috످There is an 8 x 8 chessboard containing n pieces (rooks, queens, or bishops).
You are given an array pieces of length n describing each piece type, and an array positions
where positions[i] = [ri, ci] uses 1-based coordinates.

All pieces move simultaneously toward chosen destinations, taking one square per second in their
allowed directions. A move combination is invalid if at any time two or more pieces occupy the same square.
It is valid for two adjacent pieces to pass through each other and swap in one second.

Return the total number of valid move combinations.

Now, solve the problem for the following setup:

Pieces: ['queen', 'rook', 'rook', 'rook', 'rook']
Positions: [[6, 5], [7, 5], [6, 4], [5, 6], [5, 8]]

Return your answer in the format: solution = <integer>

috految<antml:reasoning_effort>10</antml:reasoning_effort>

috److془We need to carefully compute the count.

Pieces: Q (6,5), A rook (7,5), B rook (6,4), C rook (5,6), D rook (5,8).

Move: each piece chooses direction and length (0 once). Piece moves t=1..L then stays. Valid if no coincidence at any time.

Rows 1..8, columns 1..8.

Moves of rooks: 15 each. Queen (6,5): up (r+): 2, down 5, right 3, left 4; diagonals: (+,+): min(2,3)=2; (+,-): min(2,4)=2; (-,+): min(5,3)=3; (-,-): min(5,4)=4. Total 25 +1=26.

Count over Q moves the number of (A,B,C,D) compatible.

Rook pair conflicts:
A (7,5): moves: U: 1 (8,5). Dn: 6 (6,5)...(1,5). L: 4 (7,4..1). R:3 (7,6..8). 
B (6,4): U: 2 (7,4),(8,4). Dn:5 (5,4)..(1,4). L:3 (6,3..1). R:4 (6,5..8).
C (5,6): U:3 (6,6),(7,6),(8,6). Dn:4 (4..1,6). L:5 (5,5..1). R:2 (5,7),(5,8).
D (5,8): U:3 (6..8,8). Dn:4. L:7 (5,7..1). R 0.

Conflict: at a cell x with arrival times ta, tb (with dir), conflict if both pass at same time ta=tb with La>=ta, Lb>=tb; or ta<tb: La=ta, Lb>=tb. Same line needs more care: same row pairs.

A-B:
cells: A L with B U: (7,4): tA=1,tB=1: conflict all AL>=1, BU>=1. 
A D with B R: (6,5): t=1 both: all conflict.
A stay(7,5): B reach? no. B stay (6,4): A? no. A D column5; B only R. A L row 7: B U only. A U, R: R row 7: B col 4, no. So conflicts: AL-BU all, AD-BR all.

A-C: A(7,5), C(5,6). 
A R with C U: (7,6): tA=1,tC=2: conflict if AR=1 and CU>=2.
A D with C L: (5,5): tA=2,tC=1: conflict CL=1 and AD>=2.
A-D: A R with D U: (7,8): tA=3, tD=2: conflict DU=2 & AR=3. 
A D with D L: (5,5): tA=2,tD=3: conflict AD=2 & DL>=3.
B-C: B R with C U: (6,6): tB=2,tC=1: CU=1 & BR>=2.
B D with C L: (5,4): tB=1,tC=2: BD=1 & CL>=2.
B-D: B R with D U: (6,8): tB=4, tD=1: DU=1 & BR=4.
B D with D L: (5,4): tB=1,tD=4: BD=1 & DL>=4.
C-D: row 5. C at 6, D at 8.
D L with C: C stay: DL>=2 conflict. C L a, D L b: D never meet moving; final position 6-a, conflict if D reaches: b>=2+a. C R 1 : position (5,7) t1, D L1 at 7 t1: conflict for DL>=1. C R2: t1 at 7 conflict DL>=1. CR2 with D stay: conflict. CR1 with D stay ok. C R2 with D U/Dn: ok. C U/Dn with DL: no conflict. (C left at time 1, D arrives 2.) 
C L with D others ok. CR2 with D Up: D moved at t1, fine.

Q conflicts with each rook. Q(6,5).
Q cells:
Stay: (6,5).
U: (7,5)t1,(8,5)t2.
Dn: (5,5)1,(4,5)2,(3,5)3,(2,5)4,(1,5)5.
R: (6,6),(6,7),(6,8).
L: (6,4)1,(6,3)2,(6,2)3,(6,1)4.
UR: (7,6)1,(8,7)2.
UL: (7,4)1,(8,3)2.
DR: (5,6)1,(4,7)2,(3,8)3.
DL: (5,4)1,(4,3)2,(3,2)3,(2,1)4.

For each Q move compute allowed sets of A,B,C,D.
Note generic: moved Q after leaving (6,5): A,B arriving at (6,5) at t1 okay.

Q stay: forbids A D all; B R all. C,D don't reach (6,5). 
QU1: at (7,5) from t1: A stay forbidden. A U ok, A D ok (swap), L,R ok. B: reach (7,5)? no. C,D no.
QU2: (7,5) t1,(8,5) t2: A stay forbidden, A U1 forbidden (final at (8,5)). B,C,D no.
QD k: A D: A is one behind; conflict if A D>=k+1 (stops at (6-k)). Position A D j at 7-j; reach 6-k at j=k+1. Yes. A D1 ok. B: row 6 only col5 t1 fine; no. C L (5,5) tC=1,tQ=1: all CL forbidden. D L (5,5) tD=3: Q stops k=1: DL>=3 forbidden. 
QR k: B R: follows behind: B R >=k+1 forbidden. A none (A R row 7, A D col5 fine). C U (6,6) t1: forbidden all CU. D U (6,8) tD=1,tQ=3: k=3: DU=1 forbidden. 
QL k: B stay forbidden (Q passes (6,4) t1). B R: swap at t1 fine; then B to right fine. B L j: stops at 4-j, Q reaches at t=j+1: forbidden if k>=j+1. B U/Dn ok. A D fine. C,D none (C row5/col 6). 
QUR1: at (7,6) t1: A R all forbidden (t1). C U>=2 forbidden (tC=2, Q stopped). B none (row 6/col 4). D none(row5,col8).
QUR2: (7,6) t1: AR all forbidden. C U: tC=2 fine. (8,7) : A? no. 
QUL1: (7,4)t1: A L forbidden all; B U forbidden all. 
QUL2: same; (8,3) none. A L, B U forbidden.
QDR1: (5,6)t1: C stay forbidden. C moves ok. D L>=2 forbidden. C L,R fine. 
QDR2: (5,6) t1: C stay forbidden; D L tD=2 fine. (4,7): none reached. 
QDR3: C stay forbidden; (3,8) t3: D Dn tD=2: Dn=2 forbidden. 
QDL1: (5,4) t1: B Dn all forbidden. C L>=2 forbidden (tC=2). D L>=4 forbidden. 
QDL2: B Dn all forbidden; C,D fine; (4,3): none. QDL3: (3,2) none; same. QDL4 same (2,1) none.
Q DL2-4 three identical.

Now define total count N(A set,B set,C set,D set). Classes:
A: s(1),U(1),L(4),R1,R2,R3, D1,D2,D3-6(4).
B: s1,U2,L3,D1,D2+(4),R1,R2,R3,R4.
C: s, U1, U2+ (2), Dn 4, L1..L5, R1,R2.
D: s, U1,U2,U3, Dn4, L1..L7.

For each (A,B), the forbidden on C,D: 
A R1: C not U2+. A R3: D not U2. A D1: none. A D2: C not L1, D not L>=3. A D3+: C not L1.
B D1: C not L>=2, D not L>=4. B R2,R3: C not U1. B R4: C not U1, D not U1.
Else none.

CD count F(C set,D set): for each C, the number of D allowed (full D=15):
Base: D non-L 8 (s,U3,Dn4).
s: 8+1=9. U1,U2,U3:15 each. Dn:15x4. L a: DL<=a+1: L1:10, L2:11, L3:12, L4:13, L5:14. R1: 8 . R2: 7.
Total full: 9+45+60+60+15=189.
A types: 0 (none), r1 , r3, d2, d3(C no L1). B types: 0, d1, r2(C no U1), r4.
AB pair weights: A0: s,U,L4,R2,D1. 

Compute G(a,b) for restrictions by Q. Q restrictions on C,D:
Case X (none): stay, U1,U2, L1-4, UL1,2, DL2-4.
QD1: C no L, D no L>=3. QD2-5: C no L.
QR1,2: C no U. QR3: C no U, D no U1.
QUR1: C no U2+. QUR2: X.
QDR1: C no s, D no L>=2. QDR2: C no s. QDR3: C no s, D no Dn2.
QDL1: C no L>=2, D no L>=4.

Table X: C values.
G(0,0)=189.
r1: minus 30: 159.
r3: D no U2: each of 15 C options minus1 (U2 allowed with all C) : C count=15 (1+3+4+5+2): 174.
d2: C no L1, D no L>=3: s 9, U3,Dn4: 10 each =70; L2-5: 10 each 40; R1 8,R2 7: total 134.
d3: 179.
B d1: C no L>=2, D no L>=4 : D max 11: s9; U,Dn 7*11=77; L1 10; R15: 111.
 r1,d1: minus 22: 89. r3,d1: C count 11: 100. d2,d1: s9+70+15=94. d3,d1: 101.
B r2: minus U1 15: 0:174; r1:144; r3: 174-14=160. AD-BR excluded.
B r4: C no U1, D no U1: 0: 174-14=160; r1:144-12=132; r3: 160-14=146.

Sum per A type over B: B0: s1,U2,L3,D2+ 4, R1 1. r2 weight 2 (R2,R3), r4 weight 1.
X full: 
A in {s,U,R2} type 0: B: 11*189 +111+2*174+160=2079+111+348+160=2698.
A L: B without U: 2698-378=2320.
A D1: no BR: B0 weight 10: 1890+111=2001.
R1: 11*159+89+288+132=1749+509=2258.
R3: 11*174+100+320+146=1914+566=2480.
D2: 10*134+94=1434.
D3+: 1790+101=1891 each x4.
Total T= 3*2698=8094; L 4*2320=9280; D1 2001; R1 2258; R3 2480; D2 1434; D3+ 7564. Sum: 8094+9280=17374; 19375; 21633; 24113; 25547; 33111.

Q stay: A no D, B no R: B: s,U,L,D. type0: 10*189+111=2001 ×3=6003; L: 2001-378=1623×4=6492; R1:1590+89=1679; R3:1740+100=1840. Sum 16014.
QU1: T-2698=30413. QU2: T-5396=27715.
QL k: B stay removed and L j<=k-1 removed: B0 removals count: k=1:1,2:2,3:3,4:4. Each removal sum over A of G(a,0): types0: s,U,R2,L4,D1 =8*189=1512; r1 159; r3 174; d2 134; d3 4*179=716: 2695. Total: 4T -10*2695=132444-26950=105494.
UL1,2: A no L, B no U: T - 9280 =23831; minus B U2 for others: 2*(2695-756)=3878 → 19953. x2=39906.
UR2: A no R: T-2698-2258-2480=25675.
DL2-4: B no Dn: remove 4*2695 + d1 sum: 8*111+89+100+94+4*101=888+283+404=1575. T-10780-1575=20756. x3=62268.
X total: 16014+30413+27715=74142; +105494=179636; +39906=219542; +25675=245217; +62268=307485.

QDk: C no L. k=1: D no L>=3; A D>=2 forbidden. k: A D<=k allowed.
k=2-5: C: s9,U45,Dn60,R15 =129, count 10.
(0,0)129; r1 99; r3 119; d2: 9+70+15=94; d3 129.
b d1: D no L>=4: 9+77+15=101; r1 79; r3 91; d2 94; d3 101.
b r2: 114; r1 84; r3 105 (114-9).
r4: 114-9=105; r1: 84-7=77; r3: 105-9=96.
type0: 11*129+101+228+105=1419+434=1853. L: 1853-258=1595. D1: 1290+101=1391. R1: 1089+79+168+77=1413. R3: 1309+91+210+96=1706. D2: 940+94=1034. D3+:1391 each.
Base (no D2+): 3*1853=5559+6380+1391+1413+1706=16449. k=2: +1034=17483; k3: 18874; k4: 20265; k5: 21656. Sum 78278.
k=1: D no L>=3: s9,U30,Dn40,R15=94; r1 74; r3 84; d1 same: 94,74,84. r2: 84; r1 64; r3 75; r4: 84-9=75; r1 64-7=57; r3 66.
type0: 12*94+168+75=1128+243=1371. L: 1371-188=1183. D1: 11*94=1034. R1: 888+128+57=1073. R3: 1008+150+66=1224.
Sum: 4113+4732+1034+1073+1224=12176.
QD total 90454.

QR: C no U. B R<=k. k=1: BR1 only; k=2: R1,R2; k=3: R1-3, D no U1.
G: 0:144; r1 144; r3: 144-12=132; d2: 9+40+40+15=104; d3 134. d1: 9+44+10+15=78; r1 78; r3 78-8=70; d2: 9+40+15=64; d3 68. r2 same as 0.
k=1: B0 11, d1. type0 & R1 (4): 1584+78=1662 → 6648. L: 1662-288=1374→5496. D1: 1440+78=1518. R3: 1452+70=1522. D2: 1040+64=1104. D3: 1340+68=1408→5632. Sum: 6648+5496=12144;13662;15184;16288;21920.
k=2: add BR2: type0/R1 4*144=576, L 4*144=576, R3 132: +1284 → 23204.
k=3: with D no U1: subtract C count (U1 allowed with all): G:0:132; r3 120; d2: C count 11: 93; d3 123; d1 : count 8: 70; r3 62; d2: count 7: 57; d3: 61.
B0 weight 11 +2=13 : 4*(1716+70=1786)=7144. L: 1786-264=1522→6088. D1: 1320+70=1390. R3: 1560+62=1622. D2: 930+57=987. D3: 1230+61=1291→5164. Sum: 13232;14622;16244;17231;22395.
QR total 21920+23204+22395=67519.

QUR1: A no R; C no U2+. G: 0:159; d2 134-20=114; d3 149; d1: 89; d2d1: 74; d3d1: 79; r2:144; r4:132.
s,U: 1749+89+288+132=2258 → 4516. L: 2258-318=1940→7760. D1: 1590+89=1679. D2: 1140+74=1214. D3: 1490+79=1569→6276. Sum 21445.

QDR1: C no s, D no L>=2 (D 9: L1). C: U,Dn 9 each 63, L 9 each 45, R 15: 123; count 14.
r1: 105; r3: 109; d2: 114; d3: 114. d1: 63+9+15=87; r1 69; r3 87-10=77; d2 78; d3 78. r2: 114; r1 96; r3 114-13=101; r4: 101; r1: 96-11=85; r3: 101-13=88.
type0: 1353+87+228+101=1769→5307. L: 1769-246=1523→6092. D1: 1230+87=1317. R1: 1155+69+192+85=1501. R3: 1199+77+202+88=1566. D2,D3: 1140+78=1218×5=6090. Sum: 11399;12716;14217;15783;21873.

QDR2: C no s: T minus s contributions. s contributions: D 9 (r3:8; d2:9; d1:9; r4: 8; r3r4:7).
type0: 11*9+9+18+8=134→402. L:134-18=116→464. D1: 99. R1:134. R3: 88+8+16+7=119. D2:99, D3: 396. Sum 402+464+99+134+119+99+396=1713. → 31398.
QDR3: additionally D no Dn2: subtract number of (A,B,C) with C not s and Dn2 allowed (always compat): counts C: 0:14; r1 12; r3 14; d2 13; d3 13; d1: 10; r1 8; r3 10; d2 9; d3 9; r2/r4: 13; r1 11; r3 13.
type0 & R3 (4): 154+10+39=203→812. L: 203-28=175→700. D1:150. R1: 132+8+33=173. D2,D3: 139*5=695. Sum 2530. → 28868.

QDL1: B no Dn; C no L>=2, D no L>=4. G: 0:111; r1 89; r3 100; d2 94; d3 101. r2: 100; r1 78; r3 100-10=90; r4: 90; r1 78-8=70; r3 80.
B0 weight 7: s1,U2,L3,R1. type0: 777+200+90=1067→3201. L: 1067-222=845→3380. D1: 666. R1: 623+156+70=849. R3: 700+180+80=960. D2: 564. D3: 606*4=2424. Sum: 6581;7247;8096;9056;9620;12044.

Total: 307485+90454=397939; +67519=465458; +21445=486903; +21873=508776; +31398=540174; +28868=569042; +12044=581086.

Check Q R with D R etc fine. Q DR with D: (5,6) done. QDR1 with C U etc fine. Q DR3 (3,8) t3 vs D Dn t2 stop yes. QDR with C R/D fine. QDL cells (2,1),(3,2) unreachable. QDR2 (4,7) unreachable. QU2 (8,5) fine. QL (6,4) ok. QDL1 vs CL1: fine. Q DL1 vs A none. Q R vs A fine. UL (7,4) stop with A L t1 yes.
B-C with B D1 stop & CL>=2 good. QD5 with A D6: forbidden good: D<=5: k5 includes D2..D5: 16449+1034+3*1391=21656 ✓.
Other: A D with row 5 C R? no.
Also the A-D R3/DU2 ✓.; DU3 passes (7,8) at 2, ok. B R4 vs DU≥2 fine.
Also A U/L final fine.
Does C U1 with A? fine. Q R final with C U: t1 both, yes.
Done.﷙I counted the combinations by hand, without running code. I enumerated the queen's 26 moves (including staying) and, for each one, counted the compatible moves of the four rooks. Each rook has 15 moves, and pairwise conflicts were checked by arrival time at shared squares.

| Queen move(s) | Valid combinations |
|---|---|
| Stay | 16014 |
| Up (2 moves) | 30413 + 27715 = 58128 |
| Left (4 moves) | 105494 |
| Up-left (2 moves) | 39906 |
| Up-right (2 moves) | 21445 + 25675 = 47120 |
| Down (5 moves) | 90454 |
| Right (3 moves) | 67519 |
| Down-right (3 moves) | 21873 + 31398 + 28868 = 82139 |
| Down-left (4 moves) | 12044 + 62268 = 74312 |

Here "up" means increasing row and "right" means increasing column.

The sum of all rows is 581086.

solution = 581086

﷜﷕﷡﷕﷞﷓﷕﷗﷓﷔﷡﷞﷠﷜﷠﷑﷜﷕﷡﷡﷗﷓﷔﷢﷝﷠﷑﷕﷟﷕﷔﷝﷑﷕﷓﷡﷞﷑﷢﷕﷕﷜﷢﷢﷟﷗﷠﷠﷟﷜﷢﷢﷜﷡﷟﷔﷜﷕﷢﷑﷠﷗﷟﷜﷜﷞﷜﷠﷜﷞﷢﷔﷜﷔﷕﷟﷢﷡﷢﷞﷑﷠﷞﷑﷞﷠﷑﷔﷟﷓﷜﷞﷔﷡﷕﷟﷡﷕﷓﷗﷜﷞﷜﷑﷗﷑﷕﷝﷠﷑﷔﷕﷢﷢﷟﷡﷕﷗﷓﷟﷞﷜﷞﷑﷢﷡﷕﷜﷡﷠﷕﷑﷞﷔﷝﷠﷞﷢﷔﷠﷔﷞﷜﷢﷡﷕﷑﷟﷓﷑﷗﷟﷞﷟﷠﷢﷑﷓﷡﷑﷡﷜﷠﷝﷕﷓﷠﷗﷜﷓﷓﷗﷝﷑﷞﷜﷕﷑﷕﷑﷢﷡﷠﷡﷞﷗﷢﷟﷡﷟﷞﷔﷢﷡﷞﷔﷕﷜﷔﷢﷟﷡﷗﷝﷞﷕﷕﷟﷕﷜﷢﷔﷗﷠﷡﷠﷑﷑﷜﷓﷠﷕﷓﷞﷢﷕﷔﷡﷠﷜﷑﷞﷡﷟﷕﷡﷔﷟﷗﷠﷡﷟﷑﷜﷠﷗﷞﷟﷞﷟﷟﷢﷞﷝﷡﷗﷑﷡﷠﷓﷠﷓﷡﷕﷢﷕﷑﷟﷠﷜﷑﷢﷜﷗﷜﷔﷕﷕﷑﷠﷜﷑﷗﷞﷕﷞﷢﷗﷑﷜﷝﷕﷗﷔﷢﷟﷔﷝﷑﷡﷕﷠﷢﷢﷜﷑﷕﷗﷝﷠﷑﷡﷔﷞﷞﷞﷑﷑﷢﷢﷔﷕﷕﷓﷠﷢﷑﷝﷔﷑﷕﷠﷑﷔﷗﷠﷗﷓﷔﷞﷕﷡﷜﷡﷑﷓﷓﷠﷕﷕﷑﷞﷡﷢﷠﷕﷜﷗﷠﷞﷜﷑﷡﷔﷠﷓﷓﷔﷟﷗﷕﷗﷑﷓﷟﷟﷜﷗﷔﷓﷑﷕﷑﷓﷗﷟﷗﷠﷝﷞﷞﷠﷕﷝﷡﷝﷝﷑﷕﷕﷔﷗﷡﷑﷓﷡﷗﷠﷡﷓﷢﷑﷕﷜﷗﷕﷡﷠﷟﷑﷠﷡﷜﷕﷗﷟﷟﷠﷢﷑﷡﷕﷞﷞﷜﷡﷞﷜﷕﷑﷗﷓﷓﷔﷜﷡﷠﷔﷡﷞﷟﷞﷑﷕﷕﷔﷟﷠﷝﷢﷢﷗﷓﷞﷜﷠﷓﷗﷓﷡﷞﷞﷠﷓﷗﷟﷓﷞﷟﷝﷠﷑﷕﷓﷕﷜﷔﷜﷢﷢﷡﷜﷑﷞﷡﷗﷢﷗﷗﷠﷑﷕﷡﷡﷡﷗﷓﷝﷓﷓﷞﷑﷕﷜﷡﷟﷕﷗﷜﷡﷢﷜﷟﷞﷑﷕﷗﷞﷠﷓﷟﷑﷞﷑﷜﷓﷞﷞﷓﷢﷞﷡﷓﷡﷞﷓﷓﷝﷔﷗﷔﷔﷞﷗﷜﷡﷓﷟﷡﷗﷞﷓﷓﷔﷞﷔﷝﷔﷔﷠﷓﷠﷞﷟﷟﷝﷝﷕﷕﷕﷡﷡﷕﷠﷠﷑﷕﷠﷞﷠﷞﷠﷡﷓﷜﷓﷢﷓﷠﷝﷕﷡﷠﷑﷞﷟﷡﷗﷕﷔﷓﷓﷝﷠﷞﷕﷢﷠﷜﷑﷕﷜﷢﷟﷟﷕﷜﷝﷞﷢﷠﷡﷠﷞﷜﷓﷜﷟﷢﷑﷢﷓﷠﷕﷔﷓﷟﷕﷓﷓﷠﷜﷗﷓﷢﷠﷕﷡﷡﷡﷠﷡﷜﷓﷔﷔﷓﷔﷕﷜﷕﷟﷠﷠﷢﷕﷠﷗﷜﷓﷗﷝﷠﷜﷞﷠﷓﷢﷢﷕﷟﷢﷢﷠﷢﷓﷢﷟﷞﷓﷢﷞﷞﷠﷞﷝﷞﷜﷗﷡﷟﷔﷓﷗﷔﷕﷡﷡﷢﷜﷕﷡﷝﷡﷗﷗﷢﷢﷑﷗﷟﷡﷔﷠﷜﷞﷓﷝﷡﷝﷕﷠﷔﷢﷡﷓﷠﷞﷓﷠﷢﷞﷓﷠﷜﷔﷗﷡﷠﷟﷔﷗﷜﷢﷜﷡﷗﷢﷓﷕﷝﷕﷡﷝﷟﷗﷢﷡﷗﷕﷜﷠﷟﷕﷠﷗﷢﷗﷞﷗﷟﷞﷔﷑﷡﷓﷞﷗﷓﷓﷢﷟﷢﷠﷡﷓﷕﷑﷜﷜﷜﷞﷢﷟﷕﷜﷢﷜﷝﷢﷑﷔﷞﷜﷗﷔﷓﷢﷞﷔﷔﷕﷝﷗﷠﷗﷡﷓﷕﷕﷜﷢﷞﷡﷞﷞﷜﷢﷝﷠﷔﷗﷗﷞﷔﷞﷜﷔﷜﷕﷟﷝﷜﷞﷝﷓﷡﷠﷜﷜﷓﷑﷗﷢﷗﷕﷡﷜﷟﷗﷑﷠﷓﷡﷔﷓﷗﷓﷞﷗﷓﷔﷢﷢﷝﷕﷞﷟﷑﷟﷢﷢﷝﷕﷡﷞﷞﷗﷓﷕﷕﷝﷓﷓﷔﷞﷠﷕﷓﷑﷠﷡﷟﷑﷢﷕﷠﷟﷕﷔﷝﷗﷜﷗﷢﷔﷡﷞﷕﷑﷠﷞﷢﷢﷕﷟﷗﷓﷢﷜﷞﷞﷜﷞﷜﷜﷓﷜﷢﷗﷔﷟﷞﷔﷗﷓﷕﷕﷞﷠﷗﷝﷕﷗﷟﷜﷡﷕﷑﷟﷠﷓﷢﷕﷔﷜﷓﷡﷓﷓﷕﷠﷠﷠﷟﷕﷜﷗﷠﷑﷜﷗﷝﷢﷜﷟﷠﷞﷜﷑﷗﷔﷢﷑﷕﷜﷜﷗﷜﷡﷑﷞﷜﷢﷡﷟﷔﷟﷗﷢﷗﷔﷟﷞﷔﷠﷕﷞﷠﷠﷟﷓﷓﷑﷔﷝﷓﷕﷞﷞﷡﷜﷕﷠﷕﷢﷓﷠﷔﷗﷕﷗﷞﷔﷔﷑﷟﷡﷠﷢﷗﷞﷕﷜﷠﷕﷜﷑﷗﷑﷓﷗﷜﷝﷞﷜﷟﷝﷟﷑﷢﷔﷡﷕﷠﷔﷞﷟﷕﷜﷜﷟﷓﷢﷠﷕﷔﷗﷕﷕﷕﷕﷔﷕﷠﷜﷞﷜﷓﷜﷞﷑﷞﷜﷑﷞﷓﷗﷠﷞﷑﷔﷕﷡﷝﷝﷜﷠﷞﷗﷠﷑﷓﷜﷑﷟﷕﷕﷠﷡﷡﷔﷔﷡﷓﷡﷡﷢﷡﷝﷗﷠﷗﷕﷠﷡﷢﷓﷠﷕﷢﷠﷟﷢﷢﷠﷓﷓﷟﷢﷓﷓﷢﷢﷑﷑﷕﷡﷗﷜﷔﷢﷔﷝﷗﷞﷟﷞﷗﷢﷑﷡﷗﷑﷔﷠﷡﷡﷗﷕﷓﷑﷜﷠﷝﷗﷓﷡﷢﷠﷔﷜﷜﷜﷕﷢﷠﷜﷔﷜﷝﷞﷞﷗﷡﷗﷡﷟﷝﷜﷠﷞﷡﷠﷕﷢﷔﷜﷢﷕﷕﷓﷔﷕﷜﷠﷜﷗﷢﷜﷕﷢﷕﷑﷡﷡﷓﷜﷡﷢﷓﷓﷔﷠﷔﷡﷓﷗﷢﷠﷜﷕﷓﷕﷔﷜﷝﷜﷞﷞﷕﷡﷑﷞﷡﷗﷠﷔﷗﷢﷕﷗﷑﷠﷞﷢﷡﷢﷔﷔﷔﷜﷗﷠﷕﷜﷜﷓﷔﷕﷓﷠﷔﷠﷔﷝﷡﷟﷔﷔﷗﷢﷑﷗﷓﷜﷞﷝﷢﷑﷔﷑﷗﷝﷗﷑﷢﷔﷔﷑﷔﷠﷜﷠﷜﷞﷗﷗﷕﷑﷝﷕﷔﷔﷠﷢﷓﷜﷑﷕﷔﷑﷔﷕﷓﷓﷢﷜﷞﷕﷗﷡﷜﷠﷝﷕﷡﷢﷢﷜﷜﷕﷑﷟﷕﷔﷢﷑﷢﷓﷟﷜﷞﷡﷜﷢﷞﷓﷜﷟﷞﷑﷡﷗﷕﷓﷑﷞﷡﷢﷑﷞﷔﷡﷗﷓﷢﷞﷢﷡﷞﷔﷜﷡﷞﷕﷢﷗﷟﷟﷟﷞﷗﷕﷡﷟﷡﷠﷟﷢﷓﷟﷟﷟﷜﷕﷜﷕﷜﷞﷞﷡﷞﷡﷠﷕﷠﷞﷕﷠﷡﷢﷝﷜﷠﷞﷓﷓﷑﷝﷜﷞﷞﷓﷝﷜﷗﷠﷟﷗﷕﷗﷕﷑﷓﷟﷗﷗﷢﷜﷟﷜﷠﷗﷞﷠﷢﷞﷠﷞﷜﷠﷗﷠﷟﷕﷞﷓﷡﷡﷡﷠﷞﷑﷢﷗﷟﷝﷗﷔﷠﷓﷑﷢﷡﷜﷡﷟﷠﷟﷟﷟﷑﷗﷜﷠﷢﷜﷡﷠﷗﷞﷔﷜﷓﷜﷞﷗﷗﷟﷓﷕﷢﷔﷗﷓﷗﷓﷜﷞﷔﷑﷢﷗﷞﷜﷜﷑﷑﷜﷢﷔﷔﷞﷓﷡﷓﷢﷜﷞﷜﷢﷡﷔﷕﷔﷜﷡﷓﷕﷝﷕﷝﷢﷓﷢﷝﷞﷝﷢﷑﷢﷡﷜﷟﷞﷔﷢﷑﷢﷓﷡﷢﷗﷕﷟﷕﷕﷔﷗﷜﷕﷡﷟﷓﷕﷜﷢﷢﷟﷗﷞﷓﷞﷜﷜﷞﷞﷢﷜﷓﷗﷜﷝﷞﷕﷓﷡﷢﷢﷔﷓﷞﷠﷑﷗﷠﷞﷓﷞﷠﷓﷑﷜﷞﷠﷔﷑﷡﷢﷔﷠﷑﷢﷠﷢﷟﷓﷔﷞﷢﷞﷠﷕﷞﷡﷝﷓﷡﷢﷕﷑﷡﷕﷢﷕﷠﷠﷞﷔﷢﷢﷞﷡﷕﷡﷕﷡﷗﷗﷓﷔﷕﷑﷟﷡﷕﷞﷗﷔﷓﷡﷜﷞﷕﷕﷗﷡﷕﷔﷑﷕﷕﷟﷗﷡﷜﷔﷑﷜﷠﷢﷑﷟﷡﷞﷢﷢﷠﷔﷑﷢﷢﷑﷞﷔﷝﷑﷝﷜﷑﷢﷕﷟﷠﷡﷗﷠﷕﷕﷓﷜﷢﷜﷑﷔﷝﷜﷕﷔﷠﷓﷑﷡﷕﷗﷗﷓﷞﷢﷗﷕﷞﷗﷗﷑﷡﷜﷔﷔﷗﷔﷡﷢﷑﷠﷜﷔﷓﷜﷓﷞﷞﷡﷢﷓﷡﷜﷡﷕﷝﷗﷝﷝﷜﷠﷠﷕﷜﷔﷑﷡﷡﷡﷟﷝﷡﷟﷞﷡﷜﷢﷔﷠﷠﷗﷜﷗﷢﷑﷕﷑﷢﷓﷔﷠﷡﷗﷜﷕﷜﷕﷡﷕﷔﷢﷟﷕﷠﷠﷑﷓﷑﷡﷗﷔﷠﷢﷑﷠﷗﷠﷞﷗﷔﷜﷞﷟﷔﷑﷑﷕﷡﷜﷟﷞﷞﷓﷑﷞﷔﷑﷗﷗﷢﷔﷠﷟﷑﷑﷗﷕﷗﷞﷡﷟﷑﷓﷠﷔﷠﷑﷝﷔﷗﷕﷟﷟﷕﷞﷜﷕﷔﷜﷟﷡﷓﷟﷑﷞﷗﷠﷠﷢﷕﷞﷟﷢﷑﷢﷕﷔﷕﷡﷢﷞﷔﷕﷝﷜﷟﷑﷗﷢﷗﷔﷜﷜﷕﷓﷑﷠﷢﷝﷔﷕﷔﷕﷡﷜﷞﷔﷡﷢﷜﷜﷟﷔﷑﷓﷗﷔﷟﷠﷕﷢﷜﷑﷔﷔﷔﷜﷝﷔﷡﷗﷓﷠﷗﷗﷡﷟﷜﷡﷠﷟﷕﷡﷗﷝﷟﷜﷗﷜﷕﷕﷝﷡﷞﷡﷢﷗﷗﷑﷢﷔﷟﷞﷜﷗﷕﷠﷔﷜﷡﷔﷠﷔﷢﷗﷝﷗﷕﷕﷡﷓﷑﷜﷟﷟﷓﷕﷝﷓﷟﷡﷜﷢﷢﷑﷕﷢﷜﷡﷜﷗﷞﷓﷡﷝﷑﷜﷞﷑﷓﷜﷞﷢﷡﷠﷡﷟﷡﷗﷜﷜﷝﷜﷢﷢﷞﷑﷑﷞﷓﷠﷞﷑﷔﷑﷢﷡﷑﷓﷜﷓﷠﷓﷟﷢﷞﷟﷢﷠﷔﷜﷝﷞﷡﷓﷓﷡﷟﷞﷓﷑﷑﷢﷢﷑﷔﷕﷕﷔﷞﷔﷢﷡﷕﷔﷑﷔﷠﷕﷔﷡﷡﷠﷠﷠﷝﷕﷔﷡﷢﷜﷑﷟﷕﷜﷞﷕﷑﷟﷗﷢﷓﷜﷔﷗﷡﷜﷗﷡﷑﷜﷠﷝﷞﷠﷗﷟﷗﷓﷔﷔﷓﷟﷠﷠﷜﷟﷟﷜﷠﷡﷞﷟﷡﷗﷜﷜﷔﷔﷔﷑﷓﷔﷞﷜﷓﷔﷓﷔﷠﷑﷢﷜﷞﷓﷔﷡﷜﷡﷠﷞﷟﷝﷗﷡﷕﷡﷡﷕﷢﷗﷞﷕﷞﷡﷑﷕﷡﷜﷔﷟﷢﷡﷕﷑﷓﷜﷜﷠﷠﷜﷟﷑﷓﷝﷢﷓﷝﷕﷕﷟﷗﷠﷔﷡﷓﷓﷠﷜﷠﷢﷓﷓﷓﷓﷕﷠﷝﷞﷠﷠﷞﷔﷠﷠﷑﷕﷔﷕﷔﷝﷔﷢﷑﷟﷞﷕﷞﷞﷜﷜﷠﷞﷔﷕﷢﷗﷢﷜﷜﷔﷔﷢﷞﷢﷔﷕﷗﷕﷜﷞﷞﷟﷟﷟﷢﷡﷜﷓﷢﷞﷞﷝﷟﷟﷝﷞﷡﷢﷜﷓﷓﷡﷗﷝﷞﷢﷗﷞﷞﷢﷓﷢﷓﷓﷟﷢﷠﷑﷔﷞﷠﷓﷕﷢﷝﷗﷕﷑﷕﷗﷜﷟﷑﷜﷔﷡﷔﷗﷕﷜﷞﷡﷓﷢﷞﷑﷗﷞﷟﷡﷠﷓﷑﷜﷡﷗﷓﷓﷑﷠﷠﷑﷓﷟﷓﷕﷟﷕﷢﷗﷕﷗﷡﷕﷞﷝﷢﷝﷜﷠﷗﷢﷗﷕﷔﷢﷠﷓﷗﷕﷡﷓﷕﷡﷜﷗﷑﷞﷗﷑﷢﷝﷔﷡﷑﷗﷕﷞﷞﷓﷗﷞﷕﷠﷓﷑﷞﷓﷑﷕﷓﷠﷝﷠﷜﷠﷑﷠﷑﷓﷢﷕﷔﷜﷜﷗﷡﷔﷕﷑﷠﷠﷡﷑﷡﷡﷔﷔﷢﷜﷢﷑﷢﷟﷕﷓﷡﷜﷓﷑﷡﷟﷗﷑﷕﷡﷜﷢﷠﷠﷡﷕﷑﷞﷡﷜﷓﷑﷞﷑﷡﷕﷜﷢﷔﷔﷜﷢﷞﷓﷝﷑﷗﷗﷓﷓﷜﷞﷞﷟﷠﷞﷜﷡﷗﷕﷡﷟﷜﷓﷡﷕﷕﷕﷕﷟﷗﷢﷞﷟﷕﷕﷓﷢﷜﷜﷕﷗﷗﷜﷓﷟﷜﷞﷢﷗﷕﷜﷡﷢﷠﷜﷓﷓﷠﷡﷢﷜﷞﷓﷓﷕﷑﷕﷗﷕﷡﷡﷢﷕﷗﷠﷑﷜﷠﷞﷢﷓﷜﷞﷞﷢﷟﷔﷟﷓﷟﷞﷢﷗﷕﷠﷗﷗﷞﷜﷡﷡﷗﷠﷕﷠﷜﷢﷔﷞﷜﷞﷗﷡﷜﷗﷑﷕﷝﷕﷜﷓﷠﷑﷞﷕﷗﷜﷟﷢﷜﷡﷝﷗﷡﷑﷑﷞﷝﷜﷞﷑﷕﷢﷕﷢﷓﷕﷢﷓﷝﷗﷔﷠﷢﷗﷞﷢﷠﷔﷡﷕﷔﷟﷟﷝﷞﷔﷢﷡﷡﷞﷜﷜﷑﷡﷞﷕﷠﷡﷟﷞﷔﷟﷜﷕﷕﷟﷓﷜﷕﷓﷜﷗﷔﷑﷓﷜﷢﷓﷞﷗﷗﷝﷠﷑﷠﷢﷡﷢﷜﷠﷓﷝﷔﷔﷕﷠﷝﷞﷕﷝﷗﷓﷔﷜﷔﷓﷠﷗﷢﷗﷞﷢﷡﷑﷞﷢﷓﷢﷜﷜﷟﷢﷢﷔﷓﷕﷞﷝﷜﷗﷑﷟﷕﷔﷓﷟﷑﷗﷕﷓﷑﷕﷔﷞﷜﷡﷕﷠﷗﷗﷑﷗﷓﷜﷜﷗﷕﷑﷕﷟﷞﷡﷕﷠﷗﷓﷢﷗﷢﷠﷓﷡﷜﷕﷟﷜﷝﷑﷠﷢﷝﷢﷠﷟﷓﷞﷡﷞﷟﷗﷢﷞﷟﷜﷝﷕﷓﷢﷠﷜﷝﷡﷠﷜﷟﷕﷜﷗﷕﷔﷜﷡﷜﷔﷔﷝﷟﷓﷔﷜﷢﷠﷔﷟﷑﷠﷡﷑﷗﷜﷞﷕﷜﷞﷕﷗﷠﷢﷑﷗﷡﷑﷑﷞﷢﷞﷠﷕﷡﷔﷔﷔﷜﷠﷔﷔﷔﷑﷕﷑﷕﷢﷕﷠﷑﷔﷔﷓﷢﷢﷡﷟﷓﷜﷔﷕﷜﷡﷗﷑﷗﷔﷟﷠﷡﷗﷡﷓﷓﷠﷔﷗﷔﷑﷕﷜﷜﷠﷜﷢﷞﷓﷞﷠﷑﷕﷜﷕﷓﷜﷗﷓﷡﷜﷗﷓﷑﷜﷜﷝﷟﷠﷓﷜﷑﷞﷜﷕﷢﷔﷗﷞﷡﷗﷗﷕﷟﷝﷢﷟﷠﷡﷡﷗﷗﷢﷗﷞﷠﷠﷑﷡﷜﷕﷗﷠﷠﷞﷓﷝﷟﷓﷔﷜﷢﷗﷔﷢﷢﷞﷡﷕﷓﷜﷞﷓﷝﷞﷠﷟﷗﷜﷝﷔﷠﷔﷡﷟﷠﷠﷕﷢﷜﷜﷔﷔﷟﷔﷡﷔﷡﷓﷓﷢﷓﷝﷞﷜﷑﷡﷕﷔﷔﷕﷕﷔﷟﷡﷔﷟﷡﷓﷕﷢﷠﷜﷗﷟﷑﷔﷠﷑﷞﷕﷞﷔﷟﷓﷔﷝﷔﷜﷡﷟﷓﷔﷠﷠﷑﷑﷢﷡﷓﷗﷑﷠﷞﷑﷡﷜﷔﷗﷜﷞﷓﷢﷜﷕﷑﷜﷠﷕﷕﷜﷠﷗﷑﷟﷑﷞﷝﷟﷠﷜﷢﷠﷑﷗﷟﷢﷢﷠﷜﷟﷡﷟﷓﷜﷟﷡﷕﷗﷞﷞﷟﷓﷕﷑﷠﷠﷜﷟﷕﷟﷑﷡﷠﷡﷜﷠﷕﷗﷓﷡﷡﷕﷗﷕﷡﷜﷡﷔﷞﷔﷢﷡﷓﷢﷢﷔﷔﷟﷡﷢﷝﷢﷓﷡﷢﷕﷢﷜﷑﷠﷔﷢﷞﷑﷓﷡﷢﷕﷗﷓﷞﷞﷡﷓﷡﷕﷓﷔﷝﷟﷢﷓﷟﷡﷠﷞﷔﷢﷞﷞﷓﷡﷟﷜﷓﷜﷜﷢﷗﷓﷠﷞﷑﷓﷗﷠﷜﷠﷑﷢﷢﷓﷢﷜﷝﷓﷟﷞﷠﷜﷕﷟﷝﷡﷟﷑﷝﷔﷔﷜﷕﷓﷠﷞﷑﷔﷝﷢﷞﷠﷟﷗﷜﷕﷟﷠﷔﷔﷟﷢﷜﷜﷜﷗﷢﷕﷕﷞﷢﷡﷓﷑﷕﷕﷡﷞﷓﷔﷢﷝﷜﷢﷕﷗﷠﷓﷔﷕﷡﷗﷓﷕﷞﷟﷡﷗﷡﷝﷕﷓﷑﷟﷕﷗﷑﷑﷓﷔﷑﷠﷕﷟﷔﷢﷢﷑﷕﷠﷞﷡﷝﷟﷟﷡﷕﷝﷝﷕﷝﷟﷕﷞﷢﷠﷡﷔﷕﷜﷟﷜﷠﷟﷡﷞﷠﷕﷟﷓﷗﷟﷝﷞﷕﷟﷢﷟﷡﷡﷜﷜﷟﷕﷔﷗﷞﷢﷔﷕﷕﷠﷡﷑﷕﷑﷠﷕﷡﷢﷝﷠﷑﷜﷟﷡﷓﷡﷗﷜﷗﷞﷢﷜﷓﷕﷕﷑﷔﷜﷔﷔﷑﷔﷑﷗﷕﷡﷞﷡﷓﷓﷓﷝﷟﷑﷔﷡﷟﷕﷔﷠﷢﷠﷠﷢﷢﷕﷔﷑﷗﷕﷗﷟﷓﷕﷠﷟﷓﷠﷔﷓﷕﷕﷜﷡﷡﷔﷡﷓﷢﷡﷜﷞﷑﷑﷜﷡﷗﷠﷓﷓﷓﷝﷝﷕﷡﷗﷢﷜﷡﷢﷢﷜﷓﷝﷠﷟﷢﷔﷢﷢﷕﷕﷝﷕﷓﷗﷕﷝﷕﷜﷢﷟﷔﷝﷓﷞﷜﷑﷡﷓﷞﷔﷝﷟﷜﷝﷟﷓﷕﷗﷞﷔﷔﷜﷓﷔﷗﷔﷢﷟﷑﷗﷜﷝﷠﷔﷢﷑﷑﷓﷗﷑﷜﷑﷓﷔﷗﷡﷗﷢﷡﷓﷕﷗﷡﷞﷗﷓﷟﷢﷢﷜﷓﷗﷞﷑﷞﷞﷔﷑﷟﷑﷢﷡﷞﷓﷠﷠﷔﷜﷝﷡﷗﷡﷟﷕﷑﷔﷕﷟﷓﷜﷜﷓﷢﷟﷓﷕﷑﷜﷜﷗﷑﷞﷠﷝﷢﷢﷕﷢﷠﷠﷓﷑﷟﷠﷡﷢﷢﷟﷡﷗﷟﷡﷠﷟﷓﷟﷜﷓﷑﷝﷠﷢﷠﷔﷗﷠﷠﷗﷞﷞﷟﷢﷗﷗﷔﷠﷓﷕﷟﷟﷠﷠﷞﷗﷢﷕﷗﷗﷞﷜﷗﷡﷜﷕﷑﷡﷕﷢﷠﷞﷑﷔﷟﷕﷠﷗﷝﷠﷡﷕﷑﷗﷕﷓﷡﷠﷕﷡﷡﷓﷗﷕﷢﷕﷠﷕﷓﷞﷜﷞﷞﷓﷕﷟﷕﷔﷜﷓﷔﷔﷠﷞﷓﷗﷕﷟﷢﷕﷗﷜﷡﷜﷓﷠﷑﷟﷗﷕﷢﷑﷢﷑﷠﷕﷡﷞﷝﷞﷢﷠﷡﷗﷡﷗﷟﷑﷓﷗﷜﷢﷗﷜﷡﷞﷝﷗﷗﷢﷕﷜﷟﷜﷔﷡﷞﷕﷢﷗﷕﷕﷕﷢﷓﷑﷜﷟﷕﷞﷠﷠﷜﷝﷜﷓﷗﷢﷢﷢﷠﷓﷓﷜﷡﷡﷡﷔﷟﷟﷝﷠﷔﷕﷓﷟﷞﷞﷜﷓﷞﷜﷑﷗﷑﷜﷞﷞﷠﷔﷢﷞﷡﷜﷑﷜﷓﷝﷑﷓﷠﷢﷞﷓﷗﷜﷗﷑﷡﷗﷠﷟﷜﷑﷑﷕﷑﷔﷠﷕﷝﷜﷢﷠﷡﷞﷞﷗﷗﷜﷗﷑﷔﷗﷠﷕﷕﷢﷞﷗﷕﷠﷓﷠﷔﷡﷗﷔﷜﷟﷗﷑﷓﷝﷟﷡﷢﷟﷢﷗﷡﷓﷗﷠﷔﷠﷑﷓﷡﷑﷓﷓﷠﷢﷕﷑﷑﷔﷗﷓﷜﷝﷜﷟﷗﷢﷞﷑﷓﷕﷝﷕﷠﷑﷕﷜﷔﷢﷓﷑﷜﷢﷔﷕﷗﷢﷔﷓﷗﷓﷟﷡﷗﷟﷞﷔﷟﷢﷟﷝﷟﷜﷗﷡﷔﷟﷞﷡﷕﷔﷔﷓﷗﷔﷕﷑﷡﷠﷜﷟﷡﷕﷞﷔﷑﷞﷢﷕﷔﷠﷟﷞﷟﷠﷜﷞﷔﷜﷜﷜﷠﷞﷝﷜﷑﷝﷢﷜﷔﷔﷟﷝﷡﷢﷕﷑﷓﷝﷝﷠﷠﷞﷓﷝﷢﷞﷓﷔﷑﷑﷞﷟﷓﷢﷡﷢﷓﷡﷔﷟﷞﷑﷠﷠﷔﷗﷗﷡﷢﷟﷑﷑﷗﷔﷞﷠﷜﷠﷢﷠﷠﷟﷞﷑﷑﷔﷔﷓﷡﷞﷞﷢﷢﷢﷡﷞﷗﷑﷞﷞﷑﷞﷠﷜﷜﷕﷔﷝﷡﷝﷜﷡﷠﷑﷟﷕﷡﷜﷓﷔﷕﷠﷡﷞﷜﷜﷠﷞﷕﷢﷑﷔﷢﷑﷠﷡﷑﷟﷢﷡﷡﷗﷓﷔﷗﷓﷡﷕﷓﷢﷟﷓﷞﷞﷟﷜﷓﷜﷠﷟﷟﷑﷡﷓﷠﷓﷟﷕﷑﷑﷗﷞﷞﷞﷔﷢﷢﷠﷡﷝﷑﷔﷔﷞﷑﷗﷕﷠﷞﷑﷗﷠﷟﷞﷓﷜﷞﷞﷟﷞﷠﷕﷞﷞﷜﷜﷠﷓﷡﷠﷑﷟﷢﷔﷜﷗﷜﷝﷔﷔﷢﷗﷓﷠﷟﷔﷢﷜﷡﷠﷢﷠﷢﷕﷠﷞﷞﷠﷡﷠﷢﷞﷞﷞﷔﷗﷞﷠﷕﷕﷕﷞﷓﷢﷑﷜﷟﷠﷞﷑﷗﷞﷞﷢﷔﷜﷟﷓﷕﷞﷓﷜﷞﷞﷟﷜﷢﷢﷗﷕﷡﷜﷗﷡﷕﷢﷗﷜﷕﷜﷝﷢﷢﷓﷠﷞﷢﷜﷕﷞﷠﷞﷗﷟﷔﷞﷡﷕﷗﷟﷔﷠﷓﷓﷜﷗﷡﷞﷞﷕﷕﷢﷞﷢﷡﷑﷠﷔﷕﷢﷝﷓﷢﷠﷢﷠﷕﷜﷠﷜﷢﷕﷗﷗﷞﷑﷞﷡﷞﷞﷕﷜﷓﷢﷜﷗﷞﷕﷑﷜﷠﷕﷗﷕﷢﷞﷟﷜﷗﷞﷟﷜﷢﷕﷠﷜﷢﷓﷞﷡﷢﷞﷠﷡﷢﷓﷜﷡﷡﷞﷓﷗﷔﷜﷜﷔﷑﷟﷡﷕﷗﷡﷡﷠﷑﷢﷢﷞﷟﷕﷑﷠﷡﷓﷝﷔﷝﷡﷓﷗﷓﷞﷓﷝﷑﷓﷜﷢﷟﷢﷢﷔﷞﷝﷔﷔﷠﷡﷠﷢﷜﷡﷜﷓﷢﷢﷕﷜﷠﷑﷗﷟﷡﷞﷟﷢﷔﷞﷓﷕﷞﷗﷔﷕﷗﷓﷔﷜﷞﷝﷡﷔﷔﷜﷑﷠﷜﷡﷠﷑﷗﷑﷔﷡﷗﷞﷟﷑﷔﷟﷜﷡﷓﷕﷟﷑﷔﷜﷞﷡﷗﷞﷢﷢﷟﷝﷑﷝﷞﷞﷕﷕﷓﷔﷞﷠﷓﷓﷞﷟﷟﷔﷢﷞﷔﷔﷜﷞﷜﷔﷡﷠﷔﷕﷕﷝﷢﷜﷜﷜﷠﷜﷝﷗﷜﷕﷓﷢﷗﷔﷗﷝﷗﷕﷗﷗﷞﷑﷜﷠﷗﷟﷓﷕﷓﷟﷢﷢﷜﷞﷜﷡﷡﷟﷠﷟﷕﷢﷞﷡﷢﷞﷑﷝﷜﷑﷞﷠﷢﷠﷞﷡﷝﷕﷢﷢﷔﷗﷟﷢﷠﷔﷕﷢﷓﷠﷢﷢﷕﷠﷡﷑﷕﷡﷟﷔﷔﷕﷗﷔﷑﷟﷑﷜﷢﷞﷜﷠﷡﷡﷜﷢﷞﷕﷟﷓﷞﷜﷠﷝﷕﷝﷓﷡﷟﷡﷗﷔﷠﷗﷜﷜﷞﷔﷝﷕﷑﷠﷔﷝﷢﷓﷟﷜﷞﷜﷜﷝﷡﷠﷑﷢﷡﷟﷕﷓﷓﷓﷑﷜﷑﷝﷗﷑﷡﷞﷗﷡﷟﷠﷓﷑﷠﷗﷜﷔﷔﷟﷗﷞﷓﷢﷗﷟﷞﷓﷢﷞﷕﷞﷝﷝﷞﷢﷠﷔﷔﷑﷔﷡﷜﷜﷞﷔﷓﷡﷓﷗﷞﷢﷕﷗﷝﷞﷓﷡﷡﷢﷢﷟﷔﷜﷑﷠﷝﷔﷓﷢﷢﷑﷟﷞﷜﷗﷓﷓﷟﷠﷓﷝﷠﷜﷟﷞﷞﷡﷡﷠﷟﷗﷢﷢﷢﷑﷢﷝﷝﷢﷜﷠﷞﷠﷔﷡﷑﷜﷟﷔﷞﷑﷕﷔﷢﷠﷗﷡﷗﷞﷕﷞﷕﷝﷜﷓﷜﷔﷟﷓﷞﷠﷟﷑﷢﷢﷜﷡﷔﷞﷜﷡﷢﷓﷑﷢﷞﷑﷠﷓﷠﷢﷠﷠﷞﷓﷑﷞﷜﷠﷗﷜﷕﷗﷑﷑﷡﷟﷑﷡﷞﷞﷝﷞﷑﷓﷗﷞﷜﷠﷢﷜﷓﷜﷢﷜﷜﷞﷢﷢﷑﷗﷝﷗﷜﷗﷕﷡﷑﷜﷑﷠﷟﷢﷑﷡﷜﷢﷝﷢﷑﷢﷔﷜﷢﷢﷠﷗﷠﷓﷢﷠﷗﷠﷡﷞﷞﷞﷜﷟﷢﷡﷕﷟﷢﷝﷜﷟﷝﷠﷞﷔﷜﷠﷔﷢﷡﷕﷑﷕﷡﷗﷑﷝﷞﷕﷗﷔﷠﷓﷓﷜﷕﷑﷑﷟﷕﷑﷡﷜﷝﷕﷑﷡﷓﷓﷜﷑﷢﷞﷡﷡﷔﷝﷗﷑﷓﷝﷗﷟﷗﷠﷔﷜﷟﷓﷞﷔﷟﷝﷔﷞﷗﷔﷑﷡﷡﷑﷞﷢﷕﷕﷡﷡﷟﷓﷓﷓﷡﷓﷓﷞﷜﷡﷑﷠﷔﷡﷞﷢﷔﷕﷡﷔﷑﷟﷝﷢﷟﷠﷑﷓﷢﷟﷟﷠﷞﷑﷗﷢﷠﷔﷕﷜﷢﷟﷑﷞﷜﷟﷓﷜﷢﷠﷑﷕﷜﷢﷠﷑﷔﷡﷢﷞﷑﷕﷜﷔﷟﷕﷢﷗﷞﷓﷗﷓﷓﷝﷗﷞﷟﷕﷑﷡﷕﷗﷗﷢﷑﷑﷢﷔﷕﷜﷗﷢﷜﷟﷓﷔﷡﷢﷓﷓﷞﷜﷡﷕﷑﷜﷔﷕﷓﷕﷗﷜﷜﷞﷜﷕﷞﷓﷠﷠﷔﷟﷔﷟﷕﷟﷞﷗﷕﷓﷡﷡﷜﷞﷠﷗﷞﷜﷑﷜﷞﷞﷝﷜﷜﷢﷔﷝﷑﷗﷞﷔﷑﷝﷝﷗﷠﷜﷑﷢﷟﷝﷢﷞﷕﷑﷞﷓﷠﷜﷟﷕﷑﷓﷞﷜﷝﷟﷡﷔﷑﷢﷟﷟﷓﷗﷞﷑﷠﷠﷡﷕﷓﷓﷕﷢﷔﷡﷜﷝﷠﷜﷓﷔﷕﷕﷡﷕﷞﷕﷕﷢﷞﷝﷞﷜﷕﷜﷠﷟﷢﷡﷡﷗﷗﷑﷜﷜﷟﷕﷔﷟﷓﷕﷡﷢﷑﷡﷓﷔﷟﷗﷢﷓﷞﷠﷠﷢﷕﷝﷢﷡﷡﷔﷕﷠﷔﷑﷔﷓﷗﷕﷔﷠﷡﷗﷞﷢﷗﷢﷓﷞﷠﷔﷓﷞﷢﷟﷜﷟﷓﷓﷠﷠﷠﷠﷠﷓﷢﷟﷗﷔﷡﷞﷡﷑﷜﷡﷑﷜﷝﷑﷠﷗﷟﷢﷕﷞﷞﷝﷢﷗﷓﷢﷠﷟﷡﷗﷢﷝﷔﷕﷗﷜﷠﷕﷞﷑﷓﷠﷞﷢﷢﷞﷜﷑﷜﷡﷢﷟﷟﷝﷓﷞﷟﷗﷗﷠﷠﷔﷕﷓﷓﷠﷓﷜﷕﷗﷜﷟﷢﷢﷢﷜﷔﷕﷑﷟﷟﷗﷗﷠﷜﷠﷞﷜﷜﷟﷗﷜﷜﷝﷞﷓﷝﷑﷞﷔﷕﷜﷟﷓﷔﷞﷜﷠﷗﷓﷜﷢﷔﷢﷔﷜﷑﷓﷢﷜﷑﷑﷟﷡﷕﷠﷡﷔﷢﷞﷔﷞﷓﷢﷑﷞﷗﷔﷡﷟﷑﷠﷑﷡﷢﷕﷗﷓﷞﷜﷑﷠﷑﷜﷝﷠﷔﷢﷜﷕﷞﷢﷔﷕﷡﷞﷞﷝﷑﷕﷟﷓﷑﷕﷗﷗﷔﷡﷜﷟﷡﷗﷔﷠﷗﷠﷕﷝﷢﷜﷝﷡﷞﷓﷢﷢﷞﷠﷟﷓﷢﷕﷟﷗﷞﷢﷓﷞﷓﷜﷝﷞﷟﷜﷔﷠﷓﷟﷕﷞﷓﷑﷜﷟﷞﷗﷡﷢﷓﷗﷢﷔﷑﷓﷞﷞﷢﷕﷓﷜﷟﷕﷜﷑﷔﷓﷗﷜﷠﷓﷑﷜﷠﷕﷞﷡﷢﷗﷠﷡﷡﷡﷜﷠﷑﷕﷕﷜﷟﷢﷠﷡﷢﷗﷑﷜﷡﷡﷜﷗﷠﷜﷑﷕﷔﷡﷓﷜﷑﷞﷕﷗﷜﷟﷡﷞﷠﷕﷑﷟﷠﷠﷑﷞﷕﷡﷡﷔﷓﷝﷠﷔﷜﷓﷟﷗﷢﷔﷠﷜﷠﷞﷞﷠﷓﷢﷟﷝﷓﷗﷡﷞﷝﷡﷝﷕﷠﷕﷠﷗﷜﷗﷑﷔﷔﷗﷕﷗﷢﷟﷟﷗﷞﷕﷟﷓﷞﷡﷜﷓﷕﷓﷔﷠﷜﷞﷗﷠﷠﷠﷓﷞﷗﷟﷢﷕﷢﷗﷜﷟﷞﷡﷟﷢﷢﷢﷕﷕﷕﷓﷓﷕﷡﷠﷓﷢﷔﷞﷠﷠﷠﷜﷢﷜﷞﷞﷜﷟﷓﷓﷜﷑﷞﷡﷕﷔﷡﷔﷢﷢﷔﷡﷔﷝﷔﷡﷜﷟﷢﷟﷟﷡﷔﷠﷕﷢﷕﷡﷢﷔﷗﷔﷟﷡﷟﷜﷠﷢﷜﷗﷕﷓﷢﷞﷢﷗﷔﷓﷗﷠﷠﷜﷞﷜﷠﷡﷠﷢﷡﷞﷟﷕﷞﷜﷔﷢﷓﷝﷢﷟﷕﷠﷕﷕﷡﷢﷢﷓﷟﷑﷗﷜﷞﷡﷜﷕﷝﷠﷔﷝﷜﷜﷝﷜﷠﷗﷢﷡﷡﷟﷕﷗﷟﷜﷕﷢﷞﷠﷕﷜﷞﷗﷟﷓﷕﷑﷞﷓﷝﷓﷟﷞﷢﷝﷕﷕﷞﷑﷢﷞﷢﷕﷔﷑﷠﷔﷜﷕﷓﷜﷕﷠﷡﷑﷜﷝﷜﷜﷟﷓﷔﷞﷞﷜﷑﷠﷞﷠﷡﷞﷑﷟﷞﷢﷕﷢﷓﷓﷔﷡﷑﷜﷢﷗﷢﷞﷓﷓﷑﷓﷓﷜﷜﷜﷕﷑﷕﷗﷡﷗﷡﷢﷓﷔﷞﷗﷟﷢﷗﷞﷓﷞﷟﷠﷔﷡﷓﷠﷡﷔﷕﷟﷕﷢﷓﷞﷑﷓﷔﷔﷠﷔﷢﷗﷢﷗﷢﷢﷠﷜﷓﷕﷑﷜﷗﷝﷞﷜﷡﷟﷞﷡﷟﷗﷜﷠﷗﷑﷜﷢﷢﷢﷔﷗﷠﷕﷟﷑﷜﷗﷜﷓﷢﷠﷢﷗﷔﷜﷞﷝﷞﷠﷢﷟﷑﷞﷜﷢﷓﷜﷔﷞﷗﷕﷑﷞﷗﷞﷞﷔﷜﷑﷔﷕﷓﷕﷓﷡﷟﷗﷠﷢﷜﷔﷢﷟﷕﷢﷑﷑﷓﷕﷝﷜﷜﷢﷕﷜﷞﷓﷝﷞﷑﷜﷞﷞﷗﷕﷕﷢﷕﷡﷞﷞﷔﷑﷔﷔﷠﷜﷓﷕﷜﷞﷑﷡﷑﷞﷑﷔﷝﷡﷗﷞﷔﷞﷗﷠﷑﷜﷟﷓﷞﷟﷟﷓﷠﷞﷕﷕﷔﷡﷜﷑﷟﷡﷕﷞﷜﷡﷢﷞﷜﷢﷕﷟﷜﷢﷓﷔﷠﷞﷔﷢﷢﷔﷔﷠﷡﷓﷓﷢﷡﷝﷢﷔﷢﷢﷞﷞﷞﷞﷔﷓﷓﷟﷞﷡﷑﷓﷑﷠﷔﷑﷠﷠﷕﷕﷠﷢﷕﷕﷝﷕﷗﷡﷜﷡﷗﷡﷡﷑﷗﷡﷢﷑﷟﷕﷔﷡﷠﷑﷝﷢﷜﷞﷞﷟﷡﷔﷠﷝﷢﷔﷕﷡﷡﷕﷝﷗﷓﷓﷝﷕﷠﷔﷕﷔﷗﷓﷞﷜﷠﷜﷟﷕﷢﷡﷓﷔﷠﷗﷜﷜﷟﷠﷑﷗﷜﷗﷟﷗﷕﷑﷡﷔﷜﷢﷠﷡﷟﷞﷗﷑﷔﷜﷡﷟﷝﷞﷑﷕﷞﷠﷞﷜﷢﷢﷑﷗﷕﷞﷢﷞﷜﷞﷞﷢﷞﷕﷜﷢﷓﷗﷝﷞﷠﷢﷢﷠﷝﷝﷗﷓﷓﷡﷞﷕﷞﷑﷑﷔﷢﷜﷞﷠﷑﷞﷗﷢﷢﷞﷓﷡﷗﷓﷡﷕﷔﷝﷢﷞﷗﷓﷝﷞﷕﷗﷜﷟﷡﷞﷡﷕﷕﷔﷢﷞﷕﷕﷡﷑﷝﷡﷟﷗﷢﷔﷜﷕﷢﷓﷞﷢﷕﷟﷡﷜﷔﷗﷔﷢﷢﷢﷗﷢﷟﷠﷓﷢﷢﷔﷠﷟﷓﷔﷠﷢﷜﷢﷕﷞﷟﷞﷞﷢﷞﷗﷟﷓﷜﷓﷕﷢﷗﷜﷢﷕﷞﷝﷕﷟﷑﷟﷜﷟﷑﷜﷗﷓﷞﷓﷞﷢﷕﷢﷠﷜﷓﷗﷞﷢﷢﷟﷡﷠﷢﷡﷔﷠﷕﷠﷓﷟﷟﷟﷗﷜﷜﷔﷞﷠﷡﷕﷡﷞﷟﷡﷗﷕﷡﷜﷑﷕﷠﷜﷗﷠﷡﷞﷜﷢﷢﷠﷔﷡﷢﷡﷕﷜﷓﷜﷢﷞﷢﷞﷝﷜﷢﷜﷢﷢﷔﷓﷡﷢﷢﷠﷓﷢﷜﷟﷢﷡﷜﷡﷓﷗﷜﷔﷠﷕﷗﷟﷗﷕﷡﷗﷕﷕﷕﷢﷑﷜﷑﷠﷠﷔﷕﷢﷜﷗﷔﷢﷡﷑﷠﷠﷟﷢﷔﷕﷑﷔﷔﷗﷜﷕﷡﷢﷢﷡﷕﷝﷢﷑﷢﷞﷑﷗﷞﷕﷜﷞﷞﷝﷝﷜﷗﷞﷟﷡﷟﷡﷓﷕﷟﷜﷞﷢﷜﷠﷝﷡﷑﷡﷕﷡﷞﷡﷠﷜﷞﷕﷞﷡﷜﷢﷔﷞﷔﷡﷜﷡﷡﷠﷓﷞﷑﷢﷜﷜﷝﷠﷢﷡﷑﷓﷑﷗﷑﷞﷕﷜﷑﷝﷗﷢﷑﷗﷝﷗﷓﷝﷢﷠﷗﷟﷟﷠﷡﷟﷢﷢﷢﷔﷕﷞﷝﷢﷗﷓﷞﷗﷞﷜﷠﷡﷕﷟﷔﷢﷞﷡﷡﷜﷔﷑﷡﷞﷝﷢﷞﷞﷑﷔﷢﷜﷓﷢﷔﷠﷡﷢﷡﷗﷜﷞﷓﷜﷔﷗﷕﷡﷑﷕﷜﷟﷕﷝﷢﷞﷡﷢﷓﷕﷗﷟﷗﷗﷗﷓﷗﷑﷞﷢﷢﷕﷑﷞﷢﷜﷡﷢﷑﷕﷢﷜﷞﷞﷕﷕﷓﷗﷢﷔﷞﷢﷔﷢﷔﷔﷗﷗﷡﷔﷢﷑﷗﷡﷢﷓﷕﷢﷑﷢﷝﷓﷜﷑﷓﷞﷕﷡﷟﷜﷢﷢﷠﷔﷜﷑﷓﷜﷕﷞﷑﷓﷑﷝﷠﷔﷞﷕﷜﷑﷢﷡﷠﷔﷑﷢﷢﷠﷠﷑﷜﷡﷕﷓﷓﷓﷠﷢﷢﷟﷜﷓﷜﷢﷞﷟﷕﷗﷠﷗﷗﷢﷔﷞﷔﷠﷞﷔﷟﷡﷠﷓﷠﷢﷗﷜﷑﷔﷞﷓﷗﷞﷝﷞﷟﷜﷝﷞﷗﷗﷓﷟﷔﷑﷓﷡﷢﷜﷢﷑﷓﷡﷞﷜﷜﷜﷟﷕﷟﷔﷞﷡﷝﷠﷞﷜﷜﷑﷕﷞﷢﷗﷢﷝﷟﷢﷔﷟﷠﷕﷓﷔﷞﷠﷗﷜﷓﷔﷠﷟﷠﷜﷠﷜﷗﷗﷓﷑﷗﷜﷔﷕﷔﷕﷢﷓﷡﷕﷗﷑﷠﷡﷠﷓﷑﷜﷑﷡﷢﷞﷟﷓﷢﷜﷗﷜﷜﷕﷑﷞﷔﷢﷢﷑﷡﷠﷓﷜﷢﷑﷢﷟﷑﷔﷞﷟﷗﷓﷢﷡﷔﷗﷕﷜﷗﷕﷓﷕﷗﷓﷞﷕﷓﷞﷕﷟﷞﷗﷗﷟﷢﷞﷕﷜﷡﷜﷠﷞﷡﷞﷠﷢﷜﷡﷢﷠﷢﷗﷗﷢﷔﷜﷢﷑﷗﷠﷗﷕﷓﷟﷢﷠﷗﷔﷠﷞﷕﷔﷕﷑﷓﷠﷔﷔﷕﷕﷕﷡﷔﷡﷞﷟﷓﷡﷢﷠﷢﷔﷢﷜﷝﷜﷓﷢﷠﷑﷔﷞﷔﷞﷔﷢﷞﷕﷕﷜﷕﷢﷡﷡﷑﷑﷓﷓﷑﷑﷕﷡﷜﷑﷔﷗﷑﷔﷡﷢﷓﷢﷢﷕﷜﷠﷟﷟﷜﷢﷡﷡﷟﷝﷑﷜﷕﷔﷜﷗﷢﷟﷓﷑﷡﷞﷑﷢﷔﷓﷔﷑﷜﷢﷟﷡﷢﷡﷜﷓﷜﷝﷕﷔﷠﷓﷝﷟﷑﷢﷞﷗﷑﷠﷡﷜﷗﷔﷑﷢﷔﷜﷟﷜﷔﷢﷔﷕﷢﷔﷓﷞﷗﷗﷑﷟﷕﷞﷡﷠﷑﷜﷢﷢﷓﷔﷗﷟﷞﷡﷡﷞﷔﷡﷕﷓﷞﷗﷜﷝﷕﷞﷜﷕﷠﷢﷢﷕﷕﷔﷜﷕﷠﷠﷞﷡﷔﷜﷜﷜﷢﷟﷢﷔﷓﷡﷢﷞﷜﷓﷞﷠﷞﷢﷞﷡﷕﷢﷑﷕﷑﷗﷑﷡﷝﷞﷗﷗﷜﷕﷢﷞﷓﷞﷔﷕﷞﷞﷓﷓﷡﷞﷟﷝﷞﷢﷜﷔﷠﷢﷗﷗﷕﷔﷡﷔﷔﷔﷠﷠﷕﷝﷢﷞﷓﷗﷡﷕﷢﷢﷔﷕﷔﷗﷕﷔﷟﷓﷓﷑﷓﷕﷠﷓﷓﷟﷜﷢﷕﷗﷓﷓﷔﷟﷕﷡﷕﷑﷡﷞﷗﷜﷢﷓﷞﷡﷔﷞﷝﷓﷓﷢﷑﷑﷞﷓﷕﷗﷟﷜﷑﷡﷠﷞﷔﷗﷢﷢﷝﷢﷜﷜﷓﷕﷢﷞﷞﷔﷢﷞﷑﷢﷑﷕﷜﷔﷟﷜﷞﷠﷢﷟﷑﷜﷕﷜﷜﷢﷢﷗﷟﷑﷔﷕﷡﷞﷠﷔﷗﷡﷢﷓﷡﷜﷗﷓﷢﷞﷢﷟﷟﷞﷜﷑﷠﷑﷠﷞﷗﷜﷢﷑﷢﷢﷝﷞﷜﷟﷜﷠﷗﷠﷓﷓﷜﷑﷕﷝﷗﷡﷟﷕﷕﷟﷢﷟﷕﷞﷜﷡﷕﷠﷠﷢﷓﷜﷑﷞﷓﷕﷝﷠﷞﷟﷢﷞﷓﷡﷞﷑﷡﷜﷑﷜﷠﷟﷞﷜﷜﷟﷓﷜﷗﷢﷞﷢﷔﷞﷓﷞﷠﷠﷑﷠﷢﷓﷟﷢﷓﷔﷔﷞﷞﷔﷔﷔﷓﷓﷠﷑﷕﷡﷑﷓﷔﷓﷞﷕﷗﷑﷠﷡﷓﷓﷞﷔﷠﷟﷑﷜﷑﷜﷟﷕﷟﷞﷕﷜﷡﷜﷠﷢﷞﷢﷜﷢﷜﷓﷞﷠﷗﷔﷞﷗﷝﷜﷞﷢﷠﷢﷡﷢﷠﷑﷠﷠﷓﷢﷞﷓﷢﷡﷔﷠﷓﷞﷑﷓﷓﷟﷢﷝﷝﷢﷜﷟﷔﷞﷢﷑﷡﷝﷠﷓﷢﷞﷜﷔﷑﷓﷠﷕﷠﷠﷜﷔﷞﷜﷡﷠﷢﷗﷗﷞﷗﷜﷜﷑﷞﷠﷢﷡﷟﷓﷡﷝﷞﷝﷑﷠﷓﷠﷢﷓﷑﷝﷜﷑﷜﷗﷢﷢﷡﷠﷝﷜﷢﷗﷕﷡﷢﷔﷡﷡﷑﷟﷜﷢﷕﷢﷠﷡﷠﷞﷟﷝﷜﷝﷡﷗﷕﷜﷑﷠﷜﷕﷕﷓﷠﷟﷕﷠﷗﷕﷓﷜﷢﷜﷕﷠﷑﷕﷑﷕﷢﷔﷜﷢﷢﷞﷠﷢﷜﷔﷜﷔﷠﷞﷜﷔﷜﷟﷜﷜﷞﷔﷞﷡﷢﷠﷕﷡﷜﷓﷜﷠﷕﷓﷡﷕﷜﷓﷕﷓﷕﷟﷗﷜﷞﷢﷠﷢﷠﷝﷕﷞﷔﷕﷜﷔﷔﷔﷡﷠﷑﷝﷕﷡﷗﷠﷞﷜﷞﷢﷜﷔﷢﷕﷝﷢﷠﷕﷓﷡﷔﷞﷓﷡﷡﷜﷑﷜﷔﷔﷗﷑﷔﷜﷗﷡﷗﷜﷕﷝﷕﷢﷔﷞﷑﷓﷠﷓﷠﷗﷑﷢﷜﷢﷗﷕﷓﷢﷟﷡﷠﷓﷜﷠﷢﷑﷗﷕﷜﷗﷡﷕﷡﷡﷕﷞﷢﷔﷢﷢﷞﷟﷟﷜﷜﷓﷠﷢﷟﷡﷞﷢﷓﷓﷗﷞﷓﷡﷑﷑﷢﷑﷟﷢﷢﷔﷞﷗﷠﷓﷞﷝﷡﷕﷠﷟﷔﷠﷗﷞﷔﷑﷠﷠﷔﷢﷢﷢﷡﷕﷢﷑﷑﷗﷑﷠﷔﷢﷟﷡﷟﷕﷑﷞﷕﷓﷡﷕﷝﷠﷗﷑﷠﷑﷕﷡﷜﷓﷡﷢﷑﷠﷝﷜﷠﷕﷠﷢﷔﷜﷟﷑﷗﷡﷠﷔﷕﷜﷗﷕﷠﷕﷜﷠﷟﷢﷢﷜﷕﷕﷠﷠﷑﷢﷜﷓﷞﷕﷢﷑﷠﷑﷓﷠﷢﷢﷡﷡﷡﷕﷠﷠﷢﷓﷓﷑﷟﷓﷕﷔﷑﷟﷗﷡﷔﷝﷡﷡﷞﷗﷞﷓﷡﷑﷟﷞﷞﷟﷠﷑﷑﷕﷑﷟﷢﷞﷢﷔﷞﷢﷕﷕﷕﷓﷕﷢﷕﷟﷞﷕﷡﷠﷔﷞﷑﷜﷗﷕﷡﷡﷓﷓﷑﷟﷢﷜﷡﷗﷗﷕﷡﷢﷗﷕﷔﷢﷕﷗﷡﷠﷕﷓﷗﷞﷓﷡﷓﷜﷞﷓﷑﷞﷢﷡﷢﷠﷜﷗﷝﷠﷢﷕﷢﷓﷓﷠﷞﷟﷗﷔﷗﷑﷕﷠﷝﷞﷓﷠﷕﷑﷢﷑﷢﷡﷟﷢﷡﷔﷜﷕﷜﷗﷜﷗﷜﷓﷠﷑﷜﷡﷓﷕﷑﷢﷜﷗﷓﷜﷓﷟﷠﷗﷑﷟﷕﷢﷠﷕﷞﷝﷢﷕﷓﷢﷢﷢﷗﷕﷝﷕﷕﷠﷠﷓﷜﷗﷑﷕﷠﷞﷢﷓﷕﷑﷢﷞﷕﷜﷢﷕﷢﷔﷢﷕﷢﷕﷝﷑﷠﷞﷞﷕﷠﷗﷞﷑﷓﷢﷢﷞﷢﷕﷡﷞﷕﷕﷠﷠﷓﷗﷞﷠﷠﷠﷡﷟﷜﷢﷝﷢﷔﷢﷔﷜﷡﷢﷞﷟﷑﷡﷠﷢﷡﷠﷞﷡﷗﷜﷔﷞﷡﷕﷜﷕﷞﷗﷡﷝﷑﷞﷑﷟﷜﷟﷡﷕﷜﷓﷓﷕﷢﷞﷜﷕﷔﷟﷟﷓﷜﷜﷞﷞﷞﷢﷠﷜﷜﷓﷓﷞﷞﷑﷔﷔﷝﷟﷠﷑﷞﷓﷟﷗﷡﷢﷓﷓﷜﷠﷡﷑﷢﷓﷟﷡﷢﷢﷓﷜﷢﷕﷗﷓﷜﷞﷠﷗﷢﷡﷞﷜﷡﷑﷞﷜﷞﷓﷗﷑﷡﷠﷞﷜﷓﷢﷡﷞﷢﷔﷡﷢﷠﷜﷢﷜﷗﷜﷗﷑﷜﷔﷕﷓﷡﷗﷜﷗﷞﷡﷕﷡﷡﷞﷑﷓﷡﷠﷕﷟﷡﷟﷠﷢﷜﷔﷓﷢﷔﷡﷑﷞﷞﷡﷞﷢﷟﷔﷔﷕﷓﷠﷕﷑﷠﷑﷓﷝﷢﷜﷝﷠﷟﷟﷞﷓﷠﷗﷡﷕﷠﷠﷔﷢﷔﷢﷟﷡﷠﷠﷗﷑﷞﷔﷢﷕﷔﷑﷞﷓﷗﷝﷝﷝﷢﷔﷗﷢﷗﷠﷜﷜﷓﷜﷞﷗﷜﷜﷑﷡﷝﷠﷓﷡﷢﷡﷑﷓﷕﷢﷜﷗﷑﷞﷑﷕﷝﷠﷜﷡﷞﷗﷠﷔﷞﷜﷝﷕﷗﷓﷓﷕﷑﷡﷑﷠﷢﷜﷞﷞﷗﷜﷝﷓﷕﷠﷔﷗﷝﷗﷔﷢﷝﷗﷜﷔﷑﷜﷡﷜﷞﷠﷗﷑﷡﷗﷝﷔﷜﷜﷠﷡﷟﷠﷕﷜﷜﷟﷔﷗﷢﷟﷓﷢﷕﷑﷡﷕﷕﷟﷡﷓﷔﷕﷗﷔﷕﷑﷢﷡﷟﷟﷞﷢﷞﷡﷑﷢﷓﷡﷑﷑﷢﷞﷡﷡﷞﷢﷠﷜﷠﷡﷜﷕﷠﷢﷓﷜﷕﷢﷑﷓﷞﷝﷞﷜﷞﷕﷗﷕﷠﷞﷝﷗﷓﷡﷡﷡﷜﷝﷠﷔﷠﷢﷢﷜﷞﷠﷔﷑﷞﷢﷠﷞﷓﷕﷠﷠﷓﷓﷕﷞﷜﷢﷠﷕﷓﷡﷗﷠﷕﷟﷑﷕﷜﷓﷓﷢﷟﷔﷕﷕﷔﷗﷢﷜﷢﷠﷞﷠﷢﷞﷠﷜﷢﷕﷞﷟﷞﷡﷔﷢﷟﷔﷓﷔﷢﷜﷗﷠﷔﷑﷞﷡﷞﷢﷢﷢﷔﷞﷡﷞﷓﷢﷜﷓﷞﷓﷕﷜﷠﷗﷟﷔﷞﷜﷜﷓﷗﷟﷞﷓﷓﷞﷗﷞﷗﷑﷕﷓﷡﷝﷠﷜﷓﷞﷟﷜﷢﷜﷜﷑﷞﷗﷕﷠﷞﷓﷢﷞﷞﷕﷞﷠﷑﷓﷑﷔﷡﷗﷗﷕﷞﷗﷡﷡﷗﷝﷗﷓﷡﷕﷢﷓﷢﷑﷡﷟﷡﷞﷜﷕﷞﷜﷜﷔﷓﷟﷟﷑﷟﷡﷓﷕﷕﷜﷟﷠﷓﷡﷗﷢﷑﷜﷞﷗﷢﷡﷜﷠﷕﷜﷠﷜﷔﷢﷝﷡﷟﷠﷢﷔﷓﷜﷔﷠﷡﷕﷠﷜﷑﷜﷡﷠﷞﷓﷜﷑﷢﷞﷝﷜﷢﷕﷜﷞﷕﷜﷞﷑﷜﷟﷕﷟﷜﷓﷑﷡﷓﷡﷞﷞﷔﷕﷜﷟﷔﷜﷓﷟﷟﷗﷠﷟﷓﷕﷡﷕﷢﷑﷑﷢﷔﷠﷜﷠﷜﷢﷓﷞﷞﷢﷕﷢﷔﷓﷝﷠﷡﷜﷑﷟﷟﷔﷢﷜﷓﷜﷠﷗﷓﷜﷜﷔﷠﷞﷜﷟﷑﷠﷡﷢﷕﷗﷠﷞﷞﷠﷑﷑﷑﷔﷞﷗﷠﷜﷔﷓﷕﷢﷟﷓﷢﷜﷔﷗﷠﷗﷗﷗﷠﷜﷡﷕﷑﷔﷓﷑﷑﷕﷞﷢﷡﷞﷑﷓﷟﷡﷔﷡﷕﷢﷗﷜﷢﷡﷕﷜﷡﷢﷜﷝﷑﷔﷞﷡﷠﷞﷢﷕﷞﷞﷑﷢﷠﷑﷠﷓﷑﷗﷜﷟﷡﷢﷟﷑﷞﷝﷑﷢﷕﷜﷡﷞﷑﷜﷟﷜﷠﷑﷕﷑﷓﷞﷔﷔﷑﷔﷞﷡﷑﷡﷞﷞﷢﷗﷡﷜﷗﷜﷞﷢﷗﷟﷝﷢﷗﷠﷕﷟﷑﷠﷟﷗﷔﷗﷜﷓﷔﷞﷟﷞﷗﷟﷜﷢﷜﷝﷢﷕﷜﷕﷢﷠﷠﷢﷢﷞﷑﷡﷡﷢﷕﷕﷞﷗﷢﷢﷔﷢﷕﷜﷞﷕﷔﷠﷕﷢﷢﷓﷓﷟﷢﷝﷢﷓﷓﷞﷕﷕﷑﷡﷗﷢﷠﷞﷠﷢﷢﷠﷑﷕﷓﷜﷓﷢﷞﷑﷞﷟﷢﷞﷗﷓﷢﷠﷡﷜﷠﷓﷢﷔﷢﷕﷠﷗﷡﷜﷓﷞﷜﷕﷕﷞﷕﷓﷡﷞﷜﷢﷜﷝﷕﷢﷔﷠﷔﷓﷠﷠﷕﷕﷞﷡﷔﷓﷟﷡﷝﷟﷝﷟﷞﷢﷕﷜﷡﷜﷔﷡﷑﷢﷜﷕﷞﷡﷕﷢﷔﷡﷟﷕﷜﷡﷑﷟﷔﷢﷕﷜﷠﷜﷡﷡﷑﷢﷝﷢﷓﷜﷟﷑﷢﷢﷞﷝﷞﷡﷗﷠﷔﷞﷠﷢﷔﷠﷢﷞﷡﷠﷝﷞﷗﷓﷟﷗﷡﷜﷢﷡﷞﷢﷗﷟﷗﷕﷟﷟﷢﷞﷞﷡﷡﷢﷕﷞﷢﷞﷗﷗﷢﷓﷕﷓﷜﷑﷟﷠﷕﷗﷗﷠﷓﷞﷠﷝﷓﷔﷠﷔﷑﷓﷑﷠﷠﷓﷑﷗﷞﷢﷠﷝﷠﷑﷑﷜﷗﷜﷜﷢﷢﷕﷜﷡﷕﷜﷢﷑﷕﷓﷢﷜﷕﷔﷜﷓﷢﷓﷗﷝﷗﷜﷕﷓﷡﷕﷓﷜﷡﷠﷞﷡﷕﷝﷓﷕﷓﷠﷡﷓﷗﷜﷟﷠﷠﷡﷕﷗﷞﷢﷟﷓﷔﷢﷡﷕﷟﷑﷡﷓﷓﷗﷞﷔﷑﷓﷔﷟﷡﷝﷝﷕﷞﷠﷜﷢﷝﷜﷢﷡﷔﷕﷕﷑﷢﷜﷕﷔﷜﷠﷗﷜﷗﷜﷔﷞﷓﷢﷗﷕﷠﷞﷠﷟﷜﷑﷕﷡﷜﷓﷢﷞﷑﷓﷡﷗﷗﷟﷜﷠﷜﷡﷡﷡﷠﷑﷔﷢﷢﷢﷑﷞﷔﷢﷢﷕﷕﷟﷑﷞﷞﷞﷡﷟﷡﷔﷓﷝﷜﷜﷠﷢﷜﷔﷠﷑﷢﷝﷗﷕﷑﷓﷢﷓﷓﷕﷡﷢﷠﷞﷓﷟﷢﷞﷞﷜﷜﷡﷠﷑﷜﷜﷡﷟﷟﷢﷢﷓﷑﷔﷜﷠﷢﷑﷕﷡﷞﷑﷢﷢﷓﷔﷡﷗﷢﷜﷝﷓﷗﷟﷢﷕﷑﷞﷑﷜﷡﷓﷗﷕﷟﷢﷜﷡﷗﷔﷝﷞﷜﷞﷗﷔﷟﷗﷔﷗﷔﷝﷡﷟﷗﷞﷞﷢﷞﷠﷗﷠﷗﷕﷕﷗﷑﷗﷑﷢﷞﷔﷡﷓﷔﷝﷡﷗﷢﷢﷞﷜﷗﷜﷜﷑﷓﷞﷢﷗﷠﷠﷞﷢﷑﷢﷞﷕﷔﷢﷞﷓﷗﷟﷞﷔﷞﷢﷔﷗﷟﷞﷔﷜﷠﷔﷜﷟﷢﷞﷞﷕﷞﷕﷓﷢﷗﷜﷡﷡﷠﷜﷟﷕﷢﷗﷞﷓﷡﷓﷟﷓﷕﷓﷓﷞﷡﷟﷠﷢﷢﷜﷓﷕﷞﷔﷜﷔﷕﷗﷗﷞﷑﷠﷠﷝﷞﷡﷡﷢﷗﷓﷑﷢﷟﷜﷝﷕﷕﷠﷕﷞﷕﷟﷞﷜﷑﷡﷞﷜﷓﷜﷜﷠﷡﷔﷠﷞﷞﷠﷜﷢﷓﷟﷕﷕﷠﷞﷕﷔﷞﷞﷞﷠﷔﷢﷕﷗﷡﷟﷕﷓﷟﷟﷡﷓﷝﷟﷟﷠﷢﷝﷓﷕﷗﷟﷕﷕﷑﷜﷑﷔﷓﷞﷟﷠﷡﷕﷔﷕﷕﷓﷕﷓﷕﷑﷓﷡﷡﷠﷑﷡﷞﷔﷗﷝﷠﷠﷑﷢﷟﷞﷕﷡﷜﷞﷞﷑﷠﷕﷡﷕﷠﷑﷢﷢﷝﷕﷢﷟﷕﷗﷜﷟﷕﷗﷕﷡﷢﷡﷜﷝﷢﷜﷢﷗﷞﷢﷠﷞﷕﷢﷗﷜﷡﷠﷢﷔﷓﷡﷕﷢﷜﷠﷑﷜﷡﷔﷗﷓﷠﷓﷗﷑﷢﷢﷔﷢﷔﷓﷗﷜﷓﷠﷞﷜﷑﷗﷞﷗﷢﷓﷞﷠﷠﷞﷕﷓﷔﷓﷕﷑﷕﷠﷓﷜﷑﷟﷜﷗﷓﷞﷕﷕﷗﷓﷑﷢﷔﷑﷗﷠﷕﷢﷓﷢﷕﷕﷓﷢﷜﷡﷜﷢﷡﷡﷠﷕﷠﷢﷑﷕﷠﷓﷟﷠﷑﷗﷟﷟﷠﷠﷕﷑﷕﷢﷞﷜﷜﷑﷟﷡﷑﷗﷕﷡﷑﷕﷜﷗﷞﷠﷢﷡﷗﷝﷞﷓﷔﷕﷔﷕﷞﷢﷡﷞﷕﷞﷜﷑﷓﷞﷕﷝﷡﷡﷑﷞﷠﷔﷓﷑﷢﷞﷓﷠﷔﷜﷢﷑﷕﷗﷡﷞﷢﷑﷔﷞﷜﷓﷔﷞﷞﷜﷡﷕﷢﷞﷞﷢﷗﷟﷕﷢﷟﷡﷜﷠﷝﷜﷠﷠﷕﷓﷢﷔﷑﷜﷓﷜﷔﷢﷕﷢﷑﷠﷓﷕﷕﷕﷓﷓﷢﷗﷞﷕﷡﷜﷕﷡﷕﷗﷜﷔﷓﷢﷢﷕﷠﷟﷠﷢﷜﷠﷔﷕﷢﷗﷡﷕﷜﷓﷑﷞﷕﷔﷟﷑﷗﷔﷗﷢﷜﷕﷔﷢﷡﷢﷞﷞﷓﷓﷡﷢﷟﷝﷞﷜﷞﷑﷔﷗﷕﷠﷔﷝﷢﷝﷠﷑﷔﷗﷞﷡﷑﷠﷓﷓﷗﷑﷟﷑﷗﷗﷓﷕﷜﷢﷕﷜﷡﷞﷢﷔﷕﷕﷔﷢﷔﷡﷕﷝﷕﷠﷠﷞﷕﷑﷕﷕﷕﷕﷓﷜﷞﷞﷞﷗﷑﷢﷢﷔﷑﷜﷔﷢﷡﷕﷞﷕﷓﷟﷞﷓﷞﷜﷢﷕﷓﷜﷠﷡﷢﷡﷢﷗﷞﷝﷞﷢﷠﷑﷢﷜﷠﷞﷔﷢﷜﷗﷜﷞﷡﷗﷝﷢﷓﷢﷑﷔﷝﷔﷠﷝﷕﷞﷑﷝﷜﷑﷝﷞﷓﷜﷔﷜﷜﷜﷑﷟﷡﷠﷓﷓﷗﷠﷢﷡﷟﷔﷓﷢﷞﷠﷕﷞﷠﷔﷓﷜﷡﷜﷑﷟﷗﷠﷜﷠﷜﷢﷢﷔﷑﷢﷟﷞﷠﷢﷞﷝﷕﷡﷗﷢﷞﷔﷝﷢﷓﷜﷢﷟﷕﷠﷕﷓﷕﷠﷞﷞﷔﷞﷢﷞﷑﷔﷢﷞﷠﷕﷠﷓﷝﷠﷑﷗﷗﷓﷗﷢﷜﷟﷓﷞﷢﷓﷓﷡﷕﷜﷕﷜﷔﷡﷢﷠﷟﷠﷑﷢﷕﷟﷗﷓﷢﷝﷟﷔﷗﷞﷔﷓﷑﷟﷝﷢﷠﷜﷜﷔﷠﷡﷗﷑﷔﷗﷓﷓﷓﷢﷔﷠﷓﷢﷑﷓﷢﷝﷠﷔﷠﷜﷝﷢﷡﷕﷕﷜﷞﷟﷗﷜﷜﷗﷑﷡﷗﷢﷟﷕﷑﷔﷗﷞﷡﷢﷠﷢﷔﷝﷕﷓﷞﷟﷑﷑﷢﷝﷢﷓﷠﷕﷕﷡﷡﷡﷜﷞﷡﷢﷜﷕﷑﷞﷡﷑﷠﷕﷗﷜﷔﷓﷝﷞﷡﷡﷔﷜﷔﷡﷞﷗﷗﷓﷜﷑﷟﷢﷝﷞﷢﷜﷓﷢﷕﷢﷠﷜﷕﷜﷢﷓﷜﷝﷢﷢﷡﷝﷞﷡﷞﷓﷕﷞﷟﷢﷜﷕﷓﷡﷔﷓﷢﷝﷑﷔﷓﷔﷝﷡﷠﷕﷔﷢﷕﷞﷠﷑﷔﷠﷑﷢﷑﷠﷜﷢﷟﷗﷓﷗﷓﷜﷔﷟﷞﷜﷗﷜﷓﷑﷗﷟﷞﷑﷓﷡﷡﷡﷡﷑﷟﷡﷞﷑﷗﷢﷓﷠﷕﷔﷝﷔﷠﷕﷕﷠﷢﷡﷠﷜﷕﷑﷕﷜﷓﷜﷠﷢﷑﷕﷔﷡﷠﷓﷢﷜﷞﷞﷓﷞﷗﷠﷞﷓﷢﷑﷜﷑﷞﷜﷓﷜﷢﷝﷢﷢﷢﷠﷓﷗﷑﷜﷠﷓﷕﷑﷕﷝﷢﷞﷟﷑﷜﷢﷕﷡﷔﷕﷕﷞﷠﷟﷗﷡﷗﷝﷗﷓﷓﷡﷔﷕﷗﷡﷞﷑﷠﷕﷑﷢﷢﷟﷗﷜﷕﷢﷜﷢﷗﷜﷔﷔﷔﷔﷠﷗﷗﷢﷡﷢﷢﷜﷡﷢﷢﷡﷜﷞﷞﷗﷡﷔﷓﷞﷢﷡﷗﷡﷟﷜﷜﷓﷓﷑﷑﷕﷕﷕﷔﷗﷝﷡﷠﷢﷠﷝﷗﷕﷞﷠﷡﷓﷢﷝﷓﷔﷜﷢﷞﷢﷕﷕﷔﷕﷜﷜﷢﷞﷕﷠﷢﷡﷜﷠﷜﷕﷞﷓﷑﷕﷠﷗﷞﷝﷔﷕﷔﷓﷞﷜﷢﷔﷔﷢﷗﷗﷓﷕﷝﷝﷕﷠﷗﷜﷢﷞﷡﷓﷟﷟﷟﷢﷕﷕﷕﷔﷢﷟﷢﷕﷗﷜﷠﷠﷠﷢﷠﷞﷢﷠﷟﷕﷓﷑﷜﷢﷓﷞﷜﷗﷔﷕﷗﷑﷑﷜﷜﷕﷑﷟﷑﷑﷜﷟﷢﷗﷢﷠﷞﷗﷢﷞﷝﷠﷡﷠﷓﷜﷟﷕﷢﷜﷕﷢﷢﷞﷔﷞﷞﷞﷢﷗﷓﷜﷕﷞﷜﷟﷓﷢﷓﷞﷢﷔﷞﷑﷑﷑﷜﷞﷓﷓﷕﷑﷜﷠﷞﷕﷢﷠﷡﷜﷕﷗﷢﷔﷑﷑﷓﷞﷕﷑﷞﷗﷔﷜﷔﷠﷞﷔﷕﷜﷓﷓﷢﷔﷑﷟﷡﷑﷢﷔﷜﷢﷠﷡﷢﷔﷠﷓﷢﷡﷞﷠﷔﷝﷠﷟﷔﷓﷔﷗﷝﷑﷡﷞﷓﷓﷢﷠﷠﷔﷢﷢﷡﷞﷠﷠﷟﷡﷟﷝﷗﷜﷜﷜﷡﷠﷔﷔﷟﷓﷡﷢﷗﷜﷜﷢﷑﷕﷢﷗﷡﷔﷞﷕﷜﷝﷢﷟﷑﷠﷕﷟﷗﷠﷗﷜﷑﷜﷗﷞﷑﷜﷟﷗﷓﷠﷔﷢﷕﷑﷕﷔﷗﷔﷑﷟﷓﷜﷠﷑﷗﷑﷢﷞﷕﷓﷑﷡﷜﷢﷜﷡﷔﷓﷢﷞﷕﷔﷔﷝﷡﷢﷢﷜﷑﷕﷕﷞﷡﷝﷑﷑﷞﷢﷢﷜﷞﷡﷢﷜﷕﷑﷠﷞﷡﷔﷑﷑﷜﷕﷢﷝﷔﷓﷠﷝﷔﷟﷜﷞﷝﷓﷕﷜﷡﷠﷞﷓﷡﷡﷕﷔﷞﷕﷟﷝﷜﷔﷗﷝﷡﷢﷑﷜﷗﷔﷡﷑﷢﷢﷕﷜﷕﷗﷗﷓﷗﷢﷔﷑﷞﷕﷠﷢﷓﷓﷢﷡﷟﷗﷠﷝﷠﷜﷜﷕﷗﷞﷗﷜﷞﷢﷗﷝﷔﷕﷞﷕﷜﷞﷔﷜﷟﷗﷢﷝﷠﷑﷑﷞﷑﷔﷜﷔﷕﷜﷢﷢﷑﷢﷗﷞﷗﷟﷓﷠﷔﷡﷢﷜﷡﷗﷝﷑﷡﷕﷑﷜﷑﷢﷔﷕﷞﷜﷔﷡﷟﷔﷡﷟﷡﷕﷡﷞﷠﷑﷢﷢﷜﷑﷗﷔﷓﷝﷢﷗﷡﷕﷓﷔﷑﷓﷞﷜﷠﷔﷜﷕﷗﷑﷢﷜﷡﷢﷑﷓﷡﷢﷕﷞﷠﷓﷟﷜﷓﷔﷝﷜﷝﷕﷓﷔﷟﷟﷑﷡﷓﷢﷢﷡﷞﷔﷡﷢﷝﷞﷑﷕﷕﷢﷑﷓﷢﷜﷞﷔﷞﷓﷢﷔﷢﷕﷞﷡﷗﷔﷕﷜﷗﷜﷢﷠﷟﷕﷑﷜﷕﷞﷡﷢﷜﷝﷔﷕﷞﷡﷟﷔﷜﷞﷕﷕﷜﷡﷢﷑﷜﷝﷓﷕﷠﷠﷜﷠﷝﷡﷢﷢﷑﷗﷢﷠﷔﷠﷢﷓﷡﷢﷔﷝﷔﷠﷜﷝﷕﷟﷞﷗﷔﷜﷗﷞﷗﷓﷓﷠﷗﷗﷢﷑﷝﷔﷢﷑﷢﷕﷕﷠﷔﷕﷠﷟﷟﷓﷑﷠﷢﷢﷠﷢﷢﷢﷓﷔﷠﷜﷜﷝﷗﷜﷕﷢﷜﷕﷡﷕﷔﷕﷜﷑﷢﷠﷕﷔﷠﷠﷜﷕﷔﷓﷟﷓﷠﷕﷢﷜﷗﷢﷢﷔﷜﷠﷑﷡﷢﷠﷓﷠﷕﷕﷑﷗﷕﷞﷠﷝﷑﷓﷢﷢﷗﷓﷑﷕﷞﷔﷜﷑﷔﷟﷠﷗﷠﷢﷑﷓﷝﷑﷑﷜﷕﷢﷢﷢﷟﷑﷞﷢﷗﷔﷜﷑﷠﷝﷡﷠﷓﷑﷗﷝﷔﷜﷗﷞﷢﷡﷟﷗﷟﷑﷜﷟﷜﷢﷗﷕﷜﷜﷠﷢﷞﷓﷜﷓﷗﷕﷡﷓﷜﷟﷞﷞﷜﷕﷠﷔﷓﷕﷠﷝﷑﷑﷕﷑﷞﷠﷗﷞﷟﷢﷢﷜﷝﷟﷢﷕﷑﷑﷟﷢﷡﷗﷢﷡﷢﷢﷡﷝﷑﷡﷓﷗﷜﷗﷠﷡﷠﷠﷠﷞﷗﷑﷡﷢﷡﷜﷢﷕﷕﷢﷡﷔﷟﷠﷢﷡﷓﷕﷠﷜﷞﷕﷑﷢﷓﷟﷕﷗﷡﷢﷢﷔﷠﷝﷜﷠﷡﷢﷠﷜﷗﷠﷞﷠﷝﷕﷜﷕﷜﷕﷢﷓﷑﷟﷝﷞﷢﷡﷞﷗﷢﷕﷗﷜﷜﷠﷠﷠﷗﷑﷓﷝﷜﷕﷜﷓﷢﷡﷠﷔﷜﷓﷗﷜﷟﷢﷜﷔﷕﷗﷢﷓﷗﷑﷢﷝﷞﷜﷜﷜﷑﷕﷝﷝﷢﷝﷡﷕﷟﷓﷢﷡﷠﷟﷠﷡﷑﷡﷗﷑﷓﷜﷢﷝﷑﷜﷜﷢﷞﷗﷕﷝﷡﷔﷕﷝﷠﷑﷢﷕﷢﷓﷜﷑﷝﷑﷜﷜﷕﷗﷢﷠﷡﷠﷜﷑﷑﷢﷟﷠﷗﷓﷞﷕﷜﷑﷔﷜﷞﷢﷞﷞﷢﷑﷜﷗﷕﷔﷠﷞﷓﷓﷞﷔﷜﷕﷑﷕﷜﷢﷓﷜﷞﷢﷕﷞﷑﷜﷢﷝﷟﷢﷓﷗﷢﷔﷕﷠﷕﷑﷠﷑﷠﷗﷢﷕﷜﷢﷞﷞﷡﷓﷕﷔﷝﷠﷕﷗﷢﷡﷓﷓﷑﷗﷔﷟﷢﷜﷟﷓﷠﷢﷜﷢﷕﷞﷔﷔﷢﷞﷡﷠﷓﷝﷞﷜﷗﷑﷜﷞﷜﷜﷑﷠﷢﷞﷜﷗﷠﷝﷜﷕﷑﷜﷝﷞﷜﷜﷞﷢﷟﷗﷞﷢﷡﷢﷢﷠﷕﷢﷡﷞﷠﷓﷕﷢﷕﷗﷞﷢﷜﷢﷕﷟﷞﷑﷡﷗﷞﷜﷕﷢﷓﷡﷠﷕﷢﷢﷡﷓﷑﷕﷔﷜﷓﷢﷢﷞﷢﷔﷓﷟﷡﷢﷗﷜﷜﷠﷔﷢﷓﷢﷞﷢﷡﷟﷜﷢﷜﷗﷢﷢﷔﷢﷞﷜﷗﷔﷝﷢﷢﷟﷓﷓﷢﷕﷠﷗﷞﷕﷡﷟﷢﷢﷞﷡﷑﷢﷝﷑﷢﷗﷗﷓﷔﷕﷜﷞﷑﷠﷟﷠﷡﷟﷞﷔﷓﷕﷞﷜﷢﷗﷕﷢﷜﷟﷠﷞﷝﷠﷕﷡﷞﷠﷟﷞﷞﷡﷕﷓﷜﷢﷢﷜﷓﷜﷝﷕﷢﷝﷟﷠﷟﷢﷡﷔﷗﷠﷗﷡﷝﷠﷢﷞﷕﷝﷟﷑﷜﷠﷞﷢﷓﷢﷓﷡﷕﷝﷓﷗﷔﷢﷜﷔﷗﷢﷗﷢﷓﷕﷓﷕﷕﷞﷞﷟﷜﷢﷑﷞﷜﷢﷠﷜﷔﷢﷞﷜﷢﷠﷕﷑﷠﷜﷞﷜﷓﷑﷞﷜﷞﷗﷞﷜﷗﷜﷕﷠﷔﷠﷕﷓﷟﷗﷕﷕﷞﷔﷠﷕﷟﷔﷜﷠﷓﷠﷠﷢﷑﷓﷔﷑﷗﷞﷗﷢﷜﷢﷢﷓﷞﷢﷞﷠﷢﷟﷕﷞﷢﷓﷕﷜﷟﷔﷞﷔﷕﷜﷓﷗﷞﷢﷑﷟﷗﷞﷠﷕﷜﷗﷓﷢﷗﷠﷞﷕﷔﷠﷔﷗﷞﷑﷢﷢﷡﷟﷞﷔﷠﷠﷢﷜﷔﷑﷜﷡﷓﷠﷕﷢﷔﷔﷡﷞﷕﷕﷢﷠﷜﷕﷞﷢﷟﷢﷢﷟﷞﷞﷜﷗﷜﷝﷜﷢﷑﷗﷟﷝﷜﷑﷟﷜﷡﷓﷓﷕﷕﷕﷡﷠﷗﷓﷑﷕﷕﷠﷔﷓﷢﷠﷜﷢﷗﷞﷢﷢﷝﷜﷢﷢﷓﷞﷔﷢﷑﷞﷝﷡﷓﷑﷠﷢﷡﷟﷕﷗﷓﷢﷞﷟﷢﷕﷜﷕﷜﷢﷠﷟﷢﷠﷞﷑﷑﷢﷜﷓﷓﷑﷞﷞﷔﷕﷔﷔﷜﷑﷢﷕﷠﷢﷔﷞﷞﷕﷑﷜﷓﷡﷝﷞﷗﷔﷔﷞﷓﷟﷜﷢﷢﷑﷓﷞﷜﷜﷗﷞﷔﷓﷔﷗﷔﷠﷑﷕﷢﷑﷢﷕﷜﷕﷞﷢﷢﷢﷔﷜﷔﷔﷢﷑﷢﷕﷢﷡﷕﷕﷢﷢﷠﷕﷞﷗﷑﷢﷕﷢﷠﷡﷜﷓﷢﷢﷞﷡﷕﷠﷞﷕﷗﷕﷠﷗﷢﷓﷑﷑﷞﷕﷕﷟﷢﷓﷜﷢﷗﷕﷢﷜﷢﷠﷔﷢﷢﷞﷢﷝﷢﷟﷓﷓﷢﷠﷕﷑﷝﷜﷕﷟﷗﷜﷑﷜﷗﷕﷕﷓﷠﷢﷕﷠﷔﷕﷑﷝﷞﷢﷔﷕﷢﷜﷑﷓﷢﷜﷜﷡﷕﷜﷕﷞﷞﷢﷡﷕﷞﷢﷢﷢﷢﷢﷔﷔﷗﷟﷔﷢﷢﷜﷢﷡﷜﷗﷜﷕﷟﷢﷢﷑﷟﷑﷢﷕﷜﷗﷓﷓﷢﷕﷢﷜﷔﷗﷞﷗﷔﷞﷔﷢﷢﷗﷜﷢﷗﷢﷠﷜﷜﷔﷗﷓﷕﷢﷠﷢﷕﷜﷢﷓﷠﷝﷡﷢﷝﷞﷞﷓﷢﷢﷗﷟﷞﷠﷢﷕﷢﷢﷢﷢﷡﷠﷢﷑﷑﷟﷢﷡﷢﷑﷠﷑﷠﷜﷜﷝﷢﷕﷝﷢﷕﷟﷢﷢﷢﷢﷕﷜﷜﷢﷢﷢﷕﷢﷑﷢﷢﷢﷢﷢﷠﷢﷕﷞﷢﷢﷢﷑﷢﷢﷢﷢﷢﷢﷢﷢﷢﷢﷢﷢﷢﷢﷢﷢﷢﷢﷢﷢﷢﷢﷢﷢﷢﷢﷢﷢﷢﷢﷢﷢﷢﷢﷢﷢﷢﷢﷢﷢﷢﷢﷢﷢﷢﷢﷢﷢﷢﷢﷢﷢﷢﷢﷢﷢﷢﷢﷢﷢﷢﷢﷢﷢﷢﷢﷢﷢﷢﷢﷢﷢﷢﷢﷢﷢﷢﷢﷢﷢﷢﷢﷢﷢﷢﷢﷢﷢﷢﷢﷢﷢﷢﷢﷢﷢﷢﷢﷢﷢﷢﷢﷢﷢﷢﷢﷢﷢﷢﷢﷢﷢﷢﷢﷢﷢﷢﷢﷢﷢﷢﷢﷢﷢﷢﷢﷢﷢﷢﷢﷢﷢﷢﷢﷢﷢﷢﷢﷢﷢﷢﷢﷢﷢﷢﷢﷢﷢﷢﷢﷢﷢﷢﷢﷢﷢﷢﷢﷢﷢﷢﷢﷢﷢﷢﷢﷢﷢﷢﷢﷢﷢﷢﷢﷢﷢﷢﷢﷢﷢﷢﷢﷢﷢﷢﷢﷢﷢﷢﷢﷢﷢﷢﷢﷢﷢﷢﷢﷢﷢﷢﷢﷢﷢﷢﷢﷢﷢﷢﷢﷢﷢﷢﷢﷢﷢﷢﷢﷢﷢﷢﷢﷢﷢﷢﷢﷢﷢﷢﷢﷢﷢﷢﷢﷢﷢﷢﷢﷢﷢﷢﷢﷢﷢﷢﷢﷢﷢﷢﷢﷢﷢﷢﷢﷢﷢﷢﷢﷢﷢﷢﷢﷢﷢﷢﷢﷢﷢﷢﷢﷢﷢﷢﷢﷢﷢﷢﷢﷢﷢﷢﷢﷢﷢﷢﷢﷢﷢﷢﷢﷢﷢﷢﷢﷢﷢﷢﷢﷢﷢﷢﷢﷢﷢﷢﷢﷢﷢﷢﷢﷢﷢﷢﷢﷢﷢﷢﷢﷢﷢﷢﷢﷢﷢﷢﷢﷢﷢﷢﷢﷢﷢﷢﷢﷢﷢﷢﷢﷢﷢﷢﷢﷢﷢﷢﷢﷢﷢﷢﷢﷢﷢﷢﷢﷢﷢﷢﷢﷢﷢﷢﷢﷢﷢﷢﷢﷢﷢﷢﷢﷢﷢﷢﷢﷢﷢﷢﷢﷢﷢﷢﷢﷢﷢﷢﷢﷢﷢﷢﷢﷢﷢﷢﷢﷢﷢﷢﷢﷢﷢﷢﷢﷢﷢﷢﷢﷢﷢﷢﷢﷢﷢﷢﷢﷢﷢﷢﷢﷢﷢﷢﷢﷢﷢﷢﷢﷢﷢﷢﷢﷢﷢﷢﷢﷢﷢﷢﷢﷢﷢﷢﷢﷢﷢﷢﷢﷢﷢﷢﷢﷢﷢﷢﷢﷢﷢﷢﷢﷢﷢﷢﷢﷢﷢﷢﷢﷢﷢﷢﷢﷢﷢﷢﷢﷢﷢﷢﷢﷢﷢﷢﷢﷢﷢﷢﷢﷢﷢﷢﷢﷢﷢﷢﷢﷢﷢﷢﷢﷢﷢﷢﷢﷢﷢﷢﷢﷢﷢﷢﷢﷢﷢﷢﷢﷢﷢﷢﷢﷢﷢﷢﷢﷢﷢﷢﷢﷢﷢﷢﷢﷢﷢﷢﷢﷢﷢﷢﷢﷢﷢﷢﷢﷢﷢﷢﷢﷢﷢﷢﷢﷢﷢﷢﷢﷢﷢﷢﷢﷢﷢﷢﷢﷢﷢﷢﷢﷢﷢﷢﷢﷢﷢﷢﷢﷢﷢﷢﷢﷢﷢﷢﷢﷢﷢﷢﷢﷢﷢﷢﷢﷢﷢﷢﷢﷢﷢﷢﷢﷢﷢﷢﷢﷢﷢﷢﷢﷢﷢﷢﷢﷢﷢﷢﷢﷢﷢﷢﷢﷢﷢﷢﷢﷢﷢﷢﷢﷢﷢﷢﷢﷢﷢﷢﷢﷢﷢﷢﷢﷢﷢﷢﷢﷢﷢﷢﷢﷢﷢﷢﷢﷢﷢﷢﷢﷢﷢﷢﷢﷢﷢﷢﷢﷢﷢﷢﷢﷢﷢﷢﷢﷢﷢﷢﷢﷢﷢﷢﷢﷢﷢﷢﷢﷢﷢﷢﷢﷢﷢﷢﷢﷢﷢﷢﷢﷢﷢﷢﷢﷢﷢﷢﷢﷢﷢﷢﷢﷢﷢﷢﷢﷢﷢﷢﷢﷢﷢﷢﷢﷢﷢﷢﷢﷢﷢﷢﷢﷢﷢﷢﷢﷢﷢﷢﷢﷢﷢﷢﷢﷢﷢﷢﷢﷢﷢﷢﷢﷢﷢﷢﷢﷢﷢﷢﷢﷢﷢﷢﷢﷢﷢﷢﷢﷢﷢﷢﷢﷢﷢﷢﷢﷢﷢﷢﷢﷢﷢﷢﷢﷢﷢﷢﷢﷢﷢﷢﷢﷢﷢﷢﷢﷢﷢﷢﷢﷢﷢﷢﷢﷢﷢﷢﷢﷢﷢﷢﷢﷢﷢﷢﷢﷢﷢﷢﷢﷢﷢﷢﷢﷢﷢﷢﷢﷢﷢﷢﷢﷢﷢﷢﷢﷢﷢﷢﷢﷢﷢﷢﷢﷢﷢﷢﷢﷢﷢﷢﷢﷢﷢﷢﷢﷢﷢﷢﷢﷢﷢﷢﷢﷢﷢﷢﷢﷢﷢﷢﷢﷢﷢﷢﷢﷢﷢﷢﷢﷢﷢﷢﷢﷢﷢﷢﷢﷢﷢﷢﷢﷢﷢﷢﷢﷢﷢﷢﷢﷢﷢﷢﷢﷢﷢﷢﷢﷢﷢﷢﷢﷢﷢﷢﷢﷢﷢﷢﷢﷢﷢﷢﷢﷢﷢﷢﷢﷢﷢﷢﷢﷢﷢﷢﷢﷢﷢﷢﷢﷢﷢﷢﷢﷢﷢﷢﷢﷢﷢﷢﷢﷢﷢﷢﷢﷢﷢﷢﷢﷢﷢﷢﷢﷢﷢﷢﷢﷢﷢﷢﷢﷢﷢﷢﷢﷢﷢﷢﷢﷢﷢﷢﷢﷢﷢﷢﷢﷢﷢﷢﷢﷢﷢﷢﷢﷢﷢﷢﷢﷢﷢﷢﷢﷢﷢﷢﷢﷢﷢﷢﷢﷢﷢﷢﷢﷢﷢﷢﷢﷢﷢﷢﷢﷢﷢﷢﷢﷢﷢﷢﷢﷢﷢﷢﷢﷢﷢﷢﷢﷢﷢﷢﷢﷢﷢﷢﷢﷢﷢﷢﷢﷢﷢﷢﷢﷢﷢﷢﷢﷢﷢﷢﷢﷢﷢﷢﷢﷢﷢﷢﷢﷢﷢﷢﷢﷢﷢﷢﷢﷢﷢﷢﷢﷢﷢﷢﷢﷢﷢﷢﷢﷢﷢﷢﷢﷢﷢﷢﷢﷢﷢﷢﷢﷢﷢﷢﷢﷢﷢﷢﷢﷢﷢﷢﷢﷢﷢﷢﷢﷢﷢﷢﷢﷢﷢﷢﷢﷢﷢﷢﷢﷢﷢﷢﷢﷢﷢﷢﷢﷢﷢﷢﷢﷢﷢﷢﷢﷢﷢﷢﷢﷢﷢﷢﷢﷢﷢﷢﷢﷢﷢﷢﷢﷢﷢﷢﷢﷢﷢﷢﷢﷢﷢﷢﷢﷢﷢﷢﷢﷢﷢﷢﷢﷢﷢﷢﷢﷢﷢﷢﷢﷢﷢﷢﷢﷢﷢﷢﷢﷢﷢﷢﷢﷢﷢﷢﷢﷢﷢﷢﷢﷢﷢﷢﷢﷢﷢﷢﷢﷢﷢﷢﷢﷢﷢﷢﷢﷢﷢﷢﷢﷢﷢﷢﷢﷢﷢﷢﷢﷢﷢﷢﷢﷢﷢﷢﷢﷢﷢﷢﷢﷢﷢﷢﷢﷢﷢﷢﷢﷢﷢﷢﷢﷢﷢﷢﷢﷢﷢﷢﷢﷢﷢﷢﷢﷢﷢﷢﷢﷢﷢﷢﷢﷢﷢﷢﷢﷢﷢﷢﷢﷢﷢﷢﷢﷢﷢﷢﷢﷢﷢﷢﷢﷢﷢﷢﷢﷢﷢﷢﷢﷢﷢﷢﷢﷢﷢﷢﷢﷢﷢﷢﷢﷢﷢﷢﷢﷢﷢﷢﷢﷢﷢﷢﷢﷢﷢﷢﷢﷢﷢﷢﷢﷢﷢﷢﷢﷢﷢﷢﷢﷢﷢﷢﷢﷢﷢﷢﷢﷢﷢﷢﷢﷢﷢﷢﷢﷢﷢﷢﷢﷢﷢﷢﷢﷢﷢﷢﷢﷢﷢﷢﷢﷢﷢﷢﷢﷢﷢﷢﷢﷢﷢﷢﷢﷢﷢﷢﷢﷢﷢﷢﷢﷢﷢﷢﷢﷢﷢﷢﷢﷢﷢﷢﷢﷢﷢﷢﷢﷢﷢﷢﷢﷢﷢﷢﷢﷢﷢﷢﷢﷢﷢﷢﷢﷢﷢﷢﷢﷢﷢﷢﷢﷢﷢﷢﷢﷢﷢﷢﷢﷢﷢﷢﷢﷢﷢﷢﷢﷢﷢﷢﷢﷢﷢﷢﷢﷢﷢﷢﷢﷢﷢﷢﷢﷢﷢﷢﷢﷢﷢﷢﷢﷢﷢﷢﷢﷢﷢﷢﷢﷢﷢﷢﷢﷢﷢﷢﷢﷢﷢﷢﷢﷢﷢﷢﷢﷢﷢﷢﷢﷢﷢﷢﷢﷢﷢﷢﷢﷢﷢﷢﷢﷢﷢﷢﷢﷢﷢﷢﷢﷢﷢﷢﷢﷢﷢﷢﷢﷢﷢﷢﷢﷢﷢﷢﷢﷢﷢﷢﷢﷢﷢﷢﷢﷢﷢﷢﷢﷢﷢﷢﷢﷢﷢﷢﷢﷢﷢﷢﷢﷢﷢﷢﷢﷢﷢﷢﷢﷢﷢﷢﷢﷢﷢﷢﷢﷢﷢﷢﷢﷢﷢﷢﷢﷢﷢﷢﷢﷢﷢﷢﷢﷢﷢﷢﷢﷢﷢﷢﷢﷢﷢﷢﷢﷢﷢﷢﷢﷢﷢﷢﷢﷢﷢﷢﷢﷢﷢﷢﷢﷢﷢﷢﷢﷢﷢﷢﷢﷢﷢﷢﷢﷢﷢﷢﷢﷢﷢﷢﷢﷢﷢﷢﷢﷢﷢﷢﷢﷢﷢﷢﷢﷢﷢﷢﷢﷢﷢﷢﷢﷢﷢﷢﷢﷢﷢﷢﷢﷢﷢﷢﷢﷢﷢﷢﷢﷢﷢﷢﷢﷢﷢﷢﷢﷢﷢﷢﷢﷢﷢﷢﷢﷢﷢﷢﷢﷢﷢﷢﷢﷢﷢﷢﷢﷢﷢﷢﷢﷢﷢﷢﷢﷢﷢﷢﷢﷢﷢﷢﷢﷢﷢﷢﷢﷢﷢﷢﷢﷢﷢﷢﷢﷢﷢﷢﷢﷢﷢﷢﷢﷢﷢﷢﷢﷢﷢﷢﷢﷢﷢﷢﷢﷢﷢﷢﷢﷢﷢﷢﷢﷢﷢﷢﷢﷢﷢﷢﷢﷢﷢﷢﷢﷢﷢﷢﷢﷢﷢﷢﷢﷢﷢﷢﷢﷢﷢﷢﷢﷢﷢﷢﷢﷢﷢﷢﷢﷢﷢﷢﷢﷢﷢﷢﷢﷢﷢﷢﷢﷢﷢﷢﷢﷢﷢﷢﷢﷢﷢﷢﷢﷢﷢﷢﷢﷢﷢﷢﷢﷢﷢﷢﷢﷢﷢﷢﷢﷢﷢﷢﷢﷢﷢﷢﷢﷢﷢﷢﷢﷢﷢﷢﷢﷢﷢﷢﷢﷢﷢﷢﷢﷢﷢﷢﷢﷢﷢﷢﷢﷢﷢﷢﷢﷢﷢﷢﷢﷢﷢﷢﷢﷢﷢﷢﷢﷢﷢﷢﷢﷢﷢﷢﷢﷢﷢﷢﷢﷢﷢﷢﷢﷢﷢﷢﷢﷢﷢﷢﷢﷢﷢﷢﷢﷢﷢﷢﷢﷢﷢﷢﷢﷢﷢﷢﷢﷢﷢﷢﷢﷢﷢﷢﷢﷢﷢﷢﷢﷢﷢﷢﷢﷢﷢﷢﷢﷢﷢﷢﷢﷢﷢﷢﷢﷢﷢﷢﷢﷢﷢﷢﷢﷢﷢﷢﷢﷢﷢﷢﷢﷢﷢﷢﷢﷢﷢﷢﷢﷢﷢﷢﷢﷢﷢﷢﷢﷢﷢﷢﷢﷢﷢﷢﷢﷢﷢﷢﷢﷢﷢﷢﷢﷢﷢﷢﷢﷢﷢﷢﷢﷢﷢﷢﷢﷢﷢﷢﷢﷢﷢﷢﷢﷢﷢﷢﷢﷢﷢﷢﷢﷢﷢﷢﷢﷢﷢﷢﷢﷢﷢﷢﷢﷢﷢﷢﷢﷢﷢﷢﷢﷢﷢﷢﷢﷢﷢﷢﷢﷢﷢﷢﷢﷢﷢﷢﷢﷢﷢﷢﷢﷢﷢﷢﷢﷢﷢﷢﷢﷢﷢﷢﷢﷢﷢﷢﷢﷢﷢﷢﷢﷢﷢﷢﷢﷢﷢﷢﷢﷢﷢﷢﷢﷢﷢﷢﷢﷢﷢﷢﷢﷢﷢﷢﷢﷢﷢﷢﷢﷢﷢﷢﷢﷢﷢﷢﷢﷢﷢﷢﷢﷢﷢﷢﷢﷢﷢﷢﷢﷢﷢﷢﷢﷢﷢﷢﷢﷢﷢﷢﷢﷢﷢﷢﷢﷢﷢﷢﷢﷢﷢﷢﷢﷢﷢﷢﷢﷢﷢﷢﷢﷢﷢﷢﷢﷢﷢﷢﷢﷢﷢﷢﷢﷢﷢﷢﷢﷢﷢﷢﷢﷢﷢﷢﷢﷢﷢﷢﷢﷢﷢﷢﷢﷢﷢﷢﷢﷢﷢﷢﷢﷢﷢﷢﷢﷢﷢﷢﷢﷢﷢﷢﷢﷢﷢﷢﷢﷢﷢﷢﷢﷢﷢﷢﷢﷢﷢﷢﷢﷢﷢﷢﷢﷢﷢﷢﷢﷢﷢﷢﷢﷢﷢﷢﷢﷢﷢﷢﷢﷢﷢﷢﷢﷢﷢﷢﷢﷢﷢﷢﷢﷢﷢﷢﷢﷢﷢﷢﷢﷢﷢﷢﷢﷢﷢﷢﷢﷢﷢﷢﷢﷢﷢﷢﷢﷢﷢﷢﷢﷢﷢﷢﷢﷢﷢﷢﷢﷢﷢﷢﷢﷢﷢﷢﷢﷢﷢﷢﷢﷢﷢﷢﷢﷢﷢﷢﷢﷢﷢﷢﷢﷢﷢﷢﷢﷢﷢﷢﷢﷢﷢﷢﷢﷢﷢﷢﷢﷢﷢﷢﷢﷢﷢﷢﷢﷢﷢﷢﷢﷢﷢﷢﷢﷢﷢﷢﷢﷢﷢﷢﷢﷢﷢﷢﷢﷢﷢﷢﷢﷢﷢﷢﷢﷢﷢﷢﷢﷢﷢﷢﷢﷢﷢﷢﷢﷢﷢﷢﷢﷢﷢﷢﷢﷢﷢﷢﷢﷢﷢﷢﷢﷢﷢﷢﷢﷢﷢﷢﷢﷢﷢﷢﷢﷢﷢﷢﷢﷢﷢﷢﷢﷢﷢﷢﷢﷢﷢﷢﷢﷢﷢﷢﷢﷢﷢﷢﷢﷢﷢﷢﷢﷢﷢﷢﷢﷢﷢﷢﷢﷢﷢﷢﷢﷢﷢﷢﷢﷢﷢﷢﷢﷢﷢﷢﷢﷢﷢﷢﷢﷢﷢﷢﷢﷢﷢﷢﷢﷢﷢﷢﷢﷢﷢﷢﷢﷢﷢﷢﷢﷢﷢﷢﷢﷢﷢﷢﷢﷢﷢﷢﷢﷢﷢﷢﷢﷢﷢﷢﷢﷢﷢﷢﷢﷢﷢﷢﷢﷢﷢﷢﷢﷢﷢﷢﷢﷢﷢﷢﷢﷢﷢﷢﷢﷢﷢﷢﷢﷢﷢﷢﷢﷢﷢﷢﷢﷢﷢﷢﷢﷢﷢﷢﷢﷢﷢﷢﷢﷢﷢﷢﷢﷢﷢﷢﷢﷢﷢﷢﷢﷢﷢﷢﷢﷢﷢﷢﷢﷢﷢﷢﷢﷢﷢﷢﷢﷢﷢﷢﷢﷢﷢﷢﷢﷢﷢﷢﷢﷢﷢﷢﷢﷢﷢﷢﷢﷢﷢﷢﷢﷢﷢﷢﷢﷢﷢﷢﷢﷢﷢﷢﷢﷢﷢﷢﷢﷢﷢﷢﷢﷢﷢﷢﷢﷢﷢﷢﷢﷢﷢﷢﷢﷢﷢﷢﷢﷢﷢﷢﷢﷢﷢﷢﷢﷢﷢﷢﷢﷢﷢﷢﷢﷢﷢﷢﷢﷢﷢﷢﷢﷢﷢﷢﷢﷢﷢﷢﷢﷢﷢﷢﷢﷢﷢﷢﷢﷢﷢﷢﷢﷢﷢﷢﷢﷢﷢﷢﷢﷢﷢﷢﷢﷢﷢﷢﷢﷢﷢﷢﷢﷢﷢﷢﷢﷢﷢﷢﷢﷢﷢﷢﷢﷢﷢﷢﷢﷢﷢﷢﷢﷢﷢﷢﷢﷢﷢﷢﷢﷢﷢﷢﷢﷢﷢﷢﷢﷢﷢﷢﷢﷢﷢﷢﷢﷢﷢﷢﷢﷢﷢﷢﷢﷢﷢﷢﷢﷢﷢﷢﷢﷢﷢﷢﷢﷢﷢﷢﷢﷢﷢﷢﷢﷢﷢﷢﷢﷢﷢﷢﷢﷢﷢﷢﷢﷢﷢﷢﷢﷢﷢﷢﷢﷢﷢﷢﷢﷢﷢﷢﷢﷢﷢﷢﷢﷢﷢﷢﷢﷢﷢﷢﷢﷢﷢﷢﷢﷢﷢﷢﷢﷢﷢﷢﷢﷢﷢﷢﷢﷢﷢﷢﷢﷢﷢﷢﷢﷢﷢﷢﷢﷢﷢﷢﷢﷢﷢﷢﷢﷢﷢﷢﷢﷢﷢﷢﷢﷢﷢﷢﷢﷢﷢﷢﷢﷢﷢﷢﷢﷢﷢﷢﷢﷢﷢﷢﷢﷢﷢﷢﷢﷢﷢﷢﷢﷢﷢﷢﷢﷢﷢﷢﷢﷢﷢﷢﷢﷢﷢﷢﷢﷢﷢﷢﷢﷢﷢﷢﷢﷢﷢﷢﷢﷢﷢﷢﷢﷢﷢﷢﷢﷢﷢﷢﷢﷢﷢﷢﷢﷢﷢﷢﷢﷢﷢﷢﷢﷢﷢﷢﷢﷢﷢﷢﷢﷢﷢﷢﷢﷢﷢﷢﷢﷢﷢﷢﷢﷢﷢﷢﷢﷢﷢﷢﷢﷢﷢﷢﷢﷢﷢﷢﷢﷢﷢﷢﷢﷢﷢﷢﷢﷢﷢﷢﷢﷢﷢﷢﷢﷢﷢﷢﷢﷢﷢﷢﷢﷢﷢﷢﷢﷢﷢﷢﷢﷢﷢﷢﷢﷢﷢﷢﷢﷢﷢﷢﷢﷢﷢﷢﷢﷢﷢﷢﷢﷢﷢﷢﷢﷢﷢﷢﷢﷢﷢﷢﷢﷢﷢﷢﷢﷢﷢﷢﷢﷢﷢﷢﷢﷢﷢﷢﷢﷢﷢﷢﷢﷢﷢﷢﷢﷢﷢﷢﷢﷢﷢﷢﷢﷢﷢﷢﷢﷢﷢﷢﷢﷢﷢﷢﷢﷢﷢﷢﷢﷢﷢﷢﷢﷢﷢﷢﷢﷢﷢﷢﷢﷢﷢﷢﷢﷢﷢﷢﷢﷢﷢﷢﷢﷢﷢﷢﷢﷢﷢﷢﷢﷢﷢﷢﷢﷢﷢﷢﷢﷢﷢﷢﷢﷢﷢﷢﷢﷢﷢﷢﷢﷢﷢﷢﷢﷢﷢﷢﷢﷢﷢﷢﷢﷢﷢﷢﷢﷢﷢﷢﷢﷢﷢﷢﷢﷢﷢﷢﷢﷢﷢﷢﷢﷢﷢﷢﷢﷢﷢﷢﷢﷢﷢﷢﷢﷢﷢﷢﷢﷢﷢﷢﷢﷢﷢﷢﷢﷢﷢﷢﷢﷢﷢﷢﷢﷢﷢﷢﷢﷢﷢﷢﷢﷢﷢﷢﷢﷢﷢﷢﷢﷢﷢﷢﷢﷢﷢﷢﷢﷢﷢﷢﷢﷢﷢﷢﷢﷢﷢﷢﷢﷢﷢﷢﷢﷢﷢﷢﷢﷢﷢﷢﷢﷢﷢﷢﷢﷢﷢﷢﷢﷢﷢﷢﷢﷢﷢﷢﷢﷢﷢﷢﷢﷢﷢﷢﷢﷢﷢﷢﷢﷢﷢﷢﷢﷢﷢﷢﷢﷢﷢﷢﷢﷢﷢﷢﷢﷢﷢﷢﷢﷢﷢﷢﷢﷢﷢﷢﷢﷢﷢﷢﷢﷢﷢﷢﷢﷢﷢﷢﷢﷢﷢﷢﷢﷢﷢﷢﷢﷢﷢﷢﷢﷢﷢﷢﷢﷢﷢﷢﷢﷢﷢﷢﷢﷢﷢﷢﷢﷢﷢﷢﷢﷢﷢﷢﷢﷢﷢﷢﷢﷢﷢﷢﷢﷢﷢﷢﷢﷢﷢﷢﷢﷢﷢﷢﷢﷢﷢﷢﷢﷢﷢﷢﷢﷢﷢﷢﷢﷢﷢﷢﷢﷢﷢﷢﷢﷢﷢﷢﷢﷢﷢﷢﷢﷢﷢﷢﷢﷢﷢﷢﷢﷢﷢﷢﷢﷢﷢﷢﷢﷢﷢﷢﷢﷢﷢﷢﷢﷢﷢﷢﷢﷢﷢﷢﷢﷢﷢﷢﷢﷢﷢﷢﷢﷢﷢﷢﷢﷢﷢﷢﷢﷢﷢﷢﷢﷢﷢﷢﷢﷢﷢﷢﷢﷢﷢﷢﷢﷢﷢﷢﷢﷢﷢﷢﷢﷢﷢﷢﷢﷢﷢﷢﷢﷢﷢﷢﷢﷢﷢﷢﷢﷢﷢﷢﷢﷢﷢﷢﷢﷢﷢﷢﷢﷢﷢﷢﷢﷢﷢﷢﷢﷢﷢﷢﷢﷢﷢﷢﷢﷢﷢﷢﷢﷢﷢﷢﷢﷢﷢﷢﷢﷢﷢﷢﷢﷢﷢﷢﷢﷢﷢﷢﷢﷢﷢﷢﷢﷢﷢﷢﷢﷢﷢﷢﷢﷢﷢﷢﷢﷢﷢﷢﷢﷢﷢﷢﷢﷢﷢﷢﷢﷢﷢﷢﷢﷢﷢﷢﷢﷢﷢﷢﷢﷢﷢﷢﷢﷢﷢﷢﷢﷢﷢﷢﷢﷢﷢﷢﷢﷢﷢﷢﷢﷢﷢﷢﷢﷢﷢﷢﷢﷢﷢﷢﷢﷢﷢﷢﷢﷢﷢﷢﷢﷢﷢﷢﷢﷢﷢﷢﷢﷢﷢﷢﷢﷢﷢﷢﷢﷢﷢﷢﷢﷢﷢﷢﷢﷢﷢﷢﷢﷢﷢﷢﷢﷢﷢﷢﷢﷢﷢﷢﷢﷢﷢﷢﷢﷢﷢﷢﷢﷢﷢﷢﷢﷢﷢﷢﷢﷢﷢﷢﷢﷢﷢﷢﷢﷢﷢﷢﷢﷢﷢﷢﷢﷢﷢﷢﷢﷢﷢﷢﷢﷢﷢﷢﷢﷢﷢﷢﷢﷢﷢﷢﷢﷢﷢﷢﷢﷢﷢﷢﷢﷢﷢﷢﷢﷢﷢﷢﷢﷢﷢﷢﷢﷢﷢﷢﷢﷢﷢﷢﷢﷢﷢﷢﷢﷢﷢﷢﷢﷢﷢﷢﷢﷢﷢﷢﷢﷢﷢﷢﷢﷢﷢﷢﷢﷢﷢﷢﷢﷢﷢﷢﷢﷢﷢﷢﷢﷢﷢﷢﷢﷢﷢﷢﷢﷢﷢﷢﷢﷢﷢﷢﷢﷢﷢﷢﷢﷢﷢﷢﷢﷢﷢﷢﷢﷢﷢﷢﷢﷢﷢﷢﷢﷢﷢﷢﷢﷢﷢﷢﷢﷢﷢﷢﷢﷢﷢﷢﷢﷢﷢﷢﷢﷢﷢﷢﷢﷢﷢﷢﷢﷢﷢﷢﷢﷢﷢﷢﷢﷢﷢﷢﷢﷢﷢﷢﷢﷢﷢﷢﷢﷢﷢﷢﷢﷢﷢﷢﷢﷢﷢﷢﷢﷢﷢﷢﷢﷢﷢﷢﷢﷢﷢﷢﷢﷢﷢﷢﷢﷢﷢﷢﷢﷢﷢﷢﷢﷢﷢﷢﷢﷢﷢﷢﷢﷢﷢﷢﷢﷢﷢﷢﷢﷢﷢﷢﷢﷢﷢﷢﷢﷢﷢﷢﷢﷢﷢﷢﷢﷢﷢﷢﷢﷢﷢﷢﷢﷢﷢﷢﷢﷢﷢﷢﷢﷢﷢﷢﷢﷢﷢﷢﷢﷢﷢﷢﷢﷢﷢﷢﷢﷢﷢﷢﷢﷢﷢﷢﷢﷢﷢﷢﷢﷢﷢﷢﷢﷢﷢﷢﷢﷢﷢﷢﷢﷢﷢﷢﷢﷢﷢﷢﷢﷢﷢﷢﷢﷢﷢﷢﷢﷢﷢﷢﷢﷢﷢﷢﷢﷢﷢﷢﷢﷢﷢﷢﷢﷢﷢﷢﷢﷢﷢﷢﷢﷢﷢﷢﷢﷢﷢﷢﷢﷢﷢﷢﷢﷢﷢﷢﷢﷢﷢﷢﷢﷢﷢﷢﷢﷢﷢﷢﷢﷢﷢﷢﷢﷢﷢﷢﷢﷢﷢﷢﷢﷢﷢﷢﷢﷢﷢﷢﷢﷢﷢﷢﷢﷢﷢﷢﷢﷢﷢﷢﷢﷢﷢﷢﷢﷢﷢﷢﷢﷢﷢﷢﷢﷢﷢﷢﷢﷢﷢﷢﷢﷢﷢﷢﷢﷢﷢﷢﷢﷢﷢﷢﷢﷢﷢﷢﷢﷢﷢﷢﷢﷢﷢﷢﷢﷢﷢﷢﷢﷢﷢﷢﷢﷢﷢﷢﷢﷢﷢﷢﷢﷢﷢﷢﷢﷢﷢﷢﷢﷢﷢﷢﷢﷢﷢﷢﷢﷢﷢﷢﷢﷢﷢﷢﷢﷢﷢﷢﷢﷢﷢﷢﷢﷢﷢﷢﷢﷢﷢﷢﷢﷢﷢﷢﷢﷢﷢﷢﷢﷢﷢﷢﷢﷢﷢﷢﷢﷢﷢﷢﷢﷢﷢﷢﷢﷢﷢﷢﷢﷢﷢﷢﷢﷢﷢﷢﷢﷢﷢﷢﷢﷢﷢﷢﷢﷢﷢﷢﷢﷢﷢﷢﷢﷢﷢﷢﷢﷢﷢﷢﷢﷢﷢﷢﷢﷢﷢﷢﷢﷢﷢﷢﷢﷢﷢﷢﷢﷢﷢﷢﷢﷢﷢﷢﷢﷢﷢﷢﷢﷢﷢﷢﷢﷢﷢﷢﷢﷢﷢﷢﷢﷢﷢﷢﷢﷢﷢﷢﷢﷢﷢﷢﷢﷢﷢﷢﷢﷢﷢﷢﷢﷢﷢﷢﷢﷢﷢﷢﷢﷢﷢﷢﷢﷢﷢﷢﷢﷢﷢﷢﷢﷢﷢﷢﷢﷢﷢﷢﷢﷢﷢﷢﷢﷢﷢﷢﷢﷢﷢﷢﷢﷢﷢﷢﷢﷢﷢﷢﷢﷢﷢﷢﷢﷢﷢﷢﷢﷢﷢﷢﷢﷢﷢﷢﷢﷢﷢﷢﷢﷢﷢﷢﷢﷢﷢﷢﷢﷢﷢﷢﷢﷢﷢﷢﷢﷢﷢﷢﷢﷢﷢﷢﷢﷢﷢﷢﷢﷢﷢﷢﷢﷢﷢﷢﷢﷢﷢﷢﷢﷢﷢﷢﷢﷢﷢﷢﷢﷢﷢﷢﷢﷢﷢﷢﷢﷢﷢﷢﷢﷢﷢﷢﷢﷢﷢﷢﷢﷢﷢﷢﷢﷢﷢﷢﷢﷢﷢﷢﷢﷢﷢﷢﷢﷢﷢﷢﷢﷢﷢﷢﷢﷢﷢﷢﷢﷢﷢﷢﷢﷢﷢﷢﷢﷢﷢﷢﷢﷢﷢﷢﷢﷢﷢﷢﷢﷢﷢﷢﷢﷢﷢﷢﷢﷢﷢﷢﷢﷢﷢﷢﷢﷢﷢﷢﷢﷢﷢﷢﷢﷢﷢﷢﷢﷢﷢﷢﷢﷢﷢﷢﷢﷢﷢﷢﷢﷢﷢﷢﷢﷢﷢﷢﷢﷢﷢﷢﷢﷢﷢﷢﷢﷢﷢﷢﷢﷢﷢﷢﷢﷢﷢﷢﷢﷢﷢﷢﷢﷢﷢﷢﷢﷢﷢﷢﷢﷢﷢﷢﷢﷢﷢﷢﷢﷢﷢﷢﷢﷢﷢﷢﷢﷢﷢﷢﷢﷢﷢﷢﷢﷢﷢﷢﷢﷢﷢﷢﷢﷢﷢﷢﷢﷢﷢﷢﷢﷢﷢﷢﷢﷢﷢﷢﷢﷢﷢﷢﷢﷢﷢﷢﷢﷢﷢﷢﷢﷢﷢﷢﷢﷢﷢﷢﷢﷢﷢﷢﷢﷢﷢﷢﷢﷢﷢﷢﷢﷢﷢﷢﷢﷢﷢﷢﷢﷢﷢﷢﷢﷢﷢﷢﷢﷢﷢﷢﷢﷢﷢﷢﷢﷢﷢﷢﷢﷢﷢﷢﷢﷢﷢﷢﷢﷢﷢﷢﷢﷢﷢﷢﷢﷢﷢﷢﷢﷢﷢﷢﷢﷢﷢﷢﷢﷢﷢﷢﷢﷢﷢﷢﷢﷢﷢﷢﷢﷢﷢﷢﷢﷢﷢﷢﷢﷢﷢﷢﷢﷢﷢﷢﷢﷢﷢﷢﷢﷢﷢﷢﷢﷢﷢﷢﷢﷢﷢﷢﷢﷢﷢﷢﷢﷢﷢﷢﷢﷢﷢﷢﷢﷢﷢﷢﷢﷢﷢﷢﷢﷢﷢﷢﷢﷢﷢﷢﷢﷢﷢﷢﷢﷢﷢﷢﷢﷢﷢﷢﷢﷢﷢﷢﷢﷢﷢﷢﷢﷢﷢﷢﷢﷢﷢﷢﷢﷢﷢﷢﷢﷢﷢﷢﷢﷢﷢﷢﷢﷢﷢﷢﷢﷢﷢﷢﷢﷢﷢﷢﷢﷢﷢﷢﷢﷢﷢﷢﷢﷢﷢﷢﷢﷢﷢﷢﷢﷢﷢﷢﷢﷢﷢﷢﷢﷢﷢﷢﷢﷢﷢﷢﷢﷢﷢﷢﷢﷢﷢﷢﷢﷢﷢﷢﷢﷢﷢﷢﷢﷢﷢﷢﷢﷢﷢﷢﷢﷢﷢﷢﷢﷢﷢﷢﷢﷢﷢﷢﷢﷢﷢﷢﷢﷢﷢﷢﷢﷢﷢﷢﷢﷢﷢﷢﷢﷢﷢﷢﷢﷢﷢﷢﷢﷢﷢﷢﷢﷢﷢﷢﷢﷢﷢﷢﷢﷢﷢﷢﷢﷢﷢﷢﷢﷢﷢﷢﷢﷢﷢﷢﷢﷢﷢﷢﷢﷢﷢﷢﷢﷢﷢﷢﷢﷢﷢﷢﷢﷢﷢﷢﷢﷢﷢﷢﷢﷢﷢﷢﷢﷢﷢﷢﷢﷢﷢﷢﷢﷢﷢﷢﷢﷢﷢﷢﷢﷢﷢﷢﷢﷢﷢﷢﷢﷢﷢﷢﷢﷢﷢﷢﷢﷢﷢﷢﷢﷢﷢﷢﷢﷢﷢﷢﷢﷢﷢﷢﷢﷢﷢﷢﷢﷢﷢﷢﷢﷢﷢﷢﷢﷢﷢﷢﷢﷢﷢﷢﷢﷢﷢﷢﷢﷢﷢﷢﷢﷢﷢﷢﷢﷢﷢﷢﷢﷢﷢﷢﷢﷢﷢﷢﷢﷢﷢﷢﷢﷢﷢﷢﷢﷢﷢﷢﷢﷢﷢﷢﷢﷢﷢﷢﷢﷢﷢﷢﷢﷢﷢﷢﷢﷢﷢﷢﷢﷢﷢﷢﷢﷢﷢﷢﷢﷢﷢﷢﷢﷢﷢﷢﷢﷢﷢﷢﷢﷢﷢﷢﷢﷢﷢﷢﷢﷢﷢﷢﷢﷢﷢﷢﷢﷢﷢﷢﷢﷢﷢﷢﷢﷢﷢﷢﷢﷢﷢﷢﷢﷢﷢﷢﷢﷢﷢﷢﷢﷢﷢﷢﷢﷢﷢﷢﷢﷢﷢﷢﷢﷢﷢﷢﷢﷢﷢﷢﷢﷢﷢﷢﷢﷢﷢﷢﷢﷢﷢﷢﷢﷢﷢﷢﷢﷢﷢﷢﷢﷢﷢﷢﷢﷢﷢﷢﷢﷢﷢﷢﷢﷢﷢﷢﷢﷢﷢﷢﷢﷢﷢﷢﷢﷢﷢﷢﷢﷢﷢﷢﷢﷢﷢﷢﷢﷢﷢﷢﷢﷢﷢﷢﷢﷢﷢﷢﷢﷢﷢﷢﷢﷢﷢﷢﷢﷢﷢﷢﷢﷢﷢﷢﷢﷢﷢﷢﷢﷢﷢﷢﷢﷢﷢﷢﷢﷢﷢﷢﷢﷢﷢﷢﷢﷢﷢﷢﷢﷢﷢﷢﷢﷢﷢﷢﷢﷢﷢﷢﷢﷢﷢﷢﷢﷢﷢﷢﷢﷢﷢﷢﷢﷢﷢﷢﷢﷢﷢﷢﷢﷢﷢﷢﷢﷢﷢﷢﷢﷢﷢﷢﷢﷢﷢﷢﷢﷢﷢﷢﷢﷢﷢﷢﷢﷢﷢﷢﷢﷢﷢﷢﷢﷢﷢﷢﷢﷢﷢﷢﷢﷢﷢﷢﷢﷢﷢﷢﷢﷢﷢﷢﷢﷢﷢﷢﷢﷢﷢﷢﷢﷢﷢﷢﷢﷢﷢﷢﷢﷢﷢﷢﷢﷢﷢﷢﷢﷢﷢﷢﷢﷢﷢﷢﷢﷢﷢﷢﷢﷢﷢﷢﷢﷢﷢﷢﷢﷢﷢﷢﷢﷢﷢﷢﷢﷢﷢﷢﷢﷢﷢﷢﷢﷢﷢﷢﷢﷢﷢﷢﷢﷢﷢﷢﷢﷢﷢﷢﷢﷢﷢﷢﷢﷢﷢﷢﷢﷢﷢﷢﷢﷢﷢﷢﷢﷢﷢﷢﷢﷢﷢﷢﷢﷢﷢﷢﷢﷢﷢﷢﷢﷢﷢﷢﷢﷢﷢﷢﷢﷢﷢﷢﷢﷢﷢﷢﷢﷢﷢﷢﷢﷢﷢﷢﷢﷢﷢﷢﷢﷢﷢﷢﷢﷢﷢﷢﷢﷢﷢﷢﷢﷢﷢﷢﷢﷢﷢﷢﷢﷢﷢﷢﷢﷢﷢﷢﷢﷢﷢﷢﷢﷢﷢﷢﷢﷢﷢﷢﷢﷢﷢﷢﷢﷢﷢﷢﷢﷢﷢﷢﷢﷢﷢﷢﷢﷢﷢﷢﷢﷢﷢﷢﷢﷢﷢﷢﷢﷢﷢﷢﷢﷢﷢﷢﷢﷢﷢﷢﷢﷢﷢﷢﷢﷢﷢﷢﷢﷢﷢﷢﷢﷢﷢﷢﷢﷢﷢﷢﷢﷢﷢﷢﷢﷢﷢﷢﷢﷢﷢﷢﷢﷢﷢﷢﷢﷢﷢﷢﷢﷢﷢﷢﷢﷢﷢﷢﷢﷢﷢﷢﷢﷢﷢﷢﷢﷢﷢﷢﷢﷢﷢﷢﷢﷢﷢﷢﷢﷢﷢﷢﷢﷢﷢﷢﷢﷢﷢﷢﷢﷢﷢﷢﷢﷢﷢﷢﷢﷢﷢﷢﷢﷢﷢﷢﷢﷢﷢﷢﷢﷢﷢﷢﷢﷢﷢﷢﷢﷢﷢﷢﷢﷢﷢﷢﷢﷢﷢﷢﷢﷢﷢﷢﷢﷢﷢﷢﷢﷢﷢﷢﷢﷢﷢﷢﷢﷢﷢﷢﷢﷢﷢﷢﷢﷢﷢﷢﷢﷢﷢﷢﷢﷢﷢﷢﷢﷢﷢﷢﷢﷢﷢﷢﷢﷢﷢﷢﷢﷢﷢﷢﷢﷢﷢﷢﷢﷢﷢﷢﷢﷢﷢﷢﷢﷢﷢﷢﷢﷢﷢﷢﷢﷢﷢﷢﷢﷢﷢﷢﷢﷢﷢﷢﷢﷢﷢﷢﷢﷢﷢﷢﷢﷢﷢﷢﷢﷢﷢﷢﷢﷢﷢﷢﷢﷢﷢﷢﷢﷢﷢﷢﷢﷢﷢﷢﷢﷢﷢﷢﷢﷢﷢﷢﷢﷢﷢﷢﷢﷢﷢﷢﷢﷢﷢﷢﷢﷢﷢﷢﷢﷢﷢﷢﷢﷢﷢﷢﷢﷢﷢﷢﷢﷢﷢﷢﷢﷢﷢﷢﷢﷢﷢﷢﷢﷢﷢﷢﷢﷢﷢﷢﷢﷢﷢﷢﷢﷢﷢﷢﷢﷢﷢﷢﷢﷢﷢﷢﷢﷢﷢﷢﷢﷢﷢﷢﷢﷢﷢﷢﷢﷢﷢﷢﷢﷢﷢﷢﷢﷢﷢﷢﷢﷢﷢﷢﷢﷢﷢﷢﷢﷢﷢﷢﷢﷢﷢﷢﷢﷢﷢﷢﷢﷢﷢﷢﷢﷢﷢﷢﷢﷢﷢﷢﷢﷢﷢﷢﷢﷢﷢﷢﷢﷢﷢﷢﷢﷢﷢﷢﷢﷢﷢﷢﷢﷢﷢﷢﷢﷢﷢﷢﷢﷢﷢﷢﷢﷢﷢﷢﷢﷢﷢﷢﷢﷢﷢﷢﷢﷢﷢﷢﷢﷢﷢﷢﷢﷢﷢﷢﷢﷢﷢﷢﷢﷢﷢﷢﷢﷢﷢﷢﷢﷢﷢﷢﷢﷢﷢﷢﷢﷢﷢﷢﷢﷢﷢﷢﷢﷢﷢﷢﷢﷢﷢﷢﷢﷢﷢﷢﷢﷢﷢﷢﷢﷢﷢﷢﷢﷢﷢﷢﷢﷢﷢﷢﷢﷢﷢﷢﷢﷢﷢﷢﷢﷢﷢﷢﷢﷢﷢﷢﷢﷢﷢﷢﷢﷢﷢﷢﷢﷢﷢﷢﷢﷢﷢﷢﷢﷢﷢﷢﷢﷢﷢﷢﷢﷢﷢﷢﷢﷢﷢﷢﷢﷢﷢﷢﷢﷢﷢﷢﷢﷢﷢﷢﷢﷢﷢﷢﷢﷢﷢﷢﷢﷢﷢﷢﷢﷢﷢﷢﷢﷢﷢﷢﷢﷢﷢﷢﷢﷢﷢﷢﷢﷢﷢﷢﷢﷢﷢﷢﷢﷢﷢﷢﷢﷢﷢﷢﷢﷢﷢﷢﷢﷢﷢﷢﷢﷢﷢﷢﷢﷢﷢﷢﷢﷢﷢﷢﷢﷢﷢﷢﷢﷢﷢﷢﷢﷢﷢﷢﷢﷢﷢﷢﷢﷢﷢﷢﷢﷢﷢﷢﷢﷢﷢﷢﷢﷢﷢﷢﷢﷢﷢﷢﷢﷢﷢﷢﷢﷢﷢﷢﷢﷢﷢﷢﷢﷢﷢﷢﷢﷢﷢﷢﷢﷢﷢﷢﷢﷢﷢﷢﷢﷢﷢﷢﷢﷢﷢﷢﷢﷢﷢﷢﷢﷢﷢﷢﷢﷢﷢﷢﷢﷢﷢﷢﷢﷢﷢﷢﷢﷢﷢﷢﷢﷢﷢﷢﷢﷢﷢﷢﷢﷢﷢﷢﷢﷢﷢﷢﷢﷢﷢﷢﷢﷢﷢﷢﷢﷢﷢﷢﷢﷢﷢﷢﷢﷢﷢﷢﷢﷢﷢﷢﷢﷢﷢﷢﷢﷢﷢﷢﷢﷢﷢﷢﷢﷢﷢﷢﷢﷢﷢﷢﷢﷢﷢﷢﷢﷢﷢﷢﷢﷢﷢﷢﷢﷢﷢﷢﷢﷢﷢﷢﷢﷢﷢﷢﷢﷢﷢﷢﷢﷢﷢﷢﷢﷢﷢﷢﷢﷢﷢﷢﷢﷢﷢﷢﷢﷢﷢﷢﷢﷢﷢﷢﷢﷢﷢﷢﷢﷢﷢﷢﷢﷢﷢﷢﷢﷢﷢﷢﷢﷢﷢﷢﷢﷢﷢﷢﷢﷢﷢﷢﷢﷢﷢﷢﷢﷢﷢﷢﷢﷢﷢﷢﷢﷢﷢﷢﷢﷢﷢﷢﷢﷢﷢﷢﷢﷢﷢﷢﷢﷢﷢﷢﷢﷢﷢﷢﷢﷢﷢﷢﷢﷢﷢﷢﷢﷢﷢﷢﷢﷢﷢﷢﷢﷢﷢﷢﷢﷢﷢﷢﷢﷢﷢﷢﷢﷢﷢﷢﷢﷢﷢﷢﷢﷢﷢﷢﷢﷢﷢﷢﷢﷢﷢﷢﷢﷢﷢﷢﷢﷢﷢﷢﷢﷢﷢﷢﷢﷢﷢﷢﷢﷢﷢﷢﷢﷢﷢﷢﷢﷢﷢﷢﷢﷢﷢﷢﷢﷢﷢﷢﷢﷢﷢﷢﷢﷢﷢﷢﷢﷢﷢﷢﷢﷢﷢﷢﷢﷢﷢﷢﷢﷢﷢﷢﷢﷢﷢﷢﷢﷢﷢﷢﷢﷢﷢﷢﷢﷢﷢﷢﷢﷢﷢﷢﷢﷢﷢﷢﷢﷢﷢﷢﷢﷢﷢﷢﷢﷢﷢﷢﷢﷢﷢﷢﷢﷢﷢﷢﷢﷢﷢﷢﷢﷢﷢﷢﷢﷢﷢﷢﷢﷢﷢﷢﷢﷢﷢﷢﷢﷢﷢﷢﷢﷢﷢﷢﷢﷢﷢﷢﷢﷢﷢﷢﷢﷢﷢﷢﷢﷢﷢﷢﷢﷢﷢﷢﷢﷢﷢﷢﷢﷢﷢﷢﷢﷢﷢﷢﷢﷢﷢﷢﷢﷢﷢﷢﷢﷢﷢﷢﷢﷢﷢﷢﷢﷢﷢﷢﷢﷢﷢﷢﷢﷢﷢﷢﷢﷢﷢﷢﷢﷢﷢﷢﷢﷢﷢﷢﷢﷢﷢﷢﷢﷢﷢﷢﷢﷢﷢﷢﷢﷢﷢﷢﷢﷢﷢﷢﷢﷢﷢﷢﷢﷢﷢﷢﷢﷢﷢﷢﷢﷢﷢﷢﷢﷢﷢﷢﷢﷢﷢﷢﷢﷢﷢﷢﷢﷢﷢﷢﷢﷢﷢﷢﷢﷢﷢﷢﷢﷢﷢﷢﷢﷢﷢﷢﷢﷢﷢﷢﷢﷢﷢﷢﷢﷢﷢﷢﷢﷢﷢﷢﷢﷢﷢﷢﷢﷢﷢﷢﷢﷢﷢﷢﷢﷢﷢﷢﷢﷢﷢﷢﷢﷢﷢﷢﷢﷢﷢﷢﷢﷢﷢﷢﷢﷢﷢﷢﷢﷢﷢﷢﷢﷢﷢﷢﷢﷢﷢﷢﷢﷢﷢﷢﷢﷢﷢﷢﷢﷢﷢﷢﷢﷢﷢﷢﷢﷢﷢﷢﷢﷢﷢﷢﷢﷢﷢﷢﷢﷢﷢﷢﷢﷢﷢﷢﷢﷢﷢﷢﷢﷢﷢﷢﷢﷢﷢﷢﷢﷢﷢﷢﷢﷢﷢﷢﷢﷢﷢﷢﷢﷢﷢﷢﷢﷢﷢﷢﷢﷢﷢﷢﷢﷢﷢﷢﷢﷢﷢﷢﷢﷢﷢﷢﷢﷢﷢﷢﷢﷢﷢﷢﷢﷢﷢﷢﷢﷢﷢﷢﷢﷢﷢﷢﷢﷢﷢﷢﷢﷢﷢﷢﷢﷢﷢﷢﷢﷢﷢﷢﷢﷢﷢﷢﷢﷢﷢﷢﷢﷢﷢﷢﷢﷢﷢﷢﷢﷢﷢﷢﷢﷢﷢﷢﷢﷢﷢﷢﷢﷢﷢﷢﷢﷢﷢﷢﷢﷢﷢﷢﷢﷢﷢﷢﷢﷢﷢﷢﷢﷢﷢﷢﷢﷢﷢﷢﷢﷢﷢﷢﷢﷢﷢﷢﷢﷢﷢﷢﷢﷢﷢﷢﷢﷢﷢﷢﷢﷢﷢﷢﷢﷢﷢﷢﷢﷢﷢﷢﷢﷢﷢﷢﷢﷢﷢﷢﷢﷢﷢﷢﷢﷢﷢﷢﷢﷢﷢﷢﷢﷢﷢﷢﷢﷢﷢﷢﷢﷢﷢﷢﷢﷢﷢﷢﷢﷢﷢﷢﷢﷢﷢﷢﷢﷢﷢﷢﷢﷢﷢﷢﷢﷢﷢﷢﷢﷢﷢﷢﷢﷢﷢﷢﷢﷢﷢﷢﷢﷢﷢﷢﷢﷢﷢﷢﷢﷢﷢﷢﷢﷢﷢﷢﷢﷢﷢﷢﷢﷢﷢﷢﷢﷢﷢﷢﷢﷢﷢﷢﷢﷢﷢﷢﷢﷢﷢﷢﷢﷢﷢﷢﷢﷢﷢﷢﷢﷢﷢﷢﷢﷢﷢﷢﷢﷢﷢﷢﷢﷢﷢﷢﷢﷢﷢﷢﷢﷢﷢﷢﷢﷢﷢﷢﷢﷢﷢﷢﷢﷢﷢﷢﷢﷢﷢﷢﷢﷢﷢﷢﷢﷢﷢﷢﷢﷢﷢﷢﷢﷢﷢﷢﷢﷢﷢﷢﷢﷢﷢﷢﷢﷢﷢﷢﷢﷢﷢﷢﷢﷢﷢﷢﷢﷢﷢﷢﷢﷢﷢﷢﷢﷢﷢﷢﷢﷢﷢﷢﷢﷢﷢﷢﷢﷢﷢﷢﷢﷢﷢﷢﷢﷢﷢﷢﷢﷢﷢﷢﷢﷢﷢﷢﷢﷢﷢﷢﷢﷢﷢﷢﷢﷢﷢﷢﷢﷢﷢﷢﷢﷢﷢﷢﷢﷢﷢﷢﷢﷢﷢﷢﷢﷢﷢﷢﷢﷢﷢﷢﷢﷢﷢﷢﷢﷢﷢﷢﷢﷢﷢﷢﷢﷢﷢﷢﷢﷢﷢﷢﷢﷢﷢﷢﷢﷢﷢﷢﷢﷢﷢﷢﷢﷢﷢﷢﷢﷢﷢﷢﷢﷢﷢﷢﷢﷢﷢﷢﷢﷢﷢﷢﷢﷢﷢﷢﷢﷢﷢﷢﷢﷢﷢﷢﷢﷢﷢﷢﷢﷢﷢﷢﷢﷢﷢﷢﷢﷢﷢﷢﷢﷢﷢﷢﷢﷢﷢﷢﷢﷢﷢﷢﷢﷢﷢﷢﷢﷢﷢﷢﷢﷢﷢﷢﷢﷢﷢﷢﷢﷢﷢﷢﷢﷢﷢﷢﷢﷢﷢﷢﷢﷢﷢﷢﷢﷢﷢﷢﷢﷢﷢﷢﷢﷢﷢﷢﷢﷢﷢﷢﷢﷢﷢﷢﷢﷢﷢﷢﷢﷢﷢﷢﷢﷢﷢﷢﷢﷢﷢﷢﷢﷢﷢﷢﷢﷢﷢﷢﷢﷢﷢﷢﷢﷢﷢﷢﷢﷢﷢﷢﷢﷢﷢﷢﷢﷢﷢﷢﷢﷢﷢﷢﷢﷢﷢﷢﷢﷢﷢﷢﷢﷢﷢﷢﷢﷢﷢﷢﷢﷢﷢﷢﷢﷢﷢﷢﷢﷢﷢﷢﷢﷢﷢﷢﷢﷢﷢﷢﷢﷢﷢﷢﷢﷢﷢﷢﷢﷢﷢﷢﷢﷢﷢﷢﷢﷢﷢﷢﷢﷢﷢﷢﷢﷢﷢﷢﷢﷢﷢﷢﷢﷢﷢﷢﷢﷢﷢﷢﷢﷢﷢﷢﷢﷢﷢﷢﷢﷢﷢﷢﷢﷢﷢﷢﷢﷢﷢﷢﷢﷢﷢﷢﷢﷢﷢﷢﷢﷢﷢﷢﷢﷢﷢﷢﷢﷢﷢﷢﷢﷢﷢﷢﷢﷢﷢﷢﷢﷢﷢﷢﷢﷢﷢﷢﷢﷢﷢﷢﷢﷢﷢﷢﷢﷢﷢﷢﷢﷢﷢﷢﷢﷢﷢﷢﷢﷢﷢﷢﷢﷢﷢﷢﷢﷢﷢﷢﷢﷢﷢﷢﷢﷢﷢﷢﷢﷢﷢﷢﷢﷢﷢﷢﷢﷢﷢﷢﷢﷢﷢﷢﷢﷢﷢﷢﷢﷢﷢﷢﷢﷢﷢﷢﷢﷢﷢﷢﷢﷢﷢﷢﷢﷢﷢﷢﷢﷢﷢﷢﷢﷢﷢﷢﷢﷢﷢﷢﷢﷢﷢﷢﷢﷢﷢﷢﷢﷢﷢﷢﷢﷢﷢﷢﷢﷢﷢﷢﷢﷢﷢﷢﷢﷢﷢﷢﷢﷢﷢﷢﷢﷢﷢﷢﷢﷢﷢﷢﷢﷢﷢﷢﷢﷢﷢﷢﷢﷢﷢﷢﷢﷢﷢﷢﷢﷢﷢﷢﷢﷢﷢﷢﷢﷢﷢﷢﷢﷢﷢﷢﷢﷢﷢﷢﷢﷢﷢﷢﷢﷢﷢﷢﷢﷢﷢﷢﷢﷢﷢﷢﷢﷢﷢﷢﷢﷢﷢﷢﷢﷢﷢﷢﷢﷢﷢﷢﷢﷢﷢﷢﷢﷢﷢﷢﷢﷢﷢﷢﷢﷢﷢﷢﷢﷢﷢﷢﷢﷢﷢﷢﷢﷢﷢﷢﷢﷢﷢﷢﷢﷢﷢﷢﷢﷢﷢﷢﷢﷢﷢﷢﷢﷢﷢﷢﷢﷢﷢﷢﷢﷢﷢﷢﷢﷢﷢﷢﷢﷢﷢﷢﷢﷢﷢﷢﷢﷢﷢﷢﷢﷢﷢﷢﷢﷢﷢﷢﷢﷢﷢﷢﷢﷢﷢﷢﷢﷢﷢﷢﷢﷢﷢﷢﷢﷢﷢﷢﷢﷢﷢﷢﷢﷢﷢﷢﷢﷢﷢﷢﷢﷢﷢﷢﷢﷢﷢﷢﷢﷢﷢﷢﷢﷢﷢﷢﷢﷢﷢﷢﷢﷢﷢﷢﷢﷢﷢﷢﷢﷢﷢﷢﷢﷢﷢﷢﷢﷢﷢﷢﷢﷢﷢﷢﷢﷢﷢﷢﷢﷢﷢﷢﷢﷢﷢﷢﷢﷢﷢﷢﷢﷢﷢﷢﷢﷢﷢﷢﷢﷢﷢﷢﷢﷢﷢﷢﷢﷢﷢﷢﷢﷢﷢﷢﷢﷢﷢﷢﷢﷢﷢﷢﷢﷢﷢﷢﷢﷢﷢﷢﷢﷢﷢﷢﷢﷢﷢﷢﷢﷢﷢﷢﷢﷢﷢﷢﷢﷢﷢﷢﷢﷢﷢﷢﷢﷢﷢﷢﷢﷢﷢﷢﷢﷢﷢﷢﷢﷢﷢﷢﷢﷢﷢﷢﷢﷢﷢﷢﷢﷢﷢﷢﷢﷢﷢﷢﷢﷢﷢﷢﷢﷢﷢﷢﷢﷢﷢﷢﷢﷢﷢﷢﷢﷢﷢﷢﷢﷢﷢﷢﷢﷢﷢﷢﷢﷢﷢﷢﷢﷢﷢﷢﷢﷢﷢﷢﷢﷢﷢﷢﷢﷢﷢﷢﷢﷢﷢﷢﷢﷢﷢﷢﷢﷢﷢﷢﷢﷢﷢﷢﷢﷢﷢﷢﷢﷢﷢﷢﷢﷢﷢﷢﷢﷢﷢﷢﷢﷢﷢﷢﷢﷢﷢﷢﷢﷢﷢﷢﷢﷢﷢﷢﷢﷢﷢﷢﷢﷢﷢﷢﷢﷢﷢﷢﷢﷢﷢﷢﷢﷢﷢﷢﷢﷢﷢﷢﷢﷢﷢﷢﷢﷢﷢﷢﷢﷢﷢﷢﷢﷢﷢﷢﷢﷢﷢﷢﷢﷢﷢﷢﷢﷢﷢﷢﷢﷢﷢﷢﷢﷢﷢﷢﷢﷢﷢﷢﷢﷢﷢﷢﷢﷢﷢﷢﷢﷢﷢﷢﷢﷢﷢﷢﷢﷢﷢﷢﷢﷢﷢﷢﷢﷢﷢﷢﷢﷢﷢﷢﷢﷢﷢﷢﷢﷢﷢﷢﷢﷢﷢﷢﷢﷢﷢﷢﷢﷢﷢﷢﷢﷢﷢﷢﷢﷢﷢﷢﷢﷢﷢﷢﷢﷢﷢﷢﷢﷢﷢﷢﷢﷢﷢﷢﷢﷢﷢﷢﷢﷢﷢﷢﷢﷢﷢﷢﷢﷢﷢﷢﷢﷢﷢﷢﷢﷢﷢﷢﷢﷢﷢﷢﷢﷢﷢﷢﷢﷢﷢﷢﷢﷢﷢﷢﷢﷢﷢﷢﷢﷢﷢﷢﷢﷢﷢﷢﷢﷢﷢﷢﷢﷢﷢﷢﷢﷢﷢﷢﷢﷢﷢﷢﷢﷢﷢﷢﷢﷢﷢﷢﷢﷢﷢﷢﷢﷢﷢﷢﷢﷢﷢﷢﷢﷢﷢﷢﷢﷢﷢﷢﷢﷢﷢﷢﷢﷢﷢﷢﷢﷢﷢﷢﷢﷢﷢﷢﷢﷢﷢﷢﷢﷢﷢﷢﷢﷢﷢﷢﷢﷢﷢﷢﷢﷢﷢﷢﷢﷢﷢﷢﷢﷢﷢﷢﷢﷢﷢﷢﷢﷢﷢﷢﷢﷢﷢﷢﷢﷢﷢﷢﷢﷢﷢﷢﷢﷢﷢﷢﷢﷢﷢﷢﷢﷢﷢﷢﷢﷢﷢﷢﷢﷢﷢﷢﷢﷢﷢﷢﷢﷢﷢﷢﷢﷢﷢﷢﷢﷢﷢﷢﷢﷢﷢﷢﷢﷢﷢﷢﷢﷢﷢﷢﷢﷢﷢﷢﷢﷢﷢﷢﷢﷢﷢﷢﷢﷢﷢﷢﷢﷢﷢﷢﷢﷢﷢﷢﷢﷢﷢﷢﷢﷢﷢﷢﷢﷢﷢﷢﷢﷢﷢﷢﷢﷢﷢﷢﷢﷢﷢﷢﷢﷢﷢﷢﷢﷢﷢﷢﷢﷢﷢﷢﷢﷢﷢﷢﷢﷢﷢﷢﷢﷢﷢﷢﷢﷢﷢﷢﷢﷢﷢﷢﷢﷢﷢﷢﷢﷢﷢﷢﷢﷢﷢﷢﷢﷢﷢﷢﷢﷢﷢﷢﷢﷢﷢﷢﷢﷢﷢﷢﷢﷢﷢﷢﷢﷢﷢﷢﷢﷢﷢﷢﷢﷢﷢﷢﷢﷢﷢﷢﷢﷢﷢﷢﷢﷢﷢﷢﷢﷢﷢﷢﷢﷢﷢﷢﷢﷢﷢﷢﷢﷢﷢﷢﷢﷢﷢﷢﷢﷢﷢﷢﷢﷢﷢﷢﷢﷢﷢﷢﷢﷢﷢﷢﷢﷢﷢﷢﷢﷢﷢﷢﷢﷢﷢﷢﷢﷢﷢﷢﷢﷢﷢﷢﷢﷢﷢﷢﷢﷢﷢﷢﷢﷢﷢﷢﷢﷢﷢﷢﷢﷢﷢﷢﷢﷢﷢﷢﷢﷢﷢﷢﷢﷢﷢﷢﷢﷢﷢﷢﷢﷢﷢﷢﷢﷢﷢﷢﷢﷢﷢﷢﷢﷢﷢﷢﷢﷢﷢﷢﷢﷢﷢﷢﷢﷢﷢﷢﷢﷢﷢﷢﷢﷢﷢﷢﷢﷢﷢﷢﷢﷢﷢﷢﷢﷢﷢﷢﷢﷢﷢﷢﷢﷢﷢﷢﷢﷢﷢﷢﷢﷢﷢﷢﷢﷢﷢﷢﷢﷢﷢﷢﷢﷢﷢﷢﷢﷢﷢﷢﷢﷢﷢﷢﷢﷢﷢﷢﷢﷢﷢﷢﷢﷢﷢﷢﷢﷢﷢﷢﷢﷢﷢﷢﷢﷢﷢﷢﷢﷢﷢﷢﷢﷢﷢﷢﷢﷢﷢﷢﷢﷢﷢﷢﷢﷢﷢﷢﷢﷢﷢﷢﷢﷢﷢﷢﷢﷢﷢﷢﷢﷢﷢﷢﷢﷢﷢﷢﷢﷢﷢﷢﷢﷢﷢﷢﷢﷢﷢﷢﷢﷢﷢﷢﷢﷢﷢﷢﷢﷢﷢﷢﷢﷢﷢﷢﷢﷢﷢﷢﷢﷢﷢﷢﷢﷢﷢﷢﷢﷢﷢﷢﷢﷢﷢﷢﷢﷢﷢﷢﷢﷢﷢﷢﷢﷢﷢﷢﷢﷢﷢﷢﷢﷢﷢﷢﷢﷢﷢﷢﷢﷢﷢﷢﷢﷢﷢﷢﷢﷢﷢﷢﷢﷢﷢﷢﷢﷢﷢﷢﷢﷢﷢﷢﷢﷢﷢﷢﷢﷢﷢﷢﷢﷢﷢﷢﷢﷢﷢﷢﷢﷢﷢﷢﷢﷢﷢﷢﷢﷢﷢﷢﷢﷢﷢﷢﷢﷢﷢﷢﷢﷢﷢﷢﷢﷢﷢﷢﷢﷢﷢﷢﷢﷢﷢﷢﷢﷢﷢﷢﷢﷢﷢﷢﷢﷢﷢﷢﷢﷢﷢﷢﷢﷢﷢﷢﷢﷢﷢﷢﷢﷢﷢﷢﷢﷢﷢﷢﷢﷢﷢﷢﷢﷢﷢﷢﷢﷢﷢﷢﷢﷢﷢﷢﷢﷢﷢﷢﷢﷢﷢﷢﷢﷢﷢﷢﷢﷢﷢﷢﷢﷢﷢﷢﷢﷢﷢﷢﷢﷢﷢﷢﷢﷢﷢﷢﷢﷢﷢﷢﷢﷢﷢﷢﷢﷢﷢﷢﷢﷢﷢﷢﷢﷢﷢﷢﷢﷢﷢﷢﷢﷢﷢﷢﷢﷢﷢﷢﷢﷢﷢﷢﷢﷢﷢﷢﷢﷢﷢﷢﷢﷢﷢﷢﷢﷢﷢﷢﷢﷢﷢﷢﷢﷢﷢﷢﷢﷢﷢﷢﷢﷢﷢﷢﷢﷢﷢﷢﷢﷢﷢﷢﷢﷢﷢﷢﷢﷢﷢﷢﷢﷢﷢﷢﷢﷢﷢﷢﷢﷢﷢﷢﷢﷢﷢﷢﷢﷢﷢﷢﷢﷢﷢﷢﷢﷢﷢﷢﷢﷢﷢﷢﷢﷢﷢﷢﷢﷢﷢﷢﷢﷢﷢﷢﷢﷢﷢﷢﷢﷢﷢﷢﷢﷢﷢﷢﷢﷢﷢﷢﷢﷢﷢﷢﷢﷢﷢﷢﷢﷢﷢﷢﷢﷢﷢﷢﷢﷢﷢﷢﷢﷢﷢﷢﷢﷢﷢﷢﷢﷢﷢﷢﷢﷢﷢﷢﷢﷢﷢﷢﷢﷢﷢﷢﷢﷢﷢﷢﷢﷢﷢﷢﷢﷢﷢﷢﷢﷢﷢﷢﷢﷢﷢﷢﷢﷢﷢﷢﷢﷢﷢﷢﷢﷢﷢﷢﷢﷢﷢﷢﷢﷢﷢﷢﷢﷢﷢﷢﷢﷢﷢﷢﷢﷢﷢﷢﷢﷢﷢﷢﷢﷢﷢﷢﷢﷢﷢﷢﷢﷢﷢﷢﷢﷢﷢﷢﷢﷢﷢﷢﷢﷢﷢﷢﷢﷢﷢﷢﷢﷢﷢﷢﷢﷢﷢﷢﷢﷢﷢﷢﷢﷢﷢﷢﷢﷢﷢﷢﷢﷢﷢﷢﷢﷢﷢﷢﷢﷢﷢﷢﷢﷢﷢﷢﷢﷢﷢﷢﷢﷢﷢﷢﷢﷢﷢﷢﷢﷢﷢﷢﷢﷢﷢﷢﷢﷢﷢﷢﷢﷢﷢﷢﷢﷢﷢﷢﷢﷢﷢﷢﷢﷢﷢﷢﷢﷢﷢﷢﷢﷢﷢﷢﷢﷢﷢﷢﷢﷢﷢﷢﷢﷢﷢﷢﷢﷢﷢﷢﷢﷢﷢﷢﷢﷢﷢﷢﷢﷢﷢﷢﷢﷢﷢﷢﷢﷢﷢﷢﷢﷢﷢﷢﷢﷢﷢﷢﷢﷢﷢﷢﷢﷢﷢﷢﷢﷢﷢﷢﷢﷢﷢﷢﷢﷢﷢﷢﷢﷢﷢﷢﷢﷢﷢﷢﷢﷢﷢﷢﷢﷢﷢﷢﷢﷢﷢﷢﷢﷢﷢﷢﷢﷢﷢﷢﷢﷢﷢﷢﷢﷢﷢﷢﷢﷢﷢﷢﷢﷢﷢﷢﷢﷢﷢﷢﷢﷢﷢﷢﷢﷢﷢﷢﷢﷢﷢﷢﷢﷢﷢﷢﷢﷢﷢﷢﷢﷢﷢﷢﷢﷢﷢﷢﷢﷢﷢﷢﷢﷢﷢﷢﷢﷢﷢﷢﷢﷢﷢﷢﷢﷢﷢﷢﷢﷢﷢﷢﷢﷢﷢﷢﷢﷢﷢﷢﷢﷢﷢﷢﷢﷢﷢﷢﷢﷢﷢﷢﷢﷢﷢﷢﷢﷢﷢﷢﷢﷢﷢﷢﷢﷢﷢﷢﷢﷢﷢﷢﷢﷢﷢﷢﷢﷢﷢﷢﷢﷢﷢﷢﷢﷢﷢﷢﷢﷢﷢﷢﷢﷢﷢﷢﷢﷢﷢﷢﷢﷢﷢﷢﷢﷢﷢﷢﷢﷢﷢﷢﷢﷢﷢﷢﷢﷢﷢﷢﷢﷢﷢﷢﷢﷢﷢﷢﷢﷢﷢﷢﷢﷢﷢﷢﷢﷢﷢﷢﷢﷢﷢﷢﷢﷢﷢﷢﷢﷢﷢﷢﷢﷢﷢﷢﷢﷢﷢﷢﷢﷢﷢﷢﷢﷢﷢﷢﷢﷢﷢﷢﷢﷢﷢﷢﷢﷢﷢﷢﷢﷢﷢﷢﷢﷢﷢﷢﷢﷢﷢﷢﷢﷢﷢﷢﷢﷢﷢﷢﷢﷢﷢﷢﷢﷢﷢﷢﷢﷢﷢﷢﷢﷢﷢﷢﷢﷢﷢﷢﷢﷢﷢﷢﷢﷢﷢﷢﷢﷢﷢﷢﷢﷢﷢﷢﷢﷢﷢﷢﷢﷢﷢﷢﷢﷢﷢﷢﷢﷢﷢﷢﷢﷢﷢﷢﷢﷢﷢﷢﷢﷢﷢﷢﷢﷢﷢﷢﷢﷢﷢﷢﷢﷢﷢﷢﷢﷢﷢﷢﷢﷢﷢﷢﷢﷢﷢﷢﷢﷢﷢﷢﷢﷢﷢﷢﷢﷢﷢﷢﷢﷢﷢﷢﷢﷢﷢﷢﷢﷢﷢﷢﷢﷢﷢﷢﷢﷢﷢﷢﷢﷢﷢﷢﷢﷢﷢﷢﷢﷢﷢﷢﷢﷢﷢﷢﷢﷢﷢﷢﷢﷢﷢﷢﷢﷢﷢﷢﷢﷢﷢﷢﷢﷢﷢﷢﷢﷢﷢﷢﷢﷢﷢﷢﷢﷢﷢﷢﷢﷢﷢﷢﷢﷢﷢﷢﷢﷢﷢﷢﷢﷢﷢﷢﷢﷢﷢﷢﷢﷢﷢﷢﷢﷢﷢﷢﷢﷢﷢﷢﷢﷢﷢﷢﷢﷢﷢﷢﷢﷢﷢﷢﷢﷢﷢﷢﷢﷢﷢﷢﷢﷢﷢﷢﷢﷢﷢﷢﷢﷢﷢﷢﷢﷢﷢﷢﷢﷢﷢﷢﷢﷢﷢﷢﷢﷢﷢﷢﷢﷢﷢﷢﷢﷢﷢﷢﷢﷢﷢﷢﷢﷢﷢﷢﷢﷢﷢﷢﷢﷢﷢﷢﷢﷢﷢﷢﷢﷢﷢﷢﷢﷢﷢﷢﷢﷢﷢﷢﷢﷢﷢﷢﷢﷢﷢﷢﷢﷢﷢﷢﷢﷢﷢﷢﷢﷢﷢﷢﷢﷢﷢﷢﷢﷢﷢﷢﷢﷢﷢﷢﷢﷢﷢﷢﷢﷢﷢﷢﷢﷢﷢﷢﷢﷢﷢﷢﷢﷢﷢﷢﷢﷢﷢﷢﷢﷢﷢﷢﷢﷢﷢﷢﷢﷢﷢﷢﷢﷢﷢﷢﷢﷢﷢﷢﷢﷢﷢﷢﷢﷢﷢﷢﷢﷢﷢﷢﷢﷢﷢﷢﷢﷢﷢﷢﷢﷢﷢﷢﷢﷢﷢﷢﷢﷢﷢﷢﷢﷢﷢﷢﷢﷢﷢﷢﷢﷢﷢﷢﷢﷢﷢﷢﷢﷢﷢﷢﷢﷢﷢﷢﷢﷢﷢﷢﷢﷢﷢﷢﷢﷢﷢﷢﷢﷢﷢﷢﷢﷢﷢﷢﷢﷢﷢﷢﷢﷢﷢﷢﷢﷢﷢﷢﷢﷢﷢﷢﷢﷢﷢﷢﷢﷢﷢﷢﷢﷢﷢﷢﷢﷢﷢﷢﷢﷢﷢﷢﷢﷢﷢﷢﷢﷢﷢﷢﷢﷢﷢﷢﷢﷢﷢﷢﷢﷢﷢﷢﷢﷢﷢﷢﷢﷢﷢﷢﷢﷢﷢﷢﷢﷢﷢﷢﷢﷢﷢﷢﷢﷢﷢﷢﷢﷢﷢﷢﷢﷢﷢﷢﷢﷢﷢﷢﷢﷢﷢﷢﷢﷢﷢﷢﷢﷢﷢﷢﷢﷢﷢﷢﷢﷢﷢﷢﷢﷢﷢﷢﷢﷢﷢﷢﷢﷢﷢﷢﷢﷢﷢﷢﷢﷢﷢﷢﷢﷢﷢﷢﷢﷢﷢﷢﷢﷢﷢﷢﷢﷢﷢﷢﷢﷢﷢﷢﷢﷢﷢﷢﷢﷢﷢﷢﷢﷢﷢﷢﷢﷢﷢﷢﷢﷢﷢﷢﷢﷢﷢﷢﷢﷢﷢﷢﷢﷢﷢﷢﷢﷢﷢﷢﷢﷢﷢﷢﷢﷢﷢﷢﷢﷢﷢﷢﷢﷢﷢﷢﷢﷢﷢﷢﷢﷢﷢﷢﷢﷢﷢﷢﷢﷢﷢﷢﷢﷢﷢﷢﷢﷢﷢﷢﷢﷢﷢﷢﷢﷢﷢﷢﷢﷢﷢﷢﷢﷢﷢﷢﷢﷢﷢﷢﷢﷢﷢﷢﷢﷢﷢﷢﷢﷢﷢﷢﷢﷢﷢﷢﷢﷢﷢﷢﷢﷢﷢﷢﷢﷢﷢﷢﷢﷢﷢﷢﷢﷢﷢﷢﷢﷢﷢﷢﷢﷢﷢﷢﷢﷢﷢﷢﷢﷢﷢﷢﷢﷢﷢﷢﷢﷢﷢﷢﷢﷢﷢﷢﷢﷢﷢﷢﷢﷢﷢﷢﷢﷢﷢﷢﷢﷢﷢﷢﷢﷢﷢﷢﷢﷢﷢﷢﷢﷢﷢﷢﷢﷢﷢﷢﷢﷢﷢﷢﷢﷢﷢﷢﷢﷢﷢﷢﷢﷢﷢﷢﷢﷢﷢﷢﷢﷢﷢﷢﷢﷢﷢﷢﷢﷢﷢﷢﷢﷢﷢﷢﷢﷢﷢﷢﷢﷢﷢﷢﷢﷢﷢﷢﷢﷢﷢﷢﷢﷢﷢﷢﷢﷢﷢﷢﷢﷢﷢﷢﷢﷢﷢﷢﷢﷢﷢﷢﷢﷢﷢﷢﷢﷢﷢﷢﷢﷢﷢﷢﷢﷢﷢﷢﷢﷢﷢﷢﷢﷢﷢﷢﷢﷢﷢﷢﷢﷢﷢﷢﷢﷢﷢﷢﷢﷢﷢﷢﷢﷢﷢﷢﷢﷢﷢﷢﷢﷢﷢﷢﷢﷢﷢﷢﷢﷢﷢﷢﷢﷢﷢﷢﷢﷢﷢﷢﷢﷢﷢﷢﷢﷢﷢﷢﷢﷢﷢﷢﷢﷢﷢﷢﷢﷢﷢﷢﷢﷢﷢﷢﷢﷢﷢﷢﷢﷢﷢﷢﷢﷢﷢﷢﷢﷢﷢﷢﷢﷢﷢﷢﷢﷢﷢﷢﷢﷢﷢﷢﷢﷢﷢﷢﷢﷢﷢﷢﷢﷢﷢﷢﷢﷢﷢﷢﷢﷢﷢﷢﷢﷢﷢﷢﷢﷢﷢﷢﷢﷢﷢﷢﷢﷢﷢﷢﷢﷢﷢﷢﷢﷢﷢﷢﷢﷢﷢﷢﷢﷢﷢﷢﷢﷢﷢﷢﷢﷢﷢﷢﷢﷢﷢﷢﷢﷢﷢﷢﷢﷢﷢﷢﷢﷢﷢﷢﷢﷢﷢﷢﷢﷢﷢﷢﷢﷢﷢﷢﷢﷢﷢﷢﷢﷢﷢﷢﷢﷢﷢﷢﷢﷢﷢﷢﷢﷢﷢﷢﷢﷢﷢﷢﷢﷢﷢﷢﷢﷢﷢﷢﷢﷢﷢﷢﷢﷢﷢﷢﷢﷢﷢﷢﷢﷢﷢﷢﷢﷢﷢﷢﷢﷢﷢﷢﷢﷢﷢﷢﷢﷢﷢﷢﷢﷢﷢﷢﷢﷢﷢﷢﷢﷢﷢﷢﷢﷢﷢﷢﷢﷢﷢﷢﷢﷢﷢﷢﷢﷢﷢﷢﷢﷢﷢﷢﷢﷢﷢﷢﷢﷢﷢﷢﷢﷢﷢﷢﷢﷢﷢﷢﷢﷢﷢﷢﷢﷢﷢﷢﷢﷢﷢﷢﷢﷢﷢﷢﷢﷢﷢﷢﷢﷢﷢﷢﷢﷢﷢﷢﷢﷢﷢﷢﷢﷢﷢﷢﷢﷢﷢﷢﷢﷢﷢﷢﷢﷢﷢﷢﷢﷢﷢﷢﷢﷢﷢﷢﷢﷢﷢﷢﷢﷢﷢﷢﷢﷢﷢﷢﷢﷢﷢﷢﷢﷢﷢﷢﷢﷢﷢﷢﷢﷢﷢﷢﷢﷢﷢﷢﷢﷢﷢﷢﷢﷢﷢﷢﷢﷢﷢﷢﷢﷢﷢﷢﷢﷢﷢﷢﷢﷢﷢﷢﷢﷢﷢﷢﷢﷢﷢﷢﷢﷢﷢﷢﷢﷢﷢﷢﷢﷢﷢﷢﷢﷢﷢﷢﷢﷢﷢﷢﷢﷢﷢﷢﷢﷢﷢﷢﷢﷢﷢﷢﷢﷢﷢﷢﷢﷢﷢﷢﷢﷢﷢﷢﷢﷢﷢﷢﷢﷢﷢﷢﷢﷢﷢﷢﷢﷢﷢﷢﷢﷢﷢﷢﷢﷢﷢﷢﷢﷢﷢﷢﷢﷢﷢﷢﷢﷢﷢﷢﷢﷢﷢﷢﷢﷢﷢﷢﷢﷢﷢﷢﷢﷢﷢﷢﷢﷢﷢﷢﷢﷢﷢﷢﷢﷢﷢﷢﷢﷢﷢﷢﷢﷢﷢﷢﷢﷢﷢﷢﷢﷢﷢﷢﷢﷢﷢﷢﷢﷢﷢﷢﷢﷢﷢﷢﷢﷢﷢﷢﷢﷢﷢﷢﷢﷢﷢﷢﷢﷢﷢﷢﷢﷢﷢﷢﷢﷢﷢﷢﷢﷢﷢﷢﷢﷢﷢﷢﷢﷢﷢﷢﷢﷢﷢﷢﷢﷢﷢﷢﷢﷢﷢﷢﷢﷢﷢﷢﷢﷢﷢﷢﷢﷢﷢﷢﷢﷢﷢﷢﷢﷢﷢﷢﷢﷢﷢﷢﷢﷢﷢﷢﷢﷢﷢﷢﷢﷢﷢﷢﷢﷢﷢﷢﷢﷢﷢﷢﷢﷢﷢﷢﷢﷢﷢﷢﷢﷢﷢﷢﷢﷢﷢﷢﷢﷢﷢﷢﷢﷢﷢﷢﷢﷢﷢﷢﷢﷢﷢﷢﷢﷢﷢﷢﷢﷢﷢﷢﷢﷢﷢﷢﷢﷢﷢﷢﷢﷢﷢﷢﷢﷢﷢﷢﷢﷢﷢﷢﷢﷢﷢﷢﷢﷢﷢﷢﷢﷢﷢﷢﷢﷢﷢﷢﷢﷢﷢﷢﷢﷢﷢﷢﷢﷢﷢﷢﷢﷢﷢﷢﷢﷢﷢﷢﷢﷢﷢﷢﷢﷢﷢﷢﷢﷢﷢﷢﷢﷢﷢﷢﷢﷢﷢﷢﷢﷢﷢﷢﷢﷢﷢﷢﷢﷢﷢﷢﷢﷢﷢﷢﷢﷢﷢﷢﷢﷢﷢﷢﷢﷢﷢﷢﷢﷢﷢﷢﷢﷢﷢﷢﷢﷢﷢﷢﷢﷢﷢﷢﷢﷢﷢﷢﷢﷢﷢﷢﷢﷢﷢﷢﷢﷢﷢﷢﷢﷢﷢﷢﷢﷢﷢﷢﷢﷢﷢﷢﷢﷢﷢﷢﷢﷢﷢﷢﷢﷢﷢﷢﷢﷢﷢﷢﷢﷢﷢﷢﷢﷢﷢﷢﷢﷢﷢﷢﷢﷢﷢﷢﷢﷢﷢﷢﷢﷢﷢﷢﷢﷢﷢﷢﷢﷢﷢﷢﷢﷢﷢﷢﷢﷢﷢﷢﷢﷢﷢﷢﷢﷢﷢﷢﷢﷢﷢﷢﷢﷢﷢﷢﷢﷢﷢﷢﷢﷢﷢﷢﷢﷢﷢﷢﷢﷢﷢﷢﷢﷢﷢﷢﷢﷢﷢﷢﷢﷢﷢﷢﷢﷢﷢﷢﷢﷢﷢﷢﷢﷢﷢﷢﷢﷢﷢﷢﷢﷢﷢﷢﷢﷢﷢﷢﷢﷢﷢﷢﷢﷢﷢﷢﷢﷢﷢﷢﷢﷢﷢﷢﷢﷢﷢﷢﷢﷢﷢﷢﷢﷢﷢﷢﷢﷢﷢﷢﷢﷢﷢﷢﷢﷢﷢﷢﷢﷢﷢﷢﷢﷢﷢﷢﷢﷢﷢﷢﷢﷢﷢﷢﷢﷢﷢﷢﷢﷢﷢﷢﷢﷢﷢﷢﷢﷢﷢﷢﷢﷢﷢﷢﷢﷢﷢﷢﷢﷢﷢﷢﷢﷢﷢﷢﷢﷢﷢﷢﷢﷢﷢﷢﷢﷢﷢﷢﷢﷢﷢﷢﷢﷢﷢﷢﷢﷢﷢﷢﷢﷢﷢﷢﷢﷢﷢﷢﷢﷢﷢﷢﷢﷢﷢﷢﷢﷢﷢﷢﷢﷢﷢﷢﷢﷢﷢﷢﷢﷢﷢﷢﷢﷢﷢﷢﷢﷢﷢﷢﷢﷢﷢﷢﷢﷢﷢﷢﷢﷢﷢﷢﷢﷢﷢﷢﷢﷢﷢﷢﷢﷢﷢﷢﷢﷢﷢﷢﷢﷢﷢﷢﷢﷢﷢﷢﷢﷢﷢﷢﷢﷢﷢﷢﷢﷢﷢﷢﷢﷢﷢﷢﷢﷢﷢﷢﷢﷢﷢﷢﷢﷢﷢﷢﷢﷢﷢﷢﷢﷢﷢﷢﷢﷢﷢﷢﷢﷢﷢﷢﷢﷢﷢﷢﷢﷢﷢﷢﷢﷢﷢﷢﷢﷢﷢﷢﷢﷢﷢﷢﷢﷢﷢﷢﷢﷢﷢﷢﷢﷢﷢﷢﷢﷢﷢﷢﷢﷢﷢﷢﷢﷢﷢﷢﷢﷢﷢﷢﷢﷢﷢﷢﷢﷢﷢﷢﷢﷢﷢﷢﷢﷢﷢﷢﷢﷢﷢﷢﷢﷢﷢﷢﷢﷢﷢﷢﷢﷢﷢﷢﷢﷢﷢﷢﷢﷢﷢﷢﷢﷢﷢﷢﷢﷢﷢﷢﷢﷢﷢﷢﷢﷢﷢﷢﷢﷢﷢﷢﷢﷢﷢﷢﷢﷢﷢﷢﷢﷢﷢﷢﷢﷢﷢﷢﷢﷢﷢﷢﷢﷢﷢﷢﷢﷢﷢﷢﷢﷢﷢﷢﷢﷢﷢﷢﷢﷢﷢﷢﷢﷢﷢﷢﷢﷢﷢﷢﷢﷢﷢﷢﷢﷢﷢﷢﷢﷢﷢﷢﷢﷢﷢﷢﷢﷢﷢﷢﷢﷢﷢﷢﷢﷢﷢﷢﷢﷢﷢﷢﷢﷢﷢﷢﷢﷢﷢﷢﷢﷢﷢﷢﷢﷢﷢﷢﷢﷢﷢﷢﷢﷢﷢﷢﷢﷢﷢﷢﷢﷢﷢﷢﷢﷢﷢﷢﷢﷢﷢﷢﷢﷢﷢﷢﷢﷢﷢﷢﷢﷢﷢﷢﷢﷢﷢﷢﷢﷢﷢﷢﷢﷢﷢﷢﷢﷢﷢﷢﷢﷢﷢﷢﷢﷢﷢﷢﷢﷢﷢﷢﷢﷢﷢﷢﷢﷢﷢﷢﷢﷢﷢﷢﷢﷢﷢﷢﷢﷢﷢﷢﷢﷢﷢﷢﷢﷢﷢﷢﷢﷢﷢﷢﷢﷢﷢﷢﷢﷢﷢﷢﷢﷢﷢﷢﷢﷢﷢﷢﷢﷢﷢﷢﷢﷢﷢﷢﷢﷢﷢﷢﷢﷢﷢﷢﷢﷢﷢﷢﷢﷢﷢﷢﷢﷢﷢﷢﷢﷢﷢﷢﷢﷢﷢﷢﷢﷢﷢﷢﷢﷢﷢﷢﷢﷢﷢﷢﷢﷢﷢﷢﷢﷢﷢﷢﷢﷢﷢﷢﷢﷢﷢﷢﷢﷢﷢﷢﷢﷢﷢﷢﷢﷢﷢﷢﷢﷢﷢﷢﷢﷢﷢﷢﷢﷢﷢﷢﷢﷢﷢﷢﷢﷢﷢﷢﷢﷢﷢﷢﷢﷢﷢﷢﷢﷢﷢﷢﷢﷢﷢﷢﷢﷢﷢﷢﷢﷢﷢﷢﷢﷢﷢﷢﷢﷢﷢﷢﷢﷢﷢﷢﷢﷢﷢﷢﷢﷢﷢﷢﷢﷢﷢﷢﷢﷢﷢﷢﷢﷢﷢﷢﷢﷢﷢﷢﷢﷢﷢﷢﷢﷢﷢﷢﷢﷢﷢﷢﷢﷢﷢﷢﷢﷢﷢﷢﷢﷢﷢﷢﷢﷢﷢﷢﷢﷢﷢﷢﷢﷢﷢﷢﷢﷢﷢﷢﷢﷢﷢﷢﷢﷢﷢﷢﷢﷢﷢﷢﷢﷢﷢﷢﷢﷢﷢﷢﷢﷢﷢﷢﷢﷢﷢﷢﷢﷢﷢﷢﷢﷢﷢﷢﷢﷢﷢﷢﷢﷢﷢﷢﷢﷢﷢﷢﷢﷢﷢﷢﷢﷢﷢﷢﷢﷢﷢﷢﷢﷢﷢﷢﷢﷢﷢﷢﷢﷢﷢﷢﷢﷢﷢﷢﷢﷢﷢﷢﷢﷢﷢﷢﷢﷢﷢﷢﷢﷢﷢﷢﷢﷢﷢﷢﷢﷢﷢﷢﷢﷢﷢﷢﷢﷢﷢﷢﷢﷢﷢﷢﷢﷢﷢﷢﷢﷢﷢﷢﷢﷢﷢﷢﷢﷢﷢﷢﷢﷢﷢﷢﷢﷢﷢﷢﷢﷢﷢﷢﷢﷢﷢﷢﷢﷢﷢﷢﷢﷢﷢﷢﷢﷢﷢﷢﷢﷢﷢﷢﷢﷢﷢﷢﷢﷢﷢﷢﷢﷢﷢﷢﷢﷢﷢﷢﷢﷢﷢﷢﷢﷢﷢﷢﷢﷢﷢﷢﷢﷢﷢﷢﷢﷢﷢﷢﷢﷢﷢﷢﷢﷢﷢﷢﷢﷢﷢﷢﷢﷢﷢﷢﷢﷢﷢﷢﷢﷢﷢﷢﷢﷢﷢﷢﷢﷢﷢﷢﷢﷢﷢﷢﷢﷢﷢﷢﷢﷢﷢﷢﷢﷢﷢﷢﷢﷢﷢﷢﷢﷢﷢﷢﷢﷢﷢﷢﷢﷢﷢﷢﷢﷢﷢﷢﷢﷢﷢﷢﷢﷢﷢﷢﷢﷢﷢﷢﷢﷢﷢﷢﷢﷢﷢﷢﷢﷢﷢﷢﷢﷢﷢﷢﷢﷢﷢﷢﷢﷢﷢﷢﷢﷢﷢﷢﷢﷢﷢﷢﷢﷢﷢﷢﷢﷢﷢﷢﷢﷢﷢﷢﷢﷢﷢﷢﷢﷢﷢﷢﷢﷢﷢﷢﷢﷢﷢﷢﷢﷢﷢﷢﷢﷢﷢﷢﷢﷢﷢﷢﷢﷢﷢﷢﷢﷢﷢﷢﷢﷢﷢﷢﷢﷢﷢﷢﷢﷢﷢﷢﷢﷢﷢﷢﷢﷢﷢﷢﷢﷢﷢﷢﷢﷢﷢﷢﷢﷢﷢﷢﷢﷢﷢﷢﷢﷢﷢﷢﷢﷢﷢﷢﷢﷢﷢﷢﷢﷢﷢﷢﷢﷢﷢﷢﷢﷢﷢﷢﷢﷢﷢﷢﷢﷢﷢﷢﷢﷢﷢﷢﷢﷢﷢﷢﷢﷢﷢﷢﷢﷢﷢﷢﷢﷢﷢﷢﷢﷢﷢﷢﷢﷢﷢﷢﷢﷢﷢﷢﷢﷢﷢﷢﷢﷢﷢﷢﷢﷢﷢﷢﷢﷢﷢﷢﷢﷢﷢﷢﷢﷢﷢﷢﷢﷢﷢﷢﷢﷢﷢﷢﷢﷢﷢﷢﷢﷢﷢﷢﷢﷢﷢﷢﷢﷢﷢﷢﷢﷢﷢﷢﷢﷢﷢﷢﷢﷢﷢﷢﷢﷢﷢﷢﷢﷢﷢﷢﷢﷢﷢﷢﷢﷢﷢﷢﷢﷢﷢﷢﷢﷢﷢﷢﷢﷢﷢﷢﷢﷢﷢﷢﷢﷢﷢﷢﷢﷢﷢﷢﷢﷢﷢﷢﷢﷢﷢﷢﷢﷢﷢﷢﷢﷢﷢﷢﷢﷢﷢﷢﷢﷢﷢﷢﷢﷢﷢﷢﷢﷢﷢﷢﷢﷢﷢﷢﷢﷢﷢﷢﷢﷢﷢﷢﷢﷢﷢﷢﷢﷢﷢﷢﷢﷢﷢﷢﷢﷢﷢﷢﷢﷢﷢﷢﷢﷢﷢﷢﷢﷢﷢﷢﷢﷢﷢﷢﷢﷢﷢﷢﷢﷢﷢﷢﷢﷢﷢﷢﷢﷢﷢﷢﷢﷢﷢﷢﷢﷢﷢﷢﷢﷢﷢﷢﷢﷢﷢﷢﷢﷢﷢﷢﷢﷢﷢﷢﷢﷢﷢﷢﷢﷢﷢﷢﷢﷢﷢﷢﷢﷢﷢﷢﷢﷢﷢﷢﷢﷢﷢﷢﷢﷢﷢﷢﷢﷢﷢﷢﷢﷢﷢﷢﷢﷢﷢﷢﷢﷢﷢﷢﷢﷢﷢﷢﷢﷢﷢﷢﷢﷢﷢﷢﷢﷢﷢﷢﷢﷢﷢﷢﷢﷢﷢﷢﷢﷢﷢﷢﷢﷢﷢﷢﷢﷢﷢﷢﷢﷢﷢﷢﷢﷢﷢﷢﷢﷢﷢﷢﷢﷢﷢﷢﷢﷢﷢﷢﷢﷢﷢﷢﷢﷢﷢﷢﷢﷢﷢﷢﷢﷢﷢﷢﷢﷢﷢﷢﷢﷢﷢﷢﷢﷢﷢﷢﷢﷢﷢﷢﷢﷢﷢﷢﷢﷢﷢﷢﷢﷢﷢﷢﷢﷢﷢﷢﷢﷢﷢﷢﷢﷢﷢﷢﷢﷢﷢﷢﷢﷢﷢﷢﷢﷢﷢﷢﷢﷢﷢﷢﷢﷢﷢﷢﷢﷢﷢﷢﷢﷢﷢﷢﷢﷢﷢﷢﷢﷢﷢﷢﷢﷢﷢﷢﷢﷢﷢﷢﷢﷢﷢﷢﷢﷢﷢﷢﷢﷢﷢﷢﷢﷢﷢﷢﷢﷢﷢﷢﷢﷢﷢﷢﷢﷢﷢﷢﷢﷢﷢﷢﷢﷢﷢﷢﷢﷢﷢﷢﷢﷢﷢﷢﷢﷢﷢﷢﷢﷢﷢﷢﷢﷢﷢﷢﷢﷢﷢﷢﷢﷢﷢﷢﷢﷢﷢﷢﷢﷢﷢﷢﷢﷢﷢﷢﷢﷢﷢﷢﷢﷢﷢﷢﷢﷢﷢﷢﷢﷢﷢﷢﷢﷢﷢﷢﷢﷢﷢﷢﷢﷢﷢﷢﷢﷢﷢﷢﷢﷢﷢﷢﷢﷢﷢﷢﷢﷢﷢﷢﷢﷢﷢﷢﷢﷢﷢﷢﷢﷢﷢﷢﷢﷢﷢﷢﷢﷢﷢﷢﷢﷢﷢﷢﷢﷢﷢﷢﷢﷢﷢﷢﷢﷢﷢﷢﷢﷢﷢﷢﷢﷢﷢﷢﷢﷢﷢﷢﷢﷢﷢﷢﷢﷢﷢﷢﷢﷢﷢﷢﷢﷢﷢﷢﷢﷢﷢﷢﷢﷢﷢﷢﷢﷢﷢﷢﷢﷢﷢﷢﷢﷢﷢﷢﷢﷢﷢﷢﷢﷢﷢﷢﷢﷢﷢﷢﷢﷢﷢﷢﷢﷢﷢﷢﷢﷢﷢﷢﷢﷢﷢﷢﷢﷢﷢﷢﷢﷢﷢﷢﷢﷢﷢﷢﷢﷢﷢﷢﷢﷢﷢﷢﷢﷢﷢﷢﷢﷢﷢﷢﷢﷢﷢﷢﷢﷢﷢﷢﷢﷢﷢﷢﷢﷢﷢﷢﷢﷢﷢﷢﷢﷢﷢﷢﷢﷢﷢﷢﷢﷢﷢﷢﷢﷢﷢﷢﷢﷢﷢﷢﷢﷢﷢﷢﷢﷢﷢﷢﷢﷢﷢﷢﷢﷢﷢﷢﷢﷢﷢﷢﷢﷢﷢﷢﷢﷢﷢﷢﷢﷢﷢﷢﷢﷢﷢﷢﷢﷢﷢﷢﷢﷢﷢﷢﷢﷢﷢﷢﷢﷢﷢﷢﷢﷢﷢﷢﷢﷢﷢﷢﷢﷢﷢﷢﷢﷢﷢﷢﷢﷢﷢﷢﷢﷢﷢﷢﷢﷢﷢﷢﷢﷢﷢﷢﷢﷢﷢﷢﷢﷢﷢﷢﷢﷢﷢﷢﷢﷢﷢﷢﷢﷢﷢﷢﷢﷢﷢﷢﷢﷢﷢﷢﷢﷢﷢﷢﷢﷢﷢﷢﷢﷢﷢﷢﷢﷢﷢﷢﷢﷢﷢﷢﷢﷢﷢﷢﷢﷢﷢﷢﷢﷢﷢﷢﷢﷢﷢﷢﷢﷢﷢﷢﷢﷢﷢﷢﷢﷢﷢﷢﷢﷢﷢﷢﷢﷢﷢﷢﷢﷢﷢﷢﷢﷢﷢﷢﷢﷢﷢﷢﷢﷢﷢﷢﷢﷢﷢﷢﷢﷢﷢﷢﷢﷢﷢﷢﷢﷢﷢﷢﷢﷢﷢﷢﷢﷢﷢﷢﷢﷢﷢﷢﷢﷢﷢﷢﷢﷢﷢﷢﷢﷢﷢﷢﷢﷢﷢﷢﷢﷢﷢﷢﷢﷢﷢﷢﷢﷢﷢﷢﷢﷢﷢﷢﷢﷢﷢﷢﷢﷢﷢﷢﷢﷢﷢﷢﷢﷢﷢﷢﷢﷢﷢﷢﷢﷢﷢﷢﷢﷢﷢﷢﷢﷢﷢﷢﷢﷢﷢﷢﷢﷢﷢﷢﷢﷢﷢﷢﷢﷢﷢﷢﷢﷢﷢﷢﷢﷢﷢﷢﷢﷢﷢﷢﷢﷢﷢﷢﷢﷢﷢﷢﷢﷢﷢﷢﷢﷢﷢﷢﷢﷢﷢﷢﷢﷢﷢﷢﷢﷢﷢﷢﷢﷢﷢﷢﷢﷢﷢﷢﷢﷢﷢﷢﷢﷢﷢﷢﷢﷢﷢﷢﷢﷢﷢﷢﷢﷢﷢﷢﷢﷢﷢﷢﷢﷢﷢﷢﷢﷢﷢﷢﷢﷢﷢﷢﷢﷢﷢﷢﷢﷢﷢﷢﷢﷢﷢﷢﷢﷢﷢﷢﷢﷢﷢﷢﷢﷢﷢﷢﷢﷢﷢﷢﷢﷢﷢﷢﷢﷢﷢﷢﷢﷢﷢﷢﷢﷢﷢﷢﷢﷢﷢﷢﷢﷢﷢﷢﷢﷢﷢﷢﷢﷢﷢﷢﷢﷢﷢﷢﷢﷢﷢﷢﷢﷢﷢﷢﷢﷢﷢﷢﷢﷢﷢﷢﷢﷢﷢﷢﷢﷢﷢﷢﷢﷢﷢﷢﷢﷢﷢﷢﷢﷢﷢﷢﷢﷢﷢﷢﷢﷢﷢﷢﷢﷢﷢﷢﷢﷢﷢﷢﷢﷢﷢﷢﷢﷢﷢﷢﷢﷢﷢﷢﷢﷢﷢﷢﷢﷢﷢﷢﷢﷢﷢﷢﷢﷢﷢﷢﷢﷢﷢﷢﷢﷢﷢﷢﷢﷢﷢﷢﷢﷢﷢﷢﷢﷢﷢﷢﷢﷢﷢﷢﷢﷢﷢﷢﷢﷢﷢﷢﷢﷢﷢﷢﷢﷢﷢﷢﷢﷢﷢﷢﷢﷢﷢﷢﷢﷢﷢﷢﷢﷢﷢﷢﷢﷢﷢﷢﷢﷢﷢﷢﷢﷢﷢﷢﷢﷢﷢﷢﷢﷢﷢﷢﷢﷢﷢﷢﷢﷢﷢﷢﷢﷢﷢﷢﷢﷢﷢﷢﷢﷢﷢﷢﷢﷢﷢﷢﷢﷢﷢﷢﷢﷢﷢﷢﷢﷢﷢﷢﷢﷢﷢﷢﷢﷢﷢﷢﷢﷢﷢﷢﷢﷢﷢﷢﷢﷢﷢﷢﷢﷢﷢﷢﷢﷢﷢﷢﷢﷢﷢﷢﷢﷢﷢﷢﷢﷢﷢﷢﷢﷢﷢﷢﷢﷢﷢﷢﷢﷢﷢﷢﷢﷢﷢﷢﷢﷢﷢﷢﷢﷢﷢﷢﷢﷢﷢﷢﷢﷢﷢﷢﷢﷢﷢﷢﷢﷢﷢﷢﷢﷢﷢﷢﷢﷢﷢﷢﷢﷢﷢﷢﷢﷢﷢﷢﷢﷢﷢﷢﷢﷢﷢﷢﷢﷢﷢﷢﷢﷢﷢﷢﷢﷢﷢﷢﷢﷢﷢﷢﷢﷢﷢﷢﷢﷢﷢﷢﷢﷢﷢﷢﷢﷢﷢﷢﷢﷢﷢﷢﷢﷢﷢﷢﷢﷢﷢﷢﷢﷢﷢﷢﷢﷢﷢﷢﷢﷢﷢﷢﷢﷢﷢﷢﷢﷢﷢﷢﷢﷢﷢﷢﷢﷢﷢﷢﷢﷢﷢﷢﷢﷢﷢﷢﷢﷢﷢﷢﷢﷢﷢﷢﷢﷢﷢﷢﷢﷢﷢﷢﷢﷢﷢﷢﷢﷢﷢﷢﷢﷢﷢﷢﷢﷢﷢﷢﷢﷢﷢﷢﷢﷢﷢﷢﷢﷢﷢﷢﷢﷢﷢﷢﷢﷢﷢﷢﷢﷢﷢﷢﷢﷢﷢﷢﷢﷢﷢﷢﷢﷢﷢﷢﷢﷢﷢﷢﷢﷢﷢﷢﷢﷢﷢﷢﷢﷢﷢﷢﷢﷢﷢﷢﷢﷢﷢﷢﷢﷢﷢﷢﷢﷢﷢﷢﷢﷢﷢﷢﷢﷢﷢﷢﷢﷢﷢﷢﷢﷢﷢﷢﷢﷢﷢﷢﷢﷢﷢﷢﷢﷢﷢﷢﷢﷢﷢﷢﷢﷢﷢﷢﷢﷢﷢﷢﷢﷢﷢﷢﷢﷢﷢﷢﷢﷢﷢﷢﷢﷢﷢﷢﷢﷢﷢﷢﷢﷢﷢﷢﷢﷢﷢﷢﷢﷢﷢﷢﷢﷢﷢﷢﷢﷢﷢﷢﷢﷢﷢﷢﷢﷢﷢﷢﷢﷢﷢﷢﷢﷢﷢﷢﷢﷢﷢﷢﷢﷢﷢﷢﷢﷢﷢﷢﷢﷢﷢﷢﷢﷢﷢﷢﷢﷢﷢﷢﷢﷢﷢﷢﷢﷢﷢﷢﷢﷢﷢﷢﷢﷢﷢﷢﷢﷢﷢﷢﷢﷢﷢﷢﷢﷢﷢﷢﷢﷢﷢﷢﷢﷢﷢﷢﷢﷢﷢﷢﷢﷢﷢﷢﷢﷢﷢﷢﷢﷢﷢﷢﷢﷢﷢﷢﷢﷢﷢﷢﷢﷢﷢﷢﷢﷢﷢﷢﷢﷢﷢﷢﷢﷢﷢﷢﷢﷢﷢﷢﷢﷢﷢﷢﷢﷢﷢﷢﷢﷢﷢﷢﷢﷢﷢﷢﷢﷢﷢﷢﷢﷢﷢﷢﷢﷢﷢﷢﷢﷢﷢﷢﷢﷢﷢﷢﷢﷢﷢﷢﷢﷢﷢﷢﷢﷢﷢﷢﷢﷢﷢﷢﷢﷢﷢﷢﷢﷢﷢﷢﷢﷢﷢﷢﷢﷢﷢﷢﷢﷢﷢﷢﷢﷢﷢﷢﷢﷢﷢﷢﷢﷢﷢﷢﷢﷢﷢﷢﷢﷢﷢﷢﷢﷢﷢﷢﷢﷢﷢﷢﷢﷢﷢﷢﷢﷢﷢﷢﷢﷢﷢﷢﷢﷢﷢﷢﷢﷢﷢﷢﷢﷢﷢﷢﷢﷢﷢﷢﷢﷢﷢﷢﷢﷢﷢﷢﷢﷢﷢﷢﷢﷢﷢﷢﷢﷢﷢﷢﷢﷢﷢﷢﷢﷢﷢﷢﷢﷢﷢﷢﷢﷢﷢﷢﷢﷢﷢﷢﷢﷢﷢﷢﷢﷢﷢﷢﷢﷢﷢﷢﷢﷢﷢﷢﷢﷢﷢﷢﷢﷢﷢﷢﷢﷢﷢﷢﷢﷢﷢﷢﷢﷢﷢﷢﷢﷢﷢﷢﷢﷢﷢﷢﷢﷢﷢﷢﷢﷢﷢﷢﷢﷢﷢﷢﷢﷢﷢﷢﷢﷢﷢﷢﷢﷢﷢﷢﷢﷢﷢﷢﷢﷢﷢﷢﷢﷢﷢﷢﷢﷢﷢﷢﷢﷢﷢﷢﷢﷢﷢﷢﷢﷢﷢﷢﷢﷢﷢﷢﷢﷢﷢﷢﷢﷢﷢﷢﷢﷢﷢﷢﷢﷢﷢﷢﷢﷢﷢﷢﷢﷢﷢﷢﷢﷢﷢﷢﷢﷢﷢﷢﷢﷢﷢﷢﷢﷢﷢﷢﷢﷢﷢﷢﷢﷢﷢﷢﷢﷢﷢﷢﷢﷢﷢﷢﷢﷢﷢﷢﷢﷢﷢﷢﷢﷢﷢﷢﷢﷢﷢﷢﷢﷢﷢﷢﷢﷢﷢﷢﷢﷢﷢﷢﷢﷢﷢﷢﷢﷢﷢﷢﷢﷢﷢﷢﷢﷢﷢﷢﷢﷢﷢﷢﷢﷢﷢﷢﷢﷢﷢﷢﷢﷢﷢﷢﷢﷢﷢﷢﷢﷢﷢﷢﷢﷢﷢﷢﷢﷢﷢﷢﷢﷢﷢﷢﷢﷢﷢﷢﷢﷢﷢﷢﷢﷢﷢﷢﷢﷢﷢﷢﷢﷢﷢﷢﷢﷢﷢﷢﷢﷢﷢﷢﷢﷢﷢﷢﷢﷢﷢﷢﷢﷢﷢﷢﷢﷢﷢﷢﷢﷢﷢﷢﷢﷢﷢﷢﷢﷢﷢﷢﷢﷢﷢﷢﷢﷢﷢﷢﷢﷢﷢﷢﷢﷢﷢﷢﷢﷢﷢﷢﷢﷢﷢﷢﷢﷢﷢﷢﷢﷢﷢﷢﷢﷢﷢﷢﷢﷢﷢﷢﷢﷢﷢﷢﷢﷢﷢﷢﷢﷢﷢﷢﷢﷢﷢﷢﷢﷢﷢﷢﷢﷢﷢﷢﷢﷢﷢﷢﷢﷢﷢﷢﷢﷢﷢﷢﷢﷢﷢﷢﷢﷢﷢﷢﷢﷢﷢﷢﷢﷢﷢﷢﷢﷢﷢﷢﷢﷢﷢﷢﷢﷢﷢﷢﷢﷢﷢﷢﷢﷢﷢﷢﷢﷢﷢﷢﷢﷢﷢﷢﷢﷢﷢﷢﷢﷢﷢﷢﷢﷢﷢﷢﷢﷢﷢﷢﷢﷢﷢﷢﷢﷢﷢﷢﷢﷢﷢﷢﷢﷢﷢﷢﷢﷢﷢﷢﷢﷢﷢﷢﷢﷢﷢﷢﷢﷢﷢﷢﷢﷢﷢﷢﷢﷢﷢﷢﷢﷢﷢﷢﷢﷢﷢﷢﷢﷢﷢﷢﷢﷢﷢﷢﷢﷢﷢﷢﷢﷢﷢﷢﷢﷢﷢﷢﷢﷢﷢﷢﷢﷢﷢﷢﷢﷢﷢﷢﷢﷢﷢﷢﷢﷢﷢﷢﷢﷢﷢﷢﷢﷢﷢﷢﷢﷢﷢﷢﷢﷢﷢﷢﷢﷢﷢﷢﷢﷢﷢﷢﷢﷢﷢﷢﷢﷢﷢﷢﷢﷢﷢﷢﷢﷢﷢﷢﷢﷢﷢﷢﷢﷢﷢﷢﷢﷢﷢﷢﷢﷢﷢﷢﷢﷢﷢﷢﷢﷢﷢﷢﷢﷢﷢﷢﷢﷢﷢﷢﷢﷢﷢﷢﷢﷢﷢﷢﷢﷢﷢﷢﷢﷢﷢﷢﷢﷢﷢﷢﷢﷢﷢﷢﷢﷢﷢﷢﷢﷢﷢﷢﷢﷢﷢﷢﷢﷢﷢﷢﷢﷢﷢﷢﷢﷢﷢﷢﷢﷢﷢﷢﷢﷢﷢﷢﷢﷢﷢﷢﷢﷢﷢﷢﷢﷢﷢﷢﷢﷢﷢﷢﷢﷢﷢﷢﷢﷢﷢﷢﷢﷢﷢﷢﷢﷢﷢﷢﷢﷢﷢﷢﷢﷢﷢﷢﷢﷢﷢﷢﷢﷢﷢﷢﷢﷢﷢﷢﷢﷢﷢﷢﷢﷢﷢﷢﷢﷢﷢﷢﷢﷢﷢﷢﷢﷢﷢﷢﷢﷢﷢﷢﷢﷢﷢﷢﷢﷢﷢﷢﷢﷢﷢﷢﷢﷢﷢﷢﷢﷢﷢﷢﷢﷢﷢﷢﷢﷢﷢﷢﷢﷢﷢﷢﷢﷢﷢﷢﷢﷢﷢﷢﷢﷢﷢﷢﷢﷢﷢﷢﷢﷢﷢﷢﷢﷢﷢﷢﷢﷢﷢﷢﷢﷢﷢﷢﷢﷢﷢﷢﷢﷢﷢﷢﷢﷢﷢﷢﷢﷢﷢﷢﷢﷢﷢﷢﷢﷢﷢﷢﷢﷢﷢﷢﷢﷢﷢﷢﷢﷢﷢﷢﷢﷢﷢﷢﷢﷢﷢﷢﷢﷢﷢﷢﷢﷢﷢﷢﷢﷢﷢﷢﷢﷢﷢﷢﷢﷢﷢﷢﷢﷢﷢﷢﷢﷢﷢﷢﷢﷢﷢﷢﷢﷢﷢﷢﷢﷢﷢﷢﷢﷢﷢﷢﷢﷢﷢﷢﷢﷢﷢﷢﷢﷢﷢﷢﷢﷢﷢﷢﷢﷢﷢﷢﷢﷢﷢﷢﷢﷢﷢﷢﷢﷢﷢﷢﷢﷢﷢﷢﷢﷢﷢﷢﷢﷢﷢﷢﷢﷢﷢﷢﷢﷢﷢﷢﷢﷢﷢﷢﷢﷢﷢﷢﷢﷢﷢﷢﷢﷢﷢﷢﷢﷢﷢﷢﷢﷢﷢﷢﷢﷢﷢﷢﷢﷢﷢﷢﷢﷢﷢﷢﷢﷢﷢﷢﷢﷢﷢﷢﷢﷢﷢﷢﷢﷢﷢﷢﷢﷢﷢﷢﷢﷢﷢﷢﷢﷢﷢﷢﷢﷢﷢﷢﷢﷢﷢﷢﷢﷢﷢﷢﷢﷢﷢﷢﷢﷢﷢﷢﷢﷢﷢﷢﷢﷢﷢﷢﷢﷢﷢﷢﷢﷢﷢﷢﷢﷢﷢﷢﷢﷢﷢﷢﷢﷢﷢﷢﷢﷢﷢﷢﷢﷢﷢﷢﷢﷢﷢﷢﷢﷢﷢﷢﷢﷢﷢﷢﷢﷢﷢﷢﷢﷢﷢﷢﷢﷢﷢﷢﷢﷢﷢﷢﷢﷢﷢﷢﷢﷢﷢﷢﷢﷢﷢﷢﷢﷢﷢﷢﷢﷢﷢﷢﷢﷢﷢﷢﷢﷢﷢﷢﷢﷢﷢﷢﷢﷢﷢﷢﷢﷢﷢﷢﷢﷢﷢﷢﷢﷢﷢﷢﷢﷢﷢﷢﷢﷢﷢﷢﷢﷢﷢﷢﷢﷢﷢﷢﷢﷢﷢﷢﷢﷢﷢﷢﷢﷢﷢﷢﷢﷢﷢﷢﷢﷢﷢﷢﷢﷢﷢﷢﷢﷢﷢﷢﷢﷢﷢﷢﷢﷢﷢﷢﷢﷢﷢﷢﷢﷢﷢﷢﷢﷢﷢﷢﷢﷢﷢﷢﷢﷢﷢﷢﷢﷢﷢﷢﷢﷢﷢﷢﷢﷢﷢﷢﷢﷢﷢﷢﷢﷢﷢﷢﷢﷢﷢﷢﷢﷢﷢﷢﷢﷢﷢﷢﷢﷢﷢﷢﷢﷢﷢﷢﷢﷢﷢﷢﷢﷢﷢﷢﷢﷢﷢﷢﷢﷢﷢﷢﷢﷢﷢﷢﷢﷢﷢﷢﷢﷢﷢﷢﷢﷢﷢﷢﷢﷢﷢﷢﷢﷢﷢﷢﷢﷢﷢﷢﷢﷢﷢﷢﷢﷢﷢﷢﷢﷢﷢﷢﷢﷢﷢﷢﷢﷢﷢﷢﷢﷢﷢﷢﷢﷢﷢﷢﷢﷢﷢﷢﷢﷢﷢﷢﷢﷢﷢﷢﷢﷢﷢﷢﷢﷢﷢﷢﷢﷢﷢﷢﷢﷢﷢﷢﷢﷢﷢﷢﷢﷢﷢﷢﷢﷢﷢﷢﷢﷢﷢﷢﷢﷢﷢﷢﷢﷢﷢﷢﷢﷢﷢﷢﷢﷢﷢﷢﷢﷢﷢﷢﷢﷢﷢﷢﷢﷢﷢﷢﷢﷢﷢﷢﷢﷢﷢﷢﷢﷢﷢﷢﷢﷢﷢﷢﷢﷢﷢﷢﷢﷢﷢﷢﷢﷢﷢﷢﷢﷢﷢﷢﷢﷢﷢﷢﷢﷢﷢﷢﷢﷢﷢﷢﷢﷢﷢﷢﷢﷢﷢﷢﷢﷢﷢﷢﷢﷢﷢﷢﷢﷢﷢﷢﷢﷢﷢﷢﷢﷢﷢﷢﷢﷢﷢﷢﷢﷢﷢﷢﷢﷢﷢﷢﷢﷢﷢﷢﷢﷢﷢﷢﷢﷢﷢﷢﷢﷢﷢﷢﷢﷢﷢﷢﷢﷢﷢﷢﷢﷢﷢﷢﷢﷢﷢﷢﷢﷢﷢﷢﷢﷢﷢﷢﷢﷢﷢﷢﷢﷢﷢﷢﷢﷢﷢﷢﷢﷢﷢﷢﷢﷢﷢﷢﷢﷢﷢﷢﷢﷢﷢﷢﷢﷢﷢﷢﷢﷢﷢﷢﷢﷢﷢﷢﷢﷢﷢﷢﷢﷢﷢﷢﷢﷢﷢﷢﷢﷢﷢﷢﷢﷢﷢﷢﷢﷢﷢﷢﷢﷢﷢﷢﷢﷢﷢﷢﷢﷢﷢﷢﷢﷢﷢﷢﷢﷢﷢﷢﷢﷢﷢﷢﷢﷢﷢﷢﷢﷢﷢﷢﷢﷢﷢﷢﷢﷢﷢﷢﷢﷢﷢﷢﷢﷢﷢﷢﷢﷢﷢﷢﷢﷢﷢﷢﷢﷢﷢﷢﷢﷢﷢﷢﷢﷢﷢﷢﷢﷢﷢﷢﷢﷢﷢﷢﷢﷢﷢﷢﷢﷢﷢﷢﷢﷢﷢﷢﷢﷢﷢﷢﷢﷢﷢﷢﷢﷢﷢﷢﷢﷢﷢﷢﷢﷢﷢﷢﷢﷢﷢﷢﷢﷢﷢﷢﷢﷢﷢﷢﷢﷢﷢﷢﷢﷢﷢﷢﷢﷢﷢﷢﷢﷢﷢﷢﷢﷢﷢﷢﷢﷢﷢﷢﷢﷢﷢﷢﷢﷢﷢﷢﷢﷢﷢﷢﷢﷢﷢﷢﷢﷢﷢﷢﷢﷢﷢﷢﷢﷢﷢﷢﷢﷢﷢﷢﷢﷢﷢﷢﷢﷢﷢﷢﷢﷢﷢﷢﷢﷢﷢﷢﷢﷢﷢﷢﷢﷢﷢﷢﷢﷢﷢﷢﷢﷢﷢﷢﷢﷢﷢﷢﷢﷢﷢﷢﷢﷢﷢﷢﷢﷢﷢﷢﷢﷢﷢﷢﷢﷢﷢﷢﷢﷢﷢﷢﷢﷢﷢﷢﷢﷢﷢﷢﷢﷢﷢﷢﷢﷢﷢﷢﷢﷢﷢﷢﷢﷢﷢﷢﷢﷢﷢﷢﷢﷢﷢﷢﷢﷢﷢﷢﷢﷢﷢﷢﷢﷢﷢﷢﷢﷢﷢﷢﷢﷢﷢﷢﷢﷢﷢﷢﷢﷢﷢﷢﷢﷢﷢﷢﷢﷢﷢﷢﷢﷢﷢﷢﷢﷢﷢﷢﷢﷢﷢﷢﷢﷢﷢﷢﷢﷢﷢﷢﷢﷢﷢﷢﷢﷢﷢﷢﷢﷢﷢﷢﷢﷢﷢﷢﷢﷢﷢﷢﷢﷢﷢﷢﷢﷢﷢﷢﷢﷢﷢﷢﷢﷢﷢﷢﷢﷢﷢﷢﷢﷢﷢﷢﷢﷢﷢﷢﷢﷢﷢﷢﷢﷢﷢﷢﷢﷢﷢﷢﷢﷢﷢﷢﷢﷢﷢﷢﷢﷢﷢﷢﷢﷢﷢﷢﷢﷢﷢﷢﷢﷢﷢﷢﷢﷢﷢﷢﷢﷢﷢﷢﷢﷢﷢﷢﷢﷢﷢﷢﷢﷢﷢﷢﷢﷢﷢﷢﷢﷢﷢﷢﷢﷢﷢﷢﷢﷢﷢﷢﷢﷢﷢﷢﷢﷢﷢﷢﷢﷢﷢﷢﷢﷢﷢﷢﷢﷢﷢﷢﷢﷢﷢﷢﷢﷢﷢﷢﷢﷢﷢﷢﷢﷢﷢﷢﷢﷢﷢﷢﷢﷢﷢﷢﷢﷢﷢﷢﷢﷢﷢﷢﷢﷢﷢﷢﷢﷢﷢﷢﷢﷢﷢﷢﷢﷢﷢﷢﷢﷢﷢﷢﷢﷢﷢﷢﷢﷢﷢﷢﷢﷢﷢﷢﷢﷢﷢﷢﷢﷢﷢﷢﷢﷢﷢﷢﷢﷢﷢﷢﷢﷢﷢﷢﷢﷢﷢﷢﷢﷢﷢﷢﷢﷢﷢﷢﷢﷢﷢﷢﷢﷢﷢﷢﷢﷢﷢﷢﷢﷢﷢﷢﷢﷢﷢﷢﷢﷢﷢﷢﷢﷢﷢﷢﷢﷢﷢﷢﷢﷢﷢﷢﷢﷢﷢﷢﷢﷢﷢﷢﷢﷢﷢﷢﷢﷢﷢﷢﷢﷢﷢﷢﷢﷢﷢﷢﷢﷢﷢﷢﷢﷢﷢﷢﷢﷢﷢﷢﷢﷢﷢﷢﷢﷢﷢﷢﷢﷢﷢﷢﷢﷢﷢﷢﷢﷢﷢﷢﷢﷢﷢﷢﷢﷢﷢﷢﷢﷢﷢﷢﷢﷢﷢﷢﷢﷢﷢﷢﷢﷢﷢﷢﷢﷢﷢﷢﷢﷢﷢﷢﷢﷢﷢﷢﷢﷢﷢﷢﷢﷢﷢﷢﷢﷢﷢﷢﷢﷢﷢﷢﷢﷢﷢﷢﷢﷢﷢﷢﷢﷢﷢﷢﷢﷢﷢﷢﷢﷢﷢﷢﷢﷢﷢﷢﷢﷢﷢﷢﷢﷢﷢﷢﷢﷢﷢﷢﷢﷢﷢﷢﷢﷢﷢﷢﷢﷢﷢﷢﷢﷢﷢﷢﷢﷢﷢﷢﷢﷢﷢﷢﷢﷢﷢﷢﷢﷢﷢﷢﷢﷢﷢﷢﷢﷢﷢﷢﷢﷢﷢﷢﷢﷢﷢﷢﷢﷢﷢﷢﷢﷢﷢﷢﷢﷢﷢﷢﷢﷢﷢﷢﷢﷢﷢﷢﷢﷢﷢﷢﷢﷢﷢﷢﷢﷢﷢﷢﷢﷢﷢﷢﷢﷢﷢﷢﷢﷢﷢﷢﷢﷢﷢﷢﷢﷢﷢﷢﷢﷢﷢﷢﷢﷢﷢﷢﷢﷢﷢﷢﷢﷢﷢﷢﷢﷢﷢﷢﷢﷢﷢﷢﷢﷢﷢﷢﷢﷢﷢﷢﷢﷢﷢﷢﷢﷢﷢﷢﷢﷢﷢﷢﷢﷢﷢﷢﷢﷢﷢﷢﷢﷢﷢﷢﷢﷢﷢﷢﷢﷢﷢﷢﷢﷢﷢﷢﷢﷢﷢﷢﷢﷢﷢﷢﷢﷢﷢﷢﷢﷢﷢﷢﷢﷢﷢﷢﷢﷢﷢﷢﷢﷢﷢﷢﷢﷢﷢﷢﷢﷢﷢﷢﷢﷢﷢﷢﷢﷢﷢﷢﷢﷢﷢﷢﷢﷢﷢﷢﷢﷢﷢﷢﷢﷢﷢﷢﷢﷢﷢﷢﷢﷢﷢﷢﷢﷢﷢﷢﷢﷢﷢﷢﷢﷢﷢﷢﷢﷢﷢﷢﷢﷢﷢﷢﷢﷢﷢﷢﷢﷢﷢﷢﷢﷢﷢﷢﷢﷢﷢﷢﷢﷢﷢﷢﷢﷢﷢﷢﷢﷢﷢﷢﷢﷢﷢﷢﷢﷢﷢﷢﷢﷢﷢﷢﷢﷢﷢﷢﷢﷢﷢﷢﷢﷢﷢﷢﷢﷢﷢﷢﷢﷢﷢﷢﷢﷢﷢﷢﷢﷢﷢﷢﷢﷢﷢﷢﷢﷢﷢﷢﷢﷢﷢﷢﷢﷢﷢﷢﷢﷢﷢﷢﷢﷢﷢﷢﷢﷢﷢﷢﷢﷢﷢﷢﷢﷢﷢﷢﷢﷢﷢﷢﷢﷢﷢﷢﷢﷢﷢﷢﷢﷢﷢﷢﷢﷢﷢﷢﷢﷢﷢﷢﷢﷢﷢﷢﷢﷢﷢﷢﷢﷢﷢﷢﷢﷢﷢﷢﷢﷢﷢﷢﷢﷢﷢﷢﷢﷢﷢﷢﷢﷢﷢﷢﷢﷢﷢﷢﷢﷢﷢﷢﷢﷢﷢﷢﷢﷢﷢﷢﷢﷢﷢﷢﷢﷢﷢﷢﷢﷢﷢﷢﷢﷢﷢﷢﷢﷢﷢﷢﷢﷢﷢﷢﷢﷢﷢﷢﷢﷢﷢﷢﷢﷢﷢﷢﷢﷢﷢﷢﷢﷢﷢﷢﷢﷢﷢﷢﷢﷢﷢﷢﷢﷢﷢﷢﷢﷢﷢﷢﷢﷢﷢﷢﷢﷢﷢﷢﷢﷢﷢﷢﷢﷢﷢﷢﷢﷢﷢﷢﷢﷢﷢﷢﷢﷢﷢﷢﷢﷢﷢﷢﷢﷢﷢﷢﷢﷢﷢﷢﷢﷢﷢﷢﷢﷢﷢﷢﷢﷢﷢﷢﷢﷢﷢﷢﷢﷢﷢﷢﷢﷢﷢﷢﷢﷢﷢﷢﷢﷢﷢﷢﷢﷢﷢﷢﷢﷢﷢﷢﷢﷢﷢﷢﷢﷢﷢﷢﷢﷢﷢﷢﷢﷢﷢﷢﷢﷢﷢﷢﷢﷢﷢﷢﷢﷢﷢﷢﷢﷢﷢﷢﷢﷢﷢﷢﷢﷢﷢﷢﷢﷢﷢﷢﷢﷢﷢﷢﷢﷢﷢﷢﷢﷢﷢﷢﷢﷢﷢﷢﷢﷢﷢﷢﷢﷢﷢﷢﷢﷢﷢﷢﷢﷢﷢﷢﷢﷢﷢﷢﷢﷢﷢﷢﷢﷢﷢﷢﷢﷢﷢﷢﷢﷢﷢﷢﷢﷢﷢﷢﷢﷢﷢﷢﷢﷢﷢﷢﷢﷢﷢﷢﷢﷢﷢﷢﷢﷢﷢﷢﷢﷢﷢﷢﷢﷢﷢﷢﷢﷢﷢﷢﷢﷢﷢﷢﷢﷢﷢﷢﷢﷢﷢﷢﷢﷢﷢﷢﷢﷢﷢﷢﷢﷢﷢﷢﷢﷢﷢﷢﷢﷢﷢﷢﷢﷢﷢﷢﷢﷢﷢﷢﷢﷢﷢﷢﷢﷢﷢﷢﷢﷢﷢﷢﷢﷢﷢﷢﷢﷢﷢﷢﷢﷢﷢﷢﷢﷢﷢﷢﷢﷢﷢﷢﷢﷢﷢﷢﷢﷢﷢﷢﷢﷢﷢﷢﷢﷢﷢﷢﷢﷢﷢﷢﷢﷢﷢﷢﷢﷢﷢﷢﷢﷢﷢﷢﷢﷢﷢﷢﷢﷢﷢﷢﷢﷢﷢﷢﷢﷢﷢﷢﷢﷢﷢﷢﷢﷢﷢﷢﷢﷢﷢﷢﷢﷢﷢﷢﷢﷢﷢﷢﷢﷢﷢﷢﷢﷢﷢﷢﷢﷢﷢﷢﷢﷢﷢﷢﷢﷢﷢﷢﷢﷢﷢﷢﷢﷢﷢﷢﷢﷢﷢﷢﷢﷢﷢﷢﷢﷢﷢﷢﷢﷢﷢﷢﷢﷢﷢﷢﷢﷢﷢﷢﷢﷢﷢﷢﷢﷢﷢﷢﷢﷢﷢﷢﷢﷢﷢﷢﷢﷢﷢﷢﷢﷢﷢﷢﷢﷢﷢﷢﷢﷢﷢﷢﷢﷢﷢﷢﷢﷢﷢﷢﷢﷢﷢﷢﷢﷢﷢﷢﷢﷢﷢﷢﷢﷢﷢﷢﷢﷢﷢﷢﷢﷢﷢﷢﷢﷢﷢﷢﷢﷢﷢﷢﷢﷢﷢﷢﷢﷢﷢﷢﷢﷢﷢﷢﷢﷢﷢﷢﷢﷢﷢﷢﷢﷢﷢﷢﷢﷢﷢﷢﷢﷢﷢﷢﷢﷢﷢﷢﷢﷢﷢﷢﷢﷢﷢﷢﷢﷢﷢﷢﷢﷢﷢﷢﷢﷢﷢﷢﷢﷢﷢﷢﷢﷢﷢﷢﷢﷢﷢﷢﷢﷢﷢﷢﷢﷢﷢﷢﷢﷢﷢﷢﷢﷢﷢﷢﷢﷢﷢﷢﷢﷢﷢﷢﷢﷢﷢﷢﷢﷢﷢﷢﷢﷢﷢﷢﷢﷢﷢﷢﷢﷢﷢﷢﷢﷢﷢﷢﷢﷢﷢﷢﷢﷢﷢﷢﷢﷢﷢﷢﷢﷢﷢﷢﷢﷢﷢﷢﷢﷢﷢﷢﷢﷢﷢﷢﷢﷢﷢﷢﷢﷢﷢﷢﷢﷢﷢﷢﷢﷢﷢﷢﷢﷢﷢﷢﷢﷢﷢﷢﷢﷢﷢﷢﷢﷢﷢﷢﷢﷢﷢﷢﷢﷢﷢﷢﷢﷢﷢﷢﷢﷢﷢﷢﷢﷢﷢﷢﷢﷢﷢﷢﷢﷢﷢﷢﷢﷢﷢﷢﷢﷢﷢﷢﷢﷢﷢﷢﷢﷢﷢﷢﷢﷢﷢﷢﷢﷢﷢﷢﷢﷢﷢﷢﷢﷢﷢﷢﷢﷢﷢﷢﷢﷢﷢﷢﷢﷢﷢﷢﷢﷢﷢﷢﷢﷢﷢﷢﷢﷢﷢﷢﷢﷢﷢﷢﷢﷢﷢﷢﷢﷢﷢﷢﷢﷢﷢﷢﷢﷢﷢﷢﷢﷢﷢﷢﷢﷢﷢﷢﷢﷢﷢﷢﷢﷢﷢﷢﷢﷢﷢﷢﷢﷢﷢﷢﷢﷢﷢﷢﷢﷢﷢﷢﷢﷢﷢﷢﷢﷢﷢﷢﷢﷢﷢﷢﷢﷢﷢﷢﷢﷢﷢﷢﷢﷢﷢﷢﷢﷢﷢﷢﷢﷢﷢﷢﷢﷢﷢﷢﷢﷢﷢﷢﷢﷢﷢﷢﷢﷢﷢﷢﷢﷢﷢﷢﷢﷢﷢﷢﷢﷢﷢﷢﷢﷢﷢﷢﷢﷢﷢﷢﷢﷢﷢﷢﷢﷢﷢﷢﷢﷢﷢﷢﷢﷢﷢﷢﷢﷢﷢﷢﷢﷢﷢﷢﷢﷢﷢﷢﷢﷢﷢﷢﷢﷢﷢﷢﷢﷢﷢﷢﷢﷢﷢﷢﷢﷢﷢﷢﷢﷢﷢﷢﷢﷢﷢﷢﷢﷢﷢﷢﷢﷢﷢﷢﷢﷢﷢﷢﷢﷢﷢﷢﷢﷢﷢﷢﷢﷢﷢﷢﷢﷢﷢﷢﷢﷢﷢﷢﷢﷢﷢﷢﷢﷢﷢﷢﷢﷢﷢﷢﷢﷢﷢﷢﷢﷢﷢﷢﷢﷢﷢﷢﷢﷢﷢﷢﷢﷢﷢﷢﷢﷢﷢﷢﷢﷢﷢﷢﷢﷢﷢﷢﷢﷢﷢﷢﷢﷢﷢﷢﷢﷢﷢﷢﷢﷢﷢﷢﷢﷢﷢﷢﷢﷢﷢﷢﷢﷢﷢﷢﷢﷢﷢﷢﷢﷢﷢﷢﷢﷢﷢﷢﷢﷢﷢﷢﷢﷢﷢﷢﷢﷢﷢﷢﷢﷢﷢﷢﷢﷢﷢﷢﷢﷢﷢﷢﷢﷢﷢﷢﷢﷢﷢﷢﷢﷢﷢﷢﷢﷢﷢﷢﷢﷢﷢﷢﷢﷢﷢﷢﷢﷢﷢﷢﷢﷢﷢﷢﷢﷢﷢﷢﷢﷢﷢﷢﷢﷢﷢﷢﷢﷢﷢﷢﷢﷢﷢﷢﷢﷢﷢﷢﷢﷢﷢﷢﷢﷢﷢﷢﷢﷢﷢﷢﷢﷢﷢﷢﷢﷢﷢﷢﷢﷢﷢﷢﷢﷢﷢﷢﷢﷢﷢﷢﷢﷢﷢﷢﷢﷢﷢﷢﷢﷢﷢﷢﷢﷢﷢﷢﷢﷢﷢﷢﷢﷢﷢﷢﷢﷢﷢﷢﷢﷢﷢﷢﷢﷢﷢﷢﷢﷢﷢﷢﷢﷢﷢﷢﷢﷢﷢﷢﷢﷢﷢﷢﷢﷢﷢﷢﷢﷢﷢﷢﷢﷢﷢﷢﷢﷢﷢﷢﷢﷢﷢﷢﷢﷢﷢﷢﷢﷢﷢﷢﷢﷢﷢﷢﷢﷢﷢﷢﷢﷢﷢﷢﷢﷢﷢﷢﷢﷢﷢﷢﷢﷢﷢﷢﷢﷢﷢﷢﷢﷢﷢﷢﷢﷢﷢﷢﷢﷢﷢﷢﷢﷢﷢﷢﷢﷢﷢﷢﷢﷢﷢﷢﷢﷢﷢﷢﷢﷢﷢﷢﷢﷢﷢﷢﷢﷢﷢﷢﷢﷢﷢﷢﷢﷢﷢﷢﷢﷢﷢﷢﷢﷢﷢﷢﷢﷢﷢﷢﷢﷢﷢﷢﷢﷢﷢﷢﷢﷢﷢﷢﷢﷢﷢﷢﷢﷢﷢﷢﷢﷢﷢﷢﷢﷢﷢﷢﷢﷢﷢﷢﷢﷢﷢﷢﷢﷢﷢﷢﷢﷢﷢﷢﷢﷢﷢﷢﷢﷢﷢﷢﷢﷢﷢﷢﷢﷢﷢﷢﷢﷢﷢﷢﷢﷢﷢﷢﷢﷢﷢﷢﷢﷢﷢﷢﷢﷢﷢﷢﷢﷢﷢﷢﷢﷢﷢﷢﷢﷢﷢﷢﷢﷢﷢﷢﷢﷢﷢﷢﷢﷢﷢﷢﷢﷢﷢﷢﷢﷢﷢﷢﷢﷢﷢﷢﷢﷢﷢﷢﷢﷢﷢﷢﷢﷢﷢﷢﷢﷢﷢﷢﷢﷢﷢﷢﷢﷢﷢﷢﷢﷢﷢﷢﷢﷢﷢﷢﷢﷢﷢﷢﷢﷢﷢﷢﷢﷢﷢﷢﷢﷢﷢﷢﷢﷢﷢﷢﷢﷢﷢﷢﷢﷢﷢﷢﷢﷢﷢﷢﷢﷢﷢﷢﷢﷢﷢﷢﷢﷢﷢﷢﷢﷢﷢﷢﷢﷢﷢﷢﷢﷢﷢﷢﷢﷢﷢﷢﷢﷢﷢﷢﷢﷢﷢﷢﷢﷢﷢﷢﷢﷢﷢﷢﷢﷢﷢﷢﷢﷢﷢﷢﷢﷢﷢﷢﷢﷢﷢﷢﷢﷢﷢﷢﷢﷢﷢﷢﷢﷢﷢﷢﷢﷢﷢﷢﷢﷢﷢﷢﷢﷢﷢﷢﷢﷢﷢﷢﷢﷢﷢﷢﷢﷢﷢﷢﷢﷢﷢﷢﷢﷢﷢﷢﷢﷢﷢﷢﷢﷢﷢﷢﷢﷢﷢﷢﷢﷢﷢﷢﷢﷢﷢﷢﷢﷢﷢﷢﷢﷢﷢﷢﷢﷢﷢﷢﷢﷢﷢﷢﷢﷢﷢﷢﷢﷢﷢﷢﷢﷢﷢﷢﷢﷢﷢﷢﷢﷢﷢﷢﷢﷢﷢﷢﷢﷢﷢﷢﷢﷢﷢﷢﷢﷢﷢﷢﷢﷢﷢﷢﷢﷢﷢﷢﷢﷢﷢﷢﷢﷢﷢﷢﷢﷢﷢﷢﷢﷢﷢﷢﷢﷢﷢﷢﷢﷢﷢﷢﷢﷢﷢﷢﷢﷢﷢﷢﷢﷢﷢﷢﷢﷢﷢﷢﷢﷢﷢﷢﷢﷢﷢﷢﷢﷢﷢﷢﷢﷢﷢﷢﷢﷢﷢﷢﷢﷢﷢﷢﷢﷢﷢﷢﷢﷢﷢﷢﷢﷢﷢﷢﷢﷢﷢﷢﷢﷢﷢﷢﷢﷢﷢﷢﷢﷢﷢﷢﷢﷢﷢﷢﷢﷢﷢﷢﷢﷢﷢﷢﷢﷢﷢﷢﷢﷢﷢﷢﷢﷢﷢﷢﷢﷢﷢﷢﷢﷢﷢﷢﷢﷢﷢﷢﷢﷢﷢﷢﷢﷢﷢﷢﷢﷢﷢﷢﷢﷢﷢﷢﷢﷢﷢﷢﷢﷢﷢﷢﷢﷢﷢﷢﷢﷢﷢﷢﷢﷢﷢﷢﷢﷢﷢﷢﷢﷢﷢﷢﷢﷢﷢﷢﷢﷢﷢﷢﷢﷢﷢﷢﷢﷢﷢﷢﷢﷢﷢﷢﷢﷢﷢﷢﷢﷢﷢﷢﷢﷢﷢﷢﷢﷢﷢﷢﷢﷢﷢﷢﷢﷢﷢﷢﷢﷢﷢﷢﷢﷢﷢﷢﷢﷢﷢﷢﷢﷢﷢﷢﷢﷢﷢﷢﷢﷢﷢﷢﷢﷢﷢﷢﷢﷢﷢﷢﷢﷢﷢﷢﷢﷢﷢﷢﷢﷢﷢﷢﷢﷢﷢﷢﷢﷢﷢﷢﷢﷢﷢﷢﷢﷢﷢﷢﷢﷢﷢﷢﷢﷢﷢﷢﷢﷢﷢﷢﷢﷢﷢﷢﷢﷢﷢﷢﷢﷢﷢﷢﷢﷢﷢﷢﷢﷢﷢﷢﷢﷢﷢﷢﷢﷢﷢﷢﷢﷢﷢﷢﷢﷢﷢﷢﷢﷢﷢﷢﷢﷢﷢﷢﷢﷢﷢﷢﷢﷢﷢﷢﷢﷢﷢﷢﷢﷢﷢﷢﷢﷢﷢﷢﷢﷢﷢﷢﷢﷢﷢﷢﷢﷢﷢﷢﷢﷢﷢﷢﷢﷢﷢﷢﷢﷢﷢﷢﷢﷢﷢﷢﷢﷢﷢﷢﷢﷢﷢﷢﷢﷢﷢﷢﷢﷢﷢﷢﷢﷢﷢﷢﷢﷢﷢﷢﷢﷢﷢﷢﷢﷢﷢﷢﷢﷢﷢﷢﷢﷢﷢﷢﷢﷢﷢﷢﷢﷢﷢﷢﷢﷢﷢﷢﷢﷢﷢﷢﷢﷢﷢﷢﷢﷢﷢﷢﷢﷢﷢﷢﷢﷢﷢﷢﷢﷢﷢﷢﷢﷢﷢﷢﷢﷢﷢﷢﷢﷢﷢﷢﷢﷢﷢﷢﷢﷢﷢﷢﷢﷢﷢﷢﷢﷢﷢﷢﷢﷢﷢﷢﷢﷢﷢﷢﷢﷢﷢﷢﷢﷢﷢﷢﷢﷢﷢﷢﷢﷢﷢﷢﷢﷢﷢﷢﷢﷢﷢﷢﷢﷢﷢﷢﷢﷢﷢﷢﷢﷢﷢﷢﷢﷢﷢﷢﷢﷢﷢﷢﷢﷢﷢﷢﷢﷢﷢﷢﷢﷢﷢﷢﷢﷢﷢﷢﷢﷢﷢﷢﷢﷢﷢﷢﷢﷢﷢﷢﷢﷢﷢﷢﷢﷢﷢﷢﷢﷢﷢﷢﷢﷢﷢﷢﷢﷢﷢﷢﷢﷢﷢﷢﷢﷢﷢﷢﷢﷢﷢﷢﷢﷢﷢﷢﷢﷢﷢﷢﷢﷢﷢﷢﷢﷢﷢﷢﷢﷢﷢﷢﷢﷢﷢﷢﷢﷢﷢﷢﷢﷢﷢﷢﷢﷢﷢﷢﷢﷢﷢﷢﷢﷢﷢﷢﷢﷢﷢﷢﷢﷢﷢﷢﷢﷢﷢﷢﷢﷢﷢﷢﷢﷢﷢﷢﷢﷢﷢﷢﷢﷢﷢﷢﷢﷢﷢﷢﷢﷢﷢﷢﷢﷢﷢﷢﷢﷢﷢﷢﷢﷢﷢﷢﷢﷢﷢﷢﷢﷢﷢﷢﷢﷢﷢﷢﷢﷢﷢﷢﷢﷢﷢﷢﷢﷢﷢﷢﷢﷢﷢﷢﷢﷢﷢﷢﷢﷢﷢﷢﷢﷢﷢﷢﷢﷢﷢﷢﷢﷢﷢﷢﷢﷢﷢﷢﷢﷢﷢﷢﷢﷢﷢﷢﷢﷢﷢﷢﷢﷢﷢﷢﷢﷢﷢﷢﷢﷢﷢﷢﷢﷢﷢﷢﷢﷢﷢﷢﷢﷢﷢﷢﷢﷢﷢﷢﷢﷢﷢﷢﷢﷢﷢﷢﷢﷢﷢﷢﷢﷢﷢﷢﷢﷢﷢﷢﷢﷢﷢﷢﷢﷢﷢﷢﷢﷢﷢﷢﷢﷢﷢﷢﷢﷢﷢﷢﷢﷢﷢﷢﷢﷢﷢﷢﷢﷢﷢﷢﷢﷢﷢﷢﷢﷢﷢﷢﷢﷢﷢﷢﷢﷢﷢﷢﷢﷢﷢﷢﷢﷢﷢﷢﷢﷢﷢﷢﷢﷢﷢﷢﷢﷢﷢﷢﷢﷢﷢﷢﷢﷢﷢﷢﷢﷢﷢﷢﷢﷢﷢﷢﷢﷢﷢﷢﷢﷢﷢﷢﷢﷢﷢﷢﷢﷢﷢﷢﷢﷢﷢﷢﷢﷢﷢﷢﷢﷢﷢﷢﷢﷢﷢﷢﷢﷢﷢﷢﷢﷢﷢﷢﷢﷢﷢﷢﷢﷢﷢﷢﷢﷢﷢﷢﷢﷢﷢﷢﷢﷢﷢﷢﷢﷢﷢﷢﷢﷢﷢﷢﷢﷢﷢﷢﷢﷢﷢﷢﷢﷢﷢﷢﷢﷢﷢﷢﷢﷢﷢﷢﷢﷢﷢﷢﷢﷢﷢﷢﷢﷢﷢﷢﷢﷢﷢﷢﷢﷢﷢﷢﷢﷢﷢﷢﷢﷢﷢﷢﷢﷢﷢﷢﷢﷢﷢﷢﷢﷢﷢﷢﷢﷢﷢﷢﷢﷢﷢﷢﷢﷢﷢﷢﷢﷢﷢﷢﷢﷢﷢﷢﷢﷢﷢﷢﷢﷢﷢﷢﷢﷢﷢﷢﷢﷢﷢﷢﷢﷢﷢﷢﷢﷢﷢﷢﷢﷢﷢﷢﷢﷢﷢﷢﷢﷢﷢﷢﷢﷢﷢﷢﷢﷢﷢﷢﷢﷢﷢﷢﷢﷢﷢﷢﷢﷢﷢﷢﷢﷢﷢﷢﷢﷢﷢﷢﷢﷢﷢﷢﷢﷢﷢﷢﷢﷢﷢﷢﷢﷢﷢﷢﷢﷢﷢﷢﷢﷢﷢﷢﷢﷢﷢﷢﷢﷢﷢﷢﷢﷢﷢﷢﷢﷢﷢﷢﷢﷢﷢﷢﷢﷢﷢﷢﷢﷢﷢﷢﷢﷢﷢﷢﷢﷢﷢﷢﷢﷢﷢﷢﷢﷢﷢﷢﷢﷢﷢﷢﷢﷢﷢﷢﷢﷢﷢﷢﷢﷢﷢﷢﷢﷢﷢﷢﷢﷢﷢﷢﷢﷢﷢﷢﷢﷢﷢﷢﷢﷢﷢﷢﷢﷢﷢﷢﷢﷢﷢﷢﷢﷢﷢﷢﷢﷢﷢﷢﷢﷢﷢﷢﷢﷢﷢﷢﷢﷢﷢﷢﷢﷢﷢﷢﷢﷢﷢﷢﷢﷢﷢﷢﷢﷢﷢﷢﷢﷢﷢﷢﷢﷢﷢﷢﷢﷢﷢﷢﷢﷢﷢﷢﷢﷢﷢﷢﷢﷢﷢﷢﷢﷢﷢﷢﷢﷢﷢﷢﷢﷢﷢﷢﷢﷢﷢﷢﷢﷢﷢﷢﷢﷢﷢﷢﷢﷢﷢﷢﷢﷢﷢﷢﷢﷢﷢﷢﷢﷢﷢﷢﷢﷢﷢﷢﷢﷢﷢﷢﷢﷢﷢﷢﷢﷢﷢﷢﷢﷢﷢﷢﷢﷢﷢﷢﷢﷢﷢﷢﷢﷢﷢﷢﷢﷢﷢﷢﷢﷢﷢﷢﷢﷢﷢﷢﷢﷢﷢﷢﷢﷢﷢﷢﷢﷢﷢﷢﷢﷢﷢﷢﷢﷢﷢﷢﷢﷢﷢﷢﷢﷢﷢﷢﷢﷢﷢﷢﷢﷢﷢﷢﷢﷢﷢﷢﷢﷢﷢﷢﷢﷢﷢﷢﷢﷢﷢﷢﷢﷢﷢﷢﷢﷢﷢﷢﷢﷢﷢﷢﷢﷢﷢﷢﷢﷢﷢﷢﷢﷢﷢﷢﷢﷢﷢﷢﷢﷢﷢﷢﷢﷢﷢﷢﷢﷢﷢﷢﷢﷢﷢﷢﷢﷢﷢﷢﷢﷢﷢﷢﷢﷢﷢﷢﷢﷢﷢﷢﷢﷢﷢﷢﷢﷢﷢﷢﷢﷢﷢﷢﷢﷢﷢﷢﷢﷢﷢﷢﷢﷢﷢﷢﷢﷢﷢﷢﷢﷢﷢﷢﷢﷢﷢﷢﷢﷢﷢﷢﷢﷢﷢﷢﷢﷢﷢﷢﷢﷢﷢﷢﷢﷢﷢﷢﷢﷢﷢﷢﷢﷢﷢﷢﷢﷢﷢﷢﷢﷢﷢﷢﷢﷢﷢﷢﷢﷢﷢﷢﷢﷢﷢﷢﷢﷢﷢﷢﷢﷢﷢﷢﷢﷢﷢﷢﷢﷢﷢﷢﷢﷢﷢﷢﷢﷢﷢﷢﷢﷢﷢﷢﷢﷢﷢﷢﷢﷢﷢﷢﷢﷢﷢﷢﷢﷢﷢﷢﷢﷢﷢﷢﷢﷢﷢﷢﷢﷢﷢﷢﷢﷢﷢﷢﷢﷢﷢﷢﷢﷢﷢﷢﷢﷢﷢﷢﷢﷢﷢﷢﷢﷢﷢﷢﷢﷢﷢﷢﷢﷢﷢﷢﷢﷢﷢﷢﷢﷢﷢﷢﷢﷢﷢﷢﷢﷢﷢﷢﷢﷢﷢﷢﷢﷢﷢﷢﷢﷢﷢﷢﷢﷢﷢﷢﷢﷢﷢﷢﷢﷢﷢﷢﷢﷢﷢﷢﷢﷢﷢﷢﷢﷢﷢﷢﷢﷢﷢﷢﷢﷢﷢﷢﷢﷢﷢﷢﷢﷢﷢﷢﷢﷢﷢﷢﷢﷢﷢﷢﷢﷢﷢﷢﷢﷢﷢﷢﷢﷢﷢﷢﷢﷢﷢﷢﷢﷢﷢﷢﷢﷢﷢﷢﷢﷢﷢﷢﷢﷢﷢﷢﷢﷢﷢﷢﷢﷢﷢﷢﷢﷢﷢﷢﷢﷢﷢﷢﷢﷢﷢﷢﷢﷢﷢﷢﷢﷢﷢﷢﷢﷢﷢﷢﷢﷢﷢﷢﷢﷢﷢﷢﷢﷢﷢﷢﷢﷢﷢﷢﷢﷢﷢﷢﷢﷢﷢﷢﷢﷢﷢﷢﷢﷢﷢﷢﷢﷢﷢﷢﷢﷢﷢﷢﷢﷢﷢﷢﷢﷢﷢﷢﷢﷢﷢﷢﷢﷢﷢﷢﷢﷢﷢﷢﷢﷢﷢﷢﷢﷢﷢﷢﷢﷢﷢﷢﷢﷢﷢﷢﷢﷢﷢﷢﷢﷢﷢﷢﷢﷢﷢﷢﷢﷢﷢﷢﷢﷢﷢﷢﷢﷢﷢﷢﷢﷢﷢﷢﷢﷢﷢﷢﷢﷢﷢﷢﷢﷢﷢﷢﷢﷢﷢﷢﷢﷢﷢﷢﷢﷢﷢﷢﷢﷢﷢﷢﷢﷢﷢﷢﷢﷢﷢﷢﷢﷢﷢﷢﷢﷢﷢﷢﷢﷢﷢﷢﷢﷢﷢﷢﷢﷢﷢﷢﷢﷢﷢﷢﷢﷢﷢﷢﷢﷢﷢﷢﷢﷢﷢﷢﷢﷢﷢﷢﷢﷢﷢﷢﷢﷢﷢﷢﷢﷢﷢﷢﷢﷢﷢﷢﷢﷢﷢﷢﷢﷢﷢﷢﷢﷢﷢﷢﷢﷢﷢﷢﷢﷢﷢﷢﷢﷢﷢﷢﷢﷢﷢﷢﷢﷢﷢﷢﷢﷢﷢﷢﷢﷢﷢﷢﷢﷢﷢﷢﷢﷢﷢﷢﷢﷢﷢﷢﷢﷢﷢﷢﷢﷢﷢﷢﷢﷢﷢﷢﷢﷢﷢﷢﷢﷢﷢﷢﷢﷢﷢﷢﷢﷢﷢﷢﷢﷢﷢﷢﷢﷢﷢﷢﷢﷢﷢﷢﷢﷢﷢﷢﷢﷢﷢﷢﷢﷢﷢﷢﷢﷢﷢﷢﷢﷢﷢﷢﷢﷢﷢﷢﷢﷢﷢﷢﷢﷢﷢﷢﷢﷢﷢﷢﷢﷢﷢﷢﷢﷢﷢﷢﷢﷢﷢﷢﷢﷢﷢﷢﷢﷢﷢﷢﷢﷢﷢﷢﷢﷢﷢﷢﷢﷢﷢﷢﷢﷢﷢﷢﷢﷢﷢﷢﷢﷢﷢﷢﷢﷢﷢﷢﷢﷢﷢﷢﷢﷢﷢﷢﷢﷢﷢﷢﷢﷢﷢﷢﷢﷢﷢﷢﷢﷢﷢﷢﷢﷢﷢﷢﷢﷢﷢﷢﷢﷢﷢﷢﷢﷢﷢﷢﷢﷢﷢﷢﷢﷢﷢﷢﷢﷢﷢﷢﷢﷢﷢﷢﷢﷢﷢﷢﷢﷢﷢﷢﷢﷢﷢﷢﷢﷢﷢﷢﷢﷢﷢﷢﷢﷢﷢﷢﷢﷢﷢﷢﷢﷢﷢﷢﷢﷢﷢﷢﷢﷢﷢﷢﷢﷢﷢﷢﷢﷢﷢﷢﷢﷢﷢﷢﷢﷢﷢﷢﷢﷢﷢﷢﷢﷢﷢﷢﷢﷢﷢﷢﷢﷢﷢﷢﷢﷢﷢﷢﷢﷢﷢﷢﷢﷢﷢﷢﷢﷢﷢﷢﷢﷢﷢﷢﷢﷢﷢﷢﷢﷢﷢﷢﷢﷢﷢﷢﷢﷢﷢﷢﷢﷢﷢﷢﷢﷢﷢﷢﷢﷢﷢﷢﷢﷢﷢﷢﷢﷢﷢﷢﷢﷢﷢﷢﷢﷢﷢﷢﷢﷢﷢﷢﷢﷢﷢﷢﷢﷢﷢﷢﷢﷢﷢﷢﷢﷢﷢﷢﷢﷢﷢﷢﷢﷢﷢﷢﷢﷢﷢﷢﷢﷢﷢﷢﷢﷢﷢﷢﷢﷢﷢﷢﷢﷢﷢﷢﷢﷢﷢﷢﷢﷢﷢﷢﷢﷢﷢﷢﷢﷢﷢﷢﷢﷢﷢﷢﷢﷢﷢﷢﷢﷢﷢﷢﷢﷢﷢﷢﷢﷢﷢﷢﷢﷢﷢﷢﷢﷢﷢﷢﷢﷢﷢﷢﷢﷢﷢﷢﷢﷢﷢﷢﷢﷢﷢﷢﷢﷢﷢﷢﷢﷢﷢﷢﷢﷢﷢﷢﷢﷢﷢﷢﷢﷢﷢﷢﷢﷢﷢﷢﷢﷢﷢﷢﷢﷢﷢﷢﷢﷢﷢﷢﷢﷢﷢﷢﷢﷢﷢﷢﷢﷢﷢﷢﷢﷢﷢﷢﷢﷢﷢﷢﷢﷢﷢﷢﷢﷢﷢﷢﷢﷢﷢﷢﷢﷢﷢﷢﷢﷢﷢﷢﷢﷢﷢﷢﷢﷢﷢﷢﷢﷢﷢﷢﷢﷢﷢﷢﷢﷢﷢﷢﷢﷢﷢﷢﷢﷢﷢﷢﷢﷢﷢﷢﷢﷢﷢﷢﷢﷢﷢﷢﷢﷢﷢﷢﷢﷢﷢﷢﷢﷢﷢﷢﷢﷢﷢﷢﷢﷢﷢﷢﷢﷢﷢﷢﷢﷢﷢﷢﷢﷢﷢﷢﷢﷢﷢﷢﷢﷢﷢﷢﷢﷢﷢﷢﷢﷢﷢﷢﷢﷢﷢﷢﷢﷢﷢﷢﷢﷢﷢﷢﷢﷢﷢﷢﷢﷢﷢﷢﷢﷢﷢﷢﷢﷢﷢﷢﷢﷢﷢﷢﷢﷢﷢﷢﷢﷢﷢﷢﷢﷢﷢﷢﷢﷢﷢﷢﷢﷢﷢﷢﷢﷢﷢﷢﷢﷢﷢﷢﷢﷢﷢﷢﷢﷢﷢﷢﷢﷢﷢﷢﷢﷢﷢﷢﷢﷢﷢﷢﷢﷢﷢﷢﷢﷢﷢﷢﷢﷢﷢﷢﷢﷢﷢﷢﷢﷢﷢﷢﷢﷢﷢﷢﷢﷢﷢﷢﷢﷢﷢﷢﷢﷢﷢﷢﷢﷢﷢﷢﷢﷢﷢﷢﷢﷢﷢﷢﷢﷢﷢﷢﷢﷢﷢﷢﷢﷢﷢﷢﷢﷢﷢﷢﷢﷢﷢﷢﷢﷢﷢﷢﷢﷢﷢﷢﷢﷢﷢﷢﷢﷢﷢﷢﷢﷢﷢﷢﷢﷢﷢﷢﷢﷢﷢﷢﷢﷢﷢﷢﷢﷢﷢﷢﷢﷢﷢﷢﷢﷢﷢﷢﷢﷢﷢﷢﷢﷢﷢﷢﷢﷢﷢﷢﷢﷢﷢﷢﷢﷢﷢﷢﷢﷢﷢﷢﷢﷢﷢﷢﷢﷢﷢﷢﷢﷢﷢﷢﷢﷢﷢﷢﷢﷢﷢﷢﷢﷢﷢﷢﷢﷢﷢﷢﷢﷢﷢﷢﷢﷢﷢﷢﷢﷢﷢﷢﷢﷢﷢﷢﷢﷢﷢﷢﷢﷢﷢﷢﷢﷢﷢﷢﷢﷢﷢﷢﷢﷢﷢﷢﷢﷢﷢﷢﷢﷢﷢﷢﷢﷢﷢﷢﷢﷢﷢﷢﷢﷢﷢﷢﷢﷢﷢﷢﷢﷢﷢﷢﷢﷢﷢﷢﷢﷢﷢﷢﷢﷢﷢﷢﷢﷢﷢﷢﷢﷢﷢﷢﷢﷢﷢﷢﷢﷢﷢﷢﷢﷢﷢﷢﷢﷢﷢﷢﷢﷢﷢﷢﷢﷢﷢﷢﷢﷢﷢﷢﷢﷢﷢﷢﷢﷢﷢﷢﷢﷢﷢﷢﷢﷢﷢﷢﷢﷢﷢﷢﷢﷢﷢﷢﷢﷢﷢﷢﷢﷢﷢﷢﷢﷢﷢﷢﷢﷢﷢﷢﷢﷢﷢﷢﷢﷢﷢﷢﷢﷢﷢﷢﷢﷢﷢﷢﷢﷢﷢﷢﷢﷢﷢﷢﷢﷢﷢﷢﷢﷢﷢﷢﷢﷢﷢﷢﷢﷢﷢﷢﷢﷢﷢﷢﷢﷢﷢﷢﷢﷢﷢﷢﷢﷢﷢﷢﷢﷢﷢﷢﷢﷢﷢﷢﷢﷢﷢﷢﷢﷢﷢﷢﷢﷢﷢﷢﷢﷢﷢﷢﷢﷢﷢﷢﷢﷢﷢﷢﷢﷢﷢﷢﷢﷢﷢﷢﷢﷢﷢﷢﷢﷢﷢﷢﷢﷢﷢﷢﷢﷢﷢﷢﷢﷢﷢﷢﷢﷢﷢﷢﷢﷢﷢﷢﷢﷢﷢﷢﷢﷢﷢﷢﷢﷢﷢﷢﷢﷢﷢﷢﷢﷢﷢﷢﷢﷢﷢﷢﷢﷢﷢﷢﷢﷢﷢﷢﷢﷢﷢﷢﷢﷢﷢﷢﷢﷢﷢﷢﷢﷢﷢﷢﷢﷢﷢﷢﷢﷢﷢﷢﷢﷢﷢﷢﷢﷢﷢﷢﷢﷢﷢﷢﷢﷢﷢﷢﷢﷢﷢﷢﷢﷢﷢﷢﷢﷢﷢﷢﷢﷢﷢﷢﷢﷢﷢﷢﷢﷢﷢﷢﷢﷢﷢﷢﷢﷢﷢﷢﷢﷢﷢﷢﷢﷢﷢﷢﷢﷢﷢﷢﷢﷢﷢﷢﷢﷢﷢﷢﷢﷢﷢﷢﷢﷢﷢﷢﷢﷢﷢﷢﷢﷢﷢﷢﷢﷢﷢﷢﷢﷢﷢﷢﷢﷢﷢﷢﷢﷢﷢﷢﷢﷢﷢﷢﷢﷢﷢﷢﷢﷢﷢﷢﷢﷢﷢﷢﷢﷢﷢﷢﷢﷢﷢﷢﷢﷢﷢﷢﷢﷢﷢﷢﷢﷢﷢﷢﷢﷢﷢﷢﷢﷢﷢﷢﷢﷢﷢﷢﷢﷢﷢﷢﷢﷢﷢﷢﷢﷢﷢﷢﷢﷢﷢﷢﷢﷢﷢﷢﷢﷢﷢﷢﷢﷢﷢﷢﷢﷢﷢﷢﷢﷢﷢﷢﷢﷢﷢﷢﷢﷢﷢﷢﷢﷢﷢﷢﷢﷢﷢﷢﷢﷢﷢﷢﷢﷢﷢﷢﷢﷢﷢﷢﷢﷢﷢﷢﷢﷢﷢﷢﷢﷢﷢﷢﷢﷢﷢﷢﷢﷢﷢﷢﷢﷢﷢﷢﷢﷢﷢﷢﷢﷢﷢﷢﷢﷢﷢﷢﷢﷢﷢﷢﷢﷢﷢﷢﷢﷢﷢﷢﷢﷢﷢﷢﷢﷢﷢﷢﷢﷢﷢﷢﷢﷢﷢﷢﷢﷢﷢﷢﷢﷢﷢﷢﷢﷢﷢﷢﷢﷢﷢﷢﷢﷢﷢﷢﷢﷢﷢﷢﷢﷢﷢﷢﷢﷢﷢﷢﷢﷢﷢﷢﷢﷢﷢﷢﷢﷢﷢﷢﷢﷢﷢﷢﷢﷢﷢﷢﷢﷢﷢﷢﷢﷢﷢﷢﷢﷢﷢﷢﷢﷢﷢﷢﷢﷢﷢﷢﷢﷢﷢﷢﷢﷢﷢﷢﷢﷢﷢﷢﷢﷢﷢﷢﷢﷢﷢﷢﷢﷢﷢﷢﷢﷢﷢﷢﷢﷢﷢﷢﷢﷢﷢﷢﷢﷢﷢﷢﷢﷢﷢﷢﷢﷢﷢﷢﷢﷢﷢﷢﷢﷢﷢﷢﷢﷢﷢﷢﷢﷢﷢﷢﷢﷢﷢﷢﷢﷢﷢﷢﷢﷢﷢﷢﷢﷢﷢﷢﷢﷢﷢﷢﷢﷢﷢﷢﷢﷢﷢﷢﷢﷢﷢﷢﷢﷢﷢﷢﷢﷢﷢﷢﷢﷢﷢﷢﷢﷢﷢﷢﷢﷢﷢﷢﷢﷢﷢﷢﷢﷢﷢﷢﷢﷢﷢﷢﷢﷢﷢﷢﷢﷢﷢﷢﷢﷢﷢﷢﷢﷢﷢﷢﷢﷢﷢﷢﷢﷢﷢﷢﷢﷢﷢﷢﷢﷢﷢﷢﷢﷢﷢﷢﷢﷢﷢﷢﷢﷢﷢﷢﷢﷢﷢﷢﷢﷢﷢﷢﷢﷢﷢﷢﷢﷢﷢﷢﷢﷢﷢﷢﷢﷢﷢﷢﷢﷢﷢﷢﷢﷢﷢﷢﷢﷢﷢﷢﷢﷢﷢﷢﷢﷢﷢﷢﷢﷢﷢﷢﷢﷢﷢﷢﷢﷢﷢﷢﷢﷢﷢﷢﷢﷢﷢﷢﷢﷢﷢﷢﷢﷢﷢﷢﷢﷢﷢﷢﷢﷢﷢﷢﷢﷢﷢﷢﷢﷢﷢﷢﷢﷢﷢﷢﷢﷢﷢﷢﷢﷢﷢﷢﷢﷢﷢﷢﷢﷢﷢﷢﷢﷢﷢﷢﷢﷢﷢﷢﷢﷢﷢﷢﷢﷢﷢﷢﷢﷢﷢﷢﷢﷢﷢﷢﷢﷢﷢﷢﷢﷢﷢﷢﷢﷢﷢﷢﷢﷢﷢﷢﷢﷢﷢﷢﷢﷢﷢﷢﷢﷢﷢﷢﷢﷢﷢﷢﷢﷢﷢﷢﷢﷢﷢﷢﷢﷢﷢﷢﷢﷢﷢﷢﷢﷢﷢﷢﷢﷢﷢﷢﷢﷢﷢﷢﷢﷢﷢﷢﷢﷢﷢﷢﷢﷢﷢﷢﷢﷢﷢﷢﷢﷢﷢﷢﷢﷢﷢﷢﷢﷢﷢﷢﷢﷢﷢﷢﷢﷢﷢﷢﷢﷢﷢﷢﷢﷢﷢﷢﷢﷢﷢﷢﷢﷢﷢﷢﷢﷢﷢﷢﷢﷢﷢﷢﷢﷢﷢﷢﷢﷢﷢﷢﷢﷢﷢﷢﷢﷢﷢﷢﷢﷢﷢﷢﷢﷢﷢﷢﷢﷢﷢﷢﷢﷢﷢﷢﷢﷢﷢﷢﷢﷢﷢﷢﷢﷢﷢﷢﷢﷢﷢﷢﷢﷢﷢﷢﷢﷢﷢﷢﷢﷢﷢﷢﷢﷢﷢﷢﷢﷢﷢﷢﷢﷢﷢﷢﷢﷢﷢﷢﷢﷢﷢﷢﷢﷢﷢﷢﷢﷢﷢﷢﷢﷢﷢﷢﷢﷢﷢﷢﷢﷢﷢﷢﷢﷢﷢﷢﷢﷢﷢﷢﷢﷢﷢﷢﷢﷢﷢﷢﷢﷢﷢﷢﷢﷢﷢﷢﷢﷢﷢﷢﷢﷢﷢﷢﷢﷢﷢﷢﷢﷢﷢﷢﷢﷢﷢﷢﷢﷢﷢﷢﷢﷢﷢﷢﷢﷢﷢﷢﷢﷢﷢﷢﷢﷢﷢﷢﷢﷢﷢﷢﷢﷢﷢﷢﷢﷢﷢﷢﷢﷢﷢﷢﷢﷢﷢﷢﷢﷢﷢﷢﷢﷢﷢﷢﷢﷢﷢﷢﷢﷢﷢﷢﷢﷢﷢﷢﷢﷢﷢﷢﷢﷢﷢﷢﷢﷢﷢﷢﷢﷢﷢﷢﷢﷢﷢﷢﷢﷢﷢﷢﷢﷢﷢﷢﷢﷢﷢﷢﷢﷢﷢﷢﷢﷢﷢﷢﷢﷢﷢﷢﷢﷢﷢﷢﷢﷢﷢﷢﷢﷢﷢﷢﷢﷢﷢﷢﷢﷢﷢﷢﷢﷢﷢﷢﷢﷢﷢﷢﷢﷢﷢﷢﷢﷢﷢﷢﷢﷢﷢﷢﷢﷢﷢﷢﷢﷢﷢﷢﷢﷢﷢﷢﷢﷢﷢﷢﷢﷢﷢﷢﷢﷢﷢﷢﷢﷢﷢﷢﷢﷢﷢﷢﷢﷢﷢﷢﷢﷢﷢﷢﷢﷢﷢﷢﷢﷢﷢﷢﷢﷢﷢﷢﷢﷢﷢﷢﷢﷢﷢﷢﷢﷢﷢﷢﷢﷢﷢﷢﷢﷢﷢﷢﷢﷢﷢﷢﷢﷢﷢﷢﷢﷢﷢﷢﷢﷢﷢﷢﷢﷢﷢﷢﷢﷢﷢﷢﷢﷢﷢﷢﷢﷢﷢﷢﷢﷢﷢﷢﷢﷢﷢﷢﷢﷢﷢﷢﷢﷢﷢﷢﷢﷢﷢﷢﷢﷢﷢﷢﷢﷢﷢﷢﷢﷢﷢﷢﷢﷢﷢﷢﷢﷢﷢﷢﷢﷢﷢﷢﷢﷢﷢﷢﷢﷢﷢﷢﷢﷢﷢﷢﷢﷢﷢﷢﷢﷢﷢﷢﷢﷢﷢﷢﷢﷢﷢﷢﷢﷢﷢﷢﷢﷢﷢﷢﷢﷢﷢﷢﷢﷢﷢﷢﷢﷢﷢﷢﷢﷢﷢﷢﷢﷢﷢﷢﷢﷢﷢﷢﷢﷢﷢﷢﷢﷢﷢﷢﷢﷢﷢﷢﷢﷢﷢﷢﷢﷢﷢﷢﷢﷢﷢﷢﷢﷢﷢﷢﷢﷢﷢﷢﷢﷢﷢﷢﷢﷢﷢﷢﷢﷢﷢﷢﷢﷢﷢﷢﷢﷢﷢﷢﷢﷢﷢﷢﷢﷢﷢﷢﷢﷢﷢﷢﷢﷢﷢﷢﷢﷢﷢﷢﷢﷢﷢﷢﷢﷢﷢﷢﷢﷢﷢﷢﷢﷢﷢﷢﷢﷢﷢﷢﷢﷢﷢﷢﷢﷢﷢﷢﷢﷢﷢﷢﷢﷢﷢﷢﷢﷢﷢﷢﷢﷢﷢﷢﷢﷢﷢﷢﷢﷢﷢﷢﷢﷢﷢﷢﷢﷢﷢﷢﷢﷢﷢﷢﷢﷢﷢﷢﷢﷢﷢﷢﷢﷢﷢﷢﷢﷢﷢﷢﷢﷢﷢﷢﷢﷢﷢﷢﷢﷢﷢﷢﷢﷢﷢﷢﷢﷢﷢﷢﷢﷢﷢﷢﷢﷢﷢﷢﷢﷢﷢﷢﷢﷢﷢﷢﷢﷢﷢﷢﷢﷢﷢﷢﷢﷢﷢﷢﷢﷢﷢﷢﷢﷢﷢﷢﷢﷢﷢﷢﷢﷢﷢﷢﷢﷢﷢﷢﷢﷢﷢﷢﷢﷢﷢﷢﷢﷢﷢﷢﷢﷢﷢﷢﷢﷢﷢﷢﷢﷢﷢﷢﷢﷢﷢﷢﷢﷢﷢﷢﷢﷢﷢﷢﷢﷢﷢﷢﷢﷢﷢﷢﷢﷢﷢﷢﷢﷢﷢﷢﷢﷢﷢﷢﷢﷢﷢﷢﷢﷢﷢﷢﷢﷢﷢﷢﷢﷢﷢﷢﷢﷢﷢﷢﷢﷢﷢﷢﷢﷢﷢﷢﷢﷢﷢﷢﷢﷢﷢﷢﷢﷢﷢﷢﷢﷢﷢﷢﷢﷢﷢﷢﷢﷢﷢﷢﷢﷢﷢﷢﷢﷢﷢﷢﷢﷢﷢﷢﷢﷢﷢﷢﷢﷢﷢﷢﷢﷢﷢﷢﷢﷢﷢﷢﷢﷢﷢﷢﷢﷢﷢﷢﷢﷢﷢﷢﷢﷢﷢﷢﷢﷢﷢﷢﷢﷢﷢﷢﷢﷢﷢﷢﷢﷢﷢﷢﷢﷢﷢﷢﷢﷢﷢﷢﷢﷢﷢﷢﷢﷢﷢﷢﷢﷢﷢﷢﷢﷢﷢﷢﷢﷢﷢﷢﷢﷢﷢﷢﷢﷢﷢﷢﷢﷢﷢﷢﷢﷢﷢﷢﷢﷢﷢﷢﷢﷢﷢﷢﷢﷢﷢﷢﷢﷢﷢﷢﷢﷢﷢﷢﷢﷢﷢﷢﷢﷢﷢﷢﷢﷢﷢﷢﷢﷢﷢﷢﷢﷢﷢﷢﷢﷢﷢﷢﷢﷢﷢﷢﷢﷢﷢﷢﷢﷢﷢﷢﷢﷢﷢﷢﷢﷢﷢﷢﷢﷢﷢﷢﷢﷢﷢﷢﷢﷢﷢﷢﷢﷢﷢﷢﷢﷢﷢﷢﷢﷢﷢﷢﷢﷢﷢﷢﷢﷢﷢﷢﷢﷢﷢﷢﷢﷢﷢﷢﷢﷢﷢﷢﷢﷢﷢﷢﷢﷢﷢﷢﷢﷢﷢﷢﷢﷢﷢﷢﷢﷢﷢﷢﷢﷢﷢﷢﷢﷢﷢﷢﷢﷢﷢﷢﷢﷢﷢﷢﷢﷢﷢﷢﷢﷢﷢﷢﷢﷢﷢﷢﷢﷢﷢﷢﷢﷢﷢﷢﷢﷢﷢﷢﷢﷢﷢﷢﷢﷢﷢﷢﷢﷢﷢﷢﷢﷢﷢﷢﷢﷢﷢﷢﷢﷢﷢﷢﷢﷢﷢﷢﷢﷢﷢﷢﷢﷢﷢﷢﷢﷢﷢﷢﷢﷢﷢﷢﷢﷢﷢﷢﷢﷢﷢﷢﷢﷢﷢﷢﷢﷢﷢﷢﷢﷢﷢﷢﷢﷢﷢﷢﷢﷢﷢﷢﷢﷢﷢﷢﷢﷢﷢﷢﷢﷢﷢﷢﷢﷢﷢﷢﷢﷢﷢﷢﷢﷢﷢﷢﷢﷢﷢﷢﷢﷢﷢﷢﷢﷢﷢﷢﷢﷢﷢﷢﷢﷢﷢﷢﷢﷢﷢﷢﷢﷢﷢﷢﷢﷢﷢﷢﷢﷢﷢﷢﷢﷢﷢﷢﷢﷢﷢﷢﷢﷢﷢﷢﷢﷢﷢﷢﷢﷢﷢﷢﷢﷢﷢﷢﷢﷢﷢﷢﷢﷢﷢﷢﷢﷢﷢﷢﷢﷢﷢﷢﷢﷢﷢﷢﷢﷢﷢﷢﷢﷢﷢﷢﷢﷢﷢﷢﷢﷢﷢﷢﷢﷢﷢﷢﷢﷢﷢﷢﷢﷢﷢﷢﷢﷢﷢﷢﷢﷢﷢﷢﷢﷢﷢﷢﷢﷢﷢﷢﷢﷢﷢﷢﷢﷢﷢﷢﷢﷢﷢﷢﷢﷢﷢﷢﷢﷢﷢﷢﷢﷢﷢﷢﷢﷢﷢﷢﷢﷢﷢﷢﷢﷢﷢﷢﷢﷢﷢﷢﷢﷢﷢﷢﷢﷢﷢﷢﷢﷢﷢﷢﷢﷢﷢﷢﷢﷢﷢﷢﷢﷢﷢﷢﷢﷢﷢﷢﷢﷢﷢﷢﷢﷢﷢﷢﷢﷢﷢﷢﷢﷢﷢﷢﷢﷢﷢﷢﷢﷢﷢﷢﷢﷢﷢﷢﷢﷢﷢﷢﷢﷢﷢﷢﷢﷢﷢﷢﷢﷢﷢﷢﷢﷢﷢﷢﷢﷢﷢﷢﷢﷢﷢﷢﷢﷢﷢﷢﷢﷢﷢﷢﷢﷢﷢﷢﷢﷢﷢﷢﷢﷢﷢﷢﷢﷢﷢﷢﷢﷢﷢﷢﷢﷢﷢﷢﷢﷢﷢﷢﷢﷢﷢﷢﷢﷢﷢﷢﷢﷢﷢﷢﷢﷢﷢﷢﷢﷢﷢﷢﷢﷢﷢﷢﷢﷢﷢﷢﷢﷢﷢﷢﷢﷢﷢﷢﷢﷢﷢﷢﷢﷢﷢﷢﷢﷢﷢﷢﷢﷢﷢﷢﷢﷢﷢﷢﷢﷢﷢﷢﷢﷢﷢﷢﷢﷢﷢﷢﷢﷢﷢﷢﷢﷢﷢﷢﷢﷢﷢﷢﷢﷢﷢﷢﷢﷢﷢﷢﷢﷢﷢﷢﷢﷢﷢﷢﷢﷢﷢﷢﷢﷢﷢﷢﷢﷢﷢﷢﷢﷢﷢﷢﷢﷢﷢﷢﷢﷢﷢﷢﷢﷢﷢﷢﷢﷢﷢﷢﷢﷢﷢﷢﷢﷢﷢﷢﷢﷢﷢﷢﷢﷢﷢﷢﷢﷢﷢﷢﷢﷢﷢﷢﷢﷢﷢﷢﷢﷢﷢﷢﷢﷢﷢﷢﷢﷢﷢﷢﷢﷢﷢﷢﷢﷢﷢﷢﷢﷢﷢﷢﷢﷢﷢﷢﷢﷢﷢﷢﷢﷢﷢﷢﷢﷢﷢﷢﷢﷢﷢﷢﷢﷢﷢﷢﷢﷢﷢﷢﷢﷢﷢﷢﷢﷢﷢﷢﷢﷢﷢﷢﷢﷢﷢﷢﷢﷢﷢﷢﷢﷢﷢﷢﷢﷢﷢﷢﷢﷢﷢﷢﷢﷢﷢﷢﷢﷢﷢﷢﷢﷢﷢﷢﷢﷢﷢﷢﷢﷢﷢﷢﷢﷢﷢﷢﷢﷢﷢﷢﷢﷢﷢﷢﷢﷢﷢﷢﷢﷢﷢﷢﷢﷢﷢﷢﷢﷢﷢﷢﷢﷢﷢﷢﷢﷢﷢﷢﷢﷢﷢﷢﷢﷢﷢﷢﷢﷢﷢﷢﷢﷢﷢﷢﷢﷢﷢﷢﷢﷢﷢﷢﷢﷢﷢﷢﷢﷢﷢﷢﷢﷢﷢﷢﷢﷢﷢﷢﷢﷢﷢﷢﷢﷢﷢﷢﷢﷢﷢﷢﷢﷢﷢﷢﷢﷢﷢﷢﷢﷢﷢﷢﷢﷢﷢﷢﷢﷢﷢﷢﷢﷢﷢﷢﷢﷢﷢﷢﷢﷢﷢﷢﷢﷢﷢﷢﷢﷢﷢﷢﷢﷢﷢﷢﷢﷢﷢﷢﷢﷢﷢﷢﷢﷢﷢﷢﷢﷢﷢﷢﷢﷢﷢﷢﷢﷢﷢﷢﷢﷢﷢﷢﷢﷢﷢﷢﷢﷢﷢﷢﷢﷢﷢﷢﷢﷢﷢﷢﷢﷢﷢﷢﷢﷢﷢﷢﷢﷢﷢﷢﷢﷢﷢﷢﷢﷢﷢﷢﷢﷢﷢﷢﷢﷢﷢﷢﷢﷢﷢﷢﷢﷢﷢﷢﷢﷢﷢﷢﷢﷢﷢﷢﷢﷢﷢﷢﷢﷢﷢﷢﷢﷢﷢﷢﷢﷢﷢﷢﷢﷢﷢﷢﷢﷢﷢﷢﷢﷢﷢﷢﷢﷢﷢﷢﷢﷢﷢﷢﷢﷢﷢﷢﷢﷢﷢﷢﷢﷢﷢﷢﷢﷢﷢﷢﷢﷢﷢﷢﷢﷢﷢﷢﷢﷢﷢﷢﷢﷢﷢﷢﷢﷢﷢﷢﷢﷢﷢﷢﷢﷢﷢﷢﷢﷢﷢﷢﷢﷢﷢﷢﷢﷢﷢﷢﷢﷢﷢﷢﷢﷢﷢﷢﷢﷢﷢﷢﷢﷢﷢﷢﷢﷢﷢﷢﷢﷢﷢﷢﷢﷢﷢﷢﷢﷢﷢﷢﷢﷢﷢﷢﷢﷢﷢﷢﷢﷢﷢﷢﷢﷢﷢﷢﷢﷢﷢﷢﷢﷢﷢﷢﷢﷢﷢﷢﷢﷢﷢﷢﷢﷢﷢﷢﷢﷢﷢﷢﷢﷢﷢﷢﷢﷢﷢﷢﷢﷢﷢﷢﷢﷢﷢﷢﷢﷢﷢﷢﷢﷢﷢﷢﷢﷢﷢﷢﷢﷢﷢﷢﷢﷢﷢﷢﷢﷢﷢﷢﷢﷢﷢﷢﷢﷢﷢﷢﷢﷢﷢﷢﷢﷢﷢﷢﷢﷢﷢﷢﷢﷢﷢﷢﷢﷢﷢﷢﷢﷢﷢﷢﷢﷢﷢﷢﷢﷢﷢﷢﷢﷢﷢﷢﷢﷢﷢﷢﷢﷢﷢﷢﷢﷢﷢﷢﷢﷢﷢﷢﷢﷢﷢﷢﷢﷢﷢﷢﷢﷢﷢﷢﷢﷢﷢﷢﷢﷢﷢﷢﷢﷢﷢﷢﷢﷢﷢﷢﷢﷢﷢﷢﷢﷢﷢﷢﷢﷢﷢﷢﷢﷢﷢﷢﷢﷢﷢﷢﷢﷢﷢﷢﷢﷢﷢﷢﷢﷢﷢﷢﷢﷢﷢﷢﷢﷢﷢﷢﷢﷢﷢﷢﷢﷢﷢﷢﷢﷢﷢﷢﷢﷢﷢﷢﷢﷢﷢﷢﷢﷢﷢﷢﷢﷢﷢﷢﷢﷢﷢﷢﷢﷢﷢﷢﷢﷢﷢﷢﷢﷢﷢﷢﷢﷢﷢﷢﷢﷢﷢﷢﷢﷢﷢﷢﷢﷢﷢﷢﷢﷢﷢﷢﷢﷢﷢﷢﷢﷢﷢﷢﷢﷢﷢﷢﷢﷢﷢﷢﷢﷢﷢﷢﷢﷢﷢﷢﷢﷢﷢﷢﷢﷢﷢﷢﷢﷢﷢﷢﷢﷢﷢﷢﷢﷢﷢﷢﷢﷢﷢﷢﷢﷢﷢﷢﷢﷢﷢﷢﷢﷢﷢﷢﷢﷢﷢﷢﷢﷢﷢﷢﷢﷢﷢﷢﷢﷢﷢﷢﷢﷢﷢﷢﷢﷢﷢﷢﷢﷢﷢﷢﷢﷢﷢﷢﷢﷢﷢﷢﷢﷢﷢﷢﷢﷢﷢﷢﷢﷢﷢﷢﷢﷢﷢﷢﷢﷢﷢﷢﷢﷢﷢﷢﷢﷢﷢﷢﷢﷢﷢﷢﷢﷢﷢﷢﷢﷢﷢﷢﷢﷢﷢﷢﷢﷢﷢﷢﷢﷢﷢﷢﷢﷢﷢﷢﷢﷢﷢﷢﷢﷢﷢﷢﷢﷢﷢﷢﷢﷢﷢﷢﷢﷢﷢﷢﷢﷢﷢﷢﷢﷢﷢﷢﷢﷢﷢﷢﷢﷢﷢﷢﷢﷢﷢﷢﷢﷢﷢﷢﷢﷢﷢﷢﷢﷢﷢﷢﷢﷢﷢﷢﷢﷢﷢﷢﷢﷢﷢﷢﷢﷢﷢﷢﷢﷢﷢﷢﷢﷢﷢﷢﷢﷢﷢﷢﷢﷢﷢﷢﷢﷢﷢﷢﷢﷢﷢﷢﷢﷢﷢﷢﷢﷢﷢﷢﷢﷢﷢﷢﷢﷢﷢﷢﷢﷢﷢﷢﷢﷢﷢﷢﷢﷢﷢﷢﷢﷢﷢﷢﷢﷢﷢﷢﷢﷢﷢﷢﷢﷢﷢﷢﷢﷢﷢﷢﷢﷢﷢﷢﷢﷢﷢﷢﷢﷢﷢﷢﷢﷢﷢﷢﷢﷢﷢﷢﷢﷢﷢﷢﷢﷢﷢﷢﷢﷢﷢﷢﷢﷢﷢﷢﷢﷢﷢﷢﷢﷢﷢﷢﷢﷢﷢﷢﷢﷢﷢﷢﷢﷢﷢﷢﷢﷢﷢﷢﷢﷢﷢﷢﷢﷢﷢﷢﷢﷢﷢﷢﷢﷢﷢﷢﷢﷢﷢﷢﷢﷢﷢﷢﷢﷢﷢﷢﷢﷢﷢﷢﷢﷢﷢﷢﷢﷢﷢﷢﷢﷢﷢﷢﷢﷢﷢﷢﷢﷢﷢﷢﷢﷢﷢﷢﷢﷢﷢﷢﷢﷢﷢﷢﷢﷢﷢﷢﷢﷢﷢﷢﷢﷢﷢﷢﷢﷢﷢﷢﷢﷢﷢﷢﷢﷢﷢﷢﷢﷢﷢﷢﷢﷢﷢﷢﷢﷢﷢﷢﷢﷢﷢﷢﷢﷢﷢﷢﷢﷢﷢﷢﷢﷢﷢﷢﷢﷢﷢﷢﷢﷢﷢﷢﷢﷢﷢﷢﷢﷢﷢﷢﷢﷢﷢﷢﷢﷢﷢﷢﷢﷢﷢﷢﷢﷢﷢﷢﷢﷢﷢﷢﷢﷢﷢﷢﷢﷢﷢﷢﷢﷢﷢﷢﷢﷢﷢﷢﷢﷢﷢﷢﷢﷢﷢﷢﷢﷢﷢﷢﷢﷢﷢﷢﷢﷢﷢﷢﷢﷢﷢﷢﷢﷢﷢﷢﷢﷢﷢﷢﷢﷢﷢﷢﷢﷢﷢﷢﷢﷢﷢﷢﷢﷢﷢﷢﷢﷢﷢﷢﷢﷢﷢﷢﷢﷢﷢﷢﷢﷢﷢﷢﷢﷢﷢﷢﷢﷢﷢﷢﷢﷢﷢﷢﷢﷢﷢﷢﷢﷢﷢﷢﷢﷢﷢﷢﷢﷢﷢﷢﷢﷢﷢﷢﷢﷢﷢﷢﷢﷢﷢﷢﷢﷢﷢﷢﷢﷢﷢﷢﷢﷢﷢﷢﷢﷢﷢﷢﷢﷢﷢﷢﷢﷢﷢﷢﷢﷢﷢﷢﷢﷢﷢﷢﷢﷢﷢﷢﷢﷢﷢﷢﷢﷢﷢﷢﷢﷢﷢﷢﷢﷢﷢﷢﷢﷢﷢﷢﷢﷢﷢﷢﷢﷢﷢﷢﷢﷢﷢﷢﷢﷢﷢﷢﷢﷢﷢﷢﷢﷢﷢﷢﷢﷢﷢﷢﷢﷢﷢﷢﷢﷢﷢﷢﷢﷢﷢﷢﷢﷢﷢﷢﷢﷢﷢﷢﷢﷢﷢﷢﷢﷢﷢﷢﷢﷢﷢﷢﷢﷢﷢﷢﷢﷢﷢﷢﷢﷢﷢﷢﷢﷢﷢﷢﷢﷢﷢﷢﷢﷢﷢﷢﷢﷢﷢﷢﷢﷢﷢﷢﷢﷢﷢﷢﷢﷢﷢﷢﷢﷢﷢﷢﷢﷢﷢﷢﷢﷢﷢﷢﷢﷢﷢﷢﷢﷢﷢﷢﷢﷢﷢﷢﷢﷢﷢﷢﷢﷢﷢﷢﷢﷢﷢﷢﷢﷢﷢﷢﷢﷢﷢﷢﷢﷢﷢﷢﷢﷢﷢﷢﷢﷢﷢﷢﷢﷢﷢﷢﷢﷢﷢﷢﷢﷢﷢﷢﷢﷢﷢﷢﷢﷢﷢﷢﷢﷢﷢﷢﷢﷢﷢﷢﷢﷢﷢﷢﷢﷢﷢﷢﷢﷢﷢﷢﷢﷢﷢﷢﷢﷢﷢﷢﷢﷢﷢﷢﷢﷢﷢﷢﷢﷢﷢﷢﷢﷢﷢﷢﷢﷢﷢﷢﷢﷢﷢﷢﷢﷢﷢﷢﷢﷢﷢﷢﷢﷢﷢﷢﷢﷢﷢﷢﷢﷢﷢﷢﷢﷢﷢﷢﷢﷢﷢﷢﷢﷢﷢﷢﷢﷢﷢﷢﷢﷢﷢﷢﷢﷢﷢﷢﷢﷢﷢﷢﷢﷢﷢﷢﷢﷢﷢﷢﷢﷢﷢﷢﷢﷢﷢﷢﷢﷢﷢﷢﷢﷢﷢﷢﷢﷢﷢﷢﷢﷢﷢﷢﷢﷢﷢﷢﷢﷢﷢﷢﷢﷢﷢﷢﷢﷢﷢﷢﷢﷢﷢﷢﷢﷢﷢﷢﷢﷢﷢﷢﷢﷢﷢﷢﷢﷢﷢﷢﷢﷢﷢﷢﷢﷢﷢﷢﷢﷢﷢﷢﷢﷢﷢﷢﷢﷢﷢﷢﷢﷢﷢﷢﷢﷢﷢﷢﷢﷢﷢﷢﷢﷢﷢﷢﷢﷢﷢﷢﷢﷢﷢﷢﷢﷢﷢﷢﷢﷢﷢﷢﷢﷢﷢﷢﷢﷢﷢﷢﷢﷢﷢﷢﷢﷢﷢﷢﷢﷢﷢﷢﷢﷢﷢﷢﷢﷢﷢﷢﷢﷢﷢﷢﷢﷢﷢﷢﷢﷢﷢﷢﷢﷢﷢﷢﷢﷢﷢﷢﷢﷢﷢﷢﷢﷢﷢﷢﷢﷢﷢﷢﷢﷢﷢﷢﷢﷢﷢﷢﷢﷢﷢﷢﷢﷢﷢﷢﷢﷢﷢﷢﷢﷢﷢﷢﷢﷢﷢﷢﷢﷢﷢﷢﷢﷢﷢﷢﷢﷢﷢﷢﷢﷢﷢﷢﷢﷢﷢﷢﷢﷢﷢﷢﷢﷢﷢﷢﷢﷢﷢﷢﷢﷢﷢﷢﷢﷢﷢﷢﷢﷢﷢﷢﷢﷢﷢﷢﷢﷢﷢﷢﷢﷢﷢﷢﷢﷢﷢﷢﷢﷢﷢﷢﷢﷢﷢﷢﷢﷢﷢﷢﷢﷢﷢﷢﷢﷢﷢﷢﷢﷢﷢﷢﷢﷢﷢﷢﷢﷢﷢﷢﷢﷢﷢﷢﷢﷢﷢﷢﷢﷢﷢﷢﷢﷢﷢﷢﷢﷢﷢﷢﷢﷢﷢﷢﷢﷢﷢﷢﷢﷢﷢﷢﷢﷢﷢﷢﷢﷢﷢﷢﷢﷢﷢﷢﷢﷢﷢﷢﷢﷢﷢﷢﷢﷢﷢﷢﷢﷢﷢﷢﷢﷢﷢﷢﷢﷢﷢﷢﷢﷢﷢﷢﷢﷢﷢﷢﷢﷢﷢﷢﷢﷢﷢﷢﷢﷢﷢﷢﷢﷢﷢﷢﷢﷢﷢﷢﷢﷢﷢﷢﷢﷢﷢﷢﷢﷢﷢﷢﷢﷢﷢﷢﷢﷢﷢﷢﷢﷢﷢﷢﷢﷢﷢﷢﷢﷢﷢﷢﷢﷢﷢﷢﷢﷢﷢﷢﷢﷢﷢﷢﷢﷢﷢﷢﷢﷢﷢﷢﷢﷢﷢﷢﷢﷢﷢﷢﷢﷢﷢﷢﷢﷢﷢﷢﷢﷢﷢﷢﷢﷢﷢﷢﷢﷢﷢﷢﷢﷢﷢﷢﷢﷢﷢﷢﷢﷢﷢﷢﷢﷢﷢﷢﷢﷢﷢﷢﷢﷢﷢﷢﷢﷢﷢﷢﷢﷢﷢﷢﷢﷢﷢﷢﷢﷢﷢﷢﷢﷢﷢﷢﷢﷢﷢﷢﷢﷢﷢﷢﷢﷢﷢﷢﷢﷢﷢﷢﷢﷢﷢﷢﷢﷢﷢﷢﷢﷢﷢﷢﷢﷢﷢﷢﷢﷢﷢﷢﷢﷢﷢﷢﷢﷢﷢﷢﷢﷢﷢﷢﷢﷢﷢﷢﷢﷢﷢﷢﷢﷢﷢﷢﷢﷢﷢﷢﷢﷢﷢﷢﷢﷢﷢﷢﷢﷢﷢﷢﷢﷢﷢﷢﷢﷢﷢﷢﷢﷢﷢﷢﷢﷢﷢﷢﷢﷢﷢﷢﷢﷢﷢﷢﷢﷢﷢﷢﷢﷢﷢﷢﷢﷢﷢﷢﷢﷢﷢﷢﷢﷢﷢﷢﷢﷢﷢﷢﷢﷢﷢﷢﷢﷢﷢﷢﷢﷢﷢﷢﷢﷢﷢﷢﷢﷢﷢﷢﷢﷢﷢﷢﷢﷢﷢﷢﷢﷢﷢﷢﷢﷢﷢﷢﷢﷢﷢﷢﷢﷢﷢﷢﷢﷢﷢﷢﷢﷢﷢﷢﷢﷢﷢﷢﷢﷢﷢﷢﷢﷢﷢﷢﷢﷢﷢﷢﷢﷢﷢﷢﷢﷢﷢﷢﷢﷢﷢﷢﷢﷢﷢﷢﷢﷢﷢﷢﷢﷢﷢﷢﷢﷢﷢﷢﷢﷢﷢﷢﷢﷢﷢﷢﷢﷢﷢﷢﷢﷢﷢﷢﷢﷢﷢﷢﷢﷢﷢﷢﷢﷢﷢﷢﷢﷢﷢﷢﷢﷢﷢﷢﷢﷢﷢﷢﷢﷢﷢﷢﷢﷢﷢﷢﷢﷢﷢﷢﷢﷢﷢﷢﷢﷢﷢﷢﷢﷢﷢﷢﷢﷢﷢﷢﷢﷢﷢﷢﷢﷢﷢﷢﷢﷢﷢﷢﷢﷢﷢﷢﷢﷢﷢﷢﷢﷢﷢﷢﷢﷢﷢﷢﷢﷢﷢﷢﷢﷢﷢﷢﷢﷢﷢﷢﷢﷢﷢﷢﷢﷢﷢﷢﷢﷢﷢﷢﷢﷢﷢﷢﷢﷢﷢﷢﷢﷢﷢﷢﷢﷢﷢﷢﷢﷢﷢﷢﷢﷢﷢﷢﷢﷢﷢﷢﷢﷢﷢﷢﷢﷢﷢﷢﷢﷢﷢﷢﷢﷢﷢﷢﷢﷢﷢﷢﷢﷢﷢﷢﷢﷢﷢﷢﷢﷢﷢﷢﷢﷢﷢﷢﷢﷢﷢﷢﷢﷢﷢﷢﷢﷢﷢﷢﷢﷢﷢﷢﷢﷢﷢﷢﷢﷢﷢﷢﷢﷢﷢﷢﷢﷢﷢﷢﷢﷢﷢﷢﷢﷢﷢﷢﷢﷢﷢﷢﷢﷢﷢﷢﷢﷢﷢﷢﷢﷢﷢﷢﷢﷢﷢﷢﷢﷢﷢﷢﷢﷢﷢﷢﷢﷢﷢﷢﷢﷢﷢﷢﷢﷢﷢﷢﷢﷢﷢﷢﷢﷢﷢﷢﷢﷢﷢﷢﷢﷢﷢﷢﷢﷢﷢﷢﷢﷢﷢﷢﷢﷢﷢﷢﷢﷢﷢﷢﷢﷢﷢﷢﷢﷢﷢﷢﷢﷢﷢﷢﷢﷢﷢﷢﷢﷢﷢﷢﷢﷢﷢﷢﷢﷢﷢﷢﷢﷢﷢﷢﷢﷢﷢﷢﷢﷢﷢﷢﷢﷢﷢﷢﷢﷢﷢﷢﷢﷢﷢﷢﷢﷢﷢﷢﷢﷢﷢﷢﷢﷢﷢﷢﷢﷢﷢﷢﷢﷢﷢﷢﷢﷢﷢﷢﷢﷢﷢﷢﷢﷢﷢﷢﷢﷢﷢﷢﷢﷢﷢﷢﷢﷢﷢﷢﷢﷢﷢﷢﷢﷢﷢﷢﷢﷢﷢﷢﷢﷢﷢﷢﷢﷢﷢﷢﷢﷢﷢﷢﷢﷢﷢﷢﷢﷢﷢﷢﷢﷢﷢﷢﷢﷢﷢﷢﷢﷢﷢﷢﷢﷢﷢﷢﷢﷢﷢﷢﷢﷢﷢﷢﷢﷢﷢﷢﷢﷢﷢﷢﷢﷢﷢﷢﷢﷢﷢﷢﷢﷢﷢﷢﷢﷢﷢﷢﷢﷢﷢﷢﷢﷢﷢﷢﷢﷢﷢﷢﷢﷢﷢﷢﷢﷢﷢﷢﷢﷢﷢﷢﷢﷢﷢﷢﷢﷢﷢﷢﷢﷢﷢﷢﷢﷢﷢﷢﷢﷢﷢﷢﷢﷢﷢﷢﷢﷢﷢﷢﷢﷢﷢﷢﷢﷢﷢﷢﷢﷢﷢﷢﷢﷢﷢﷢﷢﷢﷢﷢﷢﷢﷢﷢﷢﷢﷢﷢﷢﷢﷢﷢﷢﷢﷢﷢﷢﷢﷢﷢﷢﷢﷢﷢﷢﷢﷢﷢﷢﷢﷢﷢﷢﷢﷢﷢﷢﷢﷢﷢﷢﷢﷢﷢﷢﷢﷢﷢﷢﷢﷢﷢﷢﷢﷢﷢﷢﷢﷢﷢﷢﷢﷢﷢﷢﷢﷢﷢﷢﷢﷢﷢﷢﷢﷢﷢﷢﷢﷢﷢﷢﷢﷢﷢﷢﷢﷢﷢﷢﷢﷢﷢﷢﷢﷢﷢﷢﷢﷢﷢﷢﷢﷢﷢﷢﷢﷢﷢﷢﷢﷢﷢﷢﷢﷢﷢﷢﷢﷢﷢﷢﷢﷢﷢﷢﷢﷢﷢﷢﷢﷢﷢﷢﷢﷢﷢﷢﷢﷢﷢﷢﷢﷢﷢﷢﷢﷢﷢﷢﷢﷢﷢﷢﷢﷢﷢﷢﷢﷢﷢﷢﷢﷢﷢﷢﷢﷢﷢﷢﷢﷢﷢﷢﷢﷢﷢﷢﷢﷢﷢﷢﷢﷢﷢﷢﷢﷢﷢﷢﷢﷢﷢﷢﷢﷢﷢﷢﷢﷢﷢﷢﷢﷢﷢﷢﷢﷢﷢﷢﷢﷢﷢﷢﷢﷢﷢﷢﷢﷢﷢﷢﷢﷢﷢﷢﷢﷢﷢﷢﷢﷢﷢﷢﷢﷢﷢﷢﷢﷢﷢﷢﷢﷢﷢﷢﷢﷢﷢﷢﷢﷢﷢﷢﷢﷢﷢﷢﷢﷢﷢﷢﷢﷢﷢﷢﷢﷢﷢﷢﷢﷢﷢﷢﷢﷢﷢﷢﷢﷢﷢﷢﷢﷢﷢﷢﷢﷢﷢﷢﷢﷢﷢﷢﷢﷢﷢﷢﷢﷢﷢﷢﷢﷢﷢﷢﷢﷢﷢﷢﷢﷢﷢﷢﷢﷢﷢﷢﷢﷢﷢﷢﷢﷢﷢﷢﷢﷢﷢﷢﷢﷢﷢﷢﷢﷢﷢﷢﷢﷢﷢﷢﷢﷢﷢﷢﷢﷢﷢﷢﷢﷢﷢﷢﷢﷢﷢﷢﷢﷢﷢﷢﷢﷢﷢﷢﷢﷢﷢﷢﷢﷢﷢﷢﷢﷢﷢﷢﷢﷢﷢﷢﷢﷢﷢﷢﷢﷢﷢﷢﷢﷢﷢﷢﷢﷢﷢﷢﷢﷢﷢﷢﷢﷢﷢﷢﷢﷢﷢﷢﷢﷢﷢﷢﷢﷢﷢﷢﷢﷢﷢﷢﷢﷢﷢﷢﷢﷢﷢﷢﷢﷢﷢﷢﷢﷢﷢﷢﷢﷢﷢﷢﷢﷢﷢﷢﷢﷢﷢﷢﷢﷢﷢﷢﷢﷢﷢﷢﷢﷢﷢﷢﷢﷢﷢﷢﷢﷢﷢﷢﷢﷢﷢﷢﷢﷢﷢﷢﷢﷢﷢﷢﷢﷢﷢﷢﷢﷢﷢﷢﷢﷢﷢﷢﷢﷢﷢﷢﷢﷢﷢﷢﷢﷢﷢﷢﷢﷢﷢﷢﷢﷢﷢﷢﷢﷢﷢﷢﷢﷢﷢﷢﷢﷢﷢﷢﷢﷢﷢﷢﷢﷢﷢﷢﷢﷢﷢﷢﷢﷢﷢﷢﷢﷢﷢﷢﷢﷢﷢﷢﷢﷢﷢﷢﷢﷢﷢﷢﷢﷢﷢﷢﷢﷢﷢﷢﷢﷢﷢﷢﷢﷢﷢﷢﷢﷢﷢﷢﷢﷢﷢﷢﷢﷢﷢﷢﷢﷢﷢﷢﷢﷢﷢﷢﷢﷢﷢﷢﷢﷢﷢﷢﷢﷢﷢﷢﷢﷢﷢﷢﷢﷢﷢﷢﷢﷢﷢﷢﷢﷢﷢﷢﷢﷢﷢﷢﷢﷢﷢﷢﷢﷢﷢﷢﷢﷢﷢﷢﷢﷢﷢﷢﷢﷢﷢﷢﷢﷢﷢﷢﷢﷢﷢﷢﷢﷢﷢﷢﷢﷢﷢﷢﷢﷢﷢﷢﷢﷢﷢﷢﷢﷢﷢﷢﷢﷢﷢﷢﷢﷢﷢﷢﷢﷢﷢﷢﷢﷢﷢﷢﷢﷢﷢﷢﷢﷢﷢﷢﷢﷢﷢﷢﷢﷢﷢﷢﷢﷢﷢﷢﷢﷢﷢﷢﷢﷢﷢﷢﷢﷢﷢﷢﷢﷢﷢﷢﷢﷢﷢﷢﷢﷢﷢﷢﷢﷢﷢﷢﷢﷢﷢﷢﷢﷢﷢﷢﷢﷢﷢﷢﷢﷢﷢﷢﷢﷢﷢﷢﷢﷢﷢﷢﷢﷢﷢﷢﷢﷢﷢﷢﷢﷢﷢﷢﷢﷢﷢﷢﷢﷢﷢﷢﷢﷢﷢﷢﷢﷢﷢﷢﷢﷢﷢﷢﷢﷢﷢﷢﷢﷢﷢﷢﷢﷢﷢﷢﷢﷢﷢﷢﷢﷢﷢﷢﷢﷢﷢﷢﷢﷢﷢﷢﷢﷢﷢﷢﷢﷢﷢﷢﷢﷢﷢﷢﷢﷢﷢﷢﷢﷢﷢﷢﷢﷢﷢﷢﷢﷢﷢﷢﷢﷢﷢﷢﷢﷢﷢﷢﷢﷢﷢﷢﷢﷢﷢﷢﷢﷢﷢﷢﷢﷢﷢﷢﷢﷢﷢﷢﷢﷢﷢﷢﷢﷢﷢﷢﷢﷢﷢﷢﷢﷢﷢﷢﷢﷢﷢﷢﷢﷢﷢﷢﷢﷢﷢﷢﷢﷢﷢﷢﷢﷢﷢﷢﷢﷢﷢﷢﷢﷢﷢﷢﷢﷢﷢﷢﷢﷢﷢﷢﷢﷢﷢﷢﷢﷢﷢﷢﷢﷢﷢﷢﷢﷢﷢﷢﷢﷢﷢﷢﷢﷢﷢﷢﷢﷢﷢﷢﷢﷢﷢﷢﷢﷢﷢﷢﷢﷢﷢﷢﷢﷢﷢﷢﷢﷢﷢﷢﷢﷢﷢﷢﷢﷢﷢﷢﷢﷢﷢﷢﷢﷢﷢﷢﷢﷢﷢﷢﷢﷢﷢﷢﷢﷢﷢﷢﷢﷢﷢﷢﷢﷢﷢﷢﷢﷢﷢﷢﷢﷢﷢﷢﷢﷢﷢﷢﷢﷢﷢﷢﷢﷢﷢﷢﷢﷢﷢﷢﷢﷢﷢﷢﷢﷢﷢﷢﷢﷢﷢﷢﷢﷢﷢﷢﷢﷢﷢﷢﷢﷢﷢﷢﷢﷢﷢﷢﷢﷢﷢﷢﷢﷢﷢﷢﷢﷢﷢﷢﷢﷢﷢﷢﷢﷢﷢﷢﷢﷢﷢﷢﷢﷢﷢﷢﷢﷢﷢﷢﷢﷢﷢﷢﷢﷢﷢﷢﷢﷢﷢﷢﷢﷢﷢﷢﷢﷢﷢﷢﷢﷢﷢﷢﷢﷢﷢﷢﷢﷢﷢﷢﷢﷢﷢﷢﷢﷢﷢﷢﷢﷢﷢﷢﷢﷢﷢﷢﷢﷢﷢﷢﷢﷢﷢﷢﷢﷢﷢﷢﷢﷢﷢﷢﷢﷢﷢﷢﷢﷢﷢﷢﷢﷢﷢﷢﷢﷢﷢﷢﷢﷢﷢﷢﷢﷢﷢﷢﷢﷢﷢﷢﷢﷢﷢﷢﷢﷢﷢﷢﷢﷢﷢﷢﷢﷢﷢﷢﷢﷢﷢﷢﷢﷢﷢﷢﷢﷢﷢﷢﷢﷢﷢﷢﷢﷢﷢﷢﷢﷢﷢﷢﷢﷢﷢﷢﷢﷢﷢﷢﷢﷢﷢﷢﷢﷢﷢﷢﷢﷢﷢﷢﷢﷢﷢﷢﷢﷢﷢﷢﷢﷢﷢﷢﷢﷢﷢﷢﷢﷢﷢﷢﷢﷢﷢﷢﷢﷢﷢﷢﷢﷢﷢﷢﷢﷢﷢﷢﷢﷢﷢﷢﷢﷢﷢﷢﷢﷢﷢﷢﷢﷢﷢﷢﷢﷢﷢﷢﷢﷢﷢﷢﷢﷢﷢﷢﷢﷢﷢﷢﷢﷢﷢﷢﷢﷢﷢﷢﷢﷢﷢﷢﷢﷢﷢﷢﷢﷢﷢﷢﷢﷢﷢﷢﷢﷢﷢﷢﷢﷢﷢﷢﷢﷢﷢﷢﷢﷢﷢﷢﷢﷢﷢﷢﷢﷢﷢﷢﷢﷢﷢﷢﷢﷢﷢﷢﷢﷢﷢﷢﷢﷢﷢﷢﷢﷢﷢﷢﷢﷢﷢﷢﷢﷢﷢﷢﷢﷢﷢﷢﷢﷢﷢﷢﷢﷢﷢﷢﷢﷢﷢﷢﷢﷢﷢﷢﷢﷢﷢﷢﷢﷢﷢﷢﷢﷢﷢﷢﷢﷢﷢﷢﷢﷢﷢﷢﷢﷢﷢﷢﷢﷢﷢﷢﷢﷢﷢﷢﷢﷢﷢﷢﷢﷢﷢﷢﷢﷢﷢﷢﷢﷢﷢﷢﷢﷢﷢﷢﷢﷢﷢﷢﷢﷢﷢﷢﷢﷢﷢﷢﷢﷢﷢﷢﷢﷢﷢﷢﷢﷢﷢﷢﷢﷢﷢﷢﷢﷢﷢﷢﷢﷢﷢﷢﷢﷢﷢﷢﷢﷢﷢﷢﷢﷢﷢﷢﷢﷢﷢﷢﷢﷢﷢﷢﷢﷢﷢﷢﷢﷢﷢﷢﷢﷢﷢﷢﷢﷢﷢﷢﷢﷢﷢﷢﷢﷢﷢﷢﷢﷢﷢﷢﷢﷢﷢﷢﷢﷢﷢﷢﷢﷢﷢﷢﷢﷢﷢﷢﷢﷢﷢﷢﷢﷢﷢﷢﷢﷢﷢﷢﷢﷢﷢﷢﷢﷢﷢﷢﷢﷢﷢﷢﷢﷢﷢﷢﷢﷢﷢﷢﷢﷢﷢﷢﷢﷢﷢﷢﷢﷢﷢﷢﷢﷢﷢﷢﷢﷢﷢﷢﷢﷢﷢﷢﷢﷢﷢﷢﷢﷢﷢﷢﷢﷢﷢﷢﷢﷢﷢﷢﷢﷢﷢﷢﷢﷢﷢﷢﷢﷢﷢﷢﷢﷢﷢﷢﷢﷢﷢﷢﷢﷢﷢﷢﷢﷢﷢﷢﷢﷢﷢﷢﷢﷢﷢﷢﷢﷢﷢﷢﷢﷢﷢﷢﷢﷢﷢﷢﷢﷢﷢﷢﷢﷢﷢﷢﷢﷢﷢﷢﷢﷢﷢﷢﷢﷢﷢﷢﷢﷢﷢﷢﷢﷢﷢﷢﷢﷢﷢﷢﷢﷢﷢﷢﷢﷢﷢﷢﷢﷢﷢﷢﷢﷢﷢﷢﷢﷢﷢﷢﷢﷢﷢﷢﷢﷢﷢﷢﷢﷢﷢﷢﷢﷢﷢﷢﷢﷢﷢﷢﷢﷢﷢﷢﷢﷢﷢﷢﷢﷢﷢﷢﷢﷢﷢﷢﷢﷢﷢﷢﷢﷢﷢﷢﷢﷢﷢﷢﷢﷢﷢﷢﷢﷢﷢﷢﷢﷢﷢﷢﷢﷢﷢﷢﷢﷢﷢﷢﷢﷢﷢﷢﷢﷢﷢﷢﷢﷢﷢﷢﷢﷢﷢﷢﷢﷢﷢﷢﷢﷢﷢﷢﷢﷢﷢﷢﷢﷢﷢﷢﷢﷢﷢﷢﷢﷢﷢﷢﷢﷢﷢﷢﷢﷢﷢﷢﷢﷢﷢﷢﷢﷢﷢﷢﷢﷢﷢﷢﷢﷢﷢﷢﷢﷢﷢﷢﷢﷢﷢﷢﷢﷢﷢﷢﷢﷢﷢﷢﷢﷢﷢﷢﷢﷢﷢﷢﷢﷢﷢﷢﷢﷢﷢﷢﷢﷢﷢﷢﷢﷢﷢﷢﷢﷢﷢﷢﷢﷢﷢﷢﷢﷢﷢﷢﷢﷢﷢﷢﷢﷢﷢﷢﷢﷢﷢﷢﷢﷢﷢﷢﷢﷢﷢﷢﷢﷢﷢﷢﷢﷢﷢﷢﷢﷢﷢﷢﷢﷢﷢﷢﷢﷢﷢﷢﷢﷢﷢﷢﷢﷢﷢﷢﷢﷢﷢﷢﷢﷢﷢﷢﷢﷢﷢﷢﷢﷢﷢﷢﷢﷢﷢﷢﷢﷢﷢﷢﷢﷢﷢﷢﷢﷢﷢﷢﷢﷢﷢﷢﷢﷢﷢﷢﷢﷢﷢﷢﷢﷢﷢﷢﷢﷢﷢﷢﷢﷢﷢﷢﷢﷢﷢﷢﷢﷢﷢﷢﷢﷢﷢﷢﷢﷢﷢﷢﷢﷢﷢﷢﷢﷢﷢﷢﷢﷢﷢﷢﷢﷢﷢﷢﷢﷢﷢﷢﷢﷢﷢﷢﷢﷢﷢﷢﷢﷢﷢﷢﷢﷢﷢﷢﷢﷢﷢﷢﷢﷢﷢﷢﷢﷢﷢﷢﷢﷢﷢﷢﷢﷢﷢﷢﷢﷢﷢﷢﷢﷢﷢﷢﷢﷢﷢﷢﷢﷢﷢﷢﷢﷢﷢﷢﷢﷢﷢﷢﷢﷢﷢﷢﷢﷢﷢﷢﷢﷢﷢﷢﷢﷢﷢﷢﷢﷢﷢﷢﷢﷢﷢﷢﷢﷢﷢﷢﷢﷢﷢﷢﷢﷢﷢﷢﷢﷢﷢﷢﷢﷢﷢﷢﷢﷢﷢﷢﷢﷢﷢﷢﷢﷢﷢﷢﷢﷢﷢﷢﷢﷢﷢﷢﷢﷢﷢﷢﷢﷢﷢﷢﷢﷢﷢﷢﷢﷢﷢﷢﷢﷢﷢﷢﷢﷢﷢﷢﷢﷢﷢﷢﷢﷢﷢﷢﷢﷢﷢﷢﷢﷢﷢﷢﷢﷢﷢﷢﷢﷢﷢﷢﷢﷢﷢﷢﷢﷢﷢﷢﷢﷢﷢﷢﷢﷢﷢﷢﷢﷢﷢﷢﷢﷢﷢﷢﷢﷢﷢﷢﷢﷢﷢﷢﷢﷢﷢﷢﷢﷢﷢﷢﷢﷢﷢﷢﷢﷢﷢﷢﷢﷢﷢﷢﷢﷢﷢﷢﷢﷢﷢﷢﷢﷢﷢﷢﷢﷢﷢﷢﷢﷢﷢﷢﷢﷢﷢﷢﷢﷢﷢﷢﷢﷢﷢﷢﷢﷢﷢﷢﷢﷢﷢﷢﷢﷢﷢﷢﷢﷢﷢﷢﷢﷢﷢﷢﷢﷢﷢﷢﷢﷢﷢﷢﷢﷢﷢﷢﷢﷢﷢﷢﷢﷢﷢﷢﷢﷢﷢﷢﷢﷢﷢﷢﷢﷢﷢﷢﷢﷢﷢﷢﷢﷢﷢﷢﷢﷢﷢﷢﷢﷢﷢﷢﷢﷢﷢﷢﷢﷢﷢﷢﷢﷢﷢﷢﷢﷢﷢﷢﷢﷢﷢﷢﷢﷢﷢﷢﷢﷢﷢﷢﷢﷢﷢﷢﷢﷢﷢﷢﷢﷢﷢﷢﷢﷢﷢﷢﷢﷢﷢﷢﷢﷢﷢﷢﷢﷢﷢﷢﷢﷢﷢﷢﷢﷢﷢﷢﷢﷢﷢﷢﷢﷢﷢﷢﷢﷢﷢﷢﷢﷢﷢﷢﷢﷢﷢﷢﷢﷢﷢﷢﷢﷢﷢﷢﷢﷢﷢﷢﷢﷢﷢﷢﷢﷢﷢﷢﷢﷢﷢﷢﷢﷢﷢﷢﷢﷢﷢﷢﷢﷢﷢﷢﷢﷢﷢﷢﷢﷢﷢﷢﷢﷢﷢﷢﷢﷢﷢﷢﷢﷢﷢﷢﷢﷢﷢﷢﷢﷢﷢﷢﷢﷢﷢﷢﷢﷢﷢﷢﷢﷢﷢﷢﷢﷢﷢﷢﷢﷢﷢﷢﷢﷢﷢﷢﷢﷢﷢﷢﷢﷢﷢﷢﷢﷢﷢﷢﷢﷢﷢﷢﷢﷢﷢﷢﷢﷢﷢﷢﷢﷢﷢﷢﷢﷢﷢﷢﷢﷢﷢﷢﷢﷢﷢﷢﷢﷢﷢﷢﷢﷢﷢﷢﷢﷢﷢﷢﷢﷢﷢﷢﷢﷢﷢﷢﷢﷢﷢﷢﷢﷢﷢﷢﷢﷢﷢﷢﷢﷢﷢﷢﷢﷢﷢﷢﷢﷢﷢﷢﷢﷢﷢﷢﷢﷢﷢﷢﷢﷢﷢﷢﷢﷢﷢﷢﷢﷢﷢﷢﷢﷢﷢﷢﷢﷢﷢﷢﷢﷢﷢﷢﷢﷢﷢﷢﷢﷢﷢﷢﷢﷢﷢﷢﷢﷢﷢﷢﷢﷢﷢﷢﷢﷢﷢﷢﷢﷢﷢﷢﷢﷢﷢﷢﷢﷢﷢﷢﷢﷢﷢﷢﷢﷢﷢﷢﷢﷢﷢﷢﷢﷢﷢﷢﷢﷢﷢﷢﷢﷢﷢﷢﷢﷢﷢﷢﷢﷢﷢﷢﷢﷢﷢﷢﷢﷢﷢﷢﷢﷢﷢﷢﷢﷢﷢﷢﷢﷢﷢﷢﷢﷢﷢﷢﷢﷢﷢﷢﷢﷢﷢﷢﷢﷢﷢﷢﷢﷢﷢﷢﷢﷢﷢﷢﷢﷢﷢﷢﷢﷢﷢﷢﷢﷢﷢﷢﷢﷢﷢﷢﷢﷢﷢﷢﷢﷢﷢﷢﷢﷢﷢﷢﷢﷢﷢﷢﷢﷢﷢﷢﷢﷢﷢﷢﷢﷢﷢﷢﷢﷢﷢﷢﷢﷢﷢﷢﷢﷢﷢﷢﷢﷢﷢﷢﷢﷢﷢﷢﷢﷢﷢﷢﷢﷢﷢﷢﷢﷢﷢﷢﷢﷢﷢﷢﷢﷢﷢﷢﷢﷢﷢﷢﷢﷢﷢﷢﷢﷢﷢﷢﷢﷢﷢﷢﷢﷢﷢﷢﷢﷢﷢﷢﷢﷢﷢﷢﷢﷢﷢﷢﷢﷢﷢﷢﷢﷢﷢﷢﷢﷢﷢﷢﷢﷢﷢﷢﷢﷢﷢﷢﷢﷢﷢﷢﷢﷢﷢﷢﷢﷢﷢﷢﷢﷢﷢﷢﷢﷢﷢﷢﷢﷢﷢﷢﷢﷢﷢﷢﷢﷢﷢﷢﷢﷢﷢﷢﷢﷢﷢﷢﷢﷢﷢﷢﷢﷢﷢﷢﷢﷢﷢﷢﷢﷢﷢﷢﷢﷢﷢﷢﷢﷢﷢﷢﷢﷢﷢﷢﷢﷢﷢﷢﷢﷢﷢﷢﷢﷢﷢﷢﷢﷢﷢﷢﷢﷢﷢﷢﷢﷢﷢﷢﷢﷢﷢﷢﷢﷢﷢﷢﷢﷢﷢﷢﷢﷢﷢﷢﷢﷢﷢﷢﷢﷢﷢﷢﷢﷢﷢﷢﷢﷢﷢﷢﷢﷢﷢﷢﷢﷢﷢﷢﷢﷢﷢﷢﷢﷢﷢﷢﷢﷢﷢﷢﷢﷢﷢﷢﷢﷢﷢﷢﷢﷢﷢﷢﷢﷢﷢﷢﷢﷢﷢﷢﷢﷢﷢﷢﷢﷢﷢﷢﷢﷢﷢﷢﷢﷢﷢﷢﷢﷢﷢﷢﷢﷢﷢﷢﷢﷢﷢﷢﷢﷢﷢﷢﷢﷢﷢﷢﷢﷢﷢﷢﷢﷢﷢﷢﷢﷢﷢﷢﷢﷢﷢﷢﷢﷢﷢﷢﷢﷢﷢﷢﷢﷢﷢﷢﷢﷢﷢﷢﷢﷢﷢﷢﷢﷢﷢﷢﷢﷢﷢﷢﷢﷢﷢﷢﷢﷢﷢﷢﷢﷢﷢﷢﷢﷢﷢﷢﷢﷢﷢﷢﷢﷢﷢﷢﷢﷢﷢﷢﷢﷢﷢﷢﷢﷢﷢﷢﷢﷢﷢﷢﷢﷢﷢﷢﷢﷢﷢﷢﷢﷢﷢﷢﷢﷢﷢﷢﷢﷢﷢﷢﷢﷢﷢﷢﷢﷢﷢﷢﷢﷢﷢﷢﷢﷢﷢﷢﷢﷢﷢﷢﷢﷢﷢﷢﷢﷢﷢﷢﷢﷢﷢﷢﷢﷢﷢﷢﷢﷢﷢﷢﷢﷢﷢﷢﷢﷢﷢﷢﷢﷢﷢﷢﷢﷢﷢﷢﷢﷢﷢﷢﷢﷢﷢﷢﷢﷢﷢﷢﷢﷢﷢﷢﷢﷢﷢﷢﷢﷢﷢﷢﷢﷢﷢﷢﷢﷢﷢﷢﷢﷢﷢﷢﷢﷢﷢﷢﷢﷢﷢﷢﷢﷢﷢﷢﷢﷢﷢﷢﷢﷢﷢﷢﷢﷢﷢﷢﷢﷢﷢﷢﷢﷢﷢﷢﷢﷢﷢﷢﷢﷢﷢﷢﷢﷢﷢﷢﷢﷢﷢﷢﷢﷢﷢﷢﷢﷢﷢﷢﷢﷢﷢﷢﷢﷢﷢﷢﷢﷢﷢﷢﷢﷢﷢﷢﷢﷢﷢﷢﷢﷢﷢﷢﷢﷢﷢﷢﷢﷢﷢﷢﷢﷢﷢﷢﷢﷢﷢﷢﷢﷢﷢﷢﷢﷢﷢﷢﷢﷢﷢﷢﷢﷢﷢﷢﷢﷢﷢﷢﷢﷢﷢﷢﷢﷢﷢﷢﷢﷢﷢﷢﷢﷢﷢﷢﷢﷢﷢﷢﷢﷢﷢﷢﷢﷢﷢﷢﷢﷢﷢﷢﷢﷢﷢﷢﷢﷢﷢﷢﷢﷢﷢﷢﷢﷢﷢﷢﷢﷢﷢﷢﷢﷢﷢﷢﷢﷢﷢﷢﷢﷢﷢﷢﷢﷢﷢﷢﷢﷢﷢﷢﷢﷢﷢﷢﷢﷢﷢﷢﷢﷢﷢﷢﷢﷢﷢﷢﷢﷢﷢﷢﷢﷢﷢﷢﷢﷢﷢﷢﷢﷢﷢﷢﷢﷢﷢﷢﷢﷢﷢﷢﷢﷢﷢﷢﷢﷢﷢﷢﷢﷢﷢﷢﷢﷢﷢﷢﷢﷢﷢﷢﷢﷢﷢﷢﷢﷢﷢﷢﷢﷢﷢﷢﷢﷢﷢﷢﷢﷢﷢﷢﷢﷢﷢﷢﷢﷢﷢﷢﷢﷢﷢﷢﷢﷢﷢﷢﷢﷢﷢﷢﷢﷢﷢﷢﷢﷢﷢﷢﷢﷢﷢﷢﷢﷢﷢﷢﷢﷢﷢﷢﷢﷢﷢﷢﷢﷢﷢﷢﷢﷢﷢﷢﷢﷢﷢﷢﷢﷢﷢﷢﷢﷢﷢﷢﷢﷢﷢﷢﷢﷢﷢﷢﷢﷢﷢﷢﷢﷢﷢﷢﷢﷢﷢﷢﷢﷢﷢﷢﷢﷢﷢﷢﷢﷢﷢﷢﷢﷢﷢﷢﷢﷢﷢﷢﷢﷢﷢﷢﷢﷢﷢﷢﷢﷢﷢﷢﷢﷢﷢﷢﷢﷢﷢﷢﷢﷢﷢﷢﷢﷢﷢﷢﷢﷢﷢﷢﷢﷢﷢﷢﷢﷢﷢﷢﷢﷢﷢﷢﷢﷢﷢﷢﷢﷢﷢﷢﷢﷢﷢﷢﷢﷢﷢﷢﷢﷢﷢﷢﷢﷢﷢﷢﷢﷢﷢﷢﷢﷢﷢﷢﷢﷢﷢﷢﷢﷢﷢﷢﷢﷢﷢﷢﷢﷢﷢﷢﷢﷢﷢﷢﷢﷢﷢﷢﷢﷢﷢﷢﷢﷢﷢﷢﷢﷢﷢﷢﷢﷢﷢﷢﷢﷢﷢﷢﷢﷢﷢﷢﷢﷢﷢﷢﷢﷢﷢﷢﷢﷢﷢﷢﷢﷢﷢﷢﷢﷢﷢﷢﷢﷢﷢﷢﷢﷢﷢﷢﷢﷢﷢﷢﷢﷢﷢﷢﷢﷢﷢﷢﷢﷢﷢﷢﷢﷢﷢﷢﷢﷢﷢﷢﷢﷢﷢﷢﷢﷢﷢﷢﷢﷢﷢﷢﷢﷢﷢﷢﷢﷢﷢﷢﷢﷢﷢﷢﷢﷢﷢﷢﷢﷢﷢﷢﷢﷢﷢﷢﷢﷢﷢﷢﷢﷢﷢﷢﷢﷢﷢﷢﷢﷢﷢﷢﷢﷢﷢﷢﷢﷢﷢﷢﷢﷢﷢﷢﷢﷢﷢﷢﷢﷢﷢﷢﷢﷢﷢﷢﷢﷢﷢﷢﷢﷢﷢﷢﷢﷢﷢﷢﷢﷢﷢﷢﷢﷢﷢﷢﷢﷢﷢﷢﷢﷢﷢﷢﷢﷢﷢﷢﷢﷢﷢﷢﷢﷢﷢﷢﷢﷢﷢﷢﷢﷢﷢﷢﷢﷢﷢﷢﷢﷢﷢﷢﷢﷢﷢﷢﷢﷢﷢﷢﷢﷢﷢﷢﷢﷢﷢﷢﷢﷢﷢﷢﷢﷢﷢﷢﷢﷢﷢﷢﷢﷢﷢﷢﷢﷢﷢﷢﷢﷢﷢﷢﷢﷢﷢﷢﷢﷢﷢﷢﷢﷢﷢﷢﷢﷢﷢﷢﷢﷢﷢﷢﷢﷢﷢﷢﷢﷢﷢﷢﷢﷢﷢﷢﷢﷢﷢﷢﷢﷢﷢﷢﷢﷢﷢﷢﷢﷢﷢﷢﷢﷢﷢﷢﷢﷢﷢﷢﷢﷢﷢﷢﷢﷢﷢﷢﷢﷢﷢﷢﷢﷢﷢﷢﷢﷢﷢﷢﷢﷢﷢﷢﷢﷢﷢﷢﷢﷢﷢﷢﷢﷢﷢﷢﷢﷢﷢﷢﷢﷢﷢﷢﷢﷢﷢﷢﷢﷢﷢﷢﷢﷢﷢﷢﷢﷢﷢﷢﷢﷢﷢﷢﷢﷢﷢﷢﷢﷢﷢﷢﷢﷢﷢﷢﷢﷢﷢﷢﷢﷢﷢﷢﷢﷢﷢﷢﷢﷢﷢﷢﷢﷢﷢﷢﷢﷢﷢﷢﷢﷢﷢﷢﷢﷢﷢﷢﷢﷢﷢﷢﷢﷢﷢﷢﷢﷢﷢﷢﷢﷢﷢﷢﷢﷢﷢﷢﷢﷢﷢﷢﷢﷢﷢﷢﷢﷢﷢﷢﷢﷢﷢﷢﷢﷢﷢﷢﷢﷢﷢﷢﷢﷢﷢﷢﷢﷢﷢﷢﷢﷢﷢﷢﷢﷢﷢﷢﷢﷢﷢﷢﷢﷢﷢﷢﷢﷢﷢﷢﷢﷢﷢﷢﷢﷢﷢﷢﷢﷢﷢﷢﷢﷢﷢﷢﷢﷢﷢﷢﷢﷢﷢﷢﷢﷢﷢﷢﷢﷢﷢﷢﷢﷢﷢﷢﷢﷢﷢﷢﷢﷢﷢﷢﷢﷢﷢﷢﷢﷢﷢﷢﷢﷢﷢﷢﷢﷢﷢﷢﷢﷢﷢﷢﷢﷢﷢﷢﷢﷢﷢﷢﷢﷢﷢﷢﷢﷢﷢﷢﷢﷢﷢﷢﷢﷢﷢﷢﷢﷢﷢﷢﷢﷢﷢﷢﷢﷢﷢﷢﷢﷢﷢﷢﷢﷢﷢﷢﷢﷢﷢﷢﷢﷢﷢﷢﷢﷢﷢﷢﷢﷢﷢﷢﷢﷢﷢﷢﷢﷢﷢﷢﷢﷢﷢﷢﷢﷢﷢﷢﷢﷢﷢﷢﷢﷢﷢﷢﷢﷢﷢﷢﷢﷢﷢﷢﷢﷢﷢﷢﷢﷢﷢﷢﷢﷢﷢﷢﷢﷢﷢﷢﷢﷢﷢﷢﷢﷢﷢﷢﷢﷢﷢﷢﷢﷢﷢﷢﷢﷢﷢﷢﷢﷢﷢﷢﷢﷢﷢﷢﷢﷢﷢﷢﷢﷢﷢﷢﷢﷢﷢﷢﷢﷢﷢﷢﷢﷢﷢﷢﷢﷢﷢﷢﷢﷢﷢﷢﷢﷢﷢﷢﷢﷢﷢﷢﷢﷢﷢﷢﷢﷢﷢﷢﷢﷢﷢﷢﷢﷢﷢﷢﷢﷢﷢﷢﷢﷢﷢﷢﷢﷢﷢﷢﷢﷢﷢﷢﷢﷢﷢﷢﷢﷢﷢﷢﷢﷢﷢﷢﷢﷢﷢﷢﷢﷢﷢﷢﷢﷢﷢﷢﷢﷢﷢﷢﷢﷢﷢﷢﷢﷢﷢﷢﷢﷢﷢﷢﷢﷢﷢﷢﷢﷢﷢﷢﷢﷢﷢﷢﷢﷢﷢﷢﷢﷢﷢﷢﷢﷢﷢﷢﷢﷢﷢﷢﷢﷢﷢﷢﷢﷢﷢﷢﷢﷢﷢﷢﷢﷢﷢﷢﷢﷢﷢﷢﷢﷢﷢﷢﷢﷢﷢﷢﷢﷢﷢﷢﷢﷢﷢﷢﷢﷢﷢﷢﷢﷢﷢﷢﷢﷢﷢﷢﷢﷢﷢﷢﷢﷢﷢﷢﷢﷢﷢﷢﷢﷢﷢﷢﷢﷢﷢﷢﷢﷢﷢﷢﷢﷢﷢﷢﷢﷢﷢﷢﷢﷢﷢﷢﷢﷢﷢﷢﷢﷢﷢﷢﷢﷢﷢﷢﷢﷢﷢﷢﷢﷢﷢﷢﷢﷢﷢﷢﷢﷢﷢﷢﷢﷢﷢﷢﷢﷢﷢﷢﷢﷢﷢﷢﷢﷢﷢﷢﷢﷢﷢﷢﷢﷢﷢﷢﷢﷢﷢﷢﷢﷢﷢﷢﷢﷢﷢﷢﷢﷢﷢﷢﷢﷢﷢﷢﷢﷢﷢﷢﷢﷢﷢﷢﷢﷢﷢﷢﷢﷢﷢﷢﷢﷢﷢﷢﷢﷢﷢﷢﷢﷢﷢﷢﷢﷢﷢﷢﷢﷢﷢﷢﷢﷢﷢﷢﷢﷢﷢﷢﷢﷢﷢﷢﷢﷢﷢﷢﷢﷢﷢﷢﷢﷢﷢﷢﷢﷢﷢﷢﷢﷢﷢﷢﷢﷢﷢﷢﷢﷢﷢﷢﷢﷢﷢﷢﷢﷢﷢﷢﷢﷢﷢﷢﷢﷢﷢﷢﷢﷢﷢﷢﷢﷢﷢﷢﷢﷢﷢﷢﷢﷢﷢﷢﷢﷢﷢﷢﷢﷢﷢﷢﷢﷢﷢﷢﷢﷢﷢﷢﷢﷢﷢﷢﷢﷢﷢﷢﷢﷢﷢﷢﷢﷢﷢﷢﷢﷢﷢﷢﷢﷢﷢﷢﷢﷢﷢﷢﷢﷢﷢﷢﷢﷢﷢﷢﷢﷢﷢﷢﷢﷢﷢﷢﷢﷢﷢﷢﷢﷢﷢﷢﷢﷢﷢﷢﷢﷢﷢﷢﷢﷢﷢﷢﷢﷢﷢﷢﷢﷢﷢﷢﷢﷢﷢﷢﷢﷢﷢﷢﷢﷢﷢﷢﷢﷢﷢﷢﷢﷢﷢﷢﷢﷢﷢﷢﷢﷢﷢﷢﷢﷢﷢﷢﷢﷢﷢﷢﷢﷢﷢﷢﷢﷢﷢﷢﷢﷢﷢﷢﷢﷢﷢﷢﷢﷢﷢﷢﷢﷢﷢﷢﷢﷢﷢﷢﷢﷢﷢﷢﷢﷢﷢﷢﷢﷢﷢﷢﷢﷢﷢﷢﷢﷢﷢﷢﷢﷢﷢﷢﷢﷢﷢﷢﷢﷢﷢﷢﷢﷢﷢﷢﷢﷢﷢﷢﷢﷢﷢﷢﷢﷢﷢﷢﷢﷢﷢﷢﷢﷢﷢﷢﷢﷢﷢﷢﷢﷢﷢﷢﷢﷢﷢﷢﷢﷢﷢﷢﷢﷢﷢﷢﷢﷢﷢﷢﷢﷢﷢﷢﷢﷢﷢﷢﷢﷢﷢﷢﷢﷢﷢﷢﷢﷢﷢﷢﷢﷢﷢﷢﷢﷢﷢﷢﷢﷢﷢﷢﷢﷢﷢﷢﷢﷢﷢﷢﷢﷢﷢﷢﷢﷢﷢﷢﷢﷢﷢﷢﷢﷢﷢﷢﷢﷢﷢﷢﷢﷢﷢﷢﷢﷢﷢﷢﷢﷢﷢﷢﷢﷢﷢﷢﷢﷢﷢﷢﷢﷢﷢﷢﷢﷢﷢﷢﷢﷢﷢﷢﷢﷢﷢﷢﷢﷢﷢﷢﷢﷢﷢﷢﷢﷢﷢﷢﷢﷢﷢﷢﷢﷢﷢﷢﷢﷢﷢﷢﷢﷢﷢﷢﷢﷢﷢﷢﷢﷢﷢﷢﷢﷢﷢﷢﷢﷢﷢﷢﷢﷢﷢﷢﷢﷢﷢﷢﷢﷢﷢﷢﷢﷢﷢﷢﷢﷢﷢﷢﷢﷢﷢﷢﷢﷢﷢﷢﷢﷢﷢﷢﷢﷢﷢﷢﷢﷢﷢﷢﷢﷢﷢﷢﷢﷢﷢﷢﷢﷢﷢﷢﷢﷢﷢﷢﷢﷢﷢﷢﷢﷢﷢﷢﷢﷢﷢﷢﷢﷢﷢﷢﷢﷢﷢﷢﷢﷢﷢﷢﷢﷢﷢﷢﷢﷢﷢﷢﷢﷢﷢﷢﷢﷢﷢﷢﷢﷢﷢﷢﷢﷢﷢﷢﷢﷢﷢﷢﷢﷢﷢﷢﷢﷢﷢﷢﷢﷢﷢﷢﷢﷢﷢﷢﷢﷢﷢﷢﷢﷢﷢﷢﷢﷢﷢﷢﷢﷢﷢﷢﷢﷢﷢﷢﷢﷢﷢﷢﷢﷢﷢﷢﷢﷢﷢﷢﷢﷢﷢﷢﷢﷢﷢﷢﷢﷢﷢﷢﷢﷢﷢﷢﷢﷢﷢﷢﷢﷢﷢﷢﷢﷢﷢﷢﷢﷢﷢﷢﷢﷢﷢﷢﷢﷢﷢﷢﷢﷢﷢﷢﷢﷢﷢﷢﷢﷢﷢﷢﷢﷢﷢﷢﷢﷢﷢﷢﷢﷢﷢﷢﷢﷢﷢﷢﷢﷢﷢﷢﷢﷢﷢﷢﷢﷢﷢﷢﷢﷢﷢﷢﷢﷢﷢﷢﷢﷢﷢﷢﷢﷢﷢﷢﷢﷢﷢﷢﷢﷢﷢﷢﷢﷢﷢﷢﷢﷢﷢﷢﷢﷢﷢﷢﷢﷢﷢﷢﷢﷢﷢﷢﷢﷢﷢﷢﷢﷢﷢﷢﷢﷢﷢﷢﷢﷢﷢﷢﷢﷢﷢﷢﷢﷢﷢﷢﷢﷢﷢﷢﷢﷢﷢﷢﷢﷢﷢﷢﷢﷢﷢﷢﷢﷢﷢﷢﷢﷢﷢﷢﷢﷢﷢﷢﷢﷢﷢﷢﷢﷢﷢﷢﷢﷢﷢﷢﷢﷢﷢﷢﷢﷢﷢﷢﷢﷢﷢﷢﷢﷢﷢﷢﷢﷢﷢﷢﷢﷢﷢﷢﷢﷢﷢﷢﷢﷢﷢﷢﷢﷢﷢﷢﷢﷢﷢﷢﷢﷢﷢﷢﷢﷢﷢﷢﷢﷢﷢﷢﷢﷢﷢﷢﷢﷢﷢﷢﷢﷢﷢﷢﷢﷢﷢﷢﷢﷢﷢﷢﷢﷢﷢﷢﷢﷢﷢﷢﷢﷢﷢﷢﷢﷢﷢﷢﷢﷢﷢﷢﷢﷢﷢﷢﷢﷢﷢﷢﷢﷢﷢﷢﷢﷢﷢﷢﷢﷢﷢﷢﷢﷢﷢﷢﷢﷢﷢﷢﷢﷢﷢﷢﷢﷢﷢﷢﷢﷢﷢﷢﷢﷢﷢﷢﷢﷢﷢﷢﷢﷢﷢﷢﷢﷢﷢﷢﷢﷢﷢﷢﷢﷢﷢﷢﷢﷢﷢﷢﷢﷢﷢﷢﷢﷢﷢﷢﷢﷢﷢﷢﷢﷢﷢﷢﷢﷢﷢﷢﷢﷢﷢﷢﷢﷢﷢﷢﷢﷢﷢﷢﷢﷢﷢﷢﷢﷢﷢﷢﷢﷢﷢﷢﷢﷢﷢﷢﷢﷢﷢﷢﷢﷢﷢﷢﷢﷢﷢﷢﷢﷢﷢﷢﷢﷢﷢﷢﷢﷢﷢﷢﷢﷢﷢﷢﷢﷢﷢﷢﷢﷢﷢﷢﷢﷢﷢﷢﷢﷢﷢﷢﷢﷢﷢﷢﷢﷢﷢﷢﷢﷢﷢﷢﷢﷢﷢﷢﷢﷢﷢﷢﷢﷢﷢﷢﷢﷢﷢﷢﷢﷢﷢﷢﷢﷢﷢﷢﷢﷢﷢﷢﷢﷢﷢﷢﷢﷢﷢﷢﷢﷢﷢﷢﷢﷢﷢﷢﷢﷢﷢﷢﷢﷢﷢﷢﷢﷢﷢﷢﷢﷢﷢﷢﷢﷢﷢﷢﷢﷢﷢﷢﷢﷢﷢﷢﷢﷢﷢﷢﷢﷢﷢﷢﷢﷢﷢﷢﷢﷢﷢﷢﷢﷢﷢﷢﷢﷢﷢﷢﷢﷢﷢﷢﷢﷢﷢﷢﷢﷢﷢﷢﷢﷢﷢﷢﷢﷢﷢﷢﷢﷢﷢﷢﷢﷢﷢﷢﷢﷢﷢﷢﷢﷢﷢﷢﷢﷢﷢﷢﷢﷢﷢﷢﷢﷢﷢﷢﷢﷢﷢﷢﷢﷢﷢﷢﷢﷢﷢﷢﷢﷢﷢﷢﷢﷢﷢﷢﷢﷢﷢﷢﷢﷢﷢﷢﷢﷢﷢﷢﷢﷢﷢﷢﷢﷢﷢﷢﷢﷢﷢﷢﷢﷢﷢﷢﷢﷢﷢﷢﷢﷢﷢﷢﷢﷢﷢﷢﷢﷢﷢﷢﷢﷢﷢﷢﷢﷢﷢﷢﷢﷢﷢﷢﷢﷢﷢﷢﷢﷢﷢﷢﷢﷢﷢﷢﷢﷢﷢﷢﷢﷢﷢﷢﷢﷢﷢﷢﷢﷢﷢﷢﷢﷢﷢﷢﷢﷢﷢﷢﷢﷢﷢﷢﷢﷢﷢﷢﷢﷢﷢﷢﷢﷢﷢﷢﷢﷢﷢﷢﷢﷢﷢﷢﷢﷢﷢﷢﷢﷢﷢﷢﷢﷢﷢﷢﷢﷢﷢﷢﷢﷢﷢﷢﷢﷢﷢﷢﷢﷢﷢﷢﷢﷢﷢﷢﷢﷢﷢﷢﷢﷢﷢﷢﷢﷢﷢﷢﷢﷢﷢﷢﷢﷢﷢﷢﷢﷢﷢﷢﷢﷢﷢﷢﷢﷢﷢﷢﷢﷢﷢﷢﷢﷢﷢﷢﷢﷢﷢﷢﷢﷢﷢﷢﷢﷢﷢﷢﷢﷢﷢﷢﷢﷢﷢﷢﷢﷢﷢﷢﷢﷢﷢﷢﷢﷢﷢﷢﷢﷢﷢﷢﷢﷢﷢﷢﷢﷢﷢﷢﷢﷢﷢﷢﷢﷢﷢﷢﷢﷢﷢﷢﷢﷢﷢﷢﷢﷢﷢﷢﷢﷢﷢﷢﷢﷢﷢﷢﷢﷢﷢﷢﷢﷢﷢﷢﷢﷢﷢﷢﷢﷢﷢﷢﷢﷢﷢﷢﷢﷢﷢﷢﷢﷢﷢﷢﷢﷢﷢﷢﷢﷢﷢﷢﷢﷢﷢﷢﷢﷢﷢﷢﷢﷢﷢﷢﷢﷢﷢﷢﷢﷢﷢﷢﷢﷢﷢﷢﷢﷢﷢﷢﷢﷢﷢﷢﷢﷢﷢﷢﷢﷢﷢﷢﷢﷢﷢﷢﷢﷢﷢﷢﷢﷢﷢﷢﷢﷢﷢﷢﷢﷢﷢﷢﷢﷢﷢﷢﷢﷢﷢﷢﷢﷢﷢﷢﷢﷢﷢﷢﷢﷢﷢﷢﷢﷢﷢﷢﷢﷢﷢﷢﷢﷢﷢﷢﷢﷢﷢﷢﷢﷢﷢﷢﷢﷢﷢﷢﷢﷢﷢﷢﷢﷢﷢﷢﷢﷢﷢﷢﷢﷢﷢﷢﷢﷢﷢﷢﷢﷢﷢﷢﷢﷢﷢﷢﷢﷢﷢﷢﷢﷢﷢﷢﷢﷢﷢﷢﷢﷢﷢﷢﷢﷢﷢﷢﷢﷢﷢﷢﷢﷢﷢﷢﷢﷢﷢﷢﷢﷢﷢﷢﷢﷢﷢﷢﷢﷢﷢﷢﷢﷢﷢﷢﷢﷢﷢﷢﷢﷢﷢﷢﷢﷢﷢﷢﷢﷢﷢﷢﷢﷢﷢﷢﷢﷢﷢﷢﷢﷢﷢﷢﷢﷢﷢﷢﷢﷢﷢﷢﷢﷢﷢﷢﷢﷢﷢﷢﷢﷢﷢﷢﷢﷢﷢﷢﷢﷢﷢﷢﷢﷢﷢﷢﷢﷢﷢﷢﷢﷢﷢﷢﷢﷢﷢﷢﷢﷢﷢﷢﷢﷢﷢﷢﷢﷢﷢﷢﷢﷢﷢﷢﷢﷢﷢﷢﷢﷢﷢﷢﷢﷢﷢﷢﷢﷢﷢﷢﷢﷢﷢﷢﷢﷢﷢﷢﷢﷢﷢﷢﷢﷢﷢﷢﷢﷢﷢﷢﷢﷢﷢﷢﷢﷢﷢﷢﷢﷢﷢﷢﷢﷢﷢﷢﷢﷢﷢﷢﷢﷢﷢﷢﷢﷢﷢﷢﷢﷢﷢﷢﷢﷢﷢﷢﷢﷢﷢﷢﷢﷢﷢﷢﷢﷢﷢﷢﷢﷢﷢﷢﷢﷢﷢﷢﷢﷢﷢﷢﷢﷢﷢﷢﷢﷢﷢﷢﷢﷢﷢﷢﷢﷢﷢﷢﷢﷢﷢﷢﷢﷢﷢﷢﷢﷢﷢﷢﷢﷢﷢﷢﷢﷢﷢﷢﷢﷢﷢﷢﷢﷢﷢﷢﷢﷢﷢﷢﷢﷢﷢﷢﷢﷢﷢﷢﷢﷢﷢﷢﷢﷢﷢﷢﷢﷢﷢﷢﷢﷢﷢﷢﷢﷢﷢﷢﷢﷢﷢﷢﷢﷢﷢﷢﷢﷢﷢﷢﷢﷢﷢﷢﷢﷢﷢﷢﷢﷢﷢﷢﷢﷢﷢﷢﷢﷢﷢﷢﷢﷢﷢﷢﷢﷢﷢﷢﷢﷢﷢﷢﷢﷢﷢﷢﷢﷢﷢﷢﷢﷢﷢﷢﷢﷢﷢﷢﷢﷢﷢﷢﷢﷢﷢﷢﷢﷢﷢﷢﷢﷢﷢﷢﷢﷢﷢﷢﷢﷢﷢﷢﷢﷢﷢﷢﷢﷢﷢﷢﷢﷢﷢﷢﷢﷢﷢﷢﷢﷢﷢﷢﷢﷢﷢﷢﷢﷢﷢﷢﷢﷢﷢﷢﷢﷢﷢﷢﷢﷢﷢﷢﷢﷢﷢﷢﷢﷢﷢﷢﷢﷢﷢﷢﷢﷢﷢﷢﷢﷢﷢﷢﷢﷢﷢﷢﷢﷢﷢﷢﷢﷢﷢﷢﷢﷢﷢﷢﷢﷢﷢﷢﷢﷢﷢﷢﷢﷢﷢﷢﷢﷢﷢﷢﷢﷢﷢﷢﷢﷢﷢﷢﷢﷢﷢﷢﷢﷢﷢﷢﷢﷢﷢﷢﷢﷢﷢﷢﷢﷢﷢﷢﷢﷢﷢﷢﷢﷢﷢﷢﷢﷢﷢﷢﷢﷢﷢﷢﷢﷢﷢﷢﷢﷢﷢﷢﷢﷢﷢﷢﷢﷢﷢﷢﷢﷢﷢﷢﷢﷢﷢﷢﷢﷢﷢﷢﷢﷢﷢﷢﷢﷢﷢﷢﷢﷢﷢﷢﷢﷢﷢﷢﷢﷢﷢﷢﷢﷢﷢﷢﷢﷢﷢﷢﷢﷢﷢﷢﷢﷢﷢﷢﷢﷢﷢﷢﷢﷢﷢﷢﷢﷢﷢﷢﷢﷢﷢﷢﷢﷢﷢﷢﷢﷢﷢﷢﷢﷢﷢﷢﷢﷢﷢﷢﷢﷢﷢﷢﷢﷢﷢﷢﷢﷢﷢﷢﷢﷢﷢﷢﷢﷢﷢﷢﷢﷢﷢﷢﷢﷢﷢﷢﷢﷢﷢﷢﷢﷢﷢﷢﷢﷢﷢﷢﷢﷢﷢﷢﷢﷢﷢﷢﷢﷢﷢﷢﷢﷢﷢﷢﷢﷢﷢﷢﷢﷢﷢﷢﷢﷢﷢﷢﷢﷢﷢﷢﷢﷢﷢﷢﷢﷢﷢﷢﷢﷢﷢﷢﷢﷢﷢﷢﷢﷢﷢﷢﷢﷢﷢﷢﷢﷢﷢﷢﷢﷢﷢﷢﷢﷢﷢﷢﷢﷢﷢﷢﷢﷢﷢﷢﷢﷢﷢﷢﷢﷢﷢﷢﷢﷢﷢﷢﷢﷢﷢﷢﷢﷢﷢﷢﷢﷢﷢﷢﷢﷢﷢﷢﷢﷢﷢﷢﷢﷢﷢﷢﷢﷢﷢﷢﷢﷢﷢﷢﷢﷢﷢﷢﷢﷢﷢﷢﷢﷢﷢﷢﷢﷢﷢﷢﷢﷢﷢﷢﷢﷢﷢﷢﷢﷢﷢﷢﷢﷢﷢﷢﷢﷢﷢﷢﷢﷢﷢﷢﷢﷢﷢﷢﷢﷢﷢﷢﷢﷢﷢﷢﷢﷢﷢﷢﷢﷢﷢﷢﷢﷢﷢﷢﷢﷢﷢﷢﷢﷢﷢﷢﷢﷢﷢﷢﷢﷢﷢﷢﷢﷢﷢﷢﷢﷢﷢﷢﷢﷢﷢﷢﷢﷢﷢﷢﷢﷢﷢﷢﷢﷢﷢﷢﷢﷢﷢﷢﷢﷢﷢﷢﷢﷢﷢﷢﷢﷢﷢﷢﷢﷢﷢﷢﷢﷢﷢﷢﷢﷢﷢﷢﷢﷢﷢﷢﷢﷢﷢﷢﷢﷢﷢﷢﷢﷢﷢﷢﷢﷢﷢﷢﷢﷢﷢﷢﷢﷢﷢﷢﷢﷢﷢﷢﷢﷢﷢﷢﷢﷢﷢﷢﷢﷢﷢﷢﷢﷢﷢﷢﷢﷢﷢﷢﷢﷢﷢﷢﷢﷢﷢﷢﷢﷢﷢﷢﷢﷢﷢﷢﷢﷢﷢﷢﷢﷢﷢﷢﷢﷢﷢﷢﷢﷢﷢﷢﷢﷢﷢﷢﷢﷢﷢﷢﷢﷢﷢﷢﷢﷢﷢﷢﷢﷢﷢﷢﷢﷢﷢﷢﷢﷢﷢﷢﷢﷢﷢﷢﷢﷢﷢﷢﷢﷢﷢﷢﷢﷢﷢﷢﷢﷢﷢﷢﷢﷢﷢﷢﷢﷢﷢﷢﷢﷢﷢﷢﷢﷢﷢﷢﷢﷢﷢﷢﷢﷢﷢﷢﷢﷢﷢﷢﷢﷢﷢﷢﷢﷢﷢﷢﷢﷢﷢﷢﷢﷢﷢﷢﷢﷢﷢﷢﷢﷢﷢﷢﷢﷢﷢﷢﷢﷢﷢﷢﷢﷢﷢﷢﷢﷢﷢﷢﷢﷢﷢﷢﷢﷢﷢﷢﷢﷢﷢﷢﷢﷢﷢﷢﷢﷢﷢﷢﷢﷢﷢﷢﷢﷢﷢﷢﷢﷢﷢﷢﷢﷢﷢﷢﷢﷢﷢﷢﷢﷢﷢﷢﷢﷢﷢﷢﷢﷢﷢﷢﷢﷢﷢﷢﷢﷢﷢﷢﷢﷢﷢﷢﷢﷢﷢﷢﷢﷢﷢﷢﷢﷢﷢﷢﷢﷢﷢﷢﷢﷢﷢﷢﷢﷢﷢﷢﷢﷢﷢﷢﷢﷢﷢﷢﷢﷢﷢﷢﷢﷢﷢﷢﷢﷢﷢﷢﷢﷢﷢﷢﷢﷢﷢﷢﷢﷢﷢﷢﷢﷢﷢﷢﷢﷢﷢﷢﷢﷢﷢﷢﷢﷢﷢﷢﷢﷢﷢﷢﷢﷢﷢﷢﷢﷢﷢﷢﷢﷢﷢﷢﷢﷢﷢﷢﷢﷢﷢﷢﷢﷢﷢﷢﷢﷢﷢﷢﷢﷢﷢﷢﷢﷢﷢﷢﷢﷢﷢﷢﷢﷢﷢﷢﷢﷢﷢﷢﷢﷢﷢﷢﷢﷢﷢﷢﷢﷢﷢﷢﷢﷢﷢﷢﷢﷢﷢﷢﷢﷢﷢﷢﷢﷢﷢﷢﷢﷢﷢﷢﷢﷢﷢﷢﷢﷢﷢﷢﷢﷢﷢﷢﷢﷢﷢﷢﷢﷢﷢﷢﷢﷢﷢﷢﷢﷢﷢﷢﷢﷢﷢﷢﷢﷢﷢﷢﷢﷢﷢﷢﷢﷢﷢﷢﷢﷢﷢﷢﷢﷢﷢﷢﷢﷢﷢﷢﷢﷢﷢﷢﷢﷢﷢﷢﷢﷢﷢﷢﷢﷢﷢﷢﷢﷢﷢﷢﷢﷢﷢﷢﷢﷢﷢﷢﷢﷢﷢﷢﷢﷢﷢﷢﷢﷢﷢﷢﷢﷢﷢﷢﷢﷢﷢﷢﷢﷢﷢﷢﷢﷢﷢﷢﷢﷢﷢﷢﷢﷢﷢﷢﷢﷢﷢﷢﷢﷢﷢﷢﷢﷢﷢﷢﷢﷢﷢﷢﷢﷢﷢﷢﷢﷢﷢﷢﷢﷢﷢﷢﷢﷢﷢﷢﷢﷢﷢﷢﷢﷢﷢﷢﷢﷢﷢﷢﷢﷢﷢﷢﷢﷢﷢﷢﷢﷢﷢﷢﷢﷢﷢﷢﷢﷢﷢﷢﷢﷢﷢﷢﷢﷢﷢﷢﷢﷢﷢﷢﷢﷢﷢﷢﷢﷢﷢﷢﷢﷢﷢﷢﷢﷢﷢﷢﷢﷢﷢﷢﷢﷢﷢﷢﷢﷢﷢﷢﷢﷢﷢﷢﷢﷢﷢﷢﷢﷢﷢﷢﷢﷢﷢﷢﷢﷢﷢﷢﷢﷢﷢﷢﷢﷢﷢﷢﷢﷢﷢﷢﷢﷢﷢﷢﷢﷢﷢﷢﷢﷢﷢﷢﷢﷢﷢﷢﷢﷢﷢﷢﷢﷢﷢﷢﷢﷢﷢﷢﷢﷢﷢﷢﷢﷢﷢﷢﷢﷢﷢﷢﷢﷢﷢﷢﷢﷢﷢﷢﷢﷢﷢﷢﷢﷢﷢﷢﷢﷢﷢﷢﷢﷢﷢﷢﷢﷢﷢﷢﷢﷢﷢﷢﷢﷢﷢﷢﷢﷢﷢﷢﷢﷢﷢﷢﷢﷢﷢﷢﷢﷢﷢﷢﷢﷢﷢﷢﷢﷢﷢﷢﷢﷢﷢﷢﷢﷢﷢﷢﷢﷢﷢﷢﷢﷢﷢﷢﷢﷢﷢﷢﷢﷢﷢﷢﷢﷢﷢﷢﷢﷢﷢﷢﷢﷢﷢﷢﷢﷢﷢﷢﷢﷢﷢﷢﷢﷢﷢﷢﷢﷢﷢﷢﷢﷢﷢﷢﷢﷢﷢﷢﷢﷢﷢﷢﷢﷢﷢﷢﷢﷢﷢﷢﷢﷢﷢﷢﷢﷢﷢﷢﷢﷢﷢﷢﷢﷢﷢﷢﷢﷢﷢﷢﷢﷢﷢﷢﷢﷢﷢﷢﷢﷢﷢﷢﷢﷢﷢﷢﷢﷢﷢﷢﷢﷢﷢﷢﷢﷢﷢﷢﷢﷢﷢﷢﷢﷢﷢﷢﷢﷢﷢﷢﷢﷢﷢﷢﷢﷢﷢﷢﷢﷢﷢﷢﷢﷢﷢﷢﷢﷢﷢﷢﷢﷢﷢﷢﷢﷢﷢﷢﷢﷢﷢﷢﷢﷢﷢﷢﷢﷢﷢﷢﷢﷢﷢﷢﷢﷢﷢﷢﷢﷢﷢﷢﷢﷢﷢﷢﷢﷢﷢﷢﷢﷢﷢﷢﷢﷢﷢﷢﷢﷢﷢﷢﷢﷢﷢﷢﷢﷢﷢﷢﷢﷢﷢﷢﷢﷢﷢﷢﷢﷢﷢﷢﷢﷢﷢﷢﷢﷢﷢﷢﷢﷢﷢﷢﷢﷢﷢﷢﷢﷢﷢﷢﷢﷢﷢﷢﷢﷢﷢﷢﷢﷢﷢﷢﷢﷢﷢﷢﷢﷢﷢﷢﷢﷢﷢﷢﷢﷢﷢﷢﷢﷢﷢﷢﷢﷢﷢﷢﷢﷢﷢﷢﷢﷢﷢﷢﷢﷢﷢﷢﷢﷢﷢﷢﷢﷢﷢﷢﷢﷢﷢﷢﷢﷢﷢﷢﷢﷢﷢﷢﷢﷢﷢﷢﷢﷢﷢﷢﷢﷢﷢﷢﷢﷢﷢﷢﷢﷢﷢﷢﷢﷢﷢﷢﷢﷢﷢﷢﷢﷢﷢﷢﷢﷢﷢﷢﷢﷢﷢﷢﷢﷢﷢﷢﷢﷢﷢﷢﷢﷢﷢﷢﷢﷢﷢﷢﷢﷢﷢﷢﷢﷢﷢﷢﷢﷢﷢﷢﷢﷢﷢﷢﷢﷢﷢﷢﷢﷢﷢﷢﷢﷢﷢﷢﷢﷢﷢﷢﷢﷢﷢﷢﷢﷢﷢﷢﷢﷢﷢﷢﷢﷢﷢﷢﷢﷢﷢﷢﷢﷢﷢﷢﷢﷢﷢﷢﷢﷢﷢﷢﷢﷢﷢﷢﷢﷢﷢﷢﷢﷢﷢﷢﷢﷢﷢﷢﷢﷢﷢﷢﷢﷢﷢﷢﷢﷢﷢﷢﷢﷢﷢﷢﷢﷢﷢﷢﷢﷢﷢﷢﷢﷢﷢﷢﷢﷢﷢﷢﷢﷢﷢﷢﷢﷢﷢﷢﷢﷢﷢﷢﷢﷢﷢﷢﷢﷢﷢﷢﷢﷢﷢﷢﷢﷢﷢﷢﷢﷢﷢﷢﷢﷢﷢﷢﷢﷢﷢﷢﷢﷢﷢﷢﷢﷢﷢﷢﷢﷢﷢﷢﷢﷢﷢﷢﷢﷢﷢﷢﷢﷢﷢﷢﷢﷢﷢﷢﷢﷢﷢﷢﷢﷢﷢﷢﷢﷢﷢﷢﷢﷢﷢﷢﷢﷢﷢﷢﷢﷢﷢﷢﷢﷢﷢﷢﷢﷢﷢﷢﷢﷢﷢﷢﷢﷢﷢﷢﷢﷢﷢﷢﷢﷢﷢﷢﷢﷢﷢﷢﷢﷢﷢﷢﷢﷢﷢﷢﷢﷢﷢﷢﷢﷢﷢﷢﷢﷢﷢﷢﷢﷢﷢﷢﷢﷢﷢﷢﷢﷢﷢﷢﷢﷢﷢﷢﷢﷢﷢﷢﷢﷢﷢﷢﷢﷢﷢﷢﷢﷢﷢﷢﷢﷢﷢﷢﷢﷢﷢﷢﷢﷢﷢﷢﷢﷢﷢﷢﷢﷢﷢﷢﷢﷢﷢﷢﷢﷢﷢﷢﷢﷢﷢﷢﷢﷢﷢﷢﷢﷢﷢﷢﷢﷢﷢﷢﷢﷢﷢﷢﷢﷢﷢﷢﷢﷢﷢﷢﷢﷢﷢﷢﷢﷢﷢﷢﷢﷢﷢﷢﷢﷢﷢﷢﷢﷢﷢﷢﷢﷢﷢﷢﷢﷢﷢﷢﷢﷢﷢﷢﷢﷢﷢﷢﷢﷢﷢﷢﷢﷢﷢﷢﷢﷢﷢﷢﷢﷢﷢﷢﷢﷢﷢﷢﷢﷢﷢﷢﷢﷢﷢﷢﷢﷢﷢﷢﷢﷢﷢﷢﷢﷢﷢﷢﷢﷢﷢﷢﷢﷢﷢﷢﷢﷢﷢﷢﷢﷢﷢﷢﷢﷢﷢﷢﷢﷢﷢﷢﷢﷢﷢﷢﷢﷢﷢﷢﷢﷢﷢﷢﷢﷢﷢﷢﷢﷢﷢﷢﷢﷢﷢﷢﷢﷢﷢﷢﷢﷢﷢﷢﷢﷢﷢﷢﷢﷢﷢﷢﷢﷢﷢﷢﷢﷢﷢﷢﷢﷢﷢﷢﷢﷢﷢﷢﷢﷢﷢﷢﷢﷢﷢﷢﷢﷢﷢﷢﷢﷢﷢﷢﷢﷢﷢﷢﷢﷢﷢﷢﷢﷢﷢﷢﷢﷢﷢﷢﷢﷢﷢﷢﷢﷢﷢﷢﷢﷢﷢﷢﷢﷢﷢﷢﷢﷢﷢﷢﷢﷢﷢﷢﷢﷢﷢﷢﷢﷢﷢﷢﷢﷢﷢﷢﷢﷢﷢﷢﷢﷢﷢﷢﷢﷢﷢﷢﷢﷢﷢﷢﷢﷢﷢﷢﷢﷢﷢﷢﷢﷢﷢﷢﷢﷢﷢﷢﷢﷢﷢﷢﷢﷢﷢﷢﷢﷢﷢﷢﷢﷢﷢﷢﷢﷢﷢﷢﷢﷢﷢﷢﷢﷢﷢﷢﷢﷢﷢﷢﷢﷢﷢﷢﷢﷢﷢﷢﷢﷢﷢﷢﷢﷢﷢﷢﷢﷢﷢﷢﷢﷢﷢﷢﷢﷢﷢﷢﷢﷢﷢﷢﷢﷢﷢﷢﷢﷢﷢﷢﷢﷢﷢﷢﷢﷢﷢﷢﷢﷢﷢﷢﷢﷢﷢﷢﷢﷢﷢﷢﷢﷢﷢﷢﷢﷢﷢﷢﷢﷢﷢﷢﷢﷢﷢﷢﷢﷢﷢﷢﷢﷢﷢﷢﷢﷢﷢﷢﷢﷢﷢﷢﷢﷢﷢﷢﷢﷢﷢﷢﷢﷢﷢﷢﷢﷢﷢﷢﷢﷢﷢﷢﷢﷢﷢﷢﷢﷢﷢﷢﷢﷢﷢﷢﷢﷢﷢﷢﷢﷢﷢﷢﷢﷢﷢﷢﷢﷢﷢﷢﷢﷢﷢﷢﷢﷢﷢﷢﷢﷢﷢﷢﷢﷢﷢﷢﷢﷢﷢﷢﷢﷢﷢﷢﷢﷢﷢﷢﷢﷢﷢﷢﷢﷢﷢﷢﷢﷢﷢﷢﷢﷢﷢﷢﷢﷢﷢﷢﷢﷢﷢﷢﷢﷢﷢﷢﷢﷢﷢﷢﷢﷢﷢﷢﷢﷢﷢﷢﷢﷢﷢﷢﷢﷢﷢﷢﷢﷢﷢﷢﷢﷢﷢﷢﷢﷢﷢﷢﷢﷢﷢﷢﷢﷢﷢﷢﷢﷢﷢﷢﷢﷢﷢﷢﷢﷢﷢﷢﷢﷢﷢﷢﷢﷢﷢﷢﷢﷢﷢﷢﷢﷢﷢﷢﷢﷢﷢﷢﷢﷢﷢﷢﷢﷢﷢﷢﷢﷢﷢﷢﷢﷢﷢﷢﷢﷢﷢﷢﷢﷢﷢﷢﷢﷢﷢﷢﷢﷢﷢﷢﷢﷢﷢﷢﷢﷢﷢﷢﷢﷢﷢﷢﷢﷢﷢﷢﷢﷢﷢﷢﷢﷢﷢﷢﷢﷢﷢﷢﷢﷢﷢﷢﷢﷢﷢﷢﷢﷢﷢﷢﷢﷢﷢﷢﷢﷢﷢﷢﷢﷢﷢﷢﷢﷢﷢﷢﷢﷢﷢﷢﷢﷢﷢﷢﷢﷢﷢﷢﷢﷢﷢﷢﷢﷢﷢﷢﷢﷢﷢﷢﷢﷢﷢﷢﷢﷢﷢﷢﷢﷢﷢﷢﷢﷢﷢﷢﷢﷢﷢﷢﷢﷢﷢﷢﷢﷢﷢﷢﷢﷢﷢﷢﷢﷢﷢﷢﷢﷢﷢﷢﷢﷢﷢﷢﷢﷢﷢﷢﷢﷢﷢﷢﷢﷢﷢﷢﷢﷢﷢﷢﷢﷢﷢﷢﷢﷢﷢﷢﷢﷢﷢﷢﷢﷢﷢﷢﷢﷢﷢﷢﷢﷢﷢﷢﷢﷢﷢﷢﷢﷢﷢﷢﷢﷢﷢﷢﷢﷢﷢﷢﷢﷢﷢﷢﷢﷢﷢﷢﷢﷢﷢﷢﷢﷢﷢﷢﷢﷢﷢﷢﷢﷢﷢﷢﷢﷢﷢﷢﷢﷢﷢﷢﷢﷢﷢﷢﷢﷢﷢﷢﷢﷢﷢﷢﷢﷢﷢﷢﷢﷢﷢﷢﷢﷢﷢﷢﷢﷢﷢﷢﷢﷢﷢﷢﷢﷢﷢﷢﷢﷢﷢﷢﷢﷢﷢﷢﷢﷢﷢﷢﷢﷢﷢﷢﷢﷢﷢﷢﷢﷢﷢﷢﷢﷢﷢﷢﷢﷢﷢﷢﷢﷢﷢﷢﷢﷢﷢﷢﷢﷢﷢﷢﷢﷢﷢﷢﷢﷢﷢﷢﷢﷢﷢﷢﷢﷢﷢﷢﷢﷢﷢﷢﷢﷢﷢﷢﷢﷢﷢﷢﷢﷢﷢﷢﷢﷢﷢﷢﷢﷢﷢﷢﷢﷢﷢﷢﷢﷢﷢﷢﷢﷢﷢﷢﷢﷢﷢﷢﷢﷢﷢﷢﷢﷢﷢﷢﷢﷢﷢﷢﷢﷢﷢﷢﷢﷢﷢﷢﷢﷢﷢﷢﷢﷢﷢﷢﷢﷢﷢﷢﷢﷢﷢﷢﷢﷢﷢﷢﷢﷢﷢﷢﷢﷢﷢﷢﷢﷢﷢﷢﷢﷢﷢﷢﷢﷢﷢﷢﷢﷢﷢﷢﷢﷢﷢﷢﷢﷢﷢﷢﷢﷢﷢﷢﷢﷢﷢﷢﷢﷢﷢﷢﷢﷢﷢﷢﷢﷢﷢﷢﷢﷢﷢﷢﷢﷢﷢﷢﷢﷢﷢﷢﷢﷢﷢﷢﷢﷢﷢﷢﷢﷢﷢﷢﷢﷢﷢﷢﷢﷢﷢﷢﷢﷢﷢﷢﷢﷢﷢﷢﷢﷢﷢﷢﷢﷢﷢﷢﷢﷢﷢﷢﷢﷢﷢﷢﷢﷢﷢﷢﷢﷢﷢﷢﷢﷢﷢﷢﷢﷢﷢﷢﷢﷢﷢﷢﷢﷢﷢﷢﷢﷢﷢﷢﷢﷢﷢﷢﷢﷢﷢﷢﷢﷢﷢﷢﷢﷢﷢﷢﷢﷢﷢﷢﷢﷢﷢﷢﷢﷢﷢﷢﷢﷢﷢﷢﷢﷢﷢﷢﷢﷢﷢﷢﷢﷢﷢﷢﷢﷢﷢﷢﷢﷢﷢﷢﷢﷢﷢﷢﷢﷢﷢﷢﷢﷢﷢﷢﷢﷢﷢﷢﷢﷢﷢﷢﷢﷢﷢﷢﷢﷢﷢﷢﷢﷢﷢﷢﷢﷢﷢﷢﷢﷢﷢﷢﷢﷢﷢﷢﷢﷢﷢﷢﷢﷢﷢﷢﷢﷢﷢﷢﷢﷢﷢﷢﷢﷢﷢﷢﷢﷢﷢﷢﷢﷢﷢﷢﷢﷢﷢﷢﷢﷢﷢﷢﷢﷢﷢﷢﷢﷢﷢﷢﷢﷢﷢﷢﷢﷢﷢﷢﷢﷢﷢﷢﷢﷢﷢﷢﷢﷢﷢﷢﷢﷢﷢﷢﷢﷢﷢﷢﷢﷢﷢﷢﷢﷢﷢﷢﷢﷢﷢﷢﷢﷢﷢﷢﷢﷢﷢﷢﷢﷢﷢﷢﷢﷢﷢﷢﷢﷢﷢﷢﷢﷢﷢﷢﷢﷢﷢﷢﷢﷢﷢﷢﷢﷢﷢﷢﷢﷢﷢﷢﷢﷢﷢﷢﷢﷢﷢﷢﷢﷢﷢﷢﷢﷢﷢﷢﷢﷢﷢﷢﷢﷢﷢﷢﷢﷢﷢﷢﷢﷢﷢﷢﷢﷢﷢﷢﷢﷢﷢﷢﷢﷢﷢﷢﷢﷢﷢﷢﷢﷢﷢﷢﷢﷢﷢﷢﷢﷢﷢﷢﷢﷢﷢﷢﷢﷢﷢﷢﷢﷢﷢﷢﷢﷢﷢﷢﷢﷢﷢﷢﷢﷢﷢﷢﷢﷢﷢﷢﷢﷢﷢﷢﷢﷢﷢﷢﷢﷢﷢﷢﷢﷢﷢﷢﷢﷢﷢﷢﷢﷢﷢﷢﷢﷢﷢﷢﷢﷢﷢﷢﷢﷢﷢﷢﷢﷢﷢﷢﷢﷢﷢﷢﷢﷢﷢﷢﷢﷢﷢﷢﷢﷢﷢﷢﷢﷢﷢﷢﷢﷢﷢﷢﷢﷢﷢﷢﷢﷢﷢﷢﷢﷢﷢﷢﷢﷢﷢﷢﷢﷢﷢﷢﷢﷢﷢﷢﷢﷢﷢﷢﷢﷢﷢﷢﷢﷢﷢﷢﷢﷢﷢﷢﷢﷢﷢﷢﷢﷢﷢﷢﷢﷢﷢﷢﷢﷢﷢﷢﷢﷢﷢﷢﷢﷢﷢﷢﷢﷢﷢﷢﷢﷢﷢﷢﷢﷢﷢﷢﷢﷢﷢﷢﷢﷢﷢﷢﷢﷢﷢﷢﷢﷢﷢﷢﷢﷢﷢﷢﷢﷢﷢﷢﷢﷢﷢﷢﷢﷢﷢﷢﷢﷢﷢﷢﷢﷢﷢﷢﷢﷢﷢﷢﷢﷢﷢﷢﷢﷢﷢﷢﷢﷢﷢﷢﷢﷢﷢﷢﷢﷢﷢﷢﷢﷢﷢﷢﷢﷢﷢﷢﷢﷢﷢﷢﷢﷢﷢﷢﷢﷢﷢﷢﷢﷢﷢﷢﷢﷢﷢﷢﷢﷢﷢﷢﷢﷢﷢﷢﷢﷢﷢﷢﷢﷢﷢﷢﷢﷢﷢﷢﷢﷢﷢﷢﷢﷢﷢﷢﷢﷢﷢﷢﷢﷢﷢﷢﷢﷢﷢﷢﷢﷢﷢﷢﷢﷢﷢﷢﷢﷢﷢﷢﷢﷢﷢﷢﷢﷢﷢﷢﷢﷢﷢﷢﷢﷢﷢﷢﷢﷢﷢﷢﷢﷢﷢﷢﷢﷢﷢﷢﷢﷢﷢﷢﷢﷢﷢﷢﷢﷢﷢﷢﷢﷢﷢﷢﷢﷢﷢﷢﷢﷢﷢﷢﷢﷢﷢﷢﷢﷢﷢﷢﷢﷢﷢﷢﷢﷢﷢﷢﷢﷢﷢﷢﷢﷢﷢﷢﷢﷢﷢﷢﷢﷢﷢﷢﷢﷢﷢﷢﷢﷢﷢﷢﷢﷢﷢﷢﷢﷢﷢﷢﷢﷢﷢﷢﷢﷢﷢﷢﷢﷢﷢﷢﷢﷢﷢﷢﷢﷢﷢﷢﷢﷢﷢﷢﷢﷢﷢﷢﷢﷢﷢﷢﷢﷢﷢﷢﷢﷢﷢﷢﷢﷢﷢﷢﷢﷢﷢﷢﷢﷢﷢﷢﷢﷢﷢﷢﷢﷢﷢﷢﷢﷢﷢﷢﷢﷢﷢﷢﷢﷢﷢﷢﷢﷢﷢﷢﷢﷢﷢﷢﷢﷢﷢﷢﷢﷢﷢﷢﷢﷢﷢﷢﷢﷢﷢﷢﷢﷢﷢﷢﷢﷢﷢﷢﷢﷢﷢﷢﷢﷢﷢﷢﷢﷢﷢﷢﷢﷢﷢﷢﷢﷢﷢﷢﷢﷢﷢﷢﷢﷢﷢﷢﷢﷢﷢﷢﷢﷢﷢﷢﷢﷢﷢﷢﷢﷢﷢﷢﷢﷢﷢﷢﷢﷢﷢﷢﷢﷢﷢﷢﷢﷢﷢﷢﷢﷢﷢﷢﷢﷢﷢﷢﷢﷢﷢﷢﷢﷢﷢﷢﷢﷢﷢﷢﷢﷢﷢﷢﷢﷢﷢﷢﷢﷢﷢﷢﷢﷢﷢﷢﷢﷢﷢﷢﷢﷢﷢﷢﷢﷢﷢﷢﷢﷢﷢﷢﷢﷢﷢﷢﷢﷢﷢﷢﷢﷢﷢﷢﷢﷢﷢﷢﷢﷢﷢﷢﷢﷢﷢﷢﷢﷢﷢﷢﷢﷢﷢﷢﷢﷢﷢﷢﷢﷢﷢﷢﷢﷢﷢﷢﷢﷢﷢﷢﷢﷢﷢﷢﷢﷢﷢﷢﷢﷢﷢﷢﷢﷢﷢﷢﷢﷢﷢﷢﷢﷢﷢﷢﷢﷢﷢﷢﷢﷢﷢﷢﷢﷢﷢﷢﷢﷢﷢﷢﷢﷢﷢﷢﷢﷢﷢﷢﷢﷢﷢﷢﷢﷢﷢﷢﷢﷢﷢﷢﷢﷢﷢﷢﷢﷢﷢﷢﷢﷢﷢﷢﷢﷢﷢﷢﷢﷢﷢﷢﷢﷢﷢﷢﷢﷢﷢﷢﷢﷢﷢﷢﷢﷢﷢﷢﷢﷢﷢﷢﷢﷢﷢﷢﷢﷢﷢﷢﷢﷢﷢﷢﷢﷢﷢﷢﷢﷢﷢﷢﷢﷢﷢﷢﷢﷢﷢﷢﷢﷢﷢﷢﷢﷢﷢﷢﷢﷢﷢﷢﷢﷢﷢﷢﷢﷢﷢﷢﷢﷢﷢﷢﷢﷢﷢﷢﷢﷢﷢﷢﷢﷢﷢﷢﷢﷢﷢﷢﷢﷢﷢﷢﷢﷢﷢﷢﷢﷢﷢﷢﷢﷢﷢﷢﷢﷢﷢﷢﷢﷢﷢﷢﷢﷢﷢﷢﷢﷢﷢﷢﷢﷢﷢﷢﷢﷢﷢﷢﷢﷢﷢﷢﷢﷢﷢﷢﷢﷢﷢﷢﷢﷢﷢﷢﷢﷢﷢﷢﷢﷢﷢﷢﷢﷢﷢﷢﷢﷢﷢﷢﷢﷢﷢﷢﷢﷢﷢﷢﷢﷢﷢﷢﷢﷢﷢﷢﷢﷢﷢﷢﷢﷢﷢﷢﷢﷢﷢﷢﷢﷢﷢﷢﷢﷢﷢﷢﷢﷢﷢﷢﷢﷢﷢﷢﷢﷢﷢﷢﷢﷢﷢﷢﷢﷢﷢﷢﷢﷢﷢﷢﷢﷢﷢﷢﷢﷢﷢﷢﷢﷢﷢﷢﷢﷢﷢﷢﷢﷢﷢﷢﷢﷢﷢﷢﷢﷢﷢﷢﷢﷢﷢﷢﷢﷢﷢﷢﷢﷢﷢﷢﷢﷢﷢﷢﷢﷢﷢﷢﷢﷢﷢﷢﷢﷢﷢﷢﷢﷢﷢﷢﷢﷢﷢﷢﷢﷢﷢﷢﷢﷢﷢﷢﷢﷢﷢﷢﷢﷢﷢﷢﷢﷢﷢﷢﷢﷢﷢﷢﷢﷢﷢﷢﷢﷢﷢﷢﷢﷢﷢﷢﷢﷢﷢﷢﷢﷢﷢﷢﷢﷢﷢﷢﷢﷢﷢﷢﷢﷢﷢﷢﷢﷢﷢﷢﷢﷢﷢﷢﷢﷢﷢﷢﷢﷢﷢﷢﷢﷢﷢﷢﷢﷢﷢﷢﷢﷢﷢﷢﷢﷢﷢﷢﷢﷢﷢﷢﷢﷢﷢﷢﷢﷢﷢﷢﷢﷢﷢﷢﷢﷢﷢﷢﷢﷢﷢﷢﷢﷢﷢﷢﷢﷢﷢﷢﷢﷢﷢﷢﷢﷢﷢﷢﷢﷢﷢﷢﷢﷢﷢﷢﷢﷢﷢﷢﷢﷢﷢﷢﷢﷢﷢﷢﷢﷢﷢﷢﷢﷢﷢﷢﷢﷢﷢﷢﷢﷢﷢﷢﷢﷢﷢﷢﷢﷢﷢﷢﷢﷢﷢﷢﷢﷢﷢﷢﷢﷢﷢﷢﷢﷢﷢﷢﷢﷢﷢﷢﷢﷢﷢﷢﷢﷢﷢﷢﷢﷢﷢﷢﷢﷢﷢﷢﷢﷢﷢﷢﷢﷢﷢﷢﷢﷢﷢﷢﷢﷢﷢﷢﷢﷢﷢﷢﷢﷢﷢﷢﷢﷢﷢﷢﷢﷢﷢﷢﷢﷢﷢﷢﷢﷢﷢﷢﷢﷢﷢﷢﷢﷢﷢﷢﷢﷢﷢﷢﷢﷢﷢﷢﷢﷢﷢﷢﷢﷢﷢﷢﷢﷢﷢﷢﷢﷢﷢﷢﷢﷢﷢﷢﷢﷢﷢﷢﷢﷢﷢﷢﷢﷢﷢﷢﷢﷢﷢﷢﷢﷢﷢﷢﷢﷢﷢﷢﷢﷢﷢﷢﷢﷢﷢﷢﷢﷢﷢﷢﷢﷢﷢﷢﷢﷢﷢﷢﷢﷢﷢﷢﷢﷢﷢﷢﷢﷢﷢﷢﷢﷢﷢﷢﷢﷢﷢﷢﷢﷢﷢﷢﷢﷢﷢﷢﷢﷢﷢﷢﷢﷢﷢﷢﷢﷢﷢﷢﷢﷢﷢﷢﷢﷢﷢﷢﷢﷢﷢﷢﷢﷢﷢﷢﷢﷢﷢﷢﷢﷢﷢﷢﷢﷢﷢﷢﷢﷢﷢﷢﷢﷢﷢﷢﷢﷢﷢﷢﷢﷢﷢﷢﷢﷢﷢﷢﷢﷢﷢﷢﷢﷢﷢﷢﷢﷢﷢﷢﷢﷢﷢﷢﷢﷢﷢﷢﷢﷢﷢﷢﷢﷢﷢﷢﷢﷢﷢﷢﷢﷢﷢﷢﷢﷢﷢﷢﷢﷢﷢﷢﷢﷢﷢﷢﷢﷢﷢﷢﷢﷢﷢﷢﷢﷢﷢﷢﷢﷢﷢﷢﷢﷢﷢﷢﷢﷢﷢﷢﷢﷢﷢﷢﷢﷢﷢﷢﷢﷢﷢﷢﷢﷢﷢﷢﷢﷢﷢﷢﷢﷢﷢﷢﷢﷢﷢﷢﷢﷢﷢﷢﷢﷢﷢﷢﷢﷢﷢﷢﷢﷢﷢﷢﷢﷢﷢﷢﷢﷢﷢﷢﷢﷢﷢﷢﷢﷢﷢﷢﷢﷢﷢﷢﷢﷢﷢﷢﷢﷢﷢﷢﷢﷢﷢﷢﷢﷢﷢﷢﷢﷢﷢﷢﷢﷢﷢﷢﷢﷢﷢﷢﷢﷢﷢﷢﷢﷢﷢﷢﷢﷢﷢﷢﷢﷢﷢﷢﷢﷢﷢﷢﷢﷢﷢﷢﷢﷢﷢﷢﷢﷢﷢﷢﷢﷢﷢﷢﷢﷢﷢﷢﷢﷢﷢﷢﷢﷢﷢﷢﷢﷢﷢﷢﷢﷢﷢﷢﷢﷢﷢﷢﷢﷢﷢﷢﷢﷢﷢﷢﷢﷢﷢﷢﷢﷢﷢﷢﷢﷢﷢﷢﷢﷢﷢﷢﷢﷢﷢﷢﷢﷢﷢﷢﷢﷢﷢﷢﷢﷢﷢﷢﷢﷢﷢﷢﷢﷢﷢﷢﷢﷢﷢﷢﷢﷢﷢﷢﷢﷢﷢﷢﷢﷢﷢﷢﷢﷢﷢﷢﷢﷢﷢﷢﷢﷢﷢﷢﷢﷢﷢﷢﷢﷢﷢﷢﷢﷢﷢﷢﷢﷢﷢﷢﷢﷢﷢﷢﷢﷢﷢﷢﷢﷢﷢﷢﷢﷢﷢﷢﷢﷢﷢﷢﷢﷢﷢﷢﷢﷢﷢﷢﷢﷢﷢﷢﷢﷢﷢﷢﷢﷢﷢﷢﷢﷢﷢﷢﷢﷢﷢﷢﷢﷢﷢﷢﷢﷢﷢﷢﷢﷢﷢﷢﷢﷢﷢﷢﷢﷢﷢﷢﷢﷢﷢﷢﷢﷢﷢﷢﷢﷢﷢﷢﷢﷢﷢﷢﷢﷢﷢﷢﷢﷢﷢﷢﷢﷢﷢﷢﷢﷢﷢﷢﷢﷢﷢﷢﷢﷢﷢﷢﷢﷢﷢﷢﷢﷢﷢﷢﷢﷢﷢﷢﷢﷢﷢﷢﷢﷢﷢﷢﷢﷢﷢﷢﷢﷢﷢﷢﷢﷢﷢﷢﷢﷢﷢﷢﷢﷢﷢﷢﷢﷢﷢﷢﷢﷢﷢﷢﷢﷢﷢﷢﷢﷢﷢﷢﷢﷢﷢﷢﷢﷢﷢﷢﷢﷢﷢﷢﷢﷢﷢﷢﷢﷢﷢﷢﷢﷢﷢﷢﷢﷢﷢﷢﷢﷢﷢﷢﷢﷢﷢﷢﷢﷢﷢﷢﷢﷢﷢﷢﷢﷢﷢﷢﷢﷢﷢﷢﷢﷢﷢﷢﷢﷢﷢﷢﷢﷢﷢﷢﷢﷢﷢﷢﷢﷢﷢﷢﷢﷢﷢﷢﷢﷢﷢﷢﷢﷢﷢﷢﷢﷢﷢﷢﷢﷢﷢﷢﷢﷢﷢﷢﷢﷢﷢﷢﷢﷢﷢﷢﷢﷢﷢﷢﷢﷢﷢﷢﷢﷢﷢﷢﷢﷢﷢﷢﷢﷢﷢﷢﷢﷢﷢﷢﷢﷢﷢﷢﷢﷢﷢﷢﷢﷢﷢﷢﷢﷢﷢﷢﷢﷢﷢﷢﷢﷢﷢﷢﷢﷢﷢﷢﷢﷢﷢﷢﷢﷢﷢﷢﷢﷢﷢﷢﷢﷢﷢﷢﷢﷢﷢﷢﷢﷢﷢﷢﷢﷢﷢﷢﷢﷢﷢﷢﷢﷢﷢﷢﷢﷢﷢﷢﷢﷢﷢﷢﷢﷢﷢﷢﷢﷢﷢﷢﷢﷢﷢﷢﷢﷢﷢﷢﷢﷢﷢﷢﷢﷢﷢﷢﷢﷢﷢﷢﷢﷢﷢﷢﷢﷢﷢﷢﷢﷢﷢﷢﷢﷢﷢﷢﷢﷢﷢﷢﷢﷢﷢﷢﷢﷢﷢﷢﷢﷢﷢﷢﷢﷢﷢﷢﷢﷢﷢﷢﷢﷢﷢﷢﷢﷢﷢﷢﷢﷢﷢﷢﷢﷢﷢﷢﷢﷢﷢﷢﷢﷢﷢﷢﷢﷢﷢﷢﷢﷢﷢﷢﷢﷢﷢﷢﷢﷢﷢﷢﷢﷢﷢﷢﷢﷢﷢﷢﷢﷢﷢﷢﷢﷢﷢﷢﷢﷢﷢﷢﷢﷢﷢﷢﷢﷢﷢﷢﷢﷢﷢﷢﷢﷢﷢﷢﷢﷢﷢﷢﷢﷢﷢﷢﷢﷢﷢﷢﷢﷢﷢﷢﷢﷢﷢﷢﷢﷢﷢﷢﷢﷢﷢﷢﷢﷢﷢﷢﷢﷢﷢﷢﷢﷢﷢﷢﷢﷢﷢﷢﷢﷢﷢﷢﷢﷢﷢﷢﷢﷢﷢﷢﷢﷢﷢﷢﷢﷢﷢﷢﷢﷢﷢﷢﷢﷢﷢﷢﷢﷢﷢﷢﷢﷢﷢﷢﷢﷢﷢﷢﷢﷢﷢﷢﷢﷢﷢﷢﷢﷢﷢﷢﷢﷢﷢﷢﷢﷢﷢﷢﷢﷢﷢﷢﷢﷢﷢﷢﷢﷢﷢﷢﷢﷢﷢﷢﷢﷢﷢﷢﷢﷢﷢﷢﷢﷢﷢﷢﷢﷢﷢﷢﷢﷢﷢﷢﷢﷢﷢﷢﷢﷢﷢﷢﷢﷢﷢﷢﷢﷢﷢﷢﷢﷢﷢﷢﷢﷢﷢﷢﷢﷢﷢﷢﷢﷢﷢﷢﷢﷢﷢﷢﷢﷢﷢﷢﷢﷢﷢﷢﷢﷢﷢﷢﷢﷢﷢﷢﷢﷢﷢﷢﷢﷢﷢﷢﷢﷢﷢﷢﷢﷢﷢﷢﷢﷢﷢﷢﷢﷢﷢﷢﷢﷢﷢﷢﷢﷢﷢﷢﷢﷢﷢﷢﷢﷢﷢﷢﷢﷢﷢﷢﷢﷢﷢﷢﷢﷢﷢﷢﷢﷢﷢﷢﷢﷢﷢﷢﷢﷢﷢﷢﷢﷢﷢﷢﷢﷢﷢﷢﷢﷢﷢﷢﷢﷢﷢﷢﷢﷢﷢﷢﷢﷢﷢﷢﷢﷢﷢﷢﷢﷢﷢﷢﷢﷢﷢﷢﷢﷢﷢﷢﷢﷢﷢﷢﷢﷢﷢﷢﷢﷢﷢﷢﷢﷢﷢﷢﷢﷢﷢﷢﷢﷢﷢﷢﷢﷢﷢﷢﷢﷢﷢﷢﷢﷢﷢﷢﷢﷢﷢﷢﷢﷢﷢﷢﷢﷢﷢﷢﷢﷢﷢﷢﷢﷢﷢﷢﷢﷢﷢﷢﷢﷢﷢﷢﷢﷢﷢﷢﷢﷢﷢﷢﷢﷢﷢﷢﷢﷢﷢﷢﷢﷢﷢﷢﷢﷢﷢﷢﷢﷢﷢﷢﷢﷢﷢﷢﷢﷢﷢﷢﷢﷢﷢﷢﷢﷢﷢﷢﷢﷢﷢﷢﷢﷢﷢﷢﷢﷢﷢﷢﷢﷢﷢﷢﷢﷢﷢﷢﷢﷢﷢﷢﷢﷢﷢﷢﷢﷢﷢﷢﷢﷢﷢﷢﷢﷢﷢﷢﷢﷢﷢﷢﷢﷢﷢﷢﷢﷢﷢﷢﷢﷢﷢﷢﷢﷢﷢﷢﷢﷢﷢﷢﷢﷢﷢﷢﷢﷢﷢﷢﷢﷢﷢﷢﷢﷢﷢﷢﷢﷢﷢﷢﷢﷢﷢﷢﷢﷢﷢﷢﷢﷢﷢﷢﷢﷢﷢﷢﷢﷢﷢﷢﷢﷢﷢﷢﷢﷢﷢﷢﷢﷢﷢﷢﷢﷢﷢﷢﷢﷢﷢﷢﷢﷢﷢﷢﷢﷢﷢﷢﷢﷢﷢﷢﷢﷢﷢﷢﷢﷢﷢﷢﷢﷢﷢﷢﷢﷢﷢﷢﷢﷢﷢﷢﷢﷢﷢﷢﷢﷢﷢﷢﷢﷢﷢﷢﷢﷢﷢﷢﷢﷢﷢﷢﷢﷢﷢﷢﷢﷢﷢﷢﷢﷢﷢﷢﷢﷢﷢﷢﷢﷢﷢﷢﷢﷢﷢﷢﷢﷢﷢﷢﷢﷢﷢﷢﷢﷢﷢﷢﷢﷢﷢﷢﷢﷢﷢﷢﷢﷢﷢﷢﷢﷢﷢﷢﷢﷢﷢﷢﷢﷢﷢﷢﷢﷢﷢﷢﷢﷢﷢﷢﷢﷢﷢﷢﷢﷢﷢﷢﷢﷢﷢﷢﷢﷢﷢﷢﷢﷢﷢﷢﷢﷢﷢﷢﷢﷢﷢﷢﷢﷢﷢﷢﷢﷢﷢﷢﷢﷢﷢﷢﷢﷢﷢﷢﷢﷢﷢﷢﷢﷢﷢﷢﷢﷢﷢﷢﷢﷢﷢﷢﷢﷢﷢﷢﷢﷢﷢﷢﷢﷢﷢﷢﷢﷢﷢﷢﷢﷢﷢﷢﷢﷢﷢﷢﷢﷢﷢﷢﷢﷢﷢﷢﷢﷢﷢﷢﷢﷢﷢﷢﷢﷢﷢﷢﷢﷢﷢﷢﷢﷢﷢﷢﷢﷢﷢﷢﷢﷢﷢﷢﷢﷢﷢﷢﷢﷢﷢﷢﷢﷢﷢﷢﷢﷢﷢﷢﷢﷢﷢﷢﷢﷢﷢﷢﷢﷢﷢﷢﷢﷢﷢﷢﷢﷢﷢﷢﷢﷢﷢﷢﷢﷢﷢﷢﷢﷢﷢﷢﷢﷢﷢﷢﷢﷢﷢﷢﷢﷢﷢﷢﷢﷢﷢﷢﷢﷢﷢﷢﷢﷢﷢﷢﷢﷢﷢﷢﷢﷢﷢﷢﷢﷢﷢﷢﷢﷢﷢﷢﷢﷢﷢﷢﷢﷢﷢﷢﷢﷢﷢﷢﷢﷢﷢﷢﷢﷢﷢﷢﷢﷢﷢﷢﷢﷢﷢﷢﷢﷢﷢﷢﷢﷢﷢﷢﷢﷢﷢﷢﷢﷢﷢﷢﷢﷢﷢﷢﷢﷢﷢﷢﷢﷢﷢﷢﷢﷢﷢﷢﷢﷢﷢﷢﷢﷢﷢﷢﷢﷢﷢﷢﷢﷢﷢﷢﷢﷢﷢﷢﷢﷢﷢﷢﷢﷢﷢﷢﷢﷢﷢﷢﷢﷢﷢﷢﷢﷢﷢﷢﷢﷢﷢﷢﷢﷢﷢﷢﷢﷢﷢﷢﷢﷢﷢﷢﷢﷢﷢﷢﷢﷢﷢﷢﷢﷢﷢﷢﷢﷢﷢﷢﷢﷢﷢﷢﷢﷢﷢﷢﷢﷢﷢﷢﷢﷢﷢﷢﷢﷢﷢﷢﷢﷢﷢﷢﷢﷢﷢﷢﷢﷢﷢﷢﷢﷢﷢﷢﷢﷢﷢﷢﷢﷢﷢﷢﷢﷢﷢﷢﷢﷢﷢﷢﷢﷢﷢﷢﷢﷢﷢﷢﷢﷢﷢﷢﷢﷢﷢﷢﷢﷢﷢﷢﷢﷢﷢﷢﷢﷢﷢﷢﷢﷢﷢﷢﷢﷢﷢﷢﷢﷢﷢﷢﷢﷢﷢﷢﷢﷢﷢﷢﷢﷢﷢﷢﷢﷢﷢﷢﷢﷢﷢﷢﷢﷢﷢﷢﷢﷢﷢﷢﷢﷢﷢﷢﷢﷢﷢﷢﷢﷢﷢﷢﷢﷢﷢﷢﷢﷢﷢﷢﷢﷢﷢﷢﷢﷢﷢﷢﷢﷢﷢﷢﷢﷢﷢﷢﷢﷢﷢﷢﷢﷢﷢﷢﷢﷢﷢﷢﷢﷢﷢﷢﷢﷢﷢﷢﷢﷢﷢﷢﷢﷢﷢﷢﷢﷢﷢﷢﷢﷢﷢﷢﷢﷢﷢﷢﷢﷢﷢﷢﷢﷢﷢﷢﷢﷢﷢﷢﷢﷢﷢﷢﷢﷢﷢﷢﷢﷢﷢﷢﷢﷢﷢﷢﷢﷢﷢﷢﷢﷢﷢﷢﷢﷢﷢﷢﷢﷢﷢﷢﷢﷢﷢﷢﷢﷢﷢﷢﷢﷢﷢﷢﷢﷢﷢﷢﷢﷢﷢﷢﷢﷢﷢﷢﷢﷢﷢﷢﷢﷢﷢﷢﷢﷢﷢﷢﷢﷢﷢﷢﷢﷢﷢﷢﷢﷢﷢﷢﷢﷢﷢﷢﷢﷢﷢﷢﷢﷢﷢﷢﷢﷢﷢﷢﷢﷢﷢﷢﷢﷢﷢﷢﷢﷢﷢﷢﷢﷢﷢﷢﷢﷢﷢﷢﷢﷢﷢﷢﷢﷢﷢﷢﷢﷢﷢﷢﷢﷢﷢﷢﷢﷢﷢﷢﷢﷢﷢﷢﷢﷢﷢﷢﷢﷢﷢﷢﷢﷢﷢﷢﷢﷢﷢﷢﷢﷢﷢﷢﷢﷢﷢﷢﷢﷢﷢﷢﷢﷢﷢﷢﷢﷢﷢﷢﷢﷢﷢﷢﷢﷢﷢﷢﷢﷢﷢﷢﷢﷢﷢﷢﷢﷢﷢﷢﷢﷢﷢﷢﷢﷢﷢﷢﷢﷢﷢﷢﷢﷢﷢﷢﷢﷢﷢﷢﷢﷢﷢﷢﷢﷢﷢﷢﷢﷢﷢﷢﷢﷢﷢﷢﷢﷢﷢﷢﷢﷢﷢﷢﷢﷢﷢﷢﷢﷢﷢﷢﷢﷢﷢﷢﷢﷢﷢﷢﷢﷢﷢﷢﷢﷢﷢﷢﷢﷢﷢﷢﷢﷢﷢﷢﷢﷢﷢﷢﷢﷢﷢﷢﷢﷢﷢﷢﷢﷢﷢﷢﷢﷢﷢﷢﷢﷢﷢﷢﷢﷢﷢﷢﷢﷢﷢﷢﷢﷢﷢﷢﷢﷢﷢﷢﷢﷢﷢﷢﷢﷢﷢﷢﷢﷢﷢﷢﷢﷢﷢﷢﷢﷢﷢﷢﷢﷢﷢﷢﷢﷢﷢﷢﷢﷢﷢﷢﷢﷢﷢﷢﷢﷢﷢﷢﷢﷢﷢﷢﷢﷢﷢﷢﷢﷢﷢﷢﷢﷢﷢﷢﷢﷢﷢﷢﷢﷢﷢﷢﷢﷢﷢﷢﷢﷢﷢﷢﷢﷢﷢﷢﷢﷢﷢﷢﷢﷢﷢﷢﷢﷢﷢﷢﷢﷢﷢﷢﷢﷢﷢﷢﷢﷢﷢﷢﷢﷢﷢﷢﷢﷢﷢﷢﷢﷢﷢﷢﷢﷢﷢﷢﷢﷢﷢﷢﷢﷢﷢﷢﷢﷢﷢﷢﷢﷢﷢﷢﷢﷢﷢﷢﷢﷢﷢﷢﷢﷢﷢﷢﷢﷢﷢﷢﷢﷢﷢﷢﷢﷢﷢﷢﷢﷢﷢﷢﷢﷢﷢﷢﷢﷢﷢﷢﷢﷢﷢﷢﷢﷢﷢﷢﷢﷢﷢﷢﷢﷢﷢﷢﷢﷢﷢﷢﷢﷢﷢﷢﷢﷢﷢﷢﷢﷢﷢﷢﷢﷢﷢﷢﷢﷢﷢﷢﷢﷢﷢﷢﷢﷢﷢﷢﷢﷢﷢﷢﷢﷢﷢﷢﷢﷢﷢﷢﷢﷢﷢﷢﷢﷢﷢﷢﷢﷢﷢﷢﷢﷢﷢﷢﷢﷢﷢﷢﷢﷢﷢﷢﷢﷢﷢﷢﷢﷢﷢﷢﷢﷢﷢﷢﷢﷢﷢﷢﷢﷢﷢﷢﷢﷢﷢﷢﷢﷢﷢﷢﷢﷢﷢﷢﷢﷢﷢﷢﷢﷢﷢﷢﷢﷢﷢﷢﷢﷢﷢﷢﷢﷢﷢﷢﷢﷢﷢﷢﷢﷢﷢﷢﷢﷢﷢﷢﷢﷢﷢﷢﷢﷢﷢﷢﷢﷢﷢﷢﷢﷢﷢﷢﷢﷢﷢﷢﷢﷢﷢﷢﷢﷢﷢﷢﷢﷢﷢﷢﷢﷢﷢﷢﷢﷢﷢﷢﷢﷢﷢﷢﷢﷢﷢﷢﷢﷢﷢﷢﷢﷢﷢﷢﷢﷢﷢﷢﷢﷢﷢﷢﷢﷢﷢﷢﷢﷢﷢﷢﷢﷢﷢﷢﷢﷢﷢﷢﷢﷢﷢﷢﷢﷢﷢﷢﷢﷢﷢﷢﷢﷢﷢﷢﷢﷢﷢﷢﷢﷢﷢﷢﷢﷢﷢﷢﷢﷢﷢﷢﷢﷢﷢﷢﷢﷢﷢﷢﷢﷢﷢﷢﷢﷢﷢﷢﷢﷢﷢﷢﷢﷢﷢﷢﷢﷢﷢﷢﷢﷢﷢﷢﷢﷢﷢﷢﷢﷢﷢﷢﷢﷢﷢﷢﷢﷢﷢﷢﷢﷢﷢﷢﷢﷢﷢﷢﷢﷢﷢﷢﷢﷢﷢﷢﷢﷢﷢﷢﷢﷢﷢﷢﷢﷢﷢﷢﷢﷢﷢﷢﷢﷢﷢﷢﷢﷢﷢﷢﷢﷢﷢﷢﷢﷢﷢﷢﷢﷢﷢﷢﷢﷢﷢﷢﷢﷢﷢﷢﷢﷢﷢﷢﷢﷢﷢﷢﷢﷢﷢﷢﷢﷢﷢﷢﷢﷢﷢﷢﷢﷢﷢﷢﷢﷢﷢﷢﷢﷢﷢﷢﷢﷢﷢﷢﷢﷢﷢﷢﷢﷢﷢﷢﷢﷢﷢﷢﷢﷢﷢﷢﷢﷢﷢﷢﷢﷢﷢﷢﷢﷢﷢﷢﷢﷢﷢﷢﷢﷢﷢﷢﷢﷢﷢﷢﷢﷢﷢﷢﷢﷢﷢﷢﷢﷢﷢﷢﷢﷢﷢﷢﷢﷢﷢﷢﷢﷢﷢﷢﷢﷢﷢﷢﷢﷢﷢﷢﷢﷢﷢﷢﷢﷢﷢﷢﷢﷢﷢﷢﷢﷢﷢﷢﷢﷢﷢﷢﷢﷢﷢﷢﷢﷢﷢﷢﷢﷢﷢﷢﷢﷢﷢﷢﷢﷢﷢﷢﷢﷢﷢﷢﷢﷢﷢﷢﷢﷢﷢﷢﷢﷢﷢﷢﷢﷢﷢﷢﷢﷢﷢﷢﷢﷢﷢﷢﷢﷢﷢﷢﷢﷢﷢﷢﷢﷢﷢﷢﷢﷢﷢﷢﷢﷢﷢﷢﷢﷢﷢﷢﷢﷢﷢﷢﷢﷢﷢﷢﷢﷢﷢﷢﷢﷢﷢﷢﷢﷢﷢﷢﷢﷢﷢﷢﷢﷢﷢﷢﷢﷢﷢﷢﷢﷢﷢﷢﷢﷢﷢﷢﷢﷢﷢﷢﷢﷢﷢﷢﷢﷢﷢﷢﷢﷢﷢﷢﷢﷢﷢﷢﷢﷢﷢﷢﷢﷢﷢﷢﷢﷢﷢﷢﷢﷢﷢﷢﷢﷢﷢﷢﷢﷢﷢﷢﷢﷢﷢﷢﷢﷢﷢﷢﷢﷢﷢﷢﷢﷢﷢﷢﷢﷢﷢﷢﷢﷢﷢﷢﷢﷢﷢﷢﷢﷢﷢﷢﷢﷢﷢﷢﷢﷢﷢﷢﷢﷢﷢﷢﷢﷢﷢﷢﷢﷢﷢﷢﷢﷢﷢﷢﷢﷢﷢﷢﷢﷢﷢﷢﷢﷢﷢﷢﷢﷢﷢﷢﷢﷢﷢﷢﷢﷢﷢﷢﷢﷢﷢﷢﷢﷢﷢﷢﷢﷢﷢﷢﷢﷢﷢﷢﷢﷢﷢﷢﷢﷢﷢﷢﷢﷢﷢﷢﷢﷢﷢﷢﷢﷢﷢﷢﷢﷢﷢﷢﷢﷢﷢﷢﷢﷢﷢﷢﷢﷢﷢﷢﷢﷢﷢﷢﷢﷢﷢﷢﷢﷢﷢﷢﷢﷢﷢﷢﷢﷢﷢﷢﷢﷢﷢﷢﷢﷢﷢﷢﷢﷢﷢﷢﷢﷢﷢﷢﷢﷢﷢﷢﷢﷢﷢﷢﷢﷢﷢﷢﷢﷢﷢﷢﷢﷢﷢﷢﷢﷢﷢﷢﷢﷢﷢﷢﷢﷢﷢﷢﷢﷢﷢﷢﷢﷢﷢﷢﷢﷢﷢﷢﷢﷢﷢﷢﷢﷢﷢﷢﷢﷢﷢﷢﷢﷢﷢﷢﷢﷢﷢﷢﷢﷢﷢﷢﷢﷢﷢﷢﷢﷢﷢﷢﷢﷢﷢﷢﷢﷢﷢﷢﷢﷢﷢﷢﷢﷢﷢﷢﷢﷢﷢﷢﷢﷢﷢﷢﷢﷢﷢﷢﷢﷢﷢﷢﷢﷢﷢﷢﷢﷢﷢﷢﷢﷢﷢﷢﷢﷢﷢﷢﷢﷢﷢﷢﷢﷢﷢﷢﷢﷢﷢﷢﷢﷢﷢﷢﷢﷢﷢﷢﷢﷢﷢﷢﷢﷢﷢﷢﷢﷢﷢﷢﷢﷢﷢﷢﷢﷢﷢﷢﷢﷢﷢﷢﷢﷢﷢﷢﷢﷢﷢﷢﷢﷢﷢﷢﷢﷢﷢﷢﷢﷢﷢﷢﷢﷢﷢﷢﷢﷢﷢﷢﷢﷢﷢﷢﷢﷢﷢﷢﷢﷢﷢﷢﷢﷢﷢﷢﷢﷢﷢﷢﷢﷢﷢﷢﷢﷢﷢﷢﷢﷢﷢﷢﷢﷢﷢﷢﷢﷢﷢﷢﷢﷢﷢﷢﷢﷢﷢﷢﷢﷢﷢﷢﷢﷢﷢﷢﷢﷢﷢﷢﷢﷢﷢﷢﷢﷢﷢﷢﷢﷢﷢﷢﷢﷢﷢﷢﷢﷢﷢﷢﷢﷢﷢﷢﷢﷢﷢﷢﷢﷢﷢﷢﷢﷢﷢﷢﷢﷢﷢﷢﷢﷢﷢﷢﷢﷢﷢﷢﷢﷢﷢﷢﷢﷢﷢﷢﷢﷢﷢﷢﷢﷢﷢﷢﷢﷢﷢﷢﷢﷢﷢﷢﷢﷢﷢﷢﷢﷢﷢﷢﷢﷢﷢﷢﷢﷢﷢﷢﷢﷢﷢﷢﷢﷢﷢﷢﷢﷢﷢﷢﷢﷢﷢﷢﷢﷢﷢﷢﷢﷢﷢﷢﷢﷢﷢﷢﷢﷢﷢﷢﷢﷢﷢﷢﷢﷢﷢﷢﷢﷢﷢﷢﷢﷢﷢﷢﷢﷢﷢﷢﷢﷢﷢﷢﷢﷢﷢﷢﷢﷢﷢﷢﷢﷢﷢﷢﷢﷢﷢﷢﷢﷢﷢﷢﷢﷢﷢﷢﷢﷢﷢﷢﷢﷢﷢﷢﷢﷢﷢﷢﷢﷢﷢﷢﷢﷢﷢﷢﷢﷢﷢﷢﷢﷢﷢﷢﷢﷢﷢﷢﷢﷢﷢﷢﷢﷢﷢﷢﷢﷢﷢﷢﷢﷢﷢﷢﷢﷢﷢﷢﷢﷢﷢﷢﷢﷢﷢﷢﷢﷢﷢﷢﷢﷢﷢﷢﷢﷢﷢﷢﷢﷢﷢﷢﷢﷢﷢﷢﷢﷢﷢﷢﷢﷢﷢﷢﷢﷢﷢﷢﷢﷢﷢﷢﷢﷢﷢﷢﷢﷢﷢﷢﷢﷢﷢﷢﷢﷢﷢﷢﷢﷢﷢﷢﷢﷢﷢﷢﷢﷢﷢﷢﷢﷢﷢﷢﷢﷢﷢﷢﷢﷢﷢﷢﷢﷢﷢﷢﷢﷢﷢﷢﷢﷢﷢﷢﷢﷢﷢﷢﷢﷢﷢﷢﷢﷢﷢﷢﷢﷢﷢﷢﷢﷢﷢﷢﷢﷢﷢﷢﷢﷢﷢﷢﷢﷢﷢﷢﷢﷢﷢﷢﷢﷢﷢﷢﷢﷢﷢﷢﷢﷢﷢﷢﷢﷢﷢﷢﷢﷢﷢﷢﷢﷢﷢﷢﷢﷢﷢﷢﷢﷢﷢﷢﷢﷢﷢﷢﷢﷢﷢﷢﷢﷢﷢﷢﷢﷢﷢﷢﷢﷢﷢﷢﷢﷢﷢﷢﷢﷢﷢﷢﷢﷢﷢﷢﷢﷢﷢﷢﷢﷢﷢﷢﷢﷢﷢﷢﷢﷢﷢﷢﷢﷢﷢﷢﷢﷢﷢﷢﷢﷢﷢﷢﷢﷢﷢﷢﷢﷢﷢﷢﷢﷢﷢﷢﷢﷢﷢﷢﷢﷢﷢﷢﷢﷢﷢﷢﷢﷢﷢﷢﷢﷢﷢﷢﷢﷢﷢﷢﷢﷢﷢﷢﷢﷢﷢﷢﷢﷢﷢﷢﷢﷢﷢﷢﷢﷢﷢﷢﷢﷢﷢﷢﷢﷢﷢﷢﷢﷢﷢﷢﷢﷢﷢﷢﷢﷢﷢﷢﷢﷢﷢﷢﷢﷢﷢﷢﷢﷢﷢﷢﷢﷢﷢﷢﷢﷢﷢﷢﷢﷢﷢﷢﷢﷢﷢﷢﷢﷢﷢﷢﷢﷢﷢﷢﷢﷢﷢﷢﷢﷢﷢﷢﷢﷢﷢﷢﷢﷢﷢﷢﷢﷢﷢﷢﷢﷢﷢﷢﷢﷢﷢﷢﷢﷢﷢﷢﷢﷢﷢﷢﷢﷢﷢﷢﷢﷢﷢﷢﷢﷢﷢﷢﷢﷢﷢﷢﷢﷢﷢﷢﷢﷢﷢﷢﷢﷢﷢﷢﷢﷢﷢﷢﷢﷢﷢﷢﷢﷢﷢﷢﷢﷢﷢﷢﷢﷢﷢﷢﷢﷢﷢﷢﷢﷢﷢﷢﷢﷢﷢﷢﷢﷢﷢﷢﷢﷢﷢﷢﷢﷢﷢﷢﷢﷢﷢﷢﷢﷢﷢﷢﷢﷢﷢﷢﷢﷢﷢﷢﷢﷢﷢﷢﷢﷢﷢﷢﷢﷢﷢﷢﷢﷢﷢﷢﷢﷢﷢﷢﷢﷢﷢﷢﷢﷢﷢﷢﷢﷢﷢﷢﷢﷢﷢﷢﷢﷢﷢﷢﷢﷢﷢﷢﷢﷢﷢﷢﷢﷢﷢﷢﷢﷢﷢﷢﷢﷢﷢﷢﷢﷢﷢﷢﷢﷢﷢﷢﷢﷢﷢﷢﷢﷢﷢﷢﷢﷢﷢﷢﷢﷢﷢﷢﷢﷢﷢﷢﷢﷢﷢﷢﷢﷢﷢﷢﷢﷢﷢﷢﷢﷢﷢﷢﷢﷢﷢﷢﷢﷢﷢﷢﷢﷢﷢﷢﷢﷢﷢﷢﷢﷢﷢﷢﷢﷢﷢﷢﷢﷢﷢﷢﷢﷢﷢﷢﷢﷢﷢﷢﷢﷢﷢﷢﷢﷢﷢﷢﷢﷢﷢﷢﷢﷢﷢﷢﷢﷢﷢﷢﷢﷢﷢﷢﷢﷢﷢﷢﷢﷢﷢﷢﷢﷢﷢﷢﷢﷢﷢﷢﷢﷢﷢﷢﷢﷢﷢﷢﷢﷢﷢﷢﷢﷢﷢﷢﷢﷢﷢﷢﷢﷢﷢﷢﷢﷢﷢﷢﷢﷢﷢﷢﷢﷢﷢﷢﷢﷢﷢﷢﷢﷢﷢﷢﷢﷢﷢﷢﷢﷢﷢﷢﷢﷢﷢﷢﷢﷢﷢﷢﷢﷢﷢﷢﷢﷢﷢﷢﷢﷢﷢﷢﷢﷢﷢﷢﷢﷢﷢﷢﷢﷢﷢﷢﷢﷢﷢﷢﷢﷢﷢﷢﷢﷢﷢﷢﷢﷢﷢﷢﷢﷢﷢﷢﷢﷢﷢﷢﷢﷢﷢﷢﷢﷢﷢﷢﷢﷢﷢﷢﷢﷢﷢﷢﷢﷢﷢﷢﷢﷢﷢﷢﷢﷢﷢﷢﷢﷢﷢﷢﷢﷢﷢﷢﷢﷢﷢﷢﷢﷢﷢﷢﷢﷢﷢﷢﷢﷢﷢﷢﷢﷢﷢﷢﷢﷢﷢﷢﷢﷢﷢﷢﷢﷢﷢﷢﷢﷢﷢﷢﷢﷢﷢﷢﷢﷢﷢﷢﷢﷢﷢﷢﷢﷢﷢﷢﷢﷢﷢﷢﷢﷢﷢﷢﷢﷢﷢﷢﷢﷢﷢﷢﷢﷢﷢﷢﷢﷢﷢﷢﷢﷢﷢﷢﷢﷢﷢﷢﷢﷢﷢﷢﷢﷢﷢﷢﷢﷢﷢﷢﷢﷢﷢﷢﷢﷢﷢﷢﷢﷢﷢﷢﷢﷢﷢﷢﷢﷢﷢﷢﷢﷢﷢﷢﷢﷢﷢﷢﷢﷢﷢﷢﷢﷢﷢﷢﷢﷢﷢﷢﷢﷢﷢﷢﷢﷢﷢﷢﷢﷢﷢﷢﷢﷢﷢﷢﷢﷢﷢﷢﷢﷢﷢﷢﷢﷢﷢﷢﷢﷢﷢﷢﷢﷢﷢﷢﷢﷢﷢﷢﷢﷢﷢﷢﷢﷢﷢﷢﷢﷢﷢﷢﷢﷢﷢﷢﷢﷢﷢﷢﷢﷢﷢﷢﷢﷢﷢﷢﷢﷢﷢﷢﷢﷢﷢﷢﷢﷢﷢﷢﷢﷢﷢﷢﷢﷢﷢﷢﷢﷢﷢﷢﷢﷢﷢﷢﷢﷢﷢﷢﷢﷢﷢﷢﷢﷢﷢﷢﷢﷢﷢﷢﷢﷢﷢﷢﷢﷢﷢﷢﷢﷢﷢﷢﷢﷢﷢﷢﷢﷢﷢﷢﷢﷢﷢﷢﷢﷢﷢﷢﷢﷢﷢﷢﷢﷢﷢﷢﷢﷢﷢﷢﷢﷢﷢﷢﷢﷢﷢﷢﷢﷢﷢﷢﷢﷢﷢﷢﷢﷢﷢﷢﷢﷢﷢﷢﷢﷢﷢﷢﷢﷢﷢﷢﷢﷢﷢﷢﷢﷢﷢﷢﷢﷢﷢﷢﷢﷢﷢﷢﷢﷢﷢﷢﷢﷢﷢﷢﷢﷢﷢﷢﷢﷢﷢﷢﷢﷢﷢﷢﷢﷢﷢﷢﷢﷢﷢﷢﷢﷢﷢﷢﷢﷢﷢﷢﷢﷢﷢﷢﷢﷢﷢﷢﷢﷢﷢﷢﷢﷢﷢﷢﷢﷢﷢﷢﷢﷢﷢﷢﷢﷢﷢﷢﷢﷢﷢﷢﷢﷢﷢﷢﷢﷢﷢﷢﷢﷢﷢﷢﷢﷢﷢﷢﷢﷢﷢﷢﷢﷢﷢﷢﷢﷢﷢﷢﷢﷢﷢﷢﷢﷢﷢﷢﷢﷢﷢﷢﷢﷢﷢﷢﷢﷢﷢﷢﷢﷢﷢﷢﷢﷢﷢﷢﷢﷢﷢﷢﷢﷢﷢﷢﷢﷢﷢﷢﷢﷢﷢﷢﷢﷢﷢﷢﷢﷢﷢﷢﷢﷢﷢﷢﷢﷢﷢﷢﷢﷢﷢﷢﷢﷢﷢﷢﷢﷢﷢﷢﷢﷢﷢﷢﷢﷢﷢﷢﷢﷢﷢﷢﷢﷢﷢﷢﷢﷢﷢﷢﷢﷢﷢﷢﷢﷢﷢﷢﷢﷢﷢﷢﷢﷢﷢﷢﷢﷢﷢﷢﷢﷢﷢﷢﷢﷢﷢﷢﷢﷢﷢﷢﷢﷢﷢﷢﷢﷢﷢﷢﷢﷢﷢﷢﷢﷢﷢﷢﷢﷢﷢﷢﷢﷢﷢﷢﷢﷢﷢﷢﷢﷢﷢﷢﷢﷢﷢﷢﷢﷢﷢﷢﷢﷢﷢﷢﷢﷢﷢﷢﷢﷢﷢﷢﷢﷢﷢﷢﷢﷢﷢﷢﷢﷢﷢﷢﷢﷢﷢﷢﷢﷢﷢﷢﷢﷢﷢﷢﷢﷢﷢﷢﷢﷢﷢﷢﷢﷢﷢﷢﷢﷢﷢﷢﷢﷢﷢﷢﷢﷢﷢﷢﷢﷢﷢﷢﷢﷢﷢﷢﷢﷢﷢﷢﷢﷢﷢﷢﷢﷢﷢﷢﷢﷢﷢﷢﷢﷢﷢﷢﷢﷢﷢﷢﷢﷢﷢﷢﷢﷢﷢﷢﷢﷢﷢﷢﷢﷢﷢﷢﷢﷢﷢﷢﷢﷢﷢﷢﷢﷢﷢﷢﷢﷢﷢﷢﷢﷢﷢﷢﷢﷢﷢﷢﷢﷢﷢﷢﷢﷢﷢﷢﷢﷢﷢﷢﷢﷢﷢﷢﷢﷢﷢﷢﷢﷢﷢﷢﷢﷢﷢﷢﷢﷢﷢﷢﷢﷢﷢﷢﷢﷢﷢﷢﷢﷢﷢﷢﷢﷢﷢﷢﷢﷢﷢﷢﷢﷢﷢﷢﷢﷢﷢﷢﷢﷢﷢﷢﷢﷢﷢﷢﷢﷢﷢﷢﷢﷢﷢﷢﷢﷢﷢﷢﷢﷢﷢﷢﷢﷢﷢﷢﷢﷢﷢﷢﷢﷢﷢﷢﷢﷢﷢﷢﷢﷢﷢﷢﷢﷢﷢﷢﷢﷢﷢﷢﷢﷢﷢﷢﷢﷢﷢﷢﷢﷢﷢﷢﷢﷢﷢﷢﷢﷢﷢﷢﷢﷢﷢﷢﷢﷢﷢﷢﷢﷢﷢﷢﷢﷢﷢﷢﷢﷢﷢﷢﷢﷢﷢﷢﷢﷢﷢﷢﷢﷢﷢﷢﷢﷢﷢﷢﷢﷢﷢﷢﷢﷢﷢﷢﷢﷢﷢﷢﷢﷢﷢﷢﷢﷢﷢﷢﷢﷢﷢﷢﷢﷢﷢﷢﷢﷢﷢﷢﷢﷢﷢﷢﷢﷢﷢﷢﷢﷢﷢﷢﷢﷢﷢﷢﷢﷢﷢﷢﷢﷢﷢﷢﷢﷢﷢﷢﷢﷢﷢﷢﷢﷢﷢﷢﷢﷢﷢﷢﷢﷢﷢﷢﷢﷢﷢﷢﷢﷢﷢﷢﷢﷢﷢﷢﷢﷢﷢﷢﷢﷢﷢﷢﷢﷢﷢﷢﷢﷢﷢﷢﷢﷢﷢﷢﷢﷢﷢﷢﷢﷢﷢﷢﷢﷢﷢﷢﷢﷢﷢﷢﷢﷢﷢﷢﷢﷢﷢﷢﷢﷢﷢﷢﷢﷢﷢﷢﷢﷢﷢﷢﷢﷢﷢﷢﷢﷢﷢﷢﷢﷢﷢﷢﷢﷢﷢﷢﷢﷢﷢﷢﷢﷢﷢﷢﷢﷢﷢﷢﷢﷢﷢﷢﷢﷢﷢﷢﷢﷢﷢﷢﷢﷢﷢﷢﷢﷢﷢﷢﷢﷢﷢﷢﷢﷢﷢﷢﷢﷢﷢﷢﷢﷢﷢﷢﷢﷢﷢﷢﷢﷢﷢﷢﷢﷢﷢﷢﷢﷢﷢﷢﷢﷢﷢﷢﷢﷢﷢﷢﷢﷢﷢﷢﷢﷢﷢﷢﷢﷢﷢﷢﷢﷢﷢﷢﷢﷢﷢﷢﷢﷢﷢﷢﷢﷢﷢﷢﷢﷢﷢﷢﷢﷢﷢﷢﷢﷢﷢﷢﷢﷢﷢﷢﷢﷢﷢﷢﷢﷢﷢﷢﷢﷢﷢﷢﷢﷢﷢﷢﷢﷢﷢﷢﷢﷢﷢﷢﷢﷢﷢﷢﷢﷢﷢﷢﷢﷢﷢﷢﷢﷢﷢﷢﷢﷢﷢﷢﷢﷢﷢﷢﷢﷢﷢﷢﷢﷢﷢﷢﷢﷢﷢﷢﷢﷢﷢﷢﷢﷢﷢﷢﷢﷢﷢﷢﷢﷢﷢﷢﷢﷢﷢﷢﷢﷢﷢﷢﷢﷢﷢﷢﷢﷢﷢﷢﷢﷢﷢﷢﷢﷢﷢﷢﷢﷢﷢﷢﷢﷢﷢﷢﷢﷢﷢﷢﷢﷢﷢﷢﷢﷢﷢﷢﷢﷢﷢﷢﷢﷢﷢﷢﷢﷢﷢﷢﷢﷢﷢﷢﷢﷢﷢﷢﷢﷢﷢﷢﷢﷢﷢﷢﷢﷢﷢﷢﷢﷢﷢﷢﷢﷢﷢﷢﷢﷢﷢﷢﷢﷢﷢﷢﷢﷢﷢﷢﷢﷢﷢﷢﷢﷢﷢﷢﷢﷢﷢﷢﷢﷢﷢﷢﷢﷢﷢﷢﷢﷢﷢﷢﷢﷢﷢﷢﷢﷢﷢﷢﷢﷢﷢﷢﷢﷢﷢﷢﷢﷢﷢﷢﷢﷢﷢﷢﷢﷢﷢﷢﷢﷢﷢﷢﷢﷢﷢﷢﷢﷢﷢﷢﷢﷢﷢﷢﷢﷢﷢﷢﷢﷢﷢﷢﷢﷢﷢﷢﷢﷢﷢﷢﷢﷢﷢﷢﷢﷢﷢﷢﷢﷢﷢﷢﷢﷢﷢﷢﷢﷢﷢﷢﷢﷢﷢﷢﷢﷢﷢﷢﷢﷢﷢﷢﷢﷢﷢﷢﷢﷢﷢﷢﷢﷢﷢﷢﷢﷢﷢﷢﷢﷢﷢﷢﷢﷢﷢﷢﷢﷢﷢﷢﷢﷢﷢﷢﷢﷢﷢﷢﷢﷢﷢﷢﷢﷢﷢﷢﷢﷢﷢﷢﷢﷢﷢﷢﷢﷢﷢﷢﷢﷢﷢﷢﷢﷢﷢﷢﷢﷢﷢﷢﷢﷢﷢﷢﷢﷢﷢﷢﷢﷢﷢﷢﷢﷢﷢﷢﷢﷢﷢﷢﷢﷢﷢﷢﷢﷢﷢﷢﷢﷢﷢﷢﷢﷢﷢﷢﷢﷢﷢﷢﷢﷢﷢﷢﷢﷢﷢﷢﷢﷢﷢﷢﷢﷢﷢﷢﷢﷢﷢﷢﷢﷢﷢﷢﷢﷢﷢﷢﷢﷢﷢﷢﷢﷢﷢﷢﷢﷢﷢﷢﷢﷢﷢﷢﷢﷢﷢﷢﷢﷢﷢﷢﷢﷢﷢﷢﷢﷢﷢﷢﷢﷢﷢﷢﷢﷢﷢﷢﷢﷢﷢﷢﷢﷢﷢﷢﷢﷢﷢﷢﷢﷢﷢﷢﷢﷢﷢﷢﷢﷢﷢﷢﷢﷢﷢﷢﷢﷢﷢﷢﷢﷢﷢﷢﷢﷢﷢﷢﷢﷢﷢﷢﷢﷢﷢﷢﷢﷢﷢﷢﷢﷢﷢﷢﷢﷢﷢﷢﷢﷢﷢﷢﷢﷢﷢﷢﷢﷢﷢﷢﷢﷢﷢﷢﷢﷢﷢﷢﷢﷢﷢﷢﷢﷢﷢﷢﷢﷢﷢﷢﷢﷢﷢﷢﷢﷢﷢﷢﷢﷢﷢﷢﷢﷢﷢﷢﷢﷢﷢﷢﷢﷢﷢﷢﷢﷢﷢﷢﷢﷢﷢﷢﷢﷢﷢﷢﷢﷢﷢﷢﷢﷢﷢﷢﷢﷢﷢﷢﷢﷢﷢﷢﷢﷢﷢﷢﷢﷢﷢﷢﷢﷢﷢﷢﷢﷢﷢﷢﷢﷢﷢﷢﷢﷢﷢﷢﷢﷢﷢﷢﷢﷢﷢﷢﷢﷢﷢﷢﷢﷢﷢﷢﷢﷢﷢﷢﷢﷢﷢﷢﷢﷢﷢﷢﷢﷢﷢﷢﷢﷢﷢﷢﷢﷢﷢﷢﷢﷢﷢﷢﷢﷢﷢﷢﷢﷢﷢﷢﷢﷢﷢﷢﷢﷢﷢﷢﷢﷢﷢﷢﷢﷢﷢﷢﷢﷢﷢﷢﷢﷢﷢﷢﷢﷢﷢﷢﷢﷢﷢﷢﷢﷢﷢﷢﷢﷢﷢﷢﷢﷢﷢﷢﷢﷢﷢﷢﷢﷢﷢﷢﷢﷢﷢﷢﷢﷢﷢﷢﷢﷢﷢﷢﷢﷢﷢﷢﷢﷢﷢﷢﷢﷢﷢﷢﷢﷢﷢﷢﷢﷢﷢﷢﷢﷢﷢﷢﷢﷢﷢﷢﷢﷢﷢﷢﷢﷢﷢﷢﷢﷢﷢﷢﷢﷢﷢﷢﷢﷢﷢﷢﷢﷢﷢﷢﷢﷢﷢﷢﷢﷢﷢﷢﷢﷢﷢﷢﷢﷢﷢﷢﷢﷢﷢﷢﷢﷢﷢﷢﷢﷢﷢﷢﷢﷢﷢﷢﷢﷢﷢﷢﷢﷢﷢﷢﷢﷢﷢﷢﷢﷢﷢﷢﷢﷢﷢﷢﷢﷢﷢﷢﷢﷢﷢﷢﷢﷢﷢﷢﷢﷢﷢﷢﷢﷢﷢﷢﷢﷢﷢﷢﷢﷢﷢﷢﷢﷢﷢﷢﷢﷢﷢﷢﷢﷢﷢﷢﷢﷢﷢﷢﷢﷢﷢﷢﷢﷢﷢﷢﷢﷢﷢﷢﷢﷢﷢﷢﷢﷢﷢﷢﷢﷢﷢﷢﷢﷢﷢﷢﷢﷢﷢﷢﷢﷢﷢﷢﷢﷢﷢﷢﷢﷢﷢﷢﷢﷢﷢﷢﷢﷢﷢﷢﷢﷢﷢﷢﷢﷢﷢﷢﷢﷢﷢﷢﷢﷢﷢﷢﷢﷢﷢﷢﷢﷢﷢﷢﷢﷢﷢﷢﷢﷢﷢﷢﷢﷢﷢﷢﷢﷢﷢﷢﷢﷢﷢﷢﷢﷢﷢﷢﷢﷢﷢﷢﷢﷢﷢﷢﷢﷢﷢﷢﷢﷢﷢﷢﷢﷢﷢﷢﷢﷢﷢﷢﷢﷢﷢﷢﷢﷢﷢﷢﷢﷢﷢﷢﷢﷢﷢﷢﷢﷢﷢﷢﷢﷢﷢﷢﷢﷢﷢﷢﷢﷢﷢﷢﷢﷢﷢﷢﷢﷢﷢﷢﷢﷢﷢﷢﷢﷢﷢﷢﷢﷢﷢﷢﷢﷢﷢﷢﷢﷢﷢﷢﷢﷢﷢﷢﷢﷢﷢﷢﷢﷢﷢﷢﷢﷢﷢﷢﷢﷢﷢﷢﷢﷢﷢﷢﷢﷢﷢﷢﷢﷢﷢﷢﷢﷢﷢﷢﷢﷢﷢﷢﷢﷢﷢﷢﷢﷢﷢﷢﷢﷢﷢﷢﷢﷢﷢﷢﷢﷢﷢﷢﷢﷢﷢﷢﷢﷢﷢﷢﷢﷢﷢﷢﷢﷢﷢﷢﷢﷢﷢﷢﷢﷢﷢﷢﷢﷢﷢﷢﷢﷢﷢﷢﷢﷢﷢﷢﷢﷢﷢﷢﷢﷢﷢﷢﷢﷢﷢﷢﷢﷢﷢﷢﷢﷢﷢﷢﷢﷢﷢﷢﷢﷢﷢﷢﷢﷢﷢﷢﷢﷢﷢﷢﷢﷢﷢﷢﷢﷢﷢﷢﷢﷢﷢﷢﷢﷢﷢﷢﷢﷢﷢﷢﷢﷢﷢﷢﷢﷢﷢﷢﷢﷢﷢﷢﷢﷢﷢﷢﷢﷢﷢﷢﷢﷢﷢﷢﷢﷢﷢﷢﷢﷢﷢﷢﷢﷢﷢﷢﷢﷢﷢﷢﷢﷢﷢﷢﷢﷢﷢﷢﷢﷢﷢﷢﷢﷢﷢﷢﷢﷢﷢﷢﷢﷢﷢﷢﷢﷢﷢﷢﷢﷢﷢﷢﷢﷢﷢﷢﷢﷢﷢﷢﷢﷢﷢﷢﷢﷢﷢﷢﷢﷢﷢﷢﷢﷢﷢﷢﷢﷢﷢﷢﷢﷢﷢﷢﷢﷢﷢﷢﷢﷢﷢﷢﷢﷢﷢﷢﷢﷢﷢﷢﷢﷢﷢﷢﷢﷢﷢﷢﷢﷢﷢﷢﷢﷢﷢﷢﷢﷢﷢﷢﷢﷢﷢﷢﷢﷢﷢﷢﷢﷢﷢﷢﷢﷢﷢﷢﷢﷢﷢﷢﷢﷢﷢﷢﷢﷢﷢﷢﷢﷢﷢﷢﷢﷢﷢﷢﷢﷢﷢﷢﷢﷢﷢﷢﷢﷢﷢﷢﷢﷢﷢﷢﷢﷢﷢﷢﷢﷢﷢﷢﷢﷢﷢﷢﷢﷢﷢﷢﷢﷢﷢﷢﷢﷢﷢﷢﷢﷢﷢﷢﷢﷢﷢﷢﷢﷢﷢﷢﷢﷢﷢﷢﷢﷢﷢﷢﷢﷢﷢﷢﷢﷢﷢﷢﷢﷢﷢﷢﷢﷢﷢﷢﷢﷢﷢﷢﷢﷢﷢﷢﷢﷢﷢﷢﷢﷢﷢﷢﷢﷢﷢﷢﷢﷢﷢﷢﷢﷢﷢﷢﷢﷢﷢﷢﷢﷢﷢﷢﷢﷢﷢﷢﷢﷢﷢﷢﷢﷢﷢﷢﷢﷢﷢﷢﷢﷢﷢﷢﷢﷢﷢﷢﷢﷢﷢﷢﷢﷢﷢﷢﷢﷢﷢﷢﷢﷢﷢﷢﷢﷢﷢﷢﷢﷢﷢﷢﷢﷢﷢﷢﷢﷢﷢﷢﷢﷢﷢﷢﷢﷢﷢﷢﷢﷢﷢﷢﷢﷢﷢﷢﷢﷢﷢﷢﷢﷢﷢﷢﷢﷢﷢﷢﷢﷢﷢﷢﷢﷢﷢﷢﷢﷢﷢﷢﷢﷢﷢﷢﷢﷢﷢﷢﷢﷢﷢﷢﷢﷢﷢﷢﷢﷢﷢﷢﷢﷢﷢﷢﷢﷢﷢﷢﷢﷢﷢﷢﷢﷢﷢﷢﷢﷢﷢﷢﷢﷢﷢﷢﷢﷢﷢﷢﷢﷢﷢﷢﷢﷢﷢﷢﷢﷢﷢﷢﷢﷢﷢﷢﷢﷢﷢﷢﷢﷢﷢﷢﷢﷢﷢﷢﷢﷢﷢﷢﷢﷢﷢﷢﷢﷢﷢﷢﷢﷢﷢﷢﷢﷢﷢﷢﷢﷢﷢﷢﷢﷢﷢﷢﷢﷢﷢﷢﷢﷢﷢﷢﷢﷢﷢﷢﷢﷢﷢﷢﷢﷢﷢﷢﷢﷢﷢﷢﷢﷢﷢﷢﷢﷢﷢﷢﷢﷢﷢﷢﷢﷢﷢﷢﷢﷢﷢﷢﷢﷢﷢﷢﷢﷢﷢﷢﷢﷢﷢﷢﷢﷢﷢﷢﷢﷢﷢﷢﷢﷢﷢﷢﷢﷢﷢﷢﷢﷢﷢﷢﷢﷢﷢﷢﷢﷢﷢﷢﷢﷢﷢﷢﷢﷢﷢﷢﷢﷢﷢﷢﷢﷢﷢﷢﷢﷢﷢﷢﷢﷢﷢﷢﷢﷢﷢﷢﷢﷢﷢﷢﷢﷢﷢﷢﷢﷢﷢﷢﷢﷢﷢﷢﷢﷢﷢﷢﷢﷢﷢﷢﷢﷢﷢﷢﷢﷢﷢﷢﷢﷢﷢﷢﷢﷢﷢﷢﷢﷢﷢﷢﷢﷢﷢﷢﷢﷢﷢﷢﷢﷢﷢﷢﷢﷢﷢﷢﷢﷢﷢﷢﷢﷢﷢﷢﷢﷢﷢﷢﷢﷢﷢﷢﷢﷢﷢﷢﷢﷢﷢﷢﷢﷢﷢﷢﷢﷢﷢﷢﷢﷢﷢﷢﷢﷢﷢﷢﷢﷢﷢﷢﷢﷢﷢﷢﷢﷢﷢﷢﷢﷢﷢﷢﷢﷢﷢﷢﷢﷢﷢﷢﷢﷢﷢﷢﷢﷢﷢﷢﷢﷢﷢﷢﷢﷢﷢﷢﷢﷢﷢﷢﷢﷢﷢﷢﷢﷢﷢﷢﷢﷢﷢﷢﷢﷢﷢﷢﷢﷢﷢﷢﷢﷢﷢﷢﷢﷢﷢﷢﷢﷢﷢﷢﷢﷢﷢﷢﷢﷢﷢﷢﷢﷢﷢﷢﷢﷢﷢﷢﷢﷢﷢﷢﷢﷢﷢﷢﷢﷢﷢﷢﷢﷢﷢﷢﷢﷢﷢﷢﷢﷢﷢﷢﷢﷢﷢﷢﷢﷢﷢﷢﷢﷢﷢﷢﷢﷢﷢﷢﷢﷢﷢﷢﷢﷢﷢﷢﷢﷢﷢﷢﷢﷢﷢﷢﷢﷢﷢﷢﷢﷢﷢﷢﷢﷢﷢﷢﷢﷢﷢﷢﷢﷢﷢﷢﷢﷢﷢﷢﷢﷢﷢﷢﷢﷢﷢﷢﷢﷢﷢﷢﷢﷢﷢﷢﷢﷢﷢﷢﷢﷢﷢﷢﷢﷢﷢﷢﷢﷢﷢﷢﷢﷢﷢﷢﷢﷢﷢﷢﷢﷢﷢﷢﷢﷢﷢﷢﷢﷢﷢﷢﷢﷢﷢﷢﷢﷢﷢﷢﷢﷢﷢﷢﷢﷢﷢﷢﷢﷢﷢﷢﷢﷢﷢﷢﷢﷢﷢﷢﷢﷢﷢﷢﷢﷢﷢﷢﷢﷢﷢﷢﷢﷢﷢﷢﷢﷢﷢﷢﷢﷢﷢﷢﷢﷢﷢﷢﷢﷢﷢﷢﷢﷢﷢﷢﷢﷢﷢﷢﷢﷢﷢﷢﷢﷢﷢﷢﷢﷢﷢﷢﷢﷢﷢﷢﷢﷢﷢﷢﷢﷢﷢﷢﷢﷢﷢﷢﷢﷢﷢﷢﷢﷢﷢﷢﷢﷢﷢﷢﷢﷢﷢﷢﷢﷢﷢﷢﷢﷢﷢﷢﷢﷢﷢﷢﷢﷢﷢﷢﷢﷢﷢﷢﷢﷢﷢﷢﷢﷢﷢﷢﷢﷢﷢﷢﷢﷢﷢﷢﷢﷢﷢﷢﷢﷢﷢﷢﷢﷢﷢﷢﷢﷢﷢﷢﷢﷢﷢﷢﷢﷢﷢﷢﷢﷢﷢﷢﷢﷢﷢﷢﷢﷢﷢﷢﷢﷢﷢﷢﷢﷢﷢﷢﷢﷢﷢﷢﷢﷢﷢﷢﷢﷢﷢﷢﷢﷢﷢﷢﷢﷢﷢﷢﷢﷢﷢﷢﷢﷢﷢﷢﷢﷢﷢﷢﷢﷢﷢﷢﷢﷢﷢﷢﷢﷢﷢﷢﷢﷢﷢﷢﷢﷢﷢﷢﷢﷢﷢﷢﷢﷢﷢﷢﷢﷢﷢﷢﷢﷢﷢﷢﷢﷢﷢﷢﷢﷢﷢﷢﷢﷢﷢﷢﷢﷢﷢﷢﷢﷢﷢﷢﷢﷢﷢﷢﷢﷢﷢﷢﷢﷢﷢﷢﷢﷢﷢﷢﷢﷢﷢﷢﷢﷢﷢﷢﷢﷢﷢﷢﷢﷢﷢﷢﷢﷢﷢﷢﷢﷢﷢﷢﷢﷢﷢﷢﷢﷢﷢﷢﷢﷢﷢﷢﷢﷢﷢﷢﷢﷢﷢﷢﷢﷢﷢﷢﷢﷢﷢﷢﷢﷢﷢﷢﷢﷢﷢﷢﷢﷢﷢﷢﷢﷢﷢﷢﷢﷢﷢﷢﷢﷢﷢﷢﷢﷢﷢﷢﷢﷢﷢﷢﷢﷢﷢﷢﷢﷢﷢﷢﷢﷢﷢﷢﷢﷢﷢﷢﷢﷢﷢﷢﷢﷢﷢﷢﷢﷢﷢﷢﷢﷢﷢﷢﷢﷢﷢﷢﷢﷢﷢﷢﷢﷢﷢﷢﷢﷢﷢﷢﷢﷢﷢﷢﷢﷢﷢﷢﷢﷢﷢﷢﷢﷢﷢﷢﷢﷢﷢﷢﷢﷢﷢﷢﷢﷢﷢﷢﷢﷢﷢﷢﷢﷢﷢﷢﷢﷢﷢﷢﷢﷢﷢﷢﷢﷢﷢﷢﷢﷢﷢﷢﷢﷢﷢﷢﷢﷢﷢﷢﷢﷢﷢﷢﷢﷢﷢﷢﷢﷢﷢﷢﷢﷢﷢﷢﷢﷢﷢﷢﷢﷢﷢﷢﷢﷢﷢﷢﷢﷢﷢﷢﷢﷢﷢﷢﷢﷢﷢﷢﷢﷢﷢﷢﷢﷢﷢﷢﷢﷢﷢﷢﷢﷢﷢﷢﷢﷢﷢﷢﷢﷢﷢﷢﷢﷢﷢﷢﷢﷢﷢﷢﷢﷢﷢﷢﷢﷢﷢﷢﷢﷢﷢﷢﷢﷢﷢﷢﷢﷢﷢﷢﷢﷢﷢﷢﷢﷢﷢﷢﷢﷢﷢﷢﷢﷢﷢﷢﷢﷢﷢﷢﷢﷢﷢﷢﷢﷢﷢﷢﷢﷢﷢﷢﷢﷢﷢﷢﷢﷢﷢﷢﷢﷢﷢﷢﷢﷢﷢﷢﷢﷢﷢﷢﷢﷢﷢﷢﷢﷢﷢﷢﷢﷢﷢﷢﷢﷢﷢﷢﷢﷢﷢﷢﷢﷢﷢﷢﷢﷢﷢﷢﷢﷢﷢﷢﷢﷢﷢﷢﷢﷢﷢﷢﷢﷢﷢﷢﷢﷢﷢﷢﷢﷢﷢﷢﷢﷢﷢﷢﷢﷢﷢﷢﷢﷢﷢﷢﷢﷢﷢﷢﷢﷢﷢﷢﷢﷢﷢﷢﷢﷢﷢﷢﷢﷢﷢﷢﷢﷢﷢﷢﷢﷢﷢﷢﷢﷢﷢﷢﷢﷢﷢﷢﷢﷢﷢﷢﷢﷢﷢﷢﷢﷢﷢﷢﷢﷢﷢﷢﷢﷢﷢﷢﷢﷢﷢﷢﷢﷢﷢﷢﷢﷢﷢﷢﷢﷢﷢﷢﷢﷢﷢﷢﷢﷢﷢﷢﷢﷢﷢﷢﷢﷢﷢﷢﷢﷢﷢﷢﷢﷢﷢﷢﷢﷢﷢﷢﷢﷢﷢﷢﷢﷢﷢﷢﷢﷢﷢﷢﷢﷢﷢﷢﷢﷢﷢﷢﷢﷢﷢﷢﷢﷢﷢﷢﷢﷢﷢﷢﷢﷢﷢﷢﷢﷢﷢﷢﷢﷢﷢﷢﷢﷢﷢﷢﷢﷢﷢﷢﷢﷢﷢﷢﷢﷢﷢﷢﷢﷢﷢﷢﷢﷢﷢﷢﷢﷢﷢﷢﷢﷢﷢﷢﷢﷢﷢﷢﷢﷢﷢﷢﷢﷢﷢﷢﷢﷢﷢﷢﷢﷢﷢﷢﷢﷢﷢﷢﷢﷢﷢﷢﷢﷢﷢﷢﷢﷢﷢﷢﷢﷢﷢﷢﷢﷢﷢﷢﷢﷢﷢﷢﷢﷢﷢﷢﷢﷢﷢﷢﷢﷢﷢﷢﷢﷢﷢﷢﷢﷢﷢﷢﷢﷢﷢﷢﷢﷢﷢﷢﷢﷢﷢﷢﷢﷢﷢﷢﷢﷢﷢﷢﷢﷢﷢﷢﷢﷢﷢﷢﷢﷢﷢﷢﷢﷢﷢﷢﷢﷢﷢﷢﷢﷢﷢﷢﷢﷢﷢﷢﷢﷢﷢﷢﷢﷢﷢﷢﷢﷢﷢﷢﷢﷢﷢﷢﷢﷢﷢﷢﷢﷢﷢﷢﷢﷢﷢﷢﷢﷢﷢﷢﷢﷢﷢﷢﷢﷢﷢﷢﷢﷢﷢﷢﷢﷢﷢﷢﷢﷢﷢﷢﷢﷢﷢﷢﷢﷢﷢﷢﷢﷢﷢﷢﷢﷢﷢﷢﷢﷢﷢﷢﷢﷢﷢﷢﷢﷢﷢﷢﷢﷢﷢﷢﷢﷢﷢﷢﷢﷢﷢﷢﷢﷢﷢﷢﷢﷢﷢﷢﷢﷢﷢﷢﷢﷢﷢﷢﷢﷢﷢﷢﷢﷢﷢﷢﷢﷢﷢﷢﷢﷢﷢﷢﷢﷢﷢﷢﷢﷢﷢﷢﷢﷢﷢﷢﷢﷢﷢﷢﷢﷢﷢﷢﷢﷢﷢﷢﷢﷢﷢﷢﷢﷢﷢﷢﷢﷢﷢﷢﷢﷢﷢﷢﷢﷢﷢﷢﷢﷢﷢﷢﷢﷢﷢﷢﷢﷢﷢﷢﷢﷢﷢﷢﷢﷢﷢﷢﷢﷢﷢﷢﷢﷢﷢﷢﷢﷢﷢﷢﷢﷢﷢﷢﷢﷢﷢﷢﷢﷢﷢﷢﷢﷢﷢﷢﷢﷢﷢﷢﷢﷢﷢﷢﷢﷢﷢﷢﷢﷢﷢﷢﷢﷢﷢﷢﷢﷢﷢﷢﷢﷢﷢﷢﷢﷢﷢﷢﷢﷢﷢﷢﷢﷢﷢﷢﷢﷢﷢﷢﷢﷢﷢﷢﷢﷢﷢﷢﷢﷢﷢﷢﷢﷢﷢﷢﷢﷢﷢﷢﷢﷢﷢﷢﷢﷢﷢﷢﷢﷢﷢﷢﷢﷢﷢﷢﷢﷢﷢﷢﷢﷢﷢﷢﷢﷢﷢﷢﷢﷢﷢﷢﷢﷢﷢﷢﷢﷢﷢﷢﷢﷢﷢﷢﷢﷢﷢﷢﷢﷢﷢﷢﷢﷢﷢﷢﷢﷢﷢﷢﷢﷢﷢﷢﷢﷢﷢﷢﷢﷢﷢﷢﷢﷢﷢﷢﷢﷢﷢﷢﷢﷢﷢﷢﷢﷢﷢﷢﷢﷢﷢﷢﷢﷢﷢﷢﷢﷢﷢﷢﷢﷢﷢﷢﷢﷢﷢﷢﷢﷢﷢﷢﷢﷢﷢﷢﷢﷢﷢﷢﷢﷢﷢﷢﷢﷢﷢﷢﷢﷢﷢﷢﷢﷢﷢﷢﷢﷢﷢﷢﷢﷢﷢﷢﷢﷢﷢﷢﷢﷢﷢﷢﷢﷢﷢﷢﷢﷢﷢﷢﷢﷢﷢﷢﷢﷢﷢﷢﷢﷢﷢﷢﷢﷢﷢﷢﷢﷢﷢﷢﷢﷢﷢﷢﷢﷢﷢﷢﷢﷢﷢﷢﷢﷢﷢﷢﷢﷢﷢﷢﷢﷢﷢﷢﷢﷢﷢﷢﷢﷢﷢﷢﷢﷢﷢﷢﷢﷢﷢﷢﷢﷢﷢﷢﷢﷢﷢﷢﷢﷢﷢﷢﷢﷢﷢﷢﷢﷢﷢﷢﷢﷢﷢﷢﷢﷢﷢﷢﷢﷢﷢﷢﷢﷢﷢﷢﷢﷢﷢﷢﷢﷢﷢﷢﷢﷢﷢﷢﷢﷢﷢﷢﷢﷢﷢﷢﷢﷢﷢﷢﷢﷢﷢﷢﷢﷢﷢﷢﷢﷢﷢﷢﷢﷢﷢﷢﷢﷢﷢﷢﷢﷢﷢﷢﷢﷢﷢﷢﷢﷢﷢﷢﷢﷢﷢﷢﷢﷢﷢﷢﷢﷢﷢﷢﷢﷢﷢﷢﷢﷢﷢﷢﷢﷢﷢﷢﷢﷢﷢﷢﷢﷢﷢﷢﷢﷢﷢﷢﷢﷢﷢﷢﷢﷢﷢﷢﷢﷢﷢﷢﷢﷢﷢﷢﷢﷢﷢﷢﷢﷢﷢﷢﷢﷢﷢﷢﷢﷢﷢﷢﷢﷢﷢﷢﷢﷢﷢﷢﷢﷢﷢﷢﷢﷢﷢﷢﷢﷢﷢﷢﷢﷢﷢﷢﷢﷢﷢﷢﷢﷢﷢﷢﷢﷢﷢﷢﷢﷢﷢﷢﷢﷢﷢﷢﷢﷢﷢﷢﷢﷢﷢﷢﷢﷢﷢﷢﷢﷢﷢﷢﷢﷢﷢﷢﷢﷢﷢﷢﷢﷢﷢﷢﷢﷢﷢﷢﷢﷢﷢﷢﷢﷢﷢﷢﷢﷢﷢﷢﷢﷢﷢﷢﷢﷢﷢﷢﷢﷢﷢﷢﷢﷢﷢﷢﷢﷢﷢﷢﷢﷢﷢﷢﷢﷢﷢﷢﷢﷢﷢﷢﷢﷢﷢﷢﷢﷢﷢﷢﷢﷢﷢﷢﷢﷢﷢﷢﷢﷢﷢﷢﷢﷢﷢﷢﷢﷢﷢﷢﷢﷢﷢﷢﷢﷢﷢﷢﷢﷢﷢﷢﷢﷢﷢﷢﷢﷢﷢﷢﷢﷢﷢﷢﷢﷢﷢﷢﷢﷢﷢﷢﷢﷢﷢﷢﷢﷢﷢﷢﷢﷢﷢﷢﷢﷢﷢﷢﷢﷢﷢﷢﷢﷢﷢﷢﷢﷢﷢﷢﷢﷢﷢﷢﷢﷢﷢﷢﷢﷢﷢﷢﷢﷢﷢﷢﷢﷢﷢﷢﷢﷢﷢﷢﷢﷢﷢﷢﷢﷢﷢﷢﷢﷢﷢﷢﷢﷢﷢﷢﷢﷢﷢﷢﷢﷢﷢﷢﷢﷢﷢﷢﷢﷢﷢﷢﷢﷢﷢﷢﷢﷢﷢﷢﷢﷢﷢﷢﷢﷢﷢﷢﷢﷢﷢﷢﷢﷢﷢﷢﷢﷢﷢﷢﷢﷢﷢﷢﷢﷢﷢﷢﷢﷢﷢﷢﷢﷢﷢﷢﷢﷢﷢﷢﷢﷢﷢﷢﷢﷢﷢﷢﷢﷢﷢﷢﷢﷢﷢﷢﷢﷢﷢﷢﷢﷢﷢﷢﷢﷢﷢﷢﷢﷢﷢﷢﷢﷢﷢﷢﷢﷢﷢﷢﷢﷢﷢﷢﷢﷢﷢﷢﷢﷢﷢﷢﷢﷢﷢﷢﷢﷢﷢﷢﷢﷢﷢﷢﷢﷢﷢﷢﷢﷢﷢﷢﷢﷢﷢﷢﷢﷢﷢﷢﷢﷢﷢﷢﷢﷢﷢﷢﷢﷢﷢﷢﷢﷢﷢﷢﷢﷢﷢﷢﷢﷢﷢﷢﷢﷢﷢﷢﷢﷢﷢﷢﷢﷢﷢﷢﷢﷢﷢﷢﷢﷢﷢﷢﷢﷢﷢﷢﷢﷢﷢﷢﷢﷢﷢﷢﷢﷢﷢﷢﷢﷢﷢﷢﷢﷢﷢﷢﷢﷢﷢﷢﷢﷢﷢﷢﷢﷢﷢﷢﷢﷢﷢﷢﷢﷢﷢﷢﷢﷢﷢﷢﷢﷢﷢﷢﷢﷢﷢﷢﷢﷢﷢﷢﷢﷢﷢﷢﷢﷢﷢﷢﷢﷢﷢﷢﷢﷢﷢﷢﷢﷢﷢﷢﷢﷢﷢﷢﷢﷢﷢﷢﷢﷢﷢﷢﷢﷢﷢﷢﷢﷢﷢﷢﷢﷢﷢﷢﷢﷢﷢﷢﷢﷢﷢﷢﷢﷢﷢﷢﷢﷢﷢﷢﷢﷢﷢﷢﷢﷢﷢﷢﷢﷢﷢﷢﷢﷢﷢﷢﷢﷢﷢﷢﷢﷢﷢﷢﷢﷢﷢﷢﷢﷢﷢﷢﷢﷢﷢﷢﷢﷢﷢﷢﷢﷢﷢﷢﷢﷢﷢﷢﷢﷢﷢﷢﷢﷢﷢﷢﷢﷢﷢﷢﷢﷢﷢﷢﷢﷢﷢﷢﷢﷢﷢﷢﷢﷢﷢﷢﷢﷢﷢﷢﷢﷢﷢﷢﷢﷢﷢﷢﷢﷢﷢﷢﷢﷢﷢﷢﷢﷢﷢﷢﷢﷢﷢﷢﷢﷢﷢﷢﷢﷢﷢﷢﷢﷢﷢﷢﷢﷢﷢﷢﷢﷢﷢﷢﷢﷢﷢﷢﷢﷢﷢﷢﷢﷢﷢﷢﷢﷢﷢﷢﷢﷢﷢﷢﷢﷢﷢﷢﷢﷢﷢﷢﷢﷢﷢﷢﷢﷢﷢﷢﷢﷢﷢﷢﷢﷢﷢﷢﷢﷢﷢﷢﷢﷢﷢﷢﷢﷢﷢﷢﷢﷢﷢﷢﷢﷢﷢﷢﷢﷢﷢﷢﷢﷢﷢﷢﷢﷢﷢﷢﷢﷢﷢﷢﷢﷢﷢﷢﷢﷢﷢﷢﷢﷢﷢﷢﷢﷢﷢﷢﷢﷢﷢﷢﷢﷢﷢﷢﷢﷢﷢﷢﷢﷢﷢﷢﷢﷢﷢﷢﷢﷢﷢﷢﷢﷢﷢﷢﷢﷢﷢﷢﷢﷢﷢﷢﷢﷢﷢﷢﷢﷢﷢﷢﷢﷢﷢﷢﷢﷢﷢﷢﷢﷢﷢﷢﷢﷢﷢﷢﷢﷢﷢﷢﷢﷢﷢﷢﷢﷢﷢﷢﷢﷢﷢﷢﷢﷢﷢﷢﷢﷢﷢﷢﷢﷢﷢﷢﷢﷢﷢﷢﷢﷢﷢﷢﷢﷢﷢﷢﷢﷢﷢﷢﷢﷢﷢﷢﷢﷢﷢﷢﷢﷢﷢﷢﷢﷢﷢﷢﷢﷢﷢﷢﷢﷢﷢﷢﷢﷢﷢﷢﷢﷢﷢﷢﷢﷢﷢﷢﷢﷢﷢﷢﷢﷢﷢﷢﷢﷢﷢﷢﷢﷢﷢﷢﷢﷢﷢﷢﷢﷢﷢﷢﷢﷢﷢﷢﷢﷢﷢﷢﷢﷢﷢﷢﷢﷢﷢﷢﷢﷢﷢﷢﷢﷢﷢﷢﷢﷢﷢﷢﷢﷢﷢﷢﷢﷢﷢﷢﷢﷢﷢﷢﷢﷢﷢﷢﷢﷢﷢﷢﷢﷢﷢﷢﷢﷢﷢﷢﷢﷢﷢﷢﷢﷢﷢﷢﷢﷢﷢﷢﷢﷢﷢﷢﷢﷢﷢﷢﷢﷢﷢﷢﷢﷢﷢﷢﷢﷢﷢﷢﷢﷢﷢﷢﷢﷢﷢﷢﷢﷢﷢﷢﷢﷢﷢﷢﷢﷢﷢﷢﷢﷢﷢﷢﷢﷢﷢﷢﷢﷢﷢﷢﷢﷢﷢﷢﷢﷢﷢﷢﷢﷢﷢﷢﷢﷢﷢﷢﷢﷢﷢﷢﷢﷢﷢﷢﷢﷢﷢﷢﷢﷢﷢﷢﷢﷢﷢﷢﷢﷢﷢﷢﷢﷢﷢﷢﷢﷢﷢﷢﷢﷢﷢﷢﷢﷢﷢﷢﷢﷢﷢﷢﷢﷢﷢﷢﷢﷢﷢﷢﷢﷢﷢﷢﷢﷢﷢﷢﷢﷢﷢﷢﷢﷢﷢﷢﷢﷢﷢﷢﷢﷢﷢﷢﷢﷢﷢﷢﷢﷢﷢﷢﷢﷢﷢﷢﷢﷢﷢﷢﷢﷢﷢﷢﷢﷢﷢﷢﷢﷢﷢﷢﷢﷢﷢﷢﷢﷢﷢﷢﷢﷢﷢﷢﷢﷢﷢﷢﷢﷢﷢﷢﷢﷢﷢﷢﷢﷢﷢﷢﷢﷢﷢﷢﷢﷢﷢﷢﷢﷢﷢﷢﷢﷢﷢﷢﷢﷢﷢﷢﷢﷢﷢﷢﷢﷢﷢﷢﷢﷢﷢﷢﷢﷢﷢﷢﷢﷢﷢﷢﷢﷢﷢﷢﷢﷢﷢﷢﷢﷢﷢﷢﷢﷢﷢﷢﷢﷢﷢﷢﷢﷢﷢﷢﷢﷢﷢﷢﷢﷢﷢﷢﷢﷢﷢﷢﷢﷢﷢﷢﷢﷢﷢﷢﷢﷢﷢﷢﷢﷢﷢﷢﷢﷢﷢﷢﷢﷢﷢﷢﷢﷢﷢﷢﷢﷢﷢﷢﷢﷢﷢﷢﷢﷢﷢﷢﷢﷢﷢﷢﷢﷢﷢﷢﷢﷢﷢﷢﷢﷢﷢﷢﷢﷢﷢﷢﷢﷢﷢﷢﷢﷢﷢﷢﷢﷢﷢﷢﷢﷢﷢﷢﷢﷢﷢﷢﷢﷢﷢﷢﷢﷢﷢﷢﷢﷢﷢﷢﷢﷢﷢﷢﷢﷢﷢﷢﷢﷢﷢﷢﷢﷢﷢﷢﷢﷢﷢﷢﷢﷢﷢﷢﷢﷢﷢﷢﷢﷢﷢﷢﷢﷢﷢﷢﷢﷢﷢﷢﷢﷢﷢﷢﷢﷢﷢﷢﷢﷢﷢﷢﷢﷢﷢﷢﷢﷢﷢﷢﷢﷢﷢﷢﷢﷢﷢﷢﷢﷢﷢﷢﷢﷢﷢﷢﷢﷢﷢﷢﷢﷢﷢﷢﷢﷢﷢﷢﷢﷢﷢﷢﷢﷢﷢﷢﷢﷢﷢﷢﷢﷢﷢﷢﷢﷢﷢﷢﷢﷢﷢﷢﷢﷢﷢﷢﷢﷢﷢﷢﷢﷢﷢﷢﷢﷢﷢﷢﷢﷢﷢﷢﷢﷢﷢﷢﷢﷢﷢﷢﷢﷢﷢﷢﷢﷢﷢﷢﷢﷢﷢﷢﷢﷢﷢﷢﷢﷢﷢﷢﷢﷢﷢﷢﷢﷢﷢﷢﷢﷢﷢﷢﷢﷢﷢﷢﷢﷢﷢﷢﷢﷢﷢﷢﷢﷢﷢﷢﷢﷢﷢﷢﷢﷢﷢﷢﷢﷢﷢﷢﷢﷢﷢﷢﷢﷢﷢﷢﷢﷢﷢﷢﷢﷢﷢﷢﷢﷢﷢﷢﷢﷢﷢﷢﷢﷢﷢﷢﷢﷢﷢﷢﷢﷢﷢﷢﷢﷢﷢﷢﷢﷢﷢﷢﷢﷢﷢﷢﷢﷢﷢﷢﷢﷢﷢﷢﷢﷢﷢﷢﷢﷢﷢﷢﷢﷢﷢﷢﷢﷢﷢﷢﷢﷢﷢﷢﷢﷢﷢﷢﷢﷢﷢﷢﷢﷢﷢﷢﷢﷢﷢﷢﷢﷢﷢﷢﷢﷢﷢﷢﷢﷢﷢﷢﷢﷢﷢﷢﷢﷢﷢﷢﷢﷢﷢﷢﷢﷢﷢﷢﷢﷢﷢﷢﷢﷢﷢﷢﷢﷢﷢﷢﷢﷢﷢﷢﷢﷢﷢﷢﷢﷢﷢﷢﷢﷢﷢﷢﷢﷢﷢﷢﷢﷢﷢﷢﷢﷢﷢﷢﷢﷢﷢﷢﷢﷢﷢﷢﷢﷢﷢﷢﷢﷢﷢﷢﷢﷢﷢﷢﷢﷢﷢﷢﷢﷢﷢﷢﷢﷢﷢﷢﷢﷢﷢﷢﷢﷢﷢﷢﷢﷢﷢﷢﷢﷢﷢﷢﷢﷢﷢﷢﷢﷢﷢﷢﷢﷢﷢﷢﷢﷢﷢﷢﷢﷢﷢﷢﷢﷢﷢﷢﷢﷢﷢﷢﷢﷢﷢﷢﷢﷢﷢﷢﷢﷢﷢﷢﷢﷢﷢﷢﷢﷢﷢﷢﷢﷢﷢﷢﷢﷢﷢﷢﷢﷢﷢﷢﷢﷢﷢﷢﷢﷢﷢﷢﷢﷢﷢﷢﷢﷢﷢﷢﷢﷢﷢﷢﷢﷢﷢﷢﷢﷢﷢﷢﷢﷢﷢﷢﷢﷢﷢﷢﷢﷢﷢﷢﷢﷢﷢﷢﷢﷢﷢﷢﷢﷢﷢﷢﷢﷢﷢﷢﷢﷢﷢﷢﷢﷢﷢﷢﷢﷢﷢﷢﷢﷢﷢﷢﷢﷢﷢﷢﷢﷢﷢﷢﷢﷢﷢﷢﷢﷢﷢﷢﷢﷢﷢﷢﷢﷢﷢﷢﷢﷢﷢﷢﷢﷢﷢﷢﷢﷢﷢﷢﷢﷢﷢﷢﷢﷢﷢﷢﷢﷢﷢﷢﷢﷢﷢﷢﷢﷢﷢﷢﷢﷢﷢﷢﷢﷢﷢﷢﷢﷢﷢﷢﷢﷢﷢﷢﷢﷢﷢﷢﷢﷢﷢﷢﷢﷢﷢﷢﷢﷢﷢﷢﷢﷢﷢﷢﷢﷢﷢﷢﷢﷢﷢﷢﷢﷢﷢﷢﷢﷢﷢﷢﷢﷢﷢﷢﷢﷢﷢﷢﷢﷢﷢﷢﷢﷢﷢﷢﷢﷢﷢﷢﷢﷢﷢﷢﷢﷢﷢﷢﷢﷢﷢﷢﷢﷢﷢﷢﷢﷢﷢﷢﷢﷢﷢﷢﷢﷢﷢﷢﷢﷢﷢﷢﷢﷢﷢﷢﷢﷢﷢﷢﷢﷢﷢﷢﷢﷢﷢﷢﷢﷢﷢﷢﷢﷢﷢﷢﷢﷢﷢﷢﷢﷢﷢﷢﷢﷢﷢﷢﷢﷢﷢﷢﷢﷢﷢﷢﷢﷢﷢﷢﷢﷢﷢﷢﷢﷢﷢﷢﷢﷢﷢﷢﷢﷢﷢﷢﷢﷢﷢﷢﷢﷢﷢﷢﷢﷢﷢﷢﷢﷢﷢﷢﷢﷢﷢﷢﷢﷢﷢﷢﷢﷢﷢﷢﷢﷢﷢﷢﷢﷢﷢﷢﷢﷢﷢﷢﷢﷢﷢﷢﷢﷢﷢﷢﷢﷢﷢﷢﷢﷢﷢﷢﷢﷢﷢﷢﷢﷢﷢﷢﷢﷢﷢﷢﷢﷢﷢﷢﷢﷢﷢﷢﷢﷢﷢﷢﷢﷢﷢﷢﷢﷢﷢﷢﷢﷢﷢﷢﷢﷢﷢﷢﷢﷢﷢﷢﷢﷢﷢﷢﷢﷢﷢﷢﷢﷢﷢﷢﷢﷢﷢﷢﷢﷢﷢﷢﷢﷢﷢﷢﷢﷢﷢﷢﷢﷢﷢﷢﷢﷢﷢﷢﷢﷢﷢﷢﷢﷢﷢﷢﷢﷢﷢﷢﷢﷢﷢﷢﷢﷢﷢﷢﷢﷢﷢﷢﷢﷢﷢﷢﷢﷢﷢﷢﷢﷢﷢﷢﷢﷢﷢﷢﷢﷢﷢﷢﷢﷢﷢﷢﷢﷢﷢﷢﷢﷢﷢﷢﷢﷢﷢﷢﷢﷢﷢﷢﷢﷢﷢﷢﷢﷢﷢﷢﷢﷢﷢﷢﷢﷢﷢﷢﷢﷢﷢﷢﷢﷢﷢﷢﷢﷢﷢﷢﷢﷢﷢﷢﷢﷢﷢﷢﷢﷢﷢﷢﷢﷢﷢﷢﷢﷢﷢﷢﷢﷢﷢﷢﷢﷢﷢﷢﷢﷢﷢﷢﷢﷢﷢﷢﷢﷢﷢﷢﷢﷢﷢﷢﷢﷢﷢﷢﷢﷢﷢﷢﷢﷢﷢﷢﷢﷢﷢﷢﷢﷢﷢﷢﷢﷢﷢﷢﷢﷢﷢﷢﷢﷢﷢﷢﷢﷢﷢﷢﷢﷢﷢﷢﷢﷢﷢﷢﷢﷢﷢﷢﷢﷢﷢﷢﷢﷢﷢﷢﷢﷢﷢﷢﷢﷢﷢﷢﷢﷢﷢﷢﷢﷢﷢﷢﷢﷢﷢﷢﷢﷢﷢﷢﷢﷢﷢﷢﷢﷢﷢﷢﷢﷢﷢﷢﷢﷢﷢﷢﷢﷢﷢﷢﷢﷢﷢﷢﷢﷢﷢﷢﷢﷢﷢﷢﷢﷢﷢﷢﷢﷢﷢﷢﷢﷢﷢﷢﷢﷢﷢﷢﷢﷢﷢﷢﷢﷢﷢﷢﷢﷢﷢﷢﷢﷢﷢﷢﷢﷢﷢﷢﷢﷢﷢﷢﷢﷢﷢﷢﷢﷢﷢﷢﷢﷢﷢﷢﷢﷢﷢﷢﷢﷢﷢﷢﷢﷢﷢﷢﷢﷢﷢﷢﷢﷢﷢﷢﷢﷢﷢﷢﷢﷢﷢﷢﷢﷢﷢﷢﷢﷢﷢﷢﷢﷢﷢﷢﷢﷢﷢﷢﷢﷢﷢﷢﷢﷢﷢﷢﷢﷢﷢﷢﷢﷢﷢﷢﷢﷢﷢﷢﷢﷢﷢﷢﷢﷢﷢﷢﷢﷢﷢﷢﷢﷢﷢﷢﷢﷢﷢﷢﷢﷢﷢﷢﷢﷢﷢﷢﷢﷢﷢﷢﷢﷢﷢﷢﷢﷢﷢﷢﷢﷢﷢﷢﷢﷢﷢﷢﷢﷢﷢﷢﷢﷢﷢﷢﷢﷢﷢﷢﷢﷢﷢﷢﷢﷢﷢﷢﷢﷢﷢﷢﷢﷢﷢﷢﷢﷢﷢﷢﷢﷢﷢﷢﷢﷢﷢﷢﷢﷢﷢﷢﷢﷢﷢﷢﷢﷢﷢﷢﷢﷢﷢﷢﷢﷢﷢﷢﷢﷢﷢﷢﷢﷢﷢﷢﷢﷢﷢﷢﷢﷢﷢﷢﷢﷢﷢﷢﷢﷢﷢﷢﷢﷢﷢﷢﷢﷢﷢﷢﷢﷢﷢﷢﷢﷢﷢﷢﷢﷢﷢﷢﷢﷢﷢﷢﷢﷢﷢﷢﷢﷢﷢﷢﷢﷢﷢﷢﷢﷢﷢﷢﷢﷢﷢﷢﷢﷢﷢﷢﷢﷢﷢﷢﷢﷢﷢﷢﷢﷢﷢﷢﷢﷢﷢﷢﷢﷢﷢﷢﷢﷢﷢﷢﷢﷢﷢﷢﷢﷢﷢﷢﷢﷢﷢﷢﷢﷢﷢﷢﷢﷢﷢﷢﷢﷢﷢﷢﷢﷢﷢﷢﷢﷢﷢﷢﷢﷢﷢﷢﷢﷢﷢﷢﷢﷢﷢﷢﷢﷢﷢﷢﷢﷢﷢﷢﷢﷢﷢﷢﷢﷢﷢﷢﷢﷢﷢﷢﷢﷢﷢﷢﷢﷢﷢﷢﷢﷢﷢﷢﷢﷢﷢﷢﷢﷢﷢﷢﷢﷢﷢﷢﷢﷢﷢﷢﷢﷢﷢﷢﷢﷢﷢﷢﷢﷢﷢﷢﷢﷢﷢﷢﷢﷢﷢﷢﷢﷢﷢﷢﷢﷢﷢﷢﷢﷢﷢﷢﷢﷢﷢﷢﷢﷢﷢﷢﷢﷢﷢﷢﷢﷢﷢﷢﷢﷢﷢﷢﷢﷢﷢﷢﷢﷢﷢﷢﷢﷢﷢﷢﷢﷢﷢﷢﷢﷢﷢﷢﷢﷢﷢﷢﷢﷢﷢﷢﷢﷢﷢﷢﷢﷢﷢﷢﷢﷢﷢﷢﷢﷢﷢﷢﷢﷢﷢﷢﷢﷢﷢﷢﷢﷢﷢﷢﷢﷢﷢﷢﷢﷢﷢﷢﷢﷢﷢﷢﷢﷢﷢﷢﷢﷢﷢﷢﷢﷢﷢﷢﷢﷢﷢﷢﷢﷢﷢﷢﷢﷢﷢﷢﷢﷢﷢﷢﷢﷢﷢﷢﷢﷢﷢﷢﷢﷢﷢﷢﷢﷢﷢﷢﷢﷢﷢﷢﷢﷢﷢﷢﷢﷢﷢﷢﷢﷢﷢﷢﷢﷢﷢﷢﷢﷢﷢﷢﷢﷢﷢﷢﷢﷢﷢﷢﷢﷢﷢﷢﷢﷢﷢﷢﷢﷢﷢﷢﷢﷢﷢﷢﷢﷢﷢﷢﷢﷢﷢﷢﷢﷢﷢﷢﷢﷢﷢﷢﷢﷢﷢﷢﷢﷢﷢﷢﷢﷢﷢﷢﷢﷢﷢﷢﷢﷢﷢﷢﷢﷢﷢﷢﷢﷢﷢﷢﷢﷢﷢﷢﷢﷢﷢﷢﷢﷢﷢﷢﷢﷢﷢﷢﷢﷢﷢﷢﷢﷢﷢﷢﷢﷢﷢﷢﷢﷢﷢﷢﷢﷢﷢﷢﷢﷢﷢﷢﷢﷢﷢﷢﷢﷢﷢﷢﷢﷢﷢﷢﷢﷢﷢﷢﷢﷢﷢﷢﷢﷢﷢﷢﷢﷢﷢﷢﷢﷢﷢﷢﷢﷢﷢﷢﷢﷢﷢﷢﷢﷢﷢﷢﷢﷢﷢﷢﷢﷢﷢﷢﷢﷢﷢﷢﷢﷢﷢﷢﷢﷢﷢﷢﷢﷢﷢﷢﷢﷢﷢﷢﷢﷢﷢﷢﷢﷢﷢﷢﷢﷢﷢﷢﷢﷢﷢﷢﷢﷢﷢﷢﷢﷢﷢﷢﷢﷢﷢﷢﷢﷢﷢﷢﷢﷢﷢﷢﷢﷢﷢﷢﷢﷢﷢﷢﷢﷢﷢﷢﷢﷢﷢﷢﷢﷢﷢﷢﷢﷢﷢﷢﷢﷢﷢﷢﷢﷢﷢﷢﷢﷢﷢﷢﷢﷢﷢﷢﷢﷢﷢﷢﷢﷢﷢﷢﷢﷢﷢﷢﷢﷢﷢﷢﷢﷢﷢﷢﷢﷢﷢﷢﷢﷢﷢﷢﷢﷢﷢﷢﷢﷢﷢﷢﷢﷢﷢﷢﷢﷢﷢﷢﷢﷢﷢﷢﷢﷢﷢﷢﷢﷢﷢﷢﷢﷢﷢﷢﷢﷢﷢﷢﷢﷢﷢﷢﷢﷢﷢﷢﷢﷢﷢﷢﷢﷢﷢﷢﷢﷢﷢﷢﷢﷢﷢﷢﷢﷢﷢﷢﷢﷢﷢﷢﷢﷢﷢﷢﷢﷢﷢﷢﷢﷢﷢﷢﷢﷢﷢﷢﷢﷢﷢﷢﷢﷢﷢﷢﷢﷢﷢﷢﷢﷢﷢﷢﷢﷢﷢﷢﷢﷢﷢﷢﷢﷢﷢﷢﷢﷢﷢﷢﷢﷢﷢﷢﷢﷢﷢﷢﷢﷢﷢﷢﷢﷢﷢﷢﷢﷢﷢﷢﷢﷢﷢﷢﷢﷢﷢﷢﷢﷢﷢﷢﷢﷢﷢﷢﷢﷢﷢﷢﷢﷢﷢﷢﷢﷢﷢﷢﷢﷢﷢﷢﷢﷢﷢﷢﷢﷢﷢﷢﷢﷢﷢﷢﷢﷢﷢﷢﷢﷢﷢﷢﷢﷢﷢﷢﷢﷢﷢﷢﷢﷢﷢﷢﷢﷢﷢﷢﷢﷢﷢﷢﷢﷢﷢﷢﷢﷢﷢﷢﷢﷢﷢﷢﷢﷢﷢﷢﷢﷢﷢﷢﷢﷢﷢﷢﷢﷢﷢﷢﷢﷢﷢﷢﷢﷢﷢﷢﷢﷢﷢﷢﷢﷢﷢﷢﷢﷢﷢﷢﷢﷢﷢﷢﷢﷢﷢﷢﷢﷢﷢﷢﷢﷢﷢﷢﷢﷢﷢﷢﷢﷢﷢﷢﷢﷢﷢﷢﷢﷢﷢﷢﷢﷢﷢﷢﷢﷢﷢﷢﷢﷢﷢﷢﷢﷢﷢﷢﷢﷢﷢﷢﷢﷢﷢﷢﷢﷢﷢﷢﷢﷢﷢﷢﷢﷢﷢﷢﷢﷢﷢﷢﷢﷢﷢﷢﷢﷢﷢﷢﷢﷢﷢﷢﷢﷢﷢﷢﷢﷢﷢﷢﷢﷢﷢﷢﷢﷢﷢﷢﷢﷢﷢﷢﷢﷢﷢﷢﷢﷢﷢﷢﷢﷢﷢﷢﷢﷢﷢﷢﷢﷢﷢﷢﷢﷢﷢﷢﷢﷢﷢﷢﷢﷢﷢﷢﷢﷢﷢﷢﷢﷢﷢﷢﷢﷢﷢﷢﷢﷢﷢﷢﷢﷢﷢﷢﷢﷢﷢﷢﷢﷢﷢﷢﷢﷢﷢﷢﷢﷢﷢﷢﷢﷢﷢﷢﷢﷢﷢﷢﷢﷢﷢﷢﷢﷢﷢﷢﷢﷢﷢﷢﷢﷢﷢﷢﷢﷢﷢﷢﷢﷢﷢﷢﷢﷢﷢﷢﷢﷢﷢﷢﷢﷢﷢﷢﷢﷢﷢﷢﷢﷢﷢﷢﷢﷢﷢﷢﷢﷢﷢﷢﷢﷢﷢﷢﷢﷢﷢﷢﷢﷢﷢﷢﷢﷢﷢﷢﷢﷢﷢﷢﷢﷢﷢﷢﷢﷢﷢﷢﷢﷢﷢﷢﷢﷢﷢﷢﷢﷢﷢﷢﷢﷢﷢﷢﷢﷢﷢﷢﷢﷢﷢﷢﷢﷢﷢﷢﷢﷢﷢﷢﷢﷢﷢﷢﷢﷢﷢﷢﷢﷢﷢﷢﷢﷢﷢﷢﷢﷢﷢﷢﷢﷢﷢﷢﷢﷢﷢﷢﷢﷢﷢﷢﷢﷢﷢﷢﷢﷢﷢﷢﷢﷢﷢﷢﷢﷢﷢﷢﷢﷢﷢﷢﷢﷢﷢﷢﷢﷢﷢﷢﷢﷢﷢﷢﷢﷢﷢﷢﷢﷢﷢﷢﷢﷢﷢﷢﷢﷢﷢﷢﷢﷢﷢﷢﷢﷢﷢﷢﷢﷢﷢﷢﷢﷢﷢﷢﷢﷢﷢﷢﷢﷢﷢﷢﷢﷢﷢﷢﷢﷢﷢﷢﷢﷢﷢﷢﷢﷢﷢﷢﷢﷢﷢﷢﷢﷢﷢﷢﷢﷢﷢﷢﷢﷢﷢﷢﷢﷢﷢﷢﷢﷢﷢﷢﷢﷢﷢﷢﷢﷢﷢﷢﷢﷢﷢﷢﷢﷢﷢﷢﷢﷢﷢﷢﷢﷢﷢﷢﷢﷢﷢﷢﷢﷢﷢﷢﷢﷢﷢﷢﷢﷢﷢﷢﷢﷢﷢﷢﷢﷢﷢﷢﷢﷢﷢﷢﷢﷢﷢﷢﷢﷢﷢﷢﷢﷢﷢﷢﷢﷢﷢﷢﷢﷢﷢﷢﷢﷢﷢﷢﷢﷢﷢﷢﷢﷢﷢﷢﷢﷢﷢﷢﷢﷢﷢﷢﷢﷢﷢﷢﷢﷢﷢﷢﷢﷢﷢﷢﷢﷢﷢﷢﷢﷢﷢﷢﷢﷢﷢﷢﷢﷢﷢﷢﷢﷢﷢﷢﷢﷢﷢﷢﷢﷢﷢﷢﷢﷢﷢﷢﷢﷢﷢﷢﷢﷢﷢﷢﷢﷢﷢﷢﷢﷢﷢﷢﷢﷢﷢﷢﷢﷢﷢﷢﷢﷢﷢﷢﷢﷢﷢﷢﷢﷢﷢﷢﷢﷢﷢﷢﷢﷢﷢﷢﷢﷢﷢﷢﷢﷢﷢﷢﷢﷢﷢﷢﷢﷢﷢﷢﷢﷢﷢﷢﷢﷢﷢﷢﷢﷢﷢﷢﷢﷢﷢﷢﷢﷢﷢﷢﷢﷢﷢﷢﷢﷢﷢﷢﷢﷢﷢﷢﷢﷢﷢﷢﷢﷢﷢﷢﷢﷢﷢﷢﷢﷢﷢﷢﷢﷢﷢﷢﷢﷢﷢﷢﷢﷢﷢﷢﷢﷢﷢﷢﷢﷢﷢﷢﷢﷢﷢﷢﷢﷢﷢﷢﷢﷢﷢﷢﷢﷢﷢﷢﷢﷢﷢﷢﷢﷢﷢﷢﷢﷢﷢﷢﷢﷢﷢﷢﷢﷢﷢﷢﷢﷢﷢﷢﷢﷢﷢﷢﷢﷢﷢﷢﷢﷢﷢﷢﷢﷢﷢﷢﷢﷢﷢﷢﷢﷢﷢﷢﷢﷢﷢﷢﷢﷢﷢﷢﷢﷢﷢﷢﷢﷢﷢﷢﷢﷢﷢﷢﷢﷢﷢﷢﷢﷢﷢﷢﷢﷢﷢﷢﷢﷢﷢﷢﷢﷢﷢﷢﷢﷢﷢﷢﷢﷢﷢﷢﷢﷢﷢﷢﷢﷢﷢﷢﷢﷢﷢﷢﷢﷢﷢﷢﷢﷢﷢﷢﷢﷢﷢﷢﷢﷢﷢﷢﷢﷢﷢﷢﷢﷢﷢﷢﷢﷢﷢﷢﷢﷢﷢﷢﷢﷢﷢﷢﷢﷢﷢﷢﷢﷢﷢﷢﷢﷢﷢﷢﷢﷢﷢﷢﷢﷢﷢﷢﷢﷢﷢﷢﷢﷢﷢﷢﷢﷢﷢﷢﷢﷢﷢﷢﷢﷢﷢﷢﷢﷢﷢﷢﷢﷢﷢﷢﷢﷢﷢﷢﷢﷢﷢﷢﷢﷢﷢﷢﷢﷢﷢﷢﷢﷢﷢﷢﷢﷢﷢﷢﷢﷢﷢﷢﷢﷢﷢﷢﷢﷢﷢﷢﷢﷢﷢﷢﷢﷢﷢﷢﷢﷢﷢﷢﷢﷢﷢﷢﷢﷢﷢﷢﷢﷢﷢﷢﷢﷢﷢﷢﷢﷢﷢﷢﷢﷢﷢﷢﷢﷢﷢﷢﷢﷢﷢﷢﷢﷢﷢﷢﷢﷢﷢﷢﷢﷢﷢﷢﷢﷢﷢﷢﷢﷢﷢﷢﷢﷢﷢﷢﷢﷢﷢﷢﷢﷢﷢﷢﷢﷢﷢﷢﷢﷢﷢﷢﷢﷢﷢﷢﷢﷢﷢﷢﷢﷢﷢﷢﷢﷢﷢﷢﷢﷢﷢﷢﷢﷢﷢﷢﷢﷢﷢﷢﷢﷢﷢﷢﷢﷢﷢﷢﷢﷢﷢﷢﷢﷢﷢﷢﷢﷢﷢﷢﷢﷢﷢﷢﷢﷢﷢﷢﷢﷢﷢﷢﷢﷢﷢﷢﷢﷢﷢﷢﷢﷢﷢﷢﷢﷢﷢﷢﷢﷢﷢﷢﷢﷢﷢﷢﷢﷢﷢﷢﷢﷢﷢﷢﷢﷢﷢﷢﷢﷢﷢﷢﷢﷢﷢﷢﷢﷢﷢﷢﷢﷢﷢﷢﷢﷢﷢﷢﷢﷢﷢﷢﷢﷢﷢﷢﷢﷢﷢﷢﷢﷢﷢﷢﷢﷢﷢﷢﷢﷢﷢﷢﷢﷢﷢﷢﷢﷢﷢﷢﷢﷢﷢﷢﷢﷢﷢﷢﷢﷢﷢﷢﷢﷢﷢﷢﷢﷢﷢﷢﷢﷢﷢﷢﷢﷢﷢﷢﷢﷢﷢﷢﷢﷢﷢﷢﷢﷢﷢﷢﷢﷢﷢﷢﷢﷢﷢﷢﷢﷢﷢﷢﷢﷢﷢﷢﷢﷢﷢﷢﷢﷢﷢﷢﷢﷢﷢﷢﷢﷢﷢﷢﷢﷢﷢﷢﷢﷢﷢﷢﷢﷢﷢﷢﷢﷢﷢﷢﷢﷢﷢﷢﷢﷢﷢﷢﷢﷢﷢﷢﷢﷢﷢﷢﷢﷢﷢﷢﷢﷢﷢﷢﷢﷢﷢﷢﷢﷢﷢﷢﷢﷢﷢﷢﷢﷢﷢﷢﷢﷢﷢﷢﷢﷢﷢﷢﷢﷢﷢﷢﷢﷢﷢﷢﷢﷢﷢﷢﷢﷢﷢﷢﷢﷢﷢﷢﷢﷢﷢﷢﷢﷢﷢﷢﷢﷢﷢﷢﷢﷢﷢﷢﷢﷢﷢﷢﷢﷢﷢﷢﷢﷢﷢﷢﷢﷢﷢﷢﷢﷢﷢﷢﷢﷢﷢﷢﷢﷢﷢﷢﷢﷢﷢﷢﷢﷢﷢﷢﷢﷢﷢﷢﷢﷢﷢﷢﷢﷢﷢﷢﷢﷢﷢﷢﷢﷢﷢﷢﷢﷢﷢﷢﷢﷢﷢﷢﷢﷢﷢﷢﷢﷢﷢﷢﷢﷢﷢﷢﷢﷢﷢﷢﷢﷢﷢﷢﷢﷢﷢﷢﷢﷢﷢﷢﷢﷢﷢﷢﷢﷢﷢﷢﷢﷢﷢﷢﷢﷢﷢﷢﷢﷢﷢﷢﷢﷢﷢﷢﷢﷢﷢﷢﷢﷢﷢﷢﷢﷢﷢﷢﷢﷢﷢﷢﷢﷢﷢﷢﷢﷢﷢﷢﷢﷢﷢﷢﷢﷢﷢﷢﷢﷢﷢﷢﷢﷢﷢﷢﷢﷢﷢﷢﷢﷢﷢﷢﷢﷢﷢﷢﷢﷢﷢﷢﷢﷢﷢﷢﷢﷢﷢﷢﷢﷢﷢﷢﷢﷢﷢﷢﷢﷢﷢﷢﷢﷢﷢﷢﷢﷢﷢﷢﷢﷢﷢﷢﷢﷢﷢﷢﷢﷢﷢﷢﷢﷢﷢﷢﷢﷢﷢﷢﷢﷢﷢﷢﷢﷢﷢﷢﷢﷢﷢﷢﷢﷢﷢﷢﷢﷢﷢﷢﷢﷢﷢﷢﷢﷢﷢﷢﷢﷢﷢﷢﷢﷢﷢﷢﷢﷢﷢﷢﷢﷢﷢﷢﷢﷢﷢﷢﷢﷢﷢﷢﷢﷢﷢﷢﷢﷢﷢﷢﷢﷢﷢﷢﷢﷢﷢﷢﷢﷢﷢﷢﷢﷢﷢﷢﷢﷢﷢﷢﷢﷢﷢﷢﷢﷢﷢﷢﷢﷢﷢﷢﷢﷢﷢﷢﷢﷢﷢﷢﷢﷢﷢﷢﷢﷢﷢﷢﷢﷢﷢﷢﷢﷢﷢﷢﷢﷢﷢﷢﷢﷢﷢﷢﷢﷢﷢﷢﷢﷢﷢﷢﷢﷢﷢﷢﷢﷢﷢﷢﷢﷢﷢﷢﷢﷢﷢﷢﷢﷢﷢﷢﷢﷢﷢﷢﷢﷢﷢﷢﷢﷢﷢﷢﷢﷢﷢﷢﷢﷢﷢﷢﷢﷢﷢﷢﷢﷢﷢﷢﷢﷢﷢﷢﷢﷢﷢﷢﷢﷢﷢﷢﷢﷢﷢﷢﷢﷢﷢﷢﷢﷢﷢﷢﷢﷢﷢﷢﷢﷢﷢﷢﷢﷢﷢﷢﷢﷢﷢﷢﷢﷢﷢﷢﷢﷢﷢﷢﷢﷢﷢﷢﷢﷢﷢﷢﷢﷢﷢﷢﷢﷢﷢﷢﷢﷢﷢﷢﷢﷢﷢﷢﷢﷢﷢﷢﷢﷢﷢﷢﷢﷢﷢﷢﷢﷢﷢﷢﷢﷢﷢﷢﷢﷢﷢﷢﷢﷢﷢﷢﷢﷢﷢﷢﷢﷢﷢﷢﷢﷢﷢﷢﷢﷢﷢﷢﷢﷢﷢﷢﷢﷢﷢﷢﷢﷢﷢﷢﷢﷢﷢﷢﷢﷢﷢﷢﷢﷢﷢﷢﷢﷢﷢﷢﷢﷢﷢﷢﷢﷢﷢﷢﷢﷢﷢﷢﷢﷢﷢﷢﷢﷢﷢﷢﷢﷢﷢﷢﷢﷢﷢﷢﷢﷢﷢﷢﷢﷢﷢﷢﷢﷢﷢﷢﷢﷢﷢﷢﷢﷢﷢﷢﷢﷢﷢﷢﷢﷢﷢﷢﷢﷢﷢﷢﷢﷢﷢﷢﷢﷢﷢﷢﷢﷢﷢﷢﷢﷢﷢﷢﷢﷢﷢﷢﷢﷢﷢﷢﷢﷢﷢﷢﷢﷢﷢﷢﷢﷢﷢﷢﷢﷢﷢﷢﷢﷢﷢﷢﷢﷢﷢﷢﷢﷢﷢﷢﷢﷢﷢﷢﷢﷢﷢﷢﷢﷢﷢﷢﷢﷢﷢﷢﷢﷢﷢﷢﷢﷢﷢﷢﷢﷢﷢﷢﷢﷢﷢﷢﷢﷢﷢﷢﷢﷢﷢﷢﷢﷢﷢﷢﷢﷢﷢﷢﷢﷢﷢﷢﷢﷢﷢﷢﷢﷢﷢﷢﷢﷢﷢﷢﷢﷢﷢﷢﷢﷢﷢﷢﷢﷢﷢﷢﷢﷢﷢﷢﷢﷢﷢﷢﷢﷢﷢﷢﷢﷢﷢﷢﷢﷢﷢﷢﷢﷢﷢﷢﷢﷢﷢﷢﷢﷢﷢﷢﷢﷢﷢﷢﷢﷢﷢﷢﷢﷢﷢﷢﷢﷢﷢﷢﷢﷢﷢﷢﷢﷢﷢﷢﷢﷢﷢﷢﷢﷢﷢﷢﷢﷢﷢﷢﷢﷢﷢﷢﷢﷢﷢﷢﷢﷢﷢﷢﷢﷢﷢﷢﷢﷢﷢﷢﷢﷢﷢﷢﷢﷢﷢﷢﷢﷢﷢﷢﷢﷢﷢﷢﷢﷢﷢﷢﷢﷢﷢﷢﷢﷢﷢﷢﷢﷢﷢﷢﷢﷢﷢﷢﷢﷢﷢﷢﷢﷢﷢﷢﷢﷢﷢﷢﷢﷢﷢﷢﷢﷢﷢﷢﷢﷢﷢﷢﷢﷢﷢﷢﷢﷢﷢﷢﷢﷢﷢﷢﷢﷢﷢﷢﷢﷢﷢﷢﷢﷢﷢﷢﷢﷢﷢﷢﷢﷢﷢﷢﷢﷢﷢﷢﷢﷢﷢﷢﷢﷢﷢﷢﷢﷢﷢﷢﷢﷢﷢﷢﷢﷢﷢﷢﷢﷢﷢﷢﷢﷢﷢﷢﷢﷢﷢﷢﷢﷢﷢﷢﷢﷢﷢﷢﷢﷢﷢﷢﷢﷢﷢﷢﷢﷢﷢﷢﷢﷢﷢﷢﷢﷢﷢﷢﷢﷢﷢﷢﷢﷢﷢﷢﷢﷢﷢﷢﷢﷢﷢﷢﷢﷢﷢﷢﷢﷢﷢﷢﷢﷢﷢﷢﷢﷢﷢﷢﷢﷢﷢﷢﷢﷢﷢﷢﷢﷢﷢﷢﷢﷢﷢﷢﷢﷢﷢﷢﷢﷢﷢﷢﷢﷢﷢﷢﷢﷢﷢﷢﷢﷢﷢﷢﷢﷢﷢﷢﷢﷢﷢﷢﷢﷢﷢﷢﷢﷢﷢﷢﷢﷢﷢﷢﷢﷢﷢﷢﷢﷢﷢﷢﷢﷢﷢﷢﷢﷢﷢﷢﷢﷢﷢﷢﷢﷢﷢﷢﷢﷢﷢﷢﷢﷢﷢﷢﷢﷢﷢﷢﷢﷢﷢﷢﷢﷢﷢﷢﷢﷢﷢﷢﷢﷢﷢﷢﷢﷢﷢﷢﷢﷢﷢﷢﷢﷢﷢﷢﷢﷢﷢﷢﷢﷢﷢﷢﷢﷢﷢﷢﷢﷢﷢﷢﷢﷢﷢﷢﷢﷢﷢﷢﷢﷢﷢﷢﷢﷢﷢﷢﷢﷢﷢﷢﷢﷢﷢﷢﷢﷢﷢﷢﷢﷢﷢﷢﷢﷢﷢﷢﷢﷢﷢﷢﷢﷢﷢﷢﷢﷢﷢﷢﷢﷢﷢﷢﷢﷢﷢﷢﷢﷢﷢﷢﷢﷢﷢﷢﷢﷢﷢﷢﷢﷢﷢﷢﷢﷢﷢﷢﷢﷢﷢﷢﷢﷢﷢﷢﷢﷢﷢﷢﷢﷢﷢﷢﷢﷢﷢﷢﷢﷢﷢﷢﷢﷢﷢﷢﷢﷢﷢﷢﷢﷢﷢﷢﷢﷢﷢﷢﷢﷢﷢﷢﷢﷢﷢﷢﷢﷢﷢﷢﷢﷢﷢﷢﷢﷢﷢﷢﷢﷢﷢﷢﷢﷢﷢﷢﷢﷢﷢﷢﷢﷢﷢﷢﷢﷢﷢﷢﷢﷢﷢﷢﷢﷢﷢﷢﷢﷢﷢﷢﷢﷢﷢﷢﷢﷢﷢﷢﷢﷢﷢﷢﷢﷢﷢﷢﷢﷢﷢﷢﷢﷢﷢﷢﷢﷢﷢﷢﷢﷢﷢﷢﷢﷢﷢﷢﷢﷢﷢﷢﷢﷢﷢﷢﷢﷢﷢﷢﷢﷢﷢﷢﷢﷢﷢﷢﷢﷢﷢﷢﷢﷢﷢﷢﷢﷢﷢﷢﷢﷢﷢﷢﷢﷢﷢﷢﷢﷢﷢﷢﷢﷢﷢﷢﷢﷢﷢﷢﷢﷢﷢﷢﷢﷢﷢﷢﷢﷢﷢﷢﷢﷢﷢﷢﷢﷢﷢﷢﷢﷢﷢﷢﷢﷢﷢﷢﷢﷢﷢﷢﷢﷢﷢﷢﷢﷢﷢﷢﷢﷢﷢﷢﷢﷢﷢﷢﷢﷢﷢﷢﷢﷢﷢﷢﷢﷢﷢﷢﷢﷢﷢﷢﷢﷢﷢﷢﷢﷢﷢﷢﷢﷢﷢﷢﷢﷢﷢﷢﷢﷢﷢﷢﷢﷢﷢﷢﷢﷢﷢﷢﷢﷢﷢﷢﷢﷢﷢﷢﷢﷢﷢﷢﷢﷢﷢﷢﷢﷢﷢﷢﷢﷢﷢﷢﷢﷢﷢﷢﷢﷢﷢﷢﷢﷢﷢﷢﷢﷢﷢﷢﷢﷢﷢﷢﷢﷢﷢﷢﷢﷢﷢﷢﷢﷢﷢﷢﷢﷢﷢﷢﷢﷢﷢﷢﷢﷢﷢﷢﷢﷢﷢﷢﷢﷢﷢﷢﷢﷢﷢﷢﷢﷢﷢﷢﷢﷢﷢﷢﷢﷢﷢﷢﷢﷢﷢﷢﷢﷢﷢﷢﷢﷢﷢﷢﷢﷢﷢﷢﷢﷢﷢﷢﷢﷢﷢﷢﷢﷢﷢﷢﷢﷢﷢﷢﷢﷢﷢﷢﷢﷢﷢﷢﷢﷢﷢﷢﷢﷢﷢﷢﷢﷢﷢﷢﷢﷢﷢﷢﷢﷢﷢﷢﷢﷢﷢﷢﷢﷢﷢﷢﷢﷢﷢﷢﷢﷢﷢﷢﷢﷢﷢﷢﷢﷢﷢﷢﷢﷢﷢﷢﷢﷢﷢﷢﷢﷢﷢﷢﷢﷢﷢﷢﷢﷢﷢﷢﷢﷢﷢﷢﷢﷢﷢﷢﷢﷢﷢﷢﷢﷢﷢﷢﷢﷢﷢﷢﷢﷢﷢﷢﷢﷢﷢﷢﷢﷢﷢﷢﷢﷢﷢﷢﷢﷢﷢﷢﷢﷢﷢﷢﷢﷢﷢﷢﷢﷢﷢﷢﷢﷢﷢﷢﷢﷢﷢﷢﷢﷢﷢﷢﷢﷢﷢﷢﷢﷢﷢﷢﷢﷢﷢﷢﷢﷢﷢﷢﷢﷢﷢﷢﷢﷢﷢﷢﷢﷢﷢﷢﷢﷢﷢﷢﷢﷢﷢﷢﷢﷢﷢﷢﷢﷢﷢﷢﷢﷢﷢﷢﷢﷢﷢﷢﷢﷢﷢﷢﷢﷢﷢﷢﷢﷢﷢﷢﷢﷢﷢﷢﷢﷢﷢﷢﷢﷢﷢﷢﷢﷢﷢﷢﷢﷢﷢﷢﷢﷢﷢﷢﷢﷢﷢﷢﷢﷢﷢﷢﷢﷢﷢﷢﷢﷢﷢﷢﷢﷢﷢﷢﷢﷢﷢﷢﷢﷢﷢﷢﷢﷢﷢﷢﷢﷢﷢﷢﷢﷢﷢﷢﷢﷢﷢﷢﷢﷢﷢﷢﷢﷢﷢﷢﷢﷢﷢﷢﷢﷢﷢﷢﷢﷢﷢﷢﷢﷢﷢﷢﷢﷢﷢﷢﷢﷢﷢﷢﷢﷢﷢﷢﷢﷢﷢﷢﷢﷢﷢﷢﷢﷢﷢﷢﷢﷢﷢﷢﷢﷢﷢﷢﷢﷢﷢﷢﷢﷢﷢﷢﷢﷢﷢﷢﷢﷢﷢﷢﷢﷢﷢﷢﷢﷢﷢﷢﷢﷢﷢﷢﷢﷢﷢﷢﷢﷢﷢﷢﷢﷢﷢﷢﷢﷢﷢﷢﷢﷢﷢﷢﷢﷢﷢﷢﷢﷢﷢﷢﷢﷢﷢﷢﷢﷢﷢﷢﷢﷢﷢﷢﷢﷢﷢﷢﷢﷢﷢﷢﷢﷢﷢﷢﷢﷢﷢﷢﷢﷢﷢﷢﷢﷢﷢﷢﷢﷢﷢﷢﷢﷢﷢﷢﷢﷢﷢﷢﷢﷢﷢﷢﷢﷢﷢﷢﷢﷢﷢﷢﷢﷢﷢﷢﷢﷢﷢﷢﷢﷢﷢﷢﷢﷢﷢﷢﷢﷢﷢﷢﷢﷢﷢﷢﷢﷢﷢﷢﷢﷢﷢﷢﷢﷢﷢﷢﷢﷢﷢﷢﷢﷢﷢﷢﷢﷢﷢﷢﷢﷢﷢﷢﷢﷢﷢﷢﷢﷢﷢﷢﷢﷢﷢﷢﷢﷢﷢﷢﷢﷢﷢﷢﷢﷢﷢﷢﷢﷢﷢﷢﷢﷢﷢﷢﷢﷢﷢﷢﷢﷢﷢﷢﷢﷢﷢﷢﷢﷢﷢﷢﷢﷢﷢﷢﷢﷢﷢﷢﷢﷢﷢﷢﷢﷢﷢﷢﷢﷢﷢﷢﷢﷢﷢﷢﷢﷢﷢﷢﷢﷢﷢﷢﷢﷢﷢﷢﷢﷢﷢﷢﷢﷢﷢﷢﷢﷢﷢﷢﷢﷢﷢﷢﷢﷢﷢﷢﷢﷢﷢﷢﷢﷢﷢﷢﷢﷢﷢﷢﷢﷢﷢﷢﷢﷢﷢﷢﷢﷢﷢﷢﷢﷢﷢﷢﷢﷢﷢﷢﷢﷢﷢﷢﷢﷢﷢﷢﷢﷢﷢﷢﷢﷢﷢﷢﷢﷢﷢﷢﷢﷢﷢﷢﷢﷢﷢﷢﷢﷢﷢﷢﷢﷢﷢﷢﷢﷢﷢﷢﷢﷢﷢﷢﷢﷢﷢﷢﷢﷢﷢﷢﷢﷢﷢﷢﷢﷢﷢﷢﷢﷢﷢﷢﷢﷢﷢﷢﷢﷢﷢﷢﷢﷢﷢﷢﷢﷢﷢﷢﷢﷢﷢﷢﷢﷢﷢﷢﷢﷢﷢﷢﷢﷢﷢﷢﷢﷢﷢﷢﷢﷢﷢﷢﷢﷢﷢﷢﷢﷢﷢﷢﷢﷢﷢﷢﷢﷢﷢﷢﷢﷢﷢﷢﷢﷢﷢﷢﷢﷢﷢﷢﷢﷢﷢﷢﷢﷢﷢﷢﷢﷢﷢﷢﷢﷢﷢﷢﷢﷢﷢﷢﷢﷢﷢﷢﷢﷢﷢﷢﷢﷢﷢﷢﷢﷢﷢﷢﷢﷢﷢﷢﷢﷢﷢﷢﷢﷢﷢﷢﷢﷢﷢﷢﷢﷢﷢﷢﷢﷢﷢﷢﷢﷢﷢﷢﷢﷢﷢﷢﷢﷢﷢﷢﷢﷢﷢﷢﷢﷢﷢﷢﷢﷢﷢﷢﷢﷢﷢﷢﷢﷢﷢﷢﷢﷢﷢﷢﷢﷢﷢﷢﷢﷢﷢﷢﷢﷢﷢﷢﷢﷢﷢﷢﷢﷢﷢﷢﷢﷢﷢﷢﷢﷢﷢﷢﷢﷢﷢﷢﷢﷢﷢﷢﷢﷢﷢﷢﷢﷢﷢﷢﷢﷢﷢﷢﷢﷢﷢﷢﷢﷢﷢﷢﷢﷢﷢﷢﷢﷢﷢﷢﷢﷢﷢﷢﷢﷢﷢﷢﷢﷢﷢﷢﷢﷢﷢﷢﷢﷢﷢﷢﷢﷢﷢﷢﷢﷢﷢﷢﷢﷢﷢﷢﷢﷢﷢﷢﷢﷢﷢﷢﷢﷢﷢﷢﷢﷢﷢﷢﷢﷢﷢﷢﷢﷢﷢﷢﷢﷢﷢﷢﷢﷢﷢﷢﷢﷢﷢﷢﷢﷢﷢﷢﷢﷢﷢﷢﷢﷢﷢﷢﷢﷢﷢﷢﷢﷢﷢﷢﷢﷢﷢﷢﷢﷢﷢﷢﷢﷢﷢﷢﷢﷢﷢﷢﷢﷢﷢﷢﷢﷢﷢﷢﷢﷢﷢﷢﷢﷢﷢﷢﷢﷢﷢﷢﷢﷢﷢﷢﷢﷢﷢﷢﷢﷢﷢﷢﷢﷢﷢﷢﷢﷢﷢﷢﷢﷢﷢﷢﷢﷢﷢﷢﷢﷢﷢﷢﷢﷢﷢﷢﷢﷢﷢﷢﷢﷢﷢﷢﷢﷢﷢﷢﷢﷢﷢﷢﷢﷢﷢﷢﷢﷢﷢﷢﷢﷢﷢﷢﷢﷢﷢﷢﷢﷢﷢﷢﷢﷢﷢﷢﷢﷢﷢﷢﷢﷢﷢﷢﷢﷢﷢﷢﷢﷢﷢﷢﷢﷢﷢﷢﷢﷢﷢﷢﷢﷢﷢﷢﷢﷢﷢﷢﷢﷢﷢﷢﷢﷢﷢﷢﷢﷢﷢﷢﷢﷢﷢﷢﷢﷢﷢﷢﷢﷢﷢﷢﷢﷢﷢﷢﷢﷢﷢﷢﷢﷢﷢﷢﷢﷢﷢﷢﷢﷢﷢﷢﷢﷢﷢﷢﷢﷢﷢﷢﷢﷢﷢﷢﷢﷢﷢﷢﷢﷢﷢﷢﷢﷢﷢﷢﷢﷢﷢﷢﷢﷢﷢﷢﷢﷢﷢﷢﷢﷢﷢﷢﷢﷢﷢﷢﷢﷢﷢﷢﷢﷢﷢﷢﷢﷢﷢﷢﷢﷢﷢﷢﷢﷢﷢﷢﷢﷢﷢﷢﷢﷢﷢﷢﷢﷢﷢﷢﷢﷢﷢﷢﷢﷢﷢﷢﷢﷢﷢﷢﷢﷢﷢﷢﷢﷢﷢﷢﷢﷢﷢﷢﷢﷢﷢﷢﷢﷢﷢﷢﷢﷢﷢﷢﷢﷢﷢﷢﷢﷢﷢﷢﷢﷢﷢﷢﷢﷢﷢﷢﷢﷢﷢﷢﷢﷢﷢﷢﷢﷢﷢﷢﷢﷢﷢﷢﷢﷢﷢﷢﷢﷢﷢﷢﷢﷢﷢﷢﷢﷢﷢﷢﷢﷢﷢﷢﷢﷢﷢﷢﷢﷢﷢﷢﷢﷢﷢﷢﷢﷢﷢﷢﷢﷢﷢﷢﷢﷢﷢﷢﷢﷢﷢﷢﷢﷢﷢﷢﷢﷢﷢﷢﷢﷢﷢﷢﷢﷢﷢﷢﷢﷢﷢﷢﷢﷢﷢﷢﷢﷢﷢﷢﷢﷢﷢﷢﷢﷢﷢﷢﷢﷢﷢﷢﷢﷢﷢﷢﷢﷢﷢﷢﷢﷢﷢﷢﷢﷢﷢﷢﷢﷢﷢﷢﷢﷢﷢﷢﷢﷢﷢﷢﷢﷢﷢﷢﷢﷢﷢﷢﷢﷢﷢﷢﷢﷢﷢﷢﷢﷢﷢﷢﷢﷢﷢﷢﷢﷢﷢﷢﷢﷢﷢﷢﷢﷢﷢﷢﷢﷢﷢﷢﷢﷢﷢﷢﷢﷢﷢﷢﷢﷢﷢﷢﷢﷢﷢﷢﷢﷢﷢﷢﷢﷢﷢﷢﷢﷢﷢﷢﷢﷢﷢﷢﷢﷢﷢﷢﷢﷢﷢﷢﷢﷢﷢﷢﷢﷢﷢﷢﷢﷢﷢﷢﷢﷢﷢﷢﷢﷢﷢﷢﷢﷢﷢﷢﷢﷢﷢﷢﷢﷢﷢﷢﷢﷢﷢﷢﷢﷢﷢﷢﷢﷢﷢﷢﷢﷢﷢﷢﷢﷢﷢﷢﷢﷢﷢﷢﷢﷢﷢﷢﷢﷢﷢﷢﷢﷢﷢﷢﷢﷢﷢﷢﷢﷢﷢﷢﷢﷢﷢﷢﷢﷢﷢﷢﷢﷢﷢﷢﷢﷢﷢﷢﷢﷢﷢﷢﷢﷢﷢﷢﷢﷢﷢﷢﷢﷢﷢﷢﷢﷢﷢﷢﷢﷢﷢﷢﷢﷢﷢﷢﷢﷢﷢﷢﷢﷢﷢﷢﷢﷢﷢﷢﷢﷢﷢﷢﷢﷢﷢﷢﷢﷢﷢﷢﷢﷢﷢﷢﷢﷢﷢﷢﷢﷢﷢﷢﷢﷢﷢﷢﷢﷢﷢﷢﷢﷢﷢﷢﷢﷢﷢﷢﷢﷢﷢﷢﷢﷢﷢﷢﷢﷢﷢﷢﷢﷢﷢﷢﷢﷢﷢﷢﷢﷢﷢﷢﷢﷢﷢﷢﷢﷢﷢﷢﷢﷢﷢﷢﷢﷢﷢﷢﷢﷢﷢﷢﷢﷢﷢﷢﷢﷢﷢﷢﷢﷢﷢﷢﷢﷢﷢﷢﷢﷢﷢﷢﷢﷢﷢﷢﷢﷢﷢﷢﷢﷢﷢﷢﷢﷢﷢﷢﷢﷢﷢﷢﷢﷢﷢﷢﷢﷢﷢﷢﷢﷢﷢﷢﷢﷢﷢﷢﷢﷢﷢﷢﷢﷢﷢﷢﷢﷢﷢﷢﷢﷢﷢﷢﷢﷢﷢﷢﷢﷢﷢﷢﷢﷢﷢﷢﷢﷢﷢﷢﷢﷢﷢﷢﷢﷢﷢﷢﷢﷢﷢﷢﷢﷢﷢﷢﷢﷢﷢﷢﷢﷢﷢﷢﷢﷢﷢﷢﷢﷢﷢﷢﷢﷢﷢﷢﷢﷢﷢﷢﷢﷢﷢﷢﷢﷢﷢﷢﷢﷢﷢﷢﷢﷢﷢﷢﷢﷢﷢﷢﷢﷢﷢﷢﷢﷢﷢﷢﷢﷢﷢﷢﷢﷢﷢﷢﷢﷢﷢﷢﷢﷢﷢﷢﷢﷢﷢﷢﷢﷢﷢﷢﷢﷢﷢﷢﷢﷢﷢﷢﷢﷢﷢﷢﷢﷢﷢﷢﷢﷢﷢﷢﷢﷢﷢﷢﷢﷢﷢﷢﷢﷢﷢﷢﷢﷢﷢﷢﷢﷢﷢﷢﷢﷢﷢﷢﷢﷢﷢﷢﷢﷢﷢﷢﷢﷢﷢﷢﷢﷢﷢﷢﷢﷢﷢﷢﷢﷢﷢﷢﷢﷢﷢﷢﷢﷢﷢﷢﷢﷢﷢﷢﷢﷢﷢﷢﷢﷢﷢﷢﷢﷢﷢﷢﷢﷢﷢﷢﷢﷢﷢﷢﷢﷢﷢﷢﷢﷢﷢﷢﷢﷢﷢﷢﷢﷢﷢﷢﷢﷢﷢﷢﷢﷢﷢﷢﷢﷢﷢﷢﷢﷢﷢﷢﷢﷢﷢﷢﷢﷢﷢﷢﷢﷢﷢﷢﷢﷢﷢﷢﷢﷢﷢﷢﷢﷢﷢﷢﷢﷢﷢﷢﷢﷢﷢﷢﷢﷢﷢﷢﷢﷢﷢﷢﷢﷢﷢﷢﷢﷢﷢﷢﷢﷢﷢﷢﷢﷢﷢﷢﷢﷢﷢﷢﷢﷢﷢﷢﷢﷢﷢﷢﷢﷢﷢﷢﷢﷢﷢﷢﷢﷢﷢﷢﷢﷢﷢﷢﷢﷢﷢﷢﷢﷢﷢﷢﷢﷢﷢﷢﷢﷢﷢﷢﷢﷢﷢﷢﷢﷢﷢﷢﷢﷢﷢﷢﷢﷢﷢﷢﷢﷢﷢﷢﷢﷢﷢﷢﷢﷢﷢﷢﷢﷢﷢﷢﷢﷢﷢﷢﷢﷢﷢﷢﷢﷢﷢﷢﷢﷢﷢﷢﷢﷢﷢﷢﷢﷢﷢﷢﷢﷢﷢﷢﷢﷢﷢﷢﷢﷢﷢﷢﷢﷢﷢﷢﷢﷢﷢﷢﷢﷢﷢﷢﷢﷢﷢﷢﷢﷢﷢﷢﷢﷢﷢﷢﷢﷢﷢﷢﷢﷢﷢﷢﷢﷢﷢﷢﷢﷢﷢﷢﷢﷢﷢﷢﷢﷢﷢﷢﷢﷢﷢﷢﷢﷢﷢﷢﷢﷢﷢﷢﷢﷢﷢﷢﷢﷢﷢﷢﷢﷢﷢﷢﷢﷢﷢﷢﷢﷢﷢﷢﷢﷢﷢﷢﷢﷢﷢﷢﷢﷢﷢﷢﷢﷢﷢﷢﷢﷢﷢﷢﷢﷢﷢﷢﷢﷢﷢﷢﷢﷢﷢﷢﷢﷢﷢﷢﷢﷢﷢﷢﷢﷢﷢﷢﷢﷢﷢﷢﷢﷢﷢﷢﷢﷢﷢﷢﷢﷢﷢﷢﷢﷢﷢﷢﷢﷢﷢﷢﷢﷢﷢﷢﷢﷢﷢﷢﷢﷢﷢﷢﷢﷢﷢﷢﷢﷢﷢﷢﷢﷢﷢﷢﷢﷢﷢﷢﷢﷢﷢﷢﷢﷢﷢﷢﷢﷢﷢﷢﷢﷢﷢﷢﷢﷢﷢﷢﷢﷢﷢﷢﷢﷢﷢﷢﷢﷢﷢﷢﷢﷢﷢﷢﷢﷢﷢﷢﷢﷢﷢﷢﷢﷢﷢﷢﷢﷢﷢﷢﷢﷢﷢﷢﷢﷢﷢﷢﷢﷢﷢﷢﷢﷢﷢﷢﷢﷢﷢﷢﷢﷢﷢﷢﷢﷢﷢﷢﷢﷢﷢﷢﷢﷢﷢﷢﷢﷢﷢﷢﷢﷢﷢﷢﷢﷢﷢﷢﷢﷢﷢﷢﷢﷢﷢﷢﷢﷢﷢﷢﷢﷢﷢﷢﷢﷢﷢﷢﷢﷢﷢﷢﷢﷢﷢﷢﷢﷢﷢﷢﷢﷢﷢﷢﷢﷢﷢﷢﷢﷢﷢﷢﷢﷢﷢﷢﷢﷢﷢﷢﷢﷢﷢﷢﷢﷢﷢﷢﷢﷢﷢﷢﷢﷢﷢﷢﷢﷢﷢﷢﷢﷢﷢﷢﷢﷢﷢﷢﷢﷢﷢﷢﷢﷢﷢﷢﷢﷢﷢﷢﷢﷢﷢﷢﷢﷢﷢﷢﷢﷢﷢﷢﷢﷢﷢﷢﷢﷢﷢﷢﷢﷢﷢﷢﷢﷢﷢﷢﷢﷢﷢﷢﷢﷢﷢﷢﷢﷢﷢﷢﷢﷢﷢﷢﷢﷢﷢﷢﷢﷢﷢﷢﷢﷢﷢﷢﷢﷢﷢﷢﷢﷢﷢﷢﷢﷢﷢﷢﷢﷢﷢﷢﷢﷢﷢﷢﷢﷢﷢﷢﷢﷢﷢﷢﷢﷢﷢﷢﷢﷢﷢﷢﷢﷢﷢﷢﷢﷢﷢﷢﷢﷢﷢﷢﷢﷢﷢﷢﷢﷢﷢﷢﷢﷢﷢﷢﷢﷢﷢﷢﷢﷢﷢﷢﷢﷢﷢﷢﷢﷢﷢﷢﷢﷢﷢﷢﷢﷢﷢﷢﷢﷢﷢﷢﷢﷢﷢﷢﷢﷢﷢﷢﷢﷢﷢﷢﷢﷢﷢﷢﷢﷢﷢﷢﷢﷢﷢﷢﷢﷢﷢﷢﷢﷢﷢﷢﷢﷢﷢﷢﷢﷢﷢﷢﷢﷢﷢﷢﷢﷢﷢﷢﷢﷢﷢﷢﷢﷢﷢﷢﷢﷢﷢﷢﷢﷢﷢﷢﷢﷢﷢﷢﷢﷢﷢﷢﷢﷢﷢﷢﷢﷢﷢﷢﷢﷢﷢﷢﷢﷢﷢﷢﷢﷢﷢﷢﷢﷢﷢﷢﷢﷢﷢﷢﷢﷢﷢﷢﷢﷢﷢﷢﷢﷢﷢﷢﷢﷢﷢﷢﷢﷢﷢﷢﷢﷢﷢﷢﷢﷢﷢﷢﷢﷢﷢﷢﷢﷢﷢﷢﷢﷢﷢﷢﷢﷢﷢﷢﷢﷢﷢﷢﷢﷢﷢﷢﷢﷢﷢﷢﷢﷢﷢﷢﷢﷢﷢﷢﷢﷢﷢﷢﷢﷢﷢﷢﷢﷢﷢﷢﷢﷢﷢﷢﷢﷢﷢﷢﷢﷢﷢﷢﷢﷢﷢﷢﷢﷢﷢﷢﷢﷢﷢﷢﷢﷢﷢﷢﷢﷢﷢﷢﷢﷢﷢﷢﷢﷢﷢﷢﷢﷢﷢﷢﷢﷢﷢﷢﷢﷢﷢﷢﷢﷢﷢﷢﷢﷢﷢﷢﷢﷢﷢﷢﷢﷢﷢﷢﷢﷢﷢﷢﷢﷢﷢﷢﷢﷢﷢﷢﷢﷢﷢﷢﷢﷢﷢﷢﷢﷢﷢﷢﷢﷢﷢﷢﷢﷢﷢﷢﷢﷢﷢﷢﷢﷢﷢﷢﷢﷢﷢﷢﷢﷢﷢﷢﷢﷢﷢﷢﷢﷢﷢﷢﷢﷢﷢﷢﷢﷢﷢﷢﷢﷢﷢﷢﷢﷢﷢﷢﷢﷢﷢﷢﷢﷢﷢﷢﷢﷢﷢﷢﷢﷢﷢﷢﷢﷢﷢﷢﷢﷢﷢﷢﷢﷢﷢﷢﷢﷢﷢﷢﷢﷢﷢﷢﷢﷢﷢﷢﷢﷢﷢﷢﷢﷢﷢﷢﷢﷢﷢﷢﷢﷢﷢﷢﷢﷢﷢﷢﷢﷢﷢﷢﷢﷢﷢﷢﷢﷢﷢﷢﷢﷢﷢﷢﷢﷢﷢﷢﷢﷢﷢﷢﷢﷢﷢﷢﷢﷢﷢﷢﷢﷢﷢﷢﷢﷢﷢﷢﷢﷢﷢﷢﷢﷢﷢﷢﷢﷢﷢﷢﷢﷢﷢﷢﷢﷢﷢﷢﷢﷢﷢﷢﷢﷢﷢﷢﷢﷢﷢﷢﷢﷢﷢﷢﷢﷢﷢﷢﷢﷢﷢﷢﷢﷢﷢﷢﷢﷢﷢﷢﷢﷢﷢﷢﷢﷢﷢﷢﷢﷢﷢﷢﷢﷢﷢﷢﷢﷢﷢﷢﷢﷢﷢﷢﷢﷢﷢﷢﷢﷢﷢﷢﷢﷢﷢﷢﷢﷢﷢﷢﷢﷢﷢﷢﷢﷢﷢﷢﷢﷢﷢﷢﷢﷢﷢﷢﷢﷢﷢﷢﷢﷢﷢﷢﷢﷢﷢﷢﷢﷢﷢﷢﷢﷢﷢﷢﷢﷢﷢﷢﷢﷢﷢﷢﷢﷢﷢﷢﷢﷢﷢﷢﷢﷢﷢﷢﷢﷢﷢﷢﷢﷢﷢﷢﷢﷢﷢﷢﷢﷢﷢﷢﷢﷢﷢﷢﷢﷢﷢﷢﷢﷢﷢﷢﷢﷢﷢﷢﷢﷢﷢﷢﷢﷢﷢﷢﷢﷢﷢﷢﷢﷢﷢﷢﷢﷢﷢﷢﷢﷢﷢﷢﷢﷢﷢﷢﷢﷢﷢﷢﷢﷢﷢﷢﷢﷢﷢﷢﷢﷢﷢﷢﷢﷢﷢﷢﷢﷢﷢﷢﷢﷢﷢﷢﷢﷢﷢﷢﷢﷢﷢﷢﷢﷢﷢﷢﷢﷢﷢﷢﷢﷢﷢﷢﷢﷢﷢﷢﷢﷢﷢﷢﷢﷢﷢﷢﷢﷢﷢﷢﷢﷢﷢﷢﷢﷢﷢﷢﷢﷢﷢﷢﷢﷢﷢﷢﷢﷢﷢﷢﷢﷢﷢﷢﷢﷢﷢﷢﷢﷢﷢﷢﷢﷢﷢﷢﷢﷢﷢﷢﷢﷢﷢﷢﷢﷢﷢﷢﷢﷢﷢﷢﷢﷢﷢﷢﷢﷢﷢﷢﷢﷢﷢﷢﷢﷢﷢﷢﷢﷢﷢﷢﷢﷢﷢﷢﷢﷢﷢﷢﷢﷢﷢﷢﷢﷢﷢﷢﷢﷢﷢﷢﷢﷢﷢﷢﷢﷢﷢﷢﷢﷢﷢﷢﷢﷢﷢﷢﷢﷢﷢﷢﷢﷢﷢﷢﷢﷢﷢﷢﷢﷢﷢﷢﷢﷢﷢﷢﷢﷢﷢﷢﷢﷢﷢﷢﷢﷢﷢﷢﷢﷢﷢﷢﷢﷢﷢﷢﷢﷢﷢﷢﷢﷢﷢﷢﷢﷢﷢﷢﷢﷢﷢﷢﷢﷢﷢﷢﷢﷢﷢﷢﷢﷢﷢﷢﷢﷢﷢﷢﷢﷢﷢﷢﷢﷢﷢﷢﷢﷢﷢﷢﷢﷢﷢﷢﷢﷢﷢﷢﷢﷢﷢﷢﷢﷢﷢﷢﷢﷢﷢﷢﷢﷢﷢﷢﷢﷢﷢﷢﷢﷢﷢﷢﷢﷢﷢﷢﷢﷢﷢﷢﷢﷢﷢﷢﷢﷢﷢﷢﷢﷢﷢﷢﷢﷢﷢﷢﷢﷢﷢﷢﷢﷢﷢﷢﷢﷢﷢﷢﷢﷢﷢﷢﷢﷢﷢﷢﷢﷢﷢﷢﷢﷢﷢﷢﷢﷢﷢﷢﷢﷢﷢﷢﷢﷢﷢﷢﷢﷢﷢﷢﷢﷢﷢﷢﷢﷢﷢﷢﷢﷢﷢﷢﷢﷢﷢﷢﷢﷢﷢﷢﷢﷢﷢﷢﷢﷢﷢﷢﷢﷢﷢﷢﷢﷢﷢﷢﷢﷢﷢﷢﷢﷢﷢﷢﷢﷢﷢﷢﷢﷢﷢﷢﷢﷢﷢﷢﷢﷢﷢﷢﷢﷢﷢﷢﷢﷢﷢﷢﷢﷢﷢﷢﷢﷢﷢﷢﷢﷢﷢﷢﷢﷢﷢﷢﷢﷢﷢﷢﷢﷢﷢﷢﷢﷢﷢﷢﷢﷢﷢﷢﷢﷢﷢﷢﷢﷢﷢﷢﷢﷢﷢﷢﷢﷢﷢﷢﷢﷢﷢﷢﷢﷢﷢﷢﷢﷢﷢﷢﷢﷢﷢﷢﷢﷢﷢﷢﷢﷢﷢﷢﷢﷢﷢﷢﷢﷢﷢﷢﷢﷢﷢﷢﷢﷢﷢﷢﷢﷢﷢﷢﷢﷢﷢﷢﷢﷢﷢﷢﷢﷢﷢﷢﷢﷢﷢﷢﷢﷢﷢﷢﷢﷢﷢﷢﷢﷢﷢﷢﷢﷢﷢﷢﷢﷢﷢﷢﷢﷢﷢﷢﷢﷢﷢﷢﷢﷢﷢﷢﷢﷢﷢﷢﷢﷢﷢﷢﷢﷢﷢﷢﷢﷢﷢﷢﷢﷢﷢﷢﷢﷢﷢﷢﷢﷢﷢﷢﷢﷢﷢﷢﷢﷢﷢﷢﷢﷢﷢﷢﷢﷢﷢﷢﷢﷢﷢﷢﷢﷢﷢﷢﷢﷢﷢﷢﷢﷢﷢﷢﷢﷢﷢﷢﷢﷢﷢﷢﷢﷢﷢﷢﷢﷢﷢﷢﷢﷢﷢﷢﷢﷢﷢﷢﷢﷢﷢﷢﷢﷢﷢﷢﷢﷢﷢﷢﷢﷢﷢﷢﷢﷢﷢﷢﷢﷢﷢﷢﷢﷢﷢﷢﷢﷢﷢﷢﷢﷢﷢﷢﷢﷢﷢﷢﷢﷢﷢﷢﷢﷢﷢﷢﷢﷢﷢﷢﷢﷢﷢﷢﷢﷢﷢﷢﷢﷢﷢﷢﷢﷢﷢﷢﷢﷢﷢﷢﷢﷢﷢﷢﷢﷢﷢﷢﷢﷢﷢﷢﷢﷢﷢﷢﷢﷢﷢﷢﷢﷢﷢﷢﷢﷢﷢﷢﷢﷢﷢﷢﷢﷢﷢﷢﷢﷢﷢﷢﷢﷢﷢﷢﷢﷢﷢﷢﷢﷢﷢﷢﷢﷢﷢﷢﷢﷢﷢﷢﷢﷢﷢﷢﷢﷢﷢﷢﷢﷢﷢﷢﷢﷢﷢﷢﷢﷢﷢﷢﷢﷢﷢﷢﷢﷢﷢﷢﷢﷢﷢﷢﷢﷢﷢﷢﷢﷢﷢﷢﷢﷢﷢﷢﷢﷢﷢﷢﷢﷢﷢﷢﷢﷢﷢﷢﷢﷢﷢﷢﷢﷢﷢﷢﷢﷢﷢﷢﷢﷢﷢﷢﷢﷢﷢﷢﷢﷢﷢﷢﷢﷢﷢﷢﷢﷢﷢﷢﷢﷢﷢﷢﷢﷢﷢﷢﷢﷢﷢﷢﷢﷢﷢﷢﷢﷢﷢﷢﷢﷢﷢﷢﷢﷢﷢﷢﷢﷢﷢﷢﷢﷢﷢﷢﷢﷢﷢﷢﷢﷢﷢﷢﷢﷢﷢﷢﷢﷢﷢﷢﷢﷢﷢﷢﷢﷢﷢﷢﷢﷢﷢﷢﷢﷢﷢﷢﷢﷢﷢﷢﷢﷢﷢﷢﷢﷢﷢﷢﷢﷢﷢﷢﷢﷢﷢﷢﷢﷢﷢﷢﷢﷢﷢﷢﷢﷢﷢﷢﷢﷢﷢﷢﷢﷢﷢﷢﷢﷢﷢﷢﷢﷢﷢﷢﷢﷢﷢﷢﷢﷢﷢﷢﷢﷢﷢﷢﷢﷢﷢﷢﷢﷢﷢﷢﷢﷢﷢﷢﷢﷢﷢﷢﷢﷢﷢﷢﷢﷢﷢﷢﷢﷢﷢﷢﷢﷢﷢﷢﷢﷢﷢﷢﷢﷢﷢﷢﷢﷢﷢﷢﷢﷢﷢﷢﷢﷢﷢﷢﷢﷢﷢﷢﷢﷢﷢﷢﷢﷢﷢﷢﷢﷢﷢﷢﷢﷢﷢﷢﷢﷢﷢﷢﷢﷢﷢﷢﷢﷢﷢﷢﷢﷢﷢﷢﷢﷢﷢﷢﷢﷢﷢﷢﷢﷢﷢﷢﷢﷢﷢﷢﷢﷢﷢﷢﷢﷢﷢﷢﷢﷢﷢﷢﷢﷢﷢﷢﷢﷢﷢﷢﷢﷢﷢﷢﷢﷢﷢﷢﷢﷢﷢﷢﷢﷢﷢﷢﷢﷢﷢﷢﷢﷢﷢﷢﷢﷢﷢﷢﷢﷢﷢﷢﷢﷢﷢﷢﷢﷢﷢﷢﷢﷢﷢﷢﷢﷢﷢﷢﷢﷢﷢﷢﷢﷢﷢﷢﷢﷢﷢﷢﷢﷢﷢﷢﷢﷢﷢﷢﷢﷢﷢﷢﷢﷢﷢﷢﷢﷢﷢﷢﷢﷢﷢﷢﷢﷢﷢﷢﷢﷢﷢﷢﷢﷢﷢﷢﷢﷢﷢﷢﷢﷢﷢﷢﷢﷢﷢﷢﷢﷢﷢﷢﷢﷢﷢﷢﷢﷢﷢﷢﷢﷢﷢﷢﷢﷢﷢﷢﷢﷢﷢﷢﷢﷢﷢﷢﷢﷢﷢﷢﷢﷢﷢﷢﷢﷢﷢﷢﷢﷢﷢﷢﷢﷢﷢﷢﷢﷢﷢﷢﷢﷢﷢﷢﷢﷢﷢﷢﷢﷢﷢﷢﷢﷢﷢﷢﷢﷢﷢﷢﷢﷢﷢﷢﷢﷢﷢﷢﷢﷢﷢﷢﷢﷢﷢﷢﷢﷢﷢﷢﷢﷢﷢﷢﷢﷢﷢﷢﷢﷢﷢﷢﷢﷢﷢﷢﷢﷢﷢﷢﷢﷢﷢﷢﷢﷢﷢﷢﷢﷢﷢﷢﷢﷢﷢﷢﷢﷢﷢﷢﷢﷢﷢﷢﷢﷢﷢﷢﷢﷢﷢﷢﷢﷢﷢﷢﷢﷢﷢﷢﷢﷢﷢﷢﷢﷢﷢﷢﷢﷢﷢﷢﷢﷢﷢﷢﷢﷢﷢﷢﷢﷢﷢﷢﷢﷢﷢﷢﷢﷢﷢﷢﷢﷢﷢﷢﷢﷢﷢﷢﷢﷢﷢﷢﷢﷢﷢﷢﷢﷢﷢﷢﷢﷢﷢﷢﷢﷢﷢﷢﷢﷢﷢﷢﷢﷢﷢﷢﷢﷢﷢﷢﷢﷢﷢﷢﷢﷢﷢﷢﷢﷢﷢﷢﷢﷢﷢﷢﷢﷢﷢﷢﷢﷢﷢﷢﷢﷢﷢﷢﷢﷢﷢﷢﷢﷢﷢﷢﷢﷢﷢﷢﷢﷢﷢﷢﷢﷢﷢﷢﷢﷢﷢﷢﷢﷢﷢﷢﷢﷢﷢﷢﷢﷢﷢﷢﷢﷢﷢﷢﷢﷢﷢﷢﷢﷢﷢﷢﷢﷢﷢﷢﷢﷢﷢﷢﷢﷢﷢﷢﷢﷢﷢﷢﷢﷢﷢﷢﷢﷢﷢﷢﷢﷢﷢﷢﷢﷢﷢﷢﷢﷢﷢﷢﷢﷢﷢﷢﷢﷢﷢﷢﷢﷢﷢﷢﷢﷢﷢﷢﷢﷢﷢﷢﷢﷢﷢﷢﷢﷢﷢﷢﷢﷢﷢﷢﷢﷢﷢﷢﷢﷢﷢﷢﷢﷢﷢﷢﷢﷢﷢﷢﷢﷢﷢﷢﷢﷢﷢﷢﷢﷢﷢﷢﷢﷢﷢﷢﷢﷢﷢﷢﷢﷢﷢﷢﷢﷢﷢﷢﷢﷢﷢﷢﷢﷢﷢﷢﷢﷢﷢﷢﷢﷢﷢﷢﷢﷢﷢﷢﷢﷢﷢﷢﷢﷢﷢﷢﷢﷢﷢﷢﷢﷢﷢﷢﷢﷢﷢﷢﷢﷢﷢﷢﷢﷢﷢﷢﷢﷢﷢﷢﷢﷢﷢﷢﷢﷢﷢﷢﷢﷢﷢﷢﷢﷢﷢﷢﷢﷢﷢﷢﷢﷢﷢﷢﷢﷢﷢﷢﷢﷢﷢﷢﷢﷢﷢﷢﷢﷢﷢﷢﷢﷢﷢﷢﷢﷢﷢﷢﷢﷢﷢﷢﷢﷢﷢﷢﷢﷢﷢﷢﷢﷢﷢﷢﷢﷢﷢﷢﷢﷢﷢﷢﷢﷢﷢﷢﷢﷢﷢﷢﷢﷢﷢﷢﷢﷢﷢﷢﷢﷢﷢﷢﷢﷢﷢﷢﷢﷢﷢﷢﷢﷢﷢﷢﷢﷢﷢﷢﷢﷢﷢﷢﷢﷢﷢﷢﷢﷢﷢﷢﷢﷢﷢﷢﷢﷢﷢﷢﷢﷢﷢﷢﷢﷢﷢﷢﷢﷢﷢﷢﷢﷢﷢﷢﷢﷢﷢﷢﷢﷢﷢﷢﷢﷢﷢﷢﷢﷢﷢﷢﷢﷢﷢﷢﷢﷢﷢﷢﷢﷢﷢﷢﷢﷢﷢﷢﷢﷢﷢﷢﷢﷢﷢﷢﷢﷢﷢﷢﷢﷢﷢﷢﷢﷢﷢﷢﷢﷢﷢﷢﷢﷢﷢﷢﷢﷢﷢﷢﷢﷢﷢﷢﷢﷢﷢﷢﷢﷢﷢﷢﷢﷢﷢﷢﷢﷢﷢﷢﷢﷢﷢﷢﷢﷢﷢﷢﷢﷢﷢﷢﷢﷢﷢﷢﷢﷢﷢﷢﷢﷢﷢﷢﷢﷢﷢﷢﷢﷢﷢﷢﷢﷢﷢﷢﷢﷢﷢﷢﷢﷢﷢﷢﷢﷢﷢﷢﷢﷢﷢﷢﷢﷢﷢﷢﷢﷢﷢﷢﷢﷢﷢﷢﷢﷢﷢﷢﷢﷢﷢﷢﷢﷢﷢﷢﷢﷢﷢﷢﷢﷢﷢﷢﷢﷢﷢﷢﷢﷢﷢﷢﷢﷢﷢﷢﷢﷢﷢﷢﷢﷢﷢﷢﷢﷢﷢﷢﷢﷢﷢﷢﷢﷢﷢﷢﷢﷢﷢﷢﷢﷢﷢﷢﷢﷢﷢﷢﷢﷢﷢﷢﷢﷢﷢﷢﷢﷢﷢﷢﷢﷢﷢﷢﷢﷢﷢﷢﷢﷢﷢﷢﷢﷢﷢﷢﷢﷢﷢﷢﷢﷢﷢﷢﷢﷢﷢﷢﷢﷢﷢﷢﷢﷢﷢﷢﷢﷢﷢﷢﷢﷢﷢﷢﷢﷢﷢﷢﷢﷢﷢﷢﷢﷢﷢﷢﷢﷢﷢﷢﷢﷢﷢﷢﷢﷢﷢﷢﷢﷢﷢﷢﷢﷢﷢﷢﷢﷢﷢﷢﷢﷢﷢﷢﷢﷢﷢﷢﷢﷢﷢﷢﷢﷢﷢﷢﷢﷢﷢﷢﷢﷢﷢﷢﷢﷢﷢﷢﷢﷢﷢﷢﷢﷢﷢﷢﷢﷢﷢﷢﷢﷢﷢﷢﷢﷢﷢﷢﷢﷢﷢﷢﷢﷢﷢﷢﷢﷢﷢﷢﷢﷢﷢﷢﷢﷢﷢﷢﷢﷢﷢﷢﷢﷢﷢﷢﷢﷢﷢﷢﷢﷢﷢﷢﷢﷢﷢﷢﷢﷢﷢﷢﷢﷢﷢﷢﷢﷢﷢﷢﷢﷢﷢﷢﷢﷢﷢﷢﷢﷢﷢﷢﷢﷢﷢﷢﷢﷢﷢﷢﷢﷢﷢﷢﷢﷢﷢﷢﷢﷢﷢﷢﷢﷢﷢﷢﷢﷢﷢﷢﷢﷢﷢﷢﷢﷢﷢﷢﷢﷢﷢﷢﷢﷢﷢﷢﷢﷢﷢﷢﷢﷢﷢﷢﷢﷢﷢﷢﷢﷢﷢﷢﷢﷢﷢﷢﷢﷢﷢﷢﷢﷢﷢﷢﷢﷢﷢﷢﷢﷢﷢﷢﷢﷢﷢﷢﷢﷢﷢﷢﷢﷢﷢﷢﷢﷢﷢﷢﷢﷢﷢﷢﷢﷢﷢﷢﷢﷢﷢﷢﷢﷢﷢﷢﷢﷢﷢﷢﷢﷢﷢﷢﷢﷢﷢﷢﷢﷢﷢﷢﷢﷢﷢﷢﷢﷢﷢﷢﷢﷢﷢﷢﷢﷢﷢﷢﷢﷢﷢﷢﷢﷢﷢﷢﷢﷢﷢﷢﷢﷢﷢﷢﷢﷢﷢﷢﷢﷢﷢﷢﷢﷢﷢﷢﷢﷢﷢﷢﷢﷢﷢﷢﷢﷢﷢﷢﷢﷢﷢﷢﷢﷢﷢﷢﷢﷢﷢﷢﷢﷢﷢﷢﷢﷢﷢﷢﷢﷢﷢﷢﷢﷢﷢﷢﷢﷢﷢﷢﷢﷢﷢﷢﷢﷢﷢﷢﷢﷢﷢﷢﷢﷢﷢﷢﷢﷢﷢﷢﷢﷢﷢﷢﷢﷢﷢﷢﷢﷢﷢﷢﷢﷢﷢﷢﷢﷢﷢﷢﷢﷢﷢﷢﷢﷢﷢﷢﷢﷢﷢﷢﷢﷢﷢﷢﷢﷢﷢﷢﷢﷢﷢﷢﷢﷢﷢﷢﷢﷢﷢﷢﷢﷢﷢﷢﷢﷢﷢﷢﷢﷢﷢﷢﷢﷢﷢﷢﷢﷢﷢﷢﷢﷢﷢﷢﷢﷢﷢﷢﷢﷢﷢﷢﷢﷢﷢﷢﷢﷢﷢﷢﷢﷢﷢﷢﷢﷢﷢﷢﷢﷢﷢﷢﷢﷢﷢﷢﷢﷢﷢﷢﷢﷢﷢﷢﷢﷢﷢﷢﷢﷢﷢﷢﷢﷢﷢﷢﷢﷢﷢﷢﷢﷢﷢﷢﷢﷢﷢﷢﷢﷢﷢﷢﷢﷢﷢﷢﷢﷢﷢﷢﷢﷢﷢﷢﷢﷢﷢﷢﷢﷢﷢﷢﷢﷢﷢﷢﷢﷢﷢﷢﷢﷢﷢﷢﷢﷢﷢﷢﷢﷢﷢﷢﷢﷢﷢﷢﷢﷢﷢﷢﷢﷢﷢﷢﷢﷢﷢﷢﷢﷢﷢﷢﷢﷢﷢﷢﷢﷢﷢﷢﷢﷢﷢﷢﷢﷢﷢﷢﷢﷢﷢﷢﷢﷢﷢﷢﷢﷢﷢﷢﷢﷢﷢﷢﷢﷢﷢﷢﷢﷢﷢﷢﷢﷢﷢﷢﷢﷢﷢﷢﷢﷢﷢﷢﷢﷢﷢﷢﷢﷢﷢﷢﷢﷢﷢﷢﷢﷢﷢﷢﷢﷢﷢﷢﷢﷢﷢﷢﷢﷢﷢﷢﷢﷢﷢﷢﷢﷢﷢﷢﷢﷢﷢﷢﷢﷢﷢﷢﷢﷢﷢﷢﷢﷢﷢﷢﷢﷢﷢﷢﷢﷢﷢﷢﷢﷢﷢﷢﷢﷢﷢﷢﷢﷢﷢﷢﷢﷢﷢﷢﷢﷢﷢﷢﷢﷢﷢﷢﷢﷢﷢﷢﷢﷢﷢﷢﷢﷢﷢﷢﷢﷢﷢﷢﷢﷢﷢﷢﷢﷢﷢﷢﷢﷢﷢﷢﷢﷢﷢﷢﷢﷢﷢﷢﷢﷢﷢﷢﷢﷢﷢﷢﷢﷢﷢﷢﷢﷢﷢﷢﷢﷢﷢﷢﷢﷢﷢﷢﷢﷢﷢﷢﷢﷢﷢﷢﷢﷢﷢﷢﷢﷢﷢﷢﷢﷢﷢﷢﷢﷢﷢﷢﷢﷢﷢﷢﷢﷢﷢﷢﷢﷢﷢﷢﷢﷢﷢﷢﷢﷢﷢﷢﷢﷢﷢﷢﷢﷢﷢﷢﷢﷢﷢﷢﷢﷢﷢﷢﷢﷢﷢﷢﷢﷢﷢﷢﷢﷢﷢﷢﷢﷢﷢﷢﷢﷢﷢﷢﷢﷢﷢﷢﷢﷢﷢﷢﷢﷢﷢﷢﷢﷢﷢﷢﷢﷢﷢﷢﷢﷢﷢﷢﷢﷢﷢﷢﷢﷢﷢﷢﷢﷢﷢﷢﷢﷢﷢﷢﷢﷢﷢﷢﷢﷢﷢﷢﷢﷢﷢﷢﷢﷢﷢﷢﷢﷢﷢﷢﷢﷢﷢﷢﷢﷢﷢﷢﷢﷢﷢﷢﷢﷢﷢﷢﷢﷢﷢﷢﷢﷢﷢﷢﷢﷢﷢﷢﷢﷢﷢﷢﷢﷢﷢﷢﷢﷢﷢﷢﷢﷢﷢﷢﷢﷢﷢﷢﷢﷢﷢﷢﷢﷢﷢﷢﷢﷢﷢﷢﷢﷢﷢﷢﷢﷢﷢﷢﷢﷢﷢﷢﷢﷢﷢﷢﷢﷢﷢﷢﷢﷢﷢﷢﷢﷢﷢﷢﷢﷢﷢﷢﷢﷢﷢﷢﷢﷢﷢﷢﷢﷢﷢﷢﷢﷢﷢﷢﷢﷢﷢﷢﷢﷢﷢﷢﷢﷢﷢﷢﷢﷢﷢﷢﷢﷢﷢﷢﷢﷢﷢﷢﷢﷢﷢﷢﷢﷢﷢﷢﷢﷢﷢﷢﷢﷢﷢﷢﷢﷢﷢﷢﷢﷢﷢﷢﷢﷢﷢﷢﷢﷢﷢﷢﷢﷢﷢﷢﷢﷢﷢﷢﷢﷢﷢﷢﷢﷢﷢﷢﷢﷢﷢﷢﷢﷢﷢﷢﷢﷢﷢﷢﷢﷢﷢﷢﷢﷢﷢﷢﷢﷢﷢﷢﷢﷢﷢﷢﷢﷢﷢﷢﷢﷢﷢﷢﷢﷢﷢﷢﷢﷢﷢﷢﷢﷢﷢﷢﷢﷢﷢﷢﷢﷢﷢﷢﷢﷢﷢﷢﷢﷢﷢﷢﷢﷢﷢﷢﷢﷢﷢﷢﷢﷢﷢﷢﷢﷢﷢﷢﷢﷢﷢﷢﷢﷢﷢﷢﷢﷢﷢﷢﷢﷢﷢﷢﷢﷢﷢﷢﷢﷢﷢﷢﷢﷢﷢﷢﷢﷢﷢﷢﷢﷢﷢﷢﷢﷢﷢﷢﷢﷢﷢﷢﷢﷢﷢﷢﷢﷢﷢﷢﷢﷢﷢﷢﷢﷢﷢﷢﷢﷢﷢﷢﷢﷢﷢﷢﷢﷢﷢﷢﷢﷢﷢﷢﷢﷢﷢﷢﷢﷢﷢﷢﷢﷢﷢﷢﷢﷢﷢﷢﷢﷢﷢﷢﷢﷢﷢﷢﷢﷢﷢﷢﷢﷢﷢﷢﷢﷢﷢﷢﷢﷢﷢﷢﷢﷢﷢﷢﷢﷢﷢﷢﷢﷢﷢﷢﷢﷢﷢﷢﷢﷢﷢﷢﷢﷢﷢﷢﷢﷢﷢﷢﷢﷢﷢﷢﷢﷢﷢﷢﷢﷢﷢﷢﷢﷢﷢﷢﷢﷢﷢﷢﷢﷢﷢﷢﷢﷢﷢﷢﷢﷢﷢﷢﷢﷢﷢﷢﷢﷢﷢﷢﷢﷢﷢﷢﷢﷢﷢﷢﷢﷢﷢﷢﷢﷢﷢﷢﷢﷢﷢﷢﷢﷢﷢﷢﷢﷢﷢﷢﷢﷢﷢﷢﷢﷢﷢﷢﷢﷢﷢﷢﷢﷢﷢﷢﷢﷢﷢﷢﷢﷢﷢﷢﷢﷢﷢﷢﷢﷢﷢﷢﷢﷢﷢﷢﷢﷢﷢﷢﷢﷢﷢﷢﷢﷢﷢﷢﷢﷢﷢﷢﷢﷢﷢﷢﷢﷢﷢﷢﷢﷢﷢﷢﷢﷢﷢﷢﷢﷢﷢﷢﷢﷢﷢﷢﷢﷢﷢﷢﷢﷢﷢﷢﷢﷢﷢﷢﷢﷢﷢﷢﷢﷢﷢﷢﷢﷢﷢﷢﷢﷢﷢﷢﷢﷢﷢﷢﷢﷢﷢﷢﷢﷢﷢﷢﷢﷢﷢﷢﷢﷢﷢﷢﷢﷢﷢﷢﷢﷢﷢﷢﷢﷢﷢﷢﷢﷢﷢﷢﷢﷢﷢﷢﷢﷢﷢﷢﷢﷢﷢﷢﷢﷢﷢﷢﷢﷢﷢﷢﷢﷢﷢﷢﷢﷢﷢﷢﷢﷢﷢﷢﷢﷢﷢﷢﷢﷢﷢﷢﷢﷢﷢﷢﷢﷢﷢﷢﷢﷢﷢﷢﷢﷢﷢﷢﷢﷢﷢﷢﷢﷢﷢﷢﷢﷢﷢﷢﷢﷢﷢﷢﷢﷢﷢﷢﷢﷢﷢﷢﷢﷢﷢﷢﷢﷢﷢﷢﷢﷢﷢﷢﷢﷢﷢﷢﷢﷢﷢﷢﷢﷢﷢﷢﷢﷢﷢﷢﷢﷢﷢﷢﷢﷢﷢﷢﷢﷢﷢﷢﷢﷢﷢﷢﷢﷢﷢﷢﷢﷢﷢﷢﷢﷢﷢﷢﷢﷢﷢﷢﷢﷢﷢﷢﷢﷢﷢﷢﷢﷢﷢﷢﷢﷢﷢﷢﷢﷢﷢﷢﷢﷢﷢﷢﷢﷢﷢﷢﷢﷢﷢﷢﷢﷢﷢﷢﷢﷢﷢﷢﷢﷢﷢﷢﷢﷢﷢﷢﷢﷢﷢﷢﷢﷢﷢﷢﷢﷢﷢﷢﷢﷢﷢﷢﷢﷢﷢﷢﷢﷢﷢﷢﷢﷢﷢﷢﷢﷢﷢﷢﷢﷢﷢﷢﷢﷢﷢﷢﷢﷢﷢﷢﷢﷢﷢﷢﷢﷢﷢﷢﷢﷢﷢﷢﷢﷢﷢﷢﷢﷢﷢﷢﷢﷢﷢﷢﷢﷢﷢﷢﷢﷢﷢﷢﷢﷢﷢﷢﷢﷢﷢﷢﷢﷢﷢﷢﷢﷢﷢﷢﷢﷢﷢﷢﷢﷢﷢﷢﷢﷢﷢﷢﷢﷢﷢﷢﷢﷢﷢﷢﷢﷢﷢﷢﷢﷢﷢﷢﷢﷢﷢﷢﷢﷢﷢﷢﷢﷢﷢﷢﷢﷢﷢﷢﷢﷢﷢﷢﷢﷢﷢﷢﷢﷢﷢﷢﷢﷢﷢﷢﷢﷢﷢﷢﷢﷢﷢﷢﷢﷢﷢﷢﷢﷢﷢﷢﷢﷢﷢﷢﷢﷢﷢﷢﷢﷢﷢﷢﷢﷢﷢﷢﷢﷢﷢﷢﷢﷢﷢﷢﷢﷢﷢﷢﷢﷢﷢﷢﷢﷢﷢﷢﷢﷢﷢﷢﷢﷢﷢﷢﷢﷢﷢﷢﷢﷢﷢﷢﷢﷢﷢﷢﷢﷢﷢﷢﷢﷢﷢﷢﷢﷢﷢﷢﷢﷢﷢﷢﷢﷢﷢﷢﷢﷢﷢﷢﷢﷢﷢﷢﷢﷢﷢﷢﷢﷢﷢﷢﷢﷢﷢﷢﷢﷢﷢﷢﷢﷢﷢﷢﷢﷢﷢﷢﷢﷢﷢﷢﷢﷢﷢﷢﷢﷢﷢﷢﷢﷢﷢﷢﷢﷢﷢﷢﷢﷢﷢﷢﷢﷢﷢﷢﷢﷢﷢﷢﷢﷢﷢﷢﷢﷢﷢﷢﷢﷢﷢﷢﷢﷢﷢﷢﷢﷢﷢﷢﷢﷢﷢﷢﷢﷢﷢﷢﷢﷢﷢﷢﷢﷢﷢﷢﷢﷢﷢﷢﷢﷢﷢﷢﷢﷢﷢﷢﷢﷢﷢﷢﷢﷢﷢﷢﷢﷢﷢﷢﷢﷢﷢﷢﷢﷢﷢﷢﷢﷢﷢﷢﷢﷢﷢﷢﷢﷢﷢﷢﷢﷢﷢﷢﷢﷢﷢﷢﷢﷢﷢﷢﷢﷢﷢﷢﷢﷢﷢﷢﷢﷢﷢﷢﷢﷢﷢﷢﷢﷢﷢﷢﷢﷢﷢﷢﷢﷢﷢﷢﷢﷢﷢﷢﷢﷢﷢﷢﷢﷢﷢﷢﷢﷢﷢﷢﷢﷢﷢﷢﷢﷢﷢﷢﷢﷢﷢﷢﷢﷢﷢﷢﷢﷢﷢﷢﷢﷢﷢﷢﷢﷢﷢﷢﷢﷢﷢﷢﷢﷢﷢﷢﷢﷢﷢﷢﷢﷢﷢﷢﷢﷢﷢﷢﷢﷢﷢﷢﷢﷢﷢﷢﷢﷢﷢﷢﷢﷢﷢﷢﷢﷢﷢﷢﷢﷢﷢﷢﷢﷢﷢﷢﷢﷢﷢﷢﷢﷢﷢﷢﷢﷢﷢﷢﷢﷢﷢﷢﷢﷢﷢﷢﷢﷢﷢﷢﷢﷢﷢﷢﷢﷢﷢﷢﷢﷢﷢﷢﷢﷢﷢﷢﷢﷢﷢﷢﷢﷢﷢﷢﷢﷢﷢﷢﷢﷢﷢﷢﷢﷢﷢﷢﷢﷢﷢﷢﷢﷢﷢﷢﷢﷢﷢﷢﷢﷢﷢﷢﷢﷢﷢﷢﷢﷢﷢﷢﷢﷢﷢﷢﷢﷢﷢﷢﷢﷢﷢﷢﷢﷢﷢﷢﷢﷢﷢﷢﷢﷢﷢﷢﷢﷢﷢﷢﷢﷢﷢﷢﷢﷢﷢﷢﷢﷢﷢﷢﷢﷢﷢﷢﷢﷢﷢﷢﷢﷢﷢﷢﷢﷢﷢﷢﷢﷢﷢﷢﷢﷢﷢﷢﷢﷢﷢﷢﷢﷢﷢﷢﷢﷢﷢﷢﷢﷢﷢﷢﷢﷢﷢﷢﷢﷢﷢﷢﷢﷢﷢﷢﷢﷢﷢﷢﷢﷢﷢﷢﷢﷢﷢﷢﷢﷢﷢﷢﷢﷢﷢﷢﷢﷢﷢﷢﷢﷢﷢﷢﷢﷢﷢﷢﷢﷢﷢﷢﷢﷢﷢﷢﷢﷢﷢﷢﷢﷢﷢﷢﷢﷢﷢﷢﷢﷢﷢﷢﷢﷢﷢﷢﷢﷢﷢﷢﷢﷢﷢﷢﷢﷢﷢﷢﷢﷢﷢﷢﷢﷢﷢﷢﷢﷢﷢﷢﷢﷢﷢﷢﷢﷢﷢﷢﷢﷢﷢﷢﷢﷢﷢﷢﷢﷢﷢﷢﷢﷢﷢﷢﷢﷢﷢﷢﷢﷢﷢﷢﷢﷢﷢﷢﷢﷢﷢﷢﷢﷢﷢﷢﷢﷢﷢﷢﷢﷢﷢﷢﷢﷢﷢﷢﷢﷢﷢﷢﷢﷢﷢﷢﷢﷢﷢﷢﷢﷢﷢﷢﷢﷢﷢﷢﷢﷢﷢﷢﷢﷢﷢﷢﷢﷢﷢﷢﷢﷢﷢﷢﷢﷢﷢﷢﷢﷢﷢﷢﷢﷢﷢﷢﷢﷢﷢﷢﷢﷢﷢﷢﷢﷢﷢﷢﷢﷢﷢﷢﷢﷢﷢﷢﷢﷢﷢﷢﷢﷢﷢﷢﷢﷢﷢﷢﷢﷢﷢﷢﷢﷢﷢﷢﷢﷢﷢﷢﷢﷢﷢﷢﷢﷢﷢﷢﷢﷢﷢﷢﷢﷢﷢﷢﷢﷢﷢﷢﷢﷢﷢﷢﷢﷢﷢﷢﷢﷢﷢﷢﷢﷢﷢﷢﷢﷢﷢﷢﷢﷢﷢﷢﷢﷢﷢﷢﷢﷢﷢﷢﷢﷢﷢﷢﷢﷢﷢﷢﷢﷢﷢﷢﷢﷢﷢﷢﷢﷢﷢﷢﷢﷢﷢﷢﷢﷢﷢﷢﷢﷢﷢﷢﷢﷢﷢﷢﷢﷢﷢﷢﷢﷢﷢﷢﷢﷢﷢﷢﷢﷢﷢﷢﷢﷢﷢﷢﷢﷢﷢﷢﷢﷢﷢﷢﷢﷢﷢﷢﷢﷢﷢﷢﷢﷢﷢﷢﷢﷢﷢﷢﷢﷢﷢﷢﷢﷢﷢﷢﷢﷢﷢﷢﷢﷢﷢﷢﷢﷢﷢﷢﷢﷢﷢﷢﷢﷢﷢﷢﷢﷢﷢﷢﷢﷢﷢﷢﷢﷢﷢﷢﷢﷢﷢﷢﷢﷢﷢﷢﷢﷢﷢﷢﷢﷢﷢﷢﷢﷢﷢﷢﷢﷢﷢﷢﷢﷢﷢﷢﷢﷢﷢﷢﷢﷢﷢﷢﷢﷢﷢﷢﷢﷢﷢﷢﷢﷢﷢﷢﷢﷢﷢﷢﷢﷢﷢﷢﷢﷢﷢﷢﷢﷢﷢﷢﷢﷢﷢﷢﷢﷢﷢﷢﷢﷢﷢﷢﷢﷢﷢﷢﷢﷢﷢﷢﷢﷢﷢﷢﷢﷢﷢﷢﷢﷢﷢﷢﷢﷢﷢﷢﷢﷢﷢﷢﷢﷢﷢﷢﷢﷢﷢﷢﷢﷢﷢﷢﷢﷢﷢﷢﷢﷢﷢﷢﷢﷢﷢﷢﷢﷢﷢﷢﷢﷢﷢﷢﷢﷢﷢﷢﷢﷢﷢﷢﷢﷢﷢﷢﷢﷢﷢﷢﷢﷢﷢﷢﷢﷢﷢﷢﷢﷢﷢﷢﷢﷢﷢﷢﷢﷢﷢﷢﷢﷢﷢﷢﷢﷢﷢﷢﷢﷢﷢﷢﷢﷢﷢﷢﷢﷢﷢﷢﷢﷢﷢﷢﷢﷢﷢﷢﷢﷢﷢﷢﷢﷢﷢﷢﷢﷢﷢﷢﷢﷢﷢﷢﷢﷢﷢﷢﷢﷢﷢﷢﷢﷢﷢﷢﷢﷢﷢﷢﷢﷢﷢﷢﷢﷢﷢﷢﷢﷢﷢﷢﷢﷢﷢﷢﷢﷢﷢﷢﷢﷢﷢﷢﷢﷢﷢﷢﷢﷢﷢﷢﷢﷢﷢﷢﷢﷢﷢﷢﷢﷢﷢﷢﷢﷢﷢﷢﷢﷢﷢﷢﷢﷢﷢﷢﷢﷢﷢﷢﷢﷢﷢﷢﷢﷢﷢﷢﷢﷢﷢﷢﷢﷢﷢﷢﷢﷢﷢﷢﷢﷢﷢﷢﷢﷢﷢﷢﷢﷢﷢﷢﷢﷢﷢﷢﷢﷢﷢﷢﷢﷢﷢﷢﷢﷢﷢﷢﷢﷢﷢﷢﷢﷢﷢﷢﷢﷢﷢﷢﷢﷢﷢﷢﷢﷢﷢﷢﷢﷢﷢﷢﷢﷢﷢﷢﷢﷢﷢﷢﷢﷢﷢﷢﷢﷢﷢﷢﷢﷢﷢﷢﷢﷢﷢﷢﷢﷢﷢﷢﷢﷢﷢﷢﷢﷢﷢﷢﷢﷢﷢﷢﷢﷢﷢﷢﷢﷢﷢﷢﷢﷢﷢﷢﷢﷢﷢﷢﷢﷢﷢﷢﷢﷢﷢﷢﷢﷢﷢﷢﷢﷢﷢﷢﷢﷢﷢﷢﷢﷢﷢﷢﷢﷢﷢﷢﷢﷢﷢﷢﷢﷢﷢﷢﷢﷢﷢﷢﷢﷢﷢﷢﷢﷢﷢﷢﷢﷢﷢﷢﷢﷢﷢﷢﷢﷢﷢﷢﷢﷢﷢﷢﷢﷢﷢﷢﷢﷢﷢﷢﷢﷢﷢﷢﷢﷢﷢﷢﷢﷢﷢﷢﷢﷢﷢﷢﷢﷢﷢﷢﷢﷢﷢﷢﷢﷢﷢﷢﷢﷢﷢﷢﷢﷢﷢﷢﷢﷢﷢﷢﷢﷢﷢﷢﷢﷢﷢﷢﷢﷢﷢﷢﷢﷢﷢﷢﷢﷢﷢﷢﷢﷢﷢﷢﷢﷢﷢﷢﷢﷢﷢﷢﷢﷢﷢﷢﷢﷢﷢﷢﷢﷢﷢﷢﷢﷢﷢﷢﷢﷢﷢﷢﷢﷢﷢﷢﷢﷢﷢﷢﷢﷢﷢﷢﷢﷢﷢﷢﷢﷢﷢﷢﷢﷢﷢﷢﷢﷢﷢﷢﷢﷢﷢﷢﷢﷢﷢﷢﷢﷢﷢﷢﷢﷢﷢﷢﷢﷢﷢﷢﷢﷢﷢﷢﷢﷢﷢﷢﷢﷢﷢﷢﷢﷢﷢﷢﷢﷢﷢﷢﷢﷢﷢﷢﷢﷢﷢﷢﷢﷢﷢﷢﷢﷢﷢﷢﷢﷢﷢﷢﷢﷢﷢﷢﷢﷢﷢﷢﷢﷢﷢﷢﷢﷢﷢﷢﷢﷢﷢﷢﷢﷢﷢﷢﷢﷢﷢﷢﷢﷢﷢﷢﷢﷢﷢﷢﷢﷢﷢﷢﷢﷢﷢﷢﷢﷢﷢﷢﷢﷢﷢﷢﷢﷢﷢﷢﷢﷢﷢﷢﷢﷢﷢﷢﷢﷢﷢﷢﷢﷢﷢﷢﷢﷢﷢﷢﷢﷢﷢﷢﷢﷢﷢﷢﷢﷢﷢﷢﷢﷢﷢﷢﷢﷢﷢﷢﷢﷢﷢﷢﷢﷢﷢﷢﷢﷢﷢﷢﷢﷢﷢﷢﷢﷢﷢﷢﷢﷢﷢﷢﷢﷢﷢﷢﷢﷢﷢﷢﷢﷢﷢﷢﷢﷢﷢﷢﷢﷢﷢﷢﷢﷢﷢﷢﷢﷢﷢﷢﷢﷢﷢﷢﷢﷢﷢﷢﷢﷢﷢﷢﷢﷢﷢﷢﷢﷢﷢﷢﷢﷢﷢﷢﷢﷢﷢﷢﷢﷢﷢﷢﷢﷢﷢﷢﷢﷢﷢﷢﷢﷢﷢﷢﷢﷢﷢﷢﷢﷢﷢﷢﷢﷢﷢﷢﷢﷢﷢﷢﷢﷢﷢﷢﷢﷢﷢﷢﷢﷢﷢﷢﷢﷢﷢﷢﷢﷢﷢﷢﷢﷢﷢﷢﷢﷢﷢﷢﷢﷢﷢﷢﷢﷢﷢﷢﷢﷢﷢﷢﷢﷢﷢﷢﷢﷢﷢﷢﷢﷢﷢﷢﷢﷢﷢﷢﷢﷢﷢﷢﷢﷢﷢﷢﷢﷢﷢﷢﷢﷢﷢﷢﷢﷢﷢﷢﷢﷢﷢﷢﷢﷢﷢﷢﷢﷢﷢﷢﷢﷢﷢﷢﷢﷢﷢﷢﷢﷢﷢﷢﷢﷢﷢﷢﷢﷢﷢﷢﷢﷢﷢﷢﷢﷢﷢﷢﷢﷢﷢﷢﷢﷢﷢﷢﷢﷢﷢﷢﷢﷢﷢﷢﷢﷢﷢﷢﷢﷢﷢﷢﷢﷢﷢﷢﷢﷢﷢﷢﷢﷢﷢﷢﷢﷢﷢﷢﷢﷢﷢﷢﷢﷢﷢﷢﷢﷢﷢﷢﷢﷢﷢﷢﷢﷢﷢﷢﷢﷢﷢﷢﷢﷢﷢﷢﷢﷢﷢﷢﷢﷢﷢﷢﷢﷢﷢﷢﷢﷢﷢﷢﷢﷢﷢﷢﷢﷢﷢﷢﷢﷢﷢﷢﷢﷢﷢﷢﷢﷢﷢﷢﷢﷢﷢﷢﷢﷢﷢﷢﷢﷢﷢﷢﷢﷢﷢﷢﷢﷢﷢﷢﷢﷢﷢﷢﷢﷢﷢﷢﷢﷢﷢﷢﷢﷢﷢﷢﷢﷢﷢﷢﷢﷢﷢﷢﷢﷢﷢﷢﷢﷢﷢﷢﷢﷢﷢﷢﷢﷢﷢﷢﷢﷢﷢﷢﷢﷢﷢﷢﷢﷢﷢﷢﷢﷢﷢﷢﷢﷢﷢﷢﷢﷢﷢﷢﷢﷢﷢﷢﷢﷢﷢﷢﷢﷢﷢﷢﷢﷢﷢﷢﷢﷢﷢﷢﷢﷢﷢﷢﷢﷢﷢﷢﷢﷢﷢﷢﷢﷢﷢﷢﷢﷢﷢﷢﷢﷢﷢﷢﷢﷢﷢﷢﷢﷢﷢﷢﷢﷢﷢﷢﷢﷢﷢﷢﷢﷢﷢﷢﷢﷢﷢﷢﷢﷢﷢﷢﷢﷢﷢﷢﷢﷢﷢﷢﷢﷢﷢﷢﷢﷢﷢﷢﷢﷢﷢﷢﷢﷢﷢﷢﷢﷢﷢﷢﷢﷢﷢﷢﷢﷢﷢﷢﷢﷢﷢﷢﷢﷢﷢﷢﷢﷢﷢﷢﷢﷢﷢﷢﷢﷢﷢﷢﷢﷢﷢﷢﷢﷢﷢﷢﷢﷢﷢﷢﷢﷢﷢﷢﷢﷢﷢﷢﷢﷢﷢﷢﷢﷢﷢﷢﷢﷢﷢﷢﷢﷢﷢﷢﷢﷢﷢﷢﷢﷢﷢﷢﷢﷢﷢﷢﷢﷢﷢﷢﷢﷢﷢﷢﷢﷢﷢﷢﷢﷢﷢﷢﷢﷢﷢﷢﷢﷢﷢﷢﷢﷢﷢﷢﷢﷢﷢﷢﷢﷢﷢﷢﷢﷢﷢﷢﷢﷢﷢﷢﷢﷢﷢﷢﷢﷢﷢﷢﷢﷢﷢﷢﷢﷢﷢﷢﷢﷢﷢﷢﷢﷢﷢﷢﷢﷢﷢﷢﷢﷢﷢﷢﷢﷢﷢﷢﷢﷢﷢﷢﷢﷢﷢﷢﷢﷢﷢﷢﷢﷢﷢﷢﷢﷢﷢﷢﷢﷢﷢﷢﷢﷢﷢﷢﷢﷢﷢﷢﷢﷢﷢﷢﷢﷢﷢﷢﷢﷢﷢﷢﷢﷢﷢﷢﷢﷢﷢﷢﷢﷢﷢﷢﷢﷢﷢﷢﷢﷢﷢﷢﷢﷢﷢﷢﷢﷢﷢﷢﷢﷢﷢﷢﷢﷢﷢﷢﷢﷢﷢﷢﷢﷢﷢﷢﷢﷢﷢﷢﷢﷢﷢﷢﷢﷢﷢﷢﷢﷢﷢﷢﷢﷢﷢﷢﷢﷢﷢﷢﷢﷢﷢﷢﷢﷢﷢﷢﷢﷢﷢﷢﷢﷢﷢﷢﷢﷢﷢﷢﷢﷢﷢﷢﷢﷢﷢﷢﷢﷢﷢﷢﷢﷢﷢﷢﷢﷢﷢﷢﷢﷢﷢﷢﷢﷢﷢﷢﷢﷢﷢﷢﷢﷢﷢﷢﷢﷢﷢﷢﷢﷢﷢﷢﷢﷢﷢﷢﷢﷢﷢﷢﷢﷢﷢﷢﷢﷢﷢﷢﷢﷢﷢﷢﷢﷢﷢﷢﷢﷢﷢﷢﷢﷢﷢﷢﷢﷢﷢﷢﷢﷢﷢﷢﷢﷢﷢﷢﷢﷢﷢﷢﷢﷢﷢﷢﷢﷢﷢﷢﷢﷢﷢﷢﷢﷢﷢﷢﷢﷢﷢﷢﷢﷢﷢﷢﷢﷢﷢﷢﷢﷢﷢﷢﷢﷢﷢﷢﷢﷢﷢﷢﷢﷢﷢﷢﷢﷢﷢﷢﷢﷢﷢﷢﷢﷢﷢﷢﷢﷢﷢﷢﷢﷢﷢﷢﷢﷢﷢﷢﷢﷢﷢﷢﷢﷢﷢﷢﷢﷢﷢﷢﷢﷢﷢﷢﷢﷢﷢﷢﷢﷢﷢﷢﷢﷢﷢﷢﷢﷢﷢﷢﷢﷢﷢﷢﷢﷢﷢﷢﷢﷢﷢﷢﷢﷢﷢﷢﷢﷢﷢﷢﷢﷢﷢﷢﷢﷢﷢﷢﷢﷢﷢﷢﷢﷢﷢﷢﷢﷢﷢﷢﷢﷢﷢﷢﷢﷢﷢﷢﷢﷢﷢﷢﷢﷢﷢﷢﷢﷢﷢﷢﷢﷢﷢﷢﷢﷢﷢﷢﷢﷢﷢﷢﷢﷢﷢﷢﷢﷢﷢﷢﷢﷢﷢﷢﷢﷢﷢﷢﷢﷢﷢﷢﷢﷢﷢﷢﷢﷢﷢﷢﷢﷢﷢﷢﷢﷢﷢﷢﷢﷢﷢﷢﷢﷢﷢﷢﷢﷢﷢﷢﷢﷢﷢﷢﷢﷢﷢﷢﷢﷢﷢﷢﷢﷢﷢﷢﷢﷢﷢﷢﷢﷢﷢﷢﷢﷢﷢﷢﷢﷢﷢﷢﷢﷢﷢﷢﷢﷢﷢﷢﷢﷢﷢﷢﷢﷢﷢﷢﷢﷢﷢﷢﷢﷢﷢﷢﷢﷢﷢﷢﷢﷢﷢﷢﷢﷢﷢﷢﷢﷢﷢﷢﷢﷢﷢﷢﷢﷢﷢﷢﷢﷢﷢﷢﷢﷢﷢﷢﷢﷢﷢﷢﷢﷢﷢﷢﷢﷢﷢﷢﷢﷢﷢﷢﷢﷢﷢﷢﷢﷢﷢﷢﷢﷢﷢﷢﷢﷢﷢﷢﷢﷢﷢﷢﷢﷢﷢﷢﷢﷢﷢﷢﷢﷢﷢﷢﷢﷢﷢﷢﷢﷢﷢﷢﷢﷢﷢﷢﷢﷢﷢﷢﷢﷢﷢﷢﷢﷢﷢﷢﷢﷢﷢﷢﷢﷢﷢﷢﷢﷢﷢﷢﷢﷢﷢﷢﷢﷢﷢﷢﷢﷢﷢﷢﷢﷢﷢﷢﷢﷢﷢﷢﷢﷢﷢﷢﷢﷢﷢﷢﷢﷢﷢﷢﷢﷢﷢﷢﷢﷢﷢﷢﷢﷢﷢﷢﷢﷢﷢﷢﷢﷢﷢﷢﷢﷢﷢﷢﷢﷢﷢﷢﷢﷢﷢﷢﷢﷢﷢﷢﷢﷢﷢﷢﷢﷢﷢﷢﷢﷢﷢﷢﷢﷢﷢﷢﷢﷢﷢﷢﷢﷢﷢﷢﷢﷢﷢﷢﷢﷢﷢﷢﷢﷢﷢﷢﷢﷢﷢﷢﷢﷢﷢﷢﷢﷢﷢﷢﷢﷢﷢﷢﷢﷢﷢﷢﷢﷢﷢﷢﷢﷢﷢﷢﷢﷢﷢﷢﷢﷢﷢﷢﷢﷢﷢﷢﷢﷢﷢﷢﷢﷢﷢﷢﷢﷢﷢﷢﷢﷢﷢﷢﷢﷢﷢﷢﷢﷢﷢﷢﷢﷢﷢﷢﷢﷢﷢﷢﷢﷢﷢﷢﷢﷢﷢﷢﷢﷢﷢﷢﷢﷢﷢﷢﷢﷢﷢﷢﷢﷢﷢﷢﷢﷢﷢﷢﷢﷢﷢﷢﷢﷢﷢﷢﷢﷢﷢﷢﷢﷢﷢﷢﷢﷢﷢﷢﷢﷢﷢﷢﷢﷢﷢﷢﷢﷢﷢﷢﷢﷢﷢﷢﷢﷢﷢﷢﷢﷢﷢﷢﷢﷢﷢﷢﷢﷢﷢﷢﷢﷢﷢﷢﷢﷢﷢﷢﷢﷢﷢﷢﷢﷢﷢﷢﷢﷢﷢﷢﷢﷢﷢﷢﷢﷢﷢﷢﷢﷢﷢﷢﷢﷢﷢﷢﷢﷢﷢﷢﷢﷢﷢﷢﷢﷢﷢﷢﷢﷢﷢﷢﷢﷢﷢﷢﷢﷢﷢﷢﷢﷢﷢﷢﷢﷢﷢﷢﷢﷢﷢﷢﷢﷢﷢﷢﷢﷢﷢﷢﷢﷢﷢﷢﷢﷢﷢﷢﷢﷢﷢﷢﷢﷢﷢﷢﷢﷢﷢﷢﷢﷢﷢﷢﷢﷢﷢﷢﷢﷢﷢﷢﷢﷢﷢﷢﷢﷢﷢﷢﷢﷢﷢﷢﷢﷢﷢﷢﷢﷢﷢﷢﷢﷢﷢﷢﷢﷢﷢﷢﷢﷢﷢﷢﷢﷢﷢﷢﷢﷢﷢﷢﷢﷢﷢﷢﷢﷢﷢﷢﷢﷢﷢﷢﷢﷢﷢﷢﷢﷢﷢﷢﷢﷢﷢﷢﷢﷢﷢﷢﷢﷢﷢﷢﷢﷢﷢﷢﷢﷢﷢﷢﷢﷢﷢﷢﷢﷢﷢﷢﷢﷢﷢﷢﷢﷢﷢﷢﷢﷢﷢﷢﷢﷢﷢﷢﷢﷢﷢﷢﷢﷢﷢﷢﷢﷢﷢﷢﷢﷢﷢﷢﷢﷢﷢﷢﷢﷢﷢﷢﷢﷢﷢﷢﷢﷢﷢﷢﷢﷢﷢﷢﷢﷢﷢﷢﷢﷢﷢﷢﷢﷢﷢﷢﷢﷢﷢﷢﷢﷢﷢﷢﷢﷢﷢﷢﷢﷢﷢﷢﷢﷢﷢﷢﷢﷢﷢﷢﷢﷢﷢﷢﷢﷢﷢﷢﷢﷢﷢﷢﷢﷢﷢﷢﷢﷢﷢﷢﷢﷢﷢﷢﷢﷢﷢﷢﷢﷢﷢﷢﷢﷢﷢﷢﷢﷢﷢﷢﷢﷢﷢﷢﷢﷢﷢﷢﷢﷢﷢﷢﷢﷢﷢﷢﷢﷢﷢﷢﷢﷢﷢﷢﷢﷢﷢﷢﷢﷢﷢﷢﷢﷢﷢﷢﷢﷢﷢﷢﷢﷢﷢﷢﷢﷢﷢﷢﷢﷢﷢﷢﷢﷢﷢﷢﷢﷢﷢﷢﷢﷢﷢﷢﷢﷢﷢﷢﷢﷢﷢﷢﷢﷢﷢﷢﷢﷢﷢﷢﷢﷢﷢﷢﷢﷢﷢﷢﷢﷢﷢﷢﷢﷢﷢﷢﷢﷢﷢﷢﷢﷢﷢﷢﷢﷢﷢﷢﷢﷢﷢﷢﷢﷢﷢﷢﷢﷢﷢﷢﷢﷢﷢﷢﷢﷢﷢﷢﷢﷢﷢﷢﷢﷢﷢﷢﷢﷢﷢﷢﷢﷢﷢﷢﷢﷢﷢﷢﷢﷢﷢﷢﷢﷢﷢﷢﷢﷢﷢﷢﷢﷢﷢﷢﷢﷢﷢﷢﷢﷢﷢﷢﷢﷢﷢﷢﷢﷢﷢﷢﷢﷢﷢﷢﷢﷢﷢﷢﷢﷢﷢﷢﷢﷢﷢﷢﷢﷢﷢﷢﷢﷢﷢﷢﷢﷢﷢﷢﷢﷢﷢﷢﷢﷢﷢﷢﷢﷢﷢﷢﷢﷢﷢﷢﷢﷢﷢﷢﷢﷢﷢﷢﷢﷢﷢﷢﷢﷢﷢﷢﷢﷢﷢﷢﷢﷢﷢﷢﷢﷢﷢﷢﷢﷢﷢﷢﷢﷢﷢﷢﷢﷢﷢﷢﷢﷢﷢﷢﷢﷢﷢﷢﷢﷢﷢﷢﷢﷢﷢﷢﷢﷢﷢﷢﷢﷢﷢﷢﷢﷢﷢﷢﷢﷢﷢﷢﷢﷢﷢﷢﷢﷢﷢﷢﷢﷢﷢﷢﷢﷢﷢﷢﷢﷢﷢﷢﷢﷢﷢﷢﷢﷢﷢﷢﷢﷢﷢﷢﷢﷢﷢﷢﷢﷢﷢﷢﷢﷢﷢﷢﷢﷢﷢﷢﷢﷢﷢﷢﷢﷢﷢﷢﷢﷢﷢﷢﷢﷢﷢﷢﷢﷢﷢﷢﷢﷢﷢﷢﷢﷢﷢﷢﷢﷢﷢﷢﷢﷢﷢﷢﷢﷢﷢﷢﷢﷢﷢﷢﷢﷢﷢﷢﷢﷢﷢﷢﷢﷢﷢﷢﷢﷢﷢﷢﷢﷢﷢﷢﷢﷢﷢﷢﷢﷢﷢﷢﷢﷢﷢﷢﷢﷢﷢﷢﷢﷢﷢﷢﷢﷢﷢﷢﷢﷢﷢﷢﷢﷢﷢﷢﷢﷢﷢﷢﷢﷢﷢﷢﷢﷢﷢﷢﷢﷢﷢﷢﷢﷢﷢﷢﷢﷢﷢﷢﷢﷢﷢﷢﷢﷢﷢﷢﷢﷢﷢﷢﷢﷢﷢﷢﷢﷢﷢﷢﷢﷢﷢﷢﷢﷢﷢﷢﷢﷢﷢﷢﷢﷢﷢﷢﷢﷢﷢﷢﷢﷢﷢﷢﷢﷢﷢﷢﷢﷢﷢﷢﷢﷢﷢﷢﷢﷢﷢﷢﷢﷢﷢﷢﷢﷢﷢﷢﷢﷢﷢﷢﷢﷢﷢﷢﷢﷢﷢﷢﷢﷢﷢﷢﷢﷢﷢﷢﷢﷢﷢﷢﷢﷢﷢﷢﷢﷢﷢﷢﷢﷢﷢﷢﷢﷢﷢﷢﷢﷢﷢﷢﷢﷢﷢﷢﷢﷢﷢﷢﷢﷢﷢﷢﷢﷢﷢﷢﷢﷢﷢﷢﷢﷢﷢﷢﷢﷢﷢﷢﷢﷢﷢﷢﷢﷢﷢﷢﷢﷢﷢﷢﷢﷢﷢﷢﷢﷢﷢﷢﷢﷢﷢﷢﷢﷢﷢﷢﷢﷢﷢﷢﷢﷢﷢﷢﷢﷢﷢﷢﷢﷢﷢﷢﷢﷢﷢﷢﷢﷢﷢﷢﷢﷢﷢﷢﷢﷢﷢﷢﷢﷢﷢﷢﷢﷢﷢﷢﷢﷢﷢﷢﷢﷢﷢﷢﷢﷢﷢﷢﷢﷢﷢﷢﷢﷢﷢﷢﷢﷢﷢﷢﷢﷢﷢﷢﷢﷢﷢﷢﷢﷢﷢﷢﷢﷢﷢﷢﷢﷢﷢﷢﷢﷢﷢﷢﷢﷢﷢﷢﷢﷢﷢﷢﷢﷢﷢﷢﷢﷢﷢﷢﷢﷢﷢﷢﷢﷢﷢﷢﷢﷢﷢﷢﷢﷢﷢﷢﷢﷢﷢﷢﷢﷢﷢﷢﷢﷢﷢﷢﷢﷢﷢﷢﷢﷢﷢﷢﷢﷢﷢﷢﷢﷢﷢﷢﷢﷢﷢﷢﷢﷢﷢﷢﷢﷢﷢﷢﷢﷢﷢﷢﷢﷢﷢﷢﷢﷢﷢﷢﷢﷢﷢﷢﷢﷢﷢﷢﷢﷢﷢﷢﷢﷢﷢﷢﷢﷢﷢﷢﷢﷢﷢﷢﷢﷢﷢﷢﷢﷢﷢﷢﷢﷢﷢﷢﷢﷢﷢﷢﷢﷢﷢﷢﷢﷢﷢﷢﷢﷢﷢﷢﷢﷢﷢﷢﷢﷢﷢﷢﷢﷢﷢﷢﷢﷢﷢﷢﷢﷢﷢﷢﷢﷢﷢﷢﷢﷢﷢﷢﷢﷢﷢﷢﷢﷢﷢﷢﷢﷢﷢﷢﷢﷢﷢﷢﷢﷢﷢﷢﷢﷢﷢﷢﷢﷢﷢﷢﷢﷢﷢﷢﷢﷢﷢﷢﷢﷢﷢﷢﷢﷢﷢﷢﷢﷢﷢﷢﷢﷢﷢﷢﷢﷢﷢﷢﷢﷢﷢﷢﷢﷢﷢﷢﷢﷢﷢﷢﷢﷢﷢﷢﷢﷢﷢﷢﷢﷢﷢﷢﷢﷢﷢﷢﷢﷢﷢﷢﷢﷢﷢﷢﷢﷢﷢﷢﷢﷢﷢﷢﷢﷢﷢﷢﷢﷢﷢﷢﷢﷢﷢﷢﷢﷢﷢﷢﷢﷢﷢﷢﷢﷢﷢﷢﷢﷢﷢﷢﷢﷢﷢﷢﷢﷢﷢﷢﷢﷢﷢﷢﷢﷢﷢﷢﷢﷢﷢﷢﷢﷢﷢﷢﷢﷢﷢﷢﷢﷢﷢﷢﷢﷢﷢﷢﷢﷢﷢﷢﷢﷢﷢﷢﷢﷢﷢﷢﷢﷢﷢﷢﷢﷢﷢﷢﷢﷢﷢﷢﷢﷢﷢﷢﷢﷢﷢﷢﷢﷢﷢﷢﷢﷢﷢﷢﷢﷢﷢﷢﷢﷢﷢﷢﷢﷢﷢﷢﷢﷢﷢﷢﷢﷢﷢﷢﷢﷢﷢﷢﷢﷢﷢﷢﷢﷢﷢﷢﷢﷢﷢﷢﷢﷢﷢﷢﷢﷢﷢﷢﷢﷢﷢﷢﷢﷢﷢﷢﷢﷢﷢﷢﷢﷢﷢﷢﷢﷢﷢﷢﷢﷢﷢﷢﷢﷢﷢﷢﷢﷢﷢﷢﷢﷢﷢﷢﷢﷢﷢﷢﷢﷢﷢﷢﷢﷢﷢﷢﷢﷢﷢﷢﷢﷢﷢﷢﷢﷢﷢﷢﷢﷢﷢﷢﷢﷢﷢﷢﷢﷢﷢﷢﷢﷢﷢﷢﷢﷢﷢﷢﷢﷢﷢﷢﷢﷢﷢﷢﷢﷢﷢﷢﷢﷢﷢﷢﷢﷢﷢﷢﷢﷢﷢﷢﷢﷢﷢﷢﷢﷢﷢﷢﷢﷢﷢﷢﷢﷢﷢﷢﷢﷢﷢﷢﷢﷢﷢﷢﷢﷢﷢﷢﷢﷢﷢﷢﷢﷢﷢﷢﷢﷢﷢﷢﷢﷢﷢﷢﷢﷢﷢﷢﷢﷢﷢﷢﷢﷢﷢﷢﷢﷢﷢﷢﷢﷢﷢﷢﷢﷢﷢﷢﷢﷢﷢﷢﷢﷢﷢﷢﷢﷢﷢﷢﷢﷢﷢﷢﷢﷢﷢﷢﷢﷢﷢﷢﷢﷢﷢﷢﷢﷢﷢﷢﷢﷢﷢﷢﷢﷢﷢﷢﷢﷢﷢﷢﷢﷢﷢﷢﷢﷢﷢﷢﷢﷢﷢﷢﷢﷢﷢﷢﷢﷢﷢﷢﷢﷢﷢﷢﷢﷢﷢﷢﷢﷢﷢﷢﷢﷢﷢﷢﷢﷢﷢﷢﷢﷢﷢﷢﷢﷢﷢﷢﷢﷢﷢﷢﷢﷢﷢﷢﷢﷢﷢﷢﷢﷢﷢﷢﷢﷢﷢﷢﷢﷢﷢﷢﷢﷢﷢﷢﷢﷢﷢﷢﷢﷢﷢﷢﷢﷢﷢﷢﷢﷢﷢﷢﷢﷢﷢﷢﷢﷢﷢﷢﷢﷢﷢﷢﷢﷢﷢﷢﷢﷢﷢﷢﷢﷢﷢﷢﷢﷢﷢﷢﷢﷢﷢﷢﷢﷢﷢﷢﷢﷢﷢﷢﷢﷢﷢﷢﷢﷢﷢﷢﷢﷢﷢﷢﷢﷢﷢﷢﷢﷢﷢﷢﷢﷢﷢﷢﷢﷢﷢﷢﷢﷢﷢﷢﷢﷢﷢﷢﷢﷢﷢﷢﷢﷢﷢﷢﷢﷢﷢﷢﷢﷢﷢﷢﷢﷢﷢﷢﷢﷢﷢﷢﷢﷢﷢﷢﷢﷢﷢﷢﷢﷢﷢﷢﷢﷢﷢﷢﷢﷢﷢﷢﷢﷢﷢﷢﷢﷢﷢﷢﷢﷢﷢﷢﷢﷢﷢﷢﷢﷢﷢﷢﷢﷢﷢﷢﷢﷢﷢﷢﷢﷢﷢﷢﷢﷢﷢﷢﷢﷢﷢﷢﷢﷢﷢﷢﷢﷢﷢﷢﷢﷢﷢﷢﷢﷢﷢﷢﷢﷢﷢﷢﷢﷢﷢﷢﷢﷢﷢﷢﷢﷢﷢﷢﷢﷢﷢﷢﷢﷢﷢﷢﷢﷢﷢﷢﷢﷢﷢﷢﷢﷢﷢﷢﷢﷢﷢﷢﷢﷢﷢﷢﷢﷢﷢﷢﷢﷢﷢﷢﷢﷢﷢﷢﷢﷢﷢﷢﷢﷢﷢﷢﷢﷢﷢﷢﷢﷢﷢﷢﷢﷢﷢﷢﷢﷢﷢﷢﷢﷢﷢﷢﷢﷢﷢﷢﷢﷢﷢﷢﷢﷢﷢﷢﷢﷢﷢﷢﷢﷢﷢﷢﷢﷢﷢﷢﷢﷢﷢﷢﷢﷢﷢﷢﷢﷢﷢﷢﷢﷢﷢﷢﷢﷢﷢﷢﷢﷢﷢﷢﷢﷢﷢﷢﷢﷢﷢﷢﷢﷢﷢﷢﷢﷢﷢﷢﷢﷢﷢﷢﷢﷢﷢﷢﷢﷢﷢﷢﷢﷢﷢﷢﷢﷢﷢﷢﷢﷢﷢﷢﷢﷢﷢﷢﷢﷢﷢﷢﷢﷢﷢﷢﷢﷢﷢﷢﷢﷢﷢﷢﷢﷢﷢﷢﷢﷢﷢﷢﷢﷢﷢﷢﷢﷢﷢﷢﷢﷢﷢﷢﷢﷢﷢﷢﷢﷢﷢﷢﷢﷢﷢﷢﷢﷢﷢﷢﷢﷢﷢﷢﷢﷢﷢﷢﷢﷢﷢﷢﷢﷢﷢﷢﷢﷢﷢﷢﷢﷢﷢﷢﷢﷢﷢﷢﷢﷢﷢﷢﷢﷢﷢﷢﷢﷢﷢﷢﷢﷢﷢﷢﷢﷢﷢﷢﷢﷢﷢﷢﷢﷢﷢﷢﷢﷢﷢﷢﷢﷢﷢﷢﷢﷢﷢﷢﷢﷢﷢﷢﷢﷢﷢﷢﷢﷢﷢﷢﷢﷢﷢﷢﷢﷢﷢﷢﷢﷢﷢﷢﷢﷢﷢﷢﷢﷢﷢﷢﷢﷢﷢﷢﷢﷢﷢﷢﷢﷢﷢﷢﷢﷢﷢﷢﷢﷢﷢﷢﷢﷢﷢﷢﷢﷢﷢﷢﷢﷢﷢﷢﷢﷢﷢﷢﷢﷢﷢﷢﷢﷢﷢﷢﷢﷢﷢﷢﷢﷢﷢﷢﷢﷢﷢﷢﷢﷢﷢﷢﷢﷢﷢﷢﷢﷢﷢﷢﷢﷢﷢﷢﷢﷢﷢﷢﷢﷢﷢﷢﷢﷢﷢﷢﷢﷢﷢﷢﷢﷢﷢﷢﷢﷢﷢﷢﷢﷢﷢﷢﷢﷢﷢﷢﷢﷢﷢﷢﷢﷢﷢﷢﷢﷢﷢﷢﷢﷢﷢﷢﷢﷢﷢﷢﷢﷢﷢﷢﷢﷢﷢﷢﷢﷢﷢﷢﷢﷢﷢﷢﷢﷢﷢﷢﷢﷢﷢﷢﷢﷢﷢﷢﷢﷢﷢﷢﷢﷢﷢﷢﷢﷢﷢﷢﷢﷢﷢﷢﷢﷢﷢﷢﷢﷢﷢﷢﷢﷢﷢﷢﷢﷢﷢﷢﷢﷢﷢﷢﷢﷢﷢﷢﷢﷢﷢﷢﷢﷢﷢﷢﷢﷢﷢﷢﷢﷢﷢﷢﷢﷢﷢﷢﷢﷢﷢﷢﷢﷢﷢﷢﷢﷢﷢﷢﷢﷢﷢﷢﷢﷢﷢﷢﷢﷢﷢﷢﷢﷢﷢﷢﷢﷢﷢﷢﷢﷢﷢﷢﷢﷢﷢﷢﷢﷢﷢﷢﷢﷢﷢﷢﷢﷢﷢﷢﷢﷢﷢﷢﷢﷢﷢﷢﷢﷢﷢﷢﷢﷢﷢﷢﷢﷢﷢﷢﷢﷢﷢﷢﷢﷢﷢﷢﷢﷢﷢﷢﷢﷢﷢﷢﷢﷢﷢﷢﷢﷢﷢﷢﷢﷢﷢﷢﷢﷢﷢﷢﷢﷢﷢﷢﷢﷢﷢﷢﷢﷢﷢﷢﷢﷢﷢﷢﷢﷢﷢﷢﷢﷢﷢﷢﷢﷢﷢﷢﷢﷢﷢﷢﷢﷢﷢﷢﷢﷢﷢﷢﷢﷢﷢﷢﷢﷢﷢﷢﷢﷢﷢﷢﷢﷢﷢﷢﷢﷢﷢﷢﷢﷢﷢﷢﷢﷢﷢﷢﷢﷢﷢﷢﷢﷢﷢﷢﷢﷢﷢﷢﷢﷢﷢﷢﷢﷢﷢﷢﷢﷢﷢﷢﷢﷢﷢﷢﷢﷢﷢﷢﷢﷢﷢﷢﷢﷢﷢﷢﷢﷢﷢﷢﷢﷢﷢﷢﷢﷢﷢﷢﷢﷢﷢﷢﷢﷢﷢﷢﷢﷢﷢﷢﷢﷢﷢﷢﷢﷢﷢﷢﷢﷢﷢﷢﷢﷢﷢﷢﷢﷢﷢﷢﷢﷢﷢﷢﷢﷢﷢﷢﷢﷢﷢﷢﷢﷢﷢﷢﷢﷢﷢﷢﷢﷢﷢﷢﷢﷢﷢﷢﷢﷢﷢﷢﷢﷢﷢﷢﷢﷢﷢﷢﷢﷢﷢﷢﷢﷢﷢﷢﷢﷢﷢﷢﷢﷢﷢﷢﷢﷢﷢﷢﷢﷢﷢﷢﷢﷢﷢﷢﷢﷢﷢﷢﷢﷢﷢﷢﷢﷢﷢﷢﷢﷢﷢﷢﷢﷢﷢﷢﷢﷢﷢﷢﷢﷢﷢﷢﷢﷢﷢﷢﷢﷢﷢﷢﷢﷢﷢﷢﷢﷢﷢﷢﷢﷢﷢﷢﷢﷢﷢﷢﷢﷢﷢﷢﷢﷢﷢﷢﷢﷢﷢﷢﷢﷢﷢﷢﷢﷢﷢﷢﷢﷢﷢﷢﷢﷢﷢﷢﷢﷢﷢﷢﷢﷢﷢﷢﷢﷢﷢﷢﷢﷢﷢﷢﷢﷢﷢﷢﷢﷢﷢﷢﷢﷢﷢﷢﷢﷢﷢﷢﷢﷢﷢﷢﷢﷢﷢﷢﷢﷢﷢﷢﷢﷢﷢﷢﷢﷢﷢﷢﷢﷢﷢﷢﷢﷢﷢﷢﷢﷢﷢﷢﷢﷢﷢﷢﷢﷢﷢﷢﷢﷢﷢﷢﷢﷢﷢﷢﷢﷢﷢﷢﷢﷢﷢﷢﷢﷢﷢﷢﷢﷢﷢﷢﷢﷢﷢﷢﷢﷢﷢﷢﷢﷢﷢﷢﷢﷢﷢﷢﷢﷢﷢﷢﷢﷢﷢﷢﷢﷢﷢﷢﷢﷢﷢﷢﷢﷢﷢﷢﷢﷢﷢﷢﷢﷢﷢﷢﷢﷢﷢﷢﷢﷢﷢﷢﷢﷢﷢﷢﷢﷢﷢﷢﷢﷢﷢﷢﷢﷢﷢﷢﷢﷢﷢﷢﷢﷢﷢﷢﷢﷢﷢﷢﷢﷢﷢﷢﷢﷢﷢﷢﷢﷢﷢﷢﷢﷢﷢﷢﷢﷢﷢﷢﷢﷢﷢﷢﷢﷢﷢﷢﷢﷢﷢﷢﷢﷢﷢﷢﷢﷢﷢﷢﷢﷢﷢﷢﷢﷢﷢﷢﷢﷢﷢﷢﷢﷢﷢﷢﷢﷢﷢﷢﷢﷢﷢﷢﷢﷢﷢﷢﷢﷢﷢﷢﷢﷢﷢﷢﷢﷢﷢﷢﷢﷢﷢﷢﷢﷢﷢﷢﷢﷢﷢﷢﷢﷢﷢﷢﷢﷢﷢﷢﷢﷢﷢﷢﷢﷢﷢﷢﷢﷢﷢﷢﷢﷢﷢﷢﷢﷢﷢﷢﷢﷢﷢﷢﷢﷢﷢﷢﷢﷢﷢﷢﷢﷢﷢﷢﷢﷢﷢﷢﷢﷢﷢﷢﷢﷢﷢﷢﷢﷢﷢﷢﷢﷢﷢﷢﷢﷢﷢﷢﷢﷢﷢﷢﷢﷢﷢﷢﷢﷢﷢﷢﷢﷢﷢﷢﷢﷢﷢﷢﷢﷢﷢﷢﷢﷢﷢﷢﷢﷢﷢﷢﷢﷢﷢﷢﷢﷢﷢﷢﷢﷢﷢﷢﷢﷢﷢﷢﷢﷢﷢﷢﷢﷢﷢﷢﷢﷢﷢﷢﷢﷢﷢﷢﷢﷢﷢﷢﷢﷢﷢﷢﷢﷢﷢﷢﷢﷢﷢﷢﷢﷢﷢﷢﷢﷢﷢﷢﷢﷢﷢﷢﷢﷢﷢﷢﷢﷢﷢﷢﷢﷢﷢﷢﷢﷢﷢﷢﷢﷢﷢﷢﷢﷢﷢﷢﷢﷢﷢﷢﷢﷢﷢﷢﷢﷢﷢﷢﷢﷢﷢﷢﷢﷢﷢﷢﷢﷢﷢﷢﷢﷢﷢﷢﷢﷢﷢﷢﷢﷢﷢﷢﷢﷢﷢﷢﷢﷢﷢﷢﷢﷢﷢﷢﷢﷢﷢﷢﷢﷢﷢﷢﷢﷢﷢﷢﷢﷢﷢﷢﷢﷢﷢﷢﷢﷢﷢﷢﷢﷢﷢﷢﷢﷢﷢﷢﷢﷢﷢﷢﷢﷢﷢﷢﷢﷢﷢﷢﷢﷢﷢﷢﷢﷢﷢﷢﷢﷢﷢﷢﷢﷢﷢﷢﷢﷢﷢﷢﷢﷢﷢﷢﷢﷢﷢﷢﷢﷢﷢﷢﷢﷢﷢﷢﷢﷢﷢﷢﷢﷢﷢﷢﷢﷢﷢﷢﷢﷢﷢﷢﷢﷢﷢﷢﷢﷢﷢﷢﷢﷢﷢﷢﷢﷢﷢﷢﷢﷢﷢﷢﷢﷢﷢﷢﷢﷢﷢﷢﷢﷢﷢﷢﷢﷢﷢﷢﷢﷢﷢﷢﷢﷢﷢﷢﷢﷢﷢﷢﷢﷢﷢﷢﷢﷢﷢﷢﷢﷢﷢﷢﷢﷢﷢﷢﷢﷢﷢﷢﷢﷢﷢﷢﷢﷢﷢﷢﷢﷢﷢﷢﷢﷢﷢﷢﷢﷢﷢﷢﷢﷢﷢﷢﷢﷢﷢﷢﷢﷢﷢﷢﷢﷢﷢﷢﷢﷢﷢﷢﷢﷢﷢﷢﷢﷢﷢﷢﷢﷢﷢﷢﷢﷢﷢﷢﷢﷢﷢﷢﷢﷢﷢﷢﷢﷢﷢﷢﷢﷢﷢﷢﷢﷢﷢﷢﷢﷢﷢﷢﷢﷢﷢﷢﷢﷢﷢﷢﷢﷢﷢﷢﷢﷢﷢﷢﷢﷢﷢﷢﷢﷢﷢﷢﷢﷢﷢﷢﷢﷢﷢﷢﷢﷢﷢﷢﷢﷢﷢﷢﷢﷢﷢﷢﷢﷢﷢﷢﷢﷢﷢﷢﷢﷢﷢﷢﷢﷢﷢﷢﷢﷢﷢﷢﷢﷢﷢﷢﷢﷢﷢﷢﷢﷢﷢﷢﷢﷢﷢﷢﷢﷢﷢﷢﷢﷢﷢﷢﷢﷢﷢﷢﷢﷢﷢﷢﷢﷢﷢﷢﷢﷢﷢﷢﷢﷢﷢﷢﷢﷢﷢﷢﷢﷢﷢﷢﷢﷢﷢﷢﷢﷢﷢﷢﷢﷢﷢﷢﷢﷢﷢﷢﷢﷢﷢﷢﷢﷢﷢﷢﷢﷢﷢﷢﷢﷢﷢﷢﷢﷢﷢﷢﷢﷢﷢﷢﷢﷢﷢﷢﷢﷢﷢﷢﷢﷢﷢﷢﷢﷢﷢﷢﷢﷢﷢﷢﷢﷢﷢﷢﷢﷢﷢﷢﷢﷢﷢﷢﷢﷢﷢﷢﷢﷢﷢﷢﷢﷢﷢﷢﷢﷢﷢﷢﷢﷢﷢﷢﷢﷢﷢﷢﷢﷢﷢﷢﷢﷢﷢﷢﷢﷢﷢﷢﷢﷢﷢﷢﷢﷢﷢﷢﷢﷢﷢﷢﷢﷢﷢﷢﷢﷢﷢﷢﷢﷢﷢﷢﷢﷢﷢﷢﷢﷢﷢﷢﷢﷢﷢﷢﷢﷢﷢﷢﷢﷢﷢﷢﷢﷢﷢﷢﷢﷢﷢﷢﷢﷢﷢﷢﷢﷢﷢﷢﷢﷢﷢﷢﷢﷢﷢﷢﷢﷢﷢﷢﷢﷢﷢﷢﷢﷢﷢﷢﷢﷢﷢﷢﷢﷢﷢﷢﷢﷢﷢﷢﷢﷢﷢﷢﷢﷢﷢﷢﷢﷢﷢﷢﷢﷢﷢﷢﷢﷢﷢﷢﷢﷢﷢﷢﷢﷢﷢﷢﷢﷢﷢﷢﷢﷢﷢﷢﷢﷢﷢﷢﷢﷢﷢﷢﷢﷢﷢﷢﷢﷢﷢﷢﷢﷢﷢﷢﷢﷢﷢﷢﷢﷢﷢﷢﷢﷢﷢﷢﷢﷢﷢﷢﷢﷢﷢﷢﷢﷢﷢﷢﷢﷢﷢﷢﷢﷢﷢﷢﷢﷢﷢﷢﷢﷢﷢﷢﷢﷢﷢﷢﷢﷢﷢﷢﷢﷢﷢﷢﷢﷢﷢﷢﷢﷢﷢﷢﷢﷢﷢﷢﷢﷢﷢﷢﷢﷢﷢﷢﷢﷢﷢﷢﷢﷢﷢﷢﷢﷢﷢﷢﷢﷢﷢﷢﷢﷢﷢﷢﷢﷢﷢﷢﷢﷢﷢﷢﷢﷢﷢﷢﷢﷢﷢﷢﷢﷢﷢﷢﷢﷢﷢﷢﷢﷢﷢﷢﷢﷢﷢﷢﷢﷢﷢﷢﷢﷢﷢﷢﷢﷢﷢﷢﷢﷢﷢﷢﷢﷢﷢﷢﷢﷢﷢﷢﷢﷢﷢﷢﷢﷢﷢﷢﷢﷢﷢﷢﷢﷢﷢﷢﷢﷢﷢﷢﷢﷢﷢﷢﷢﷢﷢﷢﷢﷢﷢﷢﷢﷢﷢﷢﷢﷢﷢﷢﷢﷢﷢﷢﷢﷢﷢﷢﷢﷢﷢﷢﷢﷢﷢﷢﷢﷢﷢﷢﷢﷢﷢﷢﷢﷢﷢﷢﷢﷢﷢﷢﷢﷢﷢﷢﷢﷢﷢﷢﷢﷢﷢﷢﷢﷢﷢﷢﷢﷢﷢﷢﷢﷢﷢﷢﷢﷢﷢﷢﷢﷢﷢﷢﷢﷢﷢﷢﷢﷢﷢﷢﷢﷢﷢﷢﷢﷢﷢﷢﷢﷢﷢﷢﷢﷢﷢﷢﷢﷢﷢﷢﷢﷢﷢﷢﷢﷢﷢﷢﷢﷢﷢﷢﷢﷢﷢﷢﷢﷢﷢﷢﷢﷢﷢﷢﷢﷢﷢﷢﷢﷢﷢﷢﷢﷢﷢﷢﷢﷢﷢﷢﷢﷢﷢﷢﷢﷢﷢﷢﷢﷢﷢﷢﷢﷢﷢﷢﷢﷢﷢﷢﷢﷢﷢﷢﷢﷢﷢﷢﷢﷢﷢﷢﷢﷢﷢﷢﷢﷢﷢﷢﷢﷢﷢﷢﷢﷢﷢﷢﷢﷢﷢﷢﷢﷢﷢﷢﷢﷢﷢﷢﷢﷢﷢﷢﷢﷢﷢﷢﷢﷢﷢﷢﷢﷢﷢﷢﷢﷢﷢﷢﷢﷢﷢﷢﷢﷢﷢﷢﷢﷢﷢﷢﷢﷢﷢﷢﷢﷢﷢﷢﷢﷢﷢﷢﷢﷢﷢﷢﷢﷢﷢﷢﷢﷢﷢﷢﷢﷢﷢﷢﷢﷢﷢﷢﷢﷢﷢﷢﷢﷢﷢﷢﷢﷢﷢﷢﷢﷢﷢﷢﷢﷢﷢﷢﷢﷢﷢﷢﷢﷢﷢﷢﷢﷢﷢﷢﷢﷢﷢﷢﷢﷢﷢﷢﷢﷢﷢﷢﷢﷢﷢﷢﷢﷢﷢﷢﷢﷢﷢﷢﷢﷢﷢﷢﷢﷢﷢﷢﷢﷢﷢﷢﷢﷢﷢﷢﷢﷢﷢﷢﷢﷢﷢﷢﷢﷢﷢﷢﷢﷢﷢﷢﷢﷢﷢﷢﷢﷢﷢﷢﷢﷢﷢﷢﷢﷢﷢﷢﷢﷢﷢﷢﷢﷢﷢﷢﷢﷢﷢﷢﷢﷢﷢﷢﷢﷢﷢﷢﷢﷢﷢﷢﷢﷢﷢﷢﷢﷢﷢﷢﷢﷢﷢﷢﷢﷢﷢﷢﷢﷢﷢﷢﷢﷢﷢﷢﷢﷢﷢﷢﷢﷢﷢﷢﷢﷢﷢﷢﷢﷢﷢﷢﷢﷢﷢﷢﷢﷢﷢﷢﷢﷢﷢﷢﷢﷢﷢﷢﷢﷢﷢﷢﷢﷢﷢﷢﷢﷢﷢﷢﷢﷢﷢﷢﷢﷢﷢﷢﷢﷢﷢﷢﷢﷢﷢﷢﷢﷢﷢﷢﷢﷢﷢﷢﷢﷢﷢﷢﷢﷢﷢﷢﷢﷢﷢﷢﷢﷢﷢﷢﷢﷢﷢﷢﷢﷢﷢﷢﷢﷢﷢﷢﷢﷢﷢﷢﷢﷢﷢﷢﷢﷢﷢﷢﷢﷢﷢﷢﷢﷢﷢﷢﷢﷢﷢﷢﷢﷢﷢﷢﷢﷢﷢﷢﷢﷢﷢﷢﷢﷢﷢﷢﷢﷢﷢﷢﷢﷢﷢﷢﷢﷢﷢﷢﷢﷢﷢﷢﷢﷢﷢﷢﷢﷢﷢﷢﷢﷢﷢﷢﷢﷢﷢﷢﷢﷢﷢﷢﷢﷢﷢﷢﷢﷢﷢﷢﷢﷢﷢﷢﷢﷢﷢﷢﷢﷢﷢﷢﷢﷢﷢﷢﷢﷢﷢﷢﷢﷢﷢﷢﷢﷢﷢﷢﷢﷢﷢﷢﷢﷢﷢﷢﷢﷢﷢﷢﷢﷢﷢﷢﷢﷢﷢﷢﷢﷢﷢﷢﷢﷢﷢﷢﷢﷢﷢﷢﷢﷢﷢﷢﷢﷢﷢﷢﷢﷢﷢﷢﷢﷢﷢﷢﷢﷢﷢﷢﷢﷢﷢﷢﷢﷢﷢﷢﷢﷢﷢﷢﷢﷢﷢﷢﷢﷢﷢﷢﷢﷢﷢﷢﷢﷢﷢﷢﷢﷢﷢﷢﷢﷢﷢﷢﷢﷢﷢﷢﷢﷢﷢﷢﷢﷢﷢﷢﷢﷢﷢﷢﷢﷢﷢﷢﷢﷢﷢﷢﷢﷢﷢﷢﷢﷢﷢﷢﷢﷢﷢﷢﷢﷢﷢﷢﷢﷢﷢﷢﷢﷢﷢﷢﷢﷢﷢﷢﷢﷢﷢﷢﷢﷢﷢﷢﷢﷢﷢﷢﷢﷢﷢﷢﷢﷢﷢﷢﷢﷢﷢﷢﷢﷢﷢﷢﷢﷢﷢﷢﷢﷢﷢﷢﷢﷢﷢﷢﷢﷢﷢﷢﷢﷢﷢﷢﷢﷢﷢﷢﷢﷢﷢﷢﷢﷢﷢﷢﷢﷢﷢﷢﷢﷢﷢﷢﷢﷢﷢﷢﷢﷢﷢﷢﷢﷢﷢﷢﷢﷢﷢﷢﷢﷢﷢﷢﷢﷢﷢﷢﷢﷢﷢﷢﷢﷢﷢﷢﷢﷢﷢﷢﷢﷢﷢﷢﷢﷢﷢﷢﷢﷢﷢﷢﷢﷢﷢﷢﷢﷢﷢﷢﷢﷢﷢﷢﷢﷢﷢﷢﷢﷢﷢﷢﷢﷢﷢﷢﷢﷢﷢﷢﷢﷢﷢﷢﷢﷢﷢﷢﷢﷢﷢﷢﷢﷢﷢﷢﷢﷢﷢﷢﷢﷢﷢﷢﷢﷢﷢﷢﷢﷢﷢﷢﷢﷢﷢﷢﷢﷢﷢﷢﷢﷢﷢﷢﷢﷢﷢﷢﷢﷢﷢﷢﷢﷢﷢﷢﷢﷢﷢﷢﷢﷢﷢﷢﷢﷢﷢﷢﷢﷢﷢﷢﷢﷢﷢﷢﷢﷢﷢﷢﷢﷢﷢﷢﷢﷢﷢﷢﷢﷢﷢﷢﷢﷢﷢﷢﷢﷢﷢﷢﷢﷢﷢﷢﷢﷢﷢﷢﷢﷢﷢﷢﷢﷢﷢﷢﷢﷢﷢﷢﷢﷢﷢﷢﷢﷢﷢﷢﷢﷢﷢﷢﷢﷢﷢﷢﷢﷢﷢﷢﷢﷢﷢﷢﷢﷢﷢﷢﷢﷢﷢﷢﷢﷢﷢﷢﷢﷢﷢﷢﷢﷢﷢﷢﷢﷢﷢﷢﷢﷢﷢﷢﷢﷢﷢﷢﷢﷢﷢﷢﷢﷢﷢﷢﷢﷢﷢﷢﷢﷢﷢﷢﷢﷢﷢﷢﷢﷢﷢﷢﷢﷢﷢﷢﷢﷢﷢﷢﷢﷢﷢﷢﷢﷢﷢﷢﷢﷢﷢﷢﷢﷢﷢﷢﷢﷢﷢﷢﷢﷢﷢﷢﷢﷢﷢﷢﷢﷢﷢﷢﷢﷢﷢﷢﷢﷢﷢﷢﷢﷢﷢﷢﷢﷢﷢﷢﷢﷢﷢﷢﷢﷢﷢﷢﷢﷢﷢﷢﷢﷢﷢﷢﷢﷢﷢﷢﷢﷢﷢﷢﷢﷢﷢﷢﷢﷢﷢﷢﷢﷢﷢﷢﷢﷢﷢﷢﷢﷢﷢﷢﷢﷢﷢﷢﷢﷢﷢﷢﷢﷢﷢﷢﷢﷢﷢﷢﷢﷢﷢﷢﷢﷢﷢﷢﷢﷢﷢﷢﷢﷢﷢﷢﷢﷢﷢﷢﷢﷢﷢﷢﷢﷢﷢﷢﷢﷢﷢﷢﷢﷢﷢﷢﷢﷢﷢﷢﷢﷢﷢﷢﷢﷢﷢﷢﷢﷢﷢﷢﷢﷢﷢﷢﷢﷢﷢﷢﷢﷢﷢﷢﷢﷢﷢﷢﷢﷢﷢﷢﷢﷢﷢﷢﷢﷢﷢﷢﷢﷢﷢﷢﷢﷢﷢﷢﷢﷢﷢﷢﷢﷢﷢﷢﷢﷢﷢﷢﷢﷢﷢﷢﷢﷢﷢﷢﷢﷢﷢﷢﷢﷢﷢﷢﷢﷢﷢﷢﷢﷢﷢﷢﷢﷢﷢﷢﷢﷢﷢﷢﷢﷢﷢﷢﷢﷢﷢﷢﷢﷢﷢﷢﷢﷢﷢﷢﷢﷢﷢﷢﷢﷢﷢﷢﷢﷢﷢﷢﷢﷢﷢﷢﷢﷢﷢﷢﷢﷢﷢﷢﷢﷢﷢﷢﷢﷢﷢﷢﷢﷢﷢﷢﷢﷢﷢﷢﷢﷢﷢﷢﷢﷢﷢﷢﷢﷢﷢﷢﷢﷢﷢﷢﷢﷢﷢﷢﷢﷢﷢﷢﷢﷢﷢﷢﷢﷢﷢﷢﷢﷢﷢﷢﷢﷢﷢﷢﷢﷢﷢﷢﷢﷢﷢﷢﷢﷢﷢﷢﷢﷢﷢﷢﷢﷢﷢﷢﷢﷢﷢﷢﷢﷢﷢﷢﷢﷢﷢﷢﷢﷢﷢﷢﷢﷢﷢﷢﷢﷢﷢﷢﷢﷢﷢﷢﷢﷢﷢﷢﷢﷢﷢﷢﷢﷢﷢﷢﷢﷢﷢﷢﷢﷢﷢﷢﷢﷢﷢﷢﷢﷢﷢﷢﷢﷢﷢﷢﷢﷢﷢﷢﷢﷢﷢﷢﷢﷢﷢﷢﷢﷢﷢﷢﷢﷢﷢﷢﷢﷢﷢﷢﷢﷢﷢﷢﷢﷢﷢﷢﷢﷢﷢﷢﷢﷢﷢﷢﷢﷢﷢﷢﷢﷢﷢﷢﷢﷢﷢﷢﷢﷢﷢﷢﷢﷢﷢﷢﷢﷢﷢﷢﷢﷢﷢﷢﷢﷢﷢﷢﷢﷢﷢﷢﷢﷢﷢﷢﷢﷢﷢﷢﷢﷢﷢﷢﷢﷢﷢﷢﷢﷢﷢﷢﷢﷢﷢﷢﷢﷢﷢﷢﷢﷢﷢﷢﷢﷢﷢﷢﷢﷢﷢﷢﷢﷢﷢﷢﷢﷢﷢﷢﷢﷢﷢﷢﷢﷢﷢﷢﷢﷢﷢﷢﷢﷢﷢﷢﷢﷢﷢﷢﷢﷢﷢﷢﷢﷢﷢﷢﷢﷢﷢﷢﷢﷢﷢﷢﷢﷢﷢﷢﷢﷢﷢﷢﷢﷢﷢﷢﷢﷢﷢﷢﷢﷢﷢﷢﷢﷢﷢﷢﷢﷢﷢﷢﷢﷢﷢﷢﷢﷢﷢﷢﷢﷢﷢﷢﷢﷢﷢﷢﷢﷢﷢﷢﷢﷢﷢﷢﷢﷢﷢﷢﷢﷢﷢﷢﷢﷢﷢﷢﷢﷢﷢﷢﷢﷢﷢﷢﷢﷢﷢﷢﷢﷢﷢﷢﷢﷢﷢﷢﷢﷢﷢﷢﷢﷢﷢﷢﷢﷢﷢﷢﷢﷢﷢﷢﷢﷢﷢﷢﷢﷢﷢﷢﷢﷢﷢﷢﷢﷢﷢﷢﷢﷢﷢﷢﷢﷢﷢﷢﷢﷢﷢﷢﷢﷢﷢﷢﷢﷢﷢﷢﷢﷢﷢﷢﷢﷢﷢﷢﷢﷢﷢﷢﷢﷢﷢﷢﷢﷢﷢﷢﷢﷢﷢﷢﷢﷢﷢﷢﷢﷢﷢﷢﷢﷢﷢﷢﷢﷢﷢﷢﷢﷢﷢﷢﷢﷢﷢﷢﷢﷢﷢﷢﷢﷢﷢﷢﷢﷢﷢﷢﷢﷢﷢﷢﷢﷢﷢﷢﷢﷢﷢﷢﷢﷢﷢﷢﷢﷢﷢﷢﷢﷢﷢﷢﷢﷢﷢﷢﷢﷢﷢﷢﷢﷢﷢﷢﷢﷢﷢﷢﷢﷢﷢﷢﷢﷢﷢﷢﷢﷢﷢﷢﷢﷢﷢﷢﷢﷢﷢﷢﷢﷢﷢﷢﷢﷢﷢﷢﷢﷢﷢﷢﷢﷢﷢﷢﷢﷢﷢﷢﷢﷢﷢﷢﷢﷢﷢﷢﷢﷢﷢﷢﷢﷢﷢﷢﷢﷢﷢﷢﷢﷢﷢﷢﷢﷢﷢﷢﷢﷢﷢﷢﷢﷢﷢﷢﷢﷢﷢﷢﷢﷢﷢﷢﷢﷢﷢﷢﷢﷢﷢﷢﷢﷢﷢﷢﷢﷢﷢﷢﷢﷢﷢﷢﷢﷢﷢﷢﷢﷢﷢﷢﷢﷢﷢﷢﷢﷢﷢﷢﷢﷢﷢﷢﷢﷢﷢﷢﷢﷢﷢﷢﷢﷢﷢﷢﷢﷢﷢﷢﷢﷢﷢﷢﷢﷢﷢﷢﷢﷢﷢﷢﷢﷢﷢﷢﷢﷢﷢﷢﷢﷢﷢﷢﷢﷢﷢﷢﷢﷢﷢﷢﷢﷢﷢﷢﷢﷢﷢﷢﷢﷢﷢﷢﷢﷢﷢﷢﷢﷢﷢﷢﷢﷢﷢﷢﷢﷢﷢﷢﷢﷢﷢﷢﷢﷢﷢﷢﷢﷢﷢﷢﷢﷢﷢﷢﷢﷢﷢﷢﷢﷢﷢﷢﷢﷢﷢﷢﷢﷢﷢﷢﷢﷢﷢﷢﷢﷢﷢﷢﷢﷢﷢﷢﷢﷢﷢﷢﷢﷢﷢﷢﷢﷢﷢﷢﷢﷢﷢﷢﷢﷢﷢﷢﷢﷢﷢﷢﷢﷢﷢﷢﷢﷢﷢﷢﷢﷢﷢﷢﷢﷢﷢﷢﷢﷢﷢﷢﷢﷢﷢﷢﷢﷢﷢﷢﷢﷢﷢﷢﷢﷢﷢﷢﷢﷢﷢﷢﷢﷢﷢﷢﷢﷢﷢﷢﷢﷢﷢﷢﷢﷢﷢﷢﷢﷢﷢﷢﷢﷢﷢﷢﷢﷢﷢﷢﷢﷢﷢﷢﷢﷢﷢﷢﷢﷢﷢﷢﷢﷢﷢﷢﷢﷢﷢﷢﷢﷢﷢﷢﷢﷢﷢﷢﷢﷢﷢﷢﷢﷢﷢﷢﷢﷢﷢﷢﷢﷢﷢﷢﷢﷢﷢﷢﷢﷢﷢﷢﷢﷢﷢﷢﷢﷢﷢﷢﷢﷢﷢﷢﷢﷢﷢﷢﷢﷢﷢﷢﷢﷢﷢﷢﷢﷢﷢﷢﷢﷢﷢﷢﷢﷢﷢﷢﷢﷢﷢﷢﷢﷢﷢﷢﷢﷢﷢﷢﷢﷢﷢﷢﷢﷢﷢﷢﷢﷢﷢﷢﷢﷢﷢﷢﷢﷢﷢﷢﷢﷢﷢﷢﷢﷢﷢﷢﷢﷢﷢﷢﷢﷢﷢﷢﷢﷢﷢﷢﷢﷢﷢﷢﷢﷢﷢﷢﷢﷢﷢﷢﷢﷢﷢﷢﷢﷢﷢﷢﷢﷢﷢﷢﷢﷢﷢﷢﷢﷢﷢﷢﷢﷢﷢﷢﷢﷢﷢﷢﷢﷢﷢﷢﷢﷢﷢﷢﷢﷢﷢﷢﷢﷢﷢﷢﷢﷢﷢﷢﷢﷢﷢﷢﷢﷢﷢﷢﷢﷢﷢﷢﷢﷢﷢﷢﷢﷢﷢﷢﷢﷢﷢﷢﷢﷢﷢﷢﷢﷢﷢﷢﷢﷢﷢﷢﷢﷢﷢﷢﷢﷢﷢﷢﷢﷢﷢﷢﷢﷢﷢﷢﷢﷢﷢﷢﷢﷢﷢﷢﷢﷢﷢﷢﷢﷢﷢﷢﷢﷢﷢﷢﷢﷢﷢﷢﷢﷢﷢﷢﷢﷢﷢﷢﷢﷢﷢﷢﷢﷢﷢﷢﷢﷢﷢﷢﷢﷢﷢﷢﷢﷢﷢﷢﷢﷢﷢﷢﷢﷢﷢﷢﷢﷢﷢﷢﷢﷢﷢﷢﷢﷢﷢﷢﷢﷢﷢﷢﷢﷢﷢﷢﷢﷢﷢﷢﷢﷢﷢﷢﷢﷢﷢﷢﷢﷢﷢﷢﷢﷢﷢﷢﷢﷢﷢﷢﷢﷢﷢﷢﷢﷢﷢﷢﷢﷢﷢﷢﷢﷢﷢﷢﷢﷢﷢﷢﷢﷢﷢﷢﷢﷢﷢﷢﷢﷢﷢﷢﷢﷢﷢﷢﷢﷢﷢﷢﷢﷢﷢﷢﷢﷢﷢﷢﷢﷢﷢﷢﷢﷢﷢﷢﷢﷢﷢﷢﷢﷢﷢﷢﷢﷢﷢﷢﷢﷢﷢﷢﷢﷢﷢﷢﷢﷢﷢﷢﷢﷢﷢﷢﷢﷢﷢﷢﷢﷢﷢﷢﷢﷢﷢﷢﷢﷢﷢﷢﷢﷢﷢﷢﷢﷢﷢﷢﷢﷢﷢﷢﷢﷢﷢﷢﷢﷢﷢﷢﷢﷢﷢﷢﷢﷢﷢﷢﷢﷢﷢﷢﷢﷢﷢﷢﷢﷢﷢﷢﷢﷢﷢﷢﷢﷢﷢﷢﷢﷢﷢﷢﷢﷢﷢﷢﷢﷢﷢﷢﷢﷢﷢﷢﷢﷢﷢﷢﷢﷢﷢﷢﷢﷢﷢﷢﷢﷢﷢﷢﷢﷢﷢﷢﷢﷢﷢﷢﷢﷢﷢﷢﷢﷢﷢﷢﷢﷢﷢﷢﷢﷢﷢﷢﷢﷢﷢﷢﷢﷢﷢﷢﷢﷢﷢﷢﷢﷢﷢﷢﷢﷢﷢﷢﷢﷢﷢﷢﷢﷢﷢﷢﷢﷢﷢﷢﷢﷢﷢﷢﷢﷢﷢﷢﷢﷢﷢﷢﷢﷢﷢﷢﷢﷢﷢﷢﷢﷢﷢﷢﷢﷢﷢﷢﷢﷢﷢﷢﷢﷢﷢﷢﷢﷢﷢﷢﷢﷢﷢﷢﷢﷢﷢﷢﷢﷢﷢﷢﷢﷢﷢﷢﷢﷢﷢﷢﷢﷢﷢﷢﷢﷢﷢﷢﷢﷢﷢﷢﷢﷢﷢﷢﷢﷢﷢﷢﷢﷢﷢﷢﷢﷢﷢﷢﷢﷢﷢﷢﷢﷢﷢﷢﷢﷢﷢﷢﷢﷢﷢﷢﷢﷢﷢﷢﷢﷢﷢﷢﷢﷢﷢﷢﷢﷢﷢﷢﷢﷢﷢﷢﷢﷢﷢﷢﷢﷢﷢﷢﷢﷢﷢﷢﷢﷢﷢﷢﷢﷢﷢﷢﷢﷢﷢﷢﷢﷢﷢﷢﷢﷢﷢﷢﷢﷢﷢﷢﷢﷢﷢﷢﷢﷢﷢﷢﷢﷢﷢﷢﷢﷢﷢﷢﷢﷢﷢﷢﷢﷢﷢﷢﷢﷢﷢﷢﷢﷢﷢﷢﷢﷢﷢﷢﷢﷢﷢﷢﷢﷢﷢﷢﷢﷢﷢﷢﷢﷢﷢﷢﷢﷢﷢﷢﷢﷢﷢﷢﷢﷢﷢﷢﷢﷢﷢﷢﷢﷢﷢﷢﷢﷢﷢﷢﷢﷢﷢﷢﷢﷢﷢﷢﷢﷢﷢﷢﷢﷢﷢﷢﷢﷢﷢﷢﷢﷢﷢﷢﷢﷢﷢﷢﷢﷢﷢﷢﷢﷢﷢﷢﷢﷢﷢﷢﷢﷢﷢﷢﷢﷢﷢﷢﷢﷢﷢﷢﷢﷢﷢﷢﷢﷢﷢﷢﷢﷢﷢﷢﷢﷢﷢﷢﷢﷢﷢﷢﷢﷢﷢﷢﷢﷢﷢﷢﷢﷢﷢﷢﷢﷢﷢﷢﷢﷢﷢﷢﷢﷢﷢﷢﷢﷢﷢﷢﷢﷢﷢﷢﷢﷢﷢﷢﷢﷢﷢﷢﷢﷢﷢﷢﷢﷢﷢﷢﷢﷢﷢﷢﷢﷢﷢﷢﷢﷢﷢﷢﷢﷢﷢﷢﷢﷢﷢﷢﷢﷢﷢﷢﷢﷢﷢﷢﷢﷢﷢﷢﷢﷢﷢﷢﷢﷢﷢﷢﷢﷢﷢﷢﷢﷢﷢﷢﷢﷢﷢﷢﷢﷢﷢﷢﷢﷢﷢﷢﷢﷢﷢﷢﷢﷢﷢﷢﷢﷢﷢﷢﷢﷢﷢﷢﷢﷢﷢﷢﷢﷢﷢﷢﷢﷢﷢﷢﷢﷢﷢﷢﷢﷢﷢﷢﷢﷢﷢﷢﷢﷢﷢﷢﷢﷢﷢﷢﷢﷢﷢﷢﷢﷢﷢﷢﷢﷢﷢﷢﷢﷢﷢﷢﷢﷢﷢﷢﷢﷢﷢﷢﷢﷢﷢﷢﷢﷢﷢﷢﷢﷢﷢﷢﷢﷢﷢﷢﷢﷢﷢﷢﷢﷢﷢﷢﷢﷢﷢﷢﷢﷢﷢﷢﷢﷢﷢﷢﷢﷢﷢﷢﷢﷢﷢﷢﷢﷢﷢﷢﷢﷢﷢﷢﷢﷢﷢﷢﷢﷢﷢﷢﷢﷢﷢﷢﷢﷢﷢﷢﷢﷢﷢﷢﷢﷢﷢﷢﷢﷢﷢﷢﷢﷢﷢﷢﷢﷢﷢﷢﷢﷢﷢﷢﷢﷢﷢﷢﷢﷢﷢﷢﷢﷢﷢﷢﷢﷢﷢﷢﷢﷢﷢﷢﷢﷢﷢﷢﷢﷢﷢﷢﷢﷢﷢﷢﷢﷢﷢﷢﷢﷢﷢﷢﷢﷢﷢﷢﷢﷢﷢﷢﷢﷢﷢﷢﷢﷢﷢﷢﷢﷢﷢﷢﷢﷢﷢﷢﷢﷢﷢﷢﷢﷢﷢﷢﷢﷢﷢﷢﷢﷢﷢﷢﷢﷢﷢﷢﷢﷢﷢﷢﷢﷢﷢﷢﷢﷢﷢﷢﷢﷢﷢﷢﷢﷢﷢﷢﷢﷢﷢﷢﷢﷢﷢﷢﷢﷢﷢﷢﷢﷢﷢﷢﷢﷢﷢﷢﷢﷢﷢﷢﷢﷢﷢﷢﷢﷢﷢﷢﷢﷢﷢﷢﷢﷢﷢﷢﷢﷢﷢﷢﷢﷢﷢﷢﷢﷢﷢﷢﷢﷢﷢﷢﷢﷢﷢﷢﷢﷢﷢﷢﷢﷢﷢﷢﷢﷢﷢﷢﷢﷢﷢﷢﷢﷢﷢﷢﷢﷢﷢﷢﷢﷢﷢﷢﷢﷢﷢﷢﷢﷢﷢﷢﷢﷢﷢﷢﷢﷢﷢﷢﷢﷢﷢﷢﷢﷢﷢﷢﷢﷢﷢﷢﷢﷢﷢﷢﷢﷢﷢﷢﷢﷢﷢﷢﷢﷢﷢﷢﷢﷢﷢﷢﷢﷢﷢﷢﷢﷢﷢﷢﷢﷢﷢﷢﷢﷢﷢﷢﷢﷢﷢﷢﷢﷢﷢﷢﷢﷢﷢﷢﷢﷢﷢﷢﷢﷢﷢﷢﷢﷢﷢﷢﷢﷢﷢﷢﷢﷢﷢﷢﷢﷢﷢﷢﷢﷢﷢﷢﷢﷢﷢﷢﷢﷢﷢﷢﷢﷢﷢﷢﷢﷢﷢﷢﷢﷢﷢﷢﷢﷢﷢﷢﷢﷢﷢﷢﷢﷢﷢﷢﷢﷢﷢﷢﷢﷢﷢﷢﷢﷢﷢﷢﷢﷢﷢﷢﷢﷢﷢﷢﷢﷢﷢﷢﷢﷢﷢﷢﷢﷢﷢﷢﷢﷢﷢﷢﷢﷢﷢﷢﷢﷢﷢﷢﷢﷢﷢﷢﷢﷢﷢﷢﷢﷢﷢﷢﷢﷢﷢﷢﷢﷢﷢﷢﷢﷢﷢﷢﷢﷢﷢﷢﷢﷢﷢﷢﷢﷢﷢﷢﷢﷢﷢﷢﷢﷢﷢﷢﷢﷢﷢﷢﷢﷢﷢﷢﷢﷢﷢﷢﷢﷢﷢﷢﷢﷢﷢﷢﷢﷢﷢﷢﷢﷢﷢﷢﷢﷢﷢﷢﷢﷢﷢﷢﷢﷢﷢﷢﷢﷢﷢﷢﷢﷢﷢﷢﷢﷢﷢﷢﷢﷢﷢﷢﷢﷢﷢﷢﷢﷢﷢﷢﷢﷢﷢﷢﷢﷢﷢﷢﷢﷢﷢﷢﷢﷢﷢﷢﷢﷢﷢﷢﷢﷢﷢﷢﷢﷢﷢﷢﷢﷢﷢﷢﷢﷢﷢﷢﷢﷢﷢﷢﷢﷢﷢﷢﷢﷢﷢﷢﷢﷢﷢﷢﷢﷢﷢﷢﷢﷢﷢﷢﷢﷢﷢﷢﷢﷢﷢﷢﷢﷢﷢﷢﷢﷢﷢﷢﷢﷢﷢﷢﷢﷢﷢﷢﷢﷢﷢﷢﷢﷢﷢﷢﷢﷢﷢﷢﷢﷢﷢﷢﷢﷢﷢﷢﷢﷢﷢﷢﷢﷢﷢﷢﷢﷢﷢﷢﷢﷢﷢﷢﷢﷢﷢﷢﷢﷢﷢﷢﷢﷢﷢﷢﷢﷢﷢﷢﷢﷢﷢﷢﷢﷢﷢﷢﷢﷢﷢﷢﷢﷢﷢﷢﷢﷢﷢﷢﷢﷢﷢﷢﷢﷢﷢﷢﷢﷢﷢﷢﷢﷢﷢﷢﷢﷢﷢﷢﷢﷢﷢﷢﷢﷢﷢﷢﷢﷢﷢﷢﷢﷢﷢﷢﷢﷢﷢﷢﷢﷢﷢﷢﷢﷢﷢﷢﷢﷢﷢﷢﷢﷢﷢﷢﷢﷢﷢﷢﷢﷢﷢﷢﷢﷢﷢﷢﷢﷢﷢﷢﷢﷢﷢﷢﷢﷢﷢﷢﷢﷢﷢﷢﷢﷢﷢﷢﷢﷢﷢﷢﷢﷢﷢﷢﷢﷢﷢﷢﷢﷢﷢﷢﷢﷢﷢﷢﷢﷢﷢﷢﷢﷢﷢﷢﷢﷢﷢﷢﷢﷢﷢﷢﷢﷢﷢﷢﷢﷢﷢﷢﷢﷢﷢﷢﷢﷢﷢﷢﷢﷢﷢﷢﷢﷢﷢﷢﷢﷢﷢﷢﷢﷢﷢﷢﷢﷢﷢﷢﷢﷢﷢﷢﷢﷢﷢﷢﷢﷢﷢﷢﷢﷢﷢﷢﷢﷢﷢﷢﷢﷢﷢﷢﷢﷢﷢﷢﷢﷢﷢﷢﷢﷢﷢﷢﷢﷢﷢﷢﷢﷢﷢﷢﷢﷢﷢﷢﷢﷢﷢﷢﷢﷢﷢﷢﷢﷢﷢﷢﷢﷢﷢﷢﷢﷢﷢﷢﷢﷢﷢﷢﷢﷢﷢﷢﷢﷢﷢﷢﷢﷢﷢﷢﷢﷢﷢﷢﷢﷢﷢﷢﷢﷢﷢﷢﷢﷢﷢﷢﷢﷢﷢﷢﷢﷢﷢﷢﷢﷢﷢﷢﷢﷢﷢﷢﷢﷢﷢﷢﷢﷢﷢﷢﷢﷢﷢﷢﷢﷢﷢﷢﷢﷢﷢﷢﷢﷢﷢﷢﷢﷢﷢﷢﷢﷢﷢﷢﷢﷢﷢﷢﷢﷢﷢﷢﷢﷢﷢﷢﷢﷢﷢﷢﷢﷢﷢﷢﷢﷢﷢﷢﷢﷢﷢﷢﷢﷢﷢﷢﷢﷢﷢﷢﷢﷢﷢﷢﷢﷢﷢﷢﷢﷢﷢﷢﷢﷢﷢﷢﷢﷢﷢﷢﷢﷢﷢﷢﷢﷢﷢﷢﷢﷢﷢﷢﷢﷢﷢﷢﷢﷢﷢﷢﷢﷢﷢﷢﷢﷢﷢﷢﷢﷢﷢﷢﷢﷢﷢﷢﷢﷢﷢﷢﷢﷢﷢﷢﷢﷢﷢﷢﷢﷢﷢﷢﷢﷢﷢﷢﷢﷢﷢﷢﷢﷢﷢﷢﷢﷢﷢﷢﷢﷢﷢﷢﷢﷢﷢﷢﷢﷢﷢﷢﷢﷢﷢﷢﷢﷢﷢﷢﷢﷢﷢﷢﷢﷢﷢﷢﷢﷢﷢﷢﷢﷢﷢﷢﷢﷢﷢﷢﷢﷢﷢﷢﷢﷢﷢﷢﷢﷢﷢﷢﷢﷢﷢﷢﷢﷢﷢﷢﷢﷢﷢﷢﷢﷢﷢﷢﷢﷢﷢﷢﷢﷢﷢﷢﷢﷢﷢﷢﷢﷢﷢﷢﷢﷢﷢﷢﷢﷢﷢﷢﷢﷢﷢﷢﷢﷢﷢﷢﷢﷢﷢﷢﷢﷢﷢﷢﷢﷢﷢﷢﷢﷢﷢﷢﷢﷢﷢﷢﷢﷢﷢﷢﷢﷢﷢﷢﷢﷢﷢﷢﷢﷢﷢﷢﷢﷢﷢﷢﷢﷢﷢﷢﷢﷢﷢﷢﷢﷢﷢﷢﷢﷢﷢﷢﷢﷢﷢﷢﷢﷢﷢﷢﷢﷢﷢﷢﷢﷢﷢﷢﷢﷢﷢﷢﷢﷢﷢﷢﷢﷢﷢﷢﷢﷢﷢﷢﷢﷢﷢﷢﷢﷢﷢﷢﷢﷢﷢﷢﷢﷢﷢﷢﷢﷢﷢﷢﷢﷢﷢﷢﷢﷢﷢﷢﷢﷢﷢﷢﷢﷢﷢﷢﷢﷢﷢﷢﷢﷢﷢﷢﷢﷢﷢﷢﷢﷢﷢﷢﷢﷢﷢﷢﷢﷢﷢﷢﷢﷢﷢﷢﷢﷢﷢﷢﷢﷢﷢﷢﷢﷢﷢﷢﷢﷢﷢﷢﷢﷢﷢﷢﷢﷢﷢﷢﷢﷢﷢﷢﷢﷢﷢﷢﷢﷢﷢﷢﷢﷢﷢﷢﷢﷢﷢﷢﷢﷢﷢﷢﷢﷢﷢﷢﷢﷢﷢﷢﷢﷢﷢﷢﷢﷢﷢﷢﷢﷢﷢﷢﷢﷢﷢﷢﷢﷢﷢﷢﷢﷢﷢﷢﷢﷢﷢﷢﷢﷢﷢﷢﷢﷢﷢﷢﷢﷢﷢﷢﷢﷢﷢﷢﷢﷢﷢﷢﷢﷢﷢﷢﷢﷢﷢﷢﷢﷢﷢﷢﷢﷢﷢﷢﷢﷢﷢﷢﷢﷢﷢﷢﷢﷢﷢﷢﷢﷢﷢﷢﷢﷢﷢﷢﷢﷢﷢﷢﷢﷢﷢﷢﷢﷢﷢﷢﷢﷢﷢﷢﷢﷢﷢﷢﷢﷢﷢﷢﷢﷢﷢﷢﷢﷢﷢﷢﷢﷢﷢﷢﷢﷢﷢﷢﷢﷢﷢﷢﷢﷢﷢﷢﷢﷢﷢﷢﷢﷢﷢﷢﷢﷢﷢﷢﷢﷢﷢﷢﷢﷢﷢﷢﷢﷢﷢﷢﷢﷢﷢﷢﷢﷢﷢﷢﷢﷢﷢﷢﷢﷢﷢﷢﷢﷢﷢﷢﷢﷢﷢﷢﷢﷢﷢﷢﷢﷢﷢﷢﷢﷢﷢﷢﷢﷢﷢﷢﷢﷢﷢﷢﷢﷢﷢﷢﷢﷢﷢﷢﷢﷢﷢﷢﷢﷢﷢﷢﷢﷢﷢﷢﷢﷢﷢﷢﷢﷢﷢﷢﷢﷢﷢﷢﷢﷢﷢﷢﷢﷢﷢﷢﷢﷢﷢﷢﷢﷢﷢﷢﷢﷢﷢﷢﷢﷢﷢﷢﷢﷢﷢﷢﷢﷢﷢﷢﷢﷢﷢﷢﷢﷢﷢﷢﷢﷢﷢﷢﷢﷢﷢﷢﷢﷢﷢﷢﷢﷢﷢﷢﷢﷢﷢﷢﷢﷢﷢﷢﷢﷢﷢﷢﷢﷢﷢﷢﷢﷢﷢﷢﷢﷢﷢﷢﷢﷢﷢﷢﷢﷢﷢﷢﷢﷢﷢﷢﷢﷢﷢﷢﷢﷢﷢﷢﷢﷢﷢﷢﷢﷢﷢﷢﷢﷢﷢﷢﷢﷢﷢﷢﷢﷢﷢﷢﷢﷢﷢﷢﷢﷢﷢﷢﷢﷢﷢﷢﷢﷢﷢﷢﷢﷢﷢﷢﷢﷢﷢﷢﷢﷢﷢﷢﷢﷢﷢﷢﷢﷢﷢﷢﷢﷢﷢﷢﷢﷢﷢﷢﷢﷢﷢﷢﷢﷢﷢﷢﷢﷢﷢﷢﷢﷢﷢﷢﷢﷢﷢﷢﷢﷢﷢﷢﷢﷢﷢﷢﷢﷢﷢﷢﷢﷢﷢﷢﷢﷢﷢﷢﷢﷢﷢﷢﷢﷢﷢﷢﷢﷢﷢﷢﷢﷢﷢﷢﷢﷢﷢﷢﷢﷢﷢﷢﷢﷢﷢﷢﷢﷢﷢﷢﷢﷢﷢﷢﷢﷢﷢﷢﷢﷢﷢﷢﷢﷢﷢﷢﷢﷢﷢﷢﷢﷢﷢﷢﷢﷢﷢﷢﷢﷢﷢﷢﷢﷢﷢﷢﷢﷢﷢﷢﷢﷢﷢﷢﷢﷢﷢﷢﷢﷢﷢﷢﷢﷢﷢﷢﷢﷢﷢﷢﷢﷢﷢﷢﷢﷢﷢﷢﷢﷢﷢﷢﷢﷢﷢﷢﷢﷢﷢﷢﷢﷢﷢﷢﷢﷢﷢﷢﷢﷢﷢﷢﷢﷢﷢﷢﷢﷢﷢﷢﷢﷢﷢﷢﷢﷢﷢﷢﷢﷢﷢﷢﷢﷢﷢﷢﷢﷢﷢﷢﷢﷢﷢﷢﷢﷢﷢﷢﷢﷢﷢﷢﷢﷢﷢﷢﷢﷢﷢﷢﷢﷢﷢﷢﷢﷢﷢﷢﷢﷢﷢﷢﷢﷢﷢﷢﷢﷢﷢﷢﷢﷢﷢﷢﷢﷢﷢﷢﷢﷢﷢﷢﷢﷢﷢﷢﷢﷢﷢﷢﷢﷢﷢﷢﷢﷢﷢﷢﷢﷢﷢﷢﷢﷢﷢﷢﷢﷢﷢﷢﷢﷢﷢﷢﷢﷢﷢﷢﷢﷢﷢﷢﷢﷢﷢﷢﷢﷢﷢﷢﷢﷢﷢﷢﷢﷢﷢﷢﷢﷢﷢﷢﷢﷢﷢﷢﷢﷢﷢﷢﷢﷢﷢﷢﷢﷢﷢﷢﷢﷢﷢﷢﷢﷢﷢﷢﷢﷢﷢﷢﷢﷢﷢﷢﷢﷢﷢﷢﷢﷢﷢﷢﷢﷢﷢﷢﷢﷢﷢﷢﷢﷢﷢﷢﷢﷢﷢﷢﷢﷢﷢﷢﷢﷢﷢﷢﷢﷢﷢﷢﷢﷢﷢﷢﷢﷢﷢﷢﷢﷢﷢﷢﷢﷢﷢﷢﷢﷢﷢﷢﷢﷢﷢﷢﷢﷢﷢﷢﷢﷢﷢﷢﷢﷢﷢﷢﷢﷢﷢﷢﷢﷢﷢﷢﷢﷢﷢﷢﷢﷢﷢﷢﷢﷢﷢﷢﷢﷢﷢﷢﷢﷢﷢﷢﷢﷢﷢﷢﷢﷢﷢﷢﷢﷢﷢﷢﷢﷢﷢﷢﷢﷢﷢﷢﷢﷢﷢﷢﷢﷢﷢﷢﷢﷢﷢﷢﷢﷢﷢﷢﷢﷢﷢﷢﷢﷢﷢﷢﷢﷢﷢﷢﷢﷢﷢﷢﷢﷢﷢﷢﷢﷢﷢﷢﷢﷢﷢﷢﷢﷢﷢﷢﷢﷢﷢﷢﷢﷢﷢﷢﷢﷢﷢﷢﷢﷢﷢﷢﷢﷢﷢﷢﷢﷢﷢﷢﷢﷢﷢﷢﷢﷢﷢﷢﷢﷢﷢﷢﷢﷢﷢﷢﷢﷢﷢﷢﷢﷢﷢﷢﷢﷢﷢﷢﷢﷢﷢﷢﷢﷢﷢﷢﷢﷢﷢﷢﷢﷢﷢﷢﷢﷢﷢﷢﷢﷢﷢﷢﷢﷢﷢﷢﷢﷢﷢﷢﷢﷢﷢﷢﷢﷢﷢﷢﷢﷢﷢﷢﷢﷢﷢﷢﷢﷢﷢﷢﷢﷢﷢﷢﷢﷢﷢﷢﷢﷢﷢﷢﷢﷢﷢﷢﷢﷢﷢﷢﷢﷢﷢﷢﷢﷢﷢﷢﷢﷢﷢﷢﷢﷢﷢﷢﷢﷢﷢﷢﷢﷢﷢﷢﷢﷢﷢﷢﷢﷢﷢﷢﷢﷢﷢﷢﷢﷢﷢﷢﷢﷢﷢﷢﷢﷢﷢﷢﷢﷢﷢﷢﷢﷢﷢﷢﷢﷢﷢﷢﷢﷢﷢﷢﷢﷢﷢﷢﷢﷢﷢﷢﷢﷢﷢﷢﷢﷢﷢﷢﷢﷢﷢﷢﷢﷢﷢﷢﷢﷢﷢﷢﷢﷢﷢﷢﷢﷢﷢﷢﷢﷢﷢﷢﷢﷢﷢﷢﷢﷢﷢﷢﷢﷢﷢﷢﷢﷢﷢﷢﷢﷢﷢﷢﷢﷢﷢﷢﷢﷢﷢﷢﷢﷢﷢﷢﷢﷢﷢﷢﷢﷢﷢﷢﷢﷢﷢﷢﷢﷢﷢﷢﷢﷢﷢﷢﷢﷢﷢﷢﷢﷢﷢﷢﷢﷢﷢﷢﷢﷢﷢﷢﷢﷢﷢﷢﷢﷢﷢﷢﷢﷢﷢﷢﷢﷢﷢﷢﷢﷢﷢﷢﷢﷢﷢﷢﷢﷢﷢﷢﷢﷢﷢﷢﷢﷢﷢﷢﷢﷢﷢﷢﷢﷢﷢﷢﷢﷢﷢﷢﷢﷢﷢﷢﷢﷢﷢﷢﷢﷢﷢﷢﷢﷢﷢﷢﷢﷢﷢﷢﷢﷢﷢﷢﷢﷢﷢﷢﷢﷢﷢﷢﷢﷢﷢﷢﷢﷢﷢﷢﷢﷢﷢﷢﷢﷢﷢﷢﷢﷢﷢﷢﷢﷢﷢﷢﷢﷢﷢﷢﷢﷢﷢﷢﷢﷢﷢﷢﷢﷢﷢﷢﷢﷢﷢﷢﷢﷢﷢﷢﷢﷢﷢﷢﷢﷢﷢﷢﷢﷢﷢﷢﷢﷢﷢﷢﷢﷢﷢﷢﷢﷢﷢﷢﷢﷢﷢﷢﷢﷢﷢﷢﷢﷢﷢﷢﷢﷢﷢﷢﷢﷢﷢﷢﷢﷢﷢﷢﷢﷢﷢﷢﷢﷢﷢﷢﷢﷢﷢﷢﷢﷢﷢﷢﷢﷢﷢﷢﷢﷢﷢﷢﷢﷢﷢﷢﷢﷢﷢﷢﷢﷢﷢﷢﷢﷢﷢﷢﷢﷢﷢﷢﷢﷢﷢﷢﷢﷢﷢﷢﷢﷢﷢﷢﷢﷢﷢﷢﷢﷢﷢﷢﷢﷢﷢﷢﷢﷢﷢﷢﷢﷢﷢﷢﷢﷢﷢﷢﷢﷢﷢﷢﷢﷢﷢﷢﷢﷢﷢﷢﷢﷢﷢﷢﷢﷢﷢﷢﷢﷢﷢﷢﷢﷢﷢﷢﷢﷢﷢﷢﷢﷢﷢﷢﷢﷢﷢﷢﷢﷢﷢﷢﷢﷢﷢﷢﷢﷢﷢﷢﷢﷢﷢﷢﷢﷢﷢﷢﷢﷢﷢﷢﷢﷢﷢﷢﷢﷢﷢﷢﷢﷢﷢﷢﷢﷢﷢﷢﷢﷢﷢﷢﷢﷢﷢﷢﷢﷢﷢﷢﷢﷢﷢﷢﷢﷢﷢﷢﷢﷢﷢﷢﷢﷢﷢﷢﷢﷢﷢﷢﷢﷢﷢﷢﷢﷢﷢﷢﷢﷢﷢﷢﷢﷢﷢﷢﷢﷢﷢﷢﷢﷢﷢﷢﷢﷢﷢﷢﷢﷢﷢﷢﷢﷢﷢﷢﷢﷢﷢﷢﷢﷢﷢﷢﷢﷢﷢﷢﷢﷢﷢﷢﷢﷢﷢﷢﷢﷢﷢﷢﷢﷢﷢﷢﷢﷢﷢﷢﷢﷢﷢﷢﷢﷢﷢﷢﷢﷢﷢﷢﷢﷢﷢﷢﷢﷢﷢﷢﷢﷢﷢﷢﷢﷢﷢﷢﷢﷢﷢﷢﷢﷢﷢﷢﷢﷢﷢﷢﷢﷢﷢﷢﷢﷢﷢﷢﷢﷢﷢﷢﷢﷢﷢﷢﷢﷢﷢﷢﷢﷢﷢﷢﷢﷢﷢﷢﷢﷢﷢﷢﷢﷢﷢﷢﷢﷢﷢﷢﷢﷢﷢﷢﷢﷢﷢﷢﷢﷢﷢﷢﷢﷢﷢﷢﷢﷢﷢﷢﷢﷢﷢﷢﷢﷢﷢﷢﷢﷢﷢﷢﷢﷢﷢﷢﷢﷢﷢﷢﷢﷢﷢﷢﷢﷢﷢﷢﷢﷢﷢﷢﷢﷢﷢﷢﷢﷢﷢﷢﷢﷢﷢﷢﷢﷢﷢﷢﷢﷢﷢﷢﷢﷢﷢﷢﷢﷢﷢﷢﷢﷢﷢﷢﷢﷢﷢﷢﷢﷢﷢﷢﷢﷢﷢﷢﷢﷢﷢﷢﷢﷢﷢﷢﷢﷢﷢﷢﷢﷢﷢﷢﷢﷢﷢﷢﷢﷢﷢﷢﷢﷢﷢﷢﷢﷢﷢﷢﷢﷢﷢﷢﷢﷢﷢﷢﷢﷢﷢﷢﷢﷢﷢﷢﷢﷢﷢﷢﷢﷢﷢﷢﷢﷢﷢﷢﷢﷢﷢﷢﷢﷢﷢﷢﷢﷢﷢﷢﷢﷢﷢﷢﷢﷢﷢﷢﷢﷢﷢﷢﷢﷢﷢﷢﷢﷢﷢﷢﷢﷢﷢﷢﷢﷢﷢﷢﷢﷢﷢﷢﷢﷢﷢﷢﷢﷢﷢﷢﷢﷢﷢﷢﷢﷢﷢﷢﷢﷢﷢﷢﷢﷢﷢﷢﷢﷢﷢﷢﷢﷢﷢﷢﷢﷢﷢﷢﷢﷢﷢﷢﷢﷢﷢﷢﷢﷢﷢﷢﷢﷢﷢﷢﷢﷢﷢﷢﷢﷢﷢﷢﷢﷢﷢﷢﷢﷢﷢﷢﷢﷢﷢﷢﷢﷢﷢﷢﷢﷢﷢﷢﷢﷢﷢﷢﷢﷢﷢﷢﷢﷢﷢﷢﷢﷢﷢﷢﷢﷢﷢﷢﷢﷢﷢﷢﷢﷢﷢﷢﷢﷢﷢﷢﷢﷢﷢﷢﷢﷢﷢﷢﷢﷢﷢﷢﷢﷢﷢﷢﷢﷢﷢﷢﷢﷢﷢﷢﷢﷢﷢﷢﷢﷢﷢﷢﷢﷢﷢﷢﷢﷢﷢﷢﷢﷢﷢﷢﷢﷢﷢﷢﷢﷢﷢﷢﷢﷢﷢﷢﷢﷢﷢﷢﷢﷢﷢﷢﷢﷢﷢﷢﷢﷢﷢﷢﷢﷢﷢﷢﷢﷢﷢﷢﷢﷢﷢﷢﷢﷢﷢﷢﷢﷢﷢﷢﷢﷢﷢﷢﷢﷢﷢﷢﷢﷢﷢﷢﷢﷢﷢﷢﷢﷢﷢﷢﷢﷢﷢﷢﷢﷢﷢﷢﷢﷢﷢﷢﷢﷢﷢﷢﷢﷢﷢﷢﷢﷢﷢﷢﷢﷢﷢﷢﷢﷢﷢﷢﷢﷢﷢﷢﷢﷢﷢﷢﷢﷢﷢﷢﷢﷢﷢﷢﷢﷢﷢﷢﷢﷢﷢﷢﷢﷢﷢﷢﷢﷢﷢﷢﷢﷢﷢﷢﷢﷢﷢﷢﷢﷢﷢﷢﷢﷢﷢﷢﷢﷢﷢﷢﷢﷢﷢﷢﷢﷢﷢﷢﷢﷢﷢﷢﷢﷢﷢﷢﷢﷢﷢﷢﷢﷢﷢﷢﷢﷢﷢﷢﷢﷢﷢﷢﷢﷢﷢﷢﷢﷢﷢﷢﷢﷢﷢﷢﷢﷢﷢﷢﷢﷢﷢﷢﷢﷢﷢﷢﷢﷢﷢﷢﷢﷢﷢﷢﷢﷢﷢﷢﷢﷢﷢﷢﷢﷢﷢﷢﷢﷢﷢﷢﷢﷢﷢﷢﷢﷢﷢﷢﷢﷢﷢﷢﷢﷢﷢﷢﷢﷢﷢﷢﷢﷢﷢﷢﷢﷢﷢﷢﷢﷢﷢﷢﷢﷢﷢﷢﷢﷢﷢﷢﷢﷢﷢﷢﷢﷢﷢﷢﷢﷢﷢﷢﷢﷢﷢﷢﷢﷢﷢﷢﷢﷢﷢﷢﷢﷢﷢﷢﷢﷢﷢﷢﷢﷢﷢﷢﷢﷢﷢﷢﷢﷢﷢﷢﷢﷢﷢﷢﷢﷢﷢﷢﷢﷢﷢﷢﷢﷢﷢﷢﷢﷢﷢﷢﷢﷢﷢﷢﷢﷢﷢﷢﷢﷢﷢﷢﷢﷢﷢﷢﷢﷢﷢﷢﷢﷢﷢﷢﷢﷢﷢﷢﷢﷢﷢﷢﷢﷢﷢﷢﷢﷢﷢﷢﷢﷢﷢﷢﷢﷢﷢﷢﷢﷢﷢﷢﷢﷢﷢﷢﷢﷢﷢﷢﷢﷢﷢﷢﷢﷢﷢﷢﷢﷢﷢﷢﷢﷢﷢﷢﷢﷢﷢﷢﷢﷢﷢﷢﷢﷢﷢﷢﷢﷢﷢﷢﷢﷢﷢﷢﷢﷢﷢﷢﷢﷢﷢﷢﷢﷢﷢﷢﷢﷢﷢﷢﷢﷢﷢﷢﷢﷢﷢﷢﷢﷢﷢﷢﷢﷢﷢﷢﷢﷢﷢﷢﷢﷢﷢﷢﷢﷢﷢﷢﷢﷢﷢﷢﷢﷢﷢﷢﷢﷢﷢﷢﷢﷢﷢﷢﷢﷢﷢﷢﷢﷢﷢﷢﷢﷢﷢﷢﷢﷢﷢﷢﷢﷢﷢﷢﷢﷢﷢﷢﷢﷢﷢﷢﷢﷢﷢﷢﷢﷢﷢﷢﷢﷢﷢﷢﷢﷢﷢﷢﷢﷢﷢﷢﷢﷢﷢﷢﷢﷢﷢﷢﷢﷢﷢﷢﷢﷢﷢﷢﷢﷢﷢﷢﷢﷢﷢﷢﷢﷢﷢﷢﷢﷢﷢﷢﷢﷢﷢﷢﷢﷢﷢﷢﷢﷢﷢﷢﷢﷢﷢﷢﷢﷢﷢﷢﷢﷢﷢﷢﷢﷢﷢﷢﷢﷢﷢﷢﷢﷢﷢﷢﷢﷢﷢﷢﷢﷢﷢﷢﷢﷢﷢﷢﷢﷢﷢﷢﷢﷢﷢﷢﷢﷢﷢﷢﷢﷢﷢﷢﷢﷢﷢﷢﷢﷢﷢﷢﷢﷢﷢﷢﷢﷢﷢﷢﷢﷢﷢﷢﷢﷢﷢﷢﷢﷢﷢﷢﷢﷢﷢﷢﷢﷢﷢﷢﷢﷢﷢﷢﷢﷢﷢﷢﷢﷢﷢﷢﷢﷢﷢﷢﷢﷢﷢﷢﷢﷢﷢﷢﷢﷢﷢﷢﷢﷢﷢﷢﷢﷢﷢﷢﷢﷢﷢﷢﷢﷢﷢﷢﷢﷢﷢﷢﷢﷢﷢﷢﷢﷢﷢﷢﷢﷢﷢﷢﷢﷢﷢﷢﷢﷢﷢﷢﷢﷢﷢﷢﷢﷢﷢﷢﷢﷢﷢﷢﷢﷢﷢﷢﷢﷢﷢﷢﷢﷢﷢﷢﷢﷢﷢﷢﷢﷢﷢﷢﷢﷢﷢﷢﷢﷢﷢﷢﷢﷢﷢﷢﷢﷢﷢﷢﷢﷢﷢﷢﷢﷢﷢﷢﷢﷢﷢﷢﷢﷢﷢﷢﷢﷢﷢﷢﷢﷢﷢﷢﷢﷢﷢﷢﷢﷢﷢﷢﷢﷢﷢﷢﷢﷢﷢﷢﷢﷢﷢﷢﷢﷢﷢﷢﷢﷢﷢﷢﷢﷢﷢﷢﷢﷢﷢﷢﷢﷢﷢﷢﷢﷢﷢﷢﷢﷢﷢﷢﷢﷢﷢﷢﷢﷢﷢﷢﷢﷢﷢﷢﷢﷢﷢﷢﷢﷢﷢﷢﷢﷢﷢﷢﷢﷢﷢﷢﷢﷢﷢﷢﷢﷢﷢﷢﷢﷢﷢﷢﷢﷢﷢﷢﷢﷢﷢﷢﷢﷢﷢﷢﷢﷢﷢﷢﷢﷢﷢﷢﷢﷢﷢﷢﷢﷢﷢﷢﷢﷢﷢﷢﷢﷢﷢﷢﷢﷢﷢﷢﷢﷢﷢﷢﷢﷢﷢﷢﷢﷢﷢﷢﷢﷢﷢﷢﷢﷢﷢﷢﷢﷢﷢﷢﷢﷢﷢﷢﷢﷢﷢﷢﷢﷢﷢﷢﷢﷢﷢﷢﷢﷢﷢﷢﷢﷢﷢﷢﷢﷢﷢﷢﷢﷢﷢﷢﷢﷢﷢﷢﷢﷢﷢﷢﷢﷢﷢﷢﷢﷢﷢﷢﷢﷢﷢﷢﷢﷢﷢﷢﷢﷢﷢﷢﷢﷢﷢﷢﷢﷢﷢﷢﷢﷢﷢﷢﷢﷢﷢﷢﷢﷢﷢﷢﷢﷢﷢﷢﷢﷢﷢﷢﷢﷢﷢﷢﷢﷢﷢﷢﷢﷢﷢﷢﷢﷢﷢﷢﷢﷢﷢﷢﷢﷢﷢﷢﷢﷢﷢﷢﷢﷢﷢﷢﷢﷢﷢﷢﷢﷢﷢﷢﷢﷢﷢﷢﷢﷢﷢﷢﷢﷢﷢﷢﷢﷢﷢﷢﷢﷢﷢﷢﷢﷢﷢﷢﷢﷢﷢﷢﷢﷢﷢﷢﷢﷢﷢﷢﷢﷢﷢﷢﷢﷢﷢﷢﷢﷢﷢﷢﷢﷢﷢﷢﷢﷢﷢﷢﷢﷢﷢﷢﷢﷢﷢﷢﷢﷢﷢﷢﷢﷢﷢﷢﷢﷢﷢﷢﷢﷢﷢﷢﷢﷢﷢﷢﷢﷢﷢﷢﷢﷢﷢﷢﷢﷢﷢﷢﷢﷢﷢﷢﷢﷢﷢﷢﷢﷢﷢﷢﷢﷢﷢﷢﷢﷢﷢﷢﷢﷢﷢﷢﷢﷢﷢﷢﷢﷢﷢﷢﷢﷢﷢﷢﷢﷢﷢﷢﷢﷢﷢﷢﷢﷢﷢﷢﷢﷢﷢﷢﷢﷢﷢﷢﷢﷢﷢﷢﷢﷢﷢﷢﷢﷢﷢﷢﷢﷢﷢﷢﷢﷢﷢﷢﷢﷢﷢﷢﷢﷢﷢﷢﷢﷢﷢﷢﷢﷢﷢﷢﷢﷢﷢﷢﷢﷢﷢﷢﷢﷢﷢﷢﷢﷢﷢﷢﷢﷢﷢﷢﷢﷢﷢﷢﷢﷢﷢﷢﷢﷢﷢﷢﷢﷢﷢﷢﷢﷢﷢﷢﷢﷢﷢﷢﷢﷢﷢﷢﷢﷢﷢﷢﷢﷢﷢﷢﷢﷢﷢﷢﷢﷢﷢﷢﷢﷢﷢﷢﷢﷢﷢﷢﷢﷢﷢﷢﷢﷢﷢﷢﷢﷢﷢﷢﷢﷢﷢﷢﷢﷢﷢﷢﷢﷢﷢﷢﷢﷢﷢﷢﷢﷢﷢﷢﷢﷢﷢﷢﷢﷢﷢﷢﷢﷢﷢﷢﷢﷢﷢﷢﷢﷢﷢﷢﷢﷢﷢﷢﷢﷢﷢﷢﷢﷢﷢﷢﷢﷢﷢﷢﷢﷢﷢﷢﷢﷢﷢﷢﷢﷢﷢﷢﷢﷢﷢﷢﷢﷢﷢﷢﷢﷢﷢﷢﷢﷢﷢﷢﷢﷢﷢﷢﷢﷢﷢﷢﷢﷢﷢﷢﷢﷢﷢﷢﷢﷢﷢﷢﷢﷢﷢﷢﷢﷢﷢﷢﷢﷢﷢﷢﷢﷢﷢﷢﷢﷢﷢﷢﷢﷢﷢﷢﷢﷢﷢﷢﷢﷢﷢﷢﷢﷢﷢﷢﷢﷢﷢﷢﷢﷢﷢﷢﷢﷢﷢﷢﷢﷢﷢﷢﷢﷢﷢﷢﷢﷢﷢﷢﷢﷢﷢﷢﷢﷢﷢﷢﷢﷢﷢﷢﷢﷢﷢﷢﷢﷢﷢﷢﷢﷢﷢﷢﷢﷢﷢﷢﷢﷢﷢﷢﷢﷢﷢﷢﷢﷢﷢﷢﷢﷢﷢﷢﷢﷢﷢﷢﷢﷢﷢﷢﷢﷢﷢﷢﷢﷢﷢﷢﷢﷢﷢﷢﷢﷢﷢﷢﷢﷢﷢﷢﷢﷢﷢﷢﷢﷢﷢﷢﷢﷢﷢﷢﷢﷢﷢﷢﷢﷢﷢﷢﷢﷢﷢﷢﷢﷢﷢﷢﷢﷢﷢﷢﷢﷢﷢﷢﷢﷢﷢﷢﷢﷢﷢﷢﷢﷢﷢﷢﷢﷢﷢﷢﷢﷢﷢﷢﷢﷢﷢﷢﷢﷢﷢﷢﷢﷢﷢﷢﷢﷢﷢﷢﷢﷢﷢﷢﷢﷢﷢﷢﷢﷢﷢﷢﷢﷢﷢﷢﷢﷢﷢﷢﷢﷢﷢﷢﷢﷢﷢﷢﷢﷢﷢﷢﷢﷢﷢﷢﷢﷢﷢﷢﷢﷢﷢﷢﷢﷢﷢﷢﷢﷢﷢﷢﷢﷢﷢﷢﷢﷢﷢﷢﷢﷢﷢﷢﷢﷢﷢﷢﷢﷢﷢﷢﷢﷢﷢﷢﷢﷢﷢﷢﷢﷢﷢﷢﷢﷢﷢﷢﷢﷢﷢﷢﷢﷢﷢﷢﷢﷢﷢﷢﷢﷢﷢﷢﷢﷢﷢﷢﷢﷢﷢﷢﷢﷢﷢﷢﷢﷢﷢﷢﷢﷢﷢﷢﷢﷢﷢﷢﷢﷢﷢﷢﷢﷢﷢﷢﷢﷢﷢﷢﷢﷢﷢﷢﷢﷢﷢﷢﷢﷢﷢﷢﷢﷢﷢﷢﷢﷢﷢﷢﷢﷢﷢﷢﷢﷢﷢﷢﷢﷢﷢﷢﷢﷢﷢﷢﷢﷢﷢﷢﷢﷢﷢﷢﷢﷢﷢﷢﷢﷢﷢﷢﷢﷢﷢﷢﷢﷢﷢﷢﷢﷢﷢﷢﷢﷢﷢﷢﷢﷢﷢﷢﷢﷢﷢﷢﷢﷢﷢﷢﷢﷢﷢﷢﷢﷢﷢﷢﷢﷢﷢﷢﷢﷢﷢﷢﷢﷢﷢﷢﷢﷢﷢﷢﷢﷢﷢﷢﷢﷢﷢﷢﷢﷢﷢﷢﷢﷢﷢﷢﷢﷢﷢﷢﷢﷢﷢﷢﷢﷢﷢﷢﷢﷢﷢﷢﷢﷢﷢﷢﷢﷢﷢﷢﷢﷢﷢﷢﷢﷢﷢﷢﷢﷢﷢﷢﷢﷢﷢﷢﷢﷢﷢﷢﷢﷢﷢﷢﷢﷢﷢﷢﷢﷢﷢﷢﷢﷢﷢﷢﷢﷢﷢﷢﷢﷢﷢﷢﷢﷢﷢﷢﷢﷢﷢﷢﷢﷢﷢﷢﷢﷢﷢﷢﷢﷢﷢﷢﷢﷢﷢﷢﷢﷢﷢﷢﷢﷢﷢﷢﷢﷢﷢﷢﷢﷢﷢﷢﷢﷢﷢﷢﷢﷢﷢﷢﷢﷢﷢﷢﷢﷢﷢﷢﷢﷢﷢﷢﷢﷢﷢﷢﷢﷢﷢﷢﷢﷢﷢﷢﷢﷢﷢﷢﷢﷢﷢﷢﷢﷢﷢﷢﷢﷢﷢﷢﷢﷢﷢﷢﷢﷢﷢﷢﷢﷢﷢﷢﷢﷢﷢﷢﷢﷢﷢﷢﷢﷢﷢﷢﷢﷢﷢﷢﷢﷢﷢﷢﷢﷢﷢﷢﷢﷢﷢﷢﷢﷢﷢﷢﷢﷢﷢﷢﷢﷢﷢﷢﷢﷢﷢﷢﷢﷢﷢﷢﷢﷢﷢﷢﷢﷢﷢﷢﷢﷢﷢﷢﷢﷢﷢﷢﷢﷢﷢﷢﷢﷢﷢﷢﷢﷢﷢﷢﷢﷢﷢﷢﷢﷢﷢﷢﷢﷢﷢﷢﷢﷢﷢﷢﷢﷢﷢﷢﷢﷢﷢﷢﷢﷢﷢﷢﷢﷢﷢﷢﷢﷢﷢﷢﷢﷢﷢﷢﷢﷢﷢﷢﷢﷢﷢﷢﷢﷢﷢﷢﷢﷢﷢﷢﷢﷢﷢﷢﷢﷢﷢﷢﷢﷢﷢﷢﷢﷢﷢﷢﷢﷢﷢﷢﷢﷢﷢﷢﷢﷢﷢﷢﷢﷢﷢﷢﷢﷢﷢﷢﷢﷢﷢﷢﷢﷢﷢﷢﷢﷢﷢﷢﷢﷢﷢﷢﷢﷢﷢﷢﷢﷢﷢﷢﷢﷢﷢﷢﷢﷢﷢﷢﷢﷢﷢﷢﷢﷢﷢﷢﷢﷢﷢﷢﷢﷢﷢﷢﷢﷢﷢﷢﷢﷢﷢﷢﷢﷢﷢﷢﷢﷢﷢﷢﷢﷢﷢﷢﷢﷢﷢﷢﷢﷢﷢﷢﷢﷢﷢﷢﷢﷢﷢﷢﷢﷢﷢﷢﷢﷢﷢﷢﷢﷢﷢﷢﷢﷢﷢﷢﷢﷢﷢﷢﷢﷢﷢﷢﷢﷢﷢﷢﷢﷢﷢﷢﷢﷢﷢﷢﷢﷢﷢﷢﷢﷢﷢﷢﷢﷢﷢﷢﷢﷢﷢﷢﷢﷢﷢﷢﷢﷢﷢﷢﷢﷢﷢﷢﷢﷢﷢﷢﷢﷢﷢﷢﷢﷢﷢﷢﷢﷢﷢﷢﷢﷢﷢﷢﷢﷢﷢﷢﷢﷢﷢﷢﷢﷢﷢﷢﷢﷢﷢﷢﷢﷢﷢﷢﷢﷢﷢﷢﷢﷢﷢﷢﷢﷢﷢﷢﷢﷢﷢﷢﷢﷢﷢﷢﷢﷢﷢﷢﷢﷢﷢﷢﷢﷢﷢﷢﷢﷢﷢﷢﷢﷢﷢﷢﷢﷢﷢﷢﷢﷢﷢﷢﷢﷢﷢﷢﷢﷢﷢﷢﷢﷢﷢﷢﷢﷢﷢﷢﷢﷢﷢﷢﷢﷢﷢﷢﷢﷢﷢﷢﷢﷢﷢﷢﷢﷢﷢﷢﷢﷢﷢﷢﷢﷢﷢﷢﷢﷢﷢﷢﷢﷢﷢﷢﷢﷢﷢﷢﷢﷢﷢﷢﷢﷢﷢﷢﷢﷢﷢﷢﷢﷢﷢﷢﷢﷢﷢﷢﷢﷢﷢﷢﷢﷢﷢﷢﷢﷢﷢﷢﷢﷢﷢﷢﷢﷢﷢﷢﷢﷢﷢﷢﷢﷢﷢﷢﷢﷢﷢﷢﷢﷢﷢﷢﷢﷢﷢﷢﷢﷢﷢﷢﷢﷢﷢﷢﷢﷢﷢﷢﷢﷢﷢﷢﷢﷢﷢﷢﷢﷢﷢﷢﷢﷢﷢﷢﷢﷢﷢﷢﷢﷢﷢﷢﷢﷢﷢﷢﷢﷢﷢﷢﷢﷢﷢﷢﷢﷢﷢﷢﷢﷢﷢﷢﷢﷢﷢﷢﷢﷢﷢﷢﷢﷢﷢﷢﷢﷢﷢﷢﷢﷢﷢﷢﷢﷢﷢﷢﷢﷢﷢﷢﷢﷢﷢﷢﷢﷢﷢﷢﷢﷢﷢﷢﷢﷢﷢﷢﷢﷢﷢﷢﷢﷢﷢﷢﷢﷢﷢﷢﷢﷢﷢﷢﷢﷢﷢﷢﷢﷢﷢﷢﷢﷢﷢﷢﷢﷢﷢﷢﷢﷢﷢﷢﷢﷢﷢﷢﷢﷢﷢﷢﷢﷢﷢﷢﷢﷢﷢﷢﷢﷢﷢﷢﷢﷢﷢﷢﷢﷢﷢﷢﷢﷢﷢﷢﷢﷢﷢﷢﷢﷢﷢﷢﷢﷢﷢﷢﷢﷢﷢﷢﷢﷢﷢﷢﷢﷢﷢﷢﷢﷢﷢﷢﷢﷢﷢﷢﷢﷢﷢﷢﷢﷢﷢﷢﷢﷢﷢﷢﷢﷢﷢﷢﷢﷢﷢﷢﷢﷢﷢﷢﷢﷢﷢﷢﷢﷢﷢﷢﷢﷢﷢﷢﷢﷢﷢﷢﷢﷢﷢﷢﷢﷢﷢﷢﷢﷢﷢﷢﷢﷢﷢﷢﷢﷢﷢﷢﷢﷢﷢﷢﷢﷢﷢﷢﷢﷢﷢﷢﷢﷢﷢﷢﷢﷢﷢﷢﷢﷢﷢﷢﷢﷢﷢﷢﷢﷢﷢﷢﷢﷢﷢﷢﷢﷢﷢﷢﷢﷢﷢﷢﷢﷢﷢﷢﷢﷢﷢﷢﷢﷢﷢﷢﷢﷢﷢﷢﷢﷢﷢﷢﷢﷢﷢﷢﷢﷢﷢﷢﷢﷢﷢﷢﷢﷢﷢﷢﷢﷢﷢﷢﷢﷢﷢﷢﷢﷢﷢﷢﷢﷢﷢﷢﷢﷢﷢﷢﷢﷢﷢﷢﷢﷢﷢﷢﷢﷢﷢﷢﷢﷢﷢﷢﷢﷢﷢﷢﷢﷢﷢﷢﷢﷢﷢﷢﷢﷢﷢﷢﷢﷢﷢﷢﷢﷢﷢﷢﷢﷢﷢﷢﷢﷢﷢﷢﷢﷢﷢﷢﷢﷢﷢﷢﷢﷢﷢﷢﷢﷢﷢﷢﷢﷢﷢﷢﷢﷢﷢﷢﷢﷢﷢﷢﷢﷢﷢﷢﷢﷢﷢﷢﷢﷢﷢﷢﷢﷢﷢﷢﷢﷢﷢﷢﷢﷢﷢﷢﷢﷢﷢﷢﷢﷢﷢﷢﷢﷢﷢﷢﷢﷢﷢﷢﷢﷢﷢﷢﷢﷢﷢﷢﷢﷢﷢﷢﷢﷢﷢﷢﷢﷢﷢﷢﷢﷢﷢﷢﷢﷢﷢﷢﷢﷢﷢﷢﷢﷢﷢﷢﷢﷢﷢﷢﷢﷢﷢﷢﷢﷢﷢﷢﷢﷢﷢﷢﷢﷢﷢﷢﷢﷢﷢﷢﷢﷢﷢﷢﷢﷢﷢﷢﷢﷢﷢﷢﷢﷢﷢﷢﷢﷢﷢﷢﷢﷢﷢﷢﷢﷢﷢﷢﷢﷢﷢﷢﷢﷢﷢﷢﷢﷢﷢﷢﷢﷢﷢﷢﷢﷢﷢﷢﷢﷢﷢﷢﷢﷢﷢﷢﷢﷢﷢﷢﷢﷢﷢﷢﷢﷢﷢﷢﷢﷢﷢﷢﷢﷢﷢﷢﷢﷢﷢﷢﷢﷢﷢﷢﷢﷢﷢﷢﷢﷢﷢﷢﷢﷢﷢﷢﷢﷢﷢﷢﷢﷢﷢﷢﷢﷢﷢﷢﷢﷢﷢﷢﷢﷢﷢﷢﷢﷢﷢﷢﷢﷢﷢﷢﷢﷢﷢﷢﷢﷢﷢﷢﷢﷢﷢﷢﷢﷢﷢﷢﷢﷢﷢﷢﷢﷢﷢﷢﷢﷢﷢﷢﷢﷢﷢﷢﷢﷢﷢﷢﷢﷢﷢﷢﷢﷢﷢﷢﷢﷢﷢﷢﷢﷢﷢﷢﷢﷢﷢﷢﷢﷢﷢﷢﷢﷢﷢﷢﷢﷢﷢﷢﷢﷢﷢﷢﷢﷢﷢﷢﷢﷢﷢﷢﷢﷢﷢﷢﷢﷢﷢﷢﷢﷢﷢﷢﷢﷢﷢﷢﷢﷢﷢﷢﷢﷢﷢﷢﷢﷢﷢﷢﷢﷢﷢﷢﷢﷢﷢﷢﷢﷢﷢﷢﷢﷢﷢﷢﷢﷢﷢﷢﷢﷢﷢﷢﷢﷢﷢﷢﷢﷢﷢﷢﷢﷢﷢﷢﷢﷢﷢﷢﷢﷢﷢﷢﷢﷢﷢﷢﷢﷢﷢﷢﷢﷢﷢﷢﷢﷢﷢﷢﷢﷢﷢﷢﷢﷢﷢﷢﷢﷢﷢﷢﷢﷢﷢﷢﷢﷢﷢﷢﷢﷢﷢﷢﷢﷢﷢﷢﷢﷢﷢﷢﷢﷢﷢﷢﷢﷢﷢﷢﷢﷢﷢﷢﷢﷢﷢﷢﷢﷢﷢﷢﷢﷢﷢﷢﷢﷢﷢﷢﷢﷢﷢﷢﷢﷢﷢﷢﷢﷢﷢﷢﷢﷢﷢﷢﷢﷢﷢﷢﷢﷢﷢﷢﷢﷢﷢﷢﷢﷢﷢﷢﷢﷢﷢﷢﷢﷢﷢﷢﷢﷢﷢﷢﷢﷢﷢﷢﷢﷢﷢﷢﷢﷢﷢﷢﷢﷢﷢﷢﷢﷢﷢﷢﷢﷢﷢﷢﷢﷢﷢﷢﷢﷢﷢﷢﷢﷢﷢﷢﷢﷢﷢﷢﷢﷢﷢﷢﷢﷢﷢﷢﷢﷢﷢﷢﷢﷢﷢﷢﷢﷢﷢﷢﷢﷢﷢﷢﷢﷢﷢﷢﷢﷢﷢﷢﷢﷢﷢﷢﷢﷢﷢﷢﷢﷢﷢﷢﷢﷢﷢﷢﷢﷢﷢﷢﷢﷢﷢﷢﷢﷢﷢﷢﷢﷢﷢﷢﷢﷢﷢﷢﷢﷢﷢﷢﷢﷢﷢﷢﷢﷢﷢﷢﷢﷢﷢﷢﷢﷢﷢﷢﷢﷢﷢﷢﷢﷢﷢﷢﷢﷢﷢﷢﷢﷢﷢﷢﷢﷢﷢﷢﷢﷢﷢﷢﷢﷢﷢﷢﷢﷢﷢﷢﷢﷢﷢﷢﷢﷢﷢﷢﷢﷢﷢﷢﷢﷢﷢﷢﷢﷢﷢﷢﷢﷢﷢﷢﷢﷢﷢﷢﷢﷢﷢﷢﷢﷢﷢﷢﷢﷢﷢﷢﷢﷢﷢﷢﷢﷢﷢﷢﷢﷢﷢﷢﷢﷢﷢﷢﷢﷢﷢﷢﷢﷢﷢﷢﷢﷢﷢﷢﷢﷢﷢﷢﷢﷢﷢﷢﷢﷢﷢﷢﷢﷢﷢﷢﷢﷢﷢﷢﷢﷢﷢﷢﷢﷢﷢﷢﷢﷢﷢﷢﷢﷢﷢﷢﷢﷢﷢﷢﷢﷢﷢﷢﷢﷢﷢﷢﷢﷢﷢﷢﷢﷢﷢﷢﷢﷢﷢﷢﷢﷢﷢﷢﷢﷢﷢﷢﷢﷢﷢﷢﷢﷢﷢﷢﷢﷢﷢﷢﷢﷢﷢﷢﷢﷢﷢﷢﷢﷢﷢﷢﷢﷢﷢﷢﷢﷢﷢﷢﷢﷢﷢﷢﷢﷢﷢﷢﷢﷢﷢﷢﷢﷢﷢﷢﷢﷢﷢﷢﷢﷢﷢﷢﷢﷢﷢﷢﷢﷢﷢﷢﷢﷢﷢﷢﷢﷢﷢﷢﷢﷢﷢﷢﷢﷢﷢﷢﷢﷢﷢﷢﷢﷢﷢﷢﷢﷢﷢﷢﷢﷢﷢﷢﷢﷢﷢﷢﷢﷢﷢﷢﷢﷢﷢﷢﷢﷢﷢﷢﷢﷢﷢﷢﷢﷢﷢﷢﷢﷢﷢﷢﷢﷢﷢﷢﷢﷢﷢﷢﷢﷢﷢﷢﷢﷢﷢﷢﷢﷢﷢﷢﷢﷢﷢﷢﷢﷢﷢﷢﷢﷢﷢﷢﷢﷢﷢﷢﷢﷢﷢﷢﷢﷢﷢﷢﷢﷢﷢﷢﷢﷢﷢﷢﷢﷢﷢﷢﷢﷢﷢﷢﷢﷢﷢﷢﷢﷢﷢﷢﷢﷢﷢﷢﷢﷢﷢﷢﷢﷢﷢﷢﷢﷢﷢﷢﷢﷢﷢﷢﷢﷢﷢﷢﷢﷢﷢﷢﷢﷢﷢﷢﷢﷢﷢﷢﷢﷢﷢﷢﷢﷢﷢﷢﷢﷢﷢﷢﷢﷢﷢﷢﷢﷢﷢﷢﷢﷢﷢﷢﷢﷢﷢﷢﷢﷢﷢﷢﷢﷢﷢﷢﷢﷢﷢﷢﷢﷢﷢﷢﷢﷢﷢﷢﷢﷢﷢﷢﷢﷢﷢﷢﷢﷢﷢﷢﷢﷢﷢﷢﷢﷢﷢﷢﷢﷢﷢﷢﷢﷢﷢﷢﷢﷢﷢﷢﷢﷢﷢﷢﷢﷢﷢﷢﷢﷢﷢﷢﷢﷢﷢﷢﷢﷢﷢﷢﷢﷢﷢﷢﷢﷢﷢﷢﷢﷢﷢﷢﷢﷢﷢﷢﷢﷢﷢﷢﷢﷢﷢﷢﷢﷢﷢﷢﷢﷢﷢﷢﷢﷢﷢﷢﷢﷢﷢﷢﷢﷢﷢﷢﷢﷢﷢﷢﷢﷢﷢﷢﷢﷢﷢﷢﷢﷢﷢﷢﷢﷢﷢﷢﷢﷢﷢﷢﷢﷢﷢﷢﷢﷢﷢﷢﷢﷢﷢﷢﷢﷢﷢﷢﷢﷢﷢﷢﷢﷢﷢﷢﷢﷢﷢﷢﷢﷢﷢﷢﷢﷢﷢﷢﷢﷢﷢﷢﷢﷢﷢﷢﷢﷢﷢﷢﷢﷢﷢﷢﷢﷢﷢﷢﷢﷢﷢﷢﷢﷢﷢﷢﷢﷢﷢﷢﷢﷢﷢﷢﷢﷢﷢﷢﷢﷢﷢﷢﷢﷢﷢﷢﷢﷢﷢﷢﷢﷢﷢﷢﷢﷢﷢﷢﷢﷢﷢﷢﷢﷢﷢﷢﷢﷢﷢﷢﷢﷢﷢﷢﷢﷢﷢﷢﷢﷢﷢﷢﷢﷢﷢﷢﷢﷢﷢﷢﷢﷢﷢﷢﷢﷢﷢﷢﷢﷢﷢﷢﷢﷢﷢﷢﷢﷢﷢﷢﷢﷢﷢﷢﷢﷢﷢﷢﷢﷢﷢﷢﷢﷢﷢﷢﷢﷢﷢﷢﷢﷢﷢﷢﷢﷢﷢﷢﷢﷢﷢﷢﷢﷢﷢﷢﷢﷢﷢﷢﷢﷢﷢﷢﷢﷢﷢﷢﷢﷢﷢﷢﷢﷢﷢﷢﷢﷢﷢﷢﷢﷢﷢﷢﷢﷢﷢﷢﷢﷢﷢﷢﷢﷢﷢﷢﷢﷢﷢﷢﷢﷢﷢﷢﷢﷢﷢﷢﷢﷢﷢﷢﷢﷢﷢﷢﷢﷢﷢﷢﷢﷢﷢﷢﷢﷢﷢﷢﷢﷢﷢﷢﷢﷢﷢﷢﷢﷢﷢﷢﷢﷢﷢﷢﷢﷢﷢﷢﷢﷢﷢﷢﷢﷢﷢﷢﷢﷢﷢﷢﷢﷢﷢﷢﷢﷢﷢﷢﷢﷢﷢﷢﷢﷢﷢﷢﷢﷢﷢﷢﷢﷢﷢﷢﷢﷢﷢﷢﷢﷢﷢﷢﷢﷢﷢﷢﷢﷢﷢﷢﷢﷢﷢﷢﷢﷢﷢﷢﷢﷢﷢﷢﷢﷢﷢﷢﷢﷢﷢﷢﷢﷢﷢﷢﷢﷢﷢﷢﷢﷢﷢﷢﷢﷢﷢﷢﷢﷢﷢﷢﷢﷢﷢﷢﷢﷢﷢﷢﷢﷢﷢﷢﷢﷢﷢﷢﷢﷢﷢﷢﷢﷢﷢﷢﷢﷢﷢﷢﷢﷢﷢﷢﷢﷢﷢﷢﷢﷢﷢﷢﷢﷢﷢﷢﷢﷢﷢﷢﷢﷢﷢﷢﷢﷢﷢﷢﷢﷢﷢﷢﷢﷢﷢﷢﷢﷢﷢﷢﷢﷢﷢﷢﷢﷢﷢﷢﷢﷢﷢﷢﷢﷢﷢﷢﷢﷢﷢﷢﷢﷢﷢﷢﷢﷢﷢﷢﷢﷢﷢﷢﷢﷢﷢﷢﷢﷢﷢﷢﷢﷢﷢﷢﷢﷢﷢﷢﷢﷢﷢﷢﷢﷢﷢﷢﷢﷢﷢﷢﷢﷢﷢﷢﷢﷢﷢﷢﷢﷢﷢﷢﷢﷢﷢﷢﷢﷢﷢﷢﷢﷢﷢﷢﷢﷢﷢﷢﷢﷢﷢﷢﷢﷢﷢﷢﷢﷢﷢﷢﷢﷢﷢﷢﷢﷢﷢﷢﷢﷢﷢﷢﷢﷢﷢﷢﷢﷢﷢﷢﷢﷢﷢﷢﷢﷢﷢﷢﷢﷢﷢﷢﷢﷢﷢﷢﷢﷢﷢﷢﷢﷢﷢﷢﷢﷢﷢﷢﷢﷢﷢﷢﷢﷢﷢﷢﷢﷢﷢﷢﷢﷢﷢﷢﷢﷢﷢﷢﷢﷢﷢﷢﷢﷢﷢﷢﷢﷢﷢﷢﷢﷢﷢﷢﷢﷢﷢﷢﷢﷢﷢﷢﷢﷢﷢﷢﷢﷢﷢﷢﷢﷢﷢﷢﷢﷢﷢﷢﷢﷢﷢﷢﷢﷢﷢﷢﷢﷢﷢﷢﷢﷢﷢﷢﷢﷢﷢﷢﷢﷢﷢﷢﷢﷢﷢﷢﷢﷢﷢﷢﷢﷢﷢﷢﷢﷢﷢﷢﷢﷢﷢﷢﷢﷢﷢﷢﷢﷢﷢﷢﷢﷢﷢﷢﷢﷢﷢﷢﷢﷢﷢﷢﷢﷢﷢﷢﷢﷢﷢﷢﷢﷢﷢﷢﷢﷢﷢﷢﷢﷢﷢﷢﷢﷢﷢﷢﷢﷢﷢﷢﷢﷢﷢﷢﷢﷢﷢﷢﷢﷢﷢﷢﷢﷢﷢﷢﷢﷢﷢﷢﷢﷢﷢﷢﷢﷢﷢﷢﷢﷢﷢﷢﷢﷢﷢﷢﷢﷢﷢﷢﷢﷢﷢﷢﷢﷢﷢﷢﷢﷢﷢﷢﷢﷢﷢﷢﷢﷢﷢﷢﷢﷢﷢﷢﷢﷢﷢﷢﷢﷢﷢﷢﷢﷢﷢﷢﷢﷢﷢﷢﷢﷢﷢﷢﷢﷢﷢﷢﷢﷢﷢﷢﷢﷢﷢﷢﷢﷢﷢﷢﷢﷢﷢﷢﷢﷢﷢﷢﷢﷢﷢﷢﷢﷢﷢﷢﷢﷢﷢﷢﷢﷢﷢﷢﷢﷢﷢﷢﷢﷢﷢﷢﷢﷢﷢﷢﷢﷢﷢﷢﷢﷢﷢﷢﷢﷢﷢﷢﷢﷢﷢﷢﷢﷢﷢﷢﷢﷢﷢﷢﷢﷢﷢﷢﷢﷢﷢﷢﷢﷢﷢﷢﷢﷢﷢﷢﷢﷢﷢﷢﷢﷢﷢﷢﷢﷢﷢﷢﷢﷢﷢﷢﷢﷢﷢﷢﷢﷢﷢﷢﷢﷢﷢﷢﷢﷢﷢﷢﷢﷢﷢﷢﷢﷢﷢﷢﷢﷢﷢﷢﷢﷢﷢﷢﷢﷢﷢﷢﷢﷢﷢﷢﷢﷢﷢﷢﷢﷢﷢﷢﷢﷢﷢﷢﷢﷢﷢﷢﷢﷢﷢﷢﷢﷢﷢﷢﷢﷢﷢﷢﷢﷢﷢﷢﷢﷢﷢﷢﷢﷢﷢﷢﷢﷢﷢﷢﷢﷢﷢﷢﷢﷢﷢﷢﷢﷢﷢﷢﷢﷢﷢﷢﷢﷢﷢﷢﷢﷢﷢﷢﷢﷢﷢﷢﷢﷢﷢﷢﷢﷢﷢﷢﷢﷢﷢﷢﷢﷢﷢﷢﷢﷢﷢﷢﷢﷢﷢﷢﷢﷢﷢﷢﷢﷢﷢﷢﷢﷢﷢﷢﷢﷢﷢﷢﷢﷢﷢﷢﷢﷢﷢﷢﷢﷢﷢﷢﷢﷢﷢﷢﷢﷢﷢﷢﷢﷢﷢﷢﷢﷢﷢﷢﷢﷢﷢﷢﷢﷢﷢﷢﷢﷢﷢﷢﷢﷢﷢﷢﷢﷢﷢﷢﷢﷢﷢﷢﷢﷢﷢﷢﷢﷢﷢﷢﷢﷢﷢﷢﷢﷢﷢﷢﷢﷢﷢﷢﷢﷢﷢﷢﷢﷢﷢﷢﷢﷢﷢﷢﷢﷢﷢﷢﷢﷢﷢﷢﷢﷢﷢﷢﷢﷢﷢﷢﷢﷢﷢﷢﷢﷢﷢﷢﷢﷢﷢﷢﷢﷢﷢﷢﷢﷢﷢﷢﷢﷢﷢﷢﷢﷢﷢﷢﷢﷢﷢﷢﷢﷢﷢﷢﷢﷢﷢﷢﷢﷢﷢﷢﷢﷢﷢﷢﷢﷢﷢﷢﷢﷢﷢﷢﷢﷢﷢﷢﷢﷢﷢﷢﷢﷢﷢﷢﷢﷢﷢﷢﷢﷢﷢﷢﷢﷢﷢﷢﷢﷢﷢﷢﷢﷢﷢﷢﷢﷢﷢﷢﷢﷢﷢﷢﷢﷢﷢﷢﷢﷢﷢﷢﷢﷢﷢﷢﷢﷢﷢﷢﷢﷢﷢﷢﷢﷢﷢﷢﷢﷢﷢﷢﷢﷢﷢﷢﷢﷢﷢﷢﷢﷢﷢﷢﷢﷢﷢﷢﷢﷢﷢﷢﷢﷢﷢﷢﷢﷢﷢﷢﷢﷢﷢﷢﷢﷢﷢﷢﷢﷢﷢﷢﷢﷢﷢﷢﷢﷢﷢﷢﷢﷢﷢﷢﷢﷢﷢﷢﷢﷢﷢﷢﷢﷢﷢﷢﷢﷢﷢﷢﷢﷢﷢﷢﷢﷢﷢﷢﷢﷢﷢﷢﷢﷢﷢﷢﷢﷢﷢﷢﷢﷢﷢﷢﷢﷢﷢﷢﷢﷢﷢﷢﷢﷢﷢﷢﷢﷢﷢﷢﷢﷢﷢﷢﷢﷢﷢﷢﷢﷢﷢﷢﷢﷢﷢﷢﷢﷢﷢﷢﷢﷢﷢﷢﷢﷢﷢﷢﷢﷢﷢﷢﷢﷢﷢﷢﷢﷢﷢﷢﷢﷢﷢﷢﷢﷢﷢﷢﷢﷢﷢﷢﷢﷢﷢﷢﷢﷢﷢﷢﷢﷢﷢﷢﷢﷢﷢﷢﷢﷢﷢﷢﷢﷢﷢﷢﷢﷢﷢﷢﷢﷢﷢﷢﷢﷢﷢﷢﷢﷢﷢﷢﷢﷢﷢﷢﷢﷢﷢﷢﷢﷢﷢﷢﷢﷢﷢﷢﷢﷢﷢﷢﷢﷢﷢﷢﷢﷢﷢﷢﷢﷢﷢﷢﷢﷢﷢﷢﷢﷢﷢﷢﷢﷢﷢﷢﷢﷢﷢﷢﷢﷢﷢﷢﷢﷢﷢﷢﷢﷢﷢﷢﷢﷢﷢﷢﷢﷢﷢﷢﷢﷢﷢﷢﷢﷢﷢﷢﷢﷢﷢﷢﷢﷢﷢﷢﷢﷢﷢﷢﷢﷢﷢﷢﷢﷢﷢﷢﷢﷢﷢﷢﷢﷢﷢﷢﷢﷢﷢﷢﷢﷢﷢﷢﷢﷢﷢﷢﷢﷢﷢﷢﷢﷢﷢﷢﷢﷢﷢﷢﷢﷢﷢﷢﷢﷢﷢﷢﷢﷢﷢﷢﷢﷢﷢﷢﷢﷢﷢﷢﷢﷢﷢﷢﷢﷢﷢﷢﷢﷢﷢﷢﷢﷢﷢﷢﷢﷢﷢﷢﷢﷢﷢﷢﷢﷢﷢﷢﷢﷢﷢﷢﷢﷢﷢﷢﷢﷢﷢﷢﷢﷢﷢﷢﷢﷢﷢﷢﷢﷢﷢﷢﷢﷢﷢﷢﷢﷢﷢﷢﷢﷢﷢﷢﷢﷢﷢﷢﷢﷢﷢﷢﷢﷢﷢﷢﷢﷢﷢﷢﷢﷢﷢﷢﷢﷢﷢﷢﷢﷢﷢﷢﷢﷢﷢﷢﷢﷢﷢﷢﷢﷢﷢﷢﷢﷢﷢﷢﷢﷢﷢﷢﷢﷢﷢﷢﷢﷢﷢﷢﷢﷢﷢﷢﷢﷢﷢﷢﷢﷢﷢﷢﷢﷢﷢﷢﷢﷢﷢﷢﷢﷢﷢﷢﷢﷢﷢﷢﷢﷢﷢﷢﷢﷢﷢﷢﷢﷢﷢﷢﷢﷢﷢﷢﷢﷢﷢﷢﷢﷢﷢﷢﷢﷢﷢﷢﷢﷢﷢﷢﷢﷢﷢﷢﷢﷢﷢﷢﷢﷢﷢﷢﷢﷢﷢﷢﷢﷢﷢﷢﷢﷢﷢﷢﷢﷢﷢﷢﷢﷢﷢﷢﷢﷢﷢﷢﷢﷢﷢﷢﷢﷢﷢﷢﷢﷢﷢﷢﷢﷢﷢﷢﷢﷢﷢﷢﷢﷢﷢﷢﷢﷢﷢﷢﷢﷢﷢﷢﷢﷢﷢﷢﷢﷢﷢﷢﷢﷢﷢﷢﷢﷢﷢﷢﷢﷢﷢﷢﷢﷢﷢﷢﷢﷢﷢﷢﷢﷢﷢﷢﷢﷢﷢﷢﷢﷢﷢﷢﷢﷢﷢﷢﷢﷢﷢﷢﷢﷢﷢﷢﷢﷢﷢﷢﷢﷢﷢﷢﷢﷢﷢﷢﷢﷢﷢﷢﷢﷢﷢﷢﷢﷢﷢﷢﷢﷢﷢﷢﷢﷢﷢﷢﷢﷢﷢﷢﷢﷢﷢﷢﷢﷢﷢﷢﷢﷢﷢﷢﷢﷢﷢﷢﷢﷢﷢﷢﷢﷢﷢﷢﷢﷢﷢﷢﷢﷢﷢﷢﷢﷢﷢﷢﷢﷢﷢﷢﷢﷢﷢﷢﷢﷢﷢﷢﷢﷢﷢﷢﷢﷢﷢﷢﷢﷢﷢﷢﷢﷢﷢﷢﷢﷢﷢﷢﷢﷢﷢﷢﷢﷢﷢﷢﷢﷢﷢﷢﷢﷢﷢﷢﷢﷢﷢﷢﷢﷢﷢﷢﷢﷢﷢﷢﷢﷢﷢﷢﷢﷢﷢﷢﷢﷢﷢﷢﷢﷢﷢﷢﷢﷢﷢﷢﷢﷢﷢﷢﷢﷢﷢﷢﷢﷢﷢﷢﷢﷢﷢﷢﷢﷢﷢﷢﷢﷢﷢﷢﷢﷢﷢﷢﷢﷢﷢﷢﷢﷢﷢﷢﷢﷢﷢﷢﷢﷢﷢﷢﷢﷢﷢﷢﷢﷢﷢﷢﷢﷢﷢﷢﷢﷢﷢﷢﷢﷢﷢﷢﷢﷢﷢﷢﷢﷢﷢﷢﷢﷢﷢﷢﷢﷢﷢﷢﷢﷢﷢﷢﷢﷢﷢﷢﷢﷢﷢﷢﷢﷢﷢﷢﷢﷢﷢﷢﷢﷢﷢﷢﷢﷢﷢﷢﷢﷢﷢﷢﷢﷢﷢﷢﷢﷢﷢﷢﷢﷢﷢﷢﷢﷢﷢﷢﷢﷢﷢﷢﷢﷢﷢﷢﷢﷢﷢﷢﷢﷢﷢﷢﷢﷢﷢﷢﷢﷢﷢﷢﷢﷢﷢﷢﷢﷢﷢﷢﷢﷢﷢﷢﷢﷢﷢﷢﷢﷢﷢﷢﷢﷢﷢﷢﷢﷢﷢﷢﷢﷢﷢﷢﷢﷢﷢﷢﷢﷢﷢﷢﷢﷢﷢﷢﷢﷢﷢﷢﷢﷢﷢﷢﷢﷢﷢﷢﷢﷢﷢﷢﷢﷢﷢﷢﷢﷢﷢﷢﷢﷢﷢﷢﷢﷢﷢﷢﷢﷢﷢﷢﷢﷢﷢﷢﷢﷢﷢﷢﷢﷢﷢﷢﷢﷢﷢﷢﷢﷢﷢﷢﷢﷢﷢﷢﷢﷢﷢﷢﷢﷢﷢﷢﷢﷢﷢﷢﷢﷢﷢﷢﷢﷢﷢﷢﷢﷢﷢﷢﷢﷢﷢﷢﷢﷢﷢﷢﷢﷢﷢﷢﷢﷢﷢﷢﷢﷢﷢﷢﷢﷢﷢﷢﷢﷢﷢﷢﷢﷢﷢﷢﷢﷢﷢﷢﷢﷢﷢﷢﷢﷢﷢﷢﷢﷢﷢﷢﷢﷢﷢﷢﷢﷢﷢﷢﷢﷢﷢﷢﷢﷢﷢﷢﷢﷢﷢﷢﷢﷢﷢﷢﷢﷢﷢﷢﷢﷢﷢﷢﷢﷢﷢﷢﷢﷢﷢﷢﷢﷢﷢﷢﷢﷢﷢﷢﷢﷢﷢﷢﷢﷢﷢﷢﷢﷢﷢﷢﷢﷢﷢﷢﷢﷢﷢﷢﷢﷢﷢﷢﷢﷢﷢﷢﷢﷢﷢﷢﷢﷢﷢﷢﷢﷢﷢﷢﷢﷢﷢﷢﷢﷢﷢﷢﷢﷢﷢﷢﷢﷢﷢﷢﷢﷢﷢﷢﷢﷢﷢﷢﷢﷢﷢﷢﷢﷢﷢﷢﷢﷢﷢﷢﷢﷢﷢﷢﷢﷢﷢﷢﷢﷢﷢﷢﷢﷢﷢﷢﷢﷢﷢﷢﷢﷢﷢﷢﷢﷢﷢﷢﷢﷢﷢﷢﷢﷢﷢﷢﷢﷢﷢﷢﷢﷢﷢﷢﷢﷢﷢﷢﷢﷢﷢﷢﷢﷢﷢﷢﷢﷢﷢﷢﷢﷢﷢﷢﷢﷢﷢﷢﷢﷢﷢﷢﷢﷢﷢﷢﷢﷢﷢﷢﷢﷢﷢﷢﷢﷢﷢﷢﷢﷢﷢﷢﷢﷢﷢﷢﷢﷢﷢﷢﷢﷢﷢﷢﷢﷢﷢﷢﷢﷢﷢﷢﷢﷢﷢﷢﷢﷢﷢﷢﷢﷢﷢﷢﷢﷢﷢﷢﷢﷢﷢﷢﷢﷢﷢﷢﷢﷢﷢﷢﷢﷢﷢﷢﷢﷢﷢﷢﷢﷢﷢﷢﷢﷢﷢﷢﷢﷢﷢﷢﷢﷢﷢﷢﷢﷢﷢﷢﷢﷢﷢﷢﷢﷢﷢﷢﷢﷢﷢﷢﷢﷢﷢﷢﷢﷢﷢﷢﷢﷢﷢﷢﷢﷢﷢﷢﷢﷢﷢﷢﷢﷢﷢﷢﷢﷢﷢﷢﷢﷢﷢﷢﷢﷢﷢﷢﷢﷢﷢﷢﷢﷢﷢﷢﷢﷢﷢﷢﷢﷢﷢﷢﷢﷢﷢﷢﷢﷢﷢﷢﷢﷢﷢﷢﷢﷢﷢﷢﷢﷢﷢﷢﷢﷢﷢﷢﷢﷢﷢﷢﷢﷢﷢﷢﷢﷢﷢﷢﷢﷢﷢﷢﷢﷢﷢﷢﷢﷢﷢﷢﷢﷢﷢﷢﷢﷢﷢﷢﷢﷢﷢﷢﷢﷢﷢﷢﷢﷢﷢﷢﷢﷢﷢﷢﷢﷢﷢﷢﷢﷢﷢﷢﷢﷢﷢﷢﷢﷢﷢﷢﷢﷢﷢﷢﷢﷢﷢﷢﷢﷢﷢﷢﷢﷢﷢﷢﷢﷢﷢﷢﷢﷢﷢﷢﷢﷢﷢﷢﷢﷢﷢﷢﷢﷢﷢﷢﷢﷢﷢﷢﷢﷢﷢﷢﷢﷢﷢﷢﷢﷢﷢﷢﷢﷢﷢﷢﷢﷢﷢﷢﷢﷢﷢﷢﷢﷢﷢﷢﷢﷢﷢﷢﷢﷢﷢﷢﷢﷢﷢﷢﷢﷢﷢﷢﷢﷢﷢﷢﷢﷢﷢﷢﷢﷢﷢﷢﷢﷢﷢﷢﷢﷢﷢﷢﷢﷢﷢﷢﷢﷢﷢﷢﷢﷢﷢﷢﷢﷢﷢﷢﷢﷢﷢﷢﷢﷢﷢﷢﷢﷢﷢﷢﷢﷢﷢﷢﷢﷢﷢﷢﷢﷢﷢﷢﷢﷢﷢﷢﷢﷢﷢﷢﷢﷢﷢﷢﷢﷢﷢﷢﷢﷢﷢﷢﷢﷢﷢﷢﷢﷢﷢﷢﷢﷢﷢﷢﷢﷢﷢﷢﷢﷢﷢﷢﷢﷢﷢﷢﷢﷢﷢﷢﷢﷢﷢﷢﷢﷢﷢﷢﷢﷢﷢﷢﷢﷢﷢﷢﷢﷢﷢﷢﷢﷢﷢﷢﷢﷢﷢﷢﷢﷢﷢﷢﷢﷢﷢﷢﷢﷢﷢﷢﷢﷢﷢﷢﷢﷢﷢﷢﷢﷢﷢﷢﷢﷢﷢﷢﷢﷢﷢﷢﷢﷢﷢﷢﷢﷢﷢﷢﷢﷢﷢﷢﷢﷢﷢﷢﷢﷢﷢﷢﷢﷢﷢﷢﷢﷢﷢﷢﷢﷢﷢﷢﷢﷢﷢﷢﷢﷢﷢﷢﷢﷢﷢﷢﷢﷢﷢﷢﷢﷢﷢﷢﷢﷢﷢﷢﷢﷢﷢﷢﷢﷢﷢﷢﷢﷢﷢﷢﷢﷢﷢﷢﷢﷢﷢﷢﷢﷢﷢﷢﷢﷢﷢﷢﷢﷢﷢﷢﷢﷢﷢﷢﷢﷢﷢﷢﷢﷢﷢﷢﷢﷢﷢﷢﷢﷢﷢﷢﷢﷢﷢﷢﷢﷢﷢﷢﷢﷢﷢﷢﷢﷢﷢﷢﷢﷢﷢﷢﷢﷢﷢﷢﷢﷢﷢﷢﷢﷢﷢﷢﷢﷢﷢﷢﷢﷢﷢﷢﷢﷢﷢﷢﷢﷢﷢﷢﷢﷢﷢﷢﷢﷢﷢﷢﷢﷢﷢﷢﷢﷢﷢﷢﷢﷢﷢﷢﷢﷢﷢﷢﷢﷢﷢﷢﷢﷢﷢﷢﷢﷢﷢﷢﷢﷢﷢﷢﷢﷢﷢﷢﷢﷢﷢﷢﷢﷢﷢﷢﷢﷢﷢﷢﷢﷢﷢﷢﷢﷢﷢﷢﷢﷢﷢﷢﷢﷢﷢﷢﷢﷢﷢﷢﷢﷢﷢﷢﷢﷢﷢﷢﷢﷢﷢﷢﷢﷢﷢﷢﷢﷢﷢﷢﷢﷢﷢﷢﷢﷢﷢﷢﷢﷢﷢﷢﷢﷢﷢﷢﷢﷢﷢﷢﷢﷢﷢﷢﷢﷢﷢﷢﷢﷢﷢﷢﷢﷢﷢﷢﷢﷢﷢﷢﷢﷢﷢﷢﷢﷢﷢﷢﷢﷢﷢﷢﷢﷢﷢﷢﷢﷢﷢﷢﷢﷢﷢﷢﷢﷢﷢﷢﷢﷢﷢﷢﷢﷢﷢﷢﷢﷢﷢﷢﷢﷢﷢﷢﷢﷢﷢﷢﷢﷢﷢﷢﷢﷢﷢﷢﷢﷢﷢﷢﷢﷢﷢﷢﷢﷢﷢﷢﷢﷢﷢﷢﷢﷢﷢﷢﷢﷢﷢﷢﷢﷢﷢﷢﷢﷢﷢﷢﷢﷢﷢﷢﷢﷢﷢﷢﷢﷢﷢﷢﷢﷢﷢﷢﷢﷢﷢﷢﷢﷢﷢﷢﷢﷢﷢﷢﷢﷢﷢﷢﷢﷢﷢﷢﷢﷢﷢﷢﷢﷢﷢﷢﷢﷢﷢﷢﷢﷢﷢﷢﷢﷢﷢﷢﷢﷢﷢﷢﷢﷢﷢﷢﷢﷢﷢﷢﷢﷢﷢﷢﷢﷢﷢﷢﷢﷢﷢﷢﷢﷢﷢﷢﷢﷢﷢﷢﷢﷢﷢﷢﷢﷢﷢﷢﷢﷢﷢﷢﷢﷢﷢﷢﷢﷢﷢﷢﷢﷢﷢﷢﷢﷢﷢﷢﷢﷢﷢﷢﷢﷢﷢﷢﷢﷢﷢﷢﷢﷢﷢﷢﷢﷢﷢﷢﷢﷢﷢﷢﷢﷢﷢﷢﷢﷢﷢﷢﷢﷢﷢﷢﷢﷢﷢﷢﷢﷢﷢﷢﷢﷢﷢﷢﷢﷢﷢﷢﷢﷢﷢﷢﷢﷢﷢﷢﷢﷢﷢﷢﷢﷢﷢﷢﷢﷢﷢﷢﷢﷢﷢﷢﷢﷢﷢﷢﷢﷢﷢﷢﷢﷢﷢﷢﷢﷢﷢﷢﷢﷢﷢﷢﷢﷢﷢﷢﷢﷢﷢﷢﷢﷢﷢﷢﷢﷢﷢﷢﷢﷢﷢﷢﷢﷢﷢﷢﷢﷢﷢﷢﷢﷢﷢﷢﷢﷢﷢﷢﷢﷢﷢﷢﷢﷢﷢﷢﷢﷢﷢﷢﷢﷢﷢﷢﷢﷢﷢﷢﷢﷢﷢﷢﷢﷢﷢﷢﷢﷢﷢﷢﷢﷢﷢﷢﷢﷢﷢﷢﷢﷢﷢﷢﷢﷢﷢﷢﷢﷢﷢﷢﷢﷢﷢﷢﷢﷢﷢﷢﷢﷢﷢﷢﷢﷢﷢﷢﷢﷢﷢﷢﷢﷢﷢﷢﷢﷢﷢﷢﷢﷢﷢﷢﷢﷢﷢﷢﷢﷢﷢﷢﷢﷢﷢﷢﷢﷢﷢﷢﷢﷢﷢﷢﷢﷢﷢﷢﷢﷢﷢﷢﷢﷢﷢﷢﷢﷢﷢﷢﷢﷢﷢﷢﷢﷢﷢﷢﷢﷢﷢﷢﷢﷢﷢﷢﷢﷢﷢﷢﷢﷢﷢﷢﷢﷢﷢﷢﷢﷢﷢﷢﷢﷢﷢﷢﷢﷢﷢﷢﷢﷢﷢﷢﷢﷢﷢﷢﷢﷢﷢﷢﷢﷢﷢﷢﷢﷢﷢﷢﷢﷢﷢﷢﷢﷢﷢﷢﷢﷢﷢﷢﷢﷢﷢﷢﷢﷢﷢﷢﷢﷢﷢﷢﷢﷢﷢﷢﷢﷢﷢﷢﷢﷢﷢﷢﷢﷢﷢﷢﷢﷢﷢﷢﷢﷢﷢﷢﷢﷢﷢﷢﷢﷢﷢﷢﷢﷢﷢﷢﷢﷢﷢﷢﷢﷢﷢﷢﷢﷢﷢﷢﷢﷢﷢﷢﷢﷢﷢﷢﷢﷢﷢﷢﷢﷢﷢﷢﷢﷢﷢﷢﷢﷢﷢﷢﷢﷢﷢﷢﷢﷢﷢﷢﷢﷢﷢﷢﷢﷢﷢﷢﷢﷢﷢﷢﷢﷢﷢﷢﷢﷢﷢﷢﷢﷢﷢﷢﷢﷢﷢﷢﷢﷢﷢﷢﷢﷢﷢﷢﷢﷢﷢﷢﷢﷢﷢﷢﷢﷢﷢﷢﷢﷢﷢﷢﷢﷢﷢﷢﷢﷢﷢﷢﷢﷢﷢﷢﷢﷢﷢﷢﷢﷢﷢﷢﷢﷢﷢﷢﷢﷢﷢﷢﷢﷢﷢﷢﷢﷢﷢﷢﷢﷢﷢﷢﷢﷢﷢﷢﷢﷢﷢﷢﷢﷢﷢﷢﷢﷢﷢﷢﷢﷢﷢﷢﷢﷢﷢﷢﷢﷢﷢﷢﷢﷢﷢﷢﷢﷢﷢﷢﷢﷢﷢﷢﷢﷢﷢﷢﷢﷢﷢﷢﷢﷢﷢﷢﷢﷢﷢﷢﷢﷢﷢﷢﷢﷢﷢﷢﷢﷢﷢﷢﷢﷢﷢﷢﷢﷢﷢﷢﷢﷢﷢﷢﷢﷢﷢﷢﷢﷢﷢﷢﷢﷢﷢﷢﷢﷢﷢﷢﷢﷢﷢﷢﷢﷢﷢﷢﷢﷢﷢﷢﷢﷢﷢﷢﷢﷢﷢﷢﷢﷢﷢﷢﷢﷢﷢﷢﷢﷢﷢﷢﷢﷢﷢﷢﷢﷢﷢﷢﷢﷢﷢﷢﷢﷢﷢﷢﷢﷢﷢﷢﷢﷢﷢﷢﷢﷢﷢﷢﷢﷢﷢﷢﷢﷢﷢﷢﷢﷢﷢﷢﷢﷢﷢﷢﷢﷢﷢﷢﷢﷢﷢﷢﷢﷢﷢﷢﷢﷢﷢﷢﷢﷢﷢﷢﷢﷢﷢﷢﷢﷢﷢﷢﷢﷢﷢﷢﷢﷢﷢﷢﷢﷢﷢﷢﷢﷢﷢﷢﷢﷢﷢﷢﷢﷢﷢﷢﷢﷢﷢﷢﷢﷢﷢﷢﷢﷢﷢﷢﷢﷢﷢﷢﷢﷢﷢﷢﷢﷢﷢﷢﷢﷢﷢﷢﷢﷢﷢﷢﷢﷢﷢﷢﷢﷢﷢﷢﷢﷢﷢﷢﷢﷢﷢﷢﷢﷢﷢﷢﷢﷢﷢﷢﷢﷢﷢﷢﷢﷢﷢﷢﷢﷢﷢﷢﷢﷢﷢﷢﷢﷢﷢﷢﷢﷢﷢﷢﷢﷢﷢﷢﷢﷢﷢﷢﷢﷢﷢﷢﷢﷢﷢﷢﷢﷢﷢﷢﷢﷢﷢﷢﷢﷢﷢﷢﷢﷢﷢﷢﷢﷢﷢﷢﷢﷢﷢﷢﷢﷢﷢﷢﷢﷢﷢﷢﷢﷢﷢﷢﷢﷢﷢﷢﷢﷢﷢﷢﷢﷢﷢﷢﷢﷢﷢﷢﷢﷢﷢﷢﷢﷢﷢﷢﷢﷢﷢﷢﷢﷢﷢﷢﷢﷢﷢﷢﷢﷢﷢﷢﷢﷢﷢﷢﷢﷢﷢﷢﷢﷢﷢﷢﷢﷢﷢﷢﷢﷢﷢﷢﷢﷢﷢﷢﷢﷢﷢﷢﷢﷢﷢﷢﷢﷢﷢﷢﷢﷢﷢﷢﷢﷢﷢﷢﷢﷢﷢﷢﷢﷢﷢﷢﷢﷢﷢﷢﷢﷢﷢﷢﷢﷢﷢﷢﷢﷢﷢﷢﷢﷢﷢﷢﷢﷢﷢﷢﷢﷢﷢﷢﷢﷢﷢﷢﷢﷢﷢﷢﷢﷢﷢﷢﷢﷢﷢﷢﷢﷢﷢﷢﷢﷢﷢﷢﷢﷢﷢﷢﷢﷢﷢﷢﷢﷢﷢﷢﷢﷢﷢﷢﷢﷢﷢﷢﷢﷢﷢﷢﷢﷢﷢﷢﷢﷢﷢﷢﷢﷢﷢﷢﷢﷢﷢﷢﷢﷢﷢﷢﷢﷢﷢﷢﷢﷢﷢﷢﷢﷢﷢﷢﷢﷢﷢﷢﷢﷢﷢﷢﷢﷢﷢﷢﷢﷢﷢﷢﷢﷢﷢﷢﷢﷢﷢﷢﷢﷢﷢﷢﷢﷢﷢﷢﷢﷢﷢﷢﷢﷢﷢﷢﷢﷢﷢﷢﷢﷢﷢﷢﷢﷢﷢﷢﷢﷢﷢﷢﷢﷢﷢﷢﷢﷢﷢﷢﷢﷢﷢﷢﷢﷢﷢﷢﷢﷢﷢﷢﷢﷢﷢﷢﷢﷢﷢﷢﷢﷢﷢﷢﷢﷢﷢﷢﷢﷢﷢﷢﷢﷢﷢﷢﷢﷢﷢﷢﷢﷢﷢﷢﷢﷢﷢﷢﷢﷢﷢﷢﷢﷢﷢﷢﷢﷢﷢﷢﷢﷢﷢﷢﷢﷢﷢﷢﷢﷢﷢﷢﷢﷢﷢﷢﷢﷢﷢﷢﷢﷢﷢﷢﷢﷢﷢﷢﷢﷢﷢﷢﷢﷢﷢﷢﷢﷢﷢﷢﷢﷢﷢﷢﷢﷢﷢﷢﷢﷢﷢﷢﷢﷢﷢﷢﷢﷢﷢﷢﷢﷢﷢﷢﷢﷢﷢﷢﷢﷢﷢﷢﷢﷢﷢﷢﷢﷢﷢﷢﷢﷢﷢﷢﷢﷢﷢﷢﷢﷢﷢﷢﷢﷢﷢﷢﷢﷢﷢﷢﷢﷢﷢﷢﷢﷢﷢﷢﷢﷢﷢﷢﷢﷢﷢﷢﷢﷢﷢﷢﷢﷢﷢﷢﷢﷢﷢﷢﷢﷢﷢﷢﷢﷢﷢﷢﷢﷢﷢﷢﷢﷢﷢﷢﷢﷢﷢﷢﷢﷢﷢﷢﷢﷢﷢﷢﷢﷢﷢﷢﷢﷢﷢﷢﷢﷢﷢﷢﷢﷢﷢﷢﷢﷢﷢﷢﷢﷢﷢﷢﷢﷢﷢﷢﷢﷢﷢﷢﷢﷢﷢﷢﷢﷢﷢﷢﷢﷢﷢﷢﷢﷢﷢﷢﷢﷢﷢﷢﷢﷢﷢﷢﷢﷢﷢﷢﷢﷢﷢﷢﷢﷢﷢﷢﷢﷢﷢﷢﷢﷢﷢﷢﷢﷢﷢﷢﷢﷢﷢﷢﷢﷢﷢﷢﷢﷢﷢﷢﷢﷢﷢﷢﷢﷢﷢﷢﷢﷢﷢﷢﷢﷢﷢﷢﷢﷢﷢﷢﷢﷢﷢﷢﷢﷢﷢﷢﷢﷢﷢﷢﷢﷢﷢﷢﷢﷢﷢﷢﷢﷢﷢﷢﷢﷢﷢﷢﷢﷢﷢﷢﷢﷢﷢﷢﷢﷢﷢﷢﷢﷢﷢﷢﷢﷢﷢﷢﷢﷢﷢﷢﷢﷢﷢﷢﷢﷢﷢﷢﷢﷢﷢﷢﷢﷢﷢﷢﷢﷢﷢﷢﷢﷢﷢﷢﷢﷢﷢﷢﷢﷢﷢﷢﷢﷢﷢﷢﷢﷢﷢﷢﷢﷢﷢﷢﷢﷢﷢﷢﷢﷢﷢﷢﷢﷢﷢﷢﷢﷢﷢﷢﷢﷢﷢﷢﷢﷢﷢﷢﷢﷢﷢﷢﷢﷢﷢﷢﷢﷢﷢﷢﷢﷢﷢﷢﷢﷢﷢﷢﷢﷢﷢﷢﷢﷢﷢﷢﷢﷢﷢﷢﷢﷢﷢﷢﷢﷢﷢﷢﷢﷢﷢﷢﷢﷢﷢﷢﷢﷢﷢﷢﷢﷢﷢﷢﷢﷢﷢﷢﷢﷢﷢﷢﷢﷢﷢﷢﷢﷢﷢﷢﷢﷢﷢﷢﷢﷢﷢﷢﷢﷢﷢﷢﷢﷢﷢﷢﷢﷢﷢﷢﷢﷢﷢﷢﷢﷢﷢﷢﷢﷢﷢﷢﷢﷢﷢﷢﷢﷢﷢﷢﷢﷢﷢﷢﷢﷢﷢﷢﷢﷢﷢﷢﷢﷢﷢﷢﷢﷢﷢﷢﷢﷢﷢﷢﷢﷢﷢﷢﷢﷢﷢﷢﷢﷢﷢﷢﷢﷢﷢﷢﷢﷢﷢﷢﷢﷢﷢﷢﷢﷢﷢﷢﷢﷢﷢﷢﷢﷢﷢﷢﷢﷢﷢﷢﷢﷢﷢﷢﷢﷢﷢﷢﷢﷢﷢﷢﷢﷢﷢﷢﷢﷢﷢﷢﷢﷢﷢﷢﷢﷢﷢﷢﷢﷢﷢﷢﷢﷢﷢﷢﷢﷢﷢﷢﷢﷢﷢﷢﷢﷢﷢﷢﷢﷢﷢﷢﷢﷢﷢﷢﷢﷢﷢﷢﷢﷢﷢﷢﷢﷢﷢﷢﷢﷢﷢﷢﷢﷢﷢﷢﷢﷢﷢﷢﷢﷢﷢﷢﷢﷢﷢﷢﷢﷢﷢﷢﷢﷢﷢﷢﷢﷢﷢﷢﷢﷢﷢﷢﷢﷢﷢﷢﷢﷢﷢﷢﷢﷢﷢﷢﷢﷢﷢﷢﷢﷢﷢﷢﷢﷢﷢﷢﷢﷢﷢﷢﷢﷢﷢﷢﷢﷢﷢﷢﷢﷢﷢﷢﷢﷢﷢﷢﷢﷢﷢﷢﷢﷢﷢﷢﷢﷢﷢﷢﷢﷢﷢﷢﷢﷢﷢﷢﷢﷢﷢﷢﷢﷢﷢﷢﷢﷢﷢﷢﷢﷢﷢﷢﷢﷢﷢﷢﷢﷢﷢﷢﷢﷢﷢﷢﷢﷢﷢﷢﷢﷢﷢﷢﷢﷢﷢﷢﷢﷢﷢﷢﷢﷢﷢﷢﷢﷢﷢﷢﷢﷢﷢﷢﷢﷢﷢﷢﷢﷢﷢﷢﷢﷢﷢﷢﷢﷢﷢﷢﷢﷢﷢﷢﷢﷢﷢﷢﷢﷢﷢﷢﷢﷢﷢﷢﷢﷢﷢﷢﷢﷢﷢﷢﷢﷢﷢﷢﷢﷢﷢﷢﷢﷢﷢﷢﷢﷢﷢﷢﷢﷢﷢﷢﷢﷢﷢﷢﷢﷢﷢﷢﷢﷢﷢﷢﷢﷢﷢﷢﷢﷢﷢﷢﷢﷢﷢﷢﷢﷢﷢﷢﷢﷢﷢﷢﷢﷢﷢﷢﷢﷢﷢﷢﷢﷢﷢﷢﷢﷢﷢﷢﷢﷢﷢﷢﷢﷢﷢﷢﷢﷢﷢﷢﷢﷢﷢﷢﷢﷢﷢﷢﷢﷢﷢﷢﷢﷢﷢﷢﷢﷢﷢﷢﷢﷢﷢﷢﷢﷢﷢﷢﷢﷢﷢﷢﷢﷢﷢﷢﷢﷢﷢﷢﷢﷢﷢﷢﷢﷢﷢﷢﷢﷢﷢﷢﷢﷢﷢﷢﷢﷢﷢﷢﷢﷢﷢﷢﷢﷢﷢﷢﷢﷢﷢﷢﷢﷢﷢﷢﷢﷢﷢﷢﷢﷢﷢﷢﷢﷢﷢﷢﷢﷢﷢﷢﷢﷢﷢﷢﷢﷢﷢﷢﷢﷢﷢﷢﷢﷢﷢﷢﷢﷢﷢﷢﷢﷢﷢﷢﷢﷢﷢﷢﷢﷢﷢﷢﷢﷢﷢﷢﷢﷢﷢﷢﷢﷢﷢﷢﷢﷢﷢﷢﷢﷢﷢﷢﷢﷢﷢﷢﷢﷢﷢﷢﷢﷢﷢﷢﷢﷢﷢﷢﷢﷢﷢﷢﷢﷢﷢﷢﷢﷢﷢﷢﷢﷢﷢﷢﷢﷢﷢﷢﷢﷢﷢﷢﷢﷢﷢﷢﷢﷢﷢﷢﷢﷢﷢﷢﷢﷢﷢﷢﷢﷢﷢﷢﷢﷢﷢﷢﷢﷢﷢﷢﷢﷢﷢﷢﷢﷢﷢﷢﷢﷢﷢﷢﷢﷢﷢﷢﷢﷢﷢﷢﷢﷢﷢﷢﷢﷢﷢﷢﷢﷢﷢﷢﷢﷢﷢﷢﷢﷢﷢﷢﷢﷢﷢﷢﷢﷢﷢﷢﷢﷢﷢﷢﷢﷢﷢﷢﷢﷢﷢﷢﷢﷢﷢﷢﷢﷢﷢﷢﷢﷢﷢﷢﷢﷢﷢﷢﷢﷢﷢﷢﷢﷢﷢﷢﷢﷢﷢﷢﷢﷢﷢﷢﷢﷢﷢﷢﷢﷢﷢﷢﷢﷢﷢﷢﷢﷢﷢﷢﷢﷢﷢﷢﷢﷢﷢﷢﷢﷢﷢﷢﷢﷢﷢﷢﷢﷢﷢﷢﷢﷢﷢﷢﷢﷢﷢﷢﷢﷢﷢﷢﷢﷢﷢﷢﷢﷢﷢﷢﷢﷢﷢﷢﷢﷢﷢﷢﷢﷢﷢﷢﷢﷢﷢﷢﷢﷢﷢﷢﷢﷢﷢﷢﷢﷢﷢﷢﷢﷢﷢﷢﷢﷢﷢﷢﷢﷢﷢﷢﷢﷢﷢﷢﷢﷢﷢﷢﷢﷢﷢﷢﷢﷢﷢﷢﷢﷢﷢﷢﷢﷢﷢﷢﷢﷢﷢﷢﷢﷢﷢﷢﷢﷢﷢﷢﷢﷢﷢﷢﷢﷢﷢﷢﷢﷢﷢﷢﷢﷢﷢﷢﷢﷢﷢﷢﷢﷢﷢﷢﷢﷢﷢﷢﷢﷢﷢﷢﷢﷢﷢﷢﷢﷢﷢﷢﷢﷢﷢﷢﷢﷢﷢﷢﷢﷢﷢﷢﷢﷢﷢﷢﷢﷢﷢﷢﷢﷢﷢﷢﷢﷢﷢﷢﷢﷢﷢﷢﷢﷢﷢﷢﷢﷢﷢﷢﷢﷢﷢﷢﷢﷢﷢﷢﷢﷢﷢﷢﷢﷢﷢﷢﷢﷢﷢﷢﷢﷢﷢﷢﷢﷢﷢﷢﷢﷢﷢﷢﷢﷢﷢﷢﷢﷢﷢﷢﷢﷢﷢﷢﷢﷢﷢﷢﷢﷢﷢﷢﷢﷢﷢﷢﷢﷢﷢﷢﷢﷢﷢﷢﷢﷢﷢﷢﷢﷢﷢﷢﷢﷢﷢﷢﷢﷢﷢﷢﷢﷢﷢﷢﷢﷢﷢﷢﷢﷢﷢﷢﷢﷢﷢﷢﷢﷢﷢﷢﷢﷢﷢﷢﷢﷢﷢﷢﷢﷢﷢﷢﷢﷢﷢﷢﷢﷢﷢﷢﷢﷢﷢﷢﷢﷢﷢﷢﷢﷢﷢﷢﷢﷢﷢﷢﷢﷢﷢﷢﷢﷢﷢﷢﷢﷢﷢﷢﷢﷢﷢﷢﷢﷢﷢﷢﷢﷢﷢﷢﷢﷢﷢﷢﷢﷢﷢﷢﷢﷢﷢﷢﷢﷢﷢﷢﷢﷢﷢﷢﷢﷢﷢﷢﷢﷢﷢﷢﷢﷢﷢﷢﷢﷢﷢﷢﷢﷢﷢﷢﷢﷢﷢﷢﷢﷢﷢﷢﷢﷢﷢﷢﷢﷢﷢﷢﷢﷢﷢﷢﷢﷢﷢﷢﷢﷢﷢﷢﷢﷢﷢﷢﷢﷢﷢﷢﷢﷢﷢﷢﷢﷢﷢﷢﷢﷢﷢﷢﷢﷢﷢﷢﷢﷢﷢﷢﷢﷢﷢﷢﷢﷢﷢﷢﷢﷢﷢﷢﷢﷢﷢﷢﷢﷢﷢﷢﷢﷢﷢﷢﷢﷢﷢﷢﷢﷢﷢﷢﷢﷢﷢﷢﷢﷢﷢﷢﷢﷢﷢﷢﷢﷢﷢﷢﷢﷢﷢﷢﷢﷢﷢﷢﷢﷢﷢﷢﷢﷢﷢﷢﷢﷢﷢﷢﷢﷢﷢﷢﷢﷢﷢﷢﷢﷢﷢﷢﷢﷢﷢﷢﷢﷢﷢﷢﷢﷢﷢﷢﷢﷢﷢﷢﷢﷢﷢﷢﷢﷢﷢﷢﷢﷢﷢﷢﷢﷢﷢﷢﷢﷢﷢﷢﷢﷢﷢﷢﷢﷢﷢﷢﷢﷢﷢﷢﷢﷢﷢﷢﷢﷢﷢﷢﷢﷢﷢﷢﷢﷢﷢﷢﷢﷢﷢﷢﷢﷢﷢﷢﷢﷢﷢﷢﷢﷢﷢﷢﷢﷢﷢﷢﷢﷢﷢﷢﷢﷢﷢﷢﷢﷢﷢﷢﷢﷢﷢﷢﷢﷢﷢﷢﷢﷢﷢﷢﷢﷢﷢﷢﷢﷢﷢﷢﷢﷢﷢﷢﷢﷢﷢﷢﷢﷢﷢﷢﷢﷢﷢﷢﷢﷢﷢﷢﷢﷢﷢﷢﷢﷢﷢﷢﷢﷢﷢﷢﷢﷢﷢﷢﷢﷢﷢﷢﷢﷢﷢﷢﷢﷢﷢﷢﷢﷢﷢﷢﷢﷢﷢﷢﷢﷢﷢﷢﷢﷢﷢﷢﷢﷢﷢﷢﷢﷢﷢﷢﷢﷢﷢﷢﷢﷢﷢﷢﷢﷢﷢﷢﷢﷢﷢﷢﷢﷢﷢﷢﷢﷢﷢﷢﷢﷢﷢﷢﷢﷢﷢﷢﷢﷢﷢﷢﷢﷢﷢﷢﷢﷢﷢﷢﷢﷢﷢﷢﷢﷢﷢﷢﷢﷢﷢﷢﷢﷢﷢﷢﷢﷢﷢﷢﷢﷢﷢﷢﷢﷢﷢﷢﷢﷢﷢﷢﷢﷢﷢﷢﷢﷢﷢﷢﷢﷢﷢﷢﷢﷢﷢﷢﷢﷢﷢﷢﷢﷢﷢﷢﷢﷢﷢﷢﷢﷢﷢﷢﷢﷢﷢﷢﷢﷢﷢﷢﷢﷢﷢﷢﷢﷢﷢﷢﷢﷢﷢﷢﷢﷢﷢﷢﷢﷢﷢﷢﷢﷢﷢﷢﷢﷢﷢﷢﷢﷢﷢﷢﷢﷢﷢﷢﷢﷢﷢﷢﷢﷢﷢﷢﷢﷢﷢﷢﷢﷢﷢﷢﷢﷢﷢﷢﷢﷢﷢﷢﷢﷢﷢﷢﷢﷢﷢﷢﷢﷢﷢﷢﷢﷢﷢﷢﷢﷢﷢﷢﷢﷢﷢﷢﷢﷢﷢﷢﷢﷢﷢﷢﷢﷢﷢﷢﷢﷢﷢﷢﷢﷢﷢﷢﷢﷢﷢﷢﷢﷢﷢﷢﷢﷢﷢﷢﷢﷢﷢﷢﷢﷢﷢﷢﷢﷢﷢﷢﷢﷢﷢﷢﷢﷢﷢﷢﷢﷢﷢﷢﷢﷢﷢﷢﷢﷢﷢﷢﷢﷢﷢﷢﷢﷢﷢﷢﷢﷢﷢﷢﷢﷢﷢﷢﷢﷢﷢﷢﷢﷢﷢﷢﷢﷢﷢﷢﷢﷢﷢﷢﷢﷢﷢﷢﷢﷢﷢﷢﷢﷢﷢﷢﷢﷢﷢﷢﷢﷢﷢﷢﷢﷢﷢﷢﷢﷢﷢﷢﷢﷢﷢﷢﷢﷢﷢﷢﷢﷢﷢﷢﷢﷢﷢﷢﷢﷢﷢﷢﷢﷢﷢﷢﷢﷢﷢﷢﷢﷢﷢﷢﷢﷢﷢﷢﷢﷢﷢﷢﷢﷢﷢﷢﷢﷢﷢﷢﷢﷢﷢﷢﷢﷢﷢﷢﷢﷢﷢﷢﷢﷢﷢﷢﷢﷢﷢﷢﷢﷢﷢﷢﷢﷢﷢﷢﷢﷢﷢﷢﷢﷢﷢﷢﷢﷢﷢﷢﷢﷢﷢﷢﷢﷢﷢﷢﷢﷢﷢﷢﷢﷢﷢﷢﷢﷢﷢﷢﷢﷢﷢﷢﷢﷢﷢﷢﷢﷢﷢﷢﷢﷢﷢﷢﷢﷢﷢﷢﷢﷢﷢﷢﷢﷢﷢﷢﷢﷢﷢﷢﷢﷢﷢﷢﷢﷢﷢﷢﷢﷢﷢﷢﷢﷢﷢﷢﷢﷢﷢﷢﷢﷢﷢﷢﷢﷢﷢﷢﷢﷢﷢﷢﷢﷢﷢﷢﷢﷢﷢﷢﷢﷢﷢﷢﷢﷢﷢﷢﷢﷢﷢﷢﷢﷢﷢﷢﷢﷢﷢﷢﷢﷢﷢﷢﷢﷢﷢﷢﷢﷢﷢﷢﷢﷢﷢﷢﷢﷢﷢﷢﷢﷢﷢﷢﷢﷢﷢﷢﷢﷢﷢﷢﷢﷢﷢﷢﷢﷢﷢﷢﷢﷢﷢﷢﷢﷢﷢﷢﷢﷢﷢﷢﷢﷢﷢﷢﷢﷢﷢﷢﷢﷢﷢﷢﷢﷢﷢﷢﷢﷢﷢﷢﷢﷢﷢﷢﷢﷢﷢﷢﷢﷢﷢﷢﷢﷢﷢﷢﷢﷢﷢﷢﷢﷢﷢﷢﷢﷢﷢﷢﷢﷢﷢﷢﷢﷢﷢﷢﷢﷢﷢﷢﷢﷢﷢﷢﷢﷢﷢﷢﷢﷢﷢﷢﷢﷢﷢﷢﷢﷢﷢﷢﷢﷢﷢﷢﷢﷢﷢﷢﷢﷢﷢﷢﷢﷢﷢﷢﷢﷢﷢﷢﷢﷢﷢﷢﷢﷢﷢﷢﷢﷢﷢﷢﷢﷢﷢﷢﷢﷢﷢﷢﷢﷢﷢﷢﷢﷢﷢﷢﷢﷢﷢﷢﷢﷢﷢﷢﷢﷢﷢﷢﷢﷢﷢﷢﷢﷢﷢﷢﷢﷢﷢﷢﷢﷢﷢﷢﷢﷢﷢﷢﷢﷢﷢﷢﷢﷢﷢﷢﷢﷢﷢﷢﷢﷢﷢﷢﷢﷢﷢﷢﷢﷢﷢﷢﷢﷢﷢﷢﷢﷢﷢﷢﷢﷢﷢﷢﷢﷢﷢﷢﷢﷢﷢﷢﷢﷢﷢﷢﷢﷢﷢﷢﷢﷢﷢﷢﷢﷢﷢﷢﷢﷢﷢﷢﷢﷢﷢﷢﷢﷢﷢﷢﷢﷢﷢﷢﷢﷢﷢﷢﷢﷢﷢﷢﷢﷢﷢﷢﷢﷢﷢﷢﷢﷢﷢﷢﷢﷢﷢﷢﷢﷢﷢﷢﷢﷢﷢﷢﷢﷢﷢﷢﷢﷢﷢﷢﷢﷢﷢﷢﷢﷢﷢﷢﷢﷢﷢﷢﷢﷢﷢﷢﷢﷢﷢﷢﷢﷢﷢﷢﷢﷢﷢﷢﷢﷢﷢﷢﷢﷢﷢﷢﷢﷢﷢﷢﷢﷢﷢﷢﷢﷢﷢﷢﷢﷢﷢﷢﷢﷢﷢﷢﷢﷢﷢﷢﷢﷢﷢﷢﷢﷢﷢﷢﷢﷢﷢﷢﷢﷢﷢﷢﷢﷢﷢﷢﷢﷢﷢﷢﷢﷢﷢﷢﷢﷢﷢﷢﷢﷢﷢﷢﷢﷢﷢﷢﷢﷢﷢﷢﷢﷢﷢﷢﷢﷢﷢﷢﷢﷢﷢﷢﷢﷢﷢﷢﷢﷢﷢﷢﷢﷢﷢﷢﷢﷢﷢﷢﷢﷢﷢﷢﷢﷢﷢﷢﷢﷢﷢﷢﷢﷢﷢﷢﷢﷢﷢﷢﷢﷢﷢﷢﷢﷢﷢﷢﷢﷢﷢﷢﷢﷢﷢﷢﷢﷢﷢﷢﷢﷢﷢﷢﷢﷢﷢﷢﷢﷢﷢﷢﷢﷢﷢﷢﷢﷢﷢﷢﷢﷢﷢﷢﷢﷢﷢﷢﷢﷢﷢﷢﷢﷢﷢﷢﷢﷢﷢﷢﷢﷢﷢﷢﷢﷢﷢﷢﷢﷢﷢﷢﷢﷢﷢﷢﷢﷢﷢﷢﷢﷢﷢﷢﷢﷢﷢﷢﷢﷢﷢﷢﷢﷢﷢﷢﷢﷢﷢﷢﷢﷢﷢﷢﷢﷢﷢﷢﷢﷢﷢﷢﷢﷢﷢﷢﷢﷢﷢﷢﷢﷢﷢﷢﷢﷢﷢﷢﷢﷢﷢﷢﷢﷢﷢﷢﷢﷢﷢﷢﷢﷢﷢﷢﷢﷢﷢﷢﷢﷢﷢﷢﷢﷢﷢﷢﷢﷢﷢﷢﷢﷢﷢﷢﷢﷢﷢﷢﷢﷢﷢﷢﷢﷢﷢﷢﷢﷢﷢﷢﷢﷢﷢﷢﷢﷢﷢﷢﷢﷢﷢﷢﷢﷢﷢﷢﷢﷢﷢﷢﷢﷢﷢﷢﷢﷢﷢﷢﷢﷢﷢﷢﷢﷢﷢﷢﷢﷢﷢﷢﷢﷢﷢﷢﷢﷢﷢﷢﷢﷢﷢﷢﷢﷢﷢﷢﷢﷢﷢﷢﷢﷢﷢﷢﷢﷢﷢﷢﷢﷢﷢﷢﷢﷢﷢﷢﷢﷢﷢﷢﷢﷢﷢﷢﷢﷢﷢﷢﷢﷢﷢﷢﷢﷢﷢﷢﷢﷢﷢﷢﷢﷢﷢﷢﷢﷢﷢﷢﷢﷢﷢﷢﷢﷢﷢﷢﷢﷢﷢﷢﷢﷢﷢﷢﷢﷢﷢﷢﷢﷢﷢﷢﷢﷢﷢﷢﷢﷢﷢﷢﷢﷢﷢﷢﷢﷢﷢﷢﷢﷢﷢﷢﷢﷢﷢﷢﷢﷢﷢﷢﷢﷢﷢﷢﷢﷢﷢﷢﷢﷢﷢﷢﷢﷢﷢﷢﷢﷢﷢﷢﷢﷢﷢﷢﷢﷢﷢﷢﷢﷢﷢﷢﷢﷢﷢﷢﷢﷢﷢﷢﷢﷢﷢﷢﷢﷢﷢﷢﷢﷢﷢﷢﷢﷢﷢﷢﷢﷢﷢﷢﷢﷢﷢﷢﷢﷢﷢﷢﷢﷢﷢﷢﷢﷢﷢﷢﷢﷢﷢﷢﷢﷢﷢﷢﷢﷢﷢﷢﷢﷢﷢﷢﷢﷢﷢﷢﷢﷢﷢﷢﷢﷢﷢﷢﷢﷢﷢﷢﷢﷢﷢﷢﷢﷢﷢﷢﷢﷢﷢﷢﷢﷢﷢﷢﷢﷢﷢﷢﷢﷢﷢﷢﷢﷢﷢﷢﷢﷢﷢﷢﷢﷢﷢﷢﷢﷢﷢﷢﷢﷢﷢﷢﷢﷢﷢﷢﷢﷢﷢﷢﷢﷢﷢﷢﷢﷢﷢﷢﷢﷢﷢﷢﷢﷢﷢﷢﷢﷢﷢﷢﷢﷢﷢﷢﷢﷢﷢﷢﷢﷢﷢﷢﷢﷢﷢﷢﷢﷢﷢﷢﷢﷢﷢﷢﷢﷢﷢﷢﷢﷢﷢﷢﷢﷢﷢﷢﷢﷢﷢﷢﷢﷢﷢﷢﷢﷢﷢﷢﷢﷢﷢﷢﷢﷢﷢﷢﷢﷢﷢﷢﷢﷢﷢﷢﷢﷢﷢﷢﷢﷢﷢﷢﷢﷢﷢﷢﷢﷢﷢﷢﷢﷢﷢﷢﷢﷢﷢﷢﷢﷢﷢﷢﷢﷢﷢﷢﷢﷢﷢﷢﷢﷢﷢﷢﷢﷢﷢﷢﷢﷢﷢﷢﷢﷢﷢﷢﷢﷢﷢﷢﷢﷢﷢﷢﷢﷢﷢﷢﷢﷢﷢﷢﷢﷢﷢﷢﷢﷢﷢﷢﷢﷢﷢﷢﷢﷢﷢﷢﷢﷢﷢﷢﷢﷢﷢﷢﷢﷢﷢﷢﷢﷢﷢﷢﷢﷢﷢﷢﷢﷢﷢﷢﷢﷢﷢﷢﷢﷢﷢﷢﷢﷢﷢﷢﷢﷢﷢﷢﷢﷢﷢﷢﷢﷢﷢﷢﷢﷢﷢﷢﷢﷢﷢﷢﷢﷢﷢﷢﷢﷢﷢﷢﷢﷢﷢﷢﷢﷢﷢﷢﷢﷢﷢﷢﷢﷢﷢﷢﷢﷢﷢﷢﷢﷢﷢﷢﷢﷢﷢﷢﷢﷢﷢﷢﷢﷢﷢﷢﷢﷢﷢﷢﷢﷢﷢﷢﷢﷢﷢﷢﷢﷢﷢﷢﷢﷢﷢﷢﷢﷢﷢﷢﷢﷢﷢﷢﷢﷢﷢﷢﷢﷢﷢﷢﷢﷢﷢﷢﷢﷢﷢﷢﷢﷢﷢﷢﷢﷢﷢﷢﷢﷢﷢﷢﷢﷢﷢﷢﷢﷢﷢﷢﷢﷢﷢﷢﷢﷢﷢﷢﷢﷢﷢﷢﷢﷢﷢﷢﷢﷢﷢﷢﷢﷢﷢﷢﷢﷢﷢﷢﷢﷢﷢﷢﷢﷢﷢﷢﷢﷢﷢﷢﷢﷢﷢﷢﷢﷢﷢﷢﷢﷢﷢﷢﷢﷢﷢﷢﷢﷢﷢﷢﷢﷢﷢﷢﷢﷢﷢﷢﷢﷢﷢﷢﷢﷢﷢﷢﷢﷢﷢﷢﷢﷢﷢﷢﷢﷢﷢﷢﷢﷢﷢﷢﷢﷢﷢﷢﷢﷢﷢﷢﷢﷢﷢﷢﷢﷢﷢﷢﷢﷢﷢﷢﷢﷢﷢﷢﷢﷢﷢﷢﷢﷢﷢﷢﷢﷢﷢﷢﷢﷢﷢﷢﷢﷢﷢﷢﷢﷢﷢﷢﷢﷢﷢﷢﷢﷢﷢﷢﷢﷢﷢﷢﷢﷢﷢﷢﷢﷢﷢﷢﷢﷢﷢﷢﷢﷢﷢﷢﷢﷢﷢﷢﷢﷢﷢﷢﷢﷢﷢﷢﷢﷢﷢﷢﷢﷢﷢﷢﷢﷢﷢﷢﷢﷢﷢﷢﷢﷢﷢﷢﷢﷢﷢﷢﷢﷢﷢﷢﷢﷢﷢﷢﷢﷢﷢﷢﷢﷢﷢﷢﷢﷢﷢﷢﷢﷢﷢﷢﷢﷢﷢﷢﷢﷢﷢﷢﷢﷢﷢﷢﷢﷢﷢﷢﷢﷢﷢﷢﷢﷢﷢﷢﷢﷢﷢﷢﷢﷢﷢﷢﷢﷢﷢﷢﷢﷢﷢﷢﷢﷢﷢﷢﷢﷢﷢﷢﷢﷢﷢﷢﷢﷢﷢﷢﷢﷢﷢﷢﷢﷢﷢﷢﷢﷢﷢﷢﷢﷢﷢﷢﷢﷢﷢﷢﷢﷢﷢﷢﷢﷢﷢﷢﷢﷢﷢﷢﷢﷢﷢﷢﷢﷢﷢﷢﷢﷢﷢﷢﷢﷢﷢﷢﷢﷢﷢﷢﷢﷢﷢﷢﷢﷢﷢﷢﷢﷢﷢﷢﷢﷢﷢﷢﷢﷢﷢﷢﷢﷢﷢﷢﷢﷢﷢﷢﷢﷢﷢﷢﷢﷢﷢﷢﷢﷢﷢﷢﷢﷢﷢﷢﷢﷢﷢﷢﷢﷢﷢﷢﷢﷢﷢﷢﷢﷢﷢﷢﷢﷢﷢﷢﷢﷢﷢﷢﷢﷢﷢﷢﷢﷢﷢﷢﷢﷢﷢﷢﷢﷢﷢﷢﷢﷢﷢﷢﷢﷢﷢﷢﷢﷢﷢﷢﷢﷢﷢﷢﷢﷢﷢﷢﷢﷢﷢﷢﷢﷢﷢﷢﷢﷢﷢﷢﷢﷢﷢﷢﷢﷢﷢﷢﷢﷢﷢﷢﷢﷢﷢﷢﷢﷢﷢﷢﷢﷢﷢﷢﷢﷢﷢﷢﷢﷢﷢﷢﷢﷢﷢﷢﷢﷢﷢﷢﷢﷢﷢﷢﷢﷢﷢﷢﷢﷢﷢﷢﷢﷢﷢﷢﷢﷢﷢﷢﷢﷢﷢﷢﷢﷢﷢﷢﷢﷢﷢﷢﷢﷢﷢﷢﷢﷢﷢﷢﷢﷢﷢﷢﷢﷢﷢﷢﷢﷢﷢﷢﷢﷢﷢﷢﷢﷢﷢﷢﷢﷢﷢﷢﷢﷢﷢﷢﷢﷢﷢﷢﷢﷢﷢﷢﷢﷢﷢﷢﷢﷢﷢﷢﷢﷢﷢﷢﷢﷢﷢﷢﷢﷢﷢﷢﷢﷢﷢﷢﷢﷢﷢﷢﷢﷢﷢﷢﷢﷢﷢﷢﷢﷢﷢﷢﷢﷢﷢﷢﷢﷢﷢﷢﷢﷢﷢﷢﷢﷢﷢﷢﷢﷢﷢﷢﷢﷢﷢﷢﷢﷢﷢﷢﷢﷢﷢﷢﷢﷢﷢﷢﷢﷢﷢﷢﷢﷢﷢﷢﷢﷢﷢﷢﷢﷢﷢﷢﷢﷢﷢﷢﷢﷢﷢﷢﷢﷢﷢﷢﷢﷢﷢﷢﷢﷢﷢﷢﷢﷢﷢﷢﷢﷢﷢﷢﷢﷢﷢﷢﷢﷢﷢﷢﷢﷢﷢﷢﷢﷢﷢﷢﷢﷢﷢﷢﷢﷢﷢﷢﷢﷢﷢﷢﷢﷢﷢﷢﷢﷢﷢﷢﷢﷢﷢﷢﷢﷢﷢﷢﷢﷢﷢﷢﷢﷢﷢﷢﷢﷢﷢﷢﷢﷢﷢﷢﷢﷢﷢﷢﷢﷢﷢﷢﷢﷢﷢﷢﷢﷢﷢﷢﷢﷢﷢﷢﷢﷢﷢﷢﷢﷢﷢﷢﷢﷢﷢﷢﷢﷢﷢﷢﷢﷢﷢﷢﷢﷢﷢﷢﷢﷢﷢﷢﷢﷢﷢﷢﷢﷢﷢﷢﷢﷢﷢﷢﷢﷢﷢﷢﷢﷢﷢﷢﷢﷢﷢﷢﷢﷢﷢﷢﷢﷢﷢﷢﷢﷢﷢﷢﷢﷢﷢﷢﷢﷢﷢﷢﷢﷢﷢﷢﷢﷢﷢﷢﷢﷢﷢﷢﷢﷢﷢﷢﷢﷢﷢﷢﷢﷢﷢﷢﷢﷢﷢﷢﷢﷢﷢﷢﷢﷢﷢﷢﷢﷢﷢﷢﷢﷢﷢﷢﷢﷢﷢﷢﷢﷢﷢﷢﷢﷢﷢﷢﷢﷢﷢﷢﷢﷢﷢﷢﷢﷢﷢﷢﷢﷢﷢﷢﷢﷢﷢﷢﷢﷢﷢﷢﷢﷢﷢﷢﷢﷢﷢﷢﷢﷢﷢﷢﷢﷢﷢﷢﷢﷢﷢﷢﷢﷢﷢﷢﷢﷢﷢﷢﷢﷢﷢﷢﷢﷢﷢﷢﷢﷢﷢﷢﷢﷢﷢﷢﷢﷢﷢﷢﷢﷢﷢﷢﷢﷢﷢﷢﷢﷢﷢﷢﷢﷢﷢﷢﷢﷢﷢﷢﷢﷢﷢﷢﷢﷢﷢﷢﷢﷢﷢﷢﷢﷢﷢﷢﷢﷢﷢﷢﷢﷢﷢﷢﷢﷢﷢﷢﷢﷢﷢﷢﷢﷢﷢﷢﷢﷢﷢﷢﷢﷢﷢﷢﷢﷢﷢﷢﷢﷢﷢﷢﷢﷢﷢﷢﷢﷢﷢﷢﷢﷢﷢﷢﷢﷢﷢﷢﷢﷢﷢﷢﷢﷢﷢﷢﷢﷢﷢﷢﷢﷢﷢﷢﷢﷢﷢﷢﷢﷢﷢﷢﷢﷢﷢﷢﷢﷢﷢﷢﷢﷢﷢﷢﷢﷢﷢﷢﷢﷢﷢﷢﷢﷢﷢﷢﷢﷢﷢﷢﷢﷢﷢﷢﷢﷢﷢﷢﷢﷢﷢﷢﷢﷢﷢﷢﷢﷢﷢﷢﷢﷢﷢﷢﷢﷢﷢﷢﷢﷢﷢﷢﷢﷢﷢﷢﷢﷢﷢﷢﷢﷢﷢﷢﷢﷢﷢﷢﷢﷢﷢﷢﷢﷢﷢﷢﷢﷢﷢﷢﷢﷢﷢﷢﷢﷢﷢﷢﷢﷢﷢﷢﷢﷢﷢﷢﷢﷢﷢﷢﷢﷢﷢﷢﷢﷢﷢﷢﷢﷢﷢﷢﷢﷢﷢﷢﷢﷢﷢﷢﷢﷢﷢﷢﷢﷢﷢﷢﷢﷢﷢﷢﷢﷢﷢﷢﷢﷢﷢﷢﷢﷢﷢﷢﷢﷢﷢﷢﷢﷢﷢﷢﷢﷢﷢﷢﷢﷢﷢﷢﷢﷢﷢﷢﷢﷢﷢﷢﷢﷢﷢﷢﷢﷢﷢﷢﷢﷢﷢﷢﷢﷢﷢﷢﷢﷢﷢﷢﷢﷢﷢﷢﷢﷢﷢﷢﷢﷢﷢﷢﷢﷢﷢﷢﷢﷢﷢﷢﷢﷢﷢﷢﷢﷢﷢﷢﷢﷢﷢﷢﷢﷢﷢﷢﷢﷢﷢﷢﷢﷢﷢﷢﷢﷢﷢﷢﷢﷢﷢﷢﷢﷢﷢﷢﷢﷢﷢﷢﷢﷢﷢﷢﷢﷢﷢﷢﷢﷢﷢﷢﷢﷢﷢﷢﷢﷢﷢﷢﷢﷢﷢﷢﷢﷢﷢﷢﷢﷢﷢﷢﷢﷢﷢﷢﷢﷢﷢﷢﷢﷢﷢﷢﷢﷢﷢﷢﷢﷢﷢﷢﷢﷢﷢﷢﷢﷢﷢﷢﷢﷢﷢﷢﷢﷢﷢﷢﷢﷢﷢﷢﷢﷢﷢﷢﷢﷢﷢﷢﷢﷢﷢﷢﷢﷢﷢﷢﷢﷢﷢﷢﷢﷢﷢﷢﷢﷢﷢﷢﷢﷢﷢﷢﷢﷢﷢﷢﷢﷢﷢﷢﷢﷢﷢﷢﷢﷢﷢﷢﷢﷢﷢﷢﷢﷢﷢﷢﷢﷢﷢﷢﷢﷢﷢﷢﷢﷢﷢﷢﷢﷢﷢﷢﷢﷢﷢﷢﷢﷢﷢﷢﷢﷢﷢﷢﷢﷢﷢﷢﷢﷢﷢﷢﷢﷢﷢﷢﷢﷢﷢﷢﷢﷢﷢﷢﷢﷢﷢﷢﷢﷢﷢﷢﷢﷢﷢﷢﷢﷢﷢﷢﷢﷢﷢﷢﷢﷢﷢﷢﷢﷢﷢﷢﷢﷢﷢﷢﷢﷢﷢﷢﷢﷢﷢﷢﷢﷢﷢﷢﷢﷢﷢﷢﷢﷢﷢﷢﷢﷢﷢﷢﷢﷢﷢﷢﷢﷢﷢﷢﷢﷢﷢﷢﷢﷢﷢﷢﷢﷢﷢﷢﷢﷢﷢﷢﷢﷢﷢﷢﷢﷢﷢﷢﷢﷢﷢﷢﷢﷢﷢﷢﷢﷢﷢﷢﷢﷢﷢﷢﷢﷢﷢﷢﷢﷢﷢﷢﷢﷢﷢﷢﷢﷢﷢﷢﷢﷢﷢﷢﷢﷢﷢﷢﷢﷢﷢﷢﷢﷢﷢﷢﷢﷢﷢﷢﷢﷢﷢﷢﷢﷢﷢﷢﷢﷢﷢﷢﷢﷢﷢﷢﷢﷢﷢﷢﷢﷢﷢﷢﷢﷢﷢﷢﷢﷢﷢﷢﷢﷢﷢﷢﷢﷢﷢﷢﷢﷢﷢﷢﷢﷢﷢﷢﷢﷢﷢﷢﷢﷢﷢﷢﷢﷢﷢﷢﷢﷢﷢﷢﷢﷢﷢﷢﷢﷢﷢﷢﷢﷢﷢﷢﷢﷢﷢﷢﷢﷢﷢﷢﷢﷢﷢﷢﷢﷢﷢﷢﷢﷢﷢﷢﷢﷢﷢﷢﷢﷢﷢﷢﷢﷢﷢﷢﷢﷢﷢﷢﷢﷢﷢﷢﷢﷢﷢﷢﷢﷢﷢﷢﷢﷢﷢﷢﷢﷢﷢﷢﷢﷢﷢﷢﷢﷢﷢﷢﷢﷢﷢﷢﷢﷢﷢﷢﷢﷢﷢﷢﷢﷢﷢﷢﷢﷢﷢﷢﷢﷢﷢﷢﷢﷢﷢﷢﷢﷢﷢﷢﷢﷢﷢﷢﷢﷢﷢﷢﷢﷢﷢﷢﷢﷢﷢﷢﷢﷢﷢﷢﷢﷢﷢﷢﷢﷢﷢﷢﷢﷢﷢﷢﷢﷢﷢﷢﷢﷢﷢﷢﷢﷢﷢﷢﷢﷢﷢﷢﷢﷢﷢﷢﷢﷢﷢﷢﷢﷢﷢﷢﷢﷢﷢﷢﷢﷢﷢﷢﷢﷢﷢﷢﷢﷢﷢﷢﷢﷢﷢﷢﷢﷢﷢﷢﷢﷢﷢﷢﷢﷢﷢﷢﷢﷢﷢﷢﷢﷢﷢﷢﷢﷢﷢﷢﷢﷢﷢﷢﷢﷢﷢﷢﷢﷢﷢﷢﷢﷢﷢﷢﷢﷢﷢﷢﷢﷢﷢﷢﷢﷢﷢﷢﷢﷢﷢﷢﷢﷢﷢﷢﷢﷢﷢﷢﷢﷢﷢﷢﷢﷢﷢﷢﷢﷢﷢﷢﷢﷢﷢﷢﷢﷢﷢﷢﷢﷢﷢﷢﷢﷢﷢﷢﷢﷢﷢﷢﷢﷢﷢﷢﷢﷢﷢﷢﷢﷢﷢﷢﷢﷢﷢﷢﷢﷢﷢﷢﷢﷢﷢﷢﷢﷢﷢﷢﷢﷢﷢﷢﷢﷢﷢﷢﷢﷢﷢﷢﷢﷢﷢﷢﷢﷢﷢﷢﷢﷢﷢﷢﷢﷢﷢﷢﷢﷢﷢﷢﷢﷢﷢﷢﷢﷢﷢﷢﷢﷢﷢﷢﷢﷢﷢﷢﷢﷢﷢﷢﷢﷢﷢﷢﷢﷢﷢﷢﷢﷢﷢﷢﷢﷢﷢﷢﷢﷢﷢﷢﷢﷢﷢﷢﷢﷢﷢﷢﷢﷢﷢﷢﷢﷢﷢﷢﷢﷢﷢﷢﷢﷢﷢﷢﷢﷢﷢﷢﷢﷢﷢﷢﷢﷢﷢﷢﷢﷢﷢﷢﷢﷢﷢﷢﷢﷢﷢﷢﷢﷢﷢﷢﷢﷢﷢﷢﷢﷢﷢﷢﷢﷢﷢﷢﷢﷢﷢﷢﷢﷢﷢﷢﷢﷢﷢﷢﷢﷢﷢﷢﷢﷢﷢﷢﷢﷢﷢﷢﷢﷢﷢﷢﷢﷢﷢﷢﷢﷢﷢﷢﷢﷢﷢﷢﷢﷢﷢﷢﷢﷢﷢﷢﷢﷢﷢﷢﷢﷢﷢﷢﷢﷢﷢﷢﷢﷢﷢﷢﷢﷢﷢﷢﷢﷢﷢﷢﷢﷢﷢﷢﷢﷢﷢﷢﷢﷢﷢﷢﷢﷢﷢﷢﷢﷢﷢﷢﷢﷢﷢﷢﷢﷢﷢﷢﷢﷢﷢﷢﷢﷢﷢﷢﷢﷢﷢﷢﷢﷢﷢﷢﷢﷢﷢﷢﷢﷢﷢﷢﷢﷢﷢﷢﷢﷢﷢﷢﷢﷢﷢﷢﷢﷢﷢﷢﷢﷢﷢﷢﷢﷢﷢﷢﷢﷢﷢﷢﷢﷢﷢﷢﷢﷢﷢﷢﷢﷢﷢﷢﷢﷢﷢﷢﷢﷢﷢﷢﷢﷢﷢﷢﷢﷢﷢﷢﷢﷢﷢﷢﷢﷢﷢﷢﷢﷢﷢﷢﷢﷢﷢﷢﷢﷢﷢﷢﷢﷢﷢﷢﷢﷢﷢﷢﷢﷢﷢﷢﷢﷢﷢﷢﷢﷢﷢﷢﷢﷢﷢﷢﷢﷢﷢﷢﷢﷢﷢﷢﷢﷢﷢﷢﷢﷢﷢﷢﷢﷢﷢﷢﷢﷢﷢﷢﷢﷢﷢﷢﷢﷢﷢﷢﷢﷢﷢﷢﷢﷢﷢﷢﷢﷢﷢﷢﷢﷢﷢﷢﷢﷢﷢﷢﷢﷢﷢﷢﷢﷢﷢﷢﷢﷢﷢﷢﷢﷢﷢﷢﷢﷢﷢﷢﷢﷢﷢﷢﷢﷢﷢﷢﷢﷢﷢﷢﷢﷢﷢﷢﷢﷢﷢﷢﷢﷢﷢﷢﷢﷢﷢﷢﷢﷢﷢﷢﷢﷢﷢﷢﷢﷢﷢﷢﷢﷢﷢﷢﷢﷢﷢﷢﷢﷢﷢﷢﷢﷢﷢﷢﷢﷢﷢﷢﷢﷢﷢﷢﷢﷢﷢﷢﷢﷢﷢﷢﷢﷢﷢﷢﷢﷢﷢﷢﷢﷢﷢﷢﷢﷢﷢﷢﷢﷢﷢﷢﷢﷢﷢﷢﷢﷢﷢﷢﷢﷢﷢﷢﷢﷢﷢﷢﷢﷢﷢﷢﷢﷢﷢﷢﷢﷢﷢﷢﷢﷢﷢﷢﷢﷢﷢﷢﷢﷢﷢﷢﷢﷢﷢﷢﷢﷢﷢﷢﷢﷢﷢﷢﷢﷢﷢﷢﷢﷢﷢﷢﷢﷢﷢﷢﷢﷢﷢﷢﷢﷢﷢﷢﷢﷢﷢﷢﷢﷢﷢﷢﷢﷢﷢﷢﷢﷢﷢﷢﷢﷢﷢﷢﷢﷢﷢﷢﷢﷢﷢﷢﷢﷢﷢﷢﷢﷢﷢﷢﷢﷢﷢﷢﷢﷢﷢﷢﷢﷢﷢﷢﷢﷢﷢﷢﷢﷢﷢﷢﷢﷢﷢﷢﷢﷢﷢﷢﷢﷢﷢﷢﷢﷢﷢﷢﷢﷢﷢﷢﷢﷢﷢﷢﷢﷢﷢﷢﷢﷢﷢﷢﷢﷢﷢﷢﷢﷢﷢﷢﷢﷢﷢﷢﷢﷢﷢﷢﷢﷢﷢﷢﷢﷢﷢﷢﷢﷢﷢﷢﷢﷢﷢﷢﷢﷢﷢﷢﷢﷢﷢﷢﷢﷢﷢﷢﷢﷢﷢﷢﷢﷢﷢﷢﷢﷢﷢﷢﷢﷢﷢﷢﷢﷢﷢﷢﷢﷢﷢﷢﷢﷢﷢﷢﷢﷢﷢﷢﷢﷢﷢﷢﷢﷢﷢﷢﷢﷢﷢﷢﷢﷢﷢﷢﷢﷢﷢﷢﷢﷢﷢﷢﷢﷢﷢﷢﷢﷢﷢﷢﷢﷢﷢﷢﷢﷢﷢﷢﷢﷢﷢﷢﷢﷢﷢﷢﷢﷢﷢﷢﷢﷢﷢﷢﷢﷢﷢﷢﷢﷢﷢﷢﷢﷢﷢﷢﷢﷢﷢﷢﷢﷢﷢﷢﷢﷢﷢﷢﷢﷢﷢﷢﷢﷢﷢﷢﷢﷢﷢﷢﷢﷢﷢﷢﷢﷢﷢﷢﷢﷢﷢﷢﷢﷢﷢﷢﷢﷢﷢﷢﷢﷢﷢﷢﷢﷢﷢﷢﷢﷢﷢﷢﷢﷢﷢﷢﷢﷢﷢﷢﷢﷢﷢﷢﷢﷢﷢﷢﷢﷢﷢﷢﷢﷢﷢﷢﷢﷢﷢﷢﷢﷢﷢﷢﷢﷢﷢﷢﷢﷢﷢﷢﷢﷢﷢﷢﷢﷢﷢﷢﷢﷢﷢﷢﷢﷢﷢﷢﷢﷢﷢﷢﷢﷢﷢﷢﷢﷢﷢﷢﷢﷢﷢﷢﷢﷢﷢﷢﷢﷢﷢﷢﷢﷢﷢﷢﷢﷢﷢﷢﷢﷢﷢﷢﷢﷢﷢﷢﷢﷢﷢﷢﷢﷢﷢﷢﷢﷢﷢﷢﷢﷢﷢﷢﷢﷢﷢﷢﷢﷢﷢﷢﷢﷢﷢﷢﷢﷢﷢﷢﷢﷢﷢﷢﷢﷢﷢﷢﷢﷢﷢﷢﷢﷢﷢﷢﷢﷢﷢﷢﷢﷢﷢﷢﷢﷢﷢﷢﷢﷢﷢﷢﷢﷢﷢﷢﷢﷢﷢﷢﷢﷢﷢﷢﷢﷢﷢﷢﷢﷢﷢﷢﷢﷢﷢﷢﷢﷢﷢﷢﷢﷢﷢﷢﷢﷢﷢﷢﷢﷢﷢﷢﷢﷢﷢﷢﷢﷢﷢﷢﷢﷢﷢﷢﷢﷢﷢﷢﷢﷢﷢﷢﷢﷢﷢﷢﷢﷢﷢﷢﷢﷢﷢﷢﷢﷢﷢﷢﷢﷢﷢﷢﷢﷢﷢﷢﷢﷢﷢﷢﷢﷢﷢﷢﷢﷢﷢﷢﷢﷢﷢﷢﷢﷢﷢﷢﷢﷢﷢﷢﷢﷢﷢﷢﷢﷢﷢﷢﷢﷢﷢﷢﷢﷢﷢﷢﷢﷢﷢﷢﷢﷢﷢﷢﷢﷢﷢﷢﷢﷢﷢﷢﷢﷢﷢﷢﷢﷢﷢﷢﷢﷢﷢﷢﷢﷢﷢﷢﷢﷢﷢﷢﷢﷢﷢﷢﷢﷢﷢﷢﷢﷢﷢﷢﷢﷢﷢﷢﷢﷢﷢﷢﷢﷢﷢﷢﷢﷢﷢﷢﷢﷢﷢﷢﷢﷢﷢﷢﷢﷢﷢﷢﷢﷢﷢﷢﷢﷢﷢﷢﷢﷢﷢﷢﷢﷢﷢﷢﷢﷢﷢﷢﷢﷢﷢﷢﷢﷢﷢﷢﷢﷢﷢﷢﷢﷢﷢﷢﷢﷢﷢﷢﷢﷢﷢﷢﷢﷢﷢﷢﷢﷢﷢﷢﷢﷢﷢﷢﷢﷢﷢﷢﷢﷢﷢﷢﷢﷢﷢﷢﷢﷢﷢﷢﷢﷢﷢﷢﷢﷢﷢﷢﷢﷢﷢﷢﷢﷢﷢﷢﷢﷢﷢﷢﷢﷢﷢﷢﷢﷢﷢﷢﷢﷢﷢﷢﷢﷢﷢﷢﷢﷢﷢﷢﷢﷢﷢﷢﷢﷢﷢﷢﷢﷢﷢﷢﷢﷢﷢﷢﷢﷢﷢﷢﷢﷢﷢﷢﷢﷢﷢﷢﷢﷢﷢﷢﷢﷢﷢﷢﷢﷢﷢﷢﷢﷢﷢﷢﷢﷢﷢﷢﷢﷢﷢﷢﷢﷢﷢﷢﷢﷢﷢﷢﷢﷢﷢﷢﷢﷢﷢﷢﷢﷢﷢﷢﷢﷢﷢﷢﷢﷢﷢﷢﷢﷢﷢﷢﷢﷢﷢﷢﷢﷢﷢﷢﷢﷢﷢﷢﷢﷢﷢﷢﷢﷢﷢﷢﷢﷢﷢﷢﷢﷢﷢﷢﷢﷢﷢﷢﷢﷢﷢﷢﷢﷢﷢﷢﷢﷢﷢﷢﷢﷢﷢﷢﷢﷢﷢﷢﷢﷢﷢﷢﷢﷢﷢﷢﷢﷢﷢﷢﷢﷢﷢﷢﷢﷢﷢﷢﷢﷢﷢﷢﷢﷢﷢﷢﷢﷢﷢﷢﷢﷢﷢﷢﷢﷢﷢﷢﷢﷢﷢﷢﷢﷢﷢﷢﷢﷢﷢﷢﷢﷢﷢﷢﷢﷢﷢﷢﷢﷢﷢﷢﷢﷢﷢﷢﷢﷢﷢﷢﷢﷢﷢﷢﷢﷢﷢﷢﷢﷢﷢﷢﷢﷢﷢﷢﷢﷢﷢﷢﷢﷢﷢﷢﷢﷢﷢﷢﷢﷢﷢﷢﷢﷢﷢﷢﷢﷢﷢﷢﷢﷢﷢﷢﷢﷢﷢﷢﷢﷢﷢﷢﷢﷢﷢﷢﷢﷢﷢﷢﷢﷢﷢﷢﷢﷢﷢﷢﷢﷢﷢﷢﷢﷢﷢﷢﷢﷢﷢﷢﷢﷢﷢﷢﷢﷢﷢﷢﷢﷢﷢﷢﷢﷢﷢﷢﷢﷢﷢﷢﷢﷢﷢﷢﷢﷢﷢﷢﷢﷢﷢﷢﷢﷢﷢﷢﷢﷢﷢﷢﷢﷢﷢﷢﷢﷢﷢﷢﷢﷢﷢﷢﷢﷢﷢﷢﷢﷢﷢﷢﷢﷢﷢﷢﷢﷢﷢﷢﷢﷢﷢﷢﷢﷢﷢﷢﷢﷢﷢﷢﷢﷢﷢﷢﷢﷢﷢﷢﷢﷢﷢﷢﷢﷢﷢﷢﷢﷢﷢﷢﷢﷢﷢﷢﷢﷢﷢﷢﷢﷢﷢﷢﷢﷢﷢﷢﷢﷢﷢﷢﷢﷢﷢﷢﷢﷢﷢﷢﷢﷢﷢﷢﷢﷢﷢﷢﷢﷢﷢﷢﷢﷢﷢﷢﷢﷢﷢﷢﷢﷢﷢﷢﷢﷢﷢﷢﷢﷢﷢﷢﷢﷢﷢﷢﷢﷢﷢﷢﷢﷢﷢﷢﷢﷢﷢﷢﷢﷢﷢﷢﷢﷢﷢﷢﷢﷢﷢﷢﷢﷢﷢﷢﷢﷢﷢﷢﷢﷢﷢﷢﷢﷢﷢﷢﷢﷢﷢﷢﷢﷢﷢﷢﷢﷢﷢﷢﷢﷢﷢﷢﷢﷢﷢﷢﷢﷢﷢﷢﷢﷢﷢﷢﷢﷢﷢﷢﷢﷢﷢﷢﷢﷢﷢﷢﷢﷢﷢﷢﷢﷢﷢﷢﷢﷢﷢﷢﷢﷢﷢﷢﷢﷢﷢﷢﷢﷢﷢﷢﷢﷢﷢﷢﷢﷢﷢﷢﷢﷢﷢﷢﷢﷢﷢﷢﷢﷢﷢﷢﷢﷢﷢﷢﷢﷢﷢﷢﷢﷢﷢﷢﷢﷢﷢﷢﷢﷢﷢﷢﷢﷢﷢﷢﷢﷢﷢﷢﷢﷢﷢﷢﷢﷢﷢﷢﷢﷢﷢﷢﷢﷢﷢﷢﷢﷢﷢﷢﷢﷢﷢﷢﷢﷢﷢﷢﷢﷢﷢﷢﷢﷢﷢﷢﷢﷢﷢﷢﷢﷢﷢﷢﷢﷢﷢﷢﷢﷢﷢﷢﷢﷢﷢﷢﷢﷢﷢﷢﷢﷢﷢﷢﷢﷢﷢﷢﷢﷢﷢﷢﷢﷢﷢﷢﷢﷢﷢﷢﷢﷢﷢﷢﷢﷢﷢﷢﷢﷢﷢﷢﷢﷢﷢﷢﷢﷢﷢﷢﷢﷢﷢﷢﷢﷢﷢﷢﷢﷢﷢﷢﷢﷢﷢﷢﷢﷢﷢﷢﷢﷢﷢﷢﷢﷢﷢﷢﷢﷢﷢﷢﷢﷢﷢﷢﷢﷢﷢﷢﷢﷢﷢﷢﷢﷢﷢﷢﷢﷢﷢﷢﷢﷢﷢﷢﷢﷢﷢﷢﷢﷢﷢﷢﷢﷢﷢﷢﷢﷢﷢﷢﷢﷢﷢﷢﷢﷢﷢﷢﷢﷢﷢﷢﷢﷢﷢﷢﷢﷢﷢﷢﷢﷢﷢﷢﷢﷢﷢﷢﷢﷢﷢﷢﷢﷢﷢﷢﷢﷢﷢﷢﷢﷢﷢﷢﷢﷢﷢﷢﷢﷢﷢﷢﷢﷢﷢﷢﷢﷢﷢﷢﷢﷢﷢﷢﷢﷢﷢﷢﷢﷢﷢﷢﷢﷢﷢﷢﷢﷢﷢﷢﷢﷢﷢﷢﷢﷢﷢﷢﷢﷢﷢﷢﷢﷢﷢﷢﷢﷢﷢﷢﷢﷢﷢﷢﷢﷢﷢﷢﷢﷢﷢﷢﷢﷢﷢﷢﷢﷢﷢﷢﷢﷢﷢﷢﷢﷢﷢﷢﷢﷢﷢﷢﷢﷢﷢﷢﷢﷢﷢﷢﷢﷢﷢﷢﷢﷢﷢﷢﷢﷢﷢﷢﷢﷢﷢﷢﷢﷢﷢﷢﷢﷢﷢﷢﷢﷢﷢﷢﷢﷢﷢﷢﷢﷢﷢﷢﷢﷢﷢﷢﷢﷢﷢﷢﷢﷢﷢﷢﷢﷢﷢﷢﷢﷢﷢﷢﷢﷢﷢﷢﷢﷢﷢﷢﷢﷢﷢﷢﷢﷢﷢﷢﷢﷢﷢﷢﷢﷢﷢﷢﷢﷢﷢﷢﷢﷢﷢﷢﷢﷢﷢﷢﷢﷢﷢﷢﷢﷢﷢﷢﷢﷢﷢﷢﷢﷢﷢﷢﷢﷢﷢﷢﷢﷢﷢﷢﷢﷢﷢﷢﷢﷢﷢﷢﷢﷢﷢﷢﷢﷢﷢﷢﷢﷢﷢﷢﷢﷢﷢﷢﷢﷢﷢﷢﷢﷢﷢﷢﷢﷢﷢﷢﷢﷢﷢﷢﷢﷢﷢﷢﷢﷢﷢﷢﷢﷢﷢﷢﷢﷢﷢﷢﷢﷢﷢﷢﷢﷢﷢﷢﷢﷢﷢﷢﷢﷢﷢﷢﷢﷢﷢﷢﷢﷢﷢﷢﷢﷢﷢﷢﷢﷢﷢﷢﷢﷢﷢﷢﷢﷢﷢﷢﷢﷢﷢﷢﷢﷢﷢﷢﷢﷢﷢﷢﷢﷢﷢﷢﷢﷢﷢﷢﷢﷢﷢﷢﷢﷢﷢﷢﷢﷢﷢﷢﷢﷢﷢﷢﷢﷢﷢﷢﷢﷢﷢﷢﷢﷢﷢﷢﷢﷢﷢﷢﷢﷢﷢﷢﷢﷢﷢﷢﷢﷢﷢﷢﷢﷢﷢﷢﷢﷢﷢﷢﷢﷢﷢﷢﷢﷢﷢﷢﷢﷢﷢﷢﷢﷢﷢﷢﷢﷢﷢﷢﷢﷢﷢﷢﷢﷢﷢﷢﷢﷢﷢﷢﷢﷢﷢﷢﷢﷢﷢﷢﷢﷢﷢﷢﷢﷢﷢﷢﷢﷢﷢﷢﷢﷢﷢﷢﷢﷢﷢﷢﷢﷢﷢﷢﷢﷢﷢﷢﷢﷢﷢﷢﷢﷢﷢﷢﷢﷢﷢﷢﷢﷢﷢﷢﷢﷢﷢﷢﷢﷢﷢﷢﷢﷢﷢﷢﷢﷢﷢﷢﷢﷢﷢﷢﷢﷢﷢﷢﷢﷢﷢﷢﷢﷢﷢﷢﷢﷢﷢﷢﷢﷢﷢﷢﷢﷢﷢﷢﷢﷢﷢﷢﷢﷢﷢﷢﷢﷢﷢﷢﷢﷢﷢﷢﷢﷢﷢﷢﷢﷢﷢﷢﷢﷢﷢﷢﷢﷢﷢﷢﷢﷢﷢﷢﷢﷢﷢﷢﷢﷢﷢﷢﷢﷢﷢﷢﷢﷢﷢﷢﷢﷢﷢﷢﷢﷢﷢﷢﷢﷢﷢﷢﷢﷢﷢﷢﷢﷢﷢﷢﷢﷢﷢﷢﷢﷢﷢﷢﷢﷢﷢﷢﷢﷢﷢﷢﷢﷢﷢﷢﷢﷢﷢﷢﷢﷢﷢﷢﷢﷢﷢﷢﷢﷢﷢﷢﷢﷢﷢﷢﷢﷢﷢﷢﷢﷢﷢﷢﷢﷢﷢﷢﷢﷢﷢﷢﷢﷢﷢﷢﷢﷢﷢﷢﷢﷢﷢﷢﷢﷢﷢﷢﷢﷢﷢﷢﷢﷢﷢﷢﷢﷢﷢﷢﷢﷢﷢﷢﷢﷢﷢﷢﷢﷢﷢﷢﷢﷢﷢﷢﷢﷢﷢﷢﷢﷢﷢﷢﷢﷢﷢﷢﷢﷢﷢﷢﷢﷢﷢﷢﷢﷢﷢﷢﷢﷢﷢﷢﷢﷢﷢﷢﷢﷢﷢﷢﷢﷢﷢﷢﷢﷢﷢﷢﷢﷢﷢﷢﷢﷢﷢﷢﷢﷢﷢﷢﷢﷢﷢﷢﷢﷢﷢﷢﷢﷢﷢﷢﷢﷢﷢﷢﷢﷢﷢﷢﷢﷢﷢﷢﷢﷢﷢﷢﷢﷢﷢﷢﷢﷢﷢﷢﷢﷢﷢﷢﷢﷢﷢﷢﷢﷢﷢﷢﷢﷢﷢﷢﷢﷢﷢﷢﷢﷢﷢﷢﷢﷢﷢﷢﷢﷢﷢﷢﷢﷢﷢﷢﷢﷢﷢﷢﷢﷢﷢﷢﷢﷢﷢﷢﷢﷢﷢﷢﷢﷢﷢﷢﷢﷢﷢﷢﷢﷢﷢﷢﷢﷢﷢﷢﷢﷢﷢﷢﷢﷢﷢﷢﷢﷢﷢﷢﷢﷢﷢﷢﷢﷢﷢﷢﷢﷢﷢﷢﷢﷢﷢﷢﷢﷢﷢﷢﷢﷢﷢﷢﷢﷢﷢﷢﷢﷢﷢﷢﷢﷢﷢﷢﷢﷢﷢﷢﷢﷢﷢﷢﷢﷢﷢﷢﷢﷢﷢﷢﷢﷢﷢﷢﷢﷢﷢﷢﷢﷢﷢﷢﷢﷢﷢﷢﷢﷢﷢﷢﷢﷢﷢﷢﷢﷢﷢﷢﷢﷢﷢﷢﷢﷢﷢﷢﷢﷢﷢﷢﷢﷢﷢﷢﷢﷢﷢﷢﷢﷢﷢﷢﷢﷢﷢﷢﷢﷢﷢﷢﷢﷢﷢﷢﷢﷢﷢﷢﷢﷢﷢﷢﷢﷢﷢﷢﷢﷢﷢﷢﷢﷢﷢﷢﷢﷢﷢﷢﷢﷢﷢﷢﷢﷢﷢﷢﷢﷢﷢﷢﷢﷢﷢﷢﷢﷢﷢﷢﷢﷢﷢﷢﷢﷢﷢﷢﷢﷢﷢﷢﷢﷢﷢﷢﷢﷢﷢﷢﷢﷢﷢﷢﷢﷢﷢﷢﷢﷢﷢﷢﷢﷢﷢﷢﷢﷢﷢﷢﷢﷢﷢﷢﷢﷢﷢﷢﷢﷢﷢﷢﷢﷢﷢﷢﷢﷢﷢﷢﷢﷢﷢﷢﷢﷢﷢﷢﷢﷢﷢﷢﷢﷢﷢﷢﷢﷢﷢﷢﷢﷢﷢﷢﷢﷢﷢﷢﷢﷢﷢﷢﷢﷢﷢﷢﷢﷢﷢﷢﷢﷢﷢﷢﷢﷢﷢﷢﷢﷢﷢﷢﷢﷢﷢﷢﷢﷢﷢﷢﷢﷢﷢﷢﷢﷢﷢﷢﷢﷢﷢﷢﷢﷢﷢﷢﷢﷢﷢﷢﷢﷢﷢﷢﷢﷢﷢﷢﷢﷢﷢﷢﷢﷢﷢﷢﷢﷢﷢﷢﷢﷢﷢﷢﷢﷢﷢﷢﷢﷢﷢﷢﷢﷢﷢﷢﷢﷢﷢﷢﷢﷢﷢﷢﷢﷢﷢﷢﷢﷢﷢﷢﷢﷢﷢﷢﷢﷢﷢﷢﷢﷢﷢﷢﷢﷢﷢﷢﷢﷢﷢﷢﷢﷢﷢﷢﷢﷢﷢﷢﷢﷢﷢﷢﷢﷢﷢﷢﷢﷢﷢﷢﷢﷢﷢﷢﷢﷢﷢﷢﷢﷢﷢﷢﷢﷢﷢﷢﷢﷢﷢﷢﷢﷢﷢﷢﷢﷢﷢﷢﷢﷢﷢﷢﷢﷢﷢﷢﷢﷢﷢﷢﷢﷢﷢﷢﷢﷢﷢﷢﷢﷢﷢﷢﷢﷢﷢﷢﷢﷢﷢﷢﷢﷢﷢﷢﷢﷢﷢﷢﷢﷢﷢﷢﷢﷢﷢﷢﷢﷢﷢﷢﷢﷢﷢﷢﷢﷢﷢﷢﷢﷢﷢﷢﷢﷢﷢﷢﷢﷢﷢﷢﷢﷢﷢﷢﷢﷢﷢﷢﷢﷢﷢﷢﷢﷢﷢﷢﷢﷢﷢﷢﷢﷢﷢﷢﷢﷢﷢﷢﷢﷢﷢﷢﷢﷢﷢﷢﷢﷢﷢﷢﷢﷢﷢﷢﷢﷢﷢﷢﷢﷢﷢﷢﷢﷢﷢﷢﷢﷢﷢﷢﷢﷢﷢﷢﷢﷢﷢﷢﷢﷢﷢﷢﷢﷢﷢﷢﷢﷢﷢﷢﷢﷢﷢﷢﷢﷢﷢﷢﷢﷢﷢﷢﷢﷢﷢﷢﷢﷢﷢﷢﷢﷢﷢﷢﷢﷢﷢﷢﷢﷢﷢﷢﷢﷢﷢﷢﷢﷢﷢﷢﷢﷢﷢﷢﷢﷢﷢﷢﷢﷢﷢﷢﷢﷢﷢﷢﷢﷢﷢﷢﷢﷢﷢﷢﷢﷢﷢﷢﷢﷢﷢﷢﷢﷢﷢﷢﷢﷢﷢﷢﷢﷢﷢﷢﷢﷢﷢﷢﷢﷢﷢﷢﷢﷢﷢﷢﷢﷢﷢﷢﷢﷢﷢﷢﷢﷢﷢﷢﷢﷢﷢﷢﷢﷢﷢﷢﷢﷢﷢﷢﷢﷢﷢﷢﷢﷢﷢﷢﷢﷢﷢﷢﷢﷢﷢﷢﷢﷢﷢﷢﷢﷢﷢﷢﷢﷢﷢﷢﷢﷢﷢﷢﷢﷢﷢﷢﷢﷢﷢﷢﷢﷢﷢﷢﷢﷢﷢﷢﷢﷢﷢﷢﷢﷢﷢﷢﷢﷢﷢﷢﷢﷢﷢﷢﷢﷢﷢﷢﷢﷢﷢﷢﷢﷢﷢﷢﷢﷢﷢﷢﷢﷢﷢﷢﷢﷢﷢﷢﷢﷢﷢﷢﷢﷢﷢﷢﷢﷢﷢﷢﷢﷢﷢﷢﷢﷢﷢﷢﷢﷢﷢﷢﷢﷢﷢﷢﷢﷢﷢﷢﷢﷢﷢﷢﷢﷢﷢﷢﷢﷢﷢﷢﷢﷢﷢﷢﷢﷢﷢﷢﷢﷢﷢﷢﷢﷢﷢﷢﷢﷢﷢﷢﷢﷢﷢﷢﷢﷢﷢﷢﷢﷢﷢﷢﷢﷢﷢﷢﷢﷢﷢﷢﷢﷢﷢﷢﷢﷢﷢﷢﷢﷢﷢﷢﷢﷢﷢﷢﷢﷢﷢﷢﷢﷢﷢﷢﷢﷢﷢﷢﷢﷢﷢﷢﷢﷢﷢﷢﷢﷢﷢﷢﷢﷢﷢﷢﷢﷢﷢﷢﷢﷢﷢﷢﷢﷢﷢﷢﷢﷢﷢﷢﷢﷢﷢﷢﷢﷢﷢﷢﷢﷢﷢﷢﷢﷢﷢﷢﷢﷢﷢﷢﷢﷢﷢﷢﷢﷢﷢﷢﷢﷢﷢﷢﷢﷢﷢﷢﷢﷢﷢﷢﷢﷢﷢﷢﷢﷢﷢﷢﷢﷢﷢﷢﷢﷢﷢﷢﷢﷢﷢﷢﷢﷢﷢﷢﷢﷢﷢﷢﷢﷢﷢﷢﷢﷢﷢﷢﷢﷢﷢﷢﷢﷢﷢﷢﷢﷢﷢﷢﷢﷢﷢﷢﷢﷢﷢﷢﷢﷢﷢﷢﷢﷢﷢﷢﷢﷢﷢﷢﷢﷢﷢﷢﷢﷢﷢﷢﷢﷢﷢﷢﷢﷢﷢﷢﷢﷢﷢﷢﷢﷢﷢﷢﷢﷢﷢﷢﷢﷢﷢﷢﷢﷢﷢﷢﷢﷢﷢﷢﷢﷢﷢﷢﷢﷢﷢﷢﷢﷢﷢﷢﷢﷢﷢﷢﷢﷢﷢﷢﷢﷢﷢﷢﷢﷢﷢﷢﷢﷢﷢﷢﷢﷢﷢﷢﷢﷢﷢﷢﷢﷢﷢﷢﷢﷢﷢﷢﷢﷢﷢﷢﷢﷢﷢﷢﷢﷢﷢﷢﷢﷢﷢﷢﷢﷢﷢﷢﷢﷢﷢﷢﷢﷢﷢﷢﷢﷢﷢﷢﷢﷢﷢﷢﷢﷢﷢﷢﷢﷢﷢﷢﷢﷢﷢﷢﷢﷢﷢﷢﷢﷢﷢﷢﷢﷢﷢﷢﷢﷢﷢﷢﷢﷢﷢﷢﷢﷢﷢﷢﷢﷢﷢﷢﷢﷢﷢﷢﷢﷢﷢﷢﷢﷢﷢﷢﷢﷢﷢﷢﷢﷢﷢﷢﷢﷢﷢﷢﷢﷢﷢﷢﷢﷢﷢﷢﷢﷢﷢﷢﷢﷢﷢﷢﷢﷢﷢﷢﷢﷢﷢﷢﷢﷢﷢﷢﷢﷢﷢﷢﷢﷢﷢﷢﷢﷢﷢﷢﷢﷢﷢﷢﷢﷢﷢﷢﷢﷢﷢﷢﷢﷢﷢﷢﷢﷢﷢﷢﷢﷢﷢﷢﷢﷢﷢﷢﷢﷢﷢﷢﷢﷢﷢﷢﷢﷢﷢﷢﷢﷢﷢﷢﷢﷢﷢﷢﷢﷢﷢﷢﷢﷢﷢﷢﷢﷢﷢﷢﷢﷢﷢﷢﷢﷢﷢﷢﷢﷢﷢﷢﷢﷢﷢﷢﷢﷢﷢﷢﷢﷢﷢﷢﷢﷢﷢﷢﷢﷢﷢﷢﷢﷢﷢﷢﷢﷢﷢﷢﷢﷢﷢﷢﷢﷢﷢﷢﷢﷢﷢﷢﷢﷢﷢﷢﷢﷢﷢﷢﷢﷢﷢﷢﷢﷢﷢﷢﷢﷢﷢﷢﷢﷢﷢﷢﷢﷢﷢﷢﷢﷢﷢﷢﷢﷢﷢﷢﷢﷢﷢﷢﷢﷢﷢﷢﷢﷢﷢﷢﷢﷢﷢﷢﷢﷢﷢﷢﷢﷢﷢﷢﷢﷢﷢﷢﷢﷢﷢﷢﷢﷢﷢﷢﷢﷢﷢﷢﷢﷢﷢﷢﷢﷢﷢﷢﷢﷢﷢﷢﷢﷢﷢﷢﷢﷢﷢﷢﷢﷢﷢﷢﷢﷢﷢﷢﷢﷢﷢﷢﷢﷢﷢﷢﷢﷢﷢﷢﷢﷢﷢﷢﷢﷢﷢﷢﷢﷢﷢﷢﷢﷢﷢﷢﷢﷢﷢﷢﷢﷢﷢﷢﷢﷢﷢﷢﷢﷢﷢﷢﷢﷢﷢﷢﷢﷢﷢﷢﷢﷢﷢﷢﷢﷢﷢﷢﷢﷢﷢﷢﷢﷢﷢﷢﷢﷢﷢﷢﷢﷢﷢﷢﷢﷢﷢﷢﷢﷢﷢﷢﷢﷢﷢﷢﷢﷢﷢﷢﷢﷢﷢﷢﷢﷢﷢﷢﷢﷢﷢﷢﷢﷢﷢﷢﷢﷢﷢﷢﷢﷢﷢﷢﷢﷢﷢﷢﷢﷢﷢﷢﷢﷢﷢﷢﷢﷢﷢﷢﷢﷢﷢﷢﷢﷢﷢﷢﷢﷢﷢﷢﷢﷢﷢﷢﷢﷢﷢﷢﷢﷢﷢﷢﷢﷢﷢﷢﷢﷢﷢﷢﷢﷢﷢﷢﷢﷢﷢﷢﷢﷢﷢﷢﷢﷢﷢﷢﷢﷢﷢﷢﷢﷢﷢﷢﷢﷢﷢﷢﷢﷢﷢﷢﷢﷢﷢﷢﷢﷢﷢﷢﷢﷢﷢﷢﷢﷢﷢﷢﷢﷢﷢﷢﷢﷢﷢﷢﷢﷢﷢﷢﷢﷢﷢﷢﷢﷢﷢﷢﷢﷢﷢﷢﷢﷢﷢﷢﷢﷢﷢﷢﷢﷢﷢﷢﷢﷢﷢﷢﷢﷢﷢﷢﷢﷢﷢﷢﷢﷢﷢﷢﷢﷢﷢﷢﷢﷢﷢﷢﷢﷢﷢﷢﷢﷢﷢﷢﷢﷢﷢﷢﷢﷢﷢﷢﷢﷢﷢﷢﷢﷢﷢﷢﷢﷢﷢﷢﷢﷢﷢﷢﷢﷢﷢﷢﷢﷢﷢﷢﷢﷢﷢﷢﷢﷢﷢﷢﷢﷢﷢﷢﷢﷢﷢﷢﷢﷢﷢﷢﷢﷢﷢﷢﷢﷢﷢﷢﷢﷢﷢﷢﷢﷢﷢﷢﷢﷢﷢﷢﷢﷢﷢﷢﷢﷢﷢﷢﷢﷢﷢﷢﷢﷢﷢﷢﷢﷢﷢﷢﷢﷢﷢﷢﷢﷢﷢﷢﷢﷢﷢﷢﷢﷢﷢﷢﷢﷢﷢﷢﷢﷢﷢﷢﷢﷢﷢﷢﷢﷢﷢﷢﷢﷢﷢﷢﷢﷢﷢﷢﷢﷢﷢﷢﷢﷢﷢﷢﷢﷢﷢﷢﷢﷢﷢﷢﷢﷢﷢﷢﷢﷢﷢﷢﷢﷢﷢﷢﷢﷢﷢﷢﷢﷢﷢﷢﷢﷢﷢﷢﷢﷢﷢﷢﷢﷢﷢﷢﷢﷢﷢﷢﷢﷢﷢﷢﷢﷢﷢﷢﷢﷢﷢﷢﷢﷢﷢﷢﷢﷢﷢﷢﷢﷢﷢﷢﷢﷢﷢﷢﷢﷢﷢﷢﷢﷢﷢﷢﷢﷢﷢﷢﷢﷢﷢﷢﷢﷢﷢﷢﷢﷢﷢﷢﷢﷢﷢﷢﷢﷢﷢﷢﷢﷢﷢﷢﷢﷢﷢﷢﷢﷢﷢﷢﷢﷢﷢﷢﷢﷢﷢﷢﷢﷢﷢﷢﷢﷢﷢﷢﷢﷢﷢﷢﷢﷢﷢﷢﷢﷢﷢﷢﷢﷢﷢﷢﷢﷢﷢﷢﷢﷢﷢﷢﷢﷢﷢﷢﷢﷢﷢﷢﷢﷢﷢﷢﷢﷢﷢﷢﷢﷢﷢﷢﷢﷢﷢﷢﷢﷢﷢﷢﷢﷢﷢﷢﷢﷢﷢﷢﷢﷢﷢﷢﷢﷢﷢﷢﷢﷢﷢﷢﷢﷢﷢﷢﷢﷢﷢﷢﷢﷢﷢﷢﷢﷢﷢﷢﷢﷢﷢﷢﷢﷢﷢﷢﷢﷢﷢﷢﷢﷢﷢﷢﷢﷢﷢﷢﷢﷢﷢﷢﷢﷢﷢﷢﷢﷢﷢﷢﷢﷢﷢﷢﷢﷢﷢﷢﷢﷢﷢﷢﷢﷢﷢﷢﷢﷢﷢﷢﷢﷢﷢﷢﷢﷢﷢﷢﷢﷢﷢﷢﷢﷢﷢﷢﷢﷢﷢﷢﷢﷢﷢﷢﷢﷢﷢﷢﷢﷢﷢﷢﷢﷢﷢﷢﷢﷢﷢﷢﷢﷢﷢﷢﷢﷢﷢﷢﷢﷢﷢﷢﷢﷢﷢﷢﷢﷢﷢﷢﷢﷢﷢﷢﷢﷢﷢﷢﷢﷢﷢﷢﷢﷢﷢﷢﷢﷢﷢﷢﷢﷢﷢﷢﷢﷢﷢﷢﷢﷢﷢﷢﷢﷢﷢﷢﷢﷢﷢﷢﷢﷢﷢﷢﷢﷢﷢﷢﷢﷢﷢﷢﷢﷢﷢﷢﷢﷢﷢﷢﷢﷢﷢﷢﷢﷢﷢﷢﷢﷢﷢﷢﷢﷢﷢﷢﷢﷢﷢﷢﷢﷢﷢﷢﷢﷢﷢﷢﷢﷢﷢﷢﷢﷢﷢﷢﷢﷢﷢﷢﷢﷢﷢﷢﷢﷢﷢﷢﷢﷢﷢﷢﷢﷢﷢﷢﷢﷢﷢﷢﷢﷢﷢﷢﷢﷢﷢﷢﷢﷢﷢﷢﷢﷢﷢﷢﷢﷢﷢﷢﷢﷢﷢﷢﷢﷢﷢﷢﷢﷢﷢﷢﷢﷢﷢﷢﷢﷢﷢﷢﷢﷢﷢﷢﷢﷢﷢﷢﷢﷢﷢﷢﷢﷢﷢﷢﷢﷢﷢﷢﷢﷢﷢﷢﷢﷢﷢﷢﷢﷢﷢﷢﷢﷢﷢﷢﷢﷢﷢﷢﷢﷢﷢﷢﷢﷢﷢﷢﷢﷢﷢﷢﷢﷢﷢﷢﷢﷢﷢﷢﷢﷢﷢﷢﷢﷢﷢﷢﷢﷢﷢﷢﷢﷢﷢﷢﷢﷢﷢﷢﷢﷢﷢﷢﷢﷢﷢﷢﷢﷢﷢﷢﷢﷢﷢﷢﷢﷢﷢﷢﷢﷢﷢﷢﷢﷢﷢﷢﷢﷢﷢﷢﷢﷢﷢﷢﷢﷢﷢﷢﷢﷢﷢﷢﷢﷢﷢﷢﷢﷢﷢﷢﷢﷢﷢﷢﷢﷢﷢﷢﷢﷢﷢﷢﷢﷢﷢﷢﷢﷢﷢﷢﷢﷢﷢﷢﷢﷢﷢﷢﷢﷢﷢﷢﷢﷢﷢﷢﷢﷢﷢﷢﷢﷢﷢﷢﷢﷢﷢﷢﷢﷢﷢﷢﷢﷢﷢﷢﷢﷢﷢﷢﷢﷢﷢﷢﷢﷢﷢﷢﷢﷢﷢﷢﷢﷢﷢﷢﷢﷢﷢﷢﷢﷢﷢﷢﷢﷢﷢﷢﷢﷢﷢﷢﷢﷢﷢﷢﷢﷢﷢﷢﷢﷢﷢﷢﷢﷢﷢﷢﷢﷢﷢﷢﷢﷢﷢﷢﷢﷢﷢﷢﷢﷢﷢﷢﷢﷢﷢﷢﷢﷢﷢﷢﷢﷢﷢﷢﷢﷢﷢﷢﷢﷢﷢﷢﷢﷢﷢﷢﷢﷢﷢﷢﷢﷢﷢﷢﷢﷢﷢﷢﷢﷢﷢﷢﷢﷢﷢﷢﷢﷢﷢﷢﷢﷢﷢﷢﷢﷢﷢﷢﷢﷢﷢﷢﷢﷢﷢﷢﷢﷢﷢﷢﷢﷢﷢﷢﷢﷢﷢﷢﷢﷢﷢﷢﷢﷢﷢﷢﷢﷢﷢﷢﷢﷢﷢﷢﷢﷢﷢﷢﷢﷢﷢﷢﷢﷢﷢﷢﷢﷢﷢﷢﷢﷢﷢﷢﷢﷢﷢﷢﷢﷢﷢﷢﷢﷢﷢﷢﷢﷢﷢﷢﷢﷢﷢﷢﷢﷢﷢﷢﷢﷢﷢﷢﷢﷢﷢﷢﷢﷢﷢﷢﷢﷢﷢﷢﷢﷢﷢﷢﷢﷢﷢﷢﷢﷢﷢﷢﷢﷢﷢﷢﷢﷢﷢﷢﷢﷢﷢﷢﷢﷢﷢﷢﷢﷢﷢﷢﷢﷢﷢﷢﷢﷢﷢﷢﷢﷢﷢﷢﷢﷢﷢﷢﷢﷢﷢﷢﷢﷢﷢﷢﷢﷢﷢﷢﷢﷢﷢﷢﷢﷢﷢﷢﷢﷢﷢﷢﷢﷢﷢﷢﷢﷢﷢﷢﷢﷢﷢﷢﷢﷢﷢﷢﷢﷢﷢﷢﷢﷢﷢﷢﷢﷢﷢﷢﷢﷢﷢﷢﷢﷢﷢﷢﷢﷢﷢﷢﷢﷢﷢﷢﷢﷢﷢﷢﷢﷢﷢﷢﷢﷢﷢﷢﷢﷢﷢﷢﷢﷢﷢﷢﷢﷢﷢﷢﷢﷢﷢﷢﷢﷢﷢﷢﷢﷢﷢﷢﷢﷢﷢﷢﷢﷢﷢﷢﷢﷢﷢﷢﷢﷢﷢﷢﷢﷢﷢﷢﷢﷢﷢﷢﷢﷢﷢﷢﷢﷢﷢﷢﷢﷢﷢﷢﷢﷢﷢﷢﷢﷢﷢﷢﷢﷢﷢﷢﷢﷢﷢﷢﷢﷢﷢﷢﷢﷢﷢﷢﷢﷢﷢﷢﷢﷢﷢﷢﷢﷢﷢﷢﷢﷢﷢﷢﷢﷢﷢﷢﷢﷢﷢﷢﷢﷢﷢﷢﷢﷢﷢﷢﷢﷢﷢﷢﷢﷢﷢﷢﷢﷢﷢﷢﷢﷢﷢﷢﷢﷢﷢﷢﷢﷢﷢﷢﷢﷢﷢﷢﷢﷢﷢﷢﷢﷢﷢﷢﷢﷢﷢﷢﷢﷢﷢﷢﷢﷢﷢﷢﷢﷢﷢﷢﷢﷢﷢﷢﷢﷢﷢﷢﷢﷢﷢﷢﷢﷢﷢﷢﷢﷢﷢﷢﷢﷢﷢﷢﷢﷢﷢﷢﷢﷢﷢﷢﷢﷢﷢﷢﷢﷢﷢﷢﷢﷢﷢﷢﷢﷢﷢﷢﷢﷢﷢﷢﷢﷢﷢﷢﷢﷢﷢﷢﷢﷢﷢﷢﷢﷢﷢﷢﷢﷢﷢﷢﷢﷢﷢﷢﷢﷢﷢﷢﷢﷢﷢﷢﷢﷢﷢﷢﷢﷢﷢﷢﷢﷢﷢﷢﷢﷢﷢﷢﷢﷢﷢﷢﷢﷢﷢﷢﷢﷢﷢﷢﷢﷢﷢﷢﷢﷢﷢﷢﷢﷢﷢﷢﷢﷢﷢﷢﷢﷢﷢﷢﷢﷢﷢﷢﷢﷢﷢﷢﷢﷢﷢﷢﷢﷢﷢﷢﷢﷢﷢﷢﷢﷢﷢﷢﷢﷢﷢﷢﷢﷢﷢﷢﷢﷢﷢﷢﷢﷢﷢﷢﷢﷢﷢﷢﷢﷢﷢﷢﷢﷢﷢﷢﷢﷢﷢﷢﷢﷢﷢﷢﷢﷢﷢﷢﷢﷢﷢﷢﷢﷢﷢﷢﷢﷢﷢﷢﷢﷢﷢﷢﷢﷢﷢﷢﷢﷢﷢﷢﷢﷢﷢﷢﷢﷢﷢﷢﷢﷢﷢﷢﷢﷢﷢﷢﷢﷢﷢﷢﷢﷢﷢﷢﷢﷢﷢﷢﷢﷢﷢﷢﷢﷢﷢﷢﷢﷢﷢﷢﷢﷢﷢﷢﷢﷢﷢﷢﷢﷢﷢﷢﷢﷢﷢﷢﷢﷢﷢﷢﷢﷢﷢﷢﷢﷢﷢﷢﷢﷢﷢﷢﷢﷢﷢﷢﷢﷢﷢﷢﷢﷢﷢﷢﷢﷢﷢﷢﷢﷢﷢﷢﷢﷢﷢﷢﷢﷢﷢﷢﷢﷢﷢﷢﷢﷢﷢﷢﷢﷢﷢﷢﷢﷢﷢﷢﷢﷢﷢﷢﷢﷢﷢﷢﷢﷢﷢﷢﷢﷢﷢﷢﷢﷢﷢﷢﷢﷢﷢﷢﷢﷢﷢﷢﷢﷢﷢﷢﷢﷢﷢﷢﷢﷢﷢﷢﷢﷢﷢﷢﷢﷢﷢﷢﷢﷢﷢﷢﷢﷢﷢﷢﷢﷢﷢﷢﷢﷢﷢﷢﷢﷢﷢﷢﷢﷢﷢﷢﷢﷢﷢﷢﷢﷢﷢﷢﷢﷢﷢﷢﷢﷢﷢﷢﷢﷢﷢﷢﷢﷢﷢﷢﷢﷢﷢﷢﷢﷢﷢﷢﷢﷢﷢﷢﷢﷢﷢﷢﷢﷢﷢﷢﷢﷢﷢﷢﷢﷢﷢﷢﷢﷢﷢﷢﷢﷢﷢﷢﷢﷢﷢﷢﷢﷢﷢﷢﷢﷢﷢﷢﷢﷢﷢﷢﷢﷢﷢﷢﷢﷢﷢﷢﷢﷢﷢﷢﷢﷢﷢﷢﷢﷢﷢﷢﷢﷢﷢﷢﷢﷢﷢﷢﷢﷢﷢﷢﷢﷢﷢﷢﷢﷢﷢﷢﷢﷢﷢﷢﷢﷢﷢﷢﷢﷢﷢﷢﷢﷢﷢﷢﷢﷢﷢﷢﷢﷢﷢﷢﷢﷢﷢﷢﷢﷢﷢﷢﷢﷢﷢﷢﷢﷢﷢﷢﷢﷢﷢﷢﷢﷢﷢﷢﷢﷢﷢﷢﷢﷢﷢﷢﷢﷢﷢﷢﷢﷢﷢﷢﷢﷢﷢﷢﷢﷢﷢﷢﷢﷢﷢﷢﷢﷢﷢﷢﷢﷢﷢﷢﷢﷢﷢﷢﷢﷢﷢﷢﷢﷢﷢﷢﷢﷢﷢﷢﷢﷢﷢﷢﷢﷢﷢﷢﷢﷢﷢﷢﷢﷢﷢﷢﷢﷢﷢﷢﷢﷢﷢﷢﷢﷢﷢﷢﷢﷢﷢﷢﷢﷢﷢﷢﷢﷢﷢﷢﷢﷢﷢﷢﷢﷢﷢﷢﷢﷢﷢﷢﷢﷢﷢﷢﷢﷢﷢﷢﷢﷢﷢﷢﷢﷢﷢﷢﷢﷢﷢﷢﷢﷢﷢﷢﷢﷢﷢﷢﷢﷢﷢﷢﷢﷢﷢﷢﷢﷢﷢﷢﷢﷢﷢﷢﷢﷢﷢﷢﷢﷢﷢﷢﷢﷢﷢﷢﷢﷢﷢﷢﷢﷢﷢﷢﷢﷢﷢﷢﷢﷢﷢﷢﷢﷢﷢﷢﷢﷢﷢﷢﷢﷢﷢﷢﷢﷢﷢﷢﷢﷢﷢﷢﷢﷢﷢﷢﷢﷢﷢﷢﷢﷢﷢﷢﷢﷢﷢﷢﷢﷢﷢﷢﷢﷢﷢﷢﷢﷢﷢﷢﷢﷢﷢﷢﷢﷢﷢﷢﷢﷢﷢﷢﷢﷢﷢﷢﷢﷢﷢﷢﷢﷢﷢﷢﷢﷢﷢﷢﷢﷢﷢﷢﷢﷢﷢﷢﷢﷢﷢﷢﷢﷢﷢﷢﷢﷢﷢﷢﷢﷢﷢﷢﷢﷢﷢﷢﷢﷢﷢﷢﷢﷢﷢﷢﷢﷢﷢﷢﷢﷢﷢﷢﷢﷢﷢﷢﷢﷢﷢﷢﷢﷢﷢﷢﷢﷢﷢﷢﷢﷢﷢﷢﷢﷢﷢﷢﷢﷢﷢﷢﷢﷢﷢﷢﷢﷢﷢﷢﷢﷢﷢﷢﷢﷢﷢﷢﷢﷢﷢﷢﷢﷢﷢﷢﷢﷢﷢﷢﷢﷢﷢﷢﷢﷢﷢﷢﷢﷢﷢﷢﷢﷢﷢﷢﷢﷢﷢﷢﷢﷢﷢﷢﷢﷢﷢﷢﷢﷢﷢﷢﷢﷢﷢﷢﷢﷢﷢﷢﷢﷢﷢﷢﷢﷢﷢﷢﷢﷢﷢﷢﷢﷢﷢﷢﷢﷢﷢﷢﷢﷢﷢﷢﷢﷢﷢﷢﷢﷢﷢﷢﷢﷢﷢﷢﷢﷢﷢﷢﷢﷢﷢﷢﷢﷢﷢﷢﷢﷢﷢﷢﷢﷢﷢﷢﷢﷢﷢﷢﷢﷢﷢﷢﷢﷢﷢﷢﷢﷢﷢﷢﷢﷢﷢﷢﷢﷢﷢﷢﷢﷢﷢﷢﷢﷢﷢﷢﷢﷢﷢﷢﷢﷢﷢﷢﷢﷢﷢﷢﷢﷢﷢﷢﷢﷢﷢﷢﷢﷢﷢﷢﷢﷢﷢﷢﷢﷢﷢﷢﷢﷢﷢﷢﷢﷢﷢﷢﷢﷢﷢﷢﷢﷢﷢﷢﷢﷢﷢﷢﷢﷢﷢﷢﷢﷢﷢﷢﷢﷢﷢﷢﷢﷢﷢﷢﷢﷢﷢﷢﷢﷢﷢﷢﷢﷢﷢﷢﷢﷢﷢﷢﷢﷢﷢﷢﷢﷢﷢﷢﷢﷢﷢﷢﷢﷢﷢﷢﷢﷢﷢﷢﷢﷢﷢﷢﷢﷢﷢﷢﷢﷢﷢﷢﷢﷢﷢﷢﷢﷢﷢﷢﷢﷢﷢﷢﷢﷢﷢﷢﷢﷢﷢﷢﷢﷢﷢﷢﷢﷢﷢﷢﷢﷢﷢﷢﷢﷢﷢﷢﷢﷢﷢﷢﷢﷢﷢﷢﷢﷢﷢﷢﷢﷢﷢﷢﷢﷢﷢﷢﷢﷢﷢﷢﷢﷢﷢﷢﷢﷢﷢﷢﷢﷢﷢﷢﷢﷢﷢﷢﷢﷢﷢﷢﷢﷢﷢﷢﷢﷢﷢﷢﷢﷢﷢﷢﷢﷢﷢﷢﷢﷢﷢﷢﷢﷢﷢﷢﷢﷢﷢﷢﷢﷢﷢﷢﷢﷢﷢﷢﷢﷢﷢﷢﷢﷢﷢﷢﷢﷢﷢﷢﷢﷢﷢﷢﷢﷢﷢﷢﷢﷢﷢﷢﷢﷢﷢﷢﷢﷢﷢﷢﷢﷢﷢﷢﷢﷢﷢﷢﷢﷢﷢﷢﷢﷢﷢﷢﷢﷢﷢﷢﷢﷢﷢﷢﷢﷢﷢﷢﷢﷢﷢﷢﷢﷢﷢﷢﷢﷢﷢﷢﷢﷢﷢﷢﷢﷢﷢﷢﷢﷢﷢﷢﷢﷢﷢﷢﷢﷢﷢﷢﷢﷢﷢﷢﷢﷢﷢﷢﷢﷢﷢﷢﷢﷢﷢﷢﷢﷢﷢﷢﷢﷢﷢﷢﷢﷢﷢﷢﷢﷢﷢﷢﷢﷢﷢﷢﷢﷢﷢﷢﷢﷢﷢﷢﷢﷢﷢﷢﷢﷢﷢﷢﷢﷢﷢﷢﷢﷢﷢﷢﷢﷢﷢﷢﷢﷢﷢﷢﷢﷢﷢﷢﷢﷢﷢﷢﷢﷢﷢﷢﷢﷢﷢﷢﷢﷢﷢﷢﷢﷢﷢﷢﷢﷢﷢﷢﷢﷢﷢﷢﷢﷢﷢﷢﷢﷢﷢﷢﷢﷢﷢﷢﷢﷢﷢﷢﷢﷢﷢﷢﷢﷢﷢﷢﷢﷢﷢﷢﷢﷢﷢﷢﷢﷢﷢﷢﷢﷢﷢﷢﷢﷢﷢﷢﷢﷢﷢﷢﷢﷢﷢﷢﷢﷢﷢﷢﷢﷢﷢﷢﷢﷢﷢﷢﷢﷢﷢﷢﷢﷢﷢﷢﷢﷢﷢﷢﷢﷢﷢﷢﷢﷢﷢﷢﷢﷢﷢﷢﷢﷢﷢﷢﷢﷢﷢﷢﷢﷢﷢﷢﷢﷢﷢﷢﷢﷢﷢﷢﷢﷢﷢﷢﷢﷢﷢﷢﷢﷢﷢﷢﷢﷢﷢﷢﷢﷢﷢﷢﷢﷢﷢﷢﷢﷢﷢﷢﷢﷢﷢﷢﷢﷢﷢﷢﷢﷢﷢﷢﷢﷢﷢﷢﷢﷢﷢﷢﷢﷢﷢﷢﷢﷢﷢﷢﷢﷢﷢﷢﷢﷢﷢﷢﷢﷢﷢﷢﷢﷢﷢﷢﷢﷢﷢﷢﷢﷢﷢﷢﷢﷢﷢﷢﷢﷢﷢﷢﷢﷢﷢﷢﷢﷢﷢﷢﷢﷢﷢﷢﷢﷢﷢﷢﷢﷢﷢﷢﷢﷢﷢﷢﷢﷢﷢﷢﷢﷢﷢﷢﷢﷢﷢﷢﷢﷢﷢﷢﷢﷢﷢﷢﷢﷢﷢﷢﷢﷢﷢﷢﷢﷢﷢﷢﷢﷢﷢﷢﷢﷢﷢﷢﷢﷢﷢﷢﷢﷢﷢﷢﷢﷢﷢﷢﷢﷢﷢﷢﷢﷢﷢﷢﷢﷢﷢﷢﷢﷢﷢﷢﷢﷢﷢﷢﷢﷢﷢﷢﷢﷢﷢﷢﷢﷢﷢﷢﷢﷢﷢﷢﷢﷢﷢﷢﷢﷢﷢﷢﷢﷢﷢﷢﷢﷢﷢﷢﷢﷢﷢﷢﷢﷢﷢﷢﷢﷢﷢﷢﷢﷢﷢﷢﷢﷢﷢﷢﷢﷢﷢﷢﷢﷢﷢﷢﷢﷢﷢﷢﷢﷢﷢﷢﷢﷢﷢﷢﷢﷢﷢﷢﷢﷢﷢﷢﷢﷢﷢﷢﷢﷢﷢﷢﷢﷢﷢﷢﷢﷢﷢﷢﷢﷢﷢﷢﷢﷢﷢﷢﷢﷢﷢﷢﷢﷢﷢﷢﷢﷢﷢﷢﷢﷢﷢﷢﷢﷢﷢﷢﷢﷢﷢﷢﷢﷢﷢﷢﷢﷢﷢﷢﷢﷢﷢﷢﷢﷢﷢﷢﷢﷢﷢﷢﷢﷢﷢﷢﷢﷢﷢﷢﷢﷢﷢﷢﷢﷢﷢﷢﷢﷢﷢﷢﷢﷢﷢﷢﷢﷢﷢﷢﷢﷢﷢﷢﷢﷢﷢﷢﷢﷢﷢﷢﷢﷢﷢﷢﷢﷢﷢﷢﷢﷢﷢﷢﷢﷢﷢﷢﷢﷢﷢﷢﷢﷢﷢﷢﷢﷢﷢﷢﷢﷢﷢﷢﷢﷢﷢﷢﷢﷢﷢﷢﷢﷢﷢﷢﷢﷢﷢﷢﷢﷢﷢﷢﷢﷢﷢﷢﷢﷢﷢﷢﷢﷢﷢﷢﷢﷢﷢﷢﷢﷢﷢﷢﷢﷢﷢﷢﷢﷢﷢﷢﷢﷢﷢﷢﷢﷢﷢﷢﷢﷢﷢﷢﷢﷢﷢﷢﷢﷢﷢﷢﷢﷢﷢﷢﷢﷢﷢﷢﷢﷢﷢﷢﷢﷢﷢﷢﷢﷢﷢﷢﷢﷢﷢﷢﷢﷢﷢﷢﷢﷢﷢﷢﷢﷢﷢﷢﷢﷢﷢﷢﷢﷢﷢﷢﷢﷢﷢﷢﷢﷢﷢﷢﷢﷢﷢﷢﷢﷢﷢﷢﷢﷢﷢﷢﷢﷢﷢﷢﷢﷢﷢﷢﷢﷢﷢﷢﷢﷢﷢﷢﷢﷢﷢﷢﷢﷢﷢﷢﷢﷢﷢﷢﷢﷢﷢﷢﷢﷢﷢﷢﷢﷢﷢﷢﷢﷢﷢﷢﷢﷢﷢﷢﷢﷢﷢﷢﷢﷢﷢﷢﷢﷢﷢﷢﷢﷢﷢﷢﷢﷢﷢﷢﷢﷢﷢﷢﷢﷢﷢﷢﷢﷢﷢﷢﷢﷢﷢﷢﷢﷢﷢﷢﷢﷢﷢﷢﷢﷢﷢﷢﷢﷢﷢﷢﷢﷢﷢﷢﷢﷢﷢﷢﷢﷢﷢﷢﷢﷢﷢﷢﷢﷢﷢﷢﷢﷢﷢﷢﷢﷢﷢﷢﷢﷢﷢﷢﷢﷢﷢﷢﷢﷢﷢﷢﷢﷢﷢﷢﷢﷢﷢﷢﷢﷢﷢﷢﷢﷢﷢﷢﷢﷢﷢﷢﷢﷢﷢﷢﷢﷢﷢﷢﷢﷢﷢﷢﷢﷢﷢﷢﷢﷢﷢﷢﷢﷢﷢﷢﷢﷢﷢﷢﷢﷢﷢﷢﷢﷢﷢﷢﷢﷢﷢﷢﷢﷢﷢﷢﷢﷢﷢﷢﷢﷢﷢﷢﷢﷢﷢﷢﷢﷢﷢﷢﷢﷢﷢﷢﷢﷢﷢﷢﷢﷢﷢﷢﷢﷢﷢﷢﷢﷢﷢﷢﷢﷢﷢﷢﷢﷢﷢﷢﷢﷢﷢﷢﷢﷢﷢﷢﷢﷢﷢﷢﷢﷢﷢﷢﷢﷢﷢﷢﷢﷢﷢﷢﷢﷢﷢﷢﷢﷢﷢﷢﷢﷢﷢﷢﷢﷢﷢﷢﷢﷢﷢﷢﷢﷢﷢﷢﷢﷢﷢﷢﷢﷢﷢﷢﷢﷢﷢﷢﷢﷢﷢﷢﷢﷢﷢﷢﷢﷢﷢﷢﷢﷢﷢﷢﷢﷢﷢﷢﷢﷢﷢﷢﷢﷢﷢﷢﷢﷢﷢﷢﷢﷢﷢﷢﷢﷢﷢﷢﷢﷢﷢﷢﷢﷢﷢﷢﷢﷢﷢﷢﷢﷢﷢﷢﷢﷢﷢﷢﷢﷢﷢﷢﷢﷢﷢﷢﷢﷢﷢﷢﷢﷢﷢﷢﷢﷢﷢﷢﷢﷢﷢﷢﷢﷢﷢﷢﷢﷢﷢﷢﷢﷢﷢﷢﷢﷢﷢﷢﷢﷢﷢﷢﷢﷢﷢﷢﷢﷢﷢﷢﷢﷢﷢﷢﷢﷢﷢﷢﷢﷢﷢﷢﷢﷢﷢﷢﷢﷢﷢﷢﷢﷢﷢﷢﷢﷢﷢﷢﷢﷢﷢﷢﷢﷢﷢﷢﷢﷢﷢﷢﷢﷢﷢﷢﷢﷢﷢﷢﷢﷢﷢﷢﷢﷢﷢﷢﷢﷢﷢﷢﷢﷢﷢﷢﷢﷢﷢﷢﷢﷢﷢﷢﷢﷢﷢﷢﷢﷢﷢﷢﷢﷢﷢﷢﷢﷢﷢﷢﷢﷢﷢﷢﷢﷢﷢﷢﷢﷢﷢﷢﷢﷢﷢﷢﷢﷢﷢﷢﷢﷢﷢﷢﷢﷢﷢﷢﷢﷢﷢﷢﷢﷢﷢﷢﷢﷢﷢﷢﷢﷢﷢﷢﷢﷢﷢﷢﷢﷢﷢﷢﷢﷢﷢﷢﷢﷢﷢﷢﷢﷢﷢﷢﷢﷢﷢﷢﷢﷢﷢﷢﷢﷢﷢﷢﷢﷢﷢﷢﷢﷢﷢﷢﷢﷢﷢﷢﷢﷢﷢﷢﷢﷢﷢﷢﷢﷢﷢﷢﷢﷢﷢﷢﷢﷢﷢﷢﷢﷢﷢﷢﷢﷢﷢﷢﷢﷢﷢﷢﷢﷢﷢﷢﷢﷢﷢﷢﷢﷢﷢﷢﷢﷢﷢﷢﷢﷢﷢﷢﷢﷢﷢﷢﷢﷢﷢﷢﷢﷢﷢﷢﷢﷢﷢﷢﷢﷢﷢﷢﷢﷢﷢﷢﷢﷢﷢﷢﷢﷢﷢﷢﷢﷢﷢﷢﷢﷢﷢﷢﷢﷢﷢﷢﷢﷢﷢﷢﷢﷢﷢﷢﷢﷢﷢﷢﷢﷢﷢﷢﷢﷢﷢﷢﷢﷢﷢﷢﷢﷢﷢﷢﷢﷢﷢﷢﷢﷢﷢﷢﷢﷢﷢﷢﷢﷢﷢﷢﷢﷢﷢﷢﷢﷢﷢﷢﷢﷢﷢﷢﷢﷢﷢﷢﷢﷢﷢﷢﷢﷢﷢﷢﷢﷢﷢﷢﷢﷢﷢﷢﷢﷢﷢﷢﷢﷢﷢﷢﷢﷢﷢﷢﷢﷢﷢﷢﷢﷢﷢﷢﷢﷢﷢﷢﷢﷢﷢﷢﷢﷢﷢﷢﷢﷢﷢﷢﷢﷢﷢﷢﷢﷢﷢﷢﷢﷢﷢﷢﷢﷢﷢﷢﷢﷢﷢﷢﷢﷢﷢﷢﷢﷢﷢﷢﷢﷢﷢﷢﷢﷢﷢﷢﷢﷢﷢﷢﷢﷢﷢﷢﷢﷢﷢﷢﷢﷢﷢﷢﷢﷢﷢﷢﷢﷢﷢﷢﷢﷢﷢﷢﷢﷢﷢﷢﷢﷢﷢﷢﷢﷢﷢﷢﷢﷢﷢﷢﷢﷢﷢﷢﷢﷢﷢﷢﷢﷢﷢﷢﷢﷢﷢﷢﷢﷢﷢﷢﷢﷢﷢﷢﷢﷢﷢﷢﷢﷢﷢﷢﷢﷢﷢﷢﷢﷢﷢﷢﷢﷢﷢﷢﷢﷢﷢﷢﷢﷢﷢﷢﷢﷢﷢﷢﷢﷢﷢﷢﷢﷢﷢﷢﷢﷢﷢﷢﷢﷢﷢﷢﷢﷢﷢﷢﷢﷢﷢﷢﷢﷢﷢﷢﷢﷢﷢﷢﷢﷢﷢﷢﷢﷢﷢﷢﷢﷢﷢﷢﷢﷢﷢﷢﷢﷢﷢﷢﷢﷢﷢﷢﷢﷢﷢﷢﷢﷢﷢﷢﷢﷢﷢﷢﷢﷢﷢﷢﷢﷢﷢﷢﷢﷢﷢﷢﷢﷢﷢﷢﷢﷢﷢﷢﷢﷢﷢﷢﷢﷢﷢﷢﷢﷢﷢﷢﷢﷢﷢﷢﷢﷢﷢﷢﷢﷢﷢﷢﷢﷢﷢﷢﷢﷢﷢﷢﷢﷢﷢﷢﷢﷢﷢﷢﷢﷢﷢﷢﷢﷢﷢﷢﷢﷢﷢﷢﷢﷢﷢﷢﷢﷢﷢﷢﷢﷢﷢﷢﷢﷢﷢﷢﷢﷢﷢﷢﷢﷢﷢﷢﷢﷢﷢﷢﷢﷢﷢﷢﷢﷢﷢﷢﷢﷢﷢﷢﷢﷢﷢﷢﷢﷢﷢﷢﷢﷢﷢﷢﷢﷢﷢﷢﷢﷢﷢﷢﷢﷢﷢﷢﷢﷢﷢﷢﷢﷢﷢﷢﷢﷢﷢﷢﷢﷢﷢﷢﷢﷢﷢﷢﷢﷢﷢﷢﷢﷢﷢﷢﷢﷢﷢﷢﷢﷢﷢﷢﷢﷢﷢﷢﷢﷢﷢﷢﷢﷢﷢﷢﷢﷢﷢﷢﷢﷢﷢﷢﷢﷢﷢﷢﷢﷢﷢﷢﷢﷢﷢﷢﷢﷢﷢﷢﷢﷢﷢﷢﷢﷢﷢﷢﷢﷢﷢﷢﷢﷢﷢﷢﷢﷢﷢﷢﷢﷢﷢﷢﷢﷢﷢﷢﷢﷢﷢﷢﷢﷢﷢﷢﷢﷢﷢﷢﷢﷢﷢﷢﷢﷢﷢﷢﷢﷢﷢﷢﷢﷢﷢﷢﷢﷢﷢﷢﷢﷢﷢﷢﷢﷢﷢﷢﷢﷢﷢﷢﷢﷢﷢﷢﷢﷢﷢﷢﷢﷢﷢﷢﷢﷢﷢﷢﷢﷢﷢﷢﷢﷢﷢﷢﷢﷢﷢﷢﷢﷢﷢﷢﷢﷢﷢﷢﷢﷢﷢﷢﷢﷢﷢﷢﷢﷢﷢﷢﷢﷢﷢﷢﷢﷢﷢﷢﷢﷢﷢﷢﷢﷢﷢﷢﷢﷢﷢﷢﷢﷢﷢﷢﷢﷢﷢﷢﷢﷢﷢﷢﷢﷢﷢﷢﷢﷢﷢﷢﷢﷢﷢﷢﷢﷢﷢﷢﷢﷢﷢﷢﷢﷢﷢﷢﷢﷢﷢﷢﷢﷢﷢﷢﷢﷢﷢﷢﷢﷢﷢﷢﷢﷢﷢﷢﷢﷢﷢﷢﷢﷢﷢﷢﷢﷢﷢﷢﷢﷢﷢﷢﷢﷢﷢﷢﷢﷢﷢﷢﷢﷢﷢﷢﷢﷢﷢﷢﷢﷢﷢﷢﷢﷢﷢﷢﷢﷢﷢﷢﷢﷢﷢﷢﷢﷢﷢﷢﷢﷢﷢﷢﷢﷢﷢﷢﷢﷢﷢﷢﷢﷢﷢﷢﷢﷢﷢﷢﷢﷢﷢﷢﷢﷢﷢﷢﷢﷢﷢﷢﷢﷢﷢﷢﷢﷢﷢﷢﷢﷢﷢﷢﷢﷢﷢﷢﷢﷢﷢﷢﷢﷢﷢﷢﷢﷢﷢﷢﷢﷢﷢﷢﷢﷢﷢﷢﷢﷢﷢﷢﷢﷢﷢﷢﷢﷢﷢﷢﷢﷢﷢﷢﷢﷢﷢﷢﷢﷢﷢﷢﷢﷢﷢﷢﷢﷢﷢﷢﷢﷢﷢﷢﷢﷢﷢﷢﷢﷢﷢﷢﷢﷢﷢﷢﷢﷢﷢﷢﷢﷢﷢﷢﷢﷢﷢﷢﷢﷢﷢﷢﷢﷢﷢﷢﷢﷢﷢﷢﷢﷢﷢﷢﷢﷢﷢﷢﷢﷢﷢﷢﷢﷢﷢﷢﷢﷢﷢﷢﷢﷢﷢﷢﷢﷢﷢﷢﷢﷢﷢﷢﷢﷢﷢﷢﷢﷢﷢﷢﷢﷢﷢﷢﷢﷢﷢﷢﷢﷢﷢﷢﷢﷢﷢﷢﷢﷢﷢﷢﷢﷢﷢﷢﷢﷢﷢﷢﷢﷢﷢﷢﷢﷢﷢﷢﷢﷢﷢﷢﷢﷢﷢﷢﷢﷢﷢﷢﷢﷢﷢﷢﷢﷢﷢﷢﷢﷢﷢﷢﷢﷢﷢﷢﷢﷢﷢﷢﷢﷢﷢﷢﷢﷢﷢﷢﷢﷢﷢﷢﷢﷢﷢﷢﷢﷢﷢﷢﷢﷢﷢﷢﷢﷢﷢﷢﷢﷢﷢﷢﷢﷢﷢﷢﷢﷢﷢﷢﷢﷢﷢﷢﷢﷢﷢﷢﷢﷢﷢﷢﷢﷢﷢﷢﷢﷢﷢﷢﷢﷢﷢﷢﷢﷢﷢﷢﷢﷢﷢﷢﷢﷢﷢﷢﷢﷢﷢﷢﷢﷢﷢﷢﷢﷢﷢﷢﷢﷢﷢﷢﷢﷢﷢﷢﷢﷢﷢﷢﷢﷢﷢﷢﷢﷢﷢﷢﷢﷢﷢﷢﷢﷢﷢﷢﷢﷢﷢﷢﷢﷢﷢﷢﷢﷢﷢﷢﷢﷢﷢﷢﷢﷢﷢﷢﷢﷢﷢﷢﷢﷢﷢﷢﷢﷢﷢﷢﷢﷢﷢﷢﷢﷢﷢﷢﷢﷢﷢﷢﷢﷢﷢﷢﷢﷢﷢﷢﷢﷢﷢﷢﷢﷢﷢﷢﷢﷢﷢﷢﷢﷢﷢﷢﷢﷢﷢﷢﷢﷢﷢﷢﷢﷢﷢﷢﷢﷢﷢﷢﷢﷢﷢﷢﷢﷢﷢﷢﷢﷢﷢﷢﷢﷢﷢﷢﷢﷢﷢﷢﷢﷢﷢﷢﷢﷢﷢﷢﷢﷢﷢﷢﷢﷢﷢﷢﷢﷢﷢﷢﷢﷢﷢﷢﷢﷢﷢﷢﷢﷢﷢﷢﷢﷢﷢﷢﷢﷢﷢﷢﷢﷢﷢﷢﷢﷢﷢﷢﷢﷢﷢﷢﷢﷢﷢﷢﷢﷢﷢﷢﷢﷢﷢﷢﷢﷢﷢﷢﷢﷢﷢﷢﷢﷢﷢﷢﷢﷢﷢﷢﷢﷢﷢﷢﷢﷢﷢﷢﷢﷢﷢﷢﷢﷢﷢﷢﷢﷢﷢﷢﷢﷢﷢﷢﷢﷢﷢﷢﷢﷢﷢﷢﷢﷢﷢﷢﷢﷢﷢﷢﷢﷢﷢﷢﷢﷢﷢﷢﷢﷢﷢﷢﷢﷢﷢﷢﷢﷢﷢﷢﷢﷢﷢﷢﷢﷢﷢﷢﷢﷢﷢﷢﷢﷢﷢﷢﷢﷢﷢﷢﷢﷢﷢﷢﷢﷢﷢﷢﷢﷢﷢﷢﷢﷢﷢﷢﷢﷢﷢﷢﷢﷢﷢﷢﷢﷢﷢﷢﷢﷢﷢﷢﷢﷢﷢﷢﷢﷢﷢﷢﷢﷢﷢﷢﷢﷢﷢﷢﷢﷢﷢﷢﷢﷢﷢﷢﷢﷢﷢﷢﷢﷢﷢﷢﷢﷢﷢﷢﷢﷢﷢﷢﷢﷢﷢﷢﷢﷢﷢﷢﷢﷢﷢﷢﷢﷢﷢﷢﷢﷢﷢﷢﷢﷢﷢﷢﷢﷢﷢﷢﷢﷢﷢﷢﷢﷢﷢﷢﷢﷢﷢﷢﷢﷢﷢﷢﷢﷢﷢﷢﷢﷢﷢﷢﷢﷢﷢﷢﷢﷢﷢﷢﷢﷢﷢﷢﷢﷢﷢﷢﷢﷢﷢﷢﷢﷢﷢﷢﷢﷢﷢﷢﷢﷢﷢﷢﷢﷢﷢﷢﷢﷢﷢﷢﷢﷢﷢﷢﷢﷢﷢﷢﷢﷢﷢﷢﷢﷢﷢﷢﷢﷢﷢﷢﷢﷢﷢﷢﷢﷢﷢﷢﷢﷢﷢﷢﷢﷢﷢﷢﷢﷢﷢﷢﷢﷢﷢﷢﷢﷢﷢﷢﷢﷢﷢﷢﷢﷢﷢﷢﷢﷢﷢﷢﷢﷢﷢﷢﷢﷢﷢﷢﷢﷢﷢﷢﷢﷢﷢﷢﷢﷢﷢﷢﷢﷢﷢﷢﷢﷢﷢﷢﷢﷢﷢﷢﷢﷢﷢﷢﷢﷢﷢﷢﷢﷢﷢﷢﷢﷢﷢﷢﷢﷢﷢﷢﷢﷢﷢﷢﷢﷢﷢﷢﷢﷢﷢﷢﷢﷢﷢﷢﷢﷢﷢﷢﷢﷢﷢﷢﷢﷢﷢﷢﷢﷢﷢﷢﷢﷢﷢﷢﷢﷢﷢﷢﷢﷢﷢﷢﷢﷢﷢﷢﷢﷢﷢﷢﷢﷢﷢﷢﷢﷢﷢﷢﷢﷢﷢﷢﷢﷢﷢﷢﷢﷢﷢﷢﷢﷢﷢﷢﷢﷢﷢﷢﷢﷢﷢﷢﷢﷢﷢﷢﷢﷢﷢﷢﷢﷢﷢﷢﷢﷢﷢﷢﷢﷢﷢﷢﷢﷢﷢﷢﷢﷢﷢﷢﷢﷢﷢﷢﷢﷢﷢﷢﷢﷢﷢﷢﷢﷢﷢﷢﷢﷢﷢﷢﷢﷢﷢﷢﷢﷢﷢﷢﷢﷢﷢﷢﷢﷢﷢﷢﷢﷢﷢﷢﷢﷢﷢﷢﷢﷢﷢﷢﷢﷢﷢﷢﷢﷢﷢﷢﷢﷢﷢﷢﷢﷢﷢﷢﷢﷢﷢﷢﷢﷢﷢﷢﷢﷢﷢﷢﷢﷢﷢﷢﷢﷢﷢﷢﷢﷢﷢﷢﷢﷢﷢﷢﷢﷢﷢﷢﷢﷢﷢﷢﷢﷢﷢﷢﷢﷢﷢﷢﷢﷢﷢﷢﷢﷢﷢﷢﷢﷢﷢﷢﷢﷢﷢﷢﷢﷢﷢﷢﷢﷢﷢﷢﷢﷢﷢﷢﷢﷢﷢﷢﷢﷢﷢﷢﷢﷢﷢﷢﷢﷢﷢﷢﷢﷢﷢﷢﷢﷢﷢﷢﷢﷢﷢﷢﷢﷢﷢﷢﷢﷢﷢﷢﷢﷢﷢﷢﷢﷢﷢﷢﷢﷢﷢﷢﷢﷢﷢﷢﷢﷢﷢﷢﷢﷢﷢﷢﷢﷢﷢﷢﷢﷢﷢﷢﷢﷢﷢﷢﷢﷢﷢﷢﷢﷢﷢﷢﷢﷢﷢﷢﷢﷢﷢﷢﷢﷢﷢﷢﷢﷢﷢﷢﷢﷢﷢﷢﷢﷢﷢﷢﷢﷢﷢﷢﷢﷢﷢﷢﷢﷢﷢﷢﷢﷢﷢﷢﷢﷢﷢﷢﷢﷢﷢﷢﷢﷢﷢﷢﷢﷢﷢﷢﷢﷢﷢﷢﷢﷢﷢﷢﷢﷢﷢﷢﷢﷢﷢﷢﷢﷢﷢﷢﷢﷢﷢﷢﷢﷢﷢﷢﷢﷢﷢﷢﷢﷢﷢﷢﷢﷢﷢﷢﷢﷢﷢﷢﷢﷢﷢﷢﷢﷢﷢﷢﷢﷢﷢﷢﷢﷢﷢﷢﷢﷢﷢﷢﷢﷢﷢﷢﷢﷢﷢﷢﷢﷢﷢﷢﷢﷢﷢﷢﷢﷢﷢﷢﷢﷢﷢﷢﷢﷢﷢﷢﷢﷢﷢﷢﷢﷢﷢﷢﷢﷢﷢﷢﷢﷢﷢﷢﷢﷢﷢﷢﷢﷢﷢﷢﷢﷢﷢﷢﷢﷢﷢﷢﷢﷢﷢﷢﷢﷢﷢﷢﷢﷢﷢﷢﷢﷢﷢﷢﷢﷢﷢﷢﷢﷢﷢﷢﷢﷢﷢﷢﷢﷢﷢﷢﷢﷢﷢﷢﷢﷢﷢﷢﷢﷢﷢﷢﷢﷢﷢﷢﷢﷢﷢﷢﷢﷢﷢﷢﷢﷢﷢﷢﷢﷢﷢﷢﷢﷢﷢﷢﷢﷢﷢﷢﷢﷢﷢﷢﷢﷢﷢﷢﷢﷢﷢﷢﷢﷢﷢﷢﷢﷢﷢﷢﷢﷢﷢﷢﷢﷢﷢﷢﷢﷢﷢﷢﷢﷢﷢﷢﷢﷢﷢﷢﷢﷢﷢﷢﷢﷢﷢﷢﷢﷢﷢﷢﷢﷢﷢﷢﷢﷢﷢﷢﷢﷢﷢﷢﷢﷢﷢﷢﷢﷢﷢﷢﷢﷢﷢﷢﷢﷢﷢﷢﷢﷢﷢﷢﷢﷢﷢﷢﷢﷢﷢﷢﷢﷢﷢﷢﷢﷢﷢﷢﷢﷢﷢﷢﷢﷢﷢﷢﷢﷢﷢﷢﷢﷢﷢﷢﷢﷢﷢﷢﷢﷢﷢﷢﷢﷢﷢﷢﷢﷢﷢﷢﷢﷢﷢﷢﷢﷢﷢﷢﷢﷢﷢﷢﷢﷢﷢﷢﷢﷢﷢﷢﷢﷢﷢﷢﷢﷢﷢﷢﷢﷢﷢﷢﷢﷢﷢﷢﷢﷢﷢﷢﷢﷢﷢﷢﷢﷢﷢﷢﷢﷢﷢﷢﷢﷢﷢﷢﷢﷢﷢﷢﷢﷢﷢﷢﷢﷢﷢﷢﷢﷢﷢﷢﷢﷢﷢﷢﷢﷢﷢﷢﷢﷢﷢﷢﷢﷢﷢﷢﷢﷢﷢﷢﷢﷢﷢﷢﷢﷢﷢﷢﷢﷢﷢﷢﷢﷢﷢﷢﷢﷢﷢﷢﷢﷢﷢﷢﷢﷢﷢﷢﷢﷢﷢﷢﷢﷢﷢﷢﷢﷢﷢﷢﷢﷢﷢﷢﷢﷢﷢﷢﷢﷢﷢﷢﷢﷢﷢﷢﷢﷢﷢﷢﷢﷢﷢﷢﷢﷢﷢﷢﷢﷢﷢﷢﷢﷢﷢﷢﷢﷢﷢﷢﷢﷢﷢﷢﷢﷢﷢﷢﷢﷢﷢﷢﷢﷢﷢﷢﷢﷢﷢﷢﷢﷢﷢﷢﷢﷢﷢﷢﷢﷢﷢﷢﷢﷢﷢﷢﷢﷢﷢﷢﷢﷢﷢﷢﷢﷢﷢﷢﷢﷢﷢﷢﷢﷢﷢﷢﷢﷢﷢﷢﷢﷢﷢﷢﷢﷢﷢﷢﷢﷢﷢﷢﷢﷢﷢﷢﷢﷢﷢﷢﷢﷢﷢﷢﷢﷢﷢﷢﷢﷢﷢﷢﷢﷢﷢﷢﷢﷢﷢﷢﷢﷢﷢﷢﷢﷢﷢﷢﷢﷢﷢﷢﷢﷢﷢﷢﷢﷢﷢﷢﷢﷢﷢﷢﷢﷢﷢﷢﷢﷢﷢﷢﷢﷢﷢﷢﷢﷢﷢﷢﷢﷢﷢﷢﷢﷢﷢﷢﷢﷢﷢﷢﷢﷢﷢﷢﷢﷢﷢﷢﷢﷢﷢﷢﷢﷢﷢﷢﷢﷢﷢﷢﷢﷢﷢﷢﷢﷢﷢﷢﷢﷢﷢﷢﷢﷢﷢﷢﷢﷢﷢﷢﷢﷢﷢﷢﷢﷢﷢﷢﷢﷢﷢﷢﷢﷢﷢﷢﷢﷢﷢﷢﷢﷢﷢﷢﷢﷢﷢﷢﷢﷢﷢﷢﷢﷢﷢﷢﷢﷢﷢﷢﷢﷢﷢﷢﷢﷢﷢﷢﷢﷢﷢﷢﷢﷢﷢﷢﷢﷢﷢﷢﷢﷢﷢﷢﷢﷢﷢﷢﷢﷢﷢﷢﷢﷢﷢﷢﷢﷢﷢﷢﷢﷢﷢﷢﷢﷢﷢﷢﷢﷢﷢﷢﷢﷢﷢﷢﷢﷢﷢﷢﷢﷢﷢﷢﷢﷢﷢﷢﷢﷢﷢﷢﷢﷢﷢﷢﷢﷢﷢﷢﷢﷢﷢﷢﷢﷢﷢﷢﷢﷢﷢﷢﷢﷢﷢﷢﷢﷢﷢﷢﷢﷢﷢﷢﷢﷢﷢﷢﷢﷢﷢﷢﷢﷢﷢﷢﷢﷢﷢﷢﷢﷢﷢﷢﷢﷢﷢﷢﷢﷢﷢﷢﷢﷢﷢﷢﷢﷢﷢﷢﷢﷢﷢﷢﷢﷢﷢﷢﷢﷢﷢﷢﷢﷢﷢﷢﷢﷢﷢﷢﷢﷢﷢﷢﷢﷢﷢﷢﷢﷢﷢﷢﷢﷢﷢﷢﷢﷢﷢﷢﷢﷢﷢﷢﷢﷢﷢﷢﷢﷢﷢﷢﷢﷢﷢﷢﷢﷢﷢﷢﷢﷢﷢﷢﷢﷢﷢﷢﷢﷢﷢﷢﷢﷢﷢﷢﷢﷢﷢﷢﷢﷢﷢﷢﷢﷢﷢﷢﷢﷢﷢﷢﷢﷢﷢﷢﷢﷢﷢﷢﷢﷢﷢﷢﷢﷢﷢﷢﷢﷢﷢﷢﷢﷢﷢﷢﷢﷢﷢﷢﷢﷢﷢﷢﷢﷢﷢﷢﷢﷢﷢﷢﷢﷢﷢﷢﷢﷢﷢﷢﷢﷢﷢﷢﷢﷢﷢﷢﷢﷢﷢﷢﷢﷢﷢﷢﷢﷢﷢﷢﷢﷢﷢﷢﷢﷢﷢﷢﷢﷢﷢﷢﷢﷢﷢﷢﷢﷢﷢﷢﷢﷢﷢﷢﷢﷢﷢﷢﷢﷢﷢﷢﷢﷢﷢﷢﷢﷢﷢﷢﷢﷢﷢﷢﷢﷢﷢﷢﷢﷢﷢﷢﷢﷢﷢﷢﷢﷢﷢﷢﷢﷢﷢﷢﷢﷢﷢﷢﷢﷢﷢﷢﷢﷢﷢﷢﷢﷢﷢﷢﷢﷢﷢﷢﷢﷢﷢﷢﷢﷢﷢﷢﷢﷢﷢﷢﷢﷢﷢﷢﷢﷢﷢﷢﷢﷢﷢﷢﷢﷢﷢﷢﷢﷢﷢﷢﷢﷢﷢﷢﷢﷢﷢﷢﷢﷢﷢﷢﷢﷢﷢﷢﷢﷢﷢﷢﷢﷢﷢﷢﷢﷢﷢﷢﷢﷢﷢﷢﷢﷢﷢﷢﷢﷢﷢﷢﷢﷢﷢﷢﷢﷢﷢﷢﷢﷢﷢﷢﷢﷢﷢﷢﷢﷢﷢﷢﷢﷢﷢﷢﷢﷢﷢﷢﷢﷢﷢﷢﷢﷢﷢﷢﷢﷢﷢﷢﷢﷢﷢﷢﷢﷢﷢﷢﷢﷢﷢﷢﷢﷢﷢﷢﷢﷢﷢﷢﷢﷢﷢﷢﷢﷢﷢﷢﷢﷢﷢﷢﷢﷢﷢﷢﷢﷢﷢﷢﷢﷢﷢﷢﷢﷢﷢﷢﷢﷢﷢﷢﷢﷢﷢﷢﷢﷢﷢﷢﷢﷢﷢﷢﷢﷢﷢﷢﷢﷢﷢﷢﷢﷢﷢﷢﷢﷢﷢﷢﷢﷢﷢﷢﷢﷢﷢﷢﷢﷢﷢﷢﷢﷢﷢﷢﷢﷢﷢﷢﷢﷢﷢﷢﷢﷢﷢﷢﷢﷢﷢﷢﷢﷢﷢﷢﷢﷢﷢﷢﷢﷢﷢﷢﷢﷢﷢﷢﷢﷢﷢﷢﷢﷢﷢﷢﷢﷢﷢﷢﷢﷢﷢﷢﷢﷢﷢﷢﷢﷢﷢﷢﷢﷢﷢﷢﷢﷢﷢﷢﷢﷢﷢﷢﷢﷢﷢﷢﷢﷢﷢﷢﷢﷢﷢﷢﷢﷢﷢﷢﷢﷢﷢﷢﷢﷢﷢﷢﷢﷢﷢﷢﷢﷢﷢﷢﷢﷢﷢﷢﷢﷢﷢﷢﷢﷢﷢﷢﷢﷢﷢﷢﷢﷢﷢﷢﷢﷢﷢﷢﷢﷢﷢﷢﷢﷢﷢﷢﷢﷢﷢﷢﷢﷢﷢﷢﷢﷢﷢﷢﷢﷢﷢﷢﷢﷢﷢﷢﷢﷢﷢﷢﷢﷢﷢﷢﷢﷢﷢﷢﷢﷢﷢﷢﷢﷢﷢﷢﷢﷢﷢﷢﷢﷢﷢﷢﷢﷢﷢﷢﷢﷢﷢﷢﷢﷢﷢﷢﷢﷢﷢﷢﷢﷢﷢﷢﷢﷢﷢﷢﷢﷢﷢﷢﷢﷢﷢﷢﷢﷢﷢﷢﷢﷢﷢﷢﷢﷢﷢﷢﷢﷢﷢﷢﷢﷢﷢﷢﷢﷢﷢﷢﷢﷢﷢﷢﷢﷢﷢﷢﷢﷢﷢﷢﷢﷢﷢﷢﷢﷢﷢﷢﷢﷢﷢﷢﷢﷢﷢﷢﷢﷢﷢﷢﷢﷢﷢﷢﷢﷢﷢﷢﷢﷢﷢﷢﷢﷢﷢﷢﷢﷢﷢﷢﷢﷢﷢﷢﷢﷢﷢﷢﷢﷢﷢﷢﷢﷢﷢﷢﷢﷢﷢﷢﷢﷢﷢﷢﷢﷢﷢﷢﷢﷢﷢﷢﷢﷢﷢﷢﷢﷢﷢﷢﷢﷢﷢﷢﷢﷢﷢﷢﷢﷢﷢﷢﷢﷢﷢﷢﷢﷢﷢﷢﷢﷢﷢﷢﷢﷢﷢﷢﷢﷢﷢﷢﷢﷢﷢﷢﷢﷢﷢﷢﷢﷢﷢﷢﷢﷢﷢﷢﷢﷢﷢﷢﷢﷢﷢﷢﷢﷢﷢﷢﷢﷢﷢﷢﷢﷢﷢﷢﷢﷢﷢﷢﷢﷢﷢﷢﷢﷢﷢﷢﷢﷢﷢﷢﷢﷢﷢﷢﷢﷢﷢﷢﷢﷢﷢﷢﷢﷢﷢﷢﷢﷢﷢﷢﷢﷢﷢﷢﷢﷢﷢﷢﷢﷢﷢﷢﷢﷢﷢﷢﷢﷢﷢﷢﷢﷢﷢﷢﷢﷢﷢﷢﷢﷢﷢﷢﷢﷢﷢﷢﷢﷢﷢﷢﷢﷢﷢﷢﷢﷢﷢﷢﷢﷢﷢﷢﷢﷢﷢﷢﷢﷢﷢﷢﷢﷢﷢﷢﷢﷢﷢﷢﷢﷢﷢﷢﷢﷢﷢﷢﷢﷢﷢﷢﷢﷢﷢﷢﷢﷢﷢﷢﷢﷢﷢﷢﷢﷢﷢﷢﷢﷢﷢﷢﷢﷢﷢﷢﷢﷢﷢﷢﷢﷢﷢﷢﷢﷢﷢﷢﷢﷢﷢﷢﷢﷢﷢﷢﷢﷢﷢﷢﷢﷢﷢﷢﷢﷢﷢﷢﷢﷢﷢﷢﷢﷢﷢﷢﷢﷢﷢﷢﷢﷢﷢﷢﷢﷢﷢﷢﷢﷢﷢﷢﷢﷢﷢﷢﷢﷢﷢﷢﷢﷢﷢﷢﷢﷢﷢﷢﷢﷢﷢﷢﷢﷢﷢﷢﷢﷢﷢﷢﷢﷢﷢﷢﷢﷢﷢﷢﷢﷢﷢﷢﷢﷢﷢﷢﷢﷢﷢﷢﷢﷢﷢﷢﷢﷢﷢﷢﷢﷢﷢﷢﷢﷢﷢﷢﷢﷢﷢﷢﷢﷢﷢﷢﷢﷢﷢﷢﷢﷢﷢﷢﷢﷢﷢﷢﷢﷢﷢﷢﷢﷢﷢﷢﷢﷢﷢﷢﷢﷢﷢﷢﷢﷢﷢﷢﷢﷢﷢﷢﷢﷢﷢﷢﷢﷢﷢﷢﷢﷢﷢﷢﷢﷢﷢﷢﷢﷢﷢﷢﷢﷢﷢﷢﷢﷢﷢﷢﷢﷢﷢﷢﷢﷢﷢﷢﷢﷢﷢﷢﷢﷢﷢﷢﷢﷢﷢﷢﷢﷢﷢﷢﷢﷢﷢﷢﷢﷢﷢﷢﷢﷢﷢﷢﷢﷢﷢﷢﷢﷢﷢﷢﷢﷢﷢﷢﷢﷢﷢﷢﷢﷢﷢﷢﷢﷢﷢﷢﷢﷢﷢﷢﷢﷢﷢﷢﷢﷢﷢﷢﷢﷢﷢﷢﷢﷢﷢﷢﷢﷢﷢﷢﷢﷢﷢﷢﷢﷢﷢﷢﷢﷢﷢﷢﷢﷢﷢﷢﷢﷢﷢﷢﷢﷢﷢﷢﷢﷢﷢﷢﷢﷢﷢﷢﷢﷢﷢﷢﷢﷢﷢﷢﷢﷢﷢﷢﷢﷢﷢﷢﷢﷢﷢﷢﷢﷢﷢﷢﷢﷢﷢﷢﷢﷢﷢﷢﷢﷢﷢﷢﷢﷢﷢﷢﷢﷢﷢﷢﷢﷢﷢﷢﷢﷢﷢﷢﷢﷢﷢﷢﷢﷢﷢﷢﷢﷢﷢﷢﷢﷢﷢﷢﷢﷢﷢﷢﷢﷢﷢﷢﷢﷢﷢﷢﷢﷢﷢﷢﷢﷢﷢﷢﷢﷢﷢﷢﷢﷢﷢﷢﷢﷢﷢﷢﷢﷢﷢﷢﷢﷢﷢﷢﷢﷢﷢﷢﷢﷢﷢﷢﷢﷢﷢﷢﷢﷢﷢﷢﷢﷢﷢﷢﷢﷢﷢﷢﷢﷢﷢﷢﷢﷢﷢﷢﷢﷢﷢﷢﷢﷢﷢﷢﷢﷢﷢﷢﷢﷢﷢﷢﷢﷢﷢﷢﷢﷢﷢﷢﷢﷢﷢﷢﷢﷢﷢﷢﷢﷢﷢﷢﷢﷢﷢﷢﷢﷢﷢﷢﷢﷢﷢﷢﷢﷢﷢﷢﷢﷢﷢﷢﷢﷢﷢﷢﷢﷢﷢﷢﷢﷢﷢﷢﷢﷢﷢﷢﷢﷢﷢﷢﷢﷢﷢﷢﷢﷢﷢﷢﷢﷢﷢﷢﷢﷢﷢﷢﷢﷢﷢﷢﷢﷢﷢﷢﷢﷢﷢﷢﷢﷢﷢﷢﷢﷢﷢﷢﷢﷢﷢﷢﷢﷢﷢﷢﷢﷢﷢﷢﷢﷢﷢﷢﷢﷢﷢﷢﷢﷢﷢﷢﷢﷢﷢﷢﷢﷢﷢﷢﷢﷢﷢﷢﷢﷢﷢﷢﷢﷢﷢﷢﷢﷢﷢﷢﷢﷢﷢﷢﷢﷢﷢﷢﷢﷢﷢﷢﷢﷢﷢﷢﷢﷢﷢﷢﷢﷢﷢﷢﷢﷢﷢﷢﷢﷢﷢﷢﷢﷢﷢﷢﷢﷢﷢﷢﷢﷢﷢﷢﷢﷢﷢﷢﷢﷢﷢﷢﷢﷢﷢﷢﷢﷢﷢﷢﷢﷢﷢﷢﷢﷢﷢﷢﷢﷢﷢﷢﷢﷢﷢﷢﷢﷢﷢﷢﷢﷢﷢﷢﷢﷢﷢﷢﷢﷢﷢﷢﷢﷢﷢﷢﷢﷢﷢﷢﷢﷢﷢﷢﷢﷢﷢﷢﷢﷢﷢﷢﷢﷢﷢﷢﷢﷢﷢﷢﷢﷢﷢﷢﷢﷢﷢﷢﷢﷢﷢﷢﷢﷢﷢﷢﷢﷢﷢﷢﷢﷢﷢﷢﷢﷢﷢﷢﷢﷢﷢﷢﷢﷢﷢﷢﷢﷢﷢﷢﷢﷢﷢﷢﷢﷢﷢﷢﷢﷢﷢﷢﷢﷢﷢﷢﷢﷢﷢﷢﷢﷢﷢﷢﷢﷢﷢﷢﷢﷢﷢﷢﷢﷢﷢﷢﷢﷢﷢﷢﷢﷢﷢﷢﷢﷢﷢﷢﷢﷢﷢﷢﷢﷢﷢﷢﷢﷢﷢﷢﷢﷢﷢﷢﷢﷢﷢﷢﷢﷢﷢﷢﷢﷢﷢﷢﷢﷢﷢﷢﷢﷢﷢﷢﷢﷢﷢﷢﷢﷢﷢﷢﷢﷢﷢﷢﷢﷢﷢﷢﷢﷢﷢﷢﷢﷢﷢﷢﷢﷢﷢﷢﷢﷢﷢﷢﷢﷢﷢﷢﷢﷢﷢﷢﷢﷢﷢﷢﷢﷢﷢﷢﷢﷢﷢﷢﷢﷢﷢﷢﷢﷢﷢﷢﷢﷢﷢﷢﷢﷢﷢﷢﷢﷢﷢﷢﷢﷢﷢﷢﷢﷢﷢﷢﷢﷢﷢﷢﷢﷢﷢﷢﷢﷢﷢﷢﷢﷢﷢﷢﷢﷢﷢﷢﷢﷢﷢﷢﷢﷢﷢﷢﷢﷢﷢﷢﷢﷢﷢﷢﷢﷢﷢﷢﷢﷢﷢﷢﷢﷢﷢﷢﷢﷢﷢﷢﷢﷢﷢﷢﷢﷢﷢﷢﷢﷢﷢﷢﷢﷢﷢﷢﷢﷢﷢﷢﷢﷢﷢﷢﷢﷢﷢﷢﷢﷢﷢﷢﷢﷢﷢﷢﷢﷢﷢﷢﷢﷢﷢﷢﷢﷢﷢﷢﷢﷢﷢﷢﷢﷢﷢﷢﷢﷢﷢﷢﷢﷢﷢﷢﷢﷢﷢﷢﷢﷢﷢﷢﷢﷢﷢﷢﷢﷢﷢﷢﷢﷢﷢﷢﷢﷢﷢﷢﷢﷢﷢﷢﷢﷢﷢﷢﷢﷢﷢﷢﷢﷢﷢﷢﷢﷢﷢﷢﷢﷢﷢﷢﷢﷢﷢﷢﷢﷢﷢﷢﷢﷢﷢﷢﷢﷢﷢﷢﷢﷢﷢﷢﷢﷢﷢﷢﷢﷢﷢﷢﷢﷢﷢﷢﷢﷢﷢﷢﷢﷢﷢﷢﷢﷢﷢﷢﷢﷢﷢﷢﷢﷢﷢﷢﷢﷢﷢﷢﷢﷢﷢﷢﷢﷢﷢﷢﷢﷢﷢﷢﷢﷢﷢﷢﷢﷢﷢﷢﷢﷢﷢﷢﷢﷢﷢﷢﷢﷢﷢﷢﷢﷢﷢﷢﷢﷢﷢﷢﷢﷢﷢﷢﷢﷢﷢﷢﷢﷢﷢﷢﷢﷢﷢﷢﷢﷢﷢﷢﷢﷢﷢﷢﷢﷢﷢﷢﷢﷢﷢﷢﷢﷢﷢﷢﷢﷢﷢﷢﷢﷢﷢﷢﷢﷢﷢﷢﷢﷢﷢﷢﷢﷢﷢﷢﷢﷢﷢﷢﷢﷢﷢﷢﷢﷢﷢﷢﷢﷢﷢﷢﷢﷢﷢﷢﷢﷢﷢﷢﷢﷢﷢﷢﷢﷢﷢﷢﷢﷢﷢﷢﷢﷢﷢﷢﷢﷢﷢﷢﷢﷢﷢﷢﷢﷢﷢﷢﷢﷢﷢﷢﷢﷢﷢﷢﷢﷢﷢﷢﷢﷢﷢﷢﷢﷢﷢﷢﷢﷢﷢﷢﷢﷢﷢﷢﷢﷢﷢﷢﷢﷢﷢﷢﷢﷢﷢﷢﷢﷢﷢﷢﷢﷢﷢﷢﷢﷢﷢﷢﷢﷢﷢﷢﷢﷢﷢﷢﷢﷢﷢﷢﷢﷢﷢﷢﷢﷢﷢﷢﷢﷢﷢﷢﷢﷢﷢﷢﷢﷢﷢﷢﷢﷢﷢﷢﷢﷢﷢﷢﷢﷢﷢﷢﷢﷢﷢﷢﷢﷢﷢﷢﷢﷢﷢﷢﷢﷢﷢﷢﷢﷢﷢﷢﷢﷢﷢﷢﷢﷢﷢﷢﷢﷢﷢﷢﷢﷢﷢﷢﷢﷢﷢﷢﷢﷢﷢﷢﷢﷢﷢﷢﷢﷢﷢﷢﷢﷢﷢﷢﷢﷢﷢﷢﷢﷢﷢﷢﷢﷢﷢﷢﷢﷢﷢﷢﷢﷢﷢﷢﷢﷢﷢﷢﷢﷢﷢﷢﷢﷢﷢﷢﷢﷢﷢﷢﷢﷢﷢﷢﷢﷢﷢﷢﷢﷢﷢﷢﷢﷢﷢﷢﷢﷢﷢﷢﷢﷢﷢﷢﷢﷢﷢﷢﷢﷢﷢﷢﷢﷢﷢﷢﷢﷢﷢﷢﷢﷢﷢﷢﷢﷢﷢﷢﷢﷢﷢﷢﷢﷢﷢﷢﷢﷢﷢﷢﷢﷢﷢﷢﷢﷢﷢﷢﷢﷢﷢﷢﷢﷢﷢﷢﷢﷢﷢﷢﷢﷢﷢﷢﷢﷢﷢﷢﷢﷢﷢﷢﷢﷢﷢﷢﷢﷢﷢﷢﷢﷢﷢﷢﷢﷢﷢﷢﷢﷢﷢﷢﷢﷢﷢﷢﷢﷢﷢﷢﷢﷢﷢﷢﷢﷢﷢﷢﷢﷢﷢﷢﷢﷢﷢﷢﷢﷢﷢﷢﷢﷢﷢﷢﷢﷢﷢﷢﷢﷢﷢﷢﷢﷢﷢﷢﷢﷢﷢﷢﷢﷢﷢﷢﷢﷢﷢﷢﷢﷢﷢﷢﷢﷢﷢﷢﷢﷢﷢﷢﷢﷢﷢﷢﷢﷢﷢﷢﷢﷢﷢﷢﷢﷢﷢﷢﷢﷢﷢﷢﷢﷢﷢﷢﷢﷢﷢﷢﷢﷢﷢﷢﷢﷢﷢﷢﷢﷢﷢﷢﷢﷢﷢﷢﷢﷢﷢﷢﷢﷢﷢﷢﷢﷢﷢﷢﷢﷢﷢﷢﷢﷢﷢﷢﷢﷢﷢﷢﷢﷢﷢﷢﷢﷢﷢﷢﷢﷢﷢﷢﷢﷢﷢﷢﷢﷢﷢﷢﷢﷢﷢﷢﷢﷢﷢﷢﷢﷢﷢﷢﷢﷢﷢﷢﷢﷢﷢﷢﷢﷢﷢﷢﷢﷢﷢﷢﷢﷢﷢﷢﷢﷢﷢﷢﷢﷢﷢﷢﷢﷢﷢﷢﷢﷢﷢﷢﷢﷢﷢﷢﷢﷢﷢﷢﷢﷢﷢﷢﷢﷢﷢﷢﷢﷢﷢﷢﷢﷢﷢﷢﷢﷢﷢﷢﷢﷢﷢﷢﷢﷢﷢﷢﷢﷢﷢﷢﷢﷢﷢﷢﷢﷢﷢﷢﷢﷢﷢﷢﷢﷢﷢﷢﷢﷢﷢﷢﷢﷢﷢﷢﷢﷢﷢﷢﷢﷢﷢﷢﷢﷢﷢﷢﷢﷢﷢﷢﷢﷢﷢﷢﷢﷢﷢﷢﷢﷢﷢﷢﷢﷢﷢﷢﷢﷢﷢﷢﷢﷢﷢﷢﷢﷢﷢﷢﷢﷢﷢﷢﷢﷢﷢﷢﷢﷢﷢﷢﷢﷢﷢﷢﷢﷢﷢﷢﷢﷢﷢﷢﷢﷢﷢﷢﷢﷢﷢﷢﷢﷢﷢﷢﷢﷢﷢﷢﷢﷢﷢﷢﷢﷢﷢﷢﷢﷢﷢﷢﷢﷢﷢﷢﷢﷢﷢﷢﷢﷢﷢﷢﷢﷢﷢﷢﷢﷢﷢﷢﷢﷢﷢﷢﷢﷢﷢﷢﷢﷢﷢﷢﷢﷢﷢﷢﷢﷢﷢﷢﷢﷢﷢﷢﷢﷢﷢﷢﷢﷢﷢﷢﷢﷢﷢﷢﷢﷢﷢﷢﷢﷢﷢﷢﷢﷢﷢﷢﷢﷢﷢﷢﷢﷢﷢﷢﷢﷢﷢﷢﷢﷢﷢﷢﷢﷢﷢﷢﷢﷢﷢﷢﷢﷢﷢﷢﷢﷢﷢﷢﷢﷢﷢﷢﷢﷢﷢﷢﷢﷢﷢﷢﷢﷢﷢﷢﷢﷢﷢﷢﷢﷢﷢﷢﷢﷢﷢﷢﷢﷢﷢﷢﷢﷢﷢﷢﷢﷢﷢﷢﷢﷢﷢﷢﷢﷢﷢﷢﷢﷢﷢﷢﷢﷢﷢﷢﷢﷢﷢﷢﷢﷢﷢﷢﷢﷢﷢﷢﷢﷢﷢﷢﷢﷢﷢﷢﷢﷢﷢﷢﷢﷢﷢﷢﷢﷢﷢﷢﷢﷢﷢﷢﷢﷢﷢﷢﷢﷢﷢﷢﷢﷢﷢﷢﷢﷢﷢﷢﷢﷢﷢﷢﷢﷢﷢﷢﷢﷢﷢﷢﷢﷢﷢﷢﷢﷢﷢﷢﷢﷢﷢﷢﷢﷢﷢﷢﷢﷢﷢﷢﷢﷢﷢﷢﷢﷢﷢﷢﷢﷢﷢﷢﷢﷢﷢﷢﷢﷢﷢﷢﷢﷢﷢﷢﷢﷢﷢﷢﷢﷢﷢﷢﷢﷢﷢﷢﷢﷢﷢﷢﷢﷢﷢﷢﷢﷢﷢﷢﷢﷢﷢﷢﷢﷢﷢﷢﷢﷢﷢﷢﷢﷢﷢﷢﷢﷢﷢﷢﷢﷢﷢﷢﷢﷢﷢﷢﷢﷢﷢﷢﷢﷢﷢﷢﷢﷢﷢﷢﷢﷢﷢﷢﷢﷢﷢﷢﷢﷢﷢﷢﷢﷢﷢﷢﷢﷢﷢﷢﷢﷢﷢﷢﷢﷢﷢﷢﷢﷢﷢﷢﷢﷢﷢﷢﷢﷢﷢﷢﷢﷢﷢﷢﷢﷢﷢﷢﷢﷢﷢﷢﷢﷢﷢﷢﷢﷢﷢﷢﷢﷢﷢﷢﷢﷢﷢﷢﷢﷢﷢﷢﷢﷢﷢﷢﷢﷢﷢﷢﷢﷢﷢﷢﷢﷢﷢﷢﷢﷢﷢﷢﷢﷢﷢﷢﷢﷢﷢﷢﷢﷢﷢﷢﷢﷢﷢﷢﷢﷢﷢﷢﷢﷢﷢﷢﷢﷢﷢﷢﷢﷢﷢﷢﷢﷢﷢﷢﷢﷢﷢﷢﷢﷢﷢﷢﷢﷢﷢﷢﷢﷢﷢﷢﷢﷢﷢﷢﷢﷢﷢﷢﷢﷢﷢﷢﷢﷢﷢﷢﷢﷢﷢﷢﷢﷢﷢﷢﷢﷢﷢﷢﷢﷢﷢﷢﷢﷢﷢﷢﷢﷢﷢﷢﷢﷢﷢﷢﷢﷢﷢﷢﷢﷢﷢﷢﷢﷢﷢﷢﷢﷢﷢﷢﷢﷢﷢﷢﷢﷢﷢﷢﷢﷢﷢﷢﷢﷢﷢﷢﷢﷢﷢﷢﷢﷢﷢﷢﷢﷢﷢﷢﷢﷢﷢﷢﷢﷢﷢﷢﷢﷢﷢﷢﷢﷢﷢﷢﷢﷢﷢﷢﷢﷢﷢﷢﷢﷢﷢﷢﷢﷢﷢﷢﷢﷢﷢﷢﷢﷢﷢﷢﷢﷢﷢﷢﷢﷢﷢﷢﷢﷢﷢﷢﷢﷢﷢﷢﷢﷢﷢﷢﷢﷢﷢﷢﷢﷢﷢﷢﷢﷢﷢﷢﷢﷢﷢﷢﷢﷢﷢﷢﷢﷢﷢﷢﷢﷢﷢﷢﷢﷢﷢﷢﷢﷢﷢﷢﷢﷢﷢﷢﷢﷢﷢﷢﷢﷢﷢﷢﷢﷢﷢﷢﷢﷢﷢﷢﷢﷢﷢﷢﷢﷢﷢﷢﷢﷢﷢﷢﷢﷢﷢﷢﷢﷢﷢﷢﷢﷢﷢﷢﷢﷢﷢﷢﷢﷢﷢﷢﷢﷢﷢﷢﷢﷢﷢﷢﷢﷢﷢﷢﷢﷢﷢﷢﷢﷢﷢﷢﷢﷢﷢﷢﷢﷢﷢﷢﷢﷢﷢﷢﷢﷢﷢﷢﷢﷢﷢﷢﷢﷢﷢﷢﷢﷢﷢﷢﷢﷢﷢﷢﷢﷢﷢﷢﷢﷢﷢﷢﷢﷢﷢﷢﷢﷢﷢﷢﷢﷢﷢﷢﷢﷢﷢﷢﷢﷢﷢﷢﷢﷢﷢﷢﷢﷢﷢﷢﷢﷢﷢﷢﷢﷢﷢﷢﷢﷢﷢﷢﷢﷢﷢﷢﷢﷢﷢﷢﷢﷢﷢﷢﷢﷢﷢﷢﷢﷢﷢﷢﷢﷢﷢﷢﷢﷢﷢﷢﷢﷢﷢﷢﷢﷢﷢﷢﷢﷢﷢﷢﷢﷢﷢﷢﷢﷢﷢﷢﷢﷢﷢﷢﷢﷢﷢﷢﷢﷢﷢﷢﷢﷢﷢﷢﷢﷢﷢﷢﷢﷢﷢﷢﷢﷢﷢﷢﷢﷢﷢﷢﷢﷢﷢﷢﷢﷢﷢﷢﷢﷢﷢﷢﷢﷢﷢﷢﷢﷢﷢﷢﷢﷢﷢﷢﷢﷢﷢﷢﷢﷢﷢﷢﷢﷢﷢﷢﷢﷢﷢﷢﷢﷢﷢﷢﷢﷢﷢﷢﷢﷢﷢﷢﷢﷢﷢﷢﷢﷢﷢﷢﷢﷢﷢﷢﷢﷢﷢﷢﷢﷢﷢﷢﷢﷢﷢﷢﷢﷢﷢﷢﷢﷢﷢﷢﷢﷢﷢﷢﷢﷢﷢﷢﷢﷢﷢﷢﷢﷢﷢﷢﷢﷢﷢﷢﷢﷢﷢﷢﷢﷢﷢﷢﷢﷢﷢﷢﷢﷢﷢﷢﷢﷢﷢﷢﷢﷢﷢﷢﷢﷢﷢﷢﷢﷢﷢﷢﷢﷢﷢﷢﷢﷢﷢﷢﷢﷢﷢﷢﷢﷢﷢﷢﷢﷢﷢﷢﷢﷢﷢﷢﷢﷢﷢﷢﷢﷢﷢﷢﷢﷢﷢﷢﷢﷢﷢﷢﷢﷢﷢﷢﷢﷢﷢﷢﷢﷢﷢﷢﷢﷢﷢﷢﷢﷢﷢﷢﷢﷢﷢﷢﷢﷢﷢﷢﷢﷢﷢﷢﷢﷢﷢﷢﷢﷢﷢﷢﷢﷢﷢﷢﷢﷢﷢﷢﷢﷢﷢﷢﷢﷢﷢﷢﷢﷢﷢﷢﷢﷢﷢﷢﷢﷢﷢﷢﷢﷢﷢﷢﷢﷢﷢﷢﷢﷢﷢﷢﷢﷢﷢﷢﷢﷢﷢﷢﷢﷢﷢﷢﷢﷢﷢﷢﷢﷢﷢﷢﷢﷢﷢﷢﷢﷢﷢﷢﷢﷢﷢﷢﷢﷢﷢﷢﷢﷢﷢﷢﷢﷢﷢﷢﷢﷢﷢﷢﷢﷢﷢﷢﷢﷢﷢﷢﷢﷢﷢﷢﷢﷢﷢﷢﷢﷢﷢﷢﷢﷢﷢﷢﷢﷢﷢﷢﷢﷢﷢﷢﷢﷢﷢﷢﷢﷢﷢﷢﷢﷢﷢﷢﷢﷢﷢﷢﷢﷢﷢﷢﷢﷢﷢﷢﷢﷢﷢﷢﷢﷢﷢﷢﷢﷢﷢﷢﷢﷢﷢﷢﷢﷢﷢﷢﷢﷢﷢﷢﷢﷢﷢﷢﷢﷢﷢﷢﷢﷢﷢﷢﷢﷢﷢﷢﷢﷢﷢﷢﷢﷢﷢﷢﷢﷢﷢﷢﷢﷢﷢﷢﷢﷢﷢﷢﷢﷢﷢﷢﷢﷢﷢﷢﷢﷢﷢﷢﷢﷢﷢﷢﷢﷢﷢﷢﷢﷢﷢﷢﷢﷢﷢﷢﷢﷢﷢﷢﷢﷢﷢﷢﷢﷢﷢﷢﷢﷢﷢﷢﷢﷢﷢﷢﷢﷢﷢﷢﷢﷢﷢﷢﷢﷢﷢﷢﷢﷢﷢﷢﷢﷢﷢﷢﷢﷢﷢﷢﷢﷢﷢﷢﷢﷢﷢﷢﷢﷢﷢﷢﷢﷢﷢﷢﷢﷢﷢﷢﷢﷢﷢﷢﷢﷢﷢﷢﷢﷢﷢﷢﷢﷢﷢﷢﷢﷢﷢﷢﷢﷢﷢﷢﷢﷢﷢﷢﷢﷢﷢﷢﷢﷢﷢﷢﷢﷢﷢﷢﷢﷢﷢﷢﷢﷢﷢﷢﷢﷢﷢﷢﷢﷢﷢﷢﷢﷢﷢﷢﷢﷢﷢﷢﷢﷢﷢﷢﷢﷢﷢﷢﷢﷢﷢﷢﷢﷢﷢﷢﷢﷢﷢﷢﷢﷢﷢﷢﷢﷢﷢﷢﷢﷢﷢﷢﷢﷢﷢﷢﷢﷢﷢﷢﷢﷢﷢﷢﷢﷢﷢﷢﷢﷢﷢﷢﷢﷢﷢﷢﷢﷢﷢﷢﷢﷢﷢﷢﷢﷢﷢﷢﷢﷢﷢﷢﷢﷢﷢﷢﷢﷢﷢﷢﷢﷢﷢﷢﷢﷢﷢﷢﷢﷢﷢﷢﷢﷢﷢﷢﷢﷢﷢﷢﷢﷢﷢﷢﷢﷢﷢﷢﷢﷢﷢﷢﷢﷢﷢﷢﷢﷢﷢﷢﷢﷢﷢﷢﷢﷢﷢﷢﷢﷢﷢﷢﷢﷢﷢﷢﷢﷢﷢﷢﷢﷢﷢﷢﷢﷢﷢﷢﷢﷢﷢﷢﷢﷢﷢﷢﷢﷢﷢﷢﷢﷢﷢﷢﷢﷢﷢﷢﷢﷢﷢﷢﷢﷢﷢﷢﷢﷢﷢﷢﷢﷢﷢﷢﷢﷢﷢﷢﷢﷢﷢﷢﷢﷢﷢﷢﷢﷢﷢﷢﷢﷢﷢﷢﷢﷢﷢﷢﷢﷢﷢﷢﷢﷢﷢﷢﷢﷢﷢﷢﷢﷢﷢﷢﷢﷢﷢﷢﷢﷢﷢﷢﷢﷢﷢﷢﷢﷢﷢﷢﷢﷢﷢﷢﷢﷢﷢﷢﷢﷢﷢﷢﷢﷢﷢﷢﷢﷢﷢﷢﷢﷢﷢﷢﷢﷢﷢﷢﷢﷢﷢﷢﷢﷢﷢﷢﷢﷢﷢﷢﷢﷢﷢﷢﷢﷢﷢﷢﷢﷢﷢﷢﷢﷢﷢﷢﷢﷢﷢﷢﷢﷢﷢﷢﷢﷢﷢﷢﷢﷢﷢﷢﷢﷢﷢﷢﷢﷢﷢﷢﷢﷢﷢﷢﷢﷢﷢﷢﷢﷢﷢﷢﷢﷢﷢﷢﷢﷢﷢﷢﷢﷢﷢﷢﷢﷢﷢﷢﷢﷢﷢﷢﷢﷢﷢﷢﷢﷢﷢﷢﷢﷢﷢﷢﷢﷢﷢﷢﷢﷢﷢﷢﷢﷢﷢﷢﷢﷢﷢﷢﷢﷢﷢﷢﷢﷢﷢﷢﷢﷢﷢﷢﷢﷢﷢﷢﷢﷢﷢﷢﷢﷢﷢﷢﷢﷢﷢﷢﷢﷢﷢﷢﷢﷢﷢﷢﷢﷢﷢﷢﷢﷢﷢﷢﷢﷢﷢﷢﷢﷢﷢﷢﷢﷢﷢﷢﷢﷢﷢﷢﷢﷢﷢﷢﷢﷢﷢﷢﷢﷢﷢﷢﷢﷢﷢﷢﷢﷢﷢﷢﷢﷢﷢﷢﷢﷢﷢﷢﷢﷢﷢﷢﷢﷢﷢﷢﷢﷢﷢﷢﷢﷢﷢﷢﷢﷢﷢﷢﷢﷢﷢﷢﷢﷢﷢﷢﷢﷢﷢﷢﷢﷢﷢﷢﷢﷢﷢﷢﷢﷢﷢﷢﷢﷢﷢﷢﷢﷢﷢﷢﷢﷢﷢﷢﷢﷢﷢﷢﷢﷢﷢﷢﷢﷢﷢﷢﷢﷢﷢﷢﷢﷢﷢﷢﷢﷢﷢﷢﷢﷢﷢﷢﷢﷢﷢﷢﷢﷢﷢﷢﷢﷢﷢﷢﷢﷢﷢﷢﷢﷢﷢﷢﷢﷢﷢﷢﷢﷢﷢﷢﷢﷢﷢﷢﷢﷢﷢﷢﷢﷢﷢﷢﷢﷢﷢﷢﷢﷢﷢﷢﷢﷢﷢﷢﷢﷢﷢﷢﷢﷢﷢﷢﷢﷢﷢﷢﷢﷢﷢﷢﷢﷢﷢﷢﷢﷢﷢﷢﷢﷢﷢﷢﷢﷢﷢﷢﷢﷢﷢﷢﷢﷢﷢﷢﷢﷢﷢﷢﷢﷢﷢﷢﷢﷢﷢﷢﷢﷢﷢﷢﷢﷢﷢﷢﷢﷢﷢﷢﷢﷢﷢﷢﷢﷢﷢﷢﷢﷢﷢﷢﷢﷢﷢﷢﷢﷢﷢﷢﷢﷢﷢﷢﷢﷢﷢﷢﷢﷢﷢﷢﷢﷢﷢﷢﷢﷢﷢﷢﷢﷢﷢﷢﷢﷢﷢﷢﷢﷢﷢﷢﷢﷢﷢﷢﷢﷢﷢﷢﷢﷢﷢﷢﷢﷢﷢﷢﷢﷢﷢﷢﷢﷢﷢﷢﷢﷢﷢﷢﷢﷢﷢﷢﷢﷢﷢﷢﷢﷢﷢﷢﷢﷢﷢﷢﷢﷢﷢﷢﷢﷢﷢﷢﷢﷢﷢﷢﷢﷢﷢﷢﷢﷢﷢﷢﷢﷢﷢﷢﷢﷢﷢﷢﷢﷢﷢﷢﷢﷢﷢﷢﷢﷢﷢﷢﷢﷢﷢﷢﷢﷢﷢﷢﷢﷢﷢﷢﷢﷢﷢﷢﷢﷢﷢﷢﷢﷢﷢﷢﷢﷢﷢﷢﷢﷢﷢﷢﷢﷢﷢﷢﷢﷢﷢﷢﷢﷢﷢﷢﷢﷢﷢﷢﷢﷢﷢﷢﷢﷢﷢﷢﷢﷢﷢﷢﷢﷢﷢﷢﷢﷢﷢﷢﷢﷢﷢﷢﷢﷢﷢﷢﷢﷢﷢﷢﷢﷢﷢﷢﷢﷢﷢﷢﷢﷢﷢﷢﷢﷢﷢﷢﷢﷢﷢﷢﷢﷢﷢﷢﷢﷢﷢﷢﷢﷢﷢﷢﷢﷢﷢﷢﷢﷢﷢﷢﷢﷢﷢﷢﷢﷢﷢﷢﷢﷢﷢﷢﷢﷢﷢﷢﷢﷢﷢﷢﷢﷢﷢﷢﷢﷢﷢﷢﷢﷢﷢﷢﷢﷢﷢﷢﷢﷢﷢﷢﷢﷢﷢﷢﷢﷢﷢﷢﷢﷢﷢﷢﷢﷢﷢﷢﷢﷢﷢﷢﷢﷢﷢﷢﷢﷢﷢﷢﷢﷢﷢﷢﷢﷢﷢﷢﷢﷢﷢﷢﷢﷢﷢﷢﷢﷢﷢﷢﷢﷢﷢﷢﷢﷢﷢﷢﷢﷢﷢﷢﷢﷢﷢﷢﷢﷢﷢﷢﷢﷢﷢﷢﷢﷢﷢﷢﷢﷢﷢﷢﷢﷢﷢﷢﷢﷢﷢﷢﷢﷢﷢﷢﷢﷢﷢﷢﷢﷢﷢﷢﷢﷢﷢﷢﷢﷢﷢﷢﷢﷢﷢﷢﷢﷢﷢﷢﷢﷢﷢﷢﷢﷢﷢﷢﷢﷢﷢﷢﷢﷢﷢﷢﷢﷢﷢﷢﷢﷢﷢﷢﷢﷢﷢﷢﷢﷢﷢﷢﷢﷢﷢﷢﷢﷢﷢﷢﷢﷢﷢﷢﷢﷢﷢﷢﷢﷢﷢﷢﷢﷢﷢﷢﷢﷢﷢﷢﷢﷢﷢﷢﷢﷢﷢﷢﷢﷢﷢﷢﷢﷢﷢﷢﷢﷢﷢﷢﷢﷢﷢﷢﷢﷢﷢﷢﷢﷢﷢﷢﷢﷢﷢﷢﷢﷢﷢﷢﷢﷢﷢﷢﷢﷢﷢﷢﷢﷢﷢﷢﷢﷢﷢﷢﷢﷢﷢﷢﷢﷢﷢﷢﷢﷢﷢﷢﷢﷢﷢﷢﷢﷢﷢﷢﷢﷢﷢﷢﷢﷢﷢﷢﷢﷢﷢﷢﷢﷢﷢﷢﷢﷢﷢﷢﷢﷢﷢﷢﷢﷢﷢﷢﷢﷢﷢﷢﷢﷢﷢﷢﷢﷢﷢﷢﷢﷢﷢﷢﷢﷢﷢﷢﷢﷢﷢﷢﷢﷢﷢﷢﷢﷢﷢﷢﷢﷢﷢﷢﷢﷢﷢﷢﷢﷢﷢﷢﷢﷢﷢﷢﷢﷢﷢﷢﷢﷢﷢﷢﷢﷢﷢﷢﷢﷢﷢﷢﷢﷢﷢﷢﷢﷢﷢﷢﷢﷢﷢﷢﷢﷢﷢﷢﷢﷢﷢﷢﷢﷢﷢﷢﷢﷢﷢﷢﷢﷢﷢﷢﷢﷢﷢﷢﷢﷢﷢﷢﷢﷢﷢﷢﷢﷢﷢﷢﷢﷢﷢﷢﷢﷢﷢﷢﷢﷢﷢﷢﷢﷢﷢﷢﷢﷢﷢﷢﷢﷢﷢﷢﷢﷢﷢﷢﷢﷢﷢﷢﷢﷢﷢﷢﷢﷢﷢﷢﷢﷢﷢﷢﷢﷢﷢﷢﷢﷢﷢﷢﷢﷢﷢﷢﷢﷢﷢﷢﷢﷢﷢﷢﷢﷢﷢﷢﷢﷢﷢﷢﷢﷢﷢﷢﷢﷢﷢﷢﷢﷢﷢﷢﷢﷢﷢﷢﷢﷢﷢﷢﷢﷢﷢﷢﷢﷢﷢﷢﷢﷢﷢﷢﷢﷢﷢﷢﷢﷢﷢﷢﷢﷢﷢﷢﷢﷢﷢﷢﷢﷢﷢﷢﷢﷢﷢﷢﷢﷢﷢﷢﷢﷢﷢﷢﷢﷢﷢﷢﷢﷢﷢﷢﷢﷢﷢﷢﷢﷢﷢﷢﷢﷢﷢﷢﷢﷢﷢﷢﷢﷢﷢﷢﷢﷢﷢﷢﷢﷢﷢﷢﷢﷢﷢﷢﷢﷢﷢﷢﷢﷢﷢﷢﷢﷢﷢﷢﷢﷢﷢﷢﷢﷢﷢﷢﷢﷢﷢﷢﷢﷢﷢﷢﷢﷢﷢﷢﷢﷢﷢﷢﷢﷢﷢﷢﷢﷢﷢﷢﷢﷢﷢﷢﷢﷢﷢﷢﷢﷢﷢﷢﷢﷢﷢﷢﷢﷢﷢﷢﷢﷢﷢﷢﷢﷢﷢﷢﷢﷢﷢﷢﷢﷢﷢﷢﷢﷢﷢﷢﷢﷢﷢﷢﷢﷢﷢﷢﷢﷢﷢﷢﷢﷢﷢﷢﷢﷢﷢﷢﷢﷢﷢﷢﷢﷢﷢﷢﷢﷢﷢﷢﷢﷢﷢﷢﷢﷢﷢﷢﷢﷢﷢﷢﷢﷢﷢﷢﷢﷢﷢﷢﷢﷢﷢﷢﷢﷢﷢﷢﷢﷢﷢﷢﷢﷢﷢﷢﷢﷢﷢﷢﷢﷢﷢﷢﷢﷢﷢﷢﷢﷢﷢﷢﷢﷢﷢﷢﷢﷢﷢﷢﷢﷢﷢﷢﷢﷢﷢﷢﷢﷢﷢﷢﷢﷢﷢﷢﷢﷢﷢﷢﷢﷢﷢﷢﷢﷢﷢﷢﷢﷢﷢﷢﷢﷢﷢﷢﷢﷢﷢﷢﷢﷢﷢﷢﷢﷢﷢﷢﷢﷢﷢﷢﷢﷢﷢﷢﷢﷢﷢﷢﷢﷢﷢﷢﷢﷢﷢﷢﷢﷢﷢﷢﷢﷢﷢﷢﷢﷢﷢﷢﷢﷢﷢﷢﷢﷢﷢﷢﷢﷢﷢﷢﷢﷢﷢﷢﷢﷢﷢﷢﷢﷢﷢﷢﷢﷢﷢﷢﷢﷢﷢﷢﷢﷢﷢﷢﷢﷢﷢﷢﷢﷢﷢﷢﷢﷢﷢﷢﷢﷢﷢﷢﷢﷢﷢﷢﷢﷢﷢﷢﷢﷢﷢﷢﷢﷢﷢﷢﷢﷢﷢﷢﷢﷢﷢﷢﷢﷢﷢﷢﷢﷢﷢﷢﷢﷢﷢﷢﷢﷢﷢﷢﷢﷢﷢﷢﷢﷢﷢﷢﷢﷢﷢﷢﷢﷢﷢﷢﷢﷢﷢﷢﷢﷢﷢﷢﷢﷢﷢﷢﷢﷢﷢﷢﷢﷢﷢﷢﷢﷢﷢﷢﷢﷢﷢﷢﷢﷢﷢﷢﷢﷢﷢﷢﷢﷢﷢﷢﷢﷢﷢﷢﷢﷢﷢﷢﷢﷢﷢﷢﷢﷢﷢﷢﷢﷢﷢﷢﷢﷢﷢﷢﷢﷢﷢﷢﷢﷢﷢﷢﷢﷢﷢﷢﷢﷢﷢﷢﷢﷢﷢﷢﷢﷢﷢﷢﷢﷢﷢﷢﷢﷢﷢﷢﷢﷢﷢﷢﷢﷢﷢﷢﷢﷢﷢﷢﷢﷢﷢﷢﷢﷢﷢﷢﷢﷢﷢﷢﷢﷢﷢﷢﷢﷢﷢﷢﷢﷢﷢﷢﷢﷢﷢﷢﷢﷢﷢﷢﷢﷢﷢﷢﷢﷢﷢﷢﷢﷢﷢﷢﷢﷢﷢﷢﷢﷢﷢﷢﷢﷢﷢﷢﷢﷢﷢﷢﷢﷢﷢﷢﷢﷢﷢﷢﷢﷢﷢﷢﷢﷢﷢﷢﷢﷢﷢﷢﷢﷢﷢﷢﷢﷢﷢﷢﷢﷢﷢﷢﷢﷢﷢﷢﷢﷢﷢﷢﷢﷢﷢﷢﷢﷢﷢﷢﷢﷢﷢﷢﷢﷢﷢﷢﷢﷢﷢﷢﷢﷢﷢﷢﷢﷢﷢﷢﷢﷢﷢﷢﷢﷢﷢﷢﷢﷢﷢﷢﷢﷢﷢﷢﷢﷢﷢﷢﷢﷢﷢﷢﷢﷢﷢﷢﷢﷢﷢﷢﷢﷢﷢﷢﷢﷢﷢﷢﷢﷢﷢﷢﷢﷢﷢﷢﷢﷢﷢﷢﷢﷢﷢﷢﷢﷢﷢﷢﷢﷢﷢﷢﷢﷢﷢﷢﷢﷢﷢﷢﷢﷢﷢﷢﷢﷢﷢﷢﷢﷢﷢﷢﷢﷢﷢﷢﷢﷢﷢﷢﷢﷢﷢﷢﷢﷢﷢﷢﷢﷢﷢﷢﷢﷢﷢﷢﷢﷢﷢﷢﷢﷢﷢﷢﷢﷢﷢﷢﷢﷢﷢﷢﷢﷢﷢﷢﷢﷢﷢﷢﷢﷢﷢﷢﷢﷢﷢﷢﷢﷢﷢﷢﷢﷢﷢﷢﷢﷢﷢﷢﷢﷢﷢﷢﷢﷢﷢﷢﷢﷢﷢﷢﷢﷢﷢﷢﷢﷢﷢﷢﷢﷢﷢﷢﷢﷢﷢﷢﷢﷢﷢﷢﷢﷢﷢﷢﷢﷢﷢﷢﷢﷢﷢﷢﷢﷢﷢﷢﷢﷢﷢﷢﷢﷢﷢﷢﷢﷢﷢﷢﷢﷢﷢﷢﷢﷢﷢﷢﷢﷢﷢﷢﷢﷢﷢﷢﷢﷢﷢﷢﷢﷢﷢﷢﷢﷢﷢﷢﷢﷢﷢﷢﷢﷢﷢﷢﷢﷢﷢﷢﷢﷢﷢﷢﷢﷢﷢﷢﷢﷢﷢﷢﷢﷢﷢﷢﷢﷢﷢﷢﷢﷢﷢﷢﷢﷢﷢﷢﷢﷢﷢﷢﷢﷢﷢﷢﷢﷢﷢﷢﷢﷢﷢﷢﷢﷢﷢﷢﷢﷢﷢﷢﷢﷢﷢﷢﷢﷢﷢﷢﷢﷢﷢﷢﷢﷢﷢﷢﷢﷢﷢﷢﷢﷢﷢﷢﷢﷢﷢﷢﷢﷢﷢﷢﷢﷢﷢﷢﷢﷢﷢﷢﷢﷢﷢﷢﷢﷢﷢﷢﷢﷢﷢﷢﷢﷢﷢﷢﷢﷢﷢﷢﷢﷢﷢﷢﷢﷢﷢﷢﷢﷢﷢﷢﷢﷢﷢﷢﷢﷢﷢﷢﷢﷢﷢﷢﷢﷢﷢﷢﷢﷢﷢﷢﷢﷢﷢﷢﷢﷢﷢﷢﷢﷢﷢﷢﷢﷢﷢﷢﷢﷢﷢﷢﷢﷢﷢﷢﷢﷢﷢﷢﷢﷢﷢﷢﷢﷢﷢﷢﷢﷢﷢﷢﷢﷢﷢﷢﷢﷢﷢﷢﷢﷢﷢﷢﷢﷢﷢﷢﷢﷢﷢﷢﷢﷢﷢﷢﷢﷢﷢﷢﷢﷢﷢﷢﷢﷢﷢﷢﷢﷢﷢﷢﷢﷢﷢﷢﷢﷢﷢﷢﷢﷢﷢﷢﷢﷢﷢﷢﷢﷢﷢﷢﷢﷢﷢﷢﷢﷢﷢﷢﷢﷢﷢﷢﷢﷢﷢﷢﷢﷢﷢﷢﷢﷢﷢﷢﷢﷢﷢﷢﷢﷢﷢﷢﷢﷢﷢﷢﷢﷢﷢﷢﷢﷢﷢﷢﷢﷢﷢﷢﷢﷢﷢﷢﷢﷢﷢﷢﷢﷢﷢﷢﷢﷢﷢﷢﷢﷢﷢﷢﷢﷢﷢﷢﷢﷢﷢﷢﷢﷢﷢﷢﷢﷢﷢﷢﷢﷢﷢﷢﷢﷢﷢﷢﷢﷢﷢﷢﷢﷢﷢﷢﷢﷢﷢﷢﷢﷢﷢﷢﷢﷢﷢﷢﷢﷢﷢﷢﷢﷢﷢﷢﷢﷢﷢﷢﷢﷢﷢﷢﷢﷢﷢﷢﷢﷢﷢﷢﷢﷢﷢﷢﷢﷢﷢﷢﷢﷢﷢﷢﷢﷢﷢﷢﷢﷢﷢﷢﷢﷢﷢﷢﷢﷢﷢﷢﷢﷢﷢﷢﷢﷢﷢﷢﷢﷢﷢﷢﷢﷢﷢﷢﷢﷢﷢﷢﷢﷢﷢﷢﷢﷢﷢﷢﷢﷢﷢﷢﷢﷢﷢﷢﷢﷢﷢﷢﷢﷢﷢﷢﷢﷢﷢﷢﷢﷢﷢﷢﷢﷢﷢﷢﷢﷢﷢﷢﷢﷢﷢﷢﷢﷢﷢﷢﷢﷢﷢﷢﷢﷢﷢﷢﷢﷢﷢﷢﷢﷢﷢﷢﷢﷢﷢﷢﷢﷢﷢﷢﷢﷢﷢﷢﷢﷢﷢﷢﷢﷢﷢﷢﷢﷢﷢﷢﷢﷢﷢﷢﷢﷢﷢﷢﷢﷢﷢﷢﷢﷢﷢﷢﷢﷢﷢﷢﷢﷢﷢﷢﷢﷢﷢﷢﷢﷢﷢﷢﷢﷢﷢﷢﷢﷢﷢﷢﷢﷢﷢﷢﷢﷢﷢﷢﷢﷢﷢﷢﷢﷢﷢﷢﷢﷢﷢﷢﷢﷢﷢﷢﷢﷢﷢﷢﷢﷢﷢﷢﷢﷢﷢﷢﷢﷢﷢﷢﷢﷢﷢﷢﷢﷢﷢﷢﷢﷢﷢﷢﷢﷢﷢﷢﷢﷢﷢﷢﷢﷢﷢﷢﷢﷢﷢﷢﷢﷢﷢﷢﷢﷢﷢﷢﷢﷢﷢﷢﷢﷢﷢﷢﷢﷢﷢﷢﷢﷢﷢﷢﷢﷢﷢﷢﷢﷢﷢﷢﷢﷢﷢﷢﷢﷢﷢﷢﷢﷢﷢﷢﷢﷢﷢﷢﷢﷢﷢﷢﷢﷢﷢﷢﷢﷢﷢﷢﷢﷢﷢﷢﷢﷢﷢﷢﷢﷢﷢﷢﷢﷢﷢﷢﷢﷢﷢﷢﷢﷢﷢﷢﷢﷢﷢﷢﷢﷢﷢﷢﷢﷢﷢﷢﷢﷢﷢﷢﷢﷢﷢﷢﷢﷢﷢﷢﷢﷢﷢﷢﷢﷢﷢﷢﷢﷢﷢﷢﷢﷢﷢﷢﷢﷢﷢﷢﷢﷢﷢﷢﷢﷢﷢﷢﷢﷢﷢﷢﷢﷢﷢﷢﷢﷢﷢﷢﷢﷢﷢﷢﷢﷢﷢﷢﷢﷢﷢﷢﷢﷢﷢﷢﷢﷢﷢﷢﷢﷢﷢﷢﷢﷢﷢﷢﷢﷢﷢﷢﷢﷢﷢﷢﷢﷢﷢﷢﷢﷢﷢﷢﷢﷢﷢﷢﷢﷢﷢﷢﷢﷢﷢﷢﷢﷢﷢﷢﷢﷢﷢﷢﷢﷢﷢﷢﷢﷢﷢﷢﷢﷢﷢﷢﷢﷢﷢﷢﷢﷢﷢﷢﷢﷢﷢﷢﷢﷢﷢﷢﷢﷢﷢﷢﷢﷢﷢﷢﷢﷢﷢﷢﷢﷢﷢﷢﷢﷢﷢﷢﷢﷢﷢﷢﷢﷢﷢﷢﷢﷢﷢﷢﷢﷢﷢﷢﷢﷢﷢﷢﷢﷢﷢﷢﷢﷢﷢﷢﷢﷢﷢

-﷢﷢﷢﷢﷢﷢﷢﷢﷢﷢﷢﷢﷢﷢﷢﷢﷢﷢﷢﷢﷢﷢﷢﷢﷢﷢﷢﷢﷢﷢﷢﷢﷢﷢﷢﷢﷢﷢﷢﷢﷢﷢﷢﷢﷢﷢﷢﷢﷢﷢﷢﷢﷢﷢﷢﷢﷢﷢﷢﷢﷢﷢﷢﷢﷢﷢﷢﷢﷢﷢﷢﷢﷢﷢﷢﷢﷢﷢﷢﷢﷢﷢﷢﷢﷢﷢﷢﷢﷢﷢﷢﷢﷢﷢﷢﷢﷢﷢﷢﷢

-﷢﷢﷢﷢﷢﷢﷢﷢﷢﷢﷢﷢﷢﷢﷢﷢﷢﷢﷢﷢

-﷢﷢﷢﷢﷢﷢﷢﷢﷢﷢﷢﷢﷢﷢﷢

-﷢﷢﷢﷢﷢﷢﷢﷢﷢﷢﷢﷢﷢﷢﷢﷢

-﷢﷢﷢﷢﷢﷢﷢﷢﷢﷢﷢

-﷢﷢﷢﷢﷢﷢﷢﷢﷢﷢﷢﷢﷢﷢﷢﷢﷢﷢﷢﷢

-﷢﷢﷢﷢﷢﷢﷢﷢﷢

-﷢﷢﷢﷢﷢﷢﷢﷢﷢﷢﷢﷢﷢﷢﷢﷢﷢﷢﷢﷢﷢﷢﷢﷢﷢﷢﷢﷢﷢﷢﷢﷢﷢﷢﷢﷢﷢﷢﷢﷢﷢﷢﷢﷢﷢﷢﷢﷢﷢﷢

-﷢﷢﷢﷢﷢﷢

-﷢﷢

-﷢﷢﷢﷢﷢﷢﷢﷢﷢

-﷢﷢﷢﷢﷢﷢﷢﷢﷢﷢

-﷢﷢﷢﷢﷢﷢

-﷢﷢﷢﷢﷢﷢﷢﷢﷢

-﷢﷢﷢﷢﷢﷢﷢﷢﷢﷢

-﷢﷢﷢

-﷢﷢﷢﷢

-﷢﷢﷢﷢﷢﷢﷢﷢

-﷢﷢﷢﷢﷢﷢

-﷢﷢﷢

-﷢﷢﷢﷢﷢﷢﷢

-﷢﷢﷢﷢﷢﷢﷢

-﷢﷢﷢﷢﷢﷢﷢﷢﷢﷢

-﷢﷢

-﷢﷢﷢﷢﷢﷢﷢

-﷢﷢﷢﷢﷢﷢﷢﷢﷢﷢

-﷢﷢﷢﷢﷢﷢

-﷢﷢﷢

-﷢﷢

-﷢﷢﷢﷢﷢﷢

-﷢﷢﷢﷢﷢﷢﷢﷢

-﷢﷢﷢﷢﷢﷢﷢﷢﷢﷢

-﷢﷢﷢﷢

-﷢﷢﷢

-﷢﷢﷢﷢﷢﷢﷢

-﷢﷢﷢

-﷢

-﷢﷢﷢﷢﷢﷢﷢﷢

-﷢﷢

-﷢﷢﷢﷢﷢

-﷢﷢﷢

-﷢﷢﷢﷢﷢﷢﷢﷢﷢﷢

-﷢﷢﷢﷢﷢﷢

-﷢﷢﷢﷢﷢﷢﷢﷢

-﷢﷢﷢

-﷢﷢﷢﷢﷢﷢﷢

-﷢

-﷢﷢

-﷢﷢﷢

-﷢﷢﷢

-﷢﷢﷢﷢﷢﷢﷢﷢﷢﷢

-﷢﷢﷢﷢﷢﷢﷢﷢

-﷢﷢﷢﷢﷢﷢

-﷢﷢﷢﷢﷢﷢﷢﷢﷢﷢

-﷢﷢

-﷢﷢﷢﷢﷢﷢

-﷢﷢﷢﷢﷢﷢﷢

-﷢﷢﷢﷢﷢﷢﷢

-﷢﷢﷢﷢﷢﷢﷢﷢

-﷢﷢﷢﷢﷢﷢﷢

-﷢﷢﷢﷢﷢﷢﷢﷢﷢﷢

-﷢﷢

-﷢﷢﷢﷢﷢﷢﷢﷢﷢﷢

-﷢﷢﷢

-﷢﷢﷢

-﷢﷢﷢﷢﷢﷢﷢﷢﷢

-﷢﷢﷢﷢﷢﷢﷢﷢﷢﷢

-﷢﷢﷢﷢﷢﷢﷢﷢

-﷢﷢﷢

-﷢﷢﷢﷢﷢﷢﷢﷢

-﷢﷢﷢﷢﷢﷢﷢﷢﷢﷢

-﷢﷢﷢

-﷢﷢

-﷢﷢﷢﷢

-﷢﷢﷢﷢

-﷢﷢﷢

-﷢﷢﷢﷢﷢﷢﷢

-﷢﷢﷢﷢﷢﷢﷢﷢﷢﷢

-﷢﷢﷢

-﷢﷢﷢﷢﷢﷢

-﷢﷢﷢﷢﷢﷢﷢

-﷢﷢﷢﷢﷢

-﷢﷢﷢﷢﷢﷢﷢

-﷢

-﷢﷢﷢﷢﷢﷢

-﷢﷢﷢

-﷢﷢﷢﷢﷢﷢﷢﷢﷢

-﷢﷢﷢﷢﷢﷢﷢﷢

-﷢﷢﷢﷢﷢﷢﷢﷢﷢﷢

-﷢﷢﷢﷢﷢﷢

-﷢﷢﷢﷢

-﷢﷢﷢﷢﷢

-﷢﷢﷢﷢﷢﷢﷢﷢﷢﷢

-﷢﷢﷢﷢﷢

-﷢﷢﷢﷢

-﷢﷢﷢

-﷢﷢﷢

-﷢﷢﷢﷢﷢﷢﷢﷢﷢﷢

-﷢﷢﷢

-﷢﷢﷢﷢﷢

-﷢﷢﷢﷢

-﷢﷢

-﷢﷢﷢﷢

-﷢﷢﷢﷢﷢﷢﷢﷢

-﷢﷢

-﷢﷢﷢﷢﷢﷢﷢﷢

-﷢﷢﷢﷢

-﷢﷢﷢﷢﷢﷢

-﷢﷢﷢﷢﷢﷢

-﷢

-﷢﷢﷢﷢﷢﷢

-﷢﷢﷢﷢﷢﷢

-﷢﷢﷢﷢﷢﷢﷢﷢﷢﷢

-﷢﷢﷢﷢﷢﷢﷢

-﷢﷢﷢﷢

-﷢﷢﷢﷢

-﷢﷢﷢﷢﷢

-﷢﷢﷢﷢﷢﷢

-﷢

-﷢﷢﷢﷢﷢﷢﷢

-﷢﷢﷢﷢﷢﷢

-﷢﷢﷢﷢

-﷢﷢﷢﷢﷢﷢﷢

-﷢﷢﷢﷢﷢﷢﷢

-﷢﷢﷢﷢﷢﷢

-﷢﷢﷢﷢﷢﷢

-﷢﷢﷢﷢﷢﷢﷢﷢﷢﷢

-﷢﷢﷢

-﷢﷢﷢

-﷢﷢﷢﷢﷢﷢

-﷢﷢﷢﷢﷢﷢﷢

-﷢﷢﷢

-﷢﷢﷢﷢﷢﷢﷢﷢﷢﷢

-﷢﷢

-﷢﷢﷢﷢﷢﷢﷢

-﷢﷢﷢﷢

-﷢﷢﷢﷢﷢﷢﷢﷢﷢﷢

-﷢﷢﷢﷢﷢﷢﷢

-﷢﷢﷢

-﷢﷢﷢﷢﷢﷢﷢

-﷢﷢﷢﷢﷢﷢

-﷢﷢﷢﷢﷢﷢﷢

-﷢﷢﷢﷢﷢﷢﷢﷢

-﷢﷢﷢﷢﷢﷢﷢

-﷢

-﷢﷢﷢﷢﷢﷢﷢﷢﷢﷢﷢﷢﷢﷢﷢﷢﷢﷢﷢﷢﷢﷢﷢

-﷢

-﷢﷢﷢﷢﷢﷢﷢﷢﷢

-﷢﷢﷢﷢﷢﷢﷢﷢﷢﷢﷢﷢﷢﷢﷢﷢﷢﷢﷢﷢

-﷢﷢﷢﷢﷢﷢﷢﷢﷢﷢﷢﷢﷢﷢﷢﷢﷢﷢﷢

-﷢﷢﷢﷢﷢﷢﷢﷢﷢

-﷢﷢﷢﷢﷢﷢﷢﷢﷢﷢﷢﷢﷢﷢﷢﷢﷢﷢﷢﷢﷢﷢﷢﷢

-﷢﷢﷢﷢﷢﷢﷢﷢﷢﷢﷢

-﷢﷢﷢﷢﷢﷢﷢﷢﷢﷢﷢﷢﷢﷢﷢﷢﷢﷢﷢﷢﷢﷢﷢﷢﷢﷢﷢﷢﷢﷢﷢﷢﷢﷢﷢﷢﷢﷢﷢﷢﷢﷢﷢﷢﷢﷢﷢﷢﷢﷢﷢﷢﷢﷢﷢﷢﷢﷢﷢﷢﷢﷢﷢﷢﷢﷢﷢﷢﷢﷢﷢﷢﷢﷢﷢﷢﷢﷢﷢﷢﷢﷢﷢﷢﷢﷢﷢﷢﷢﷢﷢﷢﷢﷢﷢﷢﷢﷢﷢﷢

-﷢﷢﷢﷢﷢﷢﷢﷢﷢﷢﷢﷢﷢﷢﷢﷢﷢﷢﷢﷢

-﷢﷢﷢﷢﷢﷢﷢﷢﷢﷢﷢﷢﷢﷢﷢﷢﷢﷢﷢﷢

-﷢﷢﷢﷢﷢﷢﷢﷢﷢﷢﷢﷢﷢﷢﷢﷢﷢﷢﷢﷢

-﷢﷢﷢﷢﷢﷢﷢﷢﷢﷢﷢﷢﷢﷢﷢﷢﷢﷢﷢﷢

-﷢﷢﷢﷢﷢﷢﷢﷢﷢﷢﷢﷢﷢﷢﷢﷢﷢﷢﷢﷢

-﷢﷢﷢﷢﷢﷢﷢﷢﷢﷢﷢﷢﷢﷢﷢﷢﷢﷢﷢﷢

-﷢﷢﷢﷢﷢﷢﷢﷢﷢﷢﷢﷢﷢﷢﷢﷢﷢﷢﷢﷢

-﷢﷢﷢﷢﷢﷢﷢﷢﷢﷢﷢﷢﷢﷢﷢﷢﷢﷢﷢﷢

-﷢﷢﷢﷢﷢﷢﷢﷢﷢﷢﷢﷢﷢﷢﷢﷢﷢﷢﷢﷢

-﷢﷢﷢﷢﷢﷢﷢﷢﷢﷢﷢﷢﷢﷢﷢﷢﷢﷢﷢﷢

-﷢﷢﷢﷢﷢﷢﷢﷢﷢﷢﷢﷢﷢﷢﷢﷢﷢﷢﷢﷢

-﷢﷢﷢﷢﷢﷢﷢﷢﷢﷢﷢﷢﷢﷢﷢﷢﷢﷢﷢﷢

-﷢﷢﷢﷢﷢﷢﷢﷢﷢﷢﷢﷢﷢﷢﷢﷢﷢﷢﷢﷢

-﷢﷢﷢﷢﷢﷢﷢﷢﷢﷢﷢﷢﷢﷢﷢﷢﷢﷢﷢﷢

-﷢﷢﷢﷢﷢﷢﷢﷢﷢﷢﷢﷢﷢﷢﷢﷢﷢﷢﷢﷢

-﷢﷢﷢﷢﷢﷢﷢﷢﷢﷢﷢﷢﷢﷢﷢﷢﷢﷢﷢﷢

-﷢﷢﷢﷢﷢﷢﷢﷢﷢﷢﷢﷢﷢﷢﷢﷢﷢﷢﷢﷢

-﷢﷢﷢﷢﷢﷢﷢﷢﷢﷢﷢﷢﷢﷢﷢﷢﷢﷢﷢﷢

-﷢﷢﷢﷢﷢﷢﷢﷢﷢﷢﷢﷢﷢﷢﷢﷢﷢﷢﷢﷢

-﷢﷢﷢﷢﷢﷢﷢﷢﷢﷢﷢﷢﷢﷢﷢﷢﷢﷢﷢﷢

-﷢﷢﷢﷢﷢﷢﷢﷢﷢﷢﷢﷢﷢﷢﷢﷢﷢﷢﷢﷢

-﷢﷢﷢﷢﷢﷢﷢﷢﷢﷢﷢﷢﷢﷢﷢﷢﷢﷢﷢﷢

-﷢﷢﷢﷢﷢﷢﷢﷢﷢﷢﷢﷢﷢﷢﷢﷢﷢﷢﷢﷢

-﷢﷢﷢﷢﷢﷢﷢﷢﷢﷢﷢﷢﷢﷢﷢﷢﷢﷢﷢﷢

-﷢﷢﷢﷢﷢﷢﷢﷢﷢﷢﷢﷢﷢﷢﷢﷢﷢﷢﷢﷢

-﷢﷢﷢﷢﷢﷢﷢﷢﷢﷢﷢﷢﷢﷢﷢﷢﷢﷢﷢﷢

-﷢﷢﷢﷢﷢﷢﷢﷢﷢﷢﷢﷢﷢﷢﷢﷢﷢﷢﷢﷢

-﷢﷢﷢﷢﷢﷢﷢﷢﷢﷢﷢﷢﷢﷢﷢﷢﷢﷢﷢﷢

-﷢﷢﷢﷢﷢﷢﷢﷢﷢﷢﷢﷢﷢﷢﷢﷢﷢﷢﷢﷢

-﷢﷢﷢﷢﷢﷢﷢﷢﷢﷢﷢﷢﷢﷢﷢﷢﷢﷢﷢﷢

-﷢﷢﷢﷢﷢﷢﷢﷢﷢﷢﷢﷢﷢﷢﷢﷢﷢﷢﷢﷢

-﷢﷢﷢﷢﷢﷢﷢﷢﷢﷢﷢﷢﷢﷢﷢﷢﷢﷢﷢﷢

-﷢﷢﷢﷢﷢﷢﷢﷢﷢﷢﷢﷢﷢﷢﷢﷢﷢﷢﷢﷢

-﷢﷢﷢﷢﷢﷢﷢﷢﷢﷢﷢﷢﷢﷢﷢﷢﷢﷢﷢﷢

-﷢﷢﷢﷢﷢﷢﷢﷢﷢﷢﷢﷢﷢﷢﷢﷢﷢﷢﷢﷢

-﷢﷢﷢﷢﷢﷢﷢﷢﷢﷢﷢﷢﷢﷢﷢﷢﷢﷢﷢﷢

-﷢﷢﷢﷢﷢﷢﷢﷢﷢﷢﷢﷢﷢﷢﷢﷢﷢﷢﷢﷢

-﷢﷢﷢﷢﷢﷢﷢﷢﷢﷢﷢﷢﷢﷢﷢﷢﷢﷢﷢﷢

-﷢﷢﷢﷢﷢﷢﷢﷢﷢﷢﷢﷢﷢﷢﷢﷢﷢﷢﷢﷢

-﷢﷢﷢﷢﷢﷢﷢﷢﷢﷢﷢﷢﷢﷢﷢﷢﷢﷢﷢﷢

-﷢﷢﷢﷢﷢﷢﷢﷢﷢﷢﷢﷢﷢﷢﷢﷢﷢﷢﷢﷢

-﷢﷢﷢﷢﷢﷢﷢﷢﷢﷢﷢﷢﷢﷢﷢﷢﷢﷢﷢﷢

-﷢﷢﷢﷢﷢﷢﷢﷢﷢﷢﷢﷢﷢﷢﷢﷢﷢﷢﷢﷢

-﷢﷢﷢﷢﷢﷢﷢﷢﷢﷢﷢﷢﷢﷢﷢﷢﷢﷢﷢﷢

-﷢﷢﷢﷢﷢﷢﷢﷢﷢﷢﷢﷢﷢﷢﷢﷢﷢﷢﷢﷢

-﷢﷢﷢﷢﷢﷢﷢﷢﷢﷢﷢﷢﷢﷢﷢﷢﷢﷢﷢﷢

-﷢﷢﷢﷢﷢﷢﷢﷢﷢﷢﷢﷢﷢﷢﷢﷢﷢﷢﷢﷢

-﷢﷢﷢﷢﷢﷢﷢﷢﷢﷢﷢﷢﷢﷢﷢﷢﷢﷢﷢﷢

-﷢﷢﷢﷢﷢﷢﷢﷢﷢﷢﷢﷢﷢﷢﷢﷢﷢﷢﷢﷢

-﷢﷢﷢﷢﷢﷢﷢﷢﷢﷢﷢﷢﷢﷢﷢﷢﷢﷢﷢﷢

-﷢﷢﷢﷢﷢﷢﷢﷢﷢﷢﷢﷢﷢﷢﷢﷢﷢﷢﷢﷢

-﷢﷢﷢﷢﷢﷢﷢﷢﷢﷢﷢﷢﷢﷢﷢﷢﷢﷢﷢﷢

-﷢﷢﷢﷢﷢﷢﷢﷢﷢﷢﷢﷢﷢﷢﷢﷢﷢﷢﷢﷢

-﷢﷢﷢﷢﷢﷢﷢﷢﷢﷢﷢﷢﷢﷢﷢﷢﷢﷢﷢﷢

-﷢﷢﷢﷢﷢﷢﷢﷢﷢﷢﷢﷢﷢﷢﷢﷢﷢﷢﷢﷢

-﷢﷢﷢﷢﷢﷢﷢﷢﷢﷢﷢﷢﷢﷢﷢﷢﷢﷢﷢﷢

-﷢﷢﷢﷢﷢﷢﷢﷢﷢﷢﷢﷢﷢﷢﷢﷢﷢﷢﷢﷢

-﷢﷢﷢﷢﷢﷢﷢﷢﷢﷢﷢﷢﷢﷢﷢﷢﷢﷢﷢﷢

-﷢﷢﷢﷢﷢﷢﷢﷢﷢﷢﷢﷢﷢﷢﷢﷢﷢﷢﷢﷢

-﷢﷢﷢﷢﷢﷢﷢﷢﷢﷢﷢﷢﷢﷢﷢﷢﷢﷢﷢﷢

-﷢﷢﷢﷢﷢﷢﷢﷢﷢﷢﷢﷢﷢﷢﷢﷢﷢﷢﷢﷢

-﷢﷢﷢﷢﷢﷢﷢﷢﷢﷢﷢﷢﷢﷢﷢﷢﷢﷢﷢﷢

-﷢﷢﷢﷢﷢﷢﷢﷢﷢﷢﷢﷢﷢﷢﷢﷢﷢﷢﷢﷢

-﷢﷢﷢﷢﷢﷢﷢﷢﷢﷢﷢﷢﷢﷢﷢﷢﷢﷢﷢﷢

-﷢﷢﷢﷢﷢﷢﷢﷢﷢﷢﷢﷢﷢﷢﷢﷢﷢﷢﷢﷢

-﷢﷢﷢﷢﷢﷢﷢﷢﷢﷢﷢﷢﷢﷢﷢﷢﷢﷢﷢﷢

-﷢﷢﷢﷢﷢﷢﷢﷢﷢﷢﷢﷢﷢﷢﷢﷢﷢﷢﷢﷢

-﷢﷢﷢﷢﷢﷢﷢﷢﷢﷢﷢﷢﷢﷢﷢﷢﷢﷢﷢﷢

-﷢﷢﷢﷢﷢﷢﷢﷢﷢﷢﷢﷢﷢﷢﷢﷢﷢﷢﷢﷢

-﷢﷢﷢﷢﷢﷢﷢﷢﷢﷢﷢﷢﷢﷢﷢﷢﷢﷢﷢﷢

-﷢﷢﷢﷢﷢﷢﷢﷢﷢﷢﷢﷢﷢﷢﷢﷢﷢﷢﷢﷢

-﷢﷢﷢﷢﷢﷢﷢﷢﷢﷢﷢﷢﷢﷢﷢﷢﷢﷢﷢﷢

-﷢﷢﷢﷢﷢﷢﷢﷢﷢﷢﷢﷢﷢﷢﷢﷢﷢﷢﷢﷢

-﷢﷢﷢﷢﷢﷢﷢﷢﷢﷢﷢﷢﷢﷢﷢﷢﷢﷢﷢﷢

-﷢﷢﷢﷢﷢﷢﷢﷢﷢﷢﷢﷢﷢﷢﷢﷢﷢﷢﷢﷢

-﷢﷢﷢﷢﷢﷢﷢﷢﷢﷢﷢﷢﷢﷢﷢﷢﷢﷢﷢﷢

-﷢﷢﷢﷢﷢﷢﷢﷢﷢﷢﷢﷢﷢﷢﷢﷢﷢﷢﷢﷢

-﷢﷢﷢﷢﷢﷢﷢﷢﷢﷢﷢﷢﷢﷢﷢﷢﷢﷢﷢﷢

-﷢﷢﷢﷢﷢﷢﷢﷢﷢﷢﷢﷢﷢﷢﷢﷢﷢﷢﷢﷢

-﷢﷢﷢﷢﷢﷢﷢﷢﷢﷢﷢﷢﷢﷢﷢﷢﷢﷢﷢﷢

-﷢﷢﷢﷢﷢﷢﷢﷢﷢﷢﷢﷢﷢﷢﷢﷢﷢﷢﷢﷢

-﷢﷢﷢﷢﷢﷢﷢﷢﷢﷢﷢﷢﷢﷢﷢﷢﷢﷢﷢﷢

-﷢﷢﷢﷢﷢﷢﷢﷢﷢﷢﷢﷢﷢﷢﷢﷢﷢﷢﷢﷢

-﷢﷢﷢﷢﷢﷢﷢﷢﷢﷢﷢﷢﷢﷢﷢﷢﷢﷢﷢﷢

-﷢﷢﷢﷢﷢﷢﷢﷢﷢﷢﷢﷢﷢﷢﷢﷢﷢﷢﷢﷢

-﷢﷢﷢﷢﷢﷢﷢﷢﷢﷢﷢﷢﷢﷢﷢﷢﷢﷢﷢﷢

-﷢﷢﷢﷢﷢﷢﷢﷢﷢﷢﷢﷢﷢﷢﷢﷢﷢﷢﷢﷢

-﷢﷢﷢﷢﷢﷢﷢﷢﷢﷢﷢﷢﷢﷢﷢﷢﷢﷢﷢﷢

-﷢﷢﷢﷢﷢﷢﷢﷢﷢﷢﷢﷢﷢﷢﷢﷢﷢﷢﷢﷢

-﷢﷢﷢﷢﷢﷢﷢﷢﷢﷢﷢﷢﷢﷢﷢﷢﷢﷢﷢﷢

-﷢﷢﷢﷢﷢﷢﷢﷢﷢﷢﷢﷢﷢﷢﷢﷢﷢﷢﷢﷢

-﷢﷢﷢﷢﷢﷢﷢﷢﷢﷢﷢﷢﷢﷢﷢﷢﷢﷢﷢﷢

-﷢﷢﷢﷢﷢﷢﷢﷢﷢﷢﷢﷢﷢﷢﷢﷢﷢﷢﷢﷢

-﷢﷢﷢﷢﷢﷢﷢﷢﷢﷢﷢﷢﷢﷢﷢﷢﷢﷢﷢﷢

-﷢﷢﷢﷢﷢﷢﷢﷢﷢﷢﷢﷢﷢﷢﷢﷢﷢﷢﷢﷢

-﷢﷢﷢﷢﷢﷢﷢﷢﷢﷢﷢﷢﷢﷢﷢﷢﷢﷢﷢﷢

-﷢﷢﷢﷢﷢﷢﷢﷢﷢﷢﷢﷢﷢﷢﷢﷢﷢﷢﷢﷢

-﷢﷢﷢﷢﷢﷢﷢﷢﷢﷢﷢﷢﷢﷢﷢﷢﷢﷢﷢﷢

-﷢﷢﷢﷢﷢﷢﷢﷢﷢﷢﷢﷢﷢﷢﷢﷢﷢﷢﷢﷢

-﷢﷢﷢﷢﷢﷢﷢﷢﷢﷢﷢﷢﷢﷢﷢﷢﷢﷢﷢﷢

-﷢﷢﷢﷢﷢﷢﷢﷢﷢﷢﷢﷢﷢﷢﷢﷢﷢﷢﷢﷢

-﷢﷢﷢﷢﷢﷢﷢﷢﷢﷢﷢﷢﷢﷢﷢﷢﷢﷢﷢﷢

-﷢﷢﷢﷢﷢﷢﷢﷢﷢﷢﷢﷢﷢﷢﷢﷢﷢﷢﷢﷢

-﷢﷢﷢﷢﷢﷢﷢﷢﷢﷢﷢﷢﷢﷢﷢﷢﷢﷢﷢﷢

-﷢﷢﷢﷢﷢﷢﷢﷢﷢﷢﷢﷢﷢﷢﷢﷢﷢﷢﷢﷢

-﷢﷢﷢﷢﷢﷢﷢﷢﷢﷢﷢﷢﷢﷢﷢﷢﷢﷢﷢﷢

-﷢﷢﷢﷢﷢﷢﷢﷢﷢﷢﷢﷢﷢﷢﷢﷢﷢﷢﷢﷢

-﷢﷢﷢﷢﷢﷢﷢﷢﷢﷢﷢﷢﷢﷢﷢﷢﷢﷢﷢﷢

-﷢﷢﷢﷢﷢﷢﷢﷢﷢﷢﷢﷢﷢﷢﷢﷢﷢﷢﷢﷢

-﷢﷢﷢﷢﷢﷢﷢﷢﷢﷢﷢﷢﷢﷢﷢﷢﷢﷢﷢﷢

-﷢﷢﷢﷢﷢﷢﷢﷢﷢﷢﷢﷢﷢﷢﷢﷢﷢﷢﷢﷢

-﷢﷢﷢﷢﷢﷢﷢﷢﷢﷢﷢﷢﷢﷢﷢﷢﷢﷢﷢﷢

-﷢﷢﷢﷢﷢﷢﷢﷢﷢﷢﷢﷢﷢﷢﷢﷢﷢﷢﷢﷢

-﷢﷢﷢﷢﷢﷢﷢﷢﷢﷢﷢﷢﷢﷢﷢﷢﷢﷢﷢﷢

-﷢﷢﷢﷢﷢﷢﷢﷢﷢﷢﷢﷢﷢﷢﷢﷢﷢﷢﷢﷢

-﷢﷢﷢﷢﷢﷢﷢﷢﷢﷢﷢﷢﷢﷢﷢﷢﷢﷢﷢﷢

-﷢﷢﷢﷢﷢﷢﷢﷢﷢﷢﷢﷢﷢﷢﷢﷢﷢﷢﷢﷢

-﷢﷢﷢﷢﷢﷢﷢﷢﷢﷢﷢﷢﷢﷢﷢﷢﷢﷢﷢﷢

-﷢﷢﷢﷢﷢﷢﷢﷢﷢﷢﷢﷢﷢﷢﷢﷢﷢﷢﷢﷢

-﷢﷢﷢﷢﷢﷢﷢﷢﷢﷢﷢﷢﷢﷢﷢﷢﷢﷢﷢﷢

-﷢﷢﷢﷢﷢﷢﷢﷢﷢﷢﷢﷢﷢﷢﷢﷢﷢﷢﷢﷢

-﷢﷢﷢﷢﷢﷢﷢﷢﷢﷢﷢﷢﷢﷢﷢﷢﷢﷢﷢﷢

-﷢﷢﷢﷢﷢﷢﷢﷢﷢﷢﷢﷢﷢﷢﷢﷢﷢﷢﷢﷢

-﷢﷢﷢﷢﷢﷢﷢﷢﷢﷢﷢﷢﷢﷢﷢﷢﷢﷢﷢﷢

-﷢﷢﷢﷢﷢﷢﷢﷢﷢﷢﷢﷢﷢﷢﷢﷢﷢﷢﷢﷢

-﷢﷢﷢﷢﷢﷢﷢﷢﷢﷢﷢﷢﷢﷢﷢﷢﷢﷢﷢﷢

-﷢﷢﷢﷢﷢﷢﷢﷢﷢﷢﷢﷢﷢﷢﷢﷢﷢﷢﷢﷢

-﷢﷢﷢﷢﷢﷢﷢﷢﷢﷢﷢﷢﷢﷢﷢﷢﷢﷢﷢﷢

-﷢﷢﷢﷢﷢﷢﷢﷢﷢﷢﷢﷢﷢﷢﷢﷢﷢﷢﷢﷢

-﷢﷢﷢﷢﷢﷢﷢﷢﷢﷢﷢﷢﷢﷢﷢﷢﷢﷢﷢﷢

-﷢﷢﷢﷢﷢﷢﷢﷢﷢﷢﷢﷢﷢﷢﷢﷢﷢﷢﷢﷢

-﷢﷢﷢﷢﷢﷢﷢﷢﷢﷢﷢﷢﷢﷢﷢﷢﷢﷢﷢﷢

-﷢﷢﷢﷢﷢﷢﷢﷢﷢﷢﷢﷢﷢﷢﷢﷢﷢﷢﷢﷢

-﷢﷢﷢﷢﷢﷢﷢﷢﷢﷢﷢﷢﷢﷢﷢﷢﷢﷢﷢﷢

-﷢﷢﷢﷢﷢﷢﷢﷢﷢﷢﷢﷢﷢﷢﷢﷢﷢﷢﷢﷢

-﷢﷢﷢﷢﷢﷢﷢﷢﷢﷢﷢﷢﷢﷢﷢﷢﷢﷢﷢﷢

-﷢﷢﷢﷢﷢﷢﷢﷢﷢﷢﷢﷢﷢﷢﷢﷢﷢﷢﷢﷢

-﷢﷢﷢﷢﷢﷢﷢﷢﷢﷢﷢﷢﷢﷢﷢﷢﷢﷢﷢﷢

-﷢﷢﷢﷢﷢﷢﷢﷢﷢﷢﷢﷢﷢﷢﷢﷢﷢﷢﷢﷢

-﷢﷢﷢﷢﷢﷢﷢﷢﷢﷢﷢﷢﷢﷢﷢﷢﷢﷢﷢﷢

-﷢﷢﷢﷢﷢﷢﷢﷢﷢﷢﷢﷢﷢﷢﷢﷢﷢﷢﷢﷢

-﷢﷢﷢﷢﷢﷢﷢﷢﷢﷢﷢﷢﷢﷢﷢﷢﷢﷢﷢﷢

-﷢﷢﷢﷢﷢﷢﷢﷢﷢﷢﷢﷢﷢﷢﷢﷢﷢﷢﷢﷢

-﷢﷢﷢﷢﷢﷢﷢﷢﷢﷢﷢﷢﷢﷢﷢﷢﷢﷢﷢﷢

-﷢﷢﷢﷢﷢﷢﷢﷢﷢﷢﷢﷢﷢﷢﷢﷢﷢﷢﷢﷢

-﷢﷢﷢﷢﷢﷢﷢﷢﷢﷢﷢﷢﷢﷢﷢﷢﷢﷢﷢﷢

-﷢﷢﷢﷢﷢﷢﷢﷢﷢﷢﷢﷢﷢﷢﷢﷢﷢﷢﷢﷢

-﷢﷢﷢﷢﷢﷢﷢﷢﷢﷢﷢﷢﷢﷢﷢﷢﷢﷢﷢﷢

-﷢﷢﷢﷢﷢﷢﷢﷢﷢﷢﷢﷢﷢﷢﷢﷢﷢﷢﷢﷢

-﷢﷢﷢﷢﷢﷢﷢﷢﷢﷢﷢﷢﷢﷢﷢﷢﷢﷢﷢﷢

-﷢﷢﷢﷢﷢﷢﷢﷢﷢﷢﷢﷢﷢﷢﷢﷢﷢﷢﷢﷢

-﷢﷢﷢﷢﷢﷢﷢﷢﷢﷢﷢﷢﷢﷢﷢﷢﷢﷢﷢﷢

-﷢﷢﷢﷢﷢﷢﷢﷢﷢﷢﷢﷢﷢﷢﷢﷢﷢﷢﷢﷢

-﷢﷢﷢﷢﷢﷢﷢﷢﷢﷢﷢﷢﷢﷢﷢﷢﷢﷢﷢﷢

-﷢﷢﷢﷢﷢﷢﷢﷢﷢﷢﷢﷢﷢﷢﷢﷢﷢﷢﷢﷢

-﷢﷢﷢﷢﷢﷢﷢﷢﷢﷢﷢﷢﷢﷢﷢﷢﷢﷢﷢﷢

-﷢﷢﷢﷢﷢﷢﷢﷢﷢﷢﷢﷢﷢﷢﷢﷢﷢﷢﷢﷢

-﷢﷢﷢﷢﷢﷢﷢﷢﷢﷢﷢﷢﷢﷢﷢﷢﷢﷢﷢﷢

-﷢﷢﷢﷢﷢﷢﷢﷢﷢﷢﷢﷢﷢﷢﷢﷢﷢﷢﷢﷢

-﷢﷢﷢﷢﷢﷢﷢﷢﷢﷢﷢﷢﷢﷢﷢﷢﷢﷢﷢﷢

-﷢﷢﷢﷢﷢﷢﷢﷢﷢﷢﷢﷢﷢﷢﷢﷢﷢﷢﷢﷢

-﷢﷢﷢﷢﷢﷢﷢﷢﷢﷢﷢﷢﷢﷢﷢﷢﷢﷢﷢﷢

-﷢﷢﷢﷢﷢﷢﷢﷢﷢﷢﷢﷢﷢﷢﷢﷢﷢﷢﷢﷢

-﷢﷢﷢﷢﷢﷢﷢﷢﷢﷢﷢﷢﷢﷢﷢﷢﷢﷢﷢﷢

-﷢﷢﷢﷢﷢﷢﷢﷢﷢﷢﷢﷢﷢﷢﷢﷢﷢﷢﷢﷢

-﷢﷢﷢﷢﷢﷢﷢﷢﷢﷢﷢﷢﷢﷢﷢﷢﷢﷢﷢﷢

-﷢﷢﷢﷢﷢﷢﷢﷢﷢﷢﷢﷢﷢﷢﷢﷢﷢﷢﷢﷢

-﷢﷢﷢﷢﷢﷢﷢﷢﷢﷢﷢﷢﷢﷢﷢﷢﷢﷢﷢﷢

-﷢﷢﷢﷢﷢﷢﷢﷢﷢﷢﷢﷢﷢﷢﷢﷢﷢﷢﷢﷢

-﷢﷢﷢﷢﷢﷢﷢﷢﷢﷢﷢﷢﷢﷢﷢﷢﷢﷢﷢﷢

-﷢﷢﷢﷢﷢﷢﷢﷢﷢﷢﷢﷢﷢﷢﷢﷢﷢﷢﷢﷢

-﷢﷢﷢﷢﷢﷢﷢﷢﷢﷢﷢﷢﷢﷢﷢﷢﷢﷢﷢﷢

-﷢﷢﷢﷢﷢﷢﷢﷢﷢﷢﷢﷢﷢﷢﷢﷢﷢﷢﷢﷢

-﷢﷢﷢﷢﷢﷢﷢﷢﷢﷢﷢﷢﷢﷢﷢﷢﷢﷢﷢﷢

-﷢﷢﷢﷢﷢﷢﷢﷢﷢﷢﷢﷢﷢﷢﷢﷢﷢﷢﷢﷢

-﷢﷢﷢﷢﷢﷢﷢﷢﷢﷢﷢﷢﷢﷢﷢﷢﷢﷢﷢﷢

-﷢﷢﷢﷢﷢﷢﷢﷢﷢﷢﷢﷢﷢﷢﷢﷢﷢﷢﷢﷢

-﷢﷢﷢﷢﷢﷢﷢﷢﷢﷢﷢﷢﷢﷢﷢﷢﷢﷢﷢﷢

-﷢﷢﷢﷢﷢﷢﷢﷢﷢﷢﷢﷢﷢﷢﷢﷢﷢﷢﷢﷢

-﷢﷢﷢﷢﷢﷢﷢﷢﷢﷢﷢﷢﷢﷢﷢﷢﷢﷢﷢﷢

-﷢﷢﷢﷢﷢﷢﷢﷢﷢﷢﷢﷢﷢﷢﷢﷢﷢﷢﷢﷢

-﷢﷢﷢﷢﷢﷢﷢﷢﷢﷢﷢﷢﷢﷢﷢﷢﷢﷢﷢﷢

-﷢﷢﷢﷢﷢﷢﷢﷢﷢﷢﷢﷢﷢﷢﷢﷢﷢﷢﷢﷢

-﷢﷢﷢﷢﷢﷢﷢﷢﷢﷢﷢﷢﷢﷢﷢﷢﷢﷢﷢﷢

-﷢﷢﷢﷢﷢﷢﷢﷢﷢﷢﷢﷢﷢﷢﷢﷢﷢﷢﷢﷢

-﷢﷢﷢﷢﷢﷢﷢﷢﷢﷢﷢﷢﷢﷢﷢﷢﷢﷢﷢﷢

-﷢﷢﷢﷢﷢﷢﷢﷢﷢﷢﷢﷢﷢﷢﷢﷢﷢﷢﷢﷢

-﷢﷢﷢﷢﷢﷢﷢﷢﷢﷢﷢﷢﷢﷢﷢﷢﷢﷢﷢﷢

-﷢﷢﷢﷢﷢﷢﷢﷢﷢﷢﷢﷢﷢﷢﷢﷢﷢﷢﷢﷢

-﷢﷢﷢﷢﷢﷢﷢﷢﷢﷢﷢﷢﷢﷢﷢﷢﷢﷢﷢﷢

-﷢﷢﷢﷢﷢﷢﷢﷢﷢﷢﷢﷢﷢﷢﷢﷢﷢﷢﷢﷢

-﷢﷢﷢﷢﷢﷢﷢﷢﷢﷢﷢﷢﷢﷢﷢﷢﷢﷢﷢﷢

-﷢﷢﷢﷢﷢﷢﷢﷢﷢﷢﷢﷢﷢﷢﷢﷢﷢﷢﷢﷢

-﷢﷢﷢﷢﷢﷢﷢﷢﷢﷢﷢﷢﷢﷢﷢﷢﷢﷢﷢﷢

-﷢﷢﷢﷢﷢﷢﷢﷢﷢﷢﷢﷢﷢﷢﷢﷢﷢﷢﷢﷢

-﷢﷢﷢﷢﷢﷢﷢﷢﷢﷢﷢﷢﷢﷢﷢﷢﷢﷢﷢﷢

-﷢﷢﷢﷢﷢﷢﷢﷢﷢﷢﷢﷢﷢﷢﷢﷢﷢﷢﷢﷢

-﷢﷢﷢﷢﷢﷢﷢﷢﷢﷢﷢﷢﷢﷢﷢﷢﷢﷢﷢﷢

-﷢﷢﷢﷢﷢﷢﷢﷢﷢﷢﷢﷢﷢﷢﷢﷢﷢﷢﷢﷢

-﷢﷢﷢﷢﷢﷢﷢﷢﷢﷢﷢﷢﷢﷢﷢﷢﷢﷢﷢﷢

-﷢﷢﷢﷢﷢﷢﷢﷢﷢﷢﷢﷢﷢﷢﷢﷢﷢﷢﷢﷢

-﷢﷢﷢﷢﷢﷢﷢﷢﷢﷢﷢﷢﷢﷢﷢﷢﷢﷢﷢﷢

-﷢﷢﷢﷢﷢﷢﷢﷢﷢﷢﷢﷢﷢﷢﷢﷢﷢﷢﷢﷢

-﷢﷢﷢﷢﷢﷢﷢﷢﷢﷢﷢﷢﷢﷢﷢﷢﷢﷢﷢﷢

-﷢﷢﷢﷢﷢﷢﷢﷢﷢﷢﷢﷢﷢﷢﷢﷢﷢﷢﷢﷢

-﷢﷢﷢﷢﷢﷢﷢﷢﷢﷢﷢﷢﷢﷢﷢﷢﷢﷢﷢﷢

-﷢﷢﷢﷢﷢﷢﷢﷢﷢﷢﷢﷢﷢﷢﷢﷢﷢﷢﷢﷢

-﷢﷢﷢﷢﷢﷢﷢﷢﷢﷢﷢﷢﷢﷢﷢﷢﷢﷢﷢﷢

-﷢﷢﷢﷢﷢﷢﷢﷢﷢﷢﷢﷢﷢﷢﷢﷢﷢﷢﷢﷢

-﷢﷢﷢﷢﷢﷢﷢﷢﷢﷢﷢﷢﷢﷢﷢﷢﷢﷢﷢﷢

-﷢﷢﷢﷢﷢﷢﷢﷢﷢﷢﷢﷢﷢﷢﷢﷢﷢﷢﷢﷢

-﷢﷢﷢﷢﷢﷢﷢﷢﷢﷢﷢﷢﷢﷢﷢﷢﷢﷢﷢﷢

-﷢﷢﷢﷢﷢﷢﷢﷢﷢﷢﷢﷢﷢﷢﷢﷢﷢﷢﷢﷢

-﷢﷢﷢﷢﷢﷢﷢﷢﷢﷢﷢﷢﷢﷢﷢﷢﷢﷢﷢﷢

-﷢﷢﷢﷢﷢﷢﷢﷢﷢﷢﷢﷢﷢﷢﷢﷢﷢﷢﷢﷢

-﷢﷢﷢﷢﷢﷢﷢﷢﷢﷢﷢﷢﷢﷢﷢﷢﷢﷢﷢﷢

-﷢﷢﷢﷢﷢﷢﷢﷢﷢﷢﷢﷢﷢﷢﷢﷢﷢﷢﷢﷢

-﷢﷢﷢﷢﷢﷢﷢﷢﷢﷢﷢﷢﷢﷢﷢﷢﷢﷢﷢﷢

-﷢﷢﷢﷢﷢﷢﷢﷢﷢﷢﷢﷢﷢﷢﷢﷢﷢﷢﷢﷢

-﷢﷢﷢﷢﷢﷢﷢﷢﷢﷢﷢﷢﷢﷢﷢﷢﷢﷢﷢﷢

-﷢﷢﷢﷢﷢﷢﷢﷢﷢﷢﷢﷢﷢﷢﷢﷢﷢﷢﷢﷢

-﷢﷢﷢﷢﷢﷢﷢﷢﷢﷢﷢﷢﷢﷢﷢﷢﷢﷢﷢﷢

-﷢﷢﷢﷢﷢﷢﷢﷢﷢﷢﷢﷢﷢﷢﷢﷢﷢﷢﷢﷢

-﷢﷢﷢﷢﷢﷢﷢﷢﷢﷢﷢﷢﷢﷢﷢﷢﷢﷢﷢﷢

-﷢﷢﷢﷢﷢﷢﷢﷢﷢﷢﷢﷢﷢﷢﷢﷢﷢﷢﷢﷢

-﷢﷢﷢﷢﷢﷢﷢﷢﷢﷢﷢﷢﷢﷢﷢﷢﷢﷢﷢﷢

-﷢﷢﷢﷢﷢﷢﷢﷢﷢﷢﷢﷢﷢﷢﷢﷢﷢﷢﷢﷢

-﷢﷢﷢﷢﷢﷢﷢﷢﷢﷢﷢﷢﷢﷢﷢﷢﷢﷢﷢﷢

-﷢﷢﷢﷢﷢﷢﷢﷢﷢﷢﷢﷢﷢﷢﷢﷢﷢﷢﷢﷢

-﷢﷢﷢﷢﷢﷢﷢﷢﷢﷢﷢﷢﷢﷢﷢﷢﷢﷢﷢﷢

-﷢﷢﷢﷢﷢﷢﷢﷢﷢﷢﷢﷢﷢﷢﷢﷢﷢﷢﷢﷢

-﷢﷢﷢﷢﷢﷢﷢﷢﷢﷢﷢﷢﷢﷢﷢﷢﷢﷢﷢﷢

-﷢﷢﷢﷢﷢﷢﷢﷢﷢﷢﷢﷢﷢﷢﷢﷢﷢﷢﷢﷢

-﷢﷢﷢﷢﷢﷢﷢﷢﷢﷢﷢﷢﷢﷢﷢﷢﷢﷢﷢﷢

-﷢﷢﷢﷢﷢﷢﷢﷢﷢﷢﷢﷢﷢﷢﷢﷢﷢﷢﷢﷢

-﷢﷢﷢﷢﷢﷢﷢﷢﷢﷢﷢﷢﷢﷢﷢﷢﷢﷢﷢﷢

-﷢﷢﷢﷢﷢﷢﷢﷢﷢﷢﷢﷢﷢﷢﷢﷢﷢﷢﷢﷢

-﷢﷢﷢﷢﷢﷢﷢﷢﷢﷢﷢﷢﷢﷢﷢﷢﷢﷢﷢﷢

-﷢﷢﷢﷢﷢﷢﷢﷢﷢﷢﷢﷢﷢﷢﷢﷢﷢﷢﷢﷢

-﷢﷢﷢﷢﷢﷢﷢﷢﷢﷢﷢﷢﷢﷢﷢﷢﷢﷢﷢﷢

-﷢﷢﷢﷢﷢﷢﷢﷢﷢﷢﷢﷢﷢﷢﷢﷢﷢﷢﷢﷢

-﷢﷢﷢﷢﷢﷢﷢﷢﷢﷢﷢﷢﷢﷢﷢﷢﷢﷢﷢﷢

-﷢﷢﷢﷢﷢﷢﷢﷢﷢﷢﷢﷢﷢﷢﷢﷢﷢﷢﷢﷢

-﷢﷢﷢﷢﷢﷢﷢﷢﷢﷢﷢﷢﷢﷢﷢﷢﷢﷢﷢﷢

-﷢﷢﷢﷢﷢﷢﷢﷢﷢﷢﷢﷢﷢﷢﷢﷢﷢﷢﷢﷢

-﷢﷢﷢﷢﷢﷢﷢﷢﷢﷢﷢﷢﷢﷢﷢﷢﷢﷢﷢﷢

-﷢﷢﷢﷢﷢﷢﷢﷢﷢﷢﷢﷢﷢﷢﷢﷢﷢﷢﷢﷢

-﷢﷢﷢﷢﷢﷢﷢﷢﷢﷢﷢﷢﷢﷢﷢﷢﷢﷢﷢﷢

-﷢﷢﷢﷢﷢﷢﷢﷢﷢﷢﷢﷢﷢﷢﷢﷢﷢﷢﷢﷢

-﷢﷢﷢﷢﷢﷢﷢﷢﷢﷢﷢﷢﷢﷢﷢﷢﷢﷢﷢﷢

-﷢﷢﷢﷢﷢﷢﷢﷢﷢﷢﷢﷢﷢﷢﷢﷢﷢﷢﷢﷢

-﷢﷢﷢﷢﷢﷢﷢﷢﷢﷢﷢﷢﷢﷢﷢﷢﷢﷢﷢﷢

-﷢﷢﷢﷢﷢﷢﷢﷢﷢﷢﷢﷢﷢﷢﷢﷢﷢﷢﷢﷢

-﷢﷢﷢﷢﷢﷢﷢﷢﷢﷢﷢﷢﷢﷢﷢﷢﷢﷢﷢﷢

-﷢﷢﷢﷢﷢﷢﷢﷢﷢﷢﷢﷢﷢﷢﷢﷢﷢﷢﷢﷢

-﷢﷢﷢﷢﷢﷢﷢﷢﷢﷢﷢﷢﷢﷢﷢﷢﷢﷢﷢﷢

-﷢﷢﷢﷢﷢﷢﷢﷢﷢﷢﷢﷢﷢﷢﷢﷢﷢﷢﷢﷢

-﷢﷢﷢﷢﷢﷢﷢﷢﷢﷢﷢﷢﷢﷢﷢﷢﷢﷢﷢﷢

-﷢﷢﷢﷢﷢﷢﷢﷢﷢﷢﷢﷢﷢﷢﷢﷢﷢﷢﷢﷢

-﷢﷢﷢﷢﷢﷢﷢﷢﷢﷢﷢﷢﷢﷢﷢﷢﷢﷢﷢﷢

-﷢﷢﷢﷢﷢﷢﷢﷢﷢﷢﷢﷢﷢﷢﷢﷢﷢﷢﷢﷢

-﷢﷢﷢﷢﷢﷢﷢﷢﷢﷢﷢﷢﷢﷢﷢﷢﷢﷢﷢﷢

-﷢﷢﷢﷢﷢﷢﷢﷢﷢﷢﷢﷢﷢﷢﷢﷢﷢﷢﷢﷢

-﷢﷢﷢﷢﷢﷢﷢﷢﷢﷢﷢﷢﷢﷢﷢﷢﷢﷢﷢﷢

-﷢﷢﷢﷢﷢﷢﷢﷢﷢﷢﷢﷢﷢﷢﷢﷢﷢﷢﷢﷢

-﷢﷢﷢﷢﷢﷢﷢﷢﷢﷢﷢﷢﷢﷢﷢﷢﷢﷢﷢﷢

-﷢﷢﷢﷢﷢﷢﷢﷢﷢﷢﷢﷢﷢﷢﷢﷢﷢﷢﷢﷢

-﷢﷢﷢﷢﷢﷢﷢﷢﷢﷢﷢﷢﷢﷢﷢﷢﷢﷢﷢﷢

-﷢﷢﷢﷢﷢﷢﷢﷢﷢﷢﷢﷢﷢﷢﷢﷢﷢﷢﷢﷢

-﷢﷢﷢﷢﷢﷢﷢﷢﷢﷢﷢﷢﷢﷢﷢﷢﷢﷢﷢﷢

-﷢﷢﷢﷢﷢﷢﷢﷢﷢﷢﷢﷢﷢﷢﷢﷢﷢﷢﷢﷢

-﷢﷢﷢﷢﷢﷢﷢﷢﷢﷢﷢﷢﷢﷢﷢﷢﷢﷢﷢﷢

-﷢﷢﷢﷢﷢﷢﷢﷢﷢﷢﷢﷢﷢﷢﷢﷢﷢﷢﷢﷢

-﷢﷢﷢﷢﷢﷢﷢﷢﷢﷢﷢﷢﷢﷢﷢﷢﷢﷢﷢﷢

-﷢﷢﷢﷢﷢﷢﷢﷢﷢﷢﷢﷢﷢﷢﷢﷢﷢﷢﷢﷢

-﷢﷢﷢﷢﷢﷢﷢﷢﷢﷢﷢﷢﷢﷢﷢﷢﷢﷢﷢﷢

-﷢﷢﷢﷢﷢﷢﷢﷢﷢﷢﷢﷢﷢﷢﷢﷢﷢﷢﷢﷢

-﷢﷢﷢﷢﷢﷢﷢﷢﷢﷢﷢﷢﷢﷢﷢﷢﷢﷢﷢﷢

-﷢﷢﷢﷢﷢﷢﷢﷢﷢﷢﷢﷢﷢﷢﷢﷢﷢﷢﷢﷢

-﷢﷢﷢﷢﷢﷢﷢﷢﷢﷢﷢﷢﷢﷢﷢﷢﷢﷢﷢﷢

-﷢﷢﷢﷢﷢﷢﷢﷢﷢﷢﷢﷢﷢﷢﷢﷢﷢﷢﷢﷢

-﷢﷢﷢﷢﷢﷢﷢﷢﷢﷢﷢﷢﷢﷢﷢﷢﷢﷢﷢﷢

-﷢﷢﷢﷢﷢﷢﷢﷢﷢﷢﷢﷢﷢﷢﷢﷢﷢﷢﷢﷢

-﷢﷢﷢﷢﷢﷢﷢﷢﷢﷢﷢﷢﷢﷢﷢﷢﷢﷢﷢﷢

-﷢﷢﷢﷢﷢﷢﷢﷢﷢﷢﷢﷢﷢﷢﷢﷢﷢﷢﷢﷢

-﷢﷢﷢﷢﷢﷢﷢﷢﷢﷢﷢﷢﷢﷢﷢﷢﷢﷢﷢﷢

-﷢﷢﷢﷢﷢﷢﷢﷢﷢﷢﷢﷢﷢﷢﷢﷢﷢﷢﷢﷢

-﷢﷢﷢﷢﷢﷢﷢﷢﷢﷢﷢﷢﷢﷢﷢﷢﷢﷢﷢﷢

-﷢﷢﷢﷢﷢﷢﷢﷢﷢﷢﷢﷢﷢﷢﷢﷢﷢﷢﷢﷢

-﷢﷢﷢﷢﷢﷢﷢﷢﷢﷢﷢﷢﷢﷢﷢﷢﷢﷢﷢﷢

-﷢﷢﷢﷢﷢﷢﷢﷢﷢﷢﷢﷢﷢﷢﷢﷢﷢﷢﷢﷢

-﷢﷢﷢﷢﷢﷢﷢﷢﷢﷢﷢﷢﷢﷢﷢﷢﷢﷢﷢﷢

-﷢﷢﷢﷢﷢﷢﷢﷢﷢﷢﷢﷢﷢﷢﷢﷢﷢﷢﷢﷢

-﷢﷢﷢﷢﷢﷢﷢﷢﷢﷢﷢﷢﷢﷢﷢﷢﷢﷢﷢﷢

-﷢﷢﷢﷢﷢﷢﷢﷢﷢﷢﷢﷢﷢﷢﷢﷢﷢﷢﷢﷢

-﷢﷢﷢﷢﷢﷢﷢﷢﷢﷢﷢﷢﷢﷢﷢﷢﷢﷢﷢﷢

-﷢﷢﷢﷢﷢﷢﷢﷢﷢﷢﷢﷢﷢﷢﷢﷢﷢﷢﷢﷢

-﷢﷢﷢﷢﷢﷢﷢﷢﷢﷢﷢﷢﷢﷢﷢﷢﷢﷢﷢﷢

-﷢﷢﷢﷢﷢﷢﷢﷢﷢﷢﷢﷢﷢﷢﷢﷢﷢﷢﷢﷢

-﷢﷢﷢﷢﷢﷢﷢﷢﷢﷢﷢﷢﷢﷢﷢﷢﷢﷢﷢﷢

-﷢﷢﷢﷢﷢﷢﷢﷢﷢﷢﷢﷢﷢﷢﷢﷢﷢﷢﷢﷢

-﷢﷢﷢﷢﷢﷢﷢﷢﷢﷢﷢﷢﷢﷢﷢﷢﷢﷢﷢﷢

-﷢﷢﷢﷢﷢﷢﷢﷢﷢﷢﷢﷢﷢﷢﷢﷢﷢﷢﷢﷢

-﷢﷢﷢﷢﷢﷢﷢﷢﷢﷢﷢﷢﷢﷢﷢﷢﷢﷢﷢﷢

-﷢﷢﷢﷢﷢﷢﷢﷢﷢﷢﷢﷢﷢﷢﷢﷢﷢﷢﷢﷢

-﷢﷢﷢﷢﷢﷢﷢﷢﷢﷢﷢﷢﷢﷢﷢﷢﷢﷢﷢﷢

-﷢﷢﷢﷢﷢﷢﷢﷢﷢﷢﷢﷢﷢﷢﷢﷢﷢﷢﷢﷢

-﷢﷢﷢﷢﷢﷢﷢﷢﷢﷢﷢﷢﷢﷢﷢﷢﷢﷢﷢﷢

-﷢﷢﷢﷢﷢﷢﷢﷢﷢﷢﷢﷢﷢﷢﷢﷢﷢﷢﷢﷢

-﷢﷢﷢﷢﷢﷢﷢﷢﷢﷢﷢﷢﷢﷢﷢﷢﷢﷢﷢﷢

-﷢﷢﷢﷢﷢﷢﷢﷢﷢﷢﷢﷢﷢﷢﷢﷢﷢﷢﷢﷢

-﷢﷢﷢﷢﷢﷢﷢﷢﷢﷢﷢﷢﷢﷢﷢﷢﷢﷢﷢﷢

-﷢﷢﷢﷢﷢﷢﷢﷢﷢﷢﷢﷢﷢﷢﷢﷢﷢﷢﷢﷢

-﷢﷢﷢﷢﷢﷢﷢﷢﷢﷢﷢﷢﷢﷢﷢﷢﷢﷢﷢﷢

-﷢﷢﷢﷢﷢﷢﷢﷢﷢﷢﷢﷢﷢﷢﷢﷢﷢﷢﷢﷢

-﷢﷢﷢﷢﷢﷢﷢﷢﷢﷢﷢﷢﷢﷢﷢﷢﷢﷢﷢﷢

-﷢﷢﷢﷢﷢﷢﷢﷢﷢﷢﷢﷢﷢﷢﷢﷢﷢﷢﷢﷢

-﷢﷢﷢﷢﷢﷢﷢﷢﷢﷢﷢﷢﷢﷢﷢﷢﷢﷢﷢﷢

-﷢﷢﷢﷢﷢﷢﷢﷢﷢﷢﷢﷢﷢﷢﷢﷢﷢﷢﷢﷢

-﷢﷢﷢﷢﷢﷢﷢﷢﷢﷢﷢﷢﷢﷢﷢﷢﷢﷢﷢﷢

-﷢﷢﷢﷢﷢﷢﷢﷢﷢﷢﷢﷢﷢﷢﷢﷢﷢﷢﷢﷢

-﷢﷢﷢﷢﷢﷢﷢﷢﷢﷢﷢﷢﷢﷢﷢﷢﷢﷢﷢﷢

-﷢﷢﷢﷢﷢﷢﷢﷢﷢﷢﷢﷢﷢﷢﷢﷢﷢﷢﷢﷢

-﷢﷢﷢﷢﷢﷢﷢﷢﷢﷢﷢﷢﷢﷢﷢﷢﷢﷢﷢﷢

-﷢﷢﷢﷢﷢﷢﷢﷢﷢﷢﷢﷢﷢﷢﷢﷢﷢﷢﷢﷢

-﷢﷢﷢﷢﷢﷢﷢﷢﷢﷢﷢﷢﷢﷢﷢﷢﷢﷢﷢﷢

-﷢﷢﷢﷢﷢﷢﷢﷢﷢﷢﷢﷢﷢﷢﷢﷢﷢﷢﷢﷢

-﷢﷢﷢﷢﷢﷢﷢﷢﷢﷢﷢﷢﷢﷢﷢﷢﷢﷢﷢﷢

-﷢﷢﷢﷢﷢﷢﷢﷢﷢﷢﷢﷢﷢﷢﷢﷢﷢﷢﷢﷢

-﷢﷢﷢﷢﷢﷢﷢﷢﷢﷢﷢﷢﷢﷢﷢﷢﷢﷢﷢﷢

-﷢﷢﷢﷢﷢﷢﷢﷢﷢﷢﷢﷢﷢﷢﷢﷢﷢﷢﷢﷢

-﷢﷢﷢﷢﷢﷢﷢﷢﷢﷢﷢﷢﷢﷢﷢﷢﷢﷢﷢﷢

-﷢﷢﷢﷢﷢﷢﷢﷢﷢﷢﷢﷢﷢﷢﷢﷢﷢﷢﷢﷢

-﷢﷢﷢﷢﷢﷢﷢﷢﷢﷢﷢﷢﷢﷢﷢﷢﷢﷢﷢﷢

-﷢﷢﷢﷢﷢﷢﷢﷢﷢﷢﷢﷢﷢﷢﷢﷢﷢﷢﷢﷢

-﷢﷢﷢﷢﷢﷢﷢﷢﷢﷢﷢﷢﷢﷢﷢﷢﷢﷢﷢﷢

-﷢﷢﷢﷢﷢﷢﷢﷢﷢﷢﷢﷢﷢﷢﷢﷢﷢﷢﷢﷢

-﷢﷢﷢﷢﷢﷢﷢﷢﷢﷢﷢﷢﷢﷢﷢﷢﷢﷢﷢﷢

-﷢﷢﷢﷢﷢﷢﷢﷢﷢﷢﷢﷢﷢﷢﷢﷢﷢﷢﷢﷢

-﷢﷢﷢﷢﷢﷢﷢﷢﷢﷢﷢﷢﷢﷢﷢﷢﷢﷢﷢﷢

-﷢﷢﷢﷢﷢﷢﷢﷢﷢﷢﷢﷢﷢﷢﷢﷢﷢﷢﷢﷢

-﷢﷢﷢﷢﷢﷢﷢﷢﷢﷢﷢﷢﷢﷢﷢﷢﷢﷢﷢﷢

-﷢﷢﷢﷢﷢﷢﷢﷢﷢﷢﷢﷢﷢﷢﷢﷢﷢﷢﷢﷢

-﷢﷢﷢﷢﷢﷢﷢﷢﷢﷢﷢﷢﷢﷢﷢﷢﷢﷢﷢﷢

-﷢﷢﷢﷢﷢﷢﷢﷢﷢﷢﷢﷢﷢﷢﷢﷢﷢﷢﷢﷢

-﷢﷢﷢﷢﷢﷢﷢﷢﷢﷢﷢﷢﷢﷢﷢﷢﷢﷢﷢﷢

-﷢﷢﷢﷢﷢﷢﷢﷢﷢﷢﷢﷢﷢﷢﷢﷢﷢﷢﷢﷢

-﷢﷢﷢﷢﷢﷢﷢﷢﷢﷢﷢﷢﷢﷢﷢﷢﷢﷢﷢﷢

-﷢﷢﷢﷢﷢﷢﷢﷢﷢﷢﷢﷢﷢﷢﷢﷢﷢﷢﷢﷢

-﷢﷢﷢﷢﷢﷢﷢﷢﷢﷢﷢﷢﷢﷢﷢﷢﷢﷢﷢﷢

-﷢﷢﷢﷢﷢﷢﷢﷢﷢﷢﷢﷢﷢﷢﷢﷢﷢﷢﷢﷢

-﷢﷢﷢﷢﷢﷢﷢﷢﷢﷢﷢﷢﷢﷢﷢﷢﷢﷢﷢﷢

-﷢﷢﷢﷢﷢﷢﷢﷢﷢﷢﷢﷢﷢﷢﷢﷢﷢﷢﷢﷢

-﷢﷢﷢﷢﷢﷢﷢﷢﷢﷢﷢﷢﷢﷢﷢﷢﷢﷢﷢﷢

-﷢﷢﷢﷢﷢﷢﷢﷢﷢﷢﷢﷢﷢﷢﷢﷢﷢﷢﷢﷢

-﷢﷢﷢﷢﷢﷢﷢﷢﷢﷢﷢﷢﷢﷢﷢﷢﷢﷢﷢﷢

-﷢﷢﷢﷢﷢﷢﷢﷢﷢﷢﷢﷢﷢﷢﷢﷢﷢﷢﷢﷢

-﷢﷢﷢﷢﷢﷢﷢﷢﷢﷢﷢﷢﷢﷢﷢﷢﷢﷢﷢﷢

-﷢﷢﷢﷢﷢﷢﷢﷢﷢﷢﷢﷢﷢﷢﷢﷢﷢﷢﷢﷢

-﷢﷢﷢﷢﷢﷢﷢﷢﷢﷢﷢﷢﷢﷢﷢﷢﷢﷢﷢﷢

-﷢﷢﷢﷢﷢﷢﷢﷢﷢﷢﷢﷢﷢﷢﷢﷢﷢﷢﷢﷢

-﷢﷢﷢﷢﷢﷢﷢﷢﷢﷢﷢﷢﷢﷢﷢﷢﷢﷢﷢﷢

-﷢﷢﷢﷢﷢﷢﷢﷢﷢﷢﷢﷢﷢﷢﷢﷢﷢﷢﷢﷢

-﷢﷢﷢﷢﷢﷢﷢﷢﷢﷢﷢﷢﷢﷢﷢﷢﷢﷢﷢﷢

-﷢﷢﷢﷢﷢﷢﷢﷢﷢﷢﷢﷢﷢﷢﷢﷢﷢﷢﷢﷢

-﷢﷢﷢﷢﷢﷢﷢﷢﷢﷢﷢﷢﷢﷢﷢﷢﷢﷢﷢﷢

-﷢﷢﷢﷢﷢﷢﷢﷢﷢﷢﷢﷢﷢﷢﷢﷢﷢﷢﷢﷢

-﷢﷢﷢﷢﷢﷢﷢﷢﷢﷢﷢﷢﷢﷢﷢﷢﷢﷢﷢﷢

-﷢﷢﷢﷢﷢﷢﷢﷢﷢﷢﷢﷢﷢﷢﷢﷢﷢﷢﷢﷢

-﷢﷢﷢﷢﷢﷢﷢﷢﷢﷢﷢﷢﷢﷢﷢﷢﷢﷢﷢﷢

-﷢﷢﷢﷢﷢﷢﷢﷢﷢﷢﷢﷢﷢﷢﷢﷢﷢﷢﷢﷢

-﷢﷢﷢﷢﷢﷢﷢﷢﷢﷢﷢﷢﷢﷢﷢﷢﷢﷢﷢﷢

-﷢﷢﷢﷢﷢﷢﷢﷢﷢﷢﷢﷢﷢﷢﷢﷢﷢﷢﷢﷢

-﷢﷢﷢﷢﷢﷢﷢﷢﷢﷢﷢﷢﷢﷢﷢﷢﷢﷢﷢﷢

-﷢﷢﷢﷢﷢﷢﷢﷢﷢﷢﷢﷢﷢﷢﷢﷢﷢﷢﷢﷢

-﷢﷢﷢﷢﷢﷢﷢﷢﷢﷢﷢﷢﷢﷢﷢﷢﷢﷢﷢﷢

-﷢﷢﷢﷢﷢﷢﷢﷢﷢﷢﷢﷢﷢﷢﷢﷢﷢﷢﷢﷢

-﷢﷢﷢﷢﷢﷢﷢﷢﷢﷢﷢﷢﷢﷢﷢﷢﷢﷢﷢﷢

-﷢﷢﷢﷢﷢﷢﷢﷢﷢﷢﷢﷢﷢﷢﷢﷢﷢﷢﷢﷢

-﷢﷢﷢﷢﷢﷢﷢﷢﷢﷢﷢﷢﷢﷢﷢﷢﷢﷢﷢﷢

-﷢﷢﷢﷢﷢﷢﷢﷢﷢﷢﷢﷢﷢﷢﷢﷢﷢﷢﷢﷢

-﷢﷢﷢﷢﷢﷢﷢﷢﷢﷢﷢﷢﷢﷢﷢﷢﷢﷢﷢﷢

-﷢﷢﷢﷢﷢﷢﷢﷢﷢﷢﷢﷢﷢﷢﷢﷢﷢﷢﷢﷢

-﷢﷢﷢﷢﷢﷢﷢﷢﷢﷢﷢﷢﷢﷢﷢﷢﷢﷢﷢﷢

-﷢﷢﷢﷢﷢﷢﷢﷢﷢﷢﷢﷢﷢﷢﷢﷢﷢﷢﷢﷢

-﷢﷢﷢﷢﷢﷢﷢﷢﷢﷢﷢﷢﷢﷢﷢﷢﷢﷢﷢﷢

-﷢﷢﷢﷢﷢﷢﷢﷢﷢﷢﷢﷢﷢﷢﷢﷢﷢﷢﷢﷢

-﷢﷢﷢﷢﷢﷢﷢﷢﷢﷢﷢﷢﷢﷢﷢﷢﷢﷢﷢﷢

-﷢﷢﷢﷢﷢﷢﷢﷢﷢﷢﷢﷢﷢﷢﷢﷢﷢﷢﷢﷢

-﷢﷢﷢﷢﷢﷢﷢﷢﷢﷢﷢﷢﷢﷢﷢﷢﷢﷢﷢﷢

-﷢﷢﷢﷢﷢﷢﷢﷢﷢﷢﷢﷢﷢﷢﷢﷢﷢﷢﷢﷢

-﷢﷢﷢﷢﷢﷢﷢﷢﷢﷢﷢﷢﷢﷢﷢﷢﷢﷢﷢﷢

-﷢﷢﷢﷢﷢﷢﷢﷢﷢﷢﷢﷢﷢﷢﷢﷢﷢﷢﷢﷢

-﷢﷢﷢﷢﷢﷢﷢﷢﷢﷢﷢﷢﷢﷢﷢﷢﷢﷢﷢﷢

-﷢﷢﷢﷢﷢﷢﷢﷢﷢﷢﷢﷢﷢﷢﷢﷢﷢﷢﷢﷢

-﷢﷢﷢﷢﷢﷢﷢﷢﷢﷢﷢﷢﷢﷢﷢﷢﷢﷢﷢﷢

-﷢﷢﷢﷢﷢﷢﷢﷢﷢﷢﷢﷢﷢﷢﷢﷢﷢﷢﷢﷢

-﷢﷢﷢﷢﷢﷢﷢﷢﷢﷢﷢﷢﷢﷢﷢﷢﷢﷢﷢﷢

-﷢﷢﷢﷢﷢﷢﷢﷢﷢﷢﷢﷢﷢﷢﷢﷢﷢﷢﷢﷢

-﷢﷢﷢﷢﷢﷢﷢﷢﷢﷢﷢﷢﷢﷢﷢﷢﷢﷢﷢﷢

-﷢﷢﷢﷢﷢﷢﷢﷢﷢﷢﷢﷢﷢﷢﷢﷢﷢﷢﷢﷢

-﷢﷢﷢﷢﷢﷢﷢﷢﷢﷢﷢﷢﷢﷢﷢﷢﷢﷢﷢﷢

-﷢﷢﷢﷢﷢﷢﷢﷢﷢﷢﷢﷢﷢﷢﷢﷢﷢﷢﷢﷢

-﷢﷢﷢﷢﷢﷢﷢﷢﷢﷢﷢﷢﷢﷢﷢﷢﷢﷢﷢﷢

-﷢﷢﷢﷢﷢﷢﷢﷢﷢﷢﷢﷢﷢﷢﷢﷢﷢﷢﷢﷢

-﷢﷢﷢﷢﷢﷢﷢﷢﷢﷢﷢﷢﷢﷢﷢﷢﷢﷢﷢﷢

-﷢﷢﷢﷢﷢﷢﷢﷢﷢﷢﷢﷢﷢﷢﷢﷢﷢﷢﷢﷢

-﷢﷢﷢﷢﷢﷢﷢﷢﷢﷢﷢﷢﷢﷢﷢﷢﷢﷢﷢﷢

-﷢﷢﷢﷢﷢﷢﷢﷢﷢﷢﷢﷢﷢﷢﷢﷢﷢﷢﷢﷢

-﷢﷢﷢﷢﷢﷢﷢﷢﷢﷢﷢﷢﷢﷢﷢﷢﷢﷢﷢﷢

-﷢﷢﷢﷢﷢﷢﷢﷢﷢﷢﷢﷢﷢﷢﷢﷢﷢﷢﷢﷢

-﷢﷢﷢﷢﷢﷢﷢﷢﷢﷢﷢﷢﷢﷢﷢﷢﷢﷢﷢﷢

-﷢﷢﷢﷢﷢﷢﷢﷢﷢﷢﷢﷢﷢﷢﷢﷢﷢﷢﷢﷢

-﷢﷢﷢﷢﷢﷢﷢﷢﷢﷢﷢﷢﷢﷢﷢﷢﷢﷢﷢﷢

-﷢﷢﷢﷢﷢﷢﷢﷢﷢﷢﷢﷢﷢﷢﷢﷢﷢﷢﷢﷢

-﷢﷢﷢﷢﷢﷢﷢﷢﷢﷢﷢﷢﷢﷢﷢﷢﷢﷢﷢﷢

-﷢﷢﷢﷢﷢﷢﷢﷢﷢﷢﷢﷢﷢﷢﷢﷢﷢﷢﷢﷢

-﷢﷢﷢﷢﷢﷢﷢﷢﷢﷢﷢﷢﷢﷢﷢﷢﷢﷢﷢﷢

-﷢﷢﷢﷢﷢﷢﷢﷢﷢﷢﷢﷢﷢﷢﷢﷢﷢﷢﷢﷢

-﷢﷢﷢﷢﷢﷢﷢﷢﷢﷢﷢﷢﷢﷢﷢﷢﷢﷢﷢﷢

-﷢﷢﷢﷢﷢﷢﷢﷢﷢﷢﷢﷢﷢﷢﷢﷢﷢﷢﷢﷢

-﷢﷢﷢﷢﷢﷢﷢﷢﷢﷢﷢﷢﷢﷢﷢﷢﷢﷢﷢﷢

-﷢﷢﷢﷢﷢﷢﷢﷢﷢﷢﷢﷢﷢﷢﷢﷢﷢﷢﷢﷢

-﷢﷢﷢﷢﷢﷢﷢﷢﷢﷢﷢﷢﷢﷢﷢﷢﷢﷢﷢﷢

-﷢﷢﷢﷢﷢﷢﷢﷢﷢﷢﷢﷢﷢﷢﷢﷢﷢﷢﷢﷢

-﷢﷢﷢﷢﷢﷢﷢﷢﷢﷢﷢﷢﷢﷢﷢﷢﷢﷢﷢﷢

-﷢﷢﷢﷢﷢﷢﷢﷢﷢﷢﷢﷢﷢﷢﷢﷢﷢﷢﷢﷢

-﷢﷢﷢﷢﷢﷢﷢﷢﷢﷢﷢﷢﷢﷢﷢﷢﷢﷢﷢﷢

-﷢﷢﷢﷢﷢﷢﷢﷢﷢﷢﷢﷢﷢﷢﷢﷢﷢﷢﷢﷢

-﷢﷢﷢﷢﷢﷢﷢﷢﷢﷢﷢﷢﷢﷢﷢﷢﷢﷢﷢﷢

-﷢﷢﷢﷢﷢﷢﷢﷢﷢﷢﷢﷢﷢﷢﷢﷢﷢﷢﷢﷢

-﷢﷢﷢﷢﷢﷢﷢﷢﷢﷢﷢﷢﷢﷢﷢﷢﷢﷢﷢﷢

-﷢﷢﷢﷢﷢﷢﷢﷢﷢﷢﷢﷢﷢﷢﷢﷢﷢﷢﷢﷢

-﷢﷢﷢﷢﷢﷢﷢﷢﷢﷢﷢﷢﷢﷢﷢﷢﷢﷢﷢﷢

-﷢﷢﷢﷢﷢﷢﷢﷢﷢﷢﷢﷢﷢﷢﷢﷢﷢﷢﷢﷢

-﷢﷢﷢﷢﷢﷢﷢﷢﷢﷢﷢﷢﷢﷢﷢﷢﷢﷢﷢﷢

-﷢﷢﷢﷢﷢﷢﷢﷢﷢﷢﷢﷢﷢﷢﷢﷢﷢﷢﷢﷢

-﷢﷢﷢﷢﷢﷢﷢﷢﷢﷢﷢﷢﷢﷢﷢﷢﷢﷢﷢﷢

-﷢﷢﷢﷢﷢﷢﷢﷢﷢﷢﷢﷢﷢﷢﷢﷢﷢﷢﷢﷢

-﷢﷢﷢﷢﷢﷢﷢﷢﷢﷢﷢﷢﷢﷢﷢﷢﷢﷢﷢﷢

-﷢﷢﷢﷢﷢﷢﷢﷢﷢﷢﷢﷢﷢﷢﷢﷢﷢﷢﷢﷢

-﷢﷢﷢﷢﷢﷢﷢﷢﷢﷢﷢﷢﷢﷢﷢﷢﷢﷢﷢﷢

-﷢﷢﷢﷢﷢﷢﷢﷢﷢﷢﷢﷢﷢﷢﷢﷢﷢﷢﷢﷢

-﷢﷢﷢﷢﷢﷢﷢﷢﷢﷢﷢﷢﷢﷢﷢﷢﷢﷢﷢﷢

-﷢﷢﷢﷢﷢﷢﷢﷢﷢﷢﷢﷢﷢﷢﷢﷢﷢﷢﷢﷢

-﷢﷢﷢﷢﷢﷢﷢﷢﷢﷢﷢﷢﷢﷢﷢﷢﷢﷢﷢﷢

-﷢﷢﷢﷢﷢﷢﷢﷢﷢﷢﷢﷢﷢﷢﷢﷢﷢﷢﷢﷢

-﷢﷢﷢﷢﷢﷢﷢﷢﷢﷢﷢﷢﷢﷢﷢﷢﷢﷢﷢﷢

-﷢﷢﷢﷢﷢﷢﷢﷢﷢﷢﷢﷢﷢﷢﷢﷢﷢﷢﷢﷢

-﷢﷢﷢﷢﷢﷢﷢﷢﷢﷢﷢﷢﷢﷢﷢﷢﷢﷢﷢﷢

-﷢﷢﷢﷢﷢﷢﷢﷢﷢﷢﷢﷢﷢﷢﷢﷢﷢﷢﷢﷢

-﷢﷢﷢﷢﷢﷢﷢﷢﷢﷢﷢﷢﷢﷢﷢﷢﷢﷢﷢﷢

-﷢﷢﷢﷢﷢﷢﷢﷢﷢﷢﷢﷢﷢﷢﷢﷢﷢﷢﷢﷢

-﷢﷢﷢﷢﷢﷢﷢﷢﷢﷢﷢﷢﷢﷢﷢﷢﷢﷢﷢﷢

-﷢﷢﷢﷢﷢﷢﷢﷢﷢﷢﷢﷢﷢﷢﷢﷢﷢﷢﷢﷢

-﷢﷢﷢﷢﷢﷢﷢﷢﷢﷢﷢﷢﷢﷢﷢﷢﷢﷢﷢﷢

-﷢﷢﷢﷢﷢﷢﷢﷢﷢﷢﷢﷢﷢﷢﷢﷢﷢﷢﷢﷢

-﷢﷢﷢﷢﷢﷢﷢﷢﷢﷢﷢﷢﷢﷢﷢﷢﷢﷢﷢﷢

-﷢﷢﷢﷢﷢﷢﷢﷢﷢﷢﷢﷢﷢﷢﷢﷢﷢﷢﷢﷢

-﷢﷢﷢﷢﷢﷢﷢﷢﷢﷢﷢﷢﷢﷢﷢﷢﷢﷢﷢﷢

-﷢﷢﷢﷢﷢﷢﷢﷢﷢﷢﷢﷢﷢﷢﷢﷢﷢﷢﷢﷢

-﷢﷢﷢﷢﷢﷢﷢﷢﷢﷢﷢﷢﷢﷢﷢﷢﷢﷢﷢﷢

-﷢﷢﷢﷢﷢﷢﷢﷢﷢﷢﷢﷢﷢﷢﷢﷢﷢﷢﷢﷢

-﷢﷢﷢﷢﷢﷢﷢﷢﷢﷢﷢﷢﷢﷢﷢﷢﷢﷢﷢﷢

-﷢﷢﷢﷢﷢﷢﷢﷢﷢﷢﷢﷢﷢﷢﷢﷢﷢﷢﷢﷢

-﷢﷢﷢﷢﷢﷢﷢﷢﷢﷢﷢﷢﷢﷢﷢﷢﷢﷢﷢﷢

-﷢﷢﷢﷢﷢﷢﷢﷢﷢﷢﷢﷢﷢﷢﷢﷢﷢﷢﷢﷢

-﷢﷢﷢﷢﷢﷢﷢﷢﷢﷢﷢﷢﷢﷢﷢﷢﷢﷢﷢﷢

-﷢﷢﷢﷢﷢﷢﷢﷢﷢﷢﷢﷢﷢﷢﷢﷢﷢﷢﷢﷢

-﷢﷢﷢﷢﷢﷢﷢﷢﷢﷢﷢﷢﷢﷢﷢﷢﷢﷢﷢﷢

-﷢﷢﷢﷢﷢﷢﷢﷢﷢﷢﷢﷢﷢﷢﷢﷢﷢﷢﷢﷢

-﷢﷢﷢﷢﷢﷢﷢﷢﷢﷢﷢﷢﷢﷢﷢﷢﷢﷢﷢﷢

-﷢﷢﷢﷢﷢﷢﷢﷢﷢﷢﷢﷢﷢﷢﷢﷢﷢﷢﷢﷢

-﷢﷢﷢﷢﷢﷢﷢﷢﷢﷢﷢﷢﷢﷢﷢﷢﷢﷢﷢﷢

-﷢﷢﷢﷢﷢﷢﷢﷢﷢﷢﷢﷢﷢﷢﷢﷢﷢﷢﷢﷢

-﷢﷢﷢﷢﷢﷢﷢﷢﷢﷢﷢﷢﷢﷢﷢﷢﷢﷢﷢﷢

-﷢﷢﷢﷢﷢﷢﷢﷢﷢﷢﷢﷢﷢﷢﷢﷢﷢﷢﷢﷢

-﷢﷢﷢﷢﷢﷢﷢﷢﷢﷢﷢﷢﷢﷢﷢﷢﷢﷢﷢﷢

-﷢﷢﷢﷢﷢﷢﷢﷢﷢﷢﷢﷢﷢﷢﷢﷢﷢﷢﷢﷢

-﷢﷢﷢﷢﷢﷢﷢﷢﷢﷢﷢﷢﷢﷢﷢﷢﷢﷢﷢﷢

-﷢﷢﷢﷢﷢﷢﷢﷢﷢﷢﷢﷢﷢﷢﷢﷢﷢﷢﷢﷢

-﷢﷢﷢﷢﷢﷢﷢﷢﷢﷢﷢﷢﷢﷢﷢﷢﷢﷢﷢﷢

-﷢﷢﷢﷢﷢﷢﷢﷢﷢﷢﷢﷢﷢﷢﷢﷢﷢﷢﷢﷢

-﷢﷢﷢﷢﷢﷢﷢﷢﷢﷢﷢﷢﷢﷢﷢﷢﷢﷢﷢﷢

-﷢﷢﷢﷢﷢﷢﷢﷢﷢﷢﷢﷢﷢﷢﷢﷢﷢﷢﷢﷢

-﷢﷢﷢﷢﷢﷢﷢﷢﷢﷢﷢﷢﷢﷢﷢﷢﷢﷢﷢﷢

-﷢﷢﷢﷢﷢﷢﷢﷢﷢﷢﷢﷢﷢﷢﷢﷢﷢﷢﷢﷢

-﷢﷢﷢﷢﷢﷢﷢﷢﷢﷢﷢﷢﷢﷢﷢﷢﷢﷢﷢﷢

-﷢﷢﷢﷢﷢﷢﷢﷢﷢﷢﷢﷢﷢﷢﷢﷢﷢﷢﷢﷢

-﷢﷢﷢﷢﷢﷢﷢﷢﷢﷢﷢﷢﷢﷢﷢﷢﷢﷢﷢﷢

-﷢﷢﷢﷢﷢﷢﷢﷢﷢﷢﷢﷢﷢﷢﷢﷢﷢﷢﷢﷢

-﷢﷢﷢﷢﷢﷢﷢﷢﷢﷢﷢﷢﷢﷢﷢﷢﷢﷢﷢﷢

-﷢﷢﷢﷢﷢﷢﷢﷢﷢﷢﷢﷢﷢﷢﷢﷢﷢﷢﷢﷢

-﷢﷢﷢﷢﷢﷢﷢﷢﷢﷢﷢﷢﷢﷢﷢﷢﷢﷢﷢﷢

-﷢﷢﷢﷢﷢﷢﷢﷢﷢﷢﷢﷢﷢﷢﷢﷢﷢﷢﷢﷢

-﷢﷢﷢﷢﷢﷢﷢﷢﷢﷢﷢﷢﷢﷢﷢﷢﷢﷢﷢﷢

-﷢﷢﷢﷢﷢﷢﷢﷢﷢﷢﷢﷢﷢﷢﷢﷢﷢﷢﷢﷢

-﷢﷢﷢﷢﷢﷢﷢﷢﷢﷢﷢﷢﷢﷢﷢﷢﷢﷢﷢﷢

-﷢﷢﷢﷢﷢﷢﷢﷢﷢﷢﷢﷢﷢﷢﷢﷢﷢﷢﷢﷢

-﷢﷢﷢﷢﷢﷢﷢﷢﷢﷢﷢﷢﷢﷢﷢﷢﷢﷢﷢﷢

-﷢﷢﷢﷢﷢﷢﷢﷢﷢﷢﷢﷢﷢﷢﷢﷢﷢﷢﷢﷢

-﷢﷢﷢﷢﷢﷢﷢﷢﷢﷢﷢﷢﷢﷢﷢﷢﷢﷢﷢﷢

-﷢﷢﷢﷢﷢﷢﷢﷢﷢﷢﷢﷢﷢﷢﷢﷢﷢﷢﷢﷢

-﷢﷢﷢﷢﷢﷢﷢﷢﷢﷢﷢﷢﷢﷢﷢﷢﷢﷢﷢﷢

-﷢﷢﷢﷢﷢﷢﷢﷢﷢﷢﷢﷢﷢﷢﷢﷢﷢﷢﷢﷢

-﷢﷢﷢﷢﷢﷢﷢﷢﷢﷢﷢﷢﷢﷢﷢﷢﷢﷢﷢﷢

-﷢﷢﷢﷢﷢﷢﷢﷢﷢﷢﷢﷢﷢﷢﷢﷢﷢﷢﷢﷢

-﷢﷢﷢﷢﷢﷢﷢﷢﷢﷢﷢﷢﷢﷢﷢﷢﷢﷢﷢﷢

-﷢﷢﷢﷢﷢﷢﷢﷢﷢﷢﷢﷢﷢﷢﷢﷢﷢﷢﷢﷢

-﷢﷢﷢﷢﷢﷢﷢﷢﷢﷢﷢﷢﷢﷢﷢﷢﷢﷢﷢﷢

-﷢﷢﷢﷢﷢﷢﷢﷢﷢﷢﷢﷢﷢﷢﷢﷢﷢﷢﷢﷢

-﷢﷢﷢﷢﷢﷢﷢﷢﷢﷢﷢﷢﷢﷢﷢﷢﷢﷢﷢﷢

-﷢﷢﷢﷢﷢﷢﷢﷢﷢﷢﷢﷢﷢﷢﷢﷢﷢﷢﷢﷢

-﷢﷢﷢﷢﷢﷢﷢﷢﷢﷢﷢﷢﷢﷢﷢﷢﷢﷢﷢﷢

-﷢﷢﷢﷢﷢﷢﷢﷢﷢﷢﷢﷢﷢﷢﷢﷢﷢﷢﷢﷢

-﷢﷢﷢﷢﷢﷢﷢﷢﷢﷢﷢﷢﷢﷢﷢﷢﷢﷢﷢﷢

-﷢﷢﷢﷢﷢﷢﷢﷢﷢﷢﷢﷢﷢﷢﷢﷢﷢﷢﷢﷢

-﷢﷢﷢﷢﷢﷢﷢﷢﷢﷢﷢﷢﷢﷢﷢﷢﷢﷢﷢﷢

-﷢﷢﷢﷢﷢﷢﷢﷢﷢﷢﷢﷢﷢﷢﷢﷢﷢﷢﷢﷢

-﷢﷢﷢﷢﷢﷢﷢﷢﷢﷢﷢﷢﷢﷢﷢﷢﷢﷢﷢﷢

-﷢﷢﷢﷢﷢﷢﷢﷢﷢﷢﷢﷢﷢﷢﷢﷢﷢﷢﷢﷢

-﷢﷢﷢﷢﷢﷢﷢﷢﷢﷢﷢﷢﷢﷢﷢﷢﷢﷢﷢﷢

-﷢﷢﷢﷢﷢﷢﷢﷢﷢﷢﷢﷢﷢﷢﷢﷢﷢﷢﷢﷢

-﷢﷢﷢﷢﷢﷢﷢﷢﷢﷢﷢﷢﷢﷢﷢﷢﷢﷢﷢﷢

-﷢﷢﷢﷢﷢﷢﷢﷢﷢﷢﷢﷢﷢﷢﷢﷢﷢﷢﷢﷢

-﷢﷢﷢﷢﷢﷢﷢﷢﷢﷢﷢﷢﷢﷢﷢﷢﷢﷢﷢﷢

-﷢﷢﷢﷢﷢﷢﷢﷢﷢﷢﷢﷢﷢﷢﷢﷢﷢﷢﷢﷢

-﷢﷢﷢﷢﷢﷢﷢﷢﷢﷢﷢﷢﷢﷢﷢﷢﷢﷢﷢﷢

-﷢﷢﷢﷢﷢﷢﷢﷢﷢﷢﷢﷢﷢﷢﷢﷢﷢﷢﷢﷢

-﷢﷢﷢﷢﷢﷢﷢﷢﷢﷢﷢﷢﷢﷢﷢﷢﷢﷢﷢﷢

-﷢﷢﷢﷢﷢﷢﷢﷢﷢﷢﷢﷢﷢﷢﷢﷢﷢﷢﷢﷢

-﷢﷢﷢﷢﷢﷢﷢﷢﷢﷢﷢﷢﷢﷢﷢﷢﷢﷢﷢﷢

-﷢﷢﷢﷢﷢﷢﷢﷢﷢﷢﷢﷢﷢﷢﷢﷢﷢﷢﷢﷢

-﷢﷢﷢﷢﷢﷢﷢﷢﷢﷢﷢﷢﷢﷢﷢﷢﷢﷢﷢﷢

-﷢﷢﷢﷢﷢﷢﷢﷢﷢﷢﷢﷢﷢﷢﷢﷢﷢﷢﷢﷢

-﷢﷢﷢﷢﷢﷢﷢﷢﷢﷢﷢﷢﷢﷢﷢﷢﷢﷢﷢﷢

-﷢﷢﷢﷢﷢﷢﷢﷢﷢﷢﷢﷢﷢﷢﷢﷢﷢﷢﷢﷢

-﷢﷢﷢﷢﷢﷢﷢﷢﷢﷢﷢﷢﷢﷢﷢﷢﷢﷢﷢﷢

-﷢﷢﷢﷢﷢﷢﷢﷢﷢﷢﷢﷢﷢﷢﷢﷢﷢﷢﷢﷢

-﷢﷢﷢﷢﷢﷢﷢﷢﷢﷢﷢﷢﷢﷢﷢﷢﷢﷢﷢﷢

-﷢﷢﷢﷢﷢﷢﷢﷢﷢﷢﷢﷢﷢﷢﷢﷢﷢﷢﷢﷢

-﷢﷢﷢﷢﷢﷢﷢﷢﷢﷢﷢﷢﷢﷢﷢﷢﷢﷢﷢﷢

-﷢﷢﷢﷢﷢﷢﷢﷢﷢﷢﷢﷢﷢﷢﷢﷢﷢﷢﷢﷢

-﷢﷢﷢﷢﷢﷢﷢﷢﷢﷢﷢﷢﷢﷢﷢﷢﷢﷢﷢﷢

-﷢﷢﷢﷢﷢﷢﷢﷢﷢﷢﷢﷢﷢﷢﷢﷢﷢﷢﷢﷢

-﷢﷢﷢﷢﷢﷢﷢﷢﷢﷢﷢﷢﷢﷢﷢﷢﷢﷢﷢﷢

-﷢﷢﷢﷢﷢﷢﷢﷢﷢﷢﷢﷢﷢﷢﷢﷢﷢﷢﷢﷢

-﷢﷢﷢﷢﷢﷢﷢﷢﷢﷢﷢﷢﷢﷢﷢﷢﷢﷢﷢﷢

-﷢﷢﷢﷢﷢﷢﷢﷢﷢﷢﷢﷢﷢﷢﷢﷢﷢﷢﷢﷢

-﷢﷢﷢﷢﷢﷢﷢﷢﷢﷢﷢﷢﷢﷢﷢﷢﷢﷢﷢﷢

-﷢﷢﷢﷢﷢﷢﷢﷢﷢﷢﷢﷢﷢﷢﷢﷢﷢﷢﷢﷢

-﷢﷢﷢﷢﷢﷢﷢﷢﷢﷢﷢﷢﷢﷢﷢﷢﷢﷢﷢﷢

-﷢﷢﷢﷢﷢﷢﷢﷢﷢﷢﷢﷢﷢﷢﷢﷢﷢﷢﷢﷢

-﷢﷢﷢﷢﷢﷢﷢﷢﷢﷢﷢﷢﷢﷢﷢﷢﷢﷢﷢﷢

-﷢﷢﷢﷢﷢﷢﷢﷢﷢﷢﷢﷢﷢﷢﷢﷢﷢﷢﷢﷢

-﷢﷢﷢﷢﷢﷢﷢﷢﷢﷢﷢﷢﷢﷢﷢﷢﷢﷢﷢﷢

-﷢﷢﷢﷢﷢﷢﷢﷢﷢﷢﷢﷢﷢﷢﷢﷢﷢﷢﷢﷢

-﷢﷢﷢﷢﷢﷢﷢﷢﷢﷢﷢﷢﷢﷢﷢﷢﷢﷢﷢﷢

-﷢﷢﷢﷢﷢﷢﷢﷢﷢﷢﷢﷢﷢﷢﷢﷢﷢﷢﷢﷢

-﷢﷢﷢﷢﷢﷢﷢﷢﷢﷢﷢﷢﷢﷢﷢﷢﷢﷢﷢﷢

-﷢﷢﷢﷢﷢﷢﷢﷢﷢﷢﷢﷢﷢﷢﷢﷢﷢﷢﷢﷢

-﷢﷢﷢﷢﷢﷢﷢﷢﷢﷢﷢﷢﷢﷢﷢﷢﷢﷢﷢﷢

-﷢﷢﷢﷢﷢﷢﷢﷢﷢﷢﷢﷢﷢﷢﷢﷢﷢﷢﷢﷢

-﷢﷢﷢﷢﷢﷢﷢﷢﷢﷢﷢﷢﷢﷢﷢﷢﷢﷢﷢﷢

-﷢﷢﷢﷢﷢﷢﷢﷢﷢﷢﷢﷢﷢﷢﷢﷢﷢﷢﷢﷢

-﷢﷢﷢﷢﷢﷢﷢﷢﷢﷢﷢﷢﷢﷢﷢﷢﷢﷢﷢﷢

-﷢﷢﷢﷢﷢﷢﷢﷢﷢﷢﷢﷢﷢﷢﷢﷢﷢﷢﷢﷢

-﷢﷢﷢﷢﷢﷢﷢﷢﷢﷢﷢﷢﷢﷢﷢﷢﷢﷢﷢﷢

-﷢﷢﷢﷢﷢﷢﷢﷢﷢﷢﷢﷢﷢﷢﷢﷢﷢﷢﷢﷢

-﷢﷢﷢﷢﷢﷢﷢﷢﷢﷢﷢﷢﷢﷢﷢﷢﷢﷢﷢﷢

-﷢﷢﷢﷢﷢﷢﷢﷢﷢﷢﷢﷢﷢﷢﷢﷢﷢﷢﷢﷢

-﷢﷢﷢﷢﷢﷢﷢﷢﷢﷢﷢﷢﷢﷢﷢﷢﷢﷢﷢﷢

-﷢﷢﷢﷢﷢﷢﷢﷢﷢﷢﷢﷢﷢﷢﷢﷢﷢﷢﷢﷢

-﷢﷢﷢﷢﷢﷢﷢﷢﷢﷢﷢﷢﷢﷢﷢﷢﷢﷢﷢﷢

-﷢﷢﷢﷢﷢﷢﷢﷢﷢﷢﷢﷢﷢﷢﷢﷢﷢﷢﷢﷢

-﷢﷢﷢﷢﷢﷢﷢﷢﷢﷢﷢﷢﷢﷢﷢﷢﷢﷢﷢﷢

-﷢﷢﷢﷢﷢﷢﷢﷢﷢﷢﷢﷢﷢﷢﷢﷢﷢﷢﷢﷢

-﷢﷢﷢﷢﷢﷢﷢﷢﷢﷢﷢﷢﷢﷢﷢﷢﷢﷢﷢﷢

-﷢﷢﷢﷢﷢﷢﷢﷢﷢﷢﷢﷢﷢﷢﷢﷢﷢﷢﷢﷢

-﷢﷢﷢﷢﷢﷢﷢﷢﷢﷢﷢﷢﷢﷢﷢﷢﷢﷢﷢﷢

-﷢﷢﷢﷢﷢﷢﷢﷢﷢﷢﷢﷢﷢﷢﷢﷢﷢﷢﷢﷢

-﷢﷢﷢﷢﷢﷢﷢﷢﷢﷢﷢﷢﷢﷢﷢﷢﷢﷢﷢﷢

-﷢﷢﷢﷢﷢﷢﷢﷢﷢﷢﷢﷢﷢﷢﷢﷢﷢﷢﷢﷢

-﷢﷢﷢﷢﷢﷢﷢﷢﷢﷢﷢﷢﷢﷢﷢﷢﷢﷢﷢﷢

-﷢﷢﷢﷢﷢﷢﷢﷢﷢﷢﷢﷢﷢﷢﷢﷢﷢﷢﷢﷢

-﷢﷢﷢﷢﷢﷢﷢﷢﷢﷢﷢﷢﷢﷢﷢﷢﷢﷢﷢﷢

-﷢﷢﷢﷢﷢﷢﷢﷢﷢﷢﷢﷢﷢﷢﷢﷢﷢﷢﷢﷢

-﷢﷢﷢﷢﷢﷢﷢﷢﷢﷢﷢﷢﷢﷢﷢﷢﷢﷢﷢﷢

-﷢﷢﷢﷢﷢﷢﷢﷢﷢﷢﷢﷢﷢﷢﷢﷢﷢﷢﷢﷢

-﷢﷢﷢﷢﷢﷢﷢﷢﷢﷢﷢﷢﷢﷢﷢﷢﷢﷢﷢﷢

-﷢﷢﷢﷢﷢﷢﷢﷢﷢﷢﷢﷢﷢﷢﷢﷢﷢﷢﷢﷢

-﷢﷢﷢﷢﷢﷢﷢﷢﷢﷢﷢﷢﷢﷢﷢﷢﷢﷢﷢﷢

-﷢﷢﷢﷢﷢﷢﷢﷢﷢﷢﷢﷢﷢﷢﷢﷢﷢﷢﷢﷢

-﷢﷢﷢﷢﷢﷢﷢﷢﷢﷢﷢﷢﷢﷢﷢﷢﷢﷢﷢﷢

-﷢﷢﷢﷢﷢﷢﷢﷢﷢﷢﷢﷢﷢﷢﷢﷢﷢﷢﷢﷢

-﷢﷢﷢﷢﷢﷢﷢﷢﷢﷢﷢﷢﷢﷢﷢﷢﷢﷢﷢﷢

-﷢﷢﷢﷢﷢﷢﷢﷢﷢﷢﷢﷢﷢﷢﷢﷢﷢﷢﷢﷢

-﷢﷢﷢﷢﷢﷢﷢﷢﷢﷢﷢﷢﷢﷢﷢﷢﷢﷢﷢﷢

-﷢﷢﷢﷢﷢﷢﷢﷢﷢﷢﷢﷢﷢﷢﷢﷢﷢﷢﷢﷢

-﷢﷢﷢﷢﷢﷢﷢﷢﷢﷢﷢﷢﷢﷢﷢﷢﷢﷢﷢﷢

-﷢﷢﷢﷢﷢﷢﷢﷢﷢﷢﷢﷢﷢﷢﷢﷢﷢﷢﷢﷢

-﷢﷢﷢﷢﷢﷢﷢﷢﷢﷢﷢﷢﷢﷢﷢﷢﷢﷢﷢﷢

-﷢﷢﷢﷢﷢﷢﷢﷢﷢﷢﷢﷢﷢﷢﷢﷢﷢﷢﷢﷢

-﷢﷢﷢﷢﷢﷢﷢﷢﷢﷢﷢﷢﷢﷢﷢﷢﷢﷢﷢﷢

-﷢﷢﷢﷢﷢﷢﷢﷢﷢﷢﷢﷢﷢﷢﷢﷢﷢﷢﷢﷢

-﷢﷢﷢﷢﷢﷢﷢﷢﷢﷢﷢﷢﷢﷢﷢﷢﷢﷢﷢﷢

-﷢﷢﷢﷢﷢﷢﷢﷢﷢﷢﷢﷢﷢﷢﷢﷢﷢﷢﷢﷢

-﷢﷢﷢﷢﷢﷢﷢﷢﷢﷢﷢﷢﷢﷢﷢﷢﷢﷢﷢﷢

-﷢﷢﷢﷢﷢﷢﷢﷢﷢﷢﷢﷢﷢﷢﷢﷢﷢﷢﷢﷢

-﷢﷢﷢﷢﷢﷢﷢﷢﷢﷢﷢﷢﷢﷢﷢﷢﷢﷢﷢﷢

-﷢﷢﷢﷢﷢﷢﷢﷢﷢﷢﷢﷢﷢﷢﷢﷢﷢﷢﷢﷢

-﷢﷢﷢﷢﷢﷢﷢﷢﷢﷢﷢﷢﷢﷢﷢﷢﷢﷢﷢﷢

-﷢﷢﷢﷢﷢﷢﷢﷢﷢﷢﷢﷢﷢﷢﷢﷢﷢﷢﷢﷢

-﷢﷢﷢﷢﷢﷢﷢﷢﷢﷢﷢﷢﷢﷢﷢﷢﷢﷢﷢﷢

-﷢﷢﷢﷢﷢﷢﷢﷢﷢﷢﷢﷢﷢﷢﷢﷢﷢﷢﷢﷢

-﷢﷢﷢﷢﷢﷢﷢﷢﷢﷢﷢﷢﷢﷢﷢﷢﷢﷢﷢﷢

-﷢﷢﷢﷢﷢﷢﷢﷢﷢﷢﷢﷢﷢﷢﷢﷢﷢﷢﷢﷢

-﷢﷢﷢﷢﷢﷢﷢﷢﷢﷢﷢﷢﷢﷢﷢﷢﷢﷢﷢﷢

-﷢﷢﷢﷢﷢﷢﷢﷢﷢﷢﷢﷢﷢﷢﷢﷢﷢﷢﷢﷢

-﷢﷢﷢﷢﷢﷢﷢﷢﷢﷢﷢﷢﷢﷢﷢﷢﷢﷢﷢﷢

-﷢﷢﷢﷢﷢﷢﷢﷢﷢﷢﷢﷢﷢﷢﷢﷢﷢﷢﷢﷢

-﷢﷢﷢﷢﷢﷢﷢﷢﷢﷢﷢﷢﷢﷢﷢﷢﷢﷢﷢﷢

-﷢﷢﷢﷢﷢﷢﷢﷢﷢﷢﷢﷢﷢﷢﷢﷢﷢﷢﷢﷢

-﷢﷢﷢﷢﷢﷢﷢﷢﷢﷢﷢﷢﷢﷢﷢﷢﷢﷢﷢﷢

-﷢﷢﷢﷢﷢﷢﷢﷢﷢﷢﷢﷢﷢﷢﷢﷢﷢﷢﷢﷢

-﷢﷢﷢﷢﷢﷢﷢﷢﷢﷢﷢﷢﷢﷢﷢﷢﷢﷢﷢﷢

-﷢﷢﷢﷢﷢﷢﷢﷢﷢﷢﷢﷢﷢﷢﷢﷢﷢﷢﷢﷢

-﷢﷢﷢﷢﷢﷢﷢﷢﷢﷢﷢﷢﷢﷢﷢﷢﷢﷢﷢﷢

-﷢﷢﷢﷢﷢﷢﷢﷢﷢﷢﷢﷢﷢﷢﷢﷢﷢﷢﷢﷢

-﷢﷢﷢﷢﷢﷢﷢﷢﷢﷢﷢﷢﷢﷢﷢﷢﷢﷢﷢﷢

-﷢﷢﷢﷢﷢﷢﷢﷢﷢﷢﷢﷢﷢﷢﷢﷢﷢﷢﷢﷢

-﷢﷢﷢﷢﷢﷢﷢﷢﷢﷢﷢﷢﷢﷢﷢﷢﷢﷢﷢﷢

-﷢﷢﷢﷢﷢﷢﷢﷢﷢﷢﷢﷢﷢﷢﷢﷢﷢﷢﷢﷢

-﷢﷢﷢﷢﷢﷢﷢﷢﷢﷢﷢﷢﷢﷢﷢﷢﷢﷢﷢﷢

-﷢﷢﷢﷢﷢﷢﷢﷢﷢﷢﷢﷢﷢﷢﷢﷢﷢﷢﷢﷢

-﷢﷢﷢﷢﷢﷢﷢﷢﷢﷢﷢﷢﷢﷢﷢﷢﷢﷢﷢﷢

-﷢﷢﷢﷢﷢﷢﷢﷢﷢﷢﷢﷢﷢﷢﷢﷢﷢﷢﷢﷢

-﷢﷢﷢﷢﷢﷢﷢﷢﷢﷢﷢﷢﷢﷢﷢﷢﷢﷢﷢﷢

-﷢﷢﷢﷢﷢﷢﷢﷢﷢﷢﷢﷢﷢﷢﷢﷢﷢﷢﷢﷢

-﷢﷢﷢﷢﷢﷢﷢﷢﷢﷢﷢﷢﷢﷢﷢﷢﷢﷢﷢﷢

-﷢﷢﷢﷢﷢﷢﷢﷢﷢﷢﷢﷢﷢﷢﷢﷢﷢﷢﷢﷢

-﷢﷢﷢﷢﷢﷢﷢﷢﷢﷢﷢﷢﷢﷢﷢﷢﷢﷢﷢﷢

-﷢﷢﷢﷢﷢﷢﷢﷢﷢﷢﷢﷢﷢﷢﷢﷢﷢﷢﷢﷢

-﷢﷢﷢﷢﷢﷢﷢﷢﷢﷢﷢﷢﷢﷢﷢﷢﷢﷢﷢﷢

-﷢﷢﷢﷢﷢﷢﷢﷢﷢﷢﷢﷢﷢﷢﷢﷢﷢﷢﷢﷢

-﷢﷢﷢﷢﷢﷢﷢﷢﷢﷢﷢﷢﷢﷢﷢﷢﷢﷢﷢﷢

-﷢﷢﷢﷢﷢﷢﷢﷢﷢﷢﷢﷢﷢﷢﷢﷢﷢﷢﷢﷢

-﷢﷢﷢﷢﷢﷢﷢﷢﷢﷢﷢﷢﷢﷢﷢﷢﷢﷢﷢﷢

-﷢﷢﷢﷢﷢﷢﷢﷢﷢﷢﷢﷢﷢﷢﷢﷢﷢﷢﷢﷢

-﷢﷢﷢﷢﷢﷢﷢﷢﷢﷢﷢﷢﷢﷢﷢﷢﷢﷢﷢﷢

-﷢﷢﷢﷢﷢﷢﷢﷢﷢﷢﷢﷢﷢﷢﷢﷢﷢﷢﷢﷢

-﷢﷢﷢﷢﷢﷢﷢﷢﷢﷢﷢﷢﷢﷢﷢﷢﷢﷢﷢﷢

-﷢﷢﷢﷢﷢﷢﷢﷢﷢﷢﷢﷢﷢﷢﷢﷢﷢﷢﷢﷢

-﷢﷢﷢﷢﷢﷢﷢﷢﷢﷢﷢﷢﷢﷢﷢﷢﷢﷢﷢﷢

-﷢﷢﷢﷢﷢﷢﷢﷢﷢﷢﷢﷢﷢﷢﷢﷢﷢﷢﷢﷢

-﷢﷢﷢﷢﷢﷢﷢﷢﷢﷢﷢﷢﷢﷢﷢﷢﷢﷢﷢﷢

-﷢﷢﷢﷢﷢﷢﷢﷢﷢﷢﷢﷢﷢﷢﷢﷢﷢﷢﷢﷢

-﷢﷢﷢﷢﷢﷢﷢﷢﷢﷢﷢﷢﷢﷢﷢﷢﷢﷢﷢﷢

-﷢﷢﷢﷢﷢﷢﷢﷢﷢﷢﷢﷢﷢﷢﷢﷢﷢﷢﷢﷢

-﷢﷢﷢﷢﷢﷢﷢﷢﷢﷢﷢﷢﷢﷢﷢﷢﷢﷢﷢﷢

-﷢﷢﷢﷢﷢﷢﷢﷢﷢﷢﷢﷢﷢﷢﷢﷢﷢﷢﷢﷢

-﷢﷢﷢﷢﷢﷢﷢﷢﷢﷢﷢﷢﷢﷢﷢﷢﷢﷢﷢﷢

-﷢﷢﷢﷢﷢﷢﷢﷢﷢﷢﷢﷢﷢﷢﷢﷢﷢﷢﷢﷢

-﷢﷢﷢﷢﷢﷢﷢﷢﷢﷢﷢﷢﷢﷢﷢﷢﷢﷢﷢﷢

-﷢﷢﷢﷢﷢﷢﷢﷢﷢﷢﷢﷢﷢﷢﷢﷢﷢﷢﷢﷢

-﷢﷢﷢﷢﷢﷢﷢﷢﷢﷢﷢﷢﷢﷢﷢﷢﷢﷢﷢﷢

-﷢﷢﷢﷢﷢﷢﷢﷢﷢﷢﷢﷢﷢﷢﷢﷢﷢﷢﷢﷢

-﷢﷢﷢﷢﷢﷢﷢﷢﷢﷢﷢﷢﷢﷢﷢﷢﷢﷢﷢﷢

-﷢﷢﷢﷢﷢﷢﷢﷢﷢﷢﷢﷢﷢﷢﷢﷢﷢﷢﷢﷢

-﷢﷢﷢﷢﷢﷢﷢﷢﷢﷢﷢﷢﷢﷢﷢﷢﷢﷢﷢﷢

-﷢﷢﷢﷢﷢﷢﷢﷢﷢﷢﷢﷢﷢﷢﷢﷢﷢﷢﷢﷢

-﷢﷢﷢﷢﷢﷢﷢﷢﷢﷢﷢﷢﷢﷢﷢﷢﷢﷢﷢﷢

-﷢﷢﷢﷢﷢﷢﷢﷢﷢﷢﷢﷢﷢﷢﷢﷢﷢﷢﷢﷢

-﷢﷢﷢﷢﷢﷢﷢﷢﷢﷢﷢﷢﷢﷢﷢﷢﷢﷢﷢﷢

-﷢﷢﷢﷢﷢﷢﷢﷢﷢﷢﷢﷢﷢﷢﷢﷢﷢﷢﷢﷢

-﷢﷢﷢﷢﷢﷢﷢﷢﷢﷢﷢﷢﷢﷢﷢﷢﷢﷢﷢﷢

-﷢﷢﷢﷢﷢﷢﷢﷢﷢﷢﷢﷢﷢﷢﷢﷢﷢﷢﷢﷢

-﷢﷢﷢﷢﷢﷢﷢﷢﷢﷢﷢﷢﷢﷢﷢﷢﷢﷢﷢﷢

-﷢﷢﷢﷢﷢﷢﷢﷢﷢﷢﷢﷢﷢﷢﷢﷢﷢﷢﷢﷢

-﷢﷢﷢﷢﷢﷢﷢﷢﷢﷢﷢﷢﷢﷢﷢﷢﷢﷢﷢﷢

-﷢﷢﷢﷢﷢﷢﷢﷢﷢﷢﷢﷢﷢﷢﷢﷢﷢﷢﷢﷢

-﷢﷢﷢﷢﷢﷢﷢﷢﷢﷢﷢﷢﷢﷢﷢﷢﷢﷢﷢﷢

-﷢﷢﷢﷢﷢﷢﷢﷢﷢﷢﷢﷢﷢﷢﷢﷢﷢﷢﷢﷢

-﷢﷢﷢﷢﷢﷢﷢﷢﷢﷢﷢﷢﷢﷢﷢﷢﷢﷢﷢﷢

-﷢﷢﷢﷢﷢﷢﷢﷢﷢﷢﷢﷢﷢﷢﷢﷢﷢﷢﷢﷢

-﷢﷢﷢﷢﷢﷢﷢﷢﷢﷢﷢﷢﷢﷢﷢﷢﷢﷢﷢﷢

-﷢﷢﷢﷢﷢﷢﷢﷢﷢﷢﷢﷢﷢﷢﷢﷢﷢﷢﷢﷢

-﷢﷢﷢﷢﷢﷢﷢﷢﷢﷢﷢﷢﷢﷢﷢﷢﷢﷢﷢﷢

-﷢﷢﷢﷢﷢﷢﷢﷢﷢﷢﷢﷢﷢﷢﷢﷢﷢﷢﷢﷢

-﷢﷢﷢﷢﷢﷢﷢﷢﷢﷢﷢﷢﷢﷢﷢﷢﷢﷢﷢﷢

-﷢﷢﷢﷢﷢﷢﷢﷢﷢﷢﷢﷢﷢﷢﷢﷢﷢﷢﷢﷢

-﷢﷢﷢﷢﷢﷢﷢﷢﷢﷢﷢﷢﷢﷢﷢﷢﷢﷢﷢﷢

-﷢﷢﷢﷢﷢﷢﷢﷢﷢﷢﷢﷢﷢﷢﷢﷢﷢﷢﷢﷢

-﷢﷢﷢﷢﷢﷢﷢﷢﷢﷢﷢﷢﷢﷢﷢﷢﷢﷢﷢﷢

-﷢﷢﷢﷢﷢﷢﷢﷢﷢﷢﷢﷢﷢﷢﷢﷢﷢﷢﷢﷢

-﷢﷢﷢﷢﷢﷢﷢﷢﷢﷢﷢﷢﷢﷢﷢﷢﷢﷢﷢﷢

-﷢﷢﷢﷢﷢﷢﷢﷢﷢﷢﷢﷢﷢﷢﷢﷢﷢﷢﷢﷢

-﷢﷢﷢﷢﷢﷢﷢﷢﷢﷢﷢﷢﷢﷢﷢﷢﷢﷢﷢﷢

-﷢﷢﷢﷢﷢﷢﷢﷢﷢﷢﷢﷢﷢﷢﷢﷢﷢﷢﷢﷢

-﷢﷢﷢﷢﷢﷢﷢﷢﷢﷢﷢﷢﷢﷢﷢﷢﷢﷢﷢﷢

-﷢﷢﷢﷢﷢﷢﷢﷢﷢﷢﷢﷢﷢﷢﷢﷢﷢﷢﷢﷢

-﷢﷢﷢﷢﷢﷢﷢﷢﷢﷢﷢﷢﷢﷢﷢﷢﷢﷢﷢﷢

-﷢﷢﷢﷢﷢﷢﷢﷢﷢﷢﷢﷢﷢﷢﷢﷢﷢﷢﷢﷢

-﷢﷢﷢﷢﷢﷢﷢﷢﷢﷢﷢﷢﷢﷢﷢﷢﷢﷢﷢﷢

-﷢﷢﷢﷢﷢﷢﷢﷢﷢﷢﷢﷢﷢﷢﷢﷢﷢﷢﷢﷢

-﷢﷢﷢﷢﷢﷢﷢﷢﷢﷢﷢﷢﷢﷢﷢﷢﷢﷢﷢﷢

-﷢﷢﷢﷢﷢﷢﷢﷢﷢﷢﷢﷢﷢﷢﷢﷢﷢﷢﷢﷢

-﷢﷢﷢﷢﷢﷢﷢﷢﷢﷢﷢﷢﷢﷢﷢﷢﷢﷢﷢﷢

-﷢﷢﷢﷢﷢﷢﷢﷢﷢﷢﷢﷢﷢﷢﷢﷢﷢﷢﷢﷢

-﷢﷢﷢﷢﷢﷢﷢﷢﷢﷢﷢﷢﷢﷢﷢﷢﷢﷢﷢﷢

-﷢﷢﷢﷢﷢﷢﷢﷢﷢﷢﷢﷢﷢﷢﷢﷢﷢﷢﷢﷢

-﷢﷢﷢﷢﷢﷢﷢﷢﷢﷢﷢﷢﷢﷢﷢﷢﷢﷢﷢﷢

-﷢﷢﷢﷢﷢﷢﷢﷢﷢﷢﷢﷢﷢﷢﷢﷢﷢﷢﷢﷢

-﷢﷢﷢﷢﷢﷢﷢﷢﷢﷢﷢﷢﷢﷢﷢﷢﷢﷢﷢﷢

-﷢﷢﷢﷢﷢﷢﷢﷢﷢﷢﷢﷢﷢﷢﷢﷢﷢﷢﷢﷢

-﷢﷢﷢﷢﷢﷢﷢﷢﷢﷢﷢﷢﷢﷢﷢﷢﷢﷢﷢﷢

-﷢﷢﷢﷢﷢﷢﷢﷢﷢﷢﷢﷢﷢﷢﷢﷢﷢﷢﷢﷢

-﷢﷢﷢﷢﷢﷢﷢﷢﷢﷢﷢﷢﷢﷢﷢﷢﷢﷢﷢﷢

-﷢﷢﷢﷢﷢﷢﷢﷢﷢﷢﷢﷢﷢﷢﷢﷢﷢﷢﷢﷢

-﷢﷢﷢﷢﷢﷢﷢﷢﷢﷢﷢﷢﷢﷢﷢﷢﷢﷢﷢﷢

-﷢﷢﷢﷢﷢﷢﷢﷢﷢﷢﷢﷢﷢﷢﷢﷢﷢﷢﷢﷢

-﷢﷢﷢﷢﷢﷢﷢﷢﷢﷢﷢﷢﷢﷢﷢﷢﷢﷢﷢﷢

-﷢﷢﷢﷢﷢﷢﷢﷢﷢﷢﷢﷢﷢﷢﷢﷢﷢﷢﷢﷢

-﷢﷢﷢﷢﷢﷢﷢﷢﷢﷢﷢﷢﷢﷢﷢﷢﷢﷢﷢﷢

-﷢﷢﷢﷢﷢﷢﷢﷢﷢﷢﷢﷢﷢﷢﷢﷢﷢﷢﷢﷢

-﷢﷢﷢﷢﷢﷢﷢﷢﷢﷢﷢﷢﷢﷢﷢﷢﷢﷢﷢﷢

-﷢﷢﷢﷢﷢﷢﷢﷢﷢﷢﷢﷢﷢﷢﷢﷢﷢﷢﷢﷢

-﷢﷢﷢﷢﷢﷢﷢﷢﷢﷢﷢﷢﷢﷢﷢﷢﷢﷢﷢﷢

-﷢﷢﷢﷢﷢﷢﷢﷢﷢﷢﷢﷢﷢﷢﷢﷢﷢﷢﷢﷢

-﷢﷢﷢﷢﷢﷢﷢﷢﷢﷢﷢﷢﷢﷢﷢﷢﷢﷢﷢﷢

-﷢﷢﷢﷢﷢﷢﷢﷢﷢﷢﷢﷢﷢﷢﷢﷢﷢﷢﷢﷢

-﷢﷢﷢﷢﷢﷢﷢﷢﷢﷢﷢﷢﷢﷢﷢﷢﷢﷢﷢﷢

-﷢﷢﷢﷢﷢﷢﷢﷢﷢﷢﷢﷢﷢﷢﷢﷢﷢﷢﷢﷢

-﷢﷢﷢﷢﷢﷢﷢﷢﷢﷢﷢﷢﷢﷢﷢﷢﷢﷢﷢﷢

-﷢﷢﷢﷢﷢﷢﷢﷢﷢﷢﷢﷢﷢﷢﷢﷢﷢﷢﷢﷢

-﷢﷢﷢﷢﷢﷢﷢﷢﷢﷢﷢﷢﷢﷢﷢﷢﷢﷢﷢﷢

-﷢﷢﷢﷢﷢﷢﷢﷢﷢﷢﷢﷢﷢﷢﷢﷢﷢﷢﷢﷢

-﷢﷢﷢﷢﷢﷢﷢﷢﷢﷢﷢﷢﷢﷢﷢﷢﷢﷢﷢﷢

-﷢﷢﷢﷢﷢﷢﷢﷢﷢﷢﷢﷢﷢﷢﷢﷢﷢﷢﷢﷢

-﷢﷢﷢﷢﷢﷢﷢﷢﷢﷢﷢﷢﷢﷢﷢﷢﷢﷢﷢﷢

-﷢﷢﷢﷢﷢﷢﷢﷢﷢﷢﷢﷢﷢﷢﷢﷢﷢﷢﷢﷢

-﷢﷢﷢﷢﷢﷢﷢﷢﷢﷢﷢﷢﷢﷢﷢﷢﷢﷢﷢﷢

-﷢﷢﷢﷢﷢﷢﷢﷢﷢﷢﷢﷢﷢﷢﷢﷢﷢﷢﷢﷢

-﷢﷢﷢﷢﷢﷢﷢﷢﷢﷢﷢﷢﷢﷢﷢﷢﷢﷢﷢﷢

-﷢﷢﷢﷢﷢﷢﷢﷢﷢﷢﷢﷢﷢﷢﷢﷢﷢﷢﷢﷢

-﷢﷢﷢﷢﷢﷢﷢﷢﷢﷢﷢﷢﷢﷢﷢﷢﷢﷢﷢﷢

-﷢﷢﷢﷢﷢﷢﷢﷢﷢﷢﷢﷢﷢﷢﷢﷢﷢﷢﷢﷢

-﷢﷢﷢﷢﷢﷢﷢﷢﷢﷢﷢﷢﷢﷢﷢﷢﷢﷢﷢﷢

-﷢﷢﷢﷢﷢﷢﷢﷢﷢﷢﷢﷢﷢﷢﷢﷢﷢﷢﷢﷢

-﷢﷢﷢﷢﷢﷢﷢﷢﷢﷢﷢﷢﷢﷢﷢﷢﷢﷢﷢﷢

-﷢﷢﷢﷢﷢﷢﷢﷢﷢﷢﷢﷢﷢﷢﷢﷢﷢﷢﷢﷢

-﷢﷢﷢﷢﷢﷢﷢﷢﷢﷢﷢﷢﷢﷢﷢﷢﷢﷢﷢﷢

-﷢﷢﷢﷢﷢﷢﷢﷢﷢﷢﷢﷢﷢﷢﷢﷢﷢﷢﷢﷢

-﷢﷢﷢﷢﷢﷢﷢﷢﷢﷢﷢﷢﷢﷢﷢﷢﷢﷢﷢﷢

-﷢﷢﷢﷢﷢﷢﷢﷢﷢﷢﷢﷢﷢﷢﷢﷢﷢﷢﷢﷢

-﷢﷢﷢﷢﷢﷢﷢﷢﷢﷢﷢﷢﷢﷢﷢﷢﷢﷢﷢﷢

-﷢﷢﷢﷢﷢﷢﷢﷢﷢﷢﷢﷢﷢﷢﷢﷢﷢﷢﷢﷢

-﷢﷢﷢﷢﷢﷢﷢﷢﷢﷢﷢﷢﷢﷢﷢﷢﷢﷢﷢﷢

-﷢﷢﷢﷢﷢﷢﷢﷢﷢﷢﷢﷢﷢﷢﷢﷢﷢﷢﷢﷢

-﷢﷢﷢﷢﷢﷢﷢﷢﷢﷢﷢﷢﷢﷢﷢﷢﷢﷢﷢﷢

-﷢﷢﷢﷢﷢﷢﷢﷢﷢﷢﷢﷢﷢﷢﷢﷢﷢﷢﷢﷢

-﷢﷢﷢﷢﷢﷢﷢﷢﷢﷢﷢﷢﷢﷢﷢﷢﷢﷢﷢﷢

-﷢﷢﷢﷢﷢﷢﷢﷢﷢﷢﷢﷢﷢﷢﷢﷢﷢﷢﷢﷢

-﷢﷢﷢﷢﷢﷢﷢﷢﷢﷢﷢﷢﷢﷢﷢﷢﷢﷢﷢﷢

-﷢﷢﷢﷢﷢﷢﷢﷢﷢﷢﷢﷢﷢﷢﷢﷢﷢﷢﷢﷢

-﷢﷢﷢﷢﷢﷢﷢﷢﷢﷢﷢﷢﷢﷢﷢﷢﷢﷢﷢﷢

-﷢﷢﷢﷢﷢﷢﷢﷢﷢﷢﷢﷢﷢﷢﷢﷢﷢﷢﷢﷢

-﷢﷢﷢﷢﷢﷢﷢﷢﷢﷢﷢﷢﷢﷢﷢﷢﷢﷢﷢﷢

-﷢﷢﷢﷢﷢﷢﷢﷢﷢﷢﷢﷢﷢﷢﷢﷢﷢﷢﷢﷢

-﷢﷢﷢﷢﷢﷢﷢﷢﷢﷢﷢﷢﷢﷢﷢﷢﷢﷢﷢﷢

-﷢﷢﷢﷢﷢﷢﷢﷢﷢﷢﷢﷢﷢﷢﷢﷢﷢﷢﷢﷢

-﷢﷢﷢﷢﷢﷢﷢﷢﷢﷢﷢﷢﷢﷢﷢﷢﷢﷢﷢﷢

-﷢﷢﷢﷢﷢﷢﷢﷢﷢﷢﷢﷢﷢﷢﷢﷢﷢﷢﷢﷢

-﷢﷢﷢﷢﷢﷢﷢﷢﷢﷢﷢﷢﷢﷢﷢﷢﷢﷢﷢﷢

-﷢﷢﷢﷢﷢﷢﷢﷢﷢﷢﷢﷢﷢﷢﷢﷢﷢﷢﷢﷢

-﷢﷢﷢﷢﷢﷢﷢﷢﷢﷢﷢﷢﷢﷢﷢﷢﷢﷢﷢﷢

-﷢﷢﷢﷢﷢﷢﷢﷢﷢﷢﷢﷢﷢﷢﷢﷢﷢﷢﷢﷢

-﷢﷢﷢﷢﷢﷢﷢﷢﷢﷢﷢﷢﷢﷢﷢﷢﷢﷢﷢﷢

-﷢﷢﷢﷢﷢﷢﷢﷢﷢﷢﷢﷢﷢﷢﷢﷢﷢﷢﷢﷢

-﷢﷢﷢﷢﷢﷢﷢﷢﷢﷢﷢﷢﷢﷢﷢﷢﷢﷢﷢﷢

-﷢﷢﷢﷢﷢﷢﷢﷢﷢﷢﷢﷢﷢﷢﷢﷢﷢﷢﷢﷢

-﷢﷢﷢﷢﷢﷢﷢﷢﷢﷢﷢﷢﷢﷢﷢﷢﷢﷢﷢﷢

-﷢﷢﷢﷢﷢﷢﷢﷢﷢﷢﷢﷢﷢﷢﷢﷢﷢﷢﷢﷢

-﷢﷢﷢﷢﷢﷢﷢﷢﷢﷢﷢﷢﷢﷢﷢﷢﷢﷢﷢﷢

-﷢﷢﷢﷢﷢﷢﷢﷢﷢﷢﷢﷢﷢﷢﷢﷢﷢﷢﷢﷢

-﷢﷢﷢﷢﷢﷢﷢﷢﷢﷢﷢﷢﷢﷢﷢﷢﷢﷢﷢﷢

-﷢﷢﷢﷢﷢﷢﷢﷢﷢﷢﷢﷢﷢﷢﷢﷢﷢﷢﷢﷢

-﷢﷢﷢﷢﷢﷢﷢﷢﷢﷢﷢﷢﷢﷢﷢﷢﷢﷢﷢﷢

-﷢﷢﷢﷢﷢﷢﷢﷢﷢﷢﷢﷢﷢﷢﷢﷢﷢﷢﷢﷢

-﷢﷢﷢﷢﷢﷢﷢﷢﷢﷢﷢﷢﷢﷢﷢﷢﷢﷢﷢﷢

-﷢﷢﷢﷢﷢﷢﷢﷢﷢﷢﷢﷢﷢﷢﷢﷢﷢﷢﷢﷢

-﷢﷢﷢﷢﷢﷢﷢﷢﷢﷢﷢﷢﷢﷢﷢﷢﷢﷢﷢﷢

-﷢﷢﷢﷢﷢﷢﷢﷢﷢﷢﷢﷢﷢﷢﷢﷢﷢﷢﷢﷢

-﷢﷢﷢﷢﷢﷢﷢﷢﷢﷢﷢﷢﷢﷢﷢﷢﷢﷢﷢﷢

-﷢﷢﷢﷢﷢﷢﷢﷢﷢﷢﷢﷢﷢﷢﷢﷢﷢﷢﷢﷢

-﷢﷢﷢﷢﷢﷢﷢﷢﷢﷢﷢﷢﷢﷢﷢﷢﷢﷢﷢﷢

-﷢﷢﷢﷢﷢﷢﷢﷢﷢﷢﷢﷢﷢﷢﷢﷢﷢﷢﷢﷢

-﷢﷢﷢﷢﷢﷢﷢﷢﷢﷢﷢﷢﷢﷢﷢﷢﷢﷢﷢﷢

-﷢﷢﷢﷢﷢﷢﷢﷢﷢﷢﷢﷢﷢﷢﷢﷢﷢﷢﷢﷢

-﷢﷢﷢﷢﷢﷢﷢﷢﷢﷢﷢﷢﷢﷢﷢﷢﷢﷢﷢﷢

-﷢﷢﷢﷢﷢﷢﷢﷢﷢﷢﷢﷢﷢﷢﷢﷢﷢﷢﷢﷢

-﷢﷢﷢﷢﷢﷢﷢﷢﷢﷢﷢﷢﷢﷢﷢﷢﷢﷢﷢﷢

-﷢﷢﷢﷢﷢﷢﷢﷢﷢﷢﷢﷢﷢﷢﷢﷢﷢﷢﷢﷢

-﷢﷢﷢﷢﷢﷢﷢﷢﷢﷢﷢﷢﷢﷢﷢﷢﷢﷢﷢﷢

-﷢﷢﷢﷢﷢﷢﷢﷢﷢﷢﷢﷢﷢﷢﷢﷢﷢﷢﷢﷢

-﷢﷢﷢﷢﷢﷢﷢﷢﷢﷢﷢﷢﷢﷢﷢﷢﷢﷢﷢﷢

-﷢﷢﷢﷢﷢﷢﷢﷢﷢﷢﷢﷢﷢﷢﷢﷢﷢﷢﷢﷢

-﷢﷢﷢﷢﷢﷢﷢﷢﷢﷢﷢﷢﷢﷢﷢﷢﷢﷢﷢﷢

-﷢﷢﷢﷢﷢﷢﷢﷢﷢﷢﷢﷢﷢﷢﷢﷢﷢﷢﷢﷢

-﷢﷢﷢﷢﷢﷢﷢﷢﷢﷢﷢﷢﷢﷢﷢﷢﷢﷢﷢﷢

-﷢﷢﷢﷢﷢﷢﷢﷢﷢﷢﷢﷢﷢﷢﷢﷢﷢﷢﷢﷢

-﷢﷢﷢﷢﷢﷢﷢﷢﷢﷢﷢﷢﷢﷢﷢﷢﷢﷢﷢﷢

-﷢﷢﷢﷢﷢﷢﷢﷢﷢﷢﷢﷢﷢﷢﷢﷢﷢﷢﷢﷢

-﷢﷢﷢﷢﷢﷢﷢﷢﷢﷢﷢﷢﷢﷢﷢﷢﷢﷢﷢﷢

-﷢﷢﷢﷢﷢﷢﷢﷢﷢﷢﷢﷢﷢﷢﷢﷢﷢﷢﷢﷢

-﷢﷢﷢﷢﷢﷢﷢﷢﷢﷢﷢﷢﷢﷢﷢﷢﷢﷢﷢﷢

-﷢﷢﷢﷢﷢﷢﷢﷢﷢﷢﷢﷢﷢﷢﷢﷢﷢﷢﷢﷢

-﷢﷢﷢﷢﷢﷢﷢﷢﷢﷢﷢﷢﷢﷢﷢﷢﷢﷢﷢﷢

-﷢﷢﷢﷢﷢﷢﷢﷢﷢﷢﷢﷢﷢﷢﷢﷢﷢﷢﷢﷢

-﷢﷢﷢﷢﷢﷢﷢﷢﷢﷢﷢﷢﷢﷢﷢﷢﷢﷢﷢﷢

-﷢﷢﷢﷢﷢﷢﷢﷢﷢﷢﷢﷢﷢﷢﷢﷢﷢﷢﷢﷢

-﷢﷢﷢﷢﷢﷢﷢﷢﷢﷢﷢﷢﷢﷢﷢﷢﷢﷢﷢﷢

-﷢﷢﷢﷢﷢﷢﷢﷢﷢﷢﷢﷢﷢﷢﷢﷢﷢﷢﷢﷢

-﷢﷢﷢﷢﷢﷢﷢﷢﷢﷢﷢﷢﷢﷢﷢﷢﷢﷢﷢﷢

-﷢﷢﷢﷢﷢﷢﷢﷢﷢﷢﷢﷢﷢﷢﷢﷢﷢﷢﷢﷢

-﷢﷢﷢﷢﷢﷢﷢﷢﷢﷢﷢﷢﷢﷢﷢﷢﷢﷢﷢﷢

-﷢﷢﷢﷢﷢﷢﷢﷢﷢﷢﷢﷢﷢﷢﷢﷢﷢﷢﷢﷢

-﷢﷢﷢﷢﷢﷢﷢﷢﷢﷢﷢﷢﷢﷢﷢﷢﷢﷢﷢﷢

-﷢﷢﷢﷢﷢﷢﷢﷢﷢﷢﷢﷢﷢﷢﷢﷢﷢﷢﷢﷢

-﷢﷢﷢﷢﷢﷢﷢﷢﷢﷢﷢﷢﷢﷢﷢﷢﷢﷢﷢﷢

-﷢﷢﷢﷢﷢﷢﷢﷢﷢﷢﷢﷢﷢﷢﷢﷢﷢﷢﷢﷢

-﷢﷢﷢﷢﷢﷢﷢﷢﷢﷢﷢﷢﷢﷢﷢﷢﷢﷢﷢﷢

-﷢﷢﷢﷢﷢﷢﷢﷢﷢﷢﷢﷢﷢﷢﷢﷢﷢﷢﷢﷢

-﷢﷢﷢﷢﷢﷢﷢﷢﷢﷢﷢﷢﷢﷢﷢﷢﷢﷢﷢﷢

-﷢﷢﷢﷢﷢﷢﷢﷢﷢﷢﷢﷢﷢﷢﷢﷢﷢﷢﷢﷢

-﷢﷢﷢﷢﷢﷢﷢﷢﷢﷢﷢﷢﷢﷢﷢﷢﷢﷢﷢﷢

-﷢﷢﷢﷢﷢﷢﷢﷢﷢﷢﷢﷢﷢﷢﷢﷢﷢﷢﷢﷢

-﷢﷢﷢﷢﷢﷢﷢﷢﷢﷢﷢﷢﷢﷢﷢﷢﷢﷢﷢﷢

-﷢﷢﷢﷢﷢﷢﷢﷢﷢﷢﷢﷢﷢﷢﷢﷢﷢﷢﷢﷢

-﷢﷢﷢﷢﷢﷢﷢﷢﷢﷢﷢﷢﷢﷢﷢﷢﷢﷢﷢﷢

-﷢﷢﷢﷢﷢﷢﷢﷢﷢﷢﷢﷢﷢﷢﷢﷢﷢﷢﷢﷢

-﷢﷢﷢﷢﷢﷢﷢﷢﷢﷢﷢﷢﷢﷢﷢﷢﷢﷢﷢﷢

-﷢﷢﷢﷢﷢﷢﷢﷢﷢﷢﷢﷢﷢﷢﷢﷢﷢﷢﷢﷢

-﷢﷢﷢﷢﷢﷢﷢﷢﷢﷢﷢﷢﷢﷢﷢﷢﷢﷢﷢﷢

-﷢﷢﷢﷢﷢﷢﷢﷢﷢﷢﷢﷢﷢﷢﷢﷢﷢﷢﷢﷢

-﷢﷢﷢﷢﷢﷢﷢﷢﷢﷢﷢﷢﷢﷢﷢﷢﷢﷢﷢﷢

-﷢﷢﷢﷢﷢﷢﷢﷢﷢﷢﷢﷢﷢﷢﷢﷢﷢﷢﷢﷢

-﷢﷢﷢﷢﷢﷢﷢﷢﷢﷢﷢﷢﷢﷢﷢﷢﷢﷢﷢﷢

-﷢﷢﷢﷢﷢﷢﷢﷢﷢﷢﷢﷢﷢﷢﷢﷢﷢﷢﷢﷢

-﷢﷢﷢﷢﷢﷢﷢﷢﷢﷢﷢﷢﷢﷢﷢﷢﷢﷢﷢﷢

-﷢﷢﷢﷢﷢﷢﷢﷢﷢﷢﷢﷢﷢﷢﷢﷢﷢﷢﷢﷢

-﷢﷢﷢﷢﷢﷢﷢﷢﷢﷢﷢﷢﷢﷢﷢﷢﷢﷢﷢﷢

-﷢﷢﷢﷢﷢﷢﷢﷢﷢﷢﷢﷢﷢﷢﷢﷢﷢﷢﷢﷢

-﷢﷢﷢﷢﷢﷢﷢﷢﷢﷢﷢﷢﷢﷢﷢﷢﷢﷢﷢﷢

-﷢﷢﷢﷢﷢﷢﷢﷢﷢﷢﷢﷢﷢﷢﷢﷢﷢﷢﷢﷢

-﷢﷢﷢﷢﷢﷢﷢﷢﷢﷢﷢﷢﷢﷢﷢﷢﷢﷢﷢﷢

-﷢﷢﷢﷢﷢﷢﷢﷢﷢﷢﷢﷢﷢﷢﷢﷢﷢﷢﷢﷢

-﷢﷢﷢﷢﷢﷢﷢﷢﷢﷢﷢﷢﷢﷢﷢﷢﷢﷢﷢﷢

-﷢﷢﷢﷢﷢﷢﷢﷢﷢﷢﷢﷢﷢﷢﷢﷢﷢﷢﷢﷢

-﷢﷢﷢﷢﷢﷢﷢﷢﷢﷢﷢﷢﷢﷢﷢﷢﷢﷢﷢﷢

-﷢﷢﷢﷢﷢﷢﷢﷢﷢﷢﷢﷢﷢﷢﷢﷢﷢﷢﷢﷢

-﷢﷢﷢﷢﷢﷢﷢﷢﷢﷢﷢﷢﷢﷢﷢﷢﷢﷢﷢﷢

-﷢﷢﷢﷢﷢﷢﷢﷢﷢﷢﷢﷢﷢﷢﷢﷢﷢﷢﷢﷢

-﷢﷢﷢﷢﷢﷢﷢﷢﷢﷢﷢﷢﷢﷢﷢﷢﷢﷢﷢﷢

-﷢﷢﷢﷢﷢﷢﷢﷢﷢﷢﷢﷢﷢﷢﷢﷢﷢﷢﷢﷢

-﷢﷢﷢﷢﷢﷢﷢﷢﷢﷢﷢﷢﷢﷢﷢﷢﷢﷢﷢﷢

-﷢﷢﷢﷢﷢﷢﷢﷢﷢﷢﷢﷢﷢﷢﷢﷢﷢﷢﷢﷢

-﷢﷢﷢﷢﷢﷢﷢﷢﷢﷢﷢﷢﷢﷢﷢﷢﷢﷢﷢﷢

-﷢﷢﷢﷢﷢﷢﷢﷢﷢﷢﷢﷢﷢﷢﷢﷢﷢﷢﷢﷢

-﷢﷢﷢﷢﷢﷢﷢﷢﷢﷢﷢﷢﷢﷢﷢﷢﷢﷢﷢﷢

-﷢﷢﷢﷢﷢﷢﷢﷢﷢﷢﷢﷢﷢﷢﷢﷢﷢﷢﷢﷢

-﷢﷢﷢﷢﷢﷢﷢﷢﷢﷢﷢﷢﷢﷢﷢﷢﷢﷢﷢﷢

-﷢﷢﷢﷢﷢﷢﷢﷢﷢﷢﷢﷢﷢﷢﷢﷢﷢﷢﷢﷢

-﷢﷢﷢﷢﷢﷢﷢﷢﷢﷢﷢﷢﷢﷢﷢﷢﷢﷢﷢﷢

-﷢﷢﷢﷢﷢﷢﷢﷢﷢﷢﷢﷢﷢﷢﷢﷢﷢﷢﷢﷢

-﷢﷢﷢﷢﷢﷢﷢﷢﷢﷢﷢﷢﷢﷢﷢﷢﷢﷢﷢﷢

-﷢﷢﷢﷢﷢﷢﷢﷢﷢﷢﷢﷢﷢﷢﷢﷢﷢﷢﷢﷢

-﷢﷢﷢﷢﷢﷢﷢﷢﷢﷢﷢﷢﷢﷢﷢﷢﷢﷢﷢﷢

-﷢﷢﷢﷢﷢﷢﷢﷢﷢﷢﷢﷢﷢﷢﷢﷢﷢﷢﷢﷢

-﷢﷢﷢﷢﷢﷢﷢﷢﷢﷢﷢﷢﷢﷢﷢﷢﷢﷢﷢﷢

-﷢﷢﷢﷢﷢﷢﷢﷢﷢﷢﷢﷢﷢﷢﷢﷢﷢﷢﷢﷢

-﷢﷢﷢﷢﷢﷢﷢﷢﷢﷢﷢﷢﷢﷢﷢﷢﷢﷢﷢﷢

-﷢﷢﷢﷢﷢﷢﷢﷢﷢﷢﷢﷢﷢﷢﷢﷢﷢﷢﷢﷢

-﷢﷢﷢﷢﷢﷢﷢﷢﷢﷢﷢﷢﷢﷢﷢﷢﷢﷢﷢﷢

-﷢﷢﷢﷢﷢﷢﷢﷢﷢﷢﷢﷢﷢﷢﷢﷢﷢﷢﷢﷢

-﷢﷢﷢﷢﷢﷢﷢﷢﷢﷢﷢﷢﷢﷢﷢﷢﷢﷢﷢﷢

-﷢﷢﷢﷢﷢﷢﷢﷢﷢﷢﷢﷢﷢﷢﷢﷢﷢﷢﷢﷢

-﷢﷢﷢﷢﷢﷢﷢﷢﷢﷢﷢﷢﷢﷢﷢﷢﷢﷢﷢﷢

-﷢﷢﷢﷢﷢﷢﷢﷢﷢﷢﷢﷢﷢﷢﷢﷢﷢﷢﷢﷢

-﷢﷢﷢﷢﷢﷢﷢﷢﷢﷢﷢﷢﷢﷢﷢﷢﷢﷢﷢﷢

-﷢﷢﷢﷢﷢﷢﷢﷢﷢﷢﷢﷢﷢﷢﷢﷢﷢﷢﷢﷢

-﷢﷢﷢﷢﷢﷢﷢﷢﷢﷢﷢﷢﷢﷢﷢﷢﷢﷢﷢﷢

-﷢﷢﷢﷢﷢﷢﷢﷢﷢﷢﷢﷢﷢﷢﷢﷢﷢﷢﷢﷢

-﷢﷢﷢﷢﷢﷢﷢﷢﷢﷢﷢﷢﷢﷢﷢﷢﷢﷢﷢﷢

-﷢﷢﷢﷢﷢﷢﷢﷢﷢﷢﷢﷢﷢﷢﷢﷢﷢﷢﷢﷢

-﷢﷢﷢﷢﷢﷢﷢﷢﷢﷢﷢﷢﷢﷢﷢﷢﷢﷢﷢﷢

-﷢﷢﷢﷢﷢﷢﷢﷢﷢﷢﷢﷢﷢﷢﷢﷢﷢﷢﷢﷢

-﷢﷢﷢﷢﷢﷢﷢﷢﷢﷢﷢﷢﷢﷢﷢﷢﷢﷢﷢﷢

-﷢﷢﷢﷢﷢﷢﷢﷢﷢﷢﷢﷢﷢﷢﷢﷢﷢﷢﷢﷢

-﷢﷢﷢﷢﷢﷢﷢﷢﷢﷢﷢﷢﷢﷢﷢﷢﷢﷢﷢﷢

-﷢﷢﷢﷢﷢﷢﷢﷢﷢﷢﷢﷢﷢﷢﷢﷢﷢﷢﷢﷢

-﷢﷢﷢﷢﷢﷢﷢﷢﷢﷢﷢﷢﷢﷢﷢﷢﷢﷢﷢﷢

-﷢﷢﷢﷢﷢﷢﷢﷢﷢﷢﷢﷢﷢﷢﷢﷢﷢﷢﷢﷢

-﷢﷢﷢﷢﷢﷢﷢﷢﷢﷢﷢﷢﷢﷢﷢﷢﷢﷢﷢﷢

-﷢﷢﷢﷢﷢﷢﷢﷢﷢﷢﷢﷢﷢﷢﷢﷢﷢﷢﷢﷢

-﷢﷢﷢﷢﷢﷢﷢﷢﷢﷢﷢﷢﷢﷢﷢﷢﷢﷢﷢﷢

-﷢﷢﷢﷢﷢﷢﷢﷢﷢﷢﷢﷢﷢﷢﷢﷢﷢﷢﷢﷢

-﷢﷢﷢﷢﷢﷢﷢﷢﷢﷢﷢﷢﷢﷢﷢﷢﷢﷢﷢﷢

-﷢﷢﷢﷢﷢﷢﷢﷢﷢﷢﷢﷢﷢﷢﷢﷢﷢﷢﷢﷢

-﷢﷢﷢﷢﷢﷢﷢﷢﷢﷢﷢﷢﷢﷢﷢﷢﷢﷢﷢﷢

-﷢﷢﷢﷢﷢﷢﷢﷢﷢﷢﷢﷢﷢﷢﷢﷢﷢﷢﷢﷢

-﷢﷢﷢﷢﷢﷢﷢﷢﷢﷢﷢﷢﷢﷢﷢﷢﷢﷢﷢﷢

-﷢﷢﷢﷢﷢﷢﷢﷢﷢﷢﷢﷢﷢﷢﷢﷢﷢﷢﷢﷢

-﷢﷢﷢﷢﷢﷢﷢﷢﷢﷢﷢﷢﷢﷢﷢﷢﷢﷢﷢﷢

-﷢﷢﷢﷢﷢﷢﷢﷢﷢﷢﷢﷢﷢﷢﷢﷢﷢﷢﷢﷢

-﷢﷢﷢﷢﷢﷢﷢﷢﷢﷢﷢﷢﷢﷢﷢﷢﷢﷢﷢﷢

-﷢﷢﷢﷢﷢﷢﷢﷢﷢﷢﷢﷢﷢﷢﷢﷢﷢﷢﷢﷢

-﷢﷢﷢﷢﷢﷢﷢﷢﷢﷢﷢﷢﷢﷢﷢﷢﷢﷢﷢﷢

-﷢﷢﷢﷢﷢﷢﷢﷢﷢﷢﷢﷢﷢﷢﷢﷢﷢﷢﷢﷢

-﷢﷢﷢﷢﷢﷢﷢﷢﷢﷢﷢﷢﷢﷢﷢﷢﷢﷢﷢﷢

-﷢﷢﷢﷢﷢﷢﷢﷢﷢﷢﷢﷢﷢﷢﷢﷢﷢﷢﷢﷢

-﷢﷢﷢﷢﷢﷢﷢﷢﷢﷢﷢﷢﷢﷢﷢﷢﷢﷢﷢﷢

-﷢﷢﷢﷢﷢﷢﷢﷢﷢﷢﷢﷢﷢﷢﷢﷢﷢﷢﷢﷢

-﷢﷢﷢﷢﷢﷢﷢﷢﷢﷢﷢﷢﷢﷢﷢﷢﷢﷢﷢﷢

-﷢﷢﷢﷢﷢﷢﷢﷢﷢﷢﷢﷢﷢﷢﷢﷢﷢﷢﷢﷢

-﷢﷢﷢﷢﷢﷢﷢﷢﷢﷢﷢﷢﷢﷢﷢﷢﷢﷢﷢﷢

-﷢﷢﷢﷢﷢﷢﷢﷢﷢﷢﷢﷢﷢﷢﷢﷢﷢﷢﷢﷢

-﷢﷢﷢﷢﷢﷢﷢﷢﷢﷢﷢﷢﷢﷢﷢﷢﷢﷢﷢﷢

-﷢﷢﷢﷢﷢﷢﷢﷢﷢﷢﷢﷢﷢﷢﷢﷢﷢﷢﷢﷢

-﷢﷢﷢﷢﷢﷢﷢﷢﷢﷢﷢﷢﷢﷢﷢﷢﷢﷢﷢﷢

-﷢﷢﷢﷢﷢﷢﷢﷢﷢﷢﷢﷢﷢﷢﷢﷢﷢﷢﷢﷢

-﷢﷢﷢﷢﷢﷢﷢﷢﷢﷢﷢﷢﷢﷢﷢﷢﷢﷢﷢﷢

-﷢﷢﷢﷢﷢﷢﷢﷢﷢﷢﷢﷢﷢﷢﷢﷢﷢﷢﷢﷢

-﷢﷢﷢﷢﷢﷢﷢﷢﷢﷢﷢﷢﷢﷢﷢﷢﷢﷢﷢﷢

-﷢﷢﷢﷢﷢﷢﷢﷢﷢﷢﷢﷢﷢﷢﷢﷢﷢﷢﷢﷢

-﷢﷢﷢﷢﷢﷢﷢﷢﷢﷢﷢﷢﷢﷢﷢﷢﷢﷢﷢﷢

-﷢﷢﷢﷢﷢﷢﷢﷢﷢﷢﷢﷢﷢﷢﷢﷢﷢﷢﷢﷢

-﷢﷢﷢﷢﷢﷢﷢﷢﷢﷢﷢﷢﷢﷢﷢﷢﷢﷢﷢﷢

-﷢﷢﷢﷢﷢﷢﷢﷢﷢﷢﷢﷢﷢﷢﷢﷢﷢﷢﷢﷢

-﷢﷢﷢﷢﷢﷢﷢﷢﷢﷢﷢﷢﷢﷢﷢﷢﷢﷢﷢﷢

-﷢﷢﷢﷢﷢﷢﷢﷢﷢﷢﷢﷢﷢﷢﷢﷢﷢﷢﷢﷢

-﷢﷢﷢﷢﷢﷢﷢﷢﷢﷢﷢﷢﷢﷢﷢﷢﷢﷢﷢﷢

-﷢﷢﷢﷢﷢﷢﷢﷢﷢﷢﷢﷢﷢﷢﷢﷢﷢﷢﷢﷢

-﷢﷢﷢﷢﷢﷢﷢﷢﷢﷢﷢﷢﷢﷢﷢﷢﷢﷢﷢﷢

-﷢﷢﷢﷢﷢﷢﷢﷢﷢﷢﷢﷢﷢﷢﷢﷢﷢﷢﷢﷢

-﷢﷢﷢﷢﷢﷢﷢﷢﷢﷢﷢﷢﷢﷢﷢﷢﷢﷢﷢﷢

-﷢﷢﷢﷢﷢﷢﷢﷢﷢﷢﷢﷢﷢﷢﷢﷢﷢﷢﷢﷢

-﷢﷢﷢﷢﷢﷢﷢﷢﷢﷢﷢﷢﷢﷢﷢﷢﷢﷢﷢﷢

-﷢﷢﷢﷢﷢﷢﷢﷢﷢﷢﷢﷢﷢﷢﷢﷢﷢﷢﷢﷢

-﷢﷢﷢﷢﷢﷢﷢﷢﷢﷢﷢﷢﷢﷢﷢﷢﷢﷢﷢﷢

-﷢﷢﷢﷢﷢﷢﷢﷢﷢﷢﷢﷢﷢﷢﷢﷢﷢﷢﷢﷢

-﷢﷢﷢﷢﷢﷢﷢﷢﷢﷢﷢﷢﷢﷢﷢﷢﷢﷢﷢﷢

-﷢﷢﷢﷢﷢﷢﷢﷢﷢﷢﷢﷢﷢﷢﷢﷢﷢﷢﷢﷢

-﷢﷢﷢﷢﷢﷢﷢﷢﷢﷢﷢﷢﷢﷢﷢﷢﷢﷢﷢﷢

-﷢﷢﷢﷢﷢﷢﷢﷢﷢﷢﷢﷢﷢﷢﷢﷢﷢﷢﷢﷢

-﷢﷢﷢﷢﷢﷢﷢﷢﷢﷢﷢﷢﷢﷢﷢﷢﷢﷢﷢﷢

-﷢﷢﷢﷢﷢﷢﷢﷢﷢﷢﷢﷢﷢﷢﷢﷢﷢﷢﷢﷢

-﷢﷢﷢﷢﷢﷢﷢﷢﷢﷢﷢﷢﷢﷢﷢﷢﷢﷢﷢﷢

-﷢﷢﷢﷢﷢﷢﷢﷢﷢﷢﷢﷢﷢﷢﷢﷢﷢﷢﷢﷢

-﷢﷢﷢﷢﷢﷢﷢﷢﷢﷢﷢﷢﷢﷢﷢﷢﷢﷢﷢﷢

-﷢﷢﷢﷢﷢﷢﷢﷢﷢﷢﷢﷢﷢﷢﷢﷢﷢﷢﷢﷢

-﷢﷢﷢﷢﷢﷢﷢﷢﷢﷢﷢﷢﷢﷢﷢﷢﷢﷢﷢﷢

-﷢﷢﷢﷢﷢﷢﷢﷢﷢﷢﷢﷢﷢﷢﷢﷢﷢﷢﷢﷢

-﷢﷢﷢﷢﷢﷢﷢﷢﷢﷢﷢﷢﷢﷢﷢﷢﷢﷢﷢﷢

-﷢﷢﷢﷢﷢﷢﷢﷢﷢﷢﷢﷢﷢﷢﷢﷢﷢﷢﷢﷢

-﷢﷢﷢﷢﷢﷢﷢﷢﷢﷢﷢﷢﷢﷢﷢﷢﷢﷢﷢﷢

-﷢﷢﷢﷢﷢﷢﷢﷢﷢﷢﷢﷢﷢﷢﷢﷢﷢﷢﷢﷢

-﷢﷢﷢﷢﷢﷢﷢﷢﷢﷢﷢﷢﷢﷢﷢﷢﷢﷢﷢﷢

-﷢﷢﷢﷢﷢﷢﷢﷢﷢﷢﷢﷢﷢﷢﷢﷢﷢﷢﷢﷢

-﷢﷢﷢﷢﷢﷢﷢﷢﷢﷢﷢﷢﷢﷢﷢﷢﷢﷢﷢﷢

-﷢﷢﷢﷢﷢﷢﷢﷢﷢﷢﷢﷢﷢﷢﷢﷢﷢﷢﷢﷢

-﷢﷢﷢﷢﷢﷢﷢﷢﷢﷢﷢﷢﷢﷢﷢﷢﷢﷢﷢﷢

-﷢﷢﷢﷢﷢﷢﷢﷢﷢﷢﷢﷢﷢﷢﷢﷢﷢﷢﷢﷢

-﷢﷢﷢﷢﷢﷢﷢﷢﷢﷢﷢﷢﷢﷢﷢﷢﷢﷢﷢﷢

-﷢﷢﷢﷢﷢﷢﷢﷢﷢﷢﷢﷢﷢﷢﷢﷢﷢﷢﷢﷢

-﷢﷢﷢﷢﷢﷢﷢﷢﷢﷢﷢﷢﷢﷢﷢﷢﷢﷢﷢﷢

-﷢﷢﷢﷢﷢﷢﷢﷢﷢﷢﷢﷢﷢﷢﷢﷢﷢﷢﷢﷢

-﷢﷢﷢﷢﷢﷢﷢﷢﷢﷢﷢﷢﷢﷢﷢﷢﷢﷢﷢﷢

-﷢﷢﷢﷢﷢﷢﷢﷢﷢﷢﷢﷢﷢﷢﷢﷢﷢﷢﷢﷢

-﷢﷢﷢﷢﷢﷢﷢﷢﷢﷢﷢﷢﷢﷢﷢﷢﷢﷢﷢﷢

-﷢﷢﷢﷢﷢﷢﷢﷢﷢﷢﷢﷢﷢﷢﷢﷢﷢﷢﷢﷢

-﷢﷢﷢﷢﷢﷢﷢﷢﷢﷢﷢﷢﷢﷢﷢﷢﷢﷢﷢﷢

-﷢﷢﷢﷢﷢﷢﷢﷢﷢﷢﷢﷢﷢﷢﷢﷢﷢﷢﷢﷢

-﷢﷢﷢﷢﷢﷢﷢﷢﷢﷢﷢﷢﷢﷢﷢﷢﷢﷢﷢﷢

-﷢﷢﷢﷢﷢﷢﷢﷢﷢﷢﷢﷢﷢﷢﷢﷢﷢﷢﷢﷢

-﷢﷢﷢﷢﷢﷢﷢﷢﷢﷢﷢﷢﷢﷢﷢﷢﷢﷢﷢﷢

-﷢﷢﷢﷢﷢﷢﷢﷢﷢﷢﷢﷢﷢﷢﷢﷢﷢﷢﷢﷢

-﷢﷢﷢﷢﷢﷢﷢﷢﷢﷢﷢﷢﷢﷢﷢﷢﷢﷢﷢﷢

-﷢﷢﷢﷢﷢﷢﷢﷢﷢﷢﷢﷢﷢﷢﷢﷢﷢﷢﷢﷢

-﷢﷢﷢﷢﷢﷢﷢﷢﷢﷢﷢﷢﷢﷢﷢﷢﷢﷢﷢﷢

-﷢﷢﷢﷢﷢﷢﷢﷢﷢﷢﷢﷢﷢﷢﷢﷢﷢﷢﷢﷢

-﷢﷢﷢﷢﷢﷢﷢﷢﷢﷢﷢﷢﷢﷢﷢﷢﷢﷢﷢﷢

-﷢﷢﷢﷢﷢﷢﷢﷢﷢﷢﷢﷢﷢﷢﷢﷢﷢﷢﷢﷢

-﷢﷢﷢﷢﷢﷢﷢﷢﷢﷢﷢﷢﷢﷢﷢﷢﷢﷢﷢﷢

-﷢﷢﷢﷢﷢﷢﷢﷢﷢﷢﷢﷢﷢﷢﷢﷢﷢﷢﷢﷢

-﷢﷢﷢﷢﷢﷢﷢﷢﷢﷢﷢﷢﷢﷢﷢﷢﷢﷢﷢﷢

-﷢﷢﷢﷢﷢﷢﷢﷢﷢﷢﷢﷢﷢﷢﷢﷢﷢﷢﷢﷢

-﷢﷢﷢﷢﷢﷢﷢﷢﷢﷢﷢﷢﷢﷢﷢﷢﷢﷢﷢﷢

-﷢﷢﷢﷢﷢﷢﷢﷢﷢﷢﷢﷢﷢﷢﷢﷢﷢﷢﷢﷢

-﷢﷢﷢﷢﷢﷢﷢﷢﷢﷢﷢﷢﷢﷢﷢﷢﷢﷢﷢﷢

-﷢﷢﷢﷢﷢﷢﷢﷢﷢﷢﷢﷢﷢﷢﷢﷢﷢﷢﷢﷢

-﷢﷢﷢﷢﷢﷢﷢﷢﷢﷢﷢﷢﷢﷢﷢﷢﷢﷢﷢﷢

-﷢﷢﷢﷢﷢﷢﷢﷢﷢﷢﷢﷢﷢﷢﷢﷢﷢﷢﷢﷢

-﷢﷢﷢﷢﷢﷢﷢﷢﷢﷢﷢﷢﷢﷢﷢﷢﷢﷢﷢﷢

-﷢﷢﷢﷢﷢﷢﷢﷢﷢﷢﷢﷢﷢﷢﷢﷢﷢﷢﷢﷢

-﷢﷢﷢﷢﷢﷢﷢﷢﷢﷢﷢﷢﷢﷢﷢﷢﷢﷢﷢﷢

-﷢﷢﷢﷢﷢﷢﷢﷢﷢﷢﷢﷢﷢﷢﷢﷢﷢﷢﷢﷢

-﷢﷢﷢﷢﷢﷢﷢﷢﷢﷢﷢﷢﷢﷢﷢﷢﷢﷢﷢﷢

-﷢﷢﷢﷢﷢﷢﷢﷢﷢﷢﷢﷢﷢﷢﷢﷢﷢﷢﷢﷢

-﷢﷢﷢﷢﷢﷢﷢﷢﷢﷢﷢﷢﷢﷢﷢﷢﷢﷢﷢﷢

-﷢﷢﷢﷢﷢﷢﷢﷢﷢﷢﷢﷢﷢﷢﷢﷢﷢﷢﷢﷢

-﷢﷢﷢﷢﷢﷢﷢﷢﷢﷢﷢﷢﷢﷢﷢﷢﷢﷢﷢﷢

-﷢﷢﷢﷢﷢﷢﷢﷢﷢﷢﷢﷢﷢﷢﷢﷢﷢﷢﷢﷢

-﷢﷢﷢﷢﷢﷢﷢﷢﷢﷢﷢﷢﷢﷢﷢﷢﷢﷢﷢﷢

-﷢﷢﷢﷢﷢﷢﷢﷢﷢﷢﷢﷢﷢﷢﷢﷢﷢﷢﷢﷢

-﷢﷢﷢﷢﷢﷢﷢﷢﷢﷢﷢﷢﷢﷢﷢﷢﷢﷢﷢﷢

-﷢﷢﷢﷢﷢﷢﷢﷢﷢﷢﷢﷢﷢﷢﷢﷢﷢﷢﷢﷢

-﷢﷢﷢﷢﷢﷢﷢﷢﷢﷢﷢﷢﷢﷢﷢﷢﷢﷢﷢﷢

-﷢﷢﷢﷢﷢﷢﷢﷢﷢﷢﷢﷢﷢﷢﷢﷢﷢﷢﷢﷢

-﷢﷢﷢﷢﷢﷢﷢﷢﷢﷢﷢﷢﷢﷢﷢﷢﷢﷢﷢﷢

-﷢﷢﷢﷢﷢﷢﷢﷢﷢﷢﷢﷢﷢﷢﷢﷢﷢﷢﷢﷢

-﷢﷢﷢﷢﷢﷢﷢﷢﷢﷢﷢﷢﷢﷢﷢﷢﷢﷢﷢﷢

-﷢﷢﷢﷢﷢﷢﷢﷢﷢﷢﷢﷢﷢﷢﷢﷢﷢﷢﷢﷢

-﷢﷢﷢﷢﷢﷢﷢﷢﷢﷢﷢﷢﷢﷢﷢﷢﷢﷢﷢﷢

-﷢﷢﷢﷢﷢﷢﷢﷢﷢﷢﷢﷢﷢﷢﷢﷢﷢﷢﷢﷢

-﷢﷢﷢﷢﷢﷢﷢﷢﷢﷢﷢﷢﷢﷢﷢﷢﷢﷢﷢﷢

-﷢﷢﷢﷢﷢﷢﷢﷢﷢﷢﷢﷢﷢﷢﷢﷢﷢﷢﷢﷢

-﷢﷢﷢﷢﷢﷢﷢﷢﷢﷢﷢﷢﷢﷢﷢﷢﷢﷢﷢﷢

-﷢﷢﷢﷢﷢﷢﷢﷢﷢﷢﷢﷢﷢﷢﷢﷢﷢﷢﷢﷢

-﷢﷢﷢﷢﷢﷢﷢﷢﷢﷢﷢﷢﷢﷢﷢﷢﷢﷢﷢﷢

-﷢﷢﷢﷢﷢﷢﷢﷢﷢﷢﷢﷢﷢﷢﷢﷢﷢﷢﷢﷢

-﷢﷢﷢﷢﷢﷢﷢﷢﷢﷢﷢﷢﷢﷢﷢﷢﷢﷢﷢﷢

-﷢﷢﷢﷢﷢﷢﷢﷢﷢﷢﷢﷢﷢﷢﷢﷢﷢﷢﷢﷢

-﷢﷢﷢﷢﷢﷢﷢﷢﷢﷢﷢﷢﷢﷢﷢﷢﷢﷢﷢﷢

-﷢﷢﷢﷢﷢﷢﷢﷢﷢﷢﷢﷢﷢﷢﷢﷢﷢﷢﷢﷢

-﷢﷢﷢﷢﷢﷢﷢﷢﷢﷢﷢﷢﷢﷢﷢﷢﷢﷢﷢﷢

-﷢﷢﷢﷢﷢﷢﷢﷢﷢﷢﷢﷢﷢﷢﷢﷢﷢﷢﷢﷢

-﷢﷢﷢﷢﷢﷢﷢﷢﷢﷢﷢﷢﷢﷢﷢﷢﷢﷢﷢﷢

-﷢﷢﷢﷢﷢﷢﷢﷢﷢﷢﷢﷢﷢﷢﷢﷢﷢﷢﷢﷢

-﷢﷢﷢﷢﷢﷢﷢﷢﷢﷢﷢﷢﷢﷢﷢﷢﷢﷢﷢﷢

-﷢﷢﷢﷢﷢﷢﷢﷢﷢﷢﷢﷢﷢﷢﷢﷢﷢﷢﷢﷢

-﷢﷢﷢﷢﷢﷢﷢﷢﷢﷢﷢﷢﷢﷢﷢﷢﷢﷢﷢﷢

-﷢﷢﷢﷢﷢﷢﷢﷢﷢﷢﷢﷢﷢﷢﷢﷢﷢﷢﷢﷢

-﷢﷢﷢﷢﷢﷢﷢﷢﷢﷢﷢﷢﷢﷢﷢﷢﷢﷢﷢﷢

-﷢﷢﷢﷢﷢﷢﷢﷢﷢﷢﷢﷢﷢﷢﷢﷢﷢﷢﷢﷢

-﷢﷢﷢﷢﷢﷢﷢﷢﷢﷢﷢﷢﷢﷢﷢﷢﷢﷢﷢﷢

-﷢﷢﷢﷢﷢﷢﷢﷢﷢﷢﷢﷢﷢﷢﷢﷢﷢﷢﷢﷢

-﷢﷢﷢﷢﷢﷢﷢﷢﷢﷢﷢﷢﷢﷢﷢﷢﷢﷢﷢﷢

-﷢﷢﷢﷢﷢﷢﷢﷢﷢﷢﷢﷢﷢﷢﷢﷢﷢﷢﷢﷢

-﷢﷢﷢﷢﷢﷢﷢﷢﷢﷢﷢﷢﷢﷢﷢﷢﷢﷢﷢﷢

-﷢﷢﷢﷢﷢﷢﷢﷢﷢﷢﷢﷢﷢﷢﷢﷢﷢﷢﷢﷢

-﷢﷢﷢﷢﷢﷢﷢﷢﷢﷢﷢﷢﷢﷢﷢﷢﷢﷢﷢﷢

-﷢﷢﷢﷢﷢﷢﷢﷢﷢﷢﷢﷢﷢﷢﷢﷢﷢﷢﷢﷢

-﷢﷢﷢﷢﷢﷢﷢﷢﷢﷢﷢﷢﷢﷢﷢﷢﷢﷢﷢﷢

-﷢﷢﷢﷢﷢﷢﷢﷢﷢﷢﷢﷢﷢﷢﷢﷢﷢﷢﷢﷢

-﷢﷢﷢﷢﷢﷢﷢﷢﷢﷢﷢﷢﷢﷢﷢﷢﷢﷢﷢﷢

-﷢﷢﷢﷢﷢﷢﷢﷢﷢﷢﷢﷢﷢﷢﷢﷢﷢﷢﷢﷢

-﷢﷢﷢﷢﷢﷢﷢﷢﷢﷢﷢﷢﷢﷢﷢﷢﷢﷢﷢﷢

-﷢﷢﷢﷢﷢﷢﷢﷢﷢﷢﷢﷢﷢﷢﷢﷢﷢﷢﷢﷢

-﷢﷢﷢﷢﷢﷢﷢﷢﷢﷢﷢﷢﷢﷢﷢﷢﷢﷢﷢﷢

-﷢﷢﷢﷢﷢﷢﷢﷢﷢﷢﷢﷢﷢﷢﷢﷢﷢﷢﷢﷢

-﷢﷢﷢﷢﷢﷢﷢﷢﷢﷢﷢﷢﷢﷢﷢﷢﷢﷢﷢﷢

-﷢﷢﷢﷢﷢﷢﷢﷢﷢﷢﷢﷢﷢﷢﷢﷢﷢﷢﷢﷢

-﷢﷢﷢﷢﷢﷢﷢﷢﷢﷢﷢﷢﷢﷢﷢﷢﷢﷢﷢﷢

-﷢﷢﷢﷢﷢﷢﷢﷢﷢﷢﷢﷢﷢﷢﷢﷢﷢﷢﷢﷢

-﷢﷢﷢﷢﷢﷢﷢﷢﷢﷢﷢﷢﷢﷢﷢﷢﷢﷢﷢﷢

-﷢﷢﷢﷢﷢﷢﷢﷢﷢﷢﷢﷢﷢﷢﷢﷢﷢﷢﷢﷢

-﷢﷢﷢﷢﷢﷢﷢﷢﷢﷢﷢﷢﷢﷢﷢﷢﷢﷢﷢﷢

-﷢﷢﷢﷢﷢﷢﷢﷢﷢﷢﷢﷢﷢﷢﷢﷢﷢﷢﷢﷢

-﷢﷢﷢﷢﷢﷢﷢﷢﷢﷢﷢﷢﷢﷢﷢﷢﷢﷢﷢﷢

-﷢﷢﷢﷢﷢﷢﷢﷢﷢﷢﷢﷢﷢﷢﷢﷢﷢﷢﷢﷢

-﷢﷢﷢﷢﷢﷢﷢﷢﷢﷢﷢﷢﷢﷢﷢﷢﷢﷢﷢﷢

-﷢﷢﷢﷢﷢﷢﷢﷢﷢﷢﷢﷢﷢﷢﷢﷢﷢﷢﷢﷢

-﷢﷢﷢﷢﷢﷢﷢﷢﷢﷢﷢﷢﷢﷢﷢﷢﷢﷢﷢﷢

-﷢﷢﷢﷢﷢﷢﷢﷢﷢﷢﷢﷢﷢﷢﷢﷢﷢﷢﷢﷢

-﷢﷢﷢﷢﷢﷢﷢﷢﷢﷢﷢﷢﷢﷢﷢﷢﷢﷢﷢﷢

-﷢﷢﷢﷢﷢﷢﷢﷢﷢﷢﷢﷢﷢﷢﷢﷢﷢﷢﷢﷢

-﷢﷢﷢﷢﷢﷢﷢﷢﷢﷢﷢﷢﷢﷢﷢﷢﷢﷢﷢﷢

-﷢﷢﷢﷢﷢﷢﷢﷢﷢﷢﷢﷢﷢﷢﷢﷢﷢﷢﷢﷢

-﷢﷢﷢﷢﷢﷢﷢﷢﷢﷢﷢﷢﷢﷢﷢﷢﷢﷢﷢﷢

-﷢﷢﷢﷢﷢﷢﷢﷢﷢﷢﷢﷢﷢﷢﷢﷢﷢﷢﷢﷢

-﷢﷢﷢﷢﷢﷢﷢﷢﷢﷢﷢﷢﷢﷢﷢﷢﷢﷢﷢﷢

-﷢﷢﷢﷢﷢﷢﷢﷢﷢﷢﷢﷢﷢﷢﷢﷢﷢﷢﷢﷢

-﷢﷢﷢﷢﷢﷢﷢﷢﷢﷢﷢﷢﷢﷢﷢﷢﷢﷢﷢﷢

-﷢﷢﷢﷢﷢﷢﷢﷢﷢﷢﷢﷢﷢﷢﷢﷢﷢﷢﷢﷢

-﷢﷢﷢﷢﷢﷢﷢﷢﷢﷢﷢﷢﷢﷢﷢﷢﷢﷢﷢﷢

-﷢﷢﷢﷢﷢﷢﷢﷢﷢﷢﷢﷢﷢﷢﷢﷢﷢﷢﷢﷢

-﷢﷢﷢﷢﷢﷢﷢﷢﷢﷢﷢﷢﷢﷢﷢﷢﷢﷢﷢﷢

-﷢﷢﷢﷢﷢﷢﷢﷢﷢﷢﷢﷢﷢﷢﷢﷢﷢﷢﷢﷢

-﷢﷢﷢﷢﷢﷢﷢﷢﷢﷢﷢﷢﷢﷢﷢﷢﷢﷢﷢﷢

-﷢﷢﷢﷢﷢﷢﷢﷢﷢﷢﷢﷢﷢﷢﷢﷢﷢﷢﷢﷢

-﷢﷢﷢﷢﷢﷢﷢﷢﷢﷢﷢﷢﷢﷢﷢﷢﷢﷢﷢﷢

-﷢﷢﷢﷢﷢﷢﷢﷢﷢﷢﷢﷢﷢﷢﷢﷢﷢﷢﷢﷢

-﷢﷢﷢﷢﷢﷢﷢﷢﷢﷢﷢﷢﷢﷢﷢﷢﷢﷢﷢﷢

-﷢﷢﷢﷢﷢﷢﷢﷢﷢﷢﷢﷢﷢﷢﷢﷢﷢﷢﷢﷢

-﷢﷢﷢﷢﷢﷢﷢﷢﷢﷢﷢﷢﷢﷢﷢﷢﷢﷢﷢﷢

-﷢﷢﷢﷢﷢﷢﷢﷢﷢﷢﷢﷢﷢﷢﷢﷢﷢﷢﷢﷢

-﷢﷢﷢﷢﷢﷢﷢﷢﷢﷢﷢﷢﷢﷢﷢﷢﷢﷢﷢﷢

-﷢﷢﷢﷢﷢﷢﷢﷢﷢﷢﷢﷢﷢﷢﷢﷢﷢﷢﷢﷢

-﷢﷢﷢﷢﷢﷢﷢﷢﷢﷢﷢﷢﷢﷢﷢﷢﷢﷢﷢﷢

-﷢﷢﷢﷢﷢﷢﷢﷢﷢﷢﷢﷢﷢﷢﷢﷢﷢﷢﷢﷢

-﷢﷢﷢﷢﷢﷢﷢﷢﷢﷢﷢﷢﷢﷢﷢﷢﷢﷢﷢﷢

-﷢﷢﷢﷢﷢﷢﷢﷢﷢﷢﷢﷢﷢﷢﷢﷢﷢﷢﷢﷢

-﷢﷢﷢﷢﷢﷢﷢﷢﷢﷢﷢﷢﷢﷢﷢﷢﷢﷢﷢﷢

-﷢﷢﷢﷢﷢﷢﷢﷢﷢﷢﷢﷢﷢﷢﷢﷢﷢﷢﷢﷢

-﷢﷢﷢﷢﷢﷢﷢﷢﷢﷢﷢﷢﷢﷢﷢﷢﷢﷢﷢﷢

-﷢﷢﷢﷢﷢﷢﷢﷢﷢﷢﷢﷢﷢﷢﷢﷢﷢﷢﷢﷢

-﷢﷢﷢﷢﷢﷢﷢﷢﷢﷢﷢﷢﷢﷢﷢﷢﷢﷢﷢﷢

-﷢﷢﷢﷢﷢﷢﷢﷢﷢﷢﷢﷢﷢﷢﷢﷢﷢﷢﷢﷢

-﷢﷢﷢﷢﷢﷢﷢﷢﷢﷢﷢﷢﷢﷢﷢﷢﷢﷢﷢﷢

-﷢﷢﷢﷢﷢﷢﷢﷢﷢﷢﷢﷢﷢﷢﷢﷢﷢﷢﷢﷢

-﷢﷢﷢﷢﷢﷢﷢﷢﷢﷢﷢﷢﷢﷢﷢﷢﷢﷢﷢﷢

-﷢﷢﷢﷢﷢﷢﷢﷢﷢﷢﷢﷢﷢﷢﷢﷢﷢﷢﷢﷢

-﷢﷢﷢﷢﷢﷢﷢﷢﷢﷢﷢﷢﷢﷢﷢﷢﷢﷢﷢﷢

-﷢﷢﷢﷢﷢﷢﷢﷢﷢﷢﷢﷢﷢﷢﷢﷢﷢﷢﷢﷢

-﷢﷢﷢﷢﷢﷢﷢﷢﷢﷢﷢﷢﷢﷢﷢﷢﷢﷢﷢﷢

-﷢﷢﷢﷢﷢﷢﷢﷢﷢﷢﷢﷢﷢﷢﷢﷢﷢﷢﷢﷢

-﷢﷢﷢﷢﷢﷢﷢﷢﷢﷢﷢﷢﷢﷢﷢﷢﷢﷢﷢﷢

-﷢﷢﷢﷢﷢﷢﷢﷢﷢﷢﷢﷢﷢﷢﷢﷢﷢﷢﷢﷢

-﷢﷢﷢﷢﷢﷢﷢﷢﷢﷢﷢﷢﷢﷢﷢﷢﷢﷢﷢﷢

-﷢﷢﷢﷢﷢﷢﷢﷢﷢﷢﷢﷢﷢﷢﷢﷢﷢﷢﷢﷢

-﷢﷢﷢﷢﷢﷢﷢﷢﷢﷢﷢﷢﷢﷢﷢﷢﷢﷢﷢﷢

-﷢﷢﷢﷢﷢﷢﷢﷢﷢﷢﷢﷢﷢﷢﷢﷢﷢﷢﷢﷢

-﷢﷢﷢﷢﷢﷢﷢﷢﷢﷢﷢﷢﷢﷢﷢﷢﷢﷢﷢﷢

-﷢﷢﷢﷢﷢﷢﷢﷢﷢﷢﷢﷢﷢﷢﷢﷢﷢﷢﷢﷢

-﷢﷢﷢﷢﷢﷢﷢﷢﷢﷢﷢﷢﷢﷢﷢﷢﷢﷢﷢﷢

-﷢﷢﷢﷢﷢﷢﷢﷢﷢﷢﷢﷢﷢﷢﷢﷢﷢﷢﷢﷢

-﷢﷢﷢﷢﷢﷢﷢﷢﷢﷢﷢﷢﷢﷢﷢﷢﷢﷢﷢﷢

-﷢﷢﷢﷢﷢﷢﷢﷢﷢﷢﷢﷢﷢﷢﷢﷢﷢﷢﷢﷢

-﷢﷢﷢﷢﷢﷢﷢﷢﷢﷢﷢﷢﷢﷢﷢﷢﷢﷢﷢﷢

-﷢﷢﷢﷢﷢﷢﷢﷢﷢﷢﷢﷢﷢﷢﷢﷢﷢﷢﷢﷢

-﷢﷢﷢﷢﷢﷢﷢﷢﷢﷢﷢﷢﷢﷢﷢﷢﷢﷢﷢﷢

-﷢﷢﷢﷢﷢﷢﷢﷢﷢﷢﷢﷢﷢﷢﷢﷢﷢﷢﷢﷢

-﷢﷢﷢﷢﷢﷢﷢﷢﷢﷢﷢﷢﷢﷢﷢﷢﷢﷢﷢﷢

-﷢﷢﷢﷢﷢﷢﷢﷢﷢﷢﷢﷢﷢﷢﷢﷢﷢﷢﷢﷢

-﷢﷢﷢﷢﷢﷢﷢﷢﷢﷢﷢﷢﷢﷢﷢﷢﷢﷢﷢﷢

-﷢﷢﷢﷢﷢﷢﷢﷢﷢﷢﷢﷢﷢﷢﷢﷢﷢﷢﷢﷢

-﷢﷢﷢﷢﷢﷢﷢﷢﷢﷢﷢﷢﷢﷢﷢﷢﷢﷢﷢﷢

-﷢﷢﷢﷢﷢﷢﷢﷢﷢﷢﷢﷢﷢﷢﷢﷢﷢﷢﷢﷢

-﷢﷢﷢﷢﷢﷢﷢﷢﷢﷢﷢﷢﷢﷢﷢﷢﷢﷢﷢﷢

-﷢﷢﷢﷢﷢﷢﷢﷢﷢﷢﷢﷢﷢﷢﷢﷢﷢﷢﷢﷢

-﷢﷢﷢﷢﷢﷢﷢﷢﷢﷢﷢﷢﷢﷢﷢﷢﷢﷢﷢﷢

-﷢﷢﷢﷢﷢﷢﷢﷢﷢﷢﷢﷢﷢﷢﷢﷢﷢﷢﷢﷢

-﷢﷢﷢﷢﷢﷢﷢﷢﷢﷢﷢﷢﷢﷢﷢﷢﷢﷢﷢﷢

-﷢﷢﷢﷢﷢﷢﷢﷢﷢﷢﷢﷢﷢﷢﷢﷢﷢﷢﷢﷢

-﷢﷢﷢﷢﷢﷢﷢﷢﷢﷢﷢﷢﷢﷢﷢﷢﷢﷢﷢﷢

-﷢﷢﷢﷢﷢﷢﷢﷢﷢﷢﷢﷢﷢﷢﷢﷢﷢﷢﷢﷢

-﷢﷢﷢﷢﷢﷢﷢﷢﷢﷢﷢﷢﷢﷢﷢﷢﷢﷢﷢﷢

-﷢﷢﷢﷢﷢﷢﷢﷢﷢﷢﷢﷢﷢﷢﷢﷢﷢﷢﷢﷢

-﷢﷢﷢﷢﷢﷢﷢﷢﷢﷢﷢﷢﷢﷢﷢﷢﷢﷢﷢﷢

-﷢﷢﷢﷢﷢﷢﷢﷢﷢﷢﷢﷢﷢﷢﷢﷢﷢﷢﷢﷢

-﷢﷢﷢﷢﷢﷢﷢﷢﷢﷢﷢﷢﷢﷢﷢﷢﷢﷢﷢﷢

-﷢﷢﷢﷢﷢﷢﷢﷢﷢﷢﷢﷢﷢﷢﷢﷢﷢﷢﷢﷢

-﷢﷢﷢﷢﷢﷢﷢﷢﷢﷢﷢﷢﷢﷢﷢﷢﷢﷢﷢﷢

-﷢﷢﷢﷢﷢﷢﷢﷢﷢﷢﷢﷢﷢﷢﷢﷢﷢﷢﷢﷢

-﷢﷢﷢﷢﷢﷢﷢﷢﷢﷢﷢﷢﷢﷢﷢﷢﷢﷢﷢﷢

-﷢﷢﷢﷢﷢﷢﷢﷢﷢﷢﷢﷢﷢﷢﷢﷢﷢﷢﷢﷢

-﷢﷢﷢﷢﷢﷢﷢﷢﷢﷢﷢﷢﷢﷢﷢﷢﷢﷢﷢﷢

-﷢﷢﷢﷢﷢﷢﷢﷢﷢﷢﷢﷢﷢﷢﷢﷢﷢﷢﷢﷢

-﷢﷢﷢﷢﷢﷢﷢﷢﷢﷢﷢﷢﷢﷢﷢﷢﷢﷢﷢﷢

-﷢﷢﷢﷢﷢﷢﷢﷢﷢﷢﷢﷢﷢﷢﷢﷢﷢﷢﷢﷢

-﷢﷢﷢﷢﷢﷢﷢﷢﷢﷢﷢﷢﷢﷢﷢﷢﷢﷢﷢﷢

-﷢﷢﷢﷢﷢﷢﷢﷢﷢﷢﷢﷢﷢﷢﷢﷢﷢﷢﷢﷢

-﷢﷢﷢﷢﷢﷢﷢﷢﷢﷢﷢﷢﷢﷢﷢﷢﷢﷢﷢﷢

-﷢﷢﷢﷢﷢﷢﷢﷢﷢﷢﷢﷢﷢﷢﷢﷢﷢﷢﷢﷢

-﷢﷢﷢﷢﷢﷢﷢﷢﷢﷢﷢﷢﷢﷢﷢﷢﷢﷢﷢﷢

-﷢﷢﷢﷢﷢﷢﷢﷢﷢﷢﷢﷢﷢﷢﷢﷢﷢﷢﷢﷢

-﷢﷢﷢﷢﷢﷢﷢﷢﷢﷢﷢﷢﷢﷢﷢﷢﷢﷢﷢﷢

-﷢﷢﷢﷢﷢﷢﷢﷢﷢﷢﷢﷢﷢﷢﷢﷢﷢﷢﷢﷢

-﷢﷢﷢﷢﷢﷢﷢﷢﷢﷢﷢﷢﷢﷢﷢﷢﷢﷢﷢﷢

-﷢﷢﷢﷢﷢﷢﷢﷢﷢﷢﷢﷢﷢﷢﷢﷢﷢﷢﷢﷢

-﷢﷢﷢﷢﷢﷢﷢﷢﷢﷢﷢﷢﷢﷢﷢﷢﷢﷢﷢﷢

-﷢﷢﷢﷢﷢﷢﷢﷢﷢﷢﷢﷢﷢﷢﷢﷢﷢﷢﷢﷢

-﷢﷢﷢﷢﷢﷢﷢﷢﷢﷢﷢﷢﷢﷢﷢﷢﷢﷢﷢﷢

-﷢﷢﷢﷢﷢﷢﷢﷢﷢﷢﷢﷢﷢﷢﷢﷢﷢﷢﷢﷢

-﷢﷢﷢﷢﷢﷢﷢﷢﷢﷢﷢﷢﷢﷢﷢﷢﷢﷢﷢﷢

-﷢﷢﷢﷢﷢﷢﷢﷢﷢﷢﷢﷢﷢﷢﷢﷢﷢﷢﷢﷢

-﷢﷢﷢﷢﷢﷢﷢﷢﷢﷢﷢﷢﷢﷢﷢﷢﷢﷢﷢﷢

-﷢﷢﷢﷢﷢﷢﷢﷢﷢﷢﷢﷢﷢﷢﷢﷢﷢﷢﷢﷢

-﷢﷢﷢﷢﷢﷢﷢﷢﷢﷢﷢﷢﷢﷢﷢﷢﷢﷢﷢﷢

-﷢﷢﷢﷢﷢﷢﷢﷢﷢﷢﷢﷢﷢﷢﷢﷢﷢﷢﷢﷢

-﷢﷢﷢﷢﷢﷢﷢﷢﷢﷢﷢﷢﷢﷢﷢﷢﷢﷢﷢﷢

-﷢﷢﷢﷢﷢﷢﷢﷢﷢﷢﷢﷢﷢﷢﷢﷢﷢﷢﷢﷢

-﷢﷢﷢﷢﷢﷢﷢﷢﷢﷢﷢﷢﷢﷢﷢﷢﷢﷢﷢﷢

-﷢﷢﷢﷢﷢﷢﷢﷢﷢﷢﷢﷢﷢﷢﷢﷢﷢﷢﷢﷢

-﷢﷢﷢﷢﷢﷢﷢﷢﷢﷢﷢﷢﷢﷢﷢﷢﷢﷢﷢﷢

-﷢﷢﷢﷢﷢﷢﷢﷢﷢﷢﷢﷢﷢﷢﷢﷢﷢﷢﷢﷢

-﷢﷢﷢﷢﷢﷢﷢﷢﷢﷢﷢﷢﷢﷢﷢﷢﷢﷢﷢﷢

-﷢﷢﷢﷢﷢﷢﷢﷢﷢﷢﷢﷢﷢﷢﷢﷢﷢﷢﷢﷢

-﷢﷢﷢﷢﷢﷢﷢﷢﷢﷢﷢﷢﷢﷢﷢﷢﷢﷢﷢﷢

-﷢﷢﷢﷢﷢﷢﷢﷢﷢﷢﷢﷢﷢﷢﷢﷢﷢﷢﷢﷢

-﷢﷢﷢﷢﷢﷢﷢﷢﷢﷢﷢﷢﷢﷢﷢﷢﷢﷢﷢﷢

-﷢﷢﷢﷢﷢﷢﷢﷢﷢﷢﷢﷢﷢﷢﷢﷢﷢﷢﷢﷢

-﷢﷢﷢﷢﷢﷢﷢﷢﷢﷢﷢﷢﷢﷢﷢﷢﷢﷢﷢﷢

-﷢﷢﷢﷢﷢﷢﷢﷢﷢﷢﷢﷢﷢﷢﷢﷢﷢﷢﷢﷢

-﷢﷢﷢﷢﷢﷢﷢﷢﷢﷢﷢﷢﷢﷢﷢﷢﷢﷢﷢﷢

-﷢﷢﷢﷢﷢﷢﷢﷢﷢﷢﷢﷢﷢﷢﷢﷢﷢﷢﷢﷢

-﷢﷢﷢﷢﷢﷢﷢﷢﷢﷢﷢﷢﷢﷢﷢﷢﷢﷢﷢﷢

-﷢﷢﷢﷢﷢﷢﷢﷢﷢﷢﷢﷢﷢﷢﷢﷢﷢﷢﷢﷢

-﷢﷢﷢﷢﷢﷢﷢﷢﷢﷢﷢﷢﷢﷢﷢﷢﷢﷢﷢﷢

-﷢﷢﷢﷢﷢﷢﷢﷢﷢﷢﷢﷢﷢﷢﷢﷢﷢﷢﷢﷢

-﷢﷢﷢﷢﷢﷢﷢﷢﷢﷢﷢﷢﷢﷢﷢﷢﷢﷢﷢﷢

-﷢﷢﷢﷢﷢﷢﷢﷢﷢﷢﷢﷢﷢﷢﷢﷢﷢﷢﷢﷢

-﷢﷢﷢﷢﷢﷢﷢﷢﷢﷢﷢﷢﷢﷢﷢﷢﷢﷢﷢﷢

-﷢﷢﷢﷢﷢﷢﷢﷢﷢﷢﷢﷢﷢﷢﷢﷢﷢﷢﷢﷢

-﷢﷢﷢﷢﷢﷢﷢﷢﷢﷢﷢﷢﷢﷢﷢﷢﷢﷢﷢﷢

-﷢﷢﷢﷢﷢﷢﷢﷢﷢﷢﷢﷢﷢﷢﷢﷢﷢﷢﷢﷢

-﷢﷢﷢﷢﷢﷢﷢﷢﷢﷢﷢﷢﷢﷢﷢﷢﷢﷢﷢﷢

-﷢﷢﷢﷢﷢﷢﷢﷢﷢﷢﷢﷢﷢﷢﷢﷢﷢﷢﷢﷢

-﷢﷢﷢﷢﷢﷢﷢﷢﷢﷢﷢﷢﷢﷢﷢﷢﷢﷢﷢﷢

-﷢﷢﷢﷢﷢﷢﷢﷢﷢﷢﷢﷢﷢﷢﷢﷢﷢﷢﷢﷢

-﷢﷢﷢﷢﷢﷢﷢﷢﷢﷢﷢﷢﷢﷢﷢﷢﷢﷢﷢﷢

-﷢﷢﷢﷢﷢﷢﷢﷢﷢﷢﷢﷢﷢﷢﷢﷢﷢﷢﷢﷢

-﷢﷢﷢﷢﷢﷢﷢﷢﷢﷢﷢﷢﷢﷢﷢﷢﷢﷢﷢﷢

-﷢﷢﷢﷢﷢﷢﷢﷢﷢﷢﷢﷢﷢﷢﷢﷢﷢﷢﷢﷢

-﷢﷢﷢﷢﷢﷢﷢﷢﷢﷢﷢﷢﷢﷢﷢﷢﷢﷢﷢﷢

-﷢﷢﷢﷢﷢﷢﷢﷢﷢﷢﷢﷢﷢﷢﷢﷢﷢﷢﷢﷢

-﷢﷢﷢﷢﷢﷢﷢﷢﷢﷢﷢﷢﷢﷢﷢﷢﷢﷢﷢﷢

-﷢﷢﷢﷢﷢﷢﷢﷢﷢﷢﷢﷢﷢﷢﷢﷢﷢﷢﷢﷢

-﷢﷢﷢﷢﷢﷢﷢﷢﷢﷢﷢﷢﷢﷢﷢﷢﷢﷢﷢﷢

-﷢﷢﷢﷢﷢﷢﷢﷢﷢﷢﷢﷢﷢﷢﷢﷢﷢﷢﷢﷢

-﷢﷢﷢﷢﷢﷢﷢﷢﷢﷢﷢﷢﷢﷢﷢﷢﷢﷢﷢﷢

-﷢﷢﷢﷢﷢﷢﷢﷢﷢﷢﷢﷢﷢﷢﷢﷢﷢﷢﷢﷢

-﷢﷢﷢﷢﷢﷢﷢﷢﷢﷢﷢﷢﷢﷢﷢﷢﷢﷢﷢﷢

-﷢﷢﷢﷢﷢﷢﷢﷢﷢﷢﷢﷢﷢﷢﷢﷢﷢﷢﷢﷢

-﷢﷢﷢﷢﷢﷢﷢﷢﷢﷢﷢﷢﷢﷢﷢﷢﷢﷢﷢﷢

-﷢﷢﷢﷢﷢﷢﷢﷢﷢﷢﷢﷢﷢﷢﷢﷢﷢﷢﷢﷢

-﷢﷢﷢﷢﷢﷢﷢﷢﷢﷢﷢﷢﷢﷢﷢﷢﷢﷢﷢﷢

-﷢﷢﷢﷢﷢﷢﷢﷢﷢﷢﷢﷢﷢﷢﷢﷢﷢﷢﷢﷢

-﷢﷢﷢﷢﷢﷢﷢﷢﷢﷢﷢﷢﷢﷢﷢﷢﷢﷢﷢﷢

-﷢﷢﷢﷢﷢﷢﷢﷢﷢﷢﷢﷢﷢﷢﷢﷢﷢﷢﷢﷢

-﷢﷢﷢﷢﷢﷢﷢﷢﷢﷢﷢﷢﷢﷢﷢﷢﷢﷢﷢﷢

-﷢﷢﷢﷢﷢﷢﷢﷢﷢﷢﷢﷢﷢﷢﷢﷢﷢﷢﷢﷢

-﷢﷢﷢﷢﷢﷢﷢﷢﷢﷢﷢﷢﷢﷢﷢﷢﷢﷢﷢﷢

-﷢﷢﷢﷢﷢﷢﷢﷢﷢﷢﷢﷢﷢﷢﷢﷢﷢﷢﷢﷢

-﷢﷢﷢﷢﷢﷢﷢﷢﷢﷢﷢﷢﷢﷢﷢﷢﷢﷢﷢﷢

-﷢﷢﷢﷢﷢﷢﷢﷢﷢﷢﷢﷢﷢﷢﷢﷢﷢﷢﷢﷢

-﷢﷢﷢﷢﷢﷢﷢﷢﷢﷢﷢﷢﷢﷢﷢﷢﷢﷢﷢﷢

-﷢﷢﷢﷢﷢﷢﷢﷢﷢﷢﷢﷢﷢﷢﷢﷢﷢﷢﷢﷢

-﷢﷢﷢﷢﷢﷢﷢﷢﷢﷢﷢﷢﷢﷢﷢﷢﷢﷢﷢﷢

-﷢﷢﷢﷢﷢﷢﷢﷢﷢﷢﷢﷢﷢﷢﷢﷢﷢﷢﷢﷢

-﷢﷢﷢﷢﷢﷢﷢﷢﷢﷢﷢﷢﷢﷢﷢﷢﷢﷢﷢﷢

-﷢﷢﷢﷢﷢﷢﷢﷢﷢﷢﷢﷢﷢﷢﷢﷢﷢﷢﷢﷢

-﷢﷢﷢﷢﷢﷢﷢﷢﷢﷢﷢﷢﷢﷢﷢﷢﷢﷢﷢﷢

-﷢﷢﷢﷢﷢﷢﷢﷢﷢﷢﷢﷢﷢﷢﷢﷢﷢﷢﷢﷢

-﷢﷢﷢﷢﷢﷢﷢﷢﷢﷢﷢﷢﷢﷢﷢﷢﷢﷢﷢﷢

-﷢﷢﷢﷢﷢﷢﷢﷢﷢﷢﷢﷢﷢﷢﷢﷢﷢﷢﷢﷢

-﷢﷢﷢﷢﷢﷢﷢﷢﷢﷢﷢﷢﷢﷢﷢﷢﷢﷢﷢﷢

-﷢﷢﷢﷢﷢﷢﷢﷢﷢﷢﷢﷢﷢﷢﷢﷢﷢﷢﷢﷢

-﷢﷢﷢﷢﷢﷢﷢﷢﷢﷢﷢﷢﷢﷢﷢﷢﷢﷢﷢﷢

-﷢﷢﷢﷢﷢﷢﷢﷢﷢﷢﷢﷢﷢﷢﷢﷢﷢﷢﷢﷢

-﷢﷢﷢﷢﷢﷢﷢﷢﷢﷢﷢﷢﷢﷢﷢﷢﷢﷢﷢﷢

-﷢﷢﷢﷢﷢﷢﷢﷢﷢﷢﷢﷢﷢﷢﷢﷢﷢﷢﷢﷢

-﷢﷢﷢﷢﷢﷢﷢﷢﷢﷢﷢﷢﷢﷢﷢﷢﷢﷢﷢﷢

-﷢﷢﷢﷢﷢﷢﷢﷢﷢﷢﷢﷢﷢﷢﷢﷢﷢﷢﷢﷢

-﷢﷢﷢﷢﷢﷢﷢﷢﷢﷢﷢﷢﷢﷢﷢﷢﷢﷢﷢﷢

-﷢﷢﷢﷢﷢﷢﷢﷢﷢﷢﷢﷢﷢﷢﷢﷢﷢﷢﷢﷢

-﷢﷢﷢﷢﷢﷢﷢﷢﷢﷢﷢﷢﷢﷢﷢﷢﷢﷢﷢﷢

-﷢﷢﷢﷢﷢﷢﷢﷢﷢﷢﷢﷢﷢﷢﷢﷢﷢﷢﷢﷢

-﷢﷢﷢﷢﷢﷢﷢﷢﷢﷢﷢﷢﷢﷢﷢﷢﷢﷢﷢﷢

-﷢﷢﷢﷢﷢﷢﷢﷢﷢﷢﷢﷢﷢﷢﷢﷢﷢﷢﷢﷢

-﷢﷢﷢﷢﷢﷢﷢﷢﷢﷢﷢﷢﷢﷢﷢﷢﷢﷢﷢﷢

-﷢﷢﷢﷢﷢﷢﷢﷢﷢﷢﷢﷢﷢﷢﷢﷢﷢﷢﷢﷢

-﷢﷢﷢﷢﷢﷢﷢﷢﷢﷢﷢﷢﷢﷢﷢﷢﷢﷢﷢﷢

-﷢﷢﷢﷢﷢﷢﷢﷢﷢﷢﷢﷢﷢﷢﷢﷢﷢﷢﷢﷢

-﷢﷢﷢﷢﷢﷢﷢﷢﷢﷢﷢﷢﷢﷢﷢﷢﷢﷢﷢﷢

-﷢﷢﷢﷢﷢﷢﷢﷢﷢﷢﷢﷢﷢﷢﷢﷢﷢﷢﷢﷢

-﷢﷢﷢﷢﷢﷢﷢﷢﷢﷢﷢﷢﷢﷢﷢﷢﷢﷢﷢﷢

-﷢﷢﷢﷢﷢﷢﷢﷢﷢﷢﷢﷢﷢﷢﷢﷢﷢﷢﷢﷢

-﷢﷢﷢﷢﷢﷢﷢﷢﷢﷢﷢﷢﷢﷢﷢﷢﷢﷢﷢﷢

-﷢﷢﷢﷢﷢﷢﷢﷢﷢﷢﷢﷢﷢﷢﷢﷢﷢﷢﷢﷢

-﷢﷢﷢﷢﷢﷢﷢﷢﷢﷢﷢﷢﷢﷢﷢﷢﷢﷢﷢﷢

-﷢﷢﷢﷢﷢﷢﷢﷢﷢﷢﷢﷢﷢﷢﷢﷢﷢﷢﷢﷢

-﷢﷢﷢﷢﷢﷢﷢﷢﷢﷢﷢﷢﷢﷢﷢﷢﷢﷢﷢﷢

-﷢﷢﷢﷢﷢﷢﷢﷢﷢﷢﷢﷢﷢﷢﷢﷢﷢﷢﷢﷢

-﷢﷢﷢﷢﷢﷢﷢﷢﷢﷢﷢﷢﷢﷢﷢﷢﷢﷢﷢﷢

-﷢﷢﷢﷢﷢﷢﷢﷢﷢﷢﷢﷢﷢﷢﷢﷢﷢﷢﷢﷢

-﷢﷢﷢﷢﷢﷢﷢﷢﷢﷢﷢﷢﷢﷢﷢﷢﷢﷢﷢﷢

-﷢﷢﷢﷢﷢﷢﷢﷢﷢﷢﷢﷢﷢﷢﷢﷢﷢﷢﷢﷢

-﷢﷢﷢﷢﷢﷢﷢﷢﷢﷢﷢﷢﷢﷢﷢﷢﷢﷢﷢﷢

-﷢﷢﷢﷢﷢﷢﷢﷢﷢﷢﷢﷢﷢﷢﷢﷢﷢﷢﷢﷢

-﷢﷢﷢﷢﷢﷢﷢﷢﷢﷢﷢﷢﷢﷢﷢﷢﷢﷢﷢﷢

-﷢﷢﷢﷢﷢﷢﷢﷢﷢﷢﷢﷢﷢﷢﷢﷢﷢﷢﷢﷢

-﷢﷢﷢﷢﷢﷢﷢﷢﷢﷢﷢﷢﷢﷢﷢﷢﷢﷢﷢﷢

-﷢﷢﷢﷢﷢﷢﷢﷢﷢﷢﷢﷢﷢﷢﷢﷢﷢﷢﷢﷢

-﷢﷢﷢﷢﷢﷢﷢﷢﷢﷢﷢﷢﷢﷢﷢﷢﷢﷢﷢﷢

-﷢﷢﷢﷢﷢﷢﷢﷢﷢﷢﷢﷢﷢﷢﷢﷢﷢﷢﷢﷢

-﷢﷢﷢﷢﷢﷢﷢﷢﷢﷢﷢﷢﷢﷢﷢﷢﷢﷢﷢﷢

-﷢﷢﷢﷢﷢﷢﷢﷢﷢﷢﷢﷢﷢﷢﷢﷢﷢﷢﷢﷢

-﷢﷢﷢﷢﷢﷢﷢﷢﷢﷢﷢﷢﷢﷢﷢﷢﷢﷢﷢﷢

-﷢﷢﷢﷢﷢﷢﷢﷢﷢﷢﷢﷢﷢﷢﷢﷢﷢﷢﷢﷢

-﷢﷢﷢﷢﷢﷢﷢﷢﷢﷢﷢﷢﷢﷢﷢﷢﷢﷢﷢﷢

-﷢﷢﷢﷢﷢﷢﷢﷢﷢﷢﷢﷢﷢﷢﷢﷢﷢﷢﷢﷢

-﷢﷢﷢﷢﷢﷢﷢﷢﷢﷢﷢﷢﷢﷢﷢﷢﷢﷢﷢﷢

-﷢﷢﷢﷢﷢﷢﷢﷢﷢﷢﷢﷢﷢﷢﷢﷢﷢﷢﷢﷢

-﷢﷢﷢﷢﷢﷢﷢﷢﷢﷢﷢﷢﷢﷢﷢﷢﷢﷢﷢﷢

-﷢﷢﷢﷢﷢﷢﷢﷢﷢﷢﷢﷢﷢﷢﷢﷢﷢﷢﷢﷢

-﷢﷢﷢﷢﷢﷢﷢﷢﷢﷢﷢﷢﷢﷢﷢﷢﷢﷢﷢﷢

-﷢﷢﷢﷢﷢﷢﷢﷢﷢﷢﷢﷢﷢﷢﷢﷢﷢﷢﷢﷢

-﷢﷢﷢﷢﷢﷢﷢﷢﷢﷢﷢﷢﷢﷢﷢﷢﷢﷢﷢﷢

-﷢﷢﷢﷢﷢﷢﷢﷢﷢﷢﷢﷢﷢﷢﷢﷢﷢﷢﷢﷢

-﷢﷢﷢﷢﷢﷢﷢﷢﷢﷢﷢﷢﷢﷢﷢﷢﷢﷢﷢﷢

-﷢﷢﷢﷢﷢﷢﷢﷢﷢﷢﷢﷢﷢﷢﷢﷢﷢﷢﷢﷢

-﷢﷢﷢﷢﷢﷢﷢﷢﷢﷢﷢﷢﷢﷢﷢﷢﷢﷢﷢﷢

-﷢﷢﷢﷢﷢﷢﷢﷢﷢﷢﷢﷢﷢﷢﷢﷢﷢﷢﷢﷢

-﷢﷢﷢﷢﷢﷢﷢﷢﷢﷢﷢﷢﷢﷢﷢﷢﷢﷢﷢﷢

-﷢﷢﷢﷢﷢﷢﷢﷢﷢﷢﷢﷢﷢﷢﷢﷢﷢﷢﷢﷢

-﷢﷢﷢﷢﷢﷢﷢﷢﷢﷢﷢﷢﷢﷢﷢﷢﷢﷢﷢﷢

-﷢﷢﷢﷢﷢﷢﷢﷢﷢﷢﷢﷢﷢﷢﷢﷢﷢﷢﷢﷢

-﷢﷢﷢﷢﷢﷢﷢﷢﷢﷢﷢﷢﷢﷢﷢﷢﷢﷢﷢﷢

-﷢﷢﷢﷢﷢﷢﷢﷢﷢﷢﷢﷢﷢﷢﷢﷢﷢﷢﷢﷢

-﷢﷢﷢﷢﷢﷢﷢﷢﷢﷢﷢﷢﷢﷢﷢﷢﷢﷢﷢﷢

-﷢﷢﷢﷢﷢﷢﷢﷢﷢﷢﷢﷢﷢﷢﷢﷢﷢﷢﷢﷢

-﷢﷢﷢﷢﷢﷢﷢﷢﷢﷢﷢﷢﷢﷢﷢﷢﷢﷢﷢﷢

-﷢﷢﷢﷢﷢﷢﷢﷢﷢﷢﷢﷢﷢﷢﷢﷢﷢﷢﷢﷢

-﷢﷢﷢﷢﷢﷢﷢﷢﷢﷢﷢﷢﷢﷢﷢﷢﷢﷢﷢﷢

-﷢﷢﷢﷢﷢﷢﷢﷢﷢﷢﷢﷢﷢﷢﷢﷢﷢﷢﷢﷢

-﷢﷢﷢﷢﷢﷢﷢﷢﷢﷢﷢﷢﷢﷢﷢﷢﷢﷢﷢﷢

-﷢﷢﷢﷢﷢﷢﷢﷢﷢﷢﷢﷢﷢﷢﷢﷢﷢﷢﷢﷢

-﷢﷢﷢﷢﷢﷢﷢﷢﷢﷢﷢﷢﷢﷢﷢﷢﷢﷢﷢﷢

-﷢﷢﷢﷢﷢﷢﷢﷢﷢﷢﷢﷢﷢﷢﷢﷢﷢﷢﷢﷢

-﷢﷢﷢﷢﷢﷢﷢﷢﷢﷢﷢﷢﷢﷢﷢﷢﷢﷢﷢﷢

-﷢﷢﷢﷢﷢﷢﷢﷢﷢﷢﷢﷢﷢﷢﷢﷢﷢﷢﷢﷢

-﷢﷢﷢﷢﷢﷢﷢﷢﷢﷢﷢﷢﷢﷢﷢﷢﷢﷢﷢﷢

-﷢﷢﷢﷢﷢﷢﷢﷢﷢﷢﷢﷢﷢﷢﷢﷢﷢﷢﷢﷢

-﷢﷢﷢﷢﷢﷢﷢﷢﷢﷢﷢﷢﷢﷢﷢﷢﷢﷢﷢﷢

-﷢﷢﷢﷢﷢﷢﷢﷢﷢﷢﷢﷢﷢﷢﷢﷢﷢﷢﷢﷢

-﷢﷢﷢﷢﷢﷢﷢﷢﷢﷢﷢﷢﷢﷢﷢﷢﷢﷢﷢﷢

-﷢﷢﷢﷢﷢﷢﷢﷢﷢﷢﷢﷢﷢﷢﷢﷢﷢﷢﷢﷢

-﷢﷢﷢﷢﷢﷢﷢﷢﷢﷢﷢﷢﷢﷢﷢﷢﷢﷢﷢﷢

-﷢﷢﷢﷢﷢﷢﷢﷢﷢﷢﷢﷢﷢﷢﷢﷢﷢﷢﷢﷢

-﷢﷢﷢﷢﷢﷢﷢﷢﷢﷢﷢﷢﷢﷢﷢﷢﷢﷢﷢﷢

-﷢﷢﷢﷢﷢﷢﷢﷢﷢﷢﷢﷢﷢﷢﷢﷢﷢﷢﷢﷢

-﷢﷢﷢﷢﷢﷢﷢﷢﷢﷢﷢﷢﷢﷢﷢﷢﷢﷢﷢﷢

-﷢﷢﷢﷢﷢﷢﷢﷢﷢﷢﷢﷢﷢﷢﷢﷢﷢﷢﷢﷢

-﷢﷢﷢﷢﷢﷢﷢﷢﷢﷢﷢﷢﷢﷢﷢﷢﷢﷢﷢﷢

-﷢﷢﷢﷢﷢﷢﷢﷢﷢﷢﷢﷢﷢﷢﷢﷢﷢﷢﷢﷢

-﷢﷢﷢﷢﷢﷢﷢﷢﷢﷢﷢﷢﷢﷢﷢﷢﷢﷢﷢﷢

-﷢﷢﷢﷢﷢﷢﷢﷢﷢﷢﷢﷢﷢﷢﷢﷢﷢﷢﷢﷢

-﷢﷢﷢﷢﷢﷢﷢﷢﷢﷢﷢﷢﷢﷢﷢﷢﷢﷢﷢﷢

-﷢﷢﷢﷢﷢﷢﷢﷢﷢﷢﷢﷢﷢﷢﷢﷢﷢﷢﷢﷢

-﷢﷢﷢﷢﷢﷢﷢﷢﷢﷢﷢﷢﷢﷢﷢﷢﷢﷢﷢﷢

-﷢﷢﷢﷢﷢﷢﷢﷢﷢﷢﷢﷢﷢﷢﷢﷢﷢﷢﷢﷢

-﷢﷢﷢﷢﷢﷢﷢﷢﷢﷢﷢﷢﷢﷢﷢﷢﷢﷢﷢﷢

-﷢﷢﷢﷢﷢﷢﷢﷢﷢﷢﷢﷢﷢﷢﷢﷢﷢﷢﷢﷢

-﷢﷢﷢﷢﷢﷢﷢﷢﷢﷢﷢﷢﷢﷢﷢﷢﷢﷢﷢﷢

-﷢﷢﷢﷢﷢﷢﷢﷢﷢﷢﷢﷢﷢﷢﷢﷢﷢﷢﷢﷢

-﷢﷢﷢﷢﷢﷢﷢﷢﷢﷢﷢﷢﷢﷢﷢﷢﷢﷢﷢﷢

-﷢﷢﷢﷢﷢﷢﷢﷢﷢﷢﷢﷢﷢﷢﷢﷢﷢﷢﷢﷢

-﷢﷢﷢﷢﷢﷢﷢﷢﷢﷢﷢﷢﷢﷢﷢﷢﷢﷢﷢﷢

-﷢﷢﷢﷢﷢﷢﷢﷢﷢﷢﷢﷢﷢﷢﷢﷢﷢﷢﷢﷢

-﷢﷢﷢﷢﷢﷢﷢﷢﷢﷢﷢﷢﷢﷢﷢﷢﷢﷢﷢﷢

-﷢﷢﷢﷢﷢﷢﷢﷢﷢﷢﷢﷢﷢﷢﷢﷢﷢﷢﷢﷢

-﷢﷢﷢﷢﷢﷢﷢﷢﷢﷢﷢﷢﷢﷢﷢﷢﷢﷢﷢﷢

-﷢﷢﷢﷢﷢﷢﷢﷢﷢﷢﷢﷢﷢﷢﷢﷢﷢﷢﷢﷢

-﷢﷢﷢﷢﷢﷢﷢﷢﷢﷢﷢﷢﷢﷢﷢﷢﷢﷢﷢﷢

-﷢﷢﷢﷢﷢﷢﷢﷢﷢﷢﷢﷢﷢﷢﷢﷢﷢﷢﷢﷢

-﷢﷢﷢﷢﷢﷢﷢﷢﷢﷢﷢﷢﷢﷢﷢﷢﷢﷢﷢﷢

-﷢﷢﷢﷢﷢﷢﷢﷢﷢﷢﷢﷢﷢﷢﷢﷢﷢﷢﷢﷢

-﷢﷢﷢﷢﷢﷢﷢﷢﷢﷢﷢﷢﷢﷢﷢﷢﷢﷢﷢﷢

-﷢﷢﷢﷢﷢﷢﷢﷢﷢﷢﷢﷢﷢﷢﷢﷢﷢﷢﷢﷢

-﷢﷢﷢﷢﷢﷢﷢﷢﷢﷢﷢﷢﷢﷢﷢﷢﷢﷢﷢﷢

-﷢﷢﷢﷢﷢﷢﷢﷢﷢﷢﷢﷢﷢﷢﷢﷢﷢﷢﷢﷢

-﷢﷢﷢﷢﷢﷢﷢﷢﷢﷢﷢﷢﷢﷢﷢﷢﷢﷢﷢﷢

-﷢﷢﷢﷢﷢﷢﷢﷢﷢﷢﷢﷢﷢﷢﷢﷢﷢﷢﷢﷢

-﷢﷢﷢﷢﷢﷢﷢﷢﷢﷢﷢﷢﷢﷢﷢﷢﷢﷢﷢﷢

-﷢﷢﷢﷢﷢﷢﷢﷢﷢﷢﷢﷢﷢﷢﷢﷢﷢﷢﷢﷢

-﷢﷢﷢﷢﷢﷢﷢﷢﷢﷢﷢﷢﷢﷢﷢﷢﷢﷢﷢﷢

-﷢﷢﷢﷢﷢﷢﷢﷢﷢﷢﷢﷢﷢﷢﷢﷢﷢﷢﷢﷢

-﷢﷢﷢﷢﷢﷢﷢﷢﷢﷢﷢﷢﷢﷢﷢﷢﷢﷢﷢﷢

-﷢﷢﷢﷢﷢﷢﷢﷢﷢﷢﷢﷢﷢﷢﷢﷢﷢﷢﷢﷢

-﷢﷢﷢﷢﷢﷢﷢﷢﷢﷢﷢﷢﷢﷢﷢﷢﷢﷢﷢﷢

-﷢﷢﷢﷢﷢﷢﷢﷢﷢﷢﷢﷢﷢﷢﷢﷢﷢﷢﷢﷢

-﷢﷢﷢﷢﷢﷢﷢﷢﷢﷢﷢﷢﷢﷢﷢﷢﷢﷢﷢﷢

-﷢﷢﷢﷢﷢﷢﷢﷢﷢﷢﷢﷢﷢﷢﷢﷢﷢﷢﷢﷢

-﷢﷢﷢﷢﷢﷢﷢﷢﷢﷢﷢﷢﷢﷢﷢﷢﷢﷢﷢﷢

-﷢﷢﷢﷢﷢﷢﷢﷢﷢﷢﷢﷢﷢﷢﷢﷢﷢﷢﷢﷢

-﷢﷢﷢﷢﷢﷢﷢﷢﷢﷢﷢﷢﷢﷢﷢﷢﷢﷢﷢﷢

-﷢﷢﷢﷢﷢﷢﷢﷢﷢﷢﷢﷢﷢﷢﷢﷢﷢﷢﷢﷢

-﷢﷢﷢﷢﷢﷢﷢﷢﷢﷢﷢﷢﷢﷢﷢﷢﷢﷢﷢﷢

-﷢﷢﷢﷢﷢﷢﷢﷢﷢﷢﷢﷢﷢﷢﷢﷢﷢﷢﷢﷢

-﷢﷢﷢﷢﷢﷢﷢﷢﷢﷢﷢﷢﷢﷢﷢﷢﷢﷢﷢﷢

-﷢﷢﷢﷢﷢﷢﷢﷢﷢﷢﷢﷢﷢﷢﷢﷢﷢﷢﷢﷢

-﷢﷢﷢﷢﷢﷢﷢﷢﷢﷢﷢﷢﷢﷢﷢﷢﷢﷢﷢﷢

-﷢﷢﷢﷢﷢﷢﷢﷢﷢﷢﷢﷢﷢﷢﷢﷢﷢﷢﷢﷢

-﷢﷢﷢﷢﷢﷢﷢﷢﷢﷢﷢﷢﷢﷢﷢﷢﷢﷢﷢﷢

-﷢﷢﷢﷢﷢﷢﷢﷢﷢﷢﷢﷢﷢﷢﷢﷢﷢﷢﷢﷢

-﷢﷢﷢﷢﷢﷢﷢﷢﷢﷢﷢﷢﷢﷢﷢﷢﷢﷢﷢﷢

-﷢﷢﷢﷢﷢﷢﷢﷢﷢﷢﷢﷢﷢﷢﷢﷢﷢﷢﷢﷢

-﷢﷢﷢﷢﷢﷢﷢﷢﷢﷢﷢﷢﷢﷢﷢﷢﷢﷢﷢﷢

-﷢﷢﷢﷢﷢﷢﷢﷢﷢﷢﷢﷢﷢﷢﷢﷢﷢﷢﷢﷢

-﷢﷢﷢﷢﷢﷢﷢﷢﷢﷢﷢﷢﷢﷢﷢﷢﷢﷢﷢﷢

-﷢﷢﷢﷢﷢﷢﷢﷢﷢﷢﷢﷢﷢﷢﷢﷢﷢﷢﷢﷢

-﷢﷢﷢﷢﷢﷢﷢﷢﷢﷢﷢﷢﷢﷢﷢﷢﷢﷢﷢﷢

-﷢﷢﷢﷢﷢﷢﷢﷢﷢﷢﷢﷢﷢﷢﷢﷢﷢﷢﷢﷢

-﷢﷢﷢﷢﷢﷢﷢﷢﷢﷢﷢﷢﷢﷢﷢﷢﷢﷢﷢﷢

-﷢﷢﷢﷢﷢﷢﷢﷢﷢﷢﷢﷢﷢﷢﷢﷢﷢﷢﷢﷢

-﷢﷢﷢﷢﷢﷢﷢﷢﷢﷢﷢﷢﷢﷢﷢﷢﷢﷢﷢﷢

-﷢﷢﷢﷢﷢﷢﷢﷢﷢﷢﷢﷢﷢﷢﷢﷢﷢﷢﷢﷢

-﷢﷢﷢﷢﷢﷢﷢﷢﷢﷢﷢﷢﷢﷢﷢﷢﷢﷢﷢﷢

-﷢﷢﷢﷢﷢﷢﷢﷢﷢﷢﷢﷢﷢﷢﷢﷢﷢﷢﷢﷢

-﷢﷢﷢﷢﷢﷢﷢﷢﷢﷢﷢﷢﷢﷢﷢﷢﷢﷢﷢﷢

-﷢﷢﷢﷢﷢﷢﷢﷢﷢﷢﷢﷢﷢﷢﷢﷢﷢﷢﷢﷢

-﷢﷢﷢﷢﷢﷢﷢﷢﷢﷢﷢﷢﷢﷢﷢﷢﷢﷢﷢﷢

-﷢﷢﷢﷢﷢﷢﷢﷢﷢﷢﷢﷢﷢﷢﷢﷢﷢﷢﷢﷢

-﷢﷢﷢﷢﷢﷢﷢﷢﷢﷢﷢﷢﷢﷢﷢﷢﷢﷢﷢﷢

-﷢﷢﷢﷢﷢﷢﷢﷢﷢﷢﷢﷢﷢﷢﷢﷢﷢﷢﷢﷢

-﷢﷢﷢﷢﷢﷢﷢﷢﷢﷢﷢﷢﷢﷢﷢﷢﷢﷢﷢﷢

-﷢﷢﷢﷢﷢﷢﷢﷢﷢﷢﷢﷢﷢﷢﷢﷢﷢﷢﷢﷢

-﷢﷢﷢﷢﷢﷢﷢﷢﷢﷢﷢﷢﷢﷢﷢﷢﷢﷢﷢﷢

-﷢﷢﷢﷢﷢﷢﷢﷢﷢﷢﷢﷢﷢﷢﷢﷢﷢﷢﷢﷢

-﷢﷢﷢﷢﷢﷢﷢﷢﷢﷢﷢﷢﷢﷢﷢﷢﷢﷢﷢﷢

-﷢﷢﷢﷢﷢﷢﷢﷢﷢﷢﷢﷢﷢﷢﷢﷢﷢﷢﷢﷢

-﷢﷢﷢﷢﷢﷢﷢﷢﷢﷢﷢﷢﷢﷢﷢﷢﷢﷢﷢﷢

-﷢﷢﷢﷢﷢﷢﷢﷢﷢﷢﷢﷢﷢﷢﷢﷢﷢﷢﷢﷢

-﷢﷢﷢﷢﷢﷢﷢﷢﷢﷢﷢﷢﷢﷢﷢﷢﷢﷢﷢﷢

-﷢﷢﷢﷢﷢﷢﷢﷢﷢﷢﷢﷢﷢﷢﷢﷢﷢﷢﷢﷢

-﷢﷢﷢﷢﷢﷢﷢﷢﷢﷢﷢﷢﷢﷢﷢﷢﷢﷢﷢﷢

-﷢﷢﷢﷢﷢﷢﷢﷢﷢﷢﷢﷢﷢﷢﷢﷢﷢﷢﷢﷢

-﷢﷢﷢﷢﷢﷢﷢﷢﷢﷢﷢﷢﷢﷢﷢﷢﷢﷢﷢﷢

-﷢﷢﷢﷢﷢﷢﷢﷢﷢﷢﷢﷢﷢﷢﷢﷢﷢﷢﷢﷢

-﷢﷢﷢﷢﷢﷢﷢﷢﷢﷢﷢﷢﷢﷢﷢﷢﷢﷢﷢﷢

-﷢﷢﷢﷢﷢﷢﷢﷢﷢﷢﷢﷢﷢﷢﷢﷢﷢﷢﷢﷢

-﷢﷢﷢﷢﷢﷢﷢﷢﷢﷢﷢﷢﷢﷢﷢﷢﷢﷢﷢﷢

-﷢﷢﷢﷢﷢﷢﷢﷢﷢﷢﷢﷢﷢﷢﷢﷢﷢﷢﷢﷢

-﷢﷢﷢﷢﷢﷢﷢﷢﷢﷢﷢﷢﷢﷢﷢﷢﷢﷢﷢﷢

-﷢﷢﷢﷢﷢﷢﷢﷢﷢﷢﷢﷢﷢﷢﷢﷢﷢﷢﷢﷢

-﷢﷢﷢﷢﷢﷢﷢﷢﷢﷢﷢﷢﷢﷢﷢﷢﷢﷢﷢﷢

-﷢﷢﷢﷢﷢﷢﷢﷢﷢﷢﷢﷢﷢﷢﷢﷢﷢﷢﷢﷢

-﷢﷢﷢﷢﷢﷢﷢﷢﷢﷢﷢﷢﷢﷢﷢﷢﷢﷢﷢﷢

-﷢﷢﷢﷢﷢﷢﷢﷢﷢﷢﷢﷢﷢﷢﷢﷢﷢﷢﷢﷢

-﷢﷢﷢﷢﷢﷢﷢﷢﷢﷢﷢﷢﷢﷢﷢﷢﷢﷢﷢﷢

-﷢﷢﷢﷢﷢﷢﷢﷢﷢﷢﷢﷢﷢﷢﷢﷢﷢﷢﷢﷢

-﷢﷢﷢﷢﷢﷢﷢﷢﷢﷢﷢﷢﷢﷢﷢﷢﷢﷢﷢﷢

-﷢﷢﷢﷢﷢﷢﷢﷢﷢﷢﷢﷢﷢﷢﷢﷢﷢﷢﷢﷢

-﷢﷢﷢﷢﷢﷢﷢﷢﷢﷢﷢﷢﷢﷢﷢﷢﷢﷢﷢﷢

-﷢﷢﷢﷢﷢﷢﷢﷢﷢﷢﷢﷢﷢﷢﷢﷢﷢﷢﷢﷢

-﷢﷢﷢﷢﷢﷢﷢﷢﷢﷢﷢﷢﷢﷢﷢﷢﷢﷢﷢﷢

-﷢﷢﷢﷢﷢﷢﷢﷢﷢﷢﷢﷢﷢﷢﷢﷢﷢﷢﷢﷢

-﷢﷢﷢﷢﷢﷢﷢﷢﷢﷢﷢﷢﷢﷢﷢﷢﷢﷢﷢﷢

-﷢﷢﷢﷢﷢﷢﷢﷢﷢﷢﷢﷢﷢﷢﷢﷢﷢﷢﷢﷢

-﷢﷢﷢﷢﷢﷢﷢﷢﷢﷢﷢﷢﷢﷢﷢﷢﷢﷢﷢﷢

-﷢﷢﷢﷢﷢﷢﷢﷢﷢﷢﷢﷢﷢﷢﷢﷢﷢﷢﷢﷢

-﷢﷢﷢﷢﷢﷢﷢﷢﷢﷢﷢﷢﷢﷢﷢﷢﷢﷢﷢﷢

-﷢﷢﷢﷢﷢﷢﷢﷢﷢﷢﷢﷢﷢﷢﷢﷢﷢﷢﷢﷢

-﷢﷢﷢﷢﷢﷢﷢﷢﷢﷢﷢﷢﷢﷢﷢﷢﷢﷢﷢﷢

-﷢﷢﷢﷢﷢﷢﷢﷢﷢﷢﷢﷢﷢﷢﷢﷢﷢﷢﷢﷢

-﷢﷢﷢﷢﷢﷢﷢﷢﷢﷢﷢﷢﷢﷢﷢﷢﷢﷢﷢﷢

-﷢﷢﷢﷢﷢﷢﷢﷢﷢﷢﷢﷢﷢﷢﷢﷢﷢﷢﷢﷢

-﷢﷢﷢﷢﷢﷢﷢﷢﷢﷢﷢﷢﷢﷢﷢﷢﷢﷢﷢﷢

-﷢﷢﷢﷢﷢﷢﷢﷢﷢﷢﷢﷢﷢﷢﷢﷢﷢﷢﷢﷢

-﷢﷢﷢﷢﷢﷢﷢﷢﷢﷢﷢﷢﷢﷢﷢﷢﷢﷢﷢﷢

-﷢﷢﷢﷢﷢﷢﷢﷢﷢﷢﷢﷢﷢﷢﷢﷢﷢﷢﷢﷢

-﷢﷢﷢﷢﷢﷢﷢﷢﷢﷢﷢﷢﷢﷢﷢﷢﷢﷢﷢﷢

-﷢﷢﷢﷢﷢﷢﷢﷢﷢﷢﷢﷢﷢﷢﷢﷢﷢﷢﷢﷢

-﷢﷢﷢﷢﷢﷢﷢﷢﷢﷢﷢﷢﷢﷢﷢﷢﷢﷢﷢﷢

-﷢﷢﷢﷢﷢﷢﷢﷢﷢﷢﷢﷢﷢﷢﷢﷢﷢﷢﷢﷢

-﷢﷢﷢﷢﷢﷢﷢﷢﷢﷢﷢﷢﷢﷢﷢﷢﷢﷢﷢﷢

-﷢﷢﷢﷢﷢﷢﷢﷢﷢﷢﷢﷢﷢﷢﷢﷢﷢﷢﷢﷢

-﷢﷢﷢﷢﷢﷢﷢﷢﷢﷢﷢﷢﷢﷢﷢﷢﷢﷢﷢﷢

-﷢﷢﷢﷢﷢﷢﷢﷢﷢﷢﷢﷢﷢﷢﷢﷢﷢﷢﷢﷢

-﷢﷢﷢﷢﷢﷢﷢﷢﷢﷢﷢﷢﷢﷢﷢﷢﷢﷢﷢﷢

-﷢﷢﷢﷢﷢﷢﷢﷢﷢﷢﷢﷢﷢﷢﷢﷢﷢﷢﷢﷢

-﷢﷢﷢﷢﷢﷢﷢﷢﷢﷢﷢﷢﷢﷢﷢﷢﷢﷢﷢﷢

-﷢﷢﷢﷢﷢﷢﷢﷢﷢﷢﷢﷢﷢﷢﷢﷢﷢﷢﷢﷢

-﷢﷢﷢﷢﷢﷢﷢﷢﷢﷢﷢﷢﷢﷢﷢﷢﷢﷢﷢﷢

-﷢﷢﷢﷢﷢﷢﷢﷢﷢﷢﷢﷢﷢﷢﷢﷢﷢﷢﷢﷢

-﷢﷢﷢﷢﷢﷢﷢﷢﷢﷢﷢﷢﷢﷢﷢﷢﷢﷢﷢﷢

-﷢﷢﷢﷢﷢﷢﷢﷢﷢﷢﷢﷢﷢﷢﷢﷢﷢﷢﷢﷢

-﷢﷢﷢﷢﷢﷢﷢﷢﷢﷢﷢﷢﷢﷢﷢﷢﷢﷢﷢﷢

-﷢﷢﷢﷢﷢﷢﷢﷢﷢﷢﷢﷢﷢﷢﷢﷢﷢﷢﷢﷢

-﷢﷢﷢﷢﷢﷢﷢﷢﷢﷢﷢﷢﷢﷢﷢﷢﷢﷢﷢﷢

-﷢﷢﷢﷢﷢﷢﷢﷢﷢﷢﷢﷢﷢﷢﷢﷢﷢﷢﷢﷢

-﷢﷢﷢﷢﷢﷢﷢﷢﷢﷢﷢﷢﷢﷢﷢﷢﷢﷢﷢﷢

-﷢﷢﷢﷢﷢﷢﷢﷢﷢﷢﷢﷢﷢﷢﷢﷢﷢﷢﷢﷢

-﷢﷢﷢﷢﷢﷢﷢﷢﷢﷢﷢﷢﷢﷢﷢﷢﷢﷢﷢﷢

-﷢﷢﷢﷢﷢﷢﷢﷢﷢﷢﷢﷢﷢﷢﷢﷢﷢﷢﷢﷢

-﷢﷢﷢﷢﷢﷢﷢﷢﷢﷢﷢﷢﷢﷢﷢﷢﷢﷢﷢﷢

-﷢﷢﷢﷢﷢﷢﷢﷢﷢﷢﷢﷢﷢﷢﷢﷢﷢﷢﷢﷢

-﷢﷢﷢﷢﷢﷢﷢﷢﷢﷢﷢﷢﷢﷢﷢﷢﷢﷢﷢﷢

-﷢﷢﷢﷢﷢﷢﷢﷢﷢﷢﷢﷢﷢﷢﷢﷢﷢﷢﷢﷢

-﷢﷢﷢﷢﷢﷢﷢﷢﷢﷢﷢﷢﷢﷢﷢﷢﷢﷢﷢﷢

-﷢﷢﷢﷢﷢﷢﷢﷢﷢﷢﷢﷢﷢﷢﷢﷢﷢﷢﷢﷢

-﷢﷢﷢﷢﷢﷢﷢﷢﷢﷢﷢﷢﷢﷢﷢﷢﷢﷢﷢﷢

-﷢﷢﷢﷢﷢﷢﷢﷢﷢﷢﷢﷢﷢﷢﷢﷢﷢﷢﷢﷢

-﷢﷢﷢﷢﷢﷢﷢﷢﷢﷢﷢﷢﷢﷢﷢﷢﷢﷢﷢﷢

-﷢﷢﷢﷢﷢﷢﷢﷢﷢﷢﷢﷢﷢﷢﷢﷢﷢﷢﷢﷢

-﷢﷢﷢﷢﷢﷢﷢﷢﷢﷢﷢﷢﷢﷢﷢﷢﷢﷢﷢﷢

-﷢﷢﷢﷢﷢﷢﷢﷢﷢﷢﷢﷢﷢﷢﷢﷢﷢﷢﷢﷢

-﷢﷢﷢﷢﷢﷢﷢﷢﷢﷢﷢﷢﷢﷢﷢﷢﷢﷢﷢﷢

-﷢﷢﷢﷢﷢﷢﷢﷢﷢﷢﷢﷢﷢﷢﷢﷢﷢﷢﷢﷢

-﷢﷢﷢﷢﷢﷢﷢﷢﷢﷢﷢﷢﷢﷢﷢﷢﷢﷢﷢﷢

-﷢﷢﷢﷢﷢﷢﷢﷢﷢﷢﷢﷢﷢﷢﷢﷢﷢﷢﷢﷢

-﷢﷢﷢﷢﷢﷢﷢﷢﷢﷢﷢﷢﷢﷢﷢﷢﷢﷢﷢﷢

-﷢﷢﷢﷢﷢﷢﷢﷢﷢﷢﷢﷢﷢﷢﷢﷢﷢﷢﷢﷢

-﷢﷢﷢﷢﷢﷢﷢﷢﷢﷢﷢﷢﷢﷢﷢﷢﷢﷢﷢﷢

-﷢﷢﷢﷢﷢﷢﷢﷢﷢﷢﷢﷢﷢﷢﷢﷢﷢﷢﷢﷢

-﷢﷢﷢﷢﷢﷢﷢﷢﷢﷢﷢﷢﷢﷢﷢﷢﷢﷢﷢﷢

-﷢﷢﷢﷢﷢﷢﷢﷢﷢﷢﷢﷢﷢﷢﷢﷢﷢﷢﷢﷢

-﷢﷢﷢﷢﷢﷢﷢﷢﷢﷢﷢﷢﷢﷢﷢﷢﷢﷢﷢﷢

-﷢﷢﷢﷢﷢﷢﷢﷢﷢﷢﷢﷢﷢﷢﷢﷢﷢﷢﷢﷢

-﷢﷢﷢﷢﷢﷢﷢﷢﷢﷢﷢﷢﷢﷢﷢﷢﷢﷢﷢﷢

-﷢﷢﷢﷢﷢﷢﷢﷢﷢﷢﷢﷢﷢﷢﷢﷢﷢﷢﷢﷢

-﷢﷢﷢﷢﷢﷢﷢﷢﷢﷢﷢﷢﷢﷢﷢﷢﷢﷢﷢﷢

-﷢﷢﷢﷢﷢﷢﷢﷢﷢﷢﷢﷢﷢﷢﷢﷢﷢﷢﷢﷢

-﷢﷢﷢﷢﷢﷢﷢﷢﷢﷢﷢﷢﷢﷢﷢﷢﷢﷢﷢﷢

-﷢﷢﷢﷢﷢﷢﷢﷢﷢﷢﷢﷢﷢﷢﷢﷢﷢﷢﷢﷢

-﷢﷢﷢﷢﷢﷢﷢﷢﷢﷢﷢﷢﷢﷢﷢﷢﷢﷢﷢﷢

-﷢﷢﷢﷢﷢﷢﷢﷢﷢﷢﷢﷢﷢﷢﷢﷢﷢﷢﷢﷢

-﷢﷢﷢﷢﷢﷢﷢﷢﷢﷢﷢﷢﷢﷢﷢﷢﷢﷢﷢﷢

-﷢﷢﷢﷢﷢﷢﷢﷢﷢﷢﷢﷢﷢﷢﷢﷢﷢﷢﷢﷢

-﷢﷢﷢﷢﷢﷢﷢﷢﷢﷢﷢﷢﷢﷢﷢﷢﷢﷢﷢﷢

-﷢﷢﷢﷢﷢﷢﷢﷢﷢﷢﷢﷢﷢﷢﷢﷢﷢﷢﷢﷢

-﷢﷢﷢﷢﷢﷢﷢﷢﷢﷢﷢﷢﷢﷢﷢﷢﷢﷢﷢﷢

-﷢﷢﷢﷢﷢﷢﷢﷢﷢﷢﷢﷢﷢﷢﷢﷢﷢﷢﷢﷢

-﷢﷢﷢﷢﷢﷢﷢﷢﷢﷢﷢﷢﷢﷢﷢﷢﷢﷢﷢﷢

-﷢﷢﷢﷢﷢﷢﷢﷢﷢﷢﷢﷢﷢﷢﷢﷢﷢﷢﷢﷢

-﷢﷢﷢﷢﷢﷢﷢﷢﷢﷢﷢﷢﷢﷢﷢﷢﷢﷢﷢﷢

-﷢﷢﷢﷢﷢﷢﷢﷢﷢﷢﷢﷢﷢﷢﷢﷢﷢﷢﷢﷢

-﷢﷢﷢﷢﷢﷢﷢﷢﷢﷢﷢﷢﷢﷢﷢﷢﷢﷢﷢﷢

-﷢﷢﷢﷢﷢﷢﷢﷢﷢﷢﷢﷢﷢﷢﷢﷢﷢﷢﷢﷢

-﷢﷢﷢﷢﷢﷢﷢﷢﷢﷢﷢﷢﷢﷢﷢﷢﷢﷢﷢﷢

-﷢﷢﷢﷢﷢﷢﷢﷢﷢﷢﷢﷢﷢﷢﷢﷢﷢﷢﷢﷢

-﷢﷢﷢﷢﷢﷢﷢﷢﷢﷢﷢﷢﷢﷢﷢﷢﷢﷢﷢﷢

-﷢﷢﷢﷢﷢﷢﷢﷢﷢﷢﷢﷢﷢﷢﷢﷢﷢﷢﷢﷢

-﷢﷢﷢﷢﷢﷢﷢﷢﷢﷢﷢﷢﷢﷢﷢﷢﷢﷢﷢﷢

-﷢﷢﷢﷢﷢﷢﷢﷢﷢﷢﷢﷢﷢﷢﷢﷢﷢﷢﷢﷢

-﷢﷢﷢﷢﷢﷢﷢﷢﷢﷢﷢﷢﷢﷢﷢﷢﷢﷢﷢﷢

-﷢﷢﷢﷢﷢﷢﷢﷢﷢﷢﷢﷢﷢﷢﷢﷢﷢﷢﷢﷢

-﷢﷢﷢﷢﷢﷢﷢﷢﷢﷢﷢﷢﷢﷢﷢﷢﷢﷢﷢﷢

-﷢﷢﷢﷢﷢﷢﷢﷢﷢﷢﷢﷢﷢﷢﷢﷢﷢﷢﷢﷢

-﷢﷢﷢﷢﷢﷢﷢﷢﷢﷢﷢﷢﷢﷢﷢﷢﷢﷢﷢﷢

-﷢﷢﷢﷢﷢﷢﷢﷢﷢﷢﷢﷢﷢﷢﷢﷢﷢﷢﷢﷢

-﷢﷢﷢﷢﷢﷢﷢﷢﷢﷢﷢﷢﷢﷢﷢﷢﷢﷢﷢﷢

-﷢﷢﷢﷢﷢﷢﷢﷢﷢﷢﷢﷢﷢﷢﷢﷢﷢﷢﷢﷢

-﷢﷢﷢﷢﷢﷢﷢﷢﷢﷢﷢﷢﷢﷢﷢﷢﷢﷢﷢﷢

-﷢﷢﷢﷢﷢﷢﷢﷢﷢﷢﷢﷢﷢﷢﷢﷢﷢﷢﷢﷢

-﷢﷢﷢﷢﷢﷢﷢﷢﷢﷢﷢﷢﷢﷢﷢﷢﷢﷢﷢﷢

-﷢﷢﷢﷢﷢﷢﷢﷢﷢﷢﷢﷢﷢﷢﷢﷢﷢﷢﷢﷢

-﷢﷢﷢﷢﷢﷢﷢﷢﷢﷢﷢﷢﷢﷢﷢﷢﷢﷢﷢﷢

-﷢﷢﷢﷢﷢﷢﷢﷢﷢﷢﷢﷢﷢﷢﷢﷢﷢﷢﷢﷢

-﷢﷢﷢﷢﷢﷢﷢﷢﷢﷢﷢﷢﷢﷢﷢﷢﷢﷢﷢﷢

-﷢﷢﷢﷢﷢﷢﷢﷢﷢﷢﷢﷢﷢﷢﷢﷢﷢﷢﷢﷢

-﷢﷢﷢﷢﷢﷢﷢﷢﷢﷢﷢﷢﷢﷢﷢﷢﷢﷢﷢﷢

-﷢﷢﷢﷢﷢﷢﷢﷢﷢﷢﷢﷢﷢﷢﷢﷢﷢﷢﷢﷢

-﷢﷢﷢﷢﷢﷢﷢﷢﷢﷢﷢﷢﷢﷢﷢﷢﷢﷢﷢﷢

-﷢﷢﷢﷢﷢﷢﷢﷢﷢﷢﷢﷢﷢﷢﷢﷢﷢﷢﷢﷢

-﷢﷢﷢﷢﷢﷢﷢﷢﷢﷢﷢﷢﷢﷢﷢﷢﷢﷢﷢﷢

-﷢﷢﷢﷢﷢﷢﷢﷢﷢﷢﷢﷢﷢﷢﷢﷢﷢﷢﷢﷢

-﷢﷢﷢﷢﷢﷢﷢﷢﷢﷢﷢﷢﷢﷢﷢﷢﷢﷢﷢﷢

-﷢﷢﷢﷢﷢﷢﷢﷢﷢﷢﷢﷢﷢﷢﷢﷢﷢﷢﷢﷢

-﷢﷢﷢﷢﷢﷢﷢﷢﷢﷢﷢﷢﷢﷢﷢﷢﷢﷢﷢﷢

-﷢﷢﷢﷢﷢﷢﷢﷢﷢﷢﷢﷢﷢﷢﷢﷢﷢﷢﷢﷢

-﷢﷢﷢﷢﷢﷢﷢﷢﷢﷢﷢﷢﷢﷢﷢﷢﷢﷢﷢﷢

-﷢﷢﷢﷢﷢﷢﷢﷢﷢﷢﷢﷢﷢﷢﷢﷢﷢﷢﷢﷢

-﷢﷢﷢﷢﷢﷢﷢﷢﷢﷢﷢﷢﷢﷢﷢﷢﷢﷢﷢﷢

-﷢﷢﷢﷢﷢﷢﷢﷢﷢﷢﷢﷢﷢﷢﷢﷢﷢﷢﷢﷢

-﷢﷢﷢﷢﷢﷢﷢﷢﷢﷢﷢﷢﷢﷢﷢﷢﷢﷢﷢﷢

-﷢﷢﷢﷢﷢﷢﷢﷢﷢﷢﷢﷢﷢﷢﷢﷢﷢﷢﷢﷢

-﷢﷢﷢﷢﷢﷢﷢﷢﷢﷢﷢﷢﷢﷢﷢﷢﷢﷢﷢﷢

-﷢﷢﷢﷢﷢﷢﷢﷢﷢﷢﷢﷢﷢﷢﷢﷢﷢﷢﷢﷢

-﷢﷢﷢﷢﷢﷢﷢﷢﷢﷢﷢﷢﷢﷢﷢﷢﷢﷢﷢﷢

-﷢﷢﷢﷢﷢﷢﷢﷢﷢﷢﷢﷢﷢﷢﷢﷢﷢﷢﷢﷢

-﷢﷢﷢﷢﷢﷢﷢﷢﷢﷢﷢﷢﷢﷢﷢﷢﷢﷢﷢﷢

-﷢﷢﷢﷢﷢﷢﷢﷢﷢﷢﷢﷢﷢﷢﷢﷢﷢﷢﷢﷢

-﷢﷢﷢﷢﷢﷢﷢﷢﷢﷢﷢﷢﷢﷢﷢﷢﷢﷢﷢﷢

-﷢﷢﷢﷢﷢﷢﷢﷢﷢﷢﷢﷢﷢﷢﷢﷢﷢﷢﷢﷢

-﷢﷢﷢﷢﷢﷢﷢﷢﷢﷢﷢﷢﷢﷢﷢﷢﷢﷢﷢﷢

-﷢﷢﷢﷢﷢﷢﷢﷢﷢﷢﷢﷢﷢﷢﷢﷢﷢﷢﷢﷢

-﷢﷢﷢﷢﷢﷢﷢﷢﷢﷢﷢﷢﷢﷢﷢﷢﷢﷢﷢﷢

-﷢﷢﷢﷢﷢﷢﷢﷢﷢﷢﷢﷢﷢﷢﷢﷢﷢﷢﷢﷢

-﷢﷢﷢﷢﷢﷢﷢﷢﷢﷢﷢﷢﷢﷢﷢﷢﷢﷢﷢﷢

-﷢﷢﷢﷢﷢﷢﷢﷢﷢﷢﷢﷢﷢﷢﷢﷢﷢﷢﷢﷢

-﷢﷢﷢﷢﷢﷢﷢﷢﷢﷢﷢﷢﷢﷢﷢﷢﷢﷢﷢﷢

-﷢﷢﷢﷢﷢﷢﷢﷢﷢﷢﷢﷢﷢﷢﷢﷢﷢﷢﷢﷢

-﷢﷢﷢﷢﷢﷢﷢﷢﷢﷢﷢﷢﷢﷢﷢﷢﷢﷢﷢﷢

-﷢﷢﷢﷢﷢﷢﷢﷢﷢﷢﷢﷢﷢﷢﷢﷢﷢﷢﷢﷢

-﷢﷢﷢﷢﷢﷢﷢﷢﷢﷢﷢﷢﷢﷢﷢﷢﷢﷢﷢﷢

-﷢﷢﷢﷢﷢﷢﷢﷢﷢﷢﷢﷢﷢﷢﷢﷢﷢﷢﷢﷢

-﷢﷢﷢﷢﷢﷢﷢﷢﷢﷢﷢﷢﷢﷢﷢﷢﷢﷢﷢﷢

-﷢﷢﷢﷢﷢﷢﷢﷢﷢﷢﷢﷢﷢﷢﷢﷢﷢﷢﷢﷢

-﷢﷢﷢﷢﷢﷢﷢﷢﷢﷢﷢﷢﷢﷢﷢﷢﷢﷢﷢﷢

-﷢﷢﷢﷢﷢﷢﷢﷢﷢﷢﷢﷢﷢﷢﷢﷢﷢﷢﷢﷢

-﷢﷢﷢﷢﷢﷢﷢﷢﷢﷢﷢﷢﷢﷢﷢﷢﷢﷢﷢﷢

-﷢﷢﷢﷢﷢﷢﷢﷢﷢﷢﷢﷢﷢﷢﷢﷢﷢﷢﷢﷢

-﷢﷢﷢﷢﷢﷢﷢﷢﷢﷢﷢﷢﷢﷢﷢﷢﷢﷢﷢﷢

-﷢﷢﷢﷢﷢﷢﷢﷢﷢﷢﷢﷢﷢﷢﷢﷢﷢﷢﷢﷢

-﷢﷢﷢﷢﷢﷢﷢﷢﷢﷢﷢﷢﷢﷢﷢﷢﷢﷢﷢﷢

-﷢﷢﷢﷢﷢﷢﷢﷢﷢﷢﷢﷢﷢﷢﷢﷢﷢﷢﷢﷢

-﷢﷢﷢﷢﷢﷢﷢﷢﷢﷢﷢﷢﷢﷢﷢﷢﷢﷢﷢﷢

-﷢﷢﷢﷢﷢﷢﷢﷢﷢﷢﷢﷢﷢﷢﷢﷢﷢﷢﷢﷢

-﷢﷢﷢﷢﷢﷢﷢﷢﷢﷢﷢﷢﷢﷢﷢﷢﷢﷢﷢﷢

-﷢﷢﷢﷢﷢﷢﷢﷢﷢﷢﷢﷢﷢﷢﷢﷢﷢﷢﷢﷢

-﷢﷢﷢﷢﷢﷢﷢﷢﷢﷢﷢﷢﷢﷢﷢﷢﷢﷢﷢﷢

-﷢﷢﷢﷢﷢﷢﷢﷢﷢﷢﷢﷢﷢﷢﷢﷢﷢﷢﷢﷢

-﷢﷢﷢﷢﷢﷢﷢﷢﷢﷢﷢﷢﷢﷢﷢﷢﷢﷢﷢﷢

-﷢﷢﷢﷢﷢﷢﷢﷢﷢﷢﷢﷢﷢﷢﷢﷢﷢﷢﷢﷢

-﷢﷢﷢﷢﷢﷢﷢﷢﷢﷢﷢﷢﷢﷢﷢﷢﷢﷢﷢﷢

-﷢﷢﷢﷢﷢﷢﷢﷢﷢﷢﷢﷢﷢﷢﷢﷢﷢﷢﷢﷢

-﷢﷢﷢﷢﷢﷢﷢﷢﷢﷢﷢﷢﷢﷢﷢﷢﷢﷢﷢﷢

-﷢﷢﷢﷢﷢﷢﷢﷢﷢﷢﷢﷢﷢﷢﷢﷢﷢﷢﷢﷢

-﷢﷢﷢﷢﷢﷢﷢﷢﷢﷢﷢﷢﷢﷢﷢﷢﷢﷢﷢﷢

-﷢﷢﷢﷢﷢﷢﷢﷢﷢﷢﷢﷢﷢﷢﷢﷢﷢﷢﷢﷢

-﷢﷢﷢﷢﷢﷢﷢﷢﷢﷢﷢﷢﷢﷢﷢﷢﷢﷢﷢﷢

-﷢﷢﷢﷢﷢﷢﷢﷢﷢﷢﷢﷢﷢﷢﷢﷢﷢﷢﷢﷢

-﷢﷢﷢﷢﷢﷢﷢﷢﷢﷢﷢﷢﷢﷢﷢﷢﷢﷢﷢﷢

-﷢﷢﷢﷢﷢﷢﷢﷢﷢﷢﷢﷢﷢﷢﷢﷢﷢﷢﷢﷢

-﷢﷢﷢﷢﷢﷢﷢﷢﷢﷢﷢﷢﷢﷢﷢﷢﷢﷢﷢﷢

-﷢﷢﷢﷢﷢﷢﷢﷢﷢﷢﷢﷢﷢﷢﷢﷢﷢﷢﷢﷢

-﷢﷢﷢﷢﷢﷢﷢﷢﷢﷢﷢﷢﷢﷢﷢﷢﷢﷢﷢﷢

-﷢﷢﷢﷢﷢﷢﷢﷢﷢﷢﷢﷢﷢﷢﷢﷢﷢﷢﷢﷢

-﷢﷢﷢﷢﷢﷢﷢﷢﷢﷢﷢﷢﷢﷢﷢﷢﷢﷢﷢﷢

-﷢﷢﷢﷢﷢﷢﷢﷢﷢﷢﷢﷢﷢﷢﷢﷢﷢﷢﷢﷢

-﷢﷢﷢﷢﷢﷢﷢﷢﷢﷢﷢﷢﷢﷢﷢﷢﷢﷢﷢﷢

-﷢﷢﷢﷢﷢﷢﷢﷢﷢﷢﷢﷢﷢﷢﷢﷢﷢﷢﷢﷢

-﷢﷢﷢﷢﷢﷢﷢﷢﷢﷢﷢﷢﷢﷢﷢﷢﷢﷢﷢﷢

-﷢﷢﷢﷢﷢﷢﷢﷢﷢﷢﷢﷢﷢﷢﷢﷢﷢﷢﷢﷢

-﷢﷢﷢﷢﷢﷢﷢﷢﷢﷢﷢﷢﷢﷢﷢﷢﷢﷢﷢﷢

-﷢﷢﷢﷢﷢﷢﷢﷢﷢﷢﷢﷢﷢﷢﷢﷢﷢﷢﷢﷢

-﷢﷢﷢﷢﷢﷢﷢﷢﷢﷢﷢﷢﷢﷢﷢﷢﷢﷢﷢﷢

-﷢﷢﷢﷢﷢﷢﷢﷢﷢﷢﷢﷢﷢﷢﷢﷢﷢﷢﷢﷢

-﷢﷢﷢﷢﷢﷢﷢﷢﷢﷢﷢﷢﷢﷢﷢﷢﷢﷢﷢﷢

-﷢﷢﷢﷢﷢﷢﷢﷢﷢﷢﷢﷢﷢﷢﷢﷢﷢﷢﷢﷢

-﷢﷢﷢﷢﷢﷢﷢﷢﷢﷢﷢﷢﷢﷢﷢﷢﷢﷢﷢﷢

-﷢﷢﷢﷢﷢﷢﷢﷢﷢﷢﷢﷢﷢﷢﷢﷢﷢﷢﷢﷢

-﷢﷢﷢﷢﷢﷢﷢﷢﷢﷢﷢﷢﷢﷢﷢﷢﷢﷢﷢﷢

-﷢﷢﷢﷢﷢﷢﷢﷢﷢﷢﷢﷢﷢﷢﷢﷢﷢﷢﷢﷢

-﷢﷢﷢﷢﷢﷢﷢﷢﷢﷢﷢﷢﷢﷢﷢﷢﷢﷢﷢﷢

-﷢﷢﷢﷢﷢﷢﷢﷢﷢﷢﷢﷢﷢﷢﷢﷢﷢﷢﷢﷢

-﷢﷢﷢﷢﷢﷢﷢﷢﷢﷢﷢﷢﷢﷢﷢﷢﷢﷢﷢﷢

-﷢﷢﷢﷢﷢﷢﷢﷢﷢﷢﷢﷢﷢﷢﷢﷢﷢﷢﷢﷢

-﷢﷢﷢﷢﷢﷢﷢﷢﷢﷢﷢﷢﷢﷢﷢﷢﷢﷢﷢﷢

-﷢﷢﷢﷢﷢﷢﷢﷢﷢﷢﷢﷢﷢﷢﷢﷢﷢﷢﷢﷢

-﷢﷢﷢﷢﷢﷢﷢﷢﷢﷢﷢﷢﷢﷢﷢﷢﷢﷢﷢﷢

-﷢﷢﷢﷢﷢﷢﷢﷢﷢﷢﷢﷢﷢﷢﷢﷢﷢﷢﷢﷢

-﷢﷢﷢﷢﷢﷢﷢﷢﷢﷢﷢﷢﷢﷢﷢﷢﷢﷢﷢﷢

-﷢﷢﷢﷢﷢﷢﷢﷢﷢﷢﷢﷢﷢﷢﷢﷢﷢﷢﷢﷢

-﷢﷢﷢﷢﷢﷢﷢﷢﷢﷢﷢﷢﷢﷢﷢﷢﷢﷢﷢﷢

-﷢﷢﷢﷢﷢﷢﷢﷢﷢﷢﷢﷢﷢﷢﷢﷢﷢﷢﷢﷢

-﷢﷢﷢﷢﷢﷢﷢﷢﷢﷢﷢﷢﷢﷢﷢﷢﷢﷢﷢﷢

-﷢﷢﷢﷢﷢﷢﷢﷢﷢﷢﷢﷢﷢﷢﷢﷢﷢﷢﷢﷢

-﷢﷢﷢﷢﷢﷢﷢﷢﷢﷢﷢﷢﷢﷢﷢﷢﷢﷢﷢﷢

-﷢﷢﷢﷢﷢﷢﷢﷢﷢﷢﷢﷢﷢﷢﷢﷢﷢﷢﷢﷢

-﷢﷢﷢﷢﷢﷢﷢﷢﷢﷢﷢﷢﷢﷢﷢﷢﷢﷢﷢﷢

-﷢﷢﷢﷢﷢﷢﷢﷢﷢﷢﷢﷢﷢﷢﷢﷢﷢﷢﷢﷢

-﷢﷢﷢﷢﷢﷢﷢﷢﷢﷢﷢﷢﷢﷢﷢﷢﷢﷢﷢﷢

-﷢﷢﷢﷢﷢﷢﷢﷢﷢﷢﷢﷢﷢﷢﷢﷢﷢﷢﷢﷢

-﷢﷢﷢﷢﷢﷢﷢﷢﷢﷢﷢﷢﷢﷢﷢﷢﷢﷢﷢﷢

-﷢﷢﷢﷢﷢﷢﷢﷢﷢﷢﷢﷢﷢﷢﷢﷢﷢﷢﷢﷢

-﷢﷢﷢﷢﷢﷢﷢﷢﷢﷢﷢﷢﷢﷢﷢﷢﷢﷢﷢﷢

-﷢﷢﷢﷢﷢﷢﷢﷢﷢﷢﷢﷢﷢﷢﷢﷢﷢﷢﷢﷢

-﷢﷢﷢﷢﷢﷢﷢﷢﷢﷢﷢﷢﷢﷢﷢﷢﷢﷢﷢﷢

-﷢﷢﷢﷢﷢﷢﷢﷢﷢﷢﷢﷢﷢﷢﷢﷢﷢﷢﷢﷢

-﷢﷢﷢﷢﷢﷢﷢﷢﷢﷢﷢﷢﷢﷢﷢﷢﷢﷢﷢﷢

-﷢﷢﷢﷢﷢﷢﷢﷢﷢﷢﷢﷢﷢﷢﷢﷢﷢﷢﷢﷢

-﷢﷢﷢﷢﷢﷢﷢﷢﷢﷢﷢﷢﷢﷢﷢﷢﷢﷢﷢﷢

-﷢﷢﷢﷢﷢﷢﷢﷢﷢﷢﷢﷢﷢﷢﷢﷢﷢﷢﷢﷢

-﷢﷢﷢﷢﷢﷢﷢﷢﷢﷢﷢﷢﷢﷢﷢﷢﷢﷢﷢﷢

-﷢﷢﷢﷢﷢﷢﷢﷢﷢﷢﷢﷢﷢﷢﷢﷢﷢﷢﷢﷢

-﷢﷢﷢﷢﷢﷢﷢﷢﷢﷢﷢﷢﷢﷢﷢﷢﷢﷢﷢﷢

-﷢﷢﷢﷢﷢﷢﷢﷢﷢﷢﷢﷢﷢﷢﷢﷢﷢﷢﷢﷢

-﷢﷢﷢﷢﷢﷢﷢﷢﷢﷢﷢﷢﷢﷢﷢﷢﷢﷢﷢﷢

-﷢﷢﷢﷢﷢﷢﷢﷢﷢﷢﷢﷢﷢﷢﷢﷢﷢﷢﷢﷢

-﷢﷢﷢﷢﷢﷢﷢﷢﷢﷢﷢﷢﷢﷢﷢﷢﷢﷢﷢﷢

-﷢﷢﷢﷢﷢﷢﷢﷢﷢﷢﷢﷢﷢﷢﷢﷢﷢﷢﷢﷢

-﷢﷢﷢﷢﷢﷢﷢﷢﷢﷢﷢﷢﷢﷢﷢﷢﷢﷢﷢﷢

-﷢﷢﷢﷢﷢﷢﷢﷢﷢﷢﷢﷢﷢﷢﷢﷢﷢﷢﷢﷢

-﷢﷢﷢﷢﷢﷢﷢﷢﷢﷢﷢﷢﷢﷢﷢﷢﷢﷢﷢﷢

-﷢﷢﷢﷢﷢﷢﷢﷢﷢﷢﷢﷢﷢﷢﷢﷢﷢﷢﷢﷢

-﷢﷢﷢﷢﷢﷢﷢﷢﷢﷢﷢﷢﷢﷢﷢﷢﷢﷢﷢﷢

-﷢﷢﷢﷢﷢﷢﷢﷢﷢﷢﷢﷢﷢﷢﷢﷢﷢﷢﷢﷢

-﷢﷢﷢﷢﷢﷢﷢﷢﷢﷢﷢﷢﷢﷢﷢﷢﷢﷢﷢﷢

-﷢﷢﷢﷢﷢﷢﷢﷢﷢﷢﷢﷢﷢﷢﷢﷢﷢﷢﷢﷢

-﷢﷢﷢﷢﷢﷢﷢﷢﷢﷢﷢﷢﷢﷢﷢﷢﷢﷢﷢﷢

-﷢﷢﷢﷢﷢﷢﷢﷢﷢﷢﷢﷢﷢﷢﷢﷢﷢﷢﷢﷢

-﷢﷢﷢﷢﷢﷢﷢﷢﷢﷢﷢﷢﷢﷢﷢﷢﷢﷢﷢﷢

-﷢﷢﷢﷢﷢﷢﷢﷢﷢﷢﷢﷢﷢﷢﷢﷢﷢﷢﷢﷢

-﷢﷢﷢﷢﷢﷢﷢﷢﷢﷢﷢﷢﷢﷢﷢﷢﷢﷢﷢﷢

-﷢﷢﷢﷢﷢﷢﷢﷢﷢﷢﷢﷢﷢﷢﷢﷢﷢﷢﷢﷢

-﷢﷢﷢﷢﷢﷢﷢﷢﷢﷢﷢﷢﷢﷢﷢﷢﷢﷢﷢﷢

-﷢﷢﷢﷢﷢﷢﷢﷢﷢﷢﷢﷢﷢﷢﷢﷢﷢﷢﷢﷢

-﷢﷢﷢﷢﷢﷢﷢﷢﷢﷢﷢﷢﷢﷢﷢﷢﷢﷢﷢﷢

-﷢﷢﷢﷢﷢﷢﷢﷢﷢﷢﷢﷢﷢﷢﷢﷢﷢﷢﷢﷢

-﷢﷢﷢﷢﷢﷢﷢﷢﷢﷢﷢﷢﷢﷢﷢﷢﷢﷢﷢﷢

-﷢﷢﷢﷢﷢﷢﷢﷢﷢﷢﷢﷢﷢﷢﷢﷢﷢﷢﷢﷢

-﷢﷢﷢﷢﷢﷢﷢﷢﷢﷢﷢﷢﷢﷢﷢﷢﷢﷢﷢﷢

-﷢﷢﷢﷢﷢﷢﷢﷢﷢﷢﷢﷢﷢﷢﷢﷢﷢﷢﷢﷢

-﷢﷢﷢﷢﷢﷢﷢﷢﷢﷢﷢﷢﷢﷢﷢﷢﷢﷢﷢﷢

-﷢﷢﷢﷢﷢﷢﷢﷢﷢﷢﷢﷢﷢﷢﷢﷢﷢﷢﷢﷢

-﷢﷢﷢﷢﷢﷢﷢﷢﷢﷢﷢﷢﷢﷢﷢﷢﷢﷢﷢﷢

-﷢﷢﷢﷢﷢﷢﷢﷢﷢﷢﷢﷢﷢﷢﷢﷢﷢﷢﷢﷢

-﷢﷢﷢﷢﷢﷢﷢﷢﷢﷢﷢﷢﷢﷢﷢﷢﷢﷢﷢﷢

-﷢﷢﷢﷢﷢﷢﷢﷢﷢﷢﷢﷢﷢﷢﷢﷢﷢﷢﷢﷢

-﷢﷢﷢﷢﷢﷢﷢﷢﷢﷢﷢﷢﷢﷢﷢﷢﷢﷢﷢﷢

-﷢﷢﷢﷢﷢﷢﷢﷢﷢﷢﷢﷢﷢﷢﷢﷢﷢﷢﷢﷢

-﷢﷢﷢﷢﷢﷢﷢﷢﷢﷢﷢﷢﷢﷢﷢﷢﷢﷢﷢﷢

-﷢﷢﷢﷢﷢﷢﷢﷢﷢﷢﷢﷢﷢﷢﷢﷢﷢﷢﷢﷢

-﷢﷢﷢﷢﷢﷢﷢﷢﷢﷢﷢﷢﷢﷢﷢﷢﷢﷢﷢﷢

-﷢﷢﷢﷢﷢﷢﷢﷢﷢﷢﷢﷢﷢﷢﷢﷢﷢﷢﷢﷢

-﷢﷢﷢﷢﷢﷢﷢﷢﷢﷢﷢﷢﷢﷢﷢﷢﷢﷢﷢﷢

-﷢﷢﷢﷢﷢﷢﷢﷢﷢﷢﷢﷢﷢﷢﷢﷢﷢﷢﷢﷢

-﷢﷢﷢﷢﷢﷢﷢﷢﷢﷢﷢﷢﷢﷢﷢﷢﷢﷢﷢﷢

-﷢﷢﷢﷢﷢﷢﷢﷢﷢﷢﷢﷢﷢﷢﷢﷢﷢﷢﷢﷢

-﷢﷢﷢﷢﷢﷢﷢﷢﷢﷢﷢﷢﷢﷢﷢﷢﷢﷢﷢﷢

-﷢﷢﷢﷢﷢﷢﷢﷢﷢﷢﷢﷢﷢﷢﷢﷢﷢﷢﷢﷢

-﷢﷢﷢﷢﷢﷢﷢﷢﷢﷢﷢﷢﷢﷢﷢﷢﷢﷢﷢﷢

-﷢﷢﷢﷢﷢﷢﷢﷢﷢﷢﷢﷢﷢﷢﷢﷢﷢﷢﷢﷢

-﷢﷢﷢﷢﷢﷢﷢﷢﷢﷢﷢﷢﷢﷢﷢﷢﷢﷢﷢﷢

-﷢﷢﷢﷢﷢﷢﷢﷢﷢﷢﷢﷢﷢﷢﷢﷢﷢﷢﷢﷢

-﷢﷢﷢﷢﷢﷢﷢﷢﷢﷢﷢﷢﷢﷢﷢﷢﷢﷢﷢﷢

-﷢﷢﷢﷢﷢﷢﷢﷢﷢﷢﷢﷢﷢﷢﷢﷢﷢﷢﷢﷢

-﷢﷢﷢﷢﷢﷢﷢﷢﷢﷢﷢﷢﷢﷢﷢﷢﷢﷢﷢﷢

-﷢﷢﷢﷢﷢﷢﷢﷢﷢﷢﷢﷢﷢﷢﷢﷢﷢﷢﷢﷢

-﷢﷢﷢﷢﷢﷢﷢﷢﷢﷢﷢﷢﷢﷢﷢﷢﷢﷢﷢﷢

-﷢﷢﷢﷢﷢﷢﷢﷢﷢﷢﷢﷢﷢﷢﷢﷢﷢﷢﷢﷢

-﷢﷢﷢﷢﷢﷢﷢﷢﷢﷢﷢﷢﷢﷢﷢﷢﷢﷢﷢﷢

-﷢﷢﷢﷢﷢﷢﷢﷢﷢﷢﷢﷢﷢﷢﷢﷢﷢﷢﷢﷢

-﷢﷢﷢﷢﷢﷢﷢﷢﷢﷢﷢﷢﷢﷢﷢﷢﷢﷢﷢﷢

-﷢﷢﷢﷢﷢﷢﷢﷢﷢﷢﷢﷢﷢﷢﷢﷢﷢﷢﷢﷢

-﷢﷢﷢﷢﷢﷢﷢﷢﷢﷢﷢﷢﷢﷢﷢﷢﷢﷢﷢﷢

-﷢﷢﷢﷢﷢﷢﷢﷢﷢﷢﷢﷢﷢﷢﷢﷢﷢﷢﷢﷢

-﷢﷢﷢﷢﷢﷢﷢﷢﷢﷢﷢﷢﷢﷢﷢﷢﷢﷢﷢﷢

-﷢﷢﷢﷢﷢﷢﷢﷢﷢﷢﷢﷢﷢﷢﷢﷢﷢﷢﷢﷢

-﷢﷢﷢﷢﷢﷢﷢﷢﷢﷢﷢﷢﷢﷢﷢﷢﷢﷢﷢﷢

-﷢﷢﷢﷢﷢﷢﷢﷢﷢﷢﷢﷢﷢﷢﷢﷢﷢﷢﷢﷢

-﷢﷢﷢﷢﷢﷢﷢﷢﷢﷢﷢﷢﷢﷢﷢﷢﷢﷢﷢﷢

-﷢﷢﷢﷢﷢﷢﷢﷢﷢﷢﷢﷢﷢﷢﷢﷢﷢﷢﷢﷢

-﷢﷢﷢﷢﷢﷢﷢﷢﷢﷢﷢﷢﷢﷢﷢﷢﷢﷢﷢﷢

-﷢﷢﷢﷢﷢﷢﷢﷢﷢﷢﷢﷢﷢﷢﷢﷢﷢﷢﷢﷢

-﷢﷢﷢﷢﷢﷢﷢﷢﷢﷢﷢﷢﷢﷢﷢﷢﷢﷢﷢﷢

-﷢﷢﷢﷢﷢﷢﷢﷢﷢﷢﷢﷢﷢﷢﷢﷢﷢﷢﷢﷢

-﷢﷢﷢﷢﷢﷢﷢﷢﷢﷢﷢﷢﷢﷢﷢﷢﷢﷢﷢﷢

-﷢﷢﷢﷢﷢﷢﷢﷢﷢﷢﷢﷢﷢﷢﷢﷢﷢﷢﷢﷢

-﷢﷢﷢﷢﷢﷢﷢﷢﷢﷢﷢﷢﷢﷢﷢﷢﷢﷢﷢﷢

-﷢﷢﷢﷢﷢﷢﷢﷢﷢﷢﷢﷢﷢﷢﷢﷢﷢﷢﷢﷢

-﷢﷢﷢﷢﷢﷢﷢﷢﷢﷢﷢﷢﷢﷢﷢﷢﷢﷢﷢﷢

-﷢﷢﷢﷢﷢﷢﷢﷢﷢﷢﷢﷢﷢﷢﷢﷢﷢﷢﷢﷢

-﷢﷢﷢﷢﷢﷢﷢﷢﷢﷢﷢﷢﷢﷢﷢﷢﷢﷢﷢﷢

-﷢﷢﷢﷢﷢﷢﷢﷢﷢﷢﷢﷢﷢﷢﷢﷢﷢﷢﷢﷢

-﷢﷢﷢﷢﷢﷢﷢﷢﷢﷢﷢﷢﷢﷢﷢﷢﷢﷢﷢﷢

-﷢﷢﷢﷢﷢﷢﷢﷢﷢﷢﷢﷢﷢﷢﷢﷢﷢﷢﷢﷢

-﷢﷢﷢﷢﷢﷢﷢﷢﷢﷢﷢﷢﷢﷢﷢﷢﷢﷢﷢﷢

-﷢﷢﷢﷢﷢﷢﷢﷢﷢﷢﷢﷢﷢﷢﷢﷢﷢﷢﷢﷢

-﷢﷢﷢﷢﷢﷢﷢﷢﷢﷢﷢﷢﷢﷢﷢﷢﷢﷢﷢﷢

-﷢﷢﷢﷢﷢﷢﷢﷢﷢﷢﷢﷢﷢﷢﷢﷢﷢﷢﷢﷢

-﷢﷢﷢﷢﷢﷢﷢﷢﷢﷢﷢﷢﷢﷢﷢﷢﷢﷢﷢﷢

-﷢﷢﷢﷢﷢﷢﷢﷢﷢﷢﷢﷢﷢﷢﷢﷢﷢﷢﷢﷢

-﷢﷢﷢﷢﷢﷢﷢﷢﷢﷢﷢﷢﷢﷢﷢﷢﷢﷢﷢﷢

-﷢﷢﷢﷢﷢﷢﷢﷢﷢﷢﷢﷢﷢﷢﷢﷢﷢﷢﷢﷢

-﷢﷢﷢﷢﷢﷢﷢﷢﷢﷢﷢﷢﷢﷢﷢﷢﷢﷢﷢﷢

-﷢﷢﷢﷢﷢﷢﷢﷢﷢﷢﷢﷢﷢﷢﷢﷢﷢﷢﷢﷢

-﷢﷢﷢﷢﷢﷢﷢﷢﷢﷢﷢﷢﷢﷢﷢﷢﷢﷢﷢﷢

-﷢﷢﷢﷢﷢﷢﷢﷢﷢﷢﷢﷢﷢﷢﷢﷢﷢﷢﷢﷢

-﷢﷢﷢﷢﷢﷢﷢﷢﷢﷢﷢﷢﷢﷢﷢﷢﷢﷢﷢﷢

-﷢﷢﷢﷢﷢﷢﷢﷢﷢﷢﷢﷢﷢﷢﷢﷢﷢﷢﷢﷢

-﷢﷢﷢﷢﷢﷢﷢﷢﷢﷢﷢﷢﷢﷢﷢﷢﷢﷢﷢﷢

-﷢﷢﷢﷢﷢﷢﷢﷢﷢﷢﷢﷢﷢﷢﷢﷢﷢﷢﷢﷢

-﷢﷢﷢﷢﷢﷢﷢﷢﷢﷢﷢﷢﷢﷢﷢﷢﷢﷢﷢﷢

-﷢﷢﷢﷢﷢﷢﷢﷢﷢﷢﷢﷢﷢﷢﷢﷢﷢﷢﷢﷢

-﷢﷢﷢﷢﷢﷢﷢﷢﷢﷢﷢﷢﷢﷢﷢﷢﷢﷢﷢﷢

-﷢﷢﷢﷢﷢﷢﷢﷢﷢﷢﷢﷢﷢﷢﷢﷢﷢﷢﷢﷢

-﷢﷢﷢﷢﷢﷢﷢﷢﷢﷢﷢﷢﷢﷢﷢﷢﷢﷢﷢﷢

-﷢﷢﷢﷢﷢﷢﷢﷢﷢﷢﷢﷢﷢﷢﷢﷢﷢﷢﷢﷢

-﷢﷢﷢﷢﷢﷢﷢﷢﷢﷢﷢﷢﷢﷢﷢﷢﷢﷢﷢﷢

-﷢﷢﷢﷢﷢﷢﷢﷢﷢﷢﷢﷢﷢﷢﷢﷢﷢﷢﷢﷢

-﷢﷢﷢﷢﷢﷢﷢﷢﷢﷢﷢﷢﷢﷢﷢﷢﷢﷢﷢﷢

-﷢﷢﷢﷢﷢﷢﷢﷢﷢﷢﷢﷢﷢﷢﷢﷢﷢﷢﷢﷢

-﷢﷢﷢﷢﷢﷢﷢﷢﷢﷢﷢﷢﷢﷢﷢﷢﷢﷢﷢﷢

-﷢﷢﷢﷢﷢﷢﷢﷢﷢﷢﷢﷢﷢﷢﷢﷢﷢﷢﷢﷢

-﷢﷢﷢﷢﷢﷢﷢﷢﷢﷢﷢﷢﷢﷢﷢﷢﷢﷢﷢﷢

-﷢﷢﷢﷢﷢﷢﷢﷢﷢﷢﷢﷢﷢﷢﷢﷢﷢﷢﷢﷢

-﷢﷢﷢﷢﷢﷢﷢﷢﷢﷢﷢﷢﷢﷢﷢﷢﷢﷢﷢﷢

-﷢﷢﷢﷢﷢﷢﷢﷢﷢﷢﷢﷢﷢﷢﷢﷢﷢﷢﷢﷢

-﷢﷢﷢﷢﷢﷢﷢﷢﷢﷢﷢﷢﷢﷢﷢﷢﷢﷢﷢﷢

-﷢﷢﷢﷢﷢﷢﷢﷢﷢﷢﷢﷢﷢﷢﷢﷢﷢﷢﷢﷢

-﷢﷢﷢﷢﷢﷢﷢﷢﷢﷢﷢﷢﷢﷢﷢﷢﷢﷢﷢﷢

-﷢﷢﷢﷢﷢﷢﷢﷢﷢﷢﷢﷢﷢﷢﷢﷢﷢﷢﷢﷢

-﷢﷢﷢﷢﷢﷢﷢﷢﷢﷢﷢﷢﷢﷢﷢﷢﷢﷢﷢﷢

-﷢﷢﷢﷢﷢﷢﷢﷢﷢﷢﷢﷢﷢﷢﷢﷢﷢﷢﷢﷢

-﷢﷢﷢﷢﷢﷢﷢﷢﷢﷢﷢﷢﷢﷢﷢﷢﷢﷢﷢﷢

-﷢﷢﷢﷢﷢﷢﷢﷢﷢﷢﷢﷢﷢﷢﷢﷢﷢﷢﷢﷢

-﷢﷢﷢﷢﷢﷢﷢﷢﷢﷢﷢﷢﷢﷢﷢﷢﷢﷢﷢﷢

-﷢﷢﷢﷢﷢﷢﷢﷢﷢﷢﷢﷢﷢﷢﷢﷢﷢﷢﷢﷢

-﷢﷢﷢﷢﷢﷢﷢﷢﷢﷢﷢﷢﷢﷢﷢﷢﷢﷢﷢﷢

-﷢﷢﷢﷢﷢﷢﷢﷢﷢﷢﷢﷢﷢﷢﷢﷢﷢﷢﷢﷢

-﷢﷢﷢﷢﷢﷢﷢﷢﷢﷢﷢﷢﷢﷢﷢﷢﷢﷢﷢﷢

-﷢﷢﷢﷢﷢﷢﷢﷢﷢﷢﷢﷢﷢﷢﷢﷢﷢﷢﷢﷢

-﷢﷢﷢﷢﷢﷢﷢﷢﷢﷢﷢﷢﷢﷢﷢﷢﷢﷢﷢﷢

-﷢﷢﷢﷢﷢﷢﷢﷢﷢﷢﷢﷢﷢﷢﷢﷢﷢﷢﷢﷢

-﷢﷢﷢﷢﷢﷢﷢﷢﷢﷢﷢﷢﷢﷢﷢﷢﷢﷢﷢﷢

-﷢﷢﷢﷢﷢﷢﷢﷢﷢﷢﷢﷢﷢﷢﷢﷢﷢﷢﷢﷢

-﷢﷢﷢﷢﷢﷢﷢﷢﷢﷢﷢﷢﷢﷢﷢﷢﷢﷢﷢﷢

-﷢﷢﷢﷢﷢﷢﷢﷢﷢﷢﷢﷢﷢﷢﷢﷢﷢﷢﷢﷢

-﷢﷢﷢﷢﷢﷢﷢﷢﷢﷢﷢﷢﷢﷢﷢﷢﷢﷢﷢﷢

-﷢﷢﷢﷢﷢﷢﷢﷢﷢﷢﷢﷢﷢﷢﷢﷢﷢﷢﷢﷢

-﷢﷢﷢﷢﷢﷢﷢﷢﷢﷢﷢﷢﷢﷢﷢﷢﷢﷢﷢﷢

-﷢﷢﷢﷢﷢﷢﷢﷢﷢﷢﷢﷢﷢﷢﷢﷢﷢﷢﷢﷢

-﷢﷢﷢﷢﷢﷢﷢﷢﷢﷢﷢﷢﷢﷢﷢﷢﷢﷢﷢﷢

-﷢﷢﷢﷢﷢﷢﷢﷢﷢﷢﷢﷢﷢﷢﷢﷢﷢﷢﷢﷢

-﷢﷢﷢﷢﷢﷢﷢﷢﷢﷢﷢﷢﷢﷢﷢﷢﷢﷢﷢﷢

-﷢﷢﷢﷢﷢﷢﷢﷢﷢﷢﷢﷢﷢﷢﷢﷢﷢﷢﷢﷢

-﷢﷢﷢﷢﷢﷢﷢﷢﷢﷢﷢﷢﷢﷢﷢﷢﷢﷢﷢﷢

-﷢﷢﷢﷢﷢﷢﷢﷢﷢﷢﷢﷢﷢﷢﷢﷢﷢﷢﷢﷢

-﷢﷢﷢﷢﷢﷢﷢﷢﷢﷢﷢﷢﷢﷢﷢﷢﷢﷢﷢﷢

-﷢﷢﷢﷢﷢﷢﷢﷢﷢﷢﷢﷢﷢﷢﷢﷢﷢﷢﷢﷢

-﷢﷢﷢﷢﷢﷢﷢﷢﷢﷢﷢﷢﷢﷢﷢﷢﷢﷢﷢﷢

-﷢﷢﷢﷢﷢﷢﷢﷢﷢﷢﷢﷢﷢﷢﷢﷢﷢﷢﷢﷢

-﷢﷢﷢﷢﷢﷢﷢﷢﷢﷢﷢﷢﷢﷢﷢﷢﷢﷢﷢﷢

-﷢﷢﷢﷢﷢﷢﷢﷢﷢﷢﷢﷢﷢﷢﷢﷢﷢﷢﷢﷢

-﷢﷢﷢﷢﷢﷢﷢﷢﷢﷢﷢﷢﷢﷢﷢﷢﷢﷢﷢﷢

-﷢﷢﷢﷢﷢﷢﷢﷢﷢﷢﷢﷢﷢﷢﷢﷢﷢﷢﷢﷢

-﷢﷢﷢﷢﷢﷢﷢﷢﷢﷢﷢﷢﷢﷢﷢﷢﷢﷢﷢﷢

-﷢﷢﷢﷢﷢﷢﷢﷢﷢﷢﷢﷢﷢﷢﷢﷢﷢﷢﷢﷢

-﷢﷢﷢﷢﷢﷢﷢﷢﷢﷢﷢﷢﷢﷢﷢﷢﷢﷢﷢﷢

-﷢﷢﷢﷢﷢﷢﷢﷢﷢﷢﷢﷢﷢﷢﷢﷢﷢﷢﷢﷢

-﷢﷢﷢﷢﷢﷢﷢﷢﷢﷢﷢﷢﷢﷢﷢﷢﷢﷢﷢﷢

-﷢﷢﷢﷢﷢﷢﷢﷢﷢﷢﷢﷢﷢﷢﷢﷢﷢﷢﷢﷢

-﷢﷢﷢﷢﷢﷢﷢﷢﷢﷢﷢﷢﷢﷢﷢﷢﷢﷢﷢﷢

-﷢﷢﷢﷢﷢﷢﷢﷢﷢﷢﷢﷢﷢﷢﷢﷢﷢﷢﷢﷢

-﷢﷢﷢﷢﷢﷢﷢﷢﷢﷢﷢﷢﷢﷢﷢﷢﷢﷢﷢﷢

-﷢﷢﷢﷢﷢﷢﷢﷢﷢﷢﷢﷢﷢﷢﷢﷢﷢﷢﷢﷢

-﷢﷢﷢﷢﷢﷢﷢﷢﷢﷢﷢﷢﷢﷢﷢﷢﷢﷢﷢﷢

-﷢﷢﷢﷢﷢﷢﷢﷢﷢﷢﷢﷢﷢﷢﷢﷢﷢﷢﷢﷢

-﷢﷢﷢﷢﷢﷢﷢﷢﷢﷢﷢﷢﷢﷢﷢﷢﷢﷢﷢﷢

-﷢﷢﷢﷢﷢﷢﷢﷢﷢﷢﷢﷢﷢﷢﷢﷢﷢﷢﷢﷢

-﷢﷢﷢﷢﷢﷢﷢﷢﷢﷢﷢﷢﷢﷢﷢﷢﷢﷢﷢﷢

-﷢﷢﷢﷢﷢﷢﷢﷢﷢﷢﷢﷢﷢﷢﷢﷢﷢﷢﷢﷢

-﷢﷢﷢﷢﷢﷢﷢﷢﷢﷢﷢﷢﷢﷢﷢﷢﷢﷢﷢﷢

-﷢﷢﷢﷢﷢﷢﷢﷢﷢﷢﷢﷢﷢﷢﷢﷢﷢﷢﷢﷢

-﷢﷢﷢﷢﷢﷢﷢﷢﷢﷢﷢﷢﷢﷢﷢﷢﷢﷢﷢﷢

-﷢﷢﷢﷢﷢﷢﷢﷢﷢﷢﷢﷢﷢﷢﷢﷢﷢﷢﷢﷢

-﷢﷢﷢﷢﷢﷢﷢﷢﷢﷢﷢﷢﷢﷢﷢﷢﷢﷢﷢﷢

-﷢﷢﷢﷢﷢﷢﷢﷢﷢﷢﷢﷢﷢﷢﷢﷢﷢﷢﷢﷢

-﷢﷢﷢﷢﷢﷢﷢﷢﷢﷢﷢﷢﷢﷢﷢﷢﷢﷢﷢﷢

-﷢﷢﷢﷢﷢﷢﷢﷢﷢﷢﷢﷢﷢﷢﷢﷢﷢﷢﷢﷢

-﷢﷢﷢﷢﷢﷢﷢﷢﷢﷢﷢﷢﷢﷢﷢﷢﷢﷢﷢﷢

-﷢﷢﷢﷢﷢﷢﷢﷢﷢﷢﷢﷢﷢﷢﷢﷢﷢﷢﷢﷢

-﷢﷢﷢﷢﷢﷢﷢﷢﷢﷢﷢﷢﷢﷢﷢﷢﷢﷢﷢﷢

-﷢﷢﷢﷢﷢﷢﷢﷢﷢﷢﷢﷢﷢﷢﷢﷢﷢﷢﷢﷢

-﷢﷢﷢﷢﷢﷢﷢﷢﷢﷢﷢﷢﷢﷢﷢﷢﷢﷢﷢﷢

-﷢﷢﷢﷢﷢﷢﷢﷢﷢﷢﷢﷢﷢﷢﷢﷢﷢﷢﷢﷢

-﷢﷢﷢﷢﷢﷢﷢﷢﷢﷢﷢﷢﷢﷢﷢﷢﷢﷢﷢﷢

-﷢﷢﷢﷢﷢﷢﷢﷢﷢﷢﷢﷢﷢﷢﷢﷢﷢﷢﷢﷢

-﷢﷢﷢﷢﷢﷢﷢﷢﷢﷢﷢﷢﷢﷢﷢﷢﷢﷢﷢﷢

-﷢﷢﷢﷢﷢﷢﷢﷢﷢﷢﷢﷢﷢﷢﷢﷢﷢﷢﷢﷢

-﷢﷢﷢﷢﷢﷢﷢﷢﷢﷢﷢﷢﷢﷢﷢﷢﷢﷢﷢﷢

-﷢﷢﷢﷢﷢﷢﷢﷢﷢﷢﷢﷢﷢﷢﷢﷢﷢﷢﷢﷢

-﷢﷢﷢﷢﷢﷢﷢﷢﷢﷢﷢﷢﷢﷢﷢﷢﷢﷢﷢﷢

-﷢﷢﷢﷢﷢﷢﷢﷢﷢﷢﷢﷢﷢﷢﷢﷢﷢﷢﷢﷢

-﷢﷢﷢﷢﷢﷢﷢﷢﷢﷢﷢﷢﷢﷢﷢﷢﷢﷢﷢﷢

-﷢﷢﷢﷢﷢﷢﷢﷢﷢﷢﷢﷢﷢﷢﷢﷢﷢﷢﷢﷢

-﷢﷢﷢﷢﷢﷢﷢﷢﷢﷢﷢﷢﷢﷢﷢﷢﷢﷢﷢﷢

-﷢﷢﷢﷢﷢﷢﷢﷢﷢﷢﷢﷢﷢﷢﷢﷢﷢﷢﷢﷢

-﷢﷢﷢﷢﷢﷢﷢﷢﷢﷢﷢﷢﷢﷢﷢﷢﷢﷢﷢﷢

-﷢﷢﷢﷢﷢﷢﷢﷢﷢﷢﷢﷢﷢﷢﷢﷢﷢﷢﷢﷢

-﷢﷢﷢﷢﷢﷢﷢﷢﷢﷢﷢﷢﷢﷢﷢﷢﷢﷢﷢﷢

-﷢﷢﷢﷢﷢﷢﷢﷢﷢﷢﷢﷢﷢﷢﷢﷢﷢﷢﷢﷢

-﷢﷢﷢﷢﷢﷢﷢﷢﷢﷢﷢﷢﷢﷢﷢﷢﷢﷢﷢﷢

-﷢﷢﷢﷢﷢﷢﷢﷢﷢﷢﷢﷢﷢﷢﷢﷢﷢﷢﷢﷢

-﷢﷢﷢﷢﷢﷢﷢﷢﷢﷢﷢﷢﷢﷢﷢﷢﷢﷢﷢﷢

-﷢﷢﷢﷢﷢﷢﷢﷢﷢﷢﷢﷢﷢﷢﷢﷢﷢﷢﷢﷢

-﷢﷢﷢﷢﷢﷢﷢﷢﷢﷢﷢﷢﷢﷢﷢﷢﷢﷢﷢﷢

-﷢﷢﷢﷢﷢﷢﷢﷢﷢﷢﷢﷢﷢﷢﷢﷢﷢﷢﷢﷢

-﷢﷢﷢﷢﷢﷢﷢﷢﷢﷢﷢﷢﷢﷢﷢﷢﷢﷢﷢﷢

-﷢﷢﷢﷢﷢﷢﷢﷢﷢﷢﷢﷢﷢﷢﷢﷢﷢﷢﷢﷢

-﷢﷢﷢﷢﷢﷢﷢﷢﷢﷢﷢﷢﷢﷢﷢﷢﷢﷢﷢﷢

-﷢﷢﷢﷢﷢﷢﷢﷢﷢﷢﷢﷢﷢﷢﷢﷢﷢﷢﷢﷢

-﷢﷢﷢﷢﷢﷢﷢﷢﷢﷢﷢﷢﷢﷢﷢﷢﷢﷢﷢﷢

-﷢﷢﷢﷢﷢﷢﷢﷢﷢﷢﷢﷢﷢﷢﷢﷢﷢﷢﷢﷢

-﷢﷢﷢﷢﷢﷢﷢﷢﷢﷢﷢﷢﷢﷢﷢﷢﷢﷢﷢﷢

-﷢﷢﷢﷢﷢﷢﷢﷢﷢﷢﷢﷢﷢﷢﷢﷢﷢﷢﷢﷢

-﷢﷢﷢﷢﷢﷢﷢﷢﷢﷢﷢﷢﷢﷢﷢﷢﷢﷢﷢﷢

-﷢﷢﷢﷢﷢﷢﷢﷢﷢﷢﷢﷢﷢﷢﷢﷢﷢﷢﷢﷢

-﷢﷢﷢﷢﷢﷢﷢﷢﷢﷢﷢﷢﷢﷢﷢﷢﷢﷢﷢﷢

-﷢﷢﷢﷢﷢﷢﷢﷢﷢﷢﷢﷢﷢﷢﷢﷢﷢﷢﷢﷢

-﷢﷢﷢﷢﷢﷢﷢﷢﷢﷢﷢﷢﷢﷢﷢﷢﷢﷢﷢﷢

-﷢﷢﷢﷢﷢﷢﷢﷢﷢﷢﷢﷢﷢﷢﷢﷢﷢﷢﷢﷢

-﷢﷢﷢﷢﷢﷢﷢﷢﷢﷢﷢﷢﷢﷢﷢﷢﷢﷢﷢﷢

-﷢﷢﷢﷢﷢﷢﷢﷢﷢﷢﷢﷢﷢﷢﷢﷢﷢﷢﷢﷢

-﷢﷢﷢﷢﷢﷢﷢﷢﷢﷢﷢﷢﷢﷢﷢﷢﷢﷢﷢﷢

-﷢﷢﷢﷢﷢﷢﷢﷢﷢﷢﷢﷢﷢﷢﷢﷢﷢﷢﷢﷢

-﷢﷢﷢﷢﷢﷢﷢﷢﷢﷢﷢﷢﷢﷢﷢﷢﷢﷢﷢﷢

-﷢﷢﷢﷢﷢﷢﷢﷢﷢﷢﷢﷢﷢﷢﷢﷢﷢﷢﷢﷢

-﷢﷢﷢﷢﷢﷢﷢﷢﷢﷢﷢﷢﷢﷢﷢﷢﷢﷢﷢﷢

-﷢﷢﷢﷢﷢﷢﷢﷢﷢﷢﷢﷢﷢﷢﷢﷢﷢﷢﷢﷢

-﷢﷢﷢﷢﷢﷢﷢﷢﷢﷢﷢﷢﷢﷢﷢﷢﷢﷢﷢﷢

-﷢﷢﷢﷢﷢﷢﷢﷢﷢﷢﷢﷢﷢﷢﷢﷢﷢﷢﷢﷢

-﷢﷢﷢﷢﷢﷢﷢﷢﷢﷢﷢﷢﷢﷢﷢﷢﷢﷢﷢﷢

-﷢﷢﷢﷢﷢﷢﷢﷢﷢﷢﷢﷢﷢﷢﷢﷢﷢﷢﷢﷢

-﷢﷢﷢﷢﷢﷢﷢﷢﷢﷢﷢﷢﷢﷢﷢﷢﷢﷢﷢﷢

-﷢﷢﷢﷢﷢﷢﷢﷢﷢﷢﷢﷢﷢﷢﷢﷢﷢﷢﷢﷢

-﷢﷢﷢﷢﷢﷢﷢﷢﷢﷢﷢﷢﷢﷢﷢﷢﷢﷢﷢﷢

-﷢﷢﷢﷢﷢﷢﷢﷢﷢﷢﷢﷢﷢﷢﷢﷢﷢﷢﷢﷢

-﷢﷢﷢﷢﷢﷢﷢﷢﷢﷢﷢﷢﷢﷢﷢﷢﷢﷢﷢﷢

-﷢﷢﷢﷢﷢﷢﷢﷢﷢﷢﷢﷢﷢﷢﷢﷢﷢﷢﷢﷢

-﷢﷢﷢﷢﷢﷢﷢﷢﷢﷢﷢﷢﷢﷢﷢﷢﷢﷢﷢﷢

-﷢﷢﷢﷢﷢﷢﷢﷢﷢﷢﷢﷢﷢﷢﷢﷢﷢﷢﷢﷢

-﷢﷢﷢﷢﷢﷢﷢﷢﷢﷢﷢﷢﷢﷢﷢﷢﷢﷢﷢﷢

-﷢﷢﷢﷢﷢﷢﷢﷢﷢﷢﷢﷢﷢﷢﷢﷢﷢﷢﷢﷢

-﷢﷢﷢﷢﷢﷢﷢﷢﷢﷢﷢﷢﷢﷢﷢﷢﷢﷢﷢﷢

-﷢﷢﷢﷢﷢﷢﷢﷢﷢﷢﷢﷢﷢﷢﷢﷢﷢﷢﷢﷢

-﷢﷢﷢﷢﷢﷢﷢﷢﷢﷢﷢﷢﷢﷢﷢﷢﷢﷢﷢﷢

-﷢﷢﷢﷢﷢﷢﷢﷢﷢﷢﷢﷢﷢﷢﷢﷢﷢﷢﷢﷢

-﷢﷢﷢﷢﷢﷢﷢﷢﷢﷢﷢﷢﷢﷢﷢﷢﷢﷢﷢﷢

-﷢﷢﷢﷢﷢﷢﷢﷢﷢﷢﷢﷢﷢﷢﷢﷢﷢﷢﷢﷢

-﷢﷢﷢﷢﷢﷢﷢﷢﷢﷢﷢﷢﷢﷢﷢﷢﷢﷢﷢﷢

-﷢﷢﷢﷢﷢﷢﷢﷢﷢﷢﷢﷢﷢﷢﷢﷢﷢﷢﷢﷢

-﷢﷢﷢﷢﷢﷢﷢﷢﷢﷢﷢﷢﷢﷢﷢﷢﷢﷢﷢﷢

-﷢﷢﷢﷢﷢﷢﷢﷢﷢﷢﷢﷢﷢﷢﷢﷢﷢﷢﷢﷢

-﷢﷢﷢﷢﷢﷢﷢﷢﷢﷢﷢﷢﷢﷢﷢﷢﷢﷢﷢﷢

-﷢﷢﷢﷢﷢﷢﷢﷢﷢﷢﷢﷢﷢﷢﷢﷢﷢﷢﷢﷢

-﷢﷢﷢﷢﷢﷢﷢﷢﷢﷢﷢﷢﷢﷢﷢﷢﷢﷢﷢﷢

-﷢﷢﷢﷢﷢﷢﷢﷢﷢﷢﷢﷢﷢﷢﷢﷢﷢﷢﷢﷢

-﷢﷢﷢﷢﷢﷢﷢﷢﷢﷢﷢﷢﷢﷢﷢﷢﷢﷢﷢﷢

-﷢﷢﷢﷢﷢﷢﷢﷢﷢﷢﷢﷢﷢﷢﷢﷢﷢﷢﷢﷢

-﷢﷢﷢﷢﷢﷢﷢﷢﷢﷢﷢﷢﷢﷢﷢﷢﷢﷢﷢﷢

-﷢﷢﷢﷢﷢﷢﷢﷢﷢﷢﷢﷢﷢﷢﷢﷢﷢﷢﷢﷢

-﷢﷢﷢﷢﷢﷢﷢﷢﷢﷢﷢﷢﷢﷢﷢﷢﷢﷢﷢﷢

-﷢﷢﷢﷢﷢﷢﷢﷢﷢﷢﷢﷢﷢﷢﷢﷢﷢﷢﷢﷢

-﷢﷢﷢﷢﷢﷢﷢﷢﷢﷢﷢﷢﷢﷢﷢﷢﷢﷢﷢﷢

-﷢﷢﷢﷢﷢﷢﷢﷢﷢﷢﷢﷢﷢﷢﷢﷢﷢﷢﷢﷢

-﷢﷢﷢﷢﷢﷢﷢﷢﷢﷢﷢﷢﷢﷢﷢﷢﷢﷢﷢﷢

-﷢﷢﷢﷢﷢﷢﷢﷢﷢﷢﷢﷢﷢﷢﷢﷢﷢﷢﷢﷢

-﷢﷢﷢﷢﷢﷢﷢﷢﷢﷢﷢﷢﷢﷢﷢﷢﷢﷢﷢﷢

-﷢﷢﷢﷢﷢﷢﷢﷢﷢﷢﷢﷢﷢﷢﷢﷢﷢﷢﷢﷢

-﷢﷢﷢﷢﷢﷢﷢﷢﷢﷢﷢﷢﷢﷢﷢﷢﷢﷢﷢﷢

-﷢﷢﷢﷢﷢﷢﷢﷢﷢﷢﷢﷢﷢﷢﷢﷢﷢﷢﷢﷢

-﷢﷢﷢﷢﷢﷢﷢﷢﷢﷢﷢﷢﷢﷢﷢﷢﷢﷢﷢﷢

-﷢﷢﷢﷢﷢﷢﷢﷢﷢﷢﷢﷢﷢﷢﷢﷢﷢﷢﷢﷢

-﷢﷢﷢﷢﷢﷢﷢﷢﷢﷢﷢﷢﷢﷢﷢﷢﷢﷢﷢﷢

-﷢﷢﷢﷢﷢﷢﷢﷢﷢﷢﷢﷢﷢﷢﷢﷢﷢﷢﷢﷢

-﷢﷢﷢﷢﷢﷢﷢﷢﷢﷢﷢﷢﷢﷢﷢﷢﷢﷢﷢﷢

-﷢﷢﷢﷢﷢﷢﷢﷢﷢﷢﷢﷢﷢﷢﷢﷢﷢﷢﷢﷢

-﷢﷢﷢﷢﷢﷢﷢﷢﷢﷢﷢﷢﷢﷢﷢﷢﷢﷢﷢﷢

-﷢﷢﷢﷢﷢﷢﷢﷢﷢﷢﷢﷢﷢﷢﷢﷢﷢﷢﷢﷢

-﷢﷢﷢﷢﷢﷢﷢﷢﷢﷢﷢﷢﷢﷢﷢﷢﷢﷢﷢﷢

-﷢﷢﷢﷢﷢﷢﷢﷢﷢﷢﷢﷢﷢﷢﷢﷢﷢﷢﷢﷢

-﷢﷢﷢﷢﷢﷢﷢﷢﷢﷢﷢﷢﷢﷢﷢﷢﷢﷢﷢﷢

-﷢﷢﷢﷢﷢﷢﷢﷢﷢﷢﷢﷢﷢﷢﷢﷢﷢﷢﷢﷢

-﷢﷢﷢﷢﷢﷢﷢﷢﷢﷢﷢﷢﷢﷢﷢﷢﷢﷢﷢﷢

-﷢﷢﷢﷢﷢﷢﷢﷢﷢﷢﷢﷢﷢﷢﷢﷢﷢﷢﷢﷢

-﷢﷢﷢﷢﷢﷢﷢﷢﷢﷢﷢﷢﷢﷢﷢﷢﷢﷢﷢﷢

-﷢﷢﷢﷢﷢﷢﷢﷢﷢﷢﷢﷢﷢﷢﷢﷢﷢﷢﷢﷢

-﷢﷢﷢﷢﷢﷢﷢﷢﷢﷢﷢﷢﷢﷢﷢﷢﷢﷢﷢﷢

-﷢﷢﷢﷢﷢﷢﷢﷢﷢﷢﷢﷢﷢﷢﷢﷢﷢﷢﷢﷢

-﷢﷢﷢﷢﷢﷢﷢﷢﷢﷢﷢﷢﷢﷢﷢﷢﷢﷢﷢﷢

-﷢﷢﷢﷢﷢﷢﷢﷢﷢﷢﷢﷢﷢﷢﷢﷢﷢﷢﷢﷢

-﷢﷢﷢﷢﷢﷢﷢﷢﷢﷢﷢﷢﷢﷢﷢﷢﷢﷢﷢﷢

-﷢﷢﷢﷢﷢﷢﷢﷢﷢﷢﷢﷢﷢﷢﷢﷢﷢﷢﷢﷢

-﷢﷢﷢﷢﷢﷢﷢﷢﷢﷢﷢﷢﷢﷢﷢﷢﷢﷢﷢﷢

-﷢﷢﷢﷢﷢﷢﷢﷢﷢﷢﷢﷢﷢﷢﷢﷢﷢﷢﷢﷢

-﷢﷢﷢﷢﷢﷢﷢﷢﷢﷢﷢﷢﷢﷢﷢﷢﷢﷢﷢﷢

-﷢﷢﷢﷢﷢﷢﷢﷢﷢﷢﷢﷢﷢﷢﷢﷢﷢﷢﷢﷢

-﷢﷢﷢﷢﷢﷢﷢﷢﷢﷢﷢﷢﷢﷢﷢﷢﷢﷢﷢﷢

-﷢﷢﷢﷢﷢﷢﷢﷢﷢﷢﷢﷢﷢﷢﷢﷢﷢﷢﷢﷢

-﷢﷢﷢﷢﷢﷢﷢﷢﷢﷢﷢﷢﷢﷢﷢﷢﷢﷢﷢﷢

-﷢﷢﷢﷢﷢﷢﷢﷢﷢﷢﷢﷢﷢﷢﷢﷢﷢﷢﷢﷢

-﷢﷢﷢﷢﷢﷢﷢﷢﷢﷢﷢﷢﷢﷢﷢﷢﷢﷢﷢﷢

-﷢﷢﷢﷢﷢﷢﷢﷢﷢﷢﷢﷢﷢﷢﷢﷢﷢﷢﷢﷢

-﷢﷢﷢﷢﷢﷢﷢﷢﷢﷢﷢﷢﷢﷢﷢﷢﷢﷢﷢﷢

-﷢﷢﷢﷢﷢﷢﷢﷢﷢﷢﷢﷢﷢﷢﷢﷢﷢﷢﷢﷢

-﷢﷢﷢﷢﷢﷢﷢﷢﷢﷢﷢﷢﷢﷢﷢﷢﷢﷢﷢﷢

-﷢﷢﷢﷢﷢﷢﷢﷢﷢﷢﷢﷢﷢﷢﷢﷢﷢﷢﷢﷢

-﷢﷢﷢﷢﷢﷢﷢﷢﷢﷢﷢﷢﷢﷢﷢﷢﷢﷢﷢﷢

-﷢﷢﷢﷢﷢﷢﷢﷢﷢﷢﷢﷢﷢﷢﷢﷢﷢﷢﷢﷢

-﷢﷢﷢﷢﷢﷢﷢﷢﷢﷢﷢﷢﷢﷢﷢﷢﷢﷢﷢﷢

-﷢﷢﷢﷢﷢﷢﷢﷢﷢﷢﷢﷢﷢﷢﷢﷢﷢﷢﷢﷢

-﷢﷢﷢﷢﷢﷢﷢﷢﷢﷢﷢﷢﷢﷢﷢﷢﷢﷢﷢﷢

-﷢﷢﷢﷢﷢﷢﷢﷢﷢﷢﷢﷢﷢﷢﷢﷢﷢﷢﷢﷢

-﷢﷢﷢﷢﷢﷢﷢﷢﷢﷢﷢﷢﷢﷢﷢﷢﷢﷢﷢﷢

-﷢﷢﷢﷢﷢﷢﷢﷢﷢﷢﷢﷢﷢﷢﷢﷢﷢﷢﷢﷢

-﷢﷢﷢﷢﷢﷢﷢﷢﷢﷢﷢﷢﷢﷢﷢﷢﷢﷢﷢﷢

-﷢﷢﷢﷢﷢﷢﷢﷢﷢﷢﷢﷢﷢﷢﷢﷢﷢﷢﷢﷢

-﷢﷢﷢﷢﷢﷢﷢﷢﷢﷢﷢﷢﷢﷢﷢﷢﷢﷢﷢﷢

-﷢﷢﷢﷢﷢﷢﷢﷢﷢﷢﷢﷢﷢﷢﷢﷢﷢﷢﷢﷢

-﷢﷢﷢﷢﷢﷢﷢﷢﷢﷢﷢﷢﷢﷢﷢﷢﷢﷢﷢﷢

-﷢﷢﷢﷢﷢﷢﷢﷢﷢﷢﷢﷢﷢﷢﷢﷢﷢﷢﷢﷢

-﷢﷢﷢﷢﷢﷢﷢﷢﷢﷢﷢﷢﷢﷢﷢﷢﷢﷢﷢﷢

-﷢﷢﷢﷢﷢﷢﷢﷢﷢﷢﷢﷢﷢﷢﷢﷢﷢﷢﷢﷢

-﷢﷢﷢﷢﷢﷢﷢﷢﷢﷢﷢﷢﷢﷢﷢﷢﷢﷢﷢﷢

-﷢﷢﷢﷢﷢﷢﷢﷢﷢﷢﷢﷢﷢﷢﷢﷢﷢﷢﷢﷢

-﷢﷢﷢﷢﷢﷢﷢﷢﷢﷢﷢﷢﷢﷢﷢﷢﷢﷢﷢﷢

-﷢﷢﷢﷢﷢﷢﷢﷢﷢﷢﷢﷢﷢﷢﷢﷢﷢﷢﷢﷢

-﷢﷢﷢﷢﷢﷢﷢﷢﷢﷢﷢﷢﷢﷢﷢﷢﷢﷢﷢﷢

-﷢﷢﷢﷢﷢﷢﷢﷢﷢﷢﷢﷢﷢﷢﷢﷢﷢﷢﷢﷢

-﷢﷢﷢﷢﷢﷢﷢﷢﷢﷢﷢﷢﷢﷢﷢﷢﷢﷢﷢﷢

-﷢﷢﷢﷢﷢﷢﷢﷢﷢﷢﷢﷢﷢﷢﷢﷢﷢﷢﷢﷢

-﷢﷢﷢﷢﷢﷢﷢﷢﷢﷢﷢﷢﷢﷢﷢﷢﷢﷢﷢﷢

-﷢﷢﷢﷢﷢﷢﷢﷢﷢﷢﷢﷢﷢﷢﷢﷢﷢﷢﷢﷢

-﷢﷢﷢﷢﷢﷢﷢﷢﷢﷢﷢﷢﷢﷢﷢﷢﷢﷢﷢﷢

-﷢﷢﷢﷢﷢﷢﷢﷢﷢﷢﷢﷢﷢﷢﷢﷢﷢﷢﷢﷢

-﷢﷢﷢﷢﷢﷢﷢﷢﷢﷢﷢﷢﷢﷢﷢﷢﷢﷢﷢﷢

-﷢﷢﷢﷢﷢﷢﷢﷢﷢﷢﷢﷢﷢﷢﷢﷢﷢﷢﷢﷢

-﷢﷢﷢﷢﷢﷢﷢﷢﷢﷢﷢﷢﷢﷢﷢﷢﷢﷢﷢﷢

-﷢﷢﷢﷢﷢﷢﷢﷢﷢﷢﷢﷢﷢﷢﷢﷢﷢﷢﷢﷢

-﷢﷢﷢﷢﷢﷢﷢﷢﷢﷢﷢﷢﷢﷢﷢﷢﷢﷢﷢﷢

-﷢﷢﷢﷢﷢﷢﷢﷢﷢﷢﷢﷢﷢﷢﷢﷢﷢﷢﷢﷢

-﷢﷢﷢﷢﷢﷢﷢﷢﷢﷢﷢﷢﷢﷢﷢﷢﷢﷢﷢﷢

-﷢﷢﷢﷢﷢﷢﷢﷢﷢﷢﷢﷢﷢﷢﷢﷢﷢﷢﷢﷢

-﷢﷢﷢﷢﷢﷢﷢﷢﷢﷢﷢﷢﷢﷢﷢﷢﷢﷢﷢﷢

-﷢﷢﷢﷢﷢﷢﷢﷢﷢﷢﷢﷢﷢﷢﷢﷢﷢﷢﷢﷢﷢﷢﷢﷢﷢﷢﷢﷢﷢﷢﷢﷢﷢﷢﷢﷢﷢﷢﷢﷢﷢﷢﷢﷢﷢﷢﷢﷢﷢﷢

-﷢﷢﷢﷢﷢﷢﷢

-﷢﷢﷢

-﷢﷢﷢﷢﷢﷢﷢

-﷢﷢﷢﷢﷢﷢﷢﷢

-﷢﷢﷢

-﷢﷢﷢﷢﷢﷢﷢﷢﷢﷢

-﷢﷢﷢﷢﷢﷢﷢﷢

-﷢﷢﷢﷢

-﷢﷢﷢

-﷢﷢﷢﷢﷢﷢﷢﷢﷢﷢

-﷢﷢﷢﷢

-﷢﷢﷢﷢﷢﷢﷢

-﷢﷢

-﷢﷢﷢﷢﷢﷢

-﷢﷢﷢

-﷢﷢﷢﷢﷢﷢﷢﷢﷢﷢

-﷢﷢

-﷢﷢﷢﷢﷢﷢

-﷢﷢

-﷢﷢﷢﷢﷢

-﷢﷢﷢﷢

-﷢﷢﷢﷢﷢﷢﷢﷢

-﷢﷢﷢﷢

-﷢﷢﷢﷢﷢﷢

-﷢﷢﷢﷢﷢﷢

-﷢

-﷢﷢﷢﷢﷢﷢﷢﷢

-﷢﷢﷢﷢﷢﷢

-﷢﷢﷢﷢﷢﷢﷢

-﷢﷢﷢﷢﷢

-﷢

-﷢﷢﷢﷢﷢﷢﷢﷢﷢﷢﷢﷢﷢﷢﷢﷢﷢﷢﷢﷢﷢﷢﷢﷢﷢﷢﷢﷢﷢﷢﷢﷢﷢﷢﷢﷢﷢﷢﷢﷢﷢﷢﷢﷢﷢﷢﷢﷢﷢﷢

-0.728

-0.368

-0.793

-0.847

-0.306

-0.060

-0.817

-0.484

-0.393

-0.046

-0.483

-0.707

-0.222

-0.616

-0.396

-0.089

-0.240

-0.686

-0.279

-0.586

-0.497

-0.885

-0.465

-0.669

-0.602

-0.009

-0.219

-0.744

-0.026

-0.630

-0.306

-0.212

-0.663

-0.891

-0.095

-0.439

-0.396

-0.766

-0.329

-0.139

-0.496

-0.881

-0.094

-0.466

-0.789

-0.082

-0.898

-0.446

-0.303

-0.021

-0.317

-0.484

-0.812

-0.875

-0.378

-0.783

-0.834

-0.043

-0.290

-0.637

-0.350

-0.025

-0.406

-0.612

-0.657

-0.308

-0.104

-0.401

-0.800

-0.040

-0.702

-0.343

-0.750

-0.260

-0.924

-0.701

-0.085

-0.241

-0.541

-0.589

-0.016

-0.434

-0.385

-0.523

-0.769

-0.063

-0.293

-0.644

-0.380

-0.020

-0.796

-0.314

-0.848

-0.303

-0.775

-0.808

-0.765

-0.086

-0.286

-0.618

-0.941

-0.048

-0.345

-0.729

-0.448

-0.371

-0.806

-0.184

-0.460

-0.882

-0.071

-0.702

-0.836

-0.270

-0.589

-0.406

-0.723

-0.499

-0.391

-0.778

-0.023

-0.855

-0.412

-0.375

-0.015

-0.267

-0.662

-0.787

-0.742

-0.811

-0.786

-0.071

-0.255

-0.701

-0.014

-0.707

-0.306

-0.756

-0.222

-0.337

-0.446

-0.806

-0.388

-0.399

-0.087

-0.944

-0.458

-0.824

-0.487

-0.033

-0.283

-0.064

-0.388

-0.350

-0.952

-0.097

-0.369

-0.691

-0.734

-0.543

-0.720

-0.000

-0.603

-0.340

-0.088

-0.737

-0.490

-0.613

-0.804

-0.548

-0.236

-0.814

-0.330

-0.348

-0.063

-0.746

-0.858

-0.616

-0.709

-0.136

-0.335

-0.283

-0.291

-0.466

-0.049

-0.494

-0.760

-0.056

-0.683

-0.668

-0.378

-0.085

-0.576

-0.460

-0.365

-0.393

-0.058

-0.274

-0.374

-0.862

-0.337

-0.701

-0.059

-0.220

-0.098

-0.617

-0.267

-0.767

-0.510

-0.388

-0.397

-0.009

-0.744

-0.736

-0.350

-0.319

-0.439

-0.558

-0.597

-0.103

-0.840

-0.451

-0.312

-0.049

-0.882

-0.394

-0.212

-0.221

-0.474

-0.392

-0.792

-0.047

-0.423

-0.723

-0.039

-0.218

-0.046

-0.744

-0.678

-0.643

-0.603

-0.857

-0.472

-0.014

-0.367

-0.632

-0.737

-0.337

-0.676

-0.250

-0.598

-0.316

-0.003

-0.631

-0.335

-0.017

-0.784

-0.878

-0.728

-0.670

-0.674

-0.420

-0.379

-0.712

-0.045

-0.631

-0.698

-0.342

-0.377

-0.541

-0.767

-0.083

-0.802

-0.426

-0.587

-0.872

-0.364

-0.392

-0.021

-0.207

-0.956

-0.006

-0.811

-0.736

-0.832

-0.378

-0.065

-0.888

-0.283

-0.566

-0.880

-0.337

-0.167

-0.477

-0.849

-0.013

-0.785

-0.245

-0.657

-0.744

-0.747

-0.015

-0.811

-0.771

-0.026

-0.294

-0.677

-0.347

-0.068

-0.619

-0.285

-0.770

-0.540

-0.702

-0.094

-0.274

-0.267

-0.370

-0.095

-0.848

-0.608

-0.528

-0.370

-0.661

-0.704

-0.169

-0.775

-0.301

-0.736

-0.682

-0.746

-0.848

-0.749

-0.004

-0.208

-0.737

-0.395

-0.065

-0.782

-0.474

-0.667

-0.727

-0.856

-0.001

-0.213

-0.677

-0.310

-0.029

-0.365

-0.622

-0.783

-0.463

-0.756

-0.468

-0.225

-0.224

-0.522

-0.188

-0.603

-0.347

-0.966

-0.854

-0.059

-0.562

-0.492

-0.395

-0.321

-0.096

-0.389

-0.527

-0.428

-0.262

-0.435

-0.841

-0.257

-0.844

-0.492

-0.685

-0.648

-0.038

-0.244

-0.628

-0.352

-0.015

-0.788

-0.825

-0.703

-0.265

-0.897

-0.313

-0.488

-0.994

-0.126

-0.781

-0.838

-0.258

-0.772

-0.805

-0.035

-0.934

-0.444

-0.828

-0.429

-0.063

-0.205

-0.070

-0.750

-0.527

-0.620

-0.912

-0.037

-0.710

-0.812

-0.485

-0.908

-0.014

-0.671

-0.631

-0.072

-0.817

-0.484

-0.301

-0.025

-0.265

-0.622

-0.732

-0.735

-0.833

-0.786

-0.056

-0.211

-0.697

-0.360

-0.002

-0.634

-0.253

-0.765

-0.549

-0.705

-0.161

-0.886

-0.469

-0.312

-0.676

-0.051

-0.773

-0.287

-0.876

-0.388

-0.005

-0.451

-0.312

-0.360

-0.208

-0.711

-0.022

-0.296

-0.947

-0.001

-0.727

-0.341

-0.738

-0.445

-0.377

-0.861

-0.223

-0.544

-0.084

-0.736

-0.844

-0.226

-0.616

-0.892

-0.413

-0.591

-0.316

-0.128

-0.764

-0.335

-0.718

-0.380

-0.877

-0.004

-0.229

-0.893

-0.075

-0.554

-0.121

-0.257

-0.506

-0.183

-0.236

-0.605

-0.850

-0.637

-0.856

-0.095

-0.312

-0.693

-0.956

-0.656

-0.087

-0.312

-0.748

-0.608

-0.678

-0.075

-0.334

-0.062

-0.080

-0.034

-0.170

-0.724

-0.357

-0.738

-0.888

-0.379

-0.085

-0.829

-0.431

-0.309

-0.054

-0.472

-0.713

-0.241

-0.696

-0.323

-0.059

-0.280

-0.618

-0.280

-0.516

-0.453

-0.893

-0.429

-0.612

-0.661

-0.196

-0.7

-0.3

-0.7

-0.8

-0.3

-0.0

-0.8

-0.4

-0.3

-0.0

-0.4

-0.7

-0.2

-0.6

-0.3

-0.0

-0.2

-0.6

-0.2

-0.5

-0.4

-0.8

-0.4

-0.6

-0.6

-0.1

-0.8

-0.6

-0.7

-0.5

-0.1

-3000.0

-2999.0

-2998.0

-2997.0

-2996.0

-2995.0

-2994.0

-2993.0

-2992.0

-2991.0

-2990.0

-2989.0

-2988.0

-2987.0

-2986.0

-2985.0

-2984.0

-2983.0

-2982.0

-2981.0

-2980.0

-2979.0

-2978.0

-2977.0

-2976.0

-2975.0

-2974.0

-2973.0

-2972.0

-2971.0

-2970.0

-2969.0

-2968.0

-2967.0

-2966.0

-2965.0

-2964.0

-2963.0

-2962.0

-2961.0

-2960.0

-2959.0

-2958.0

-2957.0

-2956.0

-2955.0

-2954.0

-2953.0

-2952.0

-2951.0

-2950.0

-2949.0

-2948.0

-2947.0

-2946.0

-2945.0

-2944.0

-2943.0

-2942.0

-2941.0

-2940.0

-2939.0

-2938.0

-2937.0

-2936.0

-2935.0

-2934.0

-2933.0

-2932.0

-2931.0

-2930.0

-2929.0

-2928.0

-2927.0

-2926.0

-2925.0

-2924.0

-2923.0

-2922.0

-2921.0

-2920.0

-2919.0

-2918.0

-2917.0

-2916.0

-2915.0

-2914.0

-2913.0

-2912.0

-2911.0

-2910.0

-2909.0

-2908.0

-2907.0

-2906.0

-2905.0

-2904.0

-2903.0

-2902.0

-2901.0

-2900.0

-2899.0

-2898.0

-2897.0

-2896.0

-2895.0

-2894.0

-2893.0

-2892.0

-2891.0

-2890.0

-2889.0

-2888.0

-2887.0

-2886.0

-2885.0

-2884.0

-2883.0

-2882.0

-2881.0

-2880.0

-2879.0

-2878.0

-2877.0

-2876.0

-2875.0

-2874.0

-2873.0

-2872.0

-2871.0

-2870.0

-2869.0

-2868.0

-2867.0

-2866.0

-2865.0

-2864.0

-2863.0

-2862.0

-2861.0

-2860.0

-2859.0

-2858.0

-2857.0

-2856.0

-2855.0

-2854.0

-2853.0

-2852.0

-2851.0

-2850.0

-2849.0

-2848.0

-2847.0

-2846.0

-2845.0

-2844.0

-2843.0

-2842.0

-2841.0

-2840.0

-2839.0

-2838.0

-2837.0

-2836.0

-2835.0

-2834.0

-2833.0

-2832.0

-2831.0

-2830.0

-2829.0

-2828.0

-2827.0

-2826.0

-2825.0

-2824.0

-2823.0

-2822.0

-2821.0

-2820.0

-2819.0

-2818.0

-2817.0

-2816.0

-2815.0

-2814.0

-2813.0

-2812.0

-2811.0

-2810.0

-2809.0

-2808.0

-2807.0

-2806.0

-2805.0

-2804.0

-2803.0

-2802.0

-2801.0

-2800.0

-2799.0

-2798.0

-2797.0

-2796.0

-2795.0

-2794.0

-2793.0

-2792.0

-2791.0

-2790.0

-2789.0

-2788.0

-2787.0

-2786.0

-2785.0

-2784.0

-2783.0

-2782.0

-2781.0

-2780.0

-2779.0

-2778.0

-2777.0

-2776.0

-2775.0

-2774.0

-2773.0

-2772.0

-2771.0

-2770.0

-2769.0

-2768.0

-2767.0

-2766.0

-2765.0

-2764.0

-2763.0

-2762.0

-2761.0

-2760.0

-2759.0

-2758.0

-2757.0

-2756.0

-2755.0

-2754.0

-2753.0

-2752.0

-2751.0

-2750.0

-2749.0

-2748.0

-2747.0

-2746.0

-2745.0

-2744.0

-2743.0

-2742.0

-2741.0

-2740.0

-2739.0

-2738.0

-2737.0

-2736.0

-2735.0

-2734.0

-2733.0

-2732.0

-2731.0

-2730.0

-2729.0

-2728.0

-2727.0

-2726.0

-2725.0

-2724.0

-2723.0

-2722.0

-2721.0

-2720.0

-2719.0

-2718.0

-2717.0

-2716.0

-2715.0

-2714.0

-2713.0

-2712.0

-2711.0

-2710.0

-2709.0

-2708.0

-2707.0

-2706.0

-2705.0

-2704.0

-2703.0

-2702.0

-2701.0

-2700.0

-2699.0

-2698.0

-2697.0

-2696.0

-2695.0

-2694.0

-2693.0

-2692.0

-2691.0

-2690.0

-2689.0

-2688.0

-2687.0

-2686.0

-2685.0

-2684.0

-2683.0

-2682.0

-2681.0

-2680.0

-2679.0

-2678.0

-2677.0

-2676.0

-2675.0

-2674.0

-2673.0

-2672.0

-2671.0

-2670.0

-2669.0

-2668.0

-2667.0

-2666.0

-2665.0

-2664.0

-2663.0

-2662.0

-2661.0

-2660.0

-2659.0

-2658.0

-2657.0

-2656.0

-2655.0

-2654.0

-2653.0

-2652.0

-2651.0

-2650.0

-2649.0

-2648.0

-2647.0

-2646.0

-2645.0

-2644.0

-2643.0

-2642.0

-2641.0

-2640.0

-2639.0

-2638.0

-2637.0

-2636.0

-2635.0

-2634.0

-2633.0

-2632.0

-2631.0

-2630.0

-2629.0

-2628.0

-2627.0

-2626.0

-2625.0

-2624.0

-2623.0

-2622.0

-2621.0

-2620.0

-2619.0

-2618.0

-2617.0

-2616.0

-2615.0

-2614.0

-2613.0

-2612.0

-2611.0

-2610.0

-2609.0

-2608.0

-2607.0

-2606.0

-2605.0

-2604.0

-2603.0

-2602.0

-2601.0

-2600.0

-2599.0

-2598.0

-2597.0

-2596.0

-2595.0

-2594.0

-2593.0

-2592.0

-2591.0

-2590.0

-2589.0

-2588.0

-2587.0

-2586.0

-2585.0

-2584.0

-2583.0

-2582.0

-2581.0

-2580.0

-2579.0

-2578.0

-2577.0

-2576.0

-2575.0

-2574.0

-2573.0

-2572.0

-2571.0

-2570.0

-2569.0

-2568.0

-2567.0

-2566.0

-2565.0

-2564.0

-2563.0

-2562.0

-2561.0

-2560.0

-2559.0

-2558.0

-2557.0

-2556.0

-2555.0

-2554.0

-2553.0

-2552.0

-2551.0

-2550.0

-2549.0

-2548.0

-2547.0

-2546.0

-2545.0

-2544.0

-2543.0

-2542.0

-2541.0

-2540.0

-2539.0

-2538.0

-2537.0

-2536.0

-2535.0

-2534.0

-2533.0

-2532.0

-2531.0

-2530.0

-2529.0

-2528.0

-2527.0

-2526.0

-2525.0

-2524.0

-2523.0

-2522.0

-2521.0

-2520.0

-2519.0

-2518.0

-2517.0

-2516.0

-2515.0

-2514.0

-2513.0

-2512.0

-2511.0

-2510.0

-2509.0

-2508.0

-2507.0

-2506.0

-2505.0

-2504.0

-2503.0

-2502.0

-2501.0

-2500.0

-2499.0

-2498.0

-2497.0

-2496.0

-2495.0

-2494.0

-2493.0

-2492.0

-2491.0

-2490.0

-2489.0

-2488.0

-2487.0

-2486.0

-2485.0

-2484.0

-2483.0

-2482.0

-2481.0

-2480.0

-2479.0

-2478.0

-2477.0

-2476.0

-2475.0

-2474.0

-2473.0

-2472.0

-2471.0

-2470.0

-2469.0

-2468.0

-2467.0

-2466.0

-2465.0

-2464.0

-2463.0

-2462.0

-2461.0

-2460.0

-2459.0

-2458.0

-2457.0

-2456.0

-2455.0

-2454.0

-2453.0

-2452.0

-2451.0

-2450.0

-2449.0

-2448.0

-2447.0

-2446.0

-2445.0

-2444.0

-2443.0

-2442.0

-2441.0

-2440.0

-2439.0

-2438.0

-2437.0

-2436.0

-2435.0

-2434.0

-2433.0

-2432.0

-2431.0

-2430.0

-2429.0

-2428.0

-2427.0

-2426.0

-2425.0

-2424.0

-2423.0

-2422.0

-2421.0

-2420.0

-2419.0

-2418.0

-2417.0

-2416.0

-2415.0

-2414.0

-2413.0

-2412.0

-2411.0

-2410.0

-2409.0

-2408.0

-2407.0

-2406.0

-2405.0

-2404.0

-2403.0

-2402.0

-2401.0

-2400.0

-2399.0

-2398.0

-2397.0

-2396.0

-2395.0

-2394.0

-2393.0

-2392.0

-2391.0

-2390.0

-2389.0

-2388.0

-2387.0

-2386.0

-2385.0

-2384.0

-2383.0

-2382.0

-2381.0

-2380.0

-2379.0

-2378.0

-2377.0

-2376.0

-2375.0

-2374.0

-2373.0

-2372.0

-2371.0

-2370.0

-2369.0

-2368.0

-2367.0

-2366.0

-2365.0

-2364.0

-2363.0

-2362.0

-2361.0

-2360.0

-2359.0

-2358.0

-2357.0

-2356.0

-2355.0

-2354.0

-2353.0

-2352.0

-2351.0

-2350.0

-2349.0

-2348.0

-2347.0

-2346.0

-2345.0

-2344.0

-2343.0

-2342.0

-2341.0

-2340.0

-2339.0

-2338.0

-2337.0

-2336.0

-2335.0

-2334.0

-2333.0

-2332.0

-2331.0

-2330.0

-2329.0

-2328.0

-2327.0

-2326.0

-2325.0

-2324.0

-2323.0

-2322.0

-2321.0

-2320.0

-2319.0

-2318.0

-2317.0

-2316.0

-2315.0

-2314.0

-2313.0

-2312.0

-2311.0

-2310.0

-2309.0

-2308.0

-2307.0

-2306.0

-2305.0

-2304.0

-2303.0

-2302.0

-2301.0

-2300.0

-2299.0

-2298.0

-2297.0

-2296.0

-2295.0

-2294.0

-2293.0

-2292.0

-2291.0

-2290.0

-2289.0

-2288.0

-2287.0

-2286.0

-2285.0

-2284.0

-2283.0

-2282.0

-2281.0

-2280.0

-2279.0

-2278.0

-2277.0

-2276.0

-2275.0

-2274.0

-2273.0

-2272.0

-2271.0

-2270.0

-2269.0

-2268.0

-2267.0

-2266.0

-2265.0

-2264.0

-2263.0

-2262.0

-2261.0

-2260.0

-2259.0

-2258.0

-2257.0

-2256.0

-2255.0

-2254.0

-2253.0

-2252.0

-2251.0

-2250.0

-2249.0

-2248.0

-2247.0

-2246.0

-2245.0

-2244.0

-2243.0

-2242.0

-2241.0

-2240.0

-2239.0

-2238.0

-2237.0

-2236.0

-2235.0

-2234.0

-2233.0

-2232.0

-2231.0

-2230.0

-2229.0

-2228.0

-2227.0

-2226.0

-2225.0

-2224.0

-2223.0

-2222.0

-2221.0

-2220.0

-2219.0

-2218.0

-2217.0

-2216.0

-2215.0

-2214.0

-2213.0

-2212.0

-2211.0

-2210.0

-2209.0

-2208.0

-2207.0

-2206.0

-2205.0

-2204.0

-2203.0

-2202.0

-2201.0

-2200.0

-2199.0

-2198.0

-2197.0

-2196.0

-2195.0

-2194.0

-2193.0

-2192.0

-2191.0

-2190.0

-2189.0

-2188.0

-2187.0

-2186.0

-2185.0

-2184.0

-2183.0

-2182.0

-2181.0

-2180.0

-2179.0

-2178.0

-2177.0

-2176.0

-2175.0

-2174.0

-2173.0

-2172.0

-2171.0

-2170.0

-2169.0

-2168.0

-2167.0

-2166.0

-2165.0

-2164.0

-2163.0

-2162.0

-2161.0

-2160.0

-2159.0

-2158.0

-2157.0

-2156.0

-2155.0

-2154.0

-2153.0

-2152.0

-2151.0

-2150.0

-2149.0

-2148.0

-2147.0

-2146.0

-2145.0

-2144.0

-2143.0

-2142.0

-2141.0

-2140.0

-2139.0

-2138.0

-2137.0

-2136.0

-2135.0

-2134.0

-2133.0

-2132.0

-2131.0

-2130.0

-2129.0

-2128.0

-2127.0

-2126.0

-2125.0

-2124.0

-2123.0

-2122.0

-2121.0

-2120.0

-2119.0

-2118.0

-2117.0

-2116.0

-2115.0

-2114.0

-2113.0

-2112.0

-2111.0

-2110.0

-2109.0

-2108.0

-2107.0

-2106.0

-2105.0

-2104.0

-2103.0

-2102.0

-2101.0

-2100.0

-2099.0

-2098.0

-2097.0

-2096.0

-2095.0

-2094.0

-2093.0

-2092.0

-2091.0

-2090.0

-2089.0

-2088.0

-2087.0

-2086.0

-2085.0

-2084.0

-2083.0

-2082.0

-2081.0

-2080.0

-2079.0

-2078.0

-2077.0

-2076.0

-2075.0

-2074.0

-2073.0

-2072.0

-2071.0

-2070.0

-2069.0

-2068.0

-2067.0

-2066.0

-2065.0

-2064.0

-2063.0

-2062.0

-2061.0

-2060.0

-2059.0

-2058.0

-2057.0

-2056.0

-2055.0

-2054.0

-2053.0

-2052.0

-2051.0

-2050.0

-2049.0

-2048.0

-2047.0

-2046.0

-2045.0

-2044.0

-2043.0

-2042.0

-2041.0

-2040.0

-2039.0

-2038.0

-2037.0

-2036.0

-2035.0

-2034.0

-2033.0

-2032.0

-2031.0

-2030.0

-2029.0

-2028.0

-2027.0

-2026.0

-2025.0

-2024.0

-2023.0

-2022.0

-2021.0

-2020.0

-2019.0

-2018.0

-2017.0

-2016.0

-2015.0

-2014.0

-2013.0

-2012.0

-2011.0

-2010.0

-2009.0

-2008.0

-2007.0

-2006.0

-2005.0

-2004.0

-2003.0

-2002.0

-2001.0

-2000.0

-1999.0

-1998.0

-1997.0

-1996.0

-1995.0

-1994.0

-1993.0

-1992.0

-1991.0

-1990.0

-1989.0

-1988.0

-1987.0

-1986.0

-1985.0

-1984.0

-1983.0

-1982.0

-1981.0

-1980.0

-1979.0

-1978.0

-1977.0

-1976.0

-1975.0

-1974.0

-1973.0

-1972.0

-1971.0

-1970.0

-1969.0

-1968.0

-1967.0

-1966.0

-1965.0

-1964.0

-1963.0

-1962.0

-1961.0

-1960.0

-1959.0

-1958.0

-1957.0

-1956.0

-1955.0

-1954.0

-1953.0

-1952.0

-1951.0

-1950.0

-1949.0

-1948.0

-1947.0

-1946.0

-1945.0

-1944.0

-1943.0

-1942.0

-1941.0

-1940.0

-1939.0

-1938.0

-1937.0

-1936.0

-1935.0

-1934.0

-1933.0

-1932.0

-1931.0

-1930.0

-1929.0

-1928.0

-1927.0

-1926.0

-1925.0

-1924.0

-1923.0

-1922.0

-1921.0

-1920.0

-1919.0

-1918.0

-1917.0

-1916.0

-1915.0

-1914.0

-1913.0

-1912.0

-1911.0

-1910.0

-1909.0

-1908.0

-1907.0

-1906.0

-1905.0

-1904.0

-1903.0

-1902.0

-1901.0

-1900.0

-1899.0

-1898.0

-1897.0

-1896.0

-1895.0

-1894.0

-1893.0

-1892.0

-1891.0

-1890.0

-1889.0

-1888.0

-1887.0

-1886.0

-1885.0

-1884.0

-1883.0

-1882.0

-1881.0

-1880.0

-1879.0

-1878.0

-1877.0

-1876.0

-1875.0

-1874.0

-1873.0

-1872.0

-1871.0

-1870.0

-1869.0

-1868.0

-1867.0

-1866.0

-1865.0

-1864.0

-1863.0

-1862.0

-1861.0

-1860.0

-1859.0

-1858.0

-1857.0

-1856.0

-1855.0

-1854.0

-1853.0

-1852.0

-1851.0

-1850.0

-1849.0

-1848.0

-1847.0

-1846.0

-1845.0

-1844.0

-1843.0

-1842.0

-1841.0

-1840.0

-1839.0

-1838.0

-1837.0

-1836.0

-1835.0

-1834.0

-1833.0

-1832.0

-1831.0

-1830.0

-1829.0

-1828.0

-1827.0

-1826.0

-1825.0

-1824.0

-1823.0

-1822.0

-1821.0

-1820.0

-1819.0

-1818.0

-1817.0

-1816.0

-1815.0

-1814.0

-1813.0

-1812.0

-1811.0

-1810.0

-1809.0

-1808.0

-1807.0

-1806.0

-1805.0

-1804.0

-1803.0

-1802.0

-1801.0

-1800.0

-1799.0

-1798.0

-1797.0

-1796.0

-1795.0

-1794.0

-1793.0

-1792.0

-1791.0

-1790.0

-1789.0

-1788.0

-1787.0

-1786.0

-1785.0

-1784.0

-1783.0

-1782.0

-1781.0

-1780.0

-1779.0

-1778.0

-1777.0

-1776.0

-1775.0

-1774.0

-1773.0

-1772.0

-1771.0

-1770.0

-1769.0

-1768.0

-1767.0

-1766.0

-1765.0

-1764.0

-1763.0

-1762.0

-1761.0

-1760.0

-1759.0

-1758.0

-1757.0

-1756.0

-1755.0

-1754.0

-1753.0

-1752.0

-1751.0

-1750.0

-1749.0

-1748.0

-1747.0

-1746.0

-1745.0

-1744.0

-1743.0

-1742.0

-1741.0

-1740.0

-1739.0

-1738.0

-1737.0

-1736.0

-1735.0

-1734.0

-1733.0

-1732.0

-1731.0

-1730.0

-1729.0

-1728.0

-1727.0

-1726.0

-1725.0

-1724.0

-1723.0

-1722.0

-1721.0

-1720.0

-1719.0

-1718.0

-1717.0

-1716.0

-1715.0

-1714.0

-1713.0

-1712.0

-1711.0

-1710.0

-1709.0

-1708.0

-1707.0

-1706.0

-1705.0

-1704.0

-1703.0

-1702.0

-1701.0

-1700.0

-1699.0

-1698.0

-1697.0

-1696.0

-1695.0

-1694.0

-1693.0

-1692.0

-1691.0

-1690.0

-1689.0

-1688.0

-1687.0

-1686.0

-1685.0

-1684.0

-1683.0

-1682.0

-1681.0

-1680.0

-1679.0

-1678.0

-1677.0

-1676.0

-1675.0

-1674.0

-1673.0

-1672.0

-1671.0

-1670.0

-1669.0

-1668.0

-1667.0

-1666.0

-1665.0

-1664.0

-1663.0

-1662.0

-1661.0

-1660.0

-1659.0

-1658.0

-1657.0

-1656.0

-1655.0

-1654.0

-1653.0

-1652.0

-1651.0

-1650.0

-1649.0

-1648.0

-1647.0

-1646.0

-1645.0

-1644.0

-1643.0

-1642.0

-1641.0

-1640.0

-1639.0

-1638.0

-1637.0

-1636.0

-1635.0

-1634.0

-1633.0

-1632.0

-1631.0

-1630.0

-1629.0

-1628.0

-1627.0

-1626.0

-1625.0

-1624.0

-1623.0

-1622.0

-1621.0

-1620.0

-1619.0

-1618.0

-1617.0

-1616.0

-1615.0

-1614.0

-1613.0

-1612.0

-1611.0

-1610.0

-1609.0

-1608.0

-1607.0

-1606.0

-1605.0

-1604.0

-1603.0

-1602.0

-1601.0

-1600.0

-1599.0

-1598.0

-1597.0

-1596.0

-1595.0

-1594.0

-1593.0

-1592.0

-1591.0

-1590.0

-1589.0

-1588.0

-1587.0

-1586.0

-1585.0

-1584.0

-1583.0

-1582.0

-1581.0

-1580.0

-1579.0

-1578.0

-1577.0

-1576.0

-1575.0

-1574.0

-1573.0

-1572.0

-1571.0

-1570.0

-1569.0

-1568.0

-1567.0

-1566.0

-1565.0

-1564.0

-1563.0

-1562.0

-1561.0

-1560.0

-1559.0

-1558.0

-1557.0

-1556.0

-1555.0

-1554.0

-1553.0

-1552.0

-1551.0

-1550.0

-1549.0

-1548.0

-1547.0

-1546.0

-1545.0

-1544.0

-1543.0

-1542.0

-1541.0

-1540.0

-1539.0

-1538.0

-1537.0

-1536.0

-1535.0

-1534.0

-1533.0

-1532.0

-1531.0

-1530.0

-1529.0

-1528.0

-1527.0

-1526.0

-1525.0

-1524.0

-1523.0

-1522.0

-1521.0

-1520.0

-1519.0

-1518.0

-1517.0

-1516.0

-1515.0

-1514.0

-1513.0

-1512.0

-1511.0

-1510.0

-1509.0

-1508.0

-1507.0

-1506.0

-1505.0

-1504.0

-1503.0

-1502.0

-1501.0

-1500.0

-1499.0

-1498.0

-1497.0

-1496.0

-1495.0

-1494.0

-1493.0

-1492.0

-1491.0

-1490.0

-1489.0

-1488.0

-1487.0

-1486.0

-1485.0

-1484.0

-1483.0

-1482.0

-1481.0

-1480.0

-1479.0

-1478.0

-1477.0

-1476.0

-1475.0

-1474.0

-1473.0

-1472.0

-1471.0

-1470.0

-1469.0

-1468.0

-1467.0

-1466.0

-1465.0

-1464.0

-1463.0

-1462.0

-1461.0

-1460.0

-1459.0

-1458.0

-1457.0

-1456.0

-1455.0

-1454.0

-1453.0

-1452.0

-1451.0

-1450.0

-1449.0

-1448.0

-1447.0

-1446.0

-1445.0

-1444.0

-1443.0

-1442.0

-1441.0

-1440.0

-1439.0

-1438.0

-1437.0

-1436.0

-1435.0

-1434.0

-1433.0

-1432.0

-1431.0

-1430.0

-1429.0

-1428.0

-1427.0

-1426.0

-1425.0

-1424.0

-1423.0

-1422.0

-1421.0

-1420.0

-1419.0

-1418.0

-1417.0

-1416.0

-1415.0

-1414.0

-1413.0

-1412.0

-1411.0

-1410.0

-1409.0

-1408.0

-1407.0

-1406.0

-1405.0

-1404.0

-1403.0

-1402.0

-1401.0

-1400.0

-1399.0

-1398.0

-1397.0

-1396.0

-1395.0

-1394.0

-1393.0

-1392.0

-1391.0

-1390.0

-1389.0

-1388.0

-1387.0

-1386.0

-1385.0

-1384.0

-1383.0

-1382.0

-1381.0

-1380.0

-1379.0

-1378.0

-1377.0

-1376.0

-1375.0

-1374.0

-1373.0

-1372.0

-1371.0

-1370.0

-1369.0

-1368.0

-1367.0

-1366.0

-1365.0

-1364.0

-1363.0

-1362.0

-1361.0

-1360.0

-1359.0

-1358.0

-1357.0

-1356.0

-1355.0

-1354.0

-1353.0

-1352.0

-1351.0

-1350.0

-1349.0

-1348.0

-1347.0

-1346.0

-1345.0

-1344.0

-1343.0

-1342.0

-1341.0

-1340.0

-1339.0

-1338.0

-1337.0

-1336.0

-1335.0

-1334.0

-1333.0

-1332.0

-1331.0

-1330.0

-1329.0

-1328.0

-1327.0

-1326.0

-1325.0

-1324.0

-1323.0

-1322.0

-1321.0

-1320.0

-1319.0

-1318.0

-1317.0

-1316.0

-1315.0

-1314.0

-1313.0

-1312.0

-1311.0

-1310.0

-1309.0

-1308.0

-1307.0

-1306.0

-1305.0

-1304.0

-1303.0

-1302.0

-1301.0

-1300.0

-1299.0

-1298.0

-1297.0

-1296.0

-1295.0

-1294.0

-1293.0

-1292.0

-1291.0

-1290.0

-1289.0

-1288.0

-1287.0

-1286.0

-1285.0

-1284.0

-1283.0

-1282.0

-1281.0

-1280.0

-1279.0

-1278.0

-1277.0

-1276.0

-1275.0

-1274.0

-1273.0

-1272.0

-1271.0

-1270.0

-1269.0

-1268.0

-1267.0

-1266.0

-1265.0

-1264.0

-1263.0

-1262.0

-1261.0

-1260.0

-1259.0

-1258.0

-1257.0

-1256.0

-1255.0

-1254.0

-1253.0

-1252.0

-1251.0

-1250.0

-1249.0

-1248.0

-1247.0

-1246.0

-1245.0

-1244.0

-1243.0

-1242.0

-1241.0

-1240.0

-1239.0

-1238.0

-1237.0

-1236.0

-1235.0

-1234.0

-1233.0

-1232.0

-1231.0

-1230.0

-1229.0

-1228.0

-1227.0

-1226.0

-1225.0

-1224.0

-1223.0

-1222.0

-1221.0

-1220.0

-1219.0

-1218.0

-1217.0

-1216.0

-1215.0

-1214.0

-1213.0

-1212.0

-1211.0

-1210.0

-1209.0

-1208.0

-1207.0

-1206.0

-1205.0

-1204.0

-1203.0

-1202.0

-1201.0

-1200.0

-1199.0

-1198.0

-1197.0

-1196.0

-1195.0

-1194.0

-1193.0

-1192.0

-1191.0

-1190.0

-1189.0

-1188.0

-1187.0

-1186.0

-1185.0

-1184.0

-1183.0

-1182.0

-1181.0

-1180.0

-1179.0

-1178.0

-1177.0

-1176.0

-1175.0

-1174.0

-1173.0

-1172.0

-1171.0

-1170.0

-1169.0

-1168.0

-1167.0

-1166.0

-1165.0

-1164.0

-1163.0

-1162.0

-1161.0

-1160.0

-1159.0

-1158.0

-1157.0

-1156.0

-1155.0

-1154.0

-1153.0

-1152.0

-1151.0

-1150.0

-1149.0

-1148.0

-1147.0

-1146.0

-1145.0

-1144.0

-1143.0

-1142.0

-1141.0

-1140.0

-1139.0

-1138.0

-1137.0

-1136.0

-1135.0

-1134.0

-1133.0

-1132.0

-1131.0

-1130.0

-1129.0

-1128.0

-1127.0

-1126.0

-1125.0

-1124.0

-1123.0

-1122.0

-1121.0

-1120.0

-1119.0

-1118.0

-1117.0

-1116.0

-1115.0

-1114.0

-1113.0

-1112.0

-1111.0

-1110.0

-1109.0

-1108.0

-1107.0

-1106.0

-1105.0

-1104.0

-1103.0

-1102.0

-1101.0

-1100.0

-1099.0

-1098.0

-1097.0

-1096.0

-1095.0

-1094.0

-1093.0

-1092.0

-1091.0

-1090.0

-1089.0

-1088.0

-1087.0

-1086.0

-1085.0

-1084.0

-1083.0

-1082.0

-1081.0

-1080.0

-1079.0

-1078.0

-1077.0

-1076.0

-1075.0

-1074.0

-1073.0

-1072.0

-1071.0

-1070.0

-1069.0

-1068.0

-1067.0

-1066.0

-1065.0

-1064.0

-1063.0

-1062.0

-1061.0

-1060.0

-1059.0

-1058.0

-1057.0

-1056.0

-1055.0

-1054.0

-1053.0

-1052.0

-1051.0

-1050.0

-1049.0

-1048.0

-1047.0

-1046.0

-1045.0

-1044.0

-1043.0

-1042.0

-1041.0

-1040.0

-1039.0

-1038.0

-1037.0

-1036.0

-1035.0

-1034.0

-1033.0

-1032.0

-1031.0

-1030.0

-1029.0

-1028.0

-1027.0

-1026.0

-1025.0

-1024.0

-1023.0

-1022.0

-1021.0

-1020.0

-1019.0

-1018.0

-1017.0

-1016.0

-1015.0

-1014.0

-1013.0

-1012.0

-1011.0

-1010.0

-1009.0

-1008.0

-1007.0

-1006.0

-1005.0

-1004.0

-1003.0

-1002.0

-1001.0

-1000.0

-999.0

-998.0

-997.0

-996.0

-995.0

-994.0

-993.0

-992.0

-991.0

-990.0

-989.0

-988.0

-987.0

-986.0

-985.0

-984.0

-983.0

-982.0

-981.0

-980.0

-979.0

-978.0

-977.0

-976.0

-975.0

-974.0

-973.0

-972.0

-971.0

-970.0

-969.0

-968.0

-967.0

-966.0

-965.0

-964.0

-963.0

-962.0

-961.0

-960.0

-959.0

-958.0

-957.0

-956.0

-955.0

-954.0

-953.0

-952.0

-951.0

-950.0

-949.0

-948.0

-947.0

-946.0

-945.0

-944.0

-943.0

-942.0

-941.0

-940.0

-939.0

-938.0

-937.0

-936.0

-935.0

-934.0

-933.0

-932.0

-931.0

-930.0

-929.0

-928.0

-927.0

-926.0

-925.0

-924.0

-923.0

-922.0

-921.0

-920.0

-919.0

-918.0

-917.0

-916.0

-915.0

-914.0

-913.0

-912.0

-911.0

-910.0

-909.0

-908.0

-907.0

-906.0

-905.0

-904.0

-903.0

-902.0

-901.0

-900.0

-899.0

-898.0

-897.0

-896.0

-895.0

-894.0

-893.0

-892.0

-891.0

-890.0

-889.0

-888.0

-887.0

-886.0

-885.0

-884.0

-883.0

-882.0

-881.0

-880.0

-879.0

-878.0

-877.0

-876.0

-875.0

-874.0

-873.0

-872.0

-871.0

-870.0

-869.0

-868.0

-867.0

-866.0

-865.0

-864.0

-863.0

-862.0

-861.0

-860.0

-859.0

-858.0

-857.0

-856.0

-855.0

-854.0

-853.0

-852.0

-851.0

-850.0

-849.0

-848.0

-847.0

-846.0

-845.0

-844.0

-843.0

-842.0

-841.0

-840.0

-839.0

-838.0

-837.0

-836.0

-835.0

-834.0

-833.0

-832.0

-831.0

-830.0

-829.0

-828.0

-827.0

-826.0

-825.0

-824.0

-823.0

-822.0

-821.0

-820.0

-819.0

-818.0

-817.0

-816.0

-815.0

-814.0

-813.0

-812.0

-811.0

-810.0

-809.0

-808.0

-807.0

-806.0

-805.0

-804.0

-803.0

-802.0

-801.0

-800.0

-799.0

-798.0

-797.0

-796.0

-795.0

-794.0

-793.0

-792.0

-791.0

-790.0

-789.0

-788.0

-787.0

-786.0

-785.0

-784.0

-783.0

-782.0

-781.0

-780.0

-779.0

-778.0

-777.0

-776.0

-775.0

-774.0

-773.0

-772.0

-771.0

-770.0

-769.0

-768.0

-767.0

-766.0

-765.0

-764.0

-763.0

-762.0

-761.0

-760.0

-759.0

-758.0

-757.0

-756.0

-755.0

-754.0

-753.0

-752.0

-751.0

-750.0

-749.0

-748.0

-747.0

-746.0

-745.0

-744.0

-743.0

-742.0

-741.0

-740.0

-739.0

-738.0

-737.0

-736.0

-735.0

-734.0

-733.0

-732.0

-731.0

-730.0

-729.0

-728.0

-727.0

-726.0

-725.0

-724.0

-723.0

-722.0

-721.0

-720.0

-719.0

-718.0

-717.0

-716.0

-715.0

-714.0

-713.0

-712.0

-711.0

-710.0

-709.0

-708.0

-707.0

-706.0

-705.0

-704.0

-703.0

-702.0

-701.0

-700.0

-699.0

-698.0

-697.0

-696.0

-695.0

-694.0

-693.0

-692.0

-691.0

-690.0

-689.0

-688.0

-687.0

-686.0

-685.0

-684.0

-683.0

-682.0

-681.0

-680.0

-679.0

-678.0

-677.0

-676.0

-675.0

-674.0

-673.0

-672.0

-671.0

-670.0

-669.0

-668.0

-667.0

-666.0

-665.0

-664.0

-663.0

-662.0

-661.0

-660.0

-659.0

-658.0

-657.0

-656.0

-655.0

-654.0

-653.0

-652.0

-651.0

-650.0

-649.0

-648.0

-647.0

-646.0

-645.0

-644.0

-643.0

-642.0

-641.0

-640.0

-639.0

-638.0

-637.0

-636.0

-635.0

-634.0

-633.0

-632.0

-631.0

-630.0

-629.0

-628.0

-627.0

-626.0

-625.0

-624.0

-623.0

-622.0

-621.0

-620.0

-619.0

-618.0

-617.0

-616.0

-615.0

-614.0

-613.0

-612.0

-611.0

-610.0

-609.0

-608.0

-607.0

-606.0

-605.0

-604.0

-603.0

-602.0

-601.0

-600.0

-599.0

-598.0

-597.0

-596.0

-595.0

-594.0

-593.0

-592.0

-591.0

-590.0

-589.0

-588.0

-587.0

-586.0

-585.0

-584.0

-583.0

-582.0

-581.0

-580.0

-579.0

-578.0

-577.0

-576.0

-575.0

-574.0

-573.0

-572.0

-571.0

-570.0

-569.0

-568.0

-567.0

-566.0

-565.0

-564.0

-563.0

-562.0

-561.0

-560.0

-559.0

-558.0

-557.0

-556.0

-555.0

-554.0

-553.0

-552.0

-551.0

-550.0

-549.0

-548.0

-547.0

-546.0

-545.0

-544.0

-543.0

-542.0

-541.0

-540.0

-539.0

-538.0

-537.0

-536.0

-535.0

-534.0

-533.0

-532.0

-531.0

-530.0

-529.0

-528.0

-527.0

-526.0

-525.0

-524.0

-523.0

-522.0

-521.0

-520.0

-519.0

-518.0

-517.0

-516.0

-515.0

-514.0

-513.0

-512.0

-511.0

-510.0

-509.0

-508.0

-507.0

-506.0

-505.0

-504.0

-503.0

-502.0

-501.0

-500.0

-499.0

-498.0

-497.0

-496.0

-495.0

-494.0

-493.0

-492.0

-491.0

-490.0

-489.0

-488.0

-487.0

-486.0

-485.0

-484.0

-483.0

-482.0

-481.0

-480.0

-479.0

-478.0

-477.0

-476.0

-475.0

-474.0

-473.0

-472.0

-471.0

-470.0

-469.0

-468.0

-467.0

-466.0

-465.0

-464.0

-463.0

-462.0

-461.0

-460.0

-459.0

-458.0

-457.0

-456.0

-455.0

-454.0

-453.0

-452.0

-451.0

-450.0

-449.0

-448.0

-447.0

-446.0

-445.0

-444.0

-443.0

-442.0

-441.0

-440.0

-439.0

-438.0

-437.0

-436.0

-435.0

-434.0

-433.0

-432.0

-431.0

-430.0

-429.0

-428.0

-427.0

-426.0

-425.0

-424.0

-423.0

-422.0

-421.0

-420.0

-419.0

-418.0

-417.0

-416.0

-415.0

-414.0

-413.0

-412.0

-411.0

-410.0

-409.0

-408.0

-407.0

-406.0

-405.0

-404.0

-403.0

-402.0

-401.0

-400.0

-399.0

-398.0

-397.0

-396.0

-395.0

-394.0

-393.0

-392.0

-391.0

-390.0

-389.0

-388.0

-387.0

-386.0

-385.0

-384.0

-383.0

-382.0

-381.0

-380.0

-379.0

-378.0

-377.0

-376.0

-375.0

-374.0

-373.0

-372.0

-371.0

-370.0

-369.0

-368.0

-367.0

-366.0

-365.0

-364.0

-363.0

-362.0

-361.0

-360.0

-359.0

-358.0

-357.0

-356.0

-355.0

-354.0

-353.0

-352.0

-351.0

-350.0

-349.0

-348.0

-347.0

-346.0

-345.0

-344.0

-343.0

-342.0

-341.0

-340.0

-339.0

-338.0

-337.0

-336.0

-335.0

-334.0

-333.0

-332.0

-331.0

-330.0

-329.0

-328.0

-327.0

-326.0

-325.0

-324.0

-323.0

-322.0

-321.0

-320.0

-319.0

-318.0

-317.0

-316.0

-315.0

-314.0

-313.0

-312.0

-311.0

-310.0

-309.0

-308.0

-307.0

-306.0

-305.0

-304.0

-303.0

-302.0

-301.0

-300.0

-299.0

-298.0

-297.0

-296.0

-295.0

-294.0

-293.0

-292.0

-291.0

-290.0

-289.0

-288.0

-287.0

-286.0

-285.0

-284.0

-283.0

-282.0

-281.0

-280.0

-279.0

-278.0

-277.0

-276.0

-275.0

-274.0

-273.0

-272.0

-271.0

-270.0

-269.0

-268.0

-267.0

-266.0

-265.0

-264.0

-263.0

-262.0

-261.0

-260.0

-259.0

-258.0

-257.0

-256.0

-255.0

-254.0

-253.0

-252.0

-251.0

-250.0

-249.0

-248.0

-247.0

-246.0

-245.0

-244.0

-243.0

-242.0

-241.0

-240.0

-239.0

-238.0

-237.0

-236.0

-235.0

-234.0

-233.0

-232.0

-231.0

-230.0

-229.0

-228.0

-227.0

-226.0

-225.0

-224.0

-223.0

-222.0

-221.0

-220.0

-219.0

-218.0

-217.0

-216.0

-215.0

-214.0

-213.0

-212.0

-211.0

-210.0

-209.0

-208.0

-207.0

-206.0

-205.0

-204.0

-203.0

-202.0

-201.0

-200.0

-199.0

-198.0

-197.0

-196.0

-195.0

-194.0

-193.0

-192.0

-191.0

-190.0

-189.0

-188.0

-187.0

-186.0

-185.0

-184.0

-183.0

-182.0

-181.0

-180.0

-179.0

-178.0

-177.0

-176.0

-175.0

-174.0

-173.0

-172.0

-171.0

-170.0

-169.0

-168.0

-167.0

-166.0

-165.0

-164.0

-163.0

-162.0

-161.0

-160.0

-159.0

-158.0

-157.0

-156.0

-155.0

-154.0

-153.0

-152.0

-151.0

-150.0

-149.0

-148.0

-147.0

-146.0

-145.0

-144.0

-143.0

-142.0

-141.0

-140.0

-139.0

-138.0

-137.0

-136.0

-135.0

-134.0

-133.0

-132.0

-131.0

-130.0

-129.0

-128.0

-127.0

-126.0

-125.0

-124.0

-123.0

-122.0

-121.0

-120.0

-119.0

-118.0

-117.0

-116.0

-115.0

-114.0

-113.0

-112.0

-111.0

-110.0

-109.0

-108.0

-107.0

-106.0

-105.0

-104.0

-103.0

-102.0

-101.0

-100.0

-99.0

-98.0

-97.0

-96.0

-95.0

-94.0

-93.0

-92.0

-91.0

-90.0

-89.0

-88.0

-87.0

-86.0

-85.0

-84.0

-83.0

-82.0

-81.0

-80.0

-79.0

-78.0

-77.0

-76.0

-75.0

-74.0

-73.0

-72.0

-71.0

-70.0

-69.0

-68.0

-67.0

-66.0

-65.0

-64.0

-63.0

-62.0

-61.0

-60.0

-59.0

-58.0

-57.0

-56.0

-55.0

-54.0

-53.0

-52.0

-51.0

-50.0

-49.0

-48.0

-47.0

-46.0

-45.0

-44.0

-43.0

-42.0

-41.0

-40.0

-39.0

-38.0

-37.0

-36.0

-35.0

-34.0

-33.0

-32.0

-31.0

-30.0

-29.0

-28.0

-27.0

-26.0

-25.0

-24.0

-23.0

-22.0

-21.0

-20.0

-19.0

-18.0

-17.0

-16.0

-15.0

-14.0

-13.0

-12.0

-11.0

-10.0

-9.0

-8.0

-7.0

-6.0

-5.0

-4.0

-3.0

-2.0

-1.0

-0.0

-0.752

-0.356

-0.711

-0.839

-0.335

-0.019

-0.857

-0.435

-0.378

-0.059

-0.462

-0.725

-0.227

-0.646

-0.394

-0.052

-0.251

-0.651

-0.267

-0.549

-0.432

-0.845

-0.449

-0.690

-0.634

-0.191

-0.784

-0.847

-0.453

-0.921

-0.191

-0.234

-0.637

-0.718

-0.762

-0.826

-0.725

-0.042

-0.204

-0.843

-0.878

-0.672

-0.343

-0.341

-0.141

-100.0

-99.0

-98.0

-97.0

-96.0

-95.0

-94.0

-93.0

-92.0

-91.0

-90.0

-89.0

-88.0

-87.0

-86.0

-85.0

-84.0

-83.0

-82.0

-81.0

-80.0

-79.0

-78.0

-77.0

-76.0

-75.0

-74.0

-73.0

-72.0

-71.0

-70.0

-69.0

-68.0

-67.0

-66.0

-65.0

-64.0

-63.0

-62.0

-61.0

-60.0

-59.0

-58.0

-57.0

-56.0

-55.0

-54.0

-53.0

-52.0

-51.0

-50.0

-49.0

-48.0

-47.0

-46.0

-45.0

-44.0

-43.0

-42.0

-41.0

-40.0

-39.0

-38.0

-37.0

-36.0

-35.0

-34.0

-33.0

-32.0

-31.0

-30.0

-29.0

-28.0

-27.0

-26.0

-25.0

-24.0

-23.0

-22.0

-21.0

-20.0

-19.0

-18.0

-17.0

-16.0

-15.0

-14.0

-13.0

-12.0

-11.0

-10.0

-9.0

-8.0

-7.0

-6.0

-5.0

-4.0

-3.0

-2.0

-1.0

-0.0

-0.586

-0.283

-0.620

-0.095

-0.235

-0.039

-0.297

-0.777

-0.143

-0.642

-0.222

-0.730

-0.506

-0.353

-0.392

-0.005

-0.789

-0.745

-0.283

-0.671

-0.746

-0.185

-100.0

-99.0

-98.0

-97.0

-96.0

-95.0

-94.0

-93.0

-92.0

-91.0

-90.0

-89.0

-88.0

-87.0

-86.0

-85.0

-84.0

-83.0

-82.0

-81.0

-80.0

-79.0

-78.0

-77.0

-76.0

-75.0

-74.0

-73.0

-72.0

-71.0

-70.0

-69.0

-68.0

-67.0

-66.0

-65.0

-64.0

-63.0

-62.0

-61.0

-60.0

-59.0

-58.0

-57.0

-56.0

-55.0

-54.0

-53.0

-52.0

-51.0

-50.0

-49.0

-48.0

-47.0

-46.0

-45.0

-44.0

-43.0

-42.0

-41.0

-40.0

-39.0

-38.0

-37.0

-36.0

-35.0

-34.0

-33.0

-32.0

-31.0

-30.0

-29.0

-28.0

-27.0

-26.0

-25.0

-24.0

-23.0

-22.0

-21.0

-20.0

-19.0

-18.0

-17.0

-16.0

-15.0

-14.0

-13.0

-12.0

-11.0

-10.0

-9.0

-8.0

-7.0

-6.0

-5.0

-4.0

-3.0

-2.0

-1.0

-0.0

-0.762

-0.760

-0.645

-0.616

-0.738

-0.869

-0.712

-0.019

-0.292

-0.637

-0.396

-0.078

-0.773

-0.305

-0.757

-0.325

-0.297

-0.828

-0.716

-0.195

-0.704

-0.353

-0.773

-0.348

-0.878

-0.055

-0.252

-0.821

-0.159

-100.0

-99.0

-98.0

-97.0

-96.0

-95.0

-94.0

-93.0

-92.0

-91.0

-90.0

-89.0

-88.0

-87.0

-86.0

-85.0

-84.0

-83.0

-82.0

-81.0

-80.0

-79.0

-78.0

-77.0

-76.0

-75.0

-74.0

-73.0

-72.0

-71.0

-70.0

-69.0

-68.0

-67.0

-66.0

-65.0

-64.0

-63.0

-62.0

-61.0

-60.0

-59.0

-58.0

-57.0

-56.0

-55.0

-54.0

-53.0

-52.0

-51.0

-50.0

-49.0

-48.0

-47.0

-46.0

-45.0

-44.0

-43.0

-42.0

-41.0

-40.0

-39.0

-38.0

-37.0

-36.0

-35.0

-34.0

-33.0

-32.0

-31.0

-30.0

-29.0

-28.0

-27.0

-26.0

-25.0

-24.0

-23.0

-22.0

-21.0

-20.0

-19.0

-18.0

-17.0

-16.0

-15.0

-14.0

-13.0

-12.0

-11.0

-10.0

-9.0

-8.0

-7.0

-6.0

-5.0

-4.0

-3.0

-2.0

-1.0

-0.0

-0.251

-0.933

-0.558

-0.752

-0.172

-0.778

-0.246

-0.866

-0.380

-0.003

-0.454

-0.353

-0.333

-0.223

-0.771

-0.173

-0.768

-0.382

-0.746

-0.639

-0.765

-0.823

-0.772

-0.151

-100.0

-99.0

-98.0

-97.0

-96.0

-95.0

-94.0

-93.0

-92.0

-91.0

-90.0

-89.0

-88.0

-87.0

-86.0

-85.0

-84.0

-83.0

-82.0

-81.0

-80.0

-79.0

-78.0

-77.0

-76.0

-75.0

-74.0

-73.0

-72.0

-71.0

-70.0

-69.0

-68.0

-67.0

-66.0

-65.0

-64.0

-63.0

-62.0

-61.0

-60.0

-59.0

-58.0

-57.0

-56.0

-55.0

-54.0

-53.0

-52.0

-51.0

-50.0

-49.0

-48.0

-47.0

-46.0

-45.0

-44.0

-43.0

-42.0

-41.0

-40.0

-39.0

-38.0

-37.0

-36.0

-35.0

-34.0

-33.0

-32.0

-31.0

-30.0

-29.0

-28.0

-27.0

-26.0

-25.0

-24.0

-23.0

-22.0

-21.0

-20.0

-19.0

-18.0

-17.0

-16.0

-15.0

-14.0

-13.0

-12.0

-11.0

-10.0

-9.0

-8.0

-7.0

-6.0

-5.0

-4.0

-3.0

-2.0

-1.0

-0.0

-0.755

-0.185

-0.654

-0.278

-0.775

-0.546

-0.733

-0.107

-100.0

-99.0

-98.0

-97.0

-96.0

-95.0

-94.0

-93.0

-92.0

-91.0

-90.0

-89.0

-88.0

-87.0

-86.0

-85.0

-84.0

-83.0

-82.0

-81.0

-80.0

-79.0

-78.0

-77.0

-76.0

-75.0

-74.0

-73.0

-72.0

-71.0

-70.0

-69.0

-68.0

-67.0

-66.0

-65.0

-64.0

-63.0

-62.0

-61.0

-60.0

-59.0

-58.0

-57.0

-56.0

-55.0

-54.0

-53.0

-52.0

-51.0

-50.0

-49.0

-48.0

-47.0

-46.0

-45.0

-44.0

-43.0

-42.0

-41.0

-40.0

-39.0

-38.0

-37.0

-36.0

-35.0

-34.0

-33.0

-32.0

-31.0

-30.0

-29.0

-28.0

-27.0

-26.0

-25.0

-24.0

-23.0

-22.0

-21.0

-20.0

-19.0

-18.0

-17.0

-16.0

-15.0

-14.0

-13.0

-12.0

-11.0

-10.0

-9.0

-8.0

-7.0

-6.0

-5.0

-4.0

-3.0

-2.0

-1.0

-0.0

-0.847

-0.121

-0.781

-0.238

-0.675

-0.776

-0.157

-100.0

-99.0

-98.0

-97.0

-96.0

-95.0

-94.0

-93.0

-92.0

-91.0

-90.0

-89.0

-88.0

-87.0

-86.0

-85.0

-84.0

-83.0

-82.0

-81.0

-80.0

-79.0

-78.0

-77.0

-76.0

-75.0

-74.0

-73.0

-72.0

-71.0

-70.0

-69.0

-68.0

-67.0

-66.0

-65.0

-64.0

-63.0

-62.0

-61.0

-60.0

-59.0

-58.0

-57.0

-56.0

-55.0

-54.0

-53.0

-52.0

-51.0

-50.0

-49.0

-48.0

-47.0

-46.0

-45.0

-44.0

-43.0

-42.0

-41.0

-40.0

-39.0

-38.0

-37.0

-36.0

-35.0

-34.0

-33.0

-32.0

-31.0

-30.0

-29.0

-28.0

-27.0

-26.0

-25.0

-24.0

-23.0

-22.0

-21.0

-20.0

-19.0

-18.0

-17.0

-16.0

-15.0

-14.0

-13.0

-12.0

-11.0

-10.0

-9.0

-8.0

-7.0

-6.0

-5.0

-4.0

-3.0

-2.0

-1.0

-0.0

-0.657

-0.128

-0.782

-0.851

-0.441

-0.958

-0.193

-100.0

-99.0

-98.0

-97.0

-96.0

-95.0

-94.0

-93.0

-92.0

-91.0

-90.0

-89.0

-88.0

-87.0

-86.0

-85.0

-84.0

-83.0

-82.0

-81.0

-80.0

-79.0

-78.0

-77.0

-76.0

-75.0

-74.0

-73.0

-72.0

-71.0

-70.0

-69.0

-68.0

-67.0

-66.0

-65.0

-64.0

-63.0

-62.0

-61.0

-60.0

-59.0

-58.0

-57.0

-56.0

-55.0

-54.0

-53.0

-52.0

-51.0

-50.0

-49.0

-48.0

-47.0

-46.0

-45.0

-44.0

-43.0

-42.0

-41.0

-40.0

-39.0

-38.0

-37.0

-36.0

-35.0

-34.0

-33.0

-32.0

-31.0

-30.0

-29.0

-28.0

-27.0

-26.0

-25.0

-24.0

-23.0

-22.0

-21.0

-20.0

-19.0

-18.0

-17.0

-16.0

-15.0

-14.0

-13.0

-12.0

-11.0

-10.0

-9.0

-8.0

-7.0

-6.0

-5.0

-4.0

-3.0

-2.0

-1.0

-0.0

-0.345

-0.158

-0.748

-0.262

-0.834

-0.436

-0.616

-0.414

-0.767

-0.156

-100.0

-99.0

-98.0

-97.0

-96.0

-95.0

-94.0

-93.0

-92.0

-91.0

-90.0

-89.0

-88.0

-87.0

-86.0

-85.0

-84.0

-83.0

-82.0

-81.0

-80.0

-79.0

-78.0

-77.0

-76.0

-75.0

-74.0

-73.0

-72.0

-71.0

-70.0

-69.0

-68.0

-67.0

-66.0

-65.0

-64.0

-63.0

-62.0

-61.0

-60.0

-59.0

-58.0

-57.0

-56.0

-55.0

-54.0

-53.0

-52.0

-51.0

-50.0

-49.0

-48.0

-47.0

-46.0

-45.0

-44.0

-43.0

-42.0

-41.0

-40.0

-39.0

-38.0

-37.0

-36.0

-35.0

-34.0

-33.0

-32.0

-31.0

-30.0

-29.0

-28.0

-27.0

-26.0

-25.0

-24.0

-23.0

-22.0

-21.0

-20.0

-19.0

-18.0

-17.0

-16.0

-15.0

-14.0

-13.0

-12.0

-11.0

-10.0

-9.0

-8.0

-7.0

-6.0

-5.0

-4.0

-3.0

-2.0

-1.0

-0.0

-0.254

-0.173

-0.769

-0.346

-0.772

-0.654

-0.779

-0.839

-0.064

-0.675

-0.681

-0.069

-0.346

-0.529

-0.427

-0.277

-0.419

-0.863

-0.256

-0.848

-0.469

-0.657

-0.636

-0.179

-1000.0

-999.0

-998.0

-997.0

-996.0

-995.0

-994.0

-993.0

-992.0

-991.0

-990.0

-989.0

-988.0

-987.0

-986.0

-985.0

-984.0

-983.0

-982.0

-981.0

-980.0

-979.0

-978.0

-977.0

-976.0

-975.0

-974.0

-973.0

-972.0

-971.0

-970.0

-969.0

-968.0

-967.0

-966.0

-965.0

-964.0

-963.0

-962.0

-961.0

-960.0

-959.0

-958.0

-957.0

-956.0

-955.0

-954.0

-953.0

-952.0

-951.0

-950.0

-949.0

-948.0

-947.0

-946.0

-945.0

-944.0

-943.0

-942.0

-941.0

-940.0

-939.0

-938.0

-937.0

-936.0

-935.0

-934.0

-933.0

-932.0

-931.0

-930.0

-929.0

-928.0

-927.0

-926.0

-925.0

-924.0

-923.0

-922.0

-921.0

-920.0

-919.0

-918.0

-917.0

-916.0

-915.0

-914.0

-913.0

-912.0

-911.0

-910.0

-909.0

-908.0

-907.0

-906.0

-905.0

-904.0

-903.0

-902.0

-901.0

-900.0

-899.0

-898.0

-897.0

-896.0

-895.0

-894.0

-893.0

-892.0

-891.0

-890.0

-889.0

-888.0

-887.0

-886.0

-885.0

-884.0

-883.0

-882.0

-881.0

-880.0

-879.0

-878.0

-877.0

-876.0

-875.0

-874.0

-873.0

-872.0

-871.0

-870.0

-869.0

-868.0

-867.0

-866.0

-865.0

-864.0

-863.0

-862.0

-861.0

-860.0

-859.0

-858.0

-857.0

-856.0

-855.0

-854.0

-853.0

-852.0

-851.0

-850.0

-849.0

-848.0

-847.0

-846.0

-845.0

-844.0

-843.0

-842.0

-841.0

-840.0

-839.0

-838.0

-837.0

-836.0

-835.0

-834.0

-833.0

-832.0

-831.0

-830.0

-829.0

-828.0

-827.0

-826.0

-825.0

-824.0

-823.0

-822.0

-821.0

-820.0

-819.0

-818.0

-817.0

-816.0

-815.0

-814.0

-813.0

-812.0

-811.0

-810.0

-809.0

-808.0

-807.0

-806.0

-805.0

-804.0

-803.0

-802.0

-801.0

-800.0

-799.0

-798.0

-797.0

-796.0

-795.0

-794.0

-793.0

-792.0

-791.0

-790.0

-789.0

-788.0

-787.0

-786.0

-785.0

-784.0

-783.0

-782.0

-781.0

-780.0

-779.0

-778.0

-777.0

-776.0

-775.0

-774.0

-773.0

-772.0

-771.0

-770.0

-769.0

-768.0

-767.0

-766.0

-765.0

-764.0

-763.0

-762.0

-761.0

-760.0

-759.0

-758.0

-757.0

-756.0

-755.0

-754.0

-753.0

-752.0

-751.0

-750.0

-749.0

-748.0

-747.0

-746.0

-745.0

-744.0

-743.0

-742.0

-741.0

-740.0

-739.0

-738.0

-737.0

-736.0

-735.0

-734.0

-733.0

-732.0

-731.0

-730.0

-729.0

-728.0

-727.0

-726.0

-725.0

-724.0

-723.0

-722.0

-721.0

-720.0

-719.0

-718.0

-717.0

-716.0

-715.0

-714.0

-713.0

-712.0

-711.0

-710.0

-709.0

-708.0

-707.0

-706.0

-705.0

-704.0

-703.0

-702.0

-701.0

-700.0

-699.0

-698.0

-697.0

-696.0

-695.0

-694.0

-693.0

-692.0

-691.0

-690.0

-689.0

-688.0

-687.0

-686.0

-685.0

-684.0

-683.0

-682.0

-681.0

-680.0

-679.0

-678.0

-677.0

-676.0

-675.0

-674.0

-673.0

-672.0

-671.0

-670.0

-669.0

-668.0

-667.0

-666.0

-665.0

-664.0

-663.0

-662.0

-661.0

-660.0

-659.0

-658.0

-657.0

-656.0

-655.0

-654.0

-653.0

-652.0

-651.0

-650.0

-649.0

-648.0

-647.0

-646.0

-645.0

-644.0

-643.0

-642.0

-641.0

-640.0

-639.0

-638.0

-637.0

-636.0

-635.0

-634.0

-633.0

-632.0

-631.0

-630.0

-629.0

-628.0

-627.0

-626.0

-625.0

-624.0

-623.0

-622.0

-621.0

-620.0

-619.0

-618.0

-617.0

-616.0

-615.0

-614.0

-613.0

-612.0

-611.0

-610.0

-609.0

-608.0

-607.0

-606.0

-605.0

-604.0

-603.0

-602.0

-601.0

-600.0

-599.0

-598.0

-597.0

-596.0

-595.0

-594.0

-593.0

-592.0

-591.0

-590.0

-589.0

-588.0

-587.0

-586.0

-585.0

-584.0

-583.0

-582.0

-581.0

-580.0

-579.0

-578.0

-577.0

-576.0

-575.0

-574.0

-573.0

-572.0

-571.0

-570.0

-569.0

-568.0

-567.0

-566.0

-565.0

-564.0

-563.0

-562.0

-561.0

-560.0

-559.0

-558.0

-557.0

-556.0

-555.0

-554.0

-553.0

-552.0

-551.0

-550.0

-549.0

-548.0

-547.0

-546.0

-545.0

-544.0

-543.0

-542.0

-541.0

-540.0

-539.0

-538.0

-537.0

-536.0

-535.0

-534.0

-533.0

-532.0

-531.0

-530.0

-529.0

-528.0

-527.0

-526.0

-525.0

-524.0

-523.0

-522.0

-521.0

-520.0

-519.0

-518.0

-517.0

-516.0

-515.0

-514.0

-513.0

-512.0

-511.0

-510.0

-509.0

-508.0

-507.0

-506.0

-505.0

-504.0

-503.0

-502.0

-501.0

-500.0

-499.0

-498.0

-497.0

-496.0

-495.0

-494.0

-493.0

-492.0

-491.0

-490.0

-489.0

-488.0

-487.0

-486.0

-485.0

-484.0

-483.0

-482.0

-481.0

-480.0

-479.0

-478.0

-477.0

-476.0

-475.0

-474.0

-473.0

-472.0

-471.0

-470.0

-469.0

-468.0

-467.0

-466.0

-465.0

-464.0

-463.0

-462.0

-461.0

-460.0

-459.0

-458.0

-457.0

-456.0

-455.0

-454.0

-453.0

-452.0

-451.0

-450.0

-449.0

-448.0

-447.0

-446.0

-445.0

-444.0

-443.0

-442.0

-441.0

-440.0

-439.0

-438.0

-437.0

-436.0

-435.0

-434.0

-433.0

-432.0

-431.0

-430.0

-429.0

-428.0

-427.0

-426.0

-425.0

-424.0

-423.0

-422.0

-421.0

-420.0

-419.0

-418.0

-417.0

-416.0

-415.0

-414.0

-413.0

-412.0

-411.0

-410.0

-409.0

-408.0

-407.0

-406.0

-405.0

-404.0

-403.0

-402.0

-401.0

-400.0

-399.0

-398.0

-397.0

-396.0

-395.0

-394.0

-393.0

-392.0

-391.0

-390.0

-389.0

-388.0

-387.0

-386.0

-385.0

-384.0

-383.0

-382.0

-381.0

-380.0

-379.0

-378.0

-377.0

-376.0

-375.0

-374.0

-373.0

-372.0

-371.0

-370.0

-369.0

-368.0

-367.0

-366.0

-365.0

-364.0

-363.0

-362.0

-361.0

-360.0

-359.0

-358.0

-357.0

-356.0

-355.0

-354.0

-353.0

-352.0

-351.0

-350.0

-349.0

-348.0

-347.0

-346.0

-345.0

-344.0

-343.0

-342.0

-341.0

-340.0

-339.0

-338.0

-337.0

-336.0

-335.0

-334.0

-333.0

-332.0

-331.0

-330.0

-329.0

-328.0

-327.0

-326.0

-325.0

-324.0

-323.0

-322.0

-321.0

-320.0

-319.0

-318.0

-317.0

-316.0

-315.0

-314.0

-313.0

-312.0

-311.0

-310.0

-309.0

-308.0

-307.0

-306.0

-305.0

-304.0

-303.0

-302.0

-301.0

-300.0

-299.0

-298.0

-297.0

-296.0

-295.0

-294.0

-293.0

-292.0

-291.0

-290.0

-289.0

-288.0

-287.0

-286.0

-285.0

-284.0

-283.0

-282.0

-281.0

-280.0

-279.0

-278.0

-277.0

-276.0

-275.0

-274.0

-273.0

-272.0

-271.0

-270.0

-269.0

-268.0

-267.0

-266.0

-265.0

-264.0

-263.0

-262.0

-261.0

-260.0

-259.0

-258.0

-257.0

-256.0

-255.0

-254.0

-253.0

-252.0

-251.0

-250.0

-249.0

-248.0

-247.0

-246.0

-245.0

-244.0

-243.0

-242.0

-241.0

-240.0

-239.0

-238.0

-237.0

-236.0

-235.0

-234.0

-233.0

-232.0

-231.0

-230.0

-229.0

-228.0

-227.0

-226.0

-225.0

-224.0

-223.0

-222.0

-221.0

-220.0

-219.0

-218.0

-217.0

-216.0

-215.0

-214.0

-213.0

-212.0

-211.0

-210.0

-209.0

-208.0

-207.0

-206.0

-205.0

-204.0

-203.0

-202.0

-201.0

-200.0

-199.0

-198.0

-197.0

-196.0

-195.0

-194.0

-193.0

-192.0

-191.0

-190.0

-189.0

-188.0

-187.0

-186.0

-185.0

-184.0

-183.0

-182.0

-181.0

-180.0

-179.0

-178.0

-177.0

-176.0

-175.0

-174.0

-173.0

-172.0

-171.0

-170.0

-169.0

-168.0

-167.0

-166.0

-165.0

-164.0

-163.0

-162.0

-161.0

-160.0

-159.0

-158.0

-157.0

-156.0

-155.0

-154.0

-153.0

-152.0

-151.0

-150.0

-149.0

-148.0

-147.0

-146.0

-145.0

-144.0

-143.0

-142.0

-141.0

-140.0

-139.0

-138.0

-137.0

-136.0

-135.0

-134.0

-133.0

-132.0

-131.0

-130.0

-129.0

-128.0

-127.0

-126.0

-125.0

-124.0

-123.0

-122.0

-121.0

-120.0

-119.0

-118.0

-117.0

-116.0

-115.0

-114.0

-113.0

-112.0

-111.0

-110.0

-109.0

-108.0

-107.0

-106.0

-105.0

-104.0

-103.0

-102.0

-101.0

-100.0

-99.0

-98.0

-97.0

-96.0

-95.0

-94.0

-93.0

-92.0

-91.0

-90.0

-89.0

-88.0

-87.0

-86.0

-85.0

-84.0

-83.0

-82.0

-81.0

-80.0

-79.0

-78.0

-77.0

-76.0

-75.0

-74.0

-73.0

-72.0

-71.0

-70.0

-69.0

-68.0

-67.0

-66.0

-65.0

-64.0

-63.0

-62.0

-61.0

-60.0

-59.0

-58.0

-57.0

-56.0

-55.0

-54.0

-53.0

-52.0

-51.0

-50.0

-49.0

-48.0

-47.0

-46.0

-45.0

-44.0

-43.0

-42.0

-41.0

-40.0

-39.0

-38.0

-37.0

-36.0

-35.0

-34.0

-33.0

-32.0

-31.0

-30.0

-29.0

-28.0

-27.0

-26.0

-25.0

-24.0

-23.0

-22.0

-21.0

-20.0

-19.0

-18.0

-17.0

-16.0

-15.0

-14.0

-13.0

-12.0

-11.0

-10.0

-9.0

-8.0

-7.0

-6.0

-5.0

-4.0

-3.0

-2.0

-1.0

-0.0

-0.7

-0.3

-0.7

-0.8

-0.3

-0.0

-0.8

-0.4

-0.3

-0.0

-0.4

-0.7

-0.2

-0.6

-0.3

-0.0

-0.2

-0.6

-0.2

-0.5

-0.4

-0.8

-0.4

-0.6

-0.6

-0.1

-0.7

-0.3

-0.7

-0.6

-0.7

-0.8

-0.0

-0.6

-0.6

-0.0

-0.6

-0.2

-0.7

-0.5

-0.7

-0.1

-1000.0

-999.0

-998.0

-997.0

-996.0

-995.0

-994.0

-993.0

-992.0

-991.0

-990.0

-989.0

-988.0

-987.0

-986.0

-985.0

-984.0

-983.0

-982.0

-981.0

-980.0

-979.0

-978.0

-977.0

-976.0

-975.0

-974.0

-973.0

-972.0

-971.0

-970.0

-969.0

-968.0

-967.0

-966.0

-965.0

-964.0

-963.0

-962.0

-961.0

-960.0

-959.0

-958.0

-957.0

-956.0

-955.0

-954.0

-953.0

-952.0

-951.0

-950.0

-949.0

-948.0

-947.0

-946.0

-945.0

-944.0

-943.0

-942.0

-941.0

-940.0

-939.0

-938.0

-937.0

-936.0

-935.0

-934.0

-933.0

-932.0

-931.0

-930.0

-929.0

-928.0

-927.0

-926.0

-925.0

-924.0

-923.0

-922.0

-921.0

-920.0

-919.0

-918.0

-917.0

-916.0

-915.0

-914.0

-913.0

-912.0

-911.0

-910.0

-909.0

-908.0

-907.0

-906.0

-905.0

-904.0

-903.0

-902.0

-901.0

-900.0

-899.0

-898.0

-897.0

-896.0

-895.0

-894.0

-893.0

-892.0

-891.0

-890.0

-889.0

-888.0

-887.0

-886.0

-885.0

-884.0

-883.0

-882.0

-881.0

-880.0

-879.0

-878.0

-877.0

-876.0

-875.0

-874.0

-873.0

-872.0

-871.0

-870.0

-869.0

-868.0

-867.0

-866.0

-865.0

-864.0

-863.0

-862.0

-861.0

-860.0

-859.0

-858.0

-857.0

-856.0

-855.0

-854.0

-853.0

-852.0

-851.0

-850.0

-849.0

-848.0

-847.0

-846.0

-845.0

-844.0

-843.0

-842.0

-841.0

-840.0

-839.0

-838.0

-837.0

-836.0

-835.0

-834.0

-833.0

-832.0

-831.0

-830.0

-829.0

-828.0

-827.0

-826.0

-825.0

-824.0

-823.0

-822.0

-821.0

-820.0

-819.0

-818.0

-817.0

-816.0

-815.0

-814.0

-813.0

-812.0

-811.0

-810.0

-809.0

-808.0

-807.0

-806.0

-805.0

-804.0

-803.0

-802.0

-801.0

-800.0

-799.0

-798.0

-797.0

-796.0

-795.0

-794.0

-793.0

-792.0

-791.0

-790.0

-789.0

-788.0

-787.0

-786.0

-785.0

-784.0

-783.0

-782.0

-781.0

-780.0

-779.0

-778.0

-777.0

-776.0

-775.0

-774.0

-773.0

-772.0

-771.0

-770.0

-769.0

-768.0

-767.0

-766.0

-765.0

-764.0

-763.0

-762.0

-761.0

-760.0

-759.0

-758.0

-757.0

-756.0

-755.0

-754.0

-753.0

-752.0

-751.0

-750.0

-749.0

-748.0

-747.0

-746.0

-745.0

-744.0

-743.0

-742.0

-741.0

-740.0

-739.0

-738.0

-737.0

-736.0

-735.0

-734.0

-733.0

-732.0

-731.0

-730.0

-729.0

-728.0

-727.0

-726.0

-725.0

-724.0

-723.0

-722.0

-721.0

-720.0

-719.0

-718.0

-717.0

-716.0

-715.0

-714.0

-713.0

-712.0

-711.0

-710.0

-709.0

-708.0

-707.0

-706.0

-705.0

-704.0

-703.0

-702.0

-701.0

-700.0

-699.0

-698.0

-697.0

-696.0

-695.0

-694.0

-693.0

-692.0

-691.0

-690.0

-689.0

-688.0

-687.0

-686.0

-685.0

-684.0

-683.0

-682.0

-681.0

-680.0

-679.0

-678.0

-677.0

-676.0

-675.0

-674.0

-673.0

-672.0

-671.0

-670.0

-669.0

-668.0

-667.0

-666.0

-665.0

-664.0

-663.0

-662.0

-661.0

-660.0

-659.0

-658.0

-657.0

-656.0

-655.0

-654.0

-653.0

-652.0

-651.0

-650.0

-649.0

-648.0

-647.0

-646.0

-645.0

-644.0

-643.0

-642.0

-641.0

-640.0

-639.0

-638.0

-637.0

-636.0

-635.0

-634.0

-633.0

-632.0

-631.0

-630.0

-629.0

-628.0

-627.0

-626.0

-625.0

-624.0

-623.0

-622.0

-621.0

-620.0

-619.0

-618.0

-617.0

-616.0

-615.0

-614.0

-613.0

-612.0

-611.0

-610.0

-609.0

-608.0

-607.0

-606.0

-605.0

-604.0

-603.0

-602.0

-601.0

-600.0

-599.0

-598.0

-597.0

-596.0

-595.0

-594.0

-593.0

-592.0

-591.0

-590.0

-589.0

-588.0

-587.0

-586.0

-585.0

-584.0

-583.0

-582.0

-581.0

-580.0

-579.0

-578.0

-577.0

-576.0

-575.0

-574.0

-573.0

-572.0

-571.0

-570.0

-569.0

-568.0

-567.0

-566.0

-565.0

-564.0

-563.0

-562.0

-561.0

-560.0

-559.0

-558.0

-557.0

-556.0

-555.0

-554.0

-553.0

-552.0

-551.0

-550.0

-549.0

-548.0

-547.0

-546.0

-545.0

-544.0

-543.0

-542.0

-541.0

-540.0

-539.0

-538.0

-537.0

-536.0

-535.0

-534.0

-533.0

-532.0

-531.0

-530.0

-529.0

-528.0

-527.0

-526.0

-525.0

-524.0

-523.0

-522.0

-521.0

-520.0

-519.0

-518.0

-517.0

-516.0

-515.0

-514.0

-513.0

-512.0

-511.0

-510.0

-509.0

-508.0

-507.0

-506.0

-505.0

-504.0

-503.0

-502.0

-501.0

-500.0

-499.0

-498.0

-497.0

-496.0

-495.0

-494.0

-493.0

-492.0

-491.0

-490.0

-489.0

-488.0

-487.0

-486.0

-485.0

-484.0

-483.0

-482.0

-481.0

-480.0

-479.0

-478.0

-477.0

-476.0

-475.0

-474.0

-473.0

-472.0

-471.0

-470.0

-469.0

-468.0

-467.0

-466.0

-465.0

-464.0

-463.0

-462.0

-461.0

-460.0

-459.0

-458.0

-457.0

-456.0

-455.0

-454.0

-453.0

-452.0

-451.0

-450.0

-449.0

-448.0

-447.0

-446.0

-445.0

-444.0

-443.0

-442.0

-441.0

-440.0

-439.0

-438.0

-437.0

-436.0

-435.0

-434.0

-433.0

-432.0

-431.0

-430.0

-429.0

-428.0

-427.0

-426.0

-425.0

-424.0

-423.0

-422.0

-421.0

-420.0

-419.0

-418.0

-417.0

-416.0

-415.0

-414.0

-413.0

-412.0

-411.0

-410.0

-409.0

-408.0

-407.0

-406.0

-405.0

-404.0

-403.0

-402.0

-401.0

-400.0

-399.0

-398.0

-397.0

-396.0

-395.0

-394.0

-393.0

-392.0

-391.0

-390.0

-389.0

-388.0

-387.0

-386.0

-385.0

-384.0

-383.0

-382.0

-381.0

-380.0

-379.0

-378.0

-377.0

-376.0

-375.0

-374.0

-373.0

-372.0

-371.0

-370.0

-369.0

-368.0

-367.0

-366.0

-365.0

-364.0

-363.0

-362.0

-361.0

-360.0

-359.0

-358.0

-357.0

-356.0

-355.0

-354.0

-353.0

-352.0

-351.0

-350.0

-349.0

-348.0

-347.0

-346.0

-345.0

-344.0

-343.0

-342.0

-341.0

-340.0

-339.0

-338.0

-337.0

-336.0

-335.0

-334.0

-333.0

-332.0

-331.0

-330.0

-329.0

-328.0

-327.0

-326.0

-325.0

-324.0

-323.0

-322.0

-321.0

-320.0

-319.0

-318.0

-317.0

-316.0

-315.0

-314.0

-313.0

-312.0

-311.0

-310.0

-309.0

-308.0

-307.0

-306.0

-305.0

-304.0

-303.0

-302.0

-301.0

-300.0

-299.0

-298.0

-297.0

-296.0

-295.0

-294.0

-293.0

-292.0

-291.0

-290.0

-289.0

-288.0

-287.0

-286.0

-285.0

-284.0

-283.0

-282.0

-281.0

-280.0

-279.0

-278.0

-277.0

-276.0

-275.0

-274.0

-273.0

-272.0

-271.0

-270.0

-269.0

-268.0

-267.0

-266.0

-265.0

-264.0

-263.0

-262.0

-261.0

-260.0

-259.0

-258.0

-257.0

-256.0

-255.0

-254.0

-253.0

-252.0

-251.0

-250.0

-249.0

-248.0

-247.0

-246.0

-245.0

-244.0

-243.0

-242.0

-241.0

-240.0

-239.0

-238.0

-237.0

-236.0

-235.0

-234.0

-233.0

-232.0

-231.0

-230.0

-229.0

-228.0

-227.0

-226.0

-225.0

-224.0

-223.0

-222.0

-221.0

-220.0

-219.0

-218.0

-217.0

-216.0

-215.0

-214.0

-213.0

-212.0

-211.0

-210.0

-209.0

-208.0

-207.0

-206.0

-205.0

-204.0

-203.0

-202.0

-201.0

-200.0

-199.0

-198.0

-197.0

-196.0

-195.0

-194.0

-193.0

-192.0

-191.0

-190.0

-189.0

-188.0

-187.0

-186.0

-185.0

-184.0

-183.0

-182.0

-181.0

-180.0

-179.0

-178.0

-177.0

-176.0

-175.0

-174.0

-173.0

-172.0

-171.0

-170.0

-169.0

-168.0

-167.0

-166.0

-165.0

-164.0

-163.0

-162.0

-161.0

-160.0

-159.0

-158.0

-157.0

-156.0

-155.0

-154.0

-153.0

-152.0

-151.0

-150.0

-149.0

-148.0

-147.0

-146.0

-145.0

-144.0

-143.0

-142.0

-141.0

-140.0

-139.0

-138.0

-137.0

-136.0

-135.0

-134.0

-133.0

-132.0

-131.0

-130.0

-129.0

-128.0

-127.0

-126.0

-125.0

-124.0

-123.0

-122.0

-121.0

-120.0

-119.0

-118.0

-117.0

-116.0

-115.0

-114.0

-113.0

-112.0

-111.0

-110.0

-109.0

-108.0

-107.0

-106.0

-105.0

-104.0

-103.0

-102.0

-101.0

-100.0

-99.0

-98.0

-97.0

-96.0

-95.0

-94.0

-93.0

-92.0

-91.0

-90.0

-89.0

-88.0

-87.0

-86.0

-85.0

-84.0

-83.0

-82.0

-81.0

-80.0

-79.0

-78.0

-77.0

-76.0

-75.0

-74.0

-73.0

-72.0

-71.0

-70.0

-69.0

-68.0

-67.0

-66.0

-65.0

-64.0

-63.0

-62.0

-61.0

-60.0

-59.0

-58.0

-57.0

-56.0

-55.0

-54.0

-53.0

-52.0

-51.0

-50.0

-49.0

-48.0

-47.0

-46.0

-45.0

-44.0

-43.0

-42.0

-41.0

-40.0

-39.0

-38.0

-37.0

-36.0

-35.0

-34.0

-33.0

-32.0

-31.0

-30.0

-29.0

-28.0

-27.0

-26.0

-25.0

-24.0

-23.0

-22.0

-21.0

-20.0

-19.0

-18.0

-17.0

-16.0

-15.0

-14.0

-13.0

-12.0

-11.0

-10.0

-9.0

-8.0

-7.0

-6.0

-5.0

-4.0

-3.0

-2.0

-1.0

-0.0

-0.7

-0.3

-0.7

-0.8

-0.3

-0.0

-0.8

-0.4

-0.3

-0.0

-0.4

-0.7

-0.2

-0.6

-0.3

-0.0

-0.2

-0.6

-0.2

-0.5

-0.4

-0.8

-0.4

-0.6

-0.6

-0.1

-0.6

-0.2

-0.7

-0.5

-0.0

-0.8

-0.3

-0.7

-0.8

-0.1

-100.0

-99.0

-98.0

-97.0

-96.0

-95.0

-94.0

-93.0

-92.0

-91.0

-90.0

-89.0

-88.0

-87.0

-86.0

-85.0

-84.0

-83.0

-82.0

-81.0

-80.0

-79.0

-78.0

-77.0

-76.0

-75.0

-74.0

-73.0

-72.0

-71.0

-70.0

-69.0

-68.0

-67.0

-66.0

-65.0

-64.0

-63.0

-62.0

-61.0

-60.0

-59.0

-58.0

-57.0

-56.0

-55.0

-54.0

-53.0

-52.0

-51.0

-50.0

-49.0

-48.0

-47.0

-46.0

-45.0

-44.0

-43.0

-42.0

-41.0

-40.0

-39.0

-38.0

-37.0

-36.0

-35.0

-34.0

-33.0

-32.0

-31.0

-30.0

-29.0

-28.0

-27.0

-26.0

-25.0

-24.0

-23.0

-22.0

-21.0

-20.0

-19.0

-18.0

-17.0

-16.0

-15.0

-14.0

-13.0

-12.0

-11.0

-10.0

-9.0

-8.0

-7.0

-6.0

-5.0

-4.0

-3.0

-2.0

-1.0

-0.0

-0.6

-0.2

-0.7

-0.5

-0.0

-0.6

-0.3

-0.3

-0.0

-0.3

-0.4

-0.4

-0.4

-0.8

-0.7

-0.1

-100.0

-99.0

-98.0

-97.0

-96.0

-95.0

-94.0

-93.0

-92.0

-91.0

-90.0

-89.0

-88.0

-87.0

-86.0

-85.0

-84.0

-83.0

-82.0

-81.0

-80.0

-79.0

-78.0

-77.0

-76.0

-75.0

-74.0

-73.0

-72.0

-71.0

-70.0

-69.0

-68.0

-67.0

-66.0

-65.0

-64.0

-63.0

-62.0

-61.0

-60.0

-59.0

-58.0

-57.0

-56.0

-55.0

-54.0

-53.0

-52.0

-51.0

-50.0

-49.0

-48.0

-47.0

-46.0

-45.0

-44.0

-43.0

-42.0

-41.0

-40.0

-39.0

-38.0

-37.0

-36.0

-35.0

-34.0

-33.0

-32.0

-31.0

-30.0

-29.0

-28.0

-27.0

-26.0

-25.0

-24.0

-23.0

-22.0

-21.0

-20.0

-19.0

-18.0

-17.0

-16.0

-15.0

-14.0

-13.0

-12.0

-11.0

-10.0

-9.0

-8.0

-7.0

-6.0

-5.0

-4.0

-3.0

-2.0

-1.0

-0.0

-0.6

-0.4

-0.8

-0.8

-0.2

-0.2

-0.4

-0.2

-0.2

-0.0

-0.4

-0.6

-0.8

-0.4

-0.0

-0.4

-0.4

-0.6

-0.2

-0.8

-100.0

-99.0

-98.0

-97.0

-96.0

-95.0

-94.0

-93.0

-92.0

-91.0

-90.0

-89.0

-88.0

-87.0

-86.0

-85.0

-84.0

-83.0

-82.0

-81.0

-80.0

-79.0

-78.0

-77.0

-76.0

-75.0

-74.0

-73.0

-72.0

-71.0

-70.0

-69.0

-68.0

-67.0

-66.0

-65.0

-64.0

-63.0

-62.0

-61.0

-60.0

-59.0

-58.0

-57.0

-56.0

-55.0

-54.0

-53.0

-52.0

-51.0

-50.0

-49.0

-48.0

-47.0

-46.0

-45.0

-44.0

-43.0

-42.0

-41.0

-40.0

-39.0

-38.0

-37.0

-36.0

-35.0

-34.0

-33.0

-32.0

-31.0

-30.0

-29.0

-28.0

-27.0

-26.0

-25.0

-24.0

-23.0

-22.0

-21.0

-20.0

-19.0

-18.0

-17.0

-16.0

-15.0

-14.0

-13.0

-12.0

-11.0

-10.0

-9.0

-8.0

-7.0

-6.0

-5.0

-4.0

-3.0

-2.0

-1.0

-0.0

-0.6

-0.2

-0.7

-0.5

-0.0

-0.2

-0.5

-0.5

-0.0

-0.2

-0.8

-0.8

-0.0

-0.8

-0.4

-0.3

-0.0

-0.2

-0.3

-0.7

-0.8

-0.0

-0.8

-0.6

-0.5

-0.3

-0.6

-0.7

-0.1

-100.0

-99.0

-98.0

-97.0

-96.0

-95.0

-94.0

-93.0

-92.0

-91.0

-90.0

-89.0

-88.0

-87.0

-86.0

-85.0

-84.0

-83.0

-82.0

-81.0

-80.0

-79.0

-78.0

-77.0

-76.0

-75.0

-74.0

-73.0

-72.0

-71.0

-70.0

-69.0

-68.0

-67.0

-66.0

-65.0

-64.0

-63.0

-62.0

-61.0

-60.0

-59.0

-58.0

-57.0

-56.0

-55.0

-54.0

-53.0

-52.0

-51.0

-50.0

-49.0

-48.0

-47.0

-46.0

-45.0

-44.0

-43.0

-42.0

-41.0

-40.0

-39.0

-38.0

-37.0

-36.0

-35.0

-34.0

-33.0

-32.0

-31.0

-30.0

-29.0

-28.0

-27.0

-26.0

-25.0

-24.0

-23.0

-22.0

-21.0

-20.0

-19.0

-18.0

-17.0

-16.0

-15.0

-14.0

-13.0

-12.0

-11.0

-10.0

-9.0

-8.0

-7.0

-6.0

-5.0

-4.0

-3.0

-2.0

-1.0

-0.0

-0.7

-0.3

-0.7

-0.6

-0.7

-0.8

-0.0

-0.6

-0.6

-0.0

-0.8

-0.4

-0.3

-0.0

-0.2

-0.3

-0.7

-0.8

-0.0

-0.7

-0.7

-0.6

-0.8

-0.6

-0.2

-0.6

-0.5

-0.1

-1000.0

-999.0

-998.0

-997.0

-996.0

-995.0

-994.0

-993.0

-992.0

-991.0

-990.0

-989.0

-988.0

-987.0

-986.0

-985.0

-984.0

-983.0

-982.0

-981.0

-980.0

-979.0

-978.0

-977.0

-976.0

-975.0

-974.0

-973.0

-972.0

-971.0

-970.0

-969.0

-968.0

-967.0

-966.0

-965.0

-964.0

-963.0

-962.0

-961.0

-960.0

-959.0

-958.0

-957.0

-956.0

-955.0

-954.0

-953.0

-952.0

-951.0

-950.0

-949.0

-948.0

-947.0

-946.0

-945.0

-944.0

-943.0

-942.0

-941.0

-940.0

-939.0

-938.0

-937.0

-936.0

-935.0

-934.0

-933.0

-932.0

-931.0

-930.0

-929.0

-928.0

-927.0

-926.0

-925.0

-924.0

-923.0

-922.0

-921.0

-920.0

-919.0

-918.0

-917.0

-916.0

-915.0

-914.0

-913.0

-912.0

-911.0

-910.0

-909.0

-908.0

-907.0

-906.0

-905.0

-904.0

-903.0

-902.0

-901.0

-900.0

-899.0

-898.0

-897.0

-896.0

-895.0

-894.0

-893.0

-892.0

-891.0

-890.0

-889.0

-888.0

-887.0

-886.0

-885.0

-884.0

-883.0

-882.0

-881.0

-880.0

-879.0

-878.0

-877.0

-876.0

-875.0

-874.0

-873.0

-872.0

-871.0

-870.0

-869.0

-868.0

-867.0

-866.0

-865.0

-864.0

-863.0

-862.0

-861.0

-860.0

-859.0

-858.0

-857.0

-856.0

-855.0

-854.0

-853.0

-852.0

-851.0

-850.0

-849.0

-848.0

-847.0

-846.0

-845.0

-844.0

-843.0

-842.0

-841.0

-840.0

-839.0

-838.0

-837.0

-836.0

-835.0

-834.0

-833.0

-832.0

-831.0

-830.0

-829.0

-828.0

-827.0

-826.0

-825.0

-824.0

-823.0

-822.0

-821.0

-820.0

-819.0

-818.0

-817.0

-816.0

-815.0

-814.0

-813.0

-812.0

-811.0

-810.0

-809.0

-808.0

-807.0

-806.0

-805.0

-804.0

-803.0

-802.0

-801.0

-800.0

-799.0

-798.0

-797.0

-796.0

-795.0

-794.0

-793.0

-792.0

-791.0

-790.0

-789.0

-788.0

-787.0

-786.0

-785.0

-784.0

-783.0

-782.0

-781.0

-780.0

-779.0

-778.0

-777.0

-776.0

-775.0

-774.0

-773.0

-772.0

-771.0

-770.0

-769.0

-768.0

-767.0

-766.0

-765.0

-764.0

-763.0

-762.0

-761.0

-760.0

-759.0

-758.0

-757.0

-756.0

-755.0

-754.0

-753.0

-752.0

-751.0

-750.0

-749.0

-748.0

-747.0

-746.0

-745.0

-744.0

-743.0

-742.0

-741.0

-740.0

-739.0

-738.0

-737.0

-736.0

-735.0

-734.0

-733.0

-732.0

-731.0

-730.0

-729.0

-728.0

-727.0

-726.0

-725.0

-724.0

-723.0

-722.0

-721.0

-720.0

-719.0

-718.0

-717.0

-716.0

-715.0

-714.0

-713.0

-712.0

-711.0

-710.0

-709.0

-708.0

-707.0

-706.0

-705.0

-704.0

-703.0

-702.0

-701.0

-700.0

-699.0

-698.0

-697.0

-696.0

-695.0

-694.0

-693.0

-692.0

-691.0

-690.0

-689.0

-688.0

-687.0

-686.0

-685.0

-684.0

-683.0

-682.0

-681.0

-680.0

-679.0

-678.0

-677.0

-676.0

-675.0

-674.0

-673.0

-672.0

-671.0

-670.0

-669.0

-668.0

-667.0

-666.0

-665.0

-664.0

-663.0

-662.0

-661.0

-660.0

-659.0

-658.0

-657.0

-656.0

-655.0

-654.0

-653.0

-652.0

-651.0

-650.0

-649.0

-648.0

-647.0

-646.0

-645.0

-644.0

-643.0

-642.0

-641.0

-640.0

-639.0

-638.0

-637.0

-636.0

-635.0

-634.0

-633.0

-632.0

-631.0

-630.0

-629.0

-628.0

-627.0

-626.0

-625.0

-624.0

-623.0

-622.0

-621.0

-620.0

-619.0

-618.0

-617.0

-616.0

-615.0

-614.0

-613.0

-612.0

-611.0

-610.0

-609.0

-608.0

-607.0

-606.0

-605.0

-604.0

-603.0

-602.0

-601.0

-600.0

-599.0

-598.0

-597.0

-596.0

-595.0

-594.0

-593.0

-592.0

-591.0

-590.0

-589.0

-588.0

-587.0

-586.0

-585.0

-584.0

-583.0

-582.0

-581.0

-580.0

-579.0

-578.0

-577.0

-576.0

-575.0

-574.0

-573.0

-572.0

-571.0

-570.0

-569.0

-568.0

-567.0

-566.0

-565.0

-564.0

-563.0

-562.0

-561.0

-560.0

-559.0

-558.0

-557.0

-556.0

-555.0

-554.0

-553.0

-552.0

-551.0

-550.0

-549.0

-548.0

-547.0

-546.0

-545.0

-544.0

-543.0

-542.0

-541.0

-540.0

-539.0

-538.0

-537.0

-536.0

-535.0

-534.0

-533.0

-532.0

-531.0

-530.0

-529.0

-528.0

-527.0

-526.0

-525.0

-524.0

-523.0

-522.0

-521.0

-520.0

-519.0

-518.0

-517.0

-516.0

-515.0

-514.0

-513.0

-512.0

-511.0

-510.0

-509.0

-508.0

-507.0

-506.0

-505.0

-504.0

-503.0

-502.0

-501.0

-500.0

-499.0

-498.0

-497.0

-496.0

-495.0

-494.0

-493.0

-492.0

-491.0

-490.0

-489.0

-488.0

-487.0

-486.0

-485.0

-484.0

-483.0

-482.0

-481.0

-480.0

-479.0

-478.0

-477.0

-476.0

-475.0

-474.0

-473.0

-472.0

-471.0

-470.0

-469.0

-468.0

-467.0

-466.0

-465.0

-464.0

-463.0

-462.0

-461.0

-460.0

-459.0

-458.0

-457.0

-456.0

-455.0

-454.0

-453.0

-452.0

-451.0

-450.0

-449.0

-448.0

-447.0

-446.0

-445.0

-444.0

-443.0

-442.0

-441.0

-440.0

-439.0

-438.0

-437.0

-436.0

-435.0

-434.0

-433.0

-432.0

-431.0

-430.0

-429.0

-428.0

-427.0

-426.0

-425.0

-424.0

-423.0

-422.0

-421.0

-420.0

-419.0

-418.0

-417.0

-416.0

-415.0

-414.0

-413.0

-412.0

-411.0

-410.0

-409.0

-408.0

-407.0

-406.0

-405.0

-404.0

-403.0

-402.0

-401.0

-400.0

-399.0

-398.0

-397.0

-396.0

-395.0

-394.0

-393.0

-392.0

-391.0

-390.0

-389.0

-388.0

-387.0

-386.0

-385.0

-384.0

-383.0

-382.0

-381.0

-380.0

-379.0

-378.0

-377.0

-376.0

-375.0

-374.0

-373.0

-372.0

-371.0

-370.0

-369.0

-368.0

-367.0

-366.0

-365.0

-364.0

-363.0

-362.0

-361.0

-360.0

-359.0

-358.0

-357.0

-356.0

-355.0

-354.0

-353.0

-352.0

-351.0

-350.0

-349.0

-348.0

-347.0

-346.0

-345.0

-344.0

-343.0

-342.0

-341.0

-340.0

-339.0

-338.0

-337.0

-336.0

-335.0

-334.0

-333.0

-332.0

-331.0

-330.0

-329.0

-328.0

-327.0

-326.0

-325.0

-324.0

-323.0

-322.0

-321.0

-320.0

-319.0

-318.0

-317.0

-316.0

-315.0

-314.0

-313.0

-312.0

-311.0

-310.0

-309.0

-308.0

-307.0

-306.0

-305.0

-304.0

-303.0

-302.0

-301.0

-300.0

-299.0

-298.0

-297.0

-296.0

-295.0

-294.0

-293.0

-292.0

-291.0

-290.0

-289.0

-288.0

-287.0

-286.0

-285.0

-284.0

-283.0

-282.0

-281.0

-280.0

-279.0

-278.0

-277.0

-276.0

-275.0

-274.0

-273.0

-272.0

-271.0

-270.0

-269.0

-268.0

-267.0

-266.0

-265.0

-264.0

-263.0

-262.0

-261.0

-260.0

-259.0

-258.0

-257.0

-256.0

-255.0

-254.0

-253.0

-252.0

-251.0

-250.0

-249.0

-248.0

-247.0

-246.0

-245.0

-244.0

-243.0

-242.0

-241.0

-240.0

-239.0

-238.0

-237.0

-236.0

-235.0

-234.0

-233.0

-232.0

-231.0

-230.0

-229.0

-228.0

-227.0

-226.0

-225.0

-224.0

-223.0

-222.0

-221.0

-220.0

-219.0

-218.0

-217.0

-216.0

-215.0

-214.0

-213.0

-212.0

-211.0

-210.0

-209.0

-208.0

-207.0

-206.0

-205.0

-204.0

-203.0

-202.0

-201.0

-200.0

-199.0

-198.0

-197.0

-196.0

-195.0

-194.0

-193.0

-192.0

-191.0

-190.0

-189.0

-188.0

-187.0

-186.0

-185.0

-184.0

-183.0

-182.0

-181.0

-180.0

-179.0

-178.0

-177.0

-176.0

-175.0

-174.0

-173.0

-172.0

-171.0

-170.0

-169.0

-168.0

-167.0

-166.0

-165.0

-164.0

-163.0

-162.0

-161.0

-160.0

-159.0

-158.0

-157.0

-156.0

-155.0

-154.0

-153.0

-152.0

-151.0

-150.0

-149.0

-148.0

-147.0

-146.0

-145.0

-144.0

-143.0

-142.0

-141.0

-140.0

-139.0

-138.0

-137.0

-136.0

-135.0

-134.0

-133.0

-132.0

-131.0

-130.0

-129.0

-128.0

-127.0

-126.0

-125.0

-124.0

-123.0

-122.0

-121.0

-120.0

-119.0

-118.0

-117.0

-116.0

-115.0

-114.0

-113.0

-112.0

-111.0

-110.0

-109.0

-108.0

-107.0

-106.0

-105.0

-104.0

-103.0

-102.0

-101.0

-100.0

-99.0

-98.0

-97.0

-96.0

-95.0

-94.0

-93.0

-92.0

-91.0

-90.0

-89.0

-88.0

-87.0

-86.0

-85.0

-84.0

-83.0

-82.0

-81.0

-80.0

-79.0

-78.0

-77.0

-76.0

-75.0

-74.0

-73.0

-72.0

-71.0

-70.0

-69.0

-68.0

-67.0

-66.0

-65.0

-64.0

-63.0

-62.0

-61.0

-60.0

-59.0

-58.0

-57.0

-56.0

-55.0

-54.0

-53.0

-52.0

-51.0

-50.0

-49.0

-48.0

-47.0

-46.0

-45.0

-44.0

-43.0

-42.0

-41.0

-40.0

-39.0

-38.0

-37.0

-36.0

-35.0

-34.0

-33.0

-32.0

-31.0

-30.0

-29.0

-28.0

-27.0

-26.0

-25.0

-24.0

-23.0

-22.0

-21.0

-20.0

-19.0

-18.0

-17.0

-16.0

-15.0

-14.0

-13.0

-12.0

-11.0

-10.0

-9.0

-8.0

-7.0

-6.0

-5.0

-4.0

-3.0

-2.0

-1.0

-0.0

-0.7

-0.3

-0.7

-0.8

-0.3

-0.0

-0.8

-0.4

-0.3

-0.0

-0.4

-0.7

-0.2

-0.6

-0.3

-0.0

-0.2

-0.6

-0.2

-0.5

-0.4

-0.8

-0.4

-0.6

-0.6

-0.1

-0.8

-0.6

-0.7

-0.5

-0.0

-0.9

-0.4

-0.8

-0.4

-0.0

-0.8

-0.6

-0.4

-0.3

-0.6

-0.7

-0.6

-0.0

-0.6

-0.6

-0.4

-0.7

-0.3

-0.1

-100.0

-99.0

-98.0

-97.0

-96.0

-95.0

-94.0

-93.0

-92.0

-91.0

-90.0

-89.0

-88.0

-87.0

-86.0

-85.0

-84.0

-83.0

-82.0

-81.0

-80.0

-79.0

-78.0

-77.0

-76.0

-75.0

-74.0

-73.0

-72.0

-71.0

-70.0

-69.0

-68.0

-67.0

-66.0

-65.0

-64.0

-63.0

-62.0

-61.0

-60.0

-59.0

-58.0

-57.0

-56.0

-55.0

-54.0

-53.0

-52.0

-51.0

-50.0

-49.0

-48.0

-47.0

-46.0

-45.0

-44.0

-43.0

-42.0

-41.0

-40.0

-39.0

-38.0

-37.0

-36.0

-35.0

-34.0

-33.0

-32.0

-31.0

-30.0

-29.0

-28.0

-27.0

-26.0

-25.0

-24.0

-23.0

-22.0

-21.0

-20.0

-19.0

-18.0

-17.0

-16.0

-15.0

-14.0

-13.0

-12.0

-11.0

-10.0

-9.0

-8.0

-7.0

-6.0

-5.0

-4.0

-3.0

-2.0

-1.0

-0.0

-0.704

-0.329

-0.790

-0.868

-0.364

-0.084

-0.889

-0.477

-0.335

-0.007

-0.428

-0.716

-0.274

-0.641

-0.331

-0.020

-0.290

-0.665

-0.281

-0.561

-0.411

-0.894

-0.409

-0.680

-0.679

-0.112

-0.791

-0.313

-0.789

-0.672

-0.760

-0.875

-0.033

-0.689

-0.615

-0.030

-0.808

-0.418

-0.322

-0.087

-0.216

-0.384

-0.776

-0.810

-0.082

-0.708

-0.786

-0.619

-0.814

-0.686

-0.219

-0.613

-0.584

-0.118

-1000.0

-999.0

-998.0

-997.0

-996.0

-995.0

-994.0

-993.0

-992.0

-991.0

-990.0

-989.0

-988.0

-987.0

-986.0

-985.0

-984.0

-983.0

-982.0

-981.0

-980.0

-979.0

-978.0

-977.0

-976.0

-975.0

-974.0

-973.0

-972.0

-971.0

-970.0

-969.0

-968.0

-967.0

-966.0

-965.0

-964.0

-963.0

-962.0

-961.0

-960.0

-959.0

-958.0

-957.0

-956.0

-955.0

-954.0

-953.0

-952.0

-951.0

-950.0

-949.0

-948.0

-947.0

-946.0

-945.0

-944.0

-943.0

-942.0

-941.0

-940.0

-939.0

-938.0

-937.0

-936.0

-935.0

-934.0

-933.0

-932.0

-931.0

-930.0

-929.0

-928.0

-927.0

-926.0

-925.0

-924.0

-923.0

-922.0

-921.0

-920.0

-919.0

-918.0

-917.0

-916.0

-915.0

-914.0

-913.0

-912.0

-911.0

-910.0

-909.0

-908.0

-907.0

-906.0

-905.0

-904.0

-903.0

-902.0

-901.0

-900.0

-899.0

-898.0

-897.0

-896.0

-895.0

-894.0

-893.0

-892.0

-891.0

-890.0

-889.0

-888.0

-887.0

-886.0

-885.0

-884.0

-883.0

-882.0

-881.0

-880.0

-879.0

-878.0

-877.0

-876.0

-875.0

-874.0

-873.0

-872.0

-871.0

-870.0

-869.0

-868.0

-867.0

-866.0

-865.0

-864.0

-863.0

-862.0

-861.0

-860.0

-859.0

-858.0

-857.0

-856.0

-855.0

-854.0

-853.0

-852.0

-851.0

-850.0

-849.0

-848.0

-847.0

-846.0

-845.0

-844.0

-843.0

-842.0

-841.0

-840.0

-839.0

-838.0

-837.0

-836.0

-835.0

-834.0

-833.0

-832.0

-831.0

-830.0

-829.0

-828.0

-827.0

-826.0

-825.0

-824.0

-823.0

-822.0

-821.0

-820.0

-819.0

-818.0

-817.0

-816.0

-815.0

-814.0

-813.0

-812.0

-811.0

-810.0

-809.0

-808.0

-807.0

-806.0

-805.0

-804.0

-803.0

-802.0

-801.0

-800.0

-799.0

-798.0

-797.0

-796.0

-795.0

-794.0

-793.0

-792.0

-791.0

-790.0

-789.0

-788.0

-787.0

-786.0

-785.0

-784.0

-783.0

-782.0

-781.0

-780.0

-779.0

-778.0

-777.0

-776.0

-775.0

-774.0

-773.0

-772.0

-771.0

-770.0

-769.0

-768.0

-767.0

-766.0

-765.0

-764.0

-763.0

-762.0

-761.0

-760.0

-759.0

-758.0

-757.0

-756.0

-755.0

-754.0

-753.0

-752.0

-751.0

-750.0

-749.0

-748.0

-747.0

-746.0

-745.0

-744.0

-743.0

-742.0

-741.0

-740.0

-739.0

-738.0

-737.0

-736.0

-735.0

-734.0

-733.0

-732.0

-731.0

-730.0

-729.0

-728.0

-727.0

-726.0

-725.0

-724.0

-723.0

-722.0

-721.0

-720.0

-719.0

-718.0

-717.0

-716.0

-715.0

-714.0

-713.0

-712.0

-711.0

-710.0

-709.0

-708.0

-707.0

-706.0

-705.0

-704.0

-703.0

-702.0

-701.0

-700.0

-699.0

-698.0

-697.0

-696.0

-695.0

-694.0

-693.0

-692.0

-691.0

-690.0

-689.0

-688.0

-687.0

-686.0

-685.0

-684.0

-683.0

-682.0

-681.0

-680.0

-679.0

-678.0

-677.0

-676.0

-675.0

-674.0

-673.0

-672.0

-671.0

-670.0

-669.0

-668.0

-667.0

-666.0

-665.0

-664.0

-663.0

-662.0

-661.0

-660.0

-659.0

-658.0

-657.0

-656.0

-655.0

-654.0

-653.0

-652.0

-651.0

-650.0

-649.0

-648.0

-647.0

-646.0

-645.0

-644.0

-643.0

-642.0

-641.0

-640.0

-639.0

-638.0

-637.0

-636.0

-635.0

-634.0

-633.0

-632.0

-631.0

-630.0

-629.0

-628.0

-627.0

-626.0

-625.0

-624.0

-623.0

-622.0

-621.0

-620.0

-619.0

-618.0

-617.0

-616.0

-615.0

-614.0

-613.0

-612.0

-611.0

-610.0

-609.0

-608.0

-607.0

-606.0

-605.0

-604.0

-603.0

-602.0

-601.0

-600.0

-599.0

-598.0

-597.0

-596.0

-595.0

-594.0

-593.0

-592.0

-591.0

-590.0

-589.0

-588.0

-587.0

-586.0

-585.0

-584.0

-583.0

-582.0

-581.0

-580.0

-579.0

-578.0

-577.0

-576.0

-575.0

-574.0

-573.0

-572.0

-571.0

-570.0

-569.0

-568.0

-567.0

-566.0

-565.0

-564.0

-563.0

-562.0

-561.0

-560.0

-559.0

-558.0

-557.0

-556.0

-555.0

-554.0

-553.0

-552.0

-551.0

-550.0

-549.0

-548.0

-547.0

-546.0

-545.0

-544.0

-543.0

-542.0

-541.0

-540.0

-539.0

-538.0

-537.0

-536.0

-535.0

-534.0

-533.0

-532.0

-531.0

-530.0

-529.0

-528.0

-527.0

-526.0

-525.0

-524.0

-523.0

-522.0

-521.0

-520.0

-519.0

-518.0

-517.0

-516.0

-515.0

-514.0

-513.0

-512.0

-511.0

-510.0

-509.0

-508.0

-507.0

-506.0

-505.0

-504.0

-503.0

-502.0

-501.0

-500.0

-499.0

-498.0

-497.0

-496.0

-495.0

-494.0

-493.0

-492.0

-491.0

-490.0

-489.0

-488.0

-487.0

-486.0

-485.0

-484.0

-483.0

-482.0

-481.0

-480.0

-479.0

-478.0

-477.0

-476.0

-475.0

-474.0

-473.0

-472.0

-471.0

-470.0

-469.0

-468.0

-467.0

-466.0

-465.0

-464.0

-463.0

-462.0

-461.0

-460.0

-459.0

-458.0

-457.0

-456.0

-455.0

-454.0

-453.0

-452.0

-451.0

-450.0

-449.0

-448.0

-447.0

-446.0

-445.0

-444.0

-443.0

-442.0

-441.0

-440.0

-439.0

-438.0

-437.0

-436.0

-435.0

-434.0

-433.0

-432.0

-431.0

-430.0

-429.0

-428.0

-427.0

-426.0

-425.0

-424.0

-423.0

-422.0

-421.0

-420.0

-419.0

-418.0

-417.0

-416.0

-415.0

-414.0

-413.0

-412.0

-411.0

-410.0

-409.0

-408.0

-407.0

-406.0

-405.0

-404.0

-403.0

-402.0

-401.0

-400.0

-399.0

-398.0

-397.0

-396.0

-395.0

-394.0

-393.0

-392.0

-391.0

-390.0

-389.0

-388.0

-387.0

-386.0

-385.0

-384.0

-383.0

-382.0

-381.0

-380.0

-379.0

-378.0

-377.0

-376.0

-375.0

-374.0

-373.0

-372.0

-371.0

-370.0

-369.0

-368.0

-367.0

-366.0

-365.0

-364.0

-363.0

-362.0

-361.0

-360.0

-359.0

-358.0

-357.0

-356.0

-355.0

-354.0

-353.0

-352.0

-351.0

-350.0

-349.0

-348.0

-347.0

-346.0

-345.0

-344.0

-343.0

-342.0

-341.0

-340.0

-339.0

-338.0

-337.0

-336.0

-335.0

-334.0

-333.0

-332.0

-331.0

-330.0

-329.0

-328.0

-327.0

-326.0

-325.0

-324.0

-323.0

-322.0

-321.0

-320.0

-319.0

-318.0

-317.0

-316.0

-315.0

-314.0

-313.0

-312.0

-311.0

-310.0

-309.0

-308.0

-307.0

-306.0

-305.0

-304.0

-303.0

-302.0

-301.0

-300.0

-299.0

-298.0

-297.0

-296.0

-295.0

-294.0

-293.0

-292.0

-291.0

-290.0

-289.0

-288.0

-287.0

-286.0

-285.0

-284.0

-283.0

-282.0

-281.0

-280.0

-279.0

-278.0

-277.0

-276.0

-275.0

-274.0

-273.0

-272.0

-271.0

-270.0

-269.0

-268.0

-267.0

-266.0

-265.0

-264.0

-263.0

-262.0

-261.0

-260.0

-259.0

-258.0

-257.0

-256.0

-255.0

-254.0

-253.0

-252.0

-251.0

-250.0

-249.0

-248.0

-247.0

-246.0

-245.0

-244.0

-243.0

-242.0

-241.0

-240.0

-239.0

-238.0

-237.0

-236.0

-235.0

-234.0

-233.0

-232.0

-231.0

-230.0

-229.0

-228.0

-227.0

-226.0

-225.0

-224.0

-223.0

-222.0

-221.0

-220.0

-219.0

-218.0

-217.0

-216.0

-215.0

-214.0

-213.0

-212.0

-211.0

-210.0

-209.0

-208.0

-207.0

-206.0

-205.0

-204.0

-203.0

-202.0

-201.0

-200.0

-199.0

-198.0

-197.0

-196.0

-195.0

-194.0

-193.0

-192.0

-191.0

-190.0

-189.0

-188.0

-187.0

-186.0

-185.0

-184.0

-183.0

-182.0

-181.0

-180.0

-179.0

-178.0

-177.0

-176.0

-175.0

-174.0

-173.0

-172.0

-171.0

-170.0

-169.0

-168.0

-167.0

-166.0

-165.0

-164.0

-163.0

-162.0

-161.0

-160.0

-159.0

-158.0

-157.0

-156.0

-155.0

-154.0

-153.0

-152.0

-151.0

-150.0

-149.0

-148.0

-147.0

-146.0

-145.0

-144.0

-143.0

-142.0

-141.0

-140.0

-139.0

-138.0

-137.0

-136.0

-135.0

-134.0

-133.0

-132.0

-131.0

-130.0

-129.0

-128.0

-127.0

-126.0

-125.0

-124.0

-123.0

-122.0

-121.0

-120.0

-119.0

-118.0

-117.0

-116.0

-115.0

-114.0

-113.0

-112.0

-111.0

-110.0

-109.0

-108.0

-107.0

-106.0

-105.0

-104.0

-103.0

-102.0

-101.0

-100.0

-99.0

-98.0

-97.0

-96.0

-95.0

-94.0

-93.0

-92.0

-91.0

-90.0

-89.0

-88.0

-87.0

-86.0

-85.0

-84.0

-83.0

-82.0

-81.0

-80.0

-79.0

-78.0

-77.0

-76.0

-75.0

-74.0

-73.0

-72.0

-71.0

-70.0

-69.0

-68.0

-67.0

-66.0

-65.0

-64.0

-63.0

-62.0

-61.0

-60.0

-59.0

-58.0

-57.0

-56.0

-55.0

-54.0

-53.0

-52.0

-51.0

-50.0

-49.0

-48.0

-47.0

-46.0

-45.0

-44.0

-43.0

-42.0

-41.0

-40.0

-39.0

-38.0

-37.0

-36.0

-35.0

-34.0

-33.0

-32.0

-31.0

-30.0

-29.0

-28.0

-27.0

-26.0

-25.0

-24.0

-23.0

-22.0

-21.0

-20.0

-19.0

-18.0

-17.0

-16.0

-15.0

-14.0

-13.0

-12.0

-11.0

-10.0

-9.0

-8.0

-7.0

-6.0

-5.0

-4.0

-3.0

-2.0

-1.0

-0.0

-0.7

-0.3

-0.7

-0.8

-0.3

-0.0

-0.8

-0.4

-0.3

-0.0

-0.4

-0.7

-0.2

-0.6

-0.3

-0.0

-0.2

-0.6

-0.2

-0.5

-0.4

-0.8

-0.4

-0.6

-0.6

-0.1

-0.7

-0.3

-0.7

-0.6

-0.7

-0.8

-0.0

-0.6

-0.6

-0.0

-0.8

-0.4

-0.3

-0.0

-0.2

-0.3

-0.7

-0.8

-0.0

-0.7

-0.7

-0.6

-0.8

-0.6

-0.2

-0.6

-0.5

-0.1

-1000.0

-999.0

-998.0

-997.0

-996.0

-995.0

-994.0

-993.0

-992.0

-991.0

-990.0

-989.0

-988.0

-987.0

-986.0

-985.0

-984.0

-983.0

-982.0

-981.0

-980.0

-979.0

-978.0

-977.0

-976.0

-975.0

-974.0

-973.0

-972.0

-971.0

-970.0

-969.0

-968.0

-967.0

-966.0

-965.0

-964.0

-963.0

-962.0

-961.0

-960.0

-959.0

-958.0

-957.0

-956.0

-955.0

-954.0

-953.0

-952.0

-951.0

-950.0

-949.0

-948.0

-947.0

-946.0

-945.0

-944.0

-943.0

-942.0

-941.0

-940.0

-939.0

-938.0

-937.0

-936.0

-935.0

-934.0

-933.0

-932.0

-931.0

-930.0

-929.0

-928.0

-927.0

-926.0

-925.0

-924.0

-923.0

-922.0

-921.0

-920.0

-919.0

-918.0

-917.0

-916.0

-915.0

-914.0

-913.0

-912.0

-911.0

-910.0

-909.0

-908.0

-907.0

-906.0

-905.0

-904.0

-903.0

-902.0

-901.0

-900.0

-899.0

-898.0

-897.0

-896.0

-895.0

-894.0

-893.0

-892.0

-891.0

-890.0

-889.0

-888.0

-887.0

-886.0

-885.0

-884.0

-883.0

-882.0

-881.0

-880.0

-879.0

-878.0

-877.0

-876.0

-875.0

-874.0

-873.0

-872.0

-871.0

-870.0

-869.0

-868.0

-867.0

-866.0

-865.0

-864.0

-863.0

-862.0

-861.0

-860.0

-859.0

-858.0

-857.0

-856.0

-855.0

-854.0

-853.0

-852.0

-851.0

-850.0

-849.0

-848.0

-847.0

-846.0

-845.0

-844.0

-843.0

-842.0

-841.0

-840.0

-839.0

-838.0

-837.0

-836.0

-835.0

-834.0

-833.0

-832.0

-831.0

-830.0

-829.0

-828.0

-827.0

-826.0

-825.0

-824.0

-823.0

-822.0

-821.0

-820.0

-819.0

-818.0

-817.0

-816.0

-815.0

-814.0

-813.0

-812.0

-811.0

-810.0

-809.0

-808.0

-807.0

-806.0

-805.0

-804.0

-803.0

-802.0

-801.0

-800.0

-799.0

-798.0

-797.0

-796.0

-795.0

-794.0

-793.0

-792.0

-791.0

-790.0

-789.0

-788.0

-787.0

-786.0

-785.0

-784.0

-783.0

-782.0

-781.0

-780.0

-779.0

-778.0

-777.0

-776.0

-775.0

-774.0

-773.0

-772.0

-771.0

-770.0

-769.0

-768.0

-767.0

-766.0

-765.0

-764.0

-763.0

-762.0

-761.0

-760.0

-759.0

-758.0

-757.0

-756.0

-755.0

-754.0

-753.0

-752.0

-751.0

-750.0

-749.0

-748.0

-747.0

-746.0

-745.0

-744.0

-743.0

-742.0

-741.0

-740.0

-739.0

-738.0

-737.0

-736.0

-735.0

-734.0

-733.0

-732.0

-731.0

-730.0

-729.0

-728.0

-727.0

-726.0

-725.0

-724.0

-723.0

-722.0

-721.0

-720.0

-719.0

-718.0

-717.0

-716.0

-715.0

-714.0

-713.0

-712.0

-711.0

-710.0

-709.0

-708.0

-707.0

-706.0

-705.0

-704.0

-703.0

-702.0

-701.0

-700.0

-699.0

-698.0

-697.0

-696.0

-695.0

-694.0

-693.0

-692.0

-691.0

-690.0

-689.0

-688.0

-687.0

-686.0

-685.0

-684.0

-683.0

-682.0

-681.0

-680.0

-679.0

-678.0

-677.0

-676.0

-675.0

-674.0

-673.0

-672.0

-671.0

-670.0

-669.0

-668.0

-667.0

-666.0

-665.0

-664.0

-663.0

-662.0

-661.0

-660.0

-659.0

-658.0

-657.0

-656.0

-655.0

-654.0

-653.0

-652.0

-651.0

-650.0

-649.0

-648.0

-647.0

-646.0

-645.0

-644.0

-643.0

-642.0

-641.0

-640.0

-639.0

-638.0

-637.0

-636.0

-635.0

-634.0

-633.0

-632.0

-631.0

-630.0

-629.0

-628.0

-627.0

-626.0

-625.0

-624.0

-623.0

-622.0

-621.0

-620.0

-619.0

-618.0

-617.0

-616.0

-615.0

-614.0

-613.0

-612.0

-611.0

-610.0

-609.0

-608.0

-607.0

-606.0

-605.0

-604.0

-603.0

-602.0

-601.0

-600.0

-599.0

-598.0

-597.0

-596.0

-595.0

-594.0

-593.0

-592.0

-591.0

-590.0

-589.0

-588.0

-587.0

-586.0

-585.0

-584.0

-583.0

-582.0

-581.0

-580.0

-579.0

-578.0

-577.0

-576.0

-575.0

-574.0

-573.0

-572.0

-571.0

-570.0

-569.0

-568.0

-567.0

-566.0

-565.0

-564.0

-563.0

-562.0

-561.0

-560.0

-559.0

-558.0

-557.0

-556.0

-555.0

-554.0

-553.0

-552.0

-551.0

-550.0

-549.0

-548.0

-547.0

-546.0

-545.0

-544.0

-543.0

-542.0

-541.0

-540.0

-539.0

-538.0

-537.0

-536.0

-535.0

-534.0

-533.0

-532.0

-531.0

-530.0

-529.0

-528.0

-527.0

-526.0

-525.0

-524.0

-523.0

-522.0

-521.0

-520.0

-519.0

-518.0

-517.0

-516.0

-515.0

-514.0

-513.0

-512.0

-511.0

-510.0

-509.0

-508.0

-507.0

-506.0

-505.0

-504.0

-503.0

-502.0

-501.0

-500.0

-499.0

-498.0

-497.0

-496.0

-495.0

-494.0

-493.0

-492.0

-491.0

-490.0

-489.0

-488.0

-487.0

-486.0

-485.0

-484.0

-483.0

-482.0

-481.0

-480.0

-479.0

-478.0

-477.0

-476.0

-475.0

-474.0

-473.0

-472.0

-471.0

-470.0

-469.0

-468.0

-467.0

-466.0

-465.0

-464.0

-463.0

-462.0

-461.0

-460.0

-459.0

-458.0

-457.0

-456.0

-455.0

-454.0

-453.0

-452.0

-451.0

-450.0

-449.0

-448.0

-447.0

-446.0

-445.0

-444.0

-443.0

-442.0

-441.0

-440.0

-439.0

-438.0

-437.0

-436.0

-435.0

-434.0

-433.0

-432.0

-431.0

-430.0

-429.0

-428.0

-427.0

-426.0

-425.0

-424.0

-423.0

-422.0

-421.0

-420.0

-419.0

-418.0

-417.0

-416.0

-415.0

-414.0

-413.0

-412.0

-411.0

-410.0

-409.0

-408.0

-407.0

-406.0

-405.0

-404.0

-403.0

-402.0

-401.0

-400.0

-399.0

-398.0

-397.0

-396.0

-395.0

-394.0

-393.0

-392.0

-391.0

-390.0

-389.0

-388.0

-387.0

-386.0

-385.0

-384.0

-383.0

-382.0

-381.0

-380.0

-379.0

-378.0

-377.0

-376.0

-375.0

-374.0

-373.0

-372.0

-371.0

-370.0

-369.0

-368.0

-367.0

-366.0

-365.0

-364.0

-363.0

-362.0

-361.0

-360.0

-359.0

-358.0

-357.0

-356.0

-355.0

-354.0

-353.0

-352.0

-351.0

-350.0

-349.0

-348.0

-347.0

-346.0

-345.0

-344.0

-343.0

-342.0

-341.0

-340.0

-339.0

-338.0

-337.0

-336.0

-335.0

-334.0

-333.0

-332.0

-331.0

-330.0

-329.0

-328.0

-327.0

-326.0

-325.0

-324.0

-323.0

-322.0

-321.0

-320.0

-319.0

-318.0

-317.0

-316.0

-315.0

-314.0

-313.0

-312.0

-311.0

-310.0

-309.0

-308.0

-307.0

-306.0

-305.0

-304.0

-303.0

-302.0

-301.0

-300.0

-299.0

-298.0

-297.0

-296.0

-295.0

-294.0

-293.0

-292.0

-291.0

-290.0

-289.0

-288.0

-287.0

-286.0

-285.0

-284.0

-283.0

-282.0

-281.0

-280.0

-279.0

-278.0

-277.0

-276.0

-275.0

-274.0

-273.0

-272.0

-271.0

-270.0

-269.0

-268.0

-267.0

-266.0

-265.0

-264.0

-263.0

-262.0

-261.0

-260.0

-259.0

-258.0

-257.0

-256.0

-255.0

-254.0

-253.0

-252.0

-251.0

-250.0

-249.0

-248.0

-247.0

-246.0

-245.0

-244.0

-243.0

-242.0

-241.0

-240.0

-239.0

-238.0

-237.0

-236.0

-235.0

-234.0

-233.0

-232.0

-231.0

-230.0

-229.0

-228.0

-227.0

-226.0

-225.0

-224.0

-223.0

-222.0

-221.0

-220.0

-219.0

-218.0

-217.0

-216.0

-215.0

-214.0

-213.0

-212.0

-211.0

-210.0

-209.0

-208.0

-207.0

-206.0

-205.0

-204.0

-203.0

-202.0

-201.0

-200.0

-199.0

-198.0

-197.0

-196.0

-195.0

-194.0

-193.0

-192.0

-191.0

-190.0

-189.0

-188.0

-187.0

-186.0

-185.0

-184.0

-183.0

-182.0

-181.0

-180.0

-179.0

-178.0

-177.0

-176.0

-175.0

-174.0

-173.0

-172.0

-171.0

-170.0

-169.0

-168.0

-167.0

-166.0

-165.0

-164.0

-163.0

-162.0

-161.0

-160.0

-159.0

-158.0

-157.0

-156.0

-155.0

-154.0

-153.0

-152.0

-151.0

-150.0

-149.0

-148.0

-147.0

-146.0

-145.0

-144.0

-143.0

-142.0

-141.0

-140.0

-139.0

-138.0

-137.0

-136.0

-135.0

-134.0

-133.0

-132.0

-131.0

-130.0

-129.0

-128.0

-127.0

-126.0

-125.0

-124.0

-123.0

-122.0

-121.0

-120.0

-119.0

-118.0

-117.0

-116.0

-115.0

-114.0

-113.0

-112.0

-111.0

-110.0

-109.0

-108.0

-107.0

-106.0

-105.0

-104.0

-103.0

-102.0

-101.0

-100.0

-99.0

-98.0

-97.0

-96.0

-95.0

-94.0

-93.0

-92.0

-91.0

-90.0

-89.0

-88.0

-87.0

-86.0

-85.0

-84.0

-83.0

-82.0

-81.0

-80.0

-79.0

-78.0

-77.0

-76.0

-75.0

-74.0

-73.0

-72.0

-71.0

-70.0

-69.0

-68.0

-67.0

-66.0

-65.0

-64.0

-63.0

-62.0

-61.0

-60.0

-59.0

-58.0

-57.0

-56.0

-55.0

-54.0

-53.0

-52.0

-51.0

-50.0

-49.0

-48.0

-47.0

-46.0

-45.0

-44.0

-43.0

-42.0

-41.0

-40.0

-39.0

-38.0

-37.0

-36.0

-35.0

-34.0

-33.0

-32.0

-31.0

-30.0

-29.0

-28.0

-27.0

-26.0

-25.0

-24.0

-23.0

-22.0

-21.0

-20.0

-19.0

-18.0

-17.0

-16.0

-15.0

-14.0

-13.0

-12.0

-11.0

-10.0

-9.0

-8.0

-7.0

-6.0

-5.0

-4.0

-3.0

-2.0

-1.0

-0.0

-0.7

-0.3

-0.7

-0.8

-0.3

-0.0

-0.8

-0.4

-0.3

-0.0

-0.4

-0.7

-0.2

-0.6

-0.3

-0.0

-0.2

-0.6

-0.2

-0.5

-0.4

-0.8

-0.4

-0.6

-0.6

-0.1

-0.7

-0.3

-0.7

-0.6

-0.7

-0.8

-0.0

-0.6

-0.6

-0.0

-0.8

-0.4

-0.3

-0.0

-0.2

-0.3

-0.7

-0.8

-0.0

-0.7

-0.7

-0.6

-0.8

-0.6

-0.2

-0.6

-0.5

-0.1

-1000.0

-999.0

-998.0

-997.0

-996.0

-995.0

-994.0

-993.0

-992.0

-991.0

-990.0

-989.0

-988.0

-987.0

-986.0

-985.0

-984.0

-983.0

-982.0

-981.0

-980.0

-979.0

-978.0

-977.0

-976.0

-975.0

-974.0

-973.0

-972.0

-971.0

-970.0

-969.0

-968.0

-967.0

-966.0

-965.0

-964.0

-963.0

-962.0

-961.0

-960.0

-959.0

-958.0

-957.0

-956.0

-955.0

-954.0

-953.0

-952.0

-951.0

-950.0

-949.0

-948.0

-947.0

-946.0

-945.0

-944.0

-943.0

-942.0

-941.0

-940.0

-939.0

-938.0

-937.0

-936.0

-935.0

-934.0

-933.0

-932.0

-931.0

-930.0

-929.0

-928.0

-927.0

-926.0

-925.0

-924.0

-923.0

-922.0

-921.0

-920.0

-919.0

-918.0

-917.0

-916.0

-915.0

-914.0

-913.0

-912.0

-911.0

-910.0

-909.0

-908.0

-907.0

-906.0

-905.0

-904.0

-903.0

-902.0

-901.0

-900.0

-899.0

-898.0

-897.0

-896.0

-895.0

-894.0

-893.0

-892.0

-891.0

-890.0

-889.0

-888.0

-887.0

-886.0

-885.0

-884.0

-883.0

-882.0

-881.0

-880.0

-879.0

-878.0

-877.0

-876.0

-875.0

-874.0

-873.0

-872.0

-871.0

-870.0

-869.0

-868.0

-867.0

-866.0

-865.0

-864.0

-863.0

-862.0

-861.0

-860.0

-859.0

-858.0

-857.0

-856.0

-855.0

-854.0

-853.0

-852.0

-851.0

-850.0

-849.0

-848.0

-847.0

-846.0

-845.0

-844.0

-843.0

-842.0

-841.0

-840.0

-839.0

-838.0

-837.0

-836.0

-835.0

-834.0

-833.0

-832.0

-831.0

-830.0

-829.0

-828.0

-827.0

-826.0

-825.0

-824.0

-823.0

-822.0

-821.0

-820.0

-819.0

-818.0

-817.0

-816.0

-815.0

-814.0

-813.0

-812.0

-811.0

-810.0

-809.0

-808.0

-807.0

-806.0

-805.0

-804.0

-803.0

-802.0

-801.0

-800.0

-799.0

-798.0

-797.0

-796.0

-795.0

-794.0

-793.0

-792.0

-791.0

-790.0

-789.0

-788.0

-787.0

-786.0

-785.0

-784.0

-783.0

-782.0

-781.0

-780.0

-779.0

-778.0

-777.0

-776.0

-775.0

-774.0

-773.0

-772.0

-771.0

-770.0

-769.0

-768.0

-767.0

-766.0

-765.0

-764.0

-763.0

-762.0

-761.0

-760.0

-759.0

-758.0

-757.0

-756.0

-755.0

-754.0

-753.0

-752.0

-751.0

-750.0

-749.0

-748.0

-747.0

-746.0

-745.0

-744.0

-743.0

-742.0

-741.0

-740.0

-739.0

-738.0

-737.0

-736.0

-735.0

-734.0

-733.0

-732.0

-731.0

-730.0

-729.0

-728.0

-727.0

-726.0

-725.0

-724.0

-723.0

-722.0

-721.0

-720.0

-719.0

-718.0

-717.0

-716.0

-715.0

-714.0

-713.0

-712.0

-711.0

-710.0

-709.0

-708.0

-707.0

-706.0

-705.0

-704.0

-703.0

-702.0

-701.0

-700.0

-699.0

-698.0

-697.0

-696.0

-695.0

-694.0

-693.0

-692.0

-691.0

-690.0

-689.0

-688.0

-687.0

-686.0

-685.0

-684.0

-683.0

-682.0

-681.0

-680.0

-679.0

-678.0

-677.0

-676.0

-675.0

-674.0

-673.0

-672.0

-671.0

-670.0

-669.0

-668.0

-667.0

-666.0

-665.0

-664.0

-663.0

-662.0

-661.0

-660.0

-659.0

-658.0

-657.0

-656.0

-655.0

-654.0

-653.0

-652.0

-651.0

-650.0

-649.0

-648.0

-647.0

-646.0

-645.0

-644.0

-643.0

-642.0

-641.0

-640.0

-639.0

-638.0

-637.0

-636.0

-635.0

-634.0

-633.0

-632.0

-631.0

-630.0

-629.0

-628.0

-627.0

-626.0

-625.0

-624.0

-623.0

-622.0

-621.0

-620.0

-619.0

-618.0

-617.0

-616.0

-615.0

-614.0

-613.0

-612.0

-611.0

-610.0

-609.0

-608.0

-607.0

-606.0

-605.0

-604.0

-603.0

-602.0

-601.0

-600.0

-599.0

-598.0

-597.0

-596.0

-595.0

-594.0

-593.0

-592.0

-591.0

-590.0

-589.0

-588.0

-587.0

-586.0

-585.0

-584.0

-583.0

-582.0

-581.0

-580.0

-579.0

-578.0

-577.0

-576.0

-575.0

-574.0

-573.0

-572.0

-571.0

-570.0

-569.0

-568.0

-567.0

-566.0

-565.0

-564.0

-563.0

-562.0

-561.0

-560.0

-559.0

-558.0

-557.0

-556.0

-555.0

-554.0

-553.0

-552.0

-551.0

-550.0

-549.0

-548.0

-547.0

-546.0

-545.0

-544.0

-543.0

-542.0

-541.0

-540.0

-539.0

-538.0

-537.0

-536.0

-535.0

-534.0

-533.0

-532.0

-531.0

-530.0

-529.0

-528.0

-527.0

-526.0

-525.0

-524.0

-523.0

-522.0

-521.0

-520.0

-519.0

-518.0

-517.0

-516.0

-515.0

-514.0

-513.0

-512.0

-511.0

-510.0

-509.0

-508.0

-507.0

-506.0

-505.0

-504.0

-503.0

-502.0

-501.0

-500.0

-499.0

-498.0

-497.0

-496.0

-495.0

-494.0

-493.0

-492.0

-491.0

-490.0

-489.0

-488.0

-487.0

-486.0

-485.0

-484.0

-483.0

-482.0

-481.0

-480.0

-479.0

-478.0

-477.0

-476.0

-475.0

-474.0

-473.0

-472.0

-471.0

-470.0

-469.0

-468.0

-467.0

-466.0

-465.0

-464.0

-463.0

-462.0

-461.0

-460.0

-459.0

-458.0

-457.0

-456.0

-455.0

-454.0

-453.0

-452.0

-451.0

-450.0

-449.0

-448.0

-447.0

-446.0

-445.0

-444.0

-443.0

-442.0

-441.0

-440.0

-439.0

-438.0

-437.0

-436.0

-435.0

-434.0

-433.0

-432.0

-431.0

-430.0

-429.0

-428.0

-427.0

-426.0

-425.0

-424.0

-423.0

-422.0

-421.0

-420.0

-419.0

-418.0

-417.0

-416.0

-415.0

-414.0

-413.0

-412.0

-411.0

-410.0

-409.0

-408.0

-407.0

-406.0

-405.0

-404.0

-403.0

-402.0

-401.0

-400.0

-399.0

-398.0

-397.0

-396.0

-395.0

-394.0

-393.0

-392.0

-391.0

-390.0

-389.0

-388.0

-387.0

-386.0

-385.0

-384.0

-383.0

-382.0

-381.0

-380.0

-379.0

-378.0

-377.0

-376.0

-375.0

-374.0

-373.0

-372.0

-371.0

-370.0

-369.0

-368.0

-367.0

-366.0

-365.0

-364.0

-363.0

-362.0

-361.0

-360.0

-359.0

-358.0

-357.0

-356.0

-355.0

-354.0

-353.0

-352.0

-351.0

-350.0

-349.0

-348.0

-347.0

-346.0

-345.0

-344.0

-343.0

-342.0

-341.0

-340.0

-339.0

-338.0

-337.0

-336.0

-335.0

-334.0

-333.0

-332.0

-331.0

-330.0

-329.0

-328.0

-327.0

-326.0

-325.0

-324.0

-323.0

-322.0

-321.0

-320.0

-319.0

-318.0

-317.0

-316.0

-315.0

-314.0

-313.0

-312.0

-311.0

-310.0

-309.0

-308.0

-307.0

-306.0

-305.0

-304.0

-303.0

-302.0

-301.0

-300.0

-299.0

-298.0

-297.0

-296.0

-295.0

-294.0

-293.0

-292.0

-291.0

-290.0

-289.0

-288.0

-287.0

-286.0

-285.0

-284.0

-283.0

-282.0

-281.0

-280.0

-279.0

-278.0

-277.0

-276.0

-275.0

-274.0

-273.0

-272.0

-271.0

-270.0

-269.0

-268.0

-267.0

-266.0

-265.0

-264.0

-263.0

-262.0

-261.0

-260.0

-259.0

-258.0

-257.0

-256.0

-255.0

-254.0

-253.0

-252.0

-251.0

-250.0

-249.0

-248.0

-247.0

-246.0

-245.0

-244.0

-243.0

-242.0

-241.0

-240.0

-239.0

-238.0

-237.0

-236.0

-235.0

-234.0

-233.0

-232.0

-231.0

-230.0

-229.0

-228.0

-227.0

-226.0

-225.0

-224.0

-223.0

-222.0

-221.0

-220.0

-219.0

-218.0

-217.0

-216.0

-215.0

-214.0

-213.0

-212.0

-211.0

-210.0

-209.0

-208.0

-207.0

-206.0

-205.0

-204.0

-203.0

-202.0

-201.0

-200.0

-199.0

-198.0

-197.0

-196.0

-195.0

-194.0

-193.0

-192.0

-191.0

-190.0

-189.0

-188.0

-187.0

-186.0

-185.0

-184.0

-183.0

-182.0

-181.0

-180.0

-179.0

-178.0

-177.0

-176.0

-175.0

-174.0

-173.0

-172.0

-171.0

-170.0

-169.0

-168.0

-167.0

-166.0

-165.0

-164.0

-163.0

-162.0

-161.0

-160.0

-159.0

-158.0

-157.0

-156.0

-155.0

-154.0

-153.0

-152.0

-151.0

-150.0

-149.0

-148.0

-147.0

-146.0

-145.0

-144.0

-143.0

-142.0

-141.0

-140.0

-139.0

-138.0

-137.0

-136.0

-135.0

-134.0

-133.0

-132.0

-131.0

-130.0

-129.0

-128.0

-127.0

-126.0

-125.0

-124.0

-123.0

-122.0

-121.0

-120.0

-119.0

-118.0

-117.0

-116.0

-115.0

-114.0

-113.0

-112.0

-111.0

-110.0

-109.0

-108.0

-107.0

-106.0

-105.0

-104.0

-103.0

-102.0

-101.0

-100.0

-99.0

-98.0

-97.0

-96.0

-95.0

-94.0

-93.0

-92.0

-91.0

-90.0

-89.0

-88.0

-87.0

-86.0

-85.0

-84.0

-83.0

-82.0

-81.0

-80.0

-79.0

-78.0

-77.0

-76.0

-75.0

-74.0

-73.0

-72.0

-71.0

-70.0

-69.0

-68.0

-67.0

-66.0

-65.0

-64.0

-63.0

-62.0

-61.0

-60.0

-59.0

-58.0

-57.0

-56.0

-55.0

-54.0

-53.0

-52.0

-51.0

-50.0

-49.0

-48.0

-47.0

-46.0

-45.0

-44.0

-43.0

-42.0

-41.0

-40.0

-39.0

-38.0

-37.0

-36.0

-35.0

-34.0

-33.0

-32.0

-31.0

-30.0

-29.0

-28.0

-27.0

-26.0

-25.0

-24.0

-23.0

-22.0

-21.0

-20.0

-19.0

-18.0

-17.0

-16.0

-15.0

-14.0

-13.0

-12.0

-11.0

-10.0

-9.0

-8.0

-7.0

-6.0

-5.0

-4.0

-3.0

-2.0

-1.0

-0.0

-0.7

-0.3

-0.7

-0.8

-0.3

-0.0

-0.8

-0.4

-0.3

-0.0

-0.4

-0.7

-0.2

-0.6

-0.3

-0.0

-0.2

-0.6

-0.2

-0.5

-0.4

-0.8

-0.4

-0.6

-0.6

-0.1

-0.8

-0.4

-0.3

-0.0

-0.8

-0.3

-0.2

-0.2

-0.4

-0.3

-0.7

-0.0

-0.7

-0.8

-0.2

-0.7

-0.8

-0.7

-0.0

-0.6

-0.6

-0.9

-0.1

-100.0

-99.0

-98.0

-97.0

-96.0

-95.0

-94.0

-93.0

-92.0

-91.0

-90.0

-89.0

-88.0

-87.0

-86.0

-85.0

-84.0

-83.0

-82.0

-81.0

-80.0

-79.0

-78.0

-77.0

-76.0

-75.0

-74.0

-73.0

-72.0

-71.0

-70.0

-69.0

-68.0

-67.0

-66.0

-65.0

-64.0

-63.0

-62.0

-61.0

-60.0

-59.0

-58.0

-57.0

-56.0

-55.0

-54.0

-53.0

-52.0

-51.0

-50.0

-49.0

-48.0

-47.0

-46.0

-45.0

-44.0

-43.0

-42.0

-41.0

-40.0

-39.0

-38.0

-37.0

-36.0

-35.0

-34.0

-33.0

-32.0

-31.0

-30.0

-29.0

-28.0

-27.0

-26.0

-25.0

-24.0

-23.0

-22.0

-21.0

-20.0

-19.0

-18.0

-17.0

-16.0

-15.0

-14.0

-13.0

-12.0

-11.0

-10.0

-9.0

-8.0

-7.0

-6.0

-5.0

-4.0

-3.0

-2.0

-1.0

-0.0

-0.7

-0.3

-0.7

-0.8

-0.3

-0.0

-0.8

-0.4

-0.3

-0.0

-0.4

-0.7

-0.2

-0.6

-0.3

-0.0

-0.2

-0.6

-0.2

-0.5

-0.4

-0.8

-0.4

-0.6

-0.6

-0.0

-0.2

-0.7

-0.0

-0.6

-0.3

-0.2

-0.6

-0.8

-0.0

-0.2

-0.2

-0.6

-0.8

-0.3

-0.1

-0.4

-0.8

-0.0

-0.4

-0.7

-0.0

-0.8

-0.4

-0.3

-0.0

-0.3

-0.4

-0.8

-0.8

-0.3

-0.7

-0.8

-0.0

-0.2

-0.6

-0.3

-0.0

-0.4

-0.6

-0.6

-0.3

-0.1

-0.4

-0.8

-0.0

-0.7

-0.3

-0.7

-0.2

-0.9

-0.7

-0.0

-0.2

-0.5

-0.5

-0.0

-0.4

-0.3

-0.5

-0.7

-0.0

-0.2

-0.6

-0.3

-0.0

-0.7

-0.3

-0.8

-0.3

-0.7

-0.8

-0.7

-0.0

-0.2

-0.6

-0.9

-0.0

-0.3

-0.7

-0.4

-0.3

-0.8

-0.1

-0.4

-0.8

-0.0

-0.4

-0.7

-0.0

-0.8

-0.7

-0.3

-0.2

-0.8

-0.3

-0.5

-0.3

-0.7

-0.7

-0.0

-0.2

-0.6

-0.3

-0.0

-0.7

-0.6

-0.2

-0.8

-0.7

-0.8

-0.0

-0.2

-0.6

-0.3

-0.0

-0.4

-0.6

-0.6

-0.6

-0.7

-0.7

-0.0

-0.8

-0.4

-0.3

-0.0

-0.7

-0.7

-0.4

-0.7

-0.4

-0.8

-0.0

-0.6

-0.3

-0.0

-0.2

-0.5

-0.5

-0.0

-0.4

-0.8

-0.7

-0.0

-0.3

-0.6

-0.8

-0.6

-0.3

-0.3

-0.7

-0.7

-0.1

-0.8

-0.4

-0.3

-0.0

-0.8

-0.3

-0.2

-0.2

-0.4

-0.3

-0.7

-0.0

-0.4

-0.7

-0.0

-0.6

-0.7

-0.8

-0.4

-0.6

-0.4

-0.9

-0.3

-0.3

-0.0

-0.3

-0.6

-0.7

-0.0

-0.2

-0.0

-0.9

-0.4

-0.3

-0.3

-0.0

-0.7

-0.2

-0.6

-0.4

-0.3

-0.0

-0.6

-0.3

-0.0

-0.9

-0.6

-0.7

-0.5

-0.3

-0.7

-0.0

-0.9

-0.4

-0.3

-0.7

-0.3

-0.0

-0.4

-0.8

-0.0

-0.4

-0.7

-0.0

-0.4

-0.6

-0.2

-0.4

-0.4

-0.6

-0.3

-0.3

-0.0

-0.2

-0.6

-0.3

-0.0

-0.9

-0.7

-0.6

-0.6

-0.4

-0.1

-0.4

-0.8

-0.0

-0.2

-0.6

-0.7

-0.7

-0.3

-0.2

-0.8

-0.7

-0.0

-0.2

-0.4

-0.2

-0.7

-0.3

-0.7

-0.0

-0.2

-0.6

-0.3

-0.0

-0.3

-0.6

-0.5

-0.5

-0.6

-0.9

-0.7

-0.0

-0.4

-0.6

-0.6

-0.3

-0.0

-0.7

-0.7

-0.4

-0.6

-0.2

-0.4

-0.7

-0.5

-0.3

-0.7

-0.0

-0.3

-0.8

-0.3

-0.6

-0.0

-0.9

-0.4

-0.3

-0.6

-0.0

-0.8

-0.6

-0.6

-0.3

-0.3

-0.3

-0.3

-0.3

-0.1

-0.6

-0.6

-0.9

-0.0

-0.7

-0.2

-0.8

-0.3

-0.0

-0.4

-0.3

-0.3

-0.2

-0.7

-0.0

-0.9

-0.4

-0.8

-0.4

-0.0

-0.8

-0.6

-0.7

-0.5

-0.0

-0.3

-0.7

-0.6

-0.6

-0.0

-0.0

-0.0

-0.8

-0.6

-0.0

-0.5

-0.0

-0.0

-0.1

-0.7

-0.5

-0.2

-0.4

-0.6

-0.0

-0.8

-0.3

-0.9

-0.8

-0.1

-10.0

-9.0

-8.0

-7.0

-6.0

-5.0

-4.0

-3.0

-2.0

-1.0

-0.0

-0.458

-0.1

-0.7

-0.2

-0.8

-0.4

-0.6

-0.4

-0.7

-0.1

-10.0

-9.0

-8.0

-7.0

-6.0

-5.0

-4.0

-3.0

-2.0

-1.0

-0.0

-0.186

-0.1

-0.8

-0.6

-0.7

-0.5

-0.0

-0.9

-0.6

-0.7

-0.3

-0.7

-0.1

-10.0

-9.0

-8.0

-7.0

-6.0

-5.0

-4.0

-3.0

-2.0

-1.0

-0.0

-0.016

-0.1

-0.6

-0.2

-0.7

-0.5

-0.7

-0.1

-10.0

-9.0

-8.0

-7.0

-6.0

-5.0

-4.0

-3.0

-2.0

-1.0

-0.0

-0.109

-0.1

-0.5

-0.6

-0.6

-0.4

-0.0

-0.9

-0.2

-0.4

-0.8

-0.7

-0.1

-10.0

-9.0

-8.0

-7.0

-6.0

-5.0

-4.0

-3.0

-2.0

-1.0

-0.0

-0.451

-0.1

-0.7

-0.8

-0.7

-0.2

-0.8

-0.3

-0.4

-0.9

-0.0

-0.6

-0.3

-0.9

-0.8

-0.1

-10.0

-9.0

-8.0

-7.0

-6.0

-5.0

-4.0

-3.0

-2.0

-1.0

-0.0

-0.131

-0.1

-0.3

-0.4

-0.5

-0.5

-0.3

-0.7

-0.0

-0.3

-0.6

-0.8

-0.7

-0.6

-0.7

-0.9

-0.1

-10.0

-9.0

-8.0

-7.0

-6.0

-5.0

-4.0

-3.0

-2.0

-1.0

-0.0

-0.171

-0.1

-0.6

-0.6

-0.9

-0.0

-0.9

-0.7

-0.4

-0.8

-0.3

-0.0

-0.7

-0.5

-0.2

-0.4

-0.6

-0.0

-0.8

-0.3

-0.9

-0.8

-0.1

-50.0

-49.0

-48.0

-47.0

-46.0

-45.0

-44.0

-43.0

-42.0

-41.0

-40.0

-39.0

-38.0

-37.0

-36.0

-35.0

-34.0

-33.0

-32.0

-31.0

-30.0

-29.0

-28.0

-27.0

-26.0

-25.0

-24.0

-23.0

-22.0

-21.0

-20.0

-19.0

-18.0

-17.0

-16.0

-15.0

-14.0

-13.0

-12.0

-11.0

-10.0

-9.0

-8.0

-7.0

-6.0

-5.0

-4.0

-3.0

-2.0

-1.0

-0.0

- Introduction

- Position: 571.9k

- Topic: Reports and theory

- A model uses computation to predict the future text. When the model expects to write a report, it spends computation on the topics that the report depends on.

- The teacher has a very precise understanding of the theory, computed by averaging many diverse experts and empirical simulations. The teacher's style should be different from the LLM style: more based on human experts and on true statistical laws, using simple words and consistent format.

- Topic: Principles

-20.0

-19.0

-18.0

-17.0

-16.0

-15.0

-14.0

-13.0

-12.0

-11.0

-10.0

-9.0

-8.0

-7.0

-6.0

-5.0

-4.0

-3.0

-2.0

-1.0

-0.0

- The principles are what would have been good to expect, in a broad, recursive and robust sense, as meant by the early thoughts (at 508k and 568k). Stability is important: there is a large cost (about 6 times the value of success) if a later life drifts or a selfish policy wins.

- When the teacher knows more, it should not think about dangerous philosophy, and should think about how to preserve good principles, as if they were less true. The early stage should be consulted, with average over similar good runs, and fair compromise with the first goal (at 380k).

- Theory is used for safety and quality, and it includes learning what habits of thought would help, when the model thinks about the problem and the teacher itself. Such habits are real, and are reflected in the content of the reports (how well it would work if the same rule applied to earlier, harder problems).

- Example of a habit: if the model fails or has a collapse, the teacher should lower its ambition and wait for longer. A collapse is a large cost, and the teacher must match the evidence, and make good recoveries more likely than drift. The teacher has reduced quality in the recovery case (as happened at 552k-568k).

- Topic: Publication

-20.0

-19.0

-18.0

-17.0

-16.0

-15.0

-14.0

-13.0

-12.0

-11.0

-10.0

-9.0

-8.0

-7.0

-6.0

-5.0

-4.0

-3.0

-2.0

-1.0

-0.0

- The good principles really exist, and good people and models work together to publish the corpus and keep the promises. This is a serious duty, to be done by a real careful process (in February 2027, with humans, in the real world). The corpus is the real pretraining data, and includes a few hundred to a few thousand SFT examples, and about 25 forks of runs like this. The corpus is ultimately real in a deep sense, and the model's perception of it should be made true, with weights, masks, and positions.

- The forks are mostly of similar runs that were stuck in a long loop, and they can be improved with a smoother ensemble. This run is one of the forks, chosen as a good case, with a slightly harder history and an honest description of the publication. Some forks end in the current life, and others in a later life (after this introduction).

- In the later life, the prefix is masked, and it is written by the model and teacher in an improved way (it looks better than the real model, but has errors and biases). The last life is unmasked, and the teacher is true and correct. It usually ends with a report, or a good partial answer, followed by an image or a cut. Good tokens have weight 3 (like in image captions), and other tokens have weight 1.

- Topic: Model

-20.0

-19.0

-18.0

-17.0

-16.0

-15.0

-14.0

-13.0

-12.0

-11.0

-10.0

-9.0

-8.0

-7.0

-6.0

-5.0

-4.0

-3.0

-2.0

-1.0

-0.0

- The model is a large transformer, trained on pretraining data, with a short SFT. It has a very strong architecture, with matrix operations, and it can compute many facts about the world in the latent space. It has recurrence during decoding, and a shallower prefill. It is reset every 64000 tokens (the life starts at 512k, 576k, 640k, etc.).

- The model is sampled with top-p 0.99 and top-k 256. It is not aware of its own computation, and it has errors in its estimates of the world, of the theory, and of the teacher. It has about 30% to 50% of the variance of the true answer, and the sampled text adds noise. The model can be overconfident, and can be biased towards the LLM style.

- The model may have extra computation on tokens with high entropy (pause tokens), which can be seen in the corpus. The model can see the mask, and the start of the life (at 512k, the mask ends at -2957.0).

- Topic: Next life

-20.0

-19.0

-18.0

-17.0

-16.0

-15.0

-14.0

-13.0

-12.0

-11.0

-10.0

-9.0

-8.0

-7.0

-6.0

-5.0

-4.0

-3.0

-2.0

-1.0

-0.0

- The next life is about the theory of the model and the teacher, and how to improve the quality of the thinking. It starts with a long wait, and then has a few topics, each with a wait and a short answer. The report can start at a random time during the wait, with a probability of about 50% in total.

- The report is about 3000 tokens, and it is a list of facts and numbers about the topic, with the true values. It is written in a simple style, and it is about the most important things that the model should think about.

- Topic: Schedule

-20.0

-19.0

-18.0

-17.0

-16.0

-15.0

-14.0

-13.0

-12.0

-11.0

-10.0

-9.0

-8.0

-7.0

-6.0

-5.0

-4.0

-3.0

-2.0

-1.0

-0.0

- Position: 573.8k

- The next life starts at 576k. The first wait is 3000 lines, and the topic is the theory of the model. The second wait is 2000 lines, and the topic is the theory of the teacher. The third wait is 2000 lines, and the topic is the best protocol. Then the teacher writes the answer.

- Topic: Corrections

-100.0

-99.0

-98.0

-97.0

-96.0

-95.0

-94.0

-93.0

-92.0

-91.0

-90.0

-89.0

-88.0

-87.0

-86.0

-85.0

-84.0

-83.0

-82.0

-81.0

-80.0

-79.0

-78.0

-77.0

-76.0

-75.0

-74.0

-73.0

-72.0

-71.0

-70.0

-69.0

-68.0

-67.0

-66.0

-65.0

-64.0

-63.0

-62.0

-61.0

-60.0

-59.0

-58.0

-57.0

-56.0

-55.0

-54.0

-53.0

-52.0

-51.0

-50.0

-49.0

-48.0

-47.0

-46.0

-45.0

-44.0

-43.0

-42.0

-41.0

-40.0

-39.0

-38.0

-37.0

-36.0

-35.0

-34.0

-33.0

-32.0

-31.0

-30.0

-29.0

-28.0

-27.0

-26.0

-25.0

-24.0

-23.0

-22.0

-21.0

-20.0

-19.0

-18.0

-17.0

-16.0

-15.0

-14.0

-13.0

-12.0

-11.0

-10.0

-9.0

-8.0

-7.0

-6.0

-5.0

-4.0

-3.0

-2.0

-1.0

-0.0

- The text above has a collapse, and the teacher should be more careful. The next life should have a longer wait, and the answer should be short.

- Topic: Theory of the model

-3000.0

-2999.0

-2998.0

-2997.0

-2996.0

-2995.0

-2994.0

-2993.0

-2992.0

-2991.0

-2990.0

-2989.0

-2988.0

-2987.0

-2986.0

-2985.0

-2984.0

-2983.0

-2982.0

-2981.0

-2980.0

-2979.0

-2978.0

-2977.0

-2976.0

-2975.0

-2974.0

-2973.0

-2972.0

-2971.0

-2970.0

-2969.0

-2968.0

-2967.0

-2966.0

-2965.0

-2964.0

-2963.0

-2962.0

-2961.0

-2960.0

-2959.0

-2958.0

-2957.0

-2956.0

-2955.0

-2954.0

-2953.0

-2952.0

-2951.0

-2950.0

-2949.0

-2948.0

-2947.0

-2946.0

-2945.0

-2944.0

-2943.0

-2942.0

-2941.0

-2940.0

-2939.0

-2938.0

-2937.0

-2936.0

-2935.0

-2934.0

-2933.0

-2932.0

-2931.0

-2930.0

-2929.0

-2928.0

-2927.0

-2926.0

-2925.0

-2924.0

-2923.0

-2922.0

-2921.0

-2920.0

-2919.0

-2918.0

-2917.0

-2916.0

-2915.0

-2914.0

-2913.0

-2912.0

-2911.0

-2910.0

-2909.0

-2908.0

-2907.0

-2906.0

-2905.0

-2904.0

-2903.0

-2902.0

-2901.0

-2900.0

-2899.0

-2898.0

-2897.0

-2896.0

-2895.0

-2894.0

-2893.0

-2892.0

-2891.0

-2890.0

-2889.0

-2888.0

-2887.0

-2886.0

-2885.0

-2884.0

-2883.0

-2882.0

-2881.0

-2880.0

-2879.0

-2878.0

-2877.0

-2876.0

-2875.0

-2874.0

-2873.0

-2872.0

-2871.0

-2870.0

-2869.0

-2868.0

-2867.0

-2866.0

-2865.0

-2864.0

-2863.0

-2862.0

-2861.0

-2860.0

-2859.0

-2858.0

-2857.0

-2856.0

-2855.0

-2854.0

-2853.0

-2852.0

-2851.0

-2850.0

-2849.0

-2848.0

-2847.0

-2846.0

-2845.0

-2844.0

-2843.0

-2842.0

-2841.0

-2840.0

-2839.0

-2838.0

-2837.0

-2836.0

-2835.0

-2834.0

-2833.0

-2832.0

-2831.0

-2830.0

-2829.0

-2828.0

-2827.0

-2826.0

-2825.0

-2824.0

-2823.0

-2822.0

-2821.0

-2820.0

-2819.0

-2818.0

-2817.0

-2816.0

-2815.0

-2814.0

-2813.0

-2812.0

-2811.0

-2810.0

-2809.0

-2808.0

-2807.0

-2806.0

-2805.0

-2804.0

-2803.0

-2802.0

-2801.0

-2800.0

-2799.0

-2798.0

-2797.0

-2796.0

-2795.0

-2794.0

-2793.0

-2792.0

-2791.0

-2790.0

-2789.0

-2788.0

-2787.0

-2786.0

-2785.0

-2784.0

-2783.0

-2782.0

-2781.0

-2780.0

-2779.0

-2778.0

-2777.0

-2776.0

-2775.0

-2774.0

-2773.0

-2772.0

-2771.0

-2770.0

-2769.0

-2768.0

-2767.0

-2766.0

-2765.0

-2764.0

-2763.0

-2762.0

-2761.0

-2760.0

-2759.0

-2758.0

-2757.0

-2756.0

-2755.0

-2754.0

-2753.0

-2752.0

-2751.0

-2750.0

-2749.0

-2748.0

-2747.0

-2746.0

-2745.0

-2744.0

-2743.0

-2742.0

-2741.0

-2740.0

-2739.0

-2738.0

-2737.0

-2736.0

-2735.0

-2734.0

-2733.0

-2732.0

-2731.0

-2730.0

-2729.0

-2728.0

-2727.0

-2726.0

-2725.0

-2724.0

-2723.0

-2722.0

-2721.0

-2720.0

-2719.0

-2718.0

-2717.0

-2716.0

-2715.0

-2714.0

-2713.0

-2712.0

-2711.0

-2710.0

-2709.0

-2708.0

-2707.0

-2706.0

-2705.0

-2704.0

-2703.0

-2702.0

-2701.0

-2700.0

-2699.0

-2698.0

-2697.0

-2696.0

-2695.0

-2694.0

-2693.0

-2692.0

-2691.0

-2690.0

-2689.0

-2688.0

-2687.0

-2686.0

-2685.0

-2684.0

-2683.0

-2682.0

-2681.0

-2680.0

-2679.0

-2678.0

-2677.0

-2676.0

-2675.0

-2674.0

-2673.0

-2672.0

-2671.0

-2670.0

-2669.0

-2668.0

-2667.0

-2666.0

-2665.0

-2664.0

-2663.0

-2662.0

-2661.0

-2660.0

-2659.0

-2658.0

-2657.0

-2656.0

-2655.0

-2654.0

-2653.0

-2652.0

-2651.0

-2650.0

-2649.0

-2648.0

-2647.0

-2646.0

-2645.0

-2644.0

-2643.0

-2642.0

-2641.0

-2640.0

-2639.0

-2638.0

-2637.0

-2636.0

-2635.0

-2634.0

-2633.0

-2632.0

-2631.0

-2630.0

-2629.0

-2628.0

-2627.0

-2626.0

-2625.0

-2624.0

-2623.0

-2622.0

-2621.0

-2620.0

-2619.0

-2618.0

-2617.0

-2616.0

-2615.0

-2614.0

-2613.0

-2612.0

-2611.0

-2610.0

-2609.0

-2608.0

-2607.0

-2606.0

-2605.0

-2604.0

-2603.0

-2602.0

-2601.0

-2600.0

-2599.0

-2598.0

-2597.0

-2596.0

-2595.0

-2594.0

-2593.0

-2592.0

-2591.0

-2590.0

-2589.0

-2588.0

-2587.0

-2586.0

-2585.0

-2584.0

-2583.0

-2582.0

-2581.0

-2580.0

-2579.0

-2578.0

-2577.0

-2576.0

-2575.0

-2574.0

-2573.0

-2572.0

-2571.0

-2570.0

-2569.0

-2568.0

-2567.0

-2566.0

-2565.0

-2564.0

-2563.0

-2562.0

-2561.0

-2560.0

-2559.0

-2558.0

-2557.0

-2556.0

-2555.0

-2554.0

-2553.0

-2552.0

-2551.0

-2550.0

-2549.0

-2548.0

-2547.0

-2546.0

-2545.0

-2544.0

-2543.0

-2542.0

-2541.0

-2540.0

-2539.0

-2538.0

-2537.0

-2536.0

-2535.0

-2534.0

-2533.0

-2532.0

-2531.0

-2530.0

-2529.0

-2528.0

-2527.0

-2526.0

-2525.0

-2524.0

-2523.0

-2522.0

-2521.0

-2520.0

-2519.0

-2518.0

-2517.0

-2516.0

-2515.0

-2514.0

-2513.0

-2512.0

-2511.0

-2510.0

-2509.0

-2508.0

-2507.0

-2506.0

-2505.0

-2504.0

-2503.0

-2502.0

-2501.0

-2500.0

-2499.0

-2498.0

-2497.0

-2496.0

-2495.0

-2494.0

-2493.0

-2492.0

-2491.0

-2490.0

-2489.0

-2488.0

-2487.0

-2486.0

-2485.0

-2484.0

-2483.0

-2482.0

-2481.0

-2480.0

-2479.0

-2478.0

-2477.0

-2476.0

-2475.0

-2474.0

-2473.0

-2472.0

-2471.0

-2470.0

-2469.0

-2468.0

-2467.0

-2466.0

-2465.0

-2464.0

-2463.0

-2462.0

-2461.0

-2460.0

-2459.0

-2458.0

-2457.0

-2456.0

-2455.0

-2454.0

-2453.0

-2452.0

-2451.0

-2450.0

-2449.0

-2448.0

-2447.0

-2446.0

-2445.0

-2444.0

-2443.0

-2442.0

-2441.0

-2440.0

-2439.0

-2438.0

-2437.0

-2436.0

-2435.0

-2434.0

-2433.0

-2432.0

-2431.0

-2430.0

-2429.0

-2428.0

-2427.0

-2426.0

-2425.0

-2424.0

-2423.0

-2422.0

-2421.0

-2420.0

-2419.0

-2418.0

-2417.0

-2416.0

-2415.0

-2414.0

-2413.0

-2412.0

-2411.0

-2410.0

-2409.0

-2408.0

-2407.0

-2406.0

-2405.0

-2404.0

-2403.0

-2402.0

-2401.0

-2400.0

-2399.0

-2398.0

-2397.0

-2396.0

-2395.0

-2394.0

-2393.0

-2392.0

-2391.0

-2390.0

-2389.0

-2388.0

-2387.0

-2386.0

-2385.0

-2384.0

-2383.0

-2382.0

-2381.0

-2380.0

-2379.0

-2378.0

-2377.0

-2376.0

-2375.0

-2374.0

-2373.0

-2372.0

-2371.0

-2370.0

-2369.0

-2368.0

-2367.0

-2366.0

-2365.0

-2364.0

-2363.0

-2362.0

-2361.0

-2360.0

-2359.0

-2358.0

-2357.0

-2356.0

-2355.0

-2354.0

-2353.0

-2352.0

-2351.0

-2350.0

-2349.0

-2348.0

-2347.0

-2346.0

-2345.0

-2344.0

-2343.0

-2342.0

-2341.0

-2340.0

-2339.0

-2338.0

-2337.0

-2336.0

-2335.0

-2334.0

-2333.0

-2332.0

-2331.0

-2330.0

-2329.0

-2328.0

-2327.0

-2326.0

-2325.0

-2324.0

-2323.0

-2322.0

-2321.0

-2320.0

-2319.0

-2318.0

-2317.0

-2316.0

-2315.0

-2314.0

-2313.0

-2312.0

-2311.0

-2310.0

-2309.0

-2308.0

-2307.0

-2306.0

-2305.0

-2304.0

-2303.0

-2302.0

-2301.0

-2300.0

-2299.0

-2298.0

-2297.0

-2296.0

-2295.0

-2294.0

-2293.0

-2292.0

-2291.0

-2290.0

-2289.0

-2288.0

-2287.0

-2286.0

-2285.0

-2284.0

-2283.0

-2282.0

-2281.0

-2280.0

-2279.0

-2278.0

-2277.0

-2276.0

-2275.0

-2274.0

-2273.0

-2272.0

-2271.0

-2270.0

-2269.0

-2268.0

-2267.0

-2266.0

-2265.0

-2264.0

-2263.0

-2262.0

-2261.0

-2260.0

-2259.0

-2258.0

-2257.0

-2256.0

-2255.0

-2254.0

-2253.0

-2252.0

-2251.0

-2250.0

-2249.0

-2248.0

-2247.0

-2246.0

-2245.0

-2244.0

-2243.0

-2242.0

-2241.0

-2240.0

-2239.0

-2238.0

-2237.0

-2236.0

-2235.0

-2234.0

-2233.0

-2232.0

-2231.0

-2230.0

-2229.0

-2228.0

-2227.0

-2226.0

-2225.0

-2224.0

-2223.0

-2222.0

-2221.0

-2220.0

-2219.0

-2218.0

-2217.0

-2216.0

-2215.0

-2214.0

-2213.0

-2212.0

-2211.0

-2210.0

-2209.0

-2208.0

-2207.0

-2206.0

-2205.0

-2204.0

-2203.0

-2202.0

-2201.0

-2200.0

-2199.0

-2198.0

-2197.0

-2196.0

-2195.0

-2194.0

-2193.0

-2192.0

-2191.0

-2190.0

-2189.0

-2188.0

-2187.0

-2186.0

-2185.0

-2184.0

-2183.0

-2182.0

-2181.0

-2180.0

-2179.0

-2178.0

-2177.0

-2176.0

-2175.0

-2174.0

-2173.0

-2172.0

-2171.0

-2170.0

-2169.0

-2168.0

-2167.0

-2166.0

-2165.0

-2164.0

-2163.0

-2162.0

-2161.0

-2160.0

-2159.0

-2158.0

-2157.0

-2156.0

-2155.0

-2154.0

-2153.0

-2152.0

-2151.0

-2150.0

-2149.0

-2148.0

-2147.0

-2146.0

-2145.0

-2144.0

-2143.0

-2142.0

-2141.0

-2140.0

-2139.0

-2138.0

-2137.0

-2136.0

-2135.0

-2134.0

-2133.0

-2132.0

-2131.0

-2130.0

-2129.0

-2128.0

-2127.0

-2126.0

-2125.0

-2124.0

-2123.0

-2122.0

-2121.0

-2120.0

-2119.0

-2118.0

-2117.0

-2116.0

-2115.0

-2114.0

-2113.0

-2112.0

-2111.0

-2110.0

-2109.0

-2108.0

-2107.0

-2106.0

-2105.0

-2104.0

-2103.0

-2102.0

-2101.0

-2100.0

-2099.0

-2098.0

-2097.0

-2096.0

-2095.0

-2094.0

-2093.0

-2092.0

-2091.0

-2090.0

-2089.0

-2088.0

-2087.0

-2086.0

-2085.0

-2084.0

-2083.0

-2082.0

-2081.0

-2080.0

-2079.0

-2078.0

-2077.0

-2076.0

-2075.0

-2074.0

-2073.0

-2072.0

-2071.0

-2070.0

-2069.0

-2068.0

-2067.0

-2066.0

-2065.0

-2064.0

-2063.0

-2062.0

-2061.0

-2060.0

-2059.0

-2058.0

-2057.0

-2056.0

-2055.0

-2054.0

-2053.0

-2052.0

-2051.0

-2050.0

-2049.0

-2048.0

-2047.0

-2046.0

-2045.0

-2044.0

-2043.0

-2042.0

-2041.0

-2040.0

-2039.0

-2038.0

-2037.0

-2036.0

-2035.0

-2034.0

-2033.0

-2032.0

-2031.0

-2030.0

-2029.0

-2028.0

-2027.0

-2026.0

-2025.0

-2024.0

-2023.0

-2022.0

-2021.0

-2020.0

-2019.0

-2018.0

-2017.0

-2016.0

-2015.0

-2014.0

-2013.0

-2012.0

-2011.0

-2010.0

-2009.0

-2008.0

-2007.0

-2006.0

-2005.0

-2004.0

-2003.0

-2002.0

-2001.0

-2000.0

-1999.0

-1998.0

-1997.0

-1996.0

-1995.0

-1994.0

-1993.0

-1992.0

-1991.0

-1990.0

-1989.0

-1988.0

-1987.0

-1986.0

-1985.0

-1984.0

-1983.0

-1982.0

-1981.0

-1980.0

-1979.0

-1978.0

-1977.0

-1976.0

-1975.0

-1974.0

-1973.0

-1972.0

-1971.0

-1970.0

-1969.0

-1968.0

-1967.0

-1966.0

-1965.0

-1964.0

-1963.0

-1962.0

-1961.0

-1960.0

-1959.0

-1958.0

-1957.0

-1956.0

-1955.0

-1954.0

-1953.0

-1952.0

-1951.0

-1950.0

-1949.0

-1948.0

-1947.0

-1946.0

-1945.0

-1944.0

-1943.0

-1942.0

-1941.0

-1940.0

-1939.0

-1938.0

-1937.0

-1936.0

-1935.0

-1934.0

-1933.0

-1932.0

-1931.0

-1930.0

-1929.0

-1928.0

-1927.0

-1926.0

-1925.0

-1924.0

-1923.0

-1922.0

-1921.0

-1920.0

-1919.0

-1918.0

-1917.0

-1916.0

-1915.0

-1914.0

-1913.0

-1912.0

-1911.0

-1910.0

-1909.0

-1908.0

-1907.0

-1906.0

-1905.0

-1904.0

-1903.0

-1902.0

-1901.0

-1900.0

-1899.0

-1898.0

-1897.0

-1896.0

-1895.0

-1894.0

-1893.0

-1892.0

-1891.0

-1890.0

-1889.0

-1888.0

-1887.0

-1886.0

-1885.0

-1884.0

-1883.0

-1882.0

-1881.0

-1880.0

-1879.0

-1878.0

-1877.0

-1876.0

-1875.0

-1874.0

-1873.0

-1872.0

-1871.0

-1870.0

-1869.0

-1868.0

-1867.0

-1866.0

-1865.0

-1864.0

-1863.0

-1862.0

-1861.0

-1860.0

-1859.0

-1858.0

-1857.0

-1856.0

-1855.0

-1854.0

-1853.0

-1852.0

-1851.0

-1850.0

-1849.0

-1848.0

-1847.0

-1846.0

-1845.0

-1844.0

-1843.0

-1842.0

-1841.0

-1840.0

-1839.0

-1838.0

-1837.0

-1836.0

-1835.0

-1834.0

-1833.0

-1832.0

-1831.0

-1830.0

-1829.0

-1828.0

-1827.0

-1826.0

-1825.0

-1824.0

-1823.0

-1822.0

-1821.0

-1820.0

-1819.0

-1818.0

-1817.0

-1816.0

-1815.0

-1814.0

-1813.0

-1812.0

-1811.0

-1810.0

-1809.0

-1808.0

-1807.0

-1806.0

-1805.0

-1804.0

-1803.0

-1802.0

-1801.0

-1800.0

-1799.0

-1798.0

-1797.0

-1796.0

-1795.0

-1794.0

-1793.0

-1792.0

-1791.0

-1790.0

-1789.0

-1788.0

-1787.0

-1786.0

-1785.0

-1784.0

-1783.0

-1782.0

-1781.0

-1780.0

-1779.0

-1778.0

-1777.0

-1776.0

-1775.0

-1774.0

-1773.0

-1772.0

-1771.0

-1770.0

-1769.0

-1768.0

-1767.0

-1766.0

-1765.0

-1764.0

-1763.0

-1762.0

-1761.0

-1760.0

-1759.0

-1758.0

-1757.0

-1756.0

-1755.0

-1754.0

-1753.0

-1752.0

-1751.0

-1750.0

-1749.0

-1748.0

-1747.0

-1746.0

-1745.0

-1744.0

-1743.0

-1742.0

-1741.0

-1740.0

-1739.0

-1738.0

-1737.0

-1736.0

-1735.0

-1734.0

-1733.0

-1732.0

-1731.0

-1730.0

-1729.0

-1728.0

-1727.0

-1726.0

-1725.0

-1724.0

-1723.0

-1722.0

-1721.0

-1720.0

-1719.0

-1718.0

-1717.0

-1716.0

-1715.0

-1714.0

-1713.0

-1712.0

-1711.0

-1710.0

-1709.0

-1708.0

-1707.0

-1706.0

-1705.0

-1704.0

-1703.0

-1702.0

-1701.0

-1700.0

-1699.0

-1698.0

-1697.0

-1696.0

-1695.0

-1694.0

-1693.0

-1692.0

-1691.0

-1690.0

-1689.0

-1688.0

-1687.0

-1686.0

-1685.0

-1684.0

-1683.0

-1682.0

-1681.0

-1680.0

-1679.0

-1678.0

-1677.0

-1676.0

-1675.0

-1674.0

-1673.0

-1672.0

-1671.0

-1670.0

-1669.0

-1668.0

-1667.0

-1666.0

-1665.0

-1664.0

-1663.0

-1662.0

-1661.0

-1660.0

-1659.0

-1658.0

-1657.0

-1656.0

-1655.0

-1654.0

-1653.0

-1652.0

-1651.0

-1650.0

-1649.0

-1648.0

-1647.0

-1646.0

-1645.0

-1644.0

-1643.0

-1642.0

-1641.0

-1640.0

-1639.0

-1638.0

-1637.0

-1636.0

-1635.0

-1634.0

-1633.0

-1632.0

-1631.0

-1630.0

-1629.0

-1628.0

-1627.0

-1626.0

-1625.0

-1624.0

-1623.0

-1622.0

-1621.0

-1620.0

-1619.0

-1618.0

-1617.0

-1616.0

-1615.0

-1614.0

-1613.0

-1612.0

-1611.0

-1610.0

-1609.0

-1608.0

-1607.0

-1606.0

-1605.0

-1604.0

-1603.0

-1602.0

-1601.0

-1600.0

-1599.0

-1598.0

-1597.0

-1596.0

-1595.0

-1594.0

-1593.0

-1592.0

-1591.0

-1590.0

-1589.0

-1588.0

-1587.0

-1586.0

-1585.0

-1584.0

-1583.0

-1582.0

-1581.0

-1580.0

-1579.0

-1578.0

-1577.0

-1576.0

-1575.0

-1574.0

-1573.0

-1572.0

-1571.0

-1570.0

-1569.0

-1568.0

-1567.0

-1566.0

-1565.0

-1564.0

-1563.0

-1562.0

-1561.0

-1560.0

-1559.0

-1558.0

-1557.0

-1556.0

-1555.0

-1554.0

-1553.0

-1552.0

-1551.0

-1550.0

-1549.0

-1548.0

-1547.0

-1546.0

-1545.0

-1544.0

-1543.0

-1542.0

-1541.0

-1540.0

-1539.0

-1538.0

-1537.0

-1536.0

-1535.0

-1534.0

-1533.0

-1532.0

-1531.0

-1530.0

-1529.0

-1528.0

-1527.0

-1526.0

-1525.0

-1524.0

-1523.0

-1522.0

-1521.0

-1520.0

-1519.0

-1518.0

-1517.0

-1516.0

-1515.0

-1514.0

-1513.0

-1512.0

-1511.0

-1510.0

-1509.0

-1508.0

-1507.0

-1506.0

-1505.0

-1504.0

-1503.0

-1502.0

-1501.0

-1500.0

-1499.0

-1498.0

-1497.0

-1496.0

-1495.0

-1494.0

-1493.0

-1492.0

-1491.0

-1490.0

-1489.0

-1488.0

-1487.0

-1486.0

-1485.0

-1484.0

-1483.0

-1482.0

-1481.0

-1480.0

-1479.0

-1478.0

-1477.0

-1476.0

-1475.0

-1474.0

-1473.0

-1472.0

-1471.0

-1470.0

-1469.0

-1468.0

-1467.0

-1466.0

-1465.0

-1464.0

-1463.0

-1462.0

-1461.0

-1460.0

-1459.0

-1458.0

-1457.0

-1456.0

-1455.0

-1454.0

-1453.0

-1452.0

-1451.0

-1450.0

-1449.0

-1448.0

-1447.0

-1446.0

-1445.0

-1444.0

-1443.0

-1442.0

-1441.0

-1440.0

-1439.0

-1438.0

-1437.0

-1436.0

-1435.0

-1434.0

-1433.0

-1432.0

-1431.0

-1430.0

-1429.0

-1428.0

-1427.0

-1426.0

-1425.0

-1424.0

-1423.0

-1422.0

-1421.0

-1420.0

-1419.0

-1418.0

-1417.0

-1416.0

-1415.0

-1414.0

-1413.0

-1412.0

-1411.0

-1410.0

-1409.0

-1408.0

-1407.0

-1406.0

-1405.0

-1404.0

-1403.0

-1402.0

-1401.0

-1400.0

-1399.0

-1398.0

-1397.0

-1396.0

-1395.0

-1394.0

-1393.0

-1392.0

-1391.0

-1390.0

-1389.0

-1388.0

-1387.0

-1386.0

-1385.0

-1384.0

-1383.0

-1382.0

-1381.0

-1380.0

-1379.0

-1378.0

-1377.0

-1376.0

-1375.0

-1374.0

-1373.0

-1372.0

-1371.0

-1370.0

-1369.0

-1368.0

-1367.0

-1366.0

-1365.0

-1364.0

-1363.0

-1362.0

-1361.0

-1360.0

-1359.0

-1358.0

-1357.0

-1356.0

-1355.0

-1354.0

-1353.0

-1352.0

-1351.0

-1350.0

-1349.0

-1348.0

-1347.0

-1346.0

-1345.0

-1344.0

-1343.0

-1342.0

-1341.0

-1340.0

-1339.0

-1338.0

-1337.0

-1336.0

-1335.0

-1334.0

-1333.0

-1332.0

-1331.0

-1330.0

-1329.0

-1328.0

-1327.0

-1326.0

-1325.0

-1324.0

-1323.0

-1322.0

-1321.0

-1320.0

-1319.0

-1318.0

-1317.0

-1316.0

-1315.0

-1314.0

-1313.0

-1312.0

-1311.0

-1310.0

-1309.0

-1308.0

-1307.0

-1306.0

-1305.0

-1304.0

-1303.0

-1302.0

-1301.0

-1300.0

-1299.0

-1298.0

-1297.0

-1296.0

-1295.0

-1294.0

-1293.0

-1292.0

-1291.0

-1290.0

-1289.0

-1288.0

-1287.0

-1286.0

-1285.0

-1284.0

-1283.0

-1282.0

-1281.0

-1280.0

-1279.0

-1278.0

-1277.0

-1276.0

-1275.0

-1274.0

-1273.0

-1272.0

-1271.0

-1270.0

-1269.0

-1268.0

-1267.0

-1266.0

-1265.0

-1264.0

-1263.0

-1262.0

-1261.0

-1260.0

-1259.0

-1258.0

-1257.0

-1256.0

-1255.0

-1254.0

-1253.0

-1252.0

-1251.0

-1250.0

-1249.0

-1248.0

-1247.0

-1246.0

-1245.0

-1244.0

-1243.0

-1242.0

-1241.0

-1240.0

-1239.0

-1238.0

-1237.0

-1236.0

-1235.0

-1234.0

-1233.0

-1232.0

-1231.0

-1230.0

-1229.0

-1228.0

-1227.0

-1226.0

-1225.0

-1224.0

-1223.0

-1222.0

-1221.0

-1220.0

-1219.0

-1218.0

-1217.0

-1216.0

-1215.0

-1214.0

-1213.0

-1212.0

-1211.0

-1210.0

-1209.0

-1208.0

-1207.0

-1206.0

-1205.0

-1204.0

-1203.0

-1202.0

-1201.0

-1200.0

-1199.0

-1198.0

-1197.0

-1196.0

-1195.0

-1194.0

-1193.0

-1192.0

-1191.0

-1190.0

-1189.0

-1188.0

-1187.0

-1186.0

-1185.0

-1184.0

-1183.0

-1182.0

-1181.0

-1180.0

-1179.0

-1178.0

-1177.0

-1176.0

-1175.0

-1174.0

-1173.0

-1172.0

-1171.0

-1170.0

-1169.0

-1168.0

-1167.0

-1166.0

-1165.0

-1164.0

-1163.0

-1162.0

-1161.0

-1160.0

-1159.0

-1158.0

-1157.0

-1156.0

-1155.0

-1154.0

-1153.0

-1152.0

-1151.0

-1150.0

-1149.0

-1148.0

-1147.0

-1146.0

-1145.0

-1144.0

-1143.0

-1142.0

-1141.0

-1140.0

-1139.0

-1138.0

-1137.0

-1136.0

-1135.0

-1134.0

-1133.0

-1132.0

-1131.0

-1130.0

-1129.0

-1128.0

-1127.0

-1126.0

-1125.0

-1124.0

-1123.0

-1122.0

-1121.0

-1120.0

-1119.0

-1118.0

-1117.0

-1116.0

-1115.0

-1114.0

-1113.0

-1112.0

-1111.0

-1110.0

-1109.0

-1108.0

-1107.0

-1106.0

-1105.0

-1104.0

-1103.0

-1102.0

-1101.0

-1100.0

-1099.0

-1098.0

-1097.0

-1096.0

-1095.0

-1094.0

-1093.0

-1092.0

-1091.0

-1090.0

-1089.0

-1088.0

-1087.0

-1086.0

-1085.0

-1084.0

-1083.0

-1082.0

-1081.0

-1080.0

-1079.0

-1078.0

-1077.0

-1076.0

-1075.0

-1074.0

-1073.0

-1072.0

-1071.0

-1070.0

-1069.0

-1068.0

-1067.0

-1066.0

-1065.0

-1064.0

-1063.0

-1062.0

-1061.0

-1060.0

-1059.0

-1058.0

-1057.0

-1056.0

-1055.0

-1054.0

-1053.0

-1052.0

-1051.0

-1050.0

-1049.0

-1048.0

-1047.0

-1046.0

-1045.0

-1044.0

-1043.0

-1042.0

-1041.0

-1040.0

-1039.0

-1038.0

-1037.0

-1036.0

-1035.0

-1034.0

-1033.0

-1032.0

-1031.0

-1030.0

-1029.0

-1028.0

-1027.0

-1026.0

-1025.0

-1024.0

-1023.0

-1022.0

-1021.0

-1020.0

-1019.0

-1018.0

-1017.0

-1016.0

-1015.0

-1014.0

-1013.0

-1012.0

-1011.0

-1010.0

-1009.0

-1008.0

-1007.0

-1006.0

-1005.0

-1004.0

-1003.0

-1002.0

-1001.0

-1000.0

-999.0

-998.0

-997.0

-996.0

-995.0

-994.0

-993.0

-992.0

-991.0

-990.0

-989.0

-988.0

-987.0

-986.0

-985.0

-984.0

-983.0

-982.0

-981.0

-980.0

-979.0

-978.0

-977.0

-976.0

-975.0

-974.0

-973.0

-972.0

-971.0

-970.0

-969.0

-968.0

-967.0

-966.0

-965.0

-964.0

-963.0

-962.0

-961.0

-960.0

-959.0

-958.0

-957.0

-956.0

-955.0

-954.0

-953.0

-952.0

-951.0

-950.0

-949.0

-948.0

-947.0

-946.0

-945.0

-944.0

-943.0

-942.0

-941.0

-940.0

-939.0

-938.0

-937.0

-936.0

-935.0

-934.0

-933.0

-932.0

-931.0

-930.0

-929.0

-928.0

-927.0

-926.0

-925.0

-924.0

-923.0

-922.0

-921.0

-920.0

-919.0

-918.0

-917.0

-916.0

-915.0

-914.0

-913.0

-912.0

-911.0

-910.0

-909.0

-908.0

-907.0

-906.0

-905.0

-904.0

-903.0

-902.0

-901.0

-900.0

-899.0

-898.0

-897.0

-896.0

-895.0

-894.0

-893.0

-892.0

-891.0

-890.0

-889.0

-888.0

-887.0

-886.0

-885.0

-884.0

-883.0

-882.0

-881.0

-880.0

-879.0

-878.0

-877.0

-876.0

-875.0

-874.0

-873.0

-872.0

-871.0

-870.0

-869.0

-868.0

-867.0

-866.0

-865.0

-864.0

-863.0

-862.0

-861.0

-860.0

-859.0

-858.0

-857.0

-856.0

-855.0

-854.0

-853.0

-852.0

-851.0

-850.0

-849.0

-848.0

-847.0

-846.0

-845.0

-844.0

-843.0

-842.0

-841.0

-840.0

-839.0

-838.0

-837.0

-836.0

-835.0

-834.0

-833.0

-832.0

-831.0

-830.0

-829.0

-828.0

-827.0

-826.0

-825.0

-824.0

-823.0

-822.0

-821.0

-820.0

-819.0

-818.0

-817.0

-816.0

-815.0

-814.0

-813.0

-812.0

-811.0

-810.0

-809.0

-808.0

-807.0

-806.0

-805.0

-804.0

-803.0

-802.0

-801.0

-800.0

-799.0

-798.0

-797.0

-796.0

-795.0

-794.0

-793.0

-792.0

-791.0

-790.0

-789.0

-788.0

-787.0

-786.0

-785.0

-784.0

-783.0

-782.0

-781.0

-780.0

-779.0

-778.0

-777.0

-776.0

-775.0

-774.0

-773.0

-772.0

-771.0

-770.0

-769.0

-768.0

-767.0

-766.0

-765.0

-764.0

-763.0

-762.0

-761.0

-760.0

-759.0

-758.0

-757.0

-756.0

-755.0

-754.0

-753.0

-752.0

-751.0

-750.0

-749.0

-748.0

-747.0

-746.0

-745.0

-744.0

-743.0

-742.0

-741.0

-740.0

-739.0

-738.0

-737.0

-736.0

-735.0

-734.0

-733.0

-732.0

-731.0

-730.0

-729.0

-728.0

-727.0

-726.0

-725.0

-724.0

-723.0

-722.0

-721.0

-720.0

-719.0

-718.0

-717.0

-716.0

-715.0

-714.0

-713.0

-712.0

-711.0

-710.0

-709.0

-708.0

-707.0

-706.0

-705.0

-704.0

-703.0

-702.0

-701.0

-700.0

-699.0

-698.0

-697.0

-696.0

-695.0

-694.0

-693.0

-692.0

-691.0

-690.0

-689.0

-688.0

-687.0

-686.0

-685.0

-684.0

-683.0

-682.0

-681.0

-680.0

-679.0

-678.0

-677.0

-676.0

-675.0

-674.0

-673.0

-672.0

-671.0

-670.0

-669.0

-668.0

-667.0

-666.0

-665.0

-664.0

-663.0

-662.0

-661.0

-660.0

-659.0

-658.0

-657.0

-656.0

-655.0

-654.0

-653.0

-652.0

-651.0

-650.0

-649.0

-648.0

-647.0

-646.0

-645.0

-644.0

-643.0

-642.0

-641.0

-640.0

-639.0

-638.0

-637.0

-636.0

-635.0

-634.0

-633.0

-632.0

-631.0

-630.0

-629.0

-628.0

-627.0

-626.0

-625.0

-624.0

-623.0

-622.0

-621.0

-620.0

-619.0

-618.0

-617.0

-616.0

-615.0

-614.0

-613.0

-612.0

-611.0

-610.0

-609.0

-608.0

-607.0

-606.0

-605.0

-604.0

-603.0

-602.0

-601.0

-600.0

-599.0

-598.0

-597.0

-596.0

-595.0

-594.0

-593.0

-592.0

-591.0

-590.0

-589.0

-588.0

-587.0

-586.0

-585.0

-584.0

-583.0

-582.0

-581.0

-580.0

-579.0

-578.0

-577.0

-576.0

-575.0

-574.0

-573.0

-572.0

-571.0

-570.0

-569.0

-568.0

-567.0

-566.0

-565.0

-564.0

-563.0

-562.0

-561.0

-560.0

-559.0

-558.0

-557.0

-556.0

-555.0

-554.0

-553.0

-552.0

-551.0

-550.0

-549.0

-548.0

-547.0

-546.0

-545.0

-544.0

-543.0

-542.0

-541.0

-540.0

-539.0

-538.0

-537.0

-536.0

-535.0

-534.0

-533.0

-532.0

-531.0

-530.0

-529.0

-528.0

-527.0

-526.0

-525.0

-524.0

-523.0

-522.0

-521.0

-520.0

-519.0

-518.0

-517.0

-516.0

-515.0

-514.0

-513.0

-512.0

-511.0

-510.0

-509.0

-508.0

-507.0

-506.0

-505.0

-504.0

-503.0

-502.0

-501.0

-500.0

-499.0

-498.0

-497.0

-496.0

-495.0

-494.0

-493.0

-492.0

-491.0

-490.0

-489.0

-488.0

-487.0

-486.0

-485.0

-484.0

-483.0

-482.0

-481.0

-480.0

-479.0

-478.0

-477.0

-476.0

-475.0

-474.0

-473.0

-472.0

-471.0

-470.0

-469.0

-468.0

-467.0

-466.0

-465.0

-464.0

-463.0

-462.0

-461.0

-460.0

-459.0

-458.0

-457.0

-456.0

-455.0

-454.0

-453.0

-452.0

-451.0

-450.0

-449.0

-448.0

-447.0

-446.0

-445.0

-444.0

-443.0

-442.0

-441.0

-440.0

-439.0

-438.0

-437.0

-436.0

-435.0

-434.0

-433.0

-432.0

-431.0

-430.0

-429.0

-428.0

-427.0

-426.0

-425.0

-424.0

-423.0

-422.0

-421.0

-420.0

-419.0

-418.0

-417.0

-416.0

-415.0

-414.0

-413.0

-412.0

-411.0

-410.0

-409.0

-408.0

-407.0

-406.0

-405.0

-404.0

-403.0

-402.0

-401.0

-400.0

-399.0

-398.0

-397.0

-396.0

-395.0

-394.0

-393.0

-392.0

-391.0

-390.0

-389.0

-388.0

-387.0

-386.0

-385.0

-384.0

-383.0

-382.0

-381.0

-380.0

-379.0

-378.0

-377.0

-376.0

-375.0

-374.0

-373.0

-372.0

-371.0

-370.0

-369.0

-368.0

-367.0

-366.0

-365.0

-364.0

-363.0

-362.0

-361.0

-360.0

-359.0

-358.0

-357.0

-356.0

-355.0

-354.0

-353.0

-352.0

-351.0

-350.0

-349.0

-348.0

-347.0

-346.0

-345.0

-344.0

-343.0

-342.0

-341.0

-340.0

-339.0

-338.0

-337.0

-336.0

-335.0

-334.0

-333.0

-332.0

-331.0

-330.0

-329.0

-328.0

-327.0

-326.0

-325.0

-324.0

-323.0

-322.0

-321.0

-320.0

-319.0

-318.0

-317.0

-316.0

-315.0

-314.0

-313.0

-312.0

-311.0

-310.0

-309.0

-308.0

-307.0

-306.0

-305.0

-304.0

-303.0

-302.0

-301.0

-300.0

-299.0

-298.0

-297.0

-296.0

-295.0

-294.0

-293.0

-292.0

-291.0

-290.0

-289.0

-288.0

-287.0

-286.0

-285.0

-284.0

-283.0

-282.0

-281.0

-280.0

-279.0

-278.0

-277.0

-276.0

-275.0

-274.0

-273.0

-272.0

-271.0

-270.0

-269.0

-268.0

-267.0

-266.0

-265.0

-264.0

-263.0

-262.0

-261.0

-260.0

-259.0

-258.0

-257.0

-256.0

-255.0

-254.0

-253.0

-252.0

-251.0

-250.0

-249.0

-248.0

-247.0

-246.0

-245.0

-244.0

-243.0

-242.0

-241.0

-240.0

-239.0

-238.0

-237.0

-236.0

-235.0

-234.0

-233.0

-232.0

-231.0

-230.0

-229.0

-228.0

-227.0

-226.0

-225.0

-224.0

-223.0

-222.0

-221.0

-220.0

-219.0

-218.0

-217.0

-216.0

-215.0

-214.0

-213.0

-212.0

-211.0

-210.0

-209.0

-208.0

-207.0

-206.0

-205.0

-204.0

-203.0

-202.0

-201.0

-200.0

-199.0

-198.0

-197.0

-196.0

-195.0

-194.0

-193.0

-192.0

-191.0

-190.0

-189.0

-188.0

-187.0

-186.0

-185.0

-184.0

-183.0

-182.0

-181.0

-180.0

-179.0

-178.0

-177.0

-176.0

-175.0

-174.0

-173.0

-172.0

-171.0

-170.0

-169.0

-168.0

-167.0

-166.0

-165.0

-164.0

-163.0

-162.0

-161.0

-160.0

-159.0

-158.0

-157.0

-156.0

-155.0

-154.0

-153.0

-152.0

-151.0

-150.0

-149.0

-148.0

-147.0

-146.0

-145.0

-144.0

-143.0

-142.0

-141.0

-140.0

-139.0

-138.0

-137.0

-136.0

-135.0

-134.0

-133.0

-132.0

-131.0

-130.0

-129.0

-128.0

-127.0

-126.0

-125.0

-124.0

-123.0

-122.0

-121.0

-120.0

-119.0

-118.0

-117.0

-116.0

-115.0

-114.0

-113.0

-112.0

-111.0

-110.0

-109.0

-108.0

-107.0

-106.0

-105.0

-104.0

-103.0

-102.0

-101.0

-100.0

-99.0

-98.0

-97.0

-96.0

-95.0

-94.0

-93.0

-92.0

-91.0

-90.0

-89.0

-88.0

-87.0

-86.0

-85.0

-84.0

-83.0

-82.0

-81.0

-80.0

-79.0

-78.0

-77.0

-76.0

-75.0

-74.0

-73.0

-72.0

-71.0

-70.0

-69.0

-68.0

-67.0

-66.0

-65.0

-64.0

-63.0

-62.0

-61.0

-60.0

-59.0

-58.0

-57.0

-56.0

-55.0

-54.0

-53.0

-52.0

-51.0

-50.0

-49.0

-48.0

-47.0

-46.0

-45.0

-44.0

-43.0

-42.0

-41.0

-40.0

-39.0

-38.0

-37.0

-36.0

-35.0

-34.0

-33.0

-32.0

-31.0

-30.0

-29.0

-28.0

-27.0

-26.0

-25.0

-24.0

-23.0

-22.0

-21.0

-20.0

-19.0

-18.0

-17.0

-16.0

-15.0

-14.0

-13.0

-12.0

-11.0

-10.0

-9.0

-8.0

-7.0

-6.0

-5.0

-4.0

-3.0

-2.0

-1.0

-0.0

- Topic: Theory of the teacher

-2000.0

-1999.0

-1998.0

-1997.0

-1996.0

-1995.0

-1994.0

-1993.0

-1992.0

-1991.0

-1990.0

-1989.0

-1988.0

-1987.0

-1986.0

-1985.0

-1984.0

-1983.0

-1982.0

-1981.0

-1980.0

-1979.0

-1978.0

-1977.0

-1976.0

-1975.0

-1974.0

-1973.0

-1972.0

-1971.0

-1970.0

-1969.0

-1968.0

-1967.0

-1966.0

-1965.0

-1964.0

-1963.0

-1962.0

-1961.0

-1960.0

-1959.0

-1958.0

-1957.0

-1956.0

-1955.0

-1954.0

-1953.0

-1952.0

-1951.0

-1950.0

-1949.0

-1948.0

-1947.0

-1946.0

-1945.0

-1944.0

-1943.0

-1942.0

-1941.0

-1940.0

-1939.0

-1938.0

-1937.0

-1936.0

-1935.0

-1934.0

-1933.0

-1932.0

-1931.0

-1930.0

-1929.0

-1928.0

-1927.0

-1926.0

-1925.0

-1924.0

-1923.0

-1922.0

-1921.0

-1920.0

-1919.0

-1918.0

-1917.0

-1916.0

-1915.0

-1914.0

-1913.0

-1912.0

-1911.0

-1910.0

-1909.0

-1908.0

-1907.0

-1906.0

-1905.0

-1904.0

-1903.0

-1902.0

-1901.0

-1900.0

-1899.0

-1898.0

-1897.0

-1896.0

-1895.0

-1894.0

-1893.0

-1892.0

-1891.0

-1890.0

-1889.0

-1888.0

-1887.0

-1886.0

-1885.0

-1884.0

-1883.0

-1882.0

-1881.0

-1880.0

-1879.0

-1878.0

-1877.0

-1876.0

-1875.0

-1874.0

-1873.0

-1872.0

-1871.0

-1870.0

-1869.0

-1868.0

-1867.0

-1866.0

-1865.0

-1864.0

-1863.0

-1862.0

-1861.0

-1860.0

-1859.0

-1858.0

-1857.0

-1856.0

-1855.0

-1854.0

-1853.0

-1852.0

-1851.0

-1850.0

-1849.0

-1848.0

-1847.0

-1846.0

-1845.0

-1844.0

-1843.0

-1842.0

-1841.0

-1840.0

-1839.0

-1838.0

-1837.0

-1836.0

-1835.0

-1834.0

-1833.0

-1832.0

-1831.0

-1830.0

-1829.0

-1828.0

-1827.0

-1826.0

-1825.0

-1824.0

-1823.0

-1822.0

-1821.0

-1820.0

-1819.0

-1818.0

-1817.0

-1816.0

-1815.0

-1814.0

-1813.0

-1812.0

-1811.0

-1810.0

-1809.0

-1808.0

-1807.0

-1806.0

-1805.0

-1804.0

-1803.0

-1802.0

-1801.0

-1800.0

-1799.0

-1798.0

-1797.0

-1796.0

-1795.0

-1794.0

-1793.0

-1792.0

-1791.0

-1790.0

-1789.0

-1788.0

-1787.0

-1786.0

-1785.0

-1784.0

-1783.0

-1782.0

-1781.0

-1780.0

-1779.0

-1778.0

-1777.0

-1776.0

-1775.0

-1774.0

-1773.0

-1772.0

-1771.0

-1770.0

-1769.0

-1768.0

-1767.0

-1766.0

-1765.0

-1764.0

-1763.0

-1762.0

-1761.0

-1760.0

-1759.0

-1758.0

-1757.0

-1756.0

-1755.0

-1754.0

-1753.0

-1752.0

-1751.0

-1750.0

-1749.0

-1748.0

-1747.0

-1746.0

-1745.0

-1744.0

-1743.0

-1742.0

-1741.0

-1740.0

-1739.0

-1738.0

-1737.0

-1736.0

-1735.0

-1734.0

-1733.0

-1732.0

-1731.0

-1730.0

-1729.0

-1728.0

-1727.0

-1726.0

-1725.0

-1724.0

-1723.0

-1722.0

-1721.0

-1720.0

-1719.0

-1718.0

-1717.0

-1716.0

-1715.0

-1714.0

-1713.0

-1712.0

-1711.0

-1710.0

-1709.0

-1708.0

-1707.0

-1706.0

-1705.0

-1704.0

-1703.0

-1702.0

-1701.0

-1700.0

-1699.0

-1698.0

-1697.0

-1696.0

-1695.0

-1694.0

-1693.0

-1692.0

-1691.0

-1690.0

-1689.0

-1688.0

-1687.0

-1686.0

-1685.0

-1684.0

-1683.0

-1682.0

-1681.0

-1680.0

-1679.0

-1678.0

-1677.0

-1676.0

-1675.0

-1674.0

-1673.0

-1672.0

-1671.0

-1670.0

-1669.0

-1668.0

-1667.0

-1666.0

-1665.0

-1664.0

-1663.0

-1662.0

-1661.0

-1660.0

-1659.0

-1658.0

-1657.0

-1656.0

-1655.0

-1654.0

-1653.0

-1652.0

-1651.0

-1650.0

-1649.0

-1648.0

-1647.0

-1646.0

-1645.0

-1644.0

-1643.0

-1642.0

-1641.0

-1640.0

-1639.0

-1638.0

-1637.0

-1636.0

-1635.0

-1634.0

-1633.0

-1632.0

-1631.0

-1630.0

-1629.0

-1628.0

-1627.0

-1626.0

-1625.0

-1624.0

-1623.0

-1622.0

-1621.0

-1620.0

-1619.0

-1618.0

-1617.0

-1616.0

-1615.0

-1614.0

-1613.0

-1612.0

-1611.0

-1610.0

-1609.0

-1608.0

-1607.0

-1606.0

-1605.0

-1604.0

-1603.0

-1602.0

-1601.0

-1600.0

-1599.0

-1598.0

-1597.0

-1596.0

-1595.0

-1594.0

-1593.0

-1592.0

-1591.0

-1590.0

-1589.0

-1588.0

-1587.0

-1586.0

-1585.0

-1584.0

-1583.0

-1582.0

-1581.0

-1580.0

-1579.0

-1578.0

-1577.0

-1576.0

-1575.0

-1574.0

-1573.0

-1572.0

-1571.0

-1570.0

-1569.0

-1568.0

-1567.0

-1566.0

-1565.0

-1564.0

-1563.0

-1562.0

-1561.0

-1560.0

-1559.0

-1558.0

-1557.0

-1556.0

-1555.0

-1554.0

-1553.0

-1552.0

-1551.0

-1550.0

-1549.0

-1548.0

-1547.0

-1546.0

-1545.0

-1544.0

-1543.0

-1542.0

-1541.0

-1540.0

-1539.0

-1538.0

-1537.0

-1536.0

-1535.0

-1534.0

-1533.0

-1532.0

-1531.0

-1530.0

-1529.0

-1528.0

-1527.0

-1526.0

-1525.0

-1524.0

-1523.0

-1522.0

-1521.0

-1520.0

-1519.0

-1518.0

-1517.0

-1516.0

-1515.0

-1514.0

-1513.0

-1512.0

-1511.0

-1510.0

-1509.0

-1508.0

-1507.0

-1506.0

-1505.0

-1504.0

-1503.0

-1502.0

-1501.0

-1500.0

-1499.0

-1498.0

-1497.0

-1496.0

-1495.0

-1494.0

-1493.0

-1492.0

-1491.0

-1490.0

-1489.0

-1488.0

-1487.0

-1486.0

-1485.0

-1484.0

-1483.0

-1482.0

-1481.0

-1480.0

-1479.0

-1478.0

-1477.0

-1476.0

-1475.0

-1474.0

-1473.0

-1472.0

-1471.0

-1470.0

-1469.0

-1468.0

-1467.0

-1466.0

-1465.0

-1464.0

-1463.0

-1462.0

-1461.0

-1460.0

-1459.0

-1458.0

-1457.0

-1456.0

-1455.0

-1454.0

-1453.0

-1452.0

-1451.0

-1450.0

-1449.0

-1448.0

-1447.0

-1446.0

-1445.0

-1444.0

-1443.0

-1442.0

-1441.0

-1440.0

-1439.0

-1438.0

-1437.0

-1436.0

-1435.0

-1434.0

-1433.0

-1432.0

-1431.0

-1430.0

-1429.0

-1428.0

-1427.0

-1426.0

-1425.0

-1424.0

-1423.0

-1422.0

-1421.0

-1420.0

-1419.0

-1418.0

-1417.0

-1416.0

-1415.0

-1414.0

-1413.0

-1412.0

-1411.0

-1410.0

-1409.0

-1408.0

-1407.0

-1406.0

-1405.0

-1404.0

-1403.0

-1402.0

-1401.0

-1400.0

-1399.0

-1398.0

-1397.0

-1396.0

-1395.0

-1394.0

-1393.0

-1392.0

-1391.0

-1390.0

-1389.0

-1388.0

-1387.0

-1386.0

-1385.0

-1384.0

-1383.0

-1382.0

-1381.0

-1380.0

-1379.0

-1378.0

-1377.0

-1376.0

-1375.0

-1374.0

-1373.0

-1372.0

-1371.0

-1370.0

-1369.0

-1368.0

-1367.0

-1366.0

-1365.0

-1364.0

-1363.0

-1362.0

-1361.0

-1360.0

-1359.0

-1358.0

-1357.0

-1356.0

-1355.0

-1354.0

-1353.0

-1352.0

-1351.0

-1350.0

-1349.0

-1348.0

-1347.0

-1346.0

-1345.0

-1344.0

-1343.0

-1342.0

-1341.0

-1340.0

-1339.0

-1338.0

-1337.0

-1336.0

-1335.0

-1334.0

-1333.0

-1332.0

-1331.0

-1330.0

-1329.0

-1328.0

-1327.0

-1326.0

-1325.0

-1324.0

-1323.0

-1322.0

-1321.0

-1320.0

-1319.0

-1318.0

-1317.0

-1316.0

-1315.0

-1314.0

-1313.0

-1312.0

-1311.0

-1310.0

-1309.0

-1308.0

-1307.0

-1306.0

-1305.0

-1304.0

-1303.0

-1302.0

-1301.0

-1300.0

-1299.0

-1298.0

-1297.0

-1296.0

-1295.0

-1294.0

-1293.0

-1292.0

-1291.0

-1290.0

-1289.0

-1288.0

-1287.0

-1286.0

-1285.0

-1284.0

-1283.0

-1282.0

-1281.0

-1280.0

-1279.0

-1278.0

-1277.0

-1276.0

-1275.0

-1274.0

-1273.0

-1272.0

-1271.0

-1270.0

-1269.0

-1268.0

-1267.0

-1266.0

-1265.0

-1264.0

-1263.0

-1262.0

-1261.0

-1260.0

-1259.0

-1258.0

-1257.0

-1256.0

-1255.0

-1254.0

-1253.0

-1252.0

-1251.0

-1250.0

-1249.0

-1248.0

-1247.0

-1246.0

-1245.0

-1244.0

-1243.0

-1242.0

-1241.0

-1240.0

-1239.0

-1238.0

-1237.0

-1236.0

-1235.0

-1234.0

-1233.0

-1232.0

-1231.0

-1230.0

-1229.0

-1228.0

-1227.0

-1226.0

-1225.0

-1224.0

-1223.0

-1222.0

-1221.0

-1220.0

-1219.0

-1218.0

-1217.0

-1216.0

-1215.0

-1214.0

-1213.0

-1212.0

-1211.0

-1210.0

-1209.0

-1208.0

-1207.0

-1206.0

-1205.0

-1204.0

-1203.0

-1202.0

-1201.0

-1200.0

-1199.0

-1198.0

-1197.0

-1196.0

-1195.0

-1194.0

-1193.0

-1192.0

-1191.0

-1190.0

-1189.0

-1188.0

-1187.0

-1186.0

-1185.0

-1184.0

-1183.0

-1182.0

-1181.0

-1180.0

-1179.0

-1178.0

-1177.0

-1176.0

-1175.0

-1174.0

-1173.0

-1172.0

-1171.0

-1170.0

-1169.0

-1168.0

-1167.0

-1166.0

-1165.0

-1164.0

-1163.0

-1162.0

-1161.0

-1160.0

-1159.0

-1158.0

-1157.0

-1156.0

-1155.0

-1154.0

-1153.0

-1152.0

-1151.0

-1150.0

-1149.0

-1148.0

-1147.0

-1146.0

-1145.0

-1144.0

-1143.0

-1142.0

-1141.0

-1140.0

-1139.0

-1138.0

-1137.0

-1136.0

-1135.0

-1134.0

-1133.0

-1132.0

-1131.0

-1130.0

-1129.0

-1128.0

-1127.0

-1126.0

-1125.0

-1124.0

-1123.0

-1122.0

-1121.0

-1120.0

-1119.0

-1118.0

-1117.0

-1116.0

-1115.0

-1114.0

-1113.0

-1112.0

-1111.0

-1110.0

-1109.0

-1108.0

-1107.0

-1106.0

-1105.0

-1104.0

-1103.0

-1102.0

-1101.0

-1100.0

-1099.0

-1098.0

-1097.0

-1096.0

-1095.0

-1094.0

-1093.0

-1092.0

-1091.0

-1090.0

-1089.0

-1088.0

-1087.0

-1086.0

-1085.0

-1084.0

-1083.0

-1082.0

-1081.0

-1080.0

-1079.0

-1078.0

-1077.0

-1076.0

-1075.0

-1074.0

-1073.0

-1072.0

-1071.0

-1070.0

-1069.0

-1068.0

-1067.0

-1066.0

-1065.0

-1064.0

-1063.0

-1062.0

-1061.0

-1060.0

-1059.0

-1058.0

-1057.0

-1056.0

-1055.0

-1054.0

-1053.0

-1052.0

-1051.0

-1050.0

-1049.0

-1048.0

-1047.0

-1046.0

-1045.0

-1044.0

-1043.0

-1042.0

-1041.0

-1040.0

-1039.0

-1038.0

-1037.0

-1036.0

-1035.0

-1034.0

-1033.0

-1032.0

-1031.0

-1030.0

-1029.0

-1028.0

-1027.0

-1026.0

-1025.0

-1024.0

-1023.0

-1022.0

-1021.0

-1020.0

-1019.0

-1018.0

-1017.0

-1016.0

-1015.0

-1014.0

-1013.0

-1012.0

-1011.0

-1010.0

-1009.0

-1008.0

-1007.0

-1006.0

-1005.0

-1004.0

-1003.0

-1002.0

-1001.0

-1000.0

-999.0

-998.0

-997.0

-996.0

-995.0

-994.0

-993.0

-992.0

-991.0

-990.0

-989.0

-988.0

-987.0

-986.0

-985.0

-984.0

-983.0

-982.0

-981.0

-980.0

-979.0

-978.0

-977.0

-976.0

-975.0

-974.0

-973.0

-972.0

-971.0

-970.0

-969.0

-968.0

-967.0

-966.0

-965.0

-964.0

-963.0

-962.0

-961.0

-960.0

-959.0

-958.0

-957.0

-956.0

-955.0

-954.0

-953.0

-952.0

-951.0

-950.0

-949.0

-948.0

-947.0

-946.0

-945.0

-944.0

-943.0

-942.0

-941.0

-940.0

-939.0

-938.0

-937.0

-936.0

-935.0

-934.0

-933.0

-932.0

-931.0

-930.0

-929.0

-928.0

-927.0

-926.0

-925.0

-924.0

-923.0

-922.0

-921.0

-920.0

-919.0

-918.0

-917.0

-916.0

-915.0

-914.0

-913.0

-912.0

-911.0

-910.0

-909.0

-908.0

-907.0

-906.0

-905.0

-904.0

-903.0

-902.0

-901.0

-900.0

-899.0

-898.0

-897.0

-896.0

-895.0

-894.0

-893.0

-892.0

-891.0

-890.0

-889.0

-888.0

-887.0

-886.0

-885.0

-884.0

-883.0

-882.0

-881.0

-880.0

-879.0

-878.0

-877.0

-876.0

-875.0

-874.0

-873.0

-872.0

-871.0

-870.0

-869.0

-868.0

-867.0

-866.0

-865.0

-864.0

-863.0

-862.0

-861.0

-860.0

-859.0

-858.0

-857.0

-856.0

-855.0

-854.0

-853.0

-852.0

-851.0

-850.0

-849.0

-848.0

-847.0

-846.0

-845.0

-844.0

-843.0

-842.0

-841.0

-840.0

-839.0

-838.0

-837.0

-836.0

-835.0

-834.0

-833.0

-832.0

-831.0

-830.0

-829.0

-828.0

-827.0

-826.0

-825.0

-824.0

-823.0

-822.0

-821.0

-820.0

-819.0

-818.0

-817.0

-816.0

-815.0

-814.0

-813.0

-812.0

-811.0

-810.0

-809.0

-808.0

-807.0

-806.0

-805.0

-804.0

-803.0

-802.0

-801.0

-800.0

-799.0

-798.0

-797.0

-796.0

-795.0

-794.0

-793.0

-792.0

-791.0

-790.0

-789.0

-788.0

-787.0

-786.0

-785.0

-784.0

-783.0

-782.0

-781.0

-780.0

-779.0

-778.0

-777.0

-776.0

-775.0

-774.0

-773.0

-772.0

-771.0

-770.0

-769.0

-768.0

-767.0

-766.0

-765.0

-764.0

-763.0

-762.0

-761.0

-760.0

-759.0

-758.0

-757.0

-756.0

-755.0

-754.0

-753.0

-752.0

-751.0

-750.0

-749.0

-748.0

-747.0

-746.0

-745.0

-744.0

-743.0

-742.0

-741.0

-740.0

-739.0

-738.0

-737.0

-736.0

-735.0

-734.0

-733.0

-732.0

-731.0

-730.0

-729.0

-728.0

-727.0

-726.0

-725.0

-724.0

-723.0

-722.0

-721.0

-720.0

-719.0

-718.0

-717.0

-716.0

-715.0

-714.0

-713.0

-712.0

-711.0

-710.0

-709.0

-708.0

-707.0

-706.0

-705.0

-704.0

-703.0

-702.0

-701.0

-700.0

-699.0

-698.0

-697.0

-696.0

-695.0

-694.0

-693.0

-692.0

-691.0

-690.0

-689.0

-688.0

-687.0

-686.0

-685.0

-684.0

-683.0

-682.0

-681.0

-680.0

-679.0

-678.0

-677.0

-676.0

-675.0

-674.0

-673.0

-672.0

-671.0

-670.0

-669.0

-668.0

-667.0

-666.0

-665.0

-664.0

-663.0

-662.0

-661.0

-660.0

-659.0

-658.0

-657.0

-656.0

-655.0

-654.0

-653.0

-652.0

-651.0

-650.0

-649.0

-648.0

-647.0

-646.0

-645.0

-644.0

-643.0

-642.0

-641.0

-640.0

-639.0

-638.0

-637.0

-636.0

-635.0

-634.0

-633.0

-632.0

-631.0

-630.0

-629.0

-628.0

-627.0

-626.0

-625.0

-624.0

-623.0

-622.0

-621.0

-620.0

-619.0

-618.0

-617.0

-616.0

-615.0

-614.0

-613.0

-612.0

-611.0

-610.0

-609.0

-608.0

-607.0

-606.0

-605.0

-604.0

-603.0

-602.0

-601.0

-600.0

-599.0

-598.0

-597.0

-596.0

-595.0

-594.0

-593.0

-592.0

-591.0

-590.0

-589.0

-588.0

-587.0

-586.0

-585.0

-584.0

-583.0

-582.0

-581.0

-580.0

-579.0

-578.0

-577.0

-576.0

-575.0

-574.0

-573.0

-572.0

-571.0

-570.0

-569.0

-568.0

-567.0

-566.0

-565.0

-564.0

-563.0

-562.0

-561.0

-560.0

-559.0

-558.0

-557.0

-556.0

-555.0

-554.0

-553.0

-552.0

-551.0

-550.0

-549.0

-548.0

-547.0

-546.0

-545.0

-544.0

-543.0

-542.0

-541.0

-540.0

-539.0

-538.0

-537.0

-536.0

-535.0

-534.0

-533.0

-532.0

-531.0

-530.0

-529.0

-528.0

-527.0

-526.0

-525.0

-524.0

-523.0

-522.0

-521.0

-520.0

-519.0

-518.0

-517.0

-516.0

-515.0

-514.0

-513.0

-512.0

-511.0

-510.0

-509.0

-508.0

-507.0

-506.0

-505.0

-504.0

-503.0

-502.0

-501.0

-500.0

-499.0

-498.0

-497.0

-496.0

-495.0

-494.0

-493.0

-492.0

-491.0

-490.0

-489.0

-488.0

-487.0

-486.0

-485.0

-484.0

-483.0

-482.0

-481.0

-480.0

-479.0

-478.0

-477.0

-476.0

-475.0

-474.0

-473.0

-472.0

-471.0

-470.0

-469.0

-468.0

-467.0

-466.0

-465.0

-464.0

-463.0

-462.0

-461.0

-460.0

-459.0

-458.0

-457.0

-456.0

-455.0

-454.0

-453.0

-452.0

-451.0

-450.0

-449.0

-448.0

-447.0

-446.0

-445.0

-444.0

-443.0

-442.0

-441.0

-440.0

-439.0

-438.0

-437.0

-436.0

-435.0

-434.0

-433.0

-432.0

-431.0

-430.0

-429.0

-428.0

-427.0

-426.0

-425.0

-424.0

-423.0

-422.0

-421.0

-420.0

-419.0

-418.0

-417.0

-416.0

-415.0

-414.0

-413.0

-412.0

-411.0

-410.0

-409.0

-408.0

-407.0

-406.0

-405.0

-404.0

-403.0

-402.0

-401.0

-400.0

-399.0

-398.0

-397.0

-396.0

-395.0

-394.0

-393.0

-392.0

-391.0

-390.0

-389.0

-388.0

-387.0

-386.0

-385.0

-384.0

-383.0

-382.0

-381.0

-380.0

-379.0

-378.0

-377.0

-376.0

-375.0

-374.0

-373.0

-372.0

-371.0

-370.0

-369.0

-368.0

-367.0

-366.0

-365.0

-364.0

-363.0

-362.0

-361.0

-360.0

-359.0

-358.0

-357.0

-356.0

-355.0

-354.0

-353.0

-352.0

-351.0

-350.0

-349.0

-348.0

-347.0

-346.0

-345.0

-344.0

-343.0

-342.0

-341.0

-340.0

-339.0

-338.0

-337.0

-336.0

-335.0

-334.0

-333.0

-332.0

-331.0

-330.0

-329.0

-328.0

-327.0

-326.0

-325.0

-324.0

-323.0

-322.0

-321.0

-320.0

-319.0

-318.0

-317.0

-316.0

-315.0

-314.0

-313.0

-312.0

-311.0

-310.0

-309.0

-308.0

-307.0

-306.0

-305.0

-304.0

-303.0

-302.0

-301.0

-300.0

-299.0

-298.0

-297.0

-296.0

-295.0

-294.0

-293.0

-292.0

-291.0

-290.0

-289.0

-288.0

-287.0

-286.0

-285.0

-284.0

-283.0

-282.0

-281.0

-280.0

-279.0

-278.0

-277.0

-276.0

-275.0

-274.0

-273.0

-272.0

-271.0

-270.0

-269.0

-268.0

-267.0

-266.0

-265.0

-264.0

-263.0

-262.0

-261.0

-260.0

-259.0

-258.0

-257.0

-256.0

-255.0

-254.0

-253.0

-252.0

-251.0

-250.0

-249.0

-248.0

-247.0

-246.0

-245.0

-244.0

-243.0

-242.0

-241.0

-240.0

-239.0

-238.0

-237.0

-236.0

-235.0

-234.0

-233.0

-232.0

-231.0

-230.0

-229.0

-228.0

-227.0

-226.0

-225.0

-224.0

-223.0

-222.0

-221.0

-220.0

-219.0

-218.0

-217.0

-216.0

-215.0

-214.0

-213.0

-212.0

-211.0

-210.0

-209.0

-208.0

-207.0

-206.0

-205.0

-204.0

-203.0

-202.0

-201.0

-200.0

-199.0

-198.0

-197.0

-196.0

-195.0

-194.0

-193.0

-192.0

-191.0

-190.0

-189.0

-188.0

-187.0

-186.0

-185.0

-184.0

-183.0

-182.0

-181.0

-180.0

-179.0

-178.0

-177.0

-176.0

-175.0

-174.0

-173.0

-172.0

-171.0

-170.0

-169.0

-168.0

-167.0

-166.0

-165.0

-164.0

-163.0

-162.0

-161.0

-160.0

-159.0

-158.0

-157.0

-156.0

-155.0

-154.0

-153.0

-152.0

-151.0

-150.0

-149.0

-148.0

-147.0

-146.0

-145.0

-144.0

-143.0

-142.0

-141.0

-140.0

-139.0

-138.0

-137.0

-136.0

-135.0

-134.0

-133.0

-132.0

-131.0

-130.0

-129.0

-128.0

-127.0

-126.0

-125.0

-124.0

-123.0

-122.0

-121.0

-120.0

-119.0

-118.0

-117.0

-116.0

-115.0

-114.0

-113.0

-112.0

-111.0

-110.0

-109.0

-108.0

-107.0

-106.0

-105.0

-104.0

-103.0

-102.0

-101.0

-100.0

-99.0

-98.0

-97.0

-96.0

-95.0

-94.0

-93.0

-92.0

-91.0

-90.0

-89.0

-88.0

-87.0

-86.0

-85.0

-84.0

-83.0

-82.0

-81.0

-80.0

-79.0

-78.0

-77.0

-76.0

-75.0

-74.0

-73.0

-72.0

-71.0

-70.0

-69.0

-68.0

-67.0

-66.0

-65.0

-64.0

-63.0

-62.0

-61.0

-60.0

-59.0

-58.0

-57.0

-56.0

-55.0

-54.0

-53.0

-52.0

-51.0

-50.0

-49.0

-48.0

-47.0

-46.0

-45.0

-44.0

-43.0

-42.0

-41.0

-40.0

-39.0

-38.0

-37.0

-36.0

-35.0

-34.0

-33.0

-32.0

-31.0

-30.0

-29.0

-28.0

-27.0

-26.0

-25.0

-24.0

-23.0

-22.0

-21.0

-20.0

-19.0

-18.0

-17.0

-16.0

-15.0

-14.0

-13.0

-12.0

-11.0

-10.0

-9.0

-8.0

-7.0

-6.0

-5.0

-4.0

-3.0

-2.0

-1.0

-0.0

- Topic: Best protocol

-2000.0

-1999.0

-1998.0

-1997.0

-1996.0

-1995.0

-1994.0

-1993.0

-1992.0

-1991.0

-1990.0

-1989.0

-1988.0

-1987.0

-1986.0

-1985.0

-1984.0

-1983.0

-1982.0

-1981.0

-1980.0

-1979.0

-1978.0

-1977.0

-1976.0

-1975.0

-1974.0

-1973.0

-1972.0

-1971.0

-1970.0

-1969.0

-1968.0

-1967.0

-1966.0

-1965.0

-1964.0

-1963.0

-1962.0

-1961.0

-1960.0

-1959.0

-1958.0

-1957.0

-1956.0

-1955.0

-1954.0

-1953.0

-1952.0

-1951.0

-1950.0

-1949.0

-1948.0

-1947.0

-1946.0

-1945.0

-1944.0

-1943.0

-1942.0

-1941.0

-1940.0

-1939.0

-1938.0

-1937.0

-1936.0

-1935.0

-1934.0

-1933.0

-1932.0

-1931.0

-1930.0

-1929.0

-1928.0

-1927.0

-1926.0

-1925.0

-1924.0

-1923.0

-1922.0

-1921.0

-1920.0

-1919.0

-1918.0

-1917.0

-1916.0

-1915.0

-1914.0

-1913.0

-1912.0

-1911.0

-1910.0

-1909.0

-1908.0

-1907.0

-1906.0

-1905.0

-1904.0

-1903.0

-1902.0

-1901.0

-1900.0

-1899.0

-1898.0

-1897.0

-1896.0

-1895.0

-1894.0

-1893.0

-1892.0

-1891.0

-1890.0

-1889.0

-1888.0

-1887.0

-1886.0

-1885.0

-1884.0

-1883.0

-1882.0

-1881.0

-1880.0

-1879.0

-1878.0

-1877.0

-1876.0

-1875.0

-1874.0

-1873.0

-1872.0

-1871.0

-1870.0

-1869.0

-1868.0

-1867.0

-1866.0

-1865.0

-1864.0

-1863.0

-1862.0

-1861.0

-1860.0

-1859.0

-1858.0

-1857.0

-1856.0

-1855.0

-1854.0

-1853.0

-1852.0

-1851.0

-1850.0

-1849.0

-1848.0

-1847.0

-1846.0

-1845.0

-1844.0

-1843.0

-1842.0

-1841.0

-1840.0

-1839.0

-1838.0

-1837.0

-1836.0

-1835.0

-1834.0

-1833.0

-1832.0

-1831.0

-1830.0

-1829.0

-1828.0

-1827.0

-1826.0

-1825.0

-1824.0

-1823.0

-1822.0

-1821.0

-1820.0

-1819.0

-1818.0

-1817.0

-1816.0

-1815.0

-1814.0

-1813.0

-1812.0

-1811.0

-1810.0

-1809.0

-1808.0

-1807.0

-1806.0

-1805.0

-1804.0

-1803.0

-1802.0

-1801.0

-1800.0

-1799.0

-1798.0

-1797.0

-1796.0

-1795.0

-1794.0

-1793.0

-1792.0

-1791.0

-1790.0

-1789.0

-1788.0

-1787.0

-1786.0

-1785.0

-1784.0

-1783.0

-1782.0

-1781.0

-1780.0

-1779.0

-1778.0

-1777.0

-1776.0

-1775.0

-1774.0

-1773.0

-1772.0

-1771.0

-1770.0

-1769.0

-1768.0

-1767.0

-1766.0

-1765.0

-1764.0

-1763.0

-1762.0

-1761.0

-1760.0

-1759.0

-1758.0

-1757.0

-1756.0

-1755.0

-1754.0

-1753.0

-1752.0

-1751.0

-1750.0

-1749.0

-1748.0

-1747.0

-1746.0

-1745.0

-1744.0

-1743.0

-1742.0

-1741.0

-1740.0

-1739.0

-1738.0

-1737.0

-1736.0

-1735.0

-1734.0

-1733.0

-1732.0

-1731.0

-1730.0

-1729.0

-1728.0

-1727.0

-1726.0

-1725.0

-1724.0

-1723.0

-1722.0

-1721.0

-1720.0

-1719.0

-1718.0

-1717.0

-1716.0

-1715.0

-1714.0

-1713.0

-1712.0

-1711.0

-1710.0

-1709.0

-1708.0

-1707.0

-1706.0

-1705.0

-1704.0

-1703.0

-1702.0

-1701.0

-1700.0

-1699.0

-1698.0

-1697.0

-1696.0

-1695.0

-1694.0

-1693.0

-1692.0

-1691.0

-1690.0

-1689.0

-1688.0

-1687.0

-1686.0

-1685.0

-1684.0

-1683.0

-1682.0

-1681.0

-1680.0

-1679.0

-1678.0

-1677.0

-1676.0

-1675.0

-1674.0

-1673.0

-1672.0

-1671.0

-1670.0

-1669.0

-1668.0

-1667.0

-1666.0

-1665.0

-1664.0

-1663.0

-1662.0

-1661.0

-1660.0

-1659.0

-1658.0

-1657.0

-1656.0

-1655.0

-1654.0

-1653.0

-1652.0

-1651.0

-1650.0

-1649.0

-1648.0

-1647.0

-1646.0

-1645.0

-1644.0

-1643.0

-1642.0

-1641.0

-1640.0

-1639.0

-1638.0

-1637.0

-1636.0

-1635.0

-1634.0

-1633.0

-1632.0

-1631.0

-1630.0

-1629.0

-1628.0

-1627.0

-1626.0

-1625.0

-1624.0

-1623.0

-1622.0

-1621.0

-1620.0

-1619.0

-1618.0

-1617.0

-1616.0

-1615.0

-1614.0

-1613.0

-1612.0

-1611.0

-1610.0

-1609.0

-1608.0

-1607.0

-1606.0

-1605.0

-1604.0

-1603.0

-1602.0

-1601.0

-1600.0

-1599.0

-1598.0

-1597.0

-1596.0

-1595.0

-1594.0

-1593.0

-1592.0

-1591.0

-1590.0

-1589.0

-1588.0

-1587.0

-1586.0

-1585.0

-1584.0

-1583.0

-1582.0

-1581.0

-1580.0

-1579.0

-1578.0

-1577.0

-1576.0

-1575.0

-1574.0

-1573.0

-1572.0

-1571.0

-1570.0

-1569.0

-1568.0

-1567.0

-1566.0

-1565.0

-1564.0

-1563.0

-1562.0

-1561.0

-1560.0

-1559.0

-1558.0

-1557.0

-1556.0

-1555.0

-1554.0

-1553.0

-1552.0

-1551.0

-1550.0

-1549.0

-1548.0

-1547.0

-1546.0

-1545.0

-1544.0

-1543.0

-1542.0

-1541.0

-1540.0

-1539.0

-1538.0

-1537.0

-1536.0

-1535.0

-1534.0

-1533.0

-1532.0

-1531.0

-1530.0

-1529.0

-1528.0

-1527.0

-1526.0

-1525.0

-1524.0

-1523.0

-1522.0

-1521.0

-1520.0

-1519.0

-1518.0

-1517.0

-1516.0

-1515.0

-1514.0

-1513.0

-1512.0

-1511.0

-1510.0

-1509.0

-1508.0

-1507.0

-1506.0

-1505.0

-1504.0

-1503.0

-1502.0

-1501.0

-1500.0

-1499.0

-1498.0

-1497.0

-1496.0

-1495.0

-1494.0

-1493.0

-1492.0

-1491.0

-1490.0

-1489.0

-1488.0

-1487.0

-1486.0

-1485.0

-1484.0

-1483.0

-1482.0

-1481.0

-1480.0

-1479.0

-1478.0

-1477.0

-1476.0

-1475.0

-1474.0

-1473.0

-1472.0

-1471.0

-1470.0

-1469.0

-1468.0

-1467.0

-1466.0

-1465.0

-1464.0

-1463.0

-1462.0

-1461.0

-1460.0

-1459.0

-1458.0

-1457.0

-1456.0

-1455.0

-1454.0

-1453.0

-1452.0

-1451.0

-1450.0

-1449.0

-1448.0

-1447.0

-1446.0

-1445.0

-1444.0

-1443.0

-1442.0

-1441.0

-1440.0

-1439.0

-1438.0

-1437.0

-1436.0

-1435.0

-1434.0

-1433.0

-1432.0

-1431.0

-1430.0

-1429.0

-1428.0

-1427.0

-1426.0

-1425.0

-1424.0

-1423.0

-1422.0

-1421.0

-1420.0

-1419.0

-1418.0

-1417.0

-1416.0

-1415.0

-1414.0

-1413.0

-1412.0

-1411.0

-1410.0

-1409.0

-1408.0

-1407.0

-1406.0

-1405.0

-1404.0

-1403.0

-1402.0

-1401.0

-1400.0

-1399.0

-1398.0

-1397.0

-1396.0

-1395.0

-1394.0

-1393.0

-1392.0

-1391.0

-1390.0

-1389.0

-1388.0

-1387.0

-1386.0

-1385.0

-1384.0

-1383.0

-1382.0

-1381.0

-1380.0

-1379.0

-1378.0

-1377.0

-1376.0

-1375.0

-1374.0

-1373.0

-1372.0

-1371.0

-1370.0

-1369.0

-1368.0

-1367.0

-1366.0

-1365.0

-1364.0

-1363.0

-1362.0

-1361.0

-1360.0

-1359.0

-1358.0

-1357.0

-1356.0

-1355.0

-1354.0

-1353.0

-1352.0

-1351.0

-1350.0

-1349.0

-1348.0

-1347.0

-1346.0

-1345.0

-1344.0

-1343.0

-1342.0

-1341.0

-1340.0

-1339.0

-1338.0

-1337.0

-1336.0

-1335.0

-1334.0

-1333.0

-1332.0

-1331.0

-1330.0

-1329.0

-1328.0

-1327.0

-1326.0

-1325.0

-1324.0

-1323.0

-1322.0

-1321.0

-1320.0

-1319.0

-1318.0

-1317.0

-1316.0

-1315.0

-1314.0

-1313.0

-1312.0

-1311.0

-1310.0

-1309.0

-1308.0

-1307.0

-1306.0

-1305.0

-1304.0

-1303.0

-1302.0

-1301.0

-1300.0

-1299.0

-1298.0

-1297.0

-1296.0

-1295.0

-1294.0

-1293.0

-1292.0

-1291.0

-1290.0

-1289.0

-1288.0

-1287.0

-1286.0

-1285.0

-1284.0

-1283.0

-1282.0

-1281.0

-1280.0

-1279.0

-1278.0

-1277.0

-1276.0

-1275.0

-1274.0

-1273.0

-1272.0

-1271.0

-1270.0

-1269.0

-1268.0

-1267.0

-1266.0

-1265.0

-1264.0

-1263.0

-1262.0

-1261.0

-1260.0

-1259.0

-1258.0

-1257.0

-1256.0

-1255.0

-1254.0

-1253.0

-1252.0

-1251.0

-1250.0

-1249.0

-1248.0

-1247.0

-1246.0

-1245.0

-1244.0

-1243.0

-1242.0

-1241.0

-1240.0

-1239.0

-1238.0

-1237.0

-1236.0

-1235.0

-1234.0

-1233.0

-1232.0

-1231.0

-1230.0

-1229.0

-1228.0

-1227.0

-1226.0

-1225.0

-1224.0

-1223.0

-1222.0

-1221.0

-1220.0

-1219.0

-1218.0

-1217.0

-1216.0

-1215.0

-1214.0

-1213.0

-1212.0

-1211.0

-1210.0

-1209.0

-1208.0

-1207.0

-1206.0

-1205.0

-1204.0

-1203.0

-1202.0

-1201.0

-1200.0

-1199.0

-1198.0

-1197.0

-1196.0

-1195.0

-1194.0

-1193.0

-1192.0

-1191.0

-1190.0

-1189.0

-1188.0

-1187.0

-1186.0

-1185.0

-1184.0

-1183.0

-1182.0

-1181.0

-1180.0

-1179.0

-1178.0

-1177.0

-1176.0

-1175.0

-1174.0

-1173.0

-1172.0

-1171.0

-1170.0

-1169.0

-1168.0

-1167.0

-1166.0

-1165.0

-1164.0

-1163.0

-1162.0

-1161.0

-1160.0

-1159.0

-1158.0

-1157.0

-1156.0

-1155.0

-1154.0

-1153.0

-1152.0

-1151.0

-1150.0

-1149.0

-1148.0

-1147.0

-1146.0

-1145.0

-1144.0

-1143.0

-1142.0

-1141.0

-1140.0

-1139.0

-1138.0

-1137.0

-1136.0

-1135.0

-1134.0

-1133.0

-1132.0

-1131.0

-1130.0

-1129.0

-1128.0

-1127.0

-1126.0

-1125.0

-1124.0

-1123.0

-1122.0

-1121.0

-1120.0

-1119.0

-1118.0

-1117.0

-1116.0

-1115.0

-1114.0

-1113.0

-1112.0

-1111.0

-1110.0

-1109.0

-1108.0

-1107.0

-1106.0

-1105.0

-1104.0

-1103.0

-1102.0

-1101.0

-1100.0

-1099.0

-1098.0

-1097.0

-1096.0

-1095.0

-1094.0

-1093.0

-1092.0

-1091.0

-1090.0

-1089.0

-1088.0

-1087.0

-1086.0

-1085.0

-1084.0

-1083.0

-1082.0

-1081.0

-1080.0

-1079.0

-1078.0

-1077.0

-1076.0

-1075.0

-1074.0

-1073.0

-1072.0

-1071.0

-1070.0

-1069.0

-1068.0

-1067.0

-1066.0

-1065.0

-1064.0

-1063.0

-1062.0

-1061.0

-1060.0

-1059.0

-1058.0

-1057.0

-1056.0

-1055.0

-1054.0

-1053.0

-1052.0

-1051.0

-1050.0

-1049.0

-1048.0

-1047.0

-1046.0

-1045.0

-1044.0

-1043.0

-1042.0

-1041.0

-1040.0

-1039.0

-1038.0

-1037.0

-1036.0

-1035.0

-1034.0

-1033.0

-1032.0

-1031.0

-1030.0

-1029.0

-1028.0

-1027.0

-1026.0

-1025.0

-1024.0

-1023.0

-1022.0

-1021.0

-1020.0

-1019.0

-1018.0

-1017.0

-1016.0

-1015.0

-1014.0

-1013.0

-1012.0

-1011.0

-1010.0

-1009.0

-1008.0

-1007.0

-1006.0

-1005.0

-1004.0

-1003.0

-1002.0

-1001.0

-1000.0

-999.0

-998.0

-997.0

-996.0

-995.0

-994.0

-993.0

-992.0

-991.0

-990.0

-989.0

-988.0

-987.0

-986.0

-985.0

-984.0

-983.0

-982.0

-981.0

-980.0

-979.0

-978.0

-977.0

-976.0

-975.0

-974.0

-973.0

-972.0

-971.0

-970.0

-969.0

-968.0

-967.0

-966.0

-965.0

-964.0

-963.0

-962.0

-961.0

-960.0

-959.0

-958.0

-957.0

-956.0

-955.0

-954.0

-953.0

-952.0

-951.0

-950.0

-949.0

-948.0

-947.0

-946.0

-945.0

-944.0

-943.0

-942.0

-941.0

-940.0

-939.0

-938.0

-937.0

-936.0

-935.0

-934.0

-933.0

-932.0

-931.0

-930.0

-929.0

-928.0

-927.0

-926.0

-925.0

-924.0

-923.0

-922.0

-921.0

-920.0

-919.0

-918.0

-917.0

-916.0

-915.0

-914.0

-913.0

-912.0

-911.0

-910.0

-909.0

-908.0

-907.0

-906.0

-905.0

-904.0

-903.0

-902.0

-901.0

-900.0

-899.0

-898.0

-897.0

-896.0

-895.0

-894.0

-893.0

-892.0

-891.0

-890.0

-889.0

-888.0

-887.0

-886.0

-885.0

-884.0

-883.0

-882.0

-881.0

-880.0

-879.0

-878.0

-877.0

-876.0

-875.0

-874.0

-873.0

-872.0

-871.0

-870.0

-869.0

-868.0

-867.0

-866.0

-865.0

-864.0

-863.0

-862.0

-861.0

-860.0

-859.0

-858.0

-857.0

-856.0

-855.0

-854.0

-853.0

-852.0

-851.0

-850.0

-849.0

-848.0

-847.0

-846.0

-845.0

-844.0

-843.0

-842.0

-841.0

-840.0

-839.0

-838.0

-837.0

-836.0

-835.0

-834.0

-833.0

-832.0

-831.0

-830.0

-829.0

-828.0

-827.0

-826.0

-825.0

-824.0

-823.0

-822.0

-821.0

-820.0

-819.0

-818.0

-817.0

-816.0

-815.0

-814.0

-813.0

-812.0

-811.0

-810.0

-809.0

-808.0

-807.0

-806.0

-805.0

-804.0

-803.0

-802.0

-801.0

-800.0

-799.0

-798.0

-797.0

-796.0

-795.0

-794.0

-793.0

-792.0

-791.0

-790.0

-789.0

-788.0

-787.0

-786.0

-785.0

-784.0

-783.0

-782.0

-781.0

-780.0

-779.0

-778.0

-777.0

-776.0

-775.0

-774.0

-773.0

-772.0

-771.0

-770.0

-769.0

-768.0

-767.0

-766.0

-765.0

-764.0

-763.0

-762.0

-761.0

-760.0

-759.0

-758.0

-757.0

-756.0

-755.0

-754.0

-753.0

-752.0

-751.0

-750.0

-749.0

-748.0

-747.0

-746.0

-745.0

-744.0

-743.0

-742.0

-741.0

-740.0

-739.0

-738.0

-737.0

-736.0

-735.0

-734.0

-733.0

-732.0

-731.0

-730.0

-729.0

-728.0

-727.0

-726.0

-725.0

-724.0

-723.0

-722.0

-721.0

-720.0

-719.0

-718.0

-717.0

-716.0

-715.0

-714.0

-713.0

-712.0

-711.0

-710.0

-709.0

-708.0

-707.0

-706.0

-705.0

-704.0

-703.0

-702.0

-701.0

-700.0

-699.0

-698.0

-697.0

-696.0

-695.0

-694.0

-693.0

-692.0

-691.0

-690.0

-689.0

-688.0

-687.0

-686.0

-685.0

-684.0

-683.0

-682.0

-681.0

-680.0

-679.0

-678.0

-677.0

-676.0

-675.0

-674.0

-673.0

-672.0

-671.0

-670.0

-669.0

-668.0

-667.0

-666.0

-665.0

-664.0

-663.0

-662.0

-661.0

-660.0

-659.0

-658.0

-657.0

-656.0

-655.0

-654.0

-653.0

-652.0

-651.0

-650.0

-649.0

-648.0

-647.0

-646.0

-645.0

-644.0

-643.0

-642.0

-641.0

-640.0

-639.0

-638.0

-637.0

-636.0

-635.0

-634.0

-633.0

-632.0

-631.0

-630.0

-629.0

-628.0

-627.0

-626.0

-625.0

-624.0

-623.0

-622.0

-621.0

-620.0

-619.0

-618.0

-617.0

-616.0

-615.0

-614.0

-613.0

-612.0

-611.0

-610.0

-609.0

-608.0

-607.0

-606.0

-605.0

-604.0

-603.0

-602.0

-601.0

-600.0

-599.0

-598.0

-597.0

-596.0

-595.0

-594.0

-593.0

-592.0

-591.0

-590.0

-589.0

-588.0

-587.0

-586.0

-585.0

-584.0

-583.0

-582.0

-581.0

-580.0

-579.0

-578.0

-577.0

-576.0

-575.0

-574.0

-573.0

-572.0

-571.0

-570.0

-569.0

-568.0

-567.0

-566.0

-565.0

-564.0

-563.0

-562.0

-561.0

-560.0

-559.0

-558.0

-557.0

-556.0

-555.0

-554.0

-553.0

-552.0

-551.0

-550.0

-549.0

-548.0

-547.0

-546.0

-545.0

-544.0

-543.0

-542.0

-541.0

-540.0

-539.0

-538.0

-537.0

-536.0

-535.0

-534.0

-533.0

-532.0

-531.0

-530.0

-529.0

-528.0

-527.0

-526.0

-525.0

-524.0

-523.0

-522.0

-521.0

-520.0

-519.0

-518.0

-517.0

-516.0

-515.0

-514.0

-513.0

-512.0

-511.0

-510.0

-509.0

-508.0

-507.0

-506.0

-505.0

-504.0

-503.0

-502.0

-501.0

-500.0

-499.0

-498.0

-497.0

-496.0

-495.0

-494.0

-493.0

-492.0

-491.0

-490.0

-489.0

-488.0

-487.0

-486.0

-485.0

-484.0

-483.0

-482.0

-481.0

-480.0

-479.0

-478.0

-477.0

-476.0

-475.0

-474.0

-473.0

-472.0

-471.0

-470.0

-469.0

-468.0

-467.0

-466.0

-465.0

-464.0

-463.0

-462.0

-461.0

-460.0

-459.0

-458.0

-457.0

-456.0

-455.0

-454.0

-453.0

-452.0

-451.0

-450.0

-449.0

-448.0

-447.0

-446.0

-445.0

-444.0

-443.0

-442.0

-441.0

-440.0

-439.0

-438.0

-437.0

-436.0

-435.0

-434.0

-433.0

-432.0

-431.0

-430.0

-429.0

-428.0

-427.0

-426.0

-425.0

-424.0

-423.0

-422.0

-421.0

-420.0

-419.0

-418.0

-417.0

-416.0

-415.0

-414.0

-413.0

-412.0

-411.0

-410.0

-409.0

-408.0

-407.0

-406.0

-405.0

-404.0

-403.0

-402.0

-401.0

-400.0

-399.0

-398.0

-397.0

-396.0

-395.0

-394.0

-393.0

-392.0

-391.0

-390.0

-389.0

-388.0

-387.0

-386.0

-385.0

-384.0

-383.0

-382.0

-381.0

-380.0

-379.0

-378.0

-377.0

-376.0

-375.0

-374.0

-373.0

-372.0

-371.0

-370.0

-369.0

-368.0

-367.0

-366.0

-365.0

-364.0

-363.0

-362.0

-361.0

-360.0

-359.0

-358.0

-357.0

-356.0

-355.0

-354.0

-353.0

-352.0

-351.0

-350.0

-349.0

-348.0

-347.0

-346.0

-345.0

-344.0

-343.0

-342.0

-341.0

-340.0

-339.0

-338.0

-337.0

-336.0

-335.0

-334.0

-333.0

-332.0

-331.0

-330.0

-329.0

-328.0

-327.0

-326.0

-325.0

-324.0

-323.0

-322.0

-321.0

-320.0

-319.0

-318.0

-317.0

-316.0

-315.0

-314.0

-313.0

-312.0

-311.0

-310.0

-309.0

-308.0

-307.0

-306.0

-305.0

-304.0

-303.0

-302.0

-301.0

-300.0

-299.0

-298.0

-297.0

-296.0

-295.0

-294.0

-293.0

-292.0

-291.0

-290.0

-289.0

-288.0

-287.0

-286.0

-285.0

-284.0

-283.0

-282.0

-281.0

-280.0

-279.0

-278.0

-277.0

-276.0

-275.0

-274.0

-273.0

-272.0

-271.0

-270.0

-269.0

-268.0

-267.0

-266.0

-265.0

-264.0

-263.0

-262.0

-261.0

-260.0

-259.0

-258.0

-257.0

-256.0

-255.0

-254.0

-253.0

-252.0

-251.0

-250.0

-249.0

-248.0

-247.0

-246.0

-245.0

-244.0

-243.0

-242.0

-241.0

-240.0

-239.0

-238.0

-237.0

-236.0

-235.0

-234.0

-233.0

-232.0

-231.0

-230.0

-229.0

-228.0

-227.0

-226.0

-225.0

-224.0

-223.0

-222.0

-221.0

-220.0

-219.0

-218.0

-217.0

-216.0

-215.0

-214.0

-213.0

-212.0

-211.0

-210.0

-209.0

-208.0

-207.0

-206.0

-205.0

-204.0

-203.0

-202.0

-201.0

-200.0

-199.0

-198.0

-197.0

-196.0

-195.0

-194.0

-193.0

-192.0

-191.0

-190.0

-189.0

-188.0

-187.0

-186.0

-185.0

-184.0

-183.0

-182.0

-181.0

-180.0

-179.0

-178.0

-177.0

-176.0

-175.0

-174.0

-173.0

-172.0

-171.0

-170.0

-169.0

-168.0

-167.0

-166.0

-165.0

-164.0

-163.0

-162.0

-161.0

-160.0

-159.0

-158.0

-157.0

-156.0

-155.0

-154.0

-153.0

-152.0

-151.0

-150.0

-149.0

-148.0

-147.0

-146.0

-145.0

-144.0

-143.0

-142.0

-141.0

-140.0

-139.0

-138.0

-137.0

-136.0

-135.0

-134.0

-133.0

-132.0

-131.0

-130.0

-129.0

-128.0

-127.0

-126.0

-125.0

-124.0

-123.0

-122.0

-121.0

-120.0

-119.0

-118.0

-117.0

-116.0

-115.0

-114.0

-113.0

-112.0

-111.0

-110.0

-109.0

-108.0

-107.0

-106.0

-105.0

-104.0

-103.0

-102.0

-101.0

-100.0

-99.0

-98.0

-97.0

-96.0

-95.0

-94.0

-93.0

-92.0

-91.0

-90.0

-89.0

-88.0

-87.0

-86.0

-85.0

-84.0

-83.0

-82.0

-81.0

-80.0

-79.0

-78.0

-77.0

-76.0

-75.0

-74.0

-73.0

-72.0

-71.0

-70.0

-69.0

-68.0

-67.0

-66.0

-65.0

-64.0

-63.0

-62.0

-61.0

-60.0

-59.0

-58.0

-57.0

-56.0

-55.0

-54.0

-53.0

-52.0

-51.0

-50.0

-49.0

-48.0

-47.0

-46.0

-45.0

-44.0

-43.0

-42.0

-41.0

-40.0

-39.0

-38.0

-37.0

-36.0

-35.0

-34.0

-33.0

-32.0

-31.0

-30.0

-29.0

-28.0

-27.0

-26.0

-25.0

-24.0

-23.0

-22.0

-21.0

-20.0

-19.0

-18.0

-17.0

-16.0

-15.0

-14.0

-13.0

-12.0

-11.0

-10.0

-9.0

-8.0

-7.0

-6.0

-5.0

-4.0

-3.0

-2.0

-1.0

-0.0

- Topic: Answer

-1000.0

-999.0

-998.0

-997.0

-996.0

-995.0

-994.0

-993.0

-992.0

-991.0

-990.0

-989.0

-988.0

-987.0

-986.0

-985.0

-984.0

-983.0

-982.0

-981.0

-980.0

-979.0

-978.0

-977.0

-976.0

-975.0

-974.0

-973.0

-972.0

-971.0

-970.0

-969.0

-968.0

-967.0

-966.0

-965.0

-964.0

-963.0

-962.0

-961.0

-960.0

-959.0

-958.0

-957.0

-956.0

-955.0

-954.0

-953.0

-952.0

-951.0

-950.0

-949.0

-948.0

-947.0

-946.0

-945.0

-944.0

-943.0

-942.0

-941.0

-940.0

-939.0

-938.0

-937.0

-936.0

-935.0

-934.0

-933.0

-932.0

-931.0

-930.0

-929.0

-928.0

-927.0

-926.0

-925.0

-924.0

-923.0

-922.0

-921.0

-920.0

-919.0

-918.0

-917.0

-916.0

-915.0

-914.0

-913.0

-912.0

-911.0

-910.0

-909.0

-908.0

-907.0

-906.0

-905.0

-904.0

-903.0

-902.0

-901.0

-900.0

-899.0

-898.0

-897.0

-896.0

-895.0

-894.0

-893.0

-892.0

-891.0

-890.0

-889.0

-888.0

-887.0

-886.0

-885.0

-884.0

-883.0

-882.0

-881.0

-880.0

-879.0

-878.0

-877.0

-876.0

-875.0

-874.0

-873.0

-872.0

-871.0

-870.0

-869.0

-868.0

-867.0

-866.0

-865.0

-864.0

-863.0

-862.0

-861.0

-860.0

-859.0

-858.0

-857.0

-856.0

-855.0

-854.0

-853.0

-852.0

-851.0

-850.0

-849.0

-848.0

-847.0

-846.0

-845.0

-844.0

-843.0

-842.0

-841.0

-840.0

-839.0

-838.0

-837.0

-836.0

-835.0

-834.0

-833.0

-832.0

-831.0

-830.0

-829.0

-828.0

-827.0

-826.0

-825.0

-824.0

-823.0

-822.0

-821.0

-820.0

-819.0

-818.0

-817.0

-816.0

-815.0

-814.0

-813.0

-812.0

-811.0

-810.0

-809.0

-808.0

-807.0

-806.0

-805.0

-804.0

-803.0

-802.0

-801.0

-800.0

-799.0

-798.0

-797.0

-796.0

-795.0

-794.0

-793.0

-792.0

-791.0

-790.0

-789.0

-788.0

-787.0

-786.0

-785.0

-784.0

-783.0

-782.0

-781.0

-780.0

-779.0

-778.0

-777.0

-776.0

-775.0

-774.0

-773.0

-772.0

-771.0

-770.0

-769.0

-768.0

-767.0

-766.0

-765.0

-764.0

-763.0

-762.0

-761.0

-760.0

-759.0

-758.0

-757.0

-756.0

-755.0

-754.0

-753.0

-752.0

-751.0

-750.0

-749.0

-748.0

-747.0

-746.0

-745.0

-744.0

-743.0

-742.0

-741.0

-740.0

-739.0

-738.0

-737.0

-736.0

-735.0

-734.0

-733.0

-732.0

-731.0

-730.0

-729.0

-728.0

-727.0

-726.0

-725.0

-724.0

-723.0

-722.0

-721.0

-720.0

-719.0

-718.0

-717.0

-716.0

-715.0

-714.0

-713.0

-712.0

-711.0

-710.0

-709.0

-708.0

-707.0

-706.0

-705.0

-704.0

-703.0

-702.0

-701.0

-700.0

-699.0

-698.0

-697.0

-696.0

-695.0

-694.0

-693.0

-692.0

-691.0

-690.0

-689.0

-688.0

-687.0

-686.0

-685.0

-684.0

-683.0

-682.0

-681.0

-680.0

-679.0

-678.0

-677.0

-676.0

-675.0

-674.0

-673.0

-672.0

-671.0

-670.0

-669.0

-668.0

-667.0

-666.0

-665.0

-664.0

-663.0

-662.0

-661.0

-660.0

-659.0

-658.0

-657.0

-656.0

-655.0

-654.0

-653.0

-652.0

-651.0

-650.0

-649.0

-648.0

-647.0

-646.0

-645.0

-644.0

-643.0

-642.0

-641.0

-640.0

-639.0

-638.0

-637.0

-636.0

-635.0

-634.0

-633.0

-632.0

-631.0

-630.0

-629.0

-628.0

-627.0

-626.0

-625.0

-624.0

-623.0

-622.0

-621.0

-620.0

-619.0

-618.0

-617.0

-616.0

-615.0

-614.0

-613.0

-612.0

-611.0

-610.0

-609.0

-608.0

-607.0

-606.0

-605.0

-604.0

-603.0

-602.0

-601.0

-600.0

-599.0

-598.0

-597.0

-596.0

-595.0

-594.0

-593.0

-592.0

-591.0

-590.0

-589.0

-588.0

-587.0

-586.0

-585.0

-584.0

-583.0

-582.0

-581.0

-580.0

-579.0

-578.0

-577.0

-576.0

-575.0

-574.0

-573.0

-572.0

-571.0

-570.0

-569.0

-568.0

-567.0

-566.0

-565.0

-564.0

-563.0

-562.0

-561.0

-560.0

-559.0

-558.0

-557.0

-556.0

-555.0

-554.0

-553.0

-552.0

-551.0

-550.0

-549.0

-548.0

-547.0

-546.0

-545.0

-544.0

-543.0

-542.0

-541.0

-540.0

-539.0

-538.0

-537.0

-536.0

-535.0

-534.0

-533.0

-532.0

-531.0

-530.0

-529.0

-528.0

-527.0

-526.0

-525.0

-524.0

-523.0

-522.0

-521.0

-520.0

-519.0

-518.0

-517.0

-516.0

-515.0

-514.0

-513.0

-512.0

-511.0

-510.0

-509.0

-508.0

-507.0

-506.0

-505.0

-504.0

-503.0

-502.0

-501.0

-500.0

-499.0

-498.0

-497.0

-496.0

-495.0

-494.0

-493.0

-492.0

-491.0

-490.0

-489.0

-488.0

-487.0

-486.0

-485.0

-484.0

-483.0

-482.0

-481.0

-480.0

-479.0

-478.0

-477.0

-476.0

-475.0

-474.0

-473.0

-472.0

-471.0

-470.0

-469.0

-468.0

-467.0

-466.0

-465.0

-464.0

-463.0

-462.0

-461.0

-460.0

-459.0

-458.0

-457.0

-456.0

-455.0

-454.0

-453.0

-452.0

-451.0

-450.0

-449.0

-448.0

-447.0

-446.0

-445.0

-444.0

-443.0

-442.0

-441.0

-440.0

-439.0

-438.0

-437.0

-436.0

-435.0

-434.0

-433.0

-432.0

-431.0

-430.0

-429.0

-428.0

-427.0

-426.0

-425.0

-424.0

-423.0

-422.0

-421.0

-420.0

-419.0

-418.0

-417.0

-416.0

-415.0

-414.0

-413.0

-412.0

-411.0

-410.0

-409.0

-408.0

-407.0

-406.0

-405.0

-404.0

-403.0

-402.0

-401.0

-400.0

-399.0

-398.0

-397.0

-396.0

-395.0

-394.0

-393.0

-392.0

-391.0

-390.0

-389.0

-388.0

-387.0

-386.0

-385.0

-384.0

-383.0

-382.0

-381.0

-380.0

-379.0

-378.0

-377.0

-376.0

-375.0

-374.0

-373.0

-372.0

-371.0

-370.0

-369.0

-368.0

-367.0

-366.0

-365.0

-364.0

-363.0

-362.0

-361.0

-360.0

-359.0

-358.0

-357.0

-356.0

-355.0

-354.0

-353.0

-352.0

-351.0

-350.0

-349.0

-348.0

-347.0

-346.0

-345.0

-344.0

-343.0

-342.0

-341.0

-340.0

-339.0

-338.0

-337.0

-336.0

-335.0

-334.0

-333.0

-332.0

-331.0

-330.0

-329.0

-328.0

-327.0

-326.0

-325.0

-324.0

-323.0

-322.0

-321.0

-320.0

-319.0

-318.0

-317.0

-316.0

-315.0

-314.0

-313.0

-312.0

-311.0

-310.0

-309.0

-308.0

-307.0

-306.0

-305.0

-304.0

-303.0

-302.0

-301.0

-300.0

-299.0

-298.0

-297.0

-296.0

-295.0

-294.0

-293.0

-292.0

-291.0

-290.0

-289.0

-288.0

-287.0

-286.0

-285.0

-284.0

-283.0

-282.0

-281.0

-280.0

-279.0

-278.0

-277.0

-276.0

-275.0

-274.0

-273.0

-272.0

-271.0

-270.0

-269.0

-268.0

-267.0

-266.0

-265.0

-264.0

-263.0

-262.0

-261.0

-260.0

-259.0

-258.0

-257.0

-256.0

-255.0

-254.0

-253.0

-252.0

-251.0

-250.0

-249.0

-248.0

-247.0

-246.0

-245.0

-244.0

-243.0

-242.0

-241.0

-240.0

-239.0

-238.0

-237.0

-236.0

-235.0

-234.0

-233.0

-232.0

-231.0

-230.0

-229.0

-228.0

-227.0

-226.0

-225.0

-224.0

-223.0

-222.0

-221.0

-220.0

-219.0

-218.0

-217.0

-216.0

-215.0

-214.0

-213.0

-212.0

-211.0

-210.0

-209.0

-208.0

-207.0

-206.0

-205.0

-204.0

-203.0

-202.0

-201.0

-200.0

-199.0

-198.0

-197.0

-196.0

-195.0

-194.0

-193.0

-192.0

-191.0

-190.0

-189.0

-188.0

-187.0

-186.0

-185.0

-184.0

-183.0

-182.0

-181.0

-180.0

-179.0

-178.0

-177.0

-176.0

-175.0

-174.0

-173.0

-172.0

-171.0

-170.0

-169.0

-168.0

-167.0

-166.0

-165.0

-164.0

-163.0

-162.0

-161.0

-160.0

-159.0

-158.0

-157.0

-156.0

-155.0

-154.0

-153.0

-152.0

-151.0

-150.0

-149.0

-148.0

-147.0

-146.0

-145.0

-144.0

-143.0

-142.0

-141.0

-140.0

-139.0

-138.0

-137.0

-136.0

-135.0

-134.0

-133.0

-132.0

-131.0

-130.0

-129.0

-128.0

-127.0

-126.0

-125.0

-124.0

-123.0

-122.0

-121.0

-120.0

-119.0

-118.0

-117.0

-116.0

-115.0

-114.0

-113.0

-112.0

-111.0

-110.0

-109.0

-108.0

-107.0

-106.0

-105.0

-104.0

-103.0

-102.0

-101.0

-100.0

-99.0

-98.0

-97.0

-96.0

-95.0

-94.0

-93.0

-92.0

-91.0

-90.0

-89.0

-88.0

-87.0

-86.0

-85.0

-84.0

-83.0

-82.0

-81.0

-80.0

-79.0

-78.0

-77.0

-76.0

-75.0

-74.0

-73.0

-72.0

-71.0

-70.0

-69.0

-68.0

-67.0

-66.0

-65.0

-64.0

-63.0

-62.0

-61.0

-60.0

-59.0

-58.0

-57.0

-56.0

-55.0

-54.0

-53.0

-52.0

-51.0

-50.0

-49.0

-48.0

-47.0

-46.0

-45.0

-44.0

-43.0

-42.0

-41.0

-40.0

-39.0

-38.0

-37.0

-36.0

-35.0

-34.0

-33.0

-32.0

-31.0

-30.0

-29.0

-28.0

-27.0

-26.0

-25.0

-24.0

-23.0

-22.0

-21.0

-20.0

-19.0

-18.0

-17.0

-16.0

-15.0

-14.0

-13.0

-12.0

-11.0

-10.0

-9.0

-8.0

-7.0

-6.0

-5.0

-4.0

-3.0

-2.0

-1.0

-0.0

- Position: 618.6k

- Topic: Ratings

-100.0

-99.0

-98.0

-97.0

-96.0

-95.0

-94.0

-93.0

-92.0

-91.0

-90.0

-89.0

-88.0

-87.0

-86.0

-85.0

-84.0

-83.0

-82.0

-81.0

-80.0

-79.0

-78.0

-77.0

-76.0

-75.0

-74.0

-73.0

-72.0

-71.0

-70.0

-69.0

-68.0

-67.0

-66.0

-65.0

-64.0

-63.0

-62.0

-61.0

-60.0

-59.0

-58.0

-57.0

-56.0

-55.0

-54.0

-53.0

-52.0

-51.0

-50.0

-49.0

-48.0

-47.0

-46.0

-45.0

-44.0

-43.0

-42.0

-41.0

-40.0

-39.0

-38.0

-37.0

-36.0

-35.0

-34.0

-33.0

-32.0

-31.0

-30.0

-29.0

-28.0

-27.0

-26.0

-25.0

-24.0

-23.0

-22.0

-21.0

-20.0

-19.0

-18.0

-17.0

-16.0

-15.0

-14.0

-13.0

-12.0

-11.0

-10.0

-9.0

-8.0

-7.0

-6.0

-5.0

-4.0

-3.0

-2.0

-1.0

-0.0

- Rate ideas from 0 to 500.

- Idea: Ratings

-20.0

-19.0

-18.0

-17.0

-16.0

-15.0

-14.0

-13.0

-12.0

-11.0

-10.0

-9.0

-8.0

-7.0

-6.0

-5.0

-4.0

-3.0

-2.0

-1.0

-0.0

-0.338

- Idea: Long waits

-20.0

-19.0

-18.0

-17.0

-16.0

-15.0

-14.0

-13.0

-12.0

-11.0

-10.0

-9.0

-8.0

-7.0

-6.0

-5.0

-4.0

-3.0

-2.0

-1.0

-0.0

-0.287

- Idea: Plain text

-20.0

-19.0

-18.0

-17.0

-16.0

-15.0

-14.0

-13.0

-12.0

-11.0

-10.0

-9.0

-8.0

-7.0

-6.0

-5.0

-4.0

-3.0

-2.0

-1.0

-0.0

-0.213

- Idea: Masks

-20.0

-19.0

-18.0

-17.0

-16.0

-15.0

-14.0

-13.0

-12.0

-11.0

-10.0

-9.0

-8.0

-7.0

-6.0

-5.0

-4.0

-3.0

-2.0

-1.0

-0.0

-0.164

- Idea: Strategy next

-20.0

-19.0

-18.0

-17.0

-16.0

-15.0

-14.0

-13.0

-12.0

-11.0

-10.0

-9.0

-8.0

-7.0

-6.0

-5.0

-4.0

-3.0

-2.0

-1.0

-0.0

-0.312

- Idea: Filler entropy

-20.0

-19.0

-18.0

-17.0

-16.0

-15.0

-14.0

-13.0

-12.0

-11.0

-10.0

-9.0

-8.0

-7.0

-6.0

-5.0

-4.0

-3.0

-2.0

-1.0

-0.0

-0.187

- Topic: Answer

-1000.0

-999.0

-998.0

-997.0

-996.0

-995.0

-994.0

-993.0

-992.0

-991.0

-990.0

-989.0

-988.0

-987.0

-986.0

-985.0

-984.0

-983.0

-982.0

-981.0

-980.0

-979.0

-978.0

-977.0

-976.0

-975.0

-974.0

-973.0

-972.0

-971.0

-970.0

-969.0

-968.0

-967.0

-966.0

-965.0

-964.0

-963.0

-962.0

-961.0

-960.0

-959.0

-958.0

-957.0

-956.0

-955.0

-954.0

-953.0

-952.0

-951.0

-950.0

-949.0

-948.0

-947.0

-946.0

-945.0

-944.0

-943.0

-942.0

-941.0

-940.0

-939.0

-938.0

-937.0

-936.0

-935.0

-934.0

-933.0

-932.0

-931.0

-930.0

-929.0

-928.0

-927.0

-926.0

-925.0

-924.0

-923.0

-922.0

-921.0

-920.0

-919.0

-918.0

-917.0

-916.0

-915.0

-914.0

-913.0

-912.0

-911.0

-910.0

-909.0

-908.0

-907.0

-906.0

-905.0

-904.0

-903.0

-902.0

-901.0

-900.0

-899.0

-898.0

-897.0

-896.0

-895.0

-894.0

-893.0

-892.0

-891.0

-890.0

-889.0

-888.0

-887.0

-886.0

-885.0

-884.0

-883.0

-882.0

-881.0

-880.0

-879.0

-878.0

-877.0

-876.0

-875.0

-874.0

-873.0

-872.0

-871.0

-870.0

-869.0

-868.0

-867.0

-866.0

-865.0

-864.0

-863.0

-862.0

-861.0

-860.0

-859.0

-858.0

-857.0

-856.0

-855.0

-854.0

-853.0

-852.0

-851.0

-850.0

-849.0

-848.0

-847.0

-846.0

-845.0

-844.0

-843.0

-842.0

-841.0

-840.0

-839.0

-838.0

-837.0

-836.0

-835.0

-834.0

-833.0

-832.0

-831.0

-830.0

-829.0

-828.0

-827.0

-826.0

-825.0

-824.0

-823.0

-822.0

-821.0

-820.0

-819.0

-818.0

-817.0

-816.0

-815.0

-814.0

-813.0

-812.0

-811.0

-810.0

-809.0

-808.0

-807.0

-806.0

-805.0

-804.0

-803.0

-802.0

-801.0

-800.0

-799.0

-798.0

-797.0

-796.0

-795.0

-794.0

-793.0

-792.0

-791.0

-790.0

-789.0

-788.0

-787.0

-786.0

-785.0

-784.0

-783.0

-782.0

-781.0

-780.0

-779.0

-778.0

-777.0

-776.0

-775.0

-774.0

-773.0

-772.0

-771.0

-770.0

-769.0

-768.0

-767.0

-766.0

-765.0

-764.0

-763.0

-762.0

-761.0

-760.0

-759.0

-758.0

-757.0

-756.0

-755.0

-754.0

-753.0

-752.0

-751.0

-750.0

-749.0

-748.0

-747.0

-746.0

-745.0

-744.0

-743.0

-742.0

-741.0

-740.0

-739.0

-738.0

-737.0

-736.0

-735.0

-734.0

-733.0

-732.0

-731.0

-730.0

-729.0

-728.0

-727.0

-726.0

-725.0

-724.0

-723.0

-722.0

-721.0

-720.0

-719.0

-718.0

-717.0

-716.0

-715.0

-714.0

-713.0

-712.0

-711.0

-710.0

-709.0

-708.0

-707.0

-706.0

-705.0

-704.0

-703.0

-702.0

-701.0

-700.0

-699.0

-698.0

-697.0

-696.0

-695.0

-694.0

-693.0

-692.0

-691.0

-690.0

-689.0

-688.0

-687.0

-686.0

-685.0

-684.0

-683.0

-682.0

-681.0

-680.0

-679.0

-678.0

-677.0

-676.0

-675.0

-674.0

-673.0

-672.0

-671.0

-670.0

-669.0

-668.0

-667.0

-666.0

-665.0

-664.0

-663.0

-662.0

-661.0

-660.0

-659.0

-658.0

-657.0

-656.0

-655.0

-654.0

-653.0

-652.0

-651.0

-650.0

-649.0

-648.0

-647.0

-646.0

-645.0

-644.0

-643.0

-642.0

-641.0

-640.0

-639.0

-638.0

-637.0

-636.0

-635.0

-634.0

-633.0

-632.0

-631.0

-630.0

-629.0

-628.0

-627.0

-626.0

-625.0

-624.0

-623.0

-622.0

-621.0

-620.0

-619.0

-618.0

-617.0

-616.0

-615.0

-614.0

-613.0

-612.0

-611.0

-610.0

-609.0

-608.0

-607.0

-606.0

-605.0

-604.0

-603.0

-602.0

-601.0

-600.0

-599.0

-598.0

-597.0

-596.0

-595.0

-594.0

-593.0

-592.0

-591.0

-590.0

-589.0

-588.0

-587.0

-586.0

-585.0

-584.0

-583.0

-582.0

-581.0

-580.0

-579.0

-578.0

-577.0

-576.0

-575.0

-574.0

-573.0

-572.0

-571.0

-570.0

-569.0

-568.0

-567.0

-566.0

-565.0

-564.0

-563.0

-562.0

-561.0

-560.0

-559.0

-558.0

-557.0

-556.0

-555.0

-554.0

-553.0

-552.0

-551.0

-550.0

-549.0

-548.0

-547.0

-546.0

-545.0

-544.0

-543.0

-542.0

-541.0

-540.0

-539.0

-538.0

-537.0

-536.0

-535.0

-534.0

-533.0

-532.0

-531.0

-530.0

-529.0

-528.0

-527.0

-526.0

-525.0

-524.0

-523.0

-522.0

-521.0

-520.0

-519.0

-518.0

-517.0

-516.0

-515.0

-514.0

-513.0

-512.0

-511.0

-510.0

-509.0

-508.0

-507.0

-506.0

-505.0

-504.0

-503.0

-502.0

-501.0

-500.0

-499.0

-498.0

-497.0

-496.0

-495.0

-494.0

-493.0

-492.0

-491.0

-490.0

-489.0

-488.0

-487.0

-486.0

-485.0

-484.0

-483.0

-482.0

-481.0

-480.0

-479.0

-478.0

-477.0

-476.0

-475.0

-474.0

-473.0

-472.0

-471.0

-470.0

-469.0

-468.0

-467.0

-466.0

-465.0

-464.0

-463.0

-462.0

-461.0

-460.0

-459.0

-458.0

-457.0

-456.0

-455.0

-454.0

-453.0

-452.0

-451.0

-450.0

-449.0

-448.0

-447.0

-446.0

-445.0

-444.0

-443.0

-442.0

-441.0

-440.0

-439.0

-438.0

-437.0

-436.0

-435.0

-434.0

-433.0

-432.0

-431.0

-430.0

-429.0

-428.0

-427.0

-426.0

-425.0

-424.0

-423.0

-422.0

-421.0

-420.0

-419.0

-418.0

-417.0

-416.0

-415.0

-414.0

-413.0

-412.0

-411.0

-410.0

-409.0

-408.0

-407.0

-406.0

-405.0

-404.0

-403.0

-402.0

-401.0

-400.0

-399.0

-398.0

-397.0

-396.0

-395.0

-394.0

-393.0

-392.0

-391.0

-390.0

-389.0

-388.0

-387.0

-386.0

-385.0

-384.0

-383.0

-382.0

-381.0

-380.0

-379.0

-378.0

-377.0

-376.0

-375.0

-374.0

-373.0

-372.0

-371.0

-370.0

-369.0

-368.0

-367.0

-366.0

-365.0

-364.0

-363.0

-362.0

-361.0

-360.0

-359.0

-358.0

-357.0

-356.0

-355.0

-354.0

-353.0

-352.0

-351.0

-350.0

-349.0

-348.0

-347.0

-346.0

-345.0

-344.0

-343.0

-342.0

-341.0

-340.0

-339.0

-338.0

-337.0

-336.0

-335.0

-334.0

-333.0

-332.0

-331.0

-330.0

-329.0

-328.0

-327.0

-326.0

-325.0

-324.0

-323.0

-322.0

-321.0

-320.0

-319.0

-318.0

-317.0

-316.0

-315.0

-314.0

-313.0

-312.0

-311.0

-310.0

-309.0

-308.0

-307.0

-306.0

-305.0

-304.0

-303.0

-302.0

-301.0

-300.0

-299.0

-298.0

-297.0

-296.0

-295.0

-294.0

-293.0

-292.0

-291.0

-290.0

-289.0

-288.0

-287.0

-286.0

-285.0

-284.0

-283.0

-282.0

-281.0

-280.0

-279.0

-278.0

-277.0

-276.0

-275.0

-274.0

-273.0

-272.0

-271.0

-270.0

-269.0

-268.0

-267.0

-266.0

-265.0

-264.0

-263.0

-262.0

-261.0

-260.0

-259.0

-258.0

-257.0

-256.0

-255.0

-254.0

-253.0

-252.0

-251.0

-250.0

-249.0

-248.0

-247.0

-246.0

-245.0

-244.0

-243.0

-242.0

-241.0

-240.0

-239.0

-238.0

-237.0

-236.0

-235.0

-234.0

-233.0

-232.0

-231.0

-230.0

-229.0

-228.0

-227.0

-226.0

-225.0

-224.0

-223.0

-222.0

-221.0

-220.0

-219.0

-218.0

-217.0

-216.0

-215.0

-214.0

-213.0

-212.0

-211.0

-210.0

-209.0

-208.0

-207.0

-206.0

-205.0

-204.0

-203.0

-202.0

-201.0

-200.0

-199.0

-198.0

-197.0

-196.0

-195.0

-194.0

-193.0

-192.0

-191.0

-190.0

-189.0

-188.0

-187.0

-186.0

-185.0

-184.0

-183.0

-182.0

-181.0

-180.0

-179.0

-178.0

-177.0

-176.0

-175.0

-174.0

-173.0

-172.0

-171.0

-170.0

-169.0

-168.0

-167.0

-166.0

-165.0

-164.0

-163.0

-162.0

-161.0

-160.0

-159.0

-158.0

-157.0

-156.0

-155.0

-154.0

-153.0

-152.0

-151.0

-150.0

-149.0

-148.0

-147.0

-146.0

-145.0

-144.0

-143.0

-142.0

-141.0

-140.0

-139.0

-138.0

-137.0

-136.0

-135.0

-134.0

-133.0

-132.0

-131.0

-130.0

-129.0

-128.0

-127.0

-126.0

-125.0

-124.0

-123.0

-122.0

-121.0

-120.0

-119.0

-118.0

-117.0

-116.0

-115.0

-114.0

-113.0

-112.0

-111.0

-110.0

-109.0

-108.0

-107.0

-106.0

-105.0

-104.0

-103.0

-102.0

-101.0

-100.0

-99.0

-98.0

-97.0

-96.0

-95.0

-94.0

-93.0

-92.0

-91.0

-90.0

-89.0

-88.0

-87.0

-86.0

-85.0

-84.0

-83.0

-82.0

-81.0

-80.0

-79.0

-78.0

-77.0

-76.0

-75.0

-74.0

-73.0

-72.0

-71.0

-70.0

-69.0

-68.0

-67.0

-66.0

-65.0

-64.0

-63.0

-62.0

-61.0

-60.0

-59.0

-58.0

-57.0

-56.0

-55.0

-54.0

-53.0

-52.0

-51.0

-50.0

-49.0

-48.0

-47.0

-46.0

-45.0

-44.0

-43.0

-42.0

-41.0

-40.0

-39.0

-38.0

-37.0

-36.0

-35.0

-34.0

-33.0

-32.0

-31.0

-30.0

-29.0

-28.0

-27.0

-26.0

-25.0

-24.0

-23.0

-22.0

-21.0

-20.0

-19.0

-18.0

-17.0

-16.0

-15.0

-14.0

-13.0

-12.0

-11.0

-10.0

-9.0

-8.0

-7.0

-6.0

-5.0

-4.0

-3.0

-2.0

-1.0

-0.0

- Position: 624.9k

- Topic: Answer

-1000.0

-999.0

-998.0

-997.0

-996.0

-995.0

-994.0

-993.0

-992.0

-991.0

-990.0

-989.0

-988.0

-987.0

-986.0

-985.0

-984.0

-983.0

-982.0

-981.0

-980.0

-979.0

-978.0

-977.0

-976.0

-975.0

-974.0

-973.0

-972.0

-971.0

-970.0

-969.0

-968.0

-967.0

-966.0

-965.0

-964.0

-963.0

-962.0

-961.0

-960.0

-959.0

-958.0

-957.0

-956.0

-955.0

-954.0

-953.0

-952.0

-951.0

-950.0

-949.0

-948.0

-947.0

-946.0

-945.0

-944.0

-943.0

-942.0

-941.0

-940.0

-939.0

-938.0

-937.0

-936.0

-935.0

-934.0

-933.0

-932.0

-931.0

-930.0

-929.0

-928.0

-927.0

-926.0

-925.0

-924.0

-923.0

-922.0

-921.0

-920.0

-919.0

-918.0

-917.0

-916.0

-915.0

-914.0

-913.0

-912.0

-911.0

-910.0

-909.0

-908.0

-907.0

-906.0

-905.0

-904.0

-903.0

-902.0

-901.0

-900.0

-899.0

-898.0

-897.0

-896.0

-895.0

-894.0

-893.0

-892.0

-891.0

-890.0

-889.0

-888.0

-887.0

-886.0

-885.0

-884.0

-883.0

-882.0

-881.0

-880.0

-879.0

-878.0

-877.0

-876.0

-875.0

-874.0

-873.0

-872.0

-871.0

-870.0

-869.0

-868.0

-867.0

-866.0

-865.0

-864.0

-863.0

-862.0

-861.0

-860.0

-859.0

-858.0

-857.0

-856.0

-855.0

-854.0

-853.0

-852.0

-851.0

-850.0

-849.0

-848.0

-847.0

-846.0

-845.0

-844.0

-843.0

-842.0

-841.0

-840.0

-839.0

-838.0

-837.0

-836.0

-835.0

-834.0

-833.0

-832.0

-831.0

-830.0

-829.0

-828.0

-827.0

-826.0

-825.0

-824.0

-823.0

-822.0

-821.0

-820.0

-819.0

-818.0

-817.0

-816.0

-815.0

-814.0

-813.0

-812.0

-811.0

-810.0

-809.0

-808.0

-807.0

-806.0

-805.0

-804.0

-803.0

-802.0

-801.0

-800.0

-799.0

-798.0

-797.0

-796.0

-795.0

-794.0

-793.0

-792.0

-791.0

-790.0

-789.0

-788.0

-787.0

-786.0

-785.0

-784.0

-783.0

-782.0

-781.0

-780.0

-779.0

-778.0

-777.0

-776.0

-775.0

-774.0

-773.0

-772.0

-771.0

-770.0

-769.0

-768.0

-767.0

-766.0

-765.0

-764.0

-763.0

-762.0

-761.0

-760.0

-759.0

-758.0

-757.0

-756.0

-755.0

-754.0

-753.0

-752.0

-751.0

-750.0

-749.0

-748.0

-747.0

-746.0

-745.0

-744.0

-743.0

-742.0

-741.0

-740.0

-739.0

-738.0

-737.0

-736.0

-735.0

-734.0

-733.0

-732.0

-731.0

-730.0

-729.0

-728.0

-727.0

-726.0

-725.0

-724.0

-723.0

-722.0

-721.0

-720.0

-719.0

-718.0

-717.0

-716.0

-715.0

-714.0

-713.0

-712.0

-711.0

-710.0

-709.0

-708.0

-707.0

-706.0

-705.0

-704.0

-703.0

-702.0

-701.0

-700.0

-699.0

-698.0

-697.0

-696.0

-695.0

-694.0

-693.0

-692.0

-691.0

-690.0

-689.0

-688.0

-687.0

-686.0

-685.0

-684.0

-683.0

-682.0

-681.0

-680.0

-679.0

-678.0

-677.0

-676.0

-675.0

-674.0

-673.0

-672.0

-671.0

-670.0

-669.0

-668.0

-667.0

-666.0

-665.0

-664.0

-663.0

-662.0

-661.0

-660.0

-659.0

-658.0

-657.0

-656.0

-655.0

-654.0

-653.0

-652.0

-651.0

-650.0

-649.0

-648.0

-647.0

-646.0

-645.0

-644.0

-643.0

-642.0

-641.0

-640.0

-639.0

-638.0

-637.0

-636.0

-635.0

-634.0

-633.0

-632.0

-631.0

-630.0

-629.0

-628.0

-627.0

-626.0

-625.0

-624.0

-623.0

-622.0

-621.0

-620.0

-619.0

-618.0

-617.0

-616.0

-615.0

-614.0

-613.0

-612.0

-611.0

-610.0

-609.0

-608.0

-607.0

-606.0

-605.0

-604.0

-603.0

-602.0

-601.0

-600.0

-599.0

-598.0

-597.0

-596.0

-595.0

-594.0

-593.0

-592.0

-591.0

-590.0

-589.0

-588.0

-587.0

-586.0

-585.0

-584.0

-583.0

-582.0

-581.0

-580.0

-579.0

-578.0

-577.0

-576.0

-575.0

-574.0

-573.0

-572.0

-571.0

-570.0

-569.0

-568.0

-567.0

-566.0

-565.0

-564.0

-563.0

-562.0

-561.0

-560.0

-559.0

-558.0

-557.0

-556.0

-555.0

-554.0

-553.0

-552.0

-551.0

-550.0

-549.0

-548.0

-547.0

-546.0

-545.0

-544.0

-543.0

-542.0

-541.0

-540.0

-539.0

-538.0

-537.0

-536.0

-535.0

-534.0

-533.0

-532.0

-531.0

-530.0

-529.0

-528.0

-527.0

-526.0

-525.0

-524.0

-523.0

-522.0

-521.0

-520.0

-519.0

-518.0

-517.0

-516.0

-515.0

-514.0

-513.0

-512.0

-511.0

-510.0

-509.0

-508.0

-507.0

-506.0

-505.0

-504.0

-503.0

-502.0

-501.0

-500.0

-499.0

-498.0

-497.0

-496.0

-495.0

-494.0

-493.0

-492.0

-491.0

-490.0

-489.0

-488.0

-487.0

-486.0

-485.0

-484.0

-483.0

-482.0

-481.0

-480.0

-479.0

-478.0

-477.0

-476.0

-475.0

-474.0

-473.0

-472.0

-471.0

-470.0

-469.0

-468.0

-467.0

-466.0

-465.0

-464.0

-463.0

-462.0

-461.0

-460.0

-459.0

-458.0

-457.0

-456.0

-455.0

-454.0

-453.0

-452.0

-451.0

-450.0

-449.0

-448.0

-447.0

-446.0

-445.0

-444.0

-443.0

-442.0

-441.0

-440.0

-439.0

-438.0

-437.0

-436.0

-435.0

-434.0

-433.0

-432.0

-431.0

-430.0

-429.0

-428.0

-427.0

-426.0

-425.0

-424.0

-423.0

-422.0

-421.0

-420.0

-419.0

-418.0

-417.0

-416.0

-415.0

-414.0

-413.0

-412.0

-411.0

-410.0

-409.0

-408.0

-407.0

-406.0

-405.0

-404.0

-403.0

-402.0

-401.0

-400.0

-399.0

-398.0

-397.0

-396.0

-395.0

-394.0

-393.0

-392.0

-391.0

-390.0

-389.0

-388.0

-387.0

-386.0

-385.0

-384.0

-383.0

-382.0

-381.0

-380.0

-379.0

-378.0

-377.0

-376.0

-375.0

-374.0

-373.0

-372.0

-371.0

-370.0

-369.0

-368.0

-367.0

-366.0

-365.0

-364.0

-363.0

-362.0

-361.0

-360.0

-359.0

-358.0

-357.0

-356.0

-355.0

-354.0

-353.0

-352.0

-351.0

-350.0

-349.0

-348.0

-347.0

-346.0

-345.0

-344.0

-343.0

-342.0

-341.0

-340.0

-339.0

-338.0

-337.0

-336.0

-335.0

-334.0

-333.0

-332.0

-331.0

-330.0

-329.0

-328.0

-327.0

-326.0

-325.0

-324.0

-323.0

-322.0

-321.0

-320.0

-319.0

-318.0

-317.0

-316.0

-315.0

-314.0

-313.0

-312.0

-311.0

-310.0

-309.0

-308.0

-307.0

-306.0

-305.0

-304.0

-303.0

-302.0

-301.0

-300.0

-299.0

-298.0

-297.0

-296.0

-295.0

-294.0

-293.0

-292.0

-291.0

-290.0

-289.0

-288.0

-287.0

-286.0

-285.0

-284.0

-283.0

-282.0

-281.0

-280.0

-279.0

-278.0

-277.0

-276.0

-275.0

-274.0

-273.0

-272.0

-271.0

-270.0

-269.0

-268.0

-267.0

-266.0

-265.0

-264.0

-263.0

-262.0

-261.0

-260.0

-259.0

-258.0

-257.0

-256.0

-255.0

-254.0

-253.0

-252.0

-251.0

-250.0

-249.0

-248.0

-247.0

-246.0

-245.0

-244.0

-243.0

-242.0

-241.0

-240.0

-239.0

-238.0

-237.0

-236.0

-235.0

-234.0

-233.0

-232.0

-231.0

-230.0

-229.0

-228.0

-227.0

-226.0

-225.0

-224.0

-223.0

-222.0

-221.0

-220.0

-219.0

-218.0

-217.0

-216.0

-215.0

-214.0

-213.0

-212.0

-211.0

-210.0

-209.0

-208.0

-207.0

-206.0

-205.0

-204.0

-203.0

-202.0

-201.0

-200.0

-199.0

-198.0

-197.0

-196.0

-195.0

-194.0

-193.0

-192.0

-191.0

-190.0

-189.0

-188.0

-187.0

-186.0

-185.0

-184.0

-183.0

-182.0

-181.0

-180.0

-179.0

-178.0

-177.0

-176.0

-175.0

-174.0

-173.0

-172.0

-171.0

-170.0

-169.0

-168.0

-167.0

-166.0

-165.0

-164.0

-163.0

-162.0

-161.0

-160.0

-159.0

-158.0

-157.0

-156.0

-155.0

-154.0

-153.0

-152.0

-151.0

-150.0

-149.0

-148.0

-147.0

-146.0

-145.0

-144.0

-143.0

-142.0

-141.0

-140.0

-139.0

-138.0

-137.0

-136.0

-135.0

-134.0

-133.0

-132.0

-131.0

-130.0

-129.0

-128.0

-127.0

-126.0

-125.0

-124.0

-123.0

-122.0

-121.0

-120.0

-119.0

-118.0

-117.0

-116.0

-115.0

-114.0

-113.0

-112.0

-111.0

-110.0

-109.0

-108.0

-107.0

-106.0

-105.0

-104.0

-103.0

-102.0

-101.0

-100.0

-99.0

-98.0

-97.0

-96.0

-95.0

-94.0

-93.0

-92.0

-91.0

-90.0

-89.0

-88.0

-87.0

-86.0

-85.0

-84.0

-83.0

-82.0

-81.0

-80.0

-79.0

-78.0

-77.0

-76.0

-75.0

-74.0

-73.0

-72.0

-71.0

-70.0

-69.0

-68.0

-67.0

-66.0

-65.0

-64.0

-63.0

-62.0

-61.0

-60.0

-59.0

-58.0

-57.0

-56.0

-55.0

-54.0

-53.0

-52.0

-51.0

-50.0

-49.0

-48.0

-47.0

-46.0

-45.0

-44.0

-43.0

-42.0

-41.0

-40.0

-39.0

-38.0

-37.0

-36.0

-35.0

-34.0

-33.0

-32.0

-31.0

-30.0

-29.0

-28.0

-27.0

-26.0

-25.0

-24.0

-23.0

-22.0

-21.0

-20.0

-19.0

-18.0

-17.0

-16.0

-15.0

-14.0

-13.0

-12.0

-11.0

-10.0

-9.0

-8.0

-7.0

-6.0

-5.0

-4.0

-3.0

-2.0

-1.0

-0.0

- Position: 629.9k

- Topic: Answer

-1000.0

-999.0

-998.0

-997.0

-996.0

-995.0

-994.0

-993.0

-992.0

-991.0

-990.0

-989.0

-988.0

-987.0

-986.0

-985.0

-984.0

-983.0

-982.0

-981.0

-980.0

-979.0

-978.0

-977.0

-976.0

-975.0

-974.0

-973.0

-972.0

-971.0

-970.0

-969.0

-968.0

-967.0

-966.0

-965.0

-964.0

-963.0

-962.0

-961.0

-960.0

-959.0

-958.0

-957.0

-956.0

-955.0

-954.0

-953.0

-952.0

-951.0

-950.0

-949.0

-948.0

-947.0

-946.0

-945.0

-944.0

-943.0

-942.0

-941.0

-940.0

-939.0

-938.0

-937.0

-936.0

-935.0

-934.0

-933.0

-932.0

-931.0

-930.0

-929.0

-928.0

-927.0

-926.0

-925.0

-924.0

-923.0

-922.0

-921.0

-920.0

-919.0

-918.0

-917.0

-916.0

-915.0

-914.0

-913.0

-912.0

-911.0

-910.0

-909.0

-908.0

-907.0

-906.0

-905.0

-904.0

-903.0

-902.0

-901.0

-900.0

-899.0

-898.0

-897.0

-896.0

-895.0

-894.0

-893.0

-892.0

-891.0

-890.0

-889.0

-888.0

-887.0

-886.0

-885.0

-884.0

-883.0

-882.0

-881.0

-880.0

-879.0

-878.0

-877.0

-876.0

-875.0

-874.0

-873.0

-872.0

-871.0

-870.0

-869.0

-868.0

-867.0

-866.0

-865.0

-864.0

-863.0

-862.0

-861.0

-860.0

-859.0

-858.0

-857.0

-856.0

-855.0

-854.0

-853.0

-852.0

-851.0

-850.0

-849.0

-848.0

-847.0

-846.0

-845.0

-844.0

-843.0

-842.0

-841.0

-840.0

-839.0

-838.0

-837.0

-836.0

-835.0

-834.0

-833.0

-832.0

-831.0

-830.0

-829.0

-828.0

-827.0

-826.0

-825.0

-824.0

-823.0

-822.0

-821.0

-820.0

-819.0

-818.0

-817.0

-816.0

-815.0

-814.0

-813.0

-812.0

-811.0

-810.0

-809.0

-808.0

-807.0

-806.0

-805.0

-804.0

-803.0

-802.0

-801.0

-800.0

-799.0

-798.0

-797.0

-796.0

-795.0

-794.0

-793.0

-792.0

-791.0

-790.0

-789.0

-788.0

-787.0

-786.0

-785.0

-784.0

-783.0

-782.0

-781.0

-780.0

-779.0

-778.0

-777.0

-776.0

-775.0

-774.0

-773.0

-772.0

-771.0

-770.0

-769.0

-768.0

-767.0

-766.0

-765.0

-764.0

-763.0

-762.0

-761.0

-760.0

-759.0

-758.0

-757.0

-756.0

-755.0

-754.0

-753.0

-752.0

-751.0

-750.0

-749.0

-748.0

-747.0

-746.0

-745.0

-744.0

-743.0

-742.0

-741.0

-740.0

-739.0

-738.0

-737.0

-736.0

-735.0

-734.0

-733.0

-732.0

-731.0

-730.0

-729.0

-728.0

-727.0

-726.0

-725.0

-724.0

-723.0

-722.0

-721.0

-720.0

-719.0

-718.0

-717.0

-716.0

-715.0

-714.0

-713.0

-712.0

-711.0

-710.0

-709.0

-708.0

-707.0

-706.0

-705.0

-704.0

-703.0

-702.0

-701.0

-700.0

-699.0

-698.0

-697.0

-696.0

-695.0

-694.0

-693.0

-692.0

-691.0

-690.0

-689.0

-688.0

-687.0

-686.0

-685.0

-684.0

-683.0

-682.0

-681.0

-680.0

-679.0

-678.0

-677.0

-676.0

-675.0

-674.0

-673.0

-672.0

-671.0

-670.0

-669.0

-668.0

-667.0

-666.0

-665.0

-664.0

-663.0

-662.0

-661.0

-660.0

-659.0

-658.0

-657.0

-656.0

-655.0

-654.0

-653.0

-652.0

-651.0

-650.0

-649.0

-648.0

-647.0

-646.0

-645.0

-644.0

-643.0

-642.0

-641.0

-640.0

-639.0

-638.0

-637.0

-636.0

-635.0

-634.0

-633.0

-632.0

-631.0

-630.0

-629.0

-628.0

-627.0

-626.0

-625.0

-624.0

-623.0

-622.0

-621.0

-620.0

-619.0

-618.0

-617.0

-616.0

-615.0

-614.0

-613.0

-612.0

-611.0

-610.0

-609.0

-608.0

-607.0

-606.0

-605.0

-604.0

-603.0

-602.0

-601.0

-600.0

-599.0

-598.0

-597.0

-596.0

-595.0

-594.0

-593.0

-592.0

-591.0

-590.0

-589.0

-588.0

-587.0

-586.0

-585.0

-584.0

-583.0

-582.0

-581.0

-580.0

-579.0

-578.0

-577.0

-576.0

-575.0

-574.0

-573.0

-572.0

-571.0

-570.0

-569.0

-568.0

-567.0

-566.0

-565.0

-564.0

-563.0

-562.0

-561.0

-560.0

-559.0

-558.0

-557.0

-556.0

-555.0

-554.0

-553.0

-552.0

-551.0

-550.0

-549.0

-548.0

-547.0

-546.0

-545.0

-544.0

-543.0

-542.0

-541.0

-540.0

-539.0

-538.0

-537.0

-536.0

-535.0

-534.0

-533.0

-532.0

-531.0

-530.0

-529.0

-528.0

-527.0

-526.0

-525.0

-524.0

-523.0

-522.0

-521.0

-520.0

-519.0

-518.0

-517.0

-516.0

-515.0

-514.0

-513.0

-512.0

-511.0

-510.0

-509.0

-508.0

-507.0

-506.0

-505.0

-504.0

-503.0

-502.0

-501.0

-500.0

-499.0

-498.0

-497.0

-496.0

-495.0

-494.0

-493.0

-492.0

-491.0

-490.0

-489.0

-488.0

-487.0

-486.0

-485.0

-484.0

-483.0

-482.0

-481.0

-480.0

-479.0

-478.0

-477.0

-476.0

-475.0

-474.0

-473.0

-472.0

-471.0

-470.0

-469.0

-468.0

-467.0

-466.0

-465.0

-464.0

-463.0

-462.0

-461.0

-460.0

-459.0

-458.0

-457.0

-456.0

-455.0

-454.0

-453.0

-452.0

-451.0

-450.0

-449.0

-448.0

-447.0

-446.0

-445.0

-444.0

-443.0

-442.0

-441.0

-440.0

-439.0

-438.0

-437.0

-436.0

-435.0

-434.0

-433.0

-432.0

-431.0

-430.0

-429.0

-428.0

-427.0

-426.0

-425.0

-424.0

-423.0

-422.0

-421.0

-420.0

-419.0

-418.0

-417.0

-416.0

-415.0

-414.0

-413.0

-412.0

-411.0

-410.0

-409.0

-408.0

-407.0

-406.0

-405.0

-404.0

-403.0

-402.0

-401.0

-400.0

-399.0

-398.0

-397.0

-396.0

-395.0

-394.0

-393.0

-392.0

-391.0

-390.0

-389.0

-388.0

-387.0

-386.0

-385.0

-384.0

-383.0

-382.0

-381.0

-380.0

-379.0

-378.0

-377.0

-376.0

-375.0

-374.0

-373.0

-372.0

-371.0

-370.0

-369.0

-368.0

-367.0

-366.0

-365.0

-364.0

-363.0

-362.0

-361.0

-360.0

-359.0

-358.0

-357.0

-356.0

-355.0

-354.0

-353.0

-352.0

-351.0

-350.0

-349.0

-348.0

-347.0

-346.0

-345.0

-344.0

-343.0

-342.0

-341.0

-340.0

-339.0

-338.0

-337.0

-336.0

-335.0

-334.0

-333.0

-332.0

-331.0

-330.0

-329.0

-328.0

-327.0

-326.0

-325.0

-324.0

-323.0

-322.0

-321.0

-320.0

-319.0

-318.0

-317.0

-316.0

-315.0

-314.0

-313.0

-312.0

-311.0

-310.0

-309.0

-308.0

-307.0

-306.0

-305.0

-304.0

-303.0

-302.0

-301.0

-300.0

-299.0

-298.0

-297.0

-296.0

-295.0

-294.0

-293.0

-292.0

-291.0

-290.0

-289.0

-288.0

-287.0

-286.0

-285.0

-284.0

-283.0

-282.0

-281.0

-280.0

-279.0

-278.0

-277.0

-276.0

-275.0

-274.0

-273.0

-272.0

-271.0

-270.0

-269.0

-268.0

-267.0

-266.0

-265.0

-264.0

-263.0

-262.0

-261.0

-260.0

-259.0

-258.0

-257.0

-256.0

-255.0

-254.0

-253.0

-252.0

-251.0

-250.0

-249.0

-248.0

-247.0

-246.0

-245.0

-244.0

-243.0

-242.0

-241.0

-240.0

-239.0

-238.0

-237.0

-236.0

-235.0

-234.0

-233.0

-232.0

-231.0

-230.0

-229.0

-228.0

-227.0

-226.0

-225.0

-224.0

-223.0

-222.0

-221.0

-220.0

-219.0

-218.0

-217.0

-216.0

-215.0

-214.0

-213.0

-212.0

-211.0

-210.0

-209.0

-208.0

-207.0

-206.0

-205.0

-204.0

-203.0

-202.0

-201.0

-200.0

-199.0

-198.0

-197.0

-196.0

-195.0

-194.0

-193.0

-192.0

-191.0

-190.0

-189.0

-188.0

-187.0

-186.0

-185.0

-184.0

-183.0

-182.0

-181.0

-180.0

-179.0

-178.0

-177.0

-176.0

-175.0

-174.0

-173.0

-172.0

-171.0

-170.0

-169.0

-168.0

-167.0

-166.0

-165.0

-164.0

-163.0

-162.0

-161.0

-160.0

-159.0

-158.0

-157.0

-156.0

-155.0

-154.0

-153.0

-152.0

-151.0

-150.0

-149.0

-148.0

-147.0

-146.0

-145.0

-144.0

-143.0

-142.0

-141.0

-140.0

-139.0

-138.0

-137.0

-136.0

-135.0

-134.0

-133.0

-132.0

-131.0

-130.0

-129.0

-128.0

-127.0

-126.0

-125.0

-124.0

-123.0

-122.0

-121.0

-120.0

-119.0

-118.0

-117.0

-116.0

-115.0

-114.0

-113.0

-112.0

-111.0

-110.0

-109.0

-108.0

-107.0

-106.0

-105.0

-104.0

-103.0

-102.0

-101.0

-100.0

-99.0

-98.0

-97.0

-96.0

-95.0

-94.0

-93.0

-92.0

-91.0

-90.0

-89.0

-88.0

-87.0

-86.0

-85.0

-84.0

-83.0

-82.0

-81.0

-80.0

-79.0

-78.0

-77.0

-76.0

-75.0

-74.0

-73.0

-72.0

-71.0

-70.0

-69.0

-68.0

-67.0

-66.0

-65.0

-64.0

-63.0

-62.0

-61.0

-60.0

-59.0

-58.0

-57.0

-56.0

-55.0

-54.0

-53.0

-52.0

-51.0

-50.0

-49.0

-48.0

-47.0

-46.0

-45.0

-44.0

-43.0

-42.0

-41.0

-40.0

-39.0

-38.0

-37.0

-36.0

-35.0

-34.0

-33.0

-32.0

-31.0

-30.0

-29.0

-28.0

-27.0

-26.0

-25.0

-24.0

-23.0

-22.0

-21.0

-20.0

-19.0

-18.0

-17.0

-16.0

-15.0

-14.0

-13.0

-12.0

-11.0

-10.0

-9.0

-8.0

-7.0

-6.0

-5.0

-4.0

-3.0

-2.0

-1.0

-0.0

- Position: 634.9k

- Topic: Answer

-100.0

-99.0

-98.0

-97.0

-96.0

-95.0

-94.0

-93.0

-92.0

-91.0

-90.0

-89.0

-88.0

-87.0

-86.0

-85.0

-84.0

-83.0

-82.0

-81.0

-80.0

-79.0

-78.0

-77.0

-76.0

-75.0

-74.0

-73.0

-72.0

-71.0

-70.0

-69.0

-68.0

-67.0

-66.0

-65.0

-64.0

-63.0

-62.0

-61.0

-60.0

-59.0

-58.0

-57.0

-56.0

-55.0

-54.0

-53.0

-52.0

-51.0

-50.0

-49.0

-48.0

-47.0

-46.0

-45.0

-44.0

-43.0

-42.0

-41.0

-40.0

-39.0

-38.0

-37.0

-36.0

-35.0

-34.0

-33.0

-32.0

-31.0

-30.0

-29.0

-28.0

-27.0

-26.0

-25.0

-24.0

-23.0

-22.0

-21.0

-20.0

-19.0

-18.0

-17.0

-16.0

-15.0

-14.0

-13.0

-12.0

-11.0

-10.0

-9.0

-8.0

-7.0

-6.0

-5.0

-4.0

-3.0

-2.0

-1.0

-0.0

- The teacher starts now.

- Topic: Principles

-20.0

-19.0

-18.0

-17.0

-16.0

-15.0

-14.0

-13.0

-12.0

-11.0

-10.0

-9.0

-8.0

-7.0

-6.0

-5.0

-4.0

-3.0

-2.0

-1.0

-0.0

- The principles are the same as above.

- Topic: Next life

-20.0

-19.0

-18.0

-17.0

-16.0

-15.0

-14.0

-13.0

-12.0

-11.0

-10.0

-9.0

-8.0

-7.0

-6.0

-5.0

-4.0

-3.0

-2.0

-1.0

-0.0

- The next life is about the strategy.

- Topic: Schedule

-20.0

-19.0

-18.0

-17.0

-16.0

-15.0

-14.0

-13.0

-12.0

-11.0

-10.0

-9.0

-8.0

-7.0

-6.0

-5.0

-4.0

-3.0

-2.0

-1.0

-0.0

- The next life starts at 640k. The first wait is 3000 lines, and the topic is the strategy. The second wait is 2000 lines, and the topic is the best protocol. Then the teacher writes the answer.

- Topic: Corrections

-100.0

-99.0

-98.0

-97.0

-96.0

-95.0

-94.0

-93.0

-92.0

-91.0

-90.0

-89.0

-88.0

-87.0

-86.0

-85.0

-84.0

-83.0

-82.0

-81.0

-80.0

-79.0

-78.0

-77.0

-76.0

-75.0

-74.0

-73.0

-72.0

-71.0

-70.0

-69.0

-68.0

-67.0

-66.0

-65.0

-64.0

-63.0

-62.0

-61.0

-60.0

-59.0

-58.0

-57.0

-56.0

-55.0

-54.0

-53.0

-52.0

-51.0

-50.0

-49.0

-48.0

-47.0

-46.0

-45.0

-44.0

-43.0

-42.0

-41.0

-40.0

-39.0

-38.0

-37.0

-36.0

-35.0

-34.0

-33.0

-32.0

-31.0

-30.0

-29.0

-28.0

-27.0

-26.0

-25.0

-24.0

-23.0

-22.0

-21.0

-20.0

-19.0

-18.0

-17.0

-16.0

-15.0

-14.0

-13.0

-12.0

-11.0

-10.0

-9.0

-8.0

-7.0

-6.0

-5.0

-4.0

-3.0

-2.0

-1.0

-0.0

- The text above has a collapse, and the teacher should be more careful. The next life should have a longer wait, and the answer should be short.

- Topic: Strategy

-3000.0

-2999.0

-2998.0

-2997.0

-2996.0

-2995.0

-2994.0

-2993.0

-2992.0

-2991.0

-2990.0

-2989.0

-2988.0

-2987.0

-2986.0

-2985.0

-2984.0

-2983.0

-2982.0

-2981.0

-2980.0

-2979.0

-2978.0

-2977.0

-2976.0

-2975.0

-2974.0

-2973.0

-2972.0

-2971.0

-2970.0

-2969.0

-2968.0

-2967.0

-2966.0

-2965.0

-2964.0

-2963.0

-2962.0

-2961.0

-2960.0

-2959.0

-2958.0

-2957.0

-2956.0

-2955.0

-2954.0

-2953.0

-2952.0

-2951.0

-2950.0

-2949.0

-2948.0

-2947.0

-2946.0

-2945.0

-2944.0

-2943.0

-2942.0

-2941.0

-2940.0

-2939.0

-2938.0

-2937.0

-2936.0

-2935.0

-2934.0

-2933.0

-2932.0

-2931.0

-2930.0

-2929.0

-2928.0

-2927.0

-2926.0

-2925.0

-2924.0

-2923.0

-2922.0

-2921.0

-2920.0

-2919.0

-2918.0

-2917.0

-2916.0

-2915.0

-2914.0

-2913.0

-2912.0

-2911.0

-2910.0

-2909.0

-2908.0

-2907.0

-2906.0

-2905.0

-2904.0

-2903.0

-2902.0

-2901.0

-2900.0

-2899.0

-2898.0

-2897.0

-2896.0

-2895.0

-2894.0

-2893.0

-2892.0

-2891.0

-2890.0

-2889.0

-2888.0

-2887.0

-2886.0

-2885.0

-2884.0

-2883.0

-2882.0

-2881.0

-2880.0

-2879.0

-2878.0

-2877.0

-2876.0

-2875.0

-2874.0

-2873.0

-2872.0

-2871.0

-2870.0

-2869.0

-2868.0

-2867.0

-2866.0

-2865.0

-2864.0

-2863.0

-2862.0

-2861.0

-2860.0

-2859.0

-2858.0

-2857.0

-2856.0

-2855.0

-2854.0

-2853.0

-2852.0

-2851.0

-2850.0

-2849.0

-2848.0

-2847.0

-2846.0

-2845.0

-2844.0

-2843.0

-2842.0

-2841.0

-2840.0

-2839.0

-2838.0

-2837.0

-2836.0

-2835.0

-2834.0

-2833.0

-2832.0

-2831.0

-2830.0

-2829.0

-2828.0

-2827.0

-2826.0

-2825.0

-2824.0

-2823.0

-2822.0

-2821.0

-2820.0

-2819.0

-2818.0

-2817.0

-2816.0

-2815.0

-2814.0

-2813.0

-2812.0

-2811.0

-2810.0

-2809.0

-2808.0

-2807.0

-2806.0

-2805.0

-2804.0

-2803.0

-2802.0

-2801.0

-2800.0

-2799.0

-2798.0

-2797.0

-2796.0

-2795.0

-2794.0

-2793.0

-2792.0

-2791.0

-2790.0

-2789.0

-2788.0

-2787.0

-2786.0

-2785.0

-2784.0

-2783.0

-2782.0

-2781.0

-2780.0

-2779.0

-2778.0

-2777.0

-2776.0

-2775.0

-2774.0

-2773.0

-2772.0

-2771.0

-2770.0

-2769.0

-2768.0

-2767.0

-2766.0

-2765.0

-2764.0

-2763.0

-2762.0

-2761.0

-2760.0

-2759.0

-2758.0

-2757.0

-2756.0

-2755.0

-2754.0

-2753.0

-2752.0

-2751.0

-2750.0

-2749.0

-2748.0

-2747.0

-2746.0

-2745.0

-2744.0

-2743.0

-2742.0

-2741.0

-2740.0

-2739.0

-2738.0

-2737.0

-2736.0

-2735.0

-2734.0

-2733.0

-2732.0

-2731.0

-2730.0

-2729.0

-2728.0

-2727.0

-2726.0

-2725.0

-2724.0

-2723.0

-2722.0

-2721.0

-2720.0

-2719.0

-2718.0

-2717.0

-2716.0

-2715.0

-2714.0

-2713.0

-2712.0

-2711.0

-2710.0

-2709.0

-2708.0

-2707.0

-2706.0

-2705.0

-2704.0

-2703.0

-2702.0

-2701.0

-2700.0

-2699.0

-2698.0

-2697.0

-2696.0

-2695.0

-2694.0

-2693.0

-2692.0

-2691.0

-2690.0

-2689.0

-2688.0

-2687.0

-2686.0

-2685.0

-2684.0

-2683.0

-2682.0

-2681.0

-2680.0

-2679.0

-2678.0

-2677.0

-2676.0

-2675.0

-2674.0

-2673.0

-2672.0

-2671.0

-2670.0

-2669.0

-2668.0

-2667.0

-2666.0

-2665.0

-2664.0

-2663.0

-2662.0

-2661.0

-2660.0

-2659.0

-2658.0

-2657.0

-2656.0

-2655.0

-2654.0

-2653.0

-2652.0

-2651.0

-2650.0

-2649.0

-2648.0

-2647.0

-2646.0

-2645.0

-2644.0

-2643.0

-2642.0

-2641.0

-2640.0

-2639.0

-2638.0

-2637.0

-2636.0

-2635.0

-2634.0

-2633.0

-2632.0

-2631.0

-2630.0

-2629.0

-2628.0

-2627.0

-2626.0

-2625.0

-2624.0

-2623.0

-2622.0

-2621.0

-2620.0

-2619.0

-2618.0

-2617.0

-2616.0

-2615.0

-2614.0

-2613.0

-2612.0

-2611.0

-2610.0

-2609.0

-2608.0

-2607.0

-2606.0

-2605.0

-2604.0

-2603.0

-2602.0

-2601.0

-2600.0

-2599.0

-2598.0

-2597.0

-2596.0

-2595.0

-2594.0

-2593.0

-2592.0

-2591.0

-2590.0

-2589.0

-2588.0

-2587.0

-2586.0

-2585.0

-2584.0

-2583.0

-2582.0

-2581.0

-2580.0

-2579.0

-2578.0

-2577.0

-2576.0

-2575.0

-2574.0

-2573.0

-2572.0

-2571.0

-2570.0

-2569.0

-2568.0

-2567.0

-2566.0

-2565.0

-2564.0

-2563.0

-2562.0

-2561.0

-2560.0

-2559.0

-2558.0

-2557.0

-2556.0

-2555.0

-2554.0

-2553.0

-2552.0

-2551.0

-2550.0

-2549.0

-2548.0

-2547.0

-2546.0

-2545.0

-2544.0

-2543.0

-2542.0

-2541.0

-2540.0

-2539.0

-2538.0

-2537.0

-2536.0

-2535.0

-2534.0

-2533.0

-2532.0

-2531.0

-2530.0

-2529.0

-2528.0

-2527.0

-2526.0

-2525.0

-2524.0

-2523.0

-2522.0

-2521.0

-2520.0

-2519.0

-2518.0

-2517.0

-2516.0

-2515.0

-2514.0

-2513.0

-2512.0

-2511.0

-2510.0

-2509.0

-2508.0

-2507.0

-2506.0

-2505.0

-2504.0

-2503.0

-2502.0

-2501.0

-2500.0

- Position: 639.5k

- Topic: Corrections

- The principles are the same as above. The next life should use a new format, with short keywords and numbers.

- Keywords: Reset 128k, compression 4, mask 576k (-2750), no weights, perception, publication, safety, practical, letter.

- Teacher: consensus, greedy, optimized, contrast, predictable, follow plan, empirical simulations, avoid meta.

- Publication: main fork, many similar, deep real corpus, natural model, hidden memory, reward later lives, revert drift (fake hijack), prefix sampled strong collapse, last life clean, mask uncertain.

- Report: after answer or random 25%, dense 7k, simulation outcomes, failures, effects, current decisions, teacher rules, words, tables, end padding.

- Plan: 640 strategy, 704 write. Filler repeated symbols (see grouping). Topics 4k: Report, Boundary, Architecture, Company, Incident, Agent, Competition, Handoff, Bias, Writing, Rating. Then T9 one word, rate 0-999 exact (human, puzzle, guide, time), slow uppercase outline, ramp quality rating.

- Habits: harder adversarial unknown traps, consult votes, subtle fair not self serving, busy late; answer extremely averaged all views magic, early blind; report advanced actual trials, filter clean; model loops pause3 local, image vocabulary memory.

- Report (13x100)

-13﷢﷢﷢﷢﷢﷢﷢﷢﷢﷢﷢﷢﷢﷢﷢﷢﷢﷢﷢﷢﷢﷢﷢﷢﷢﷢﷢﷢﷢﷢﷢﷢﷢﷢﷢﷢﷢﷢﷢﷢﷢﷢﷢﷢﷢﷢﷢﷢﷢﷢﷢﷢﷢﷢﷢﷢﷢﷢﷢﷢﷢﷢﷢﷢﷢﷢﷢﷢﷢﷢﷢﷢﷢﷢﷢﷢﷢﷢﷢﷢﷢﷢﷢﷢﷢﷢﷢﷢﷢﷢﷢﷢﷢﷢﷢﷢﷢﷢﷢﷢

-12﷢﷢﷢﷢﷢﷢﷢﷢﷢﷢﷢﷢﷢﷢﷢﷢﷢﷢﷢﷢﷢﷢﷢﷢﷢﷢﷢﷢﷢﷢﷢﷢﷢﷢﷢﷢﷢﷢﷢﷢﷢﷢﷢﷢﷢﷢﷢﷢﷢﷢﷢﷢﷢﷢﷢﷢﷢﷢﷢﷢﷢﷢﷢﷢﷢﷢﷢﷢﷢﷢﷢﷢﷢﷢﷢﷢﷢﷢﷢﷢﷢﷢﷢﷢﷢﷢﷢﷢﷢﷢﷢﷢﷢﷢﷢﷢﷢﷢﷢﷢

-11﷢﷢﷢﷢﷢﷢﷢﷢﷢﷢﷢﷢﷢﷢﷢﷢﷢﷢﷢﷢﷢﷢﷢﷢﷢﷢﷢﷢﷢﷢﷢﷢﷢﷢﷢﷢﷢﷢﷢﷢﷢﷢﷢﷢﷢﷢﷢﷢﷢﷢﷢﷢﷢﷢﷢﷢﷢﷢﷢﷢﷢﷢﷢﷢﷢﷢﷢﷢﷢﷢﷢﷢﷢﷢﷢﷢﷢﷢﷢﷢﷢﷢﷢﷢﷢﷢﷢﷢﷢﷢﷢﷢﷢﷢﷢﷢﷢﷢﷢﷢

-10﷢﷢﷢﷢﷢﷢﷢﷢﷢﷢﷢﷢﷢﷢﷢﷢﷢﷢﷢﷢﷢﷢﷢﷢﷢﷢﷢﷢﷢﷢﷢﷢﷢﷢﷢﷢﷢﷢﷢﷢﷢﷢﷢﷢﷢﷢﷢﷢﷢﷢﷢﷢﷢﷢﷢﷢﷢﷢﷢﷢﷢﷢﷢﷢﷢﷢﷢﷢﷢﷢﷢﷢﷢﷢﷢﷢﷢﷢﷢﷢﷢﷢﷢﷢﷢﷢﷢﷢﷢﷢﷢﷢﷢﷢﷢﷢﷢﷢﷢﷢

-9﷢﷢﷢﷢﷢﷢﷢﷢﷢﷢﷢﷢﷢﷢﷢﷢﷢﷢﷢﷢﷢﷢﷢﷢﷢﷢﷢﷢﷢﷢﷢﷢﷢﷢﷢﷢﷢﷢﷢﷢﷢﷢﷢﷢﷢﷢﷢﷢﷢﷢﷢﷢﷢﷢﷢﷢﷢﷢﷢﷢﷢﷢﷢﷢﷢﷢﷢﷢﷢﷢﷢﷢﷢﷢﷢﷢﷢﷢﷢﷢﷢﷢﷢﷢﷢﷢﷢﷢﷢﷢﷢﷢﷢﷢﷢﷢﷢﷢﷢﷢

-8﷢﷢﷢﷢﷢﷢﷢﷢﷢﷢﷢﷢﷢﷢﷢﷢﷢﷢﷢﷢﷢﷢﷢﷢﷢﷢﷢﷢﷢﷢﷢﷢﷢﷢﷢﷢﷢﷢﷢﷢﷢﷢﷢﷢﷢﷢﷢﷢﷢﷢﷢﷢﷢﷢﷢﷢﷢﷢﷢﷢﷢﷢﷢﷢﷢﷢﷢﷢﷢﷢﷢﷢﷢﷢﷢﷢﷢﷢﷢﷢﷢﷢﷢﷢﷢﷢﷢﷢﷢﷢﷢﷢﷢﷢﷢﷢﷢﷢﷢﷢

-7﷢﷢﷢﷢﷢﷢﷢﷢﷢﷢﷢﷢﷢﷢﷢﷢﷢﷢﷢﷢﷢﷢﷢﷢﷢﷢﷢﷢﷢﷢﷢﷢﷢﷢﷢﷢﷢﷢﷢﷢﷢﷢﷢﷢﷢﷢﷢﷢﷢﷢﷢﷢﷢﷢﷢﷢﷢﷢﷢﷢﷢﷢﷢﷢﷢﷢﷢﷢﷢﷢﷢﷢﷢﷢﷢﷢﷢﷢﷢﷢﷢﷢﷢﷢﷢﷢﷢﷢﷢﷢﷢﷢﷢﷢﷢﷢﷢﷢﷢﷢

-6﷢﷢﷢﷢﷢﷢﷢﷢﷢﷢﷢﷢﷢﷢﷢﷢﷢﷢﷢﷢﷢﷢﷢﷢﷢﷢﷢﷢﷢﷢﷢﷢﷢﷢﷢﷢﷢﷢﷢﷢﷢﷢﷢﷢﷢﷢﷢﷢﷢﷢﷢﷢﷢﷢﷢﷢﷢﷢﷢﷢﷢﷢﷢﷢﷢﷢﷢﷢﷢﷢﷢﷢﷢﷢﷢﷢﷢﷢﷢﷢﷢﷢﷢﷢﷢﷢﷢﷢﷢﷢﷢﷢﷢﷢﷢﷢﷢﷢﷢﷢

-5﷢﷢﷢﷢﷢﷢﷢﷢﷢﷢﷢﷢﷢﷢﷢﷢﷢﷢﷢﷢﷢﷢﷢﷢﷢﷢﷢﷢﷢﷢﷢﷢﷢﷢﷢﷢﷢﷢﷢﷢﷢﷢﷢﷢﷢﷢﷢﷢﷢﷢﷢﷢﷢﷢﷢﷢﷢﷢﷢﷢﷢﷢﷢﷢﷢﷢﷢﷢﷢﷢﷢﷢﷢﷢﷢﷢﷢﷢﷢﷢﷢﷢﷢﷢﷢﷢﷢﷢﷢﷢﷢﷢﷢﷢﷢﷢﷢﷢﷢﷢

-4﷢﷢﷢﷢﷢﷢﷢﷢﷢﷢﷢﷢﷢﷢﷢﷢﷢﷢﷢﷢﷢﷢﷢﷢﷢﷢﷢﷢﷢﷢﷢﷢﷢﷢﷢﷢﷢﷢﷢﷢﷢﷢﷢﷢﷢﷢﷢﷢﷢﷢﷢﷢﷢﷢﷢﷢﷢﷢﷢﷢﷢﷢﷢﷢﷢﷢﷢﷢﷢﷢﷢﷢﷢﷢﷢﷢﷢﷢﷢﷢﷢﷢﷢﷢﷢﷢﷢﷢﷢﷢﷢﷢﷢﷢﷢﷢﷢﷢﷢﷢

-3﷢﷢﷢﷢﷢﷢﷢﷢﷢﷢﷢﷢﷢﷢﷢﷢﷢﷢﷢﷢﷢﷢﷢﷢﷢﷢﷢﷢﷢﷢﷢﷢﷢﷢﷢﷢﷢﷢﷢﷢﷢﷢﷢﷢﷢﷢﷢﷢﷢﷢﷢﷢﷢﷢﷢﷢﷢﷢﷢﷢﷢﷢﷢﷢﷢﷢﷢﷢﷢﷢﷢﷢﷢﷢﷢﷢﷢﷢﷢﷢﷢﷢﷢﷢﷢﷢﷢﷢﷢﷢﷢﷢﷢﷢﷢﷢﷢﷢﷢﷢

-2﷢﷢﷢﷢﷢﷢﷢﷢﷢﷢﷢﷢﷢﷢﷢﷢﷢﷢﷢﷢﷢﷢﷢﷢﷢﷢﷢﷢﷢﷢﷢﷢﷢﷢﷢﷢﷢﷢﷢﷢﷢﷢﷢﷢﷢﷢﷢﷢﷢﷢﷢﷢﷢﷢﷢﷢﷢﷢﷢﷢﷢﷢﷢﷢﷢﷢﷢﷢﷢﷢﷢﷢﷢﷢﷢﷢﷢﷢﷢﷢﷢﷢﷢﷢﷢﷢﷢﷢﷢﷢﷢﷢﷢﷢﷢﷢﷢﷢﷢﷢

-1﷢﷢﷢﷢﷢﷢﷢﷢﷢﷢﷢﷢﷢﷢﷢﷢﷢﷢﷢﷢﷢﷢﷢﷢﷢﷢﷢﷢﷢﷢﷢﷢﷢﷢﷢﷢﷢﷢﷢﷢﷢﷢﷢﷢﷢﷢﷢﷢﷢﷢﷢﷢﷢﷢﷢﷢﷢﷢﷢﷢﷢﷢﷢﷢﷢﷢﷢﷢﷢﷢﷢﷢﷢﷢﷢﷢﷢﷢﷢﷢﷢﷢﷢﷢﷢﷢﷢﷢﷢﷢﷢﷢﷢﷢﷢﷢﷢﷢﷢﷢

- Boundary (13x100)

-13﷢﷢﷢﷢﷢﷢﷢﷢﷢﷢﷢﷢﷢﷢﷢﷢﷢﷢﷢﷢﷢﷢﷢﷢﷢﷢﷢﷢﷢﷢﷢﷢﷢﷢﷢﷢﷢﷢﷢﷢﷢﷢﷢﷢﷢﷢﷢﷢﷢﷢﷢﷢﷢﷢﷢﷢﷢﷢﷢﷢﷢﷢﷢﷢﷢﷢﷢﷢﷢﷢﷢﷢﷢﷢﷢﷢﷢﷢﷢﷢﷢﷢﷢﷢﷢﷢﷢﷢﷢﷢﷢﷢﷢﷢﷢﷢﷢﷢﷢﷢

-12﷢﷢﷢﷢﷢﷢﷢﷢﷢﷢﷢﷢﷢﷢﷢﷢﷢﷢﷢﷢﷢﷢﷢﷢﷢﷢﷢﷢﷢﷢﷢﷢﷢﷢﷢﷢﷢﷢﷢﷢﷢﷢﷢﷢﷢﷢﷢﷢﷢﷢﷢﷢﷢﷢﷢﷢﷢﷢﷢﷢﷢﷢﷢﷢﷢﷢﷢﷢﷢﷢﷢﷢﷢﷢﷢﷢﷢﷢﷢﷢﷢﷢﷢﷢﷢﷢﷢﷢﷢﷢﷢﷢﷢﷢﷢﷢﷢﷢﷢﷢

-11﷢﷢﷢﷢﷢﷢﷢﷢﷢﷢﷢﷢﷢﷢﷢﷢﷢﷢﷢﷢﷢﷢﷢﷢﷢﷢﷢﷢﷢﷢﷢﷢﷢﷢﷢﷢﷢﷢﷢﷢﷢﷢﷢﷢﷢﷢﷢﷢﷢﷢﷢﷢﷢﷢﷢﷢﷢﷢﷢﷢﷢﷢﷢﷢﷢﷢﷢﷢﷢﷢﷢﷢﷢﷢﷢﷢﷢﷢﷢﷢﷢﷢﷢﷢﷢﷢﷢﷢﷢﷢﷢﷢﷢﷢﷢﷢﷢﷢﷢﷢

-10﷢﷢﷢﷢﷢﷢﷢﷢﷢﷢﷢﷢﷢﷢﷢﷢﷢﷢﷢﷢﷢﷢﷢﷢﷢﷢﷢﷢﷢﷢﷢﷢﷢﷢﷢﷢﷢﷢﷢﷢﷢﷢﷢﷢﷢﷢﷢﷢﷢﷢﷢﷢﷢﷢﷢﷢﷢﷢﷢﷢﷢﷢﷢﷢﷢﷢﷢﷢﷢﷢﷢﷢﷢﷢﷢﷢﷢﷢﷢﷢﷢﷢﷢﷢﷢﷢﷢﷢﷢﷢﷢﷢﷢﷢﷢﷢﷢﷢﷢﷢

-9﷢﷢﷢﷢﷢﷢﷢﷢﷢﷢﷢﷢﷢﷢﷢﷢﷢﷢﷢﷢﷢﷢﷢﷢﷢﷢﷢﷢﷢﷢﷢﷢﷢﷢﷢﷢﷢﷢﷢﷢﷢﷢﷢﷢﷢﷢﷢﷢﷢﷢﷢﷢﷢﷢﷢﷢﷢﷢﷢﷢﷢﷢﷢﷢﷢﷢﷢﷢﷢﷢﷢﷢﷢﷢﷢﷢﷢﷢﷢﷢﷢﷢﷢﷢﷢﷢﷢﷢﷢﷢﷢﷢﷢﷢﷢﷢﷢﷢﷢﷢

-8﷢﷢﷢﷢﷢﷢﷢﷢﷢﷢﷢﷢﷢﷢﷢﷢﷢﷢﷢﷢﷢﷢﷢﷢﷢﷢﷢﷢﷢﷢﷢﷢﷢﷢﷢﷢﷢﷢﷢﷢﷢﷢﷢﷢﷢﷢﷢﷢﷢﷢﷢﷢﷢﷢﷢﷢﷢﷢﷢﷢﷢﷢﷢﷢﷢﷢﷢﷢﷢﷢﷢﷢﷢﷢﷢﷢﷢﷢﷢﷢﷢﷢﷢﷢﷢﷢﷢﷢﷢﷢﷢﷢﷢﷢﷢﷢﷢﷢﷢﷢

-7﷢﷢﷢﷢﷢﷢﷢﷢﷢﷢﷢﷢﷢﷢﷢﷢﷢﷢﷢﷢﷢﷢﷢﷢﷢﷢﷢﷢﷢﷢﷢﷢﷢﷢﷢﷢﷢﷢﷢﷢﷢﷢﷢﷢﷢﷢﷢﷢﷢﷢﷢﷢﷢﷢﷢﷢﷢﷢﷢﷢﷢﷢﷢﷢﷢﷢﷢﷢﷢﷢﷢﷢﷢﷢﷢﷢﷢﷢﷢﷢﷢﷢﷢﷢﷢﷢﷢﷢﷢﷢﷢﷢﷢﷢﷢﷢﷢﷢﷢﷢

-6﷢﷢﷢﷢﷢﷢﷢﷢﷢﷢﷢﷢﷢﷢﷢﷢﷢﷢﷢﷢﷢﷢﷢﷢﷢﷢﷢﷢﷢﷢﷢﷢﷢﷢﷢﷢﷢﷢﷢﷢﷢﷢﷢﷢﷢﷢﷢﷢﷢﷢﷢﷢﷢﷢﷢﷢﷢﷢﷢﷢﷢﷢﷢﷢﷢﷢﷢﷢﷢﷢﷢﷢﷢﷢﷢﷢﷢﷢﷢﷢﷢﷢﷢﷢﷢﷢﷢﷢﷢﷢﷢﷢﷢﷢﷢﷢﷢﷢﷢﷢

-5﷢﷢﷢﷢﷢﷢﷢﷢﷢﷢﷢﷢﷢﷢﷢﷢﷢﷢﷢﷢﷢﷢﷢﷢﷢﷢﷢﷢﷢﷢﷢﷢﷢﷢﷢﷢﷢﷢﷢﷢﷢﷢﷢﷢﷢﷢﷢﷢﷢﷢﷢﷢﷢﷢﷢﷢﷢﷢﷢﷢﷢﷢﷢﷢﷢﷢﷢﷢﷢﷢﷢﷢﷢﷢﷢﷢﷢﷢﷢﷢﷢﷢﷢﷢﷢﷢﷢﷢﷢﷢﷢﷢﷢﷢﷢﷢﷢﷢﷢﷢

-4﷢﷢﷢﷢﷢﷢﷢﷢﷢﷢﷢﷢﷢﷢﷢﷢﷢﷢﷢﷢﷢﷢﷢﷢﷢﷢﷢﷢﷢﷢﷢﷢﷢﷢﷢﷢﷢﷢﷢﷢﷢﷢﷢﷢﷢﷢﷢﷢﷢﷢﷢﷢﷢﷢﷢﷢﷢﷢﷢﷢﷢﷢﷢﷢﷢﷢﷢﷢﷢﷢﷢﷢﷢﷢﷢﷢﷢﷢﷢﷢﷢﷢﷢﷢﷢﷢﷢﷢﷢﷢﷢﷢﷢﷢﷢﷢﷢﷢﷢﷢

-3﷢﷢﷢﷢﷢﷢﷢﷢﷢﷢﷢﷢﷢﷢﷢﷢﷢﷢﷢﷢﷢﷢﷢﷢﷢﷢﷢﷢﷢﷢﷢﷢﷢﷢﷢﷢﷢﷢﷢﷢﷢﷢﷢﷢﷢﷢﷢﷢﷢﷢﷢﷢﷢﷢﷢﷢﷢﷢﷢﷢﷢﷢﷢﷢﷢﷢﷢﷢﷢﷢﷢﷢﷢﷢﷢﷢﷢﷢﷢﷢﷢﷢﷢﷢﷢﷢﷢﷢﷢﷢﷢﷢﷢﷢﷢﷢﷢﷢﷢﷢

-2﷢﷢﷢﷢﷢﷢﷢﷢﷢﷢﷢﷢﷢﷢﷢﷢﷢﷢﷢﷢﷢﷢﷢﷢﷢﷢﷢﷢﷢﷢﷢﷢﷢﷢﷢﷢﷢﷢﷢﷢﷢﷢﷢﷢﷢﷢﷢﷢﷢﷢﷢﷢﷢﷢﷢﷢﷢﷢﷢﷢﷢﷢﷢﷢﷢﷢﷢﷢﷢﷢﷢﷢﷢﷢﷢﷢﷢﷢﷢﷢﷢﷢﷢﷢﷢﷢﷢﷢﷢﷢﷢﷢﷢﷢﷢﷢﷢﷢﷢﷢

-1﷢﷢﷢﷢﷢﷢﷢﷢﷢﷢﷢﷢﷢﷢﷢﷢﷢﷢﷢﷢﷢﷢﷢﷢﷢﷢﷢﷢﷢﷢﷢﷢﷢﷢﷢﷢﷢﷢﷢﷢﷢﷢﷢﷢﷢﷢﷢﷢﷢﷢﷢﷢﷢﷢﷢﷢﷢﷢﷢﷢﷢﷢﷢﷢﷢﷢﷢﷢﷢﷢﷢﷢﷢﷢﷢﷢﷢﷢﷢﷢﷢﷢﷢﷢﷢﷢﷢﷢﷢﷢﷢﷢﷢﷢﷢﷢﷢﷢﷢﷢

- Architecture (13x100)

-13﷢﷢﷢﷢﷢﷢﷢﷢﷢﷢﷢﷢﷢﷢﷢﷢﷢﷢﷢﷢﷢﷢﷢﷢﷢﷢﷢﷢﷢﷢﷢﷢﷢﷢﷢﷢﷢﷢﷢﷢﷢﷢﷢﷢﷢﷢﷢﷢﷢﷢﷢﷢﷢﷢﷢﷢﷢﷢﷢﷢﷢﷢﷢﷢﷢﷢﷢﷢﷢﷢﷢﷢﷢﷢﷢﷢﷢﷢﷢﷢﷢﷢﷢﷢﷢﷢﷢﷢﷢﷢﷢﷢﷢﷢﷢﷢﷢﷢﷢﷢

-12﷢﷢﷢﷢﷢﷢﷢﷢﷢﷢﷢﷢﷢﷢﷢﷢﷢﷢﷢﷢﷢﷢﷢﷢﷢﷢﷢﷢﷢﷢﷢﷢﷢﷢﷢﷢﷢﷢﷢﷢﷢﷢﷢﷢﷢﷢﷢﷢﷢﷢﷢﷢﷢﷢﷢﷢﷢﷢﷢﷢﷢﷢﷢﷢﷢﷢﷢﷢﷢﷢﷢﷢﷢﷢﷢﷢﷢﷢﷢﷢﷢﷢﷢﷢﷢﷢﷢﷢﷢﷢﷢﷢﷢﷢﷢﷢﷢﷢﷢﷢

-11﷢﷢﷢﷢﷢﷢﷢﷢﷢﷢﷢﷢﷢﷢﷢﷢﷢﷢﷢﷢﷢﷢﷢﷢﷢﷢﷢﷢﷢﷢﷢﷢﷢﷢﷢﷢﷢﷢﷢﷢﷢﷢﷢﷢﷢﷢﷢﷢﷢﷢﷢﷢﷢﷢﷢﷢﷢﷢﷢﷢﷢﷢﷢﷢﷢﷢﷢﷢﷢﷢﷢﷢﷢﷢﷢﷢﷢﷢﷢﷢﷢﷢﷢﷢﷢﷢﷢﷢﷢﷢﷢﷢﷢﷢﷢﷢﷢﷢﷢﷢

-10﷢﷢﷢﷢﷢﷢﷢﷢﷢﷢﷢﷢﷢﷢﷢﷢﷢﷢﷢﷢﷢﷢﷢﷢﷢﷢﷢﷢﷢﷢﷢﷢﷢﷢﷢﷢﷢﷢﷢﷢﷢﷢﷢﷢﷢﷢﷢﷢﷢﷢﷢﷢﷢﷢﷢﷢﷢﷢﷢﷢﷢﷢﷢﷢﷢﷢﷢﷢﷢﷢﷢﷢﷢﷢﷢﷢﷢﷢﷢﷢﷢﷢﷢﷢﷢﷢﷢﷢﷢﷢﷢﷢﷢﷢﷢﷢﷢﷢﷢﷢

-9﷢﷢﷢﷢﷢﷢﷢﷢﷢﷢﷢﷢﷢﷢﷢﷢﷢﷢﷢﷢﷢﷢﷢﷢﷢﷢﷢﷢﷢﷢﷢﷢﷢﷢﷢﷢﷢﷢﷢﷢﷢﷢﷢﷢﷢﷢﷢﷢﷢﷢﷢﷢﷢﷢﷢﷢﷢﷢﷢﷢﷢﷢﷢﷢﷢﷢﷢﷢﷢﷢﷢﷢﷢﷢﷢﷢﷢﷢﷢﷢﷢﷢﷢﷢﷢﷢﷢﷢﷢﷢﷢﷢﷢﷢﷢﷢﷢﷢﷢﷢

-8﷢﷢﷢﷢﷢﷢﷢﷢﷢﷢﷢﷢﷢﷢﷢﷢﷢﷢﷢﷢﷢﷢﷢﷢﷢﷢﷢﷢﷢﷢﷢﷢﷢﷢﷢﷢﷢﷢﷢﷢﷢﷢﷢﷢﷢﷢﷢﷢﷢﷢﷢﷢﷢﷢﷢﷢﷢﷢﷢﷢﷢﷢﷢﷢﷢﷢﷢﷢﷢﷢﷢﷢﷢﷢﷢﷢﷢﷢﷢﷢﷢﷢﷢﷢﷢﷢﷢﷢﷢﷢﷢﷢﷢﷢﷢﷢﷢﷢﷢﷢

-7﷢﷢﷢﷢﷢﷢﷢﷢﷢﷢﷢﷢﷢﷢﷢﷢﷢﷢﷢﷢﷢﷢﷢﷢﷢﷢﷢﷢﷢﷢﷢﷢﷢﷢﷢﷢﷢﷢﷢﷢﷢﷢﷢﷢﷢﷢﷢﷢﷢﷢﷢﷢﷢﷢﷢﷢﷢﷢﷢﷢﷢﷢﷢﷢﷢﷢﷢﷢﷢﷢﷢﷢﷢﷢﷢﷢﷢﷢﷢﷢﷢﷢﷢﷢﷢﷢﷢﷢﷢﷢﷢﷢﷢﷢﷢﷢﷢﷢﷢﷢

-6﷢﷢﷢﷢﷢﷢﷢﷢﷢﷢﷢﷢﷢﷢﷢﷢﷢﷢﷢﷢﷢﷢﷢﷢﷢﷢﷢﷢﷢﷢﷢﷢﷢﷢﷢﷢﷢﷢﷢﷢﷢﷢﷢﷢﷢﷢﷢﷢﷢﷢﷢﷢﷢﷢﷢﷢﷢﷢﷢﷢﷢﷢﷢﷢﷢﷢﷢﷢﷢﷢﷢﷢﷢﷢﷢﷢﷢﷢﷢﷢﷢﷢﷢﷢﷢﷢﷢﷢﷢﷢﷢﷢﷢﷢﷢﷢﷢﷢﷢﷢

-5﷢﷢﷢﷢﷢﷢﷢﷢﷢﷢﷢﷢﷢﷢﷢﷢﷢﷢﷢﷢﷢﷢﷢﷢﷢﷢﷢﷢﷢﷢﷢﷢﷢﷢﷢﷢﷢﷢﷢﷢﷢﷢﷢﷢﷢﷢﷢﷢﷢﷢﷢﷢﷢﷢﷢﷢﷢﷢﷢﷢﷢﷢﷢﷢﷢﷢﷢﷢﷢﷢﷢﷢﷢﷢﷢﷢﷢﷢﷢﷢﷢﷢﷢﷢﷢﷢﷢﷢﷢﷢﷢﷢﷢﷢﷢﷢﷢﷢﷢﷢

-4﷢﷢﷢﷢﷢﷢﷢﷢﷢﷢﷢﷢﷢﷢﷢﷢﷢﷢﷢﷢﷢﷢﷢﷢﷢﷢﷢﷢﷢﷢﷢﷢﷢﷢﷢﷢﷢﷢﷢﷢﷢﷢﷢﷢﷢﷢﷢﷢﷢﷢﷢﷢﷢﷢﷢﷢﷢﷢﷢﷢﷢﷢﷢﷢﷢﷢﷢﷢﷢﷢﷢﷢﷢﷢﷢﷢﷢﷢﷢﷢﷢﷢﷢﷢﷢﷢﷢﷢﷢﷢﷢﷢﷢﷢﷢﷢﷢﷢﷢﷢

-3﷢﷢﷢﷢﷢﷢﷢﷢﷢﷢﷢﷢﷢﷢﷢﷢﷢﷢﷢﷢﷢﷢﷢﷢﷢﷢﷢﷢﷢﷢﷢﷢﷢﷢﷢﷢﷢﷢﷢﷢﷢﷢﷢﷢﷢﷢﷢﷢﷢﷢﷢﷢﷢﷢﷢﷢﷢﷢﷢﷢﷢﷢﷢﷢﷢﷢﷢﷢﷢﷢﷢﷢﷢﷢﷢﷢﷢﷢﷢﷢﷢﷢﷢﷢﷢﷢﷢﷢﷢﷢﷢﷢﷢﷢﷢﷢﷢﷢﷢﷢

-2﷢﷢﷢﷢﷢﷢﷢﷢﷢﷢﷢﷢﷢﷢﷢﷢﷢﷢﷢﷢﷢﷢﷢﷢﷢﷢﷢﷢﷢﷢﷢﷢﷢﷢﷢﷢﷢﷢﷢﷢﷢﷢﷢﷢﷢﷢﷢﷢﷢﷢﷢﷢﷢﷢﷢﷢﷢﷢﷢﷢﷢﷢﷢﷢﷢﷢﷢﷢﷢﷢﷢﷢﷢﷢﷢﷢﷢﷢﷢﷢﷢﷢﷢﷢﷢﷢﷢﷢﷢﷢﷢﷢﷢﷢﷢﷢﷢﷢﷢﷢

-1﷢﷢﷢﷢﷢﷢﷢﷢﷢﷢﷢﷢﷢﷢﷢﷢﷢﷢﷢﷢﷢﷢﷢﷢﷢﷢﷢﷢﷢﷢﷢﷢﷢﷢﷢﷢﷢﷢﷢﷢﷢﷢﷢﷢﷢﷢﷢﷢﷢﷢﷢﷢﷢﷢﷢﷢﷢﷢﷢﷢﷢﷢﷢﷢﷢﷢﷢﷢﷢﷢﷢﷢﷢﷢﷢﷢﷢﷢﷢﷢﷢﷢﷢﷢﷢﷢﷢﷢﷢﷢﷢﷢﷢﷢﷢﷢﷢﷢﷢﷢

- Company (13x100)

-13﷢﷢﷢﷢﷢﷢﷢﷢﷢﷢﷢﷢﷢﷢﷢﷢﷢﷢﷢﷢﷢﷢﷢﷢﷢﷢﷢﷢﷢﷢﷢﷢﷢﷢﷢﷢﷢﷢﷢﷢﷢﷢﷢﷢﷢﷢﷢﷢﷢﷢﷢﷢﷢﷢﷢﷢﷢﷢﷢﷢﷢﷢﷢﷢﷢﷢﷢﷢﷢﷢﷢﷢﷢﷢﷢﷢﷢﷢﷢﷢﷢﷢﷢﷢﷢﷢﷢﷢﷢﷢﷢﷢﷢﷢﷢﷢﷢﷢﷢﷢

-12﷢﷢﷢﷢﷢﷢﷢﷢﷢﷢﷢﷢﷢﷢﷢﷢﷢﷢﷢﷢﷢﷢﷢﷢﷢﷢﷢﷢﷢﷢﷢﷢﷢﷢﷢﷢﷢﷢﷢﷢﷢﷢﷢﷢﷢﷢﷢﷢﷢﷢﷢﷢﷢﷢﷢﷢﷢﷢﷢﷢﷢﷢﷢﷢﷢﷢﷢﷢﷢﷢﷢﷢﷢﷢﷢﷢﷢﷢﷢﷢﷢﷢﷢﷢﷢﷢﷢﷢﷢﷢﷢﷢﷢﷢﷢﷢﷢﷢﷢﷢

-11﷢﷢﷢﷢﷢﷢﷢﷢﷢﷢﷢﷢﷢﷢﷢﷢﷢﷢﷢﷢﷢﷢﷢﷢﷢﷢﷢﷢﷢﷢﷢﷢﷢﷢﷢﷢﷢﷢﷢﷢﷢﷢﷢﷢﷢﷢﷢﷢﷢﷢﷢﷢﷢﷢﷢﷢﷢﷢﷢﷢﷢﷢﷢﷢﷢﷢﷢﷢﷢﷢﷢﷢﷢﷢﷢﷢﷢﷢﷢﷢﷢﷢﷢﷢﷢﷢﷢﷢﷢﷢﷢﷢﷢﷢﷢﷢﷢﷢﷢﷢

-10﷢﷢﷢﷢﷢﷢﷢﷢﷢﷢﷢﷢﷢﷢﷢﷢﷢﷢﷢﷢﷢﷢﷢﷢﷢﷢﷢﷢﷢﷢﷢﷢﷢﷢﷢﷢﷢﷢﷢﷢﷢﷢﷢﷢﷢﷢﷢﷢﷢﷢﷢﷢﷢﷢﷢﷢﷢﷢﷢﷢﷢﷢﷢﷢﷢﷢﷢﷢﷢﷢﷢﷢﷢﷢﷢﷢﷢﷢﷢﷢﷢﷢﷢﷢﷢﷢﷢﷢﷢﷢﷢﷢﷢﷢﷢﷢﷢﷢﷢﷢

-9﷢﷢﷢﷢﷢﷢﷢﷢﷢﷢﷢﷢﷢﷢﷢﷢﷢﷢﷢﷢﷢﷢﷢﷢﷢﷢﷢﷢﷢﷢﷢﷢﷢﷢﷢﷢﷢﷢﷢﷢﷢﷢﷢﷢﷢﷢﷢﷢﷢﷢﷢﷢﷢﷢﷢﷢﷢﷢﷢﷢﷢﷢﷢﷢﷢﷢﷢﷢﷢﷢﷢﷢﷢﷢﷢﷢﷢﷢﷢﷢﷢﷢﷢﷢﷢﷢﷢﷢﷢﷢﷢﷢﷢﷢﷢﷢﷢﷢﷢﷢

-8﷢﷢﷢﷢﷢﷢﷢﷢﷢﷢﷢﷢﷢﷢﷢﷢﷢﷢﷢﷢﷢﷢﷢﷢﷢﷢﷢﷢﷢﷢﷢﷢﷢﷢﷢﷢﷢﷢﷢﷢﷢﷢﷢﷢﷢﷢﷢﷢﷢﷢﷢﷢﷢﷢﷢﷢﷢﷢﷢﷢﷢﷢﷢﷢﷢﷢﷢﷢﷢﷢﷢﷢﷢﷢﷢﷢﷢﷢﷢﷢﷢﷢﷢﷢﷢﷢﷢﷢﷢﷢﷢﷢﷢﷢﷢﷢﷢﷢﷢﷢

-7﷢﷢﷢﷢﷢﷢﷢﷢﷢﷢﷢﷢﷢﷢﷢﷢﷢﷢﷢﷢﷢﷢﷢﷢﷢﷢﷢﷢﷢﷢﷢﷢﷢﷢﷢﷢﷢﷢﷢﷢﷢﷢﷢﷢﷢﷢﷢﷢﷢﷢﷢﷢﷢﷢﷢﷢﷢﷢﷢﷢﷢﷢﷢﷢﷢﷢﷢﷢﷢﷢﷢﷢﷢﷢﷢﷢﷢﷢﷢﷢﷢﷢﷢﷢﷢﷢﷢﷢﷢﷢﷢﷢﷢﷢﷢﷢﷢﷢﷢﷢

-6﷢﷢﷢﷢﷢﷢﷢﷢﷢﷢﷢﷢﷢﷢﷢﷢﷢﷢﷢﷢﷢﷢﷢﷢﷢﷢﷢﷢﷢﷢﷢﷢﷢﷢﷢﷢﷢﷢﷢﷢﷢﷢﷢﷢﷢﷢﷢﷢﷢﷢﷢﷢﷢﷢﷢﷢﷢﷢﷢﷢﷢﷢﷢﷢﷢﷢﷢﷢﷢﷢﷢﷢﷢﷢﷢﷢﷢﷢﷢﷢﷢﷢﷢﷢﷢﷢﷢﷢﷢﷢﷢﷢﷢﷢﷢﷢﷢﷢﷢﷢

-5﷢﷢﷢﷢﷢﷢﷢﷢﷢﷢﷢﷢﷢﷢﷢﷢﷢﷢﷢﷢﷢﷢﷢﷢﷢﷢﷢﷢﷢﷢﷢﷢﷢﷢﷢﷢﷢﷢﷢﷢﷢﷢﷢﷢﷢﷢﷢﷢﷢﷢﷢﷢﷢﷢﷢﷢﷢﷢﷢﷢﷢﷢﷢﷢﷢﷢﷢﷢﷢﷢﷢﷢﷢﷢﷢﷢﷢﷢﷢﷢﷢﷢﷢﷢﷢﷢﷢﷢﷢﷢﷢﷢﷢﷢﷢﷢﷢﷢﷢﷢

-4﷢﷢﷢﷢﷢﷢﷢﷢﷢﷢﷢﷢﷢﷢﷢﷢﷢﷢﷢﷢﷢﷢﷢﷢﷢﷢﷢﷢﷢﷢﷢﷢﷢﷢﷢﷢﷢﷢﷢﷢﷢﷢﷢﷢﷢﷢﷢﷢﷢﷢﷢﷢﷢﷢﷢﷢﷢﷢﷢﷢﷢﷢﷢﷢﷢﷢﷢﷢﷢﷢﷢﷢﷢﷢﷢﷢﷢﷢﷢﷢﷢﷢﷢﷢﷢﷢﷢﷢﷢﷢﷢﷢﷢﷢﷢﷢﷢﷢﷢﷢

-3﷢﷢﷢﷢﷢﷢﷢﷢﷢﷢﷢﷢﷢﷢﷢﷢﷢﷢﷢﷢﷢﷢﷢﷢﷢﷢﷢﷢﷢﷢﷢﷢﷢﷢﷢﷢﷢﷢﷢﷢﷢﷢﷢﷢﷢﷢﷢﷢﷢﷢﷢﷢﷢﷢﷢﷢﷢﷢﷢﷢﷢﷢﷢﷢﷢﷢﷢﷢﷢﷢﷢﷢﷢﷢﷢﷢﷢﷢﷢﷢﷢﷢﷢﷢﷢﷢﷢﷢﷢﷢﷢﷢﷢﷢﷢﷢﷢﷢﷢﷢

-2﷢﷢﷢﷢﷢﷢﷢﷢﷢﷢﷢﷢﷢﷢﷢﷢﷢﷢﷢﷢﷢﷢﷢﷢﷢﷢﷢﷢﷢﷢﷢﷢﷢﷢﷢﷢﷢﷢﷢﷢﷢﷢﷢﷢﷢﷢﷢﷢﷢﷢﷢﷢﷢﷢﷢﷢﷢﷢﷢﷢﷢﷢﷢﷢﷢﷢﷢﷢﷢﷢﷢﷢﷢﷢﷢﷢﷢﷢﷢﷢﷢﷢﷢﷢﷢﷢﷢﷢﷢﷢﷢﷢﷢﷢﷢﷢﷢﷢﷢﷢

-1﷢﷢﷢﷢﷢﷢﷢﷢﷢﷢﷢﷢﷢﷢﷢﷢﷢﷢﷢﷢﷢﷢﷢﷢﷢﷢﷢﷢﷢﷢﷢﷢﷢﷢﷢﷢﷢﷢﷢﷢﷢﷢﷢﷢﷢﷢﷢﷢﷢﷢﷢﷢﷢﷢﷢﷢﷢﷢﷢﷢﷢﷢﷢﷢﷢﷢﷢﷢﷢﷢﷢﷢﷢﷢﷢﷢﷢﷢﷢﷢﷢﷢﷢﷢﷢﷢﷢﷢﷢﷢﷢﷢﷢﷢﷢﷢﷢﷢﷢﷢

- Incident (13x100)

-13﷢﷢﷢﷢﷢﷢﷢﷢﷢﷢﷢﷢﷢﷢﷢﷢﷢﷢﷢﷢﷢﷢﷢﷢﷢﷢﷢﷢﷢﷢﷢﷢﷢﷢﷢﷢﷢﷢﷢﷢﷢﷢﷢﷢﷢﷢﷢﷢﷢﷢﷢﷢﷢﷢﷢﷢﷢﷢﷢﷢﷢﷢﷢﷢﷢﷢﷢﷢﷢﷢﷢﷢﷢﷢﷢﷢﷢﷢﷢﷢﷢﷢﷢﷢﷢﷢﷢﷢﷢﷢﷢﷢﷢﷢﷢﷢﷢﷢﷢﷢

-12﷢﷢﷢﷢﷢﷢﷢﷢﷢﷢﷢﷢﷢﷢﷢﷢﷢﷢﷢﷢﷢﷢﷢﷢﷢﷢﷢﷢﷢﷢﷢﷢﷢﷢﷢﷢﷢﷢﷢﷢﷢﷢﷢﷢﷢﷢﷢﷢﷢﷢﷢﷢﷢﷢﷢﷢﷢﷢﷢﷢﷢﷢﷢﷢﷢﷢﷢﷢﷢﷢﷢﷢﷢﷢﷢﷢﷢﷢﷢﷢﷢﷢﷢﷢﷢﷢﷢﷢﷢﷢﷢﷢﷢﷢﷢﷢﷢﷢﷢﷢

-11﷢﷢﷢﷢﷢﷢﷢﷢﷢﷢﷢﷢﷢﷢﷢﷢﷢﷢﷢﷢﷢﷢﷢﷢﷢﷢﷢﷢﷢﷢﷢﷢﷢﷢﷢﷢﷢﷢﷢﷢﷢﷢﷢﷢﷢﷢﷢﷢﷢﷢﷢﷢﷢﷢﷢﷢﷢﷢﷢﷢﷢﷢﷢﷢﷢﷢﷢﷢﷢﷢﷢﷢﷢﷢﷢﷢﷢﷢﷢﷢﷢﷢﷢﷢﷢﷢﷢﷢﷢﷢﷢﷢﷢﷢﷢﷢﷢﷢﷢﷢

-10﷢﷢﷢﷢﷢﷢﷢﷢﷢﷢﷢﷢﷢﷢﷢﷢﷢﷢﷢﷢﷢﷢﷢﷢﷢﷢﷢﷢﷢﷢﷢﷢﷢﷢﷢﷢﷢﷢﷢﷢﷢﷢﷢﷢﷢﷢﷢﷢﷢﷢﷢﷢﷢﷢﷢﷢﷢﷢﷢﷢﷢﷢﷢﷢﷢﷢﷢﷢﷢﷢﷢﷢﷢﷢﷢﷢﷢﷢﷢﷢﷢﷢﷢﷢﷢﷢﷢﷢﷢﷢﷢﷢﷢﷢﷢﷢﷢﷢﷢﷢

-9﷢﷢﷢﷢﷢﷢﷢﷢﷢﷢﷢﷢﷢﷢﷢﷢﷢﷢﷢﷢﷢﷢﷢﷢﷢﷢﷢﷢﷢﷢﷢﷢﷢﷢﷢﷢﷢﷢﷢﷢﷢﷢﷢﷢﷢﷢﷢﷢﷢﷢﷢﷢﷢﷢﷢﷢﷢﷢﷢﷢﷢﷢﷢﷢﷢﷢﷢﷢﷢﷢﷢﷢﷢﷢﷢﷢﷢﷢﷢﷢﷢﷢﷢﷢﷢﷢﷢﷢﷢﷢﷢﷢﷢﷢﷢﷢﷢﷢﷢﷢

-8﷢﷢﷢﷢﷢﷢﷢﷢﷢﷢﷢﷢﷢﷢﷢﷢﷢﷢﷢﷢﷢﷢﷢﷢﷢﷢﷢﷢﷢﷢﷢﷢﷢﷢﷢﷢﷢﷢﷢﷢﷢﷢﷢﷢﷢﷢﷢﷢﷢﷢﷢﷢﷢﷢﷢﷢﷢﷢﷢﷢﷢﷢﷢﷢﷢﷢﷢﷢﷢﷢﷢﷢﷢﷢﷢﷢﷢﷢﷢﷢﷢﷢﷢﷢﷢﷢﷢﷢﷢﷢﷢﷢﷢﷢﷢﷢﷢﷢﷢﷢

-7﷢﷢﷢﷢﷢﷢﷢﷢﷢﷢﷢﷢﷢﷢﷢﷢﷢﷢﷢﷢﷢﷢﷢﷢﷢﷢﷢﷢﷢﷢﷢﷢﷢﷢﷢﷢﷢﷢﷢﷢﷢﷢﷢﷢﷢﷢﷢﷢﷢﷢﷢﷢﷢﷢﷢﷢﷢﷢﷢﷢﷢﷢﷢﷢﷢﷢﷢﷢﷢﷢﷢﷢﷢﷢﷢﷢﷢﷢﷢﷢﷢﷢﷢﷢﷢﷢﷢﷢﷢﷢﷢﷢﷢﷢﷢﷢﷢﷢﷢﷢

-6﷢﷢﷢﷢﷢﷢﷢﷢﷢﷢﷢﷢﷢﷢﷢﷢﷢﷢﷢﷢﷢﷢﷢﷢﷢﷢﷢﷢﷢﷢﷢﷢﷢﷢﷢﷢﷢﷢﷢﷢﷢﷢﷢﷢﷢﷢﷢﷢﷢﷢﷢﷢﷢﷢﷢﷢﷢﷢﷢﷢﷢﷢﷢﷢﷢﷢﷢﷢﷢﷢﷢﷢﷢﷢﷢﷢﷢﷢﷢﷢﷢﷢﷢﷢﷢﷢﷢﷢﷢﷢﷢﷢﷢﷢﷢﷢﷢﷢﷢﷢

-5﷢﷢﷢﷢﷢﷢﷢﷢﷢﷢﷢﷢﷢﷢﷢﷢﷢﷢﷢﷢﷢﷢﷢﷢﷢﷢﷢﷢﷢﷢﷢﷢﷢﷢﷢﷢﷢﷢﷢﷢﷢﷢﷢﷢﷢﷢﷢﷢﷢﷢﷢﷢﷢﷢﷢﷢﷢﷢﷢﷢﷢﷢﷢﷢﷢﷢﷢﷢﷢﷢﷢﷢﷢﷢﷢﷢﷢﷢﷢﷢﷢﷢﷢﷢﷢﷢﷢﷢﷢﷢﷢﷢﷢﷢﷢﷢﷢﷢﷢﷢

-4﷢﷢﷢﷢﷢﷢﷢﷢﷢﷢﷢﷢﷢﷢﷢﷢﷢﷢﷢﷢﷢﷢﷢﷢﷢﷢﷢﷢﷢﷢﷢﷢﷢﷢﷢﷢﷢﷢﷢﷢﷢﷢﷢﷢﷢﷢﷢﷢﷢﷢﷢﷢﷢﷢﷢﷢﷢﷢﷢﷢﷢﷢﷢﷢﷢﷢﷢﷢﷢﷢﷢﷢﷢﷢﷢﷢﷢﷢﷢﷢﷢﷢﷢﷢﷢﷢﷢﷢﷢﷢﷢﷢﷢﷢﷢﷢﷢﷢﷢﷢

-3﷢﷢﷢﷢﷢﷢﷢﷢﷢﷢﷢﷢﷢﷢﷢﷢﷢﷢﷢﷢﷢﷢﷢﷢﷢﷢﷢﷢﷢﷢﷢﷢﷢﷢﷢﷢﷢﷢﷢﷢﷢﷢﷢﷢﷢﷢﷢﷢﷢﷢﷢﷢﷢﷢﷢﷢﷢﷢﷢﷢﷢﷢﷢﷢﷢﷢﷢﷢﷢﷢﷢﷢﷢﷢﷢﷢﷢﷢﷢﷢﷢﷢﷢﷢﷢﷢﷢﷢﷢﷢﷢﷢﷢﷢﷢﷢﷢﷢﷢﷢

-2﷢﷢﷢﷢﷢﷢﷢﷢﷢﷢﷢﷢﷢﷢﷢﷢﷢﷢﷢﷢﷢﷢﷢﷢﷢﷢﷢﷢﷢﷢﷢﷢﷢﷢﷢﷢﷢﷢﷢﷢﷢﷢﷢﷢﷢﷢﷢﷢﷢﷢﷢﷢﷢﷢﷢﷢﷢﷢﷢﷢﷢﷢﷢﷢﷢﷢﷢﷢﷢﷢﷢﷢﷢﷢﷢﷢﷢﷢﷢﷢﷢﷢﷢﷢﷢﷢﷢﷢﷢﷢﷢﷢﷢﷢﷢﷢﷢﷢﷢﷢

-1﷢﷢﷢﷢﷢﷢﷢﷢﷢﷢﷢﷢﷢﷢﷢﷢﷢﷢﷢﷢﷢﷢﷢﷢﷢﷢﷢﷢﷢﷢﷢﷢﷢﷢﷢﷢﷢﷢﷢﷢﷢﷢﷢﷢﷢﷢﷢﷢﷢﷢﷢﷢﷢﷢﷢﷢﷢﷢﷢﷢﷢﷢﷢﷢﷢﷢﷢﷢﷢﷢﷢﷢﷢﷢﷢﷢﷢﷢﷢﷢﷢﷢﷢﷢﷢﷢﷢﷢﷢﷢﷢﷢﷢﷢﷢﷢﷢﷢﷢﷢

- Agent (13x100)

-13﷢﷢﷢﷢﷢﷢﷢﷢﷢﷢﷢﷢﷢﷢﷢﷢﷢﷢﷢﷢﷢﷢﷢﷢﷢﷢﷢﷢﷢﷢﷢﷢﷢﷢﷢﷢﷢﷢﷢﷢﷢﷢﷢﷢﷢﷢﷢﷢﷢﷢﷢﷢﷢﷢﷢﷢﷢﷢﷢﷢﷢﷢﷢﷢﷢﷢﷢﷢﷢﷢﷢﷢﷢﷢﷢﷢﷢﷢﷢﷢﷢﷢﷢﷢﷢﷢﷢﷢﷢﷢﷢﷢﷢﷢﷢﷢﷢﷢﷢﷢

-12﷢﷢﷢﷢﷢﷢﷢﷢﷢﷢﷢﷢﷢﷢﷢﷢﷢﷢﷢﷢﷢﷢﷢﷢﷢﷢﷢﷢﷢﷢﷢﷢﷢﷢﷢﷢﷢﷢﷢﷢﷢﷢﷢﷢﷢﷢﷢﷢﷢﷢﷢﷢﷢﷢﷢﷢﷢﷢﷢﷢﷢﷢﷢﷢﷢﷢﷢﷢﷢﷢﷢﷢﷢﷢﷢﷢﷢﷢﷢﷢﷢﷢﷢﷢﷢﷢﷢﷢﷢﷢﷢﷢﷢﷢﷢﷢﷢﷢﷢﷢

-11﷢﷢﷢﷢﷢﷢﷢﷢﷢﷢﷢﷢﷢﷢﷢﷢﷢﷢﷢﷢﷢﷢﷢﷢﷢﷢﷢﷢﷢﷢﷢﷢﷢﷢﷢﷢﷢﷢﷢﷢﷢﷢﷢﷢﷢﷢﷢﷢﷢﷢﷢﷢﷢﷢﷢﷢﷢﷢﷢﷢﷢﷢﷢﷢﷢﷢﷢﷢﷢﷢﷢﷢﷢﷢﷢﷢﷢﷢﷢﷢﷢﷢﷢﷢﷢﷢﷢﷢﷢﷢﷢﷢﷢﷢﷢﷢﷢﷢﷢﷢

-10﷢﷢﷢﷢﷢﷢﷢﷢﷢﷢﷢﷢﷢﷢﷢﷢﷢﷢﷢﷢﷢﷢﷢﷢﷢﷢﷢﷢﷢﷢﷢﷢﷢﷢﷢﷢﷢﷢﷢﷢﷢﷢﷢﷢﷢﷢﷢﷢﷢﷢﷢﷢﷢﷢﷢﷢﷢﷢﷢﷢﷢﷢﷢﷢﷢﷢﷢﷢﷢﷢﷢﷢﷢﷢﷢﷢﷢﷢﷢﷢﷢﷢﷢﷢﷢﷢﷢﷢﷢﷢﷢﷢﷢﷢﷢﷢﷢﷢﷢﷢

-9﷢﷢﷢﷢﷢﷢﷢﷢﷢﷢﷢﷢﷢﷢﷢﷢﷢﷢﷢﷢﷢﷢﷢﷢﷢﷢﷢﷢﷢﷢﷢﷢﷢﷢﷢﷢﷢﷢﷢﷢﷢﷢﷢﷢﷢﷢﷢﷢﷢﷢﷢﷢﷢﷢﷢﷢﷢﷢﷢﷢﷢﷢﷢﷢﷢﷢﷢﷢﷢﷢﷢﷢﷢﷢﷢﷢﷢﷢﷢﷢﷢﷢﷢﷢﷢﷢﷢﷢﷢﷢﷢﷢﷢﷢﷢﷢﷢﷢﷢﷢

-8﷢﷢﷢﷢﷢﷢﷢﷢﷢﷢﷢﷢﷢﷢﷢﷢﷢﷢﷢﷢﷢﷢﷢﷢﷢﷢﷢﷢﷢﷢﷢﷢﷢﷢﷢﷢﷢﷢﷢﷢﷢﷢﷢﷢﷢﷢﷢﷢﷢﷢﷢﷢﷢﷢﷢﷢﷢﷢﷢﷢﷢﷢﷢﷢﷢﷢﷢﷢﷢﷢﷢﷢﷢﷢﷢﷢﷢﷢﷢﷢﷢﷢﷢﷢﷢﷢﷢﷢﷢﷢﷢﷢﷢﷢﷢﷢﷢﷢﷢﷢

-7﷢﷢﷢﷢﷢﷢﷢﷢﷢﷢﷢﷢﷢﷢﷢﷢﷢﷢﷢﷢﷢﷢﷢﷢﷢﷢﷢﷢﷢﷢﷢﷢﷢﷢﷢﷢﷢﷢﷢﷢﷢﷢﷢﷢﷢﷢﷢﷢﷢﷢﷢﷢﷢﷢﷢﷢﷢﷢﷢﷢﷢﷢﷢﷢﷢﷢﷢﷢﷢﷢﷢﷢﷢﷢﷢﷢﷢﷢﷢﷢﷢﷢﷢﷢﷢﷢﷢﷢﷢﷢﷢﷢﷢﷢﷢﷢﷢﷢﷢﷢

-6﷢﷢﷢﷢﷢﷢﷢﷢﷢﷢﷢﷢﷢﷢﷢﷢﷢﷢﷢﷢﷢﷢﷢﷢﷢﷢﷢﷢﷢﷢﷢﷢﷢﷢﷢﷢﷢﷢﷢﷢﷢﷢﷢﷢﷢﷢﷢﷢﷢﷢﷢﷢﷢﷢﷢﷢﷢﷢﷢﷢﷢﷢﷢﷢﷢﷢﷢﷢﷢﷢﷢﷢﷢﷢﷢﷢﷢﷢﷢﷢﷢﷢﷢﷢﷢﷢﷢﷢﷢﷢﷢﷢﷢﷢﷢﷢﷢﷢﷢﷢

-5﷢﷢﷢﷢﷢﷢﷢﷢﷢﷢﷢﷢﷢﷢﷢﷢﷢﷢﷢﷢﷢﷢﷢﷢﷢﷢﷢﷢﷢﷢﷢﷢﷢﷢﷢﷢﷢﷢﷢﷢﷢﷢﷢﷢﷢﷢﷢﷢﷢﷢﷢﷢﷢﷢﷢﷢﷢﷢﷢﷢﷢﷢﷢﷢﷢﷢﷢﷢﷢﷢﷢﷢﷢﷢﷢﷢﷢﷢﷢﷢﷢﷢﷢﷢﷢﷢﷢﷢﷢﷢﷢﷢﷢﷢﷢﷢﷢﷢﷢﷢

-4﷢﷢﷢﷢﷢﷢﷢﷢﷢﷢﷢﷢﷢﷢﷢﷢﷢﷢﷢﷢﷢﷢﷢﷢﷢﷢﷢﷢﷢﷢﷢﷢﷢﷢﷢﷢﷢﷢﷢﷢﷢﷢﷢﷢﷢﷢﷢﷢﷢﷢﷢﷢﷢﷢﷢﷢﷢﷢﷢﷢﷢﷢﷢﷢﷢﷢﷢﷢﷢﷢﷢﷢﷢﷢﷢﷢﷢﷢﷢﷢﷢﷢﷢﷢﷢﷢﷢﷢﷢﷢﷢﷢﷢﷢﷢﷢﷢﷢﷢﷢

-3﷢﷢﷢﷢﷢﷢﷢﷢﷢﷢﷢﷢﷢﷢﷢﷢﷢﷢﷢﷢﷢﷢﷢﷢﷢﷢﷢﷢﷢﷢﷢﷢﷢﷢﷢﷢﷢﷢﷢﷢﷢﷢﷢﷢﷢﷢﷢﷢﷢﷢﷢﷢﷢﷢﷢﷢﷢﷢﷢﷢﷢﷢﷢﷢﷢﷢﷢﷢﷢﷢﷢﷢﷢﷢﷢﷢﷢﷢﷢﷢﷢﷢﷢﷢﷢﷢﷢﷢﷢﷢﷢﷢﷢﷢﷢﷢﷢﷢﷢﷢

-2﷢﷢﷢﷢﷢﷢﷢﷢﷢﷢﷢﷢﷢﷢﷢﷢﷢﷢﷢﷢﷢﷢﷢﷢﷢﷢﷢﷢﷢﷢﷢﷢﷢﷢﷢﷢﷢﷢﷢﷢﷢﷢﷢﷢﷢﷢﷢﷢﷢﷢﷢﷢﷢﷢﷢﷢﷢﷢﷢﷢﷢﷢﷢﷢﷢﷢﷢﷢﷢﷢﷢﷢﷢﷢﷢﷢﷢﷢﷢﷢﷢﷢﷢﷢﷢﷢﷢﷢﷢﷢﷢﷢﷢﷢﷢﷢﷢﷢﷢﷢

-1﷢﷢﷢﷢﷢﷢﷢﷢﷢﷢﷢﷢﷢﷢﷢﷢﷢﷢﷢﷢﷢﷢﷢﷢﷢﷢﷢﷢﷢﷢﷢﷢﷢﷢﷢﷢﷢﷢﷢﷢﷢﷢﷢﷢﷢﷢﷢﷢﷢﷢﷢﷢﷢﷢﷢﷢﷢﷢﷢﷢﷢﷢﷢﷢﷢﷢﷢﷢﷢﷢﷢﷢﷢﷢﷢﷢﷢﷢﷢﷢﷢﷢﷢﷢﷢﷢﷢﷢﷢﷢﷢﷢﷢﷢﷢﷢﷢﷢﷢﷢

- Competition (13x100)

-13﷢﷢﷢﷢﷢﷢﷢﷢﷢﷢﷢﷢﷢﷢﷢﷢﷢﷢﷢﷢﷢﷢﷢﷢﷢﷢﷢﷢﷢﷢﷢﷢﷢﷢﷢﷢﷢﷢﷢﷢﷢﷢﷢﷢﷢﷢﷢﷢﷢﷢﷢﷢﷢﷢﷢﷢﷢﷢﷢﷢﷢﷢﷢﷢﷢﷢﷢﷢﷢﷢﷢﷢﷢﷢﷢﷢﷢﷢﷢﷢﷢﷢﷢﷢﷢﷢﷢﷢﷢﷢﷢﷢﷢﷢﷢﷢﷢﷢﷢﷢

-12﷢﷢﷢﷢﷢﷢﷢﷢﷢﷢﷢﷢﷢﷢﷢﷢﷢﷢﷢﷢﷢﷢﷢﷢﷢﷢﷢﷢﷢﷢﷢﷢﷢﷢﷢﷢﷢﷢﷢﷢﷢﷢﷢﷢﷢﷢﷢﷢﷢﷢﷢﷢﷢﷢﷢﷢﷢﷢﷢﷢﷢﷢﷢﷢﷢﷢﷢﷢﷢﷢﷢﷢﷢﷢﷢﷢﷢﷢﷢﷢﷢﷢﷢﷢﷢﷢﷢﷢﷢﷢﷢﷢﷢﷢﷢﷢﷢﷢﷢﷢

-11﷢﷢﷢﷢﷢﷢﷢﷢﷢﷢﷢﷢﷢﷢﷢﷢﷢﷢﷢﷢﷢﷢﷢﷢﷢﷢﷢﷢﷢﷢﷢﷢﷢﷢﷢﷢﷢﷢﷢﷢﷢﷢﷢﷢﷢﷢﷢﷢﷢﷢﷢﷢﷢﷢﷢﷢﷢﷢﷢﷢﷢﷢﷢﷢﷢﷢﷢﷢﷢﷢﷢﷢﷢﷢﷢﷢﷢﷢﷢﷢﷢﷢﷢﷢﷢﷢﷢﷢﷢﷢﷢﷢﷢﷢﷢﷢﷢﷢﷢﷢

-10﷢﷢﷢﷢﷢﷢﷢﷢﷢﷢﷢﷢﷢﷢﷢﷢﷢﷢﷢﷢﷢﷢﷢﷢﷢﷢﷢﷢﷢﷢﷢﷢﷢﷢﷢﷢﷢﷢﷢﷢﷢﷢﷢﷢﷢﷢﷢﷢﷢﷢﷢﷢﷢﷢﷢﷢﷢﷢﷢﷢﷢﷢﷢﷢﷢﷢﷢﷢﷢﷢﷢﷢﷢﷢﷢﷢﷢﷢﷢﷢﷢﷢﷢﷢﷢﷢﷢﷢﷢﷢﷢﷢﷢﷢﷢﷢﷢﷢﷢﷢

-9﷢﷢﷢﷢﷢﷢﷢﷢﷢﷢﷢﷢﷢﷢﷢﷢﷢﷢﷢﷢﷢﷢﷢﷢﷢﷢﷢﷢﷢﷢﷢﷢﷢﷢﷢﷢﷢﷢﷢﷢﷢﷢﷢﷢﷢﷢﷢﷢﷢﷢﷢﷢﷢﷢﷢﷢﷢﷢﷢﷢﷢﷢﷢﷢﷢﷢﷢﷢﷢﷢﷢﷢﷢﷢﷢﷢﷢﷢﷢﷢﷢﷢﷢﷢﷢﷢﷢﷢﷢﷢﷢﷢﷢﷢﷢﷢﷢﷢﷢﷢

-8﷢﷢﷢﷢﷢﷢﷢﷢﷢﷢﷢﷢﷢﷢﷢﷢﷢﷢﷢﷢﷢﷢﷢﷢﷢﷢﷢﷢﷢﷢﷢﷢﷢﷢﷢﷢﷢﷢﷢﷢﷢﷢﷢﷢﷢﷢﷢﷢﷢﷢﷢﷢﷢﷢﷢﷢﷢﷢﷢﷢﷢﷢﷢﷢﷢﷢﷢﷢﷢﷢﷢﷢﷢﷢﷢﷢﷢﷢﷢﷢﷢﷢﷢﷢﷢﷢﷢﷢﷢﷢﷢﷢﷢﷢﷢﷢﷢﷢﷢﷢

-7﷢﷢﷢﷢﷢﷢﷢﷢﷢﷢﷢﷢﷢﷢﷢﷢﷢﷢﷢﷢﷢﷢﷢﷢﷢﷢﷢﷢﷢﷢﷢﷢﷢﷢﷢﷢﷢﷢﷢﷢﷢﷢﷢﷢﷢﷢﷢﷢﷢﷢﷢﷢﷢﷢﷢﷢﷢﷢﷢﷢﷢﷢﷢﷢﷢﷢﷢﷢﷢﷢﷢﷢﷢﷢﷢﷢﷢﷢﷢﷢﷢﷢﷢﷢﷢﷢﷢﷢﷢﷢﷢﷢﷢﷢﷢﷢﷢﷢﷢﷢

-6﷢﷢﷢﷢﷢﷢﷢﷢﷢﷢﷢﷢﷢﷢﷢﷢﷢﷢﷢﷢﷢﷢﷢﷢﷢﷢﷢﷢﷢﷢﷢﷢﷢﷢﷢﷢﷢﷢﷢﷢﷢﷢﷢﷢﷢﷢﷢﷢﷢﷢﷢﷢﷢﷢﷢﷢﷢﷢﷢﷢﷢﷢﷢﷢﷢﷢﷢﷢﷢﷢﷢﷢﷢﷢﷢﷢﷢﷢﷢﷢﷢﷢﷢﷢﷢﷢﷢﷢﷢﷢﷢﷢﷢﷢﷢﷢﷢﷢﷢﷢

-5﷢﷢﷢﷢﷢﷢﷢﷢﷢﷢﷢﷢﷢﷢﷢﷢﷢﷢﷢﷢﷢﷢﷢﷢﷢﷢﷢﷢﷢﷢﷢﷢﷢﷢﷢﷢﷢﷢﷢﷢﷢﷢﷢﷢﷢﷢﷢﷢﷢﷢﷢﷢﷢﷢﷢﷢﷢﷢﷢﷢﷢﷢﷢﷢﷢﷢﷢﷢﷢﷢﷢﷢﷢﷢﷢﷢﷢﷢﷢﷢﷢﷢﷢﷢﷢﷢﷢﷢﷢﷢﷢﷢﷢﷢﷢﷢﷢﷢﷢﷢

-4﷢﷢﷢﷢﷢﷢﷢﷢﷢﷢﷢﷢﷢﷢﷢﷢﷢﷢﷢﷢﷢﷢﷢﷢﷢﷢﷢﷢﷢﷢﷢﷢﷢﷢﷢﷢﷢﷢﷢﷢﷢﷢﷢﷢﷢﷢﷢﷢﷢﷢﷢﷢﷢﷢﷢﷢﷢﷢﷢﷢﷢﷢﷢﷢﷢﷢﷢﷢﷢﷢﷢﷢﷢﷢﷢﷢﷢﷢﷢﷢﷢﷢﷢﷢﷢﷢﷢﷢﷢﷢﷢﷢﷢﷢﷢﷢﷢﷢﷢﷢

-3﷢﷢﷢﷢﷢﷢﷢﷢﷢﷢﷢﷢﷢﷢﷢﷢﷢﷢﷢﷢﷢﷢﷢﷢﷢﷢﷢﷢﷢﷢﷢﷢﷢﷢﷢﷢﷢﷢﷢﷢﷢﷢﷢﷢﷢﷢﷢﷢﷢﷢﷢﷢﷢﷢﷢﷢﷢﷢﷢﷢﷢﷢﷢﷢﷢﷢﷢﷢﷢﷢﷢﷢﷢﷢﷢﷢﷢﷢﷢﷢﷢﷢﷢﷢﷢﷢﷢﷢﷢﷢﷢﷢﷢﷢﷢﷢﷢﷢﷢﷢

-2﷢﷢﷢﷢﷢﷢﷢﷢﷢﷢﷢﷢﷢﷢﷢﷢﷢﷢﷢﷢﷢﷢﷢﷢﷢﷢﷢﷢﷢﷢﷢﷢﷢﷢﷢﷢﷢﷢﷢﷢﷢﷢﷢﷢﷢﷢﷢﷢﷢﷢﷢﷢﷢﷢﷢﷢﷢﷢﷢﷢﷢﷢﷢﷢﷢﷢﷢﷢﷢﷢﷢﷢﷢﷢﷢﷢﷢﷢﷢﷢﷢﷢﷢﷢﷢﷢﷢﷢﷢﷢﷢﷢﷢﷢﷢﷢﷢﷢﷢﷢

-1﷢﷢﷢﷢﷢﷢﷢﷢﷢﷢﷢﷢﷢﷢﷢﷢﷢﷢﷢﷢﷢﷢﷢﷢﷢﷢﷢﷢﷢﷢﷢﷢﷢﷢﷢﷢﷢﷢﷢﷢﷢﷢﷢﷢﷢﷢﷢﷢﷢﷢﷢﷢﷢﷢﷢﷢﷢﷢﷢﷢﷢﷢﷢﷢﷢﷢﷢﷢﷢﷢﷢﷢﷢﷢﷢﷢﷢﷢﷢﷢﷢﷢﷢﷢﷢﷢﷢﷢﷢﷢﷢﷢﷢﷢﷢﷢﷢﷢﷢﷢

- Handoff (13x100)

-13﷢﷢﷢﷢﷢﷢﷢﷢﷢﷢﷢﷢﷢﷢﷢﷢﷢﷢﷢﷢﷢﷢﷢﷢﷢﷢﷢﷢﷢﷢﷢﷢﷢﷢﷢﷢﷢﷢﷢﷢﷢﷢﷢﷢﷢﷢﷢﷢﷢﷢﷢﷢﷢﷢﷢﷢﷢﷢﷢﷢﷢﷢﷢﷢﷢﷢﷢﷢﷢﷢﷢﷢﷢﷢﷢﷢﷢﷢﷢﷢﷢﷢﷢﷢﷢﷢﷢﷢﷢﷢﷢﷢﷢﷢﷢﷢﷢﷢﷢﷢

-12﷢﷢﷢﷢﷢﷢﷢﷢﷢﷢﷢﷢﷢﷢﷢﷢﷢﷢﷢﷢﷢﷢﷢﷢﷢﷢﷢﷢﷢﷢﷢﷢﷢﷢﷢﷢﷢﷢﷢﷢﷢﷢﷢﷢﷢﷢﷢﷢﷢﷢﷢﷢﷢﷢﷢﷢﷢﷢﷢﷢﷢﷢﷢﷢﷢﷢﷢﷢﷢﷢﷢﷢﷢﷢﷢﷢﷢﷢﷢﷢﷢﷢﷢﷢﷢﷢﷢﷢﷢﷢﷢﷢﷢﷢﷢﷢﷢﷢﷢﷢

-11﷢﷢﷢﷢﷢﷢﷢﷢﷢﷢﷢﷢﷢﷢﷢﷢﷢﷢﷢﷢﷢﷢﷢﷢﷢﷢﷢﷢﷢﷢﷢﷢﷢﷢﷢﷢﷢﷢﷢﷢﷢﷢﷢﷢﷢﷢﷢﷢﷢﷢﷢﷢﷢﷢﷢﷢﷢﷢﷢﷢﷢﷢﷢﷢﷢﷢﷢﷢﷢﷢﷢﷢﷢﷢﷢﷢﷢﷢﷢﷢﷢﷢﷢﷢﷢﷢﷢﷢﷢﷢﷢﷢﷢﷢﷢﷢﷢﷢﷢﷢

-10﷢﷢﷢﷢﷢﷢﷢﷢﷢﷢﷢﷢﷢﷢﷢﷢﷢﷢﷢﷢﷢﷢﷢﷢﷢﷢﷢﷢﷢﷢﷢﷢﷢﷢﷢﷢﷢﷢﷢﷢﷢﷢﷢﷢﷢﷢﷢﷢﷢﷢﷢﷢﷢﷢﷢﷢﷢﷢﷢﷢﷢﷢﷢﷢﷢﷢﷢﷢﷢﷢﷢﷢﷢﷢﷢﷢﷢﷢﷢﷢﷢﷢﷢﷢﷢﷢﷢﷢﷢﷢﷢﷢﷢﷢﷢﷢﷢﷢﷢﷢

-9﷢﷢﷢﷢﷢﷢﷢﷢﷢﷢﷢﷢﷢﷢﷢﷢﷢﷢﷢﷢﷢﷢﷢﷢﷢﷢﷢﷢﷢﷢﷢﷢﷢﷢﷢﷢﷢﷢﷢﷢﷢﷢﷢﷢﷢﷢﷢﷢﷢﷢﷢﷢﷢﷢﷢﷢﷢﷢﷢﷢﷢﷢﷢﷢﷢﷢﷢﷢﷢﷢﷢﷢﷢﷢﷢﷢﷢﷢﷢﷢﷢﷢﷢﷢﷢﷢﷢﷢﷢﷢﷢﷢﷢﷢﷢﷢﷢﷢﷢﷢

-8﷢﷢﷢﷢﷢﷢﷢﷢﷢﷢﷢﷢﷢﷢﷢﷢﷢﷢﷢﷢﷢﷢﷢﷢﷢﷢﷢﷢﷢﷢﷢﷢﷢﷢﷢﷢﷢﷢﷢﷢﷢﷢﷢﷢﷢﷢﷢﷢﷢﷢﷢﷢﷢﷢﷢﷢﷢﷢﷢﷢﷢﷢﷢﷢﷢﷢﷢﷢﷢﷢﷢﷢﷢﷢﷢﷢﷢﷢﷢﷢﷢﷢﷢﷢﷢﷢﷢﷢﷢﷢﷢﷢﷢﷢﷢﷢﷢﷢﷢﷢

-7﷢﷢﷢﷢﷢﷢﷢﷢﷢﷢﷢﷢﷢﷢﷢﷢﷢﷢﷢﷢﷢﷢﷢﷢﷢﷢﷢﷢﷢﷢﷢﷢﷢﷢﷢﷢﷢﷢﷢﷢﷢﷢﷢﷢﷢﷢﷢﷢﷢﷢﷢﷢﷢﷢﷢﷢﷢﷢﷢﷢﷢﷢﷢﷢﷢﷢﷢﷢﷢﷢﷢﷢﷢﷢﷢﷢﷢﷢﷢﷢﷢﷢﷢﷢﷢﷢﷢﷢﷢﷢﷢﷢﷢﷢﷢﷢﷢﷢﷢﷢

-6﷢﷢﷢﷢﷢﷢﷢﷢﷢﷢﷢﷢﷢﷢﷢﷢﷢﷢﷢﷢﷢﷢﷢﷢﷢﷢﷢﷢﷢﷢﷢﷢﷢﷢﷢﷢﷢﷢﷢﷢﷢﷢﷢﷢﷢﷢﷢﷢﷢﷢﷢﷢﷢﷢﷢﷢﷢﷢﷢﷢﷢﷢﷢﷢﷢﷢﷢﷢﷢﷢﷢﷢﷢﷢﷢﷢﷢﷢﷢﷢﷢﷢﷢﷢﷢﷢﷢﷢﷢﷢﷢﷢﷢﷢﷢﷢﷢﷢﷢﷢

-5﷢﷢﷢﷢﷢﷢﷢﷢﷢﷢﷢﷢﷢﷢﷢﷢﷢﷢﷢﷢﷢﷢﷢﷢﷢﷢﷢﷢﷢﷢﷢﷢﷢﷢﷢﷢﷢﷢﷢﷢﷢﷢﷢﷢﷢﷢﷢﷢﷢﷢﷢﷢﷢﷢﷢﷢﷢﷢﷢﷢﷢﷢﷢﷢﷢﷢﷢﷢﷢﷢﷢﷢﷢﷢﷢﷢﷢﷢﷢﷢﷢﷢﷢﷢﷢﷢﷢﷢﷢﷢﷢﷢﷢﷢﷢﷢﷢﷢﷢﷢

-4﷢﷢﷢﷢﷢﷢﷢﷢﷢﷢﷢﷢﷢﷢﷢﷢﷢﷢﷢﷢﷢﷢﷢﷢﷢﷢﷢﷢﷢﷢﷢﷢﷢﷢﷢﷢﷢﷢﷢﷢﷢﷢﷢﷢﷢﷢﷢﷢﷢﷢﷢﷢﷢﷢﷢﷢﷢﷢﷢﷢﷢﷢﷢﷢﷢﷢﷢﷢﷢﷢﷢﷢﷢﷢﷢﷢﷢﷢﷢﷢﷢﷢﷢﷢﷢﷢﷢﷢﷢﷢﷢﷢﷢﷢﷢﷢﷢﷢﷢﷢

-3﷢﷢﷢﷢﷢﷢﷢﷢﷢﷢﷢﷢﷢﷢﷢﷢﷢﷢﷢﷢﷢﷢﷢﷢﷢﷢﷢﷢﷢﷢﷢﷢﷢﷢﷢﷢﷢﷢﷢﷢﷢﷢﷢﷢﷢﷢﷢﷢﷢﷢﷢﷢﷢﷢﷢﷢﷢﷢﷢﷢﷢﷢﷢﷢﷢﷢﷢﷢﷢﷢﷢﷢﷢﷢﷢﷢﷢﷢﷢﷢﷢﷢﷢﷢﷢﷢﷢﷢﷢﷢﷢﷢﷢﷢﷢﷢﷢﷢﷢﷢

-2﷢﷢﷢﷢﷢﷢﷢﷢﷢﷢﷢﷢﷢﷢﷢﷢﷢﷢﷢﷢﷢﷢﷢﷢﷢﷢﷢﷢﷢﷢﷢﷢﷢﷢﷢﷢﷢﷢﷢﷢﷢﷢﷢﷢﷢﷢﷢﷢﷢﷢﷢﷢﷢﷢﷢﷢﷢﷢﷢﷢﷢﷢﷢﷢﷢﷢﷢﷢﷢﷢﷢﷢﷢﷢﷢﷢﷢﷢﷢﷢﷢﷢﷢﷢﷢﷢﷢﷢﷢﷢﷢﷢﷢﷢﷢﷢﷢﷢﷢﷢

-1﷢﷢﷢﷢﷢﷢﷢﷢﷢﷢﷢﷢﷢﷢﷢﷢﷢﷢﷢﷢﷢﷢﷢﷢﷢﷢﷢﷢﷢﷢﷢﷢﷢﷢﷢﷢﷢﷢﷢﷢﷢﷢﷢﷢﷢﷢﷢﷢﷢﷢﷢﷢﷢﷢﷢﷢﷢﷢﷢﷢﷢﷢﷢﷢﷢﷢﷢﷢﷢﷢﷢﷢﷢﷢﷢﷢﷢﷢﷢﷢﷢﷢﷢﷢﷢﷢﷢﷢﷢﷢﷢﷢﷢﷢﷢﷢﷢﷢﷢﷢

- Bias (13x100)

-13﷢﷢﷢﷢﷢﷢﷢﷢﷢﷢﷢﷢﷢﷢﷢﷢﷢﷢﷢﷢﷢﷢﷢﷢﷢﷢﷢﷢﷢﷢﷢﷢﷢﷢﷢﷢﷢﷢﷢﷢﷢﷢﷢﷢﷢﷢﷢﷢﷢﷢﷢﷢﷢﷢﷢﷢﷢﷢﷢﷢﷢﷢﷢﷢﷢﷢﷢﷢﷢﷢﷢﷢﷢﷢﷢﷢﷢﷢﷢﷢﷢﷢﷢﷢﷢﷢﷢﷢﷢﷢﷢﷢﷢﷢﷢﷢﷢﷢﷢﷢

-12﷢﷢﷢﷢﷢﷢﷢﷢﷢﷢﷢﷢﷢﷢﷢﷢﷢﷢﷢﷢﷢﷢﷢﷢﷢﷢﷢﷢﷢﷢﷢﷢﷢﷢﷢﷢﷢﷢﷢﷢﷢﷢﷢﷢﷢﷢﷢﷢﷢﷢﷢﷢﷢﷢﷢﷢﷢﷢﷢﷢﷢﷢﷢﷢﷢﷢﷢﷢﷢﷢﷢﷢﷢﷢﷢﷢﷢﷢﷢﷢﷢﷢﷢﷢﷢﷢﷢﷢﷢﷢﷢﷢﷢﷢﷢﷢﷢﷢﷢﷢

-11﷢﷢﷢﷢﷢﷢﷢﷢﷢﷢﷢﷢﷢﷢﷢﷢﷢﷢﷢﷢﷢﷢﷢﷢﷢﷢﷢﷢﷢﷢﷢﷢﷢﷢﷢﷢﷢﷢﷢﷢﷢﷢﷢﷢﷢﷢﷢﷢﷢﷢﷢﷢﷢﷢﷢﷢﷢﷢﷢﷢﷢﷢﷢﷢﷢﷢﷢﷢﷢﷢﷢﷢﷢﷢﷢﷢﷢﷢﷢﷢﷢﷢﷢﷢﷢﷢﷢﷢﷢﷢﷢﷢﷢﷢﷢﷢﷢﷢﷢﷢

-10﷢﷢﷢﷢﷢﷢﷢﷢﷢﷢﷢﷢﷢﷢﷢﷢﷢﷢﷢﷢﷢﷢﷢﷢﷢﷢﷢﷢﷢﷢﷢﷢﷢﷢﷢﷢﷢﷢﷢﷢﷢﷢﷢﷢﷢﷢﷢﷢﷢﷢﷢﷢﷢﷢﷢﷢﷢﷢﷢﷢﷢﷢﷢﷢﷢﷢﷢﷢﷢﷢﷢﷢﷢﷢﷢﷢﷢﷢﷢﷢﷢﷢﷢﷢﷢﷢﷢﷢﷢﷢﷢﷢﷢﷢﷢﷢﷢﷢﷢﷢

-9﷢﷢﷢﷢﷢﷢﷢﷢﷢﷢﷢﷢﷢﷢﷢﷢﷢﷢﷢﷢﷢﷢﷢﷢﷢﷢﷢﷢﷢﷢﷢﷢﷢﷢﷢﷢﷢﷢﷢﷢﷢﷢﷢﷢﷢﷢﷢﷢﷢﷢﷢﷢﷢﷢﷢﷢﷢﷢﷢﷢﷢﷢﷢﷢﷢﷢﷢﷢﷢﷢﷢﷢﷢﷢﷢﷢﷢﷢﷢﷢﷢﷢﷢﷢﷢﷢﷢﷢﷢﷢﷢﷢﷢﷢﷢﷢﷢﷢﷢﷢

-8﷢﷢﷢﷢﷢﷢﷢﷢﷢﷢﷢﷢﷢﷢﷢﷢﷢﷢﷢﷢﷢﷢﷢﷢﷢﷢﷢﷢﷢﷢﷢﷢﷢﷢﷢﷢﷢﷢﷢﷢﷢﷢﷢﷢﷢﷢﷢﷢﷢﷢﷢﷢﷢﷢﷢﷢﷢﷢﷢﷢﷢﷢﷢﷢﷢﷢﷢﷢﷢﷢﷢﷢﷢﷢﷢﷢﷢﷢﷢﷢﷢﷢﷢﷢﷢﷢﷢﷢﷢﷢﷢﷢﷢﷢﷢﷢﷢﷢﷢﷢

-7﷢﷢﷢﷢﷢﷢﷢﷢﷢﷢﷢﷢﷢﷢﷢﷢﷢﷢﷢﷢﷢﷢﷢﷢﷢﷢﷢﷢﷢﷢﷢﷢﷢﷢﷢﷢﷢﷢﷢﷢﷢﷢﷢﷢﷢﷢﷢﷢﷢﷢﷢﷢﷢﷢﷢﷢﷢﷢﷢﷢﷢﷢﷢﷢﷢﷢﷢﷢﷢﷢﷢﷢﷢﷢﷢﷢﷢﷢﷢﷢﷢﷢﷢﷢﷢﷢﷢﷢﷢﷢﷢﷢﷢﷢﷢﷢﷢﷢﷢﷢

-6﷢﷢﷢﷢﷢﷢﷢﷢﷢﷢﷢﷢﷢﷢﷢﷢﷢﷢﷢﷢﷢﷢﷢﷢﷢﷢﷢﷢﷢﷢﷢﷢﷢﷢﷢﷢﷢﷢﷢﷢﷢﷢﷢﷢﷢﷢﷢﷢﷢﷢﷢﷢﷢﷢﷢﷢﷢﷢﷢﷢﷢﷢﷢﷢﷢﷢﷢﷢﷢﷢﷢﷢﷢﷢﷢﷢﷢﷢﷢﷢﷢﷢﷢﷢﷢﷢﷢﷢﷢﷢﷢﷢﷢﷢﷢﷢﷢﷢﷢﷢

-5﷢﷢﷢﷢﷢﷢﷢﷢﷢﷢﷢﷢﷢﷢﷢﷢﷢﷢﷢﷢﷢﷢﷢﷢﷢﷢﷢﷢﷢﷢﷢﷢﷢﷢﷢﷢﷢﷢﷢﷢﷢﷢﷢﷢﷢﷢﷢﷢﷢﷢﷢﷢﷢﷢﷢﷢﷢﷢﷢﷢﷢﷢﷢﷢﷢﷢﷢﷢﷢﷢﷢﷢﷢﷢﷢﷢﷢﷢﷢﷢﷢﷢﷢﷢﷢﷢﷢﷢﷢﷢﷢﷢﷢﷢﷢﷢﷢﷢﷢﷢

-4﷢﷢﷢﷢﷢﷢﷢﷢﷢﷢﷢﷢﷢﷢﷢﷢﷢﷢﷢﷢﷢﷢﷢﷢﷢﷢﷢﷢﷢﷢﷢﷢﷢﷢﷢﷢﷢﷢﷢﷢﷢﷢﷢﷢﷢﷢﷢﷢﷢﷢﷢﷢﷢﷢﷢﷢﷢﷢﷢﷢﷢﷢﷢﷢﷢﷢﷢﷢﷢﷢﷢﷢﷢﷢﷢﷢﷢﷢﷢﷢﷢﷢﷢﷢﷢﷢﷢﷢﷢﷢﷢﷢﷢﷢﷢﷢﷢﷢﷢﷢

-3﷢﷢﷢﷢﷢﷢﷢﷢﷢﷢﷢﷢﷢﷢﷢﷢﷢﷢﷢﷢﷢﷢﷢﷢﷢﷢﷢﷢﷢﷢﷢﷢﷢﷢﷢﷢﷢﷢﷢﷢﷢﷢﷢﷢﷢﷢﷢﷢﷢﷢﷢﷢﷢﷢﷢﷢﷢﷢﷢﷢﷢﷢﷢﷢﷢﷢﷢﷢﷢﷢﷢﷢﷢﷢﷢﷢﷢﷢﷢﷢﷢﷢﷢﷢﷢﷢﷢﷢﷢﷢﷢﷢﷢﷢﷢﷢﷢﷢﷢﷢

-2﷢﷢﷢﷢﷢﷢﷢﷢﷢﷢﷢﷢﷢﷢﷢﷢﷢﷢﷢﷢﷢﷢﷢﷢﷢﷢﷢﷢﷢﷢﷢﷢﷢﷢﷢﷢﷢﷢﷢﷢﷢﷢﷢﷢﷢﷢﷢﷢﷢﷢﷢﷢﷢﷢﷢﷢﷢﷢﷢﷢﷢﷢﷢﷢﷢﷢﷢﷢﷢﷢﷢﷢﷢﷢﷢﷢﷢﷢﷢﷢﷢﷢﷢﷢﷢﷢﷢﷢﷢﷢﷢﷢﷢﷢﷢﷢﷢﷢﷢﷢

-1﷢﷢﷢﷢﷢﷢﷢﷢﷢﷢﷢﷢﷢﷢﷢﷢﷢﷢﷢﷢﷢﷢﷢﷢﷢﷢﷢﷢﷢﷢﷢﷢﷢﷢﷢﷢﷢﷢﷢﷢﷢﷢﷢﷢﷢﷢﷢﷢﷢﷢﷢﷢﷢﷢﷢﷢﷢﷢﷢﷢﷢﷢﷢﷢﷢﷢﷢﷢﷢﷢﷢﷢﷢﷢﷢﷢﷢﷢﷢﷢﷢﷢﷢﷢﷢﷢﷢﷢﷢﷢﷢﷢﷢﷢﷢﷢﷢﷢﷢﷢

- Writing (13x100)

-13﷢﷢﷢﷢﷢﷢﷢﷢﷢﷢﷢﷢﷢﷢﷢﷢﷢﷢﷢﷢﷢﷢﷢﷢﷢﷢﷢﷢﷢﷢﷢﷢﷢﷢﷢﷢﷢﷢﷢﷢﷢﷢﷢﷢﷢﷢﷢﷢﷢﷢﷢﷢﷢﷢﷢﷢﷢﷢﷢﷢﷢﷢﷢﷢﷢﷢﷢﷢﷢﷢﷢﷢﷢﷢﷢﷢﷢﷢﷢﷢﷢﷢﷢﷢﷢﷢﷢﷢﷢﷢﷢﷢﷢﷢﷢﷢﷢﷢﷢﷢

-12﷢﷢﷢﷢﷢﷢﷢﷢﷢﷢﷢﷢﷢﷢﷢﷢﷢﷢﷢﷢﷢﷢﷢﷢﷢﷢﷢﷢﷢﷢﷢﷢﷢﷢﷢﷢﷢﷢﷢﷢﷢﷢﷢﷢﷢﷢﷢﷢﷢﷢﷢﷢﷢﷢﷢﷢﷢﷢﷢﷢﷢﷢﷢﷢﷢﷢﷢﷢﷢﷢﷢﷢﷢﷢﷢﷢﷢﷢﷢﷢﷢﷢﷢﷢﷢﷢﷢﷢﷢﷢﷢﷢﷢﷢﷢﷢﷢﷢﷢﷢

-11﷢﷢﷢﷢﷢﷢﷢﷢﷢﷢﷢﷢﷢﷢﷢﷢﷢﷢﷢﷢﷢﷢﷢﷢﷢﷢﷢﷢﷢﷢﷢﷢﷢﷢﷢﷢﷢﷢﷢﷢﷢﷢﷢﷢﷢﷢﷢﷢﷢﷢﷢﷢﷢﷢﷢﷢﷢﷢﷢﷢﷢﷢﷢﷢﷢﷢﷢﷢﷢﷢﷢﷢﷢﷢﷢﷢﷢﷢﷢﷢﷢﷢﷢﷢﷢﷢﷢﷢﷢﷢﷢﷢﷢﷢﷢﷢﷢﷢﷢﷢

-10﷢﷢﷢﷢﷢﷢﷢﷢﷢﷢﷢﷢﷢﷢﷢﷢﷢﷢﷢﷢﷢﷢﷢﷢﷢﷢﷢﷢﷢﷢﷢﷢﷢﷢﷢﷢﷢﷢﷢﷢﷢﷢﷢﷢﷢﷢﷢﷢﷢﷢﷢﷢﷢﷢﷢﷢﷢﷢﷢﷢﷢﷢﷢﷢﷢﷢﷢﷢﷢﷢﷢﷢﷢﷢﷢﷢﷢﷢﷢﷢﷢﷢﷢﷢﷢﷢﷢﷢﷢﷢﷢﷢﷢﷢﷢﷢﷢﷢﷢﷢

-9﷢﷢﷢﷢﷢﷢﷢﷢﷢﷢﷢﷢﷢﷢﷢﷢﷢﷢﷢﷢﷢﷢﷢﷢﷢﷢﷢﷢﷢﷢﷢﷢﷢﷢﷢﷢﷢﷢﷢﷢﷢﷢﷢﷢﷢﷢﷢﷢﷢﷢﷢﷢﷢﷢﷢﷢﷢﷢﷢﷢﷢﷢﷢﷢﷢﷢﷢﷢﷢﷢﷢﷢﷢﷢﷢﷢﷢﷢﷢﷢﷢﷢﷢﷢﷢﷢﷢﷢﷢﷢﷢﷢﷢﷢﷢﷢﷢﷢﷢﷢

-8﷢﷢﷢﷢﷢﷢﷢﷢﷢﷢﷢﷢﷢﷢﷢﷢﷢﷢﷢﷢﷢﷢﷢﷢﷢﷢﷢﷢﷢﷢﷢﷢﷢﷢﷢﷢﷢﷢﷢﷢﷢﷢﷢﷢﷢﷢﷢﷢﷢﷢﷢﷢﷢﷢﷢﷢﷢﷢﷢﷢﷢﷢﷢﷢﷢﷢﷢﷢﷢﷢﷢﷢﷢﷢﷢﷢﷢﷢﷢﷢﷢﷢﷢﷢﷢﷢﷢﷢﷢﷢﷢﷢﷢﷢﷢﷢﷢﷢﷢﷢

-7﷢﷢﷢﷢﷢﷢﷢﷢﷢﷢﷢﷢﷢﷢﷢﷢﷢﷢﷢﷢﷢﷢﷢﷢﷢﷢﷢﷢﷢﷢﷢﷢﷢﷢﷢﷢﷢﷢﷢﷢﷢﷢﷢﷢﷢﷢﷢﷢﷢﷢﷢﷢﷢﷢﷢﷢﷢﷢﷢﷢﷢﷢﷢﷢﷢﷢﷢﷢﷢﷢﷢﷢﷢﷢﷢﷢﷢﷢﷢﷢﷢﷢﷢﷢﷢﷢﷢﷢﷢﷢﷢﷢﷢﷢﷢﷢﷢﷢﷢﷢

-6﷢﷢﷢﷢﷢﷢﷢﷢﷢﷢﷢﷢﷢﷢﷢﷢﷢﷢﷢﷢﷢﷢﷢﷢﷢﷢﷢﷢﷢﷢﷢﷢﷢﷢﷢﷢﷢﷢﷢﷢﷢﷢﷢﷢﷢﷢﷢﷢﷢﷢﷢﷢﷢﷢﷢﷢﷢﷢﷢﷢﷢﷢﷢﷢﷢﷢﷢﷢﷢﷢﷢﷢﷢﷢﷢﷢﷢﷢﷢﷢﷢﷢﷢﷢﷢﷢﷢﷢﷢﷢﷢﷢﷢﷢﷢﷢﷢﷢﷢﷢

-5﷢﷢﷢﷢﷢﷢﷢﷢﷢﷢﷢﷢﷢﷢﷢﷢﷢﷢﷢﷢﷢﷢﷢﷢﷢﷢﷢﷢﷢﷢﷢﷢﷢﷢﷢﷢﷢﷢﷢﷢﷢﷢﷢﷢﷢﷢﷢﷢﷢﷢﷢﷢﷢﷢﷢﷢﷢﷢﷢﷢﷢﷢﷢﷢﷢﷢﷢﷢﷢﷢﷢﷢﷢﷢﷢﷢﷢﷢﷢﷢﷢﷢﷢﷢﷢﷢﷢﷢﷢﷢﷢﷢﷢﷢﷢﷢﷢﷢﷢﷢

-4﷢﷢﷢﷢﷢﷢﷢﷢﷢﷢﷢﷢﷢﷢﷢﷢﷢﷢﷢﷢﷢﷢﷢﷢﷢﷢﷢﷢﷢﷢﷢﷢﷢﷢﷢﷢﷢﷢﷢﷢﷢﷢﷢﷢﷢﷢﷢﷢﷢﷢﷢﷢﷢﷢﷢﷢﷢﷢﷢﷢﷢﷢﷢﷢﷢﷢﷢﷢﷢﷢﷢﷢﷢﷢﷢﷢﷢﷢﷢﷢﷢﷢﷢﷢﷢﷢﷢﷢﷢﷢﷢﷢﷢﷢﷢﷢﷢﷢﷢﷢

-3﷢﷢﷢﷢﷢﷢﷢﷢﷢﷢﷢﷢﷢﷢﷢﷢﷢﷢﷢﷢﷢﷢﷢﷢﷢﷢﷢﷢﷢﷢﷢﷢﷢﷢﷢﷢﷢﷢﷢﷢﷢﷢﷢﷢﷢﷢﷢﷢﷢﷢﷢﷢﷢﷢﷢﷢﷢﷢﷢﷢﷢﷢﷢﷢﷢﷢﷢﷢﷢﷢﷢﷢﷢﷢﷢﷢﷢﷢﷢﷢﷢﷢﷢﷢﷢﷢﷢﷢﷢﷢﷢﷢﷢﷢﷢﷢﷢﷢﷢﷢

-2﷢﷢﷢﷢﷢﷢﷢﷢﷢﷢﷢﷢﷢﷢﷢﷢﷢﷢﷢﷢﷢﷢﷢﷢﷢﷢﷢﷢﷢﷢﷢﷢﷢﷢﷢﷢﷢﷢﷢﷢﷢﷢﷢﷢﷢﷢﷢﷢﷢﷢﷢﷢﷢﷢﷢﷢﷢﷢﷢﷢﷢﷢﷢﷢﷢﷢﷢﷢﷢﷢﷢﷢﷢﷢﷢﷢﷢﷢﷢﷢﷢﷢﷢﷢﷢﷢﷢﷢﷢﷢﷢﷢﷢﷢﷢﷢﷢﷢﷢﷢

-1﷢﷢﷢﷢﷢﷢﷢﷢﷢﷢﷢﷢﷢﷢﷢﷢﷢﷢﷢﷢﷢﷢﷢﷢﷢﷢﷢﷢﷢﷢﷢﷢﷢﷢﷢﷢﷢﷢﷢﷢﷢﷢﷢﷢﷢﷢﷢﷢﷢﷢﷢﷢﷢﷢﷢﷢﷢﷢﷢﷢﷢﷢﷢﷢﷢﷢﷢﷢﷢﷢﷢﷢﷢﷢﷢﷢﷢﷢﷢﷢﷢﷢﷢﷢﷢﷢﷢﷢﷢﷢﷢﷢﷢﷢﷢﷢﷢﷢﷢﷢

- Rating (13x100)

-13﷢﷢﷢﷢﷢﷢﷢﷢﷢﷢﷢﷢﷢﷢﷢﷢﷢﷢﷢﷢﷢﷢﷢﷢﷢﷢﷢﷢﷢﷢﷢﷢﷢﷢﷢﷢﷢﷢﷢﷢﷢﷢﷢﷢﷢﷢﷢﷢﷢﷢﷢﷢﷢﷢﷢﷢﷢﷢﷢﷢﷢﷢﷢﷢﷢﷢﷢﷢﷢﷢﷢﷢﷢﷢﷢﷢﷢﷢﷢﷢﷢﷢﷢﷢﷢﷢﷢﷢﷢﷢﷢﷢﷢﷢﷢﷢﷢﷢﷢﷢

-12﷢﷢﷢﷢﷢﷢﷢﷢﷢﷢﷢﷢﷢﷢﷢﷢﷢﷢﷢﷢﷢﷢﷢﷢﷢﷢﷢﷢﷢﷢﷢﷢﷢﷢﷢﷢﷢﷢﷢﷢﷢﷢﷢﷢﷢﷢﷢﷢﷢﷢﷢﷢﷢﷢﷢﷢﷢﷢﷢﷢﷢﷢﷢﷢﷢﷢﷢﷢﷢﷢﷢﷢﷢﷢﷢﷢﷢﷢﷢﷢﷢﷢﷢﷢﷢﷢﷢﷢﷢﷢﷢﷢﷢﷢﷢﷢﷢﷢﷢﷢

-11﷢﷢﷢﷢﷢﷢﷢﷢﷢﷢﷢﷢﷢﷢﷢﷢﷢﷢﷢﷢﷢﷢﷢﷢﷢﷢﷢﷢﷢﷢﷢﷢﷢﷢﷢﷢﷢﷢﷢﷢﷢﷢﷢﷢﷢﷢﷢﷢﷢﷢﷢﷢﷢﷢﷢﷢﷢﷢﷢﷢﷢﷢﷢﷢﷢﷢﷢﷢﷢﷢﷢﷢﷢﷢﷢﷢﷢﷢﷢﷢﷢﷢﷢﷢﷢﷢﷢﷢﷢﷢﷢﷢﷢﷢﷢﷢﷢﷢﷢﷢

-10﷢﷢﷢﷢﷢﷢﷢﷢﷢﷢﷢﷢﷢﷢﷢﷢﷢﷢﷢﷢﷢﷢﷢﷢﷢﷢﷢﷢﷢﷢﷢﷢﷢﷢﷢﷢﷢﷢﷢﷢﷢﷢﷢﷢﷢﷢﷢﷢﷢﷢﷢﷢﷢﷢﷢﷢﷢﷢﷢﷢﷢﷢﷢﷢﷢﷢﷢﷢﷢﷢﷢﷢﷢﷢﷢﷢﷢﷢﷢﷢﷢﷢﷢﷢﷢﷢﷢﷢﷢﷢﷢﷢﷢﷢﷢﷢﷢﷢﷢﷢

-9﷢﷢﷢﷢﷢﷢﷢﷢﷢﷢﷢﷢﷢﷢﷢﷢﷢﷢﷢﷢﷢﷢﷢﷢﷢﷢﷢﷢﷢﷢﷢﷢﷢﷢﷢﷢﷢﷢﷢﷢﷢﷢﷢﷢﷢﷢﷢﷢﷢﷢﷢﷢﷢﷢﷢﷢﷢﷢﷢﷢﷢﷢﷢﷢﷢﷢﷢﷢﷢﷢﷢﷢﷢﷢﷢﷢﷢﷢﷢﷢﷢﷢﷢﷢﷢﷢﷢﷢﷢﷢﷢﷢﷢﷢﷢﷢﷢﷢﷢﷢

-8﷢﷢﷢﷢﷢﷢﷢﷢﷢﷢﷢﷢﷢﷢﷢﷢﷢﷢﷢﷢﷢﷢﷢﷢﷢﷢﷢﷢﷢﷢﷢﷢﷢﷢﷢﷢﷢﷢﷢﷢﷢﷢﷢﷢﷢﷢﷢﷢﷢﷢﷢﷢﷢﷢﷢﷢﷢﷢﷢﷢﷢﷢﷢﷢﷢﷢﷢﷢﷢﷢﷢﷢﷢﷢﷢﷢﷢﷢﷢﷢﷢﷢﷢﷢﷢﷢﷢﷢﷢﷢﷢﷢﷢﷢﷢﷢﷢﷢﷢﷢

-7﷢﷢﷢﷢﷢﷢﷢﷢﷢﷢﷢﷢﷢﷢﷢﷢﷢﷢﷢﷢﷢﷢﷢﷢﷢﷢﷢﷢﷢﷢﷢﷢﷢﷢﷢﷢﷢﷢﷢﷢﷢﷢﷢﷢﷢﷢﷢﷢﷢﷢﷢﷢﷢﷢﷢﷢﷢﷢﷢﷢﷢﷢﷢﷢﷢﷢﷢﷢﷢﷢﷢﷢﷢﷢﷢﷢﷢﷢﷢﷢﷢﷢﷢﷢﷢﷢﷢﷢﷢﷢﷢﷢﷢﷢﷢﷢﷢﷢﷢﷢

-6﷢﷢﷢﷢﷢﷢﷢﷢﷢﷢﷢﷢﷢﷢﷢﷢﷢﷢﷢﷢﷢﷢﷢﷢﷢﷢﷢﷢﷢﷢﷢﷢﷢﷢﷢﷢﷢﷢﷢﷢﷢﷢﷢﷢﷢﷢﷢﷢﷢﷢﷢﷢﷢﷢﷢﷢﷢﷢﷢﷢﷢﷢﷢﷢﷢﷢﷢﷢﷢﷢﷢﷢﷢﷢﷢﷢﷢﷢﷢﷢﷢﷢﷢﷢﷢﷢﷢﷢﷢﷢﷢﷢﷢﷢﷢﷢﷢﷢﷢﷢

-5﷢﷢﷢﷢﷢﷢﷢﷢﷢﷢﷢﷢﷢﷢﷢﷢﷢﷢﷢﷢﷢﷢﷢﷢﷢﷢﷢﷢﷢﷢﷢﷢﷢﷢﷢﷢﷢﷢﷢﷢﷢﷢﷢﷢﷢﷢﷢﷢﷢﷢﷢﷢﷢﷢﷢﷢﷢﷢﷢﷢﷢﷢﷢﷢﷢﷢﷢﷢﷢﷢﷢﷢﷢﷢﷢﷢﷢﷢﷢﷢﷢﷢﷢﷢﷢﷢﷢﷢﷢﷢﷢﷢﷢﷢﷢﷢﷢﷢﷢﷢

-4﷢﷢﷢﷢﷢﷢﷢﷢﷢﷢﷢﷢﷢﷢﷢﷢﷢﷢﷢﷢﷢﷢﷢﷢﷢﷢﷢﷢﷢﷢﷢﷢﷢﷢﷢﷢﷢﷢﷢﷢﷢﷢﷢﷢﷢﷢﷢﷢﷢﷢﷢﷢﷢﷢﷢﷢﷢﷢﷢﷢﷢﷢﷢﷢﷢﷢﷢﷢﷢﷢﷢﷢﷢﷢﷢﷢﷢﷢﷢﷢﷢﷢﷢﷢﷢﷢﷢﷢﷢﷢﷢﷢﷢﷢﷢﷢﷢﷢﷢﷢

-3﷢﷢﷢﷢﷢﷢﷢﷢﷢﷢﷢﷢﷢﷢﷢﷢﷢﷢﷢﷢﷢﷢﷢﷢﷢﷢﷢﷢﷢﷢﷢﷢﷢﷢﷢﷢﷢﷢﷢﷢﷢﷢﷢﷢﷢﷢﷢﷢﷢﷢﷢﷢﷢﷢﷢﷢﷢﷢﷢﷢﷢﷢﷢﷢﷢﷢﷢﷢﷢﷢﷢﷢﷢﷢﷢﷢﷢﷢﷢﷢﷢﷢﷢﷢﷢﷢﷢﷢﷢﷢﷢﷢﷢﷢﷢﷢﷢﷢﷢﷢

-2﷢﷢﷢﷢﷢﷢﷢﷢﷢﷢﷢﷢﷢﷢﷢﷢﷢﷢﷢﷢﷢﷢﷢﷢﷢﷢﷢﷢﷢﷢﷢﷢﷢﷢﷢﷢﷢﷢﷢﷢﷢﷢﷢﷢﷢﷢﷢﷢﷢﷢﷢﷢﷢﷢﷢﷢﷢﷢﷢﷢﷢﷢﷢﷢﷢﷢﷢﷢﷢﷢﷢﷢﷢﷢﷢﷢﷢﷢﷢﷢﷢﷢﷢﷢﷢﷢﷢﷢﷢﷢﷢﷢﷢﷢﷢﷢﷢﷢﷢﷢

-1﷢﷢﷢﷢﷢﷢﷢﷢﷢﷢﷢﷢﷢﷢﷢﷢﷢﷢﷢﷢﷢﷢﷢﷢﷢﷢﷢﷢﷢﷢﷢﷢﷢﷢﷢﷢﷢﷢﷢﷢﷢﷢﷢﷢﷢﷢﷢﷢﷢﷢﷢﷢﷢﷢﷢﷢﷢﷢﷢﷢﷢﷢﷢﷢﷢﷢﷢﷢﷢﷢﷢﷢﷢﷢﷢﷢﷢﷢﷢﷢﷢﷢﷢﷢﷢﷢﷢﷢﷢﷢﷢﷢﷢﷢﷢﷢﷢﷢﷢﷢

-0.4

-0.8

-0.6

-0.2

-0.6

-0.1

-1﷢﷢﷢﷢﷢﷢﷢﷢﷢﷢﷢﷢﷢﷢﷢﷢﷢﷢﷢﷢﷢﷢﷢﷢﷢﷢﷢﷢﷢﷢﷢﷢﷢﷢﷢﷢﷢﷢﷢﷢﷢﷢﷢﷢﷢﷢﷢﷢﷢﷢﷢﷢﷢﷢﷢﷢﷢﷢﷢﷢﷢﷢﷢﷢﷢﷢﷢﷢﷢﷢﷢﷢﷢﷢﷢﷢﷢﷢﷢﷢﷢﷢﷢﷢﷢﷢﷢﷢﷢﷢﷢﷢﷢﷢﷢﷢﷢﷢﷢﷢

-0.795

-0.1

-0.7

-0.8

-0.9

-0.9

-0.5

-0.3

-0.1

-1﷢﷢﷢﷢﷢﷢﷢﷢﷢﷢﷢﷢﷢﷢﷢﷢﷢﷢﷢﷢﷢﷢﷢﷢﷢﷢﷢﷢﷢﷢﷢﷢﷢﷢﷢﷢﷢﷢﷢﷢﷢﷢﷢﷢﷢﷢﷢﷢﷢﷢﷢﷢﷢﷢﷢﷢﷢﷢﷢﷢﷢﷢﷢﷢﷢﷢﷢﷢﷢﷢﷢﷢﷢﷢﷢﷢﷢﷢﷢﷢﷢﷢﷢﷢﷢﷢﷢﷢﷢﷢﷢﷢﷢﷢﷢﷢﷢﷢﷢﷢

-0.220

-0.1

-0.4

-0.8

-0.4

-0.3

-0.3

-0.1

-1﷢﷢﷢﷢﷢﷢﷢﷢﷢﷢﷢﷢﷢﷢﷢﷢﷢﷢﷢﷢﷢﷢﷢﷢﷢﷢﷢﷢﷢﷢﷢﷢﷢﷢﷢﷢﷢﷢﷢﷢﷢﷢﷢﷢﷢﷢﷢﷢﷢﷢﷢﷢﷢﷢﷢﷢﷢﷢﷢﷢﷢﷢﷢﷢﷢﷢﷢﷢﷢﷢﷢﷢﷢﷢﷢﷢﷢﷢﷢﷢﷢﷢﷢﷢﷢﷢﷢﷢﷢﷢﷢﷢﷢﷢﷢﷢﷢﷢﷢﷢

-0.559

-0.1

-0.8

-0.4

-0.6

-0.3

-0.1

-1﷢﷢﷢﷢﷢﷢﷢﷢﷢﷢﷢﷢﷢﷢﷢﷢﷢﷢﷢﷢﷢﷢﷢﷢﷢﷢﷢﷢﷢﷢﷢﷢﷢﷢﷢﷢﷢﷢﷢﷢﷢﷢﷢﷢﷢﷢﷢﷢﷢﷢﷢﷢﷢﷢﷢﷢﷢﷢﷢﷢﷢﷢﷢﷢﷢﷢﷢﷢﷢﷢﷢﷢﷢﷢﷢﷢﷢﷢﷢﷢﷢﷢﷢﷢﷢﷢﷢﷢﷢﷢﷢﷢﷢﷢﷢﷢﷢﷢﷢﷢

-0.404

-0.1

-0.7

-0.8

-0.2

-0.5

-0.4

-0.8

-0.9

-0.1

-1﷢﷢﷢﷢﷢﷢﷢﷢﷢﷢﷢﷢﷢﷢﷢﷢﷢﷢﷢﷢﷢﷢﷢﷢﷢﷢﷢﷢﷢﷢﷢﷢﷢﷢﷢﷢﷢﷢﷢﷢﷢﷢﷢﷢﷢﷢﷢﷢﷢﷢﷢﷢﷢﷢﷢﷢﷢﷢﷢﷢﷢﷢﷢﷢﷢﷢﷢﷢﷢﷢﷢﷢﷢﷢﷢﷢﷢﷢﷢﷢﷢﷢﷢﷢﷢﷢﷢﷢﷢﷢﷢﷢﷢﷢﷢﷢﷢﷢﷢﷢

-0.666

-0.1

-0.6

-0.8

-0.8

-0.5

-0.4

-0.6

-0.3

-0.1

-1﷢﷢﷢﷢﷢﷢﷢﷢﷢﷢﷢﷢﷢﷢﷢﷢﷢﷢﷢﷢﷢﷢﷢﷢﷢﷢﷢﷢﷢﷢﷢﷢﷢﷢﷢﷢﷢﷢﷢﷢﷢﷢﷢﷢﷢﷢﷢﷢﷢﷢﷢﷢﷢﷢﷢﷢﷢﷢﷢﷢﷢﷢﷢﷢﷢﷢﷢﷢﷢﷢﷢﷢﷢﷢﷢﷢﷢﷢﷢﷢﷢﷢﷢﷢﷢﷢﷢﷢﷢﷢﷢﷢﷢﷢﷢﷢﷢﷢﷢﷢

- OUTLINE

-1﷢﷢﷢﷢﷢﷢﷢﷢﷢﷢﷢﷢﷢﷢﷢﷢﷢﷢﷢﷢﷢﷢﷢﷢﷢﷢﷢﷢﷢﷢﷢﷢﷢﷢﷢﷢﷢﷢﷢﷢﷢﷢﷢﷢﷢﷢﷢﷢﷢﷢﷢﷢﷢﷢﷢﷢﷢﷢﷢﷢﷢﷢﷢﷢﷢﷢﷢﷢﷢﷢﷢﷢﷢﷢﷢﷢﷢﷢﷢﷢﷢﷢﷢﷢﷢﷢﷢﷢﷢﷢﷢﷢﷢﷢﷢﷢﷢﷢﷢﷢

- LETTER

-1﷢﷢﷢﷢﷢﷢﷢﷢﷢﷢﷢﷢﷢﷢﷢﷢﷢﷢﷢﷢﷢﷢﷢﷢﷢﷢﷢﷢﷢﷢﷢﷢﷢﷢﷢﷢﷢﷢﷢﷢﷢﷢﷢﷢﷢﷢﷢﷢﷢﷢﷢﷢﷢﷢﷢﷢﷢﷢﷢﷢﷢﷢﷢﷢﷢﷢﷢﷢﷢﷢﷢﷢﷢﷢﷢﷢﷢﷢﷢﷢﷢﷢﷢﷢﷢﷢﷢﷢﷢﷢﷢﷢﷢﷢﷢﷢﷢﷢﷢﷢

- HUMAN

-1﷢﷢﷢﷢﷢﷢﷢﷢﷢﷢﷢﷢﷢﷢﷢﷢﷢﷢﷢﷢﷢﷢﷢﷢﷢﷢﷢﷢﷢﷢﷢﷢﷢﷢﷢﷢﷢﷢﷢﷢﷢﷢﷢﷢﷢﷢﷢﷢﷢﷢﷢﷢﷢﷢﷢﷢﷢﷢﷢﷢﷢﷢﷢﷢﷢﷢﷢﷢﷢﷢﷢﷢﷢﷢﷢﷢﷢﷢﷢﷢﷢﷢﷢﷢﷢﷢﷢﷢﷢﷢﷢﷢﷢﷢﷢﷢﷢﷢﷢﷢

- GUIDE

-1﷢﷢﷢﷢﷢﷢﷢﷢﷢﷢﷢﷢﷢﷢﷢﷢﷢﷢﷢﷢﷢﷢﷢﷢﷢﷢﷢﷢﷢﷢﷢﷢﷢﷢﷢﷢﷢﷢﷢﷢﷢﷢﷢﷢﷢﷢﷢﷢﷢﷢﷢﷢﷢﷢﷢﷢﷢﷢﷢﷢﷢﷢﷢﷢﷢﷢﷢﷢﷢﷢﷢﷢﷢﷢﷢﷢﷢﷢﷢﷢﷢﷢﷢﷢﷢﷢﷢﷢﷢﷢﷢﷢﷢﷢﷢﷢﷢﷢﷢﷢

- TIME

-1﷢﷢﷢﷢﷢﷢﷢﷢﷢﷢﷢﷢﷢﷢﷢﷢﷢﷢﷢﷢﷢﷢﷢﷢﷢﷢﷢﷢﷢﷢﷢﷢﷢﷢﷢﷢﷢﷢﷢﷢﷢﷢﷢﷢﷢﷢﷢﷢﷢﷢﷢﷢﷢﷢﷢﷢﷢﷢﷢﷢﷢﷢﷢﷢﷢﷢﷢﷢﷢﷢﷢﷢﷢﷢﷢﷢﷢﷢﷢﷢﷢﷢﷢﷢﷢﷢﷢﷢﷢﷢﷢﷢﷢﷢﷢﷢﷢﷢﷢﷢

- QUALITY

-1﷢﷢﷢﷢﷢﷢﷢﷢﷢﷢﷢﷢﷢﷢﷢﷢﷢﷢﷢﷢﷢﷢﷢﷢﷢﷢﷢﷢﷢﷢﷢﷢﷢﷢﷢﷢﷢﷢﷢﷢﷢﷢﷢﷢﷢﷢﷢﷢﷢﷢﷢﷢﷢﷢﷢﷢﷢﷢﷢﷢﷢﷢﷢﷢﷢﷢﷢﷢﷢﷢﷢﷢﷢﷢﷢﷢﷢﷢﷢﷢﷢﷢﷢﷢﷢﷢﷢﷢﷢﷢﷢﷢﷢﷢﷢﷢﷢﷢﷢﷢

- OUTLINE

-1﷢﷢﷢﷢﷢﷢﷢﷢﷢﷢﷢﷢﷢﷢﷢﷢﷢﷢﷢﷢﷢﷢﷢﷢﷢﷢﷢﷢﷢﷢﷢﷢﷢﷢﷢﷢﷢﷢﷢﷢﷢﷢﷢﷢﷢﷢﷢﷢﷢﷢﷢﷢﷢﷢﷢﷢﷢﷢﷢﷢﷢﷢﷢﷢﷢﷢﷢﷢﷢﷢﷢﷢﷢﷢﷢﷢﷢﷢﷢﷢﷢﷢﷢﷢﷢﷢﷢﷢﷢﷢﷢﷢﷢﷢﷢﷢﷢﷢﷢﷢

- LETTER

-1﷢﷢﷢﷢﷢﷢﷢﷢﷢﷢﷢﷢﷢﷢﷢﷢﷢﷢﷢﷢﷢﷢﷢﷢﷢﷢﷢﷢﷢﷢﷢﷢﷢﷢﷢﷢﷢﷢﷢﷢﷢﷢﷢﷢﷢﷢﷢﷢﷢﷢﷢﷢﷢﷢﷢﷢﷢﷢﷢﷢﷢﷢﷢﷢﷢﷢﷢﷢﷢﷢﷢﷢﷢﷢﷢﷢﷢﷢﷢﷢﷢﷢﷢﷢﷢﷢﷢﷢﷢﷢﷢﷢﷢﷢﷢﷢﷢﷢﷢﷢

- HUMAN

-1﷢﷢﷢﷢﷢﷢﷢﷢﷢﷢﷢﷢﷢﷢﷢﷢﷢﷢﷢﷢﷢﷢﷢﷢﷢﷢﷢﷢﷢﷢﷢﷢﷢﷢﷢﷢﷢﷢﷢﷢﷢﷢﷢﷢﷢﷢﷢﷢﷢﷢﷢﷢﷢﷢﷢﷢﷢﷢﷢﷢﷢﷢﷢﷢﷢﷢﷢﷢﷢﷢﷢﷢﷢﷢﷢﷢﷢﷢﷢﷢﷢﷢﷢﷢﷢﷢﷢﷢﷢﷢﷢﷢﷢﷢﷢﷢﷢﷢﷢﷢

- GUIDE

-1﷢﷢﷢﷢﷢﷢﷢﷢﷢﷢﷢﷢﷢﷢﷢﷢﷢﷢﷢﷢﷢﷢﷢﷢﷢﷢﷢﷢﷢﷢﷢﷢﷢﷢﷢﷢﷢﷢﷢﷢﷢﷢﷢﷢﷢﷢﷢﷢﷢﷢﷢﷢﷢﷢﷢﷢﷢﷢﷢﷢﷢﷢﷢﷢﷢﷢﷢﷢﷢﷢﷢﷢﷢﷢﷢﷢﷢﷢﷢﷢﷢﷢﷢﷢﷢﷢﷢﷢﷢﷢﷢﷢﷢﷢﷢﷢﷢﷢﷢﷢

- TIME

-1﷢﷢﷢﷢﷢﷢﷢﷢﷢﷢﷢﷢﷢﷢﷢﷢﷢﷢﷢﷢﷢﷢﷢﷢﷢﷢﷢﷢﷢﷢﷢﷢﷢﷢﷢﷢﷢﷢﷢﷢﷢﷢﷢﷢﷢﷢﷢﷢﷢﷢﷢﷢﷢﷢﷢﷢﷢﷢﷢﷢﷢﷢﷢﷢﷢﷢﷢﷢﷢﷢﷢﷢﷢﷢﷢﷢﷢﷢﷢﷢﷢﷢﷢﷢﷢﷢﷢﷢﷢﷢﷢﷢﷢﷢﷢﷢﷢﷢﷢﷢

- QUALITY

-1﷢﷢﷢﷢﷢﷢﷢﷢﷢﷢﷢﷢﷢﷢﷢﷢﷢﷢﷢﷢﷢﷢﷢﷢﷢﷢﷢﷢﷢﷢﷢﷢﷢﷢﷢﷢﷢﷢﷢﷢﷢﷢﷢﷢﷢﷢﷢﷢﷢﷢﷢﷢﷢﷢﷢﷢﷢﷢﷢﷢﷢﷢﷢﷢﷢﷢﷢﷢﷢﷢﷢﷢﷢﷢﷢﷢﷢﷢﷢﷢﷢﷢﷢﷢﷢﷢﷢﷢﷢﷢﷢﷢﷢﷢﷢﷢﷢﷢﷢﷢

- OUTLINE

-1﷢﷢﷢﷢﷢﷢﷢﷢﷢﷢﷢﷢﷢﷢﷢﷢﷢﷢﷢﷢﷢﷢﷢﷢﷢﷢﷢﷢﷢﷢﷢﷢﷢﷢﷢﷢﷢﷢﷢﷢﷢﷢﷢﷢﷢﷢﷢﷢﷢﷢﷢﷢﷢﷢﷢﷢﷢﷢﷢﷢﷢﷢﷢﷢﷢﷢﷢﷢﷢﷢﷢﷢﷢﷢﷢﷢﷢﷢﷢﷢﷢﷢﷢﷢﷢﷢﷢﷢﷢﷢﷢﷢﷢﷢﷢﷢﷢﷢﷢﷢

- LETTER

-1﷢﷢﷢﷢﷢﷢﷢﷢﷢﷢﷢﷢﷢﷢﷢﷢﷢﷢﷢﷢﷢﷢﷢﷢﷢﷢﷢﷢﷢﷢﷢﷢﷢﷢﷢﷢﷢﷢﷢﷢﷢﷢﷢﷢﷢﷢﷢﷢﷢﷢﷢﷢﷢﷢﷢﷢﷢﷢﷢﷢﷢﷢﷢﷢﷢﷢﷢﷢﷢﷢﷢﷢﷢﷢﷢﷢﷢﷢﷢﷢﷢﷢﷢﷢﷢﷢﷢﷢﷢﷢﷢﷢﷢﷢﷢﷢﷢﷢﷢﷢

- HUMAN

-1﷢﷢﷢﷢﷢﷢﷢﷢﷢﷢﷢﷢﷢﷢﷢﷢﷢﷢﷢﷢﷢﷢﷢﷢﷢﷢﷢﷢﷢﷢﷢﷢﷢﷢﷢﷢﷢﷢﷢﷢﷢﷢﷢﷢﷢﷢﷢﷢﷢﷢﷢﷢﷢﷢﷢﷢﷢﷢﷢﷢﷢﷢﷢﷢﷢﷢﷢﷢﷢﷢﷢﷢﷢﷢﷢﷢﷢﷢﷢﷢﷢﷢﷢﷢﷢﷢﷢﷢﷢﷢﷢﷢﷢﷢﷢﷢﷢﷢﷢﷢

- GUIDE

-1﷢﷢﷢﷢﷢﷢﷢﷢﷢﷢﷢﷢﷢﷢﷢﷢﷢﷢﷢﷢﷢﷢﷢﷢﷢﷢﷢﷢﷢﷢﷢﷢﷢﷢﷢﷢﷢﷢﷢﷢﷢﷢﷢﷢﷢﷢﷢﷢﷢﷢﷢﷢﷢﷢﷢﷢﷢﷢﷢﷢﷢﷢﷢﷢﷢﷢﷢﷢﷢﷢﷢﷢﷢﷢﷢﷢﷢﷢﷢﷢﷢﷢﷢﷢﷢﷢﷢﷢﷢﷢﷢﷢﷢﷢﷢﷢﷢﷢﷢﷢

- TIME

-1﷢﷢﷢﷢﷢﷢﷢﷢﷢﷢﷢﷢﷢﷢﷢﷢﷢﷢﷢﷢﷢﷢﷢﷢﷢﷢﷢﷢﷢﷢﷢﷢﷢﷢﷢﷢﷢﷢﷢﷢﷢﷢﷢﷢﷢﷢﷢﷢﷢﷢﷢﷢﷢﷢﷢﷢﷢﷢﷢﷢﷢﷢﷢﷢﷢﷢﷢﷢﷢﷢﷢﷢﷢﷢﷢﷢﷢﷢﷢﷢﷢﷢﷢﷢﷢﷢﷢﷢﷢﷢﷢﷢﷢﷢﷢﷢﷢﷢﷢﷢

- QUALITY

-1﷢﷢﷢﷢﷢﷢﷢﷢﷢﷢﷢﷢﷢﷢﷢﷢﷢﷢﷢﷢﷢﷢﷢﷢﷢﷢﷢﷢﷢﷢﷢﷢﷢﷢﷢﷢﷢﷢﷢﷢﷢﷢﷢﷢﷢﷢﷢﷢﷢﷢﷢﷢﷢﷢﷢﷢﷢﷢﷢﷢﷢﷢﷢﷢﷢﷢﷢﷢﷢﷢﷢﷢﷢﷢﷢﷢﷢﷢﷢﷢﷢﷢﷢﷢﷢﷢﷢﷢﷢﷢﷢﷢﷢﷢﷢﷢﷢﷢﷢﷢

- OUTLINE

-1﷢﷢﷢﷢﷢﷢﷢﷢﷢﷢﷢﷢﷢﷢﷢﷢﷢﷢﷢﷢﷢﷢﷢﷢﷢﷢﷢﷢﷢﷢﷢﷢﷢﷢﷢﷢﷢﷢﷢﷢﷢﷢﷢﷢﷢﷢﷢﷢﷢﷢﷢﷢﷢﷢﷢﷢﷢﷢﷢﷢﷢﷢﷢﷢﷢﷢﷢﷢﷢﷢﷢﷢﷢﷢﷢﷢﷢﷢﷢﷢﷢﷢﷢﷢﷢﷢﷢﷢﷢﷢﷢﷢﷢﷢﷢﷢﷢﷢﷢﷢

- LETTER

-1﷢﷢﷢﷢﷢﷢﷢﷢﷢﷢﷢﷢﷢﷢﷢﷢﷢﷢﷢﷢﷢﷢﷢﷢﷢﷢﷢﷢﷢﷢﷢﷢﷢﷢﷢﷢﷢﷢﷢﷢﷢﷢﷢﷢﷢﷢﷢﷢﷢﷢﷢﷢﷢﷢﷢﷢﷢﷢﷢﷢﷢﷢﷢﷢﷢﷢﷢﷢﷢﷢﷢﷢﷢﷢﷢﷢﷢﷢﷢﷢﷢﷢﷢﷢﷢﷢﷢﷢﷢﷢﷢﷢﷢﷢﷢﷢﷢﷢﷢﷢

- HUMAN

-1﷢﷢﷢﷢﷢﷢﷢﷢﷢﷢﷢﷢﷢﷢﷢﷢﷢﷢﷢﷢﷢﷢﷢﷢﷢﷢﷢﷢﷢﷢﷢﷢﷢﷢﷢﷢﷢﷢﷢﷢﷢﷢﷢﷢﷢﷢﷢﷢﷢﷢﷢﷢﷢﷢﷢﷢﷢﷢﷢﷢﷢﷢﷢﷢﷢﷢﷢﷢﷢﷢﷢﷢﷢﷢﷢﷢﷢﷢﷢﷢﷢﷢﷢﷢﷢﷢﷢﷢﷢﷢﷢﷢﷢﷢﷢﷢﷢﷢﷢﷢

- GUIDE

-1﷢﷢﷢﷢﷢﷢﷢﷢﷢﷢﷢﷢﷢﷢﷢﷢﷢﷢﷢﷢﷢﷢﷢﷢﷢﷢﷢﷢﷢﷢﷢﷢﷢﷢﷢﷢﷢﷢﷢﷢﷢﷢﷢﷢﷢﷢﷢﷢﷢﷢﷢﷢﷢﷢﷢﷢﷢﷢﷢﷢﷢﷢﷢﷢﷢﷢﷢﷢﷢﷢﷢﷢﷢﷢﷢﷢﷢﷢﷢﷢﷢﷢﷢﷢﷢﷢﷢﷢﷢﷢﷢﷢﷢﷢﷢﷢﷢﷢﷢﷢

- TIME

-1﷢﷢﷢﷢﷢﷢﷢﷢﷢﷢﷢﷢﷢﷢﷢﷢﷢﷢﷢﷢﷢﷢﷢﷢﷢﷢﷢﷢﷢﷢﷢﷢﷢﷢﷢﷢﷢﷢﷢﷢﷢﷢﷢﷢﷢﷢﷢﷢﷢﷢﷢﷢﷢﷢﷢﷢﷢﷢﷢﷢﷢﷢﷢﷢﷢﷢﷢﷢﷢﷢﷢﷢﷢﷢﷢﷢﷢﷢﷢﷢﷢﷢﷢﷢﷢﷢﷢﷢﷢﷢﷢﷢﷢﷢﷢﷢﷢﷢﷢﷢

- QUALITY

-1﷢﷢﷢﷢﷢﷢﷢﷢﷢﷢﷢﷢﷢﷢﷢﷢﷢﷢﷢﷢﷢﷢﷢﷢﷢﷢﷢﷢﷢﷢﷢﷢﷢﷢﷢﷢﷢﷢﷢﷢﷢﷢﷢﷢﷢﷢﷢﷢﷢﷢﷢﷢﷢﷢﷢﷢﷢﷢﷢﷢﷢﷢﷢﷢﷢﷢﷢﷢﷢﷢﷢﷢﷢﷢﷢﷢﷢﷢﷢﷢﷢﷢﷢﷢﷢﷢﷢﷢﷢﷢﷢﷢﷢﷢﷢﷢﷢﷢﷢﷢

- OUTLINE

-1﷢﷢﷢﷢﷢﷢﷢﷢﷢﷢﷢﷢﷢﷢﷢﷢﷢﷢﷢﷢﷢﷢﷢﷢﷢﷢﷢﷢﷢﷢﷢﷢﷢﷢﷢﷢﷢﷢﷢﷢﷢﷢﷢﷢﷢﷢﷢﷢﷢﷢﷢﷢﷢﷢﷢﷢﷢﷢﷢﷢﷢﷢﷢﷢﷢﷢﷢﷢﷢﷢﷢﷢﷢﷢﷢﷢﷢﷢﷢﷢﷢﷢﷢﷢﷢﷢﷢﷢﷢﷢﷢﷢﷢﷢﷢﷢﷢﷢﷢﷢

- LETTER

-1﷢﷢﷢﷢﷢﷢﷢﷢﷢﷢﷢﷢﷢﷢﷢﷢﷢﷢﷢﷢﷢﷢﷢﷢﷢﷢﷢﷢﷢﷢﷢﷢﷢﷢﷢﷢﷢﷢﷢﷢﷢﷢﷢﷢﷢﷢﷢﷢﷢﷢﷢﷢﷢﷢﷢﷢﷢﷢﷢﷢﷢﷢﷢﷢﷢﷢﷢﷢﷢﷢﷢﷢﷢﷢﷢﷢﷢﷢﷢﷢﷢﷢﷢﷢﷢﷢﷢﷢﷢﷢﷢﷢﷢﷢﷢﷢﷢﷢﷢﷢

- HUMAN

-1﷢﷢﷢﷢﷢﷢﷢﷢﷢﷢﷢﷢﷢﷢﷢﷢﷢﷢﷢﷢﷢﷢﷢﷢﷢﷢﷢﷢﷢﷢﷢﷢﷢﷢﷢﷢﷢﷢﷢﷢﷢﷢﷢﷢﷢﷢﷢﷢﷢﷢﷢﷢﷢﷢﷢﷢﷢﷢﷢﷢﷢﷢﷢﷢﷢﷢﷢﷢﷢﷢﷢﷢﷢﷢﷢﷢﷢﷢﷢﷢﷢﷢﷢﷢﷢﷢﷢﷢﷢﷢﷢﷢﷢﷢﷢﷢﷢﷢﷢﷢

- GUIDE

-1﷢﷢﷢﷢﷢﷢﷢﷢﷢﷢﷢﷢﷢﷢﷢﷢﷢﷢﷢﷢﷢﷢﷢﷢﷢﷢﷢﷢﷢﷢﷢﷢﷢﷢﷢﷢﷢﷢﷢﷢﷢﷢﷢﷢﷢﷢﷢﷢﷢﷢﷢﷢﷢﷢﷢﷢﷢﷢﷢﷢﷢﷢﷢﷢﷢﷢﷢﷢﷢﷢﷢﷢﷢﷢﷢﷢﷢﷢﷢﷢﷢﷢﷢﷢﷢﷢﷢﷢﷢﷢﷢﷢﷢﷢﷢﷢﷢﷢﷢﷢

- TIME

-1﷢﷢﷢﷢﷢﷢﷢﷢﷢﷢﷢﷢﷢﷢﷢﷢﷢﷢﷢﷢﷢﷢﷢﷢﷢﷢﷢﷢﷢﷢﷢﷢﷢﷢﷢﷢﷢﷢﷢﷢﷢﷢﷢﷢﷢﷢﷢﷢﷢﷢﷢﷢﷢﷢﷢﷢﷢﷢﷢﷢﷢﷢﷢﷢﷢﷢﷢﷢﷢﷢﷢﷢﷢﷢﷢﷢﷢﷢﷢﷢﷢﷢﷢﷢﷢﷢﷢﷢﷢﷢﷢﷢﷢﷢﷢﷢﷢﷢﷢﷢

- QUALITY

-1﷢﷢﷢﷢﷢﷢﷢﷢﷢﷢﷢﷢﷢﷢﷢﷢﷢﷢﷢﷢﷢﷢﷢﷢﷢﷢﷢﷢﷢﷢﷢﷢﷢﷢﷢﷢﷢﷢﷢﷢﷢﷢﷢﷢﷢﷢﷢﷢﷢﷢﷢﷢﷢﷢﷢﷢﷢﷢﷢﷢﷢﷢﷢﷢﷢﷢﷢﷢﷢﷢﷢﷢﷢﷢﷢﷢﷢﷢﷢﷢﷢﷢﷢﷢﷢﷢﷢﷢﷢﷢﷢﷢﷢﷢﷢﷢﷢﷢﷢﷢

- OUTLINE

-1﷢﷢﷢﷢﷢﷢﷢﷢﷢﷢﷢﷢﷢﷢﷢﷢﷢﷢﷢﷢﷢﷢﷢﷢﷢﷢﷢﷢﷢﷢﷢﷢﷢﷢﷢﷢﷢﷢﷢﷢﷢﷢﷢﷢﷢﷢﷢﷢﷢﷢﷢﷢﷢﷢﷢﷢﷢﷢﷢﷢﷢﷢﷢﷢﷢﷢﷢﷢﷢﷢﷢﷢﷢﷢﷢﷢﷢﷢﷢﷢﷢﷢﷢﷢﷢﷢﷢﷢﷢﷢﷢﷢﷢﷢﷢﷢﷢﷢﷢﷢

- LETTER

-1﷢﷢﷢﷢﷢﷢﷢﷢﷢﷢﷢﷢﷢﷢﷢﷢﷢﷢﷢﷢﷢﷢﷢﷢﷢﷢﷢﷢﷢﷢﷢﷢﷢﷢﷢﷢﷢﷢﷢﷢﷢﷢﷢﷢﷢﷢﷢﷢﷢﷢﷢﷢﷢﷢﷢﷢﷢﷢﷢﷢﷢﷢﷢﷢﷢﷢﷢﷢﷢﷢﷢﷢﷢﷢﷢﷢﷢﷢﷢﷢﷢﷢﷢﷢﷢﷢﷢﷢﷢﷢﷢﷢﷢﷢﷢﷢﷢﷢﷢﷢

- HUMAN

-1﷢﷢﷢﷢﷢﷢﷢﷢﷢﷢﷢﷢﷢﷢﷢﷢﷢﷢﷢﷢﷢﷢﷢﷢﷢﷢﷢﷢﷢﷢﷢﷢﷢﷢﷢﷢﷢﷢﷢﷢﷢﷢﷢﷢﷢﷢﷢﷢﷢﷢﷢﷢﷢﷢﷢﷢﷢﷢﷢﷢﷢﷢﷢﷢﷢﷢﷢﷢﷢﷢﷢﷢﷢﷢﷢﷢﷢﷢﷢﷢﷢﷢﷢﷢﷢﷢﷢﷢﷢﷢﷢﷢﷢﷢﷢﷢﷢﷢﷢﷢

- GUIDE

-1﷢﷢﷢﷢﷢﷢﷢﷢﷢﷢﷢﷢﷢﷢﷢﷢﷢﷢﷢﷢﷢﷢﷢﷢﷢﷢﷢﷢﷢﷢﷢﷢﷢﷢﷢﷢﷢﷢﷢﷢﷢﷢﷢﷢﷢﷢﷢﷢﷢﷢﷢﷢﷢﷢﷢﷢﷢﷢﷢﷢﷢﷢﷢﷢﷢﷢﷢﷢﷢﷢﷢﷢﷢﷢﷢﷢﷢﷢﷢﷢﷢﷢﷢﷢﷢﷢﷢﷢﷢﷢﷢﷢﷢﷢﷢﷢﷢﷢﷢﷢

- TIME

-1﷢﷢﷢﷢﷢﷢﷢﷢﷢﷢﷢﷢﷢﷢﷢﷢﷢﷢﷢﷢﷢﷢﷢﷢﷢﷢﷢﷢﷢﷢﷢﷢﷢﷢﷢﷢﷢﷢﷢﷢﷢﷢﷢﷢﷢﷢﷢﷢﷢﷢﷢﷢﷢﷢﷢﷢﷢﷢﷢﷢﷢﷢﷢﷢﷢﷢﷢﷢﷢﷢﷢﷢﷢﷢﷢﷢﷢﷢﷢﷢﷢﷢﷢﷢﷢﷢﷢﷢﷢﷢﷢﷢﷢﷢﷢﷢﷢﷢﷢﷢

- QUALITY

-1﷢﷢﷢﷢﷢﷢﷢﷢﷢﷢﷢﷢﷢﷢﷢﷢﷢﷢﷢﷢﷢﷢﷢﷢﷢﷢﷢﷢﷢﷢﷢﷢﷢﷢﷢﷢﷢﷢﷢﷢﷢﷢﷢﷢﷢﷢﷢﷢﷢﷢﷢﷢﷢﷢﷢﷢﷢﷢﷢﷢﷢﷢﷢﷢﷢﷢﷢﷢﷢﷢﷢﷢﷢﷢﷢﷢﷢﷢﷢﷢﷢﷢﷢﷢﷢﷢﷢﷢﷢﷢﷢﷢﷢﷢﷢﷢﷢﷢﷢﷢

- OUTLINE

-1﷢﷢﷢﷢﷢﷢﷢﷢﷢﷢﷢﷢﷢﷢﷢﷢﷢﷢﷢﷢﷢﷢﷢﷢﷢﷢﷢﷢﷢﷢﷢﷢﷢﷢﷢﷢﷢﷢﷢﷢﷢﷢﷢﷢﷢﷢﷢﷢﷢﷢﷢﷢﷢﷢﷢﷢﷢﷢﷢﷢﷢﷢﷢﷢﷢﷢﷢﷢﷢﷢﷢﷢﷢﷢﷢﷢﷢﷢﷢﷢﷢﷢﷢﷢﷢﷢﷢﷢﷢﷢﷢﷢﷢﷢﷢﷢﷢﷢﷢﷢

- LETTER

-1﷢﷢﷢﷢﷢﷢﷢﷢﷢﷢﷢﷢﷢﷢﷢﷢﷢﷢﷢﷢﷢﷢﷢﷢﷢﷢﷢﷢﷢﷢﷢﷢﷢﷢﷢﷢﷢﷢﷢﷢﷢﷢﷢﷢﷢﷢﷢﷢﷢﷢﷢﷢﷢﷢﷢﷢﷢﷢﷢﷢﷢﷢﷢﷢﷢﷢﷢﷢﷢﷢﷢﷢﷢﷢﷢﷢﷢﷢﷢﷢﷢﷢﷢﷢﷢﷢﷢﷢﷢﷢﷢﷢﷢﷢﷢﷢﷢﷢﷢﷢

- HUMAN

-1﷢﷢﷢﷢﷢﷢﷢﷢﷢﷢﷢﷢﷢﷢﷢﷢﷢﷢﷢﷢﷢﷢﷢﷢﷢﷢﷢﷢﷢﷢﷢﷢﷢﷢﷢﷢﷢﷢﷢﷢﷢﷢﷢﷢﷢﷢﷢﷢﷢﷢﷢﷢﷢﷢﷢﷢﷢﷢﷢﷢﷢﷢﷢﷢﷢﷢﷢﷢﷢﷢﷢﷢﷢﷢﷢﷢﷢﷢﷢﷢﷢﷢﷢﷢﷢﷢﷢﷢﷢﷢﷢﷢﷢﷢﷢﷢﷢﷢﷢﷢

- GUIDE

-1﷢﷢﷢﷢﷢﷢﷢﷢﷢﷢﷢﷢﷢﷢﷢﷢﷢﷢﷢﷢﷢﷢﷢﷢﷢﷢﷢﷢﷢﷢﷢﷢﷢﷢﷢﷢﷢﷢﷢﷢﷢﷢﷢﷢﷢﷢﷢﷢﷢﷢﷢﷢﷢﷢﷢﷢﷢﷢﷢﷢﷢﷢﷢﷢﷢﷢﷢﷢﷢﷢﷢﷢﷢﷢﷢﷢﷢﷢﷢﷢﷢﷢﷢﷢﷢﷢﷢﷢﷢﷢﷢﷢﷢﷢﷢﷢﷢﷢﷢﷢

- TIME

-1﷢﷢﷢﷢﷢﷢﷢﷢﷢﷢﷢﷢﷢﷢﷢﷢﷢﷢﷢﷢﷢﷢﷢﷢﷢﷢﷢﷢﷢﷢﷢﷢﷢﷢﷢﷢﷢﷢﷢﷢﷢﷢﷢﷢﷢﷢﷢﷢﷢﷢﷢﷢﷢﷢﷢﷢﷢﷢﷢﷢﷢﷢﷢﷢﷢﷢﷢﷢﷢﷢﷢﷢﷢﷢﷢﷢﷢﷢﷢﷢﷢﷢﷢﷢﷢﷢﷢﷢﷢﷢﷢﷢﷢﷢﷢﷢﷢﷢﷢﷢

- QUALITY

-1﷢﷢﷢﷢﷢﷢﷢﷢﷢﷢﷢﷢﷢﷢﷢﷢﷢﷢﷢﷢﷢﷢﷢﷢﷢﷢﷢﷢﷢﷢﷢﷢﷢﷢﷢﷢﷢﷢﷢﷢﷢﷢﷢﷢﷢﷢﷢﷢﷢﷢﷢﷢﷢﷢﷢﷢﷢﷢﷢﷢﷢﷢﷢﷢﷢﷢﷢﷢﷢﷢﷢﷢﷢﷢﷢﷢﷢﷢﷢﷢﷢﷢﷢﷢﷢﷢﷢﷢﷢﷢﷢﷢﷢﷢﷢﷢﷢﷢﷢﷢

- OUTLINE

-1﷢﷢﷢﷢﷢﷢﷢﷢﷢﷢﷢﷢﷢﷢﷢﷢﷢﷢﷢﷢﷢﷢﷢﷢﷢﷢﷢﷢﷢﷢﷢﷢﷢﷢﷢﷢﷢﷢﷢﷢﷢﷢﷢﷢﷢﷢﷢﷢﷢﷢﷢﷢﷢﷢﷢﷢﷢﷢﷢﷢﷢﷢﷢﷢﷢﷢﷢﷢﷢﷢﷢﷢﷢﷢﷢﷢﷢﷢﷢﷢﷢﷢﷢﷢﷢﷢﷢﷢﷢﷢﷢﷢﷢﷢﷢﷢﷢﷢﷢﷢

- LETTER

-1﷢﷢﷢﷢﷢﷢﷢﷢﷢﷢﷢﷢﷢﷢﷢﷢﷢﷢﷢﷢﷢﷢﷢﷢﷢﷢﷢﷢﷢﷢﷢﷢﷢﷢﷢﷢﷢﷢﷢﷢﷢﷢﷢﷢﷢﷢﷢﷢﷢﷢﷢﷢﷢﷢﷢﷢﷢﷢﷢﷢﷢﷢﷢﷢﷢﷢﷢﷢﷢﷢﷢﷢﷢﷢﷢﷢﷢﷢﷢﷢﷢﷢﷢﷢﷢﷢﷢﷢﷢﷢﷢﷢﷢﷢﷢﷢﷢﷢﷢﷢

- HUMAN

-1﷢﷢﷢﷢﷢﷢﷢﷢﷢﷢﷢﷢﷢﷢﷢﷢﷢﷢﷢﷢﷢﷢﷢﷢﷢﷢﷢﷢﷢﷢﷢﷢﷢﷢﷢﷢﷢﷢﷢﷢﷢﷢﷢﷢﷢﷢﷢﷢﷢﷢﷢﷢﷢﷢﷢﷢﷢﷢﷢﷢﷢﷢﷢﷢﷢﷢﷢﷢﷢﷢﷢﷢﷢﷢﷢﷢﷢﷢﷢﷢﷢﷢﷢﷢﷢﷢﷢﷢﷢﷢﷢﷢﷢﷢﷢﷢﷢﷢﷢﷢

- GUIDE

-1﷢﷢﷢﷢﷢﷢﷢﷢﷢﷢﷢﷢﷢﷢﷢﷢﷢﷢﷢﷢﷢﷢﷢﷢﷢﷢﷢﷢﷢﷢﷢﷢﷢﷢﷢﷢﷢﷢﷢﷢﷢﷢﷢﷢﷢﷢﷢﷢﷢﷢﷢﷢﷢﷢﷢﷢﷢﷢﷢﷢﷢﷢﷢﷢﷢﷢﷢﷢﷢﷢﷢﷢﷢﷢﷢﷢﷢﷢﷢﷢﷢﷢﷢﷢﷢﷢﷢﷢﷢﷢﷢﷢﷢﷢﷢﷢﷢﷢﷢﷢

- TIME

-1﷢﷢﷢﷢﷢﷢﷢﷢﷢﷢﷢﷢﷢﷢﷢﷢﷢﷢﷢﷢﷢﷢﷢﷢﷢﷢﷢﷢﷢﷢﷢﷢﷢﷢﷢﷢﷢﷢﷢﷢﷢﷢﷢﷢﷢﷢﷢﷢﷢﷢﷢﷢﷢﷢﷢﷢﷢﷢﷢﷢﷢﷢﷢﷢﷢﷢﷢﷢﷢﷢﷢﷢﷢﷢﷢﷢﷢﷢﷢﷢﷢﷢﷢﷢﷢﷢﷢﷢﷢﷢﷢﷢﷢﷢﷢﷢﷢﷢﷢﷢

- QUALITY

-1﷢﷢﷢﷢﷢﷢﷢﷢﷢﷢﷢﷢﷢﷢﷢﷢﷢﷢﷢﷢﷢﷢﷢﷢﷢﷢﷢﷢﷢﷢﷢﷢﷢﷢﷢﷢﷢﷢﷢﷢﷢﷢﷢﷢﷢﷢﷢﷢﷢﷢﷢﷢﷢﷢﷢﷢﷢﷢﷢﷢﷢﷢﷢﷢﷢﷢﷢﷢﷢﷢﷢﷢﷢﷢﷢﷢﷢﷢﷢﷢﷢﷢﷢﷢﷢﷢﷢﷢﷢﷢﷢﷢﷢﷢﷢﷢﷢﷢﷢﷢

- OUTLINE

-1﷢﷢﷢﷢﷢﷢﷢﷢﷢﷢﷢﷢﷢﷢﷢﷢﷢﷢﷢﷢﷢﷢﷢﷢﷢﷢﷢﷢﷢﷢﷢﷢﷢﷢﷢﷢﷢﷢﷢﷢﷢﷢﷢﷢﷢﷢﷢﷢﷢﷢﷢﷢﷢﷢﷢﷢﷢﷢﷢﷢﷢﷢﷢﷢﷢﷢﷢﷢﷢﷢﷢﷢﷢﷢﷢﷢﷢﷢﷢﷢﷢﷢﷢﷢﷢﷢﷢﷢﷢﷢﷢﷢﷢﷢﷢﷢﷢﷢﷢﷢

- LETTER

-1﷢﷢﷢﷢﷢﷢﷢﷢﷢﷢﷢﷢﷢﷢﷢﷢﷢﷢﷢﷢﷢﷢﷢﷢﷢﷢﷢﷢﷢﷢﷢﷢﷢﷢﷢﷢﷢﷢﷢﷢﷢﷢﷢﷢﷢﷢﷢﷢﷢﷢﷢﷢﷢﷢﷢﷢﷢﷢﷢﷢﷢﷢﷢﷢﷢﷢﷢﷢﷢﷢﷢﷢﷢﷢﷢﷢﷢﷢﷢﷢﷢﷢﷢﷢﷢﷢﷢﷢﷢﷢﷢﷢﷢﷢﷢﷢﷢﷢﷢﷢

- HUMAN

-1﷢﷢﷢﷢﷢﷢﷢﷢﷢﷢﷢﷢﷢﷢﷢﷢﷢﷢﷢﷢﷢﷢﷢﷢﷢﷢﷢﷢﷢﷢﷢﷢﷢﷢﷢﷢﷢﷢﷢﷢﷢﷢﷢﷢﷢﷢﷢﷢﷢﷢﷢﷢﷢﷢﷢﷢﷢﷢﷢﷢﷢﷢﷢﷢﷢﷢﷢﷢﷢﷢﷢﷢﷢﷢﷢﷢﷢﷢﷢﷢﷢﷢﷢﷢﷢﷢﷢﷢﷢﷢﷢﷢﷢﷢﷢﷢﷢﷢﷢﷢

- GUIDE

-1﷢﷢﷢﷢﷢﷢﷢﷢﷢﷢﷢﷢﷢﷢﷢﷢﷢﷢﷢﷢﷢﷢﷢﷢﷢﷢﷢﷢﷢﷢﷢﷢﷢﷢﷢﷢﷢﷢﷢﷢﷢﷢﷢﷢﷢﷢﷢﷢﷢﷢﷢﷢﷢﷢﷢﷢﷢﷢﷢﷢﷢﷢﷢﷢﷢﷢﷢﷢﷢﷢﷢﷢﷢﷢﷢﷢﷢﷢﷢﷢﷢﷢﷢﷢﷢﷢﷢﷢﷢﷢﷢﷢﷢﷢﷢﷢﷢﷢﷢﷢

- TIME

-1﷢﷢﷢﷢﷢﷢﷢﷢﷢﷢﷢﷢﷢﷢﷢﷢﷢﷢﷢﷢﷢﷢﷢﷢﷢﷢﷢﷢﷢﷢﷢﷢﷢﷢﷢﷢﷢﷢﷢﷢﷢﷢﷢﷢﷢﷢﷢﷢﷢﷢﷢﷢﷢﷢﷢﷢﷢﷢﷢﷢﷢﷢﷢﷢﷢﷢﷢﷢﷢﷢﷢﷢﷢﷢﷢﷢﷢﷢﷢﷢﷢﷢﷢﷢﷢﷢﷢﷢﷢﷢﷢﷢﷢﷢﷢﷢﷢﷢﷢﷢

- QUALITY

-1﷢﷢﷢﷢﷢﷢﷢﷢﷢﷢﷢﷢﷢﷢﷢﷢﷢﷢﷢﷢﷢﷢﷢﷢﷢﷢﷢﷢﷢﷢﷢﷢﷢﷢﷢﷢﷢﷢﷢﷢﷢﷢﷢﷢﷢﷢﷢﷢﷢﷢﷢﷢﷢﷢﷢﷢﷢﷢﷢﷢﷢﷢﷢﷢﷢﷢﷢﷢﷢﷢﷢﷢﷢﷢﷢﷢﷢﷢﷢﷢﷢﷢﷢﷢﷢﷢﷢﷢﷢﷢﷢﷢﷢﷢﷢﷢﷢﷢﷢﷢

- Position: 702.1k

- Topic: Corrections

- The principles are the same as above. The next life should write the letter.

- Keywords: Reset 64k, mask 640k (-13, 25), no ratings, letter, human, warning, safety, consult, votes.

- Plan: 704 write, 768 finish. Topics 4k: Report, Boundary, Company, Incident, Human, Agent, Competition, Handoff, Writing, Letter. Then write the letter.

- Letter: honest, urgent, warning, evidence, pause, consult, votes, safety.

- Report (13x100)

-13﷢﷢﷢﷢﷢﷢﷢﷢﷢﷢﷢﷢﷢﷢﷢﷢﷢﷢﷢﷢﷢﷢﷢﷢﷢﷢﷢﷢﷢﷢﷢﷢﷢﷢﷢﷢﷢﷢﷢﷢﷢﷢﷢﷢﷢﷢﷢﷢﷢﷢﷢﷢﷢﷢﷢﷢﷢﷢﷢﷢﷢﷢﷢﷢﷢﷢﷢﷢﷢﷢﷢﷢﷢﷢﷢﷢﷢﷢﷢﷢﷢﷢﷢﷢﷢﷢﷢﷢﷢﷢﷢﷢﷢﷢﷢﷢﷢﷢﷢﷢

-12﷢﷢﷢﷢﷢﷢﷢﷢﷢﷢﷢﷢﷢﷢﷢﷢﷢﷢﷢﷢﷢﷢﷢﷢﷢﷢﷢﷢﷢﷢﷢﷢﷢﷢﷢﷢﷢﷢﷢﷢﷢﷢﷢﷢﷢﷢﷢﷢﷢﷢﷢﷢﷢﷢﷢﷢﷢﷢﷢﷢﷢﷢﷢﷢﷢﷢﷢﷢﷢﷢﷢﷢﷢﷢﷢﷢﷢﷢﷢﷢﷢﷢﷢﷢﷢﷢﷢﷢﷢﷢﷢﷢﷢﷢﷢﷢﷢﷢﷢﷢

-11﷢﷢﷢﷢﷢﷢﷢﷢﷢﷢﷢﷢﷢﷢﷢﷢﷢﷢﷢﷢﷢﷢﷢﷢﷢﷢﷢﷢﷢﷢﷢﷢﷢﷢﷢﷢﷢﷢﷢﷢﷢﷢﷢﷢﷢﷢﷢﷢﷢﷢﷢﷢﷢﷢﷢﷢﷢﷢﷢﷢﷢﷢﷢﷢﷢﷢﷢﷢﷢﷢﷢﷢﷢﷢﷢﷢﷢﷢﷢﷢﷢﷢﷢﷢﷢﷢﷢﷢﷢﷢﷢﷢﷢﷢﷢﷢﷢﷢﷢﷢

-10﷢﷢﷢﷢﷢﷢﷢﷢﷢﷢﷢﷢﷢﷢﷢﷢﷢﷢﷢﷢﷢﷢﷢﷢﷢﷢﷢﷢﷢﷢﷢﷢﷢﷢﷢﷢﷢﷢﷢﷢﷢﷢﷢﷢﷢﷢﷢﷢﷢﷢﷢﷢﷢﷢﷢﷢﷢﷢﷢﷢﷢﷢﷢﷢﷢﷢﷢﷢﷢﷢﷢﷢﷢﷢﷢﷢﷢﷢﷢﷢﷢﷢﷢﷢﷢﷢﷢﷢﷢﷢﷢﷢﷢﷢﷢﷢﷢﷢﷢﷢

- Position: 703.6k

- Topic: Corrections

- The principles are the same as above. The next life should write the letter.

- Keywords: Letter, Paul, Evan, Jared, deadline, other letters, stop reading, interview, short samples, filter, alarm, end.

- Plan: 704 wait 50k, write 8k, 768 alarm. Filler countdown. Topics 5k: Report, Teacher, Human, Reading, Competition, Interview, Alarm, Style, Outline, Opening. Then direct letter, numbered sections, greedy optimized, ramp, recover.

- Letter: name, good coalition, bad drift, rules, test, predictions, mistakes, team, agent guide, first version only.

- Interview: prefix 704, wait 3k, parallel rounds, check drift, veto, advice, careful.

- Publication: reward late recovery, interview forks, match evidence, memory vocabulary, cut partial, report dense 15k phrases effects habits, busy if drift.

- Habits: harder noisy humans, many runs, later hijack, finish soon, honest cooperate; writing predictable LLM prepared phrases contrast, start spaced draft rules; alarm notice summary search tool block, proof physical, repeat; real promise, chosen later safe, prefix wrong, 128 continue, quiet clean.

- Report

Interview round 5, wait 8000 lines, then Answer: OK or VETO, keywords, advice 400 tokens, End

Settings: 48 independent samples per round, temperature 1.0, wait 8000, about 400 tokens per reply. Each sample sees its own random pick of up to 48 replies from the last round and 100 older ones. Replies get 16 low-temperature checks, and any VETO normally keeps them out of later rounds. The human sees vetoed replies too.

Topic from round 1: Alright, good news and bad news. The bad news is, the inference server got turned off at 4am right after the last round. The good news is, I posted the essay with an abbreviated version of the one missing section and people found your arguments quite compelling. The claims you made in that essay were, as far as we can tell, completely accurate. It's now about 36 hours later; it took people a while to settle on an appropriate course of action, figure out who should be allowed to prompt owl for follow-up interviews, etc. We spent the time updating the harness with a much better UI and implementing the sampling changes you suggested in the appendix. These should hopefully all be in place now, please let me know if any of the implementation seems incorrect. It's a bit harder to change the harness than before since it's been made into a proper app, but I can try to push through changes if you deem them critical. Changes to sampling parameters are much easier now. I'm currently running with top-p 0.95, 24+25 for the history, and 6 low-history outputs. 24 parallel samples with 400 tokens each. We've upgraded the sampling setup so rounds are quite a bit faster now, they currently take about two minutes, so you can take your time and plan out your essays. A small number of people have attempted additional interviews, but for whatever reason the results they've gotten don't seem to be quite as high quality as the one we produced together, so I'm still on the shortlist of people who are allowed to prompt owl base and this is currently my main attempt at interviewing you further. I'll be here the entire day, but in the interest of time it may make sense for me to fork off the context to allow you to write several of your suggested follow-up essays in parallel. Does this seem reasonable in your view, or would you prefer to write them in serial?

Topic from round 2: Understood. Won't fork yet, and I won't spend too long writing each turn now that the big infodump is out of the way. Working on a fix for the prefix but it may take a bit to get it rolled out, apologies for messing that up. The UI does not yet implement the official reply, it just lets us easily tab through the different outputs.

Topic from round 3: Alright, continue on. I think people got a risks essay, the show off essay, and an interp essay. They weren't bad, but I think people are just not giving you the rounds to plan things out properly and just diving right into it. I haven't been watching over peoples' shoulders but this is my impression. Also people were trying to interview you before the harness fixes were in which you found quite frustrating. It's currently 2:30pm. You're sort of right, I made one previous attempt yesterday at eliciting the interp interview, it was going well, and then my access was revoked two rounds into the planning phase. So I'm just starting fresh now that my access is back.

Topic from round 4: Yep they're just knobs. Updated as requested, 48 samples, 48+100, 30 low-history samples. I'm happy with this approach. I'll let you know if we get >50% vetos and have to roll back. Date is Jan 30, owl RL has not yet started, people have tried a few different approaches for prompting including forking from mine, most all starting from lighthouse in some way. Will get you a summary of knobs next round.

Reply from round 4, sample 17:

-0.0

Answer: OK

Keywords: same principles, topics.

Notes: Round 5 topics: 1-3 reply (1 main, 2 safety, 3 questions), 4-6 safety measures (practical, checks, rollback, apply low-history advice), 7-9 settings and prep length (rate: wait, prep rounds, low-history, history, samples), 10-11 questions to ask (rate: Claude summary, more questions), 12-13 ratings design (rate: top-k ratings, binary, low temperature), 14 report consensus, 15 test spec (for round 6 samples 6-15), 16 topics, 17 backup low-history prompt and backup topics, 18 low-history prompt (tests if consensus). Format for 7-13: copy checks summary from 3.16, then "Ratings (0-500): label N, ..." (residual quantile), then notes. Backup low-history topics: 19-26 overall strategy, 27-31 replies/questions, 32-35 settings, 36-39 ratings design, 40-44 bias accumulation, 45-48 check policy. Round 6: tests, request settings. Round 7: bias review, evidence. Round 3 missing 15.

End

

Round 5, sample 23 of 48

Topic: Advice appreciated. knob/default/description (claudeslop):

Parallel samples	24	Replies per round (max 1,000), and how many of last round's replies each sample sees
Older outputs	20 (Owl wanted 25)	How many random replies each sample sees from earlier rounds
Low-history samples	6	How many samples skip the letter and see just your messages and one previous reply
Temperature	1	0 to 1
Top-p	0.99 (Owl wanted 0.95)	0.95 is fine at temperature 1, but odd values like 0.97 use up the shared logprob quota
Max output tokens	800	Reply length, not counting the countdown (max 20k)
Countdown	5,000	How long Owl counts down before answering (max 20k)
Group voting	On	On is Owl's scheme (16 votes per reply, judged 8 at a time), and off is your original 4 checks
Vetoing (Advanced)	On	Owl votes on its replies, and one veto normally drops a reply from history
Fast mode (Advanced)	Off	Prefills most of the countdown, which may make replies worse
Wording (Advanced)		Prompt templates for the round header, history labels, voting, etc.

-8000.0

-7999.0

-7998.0

-7997.0

-7996.0

-7995.0

-7994.0

-7993.0

-7992.0

-7991.0

-7990.0

-7989.0

-7988.0

-7987.0

-7986.0

-7985.0

-7984.0

-7983.0

-7982.0

-7981.0

-7980.0

-7979.0

-7978.0

-7977.0

-7976.0

-7975.0

-7974.0

-7973.0

-7972.0

-7971.0

-7970.0

-7969.0

-7968.0

-7967.0

-7966.0

-7965.0

-7964.0

-7963.0

-7962.0

-7961.0

-7960.0

-7959.0

-7958.0

-7957.0

-7956.0

-7955.0

-7954.0

-7953.0

-7952.0

-7951.0

-7950.0

-7949.0

-7948.0

-7947.0

-7946.0

-7945.0

-7944.0

-7943.0

-7942.0

-7941.0

-7940.0

-7939.0

-7938.0

-7937.0

-7936.0

-7935.0

-7934.0

-7933.0

-7932.0

-7931.0

-7930.0

-7929.0

-7928.0

-7927.0

-7926.0

-7925.0

-7924.0

-7923.0

-7922.0

-7921.0

-7920.0

-7919.0

-7918.0

-7917.0

-7916.0

-7915.0

-7914.0

-7913.0

-7912.0

-7911.0

-7910.0

-7909.0

-7908.0

-7907.0

-7906.0

-7905.0

-7904.0

-7903.0

-7902.0

-7901.0

-7900.0

-7899.0

-7898.0

-7897.0

-7896.0

-7895.0

-7894.0

-7893.0

-7892.0

-7891.0

-7890.0

-7889.0

-7888.0

-7887.0

-7886.0

-7885.0

-7884.0

-7883.0

-7882.0

-7881.0

-7880.0

-7879.0

-7878.0

-7877.0

-7876.0

-7875.0

-7874.0

-7873.0

-7872.0

-7871.0

-7870.0

-7869.0

-7868.0

-7867.0

-7866.0

-7865.0

-7864.0

-7863.0

-7862.0

-7861.0

-7860.0

-7859.0

-7858.0

-7857.0

-7856.0

-7855.0

-7854.0

-7853.0

-7852.0

-7851.0

-7850.0

-7849.0

-7848.0

-7847.0

-7846.0

-7845.0

-7844.0

-7843.0

-7842.0

-7841.0

-7840.0

-7839.0

-7838.0

-7837.0

-7836.0

-7835.0

-7834.0

-7833.0

-7832.0

-7831.0

-7830.0

-7829.0

-7828.0

-7827.0

-7826.0

-7825.0

-7824.0

-7823.0

-7822.0

-7821.0

-7820.0

-7819.0

-7818.0

-7817.0

-7816.0

-7815.0

-7814.0

-7813.0

-7812.0

-7811.0

-7810.0

-7809.0

-7808.0

-7807.0

-7806.0

-7805.0

-7804.0

-7803.0

-7802.0

-7801.0

-7800.0

-7799.0

-7798.0

-7797.0

-7796.0

-7795.0

-7794.0

-7793.0

-7792.0

-7791.0

-7790.0

-7789.0

-7788.0

-7787.0

-7786.0

-7785.0

-7784.0

-7783.0

-7782.0

-7781.0

-7780.0

-7779.0

-7778.0

-7777.0

-7776.0

-7775.0

-7774.0

-7773.0

-7772.0

-7771.0

-7770.0

-7769.0

-7768.0

-7767.0

-7766.0

-7765.0

-7764.0

-7763.0

-7762.0

-7761.0

-7760.0

-7759.0

-7758.0

-7757.0

-7756.0

-7755.0

-7754.0

-7753.0

-7752.0

-7751.0

-7750.0

-7749.0

-7748.0

-7747.0

-7746.0

-7745.0

-7744.0

-7743.0

-7742.0

-7741.0

-7740.0

-7739.0

-7738.0

-7737.0

-7736.0

-7735.0

-7734.0

-7733.0

-7732.0

-7731.0

-7730.0

-7729.0

-7728.0

-7727.0

-7726.0

-7725.0

-7724.0

-7723.0

-7722.0

-7721.0

-7720.0

-7719.0

-7718.0

-7717.0

-7716.0

-7715.0

-7714.0

-7713.0

-7712.0

-7711.0

-7710.0

-7709.0

-7708.0

-7707.0

-7706.0

-7705.0

-7704.0

-7703.0

-7702.0

-7701.0

-7700.0

-7699.0

-7698.0

-7697.0

-7696.0

-7695.0

-7694.0

-7693.0

-7692.0

-7691.0

-7690.0

-7689.0

-7688.0

-7687.0

-7686.0

-7685.0

-7684.0

-7683.0

-7682.0

-7681.0

-7680.0

-7679.0

-7678.0

-7677.0

-7676.0

-7675.0

-7674.0

-7673.0

-7672.0

-7671.0

-7670.0

-7669.0

-7668.0

-7667.0

-7666.0

-7665.0

-7664.0

-7663.0

-7662.0

-7661.0

-7660.0

-7659.0

-7658.0

-7657.0

-7656.0

-7655.0

-7654.0

-7653.0

-7652.0

-7651.0

-7650.0

-7649.0

-7648.0

-7647.0

-7646.0

-7645.0

-7644.0

-7643.0

-7642.0

-7641.0

-7640.0

-7639.0

-7638.0

-7637.0

-7636.0

-7635.0

-7634.0

-7633.0

-7632.0

-7631.0

-7630.0

-7629.0

-7628.0

-7627.0

-7626.0

-7625.0

-7624.0

-7623.0

-7622.0

-7621.0

-7620.0

-7619.0

-7618.0

-7617.0

-7616.0

-7615.0

-7614.0

-7613.0

-7612.0

-7611.0

-7610.0

-7609.0

-7608.0

-7607.0

-7606.0

-7605.0

-7604.0

-7603.0

-7602.0

-7601.0

-7600.0

-7599.0

-7598.0

-7597.0

-7596.0

-7595.0

-7594.0

-7593.0

-7592.0

-7591.0

-7590.0

-7589.0

-7588.0

-7587.0

-7586.0

-7585.0

-7584.0

-7583.0

-7582.0

-7581.0

-7580.0

-7579.0

-7578.0

-7577.0

-7576.0

-7575.0

-7574.0

-7573.0

-7572.0

-7571.0

-7570.0

-7569.0

-7568.0

-7567.0

-7566.0

-7565.0

-7564.0

-7563.0

-7562.0

-7561.0

-7560.0

-7559.0

-7558.0

-7557.0

-7556.0

-7555.0

-7554.0

-7553.0

-7552.0

-7551.0

-7550.0

-7549.0

-7548.0

-7547.0

-7546.0

-7545.0

-7544.0

-7543.0

-7542.0

-7541.0

-7540.0

-7539.0

-7538.0

-7537.0

-7536.0

-7535.0

-7534.0

-7533.0

-7532.0

-7531.0

-7530.0

-7529.0

-7528.0

-7527.0

-7526.0

-7525.0

-7524.0

-7523.0

-7522.0

-7521.0

-7520.0

-7519.0

-7518.0

-7517.0

-7516.0

-7515.0

-7514.0

-7513.0

-7512.0

-7511.0

-7510.0

-7509.0

-7508.0

-7507.0

-7506.0

-7505.0

-7504.0

-7503.0

-7502.0

-7501.0

-7500.0

-7499.0

-7498.0

-7497.0

-7496.0

-7495.0

-7494.0

-7493.0

-7492.0

-7491.0

-7490.0

-7489.0

-7488.0

-7487.0

-7486.0

-7485.0

-7484.0

-7483.0

-7482.0

-7481.0

-7480.0

-7479.0

-7478.0

-7477.0

-7476.0

-7475.0

-7474.0

-7473.0

-7472.0

-7471.0

-7470.0

-7469.0

-7468.0

-7467.0

-7466.0

-7465.0

-7464.0

-7463.0

-7462.0

-7461.0

-7460.0

-7459.0

-7458.0

-7457.0

-7456.0

-7455.0

-7454.0

-7453.0

-7452.0

-7451.0

-7450.0

-7449.0

-7448.0

-7447.0

-7446.0

-7445.0

-7444.0

-7443.0

-7442.0

-7441.0

-7440.0

-7439.0

-7438.0

-7437.0

-7436.0

-7435.0

-7434.0

-7433.0

-7432.0

-7431.0

-7430.0

-7429.0

-7428.0

-7427.0

-7426.0

-7425.0

-7424.0

-7423.0

-7422.0

-7421.0

-7420.0

-7419.0

-7418.0

-7417.0

-7416.0

-7415.0

-7414.0

-7413.0

-7412.0

-7411.0

-7410.0

-7409.0

-7408.0

-7407.0

-7406.0

-7405.0

-7404.0

-7403.0

-7402.0

-7401.0

-7400.0

-7399.0

-7398.0

-7397.0

-7396.0

-7395.0

-7394.0

-7393.0

-7392.0

-7391.0

-7390.0

-7389.0

-7388.0

-7387.0

-7386.0

-7385.0

-7384.0

-7383.0

-7382.0

-7381.0

-7380.0

-7379.0

-7378.0

-7377.0

-7376.0

-7375.0

-7374.0

-7373.0

-7372.0

-7371.0

-7370.0

-7369.0

-7368.0

-7367.0

-7366.0

-7365.0

-7364.0

-7363.0

-7362.0

-7361.0

-7360.0

-7359.0

-7358.0

-7357.0

-7356.0

-7355.0

-7354.0

-7353.0

-7352.0

-7351.0

-7350.0

-7349.0

-7348.0

-7347.0

-7346.0

-7345.0

-7344.0

-7343.0

-7342.0

-7341.0

-7340.0

-7339.0

-7338.0

-7337.0

-7336.0

-7335.0

-7334.0

-7333.0

-7332.0

-7331.0

-7330.0

-7329.0

-7328.0

-7327.0

-7326.0

-7325.0

-7324.0

-7323.0

-7322.0

-7321.0

-7320.0

-7319.0

-7318.0

-7317.0

-7316.0

-7315.0

-7314.0

-7313.0

-7312.0

-7311.0

-7310.0

-7309.0

-7308.0

-7307.0

-7306.0

-7305.0

-7304.0

-7303.0

-7302.0

-7301.0

-7300.0

-7299.0

-7298.0

-7297.0

-7296.0

-7295.0

-7294.0

-7293.0

-7292.0

-7291.0

-7290.0

-7289.0

-7288.0

-7287.0

-7286.0

-7285.0

-7284.0

-7283.0

-7282.0

-7281.0

-7280.0

-7279.0

-7278.0

-7277.0

-7276.0

-7275.0

-7274.0

-7273.0

-7272.0

-7271.0

-7270.0

-7269.0

-7268.0

-7267.0

-7266.0

-7265.0

-7264.0

-7263.0

-7262.0

-7261.0

-7260.0

-7259.0

-7258.0

-7257.0

-7256.0

-7255.0

-7254.0

-7253.0

-7252.0

-7251.0

-7250.0

-7249.0

-7248.0

-7247.0

-7246.0

-7245.0

-7244.0

-7243.0

-7242.0

-7241.0

-7240.0

-7239.0

-7238.0

-7237.0

-7236.0

-7235.0

-7234.0

-7233.0

-7232.0

-7231.0

-7230.0

-7229.0

-7228.0

-7227.0

-7226.0

-7225.0

-7224.0

-7223.0

-7222.0

-7221.0

-7220.0

-7219.0

-7218.0

-7217.0

-7216.0

-7215.0

-7214.0

-7213.0

-7212.0

-7211.0

-7210.0

-7209.0

-7208.0

-7207.0

-7206.0

-7205.0

-7204.0

-7203.0

-7202.0

-7201.0

-7200.0

-7199.0

-7198.0

-7197.0

-7196.0

-7195.0

-7194.0

-7193.0

-7192.0

-7191.0

-7190.0

-7189.0

-7188.0

-7187.0

-7186.0

-7185.0

-7184.0

-7183.0

-7182.0

-7181.0

-7180.0

-7179.0

-7178.0

-7177.0

-7176.0

-7175.0

-7174.0

-7173.0

-7172.0

-7171.0

-7170.0

-7169.0

-7168.0

-7167.0

-7166.0

-7165.0

-7164.0

-7163.0

-7162.0

-7161.0

-7160.0

-7159.0

-7158.0

-7157.0

-7156.0

-7155.0

-7154.0

-7153.0

-7152.0

-7151.0

-7150.0

-7149.0

-7148.0

-7147.0

-7146.0

-7145.0

-7144.0

-7143.0

-7142.0

-7141.0

-7140.0

-7139.0

-7138.0

-7137.0

-7136.0

-7135.0

-7134.0

-7133.0

-7132.0

-7131.0

-7130.0

-7129.0

-7128.0

-7127.0

-7126.0

-7125.0

-7124.0

-7123.0

-7122.0

-7121.0

-7120.0

-7119.0

-7118.0

-7117.0

-7116.0

-7115.0

-7114.0

-7113.0

-7112.0

-7111.0

-7110.0

-7109.0

-7108.0

-7107.0

-7106.0

-7105.0

-7104.0

-7103.0

-7102.0

-7101.0

-7100.0

-7099.0

-7098.0

-7097.0

-7096.0

-7095.0

-7094.0

-7093.0

-7092.0

-7091.0

-7090.0

-7089.0

-7088.0

-7087.0

-7086.0

-7085.0

-7084.0

-7083.0

-7082.0

-7081.0

-7080.0

-7079.0

-7078.0

-7077.0

-7076.0

-7075.0

-7074.0

-7073.0

-7072.0

-7071.0

-7070.0

-7069.0

-7068.0

-7067.0

-7066.0

-7065.0

-7064.0

-7063.0

-7062.0

-7061.0

-7060.0

-7059.0

-7058.0

-7057.0

-7056.0

-7055.0

-7054.0

-7053.0

-7052.0

-7051.0

-7050.0

-7049.0

-7048.0

-7047.0

-7046.0

-7045.0

-7044.0

-7043.0

-7042.0

-7041.0

-7040.0

-7039.0

-7038.0

-7037.0

-7036.0

-7035.0

-7034.0

-7033.0

-7032.0

-7031.0

-7030.0

-7029.0

-7028.0

-7027.0

-7026.0

-7025.0

-7024.0

-7023.0

-7022.0

-7021.0

-7020.0

-7019.0

-7018.0

-7017.0

-7016.0

-7015.0

-7014.0

-7013.0

-7012.0

-7011.0

-7010.0

-7009.0

-7008.0

-7007.0

-7006.0

-7005.0

-7004.0

-7003.0

-7002.0

-7001.0

-7000.0

-6999.0

-6998.0

-6997.0

-6996.0

-6995.0

-6994.0

-6993.0

-6992.0

-6991.0

-6990.0

-6989.0

-6988.0

-6987.0

-6986.0

-6985.0

-6984.0

-6983.0

-6982.0

-6981.0

-6980.0

-6979.0

-6978.0

-6977.0

-6976.0

-6975.0

-6974.0

-6973.0

-6972.0

-6971.0

-6970.0

-6969.0

-6968.0

-6967.0

-6966.0

-6965.0

-6964.0

-6963.0

-6962.0

-6961.0

-6960.0

-6959.0

-6958.0

-6957.0

-6956.0

-6955.0

-6954.0

-6953.0

-6952.0

-6951.0

-6950.0

-6949.0

-6948.0

-6947.0

-6946.0

-6945.0

-6944.0

-6943.0

-6942.0

-6941.0

-6940.0

-6939.0

-6938.0

-6937.0

-6936.0

-6935.0

-6934.0

-6933.0

-6932.0

-6931.0

-6930.0

-6929.0

-6928.0

-6927.0

-6926.0

-6925.0

-6924.0

-6923.0

-6922.0

-6921.0

-6920.0

-6919.0

-6918.0

-6917.0

-6916.0

-6915.0

-6914.0

-6913.0

-6912.0

-6911.0

-6910.0

-6909.0

-6908.0

-6907.0

-6906.0

-6905.0

-6904.0

-6903.0

-6902.0

-6901.0

-6900.0

-6899.0

-6898.0

-6897.0

-6896.0

-6895.0

-6894.0

-6893.0

-6892.0

-6891.0

-6890.0

-6889.0

-6888.0

-6887.0

-6886.0

-6885.0

-6884.0

-6883.0

-6882.0

-6881.0

-6880.0

-6879.0

-6878.0

-6877.0

-6876.0

-6875.0

-6874.0

-6873.0

-6872.0

-6871.0

-6870.0

-6869.0

-6868.0

-6867.0

-6866.0

-6865.0

-6864.0

-6863.0

-6862.0

-6861.0

-6860.0

-6859.0

-6858.0

-6857.0

-6856.0

-6855.0

-6854.0

-6853.0

-6852.0

-6851.0

-6850.0

-6849.0

-6848.0

-6847.0

-6846.0

-6845.0

-6844.0

-6843.0

-6842.0

-6841.0

-6840.0

-6839.0

-6838.0

-6837.0

-6836.0

-6835.0

-6834.0

-6833.0

-6832.0

-6831.0

-6830.0

-6829.0

-6828.0

-6827.0

-6826.0

-6825.0

-6824.0

-6823.0

-6822.0

-6821.0

-6820.0

-6819.0

-6818.0

-6817.0

-6816.0

-6815.0

-6814.0

-6813.0

-6812.0

-6811.0

-6810.0

-6809.0

-6808.0

-6807.0

-6806.0

-6805.0

-6804.0

-6803.0

-6802.0

-6801.0

-6800.0

-6799.0

-6798.0

-6797.0

-6796.0

-6795.0

-6794.0

-6793.0

-6792.0

-6791.0

-6790.0

-6789.0

-6788.0

-6787.0

-6786.0

-6785.0

-6784.0

-6783.0

-6782.0

-6781.0

-6780.0

-6779.0

-6778.0

-6777.0

-6776.0

-6775.0

-6774.0

-6773.0

-6772.0

-6771.0

-6770.0

-6769.0

-6768.0

-6767.0

-6766.0

-6765.0

-6764.0

-6763.0

-6762.0

-6761.0

-6760.0

-6759.0

-6758.0

-6757.0

-6756.0

-6755.0

-6754.0

-6753.0

-6752.0

-6751.0

-6750.0

-6749.0

-6748.0

-6747.0

-6746.0

-6745.0

-6744.0

-6743.0

-6742.0

-6741.0

-6740.0

-6739.0

-6738.0

-6737.0

-6736.0

-6735.0

-6734.0

-6733.0

-6732.0

-6731.0

-6730.0

-6729.0

-6728.0

-6727.0

-6726.0

-6725.0

-6724.0

-6723.0

-6722.0

-6721.0

-6720.0

-6719.0

-6718.0

-6717.0

-6716.0

-6715.0

-6714.0

-6713.0

-6712.0

-6711.0

-6710.0

-6709.0

-6708.0

-6707.0

-6706.0

-6705.0

-6704.0

-6703.0

-6702.0

-6701.0

-6700.0

-6699.0

-6698.0

-6697.0

-6696.0

-6695.0

-6694.0

-6693.0

-6692.0

-6691.0

-6690.0

-6689.0

-6688.0

-6687.0

-6686.0

-6685.0

-6684.0

-6683.0

-6682.0

-6681.0

-6680.0

-6679.0

-6678.0

-6677.0

-6676.0

-6675.0

-6674.0

-6673.0

-6672.0

-6671.0

-6670.0

-6669.0

-6668.0

-6667.0

-6666.0

-6665.0

-6664.0

-6663.0

-6662.0

-6661.0

-6660.0

-6659.0

-6658.0

-6657.0

-6656.0

-6655.0

-6654.0

-6653.0

-6652.0

-6651.0

-6650.0

-6649.0

-6648.0

-6647.0

-6646.0

-6645.0

-6644.0

-6643.0

-6642.0

-6641.0

-6640.0

-6639.0

-6638.0

-6637.0

-6636.0

-6635.0

-6634.0

-6633.0

-6632.0

-6631.0

-6630.0

-6629.0

-6628.0

-6627.0

-6626.0

-6625.0

-6624.0

-6623.0

-6622.0

-6621.0

-6620.0

-6619.0

-6618.0

-6617.0

-6616.0

-6615.0

-6614.0

-6613.0

-6612.0

-6611.0

-6610.0

-6609.0

-6608.0

-6607.0

-6606.0

-6605.0

-6604.0

-6603.0

-6602.0

-6601.0

-6600.0

-6599.0

-6598.0

-6597.0

-6596.0

-6595.0

-6594.0

-6593.0

-6592.0

-6591.0

-6590.0

-6589.0

-6588.0

-6587.0

-6586.0

-6585.0

-6584.0

-6583.0

-6582.0

-6581.0

-6580.0

-6579.0

-6578.0

-6577.0

-6576.0

-6575.0

-6574.0

-6573.0

-6572.0

-6571.0

-6570.0

-6569.0

-6568.0

-6567.0

-6566.0

-6565.0

-6564.0

-6563.0

-6562.0

-6561.0

-6560.0

-6559.0

-6558.0

-6557.0

-6556.0

-6555.0

-6554.0

-6553.0

-6552.0

-6551.0

-6550.0

-6549.0

-6548.0

-6547.0

-6546.0

-6545.0

-6544.0

-6543.0

-6542.0

-6541.0

-6540.0

-6539.0

-6538.0

-6537.0

-6536.0

-6535.0

-6534.0

-6533.0

-6532.0

-6531.0

-6530.0

-6529.0

-6528.0

-6527.0

-6526.0

-6525.0

-6524.0

-6523.0

-6522.0

-6521.0

-6520.0

-6519.0

-6518.0

-6517.0

-6516.0

-6515.0

-6514.0

-6513.0

-6512.0

-6511.0

-6510.0

-6509.0

-6508.0

-6507.0

-6506.0

-6505.0

-6504.0

-6503.0

-6502.0

-6501.0

-6500.0

-6499.0

-6498.0

-6497.0

-6496.0

-6495.0

-6494.0

-6493.0

-6492.0

-6491.0

-6490.0

-6489.0

-6488.0

-6487.0

-6486.0

-6485.0

-6484.0

-6483.0

-6482.0

-6481.0

-6480.0

-6479.0

-6478.0

-6477.0

-6476.0

-6475.0

-6474.0

-6473.0

-6472.0

-6471.0

-6470.0

-6469.0

-6468.0

-6467.0

-6466.0

-6465.0

-6464.0

-6463.0

-6462.0

-6461.0

-6460.0

-6459.0

-6458.0

-6457.0

-6456.0

-6455.0

-6454.0

-6453.0

-6452.0

-6451.0

-6450.0

-6449.0

-6448.0

-6447.0

-6446.0

-6445.0

-6444.0

-6443.0

-6442.0

-6441.0

-6440.0

-6439.0

-6438.0

-6437.0

-6436.0

-6435.0

-6434.0

-6433.0

-6432.0

-6431.0

-6430.0

-6429.0

-6428.0

-6427.0

-6426.0

-6425.0

-6424.0

-6423.0

-6422.0

-6421.0

-6420.0

-6419.0

-6418.0

-6417.0

-6416.0

-6415.0

-6414.0

-6413.0

-6412.0

-6411.0

-6410.0

-6409.0

-6408.0

-6407.0

-6406.0

-6405.0

-6404.0

-6403.0

-6402.0

-6401.0

-6400.0

-6399.0

-6398.0

-6397.0

-6396.0

-6395.0

-6394.0

-6393.0

-6392.0

-6391.0

-6390.0

-6389.0

-6388.0

-6387.0

-6386.0

-6385.0

-6384.0

-6383.0

-6382.0

-6381.0

-6380.0

-6379.0

-6378.0

-6377.0

-6376.0

-6375.0

-6374.0

-6373.0

-6372.0

-6371.0

-6370.0

-6369.0

-6368.0

-6367.0

-6366.0

-6365.0

-6364.0

-6363.0

-6362.0

-6361.0

-6360.0

-6359.0

-6358.0

-6357.0

-6356.0

-6355.0

-6354.0

-6353.0

-6352.0

-6351.0

-6350.0

-6349.0

-6348.0

-6347.0

-6346.0

-6345.0

-6344.0

-6343.0

-6342.0

-6341.0

-6340.0

-6339.0

-6338.0

-6337.0

-6336.0

-6335.0

-6334.0

-6333.0

-6332.0

-6331.0

-6330.0

-6329.0

-6328.0

-6327.0

-6326.0

-6325.0

-6324.0

-6323.0

-6322.0

-6321.0

-6320.0

-6319.0

-6318.0

-6317.0

-6316.0

-6315.0

-6314.0

-6313.0

-6312.0

-6311.0

-6310.0

-6309.0

-6308.0

-6307.0

-6306.0

-6305.0

-6304.0

-6303.0

-6302.0

-6301.0

-6300.0

-6299.0

-6298.0

-6297.0

-6296.0

-6295.0

-6294.0

-6293.0

-6292.0

-6291.0

-6290.0

-6289.0

-6288.0

-6287.0

-6286.0

-6285.0

-6284.0

-6283.0

-6282.0

-6281.0

-6280.0

-6279.0

-6278.0

-6277.0

-6276.0

-6275.0

-6274.0

-6273.0

-6272.0

-6271.0

-6270.0

-6269.0

-6268.0

-6267.0

-6266.0

-6265.0

-6264.0

-6263.0

-6262.0

-6261.0

-6260.0

-6259.0

-6258.0

-6257.0

-6256.0

-6255.0

-6254.0

-6253.0

-6252.0

-6251.0

-6250.0

-6249.0

-6248.0

-6247.0

-6246.0

-6245.0

-6244.0

-6243.0

-6242.0

-6241.0

-6240.0

-6239.0

-6238.0

-6237.0

-6236.0

-6235.0

-6234.0

-6233.0

-6232.0

-6231.0

-6230.0

-6229.0

-6228.0

-6227.0

-6226.0

-6225.0

-6224.0

-6223.0

-6222.0

-6221.0

-6220.0

-6219.0

-6218.0

-6217.0

-6216.0

-6215.0

-6214.0

-6213.0

-6212.0

-6211.0

-6210.0

-6209.0

-6208.0

-6207.0

-6206.0

-6205.0

-6204.0

-6203.0

-6202.0

-6201.0

-6200.0

-6199.0

-6198.0

-6197.0

-6196.0

-6195.0

-6194.0

-6193.0

-6192.0

-6191.0

-6190.0

-6189.0

-6188.0

-6187.0

-6186.0

-6185.0

-6184.0

-6183.0

-6182.0

-6181.0

-6180.0

-6179.0

-6178.0

-6177.0

-6176.0

-6175.0

-6174.0

-6173.0

-6172.0

-6171.0

-6170.0

-6169.0

-6168.0

-6167.0

-6166.0

-6165.0

-6164.0

-6163.0

-6162.0

-6161.0

-6160.0

-6159.0

-6158.0

-6157.0

-6156.0

-6155.0

-6154.0

-6153.0

-6152.0

-6151.0

-6150.0

-6149.0

-6148.0

-6147.0

-6146.0

-6145.0

-6144.0

-6143.0

-6142.0

-6141.0

-6140.0

-6139.0

-6138.0

-6137.0

-6136.0

-6135.0

-6134.0

-6133.0

-6132.0

-6131.0

-6130.0

-6129.0

-6128.0

-6127.0

-6126.0

-6125.0

-6124.0

-6123.0

-6122.0

-6121.0

-6120.0

-6119.0

-6118.0

-6117.0

-6116.0

-6115.0

-6114.0

-6113.0

-6112.0

-6111.0

-6110.0

-6109.0

-6108.0

-6107.0

-6106.0

-6105.0

-6104.0

-6103.0

-6102.0

-6101.0

-6100.0

-6099.0

-6098.0

-6097.0

-6096.0

-6095.0

-6094.0

-6093.0

-6092.0

-6091.0

-6090.0

-6089.0

-6088.0

-6087.0

-6086.0

-6085.0

-6084.0

-6083.0

-6082.0

-6081.0

-6080.0

-6079.0

-6078.0

-6077.0

-6076.0

-6075.0

-6074.0

-6073.0

-6072.0

-6071.0

-6070.0

-6069.0

-6068.0

-6067.0

-6066.0

-6065.0

-6064.0

-6063.0

-6062.0

-6061.0

-6060.0

-6059.0

-6058.0

-6057.0

-6056.0

-6055.0

-6054.0

-6053.0

-6052.0

-6051.0

-6050.0

-6049.0

-6048.0

-6047.0

-6046.0

-6045.0

-6044.0

-6043.0

-6042.0

-6041.0

-6040.0

-6039.0

-6038.0

-6037.0

-6036.0

-6035.0

-6034.0

-6033.0

-6032.0

-6031.0

-6030.0

-6029.0

-6028.0

-6027.0

-6026.0

-6025.0

-6024.0

-6023.0

-6022.0

-6021.0

-6020.0

-6019.0

-6018.0

-6017.0

-6016.0

-6015.0

-6014.0

-6013.0

-6012.0

-6011.0

-6010.0

-6009.0

-6008.0

-6007.0

-6006.0

-6005.0

-6004.0

-6003.0

-6002.0

-6001.0

-6000.0

-5999.0

-5998.0

-5997.0

-5996.0

-5995.0

-5994.0

-5993.0

-5992.0

-5991.0

-5990.0

-5989.0

-5988.0

-5987.0

-5986.0

-5985.0

-5984.0

-5983.0

-5982.0

-5981.0

-5980.0

-5979.0

-5978.0

-5977.0

-5976.0

-5975.0

-5974.0

-5973.0

-5972.0

-5971.0

-5970.0

-5969.0

-5968.0

-5967.0

-5966.0

-5965.0

-5964.0

-5963.0

-5962.0

-5961.0

-5960.0

-5959.0

-5958.0

-5957.0

-5956.0

-5955.0

-5954.0

-5953.0

-5952.0

-5951.0

-5950.0

-5949.0

-5948.0

-5947.0

-5946.0

-5945.0

-5944.0

-5943.0

-5942.0

-5941.0

-5940.0

-5939.0

-5938.0

-5937.0

-5936.0

-5935.0

-5934.0

-5933.0

-5932.0

-5931.0

-5930.0

-5929.0

-5928.0

-5927.0

-5926.0

-5925.0

-5924.0

-5923.0

-5922.0

-5921.0

-5920.0

-5919.0

-5918.0

-5917.0

-5916.0

-5915.0

-5914.0

-5913.0

-5912.0

-5911.0

-5910.0

-5909.0

-5908.0

-5907.0

-5906.0

-5905.0

-5904.0

-5903.0

-5902.0

-5901.0

-5900.0

-5899.0

-5898.0

-5897.0

-5896.0

-5895.0

-5894.0

-5893.0

-5892.0

-5891.0

-5890.0

-5889.0

-5888.0

-5887.0

-5886.0

-5885.0

-5884.0

-5883.0

-5882.0

-5881.0

-5880.0

-5879.0

-5878.0

-5877.0

-5876.0

-5875.0

-5874.0

-5873.0

-5872.0

-5871.0

-5870.0

-5869.0

-5868.0

-5867.0

-5866.0

-5865.0

-5864.0

-5863.0

-5862.0

-5861.0

-5860.0

-5859.0

-5858.0

-5857.0

-5856.0

-5855.0

-5854.0

-5853.0

-5852.0

-5851.0

-5850.0

-5849.0

-5848.0

-5847.0

-5846.0

-5845.0

-5844.0

-5843.0

-5842.0

-5841.0

-5840.0

-5839.0

-5838.0

-5837.0

-5836.0

-5835.0

-5834.0

-5833.0

-5832.0

-5831.0

-5830.0

-5829.0

-5828.0

-5827.0

-5826.0

-5825.0

-5824.0

-5823.0

-5822.0

-5821.0

-5820.0

-5819.0

-5818.0

-5817.0

-5816.0

-5815.0

-5814.0

-5813.0

-5812.0

-5811.0

-5810.0

-5809.0

-5808.0

-5807.0

-5806.0

-5805.0

-5804.0

-5803.0

-5802.0

-5801.0

-5800.0

-5799.0

-5798.0

-5797.0

-5796.0

-5795.0

-5794.0

-5793.0

-5792.0

-5791.0

-5790.0

-5789.0

-5788.0

-5787.0

-5786.0

-5785.0

-5784.0

-5783.0

-5782.0

-5781.0

-5780.0

-5779.0

-5778.0

-5777.0

-5776.0

-5775.0

-5774.0

-5773.0

-5772.0

-5771.0

-5770.0

-5769.0

-5768.0

-5767.0

-5766.0

-5765.0

-5764.0

-5763.0

-5762.0

-5761.0

-5760.0

-5759.0

-5758.0

-5757.0

-5756.0

-5755.0

-5754.0

-5753.0

-5752.0

-5751.0

-5750.0

-5749.0

-5748.0

-5747.0

-5746.0

-5745.0

-5744.0

-5743.0

-5742.0

-5741.0

-5740.0

-5739.0

-5738.0

-5737.0

-5736.0

-5735.0

-5734.0

-5733.0

-5732.0

-5731.0

-5730.0

-5729.0

-5728.0

-5727.0

-5726.0

-5725.0

-5724.0

-5723.0

-5722.0

-5721.0

-5720.0

-5719.0

-5718.0

-5717.0

-5716.0

-5715.0

-5714.0

-5713.0

-5712.0

-5711.0

-5710.0

-5709.0

-5708.0

-5707.0

-5706.0

-5705.0

-5704.0

-5703.0

-5702.0

-5701.0

-5700.0

-5699.0

-5698.0

-5697.0

-5696.0

-5695.0

-5694.0

-5693.0

-5692.0

-5691.0

-5690.0

-5689.0

-5688.0

-5687.0

-5686.0

-5685.0

-5684.0

-5683.0

-5682.0

-5681.0

-5680.0

-5679.0

-5678.0

-5677.0

-5676.0

-5675.0

-5674.0

-5673.0

-5672.0

-5671.0

-5670.0

-5669.0

-5668.0

-5667.0

-5666.0

-5665.0

-5664.0

-5663.0

-5662.0

-5661.0

-5660.0

-5659.0

-5658.0

-5657.0

-5656.0

-5655.0

-5654.0

-5653.0

-5652.0

-5651.0

-5650.0

-5649.0

-5648.0

-5647.0

-5646.0

-5645.0

-5644.0

-5643.0

-5642.0

-5641.0

-5640.0

-5639.0

-5638.0

-5637.0

-5636.0

-5635.0

-5634.0

-5633.0

-5632.0

-5631.0

-5630.0

-5629.0

-5628.0

-5627.0

-5626.0

-5625.0

-5624.0

-5623.0

-5622.0

-5621.0

-5620.0

-5619.0

-5618.0

-5617.0

-5616.0

-5615.0

-5614.0

-5613.0

-5612.0

-5611.0

-5610.0

-5609.0

-5608.0

-5607.0

-5606.0

-5605.0

-5604.0

-5603.0

-5602.0

-5601.0

-5600.0

-5599.0

-5598.0

-5597.0

-5596.0

-5595.0

-5594.0

-5593.0

-5592.0

-5591.0

-5590.0

-5589.0

-5588.0

-5587.0

-5586.0

-5585.0

-5584.0

-5583.0

-5582.0

-5581.0

-5580.0

-5579.0

-5578.0

-5577.0

-5576.0

-5575.0

-5574.0

-5573.0

-5572.0

-5571.0

-5570.0

-5569.0

-5568.0

-5567.0

-5566.0

-5565.0

-5564.0

-5563.0

-5562.0

-5561.0

-5560.0

-5559.0

-5558.0

-5557.0

-5556.0

-5555.0

-5554.0

-5553.0

-5552.0

-5551.0

-5550.0

-5549.0

-5548.0

-5547.0

-5546.0

-5545.0

-5544.0

-5543.0

-5542.0

-5541.0

-5540.0

-5539.0

-5538.0

-5537.0

-5536.0

-5535.0

-5534.0

-5533.0

-5532.0

-5531.0

-5530.0

-5529.0

-5528.0

-5527.0

-5526.0

-5525.0

-5524.0

-5523.0

-5522.0

-5521.0

-5520.0

-5519.0

-5518.0

-5517.0

-5516.0

-5515.0

-5514.0

-5513.0

-5512.0

-5511.0

-5510.0

-5509.0

-5508.0

-5507.0

-5506.0

-5505.0

-5504.0

-5503.0

-5502.0

-5501.0

-5500.0

-5499.0

-5498.0

-5497.0

-5496.0

-5495.0

-5494.0

-5493.0

-5492.0

-5491.0

-5490.0

-5489.0

-5488.0

-5487.0

-5486.0

-5485.0

-5484.0

-5483.0

-5482.0

-5481.0

-5480.0

-5479.0

-5478.0

-5477.0

-5476.0

-5475.0

-5474.0

-5473.0

-5472.0

-5471.0

-5470.0

-5469.0

-5468.0

-5467.0

-5466.0

-5465.0

-5464.0

-5463.0

-5462.0

-5461.0

-5460.0

-5459.0

-5458.0

-5457.0

-5456.0

-5455.0

-5454.0

-5453.0

-5452.0

-5451.0

-5450.0

-5449.0

-5448.0

-5447.0

-5446.0

-5445.0

-5444.0

-5443.0

-5442.0

-5441.0

-5440.0

-5439.0

-5438.0

-5437.0

-5436.0

-5435.0

-5434.0

-5433.0

-5432.0

-5431.0

-5430.0

-5429.0

-5428.0

-5427.0

-5426.0

-5425.0

-5424.0

-5423.0

-5422.0

-5421.0

-5420.0

-5419.0

-5418.0

-5417.0

-5416.0

-5415.0

-5414.0

-5413.0

-5412.0

-5411.0

-5410.0

-5409.0

-5408.0

-5407.0

-5406.0

-5405.0

-5404.0

-5403.0

-5402.0

-5401.0

-5400.0

-5399.0

-5398.0

-5397.0

-5396.0

-5395.0

-5394.0

-5393.0

-5392.0

-5391.0

-5390.0

-5389.0

-5388.0

-5387.0

-5386.0

-5385.0

-5384.0

-5383.0

-5382.0

-5381.0

-5380.0

-5379.0

-5378.0

-5377.0

-5376.0

-5375.0

-5374.0

-5373.0

-5372.0

-5371.0

-5370.0

-5369.0

-5368.0

-5367.0

-5366.0

-5365.0

-5364.0

-5363.0

-5362.0

-5361.0

-5360.0

-5359.0

-5358.0

-5357.0

-5356.0

-5355.0

-5354.0

-5353.0

-5352.0

-5351.0

-5350.0

-5349.0

-5348.0

-5347.0

-5346.0

-5345.0

-5344.0

-5343.0

-5342.0

-5341.0

-5340.0

-5339.0

-5338.0

-5337.0

-5336.0

-5335.0

-5334.0

-5333.0

-5332.0

-5331.0

-5330.0

-5329.0

-5328.0

-5327.0

-5326.0

-5325.0

-5324.0

-5323.0

-5322.0

-5321.0

-5320.0

-5319.0

-5318.0

-5317.0

-5316.0

-5315.0

-5314.0

-5313.0

-5312.0

-5311.0

-5310.0

-5309.0

-5308.0

-5307.0

-5306.0

-5305.0

-5304.0

-5303.0

-5302.0

-5301.0

-5300.0

-5299.0

-5298.0

-5297.0

-5296.0

-5295.0

-5294.0

-5293.0

-5292.0

-5291.0

-5290.0

-5289.0

-5288.0

-5287.0

-5286.0

-5285.0

-5284.0

-5283.0

-5282.0

-5281.0

-5280.0

-5279.0

-5278.0

-5277.0

-5276.0

-5275.0

-5274.0

-5273.0

-5272.0

-5271.0

-5270.0

-5269.0

-5268.0

-5267.0

-5266.0

-5265.0

-5264.0

-5263.0

-5262.0

-5261.0

-5260.0

-5259.0

-5258.0

-5257.0

-5256.0

-5255.0

-5254.0

-5253.0

-5252.0

-5251.0

-5250.0

-5249.0

-5248.0

-5247.0

-5246.0

-5245.0

-5244.0

-5243.0

-5242.0

-5241.0

-5240.0

-5239.0

-5238.0

-5237.0

-5236.0

-5235.0

-5234.0

-5233.0

-5232.0

-5231.0

-5230.0

-5229.0

-5228.0

-5227.0

-5226.0

-5225.0

-5224.0

-5223.0

-5222.0

-5221.0

-5220.0

-5219.0

-5218.0

-5217.0

-5216.0

-5215.0

-5214.0

-5213.0

-5212.0

-5211.0

-5210.0

-5209.0

-5208.0

-5207.0

-5206.0

-5205.0

-5204.0

-5203.0

-5202.0

-5201.0

-5200.0

-5199.0

-5198.0

-5197.0

-5196.0

-5195.0

-5194.0

-5193.0

-5192.0

-5191.0

-5190.0

-5189.0

-5188.0

-5187.0

-5186.0

-5185.0

-5184.0

-5183.0

-5182.0

-5181.0

-5180.0

-5179.0

-5178.0

-5177.0

-5176.0

-5175.0

-5174.0

-5173.0

-5172.0

-5171.0

-5170.0

-5169.0

-5168.0

-5167.0

-5166.0

-5165.0

-5164.0

-5163.0

-5162.0

-5161.0

-5160.0

-5159.0

-5158.0

-5157.0

-5156.0

-5155.0

-5154.0

-5153.0

-5152.0

-5151.0

-5150.0

-5149.0

-5148.0

-5147.0

-5146.0

-5145.0

-5144.0

-5143.0

-5142.0

-5141.0

-5140.0

-5139.0

-5138.0

-5137.0

-5136.0

-5135.0

-5134.0

-5133.0

-5132.0

-5131.0

-5130.0

-5129.0

-5128.0

-5127.0

-5126.0

-5125.0

-5124.0

-5123.0

-5122.0

-5121.0

-5120.0

-5119.0

-5118.0

-5117.0

-5116.0

-5115.0

-5114.0

-5113.0

-5112.0

-5111.0

-5110.0

-5109.0

-5108.0

-5107.0

-5106.0

-5105.0

-5104.0

-5103.0

-5102.0

-5101.0

-5100.0

-5099.0

-5098.0

-5097.0

-5096.0

-5095.0

-5094.0

-5093.0

-5092.0

-5091.0

-5090.0

-5089.0

-5088.0

-5087.0

-5086.0

-5085.0

-5084.0

-5083.0

-5082.0

-5081.0

-5080.0

-5079.0

-5078.0

-5077.0

-5076.0

-5075.0

-5074.0

-5073.0

-5072.0

-5071.0

-5070.0

-5069.0

-5068.0

-5067.0

-5066.0

-5065.0

-5064.0

-5063.0

-5062.0

-5061.0

-5060.0

-5059.0

-5058.0

-5057.0

-5056.0

-5055.0

-5054.0

-5053.0

-5052.0

-5051.0

-5050.0

-5049.0

-5048.0

-5047.0

-5046.0

-5045.0

-5044.0

-5043.0

-5042.0

-5041.0

-5040.0

-5039.0

-5038.0

-5037.0

-5036.0

-5035.0

-5034.0

-5033.0

-5032.0

-5031.0

-5030.0

-5029.0

-5028.0

-5027.0

-5026.0

-5025.0

-5024.0

-5023.0

-5022.0

-5021.0

-5020.0

-5019.0

-5018.0

-5017.0

-5016.0

-5015.0

-5014.0

-5013.0

-5012.0

-5011.0

-5010.0

-5009.0

-5008.0

-5007.0

-5006.0

-5005.0

-5004.0

-5003.0

-5002.0

-5001.0

-5000.0

-4999.0

-4998.0

-4997.0

-4996.0

-4995.0

-4994.0

-4993.0

-4992.0

-4991.0

-4990.0

-4989.0

-4988.0

-4987.0

-4986.0

-4985.0

-4984.0

-4983.0

-4982.0

-4981.0

-4980.0

-4979.0

-4978.0

-4977.0

-4976.0

-4975.0

-4974.0

-4973.0

-4972.0

-4971.0

-4970.0

-4969.0

-4968.0

-4967.0

-4966.0

-4965.0

-4964.0

-4963.0

-4962.0

-4961.0

-4960.0

-4959.0

-4958.0

-4957.0

-4956.0

-4955.0

-4954.0

-4953.0

-4952.0

-4951.0

-4950.0

-4949.0

-4948.0

-4947.0

-4946.0

-4945.0

-4944.0

-4943.0

-4942.0

-4941.0

-4940.0

-4939.0

-4938.0

-4937.0

-4936.0

-4935.0

-4934.0

-4933.0

-4932.0

-4931.0

-4930.0

-4929.0

-4928.0

-4927.0

-4926.0

-4925.0

-4924.0

-4923.0

-4922.0

-4921.0

-4920.0

-4919.0

-4918.0

-4917.0

-4916.0

-4915.0

-4914.0

-4913.0

-4912.0

-4911.0

-4910.0

-4909.0

-4908.0

-4907.0

-4906.0

-4905.0

-4904.0

-4903.0

-4902.0

-4901.0

-4900.0

-4899.0

-4898.0

-4897.0

-4896.0

-4895.0

-4894.0

-4893.0

-4892.0

-4891.0

-4890.0

-4889.0

-4888.0

-4887.0

-4886.0

-4885.0

-4884.0

-4883.0

-4882.0

-4881.0

-4880.0

-4879.0

-4878.0

-4877.0

-4876.0

-4875.0

-4874.0

-4873.0

-4872.0

-4871.0

-4870.0

-4869.0

-4868.0

-4867.0

-4866.0

-4865.0

-4864.0

-4863.0

-4862.0

-4861.0

-4860.0

-4859.0

-4858.0

-4857.0

-4856.0

-4855.0

-4854.0

-4853.0

-4852.0

-4851.0

-4850.0

-4849.0

-4848.0

-4847.0

-4846.0

-4845.0

-4844.0

-4843.0

-4842.0

-4841.0

-4840.0

-4839.0

-4838.0

-4837.0

-4836.0

-4835.0

-4834.0

-4833.0

-4832.0

-4831.0

-4830.0

-4829.0

-4828.0

-4827.0

-4826.0

-4825.0

-4824.0

-4823.0

-4822.0

-4821.0

-4820.0

-4819.0

-4818.0

-4817.0

-4816.0

-4815.0

-4814.0

-4813.0

-4812.0

-4811.0

-4810.0

-4809.0

-4808.0

-4807.0

-4806.0

-4805.0

-4804.0

-4803.0

-4802.0

-4801.0

-4800.0

-4799.0

-4798.0

-4797.0

-4796.0

-4795.0

-4794.0

-4793.0

-4792.0

-4791.0

-4790.0

-4789.0

-4788.0

-4787.0

-4786.0

-4785.0

-4784.0

-4783.0

-4782.0

-4781.0

-4780.0

-4779.0

-4778.0

-4777.0

-4776.0

-4775.0

-4774.0

-4773.0

-4772.0

-4771.0

-4770.0

-4769.0

-4768.0

-4767.0

-4766.0

-4765.0

-4764.0

-4763.0

-4762.0

-4761.0

-4760.0

-4759.0

-4758.0

-4757.0

-4756.0

-4755.0

-4754.0

-4753.0

-4752.0

-4751.0

-4750.0

-4749.0

-4748.0

-4747.0

-4746.0

-4745.0

-4744.0

-4743.0

-4742.0

-4741.0

-4740.0

-4739.0

-4738.0

-4737.0

-4736.0

-4735.0

-4734.0

-4733.0

-4732.0

-4731.0

-4730.0

-4729.0

-4728.0

-4727.0

-4726.0

-4725.0

-4724.0

-4723.0

-4722.0

-4721.0

-4720.0

-4719.0

-4718.0

-4717.0

-4716.0

-4715.0

-4714.0

-4713.0

-4712.0

-4711.0

-4710.0

-4709.0

-4708.0

-4707.0

-4706.0

-4705.0

-4704.0

-4703.0

-4702.0

-4701.0

-4700.0

-4699.0

-4698.0

-4697.0

-4696.0

-4695.0

-4694.0

-4693.0

-4692.0

-4691.0

-4690.0

-4689.0

-4688.0

-4687.0

-4686.0

-4685.0

-4684.0

-4683.0

-4682.0

-4681.0

-4680.0

-4679.0

-4678.0

-4677.0

-4676.0

-4675.0

-4674.0

-4673.0

-4672.0

-4671.0

-4670.0

-4669.0

-4668.0

-4667.0

-4666.0

-4665.0

-4664.0

-4663.0

-4662.0

-4661.0

-4660.0

-4659.0

-4658.0

-4657.0

-4656.0

-4655.0

-4654.0

-4653.0

-4652.0

-4651.0

-4650.0

-4649.0

-4648.0

-4647.0

-4646.0

-4645.0

-4644.0

-4643.0

-4642.0

-4641.0

-4640.0

-4639.0

-4638.0

-4637.0

-4636.0

-4635.0

-4634.0

-4633.0

-4632.0

-4631.0

-4630.0

-4629.0

-4628.0

-4627.0

-4626.0

-4625.0

-4624.0

-4623.0

-4622.0

-4621.0

-4620.0

-4619.0

-4618.0

-4617.0

-4616.0

-4615.0

-4614.0

-4613.0

-4612.0

-4611.0

-4610.0

-4609.0

-4608.0

-4607.0

-4606.0

-4605.0

-4604.0

-4603.0

-4602.0

-4601.0

-4600.0

-4599.0

-4598.0

-4597.0

-4596.0

-4595.0

-4594.0

-4593.0

-4592.0

-4591.0

-4590.0

-4589.0

-4588.0

-4587.0

-4586.0

-4585.0

-4584.0

-4583.0

-4582.0

-4581.0

-4580.0

-4579.0

-4578.0

-4577.0

-4576.0

-4575.0

-4574.0

-4573.0

-4572.0

-4571.0

-4570.0

-4569.0

-4568.0

-4567.0

-4566.0

-4565.0

-4564.0

-4563.0

-4562.0

-4561.0

-4560.0

-4559.0

-4558.0

-4557.0

-4556.0

-4555.0

-4554.0

-4553.0

-4552.0

-4551.0

-4550.0

-4549.0

-4548.0

-4547.0

-4546.0

-4545.0

-4544.0

-4543.0

-4542.0

-4541.0

-4540.0

-4539.0

-4538.0

-4537.0

-4536.0

-4535.0

-4534.0

-4533.0

-4532.0

-4531.0

-4530.0

-4529.0

-4528.0

-4527.0

-4526.0

-4525.0

-4524.0

-4523.0

-4522.0

-4521.0

-4520.0

-4519.0

-4518.0

-4517.0

-4516.0

-4515.0

-4514.0

-4513.0

-4512.0

-4511.0

-4510.0

-4509.0

-4508.0

-4507.0

-4506.0

-4505.0

-4504.0

-4503.0

-4502.0

-4501.0

-4500.0

-4499.0

-4498.0

-4497.0

-4496.0

-4495.0

-4494.0

-4493.0

-4492.0

-4491.0

-4490.0

-4489.0

-4488.0

-4487.0

-4486.0

-4485.0

-4484.0

-4483.0

-4482.0

-4481.0

-4480.0

-4479.0

-4478.0

-4477.0

-4476.0

-4475.0

-4474.0

-4473.0

-4472.0

-4471.0

-4470.0

-4469.0

-4468.0

-4467.0

-4466.0

-4465.0

-4464.0

-4463.0

-4462.0

-4461.0

-4460.0

-4459.0

-4458.0

-4457.0

-4456.0

-4455.0

-4454.0

-4453.0

-4452.0

-4451.0

-4450.0

-4449.0

-4448.0

-4447.0

-4446.0

-4445.0

-4444.0

-4443.0

-4442.0

-4441.0

-4440.0

-4439.0

-4438.0

-4437.0

-4436.0

-4435.0

-4434.0

-4433.0

-4432.0

-4431.0

-4430.0

-4429.0

-4428.0

-4427.0

-4426.0

-4425.0

-4424.0

-4423.0

-4422.0

-4421.0

-4420.0

-4419.0

-4418.0

-4417.0

-4416.0

-4415.0

-4414.0

-4413.0

-4412.0

-4411.0

-4410.0

-4409.0

-4408.0

-4407.0

-4406.0

-4405.0

-4404.0

-4403.0

-4402.0

-4401.0

-4400.0

-4399.0

-4398.0

-4397.0

-4396.0

-4395.0

-4394.0

-4393.0

-4392.0

-4391.0

-4390.0

-4389.0

-4388.0

-4387.0

-4386.0

-4385.0

-4384.0

-4383.0

-4382.0

-4381.0

-4380.0

-4379.0

-4378.0

-4377.0

-4376.0

-4375.0

-4374.0

-4373.0

-4372.0

-4371.0

-4370.0

-4369.0

-4368.0

-4367.0

-4366.0

-4365.0

-4364.0

-4363.0

-4362.0

-4361.0

-4360.0

-4359.0

-4358.0

-4357.0

-4356.0

-4355.0

-4354.0

-4353.0

-4352.0

-4351.0

-4350.0

-4349.0

-4348.0

-4347.0

-4346.0

-4345.0

-4344.0

-4343.0

-4342.0

-4341.0

-4340.0

-4339.0

-4338.0

-4337.0

-4336.0

-4335.0

-4334.0

-4333.0

-4332.0

-4331.0

-4330.0

-4329.0

-4328.0

-4327.0

-4326.0

-4325.0

-4324.0

-4323.0

-4322.0

-4321.0

-4320.0

-4319.0

-4318.0

-4317.0

-4316.0

-4315.0

-4314.0

-4313.0

-4312.0

-4311.0

-4310.0

-4309.0

-4308.0

-4307.0

-4306.0

-4305.0

-4304.0

-4303.0

-4302.0

-4301.0

-4300.0

-4299.0

-4298.0

-4297.0

-4296.0

-4295.0

-4294.0

-4293.0

-4292.0

-4291.0

-4290.0

-4289.0

-4288.0

-4287.0

-4286.0

-4285.0

-4284.0

-4283.0

-4282.0

-4281.0

-4280.0

-4279.0

-4278.0

-4277.0

-4276.0

-4275.0

-4274.0

-4273.0

-4272.0

-4271.0

-4270.0

-4269.0

-4268.0

-4267.0

-4266.0

-4265.0

-4264.0

-4263.0

-4262.0

-4261.0

-4260.0

-4259.0

-4258.0

-4257.0

-4256.0

-4255.0

-4254.0

-4253.0

-4252.0

-4251.0

-4250.0

-4249.0

-4248.0

-4247.0

-4246.0

-4245.0

-4244.0

-4243.0

-4242.0

-4241.0

-4240.0

-4239.0

-4238.0

-4237.0

-4236.0

-4235.0

-4234.0

-4233.0

-4232.0

-4231.0

-4230.0

-4229.0

-4228.0

-4227.0

-4226.0

-4225.0

-4224.0

-4223.0

-4222.0

-4221.0

-4220.0

-4219.0

-4218.0

-4217.0

-4216.0

-4215.0

-4214.0

-4213.0

-4212.0

-4211.0

-4210.0

-4209.0

-4208.0

-4207.0

-4206.0

-4205.0

-4204.0

-4203.0

-4202.0

-4201.0

-4200.0

-4199.0

-4198.0

-4197.0

-4196.0

-4195.0

-4194.0

-4193.0

-4192.0

-4191.0

-4190.0

-4189.0

-4188.0

-4187.0

-4186.0

-4185.0

-4184.0

-4183.0

-4182.0

-4181.0

-4180.0

-4179.0

-4178.0

-4177.0

-4176.0

-4175.0

-4174.0

-4173.0

-4172.0

-4171.0

-4170.0

-4169.0

-4168.0

-4167.0

-4166.0

-4165.0

-4164.0

-4163.0

-4162.0

-4161.0

-4160.0

-4159.0

-4158.0

-4157.0

-4156.0

-4155.0

-4154.0

-4153.0

-4152.0

-4151.0

-4150.0

-4149.0

-4148.0

-4147.0

-4146.0

-4145.0

-4144.0

-4143.0

-4142.0

-4141.0

-4140.0

-4139.0

-4138.0

-4137.0

-4136.0

-4135.0

-4134.0

-4133.0

-4132.0

-4131.0

-4130.0

-4129.0

-4128.0

-4127.0

-4126.0

-4125.0

-4124.0

-4123.0

-4122.0

-4121.0

-4120.0

-4119.0

-4118.0

-4117.0

-4116.0

-4115.0

-4114.0

-4113.0

-4112.0

-4111.0

-4110.0

-4109.0

-4108.0

-4107.0

-4106.0

-4105.0

-4104.0

-4103.0

-4102.0

-4101.0

-4100.0

-4099.0

-4098.0

-4097.0

-4096.0

-4095.0

-4094.0

-4093.0

-4092.0

-4091.0

-4090.0

-4089.0

-4088.0

-4087.0

-4086.0

-4085.0

-4084.0

-4083.0

-4082.0

-4081.0

-4080.0

-4079.0

-4078.0

-4077.0

-4076.0

-4075.0

-4074.0

-4073.0

-4072.0

-4071.0

-4070.0

-4069.0

-4068.0

-4067.0

-4066.0

-4065.0

-4064.0

-4063.0

-4062.0

-4061.0

-4060.0

-4059.0

-4058.0

-4057.0

-4056.0

-4055.0

-4054.0

-4053.0

-4052.0

-4051.0

-4050.0

-4049.0

-4048.0

-4047.0

-4046.0

-4045.0

-4044.0

-4043.0

-4042.0

-4041.0

-4040.0

-4039.0

-4038.0

-4037.0

-4036.0

-4035.0

-4034.0

-4033.0

-4032.0

-4031.0

-4030.0

-4029.0

-4028.0

-4027.0

-4026.0

-4025.0

-4024.0

-4023.0

-4022.0

-4021.0

-4020.0

-4019.0

-4018.0

-4017.0

-4016.0

-4015.0

-4014.0

-4013.0

-4012.0

-4011.0

-4010.0

-4009.0

-4008.0

-4007.0

-4006.0

-4005.0

-4004.0

-4003.0

-4002.0

-4001.0

-4000.0

-3999.0

-3998.0

-3997.0

-3996.0

-3995.0

-3994.0

-3993.0

-3992.0

-3991.0

-3990.0

-3989.0

-3988.0

-3987.0

-3986.0

-3985.0

-3984.0

-3983.0

-3982.0

-3981.0

-3980.0

-3979.0

-3978.0

-3977.0

-3976.0

-3975.0

-3974.0

-3973.0

-3972.0

-3971.0

-3970.0

-3969.0

-3968.0

-3967.0

-3966.0

-3965.0

-3964.0

-3963.0

-3962.0

-3961.0

-3960.0

-3959.0

-3958.0

-3957.0

-3956.0

-3955.0

-3954.0

-3953.0

-3952.0

-3951.0

-3950.0

-3949.0

-3948.0

-3947.0

-3946.0

-3945.0

-3944.0

-3943.0

-3942.0

-3941.0

-3940.0

-3939.0

-3938.0

-3937.0

-3936.0

-3935.0

-3934.0

-3933.0

-3932.0

-3931.0

-3930.0

-3929.0

-3928.0

-3927.0

-3926.0

-3925.0

-3924.0

-3923.0

-3922.0

-3921.0

-3920.0

-3919.0

-3918.0

-3917.0

-3916.0

-3915.0

-3914.0

-3913.0

-3912.0

-3911.0

-3910.0

-3909.0

-3908.0

-3907.0

-3906.0

-3905.0

-3904.0

-3903.0

-3902.0

-3901.0

-3900.0

-3899.0

-3898.0

-3897.0

-3896.0

-3895.0

-3894.0

-3893.0

-3892.0

-3891.0

-3890.0

-3889.0

-3888.0

-3887.0

-3886.0

-3885.0

-3884.0

-3883.0

-3882.0

-3881.0

-3880.0

-3879.0

-3878.0

-3877.0

-3876.0

-3875.0

-3874.0

-3873.0

-3872.0

-3871.0

-3870.0

-3869.0

-3868.0

-3867.0

-3866.0

-3865.0

-3864.0

-3863.0

-3862.0

-3861.0

-3860.0

-3859.0

-3858.0

-3857.0

-3856.0

-3855.0

-3854.0

-3853.0

-3852.0

-3851.0

-3850.0

-3849.0

-3848.0

-3847.0

-3846.0

-3845.0

-3844.0

-3843.0

-3842.0

-3841.0

-3840.0

-3839.0

-3838.0

-3837.0

-3836.0

-3835.0

-3834.0

-3833.0

-3832.0

-3831.0

-3830.0

-3829.0

-3828.0

-3827.0

-3826.0

-3825.0

-3824.0

-3823.0

-3822.0

-3821.0

-3820.0

-3819.0

-3818.0

-3817.0

-3816.0

-3815.0

-3814.0

-3813.0

-3812.0

-3811.0

-3810.0

-3809.0

-3808.0

-3807.0

-3806.0

-3805.0

-3804.0

-3803.0

-3802.0

-3801.0

-3800.0

-3799.0

-3798.0

-3797.0

-3796.0

-3795.0

-3794.0

-3793.0

-3792.0

-3791.0

-3790.0

-3789.0

-3788.0

-3787.0

-3786.0

-3785.0

-3784.0

-3783.0

-3782.0

-3781.0

-3780.0

-3779.0

-3778.0

-3777.0

-3776.0

-3775.0

-3774.0

-3773.0

-3772.0

-3771.0

-3770.0

-3769.0

-3768.0

-3767.0

-3766.0

-3765.0

-3764.0

-3763.0

-3762.0

-3761.0

-3760.0

-3759.0

-3758.0

-3757.0

-3756.0

-3755.0

-3754.0

-3753.0

-3752.0

-3751.0

-3750.0

-3749.0

-3748.0

-3747.0

-3746.0

-3745.0

-3744.0

-3743.0

-3742.0

-3741.0

-3740.0

-3739.0

-3738.0

-3737.0

-3736.0

-3735.0

-3734.0

-3733.0

-3732.0

-3731.0

-3730.0

-3729.0

-3728.0

-3727.0

-3726.0

-3725.0

-3724.0

-3723.0

-3722.0

-3721.0

-3720.0

-3719.0

-3718.0

-3717.0

-3716.0

-3715.0

-3714.0

-3713.0

-3712.0

-3711.0

-3710.0

-3709.0

-3708.0

-3707.0

-3706.0

-3705.0

-3704.0

-3703.0

-3702.0

-3701.0

-3700.0

-3699.0

-3698.0

-3697.0

-3696.0

-3695.0

-3694.0

-3693.0

-3692.0

-3691.0

-3690.0

-3689.0

-3688.0

-3687.0

-3686.0

-3685.0

-3684.0

-3683.0

-3682.0

-3681.0

-3680.0

-3679.0

-3678.0

-3677.0

-3676.0

-3675.0

-3674.0

-3673.0

-3672.0

-3671.0

-3670.0

-3669.0

-3668.0

-3667.0

-3666.0

-3665.0

-3664.0

-3663.0

-3662.0

-3661.0

-3660.0

-3659.0

-3658.0

-3657.0

-3656.0

-3655.0

-3654.0

-3653.0

-3652.0

-3651.0

-3650.0

-3649.0

-3648.0

-3647.0

-3646.0

-3645.0

-3644.0

-3643.0

-3642.0

-3641.0

-3640.0

-3639.0

-3638.0

-3637.0

-3636.0

-3635.0

-3634.0

-3633.0

-3632.0

-3631.0

-3630.0

-3629.0

-3628.0

-3627.0

-3626.0

-3625.0

-3624.0

-3623.0

-3622.0

-3621.0

-3620.0

-3619.0

-3618.0

-3617.0

-3616.0

-3615.0

-3614.0

-3613.0

-3612.0

-3611.0

-3610.0

-3609.0

-3608.0

-3607.0

-3606.0

-3605.0

-3604.0

-3603.0

-3602.0

-3601.0

-3600.0

-3599.0

-3598.0

-3597.0

-3596.0

-3595.0

-3594.0

-3593.0

-3592.0

-3591.0

-3590.0

-3589.0

-3588.0

-3587.0

-3586.0

-3585.0

-3584.0

-3583.0

-3582.0

-3581.0

-3580.0

-3579.0

-3578.0

-3577.0

-3576.0

-3575.0

-3574.0

-3573.0

-3572.0

-3571.0

-3570.0

-3569.0

-3568.0

-3567.0

-3566.0

-3565.0

-3564.0

-3563.0

-3562.0

-3561.0

-3560.0

-3559.0

-3558.0

-3557.0

-3556.0

-3555.0

-3554.0

-3553.0

-3552.0

-3551.0

-3550.0

-3549.0

-3548.0

-3547.0

-3546.0

-3545.0

-3544.0

-3543.0

-3542.0

-3541.0

-3540.0

-3539.0

-3538.0

-3537.0

-3536.0

-3535.0

-3534.0

-3533.0

-3532.0

-3531.0

-3530.0

-3529.0

-3528.0

-3527.0

-3526.0

-3525.0

-3524.0

-3523.0

-3522.0

-3521.0

-3520.0

-3519.0

-3518.0

-3517.0

-3516.0

-3515.0

-3514.0

-3513.0

-3512.0

-3511.0

-3510.0

-3509.0

-3508.0

-3507.0

-3506.0

-3505.0

-3504.0

-3503.0

-3502.0

-3501.0

-3500.0

-3499.0

-3498.0

-3497.0

-3496.0

-3495.0

-3494.0

-3493.0

-3492.0

-3491.0

-3490.0

-3489.0

-3488.0

-3487.0

-3486.0

-3485.0

-3484.0

-3483.0

-3482.0

-3481.0

-3480.0

-3479.0

-3478.0

-3477.0

-3476.0

-3475.0

-3474.0

-3473.0

-3472.0

-3471.0

-3470.0

-3469.0

-3468.0

-3467.0

-3466.0

-3465.0

-3464.0

-3463.0

-3462.0

-3461.0

-3460.0

-3459.0

-3458.0

-3457.0

-3456.0

-3455.0

-3454.0

-3453.0

-3452.0

-3451.0

-3450.0

-3449.0

-3448.0

-3447.0

-3446.0

-3445.0

-3444.0

-3443.0

-3442.0

-3441.0

-3440.0

-3439.0

-3438.0

-3437.0

-3436.0

-3435.0

-3434.0

-3433.0

-3432.0

-3431.0

-3430.0

-3429.0

-3428.0

-3427.0

-3426.0

-3425.0

-3424.0

-3423.0

-3422.0

-3421.0

-3420.0

-3419.0

-3418.0

-3417.0

-3416.0

-3415.0

-3414.0

-3413.0

-3412.0

-3411.0

-3410.0

-3409.0

-3408.0

-3407.0

-3406.0

-3405.0

-3404.0

-3403.0

-3402.0

-3401.0

-3400.0

-3399.0

-3398.0

-3397.0

-3396.0

-3395.0

-3394.0

-3393.0

-3392.0

-3391.0

-3390.0

-3389.0

-3388.0

-3387.0

-3386.0

-3385.0

-3384.0

-3383.0

-3382.0

-3381.0

-3380.0

-3379.0

-3378.0

-3377.0

-3376.0

-3375.0

-3374.0

-3373.0

-3372.0

-3371.0

-3370.0

-3369.0

-3368.0

-3367.0

-3366.0

-3365.0

-3364.0

-3363.0

-3362.0

-3361.0

-3360.0

-3359.0

-3358.0

-3357.0

-3356.0

-3355.0

-3354.0

-3353.0

-3352.0

-3351.0

-3350.0

-3349.0

-3348.0

-3347.0

-3346.0

-3345.0

-3344.0

-3343.0

-3342.0

-3341.0

-3340.0

-3339.0

-3338.0

-3337.0

-3336.0

-3335.0

-3334.0

-3333.0

-3332.0

-3331.0

-3330.0

-3329.0

-3328.0

-3327.0

-3326.0

-3325.0

-3324.0

-3323.0

-3322.0

-3321.0

-3320.0

-3319.0

-3318.0

-3317.0

-3316.0

-3315.0

-3314.0

-3313.0

-3312.0

-3311.0

-3310.0

-3309.0

-3308.0

-3307.0

-3306.0

-3305.0

-3304.0

-3303.0

-3302.0

-3301.0

-3300.0

-3299.0

-3298.0

-3297.0

-3296.0

-3295.0

-3294.0

-3293.0

-3292.0

-3291.0

-3290.0

-3289.0

-3288.0

-3287.0

-3286.0

-3285.0

-3284.0

-3283.0

-3282.0

-3281.0

-3280.0

-3279.0

-3278.0

-3277.0

-3276.0

-3275.0

-3274.0

-3273.0

-3272.0

-3271.0

-3270.0

-3269.0

-3268.0

-3267.0

-3266.0

-3265.0

-3264.0

-3263.0

-3262.0

-3261.0

-3260.0

-3259.0

-3258.0

-3257.0

-3256.0

-3255.0

-3254.0

-3253.0

-3252.0

-3251.0

-3250.0

-3249.0

-3248.0

-3247.0

-3246.0

-3245.0

-3244.0

-3243.0

-3242.0

-3241.0

-3240.0

-3239.0

-3238.0

-3237.0

-3236.0

-3235.0

-3234.0

-3233.0

-3232.0

-3231.0

-3230.0

-3229.0

-3228.0

-3227.0

-3226.0

-3225.0

-3224.0

-3223.0

-3222.0

-3221.0

-3220.0

-3219.0

-3218.0

-3217.0

-3216.0

-3215.0

-3214.0

-3213.0

-3212.0

-3211.0

-3210.0

-3209.0

-3208.0

-3207.0

-3206.0

-3205.0

-3204.0

-3203.0

-3202.0

-3201.0

-3200.0

-3199.0

-3198.0

-3197.0

-3196.0

-3195.0

-3194.0

-3193.0

-3192.0

-3191.0

-3190.0

-3189.0

-3188.0

-3187.0

-3186.0

-3185.0

-3184.0

-3183.0

-3182.0

-3181.0

-3180.0

-3179.0

-3178.0

-3177.0

-3176.0

-3175.0

-3174.0

-3173.0

-3172.0

-3171.0

-3170.0

-3169.0

-3168.0

-3167.0

-3166.0

-3165.0

-3164.0

-3163.0

-3162.0

-3161.0

-3160.0

-3159.0

-3158.0

-3157.0

-3156.0

-3155.0

-3154.0

-3153.0

-3152.0

-3151.0

-3150.0

-3149.0

-3148.0

-3147.0

-3146.0

-3145.0

-3144.0

-3143.0

-3142.0

-3141.0

-3140.0

-3139.0

-3138.0

-3137.0

-3136.0

-3135.0

-3134.0

-3133.0

-3132.0

-3131.0

-3130.0

-3129.0

-3128.0

-3127.0

-3126.0

-3125.0

-3124.0

-3123.0

-3122.0

-3121.0

-3120.0

-3119.0

-3118.0

-3117.0

-3116.0

-3115.0

-3114.0

-3113.0

-3112.0

-3111.0

-3110.0

-3109.0

-3108.0

-3107.0

-3106.0

-3105.0

-3104.0

-3103.0

-3102.0

-3101.0

-3100.0

-3099.0

-3098.0

-3097.0

-3096.0

-3095.0

-3094.0

-3093.0

-3092.0

-3091.0

-3090.0

-3089.0

-3088.0

-3087.0

-3086.0

-3085.0

-3084.0

-3083.0

-3082.0

-3081.0

-3080.0

-3079.0

-3078.0

-3077.0

-3076.0

-3075.0

-3074.0

-3073.0

-3072.0

-3071.0

-3070.0

-3069.0

-3068.0

-3067.0

-3066.0

-3065.0

-3064.0

-3063.0

-3062.0

-3061.0

-3060.0

-3059.0

-3058.0

-3057.0

-3056.0

-3055.0

-3054.0

-3053.0

-3052.0

-3051.0

-3050.0

-3049.0

-3048.0

-3047.0

-3046.0

-3045.0

-3044.0

-3043.0

-3042.0

-3041.0

-3040.0

-3039.0

-3038.0

-3037.0

-3036.0

-3035.0

-3034.0

-3033.0

-3032.0

-3031.0

-3030.0

-3029.0

-3028.0

-3027.0

-3026.0

-3025.0

-3024.0

-3023.0

-3022.0

-3021.0

-3020.0

-3019.0

-3018.0

-3017.0

-3016.0

-3015.0

-3014.0

-3013.0

-3012.0

-3011.0

-3010.0

-3009.0

-3008.0

-3007.0

-3006.0

-3005.0

-3004.0

-3003.0

-3002.0

-3001.0

-3000.0

-2999.0

-2998.0

-2997.0

-2996.0

-2995.0

-2994.0

-2993.0

-2992.0

-2991.0

-2990.0

-2989.0

-2988.0

-2987.0

-2986.0

-2985.0

-2984.0

-2983.0

-2982.0

-2981.0

-2980.0

-2979.0

-2978.0

-2977.0

-2976.0

-2975.0

-2974.0

-2973.0

-2972.0

-2971.0

-2970.0

-2969.0

-2968.0

-2967.0

-2966.0

-2965.0

-2964.0

-2963.0

-2962.0

-2961.0

-2960.0

-2959.0

-2958.0

-2957.0

-2956.0

-2955.0

-2954.0

-2953.0

-2952.0

-2951.0

-2950.0

-2949.0

-2948.0

-2947.0

-2946.0

-2945.0

-2944.0

-2943.0

-2942.0

-2941.0

-2940.0

-2939.0

-2938.0

-2937.0

-2936.0

-2935.0

-2934.0

-2933.0

-2932.0

-2931.0

-2930.0

-2929.0

-2928.0

-2927.0

-2926.0

-2925.0

-2924.0

-2923.0

-2922.0

-2921.0

-2920.0

-2919.0

-2918.0

-2917.0

-2916.0

-2915.0

-2914.0

-2913.0

-2912.0

-2911.0

-2910.0

-2909.0

-2908.0

-2907.0

-2906.0

-2905.0

-2904.0

-2903.0

-2902.0

-2901.0

-2900.0

-2899.0

-2898.0

-2897.0

-2896.0

-2895.0

-2894.0

-2893.0

-2892.0

-2891.0

-2890.0

-2889.0

-2888.0

-2887.0

-2886.0

-2885.0

-2884.0

-2883.0

-2882.0

-2881.0

-2880.0

-2879.0

-2878.0

-2877.0

-2876.0

-2875.0

-2874.0

-2873.0

-2872.0

-2871.0

-2870.0

-2869.0

-2868.0

-2867.0

-2866.0

-2865.0

-2864.0

-2863.0

-2862.0

-2861.0

-2860.0

-2859.0

-2858.0

-2857.0

-2856.0

-2855.0

-2854.0

-2853.0

-2852.0

-2851.0

-2850.0

-2849.0

-2848.0

-2847.0

-2846.0

-2845.0

-2844.0

-2843.0

-2842.0

-2841.0

-2840.0

-2839.0

-2838.0

-2837.0

-2836.0

-2835.0

-2834.0

-2833.0

-2832.0

-2831.0

-2830.0

-2829.0

-2828.0

-2827.0

-2826.0

-2825.0

-2824.0

-2823.0

-2822.0

-2821.0

-2820.0

-2819.0

-2818.0

-2817.0

-2816.0

-2815.0

-2814.0

-2813.0

-2812.0

-2811.0

-2810.0

-2809.0

-2808.0

-2807.0

-2806.0

-2805.0

-2804.0

-2803.0

-2802.0

-2801.0

-2800.0

-2799.0

-2798.0

-2797.0

-2796.0

-2795.0

-2794.0

-2793.0

-2792.0

-2791.0

-2790.0

-2789.0

-2788.0

-2787.0

-2786.0

-2785.0

-2784.0

-2783.0

-2782.0

-2781.0

-2780.0

-2779.0

-2778.0

-2777.0

-2776.0

-2775.0

-2774.0

-2773.0

-2772.0

-2771.0

-2770.0

-2769.0

-2768.0

-2767.0

-2766.0

-2765.0

-2764.0

-2763.0

-2762.0

-2761.0

-2760.0

-2759.0

-2758.0

-2757.0

-2756.0

-2755.0

-2754.0

-2753.0

-2752.0

-2751.0

-2750.0

-2749.0

-2748.0

-2747.0

-2746.0

-2745.0

-2744.0

-2743.0

-2742.0

-2741.0

-2740.0

-2739.0

-2738.0

-2737.0

-2736.0

-2735.0

-2734.0

-2733.0

-2732.0

-2731.0

-2730.0

-2729.0

-2728.0

-2727.0

-2726.0

-2725.0

-2724.0

-2723.0

-2722.0

-2721.0

-2720.0

-2719.0

-2718.0

-2717.0

-2716.0

-2715.0

-2714.0

-2713.0

-2712.0

-2711.0

-2710.0

-2709.0

-2708.0

-2707.0

-2706.0

-2705.0

-2704.0

-2703.0

-2702.0

-2701.0

-2700.0

-2699.0

-2698.0

-2697.0

-2696.0

-2695.0

-2694.0

-2693.0

-2692.0

-2691.0

-2690.0

-2689.0

-2688.0

-2687.0

-2686.0

-2685.0

-2684.0

-2683.0

-2682.0

-2681.0

-2680.0

-2679.0

-2678.0

-2677.0

-2676.0

-2675.0

-2674.0

-2673.0

-2672.0

-2671.0

-2670.0

-2669.0

-2668.0

-2667.0

-2666.0

-2665.0

-2664.0

-2663.0

-2662.0

-2661.0

-2660.0

-2659.0

-2658.0

-2657.0

-2656.0

-2655.0

-2654.0

-2653.0

-2652.0

-2651.0

-2650.0

-2649.0

-2648.0

-2647.0

-2646.0

-2645.0

-2644.0

-2643.0

-2642.0

-2641.0

-2640.0

-2639.0

-2638.0

-2637.0

-2636.0

-2635.0

-2634.0

-2633.0

-2632.0

-2631.0

-2630.0

-2629.0

-2628.0

-2627.0

-2626.0

-2625.0

-2624.0

-2623.0

-2622.0

-2621.0

-2620.0

-2619.0

-2618.0

-2617.0

-2616.0

-2615.0

-2614.0

-2613.0

-2612.0

-2611.0

-2610.0

-2609.0

-2608.0

-2607.0

-2606.0

-2605.0

-2604.0

-2603.0

-2602.0

-2601.0

-2600.0

-2599.0

-2598.0

-2597.0

-2596.0

-2595.0

-2594.0

-2593.0

-2592.0

-2591.0

-2590.0

-2589.0

-2588.0

-2587.0

-2586.0

-2585.0

-2584.0

-2583.0

-2582.0

-2581.0

-2580.0

-2579.0

-2578.0

-2577.0

-2576.0

-2575.0

-2574.0

-2573.0

-2572.0

-2571.0

-2570.0

-2569.0

-2568.0

-2567.0

-2566.0

-2565.0

-2564.0

-2563.0

-2562.0

-2561.0

-2560.0

-2559.0

-2558.0

-2557.0

-2556.0

-2555.0

-2554.0

-2553.0

-2552.0

-2551.0

-2550.0

-2549.0

-2548.0

-2547.0

-2546.0

-2545.0

-2544.0

-2543.0

-2542.0

-2541.0

-2540.0

-2539.0

-2538.0

-2537.0

-2536.0

-2535.0

-2534.0

-2533.0

-2532.0

-2531.0

-2530.0

-2529.0

-2528.0

-2527.0

-2526.0

-2525.0

-2524.0

-2523.0

-2522.0

-2521.0

-2520.0

-2519.0

-2518.0

-2517.0

-2516.0

-2515.0

-2514.0

-2513.0

-2512.0

-2511.0

-2510.0

-2509.0

-2508.0

-2507.0

-2506.0

-2505.0

-2504.0

-2503.0

-2502.0

-2501.0

-2500.0

-2499.0

-2498.0

-2497.0

-2496.0

-2495.0

-2494.0

-2493.0

-2492.0

-2491.0

-2490.0

-2489.0

-2488.0

-2487.0

-2486.0

-2485.0

-2484.0

-2483.0

-2482.0

-2481.0

-2480.0

-2479.0

-2478.0

-2477.0

-2476.0

-2475.0

-2474.0

-2473.0

-2472.0

-2471.0

-2470.0

-2469.0

-2468.0

-2467.0

-2466.0

-2465.0

-2464.0

-2463.0

-2462.0

-2461.0

-2460.0

-2459.0

-2458.0

-2457.0

-2456.0

-2455.0

-2454.0

-2453.0

-2452.0

-2451.0

-2450.0

-2449.0

-2448.0

-2447.0

-2446.0

-2445.0

-2444.0

-2443.0

-2442.0

-2441.0

-2440.0

-2439.0

-2438.0

-2437.0

-2436.0

-2435.0

-2434.0

-2433.0

-2432.0

-2431.0

-2430.0

-2429.0

-2428.0

-2427.0

-2426.0

-2425.0

-2424.0

-2423.0

-2422.0

-2421.0

-2420.0

-2419.0

-2418.0

-2417.0

-2416.0

-2415.0

-2414.0

-2413.0

-2412.0

-2411.0

-2410.0

-2409.0

-2408.0

-2407.0

-2406.0

-2405.0

-2404.0

-2403.0

-2402.0

-2401.0

-2400.0

-2399.0

-2398.0

-2397.0

-2396.0

-2395.0

-2394.0

-2393.0

-2392.0

-2391.0

-2390.0

-2389.0

-2388.0

-2387.0

-2386.0

-2385.0

-2384.0

-2383.0

-2382.0

-2381.0

-2380.0

-2379.0

-2378.0

-2377.0

-2376.0

-2375.0

-2374.0

-2373.0

-2372.0

-2371.0

-2370.0

-2369.0

-2368.0

-2367.0

-2366.0

-2365.0

-2364.0

-2363.0

-2362.0

-2361.0

-2360.0

-2359.0

-2358.0

-2357.0

-2356.0

-2355.0

-2354.0

-2353.0

-2352.0

-2351.0

-2350.0

-2349.0

-2348.0

-2347.0

-2346.0

-2345.0

-2344.0

-2343.0

-2342.0

-2341.0

-2340.0

-2339.0

-2338.0

-2337.0

-2336.0

-2335.0

-2334.0

-2333.0

-2332.0

-2331.0

-2330.0

-2329.0

-2328.0

-2327.0

-2326.0

-2325.0

-2324.0

-2323.0

-2322.0

-2321.0

-2320.0

-2319.0

-2318.0

-2317.0

-2316.0

-2315.0

-2314.0

-2313.0

-2312.0

-2311.0

-2310.0

-2309.0

-2308.0

-2307.0

-2306.0

-2305.0

-2304.0

-2303.0

-2302.0

-2301.0

-2300.0

-2299.0

-2298.0

-2297.0

-2296.0

-2295.0

-2294.0

-2293.0

-2292.0

-2291.0

-2290.0

-2289.0

-2288.0

-2287.0

-2286.0

-2285.0

-2284.0

-2283.0

-2282.0

-2281.0

-2280.0

-2279.0

-2278.0

-2277.0

-2276.0

-2275.0

-2274.0

-2273.0

-2272.0

-2271.0

-2270.0

-2269.0

-2268.0

-2267.0

-2266.0

-2265.0

-2264.0

-2263.0

-2262.0

-2261.0

-2260.0

-2259.0

-2258.0

-2257.0

-2256.0

-2255.0

-2254.0

-2253.0

-2252.0

-2251.0

-2250.0

-2249.0

-2248.0

-2247.0

-2246.0

-2245.0

-2244.0

-2243.0

-2242.0

-2241.0

-2240.0

-2239.0

-2238.0

-2237.0

-2236.0

-2235.0

-2234.0

-2233.0

-2232.0

-2231.0

-2230.0

-2229.0

-2228.0

-2227.0

-2226.0

-2225.0

-2224.0

-2223.0

-2222.0

-2221.0

-2220.0

-2219.0

-2218.0

-2217.0

-2216.0

-2215.0

-2214.0

-2213.0

-2212.0

-2211.0

-2210.0

-2209.0

-2208.0

-2207.0

-2206.0

-2205.0

-2204.0

-2203.0

-2202.0

-2201.0

-2200.0

-2199.0

-2198.0

-2197.0

-2196.0

-2195.0

-2194.0

-2193.0

-2192.0

-2191.0

-2190.0

-2189.0

-2188.0

-2187.0

-2186.0

-2185.0

-2184.0

-2183.0

-2182.0

-2181.0

-2180.0

-2179.0

-2178.0

-2177.0

-2176.0

-2175.0

-2174.0

-2173.0

-2172.0

-2171.0

-2170.0

-2169.0

-2168.0

-2167.0

-2166.0

-2165.0

-2164.0

-2163.0

-2162.0

-2161.0

-2160.0

-2159.0

-2158.0

-2157.0

-2156.0

-2155.0

-2154.0

-2153.0

-2152.0

-2151.0

-2150.0

-2149.0

-2148.0

-2147.0

-2146.0

-2145.0

-2144.0

-2143.0

-2142.0

-2141.0

-2140.0

-2139.0

-2138.0

-2137.0

-2136.0

-2135.0

-2134.0

-2133.0

-2132.0

-2131.0

-2130.0

-2129.0

-2128.0

-2127.0

-2126.0

-2125.0

-2124.0

-2123.0

-2122.0

-2121.0

-2120.0

-2119.0

-2118.0

-2117.0

-2116.0

-2115.0

-2114.0

-2113.0

-2112.0

-2111.0

-2110.0

-2109.0

-2108.0

-2107.0

-2106.0

-2105.0

-2104.0

-2103.0

-2102.0

-2101.0

-2100.0

-2099.0

-2098.0

-2097.0

-2096.0

-2095.0

-2094.0

-2093.0

-2092.0

-2091.0

-2090.0

-2089.0

-2088.0

-2087.0

-2086.0

-2085.0

-2084.0

-2083.0

-2082.0

-2081.0

-2080.0

-2079.0

-2078.0

-2077.0

-2076.0

-2075.0

-2074.0

-2073.0

-2072.0

-2071.0

-2070.0

-2069.0

-2068.0

-2067.0

-2066.0

-2065.0

-2064.0

-2063.0

-2062.0

-2061.0

-2060.0

-2059.0

-2058.0

-2057.0

-2056.0

-2055.0

-2054.0

-2053.0

-2052.0

-2051.0

-2050.0

-2049.0

-2048.0

-2047.0

-2046.0

-2045.0

-2044.0

-2043.0

-2042.0

-2041.0

-2040.0

-2039.0

-2038.0

-2037.0

-2036.0

-2035.0

-2034.0

-2033.0

-2032.0

-2031.0

-2030.0

-2029.0

-2028.0

-2027.0

-2026.0

-2025.0

-2024.0

-2023.0

-2022.0

-2021.0

-2020.0

-2019.0

-2018.0

-2017.0

-2016.0

-2015.0

-2014.0

-2013.0

-2012.0

-2011.0

-2010.0

-2009.0

-2008.0

-2007.0

-2006.0

-2005.0

-2004.0

-2003.0

-2002.0

-2001.0

-2000.0

-1999.0

-1998.0

-1997.0

-1996.0

-1995.0

-1994.0

-1993.0

-1992.0

-1991.0

-1990.0

-1989.0

-1988.0

-1987.0

-1986.0

-1985.0

-1984.0

-1983.0

-1982.0

-1981.0

-1980.0

-1979.0

-1978.0

-1977.0

-1976.0

-1975.0

-1974.0

-1973.0

-1972.0

-1971.0

-1970.0

-1969.0

-1968.0

-1967.0

-1966.0

-1965.0

-1964.0

-1963.0

-1962.0

-1961.0

-1960.0

-1959.0

-1958.0

-1957.0

-1956.0

-1955.0

-1954.0

-1953.0

-1952.0

-1951.0

-1950.0

-1949.0

-1948.0

-1947.0

-1946.0

-1945.0

-1944.0

-1943.0

-1942.0

-1941.0

-1940.0

-1939.0

-1938.0

-1937.0

-1936.0

-1935.0

-1934.0

-1933.0

-1932.0

-1931.0

-1930.0

-1929.0

-1928.0

-1927.0

-1926.0

-1925.0

-1924.0

-1923.0

-1922.0

-1921.0

-1920.0

-1919.0

-1918.0

-1917.0

-1916.0

-1915.0

-1914.0

-1913.0

-1912.0

-1911.0

-1910.0

-1909.0

-1908.0

-1907.0

-1906.0

-1905.0

-1904.0

-1903.0

-1902.0

-1901.0

-1900.0

-1899.0

-1898.0

-1897.0

-1896.0

-1895.0

-1894.0

-1893.0

-1892.0

-1891.0

-1890.0

-1889.0

-1888.0

-1887.0

-1886.0

-1885.0

-1884.0

-1883.0

-1882.0

-1881.0

-1880.0

-1879.0

-1878.0

-1877.0

-1876.0

-1875.0

-1874.0

-1873.0

-1872.0

-1871.0

-1870.0

-1869.0

-1868.0

-1867.0

-1866.0

-1865.0

-1864.0

-1863.0

-1862.0

-1861.0

-1860.0

-1859.0

-1858.0

-1857.0

-1856.0

-1855.0

-1854.0

-1853.0

-1852.0

-1851.0

-1850.0

-1849.0

-1848.0

-1847.0

-1846.0

-1845.0

-1844.0

-1843.0

-1842.0

-1841.0

-1840.0

-1839.0

-1838.0

-1837.0

-1836.0

-1835.0

-1834.0

-1833.0

-1832.0

-1831.0

-1830.0

-1829.0

-1828.0

-1827.0

-1826.0

-1825.0

-1824.0

-1823.0

-1822.0

-1821.0

-1820.0

-1819.0

-1818.0

-1817.0

-1816.0

-1815.0

-1814.0

-1813.0

-1812.0

-1811.0

-1810.0

-1809.0

-1808.0

-1807.0

-1806.0

-1805.0

-1804.0

-1803.0

-1802.0

-1801.0

-1800.0

-1799.0

-1798.0

-1797.0

-1796.0

-1795.0

-1794.0

-1793.0

-1792.0

-1791.0

-1790.0

-1789.0

-1788.0

-1787.0

-1786.0

-1785.0

-1784.0

-1783.0

-1782.0

-1781.0

-1780.0

-1779.0

-1778.0

-1777.0

-1776.0

-1775.0

-1774.0

-1773.0

-1772.0

-1771.0

-1770.0

-1769.0

-1768.0

-1767.0

-1766.0

-1765.0

-1764.0

-1763.0

-1762.0

-1761.0

-1760.0

-1759.0

-1758.0

-1757.0

-1756.0

-1755.0

-1754.0

-1753.0

-1752.0

-1751.0

-1750.0

-1749.0

-1748.0

-1747.0

-1746.0

-1745.0

-1744.0

-1743.0

-1742.0

-1741.0

-1740.0

-1739.0

-1738.0

-1737.0

-1736.0

-1735.0

-1734.0

-1733.0

-1732.0

-1731.0

-1730.0

-1729.0

-1728.0

-1727.0

-1726.0

-1725.0

-1724.0

-1723.0

-1722.0

-1721.0

-1720.0

-1719.0

-1718.0

-1717.0

-1716.0

-1715.0

-1714.0

-1713.0

-1712.0

-1711.0

-1710.0

-1709.0

-1708.0

-1707.0

-1706.0

-1705.0

-1704.0

-1703.0

-1702.0

-1701.0

-1700.0

-1699.0

-1698.0

-1697.0

-1696.0

-1695.0

-1694.0

-1693.0

-1692.0

-1691.0

-1690.0

-1689.0

-1688.0

-1687.0

-1686.0

-1685.0

-1684.0

-1683.0

-1682.0

-1681.0

-1680.0

-1679.0

-1678.0

-1677.0

-1676.0

-1675.0

-1674.0

-1673.0

-1672.0

-1671.0

-1670.0

-1669.0

-1668.0

-1667.0

-1666.0

-1665.0

-1664.0

-1663.0

-1662.0

-1661.0

-1660.0

-1659.0

-1658.0

-1657.0

-1656.0

-1655.0

-1654.0

-1653.0

-1652.0

-1651.0

-1650.0

-1649.0

-1648.0

-1647.0

-1646.0

-1645.0

-1644.0

-1643.0

-1642.0

-1641.0

-1640.0

-1639.0

-1638.0

-1637.0

-1636.0

-1635.0

-1634.0

-1633.0

-1632.0

-1631.0

-1630.0

-1629.0

-1628.0

-1627.0

-1626.0

-1625.0

-1624.0

-1623.0

-1622.0

-1621.0

-1620.0

-1619.0

-1618.0

-1617.0

-1616.0

-1615.0

-1614.0

-1613.0

-1612.0

-1611.0

-1610.0

-1609.0

-1608.0

-1607.0

-1606.0

-1605.0

-1604.0

-1603.0

-1602.0

-1601.0

-1600.0

-1599.0

-1598.0

-1597.0

-1596.0

-1595.0

-1594.0

-1593.0

-1592.0

-1591.0

-1590.0

-1589.0

-1588.0

-1587.0

-1586.0

-1585.0

-1584.0

-1583.0

-1582.0

-1581.0

-1580.0

-1579.0

-1578.0

-1577.0

-1576.0

-1575.0

-1574.0

-1573.0

-1572.0

-1571.0

-1570.0

-1569.0

-1568.0

-1567.0

-1566.0

-1565.0

-1564.0

-1563.0

-1562.0

-1561.0

-1560.0

-1559.0

-1558.0

-1557.0

-1556.0

-1555.0

-1554.0

-1553.0

-1552.0

-1551.0

-1550.0

-1549.0

-1548.0

-1547.0

-1546.0

-1545.0

-1544.0

-1543.0

-1542.0

-1541.0

-1540.0

-1539.0

-1538.0

-1537.0

-1536.0

-1535.0

-1534.0

-1533.0

-1532.0

-1531.0

-1530.0

-1529.0

-1528.0

-1527.0

-1526.0

-1525.0

-1524.0

-1523.0

-1522.0

-1521.0

-1520.0

-1519.0

-1518.0

-1517.0

-1516.0

-1515.0

-1514.0

-1513.0

-1512.0

-1511.0

-1510.0

-1509.0

-1508.0

-1507.0

-1506.0

-1505.0

-1504.0

-1503.0

-1502.0

-1501.0

-1500.0

-1499.0

-1498.0

-1497.0

-1496.0

-1495.0

-1494.0

-1493.0

-1492.0

-1491.0

-1490.0

-1489.0

-1488.0

-1487.0

-1486.0

-1485.0

-1484.0

-1483.0

-1482.0

-1481.0

-1480.0

-1479.0

-1478.0

-1477.0

-1476.0

-1475.0

-1474.0

-1473.0

-1472.0

-1471.0

-1470.0

-1469.0

-1468.0

-1467.0

-1466.0

-1465.0

-1464.0

-1463.0

-1462.0

-1461.0

-1460.0

-1459.0

-1458.0

-1457.0

-1456.0

-1455.0

-1454.0

-1453.0

-1452.0

-1451.0

-1450.0

-1449.0

-1448.0

-1447.0

-1446.0

-1445.0

-1444.0

-1443.0

-1442.0

-1441.0

-1440.0

-1439.0

-1438.0

-1437.0

-1436.0

-1435.0

-1434.0

-1433.0

-1432.0

-1431.0

-1430.0

-1429.0

-1428.0

-1427.0

-1426.0

-1425.0

-1424.0

-1423.0

-1422.0

-1421.0

-1420.0

-1419.0

-1418.0

-1417.0

-1416.0

-1415.0

-1414.0

-1413.0

-1412.0

-1411.0

-1410.0

-1409.0

-1408.0

-1407.0

-1406.0

-1405.0

-1404.0

-1403.0

-1402.0

-1401.0

-1400.0

-1399.0

-1398.0

-1397.0

-1396.0

-1395.0

-1394.0

-1393.0

-1392.0

-1391.0

-1390.0

-1389.0

-1388.0

-1387.0

-1386.0

-1385.0

-1384.0

-1383.0

-1382.0

-1381.0

-1380.0

-1379.0

-1378.0

-1377.0

-1376.0

-1375.0

-1374.0

-1373.0

-1372.0

-1371.0

-1370.0

-1369.0

-1368.0

-1367.0

-1366.0

-1365.0

-1364.0

-1363.0

-1362.0

-1361.0

-1360.0

-1359.0

-1358.0

-1357.0

-1356.0

-1355.0

-1354.0

-1353.0

-1352.0

-1351.0

-1350.0

-1349.0

-1348.0

-1347.0

-1346.0

-1345.0

-1344.0

-1343.0

-1342.0

-1341.0

-1340.0

-1339.0

-1338.0

-1337.0

-1336.0

-1335.0

-1334.0

-1333.0

-1332.0

-1331.0

-1330.0

-1329.0

-1328.0

-1327.0

-1326.0

-1325.0

-1324.0

-1323.0

-1322.0

-1321.0

-1320.0

-1319.0

-1318.0

-1317.0

-1316.0

-1315.0

-1314.0

-1313.0

-1312.0

-1311.0

-1310.0

-1309.0

-1308.0

-1307.0

-1306.0

-1305.0

-1304.0

-1303.0

-1302.0

-1301.0

-1300.0

-1299.0

-1298.0

-1297.0

-1296.0

-1295.0

-1294.0

-1293.0

-1292.0

-1291.0

-1290.0

-1289.0

-1288.0

-1287.0

-1286.0

-1285.0

-1284.0

-1283.0

-1282.0

-1281.0

-1280.0

-1279.0

-1278.0

-1277.0

-1276.0

-1275.0

-1274.0

-1273.0

-1272.0

-1271.0

-1270.0

-1269.0

-1268.0

-1267.0

-1266.0

-1265.0

-1264.0

-1263.0

-1262.0

-1261.0

-1260.0

-1259.0

-1258.0

-1257.0

-1256.0

-1255.0

-1254.0

-1253.0

-1252.0

-1251.0

-1250.0

-1249.0

-1248.0

-1247.0

-1246.0

-1245.0

-1244.0

-1243.0

-1242.0

-1241.0

-1240.0

-1239.0

-1238.0

-1237.0

-1236.0

-1235.0

-1234.0

-1233.0

-1232.0

-1231.0

-1230.0

-1229.0

-1228.0

-1227.0

-1226.0

-1225.0

-1224.0

-1223.0

-1222.0

-1221.0

-1220.0

-1219.0

-1218.0

-1217.0

-1216.0

-1215.0

-1214.0

-1213.0

-1212.0

-1211.0

-1210.0

-1209.0

-1208.0

-1207.0

-1206.0

-1205.0

-1204.0

-1203.0

-1202.0

-1201.0

-1200.0

-1199.0

-1198.0

-1197.0

-1196.0

-1195.0

-1194.0

-1193.0

-1192.0

-1191.0

-1190.0

-1189.0

-1188.0

-1187.0

-1186.0

-1185.0

-1184.0

-1183.0

-1182.0

-1181.0

-1180.0

-1179.0

-1178.0

-1177.0

-1176.0

-1175.0

-1174.0

-1173.0

-1172.0

-1171.0

-1170.0

-1169.0

-1168.0

-1167.0

-1166.0

-1165.0

-1164.0

-1163.0

-1162.0

-1161.0

-1160.0

-1159.0

-1158.0

-1157.0

-1156.0

-1155.0

-1154.0

-1153.0

-1152.0

-1151.0

-1150.0

-1149.0

-1148.0

-1147.0

-1146.0

-1145.0

-1144.0

-1143.0

-1142.0

-1141.0

-1140.0

-1139.0

-1138.0

-1137.0

-1136.0

-1135.0

-1134.0

-1133.0

-1132.0

-1131.0

-1130.0

-1129.0

-1128.0

-1127.0

-1126.0

-1125.0

-1124.0

-1123.0

-1122.0

-1121.0

-1120.0

-1119.0

-1118.0

-1117.0

-1116.0

-1115.0

-1114.0

-1113.0

-1112.0

-1111.0

-1110.0

-1109.0

-1108.0

-1107.0

-1106.0

-1105.0

-1104.0

-1103.0

-1102.0

-1101.0

-1100.0

-1099.0

-1098.0

-1097.0

-1096.0

-1095.0

-1094.0

-1093.0

-1092.0

-1091.0

-1090.0

-1089.0

-1088.0

-1087.0

-1086.0

-1085.0

-1084.0

-1083.0

-1082.0

-1081.0

-1080.0

-1079.0

-1078.0

-1077.0

-1076.0

-1075.0

-1074.0

-1073.0

-1072.0

-1071.0

-1070.0

-1069.0

-1068.0

-1067.0

-1066.0

-1065.0

-1064.0

-1063.0

-1062.0

-1061.0

-1060.0

-1059.0

-1058.0

-1057.0

-1056.0

-1055.0

-1054.0

-1053.0

-1052.0

-1051.0

-1050.0

-1049.0

-1048.0

-1047.0

-1046.0

-1045.0

-1044.0

-1043.0

-1042.0

-1041.0

-1040.0

-1039.0

-1038.0

-1037.0

-1036.0

-1035.0

-1034.0

-1033.0

-1032.0

-1031.0

-1030.0

-1029.0

-1028.0

-1027.0

-1026.0

-1025.0

-1024.0

-1023.0

-1022.0

-1021.0

-1020.0

-1019.0

-1018.0

-1017.0

-1016.0

-1015.0

-1014.0

-1013.0

-1012.0

-1011.0

-1010.0

-1009.0

-1008.0

-1007.0

-1006.0

-1005.0

-1004.0

-1003.0

-1002.0

-1001.0

-1000.0

-999.0

-998.0

-997.0

-996.0

-995.0

-994.0

-993.0

-992.0

-991.0

-990.0

-989.0

-988.0

-987.0

-986.0

-985.0

-984.0

-983.0

-982.0

-981.0

-980.0

-979.0

-978.0

-977.0

-976.0

-975.0

-974.0

-973.0

-972.0

-971.0

-970.0

-969.0

-968.0

-967.0

-966.0

-965.0

-964.0

-963.0

-962.0

-961.0

-960.0

-959.0

-958.0

-957.0

-956.0

-955.0

-954.0

-953.0

-952.0

-951.0

-950.0

-949.0

-948.0

-947.0

-946.0

-945.0

-944.0

-943.0

-942.0

-941.0

-940.0

-939.0

-938.0

-937.0

-936.0

-935.0

-934.0

-933.0

-932.0

-931.0

-930.0

-929.0

-928.0

-927.0

-926.0

-925.0

-924.0

-923.0

-922.0

-921.0

-920.0

-919.0

-918.0

-917.0

-916.0

-915.0

-914.0

-913.0

-912.0

-911.0

-910.0

-909.0

-908.0

-907.0

-906.0

-905.0

-904.0

-903.0

-902.0

-901.0

-900.0

-899.0

-898.0

-897.0

-896.0

-895.0

-894.0

-893.0

-892.0

-891.0

-890.0

-889.0

-888.0

-887.0

-886.0

-885.0

-884.0

-883.0

-882.0

-881.0

-880.0

-879.0

-878.0

-877.0

-876.0

-875.0

-874.0

-873.0

-872.0

-871.0

-870.0

-869.0

-868.0

-867.0

-866.0

-865.0

-864.0

-863.0

-862.0

-861.0

-860.0

-859.0

-858.0

-857.0

-856.0

-855.0

-854.0

-853.0

-852.0

-851.0

-850.0

-849.0

-848.0

-847.0

-846.0

-845.0

-844.0

-843.0

-842.0

-841.0

-840.0

-839.0

-838.0

-837.0

-836.0

-835.0

-834.0

-833.0

-832.0

-831.0

-830.0

-829.0

-828.0

-827.0

-826.0

-825.0

-824.0

-823.0

-822.0

-821.0

-820.0

-819.0

-818.0

-817.0

-816.0

-815.0

-814.0

-813.0

-812.0

-811.0

-810.0

-809.0

-808.0

-807.0

-806.0

-805.0

-804.0

-803.0

-802.0

-801.0

-800.0

-799.0

-798.0

-797.0

-796.0

-795.0

-794.0

-793.0

-792.0

-791.0

-790.0

-789.0

-788.0

-787.0

-786.0

-785.0

-784.0

-783.0

-782.0

-781.0

-780.0

-779.0

-778.0

-777.0

-776.0

-775.0

-774.0

-773.0

-772.0

-771.0

-770.0

-769.0

-768.0

-767.0

-766.0

-765.0

-764.0

-763.0

-762.0

-761.0

-760.0

-759.0

-758.0

-757.0

-756.0

-755.0

-754.0

-753.0

-752.0

-751.0

-750.0

-749.0

-748.0

-747.0

-746.0

-745.0

-744.0

-743.0

-742.0

-741.0

-740.0

-739.0

-738.0

-737.0

-736.0

-735.0

-734.0

-733.0

-732.0

-731.0

-730.0

-729.0

-728.0

-727.0

-726.0

-725.0

-724.0

-723.0

-722.0

-721.0

-720.0

-719.0

-718.0

-717.0

-716.0

-715.0

-714.0

-713.0

-712.0

-711.0

-710.0

-709.0

-708.0

-707.0

-706.0

-705.0

-704.0

-703.0

-702.0

-701.0

-700.0

-699.0

-698.0

-697.0

-696.0

-695.0

-694.0

-693.0

-692.0

-691.0

-690.0

-689.0

-688.0

-687.0

-686.0

-685.0

-684.0

-683.0

-682.0

-681.0

-680.0

-679.0

-678.0

-677.0

-676.0

-675.0

-674.0

-673.0

-672.0

-671.0

-670.0

-669.0

-668.0

-667.0

-666.0

-665.0

-664.0

-663.0

-662.0

-661.0

-660.0

-659.0

-658.0

-657.0

-656.0

-655.0

-654.0

-653.0

-652.0

-651.0

-650.0

-649.0

-648.0

-647.0

-646.0

-645.0

-644.0

-643.0

-642.0

-641.0

-640.0

-639.0

-638.0

-637.0

-636.0

-635.0

-634.0

-633.0

-632.0

-631.0

-630.0

-629.0

-628.0

-627.0

-626.0

-625.0

-624.0

-623.0

-622.0

-621.0

-620.0

-619.0

-618.0

-617.0

-616.0

-615.0

-614.0

-613.0

-612.0

-611.0

-610.0

-609.0

-608.0

-607.0

-606.0

-605.0

-604.0

-603.0

-602.0

-601.0

-600.0

-599.0

-598.0

-597.0

-596.0

-595.0

-594.0

-593.0

-592.0

-591.0

-590.0

-589.0

-588.0

-587.0

-586.0

-585.0

-584.0

-583.0

-582.0

-581.0

-580.0

-579.0

-578.0

-577.0

-576.0

-575.0

-574.0

-573.0

-572.0

-571.0

-570.0

-569.0

-568.0

-567.0

-566.0

-565.0

-564.0

-563.0

-562.0

-561.0

-560.0

-559.0

-558.0

-557.0

-556.0

-555.0

-554.0

-553.0

-552.0

-551.0

-550.0

-549.0

-548.0

-547.0

-546.0

-545.0

-544.0

-543.0

-542.0

-541.0

-540.0

-539.0

-538.0

-537.0

-536.0

-535.0

-534.0

-533.0

-532.0

-531.0

-530.0

-529.0

-528.0

-527.0

-526.0

-525.0

-524.0

-523.0

-522.0

-521.0

-520.0

-519.0

-518.0

-517.0

-516.0

-515.0

-514.0

-513.0

-512.0

-511.0

-510.0

-509.0

-508.0

-507.0

-506.0

-505.0

-504.0

-503.0

-502.0

-501.0

-500.0

-499.0

-498.0

-497.0

-496.0

-495.0

-494.0

-493.0

-492.0

-491.0

-490.0

-489.0

-488.0

-487.0

-486.0

-485.0

-484.0

-483.0

-482.0

-481.0

-480.0

-479.0

-478.0

-477.0

-476.0

-475.0

-474.0

-473.0

-472.0

-471.0

-470.0

-469.0

-468.0

-467.0

-466.0

-465.0

-464.0

-463.0

-462.0

-461.0

-460.0

-459.0

-458.0

-457.0

-456.0

-455.0

-454.0

-453.0

-452.0

-451.0

-450.0

-449.0

-448.0

-447.0

-446.0

-445.0

-444.0

-443.0

-442.0

-441.0

-440.0

-439.0

-438.0

-437.0

-436.0

-435.0

-434.0

-433.0

-432.0

-431.0

-430.0

-429.0

-428.0

-427.0

-426.0

-425.0

-424.0

-423.0

-422.0

-421.0

-420.0

-419.0

-418.0

-417.0

-416.0

-415.0

-414.0

-413.0

-412.0

-411.0

-410.0

-409.0

-408.0

-407.0

-406.0

-405.0

-404.0

-403.0

-402.0

-401.0

-400.0

-399.0

-398.0

-397.0

-396.0

-395.0

-394.0

-393.0

-392.0

-391.0

-390.0

-389.0

-388.0

-387.0

-386.0

-385.0

-384.0

-383.0

-382.0

-381.0

-380.0

-379.0

-378.0

-377.0

-376.0

-375.0

-374.0

-373.0

-372.0

-371.0

-370.0

-369.0

-368.0

-367.0

-366.0

-365.0

-364.0

-363.0

-362.0

-361.0

-360.0

-359.0

-358.0

-357.0

-356.0

-355.0

-354.0

-353.0

-352.0

-351.0

-350.0

-349.0

-348.0

-347.0

-346.0

-345.0

-344.0

-343.0

-342.0

-341.0

-340.0

-339.0

-338.0

-337.0

-336.0

-335.0

-334.0

-333.0

-332.0

-331.0

-330.0

-329.0

-328.0

-327.0

-326.0

-325.0

-324.0

-323.0

-322.0

-321.0

-320.0

-319.0

-318.0

-317.0

-316.0

-315.0

-314.0

-313.0

-312.0

-311.0

-310.0

-309.0

-308.0

-307.0

-306.0

-305.0

-304.0

-303.0

-302.0

-301.0

-300.0

-299.0

-298.0

-297.0

-296.0

-295.0

-294.0

-293.0

-292.0

-291.0

-290.0

-289.0

-288.0

-287.0

-286.0

-285.0

-284.0

-283.0

-282.0

-281.0

-280.0

-279.0

-278.0

-277.0

-276.0

-275.0

-274.0

-273.0

-272.0

-271.0

-270.0

-269.0

-268.0

-267.0

-266.0

-265.0

-264.0

-263.0

-262.0

-261.0

-260.0

-259.0

-258.0

-257.0

-256.0

-255.0

-254.0

-253.0

-252.0

-251.0

-250.0

-249.0

-248.0

-247.0

-246.0

-245.0

-244.0

-243.0

-242.0

-241.0

-240.0

-239.0

-238.0

-237.0

-236.0

-235.0

-234.0

-233.0

-232.0

-231.0

-230.0

-229.0

-228.0

-227.0

-226.0

-225.0

-224.0

-223.0

-222.0

-221.0

-220.0

-219.0

-218.0

-217.0

-216.0

-215.0

-214.0

-213.0

-212.0

-211.0

-210.0

-209.0

-208.0

-207.0

-206.0

-205.0

-204.0

-203.0

-202.0

-201.0

-200.0

-199.0

-198.0

-197.0

-196.0

-195.0

-194.0

-193.0

-192.0

-191.0

-190.0

-189.0

-188.0

-187.0

-186.0

-185.0

-184.0

-183.0

-182.0

-181.0

-180.0

-179.0

-178.0

-177.0

-176.0

-175.0

-174.0

-173.0

-172.0

-171.0

-170.0

-169.0

-168.0

-167.0

-166.0

-165.0

-164.0

-163.0

-162.0

-161.0

-160.0

-159.0

-158.0

-157.0

-156.0

-155.0

-154.0

-153.0

-152.0

-151.0

-150.0

-149.0

-148.0

-147.0

-146.0

-145.0

-144.0

-143.0

-142.0

-141.0

-140.0

-139.0

-138.0

-137.0

-136.0

-135.0

-134.0

-133.0

-132.0

-131.0

-130.0

-129.0

-128.0

-127.0

-126.0

-125.0

-124.0

-123.0

-122.0

-121.0

-120.0

-119.0

-118.0

-117.0

-116.0

-115.0

-114.0

-113.0

-112.0

-111.0

-110.0

-109.0

-108.0

-107.0

-106.0

-105.0

-104.0

-103.0

-102.0

-101.0

-100.0

-99.0

-98.0

-97.0

-96.0

-95.0

-94.0

-93.0

-92.0

-91.0

-90.0

-89.0

-88.0

-87.0

-86.0

-85.0

-84.0

-83.0

-82.0

-81.0

-80.0

-79.0

-78.0

-77.0

-76.0

-75.0

-74.0

-73.0

-72.0

-71.0

-70.0

-69.0

-68.0

-67.0

-66.0

-65.0

-64.0

-63.0

-62.0

-61.0

-60.0

-59.0

-58.0

-57.0

-56.0

-55.0

-54.0

-53.0

-52.0

-51.0

-50.0

-49.0

-48.0

-47.0

-46.0

-45.0

-44.0

-43.0

-42.0

-41.0

-40.0

-39.0

-38.0

-37.0

-36.0

-35.0

-34.0

-33.0

-32.0

-31.0

-30.0

-29.0

-28.0

-27.0

-26.0

-25.0

-24.0

-23.0

-22.0

-21.0

-20.0

-19.0

-18.0

-17.0

-16.0

-15.0

-14.0

-13.0

-12.0

-11.0

-10.0

-9.0

-8.0

-7.0

-6.0

-5.0

-4.0

-3.0

-2.0

-1.0

-0.0

Answer: OK

Keywords: same principles, overall strategy.

Notes: Priorities: improve quality and stability, speed, long prep, more ambitious. Current approach seems too conservative and passive. Risks: panic and paralysis (15%, then other labs or accidents in weeks), bad interviews (cost 7%), drift (cost 6%), bias spirals (5%, e.g. overcaution, scrupulosity), external accidents (3%/day). Time cost 2.5%/hour (if this is the best interview, 35%). Plan: work on stability (publication notes, prompt techniques), elicitation (low temperature, tests), replies (time efficiency, explanations, Claude summaries of speed and options), maybe harness (history selection, speed) if feasible or progress slow. First essay around round 30 (backup draft, 30k words, address panic, part of series), continue improving quality, context, check for bad interviews. Later: interp/steering, better judgment, consult early, publication, help humanity. Writing: pragmatic, bold. Good interviews must not be much less effective than bad ones. Other prefixes usually good (cost 40% of default risk).

End

-100.0

-99.0

-98.0

-97.0

-96.0

-95.0

-94.0

-93.0

-92.0

-91.0

-90.0

-89.0

-88.0

-87.0

-86.0

-85.0

-84.0

-83.0

-82.0

-81.0

-80.0

-79.0

-78.0

-77.0

-76.0

-75.0

-74.0

-73.0

-72.0

-71.0

-70.0

-69.0

-68.0

-67.0

-66.0

-65.0

-64.0

-63.0

-62.0

-61.0

-60.0

-59.0

-58.0

-57.0

-56.0

-55.0

-54.0

-53.0

-52.0

-51.0

-50.0

-49.0

-48.0

-47.0

-46.0

-45.0

-44.0

-43.0

-42.0

-41.0

-40.0

-39.0

-38.0

-37.0

-36.0

-35.0

-34.0

-33.0

-32.0

-31.0

-30.0

-29.0

-28.0

-27.0

-26.0

-25.0

-24.0

-23.0

-22.0

Approach	Panic	Incident	External	Bad interviews	Drift	Scrupulosity	Overcaution	Publication	Trust	Total	Low quality	High quality	Low slope	Weak writing	Weak judgment	Broad

Current	11.3	1.0	3.2	7.7	5.9	3.7	2.8	1.2	0.4	37.4	74.1	14.0	62.5	38.8	77.1	44.0
Elicitation	7.9	0.7	2.3	6.4	6.7	1.7	2.4	0.9	0.7	29.8	66.9	10.9	60.3	27.9	75.1	41.0
Harness	12.6	0.9	3.2	9.6	5.1	2.7	2.7	1.1	0.5	38.4	71.8	17.3	61.8	40.6	76.3	44.5
Replies	11.2	1.5	2.6	6.3	5.9	2.6	3.6	0.9	0.9	35.5	73.8	13.9	57.5	41.3	73.9	43.8
Essays	16.9	0.7	4.9	9.4	5.0	6.3	2.4	2.0	-0.2	47.5	81.4	19.2	70.2	60.0	80.1	51.3
Extreme	7.4	7.3	1.8	4.4	5.3	1.5	4.4	0.9	2.5	35.3	80.4	13.9	58.7	39.9	69.4	46.8
ML	12.2	1.3	3.3	9.5	6.0	4.0	1.1	1.7	0.8	39.9	77.8	16.8	67.2	46.8	72.6	49.7
Scrupulous	31.7	1.2	6.4	14.0	6.6	17.7	0.5	3.1	-2.4	78.7	91.8	48.4	91.7	75.8	96.2	71.7
Pragmatic	7.3	1.5	2.4	6.0	6.2	0.7	3.6	0.8	2.0	30.5	69.3	12.3	51.6	33.6	68.1	39.9
Cautious	29.1	1.5	7.7	13.2	2.1	8.2	3.9	2.1	-0.5	67.4	88.9	34.1	79.7	72.1	89.7	61.9
Relaxed	5.9	0.8	1.7	4.9	14.1	1.7	1.0	0.7	0.8	31.8	66.1	15.1	58.6	30.7	72.3	41.5
Shy	15.6	1.4	4.9	14.5	6.9	4.6	1.8	1.5	0.2	51.4	81.9	21.7	77.2	48.5	85.2	53.6
Bold	13.1	1.2	2.5	5.3	5.4	2.6	3.3	1.1	0.7	35.2	74.7	12.3	59.9	40.6	74.5	43.5
Humble	19.4	1.4	5.4	15.9	10.2	5.4	1.3	1.7	-0.2	60.5	84.4	33.0	77.4	61.5	87.9	57.3
Confident	10.2	1.9	2.6	5.0	4.3	3.5	4.7	1.2	0.7	33.9	74.0	10.2	59.9	35.1	75.4	42.7
Stability	9.4	0.9	2.8	6.2	4.1	3.1	3.2	1.1	0.5	31.3	69.9	10.8	58.8	32.6	74.6	42.1
Prompt	9.3	0.9	2.7	6.5	4.8	2.8	2.6	1.0	0.6	31.2	70.8	11.3	59.1	32.0	74.0	42.9
Speed	10.2	1.1	2.6	6.5	6.4	3.3	3.1	1.1	0.6	34.9	73.0	12.5	60.8	36.1	76.2	42.7
Context	12.0	1.1	3.1	7.5	6.5	4.0	3.0	1.2	0.4	38.7	74.9	14.9	62.1	40.1	77.5	44.5
Backup	10.3	1.0	3.4	8.0	6.1	4.1	2.7	1.4	0.4	37.4	74.3	14.1	62.3	39.2	76.9	44.4
Series	10.4	1.0	3.1	7.6	5.9	3.1	2.9	1.2	0.6	35.8	72.2	13.8	60.9	37.2	76.1	43.4
Address	7.9	1.0	3.1	8.3	6.3	3.4	3.1	1.1	0.7	34.8	71.0	13.6	58.0	37.5	74.9	42.9
Impress	15.8	0.9	3.3	7.4	5.7	4.1	2.6	1.5	0.1	41.5	76.7	15.5	65.9	43.4	79.0	46.3
Principles	10.8	1.1	3.1	7.5	6.2	3.4	2.3	1.1	0.4	35.9	73.1	13.6	61.3	37.2	77.0	43.5
Numbers	10.7	1.0	3.0	7.3	5.6	3.3	2.9	1.2	0.5	35.5	71.9	13.5	61.6	36.6	75.6	43.4
Symmetry	8.1	1.0	2.5	6.0	6.3	1.7	0.6	0.8	0.8	27.9	64.7	11.1	54.9	30.4	65.4	39.9
Polite	12.6	1.0	3.4	8.4	6.0	5.1	2.6	1.4	0.3	40.7	76.4	15.0	65.3	41.2	79.3	45.8
Blunt	11.7	1.1	3.2	7.8	5.9	3.2	2.9	1.2	0.5	37.6	74.6	14.4	63.0	40.2	76.6	44.6

Approach	Stage	Hours	Samples	Stability	Writing	Judgment	Context	Scrupulosity	Interest	Trust	Panic	External	Bad interviews	Drift	Problems: Stability	Colleagues	LLMs	Interp	Advisors	Overcaution	Judgment

Past	1	17	8	21	28	47	0	13	13	42	32	4.6	14	26	50	13	20	5	0	3	39
Past	2	8.2	680	24	30	48	16	19	14	42	30	3.9	5.9	8.5	33	15	13	4	0	10	13
Past	3	17	140	28	38	53	23	28	30	48	14	4.5	4.3	3.6	21	19	4	4	1	3	5
Past	4	25	4400	27	38	54	22	30	37	45	12	4.9	3.9	8.5	19	22	2	7	2	4	4
Elicitation	1	2.0	1000	31	41	60	29	27	40	44	2.6	0.4	2.0	4.2	19	3	1	1	0	11	4
Elicitation	2	1.8	1600	44	48	65	34	23	41	45	2.4	0.4	2.7	1.7	6	4	1	1	0	8	3
Elicitation	3	1.5	2400	67	56	71	44	20	44	46	0.9	0.3	1.9	0.2	1	4	1	0	0	4	1
Elicitation	4	1.5	9700	82	62	78	68	30	50	55	0.1	0.2	0.1	0.0	0	3	1	0	0	4	0
Harness	1	3.7	530	29	43	59	32	25	41	44	6.2	0.8	4.7	2.2	18	18	9	3	1	3	1
Harness	2	2.5	4100	33	46	61	38	25	43	46	4.0	0.6	3.8	2.0	10	7	3	1	0	15	2
Harness	3	2.4	15000	55	56	68	55	24	48	50	1.2	0.4	1.6	0.4	2	7	2	1	0	9	1
Replies	1	2.2	620	29	43	59	37	18	40	44	3.2	0.5	2.2	2.9	19	7	3	2	0	5	2
Replies	2	2.5	1100	29	44	59	59	17	42	46	4.8	0.5	3.0	2.2	11	11	7	1	0	4	1
Replies	3	2.1	5300	32	46	60	73	19	45	49	2.1	0.3	0.8	1.2	4	6	3	0	0	7	1
Replies	4	1.7	20000	48	51	64	84	29	50	56	0.1	0.1	0.0	0.3	1	1	0	0	0	10	0
Essays	1	6.2	3300	30	46	59	29	27	44	47	5.0	1.3	6.4	3.2	14	12	1	2	1	5	2
Essays	2	23	3000	30	46	59	33	29	66	58	10	2.5	3.9	1.0	4	25	1	6	8	2	1
Essays	3	19	40000	32	49	61	51	31	78	67	5.0	1.1	0.6	1.1	4	14	1	5	9	8	1
Essays	4	7.4	68000	61	55	67	72	40	87	79	0.5	0.1	0.0	0.2	1	2	1	3	2	11	0
Extreme	1	1.8	650	29	42	59	31	6	40	44	3.2	0.4	1.8	3.0	22	3	11	3	0	5	2
Extreme	2	1.5	530	30	43	59	35	4	41	44	7.3	0.4	1.9	2.7	7	5	12	2	0	1	1
Extreme	3	0.6	7400	45	39	59	64	20	43	42	0.2	0.1	0.0	0.5	1	0	1	0	0	12	1
Scrupulous	1	28	6300	31	45	61	30	68	51	44	19	3.9	12	6.3	17	30	1	7	4	8	4
Scrupulous	2	120	13000	32	45	61	31	72	62	36	30	7.8	4.5	1.4	7	45	3	24	28	2	1
Scrupulous	3	440	0	35	43	59	33	76	63	42	6.4	27	3.2	0.7	3	13	5	11	23	3	1
Scrupulous	4	480	4e6	91	37	54	72	105	72	62	3.7	33	0.8	0.2	1	23	31	19	10	45	3
Scrupulous	5	1000	2e8	100	55	80	89	104	92	77	0.5	1.6	0.0	0.0	0	19	18	5	7	26	1
Low elicitation	1	5.9	3000	31	31	44	30	27	32	40	9.2	1.0	1.7	8.3	34	6	2	3	0	25	26
Low elicitation	2	7.7	8000	37	36	47	37	24	34	40	13	1.3	3.8	6.2	22	13	5	3	1	19	21
Low elicitation	3	5.8	17000	51	44	53	46	22	38	43	6.2	0.9	2.8	2.6	6	12	5	2	1	14	9
Low elicitation	4	3.0	56000	74	54	64	67	26	45	51	0.7	0.3	0.4	0.3	1	4	2	0	0	12	2
Best	1	1.3	620	35	42	60	30	13	39	44	1.5	0.3	1.3	4.1	14	2	1	1	0	3	5
Best	2	1.2	1100	52	49	64	41	10	41	45	1.3	0.3	1.7	1.2	4	4	2	1	0	1	3
Best	3	1.1	1900	65	55	68	62	12	43	48	0.4	0.2	0.6	0.3	1	4	2	0	0	1	1
Best	4	0.8	2100	75	57	73	82	24	50	60	0.0	0.0	0.0	0.1	0	0	0	0	0	0	0

Source	Samples	Writing	Judgment	Engineering

Expert	1	14	20	11
Expert	1e4	21	33	46
Expert	1e8	30	41	82
Average	1	12	11	6
Average	1e4	15	17	29
Average	1e8	14	16	49
LLM	1	15	17	33
LLM	1e4	12	13	52
LLM	1e8	12	9	57
Current	1	30	48	46
Current	100	44	59	70
Current	1e4	57	68	87
Full	1	54	71	69
Full	100	67	81	88
Full	1e4	80	94	97

Variable	Early belief	Late belief	Model	Expert	Teacher	Evidence: History	LLMs	Past 0	Past 1	Past 2	Past 3	Past 4	Past 5	Importance

Quality	2.3	-0.7	0.0	-2.6	-0.20	-0.02	-0.36	0.16	0.14	-0.02	0.74	-0.97	0.29	0.24
Slope	0.4	-0.5	-1.4	-4.1	-0.45	-0.09	-0.32	0.37	-0.15	-0.13	0.14	-0.51	0.08	0.19
Writing	1.8	0.1	-0.3	-1.8	-0.17	-0.19	-0.32	-0.06	0.19	-0.10	0.52	-0.64	0.14	-0.03
Judgment	1.1	0.2	0.8	1.1	0.17	0.15	-0.35	0.20	0.02	0.14	0.04	-0.24	0.11	0.12
Panic	-1.1	-1.2	-0.4	-1.0	-0.25	0.07	-0.03	-0.15	-0.30	-0.15	-0.11	-0.06	-0.05	0.13
Drift	-0.1	-0.2	-1.1	-0.1	-0.31	-0.11	-0.12	0.16	-0.11	-0.12	-0.04	0.04	-0.09	0.27
Scrupulous	0.5	1.7	0.0	0.9	-0.01	0.10	-0.15	-0.14	-0.01	0.00	0.04	-0.04	0.01	-0.23
Cautious	1.4	1.6	-0.1	0.4	-0.05	-0.06	-0.10	-0.03	0.04	0.04	-0.01	-0.06	0.03	-0.02
Shy	-0.2	1.7	0.7	2.2	0.05	0.07	-0.01	-0.05	-0.23	-0.03	0.03	0.02	0.02	-0.05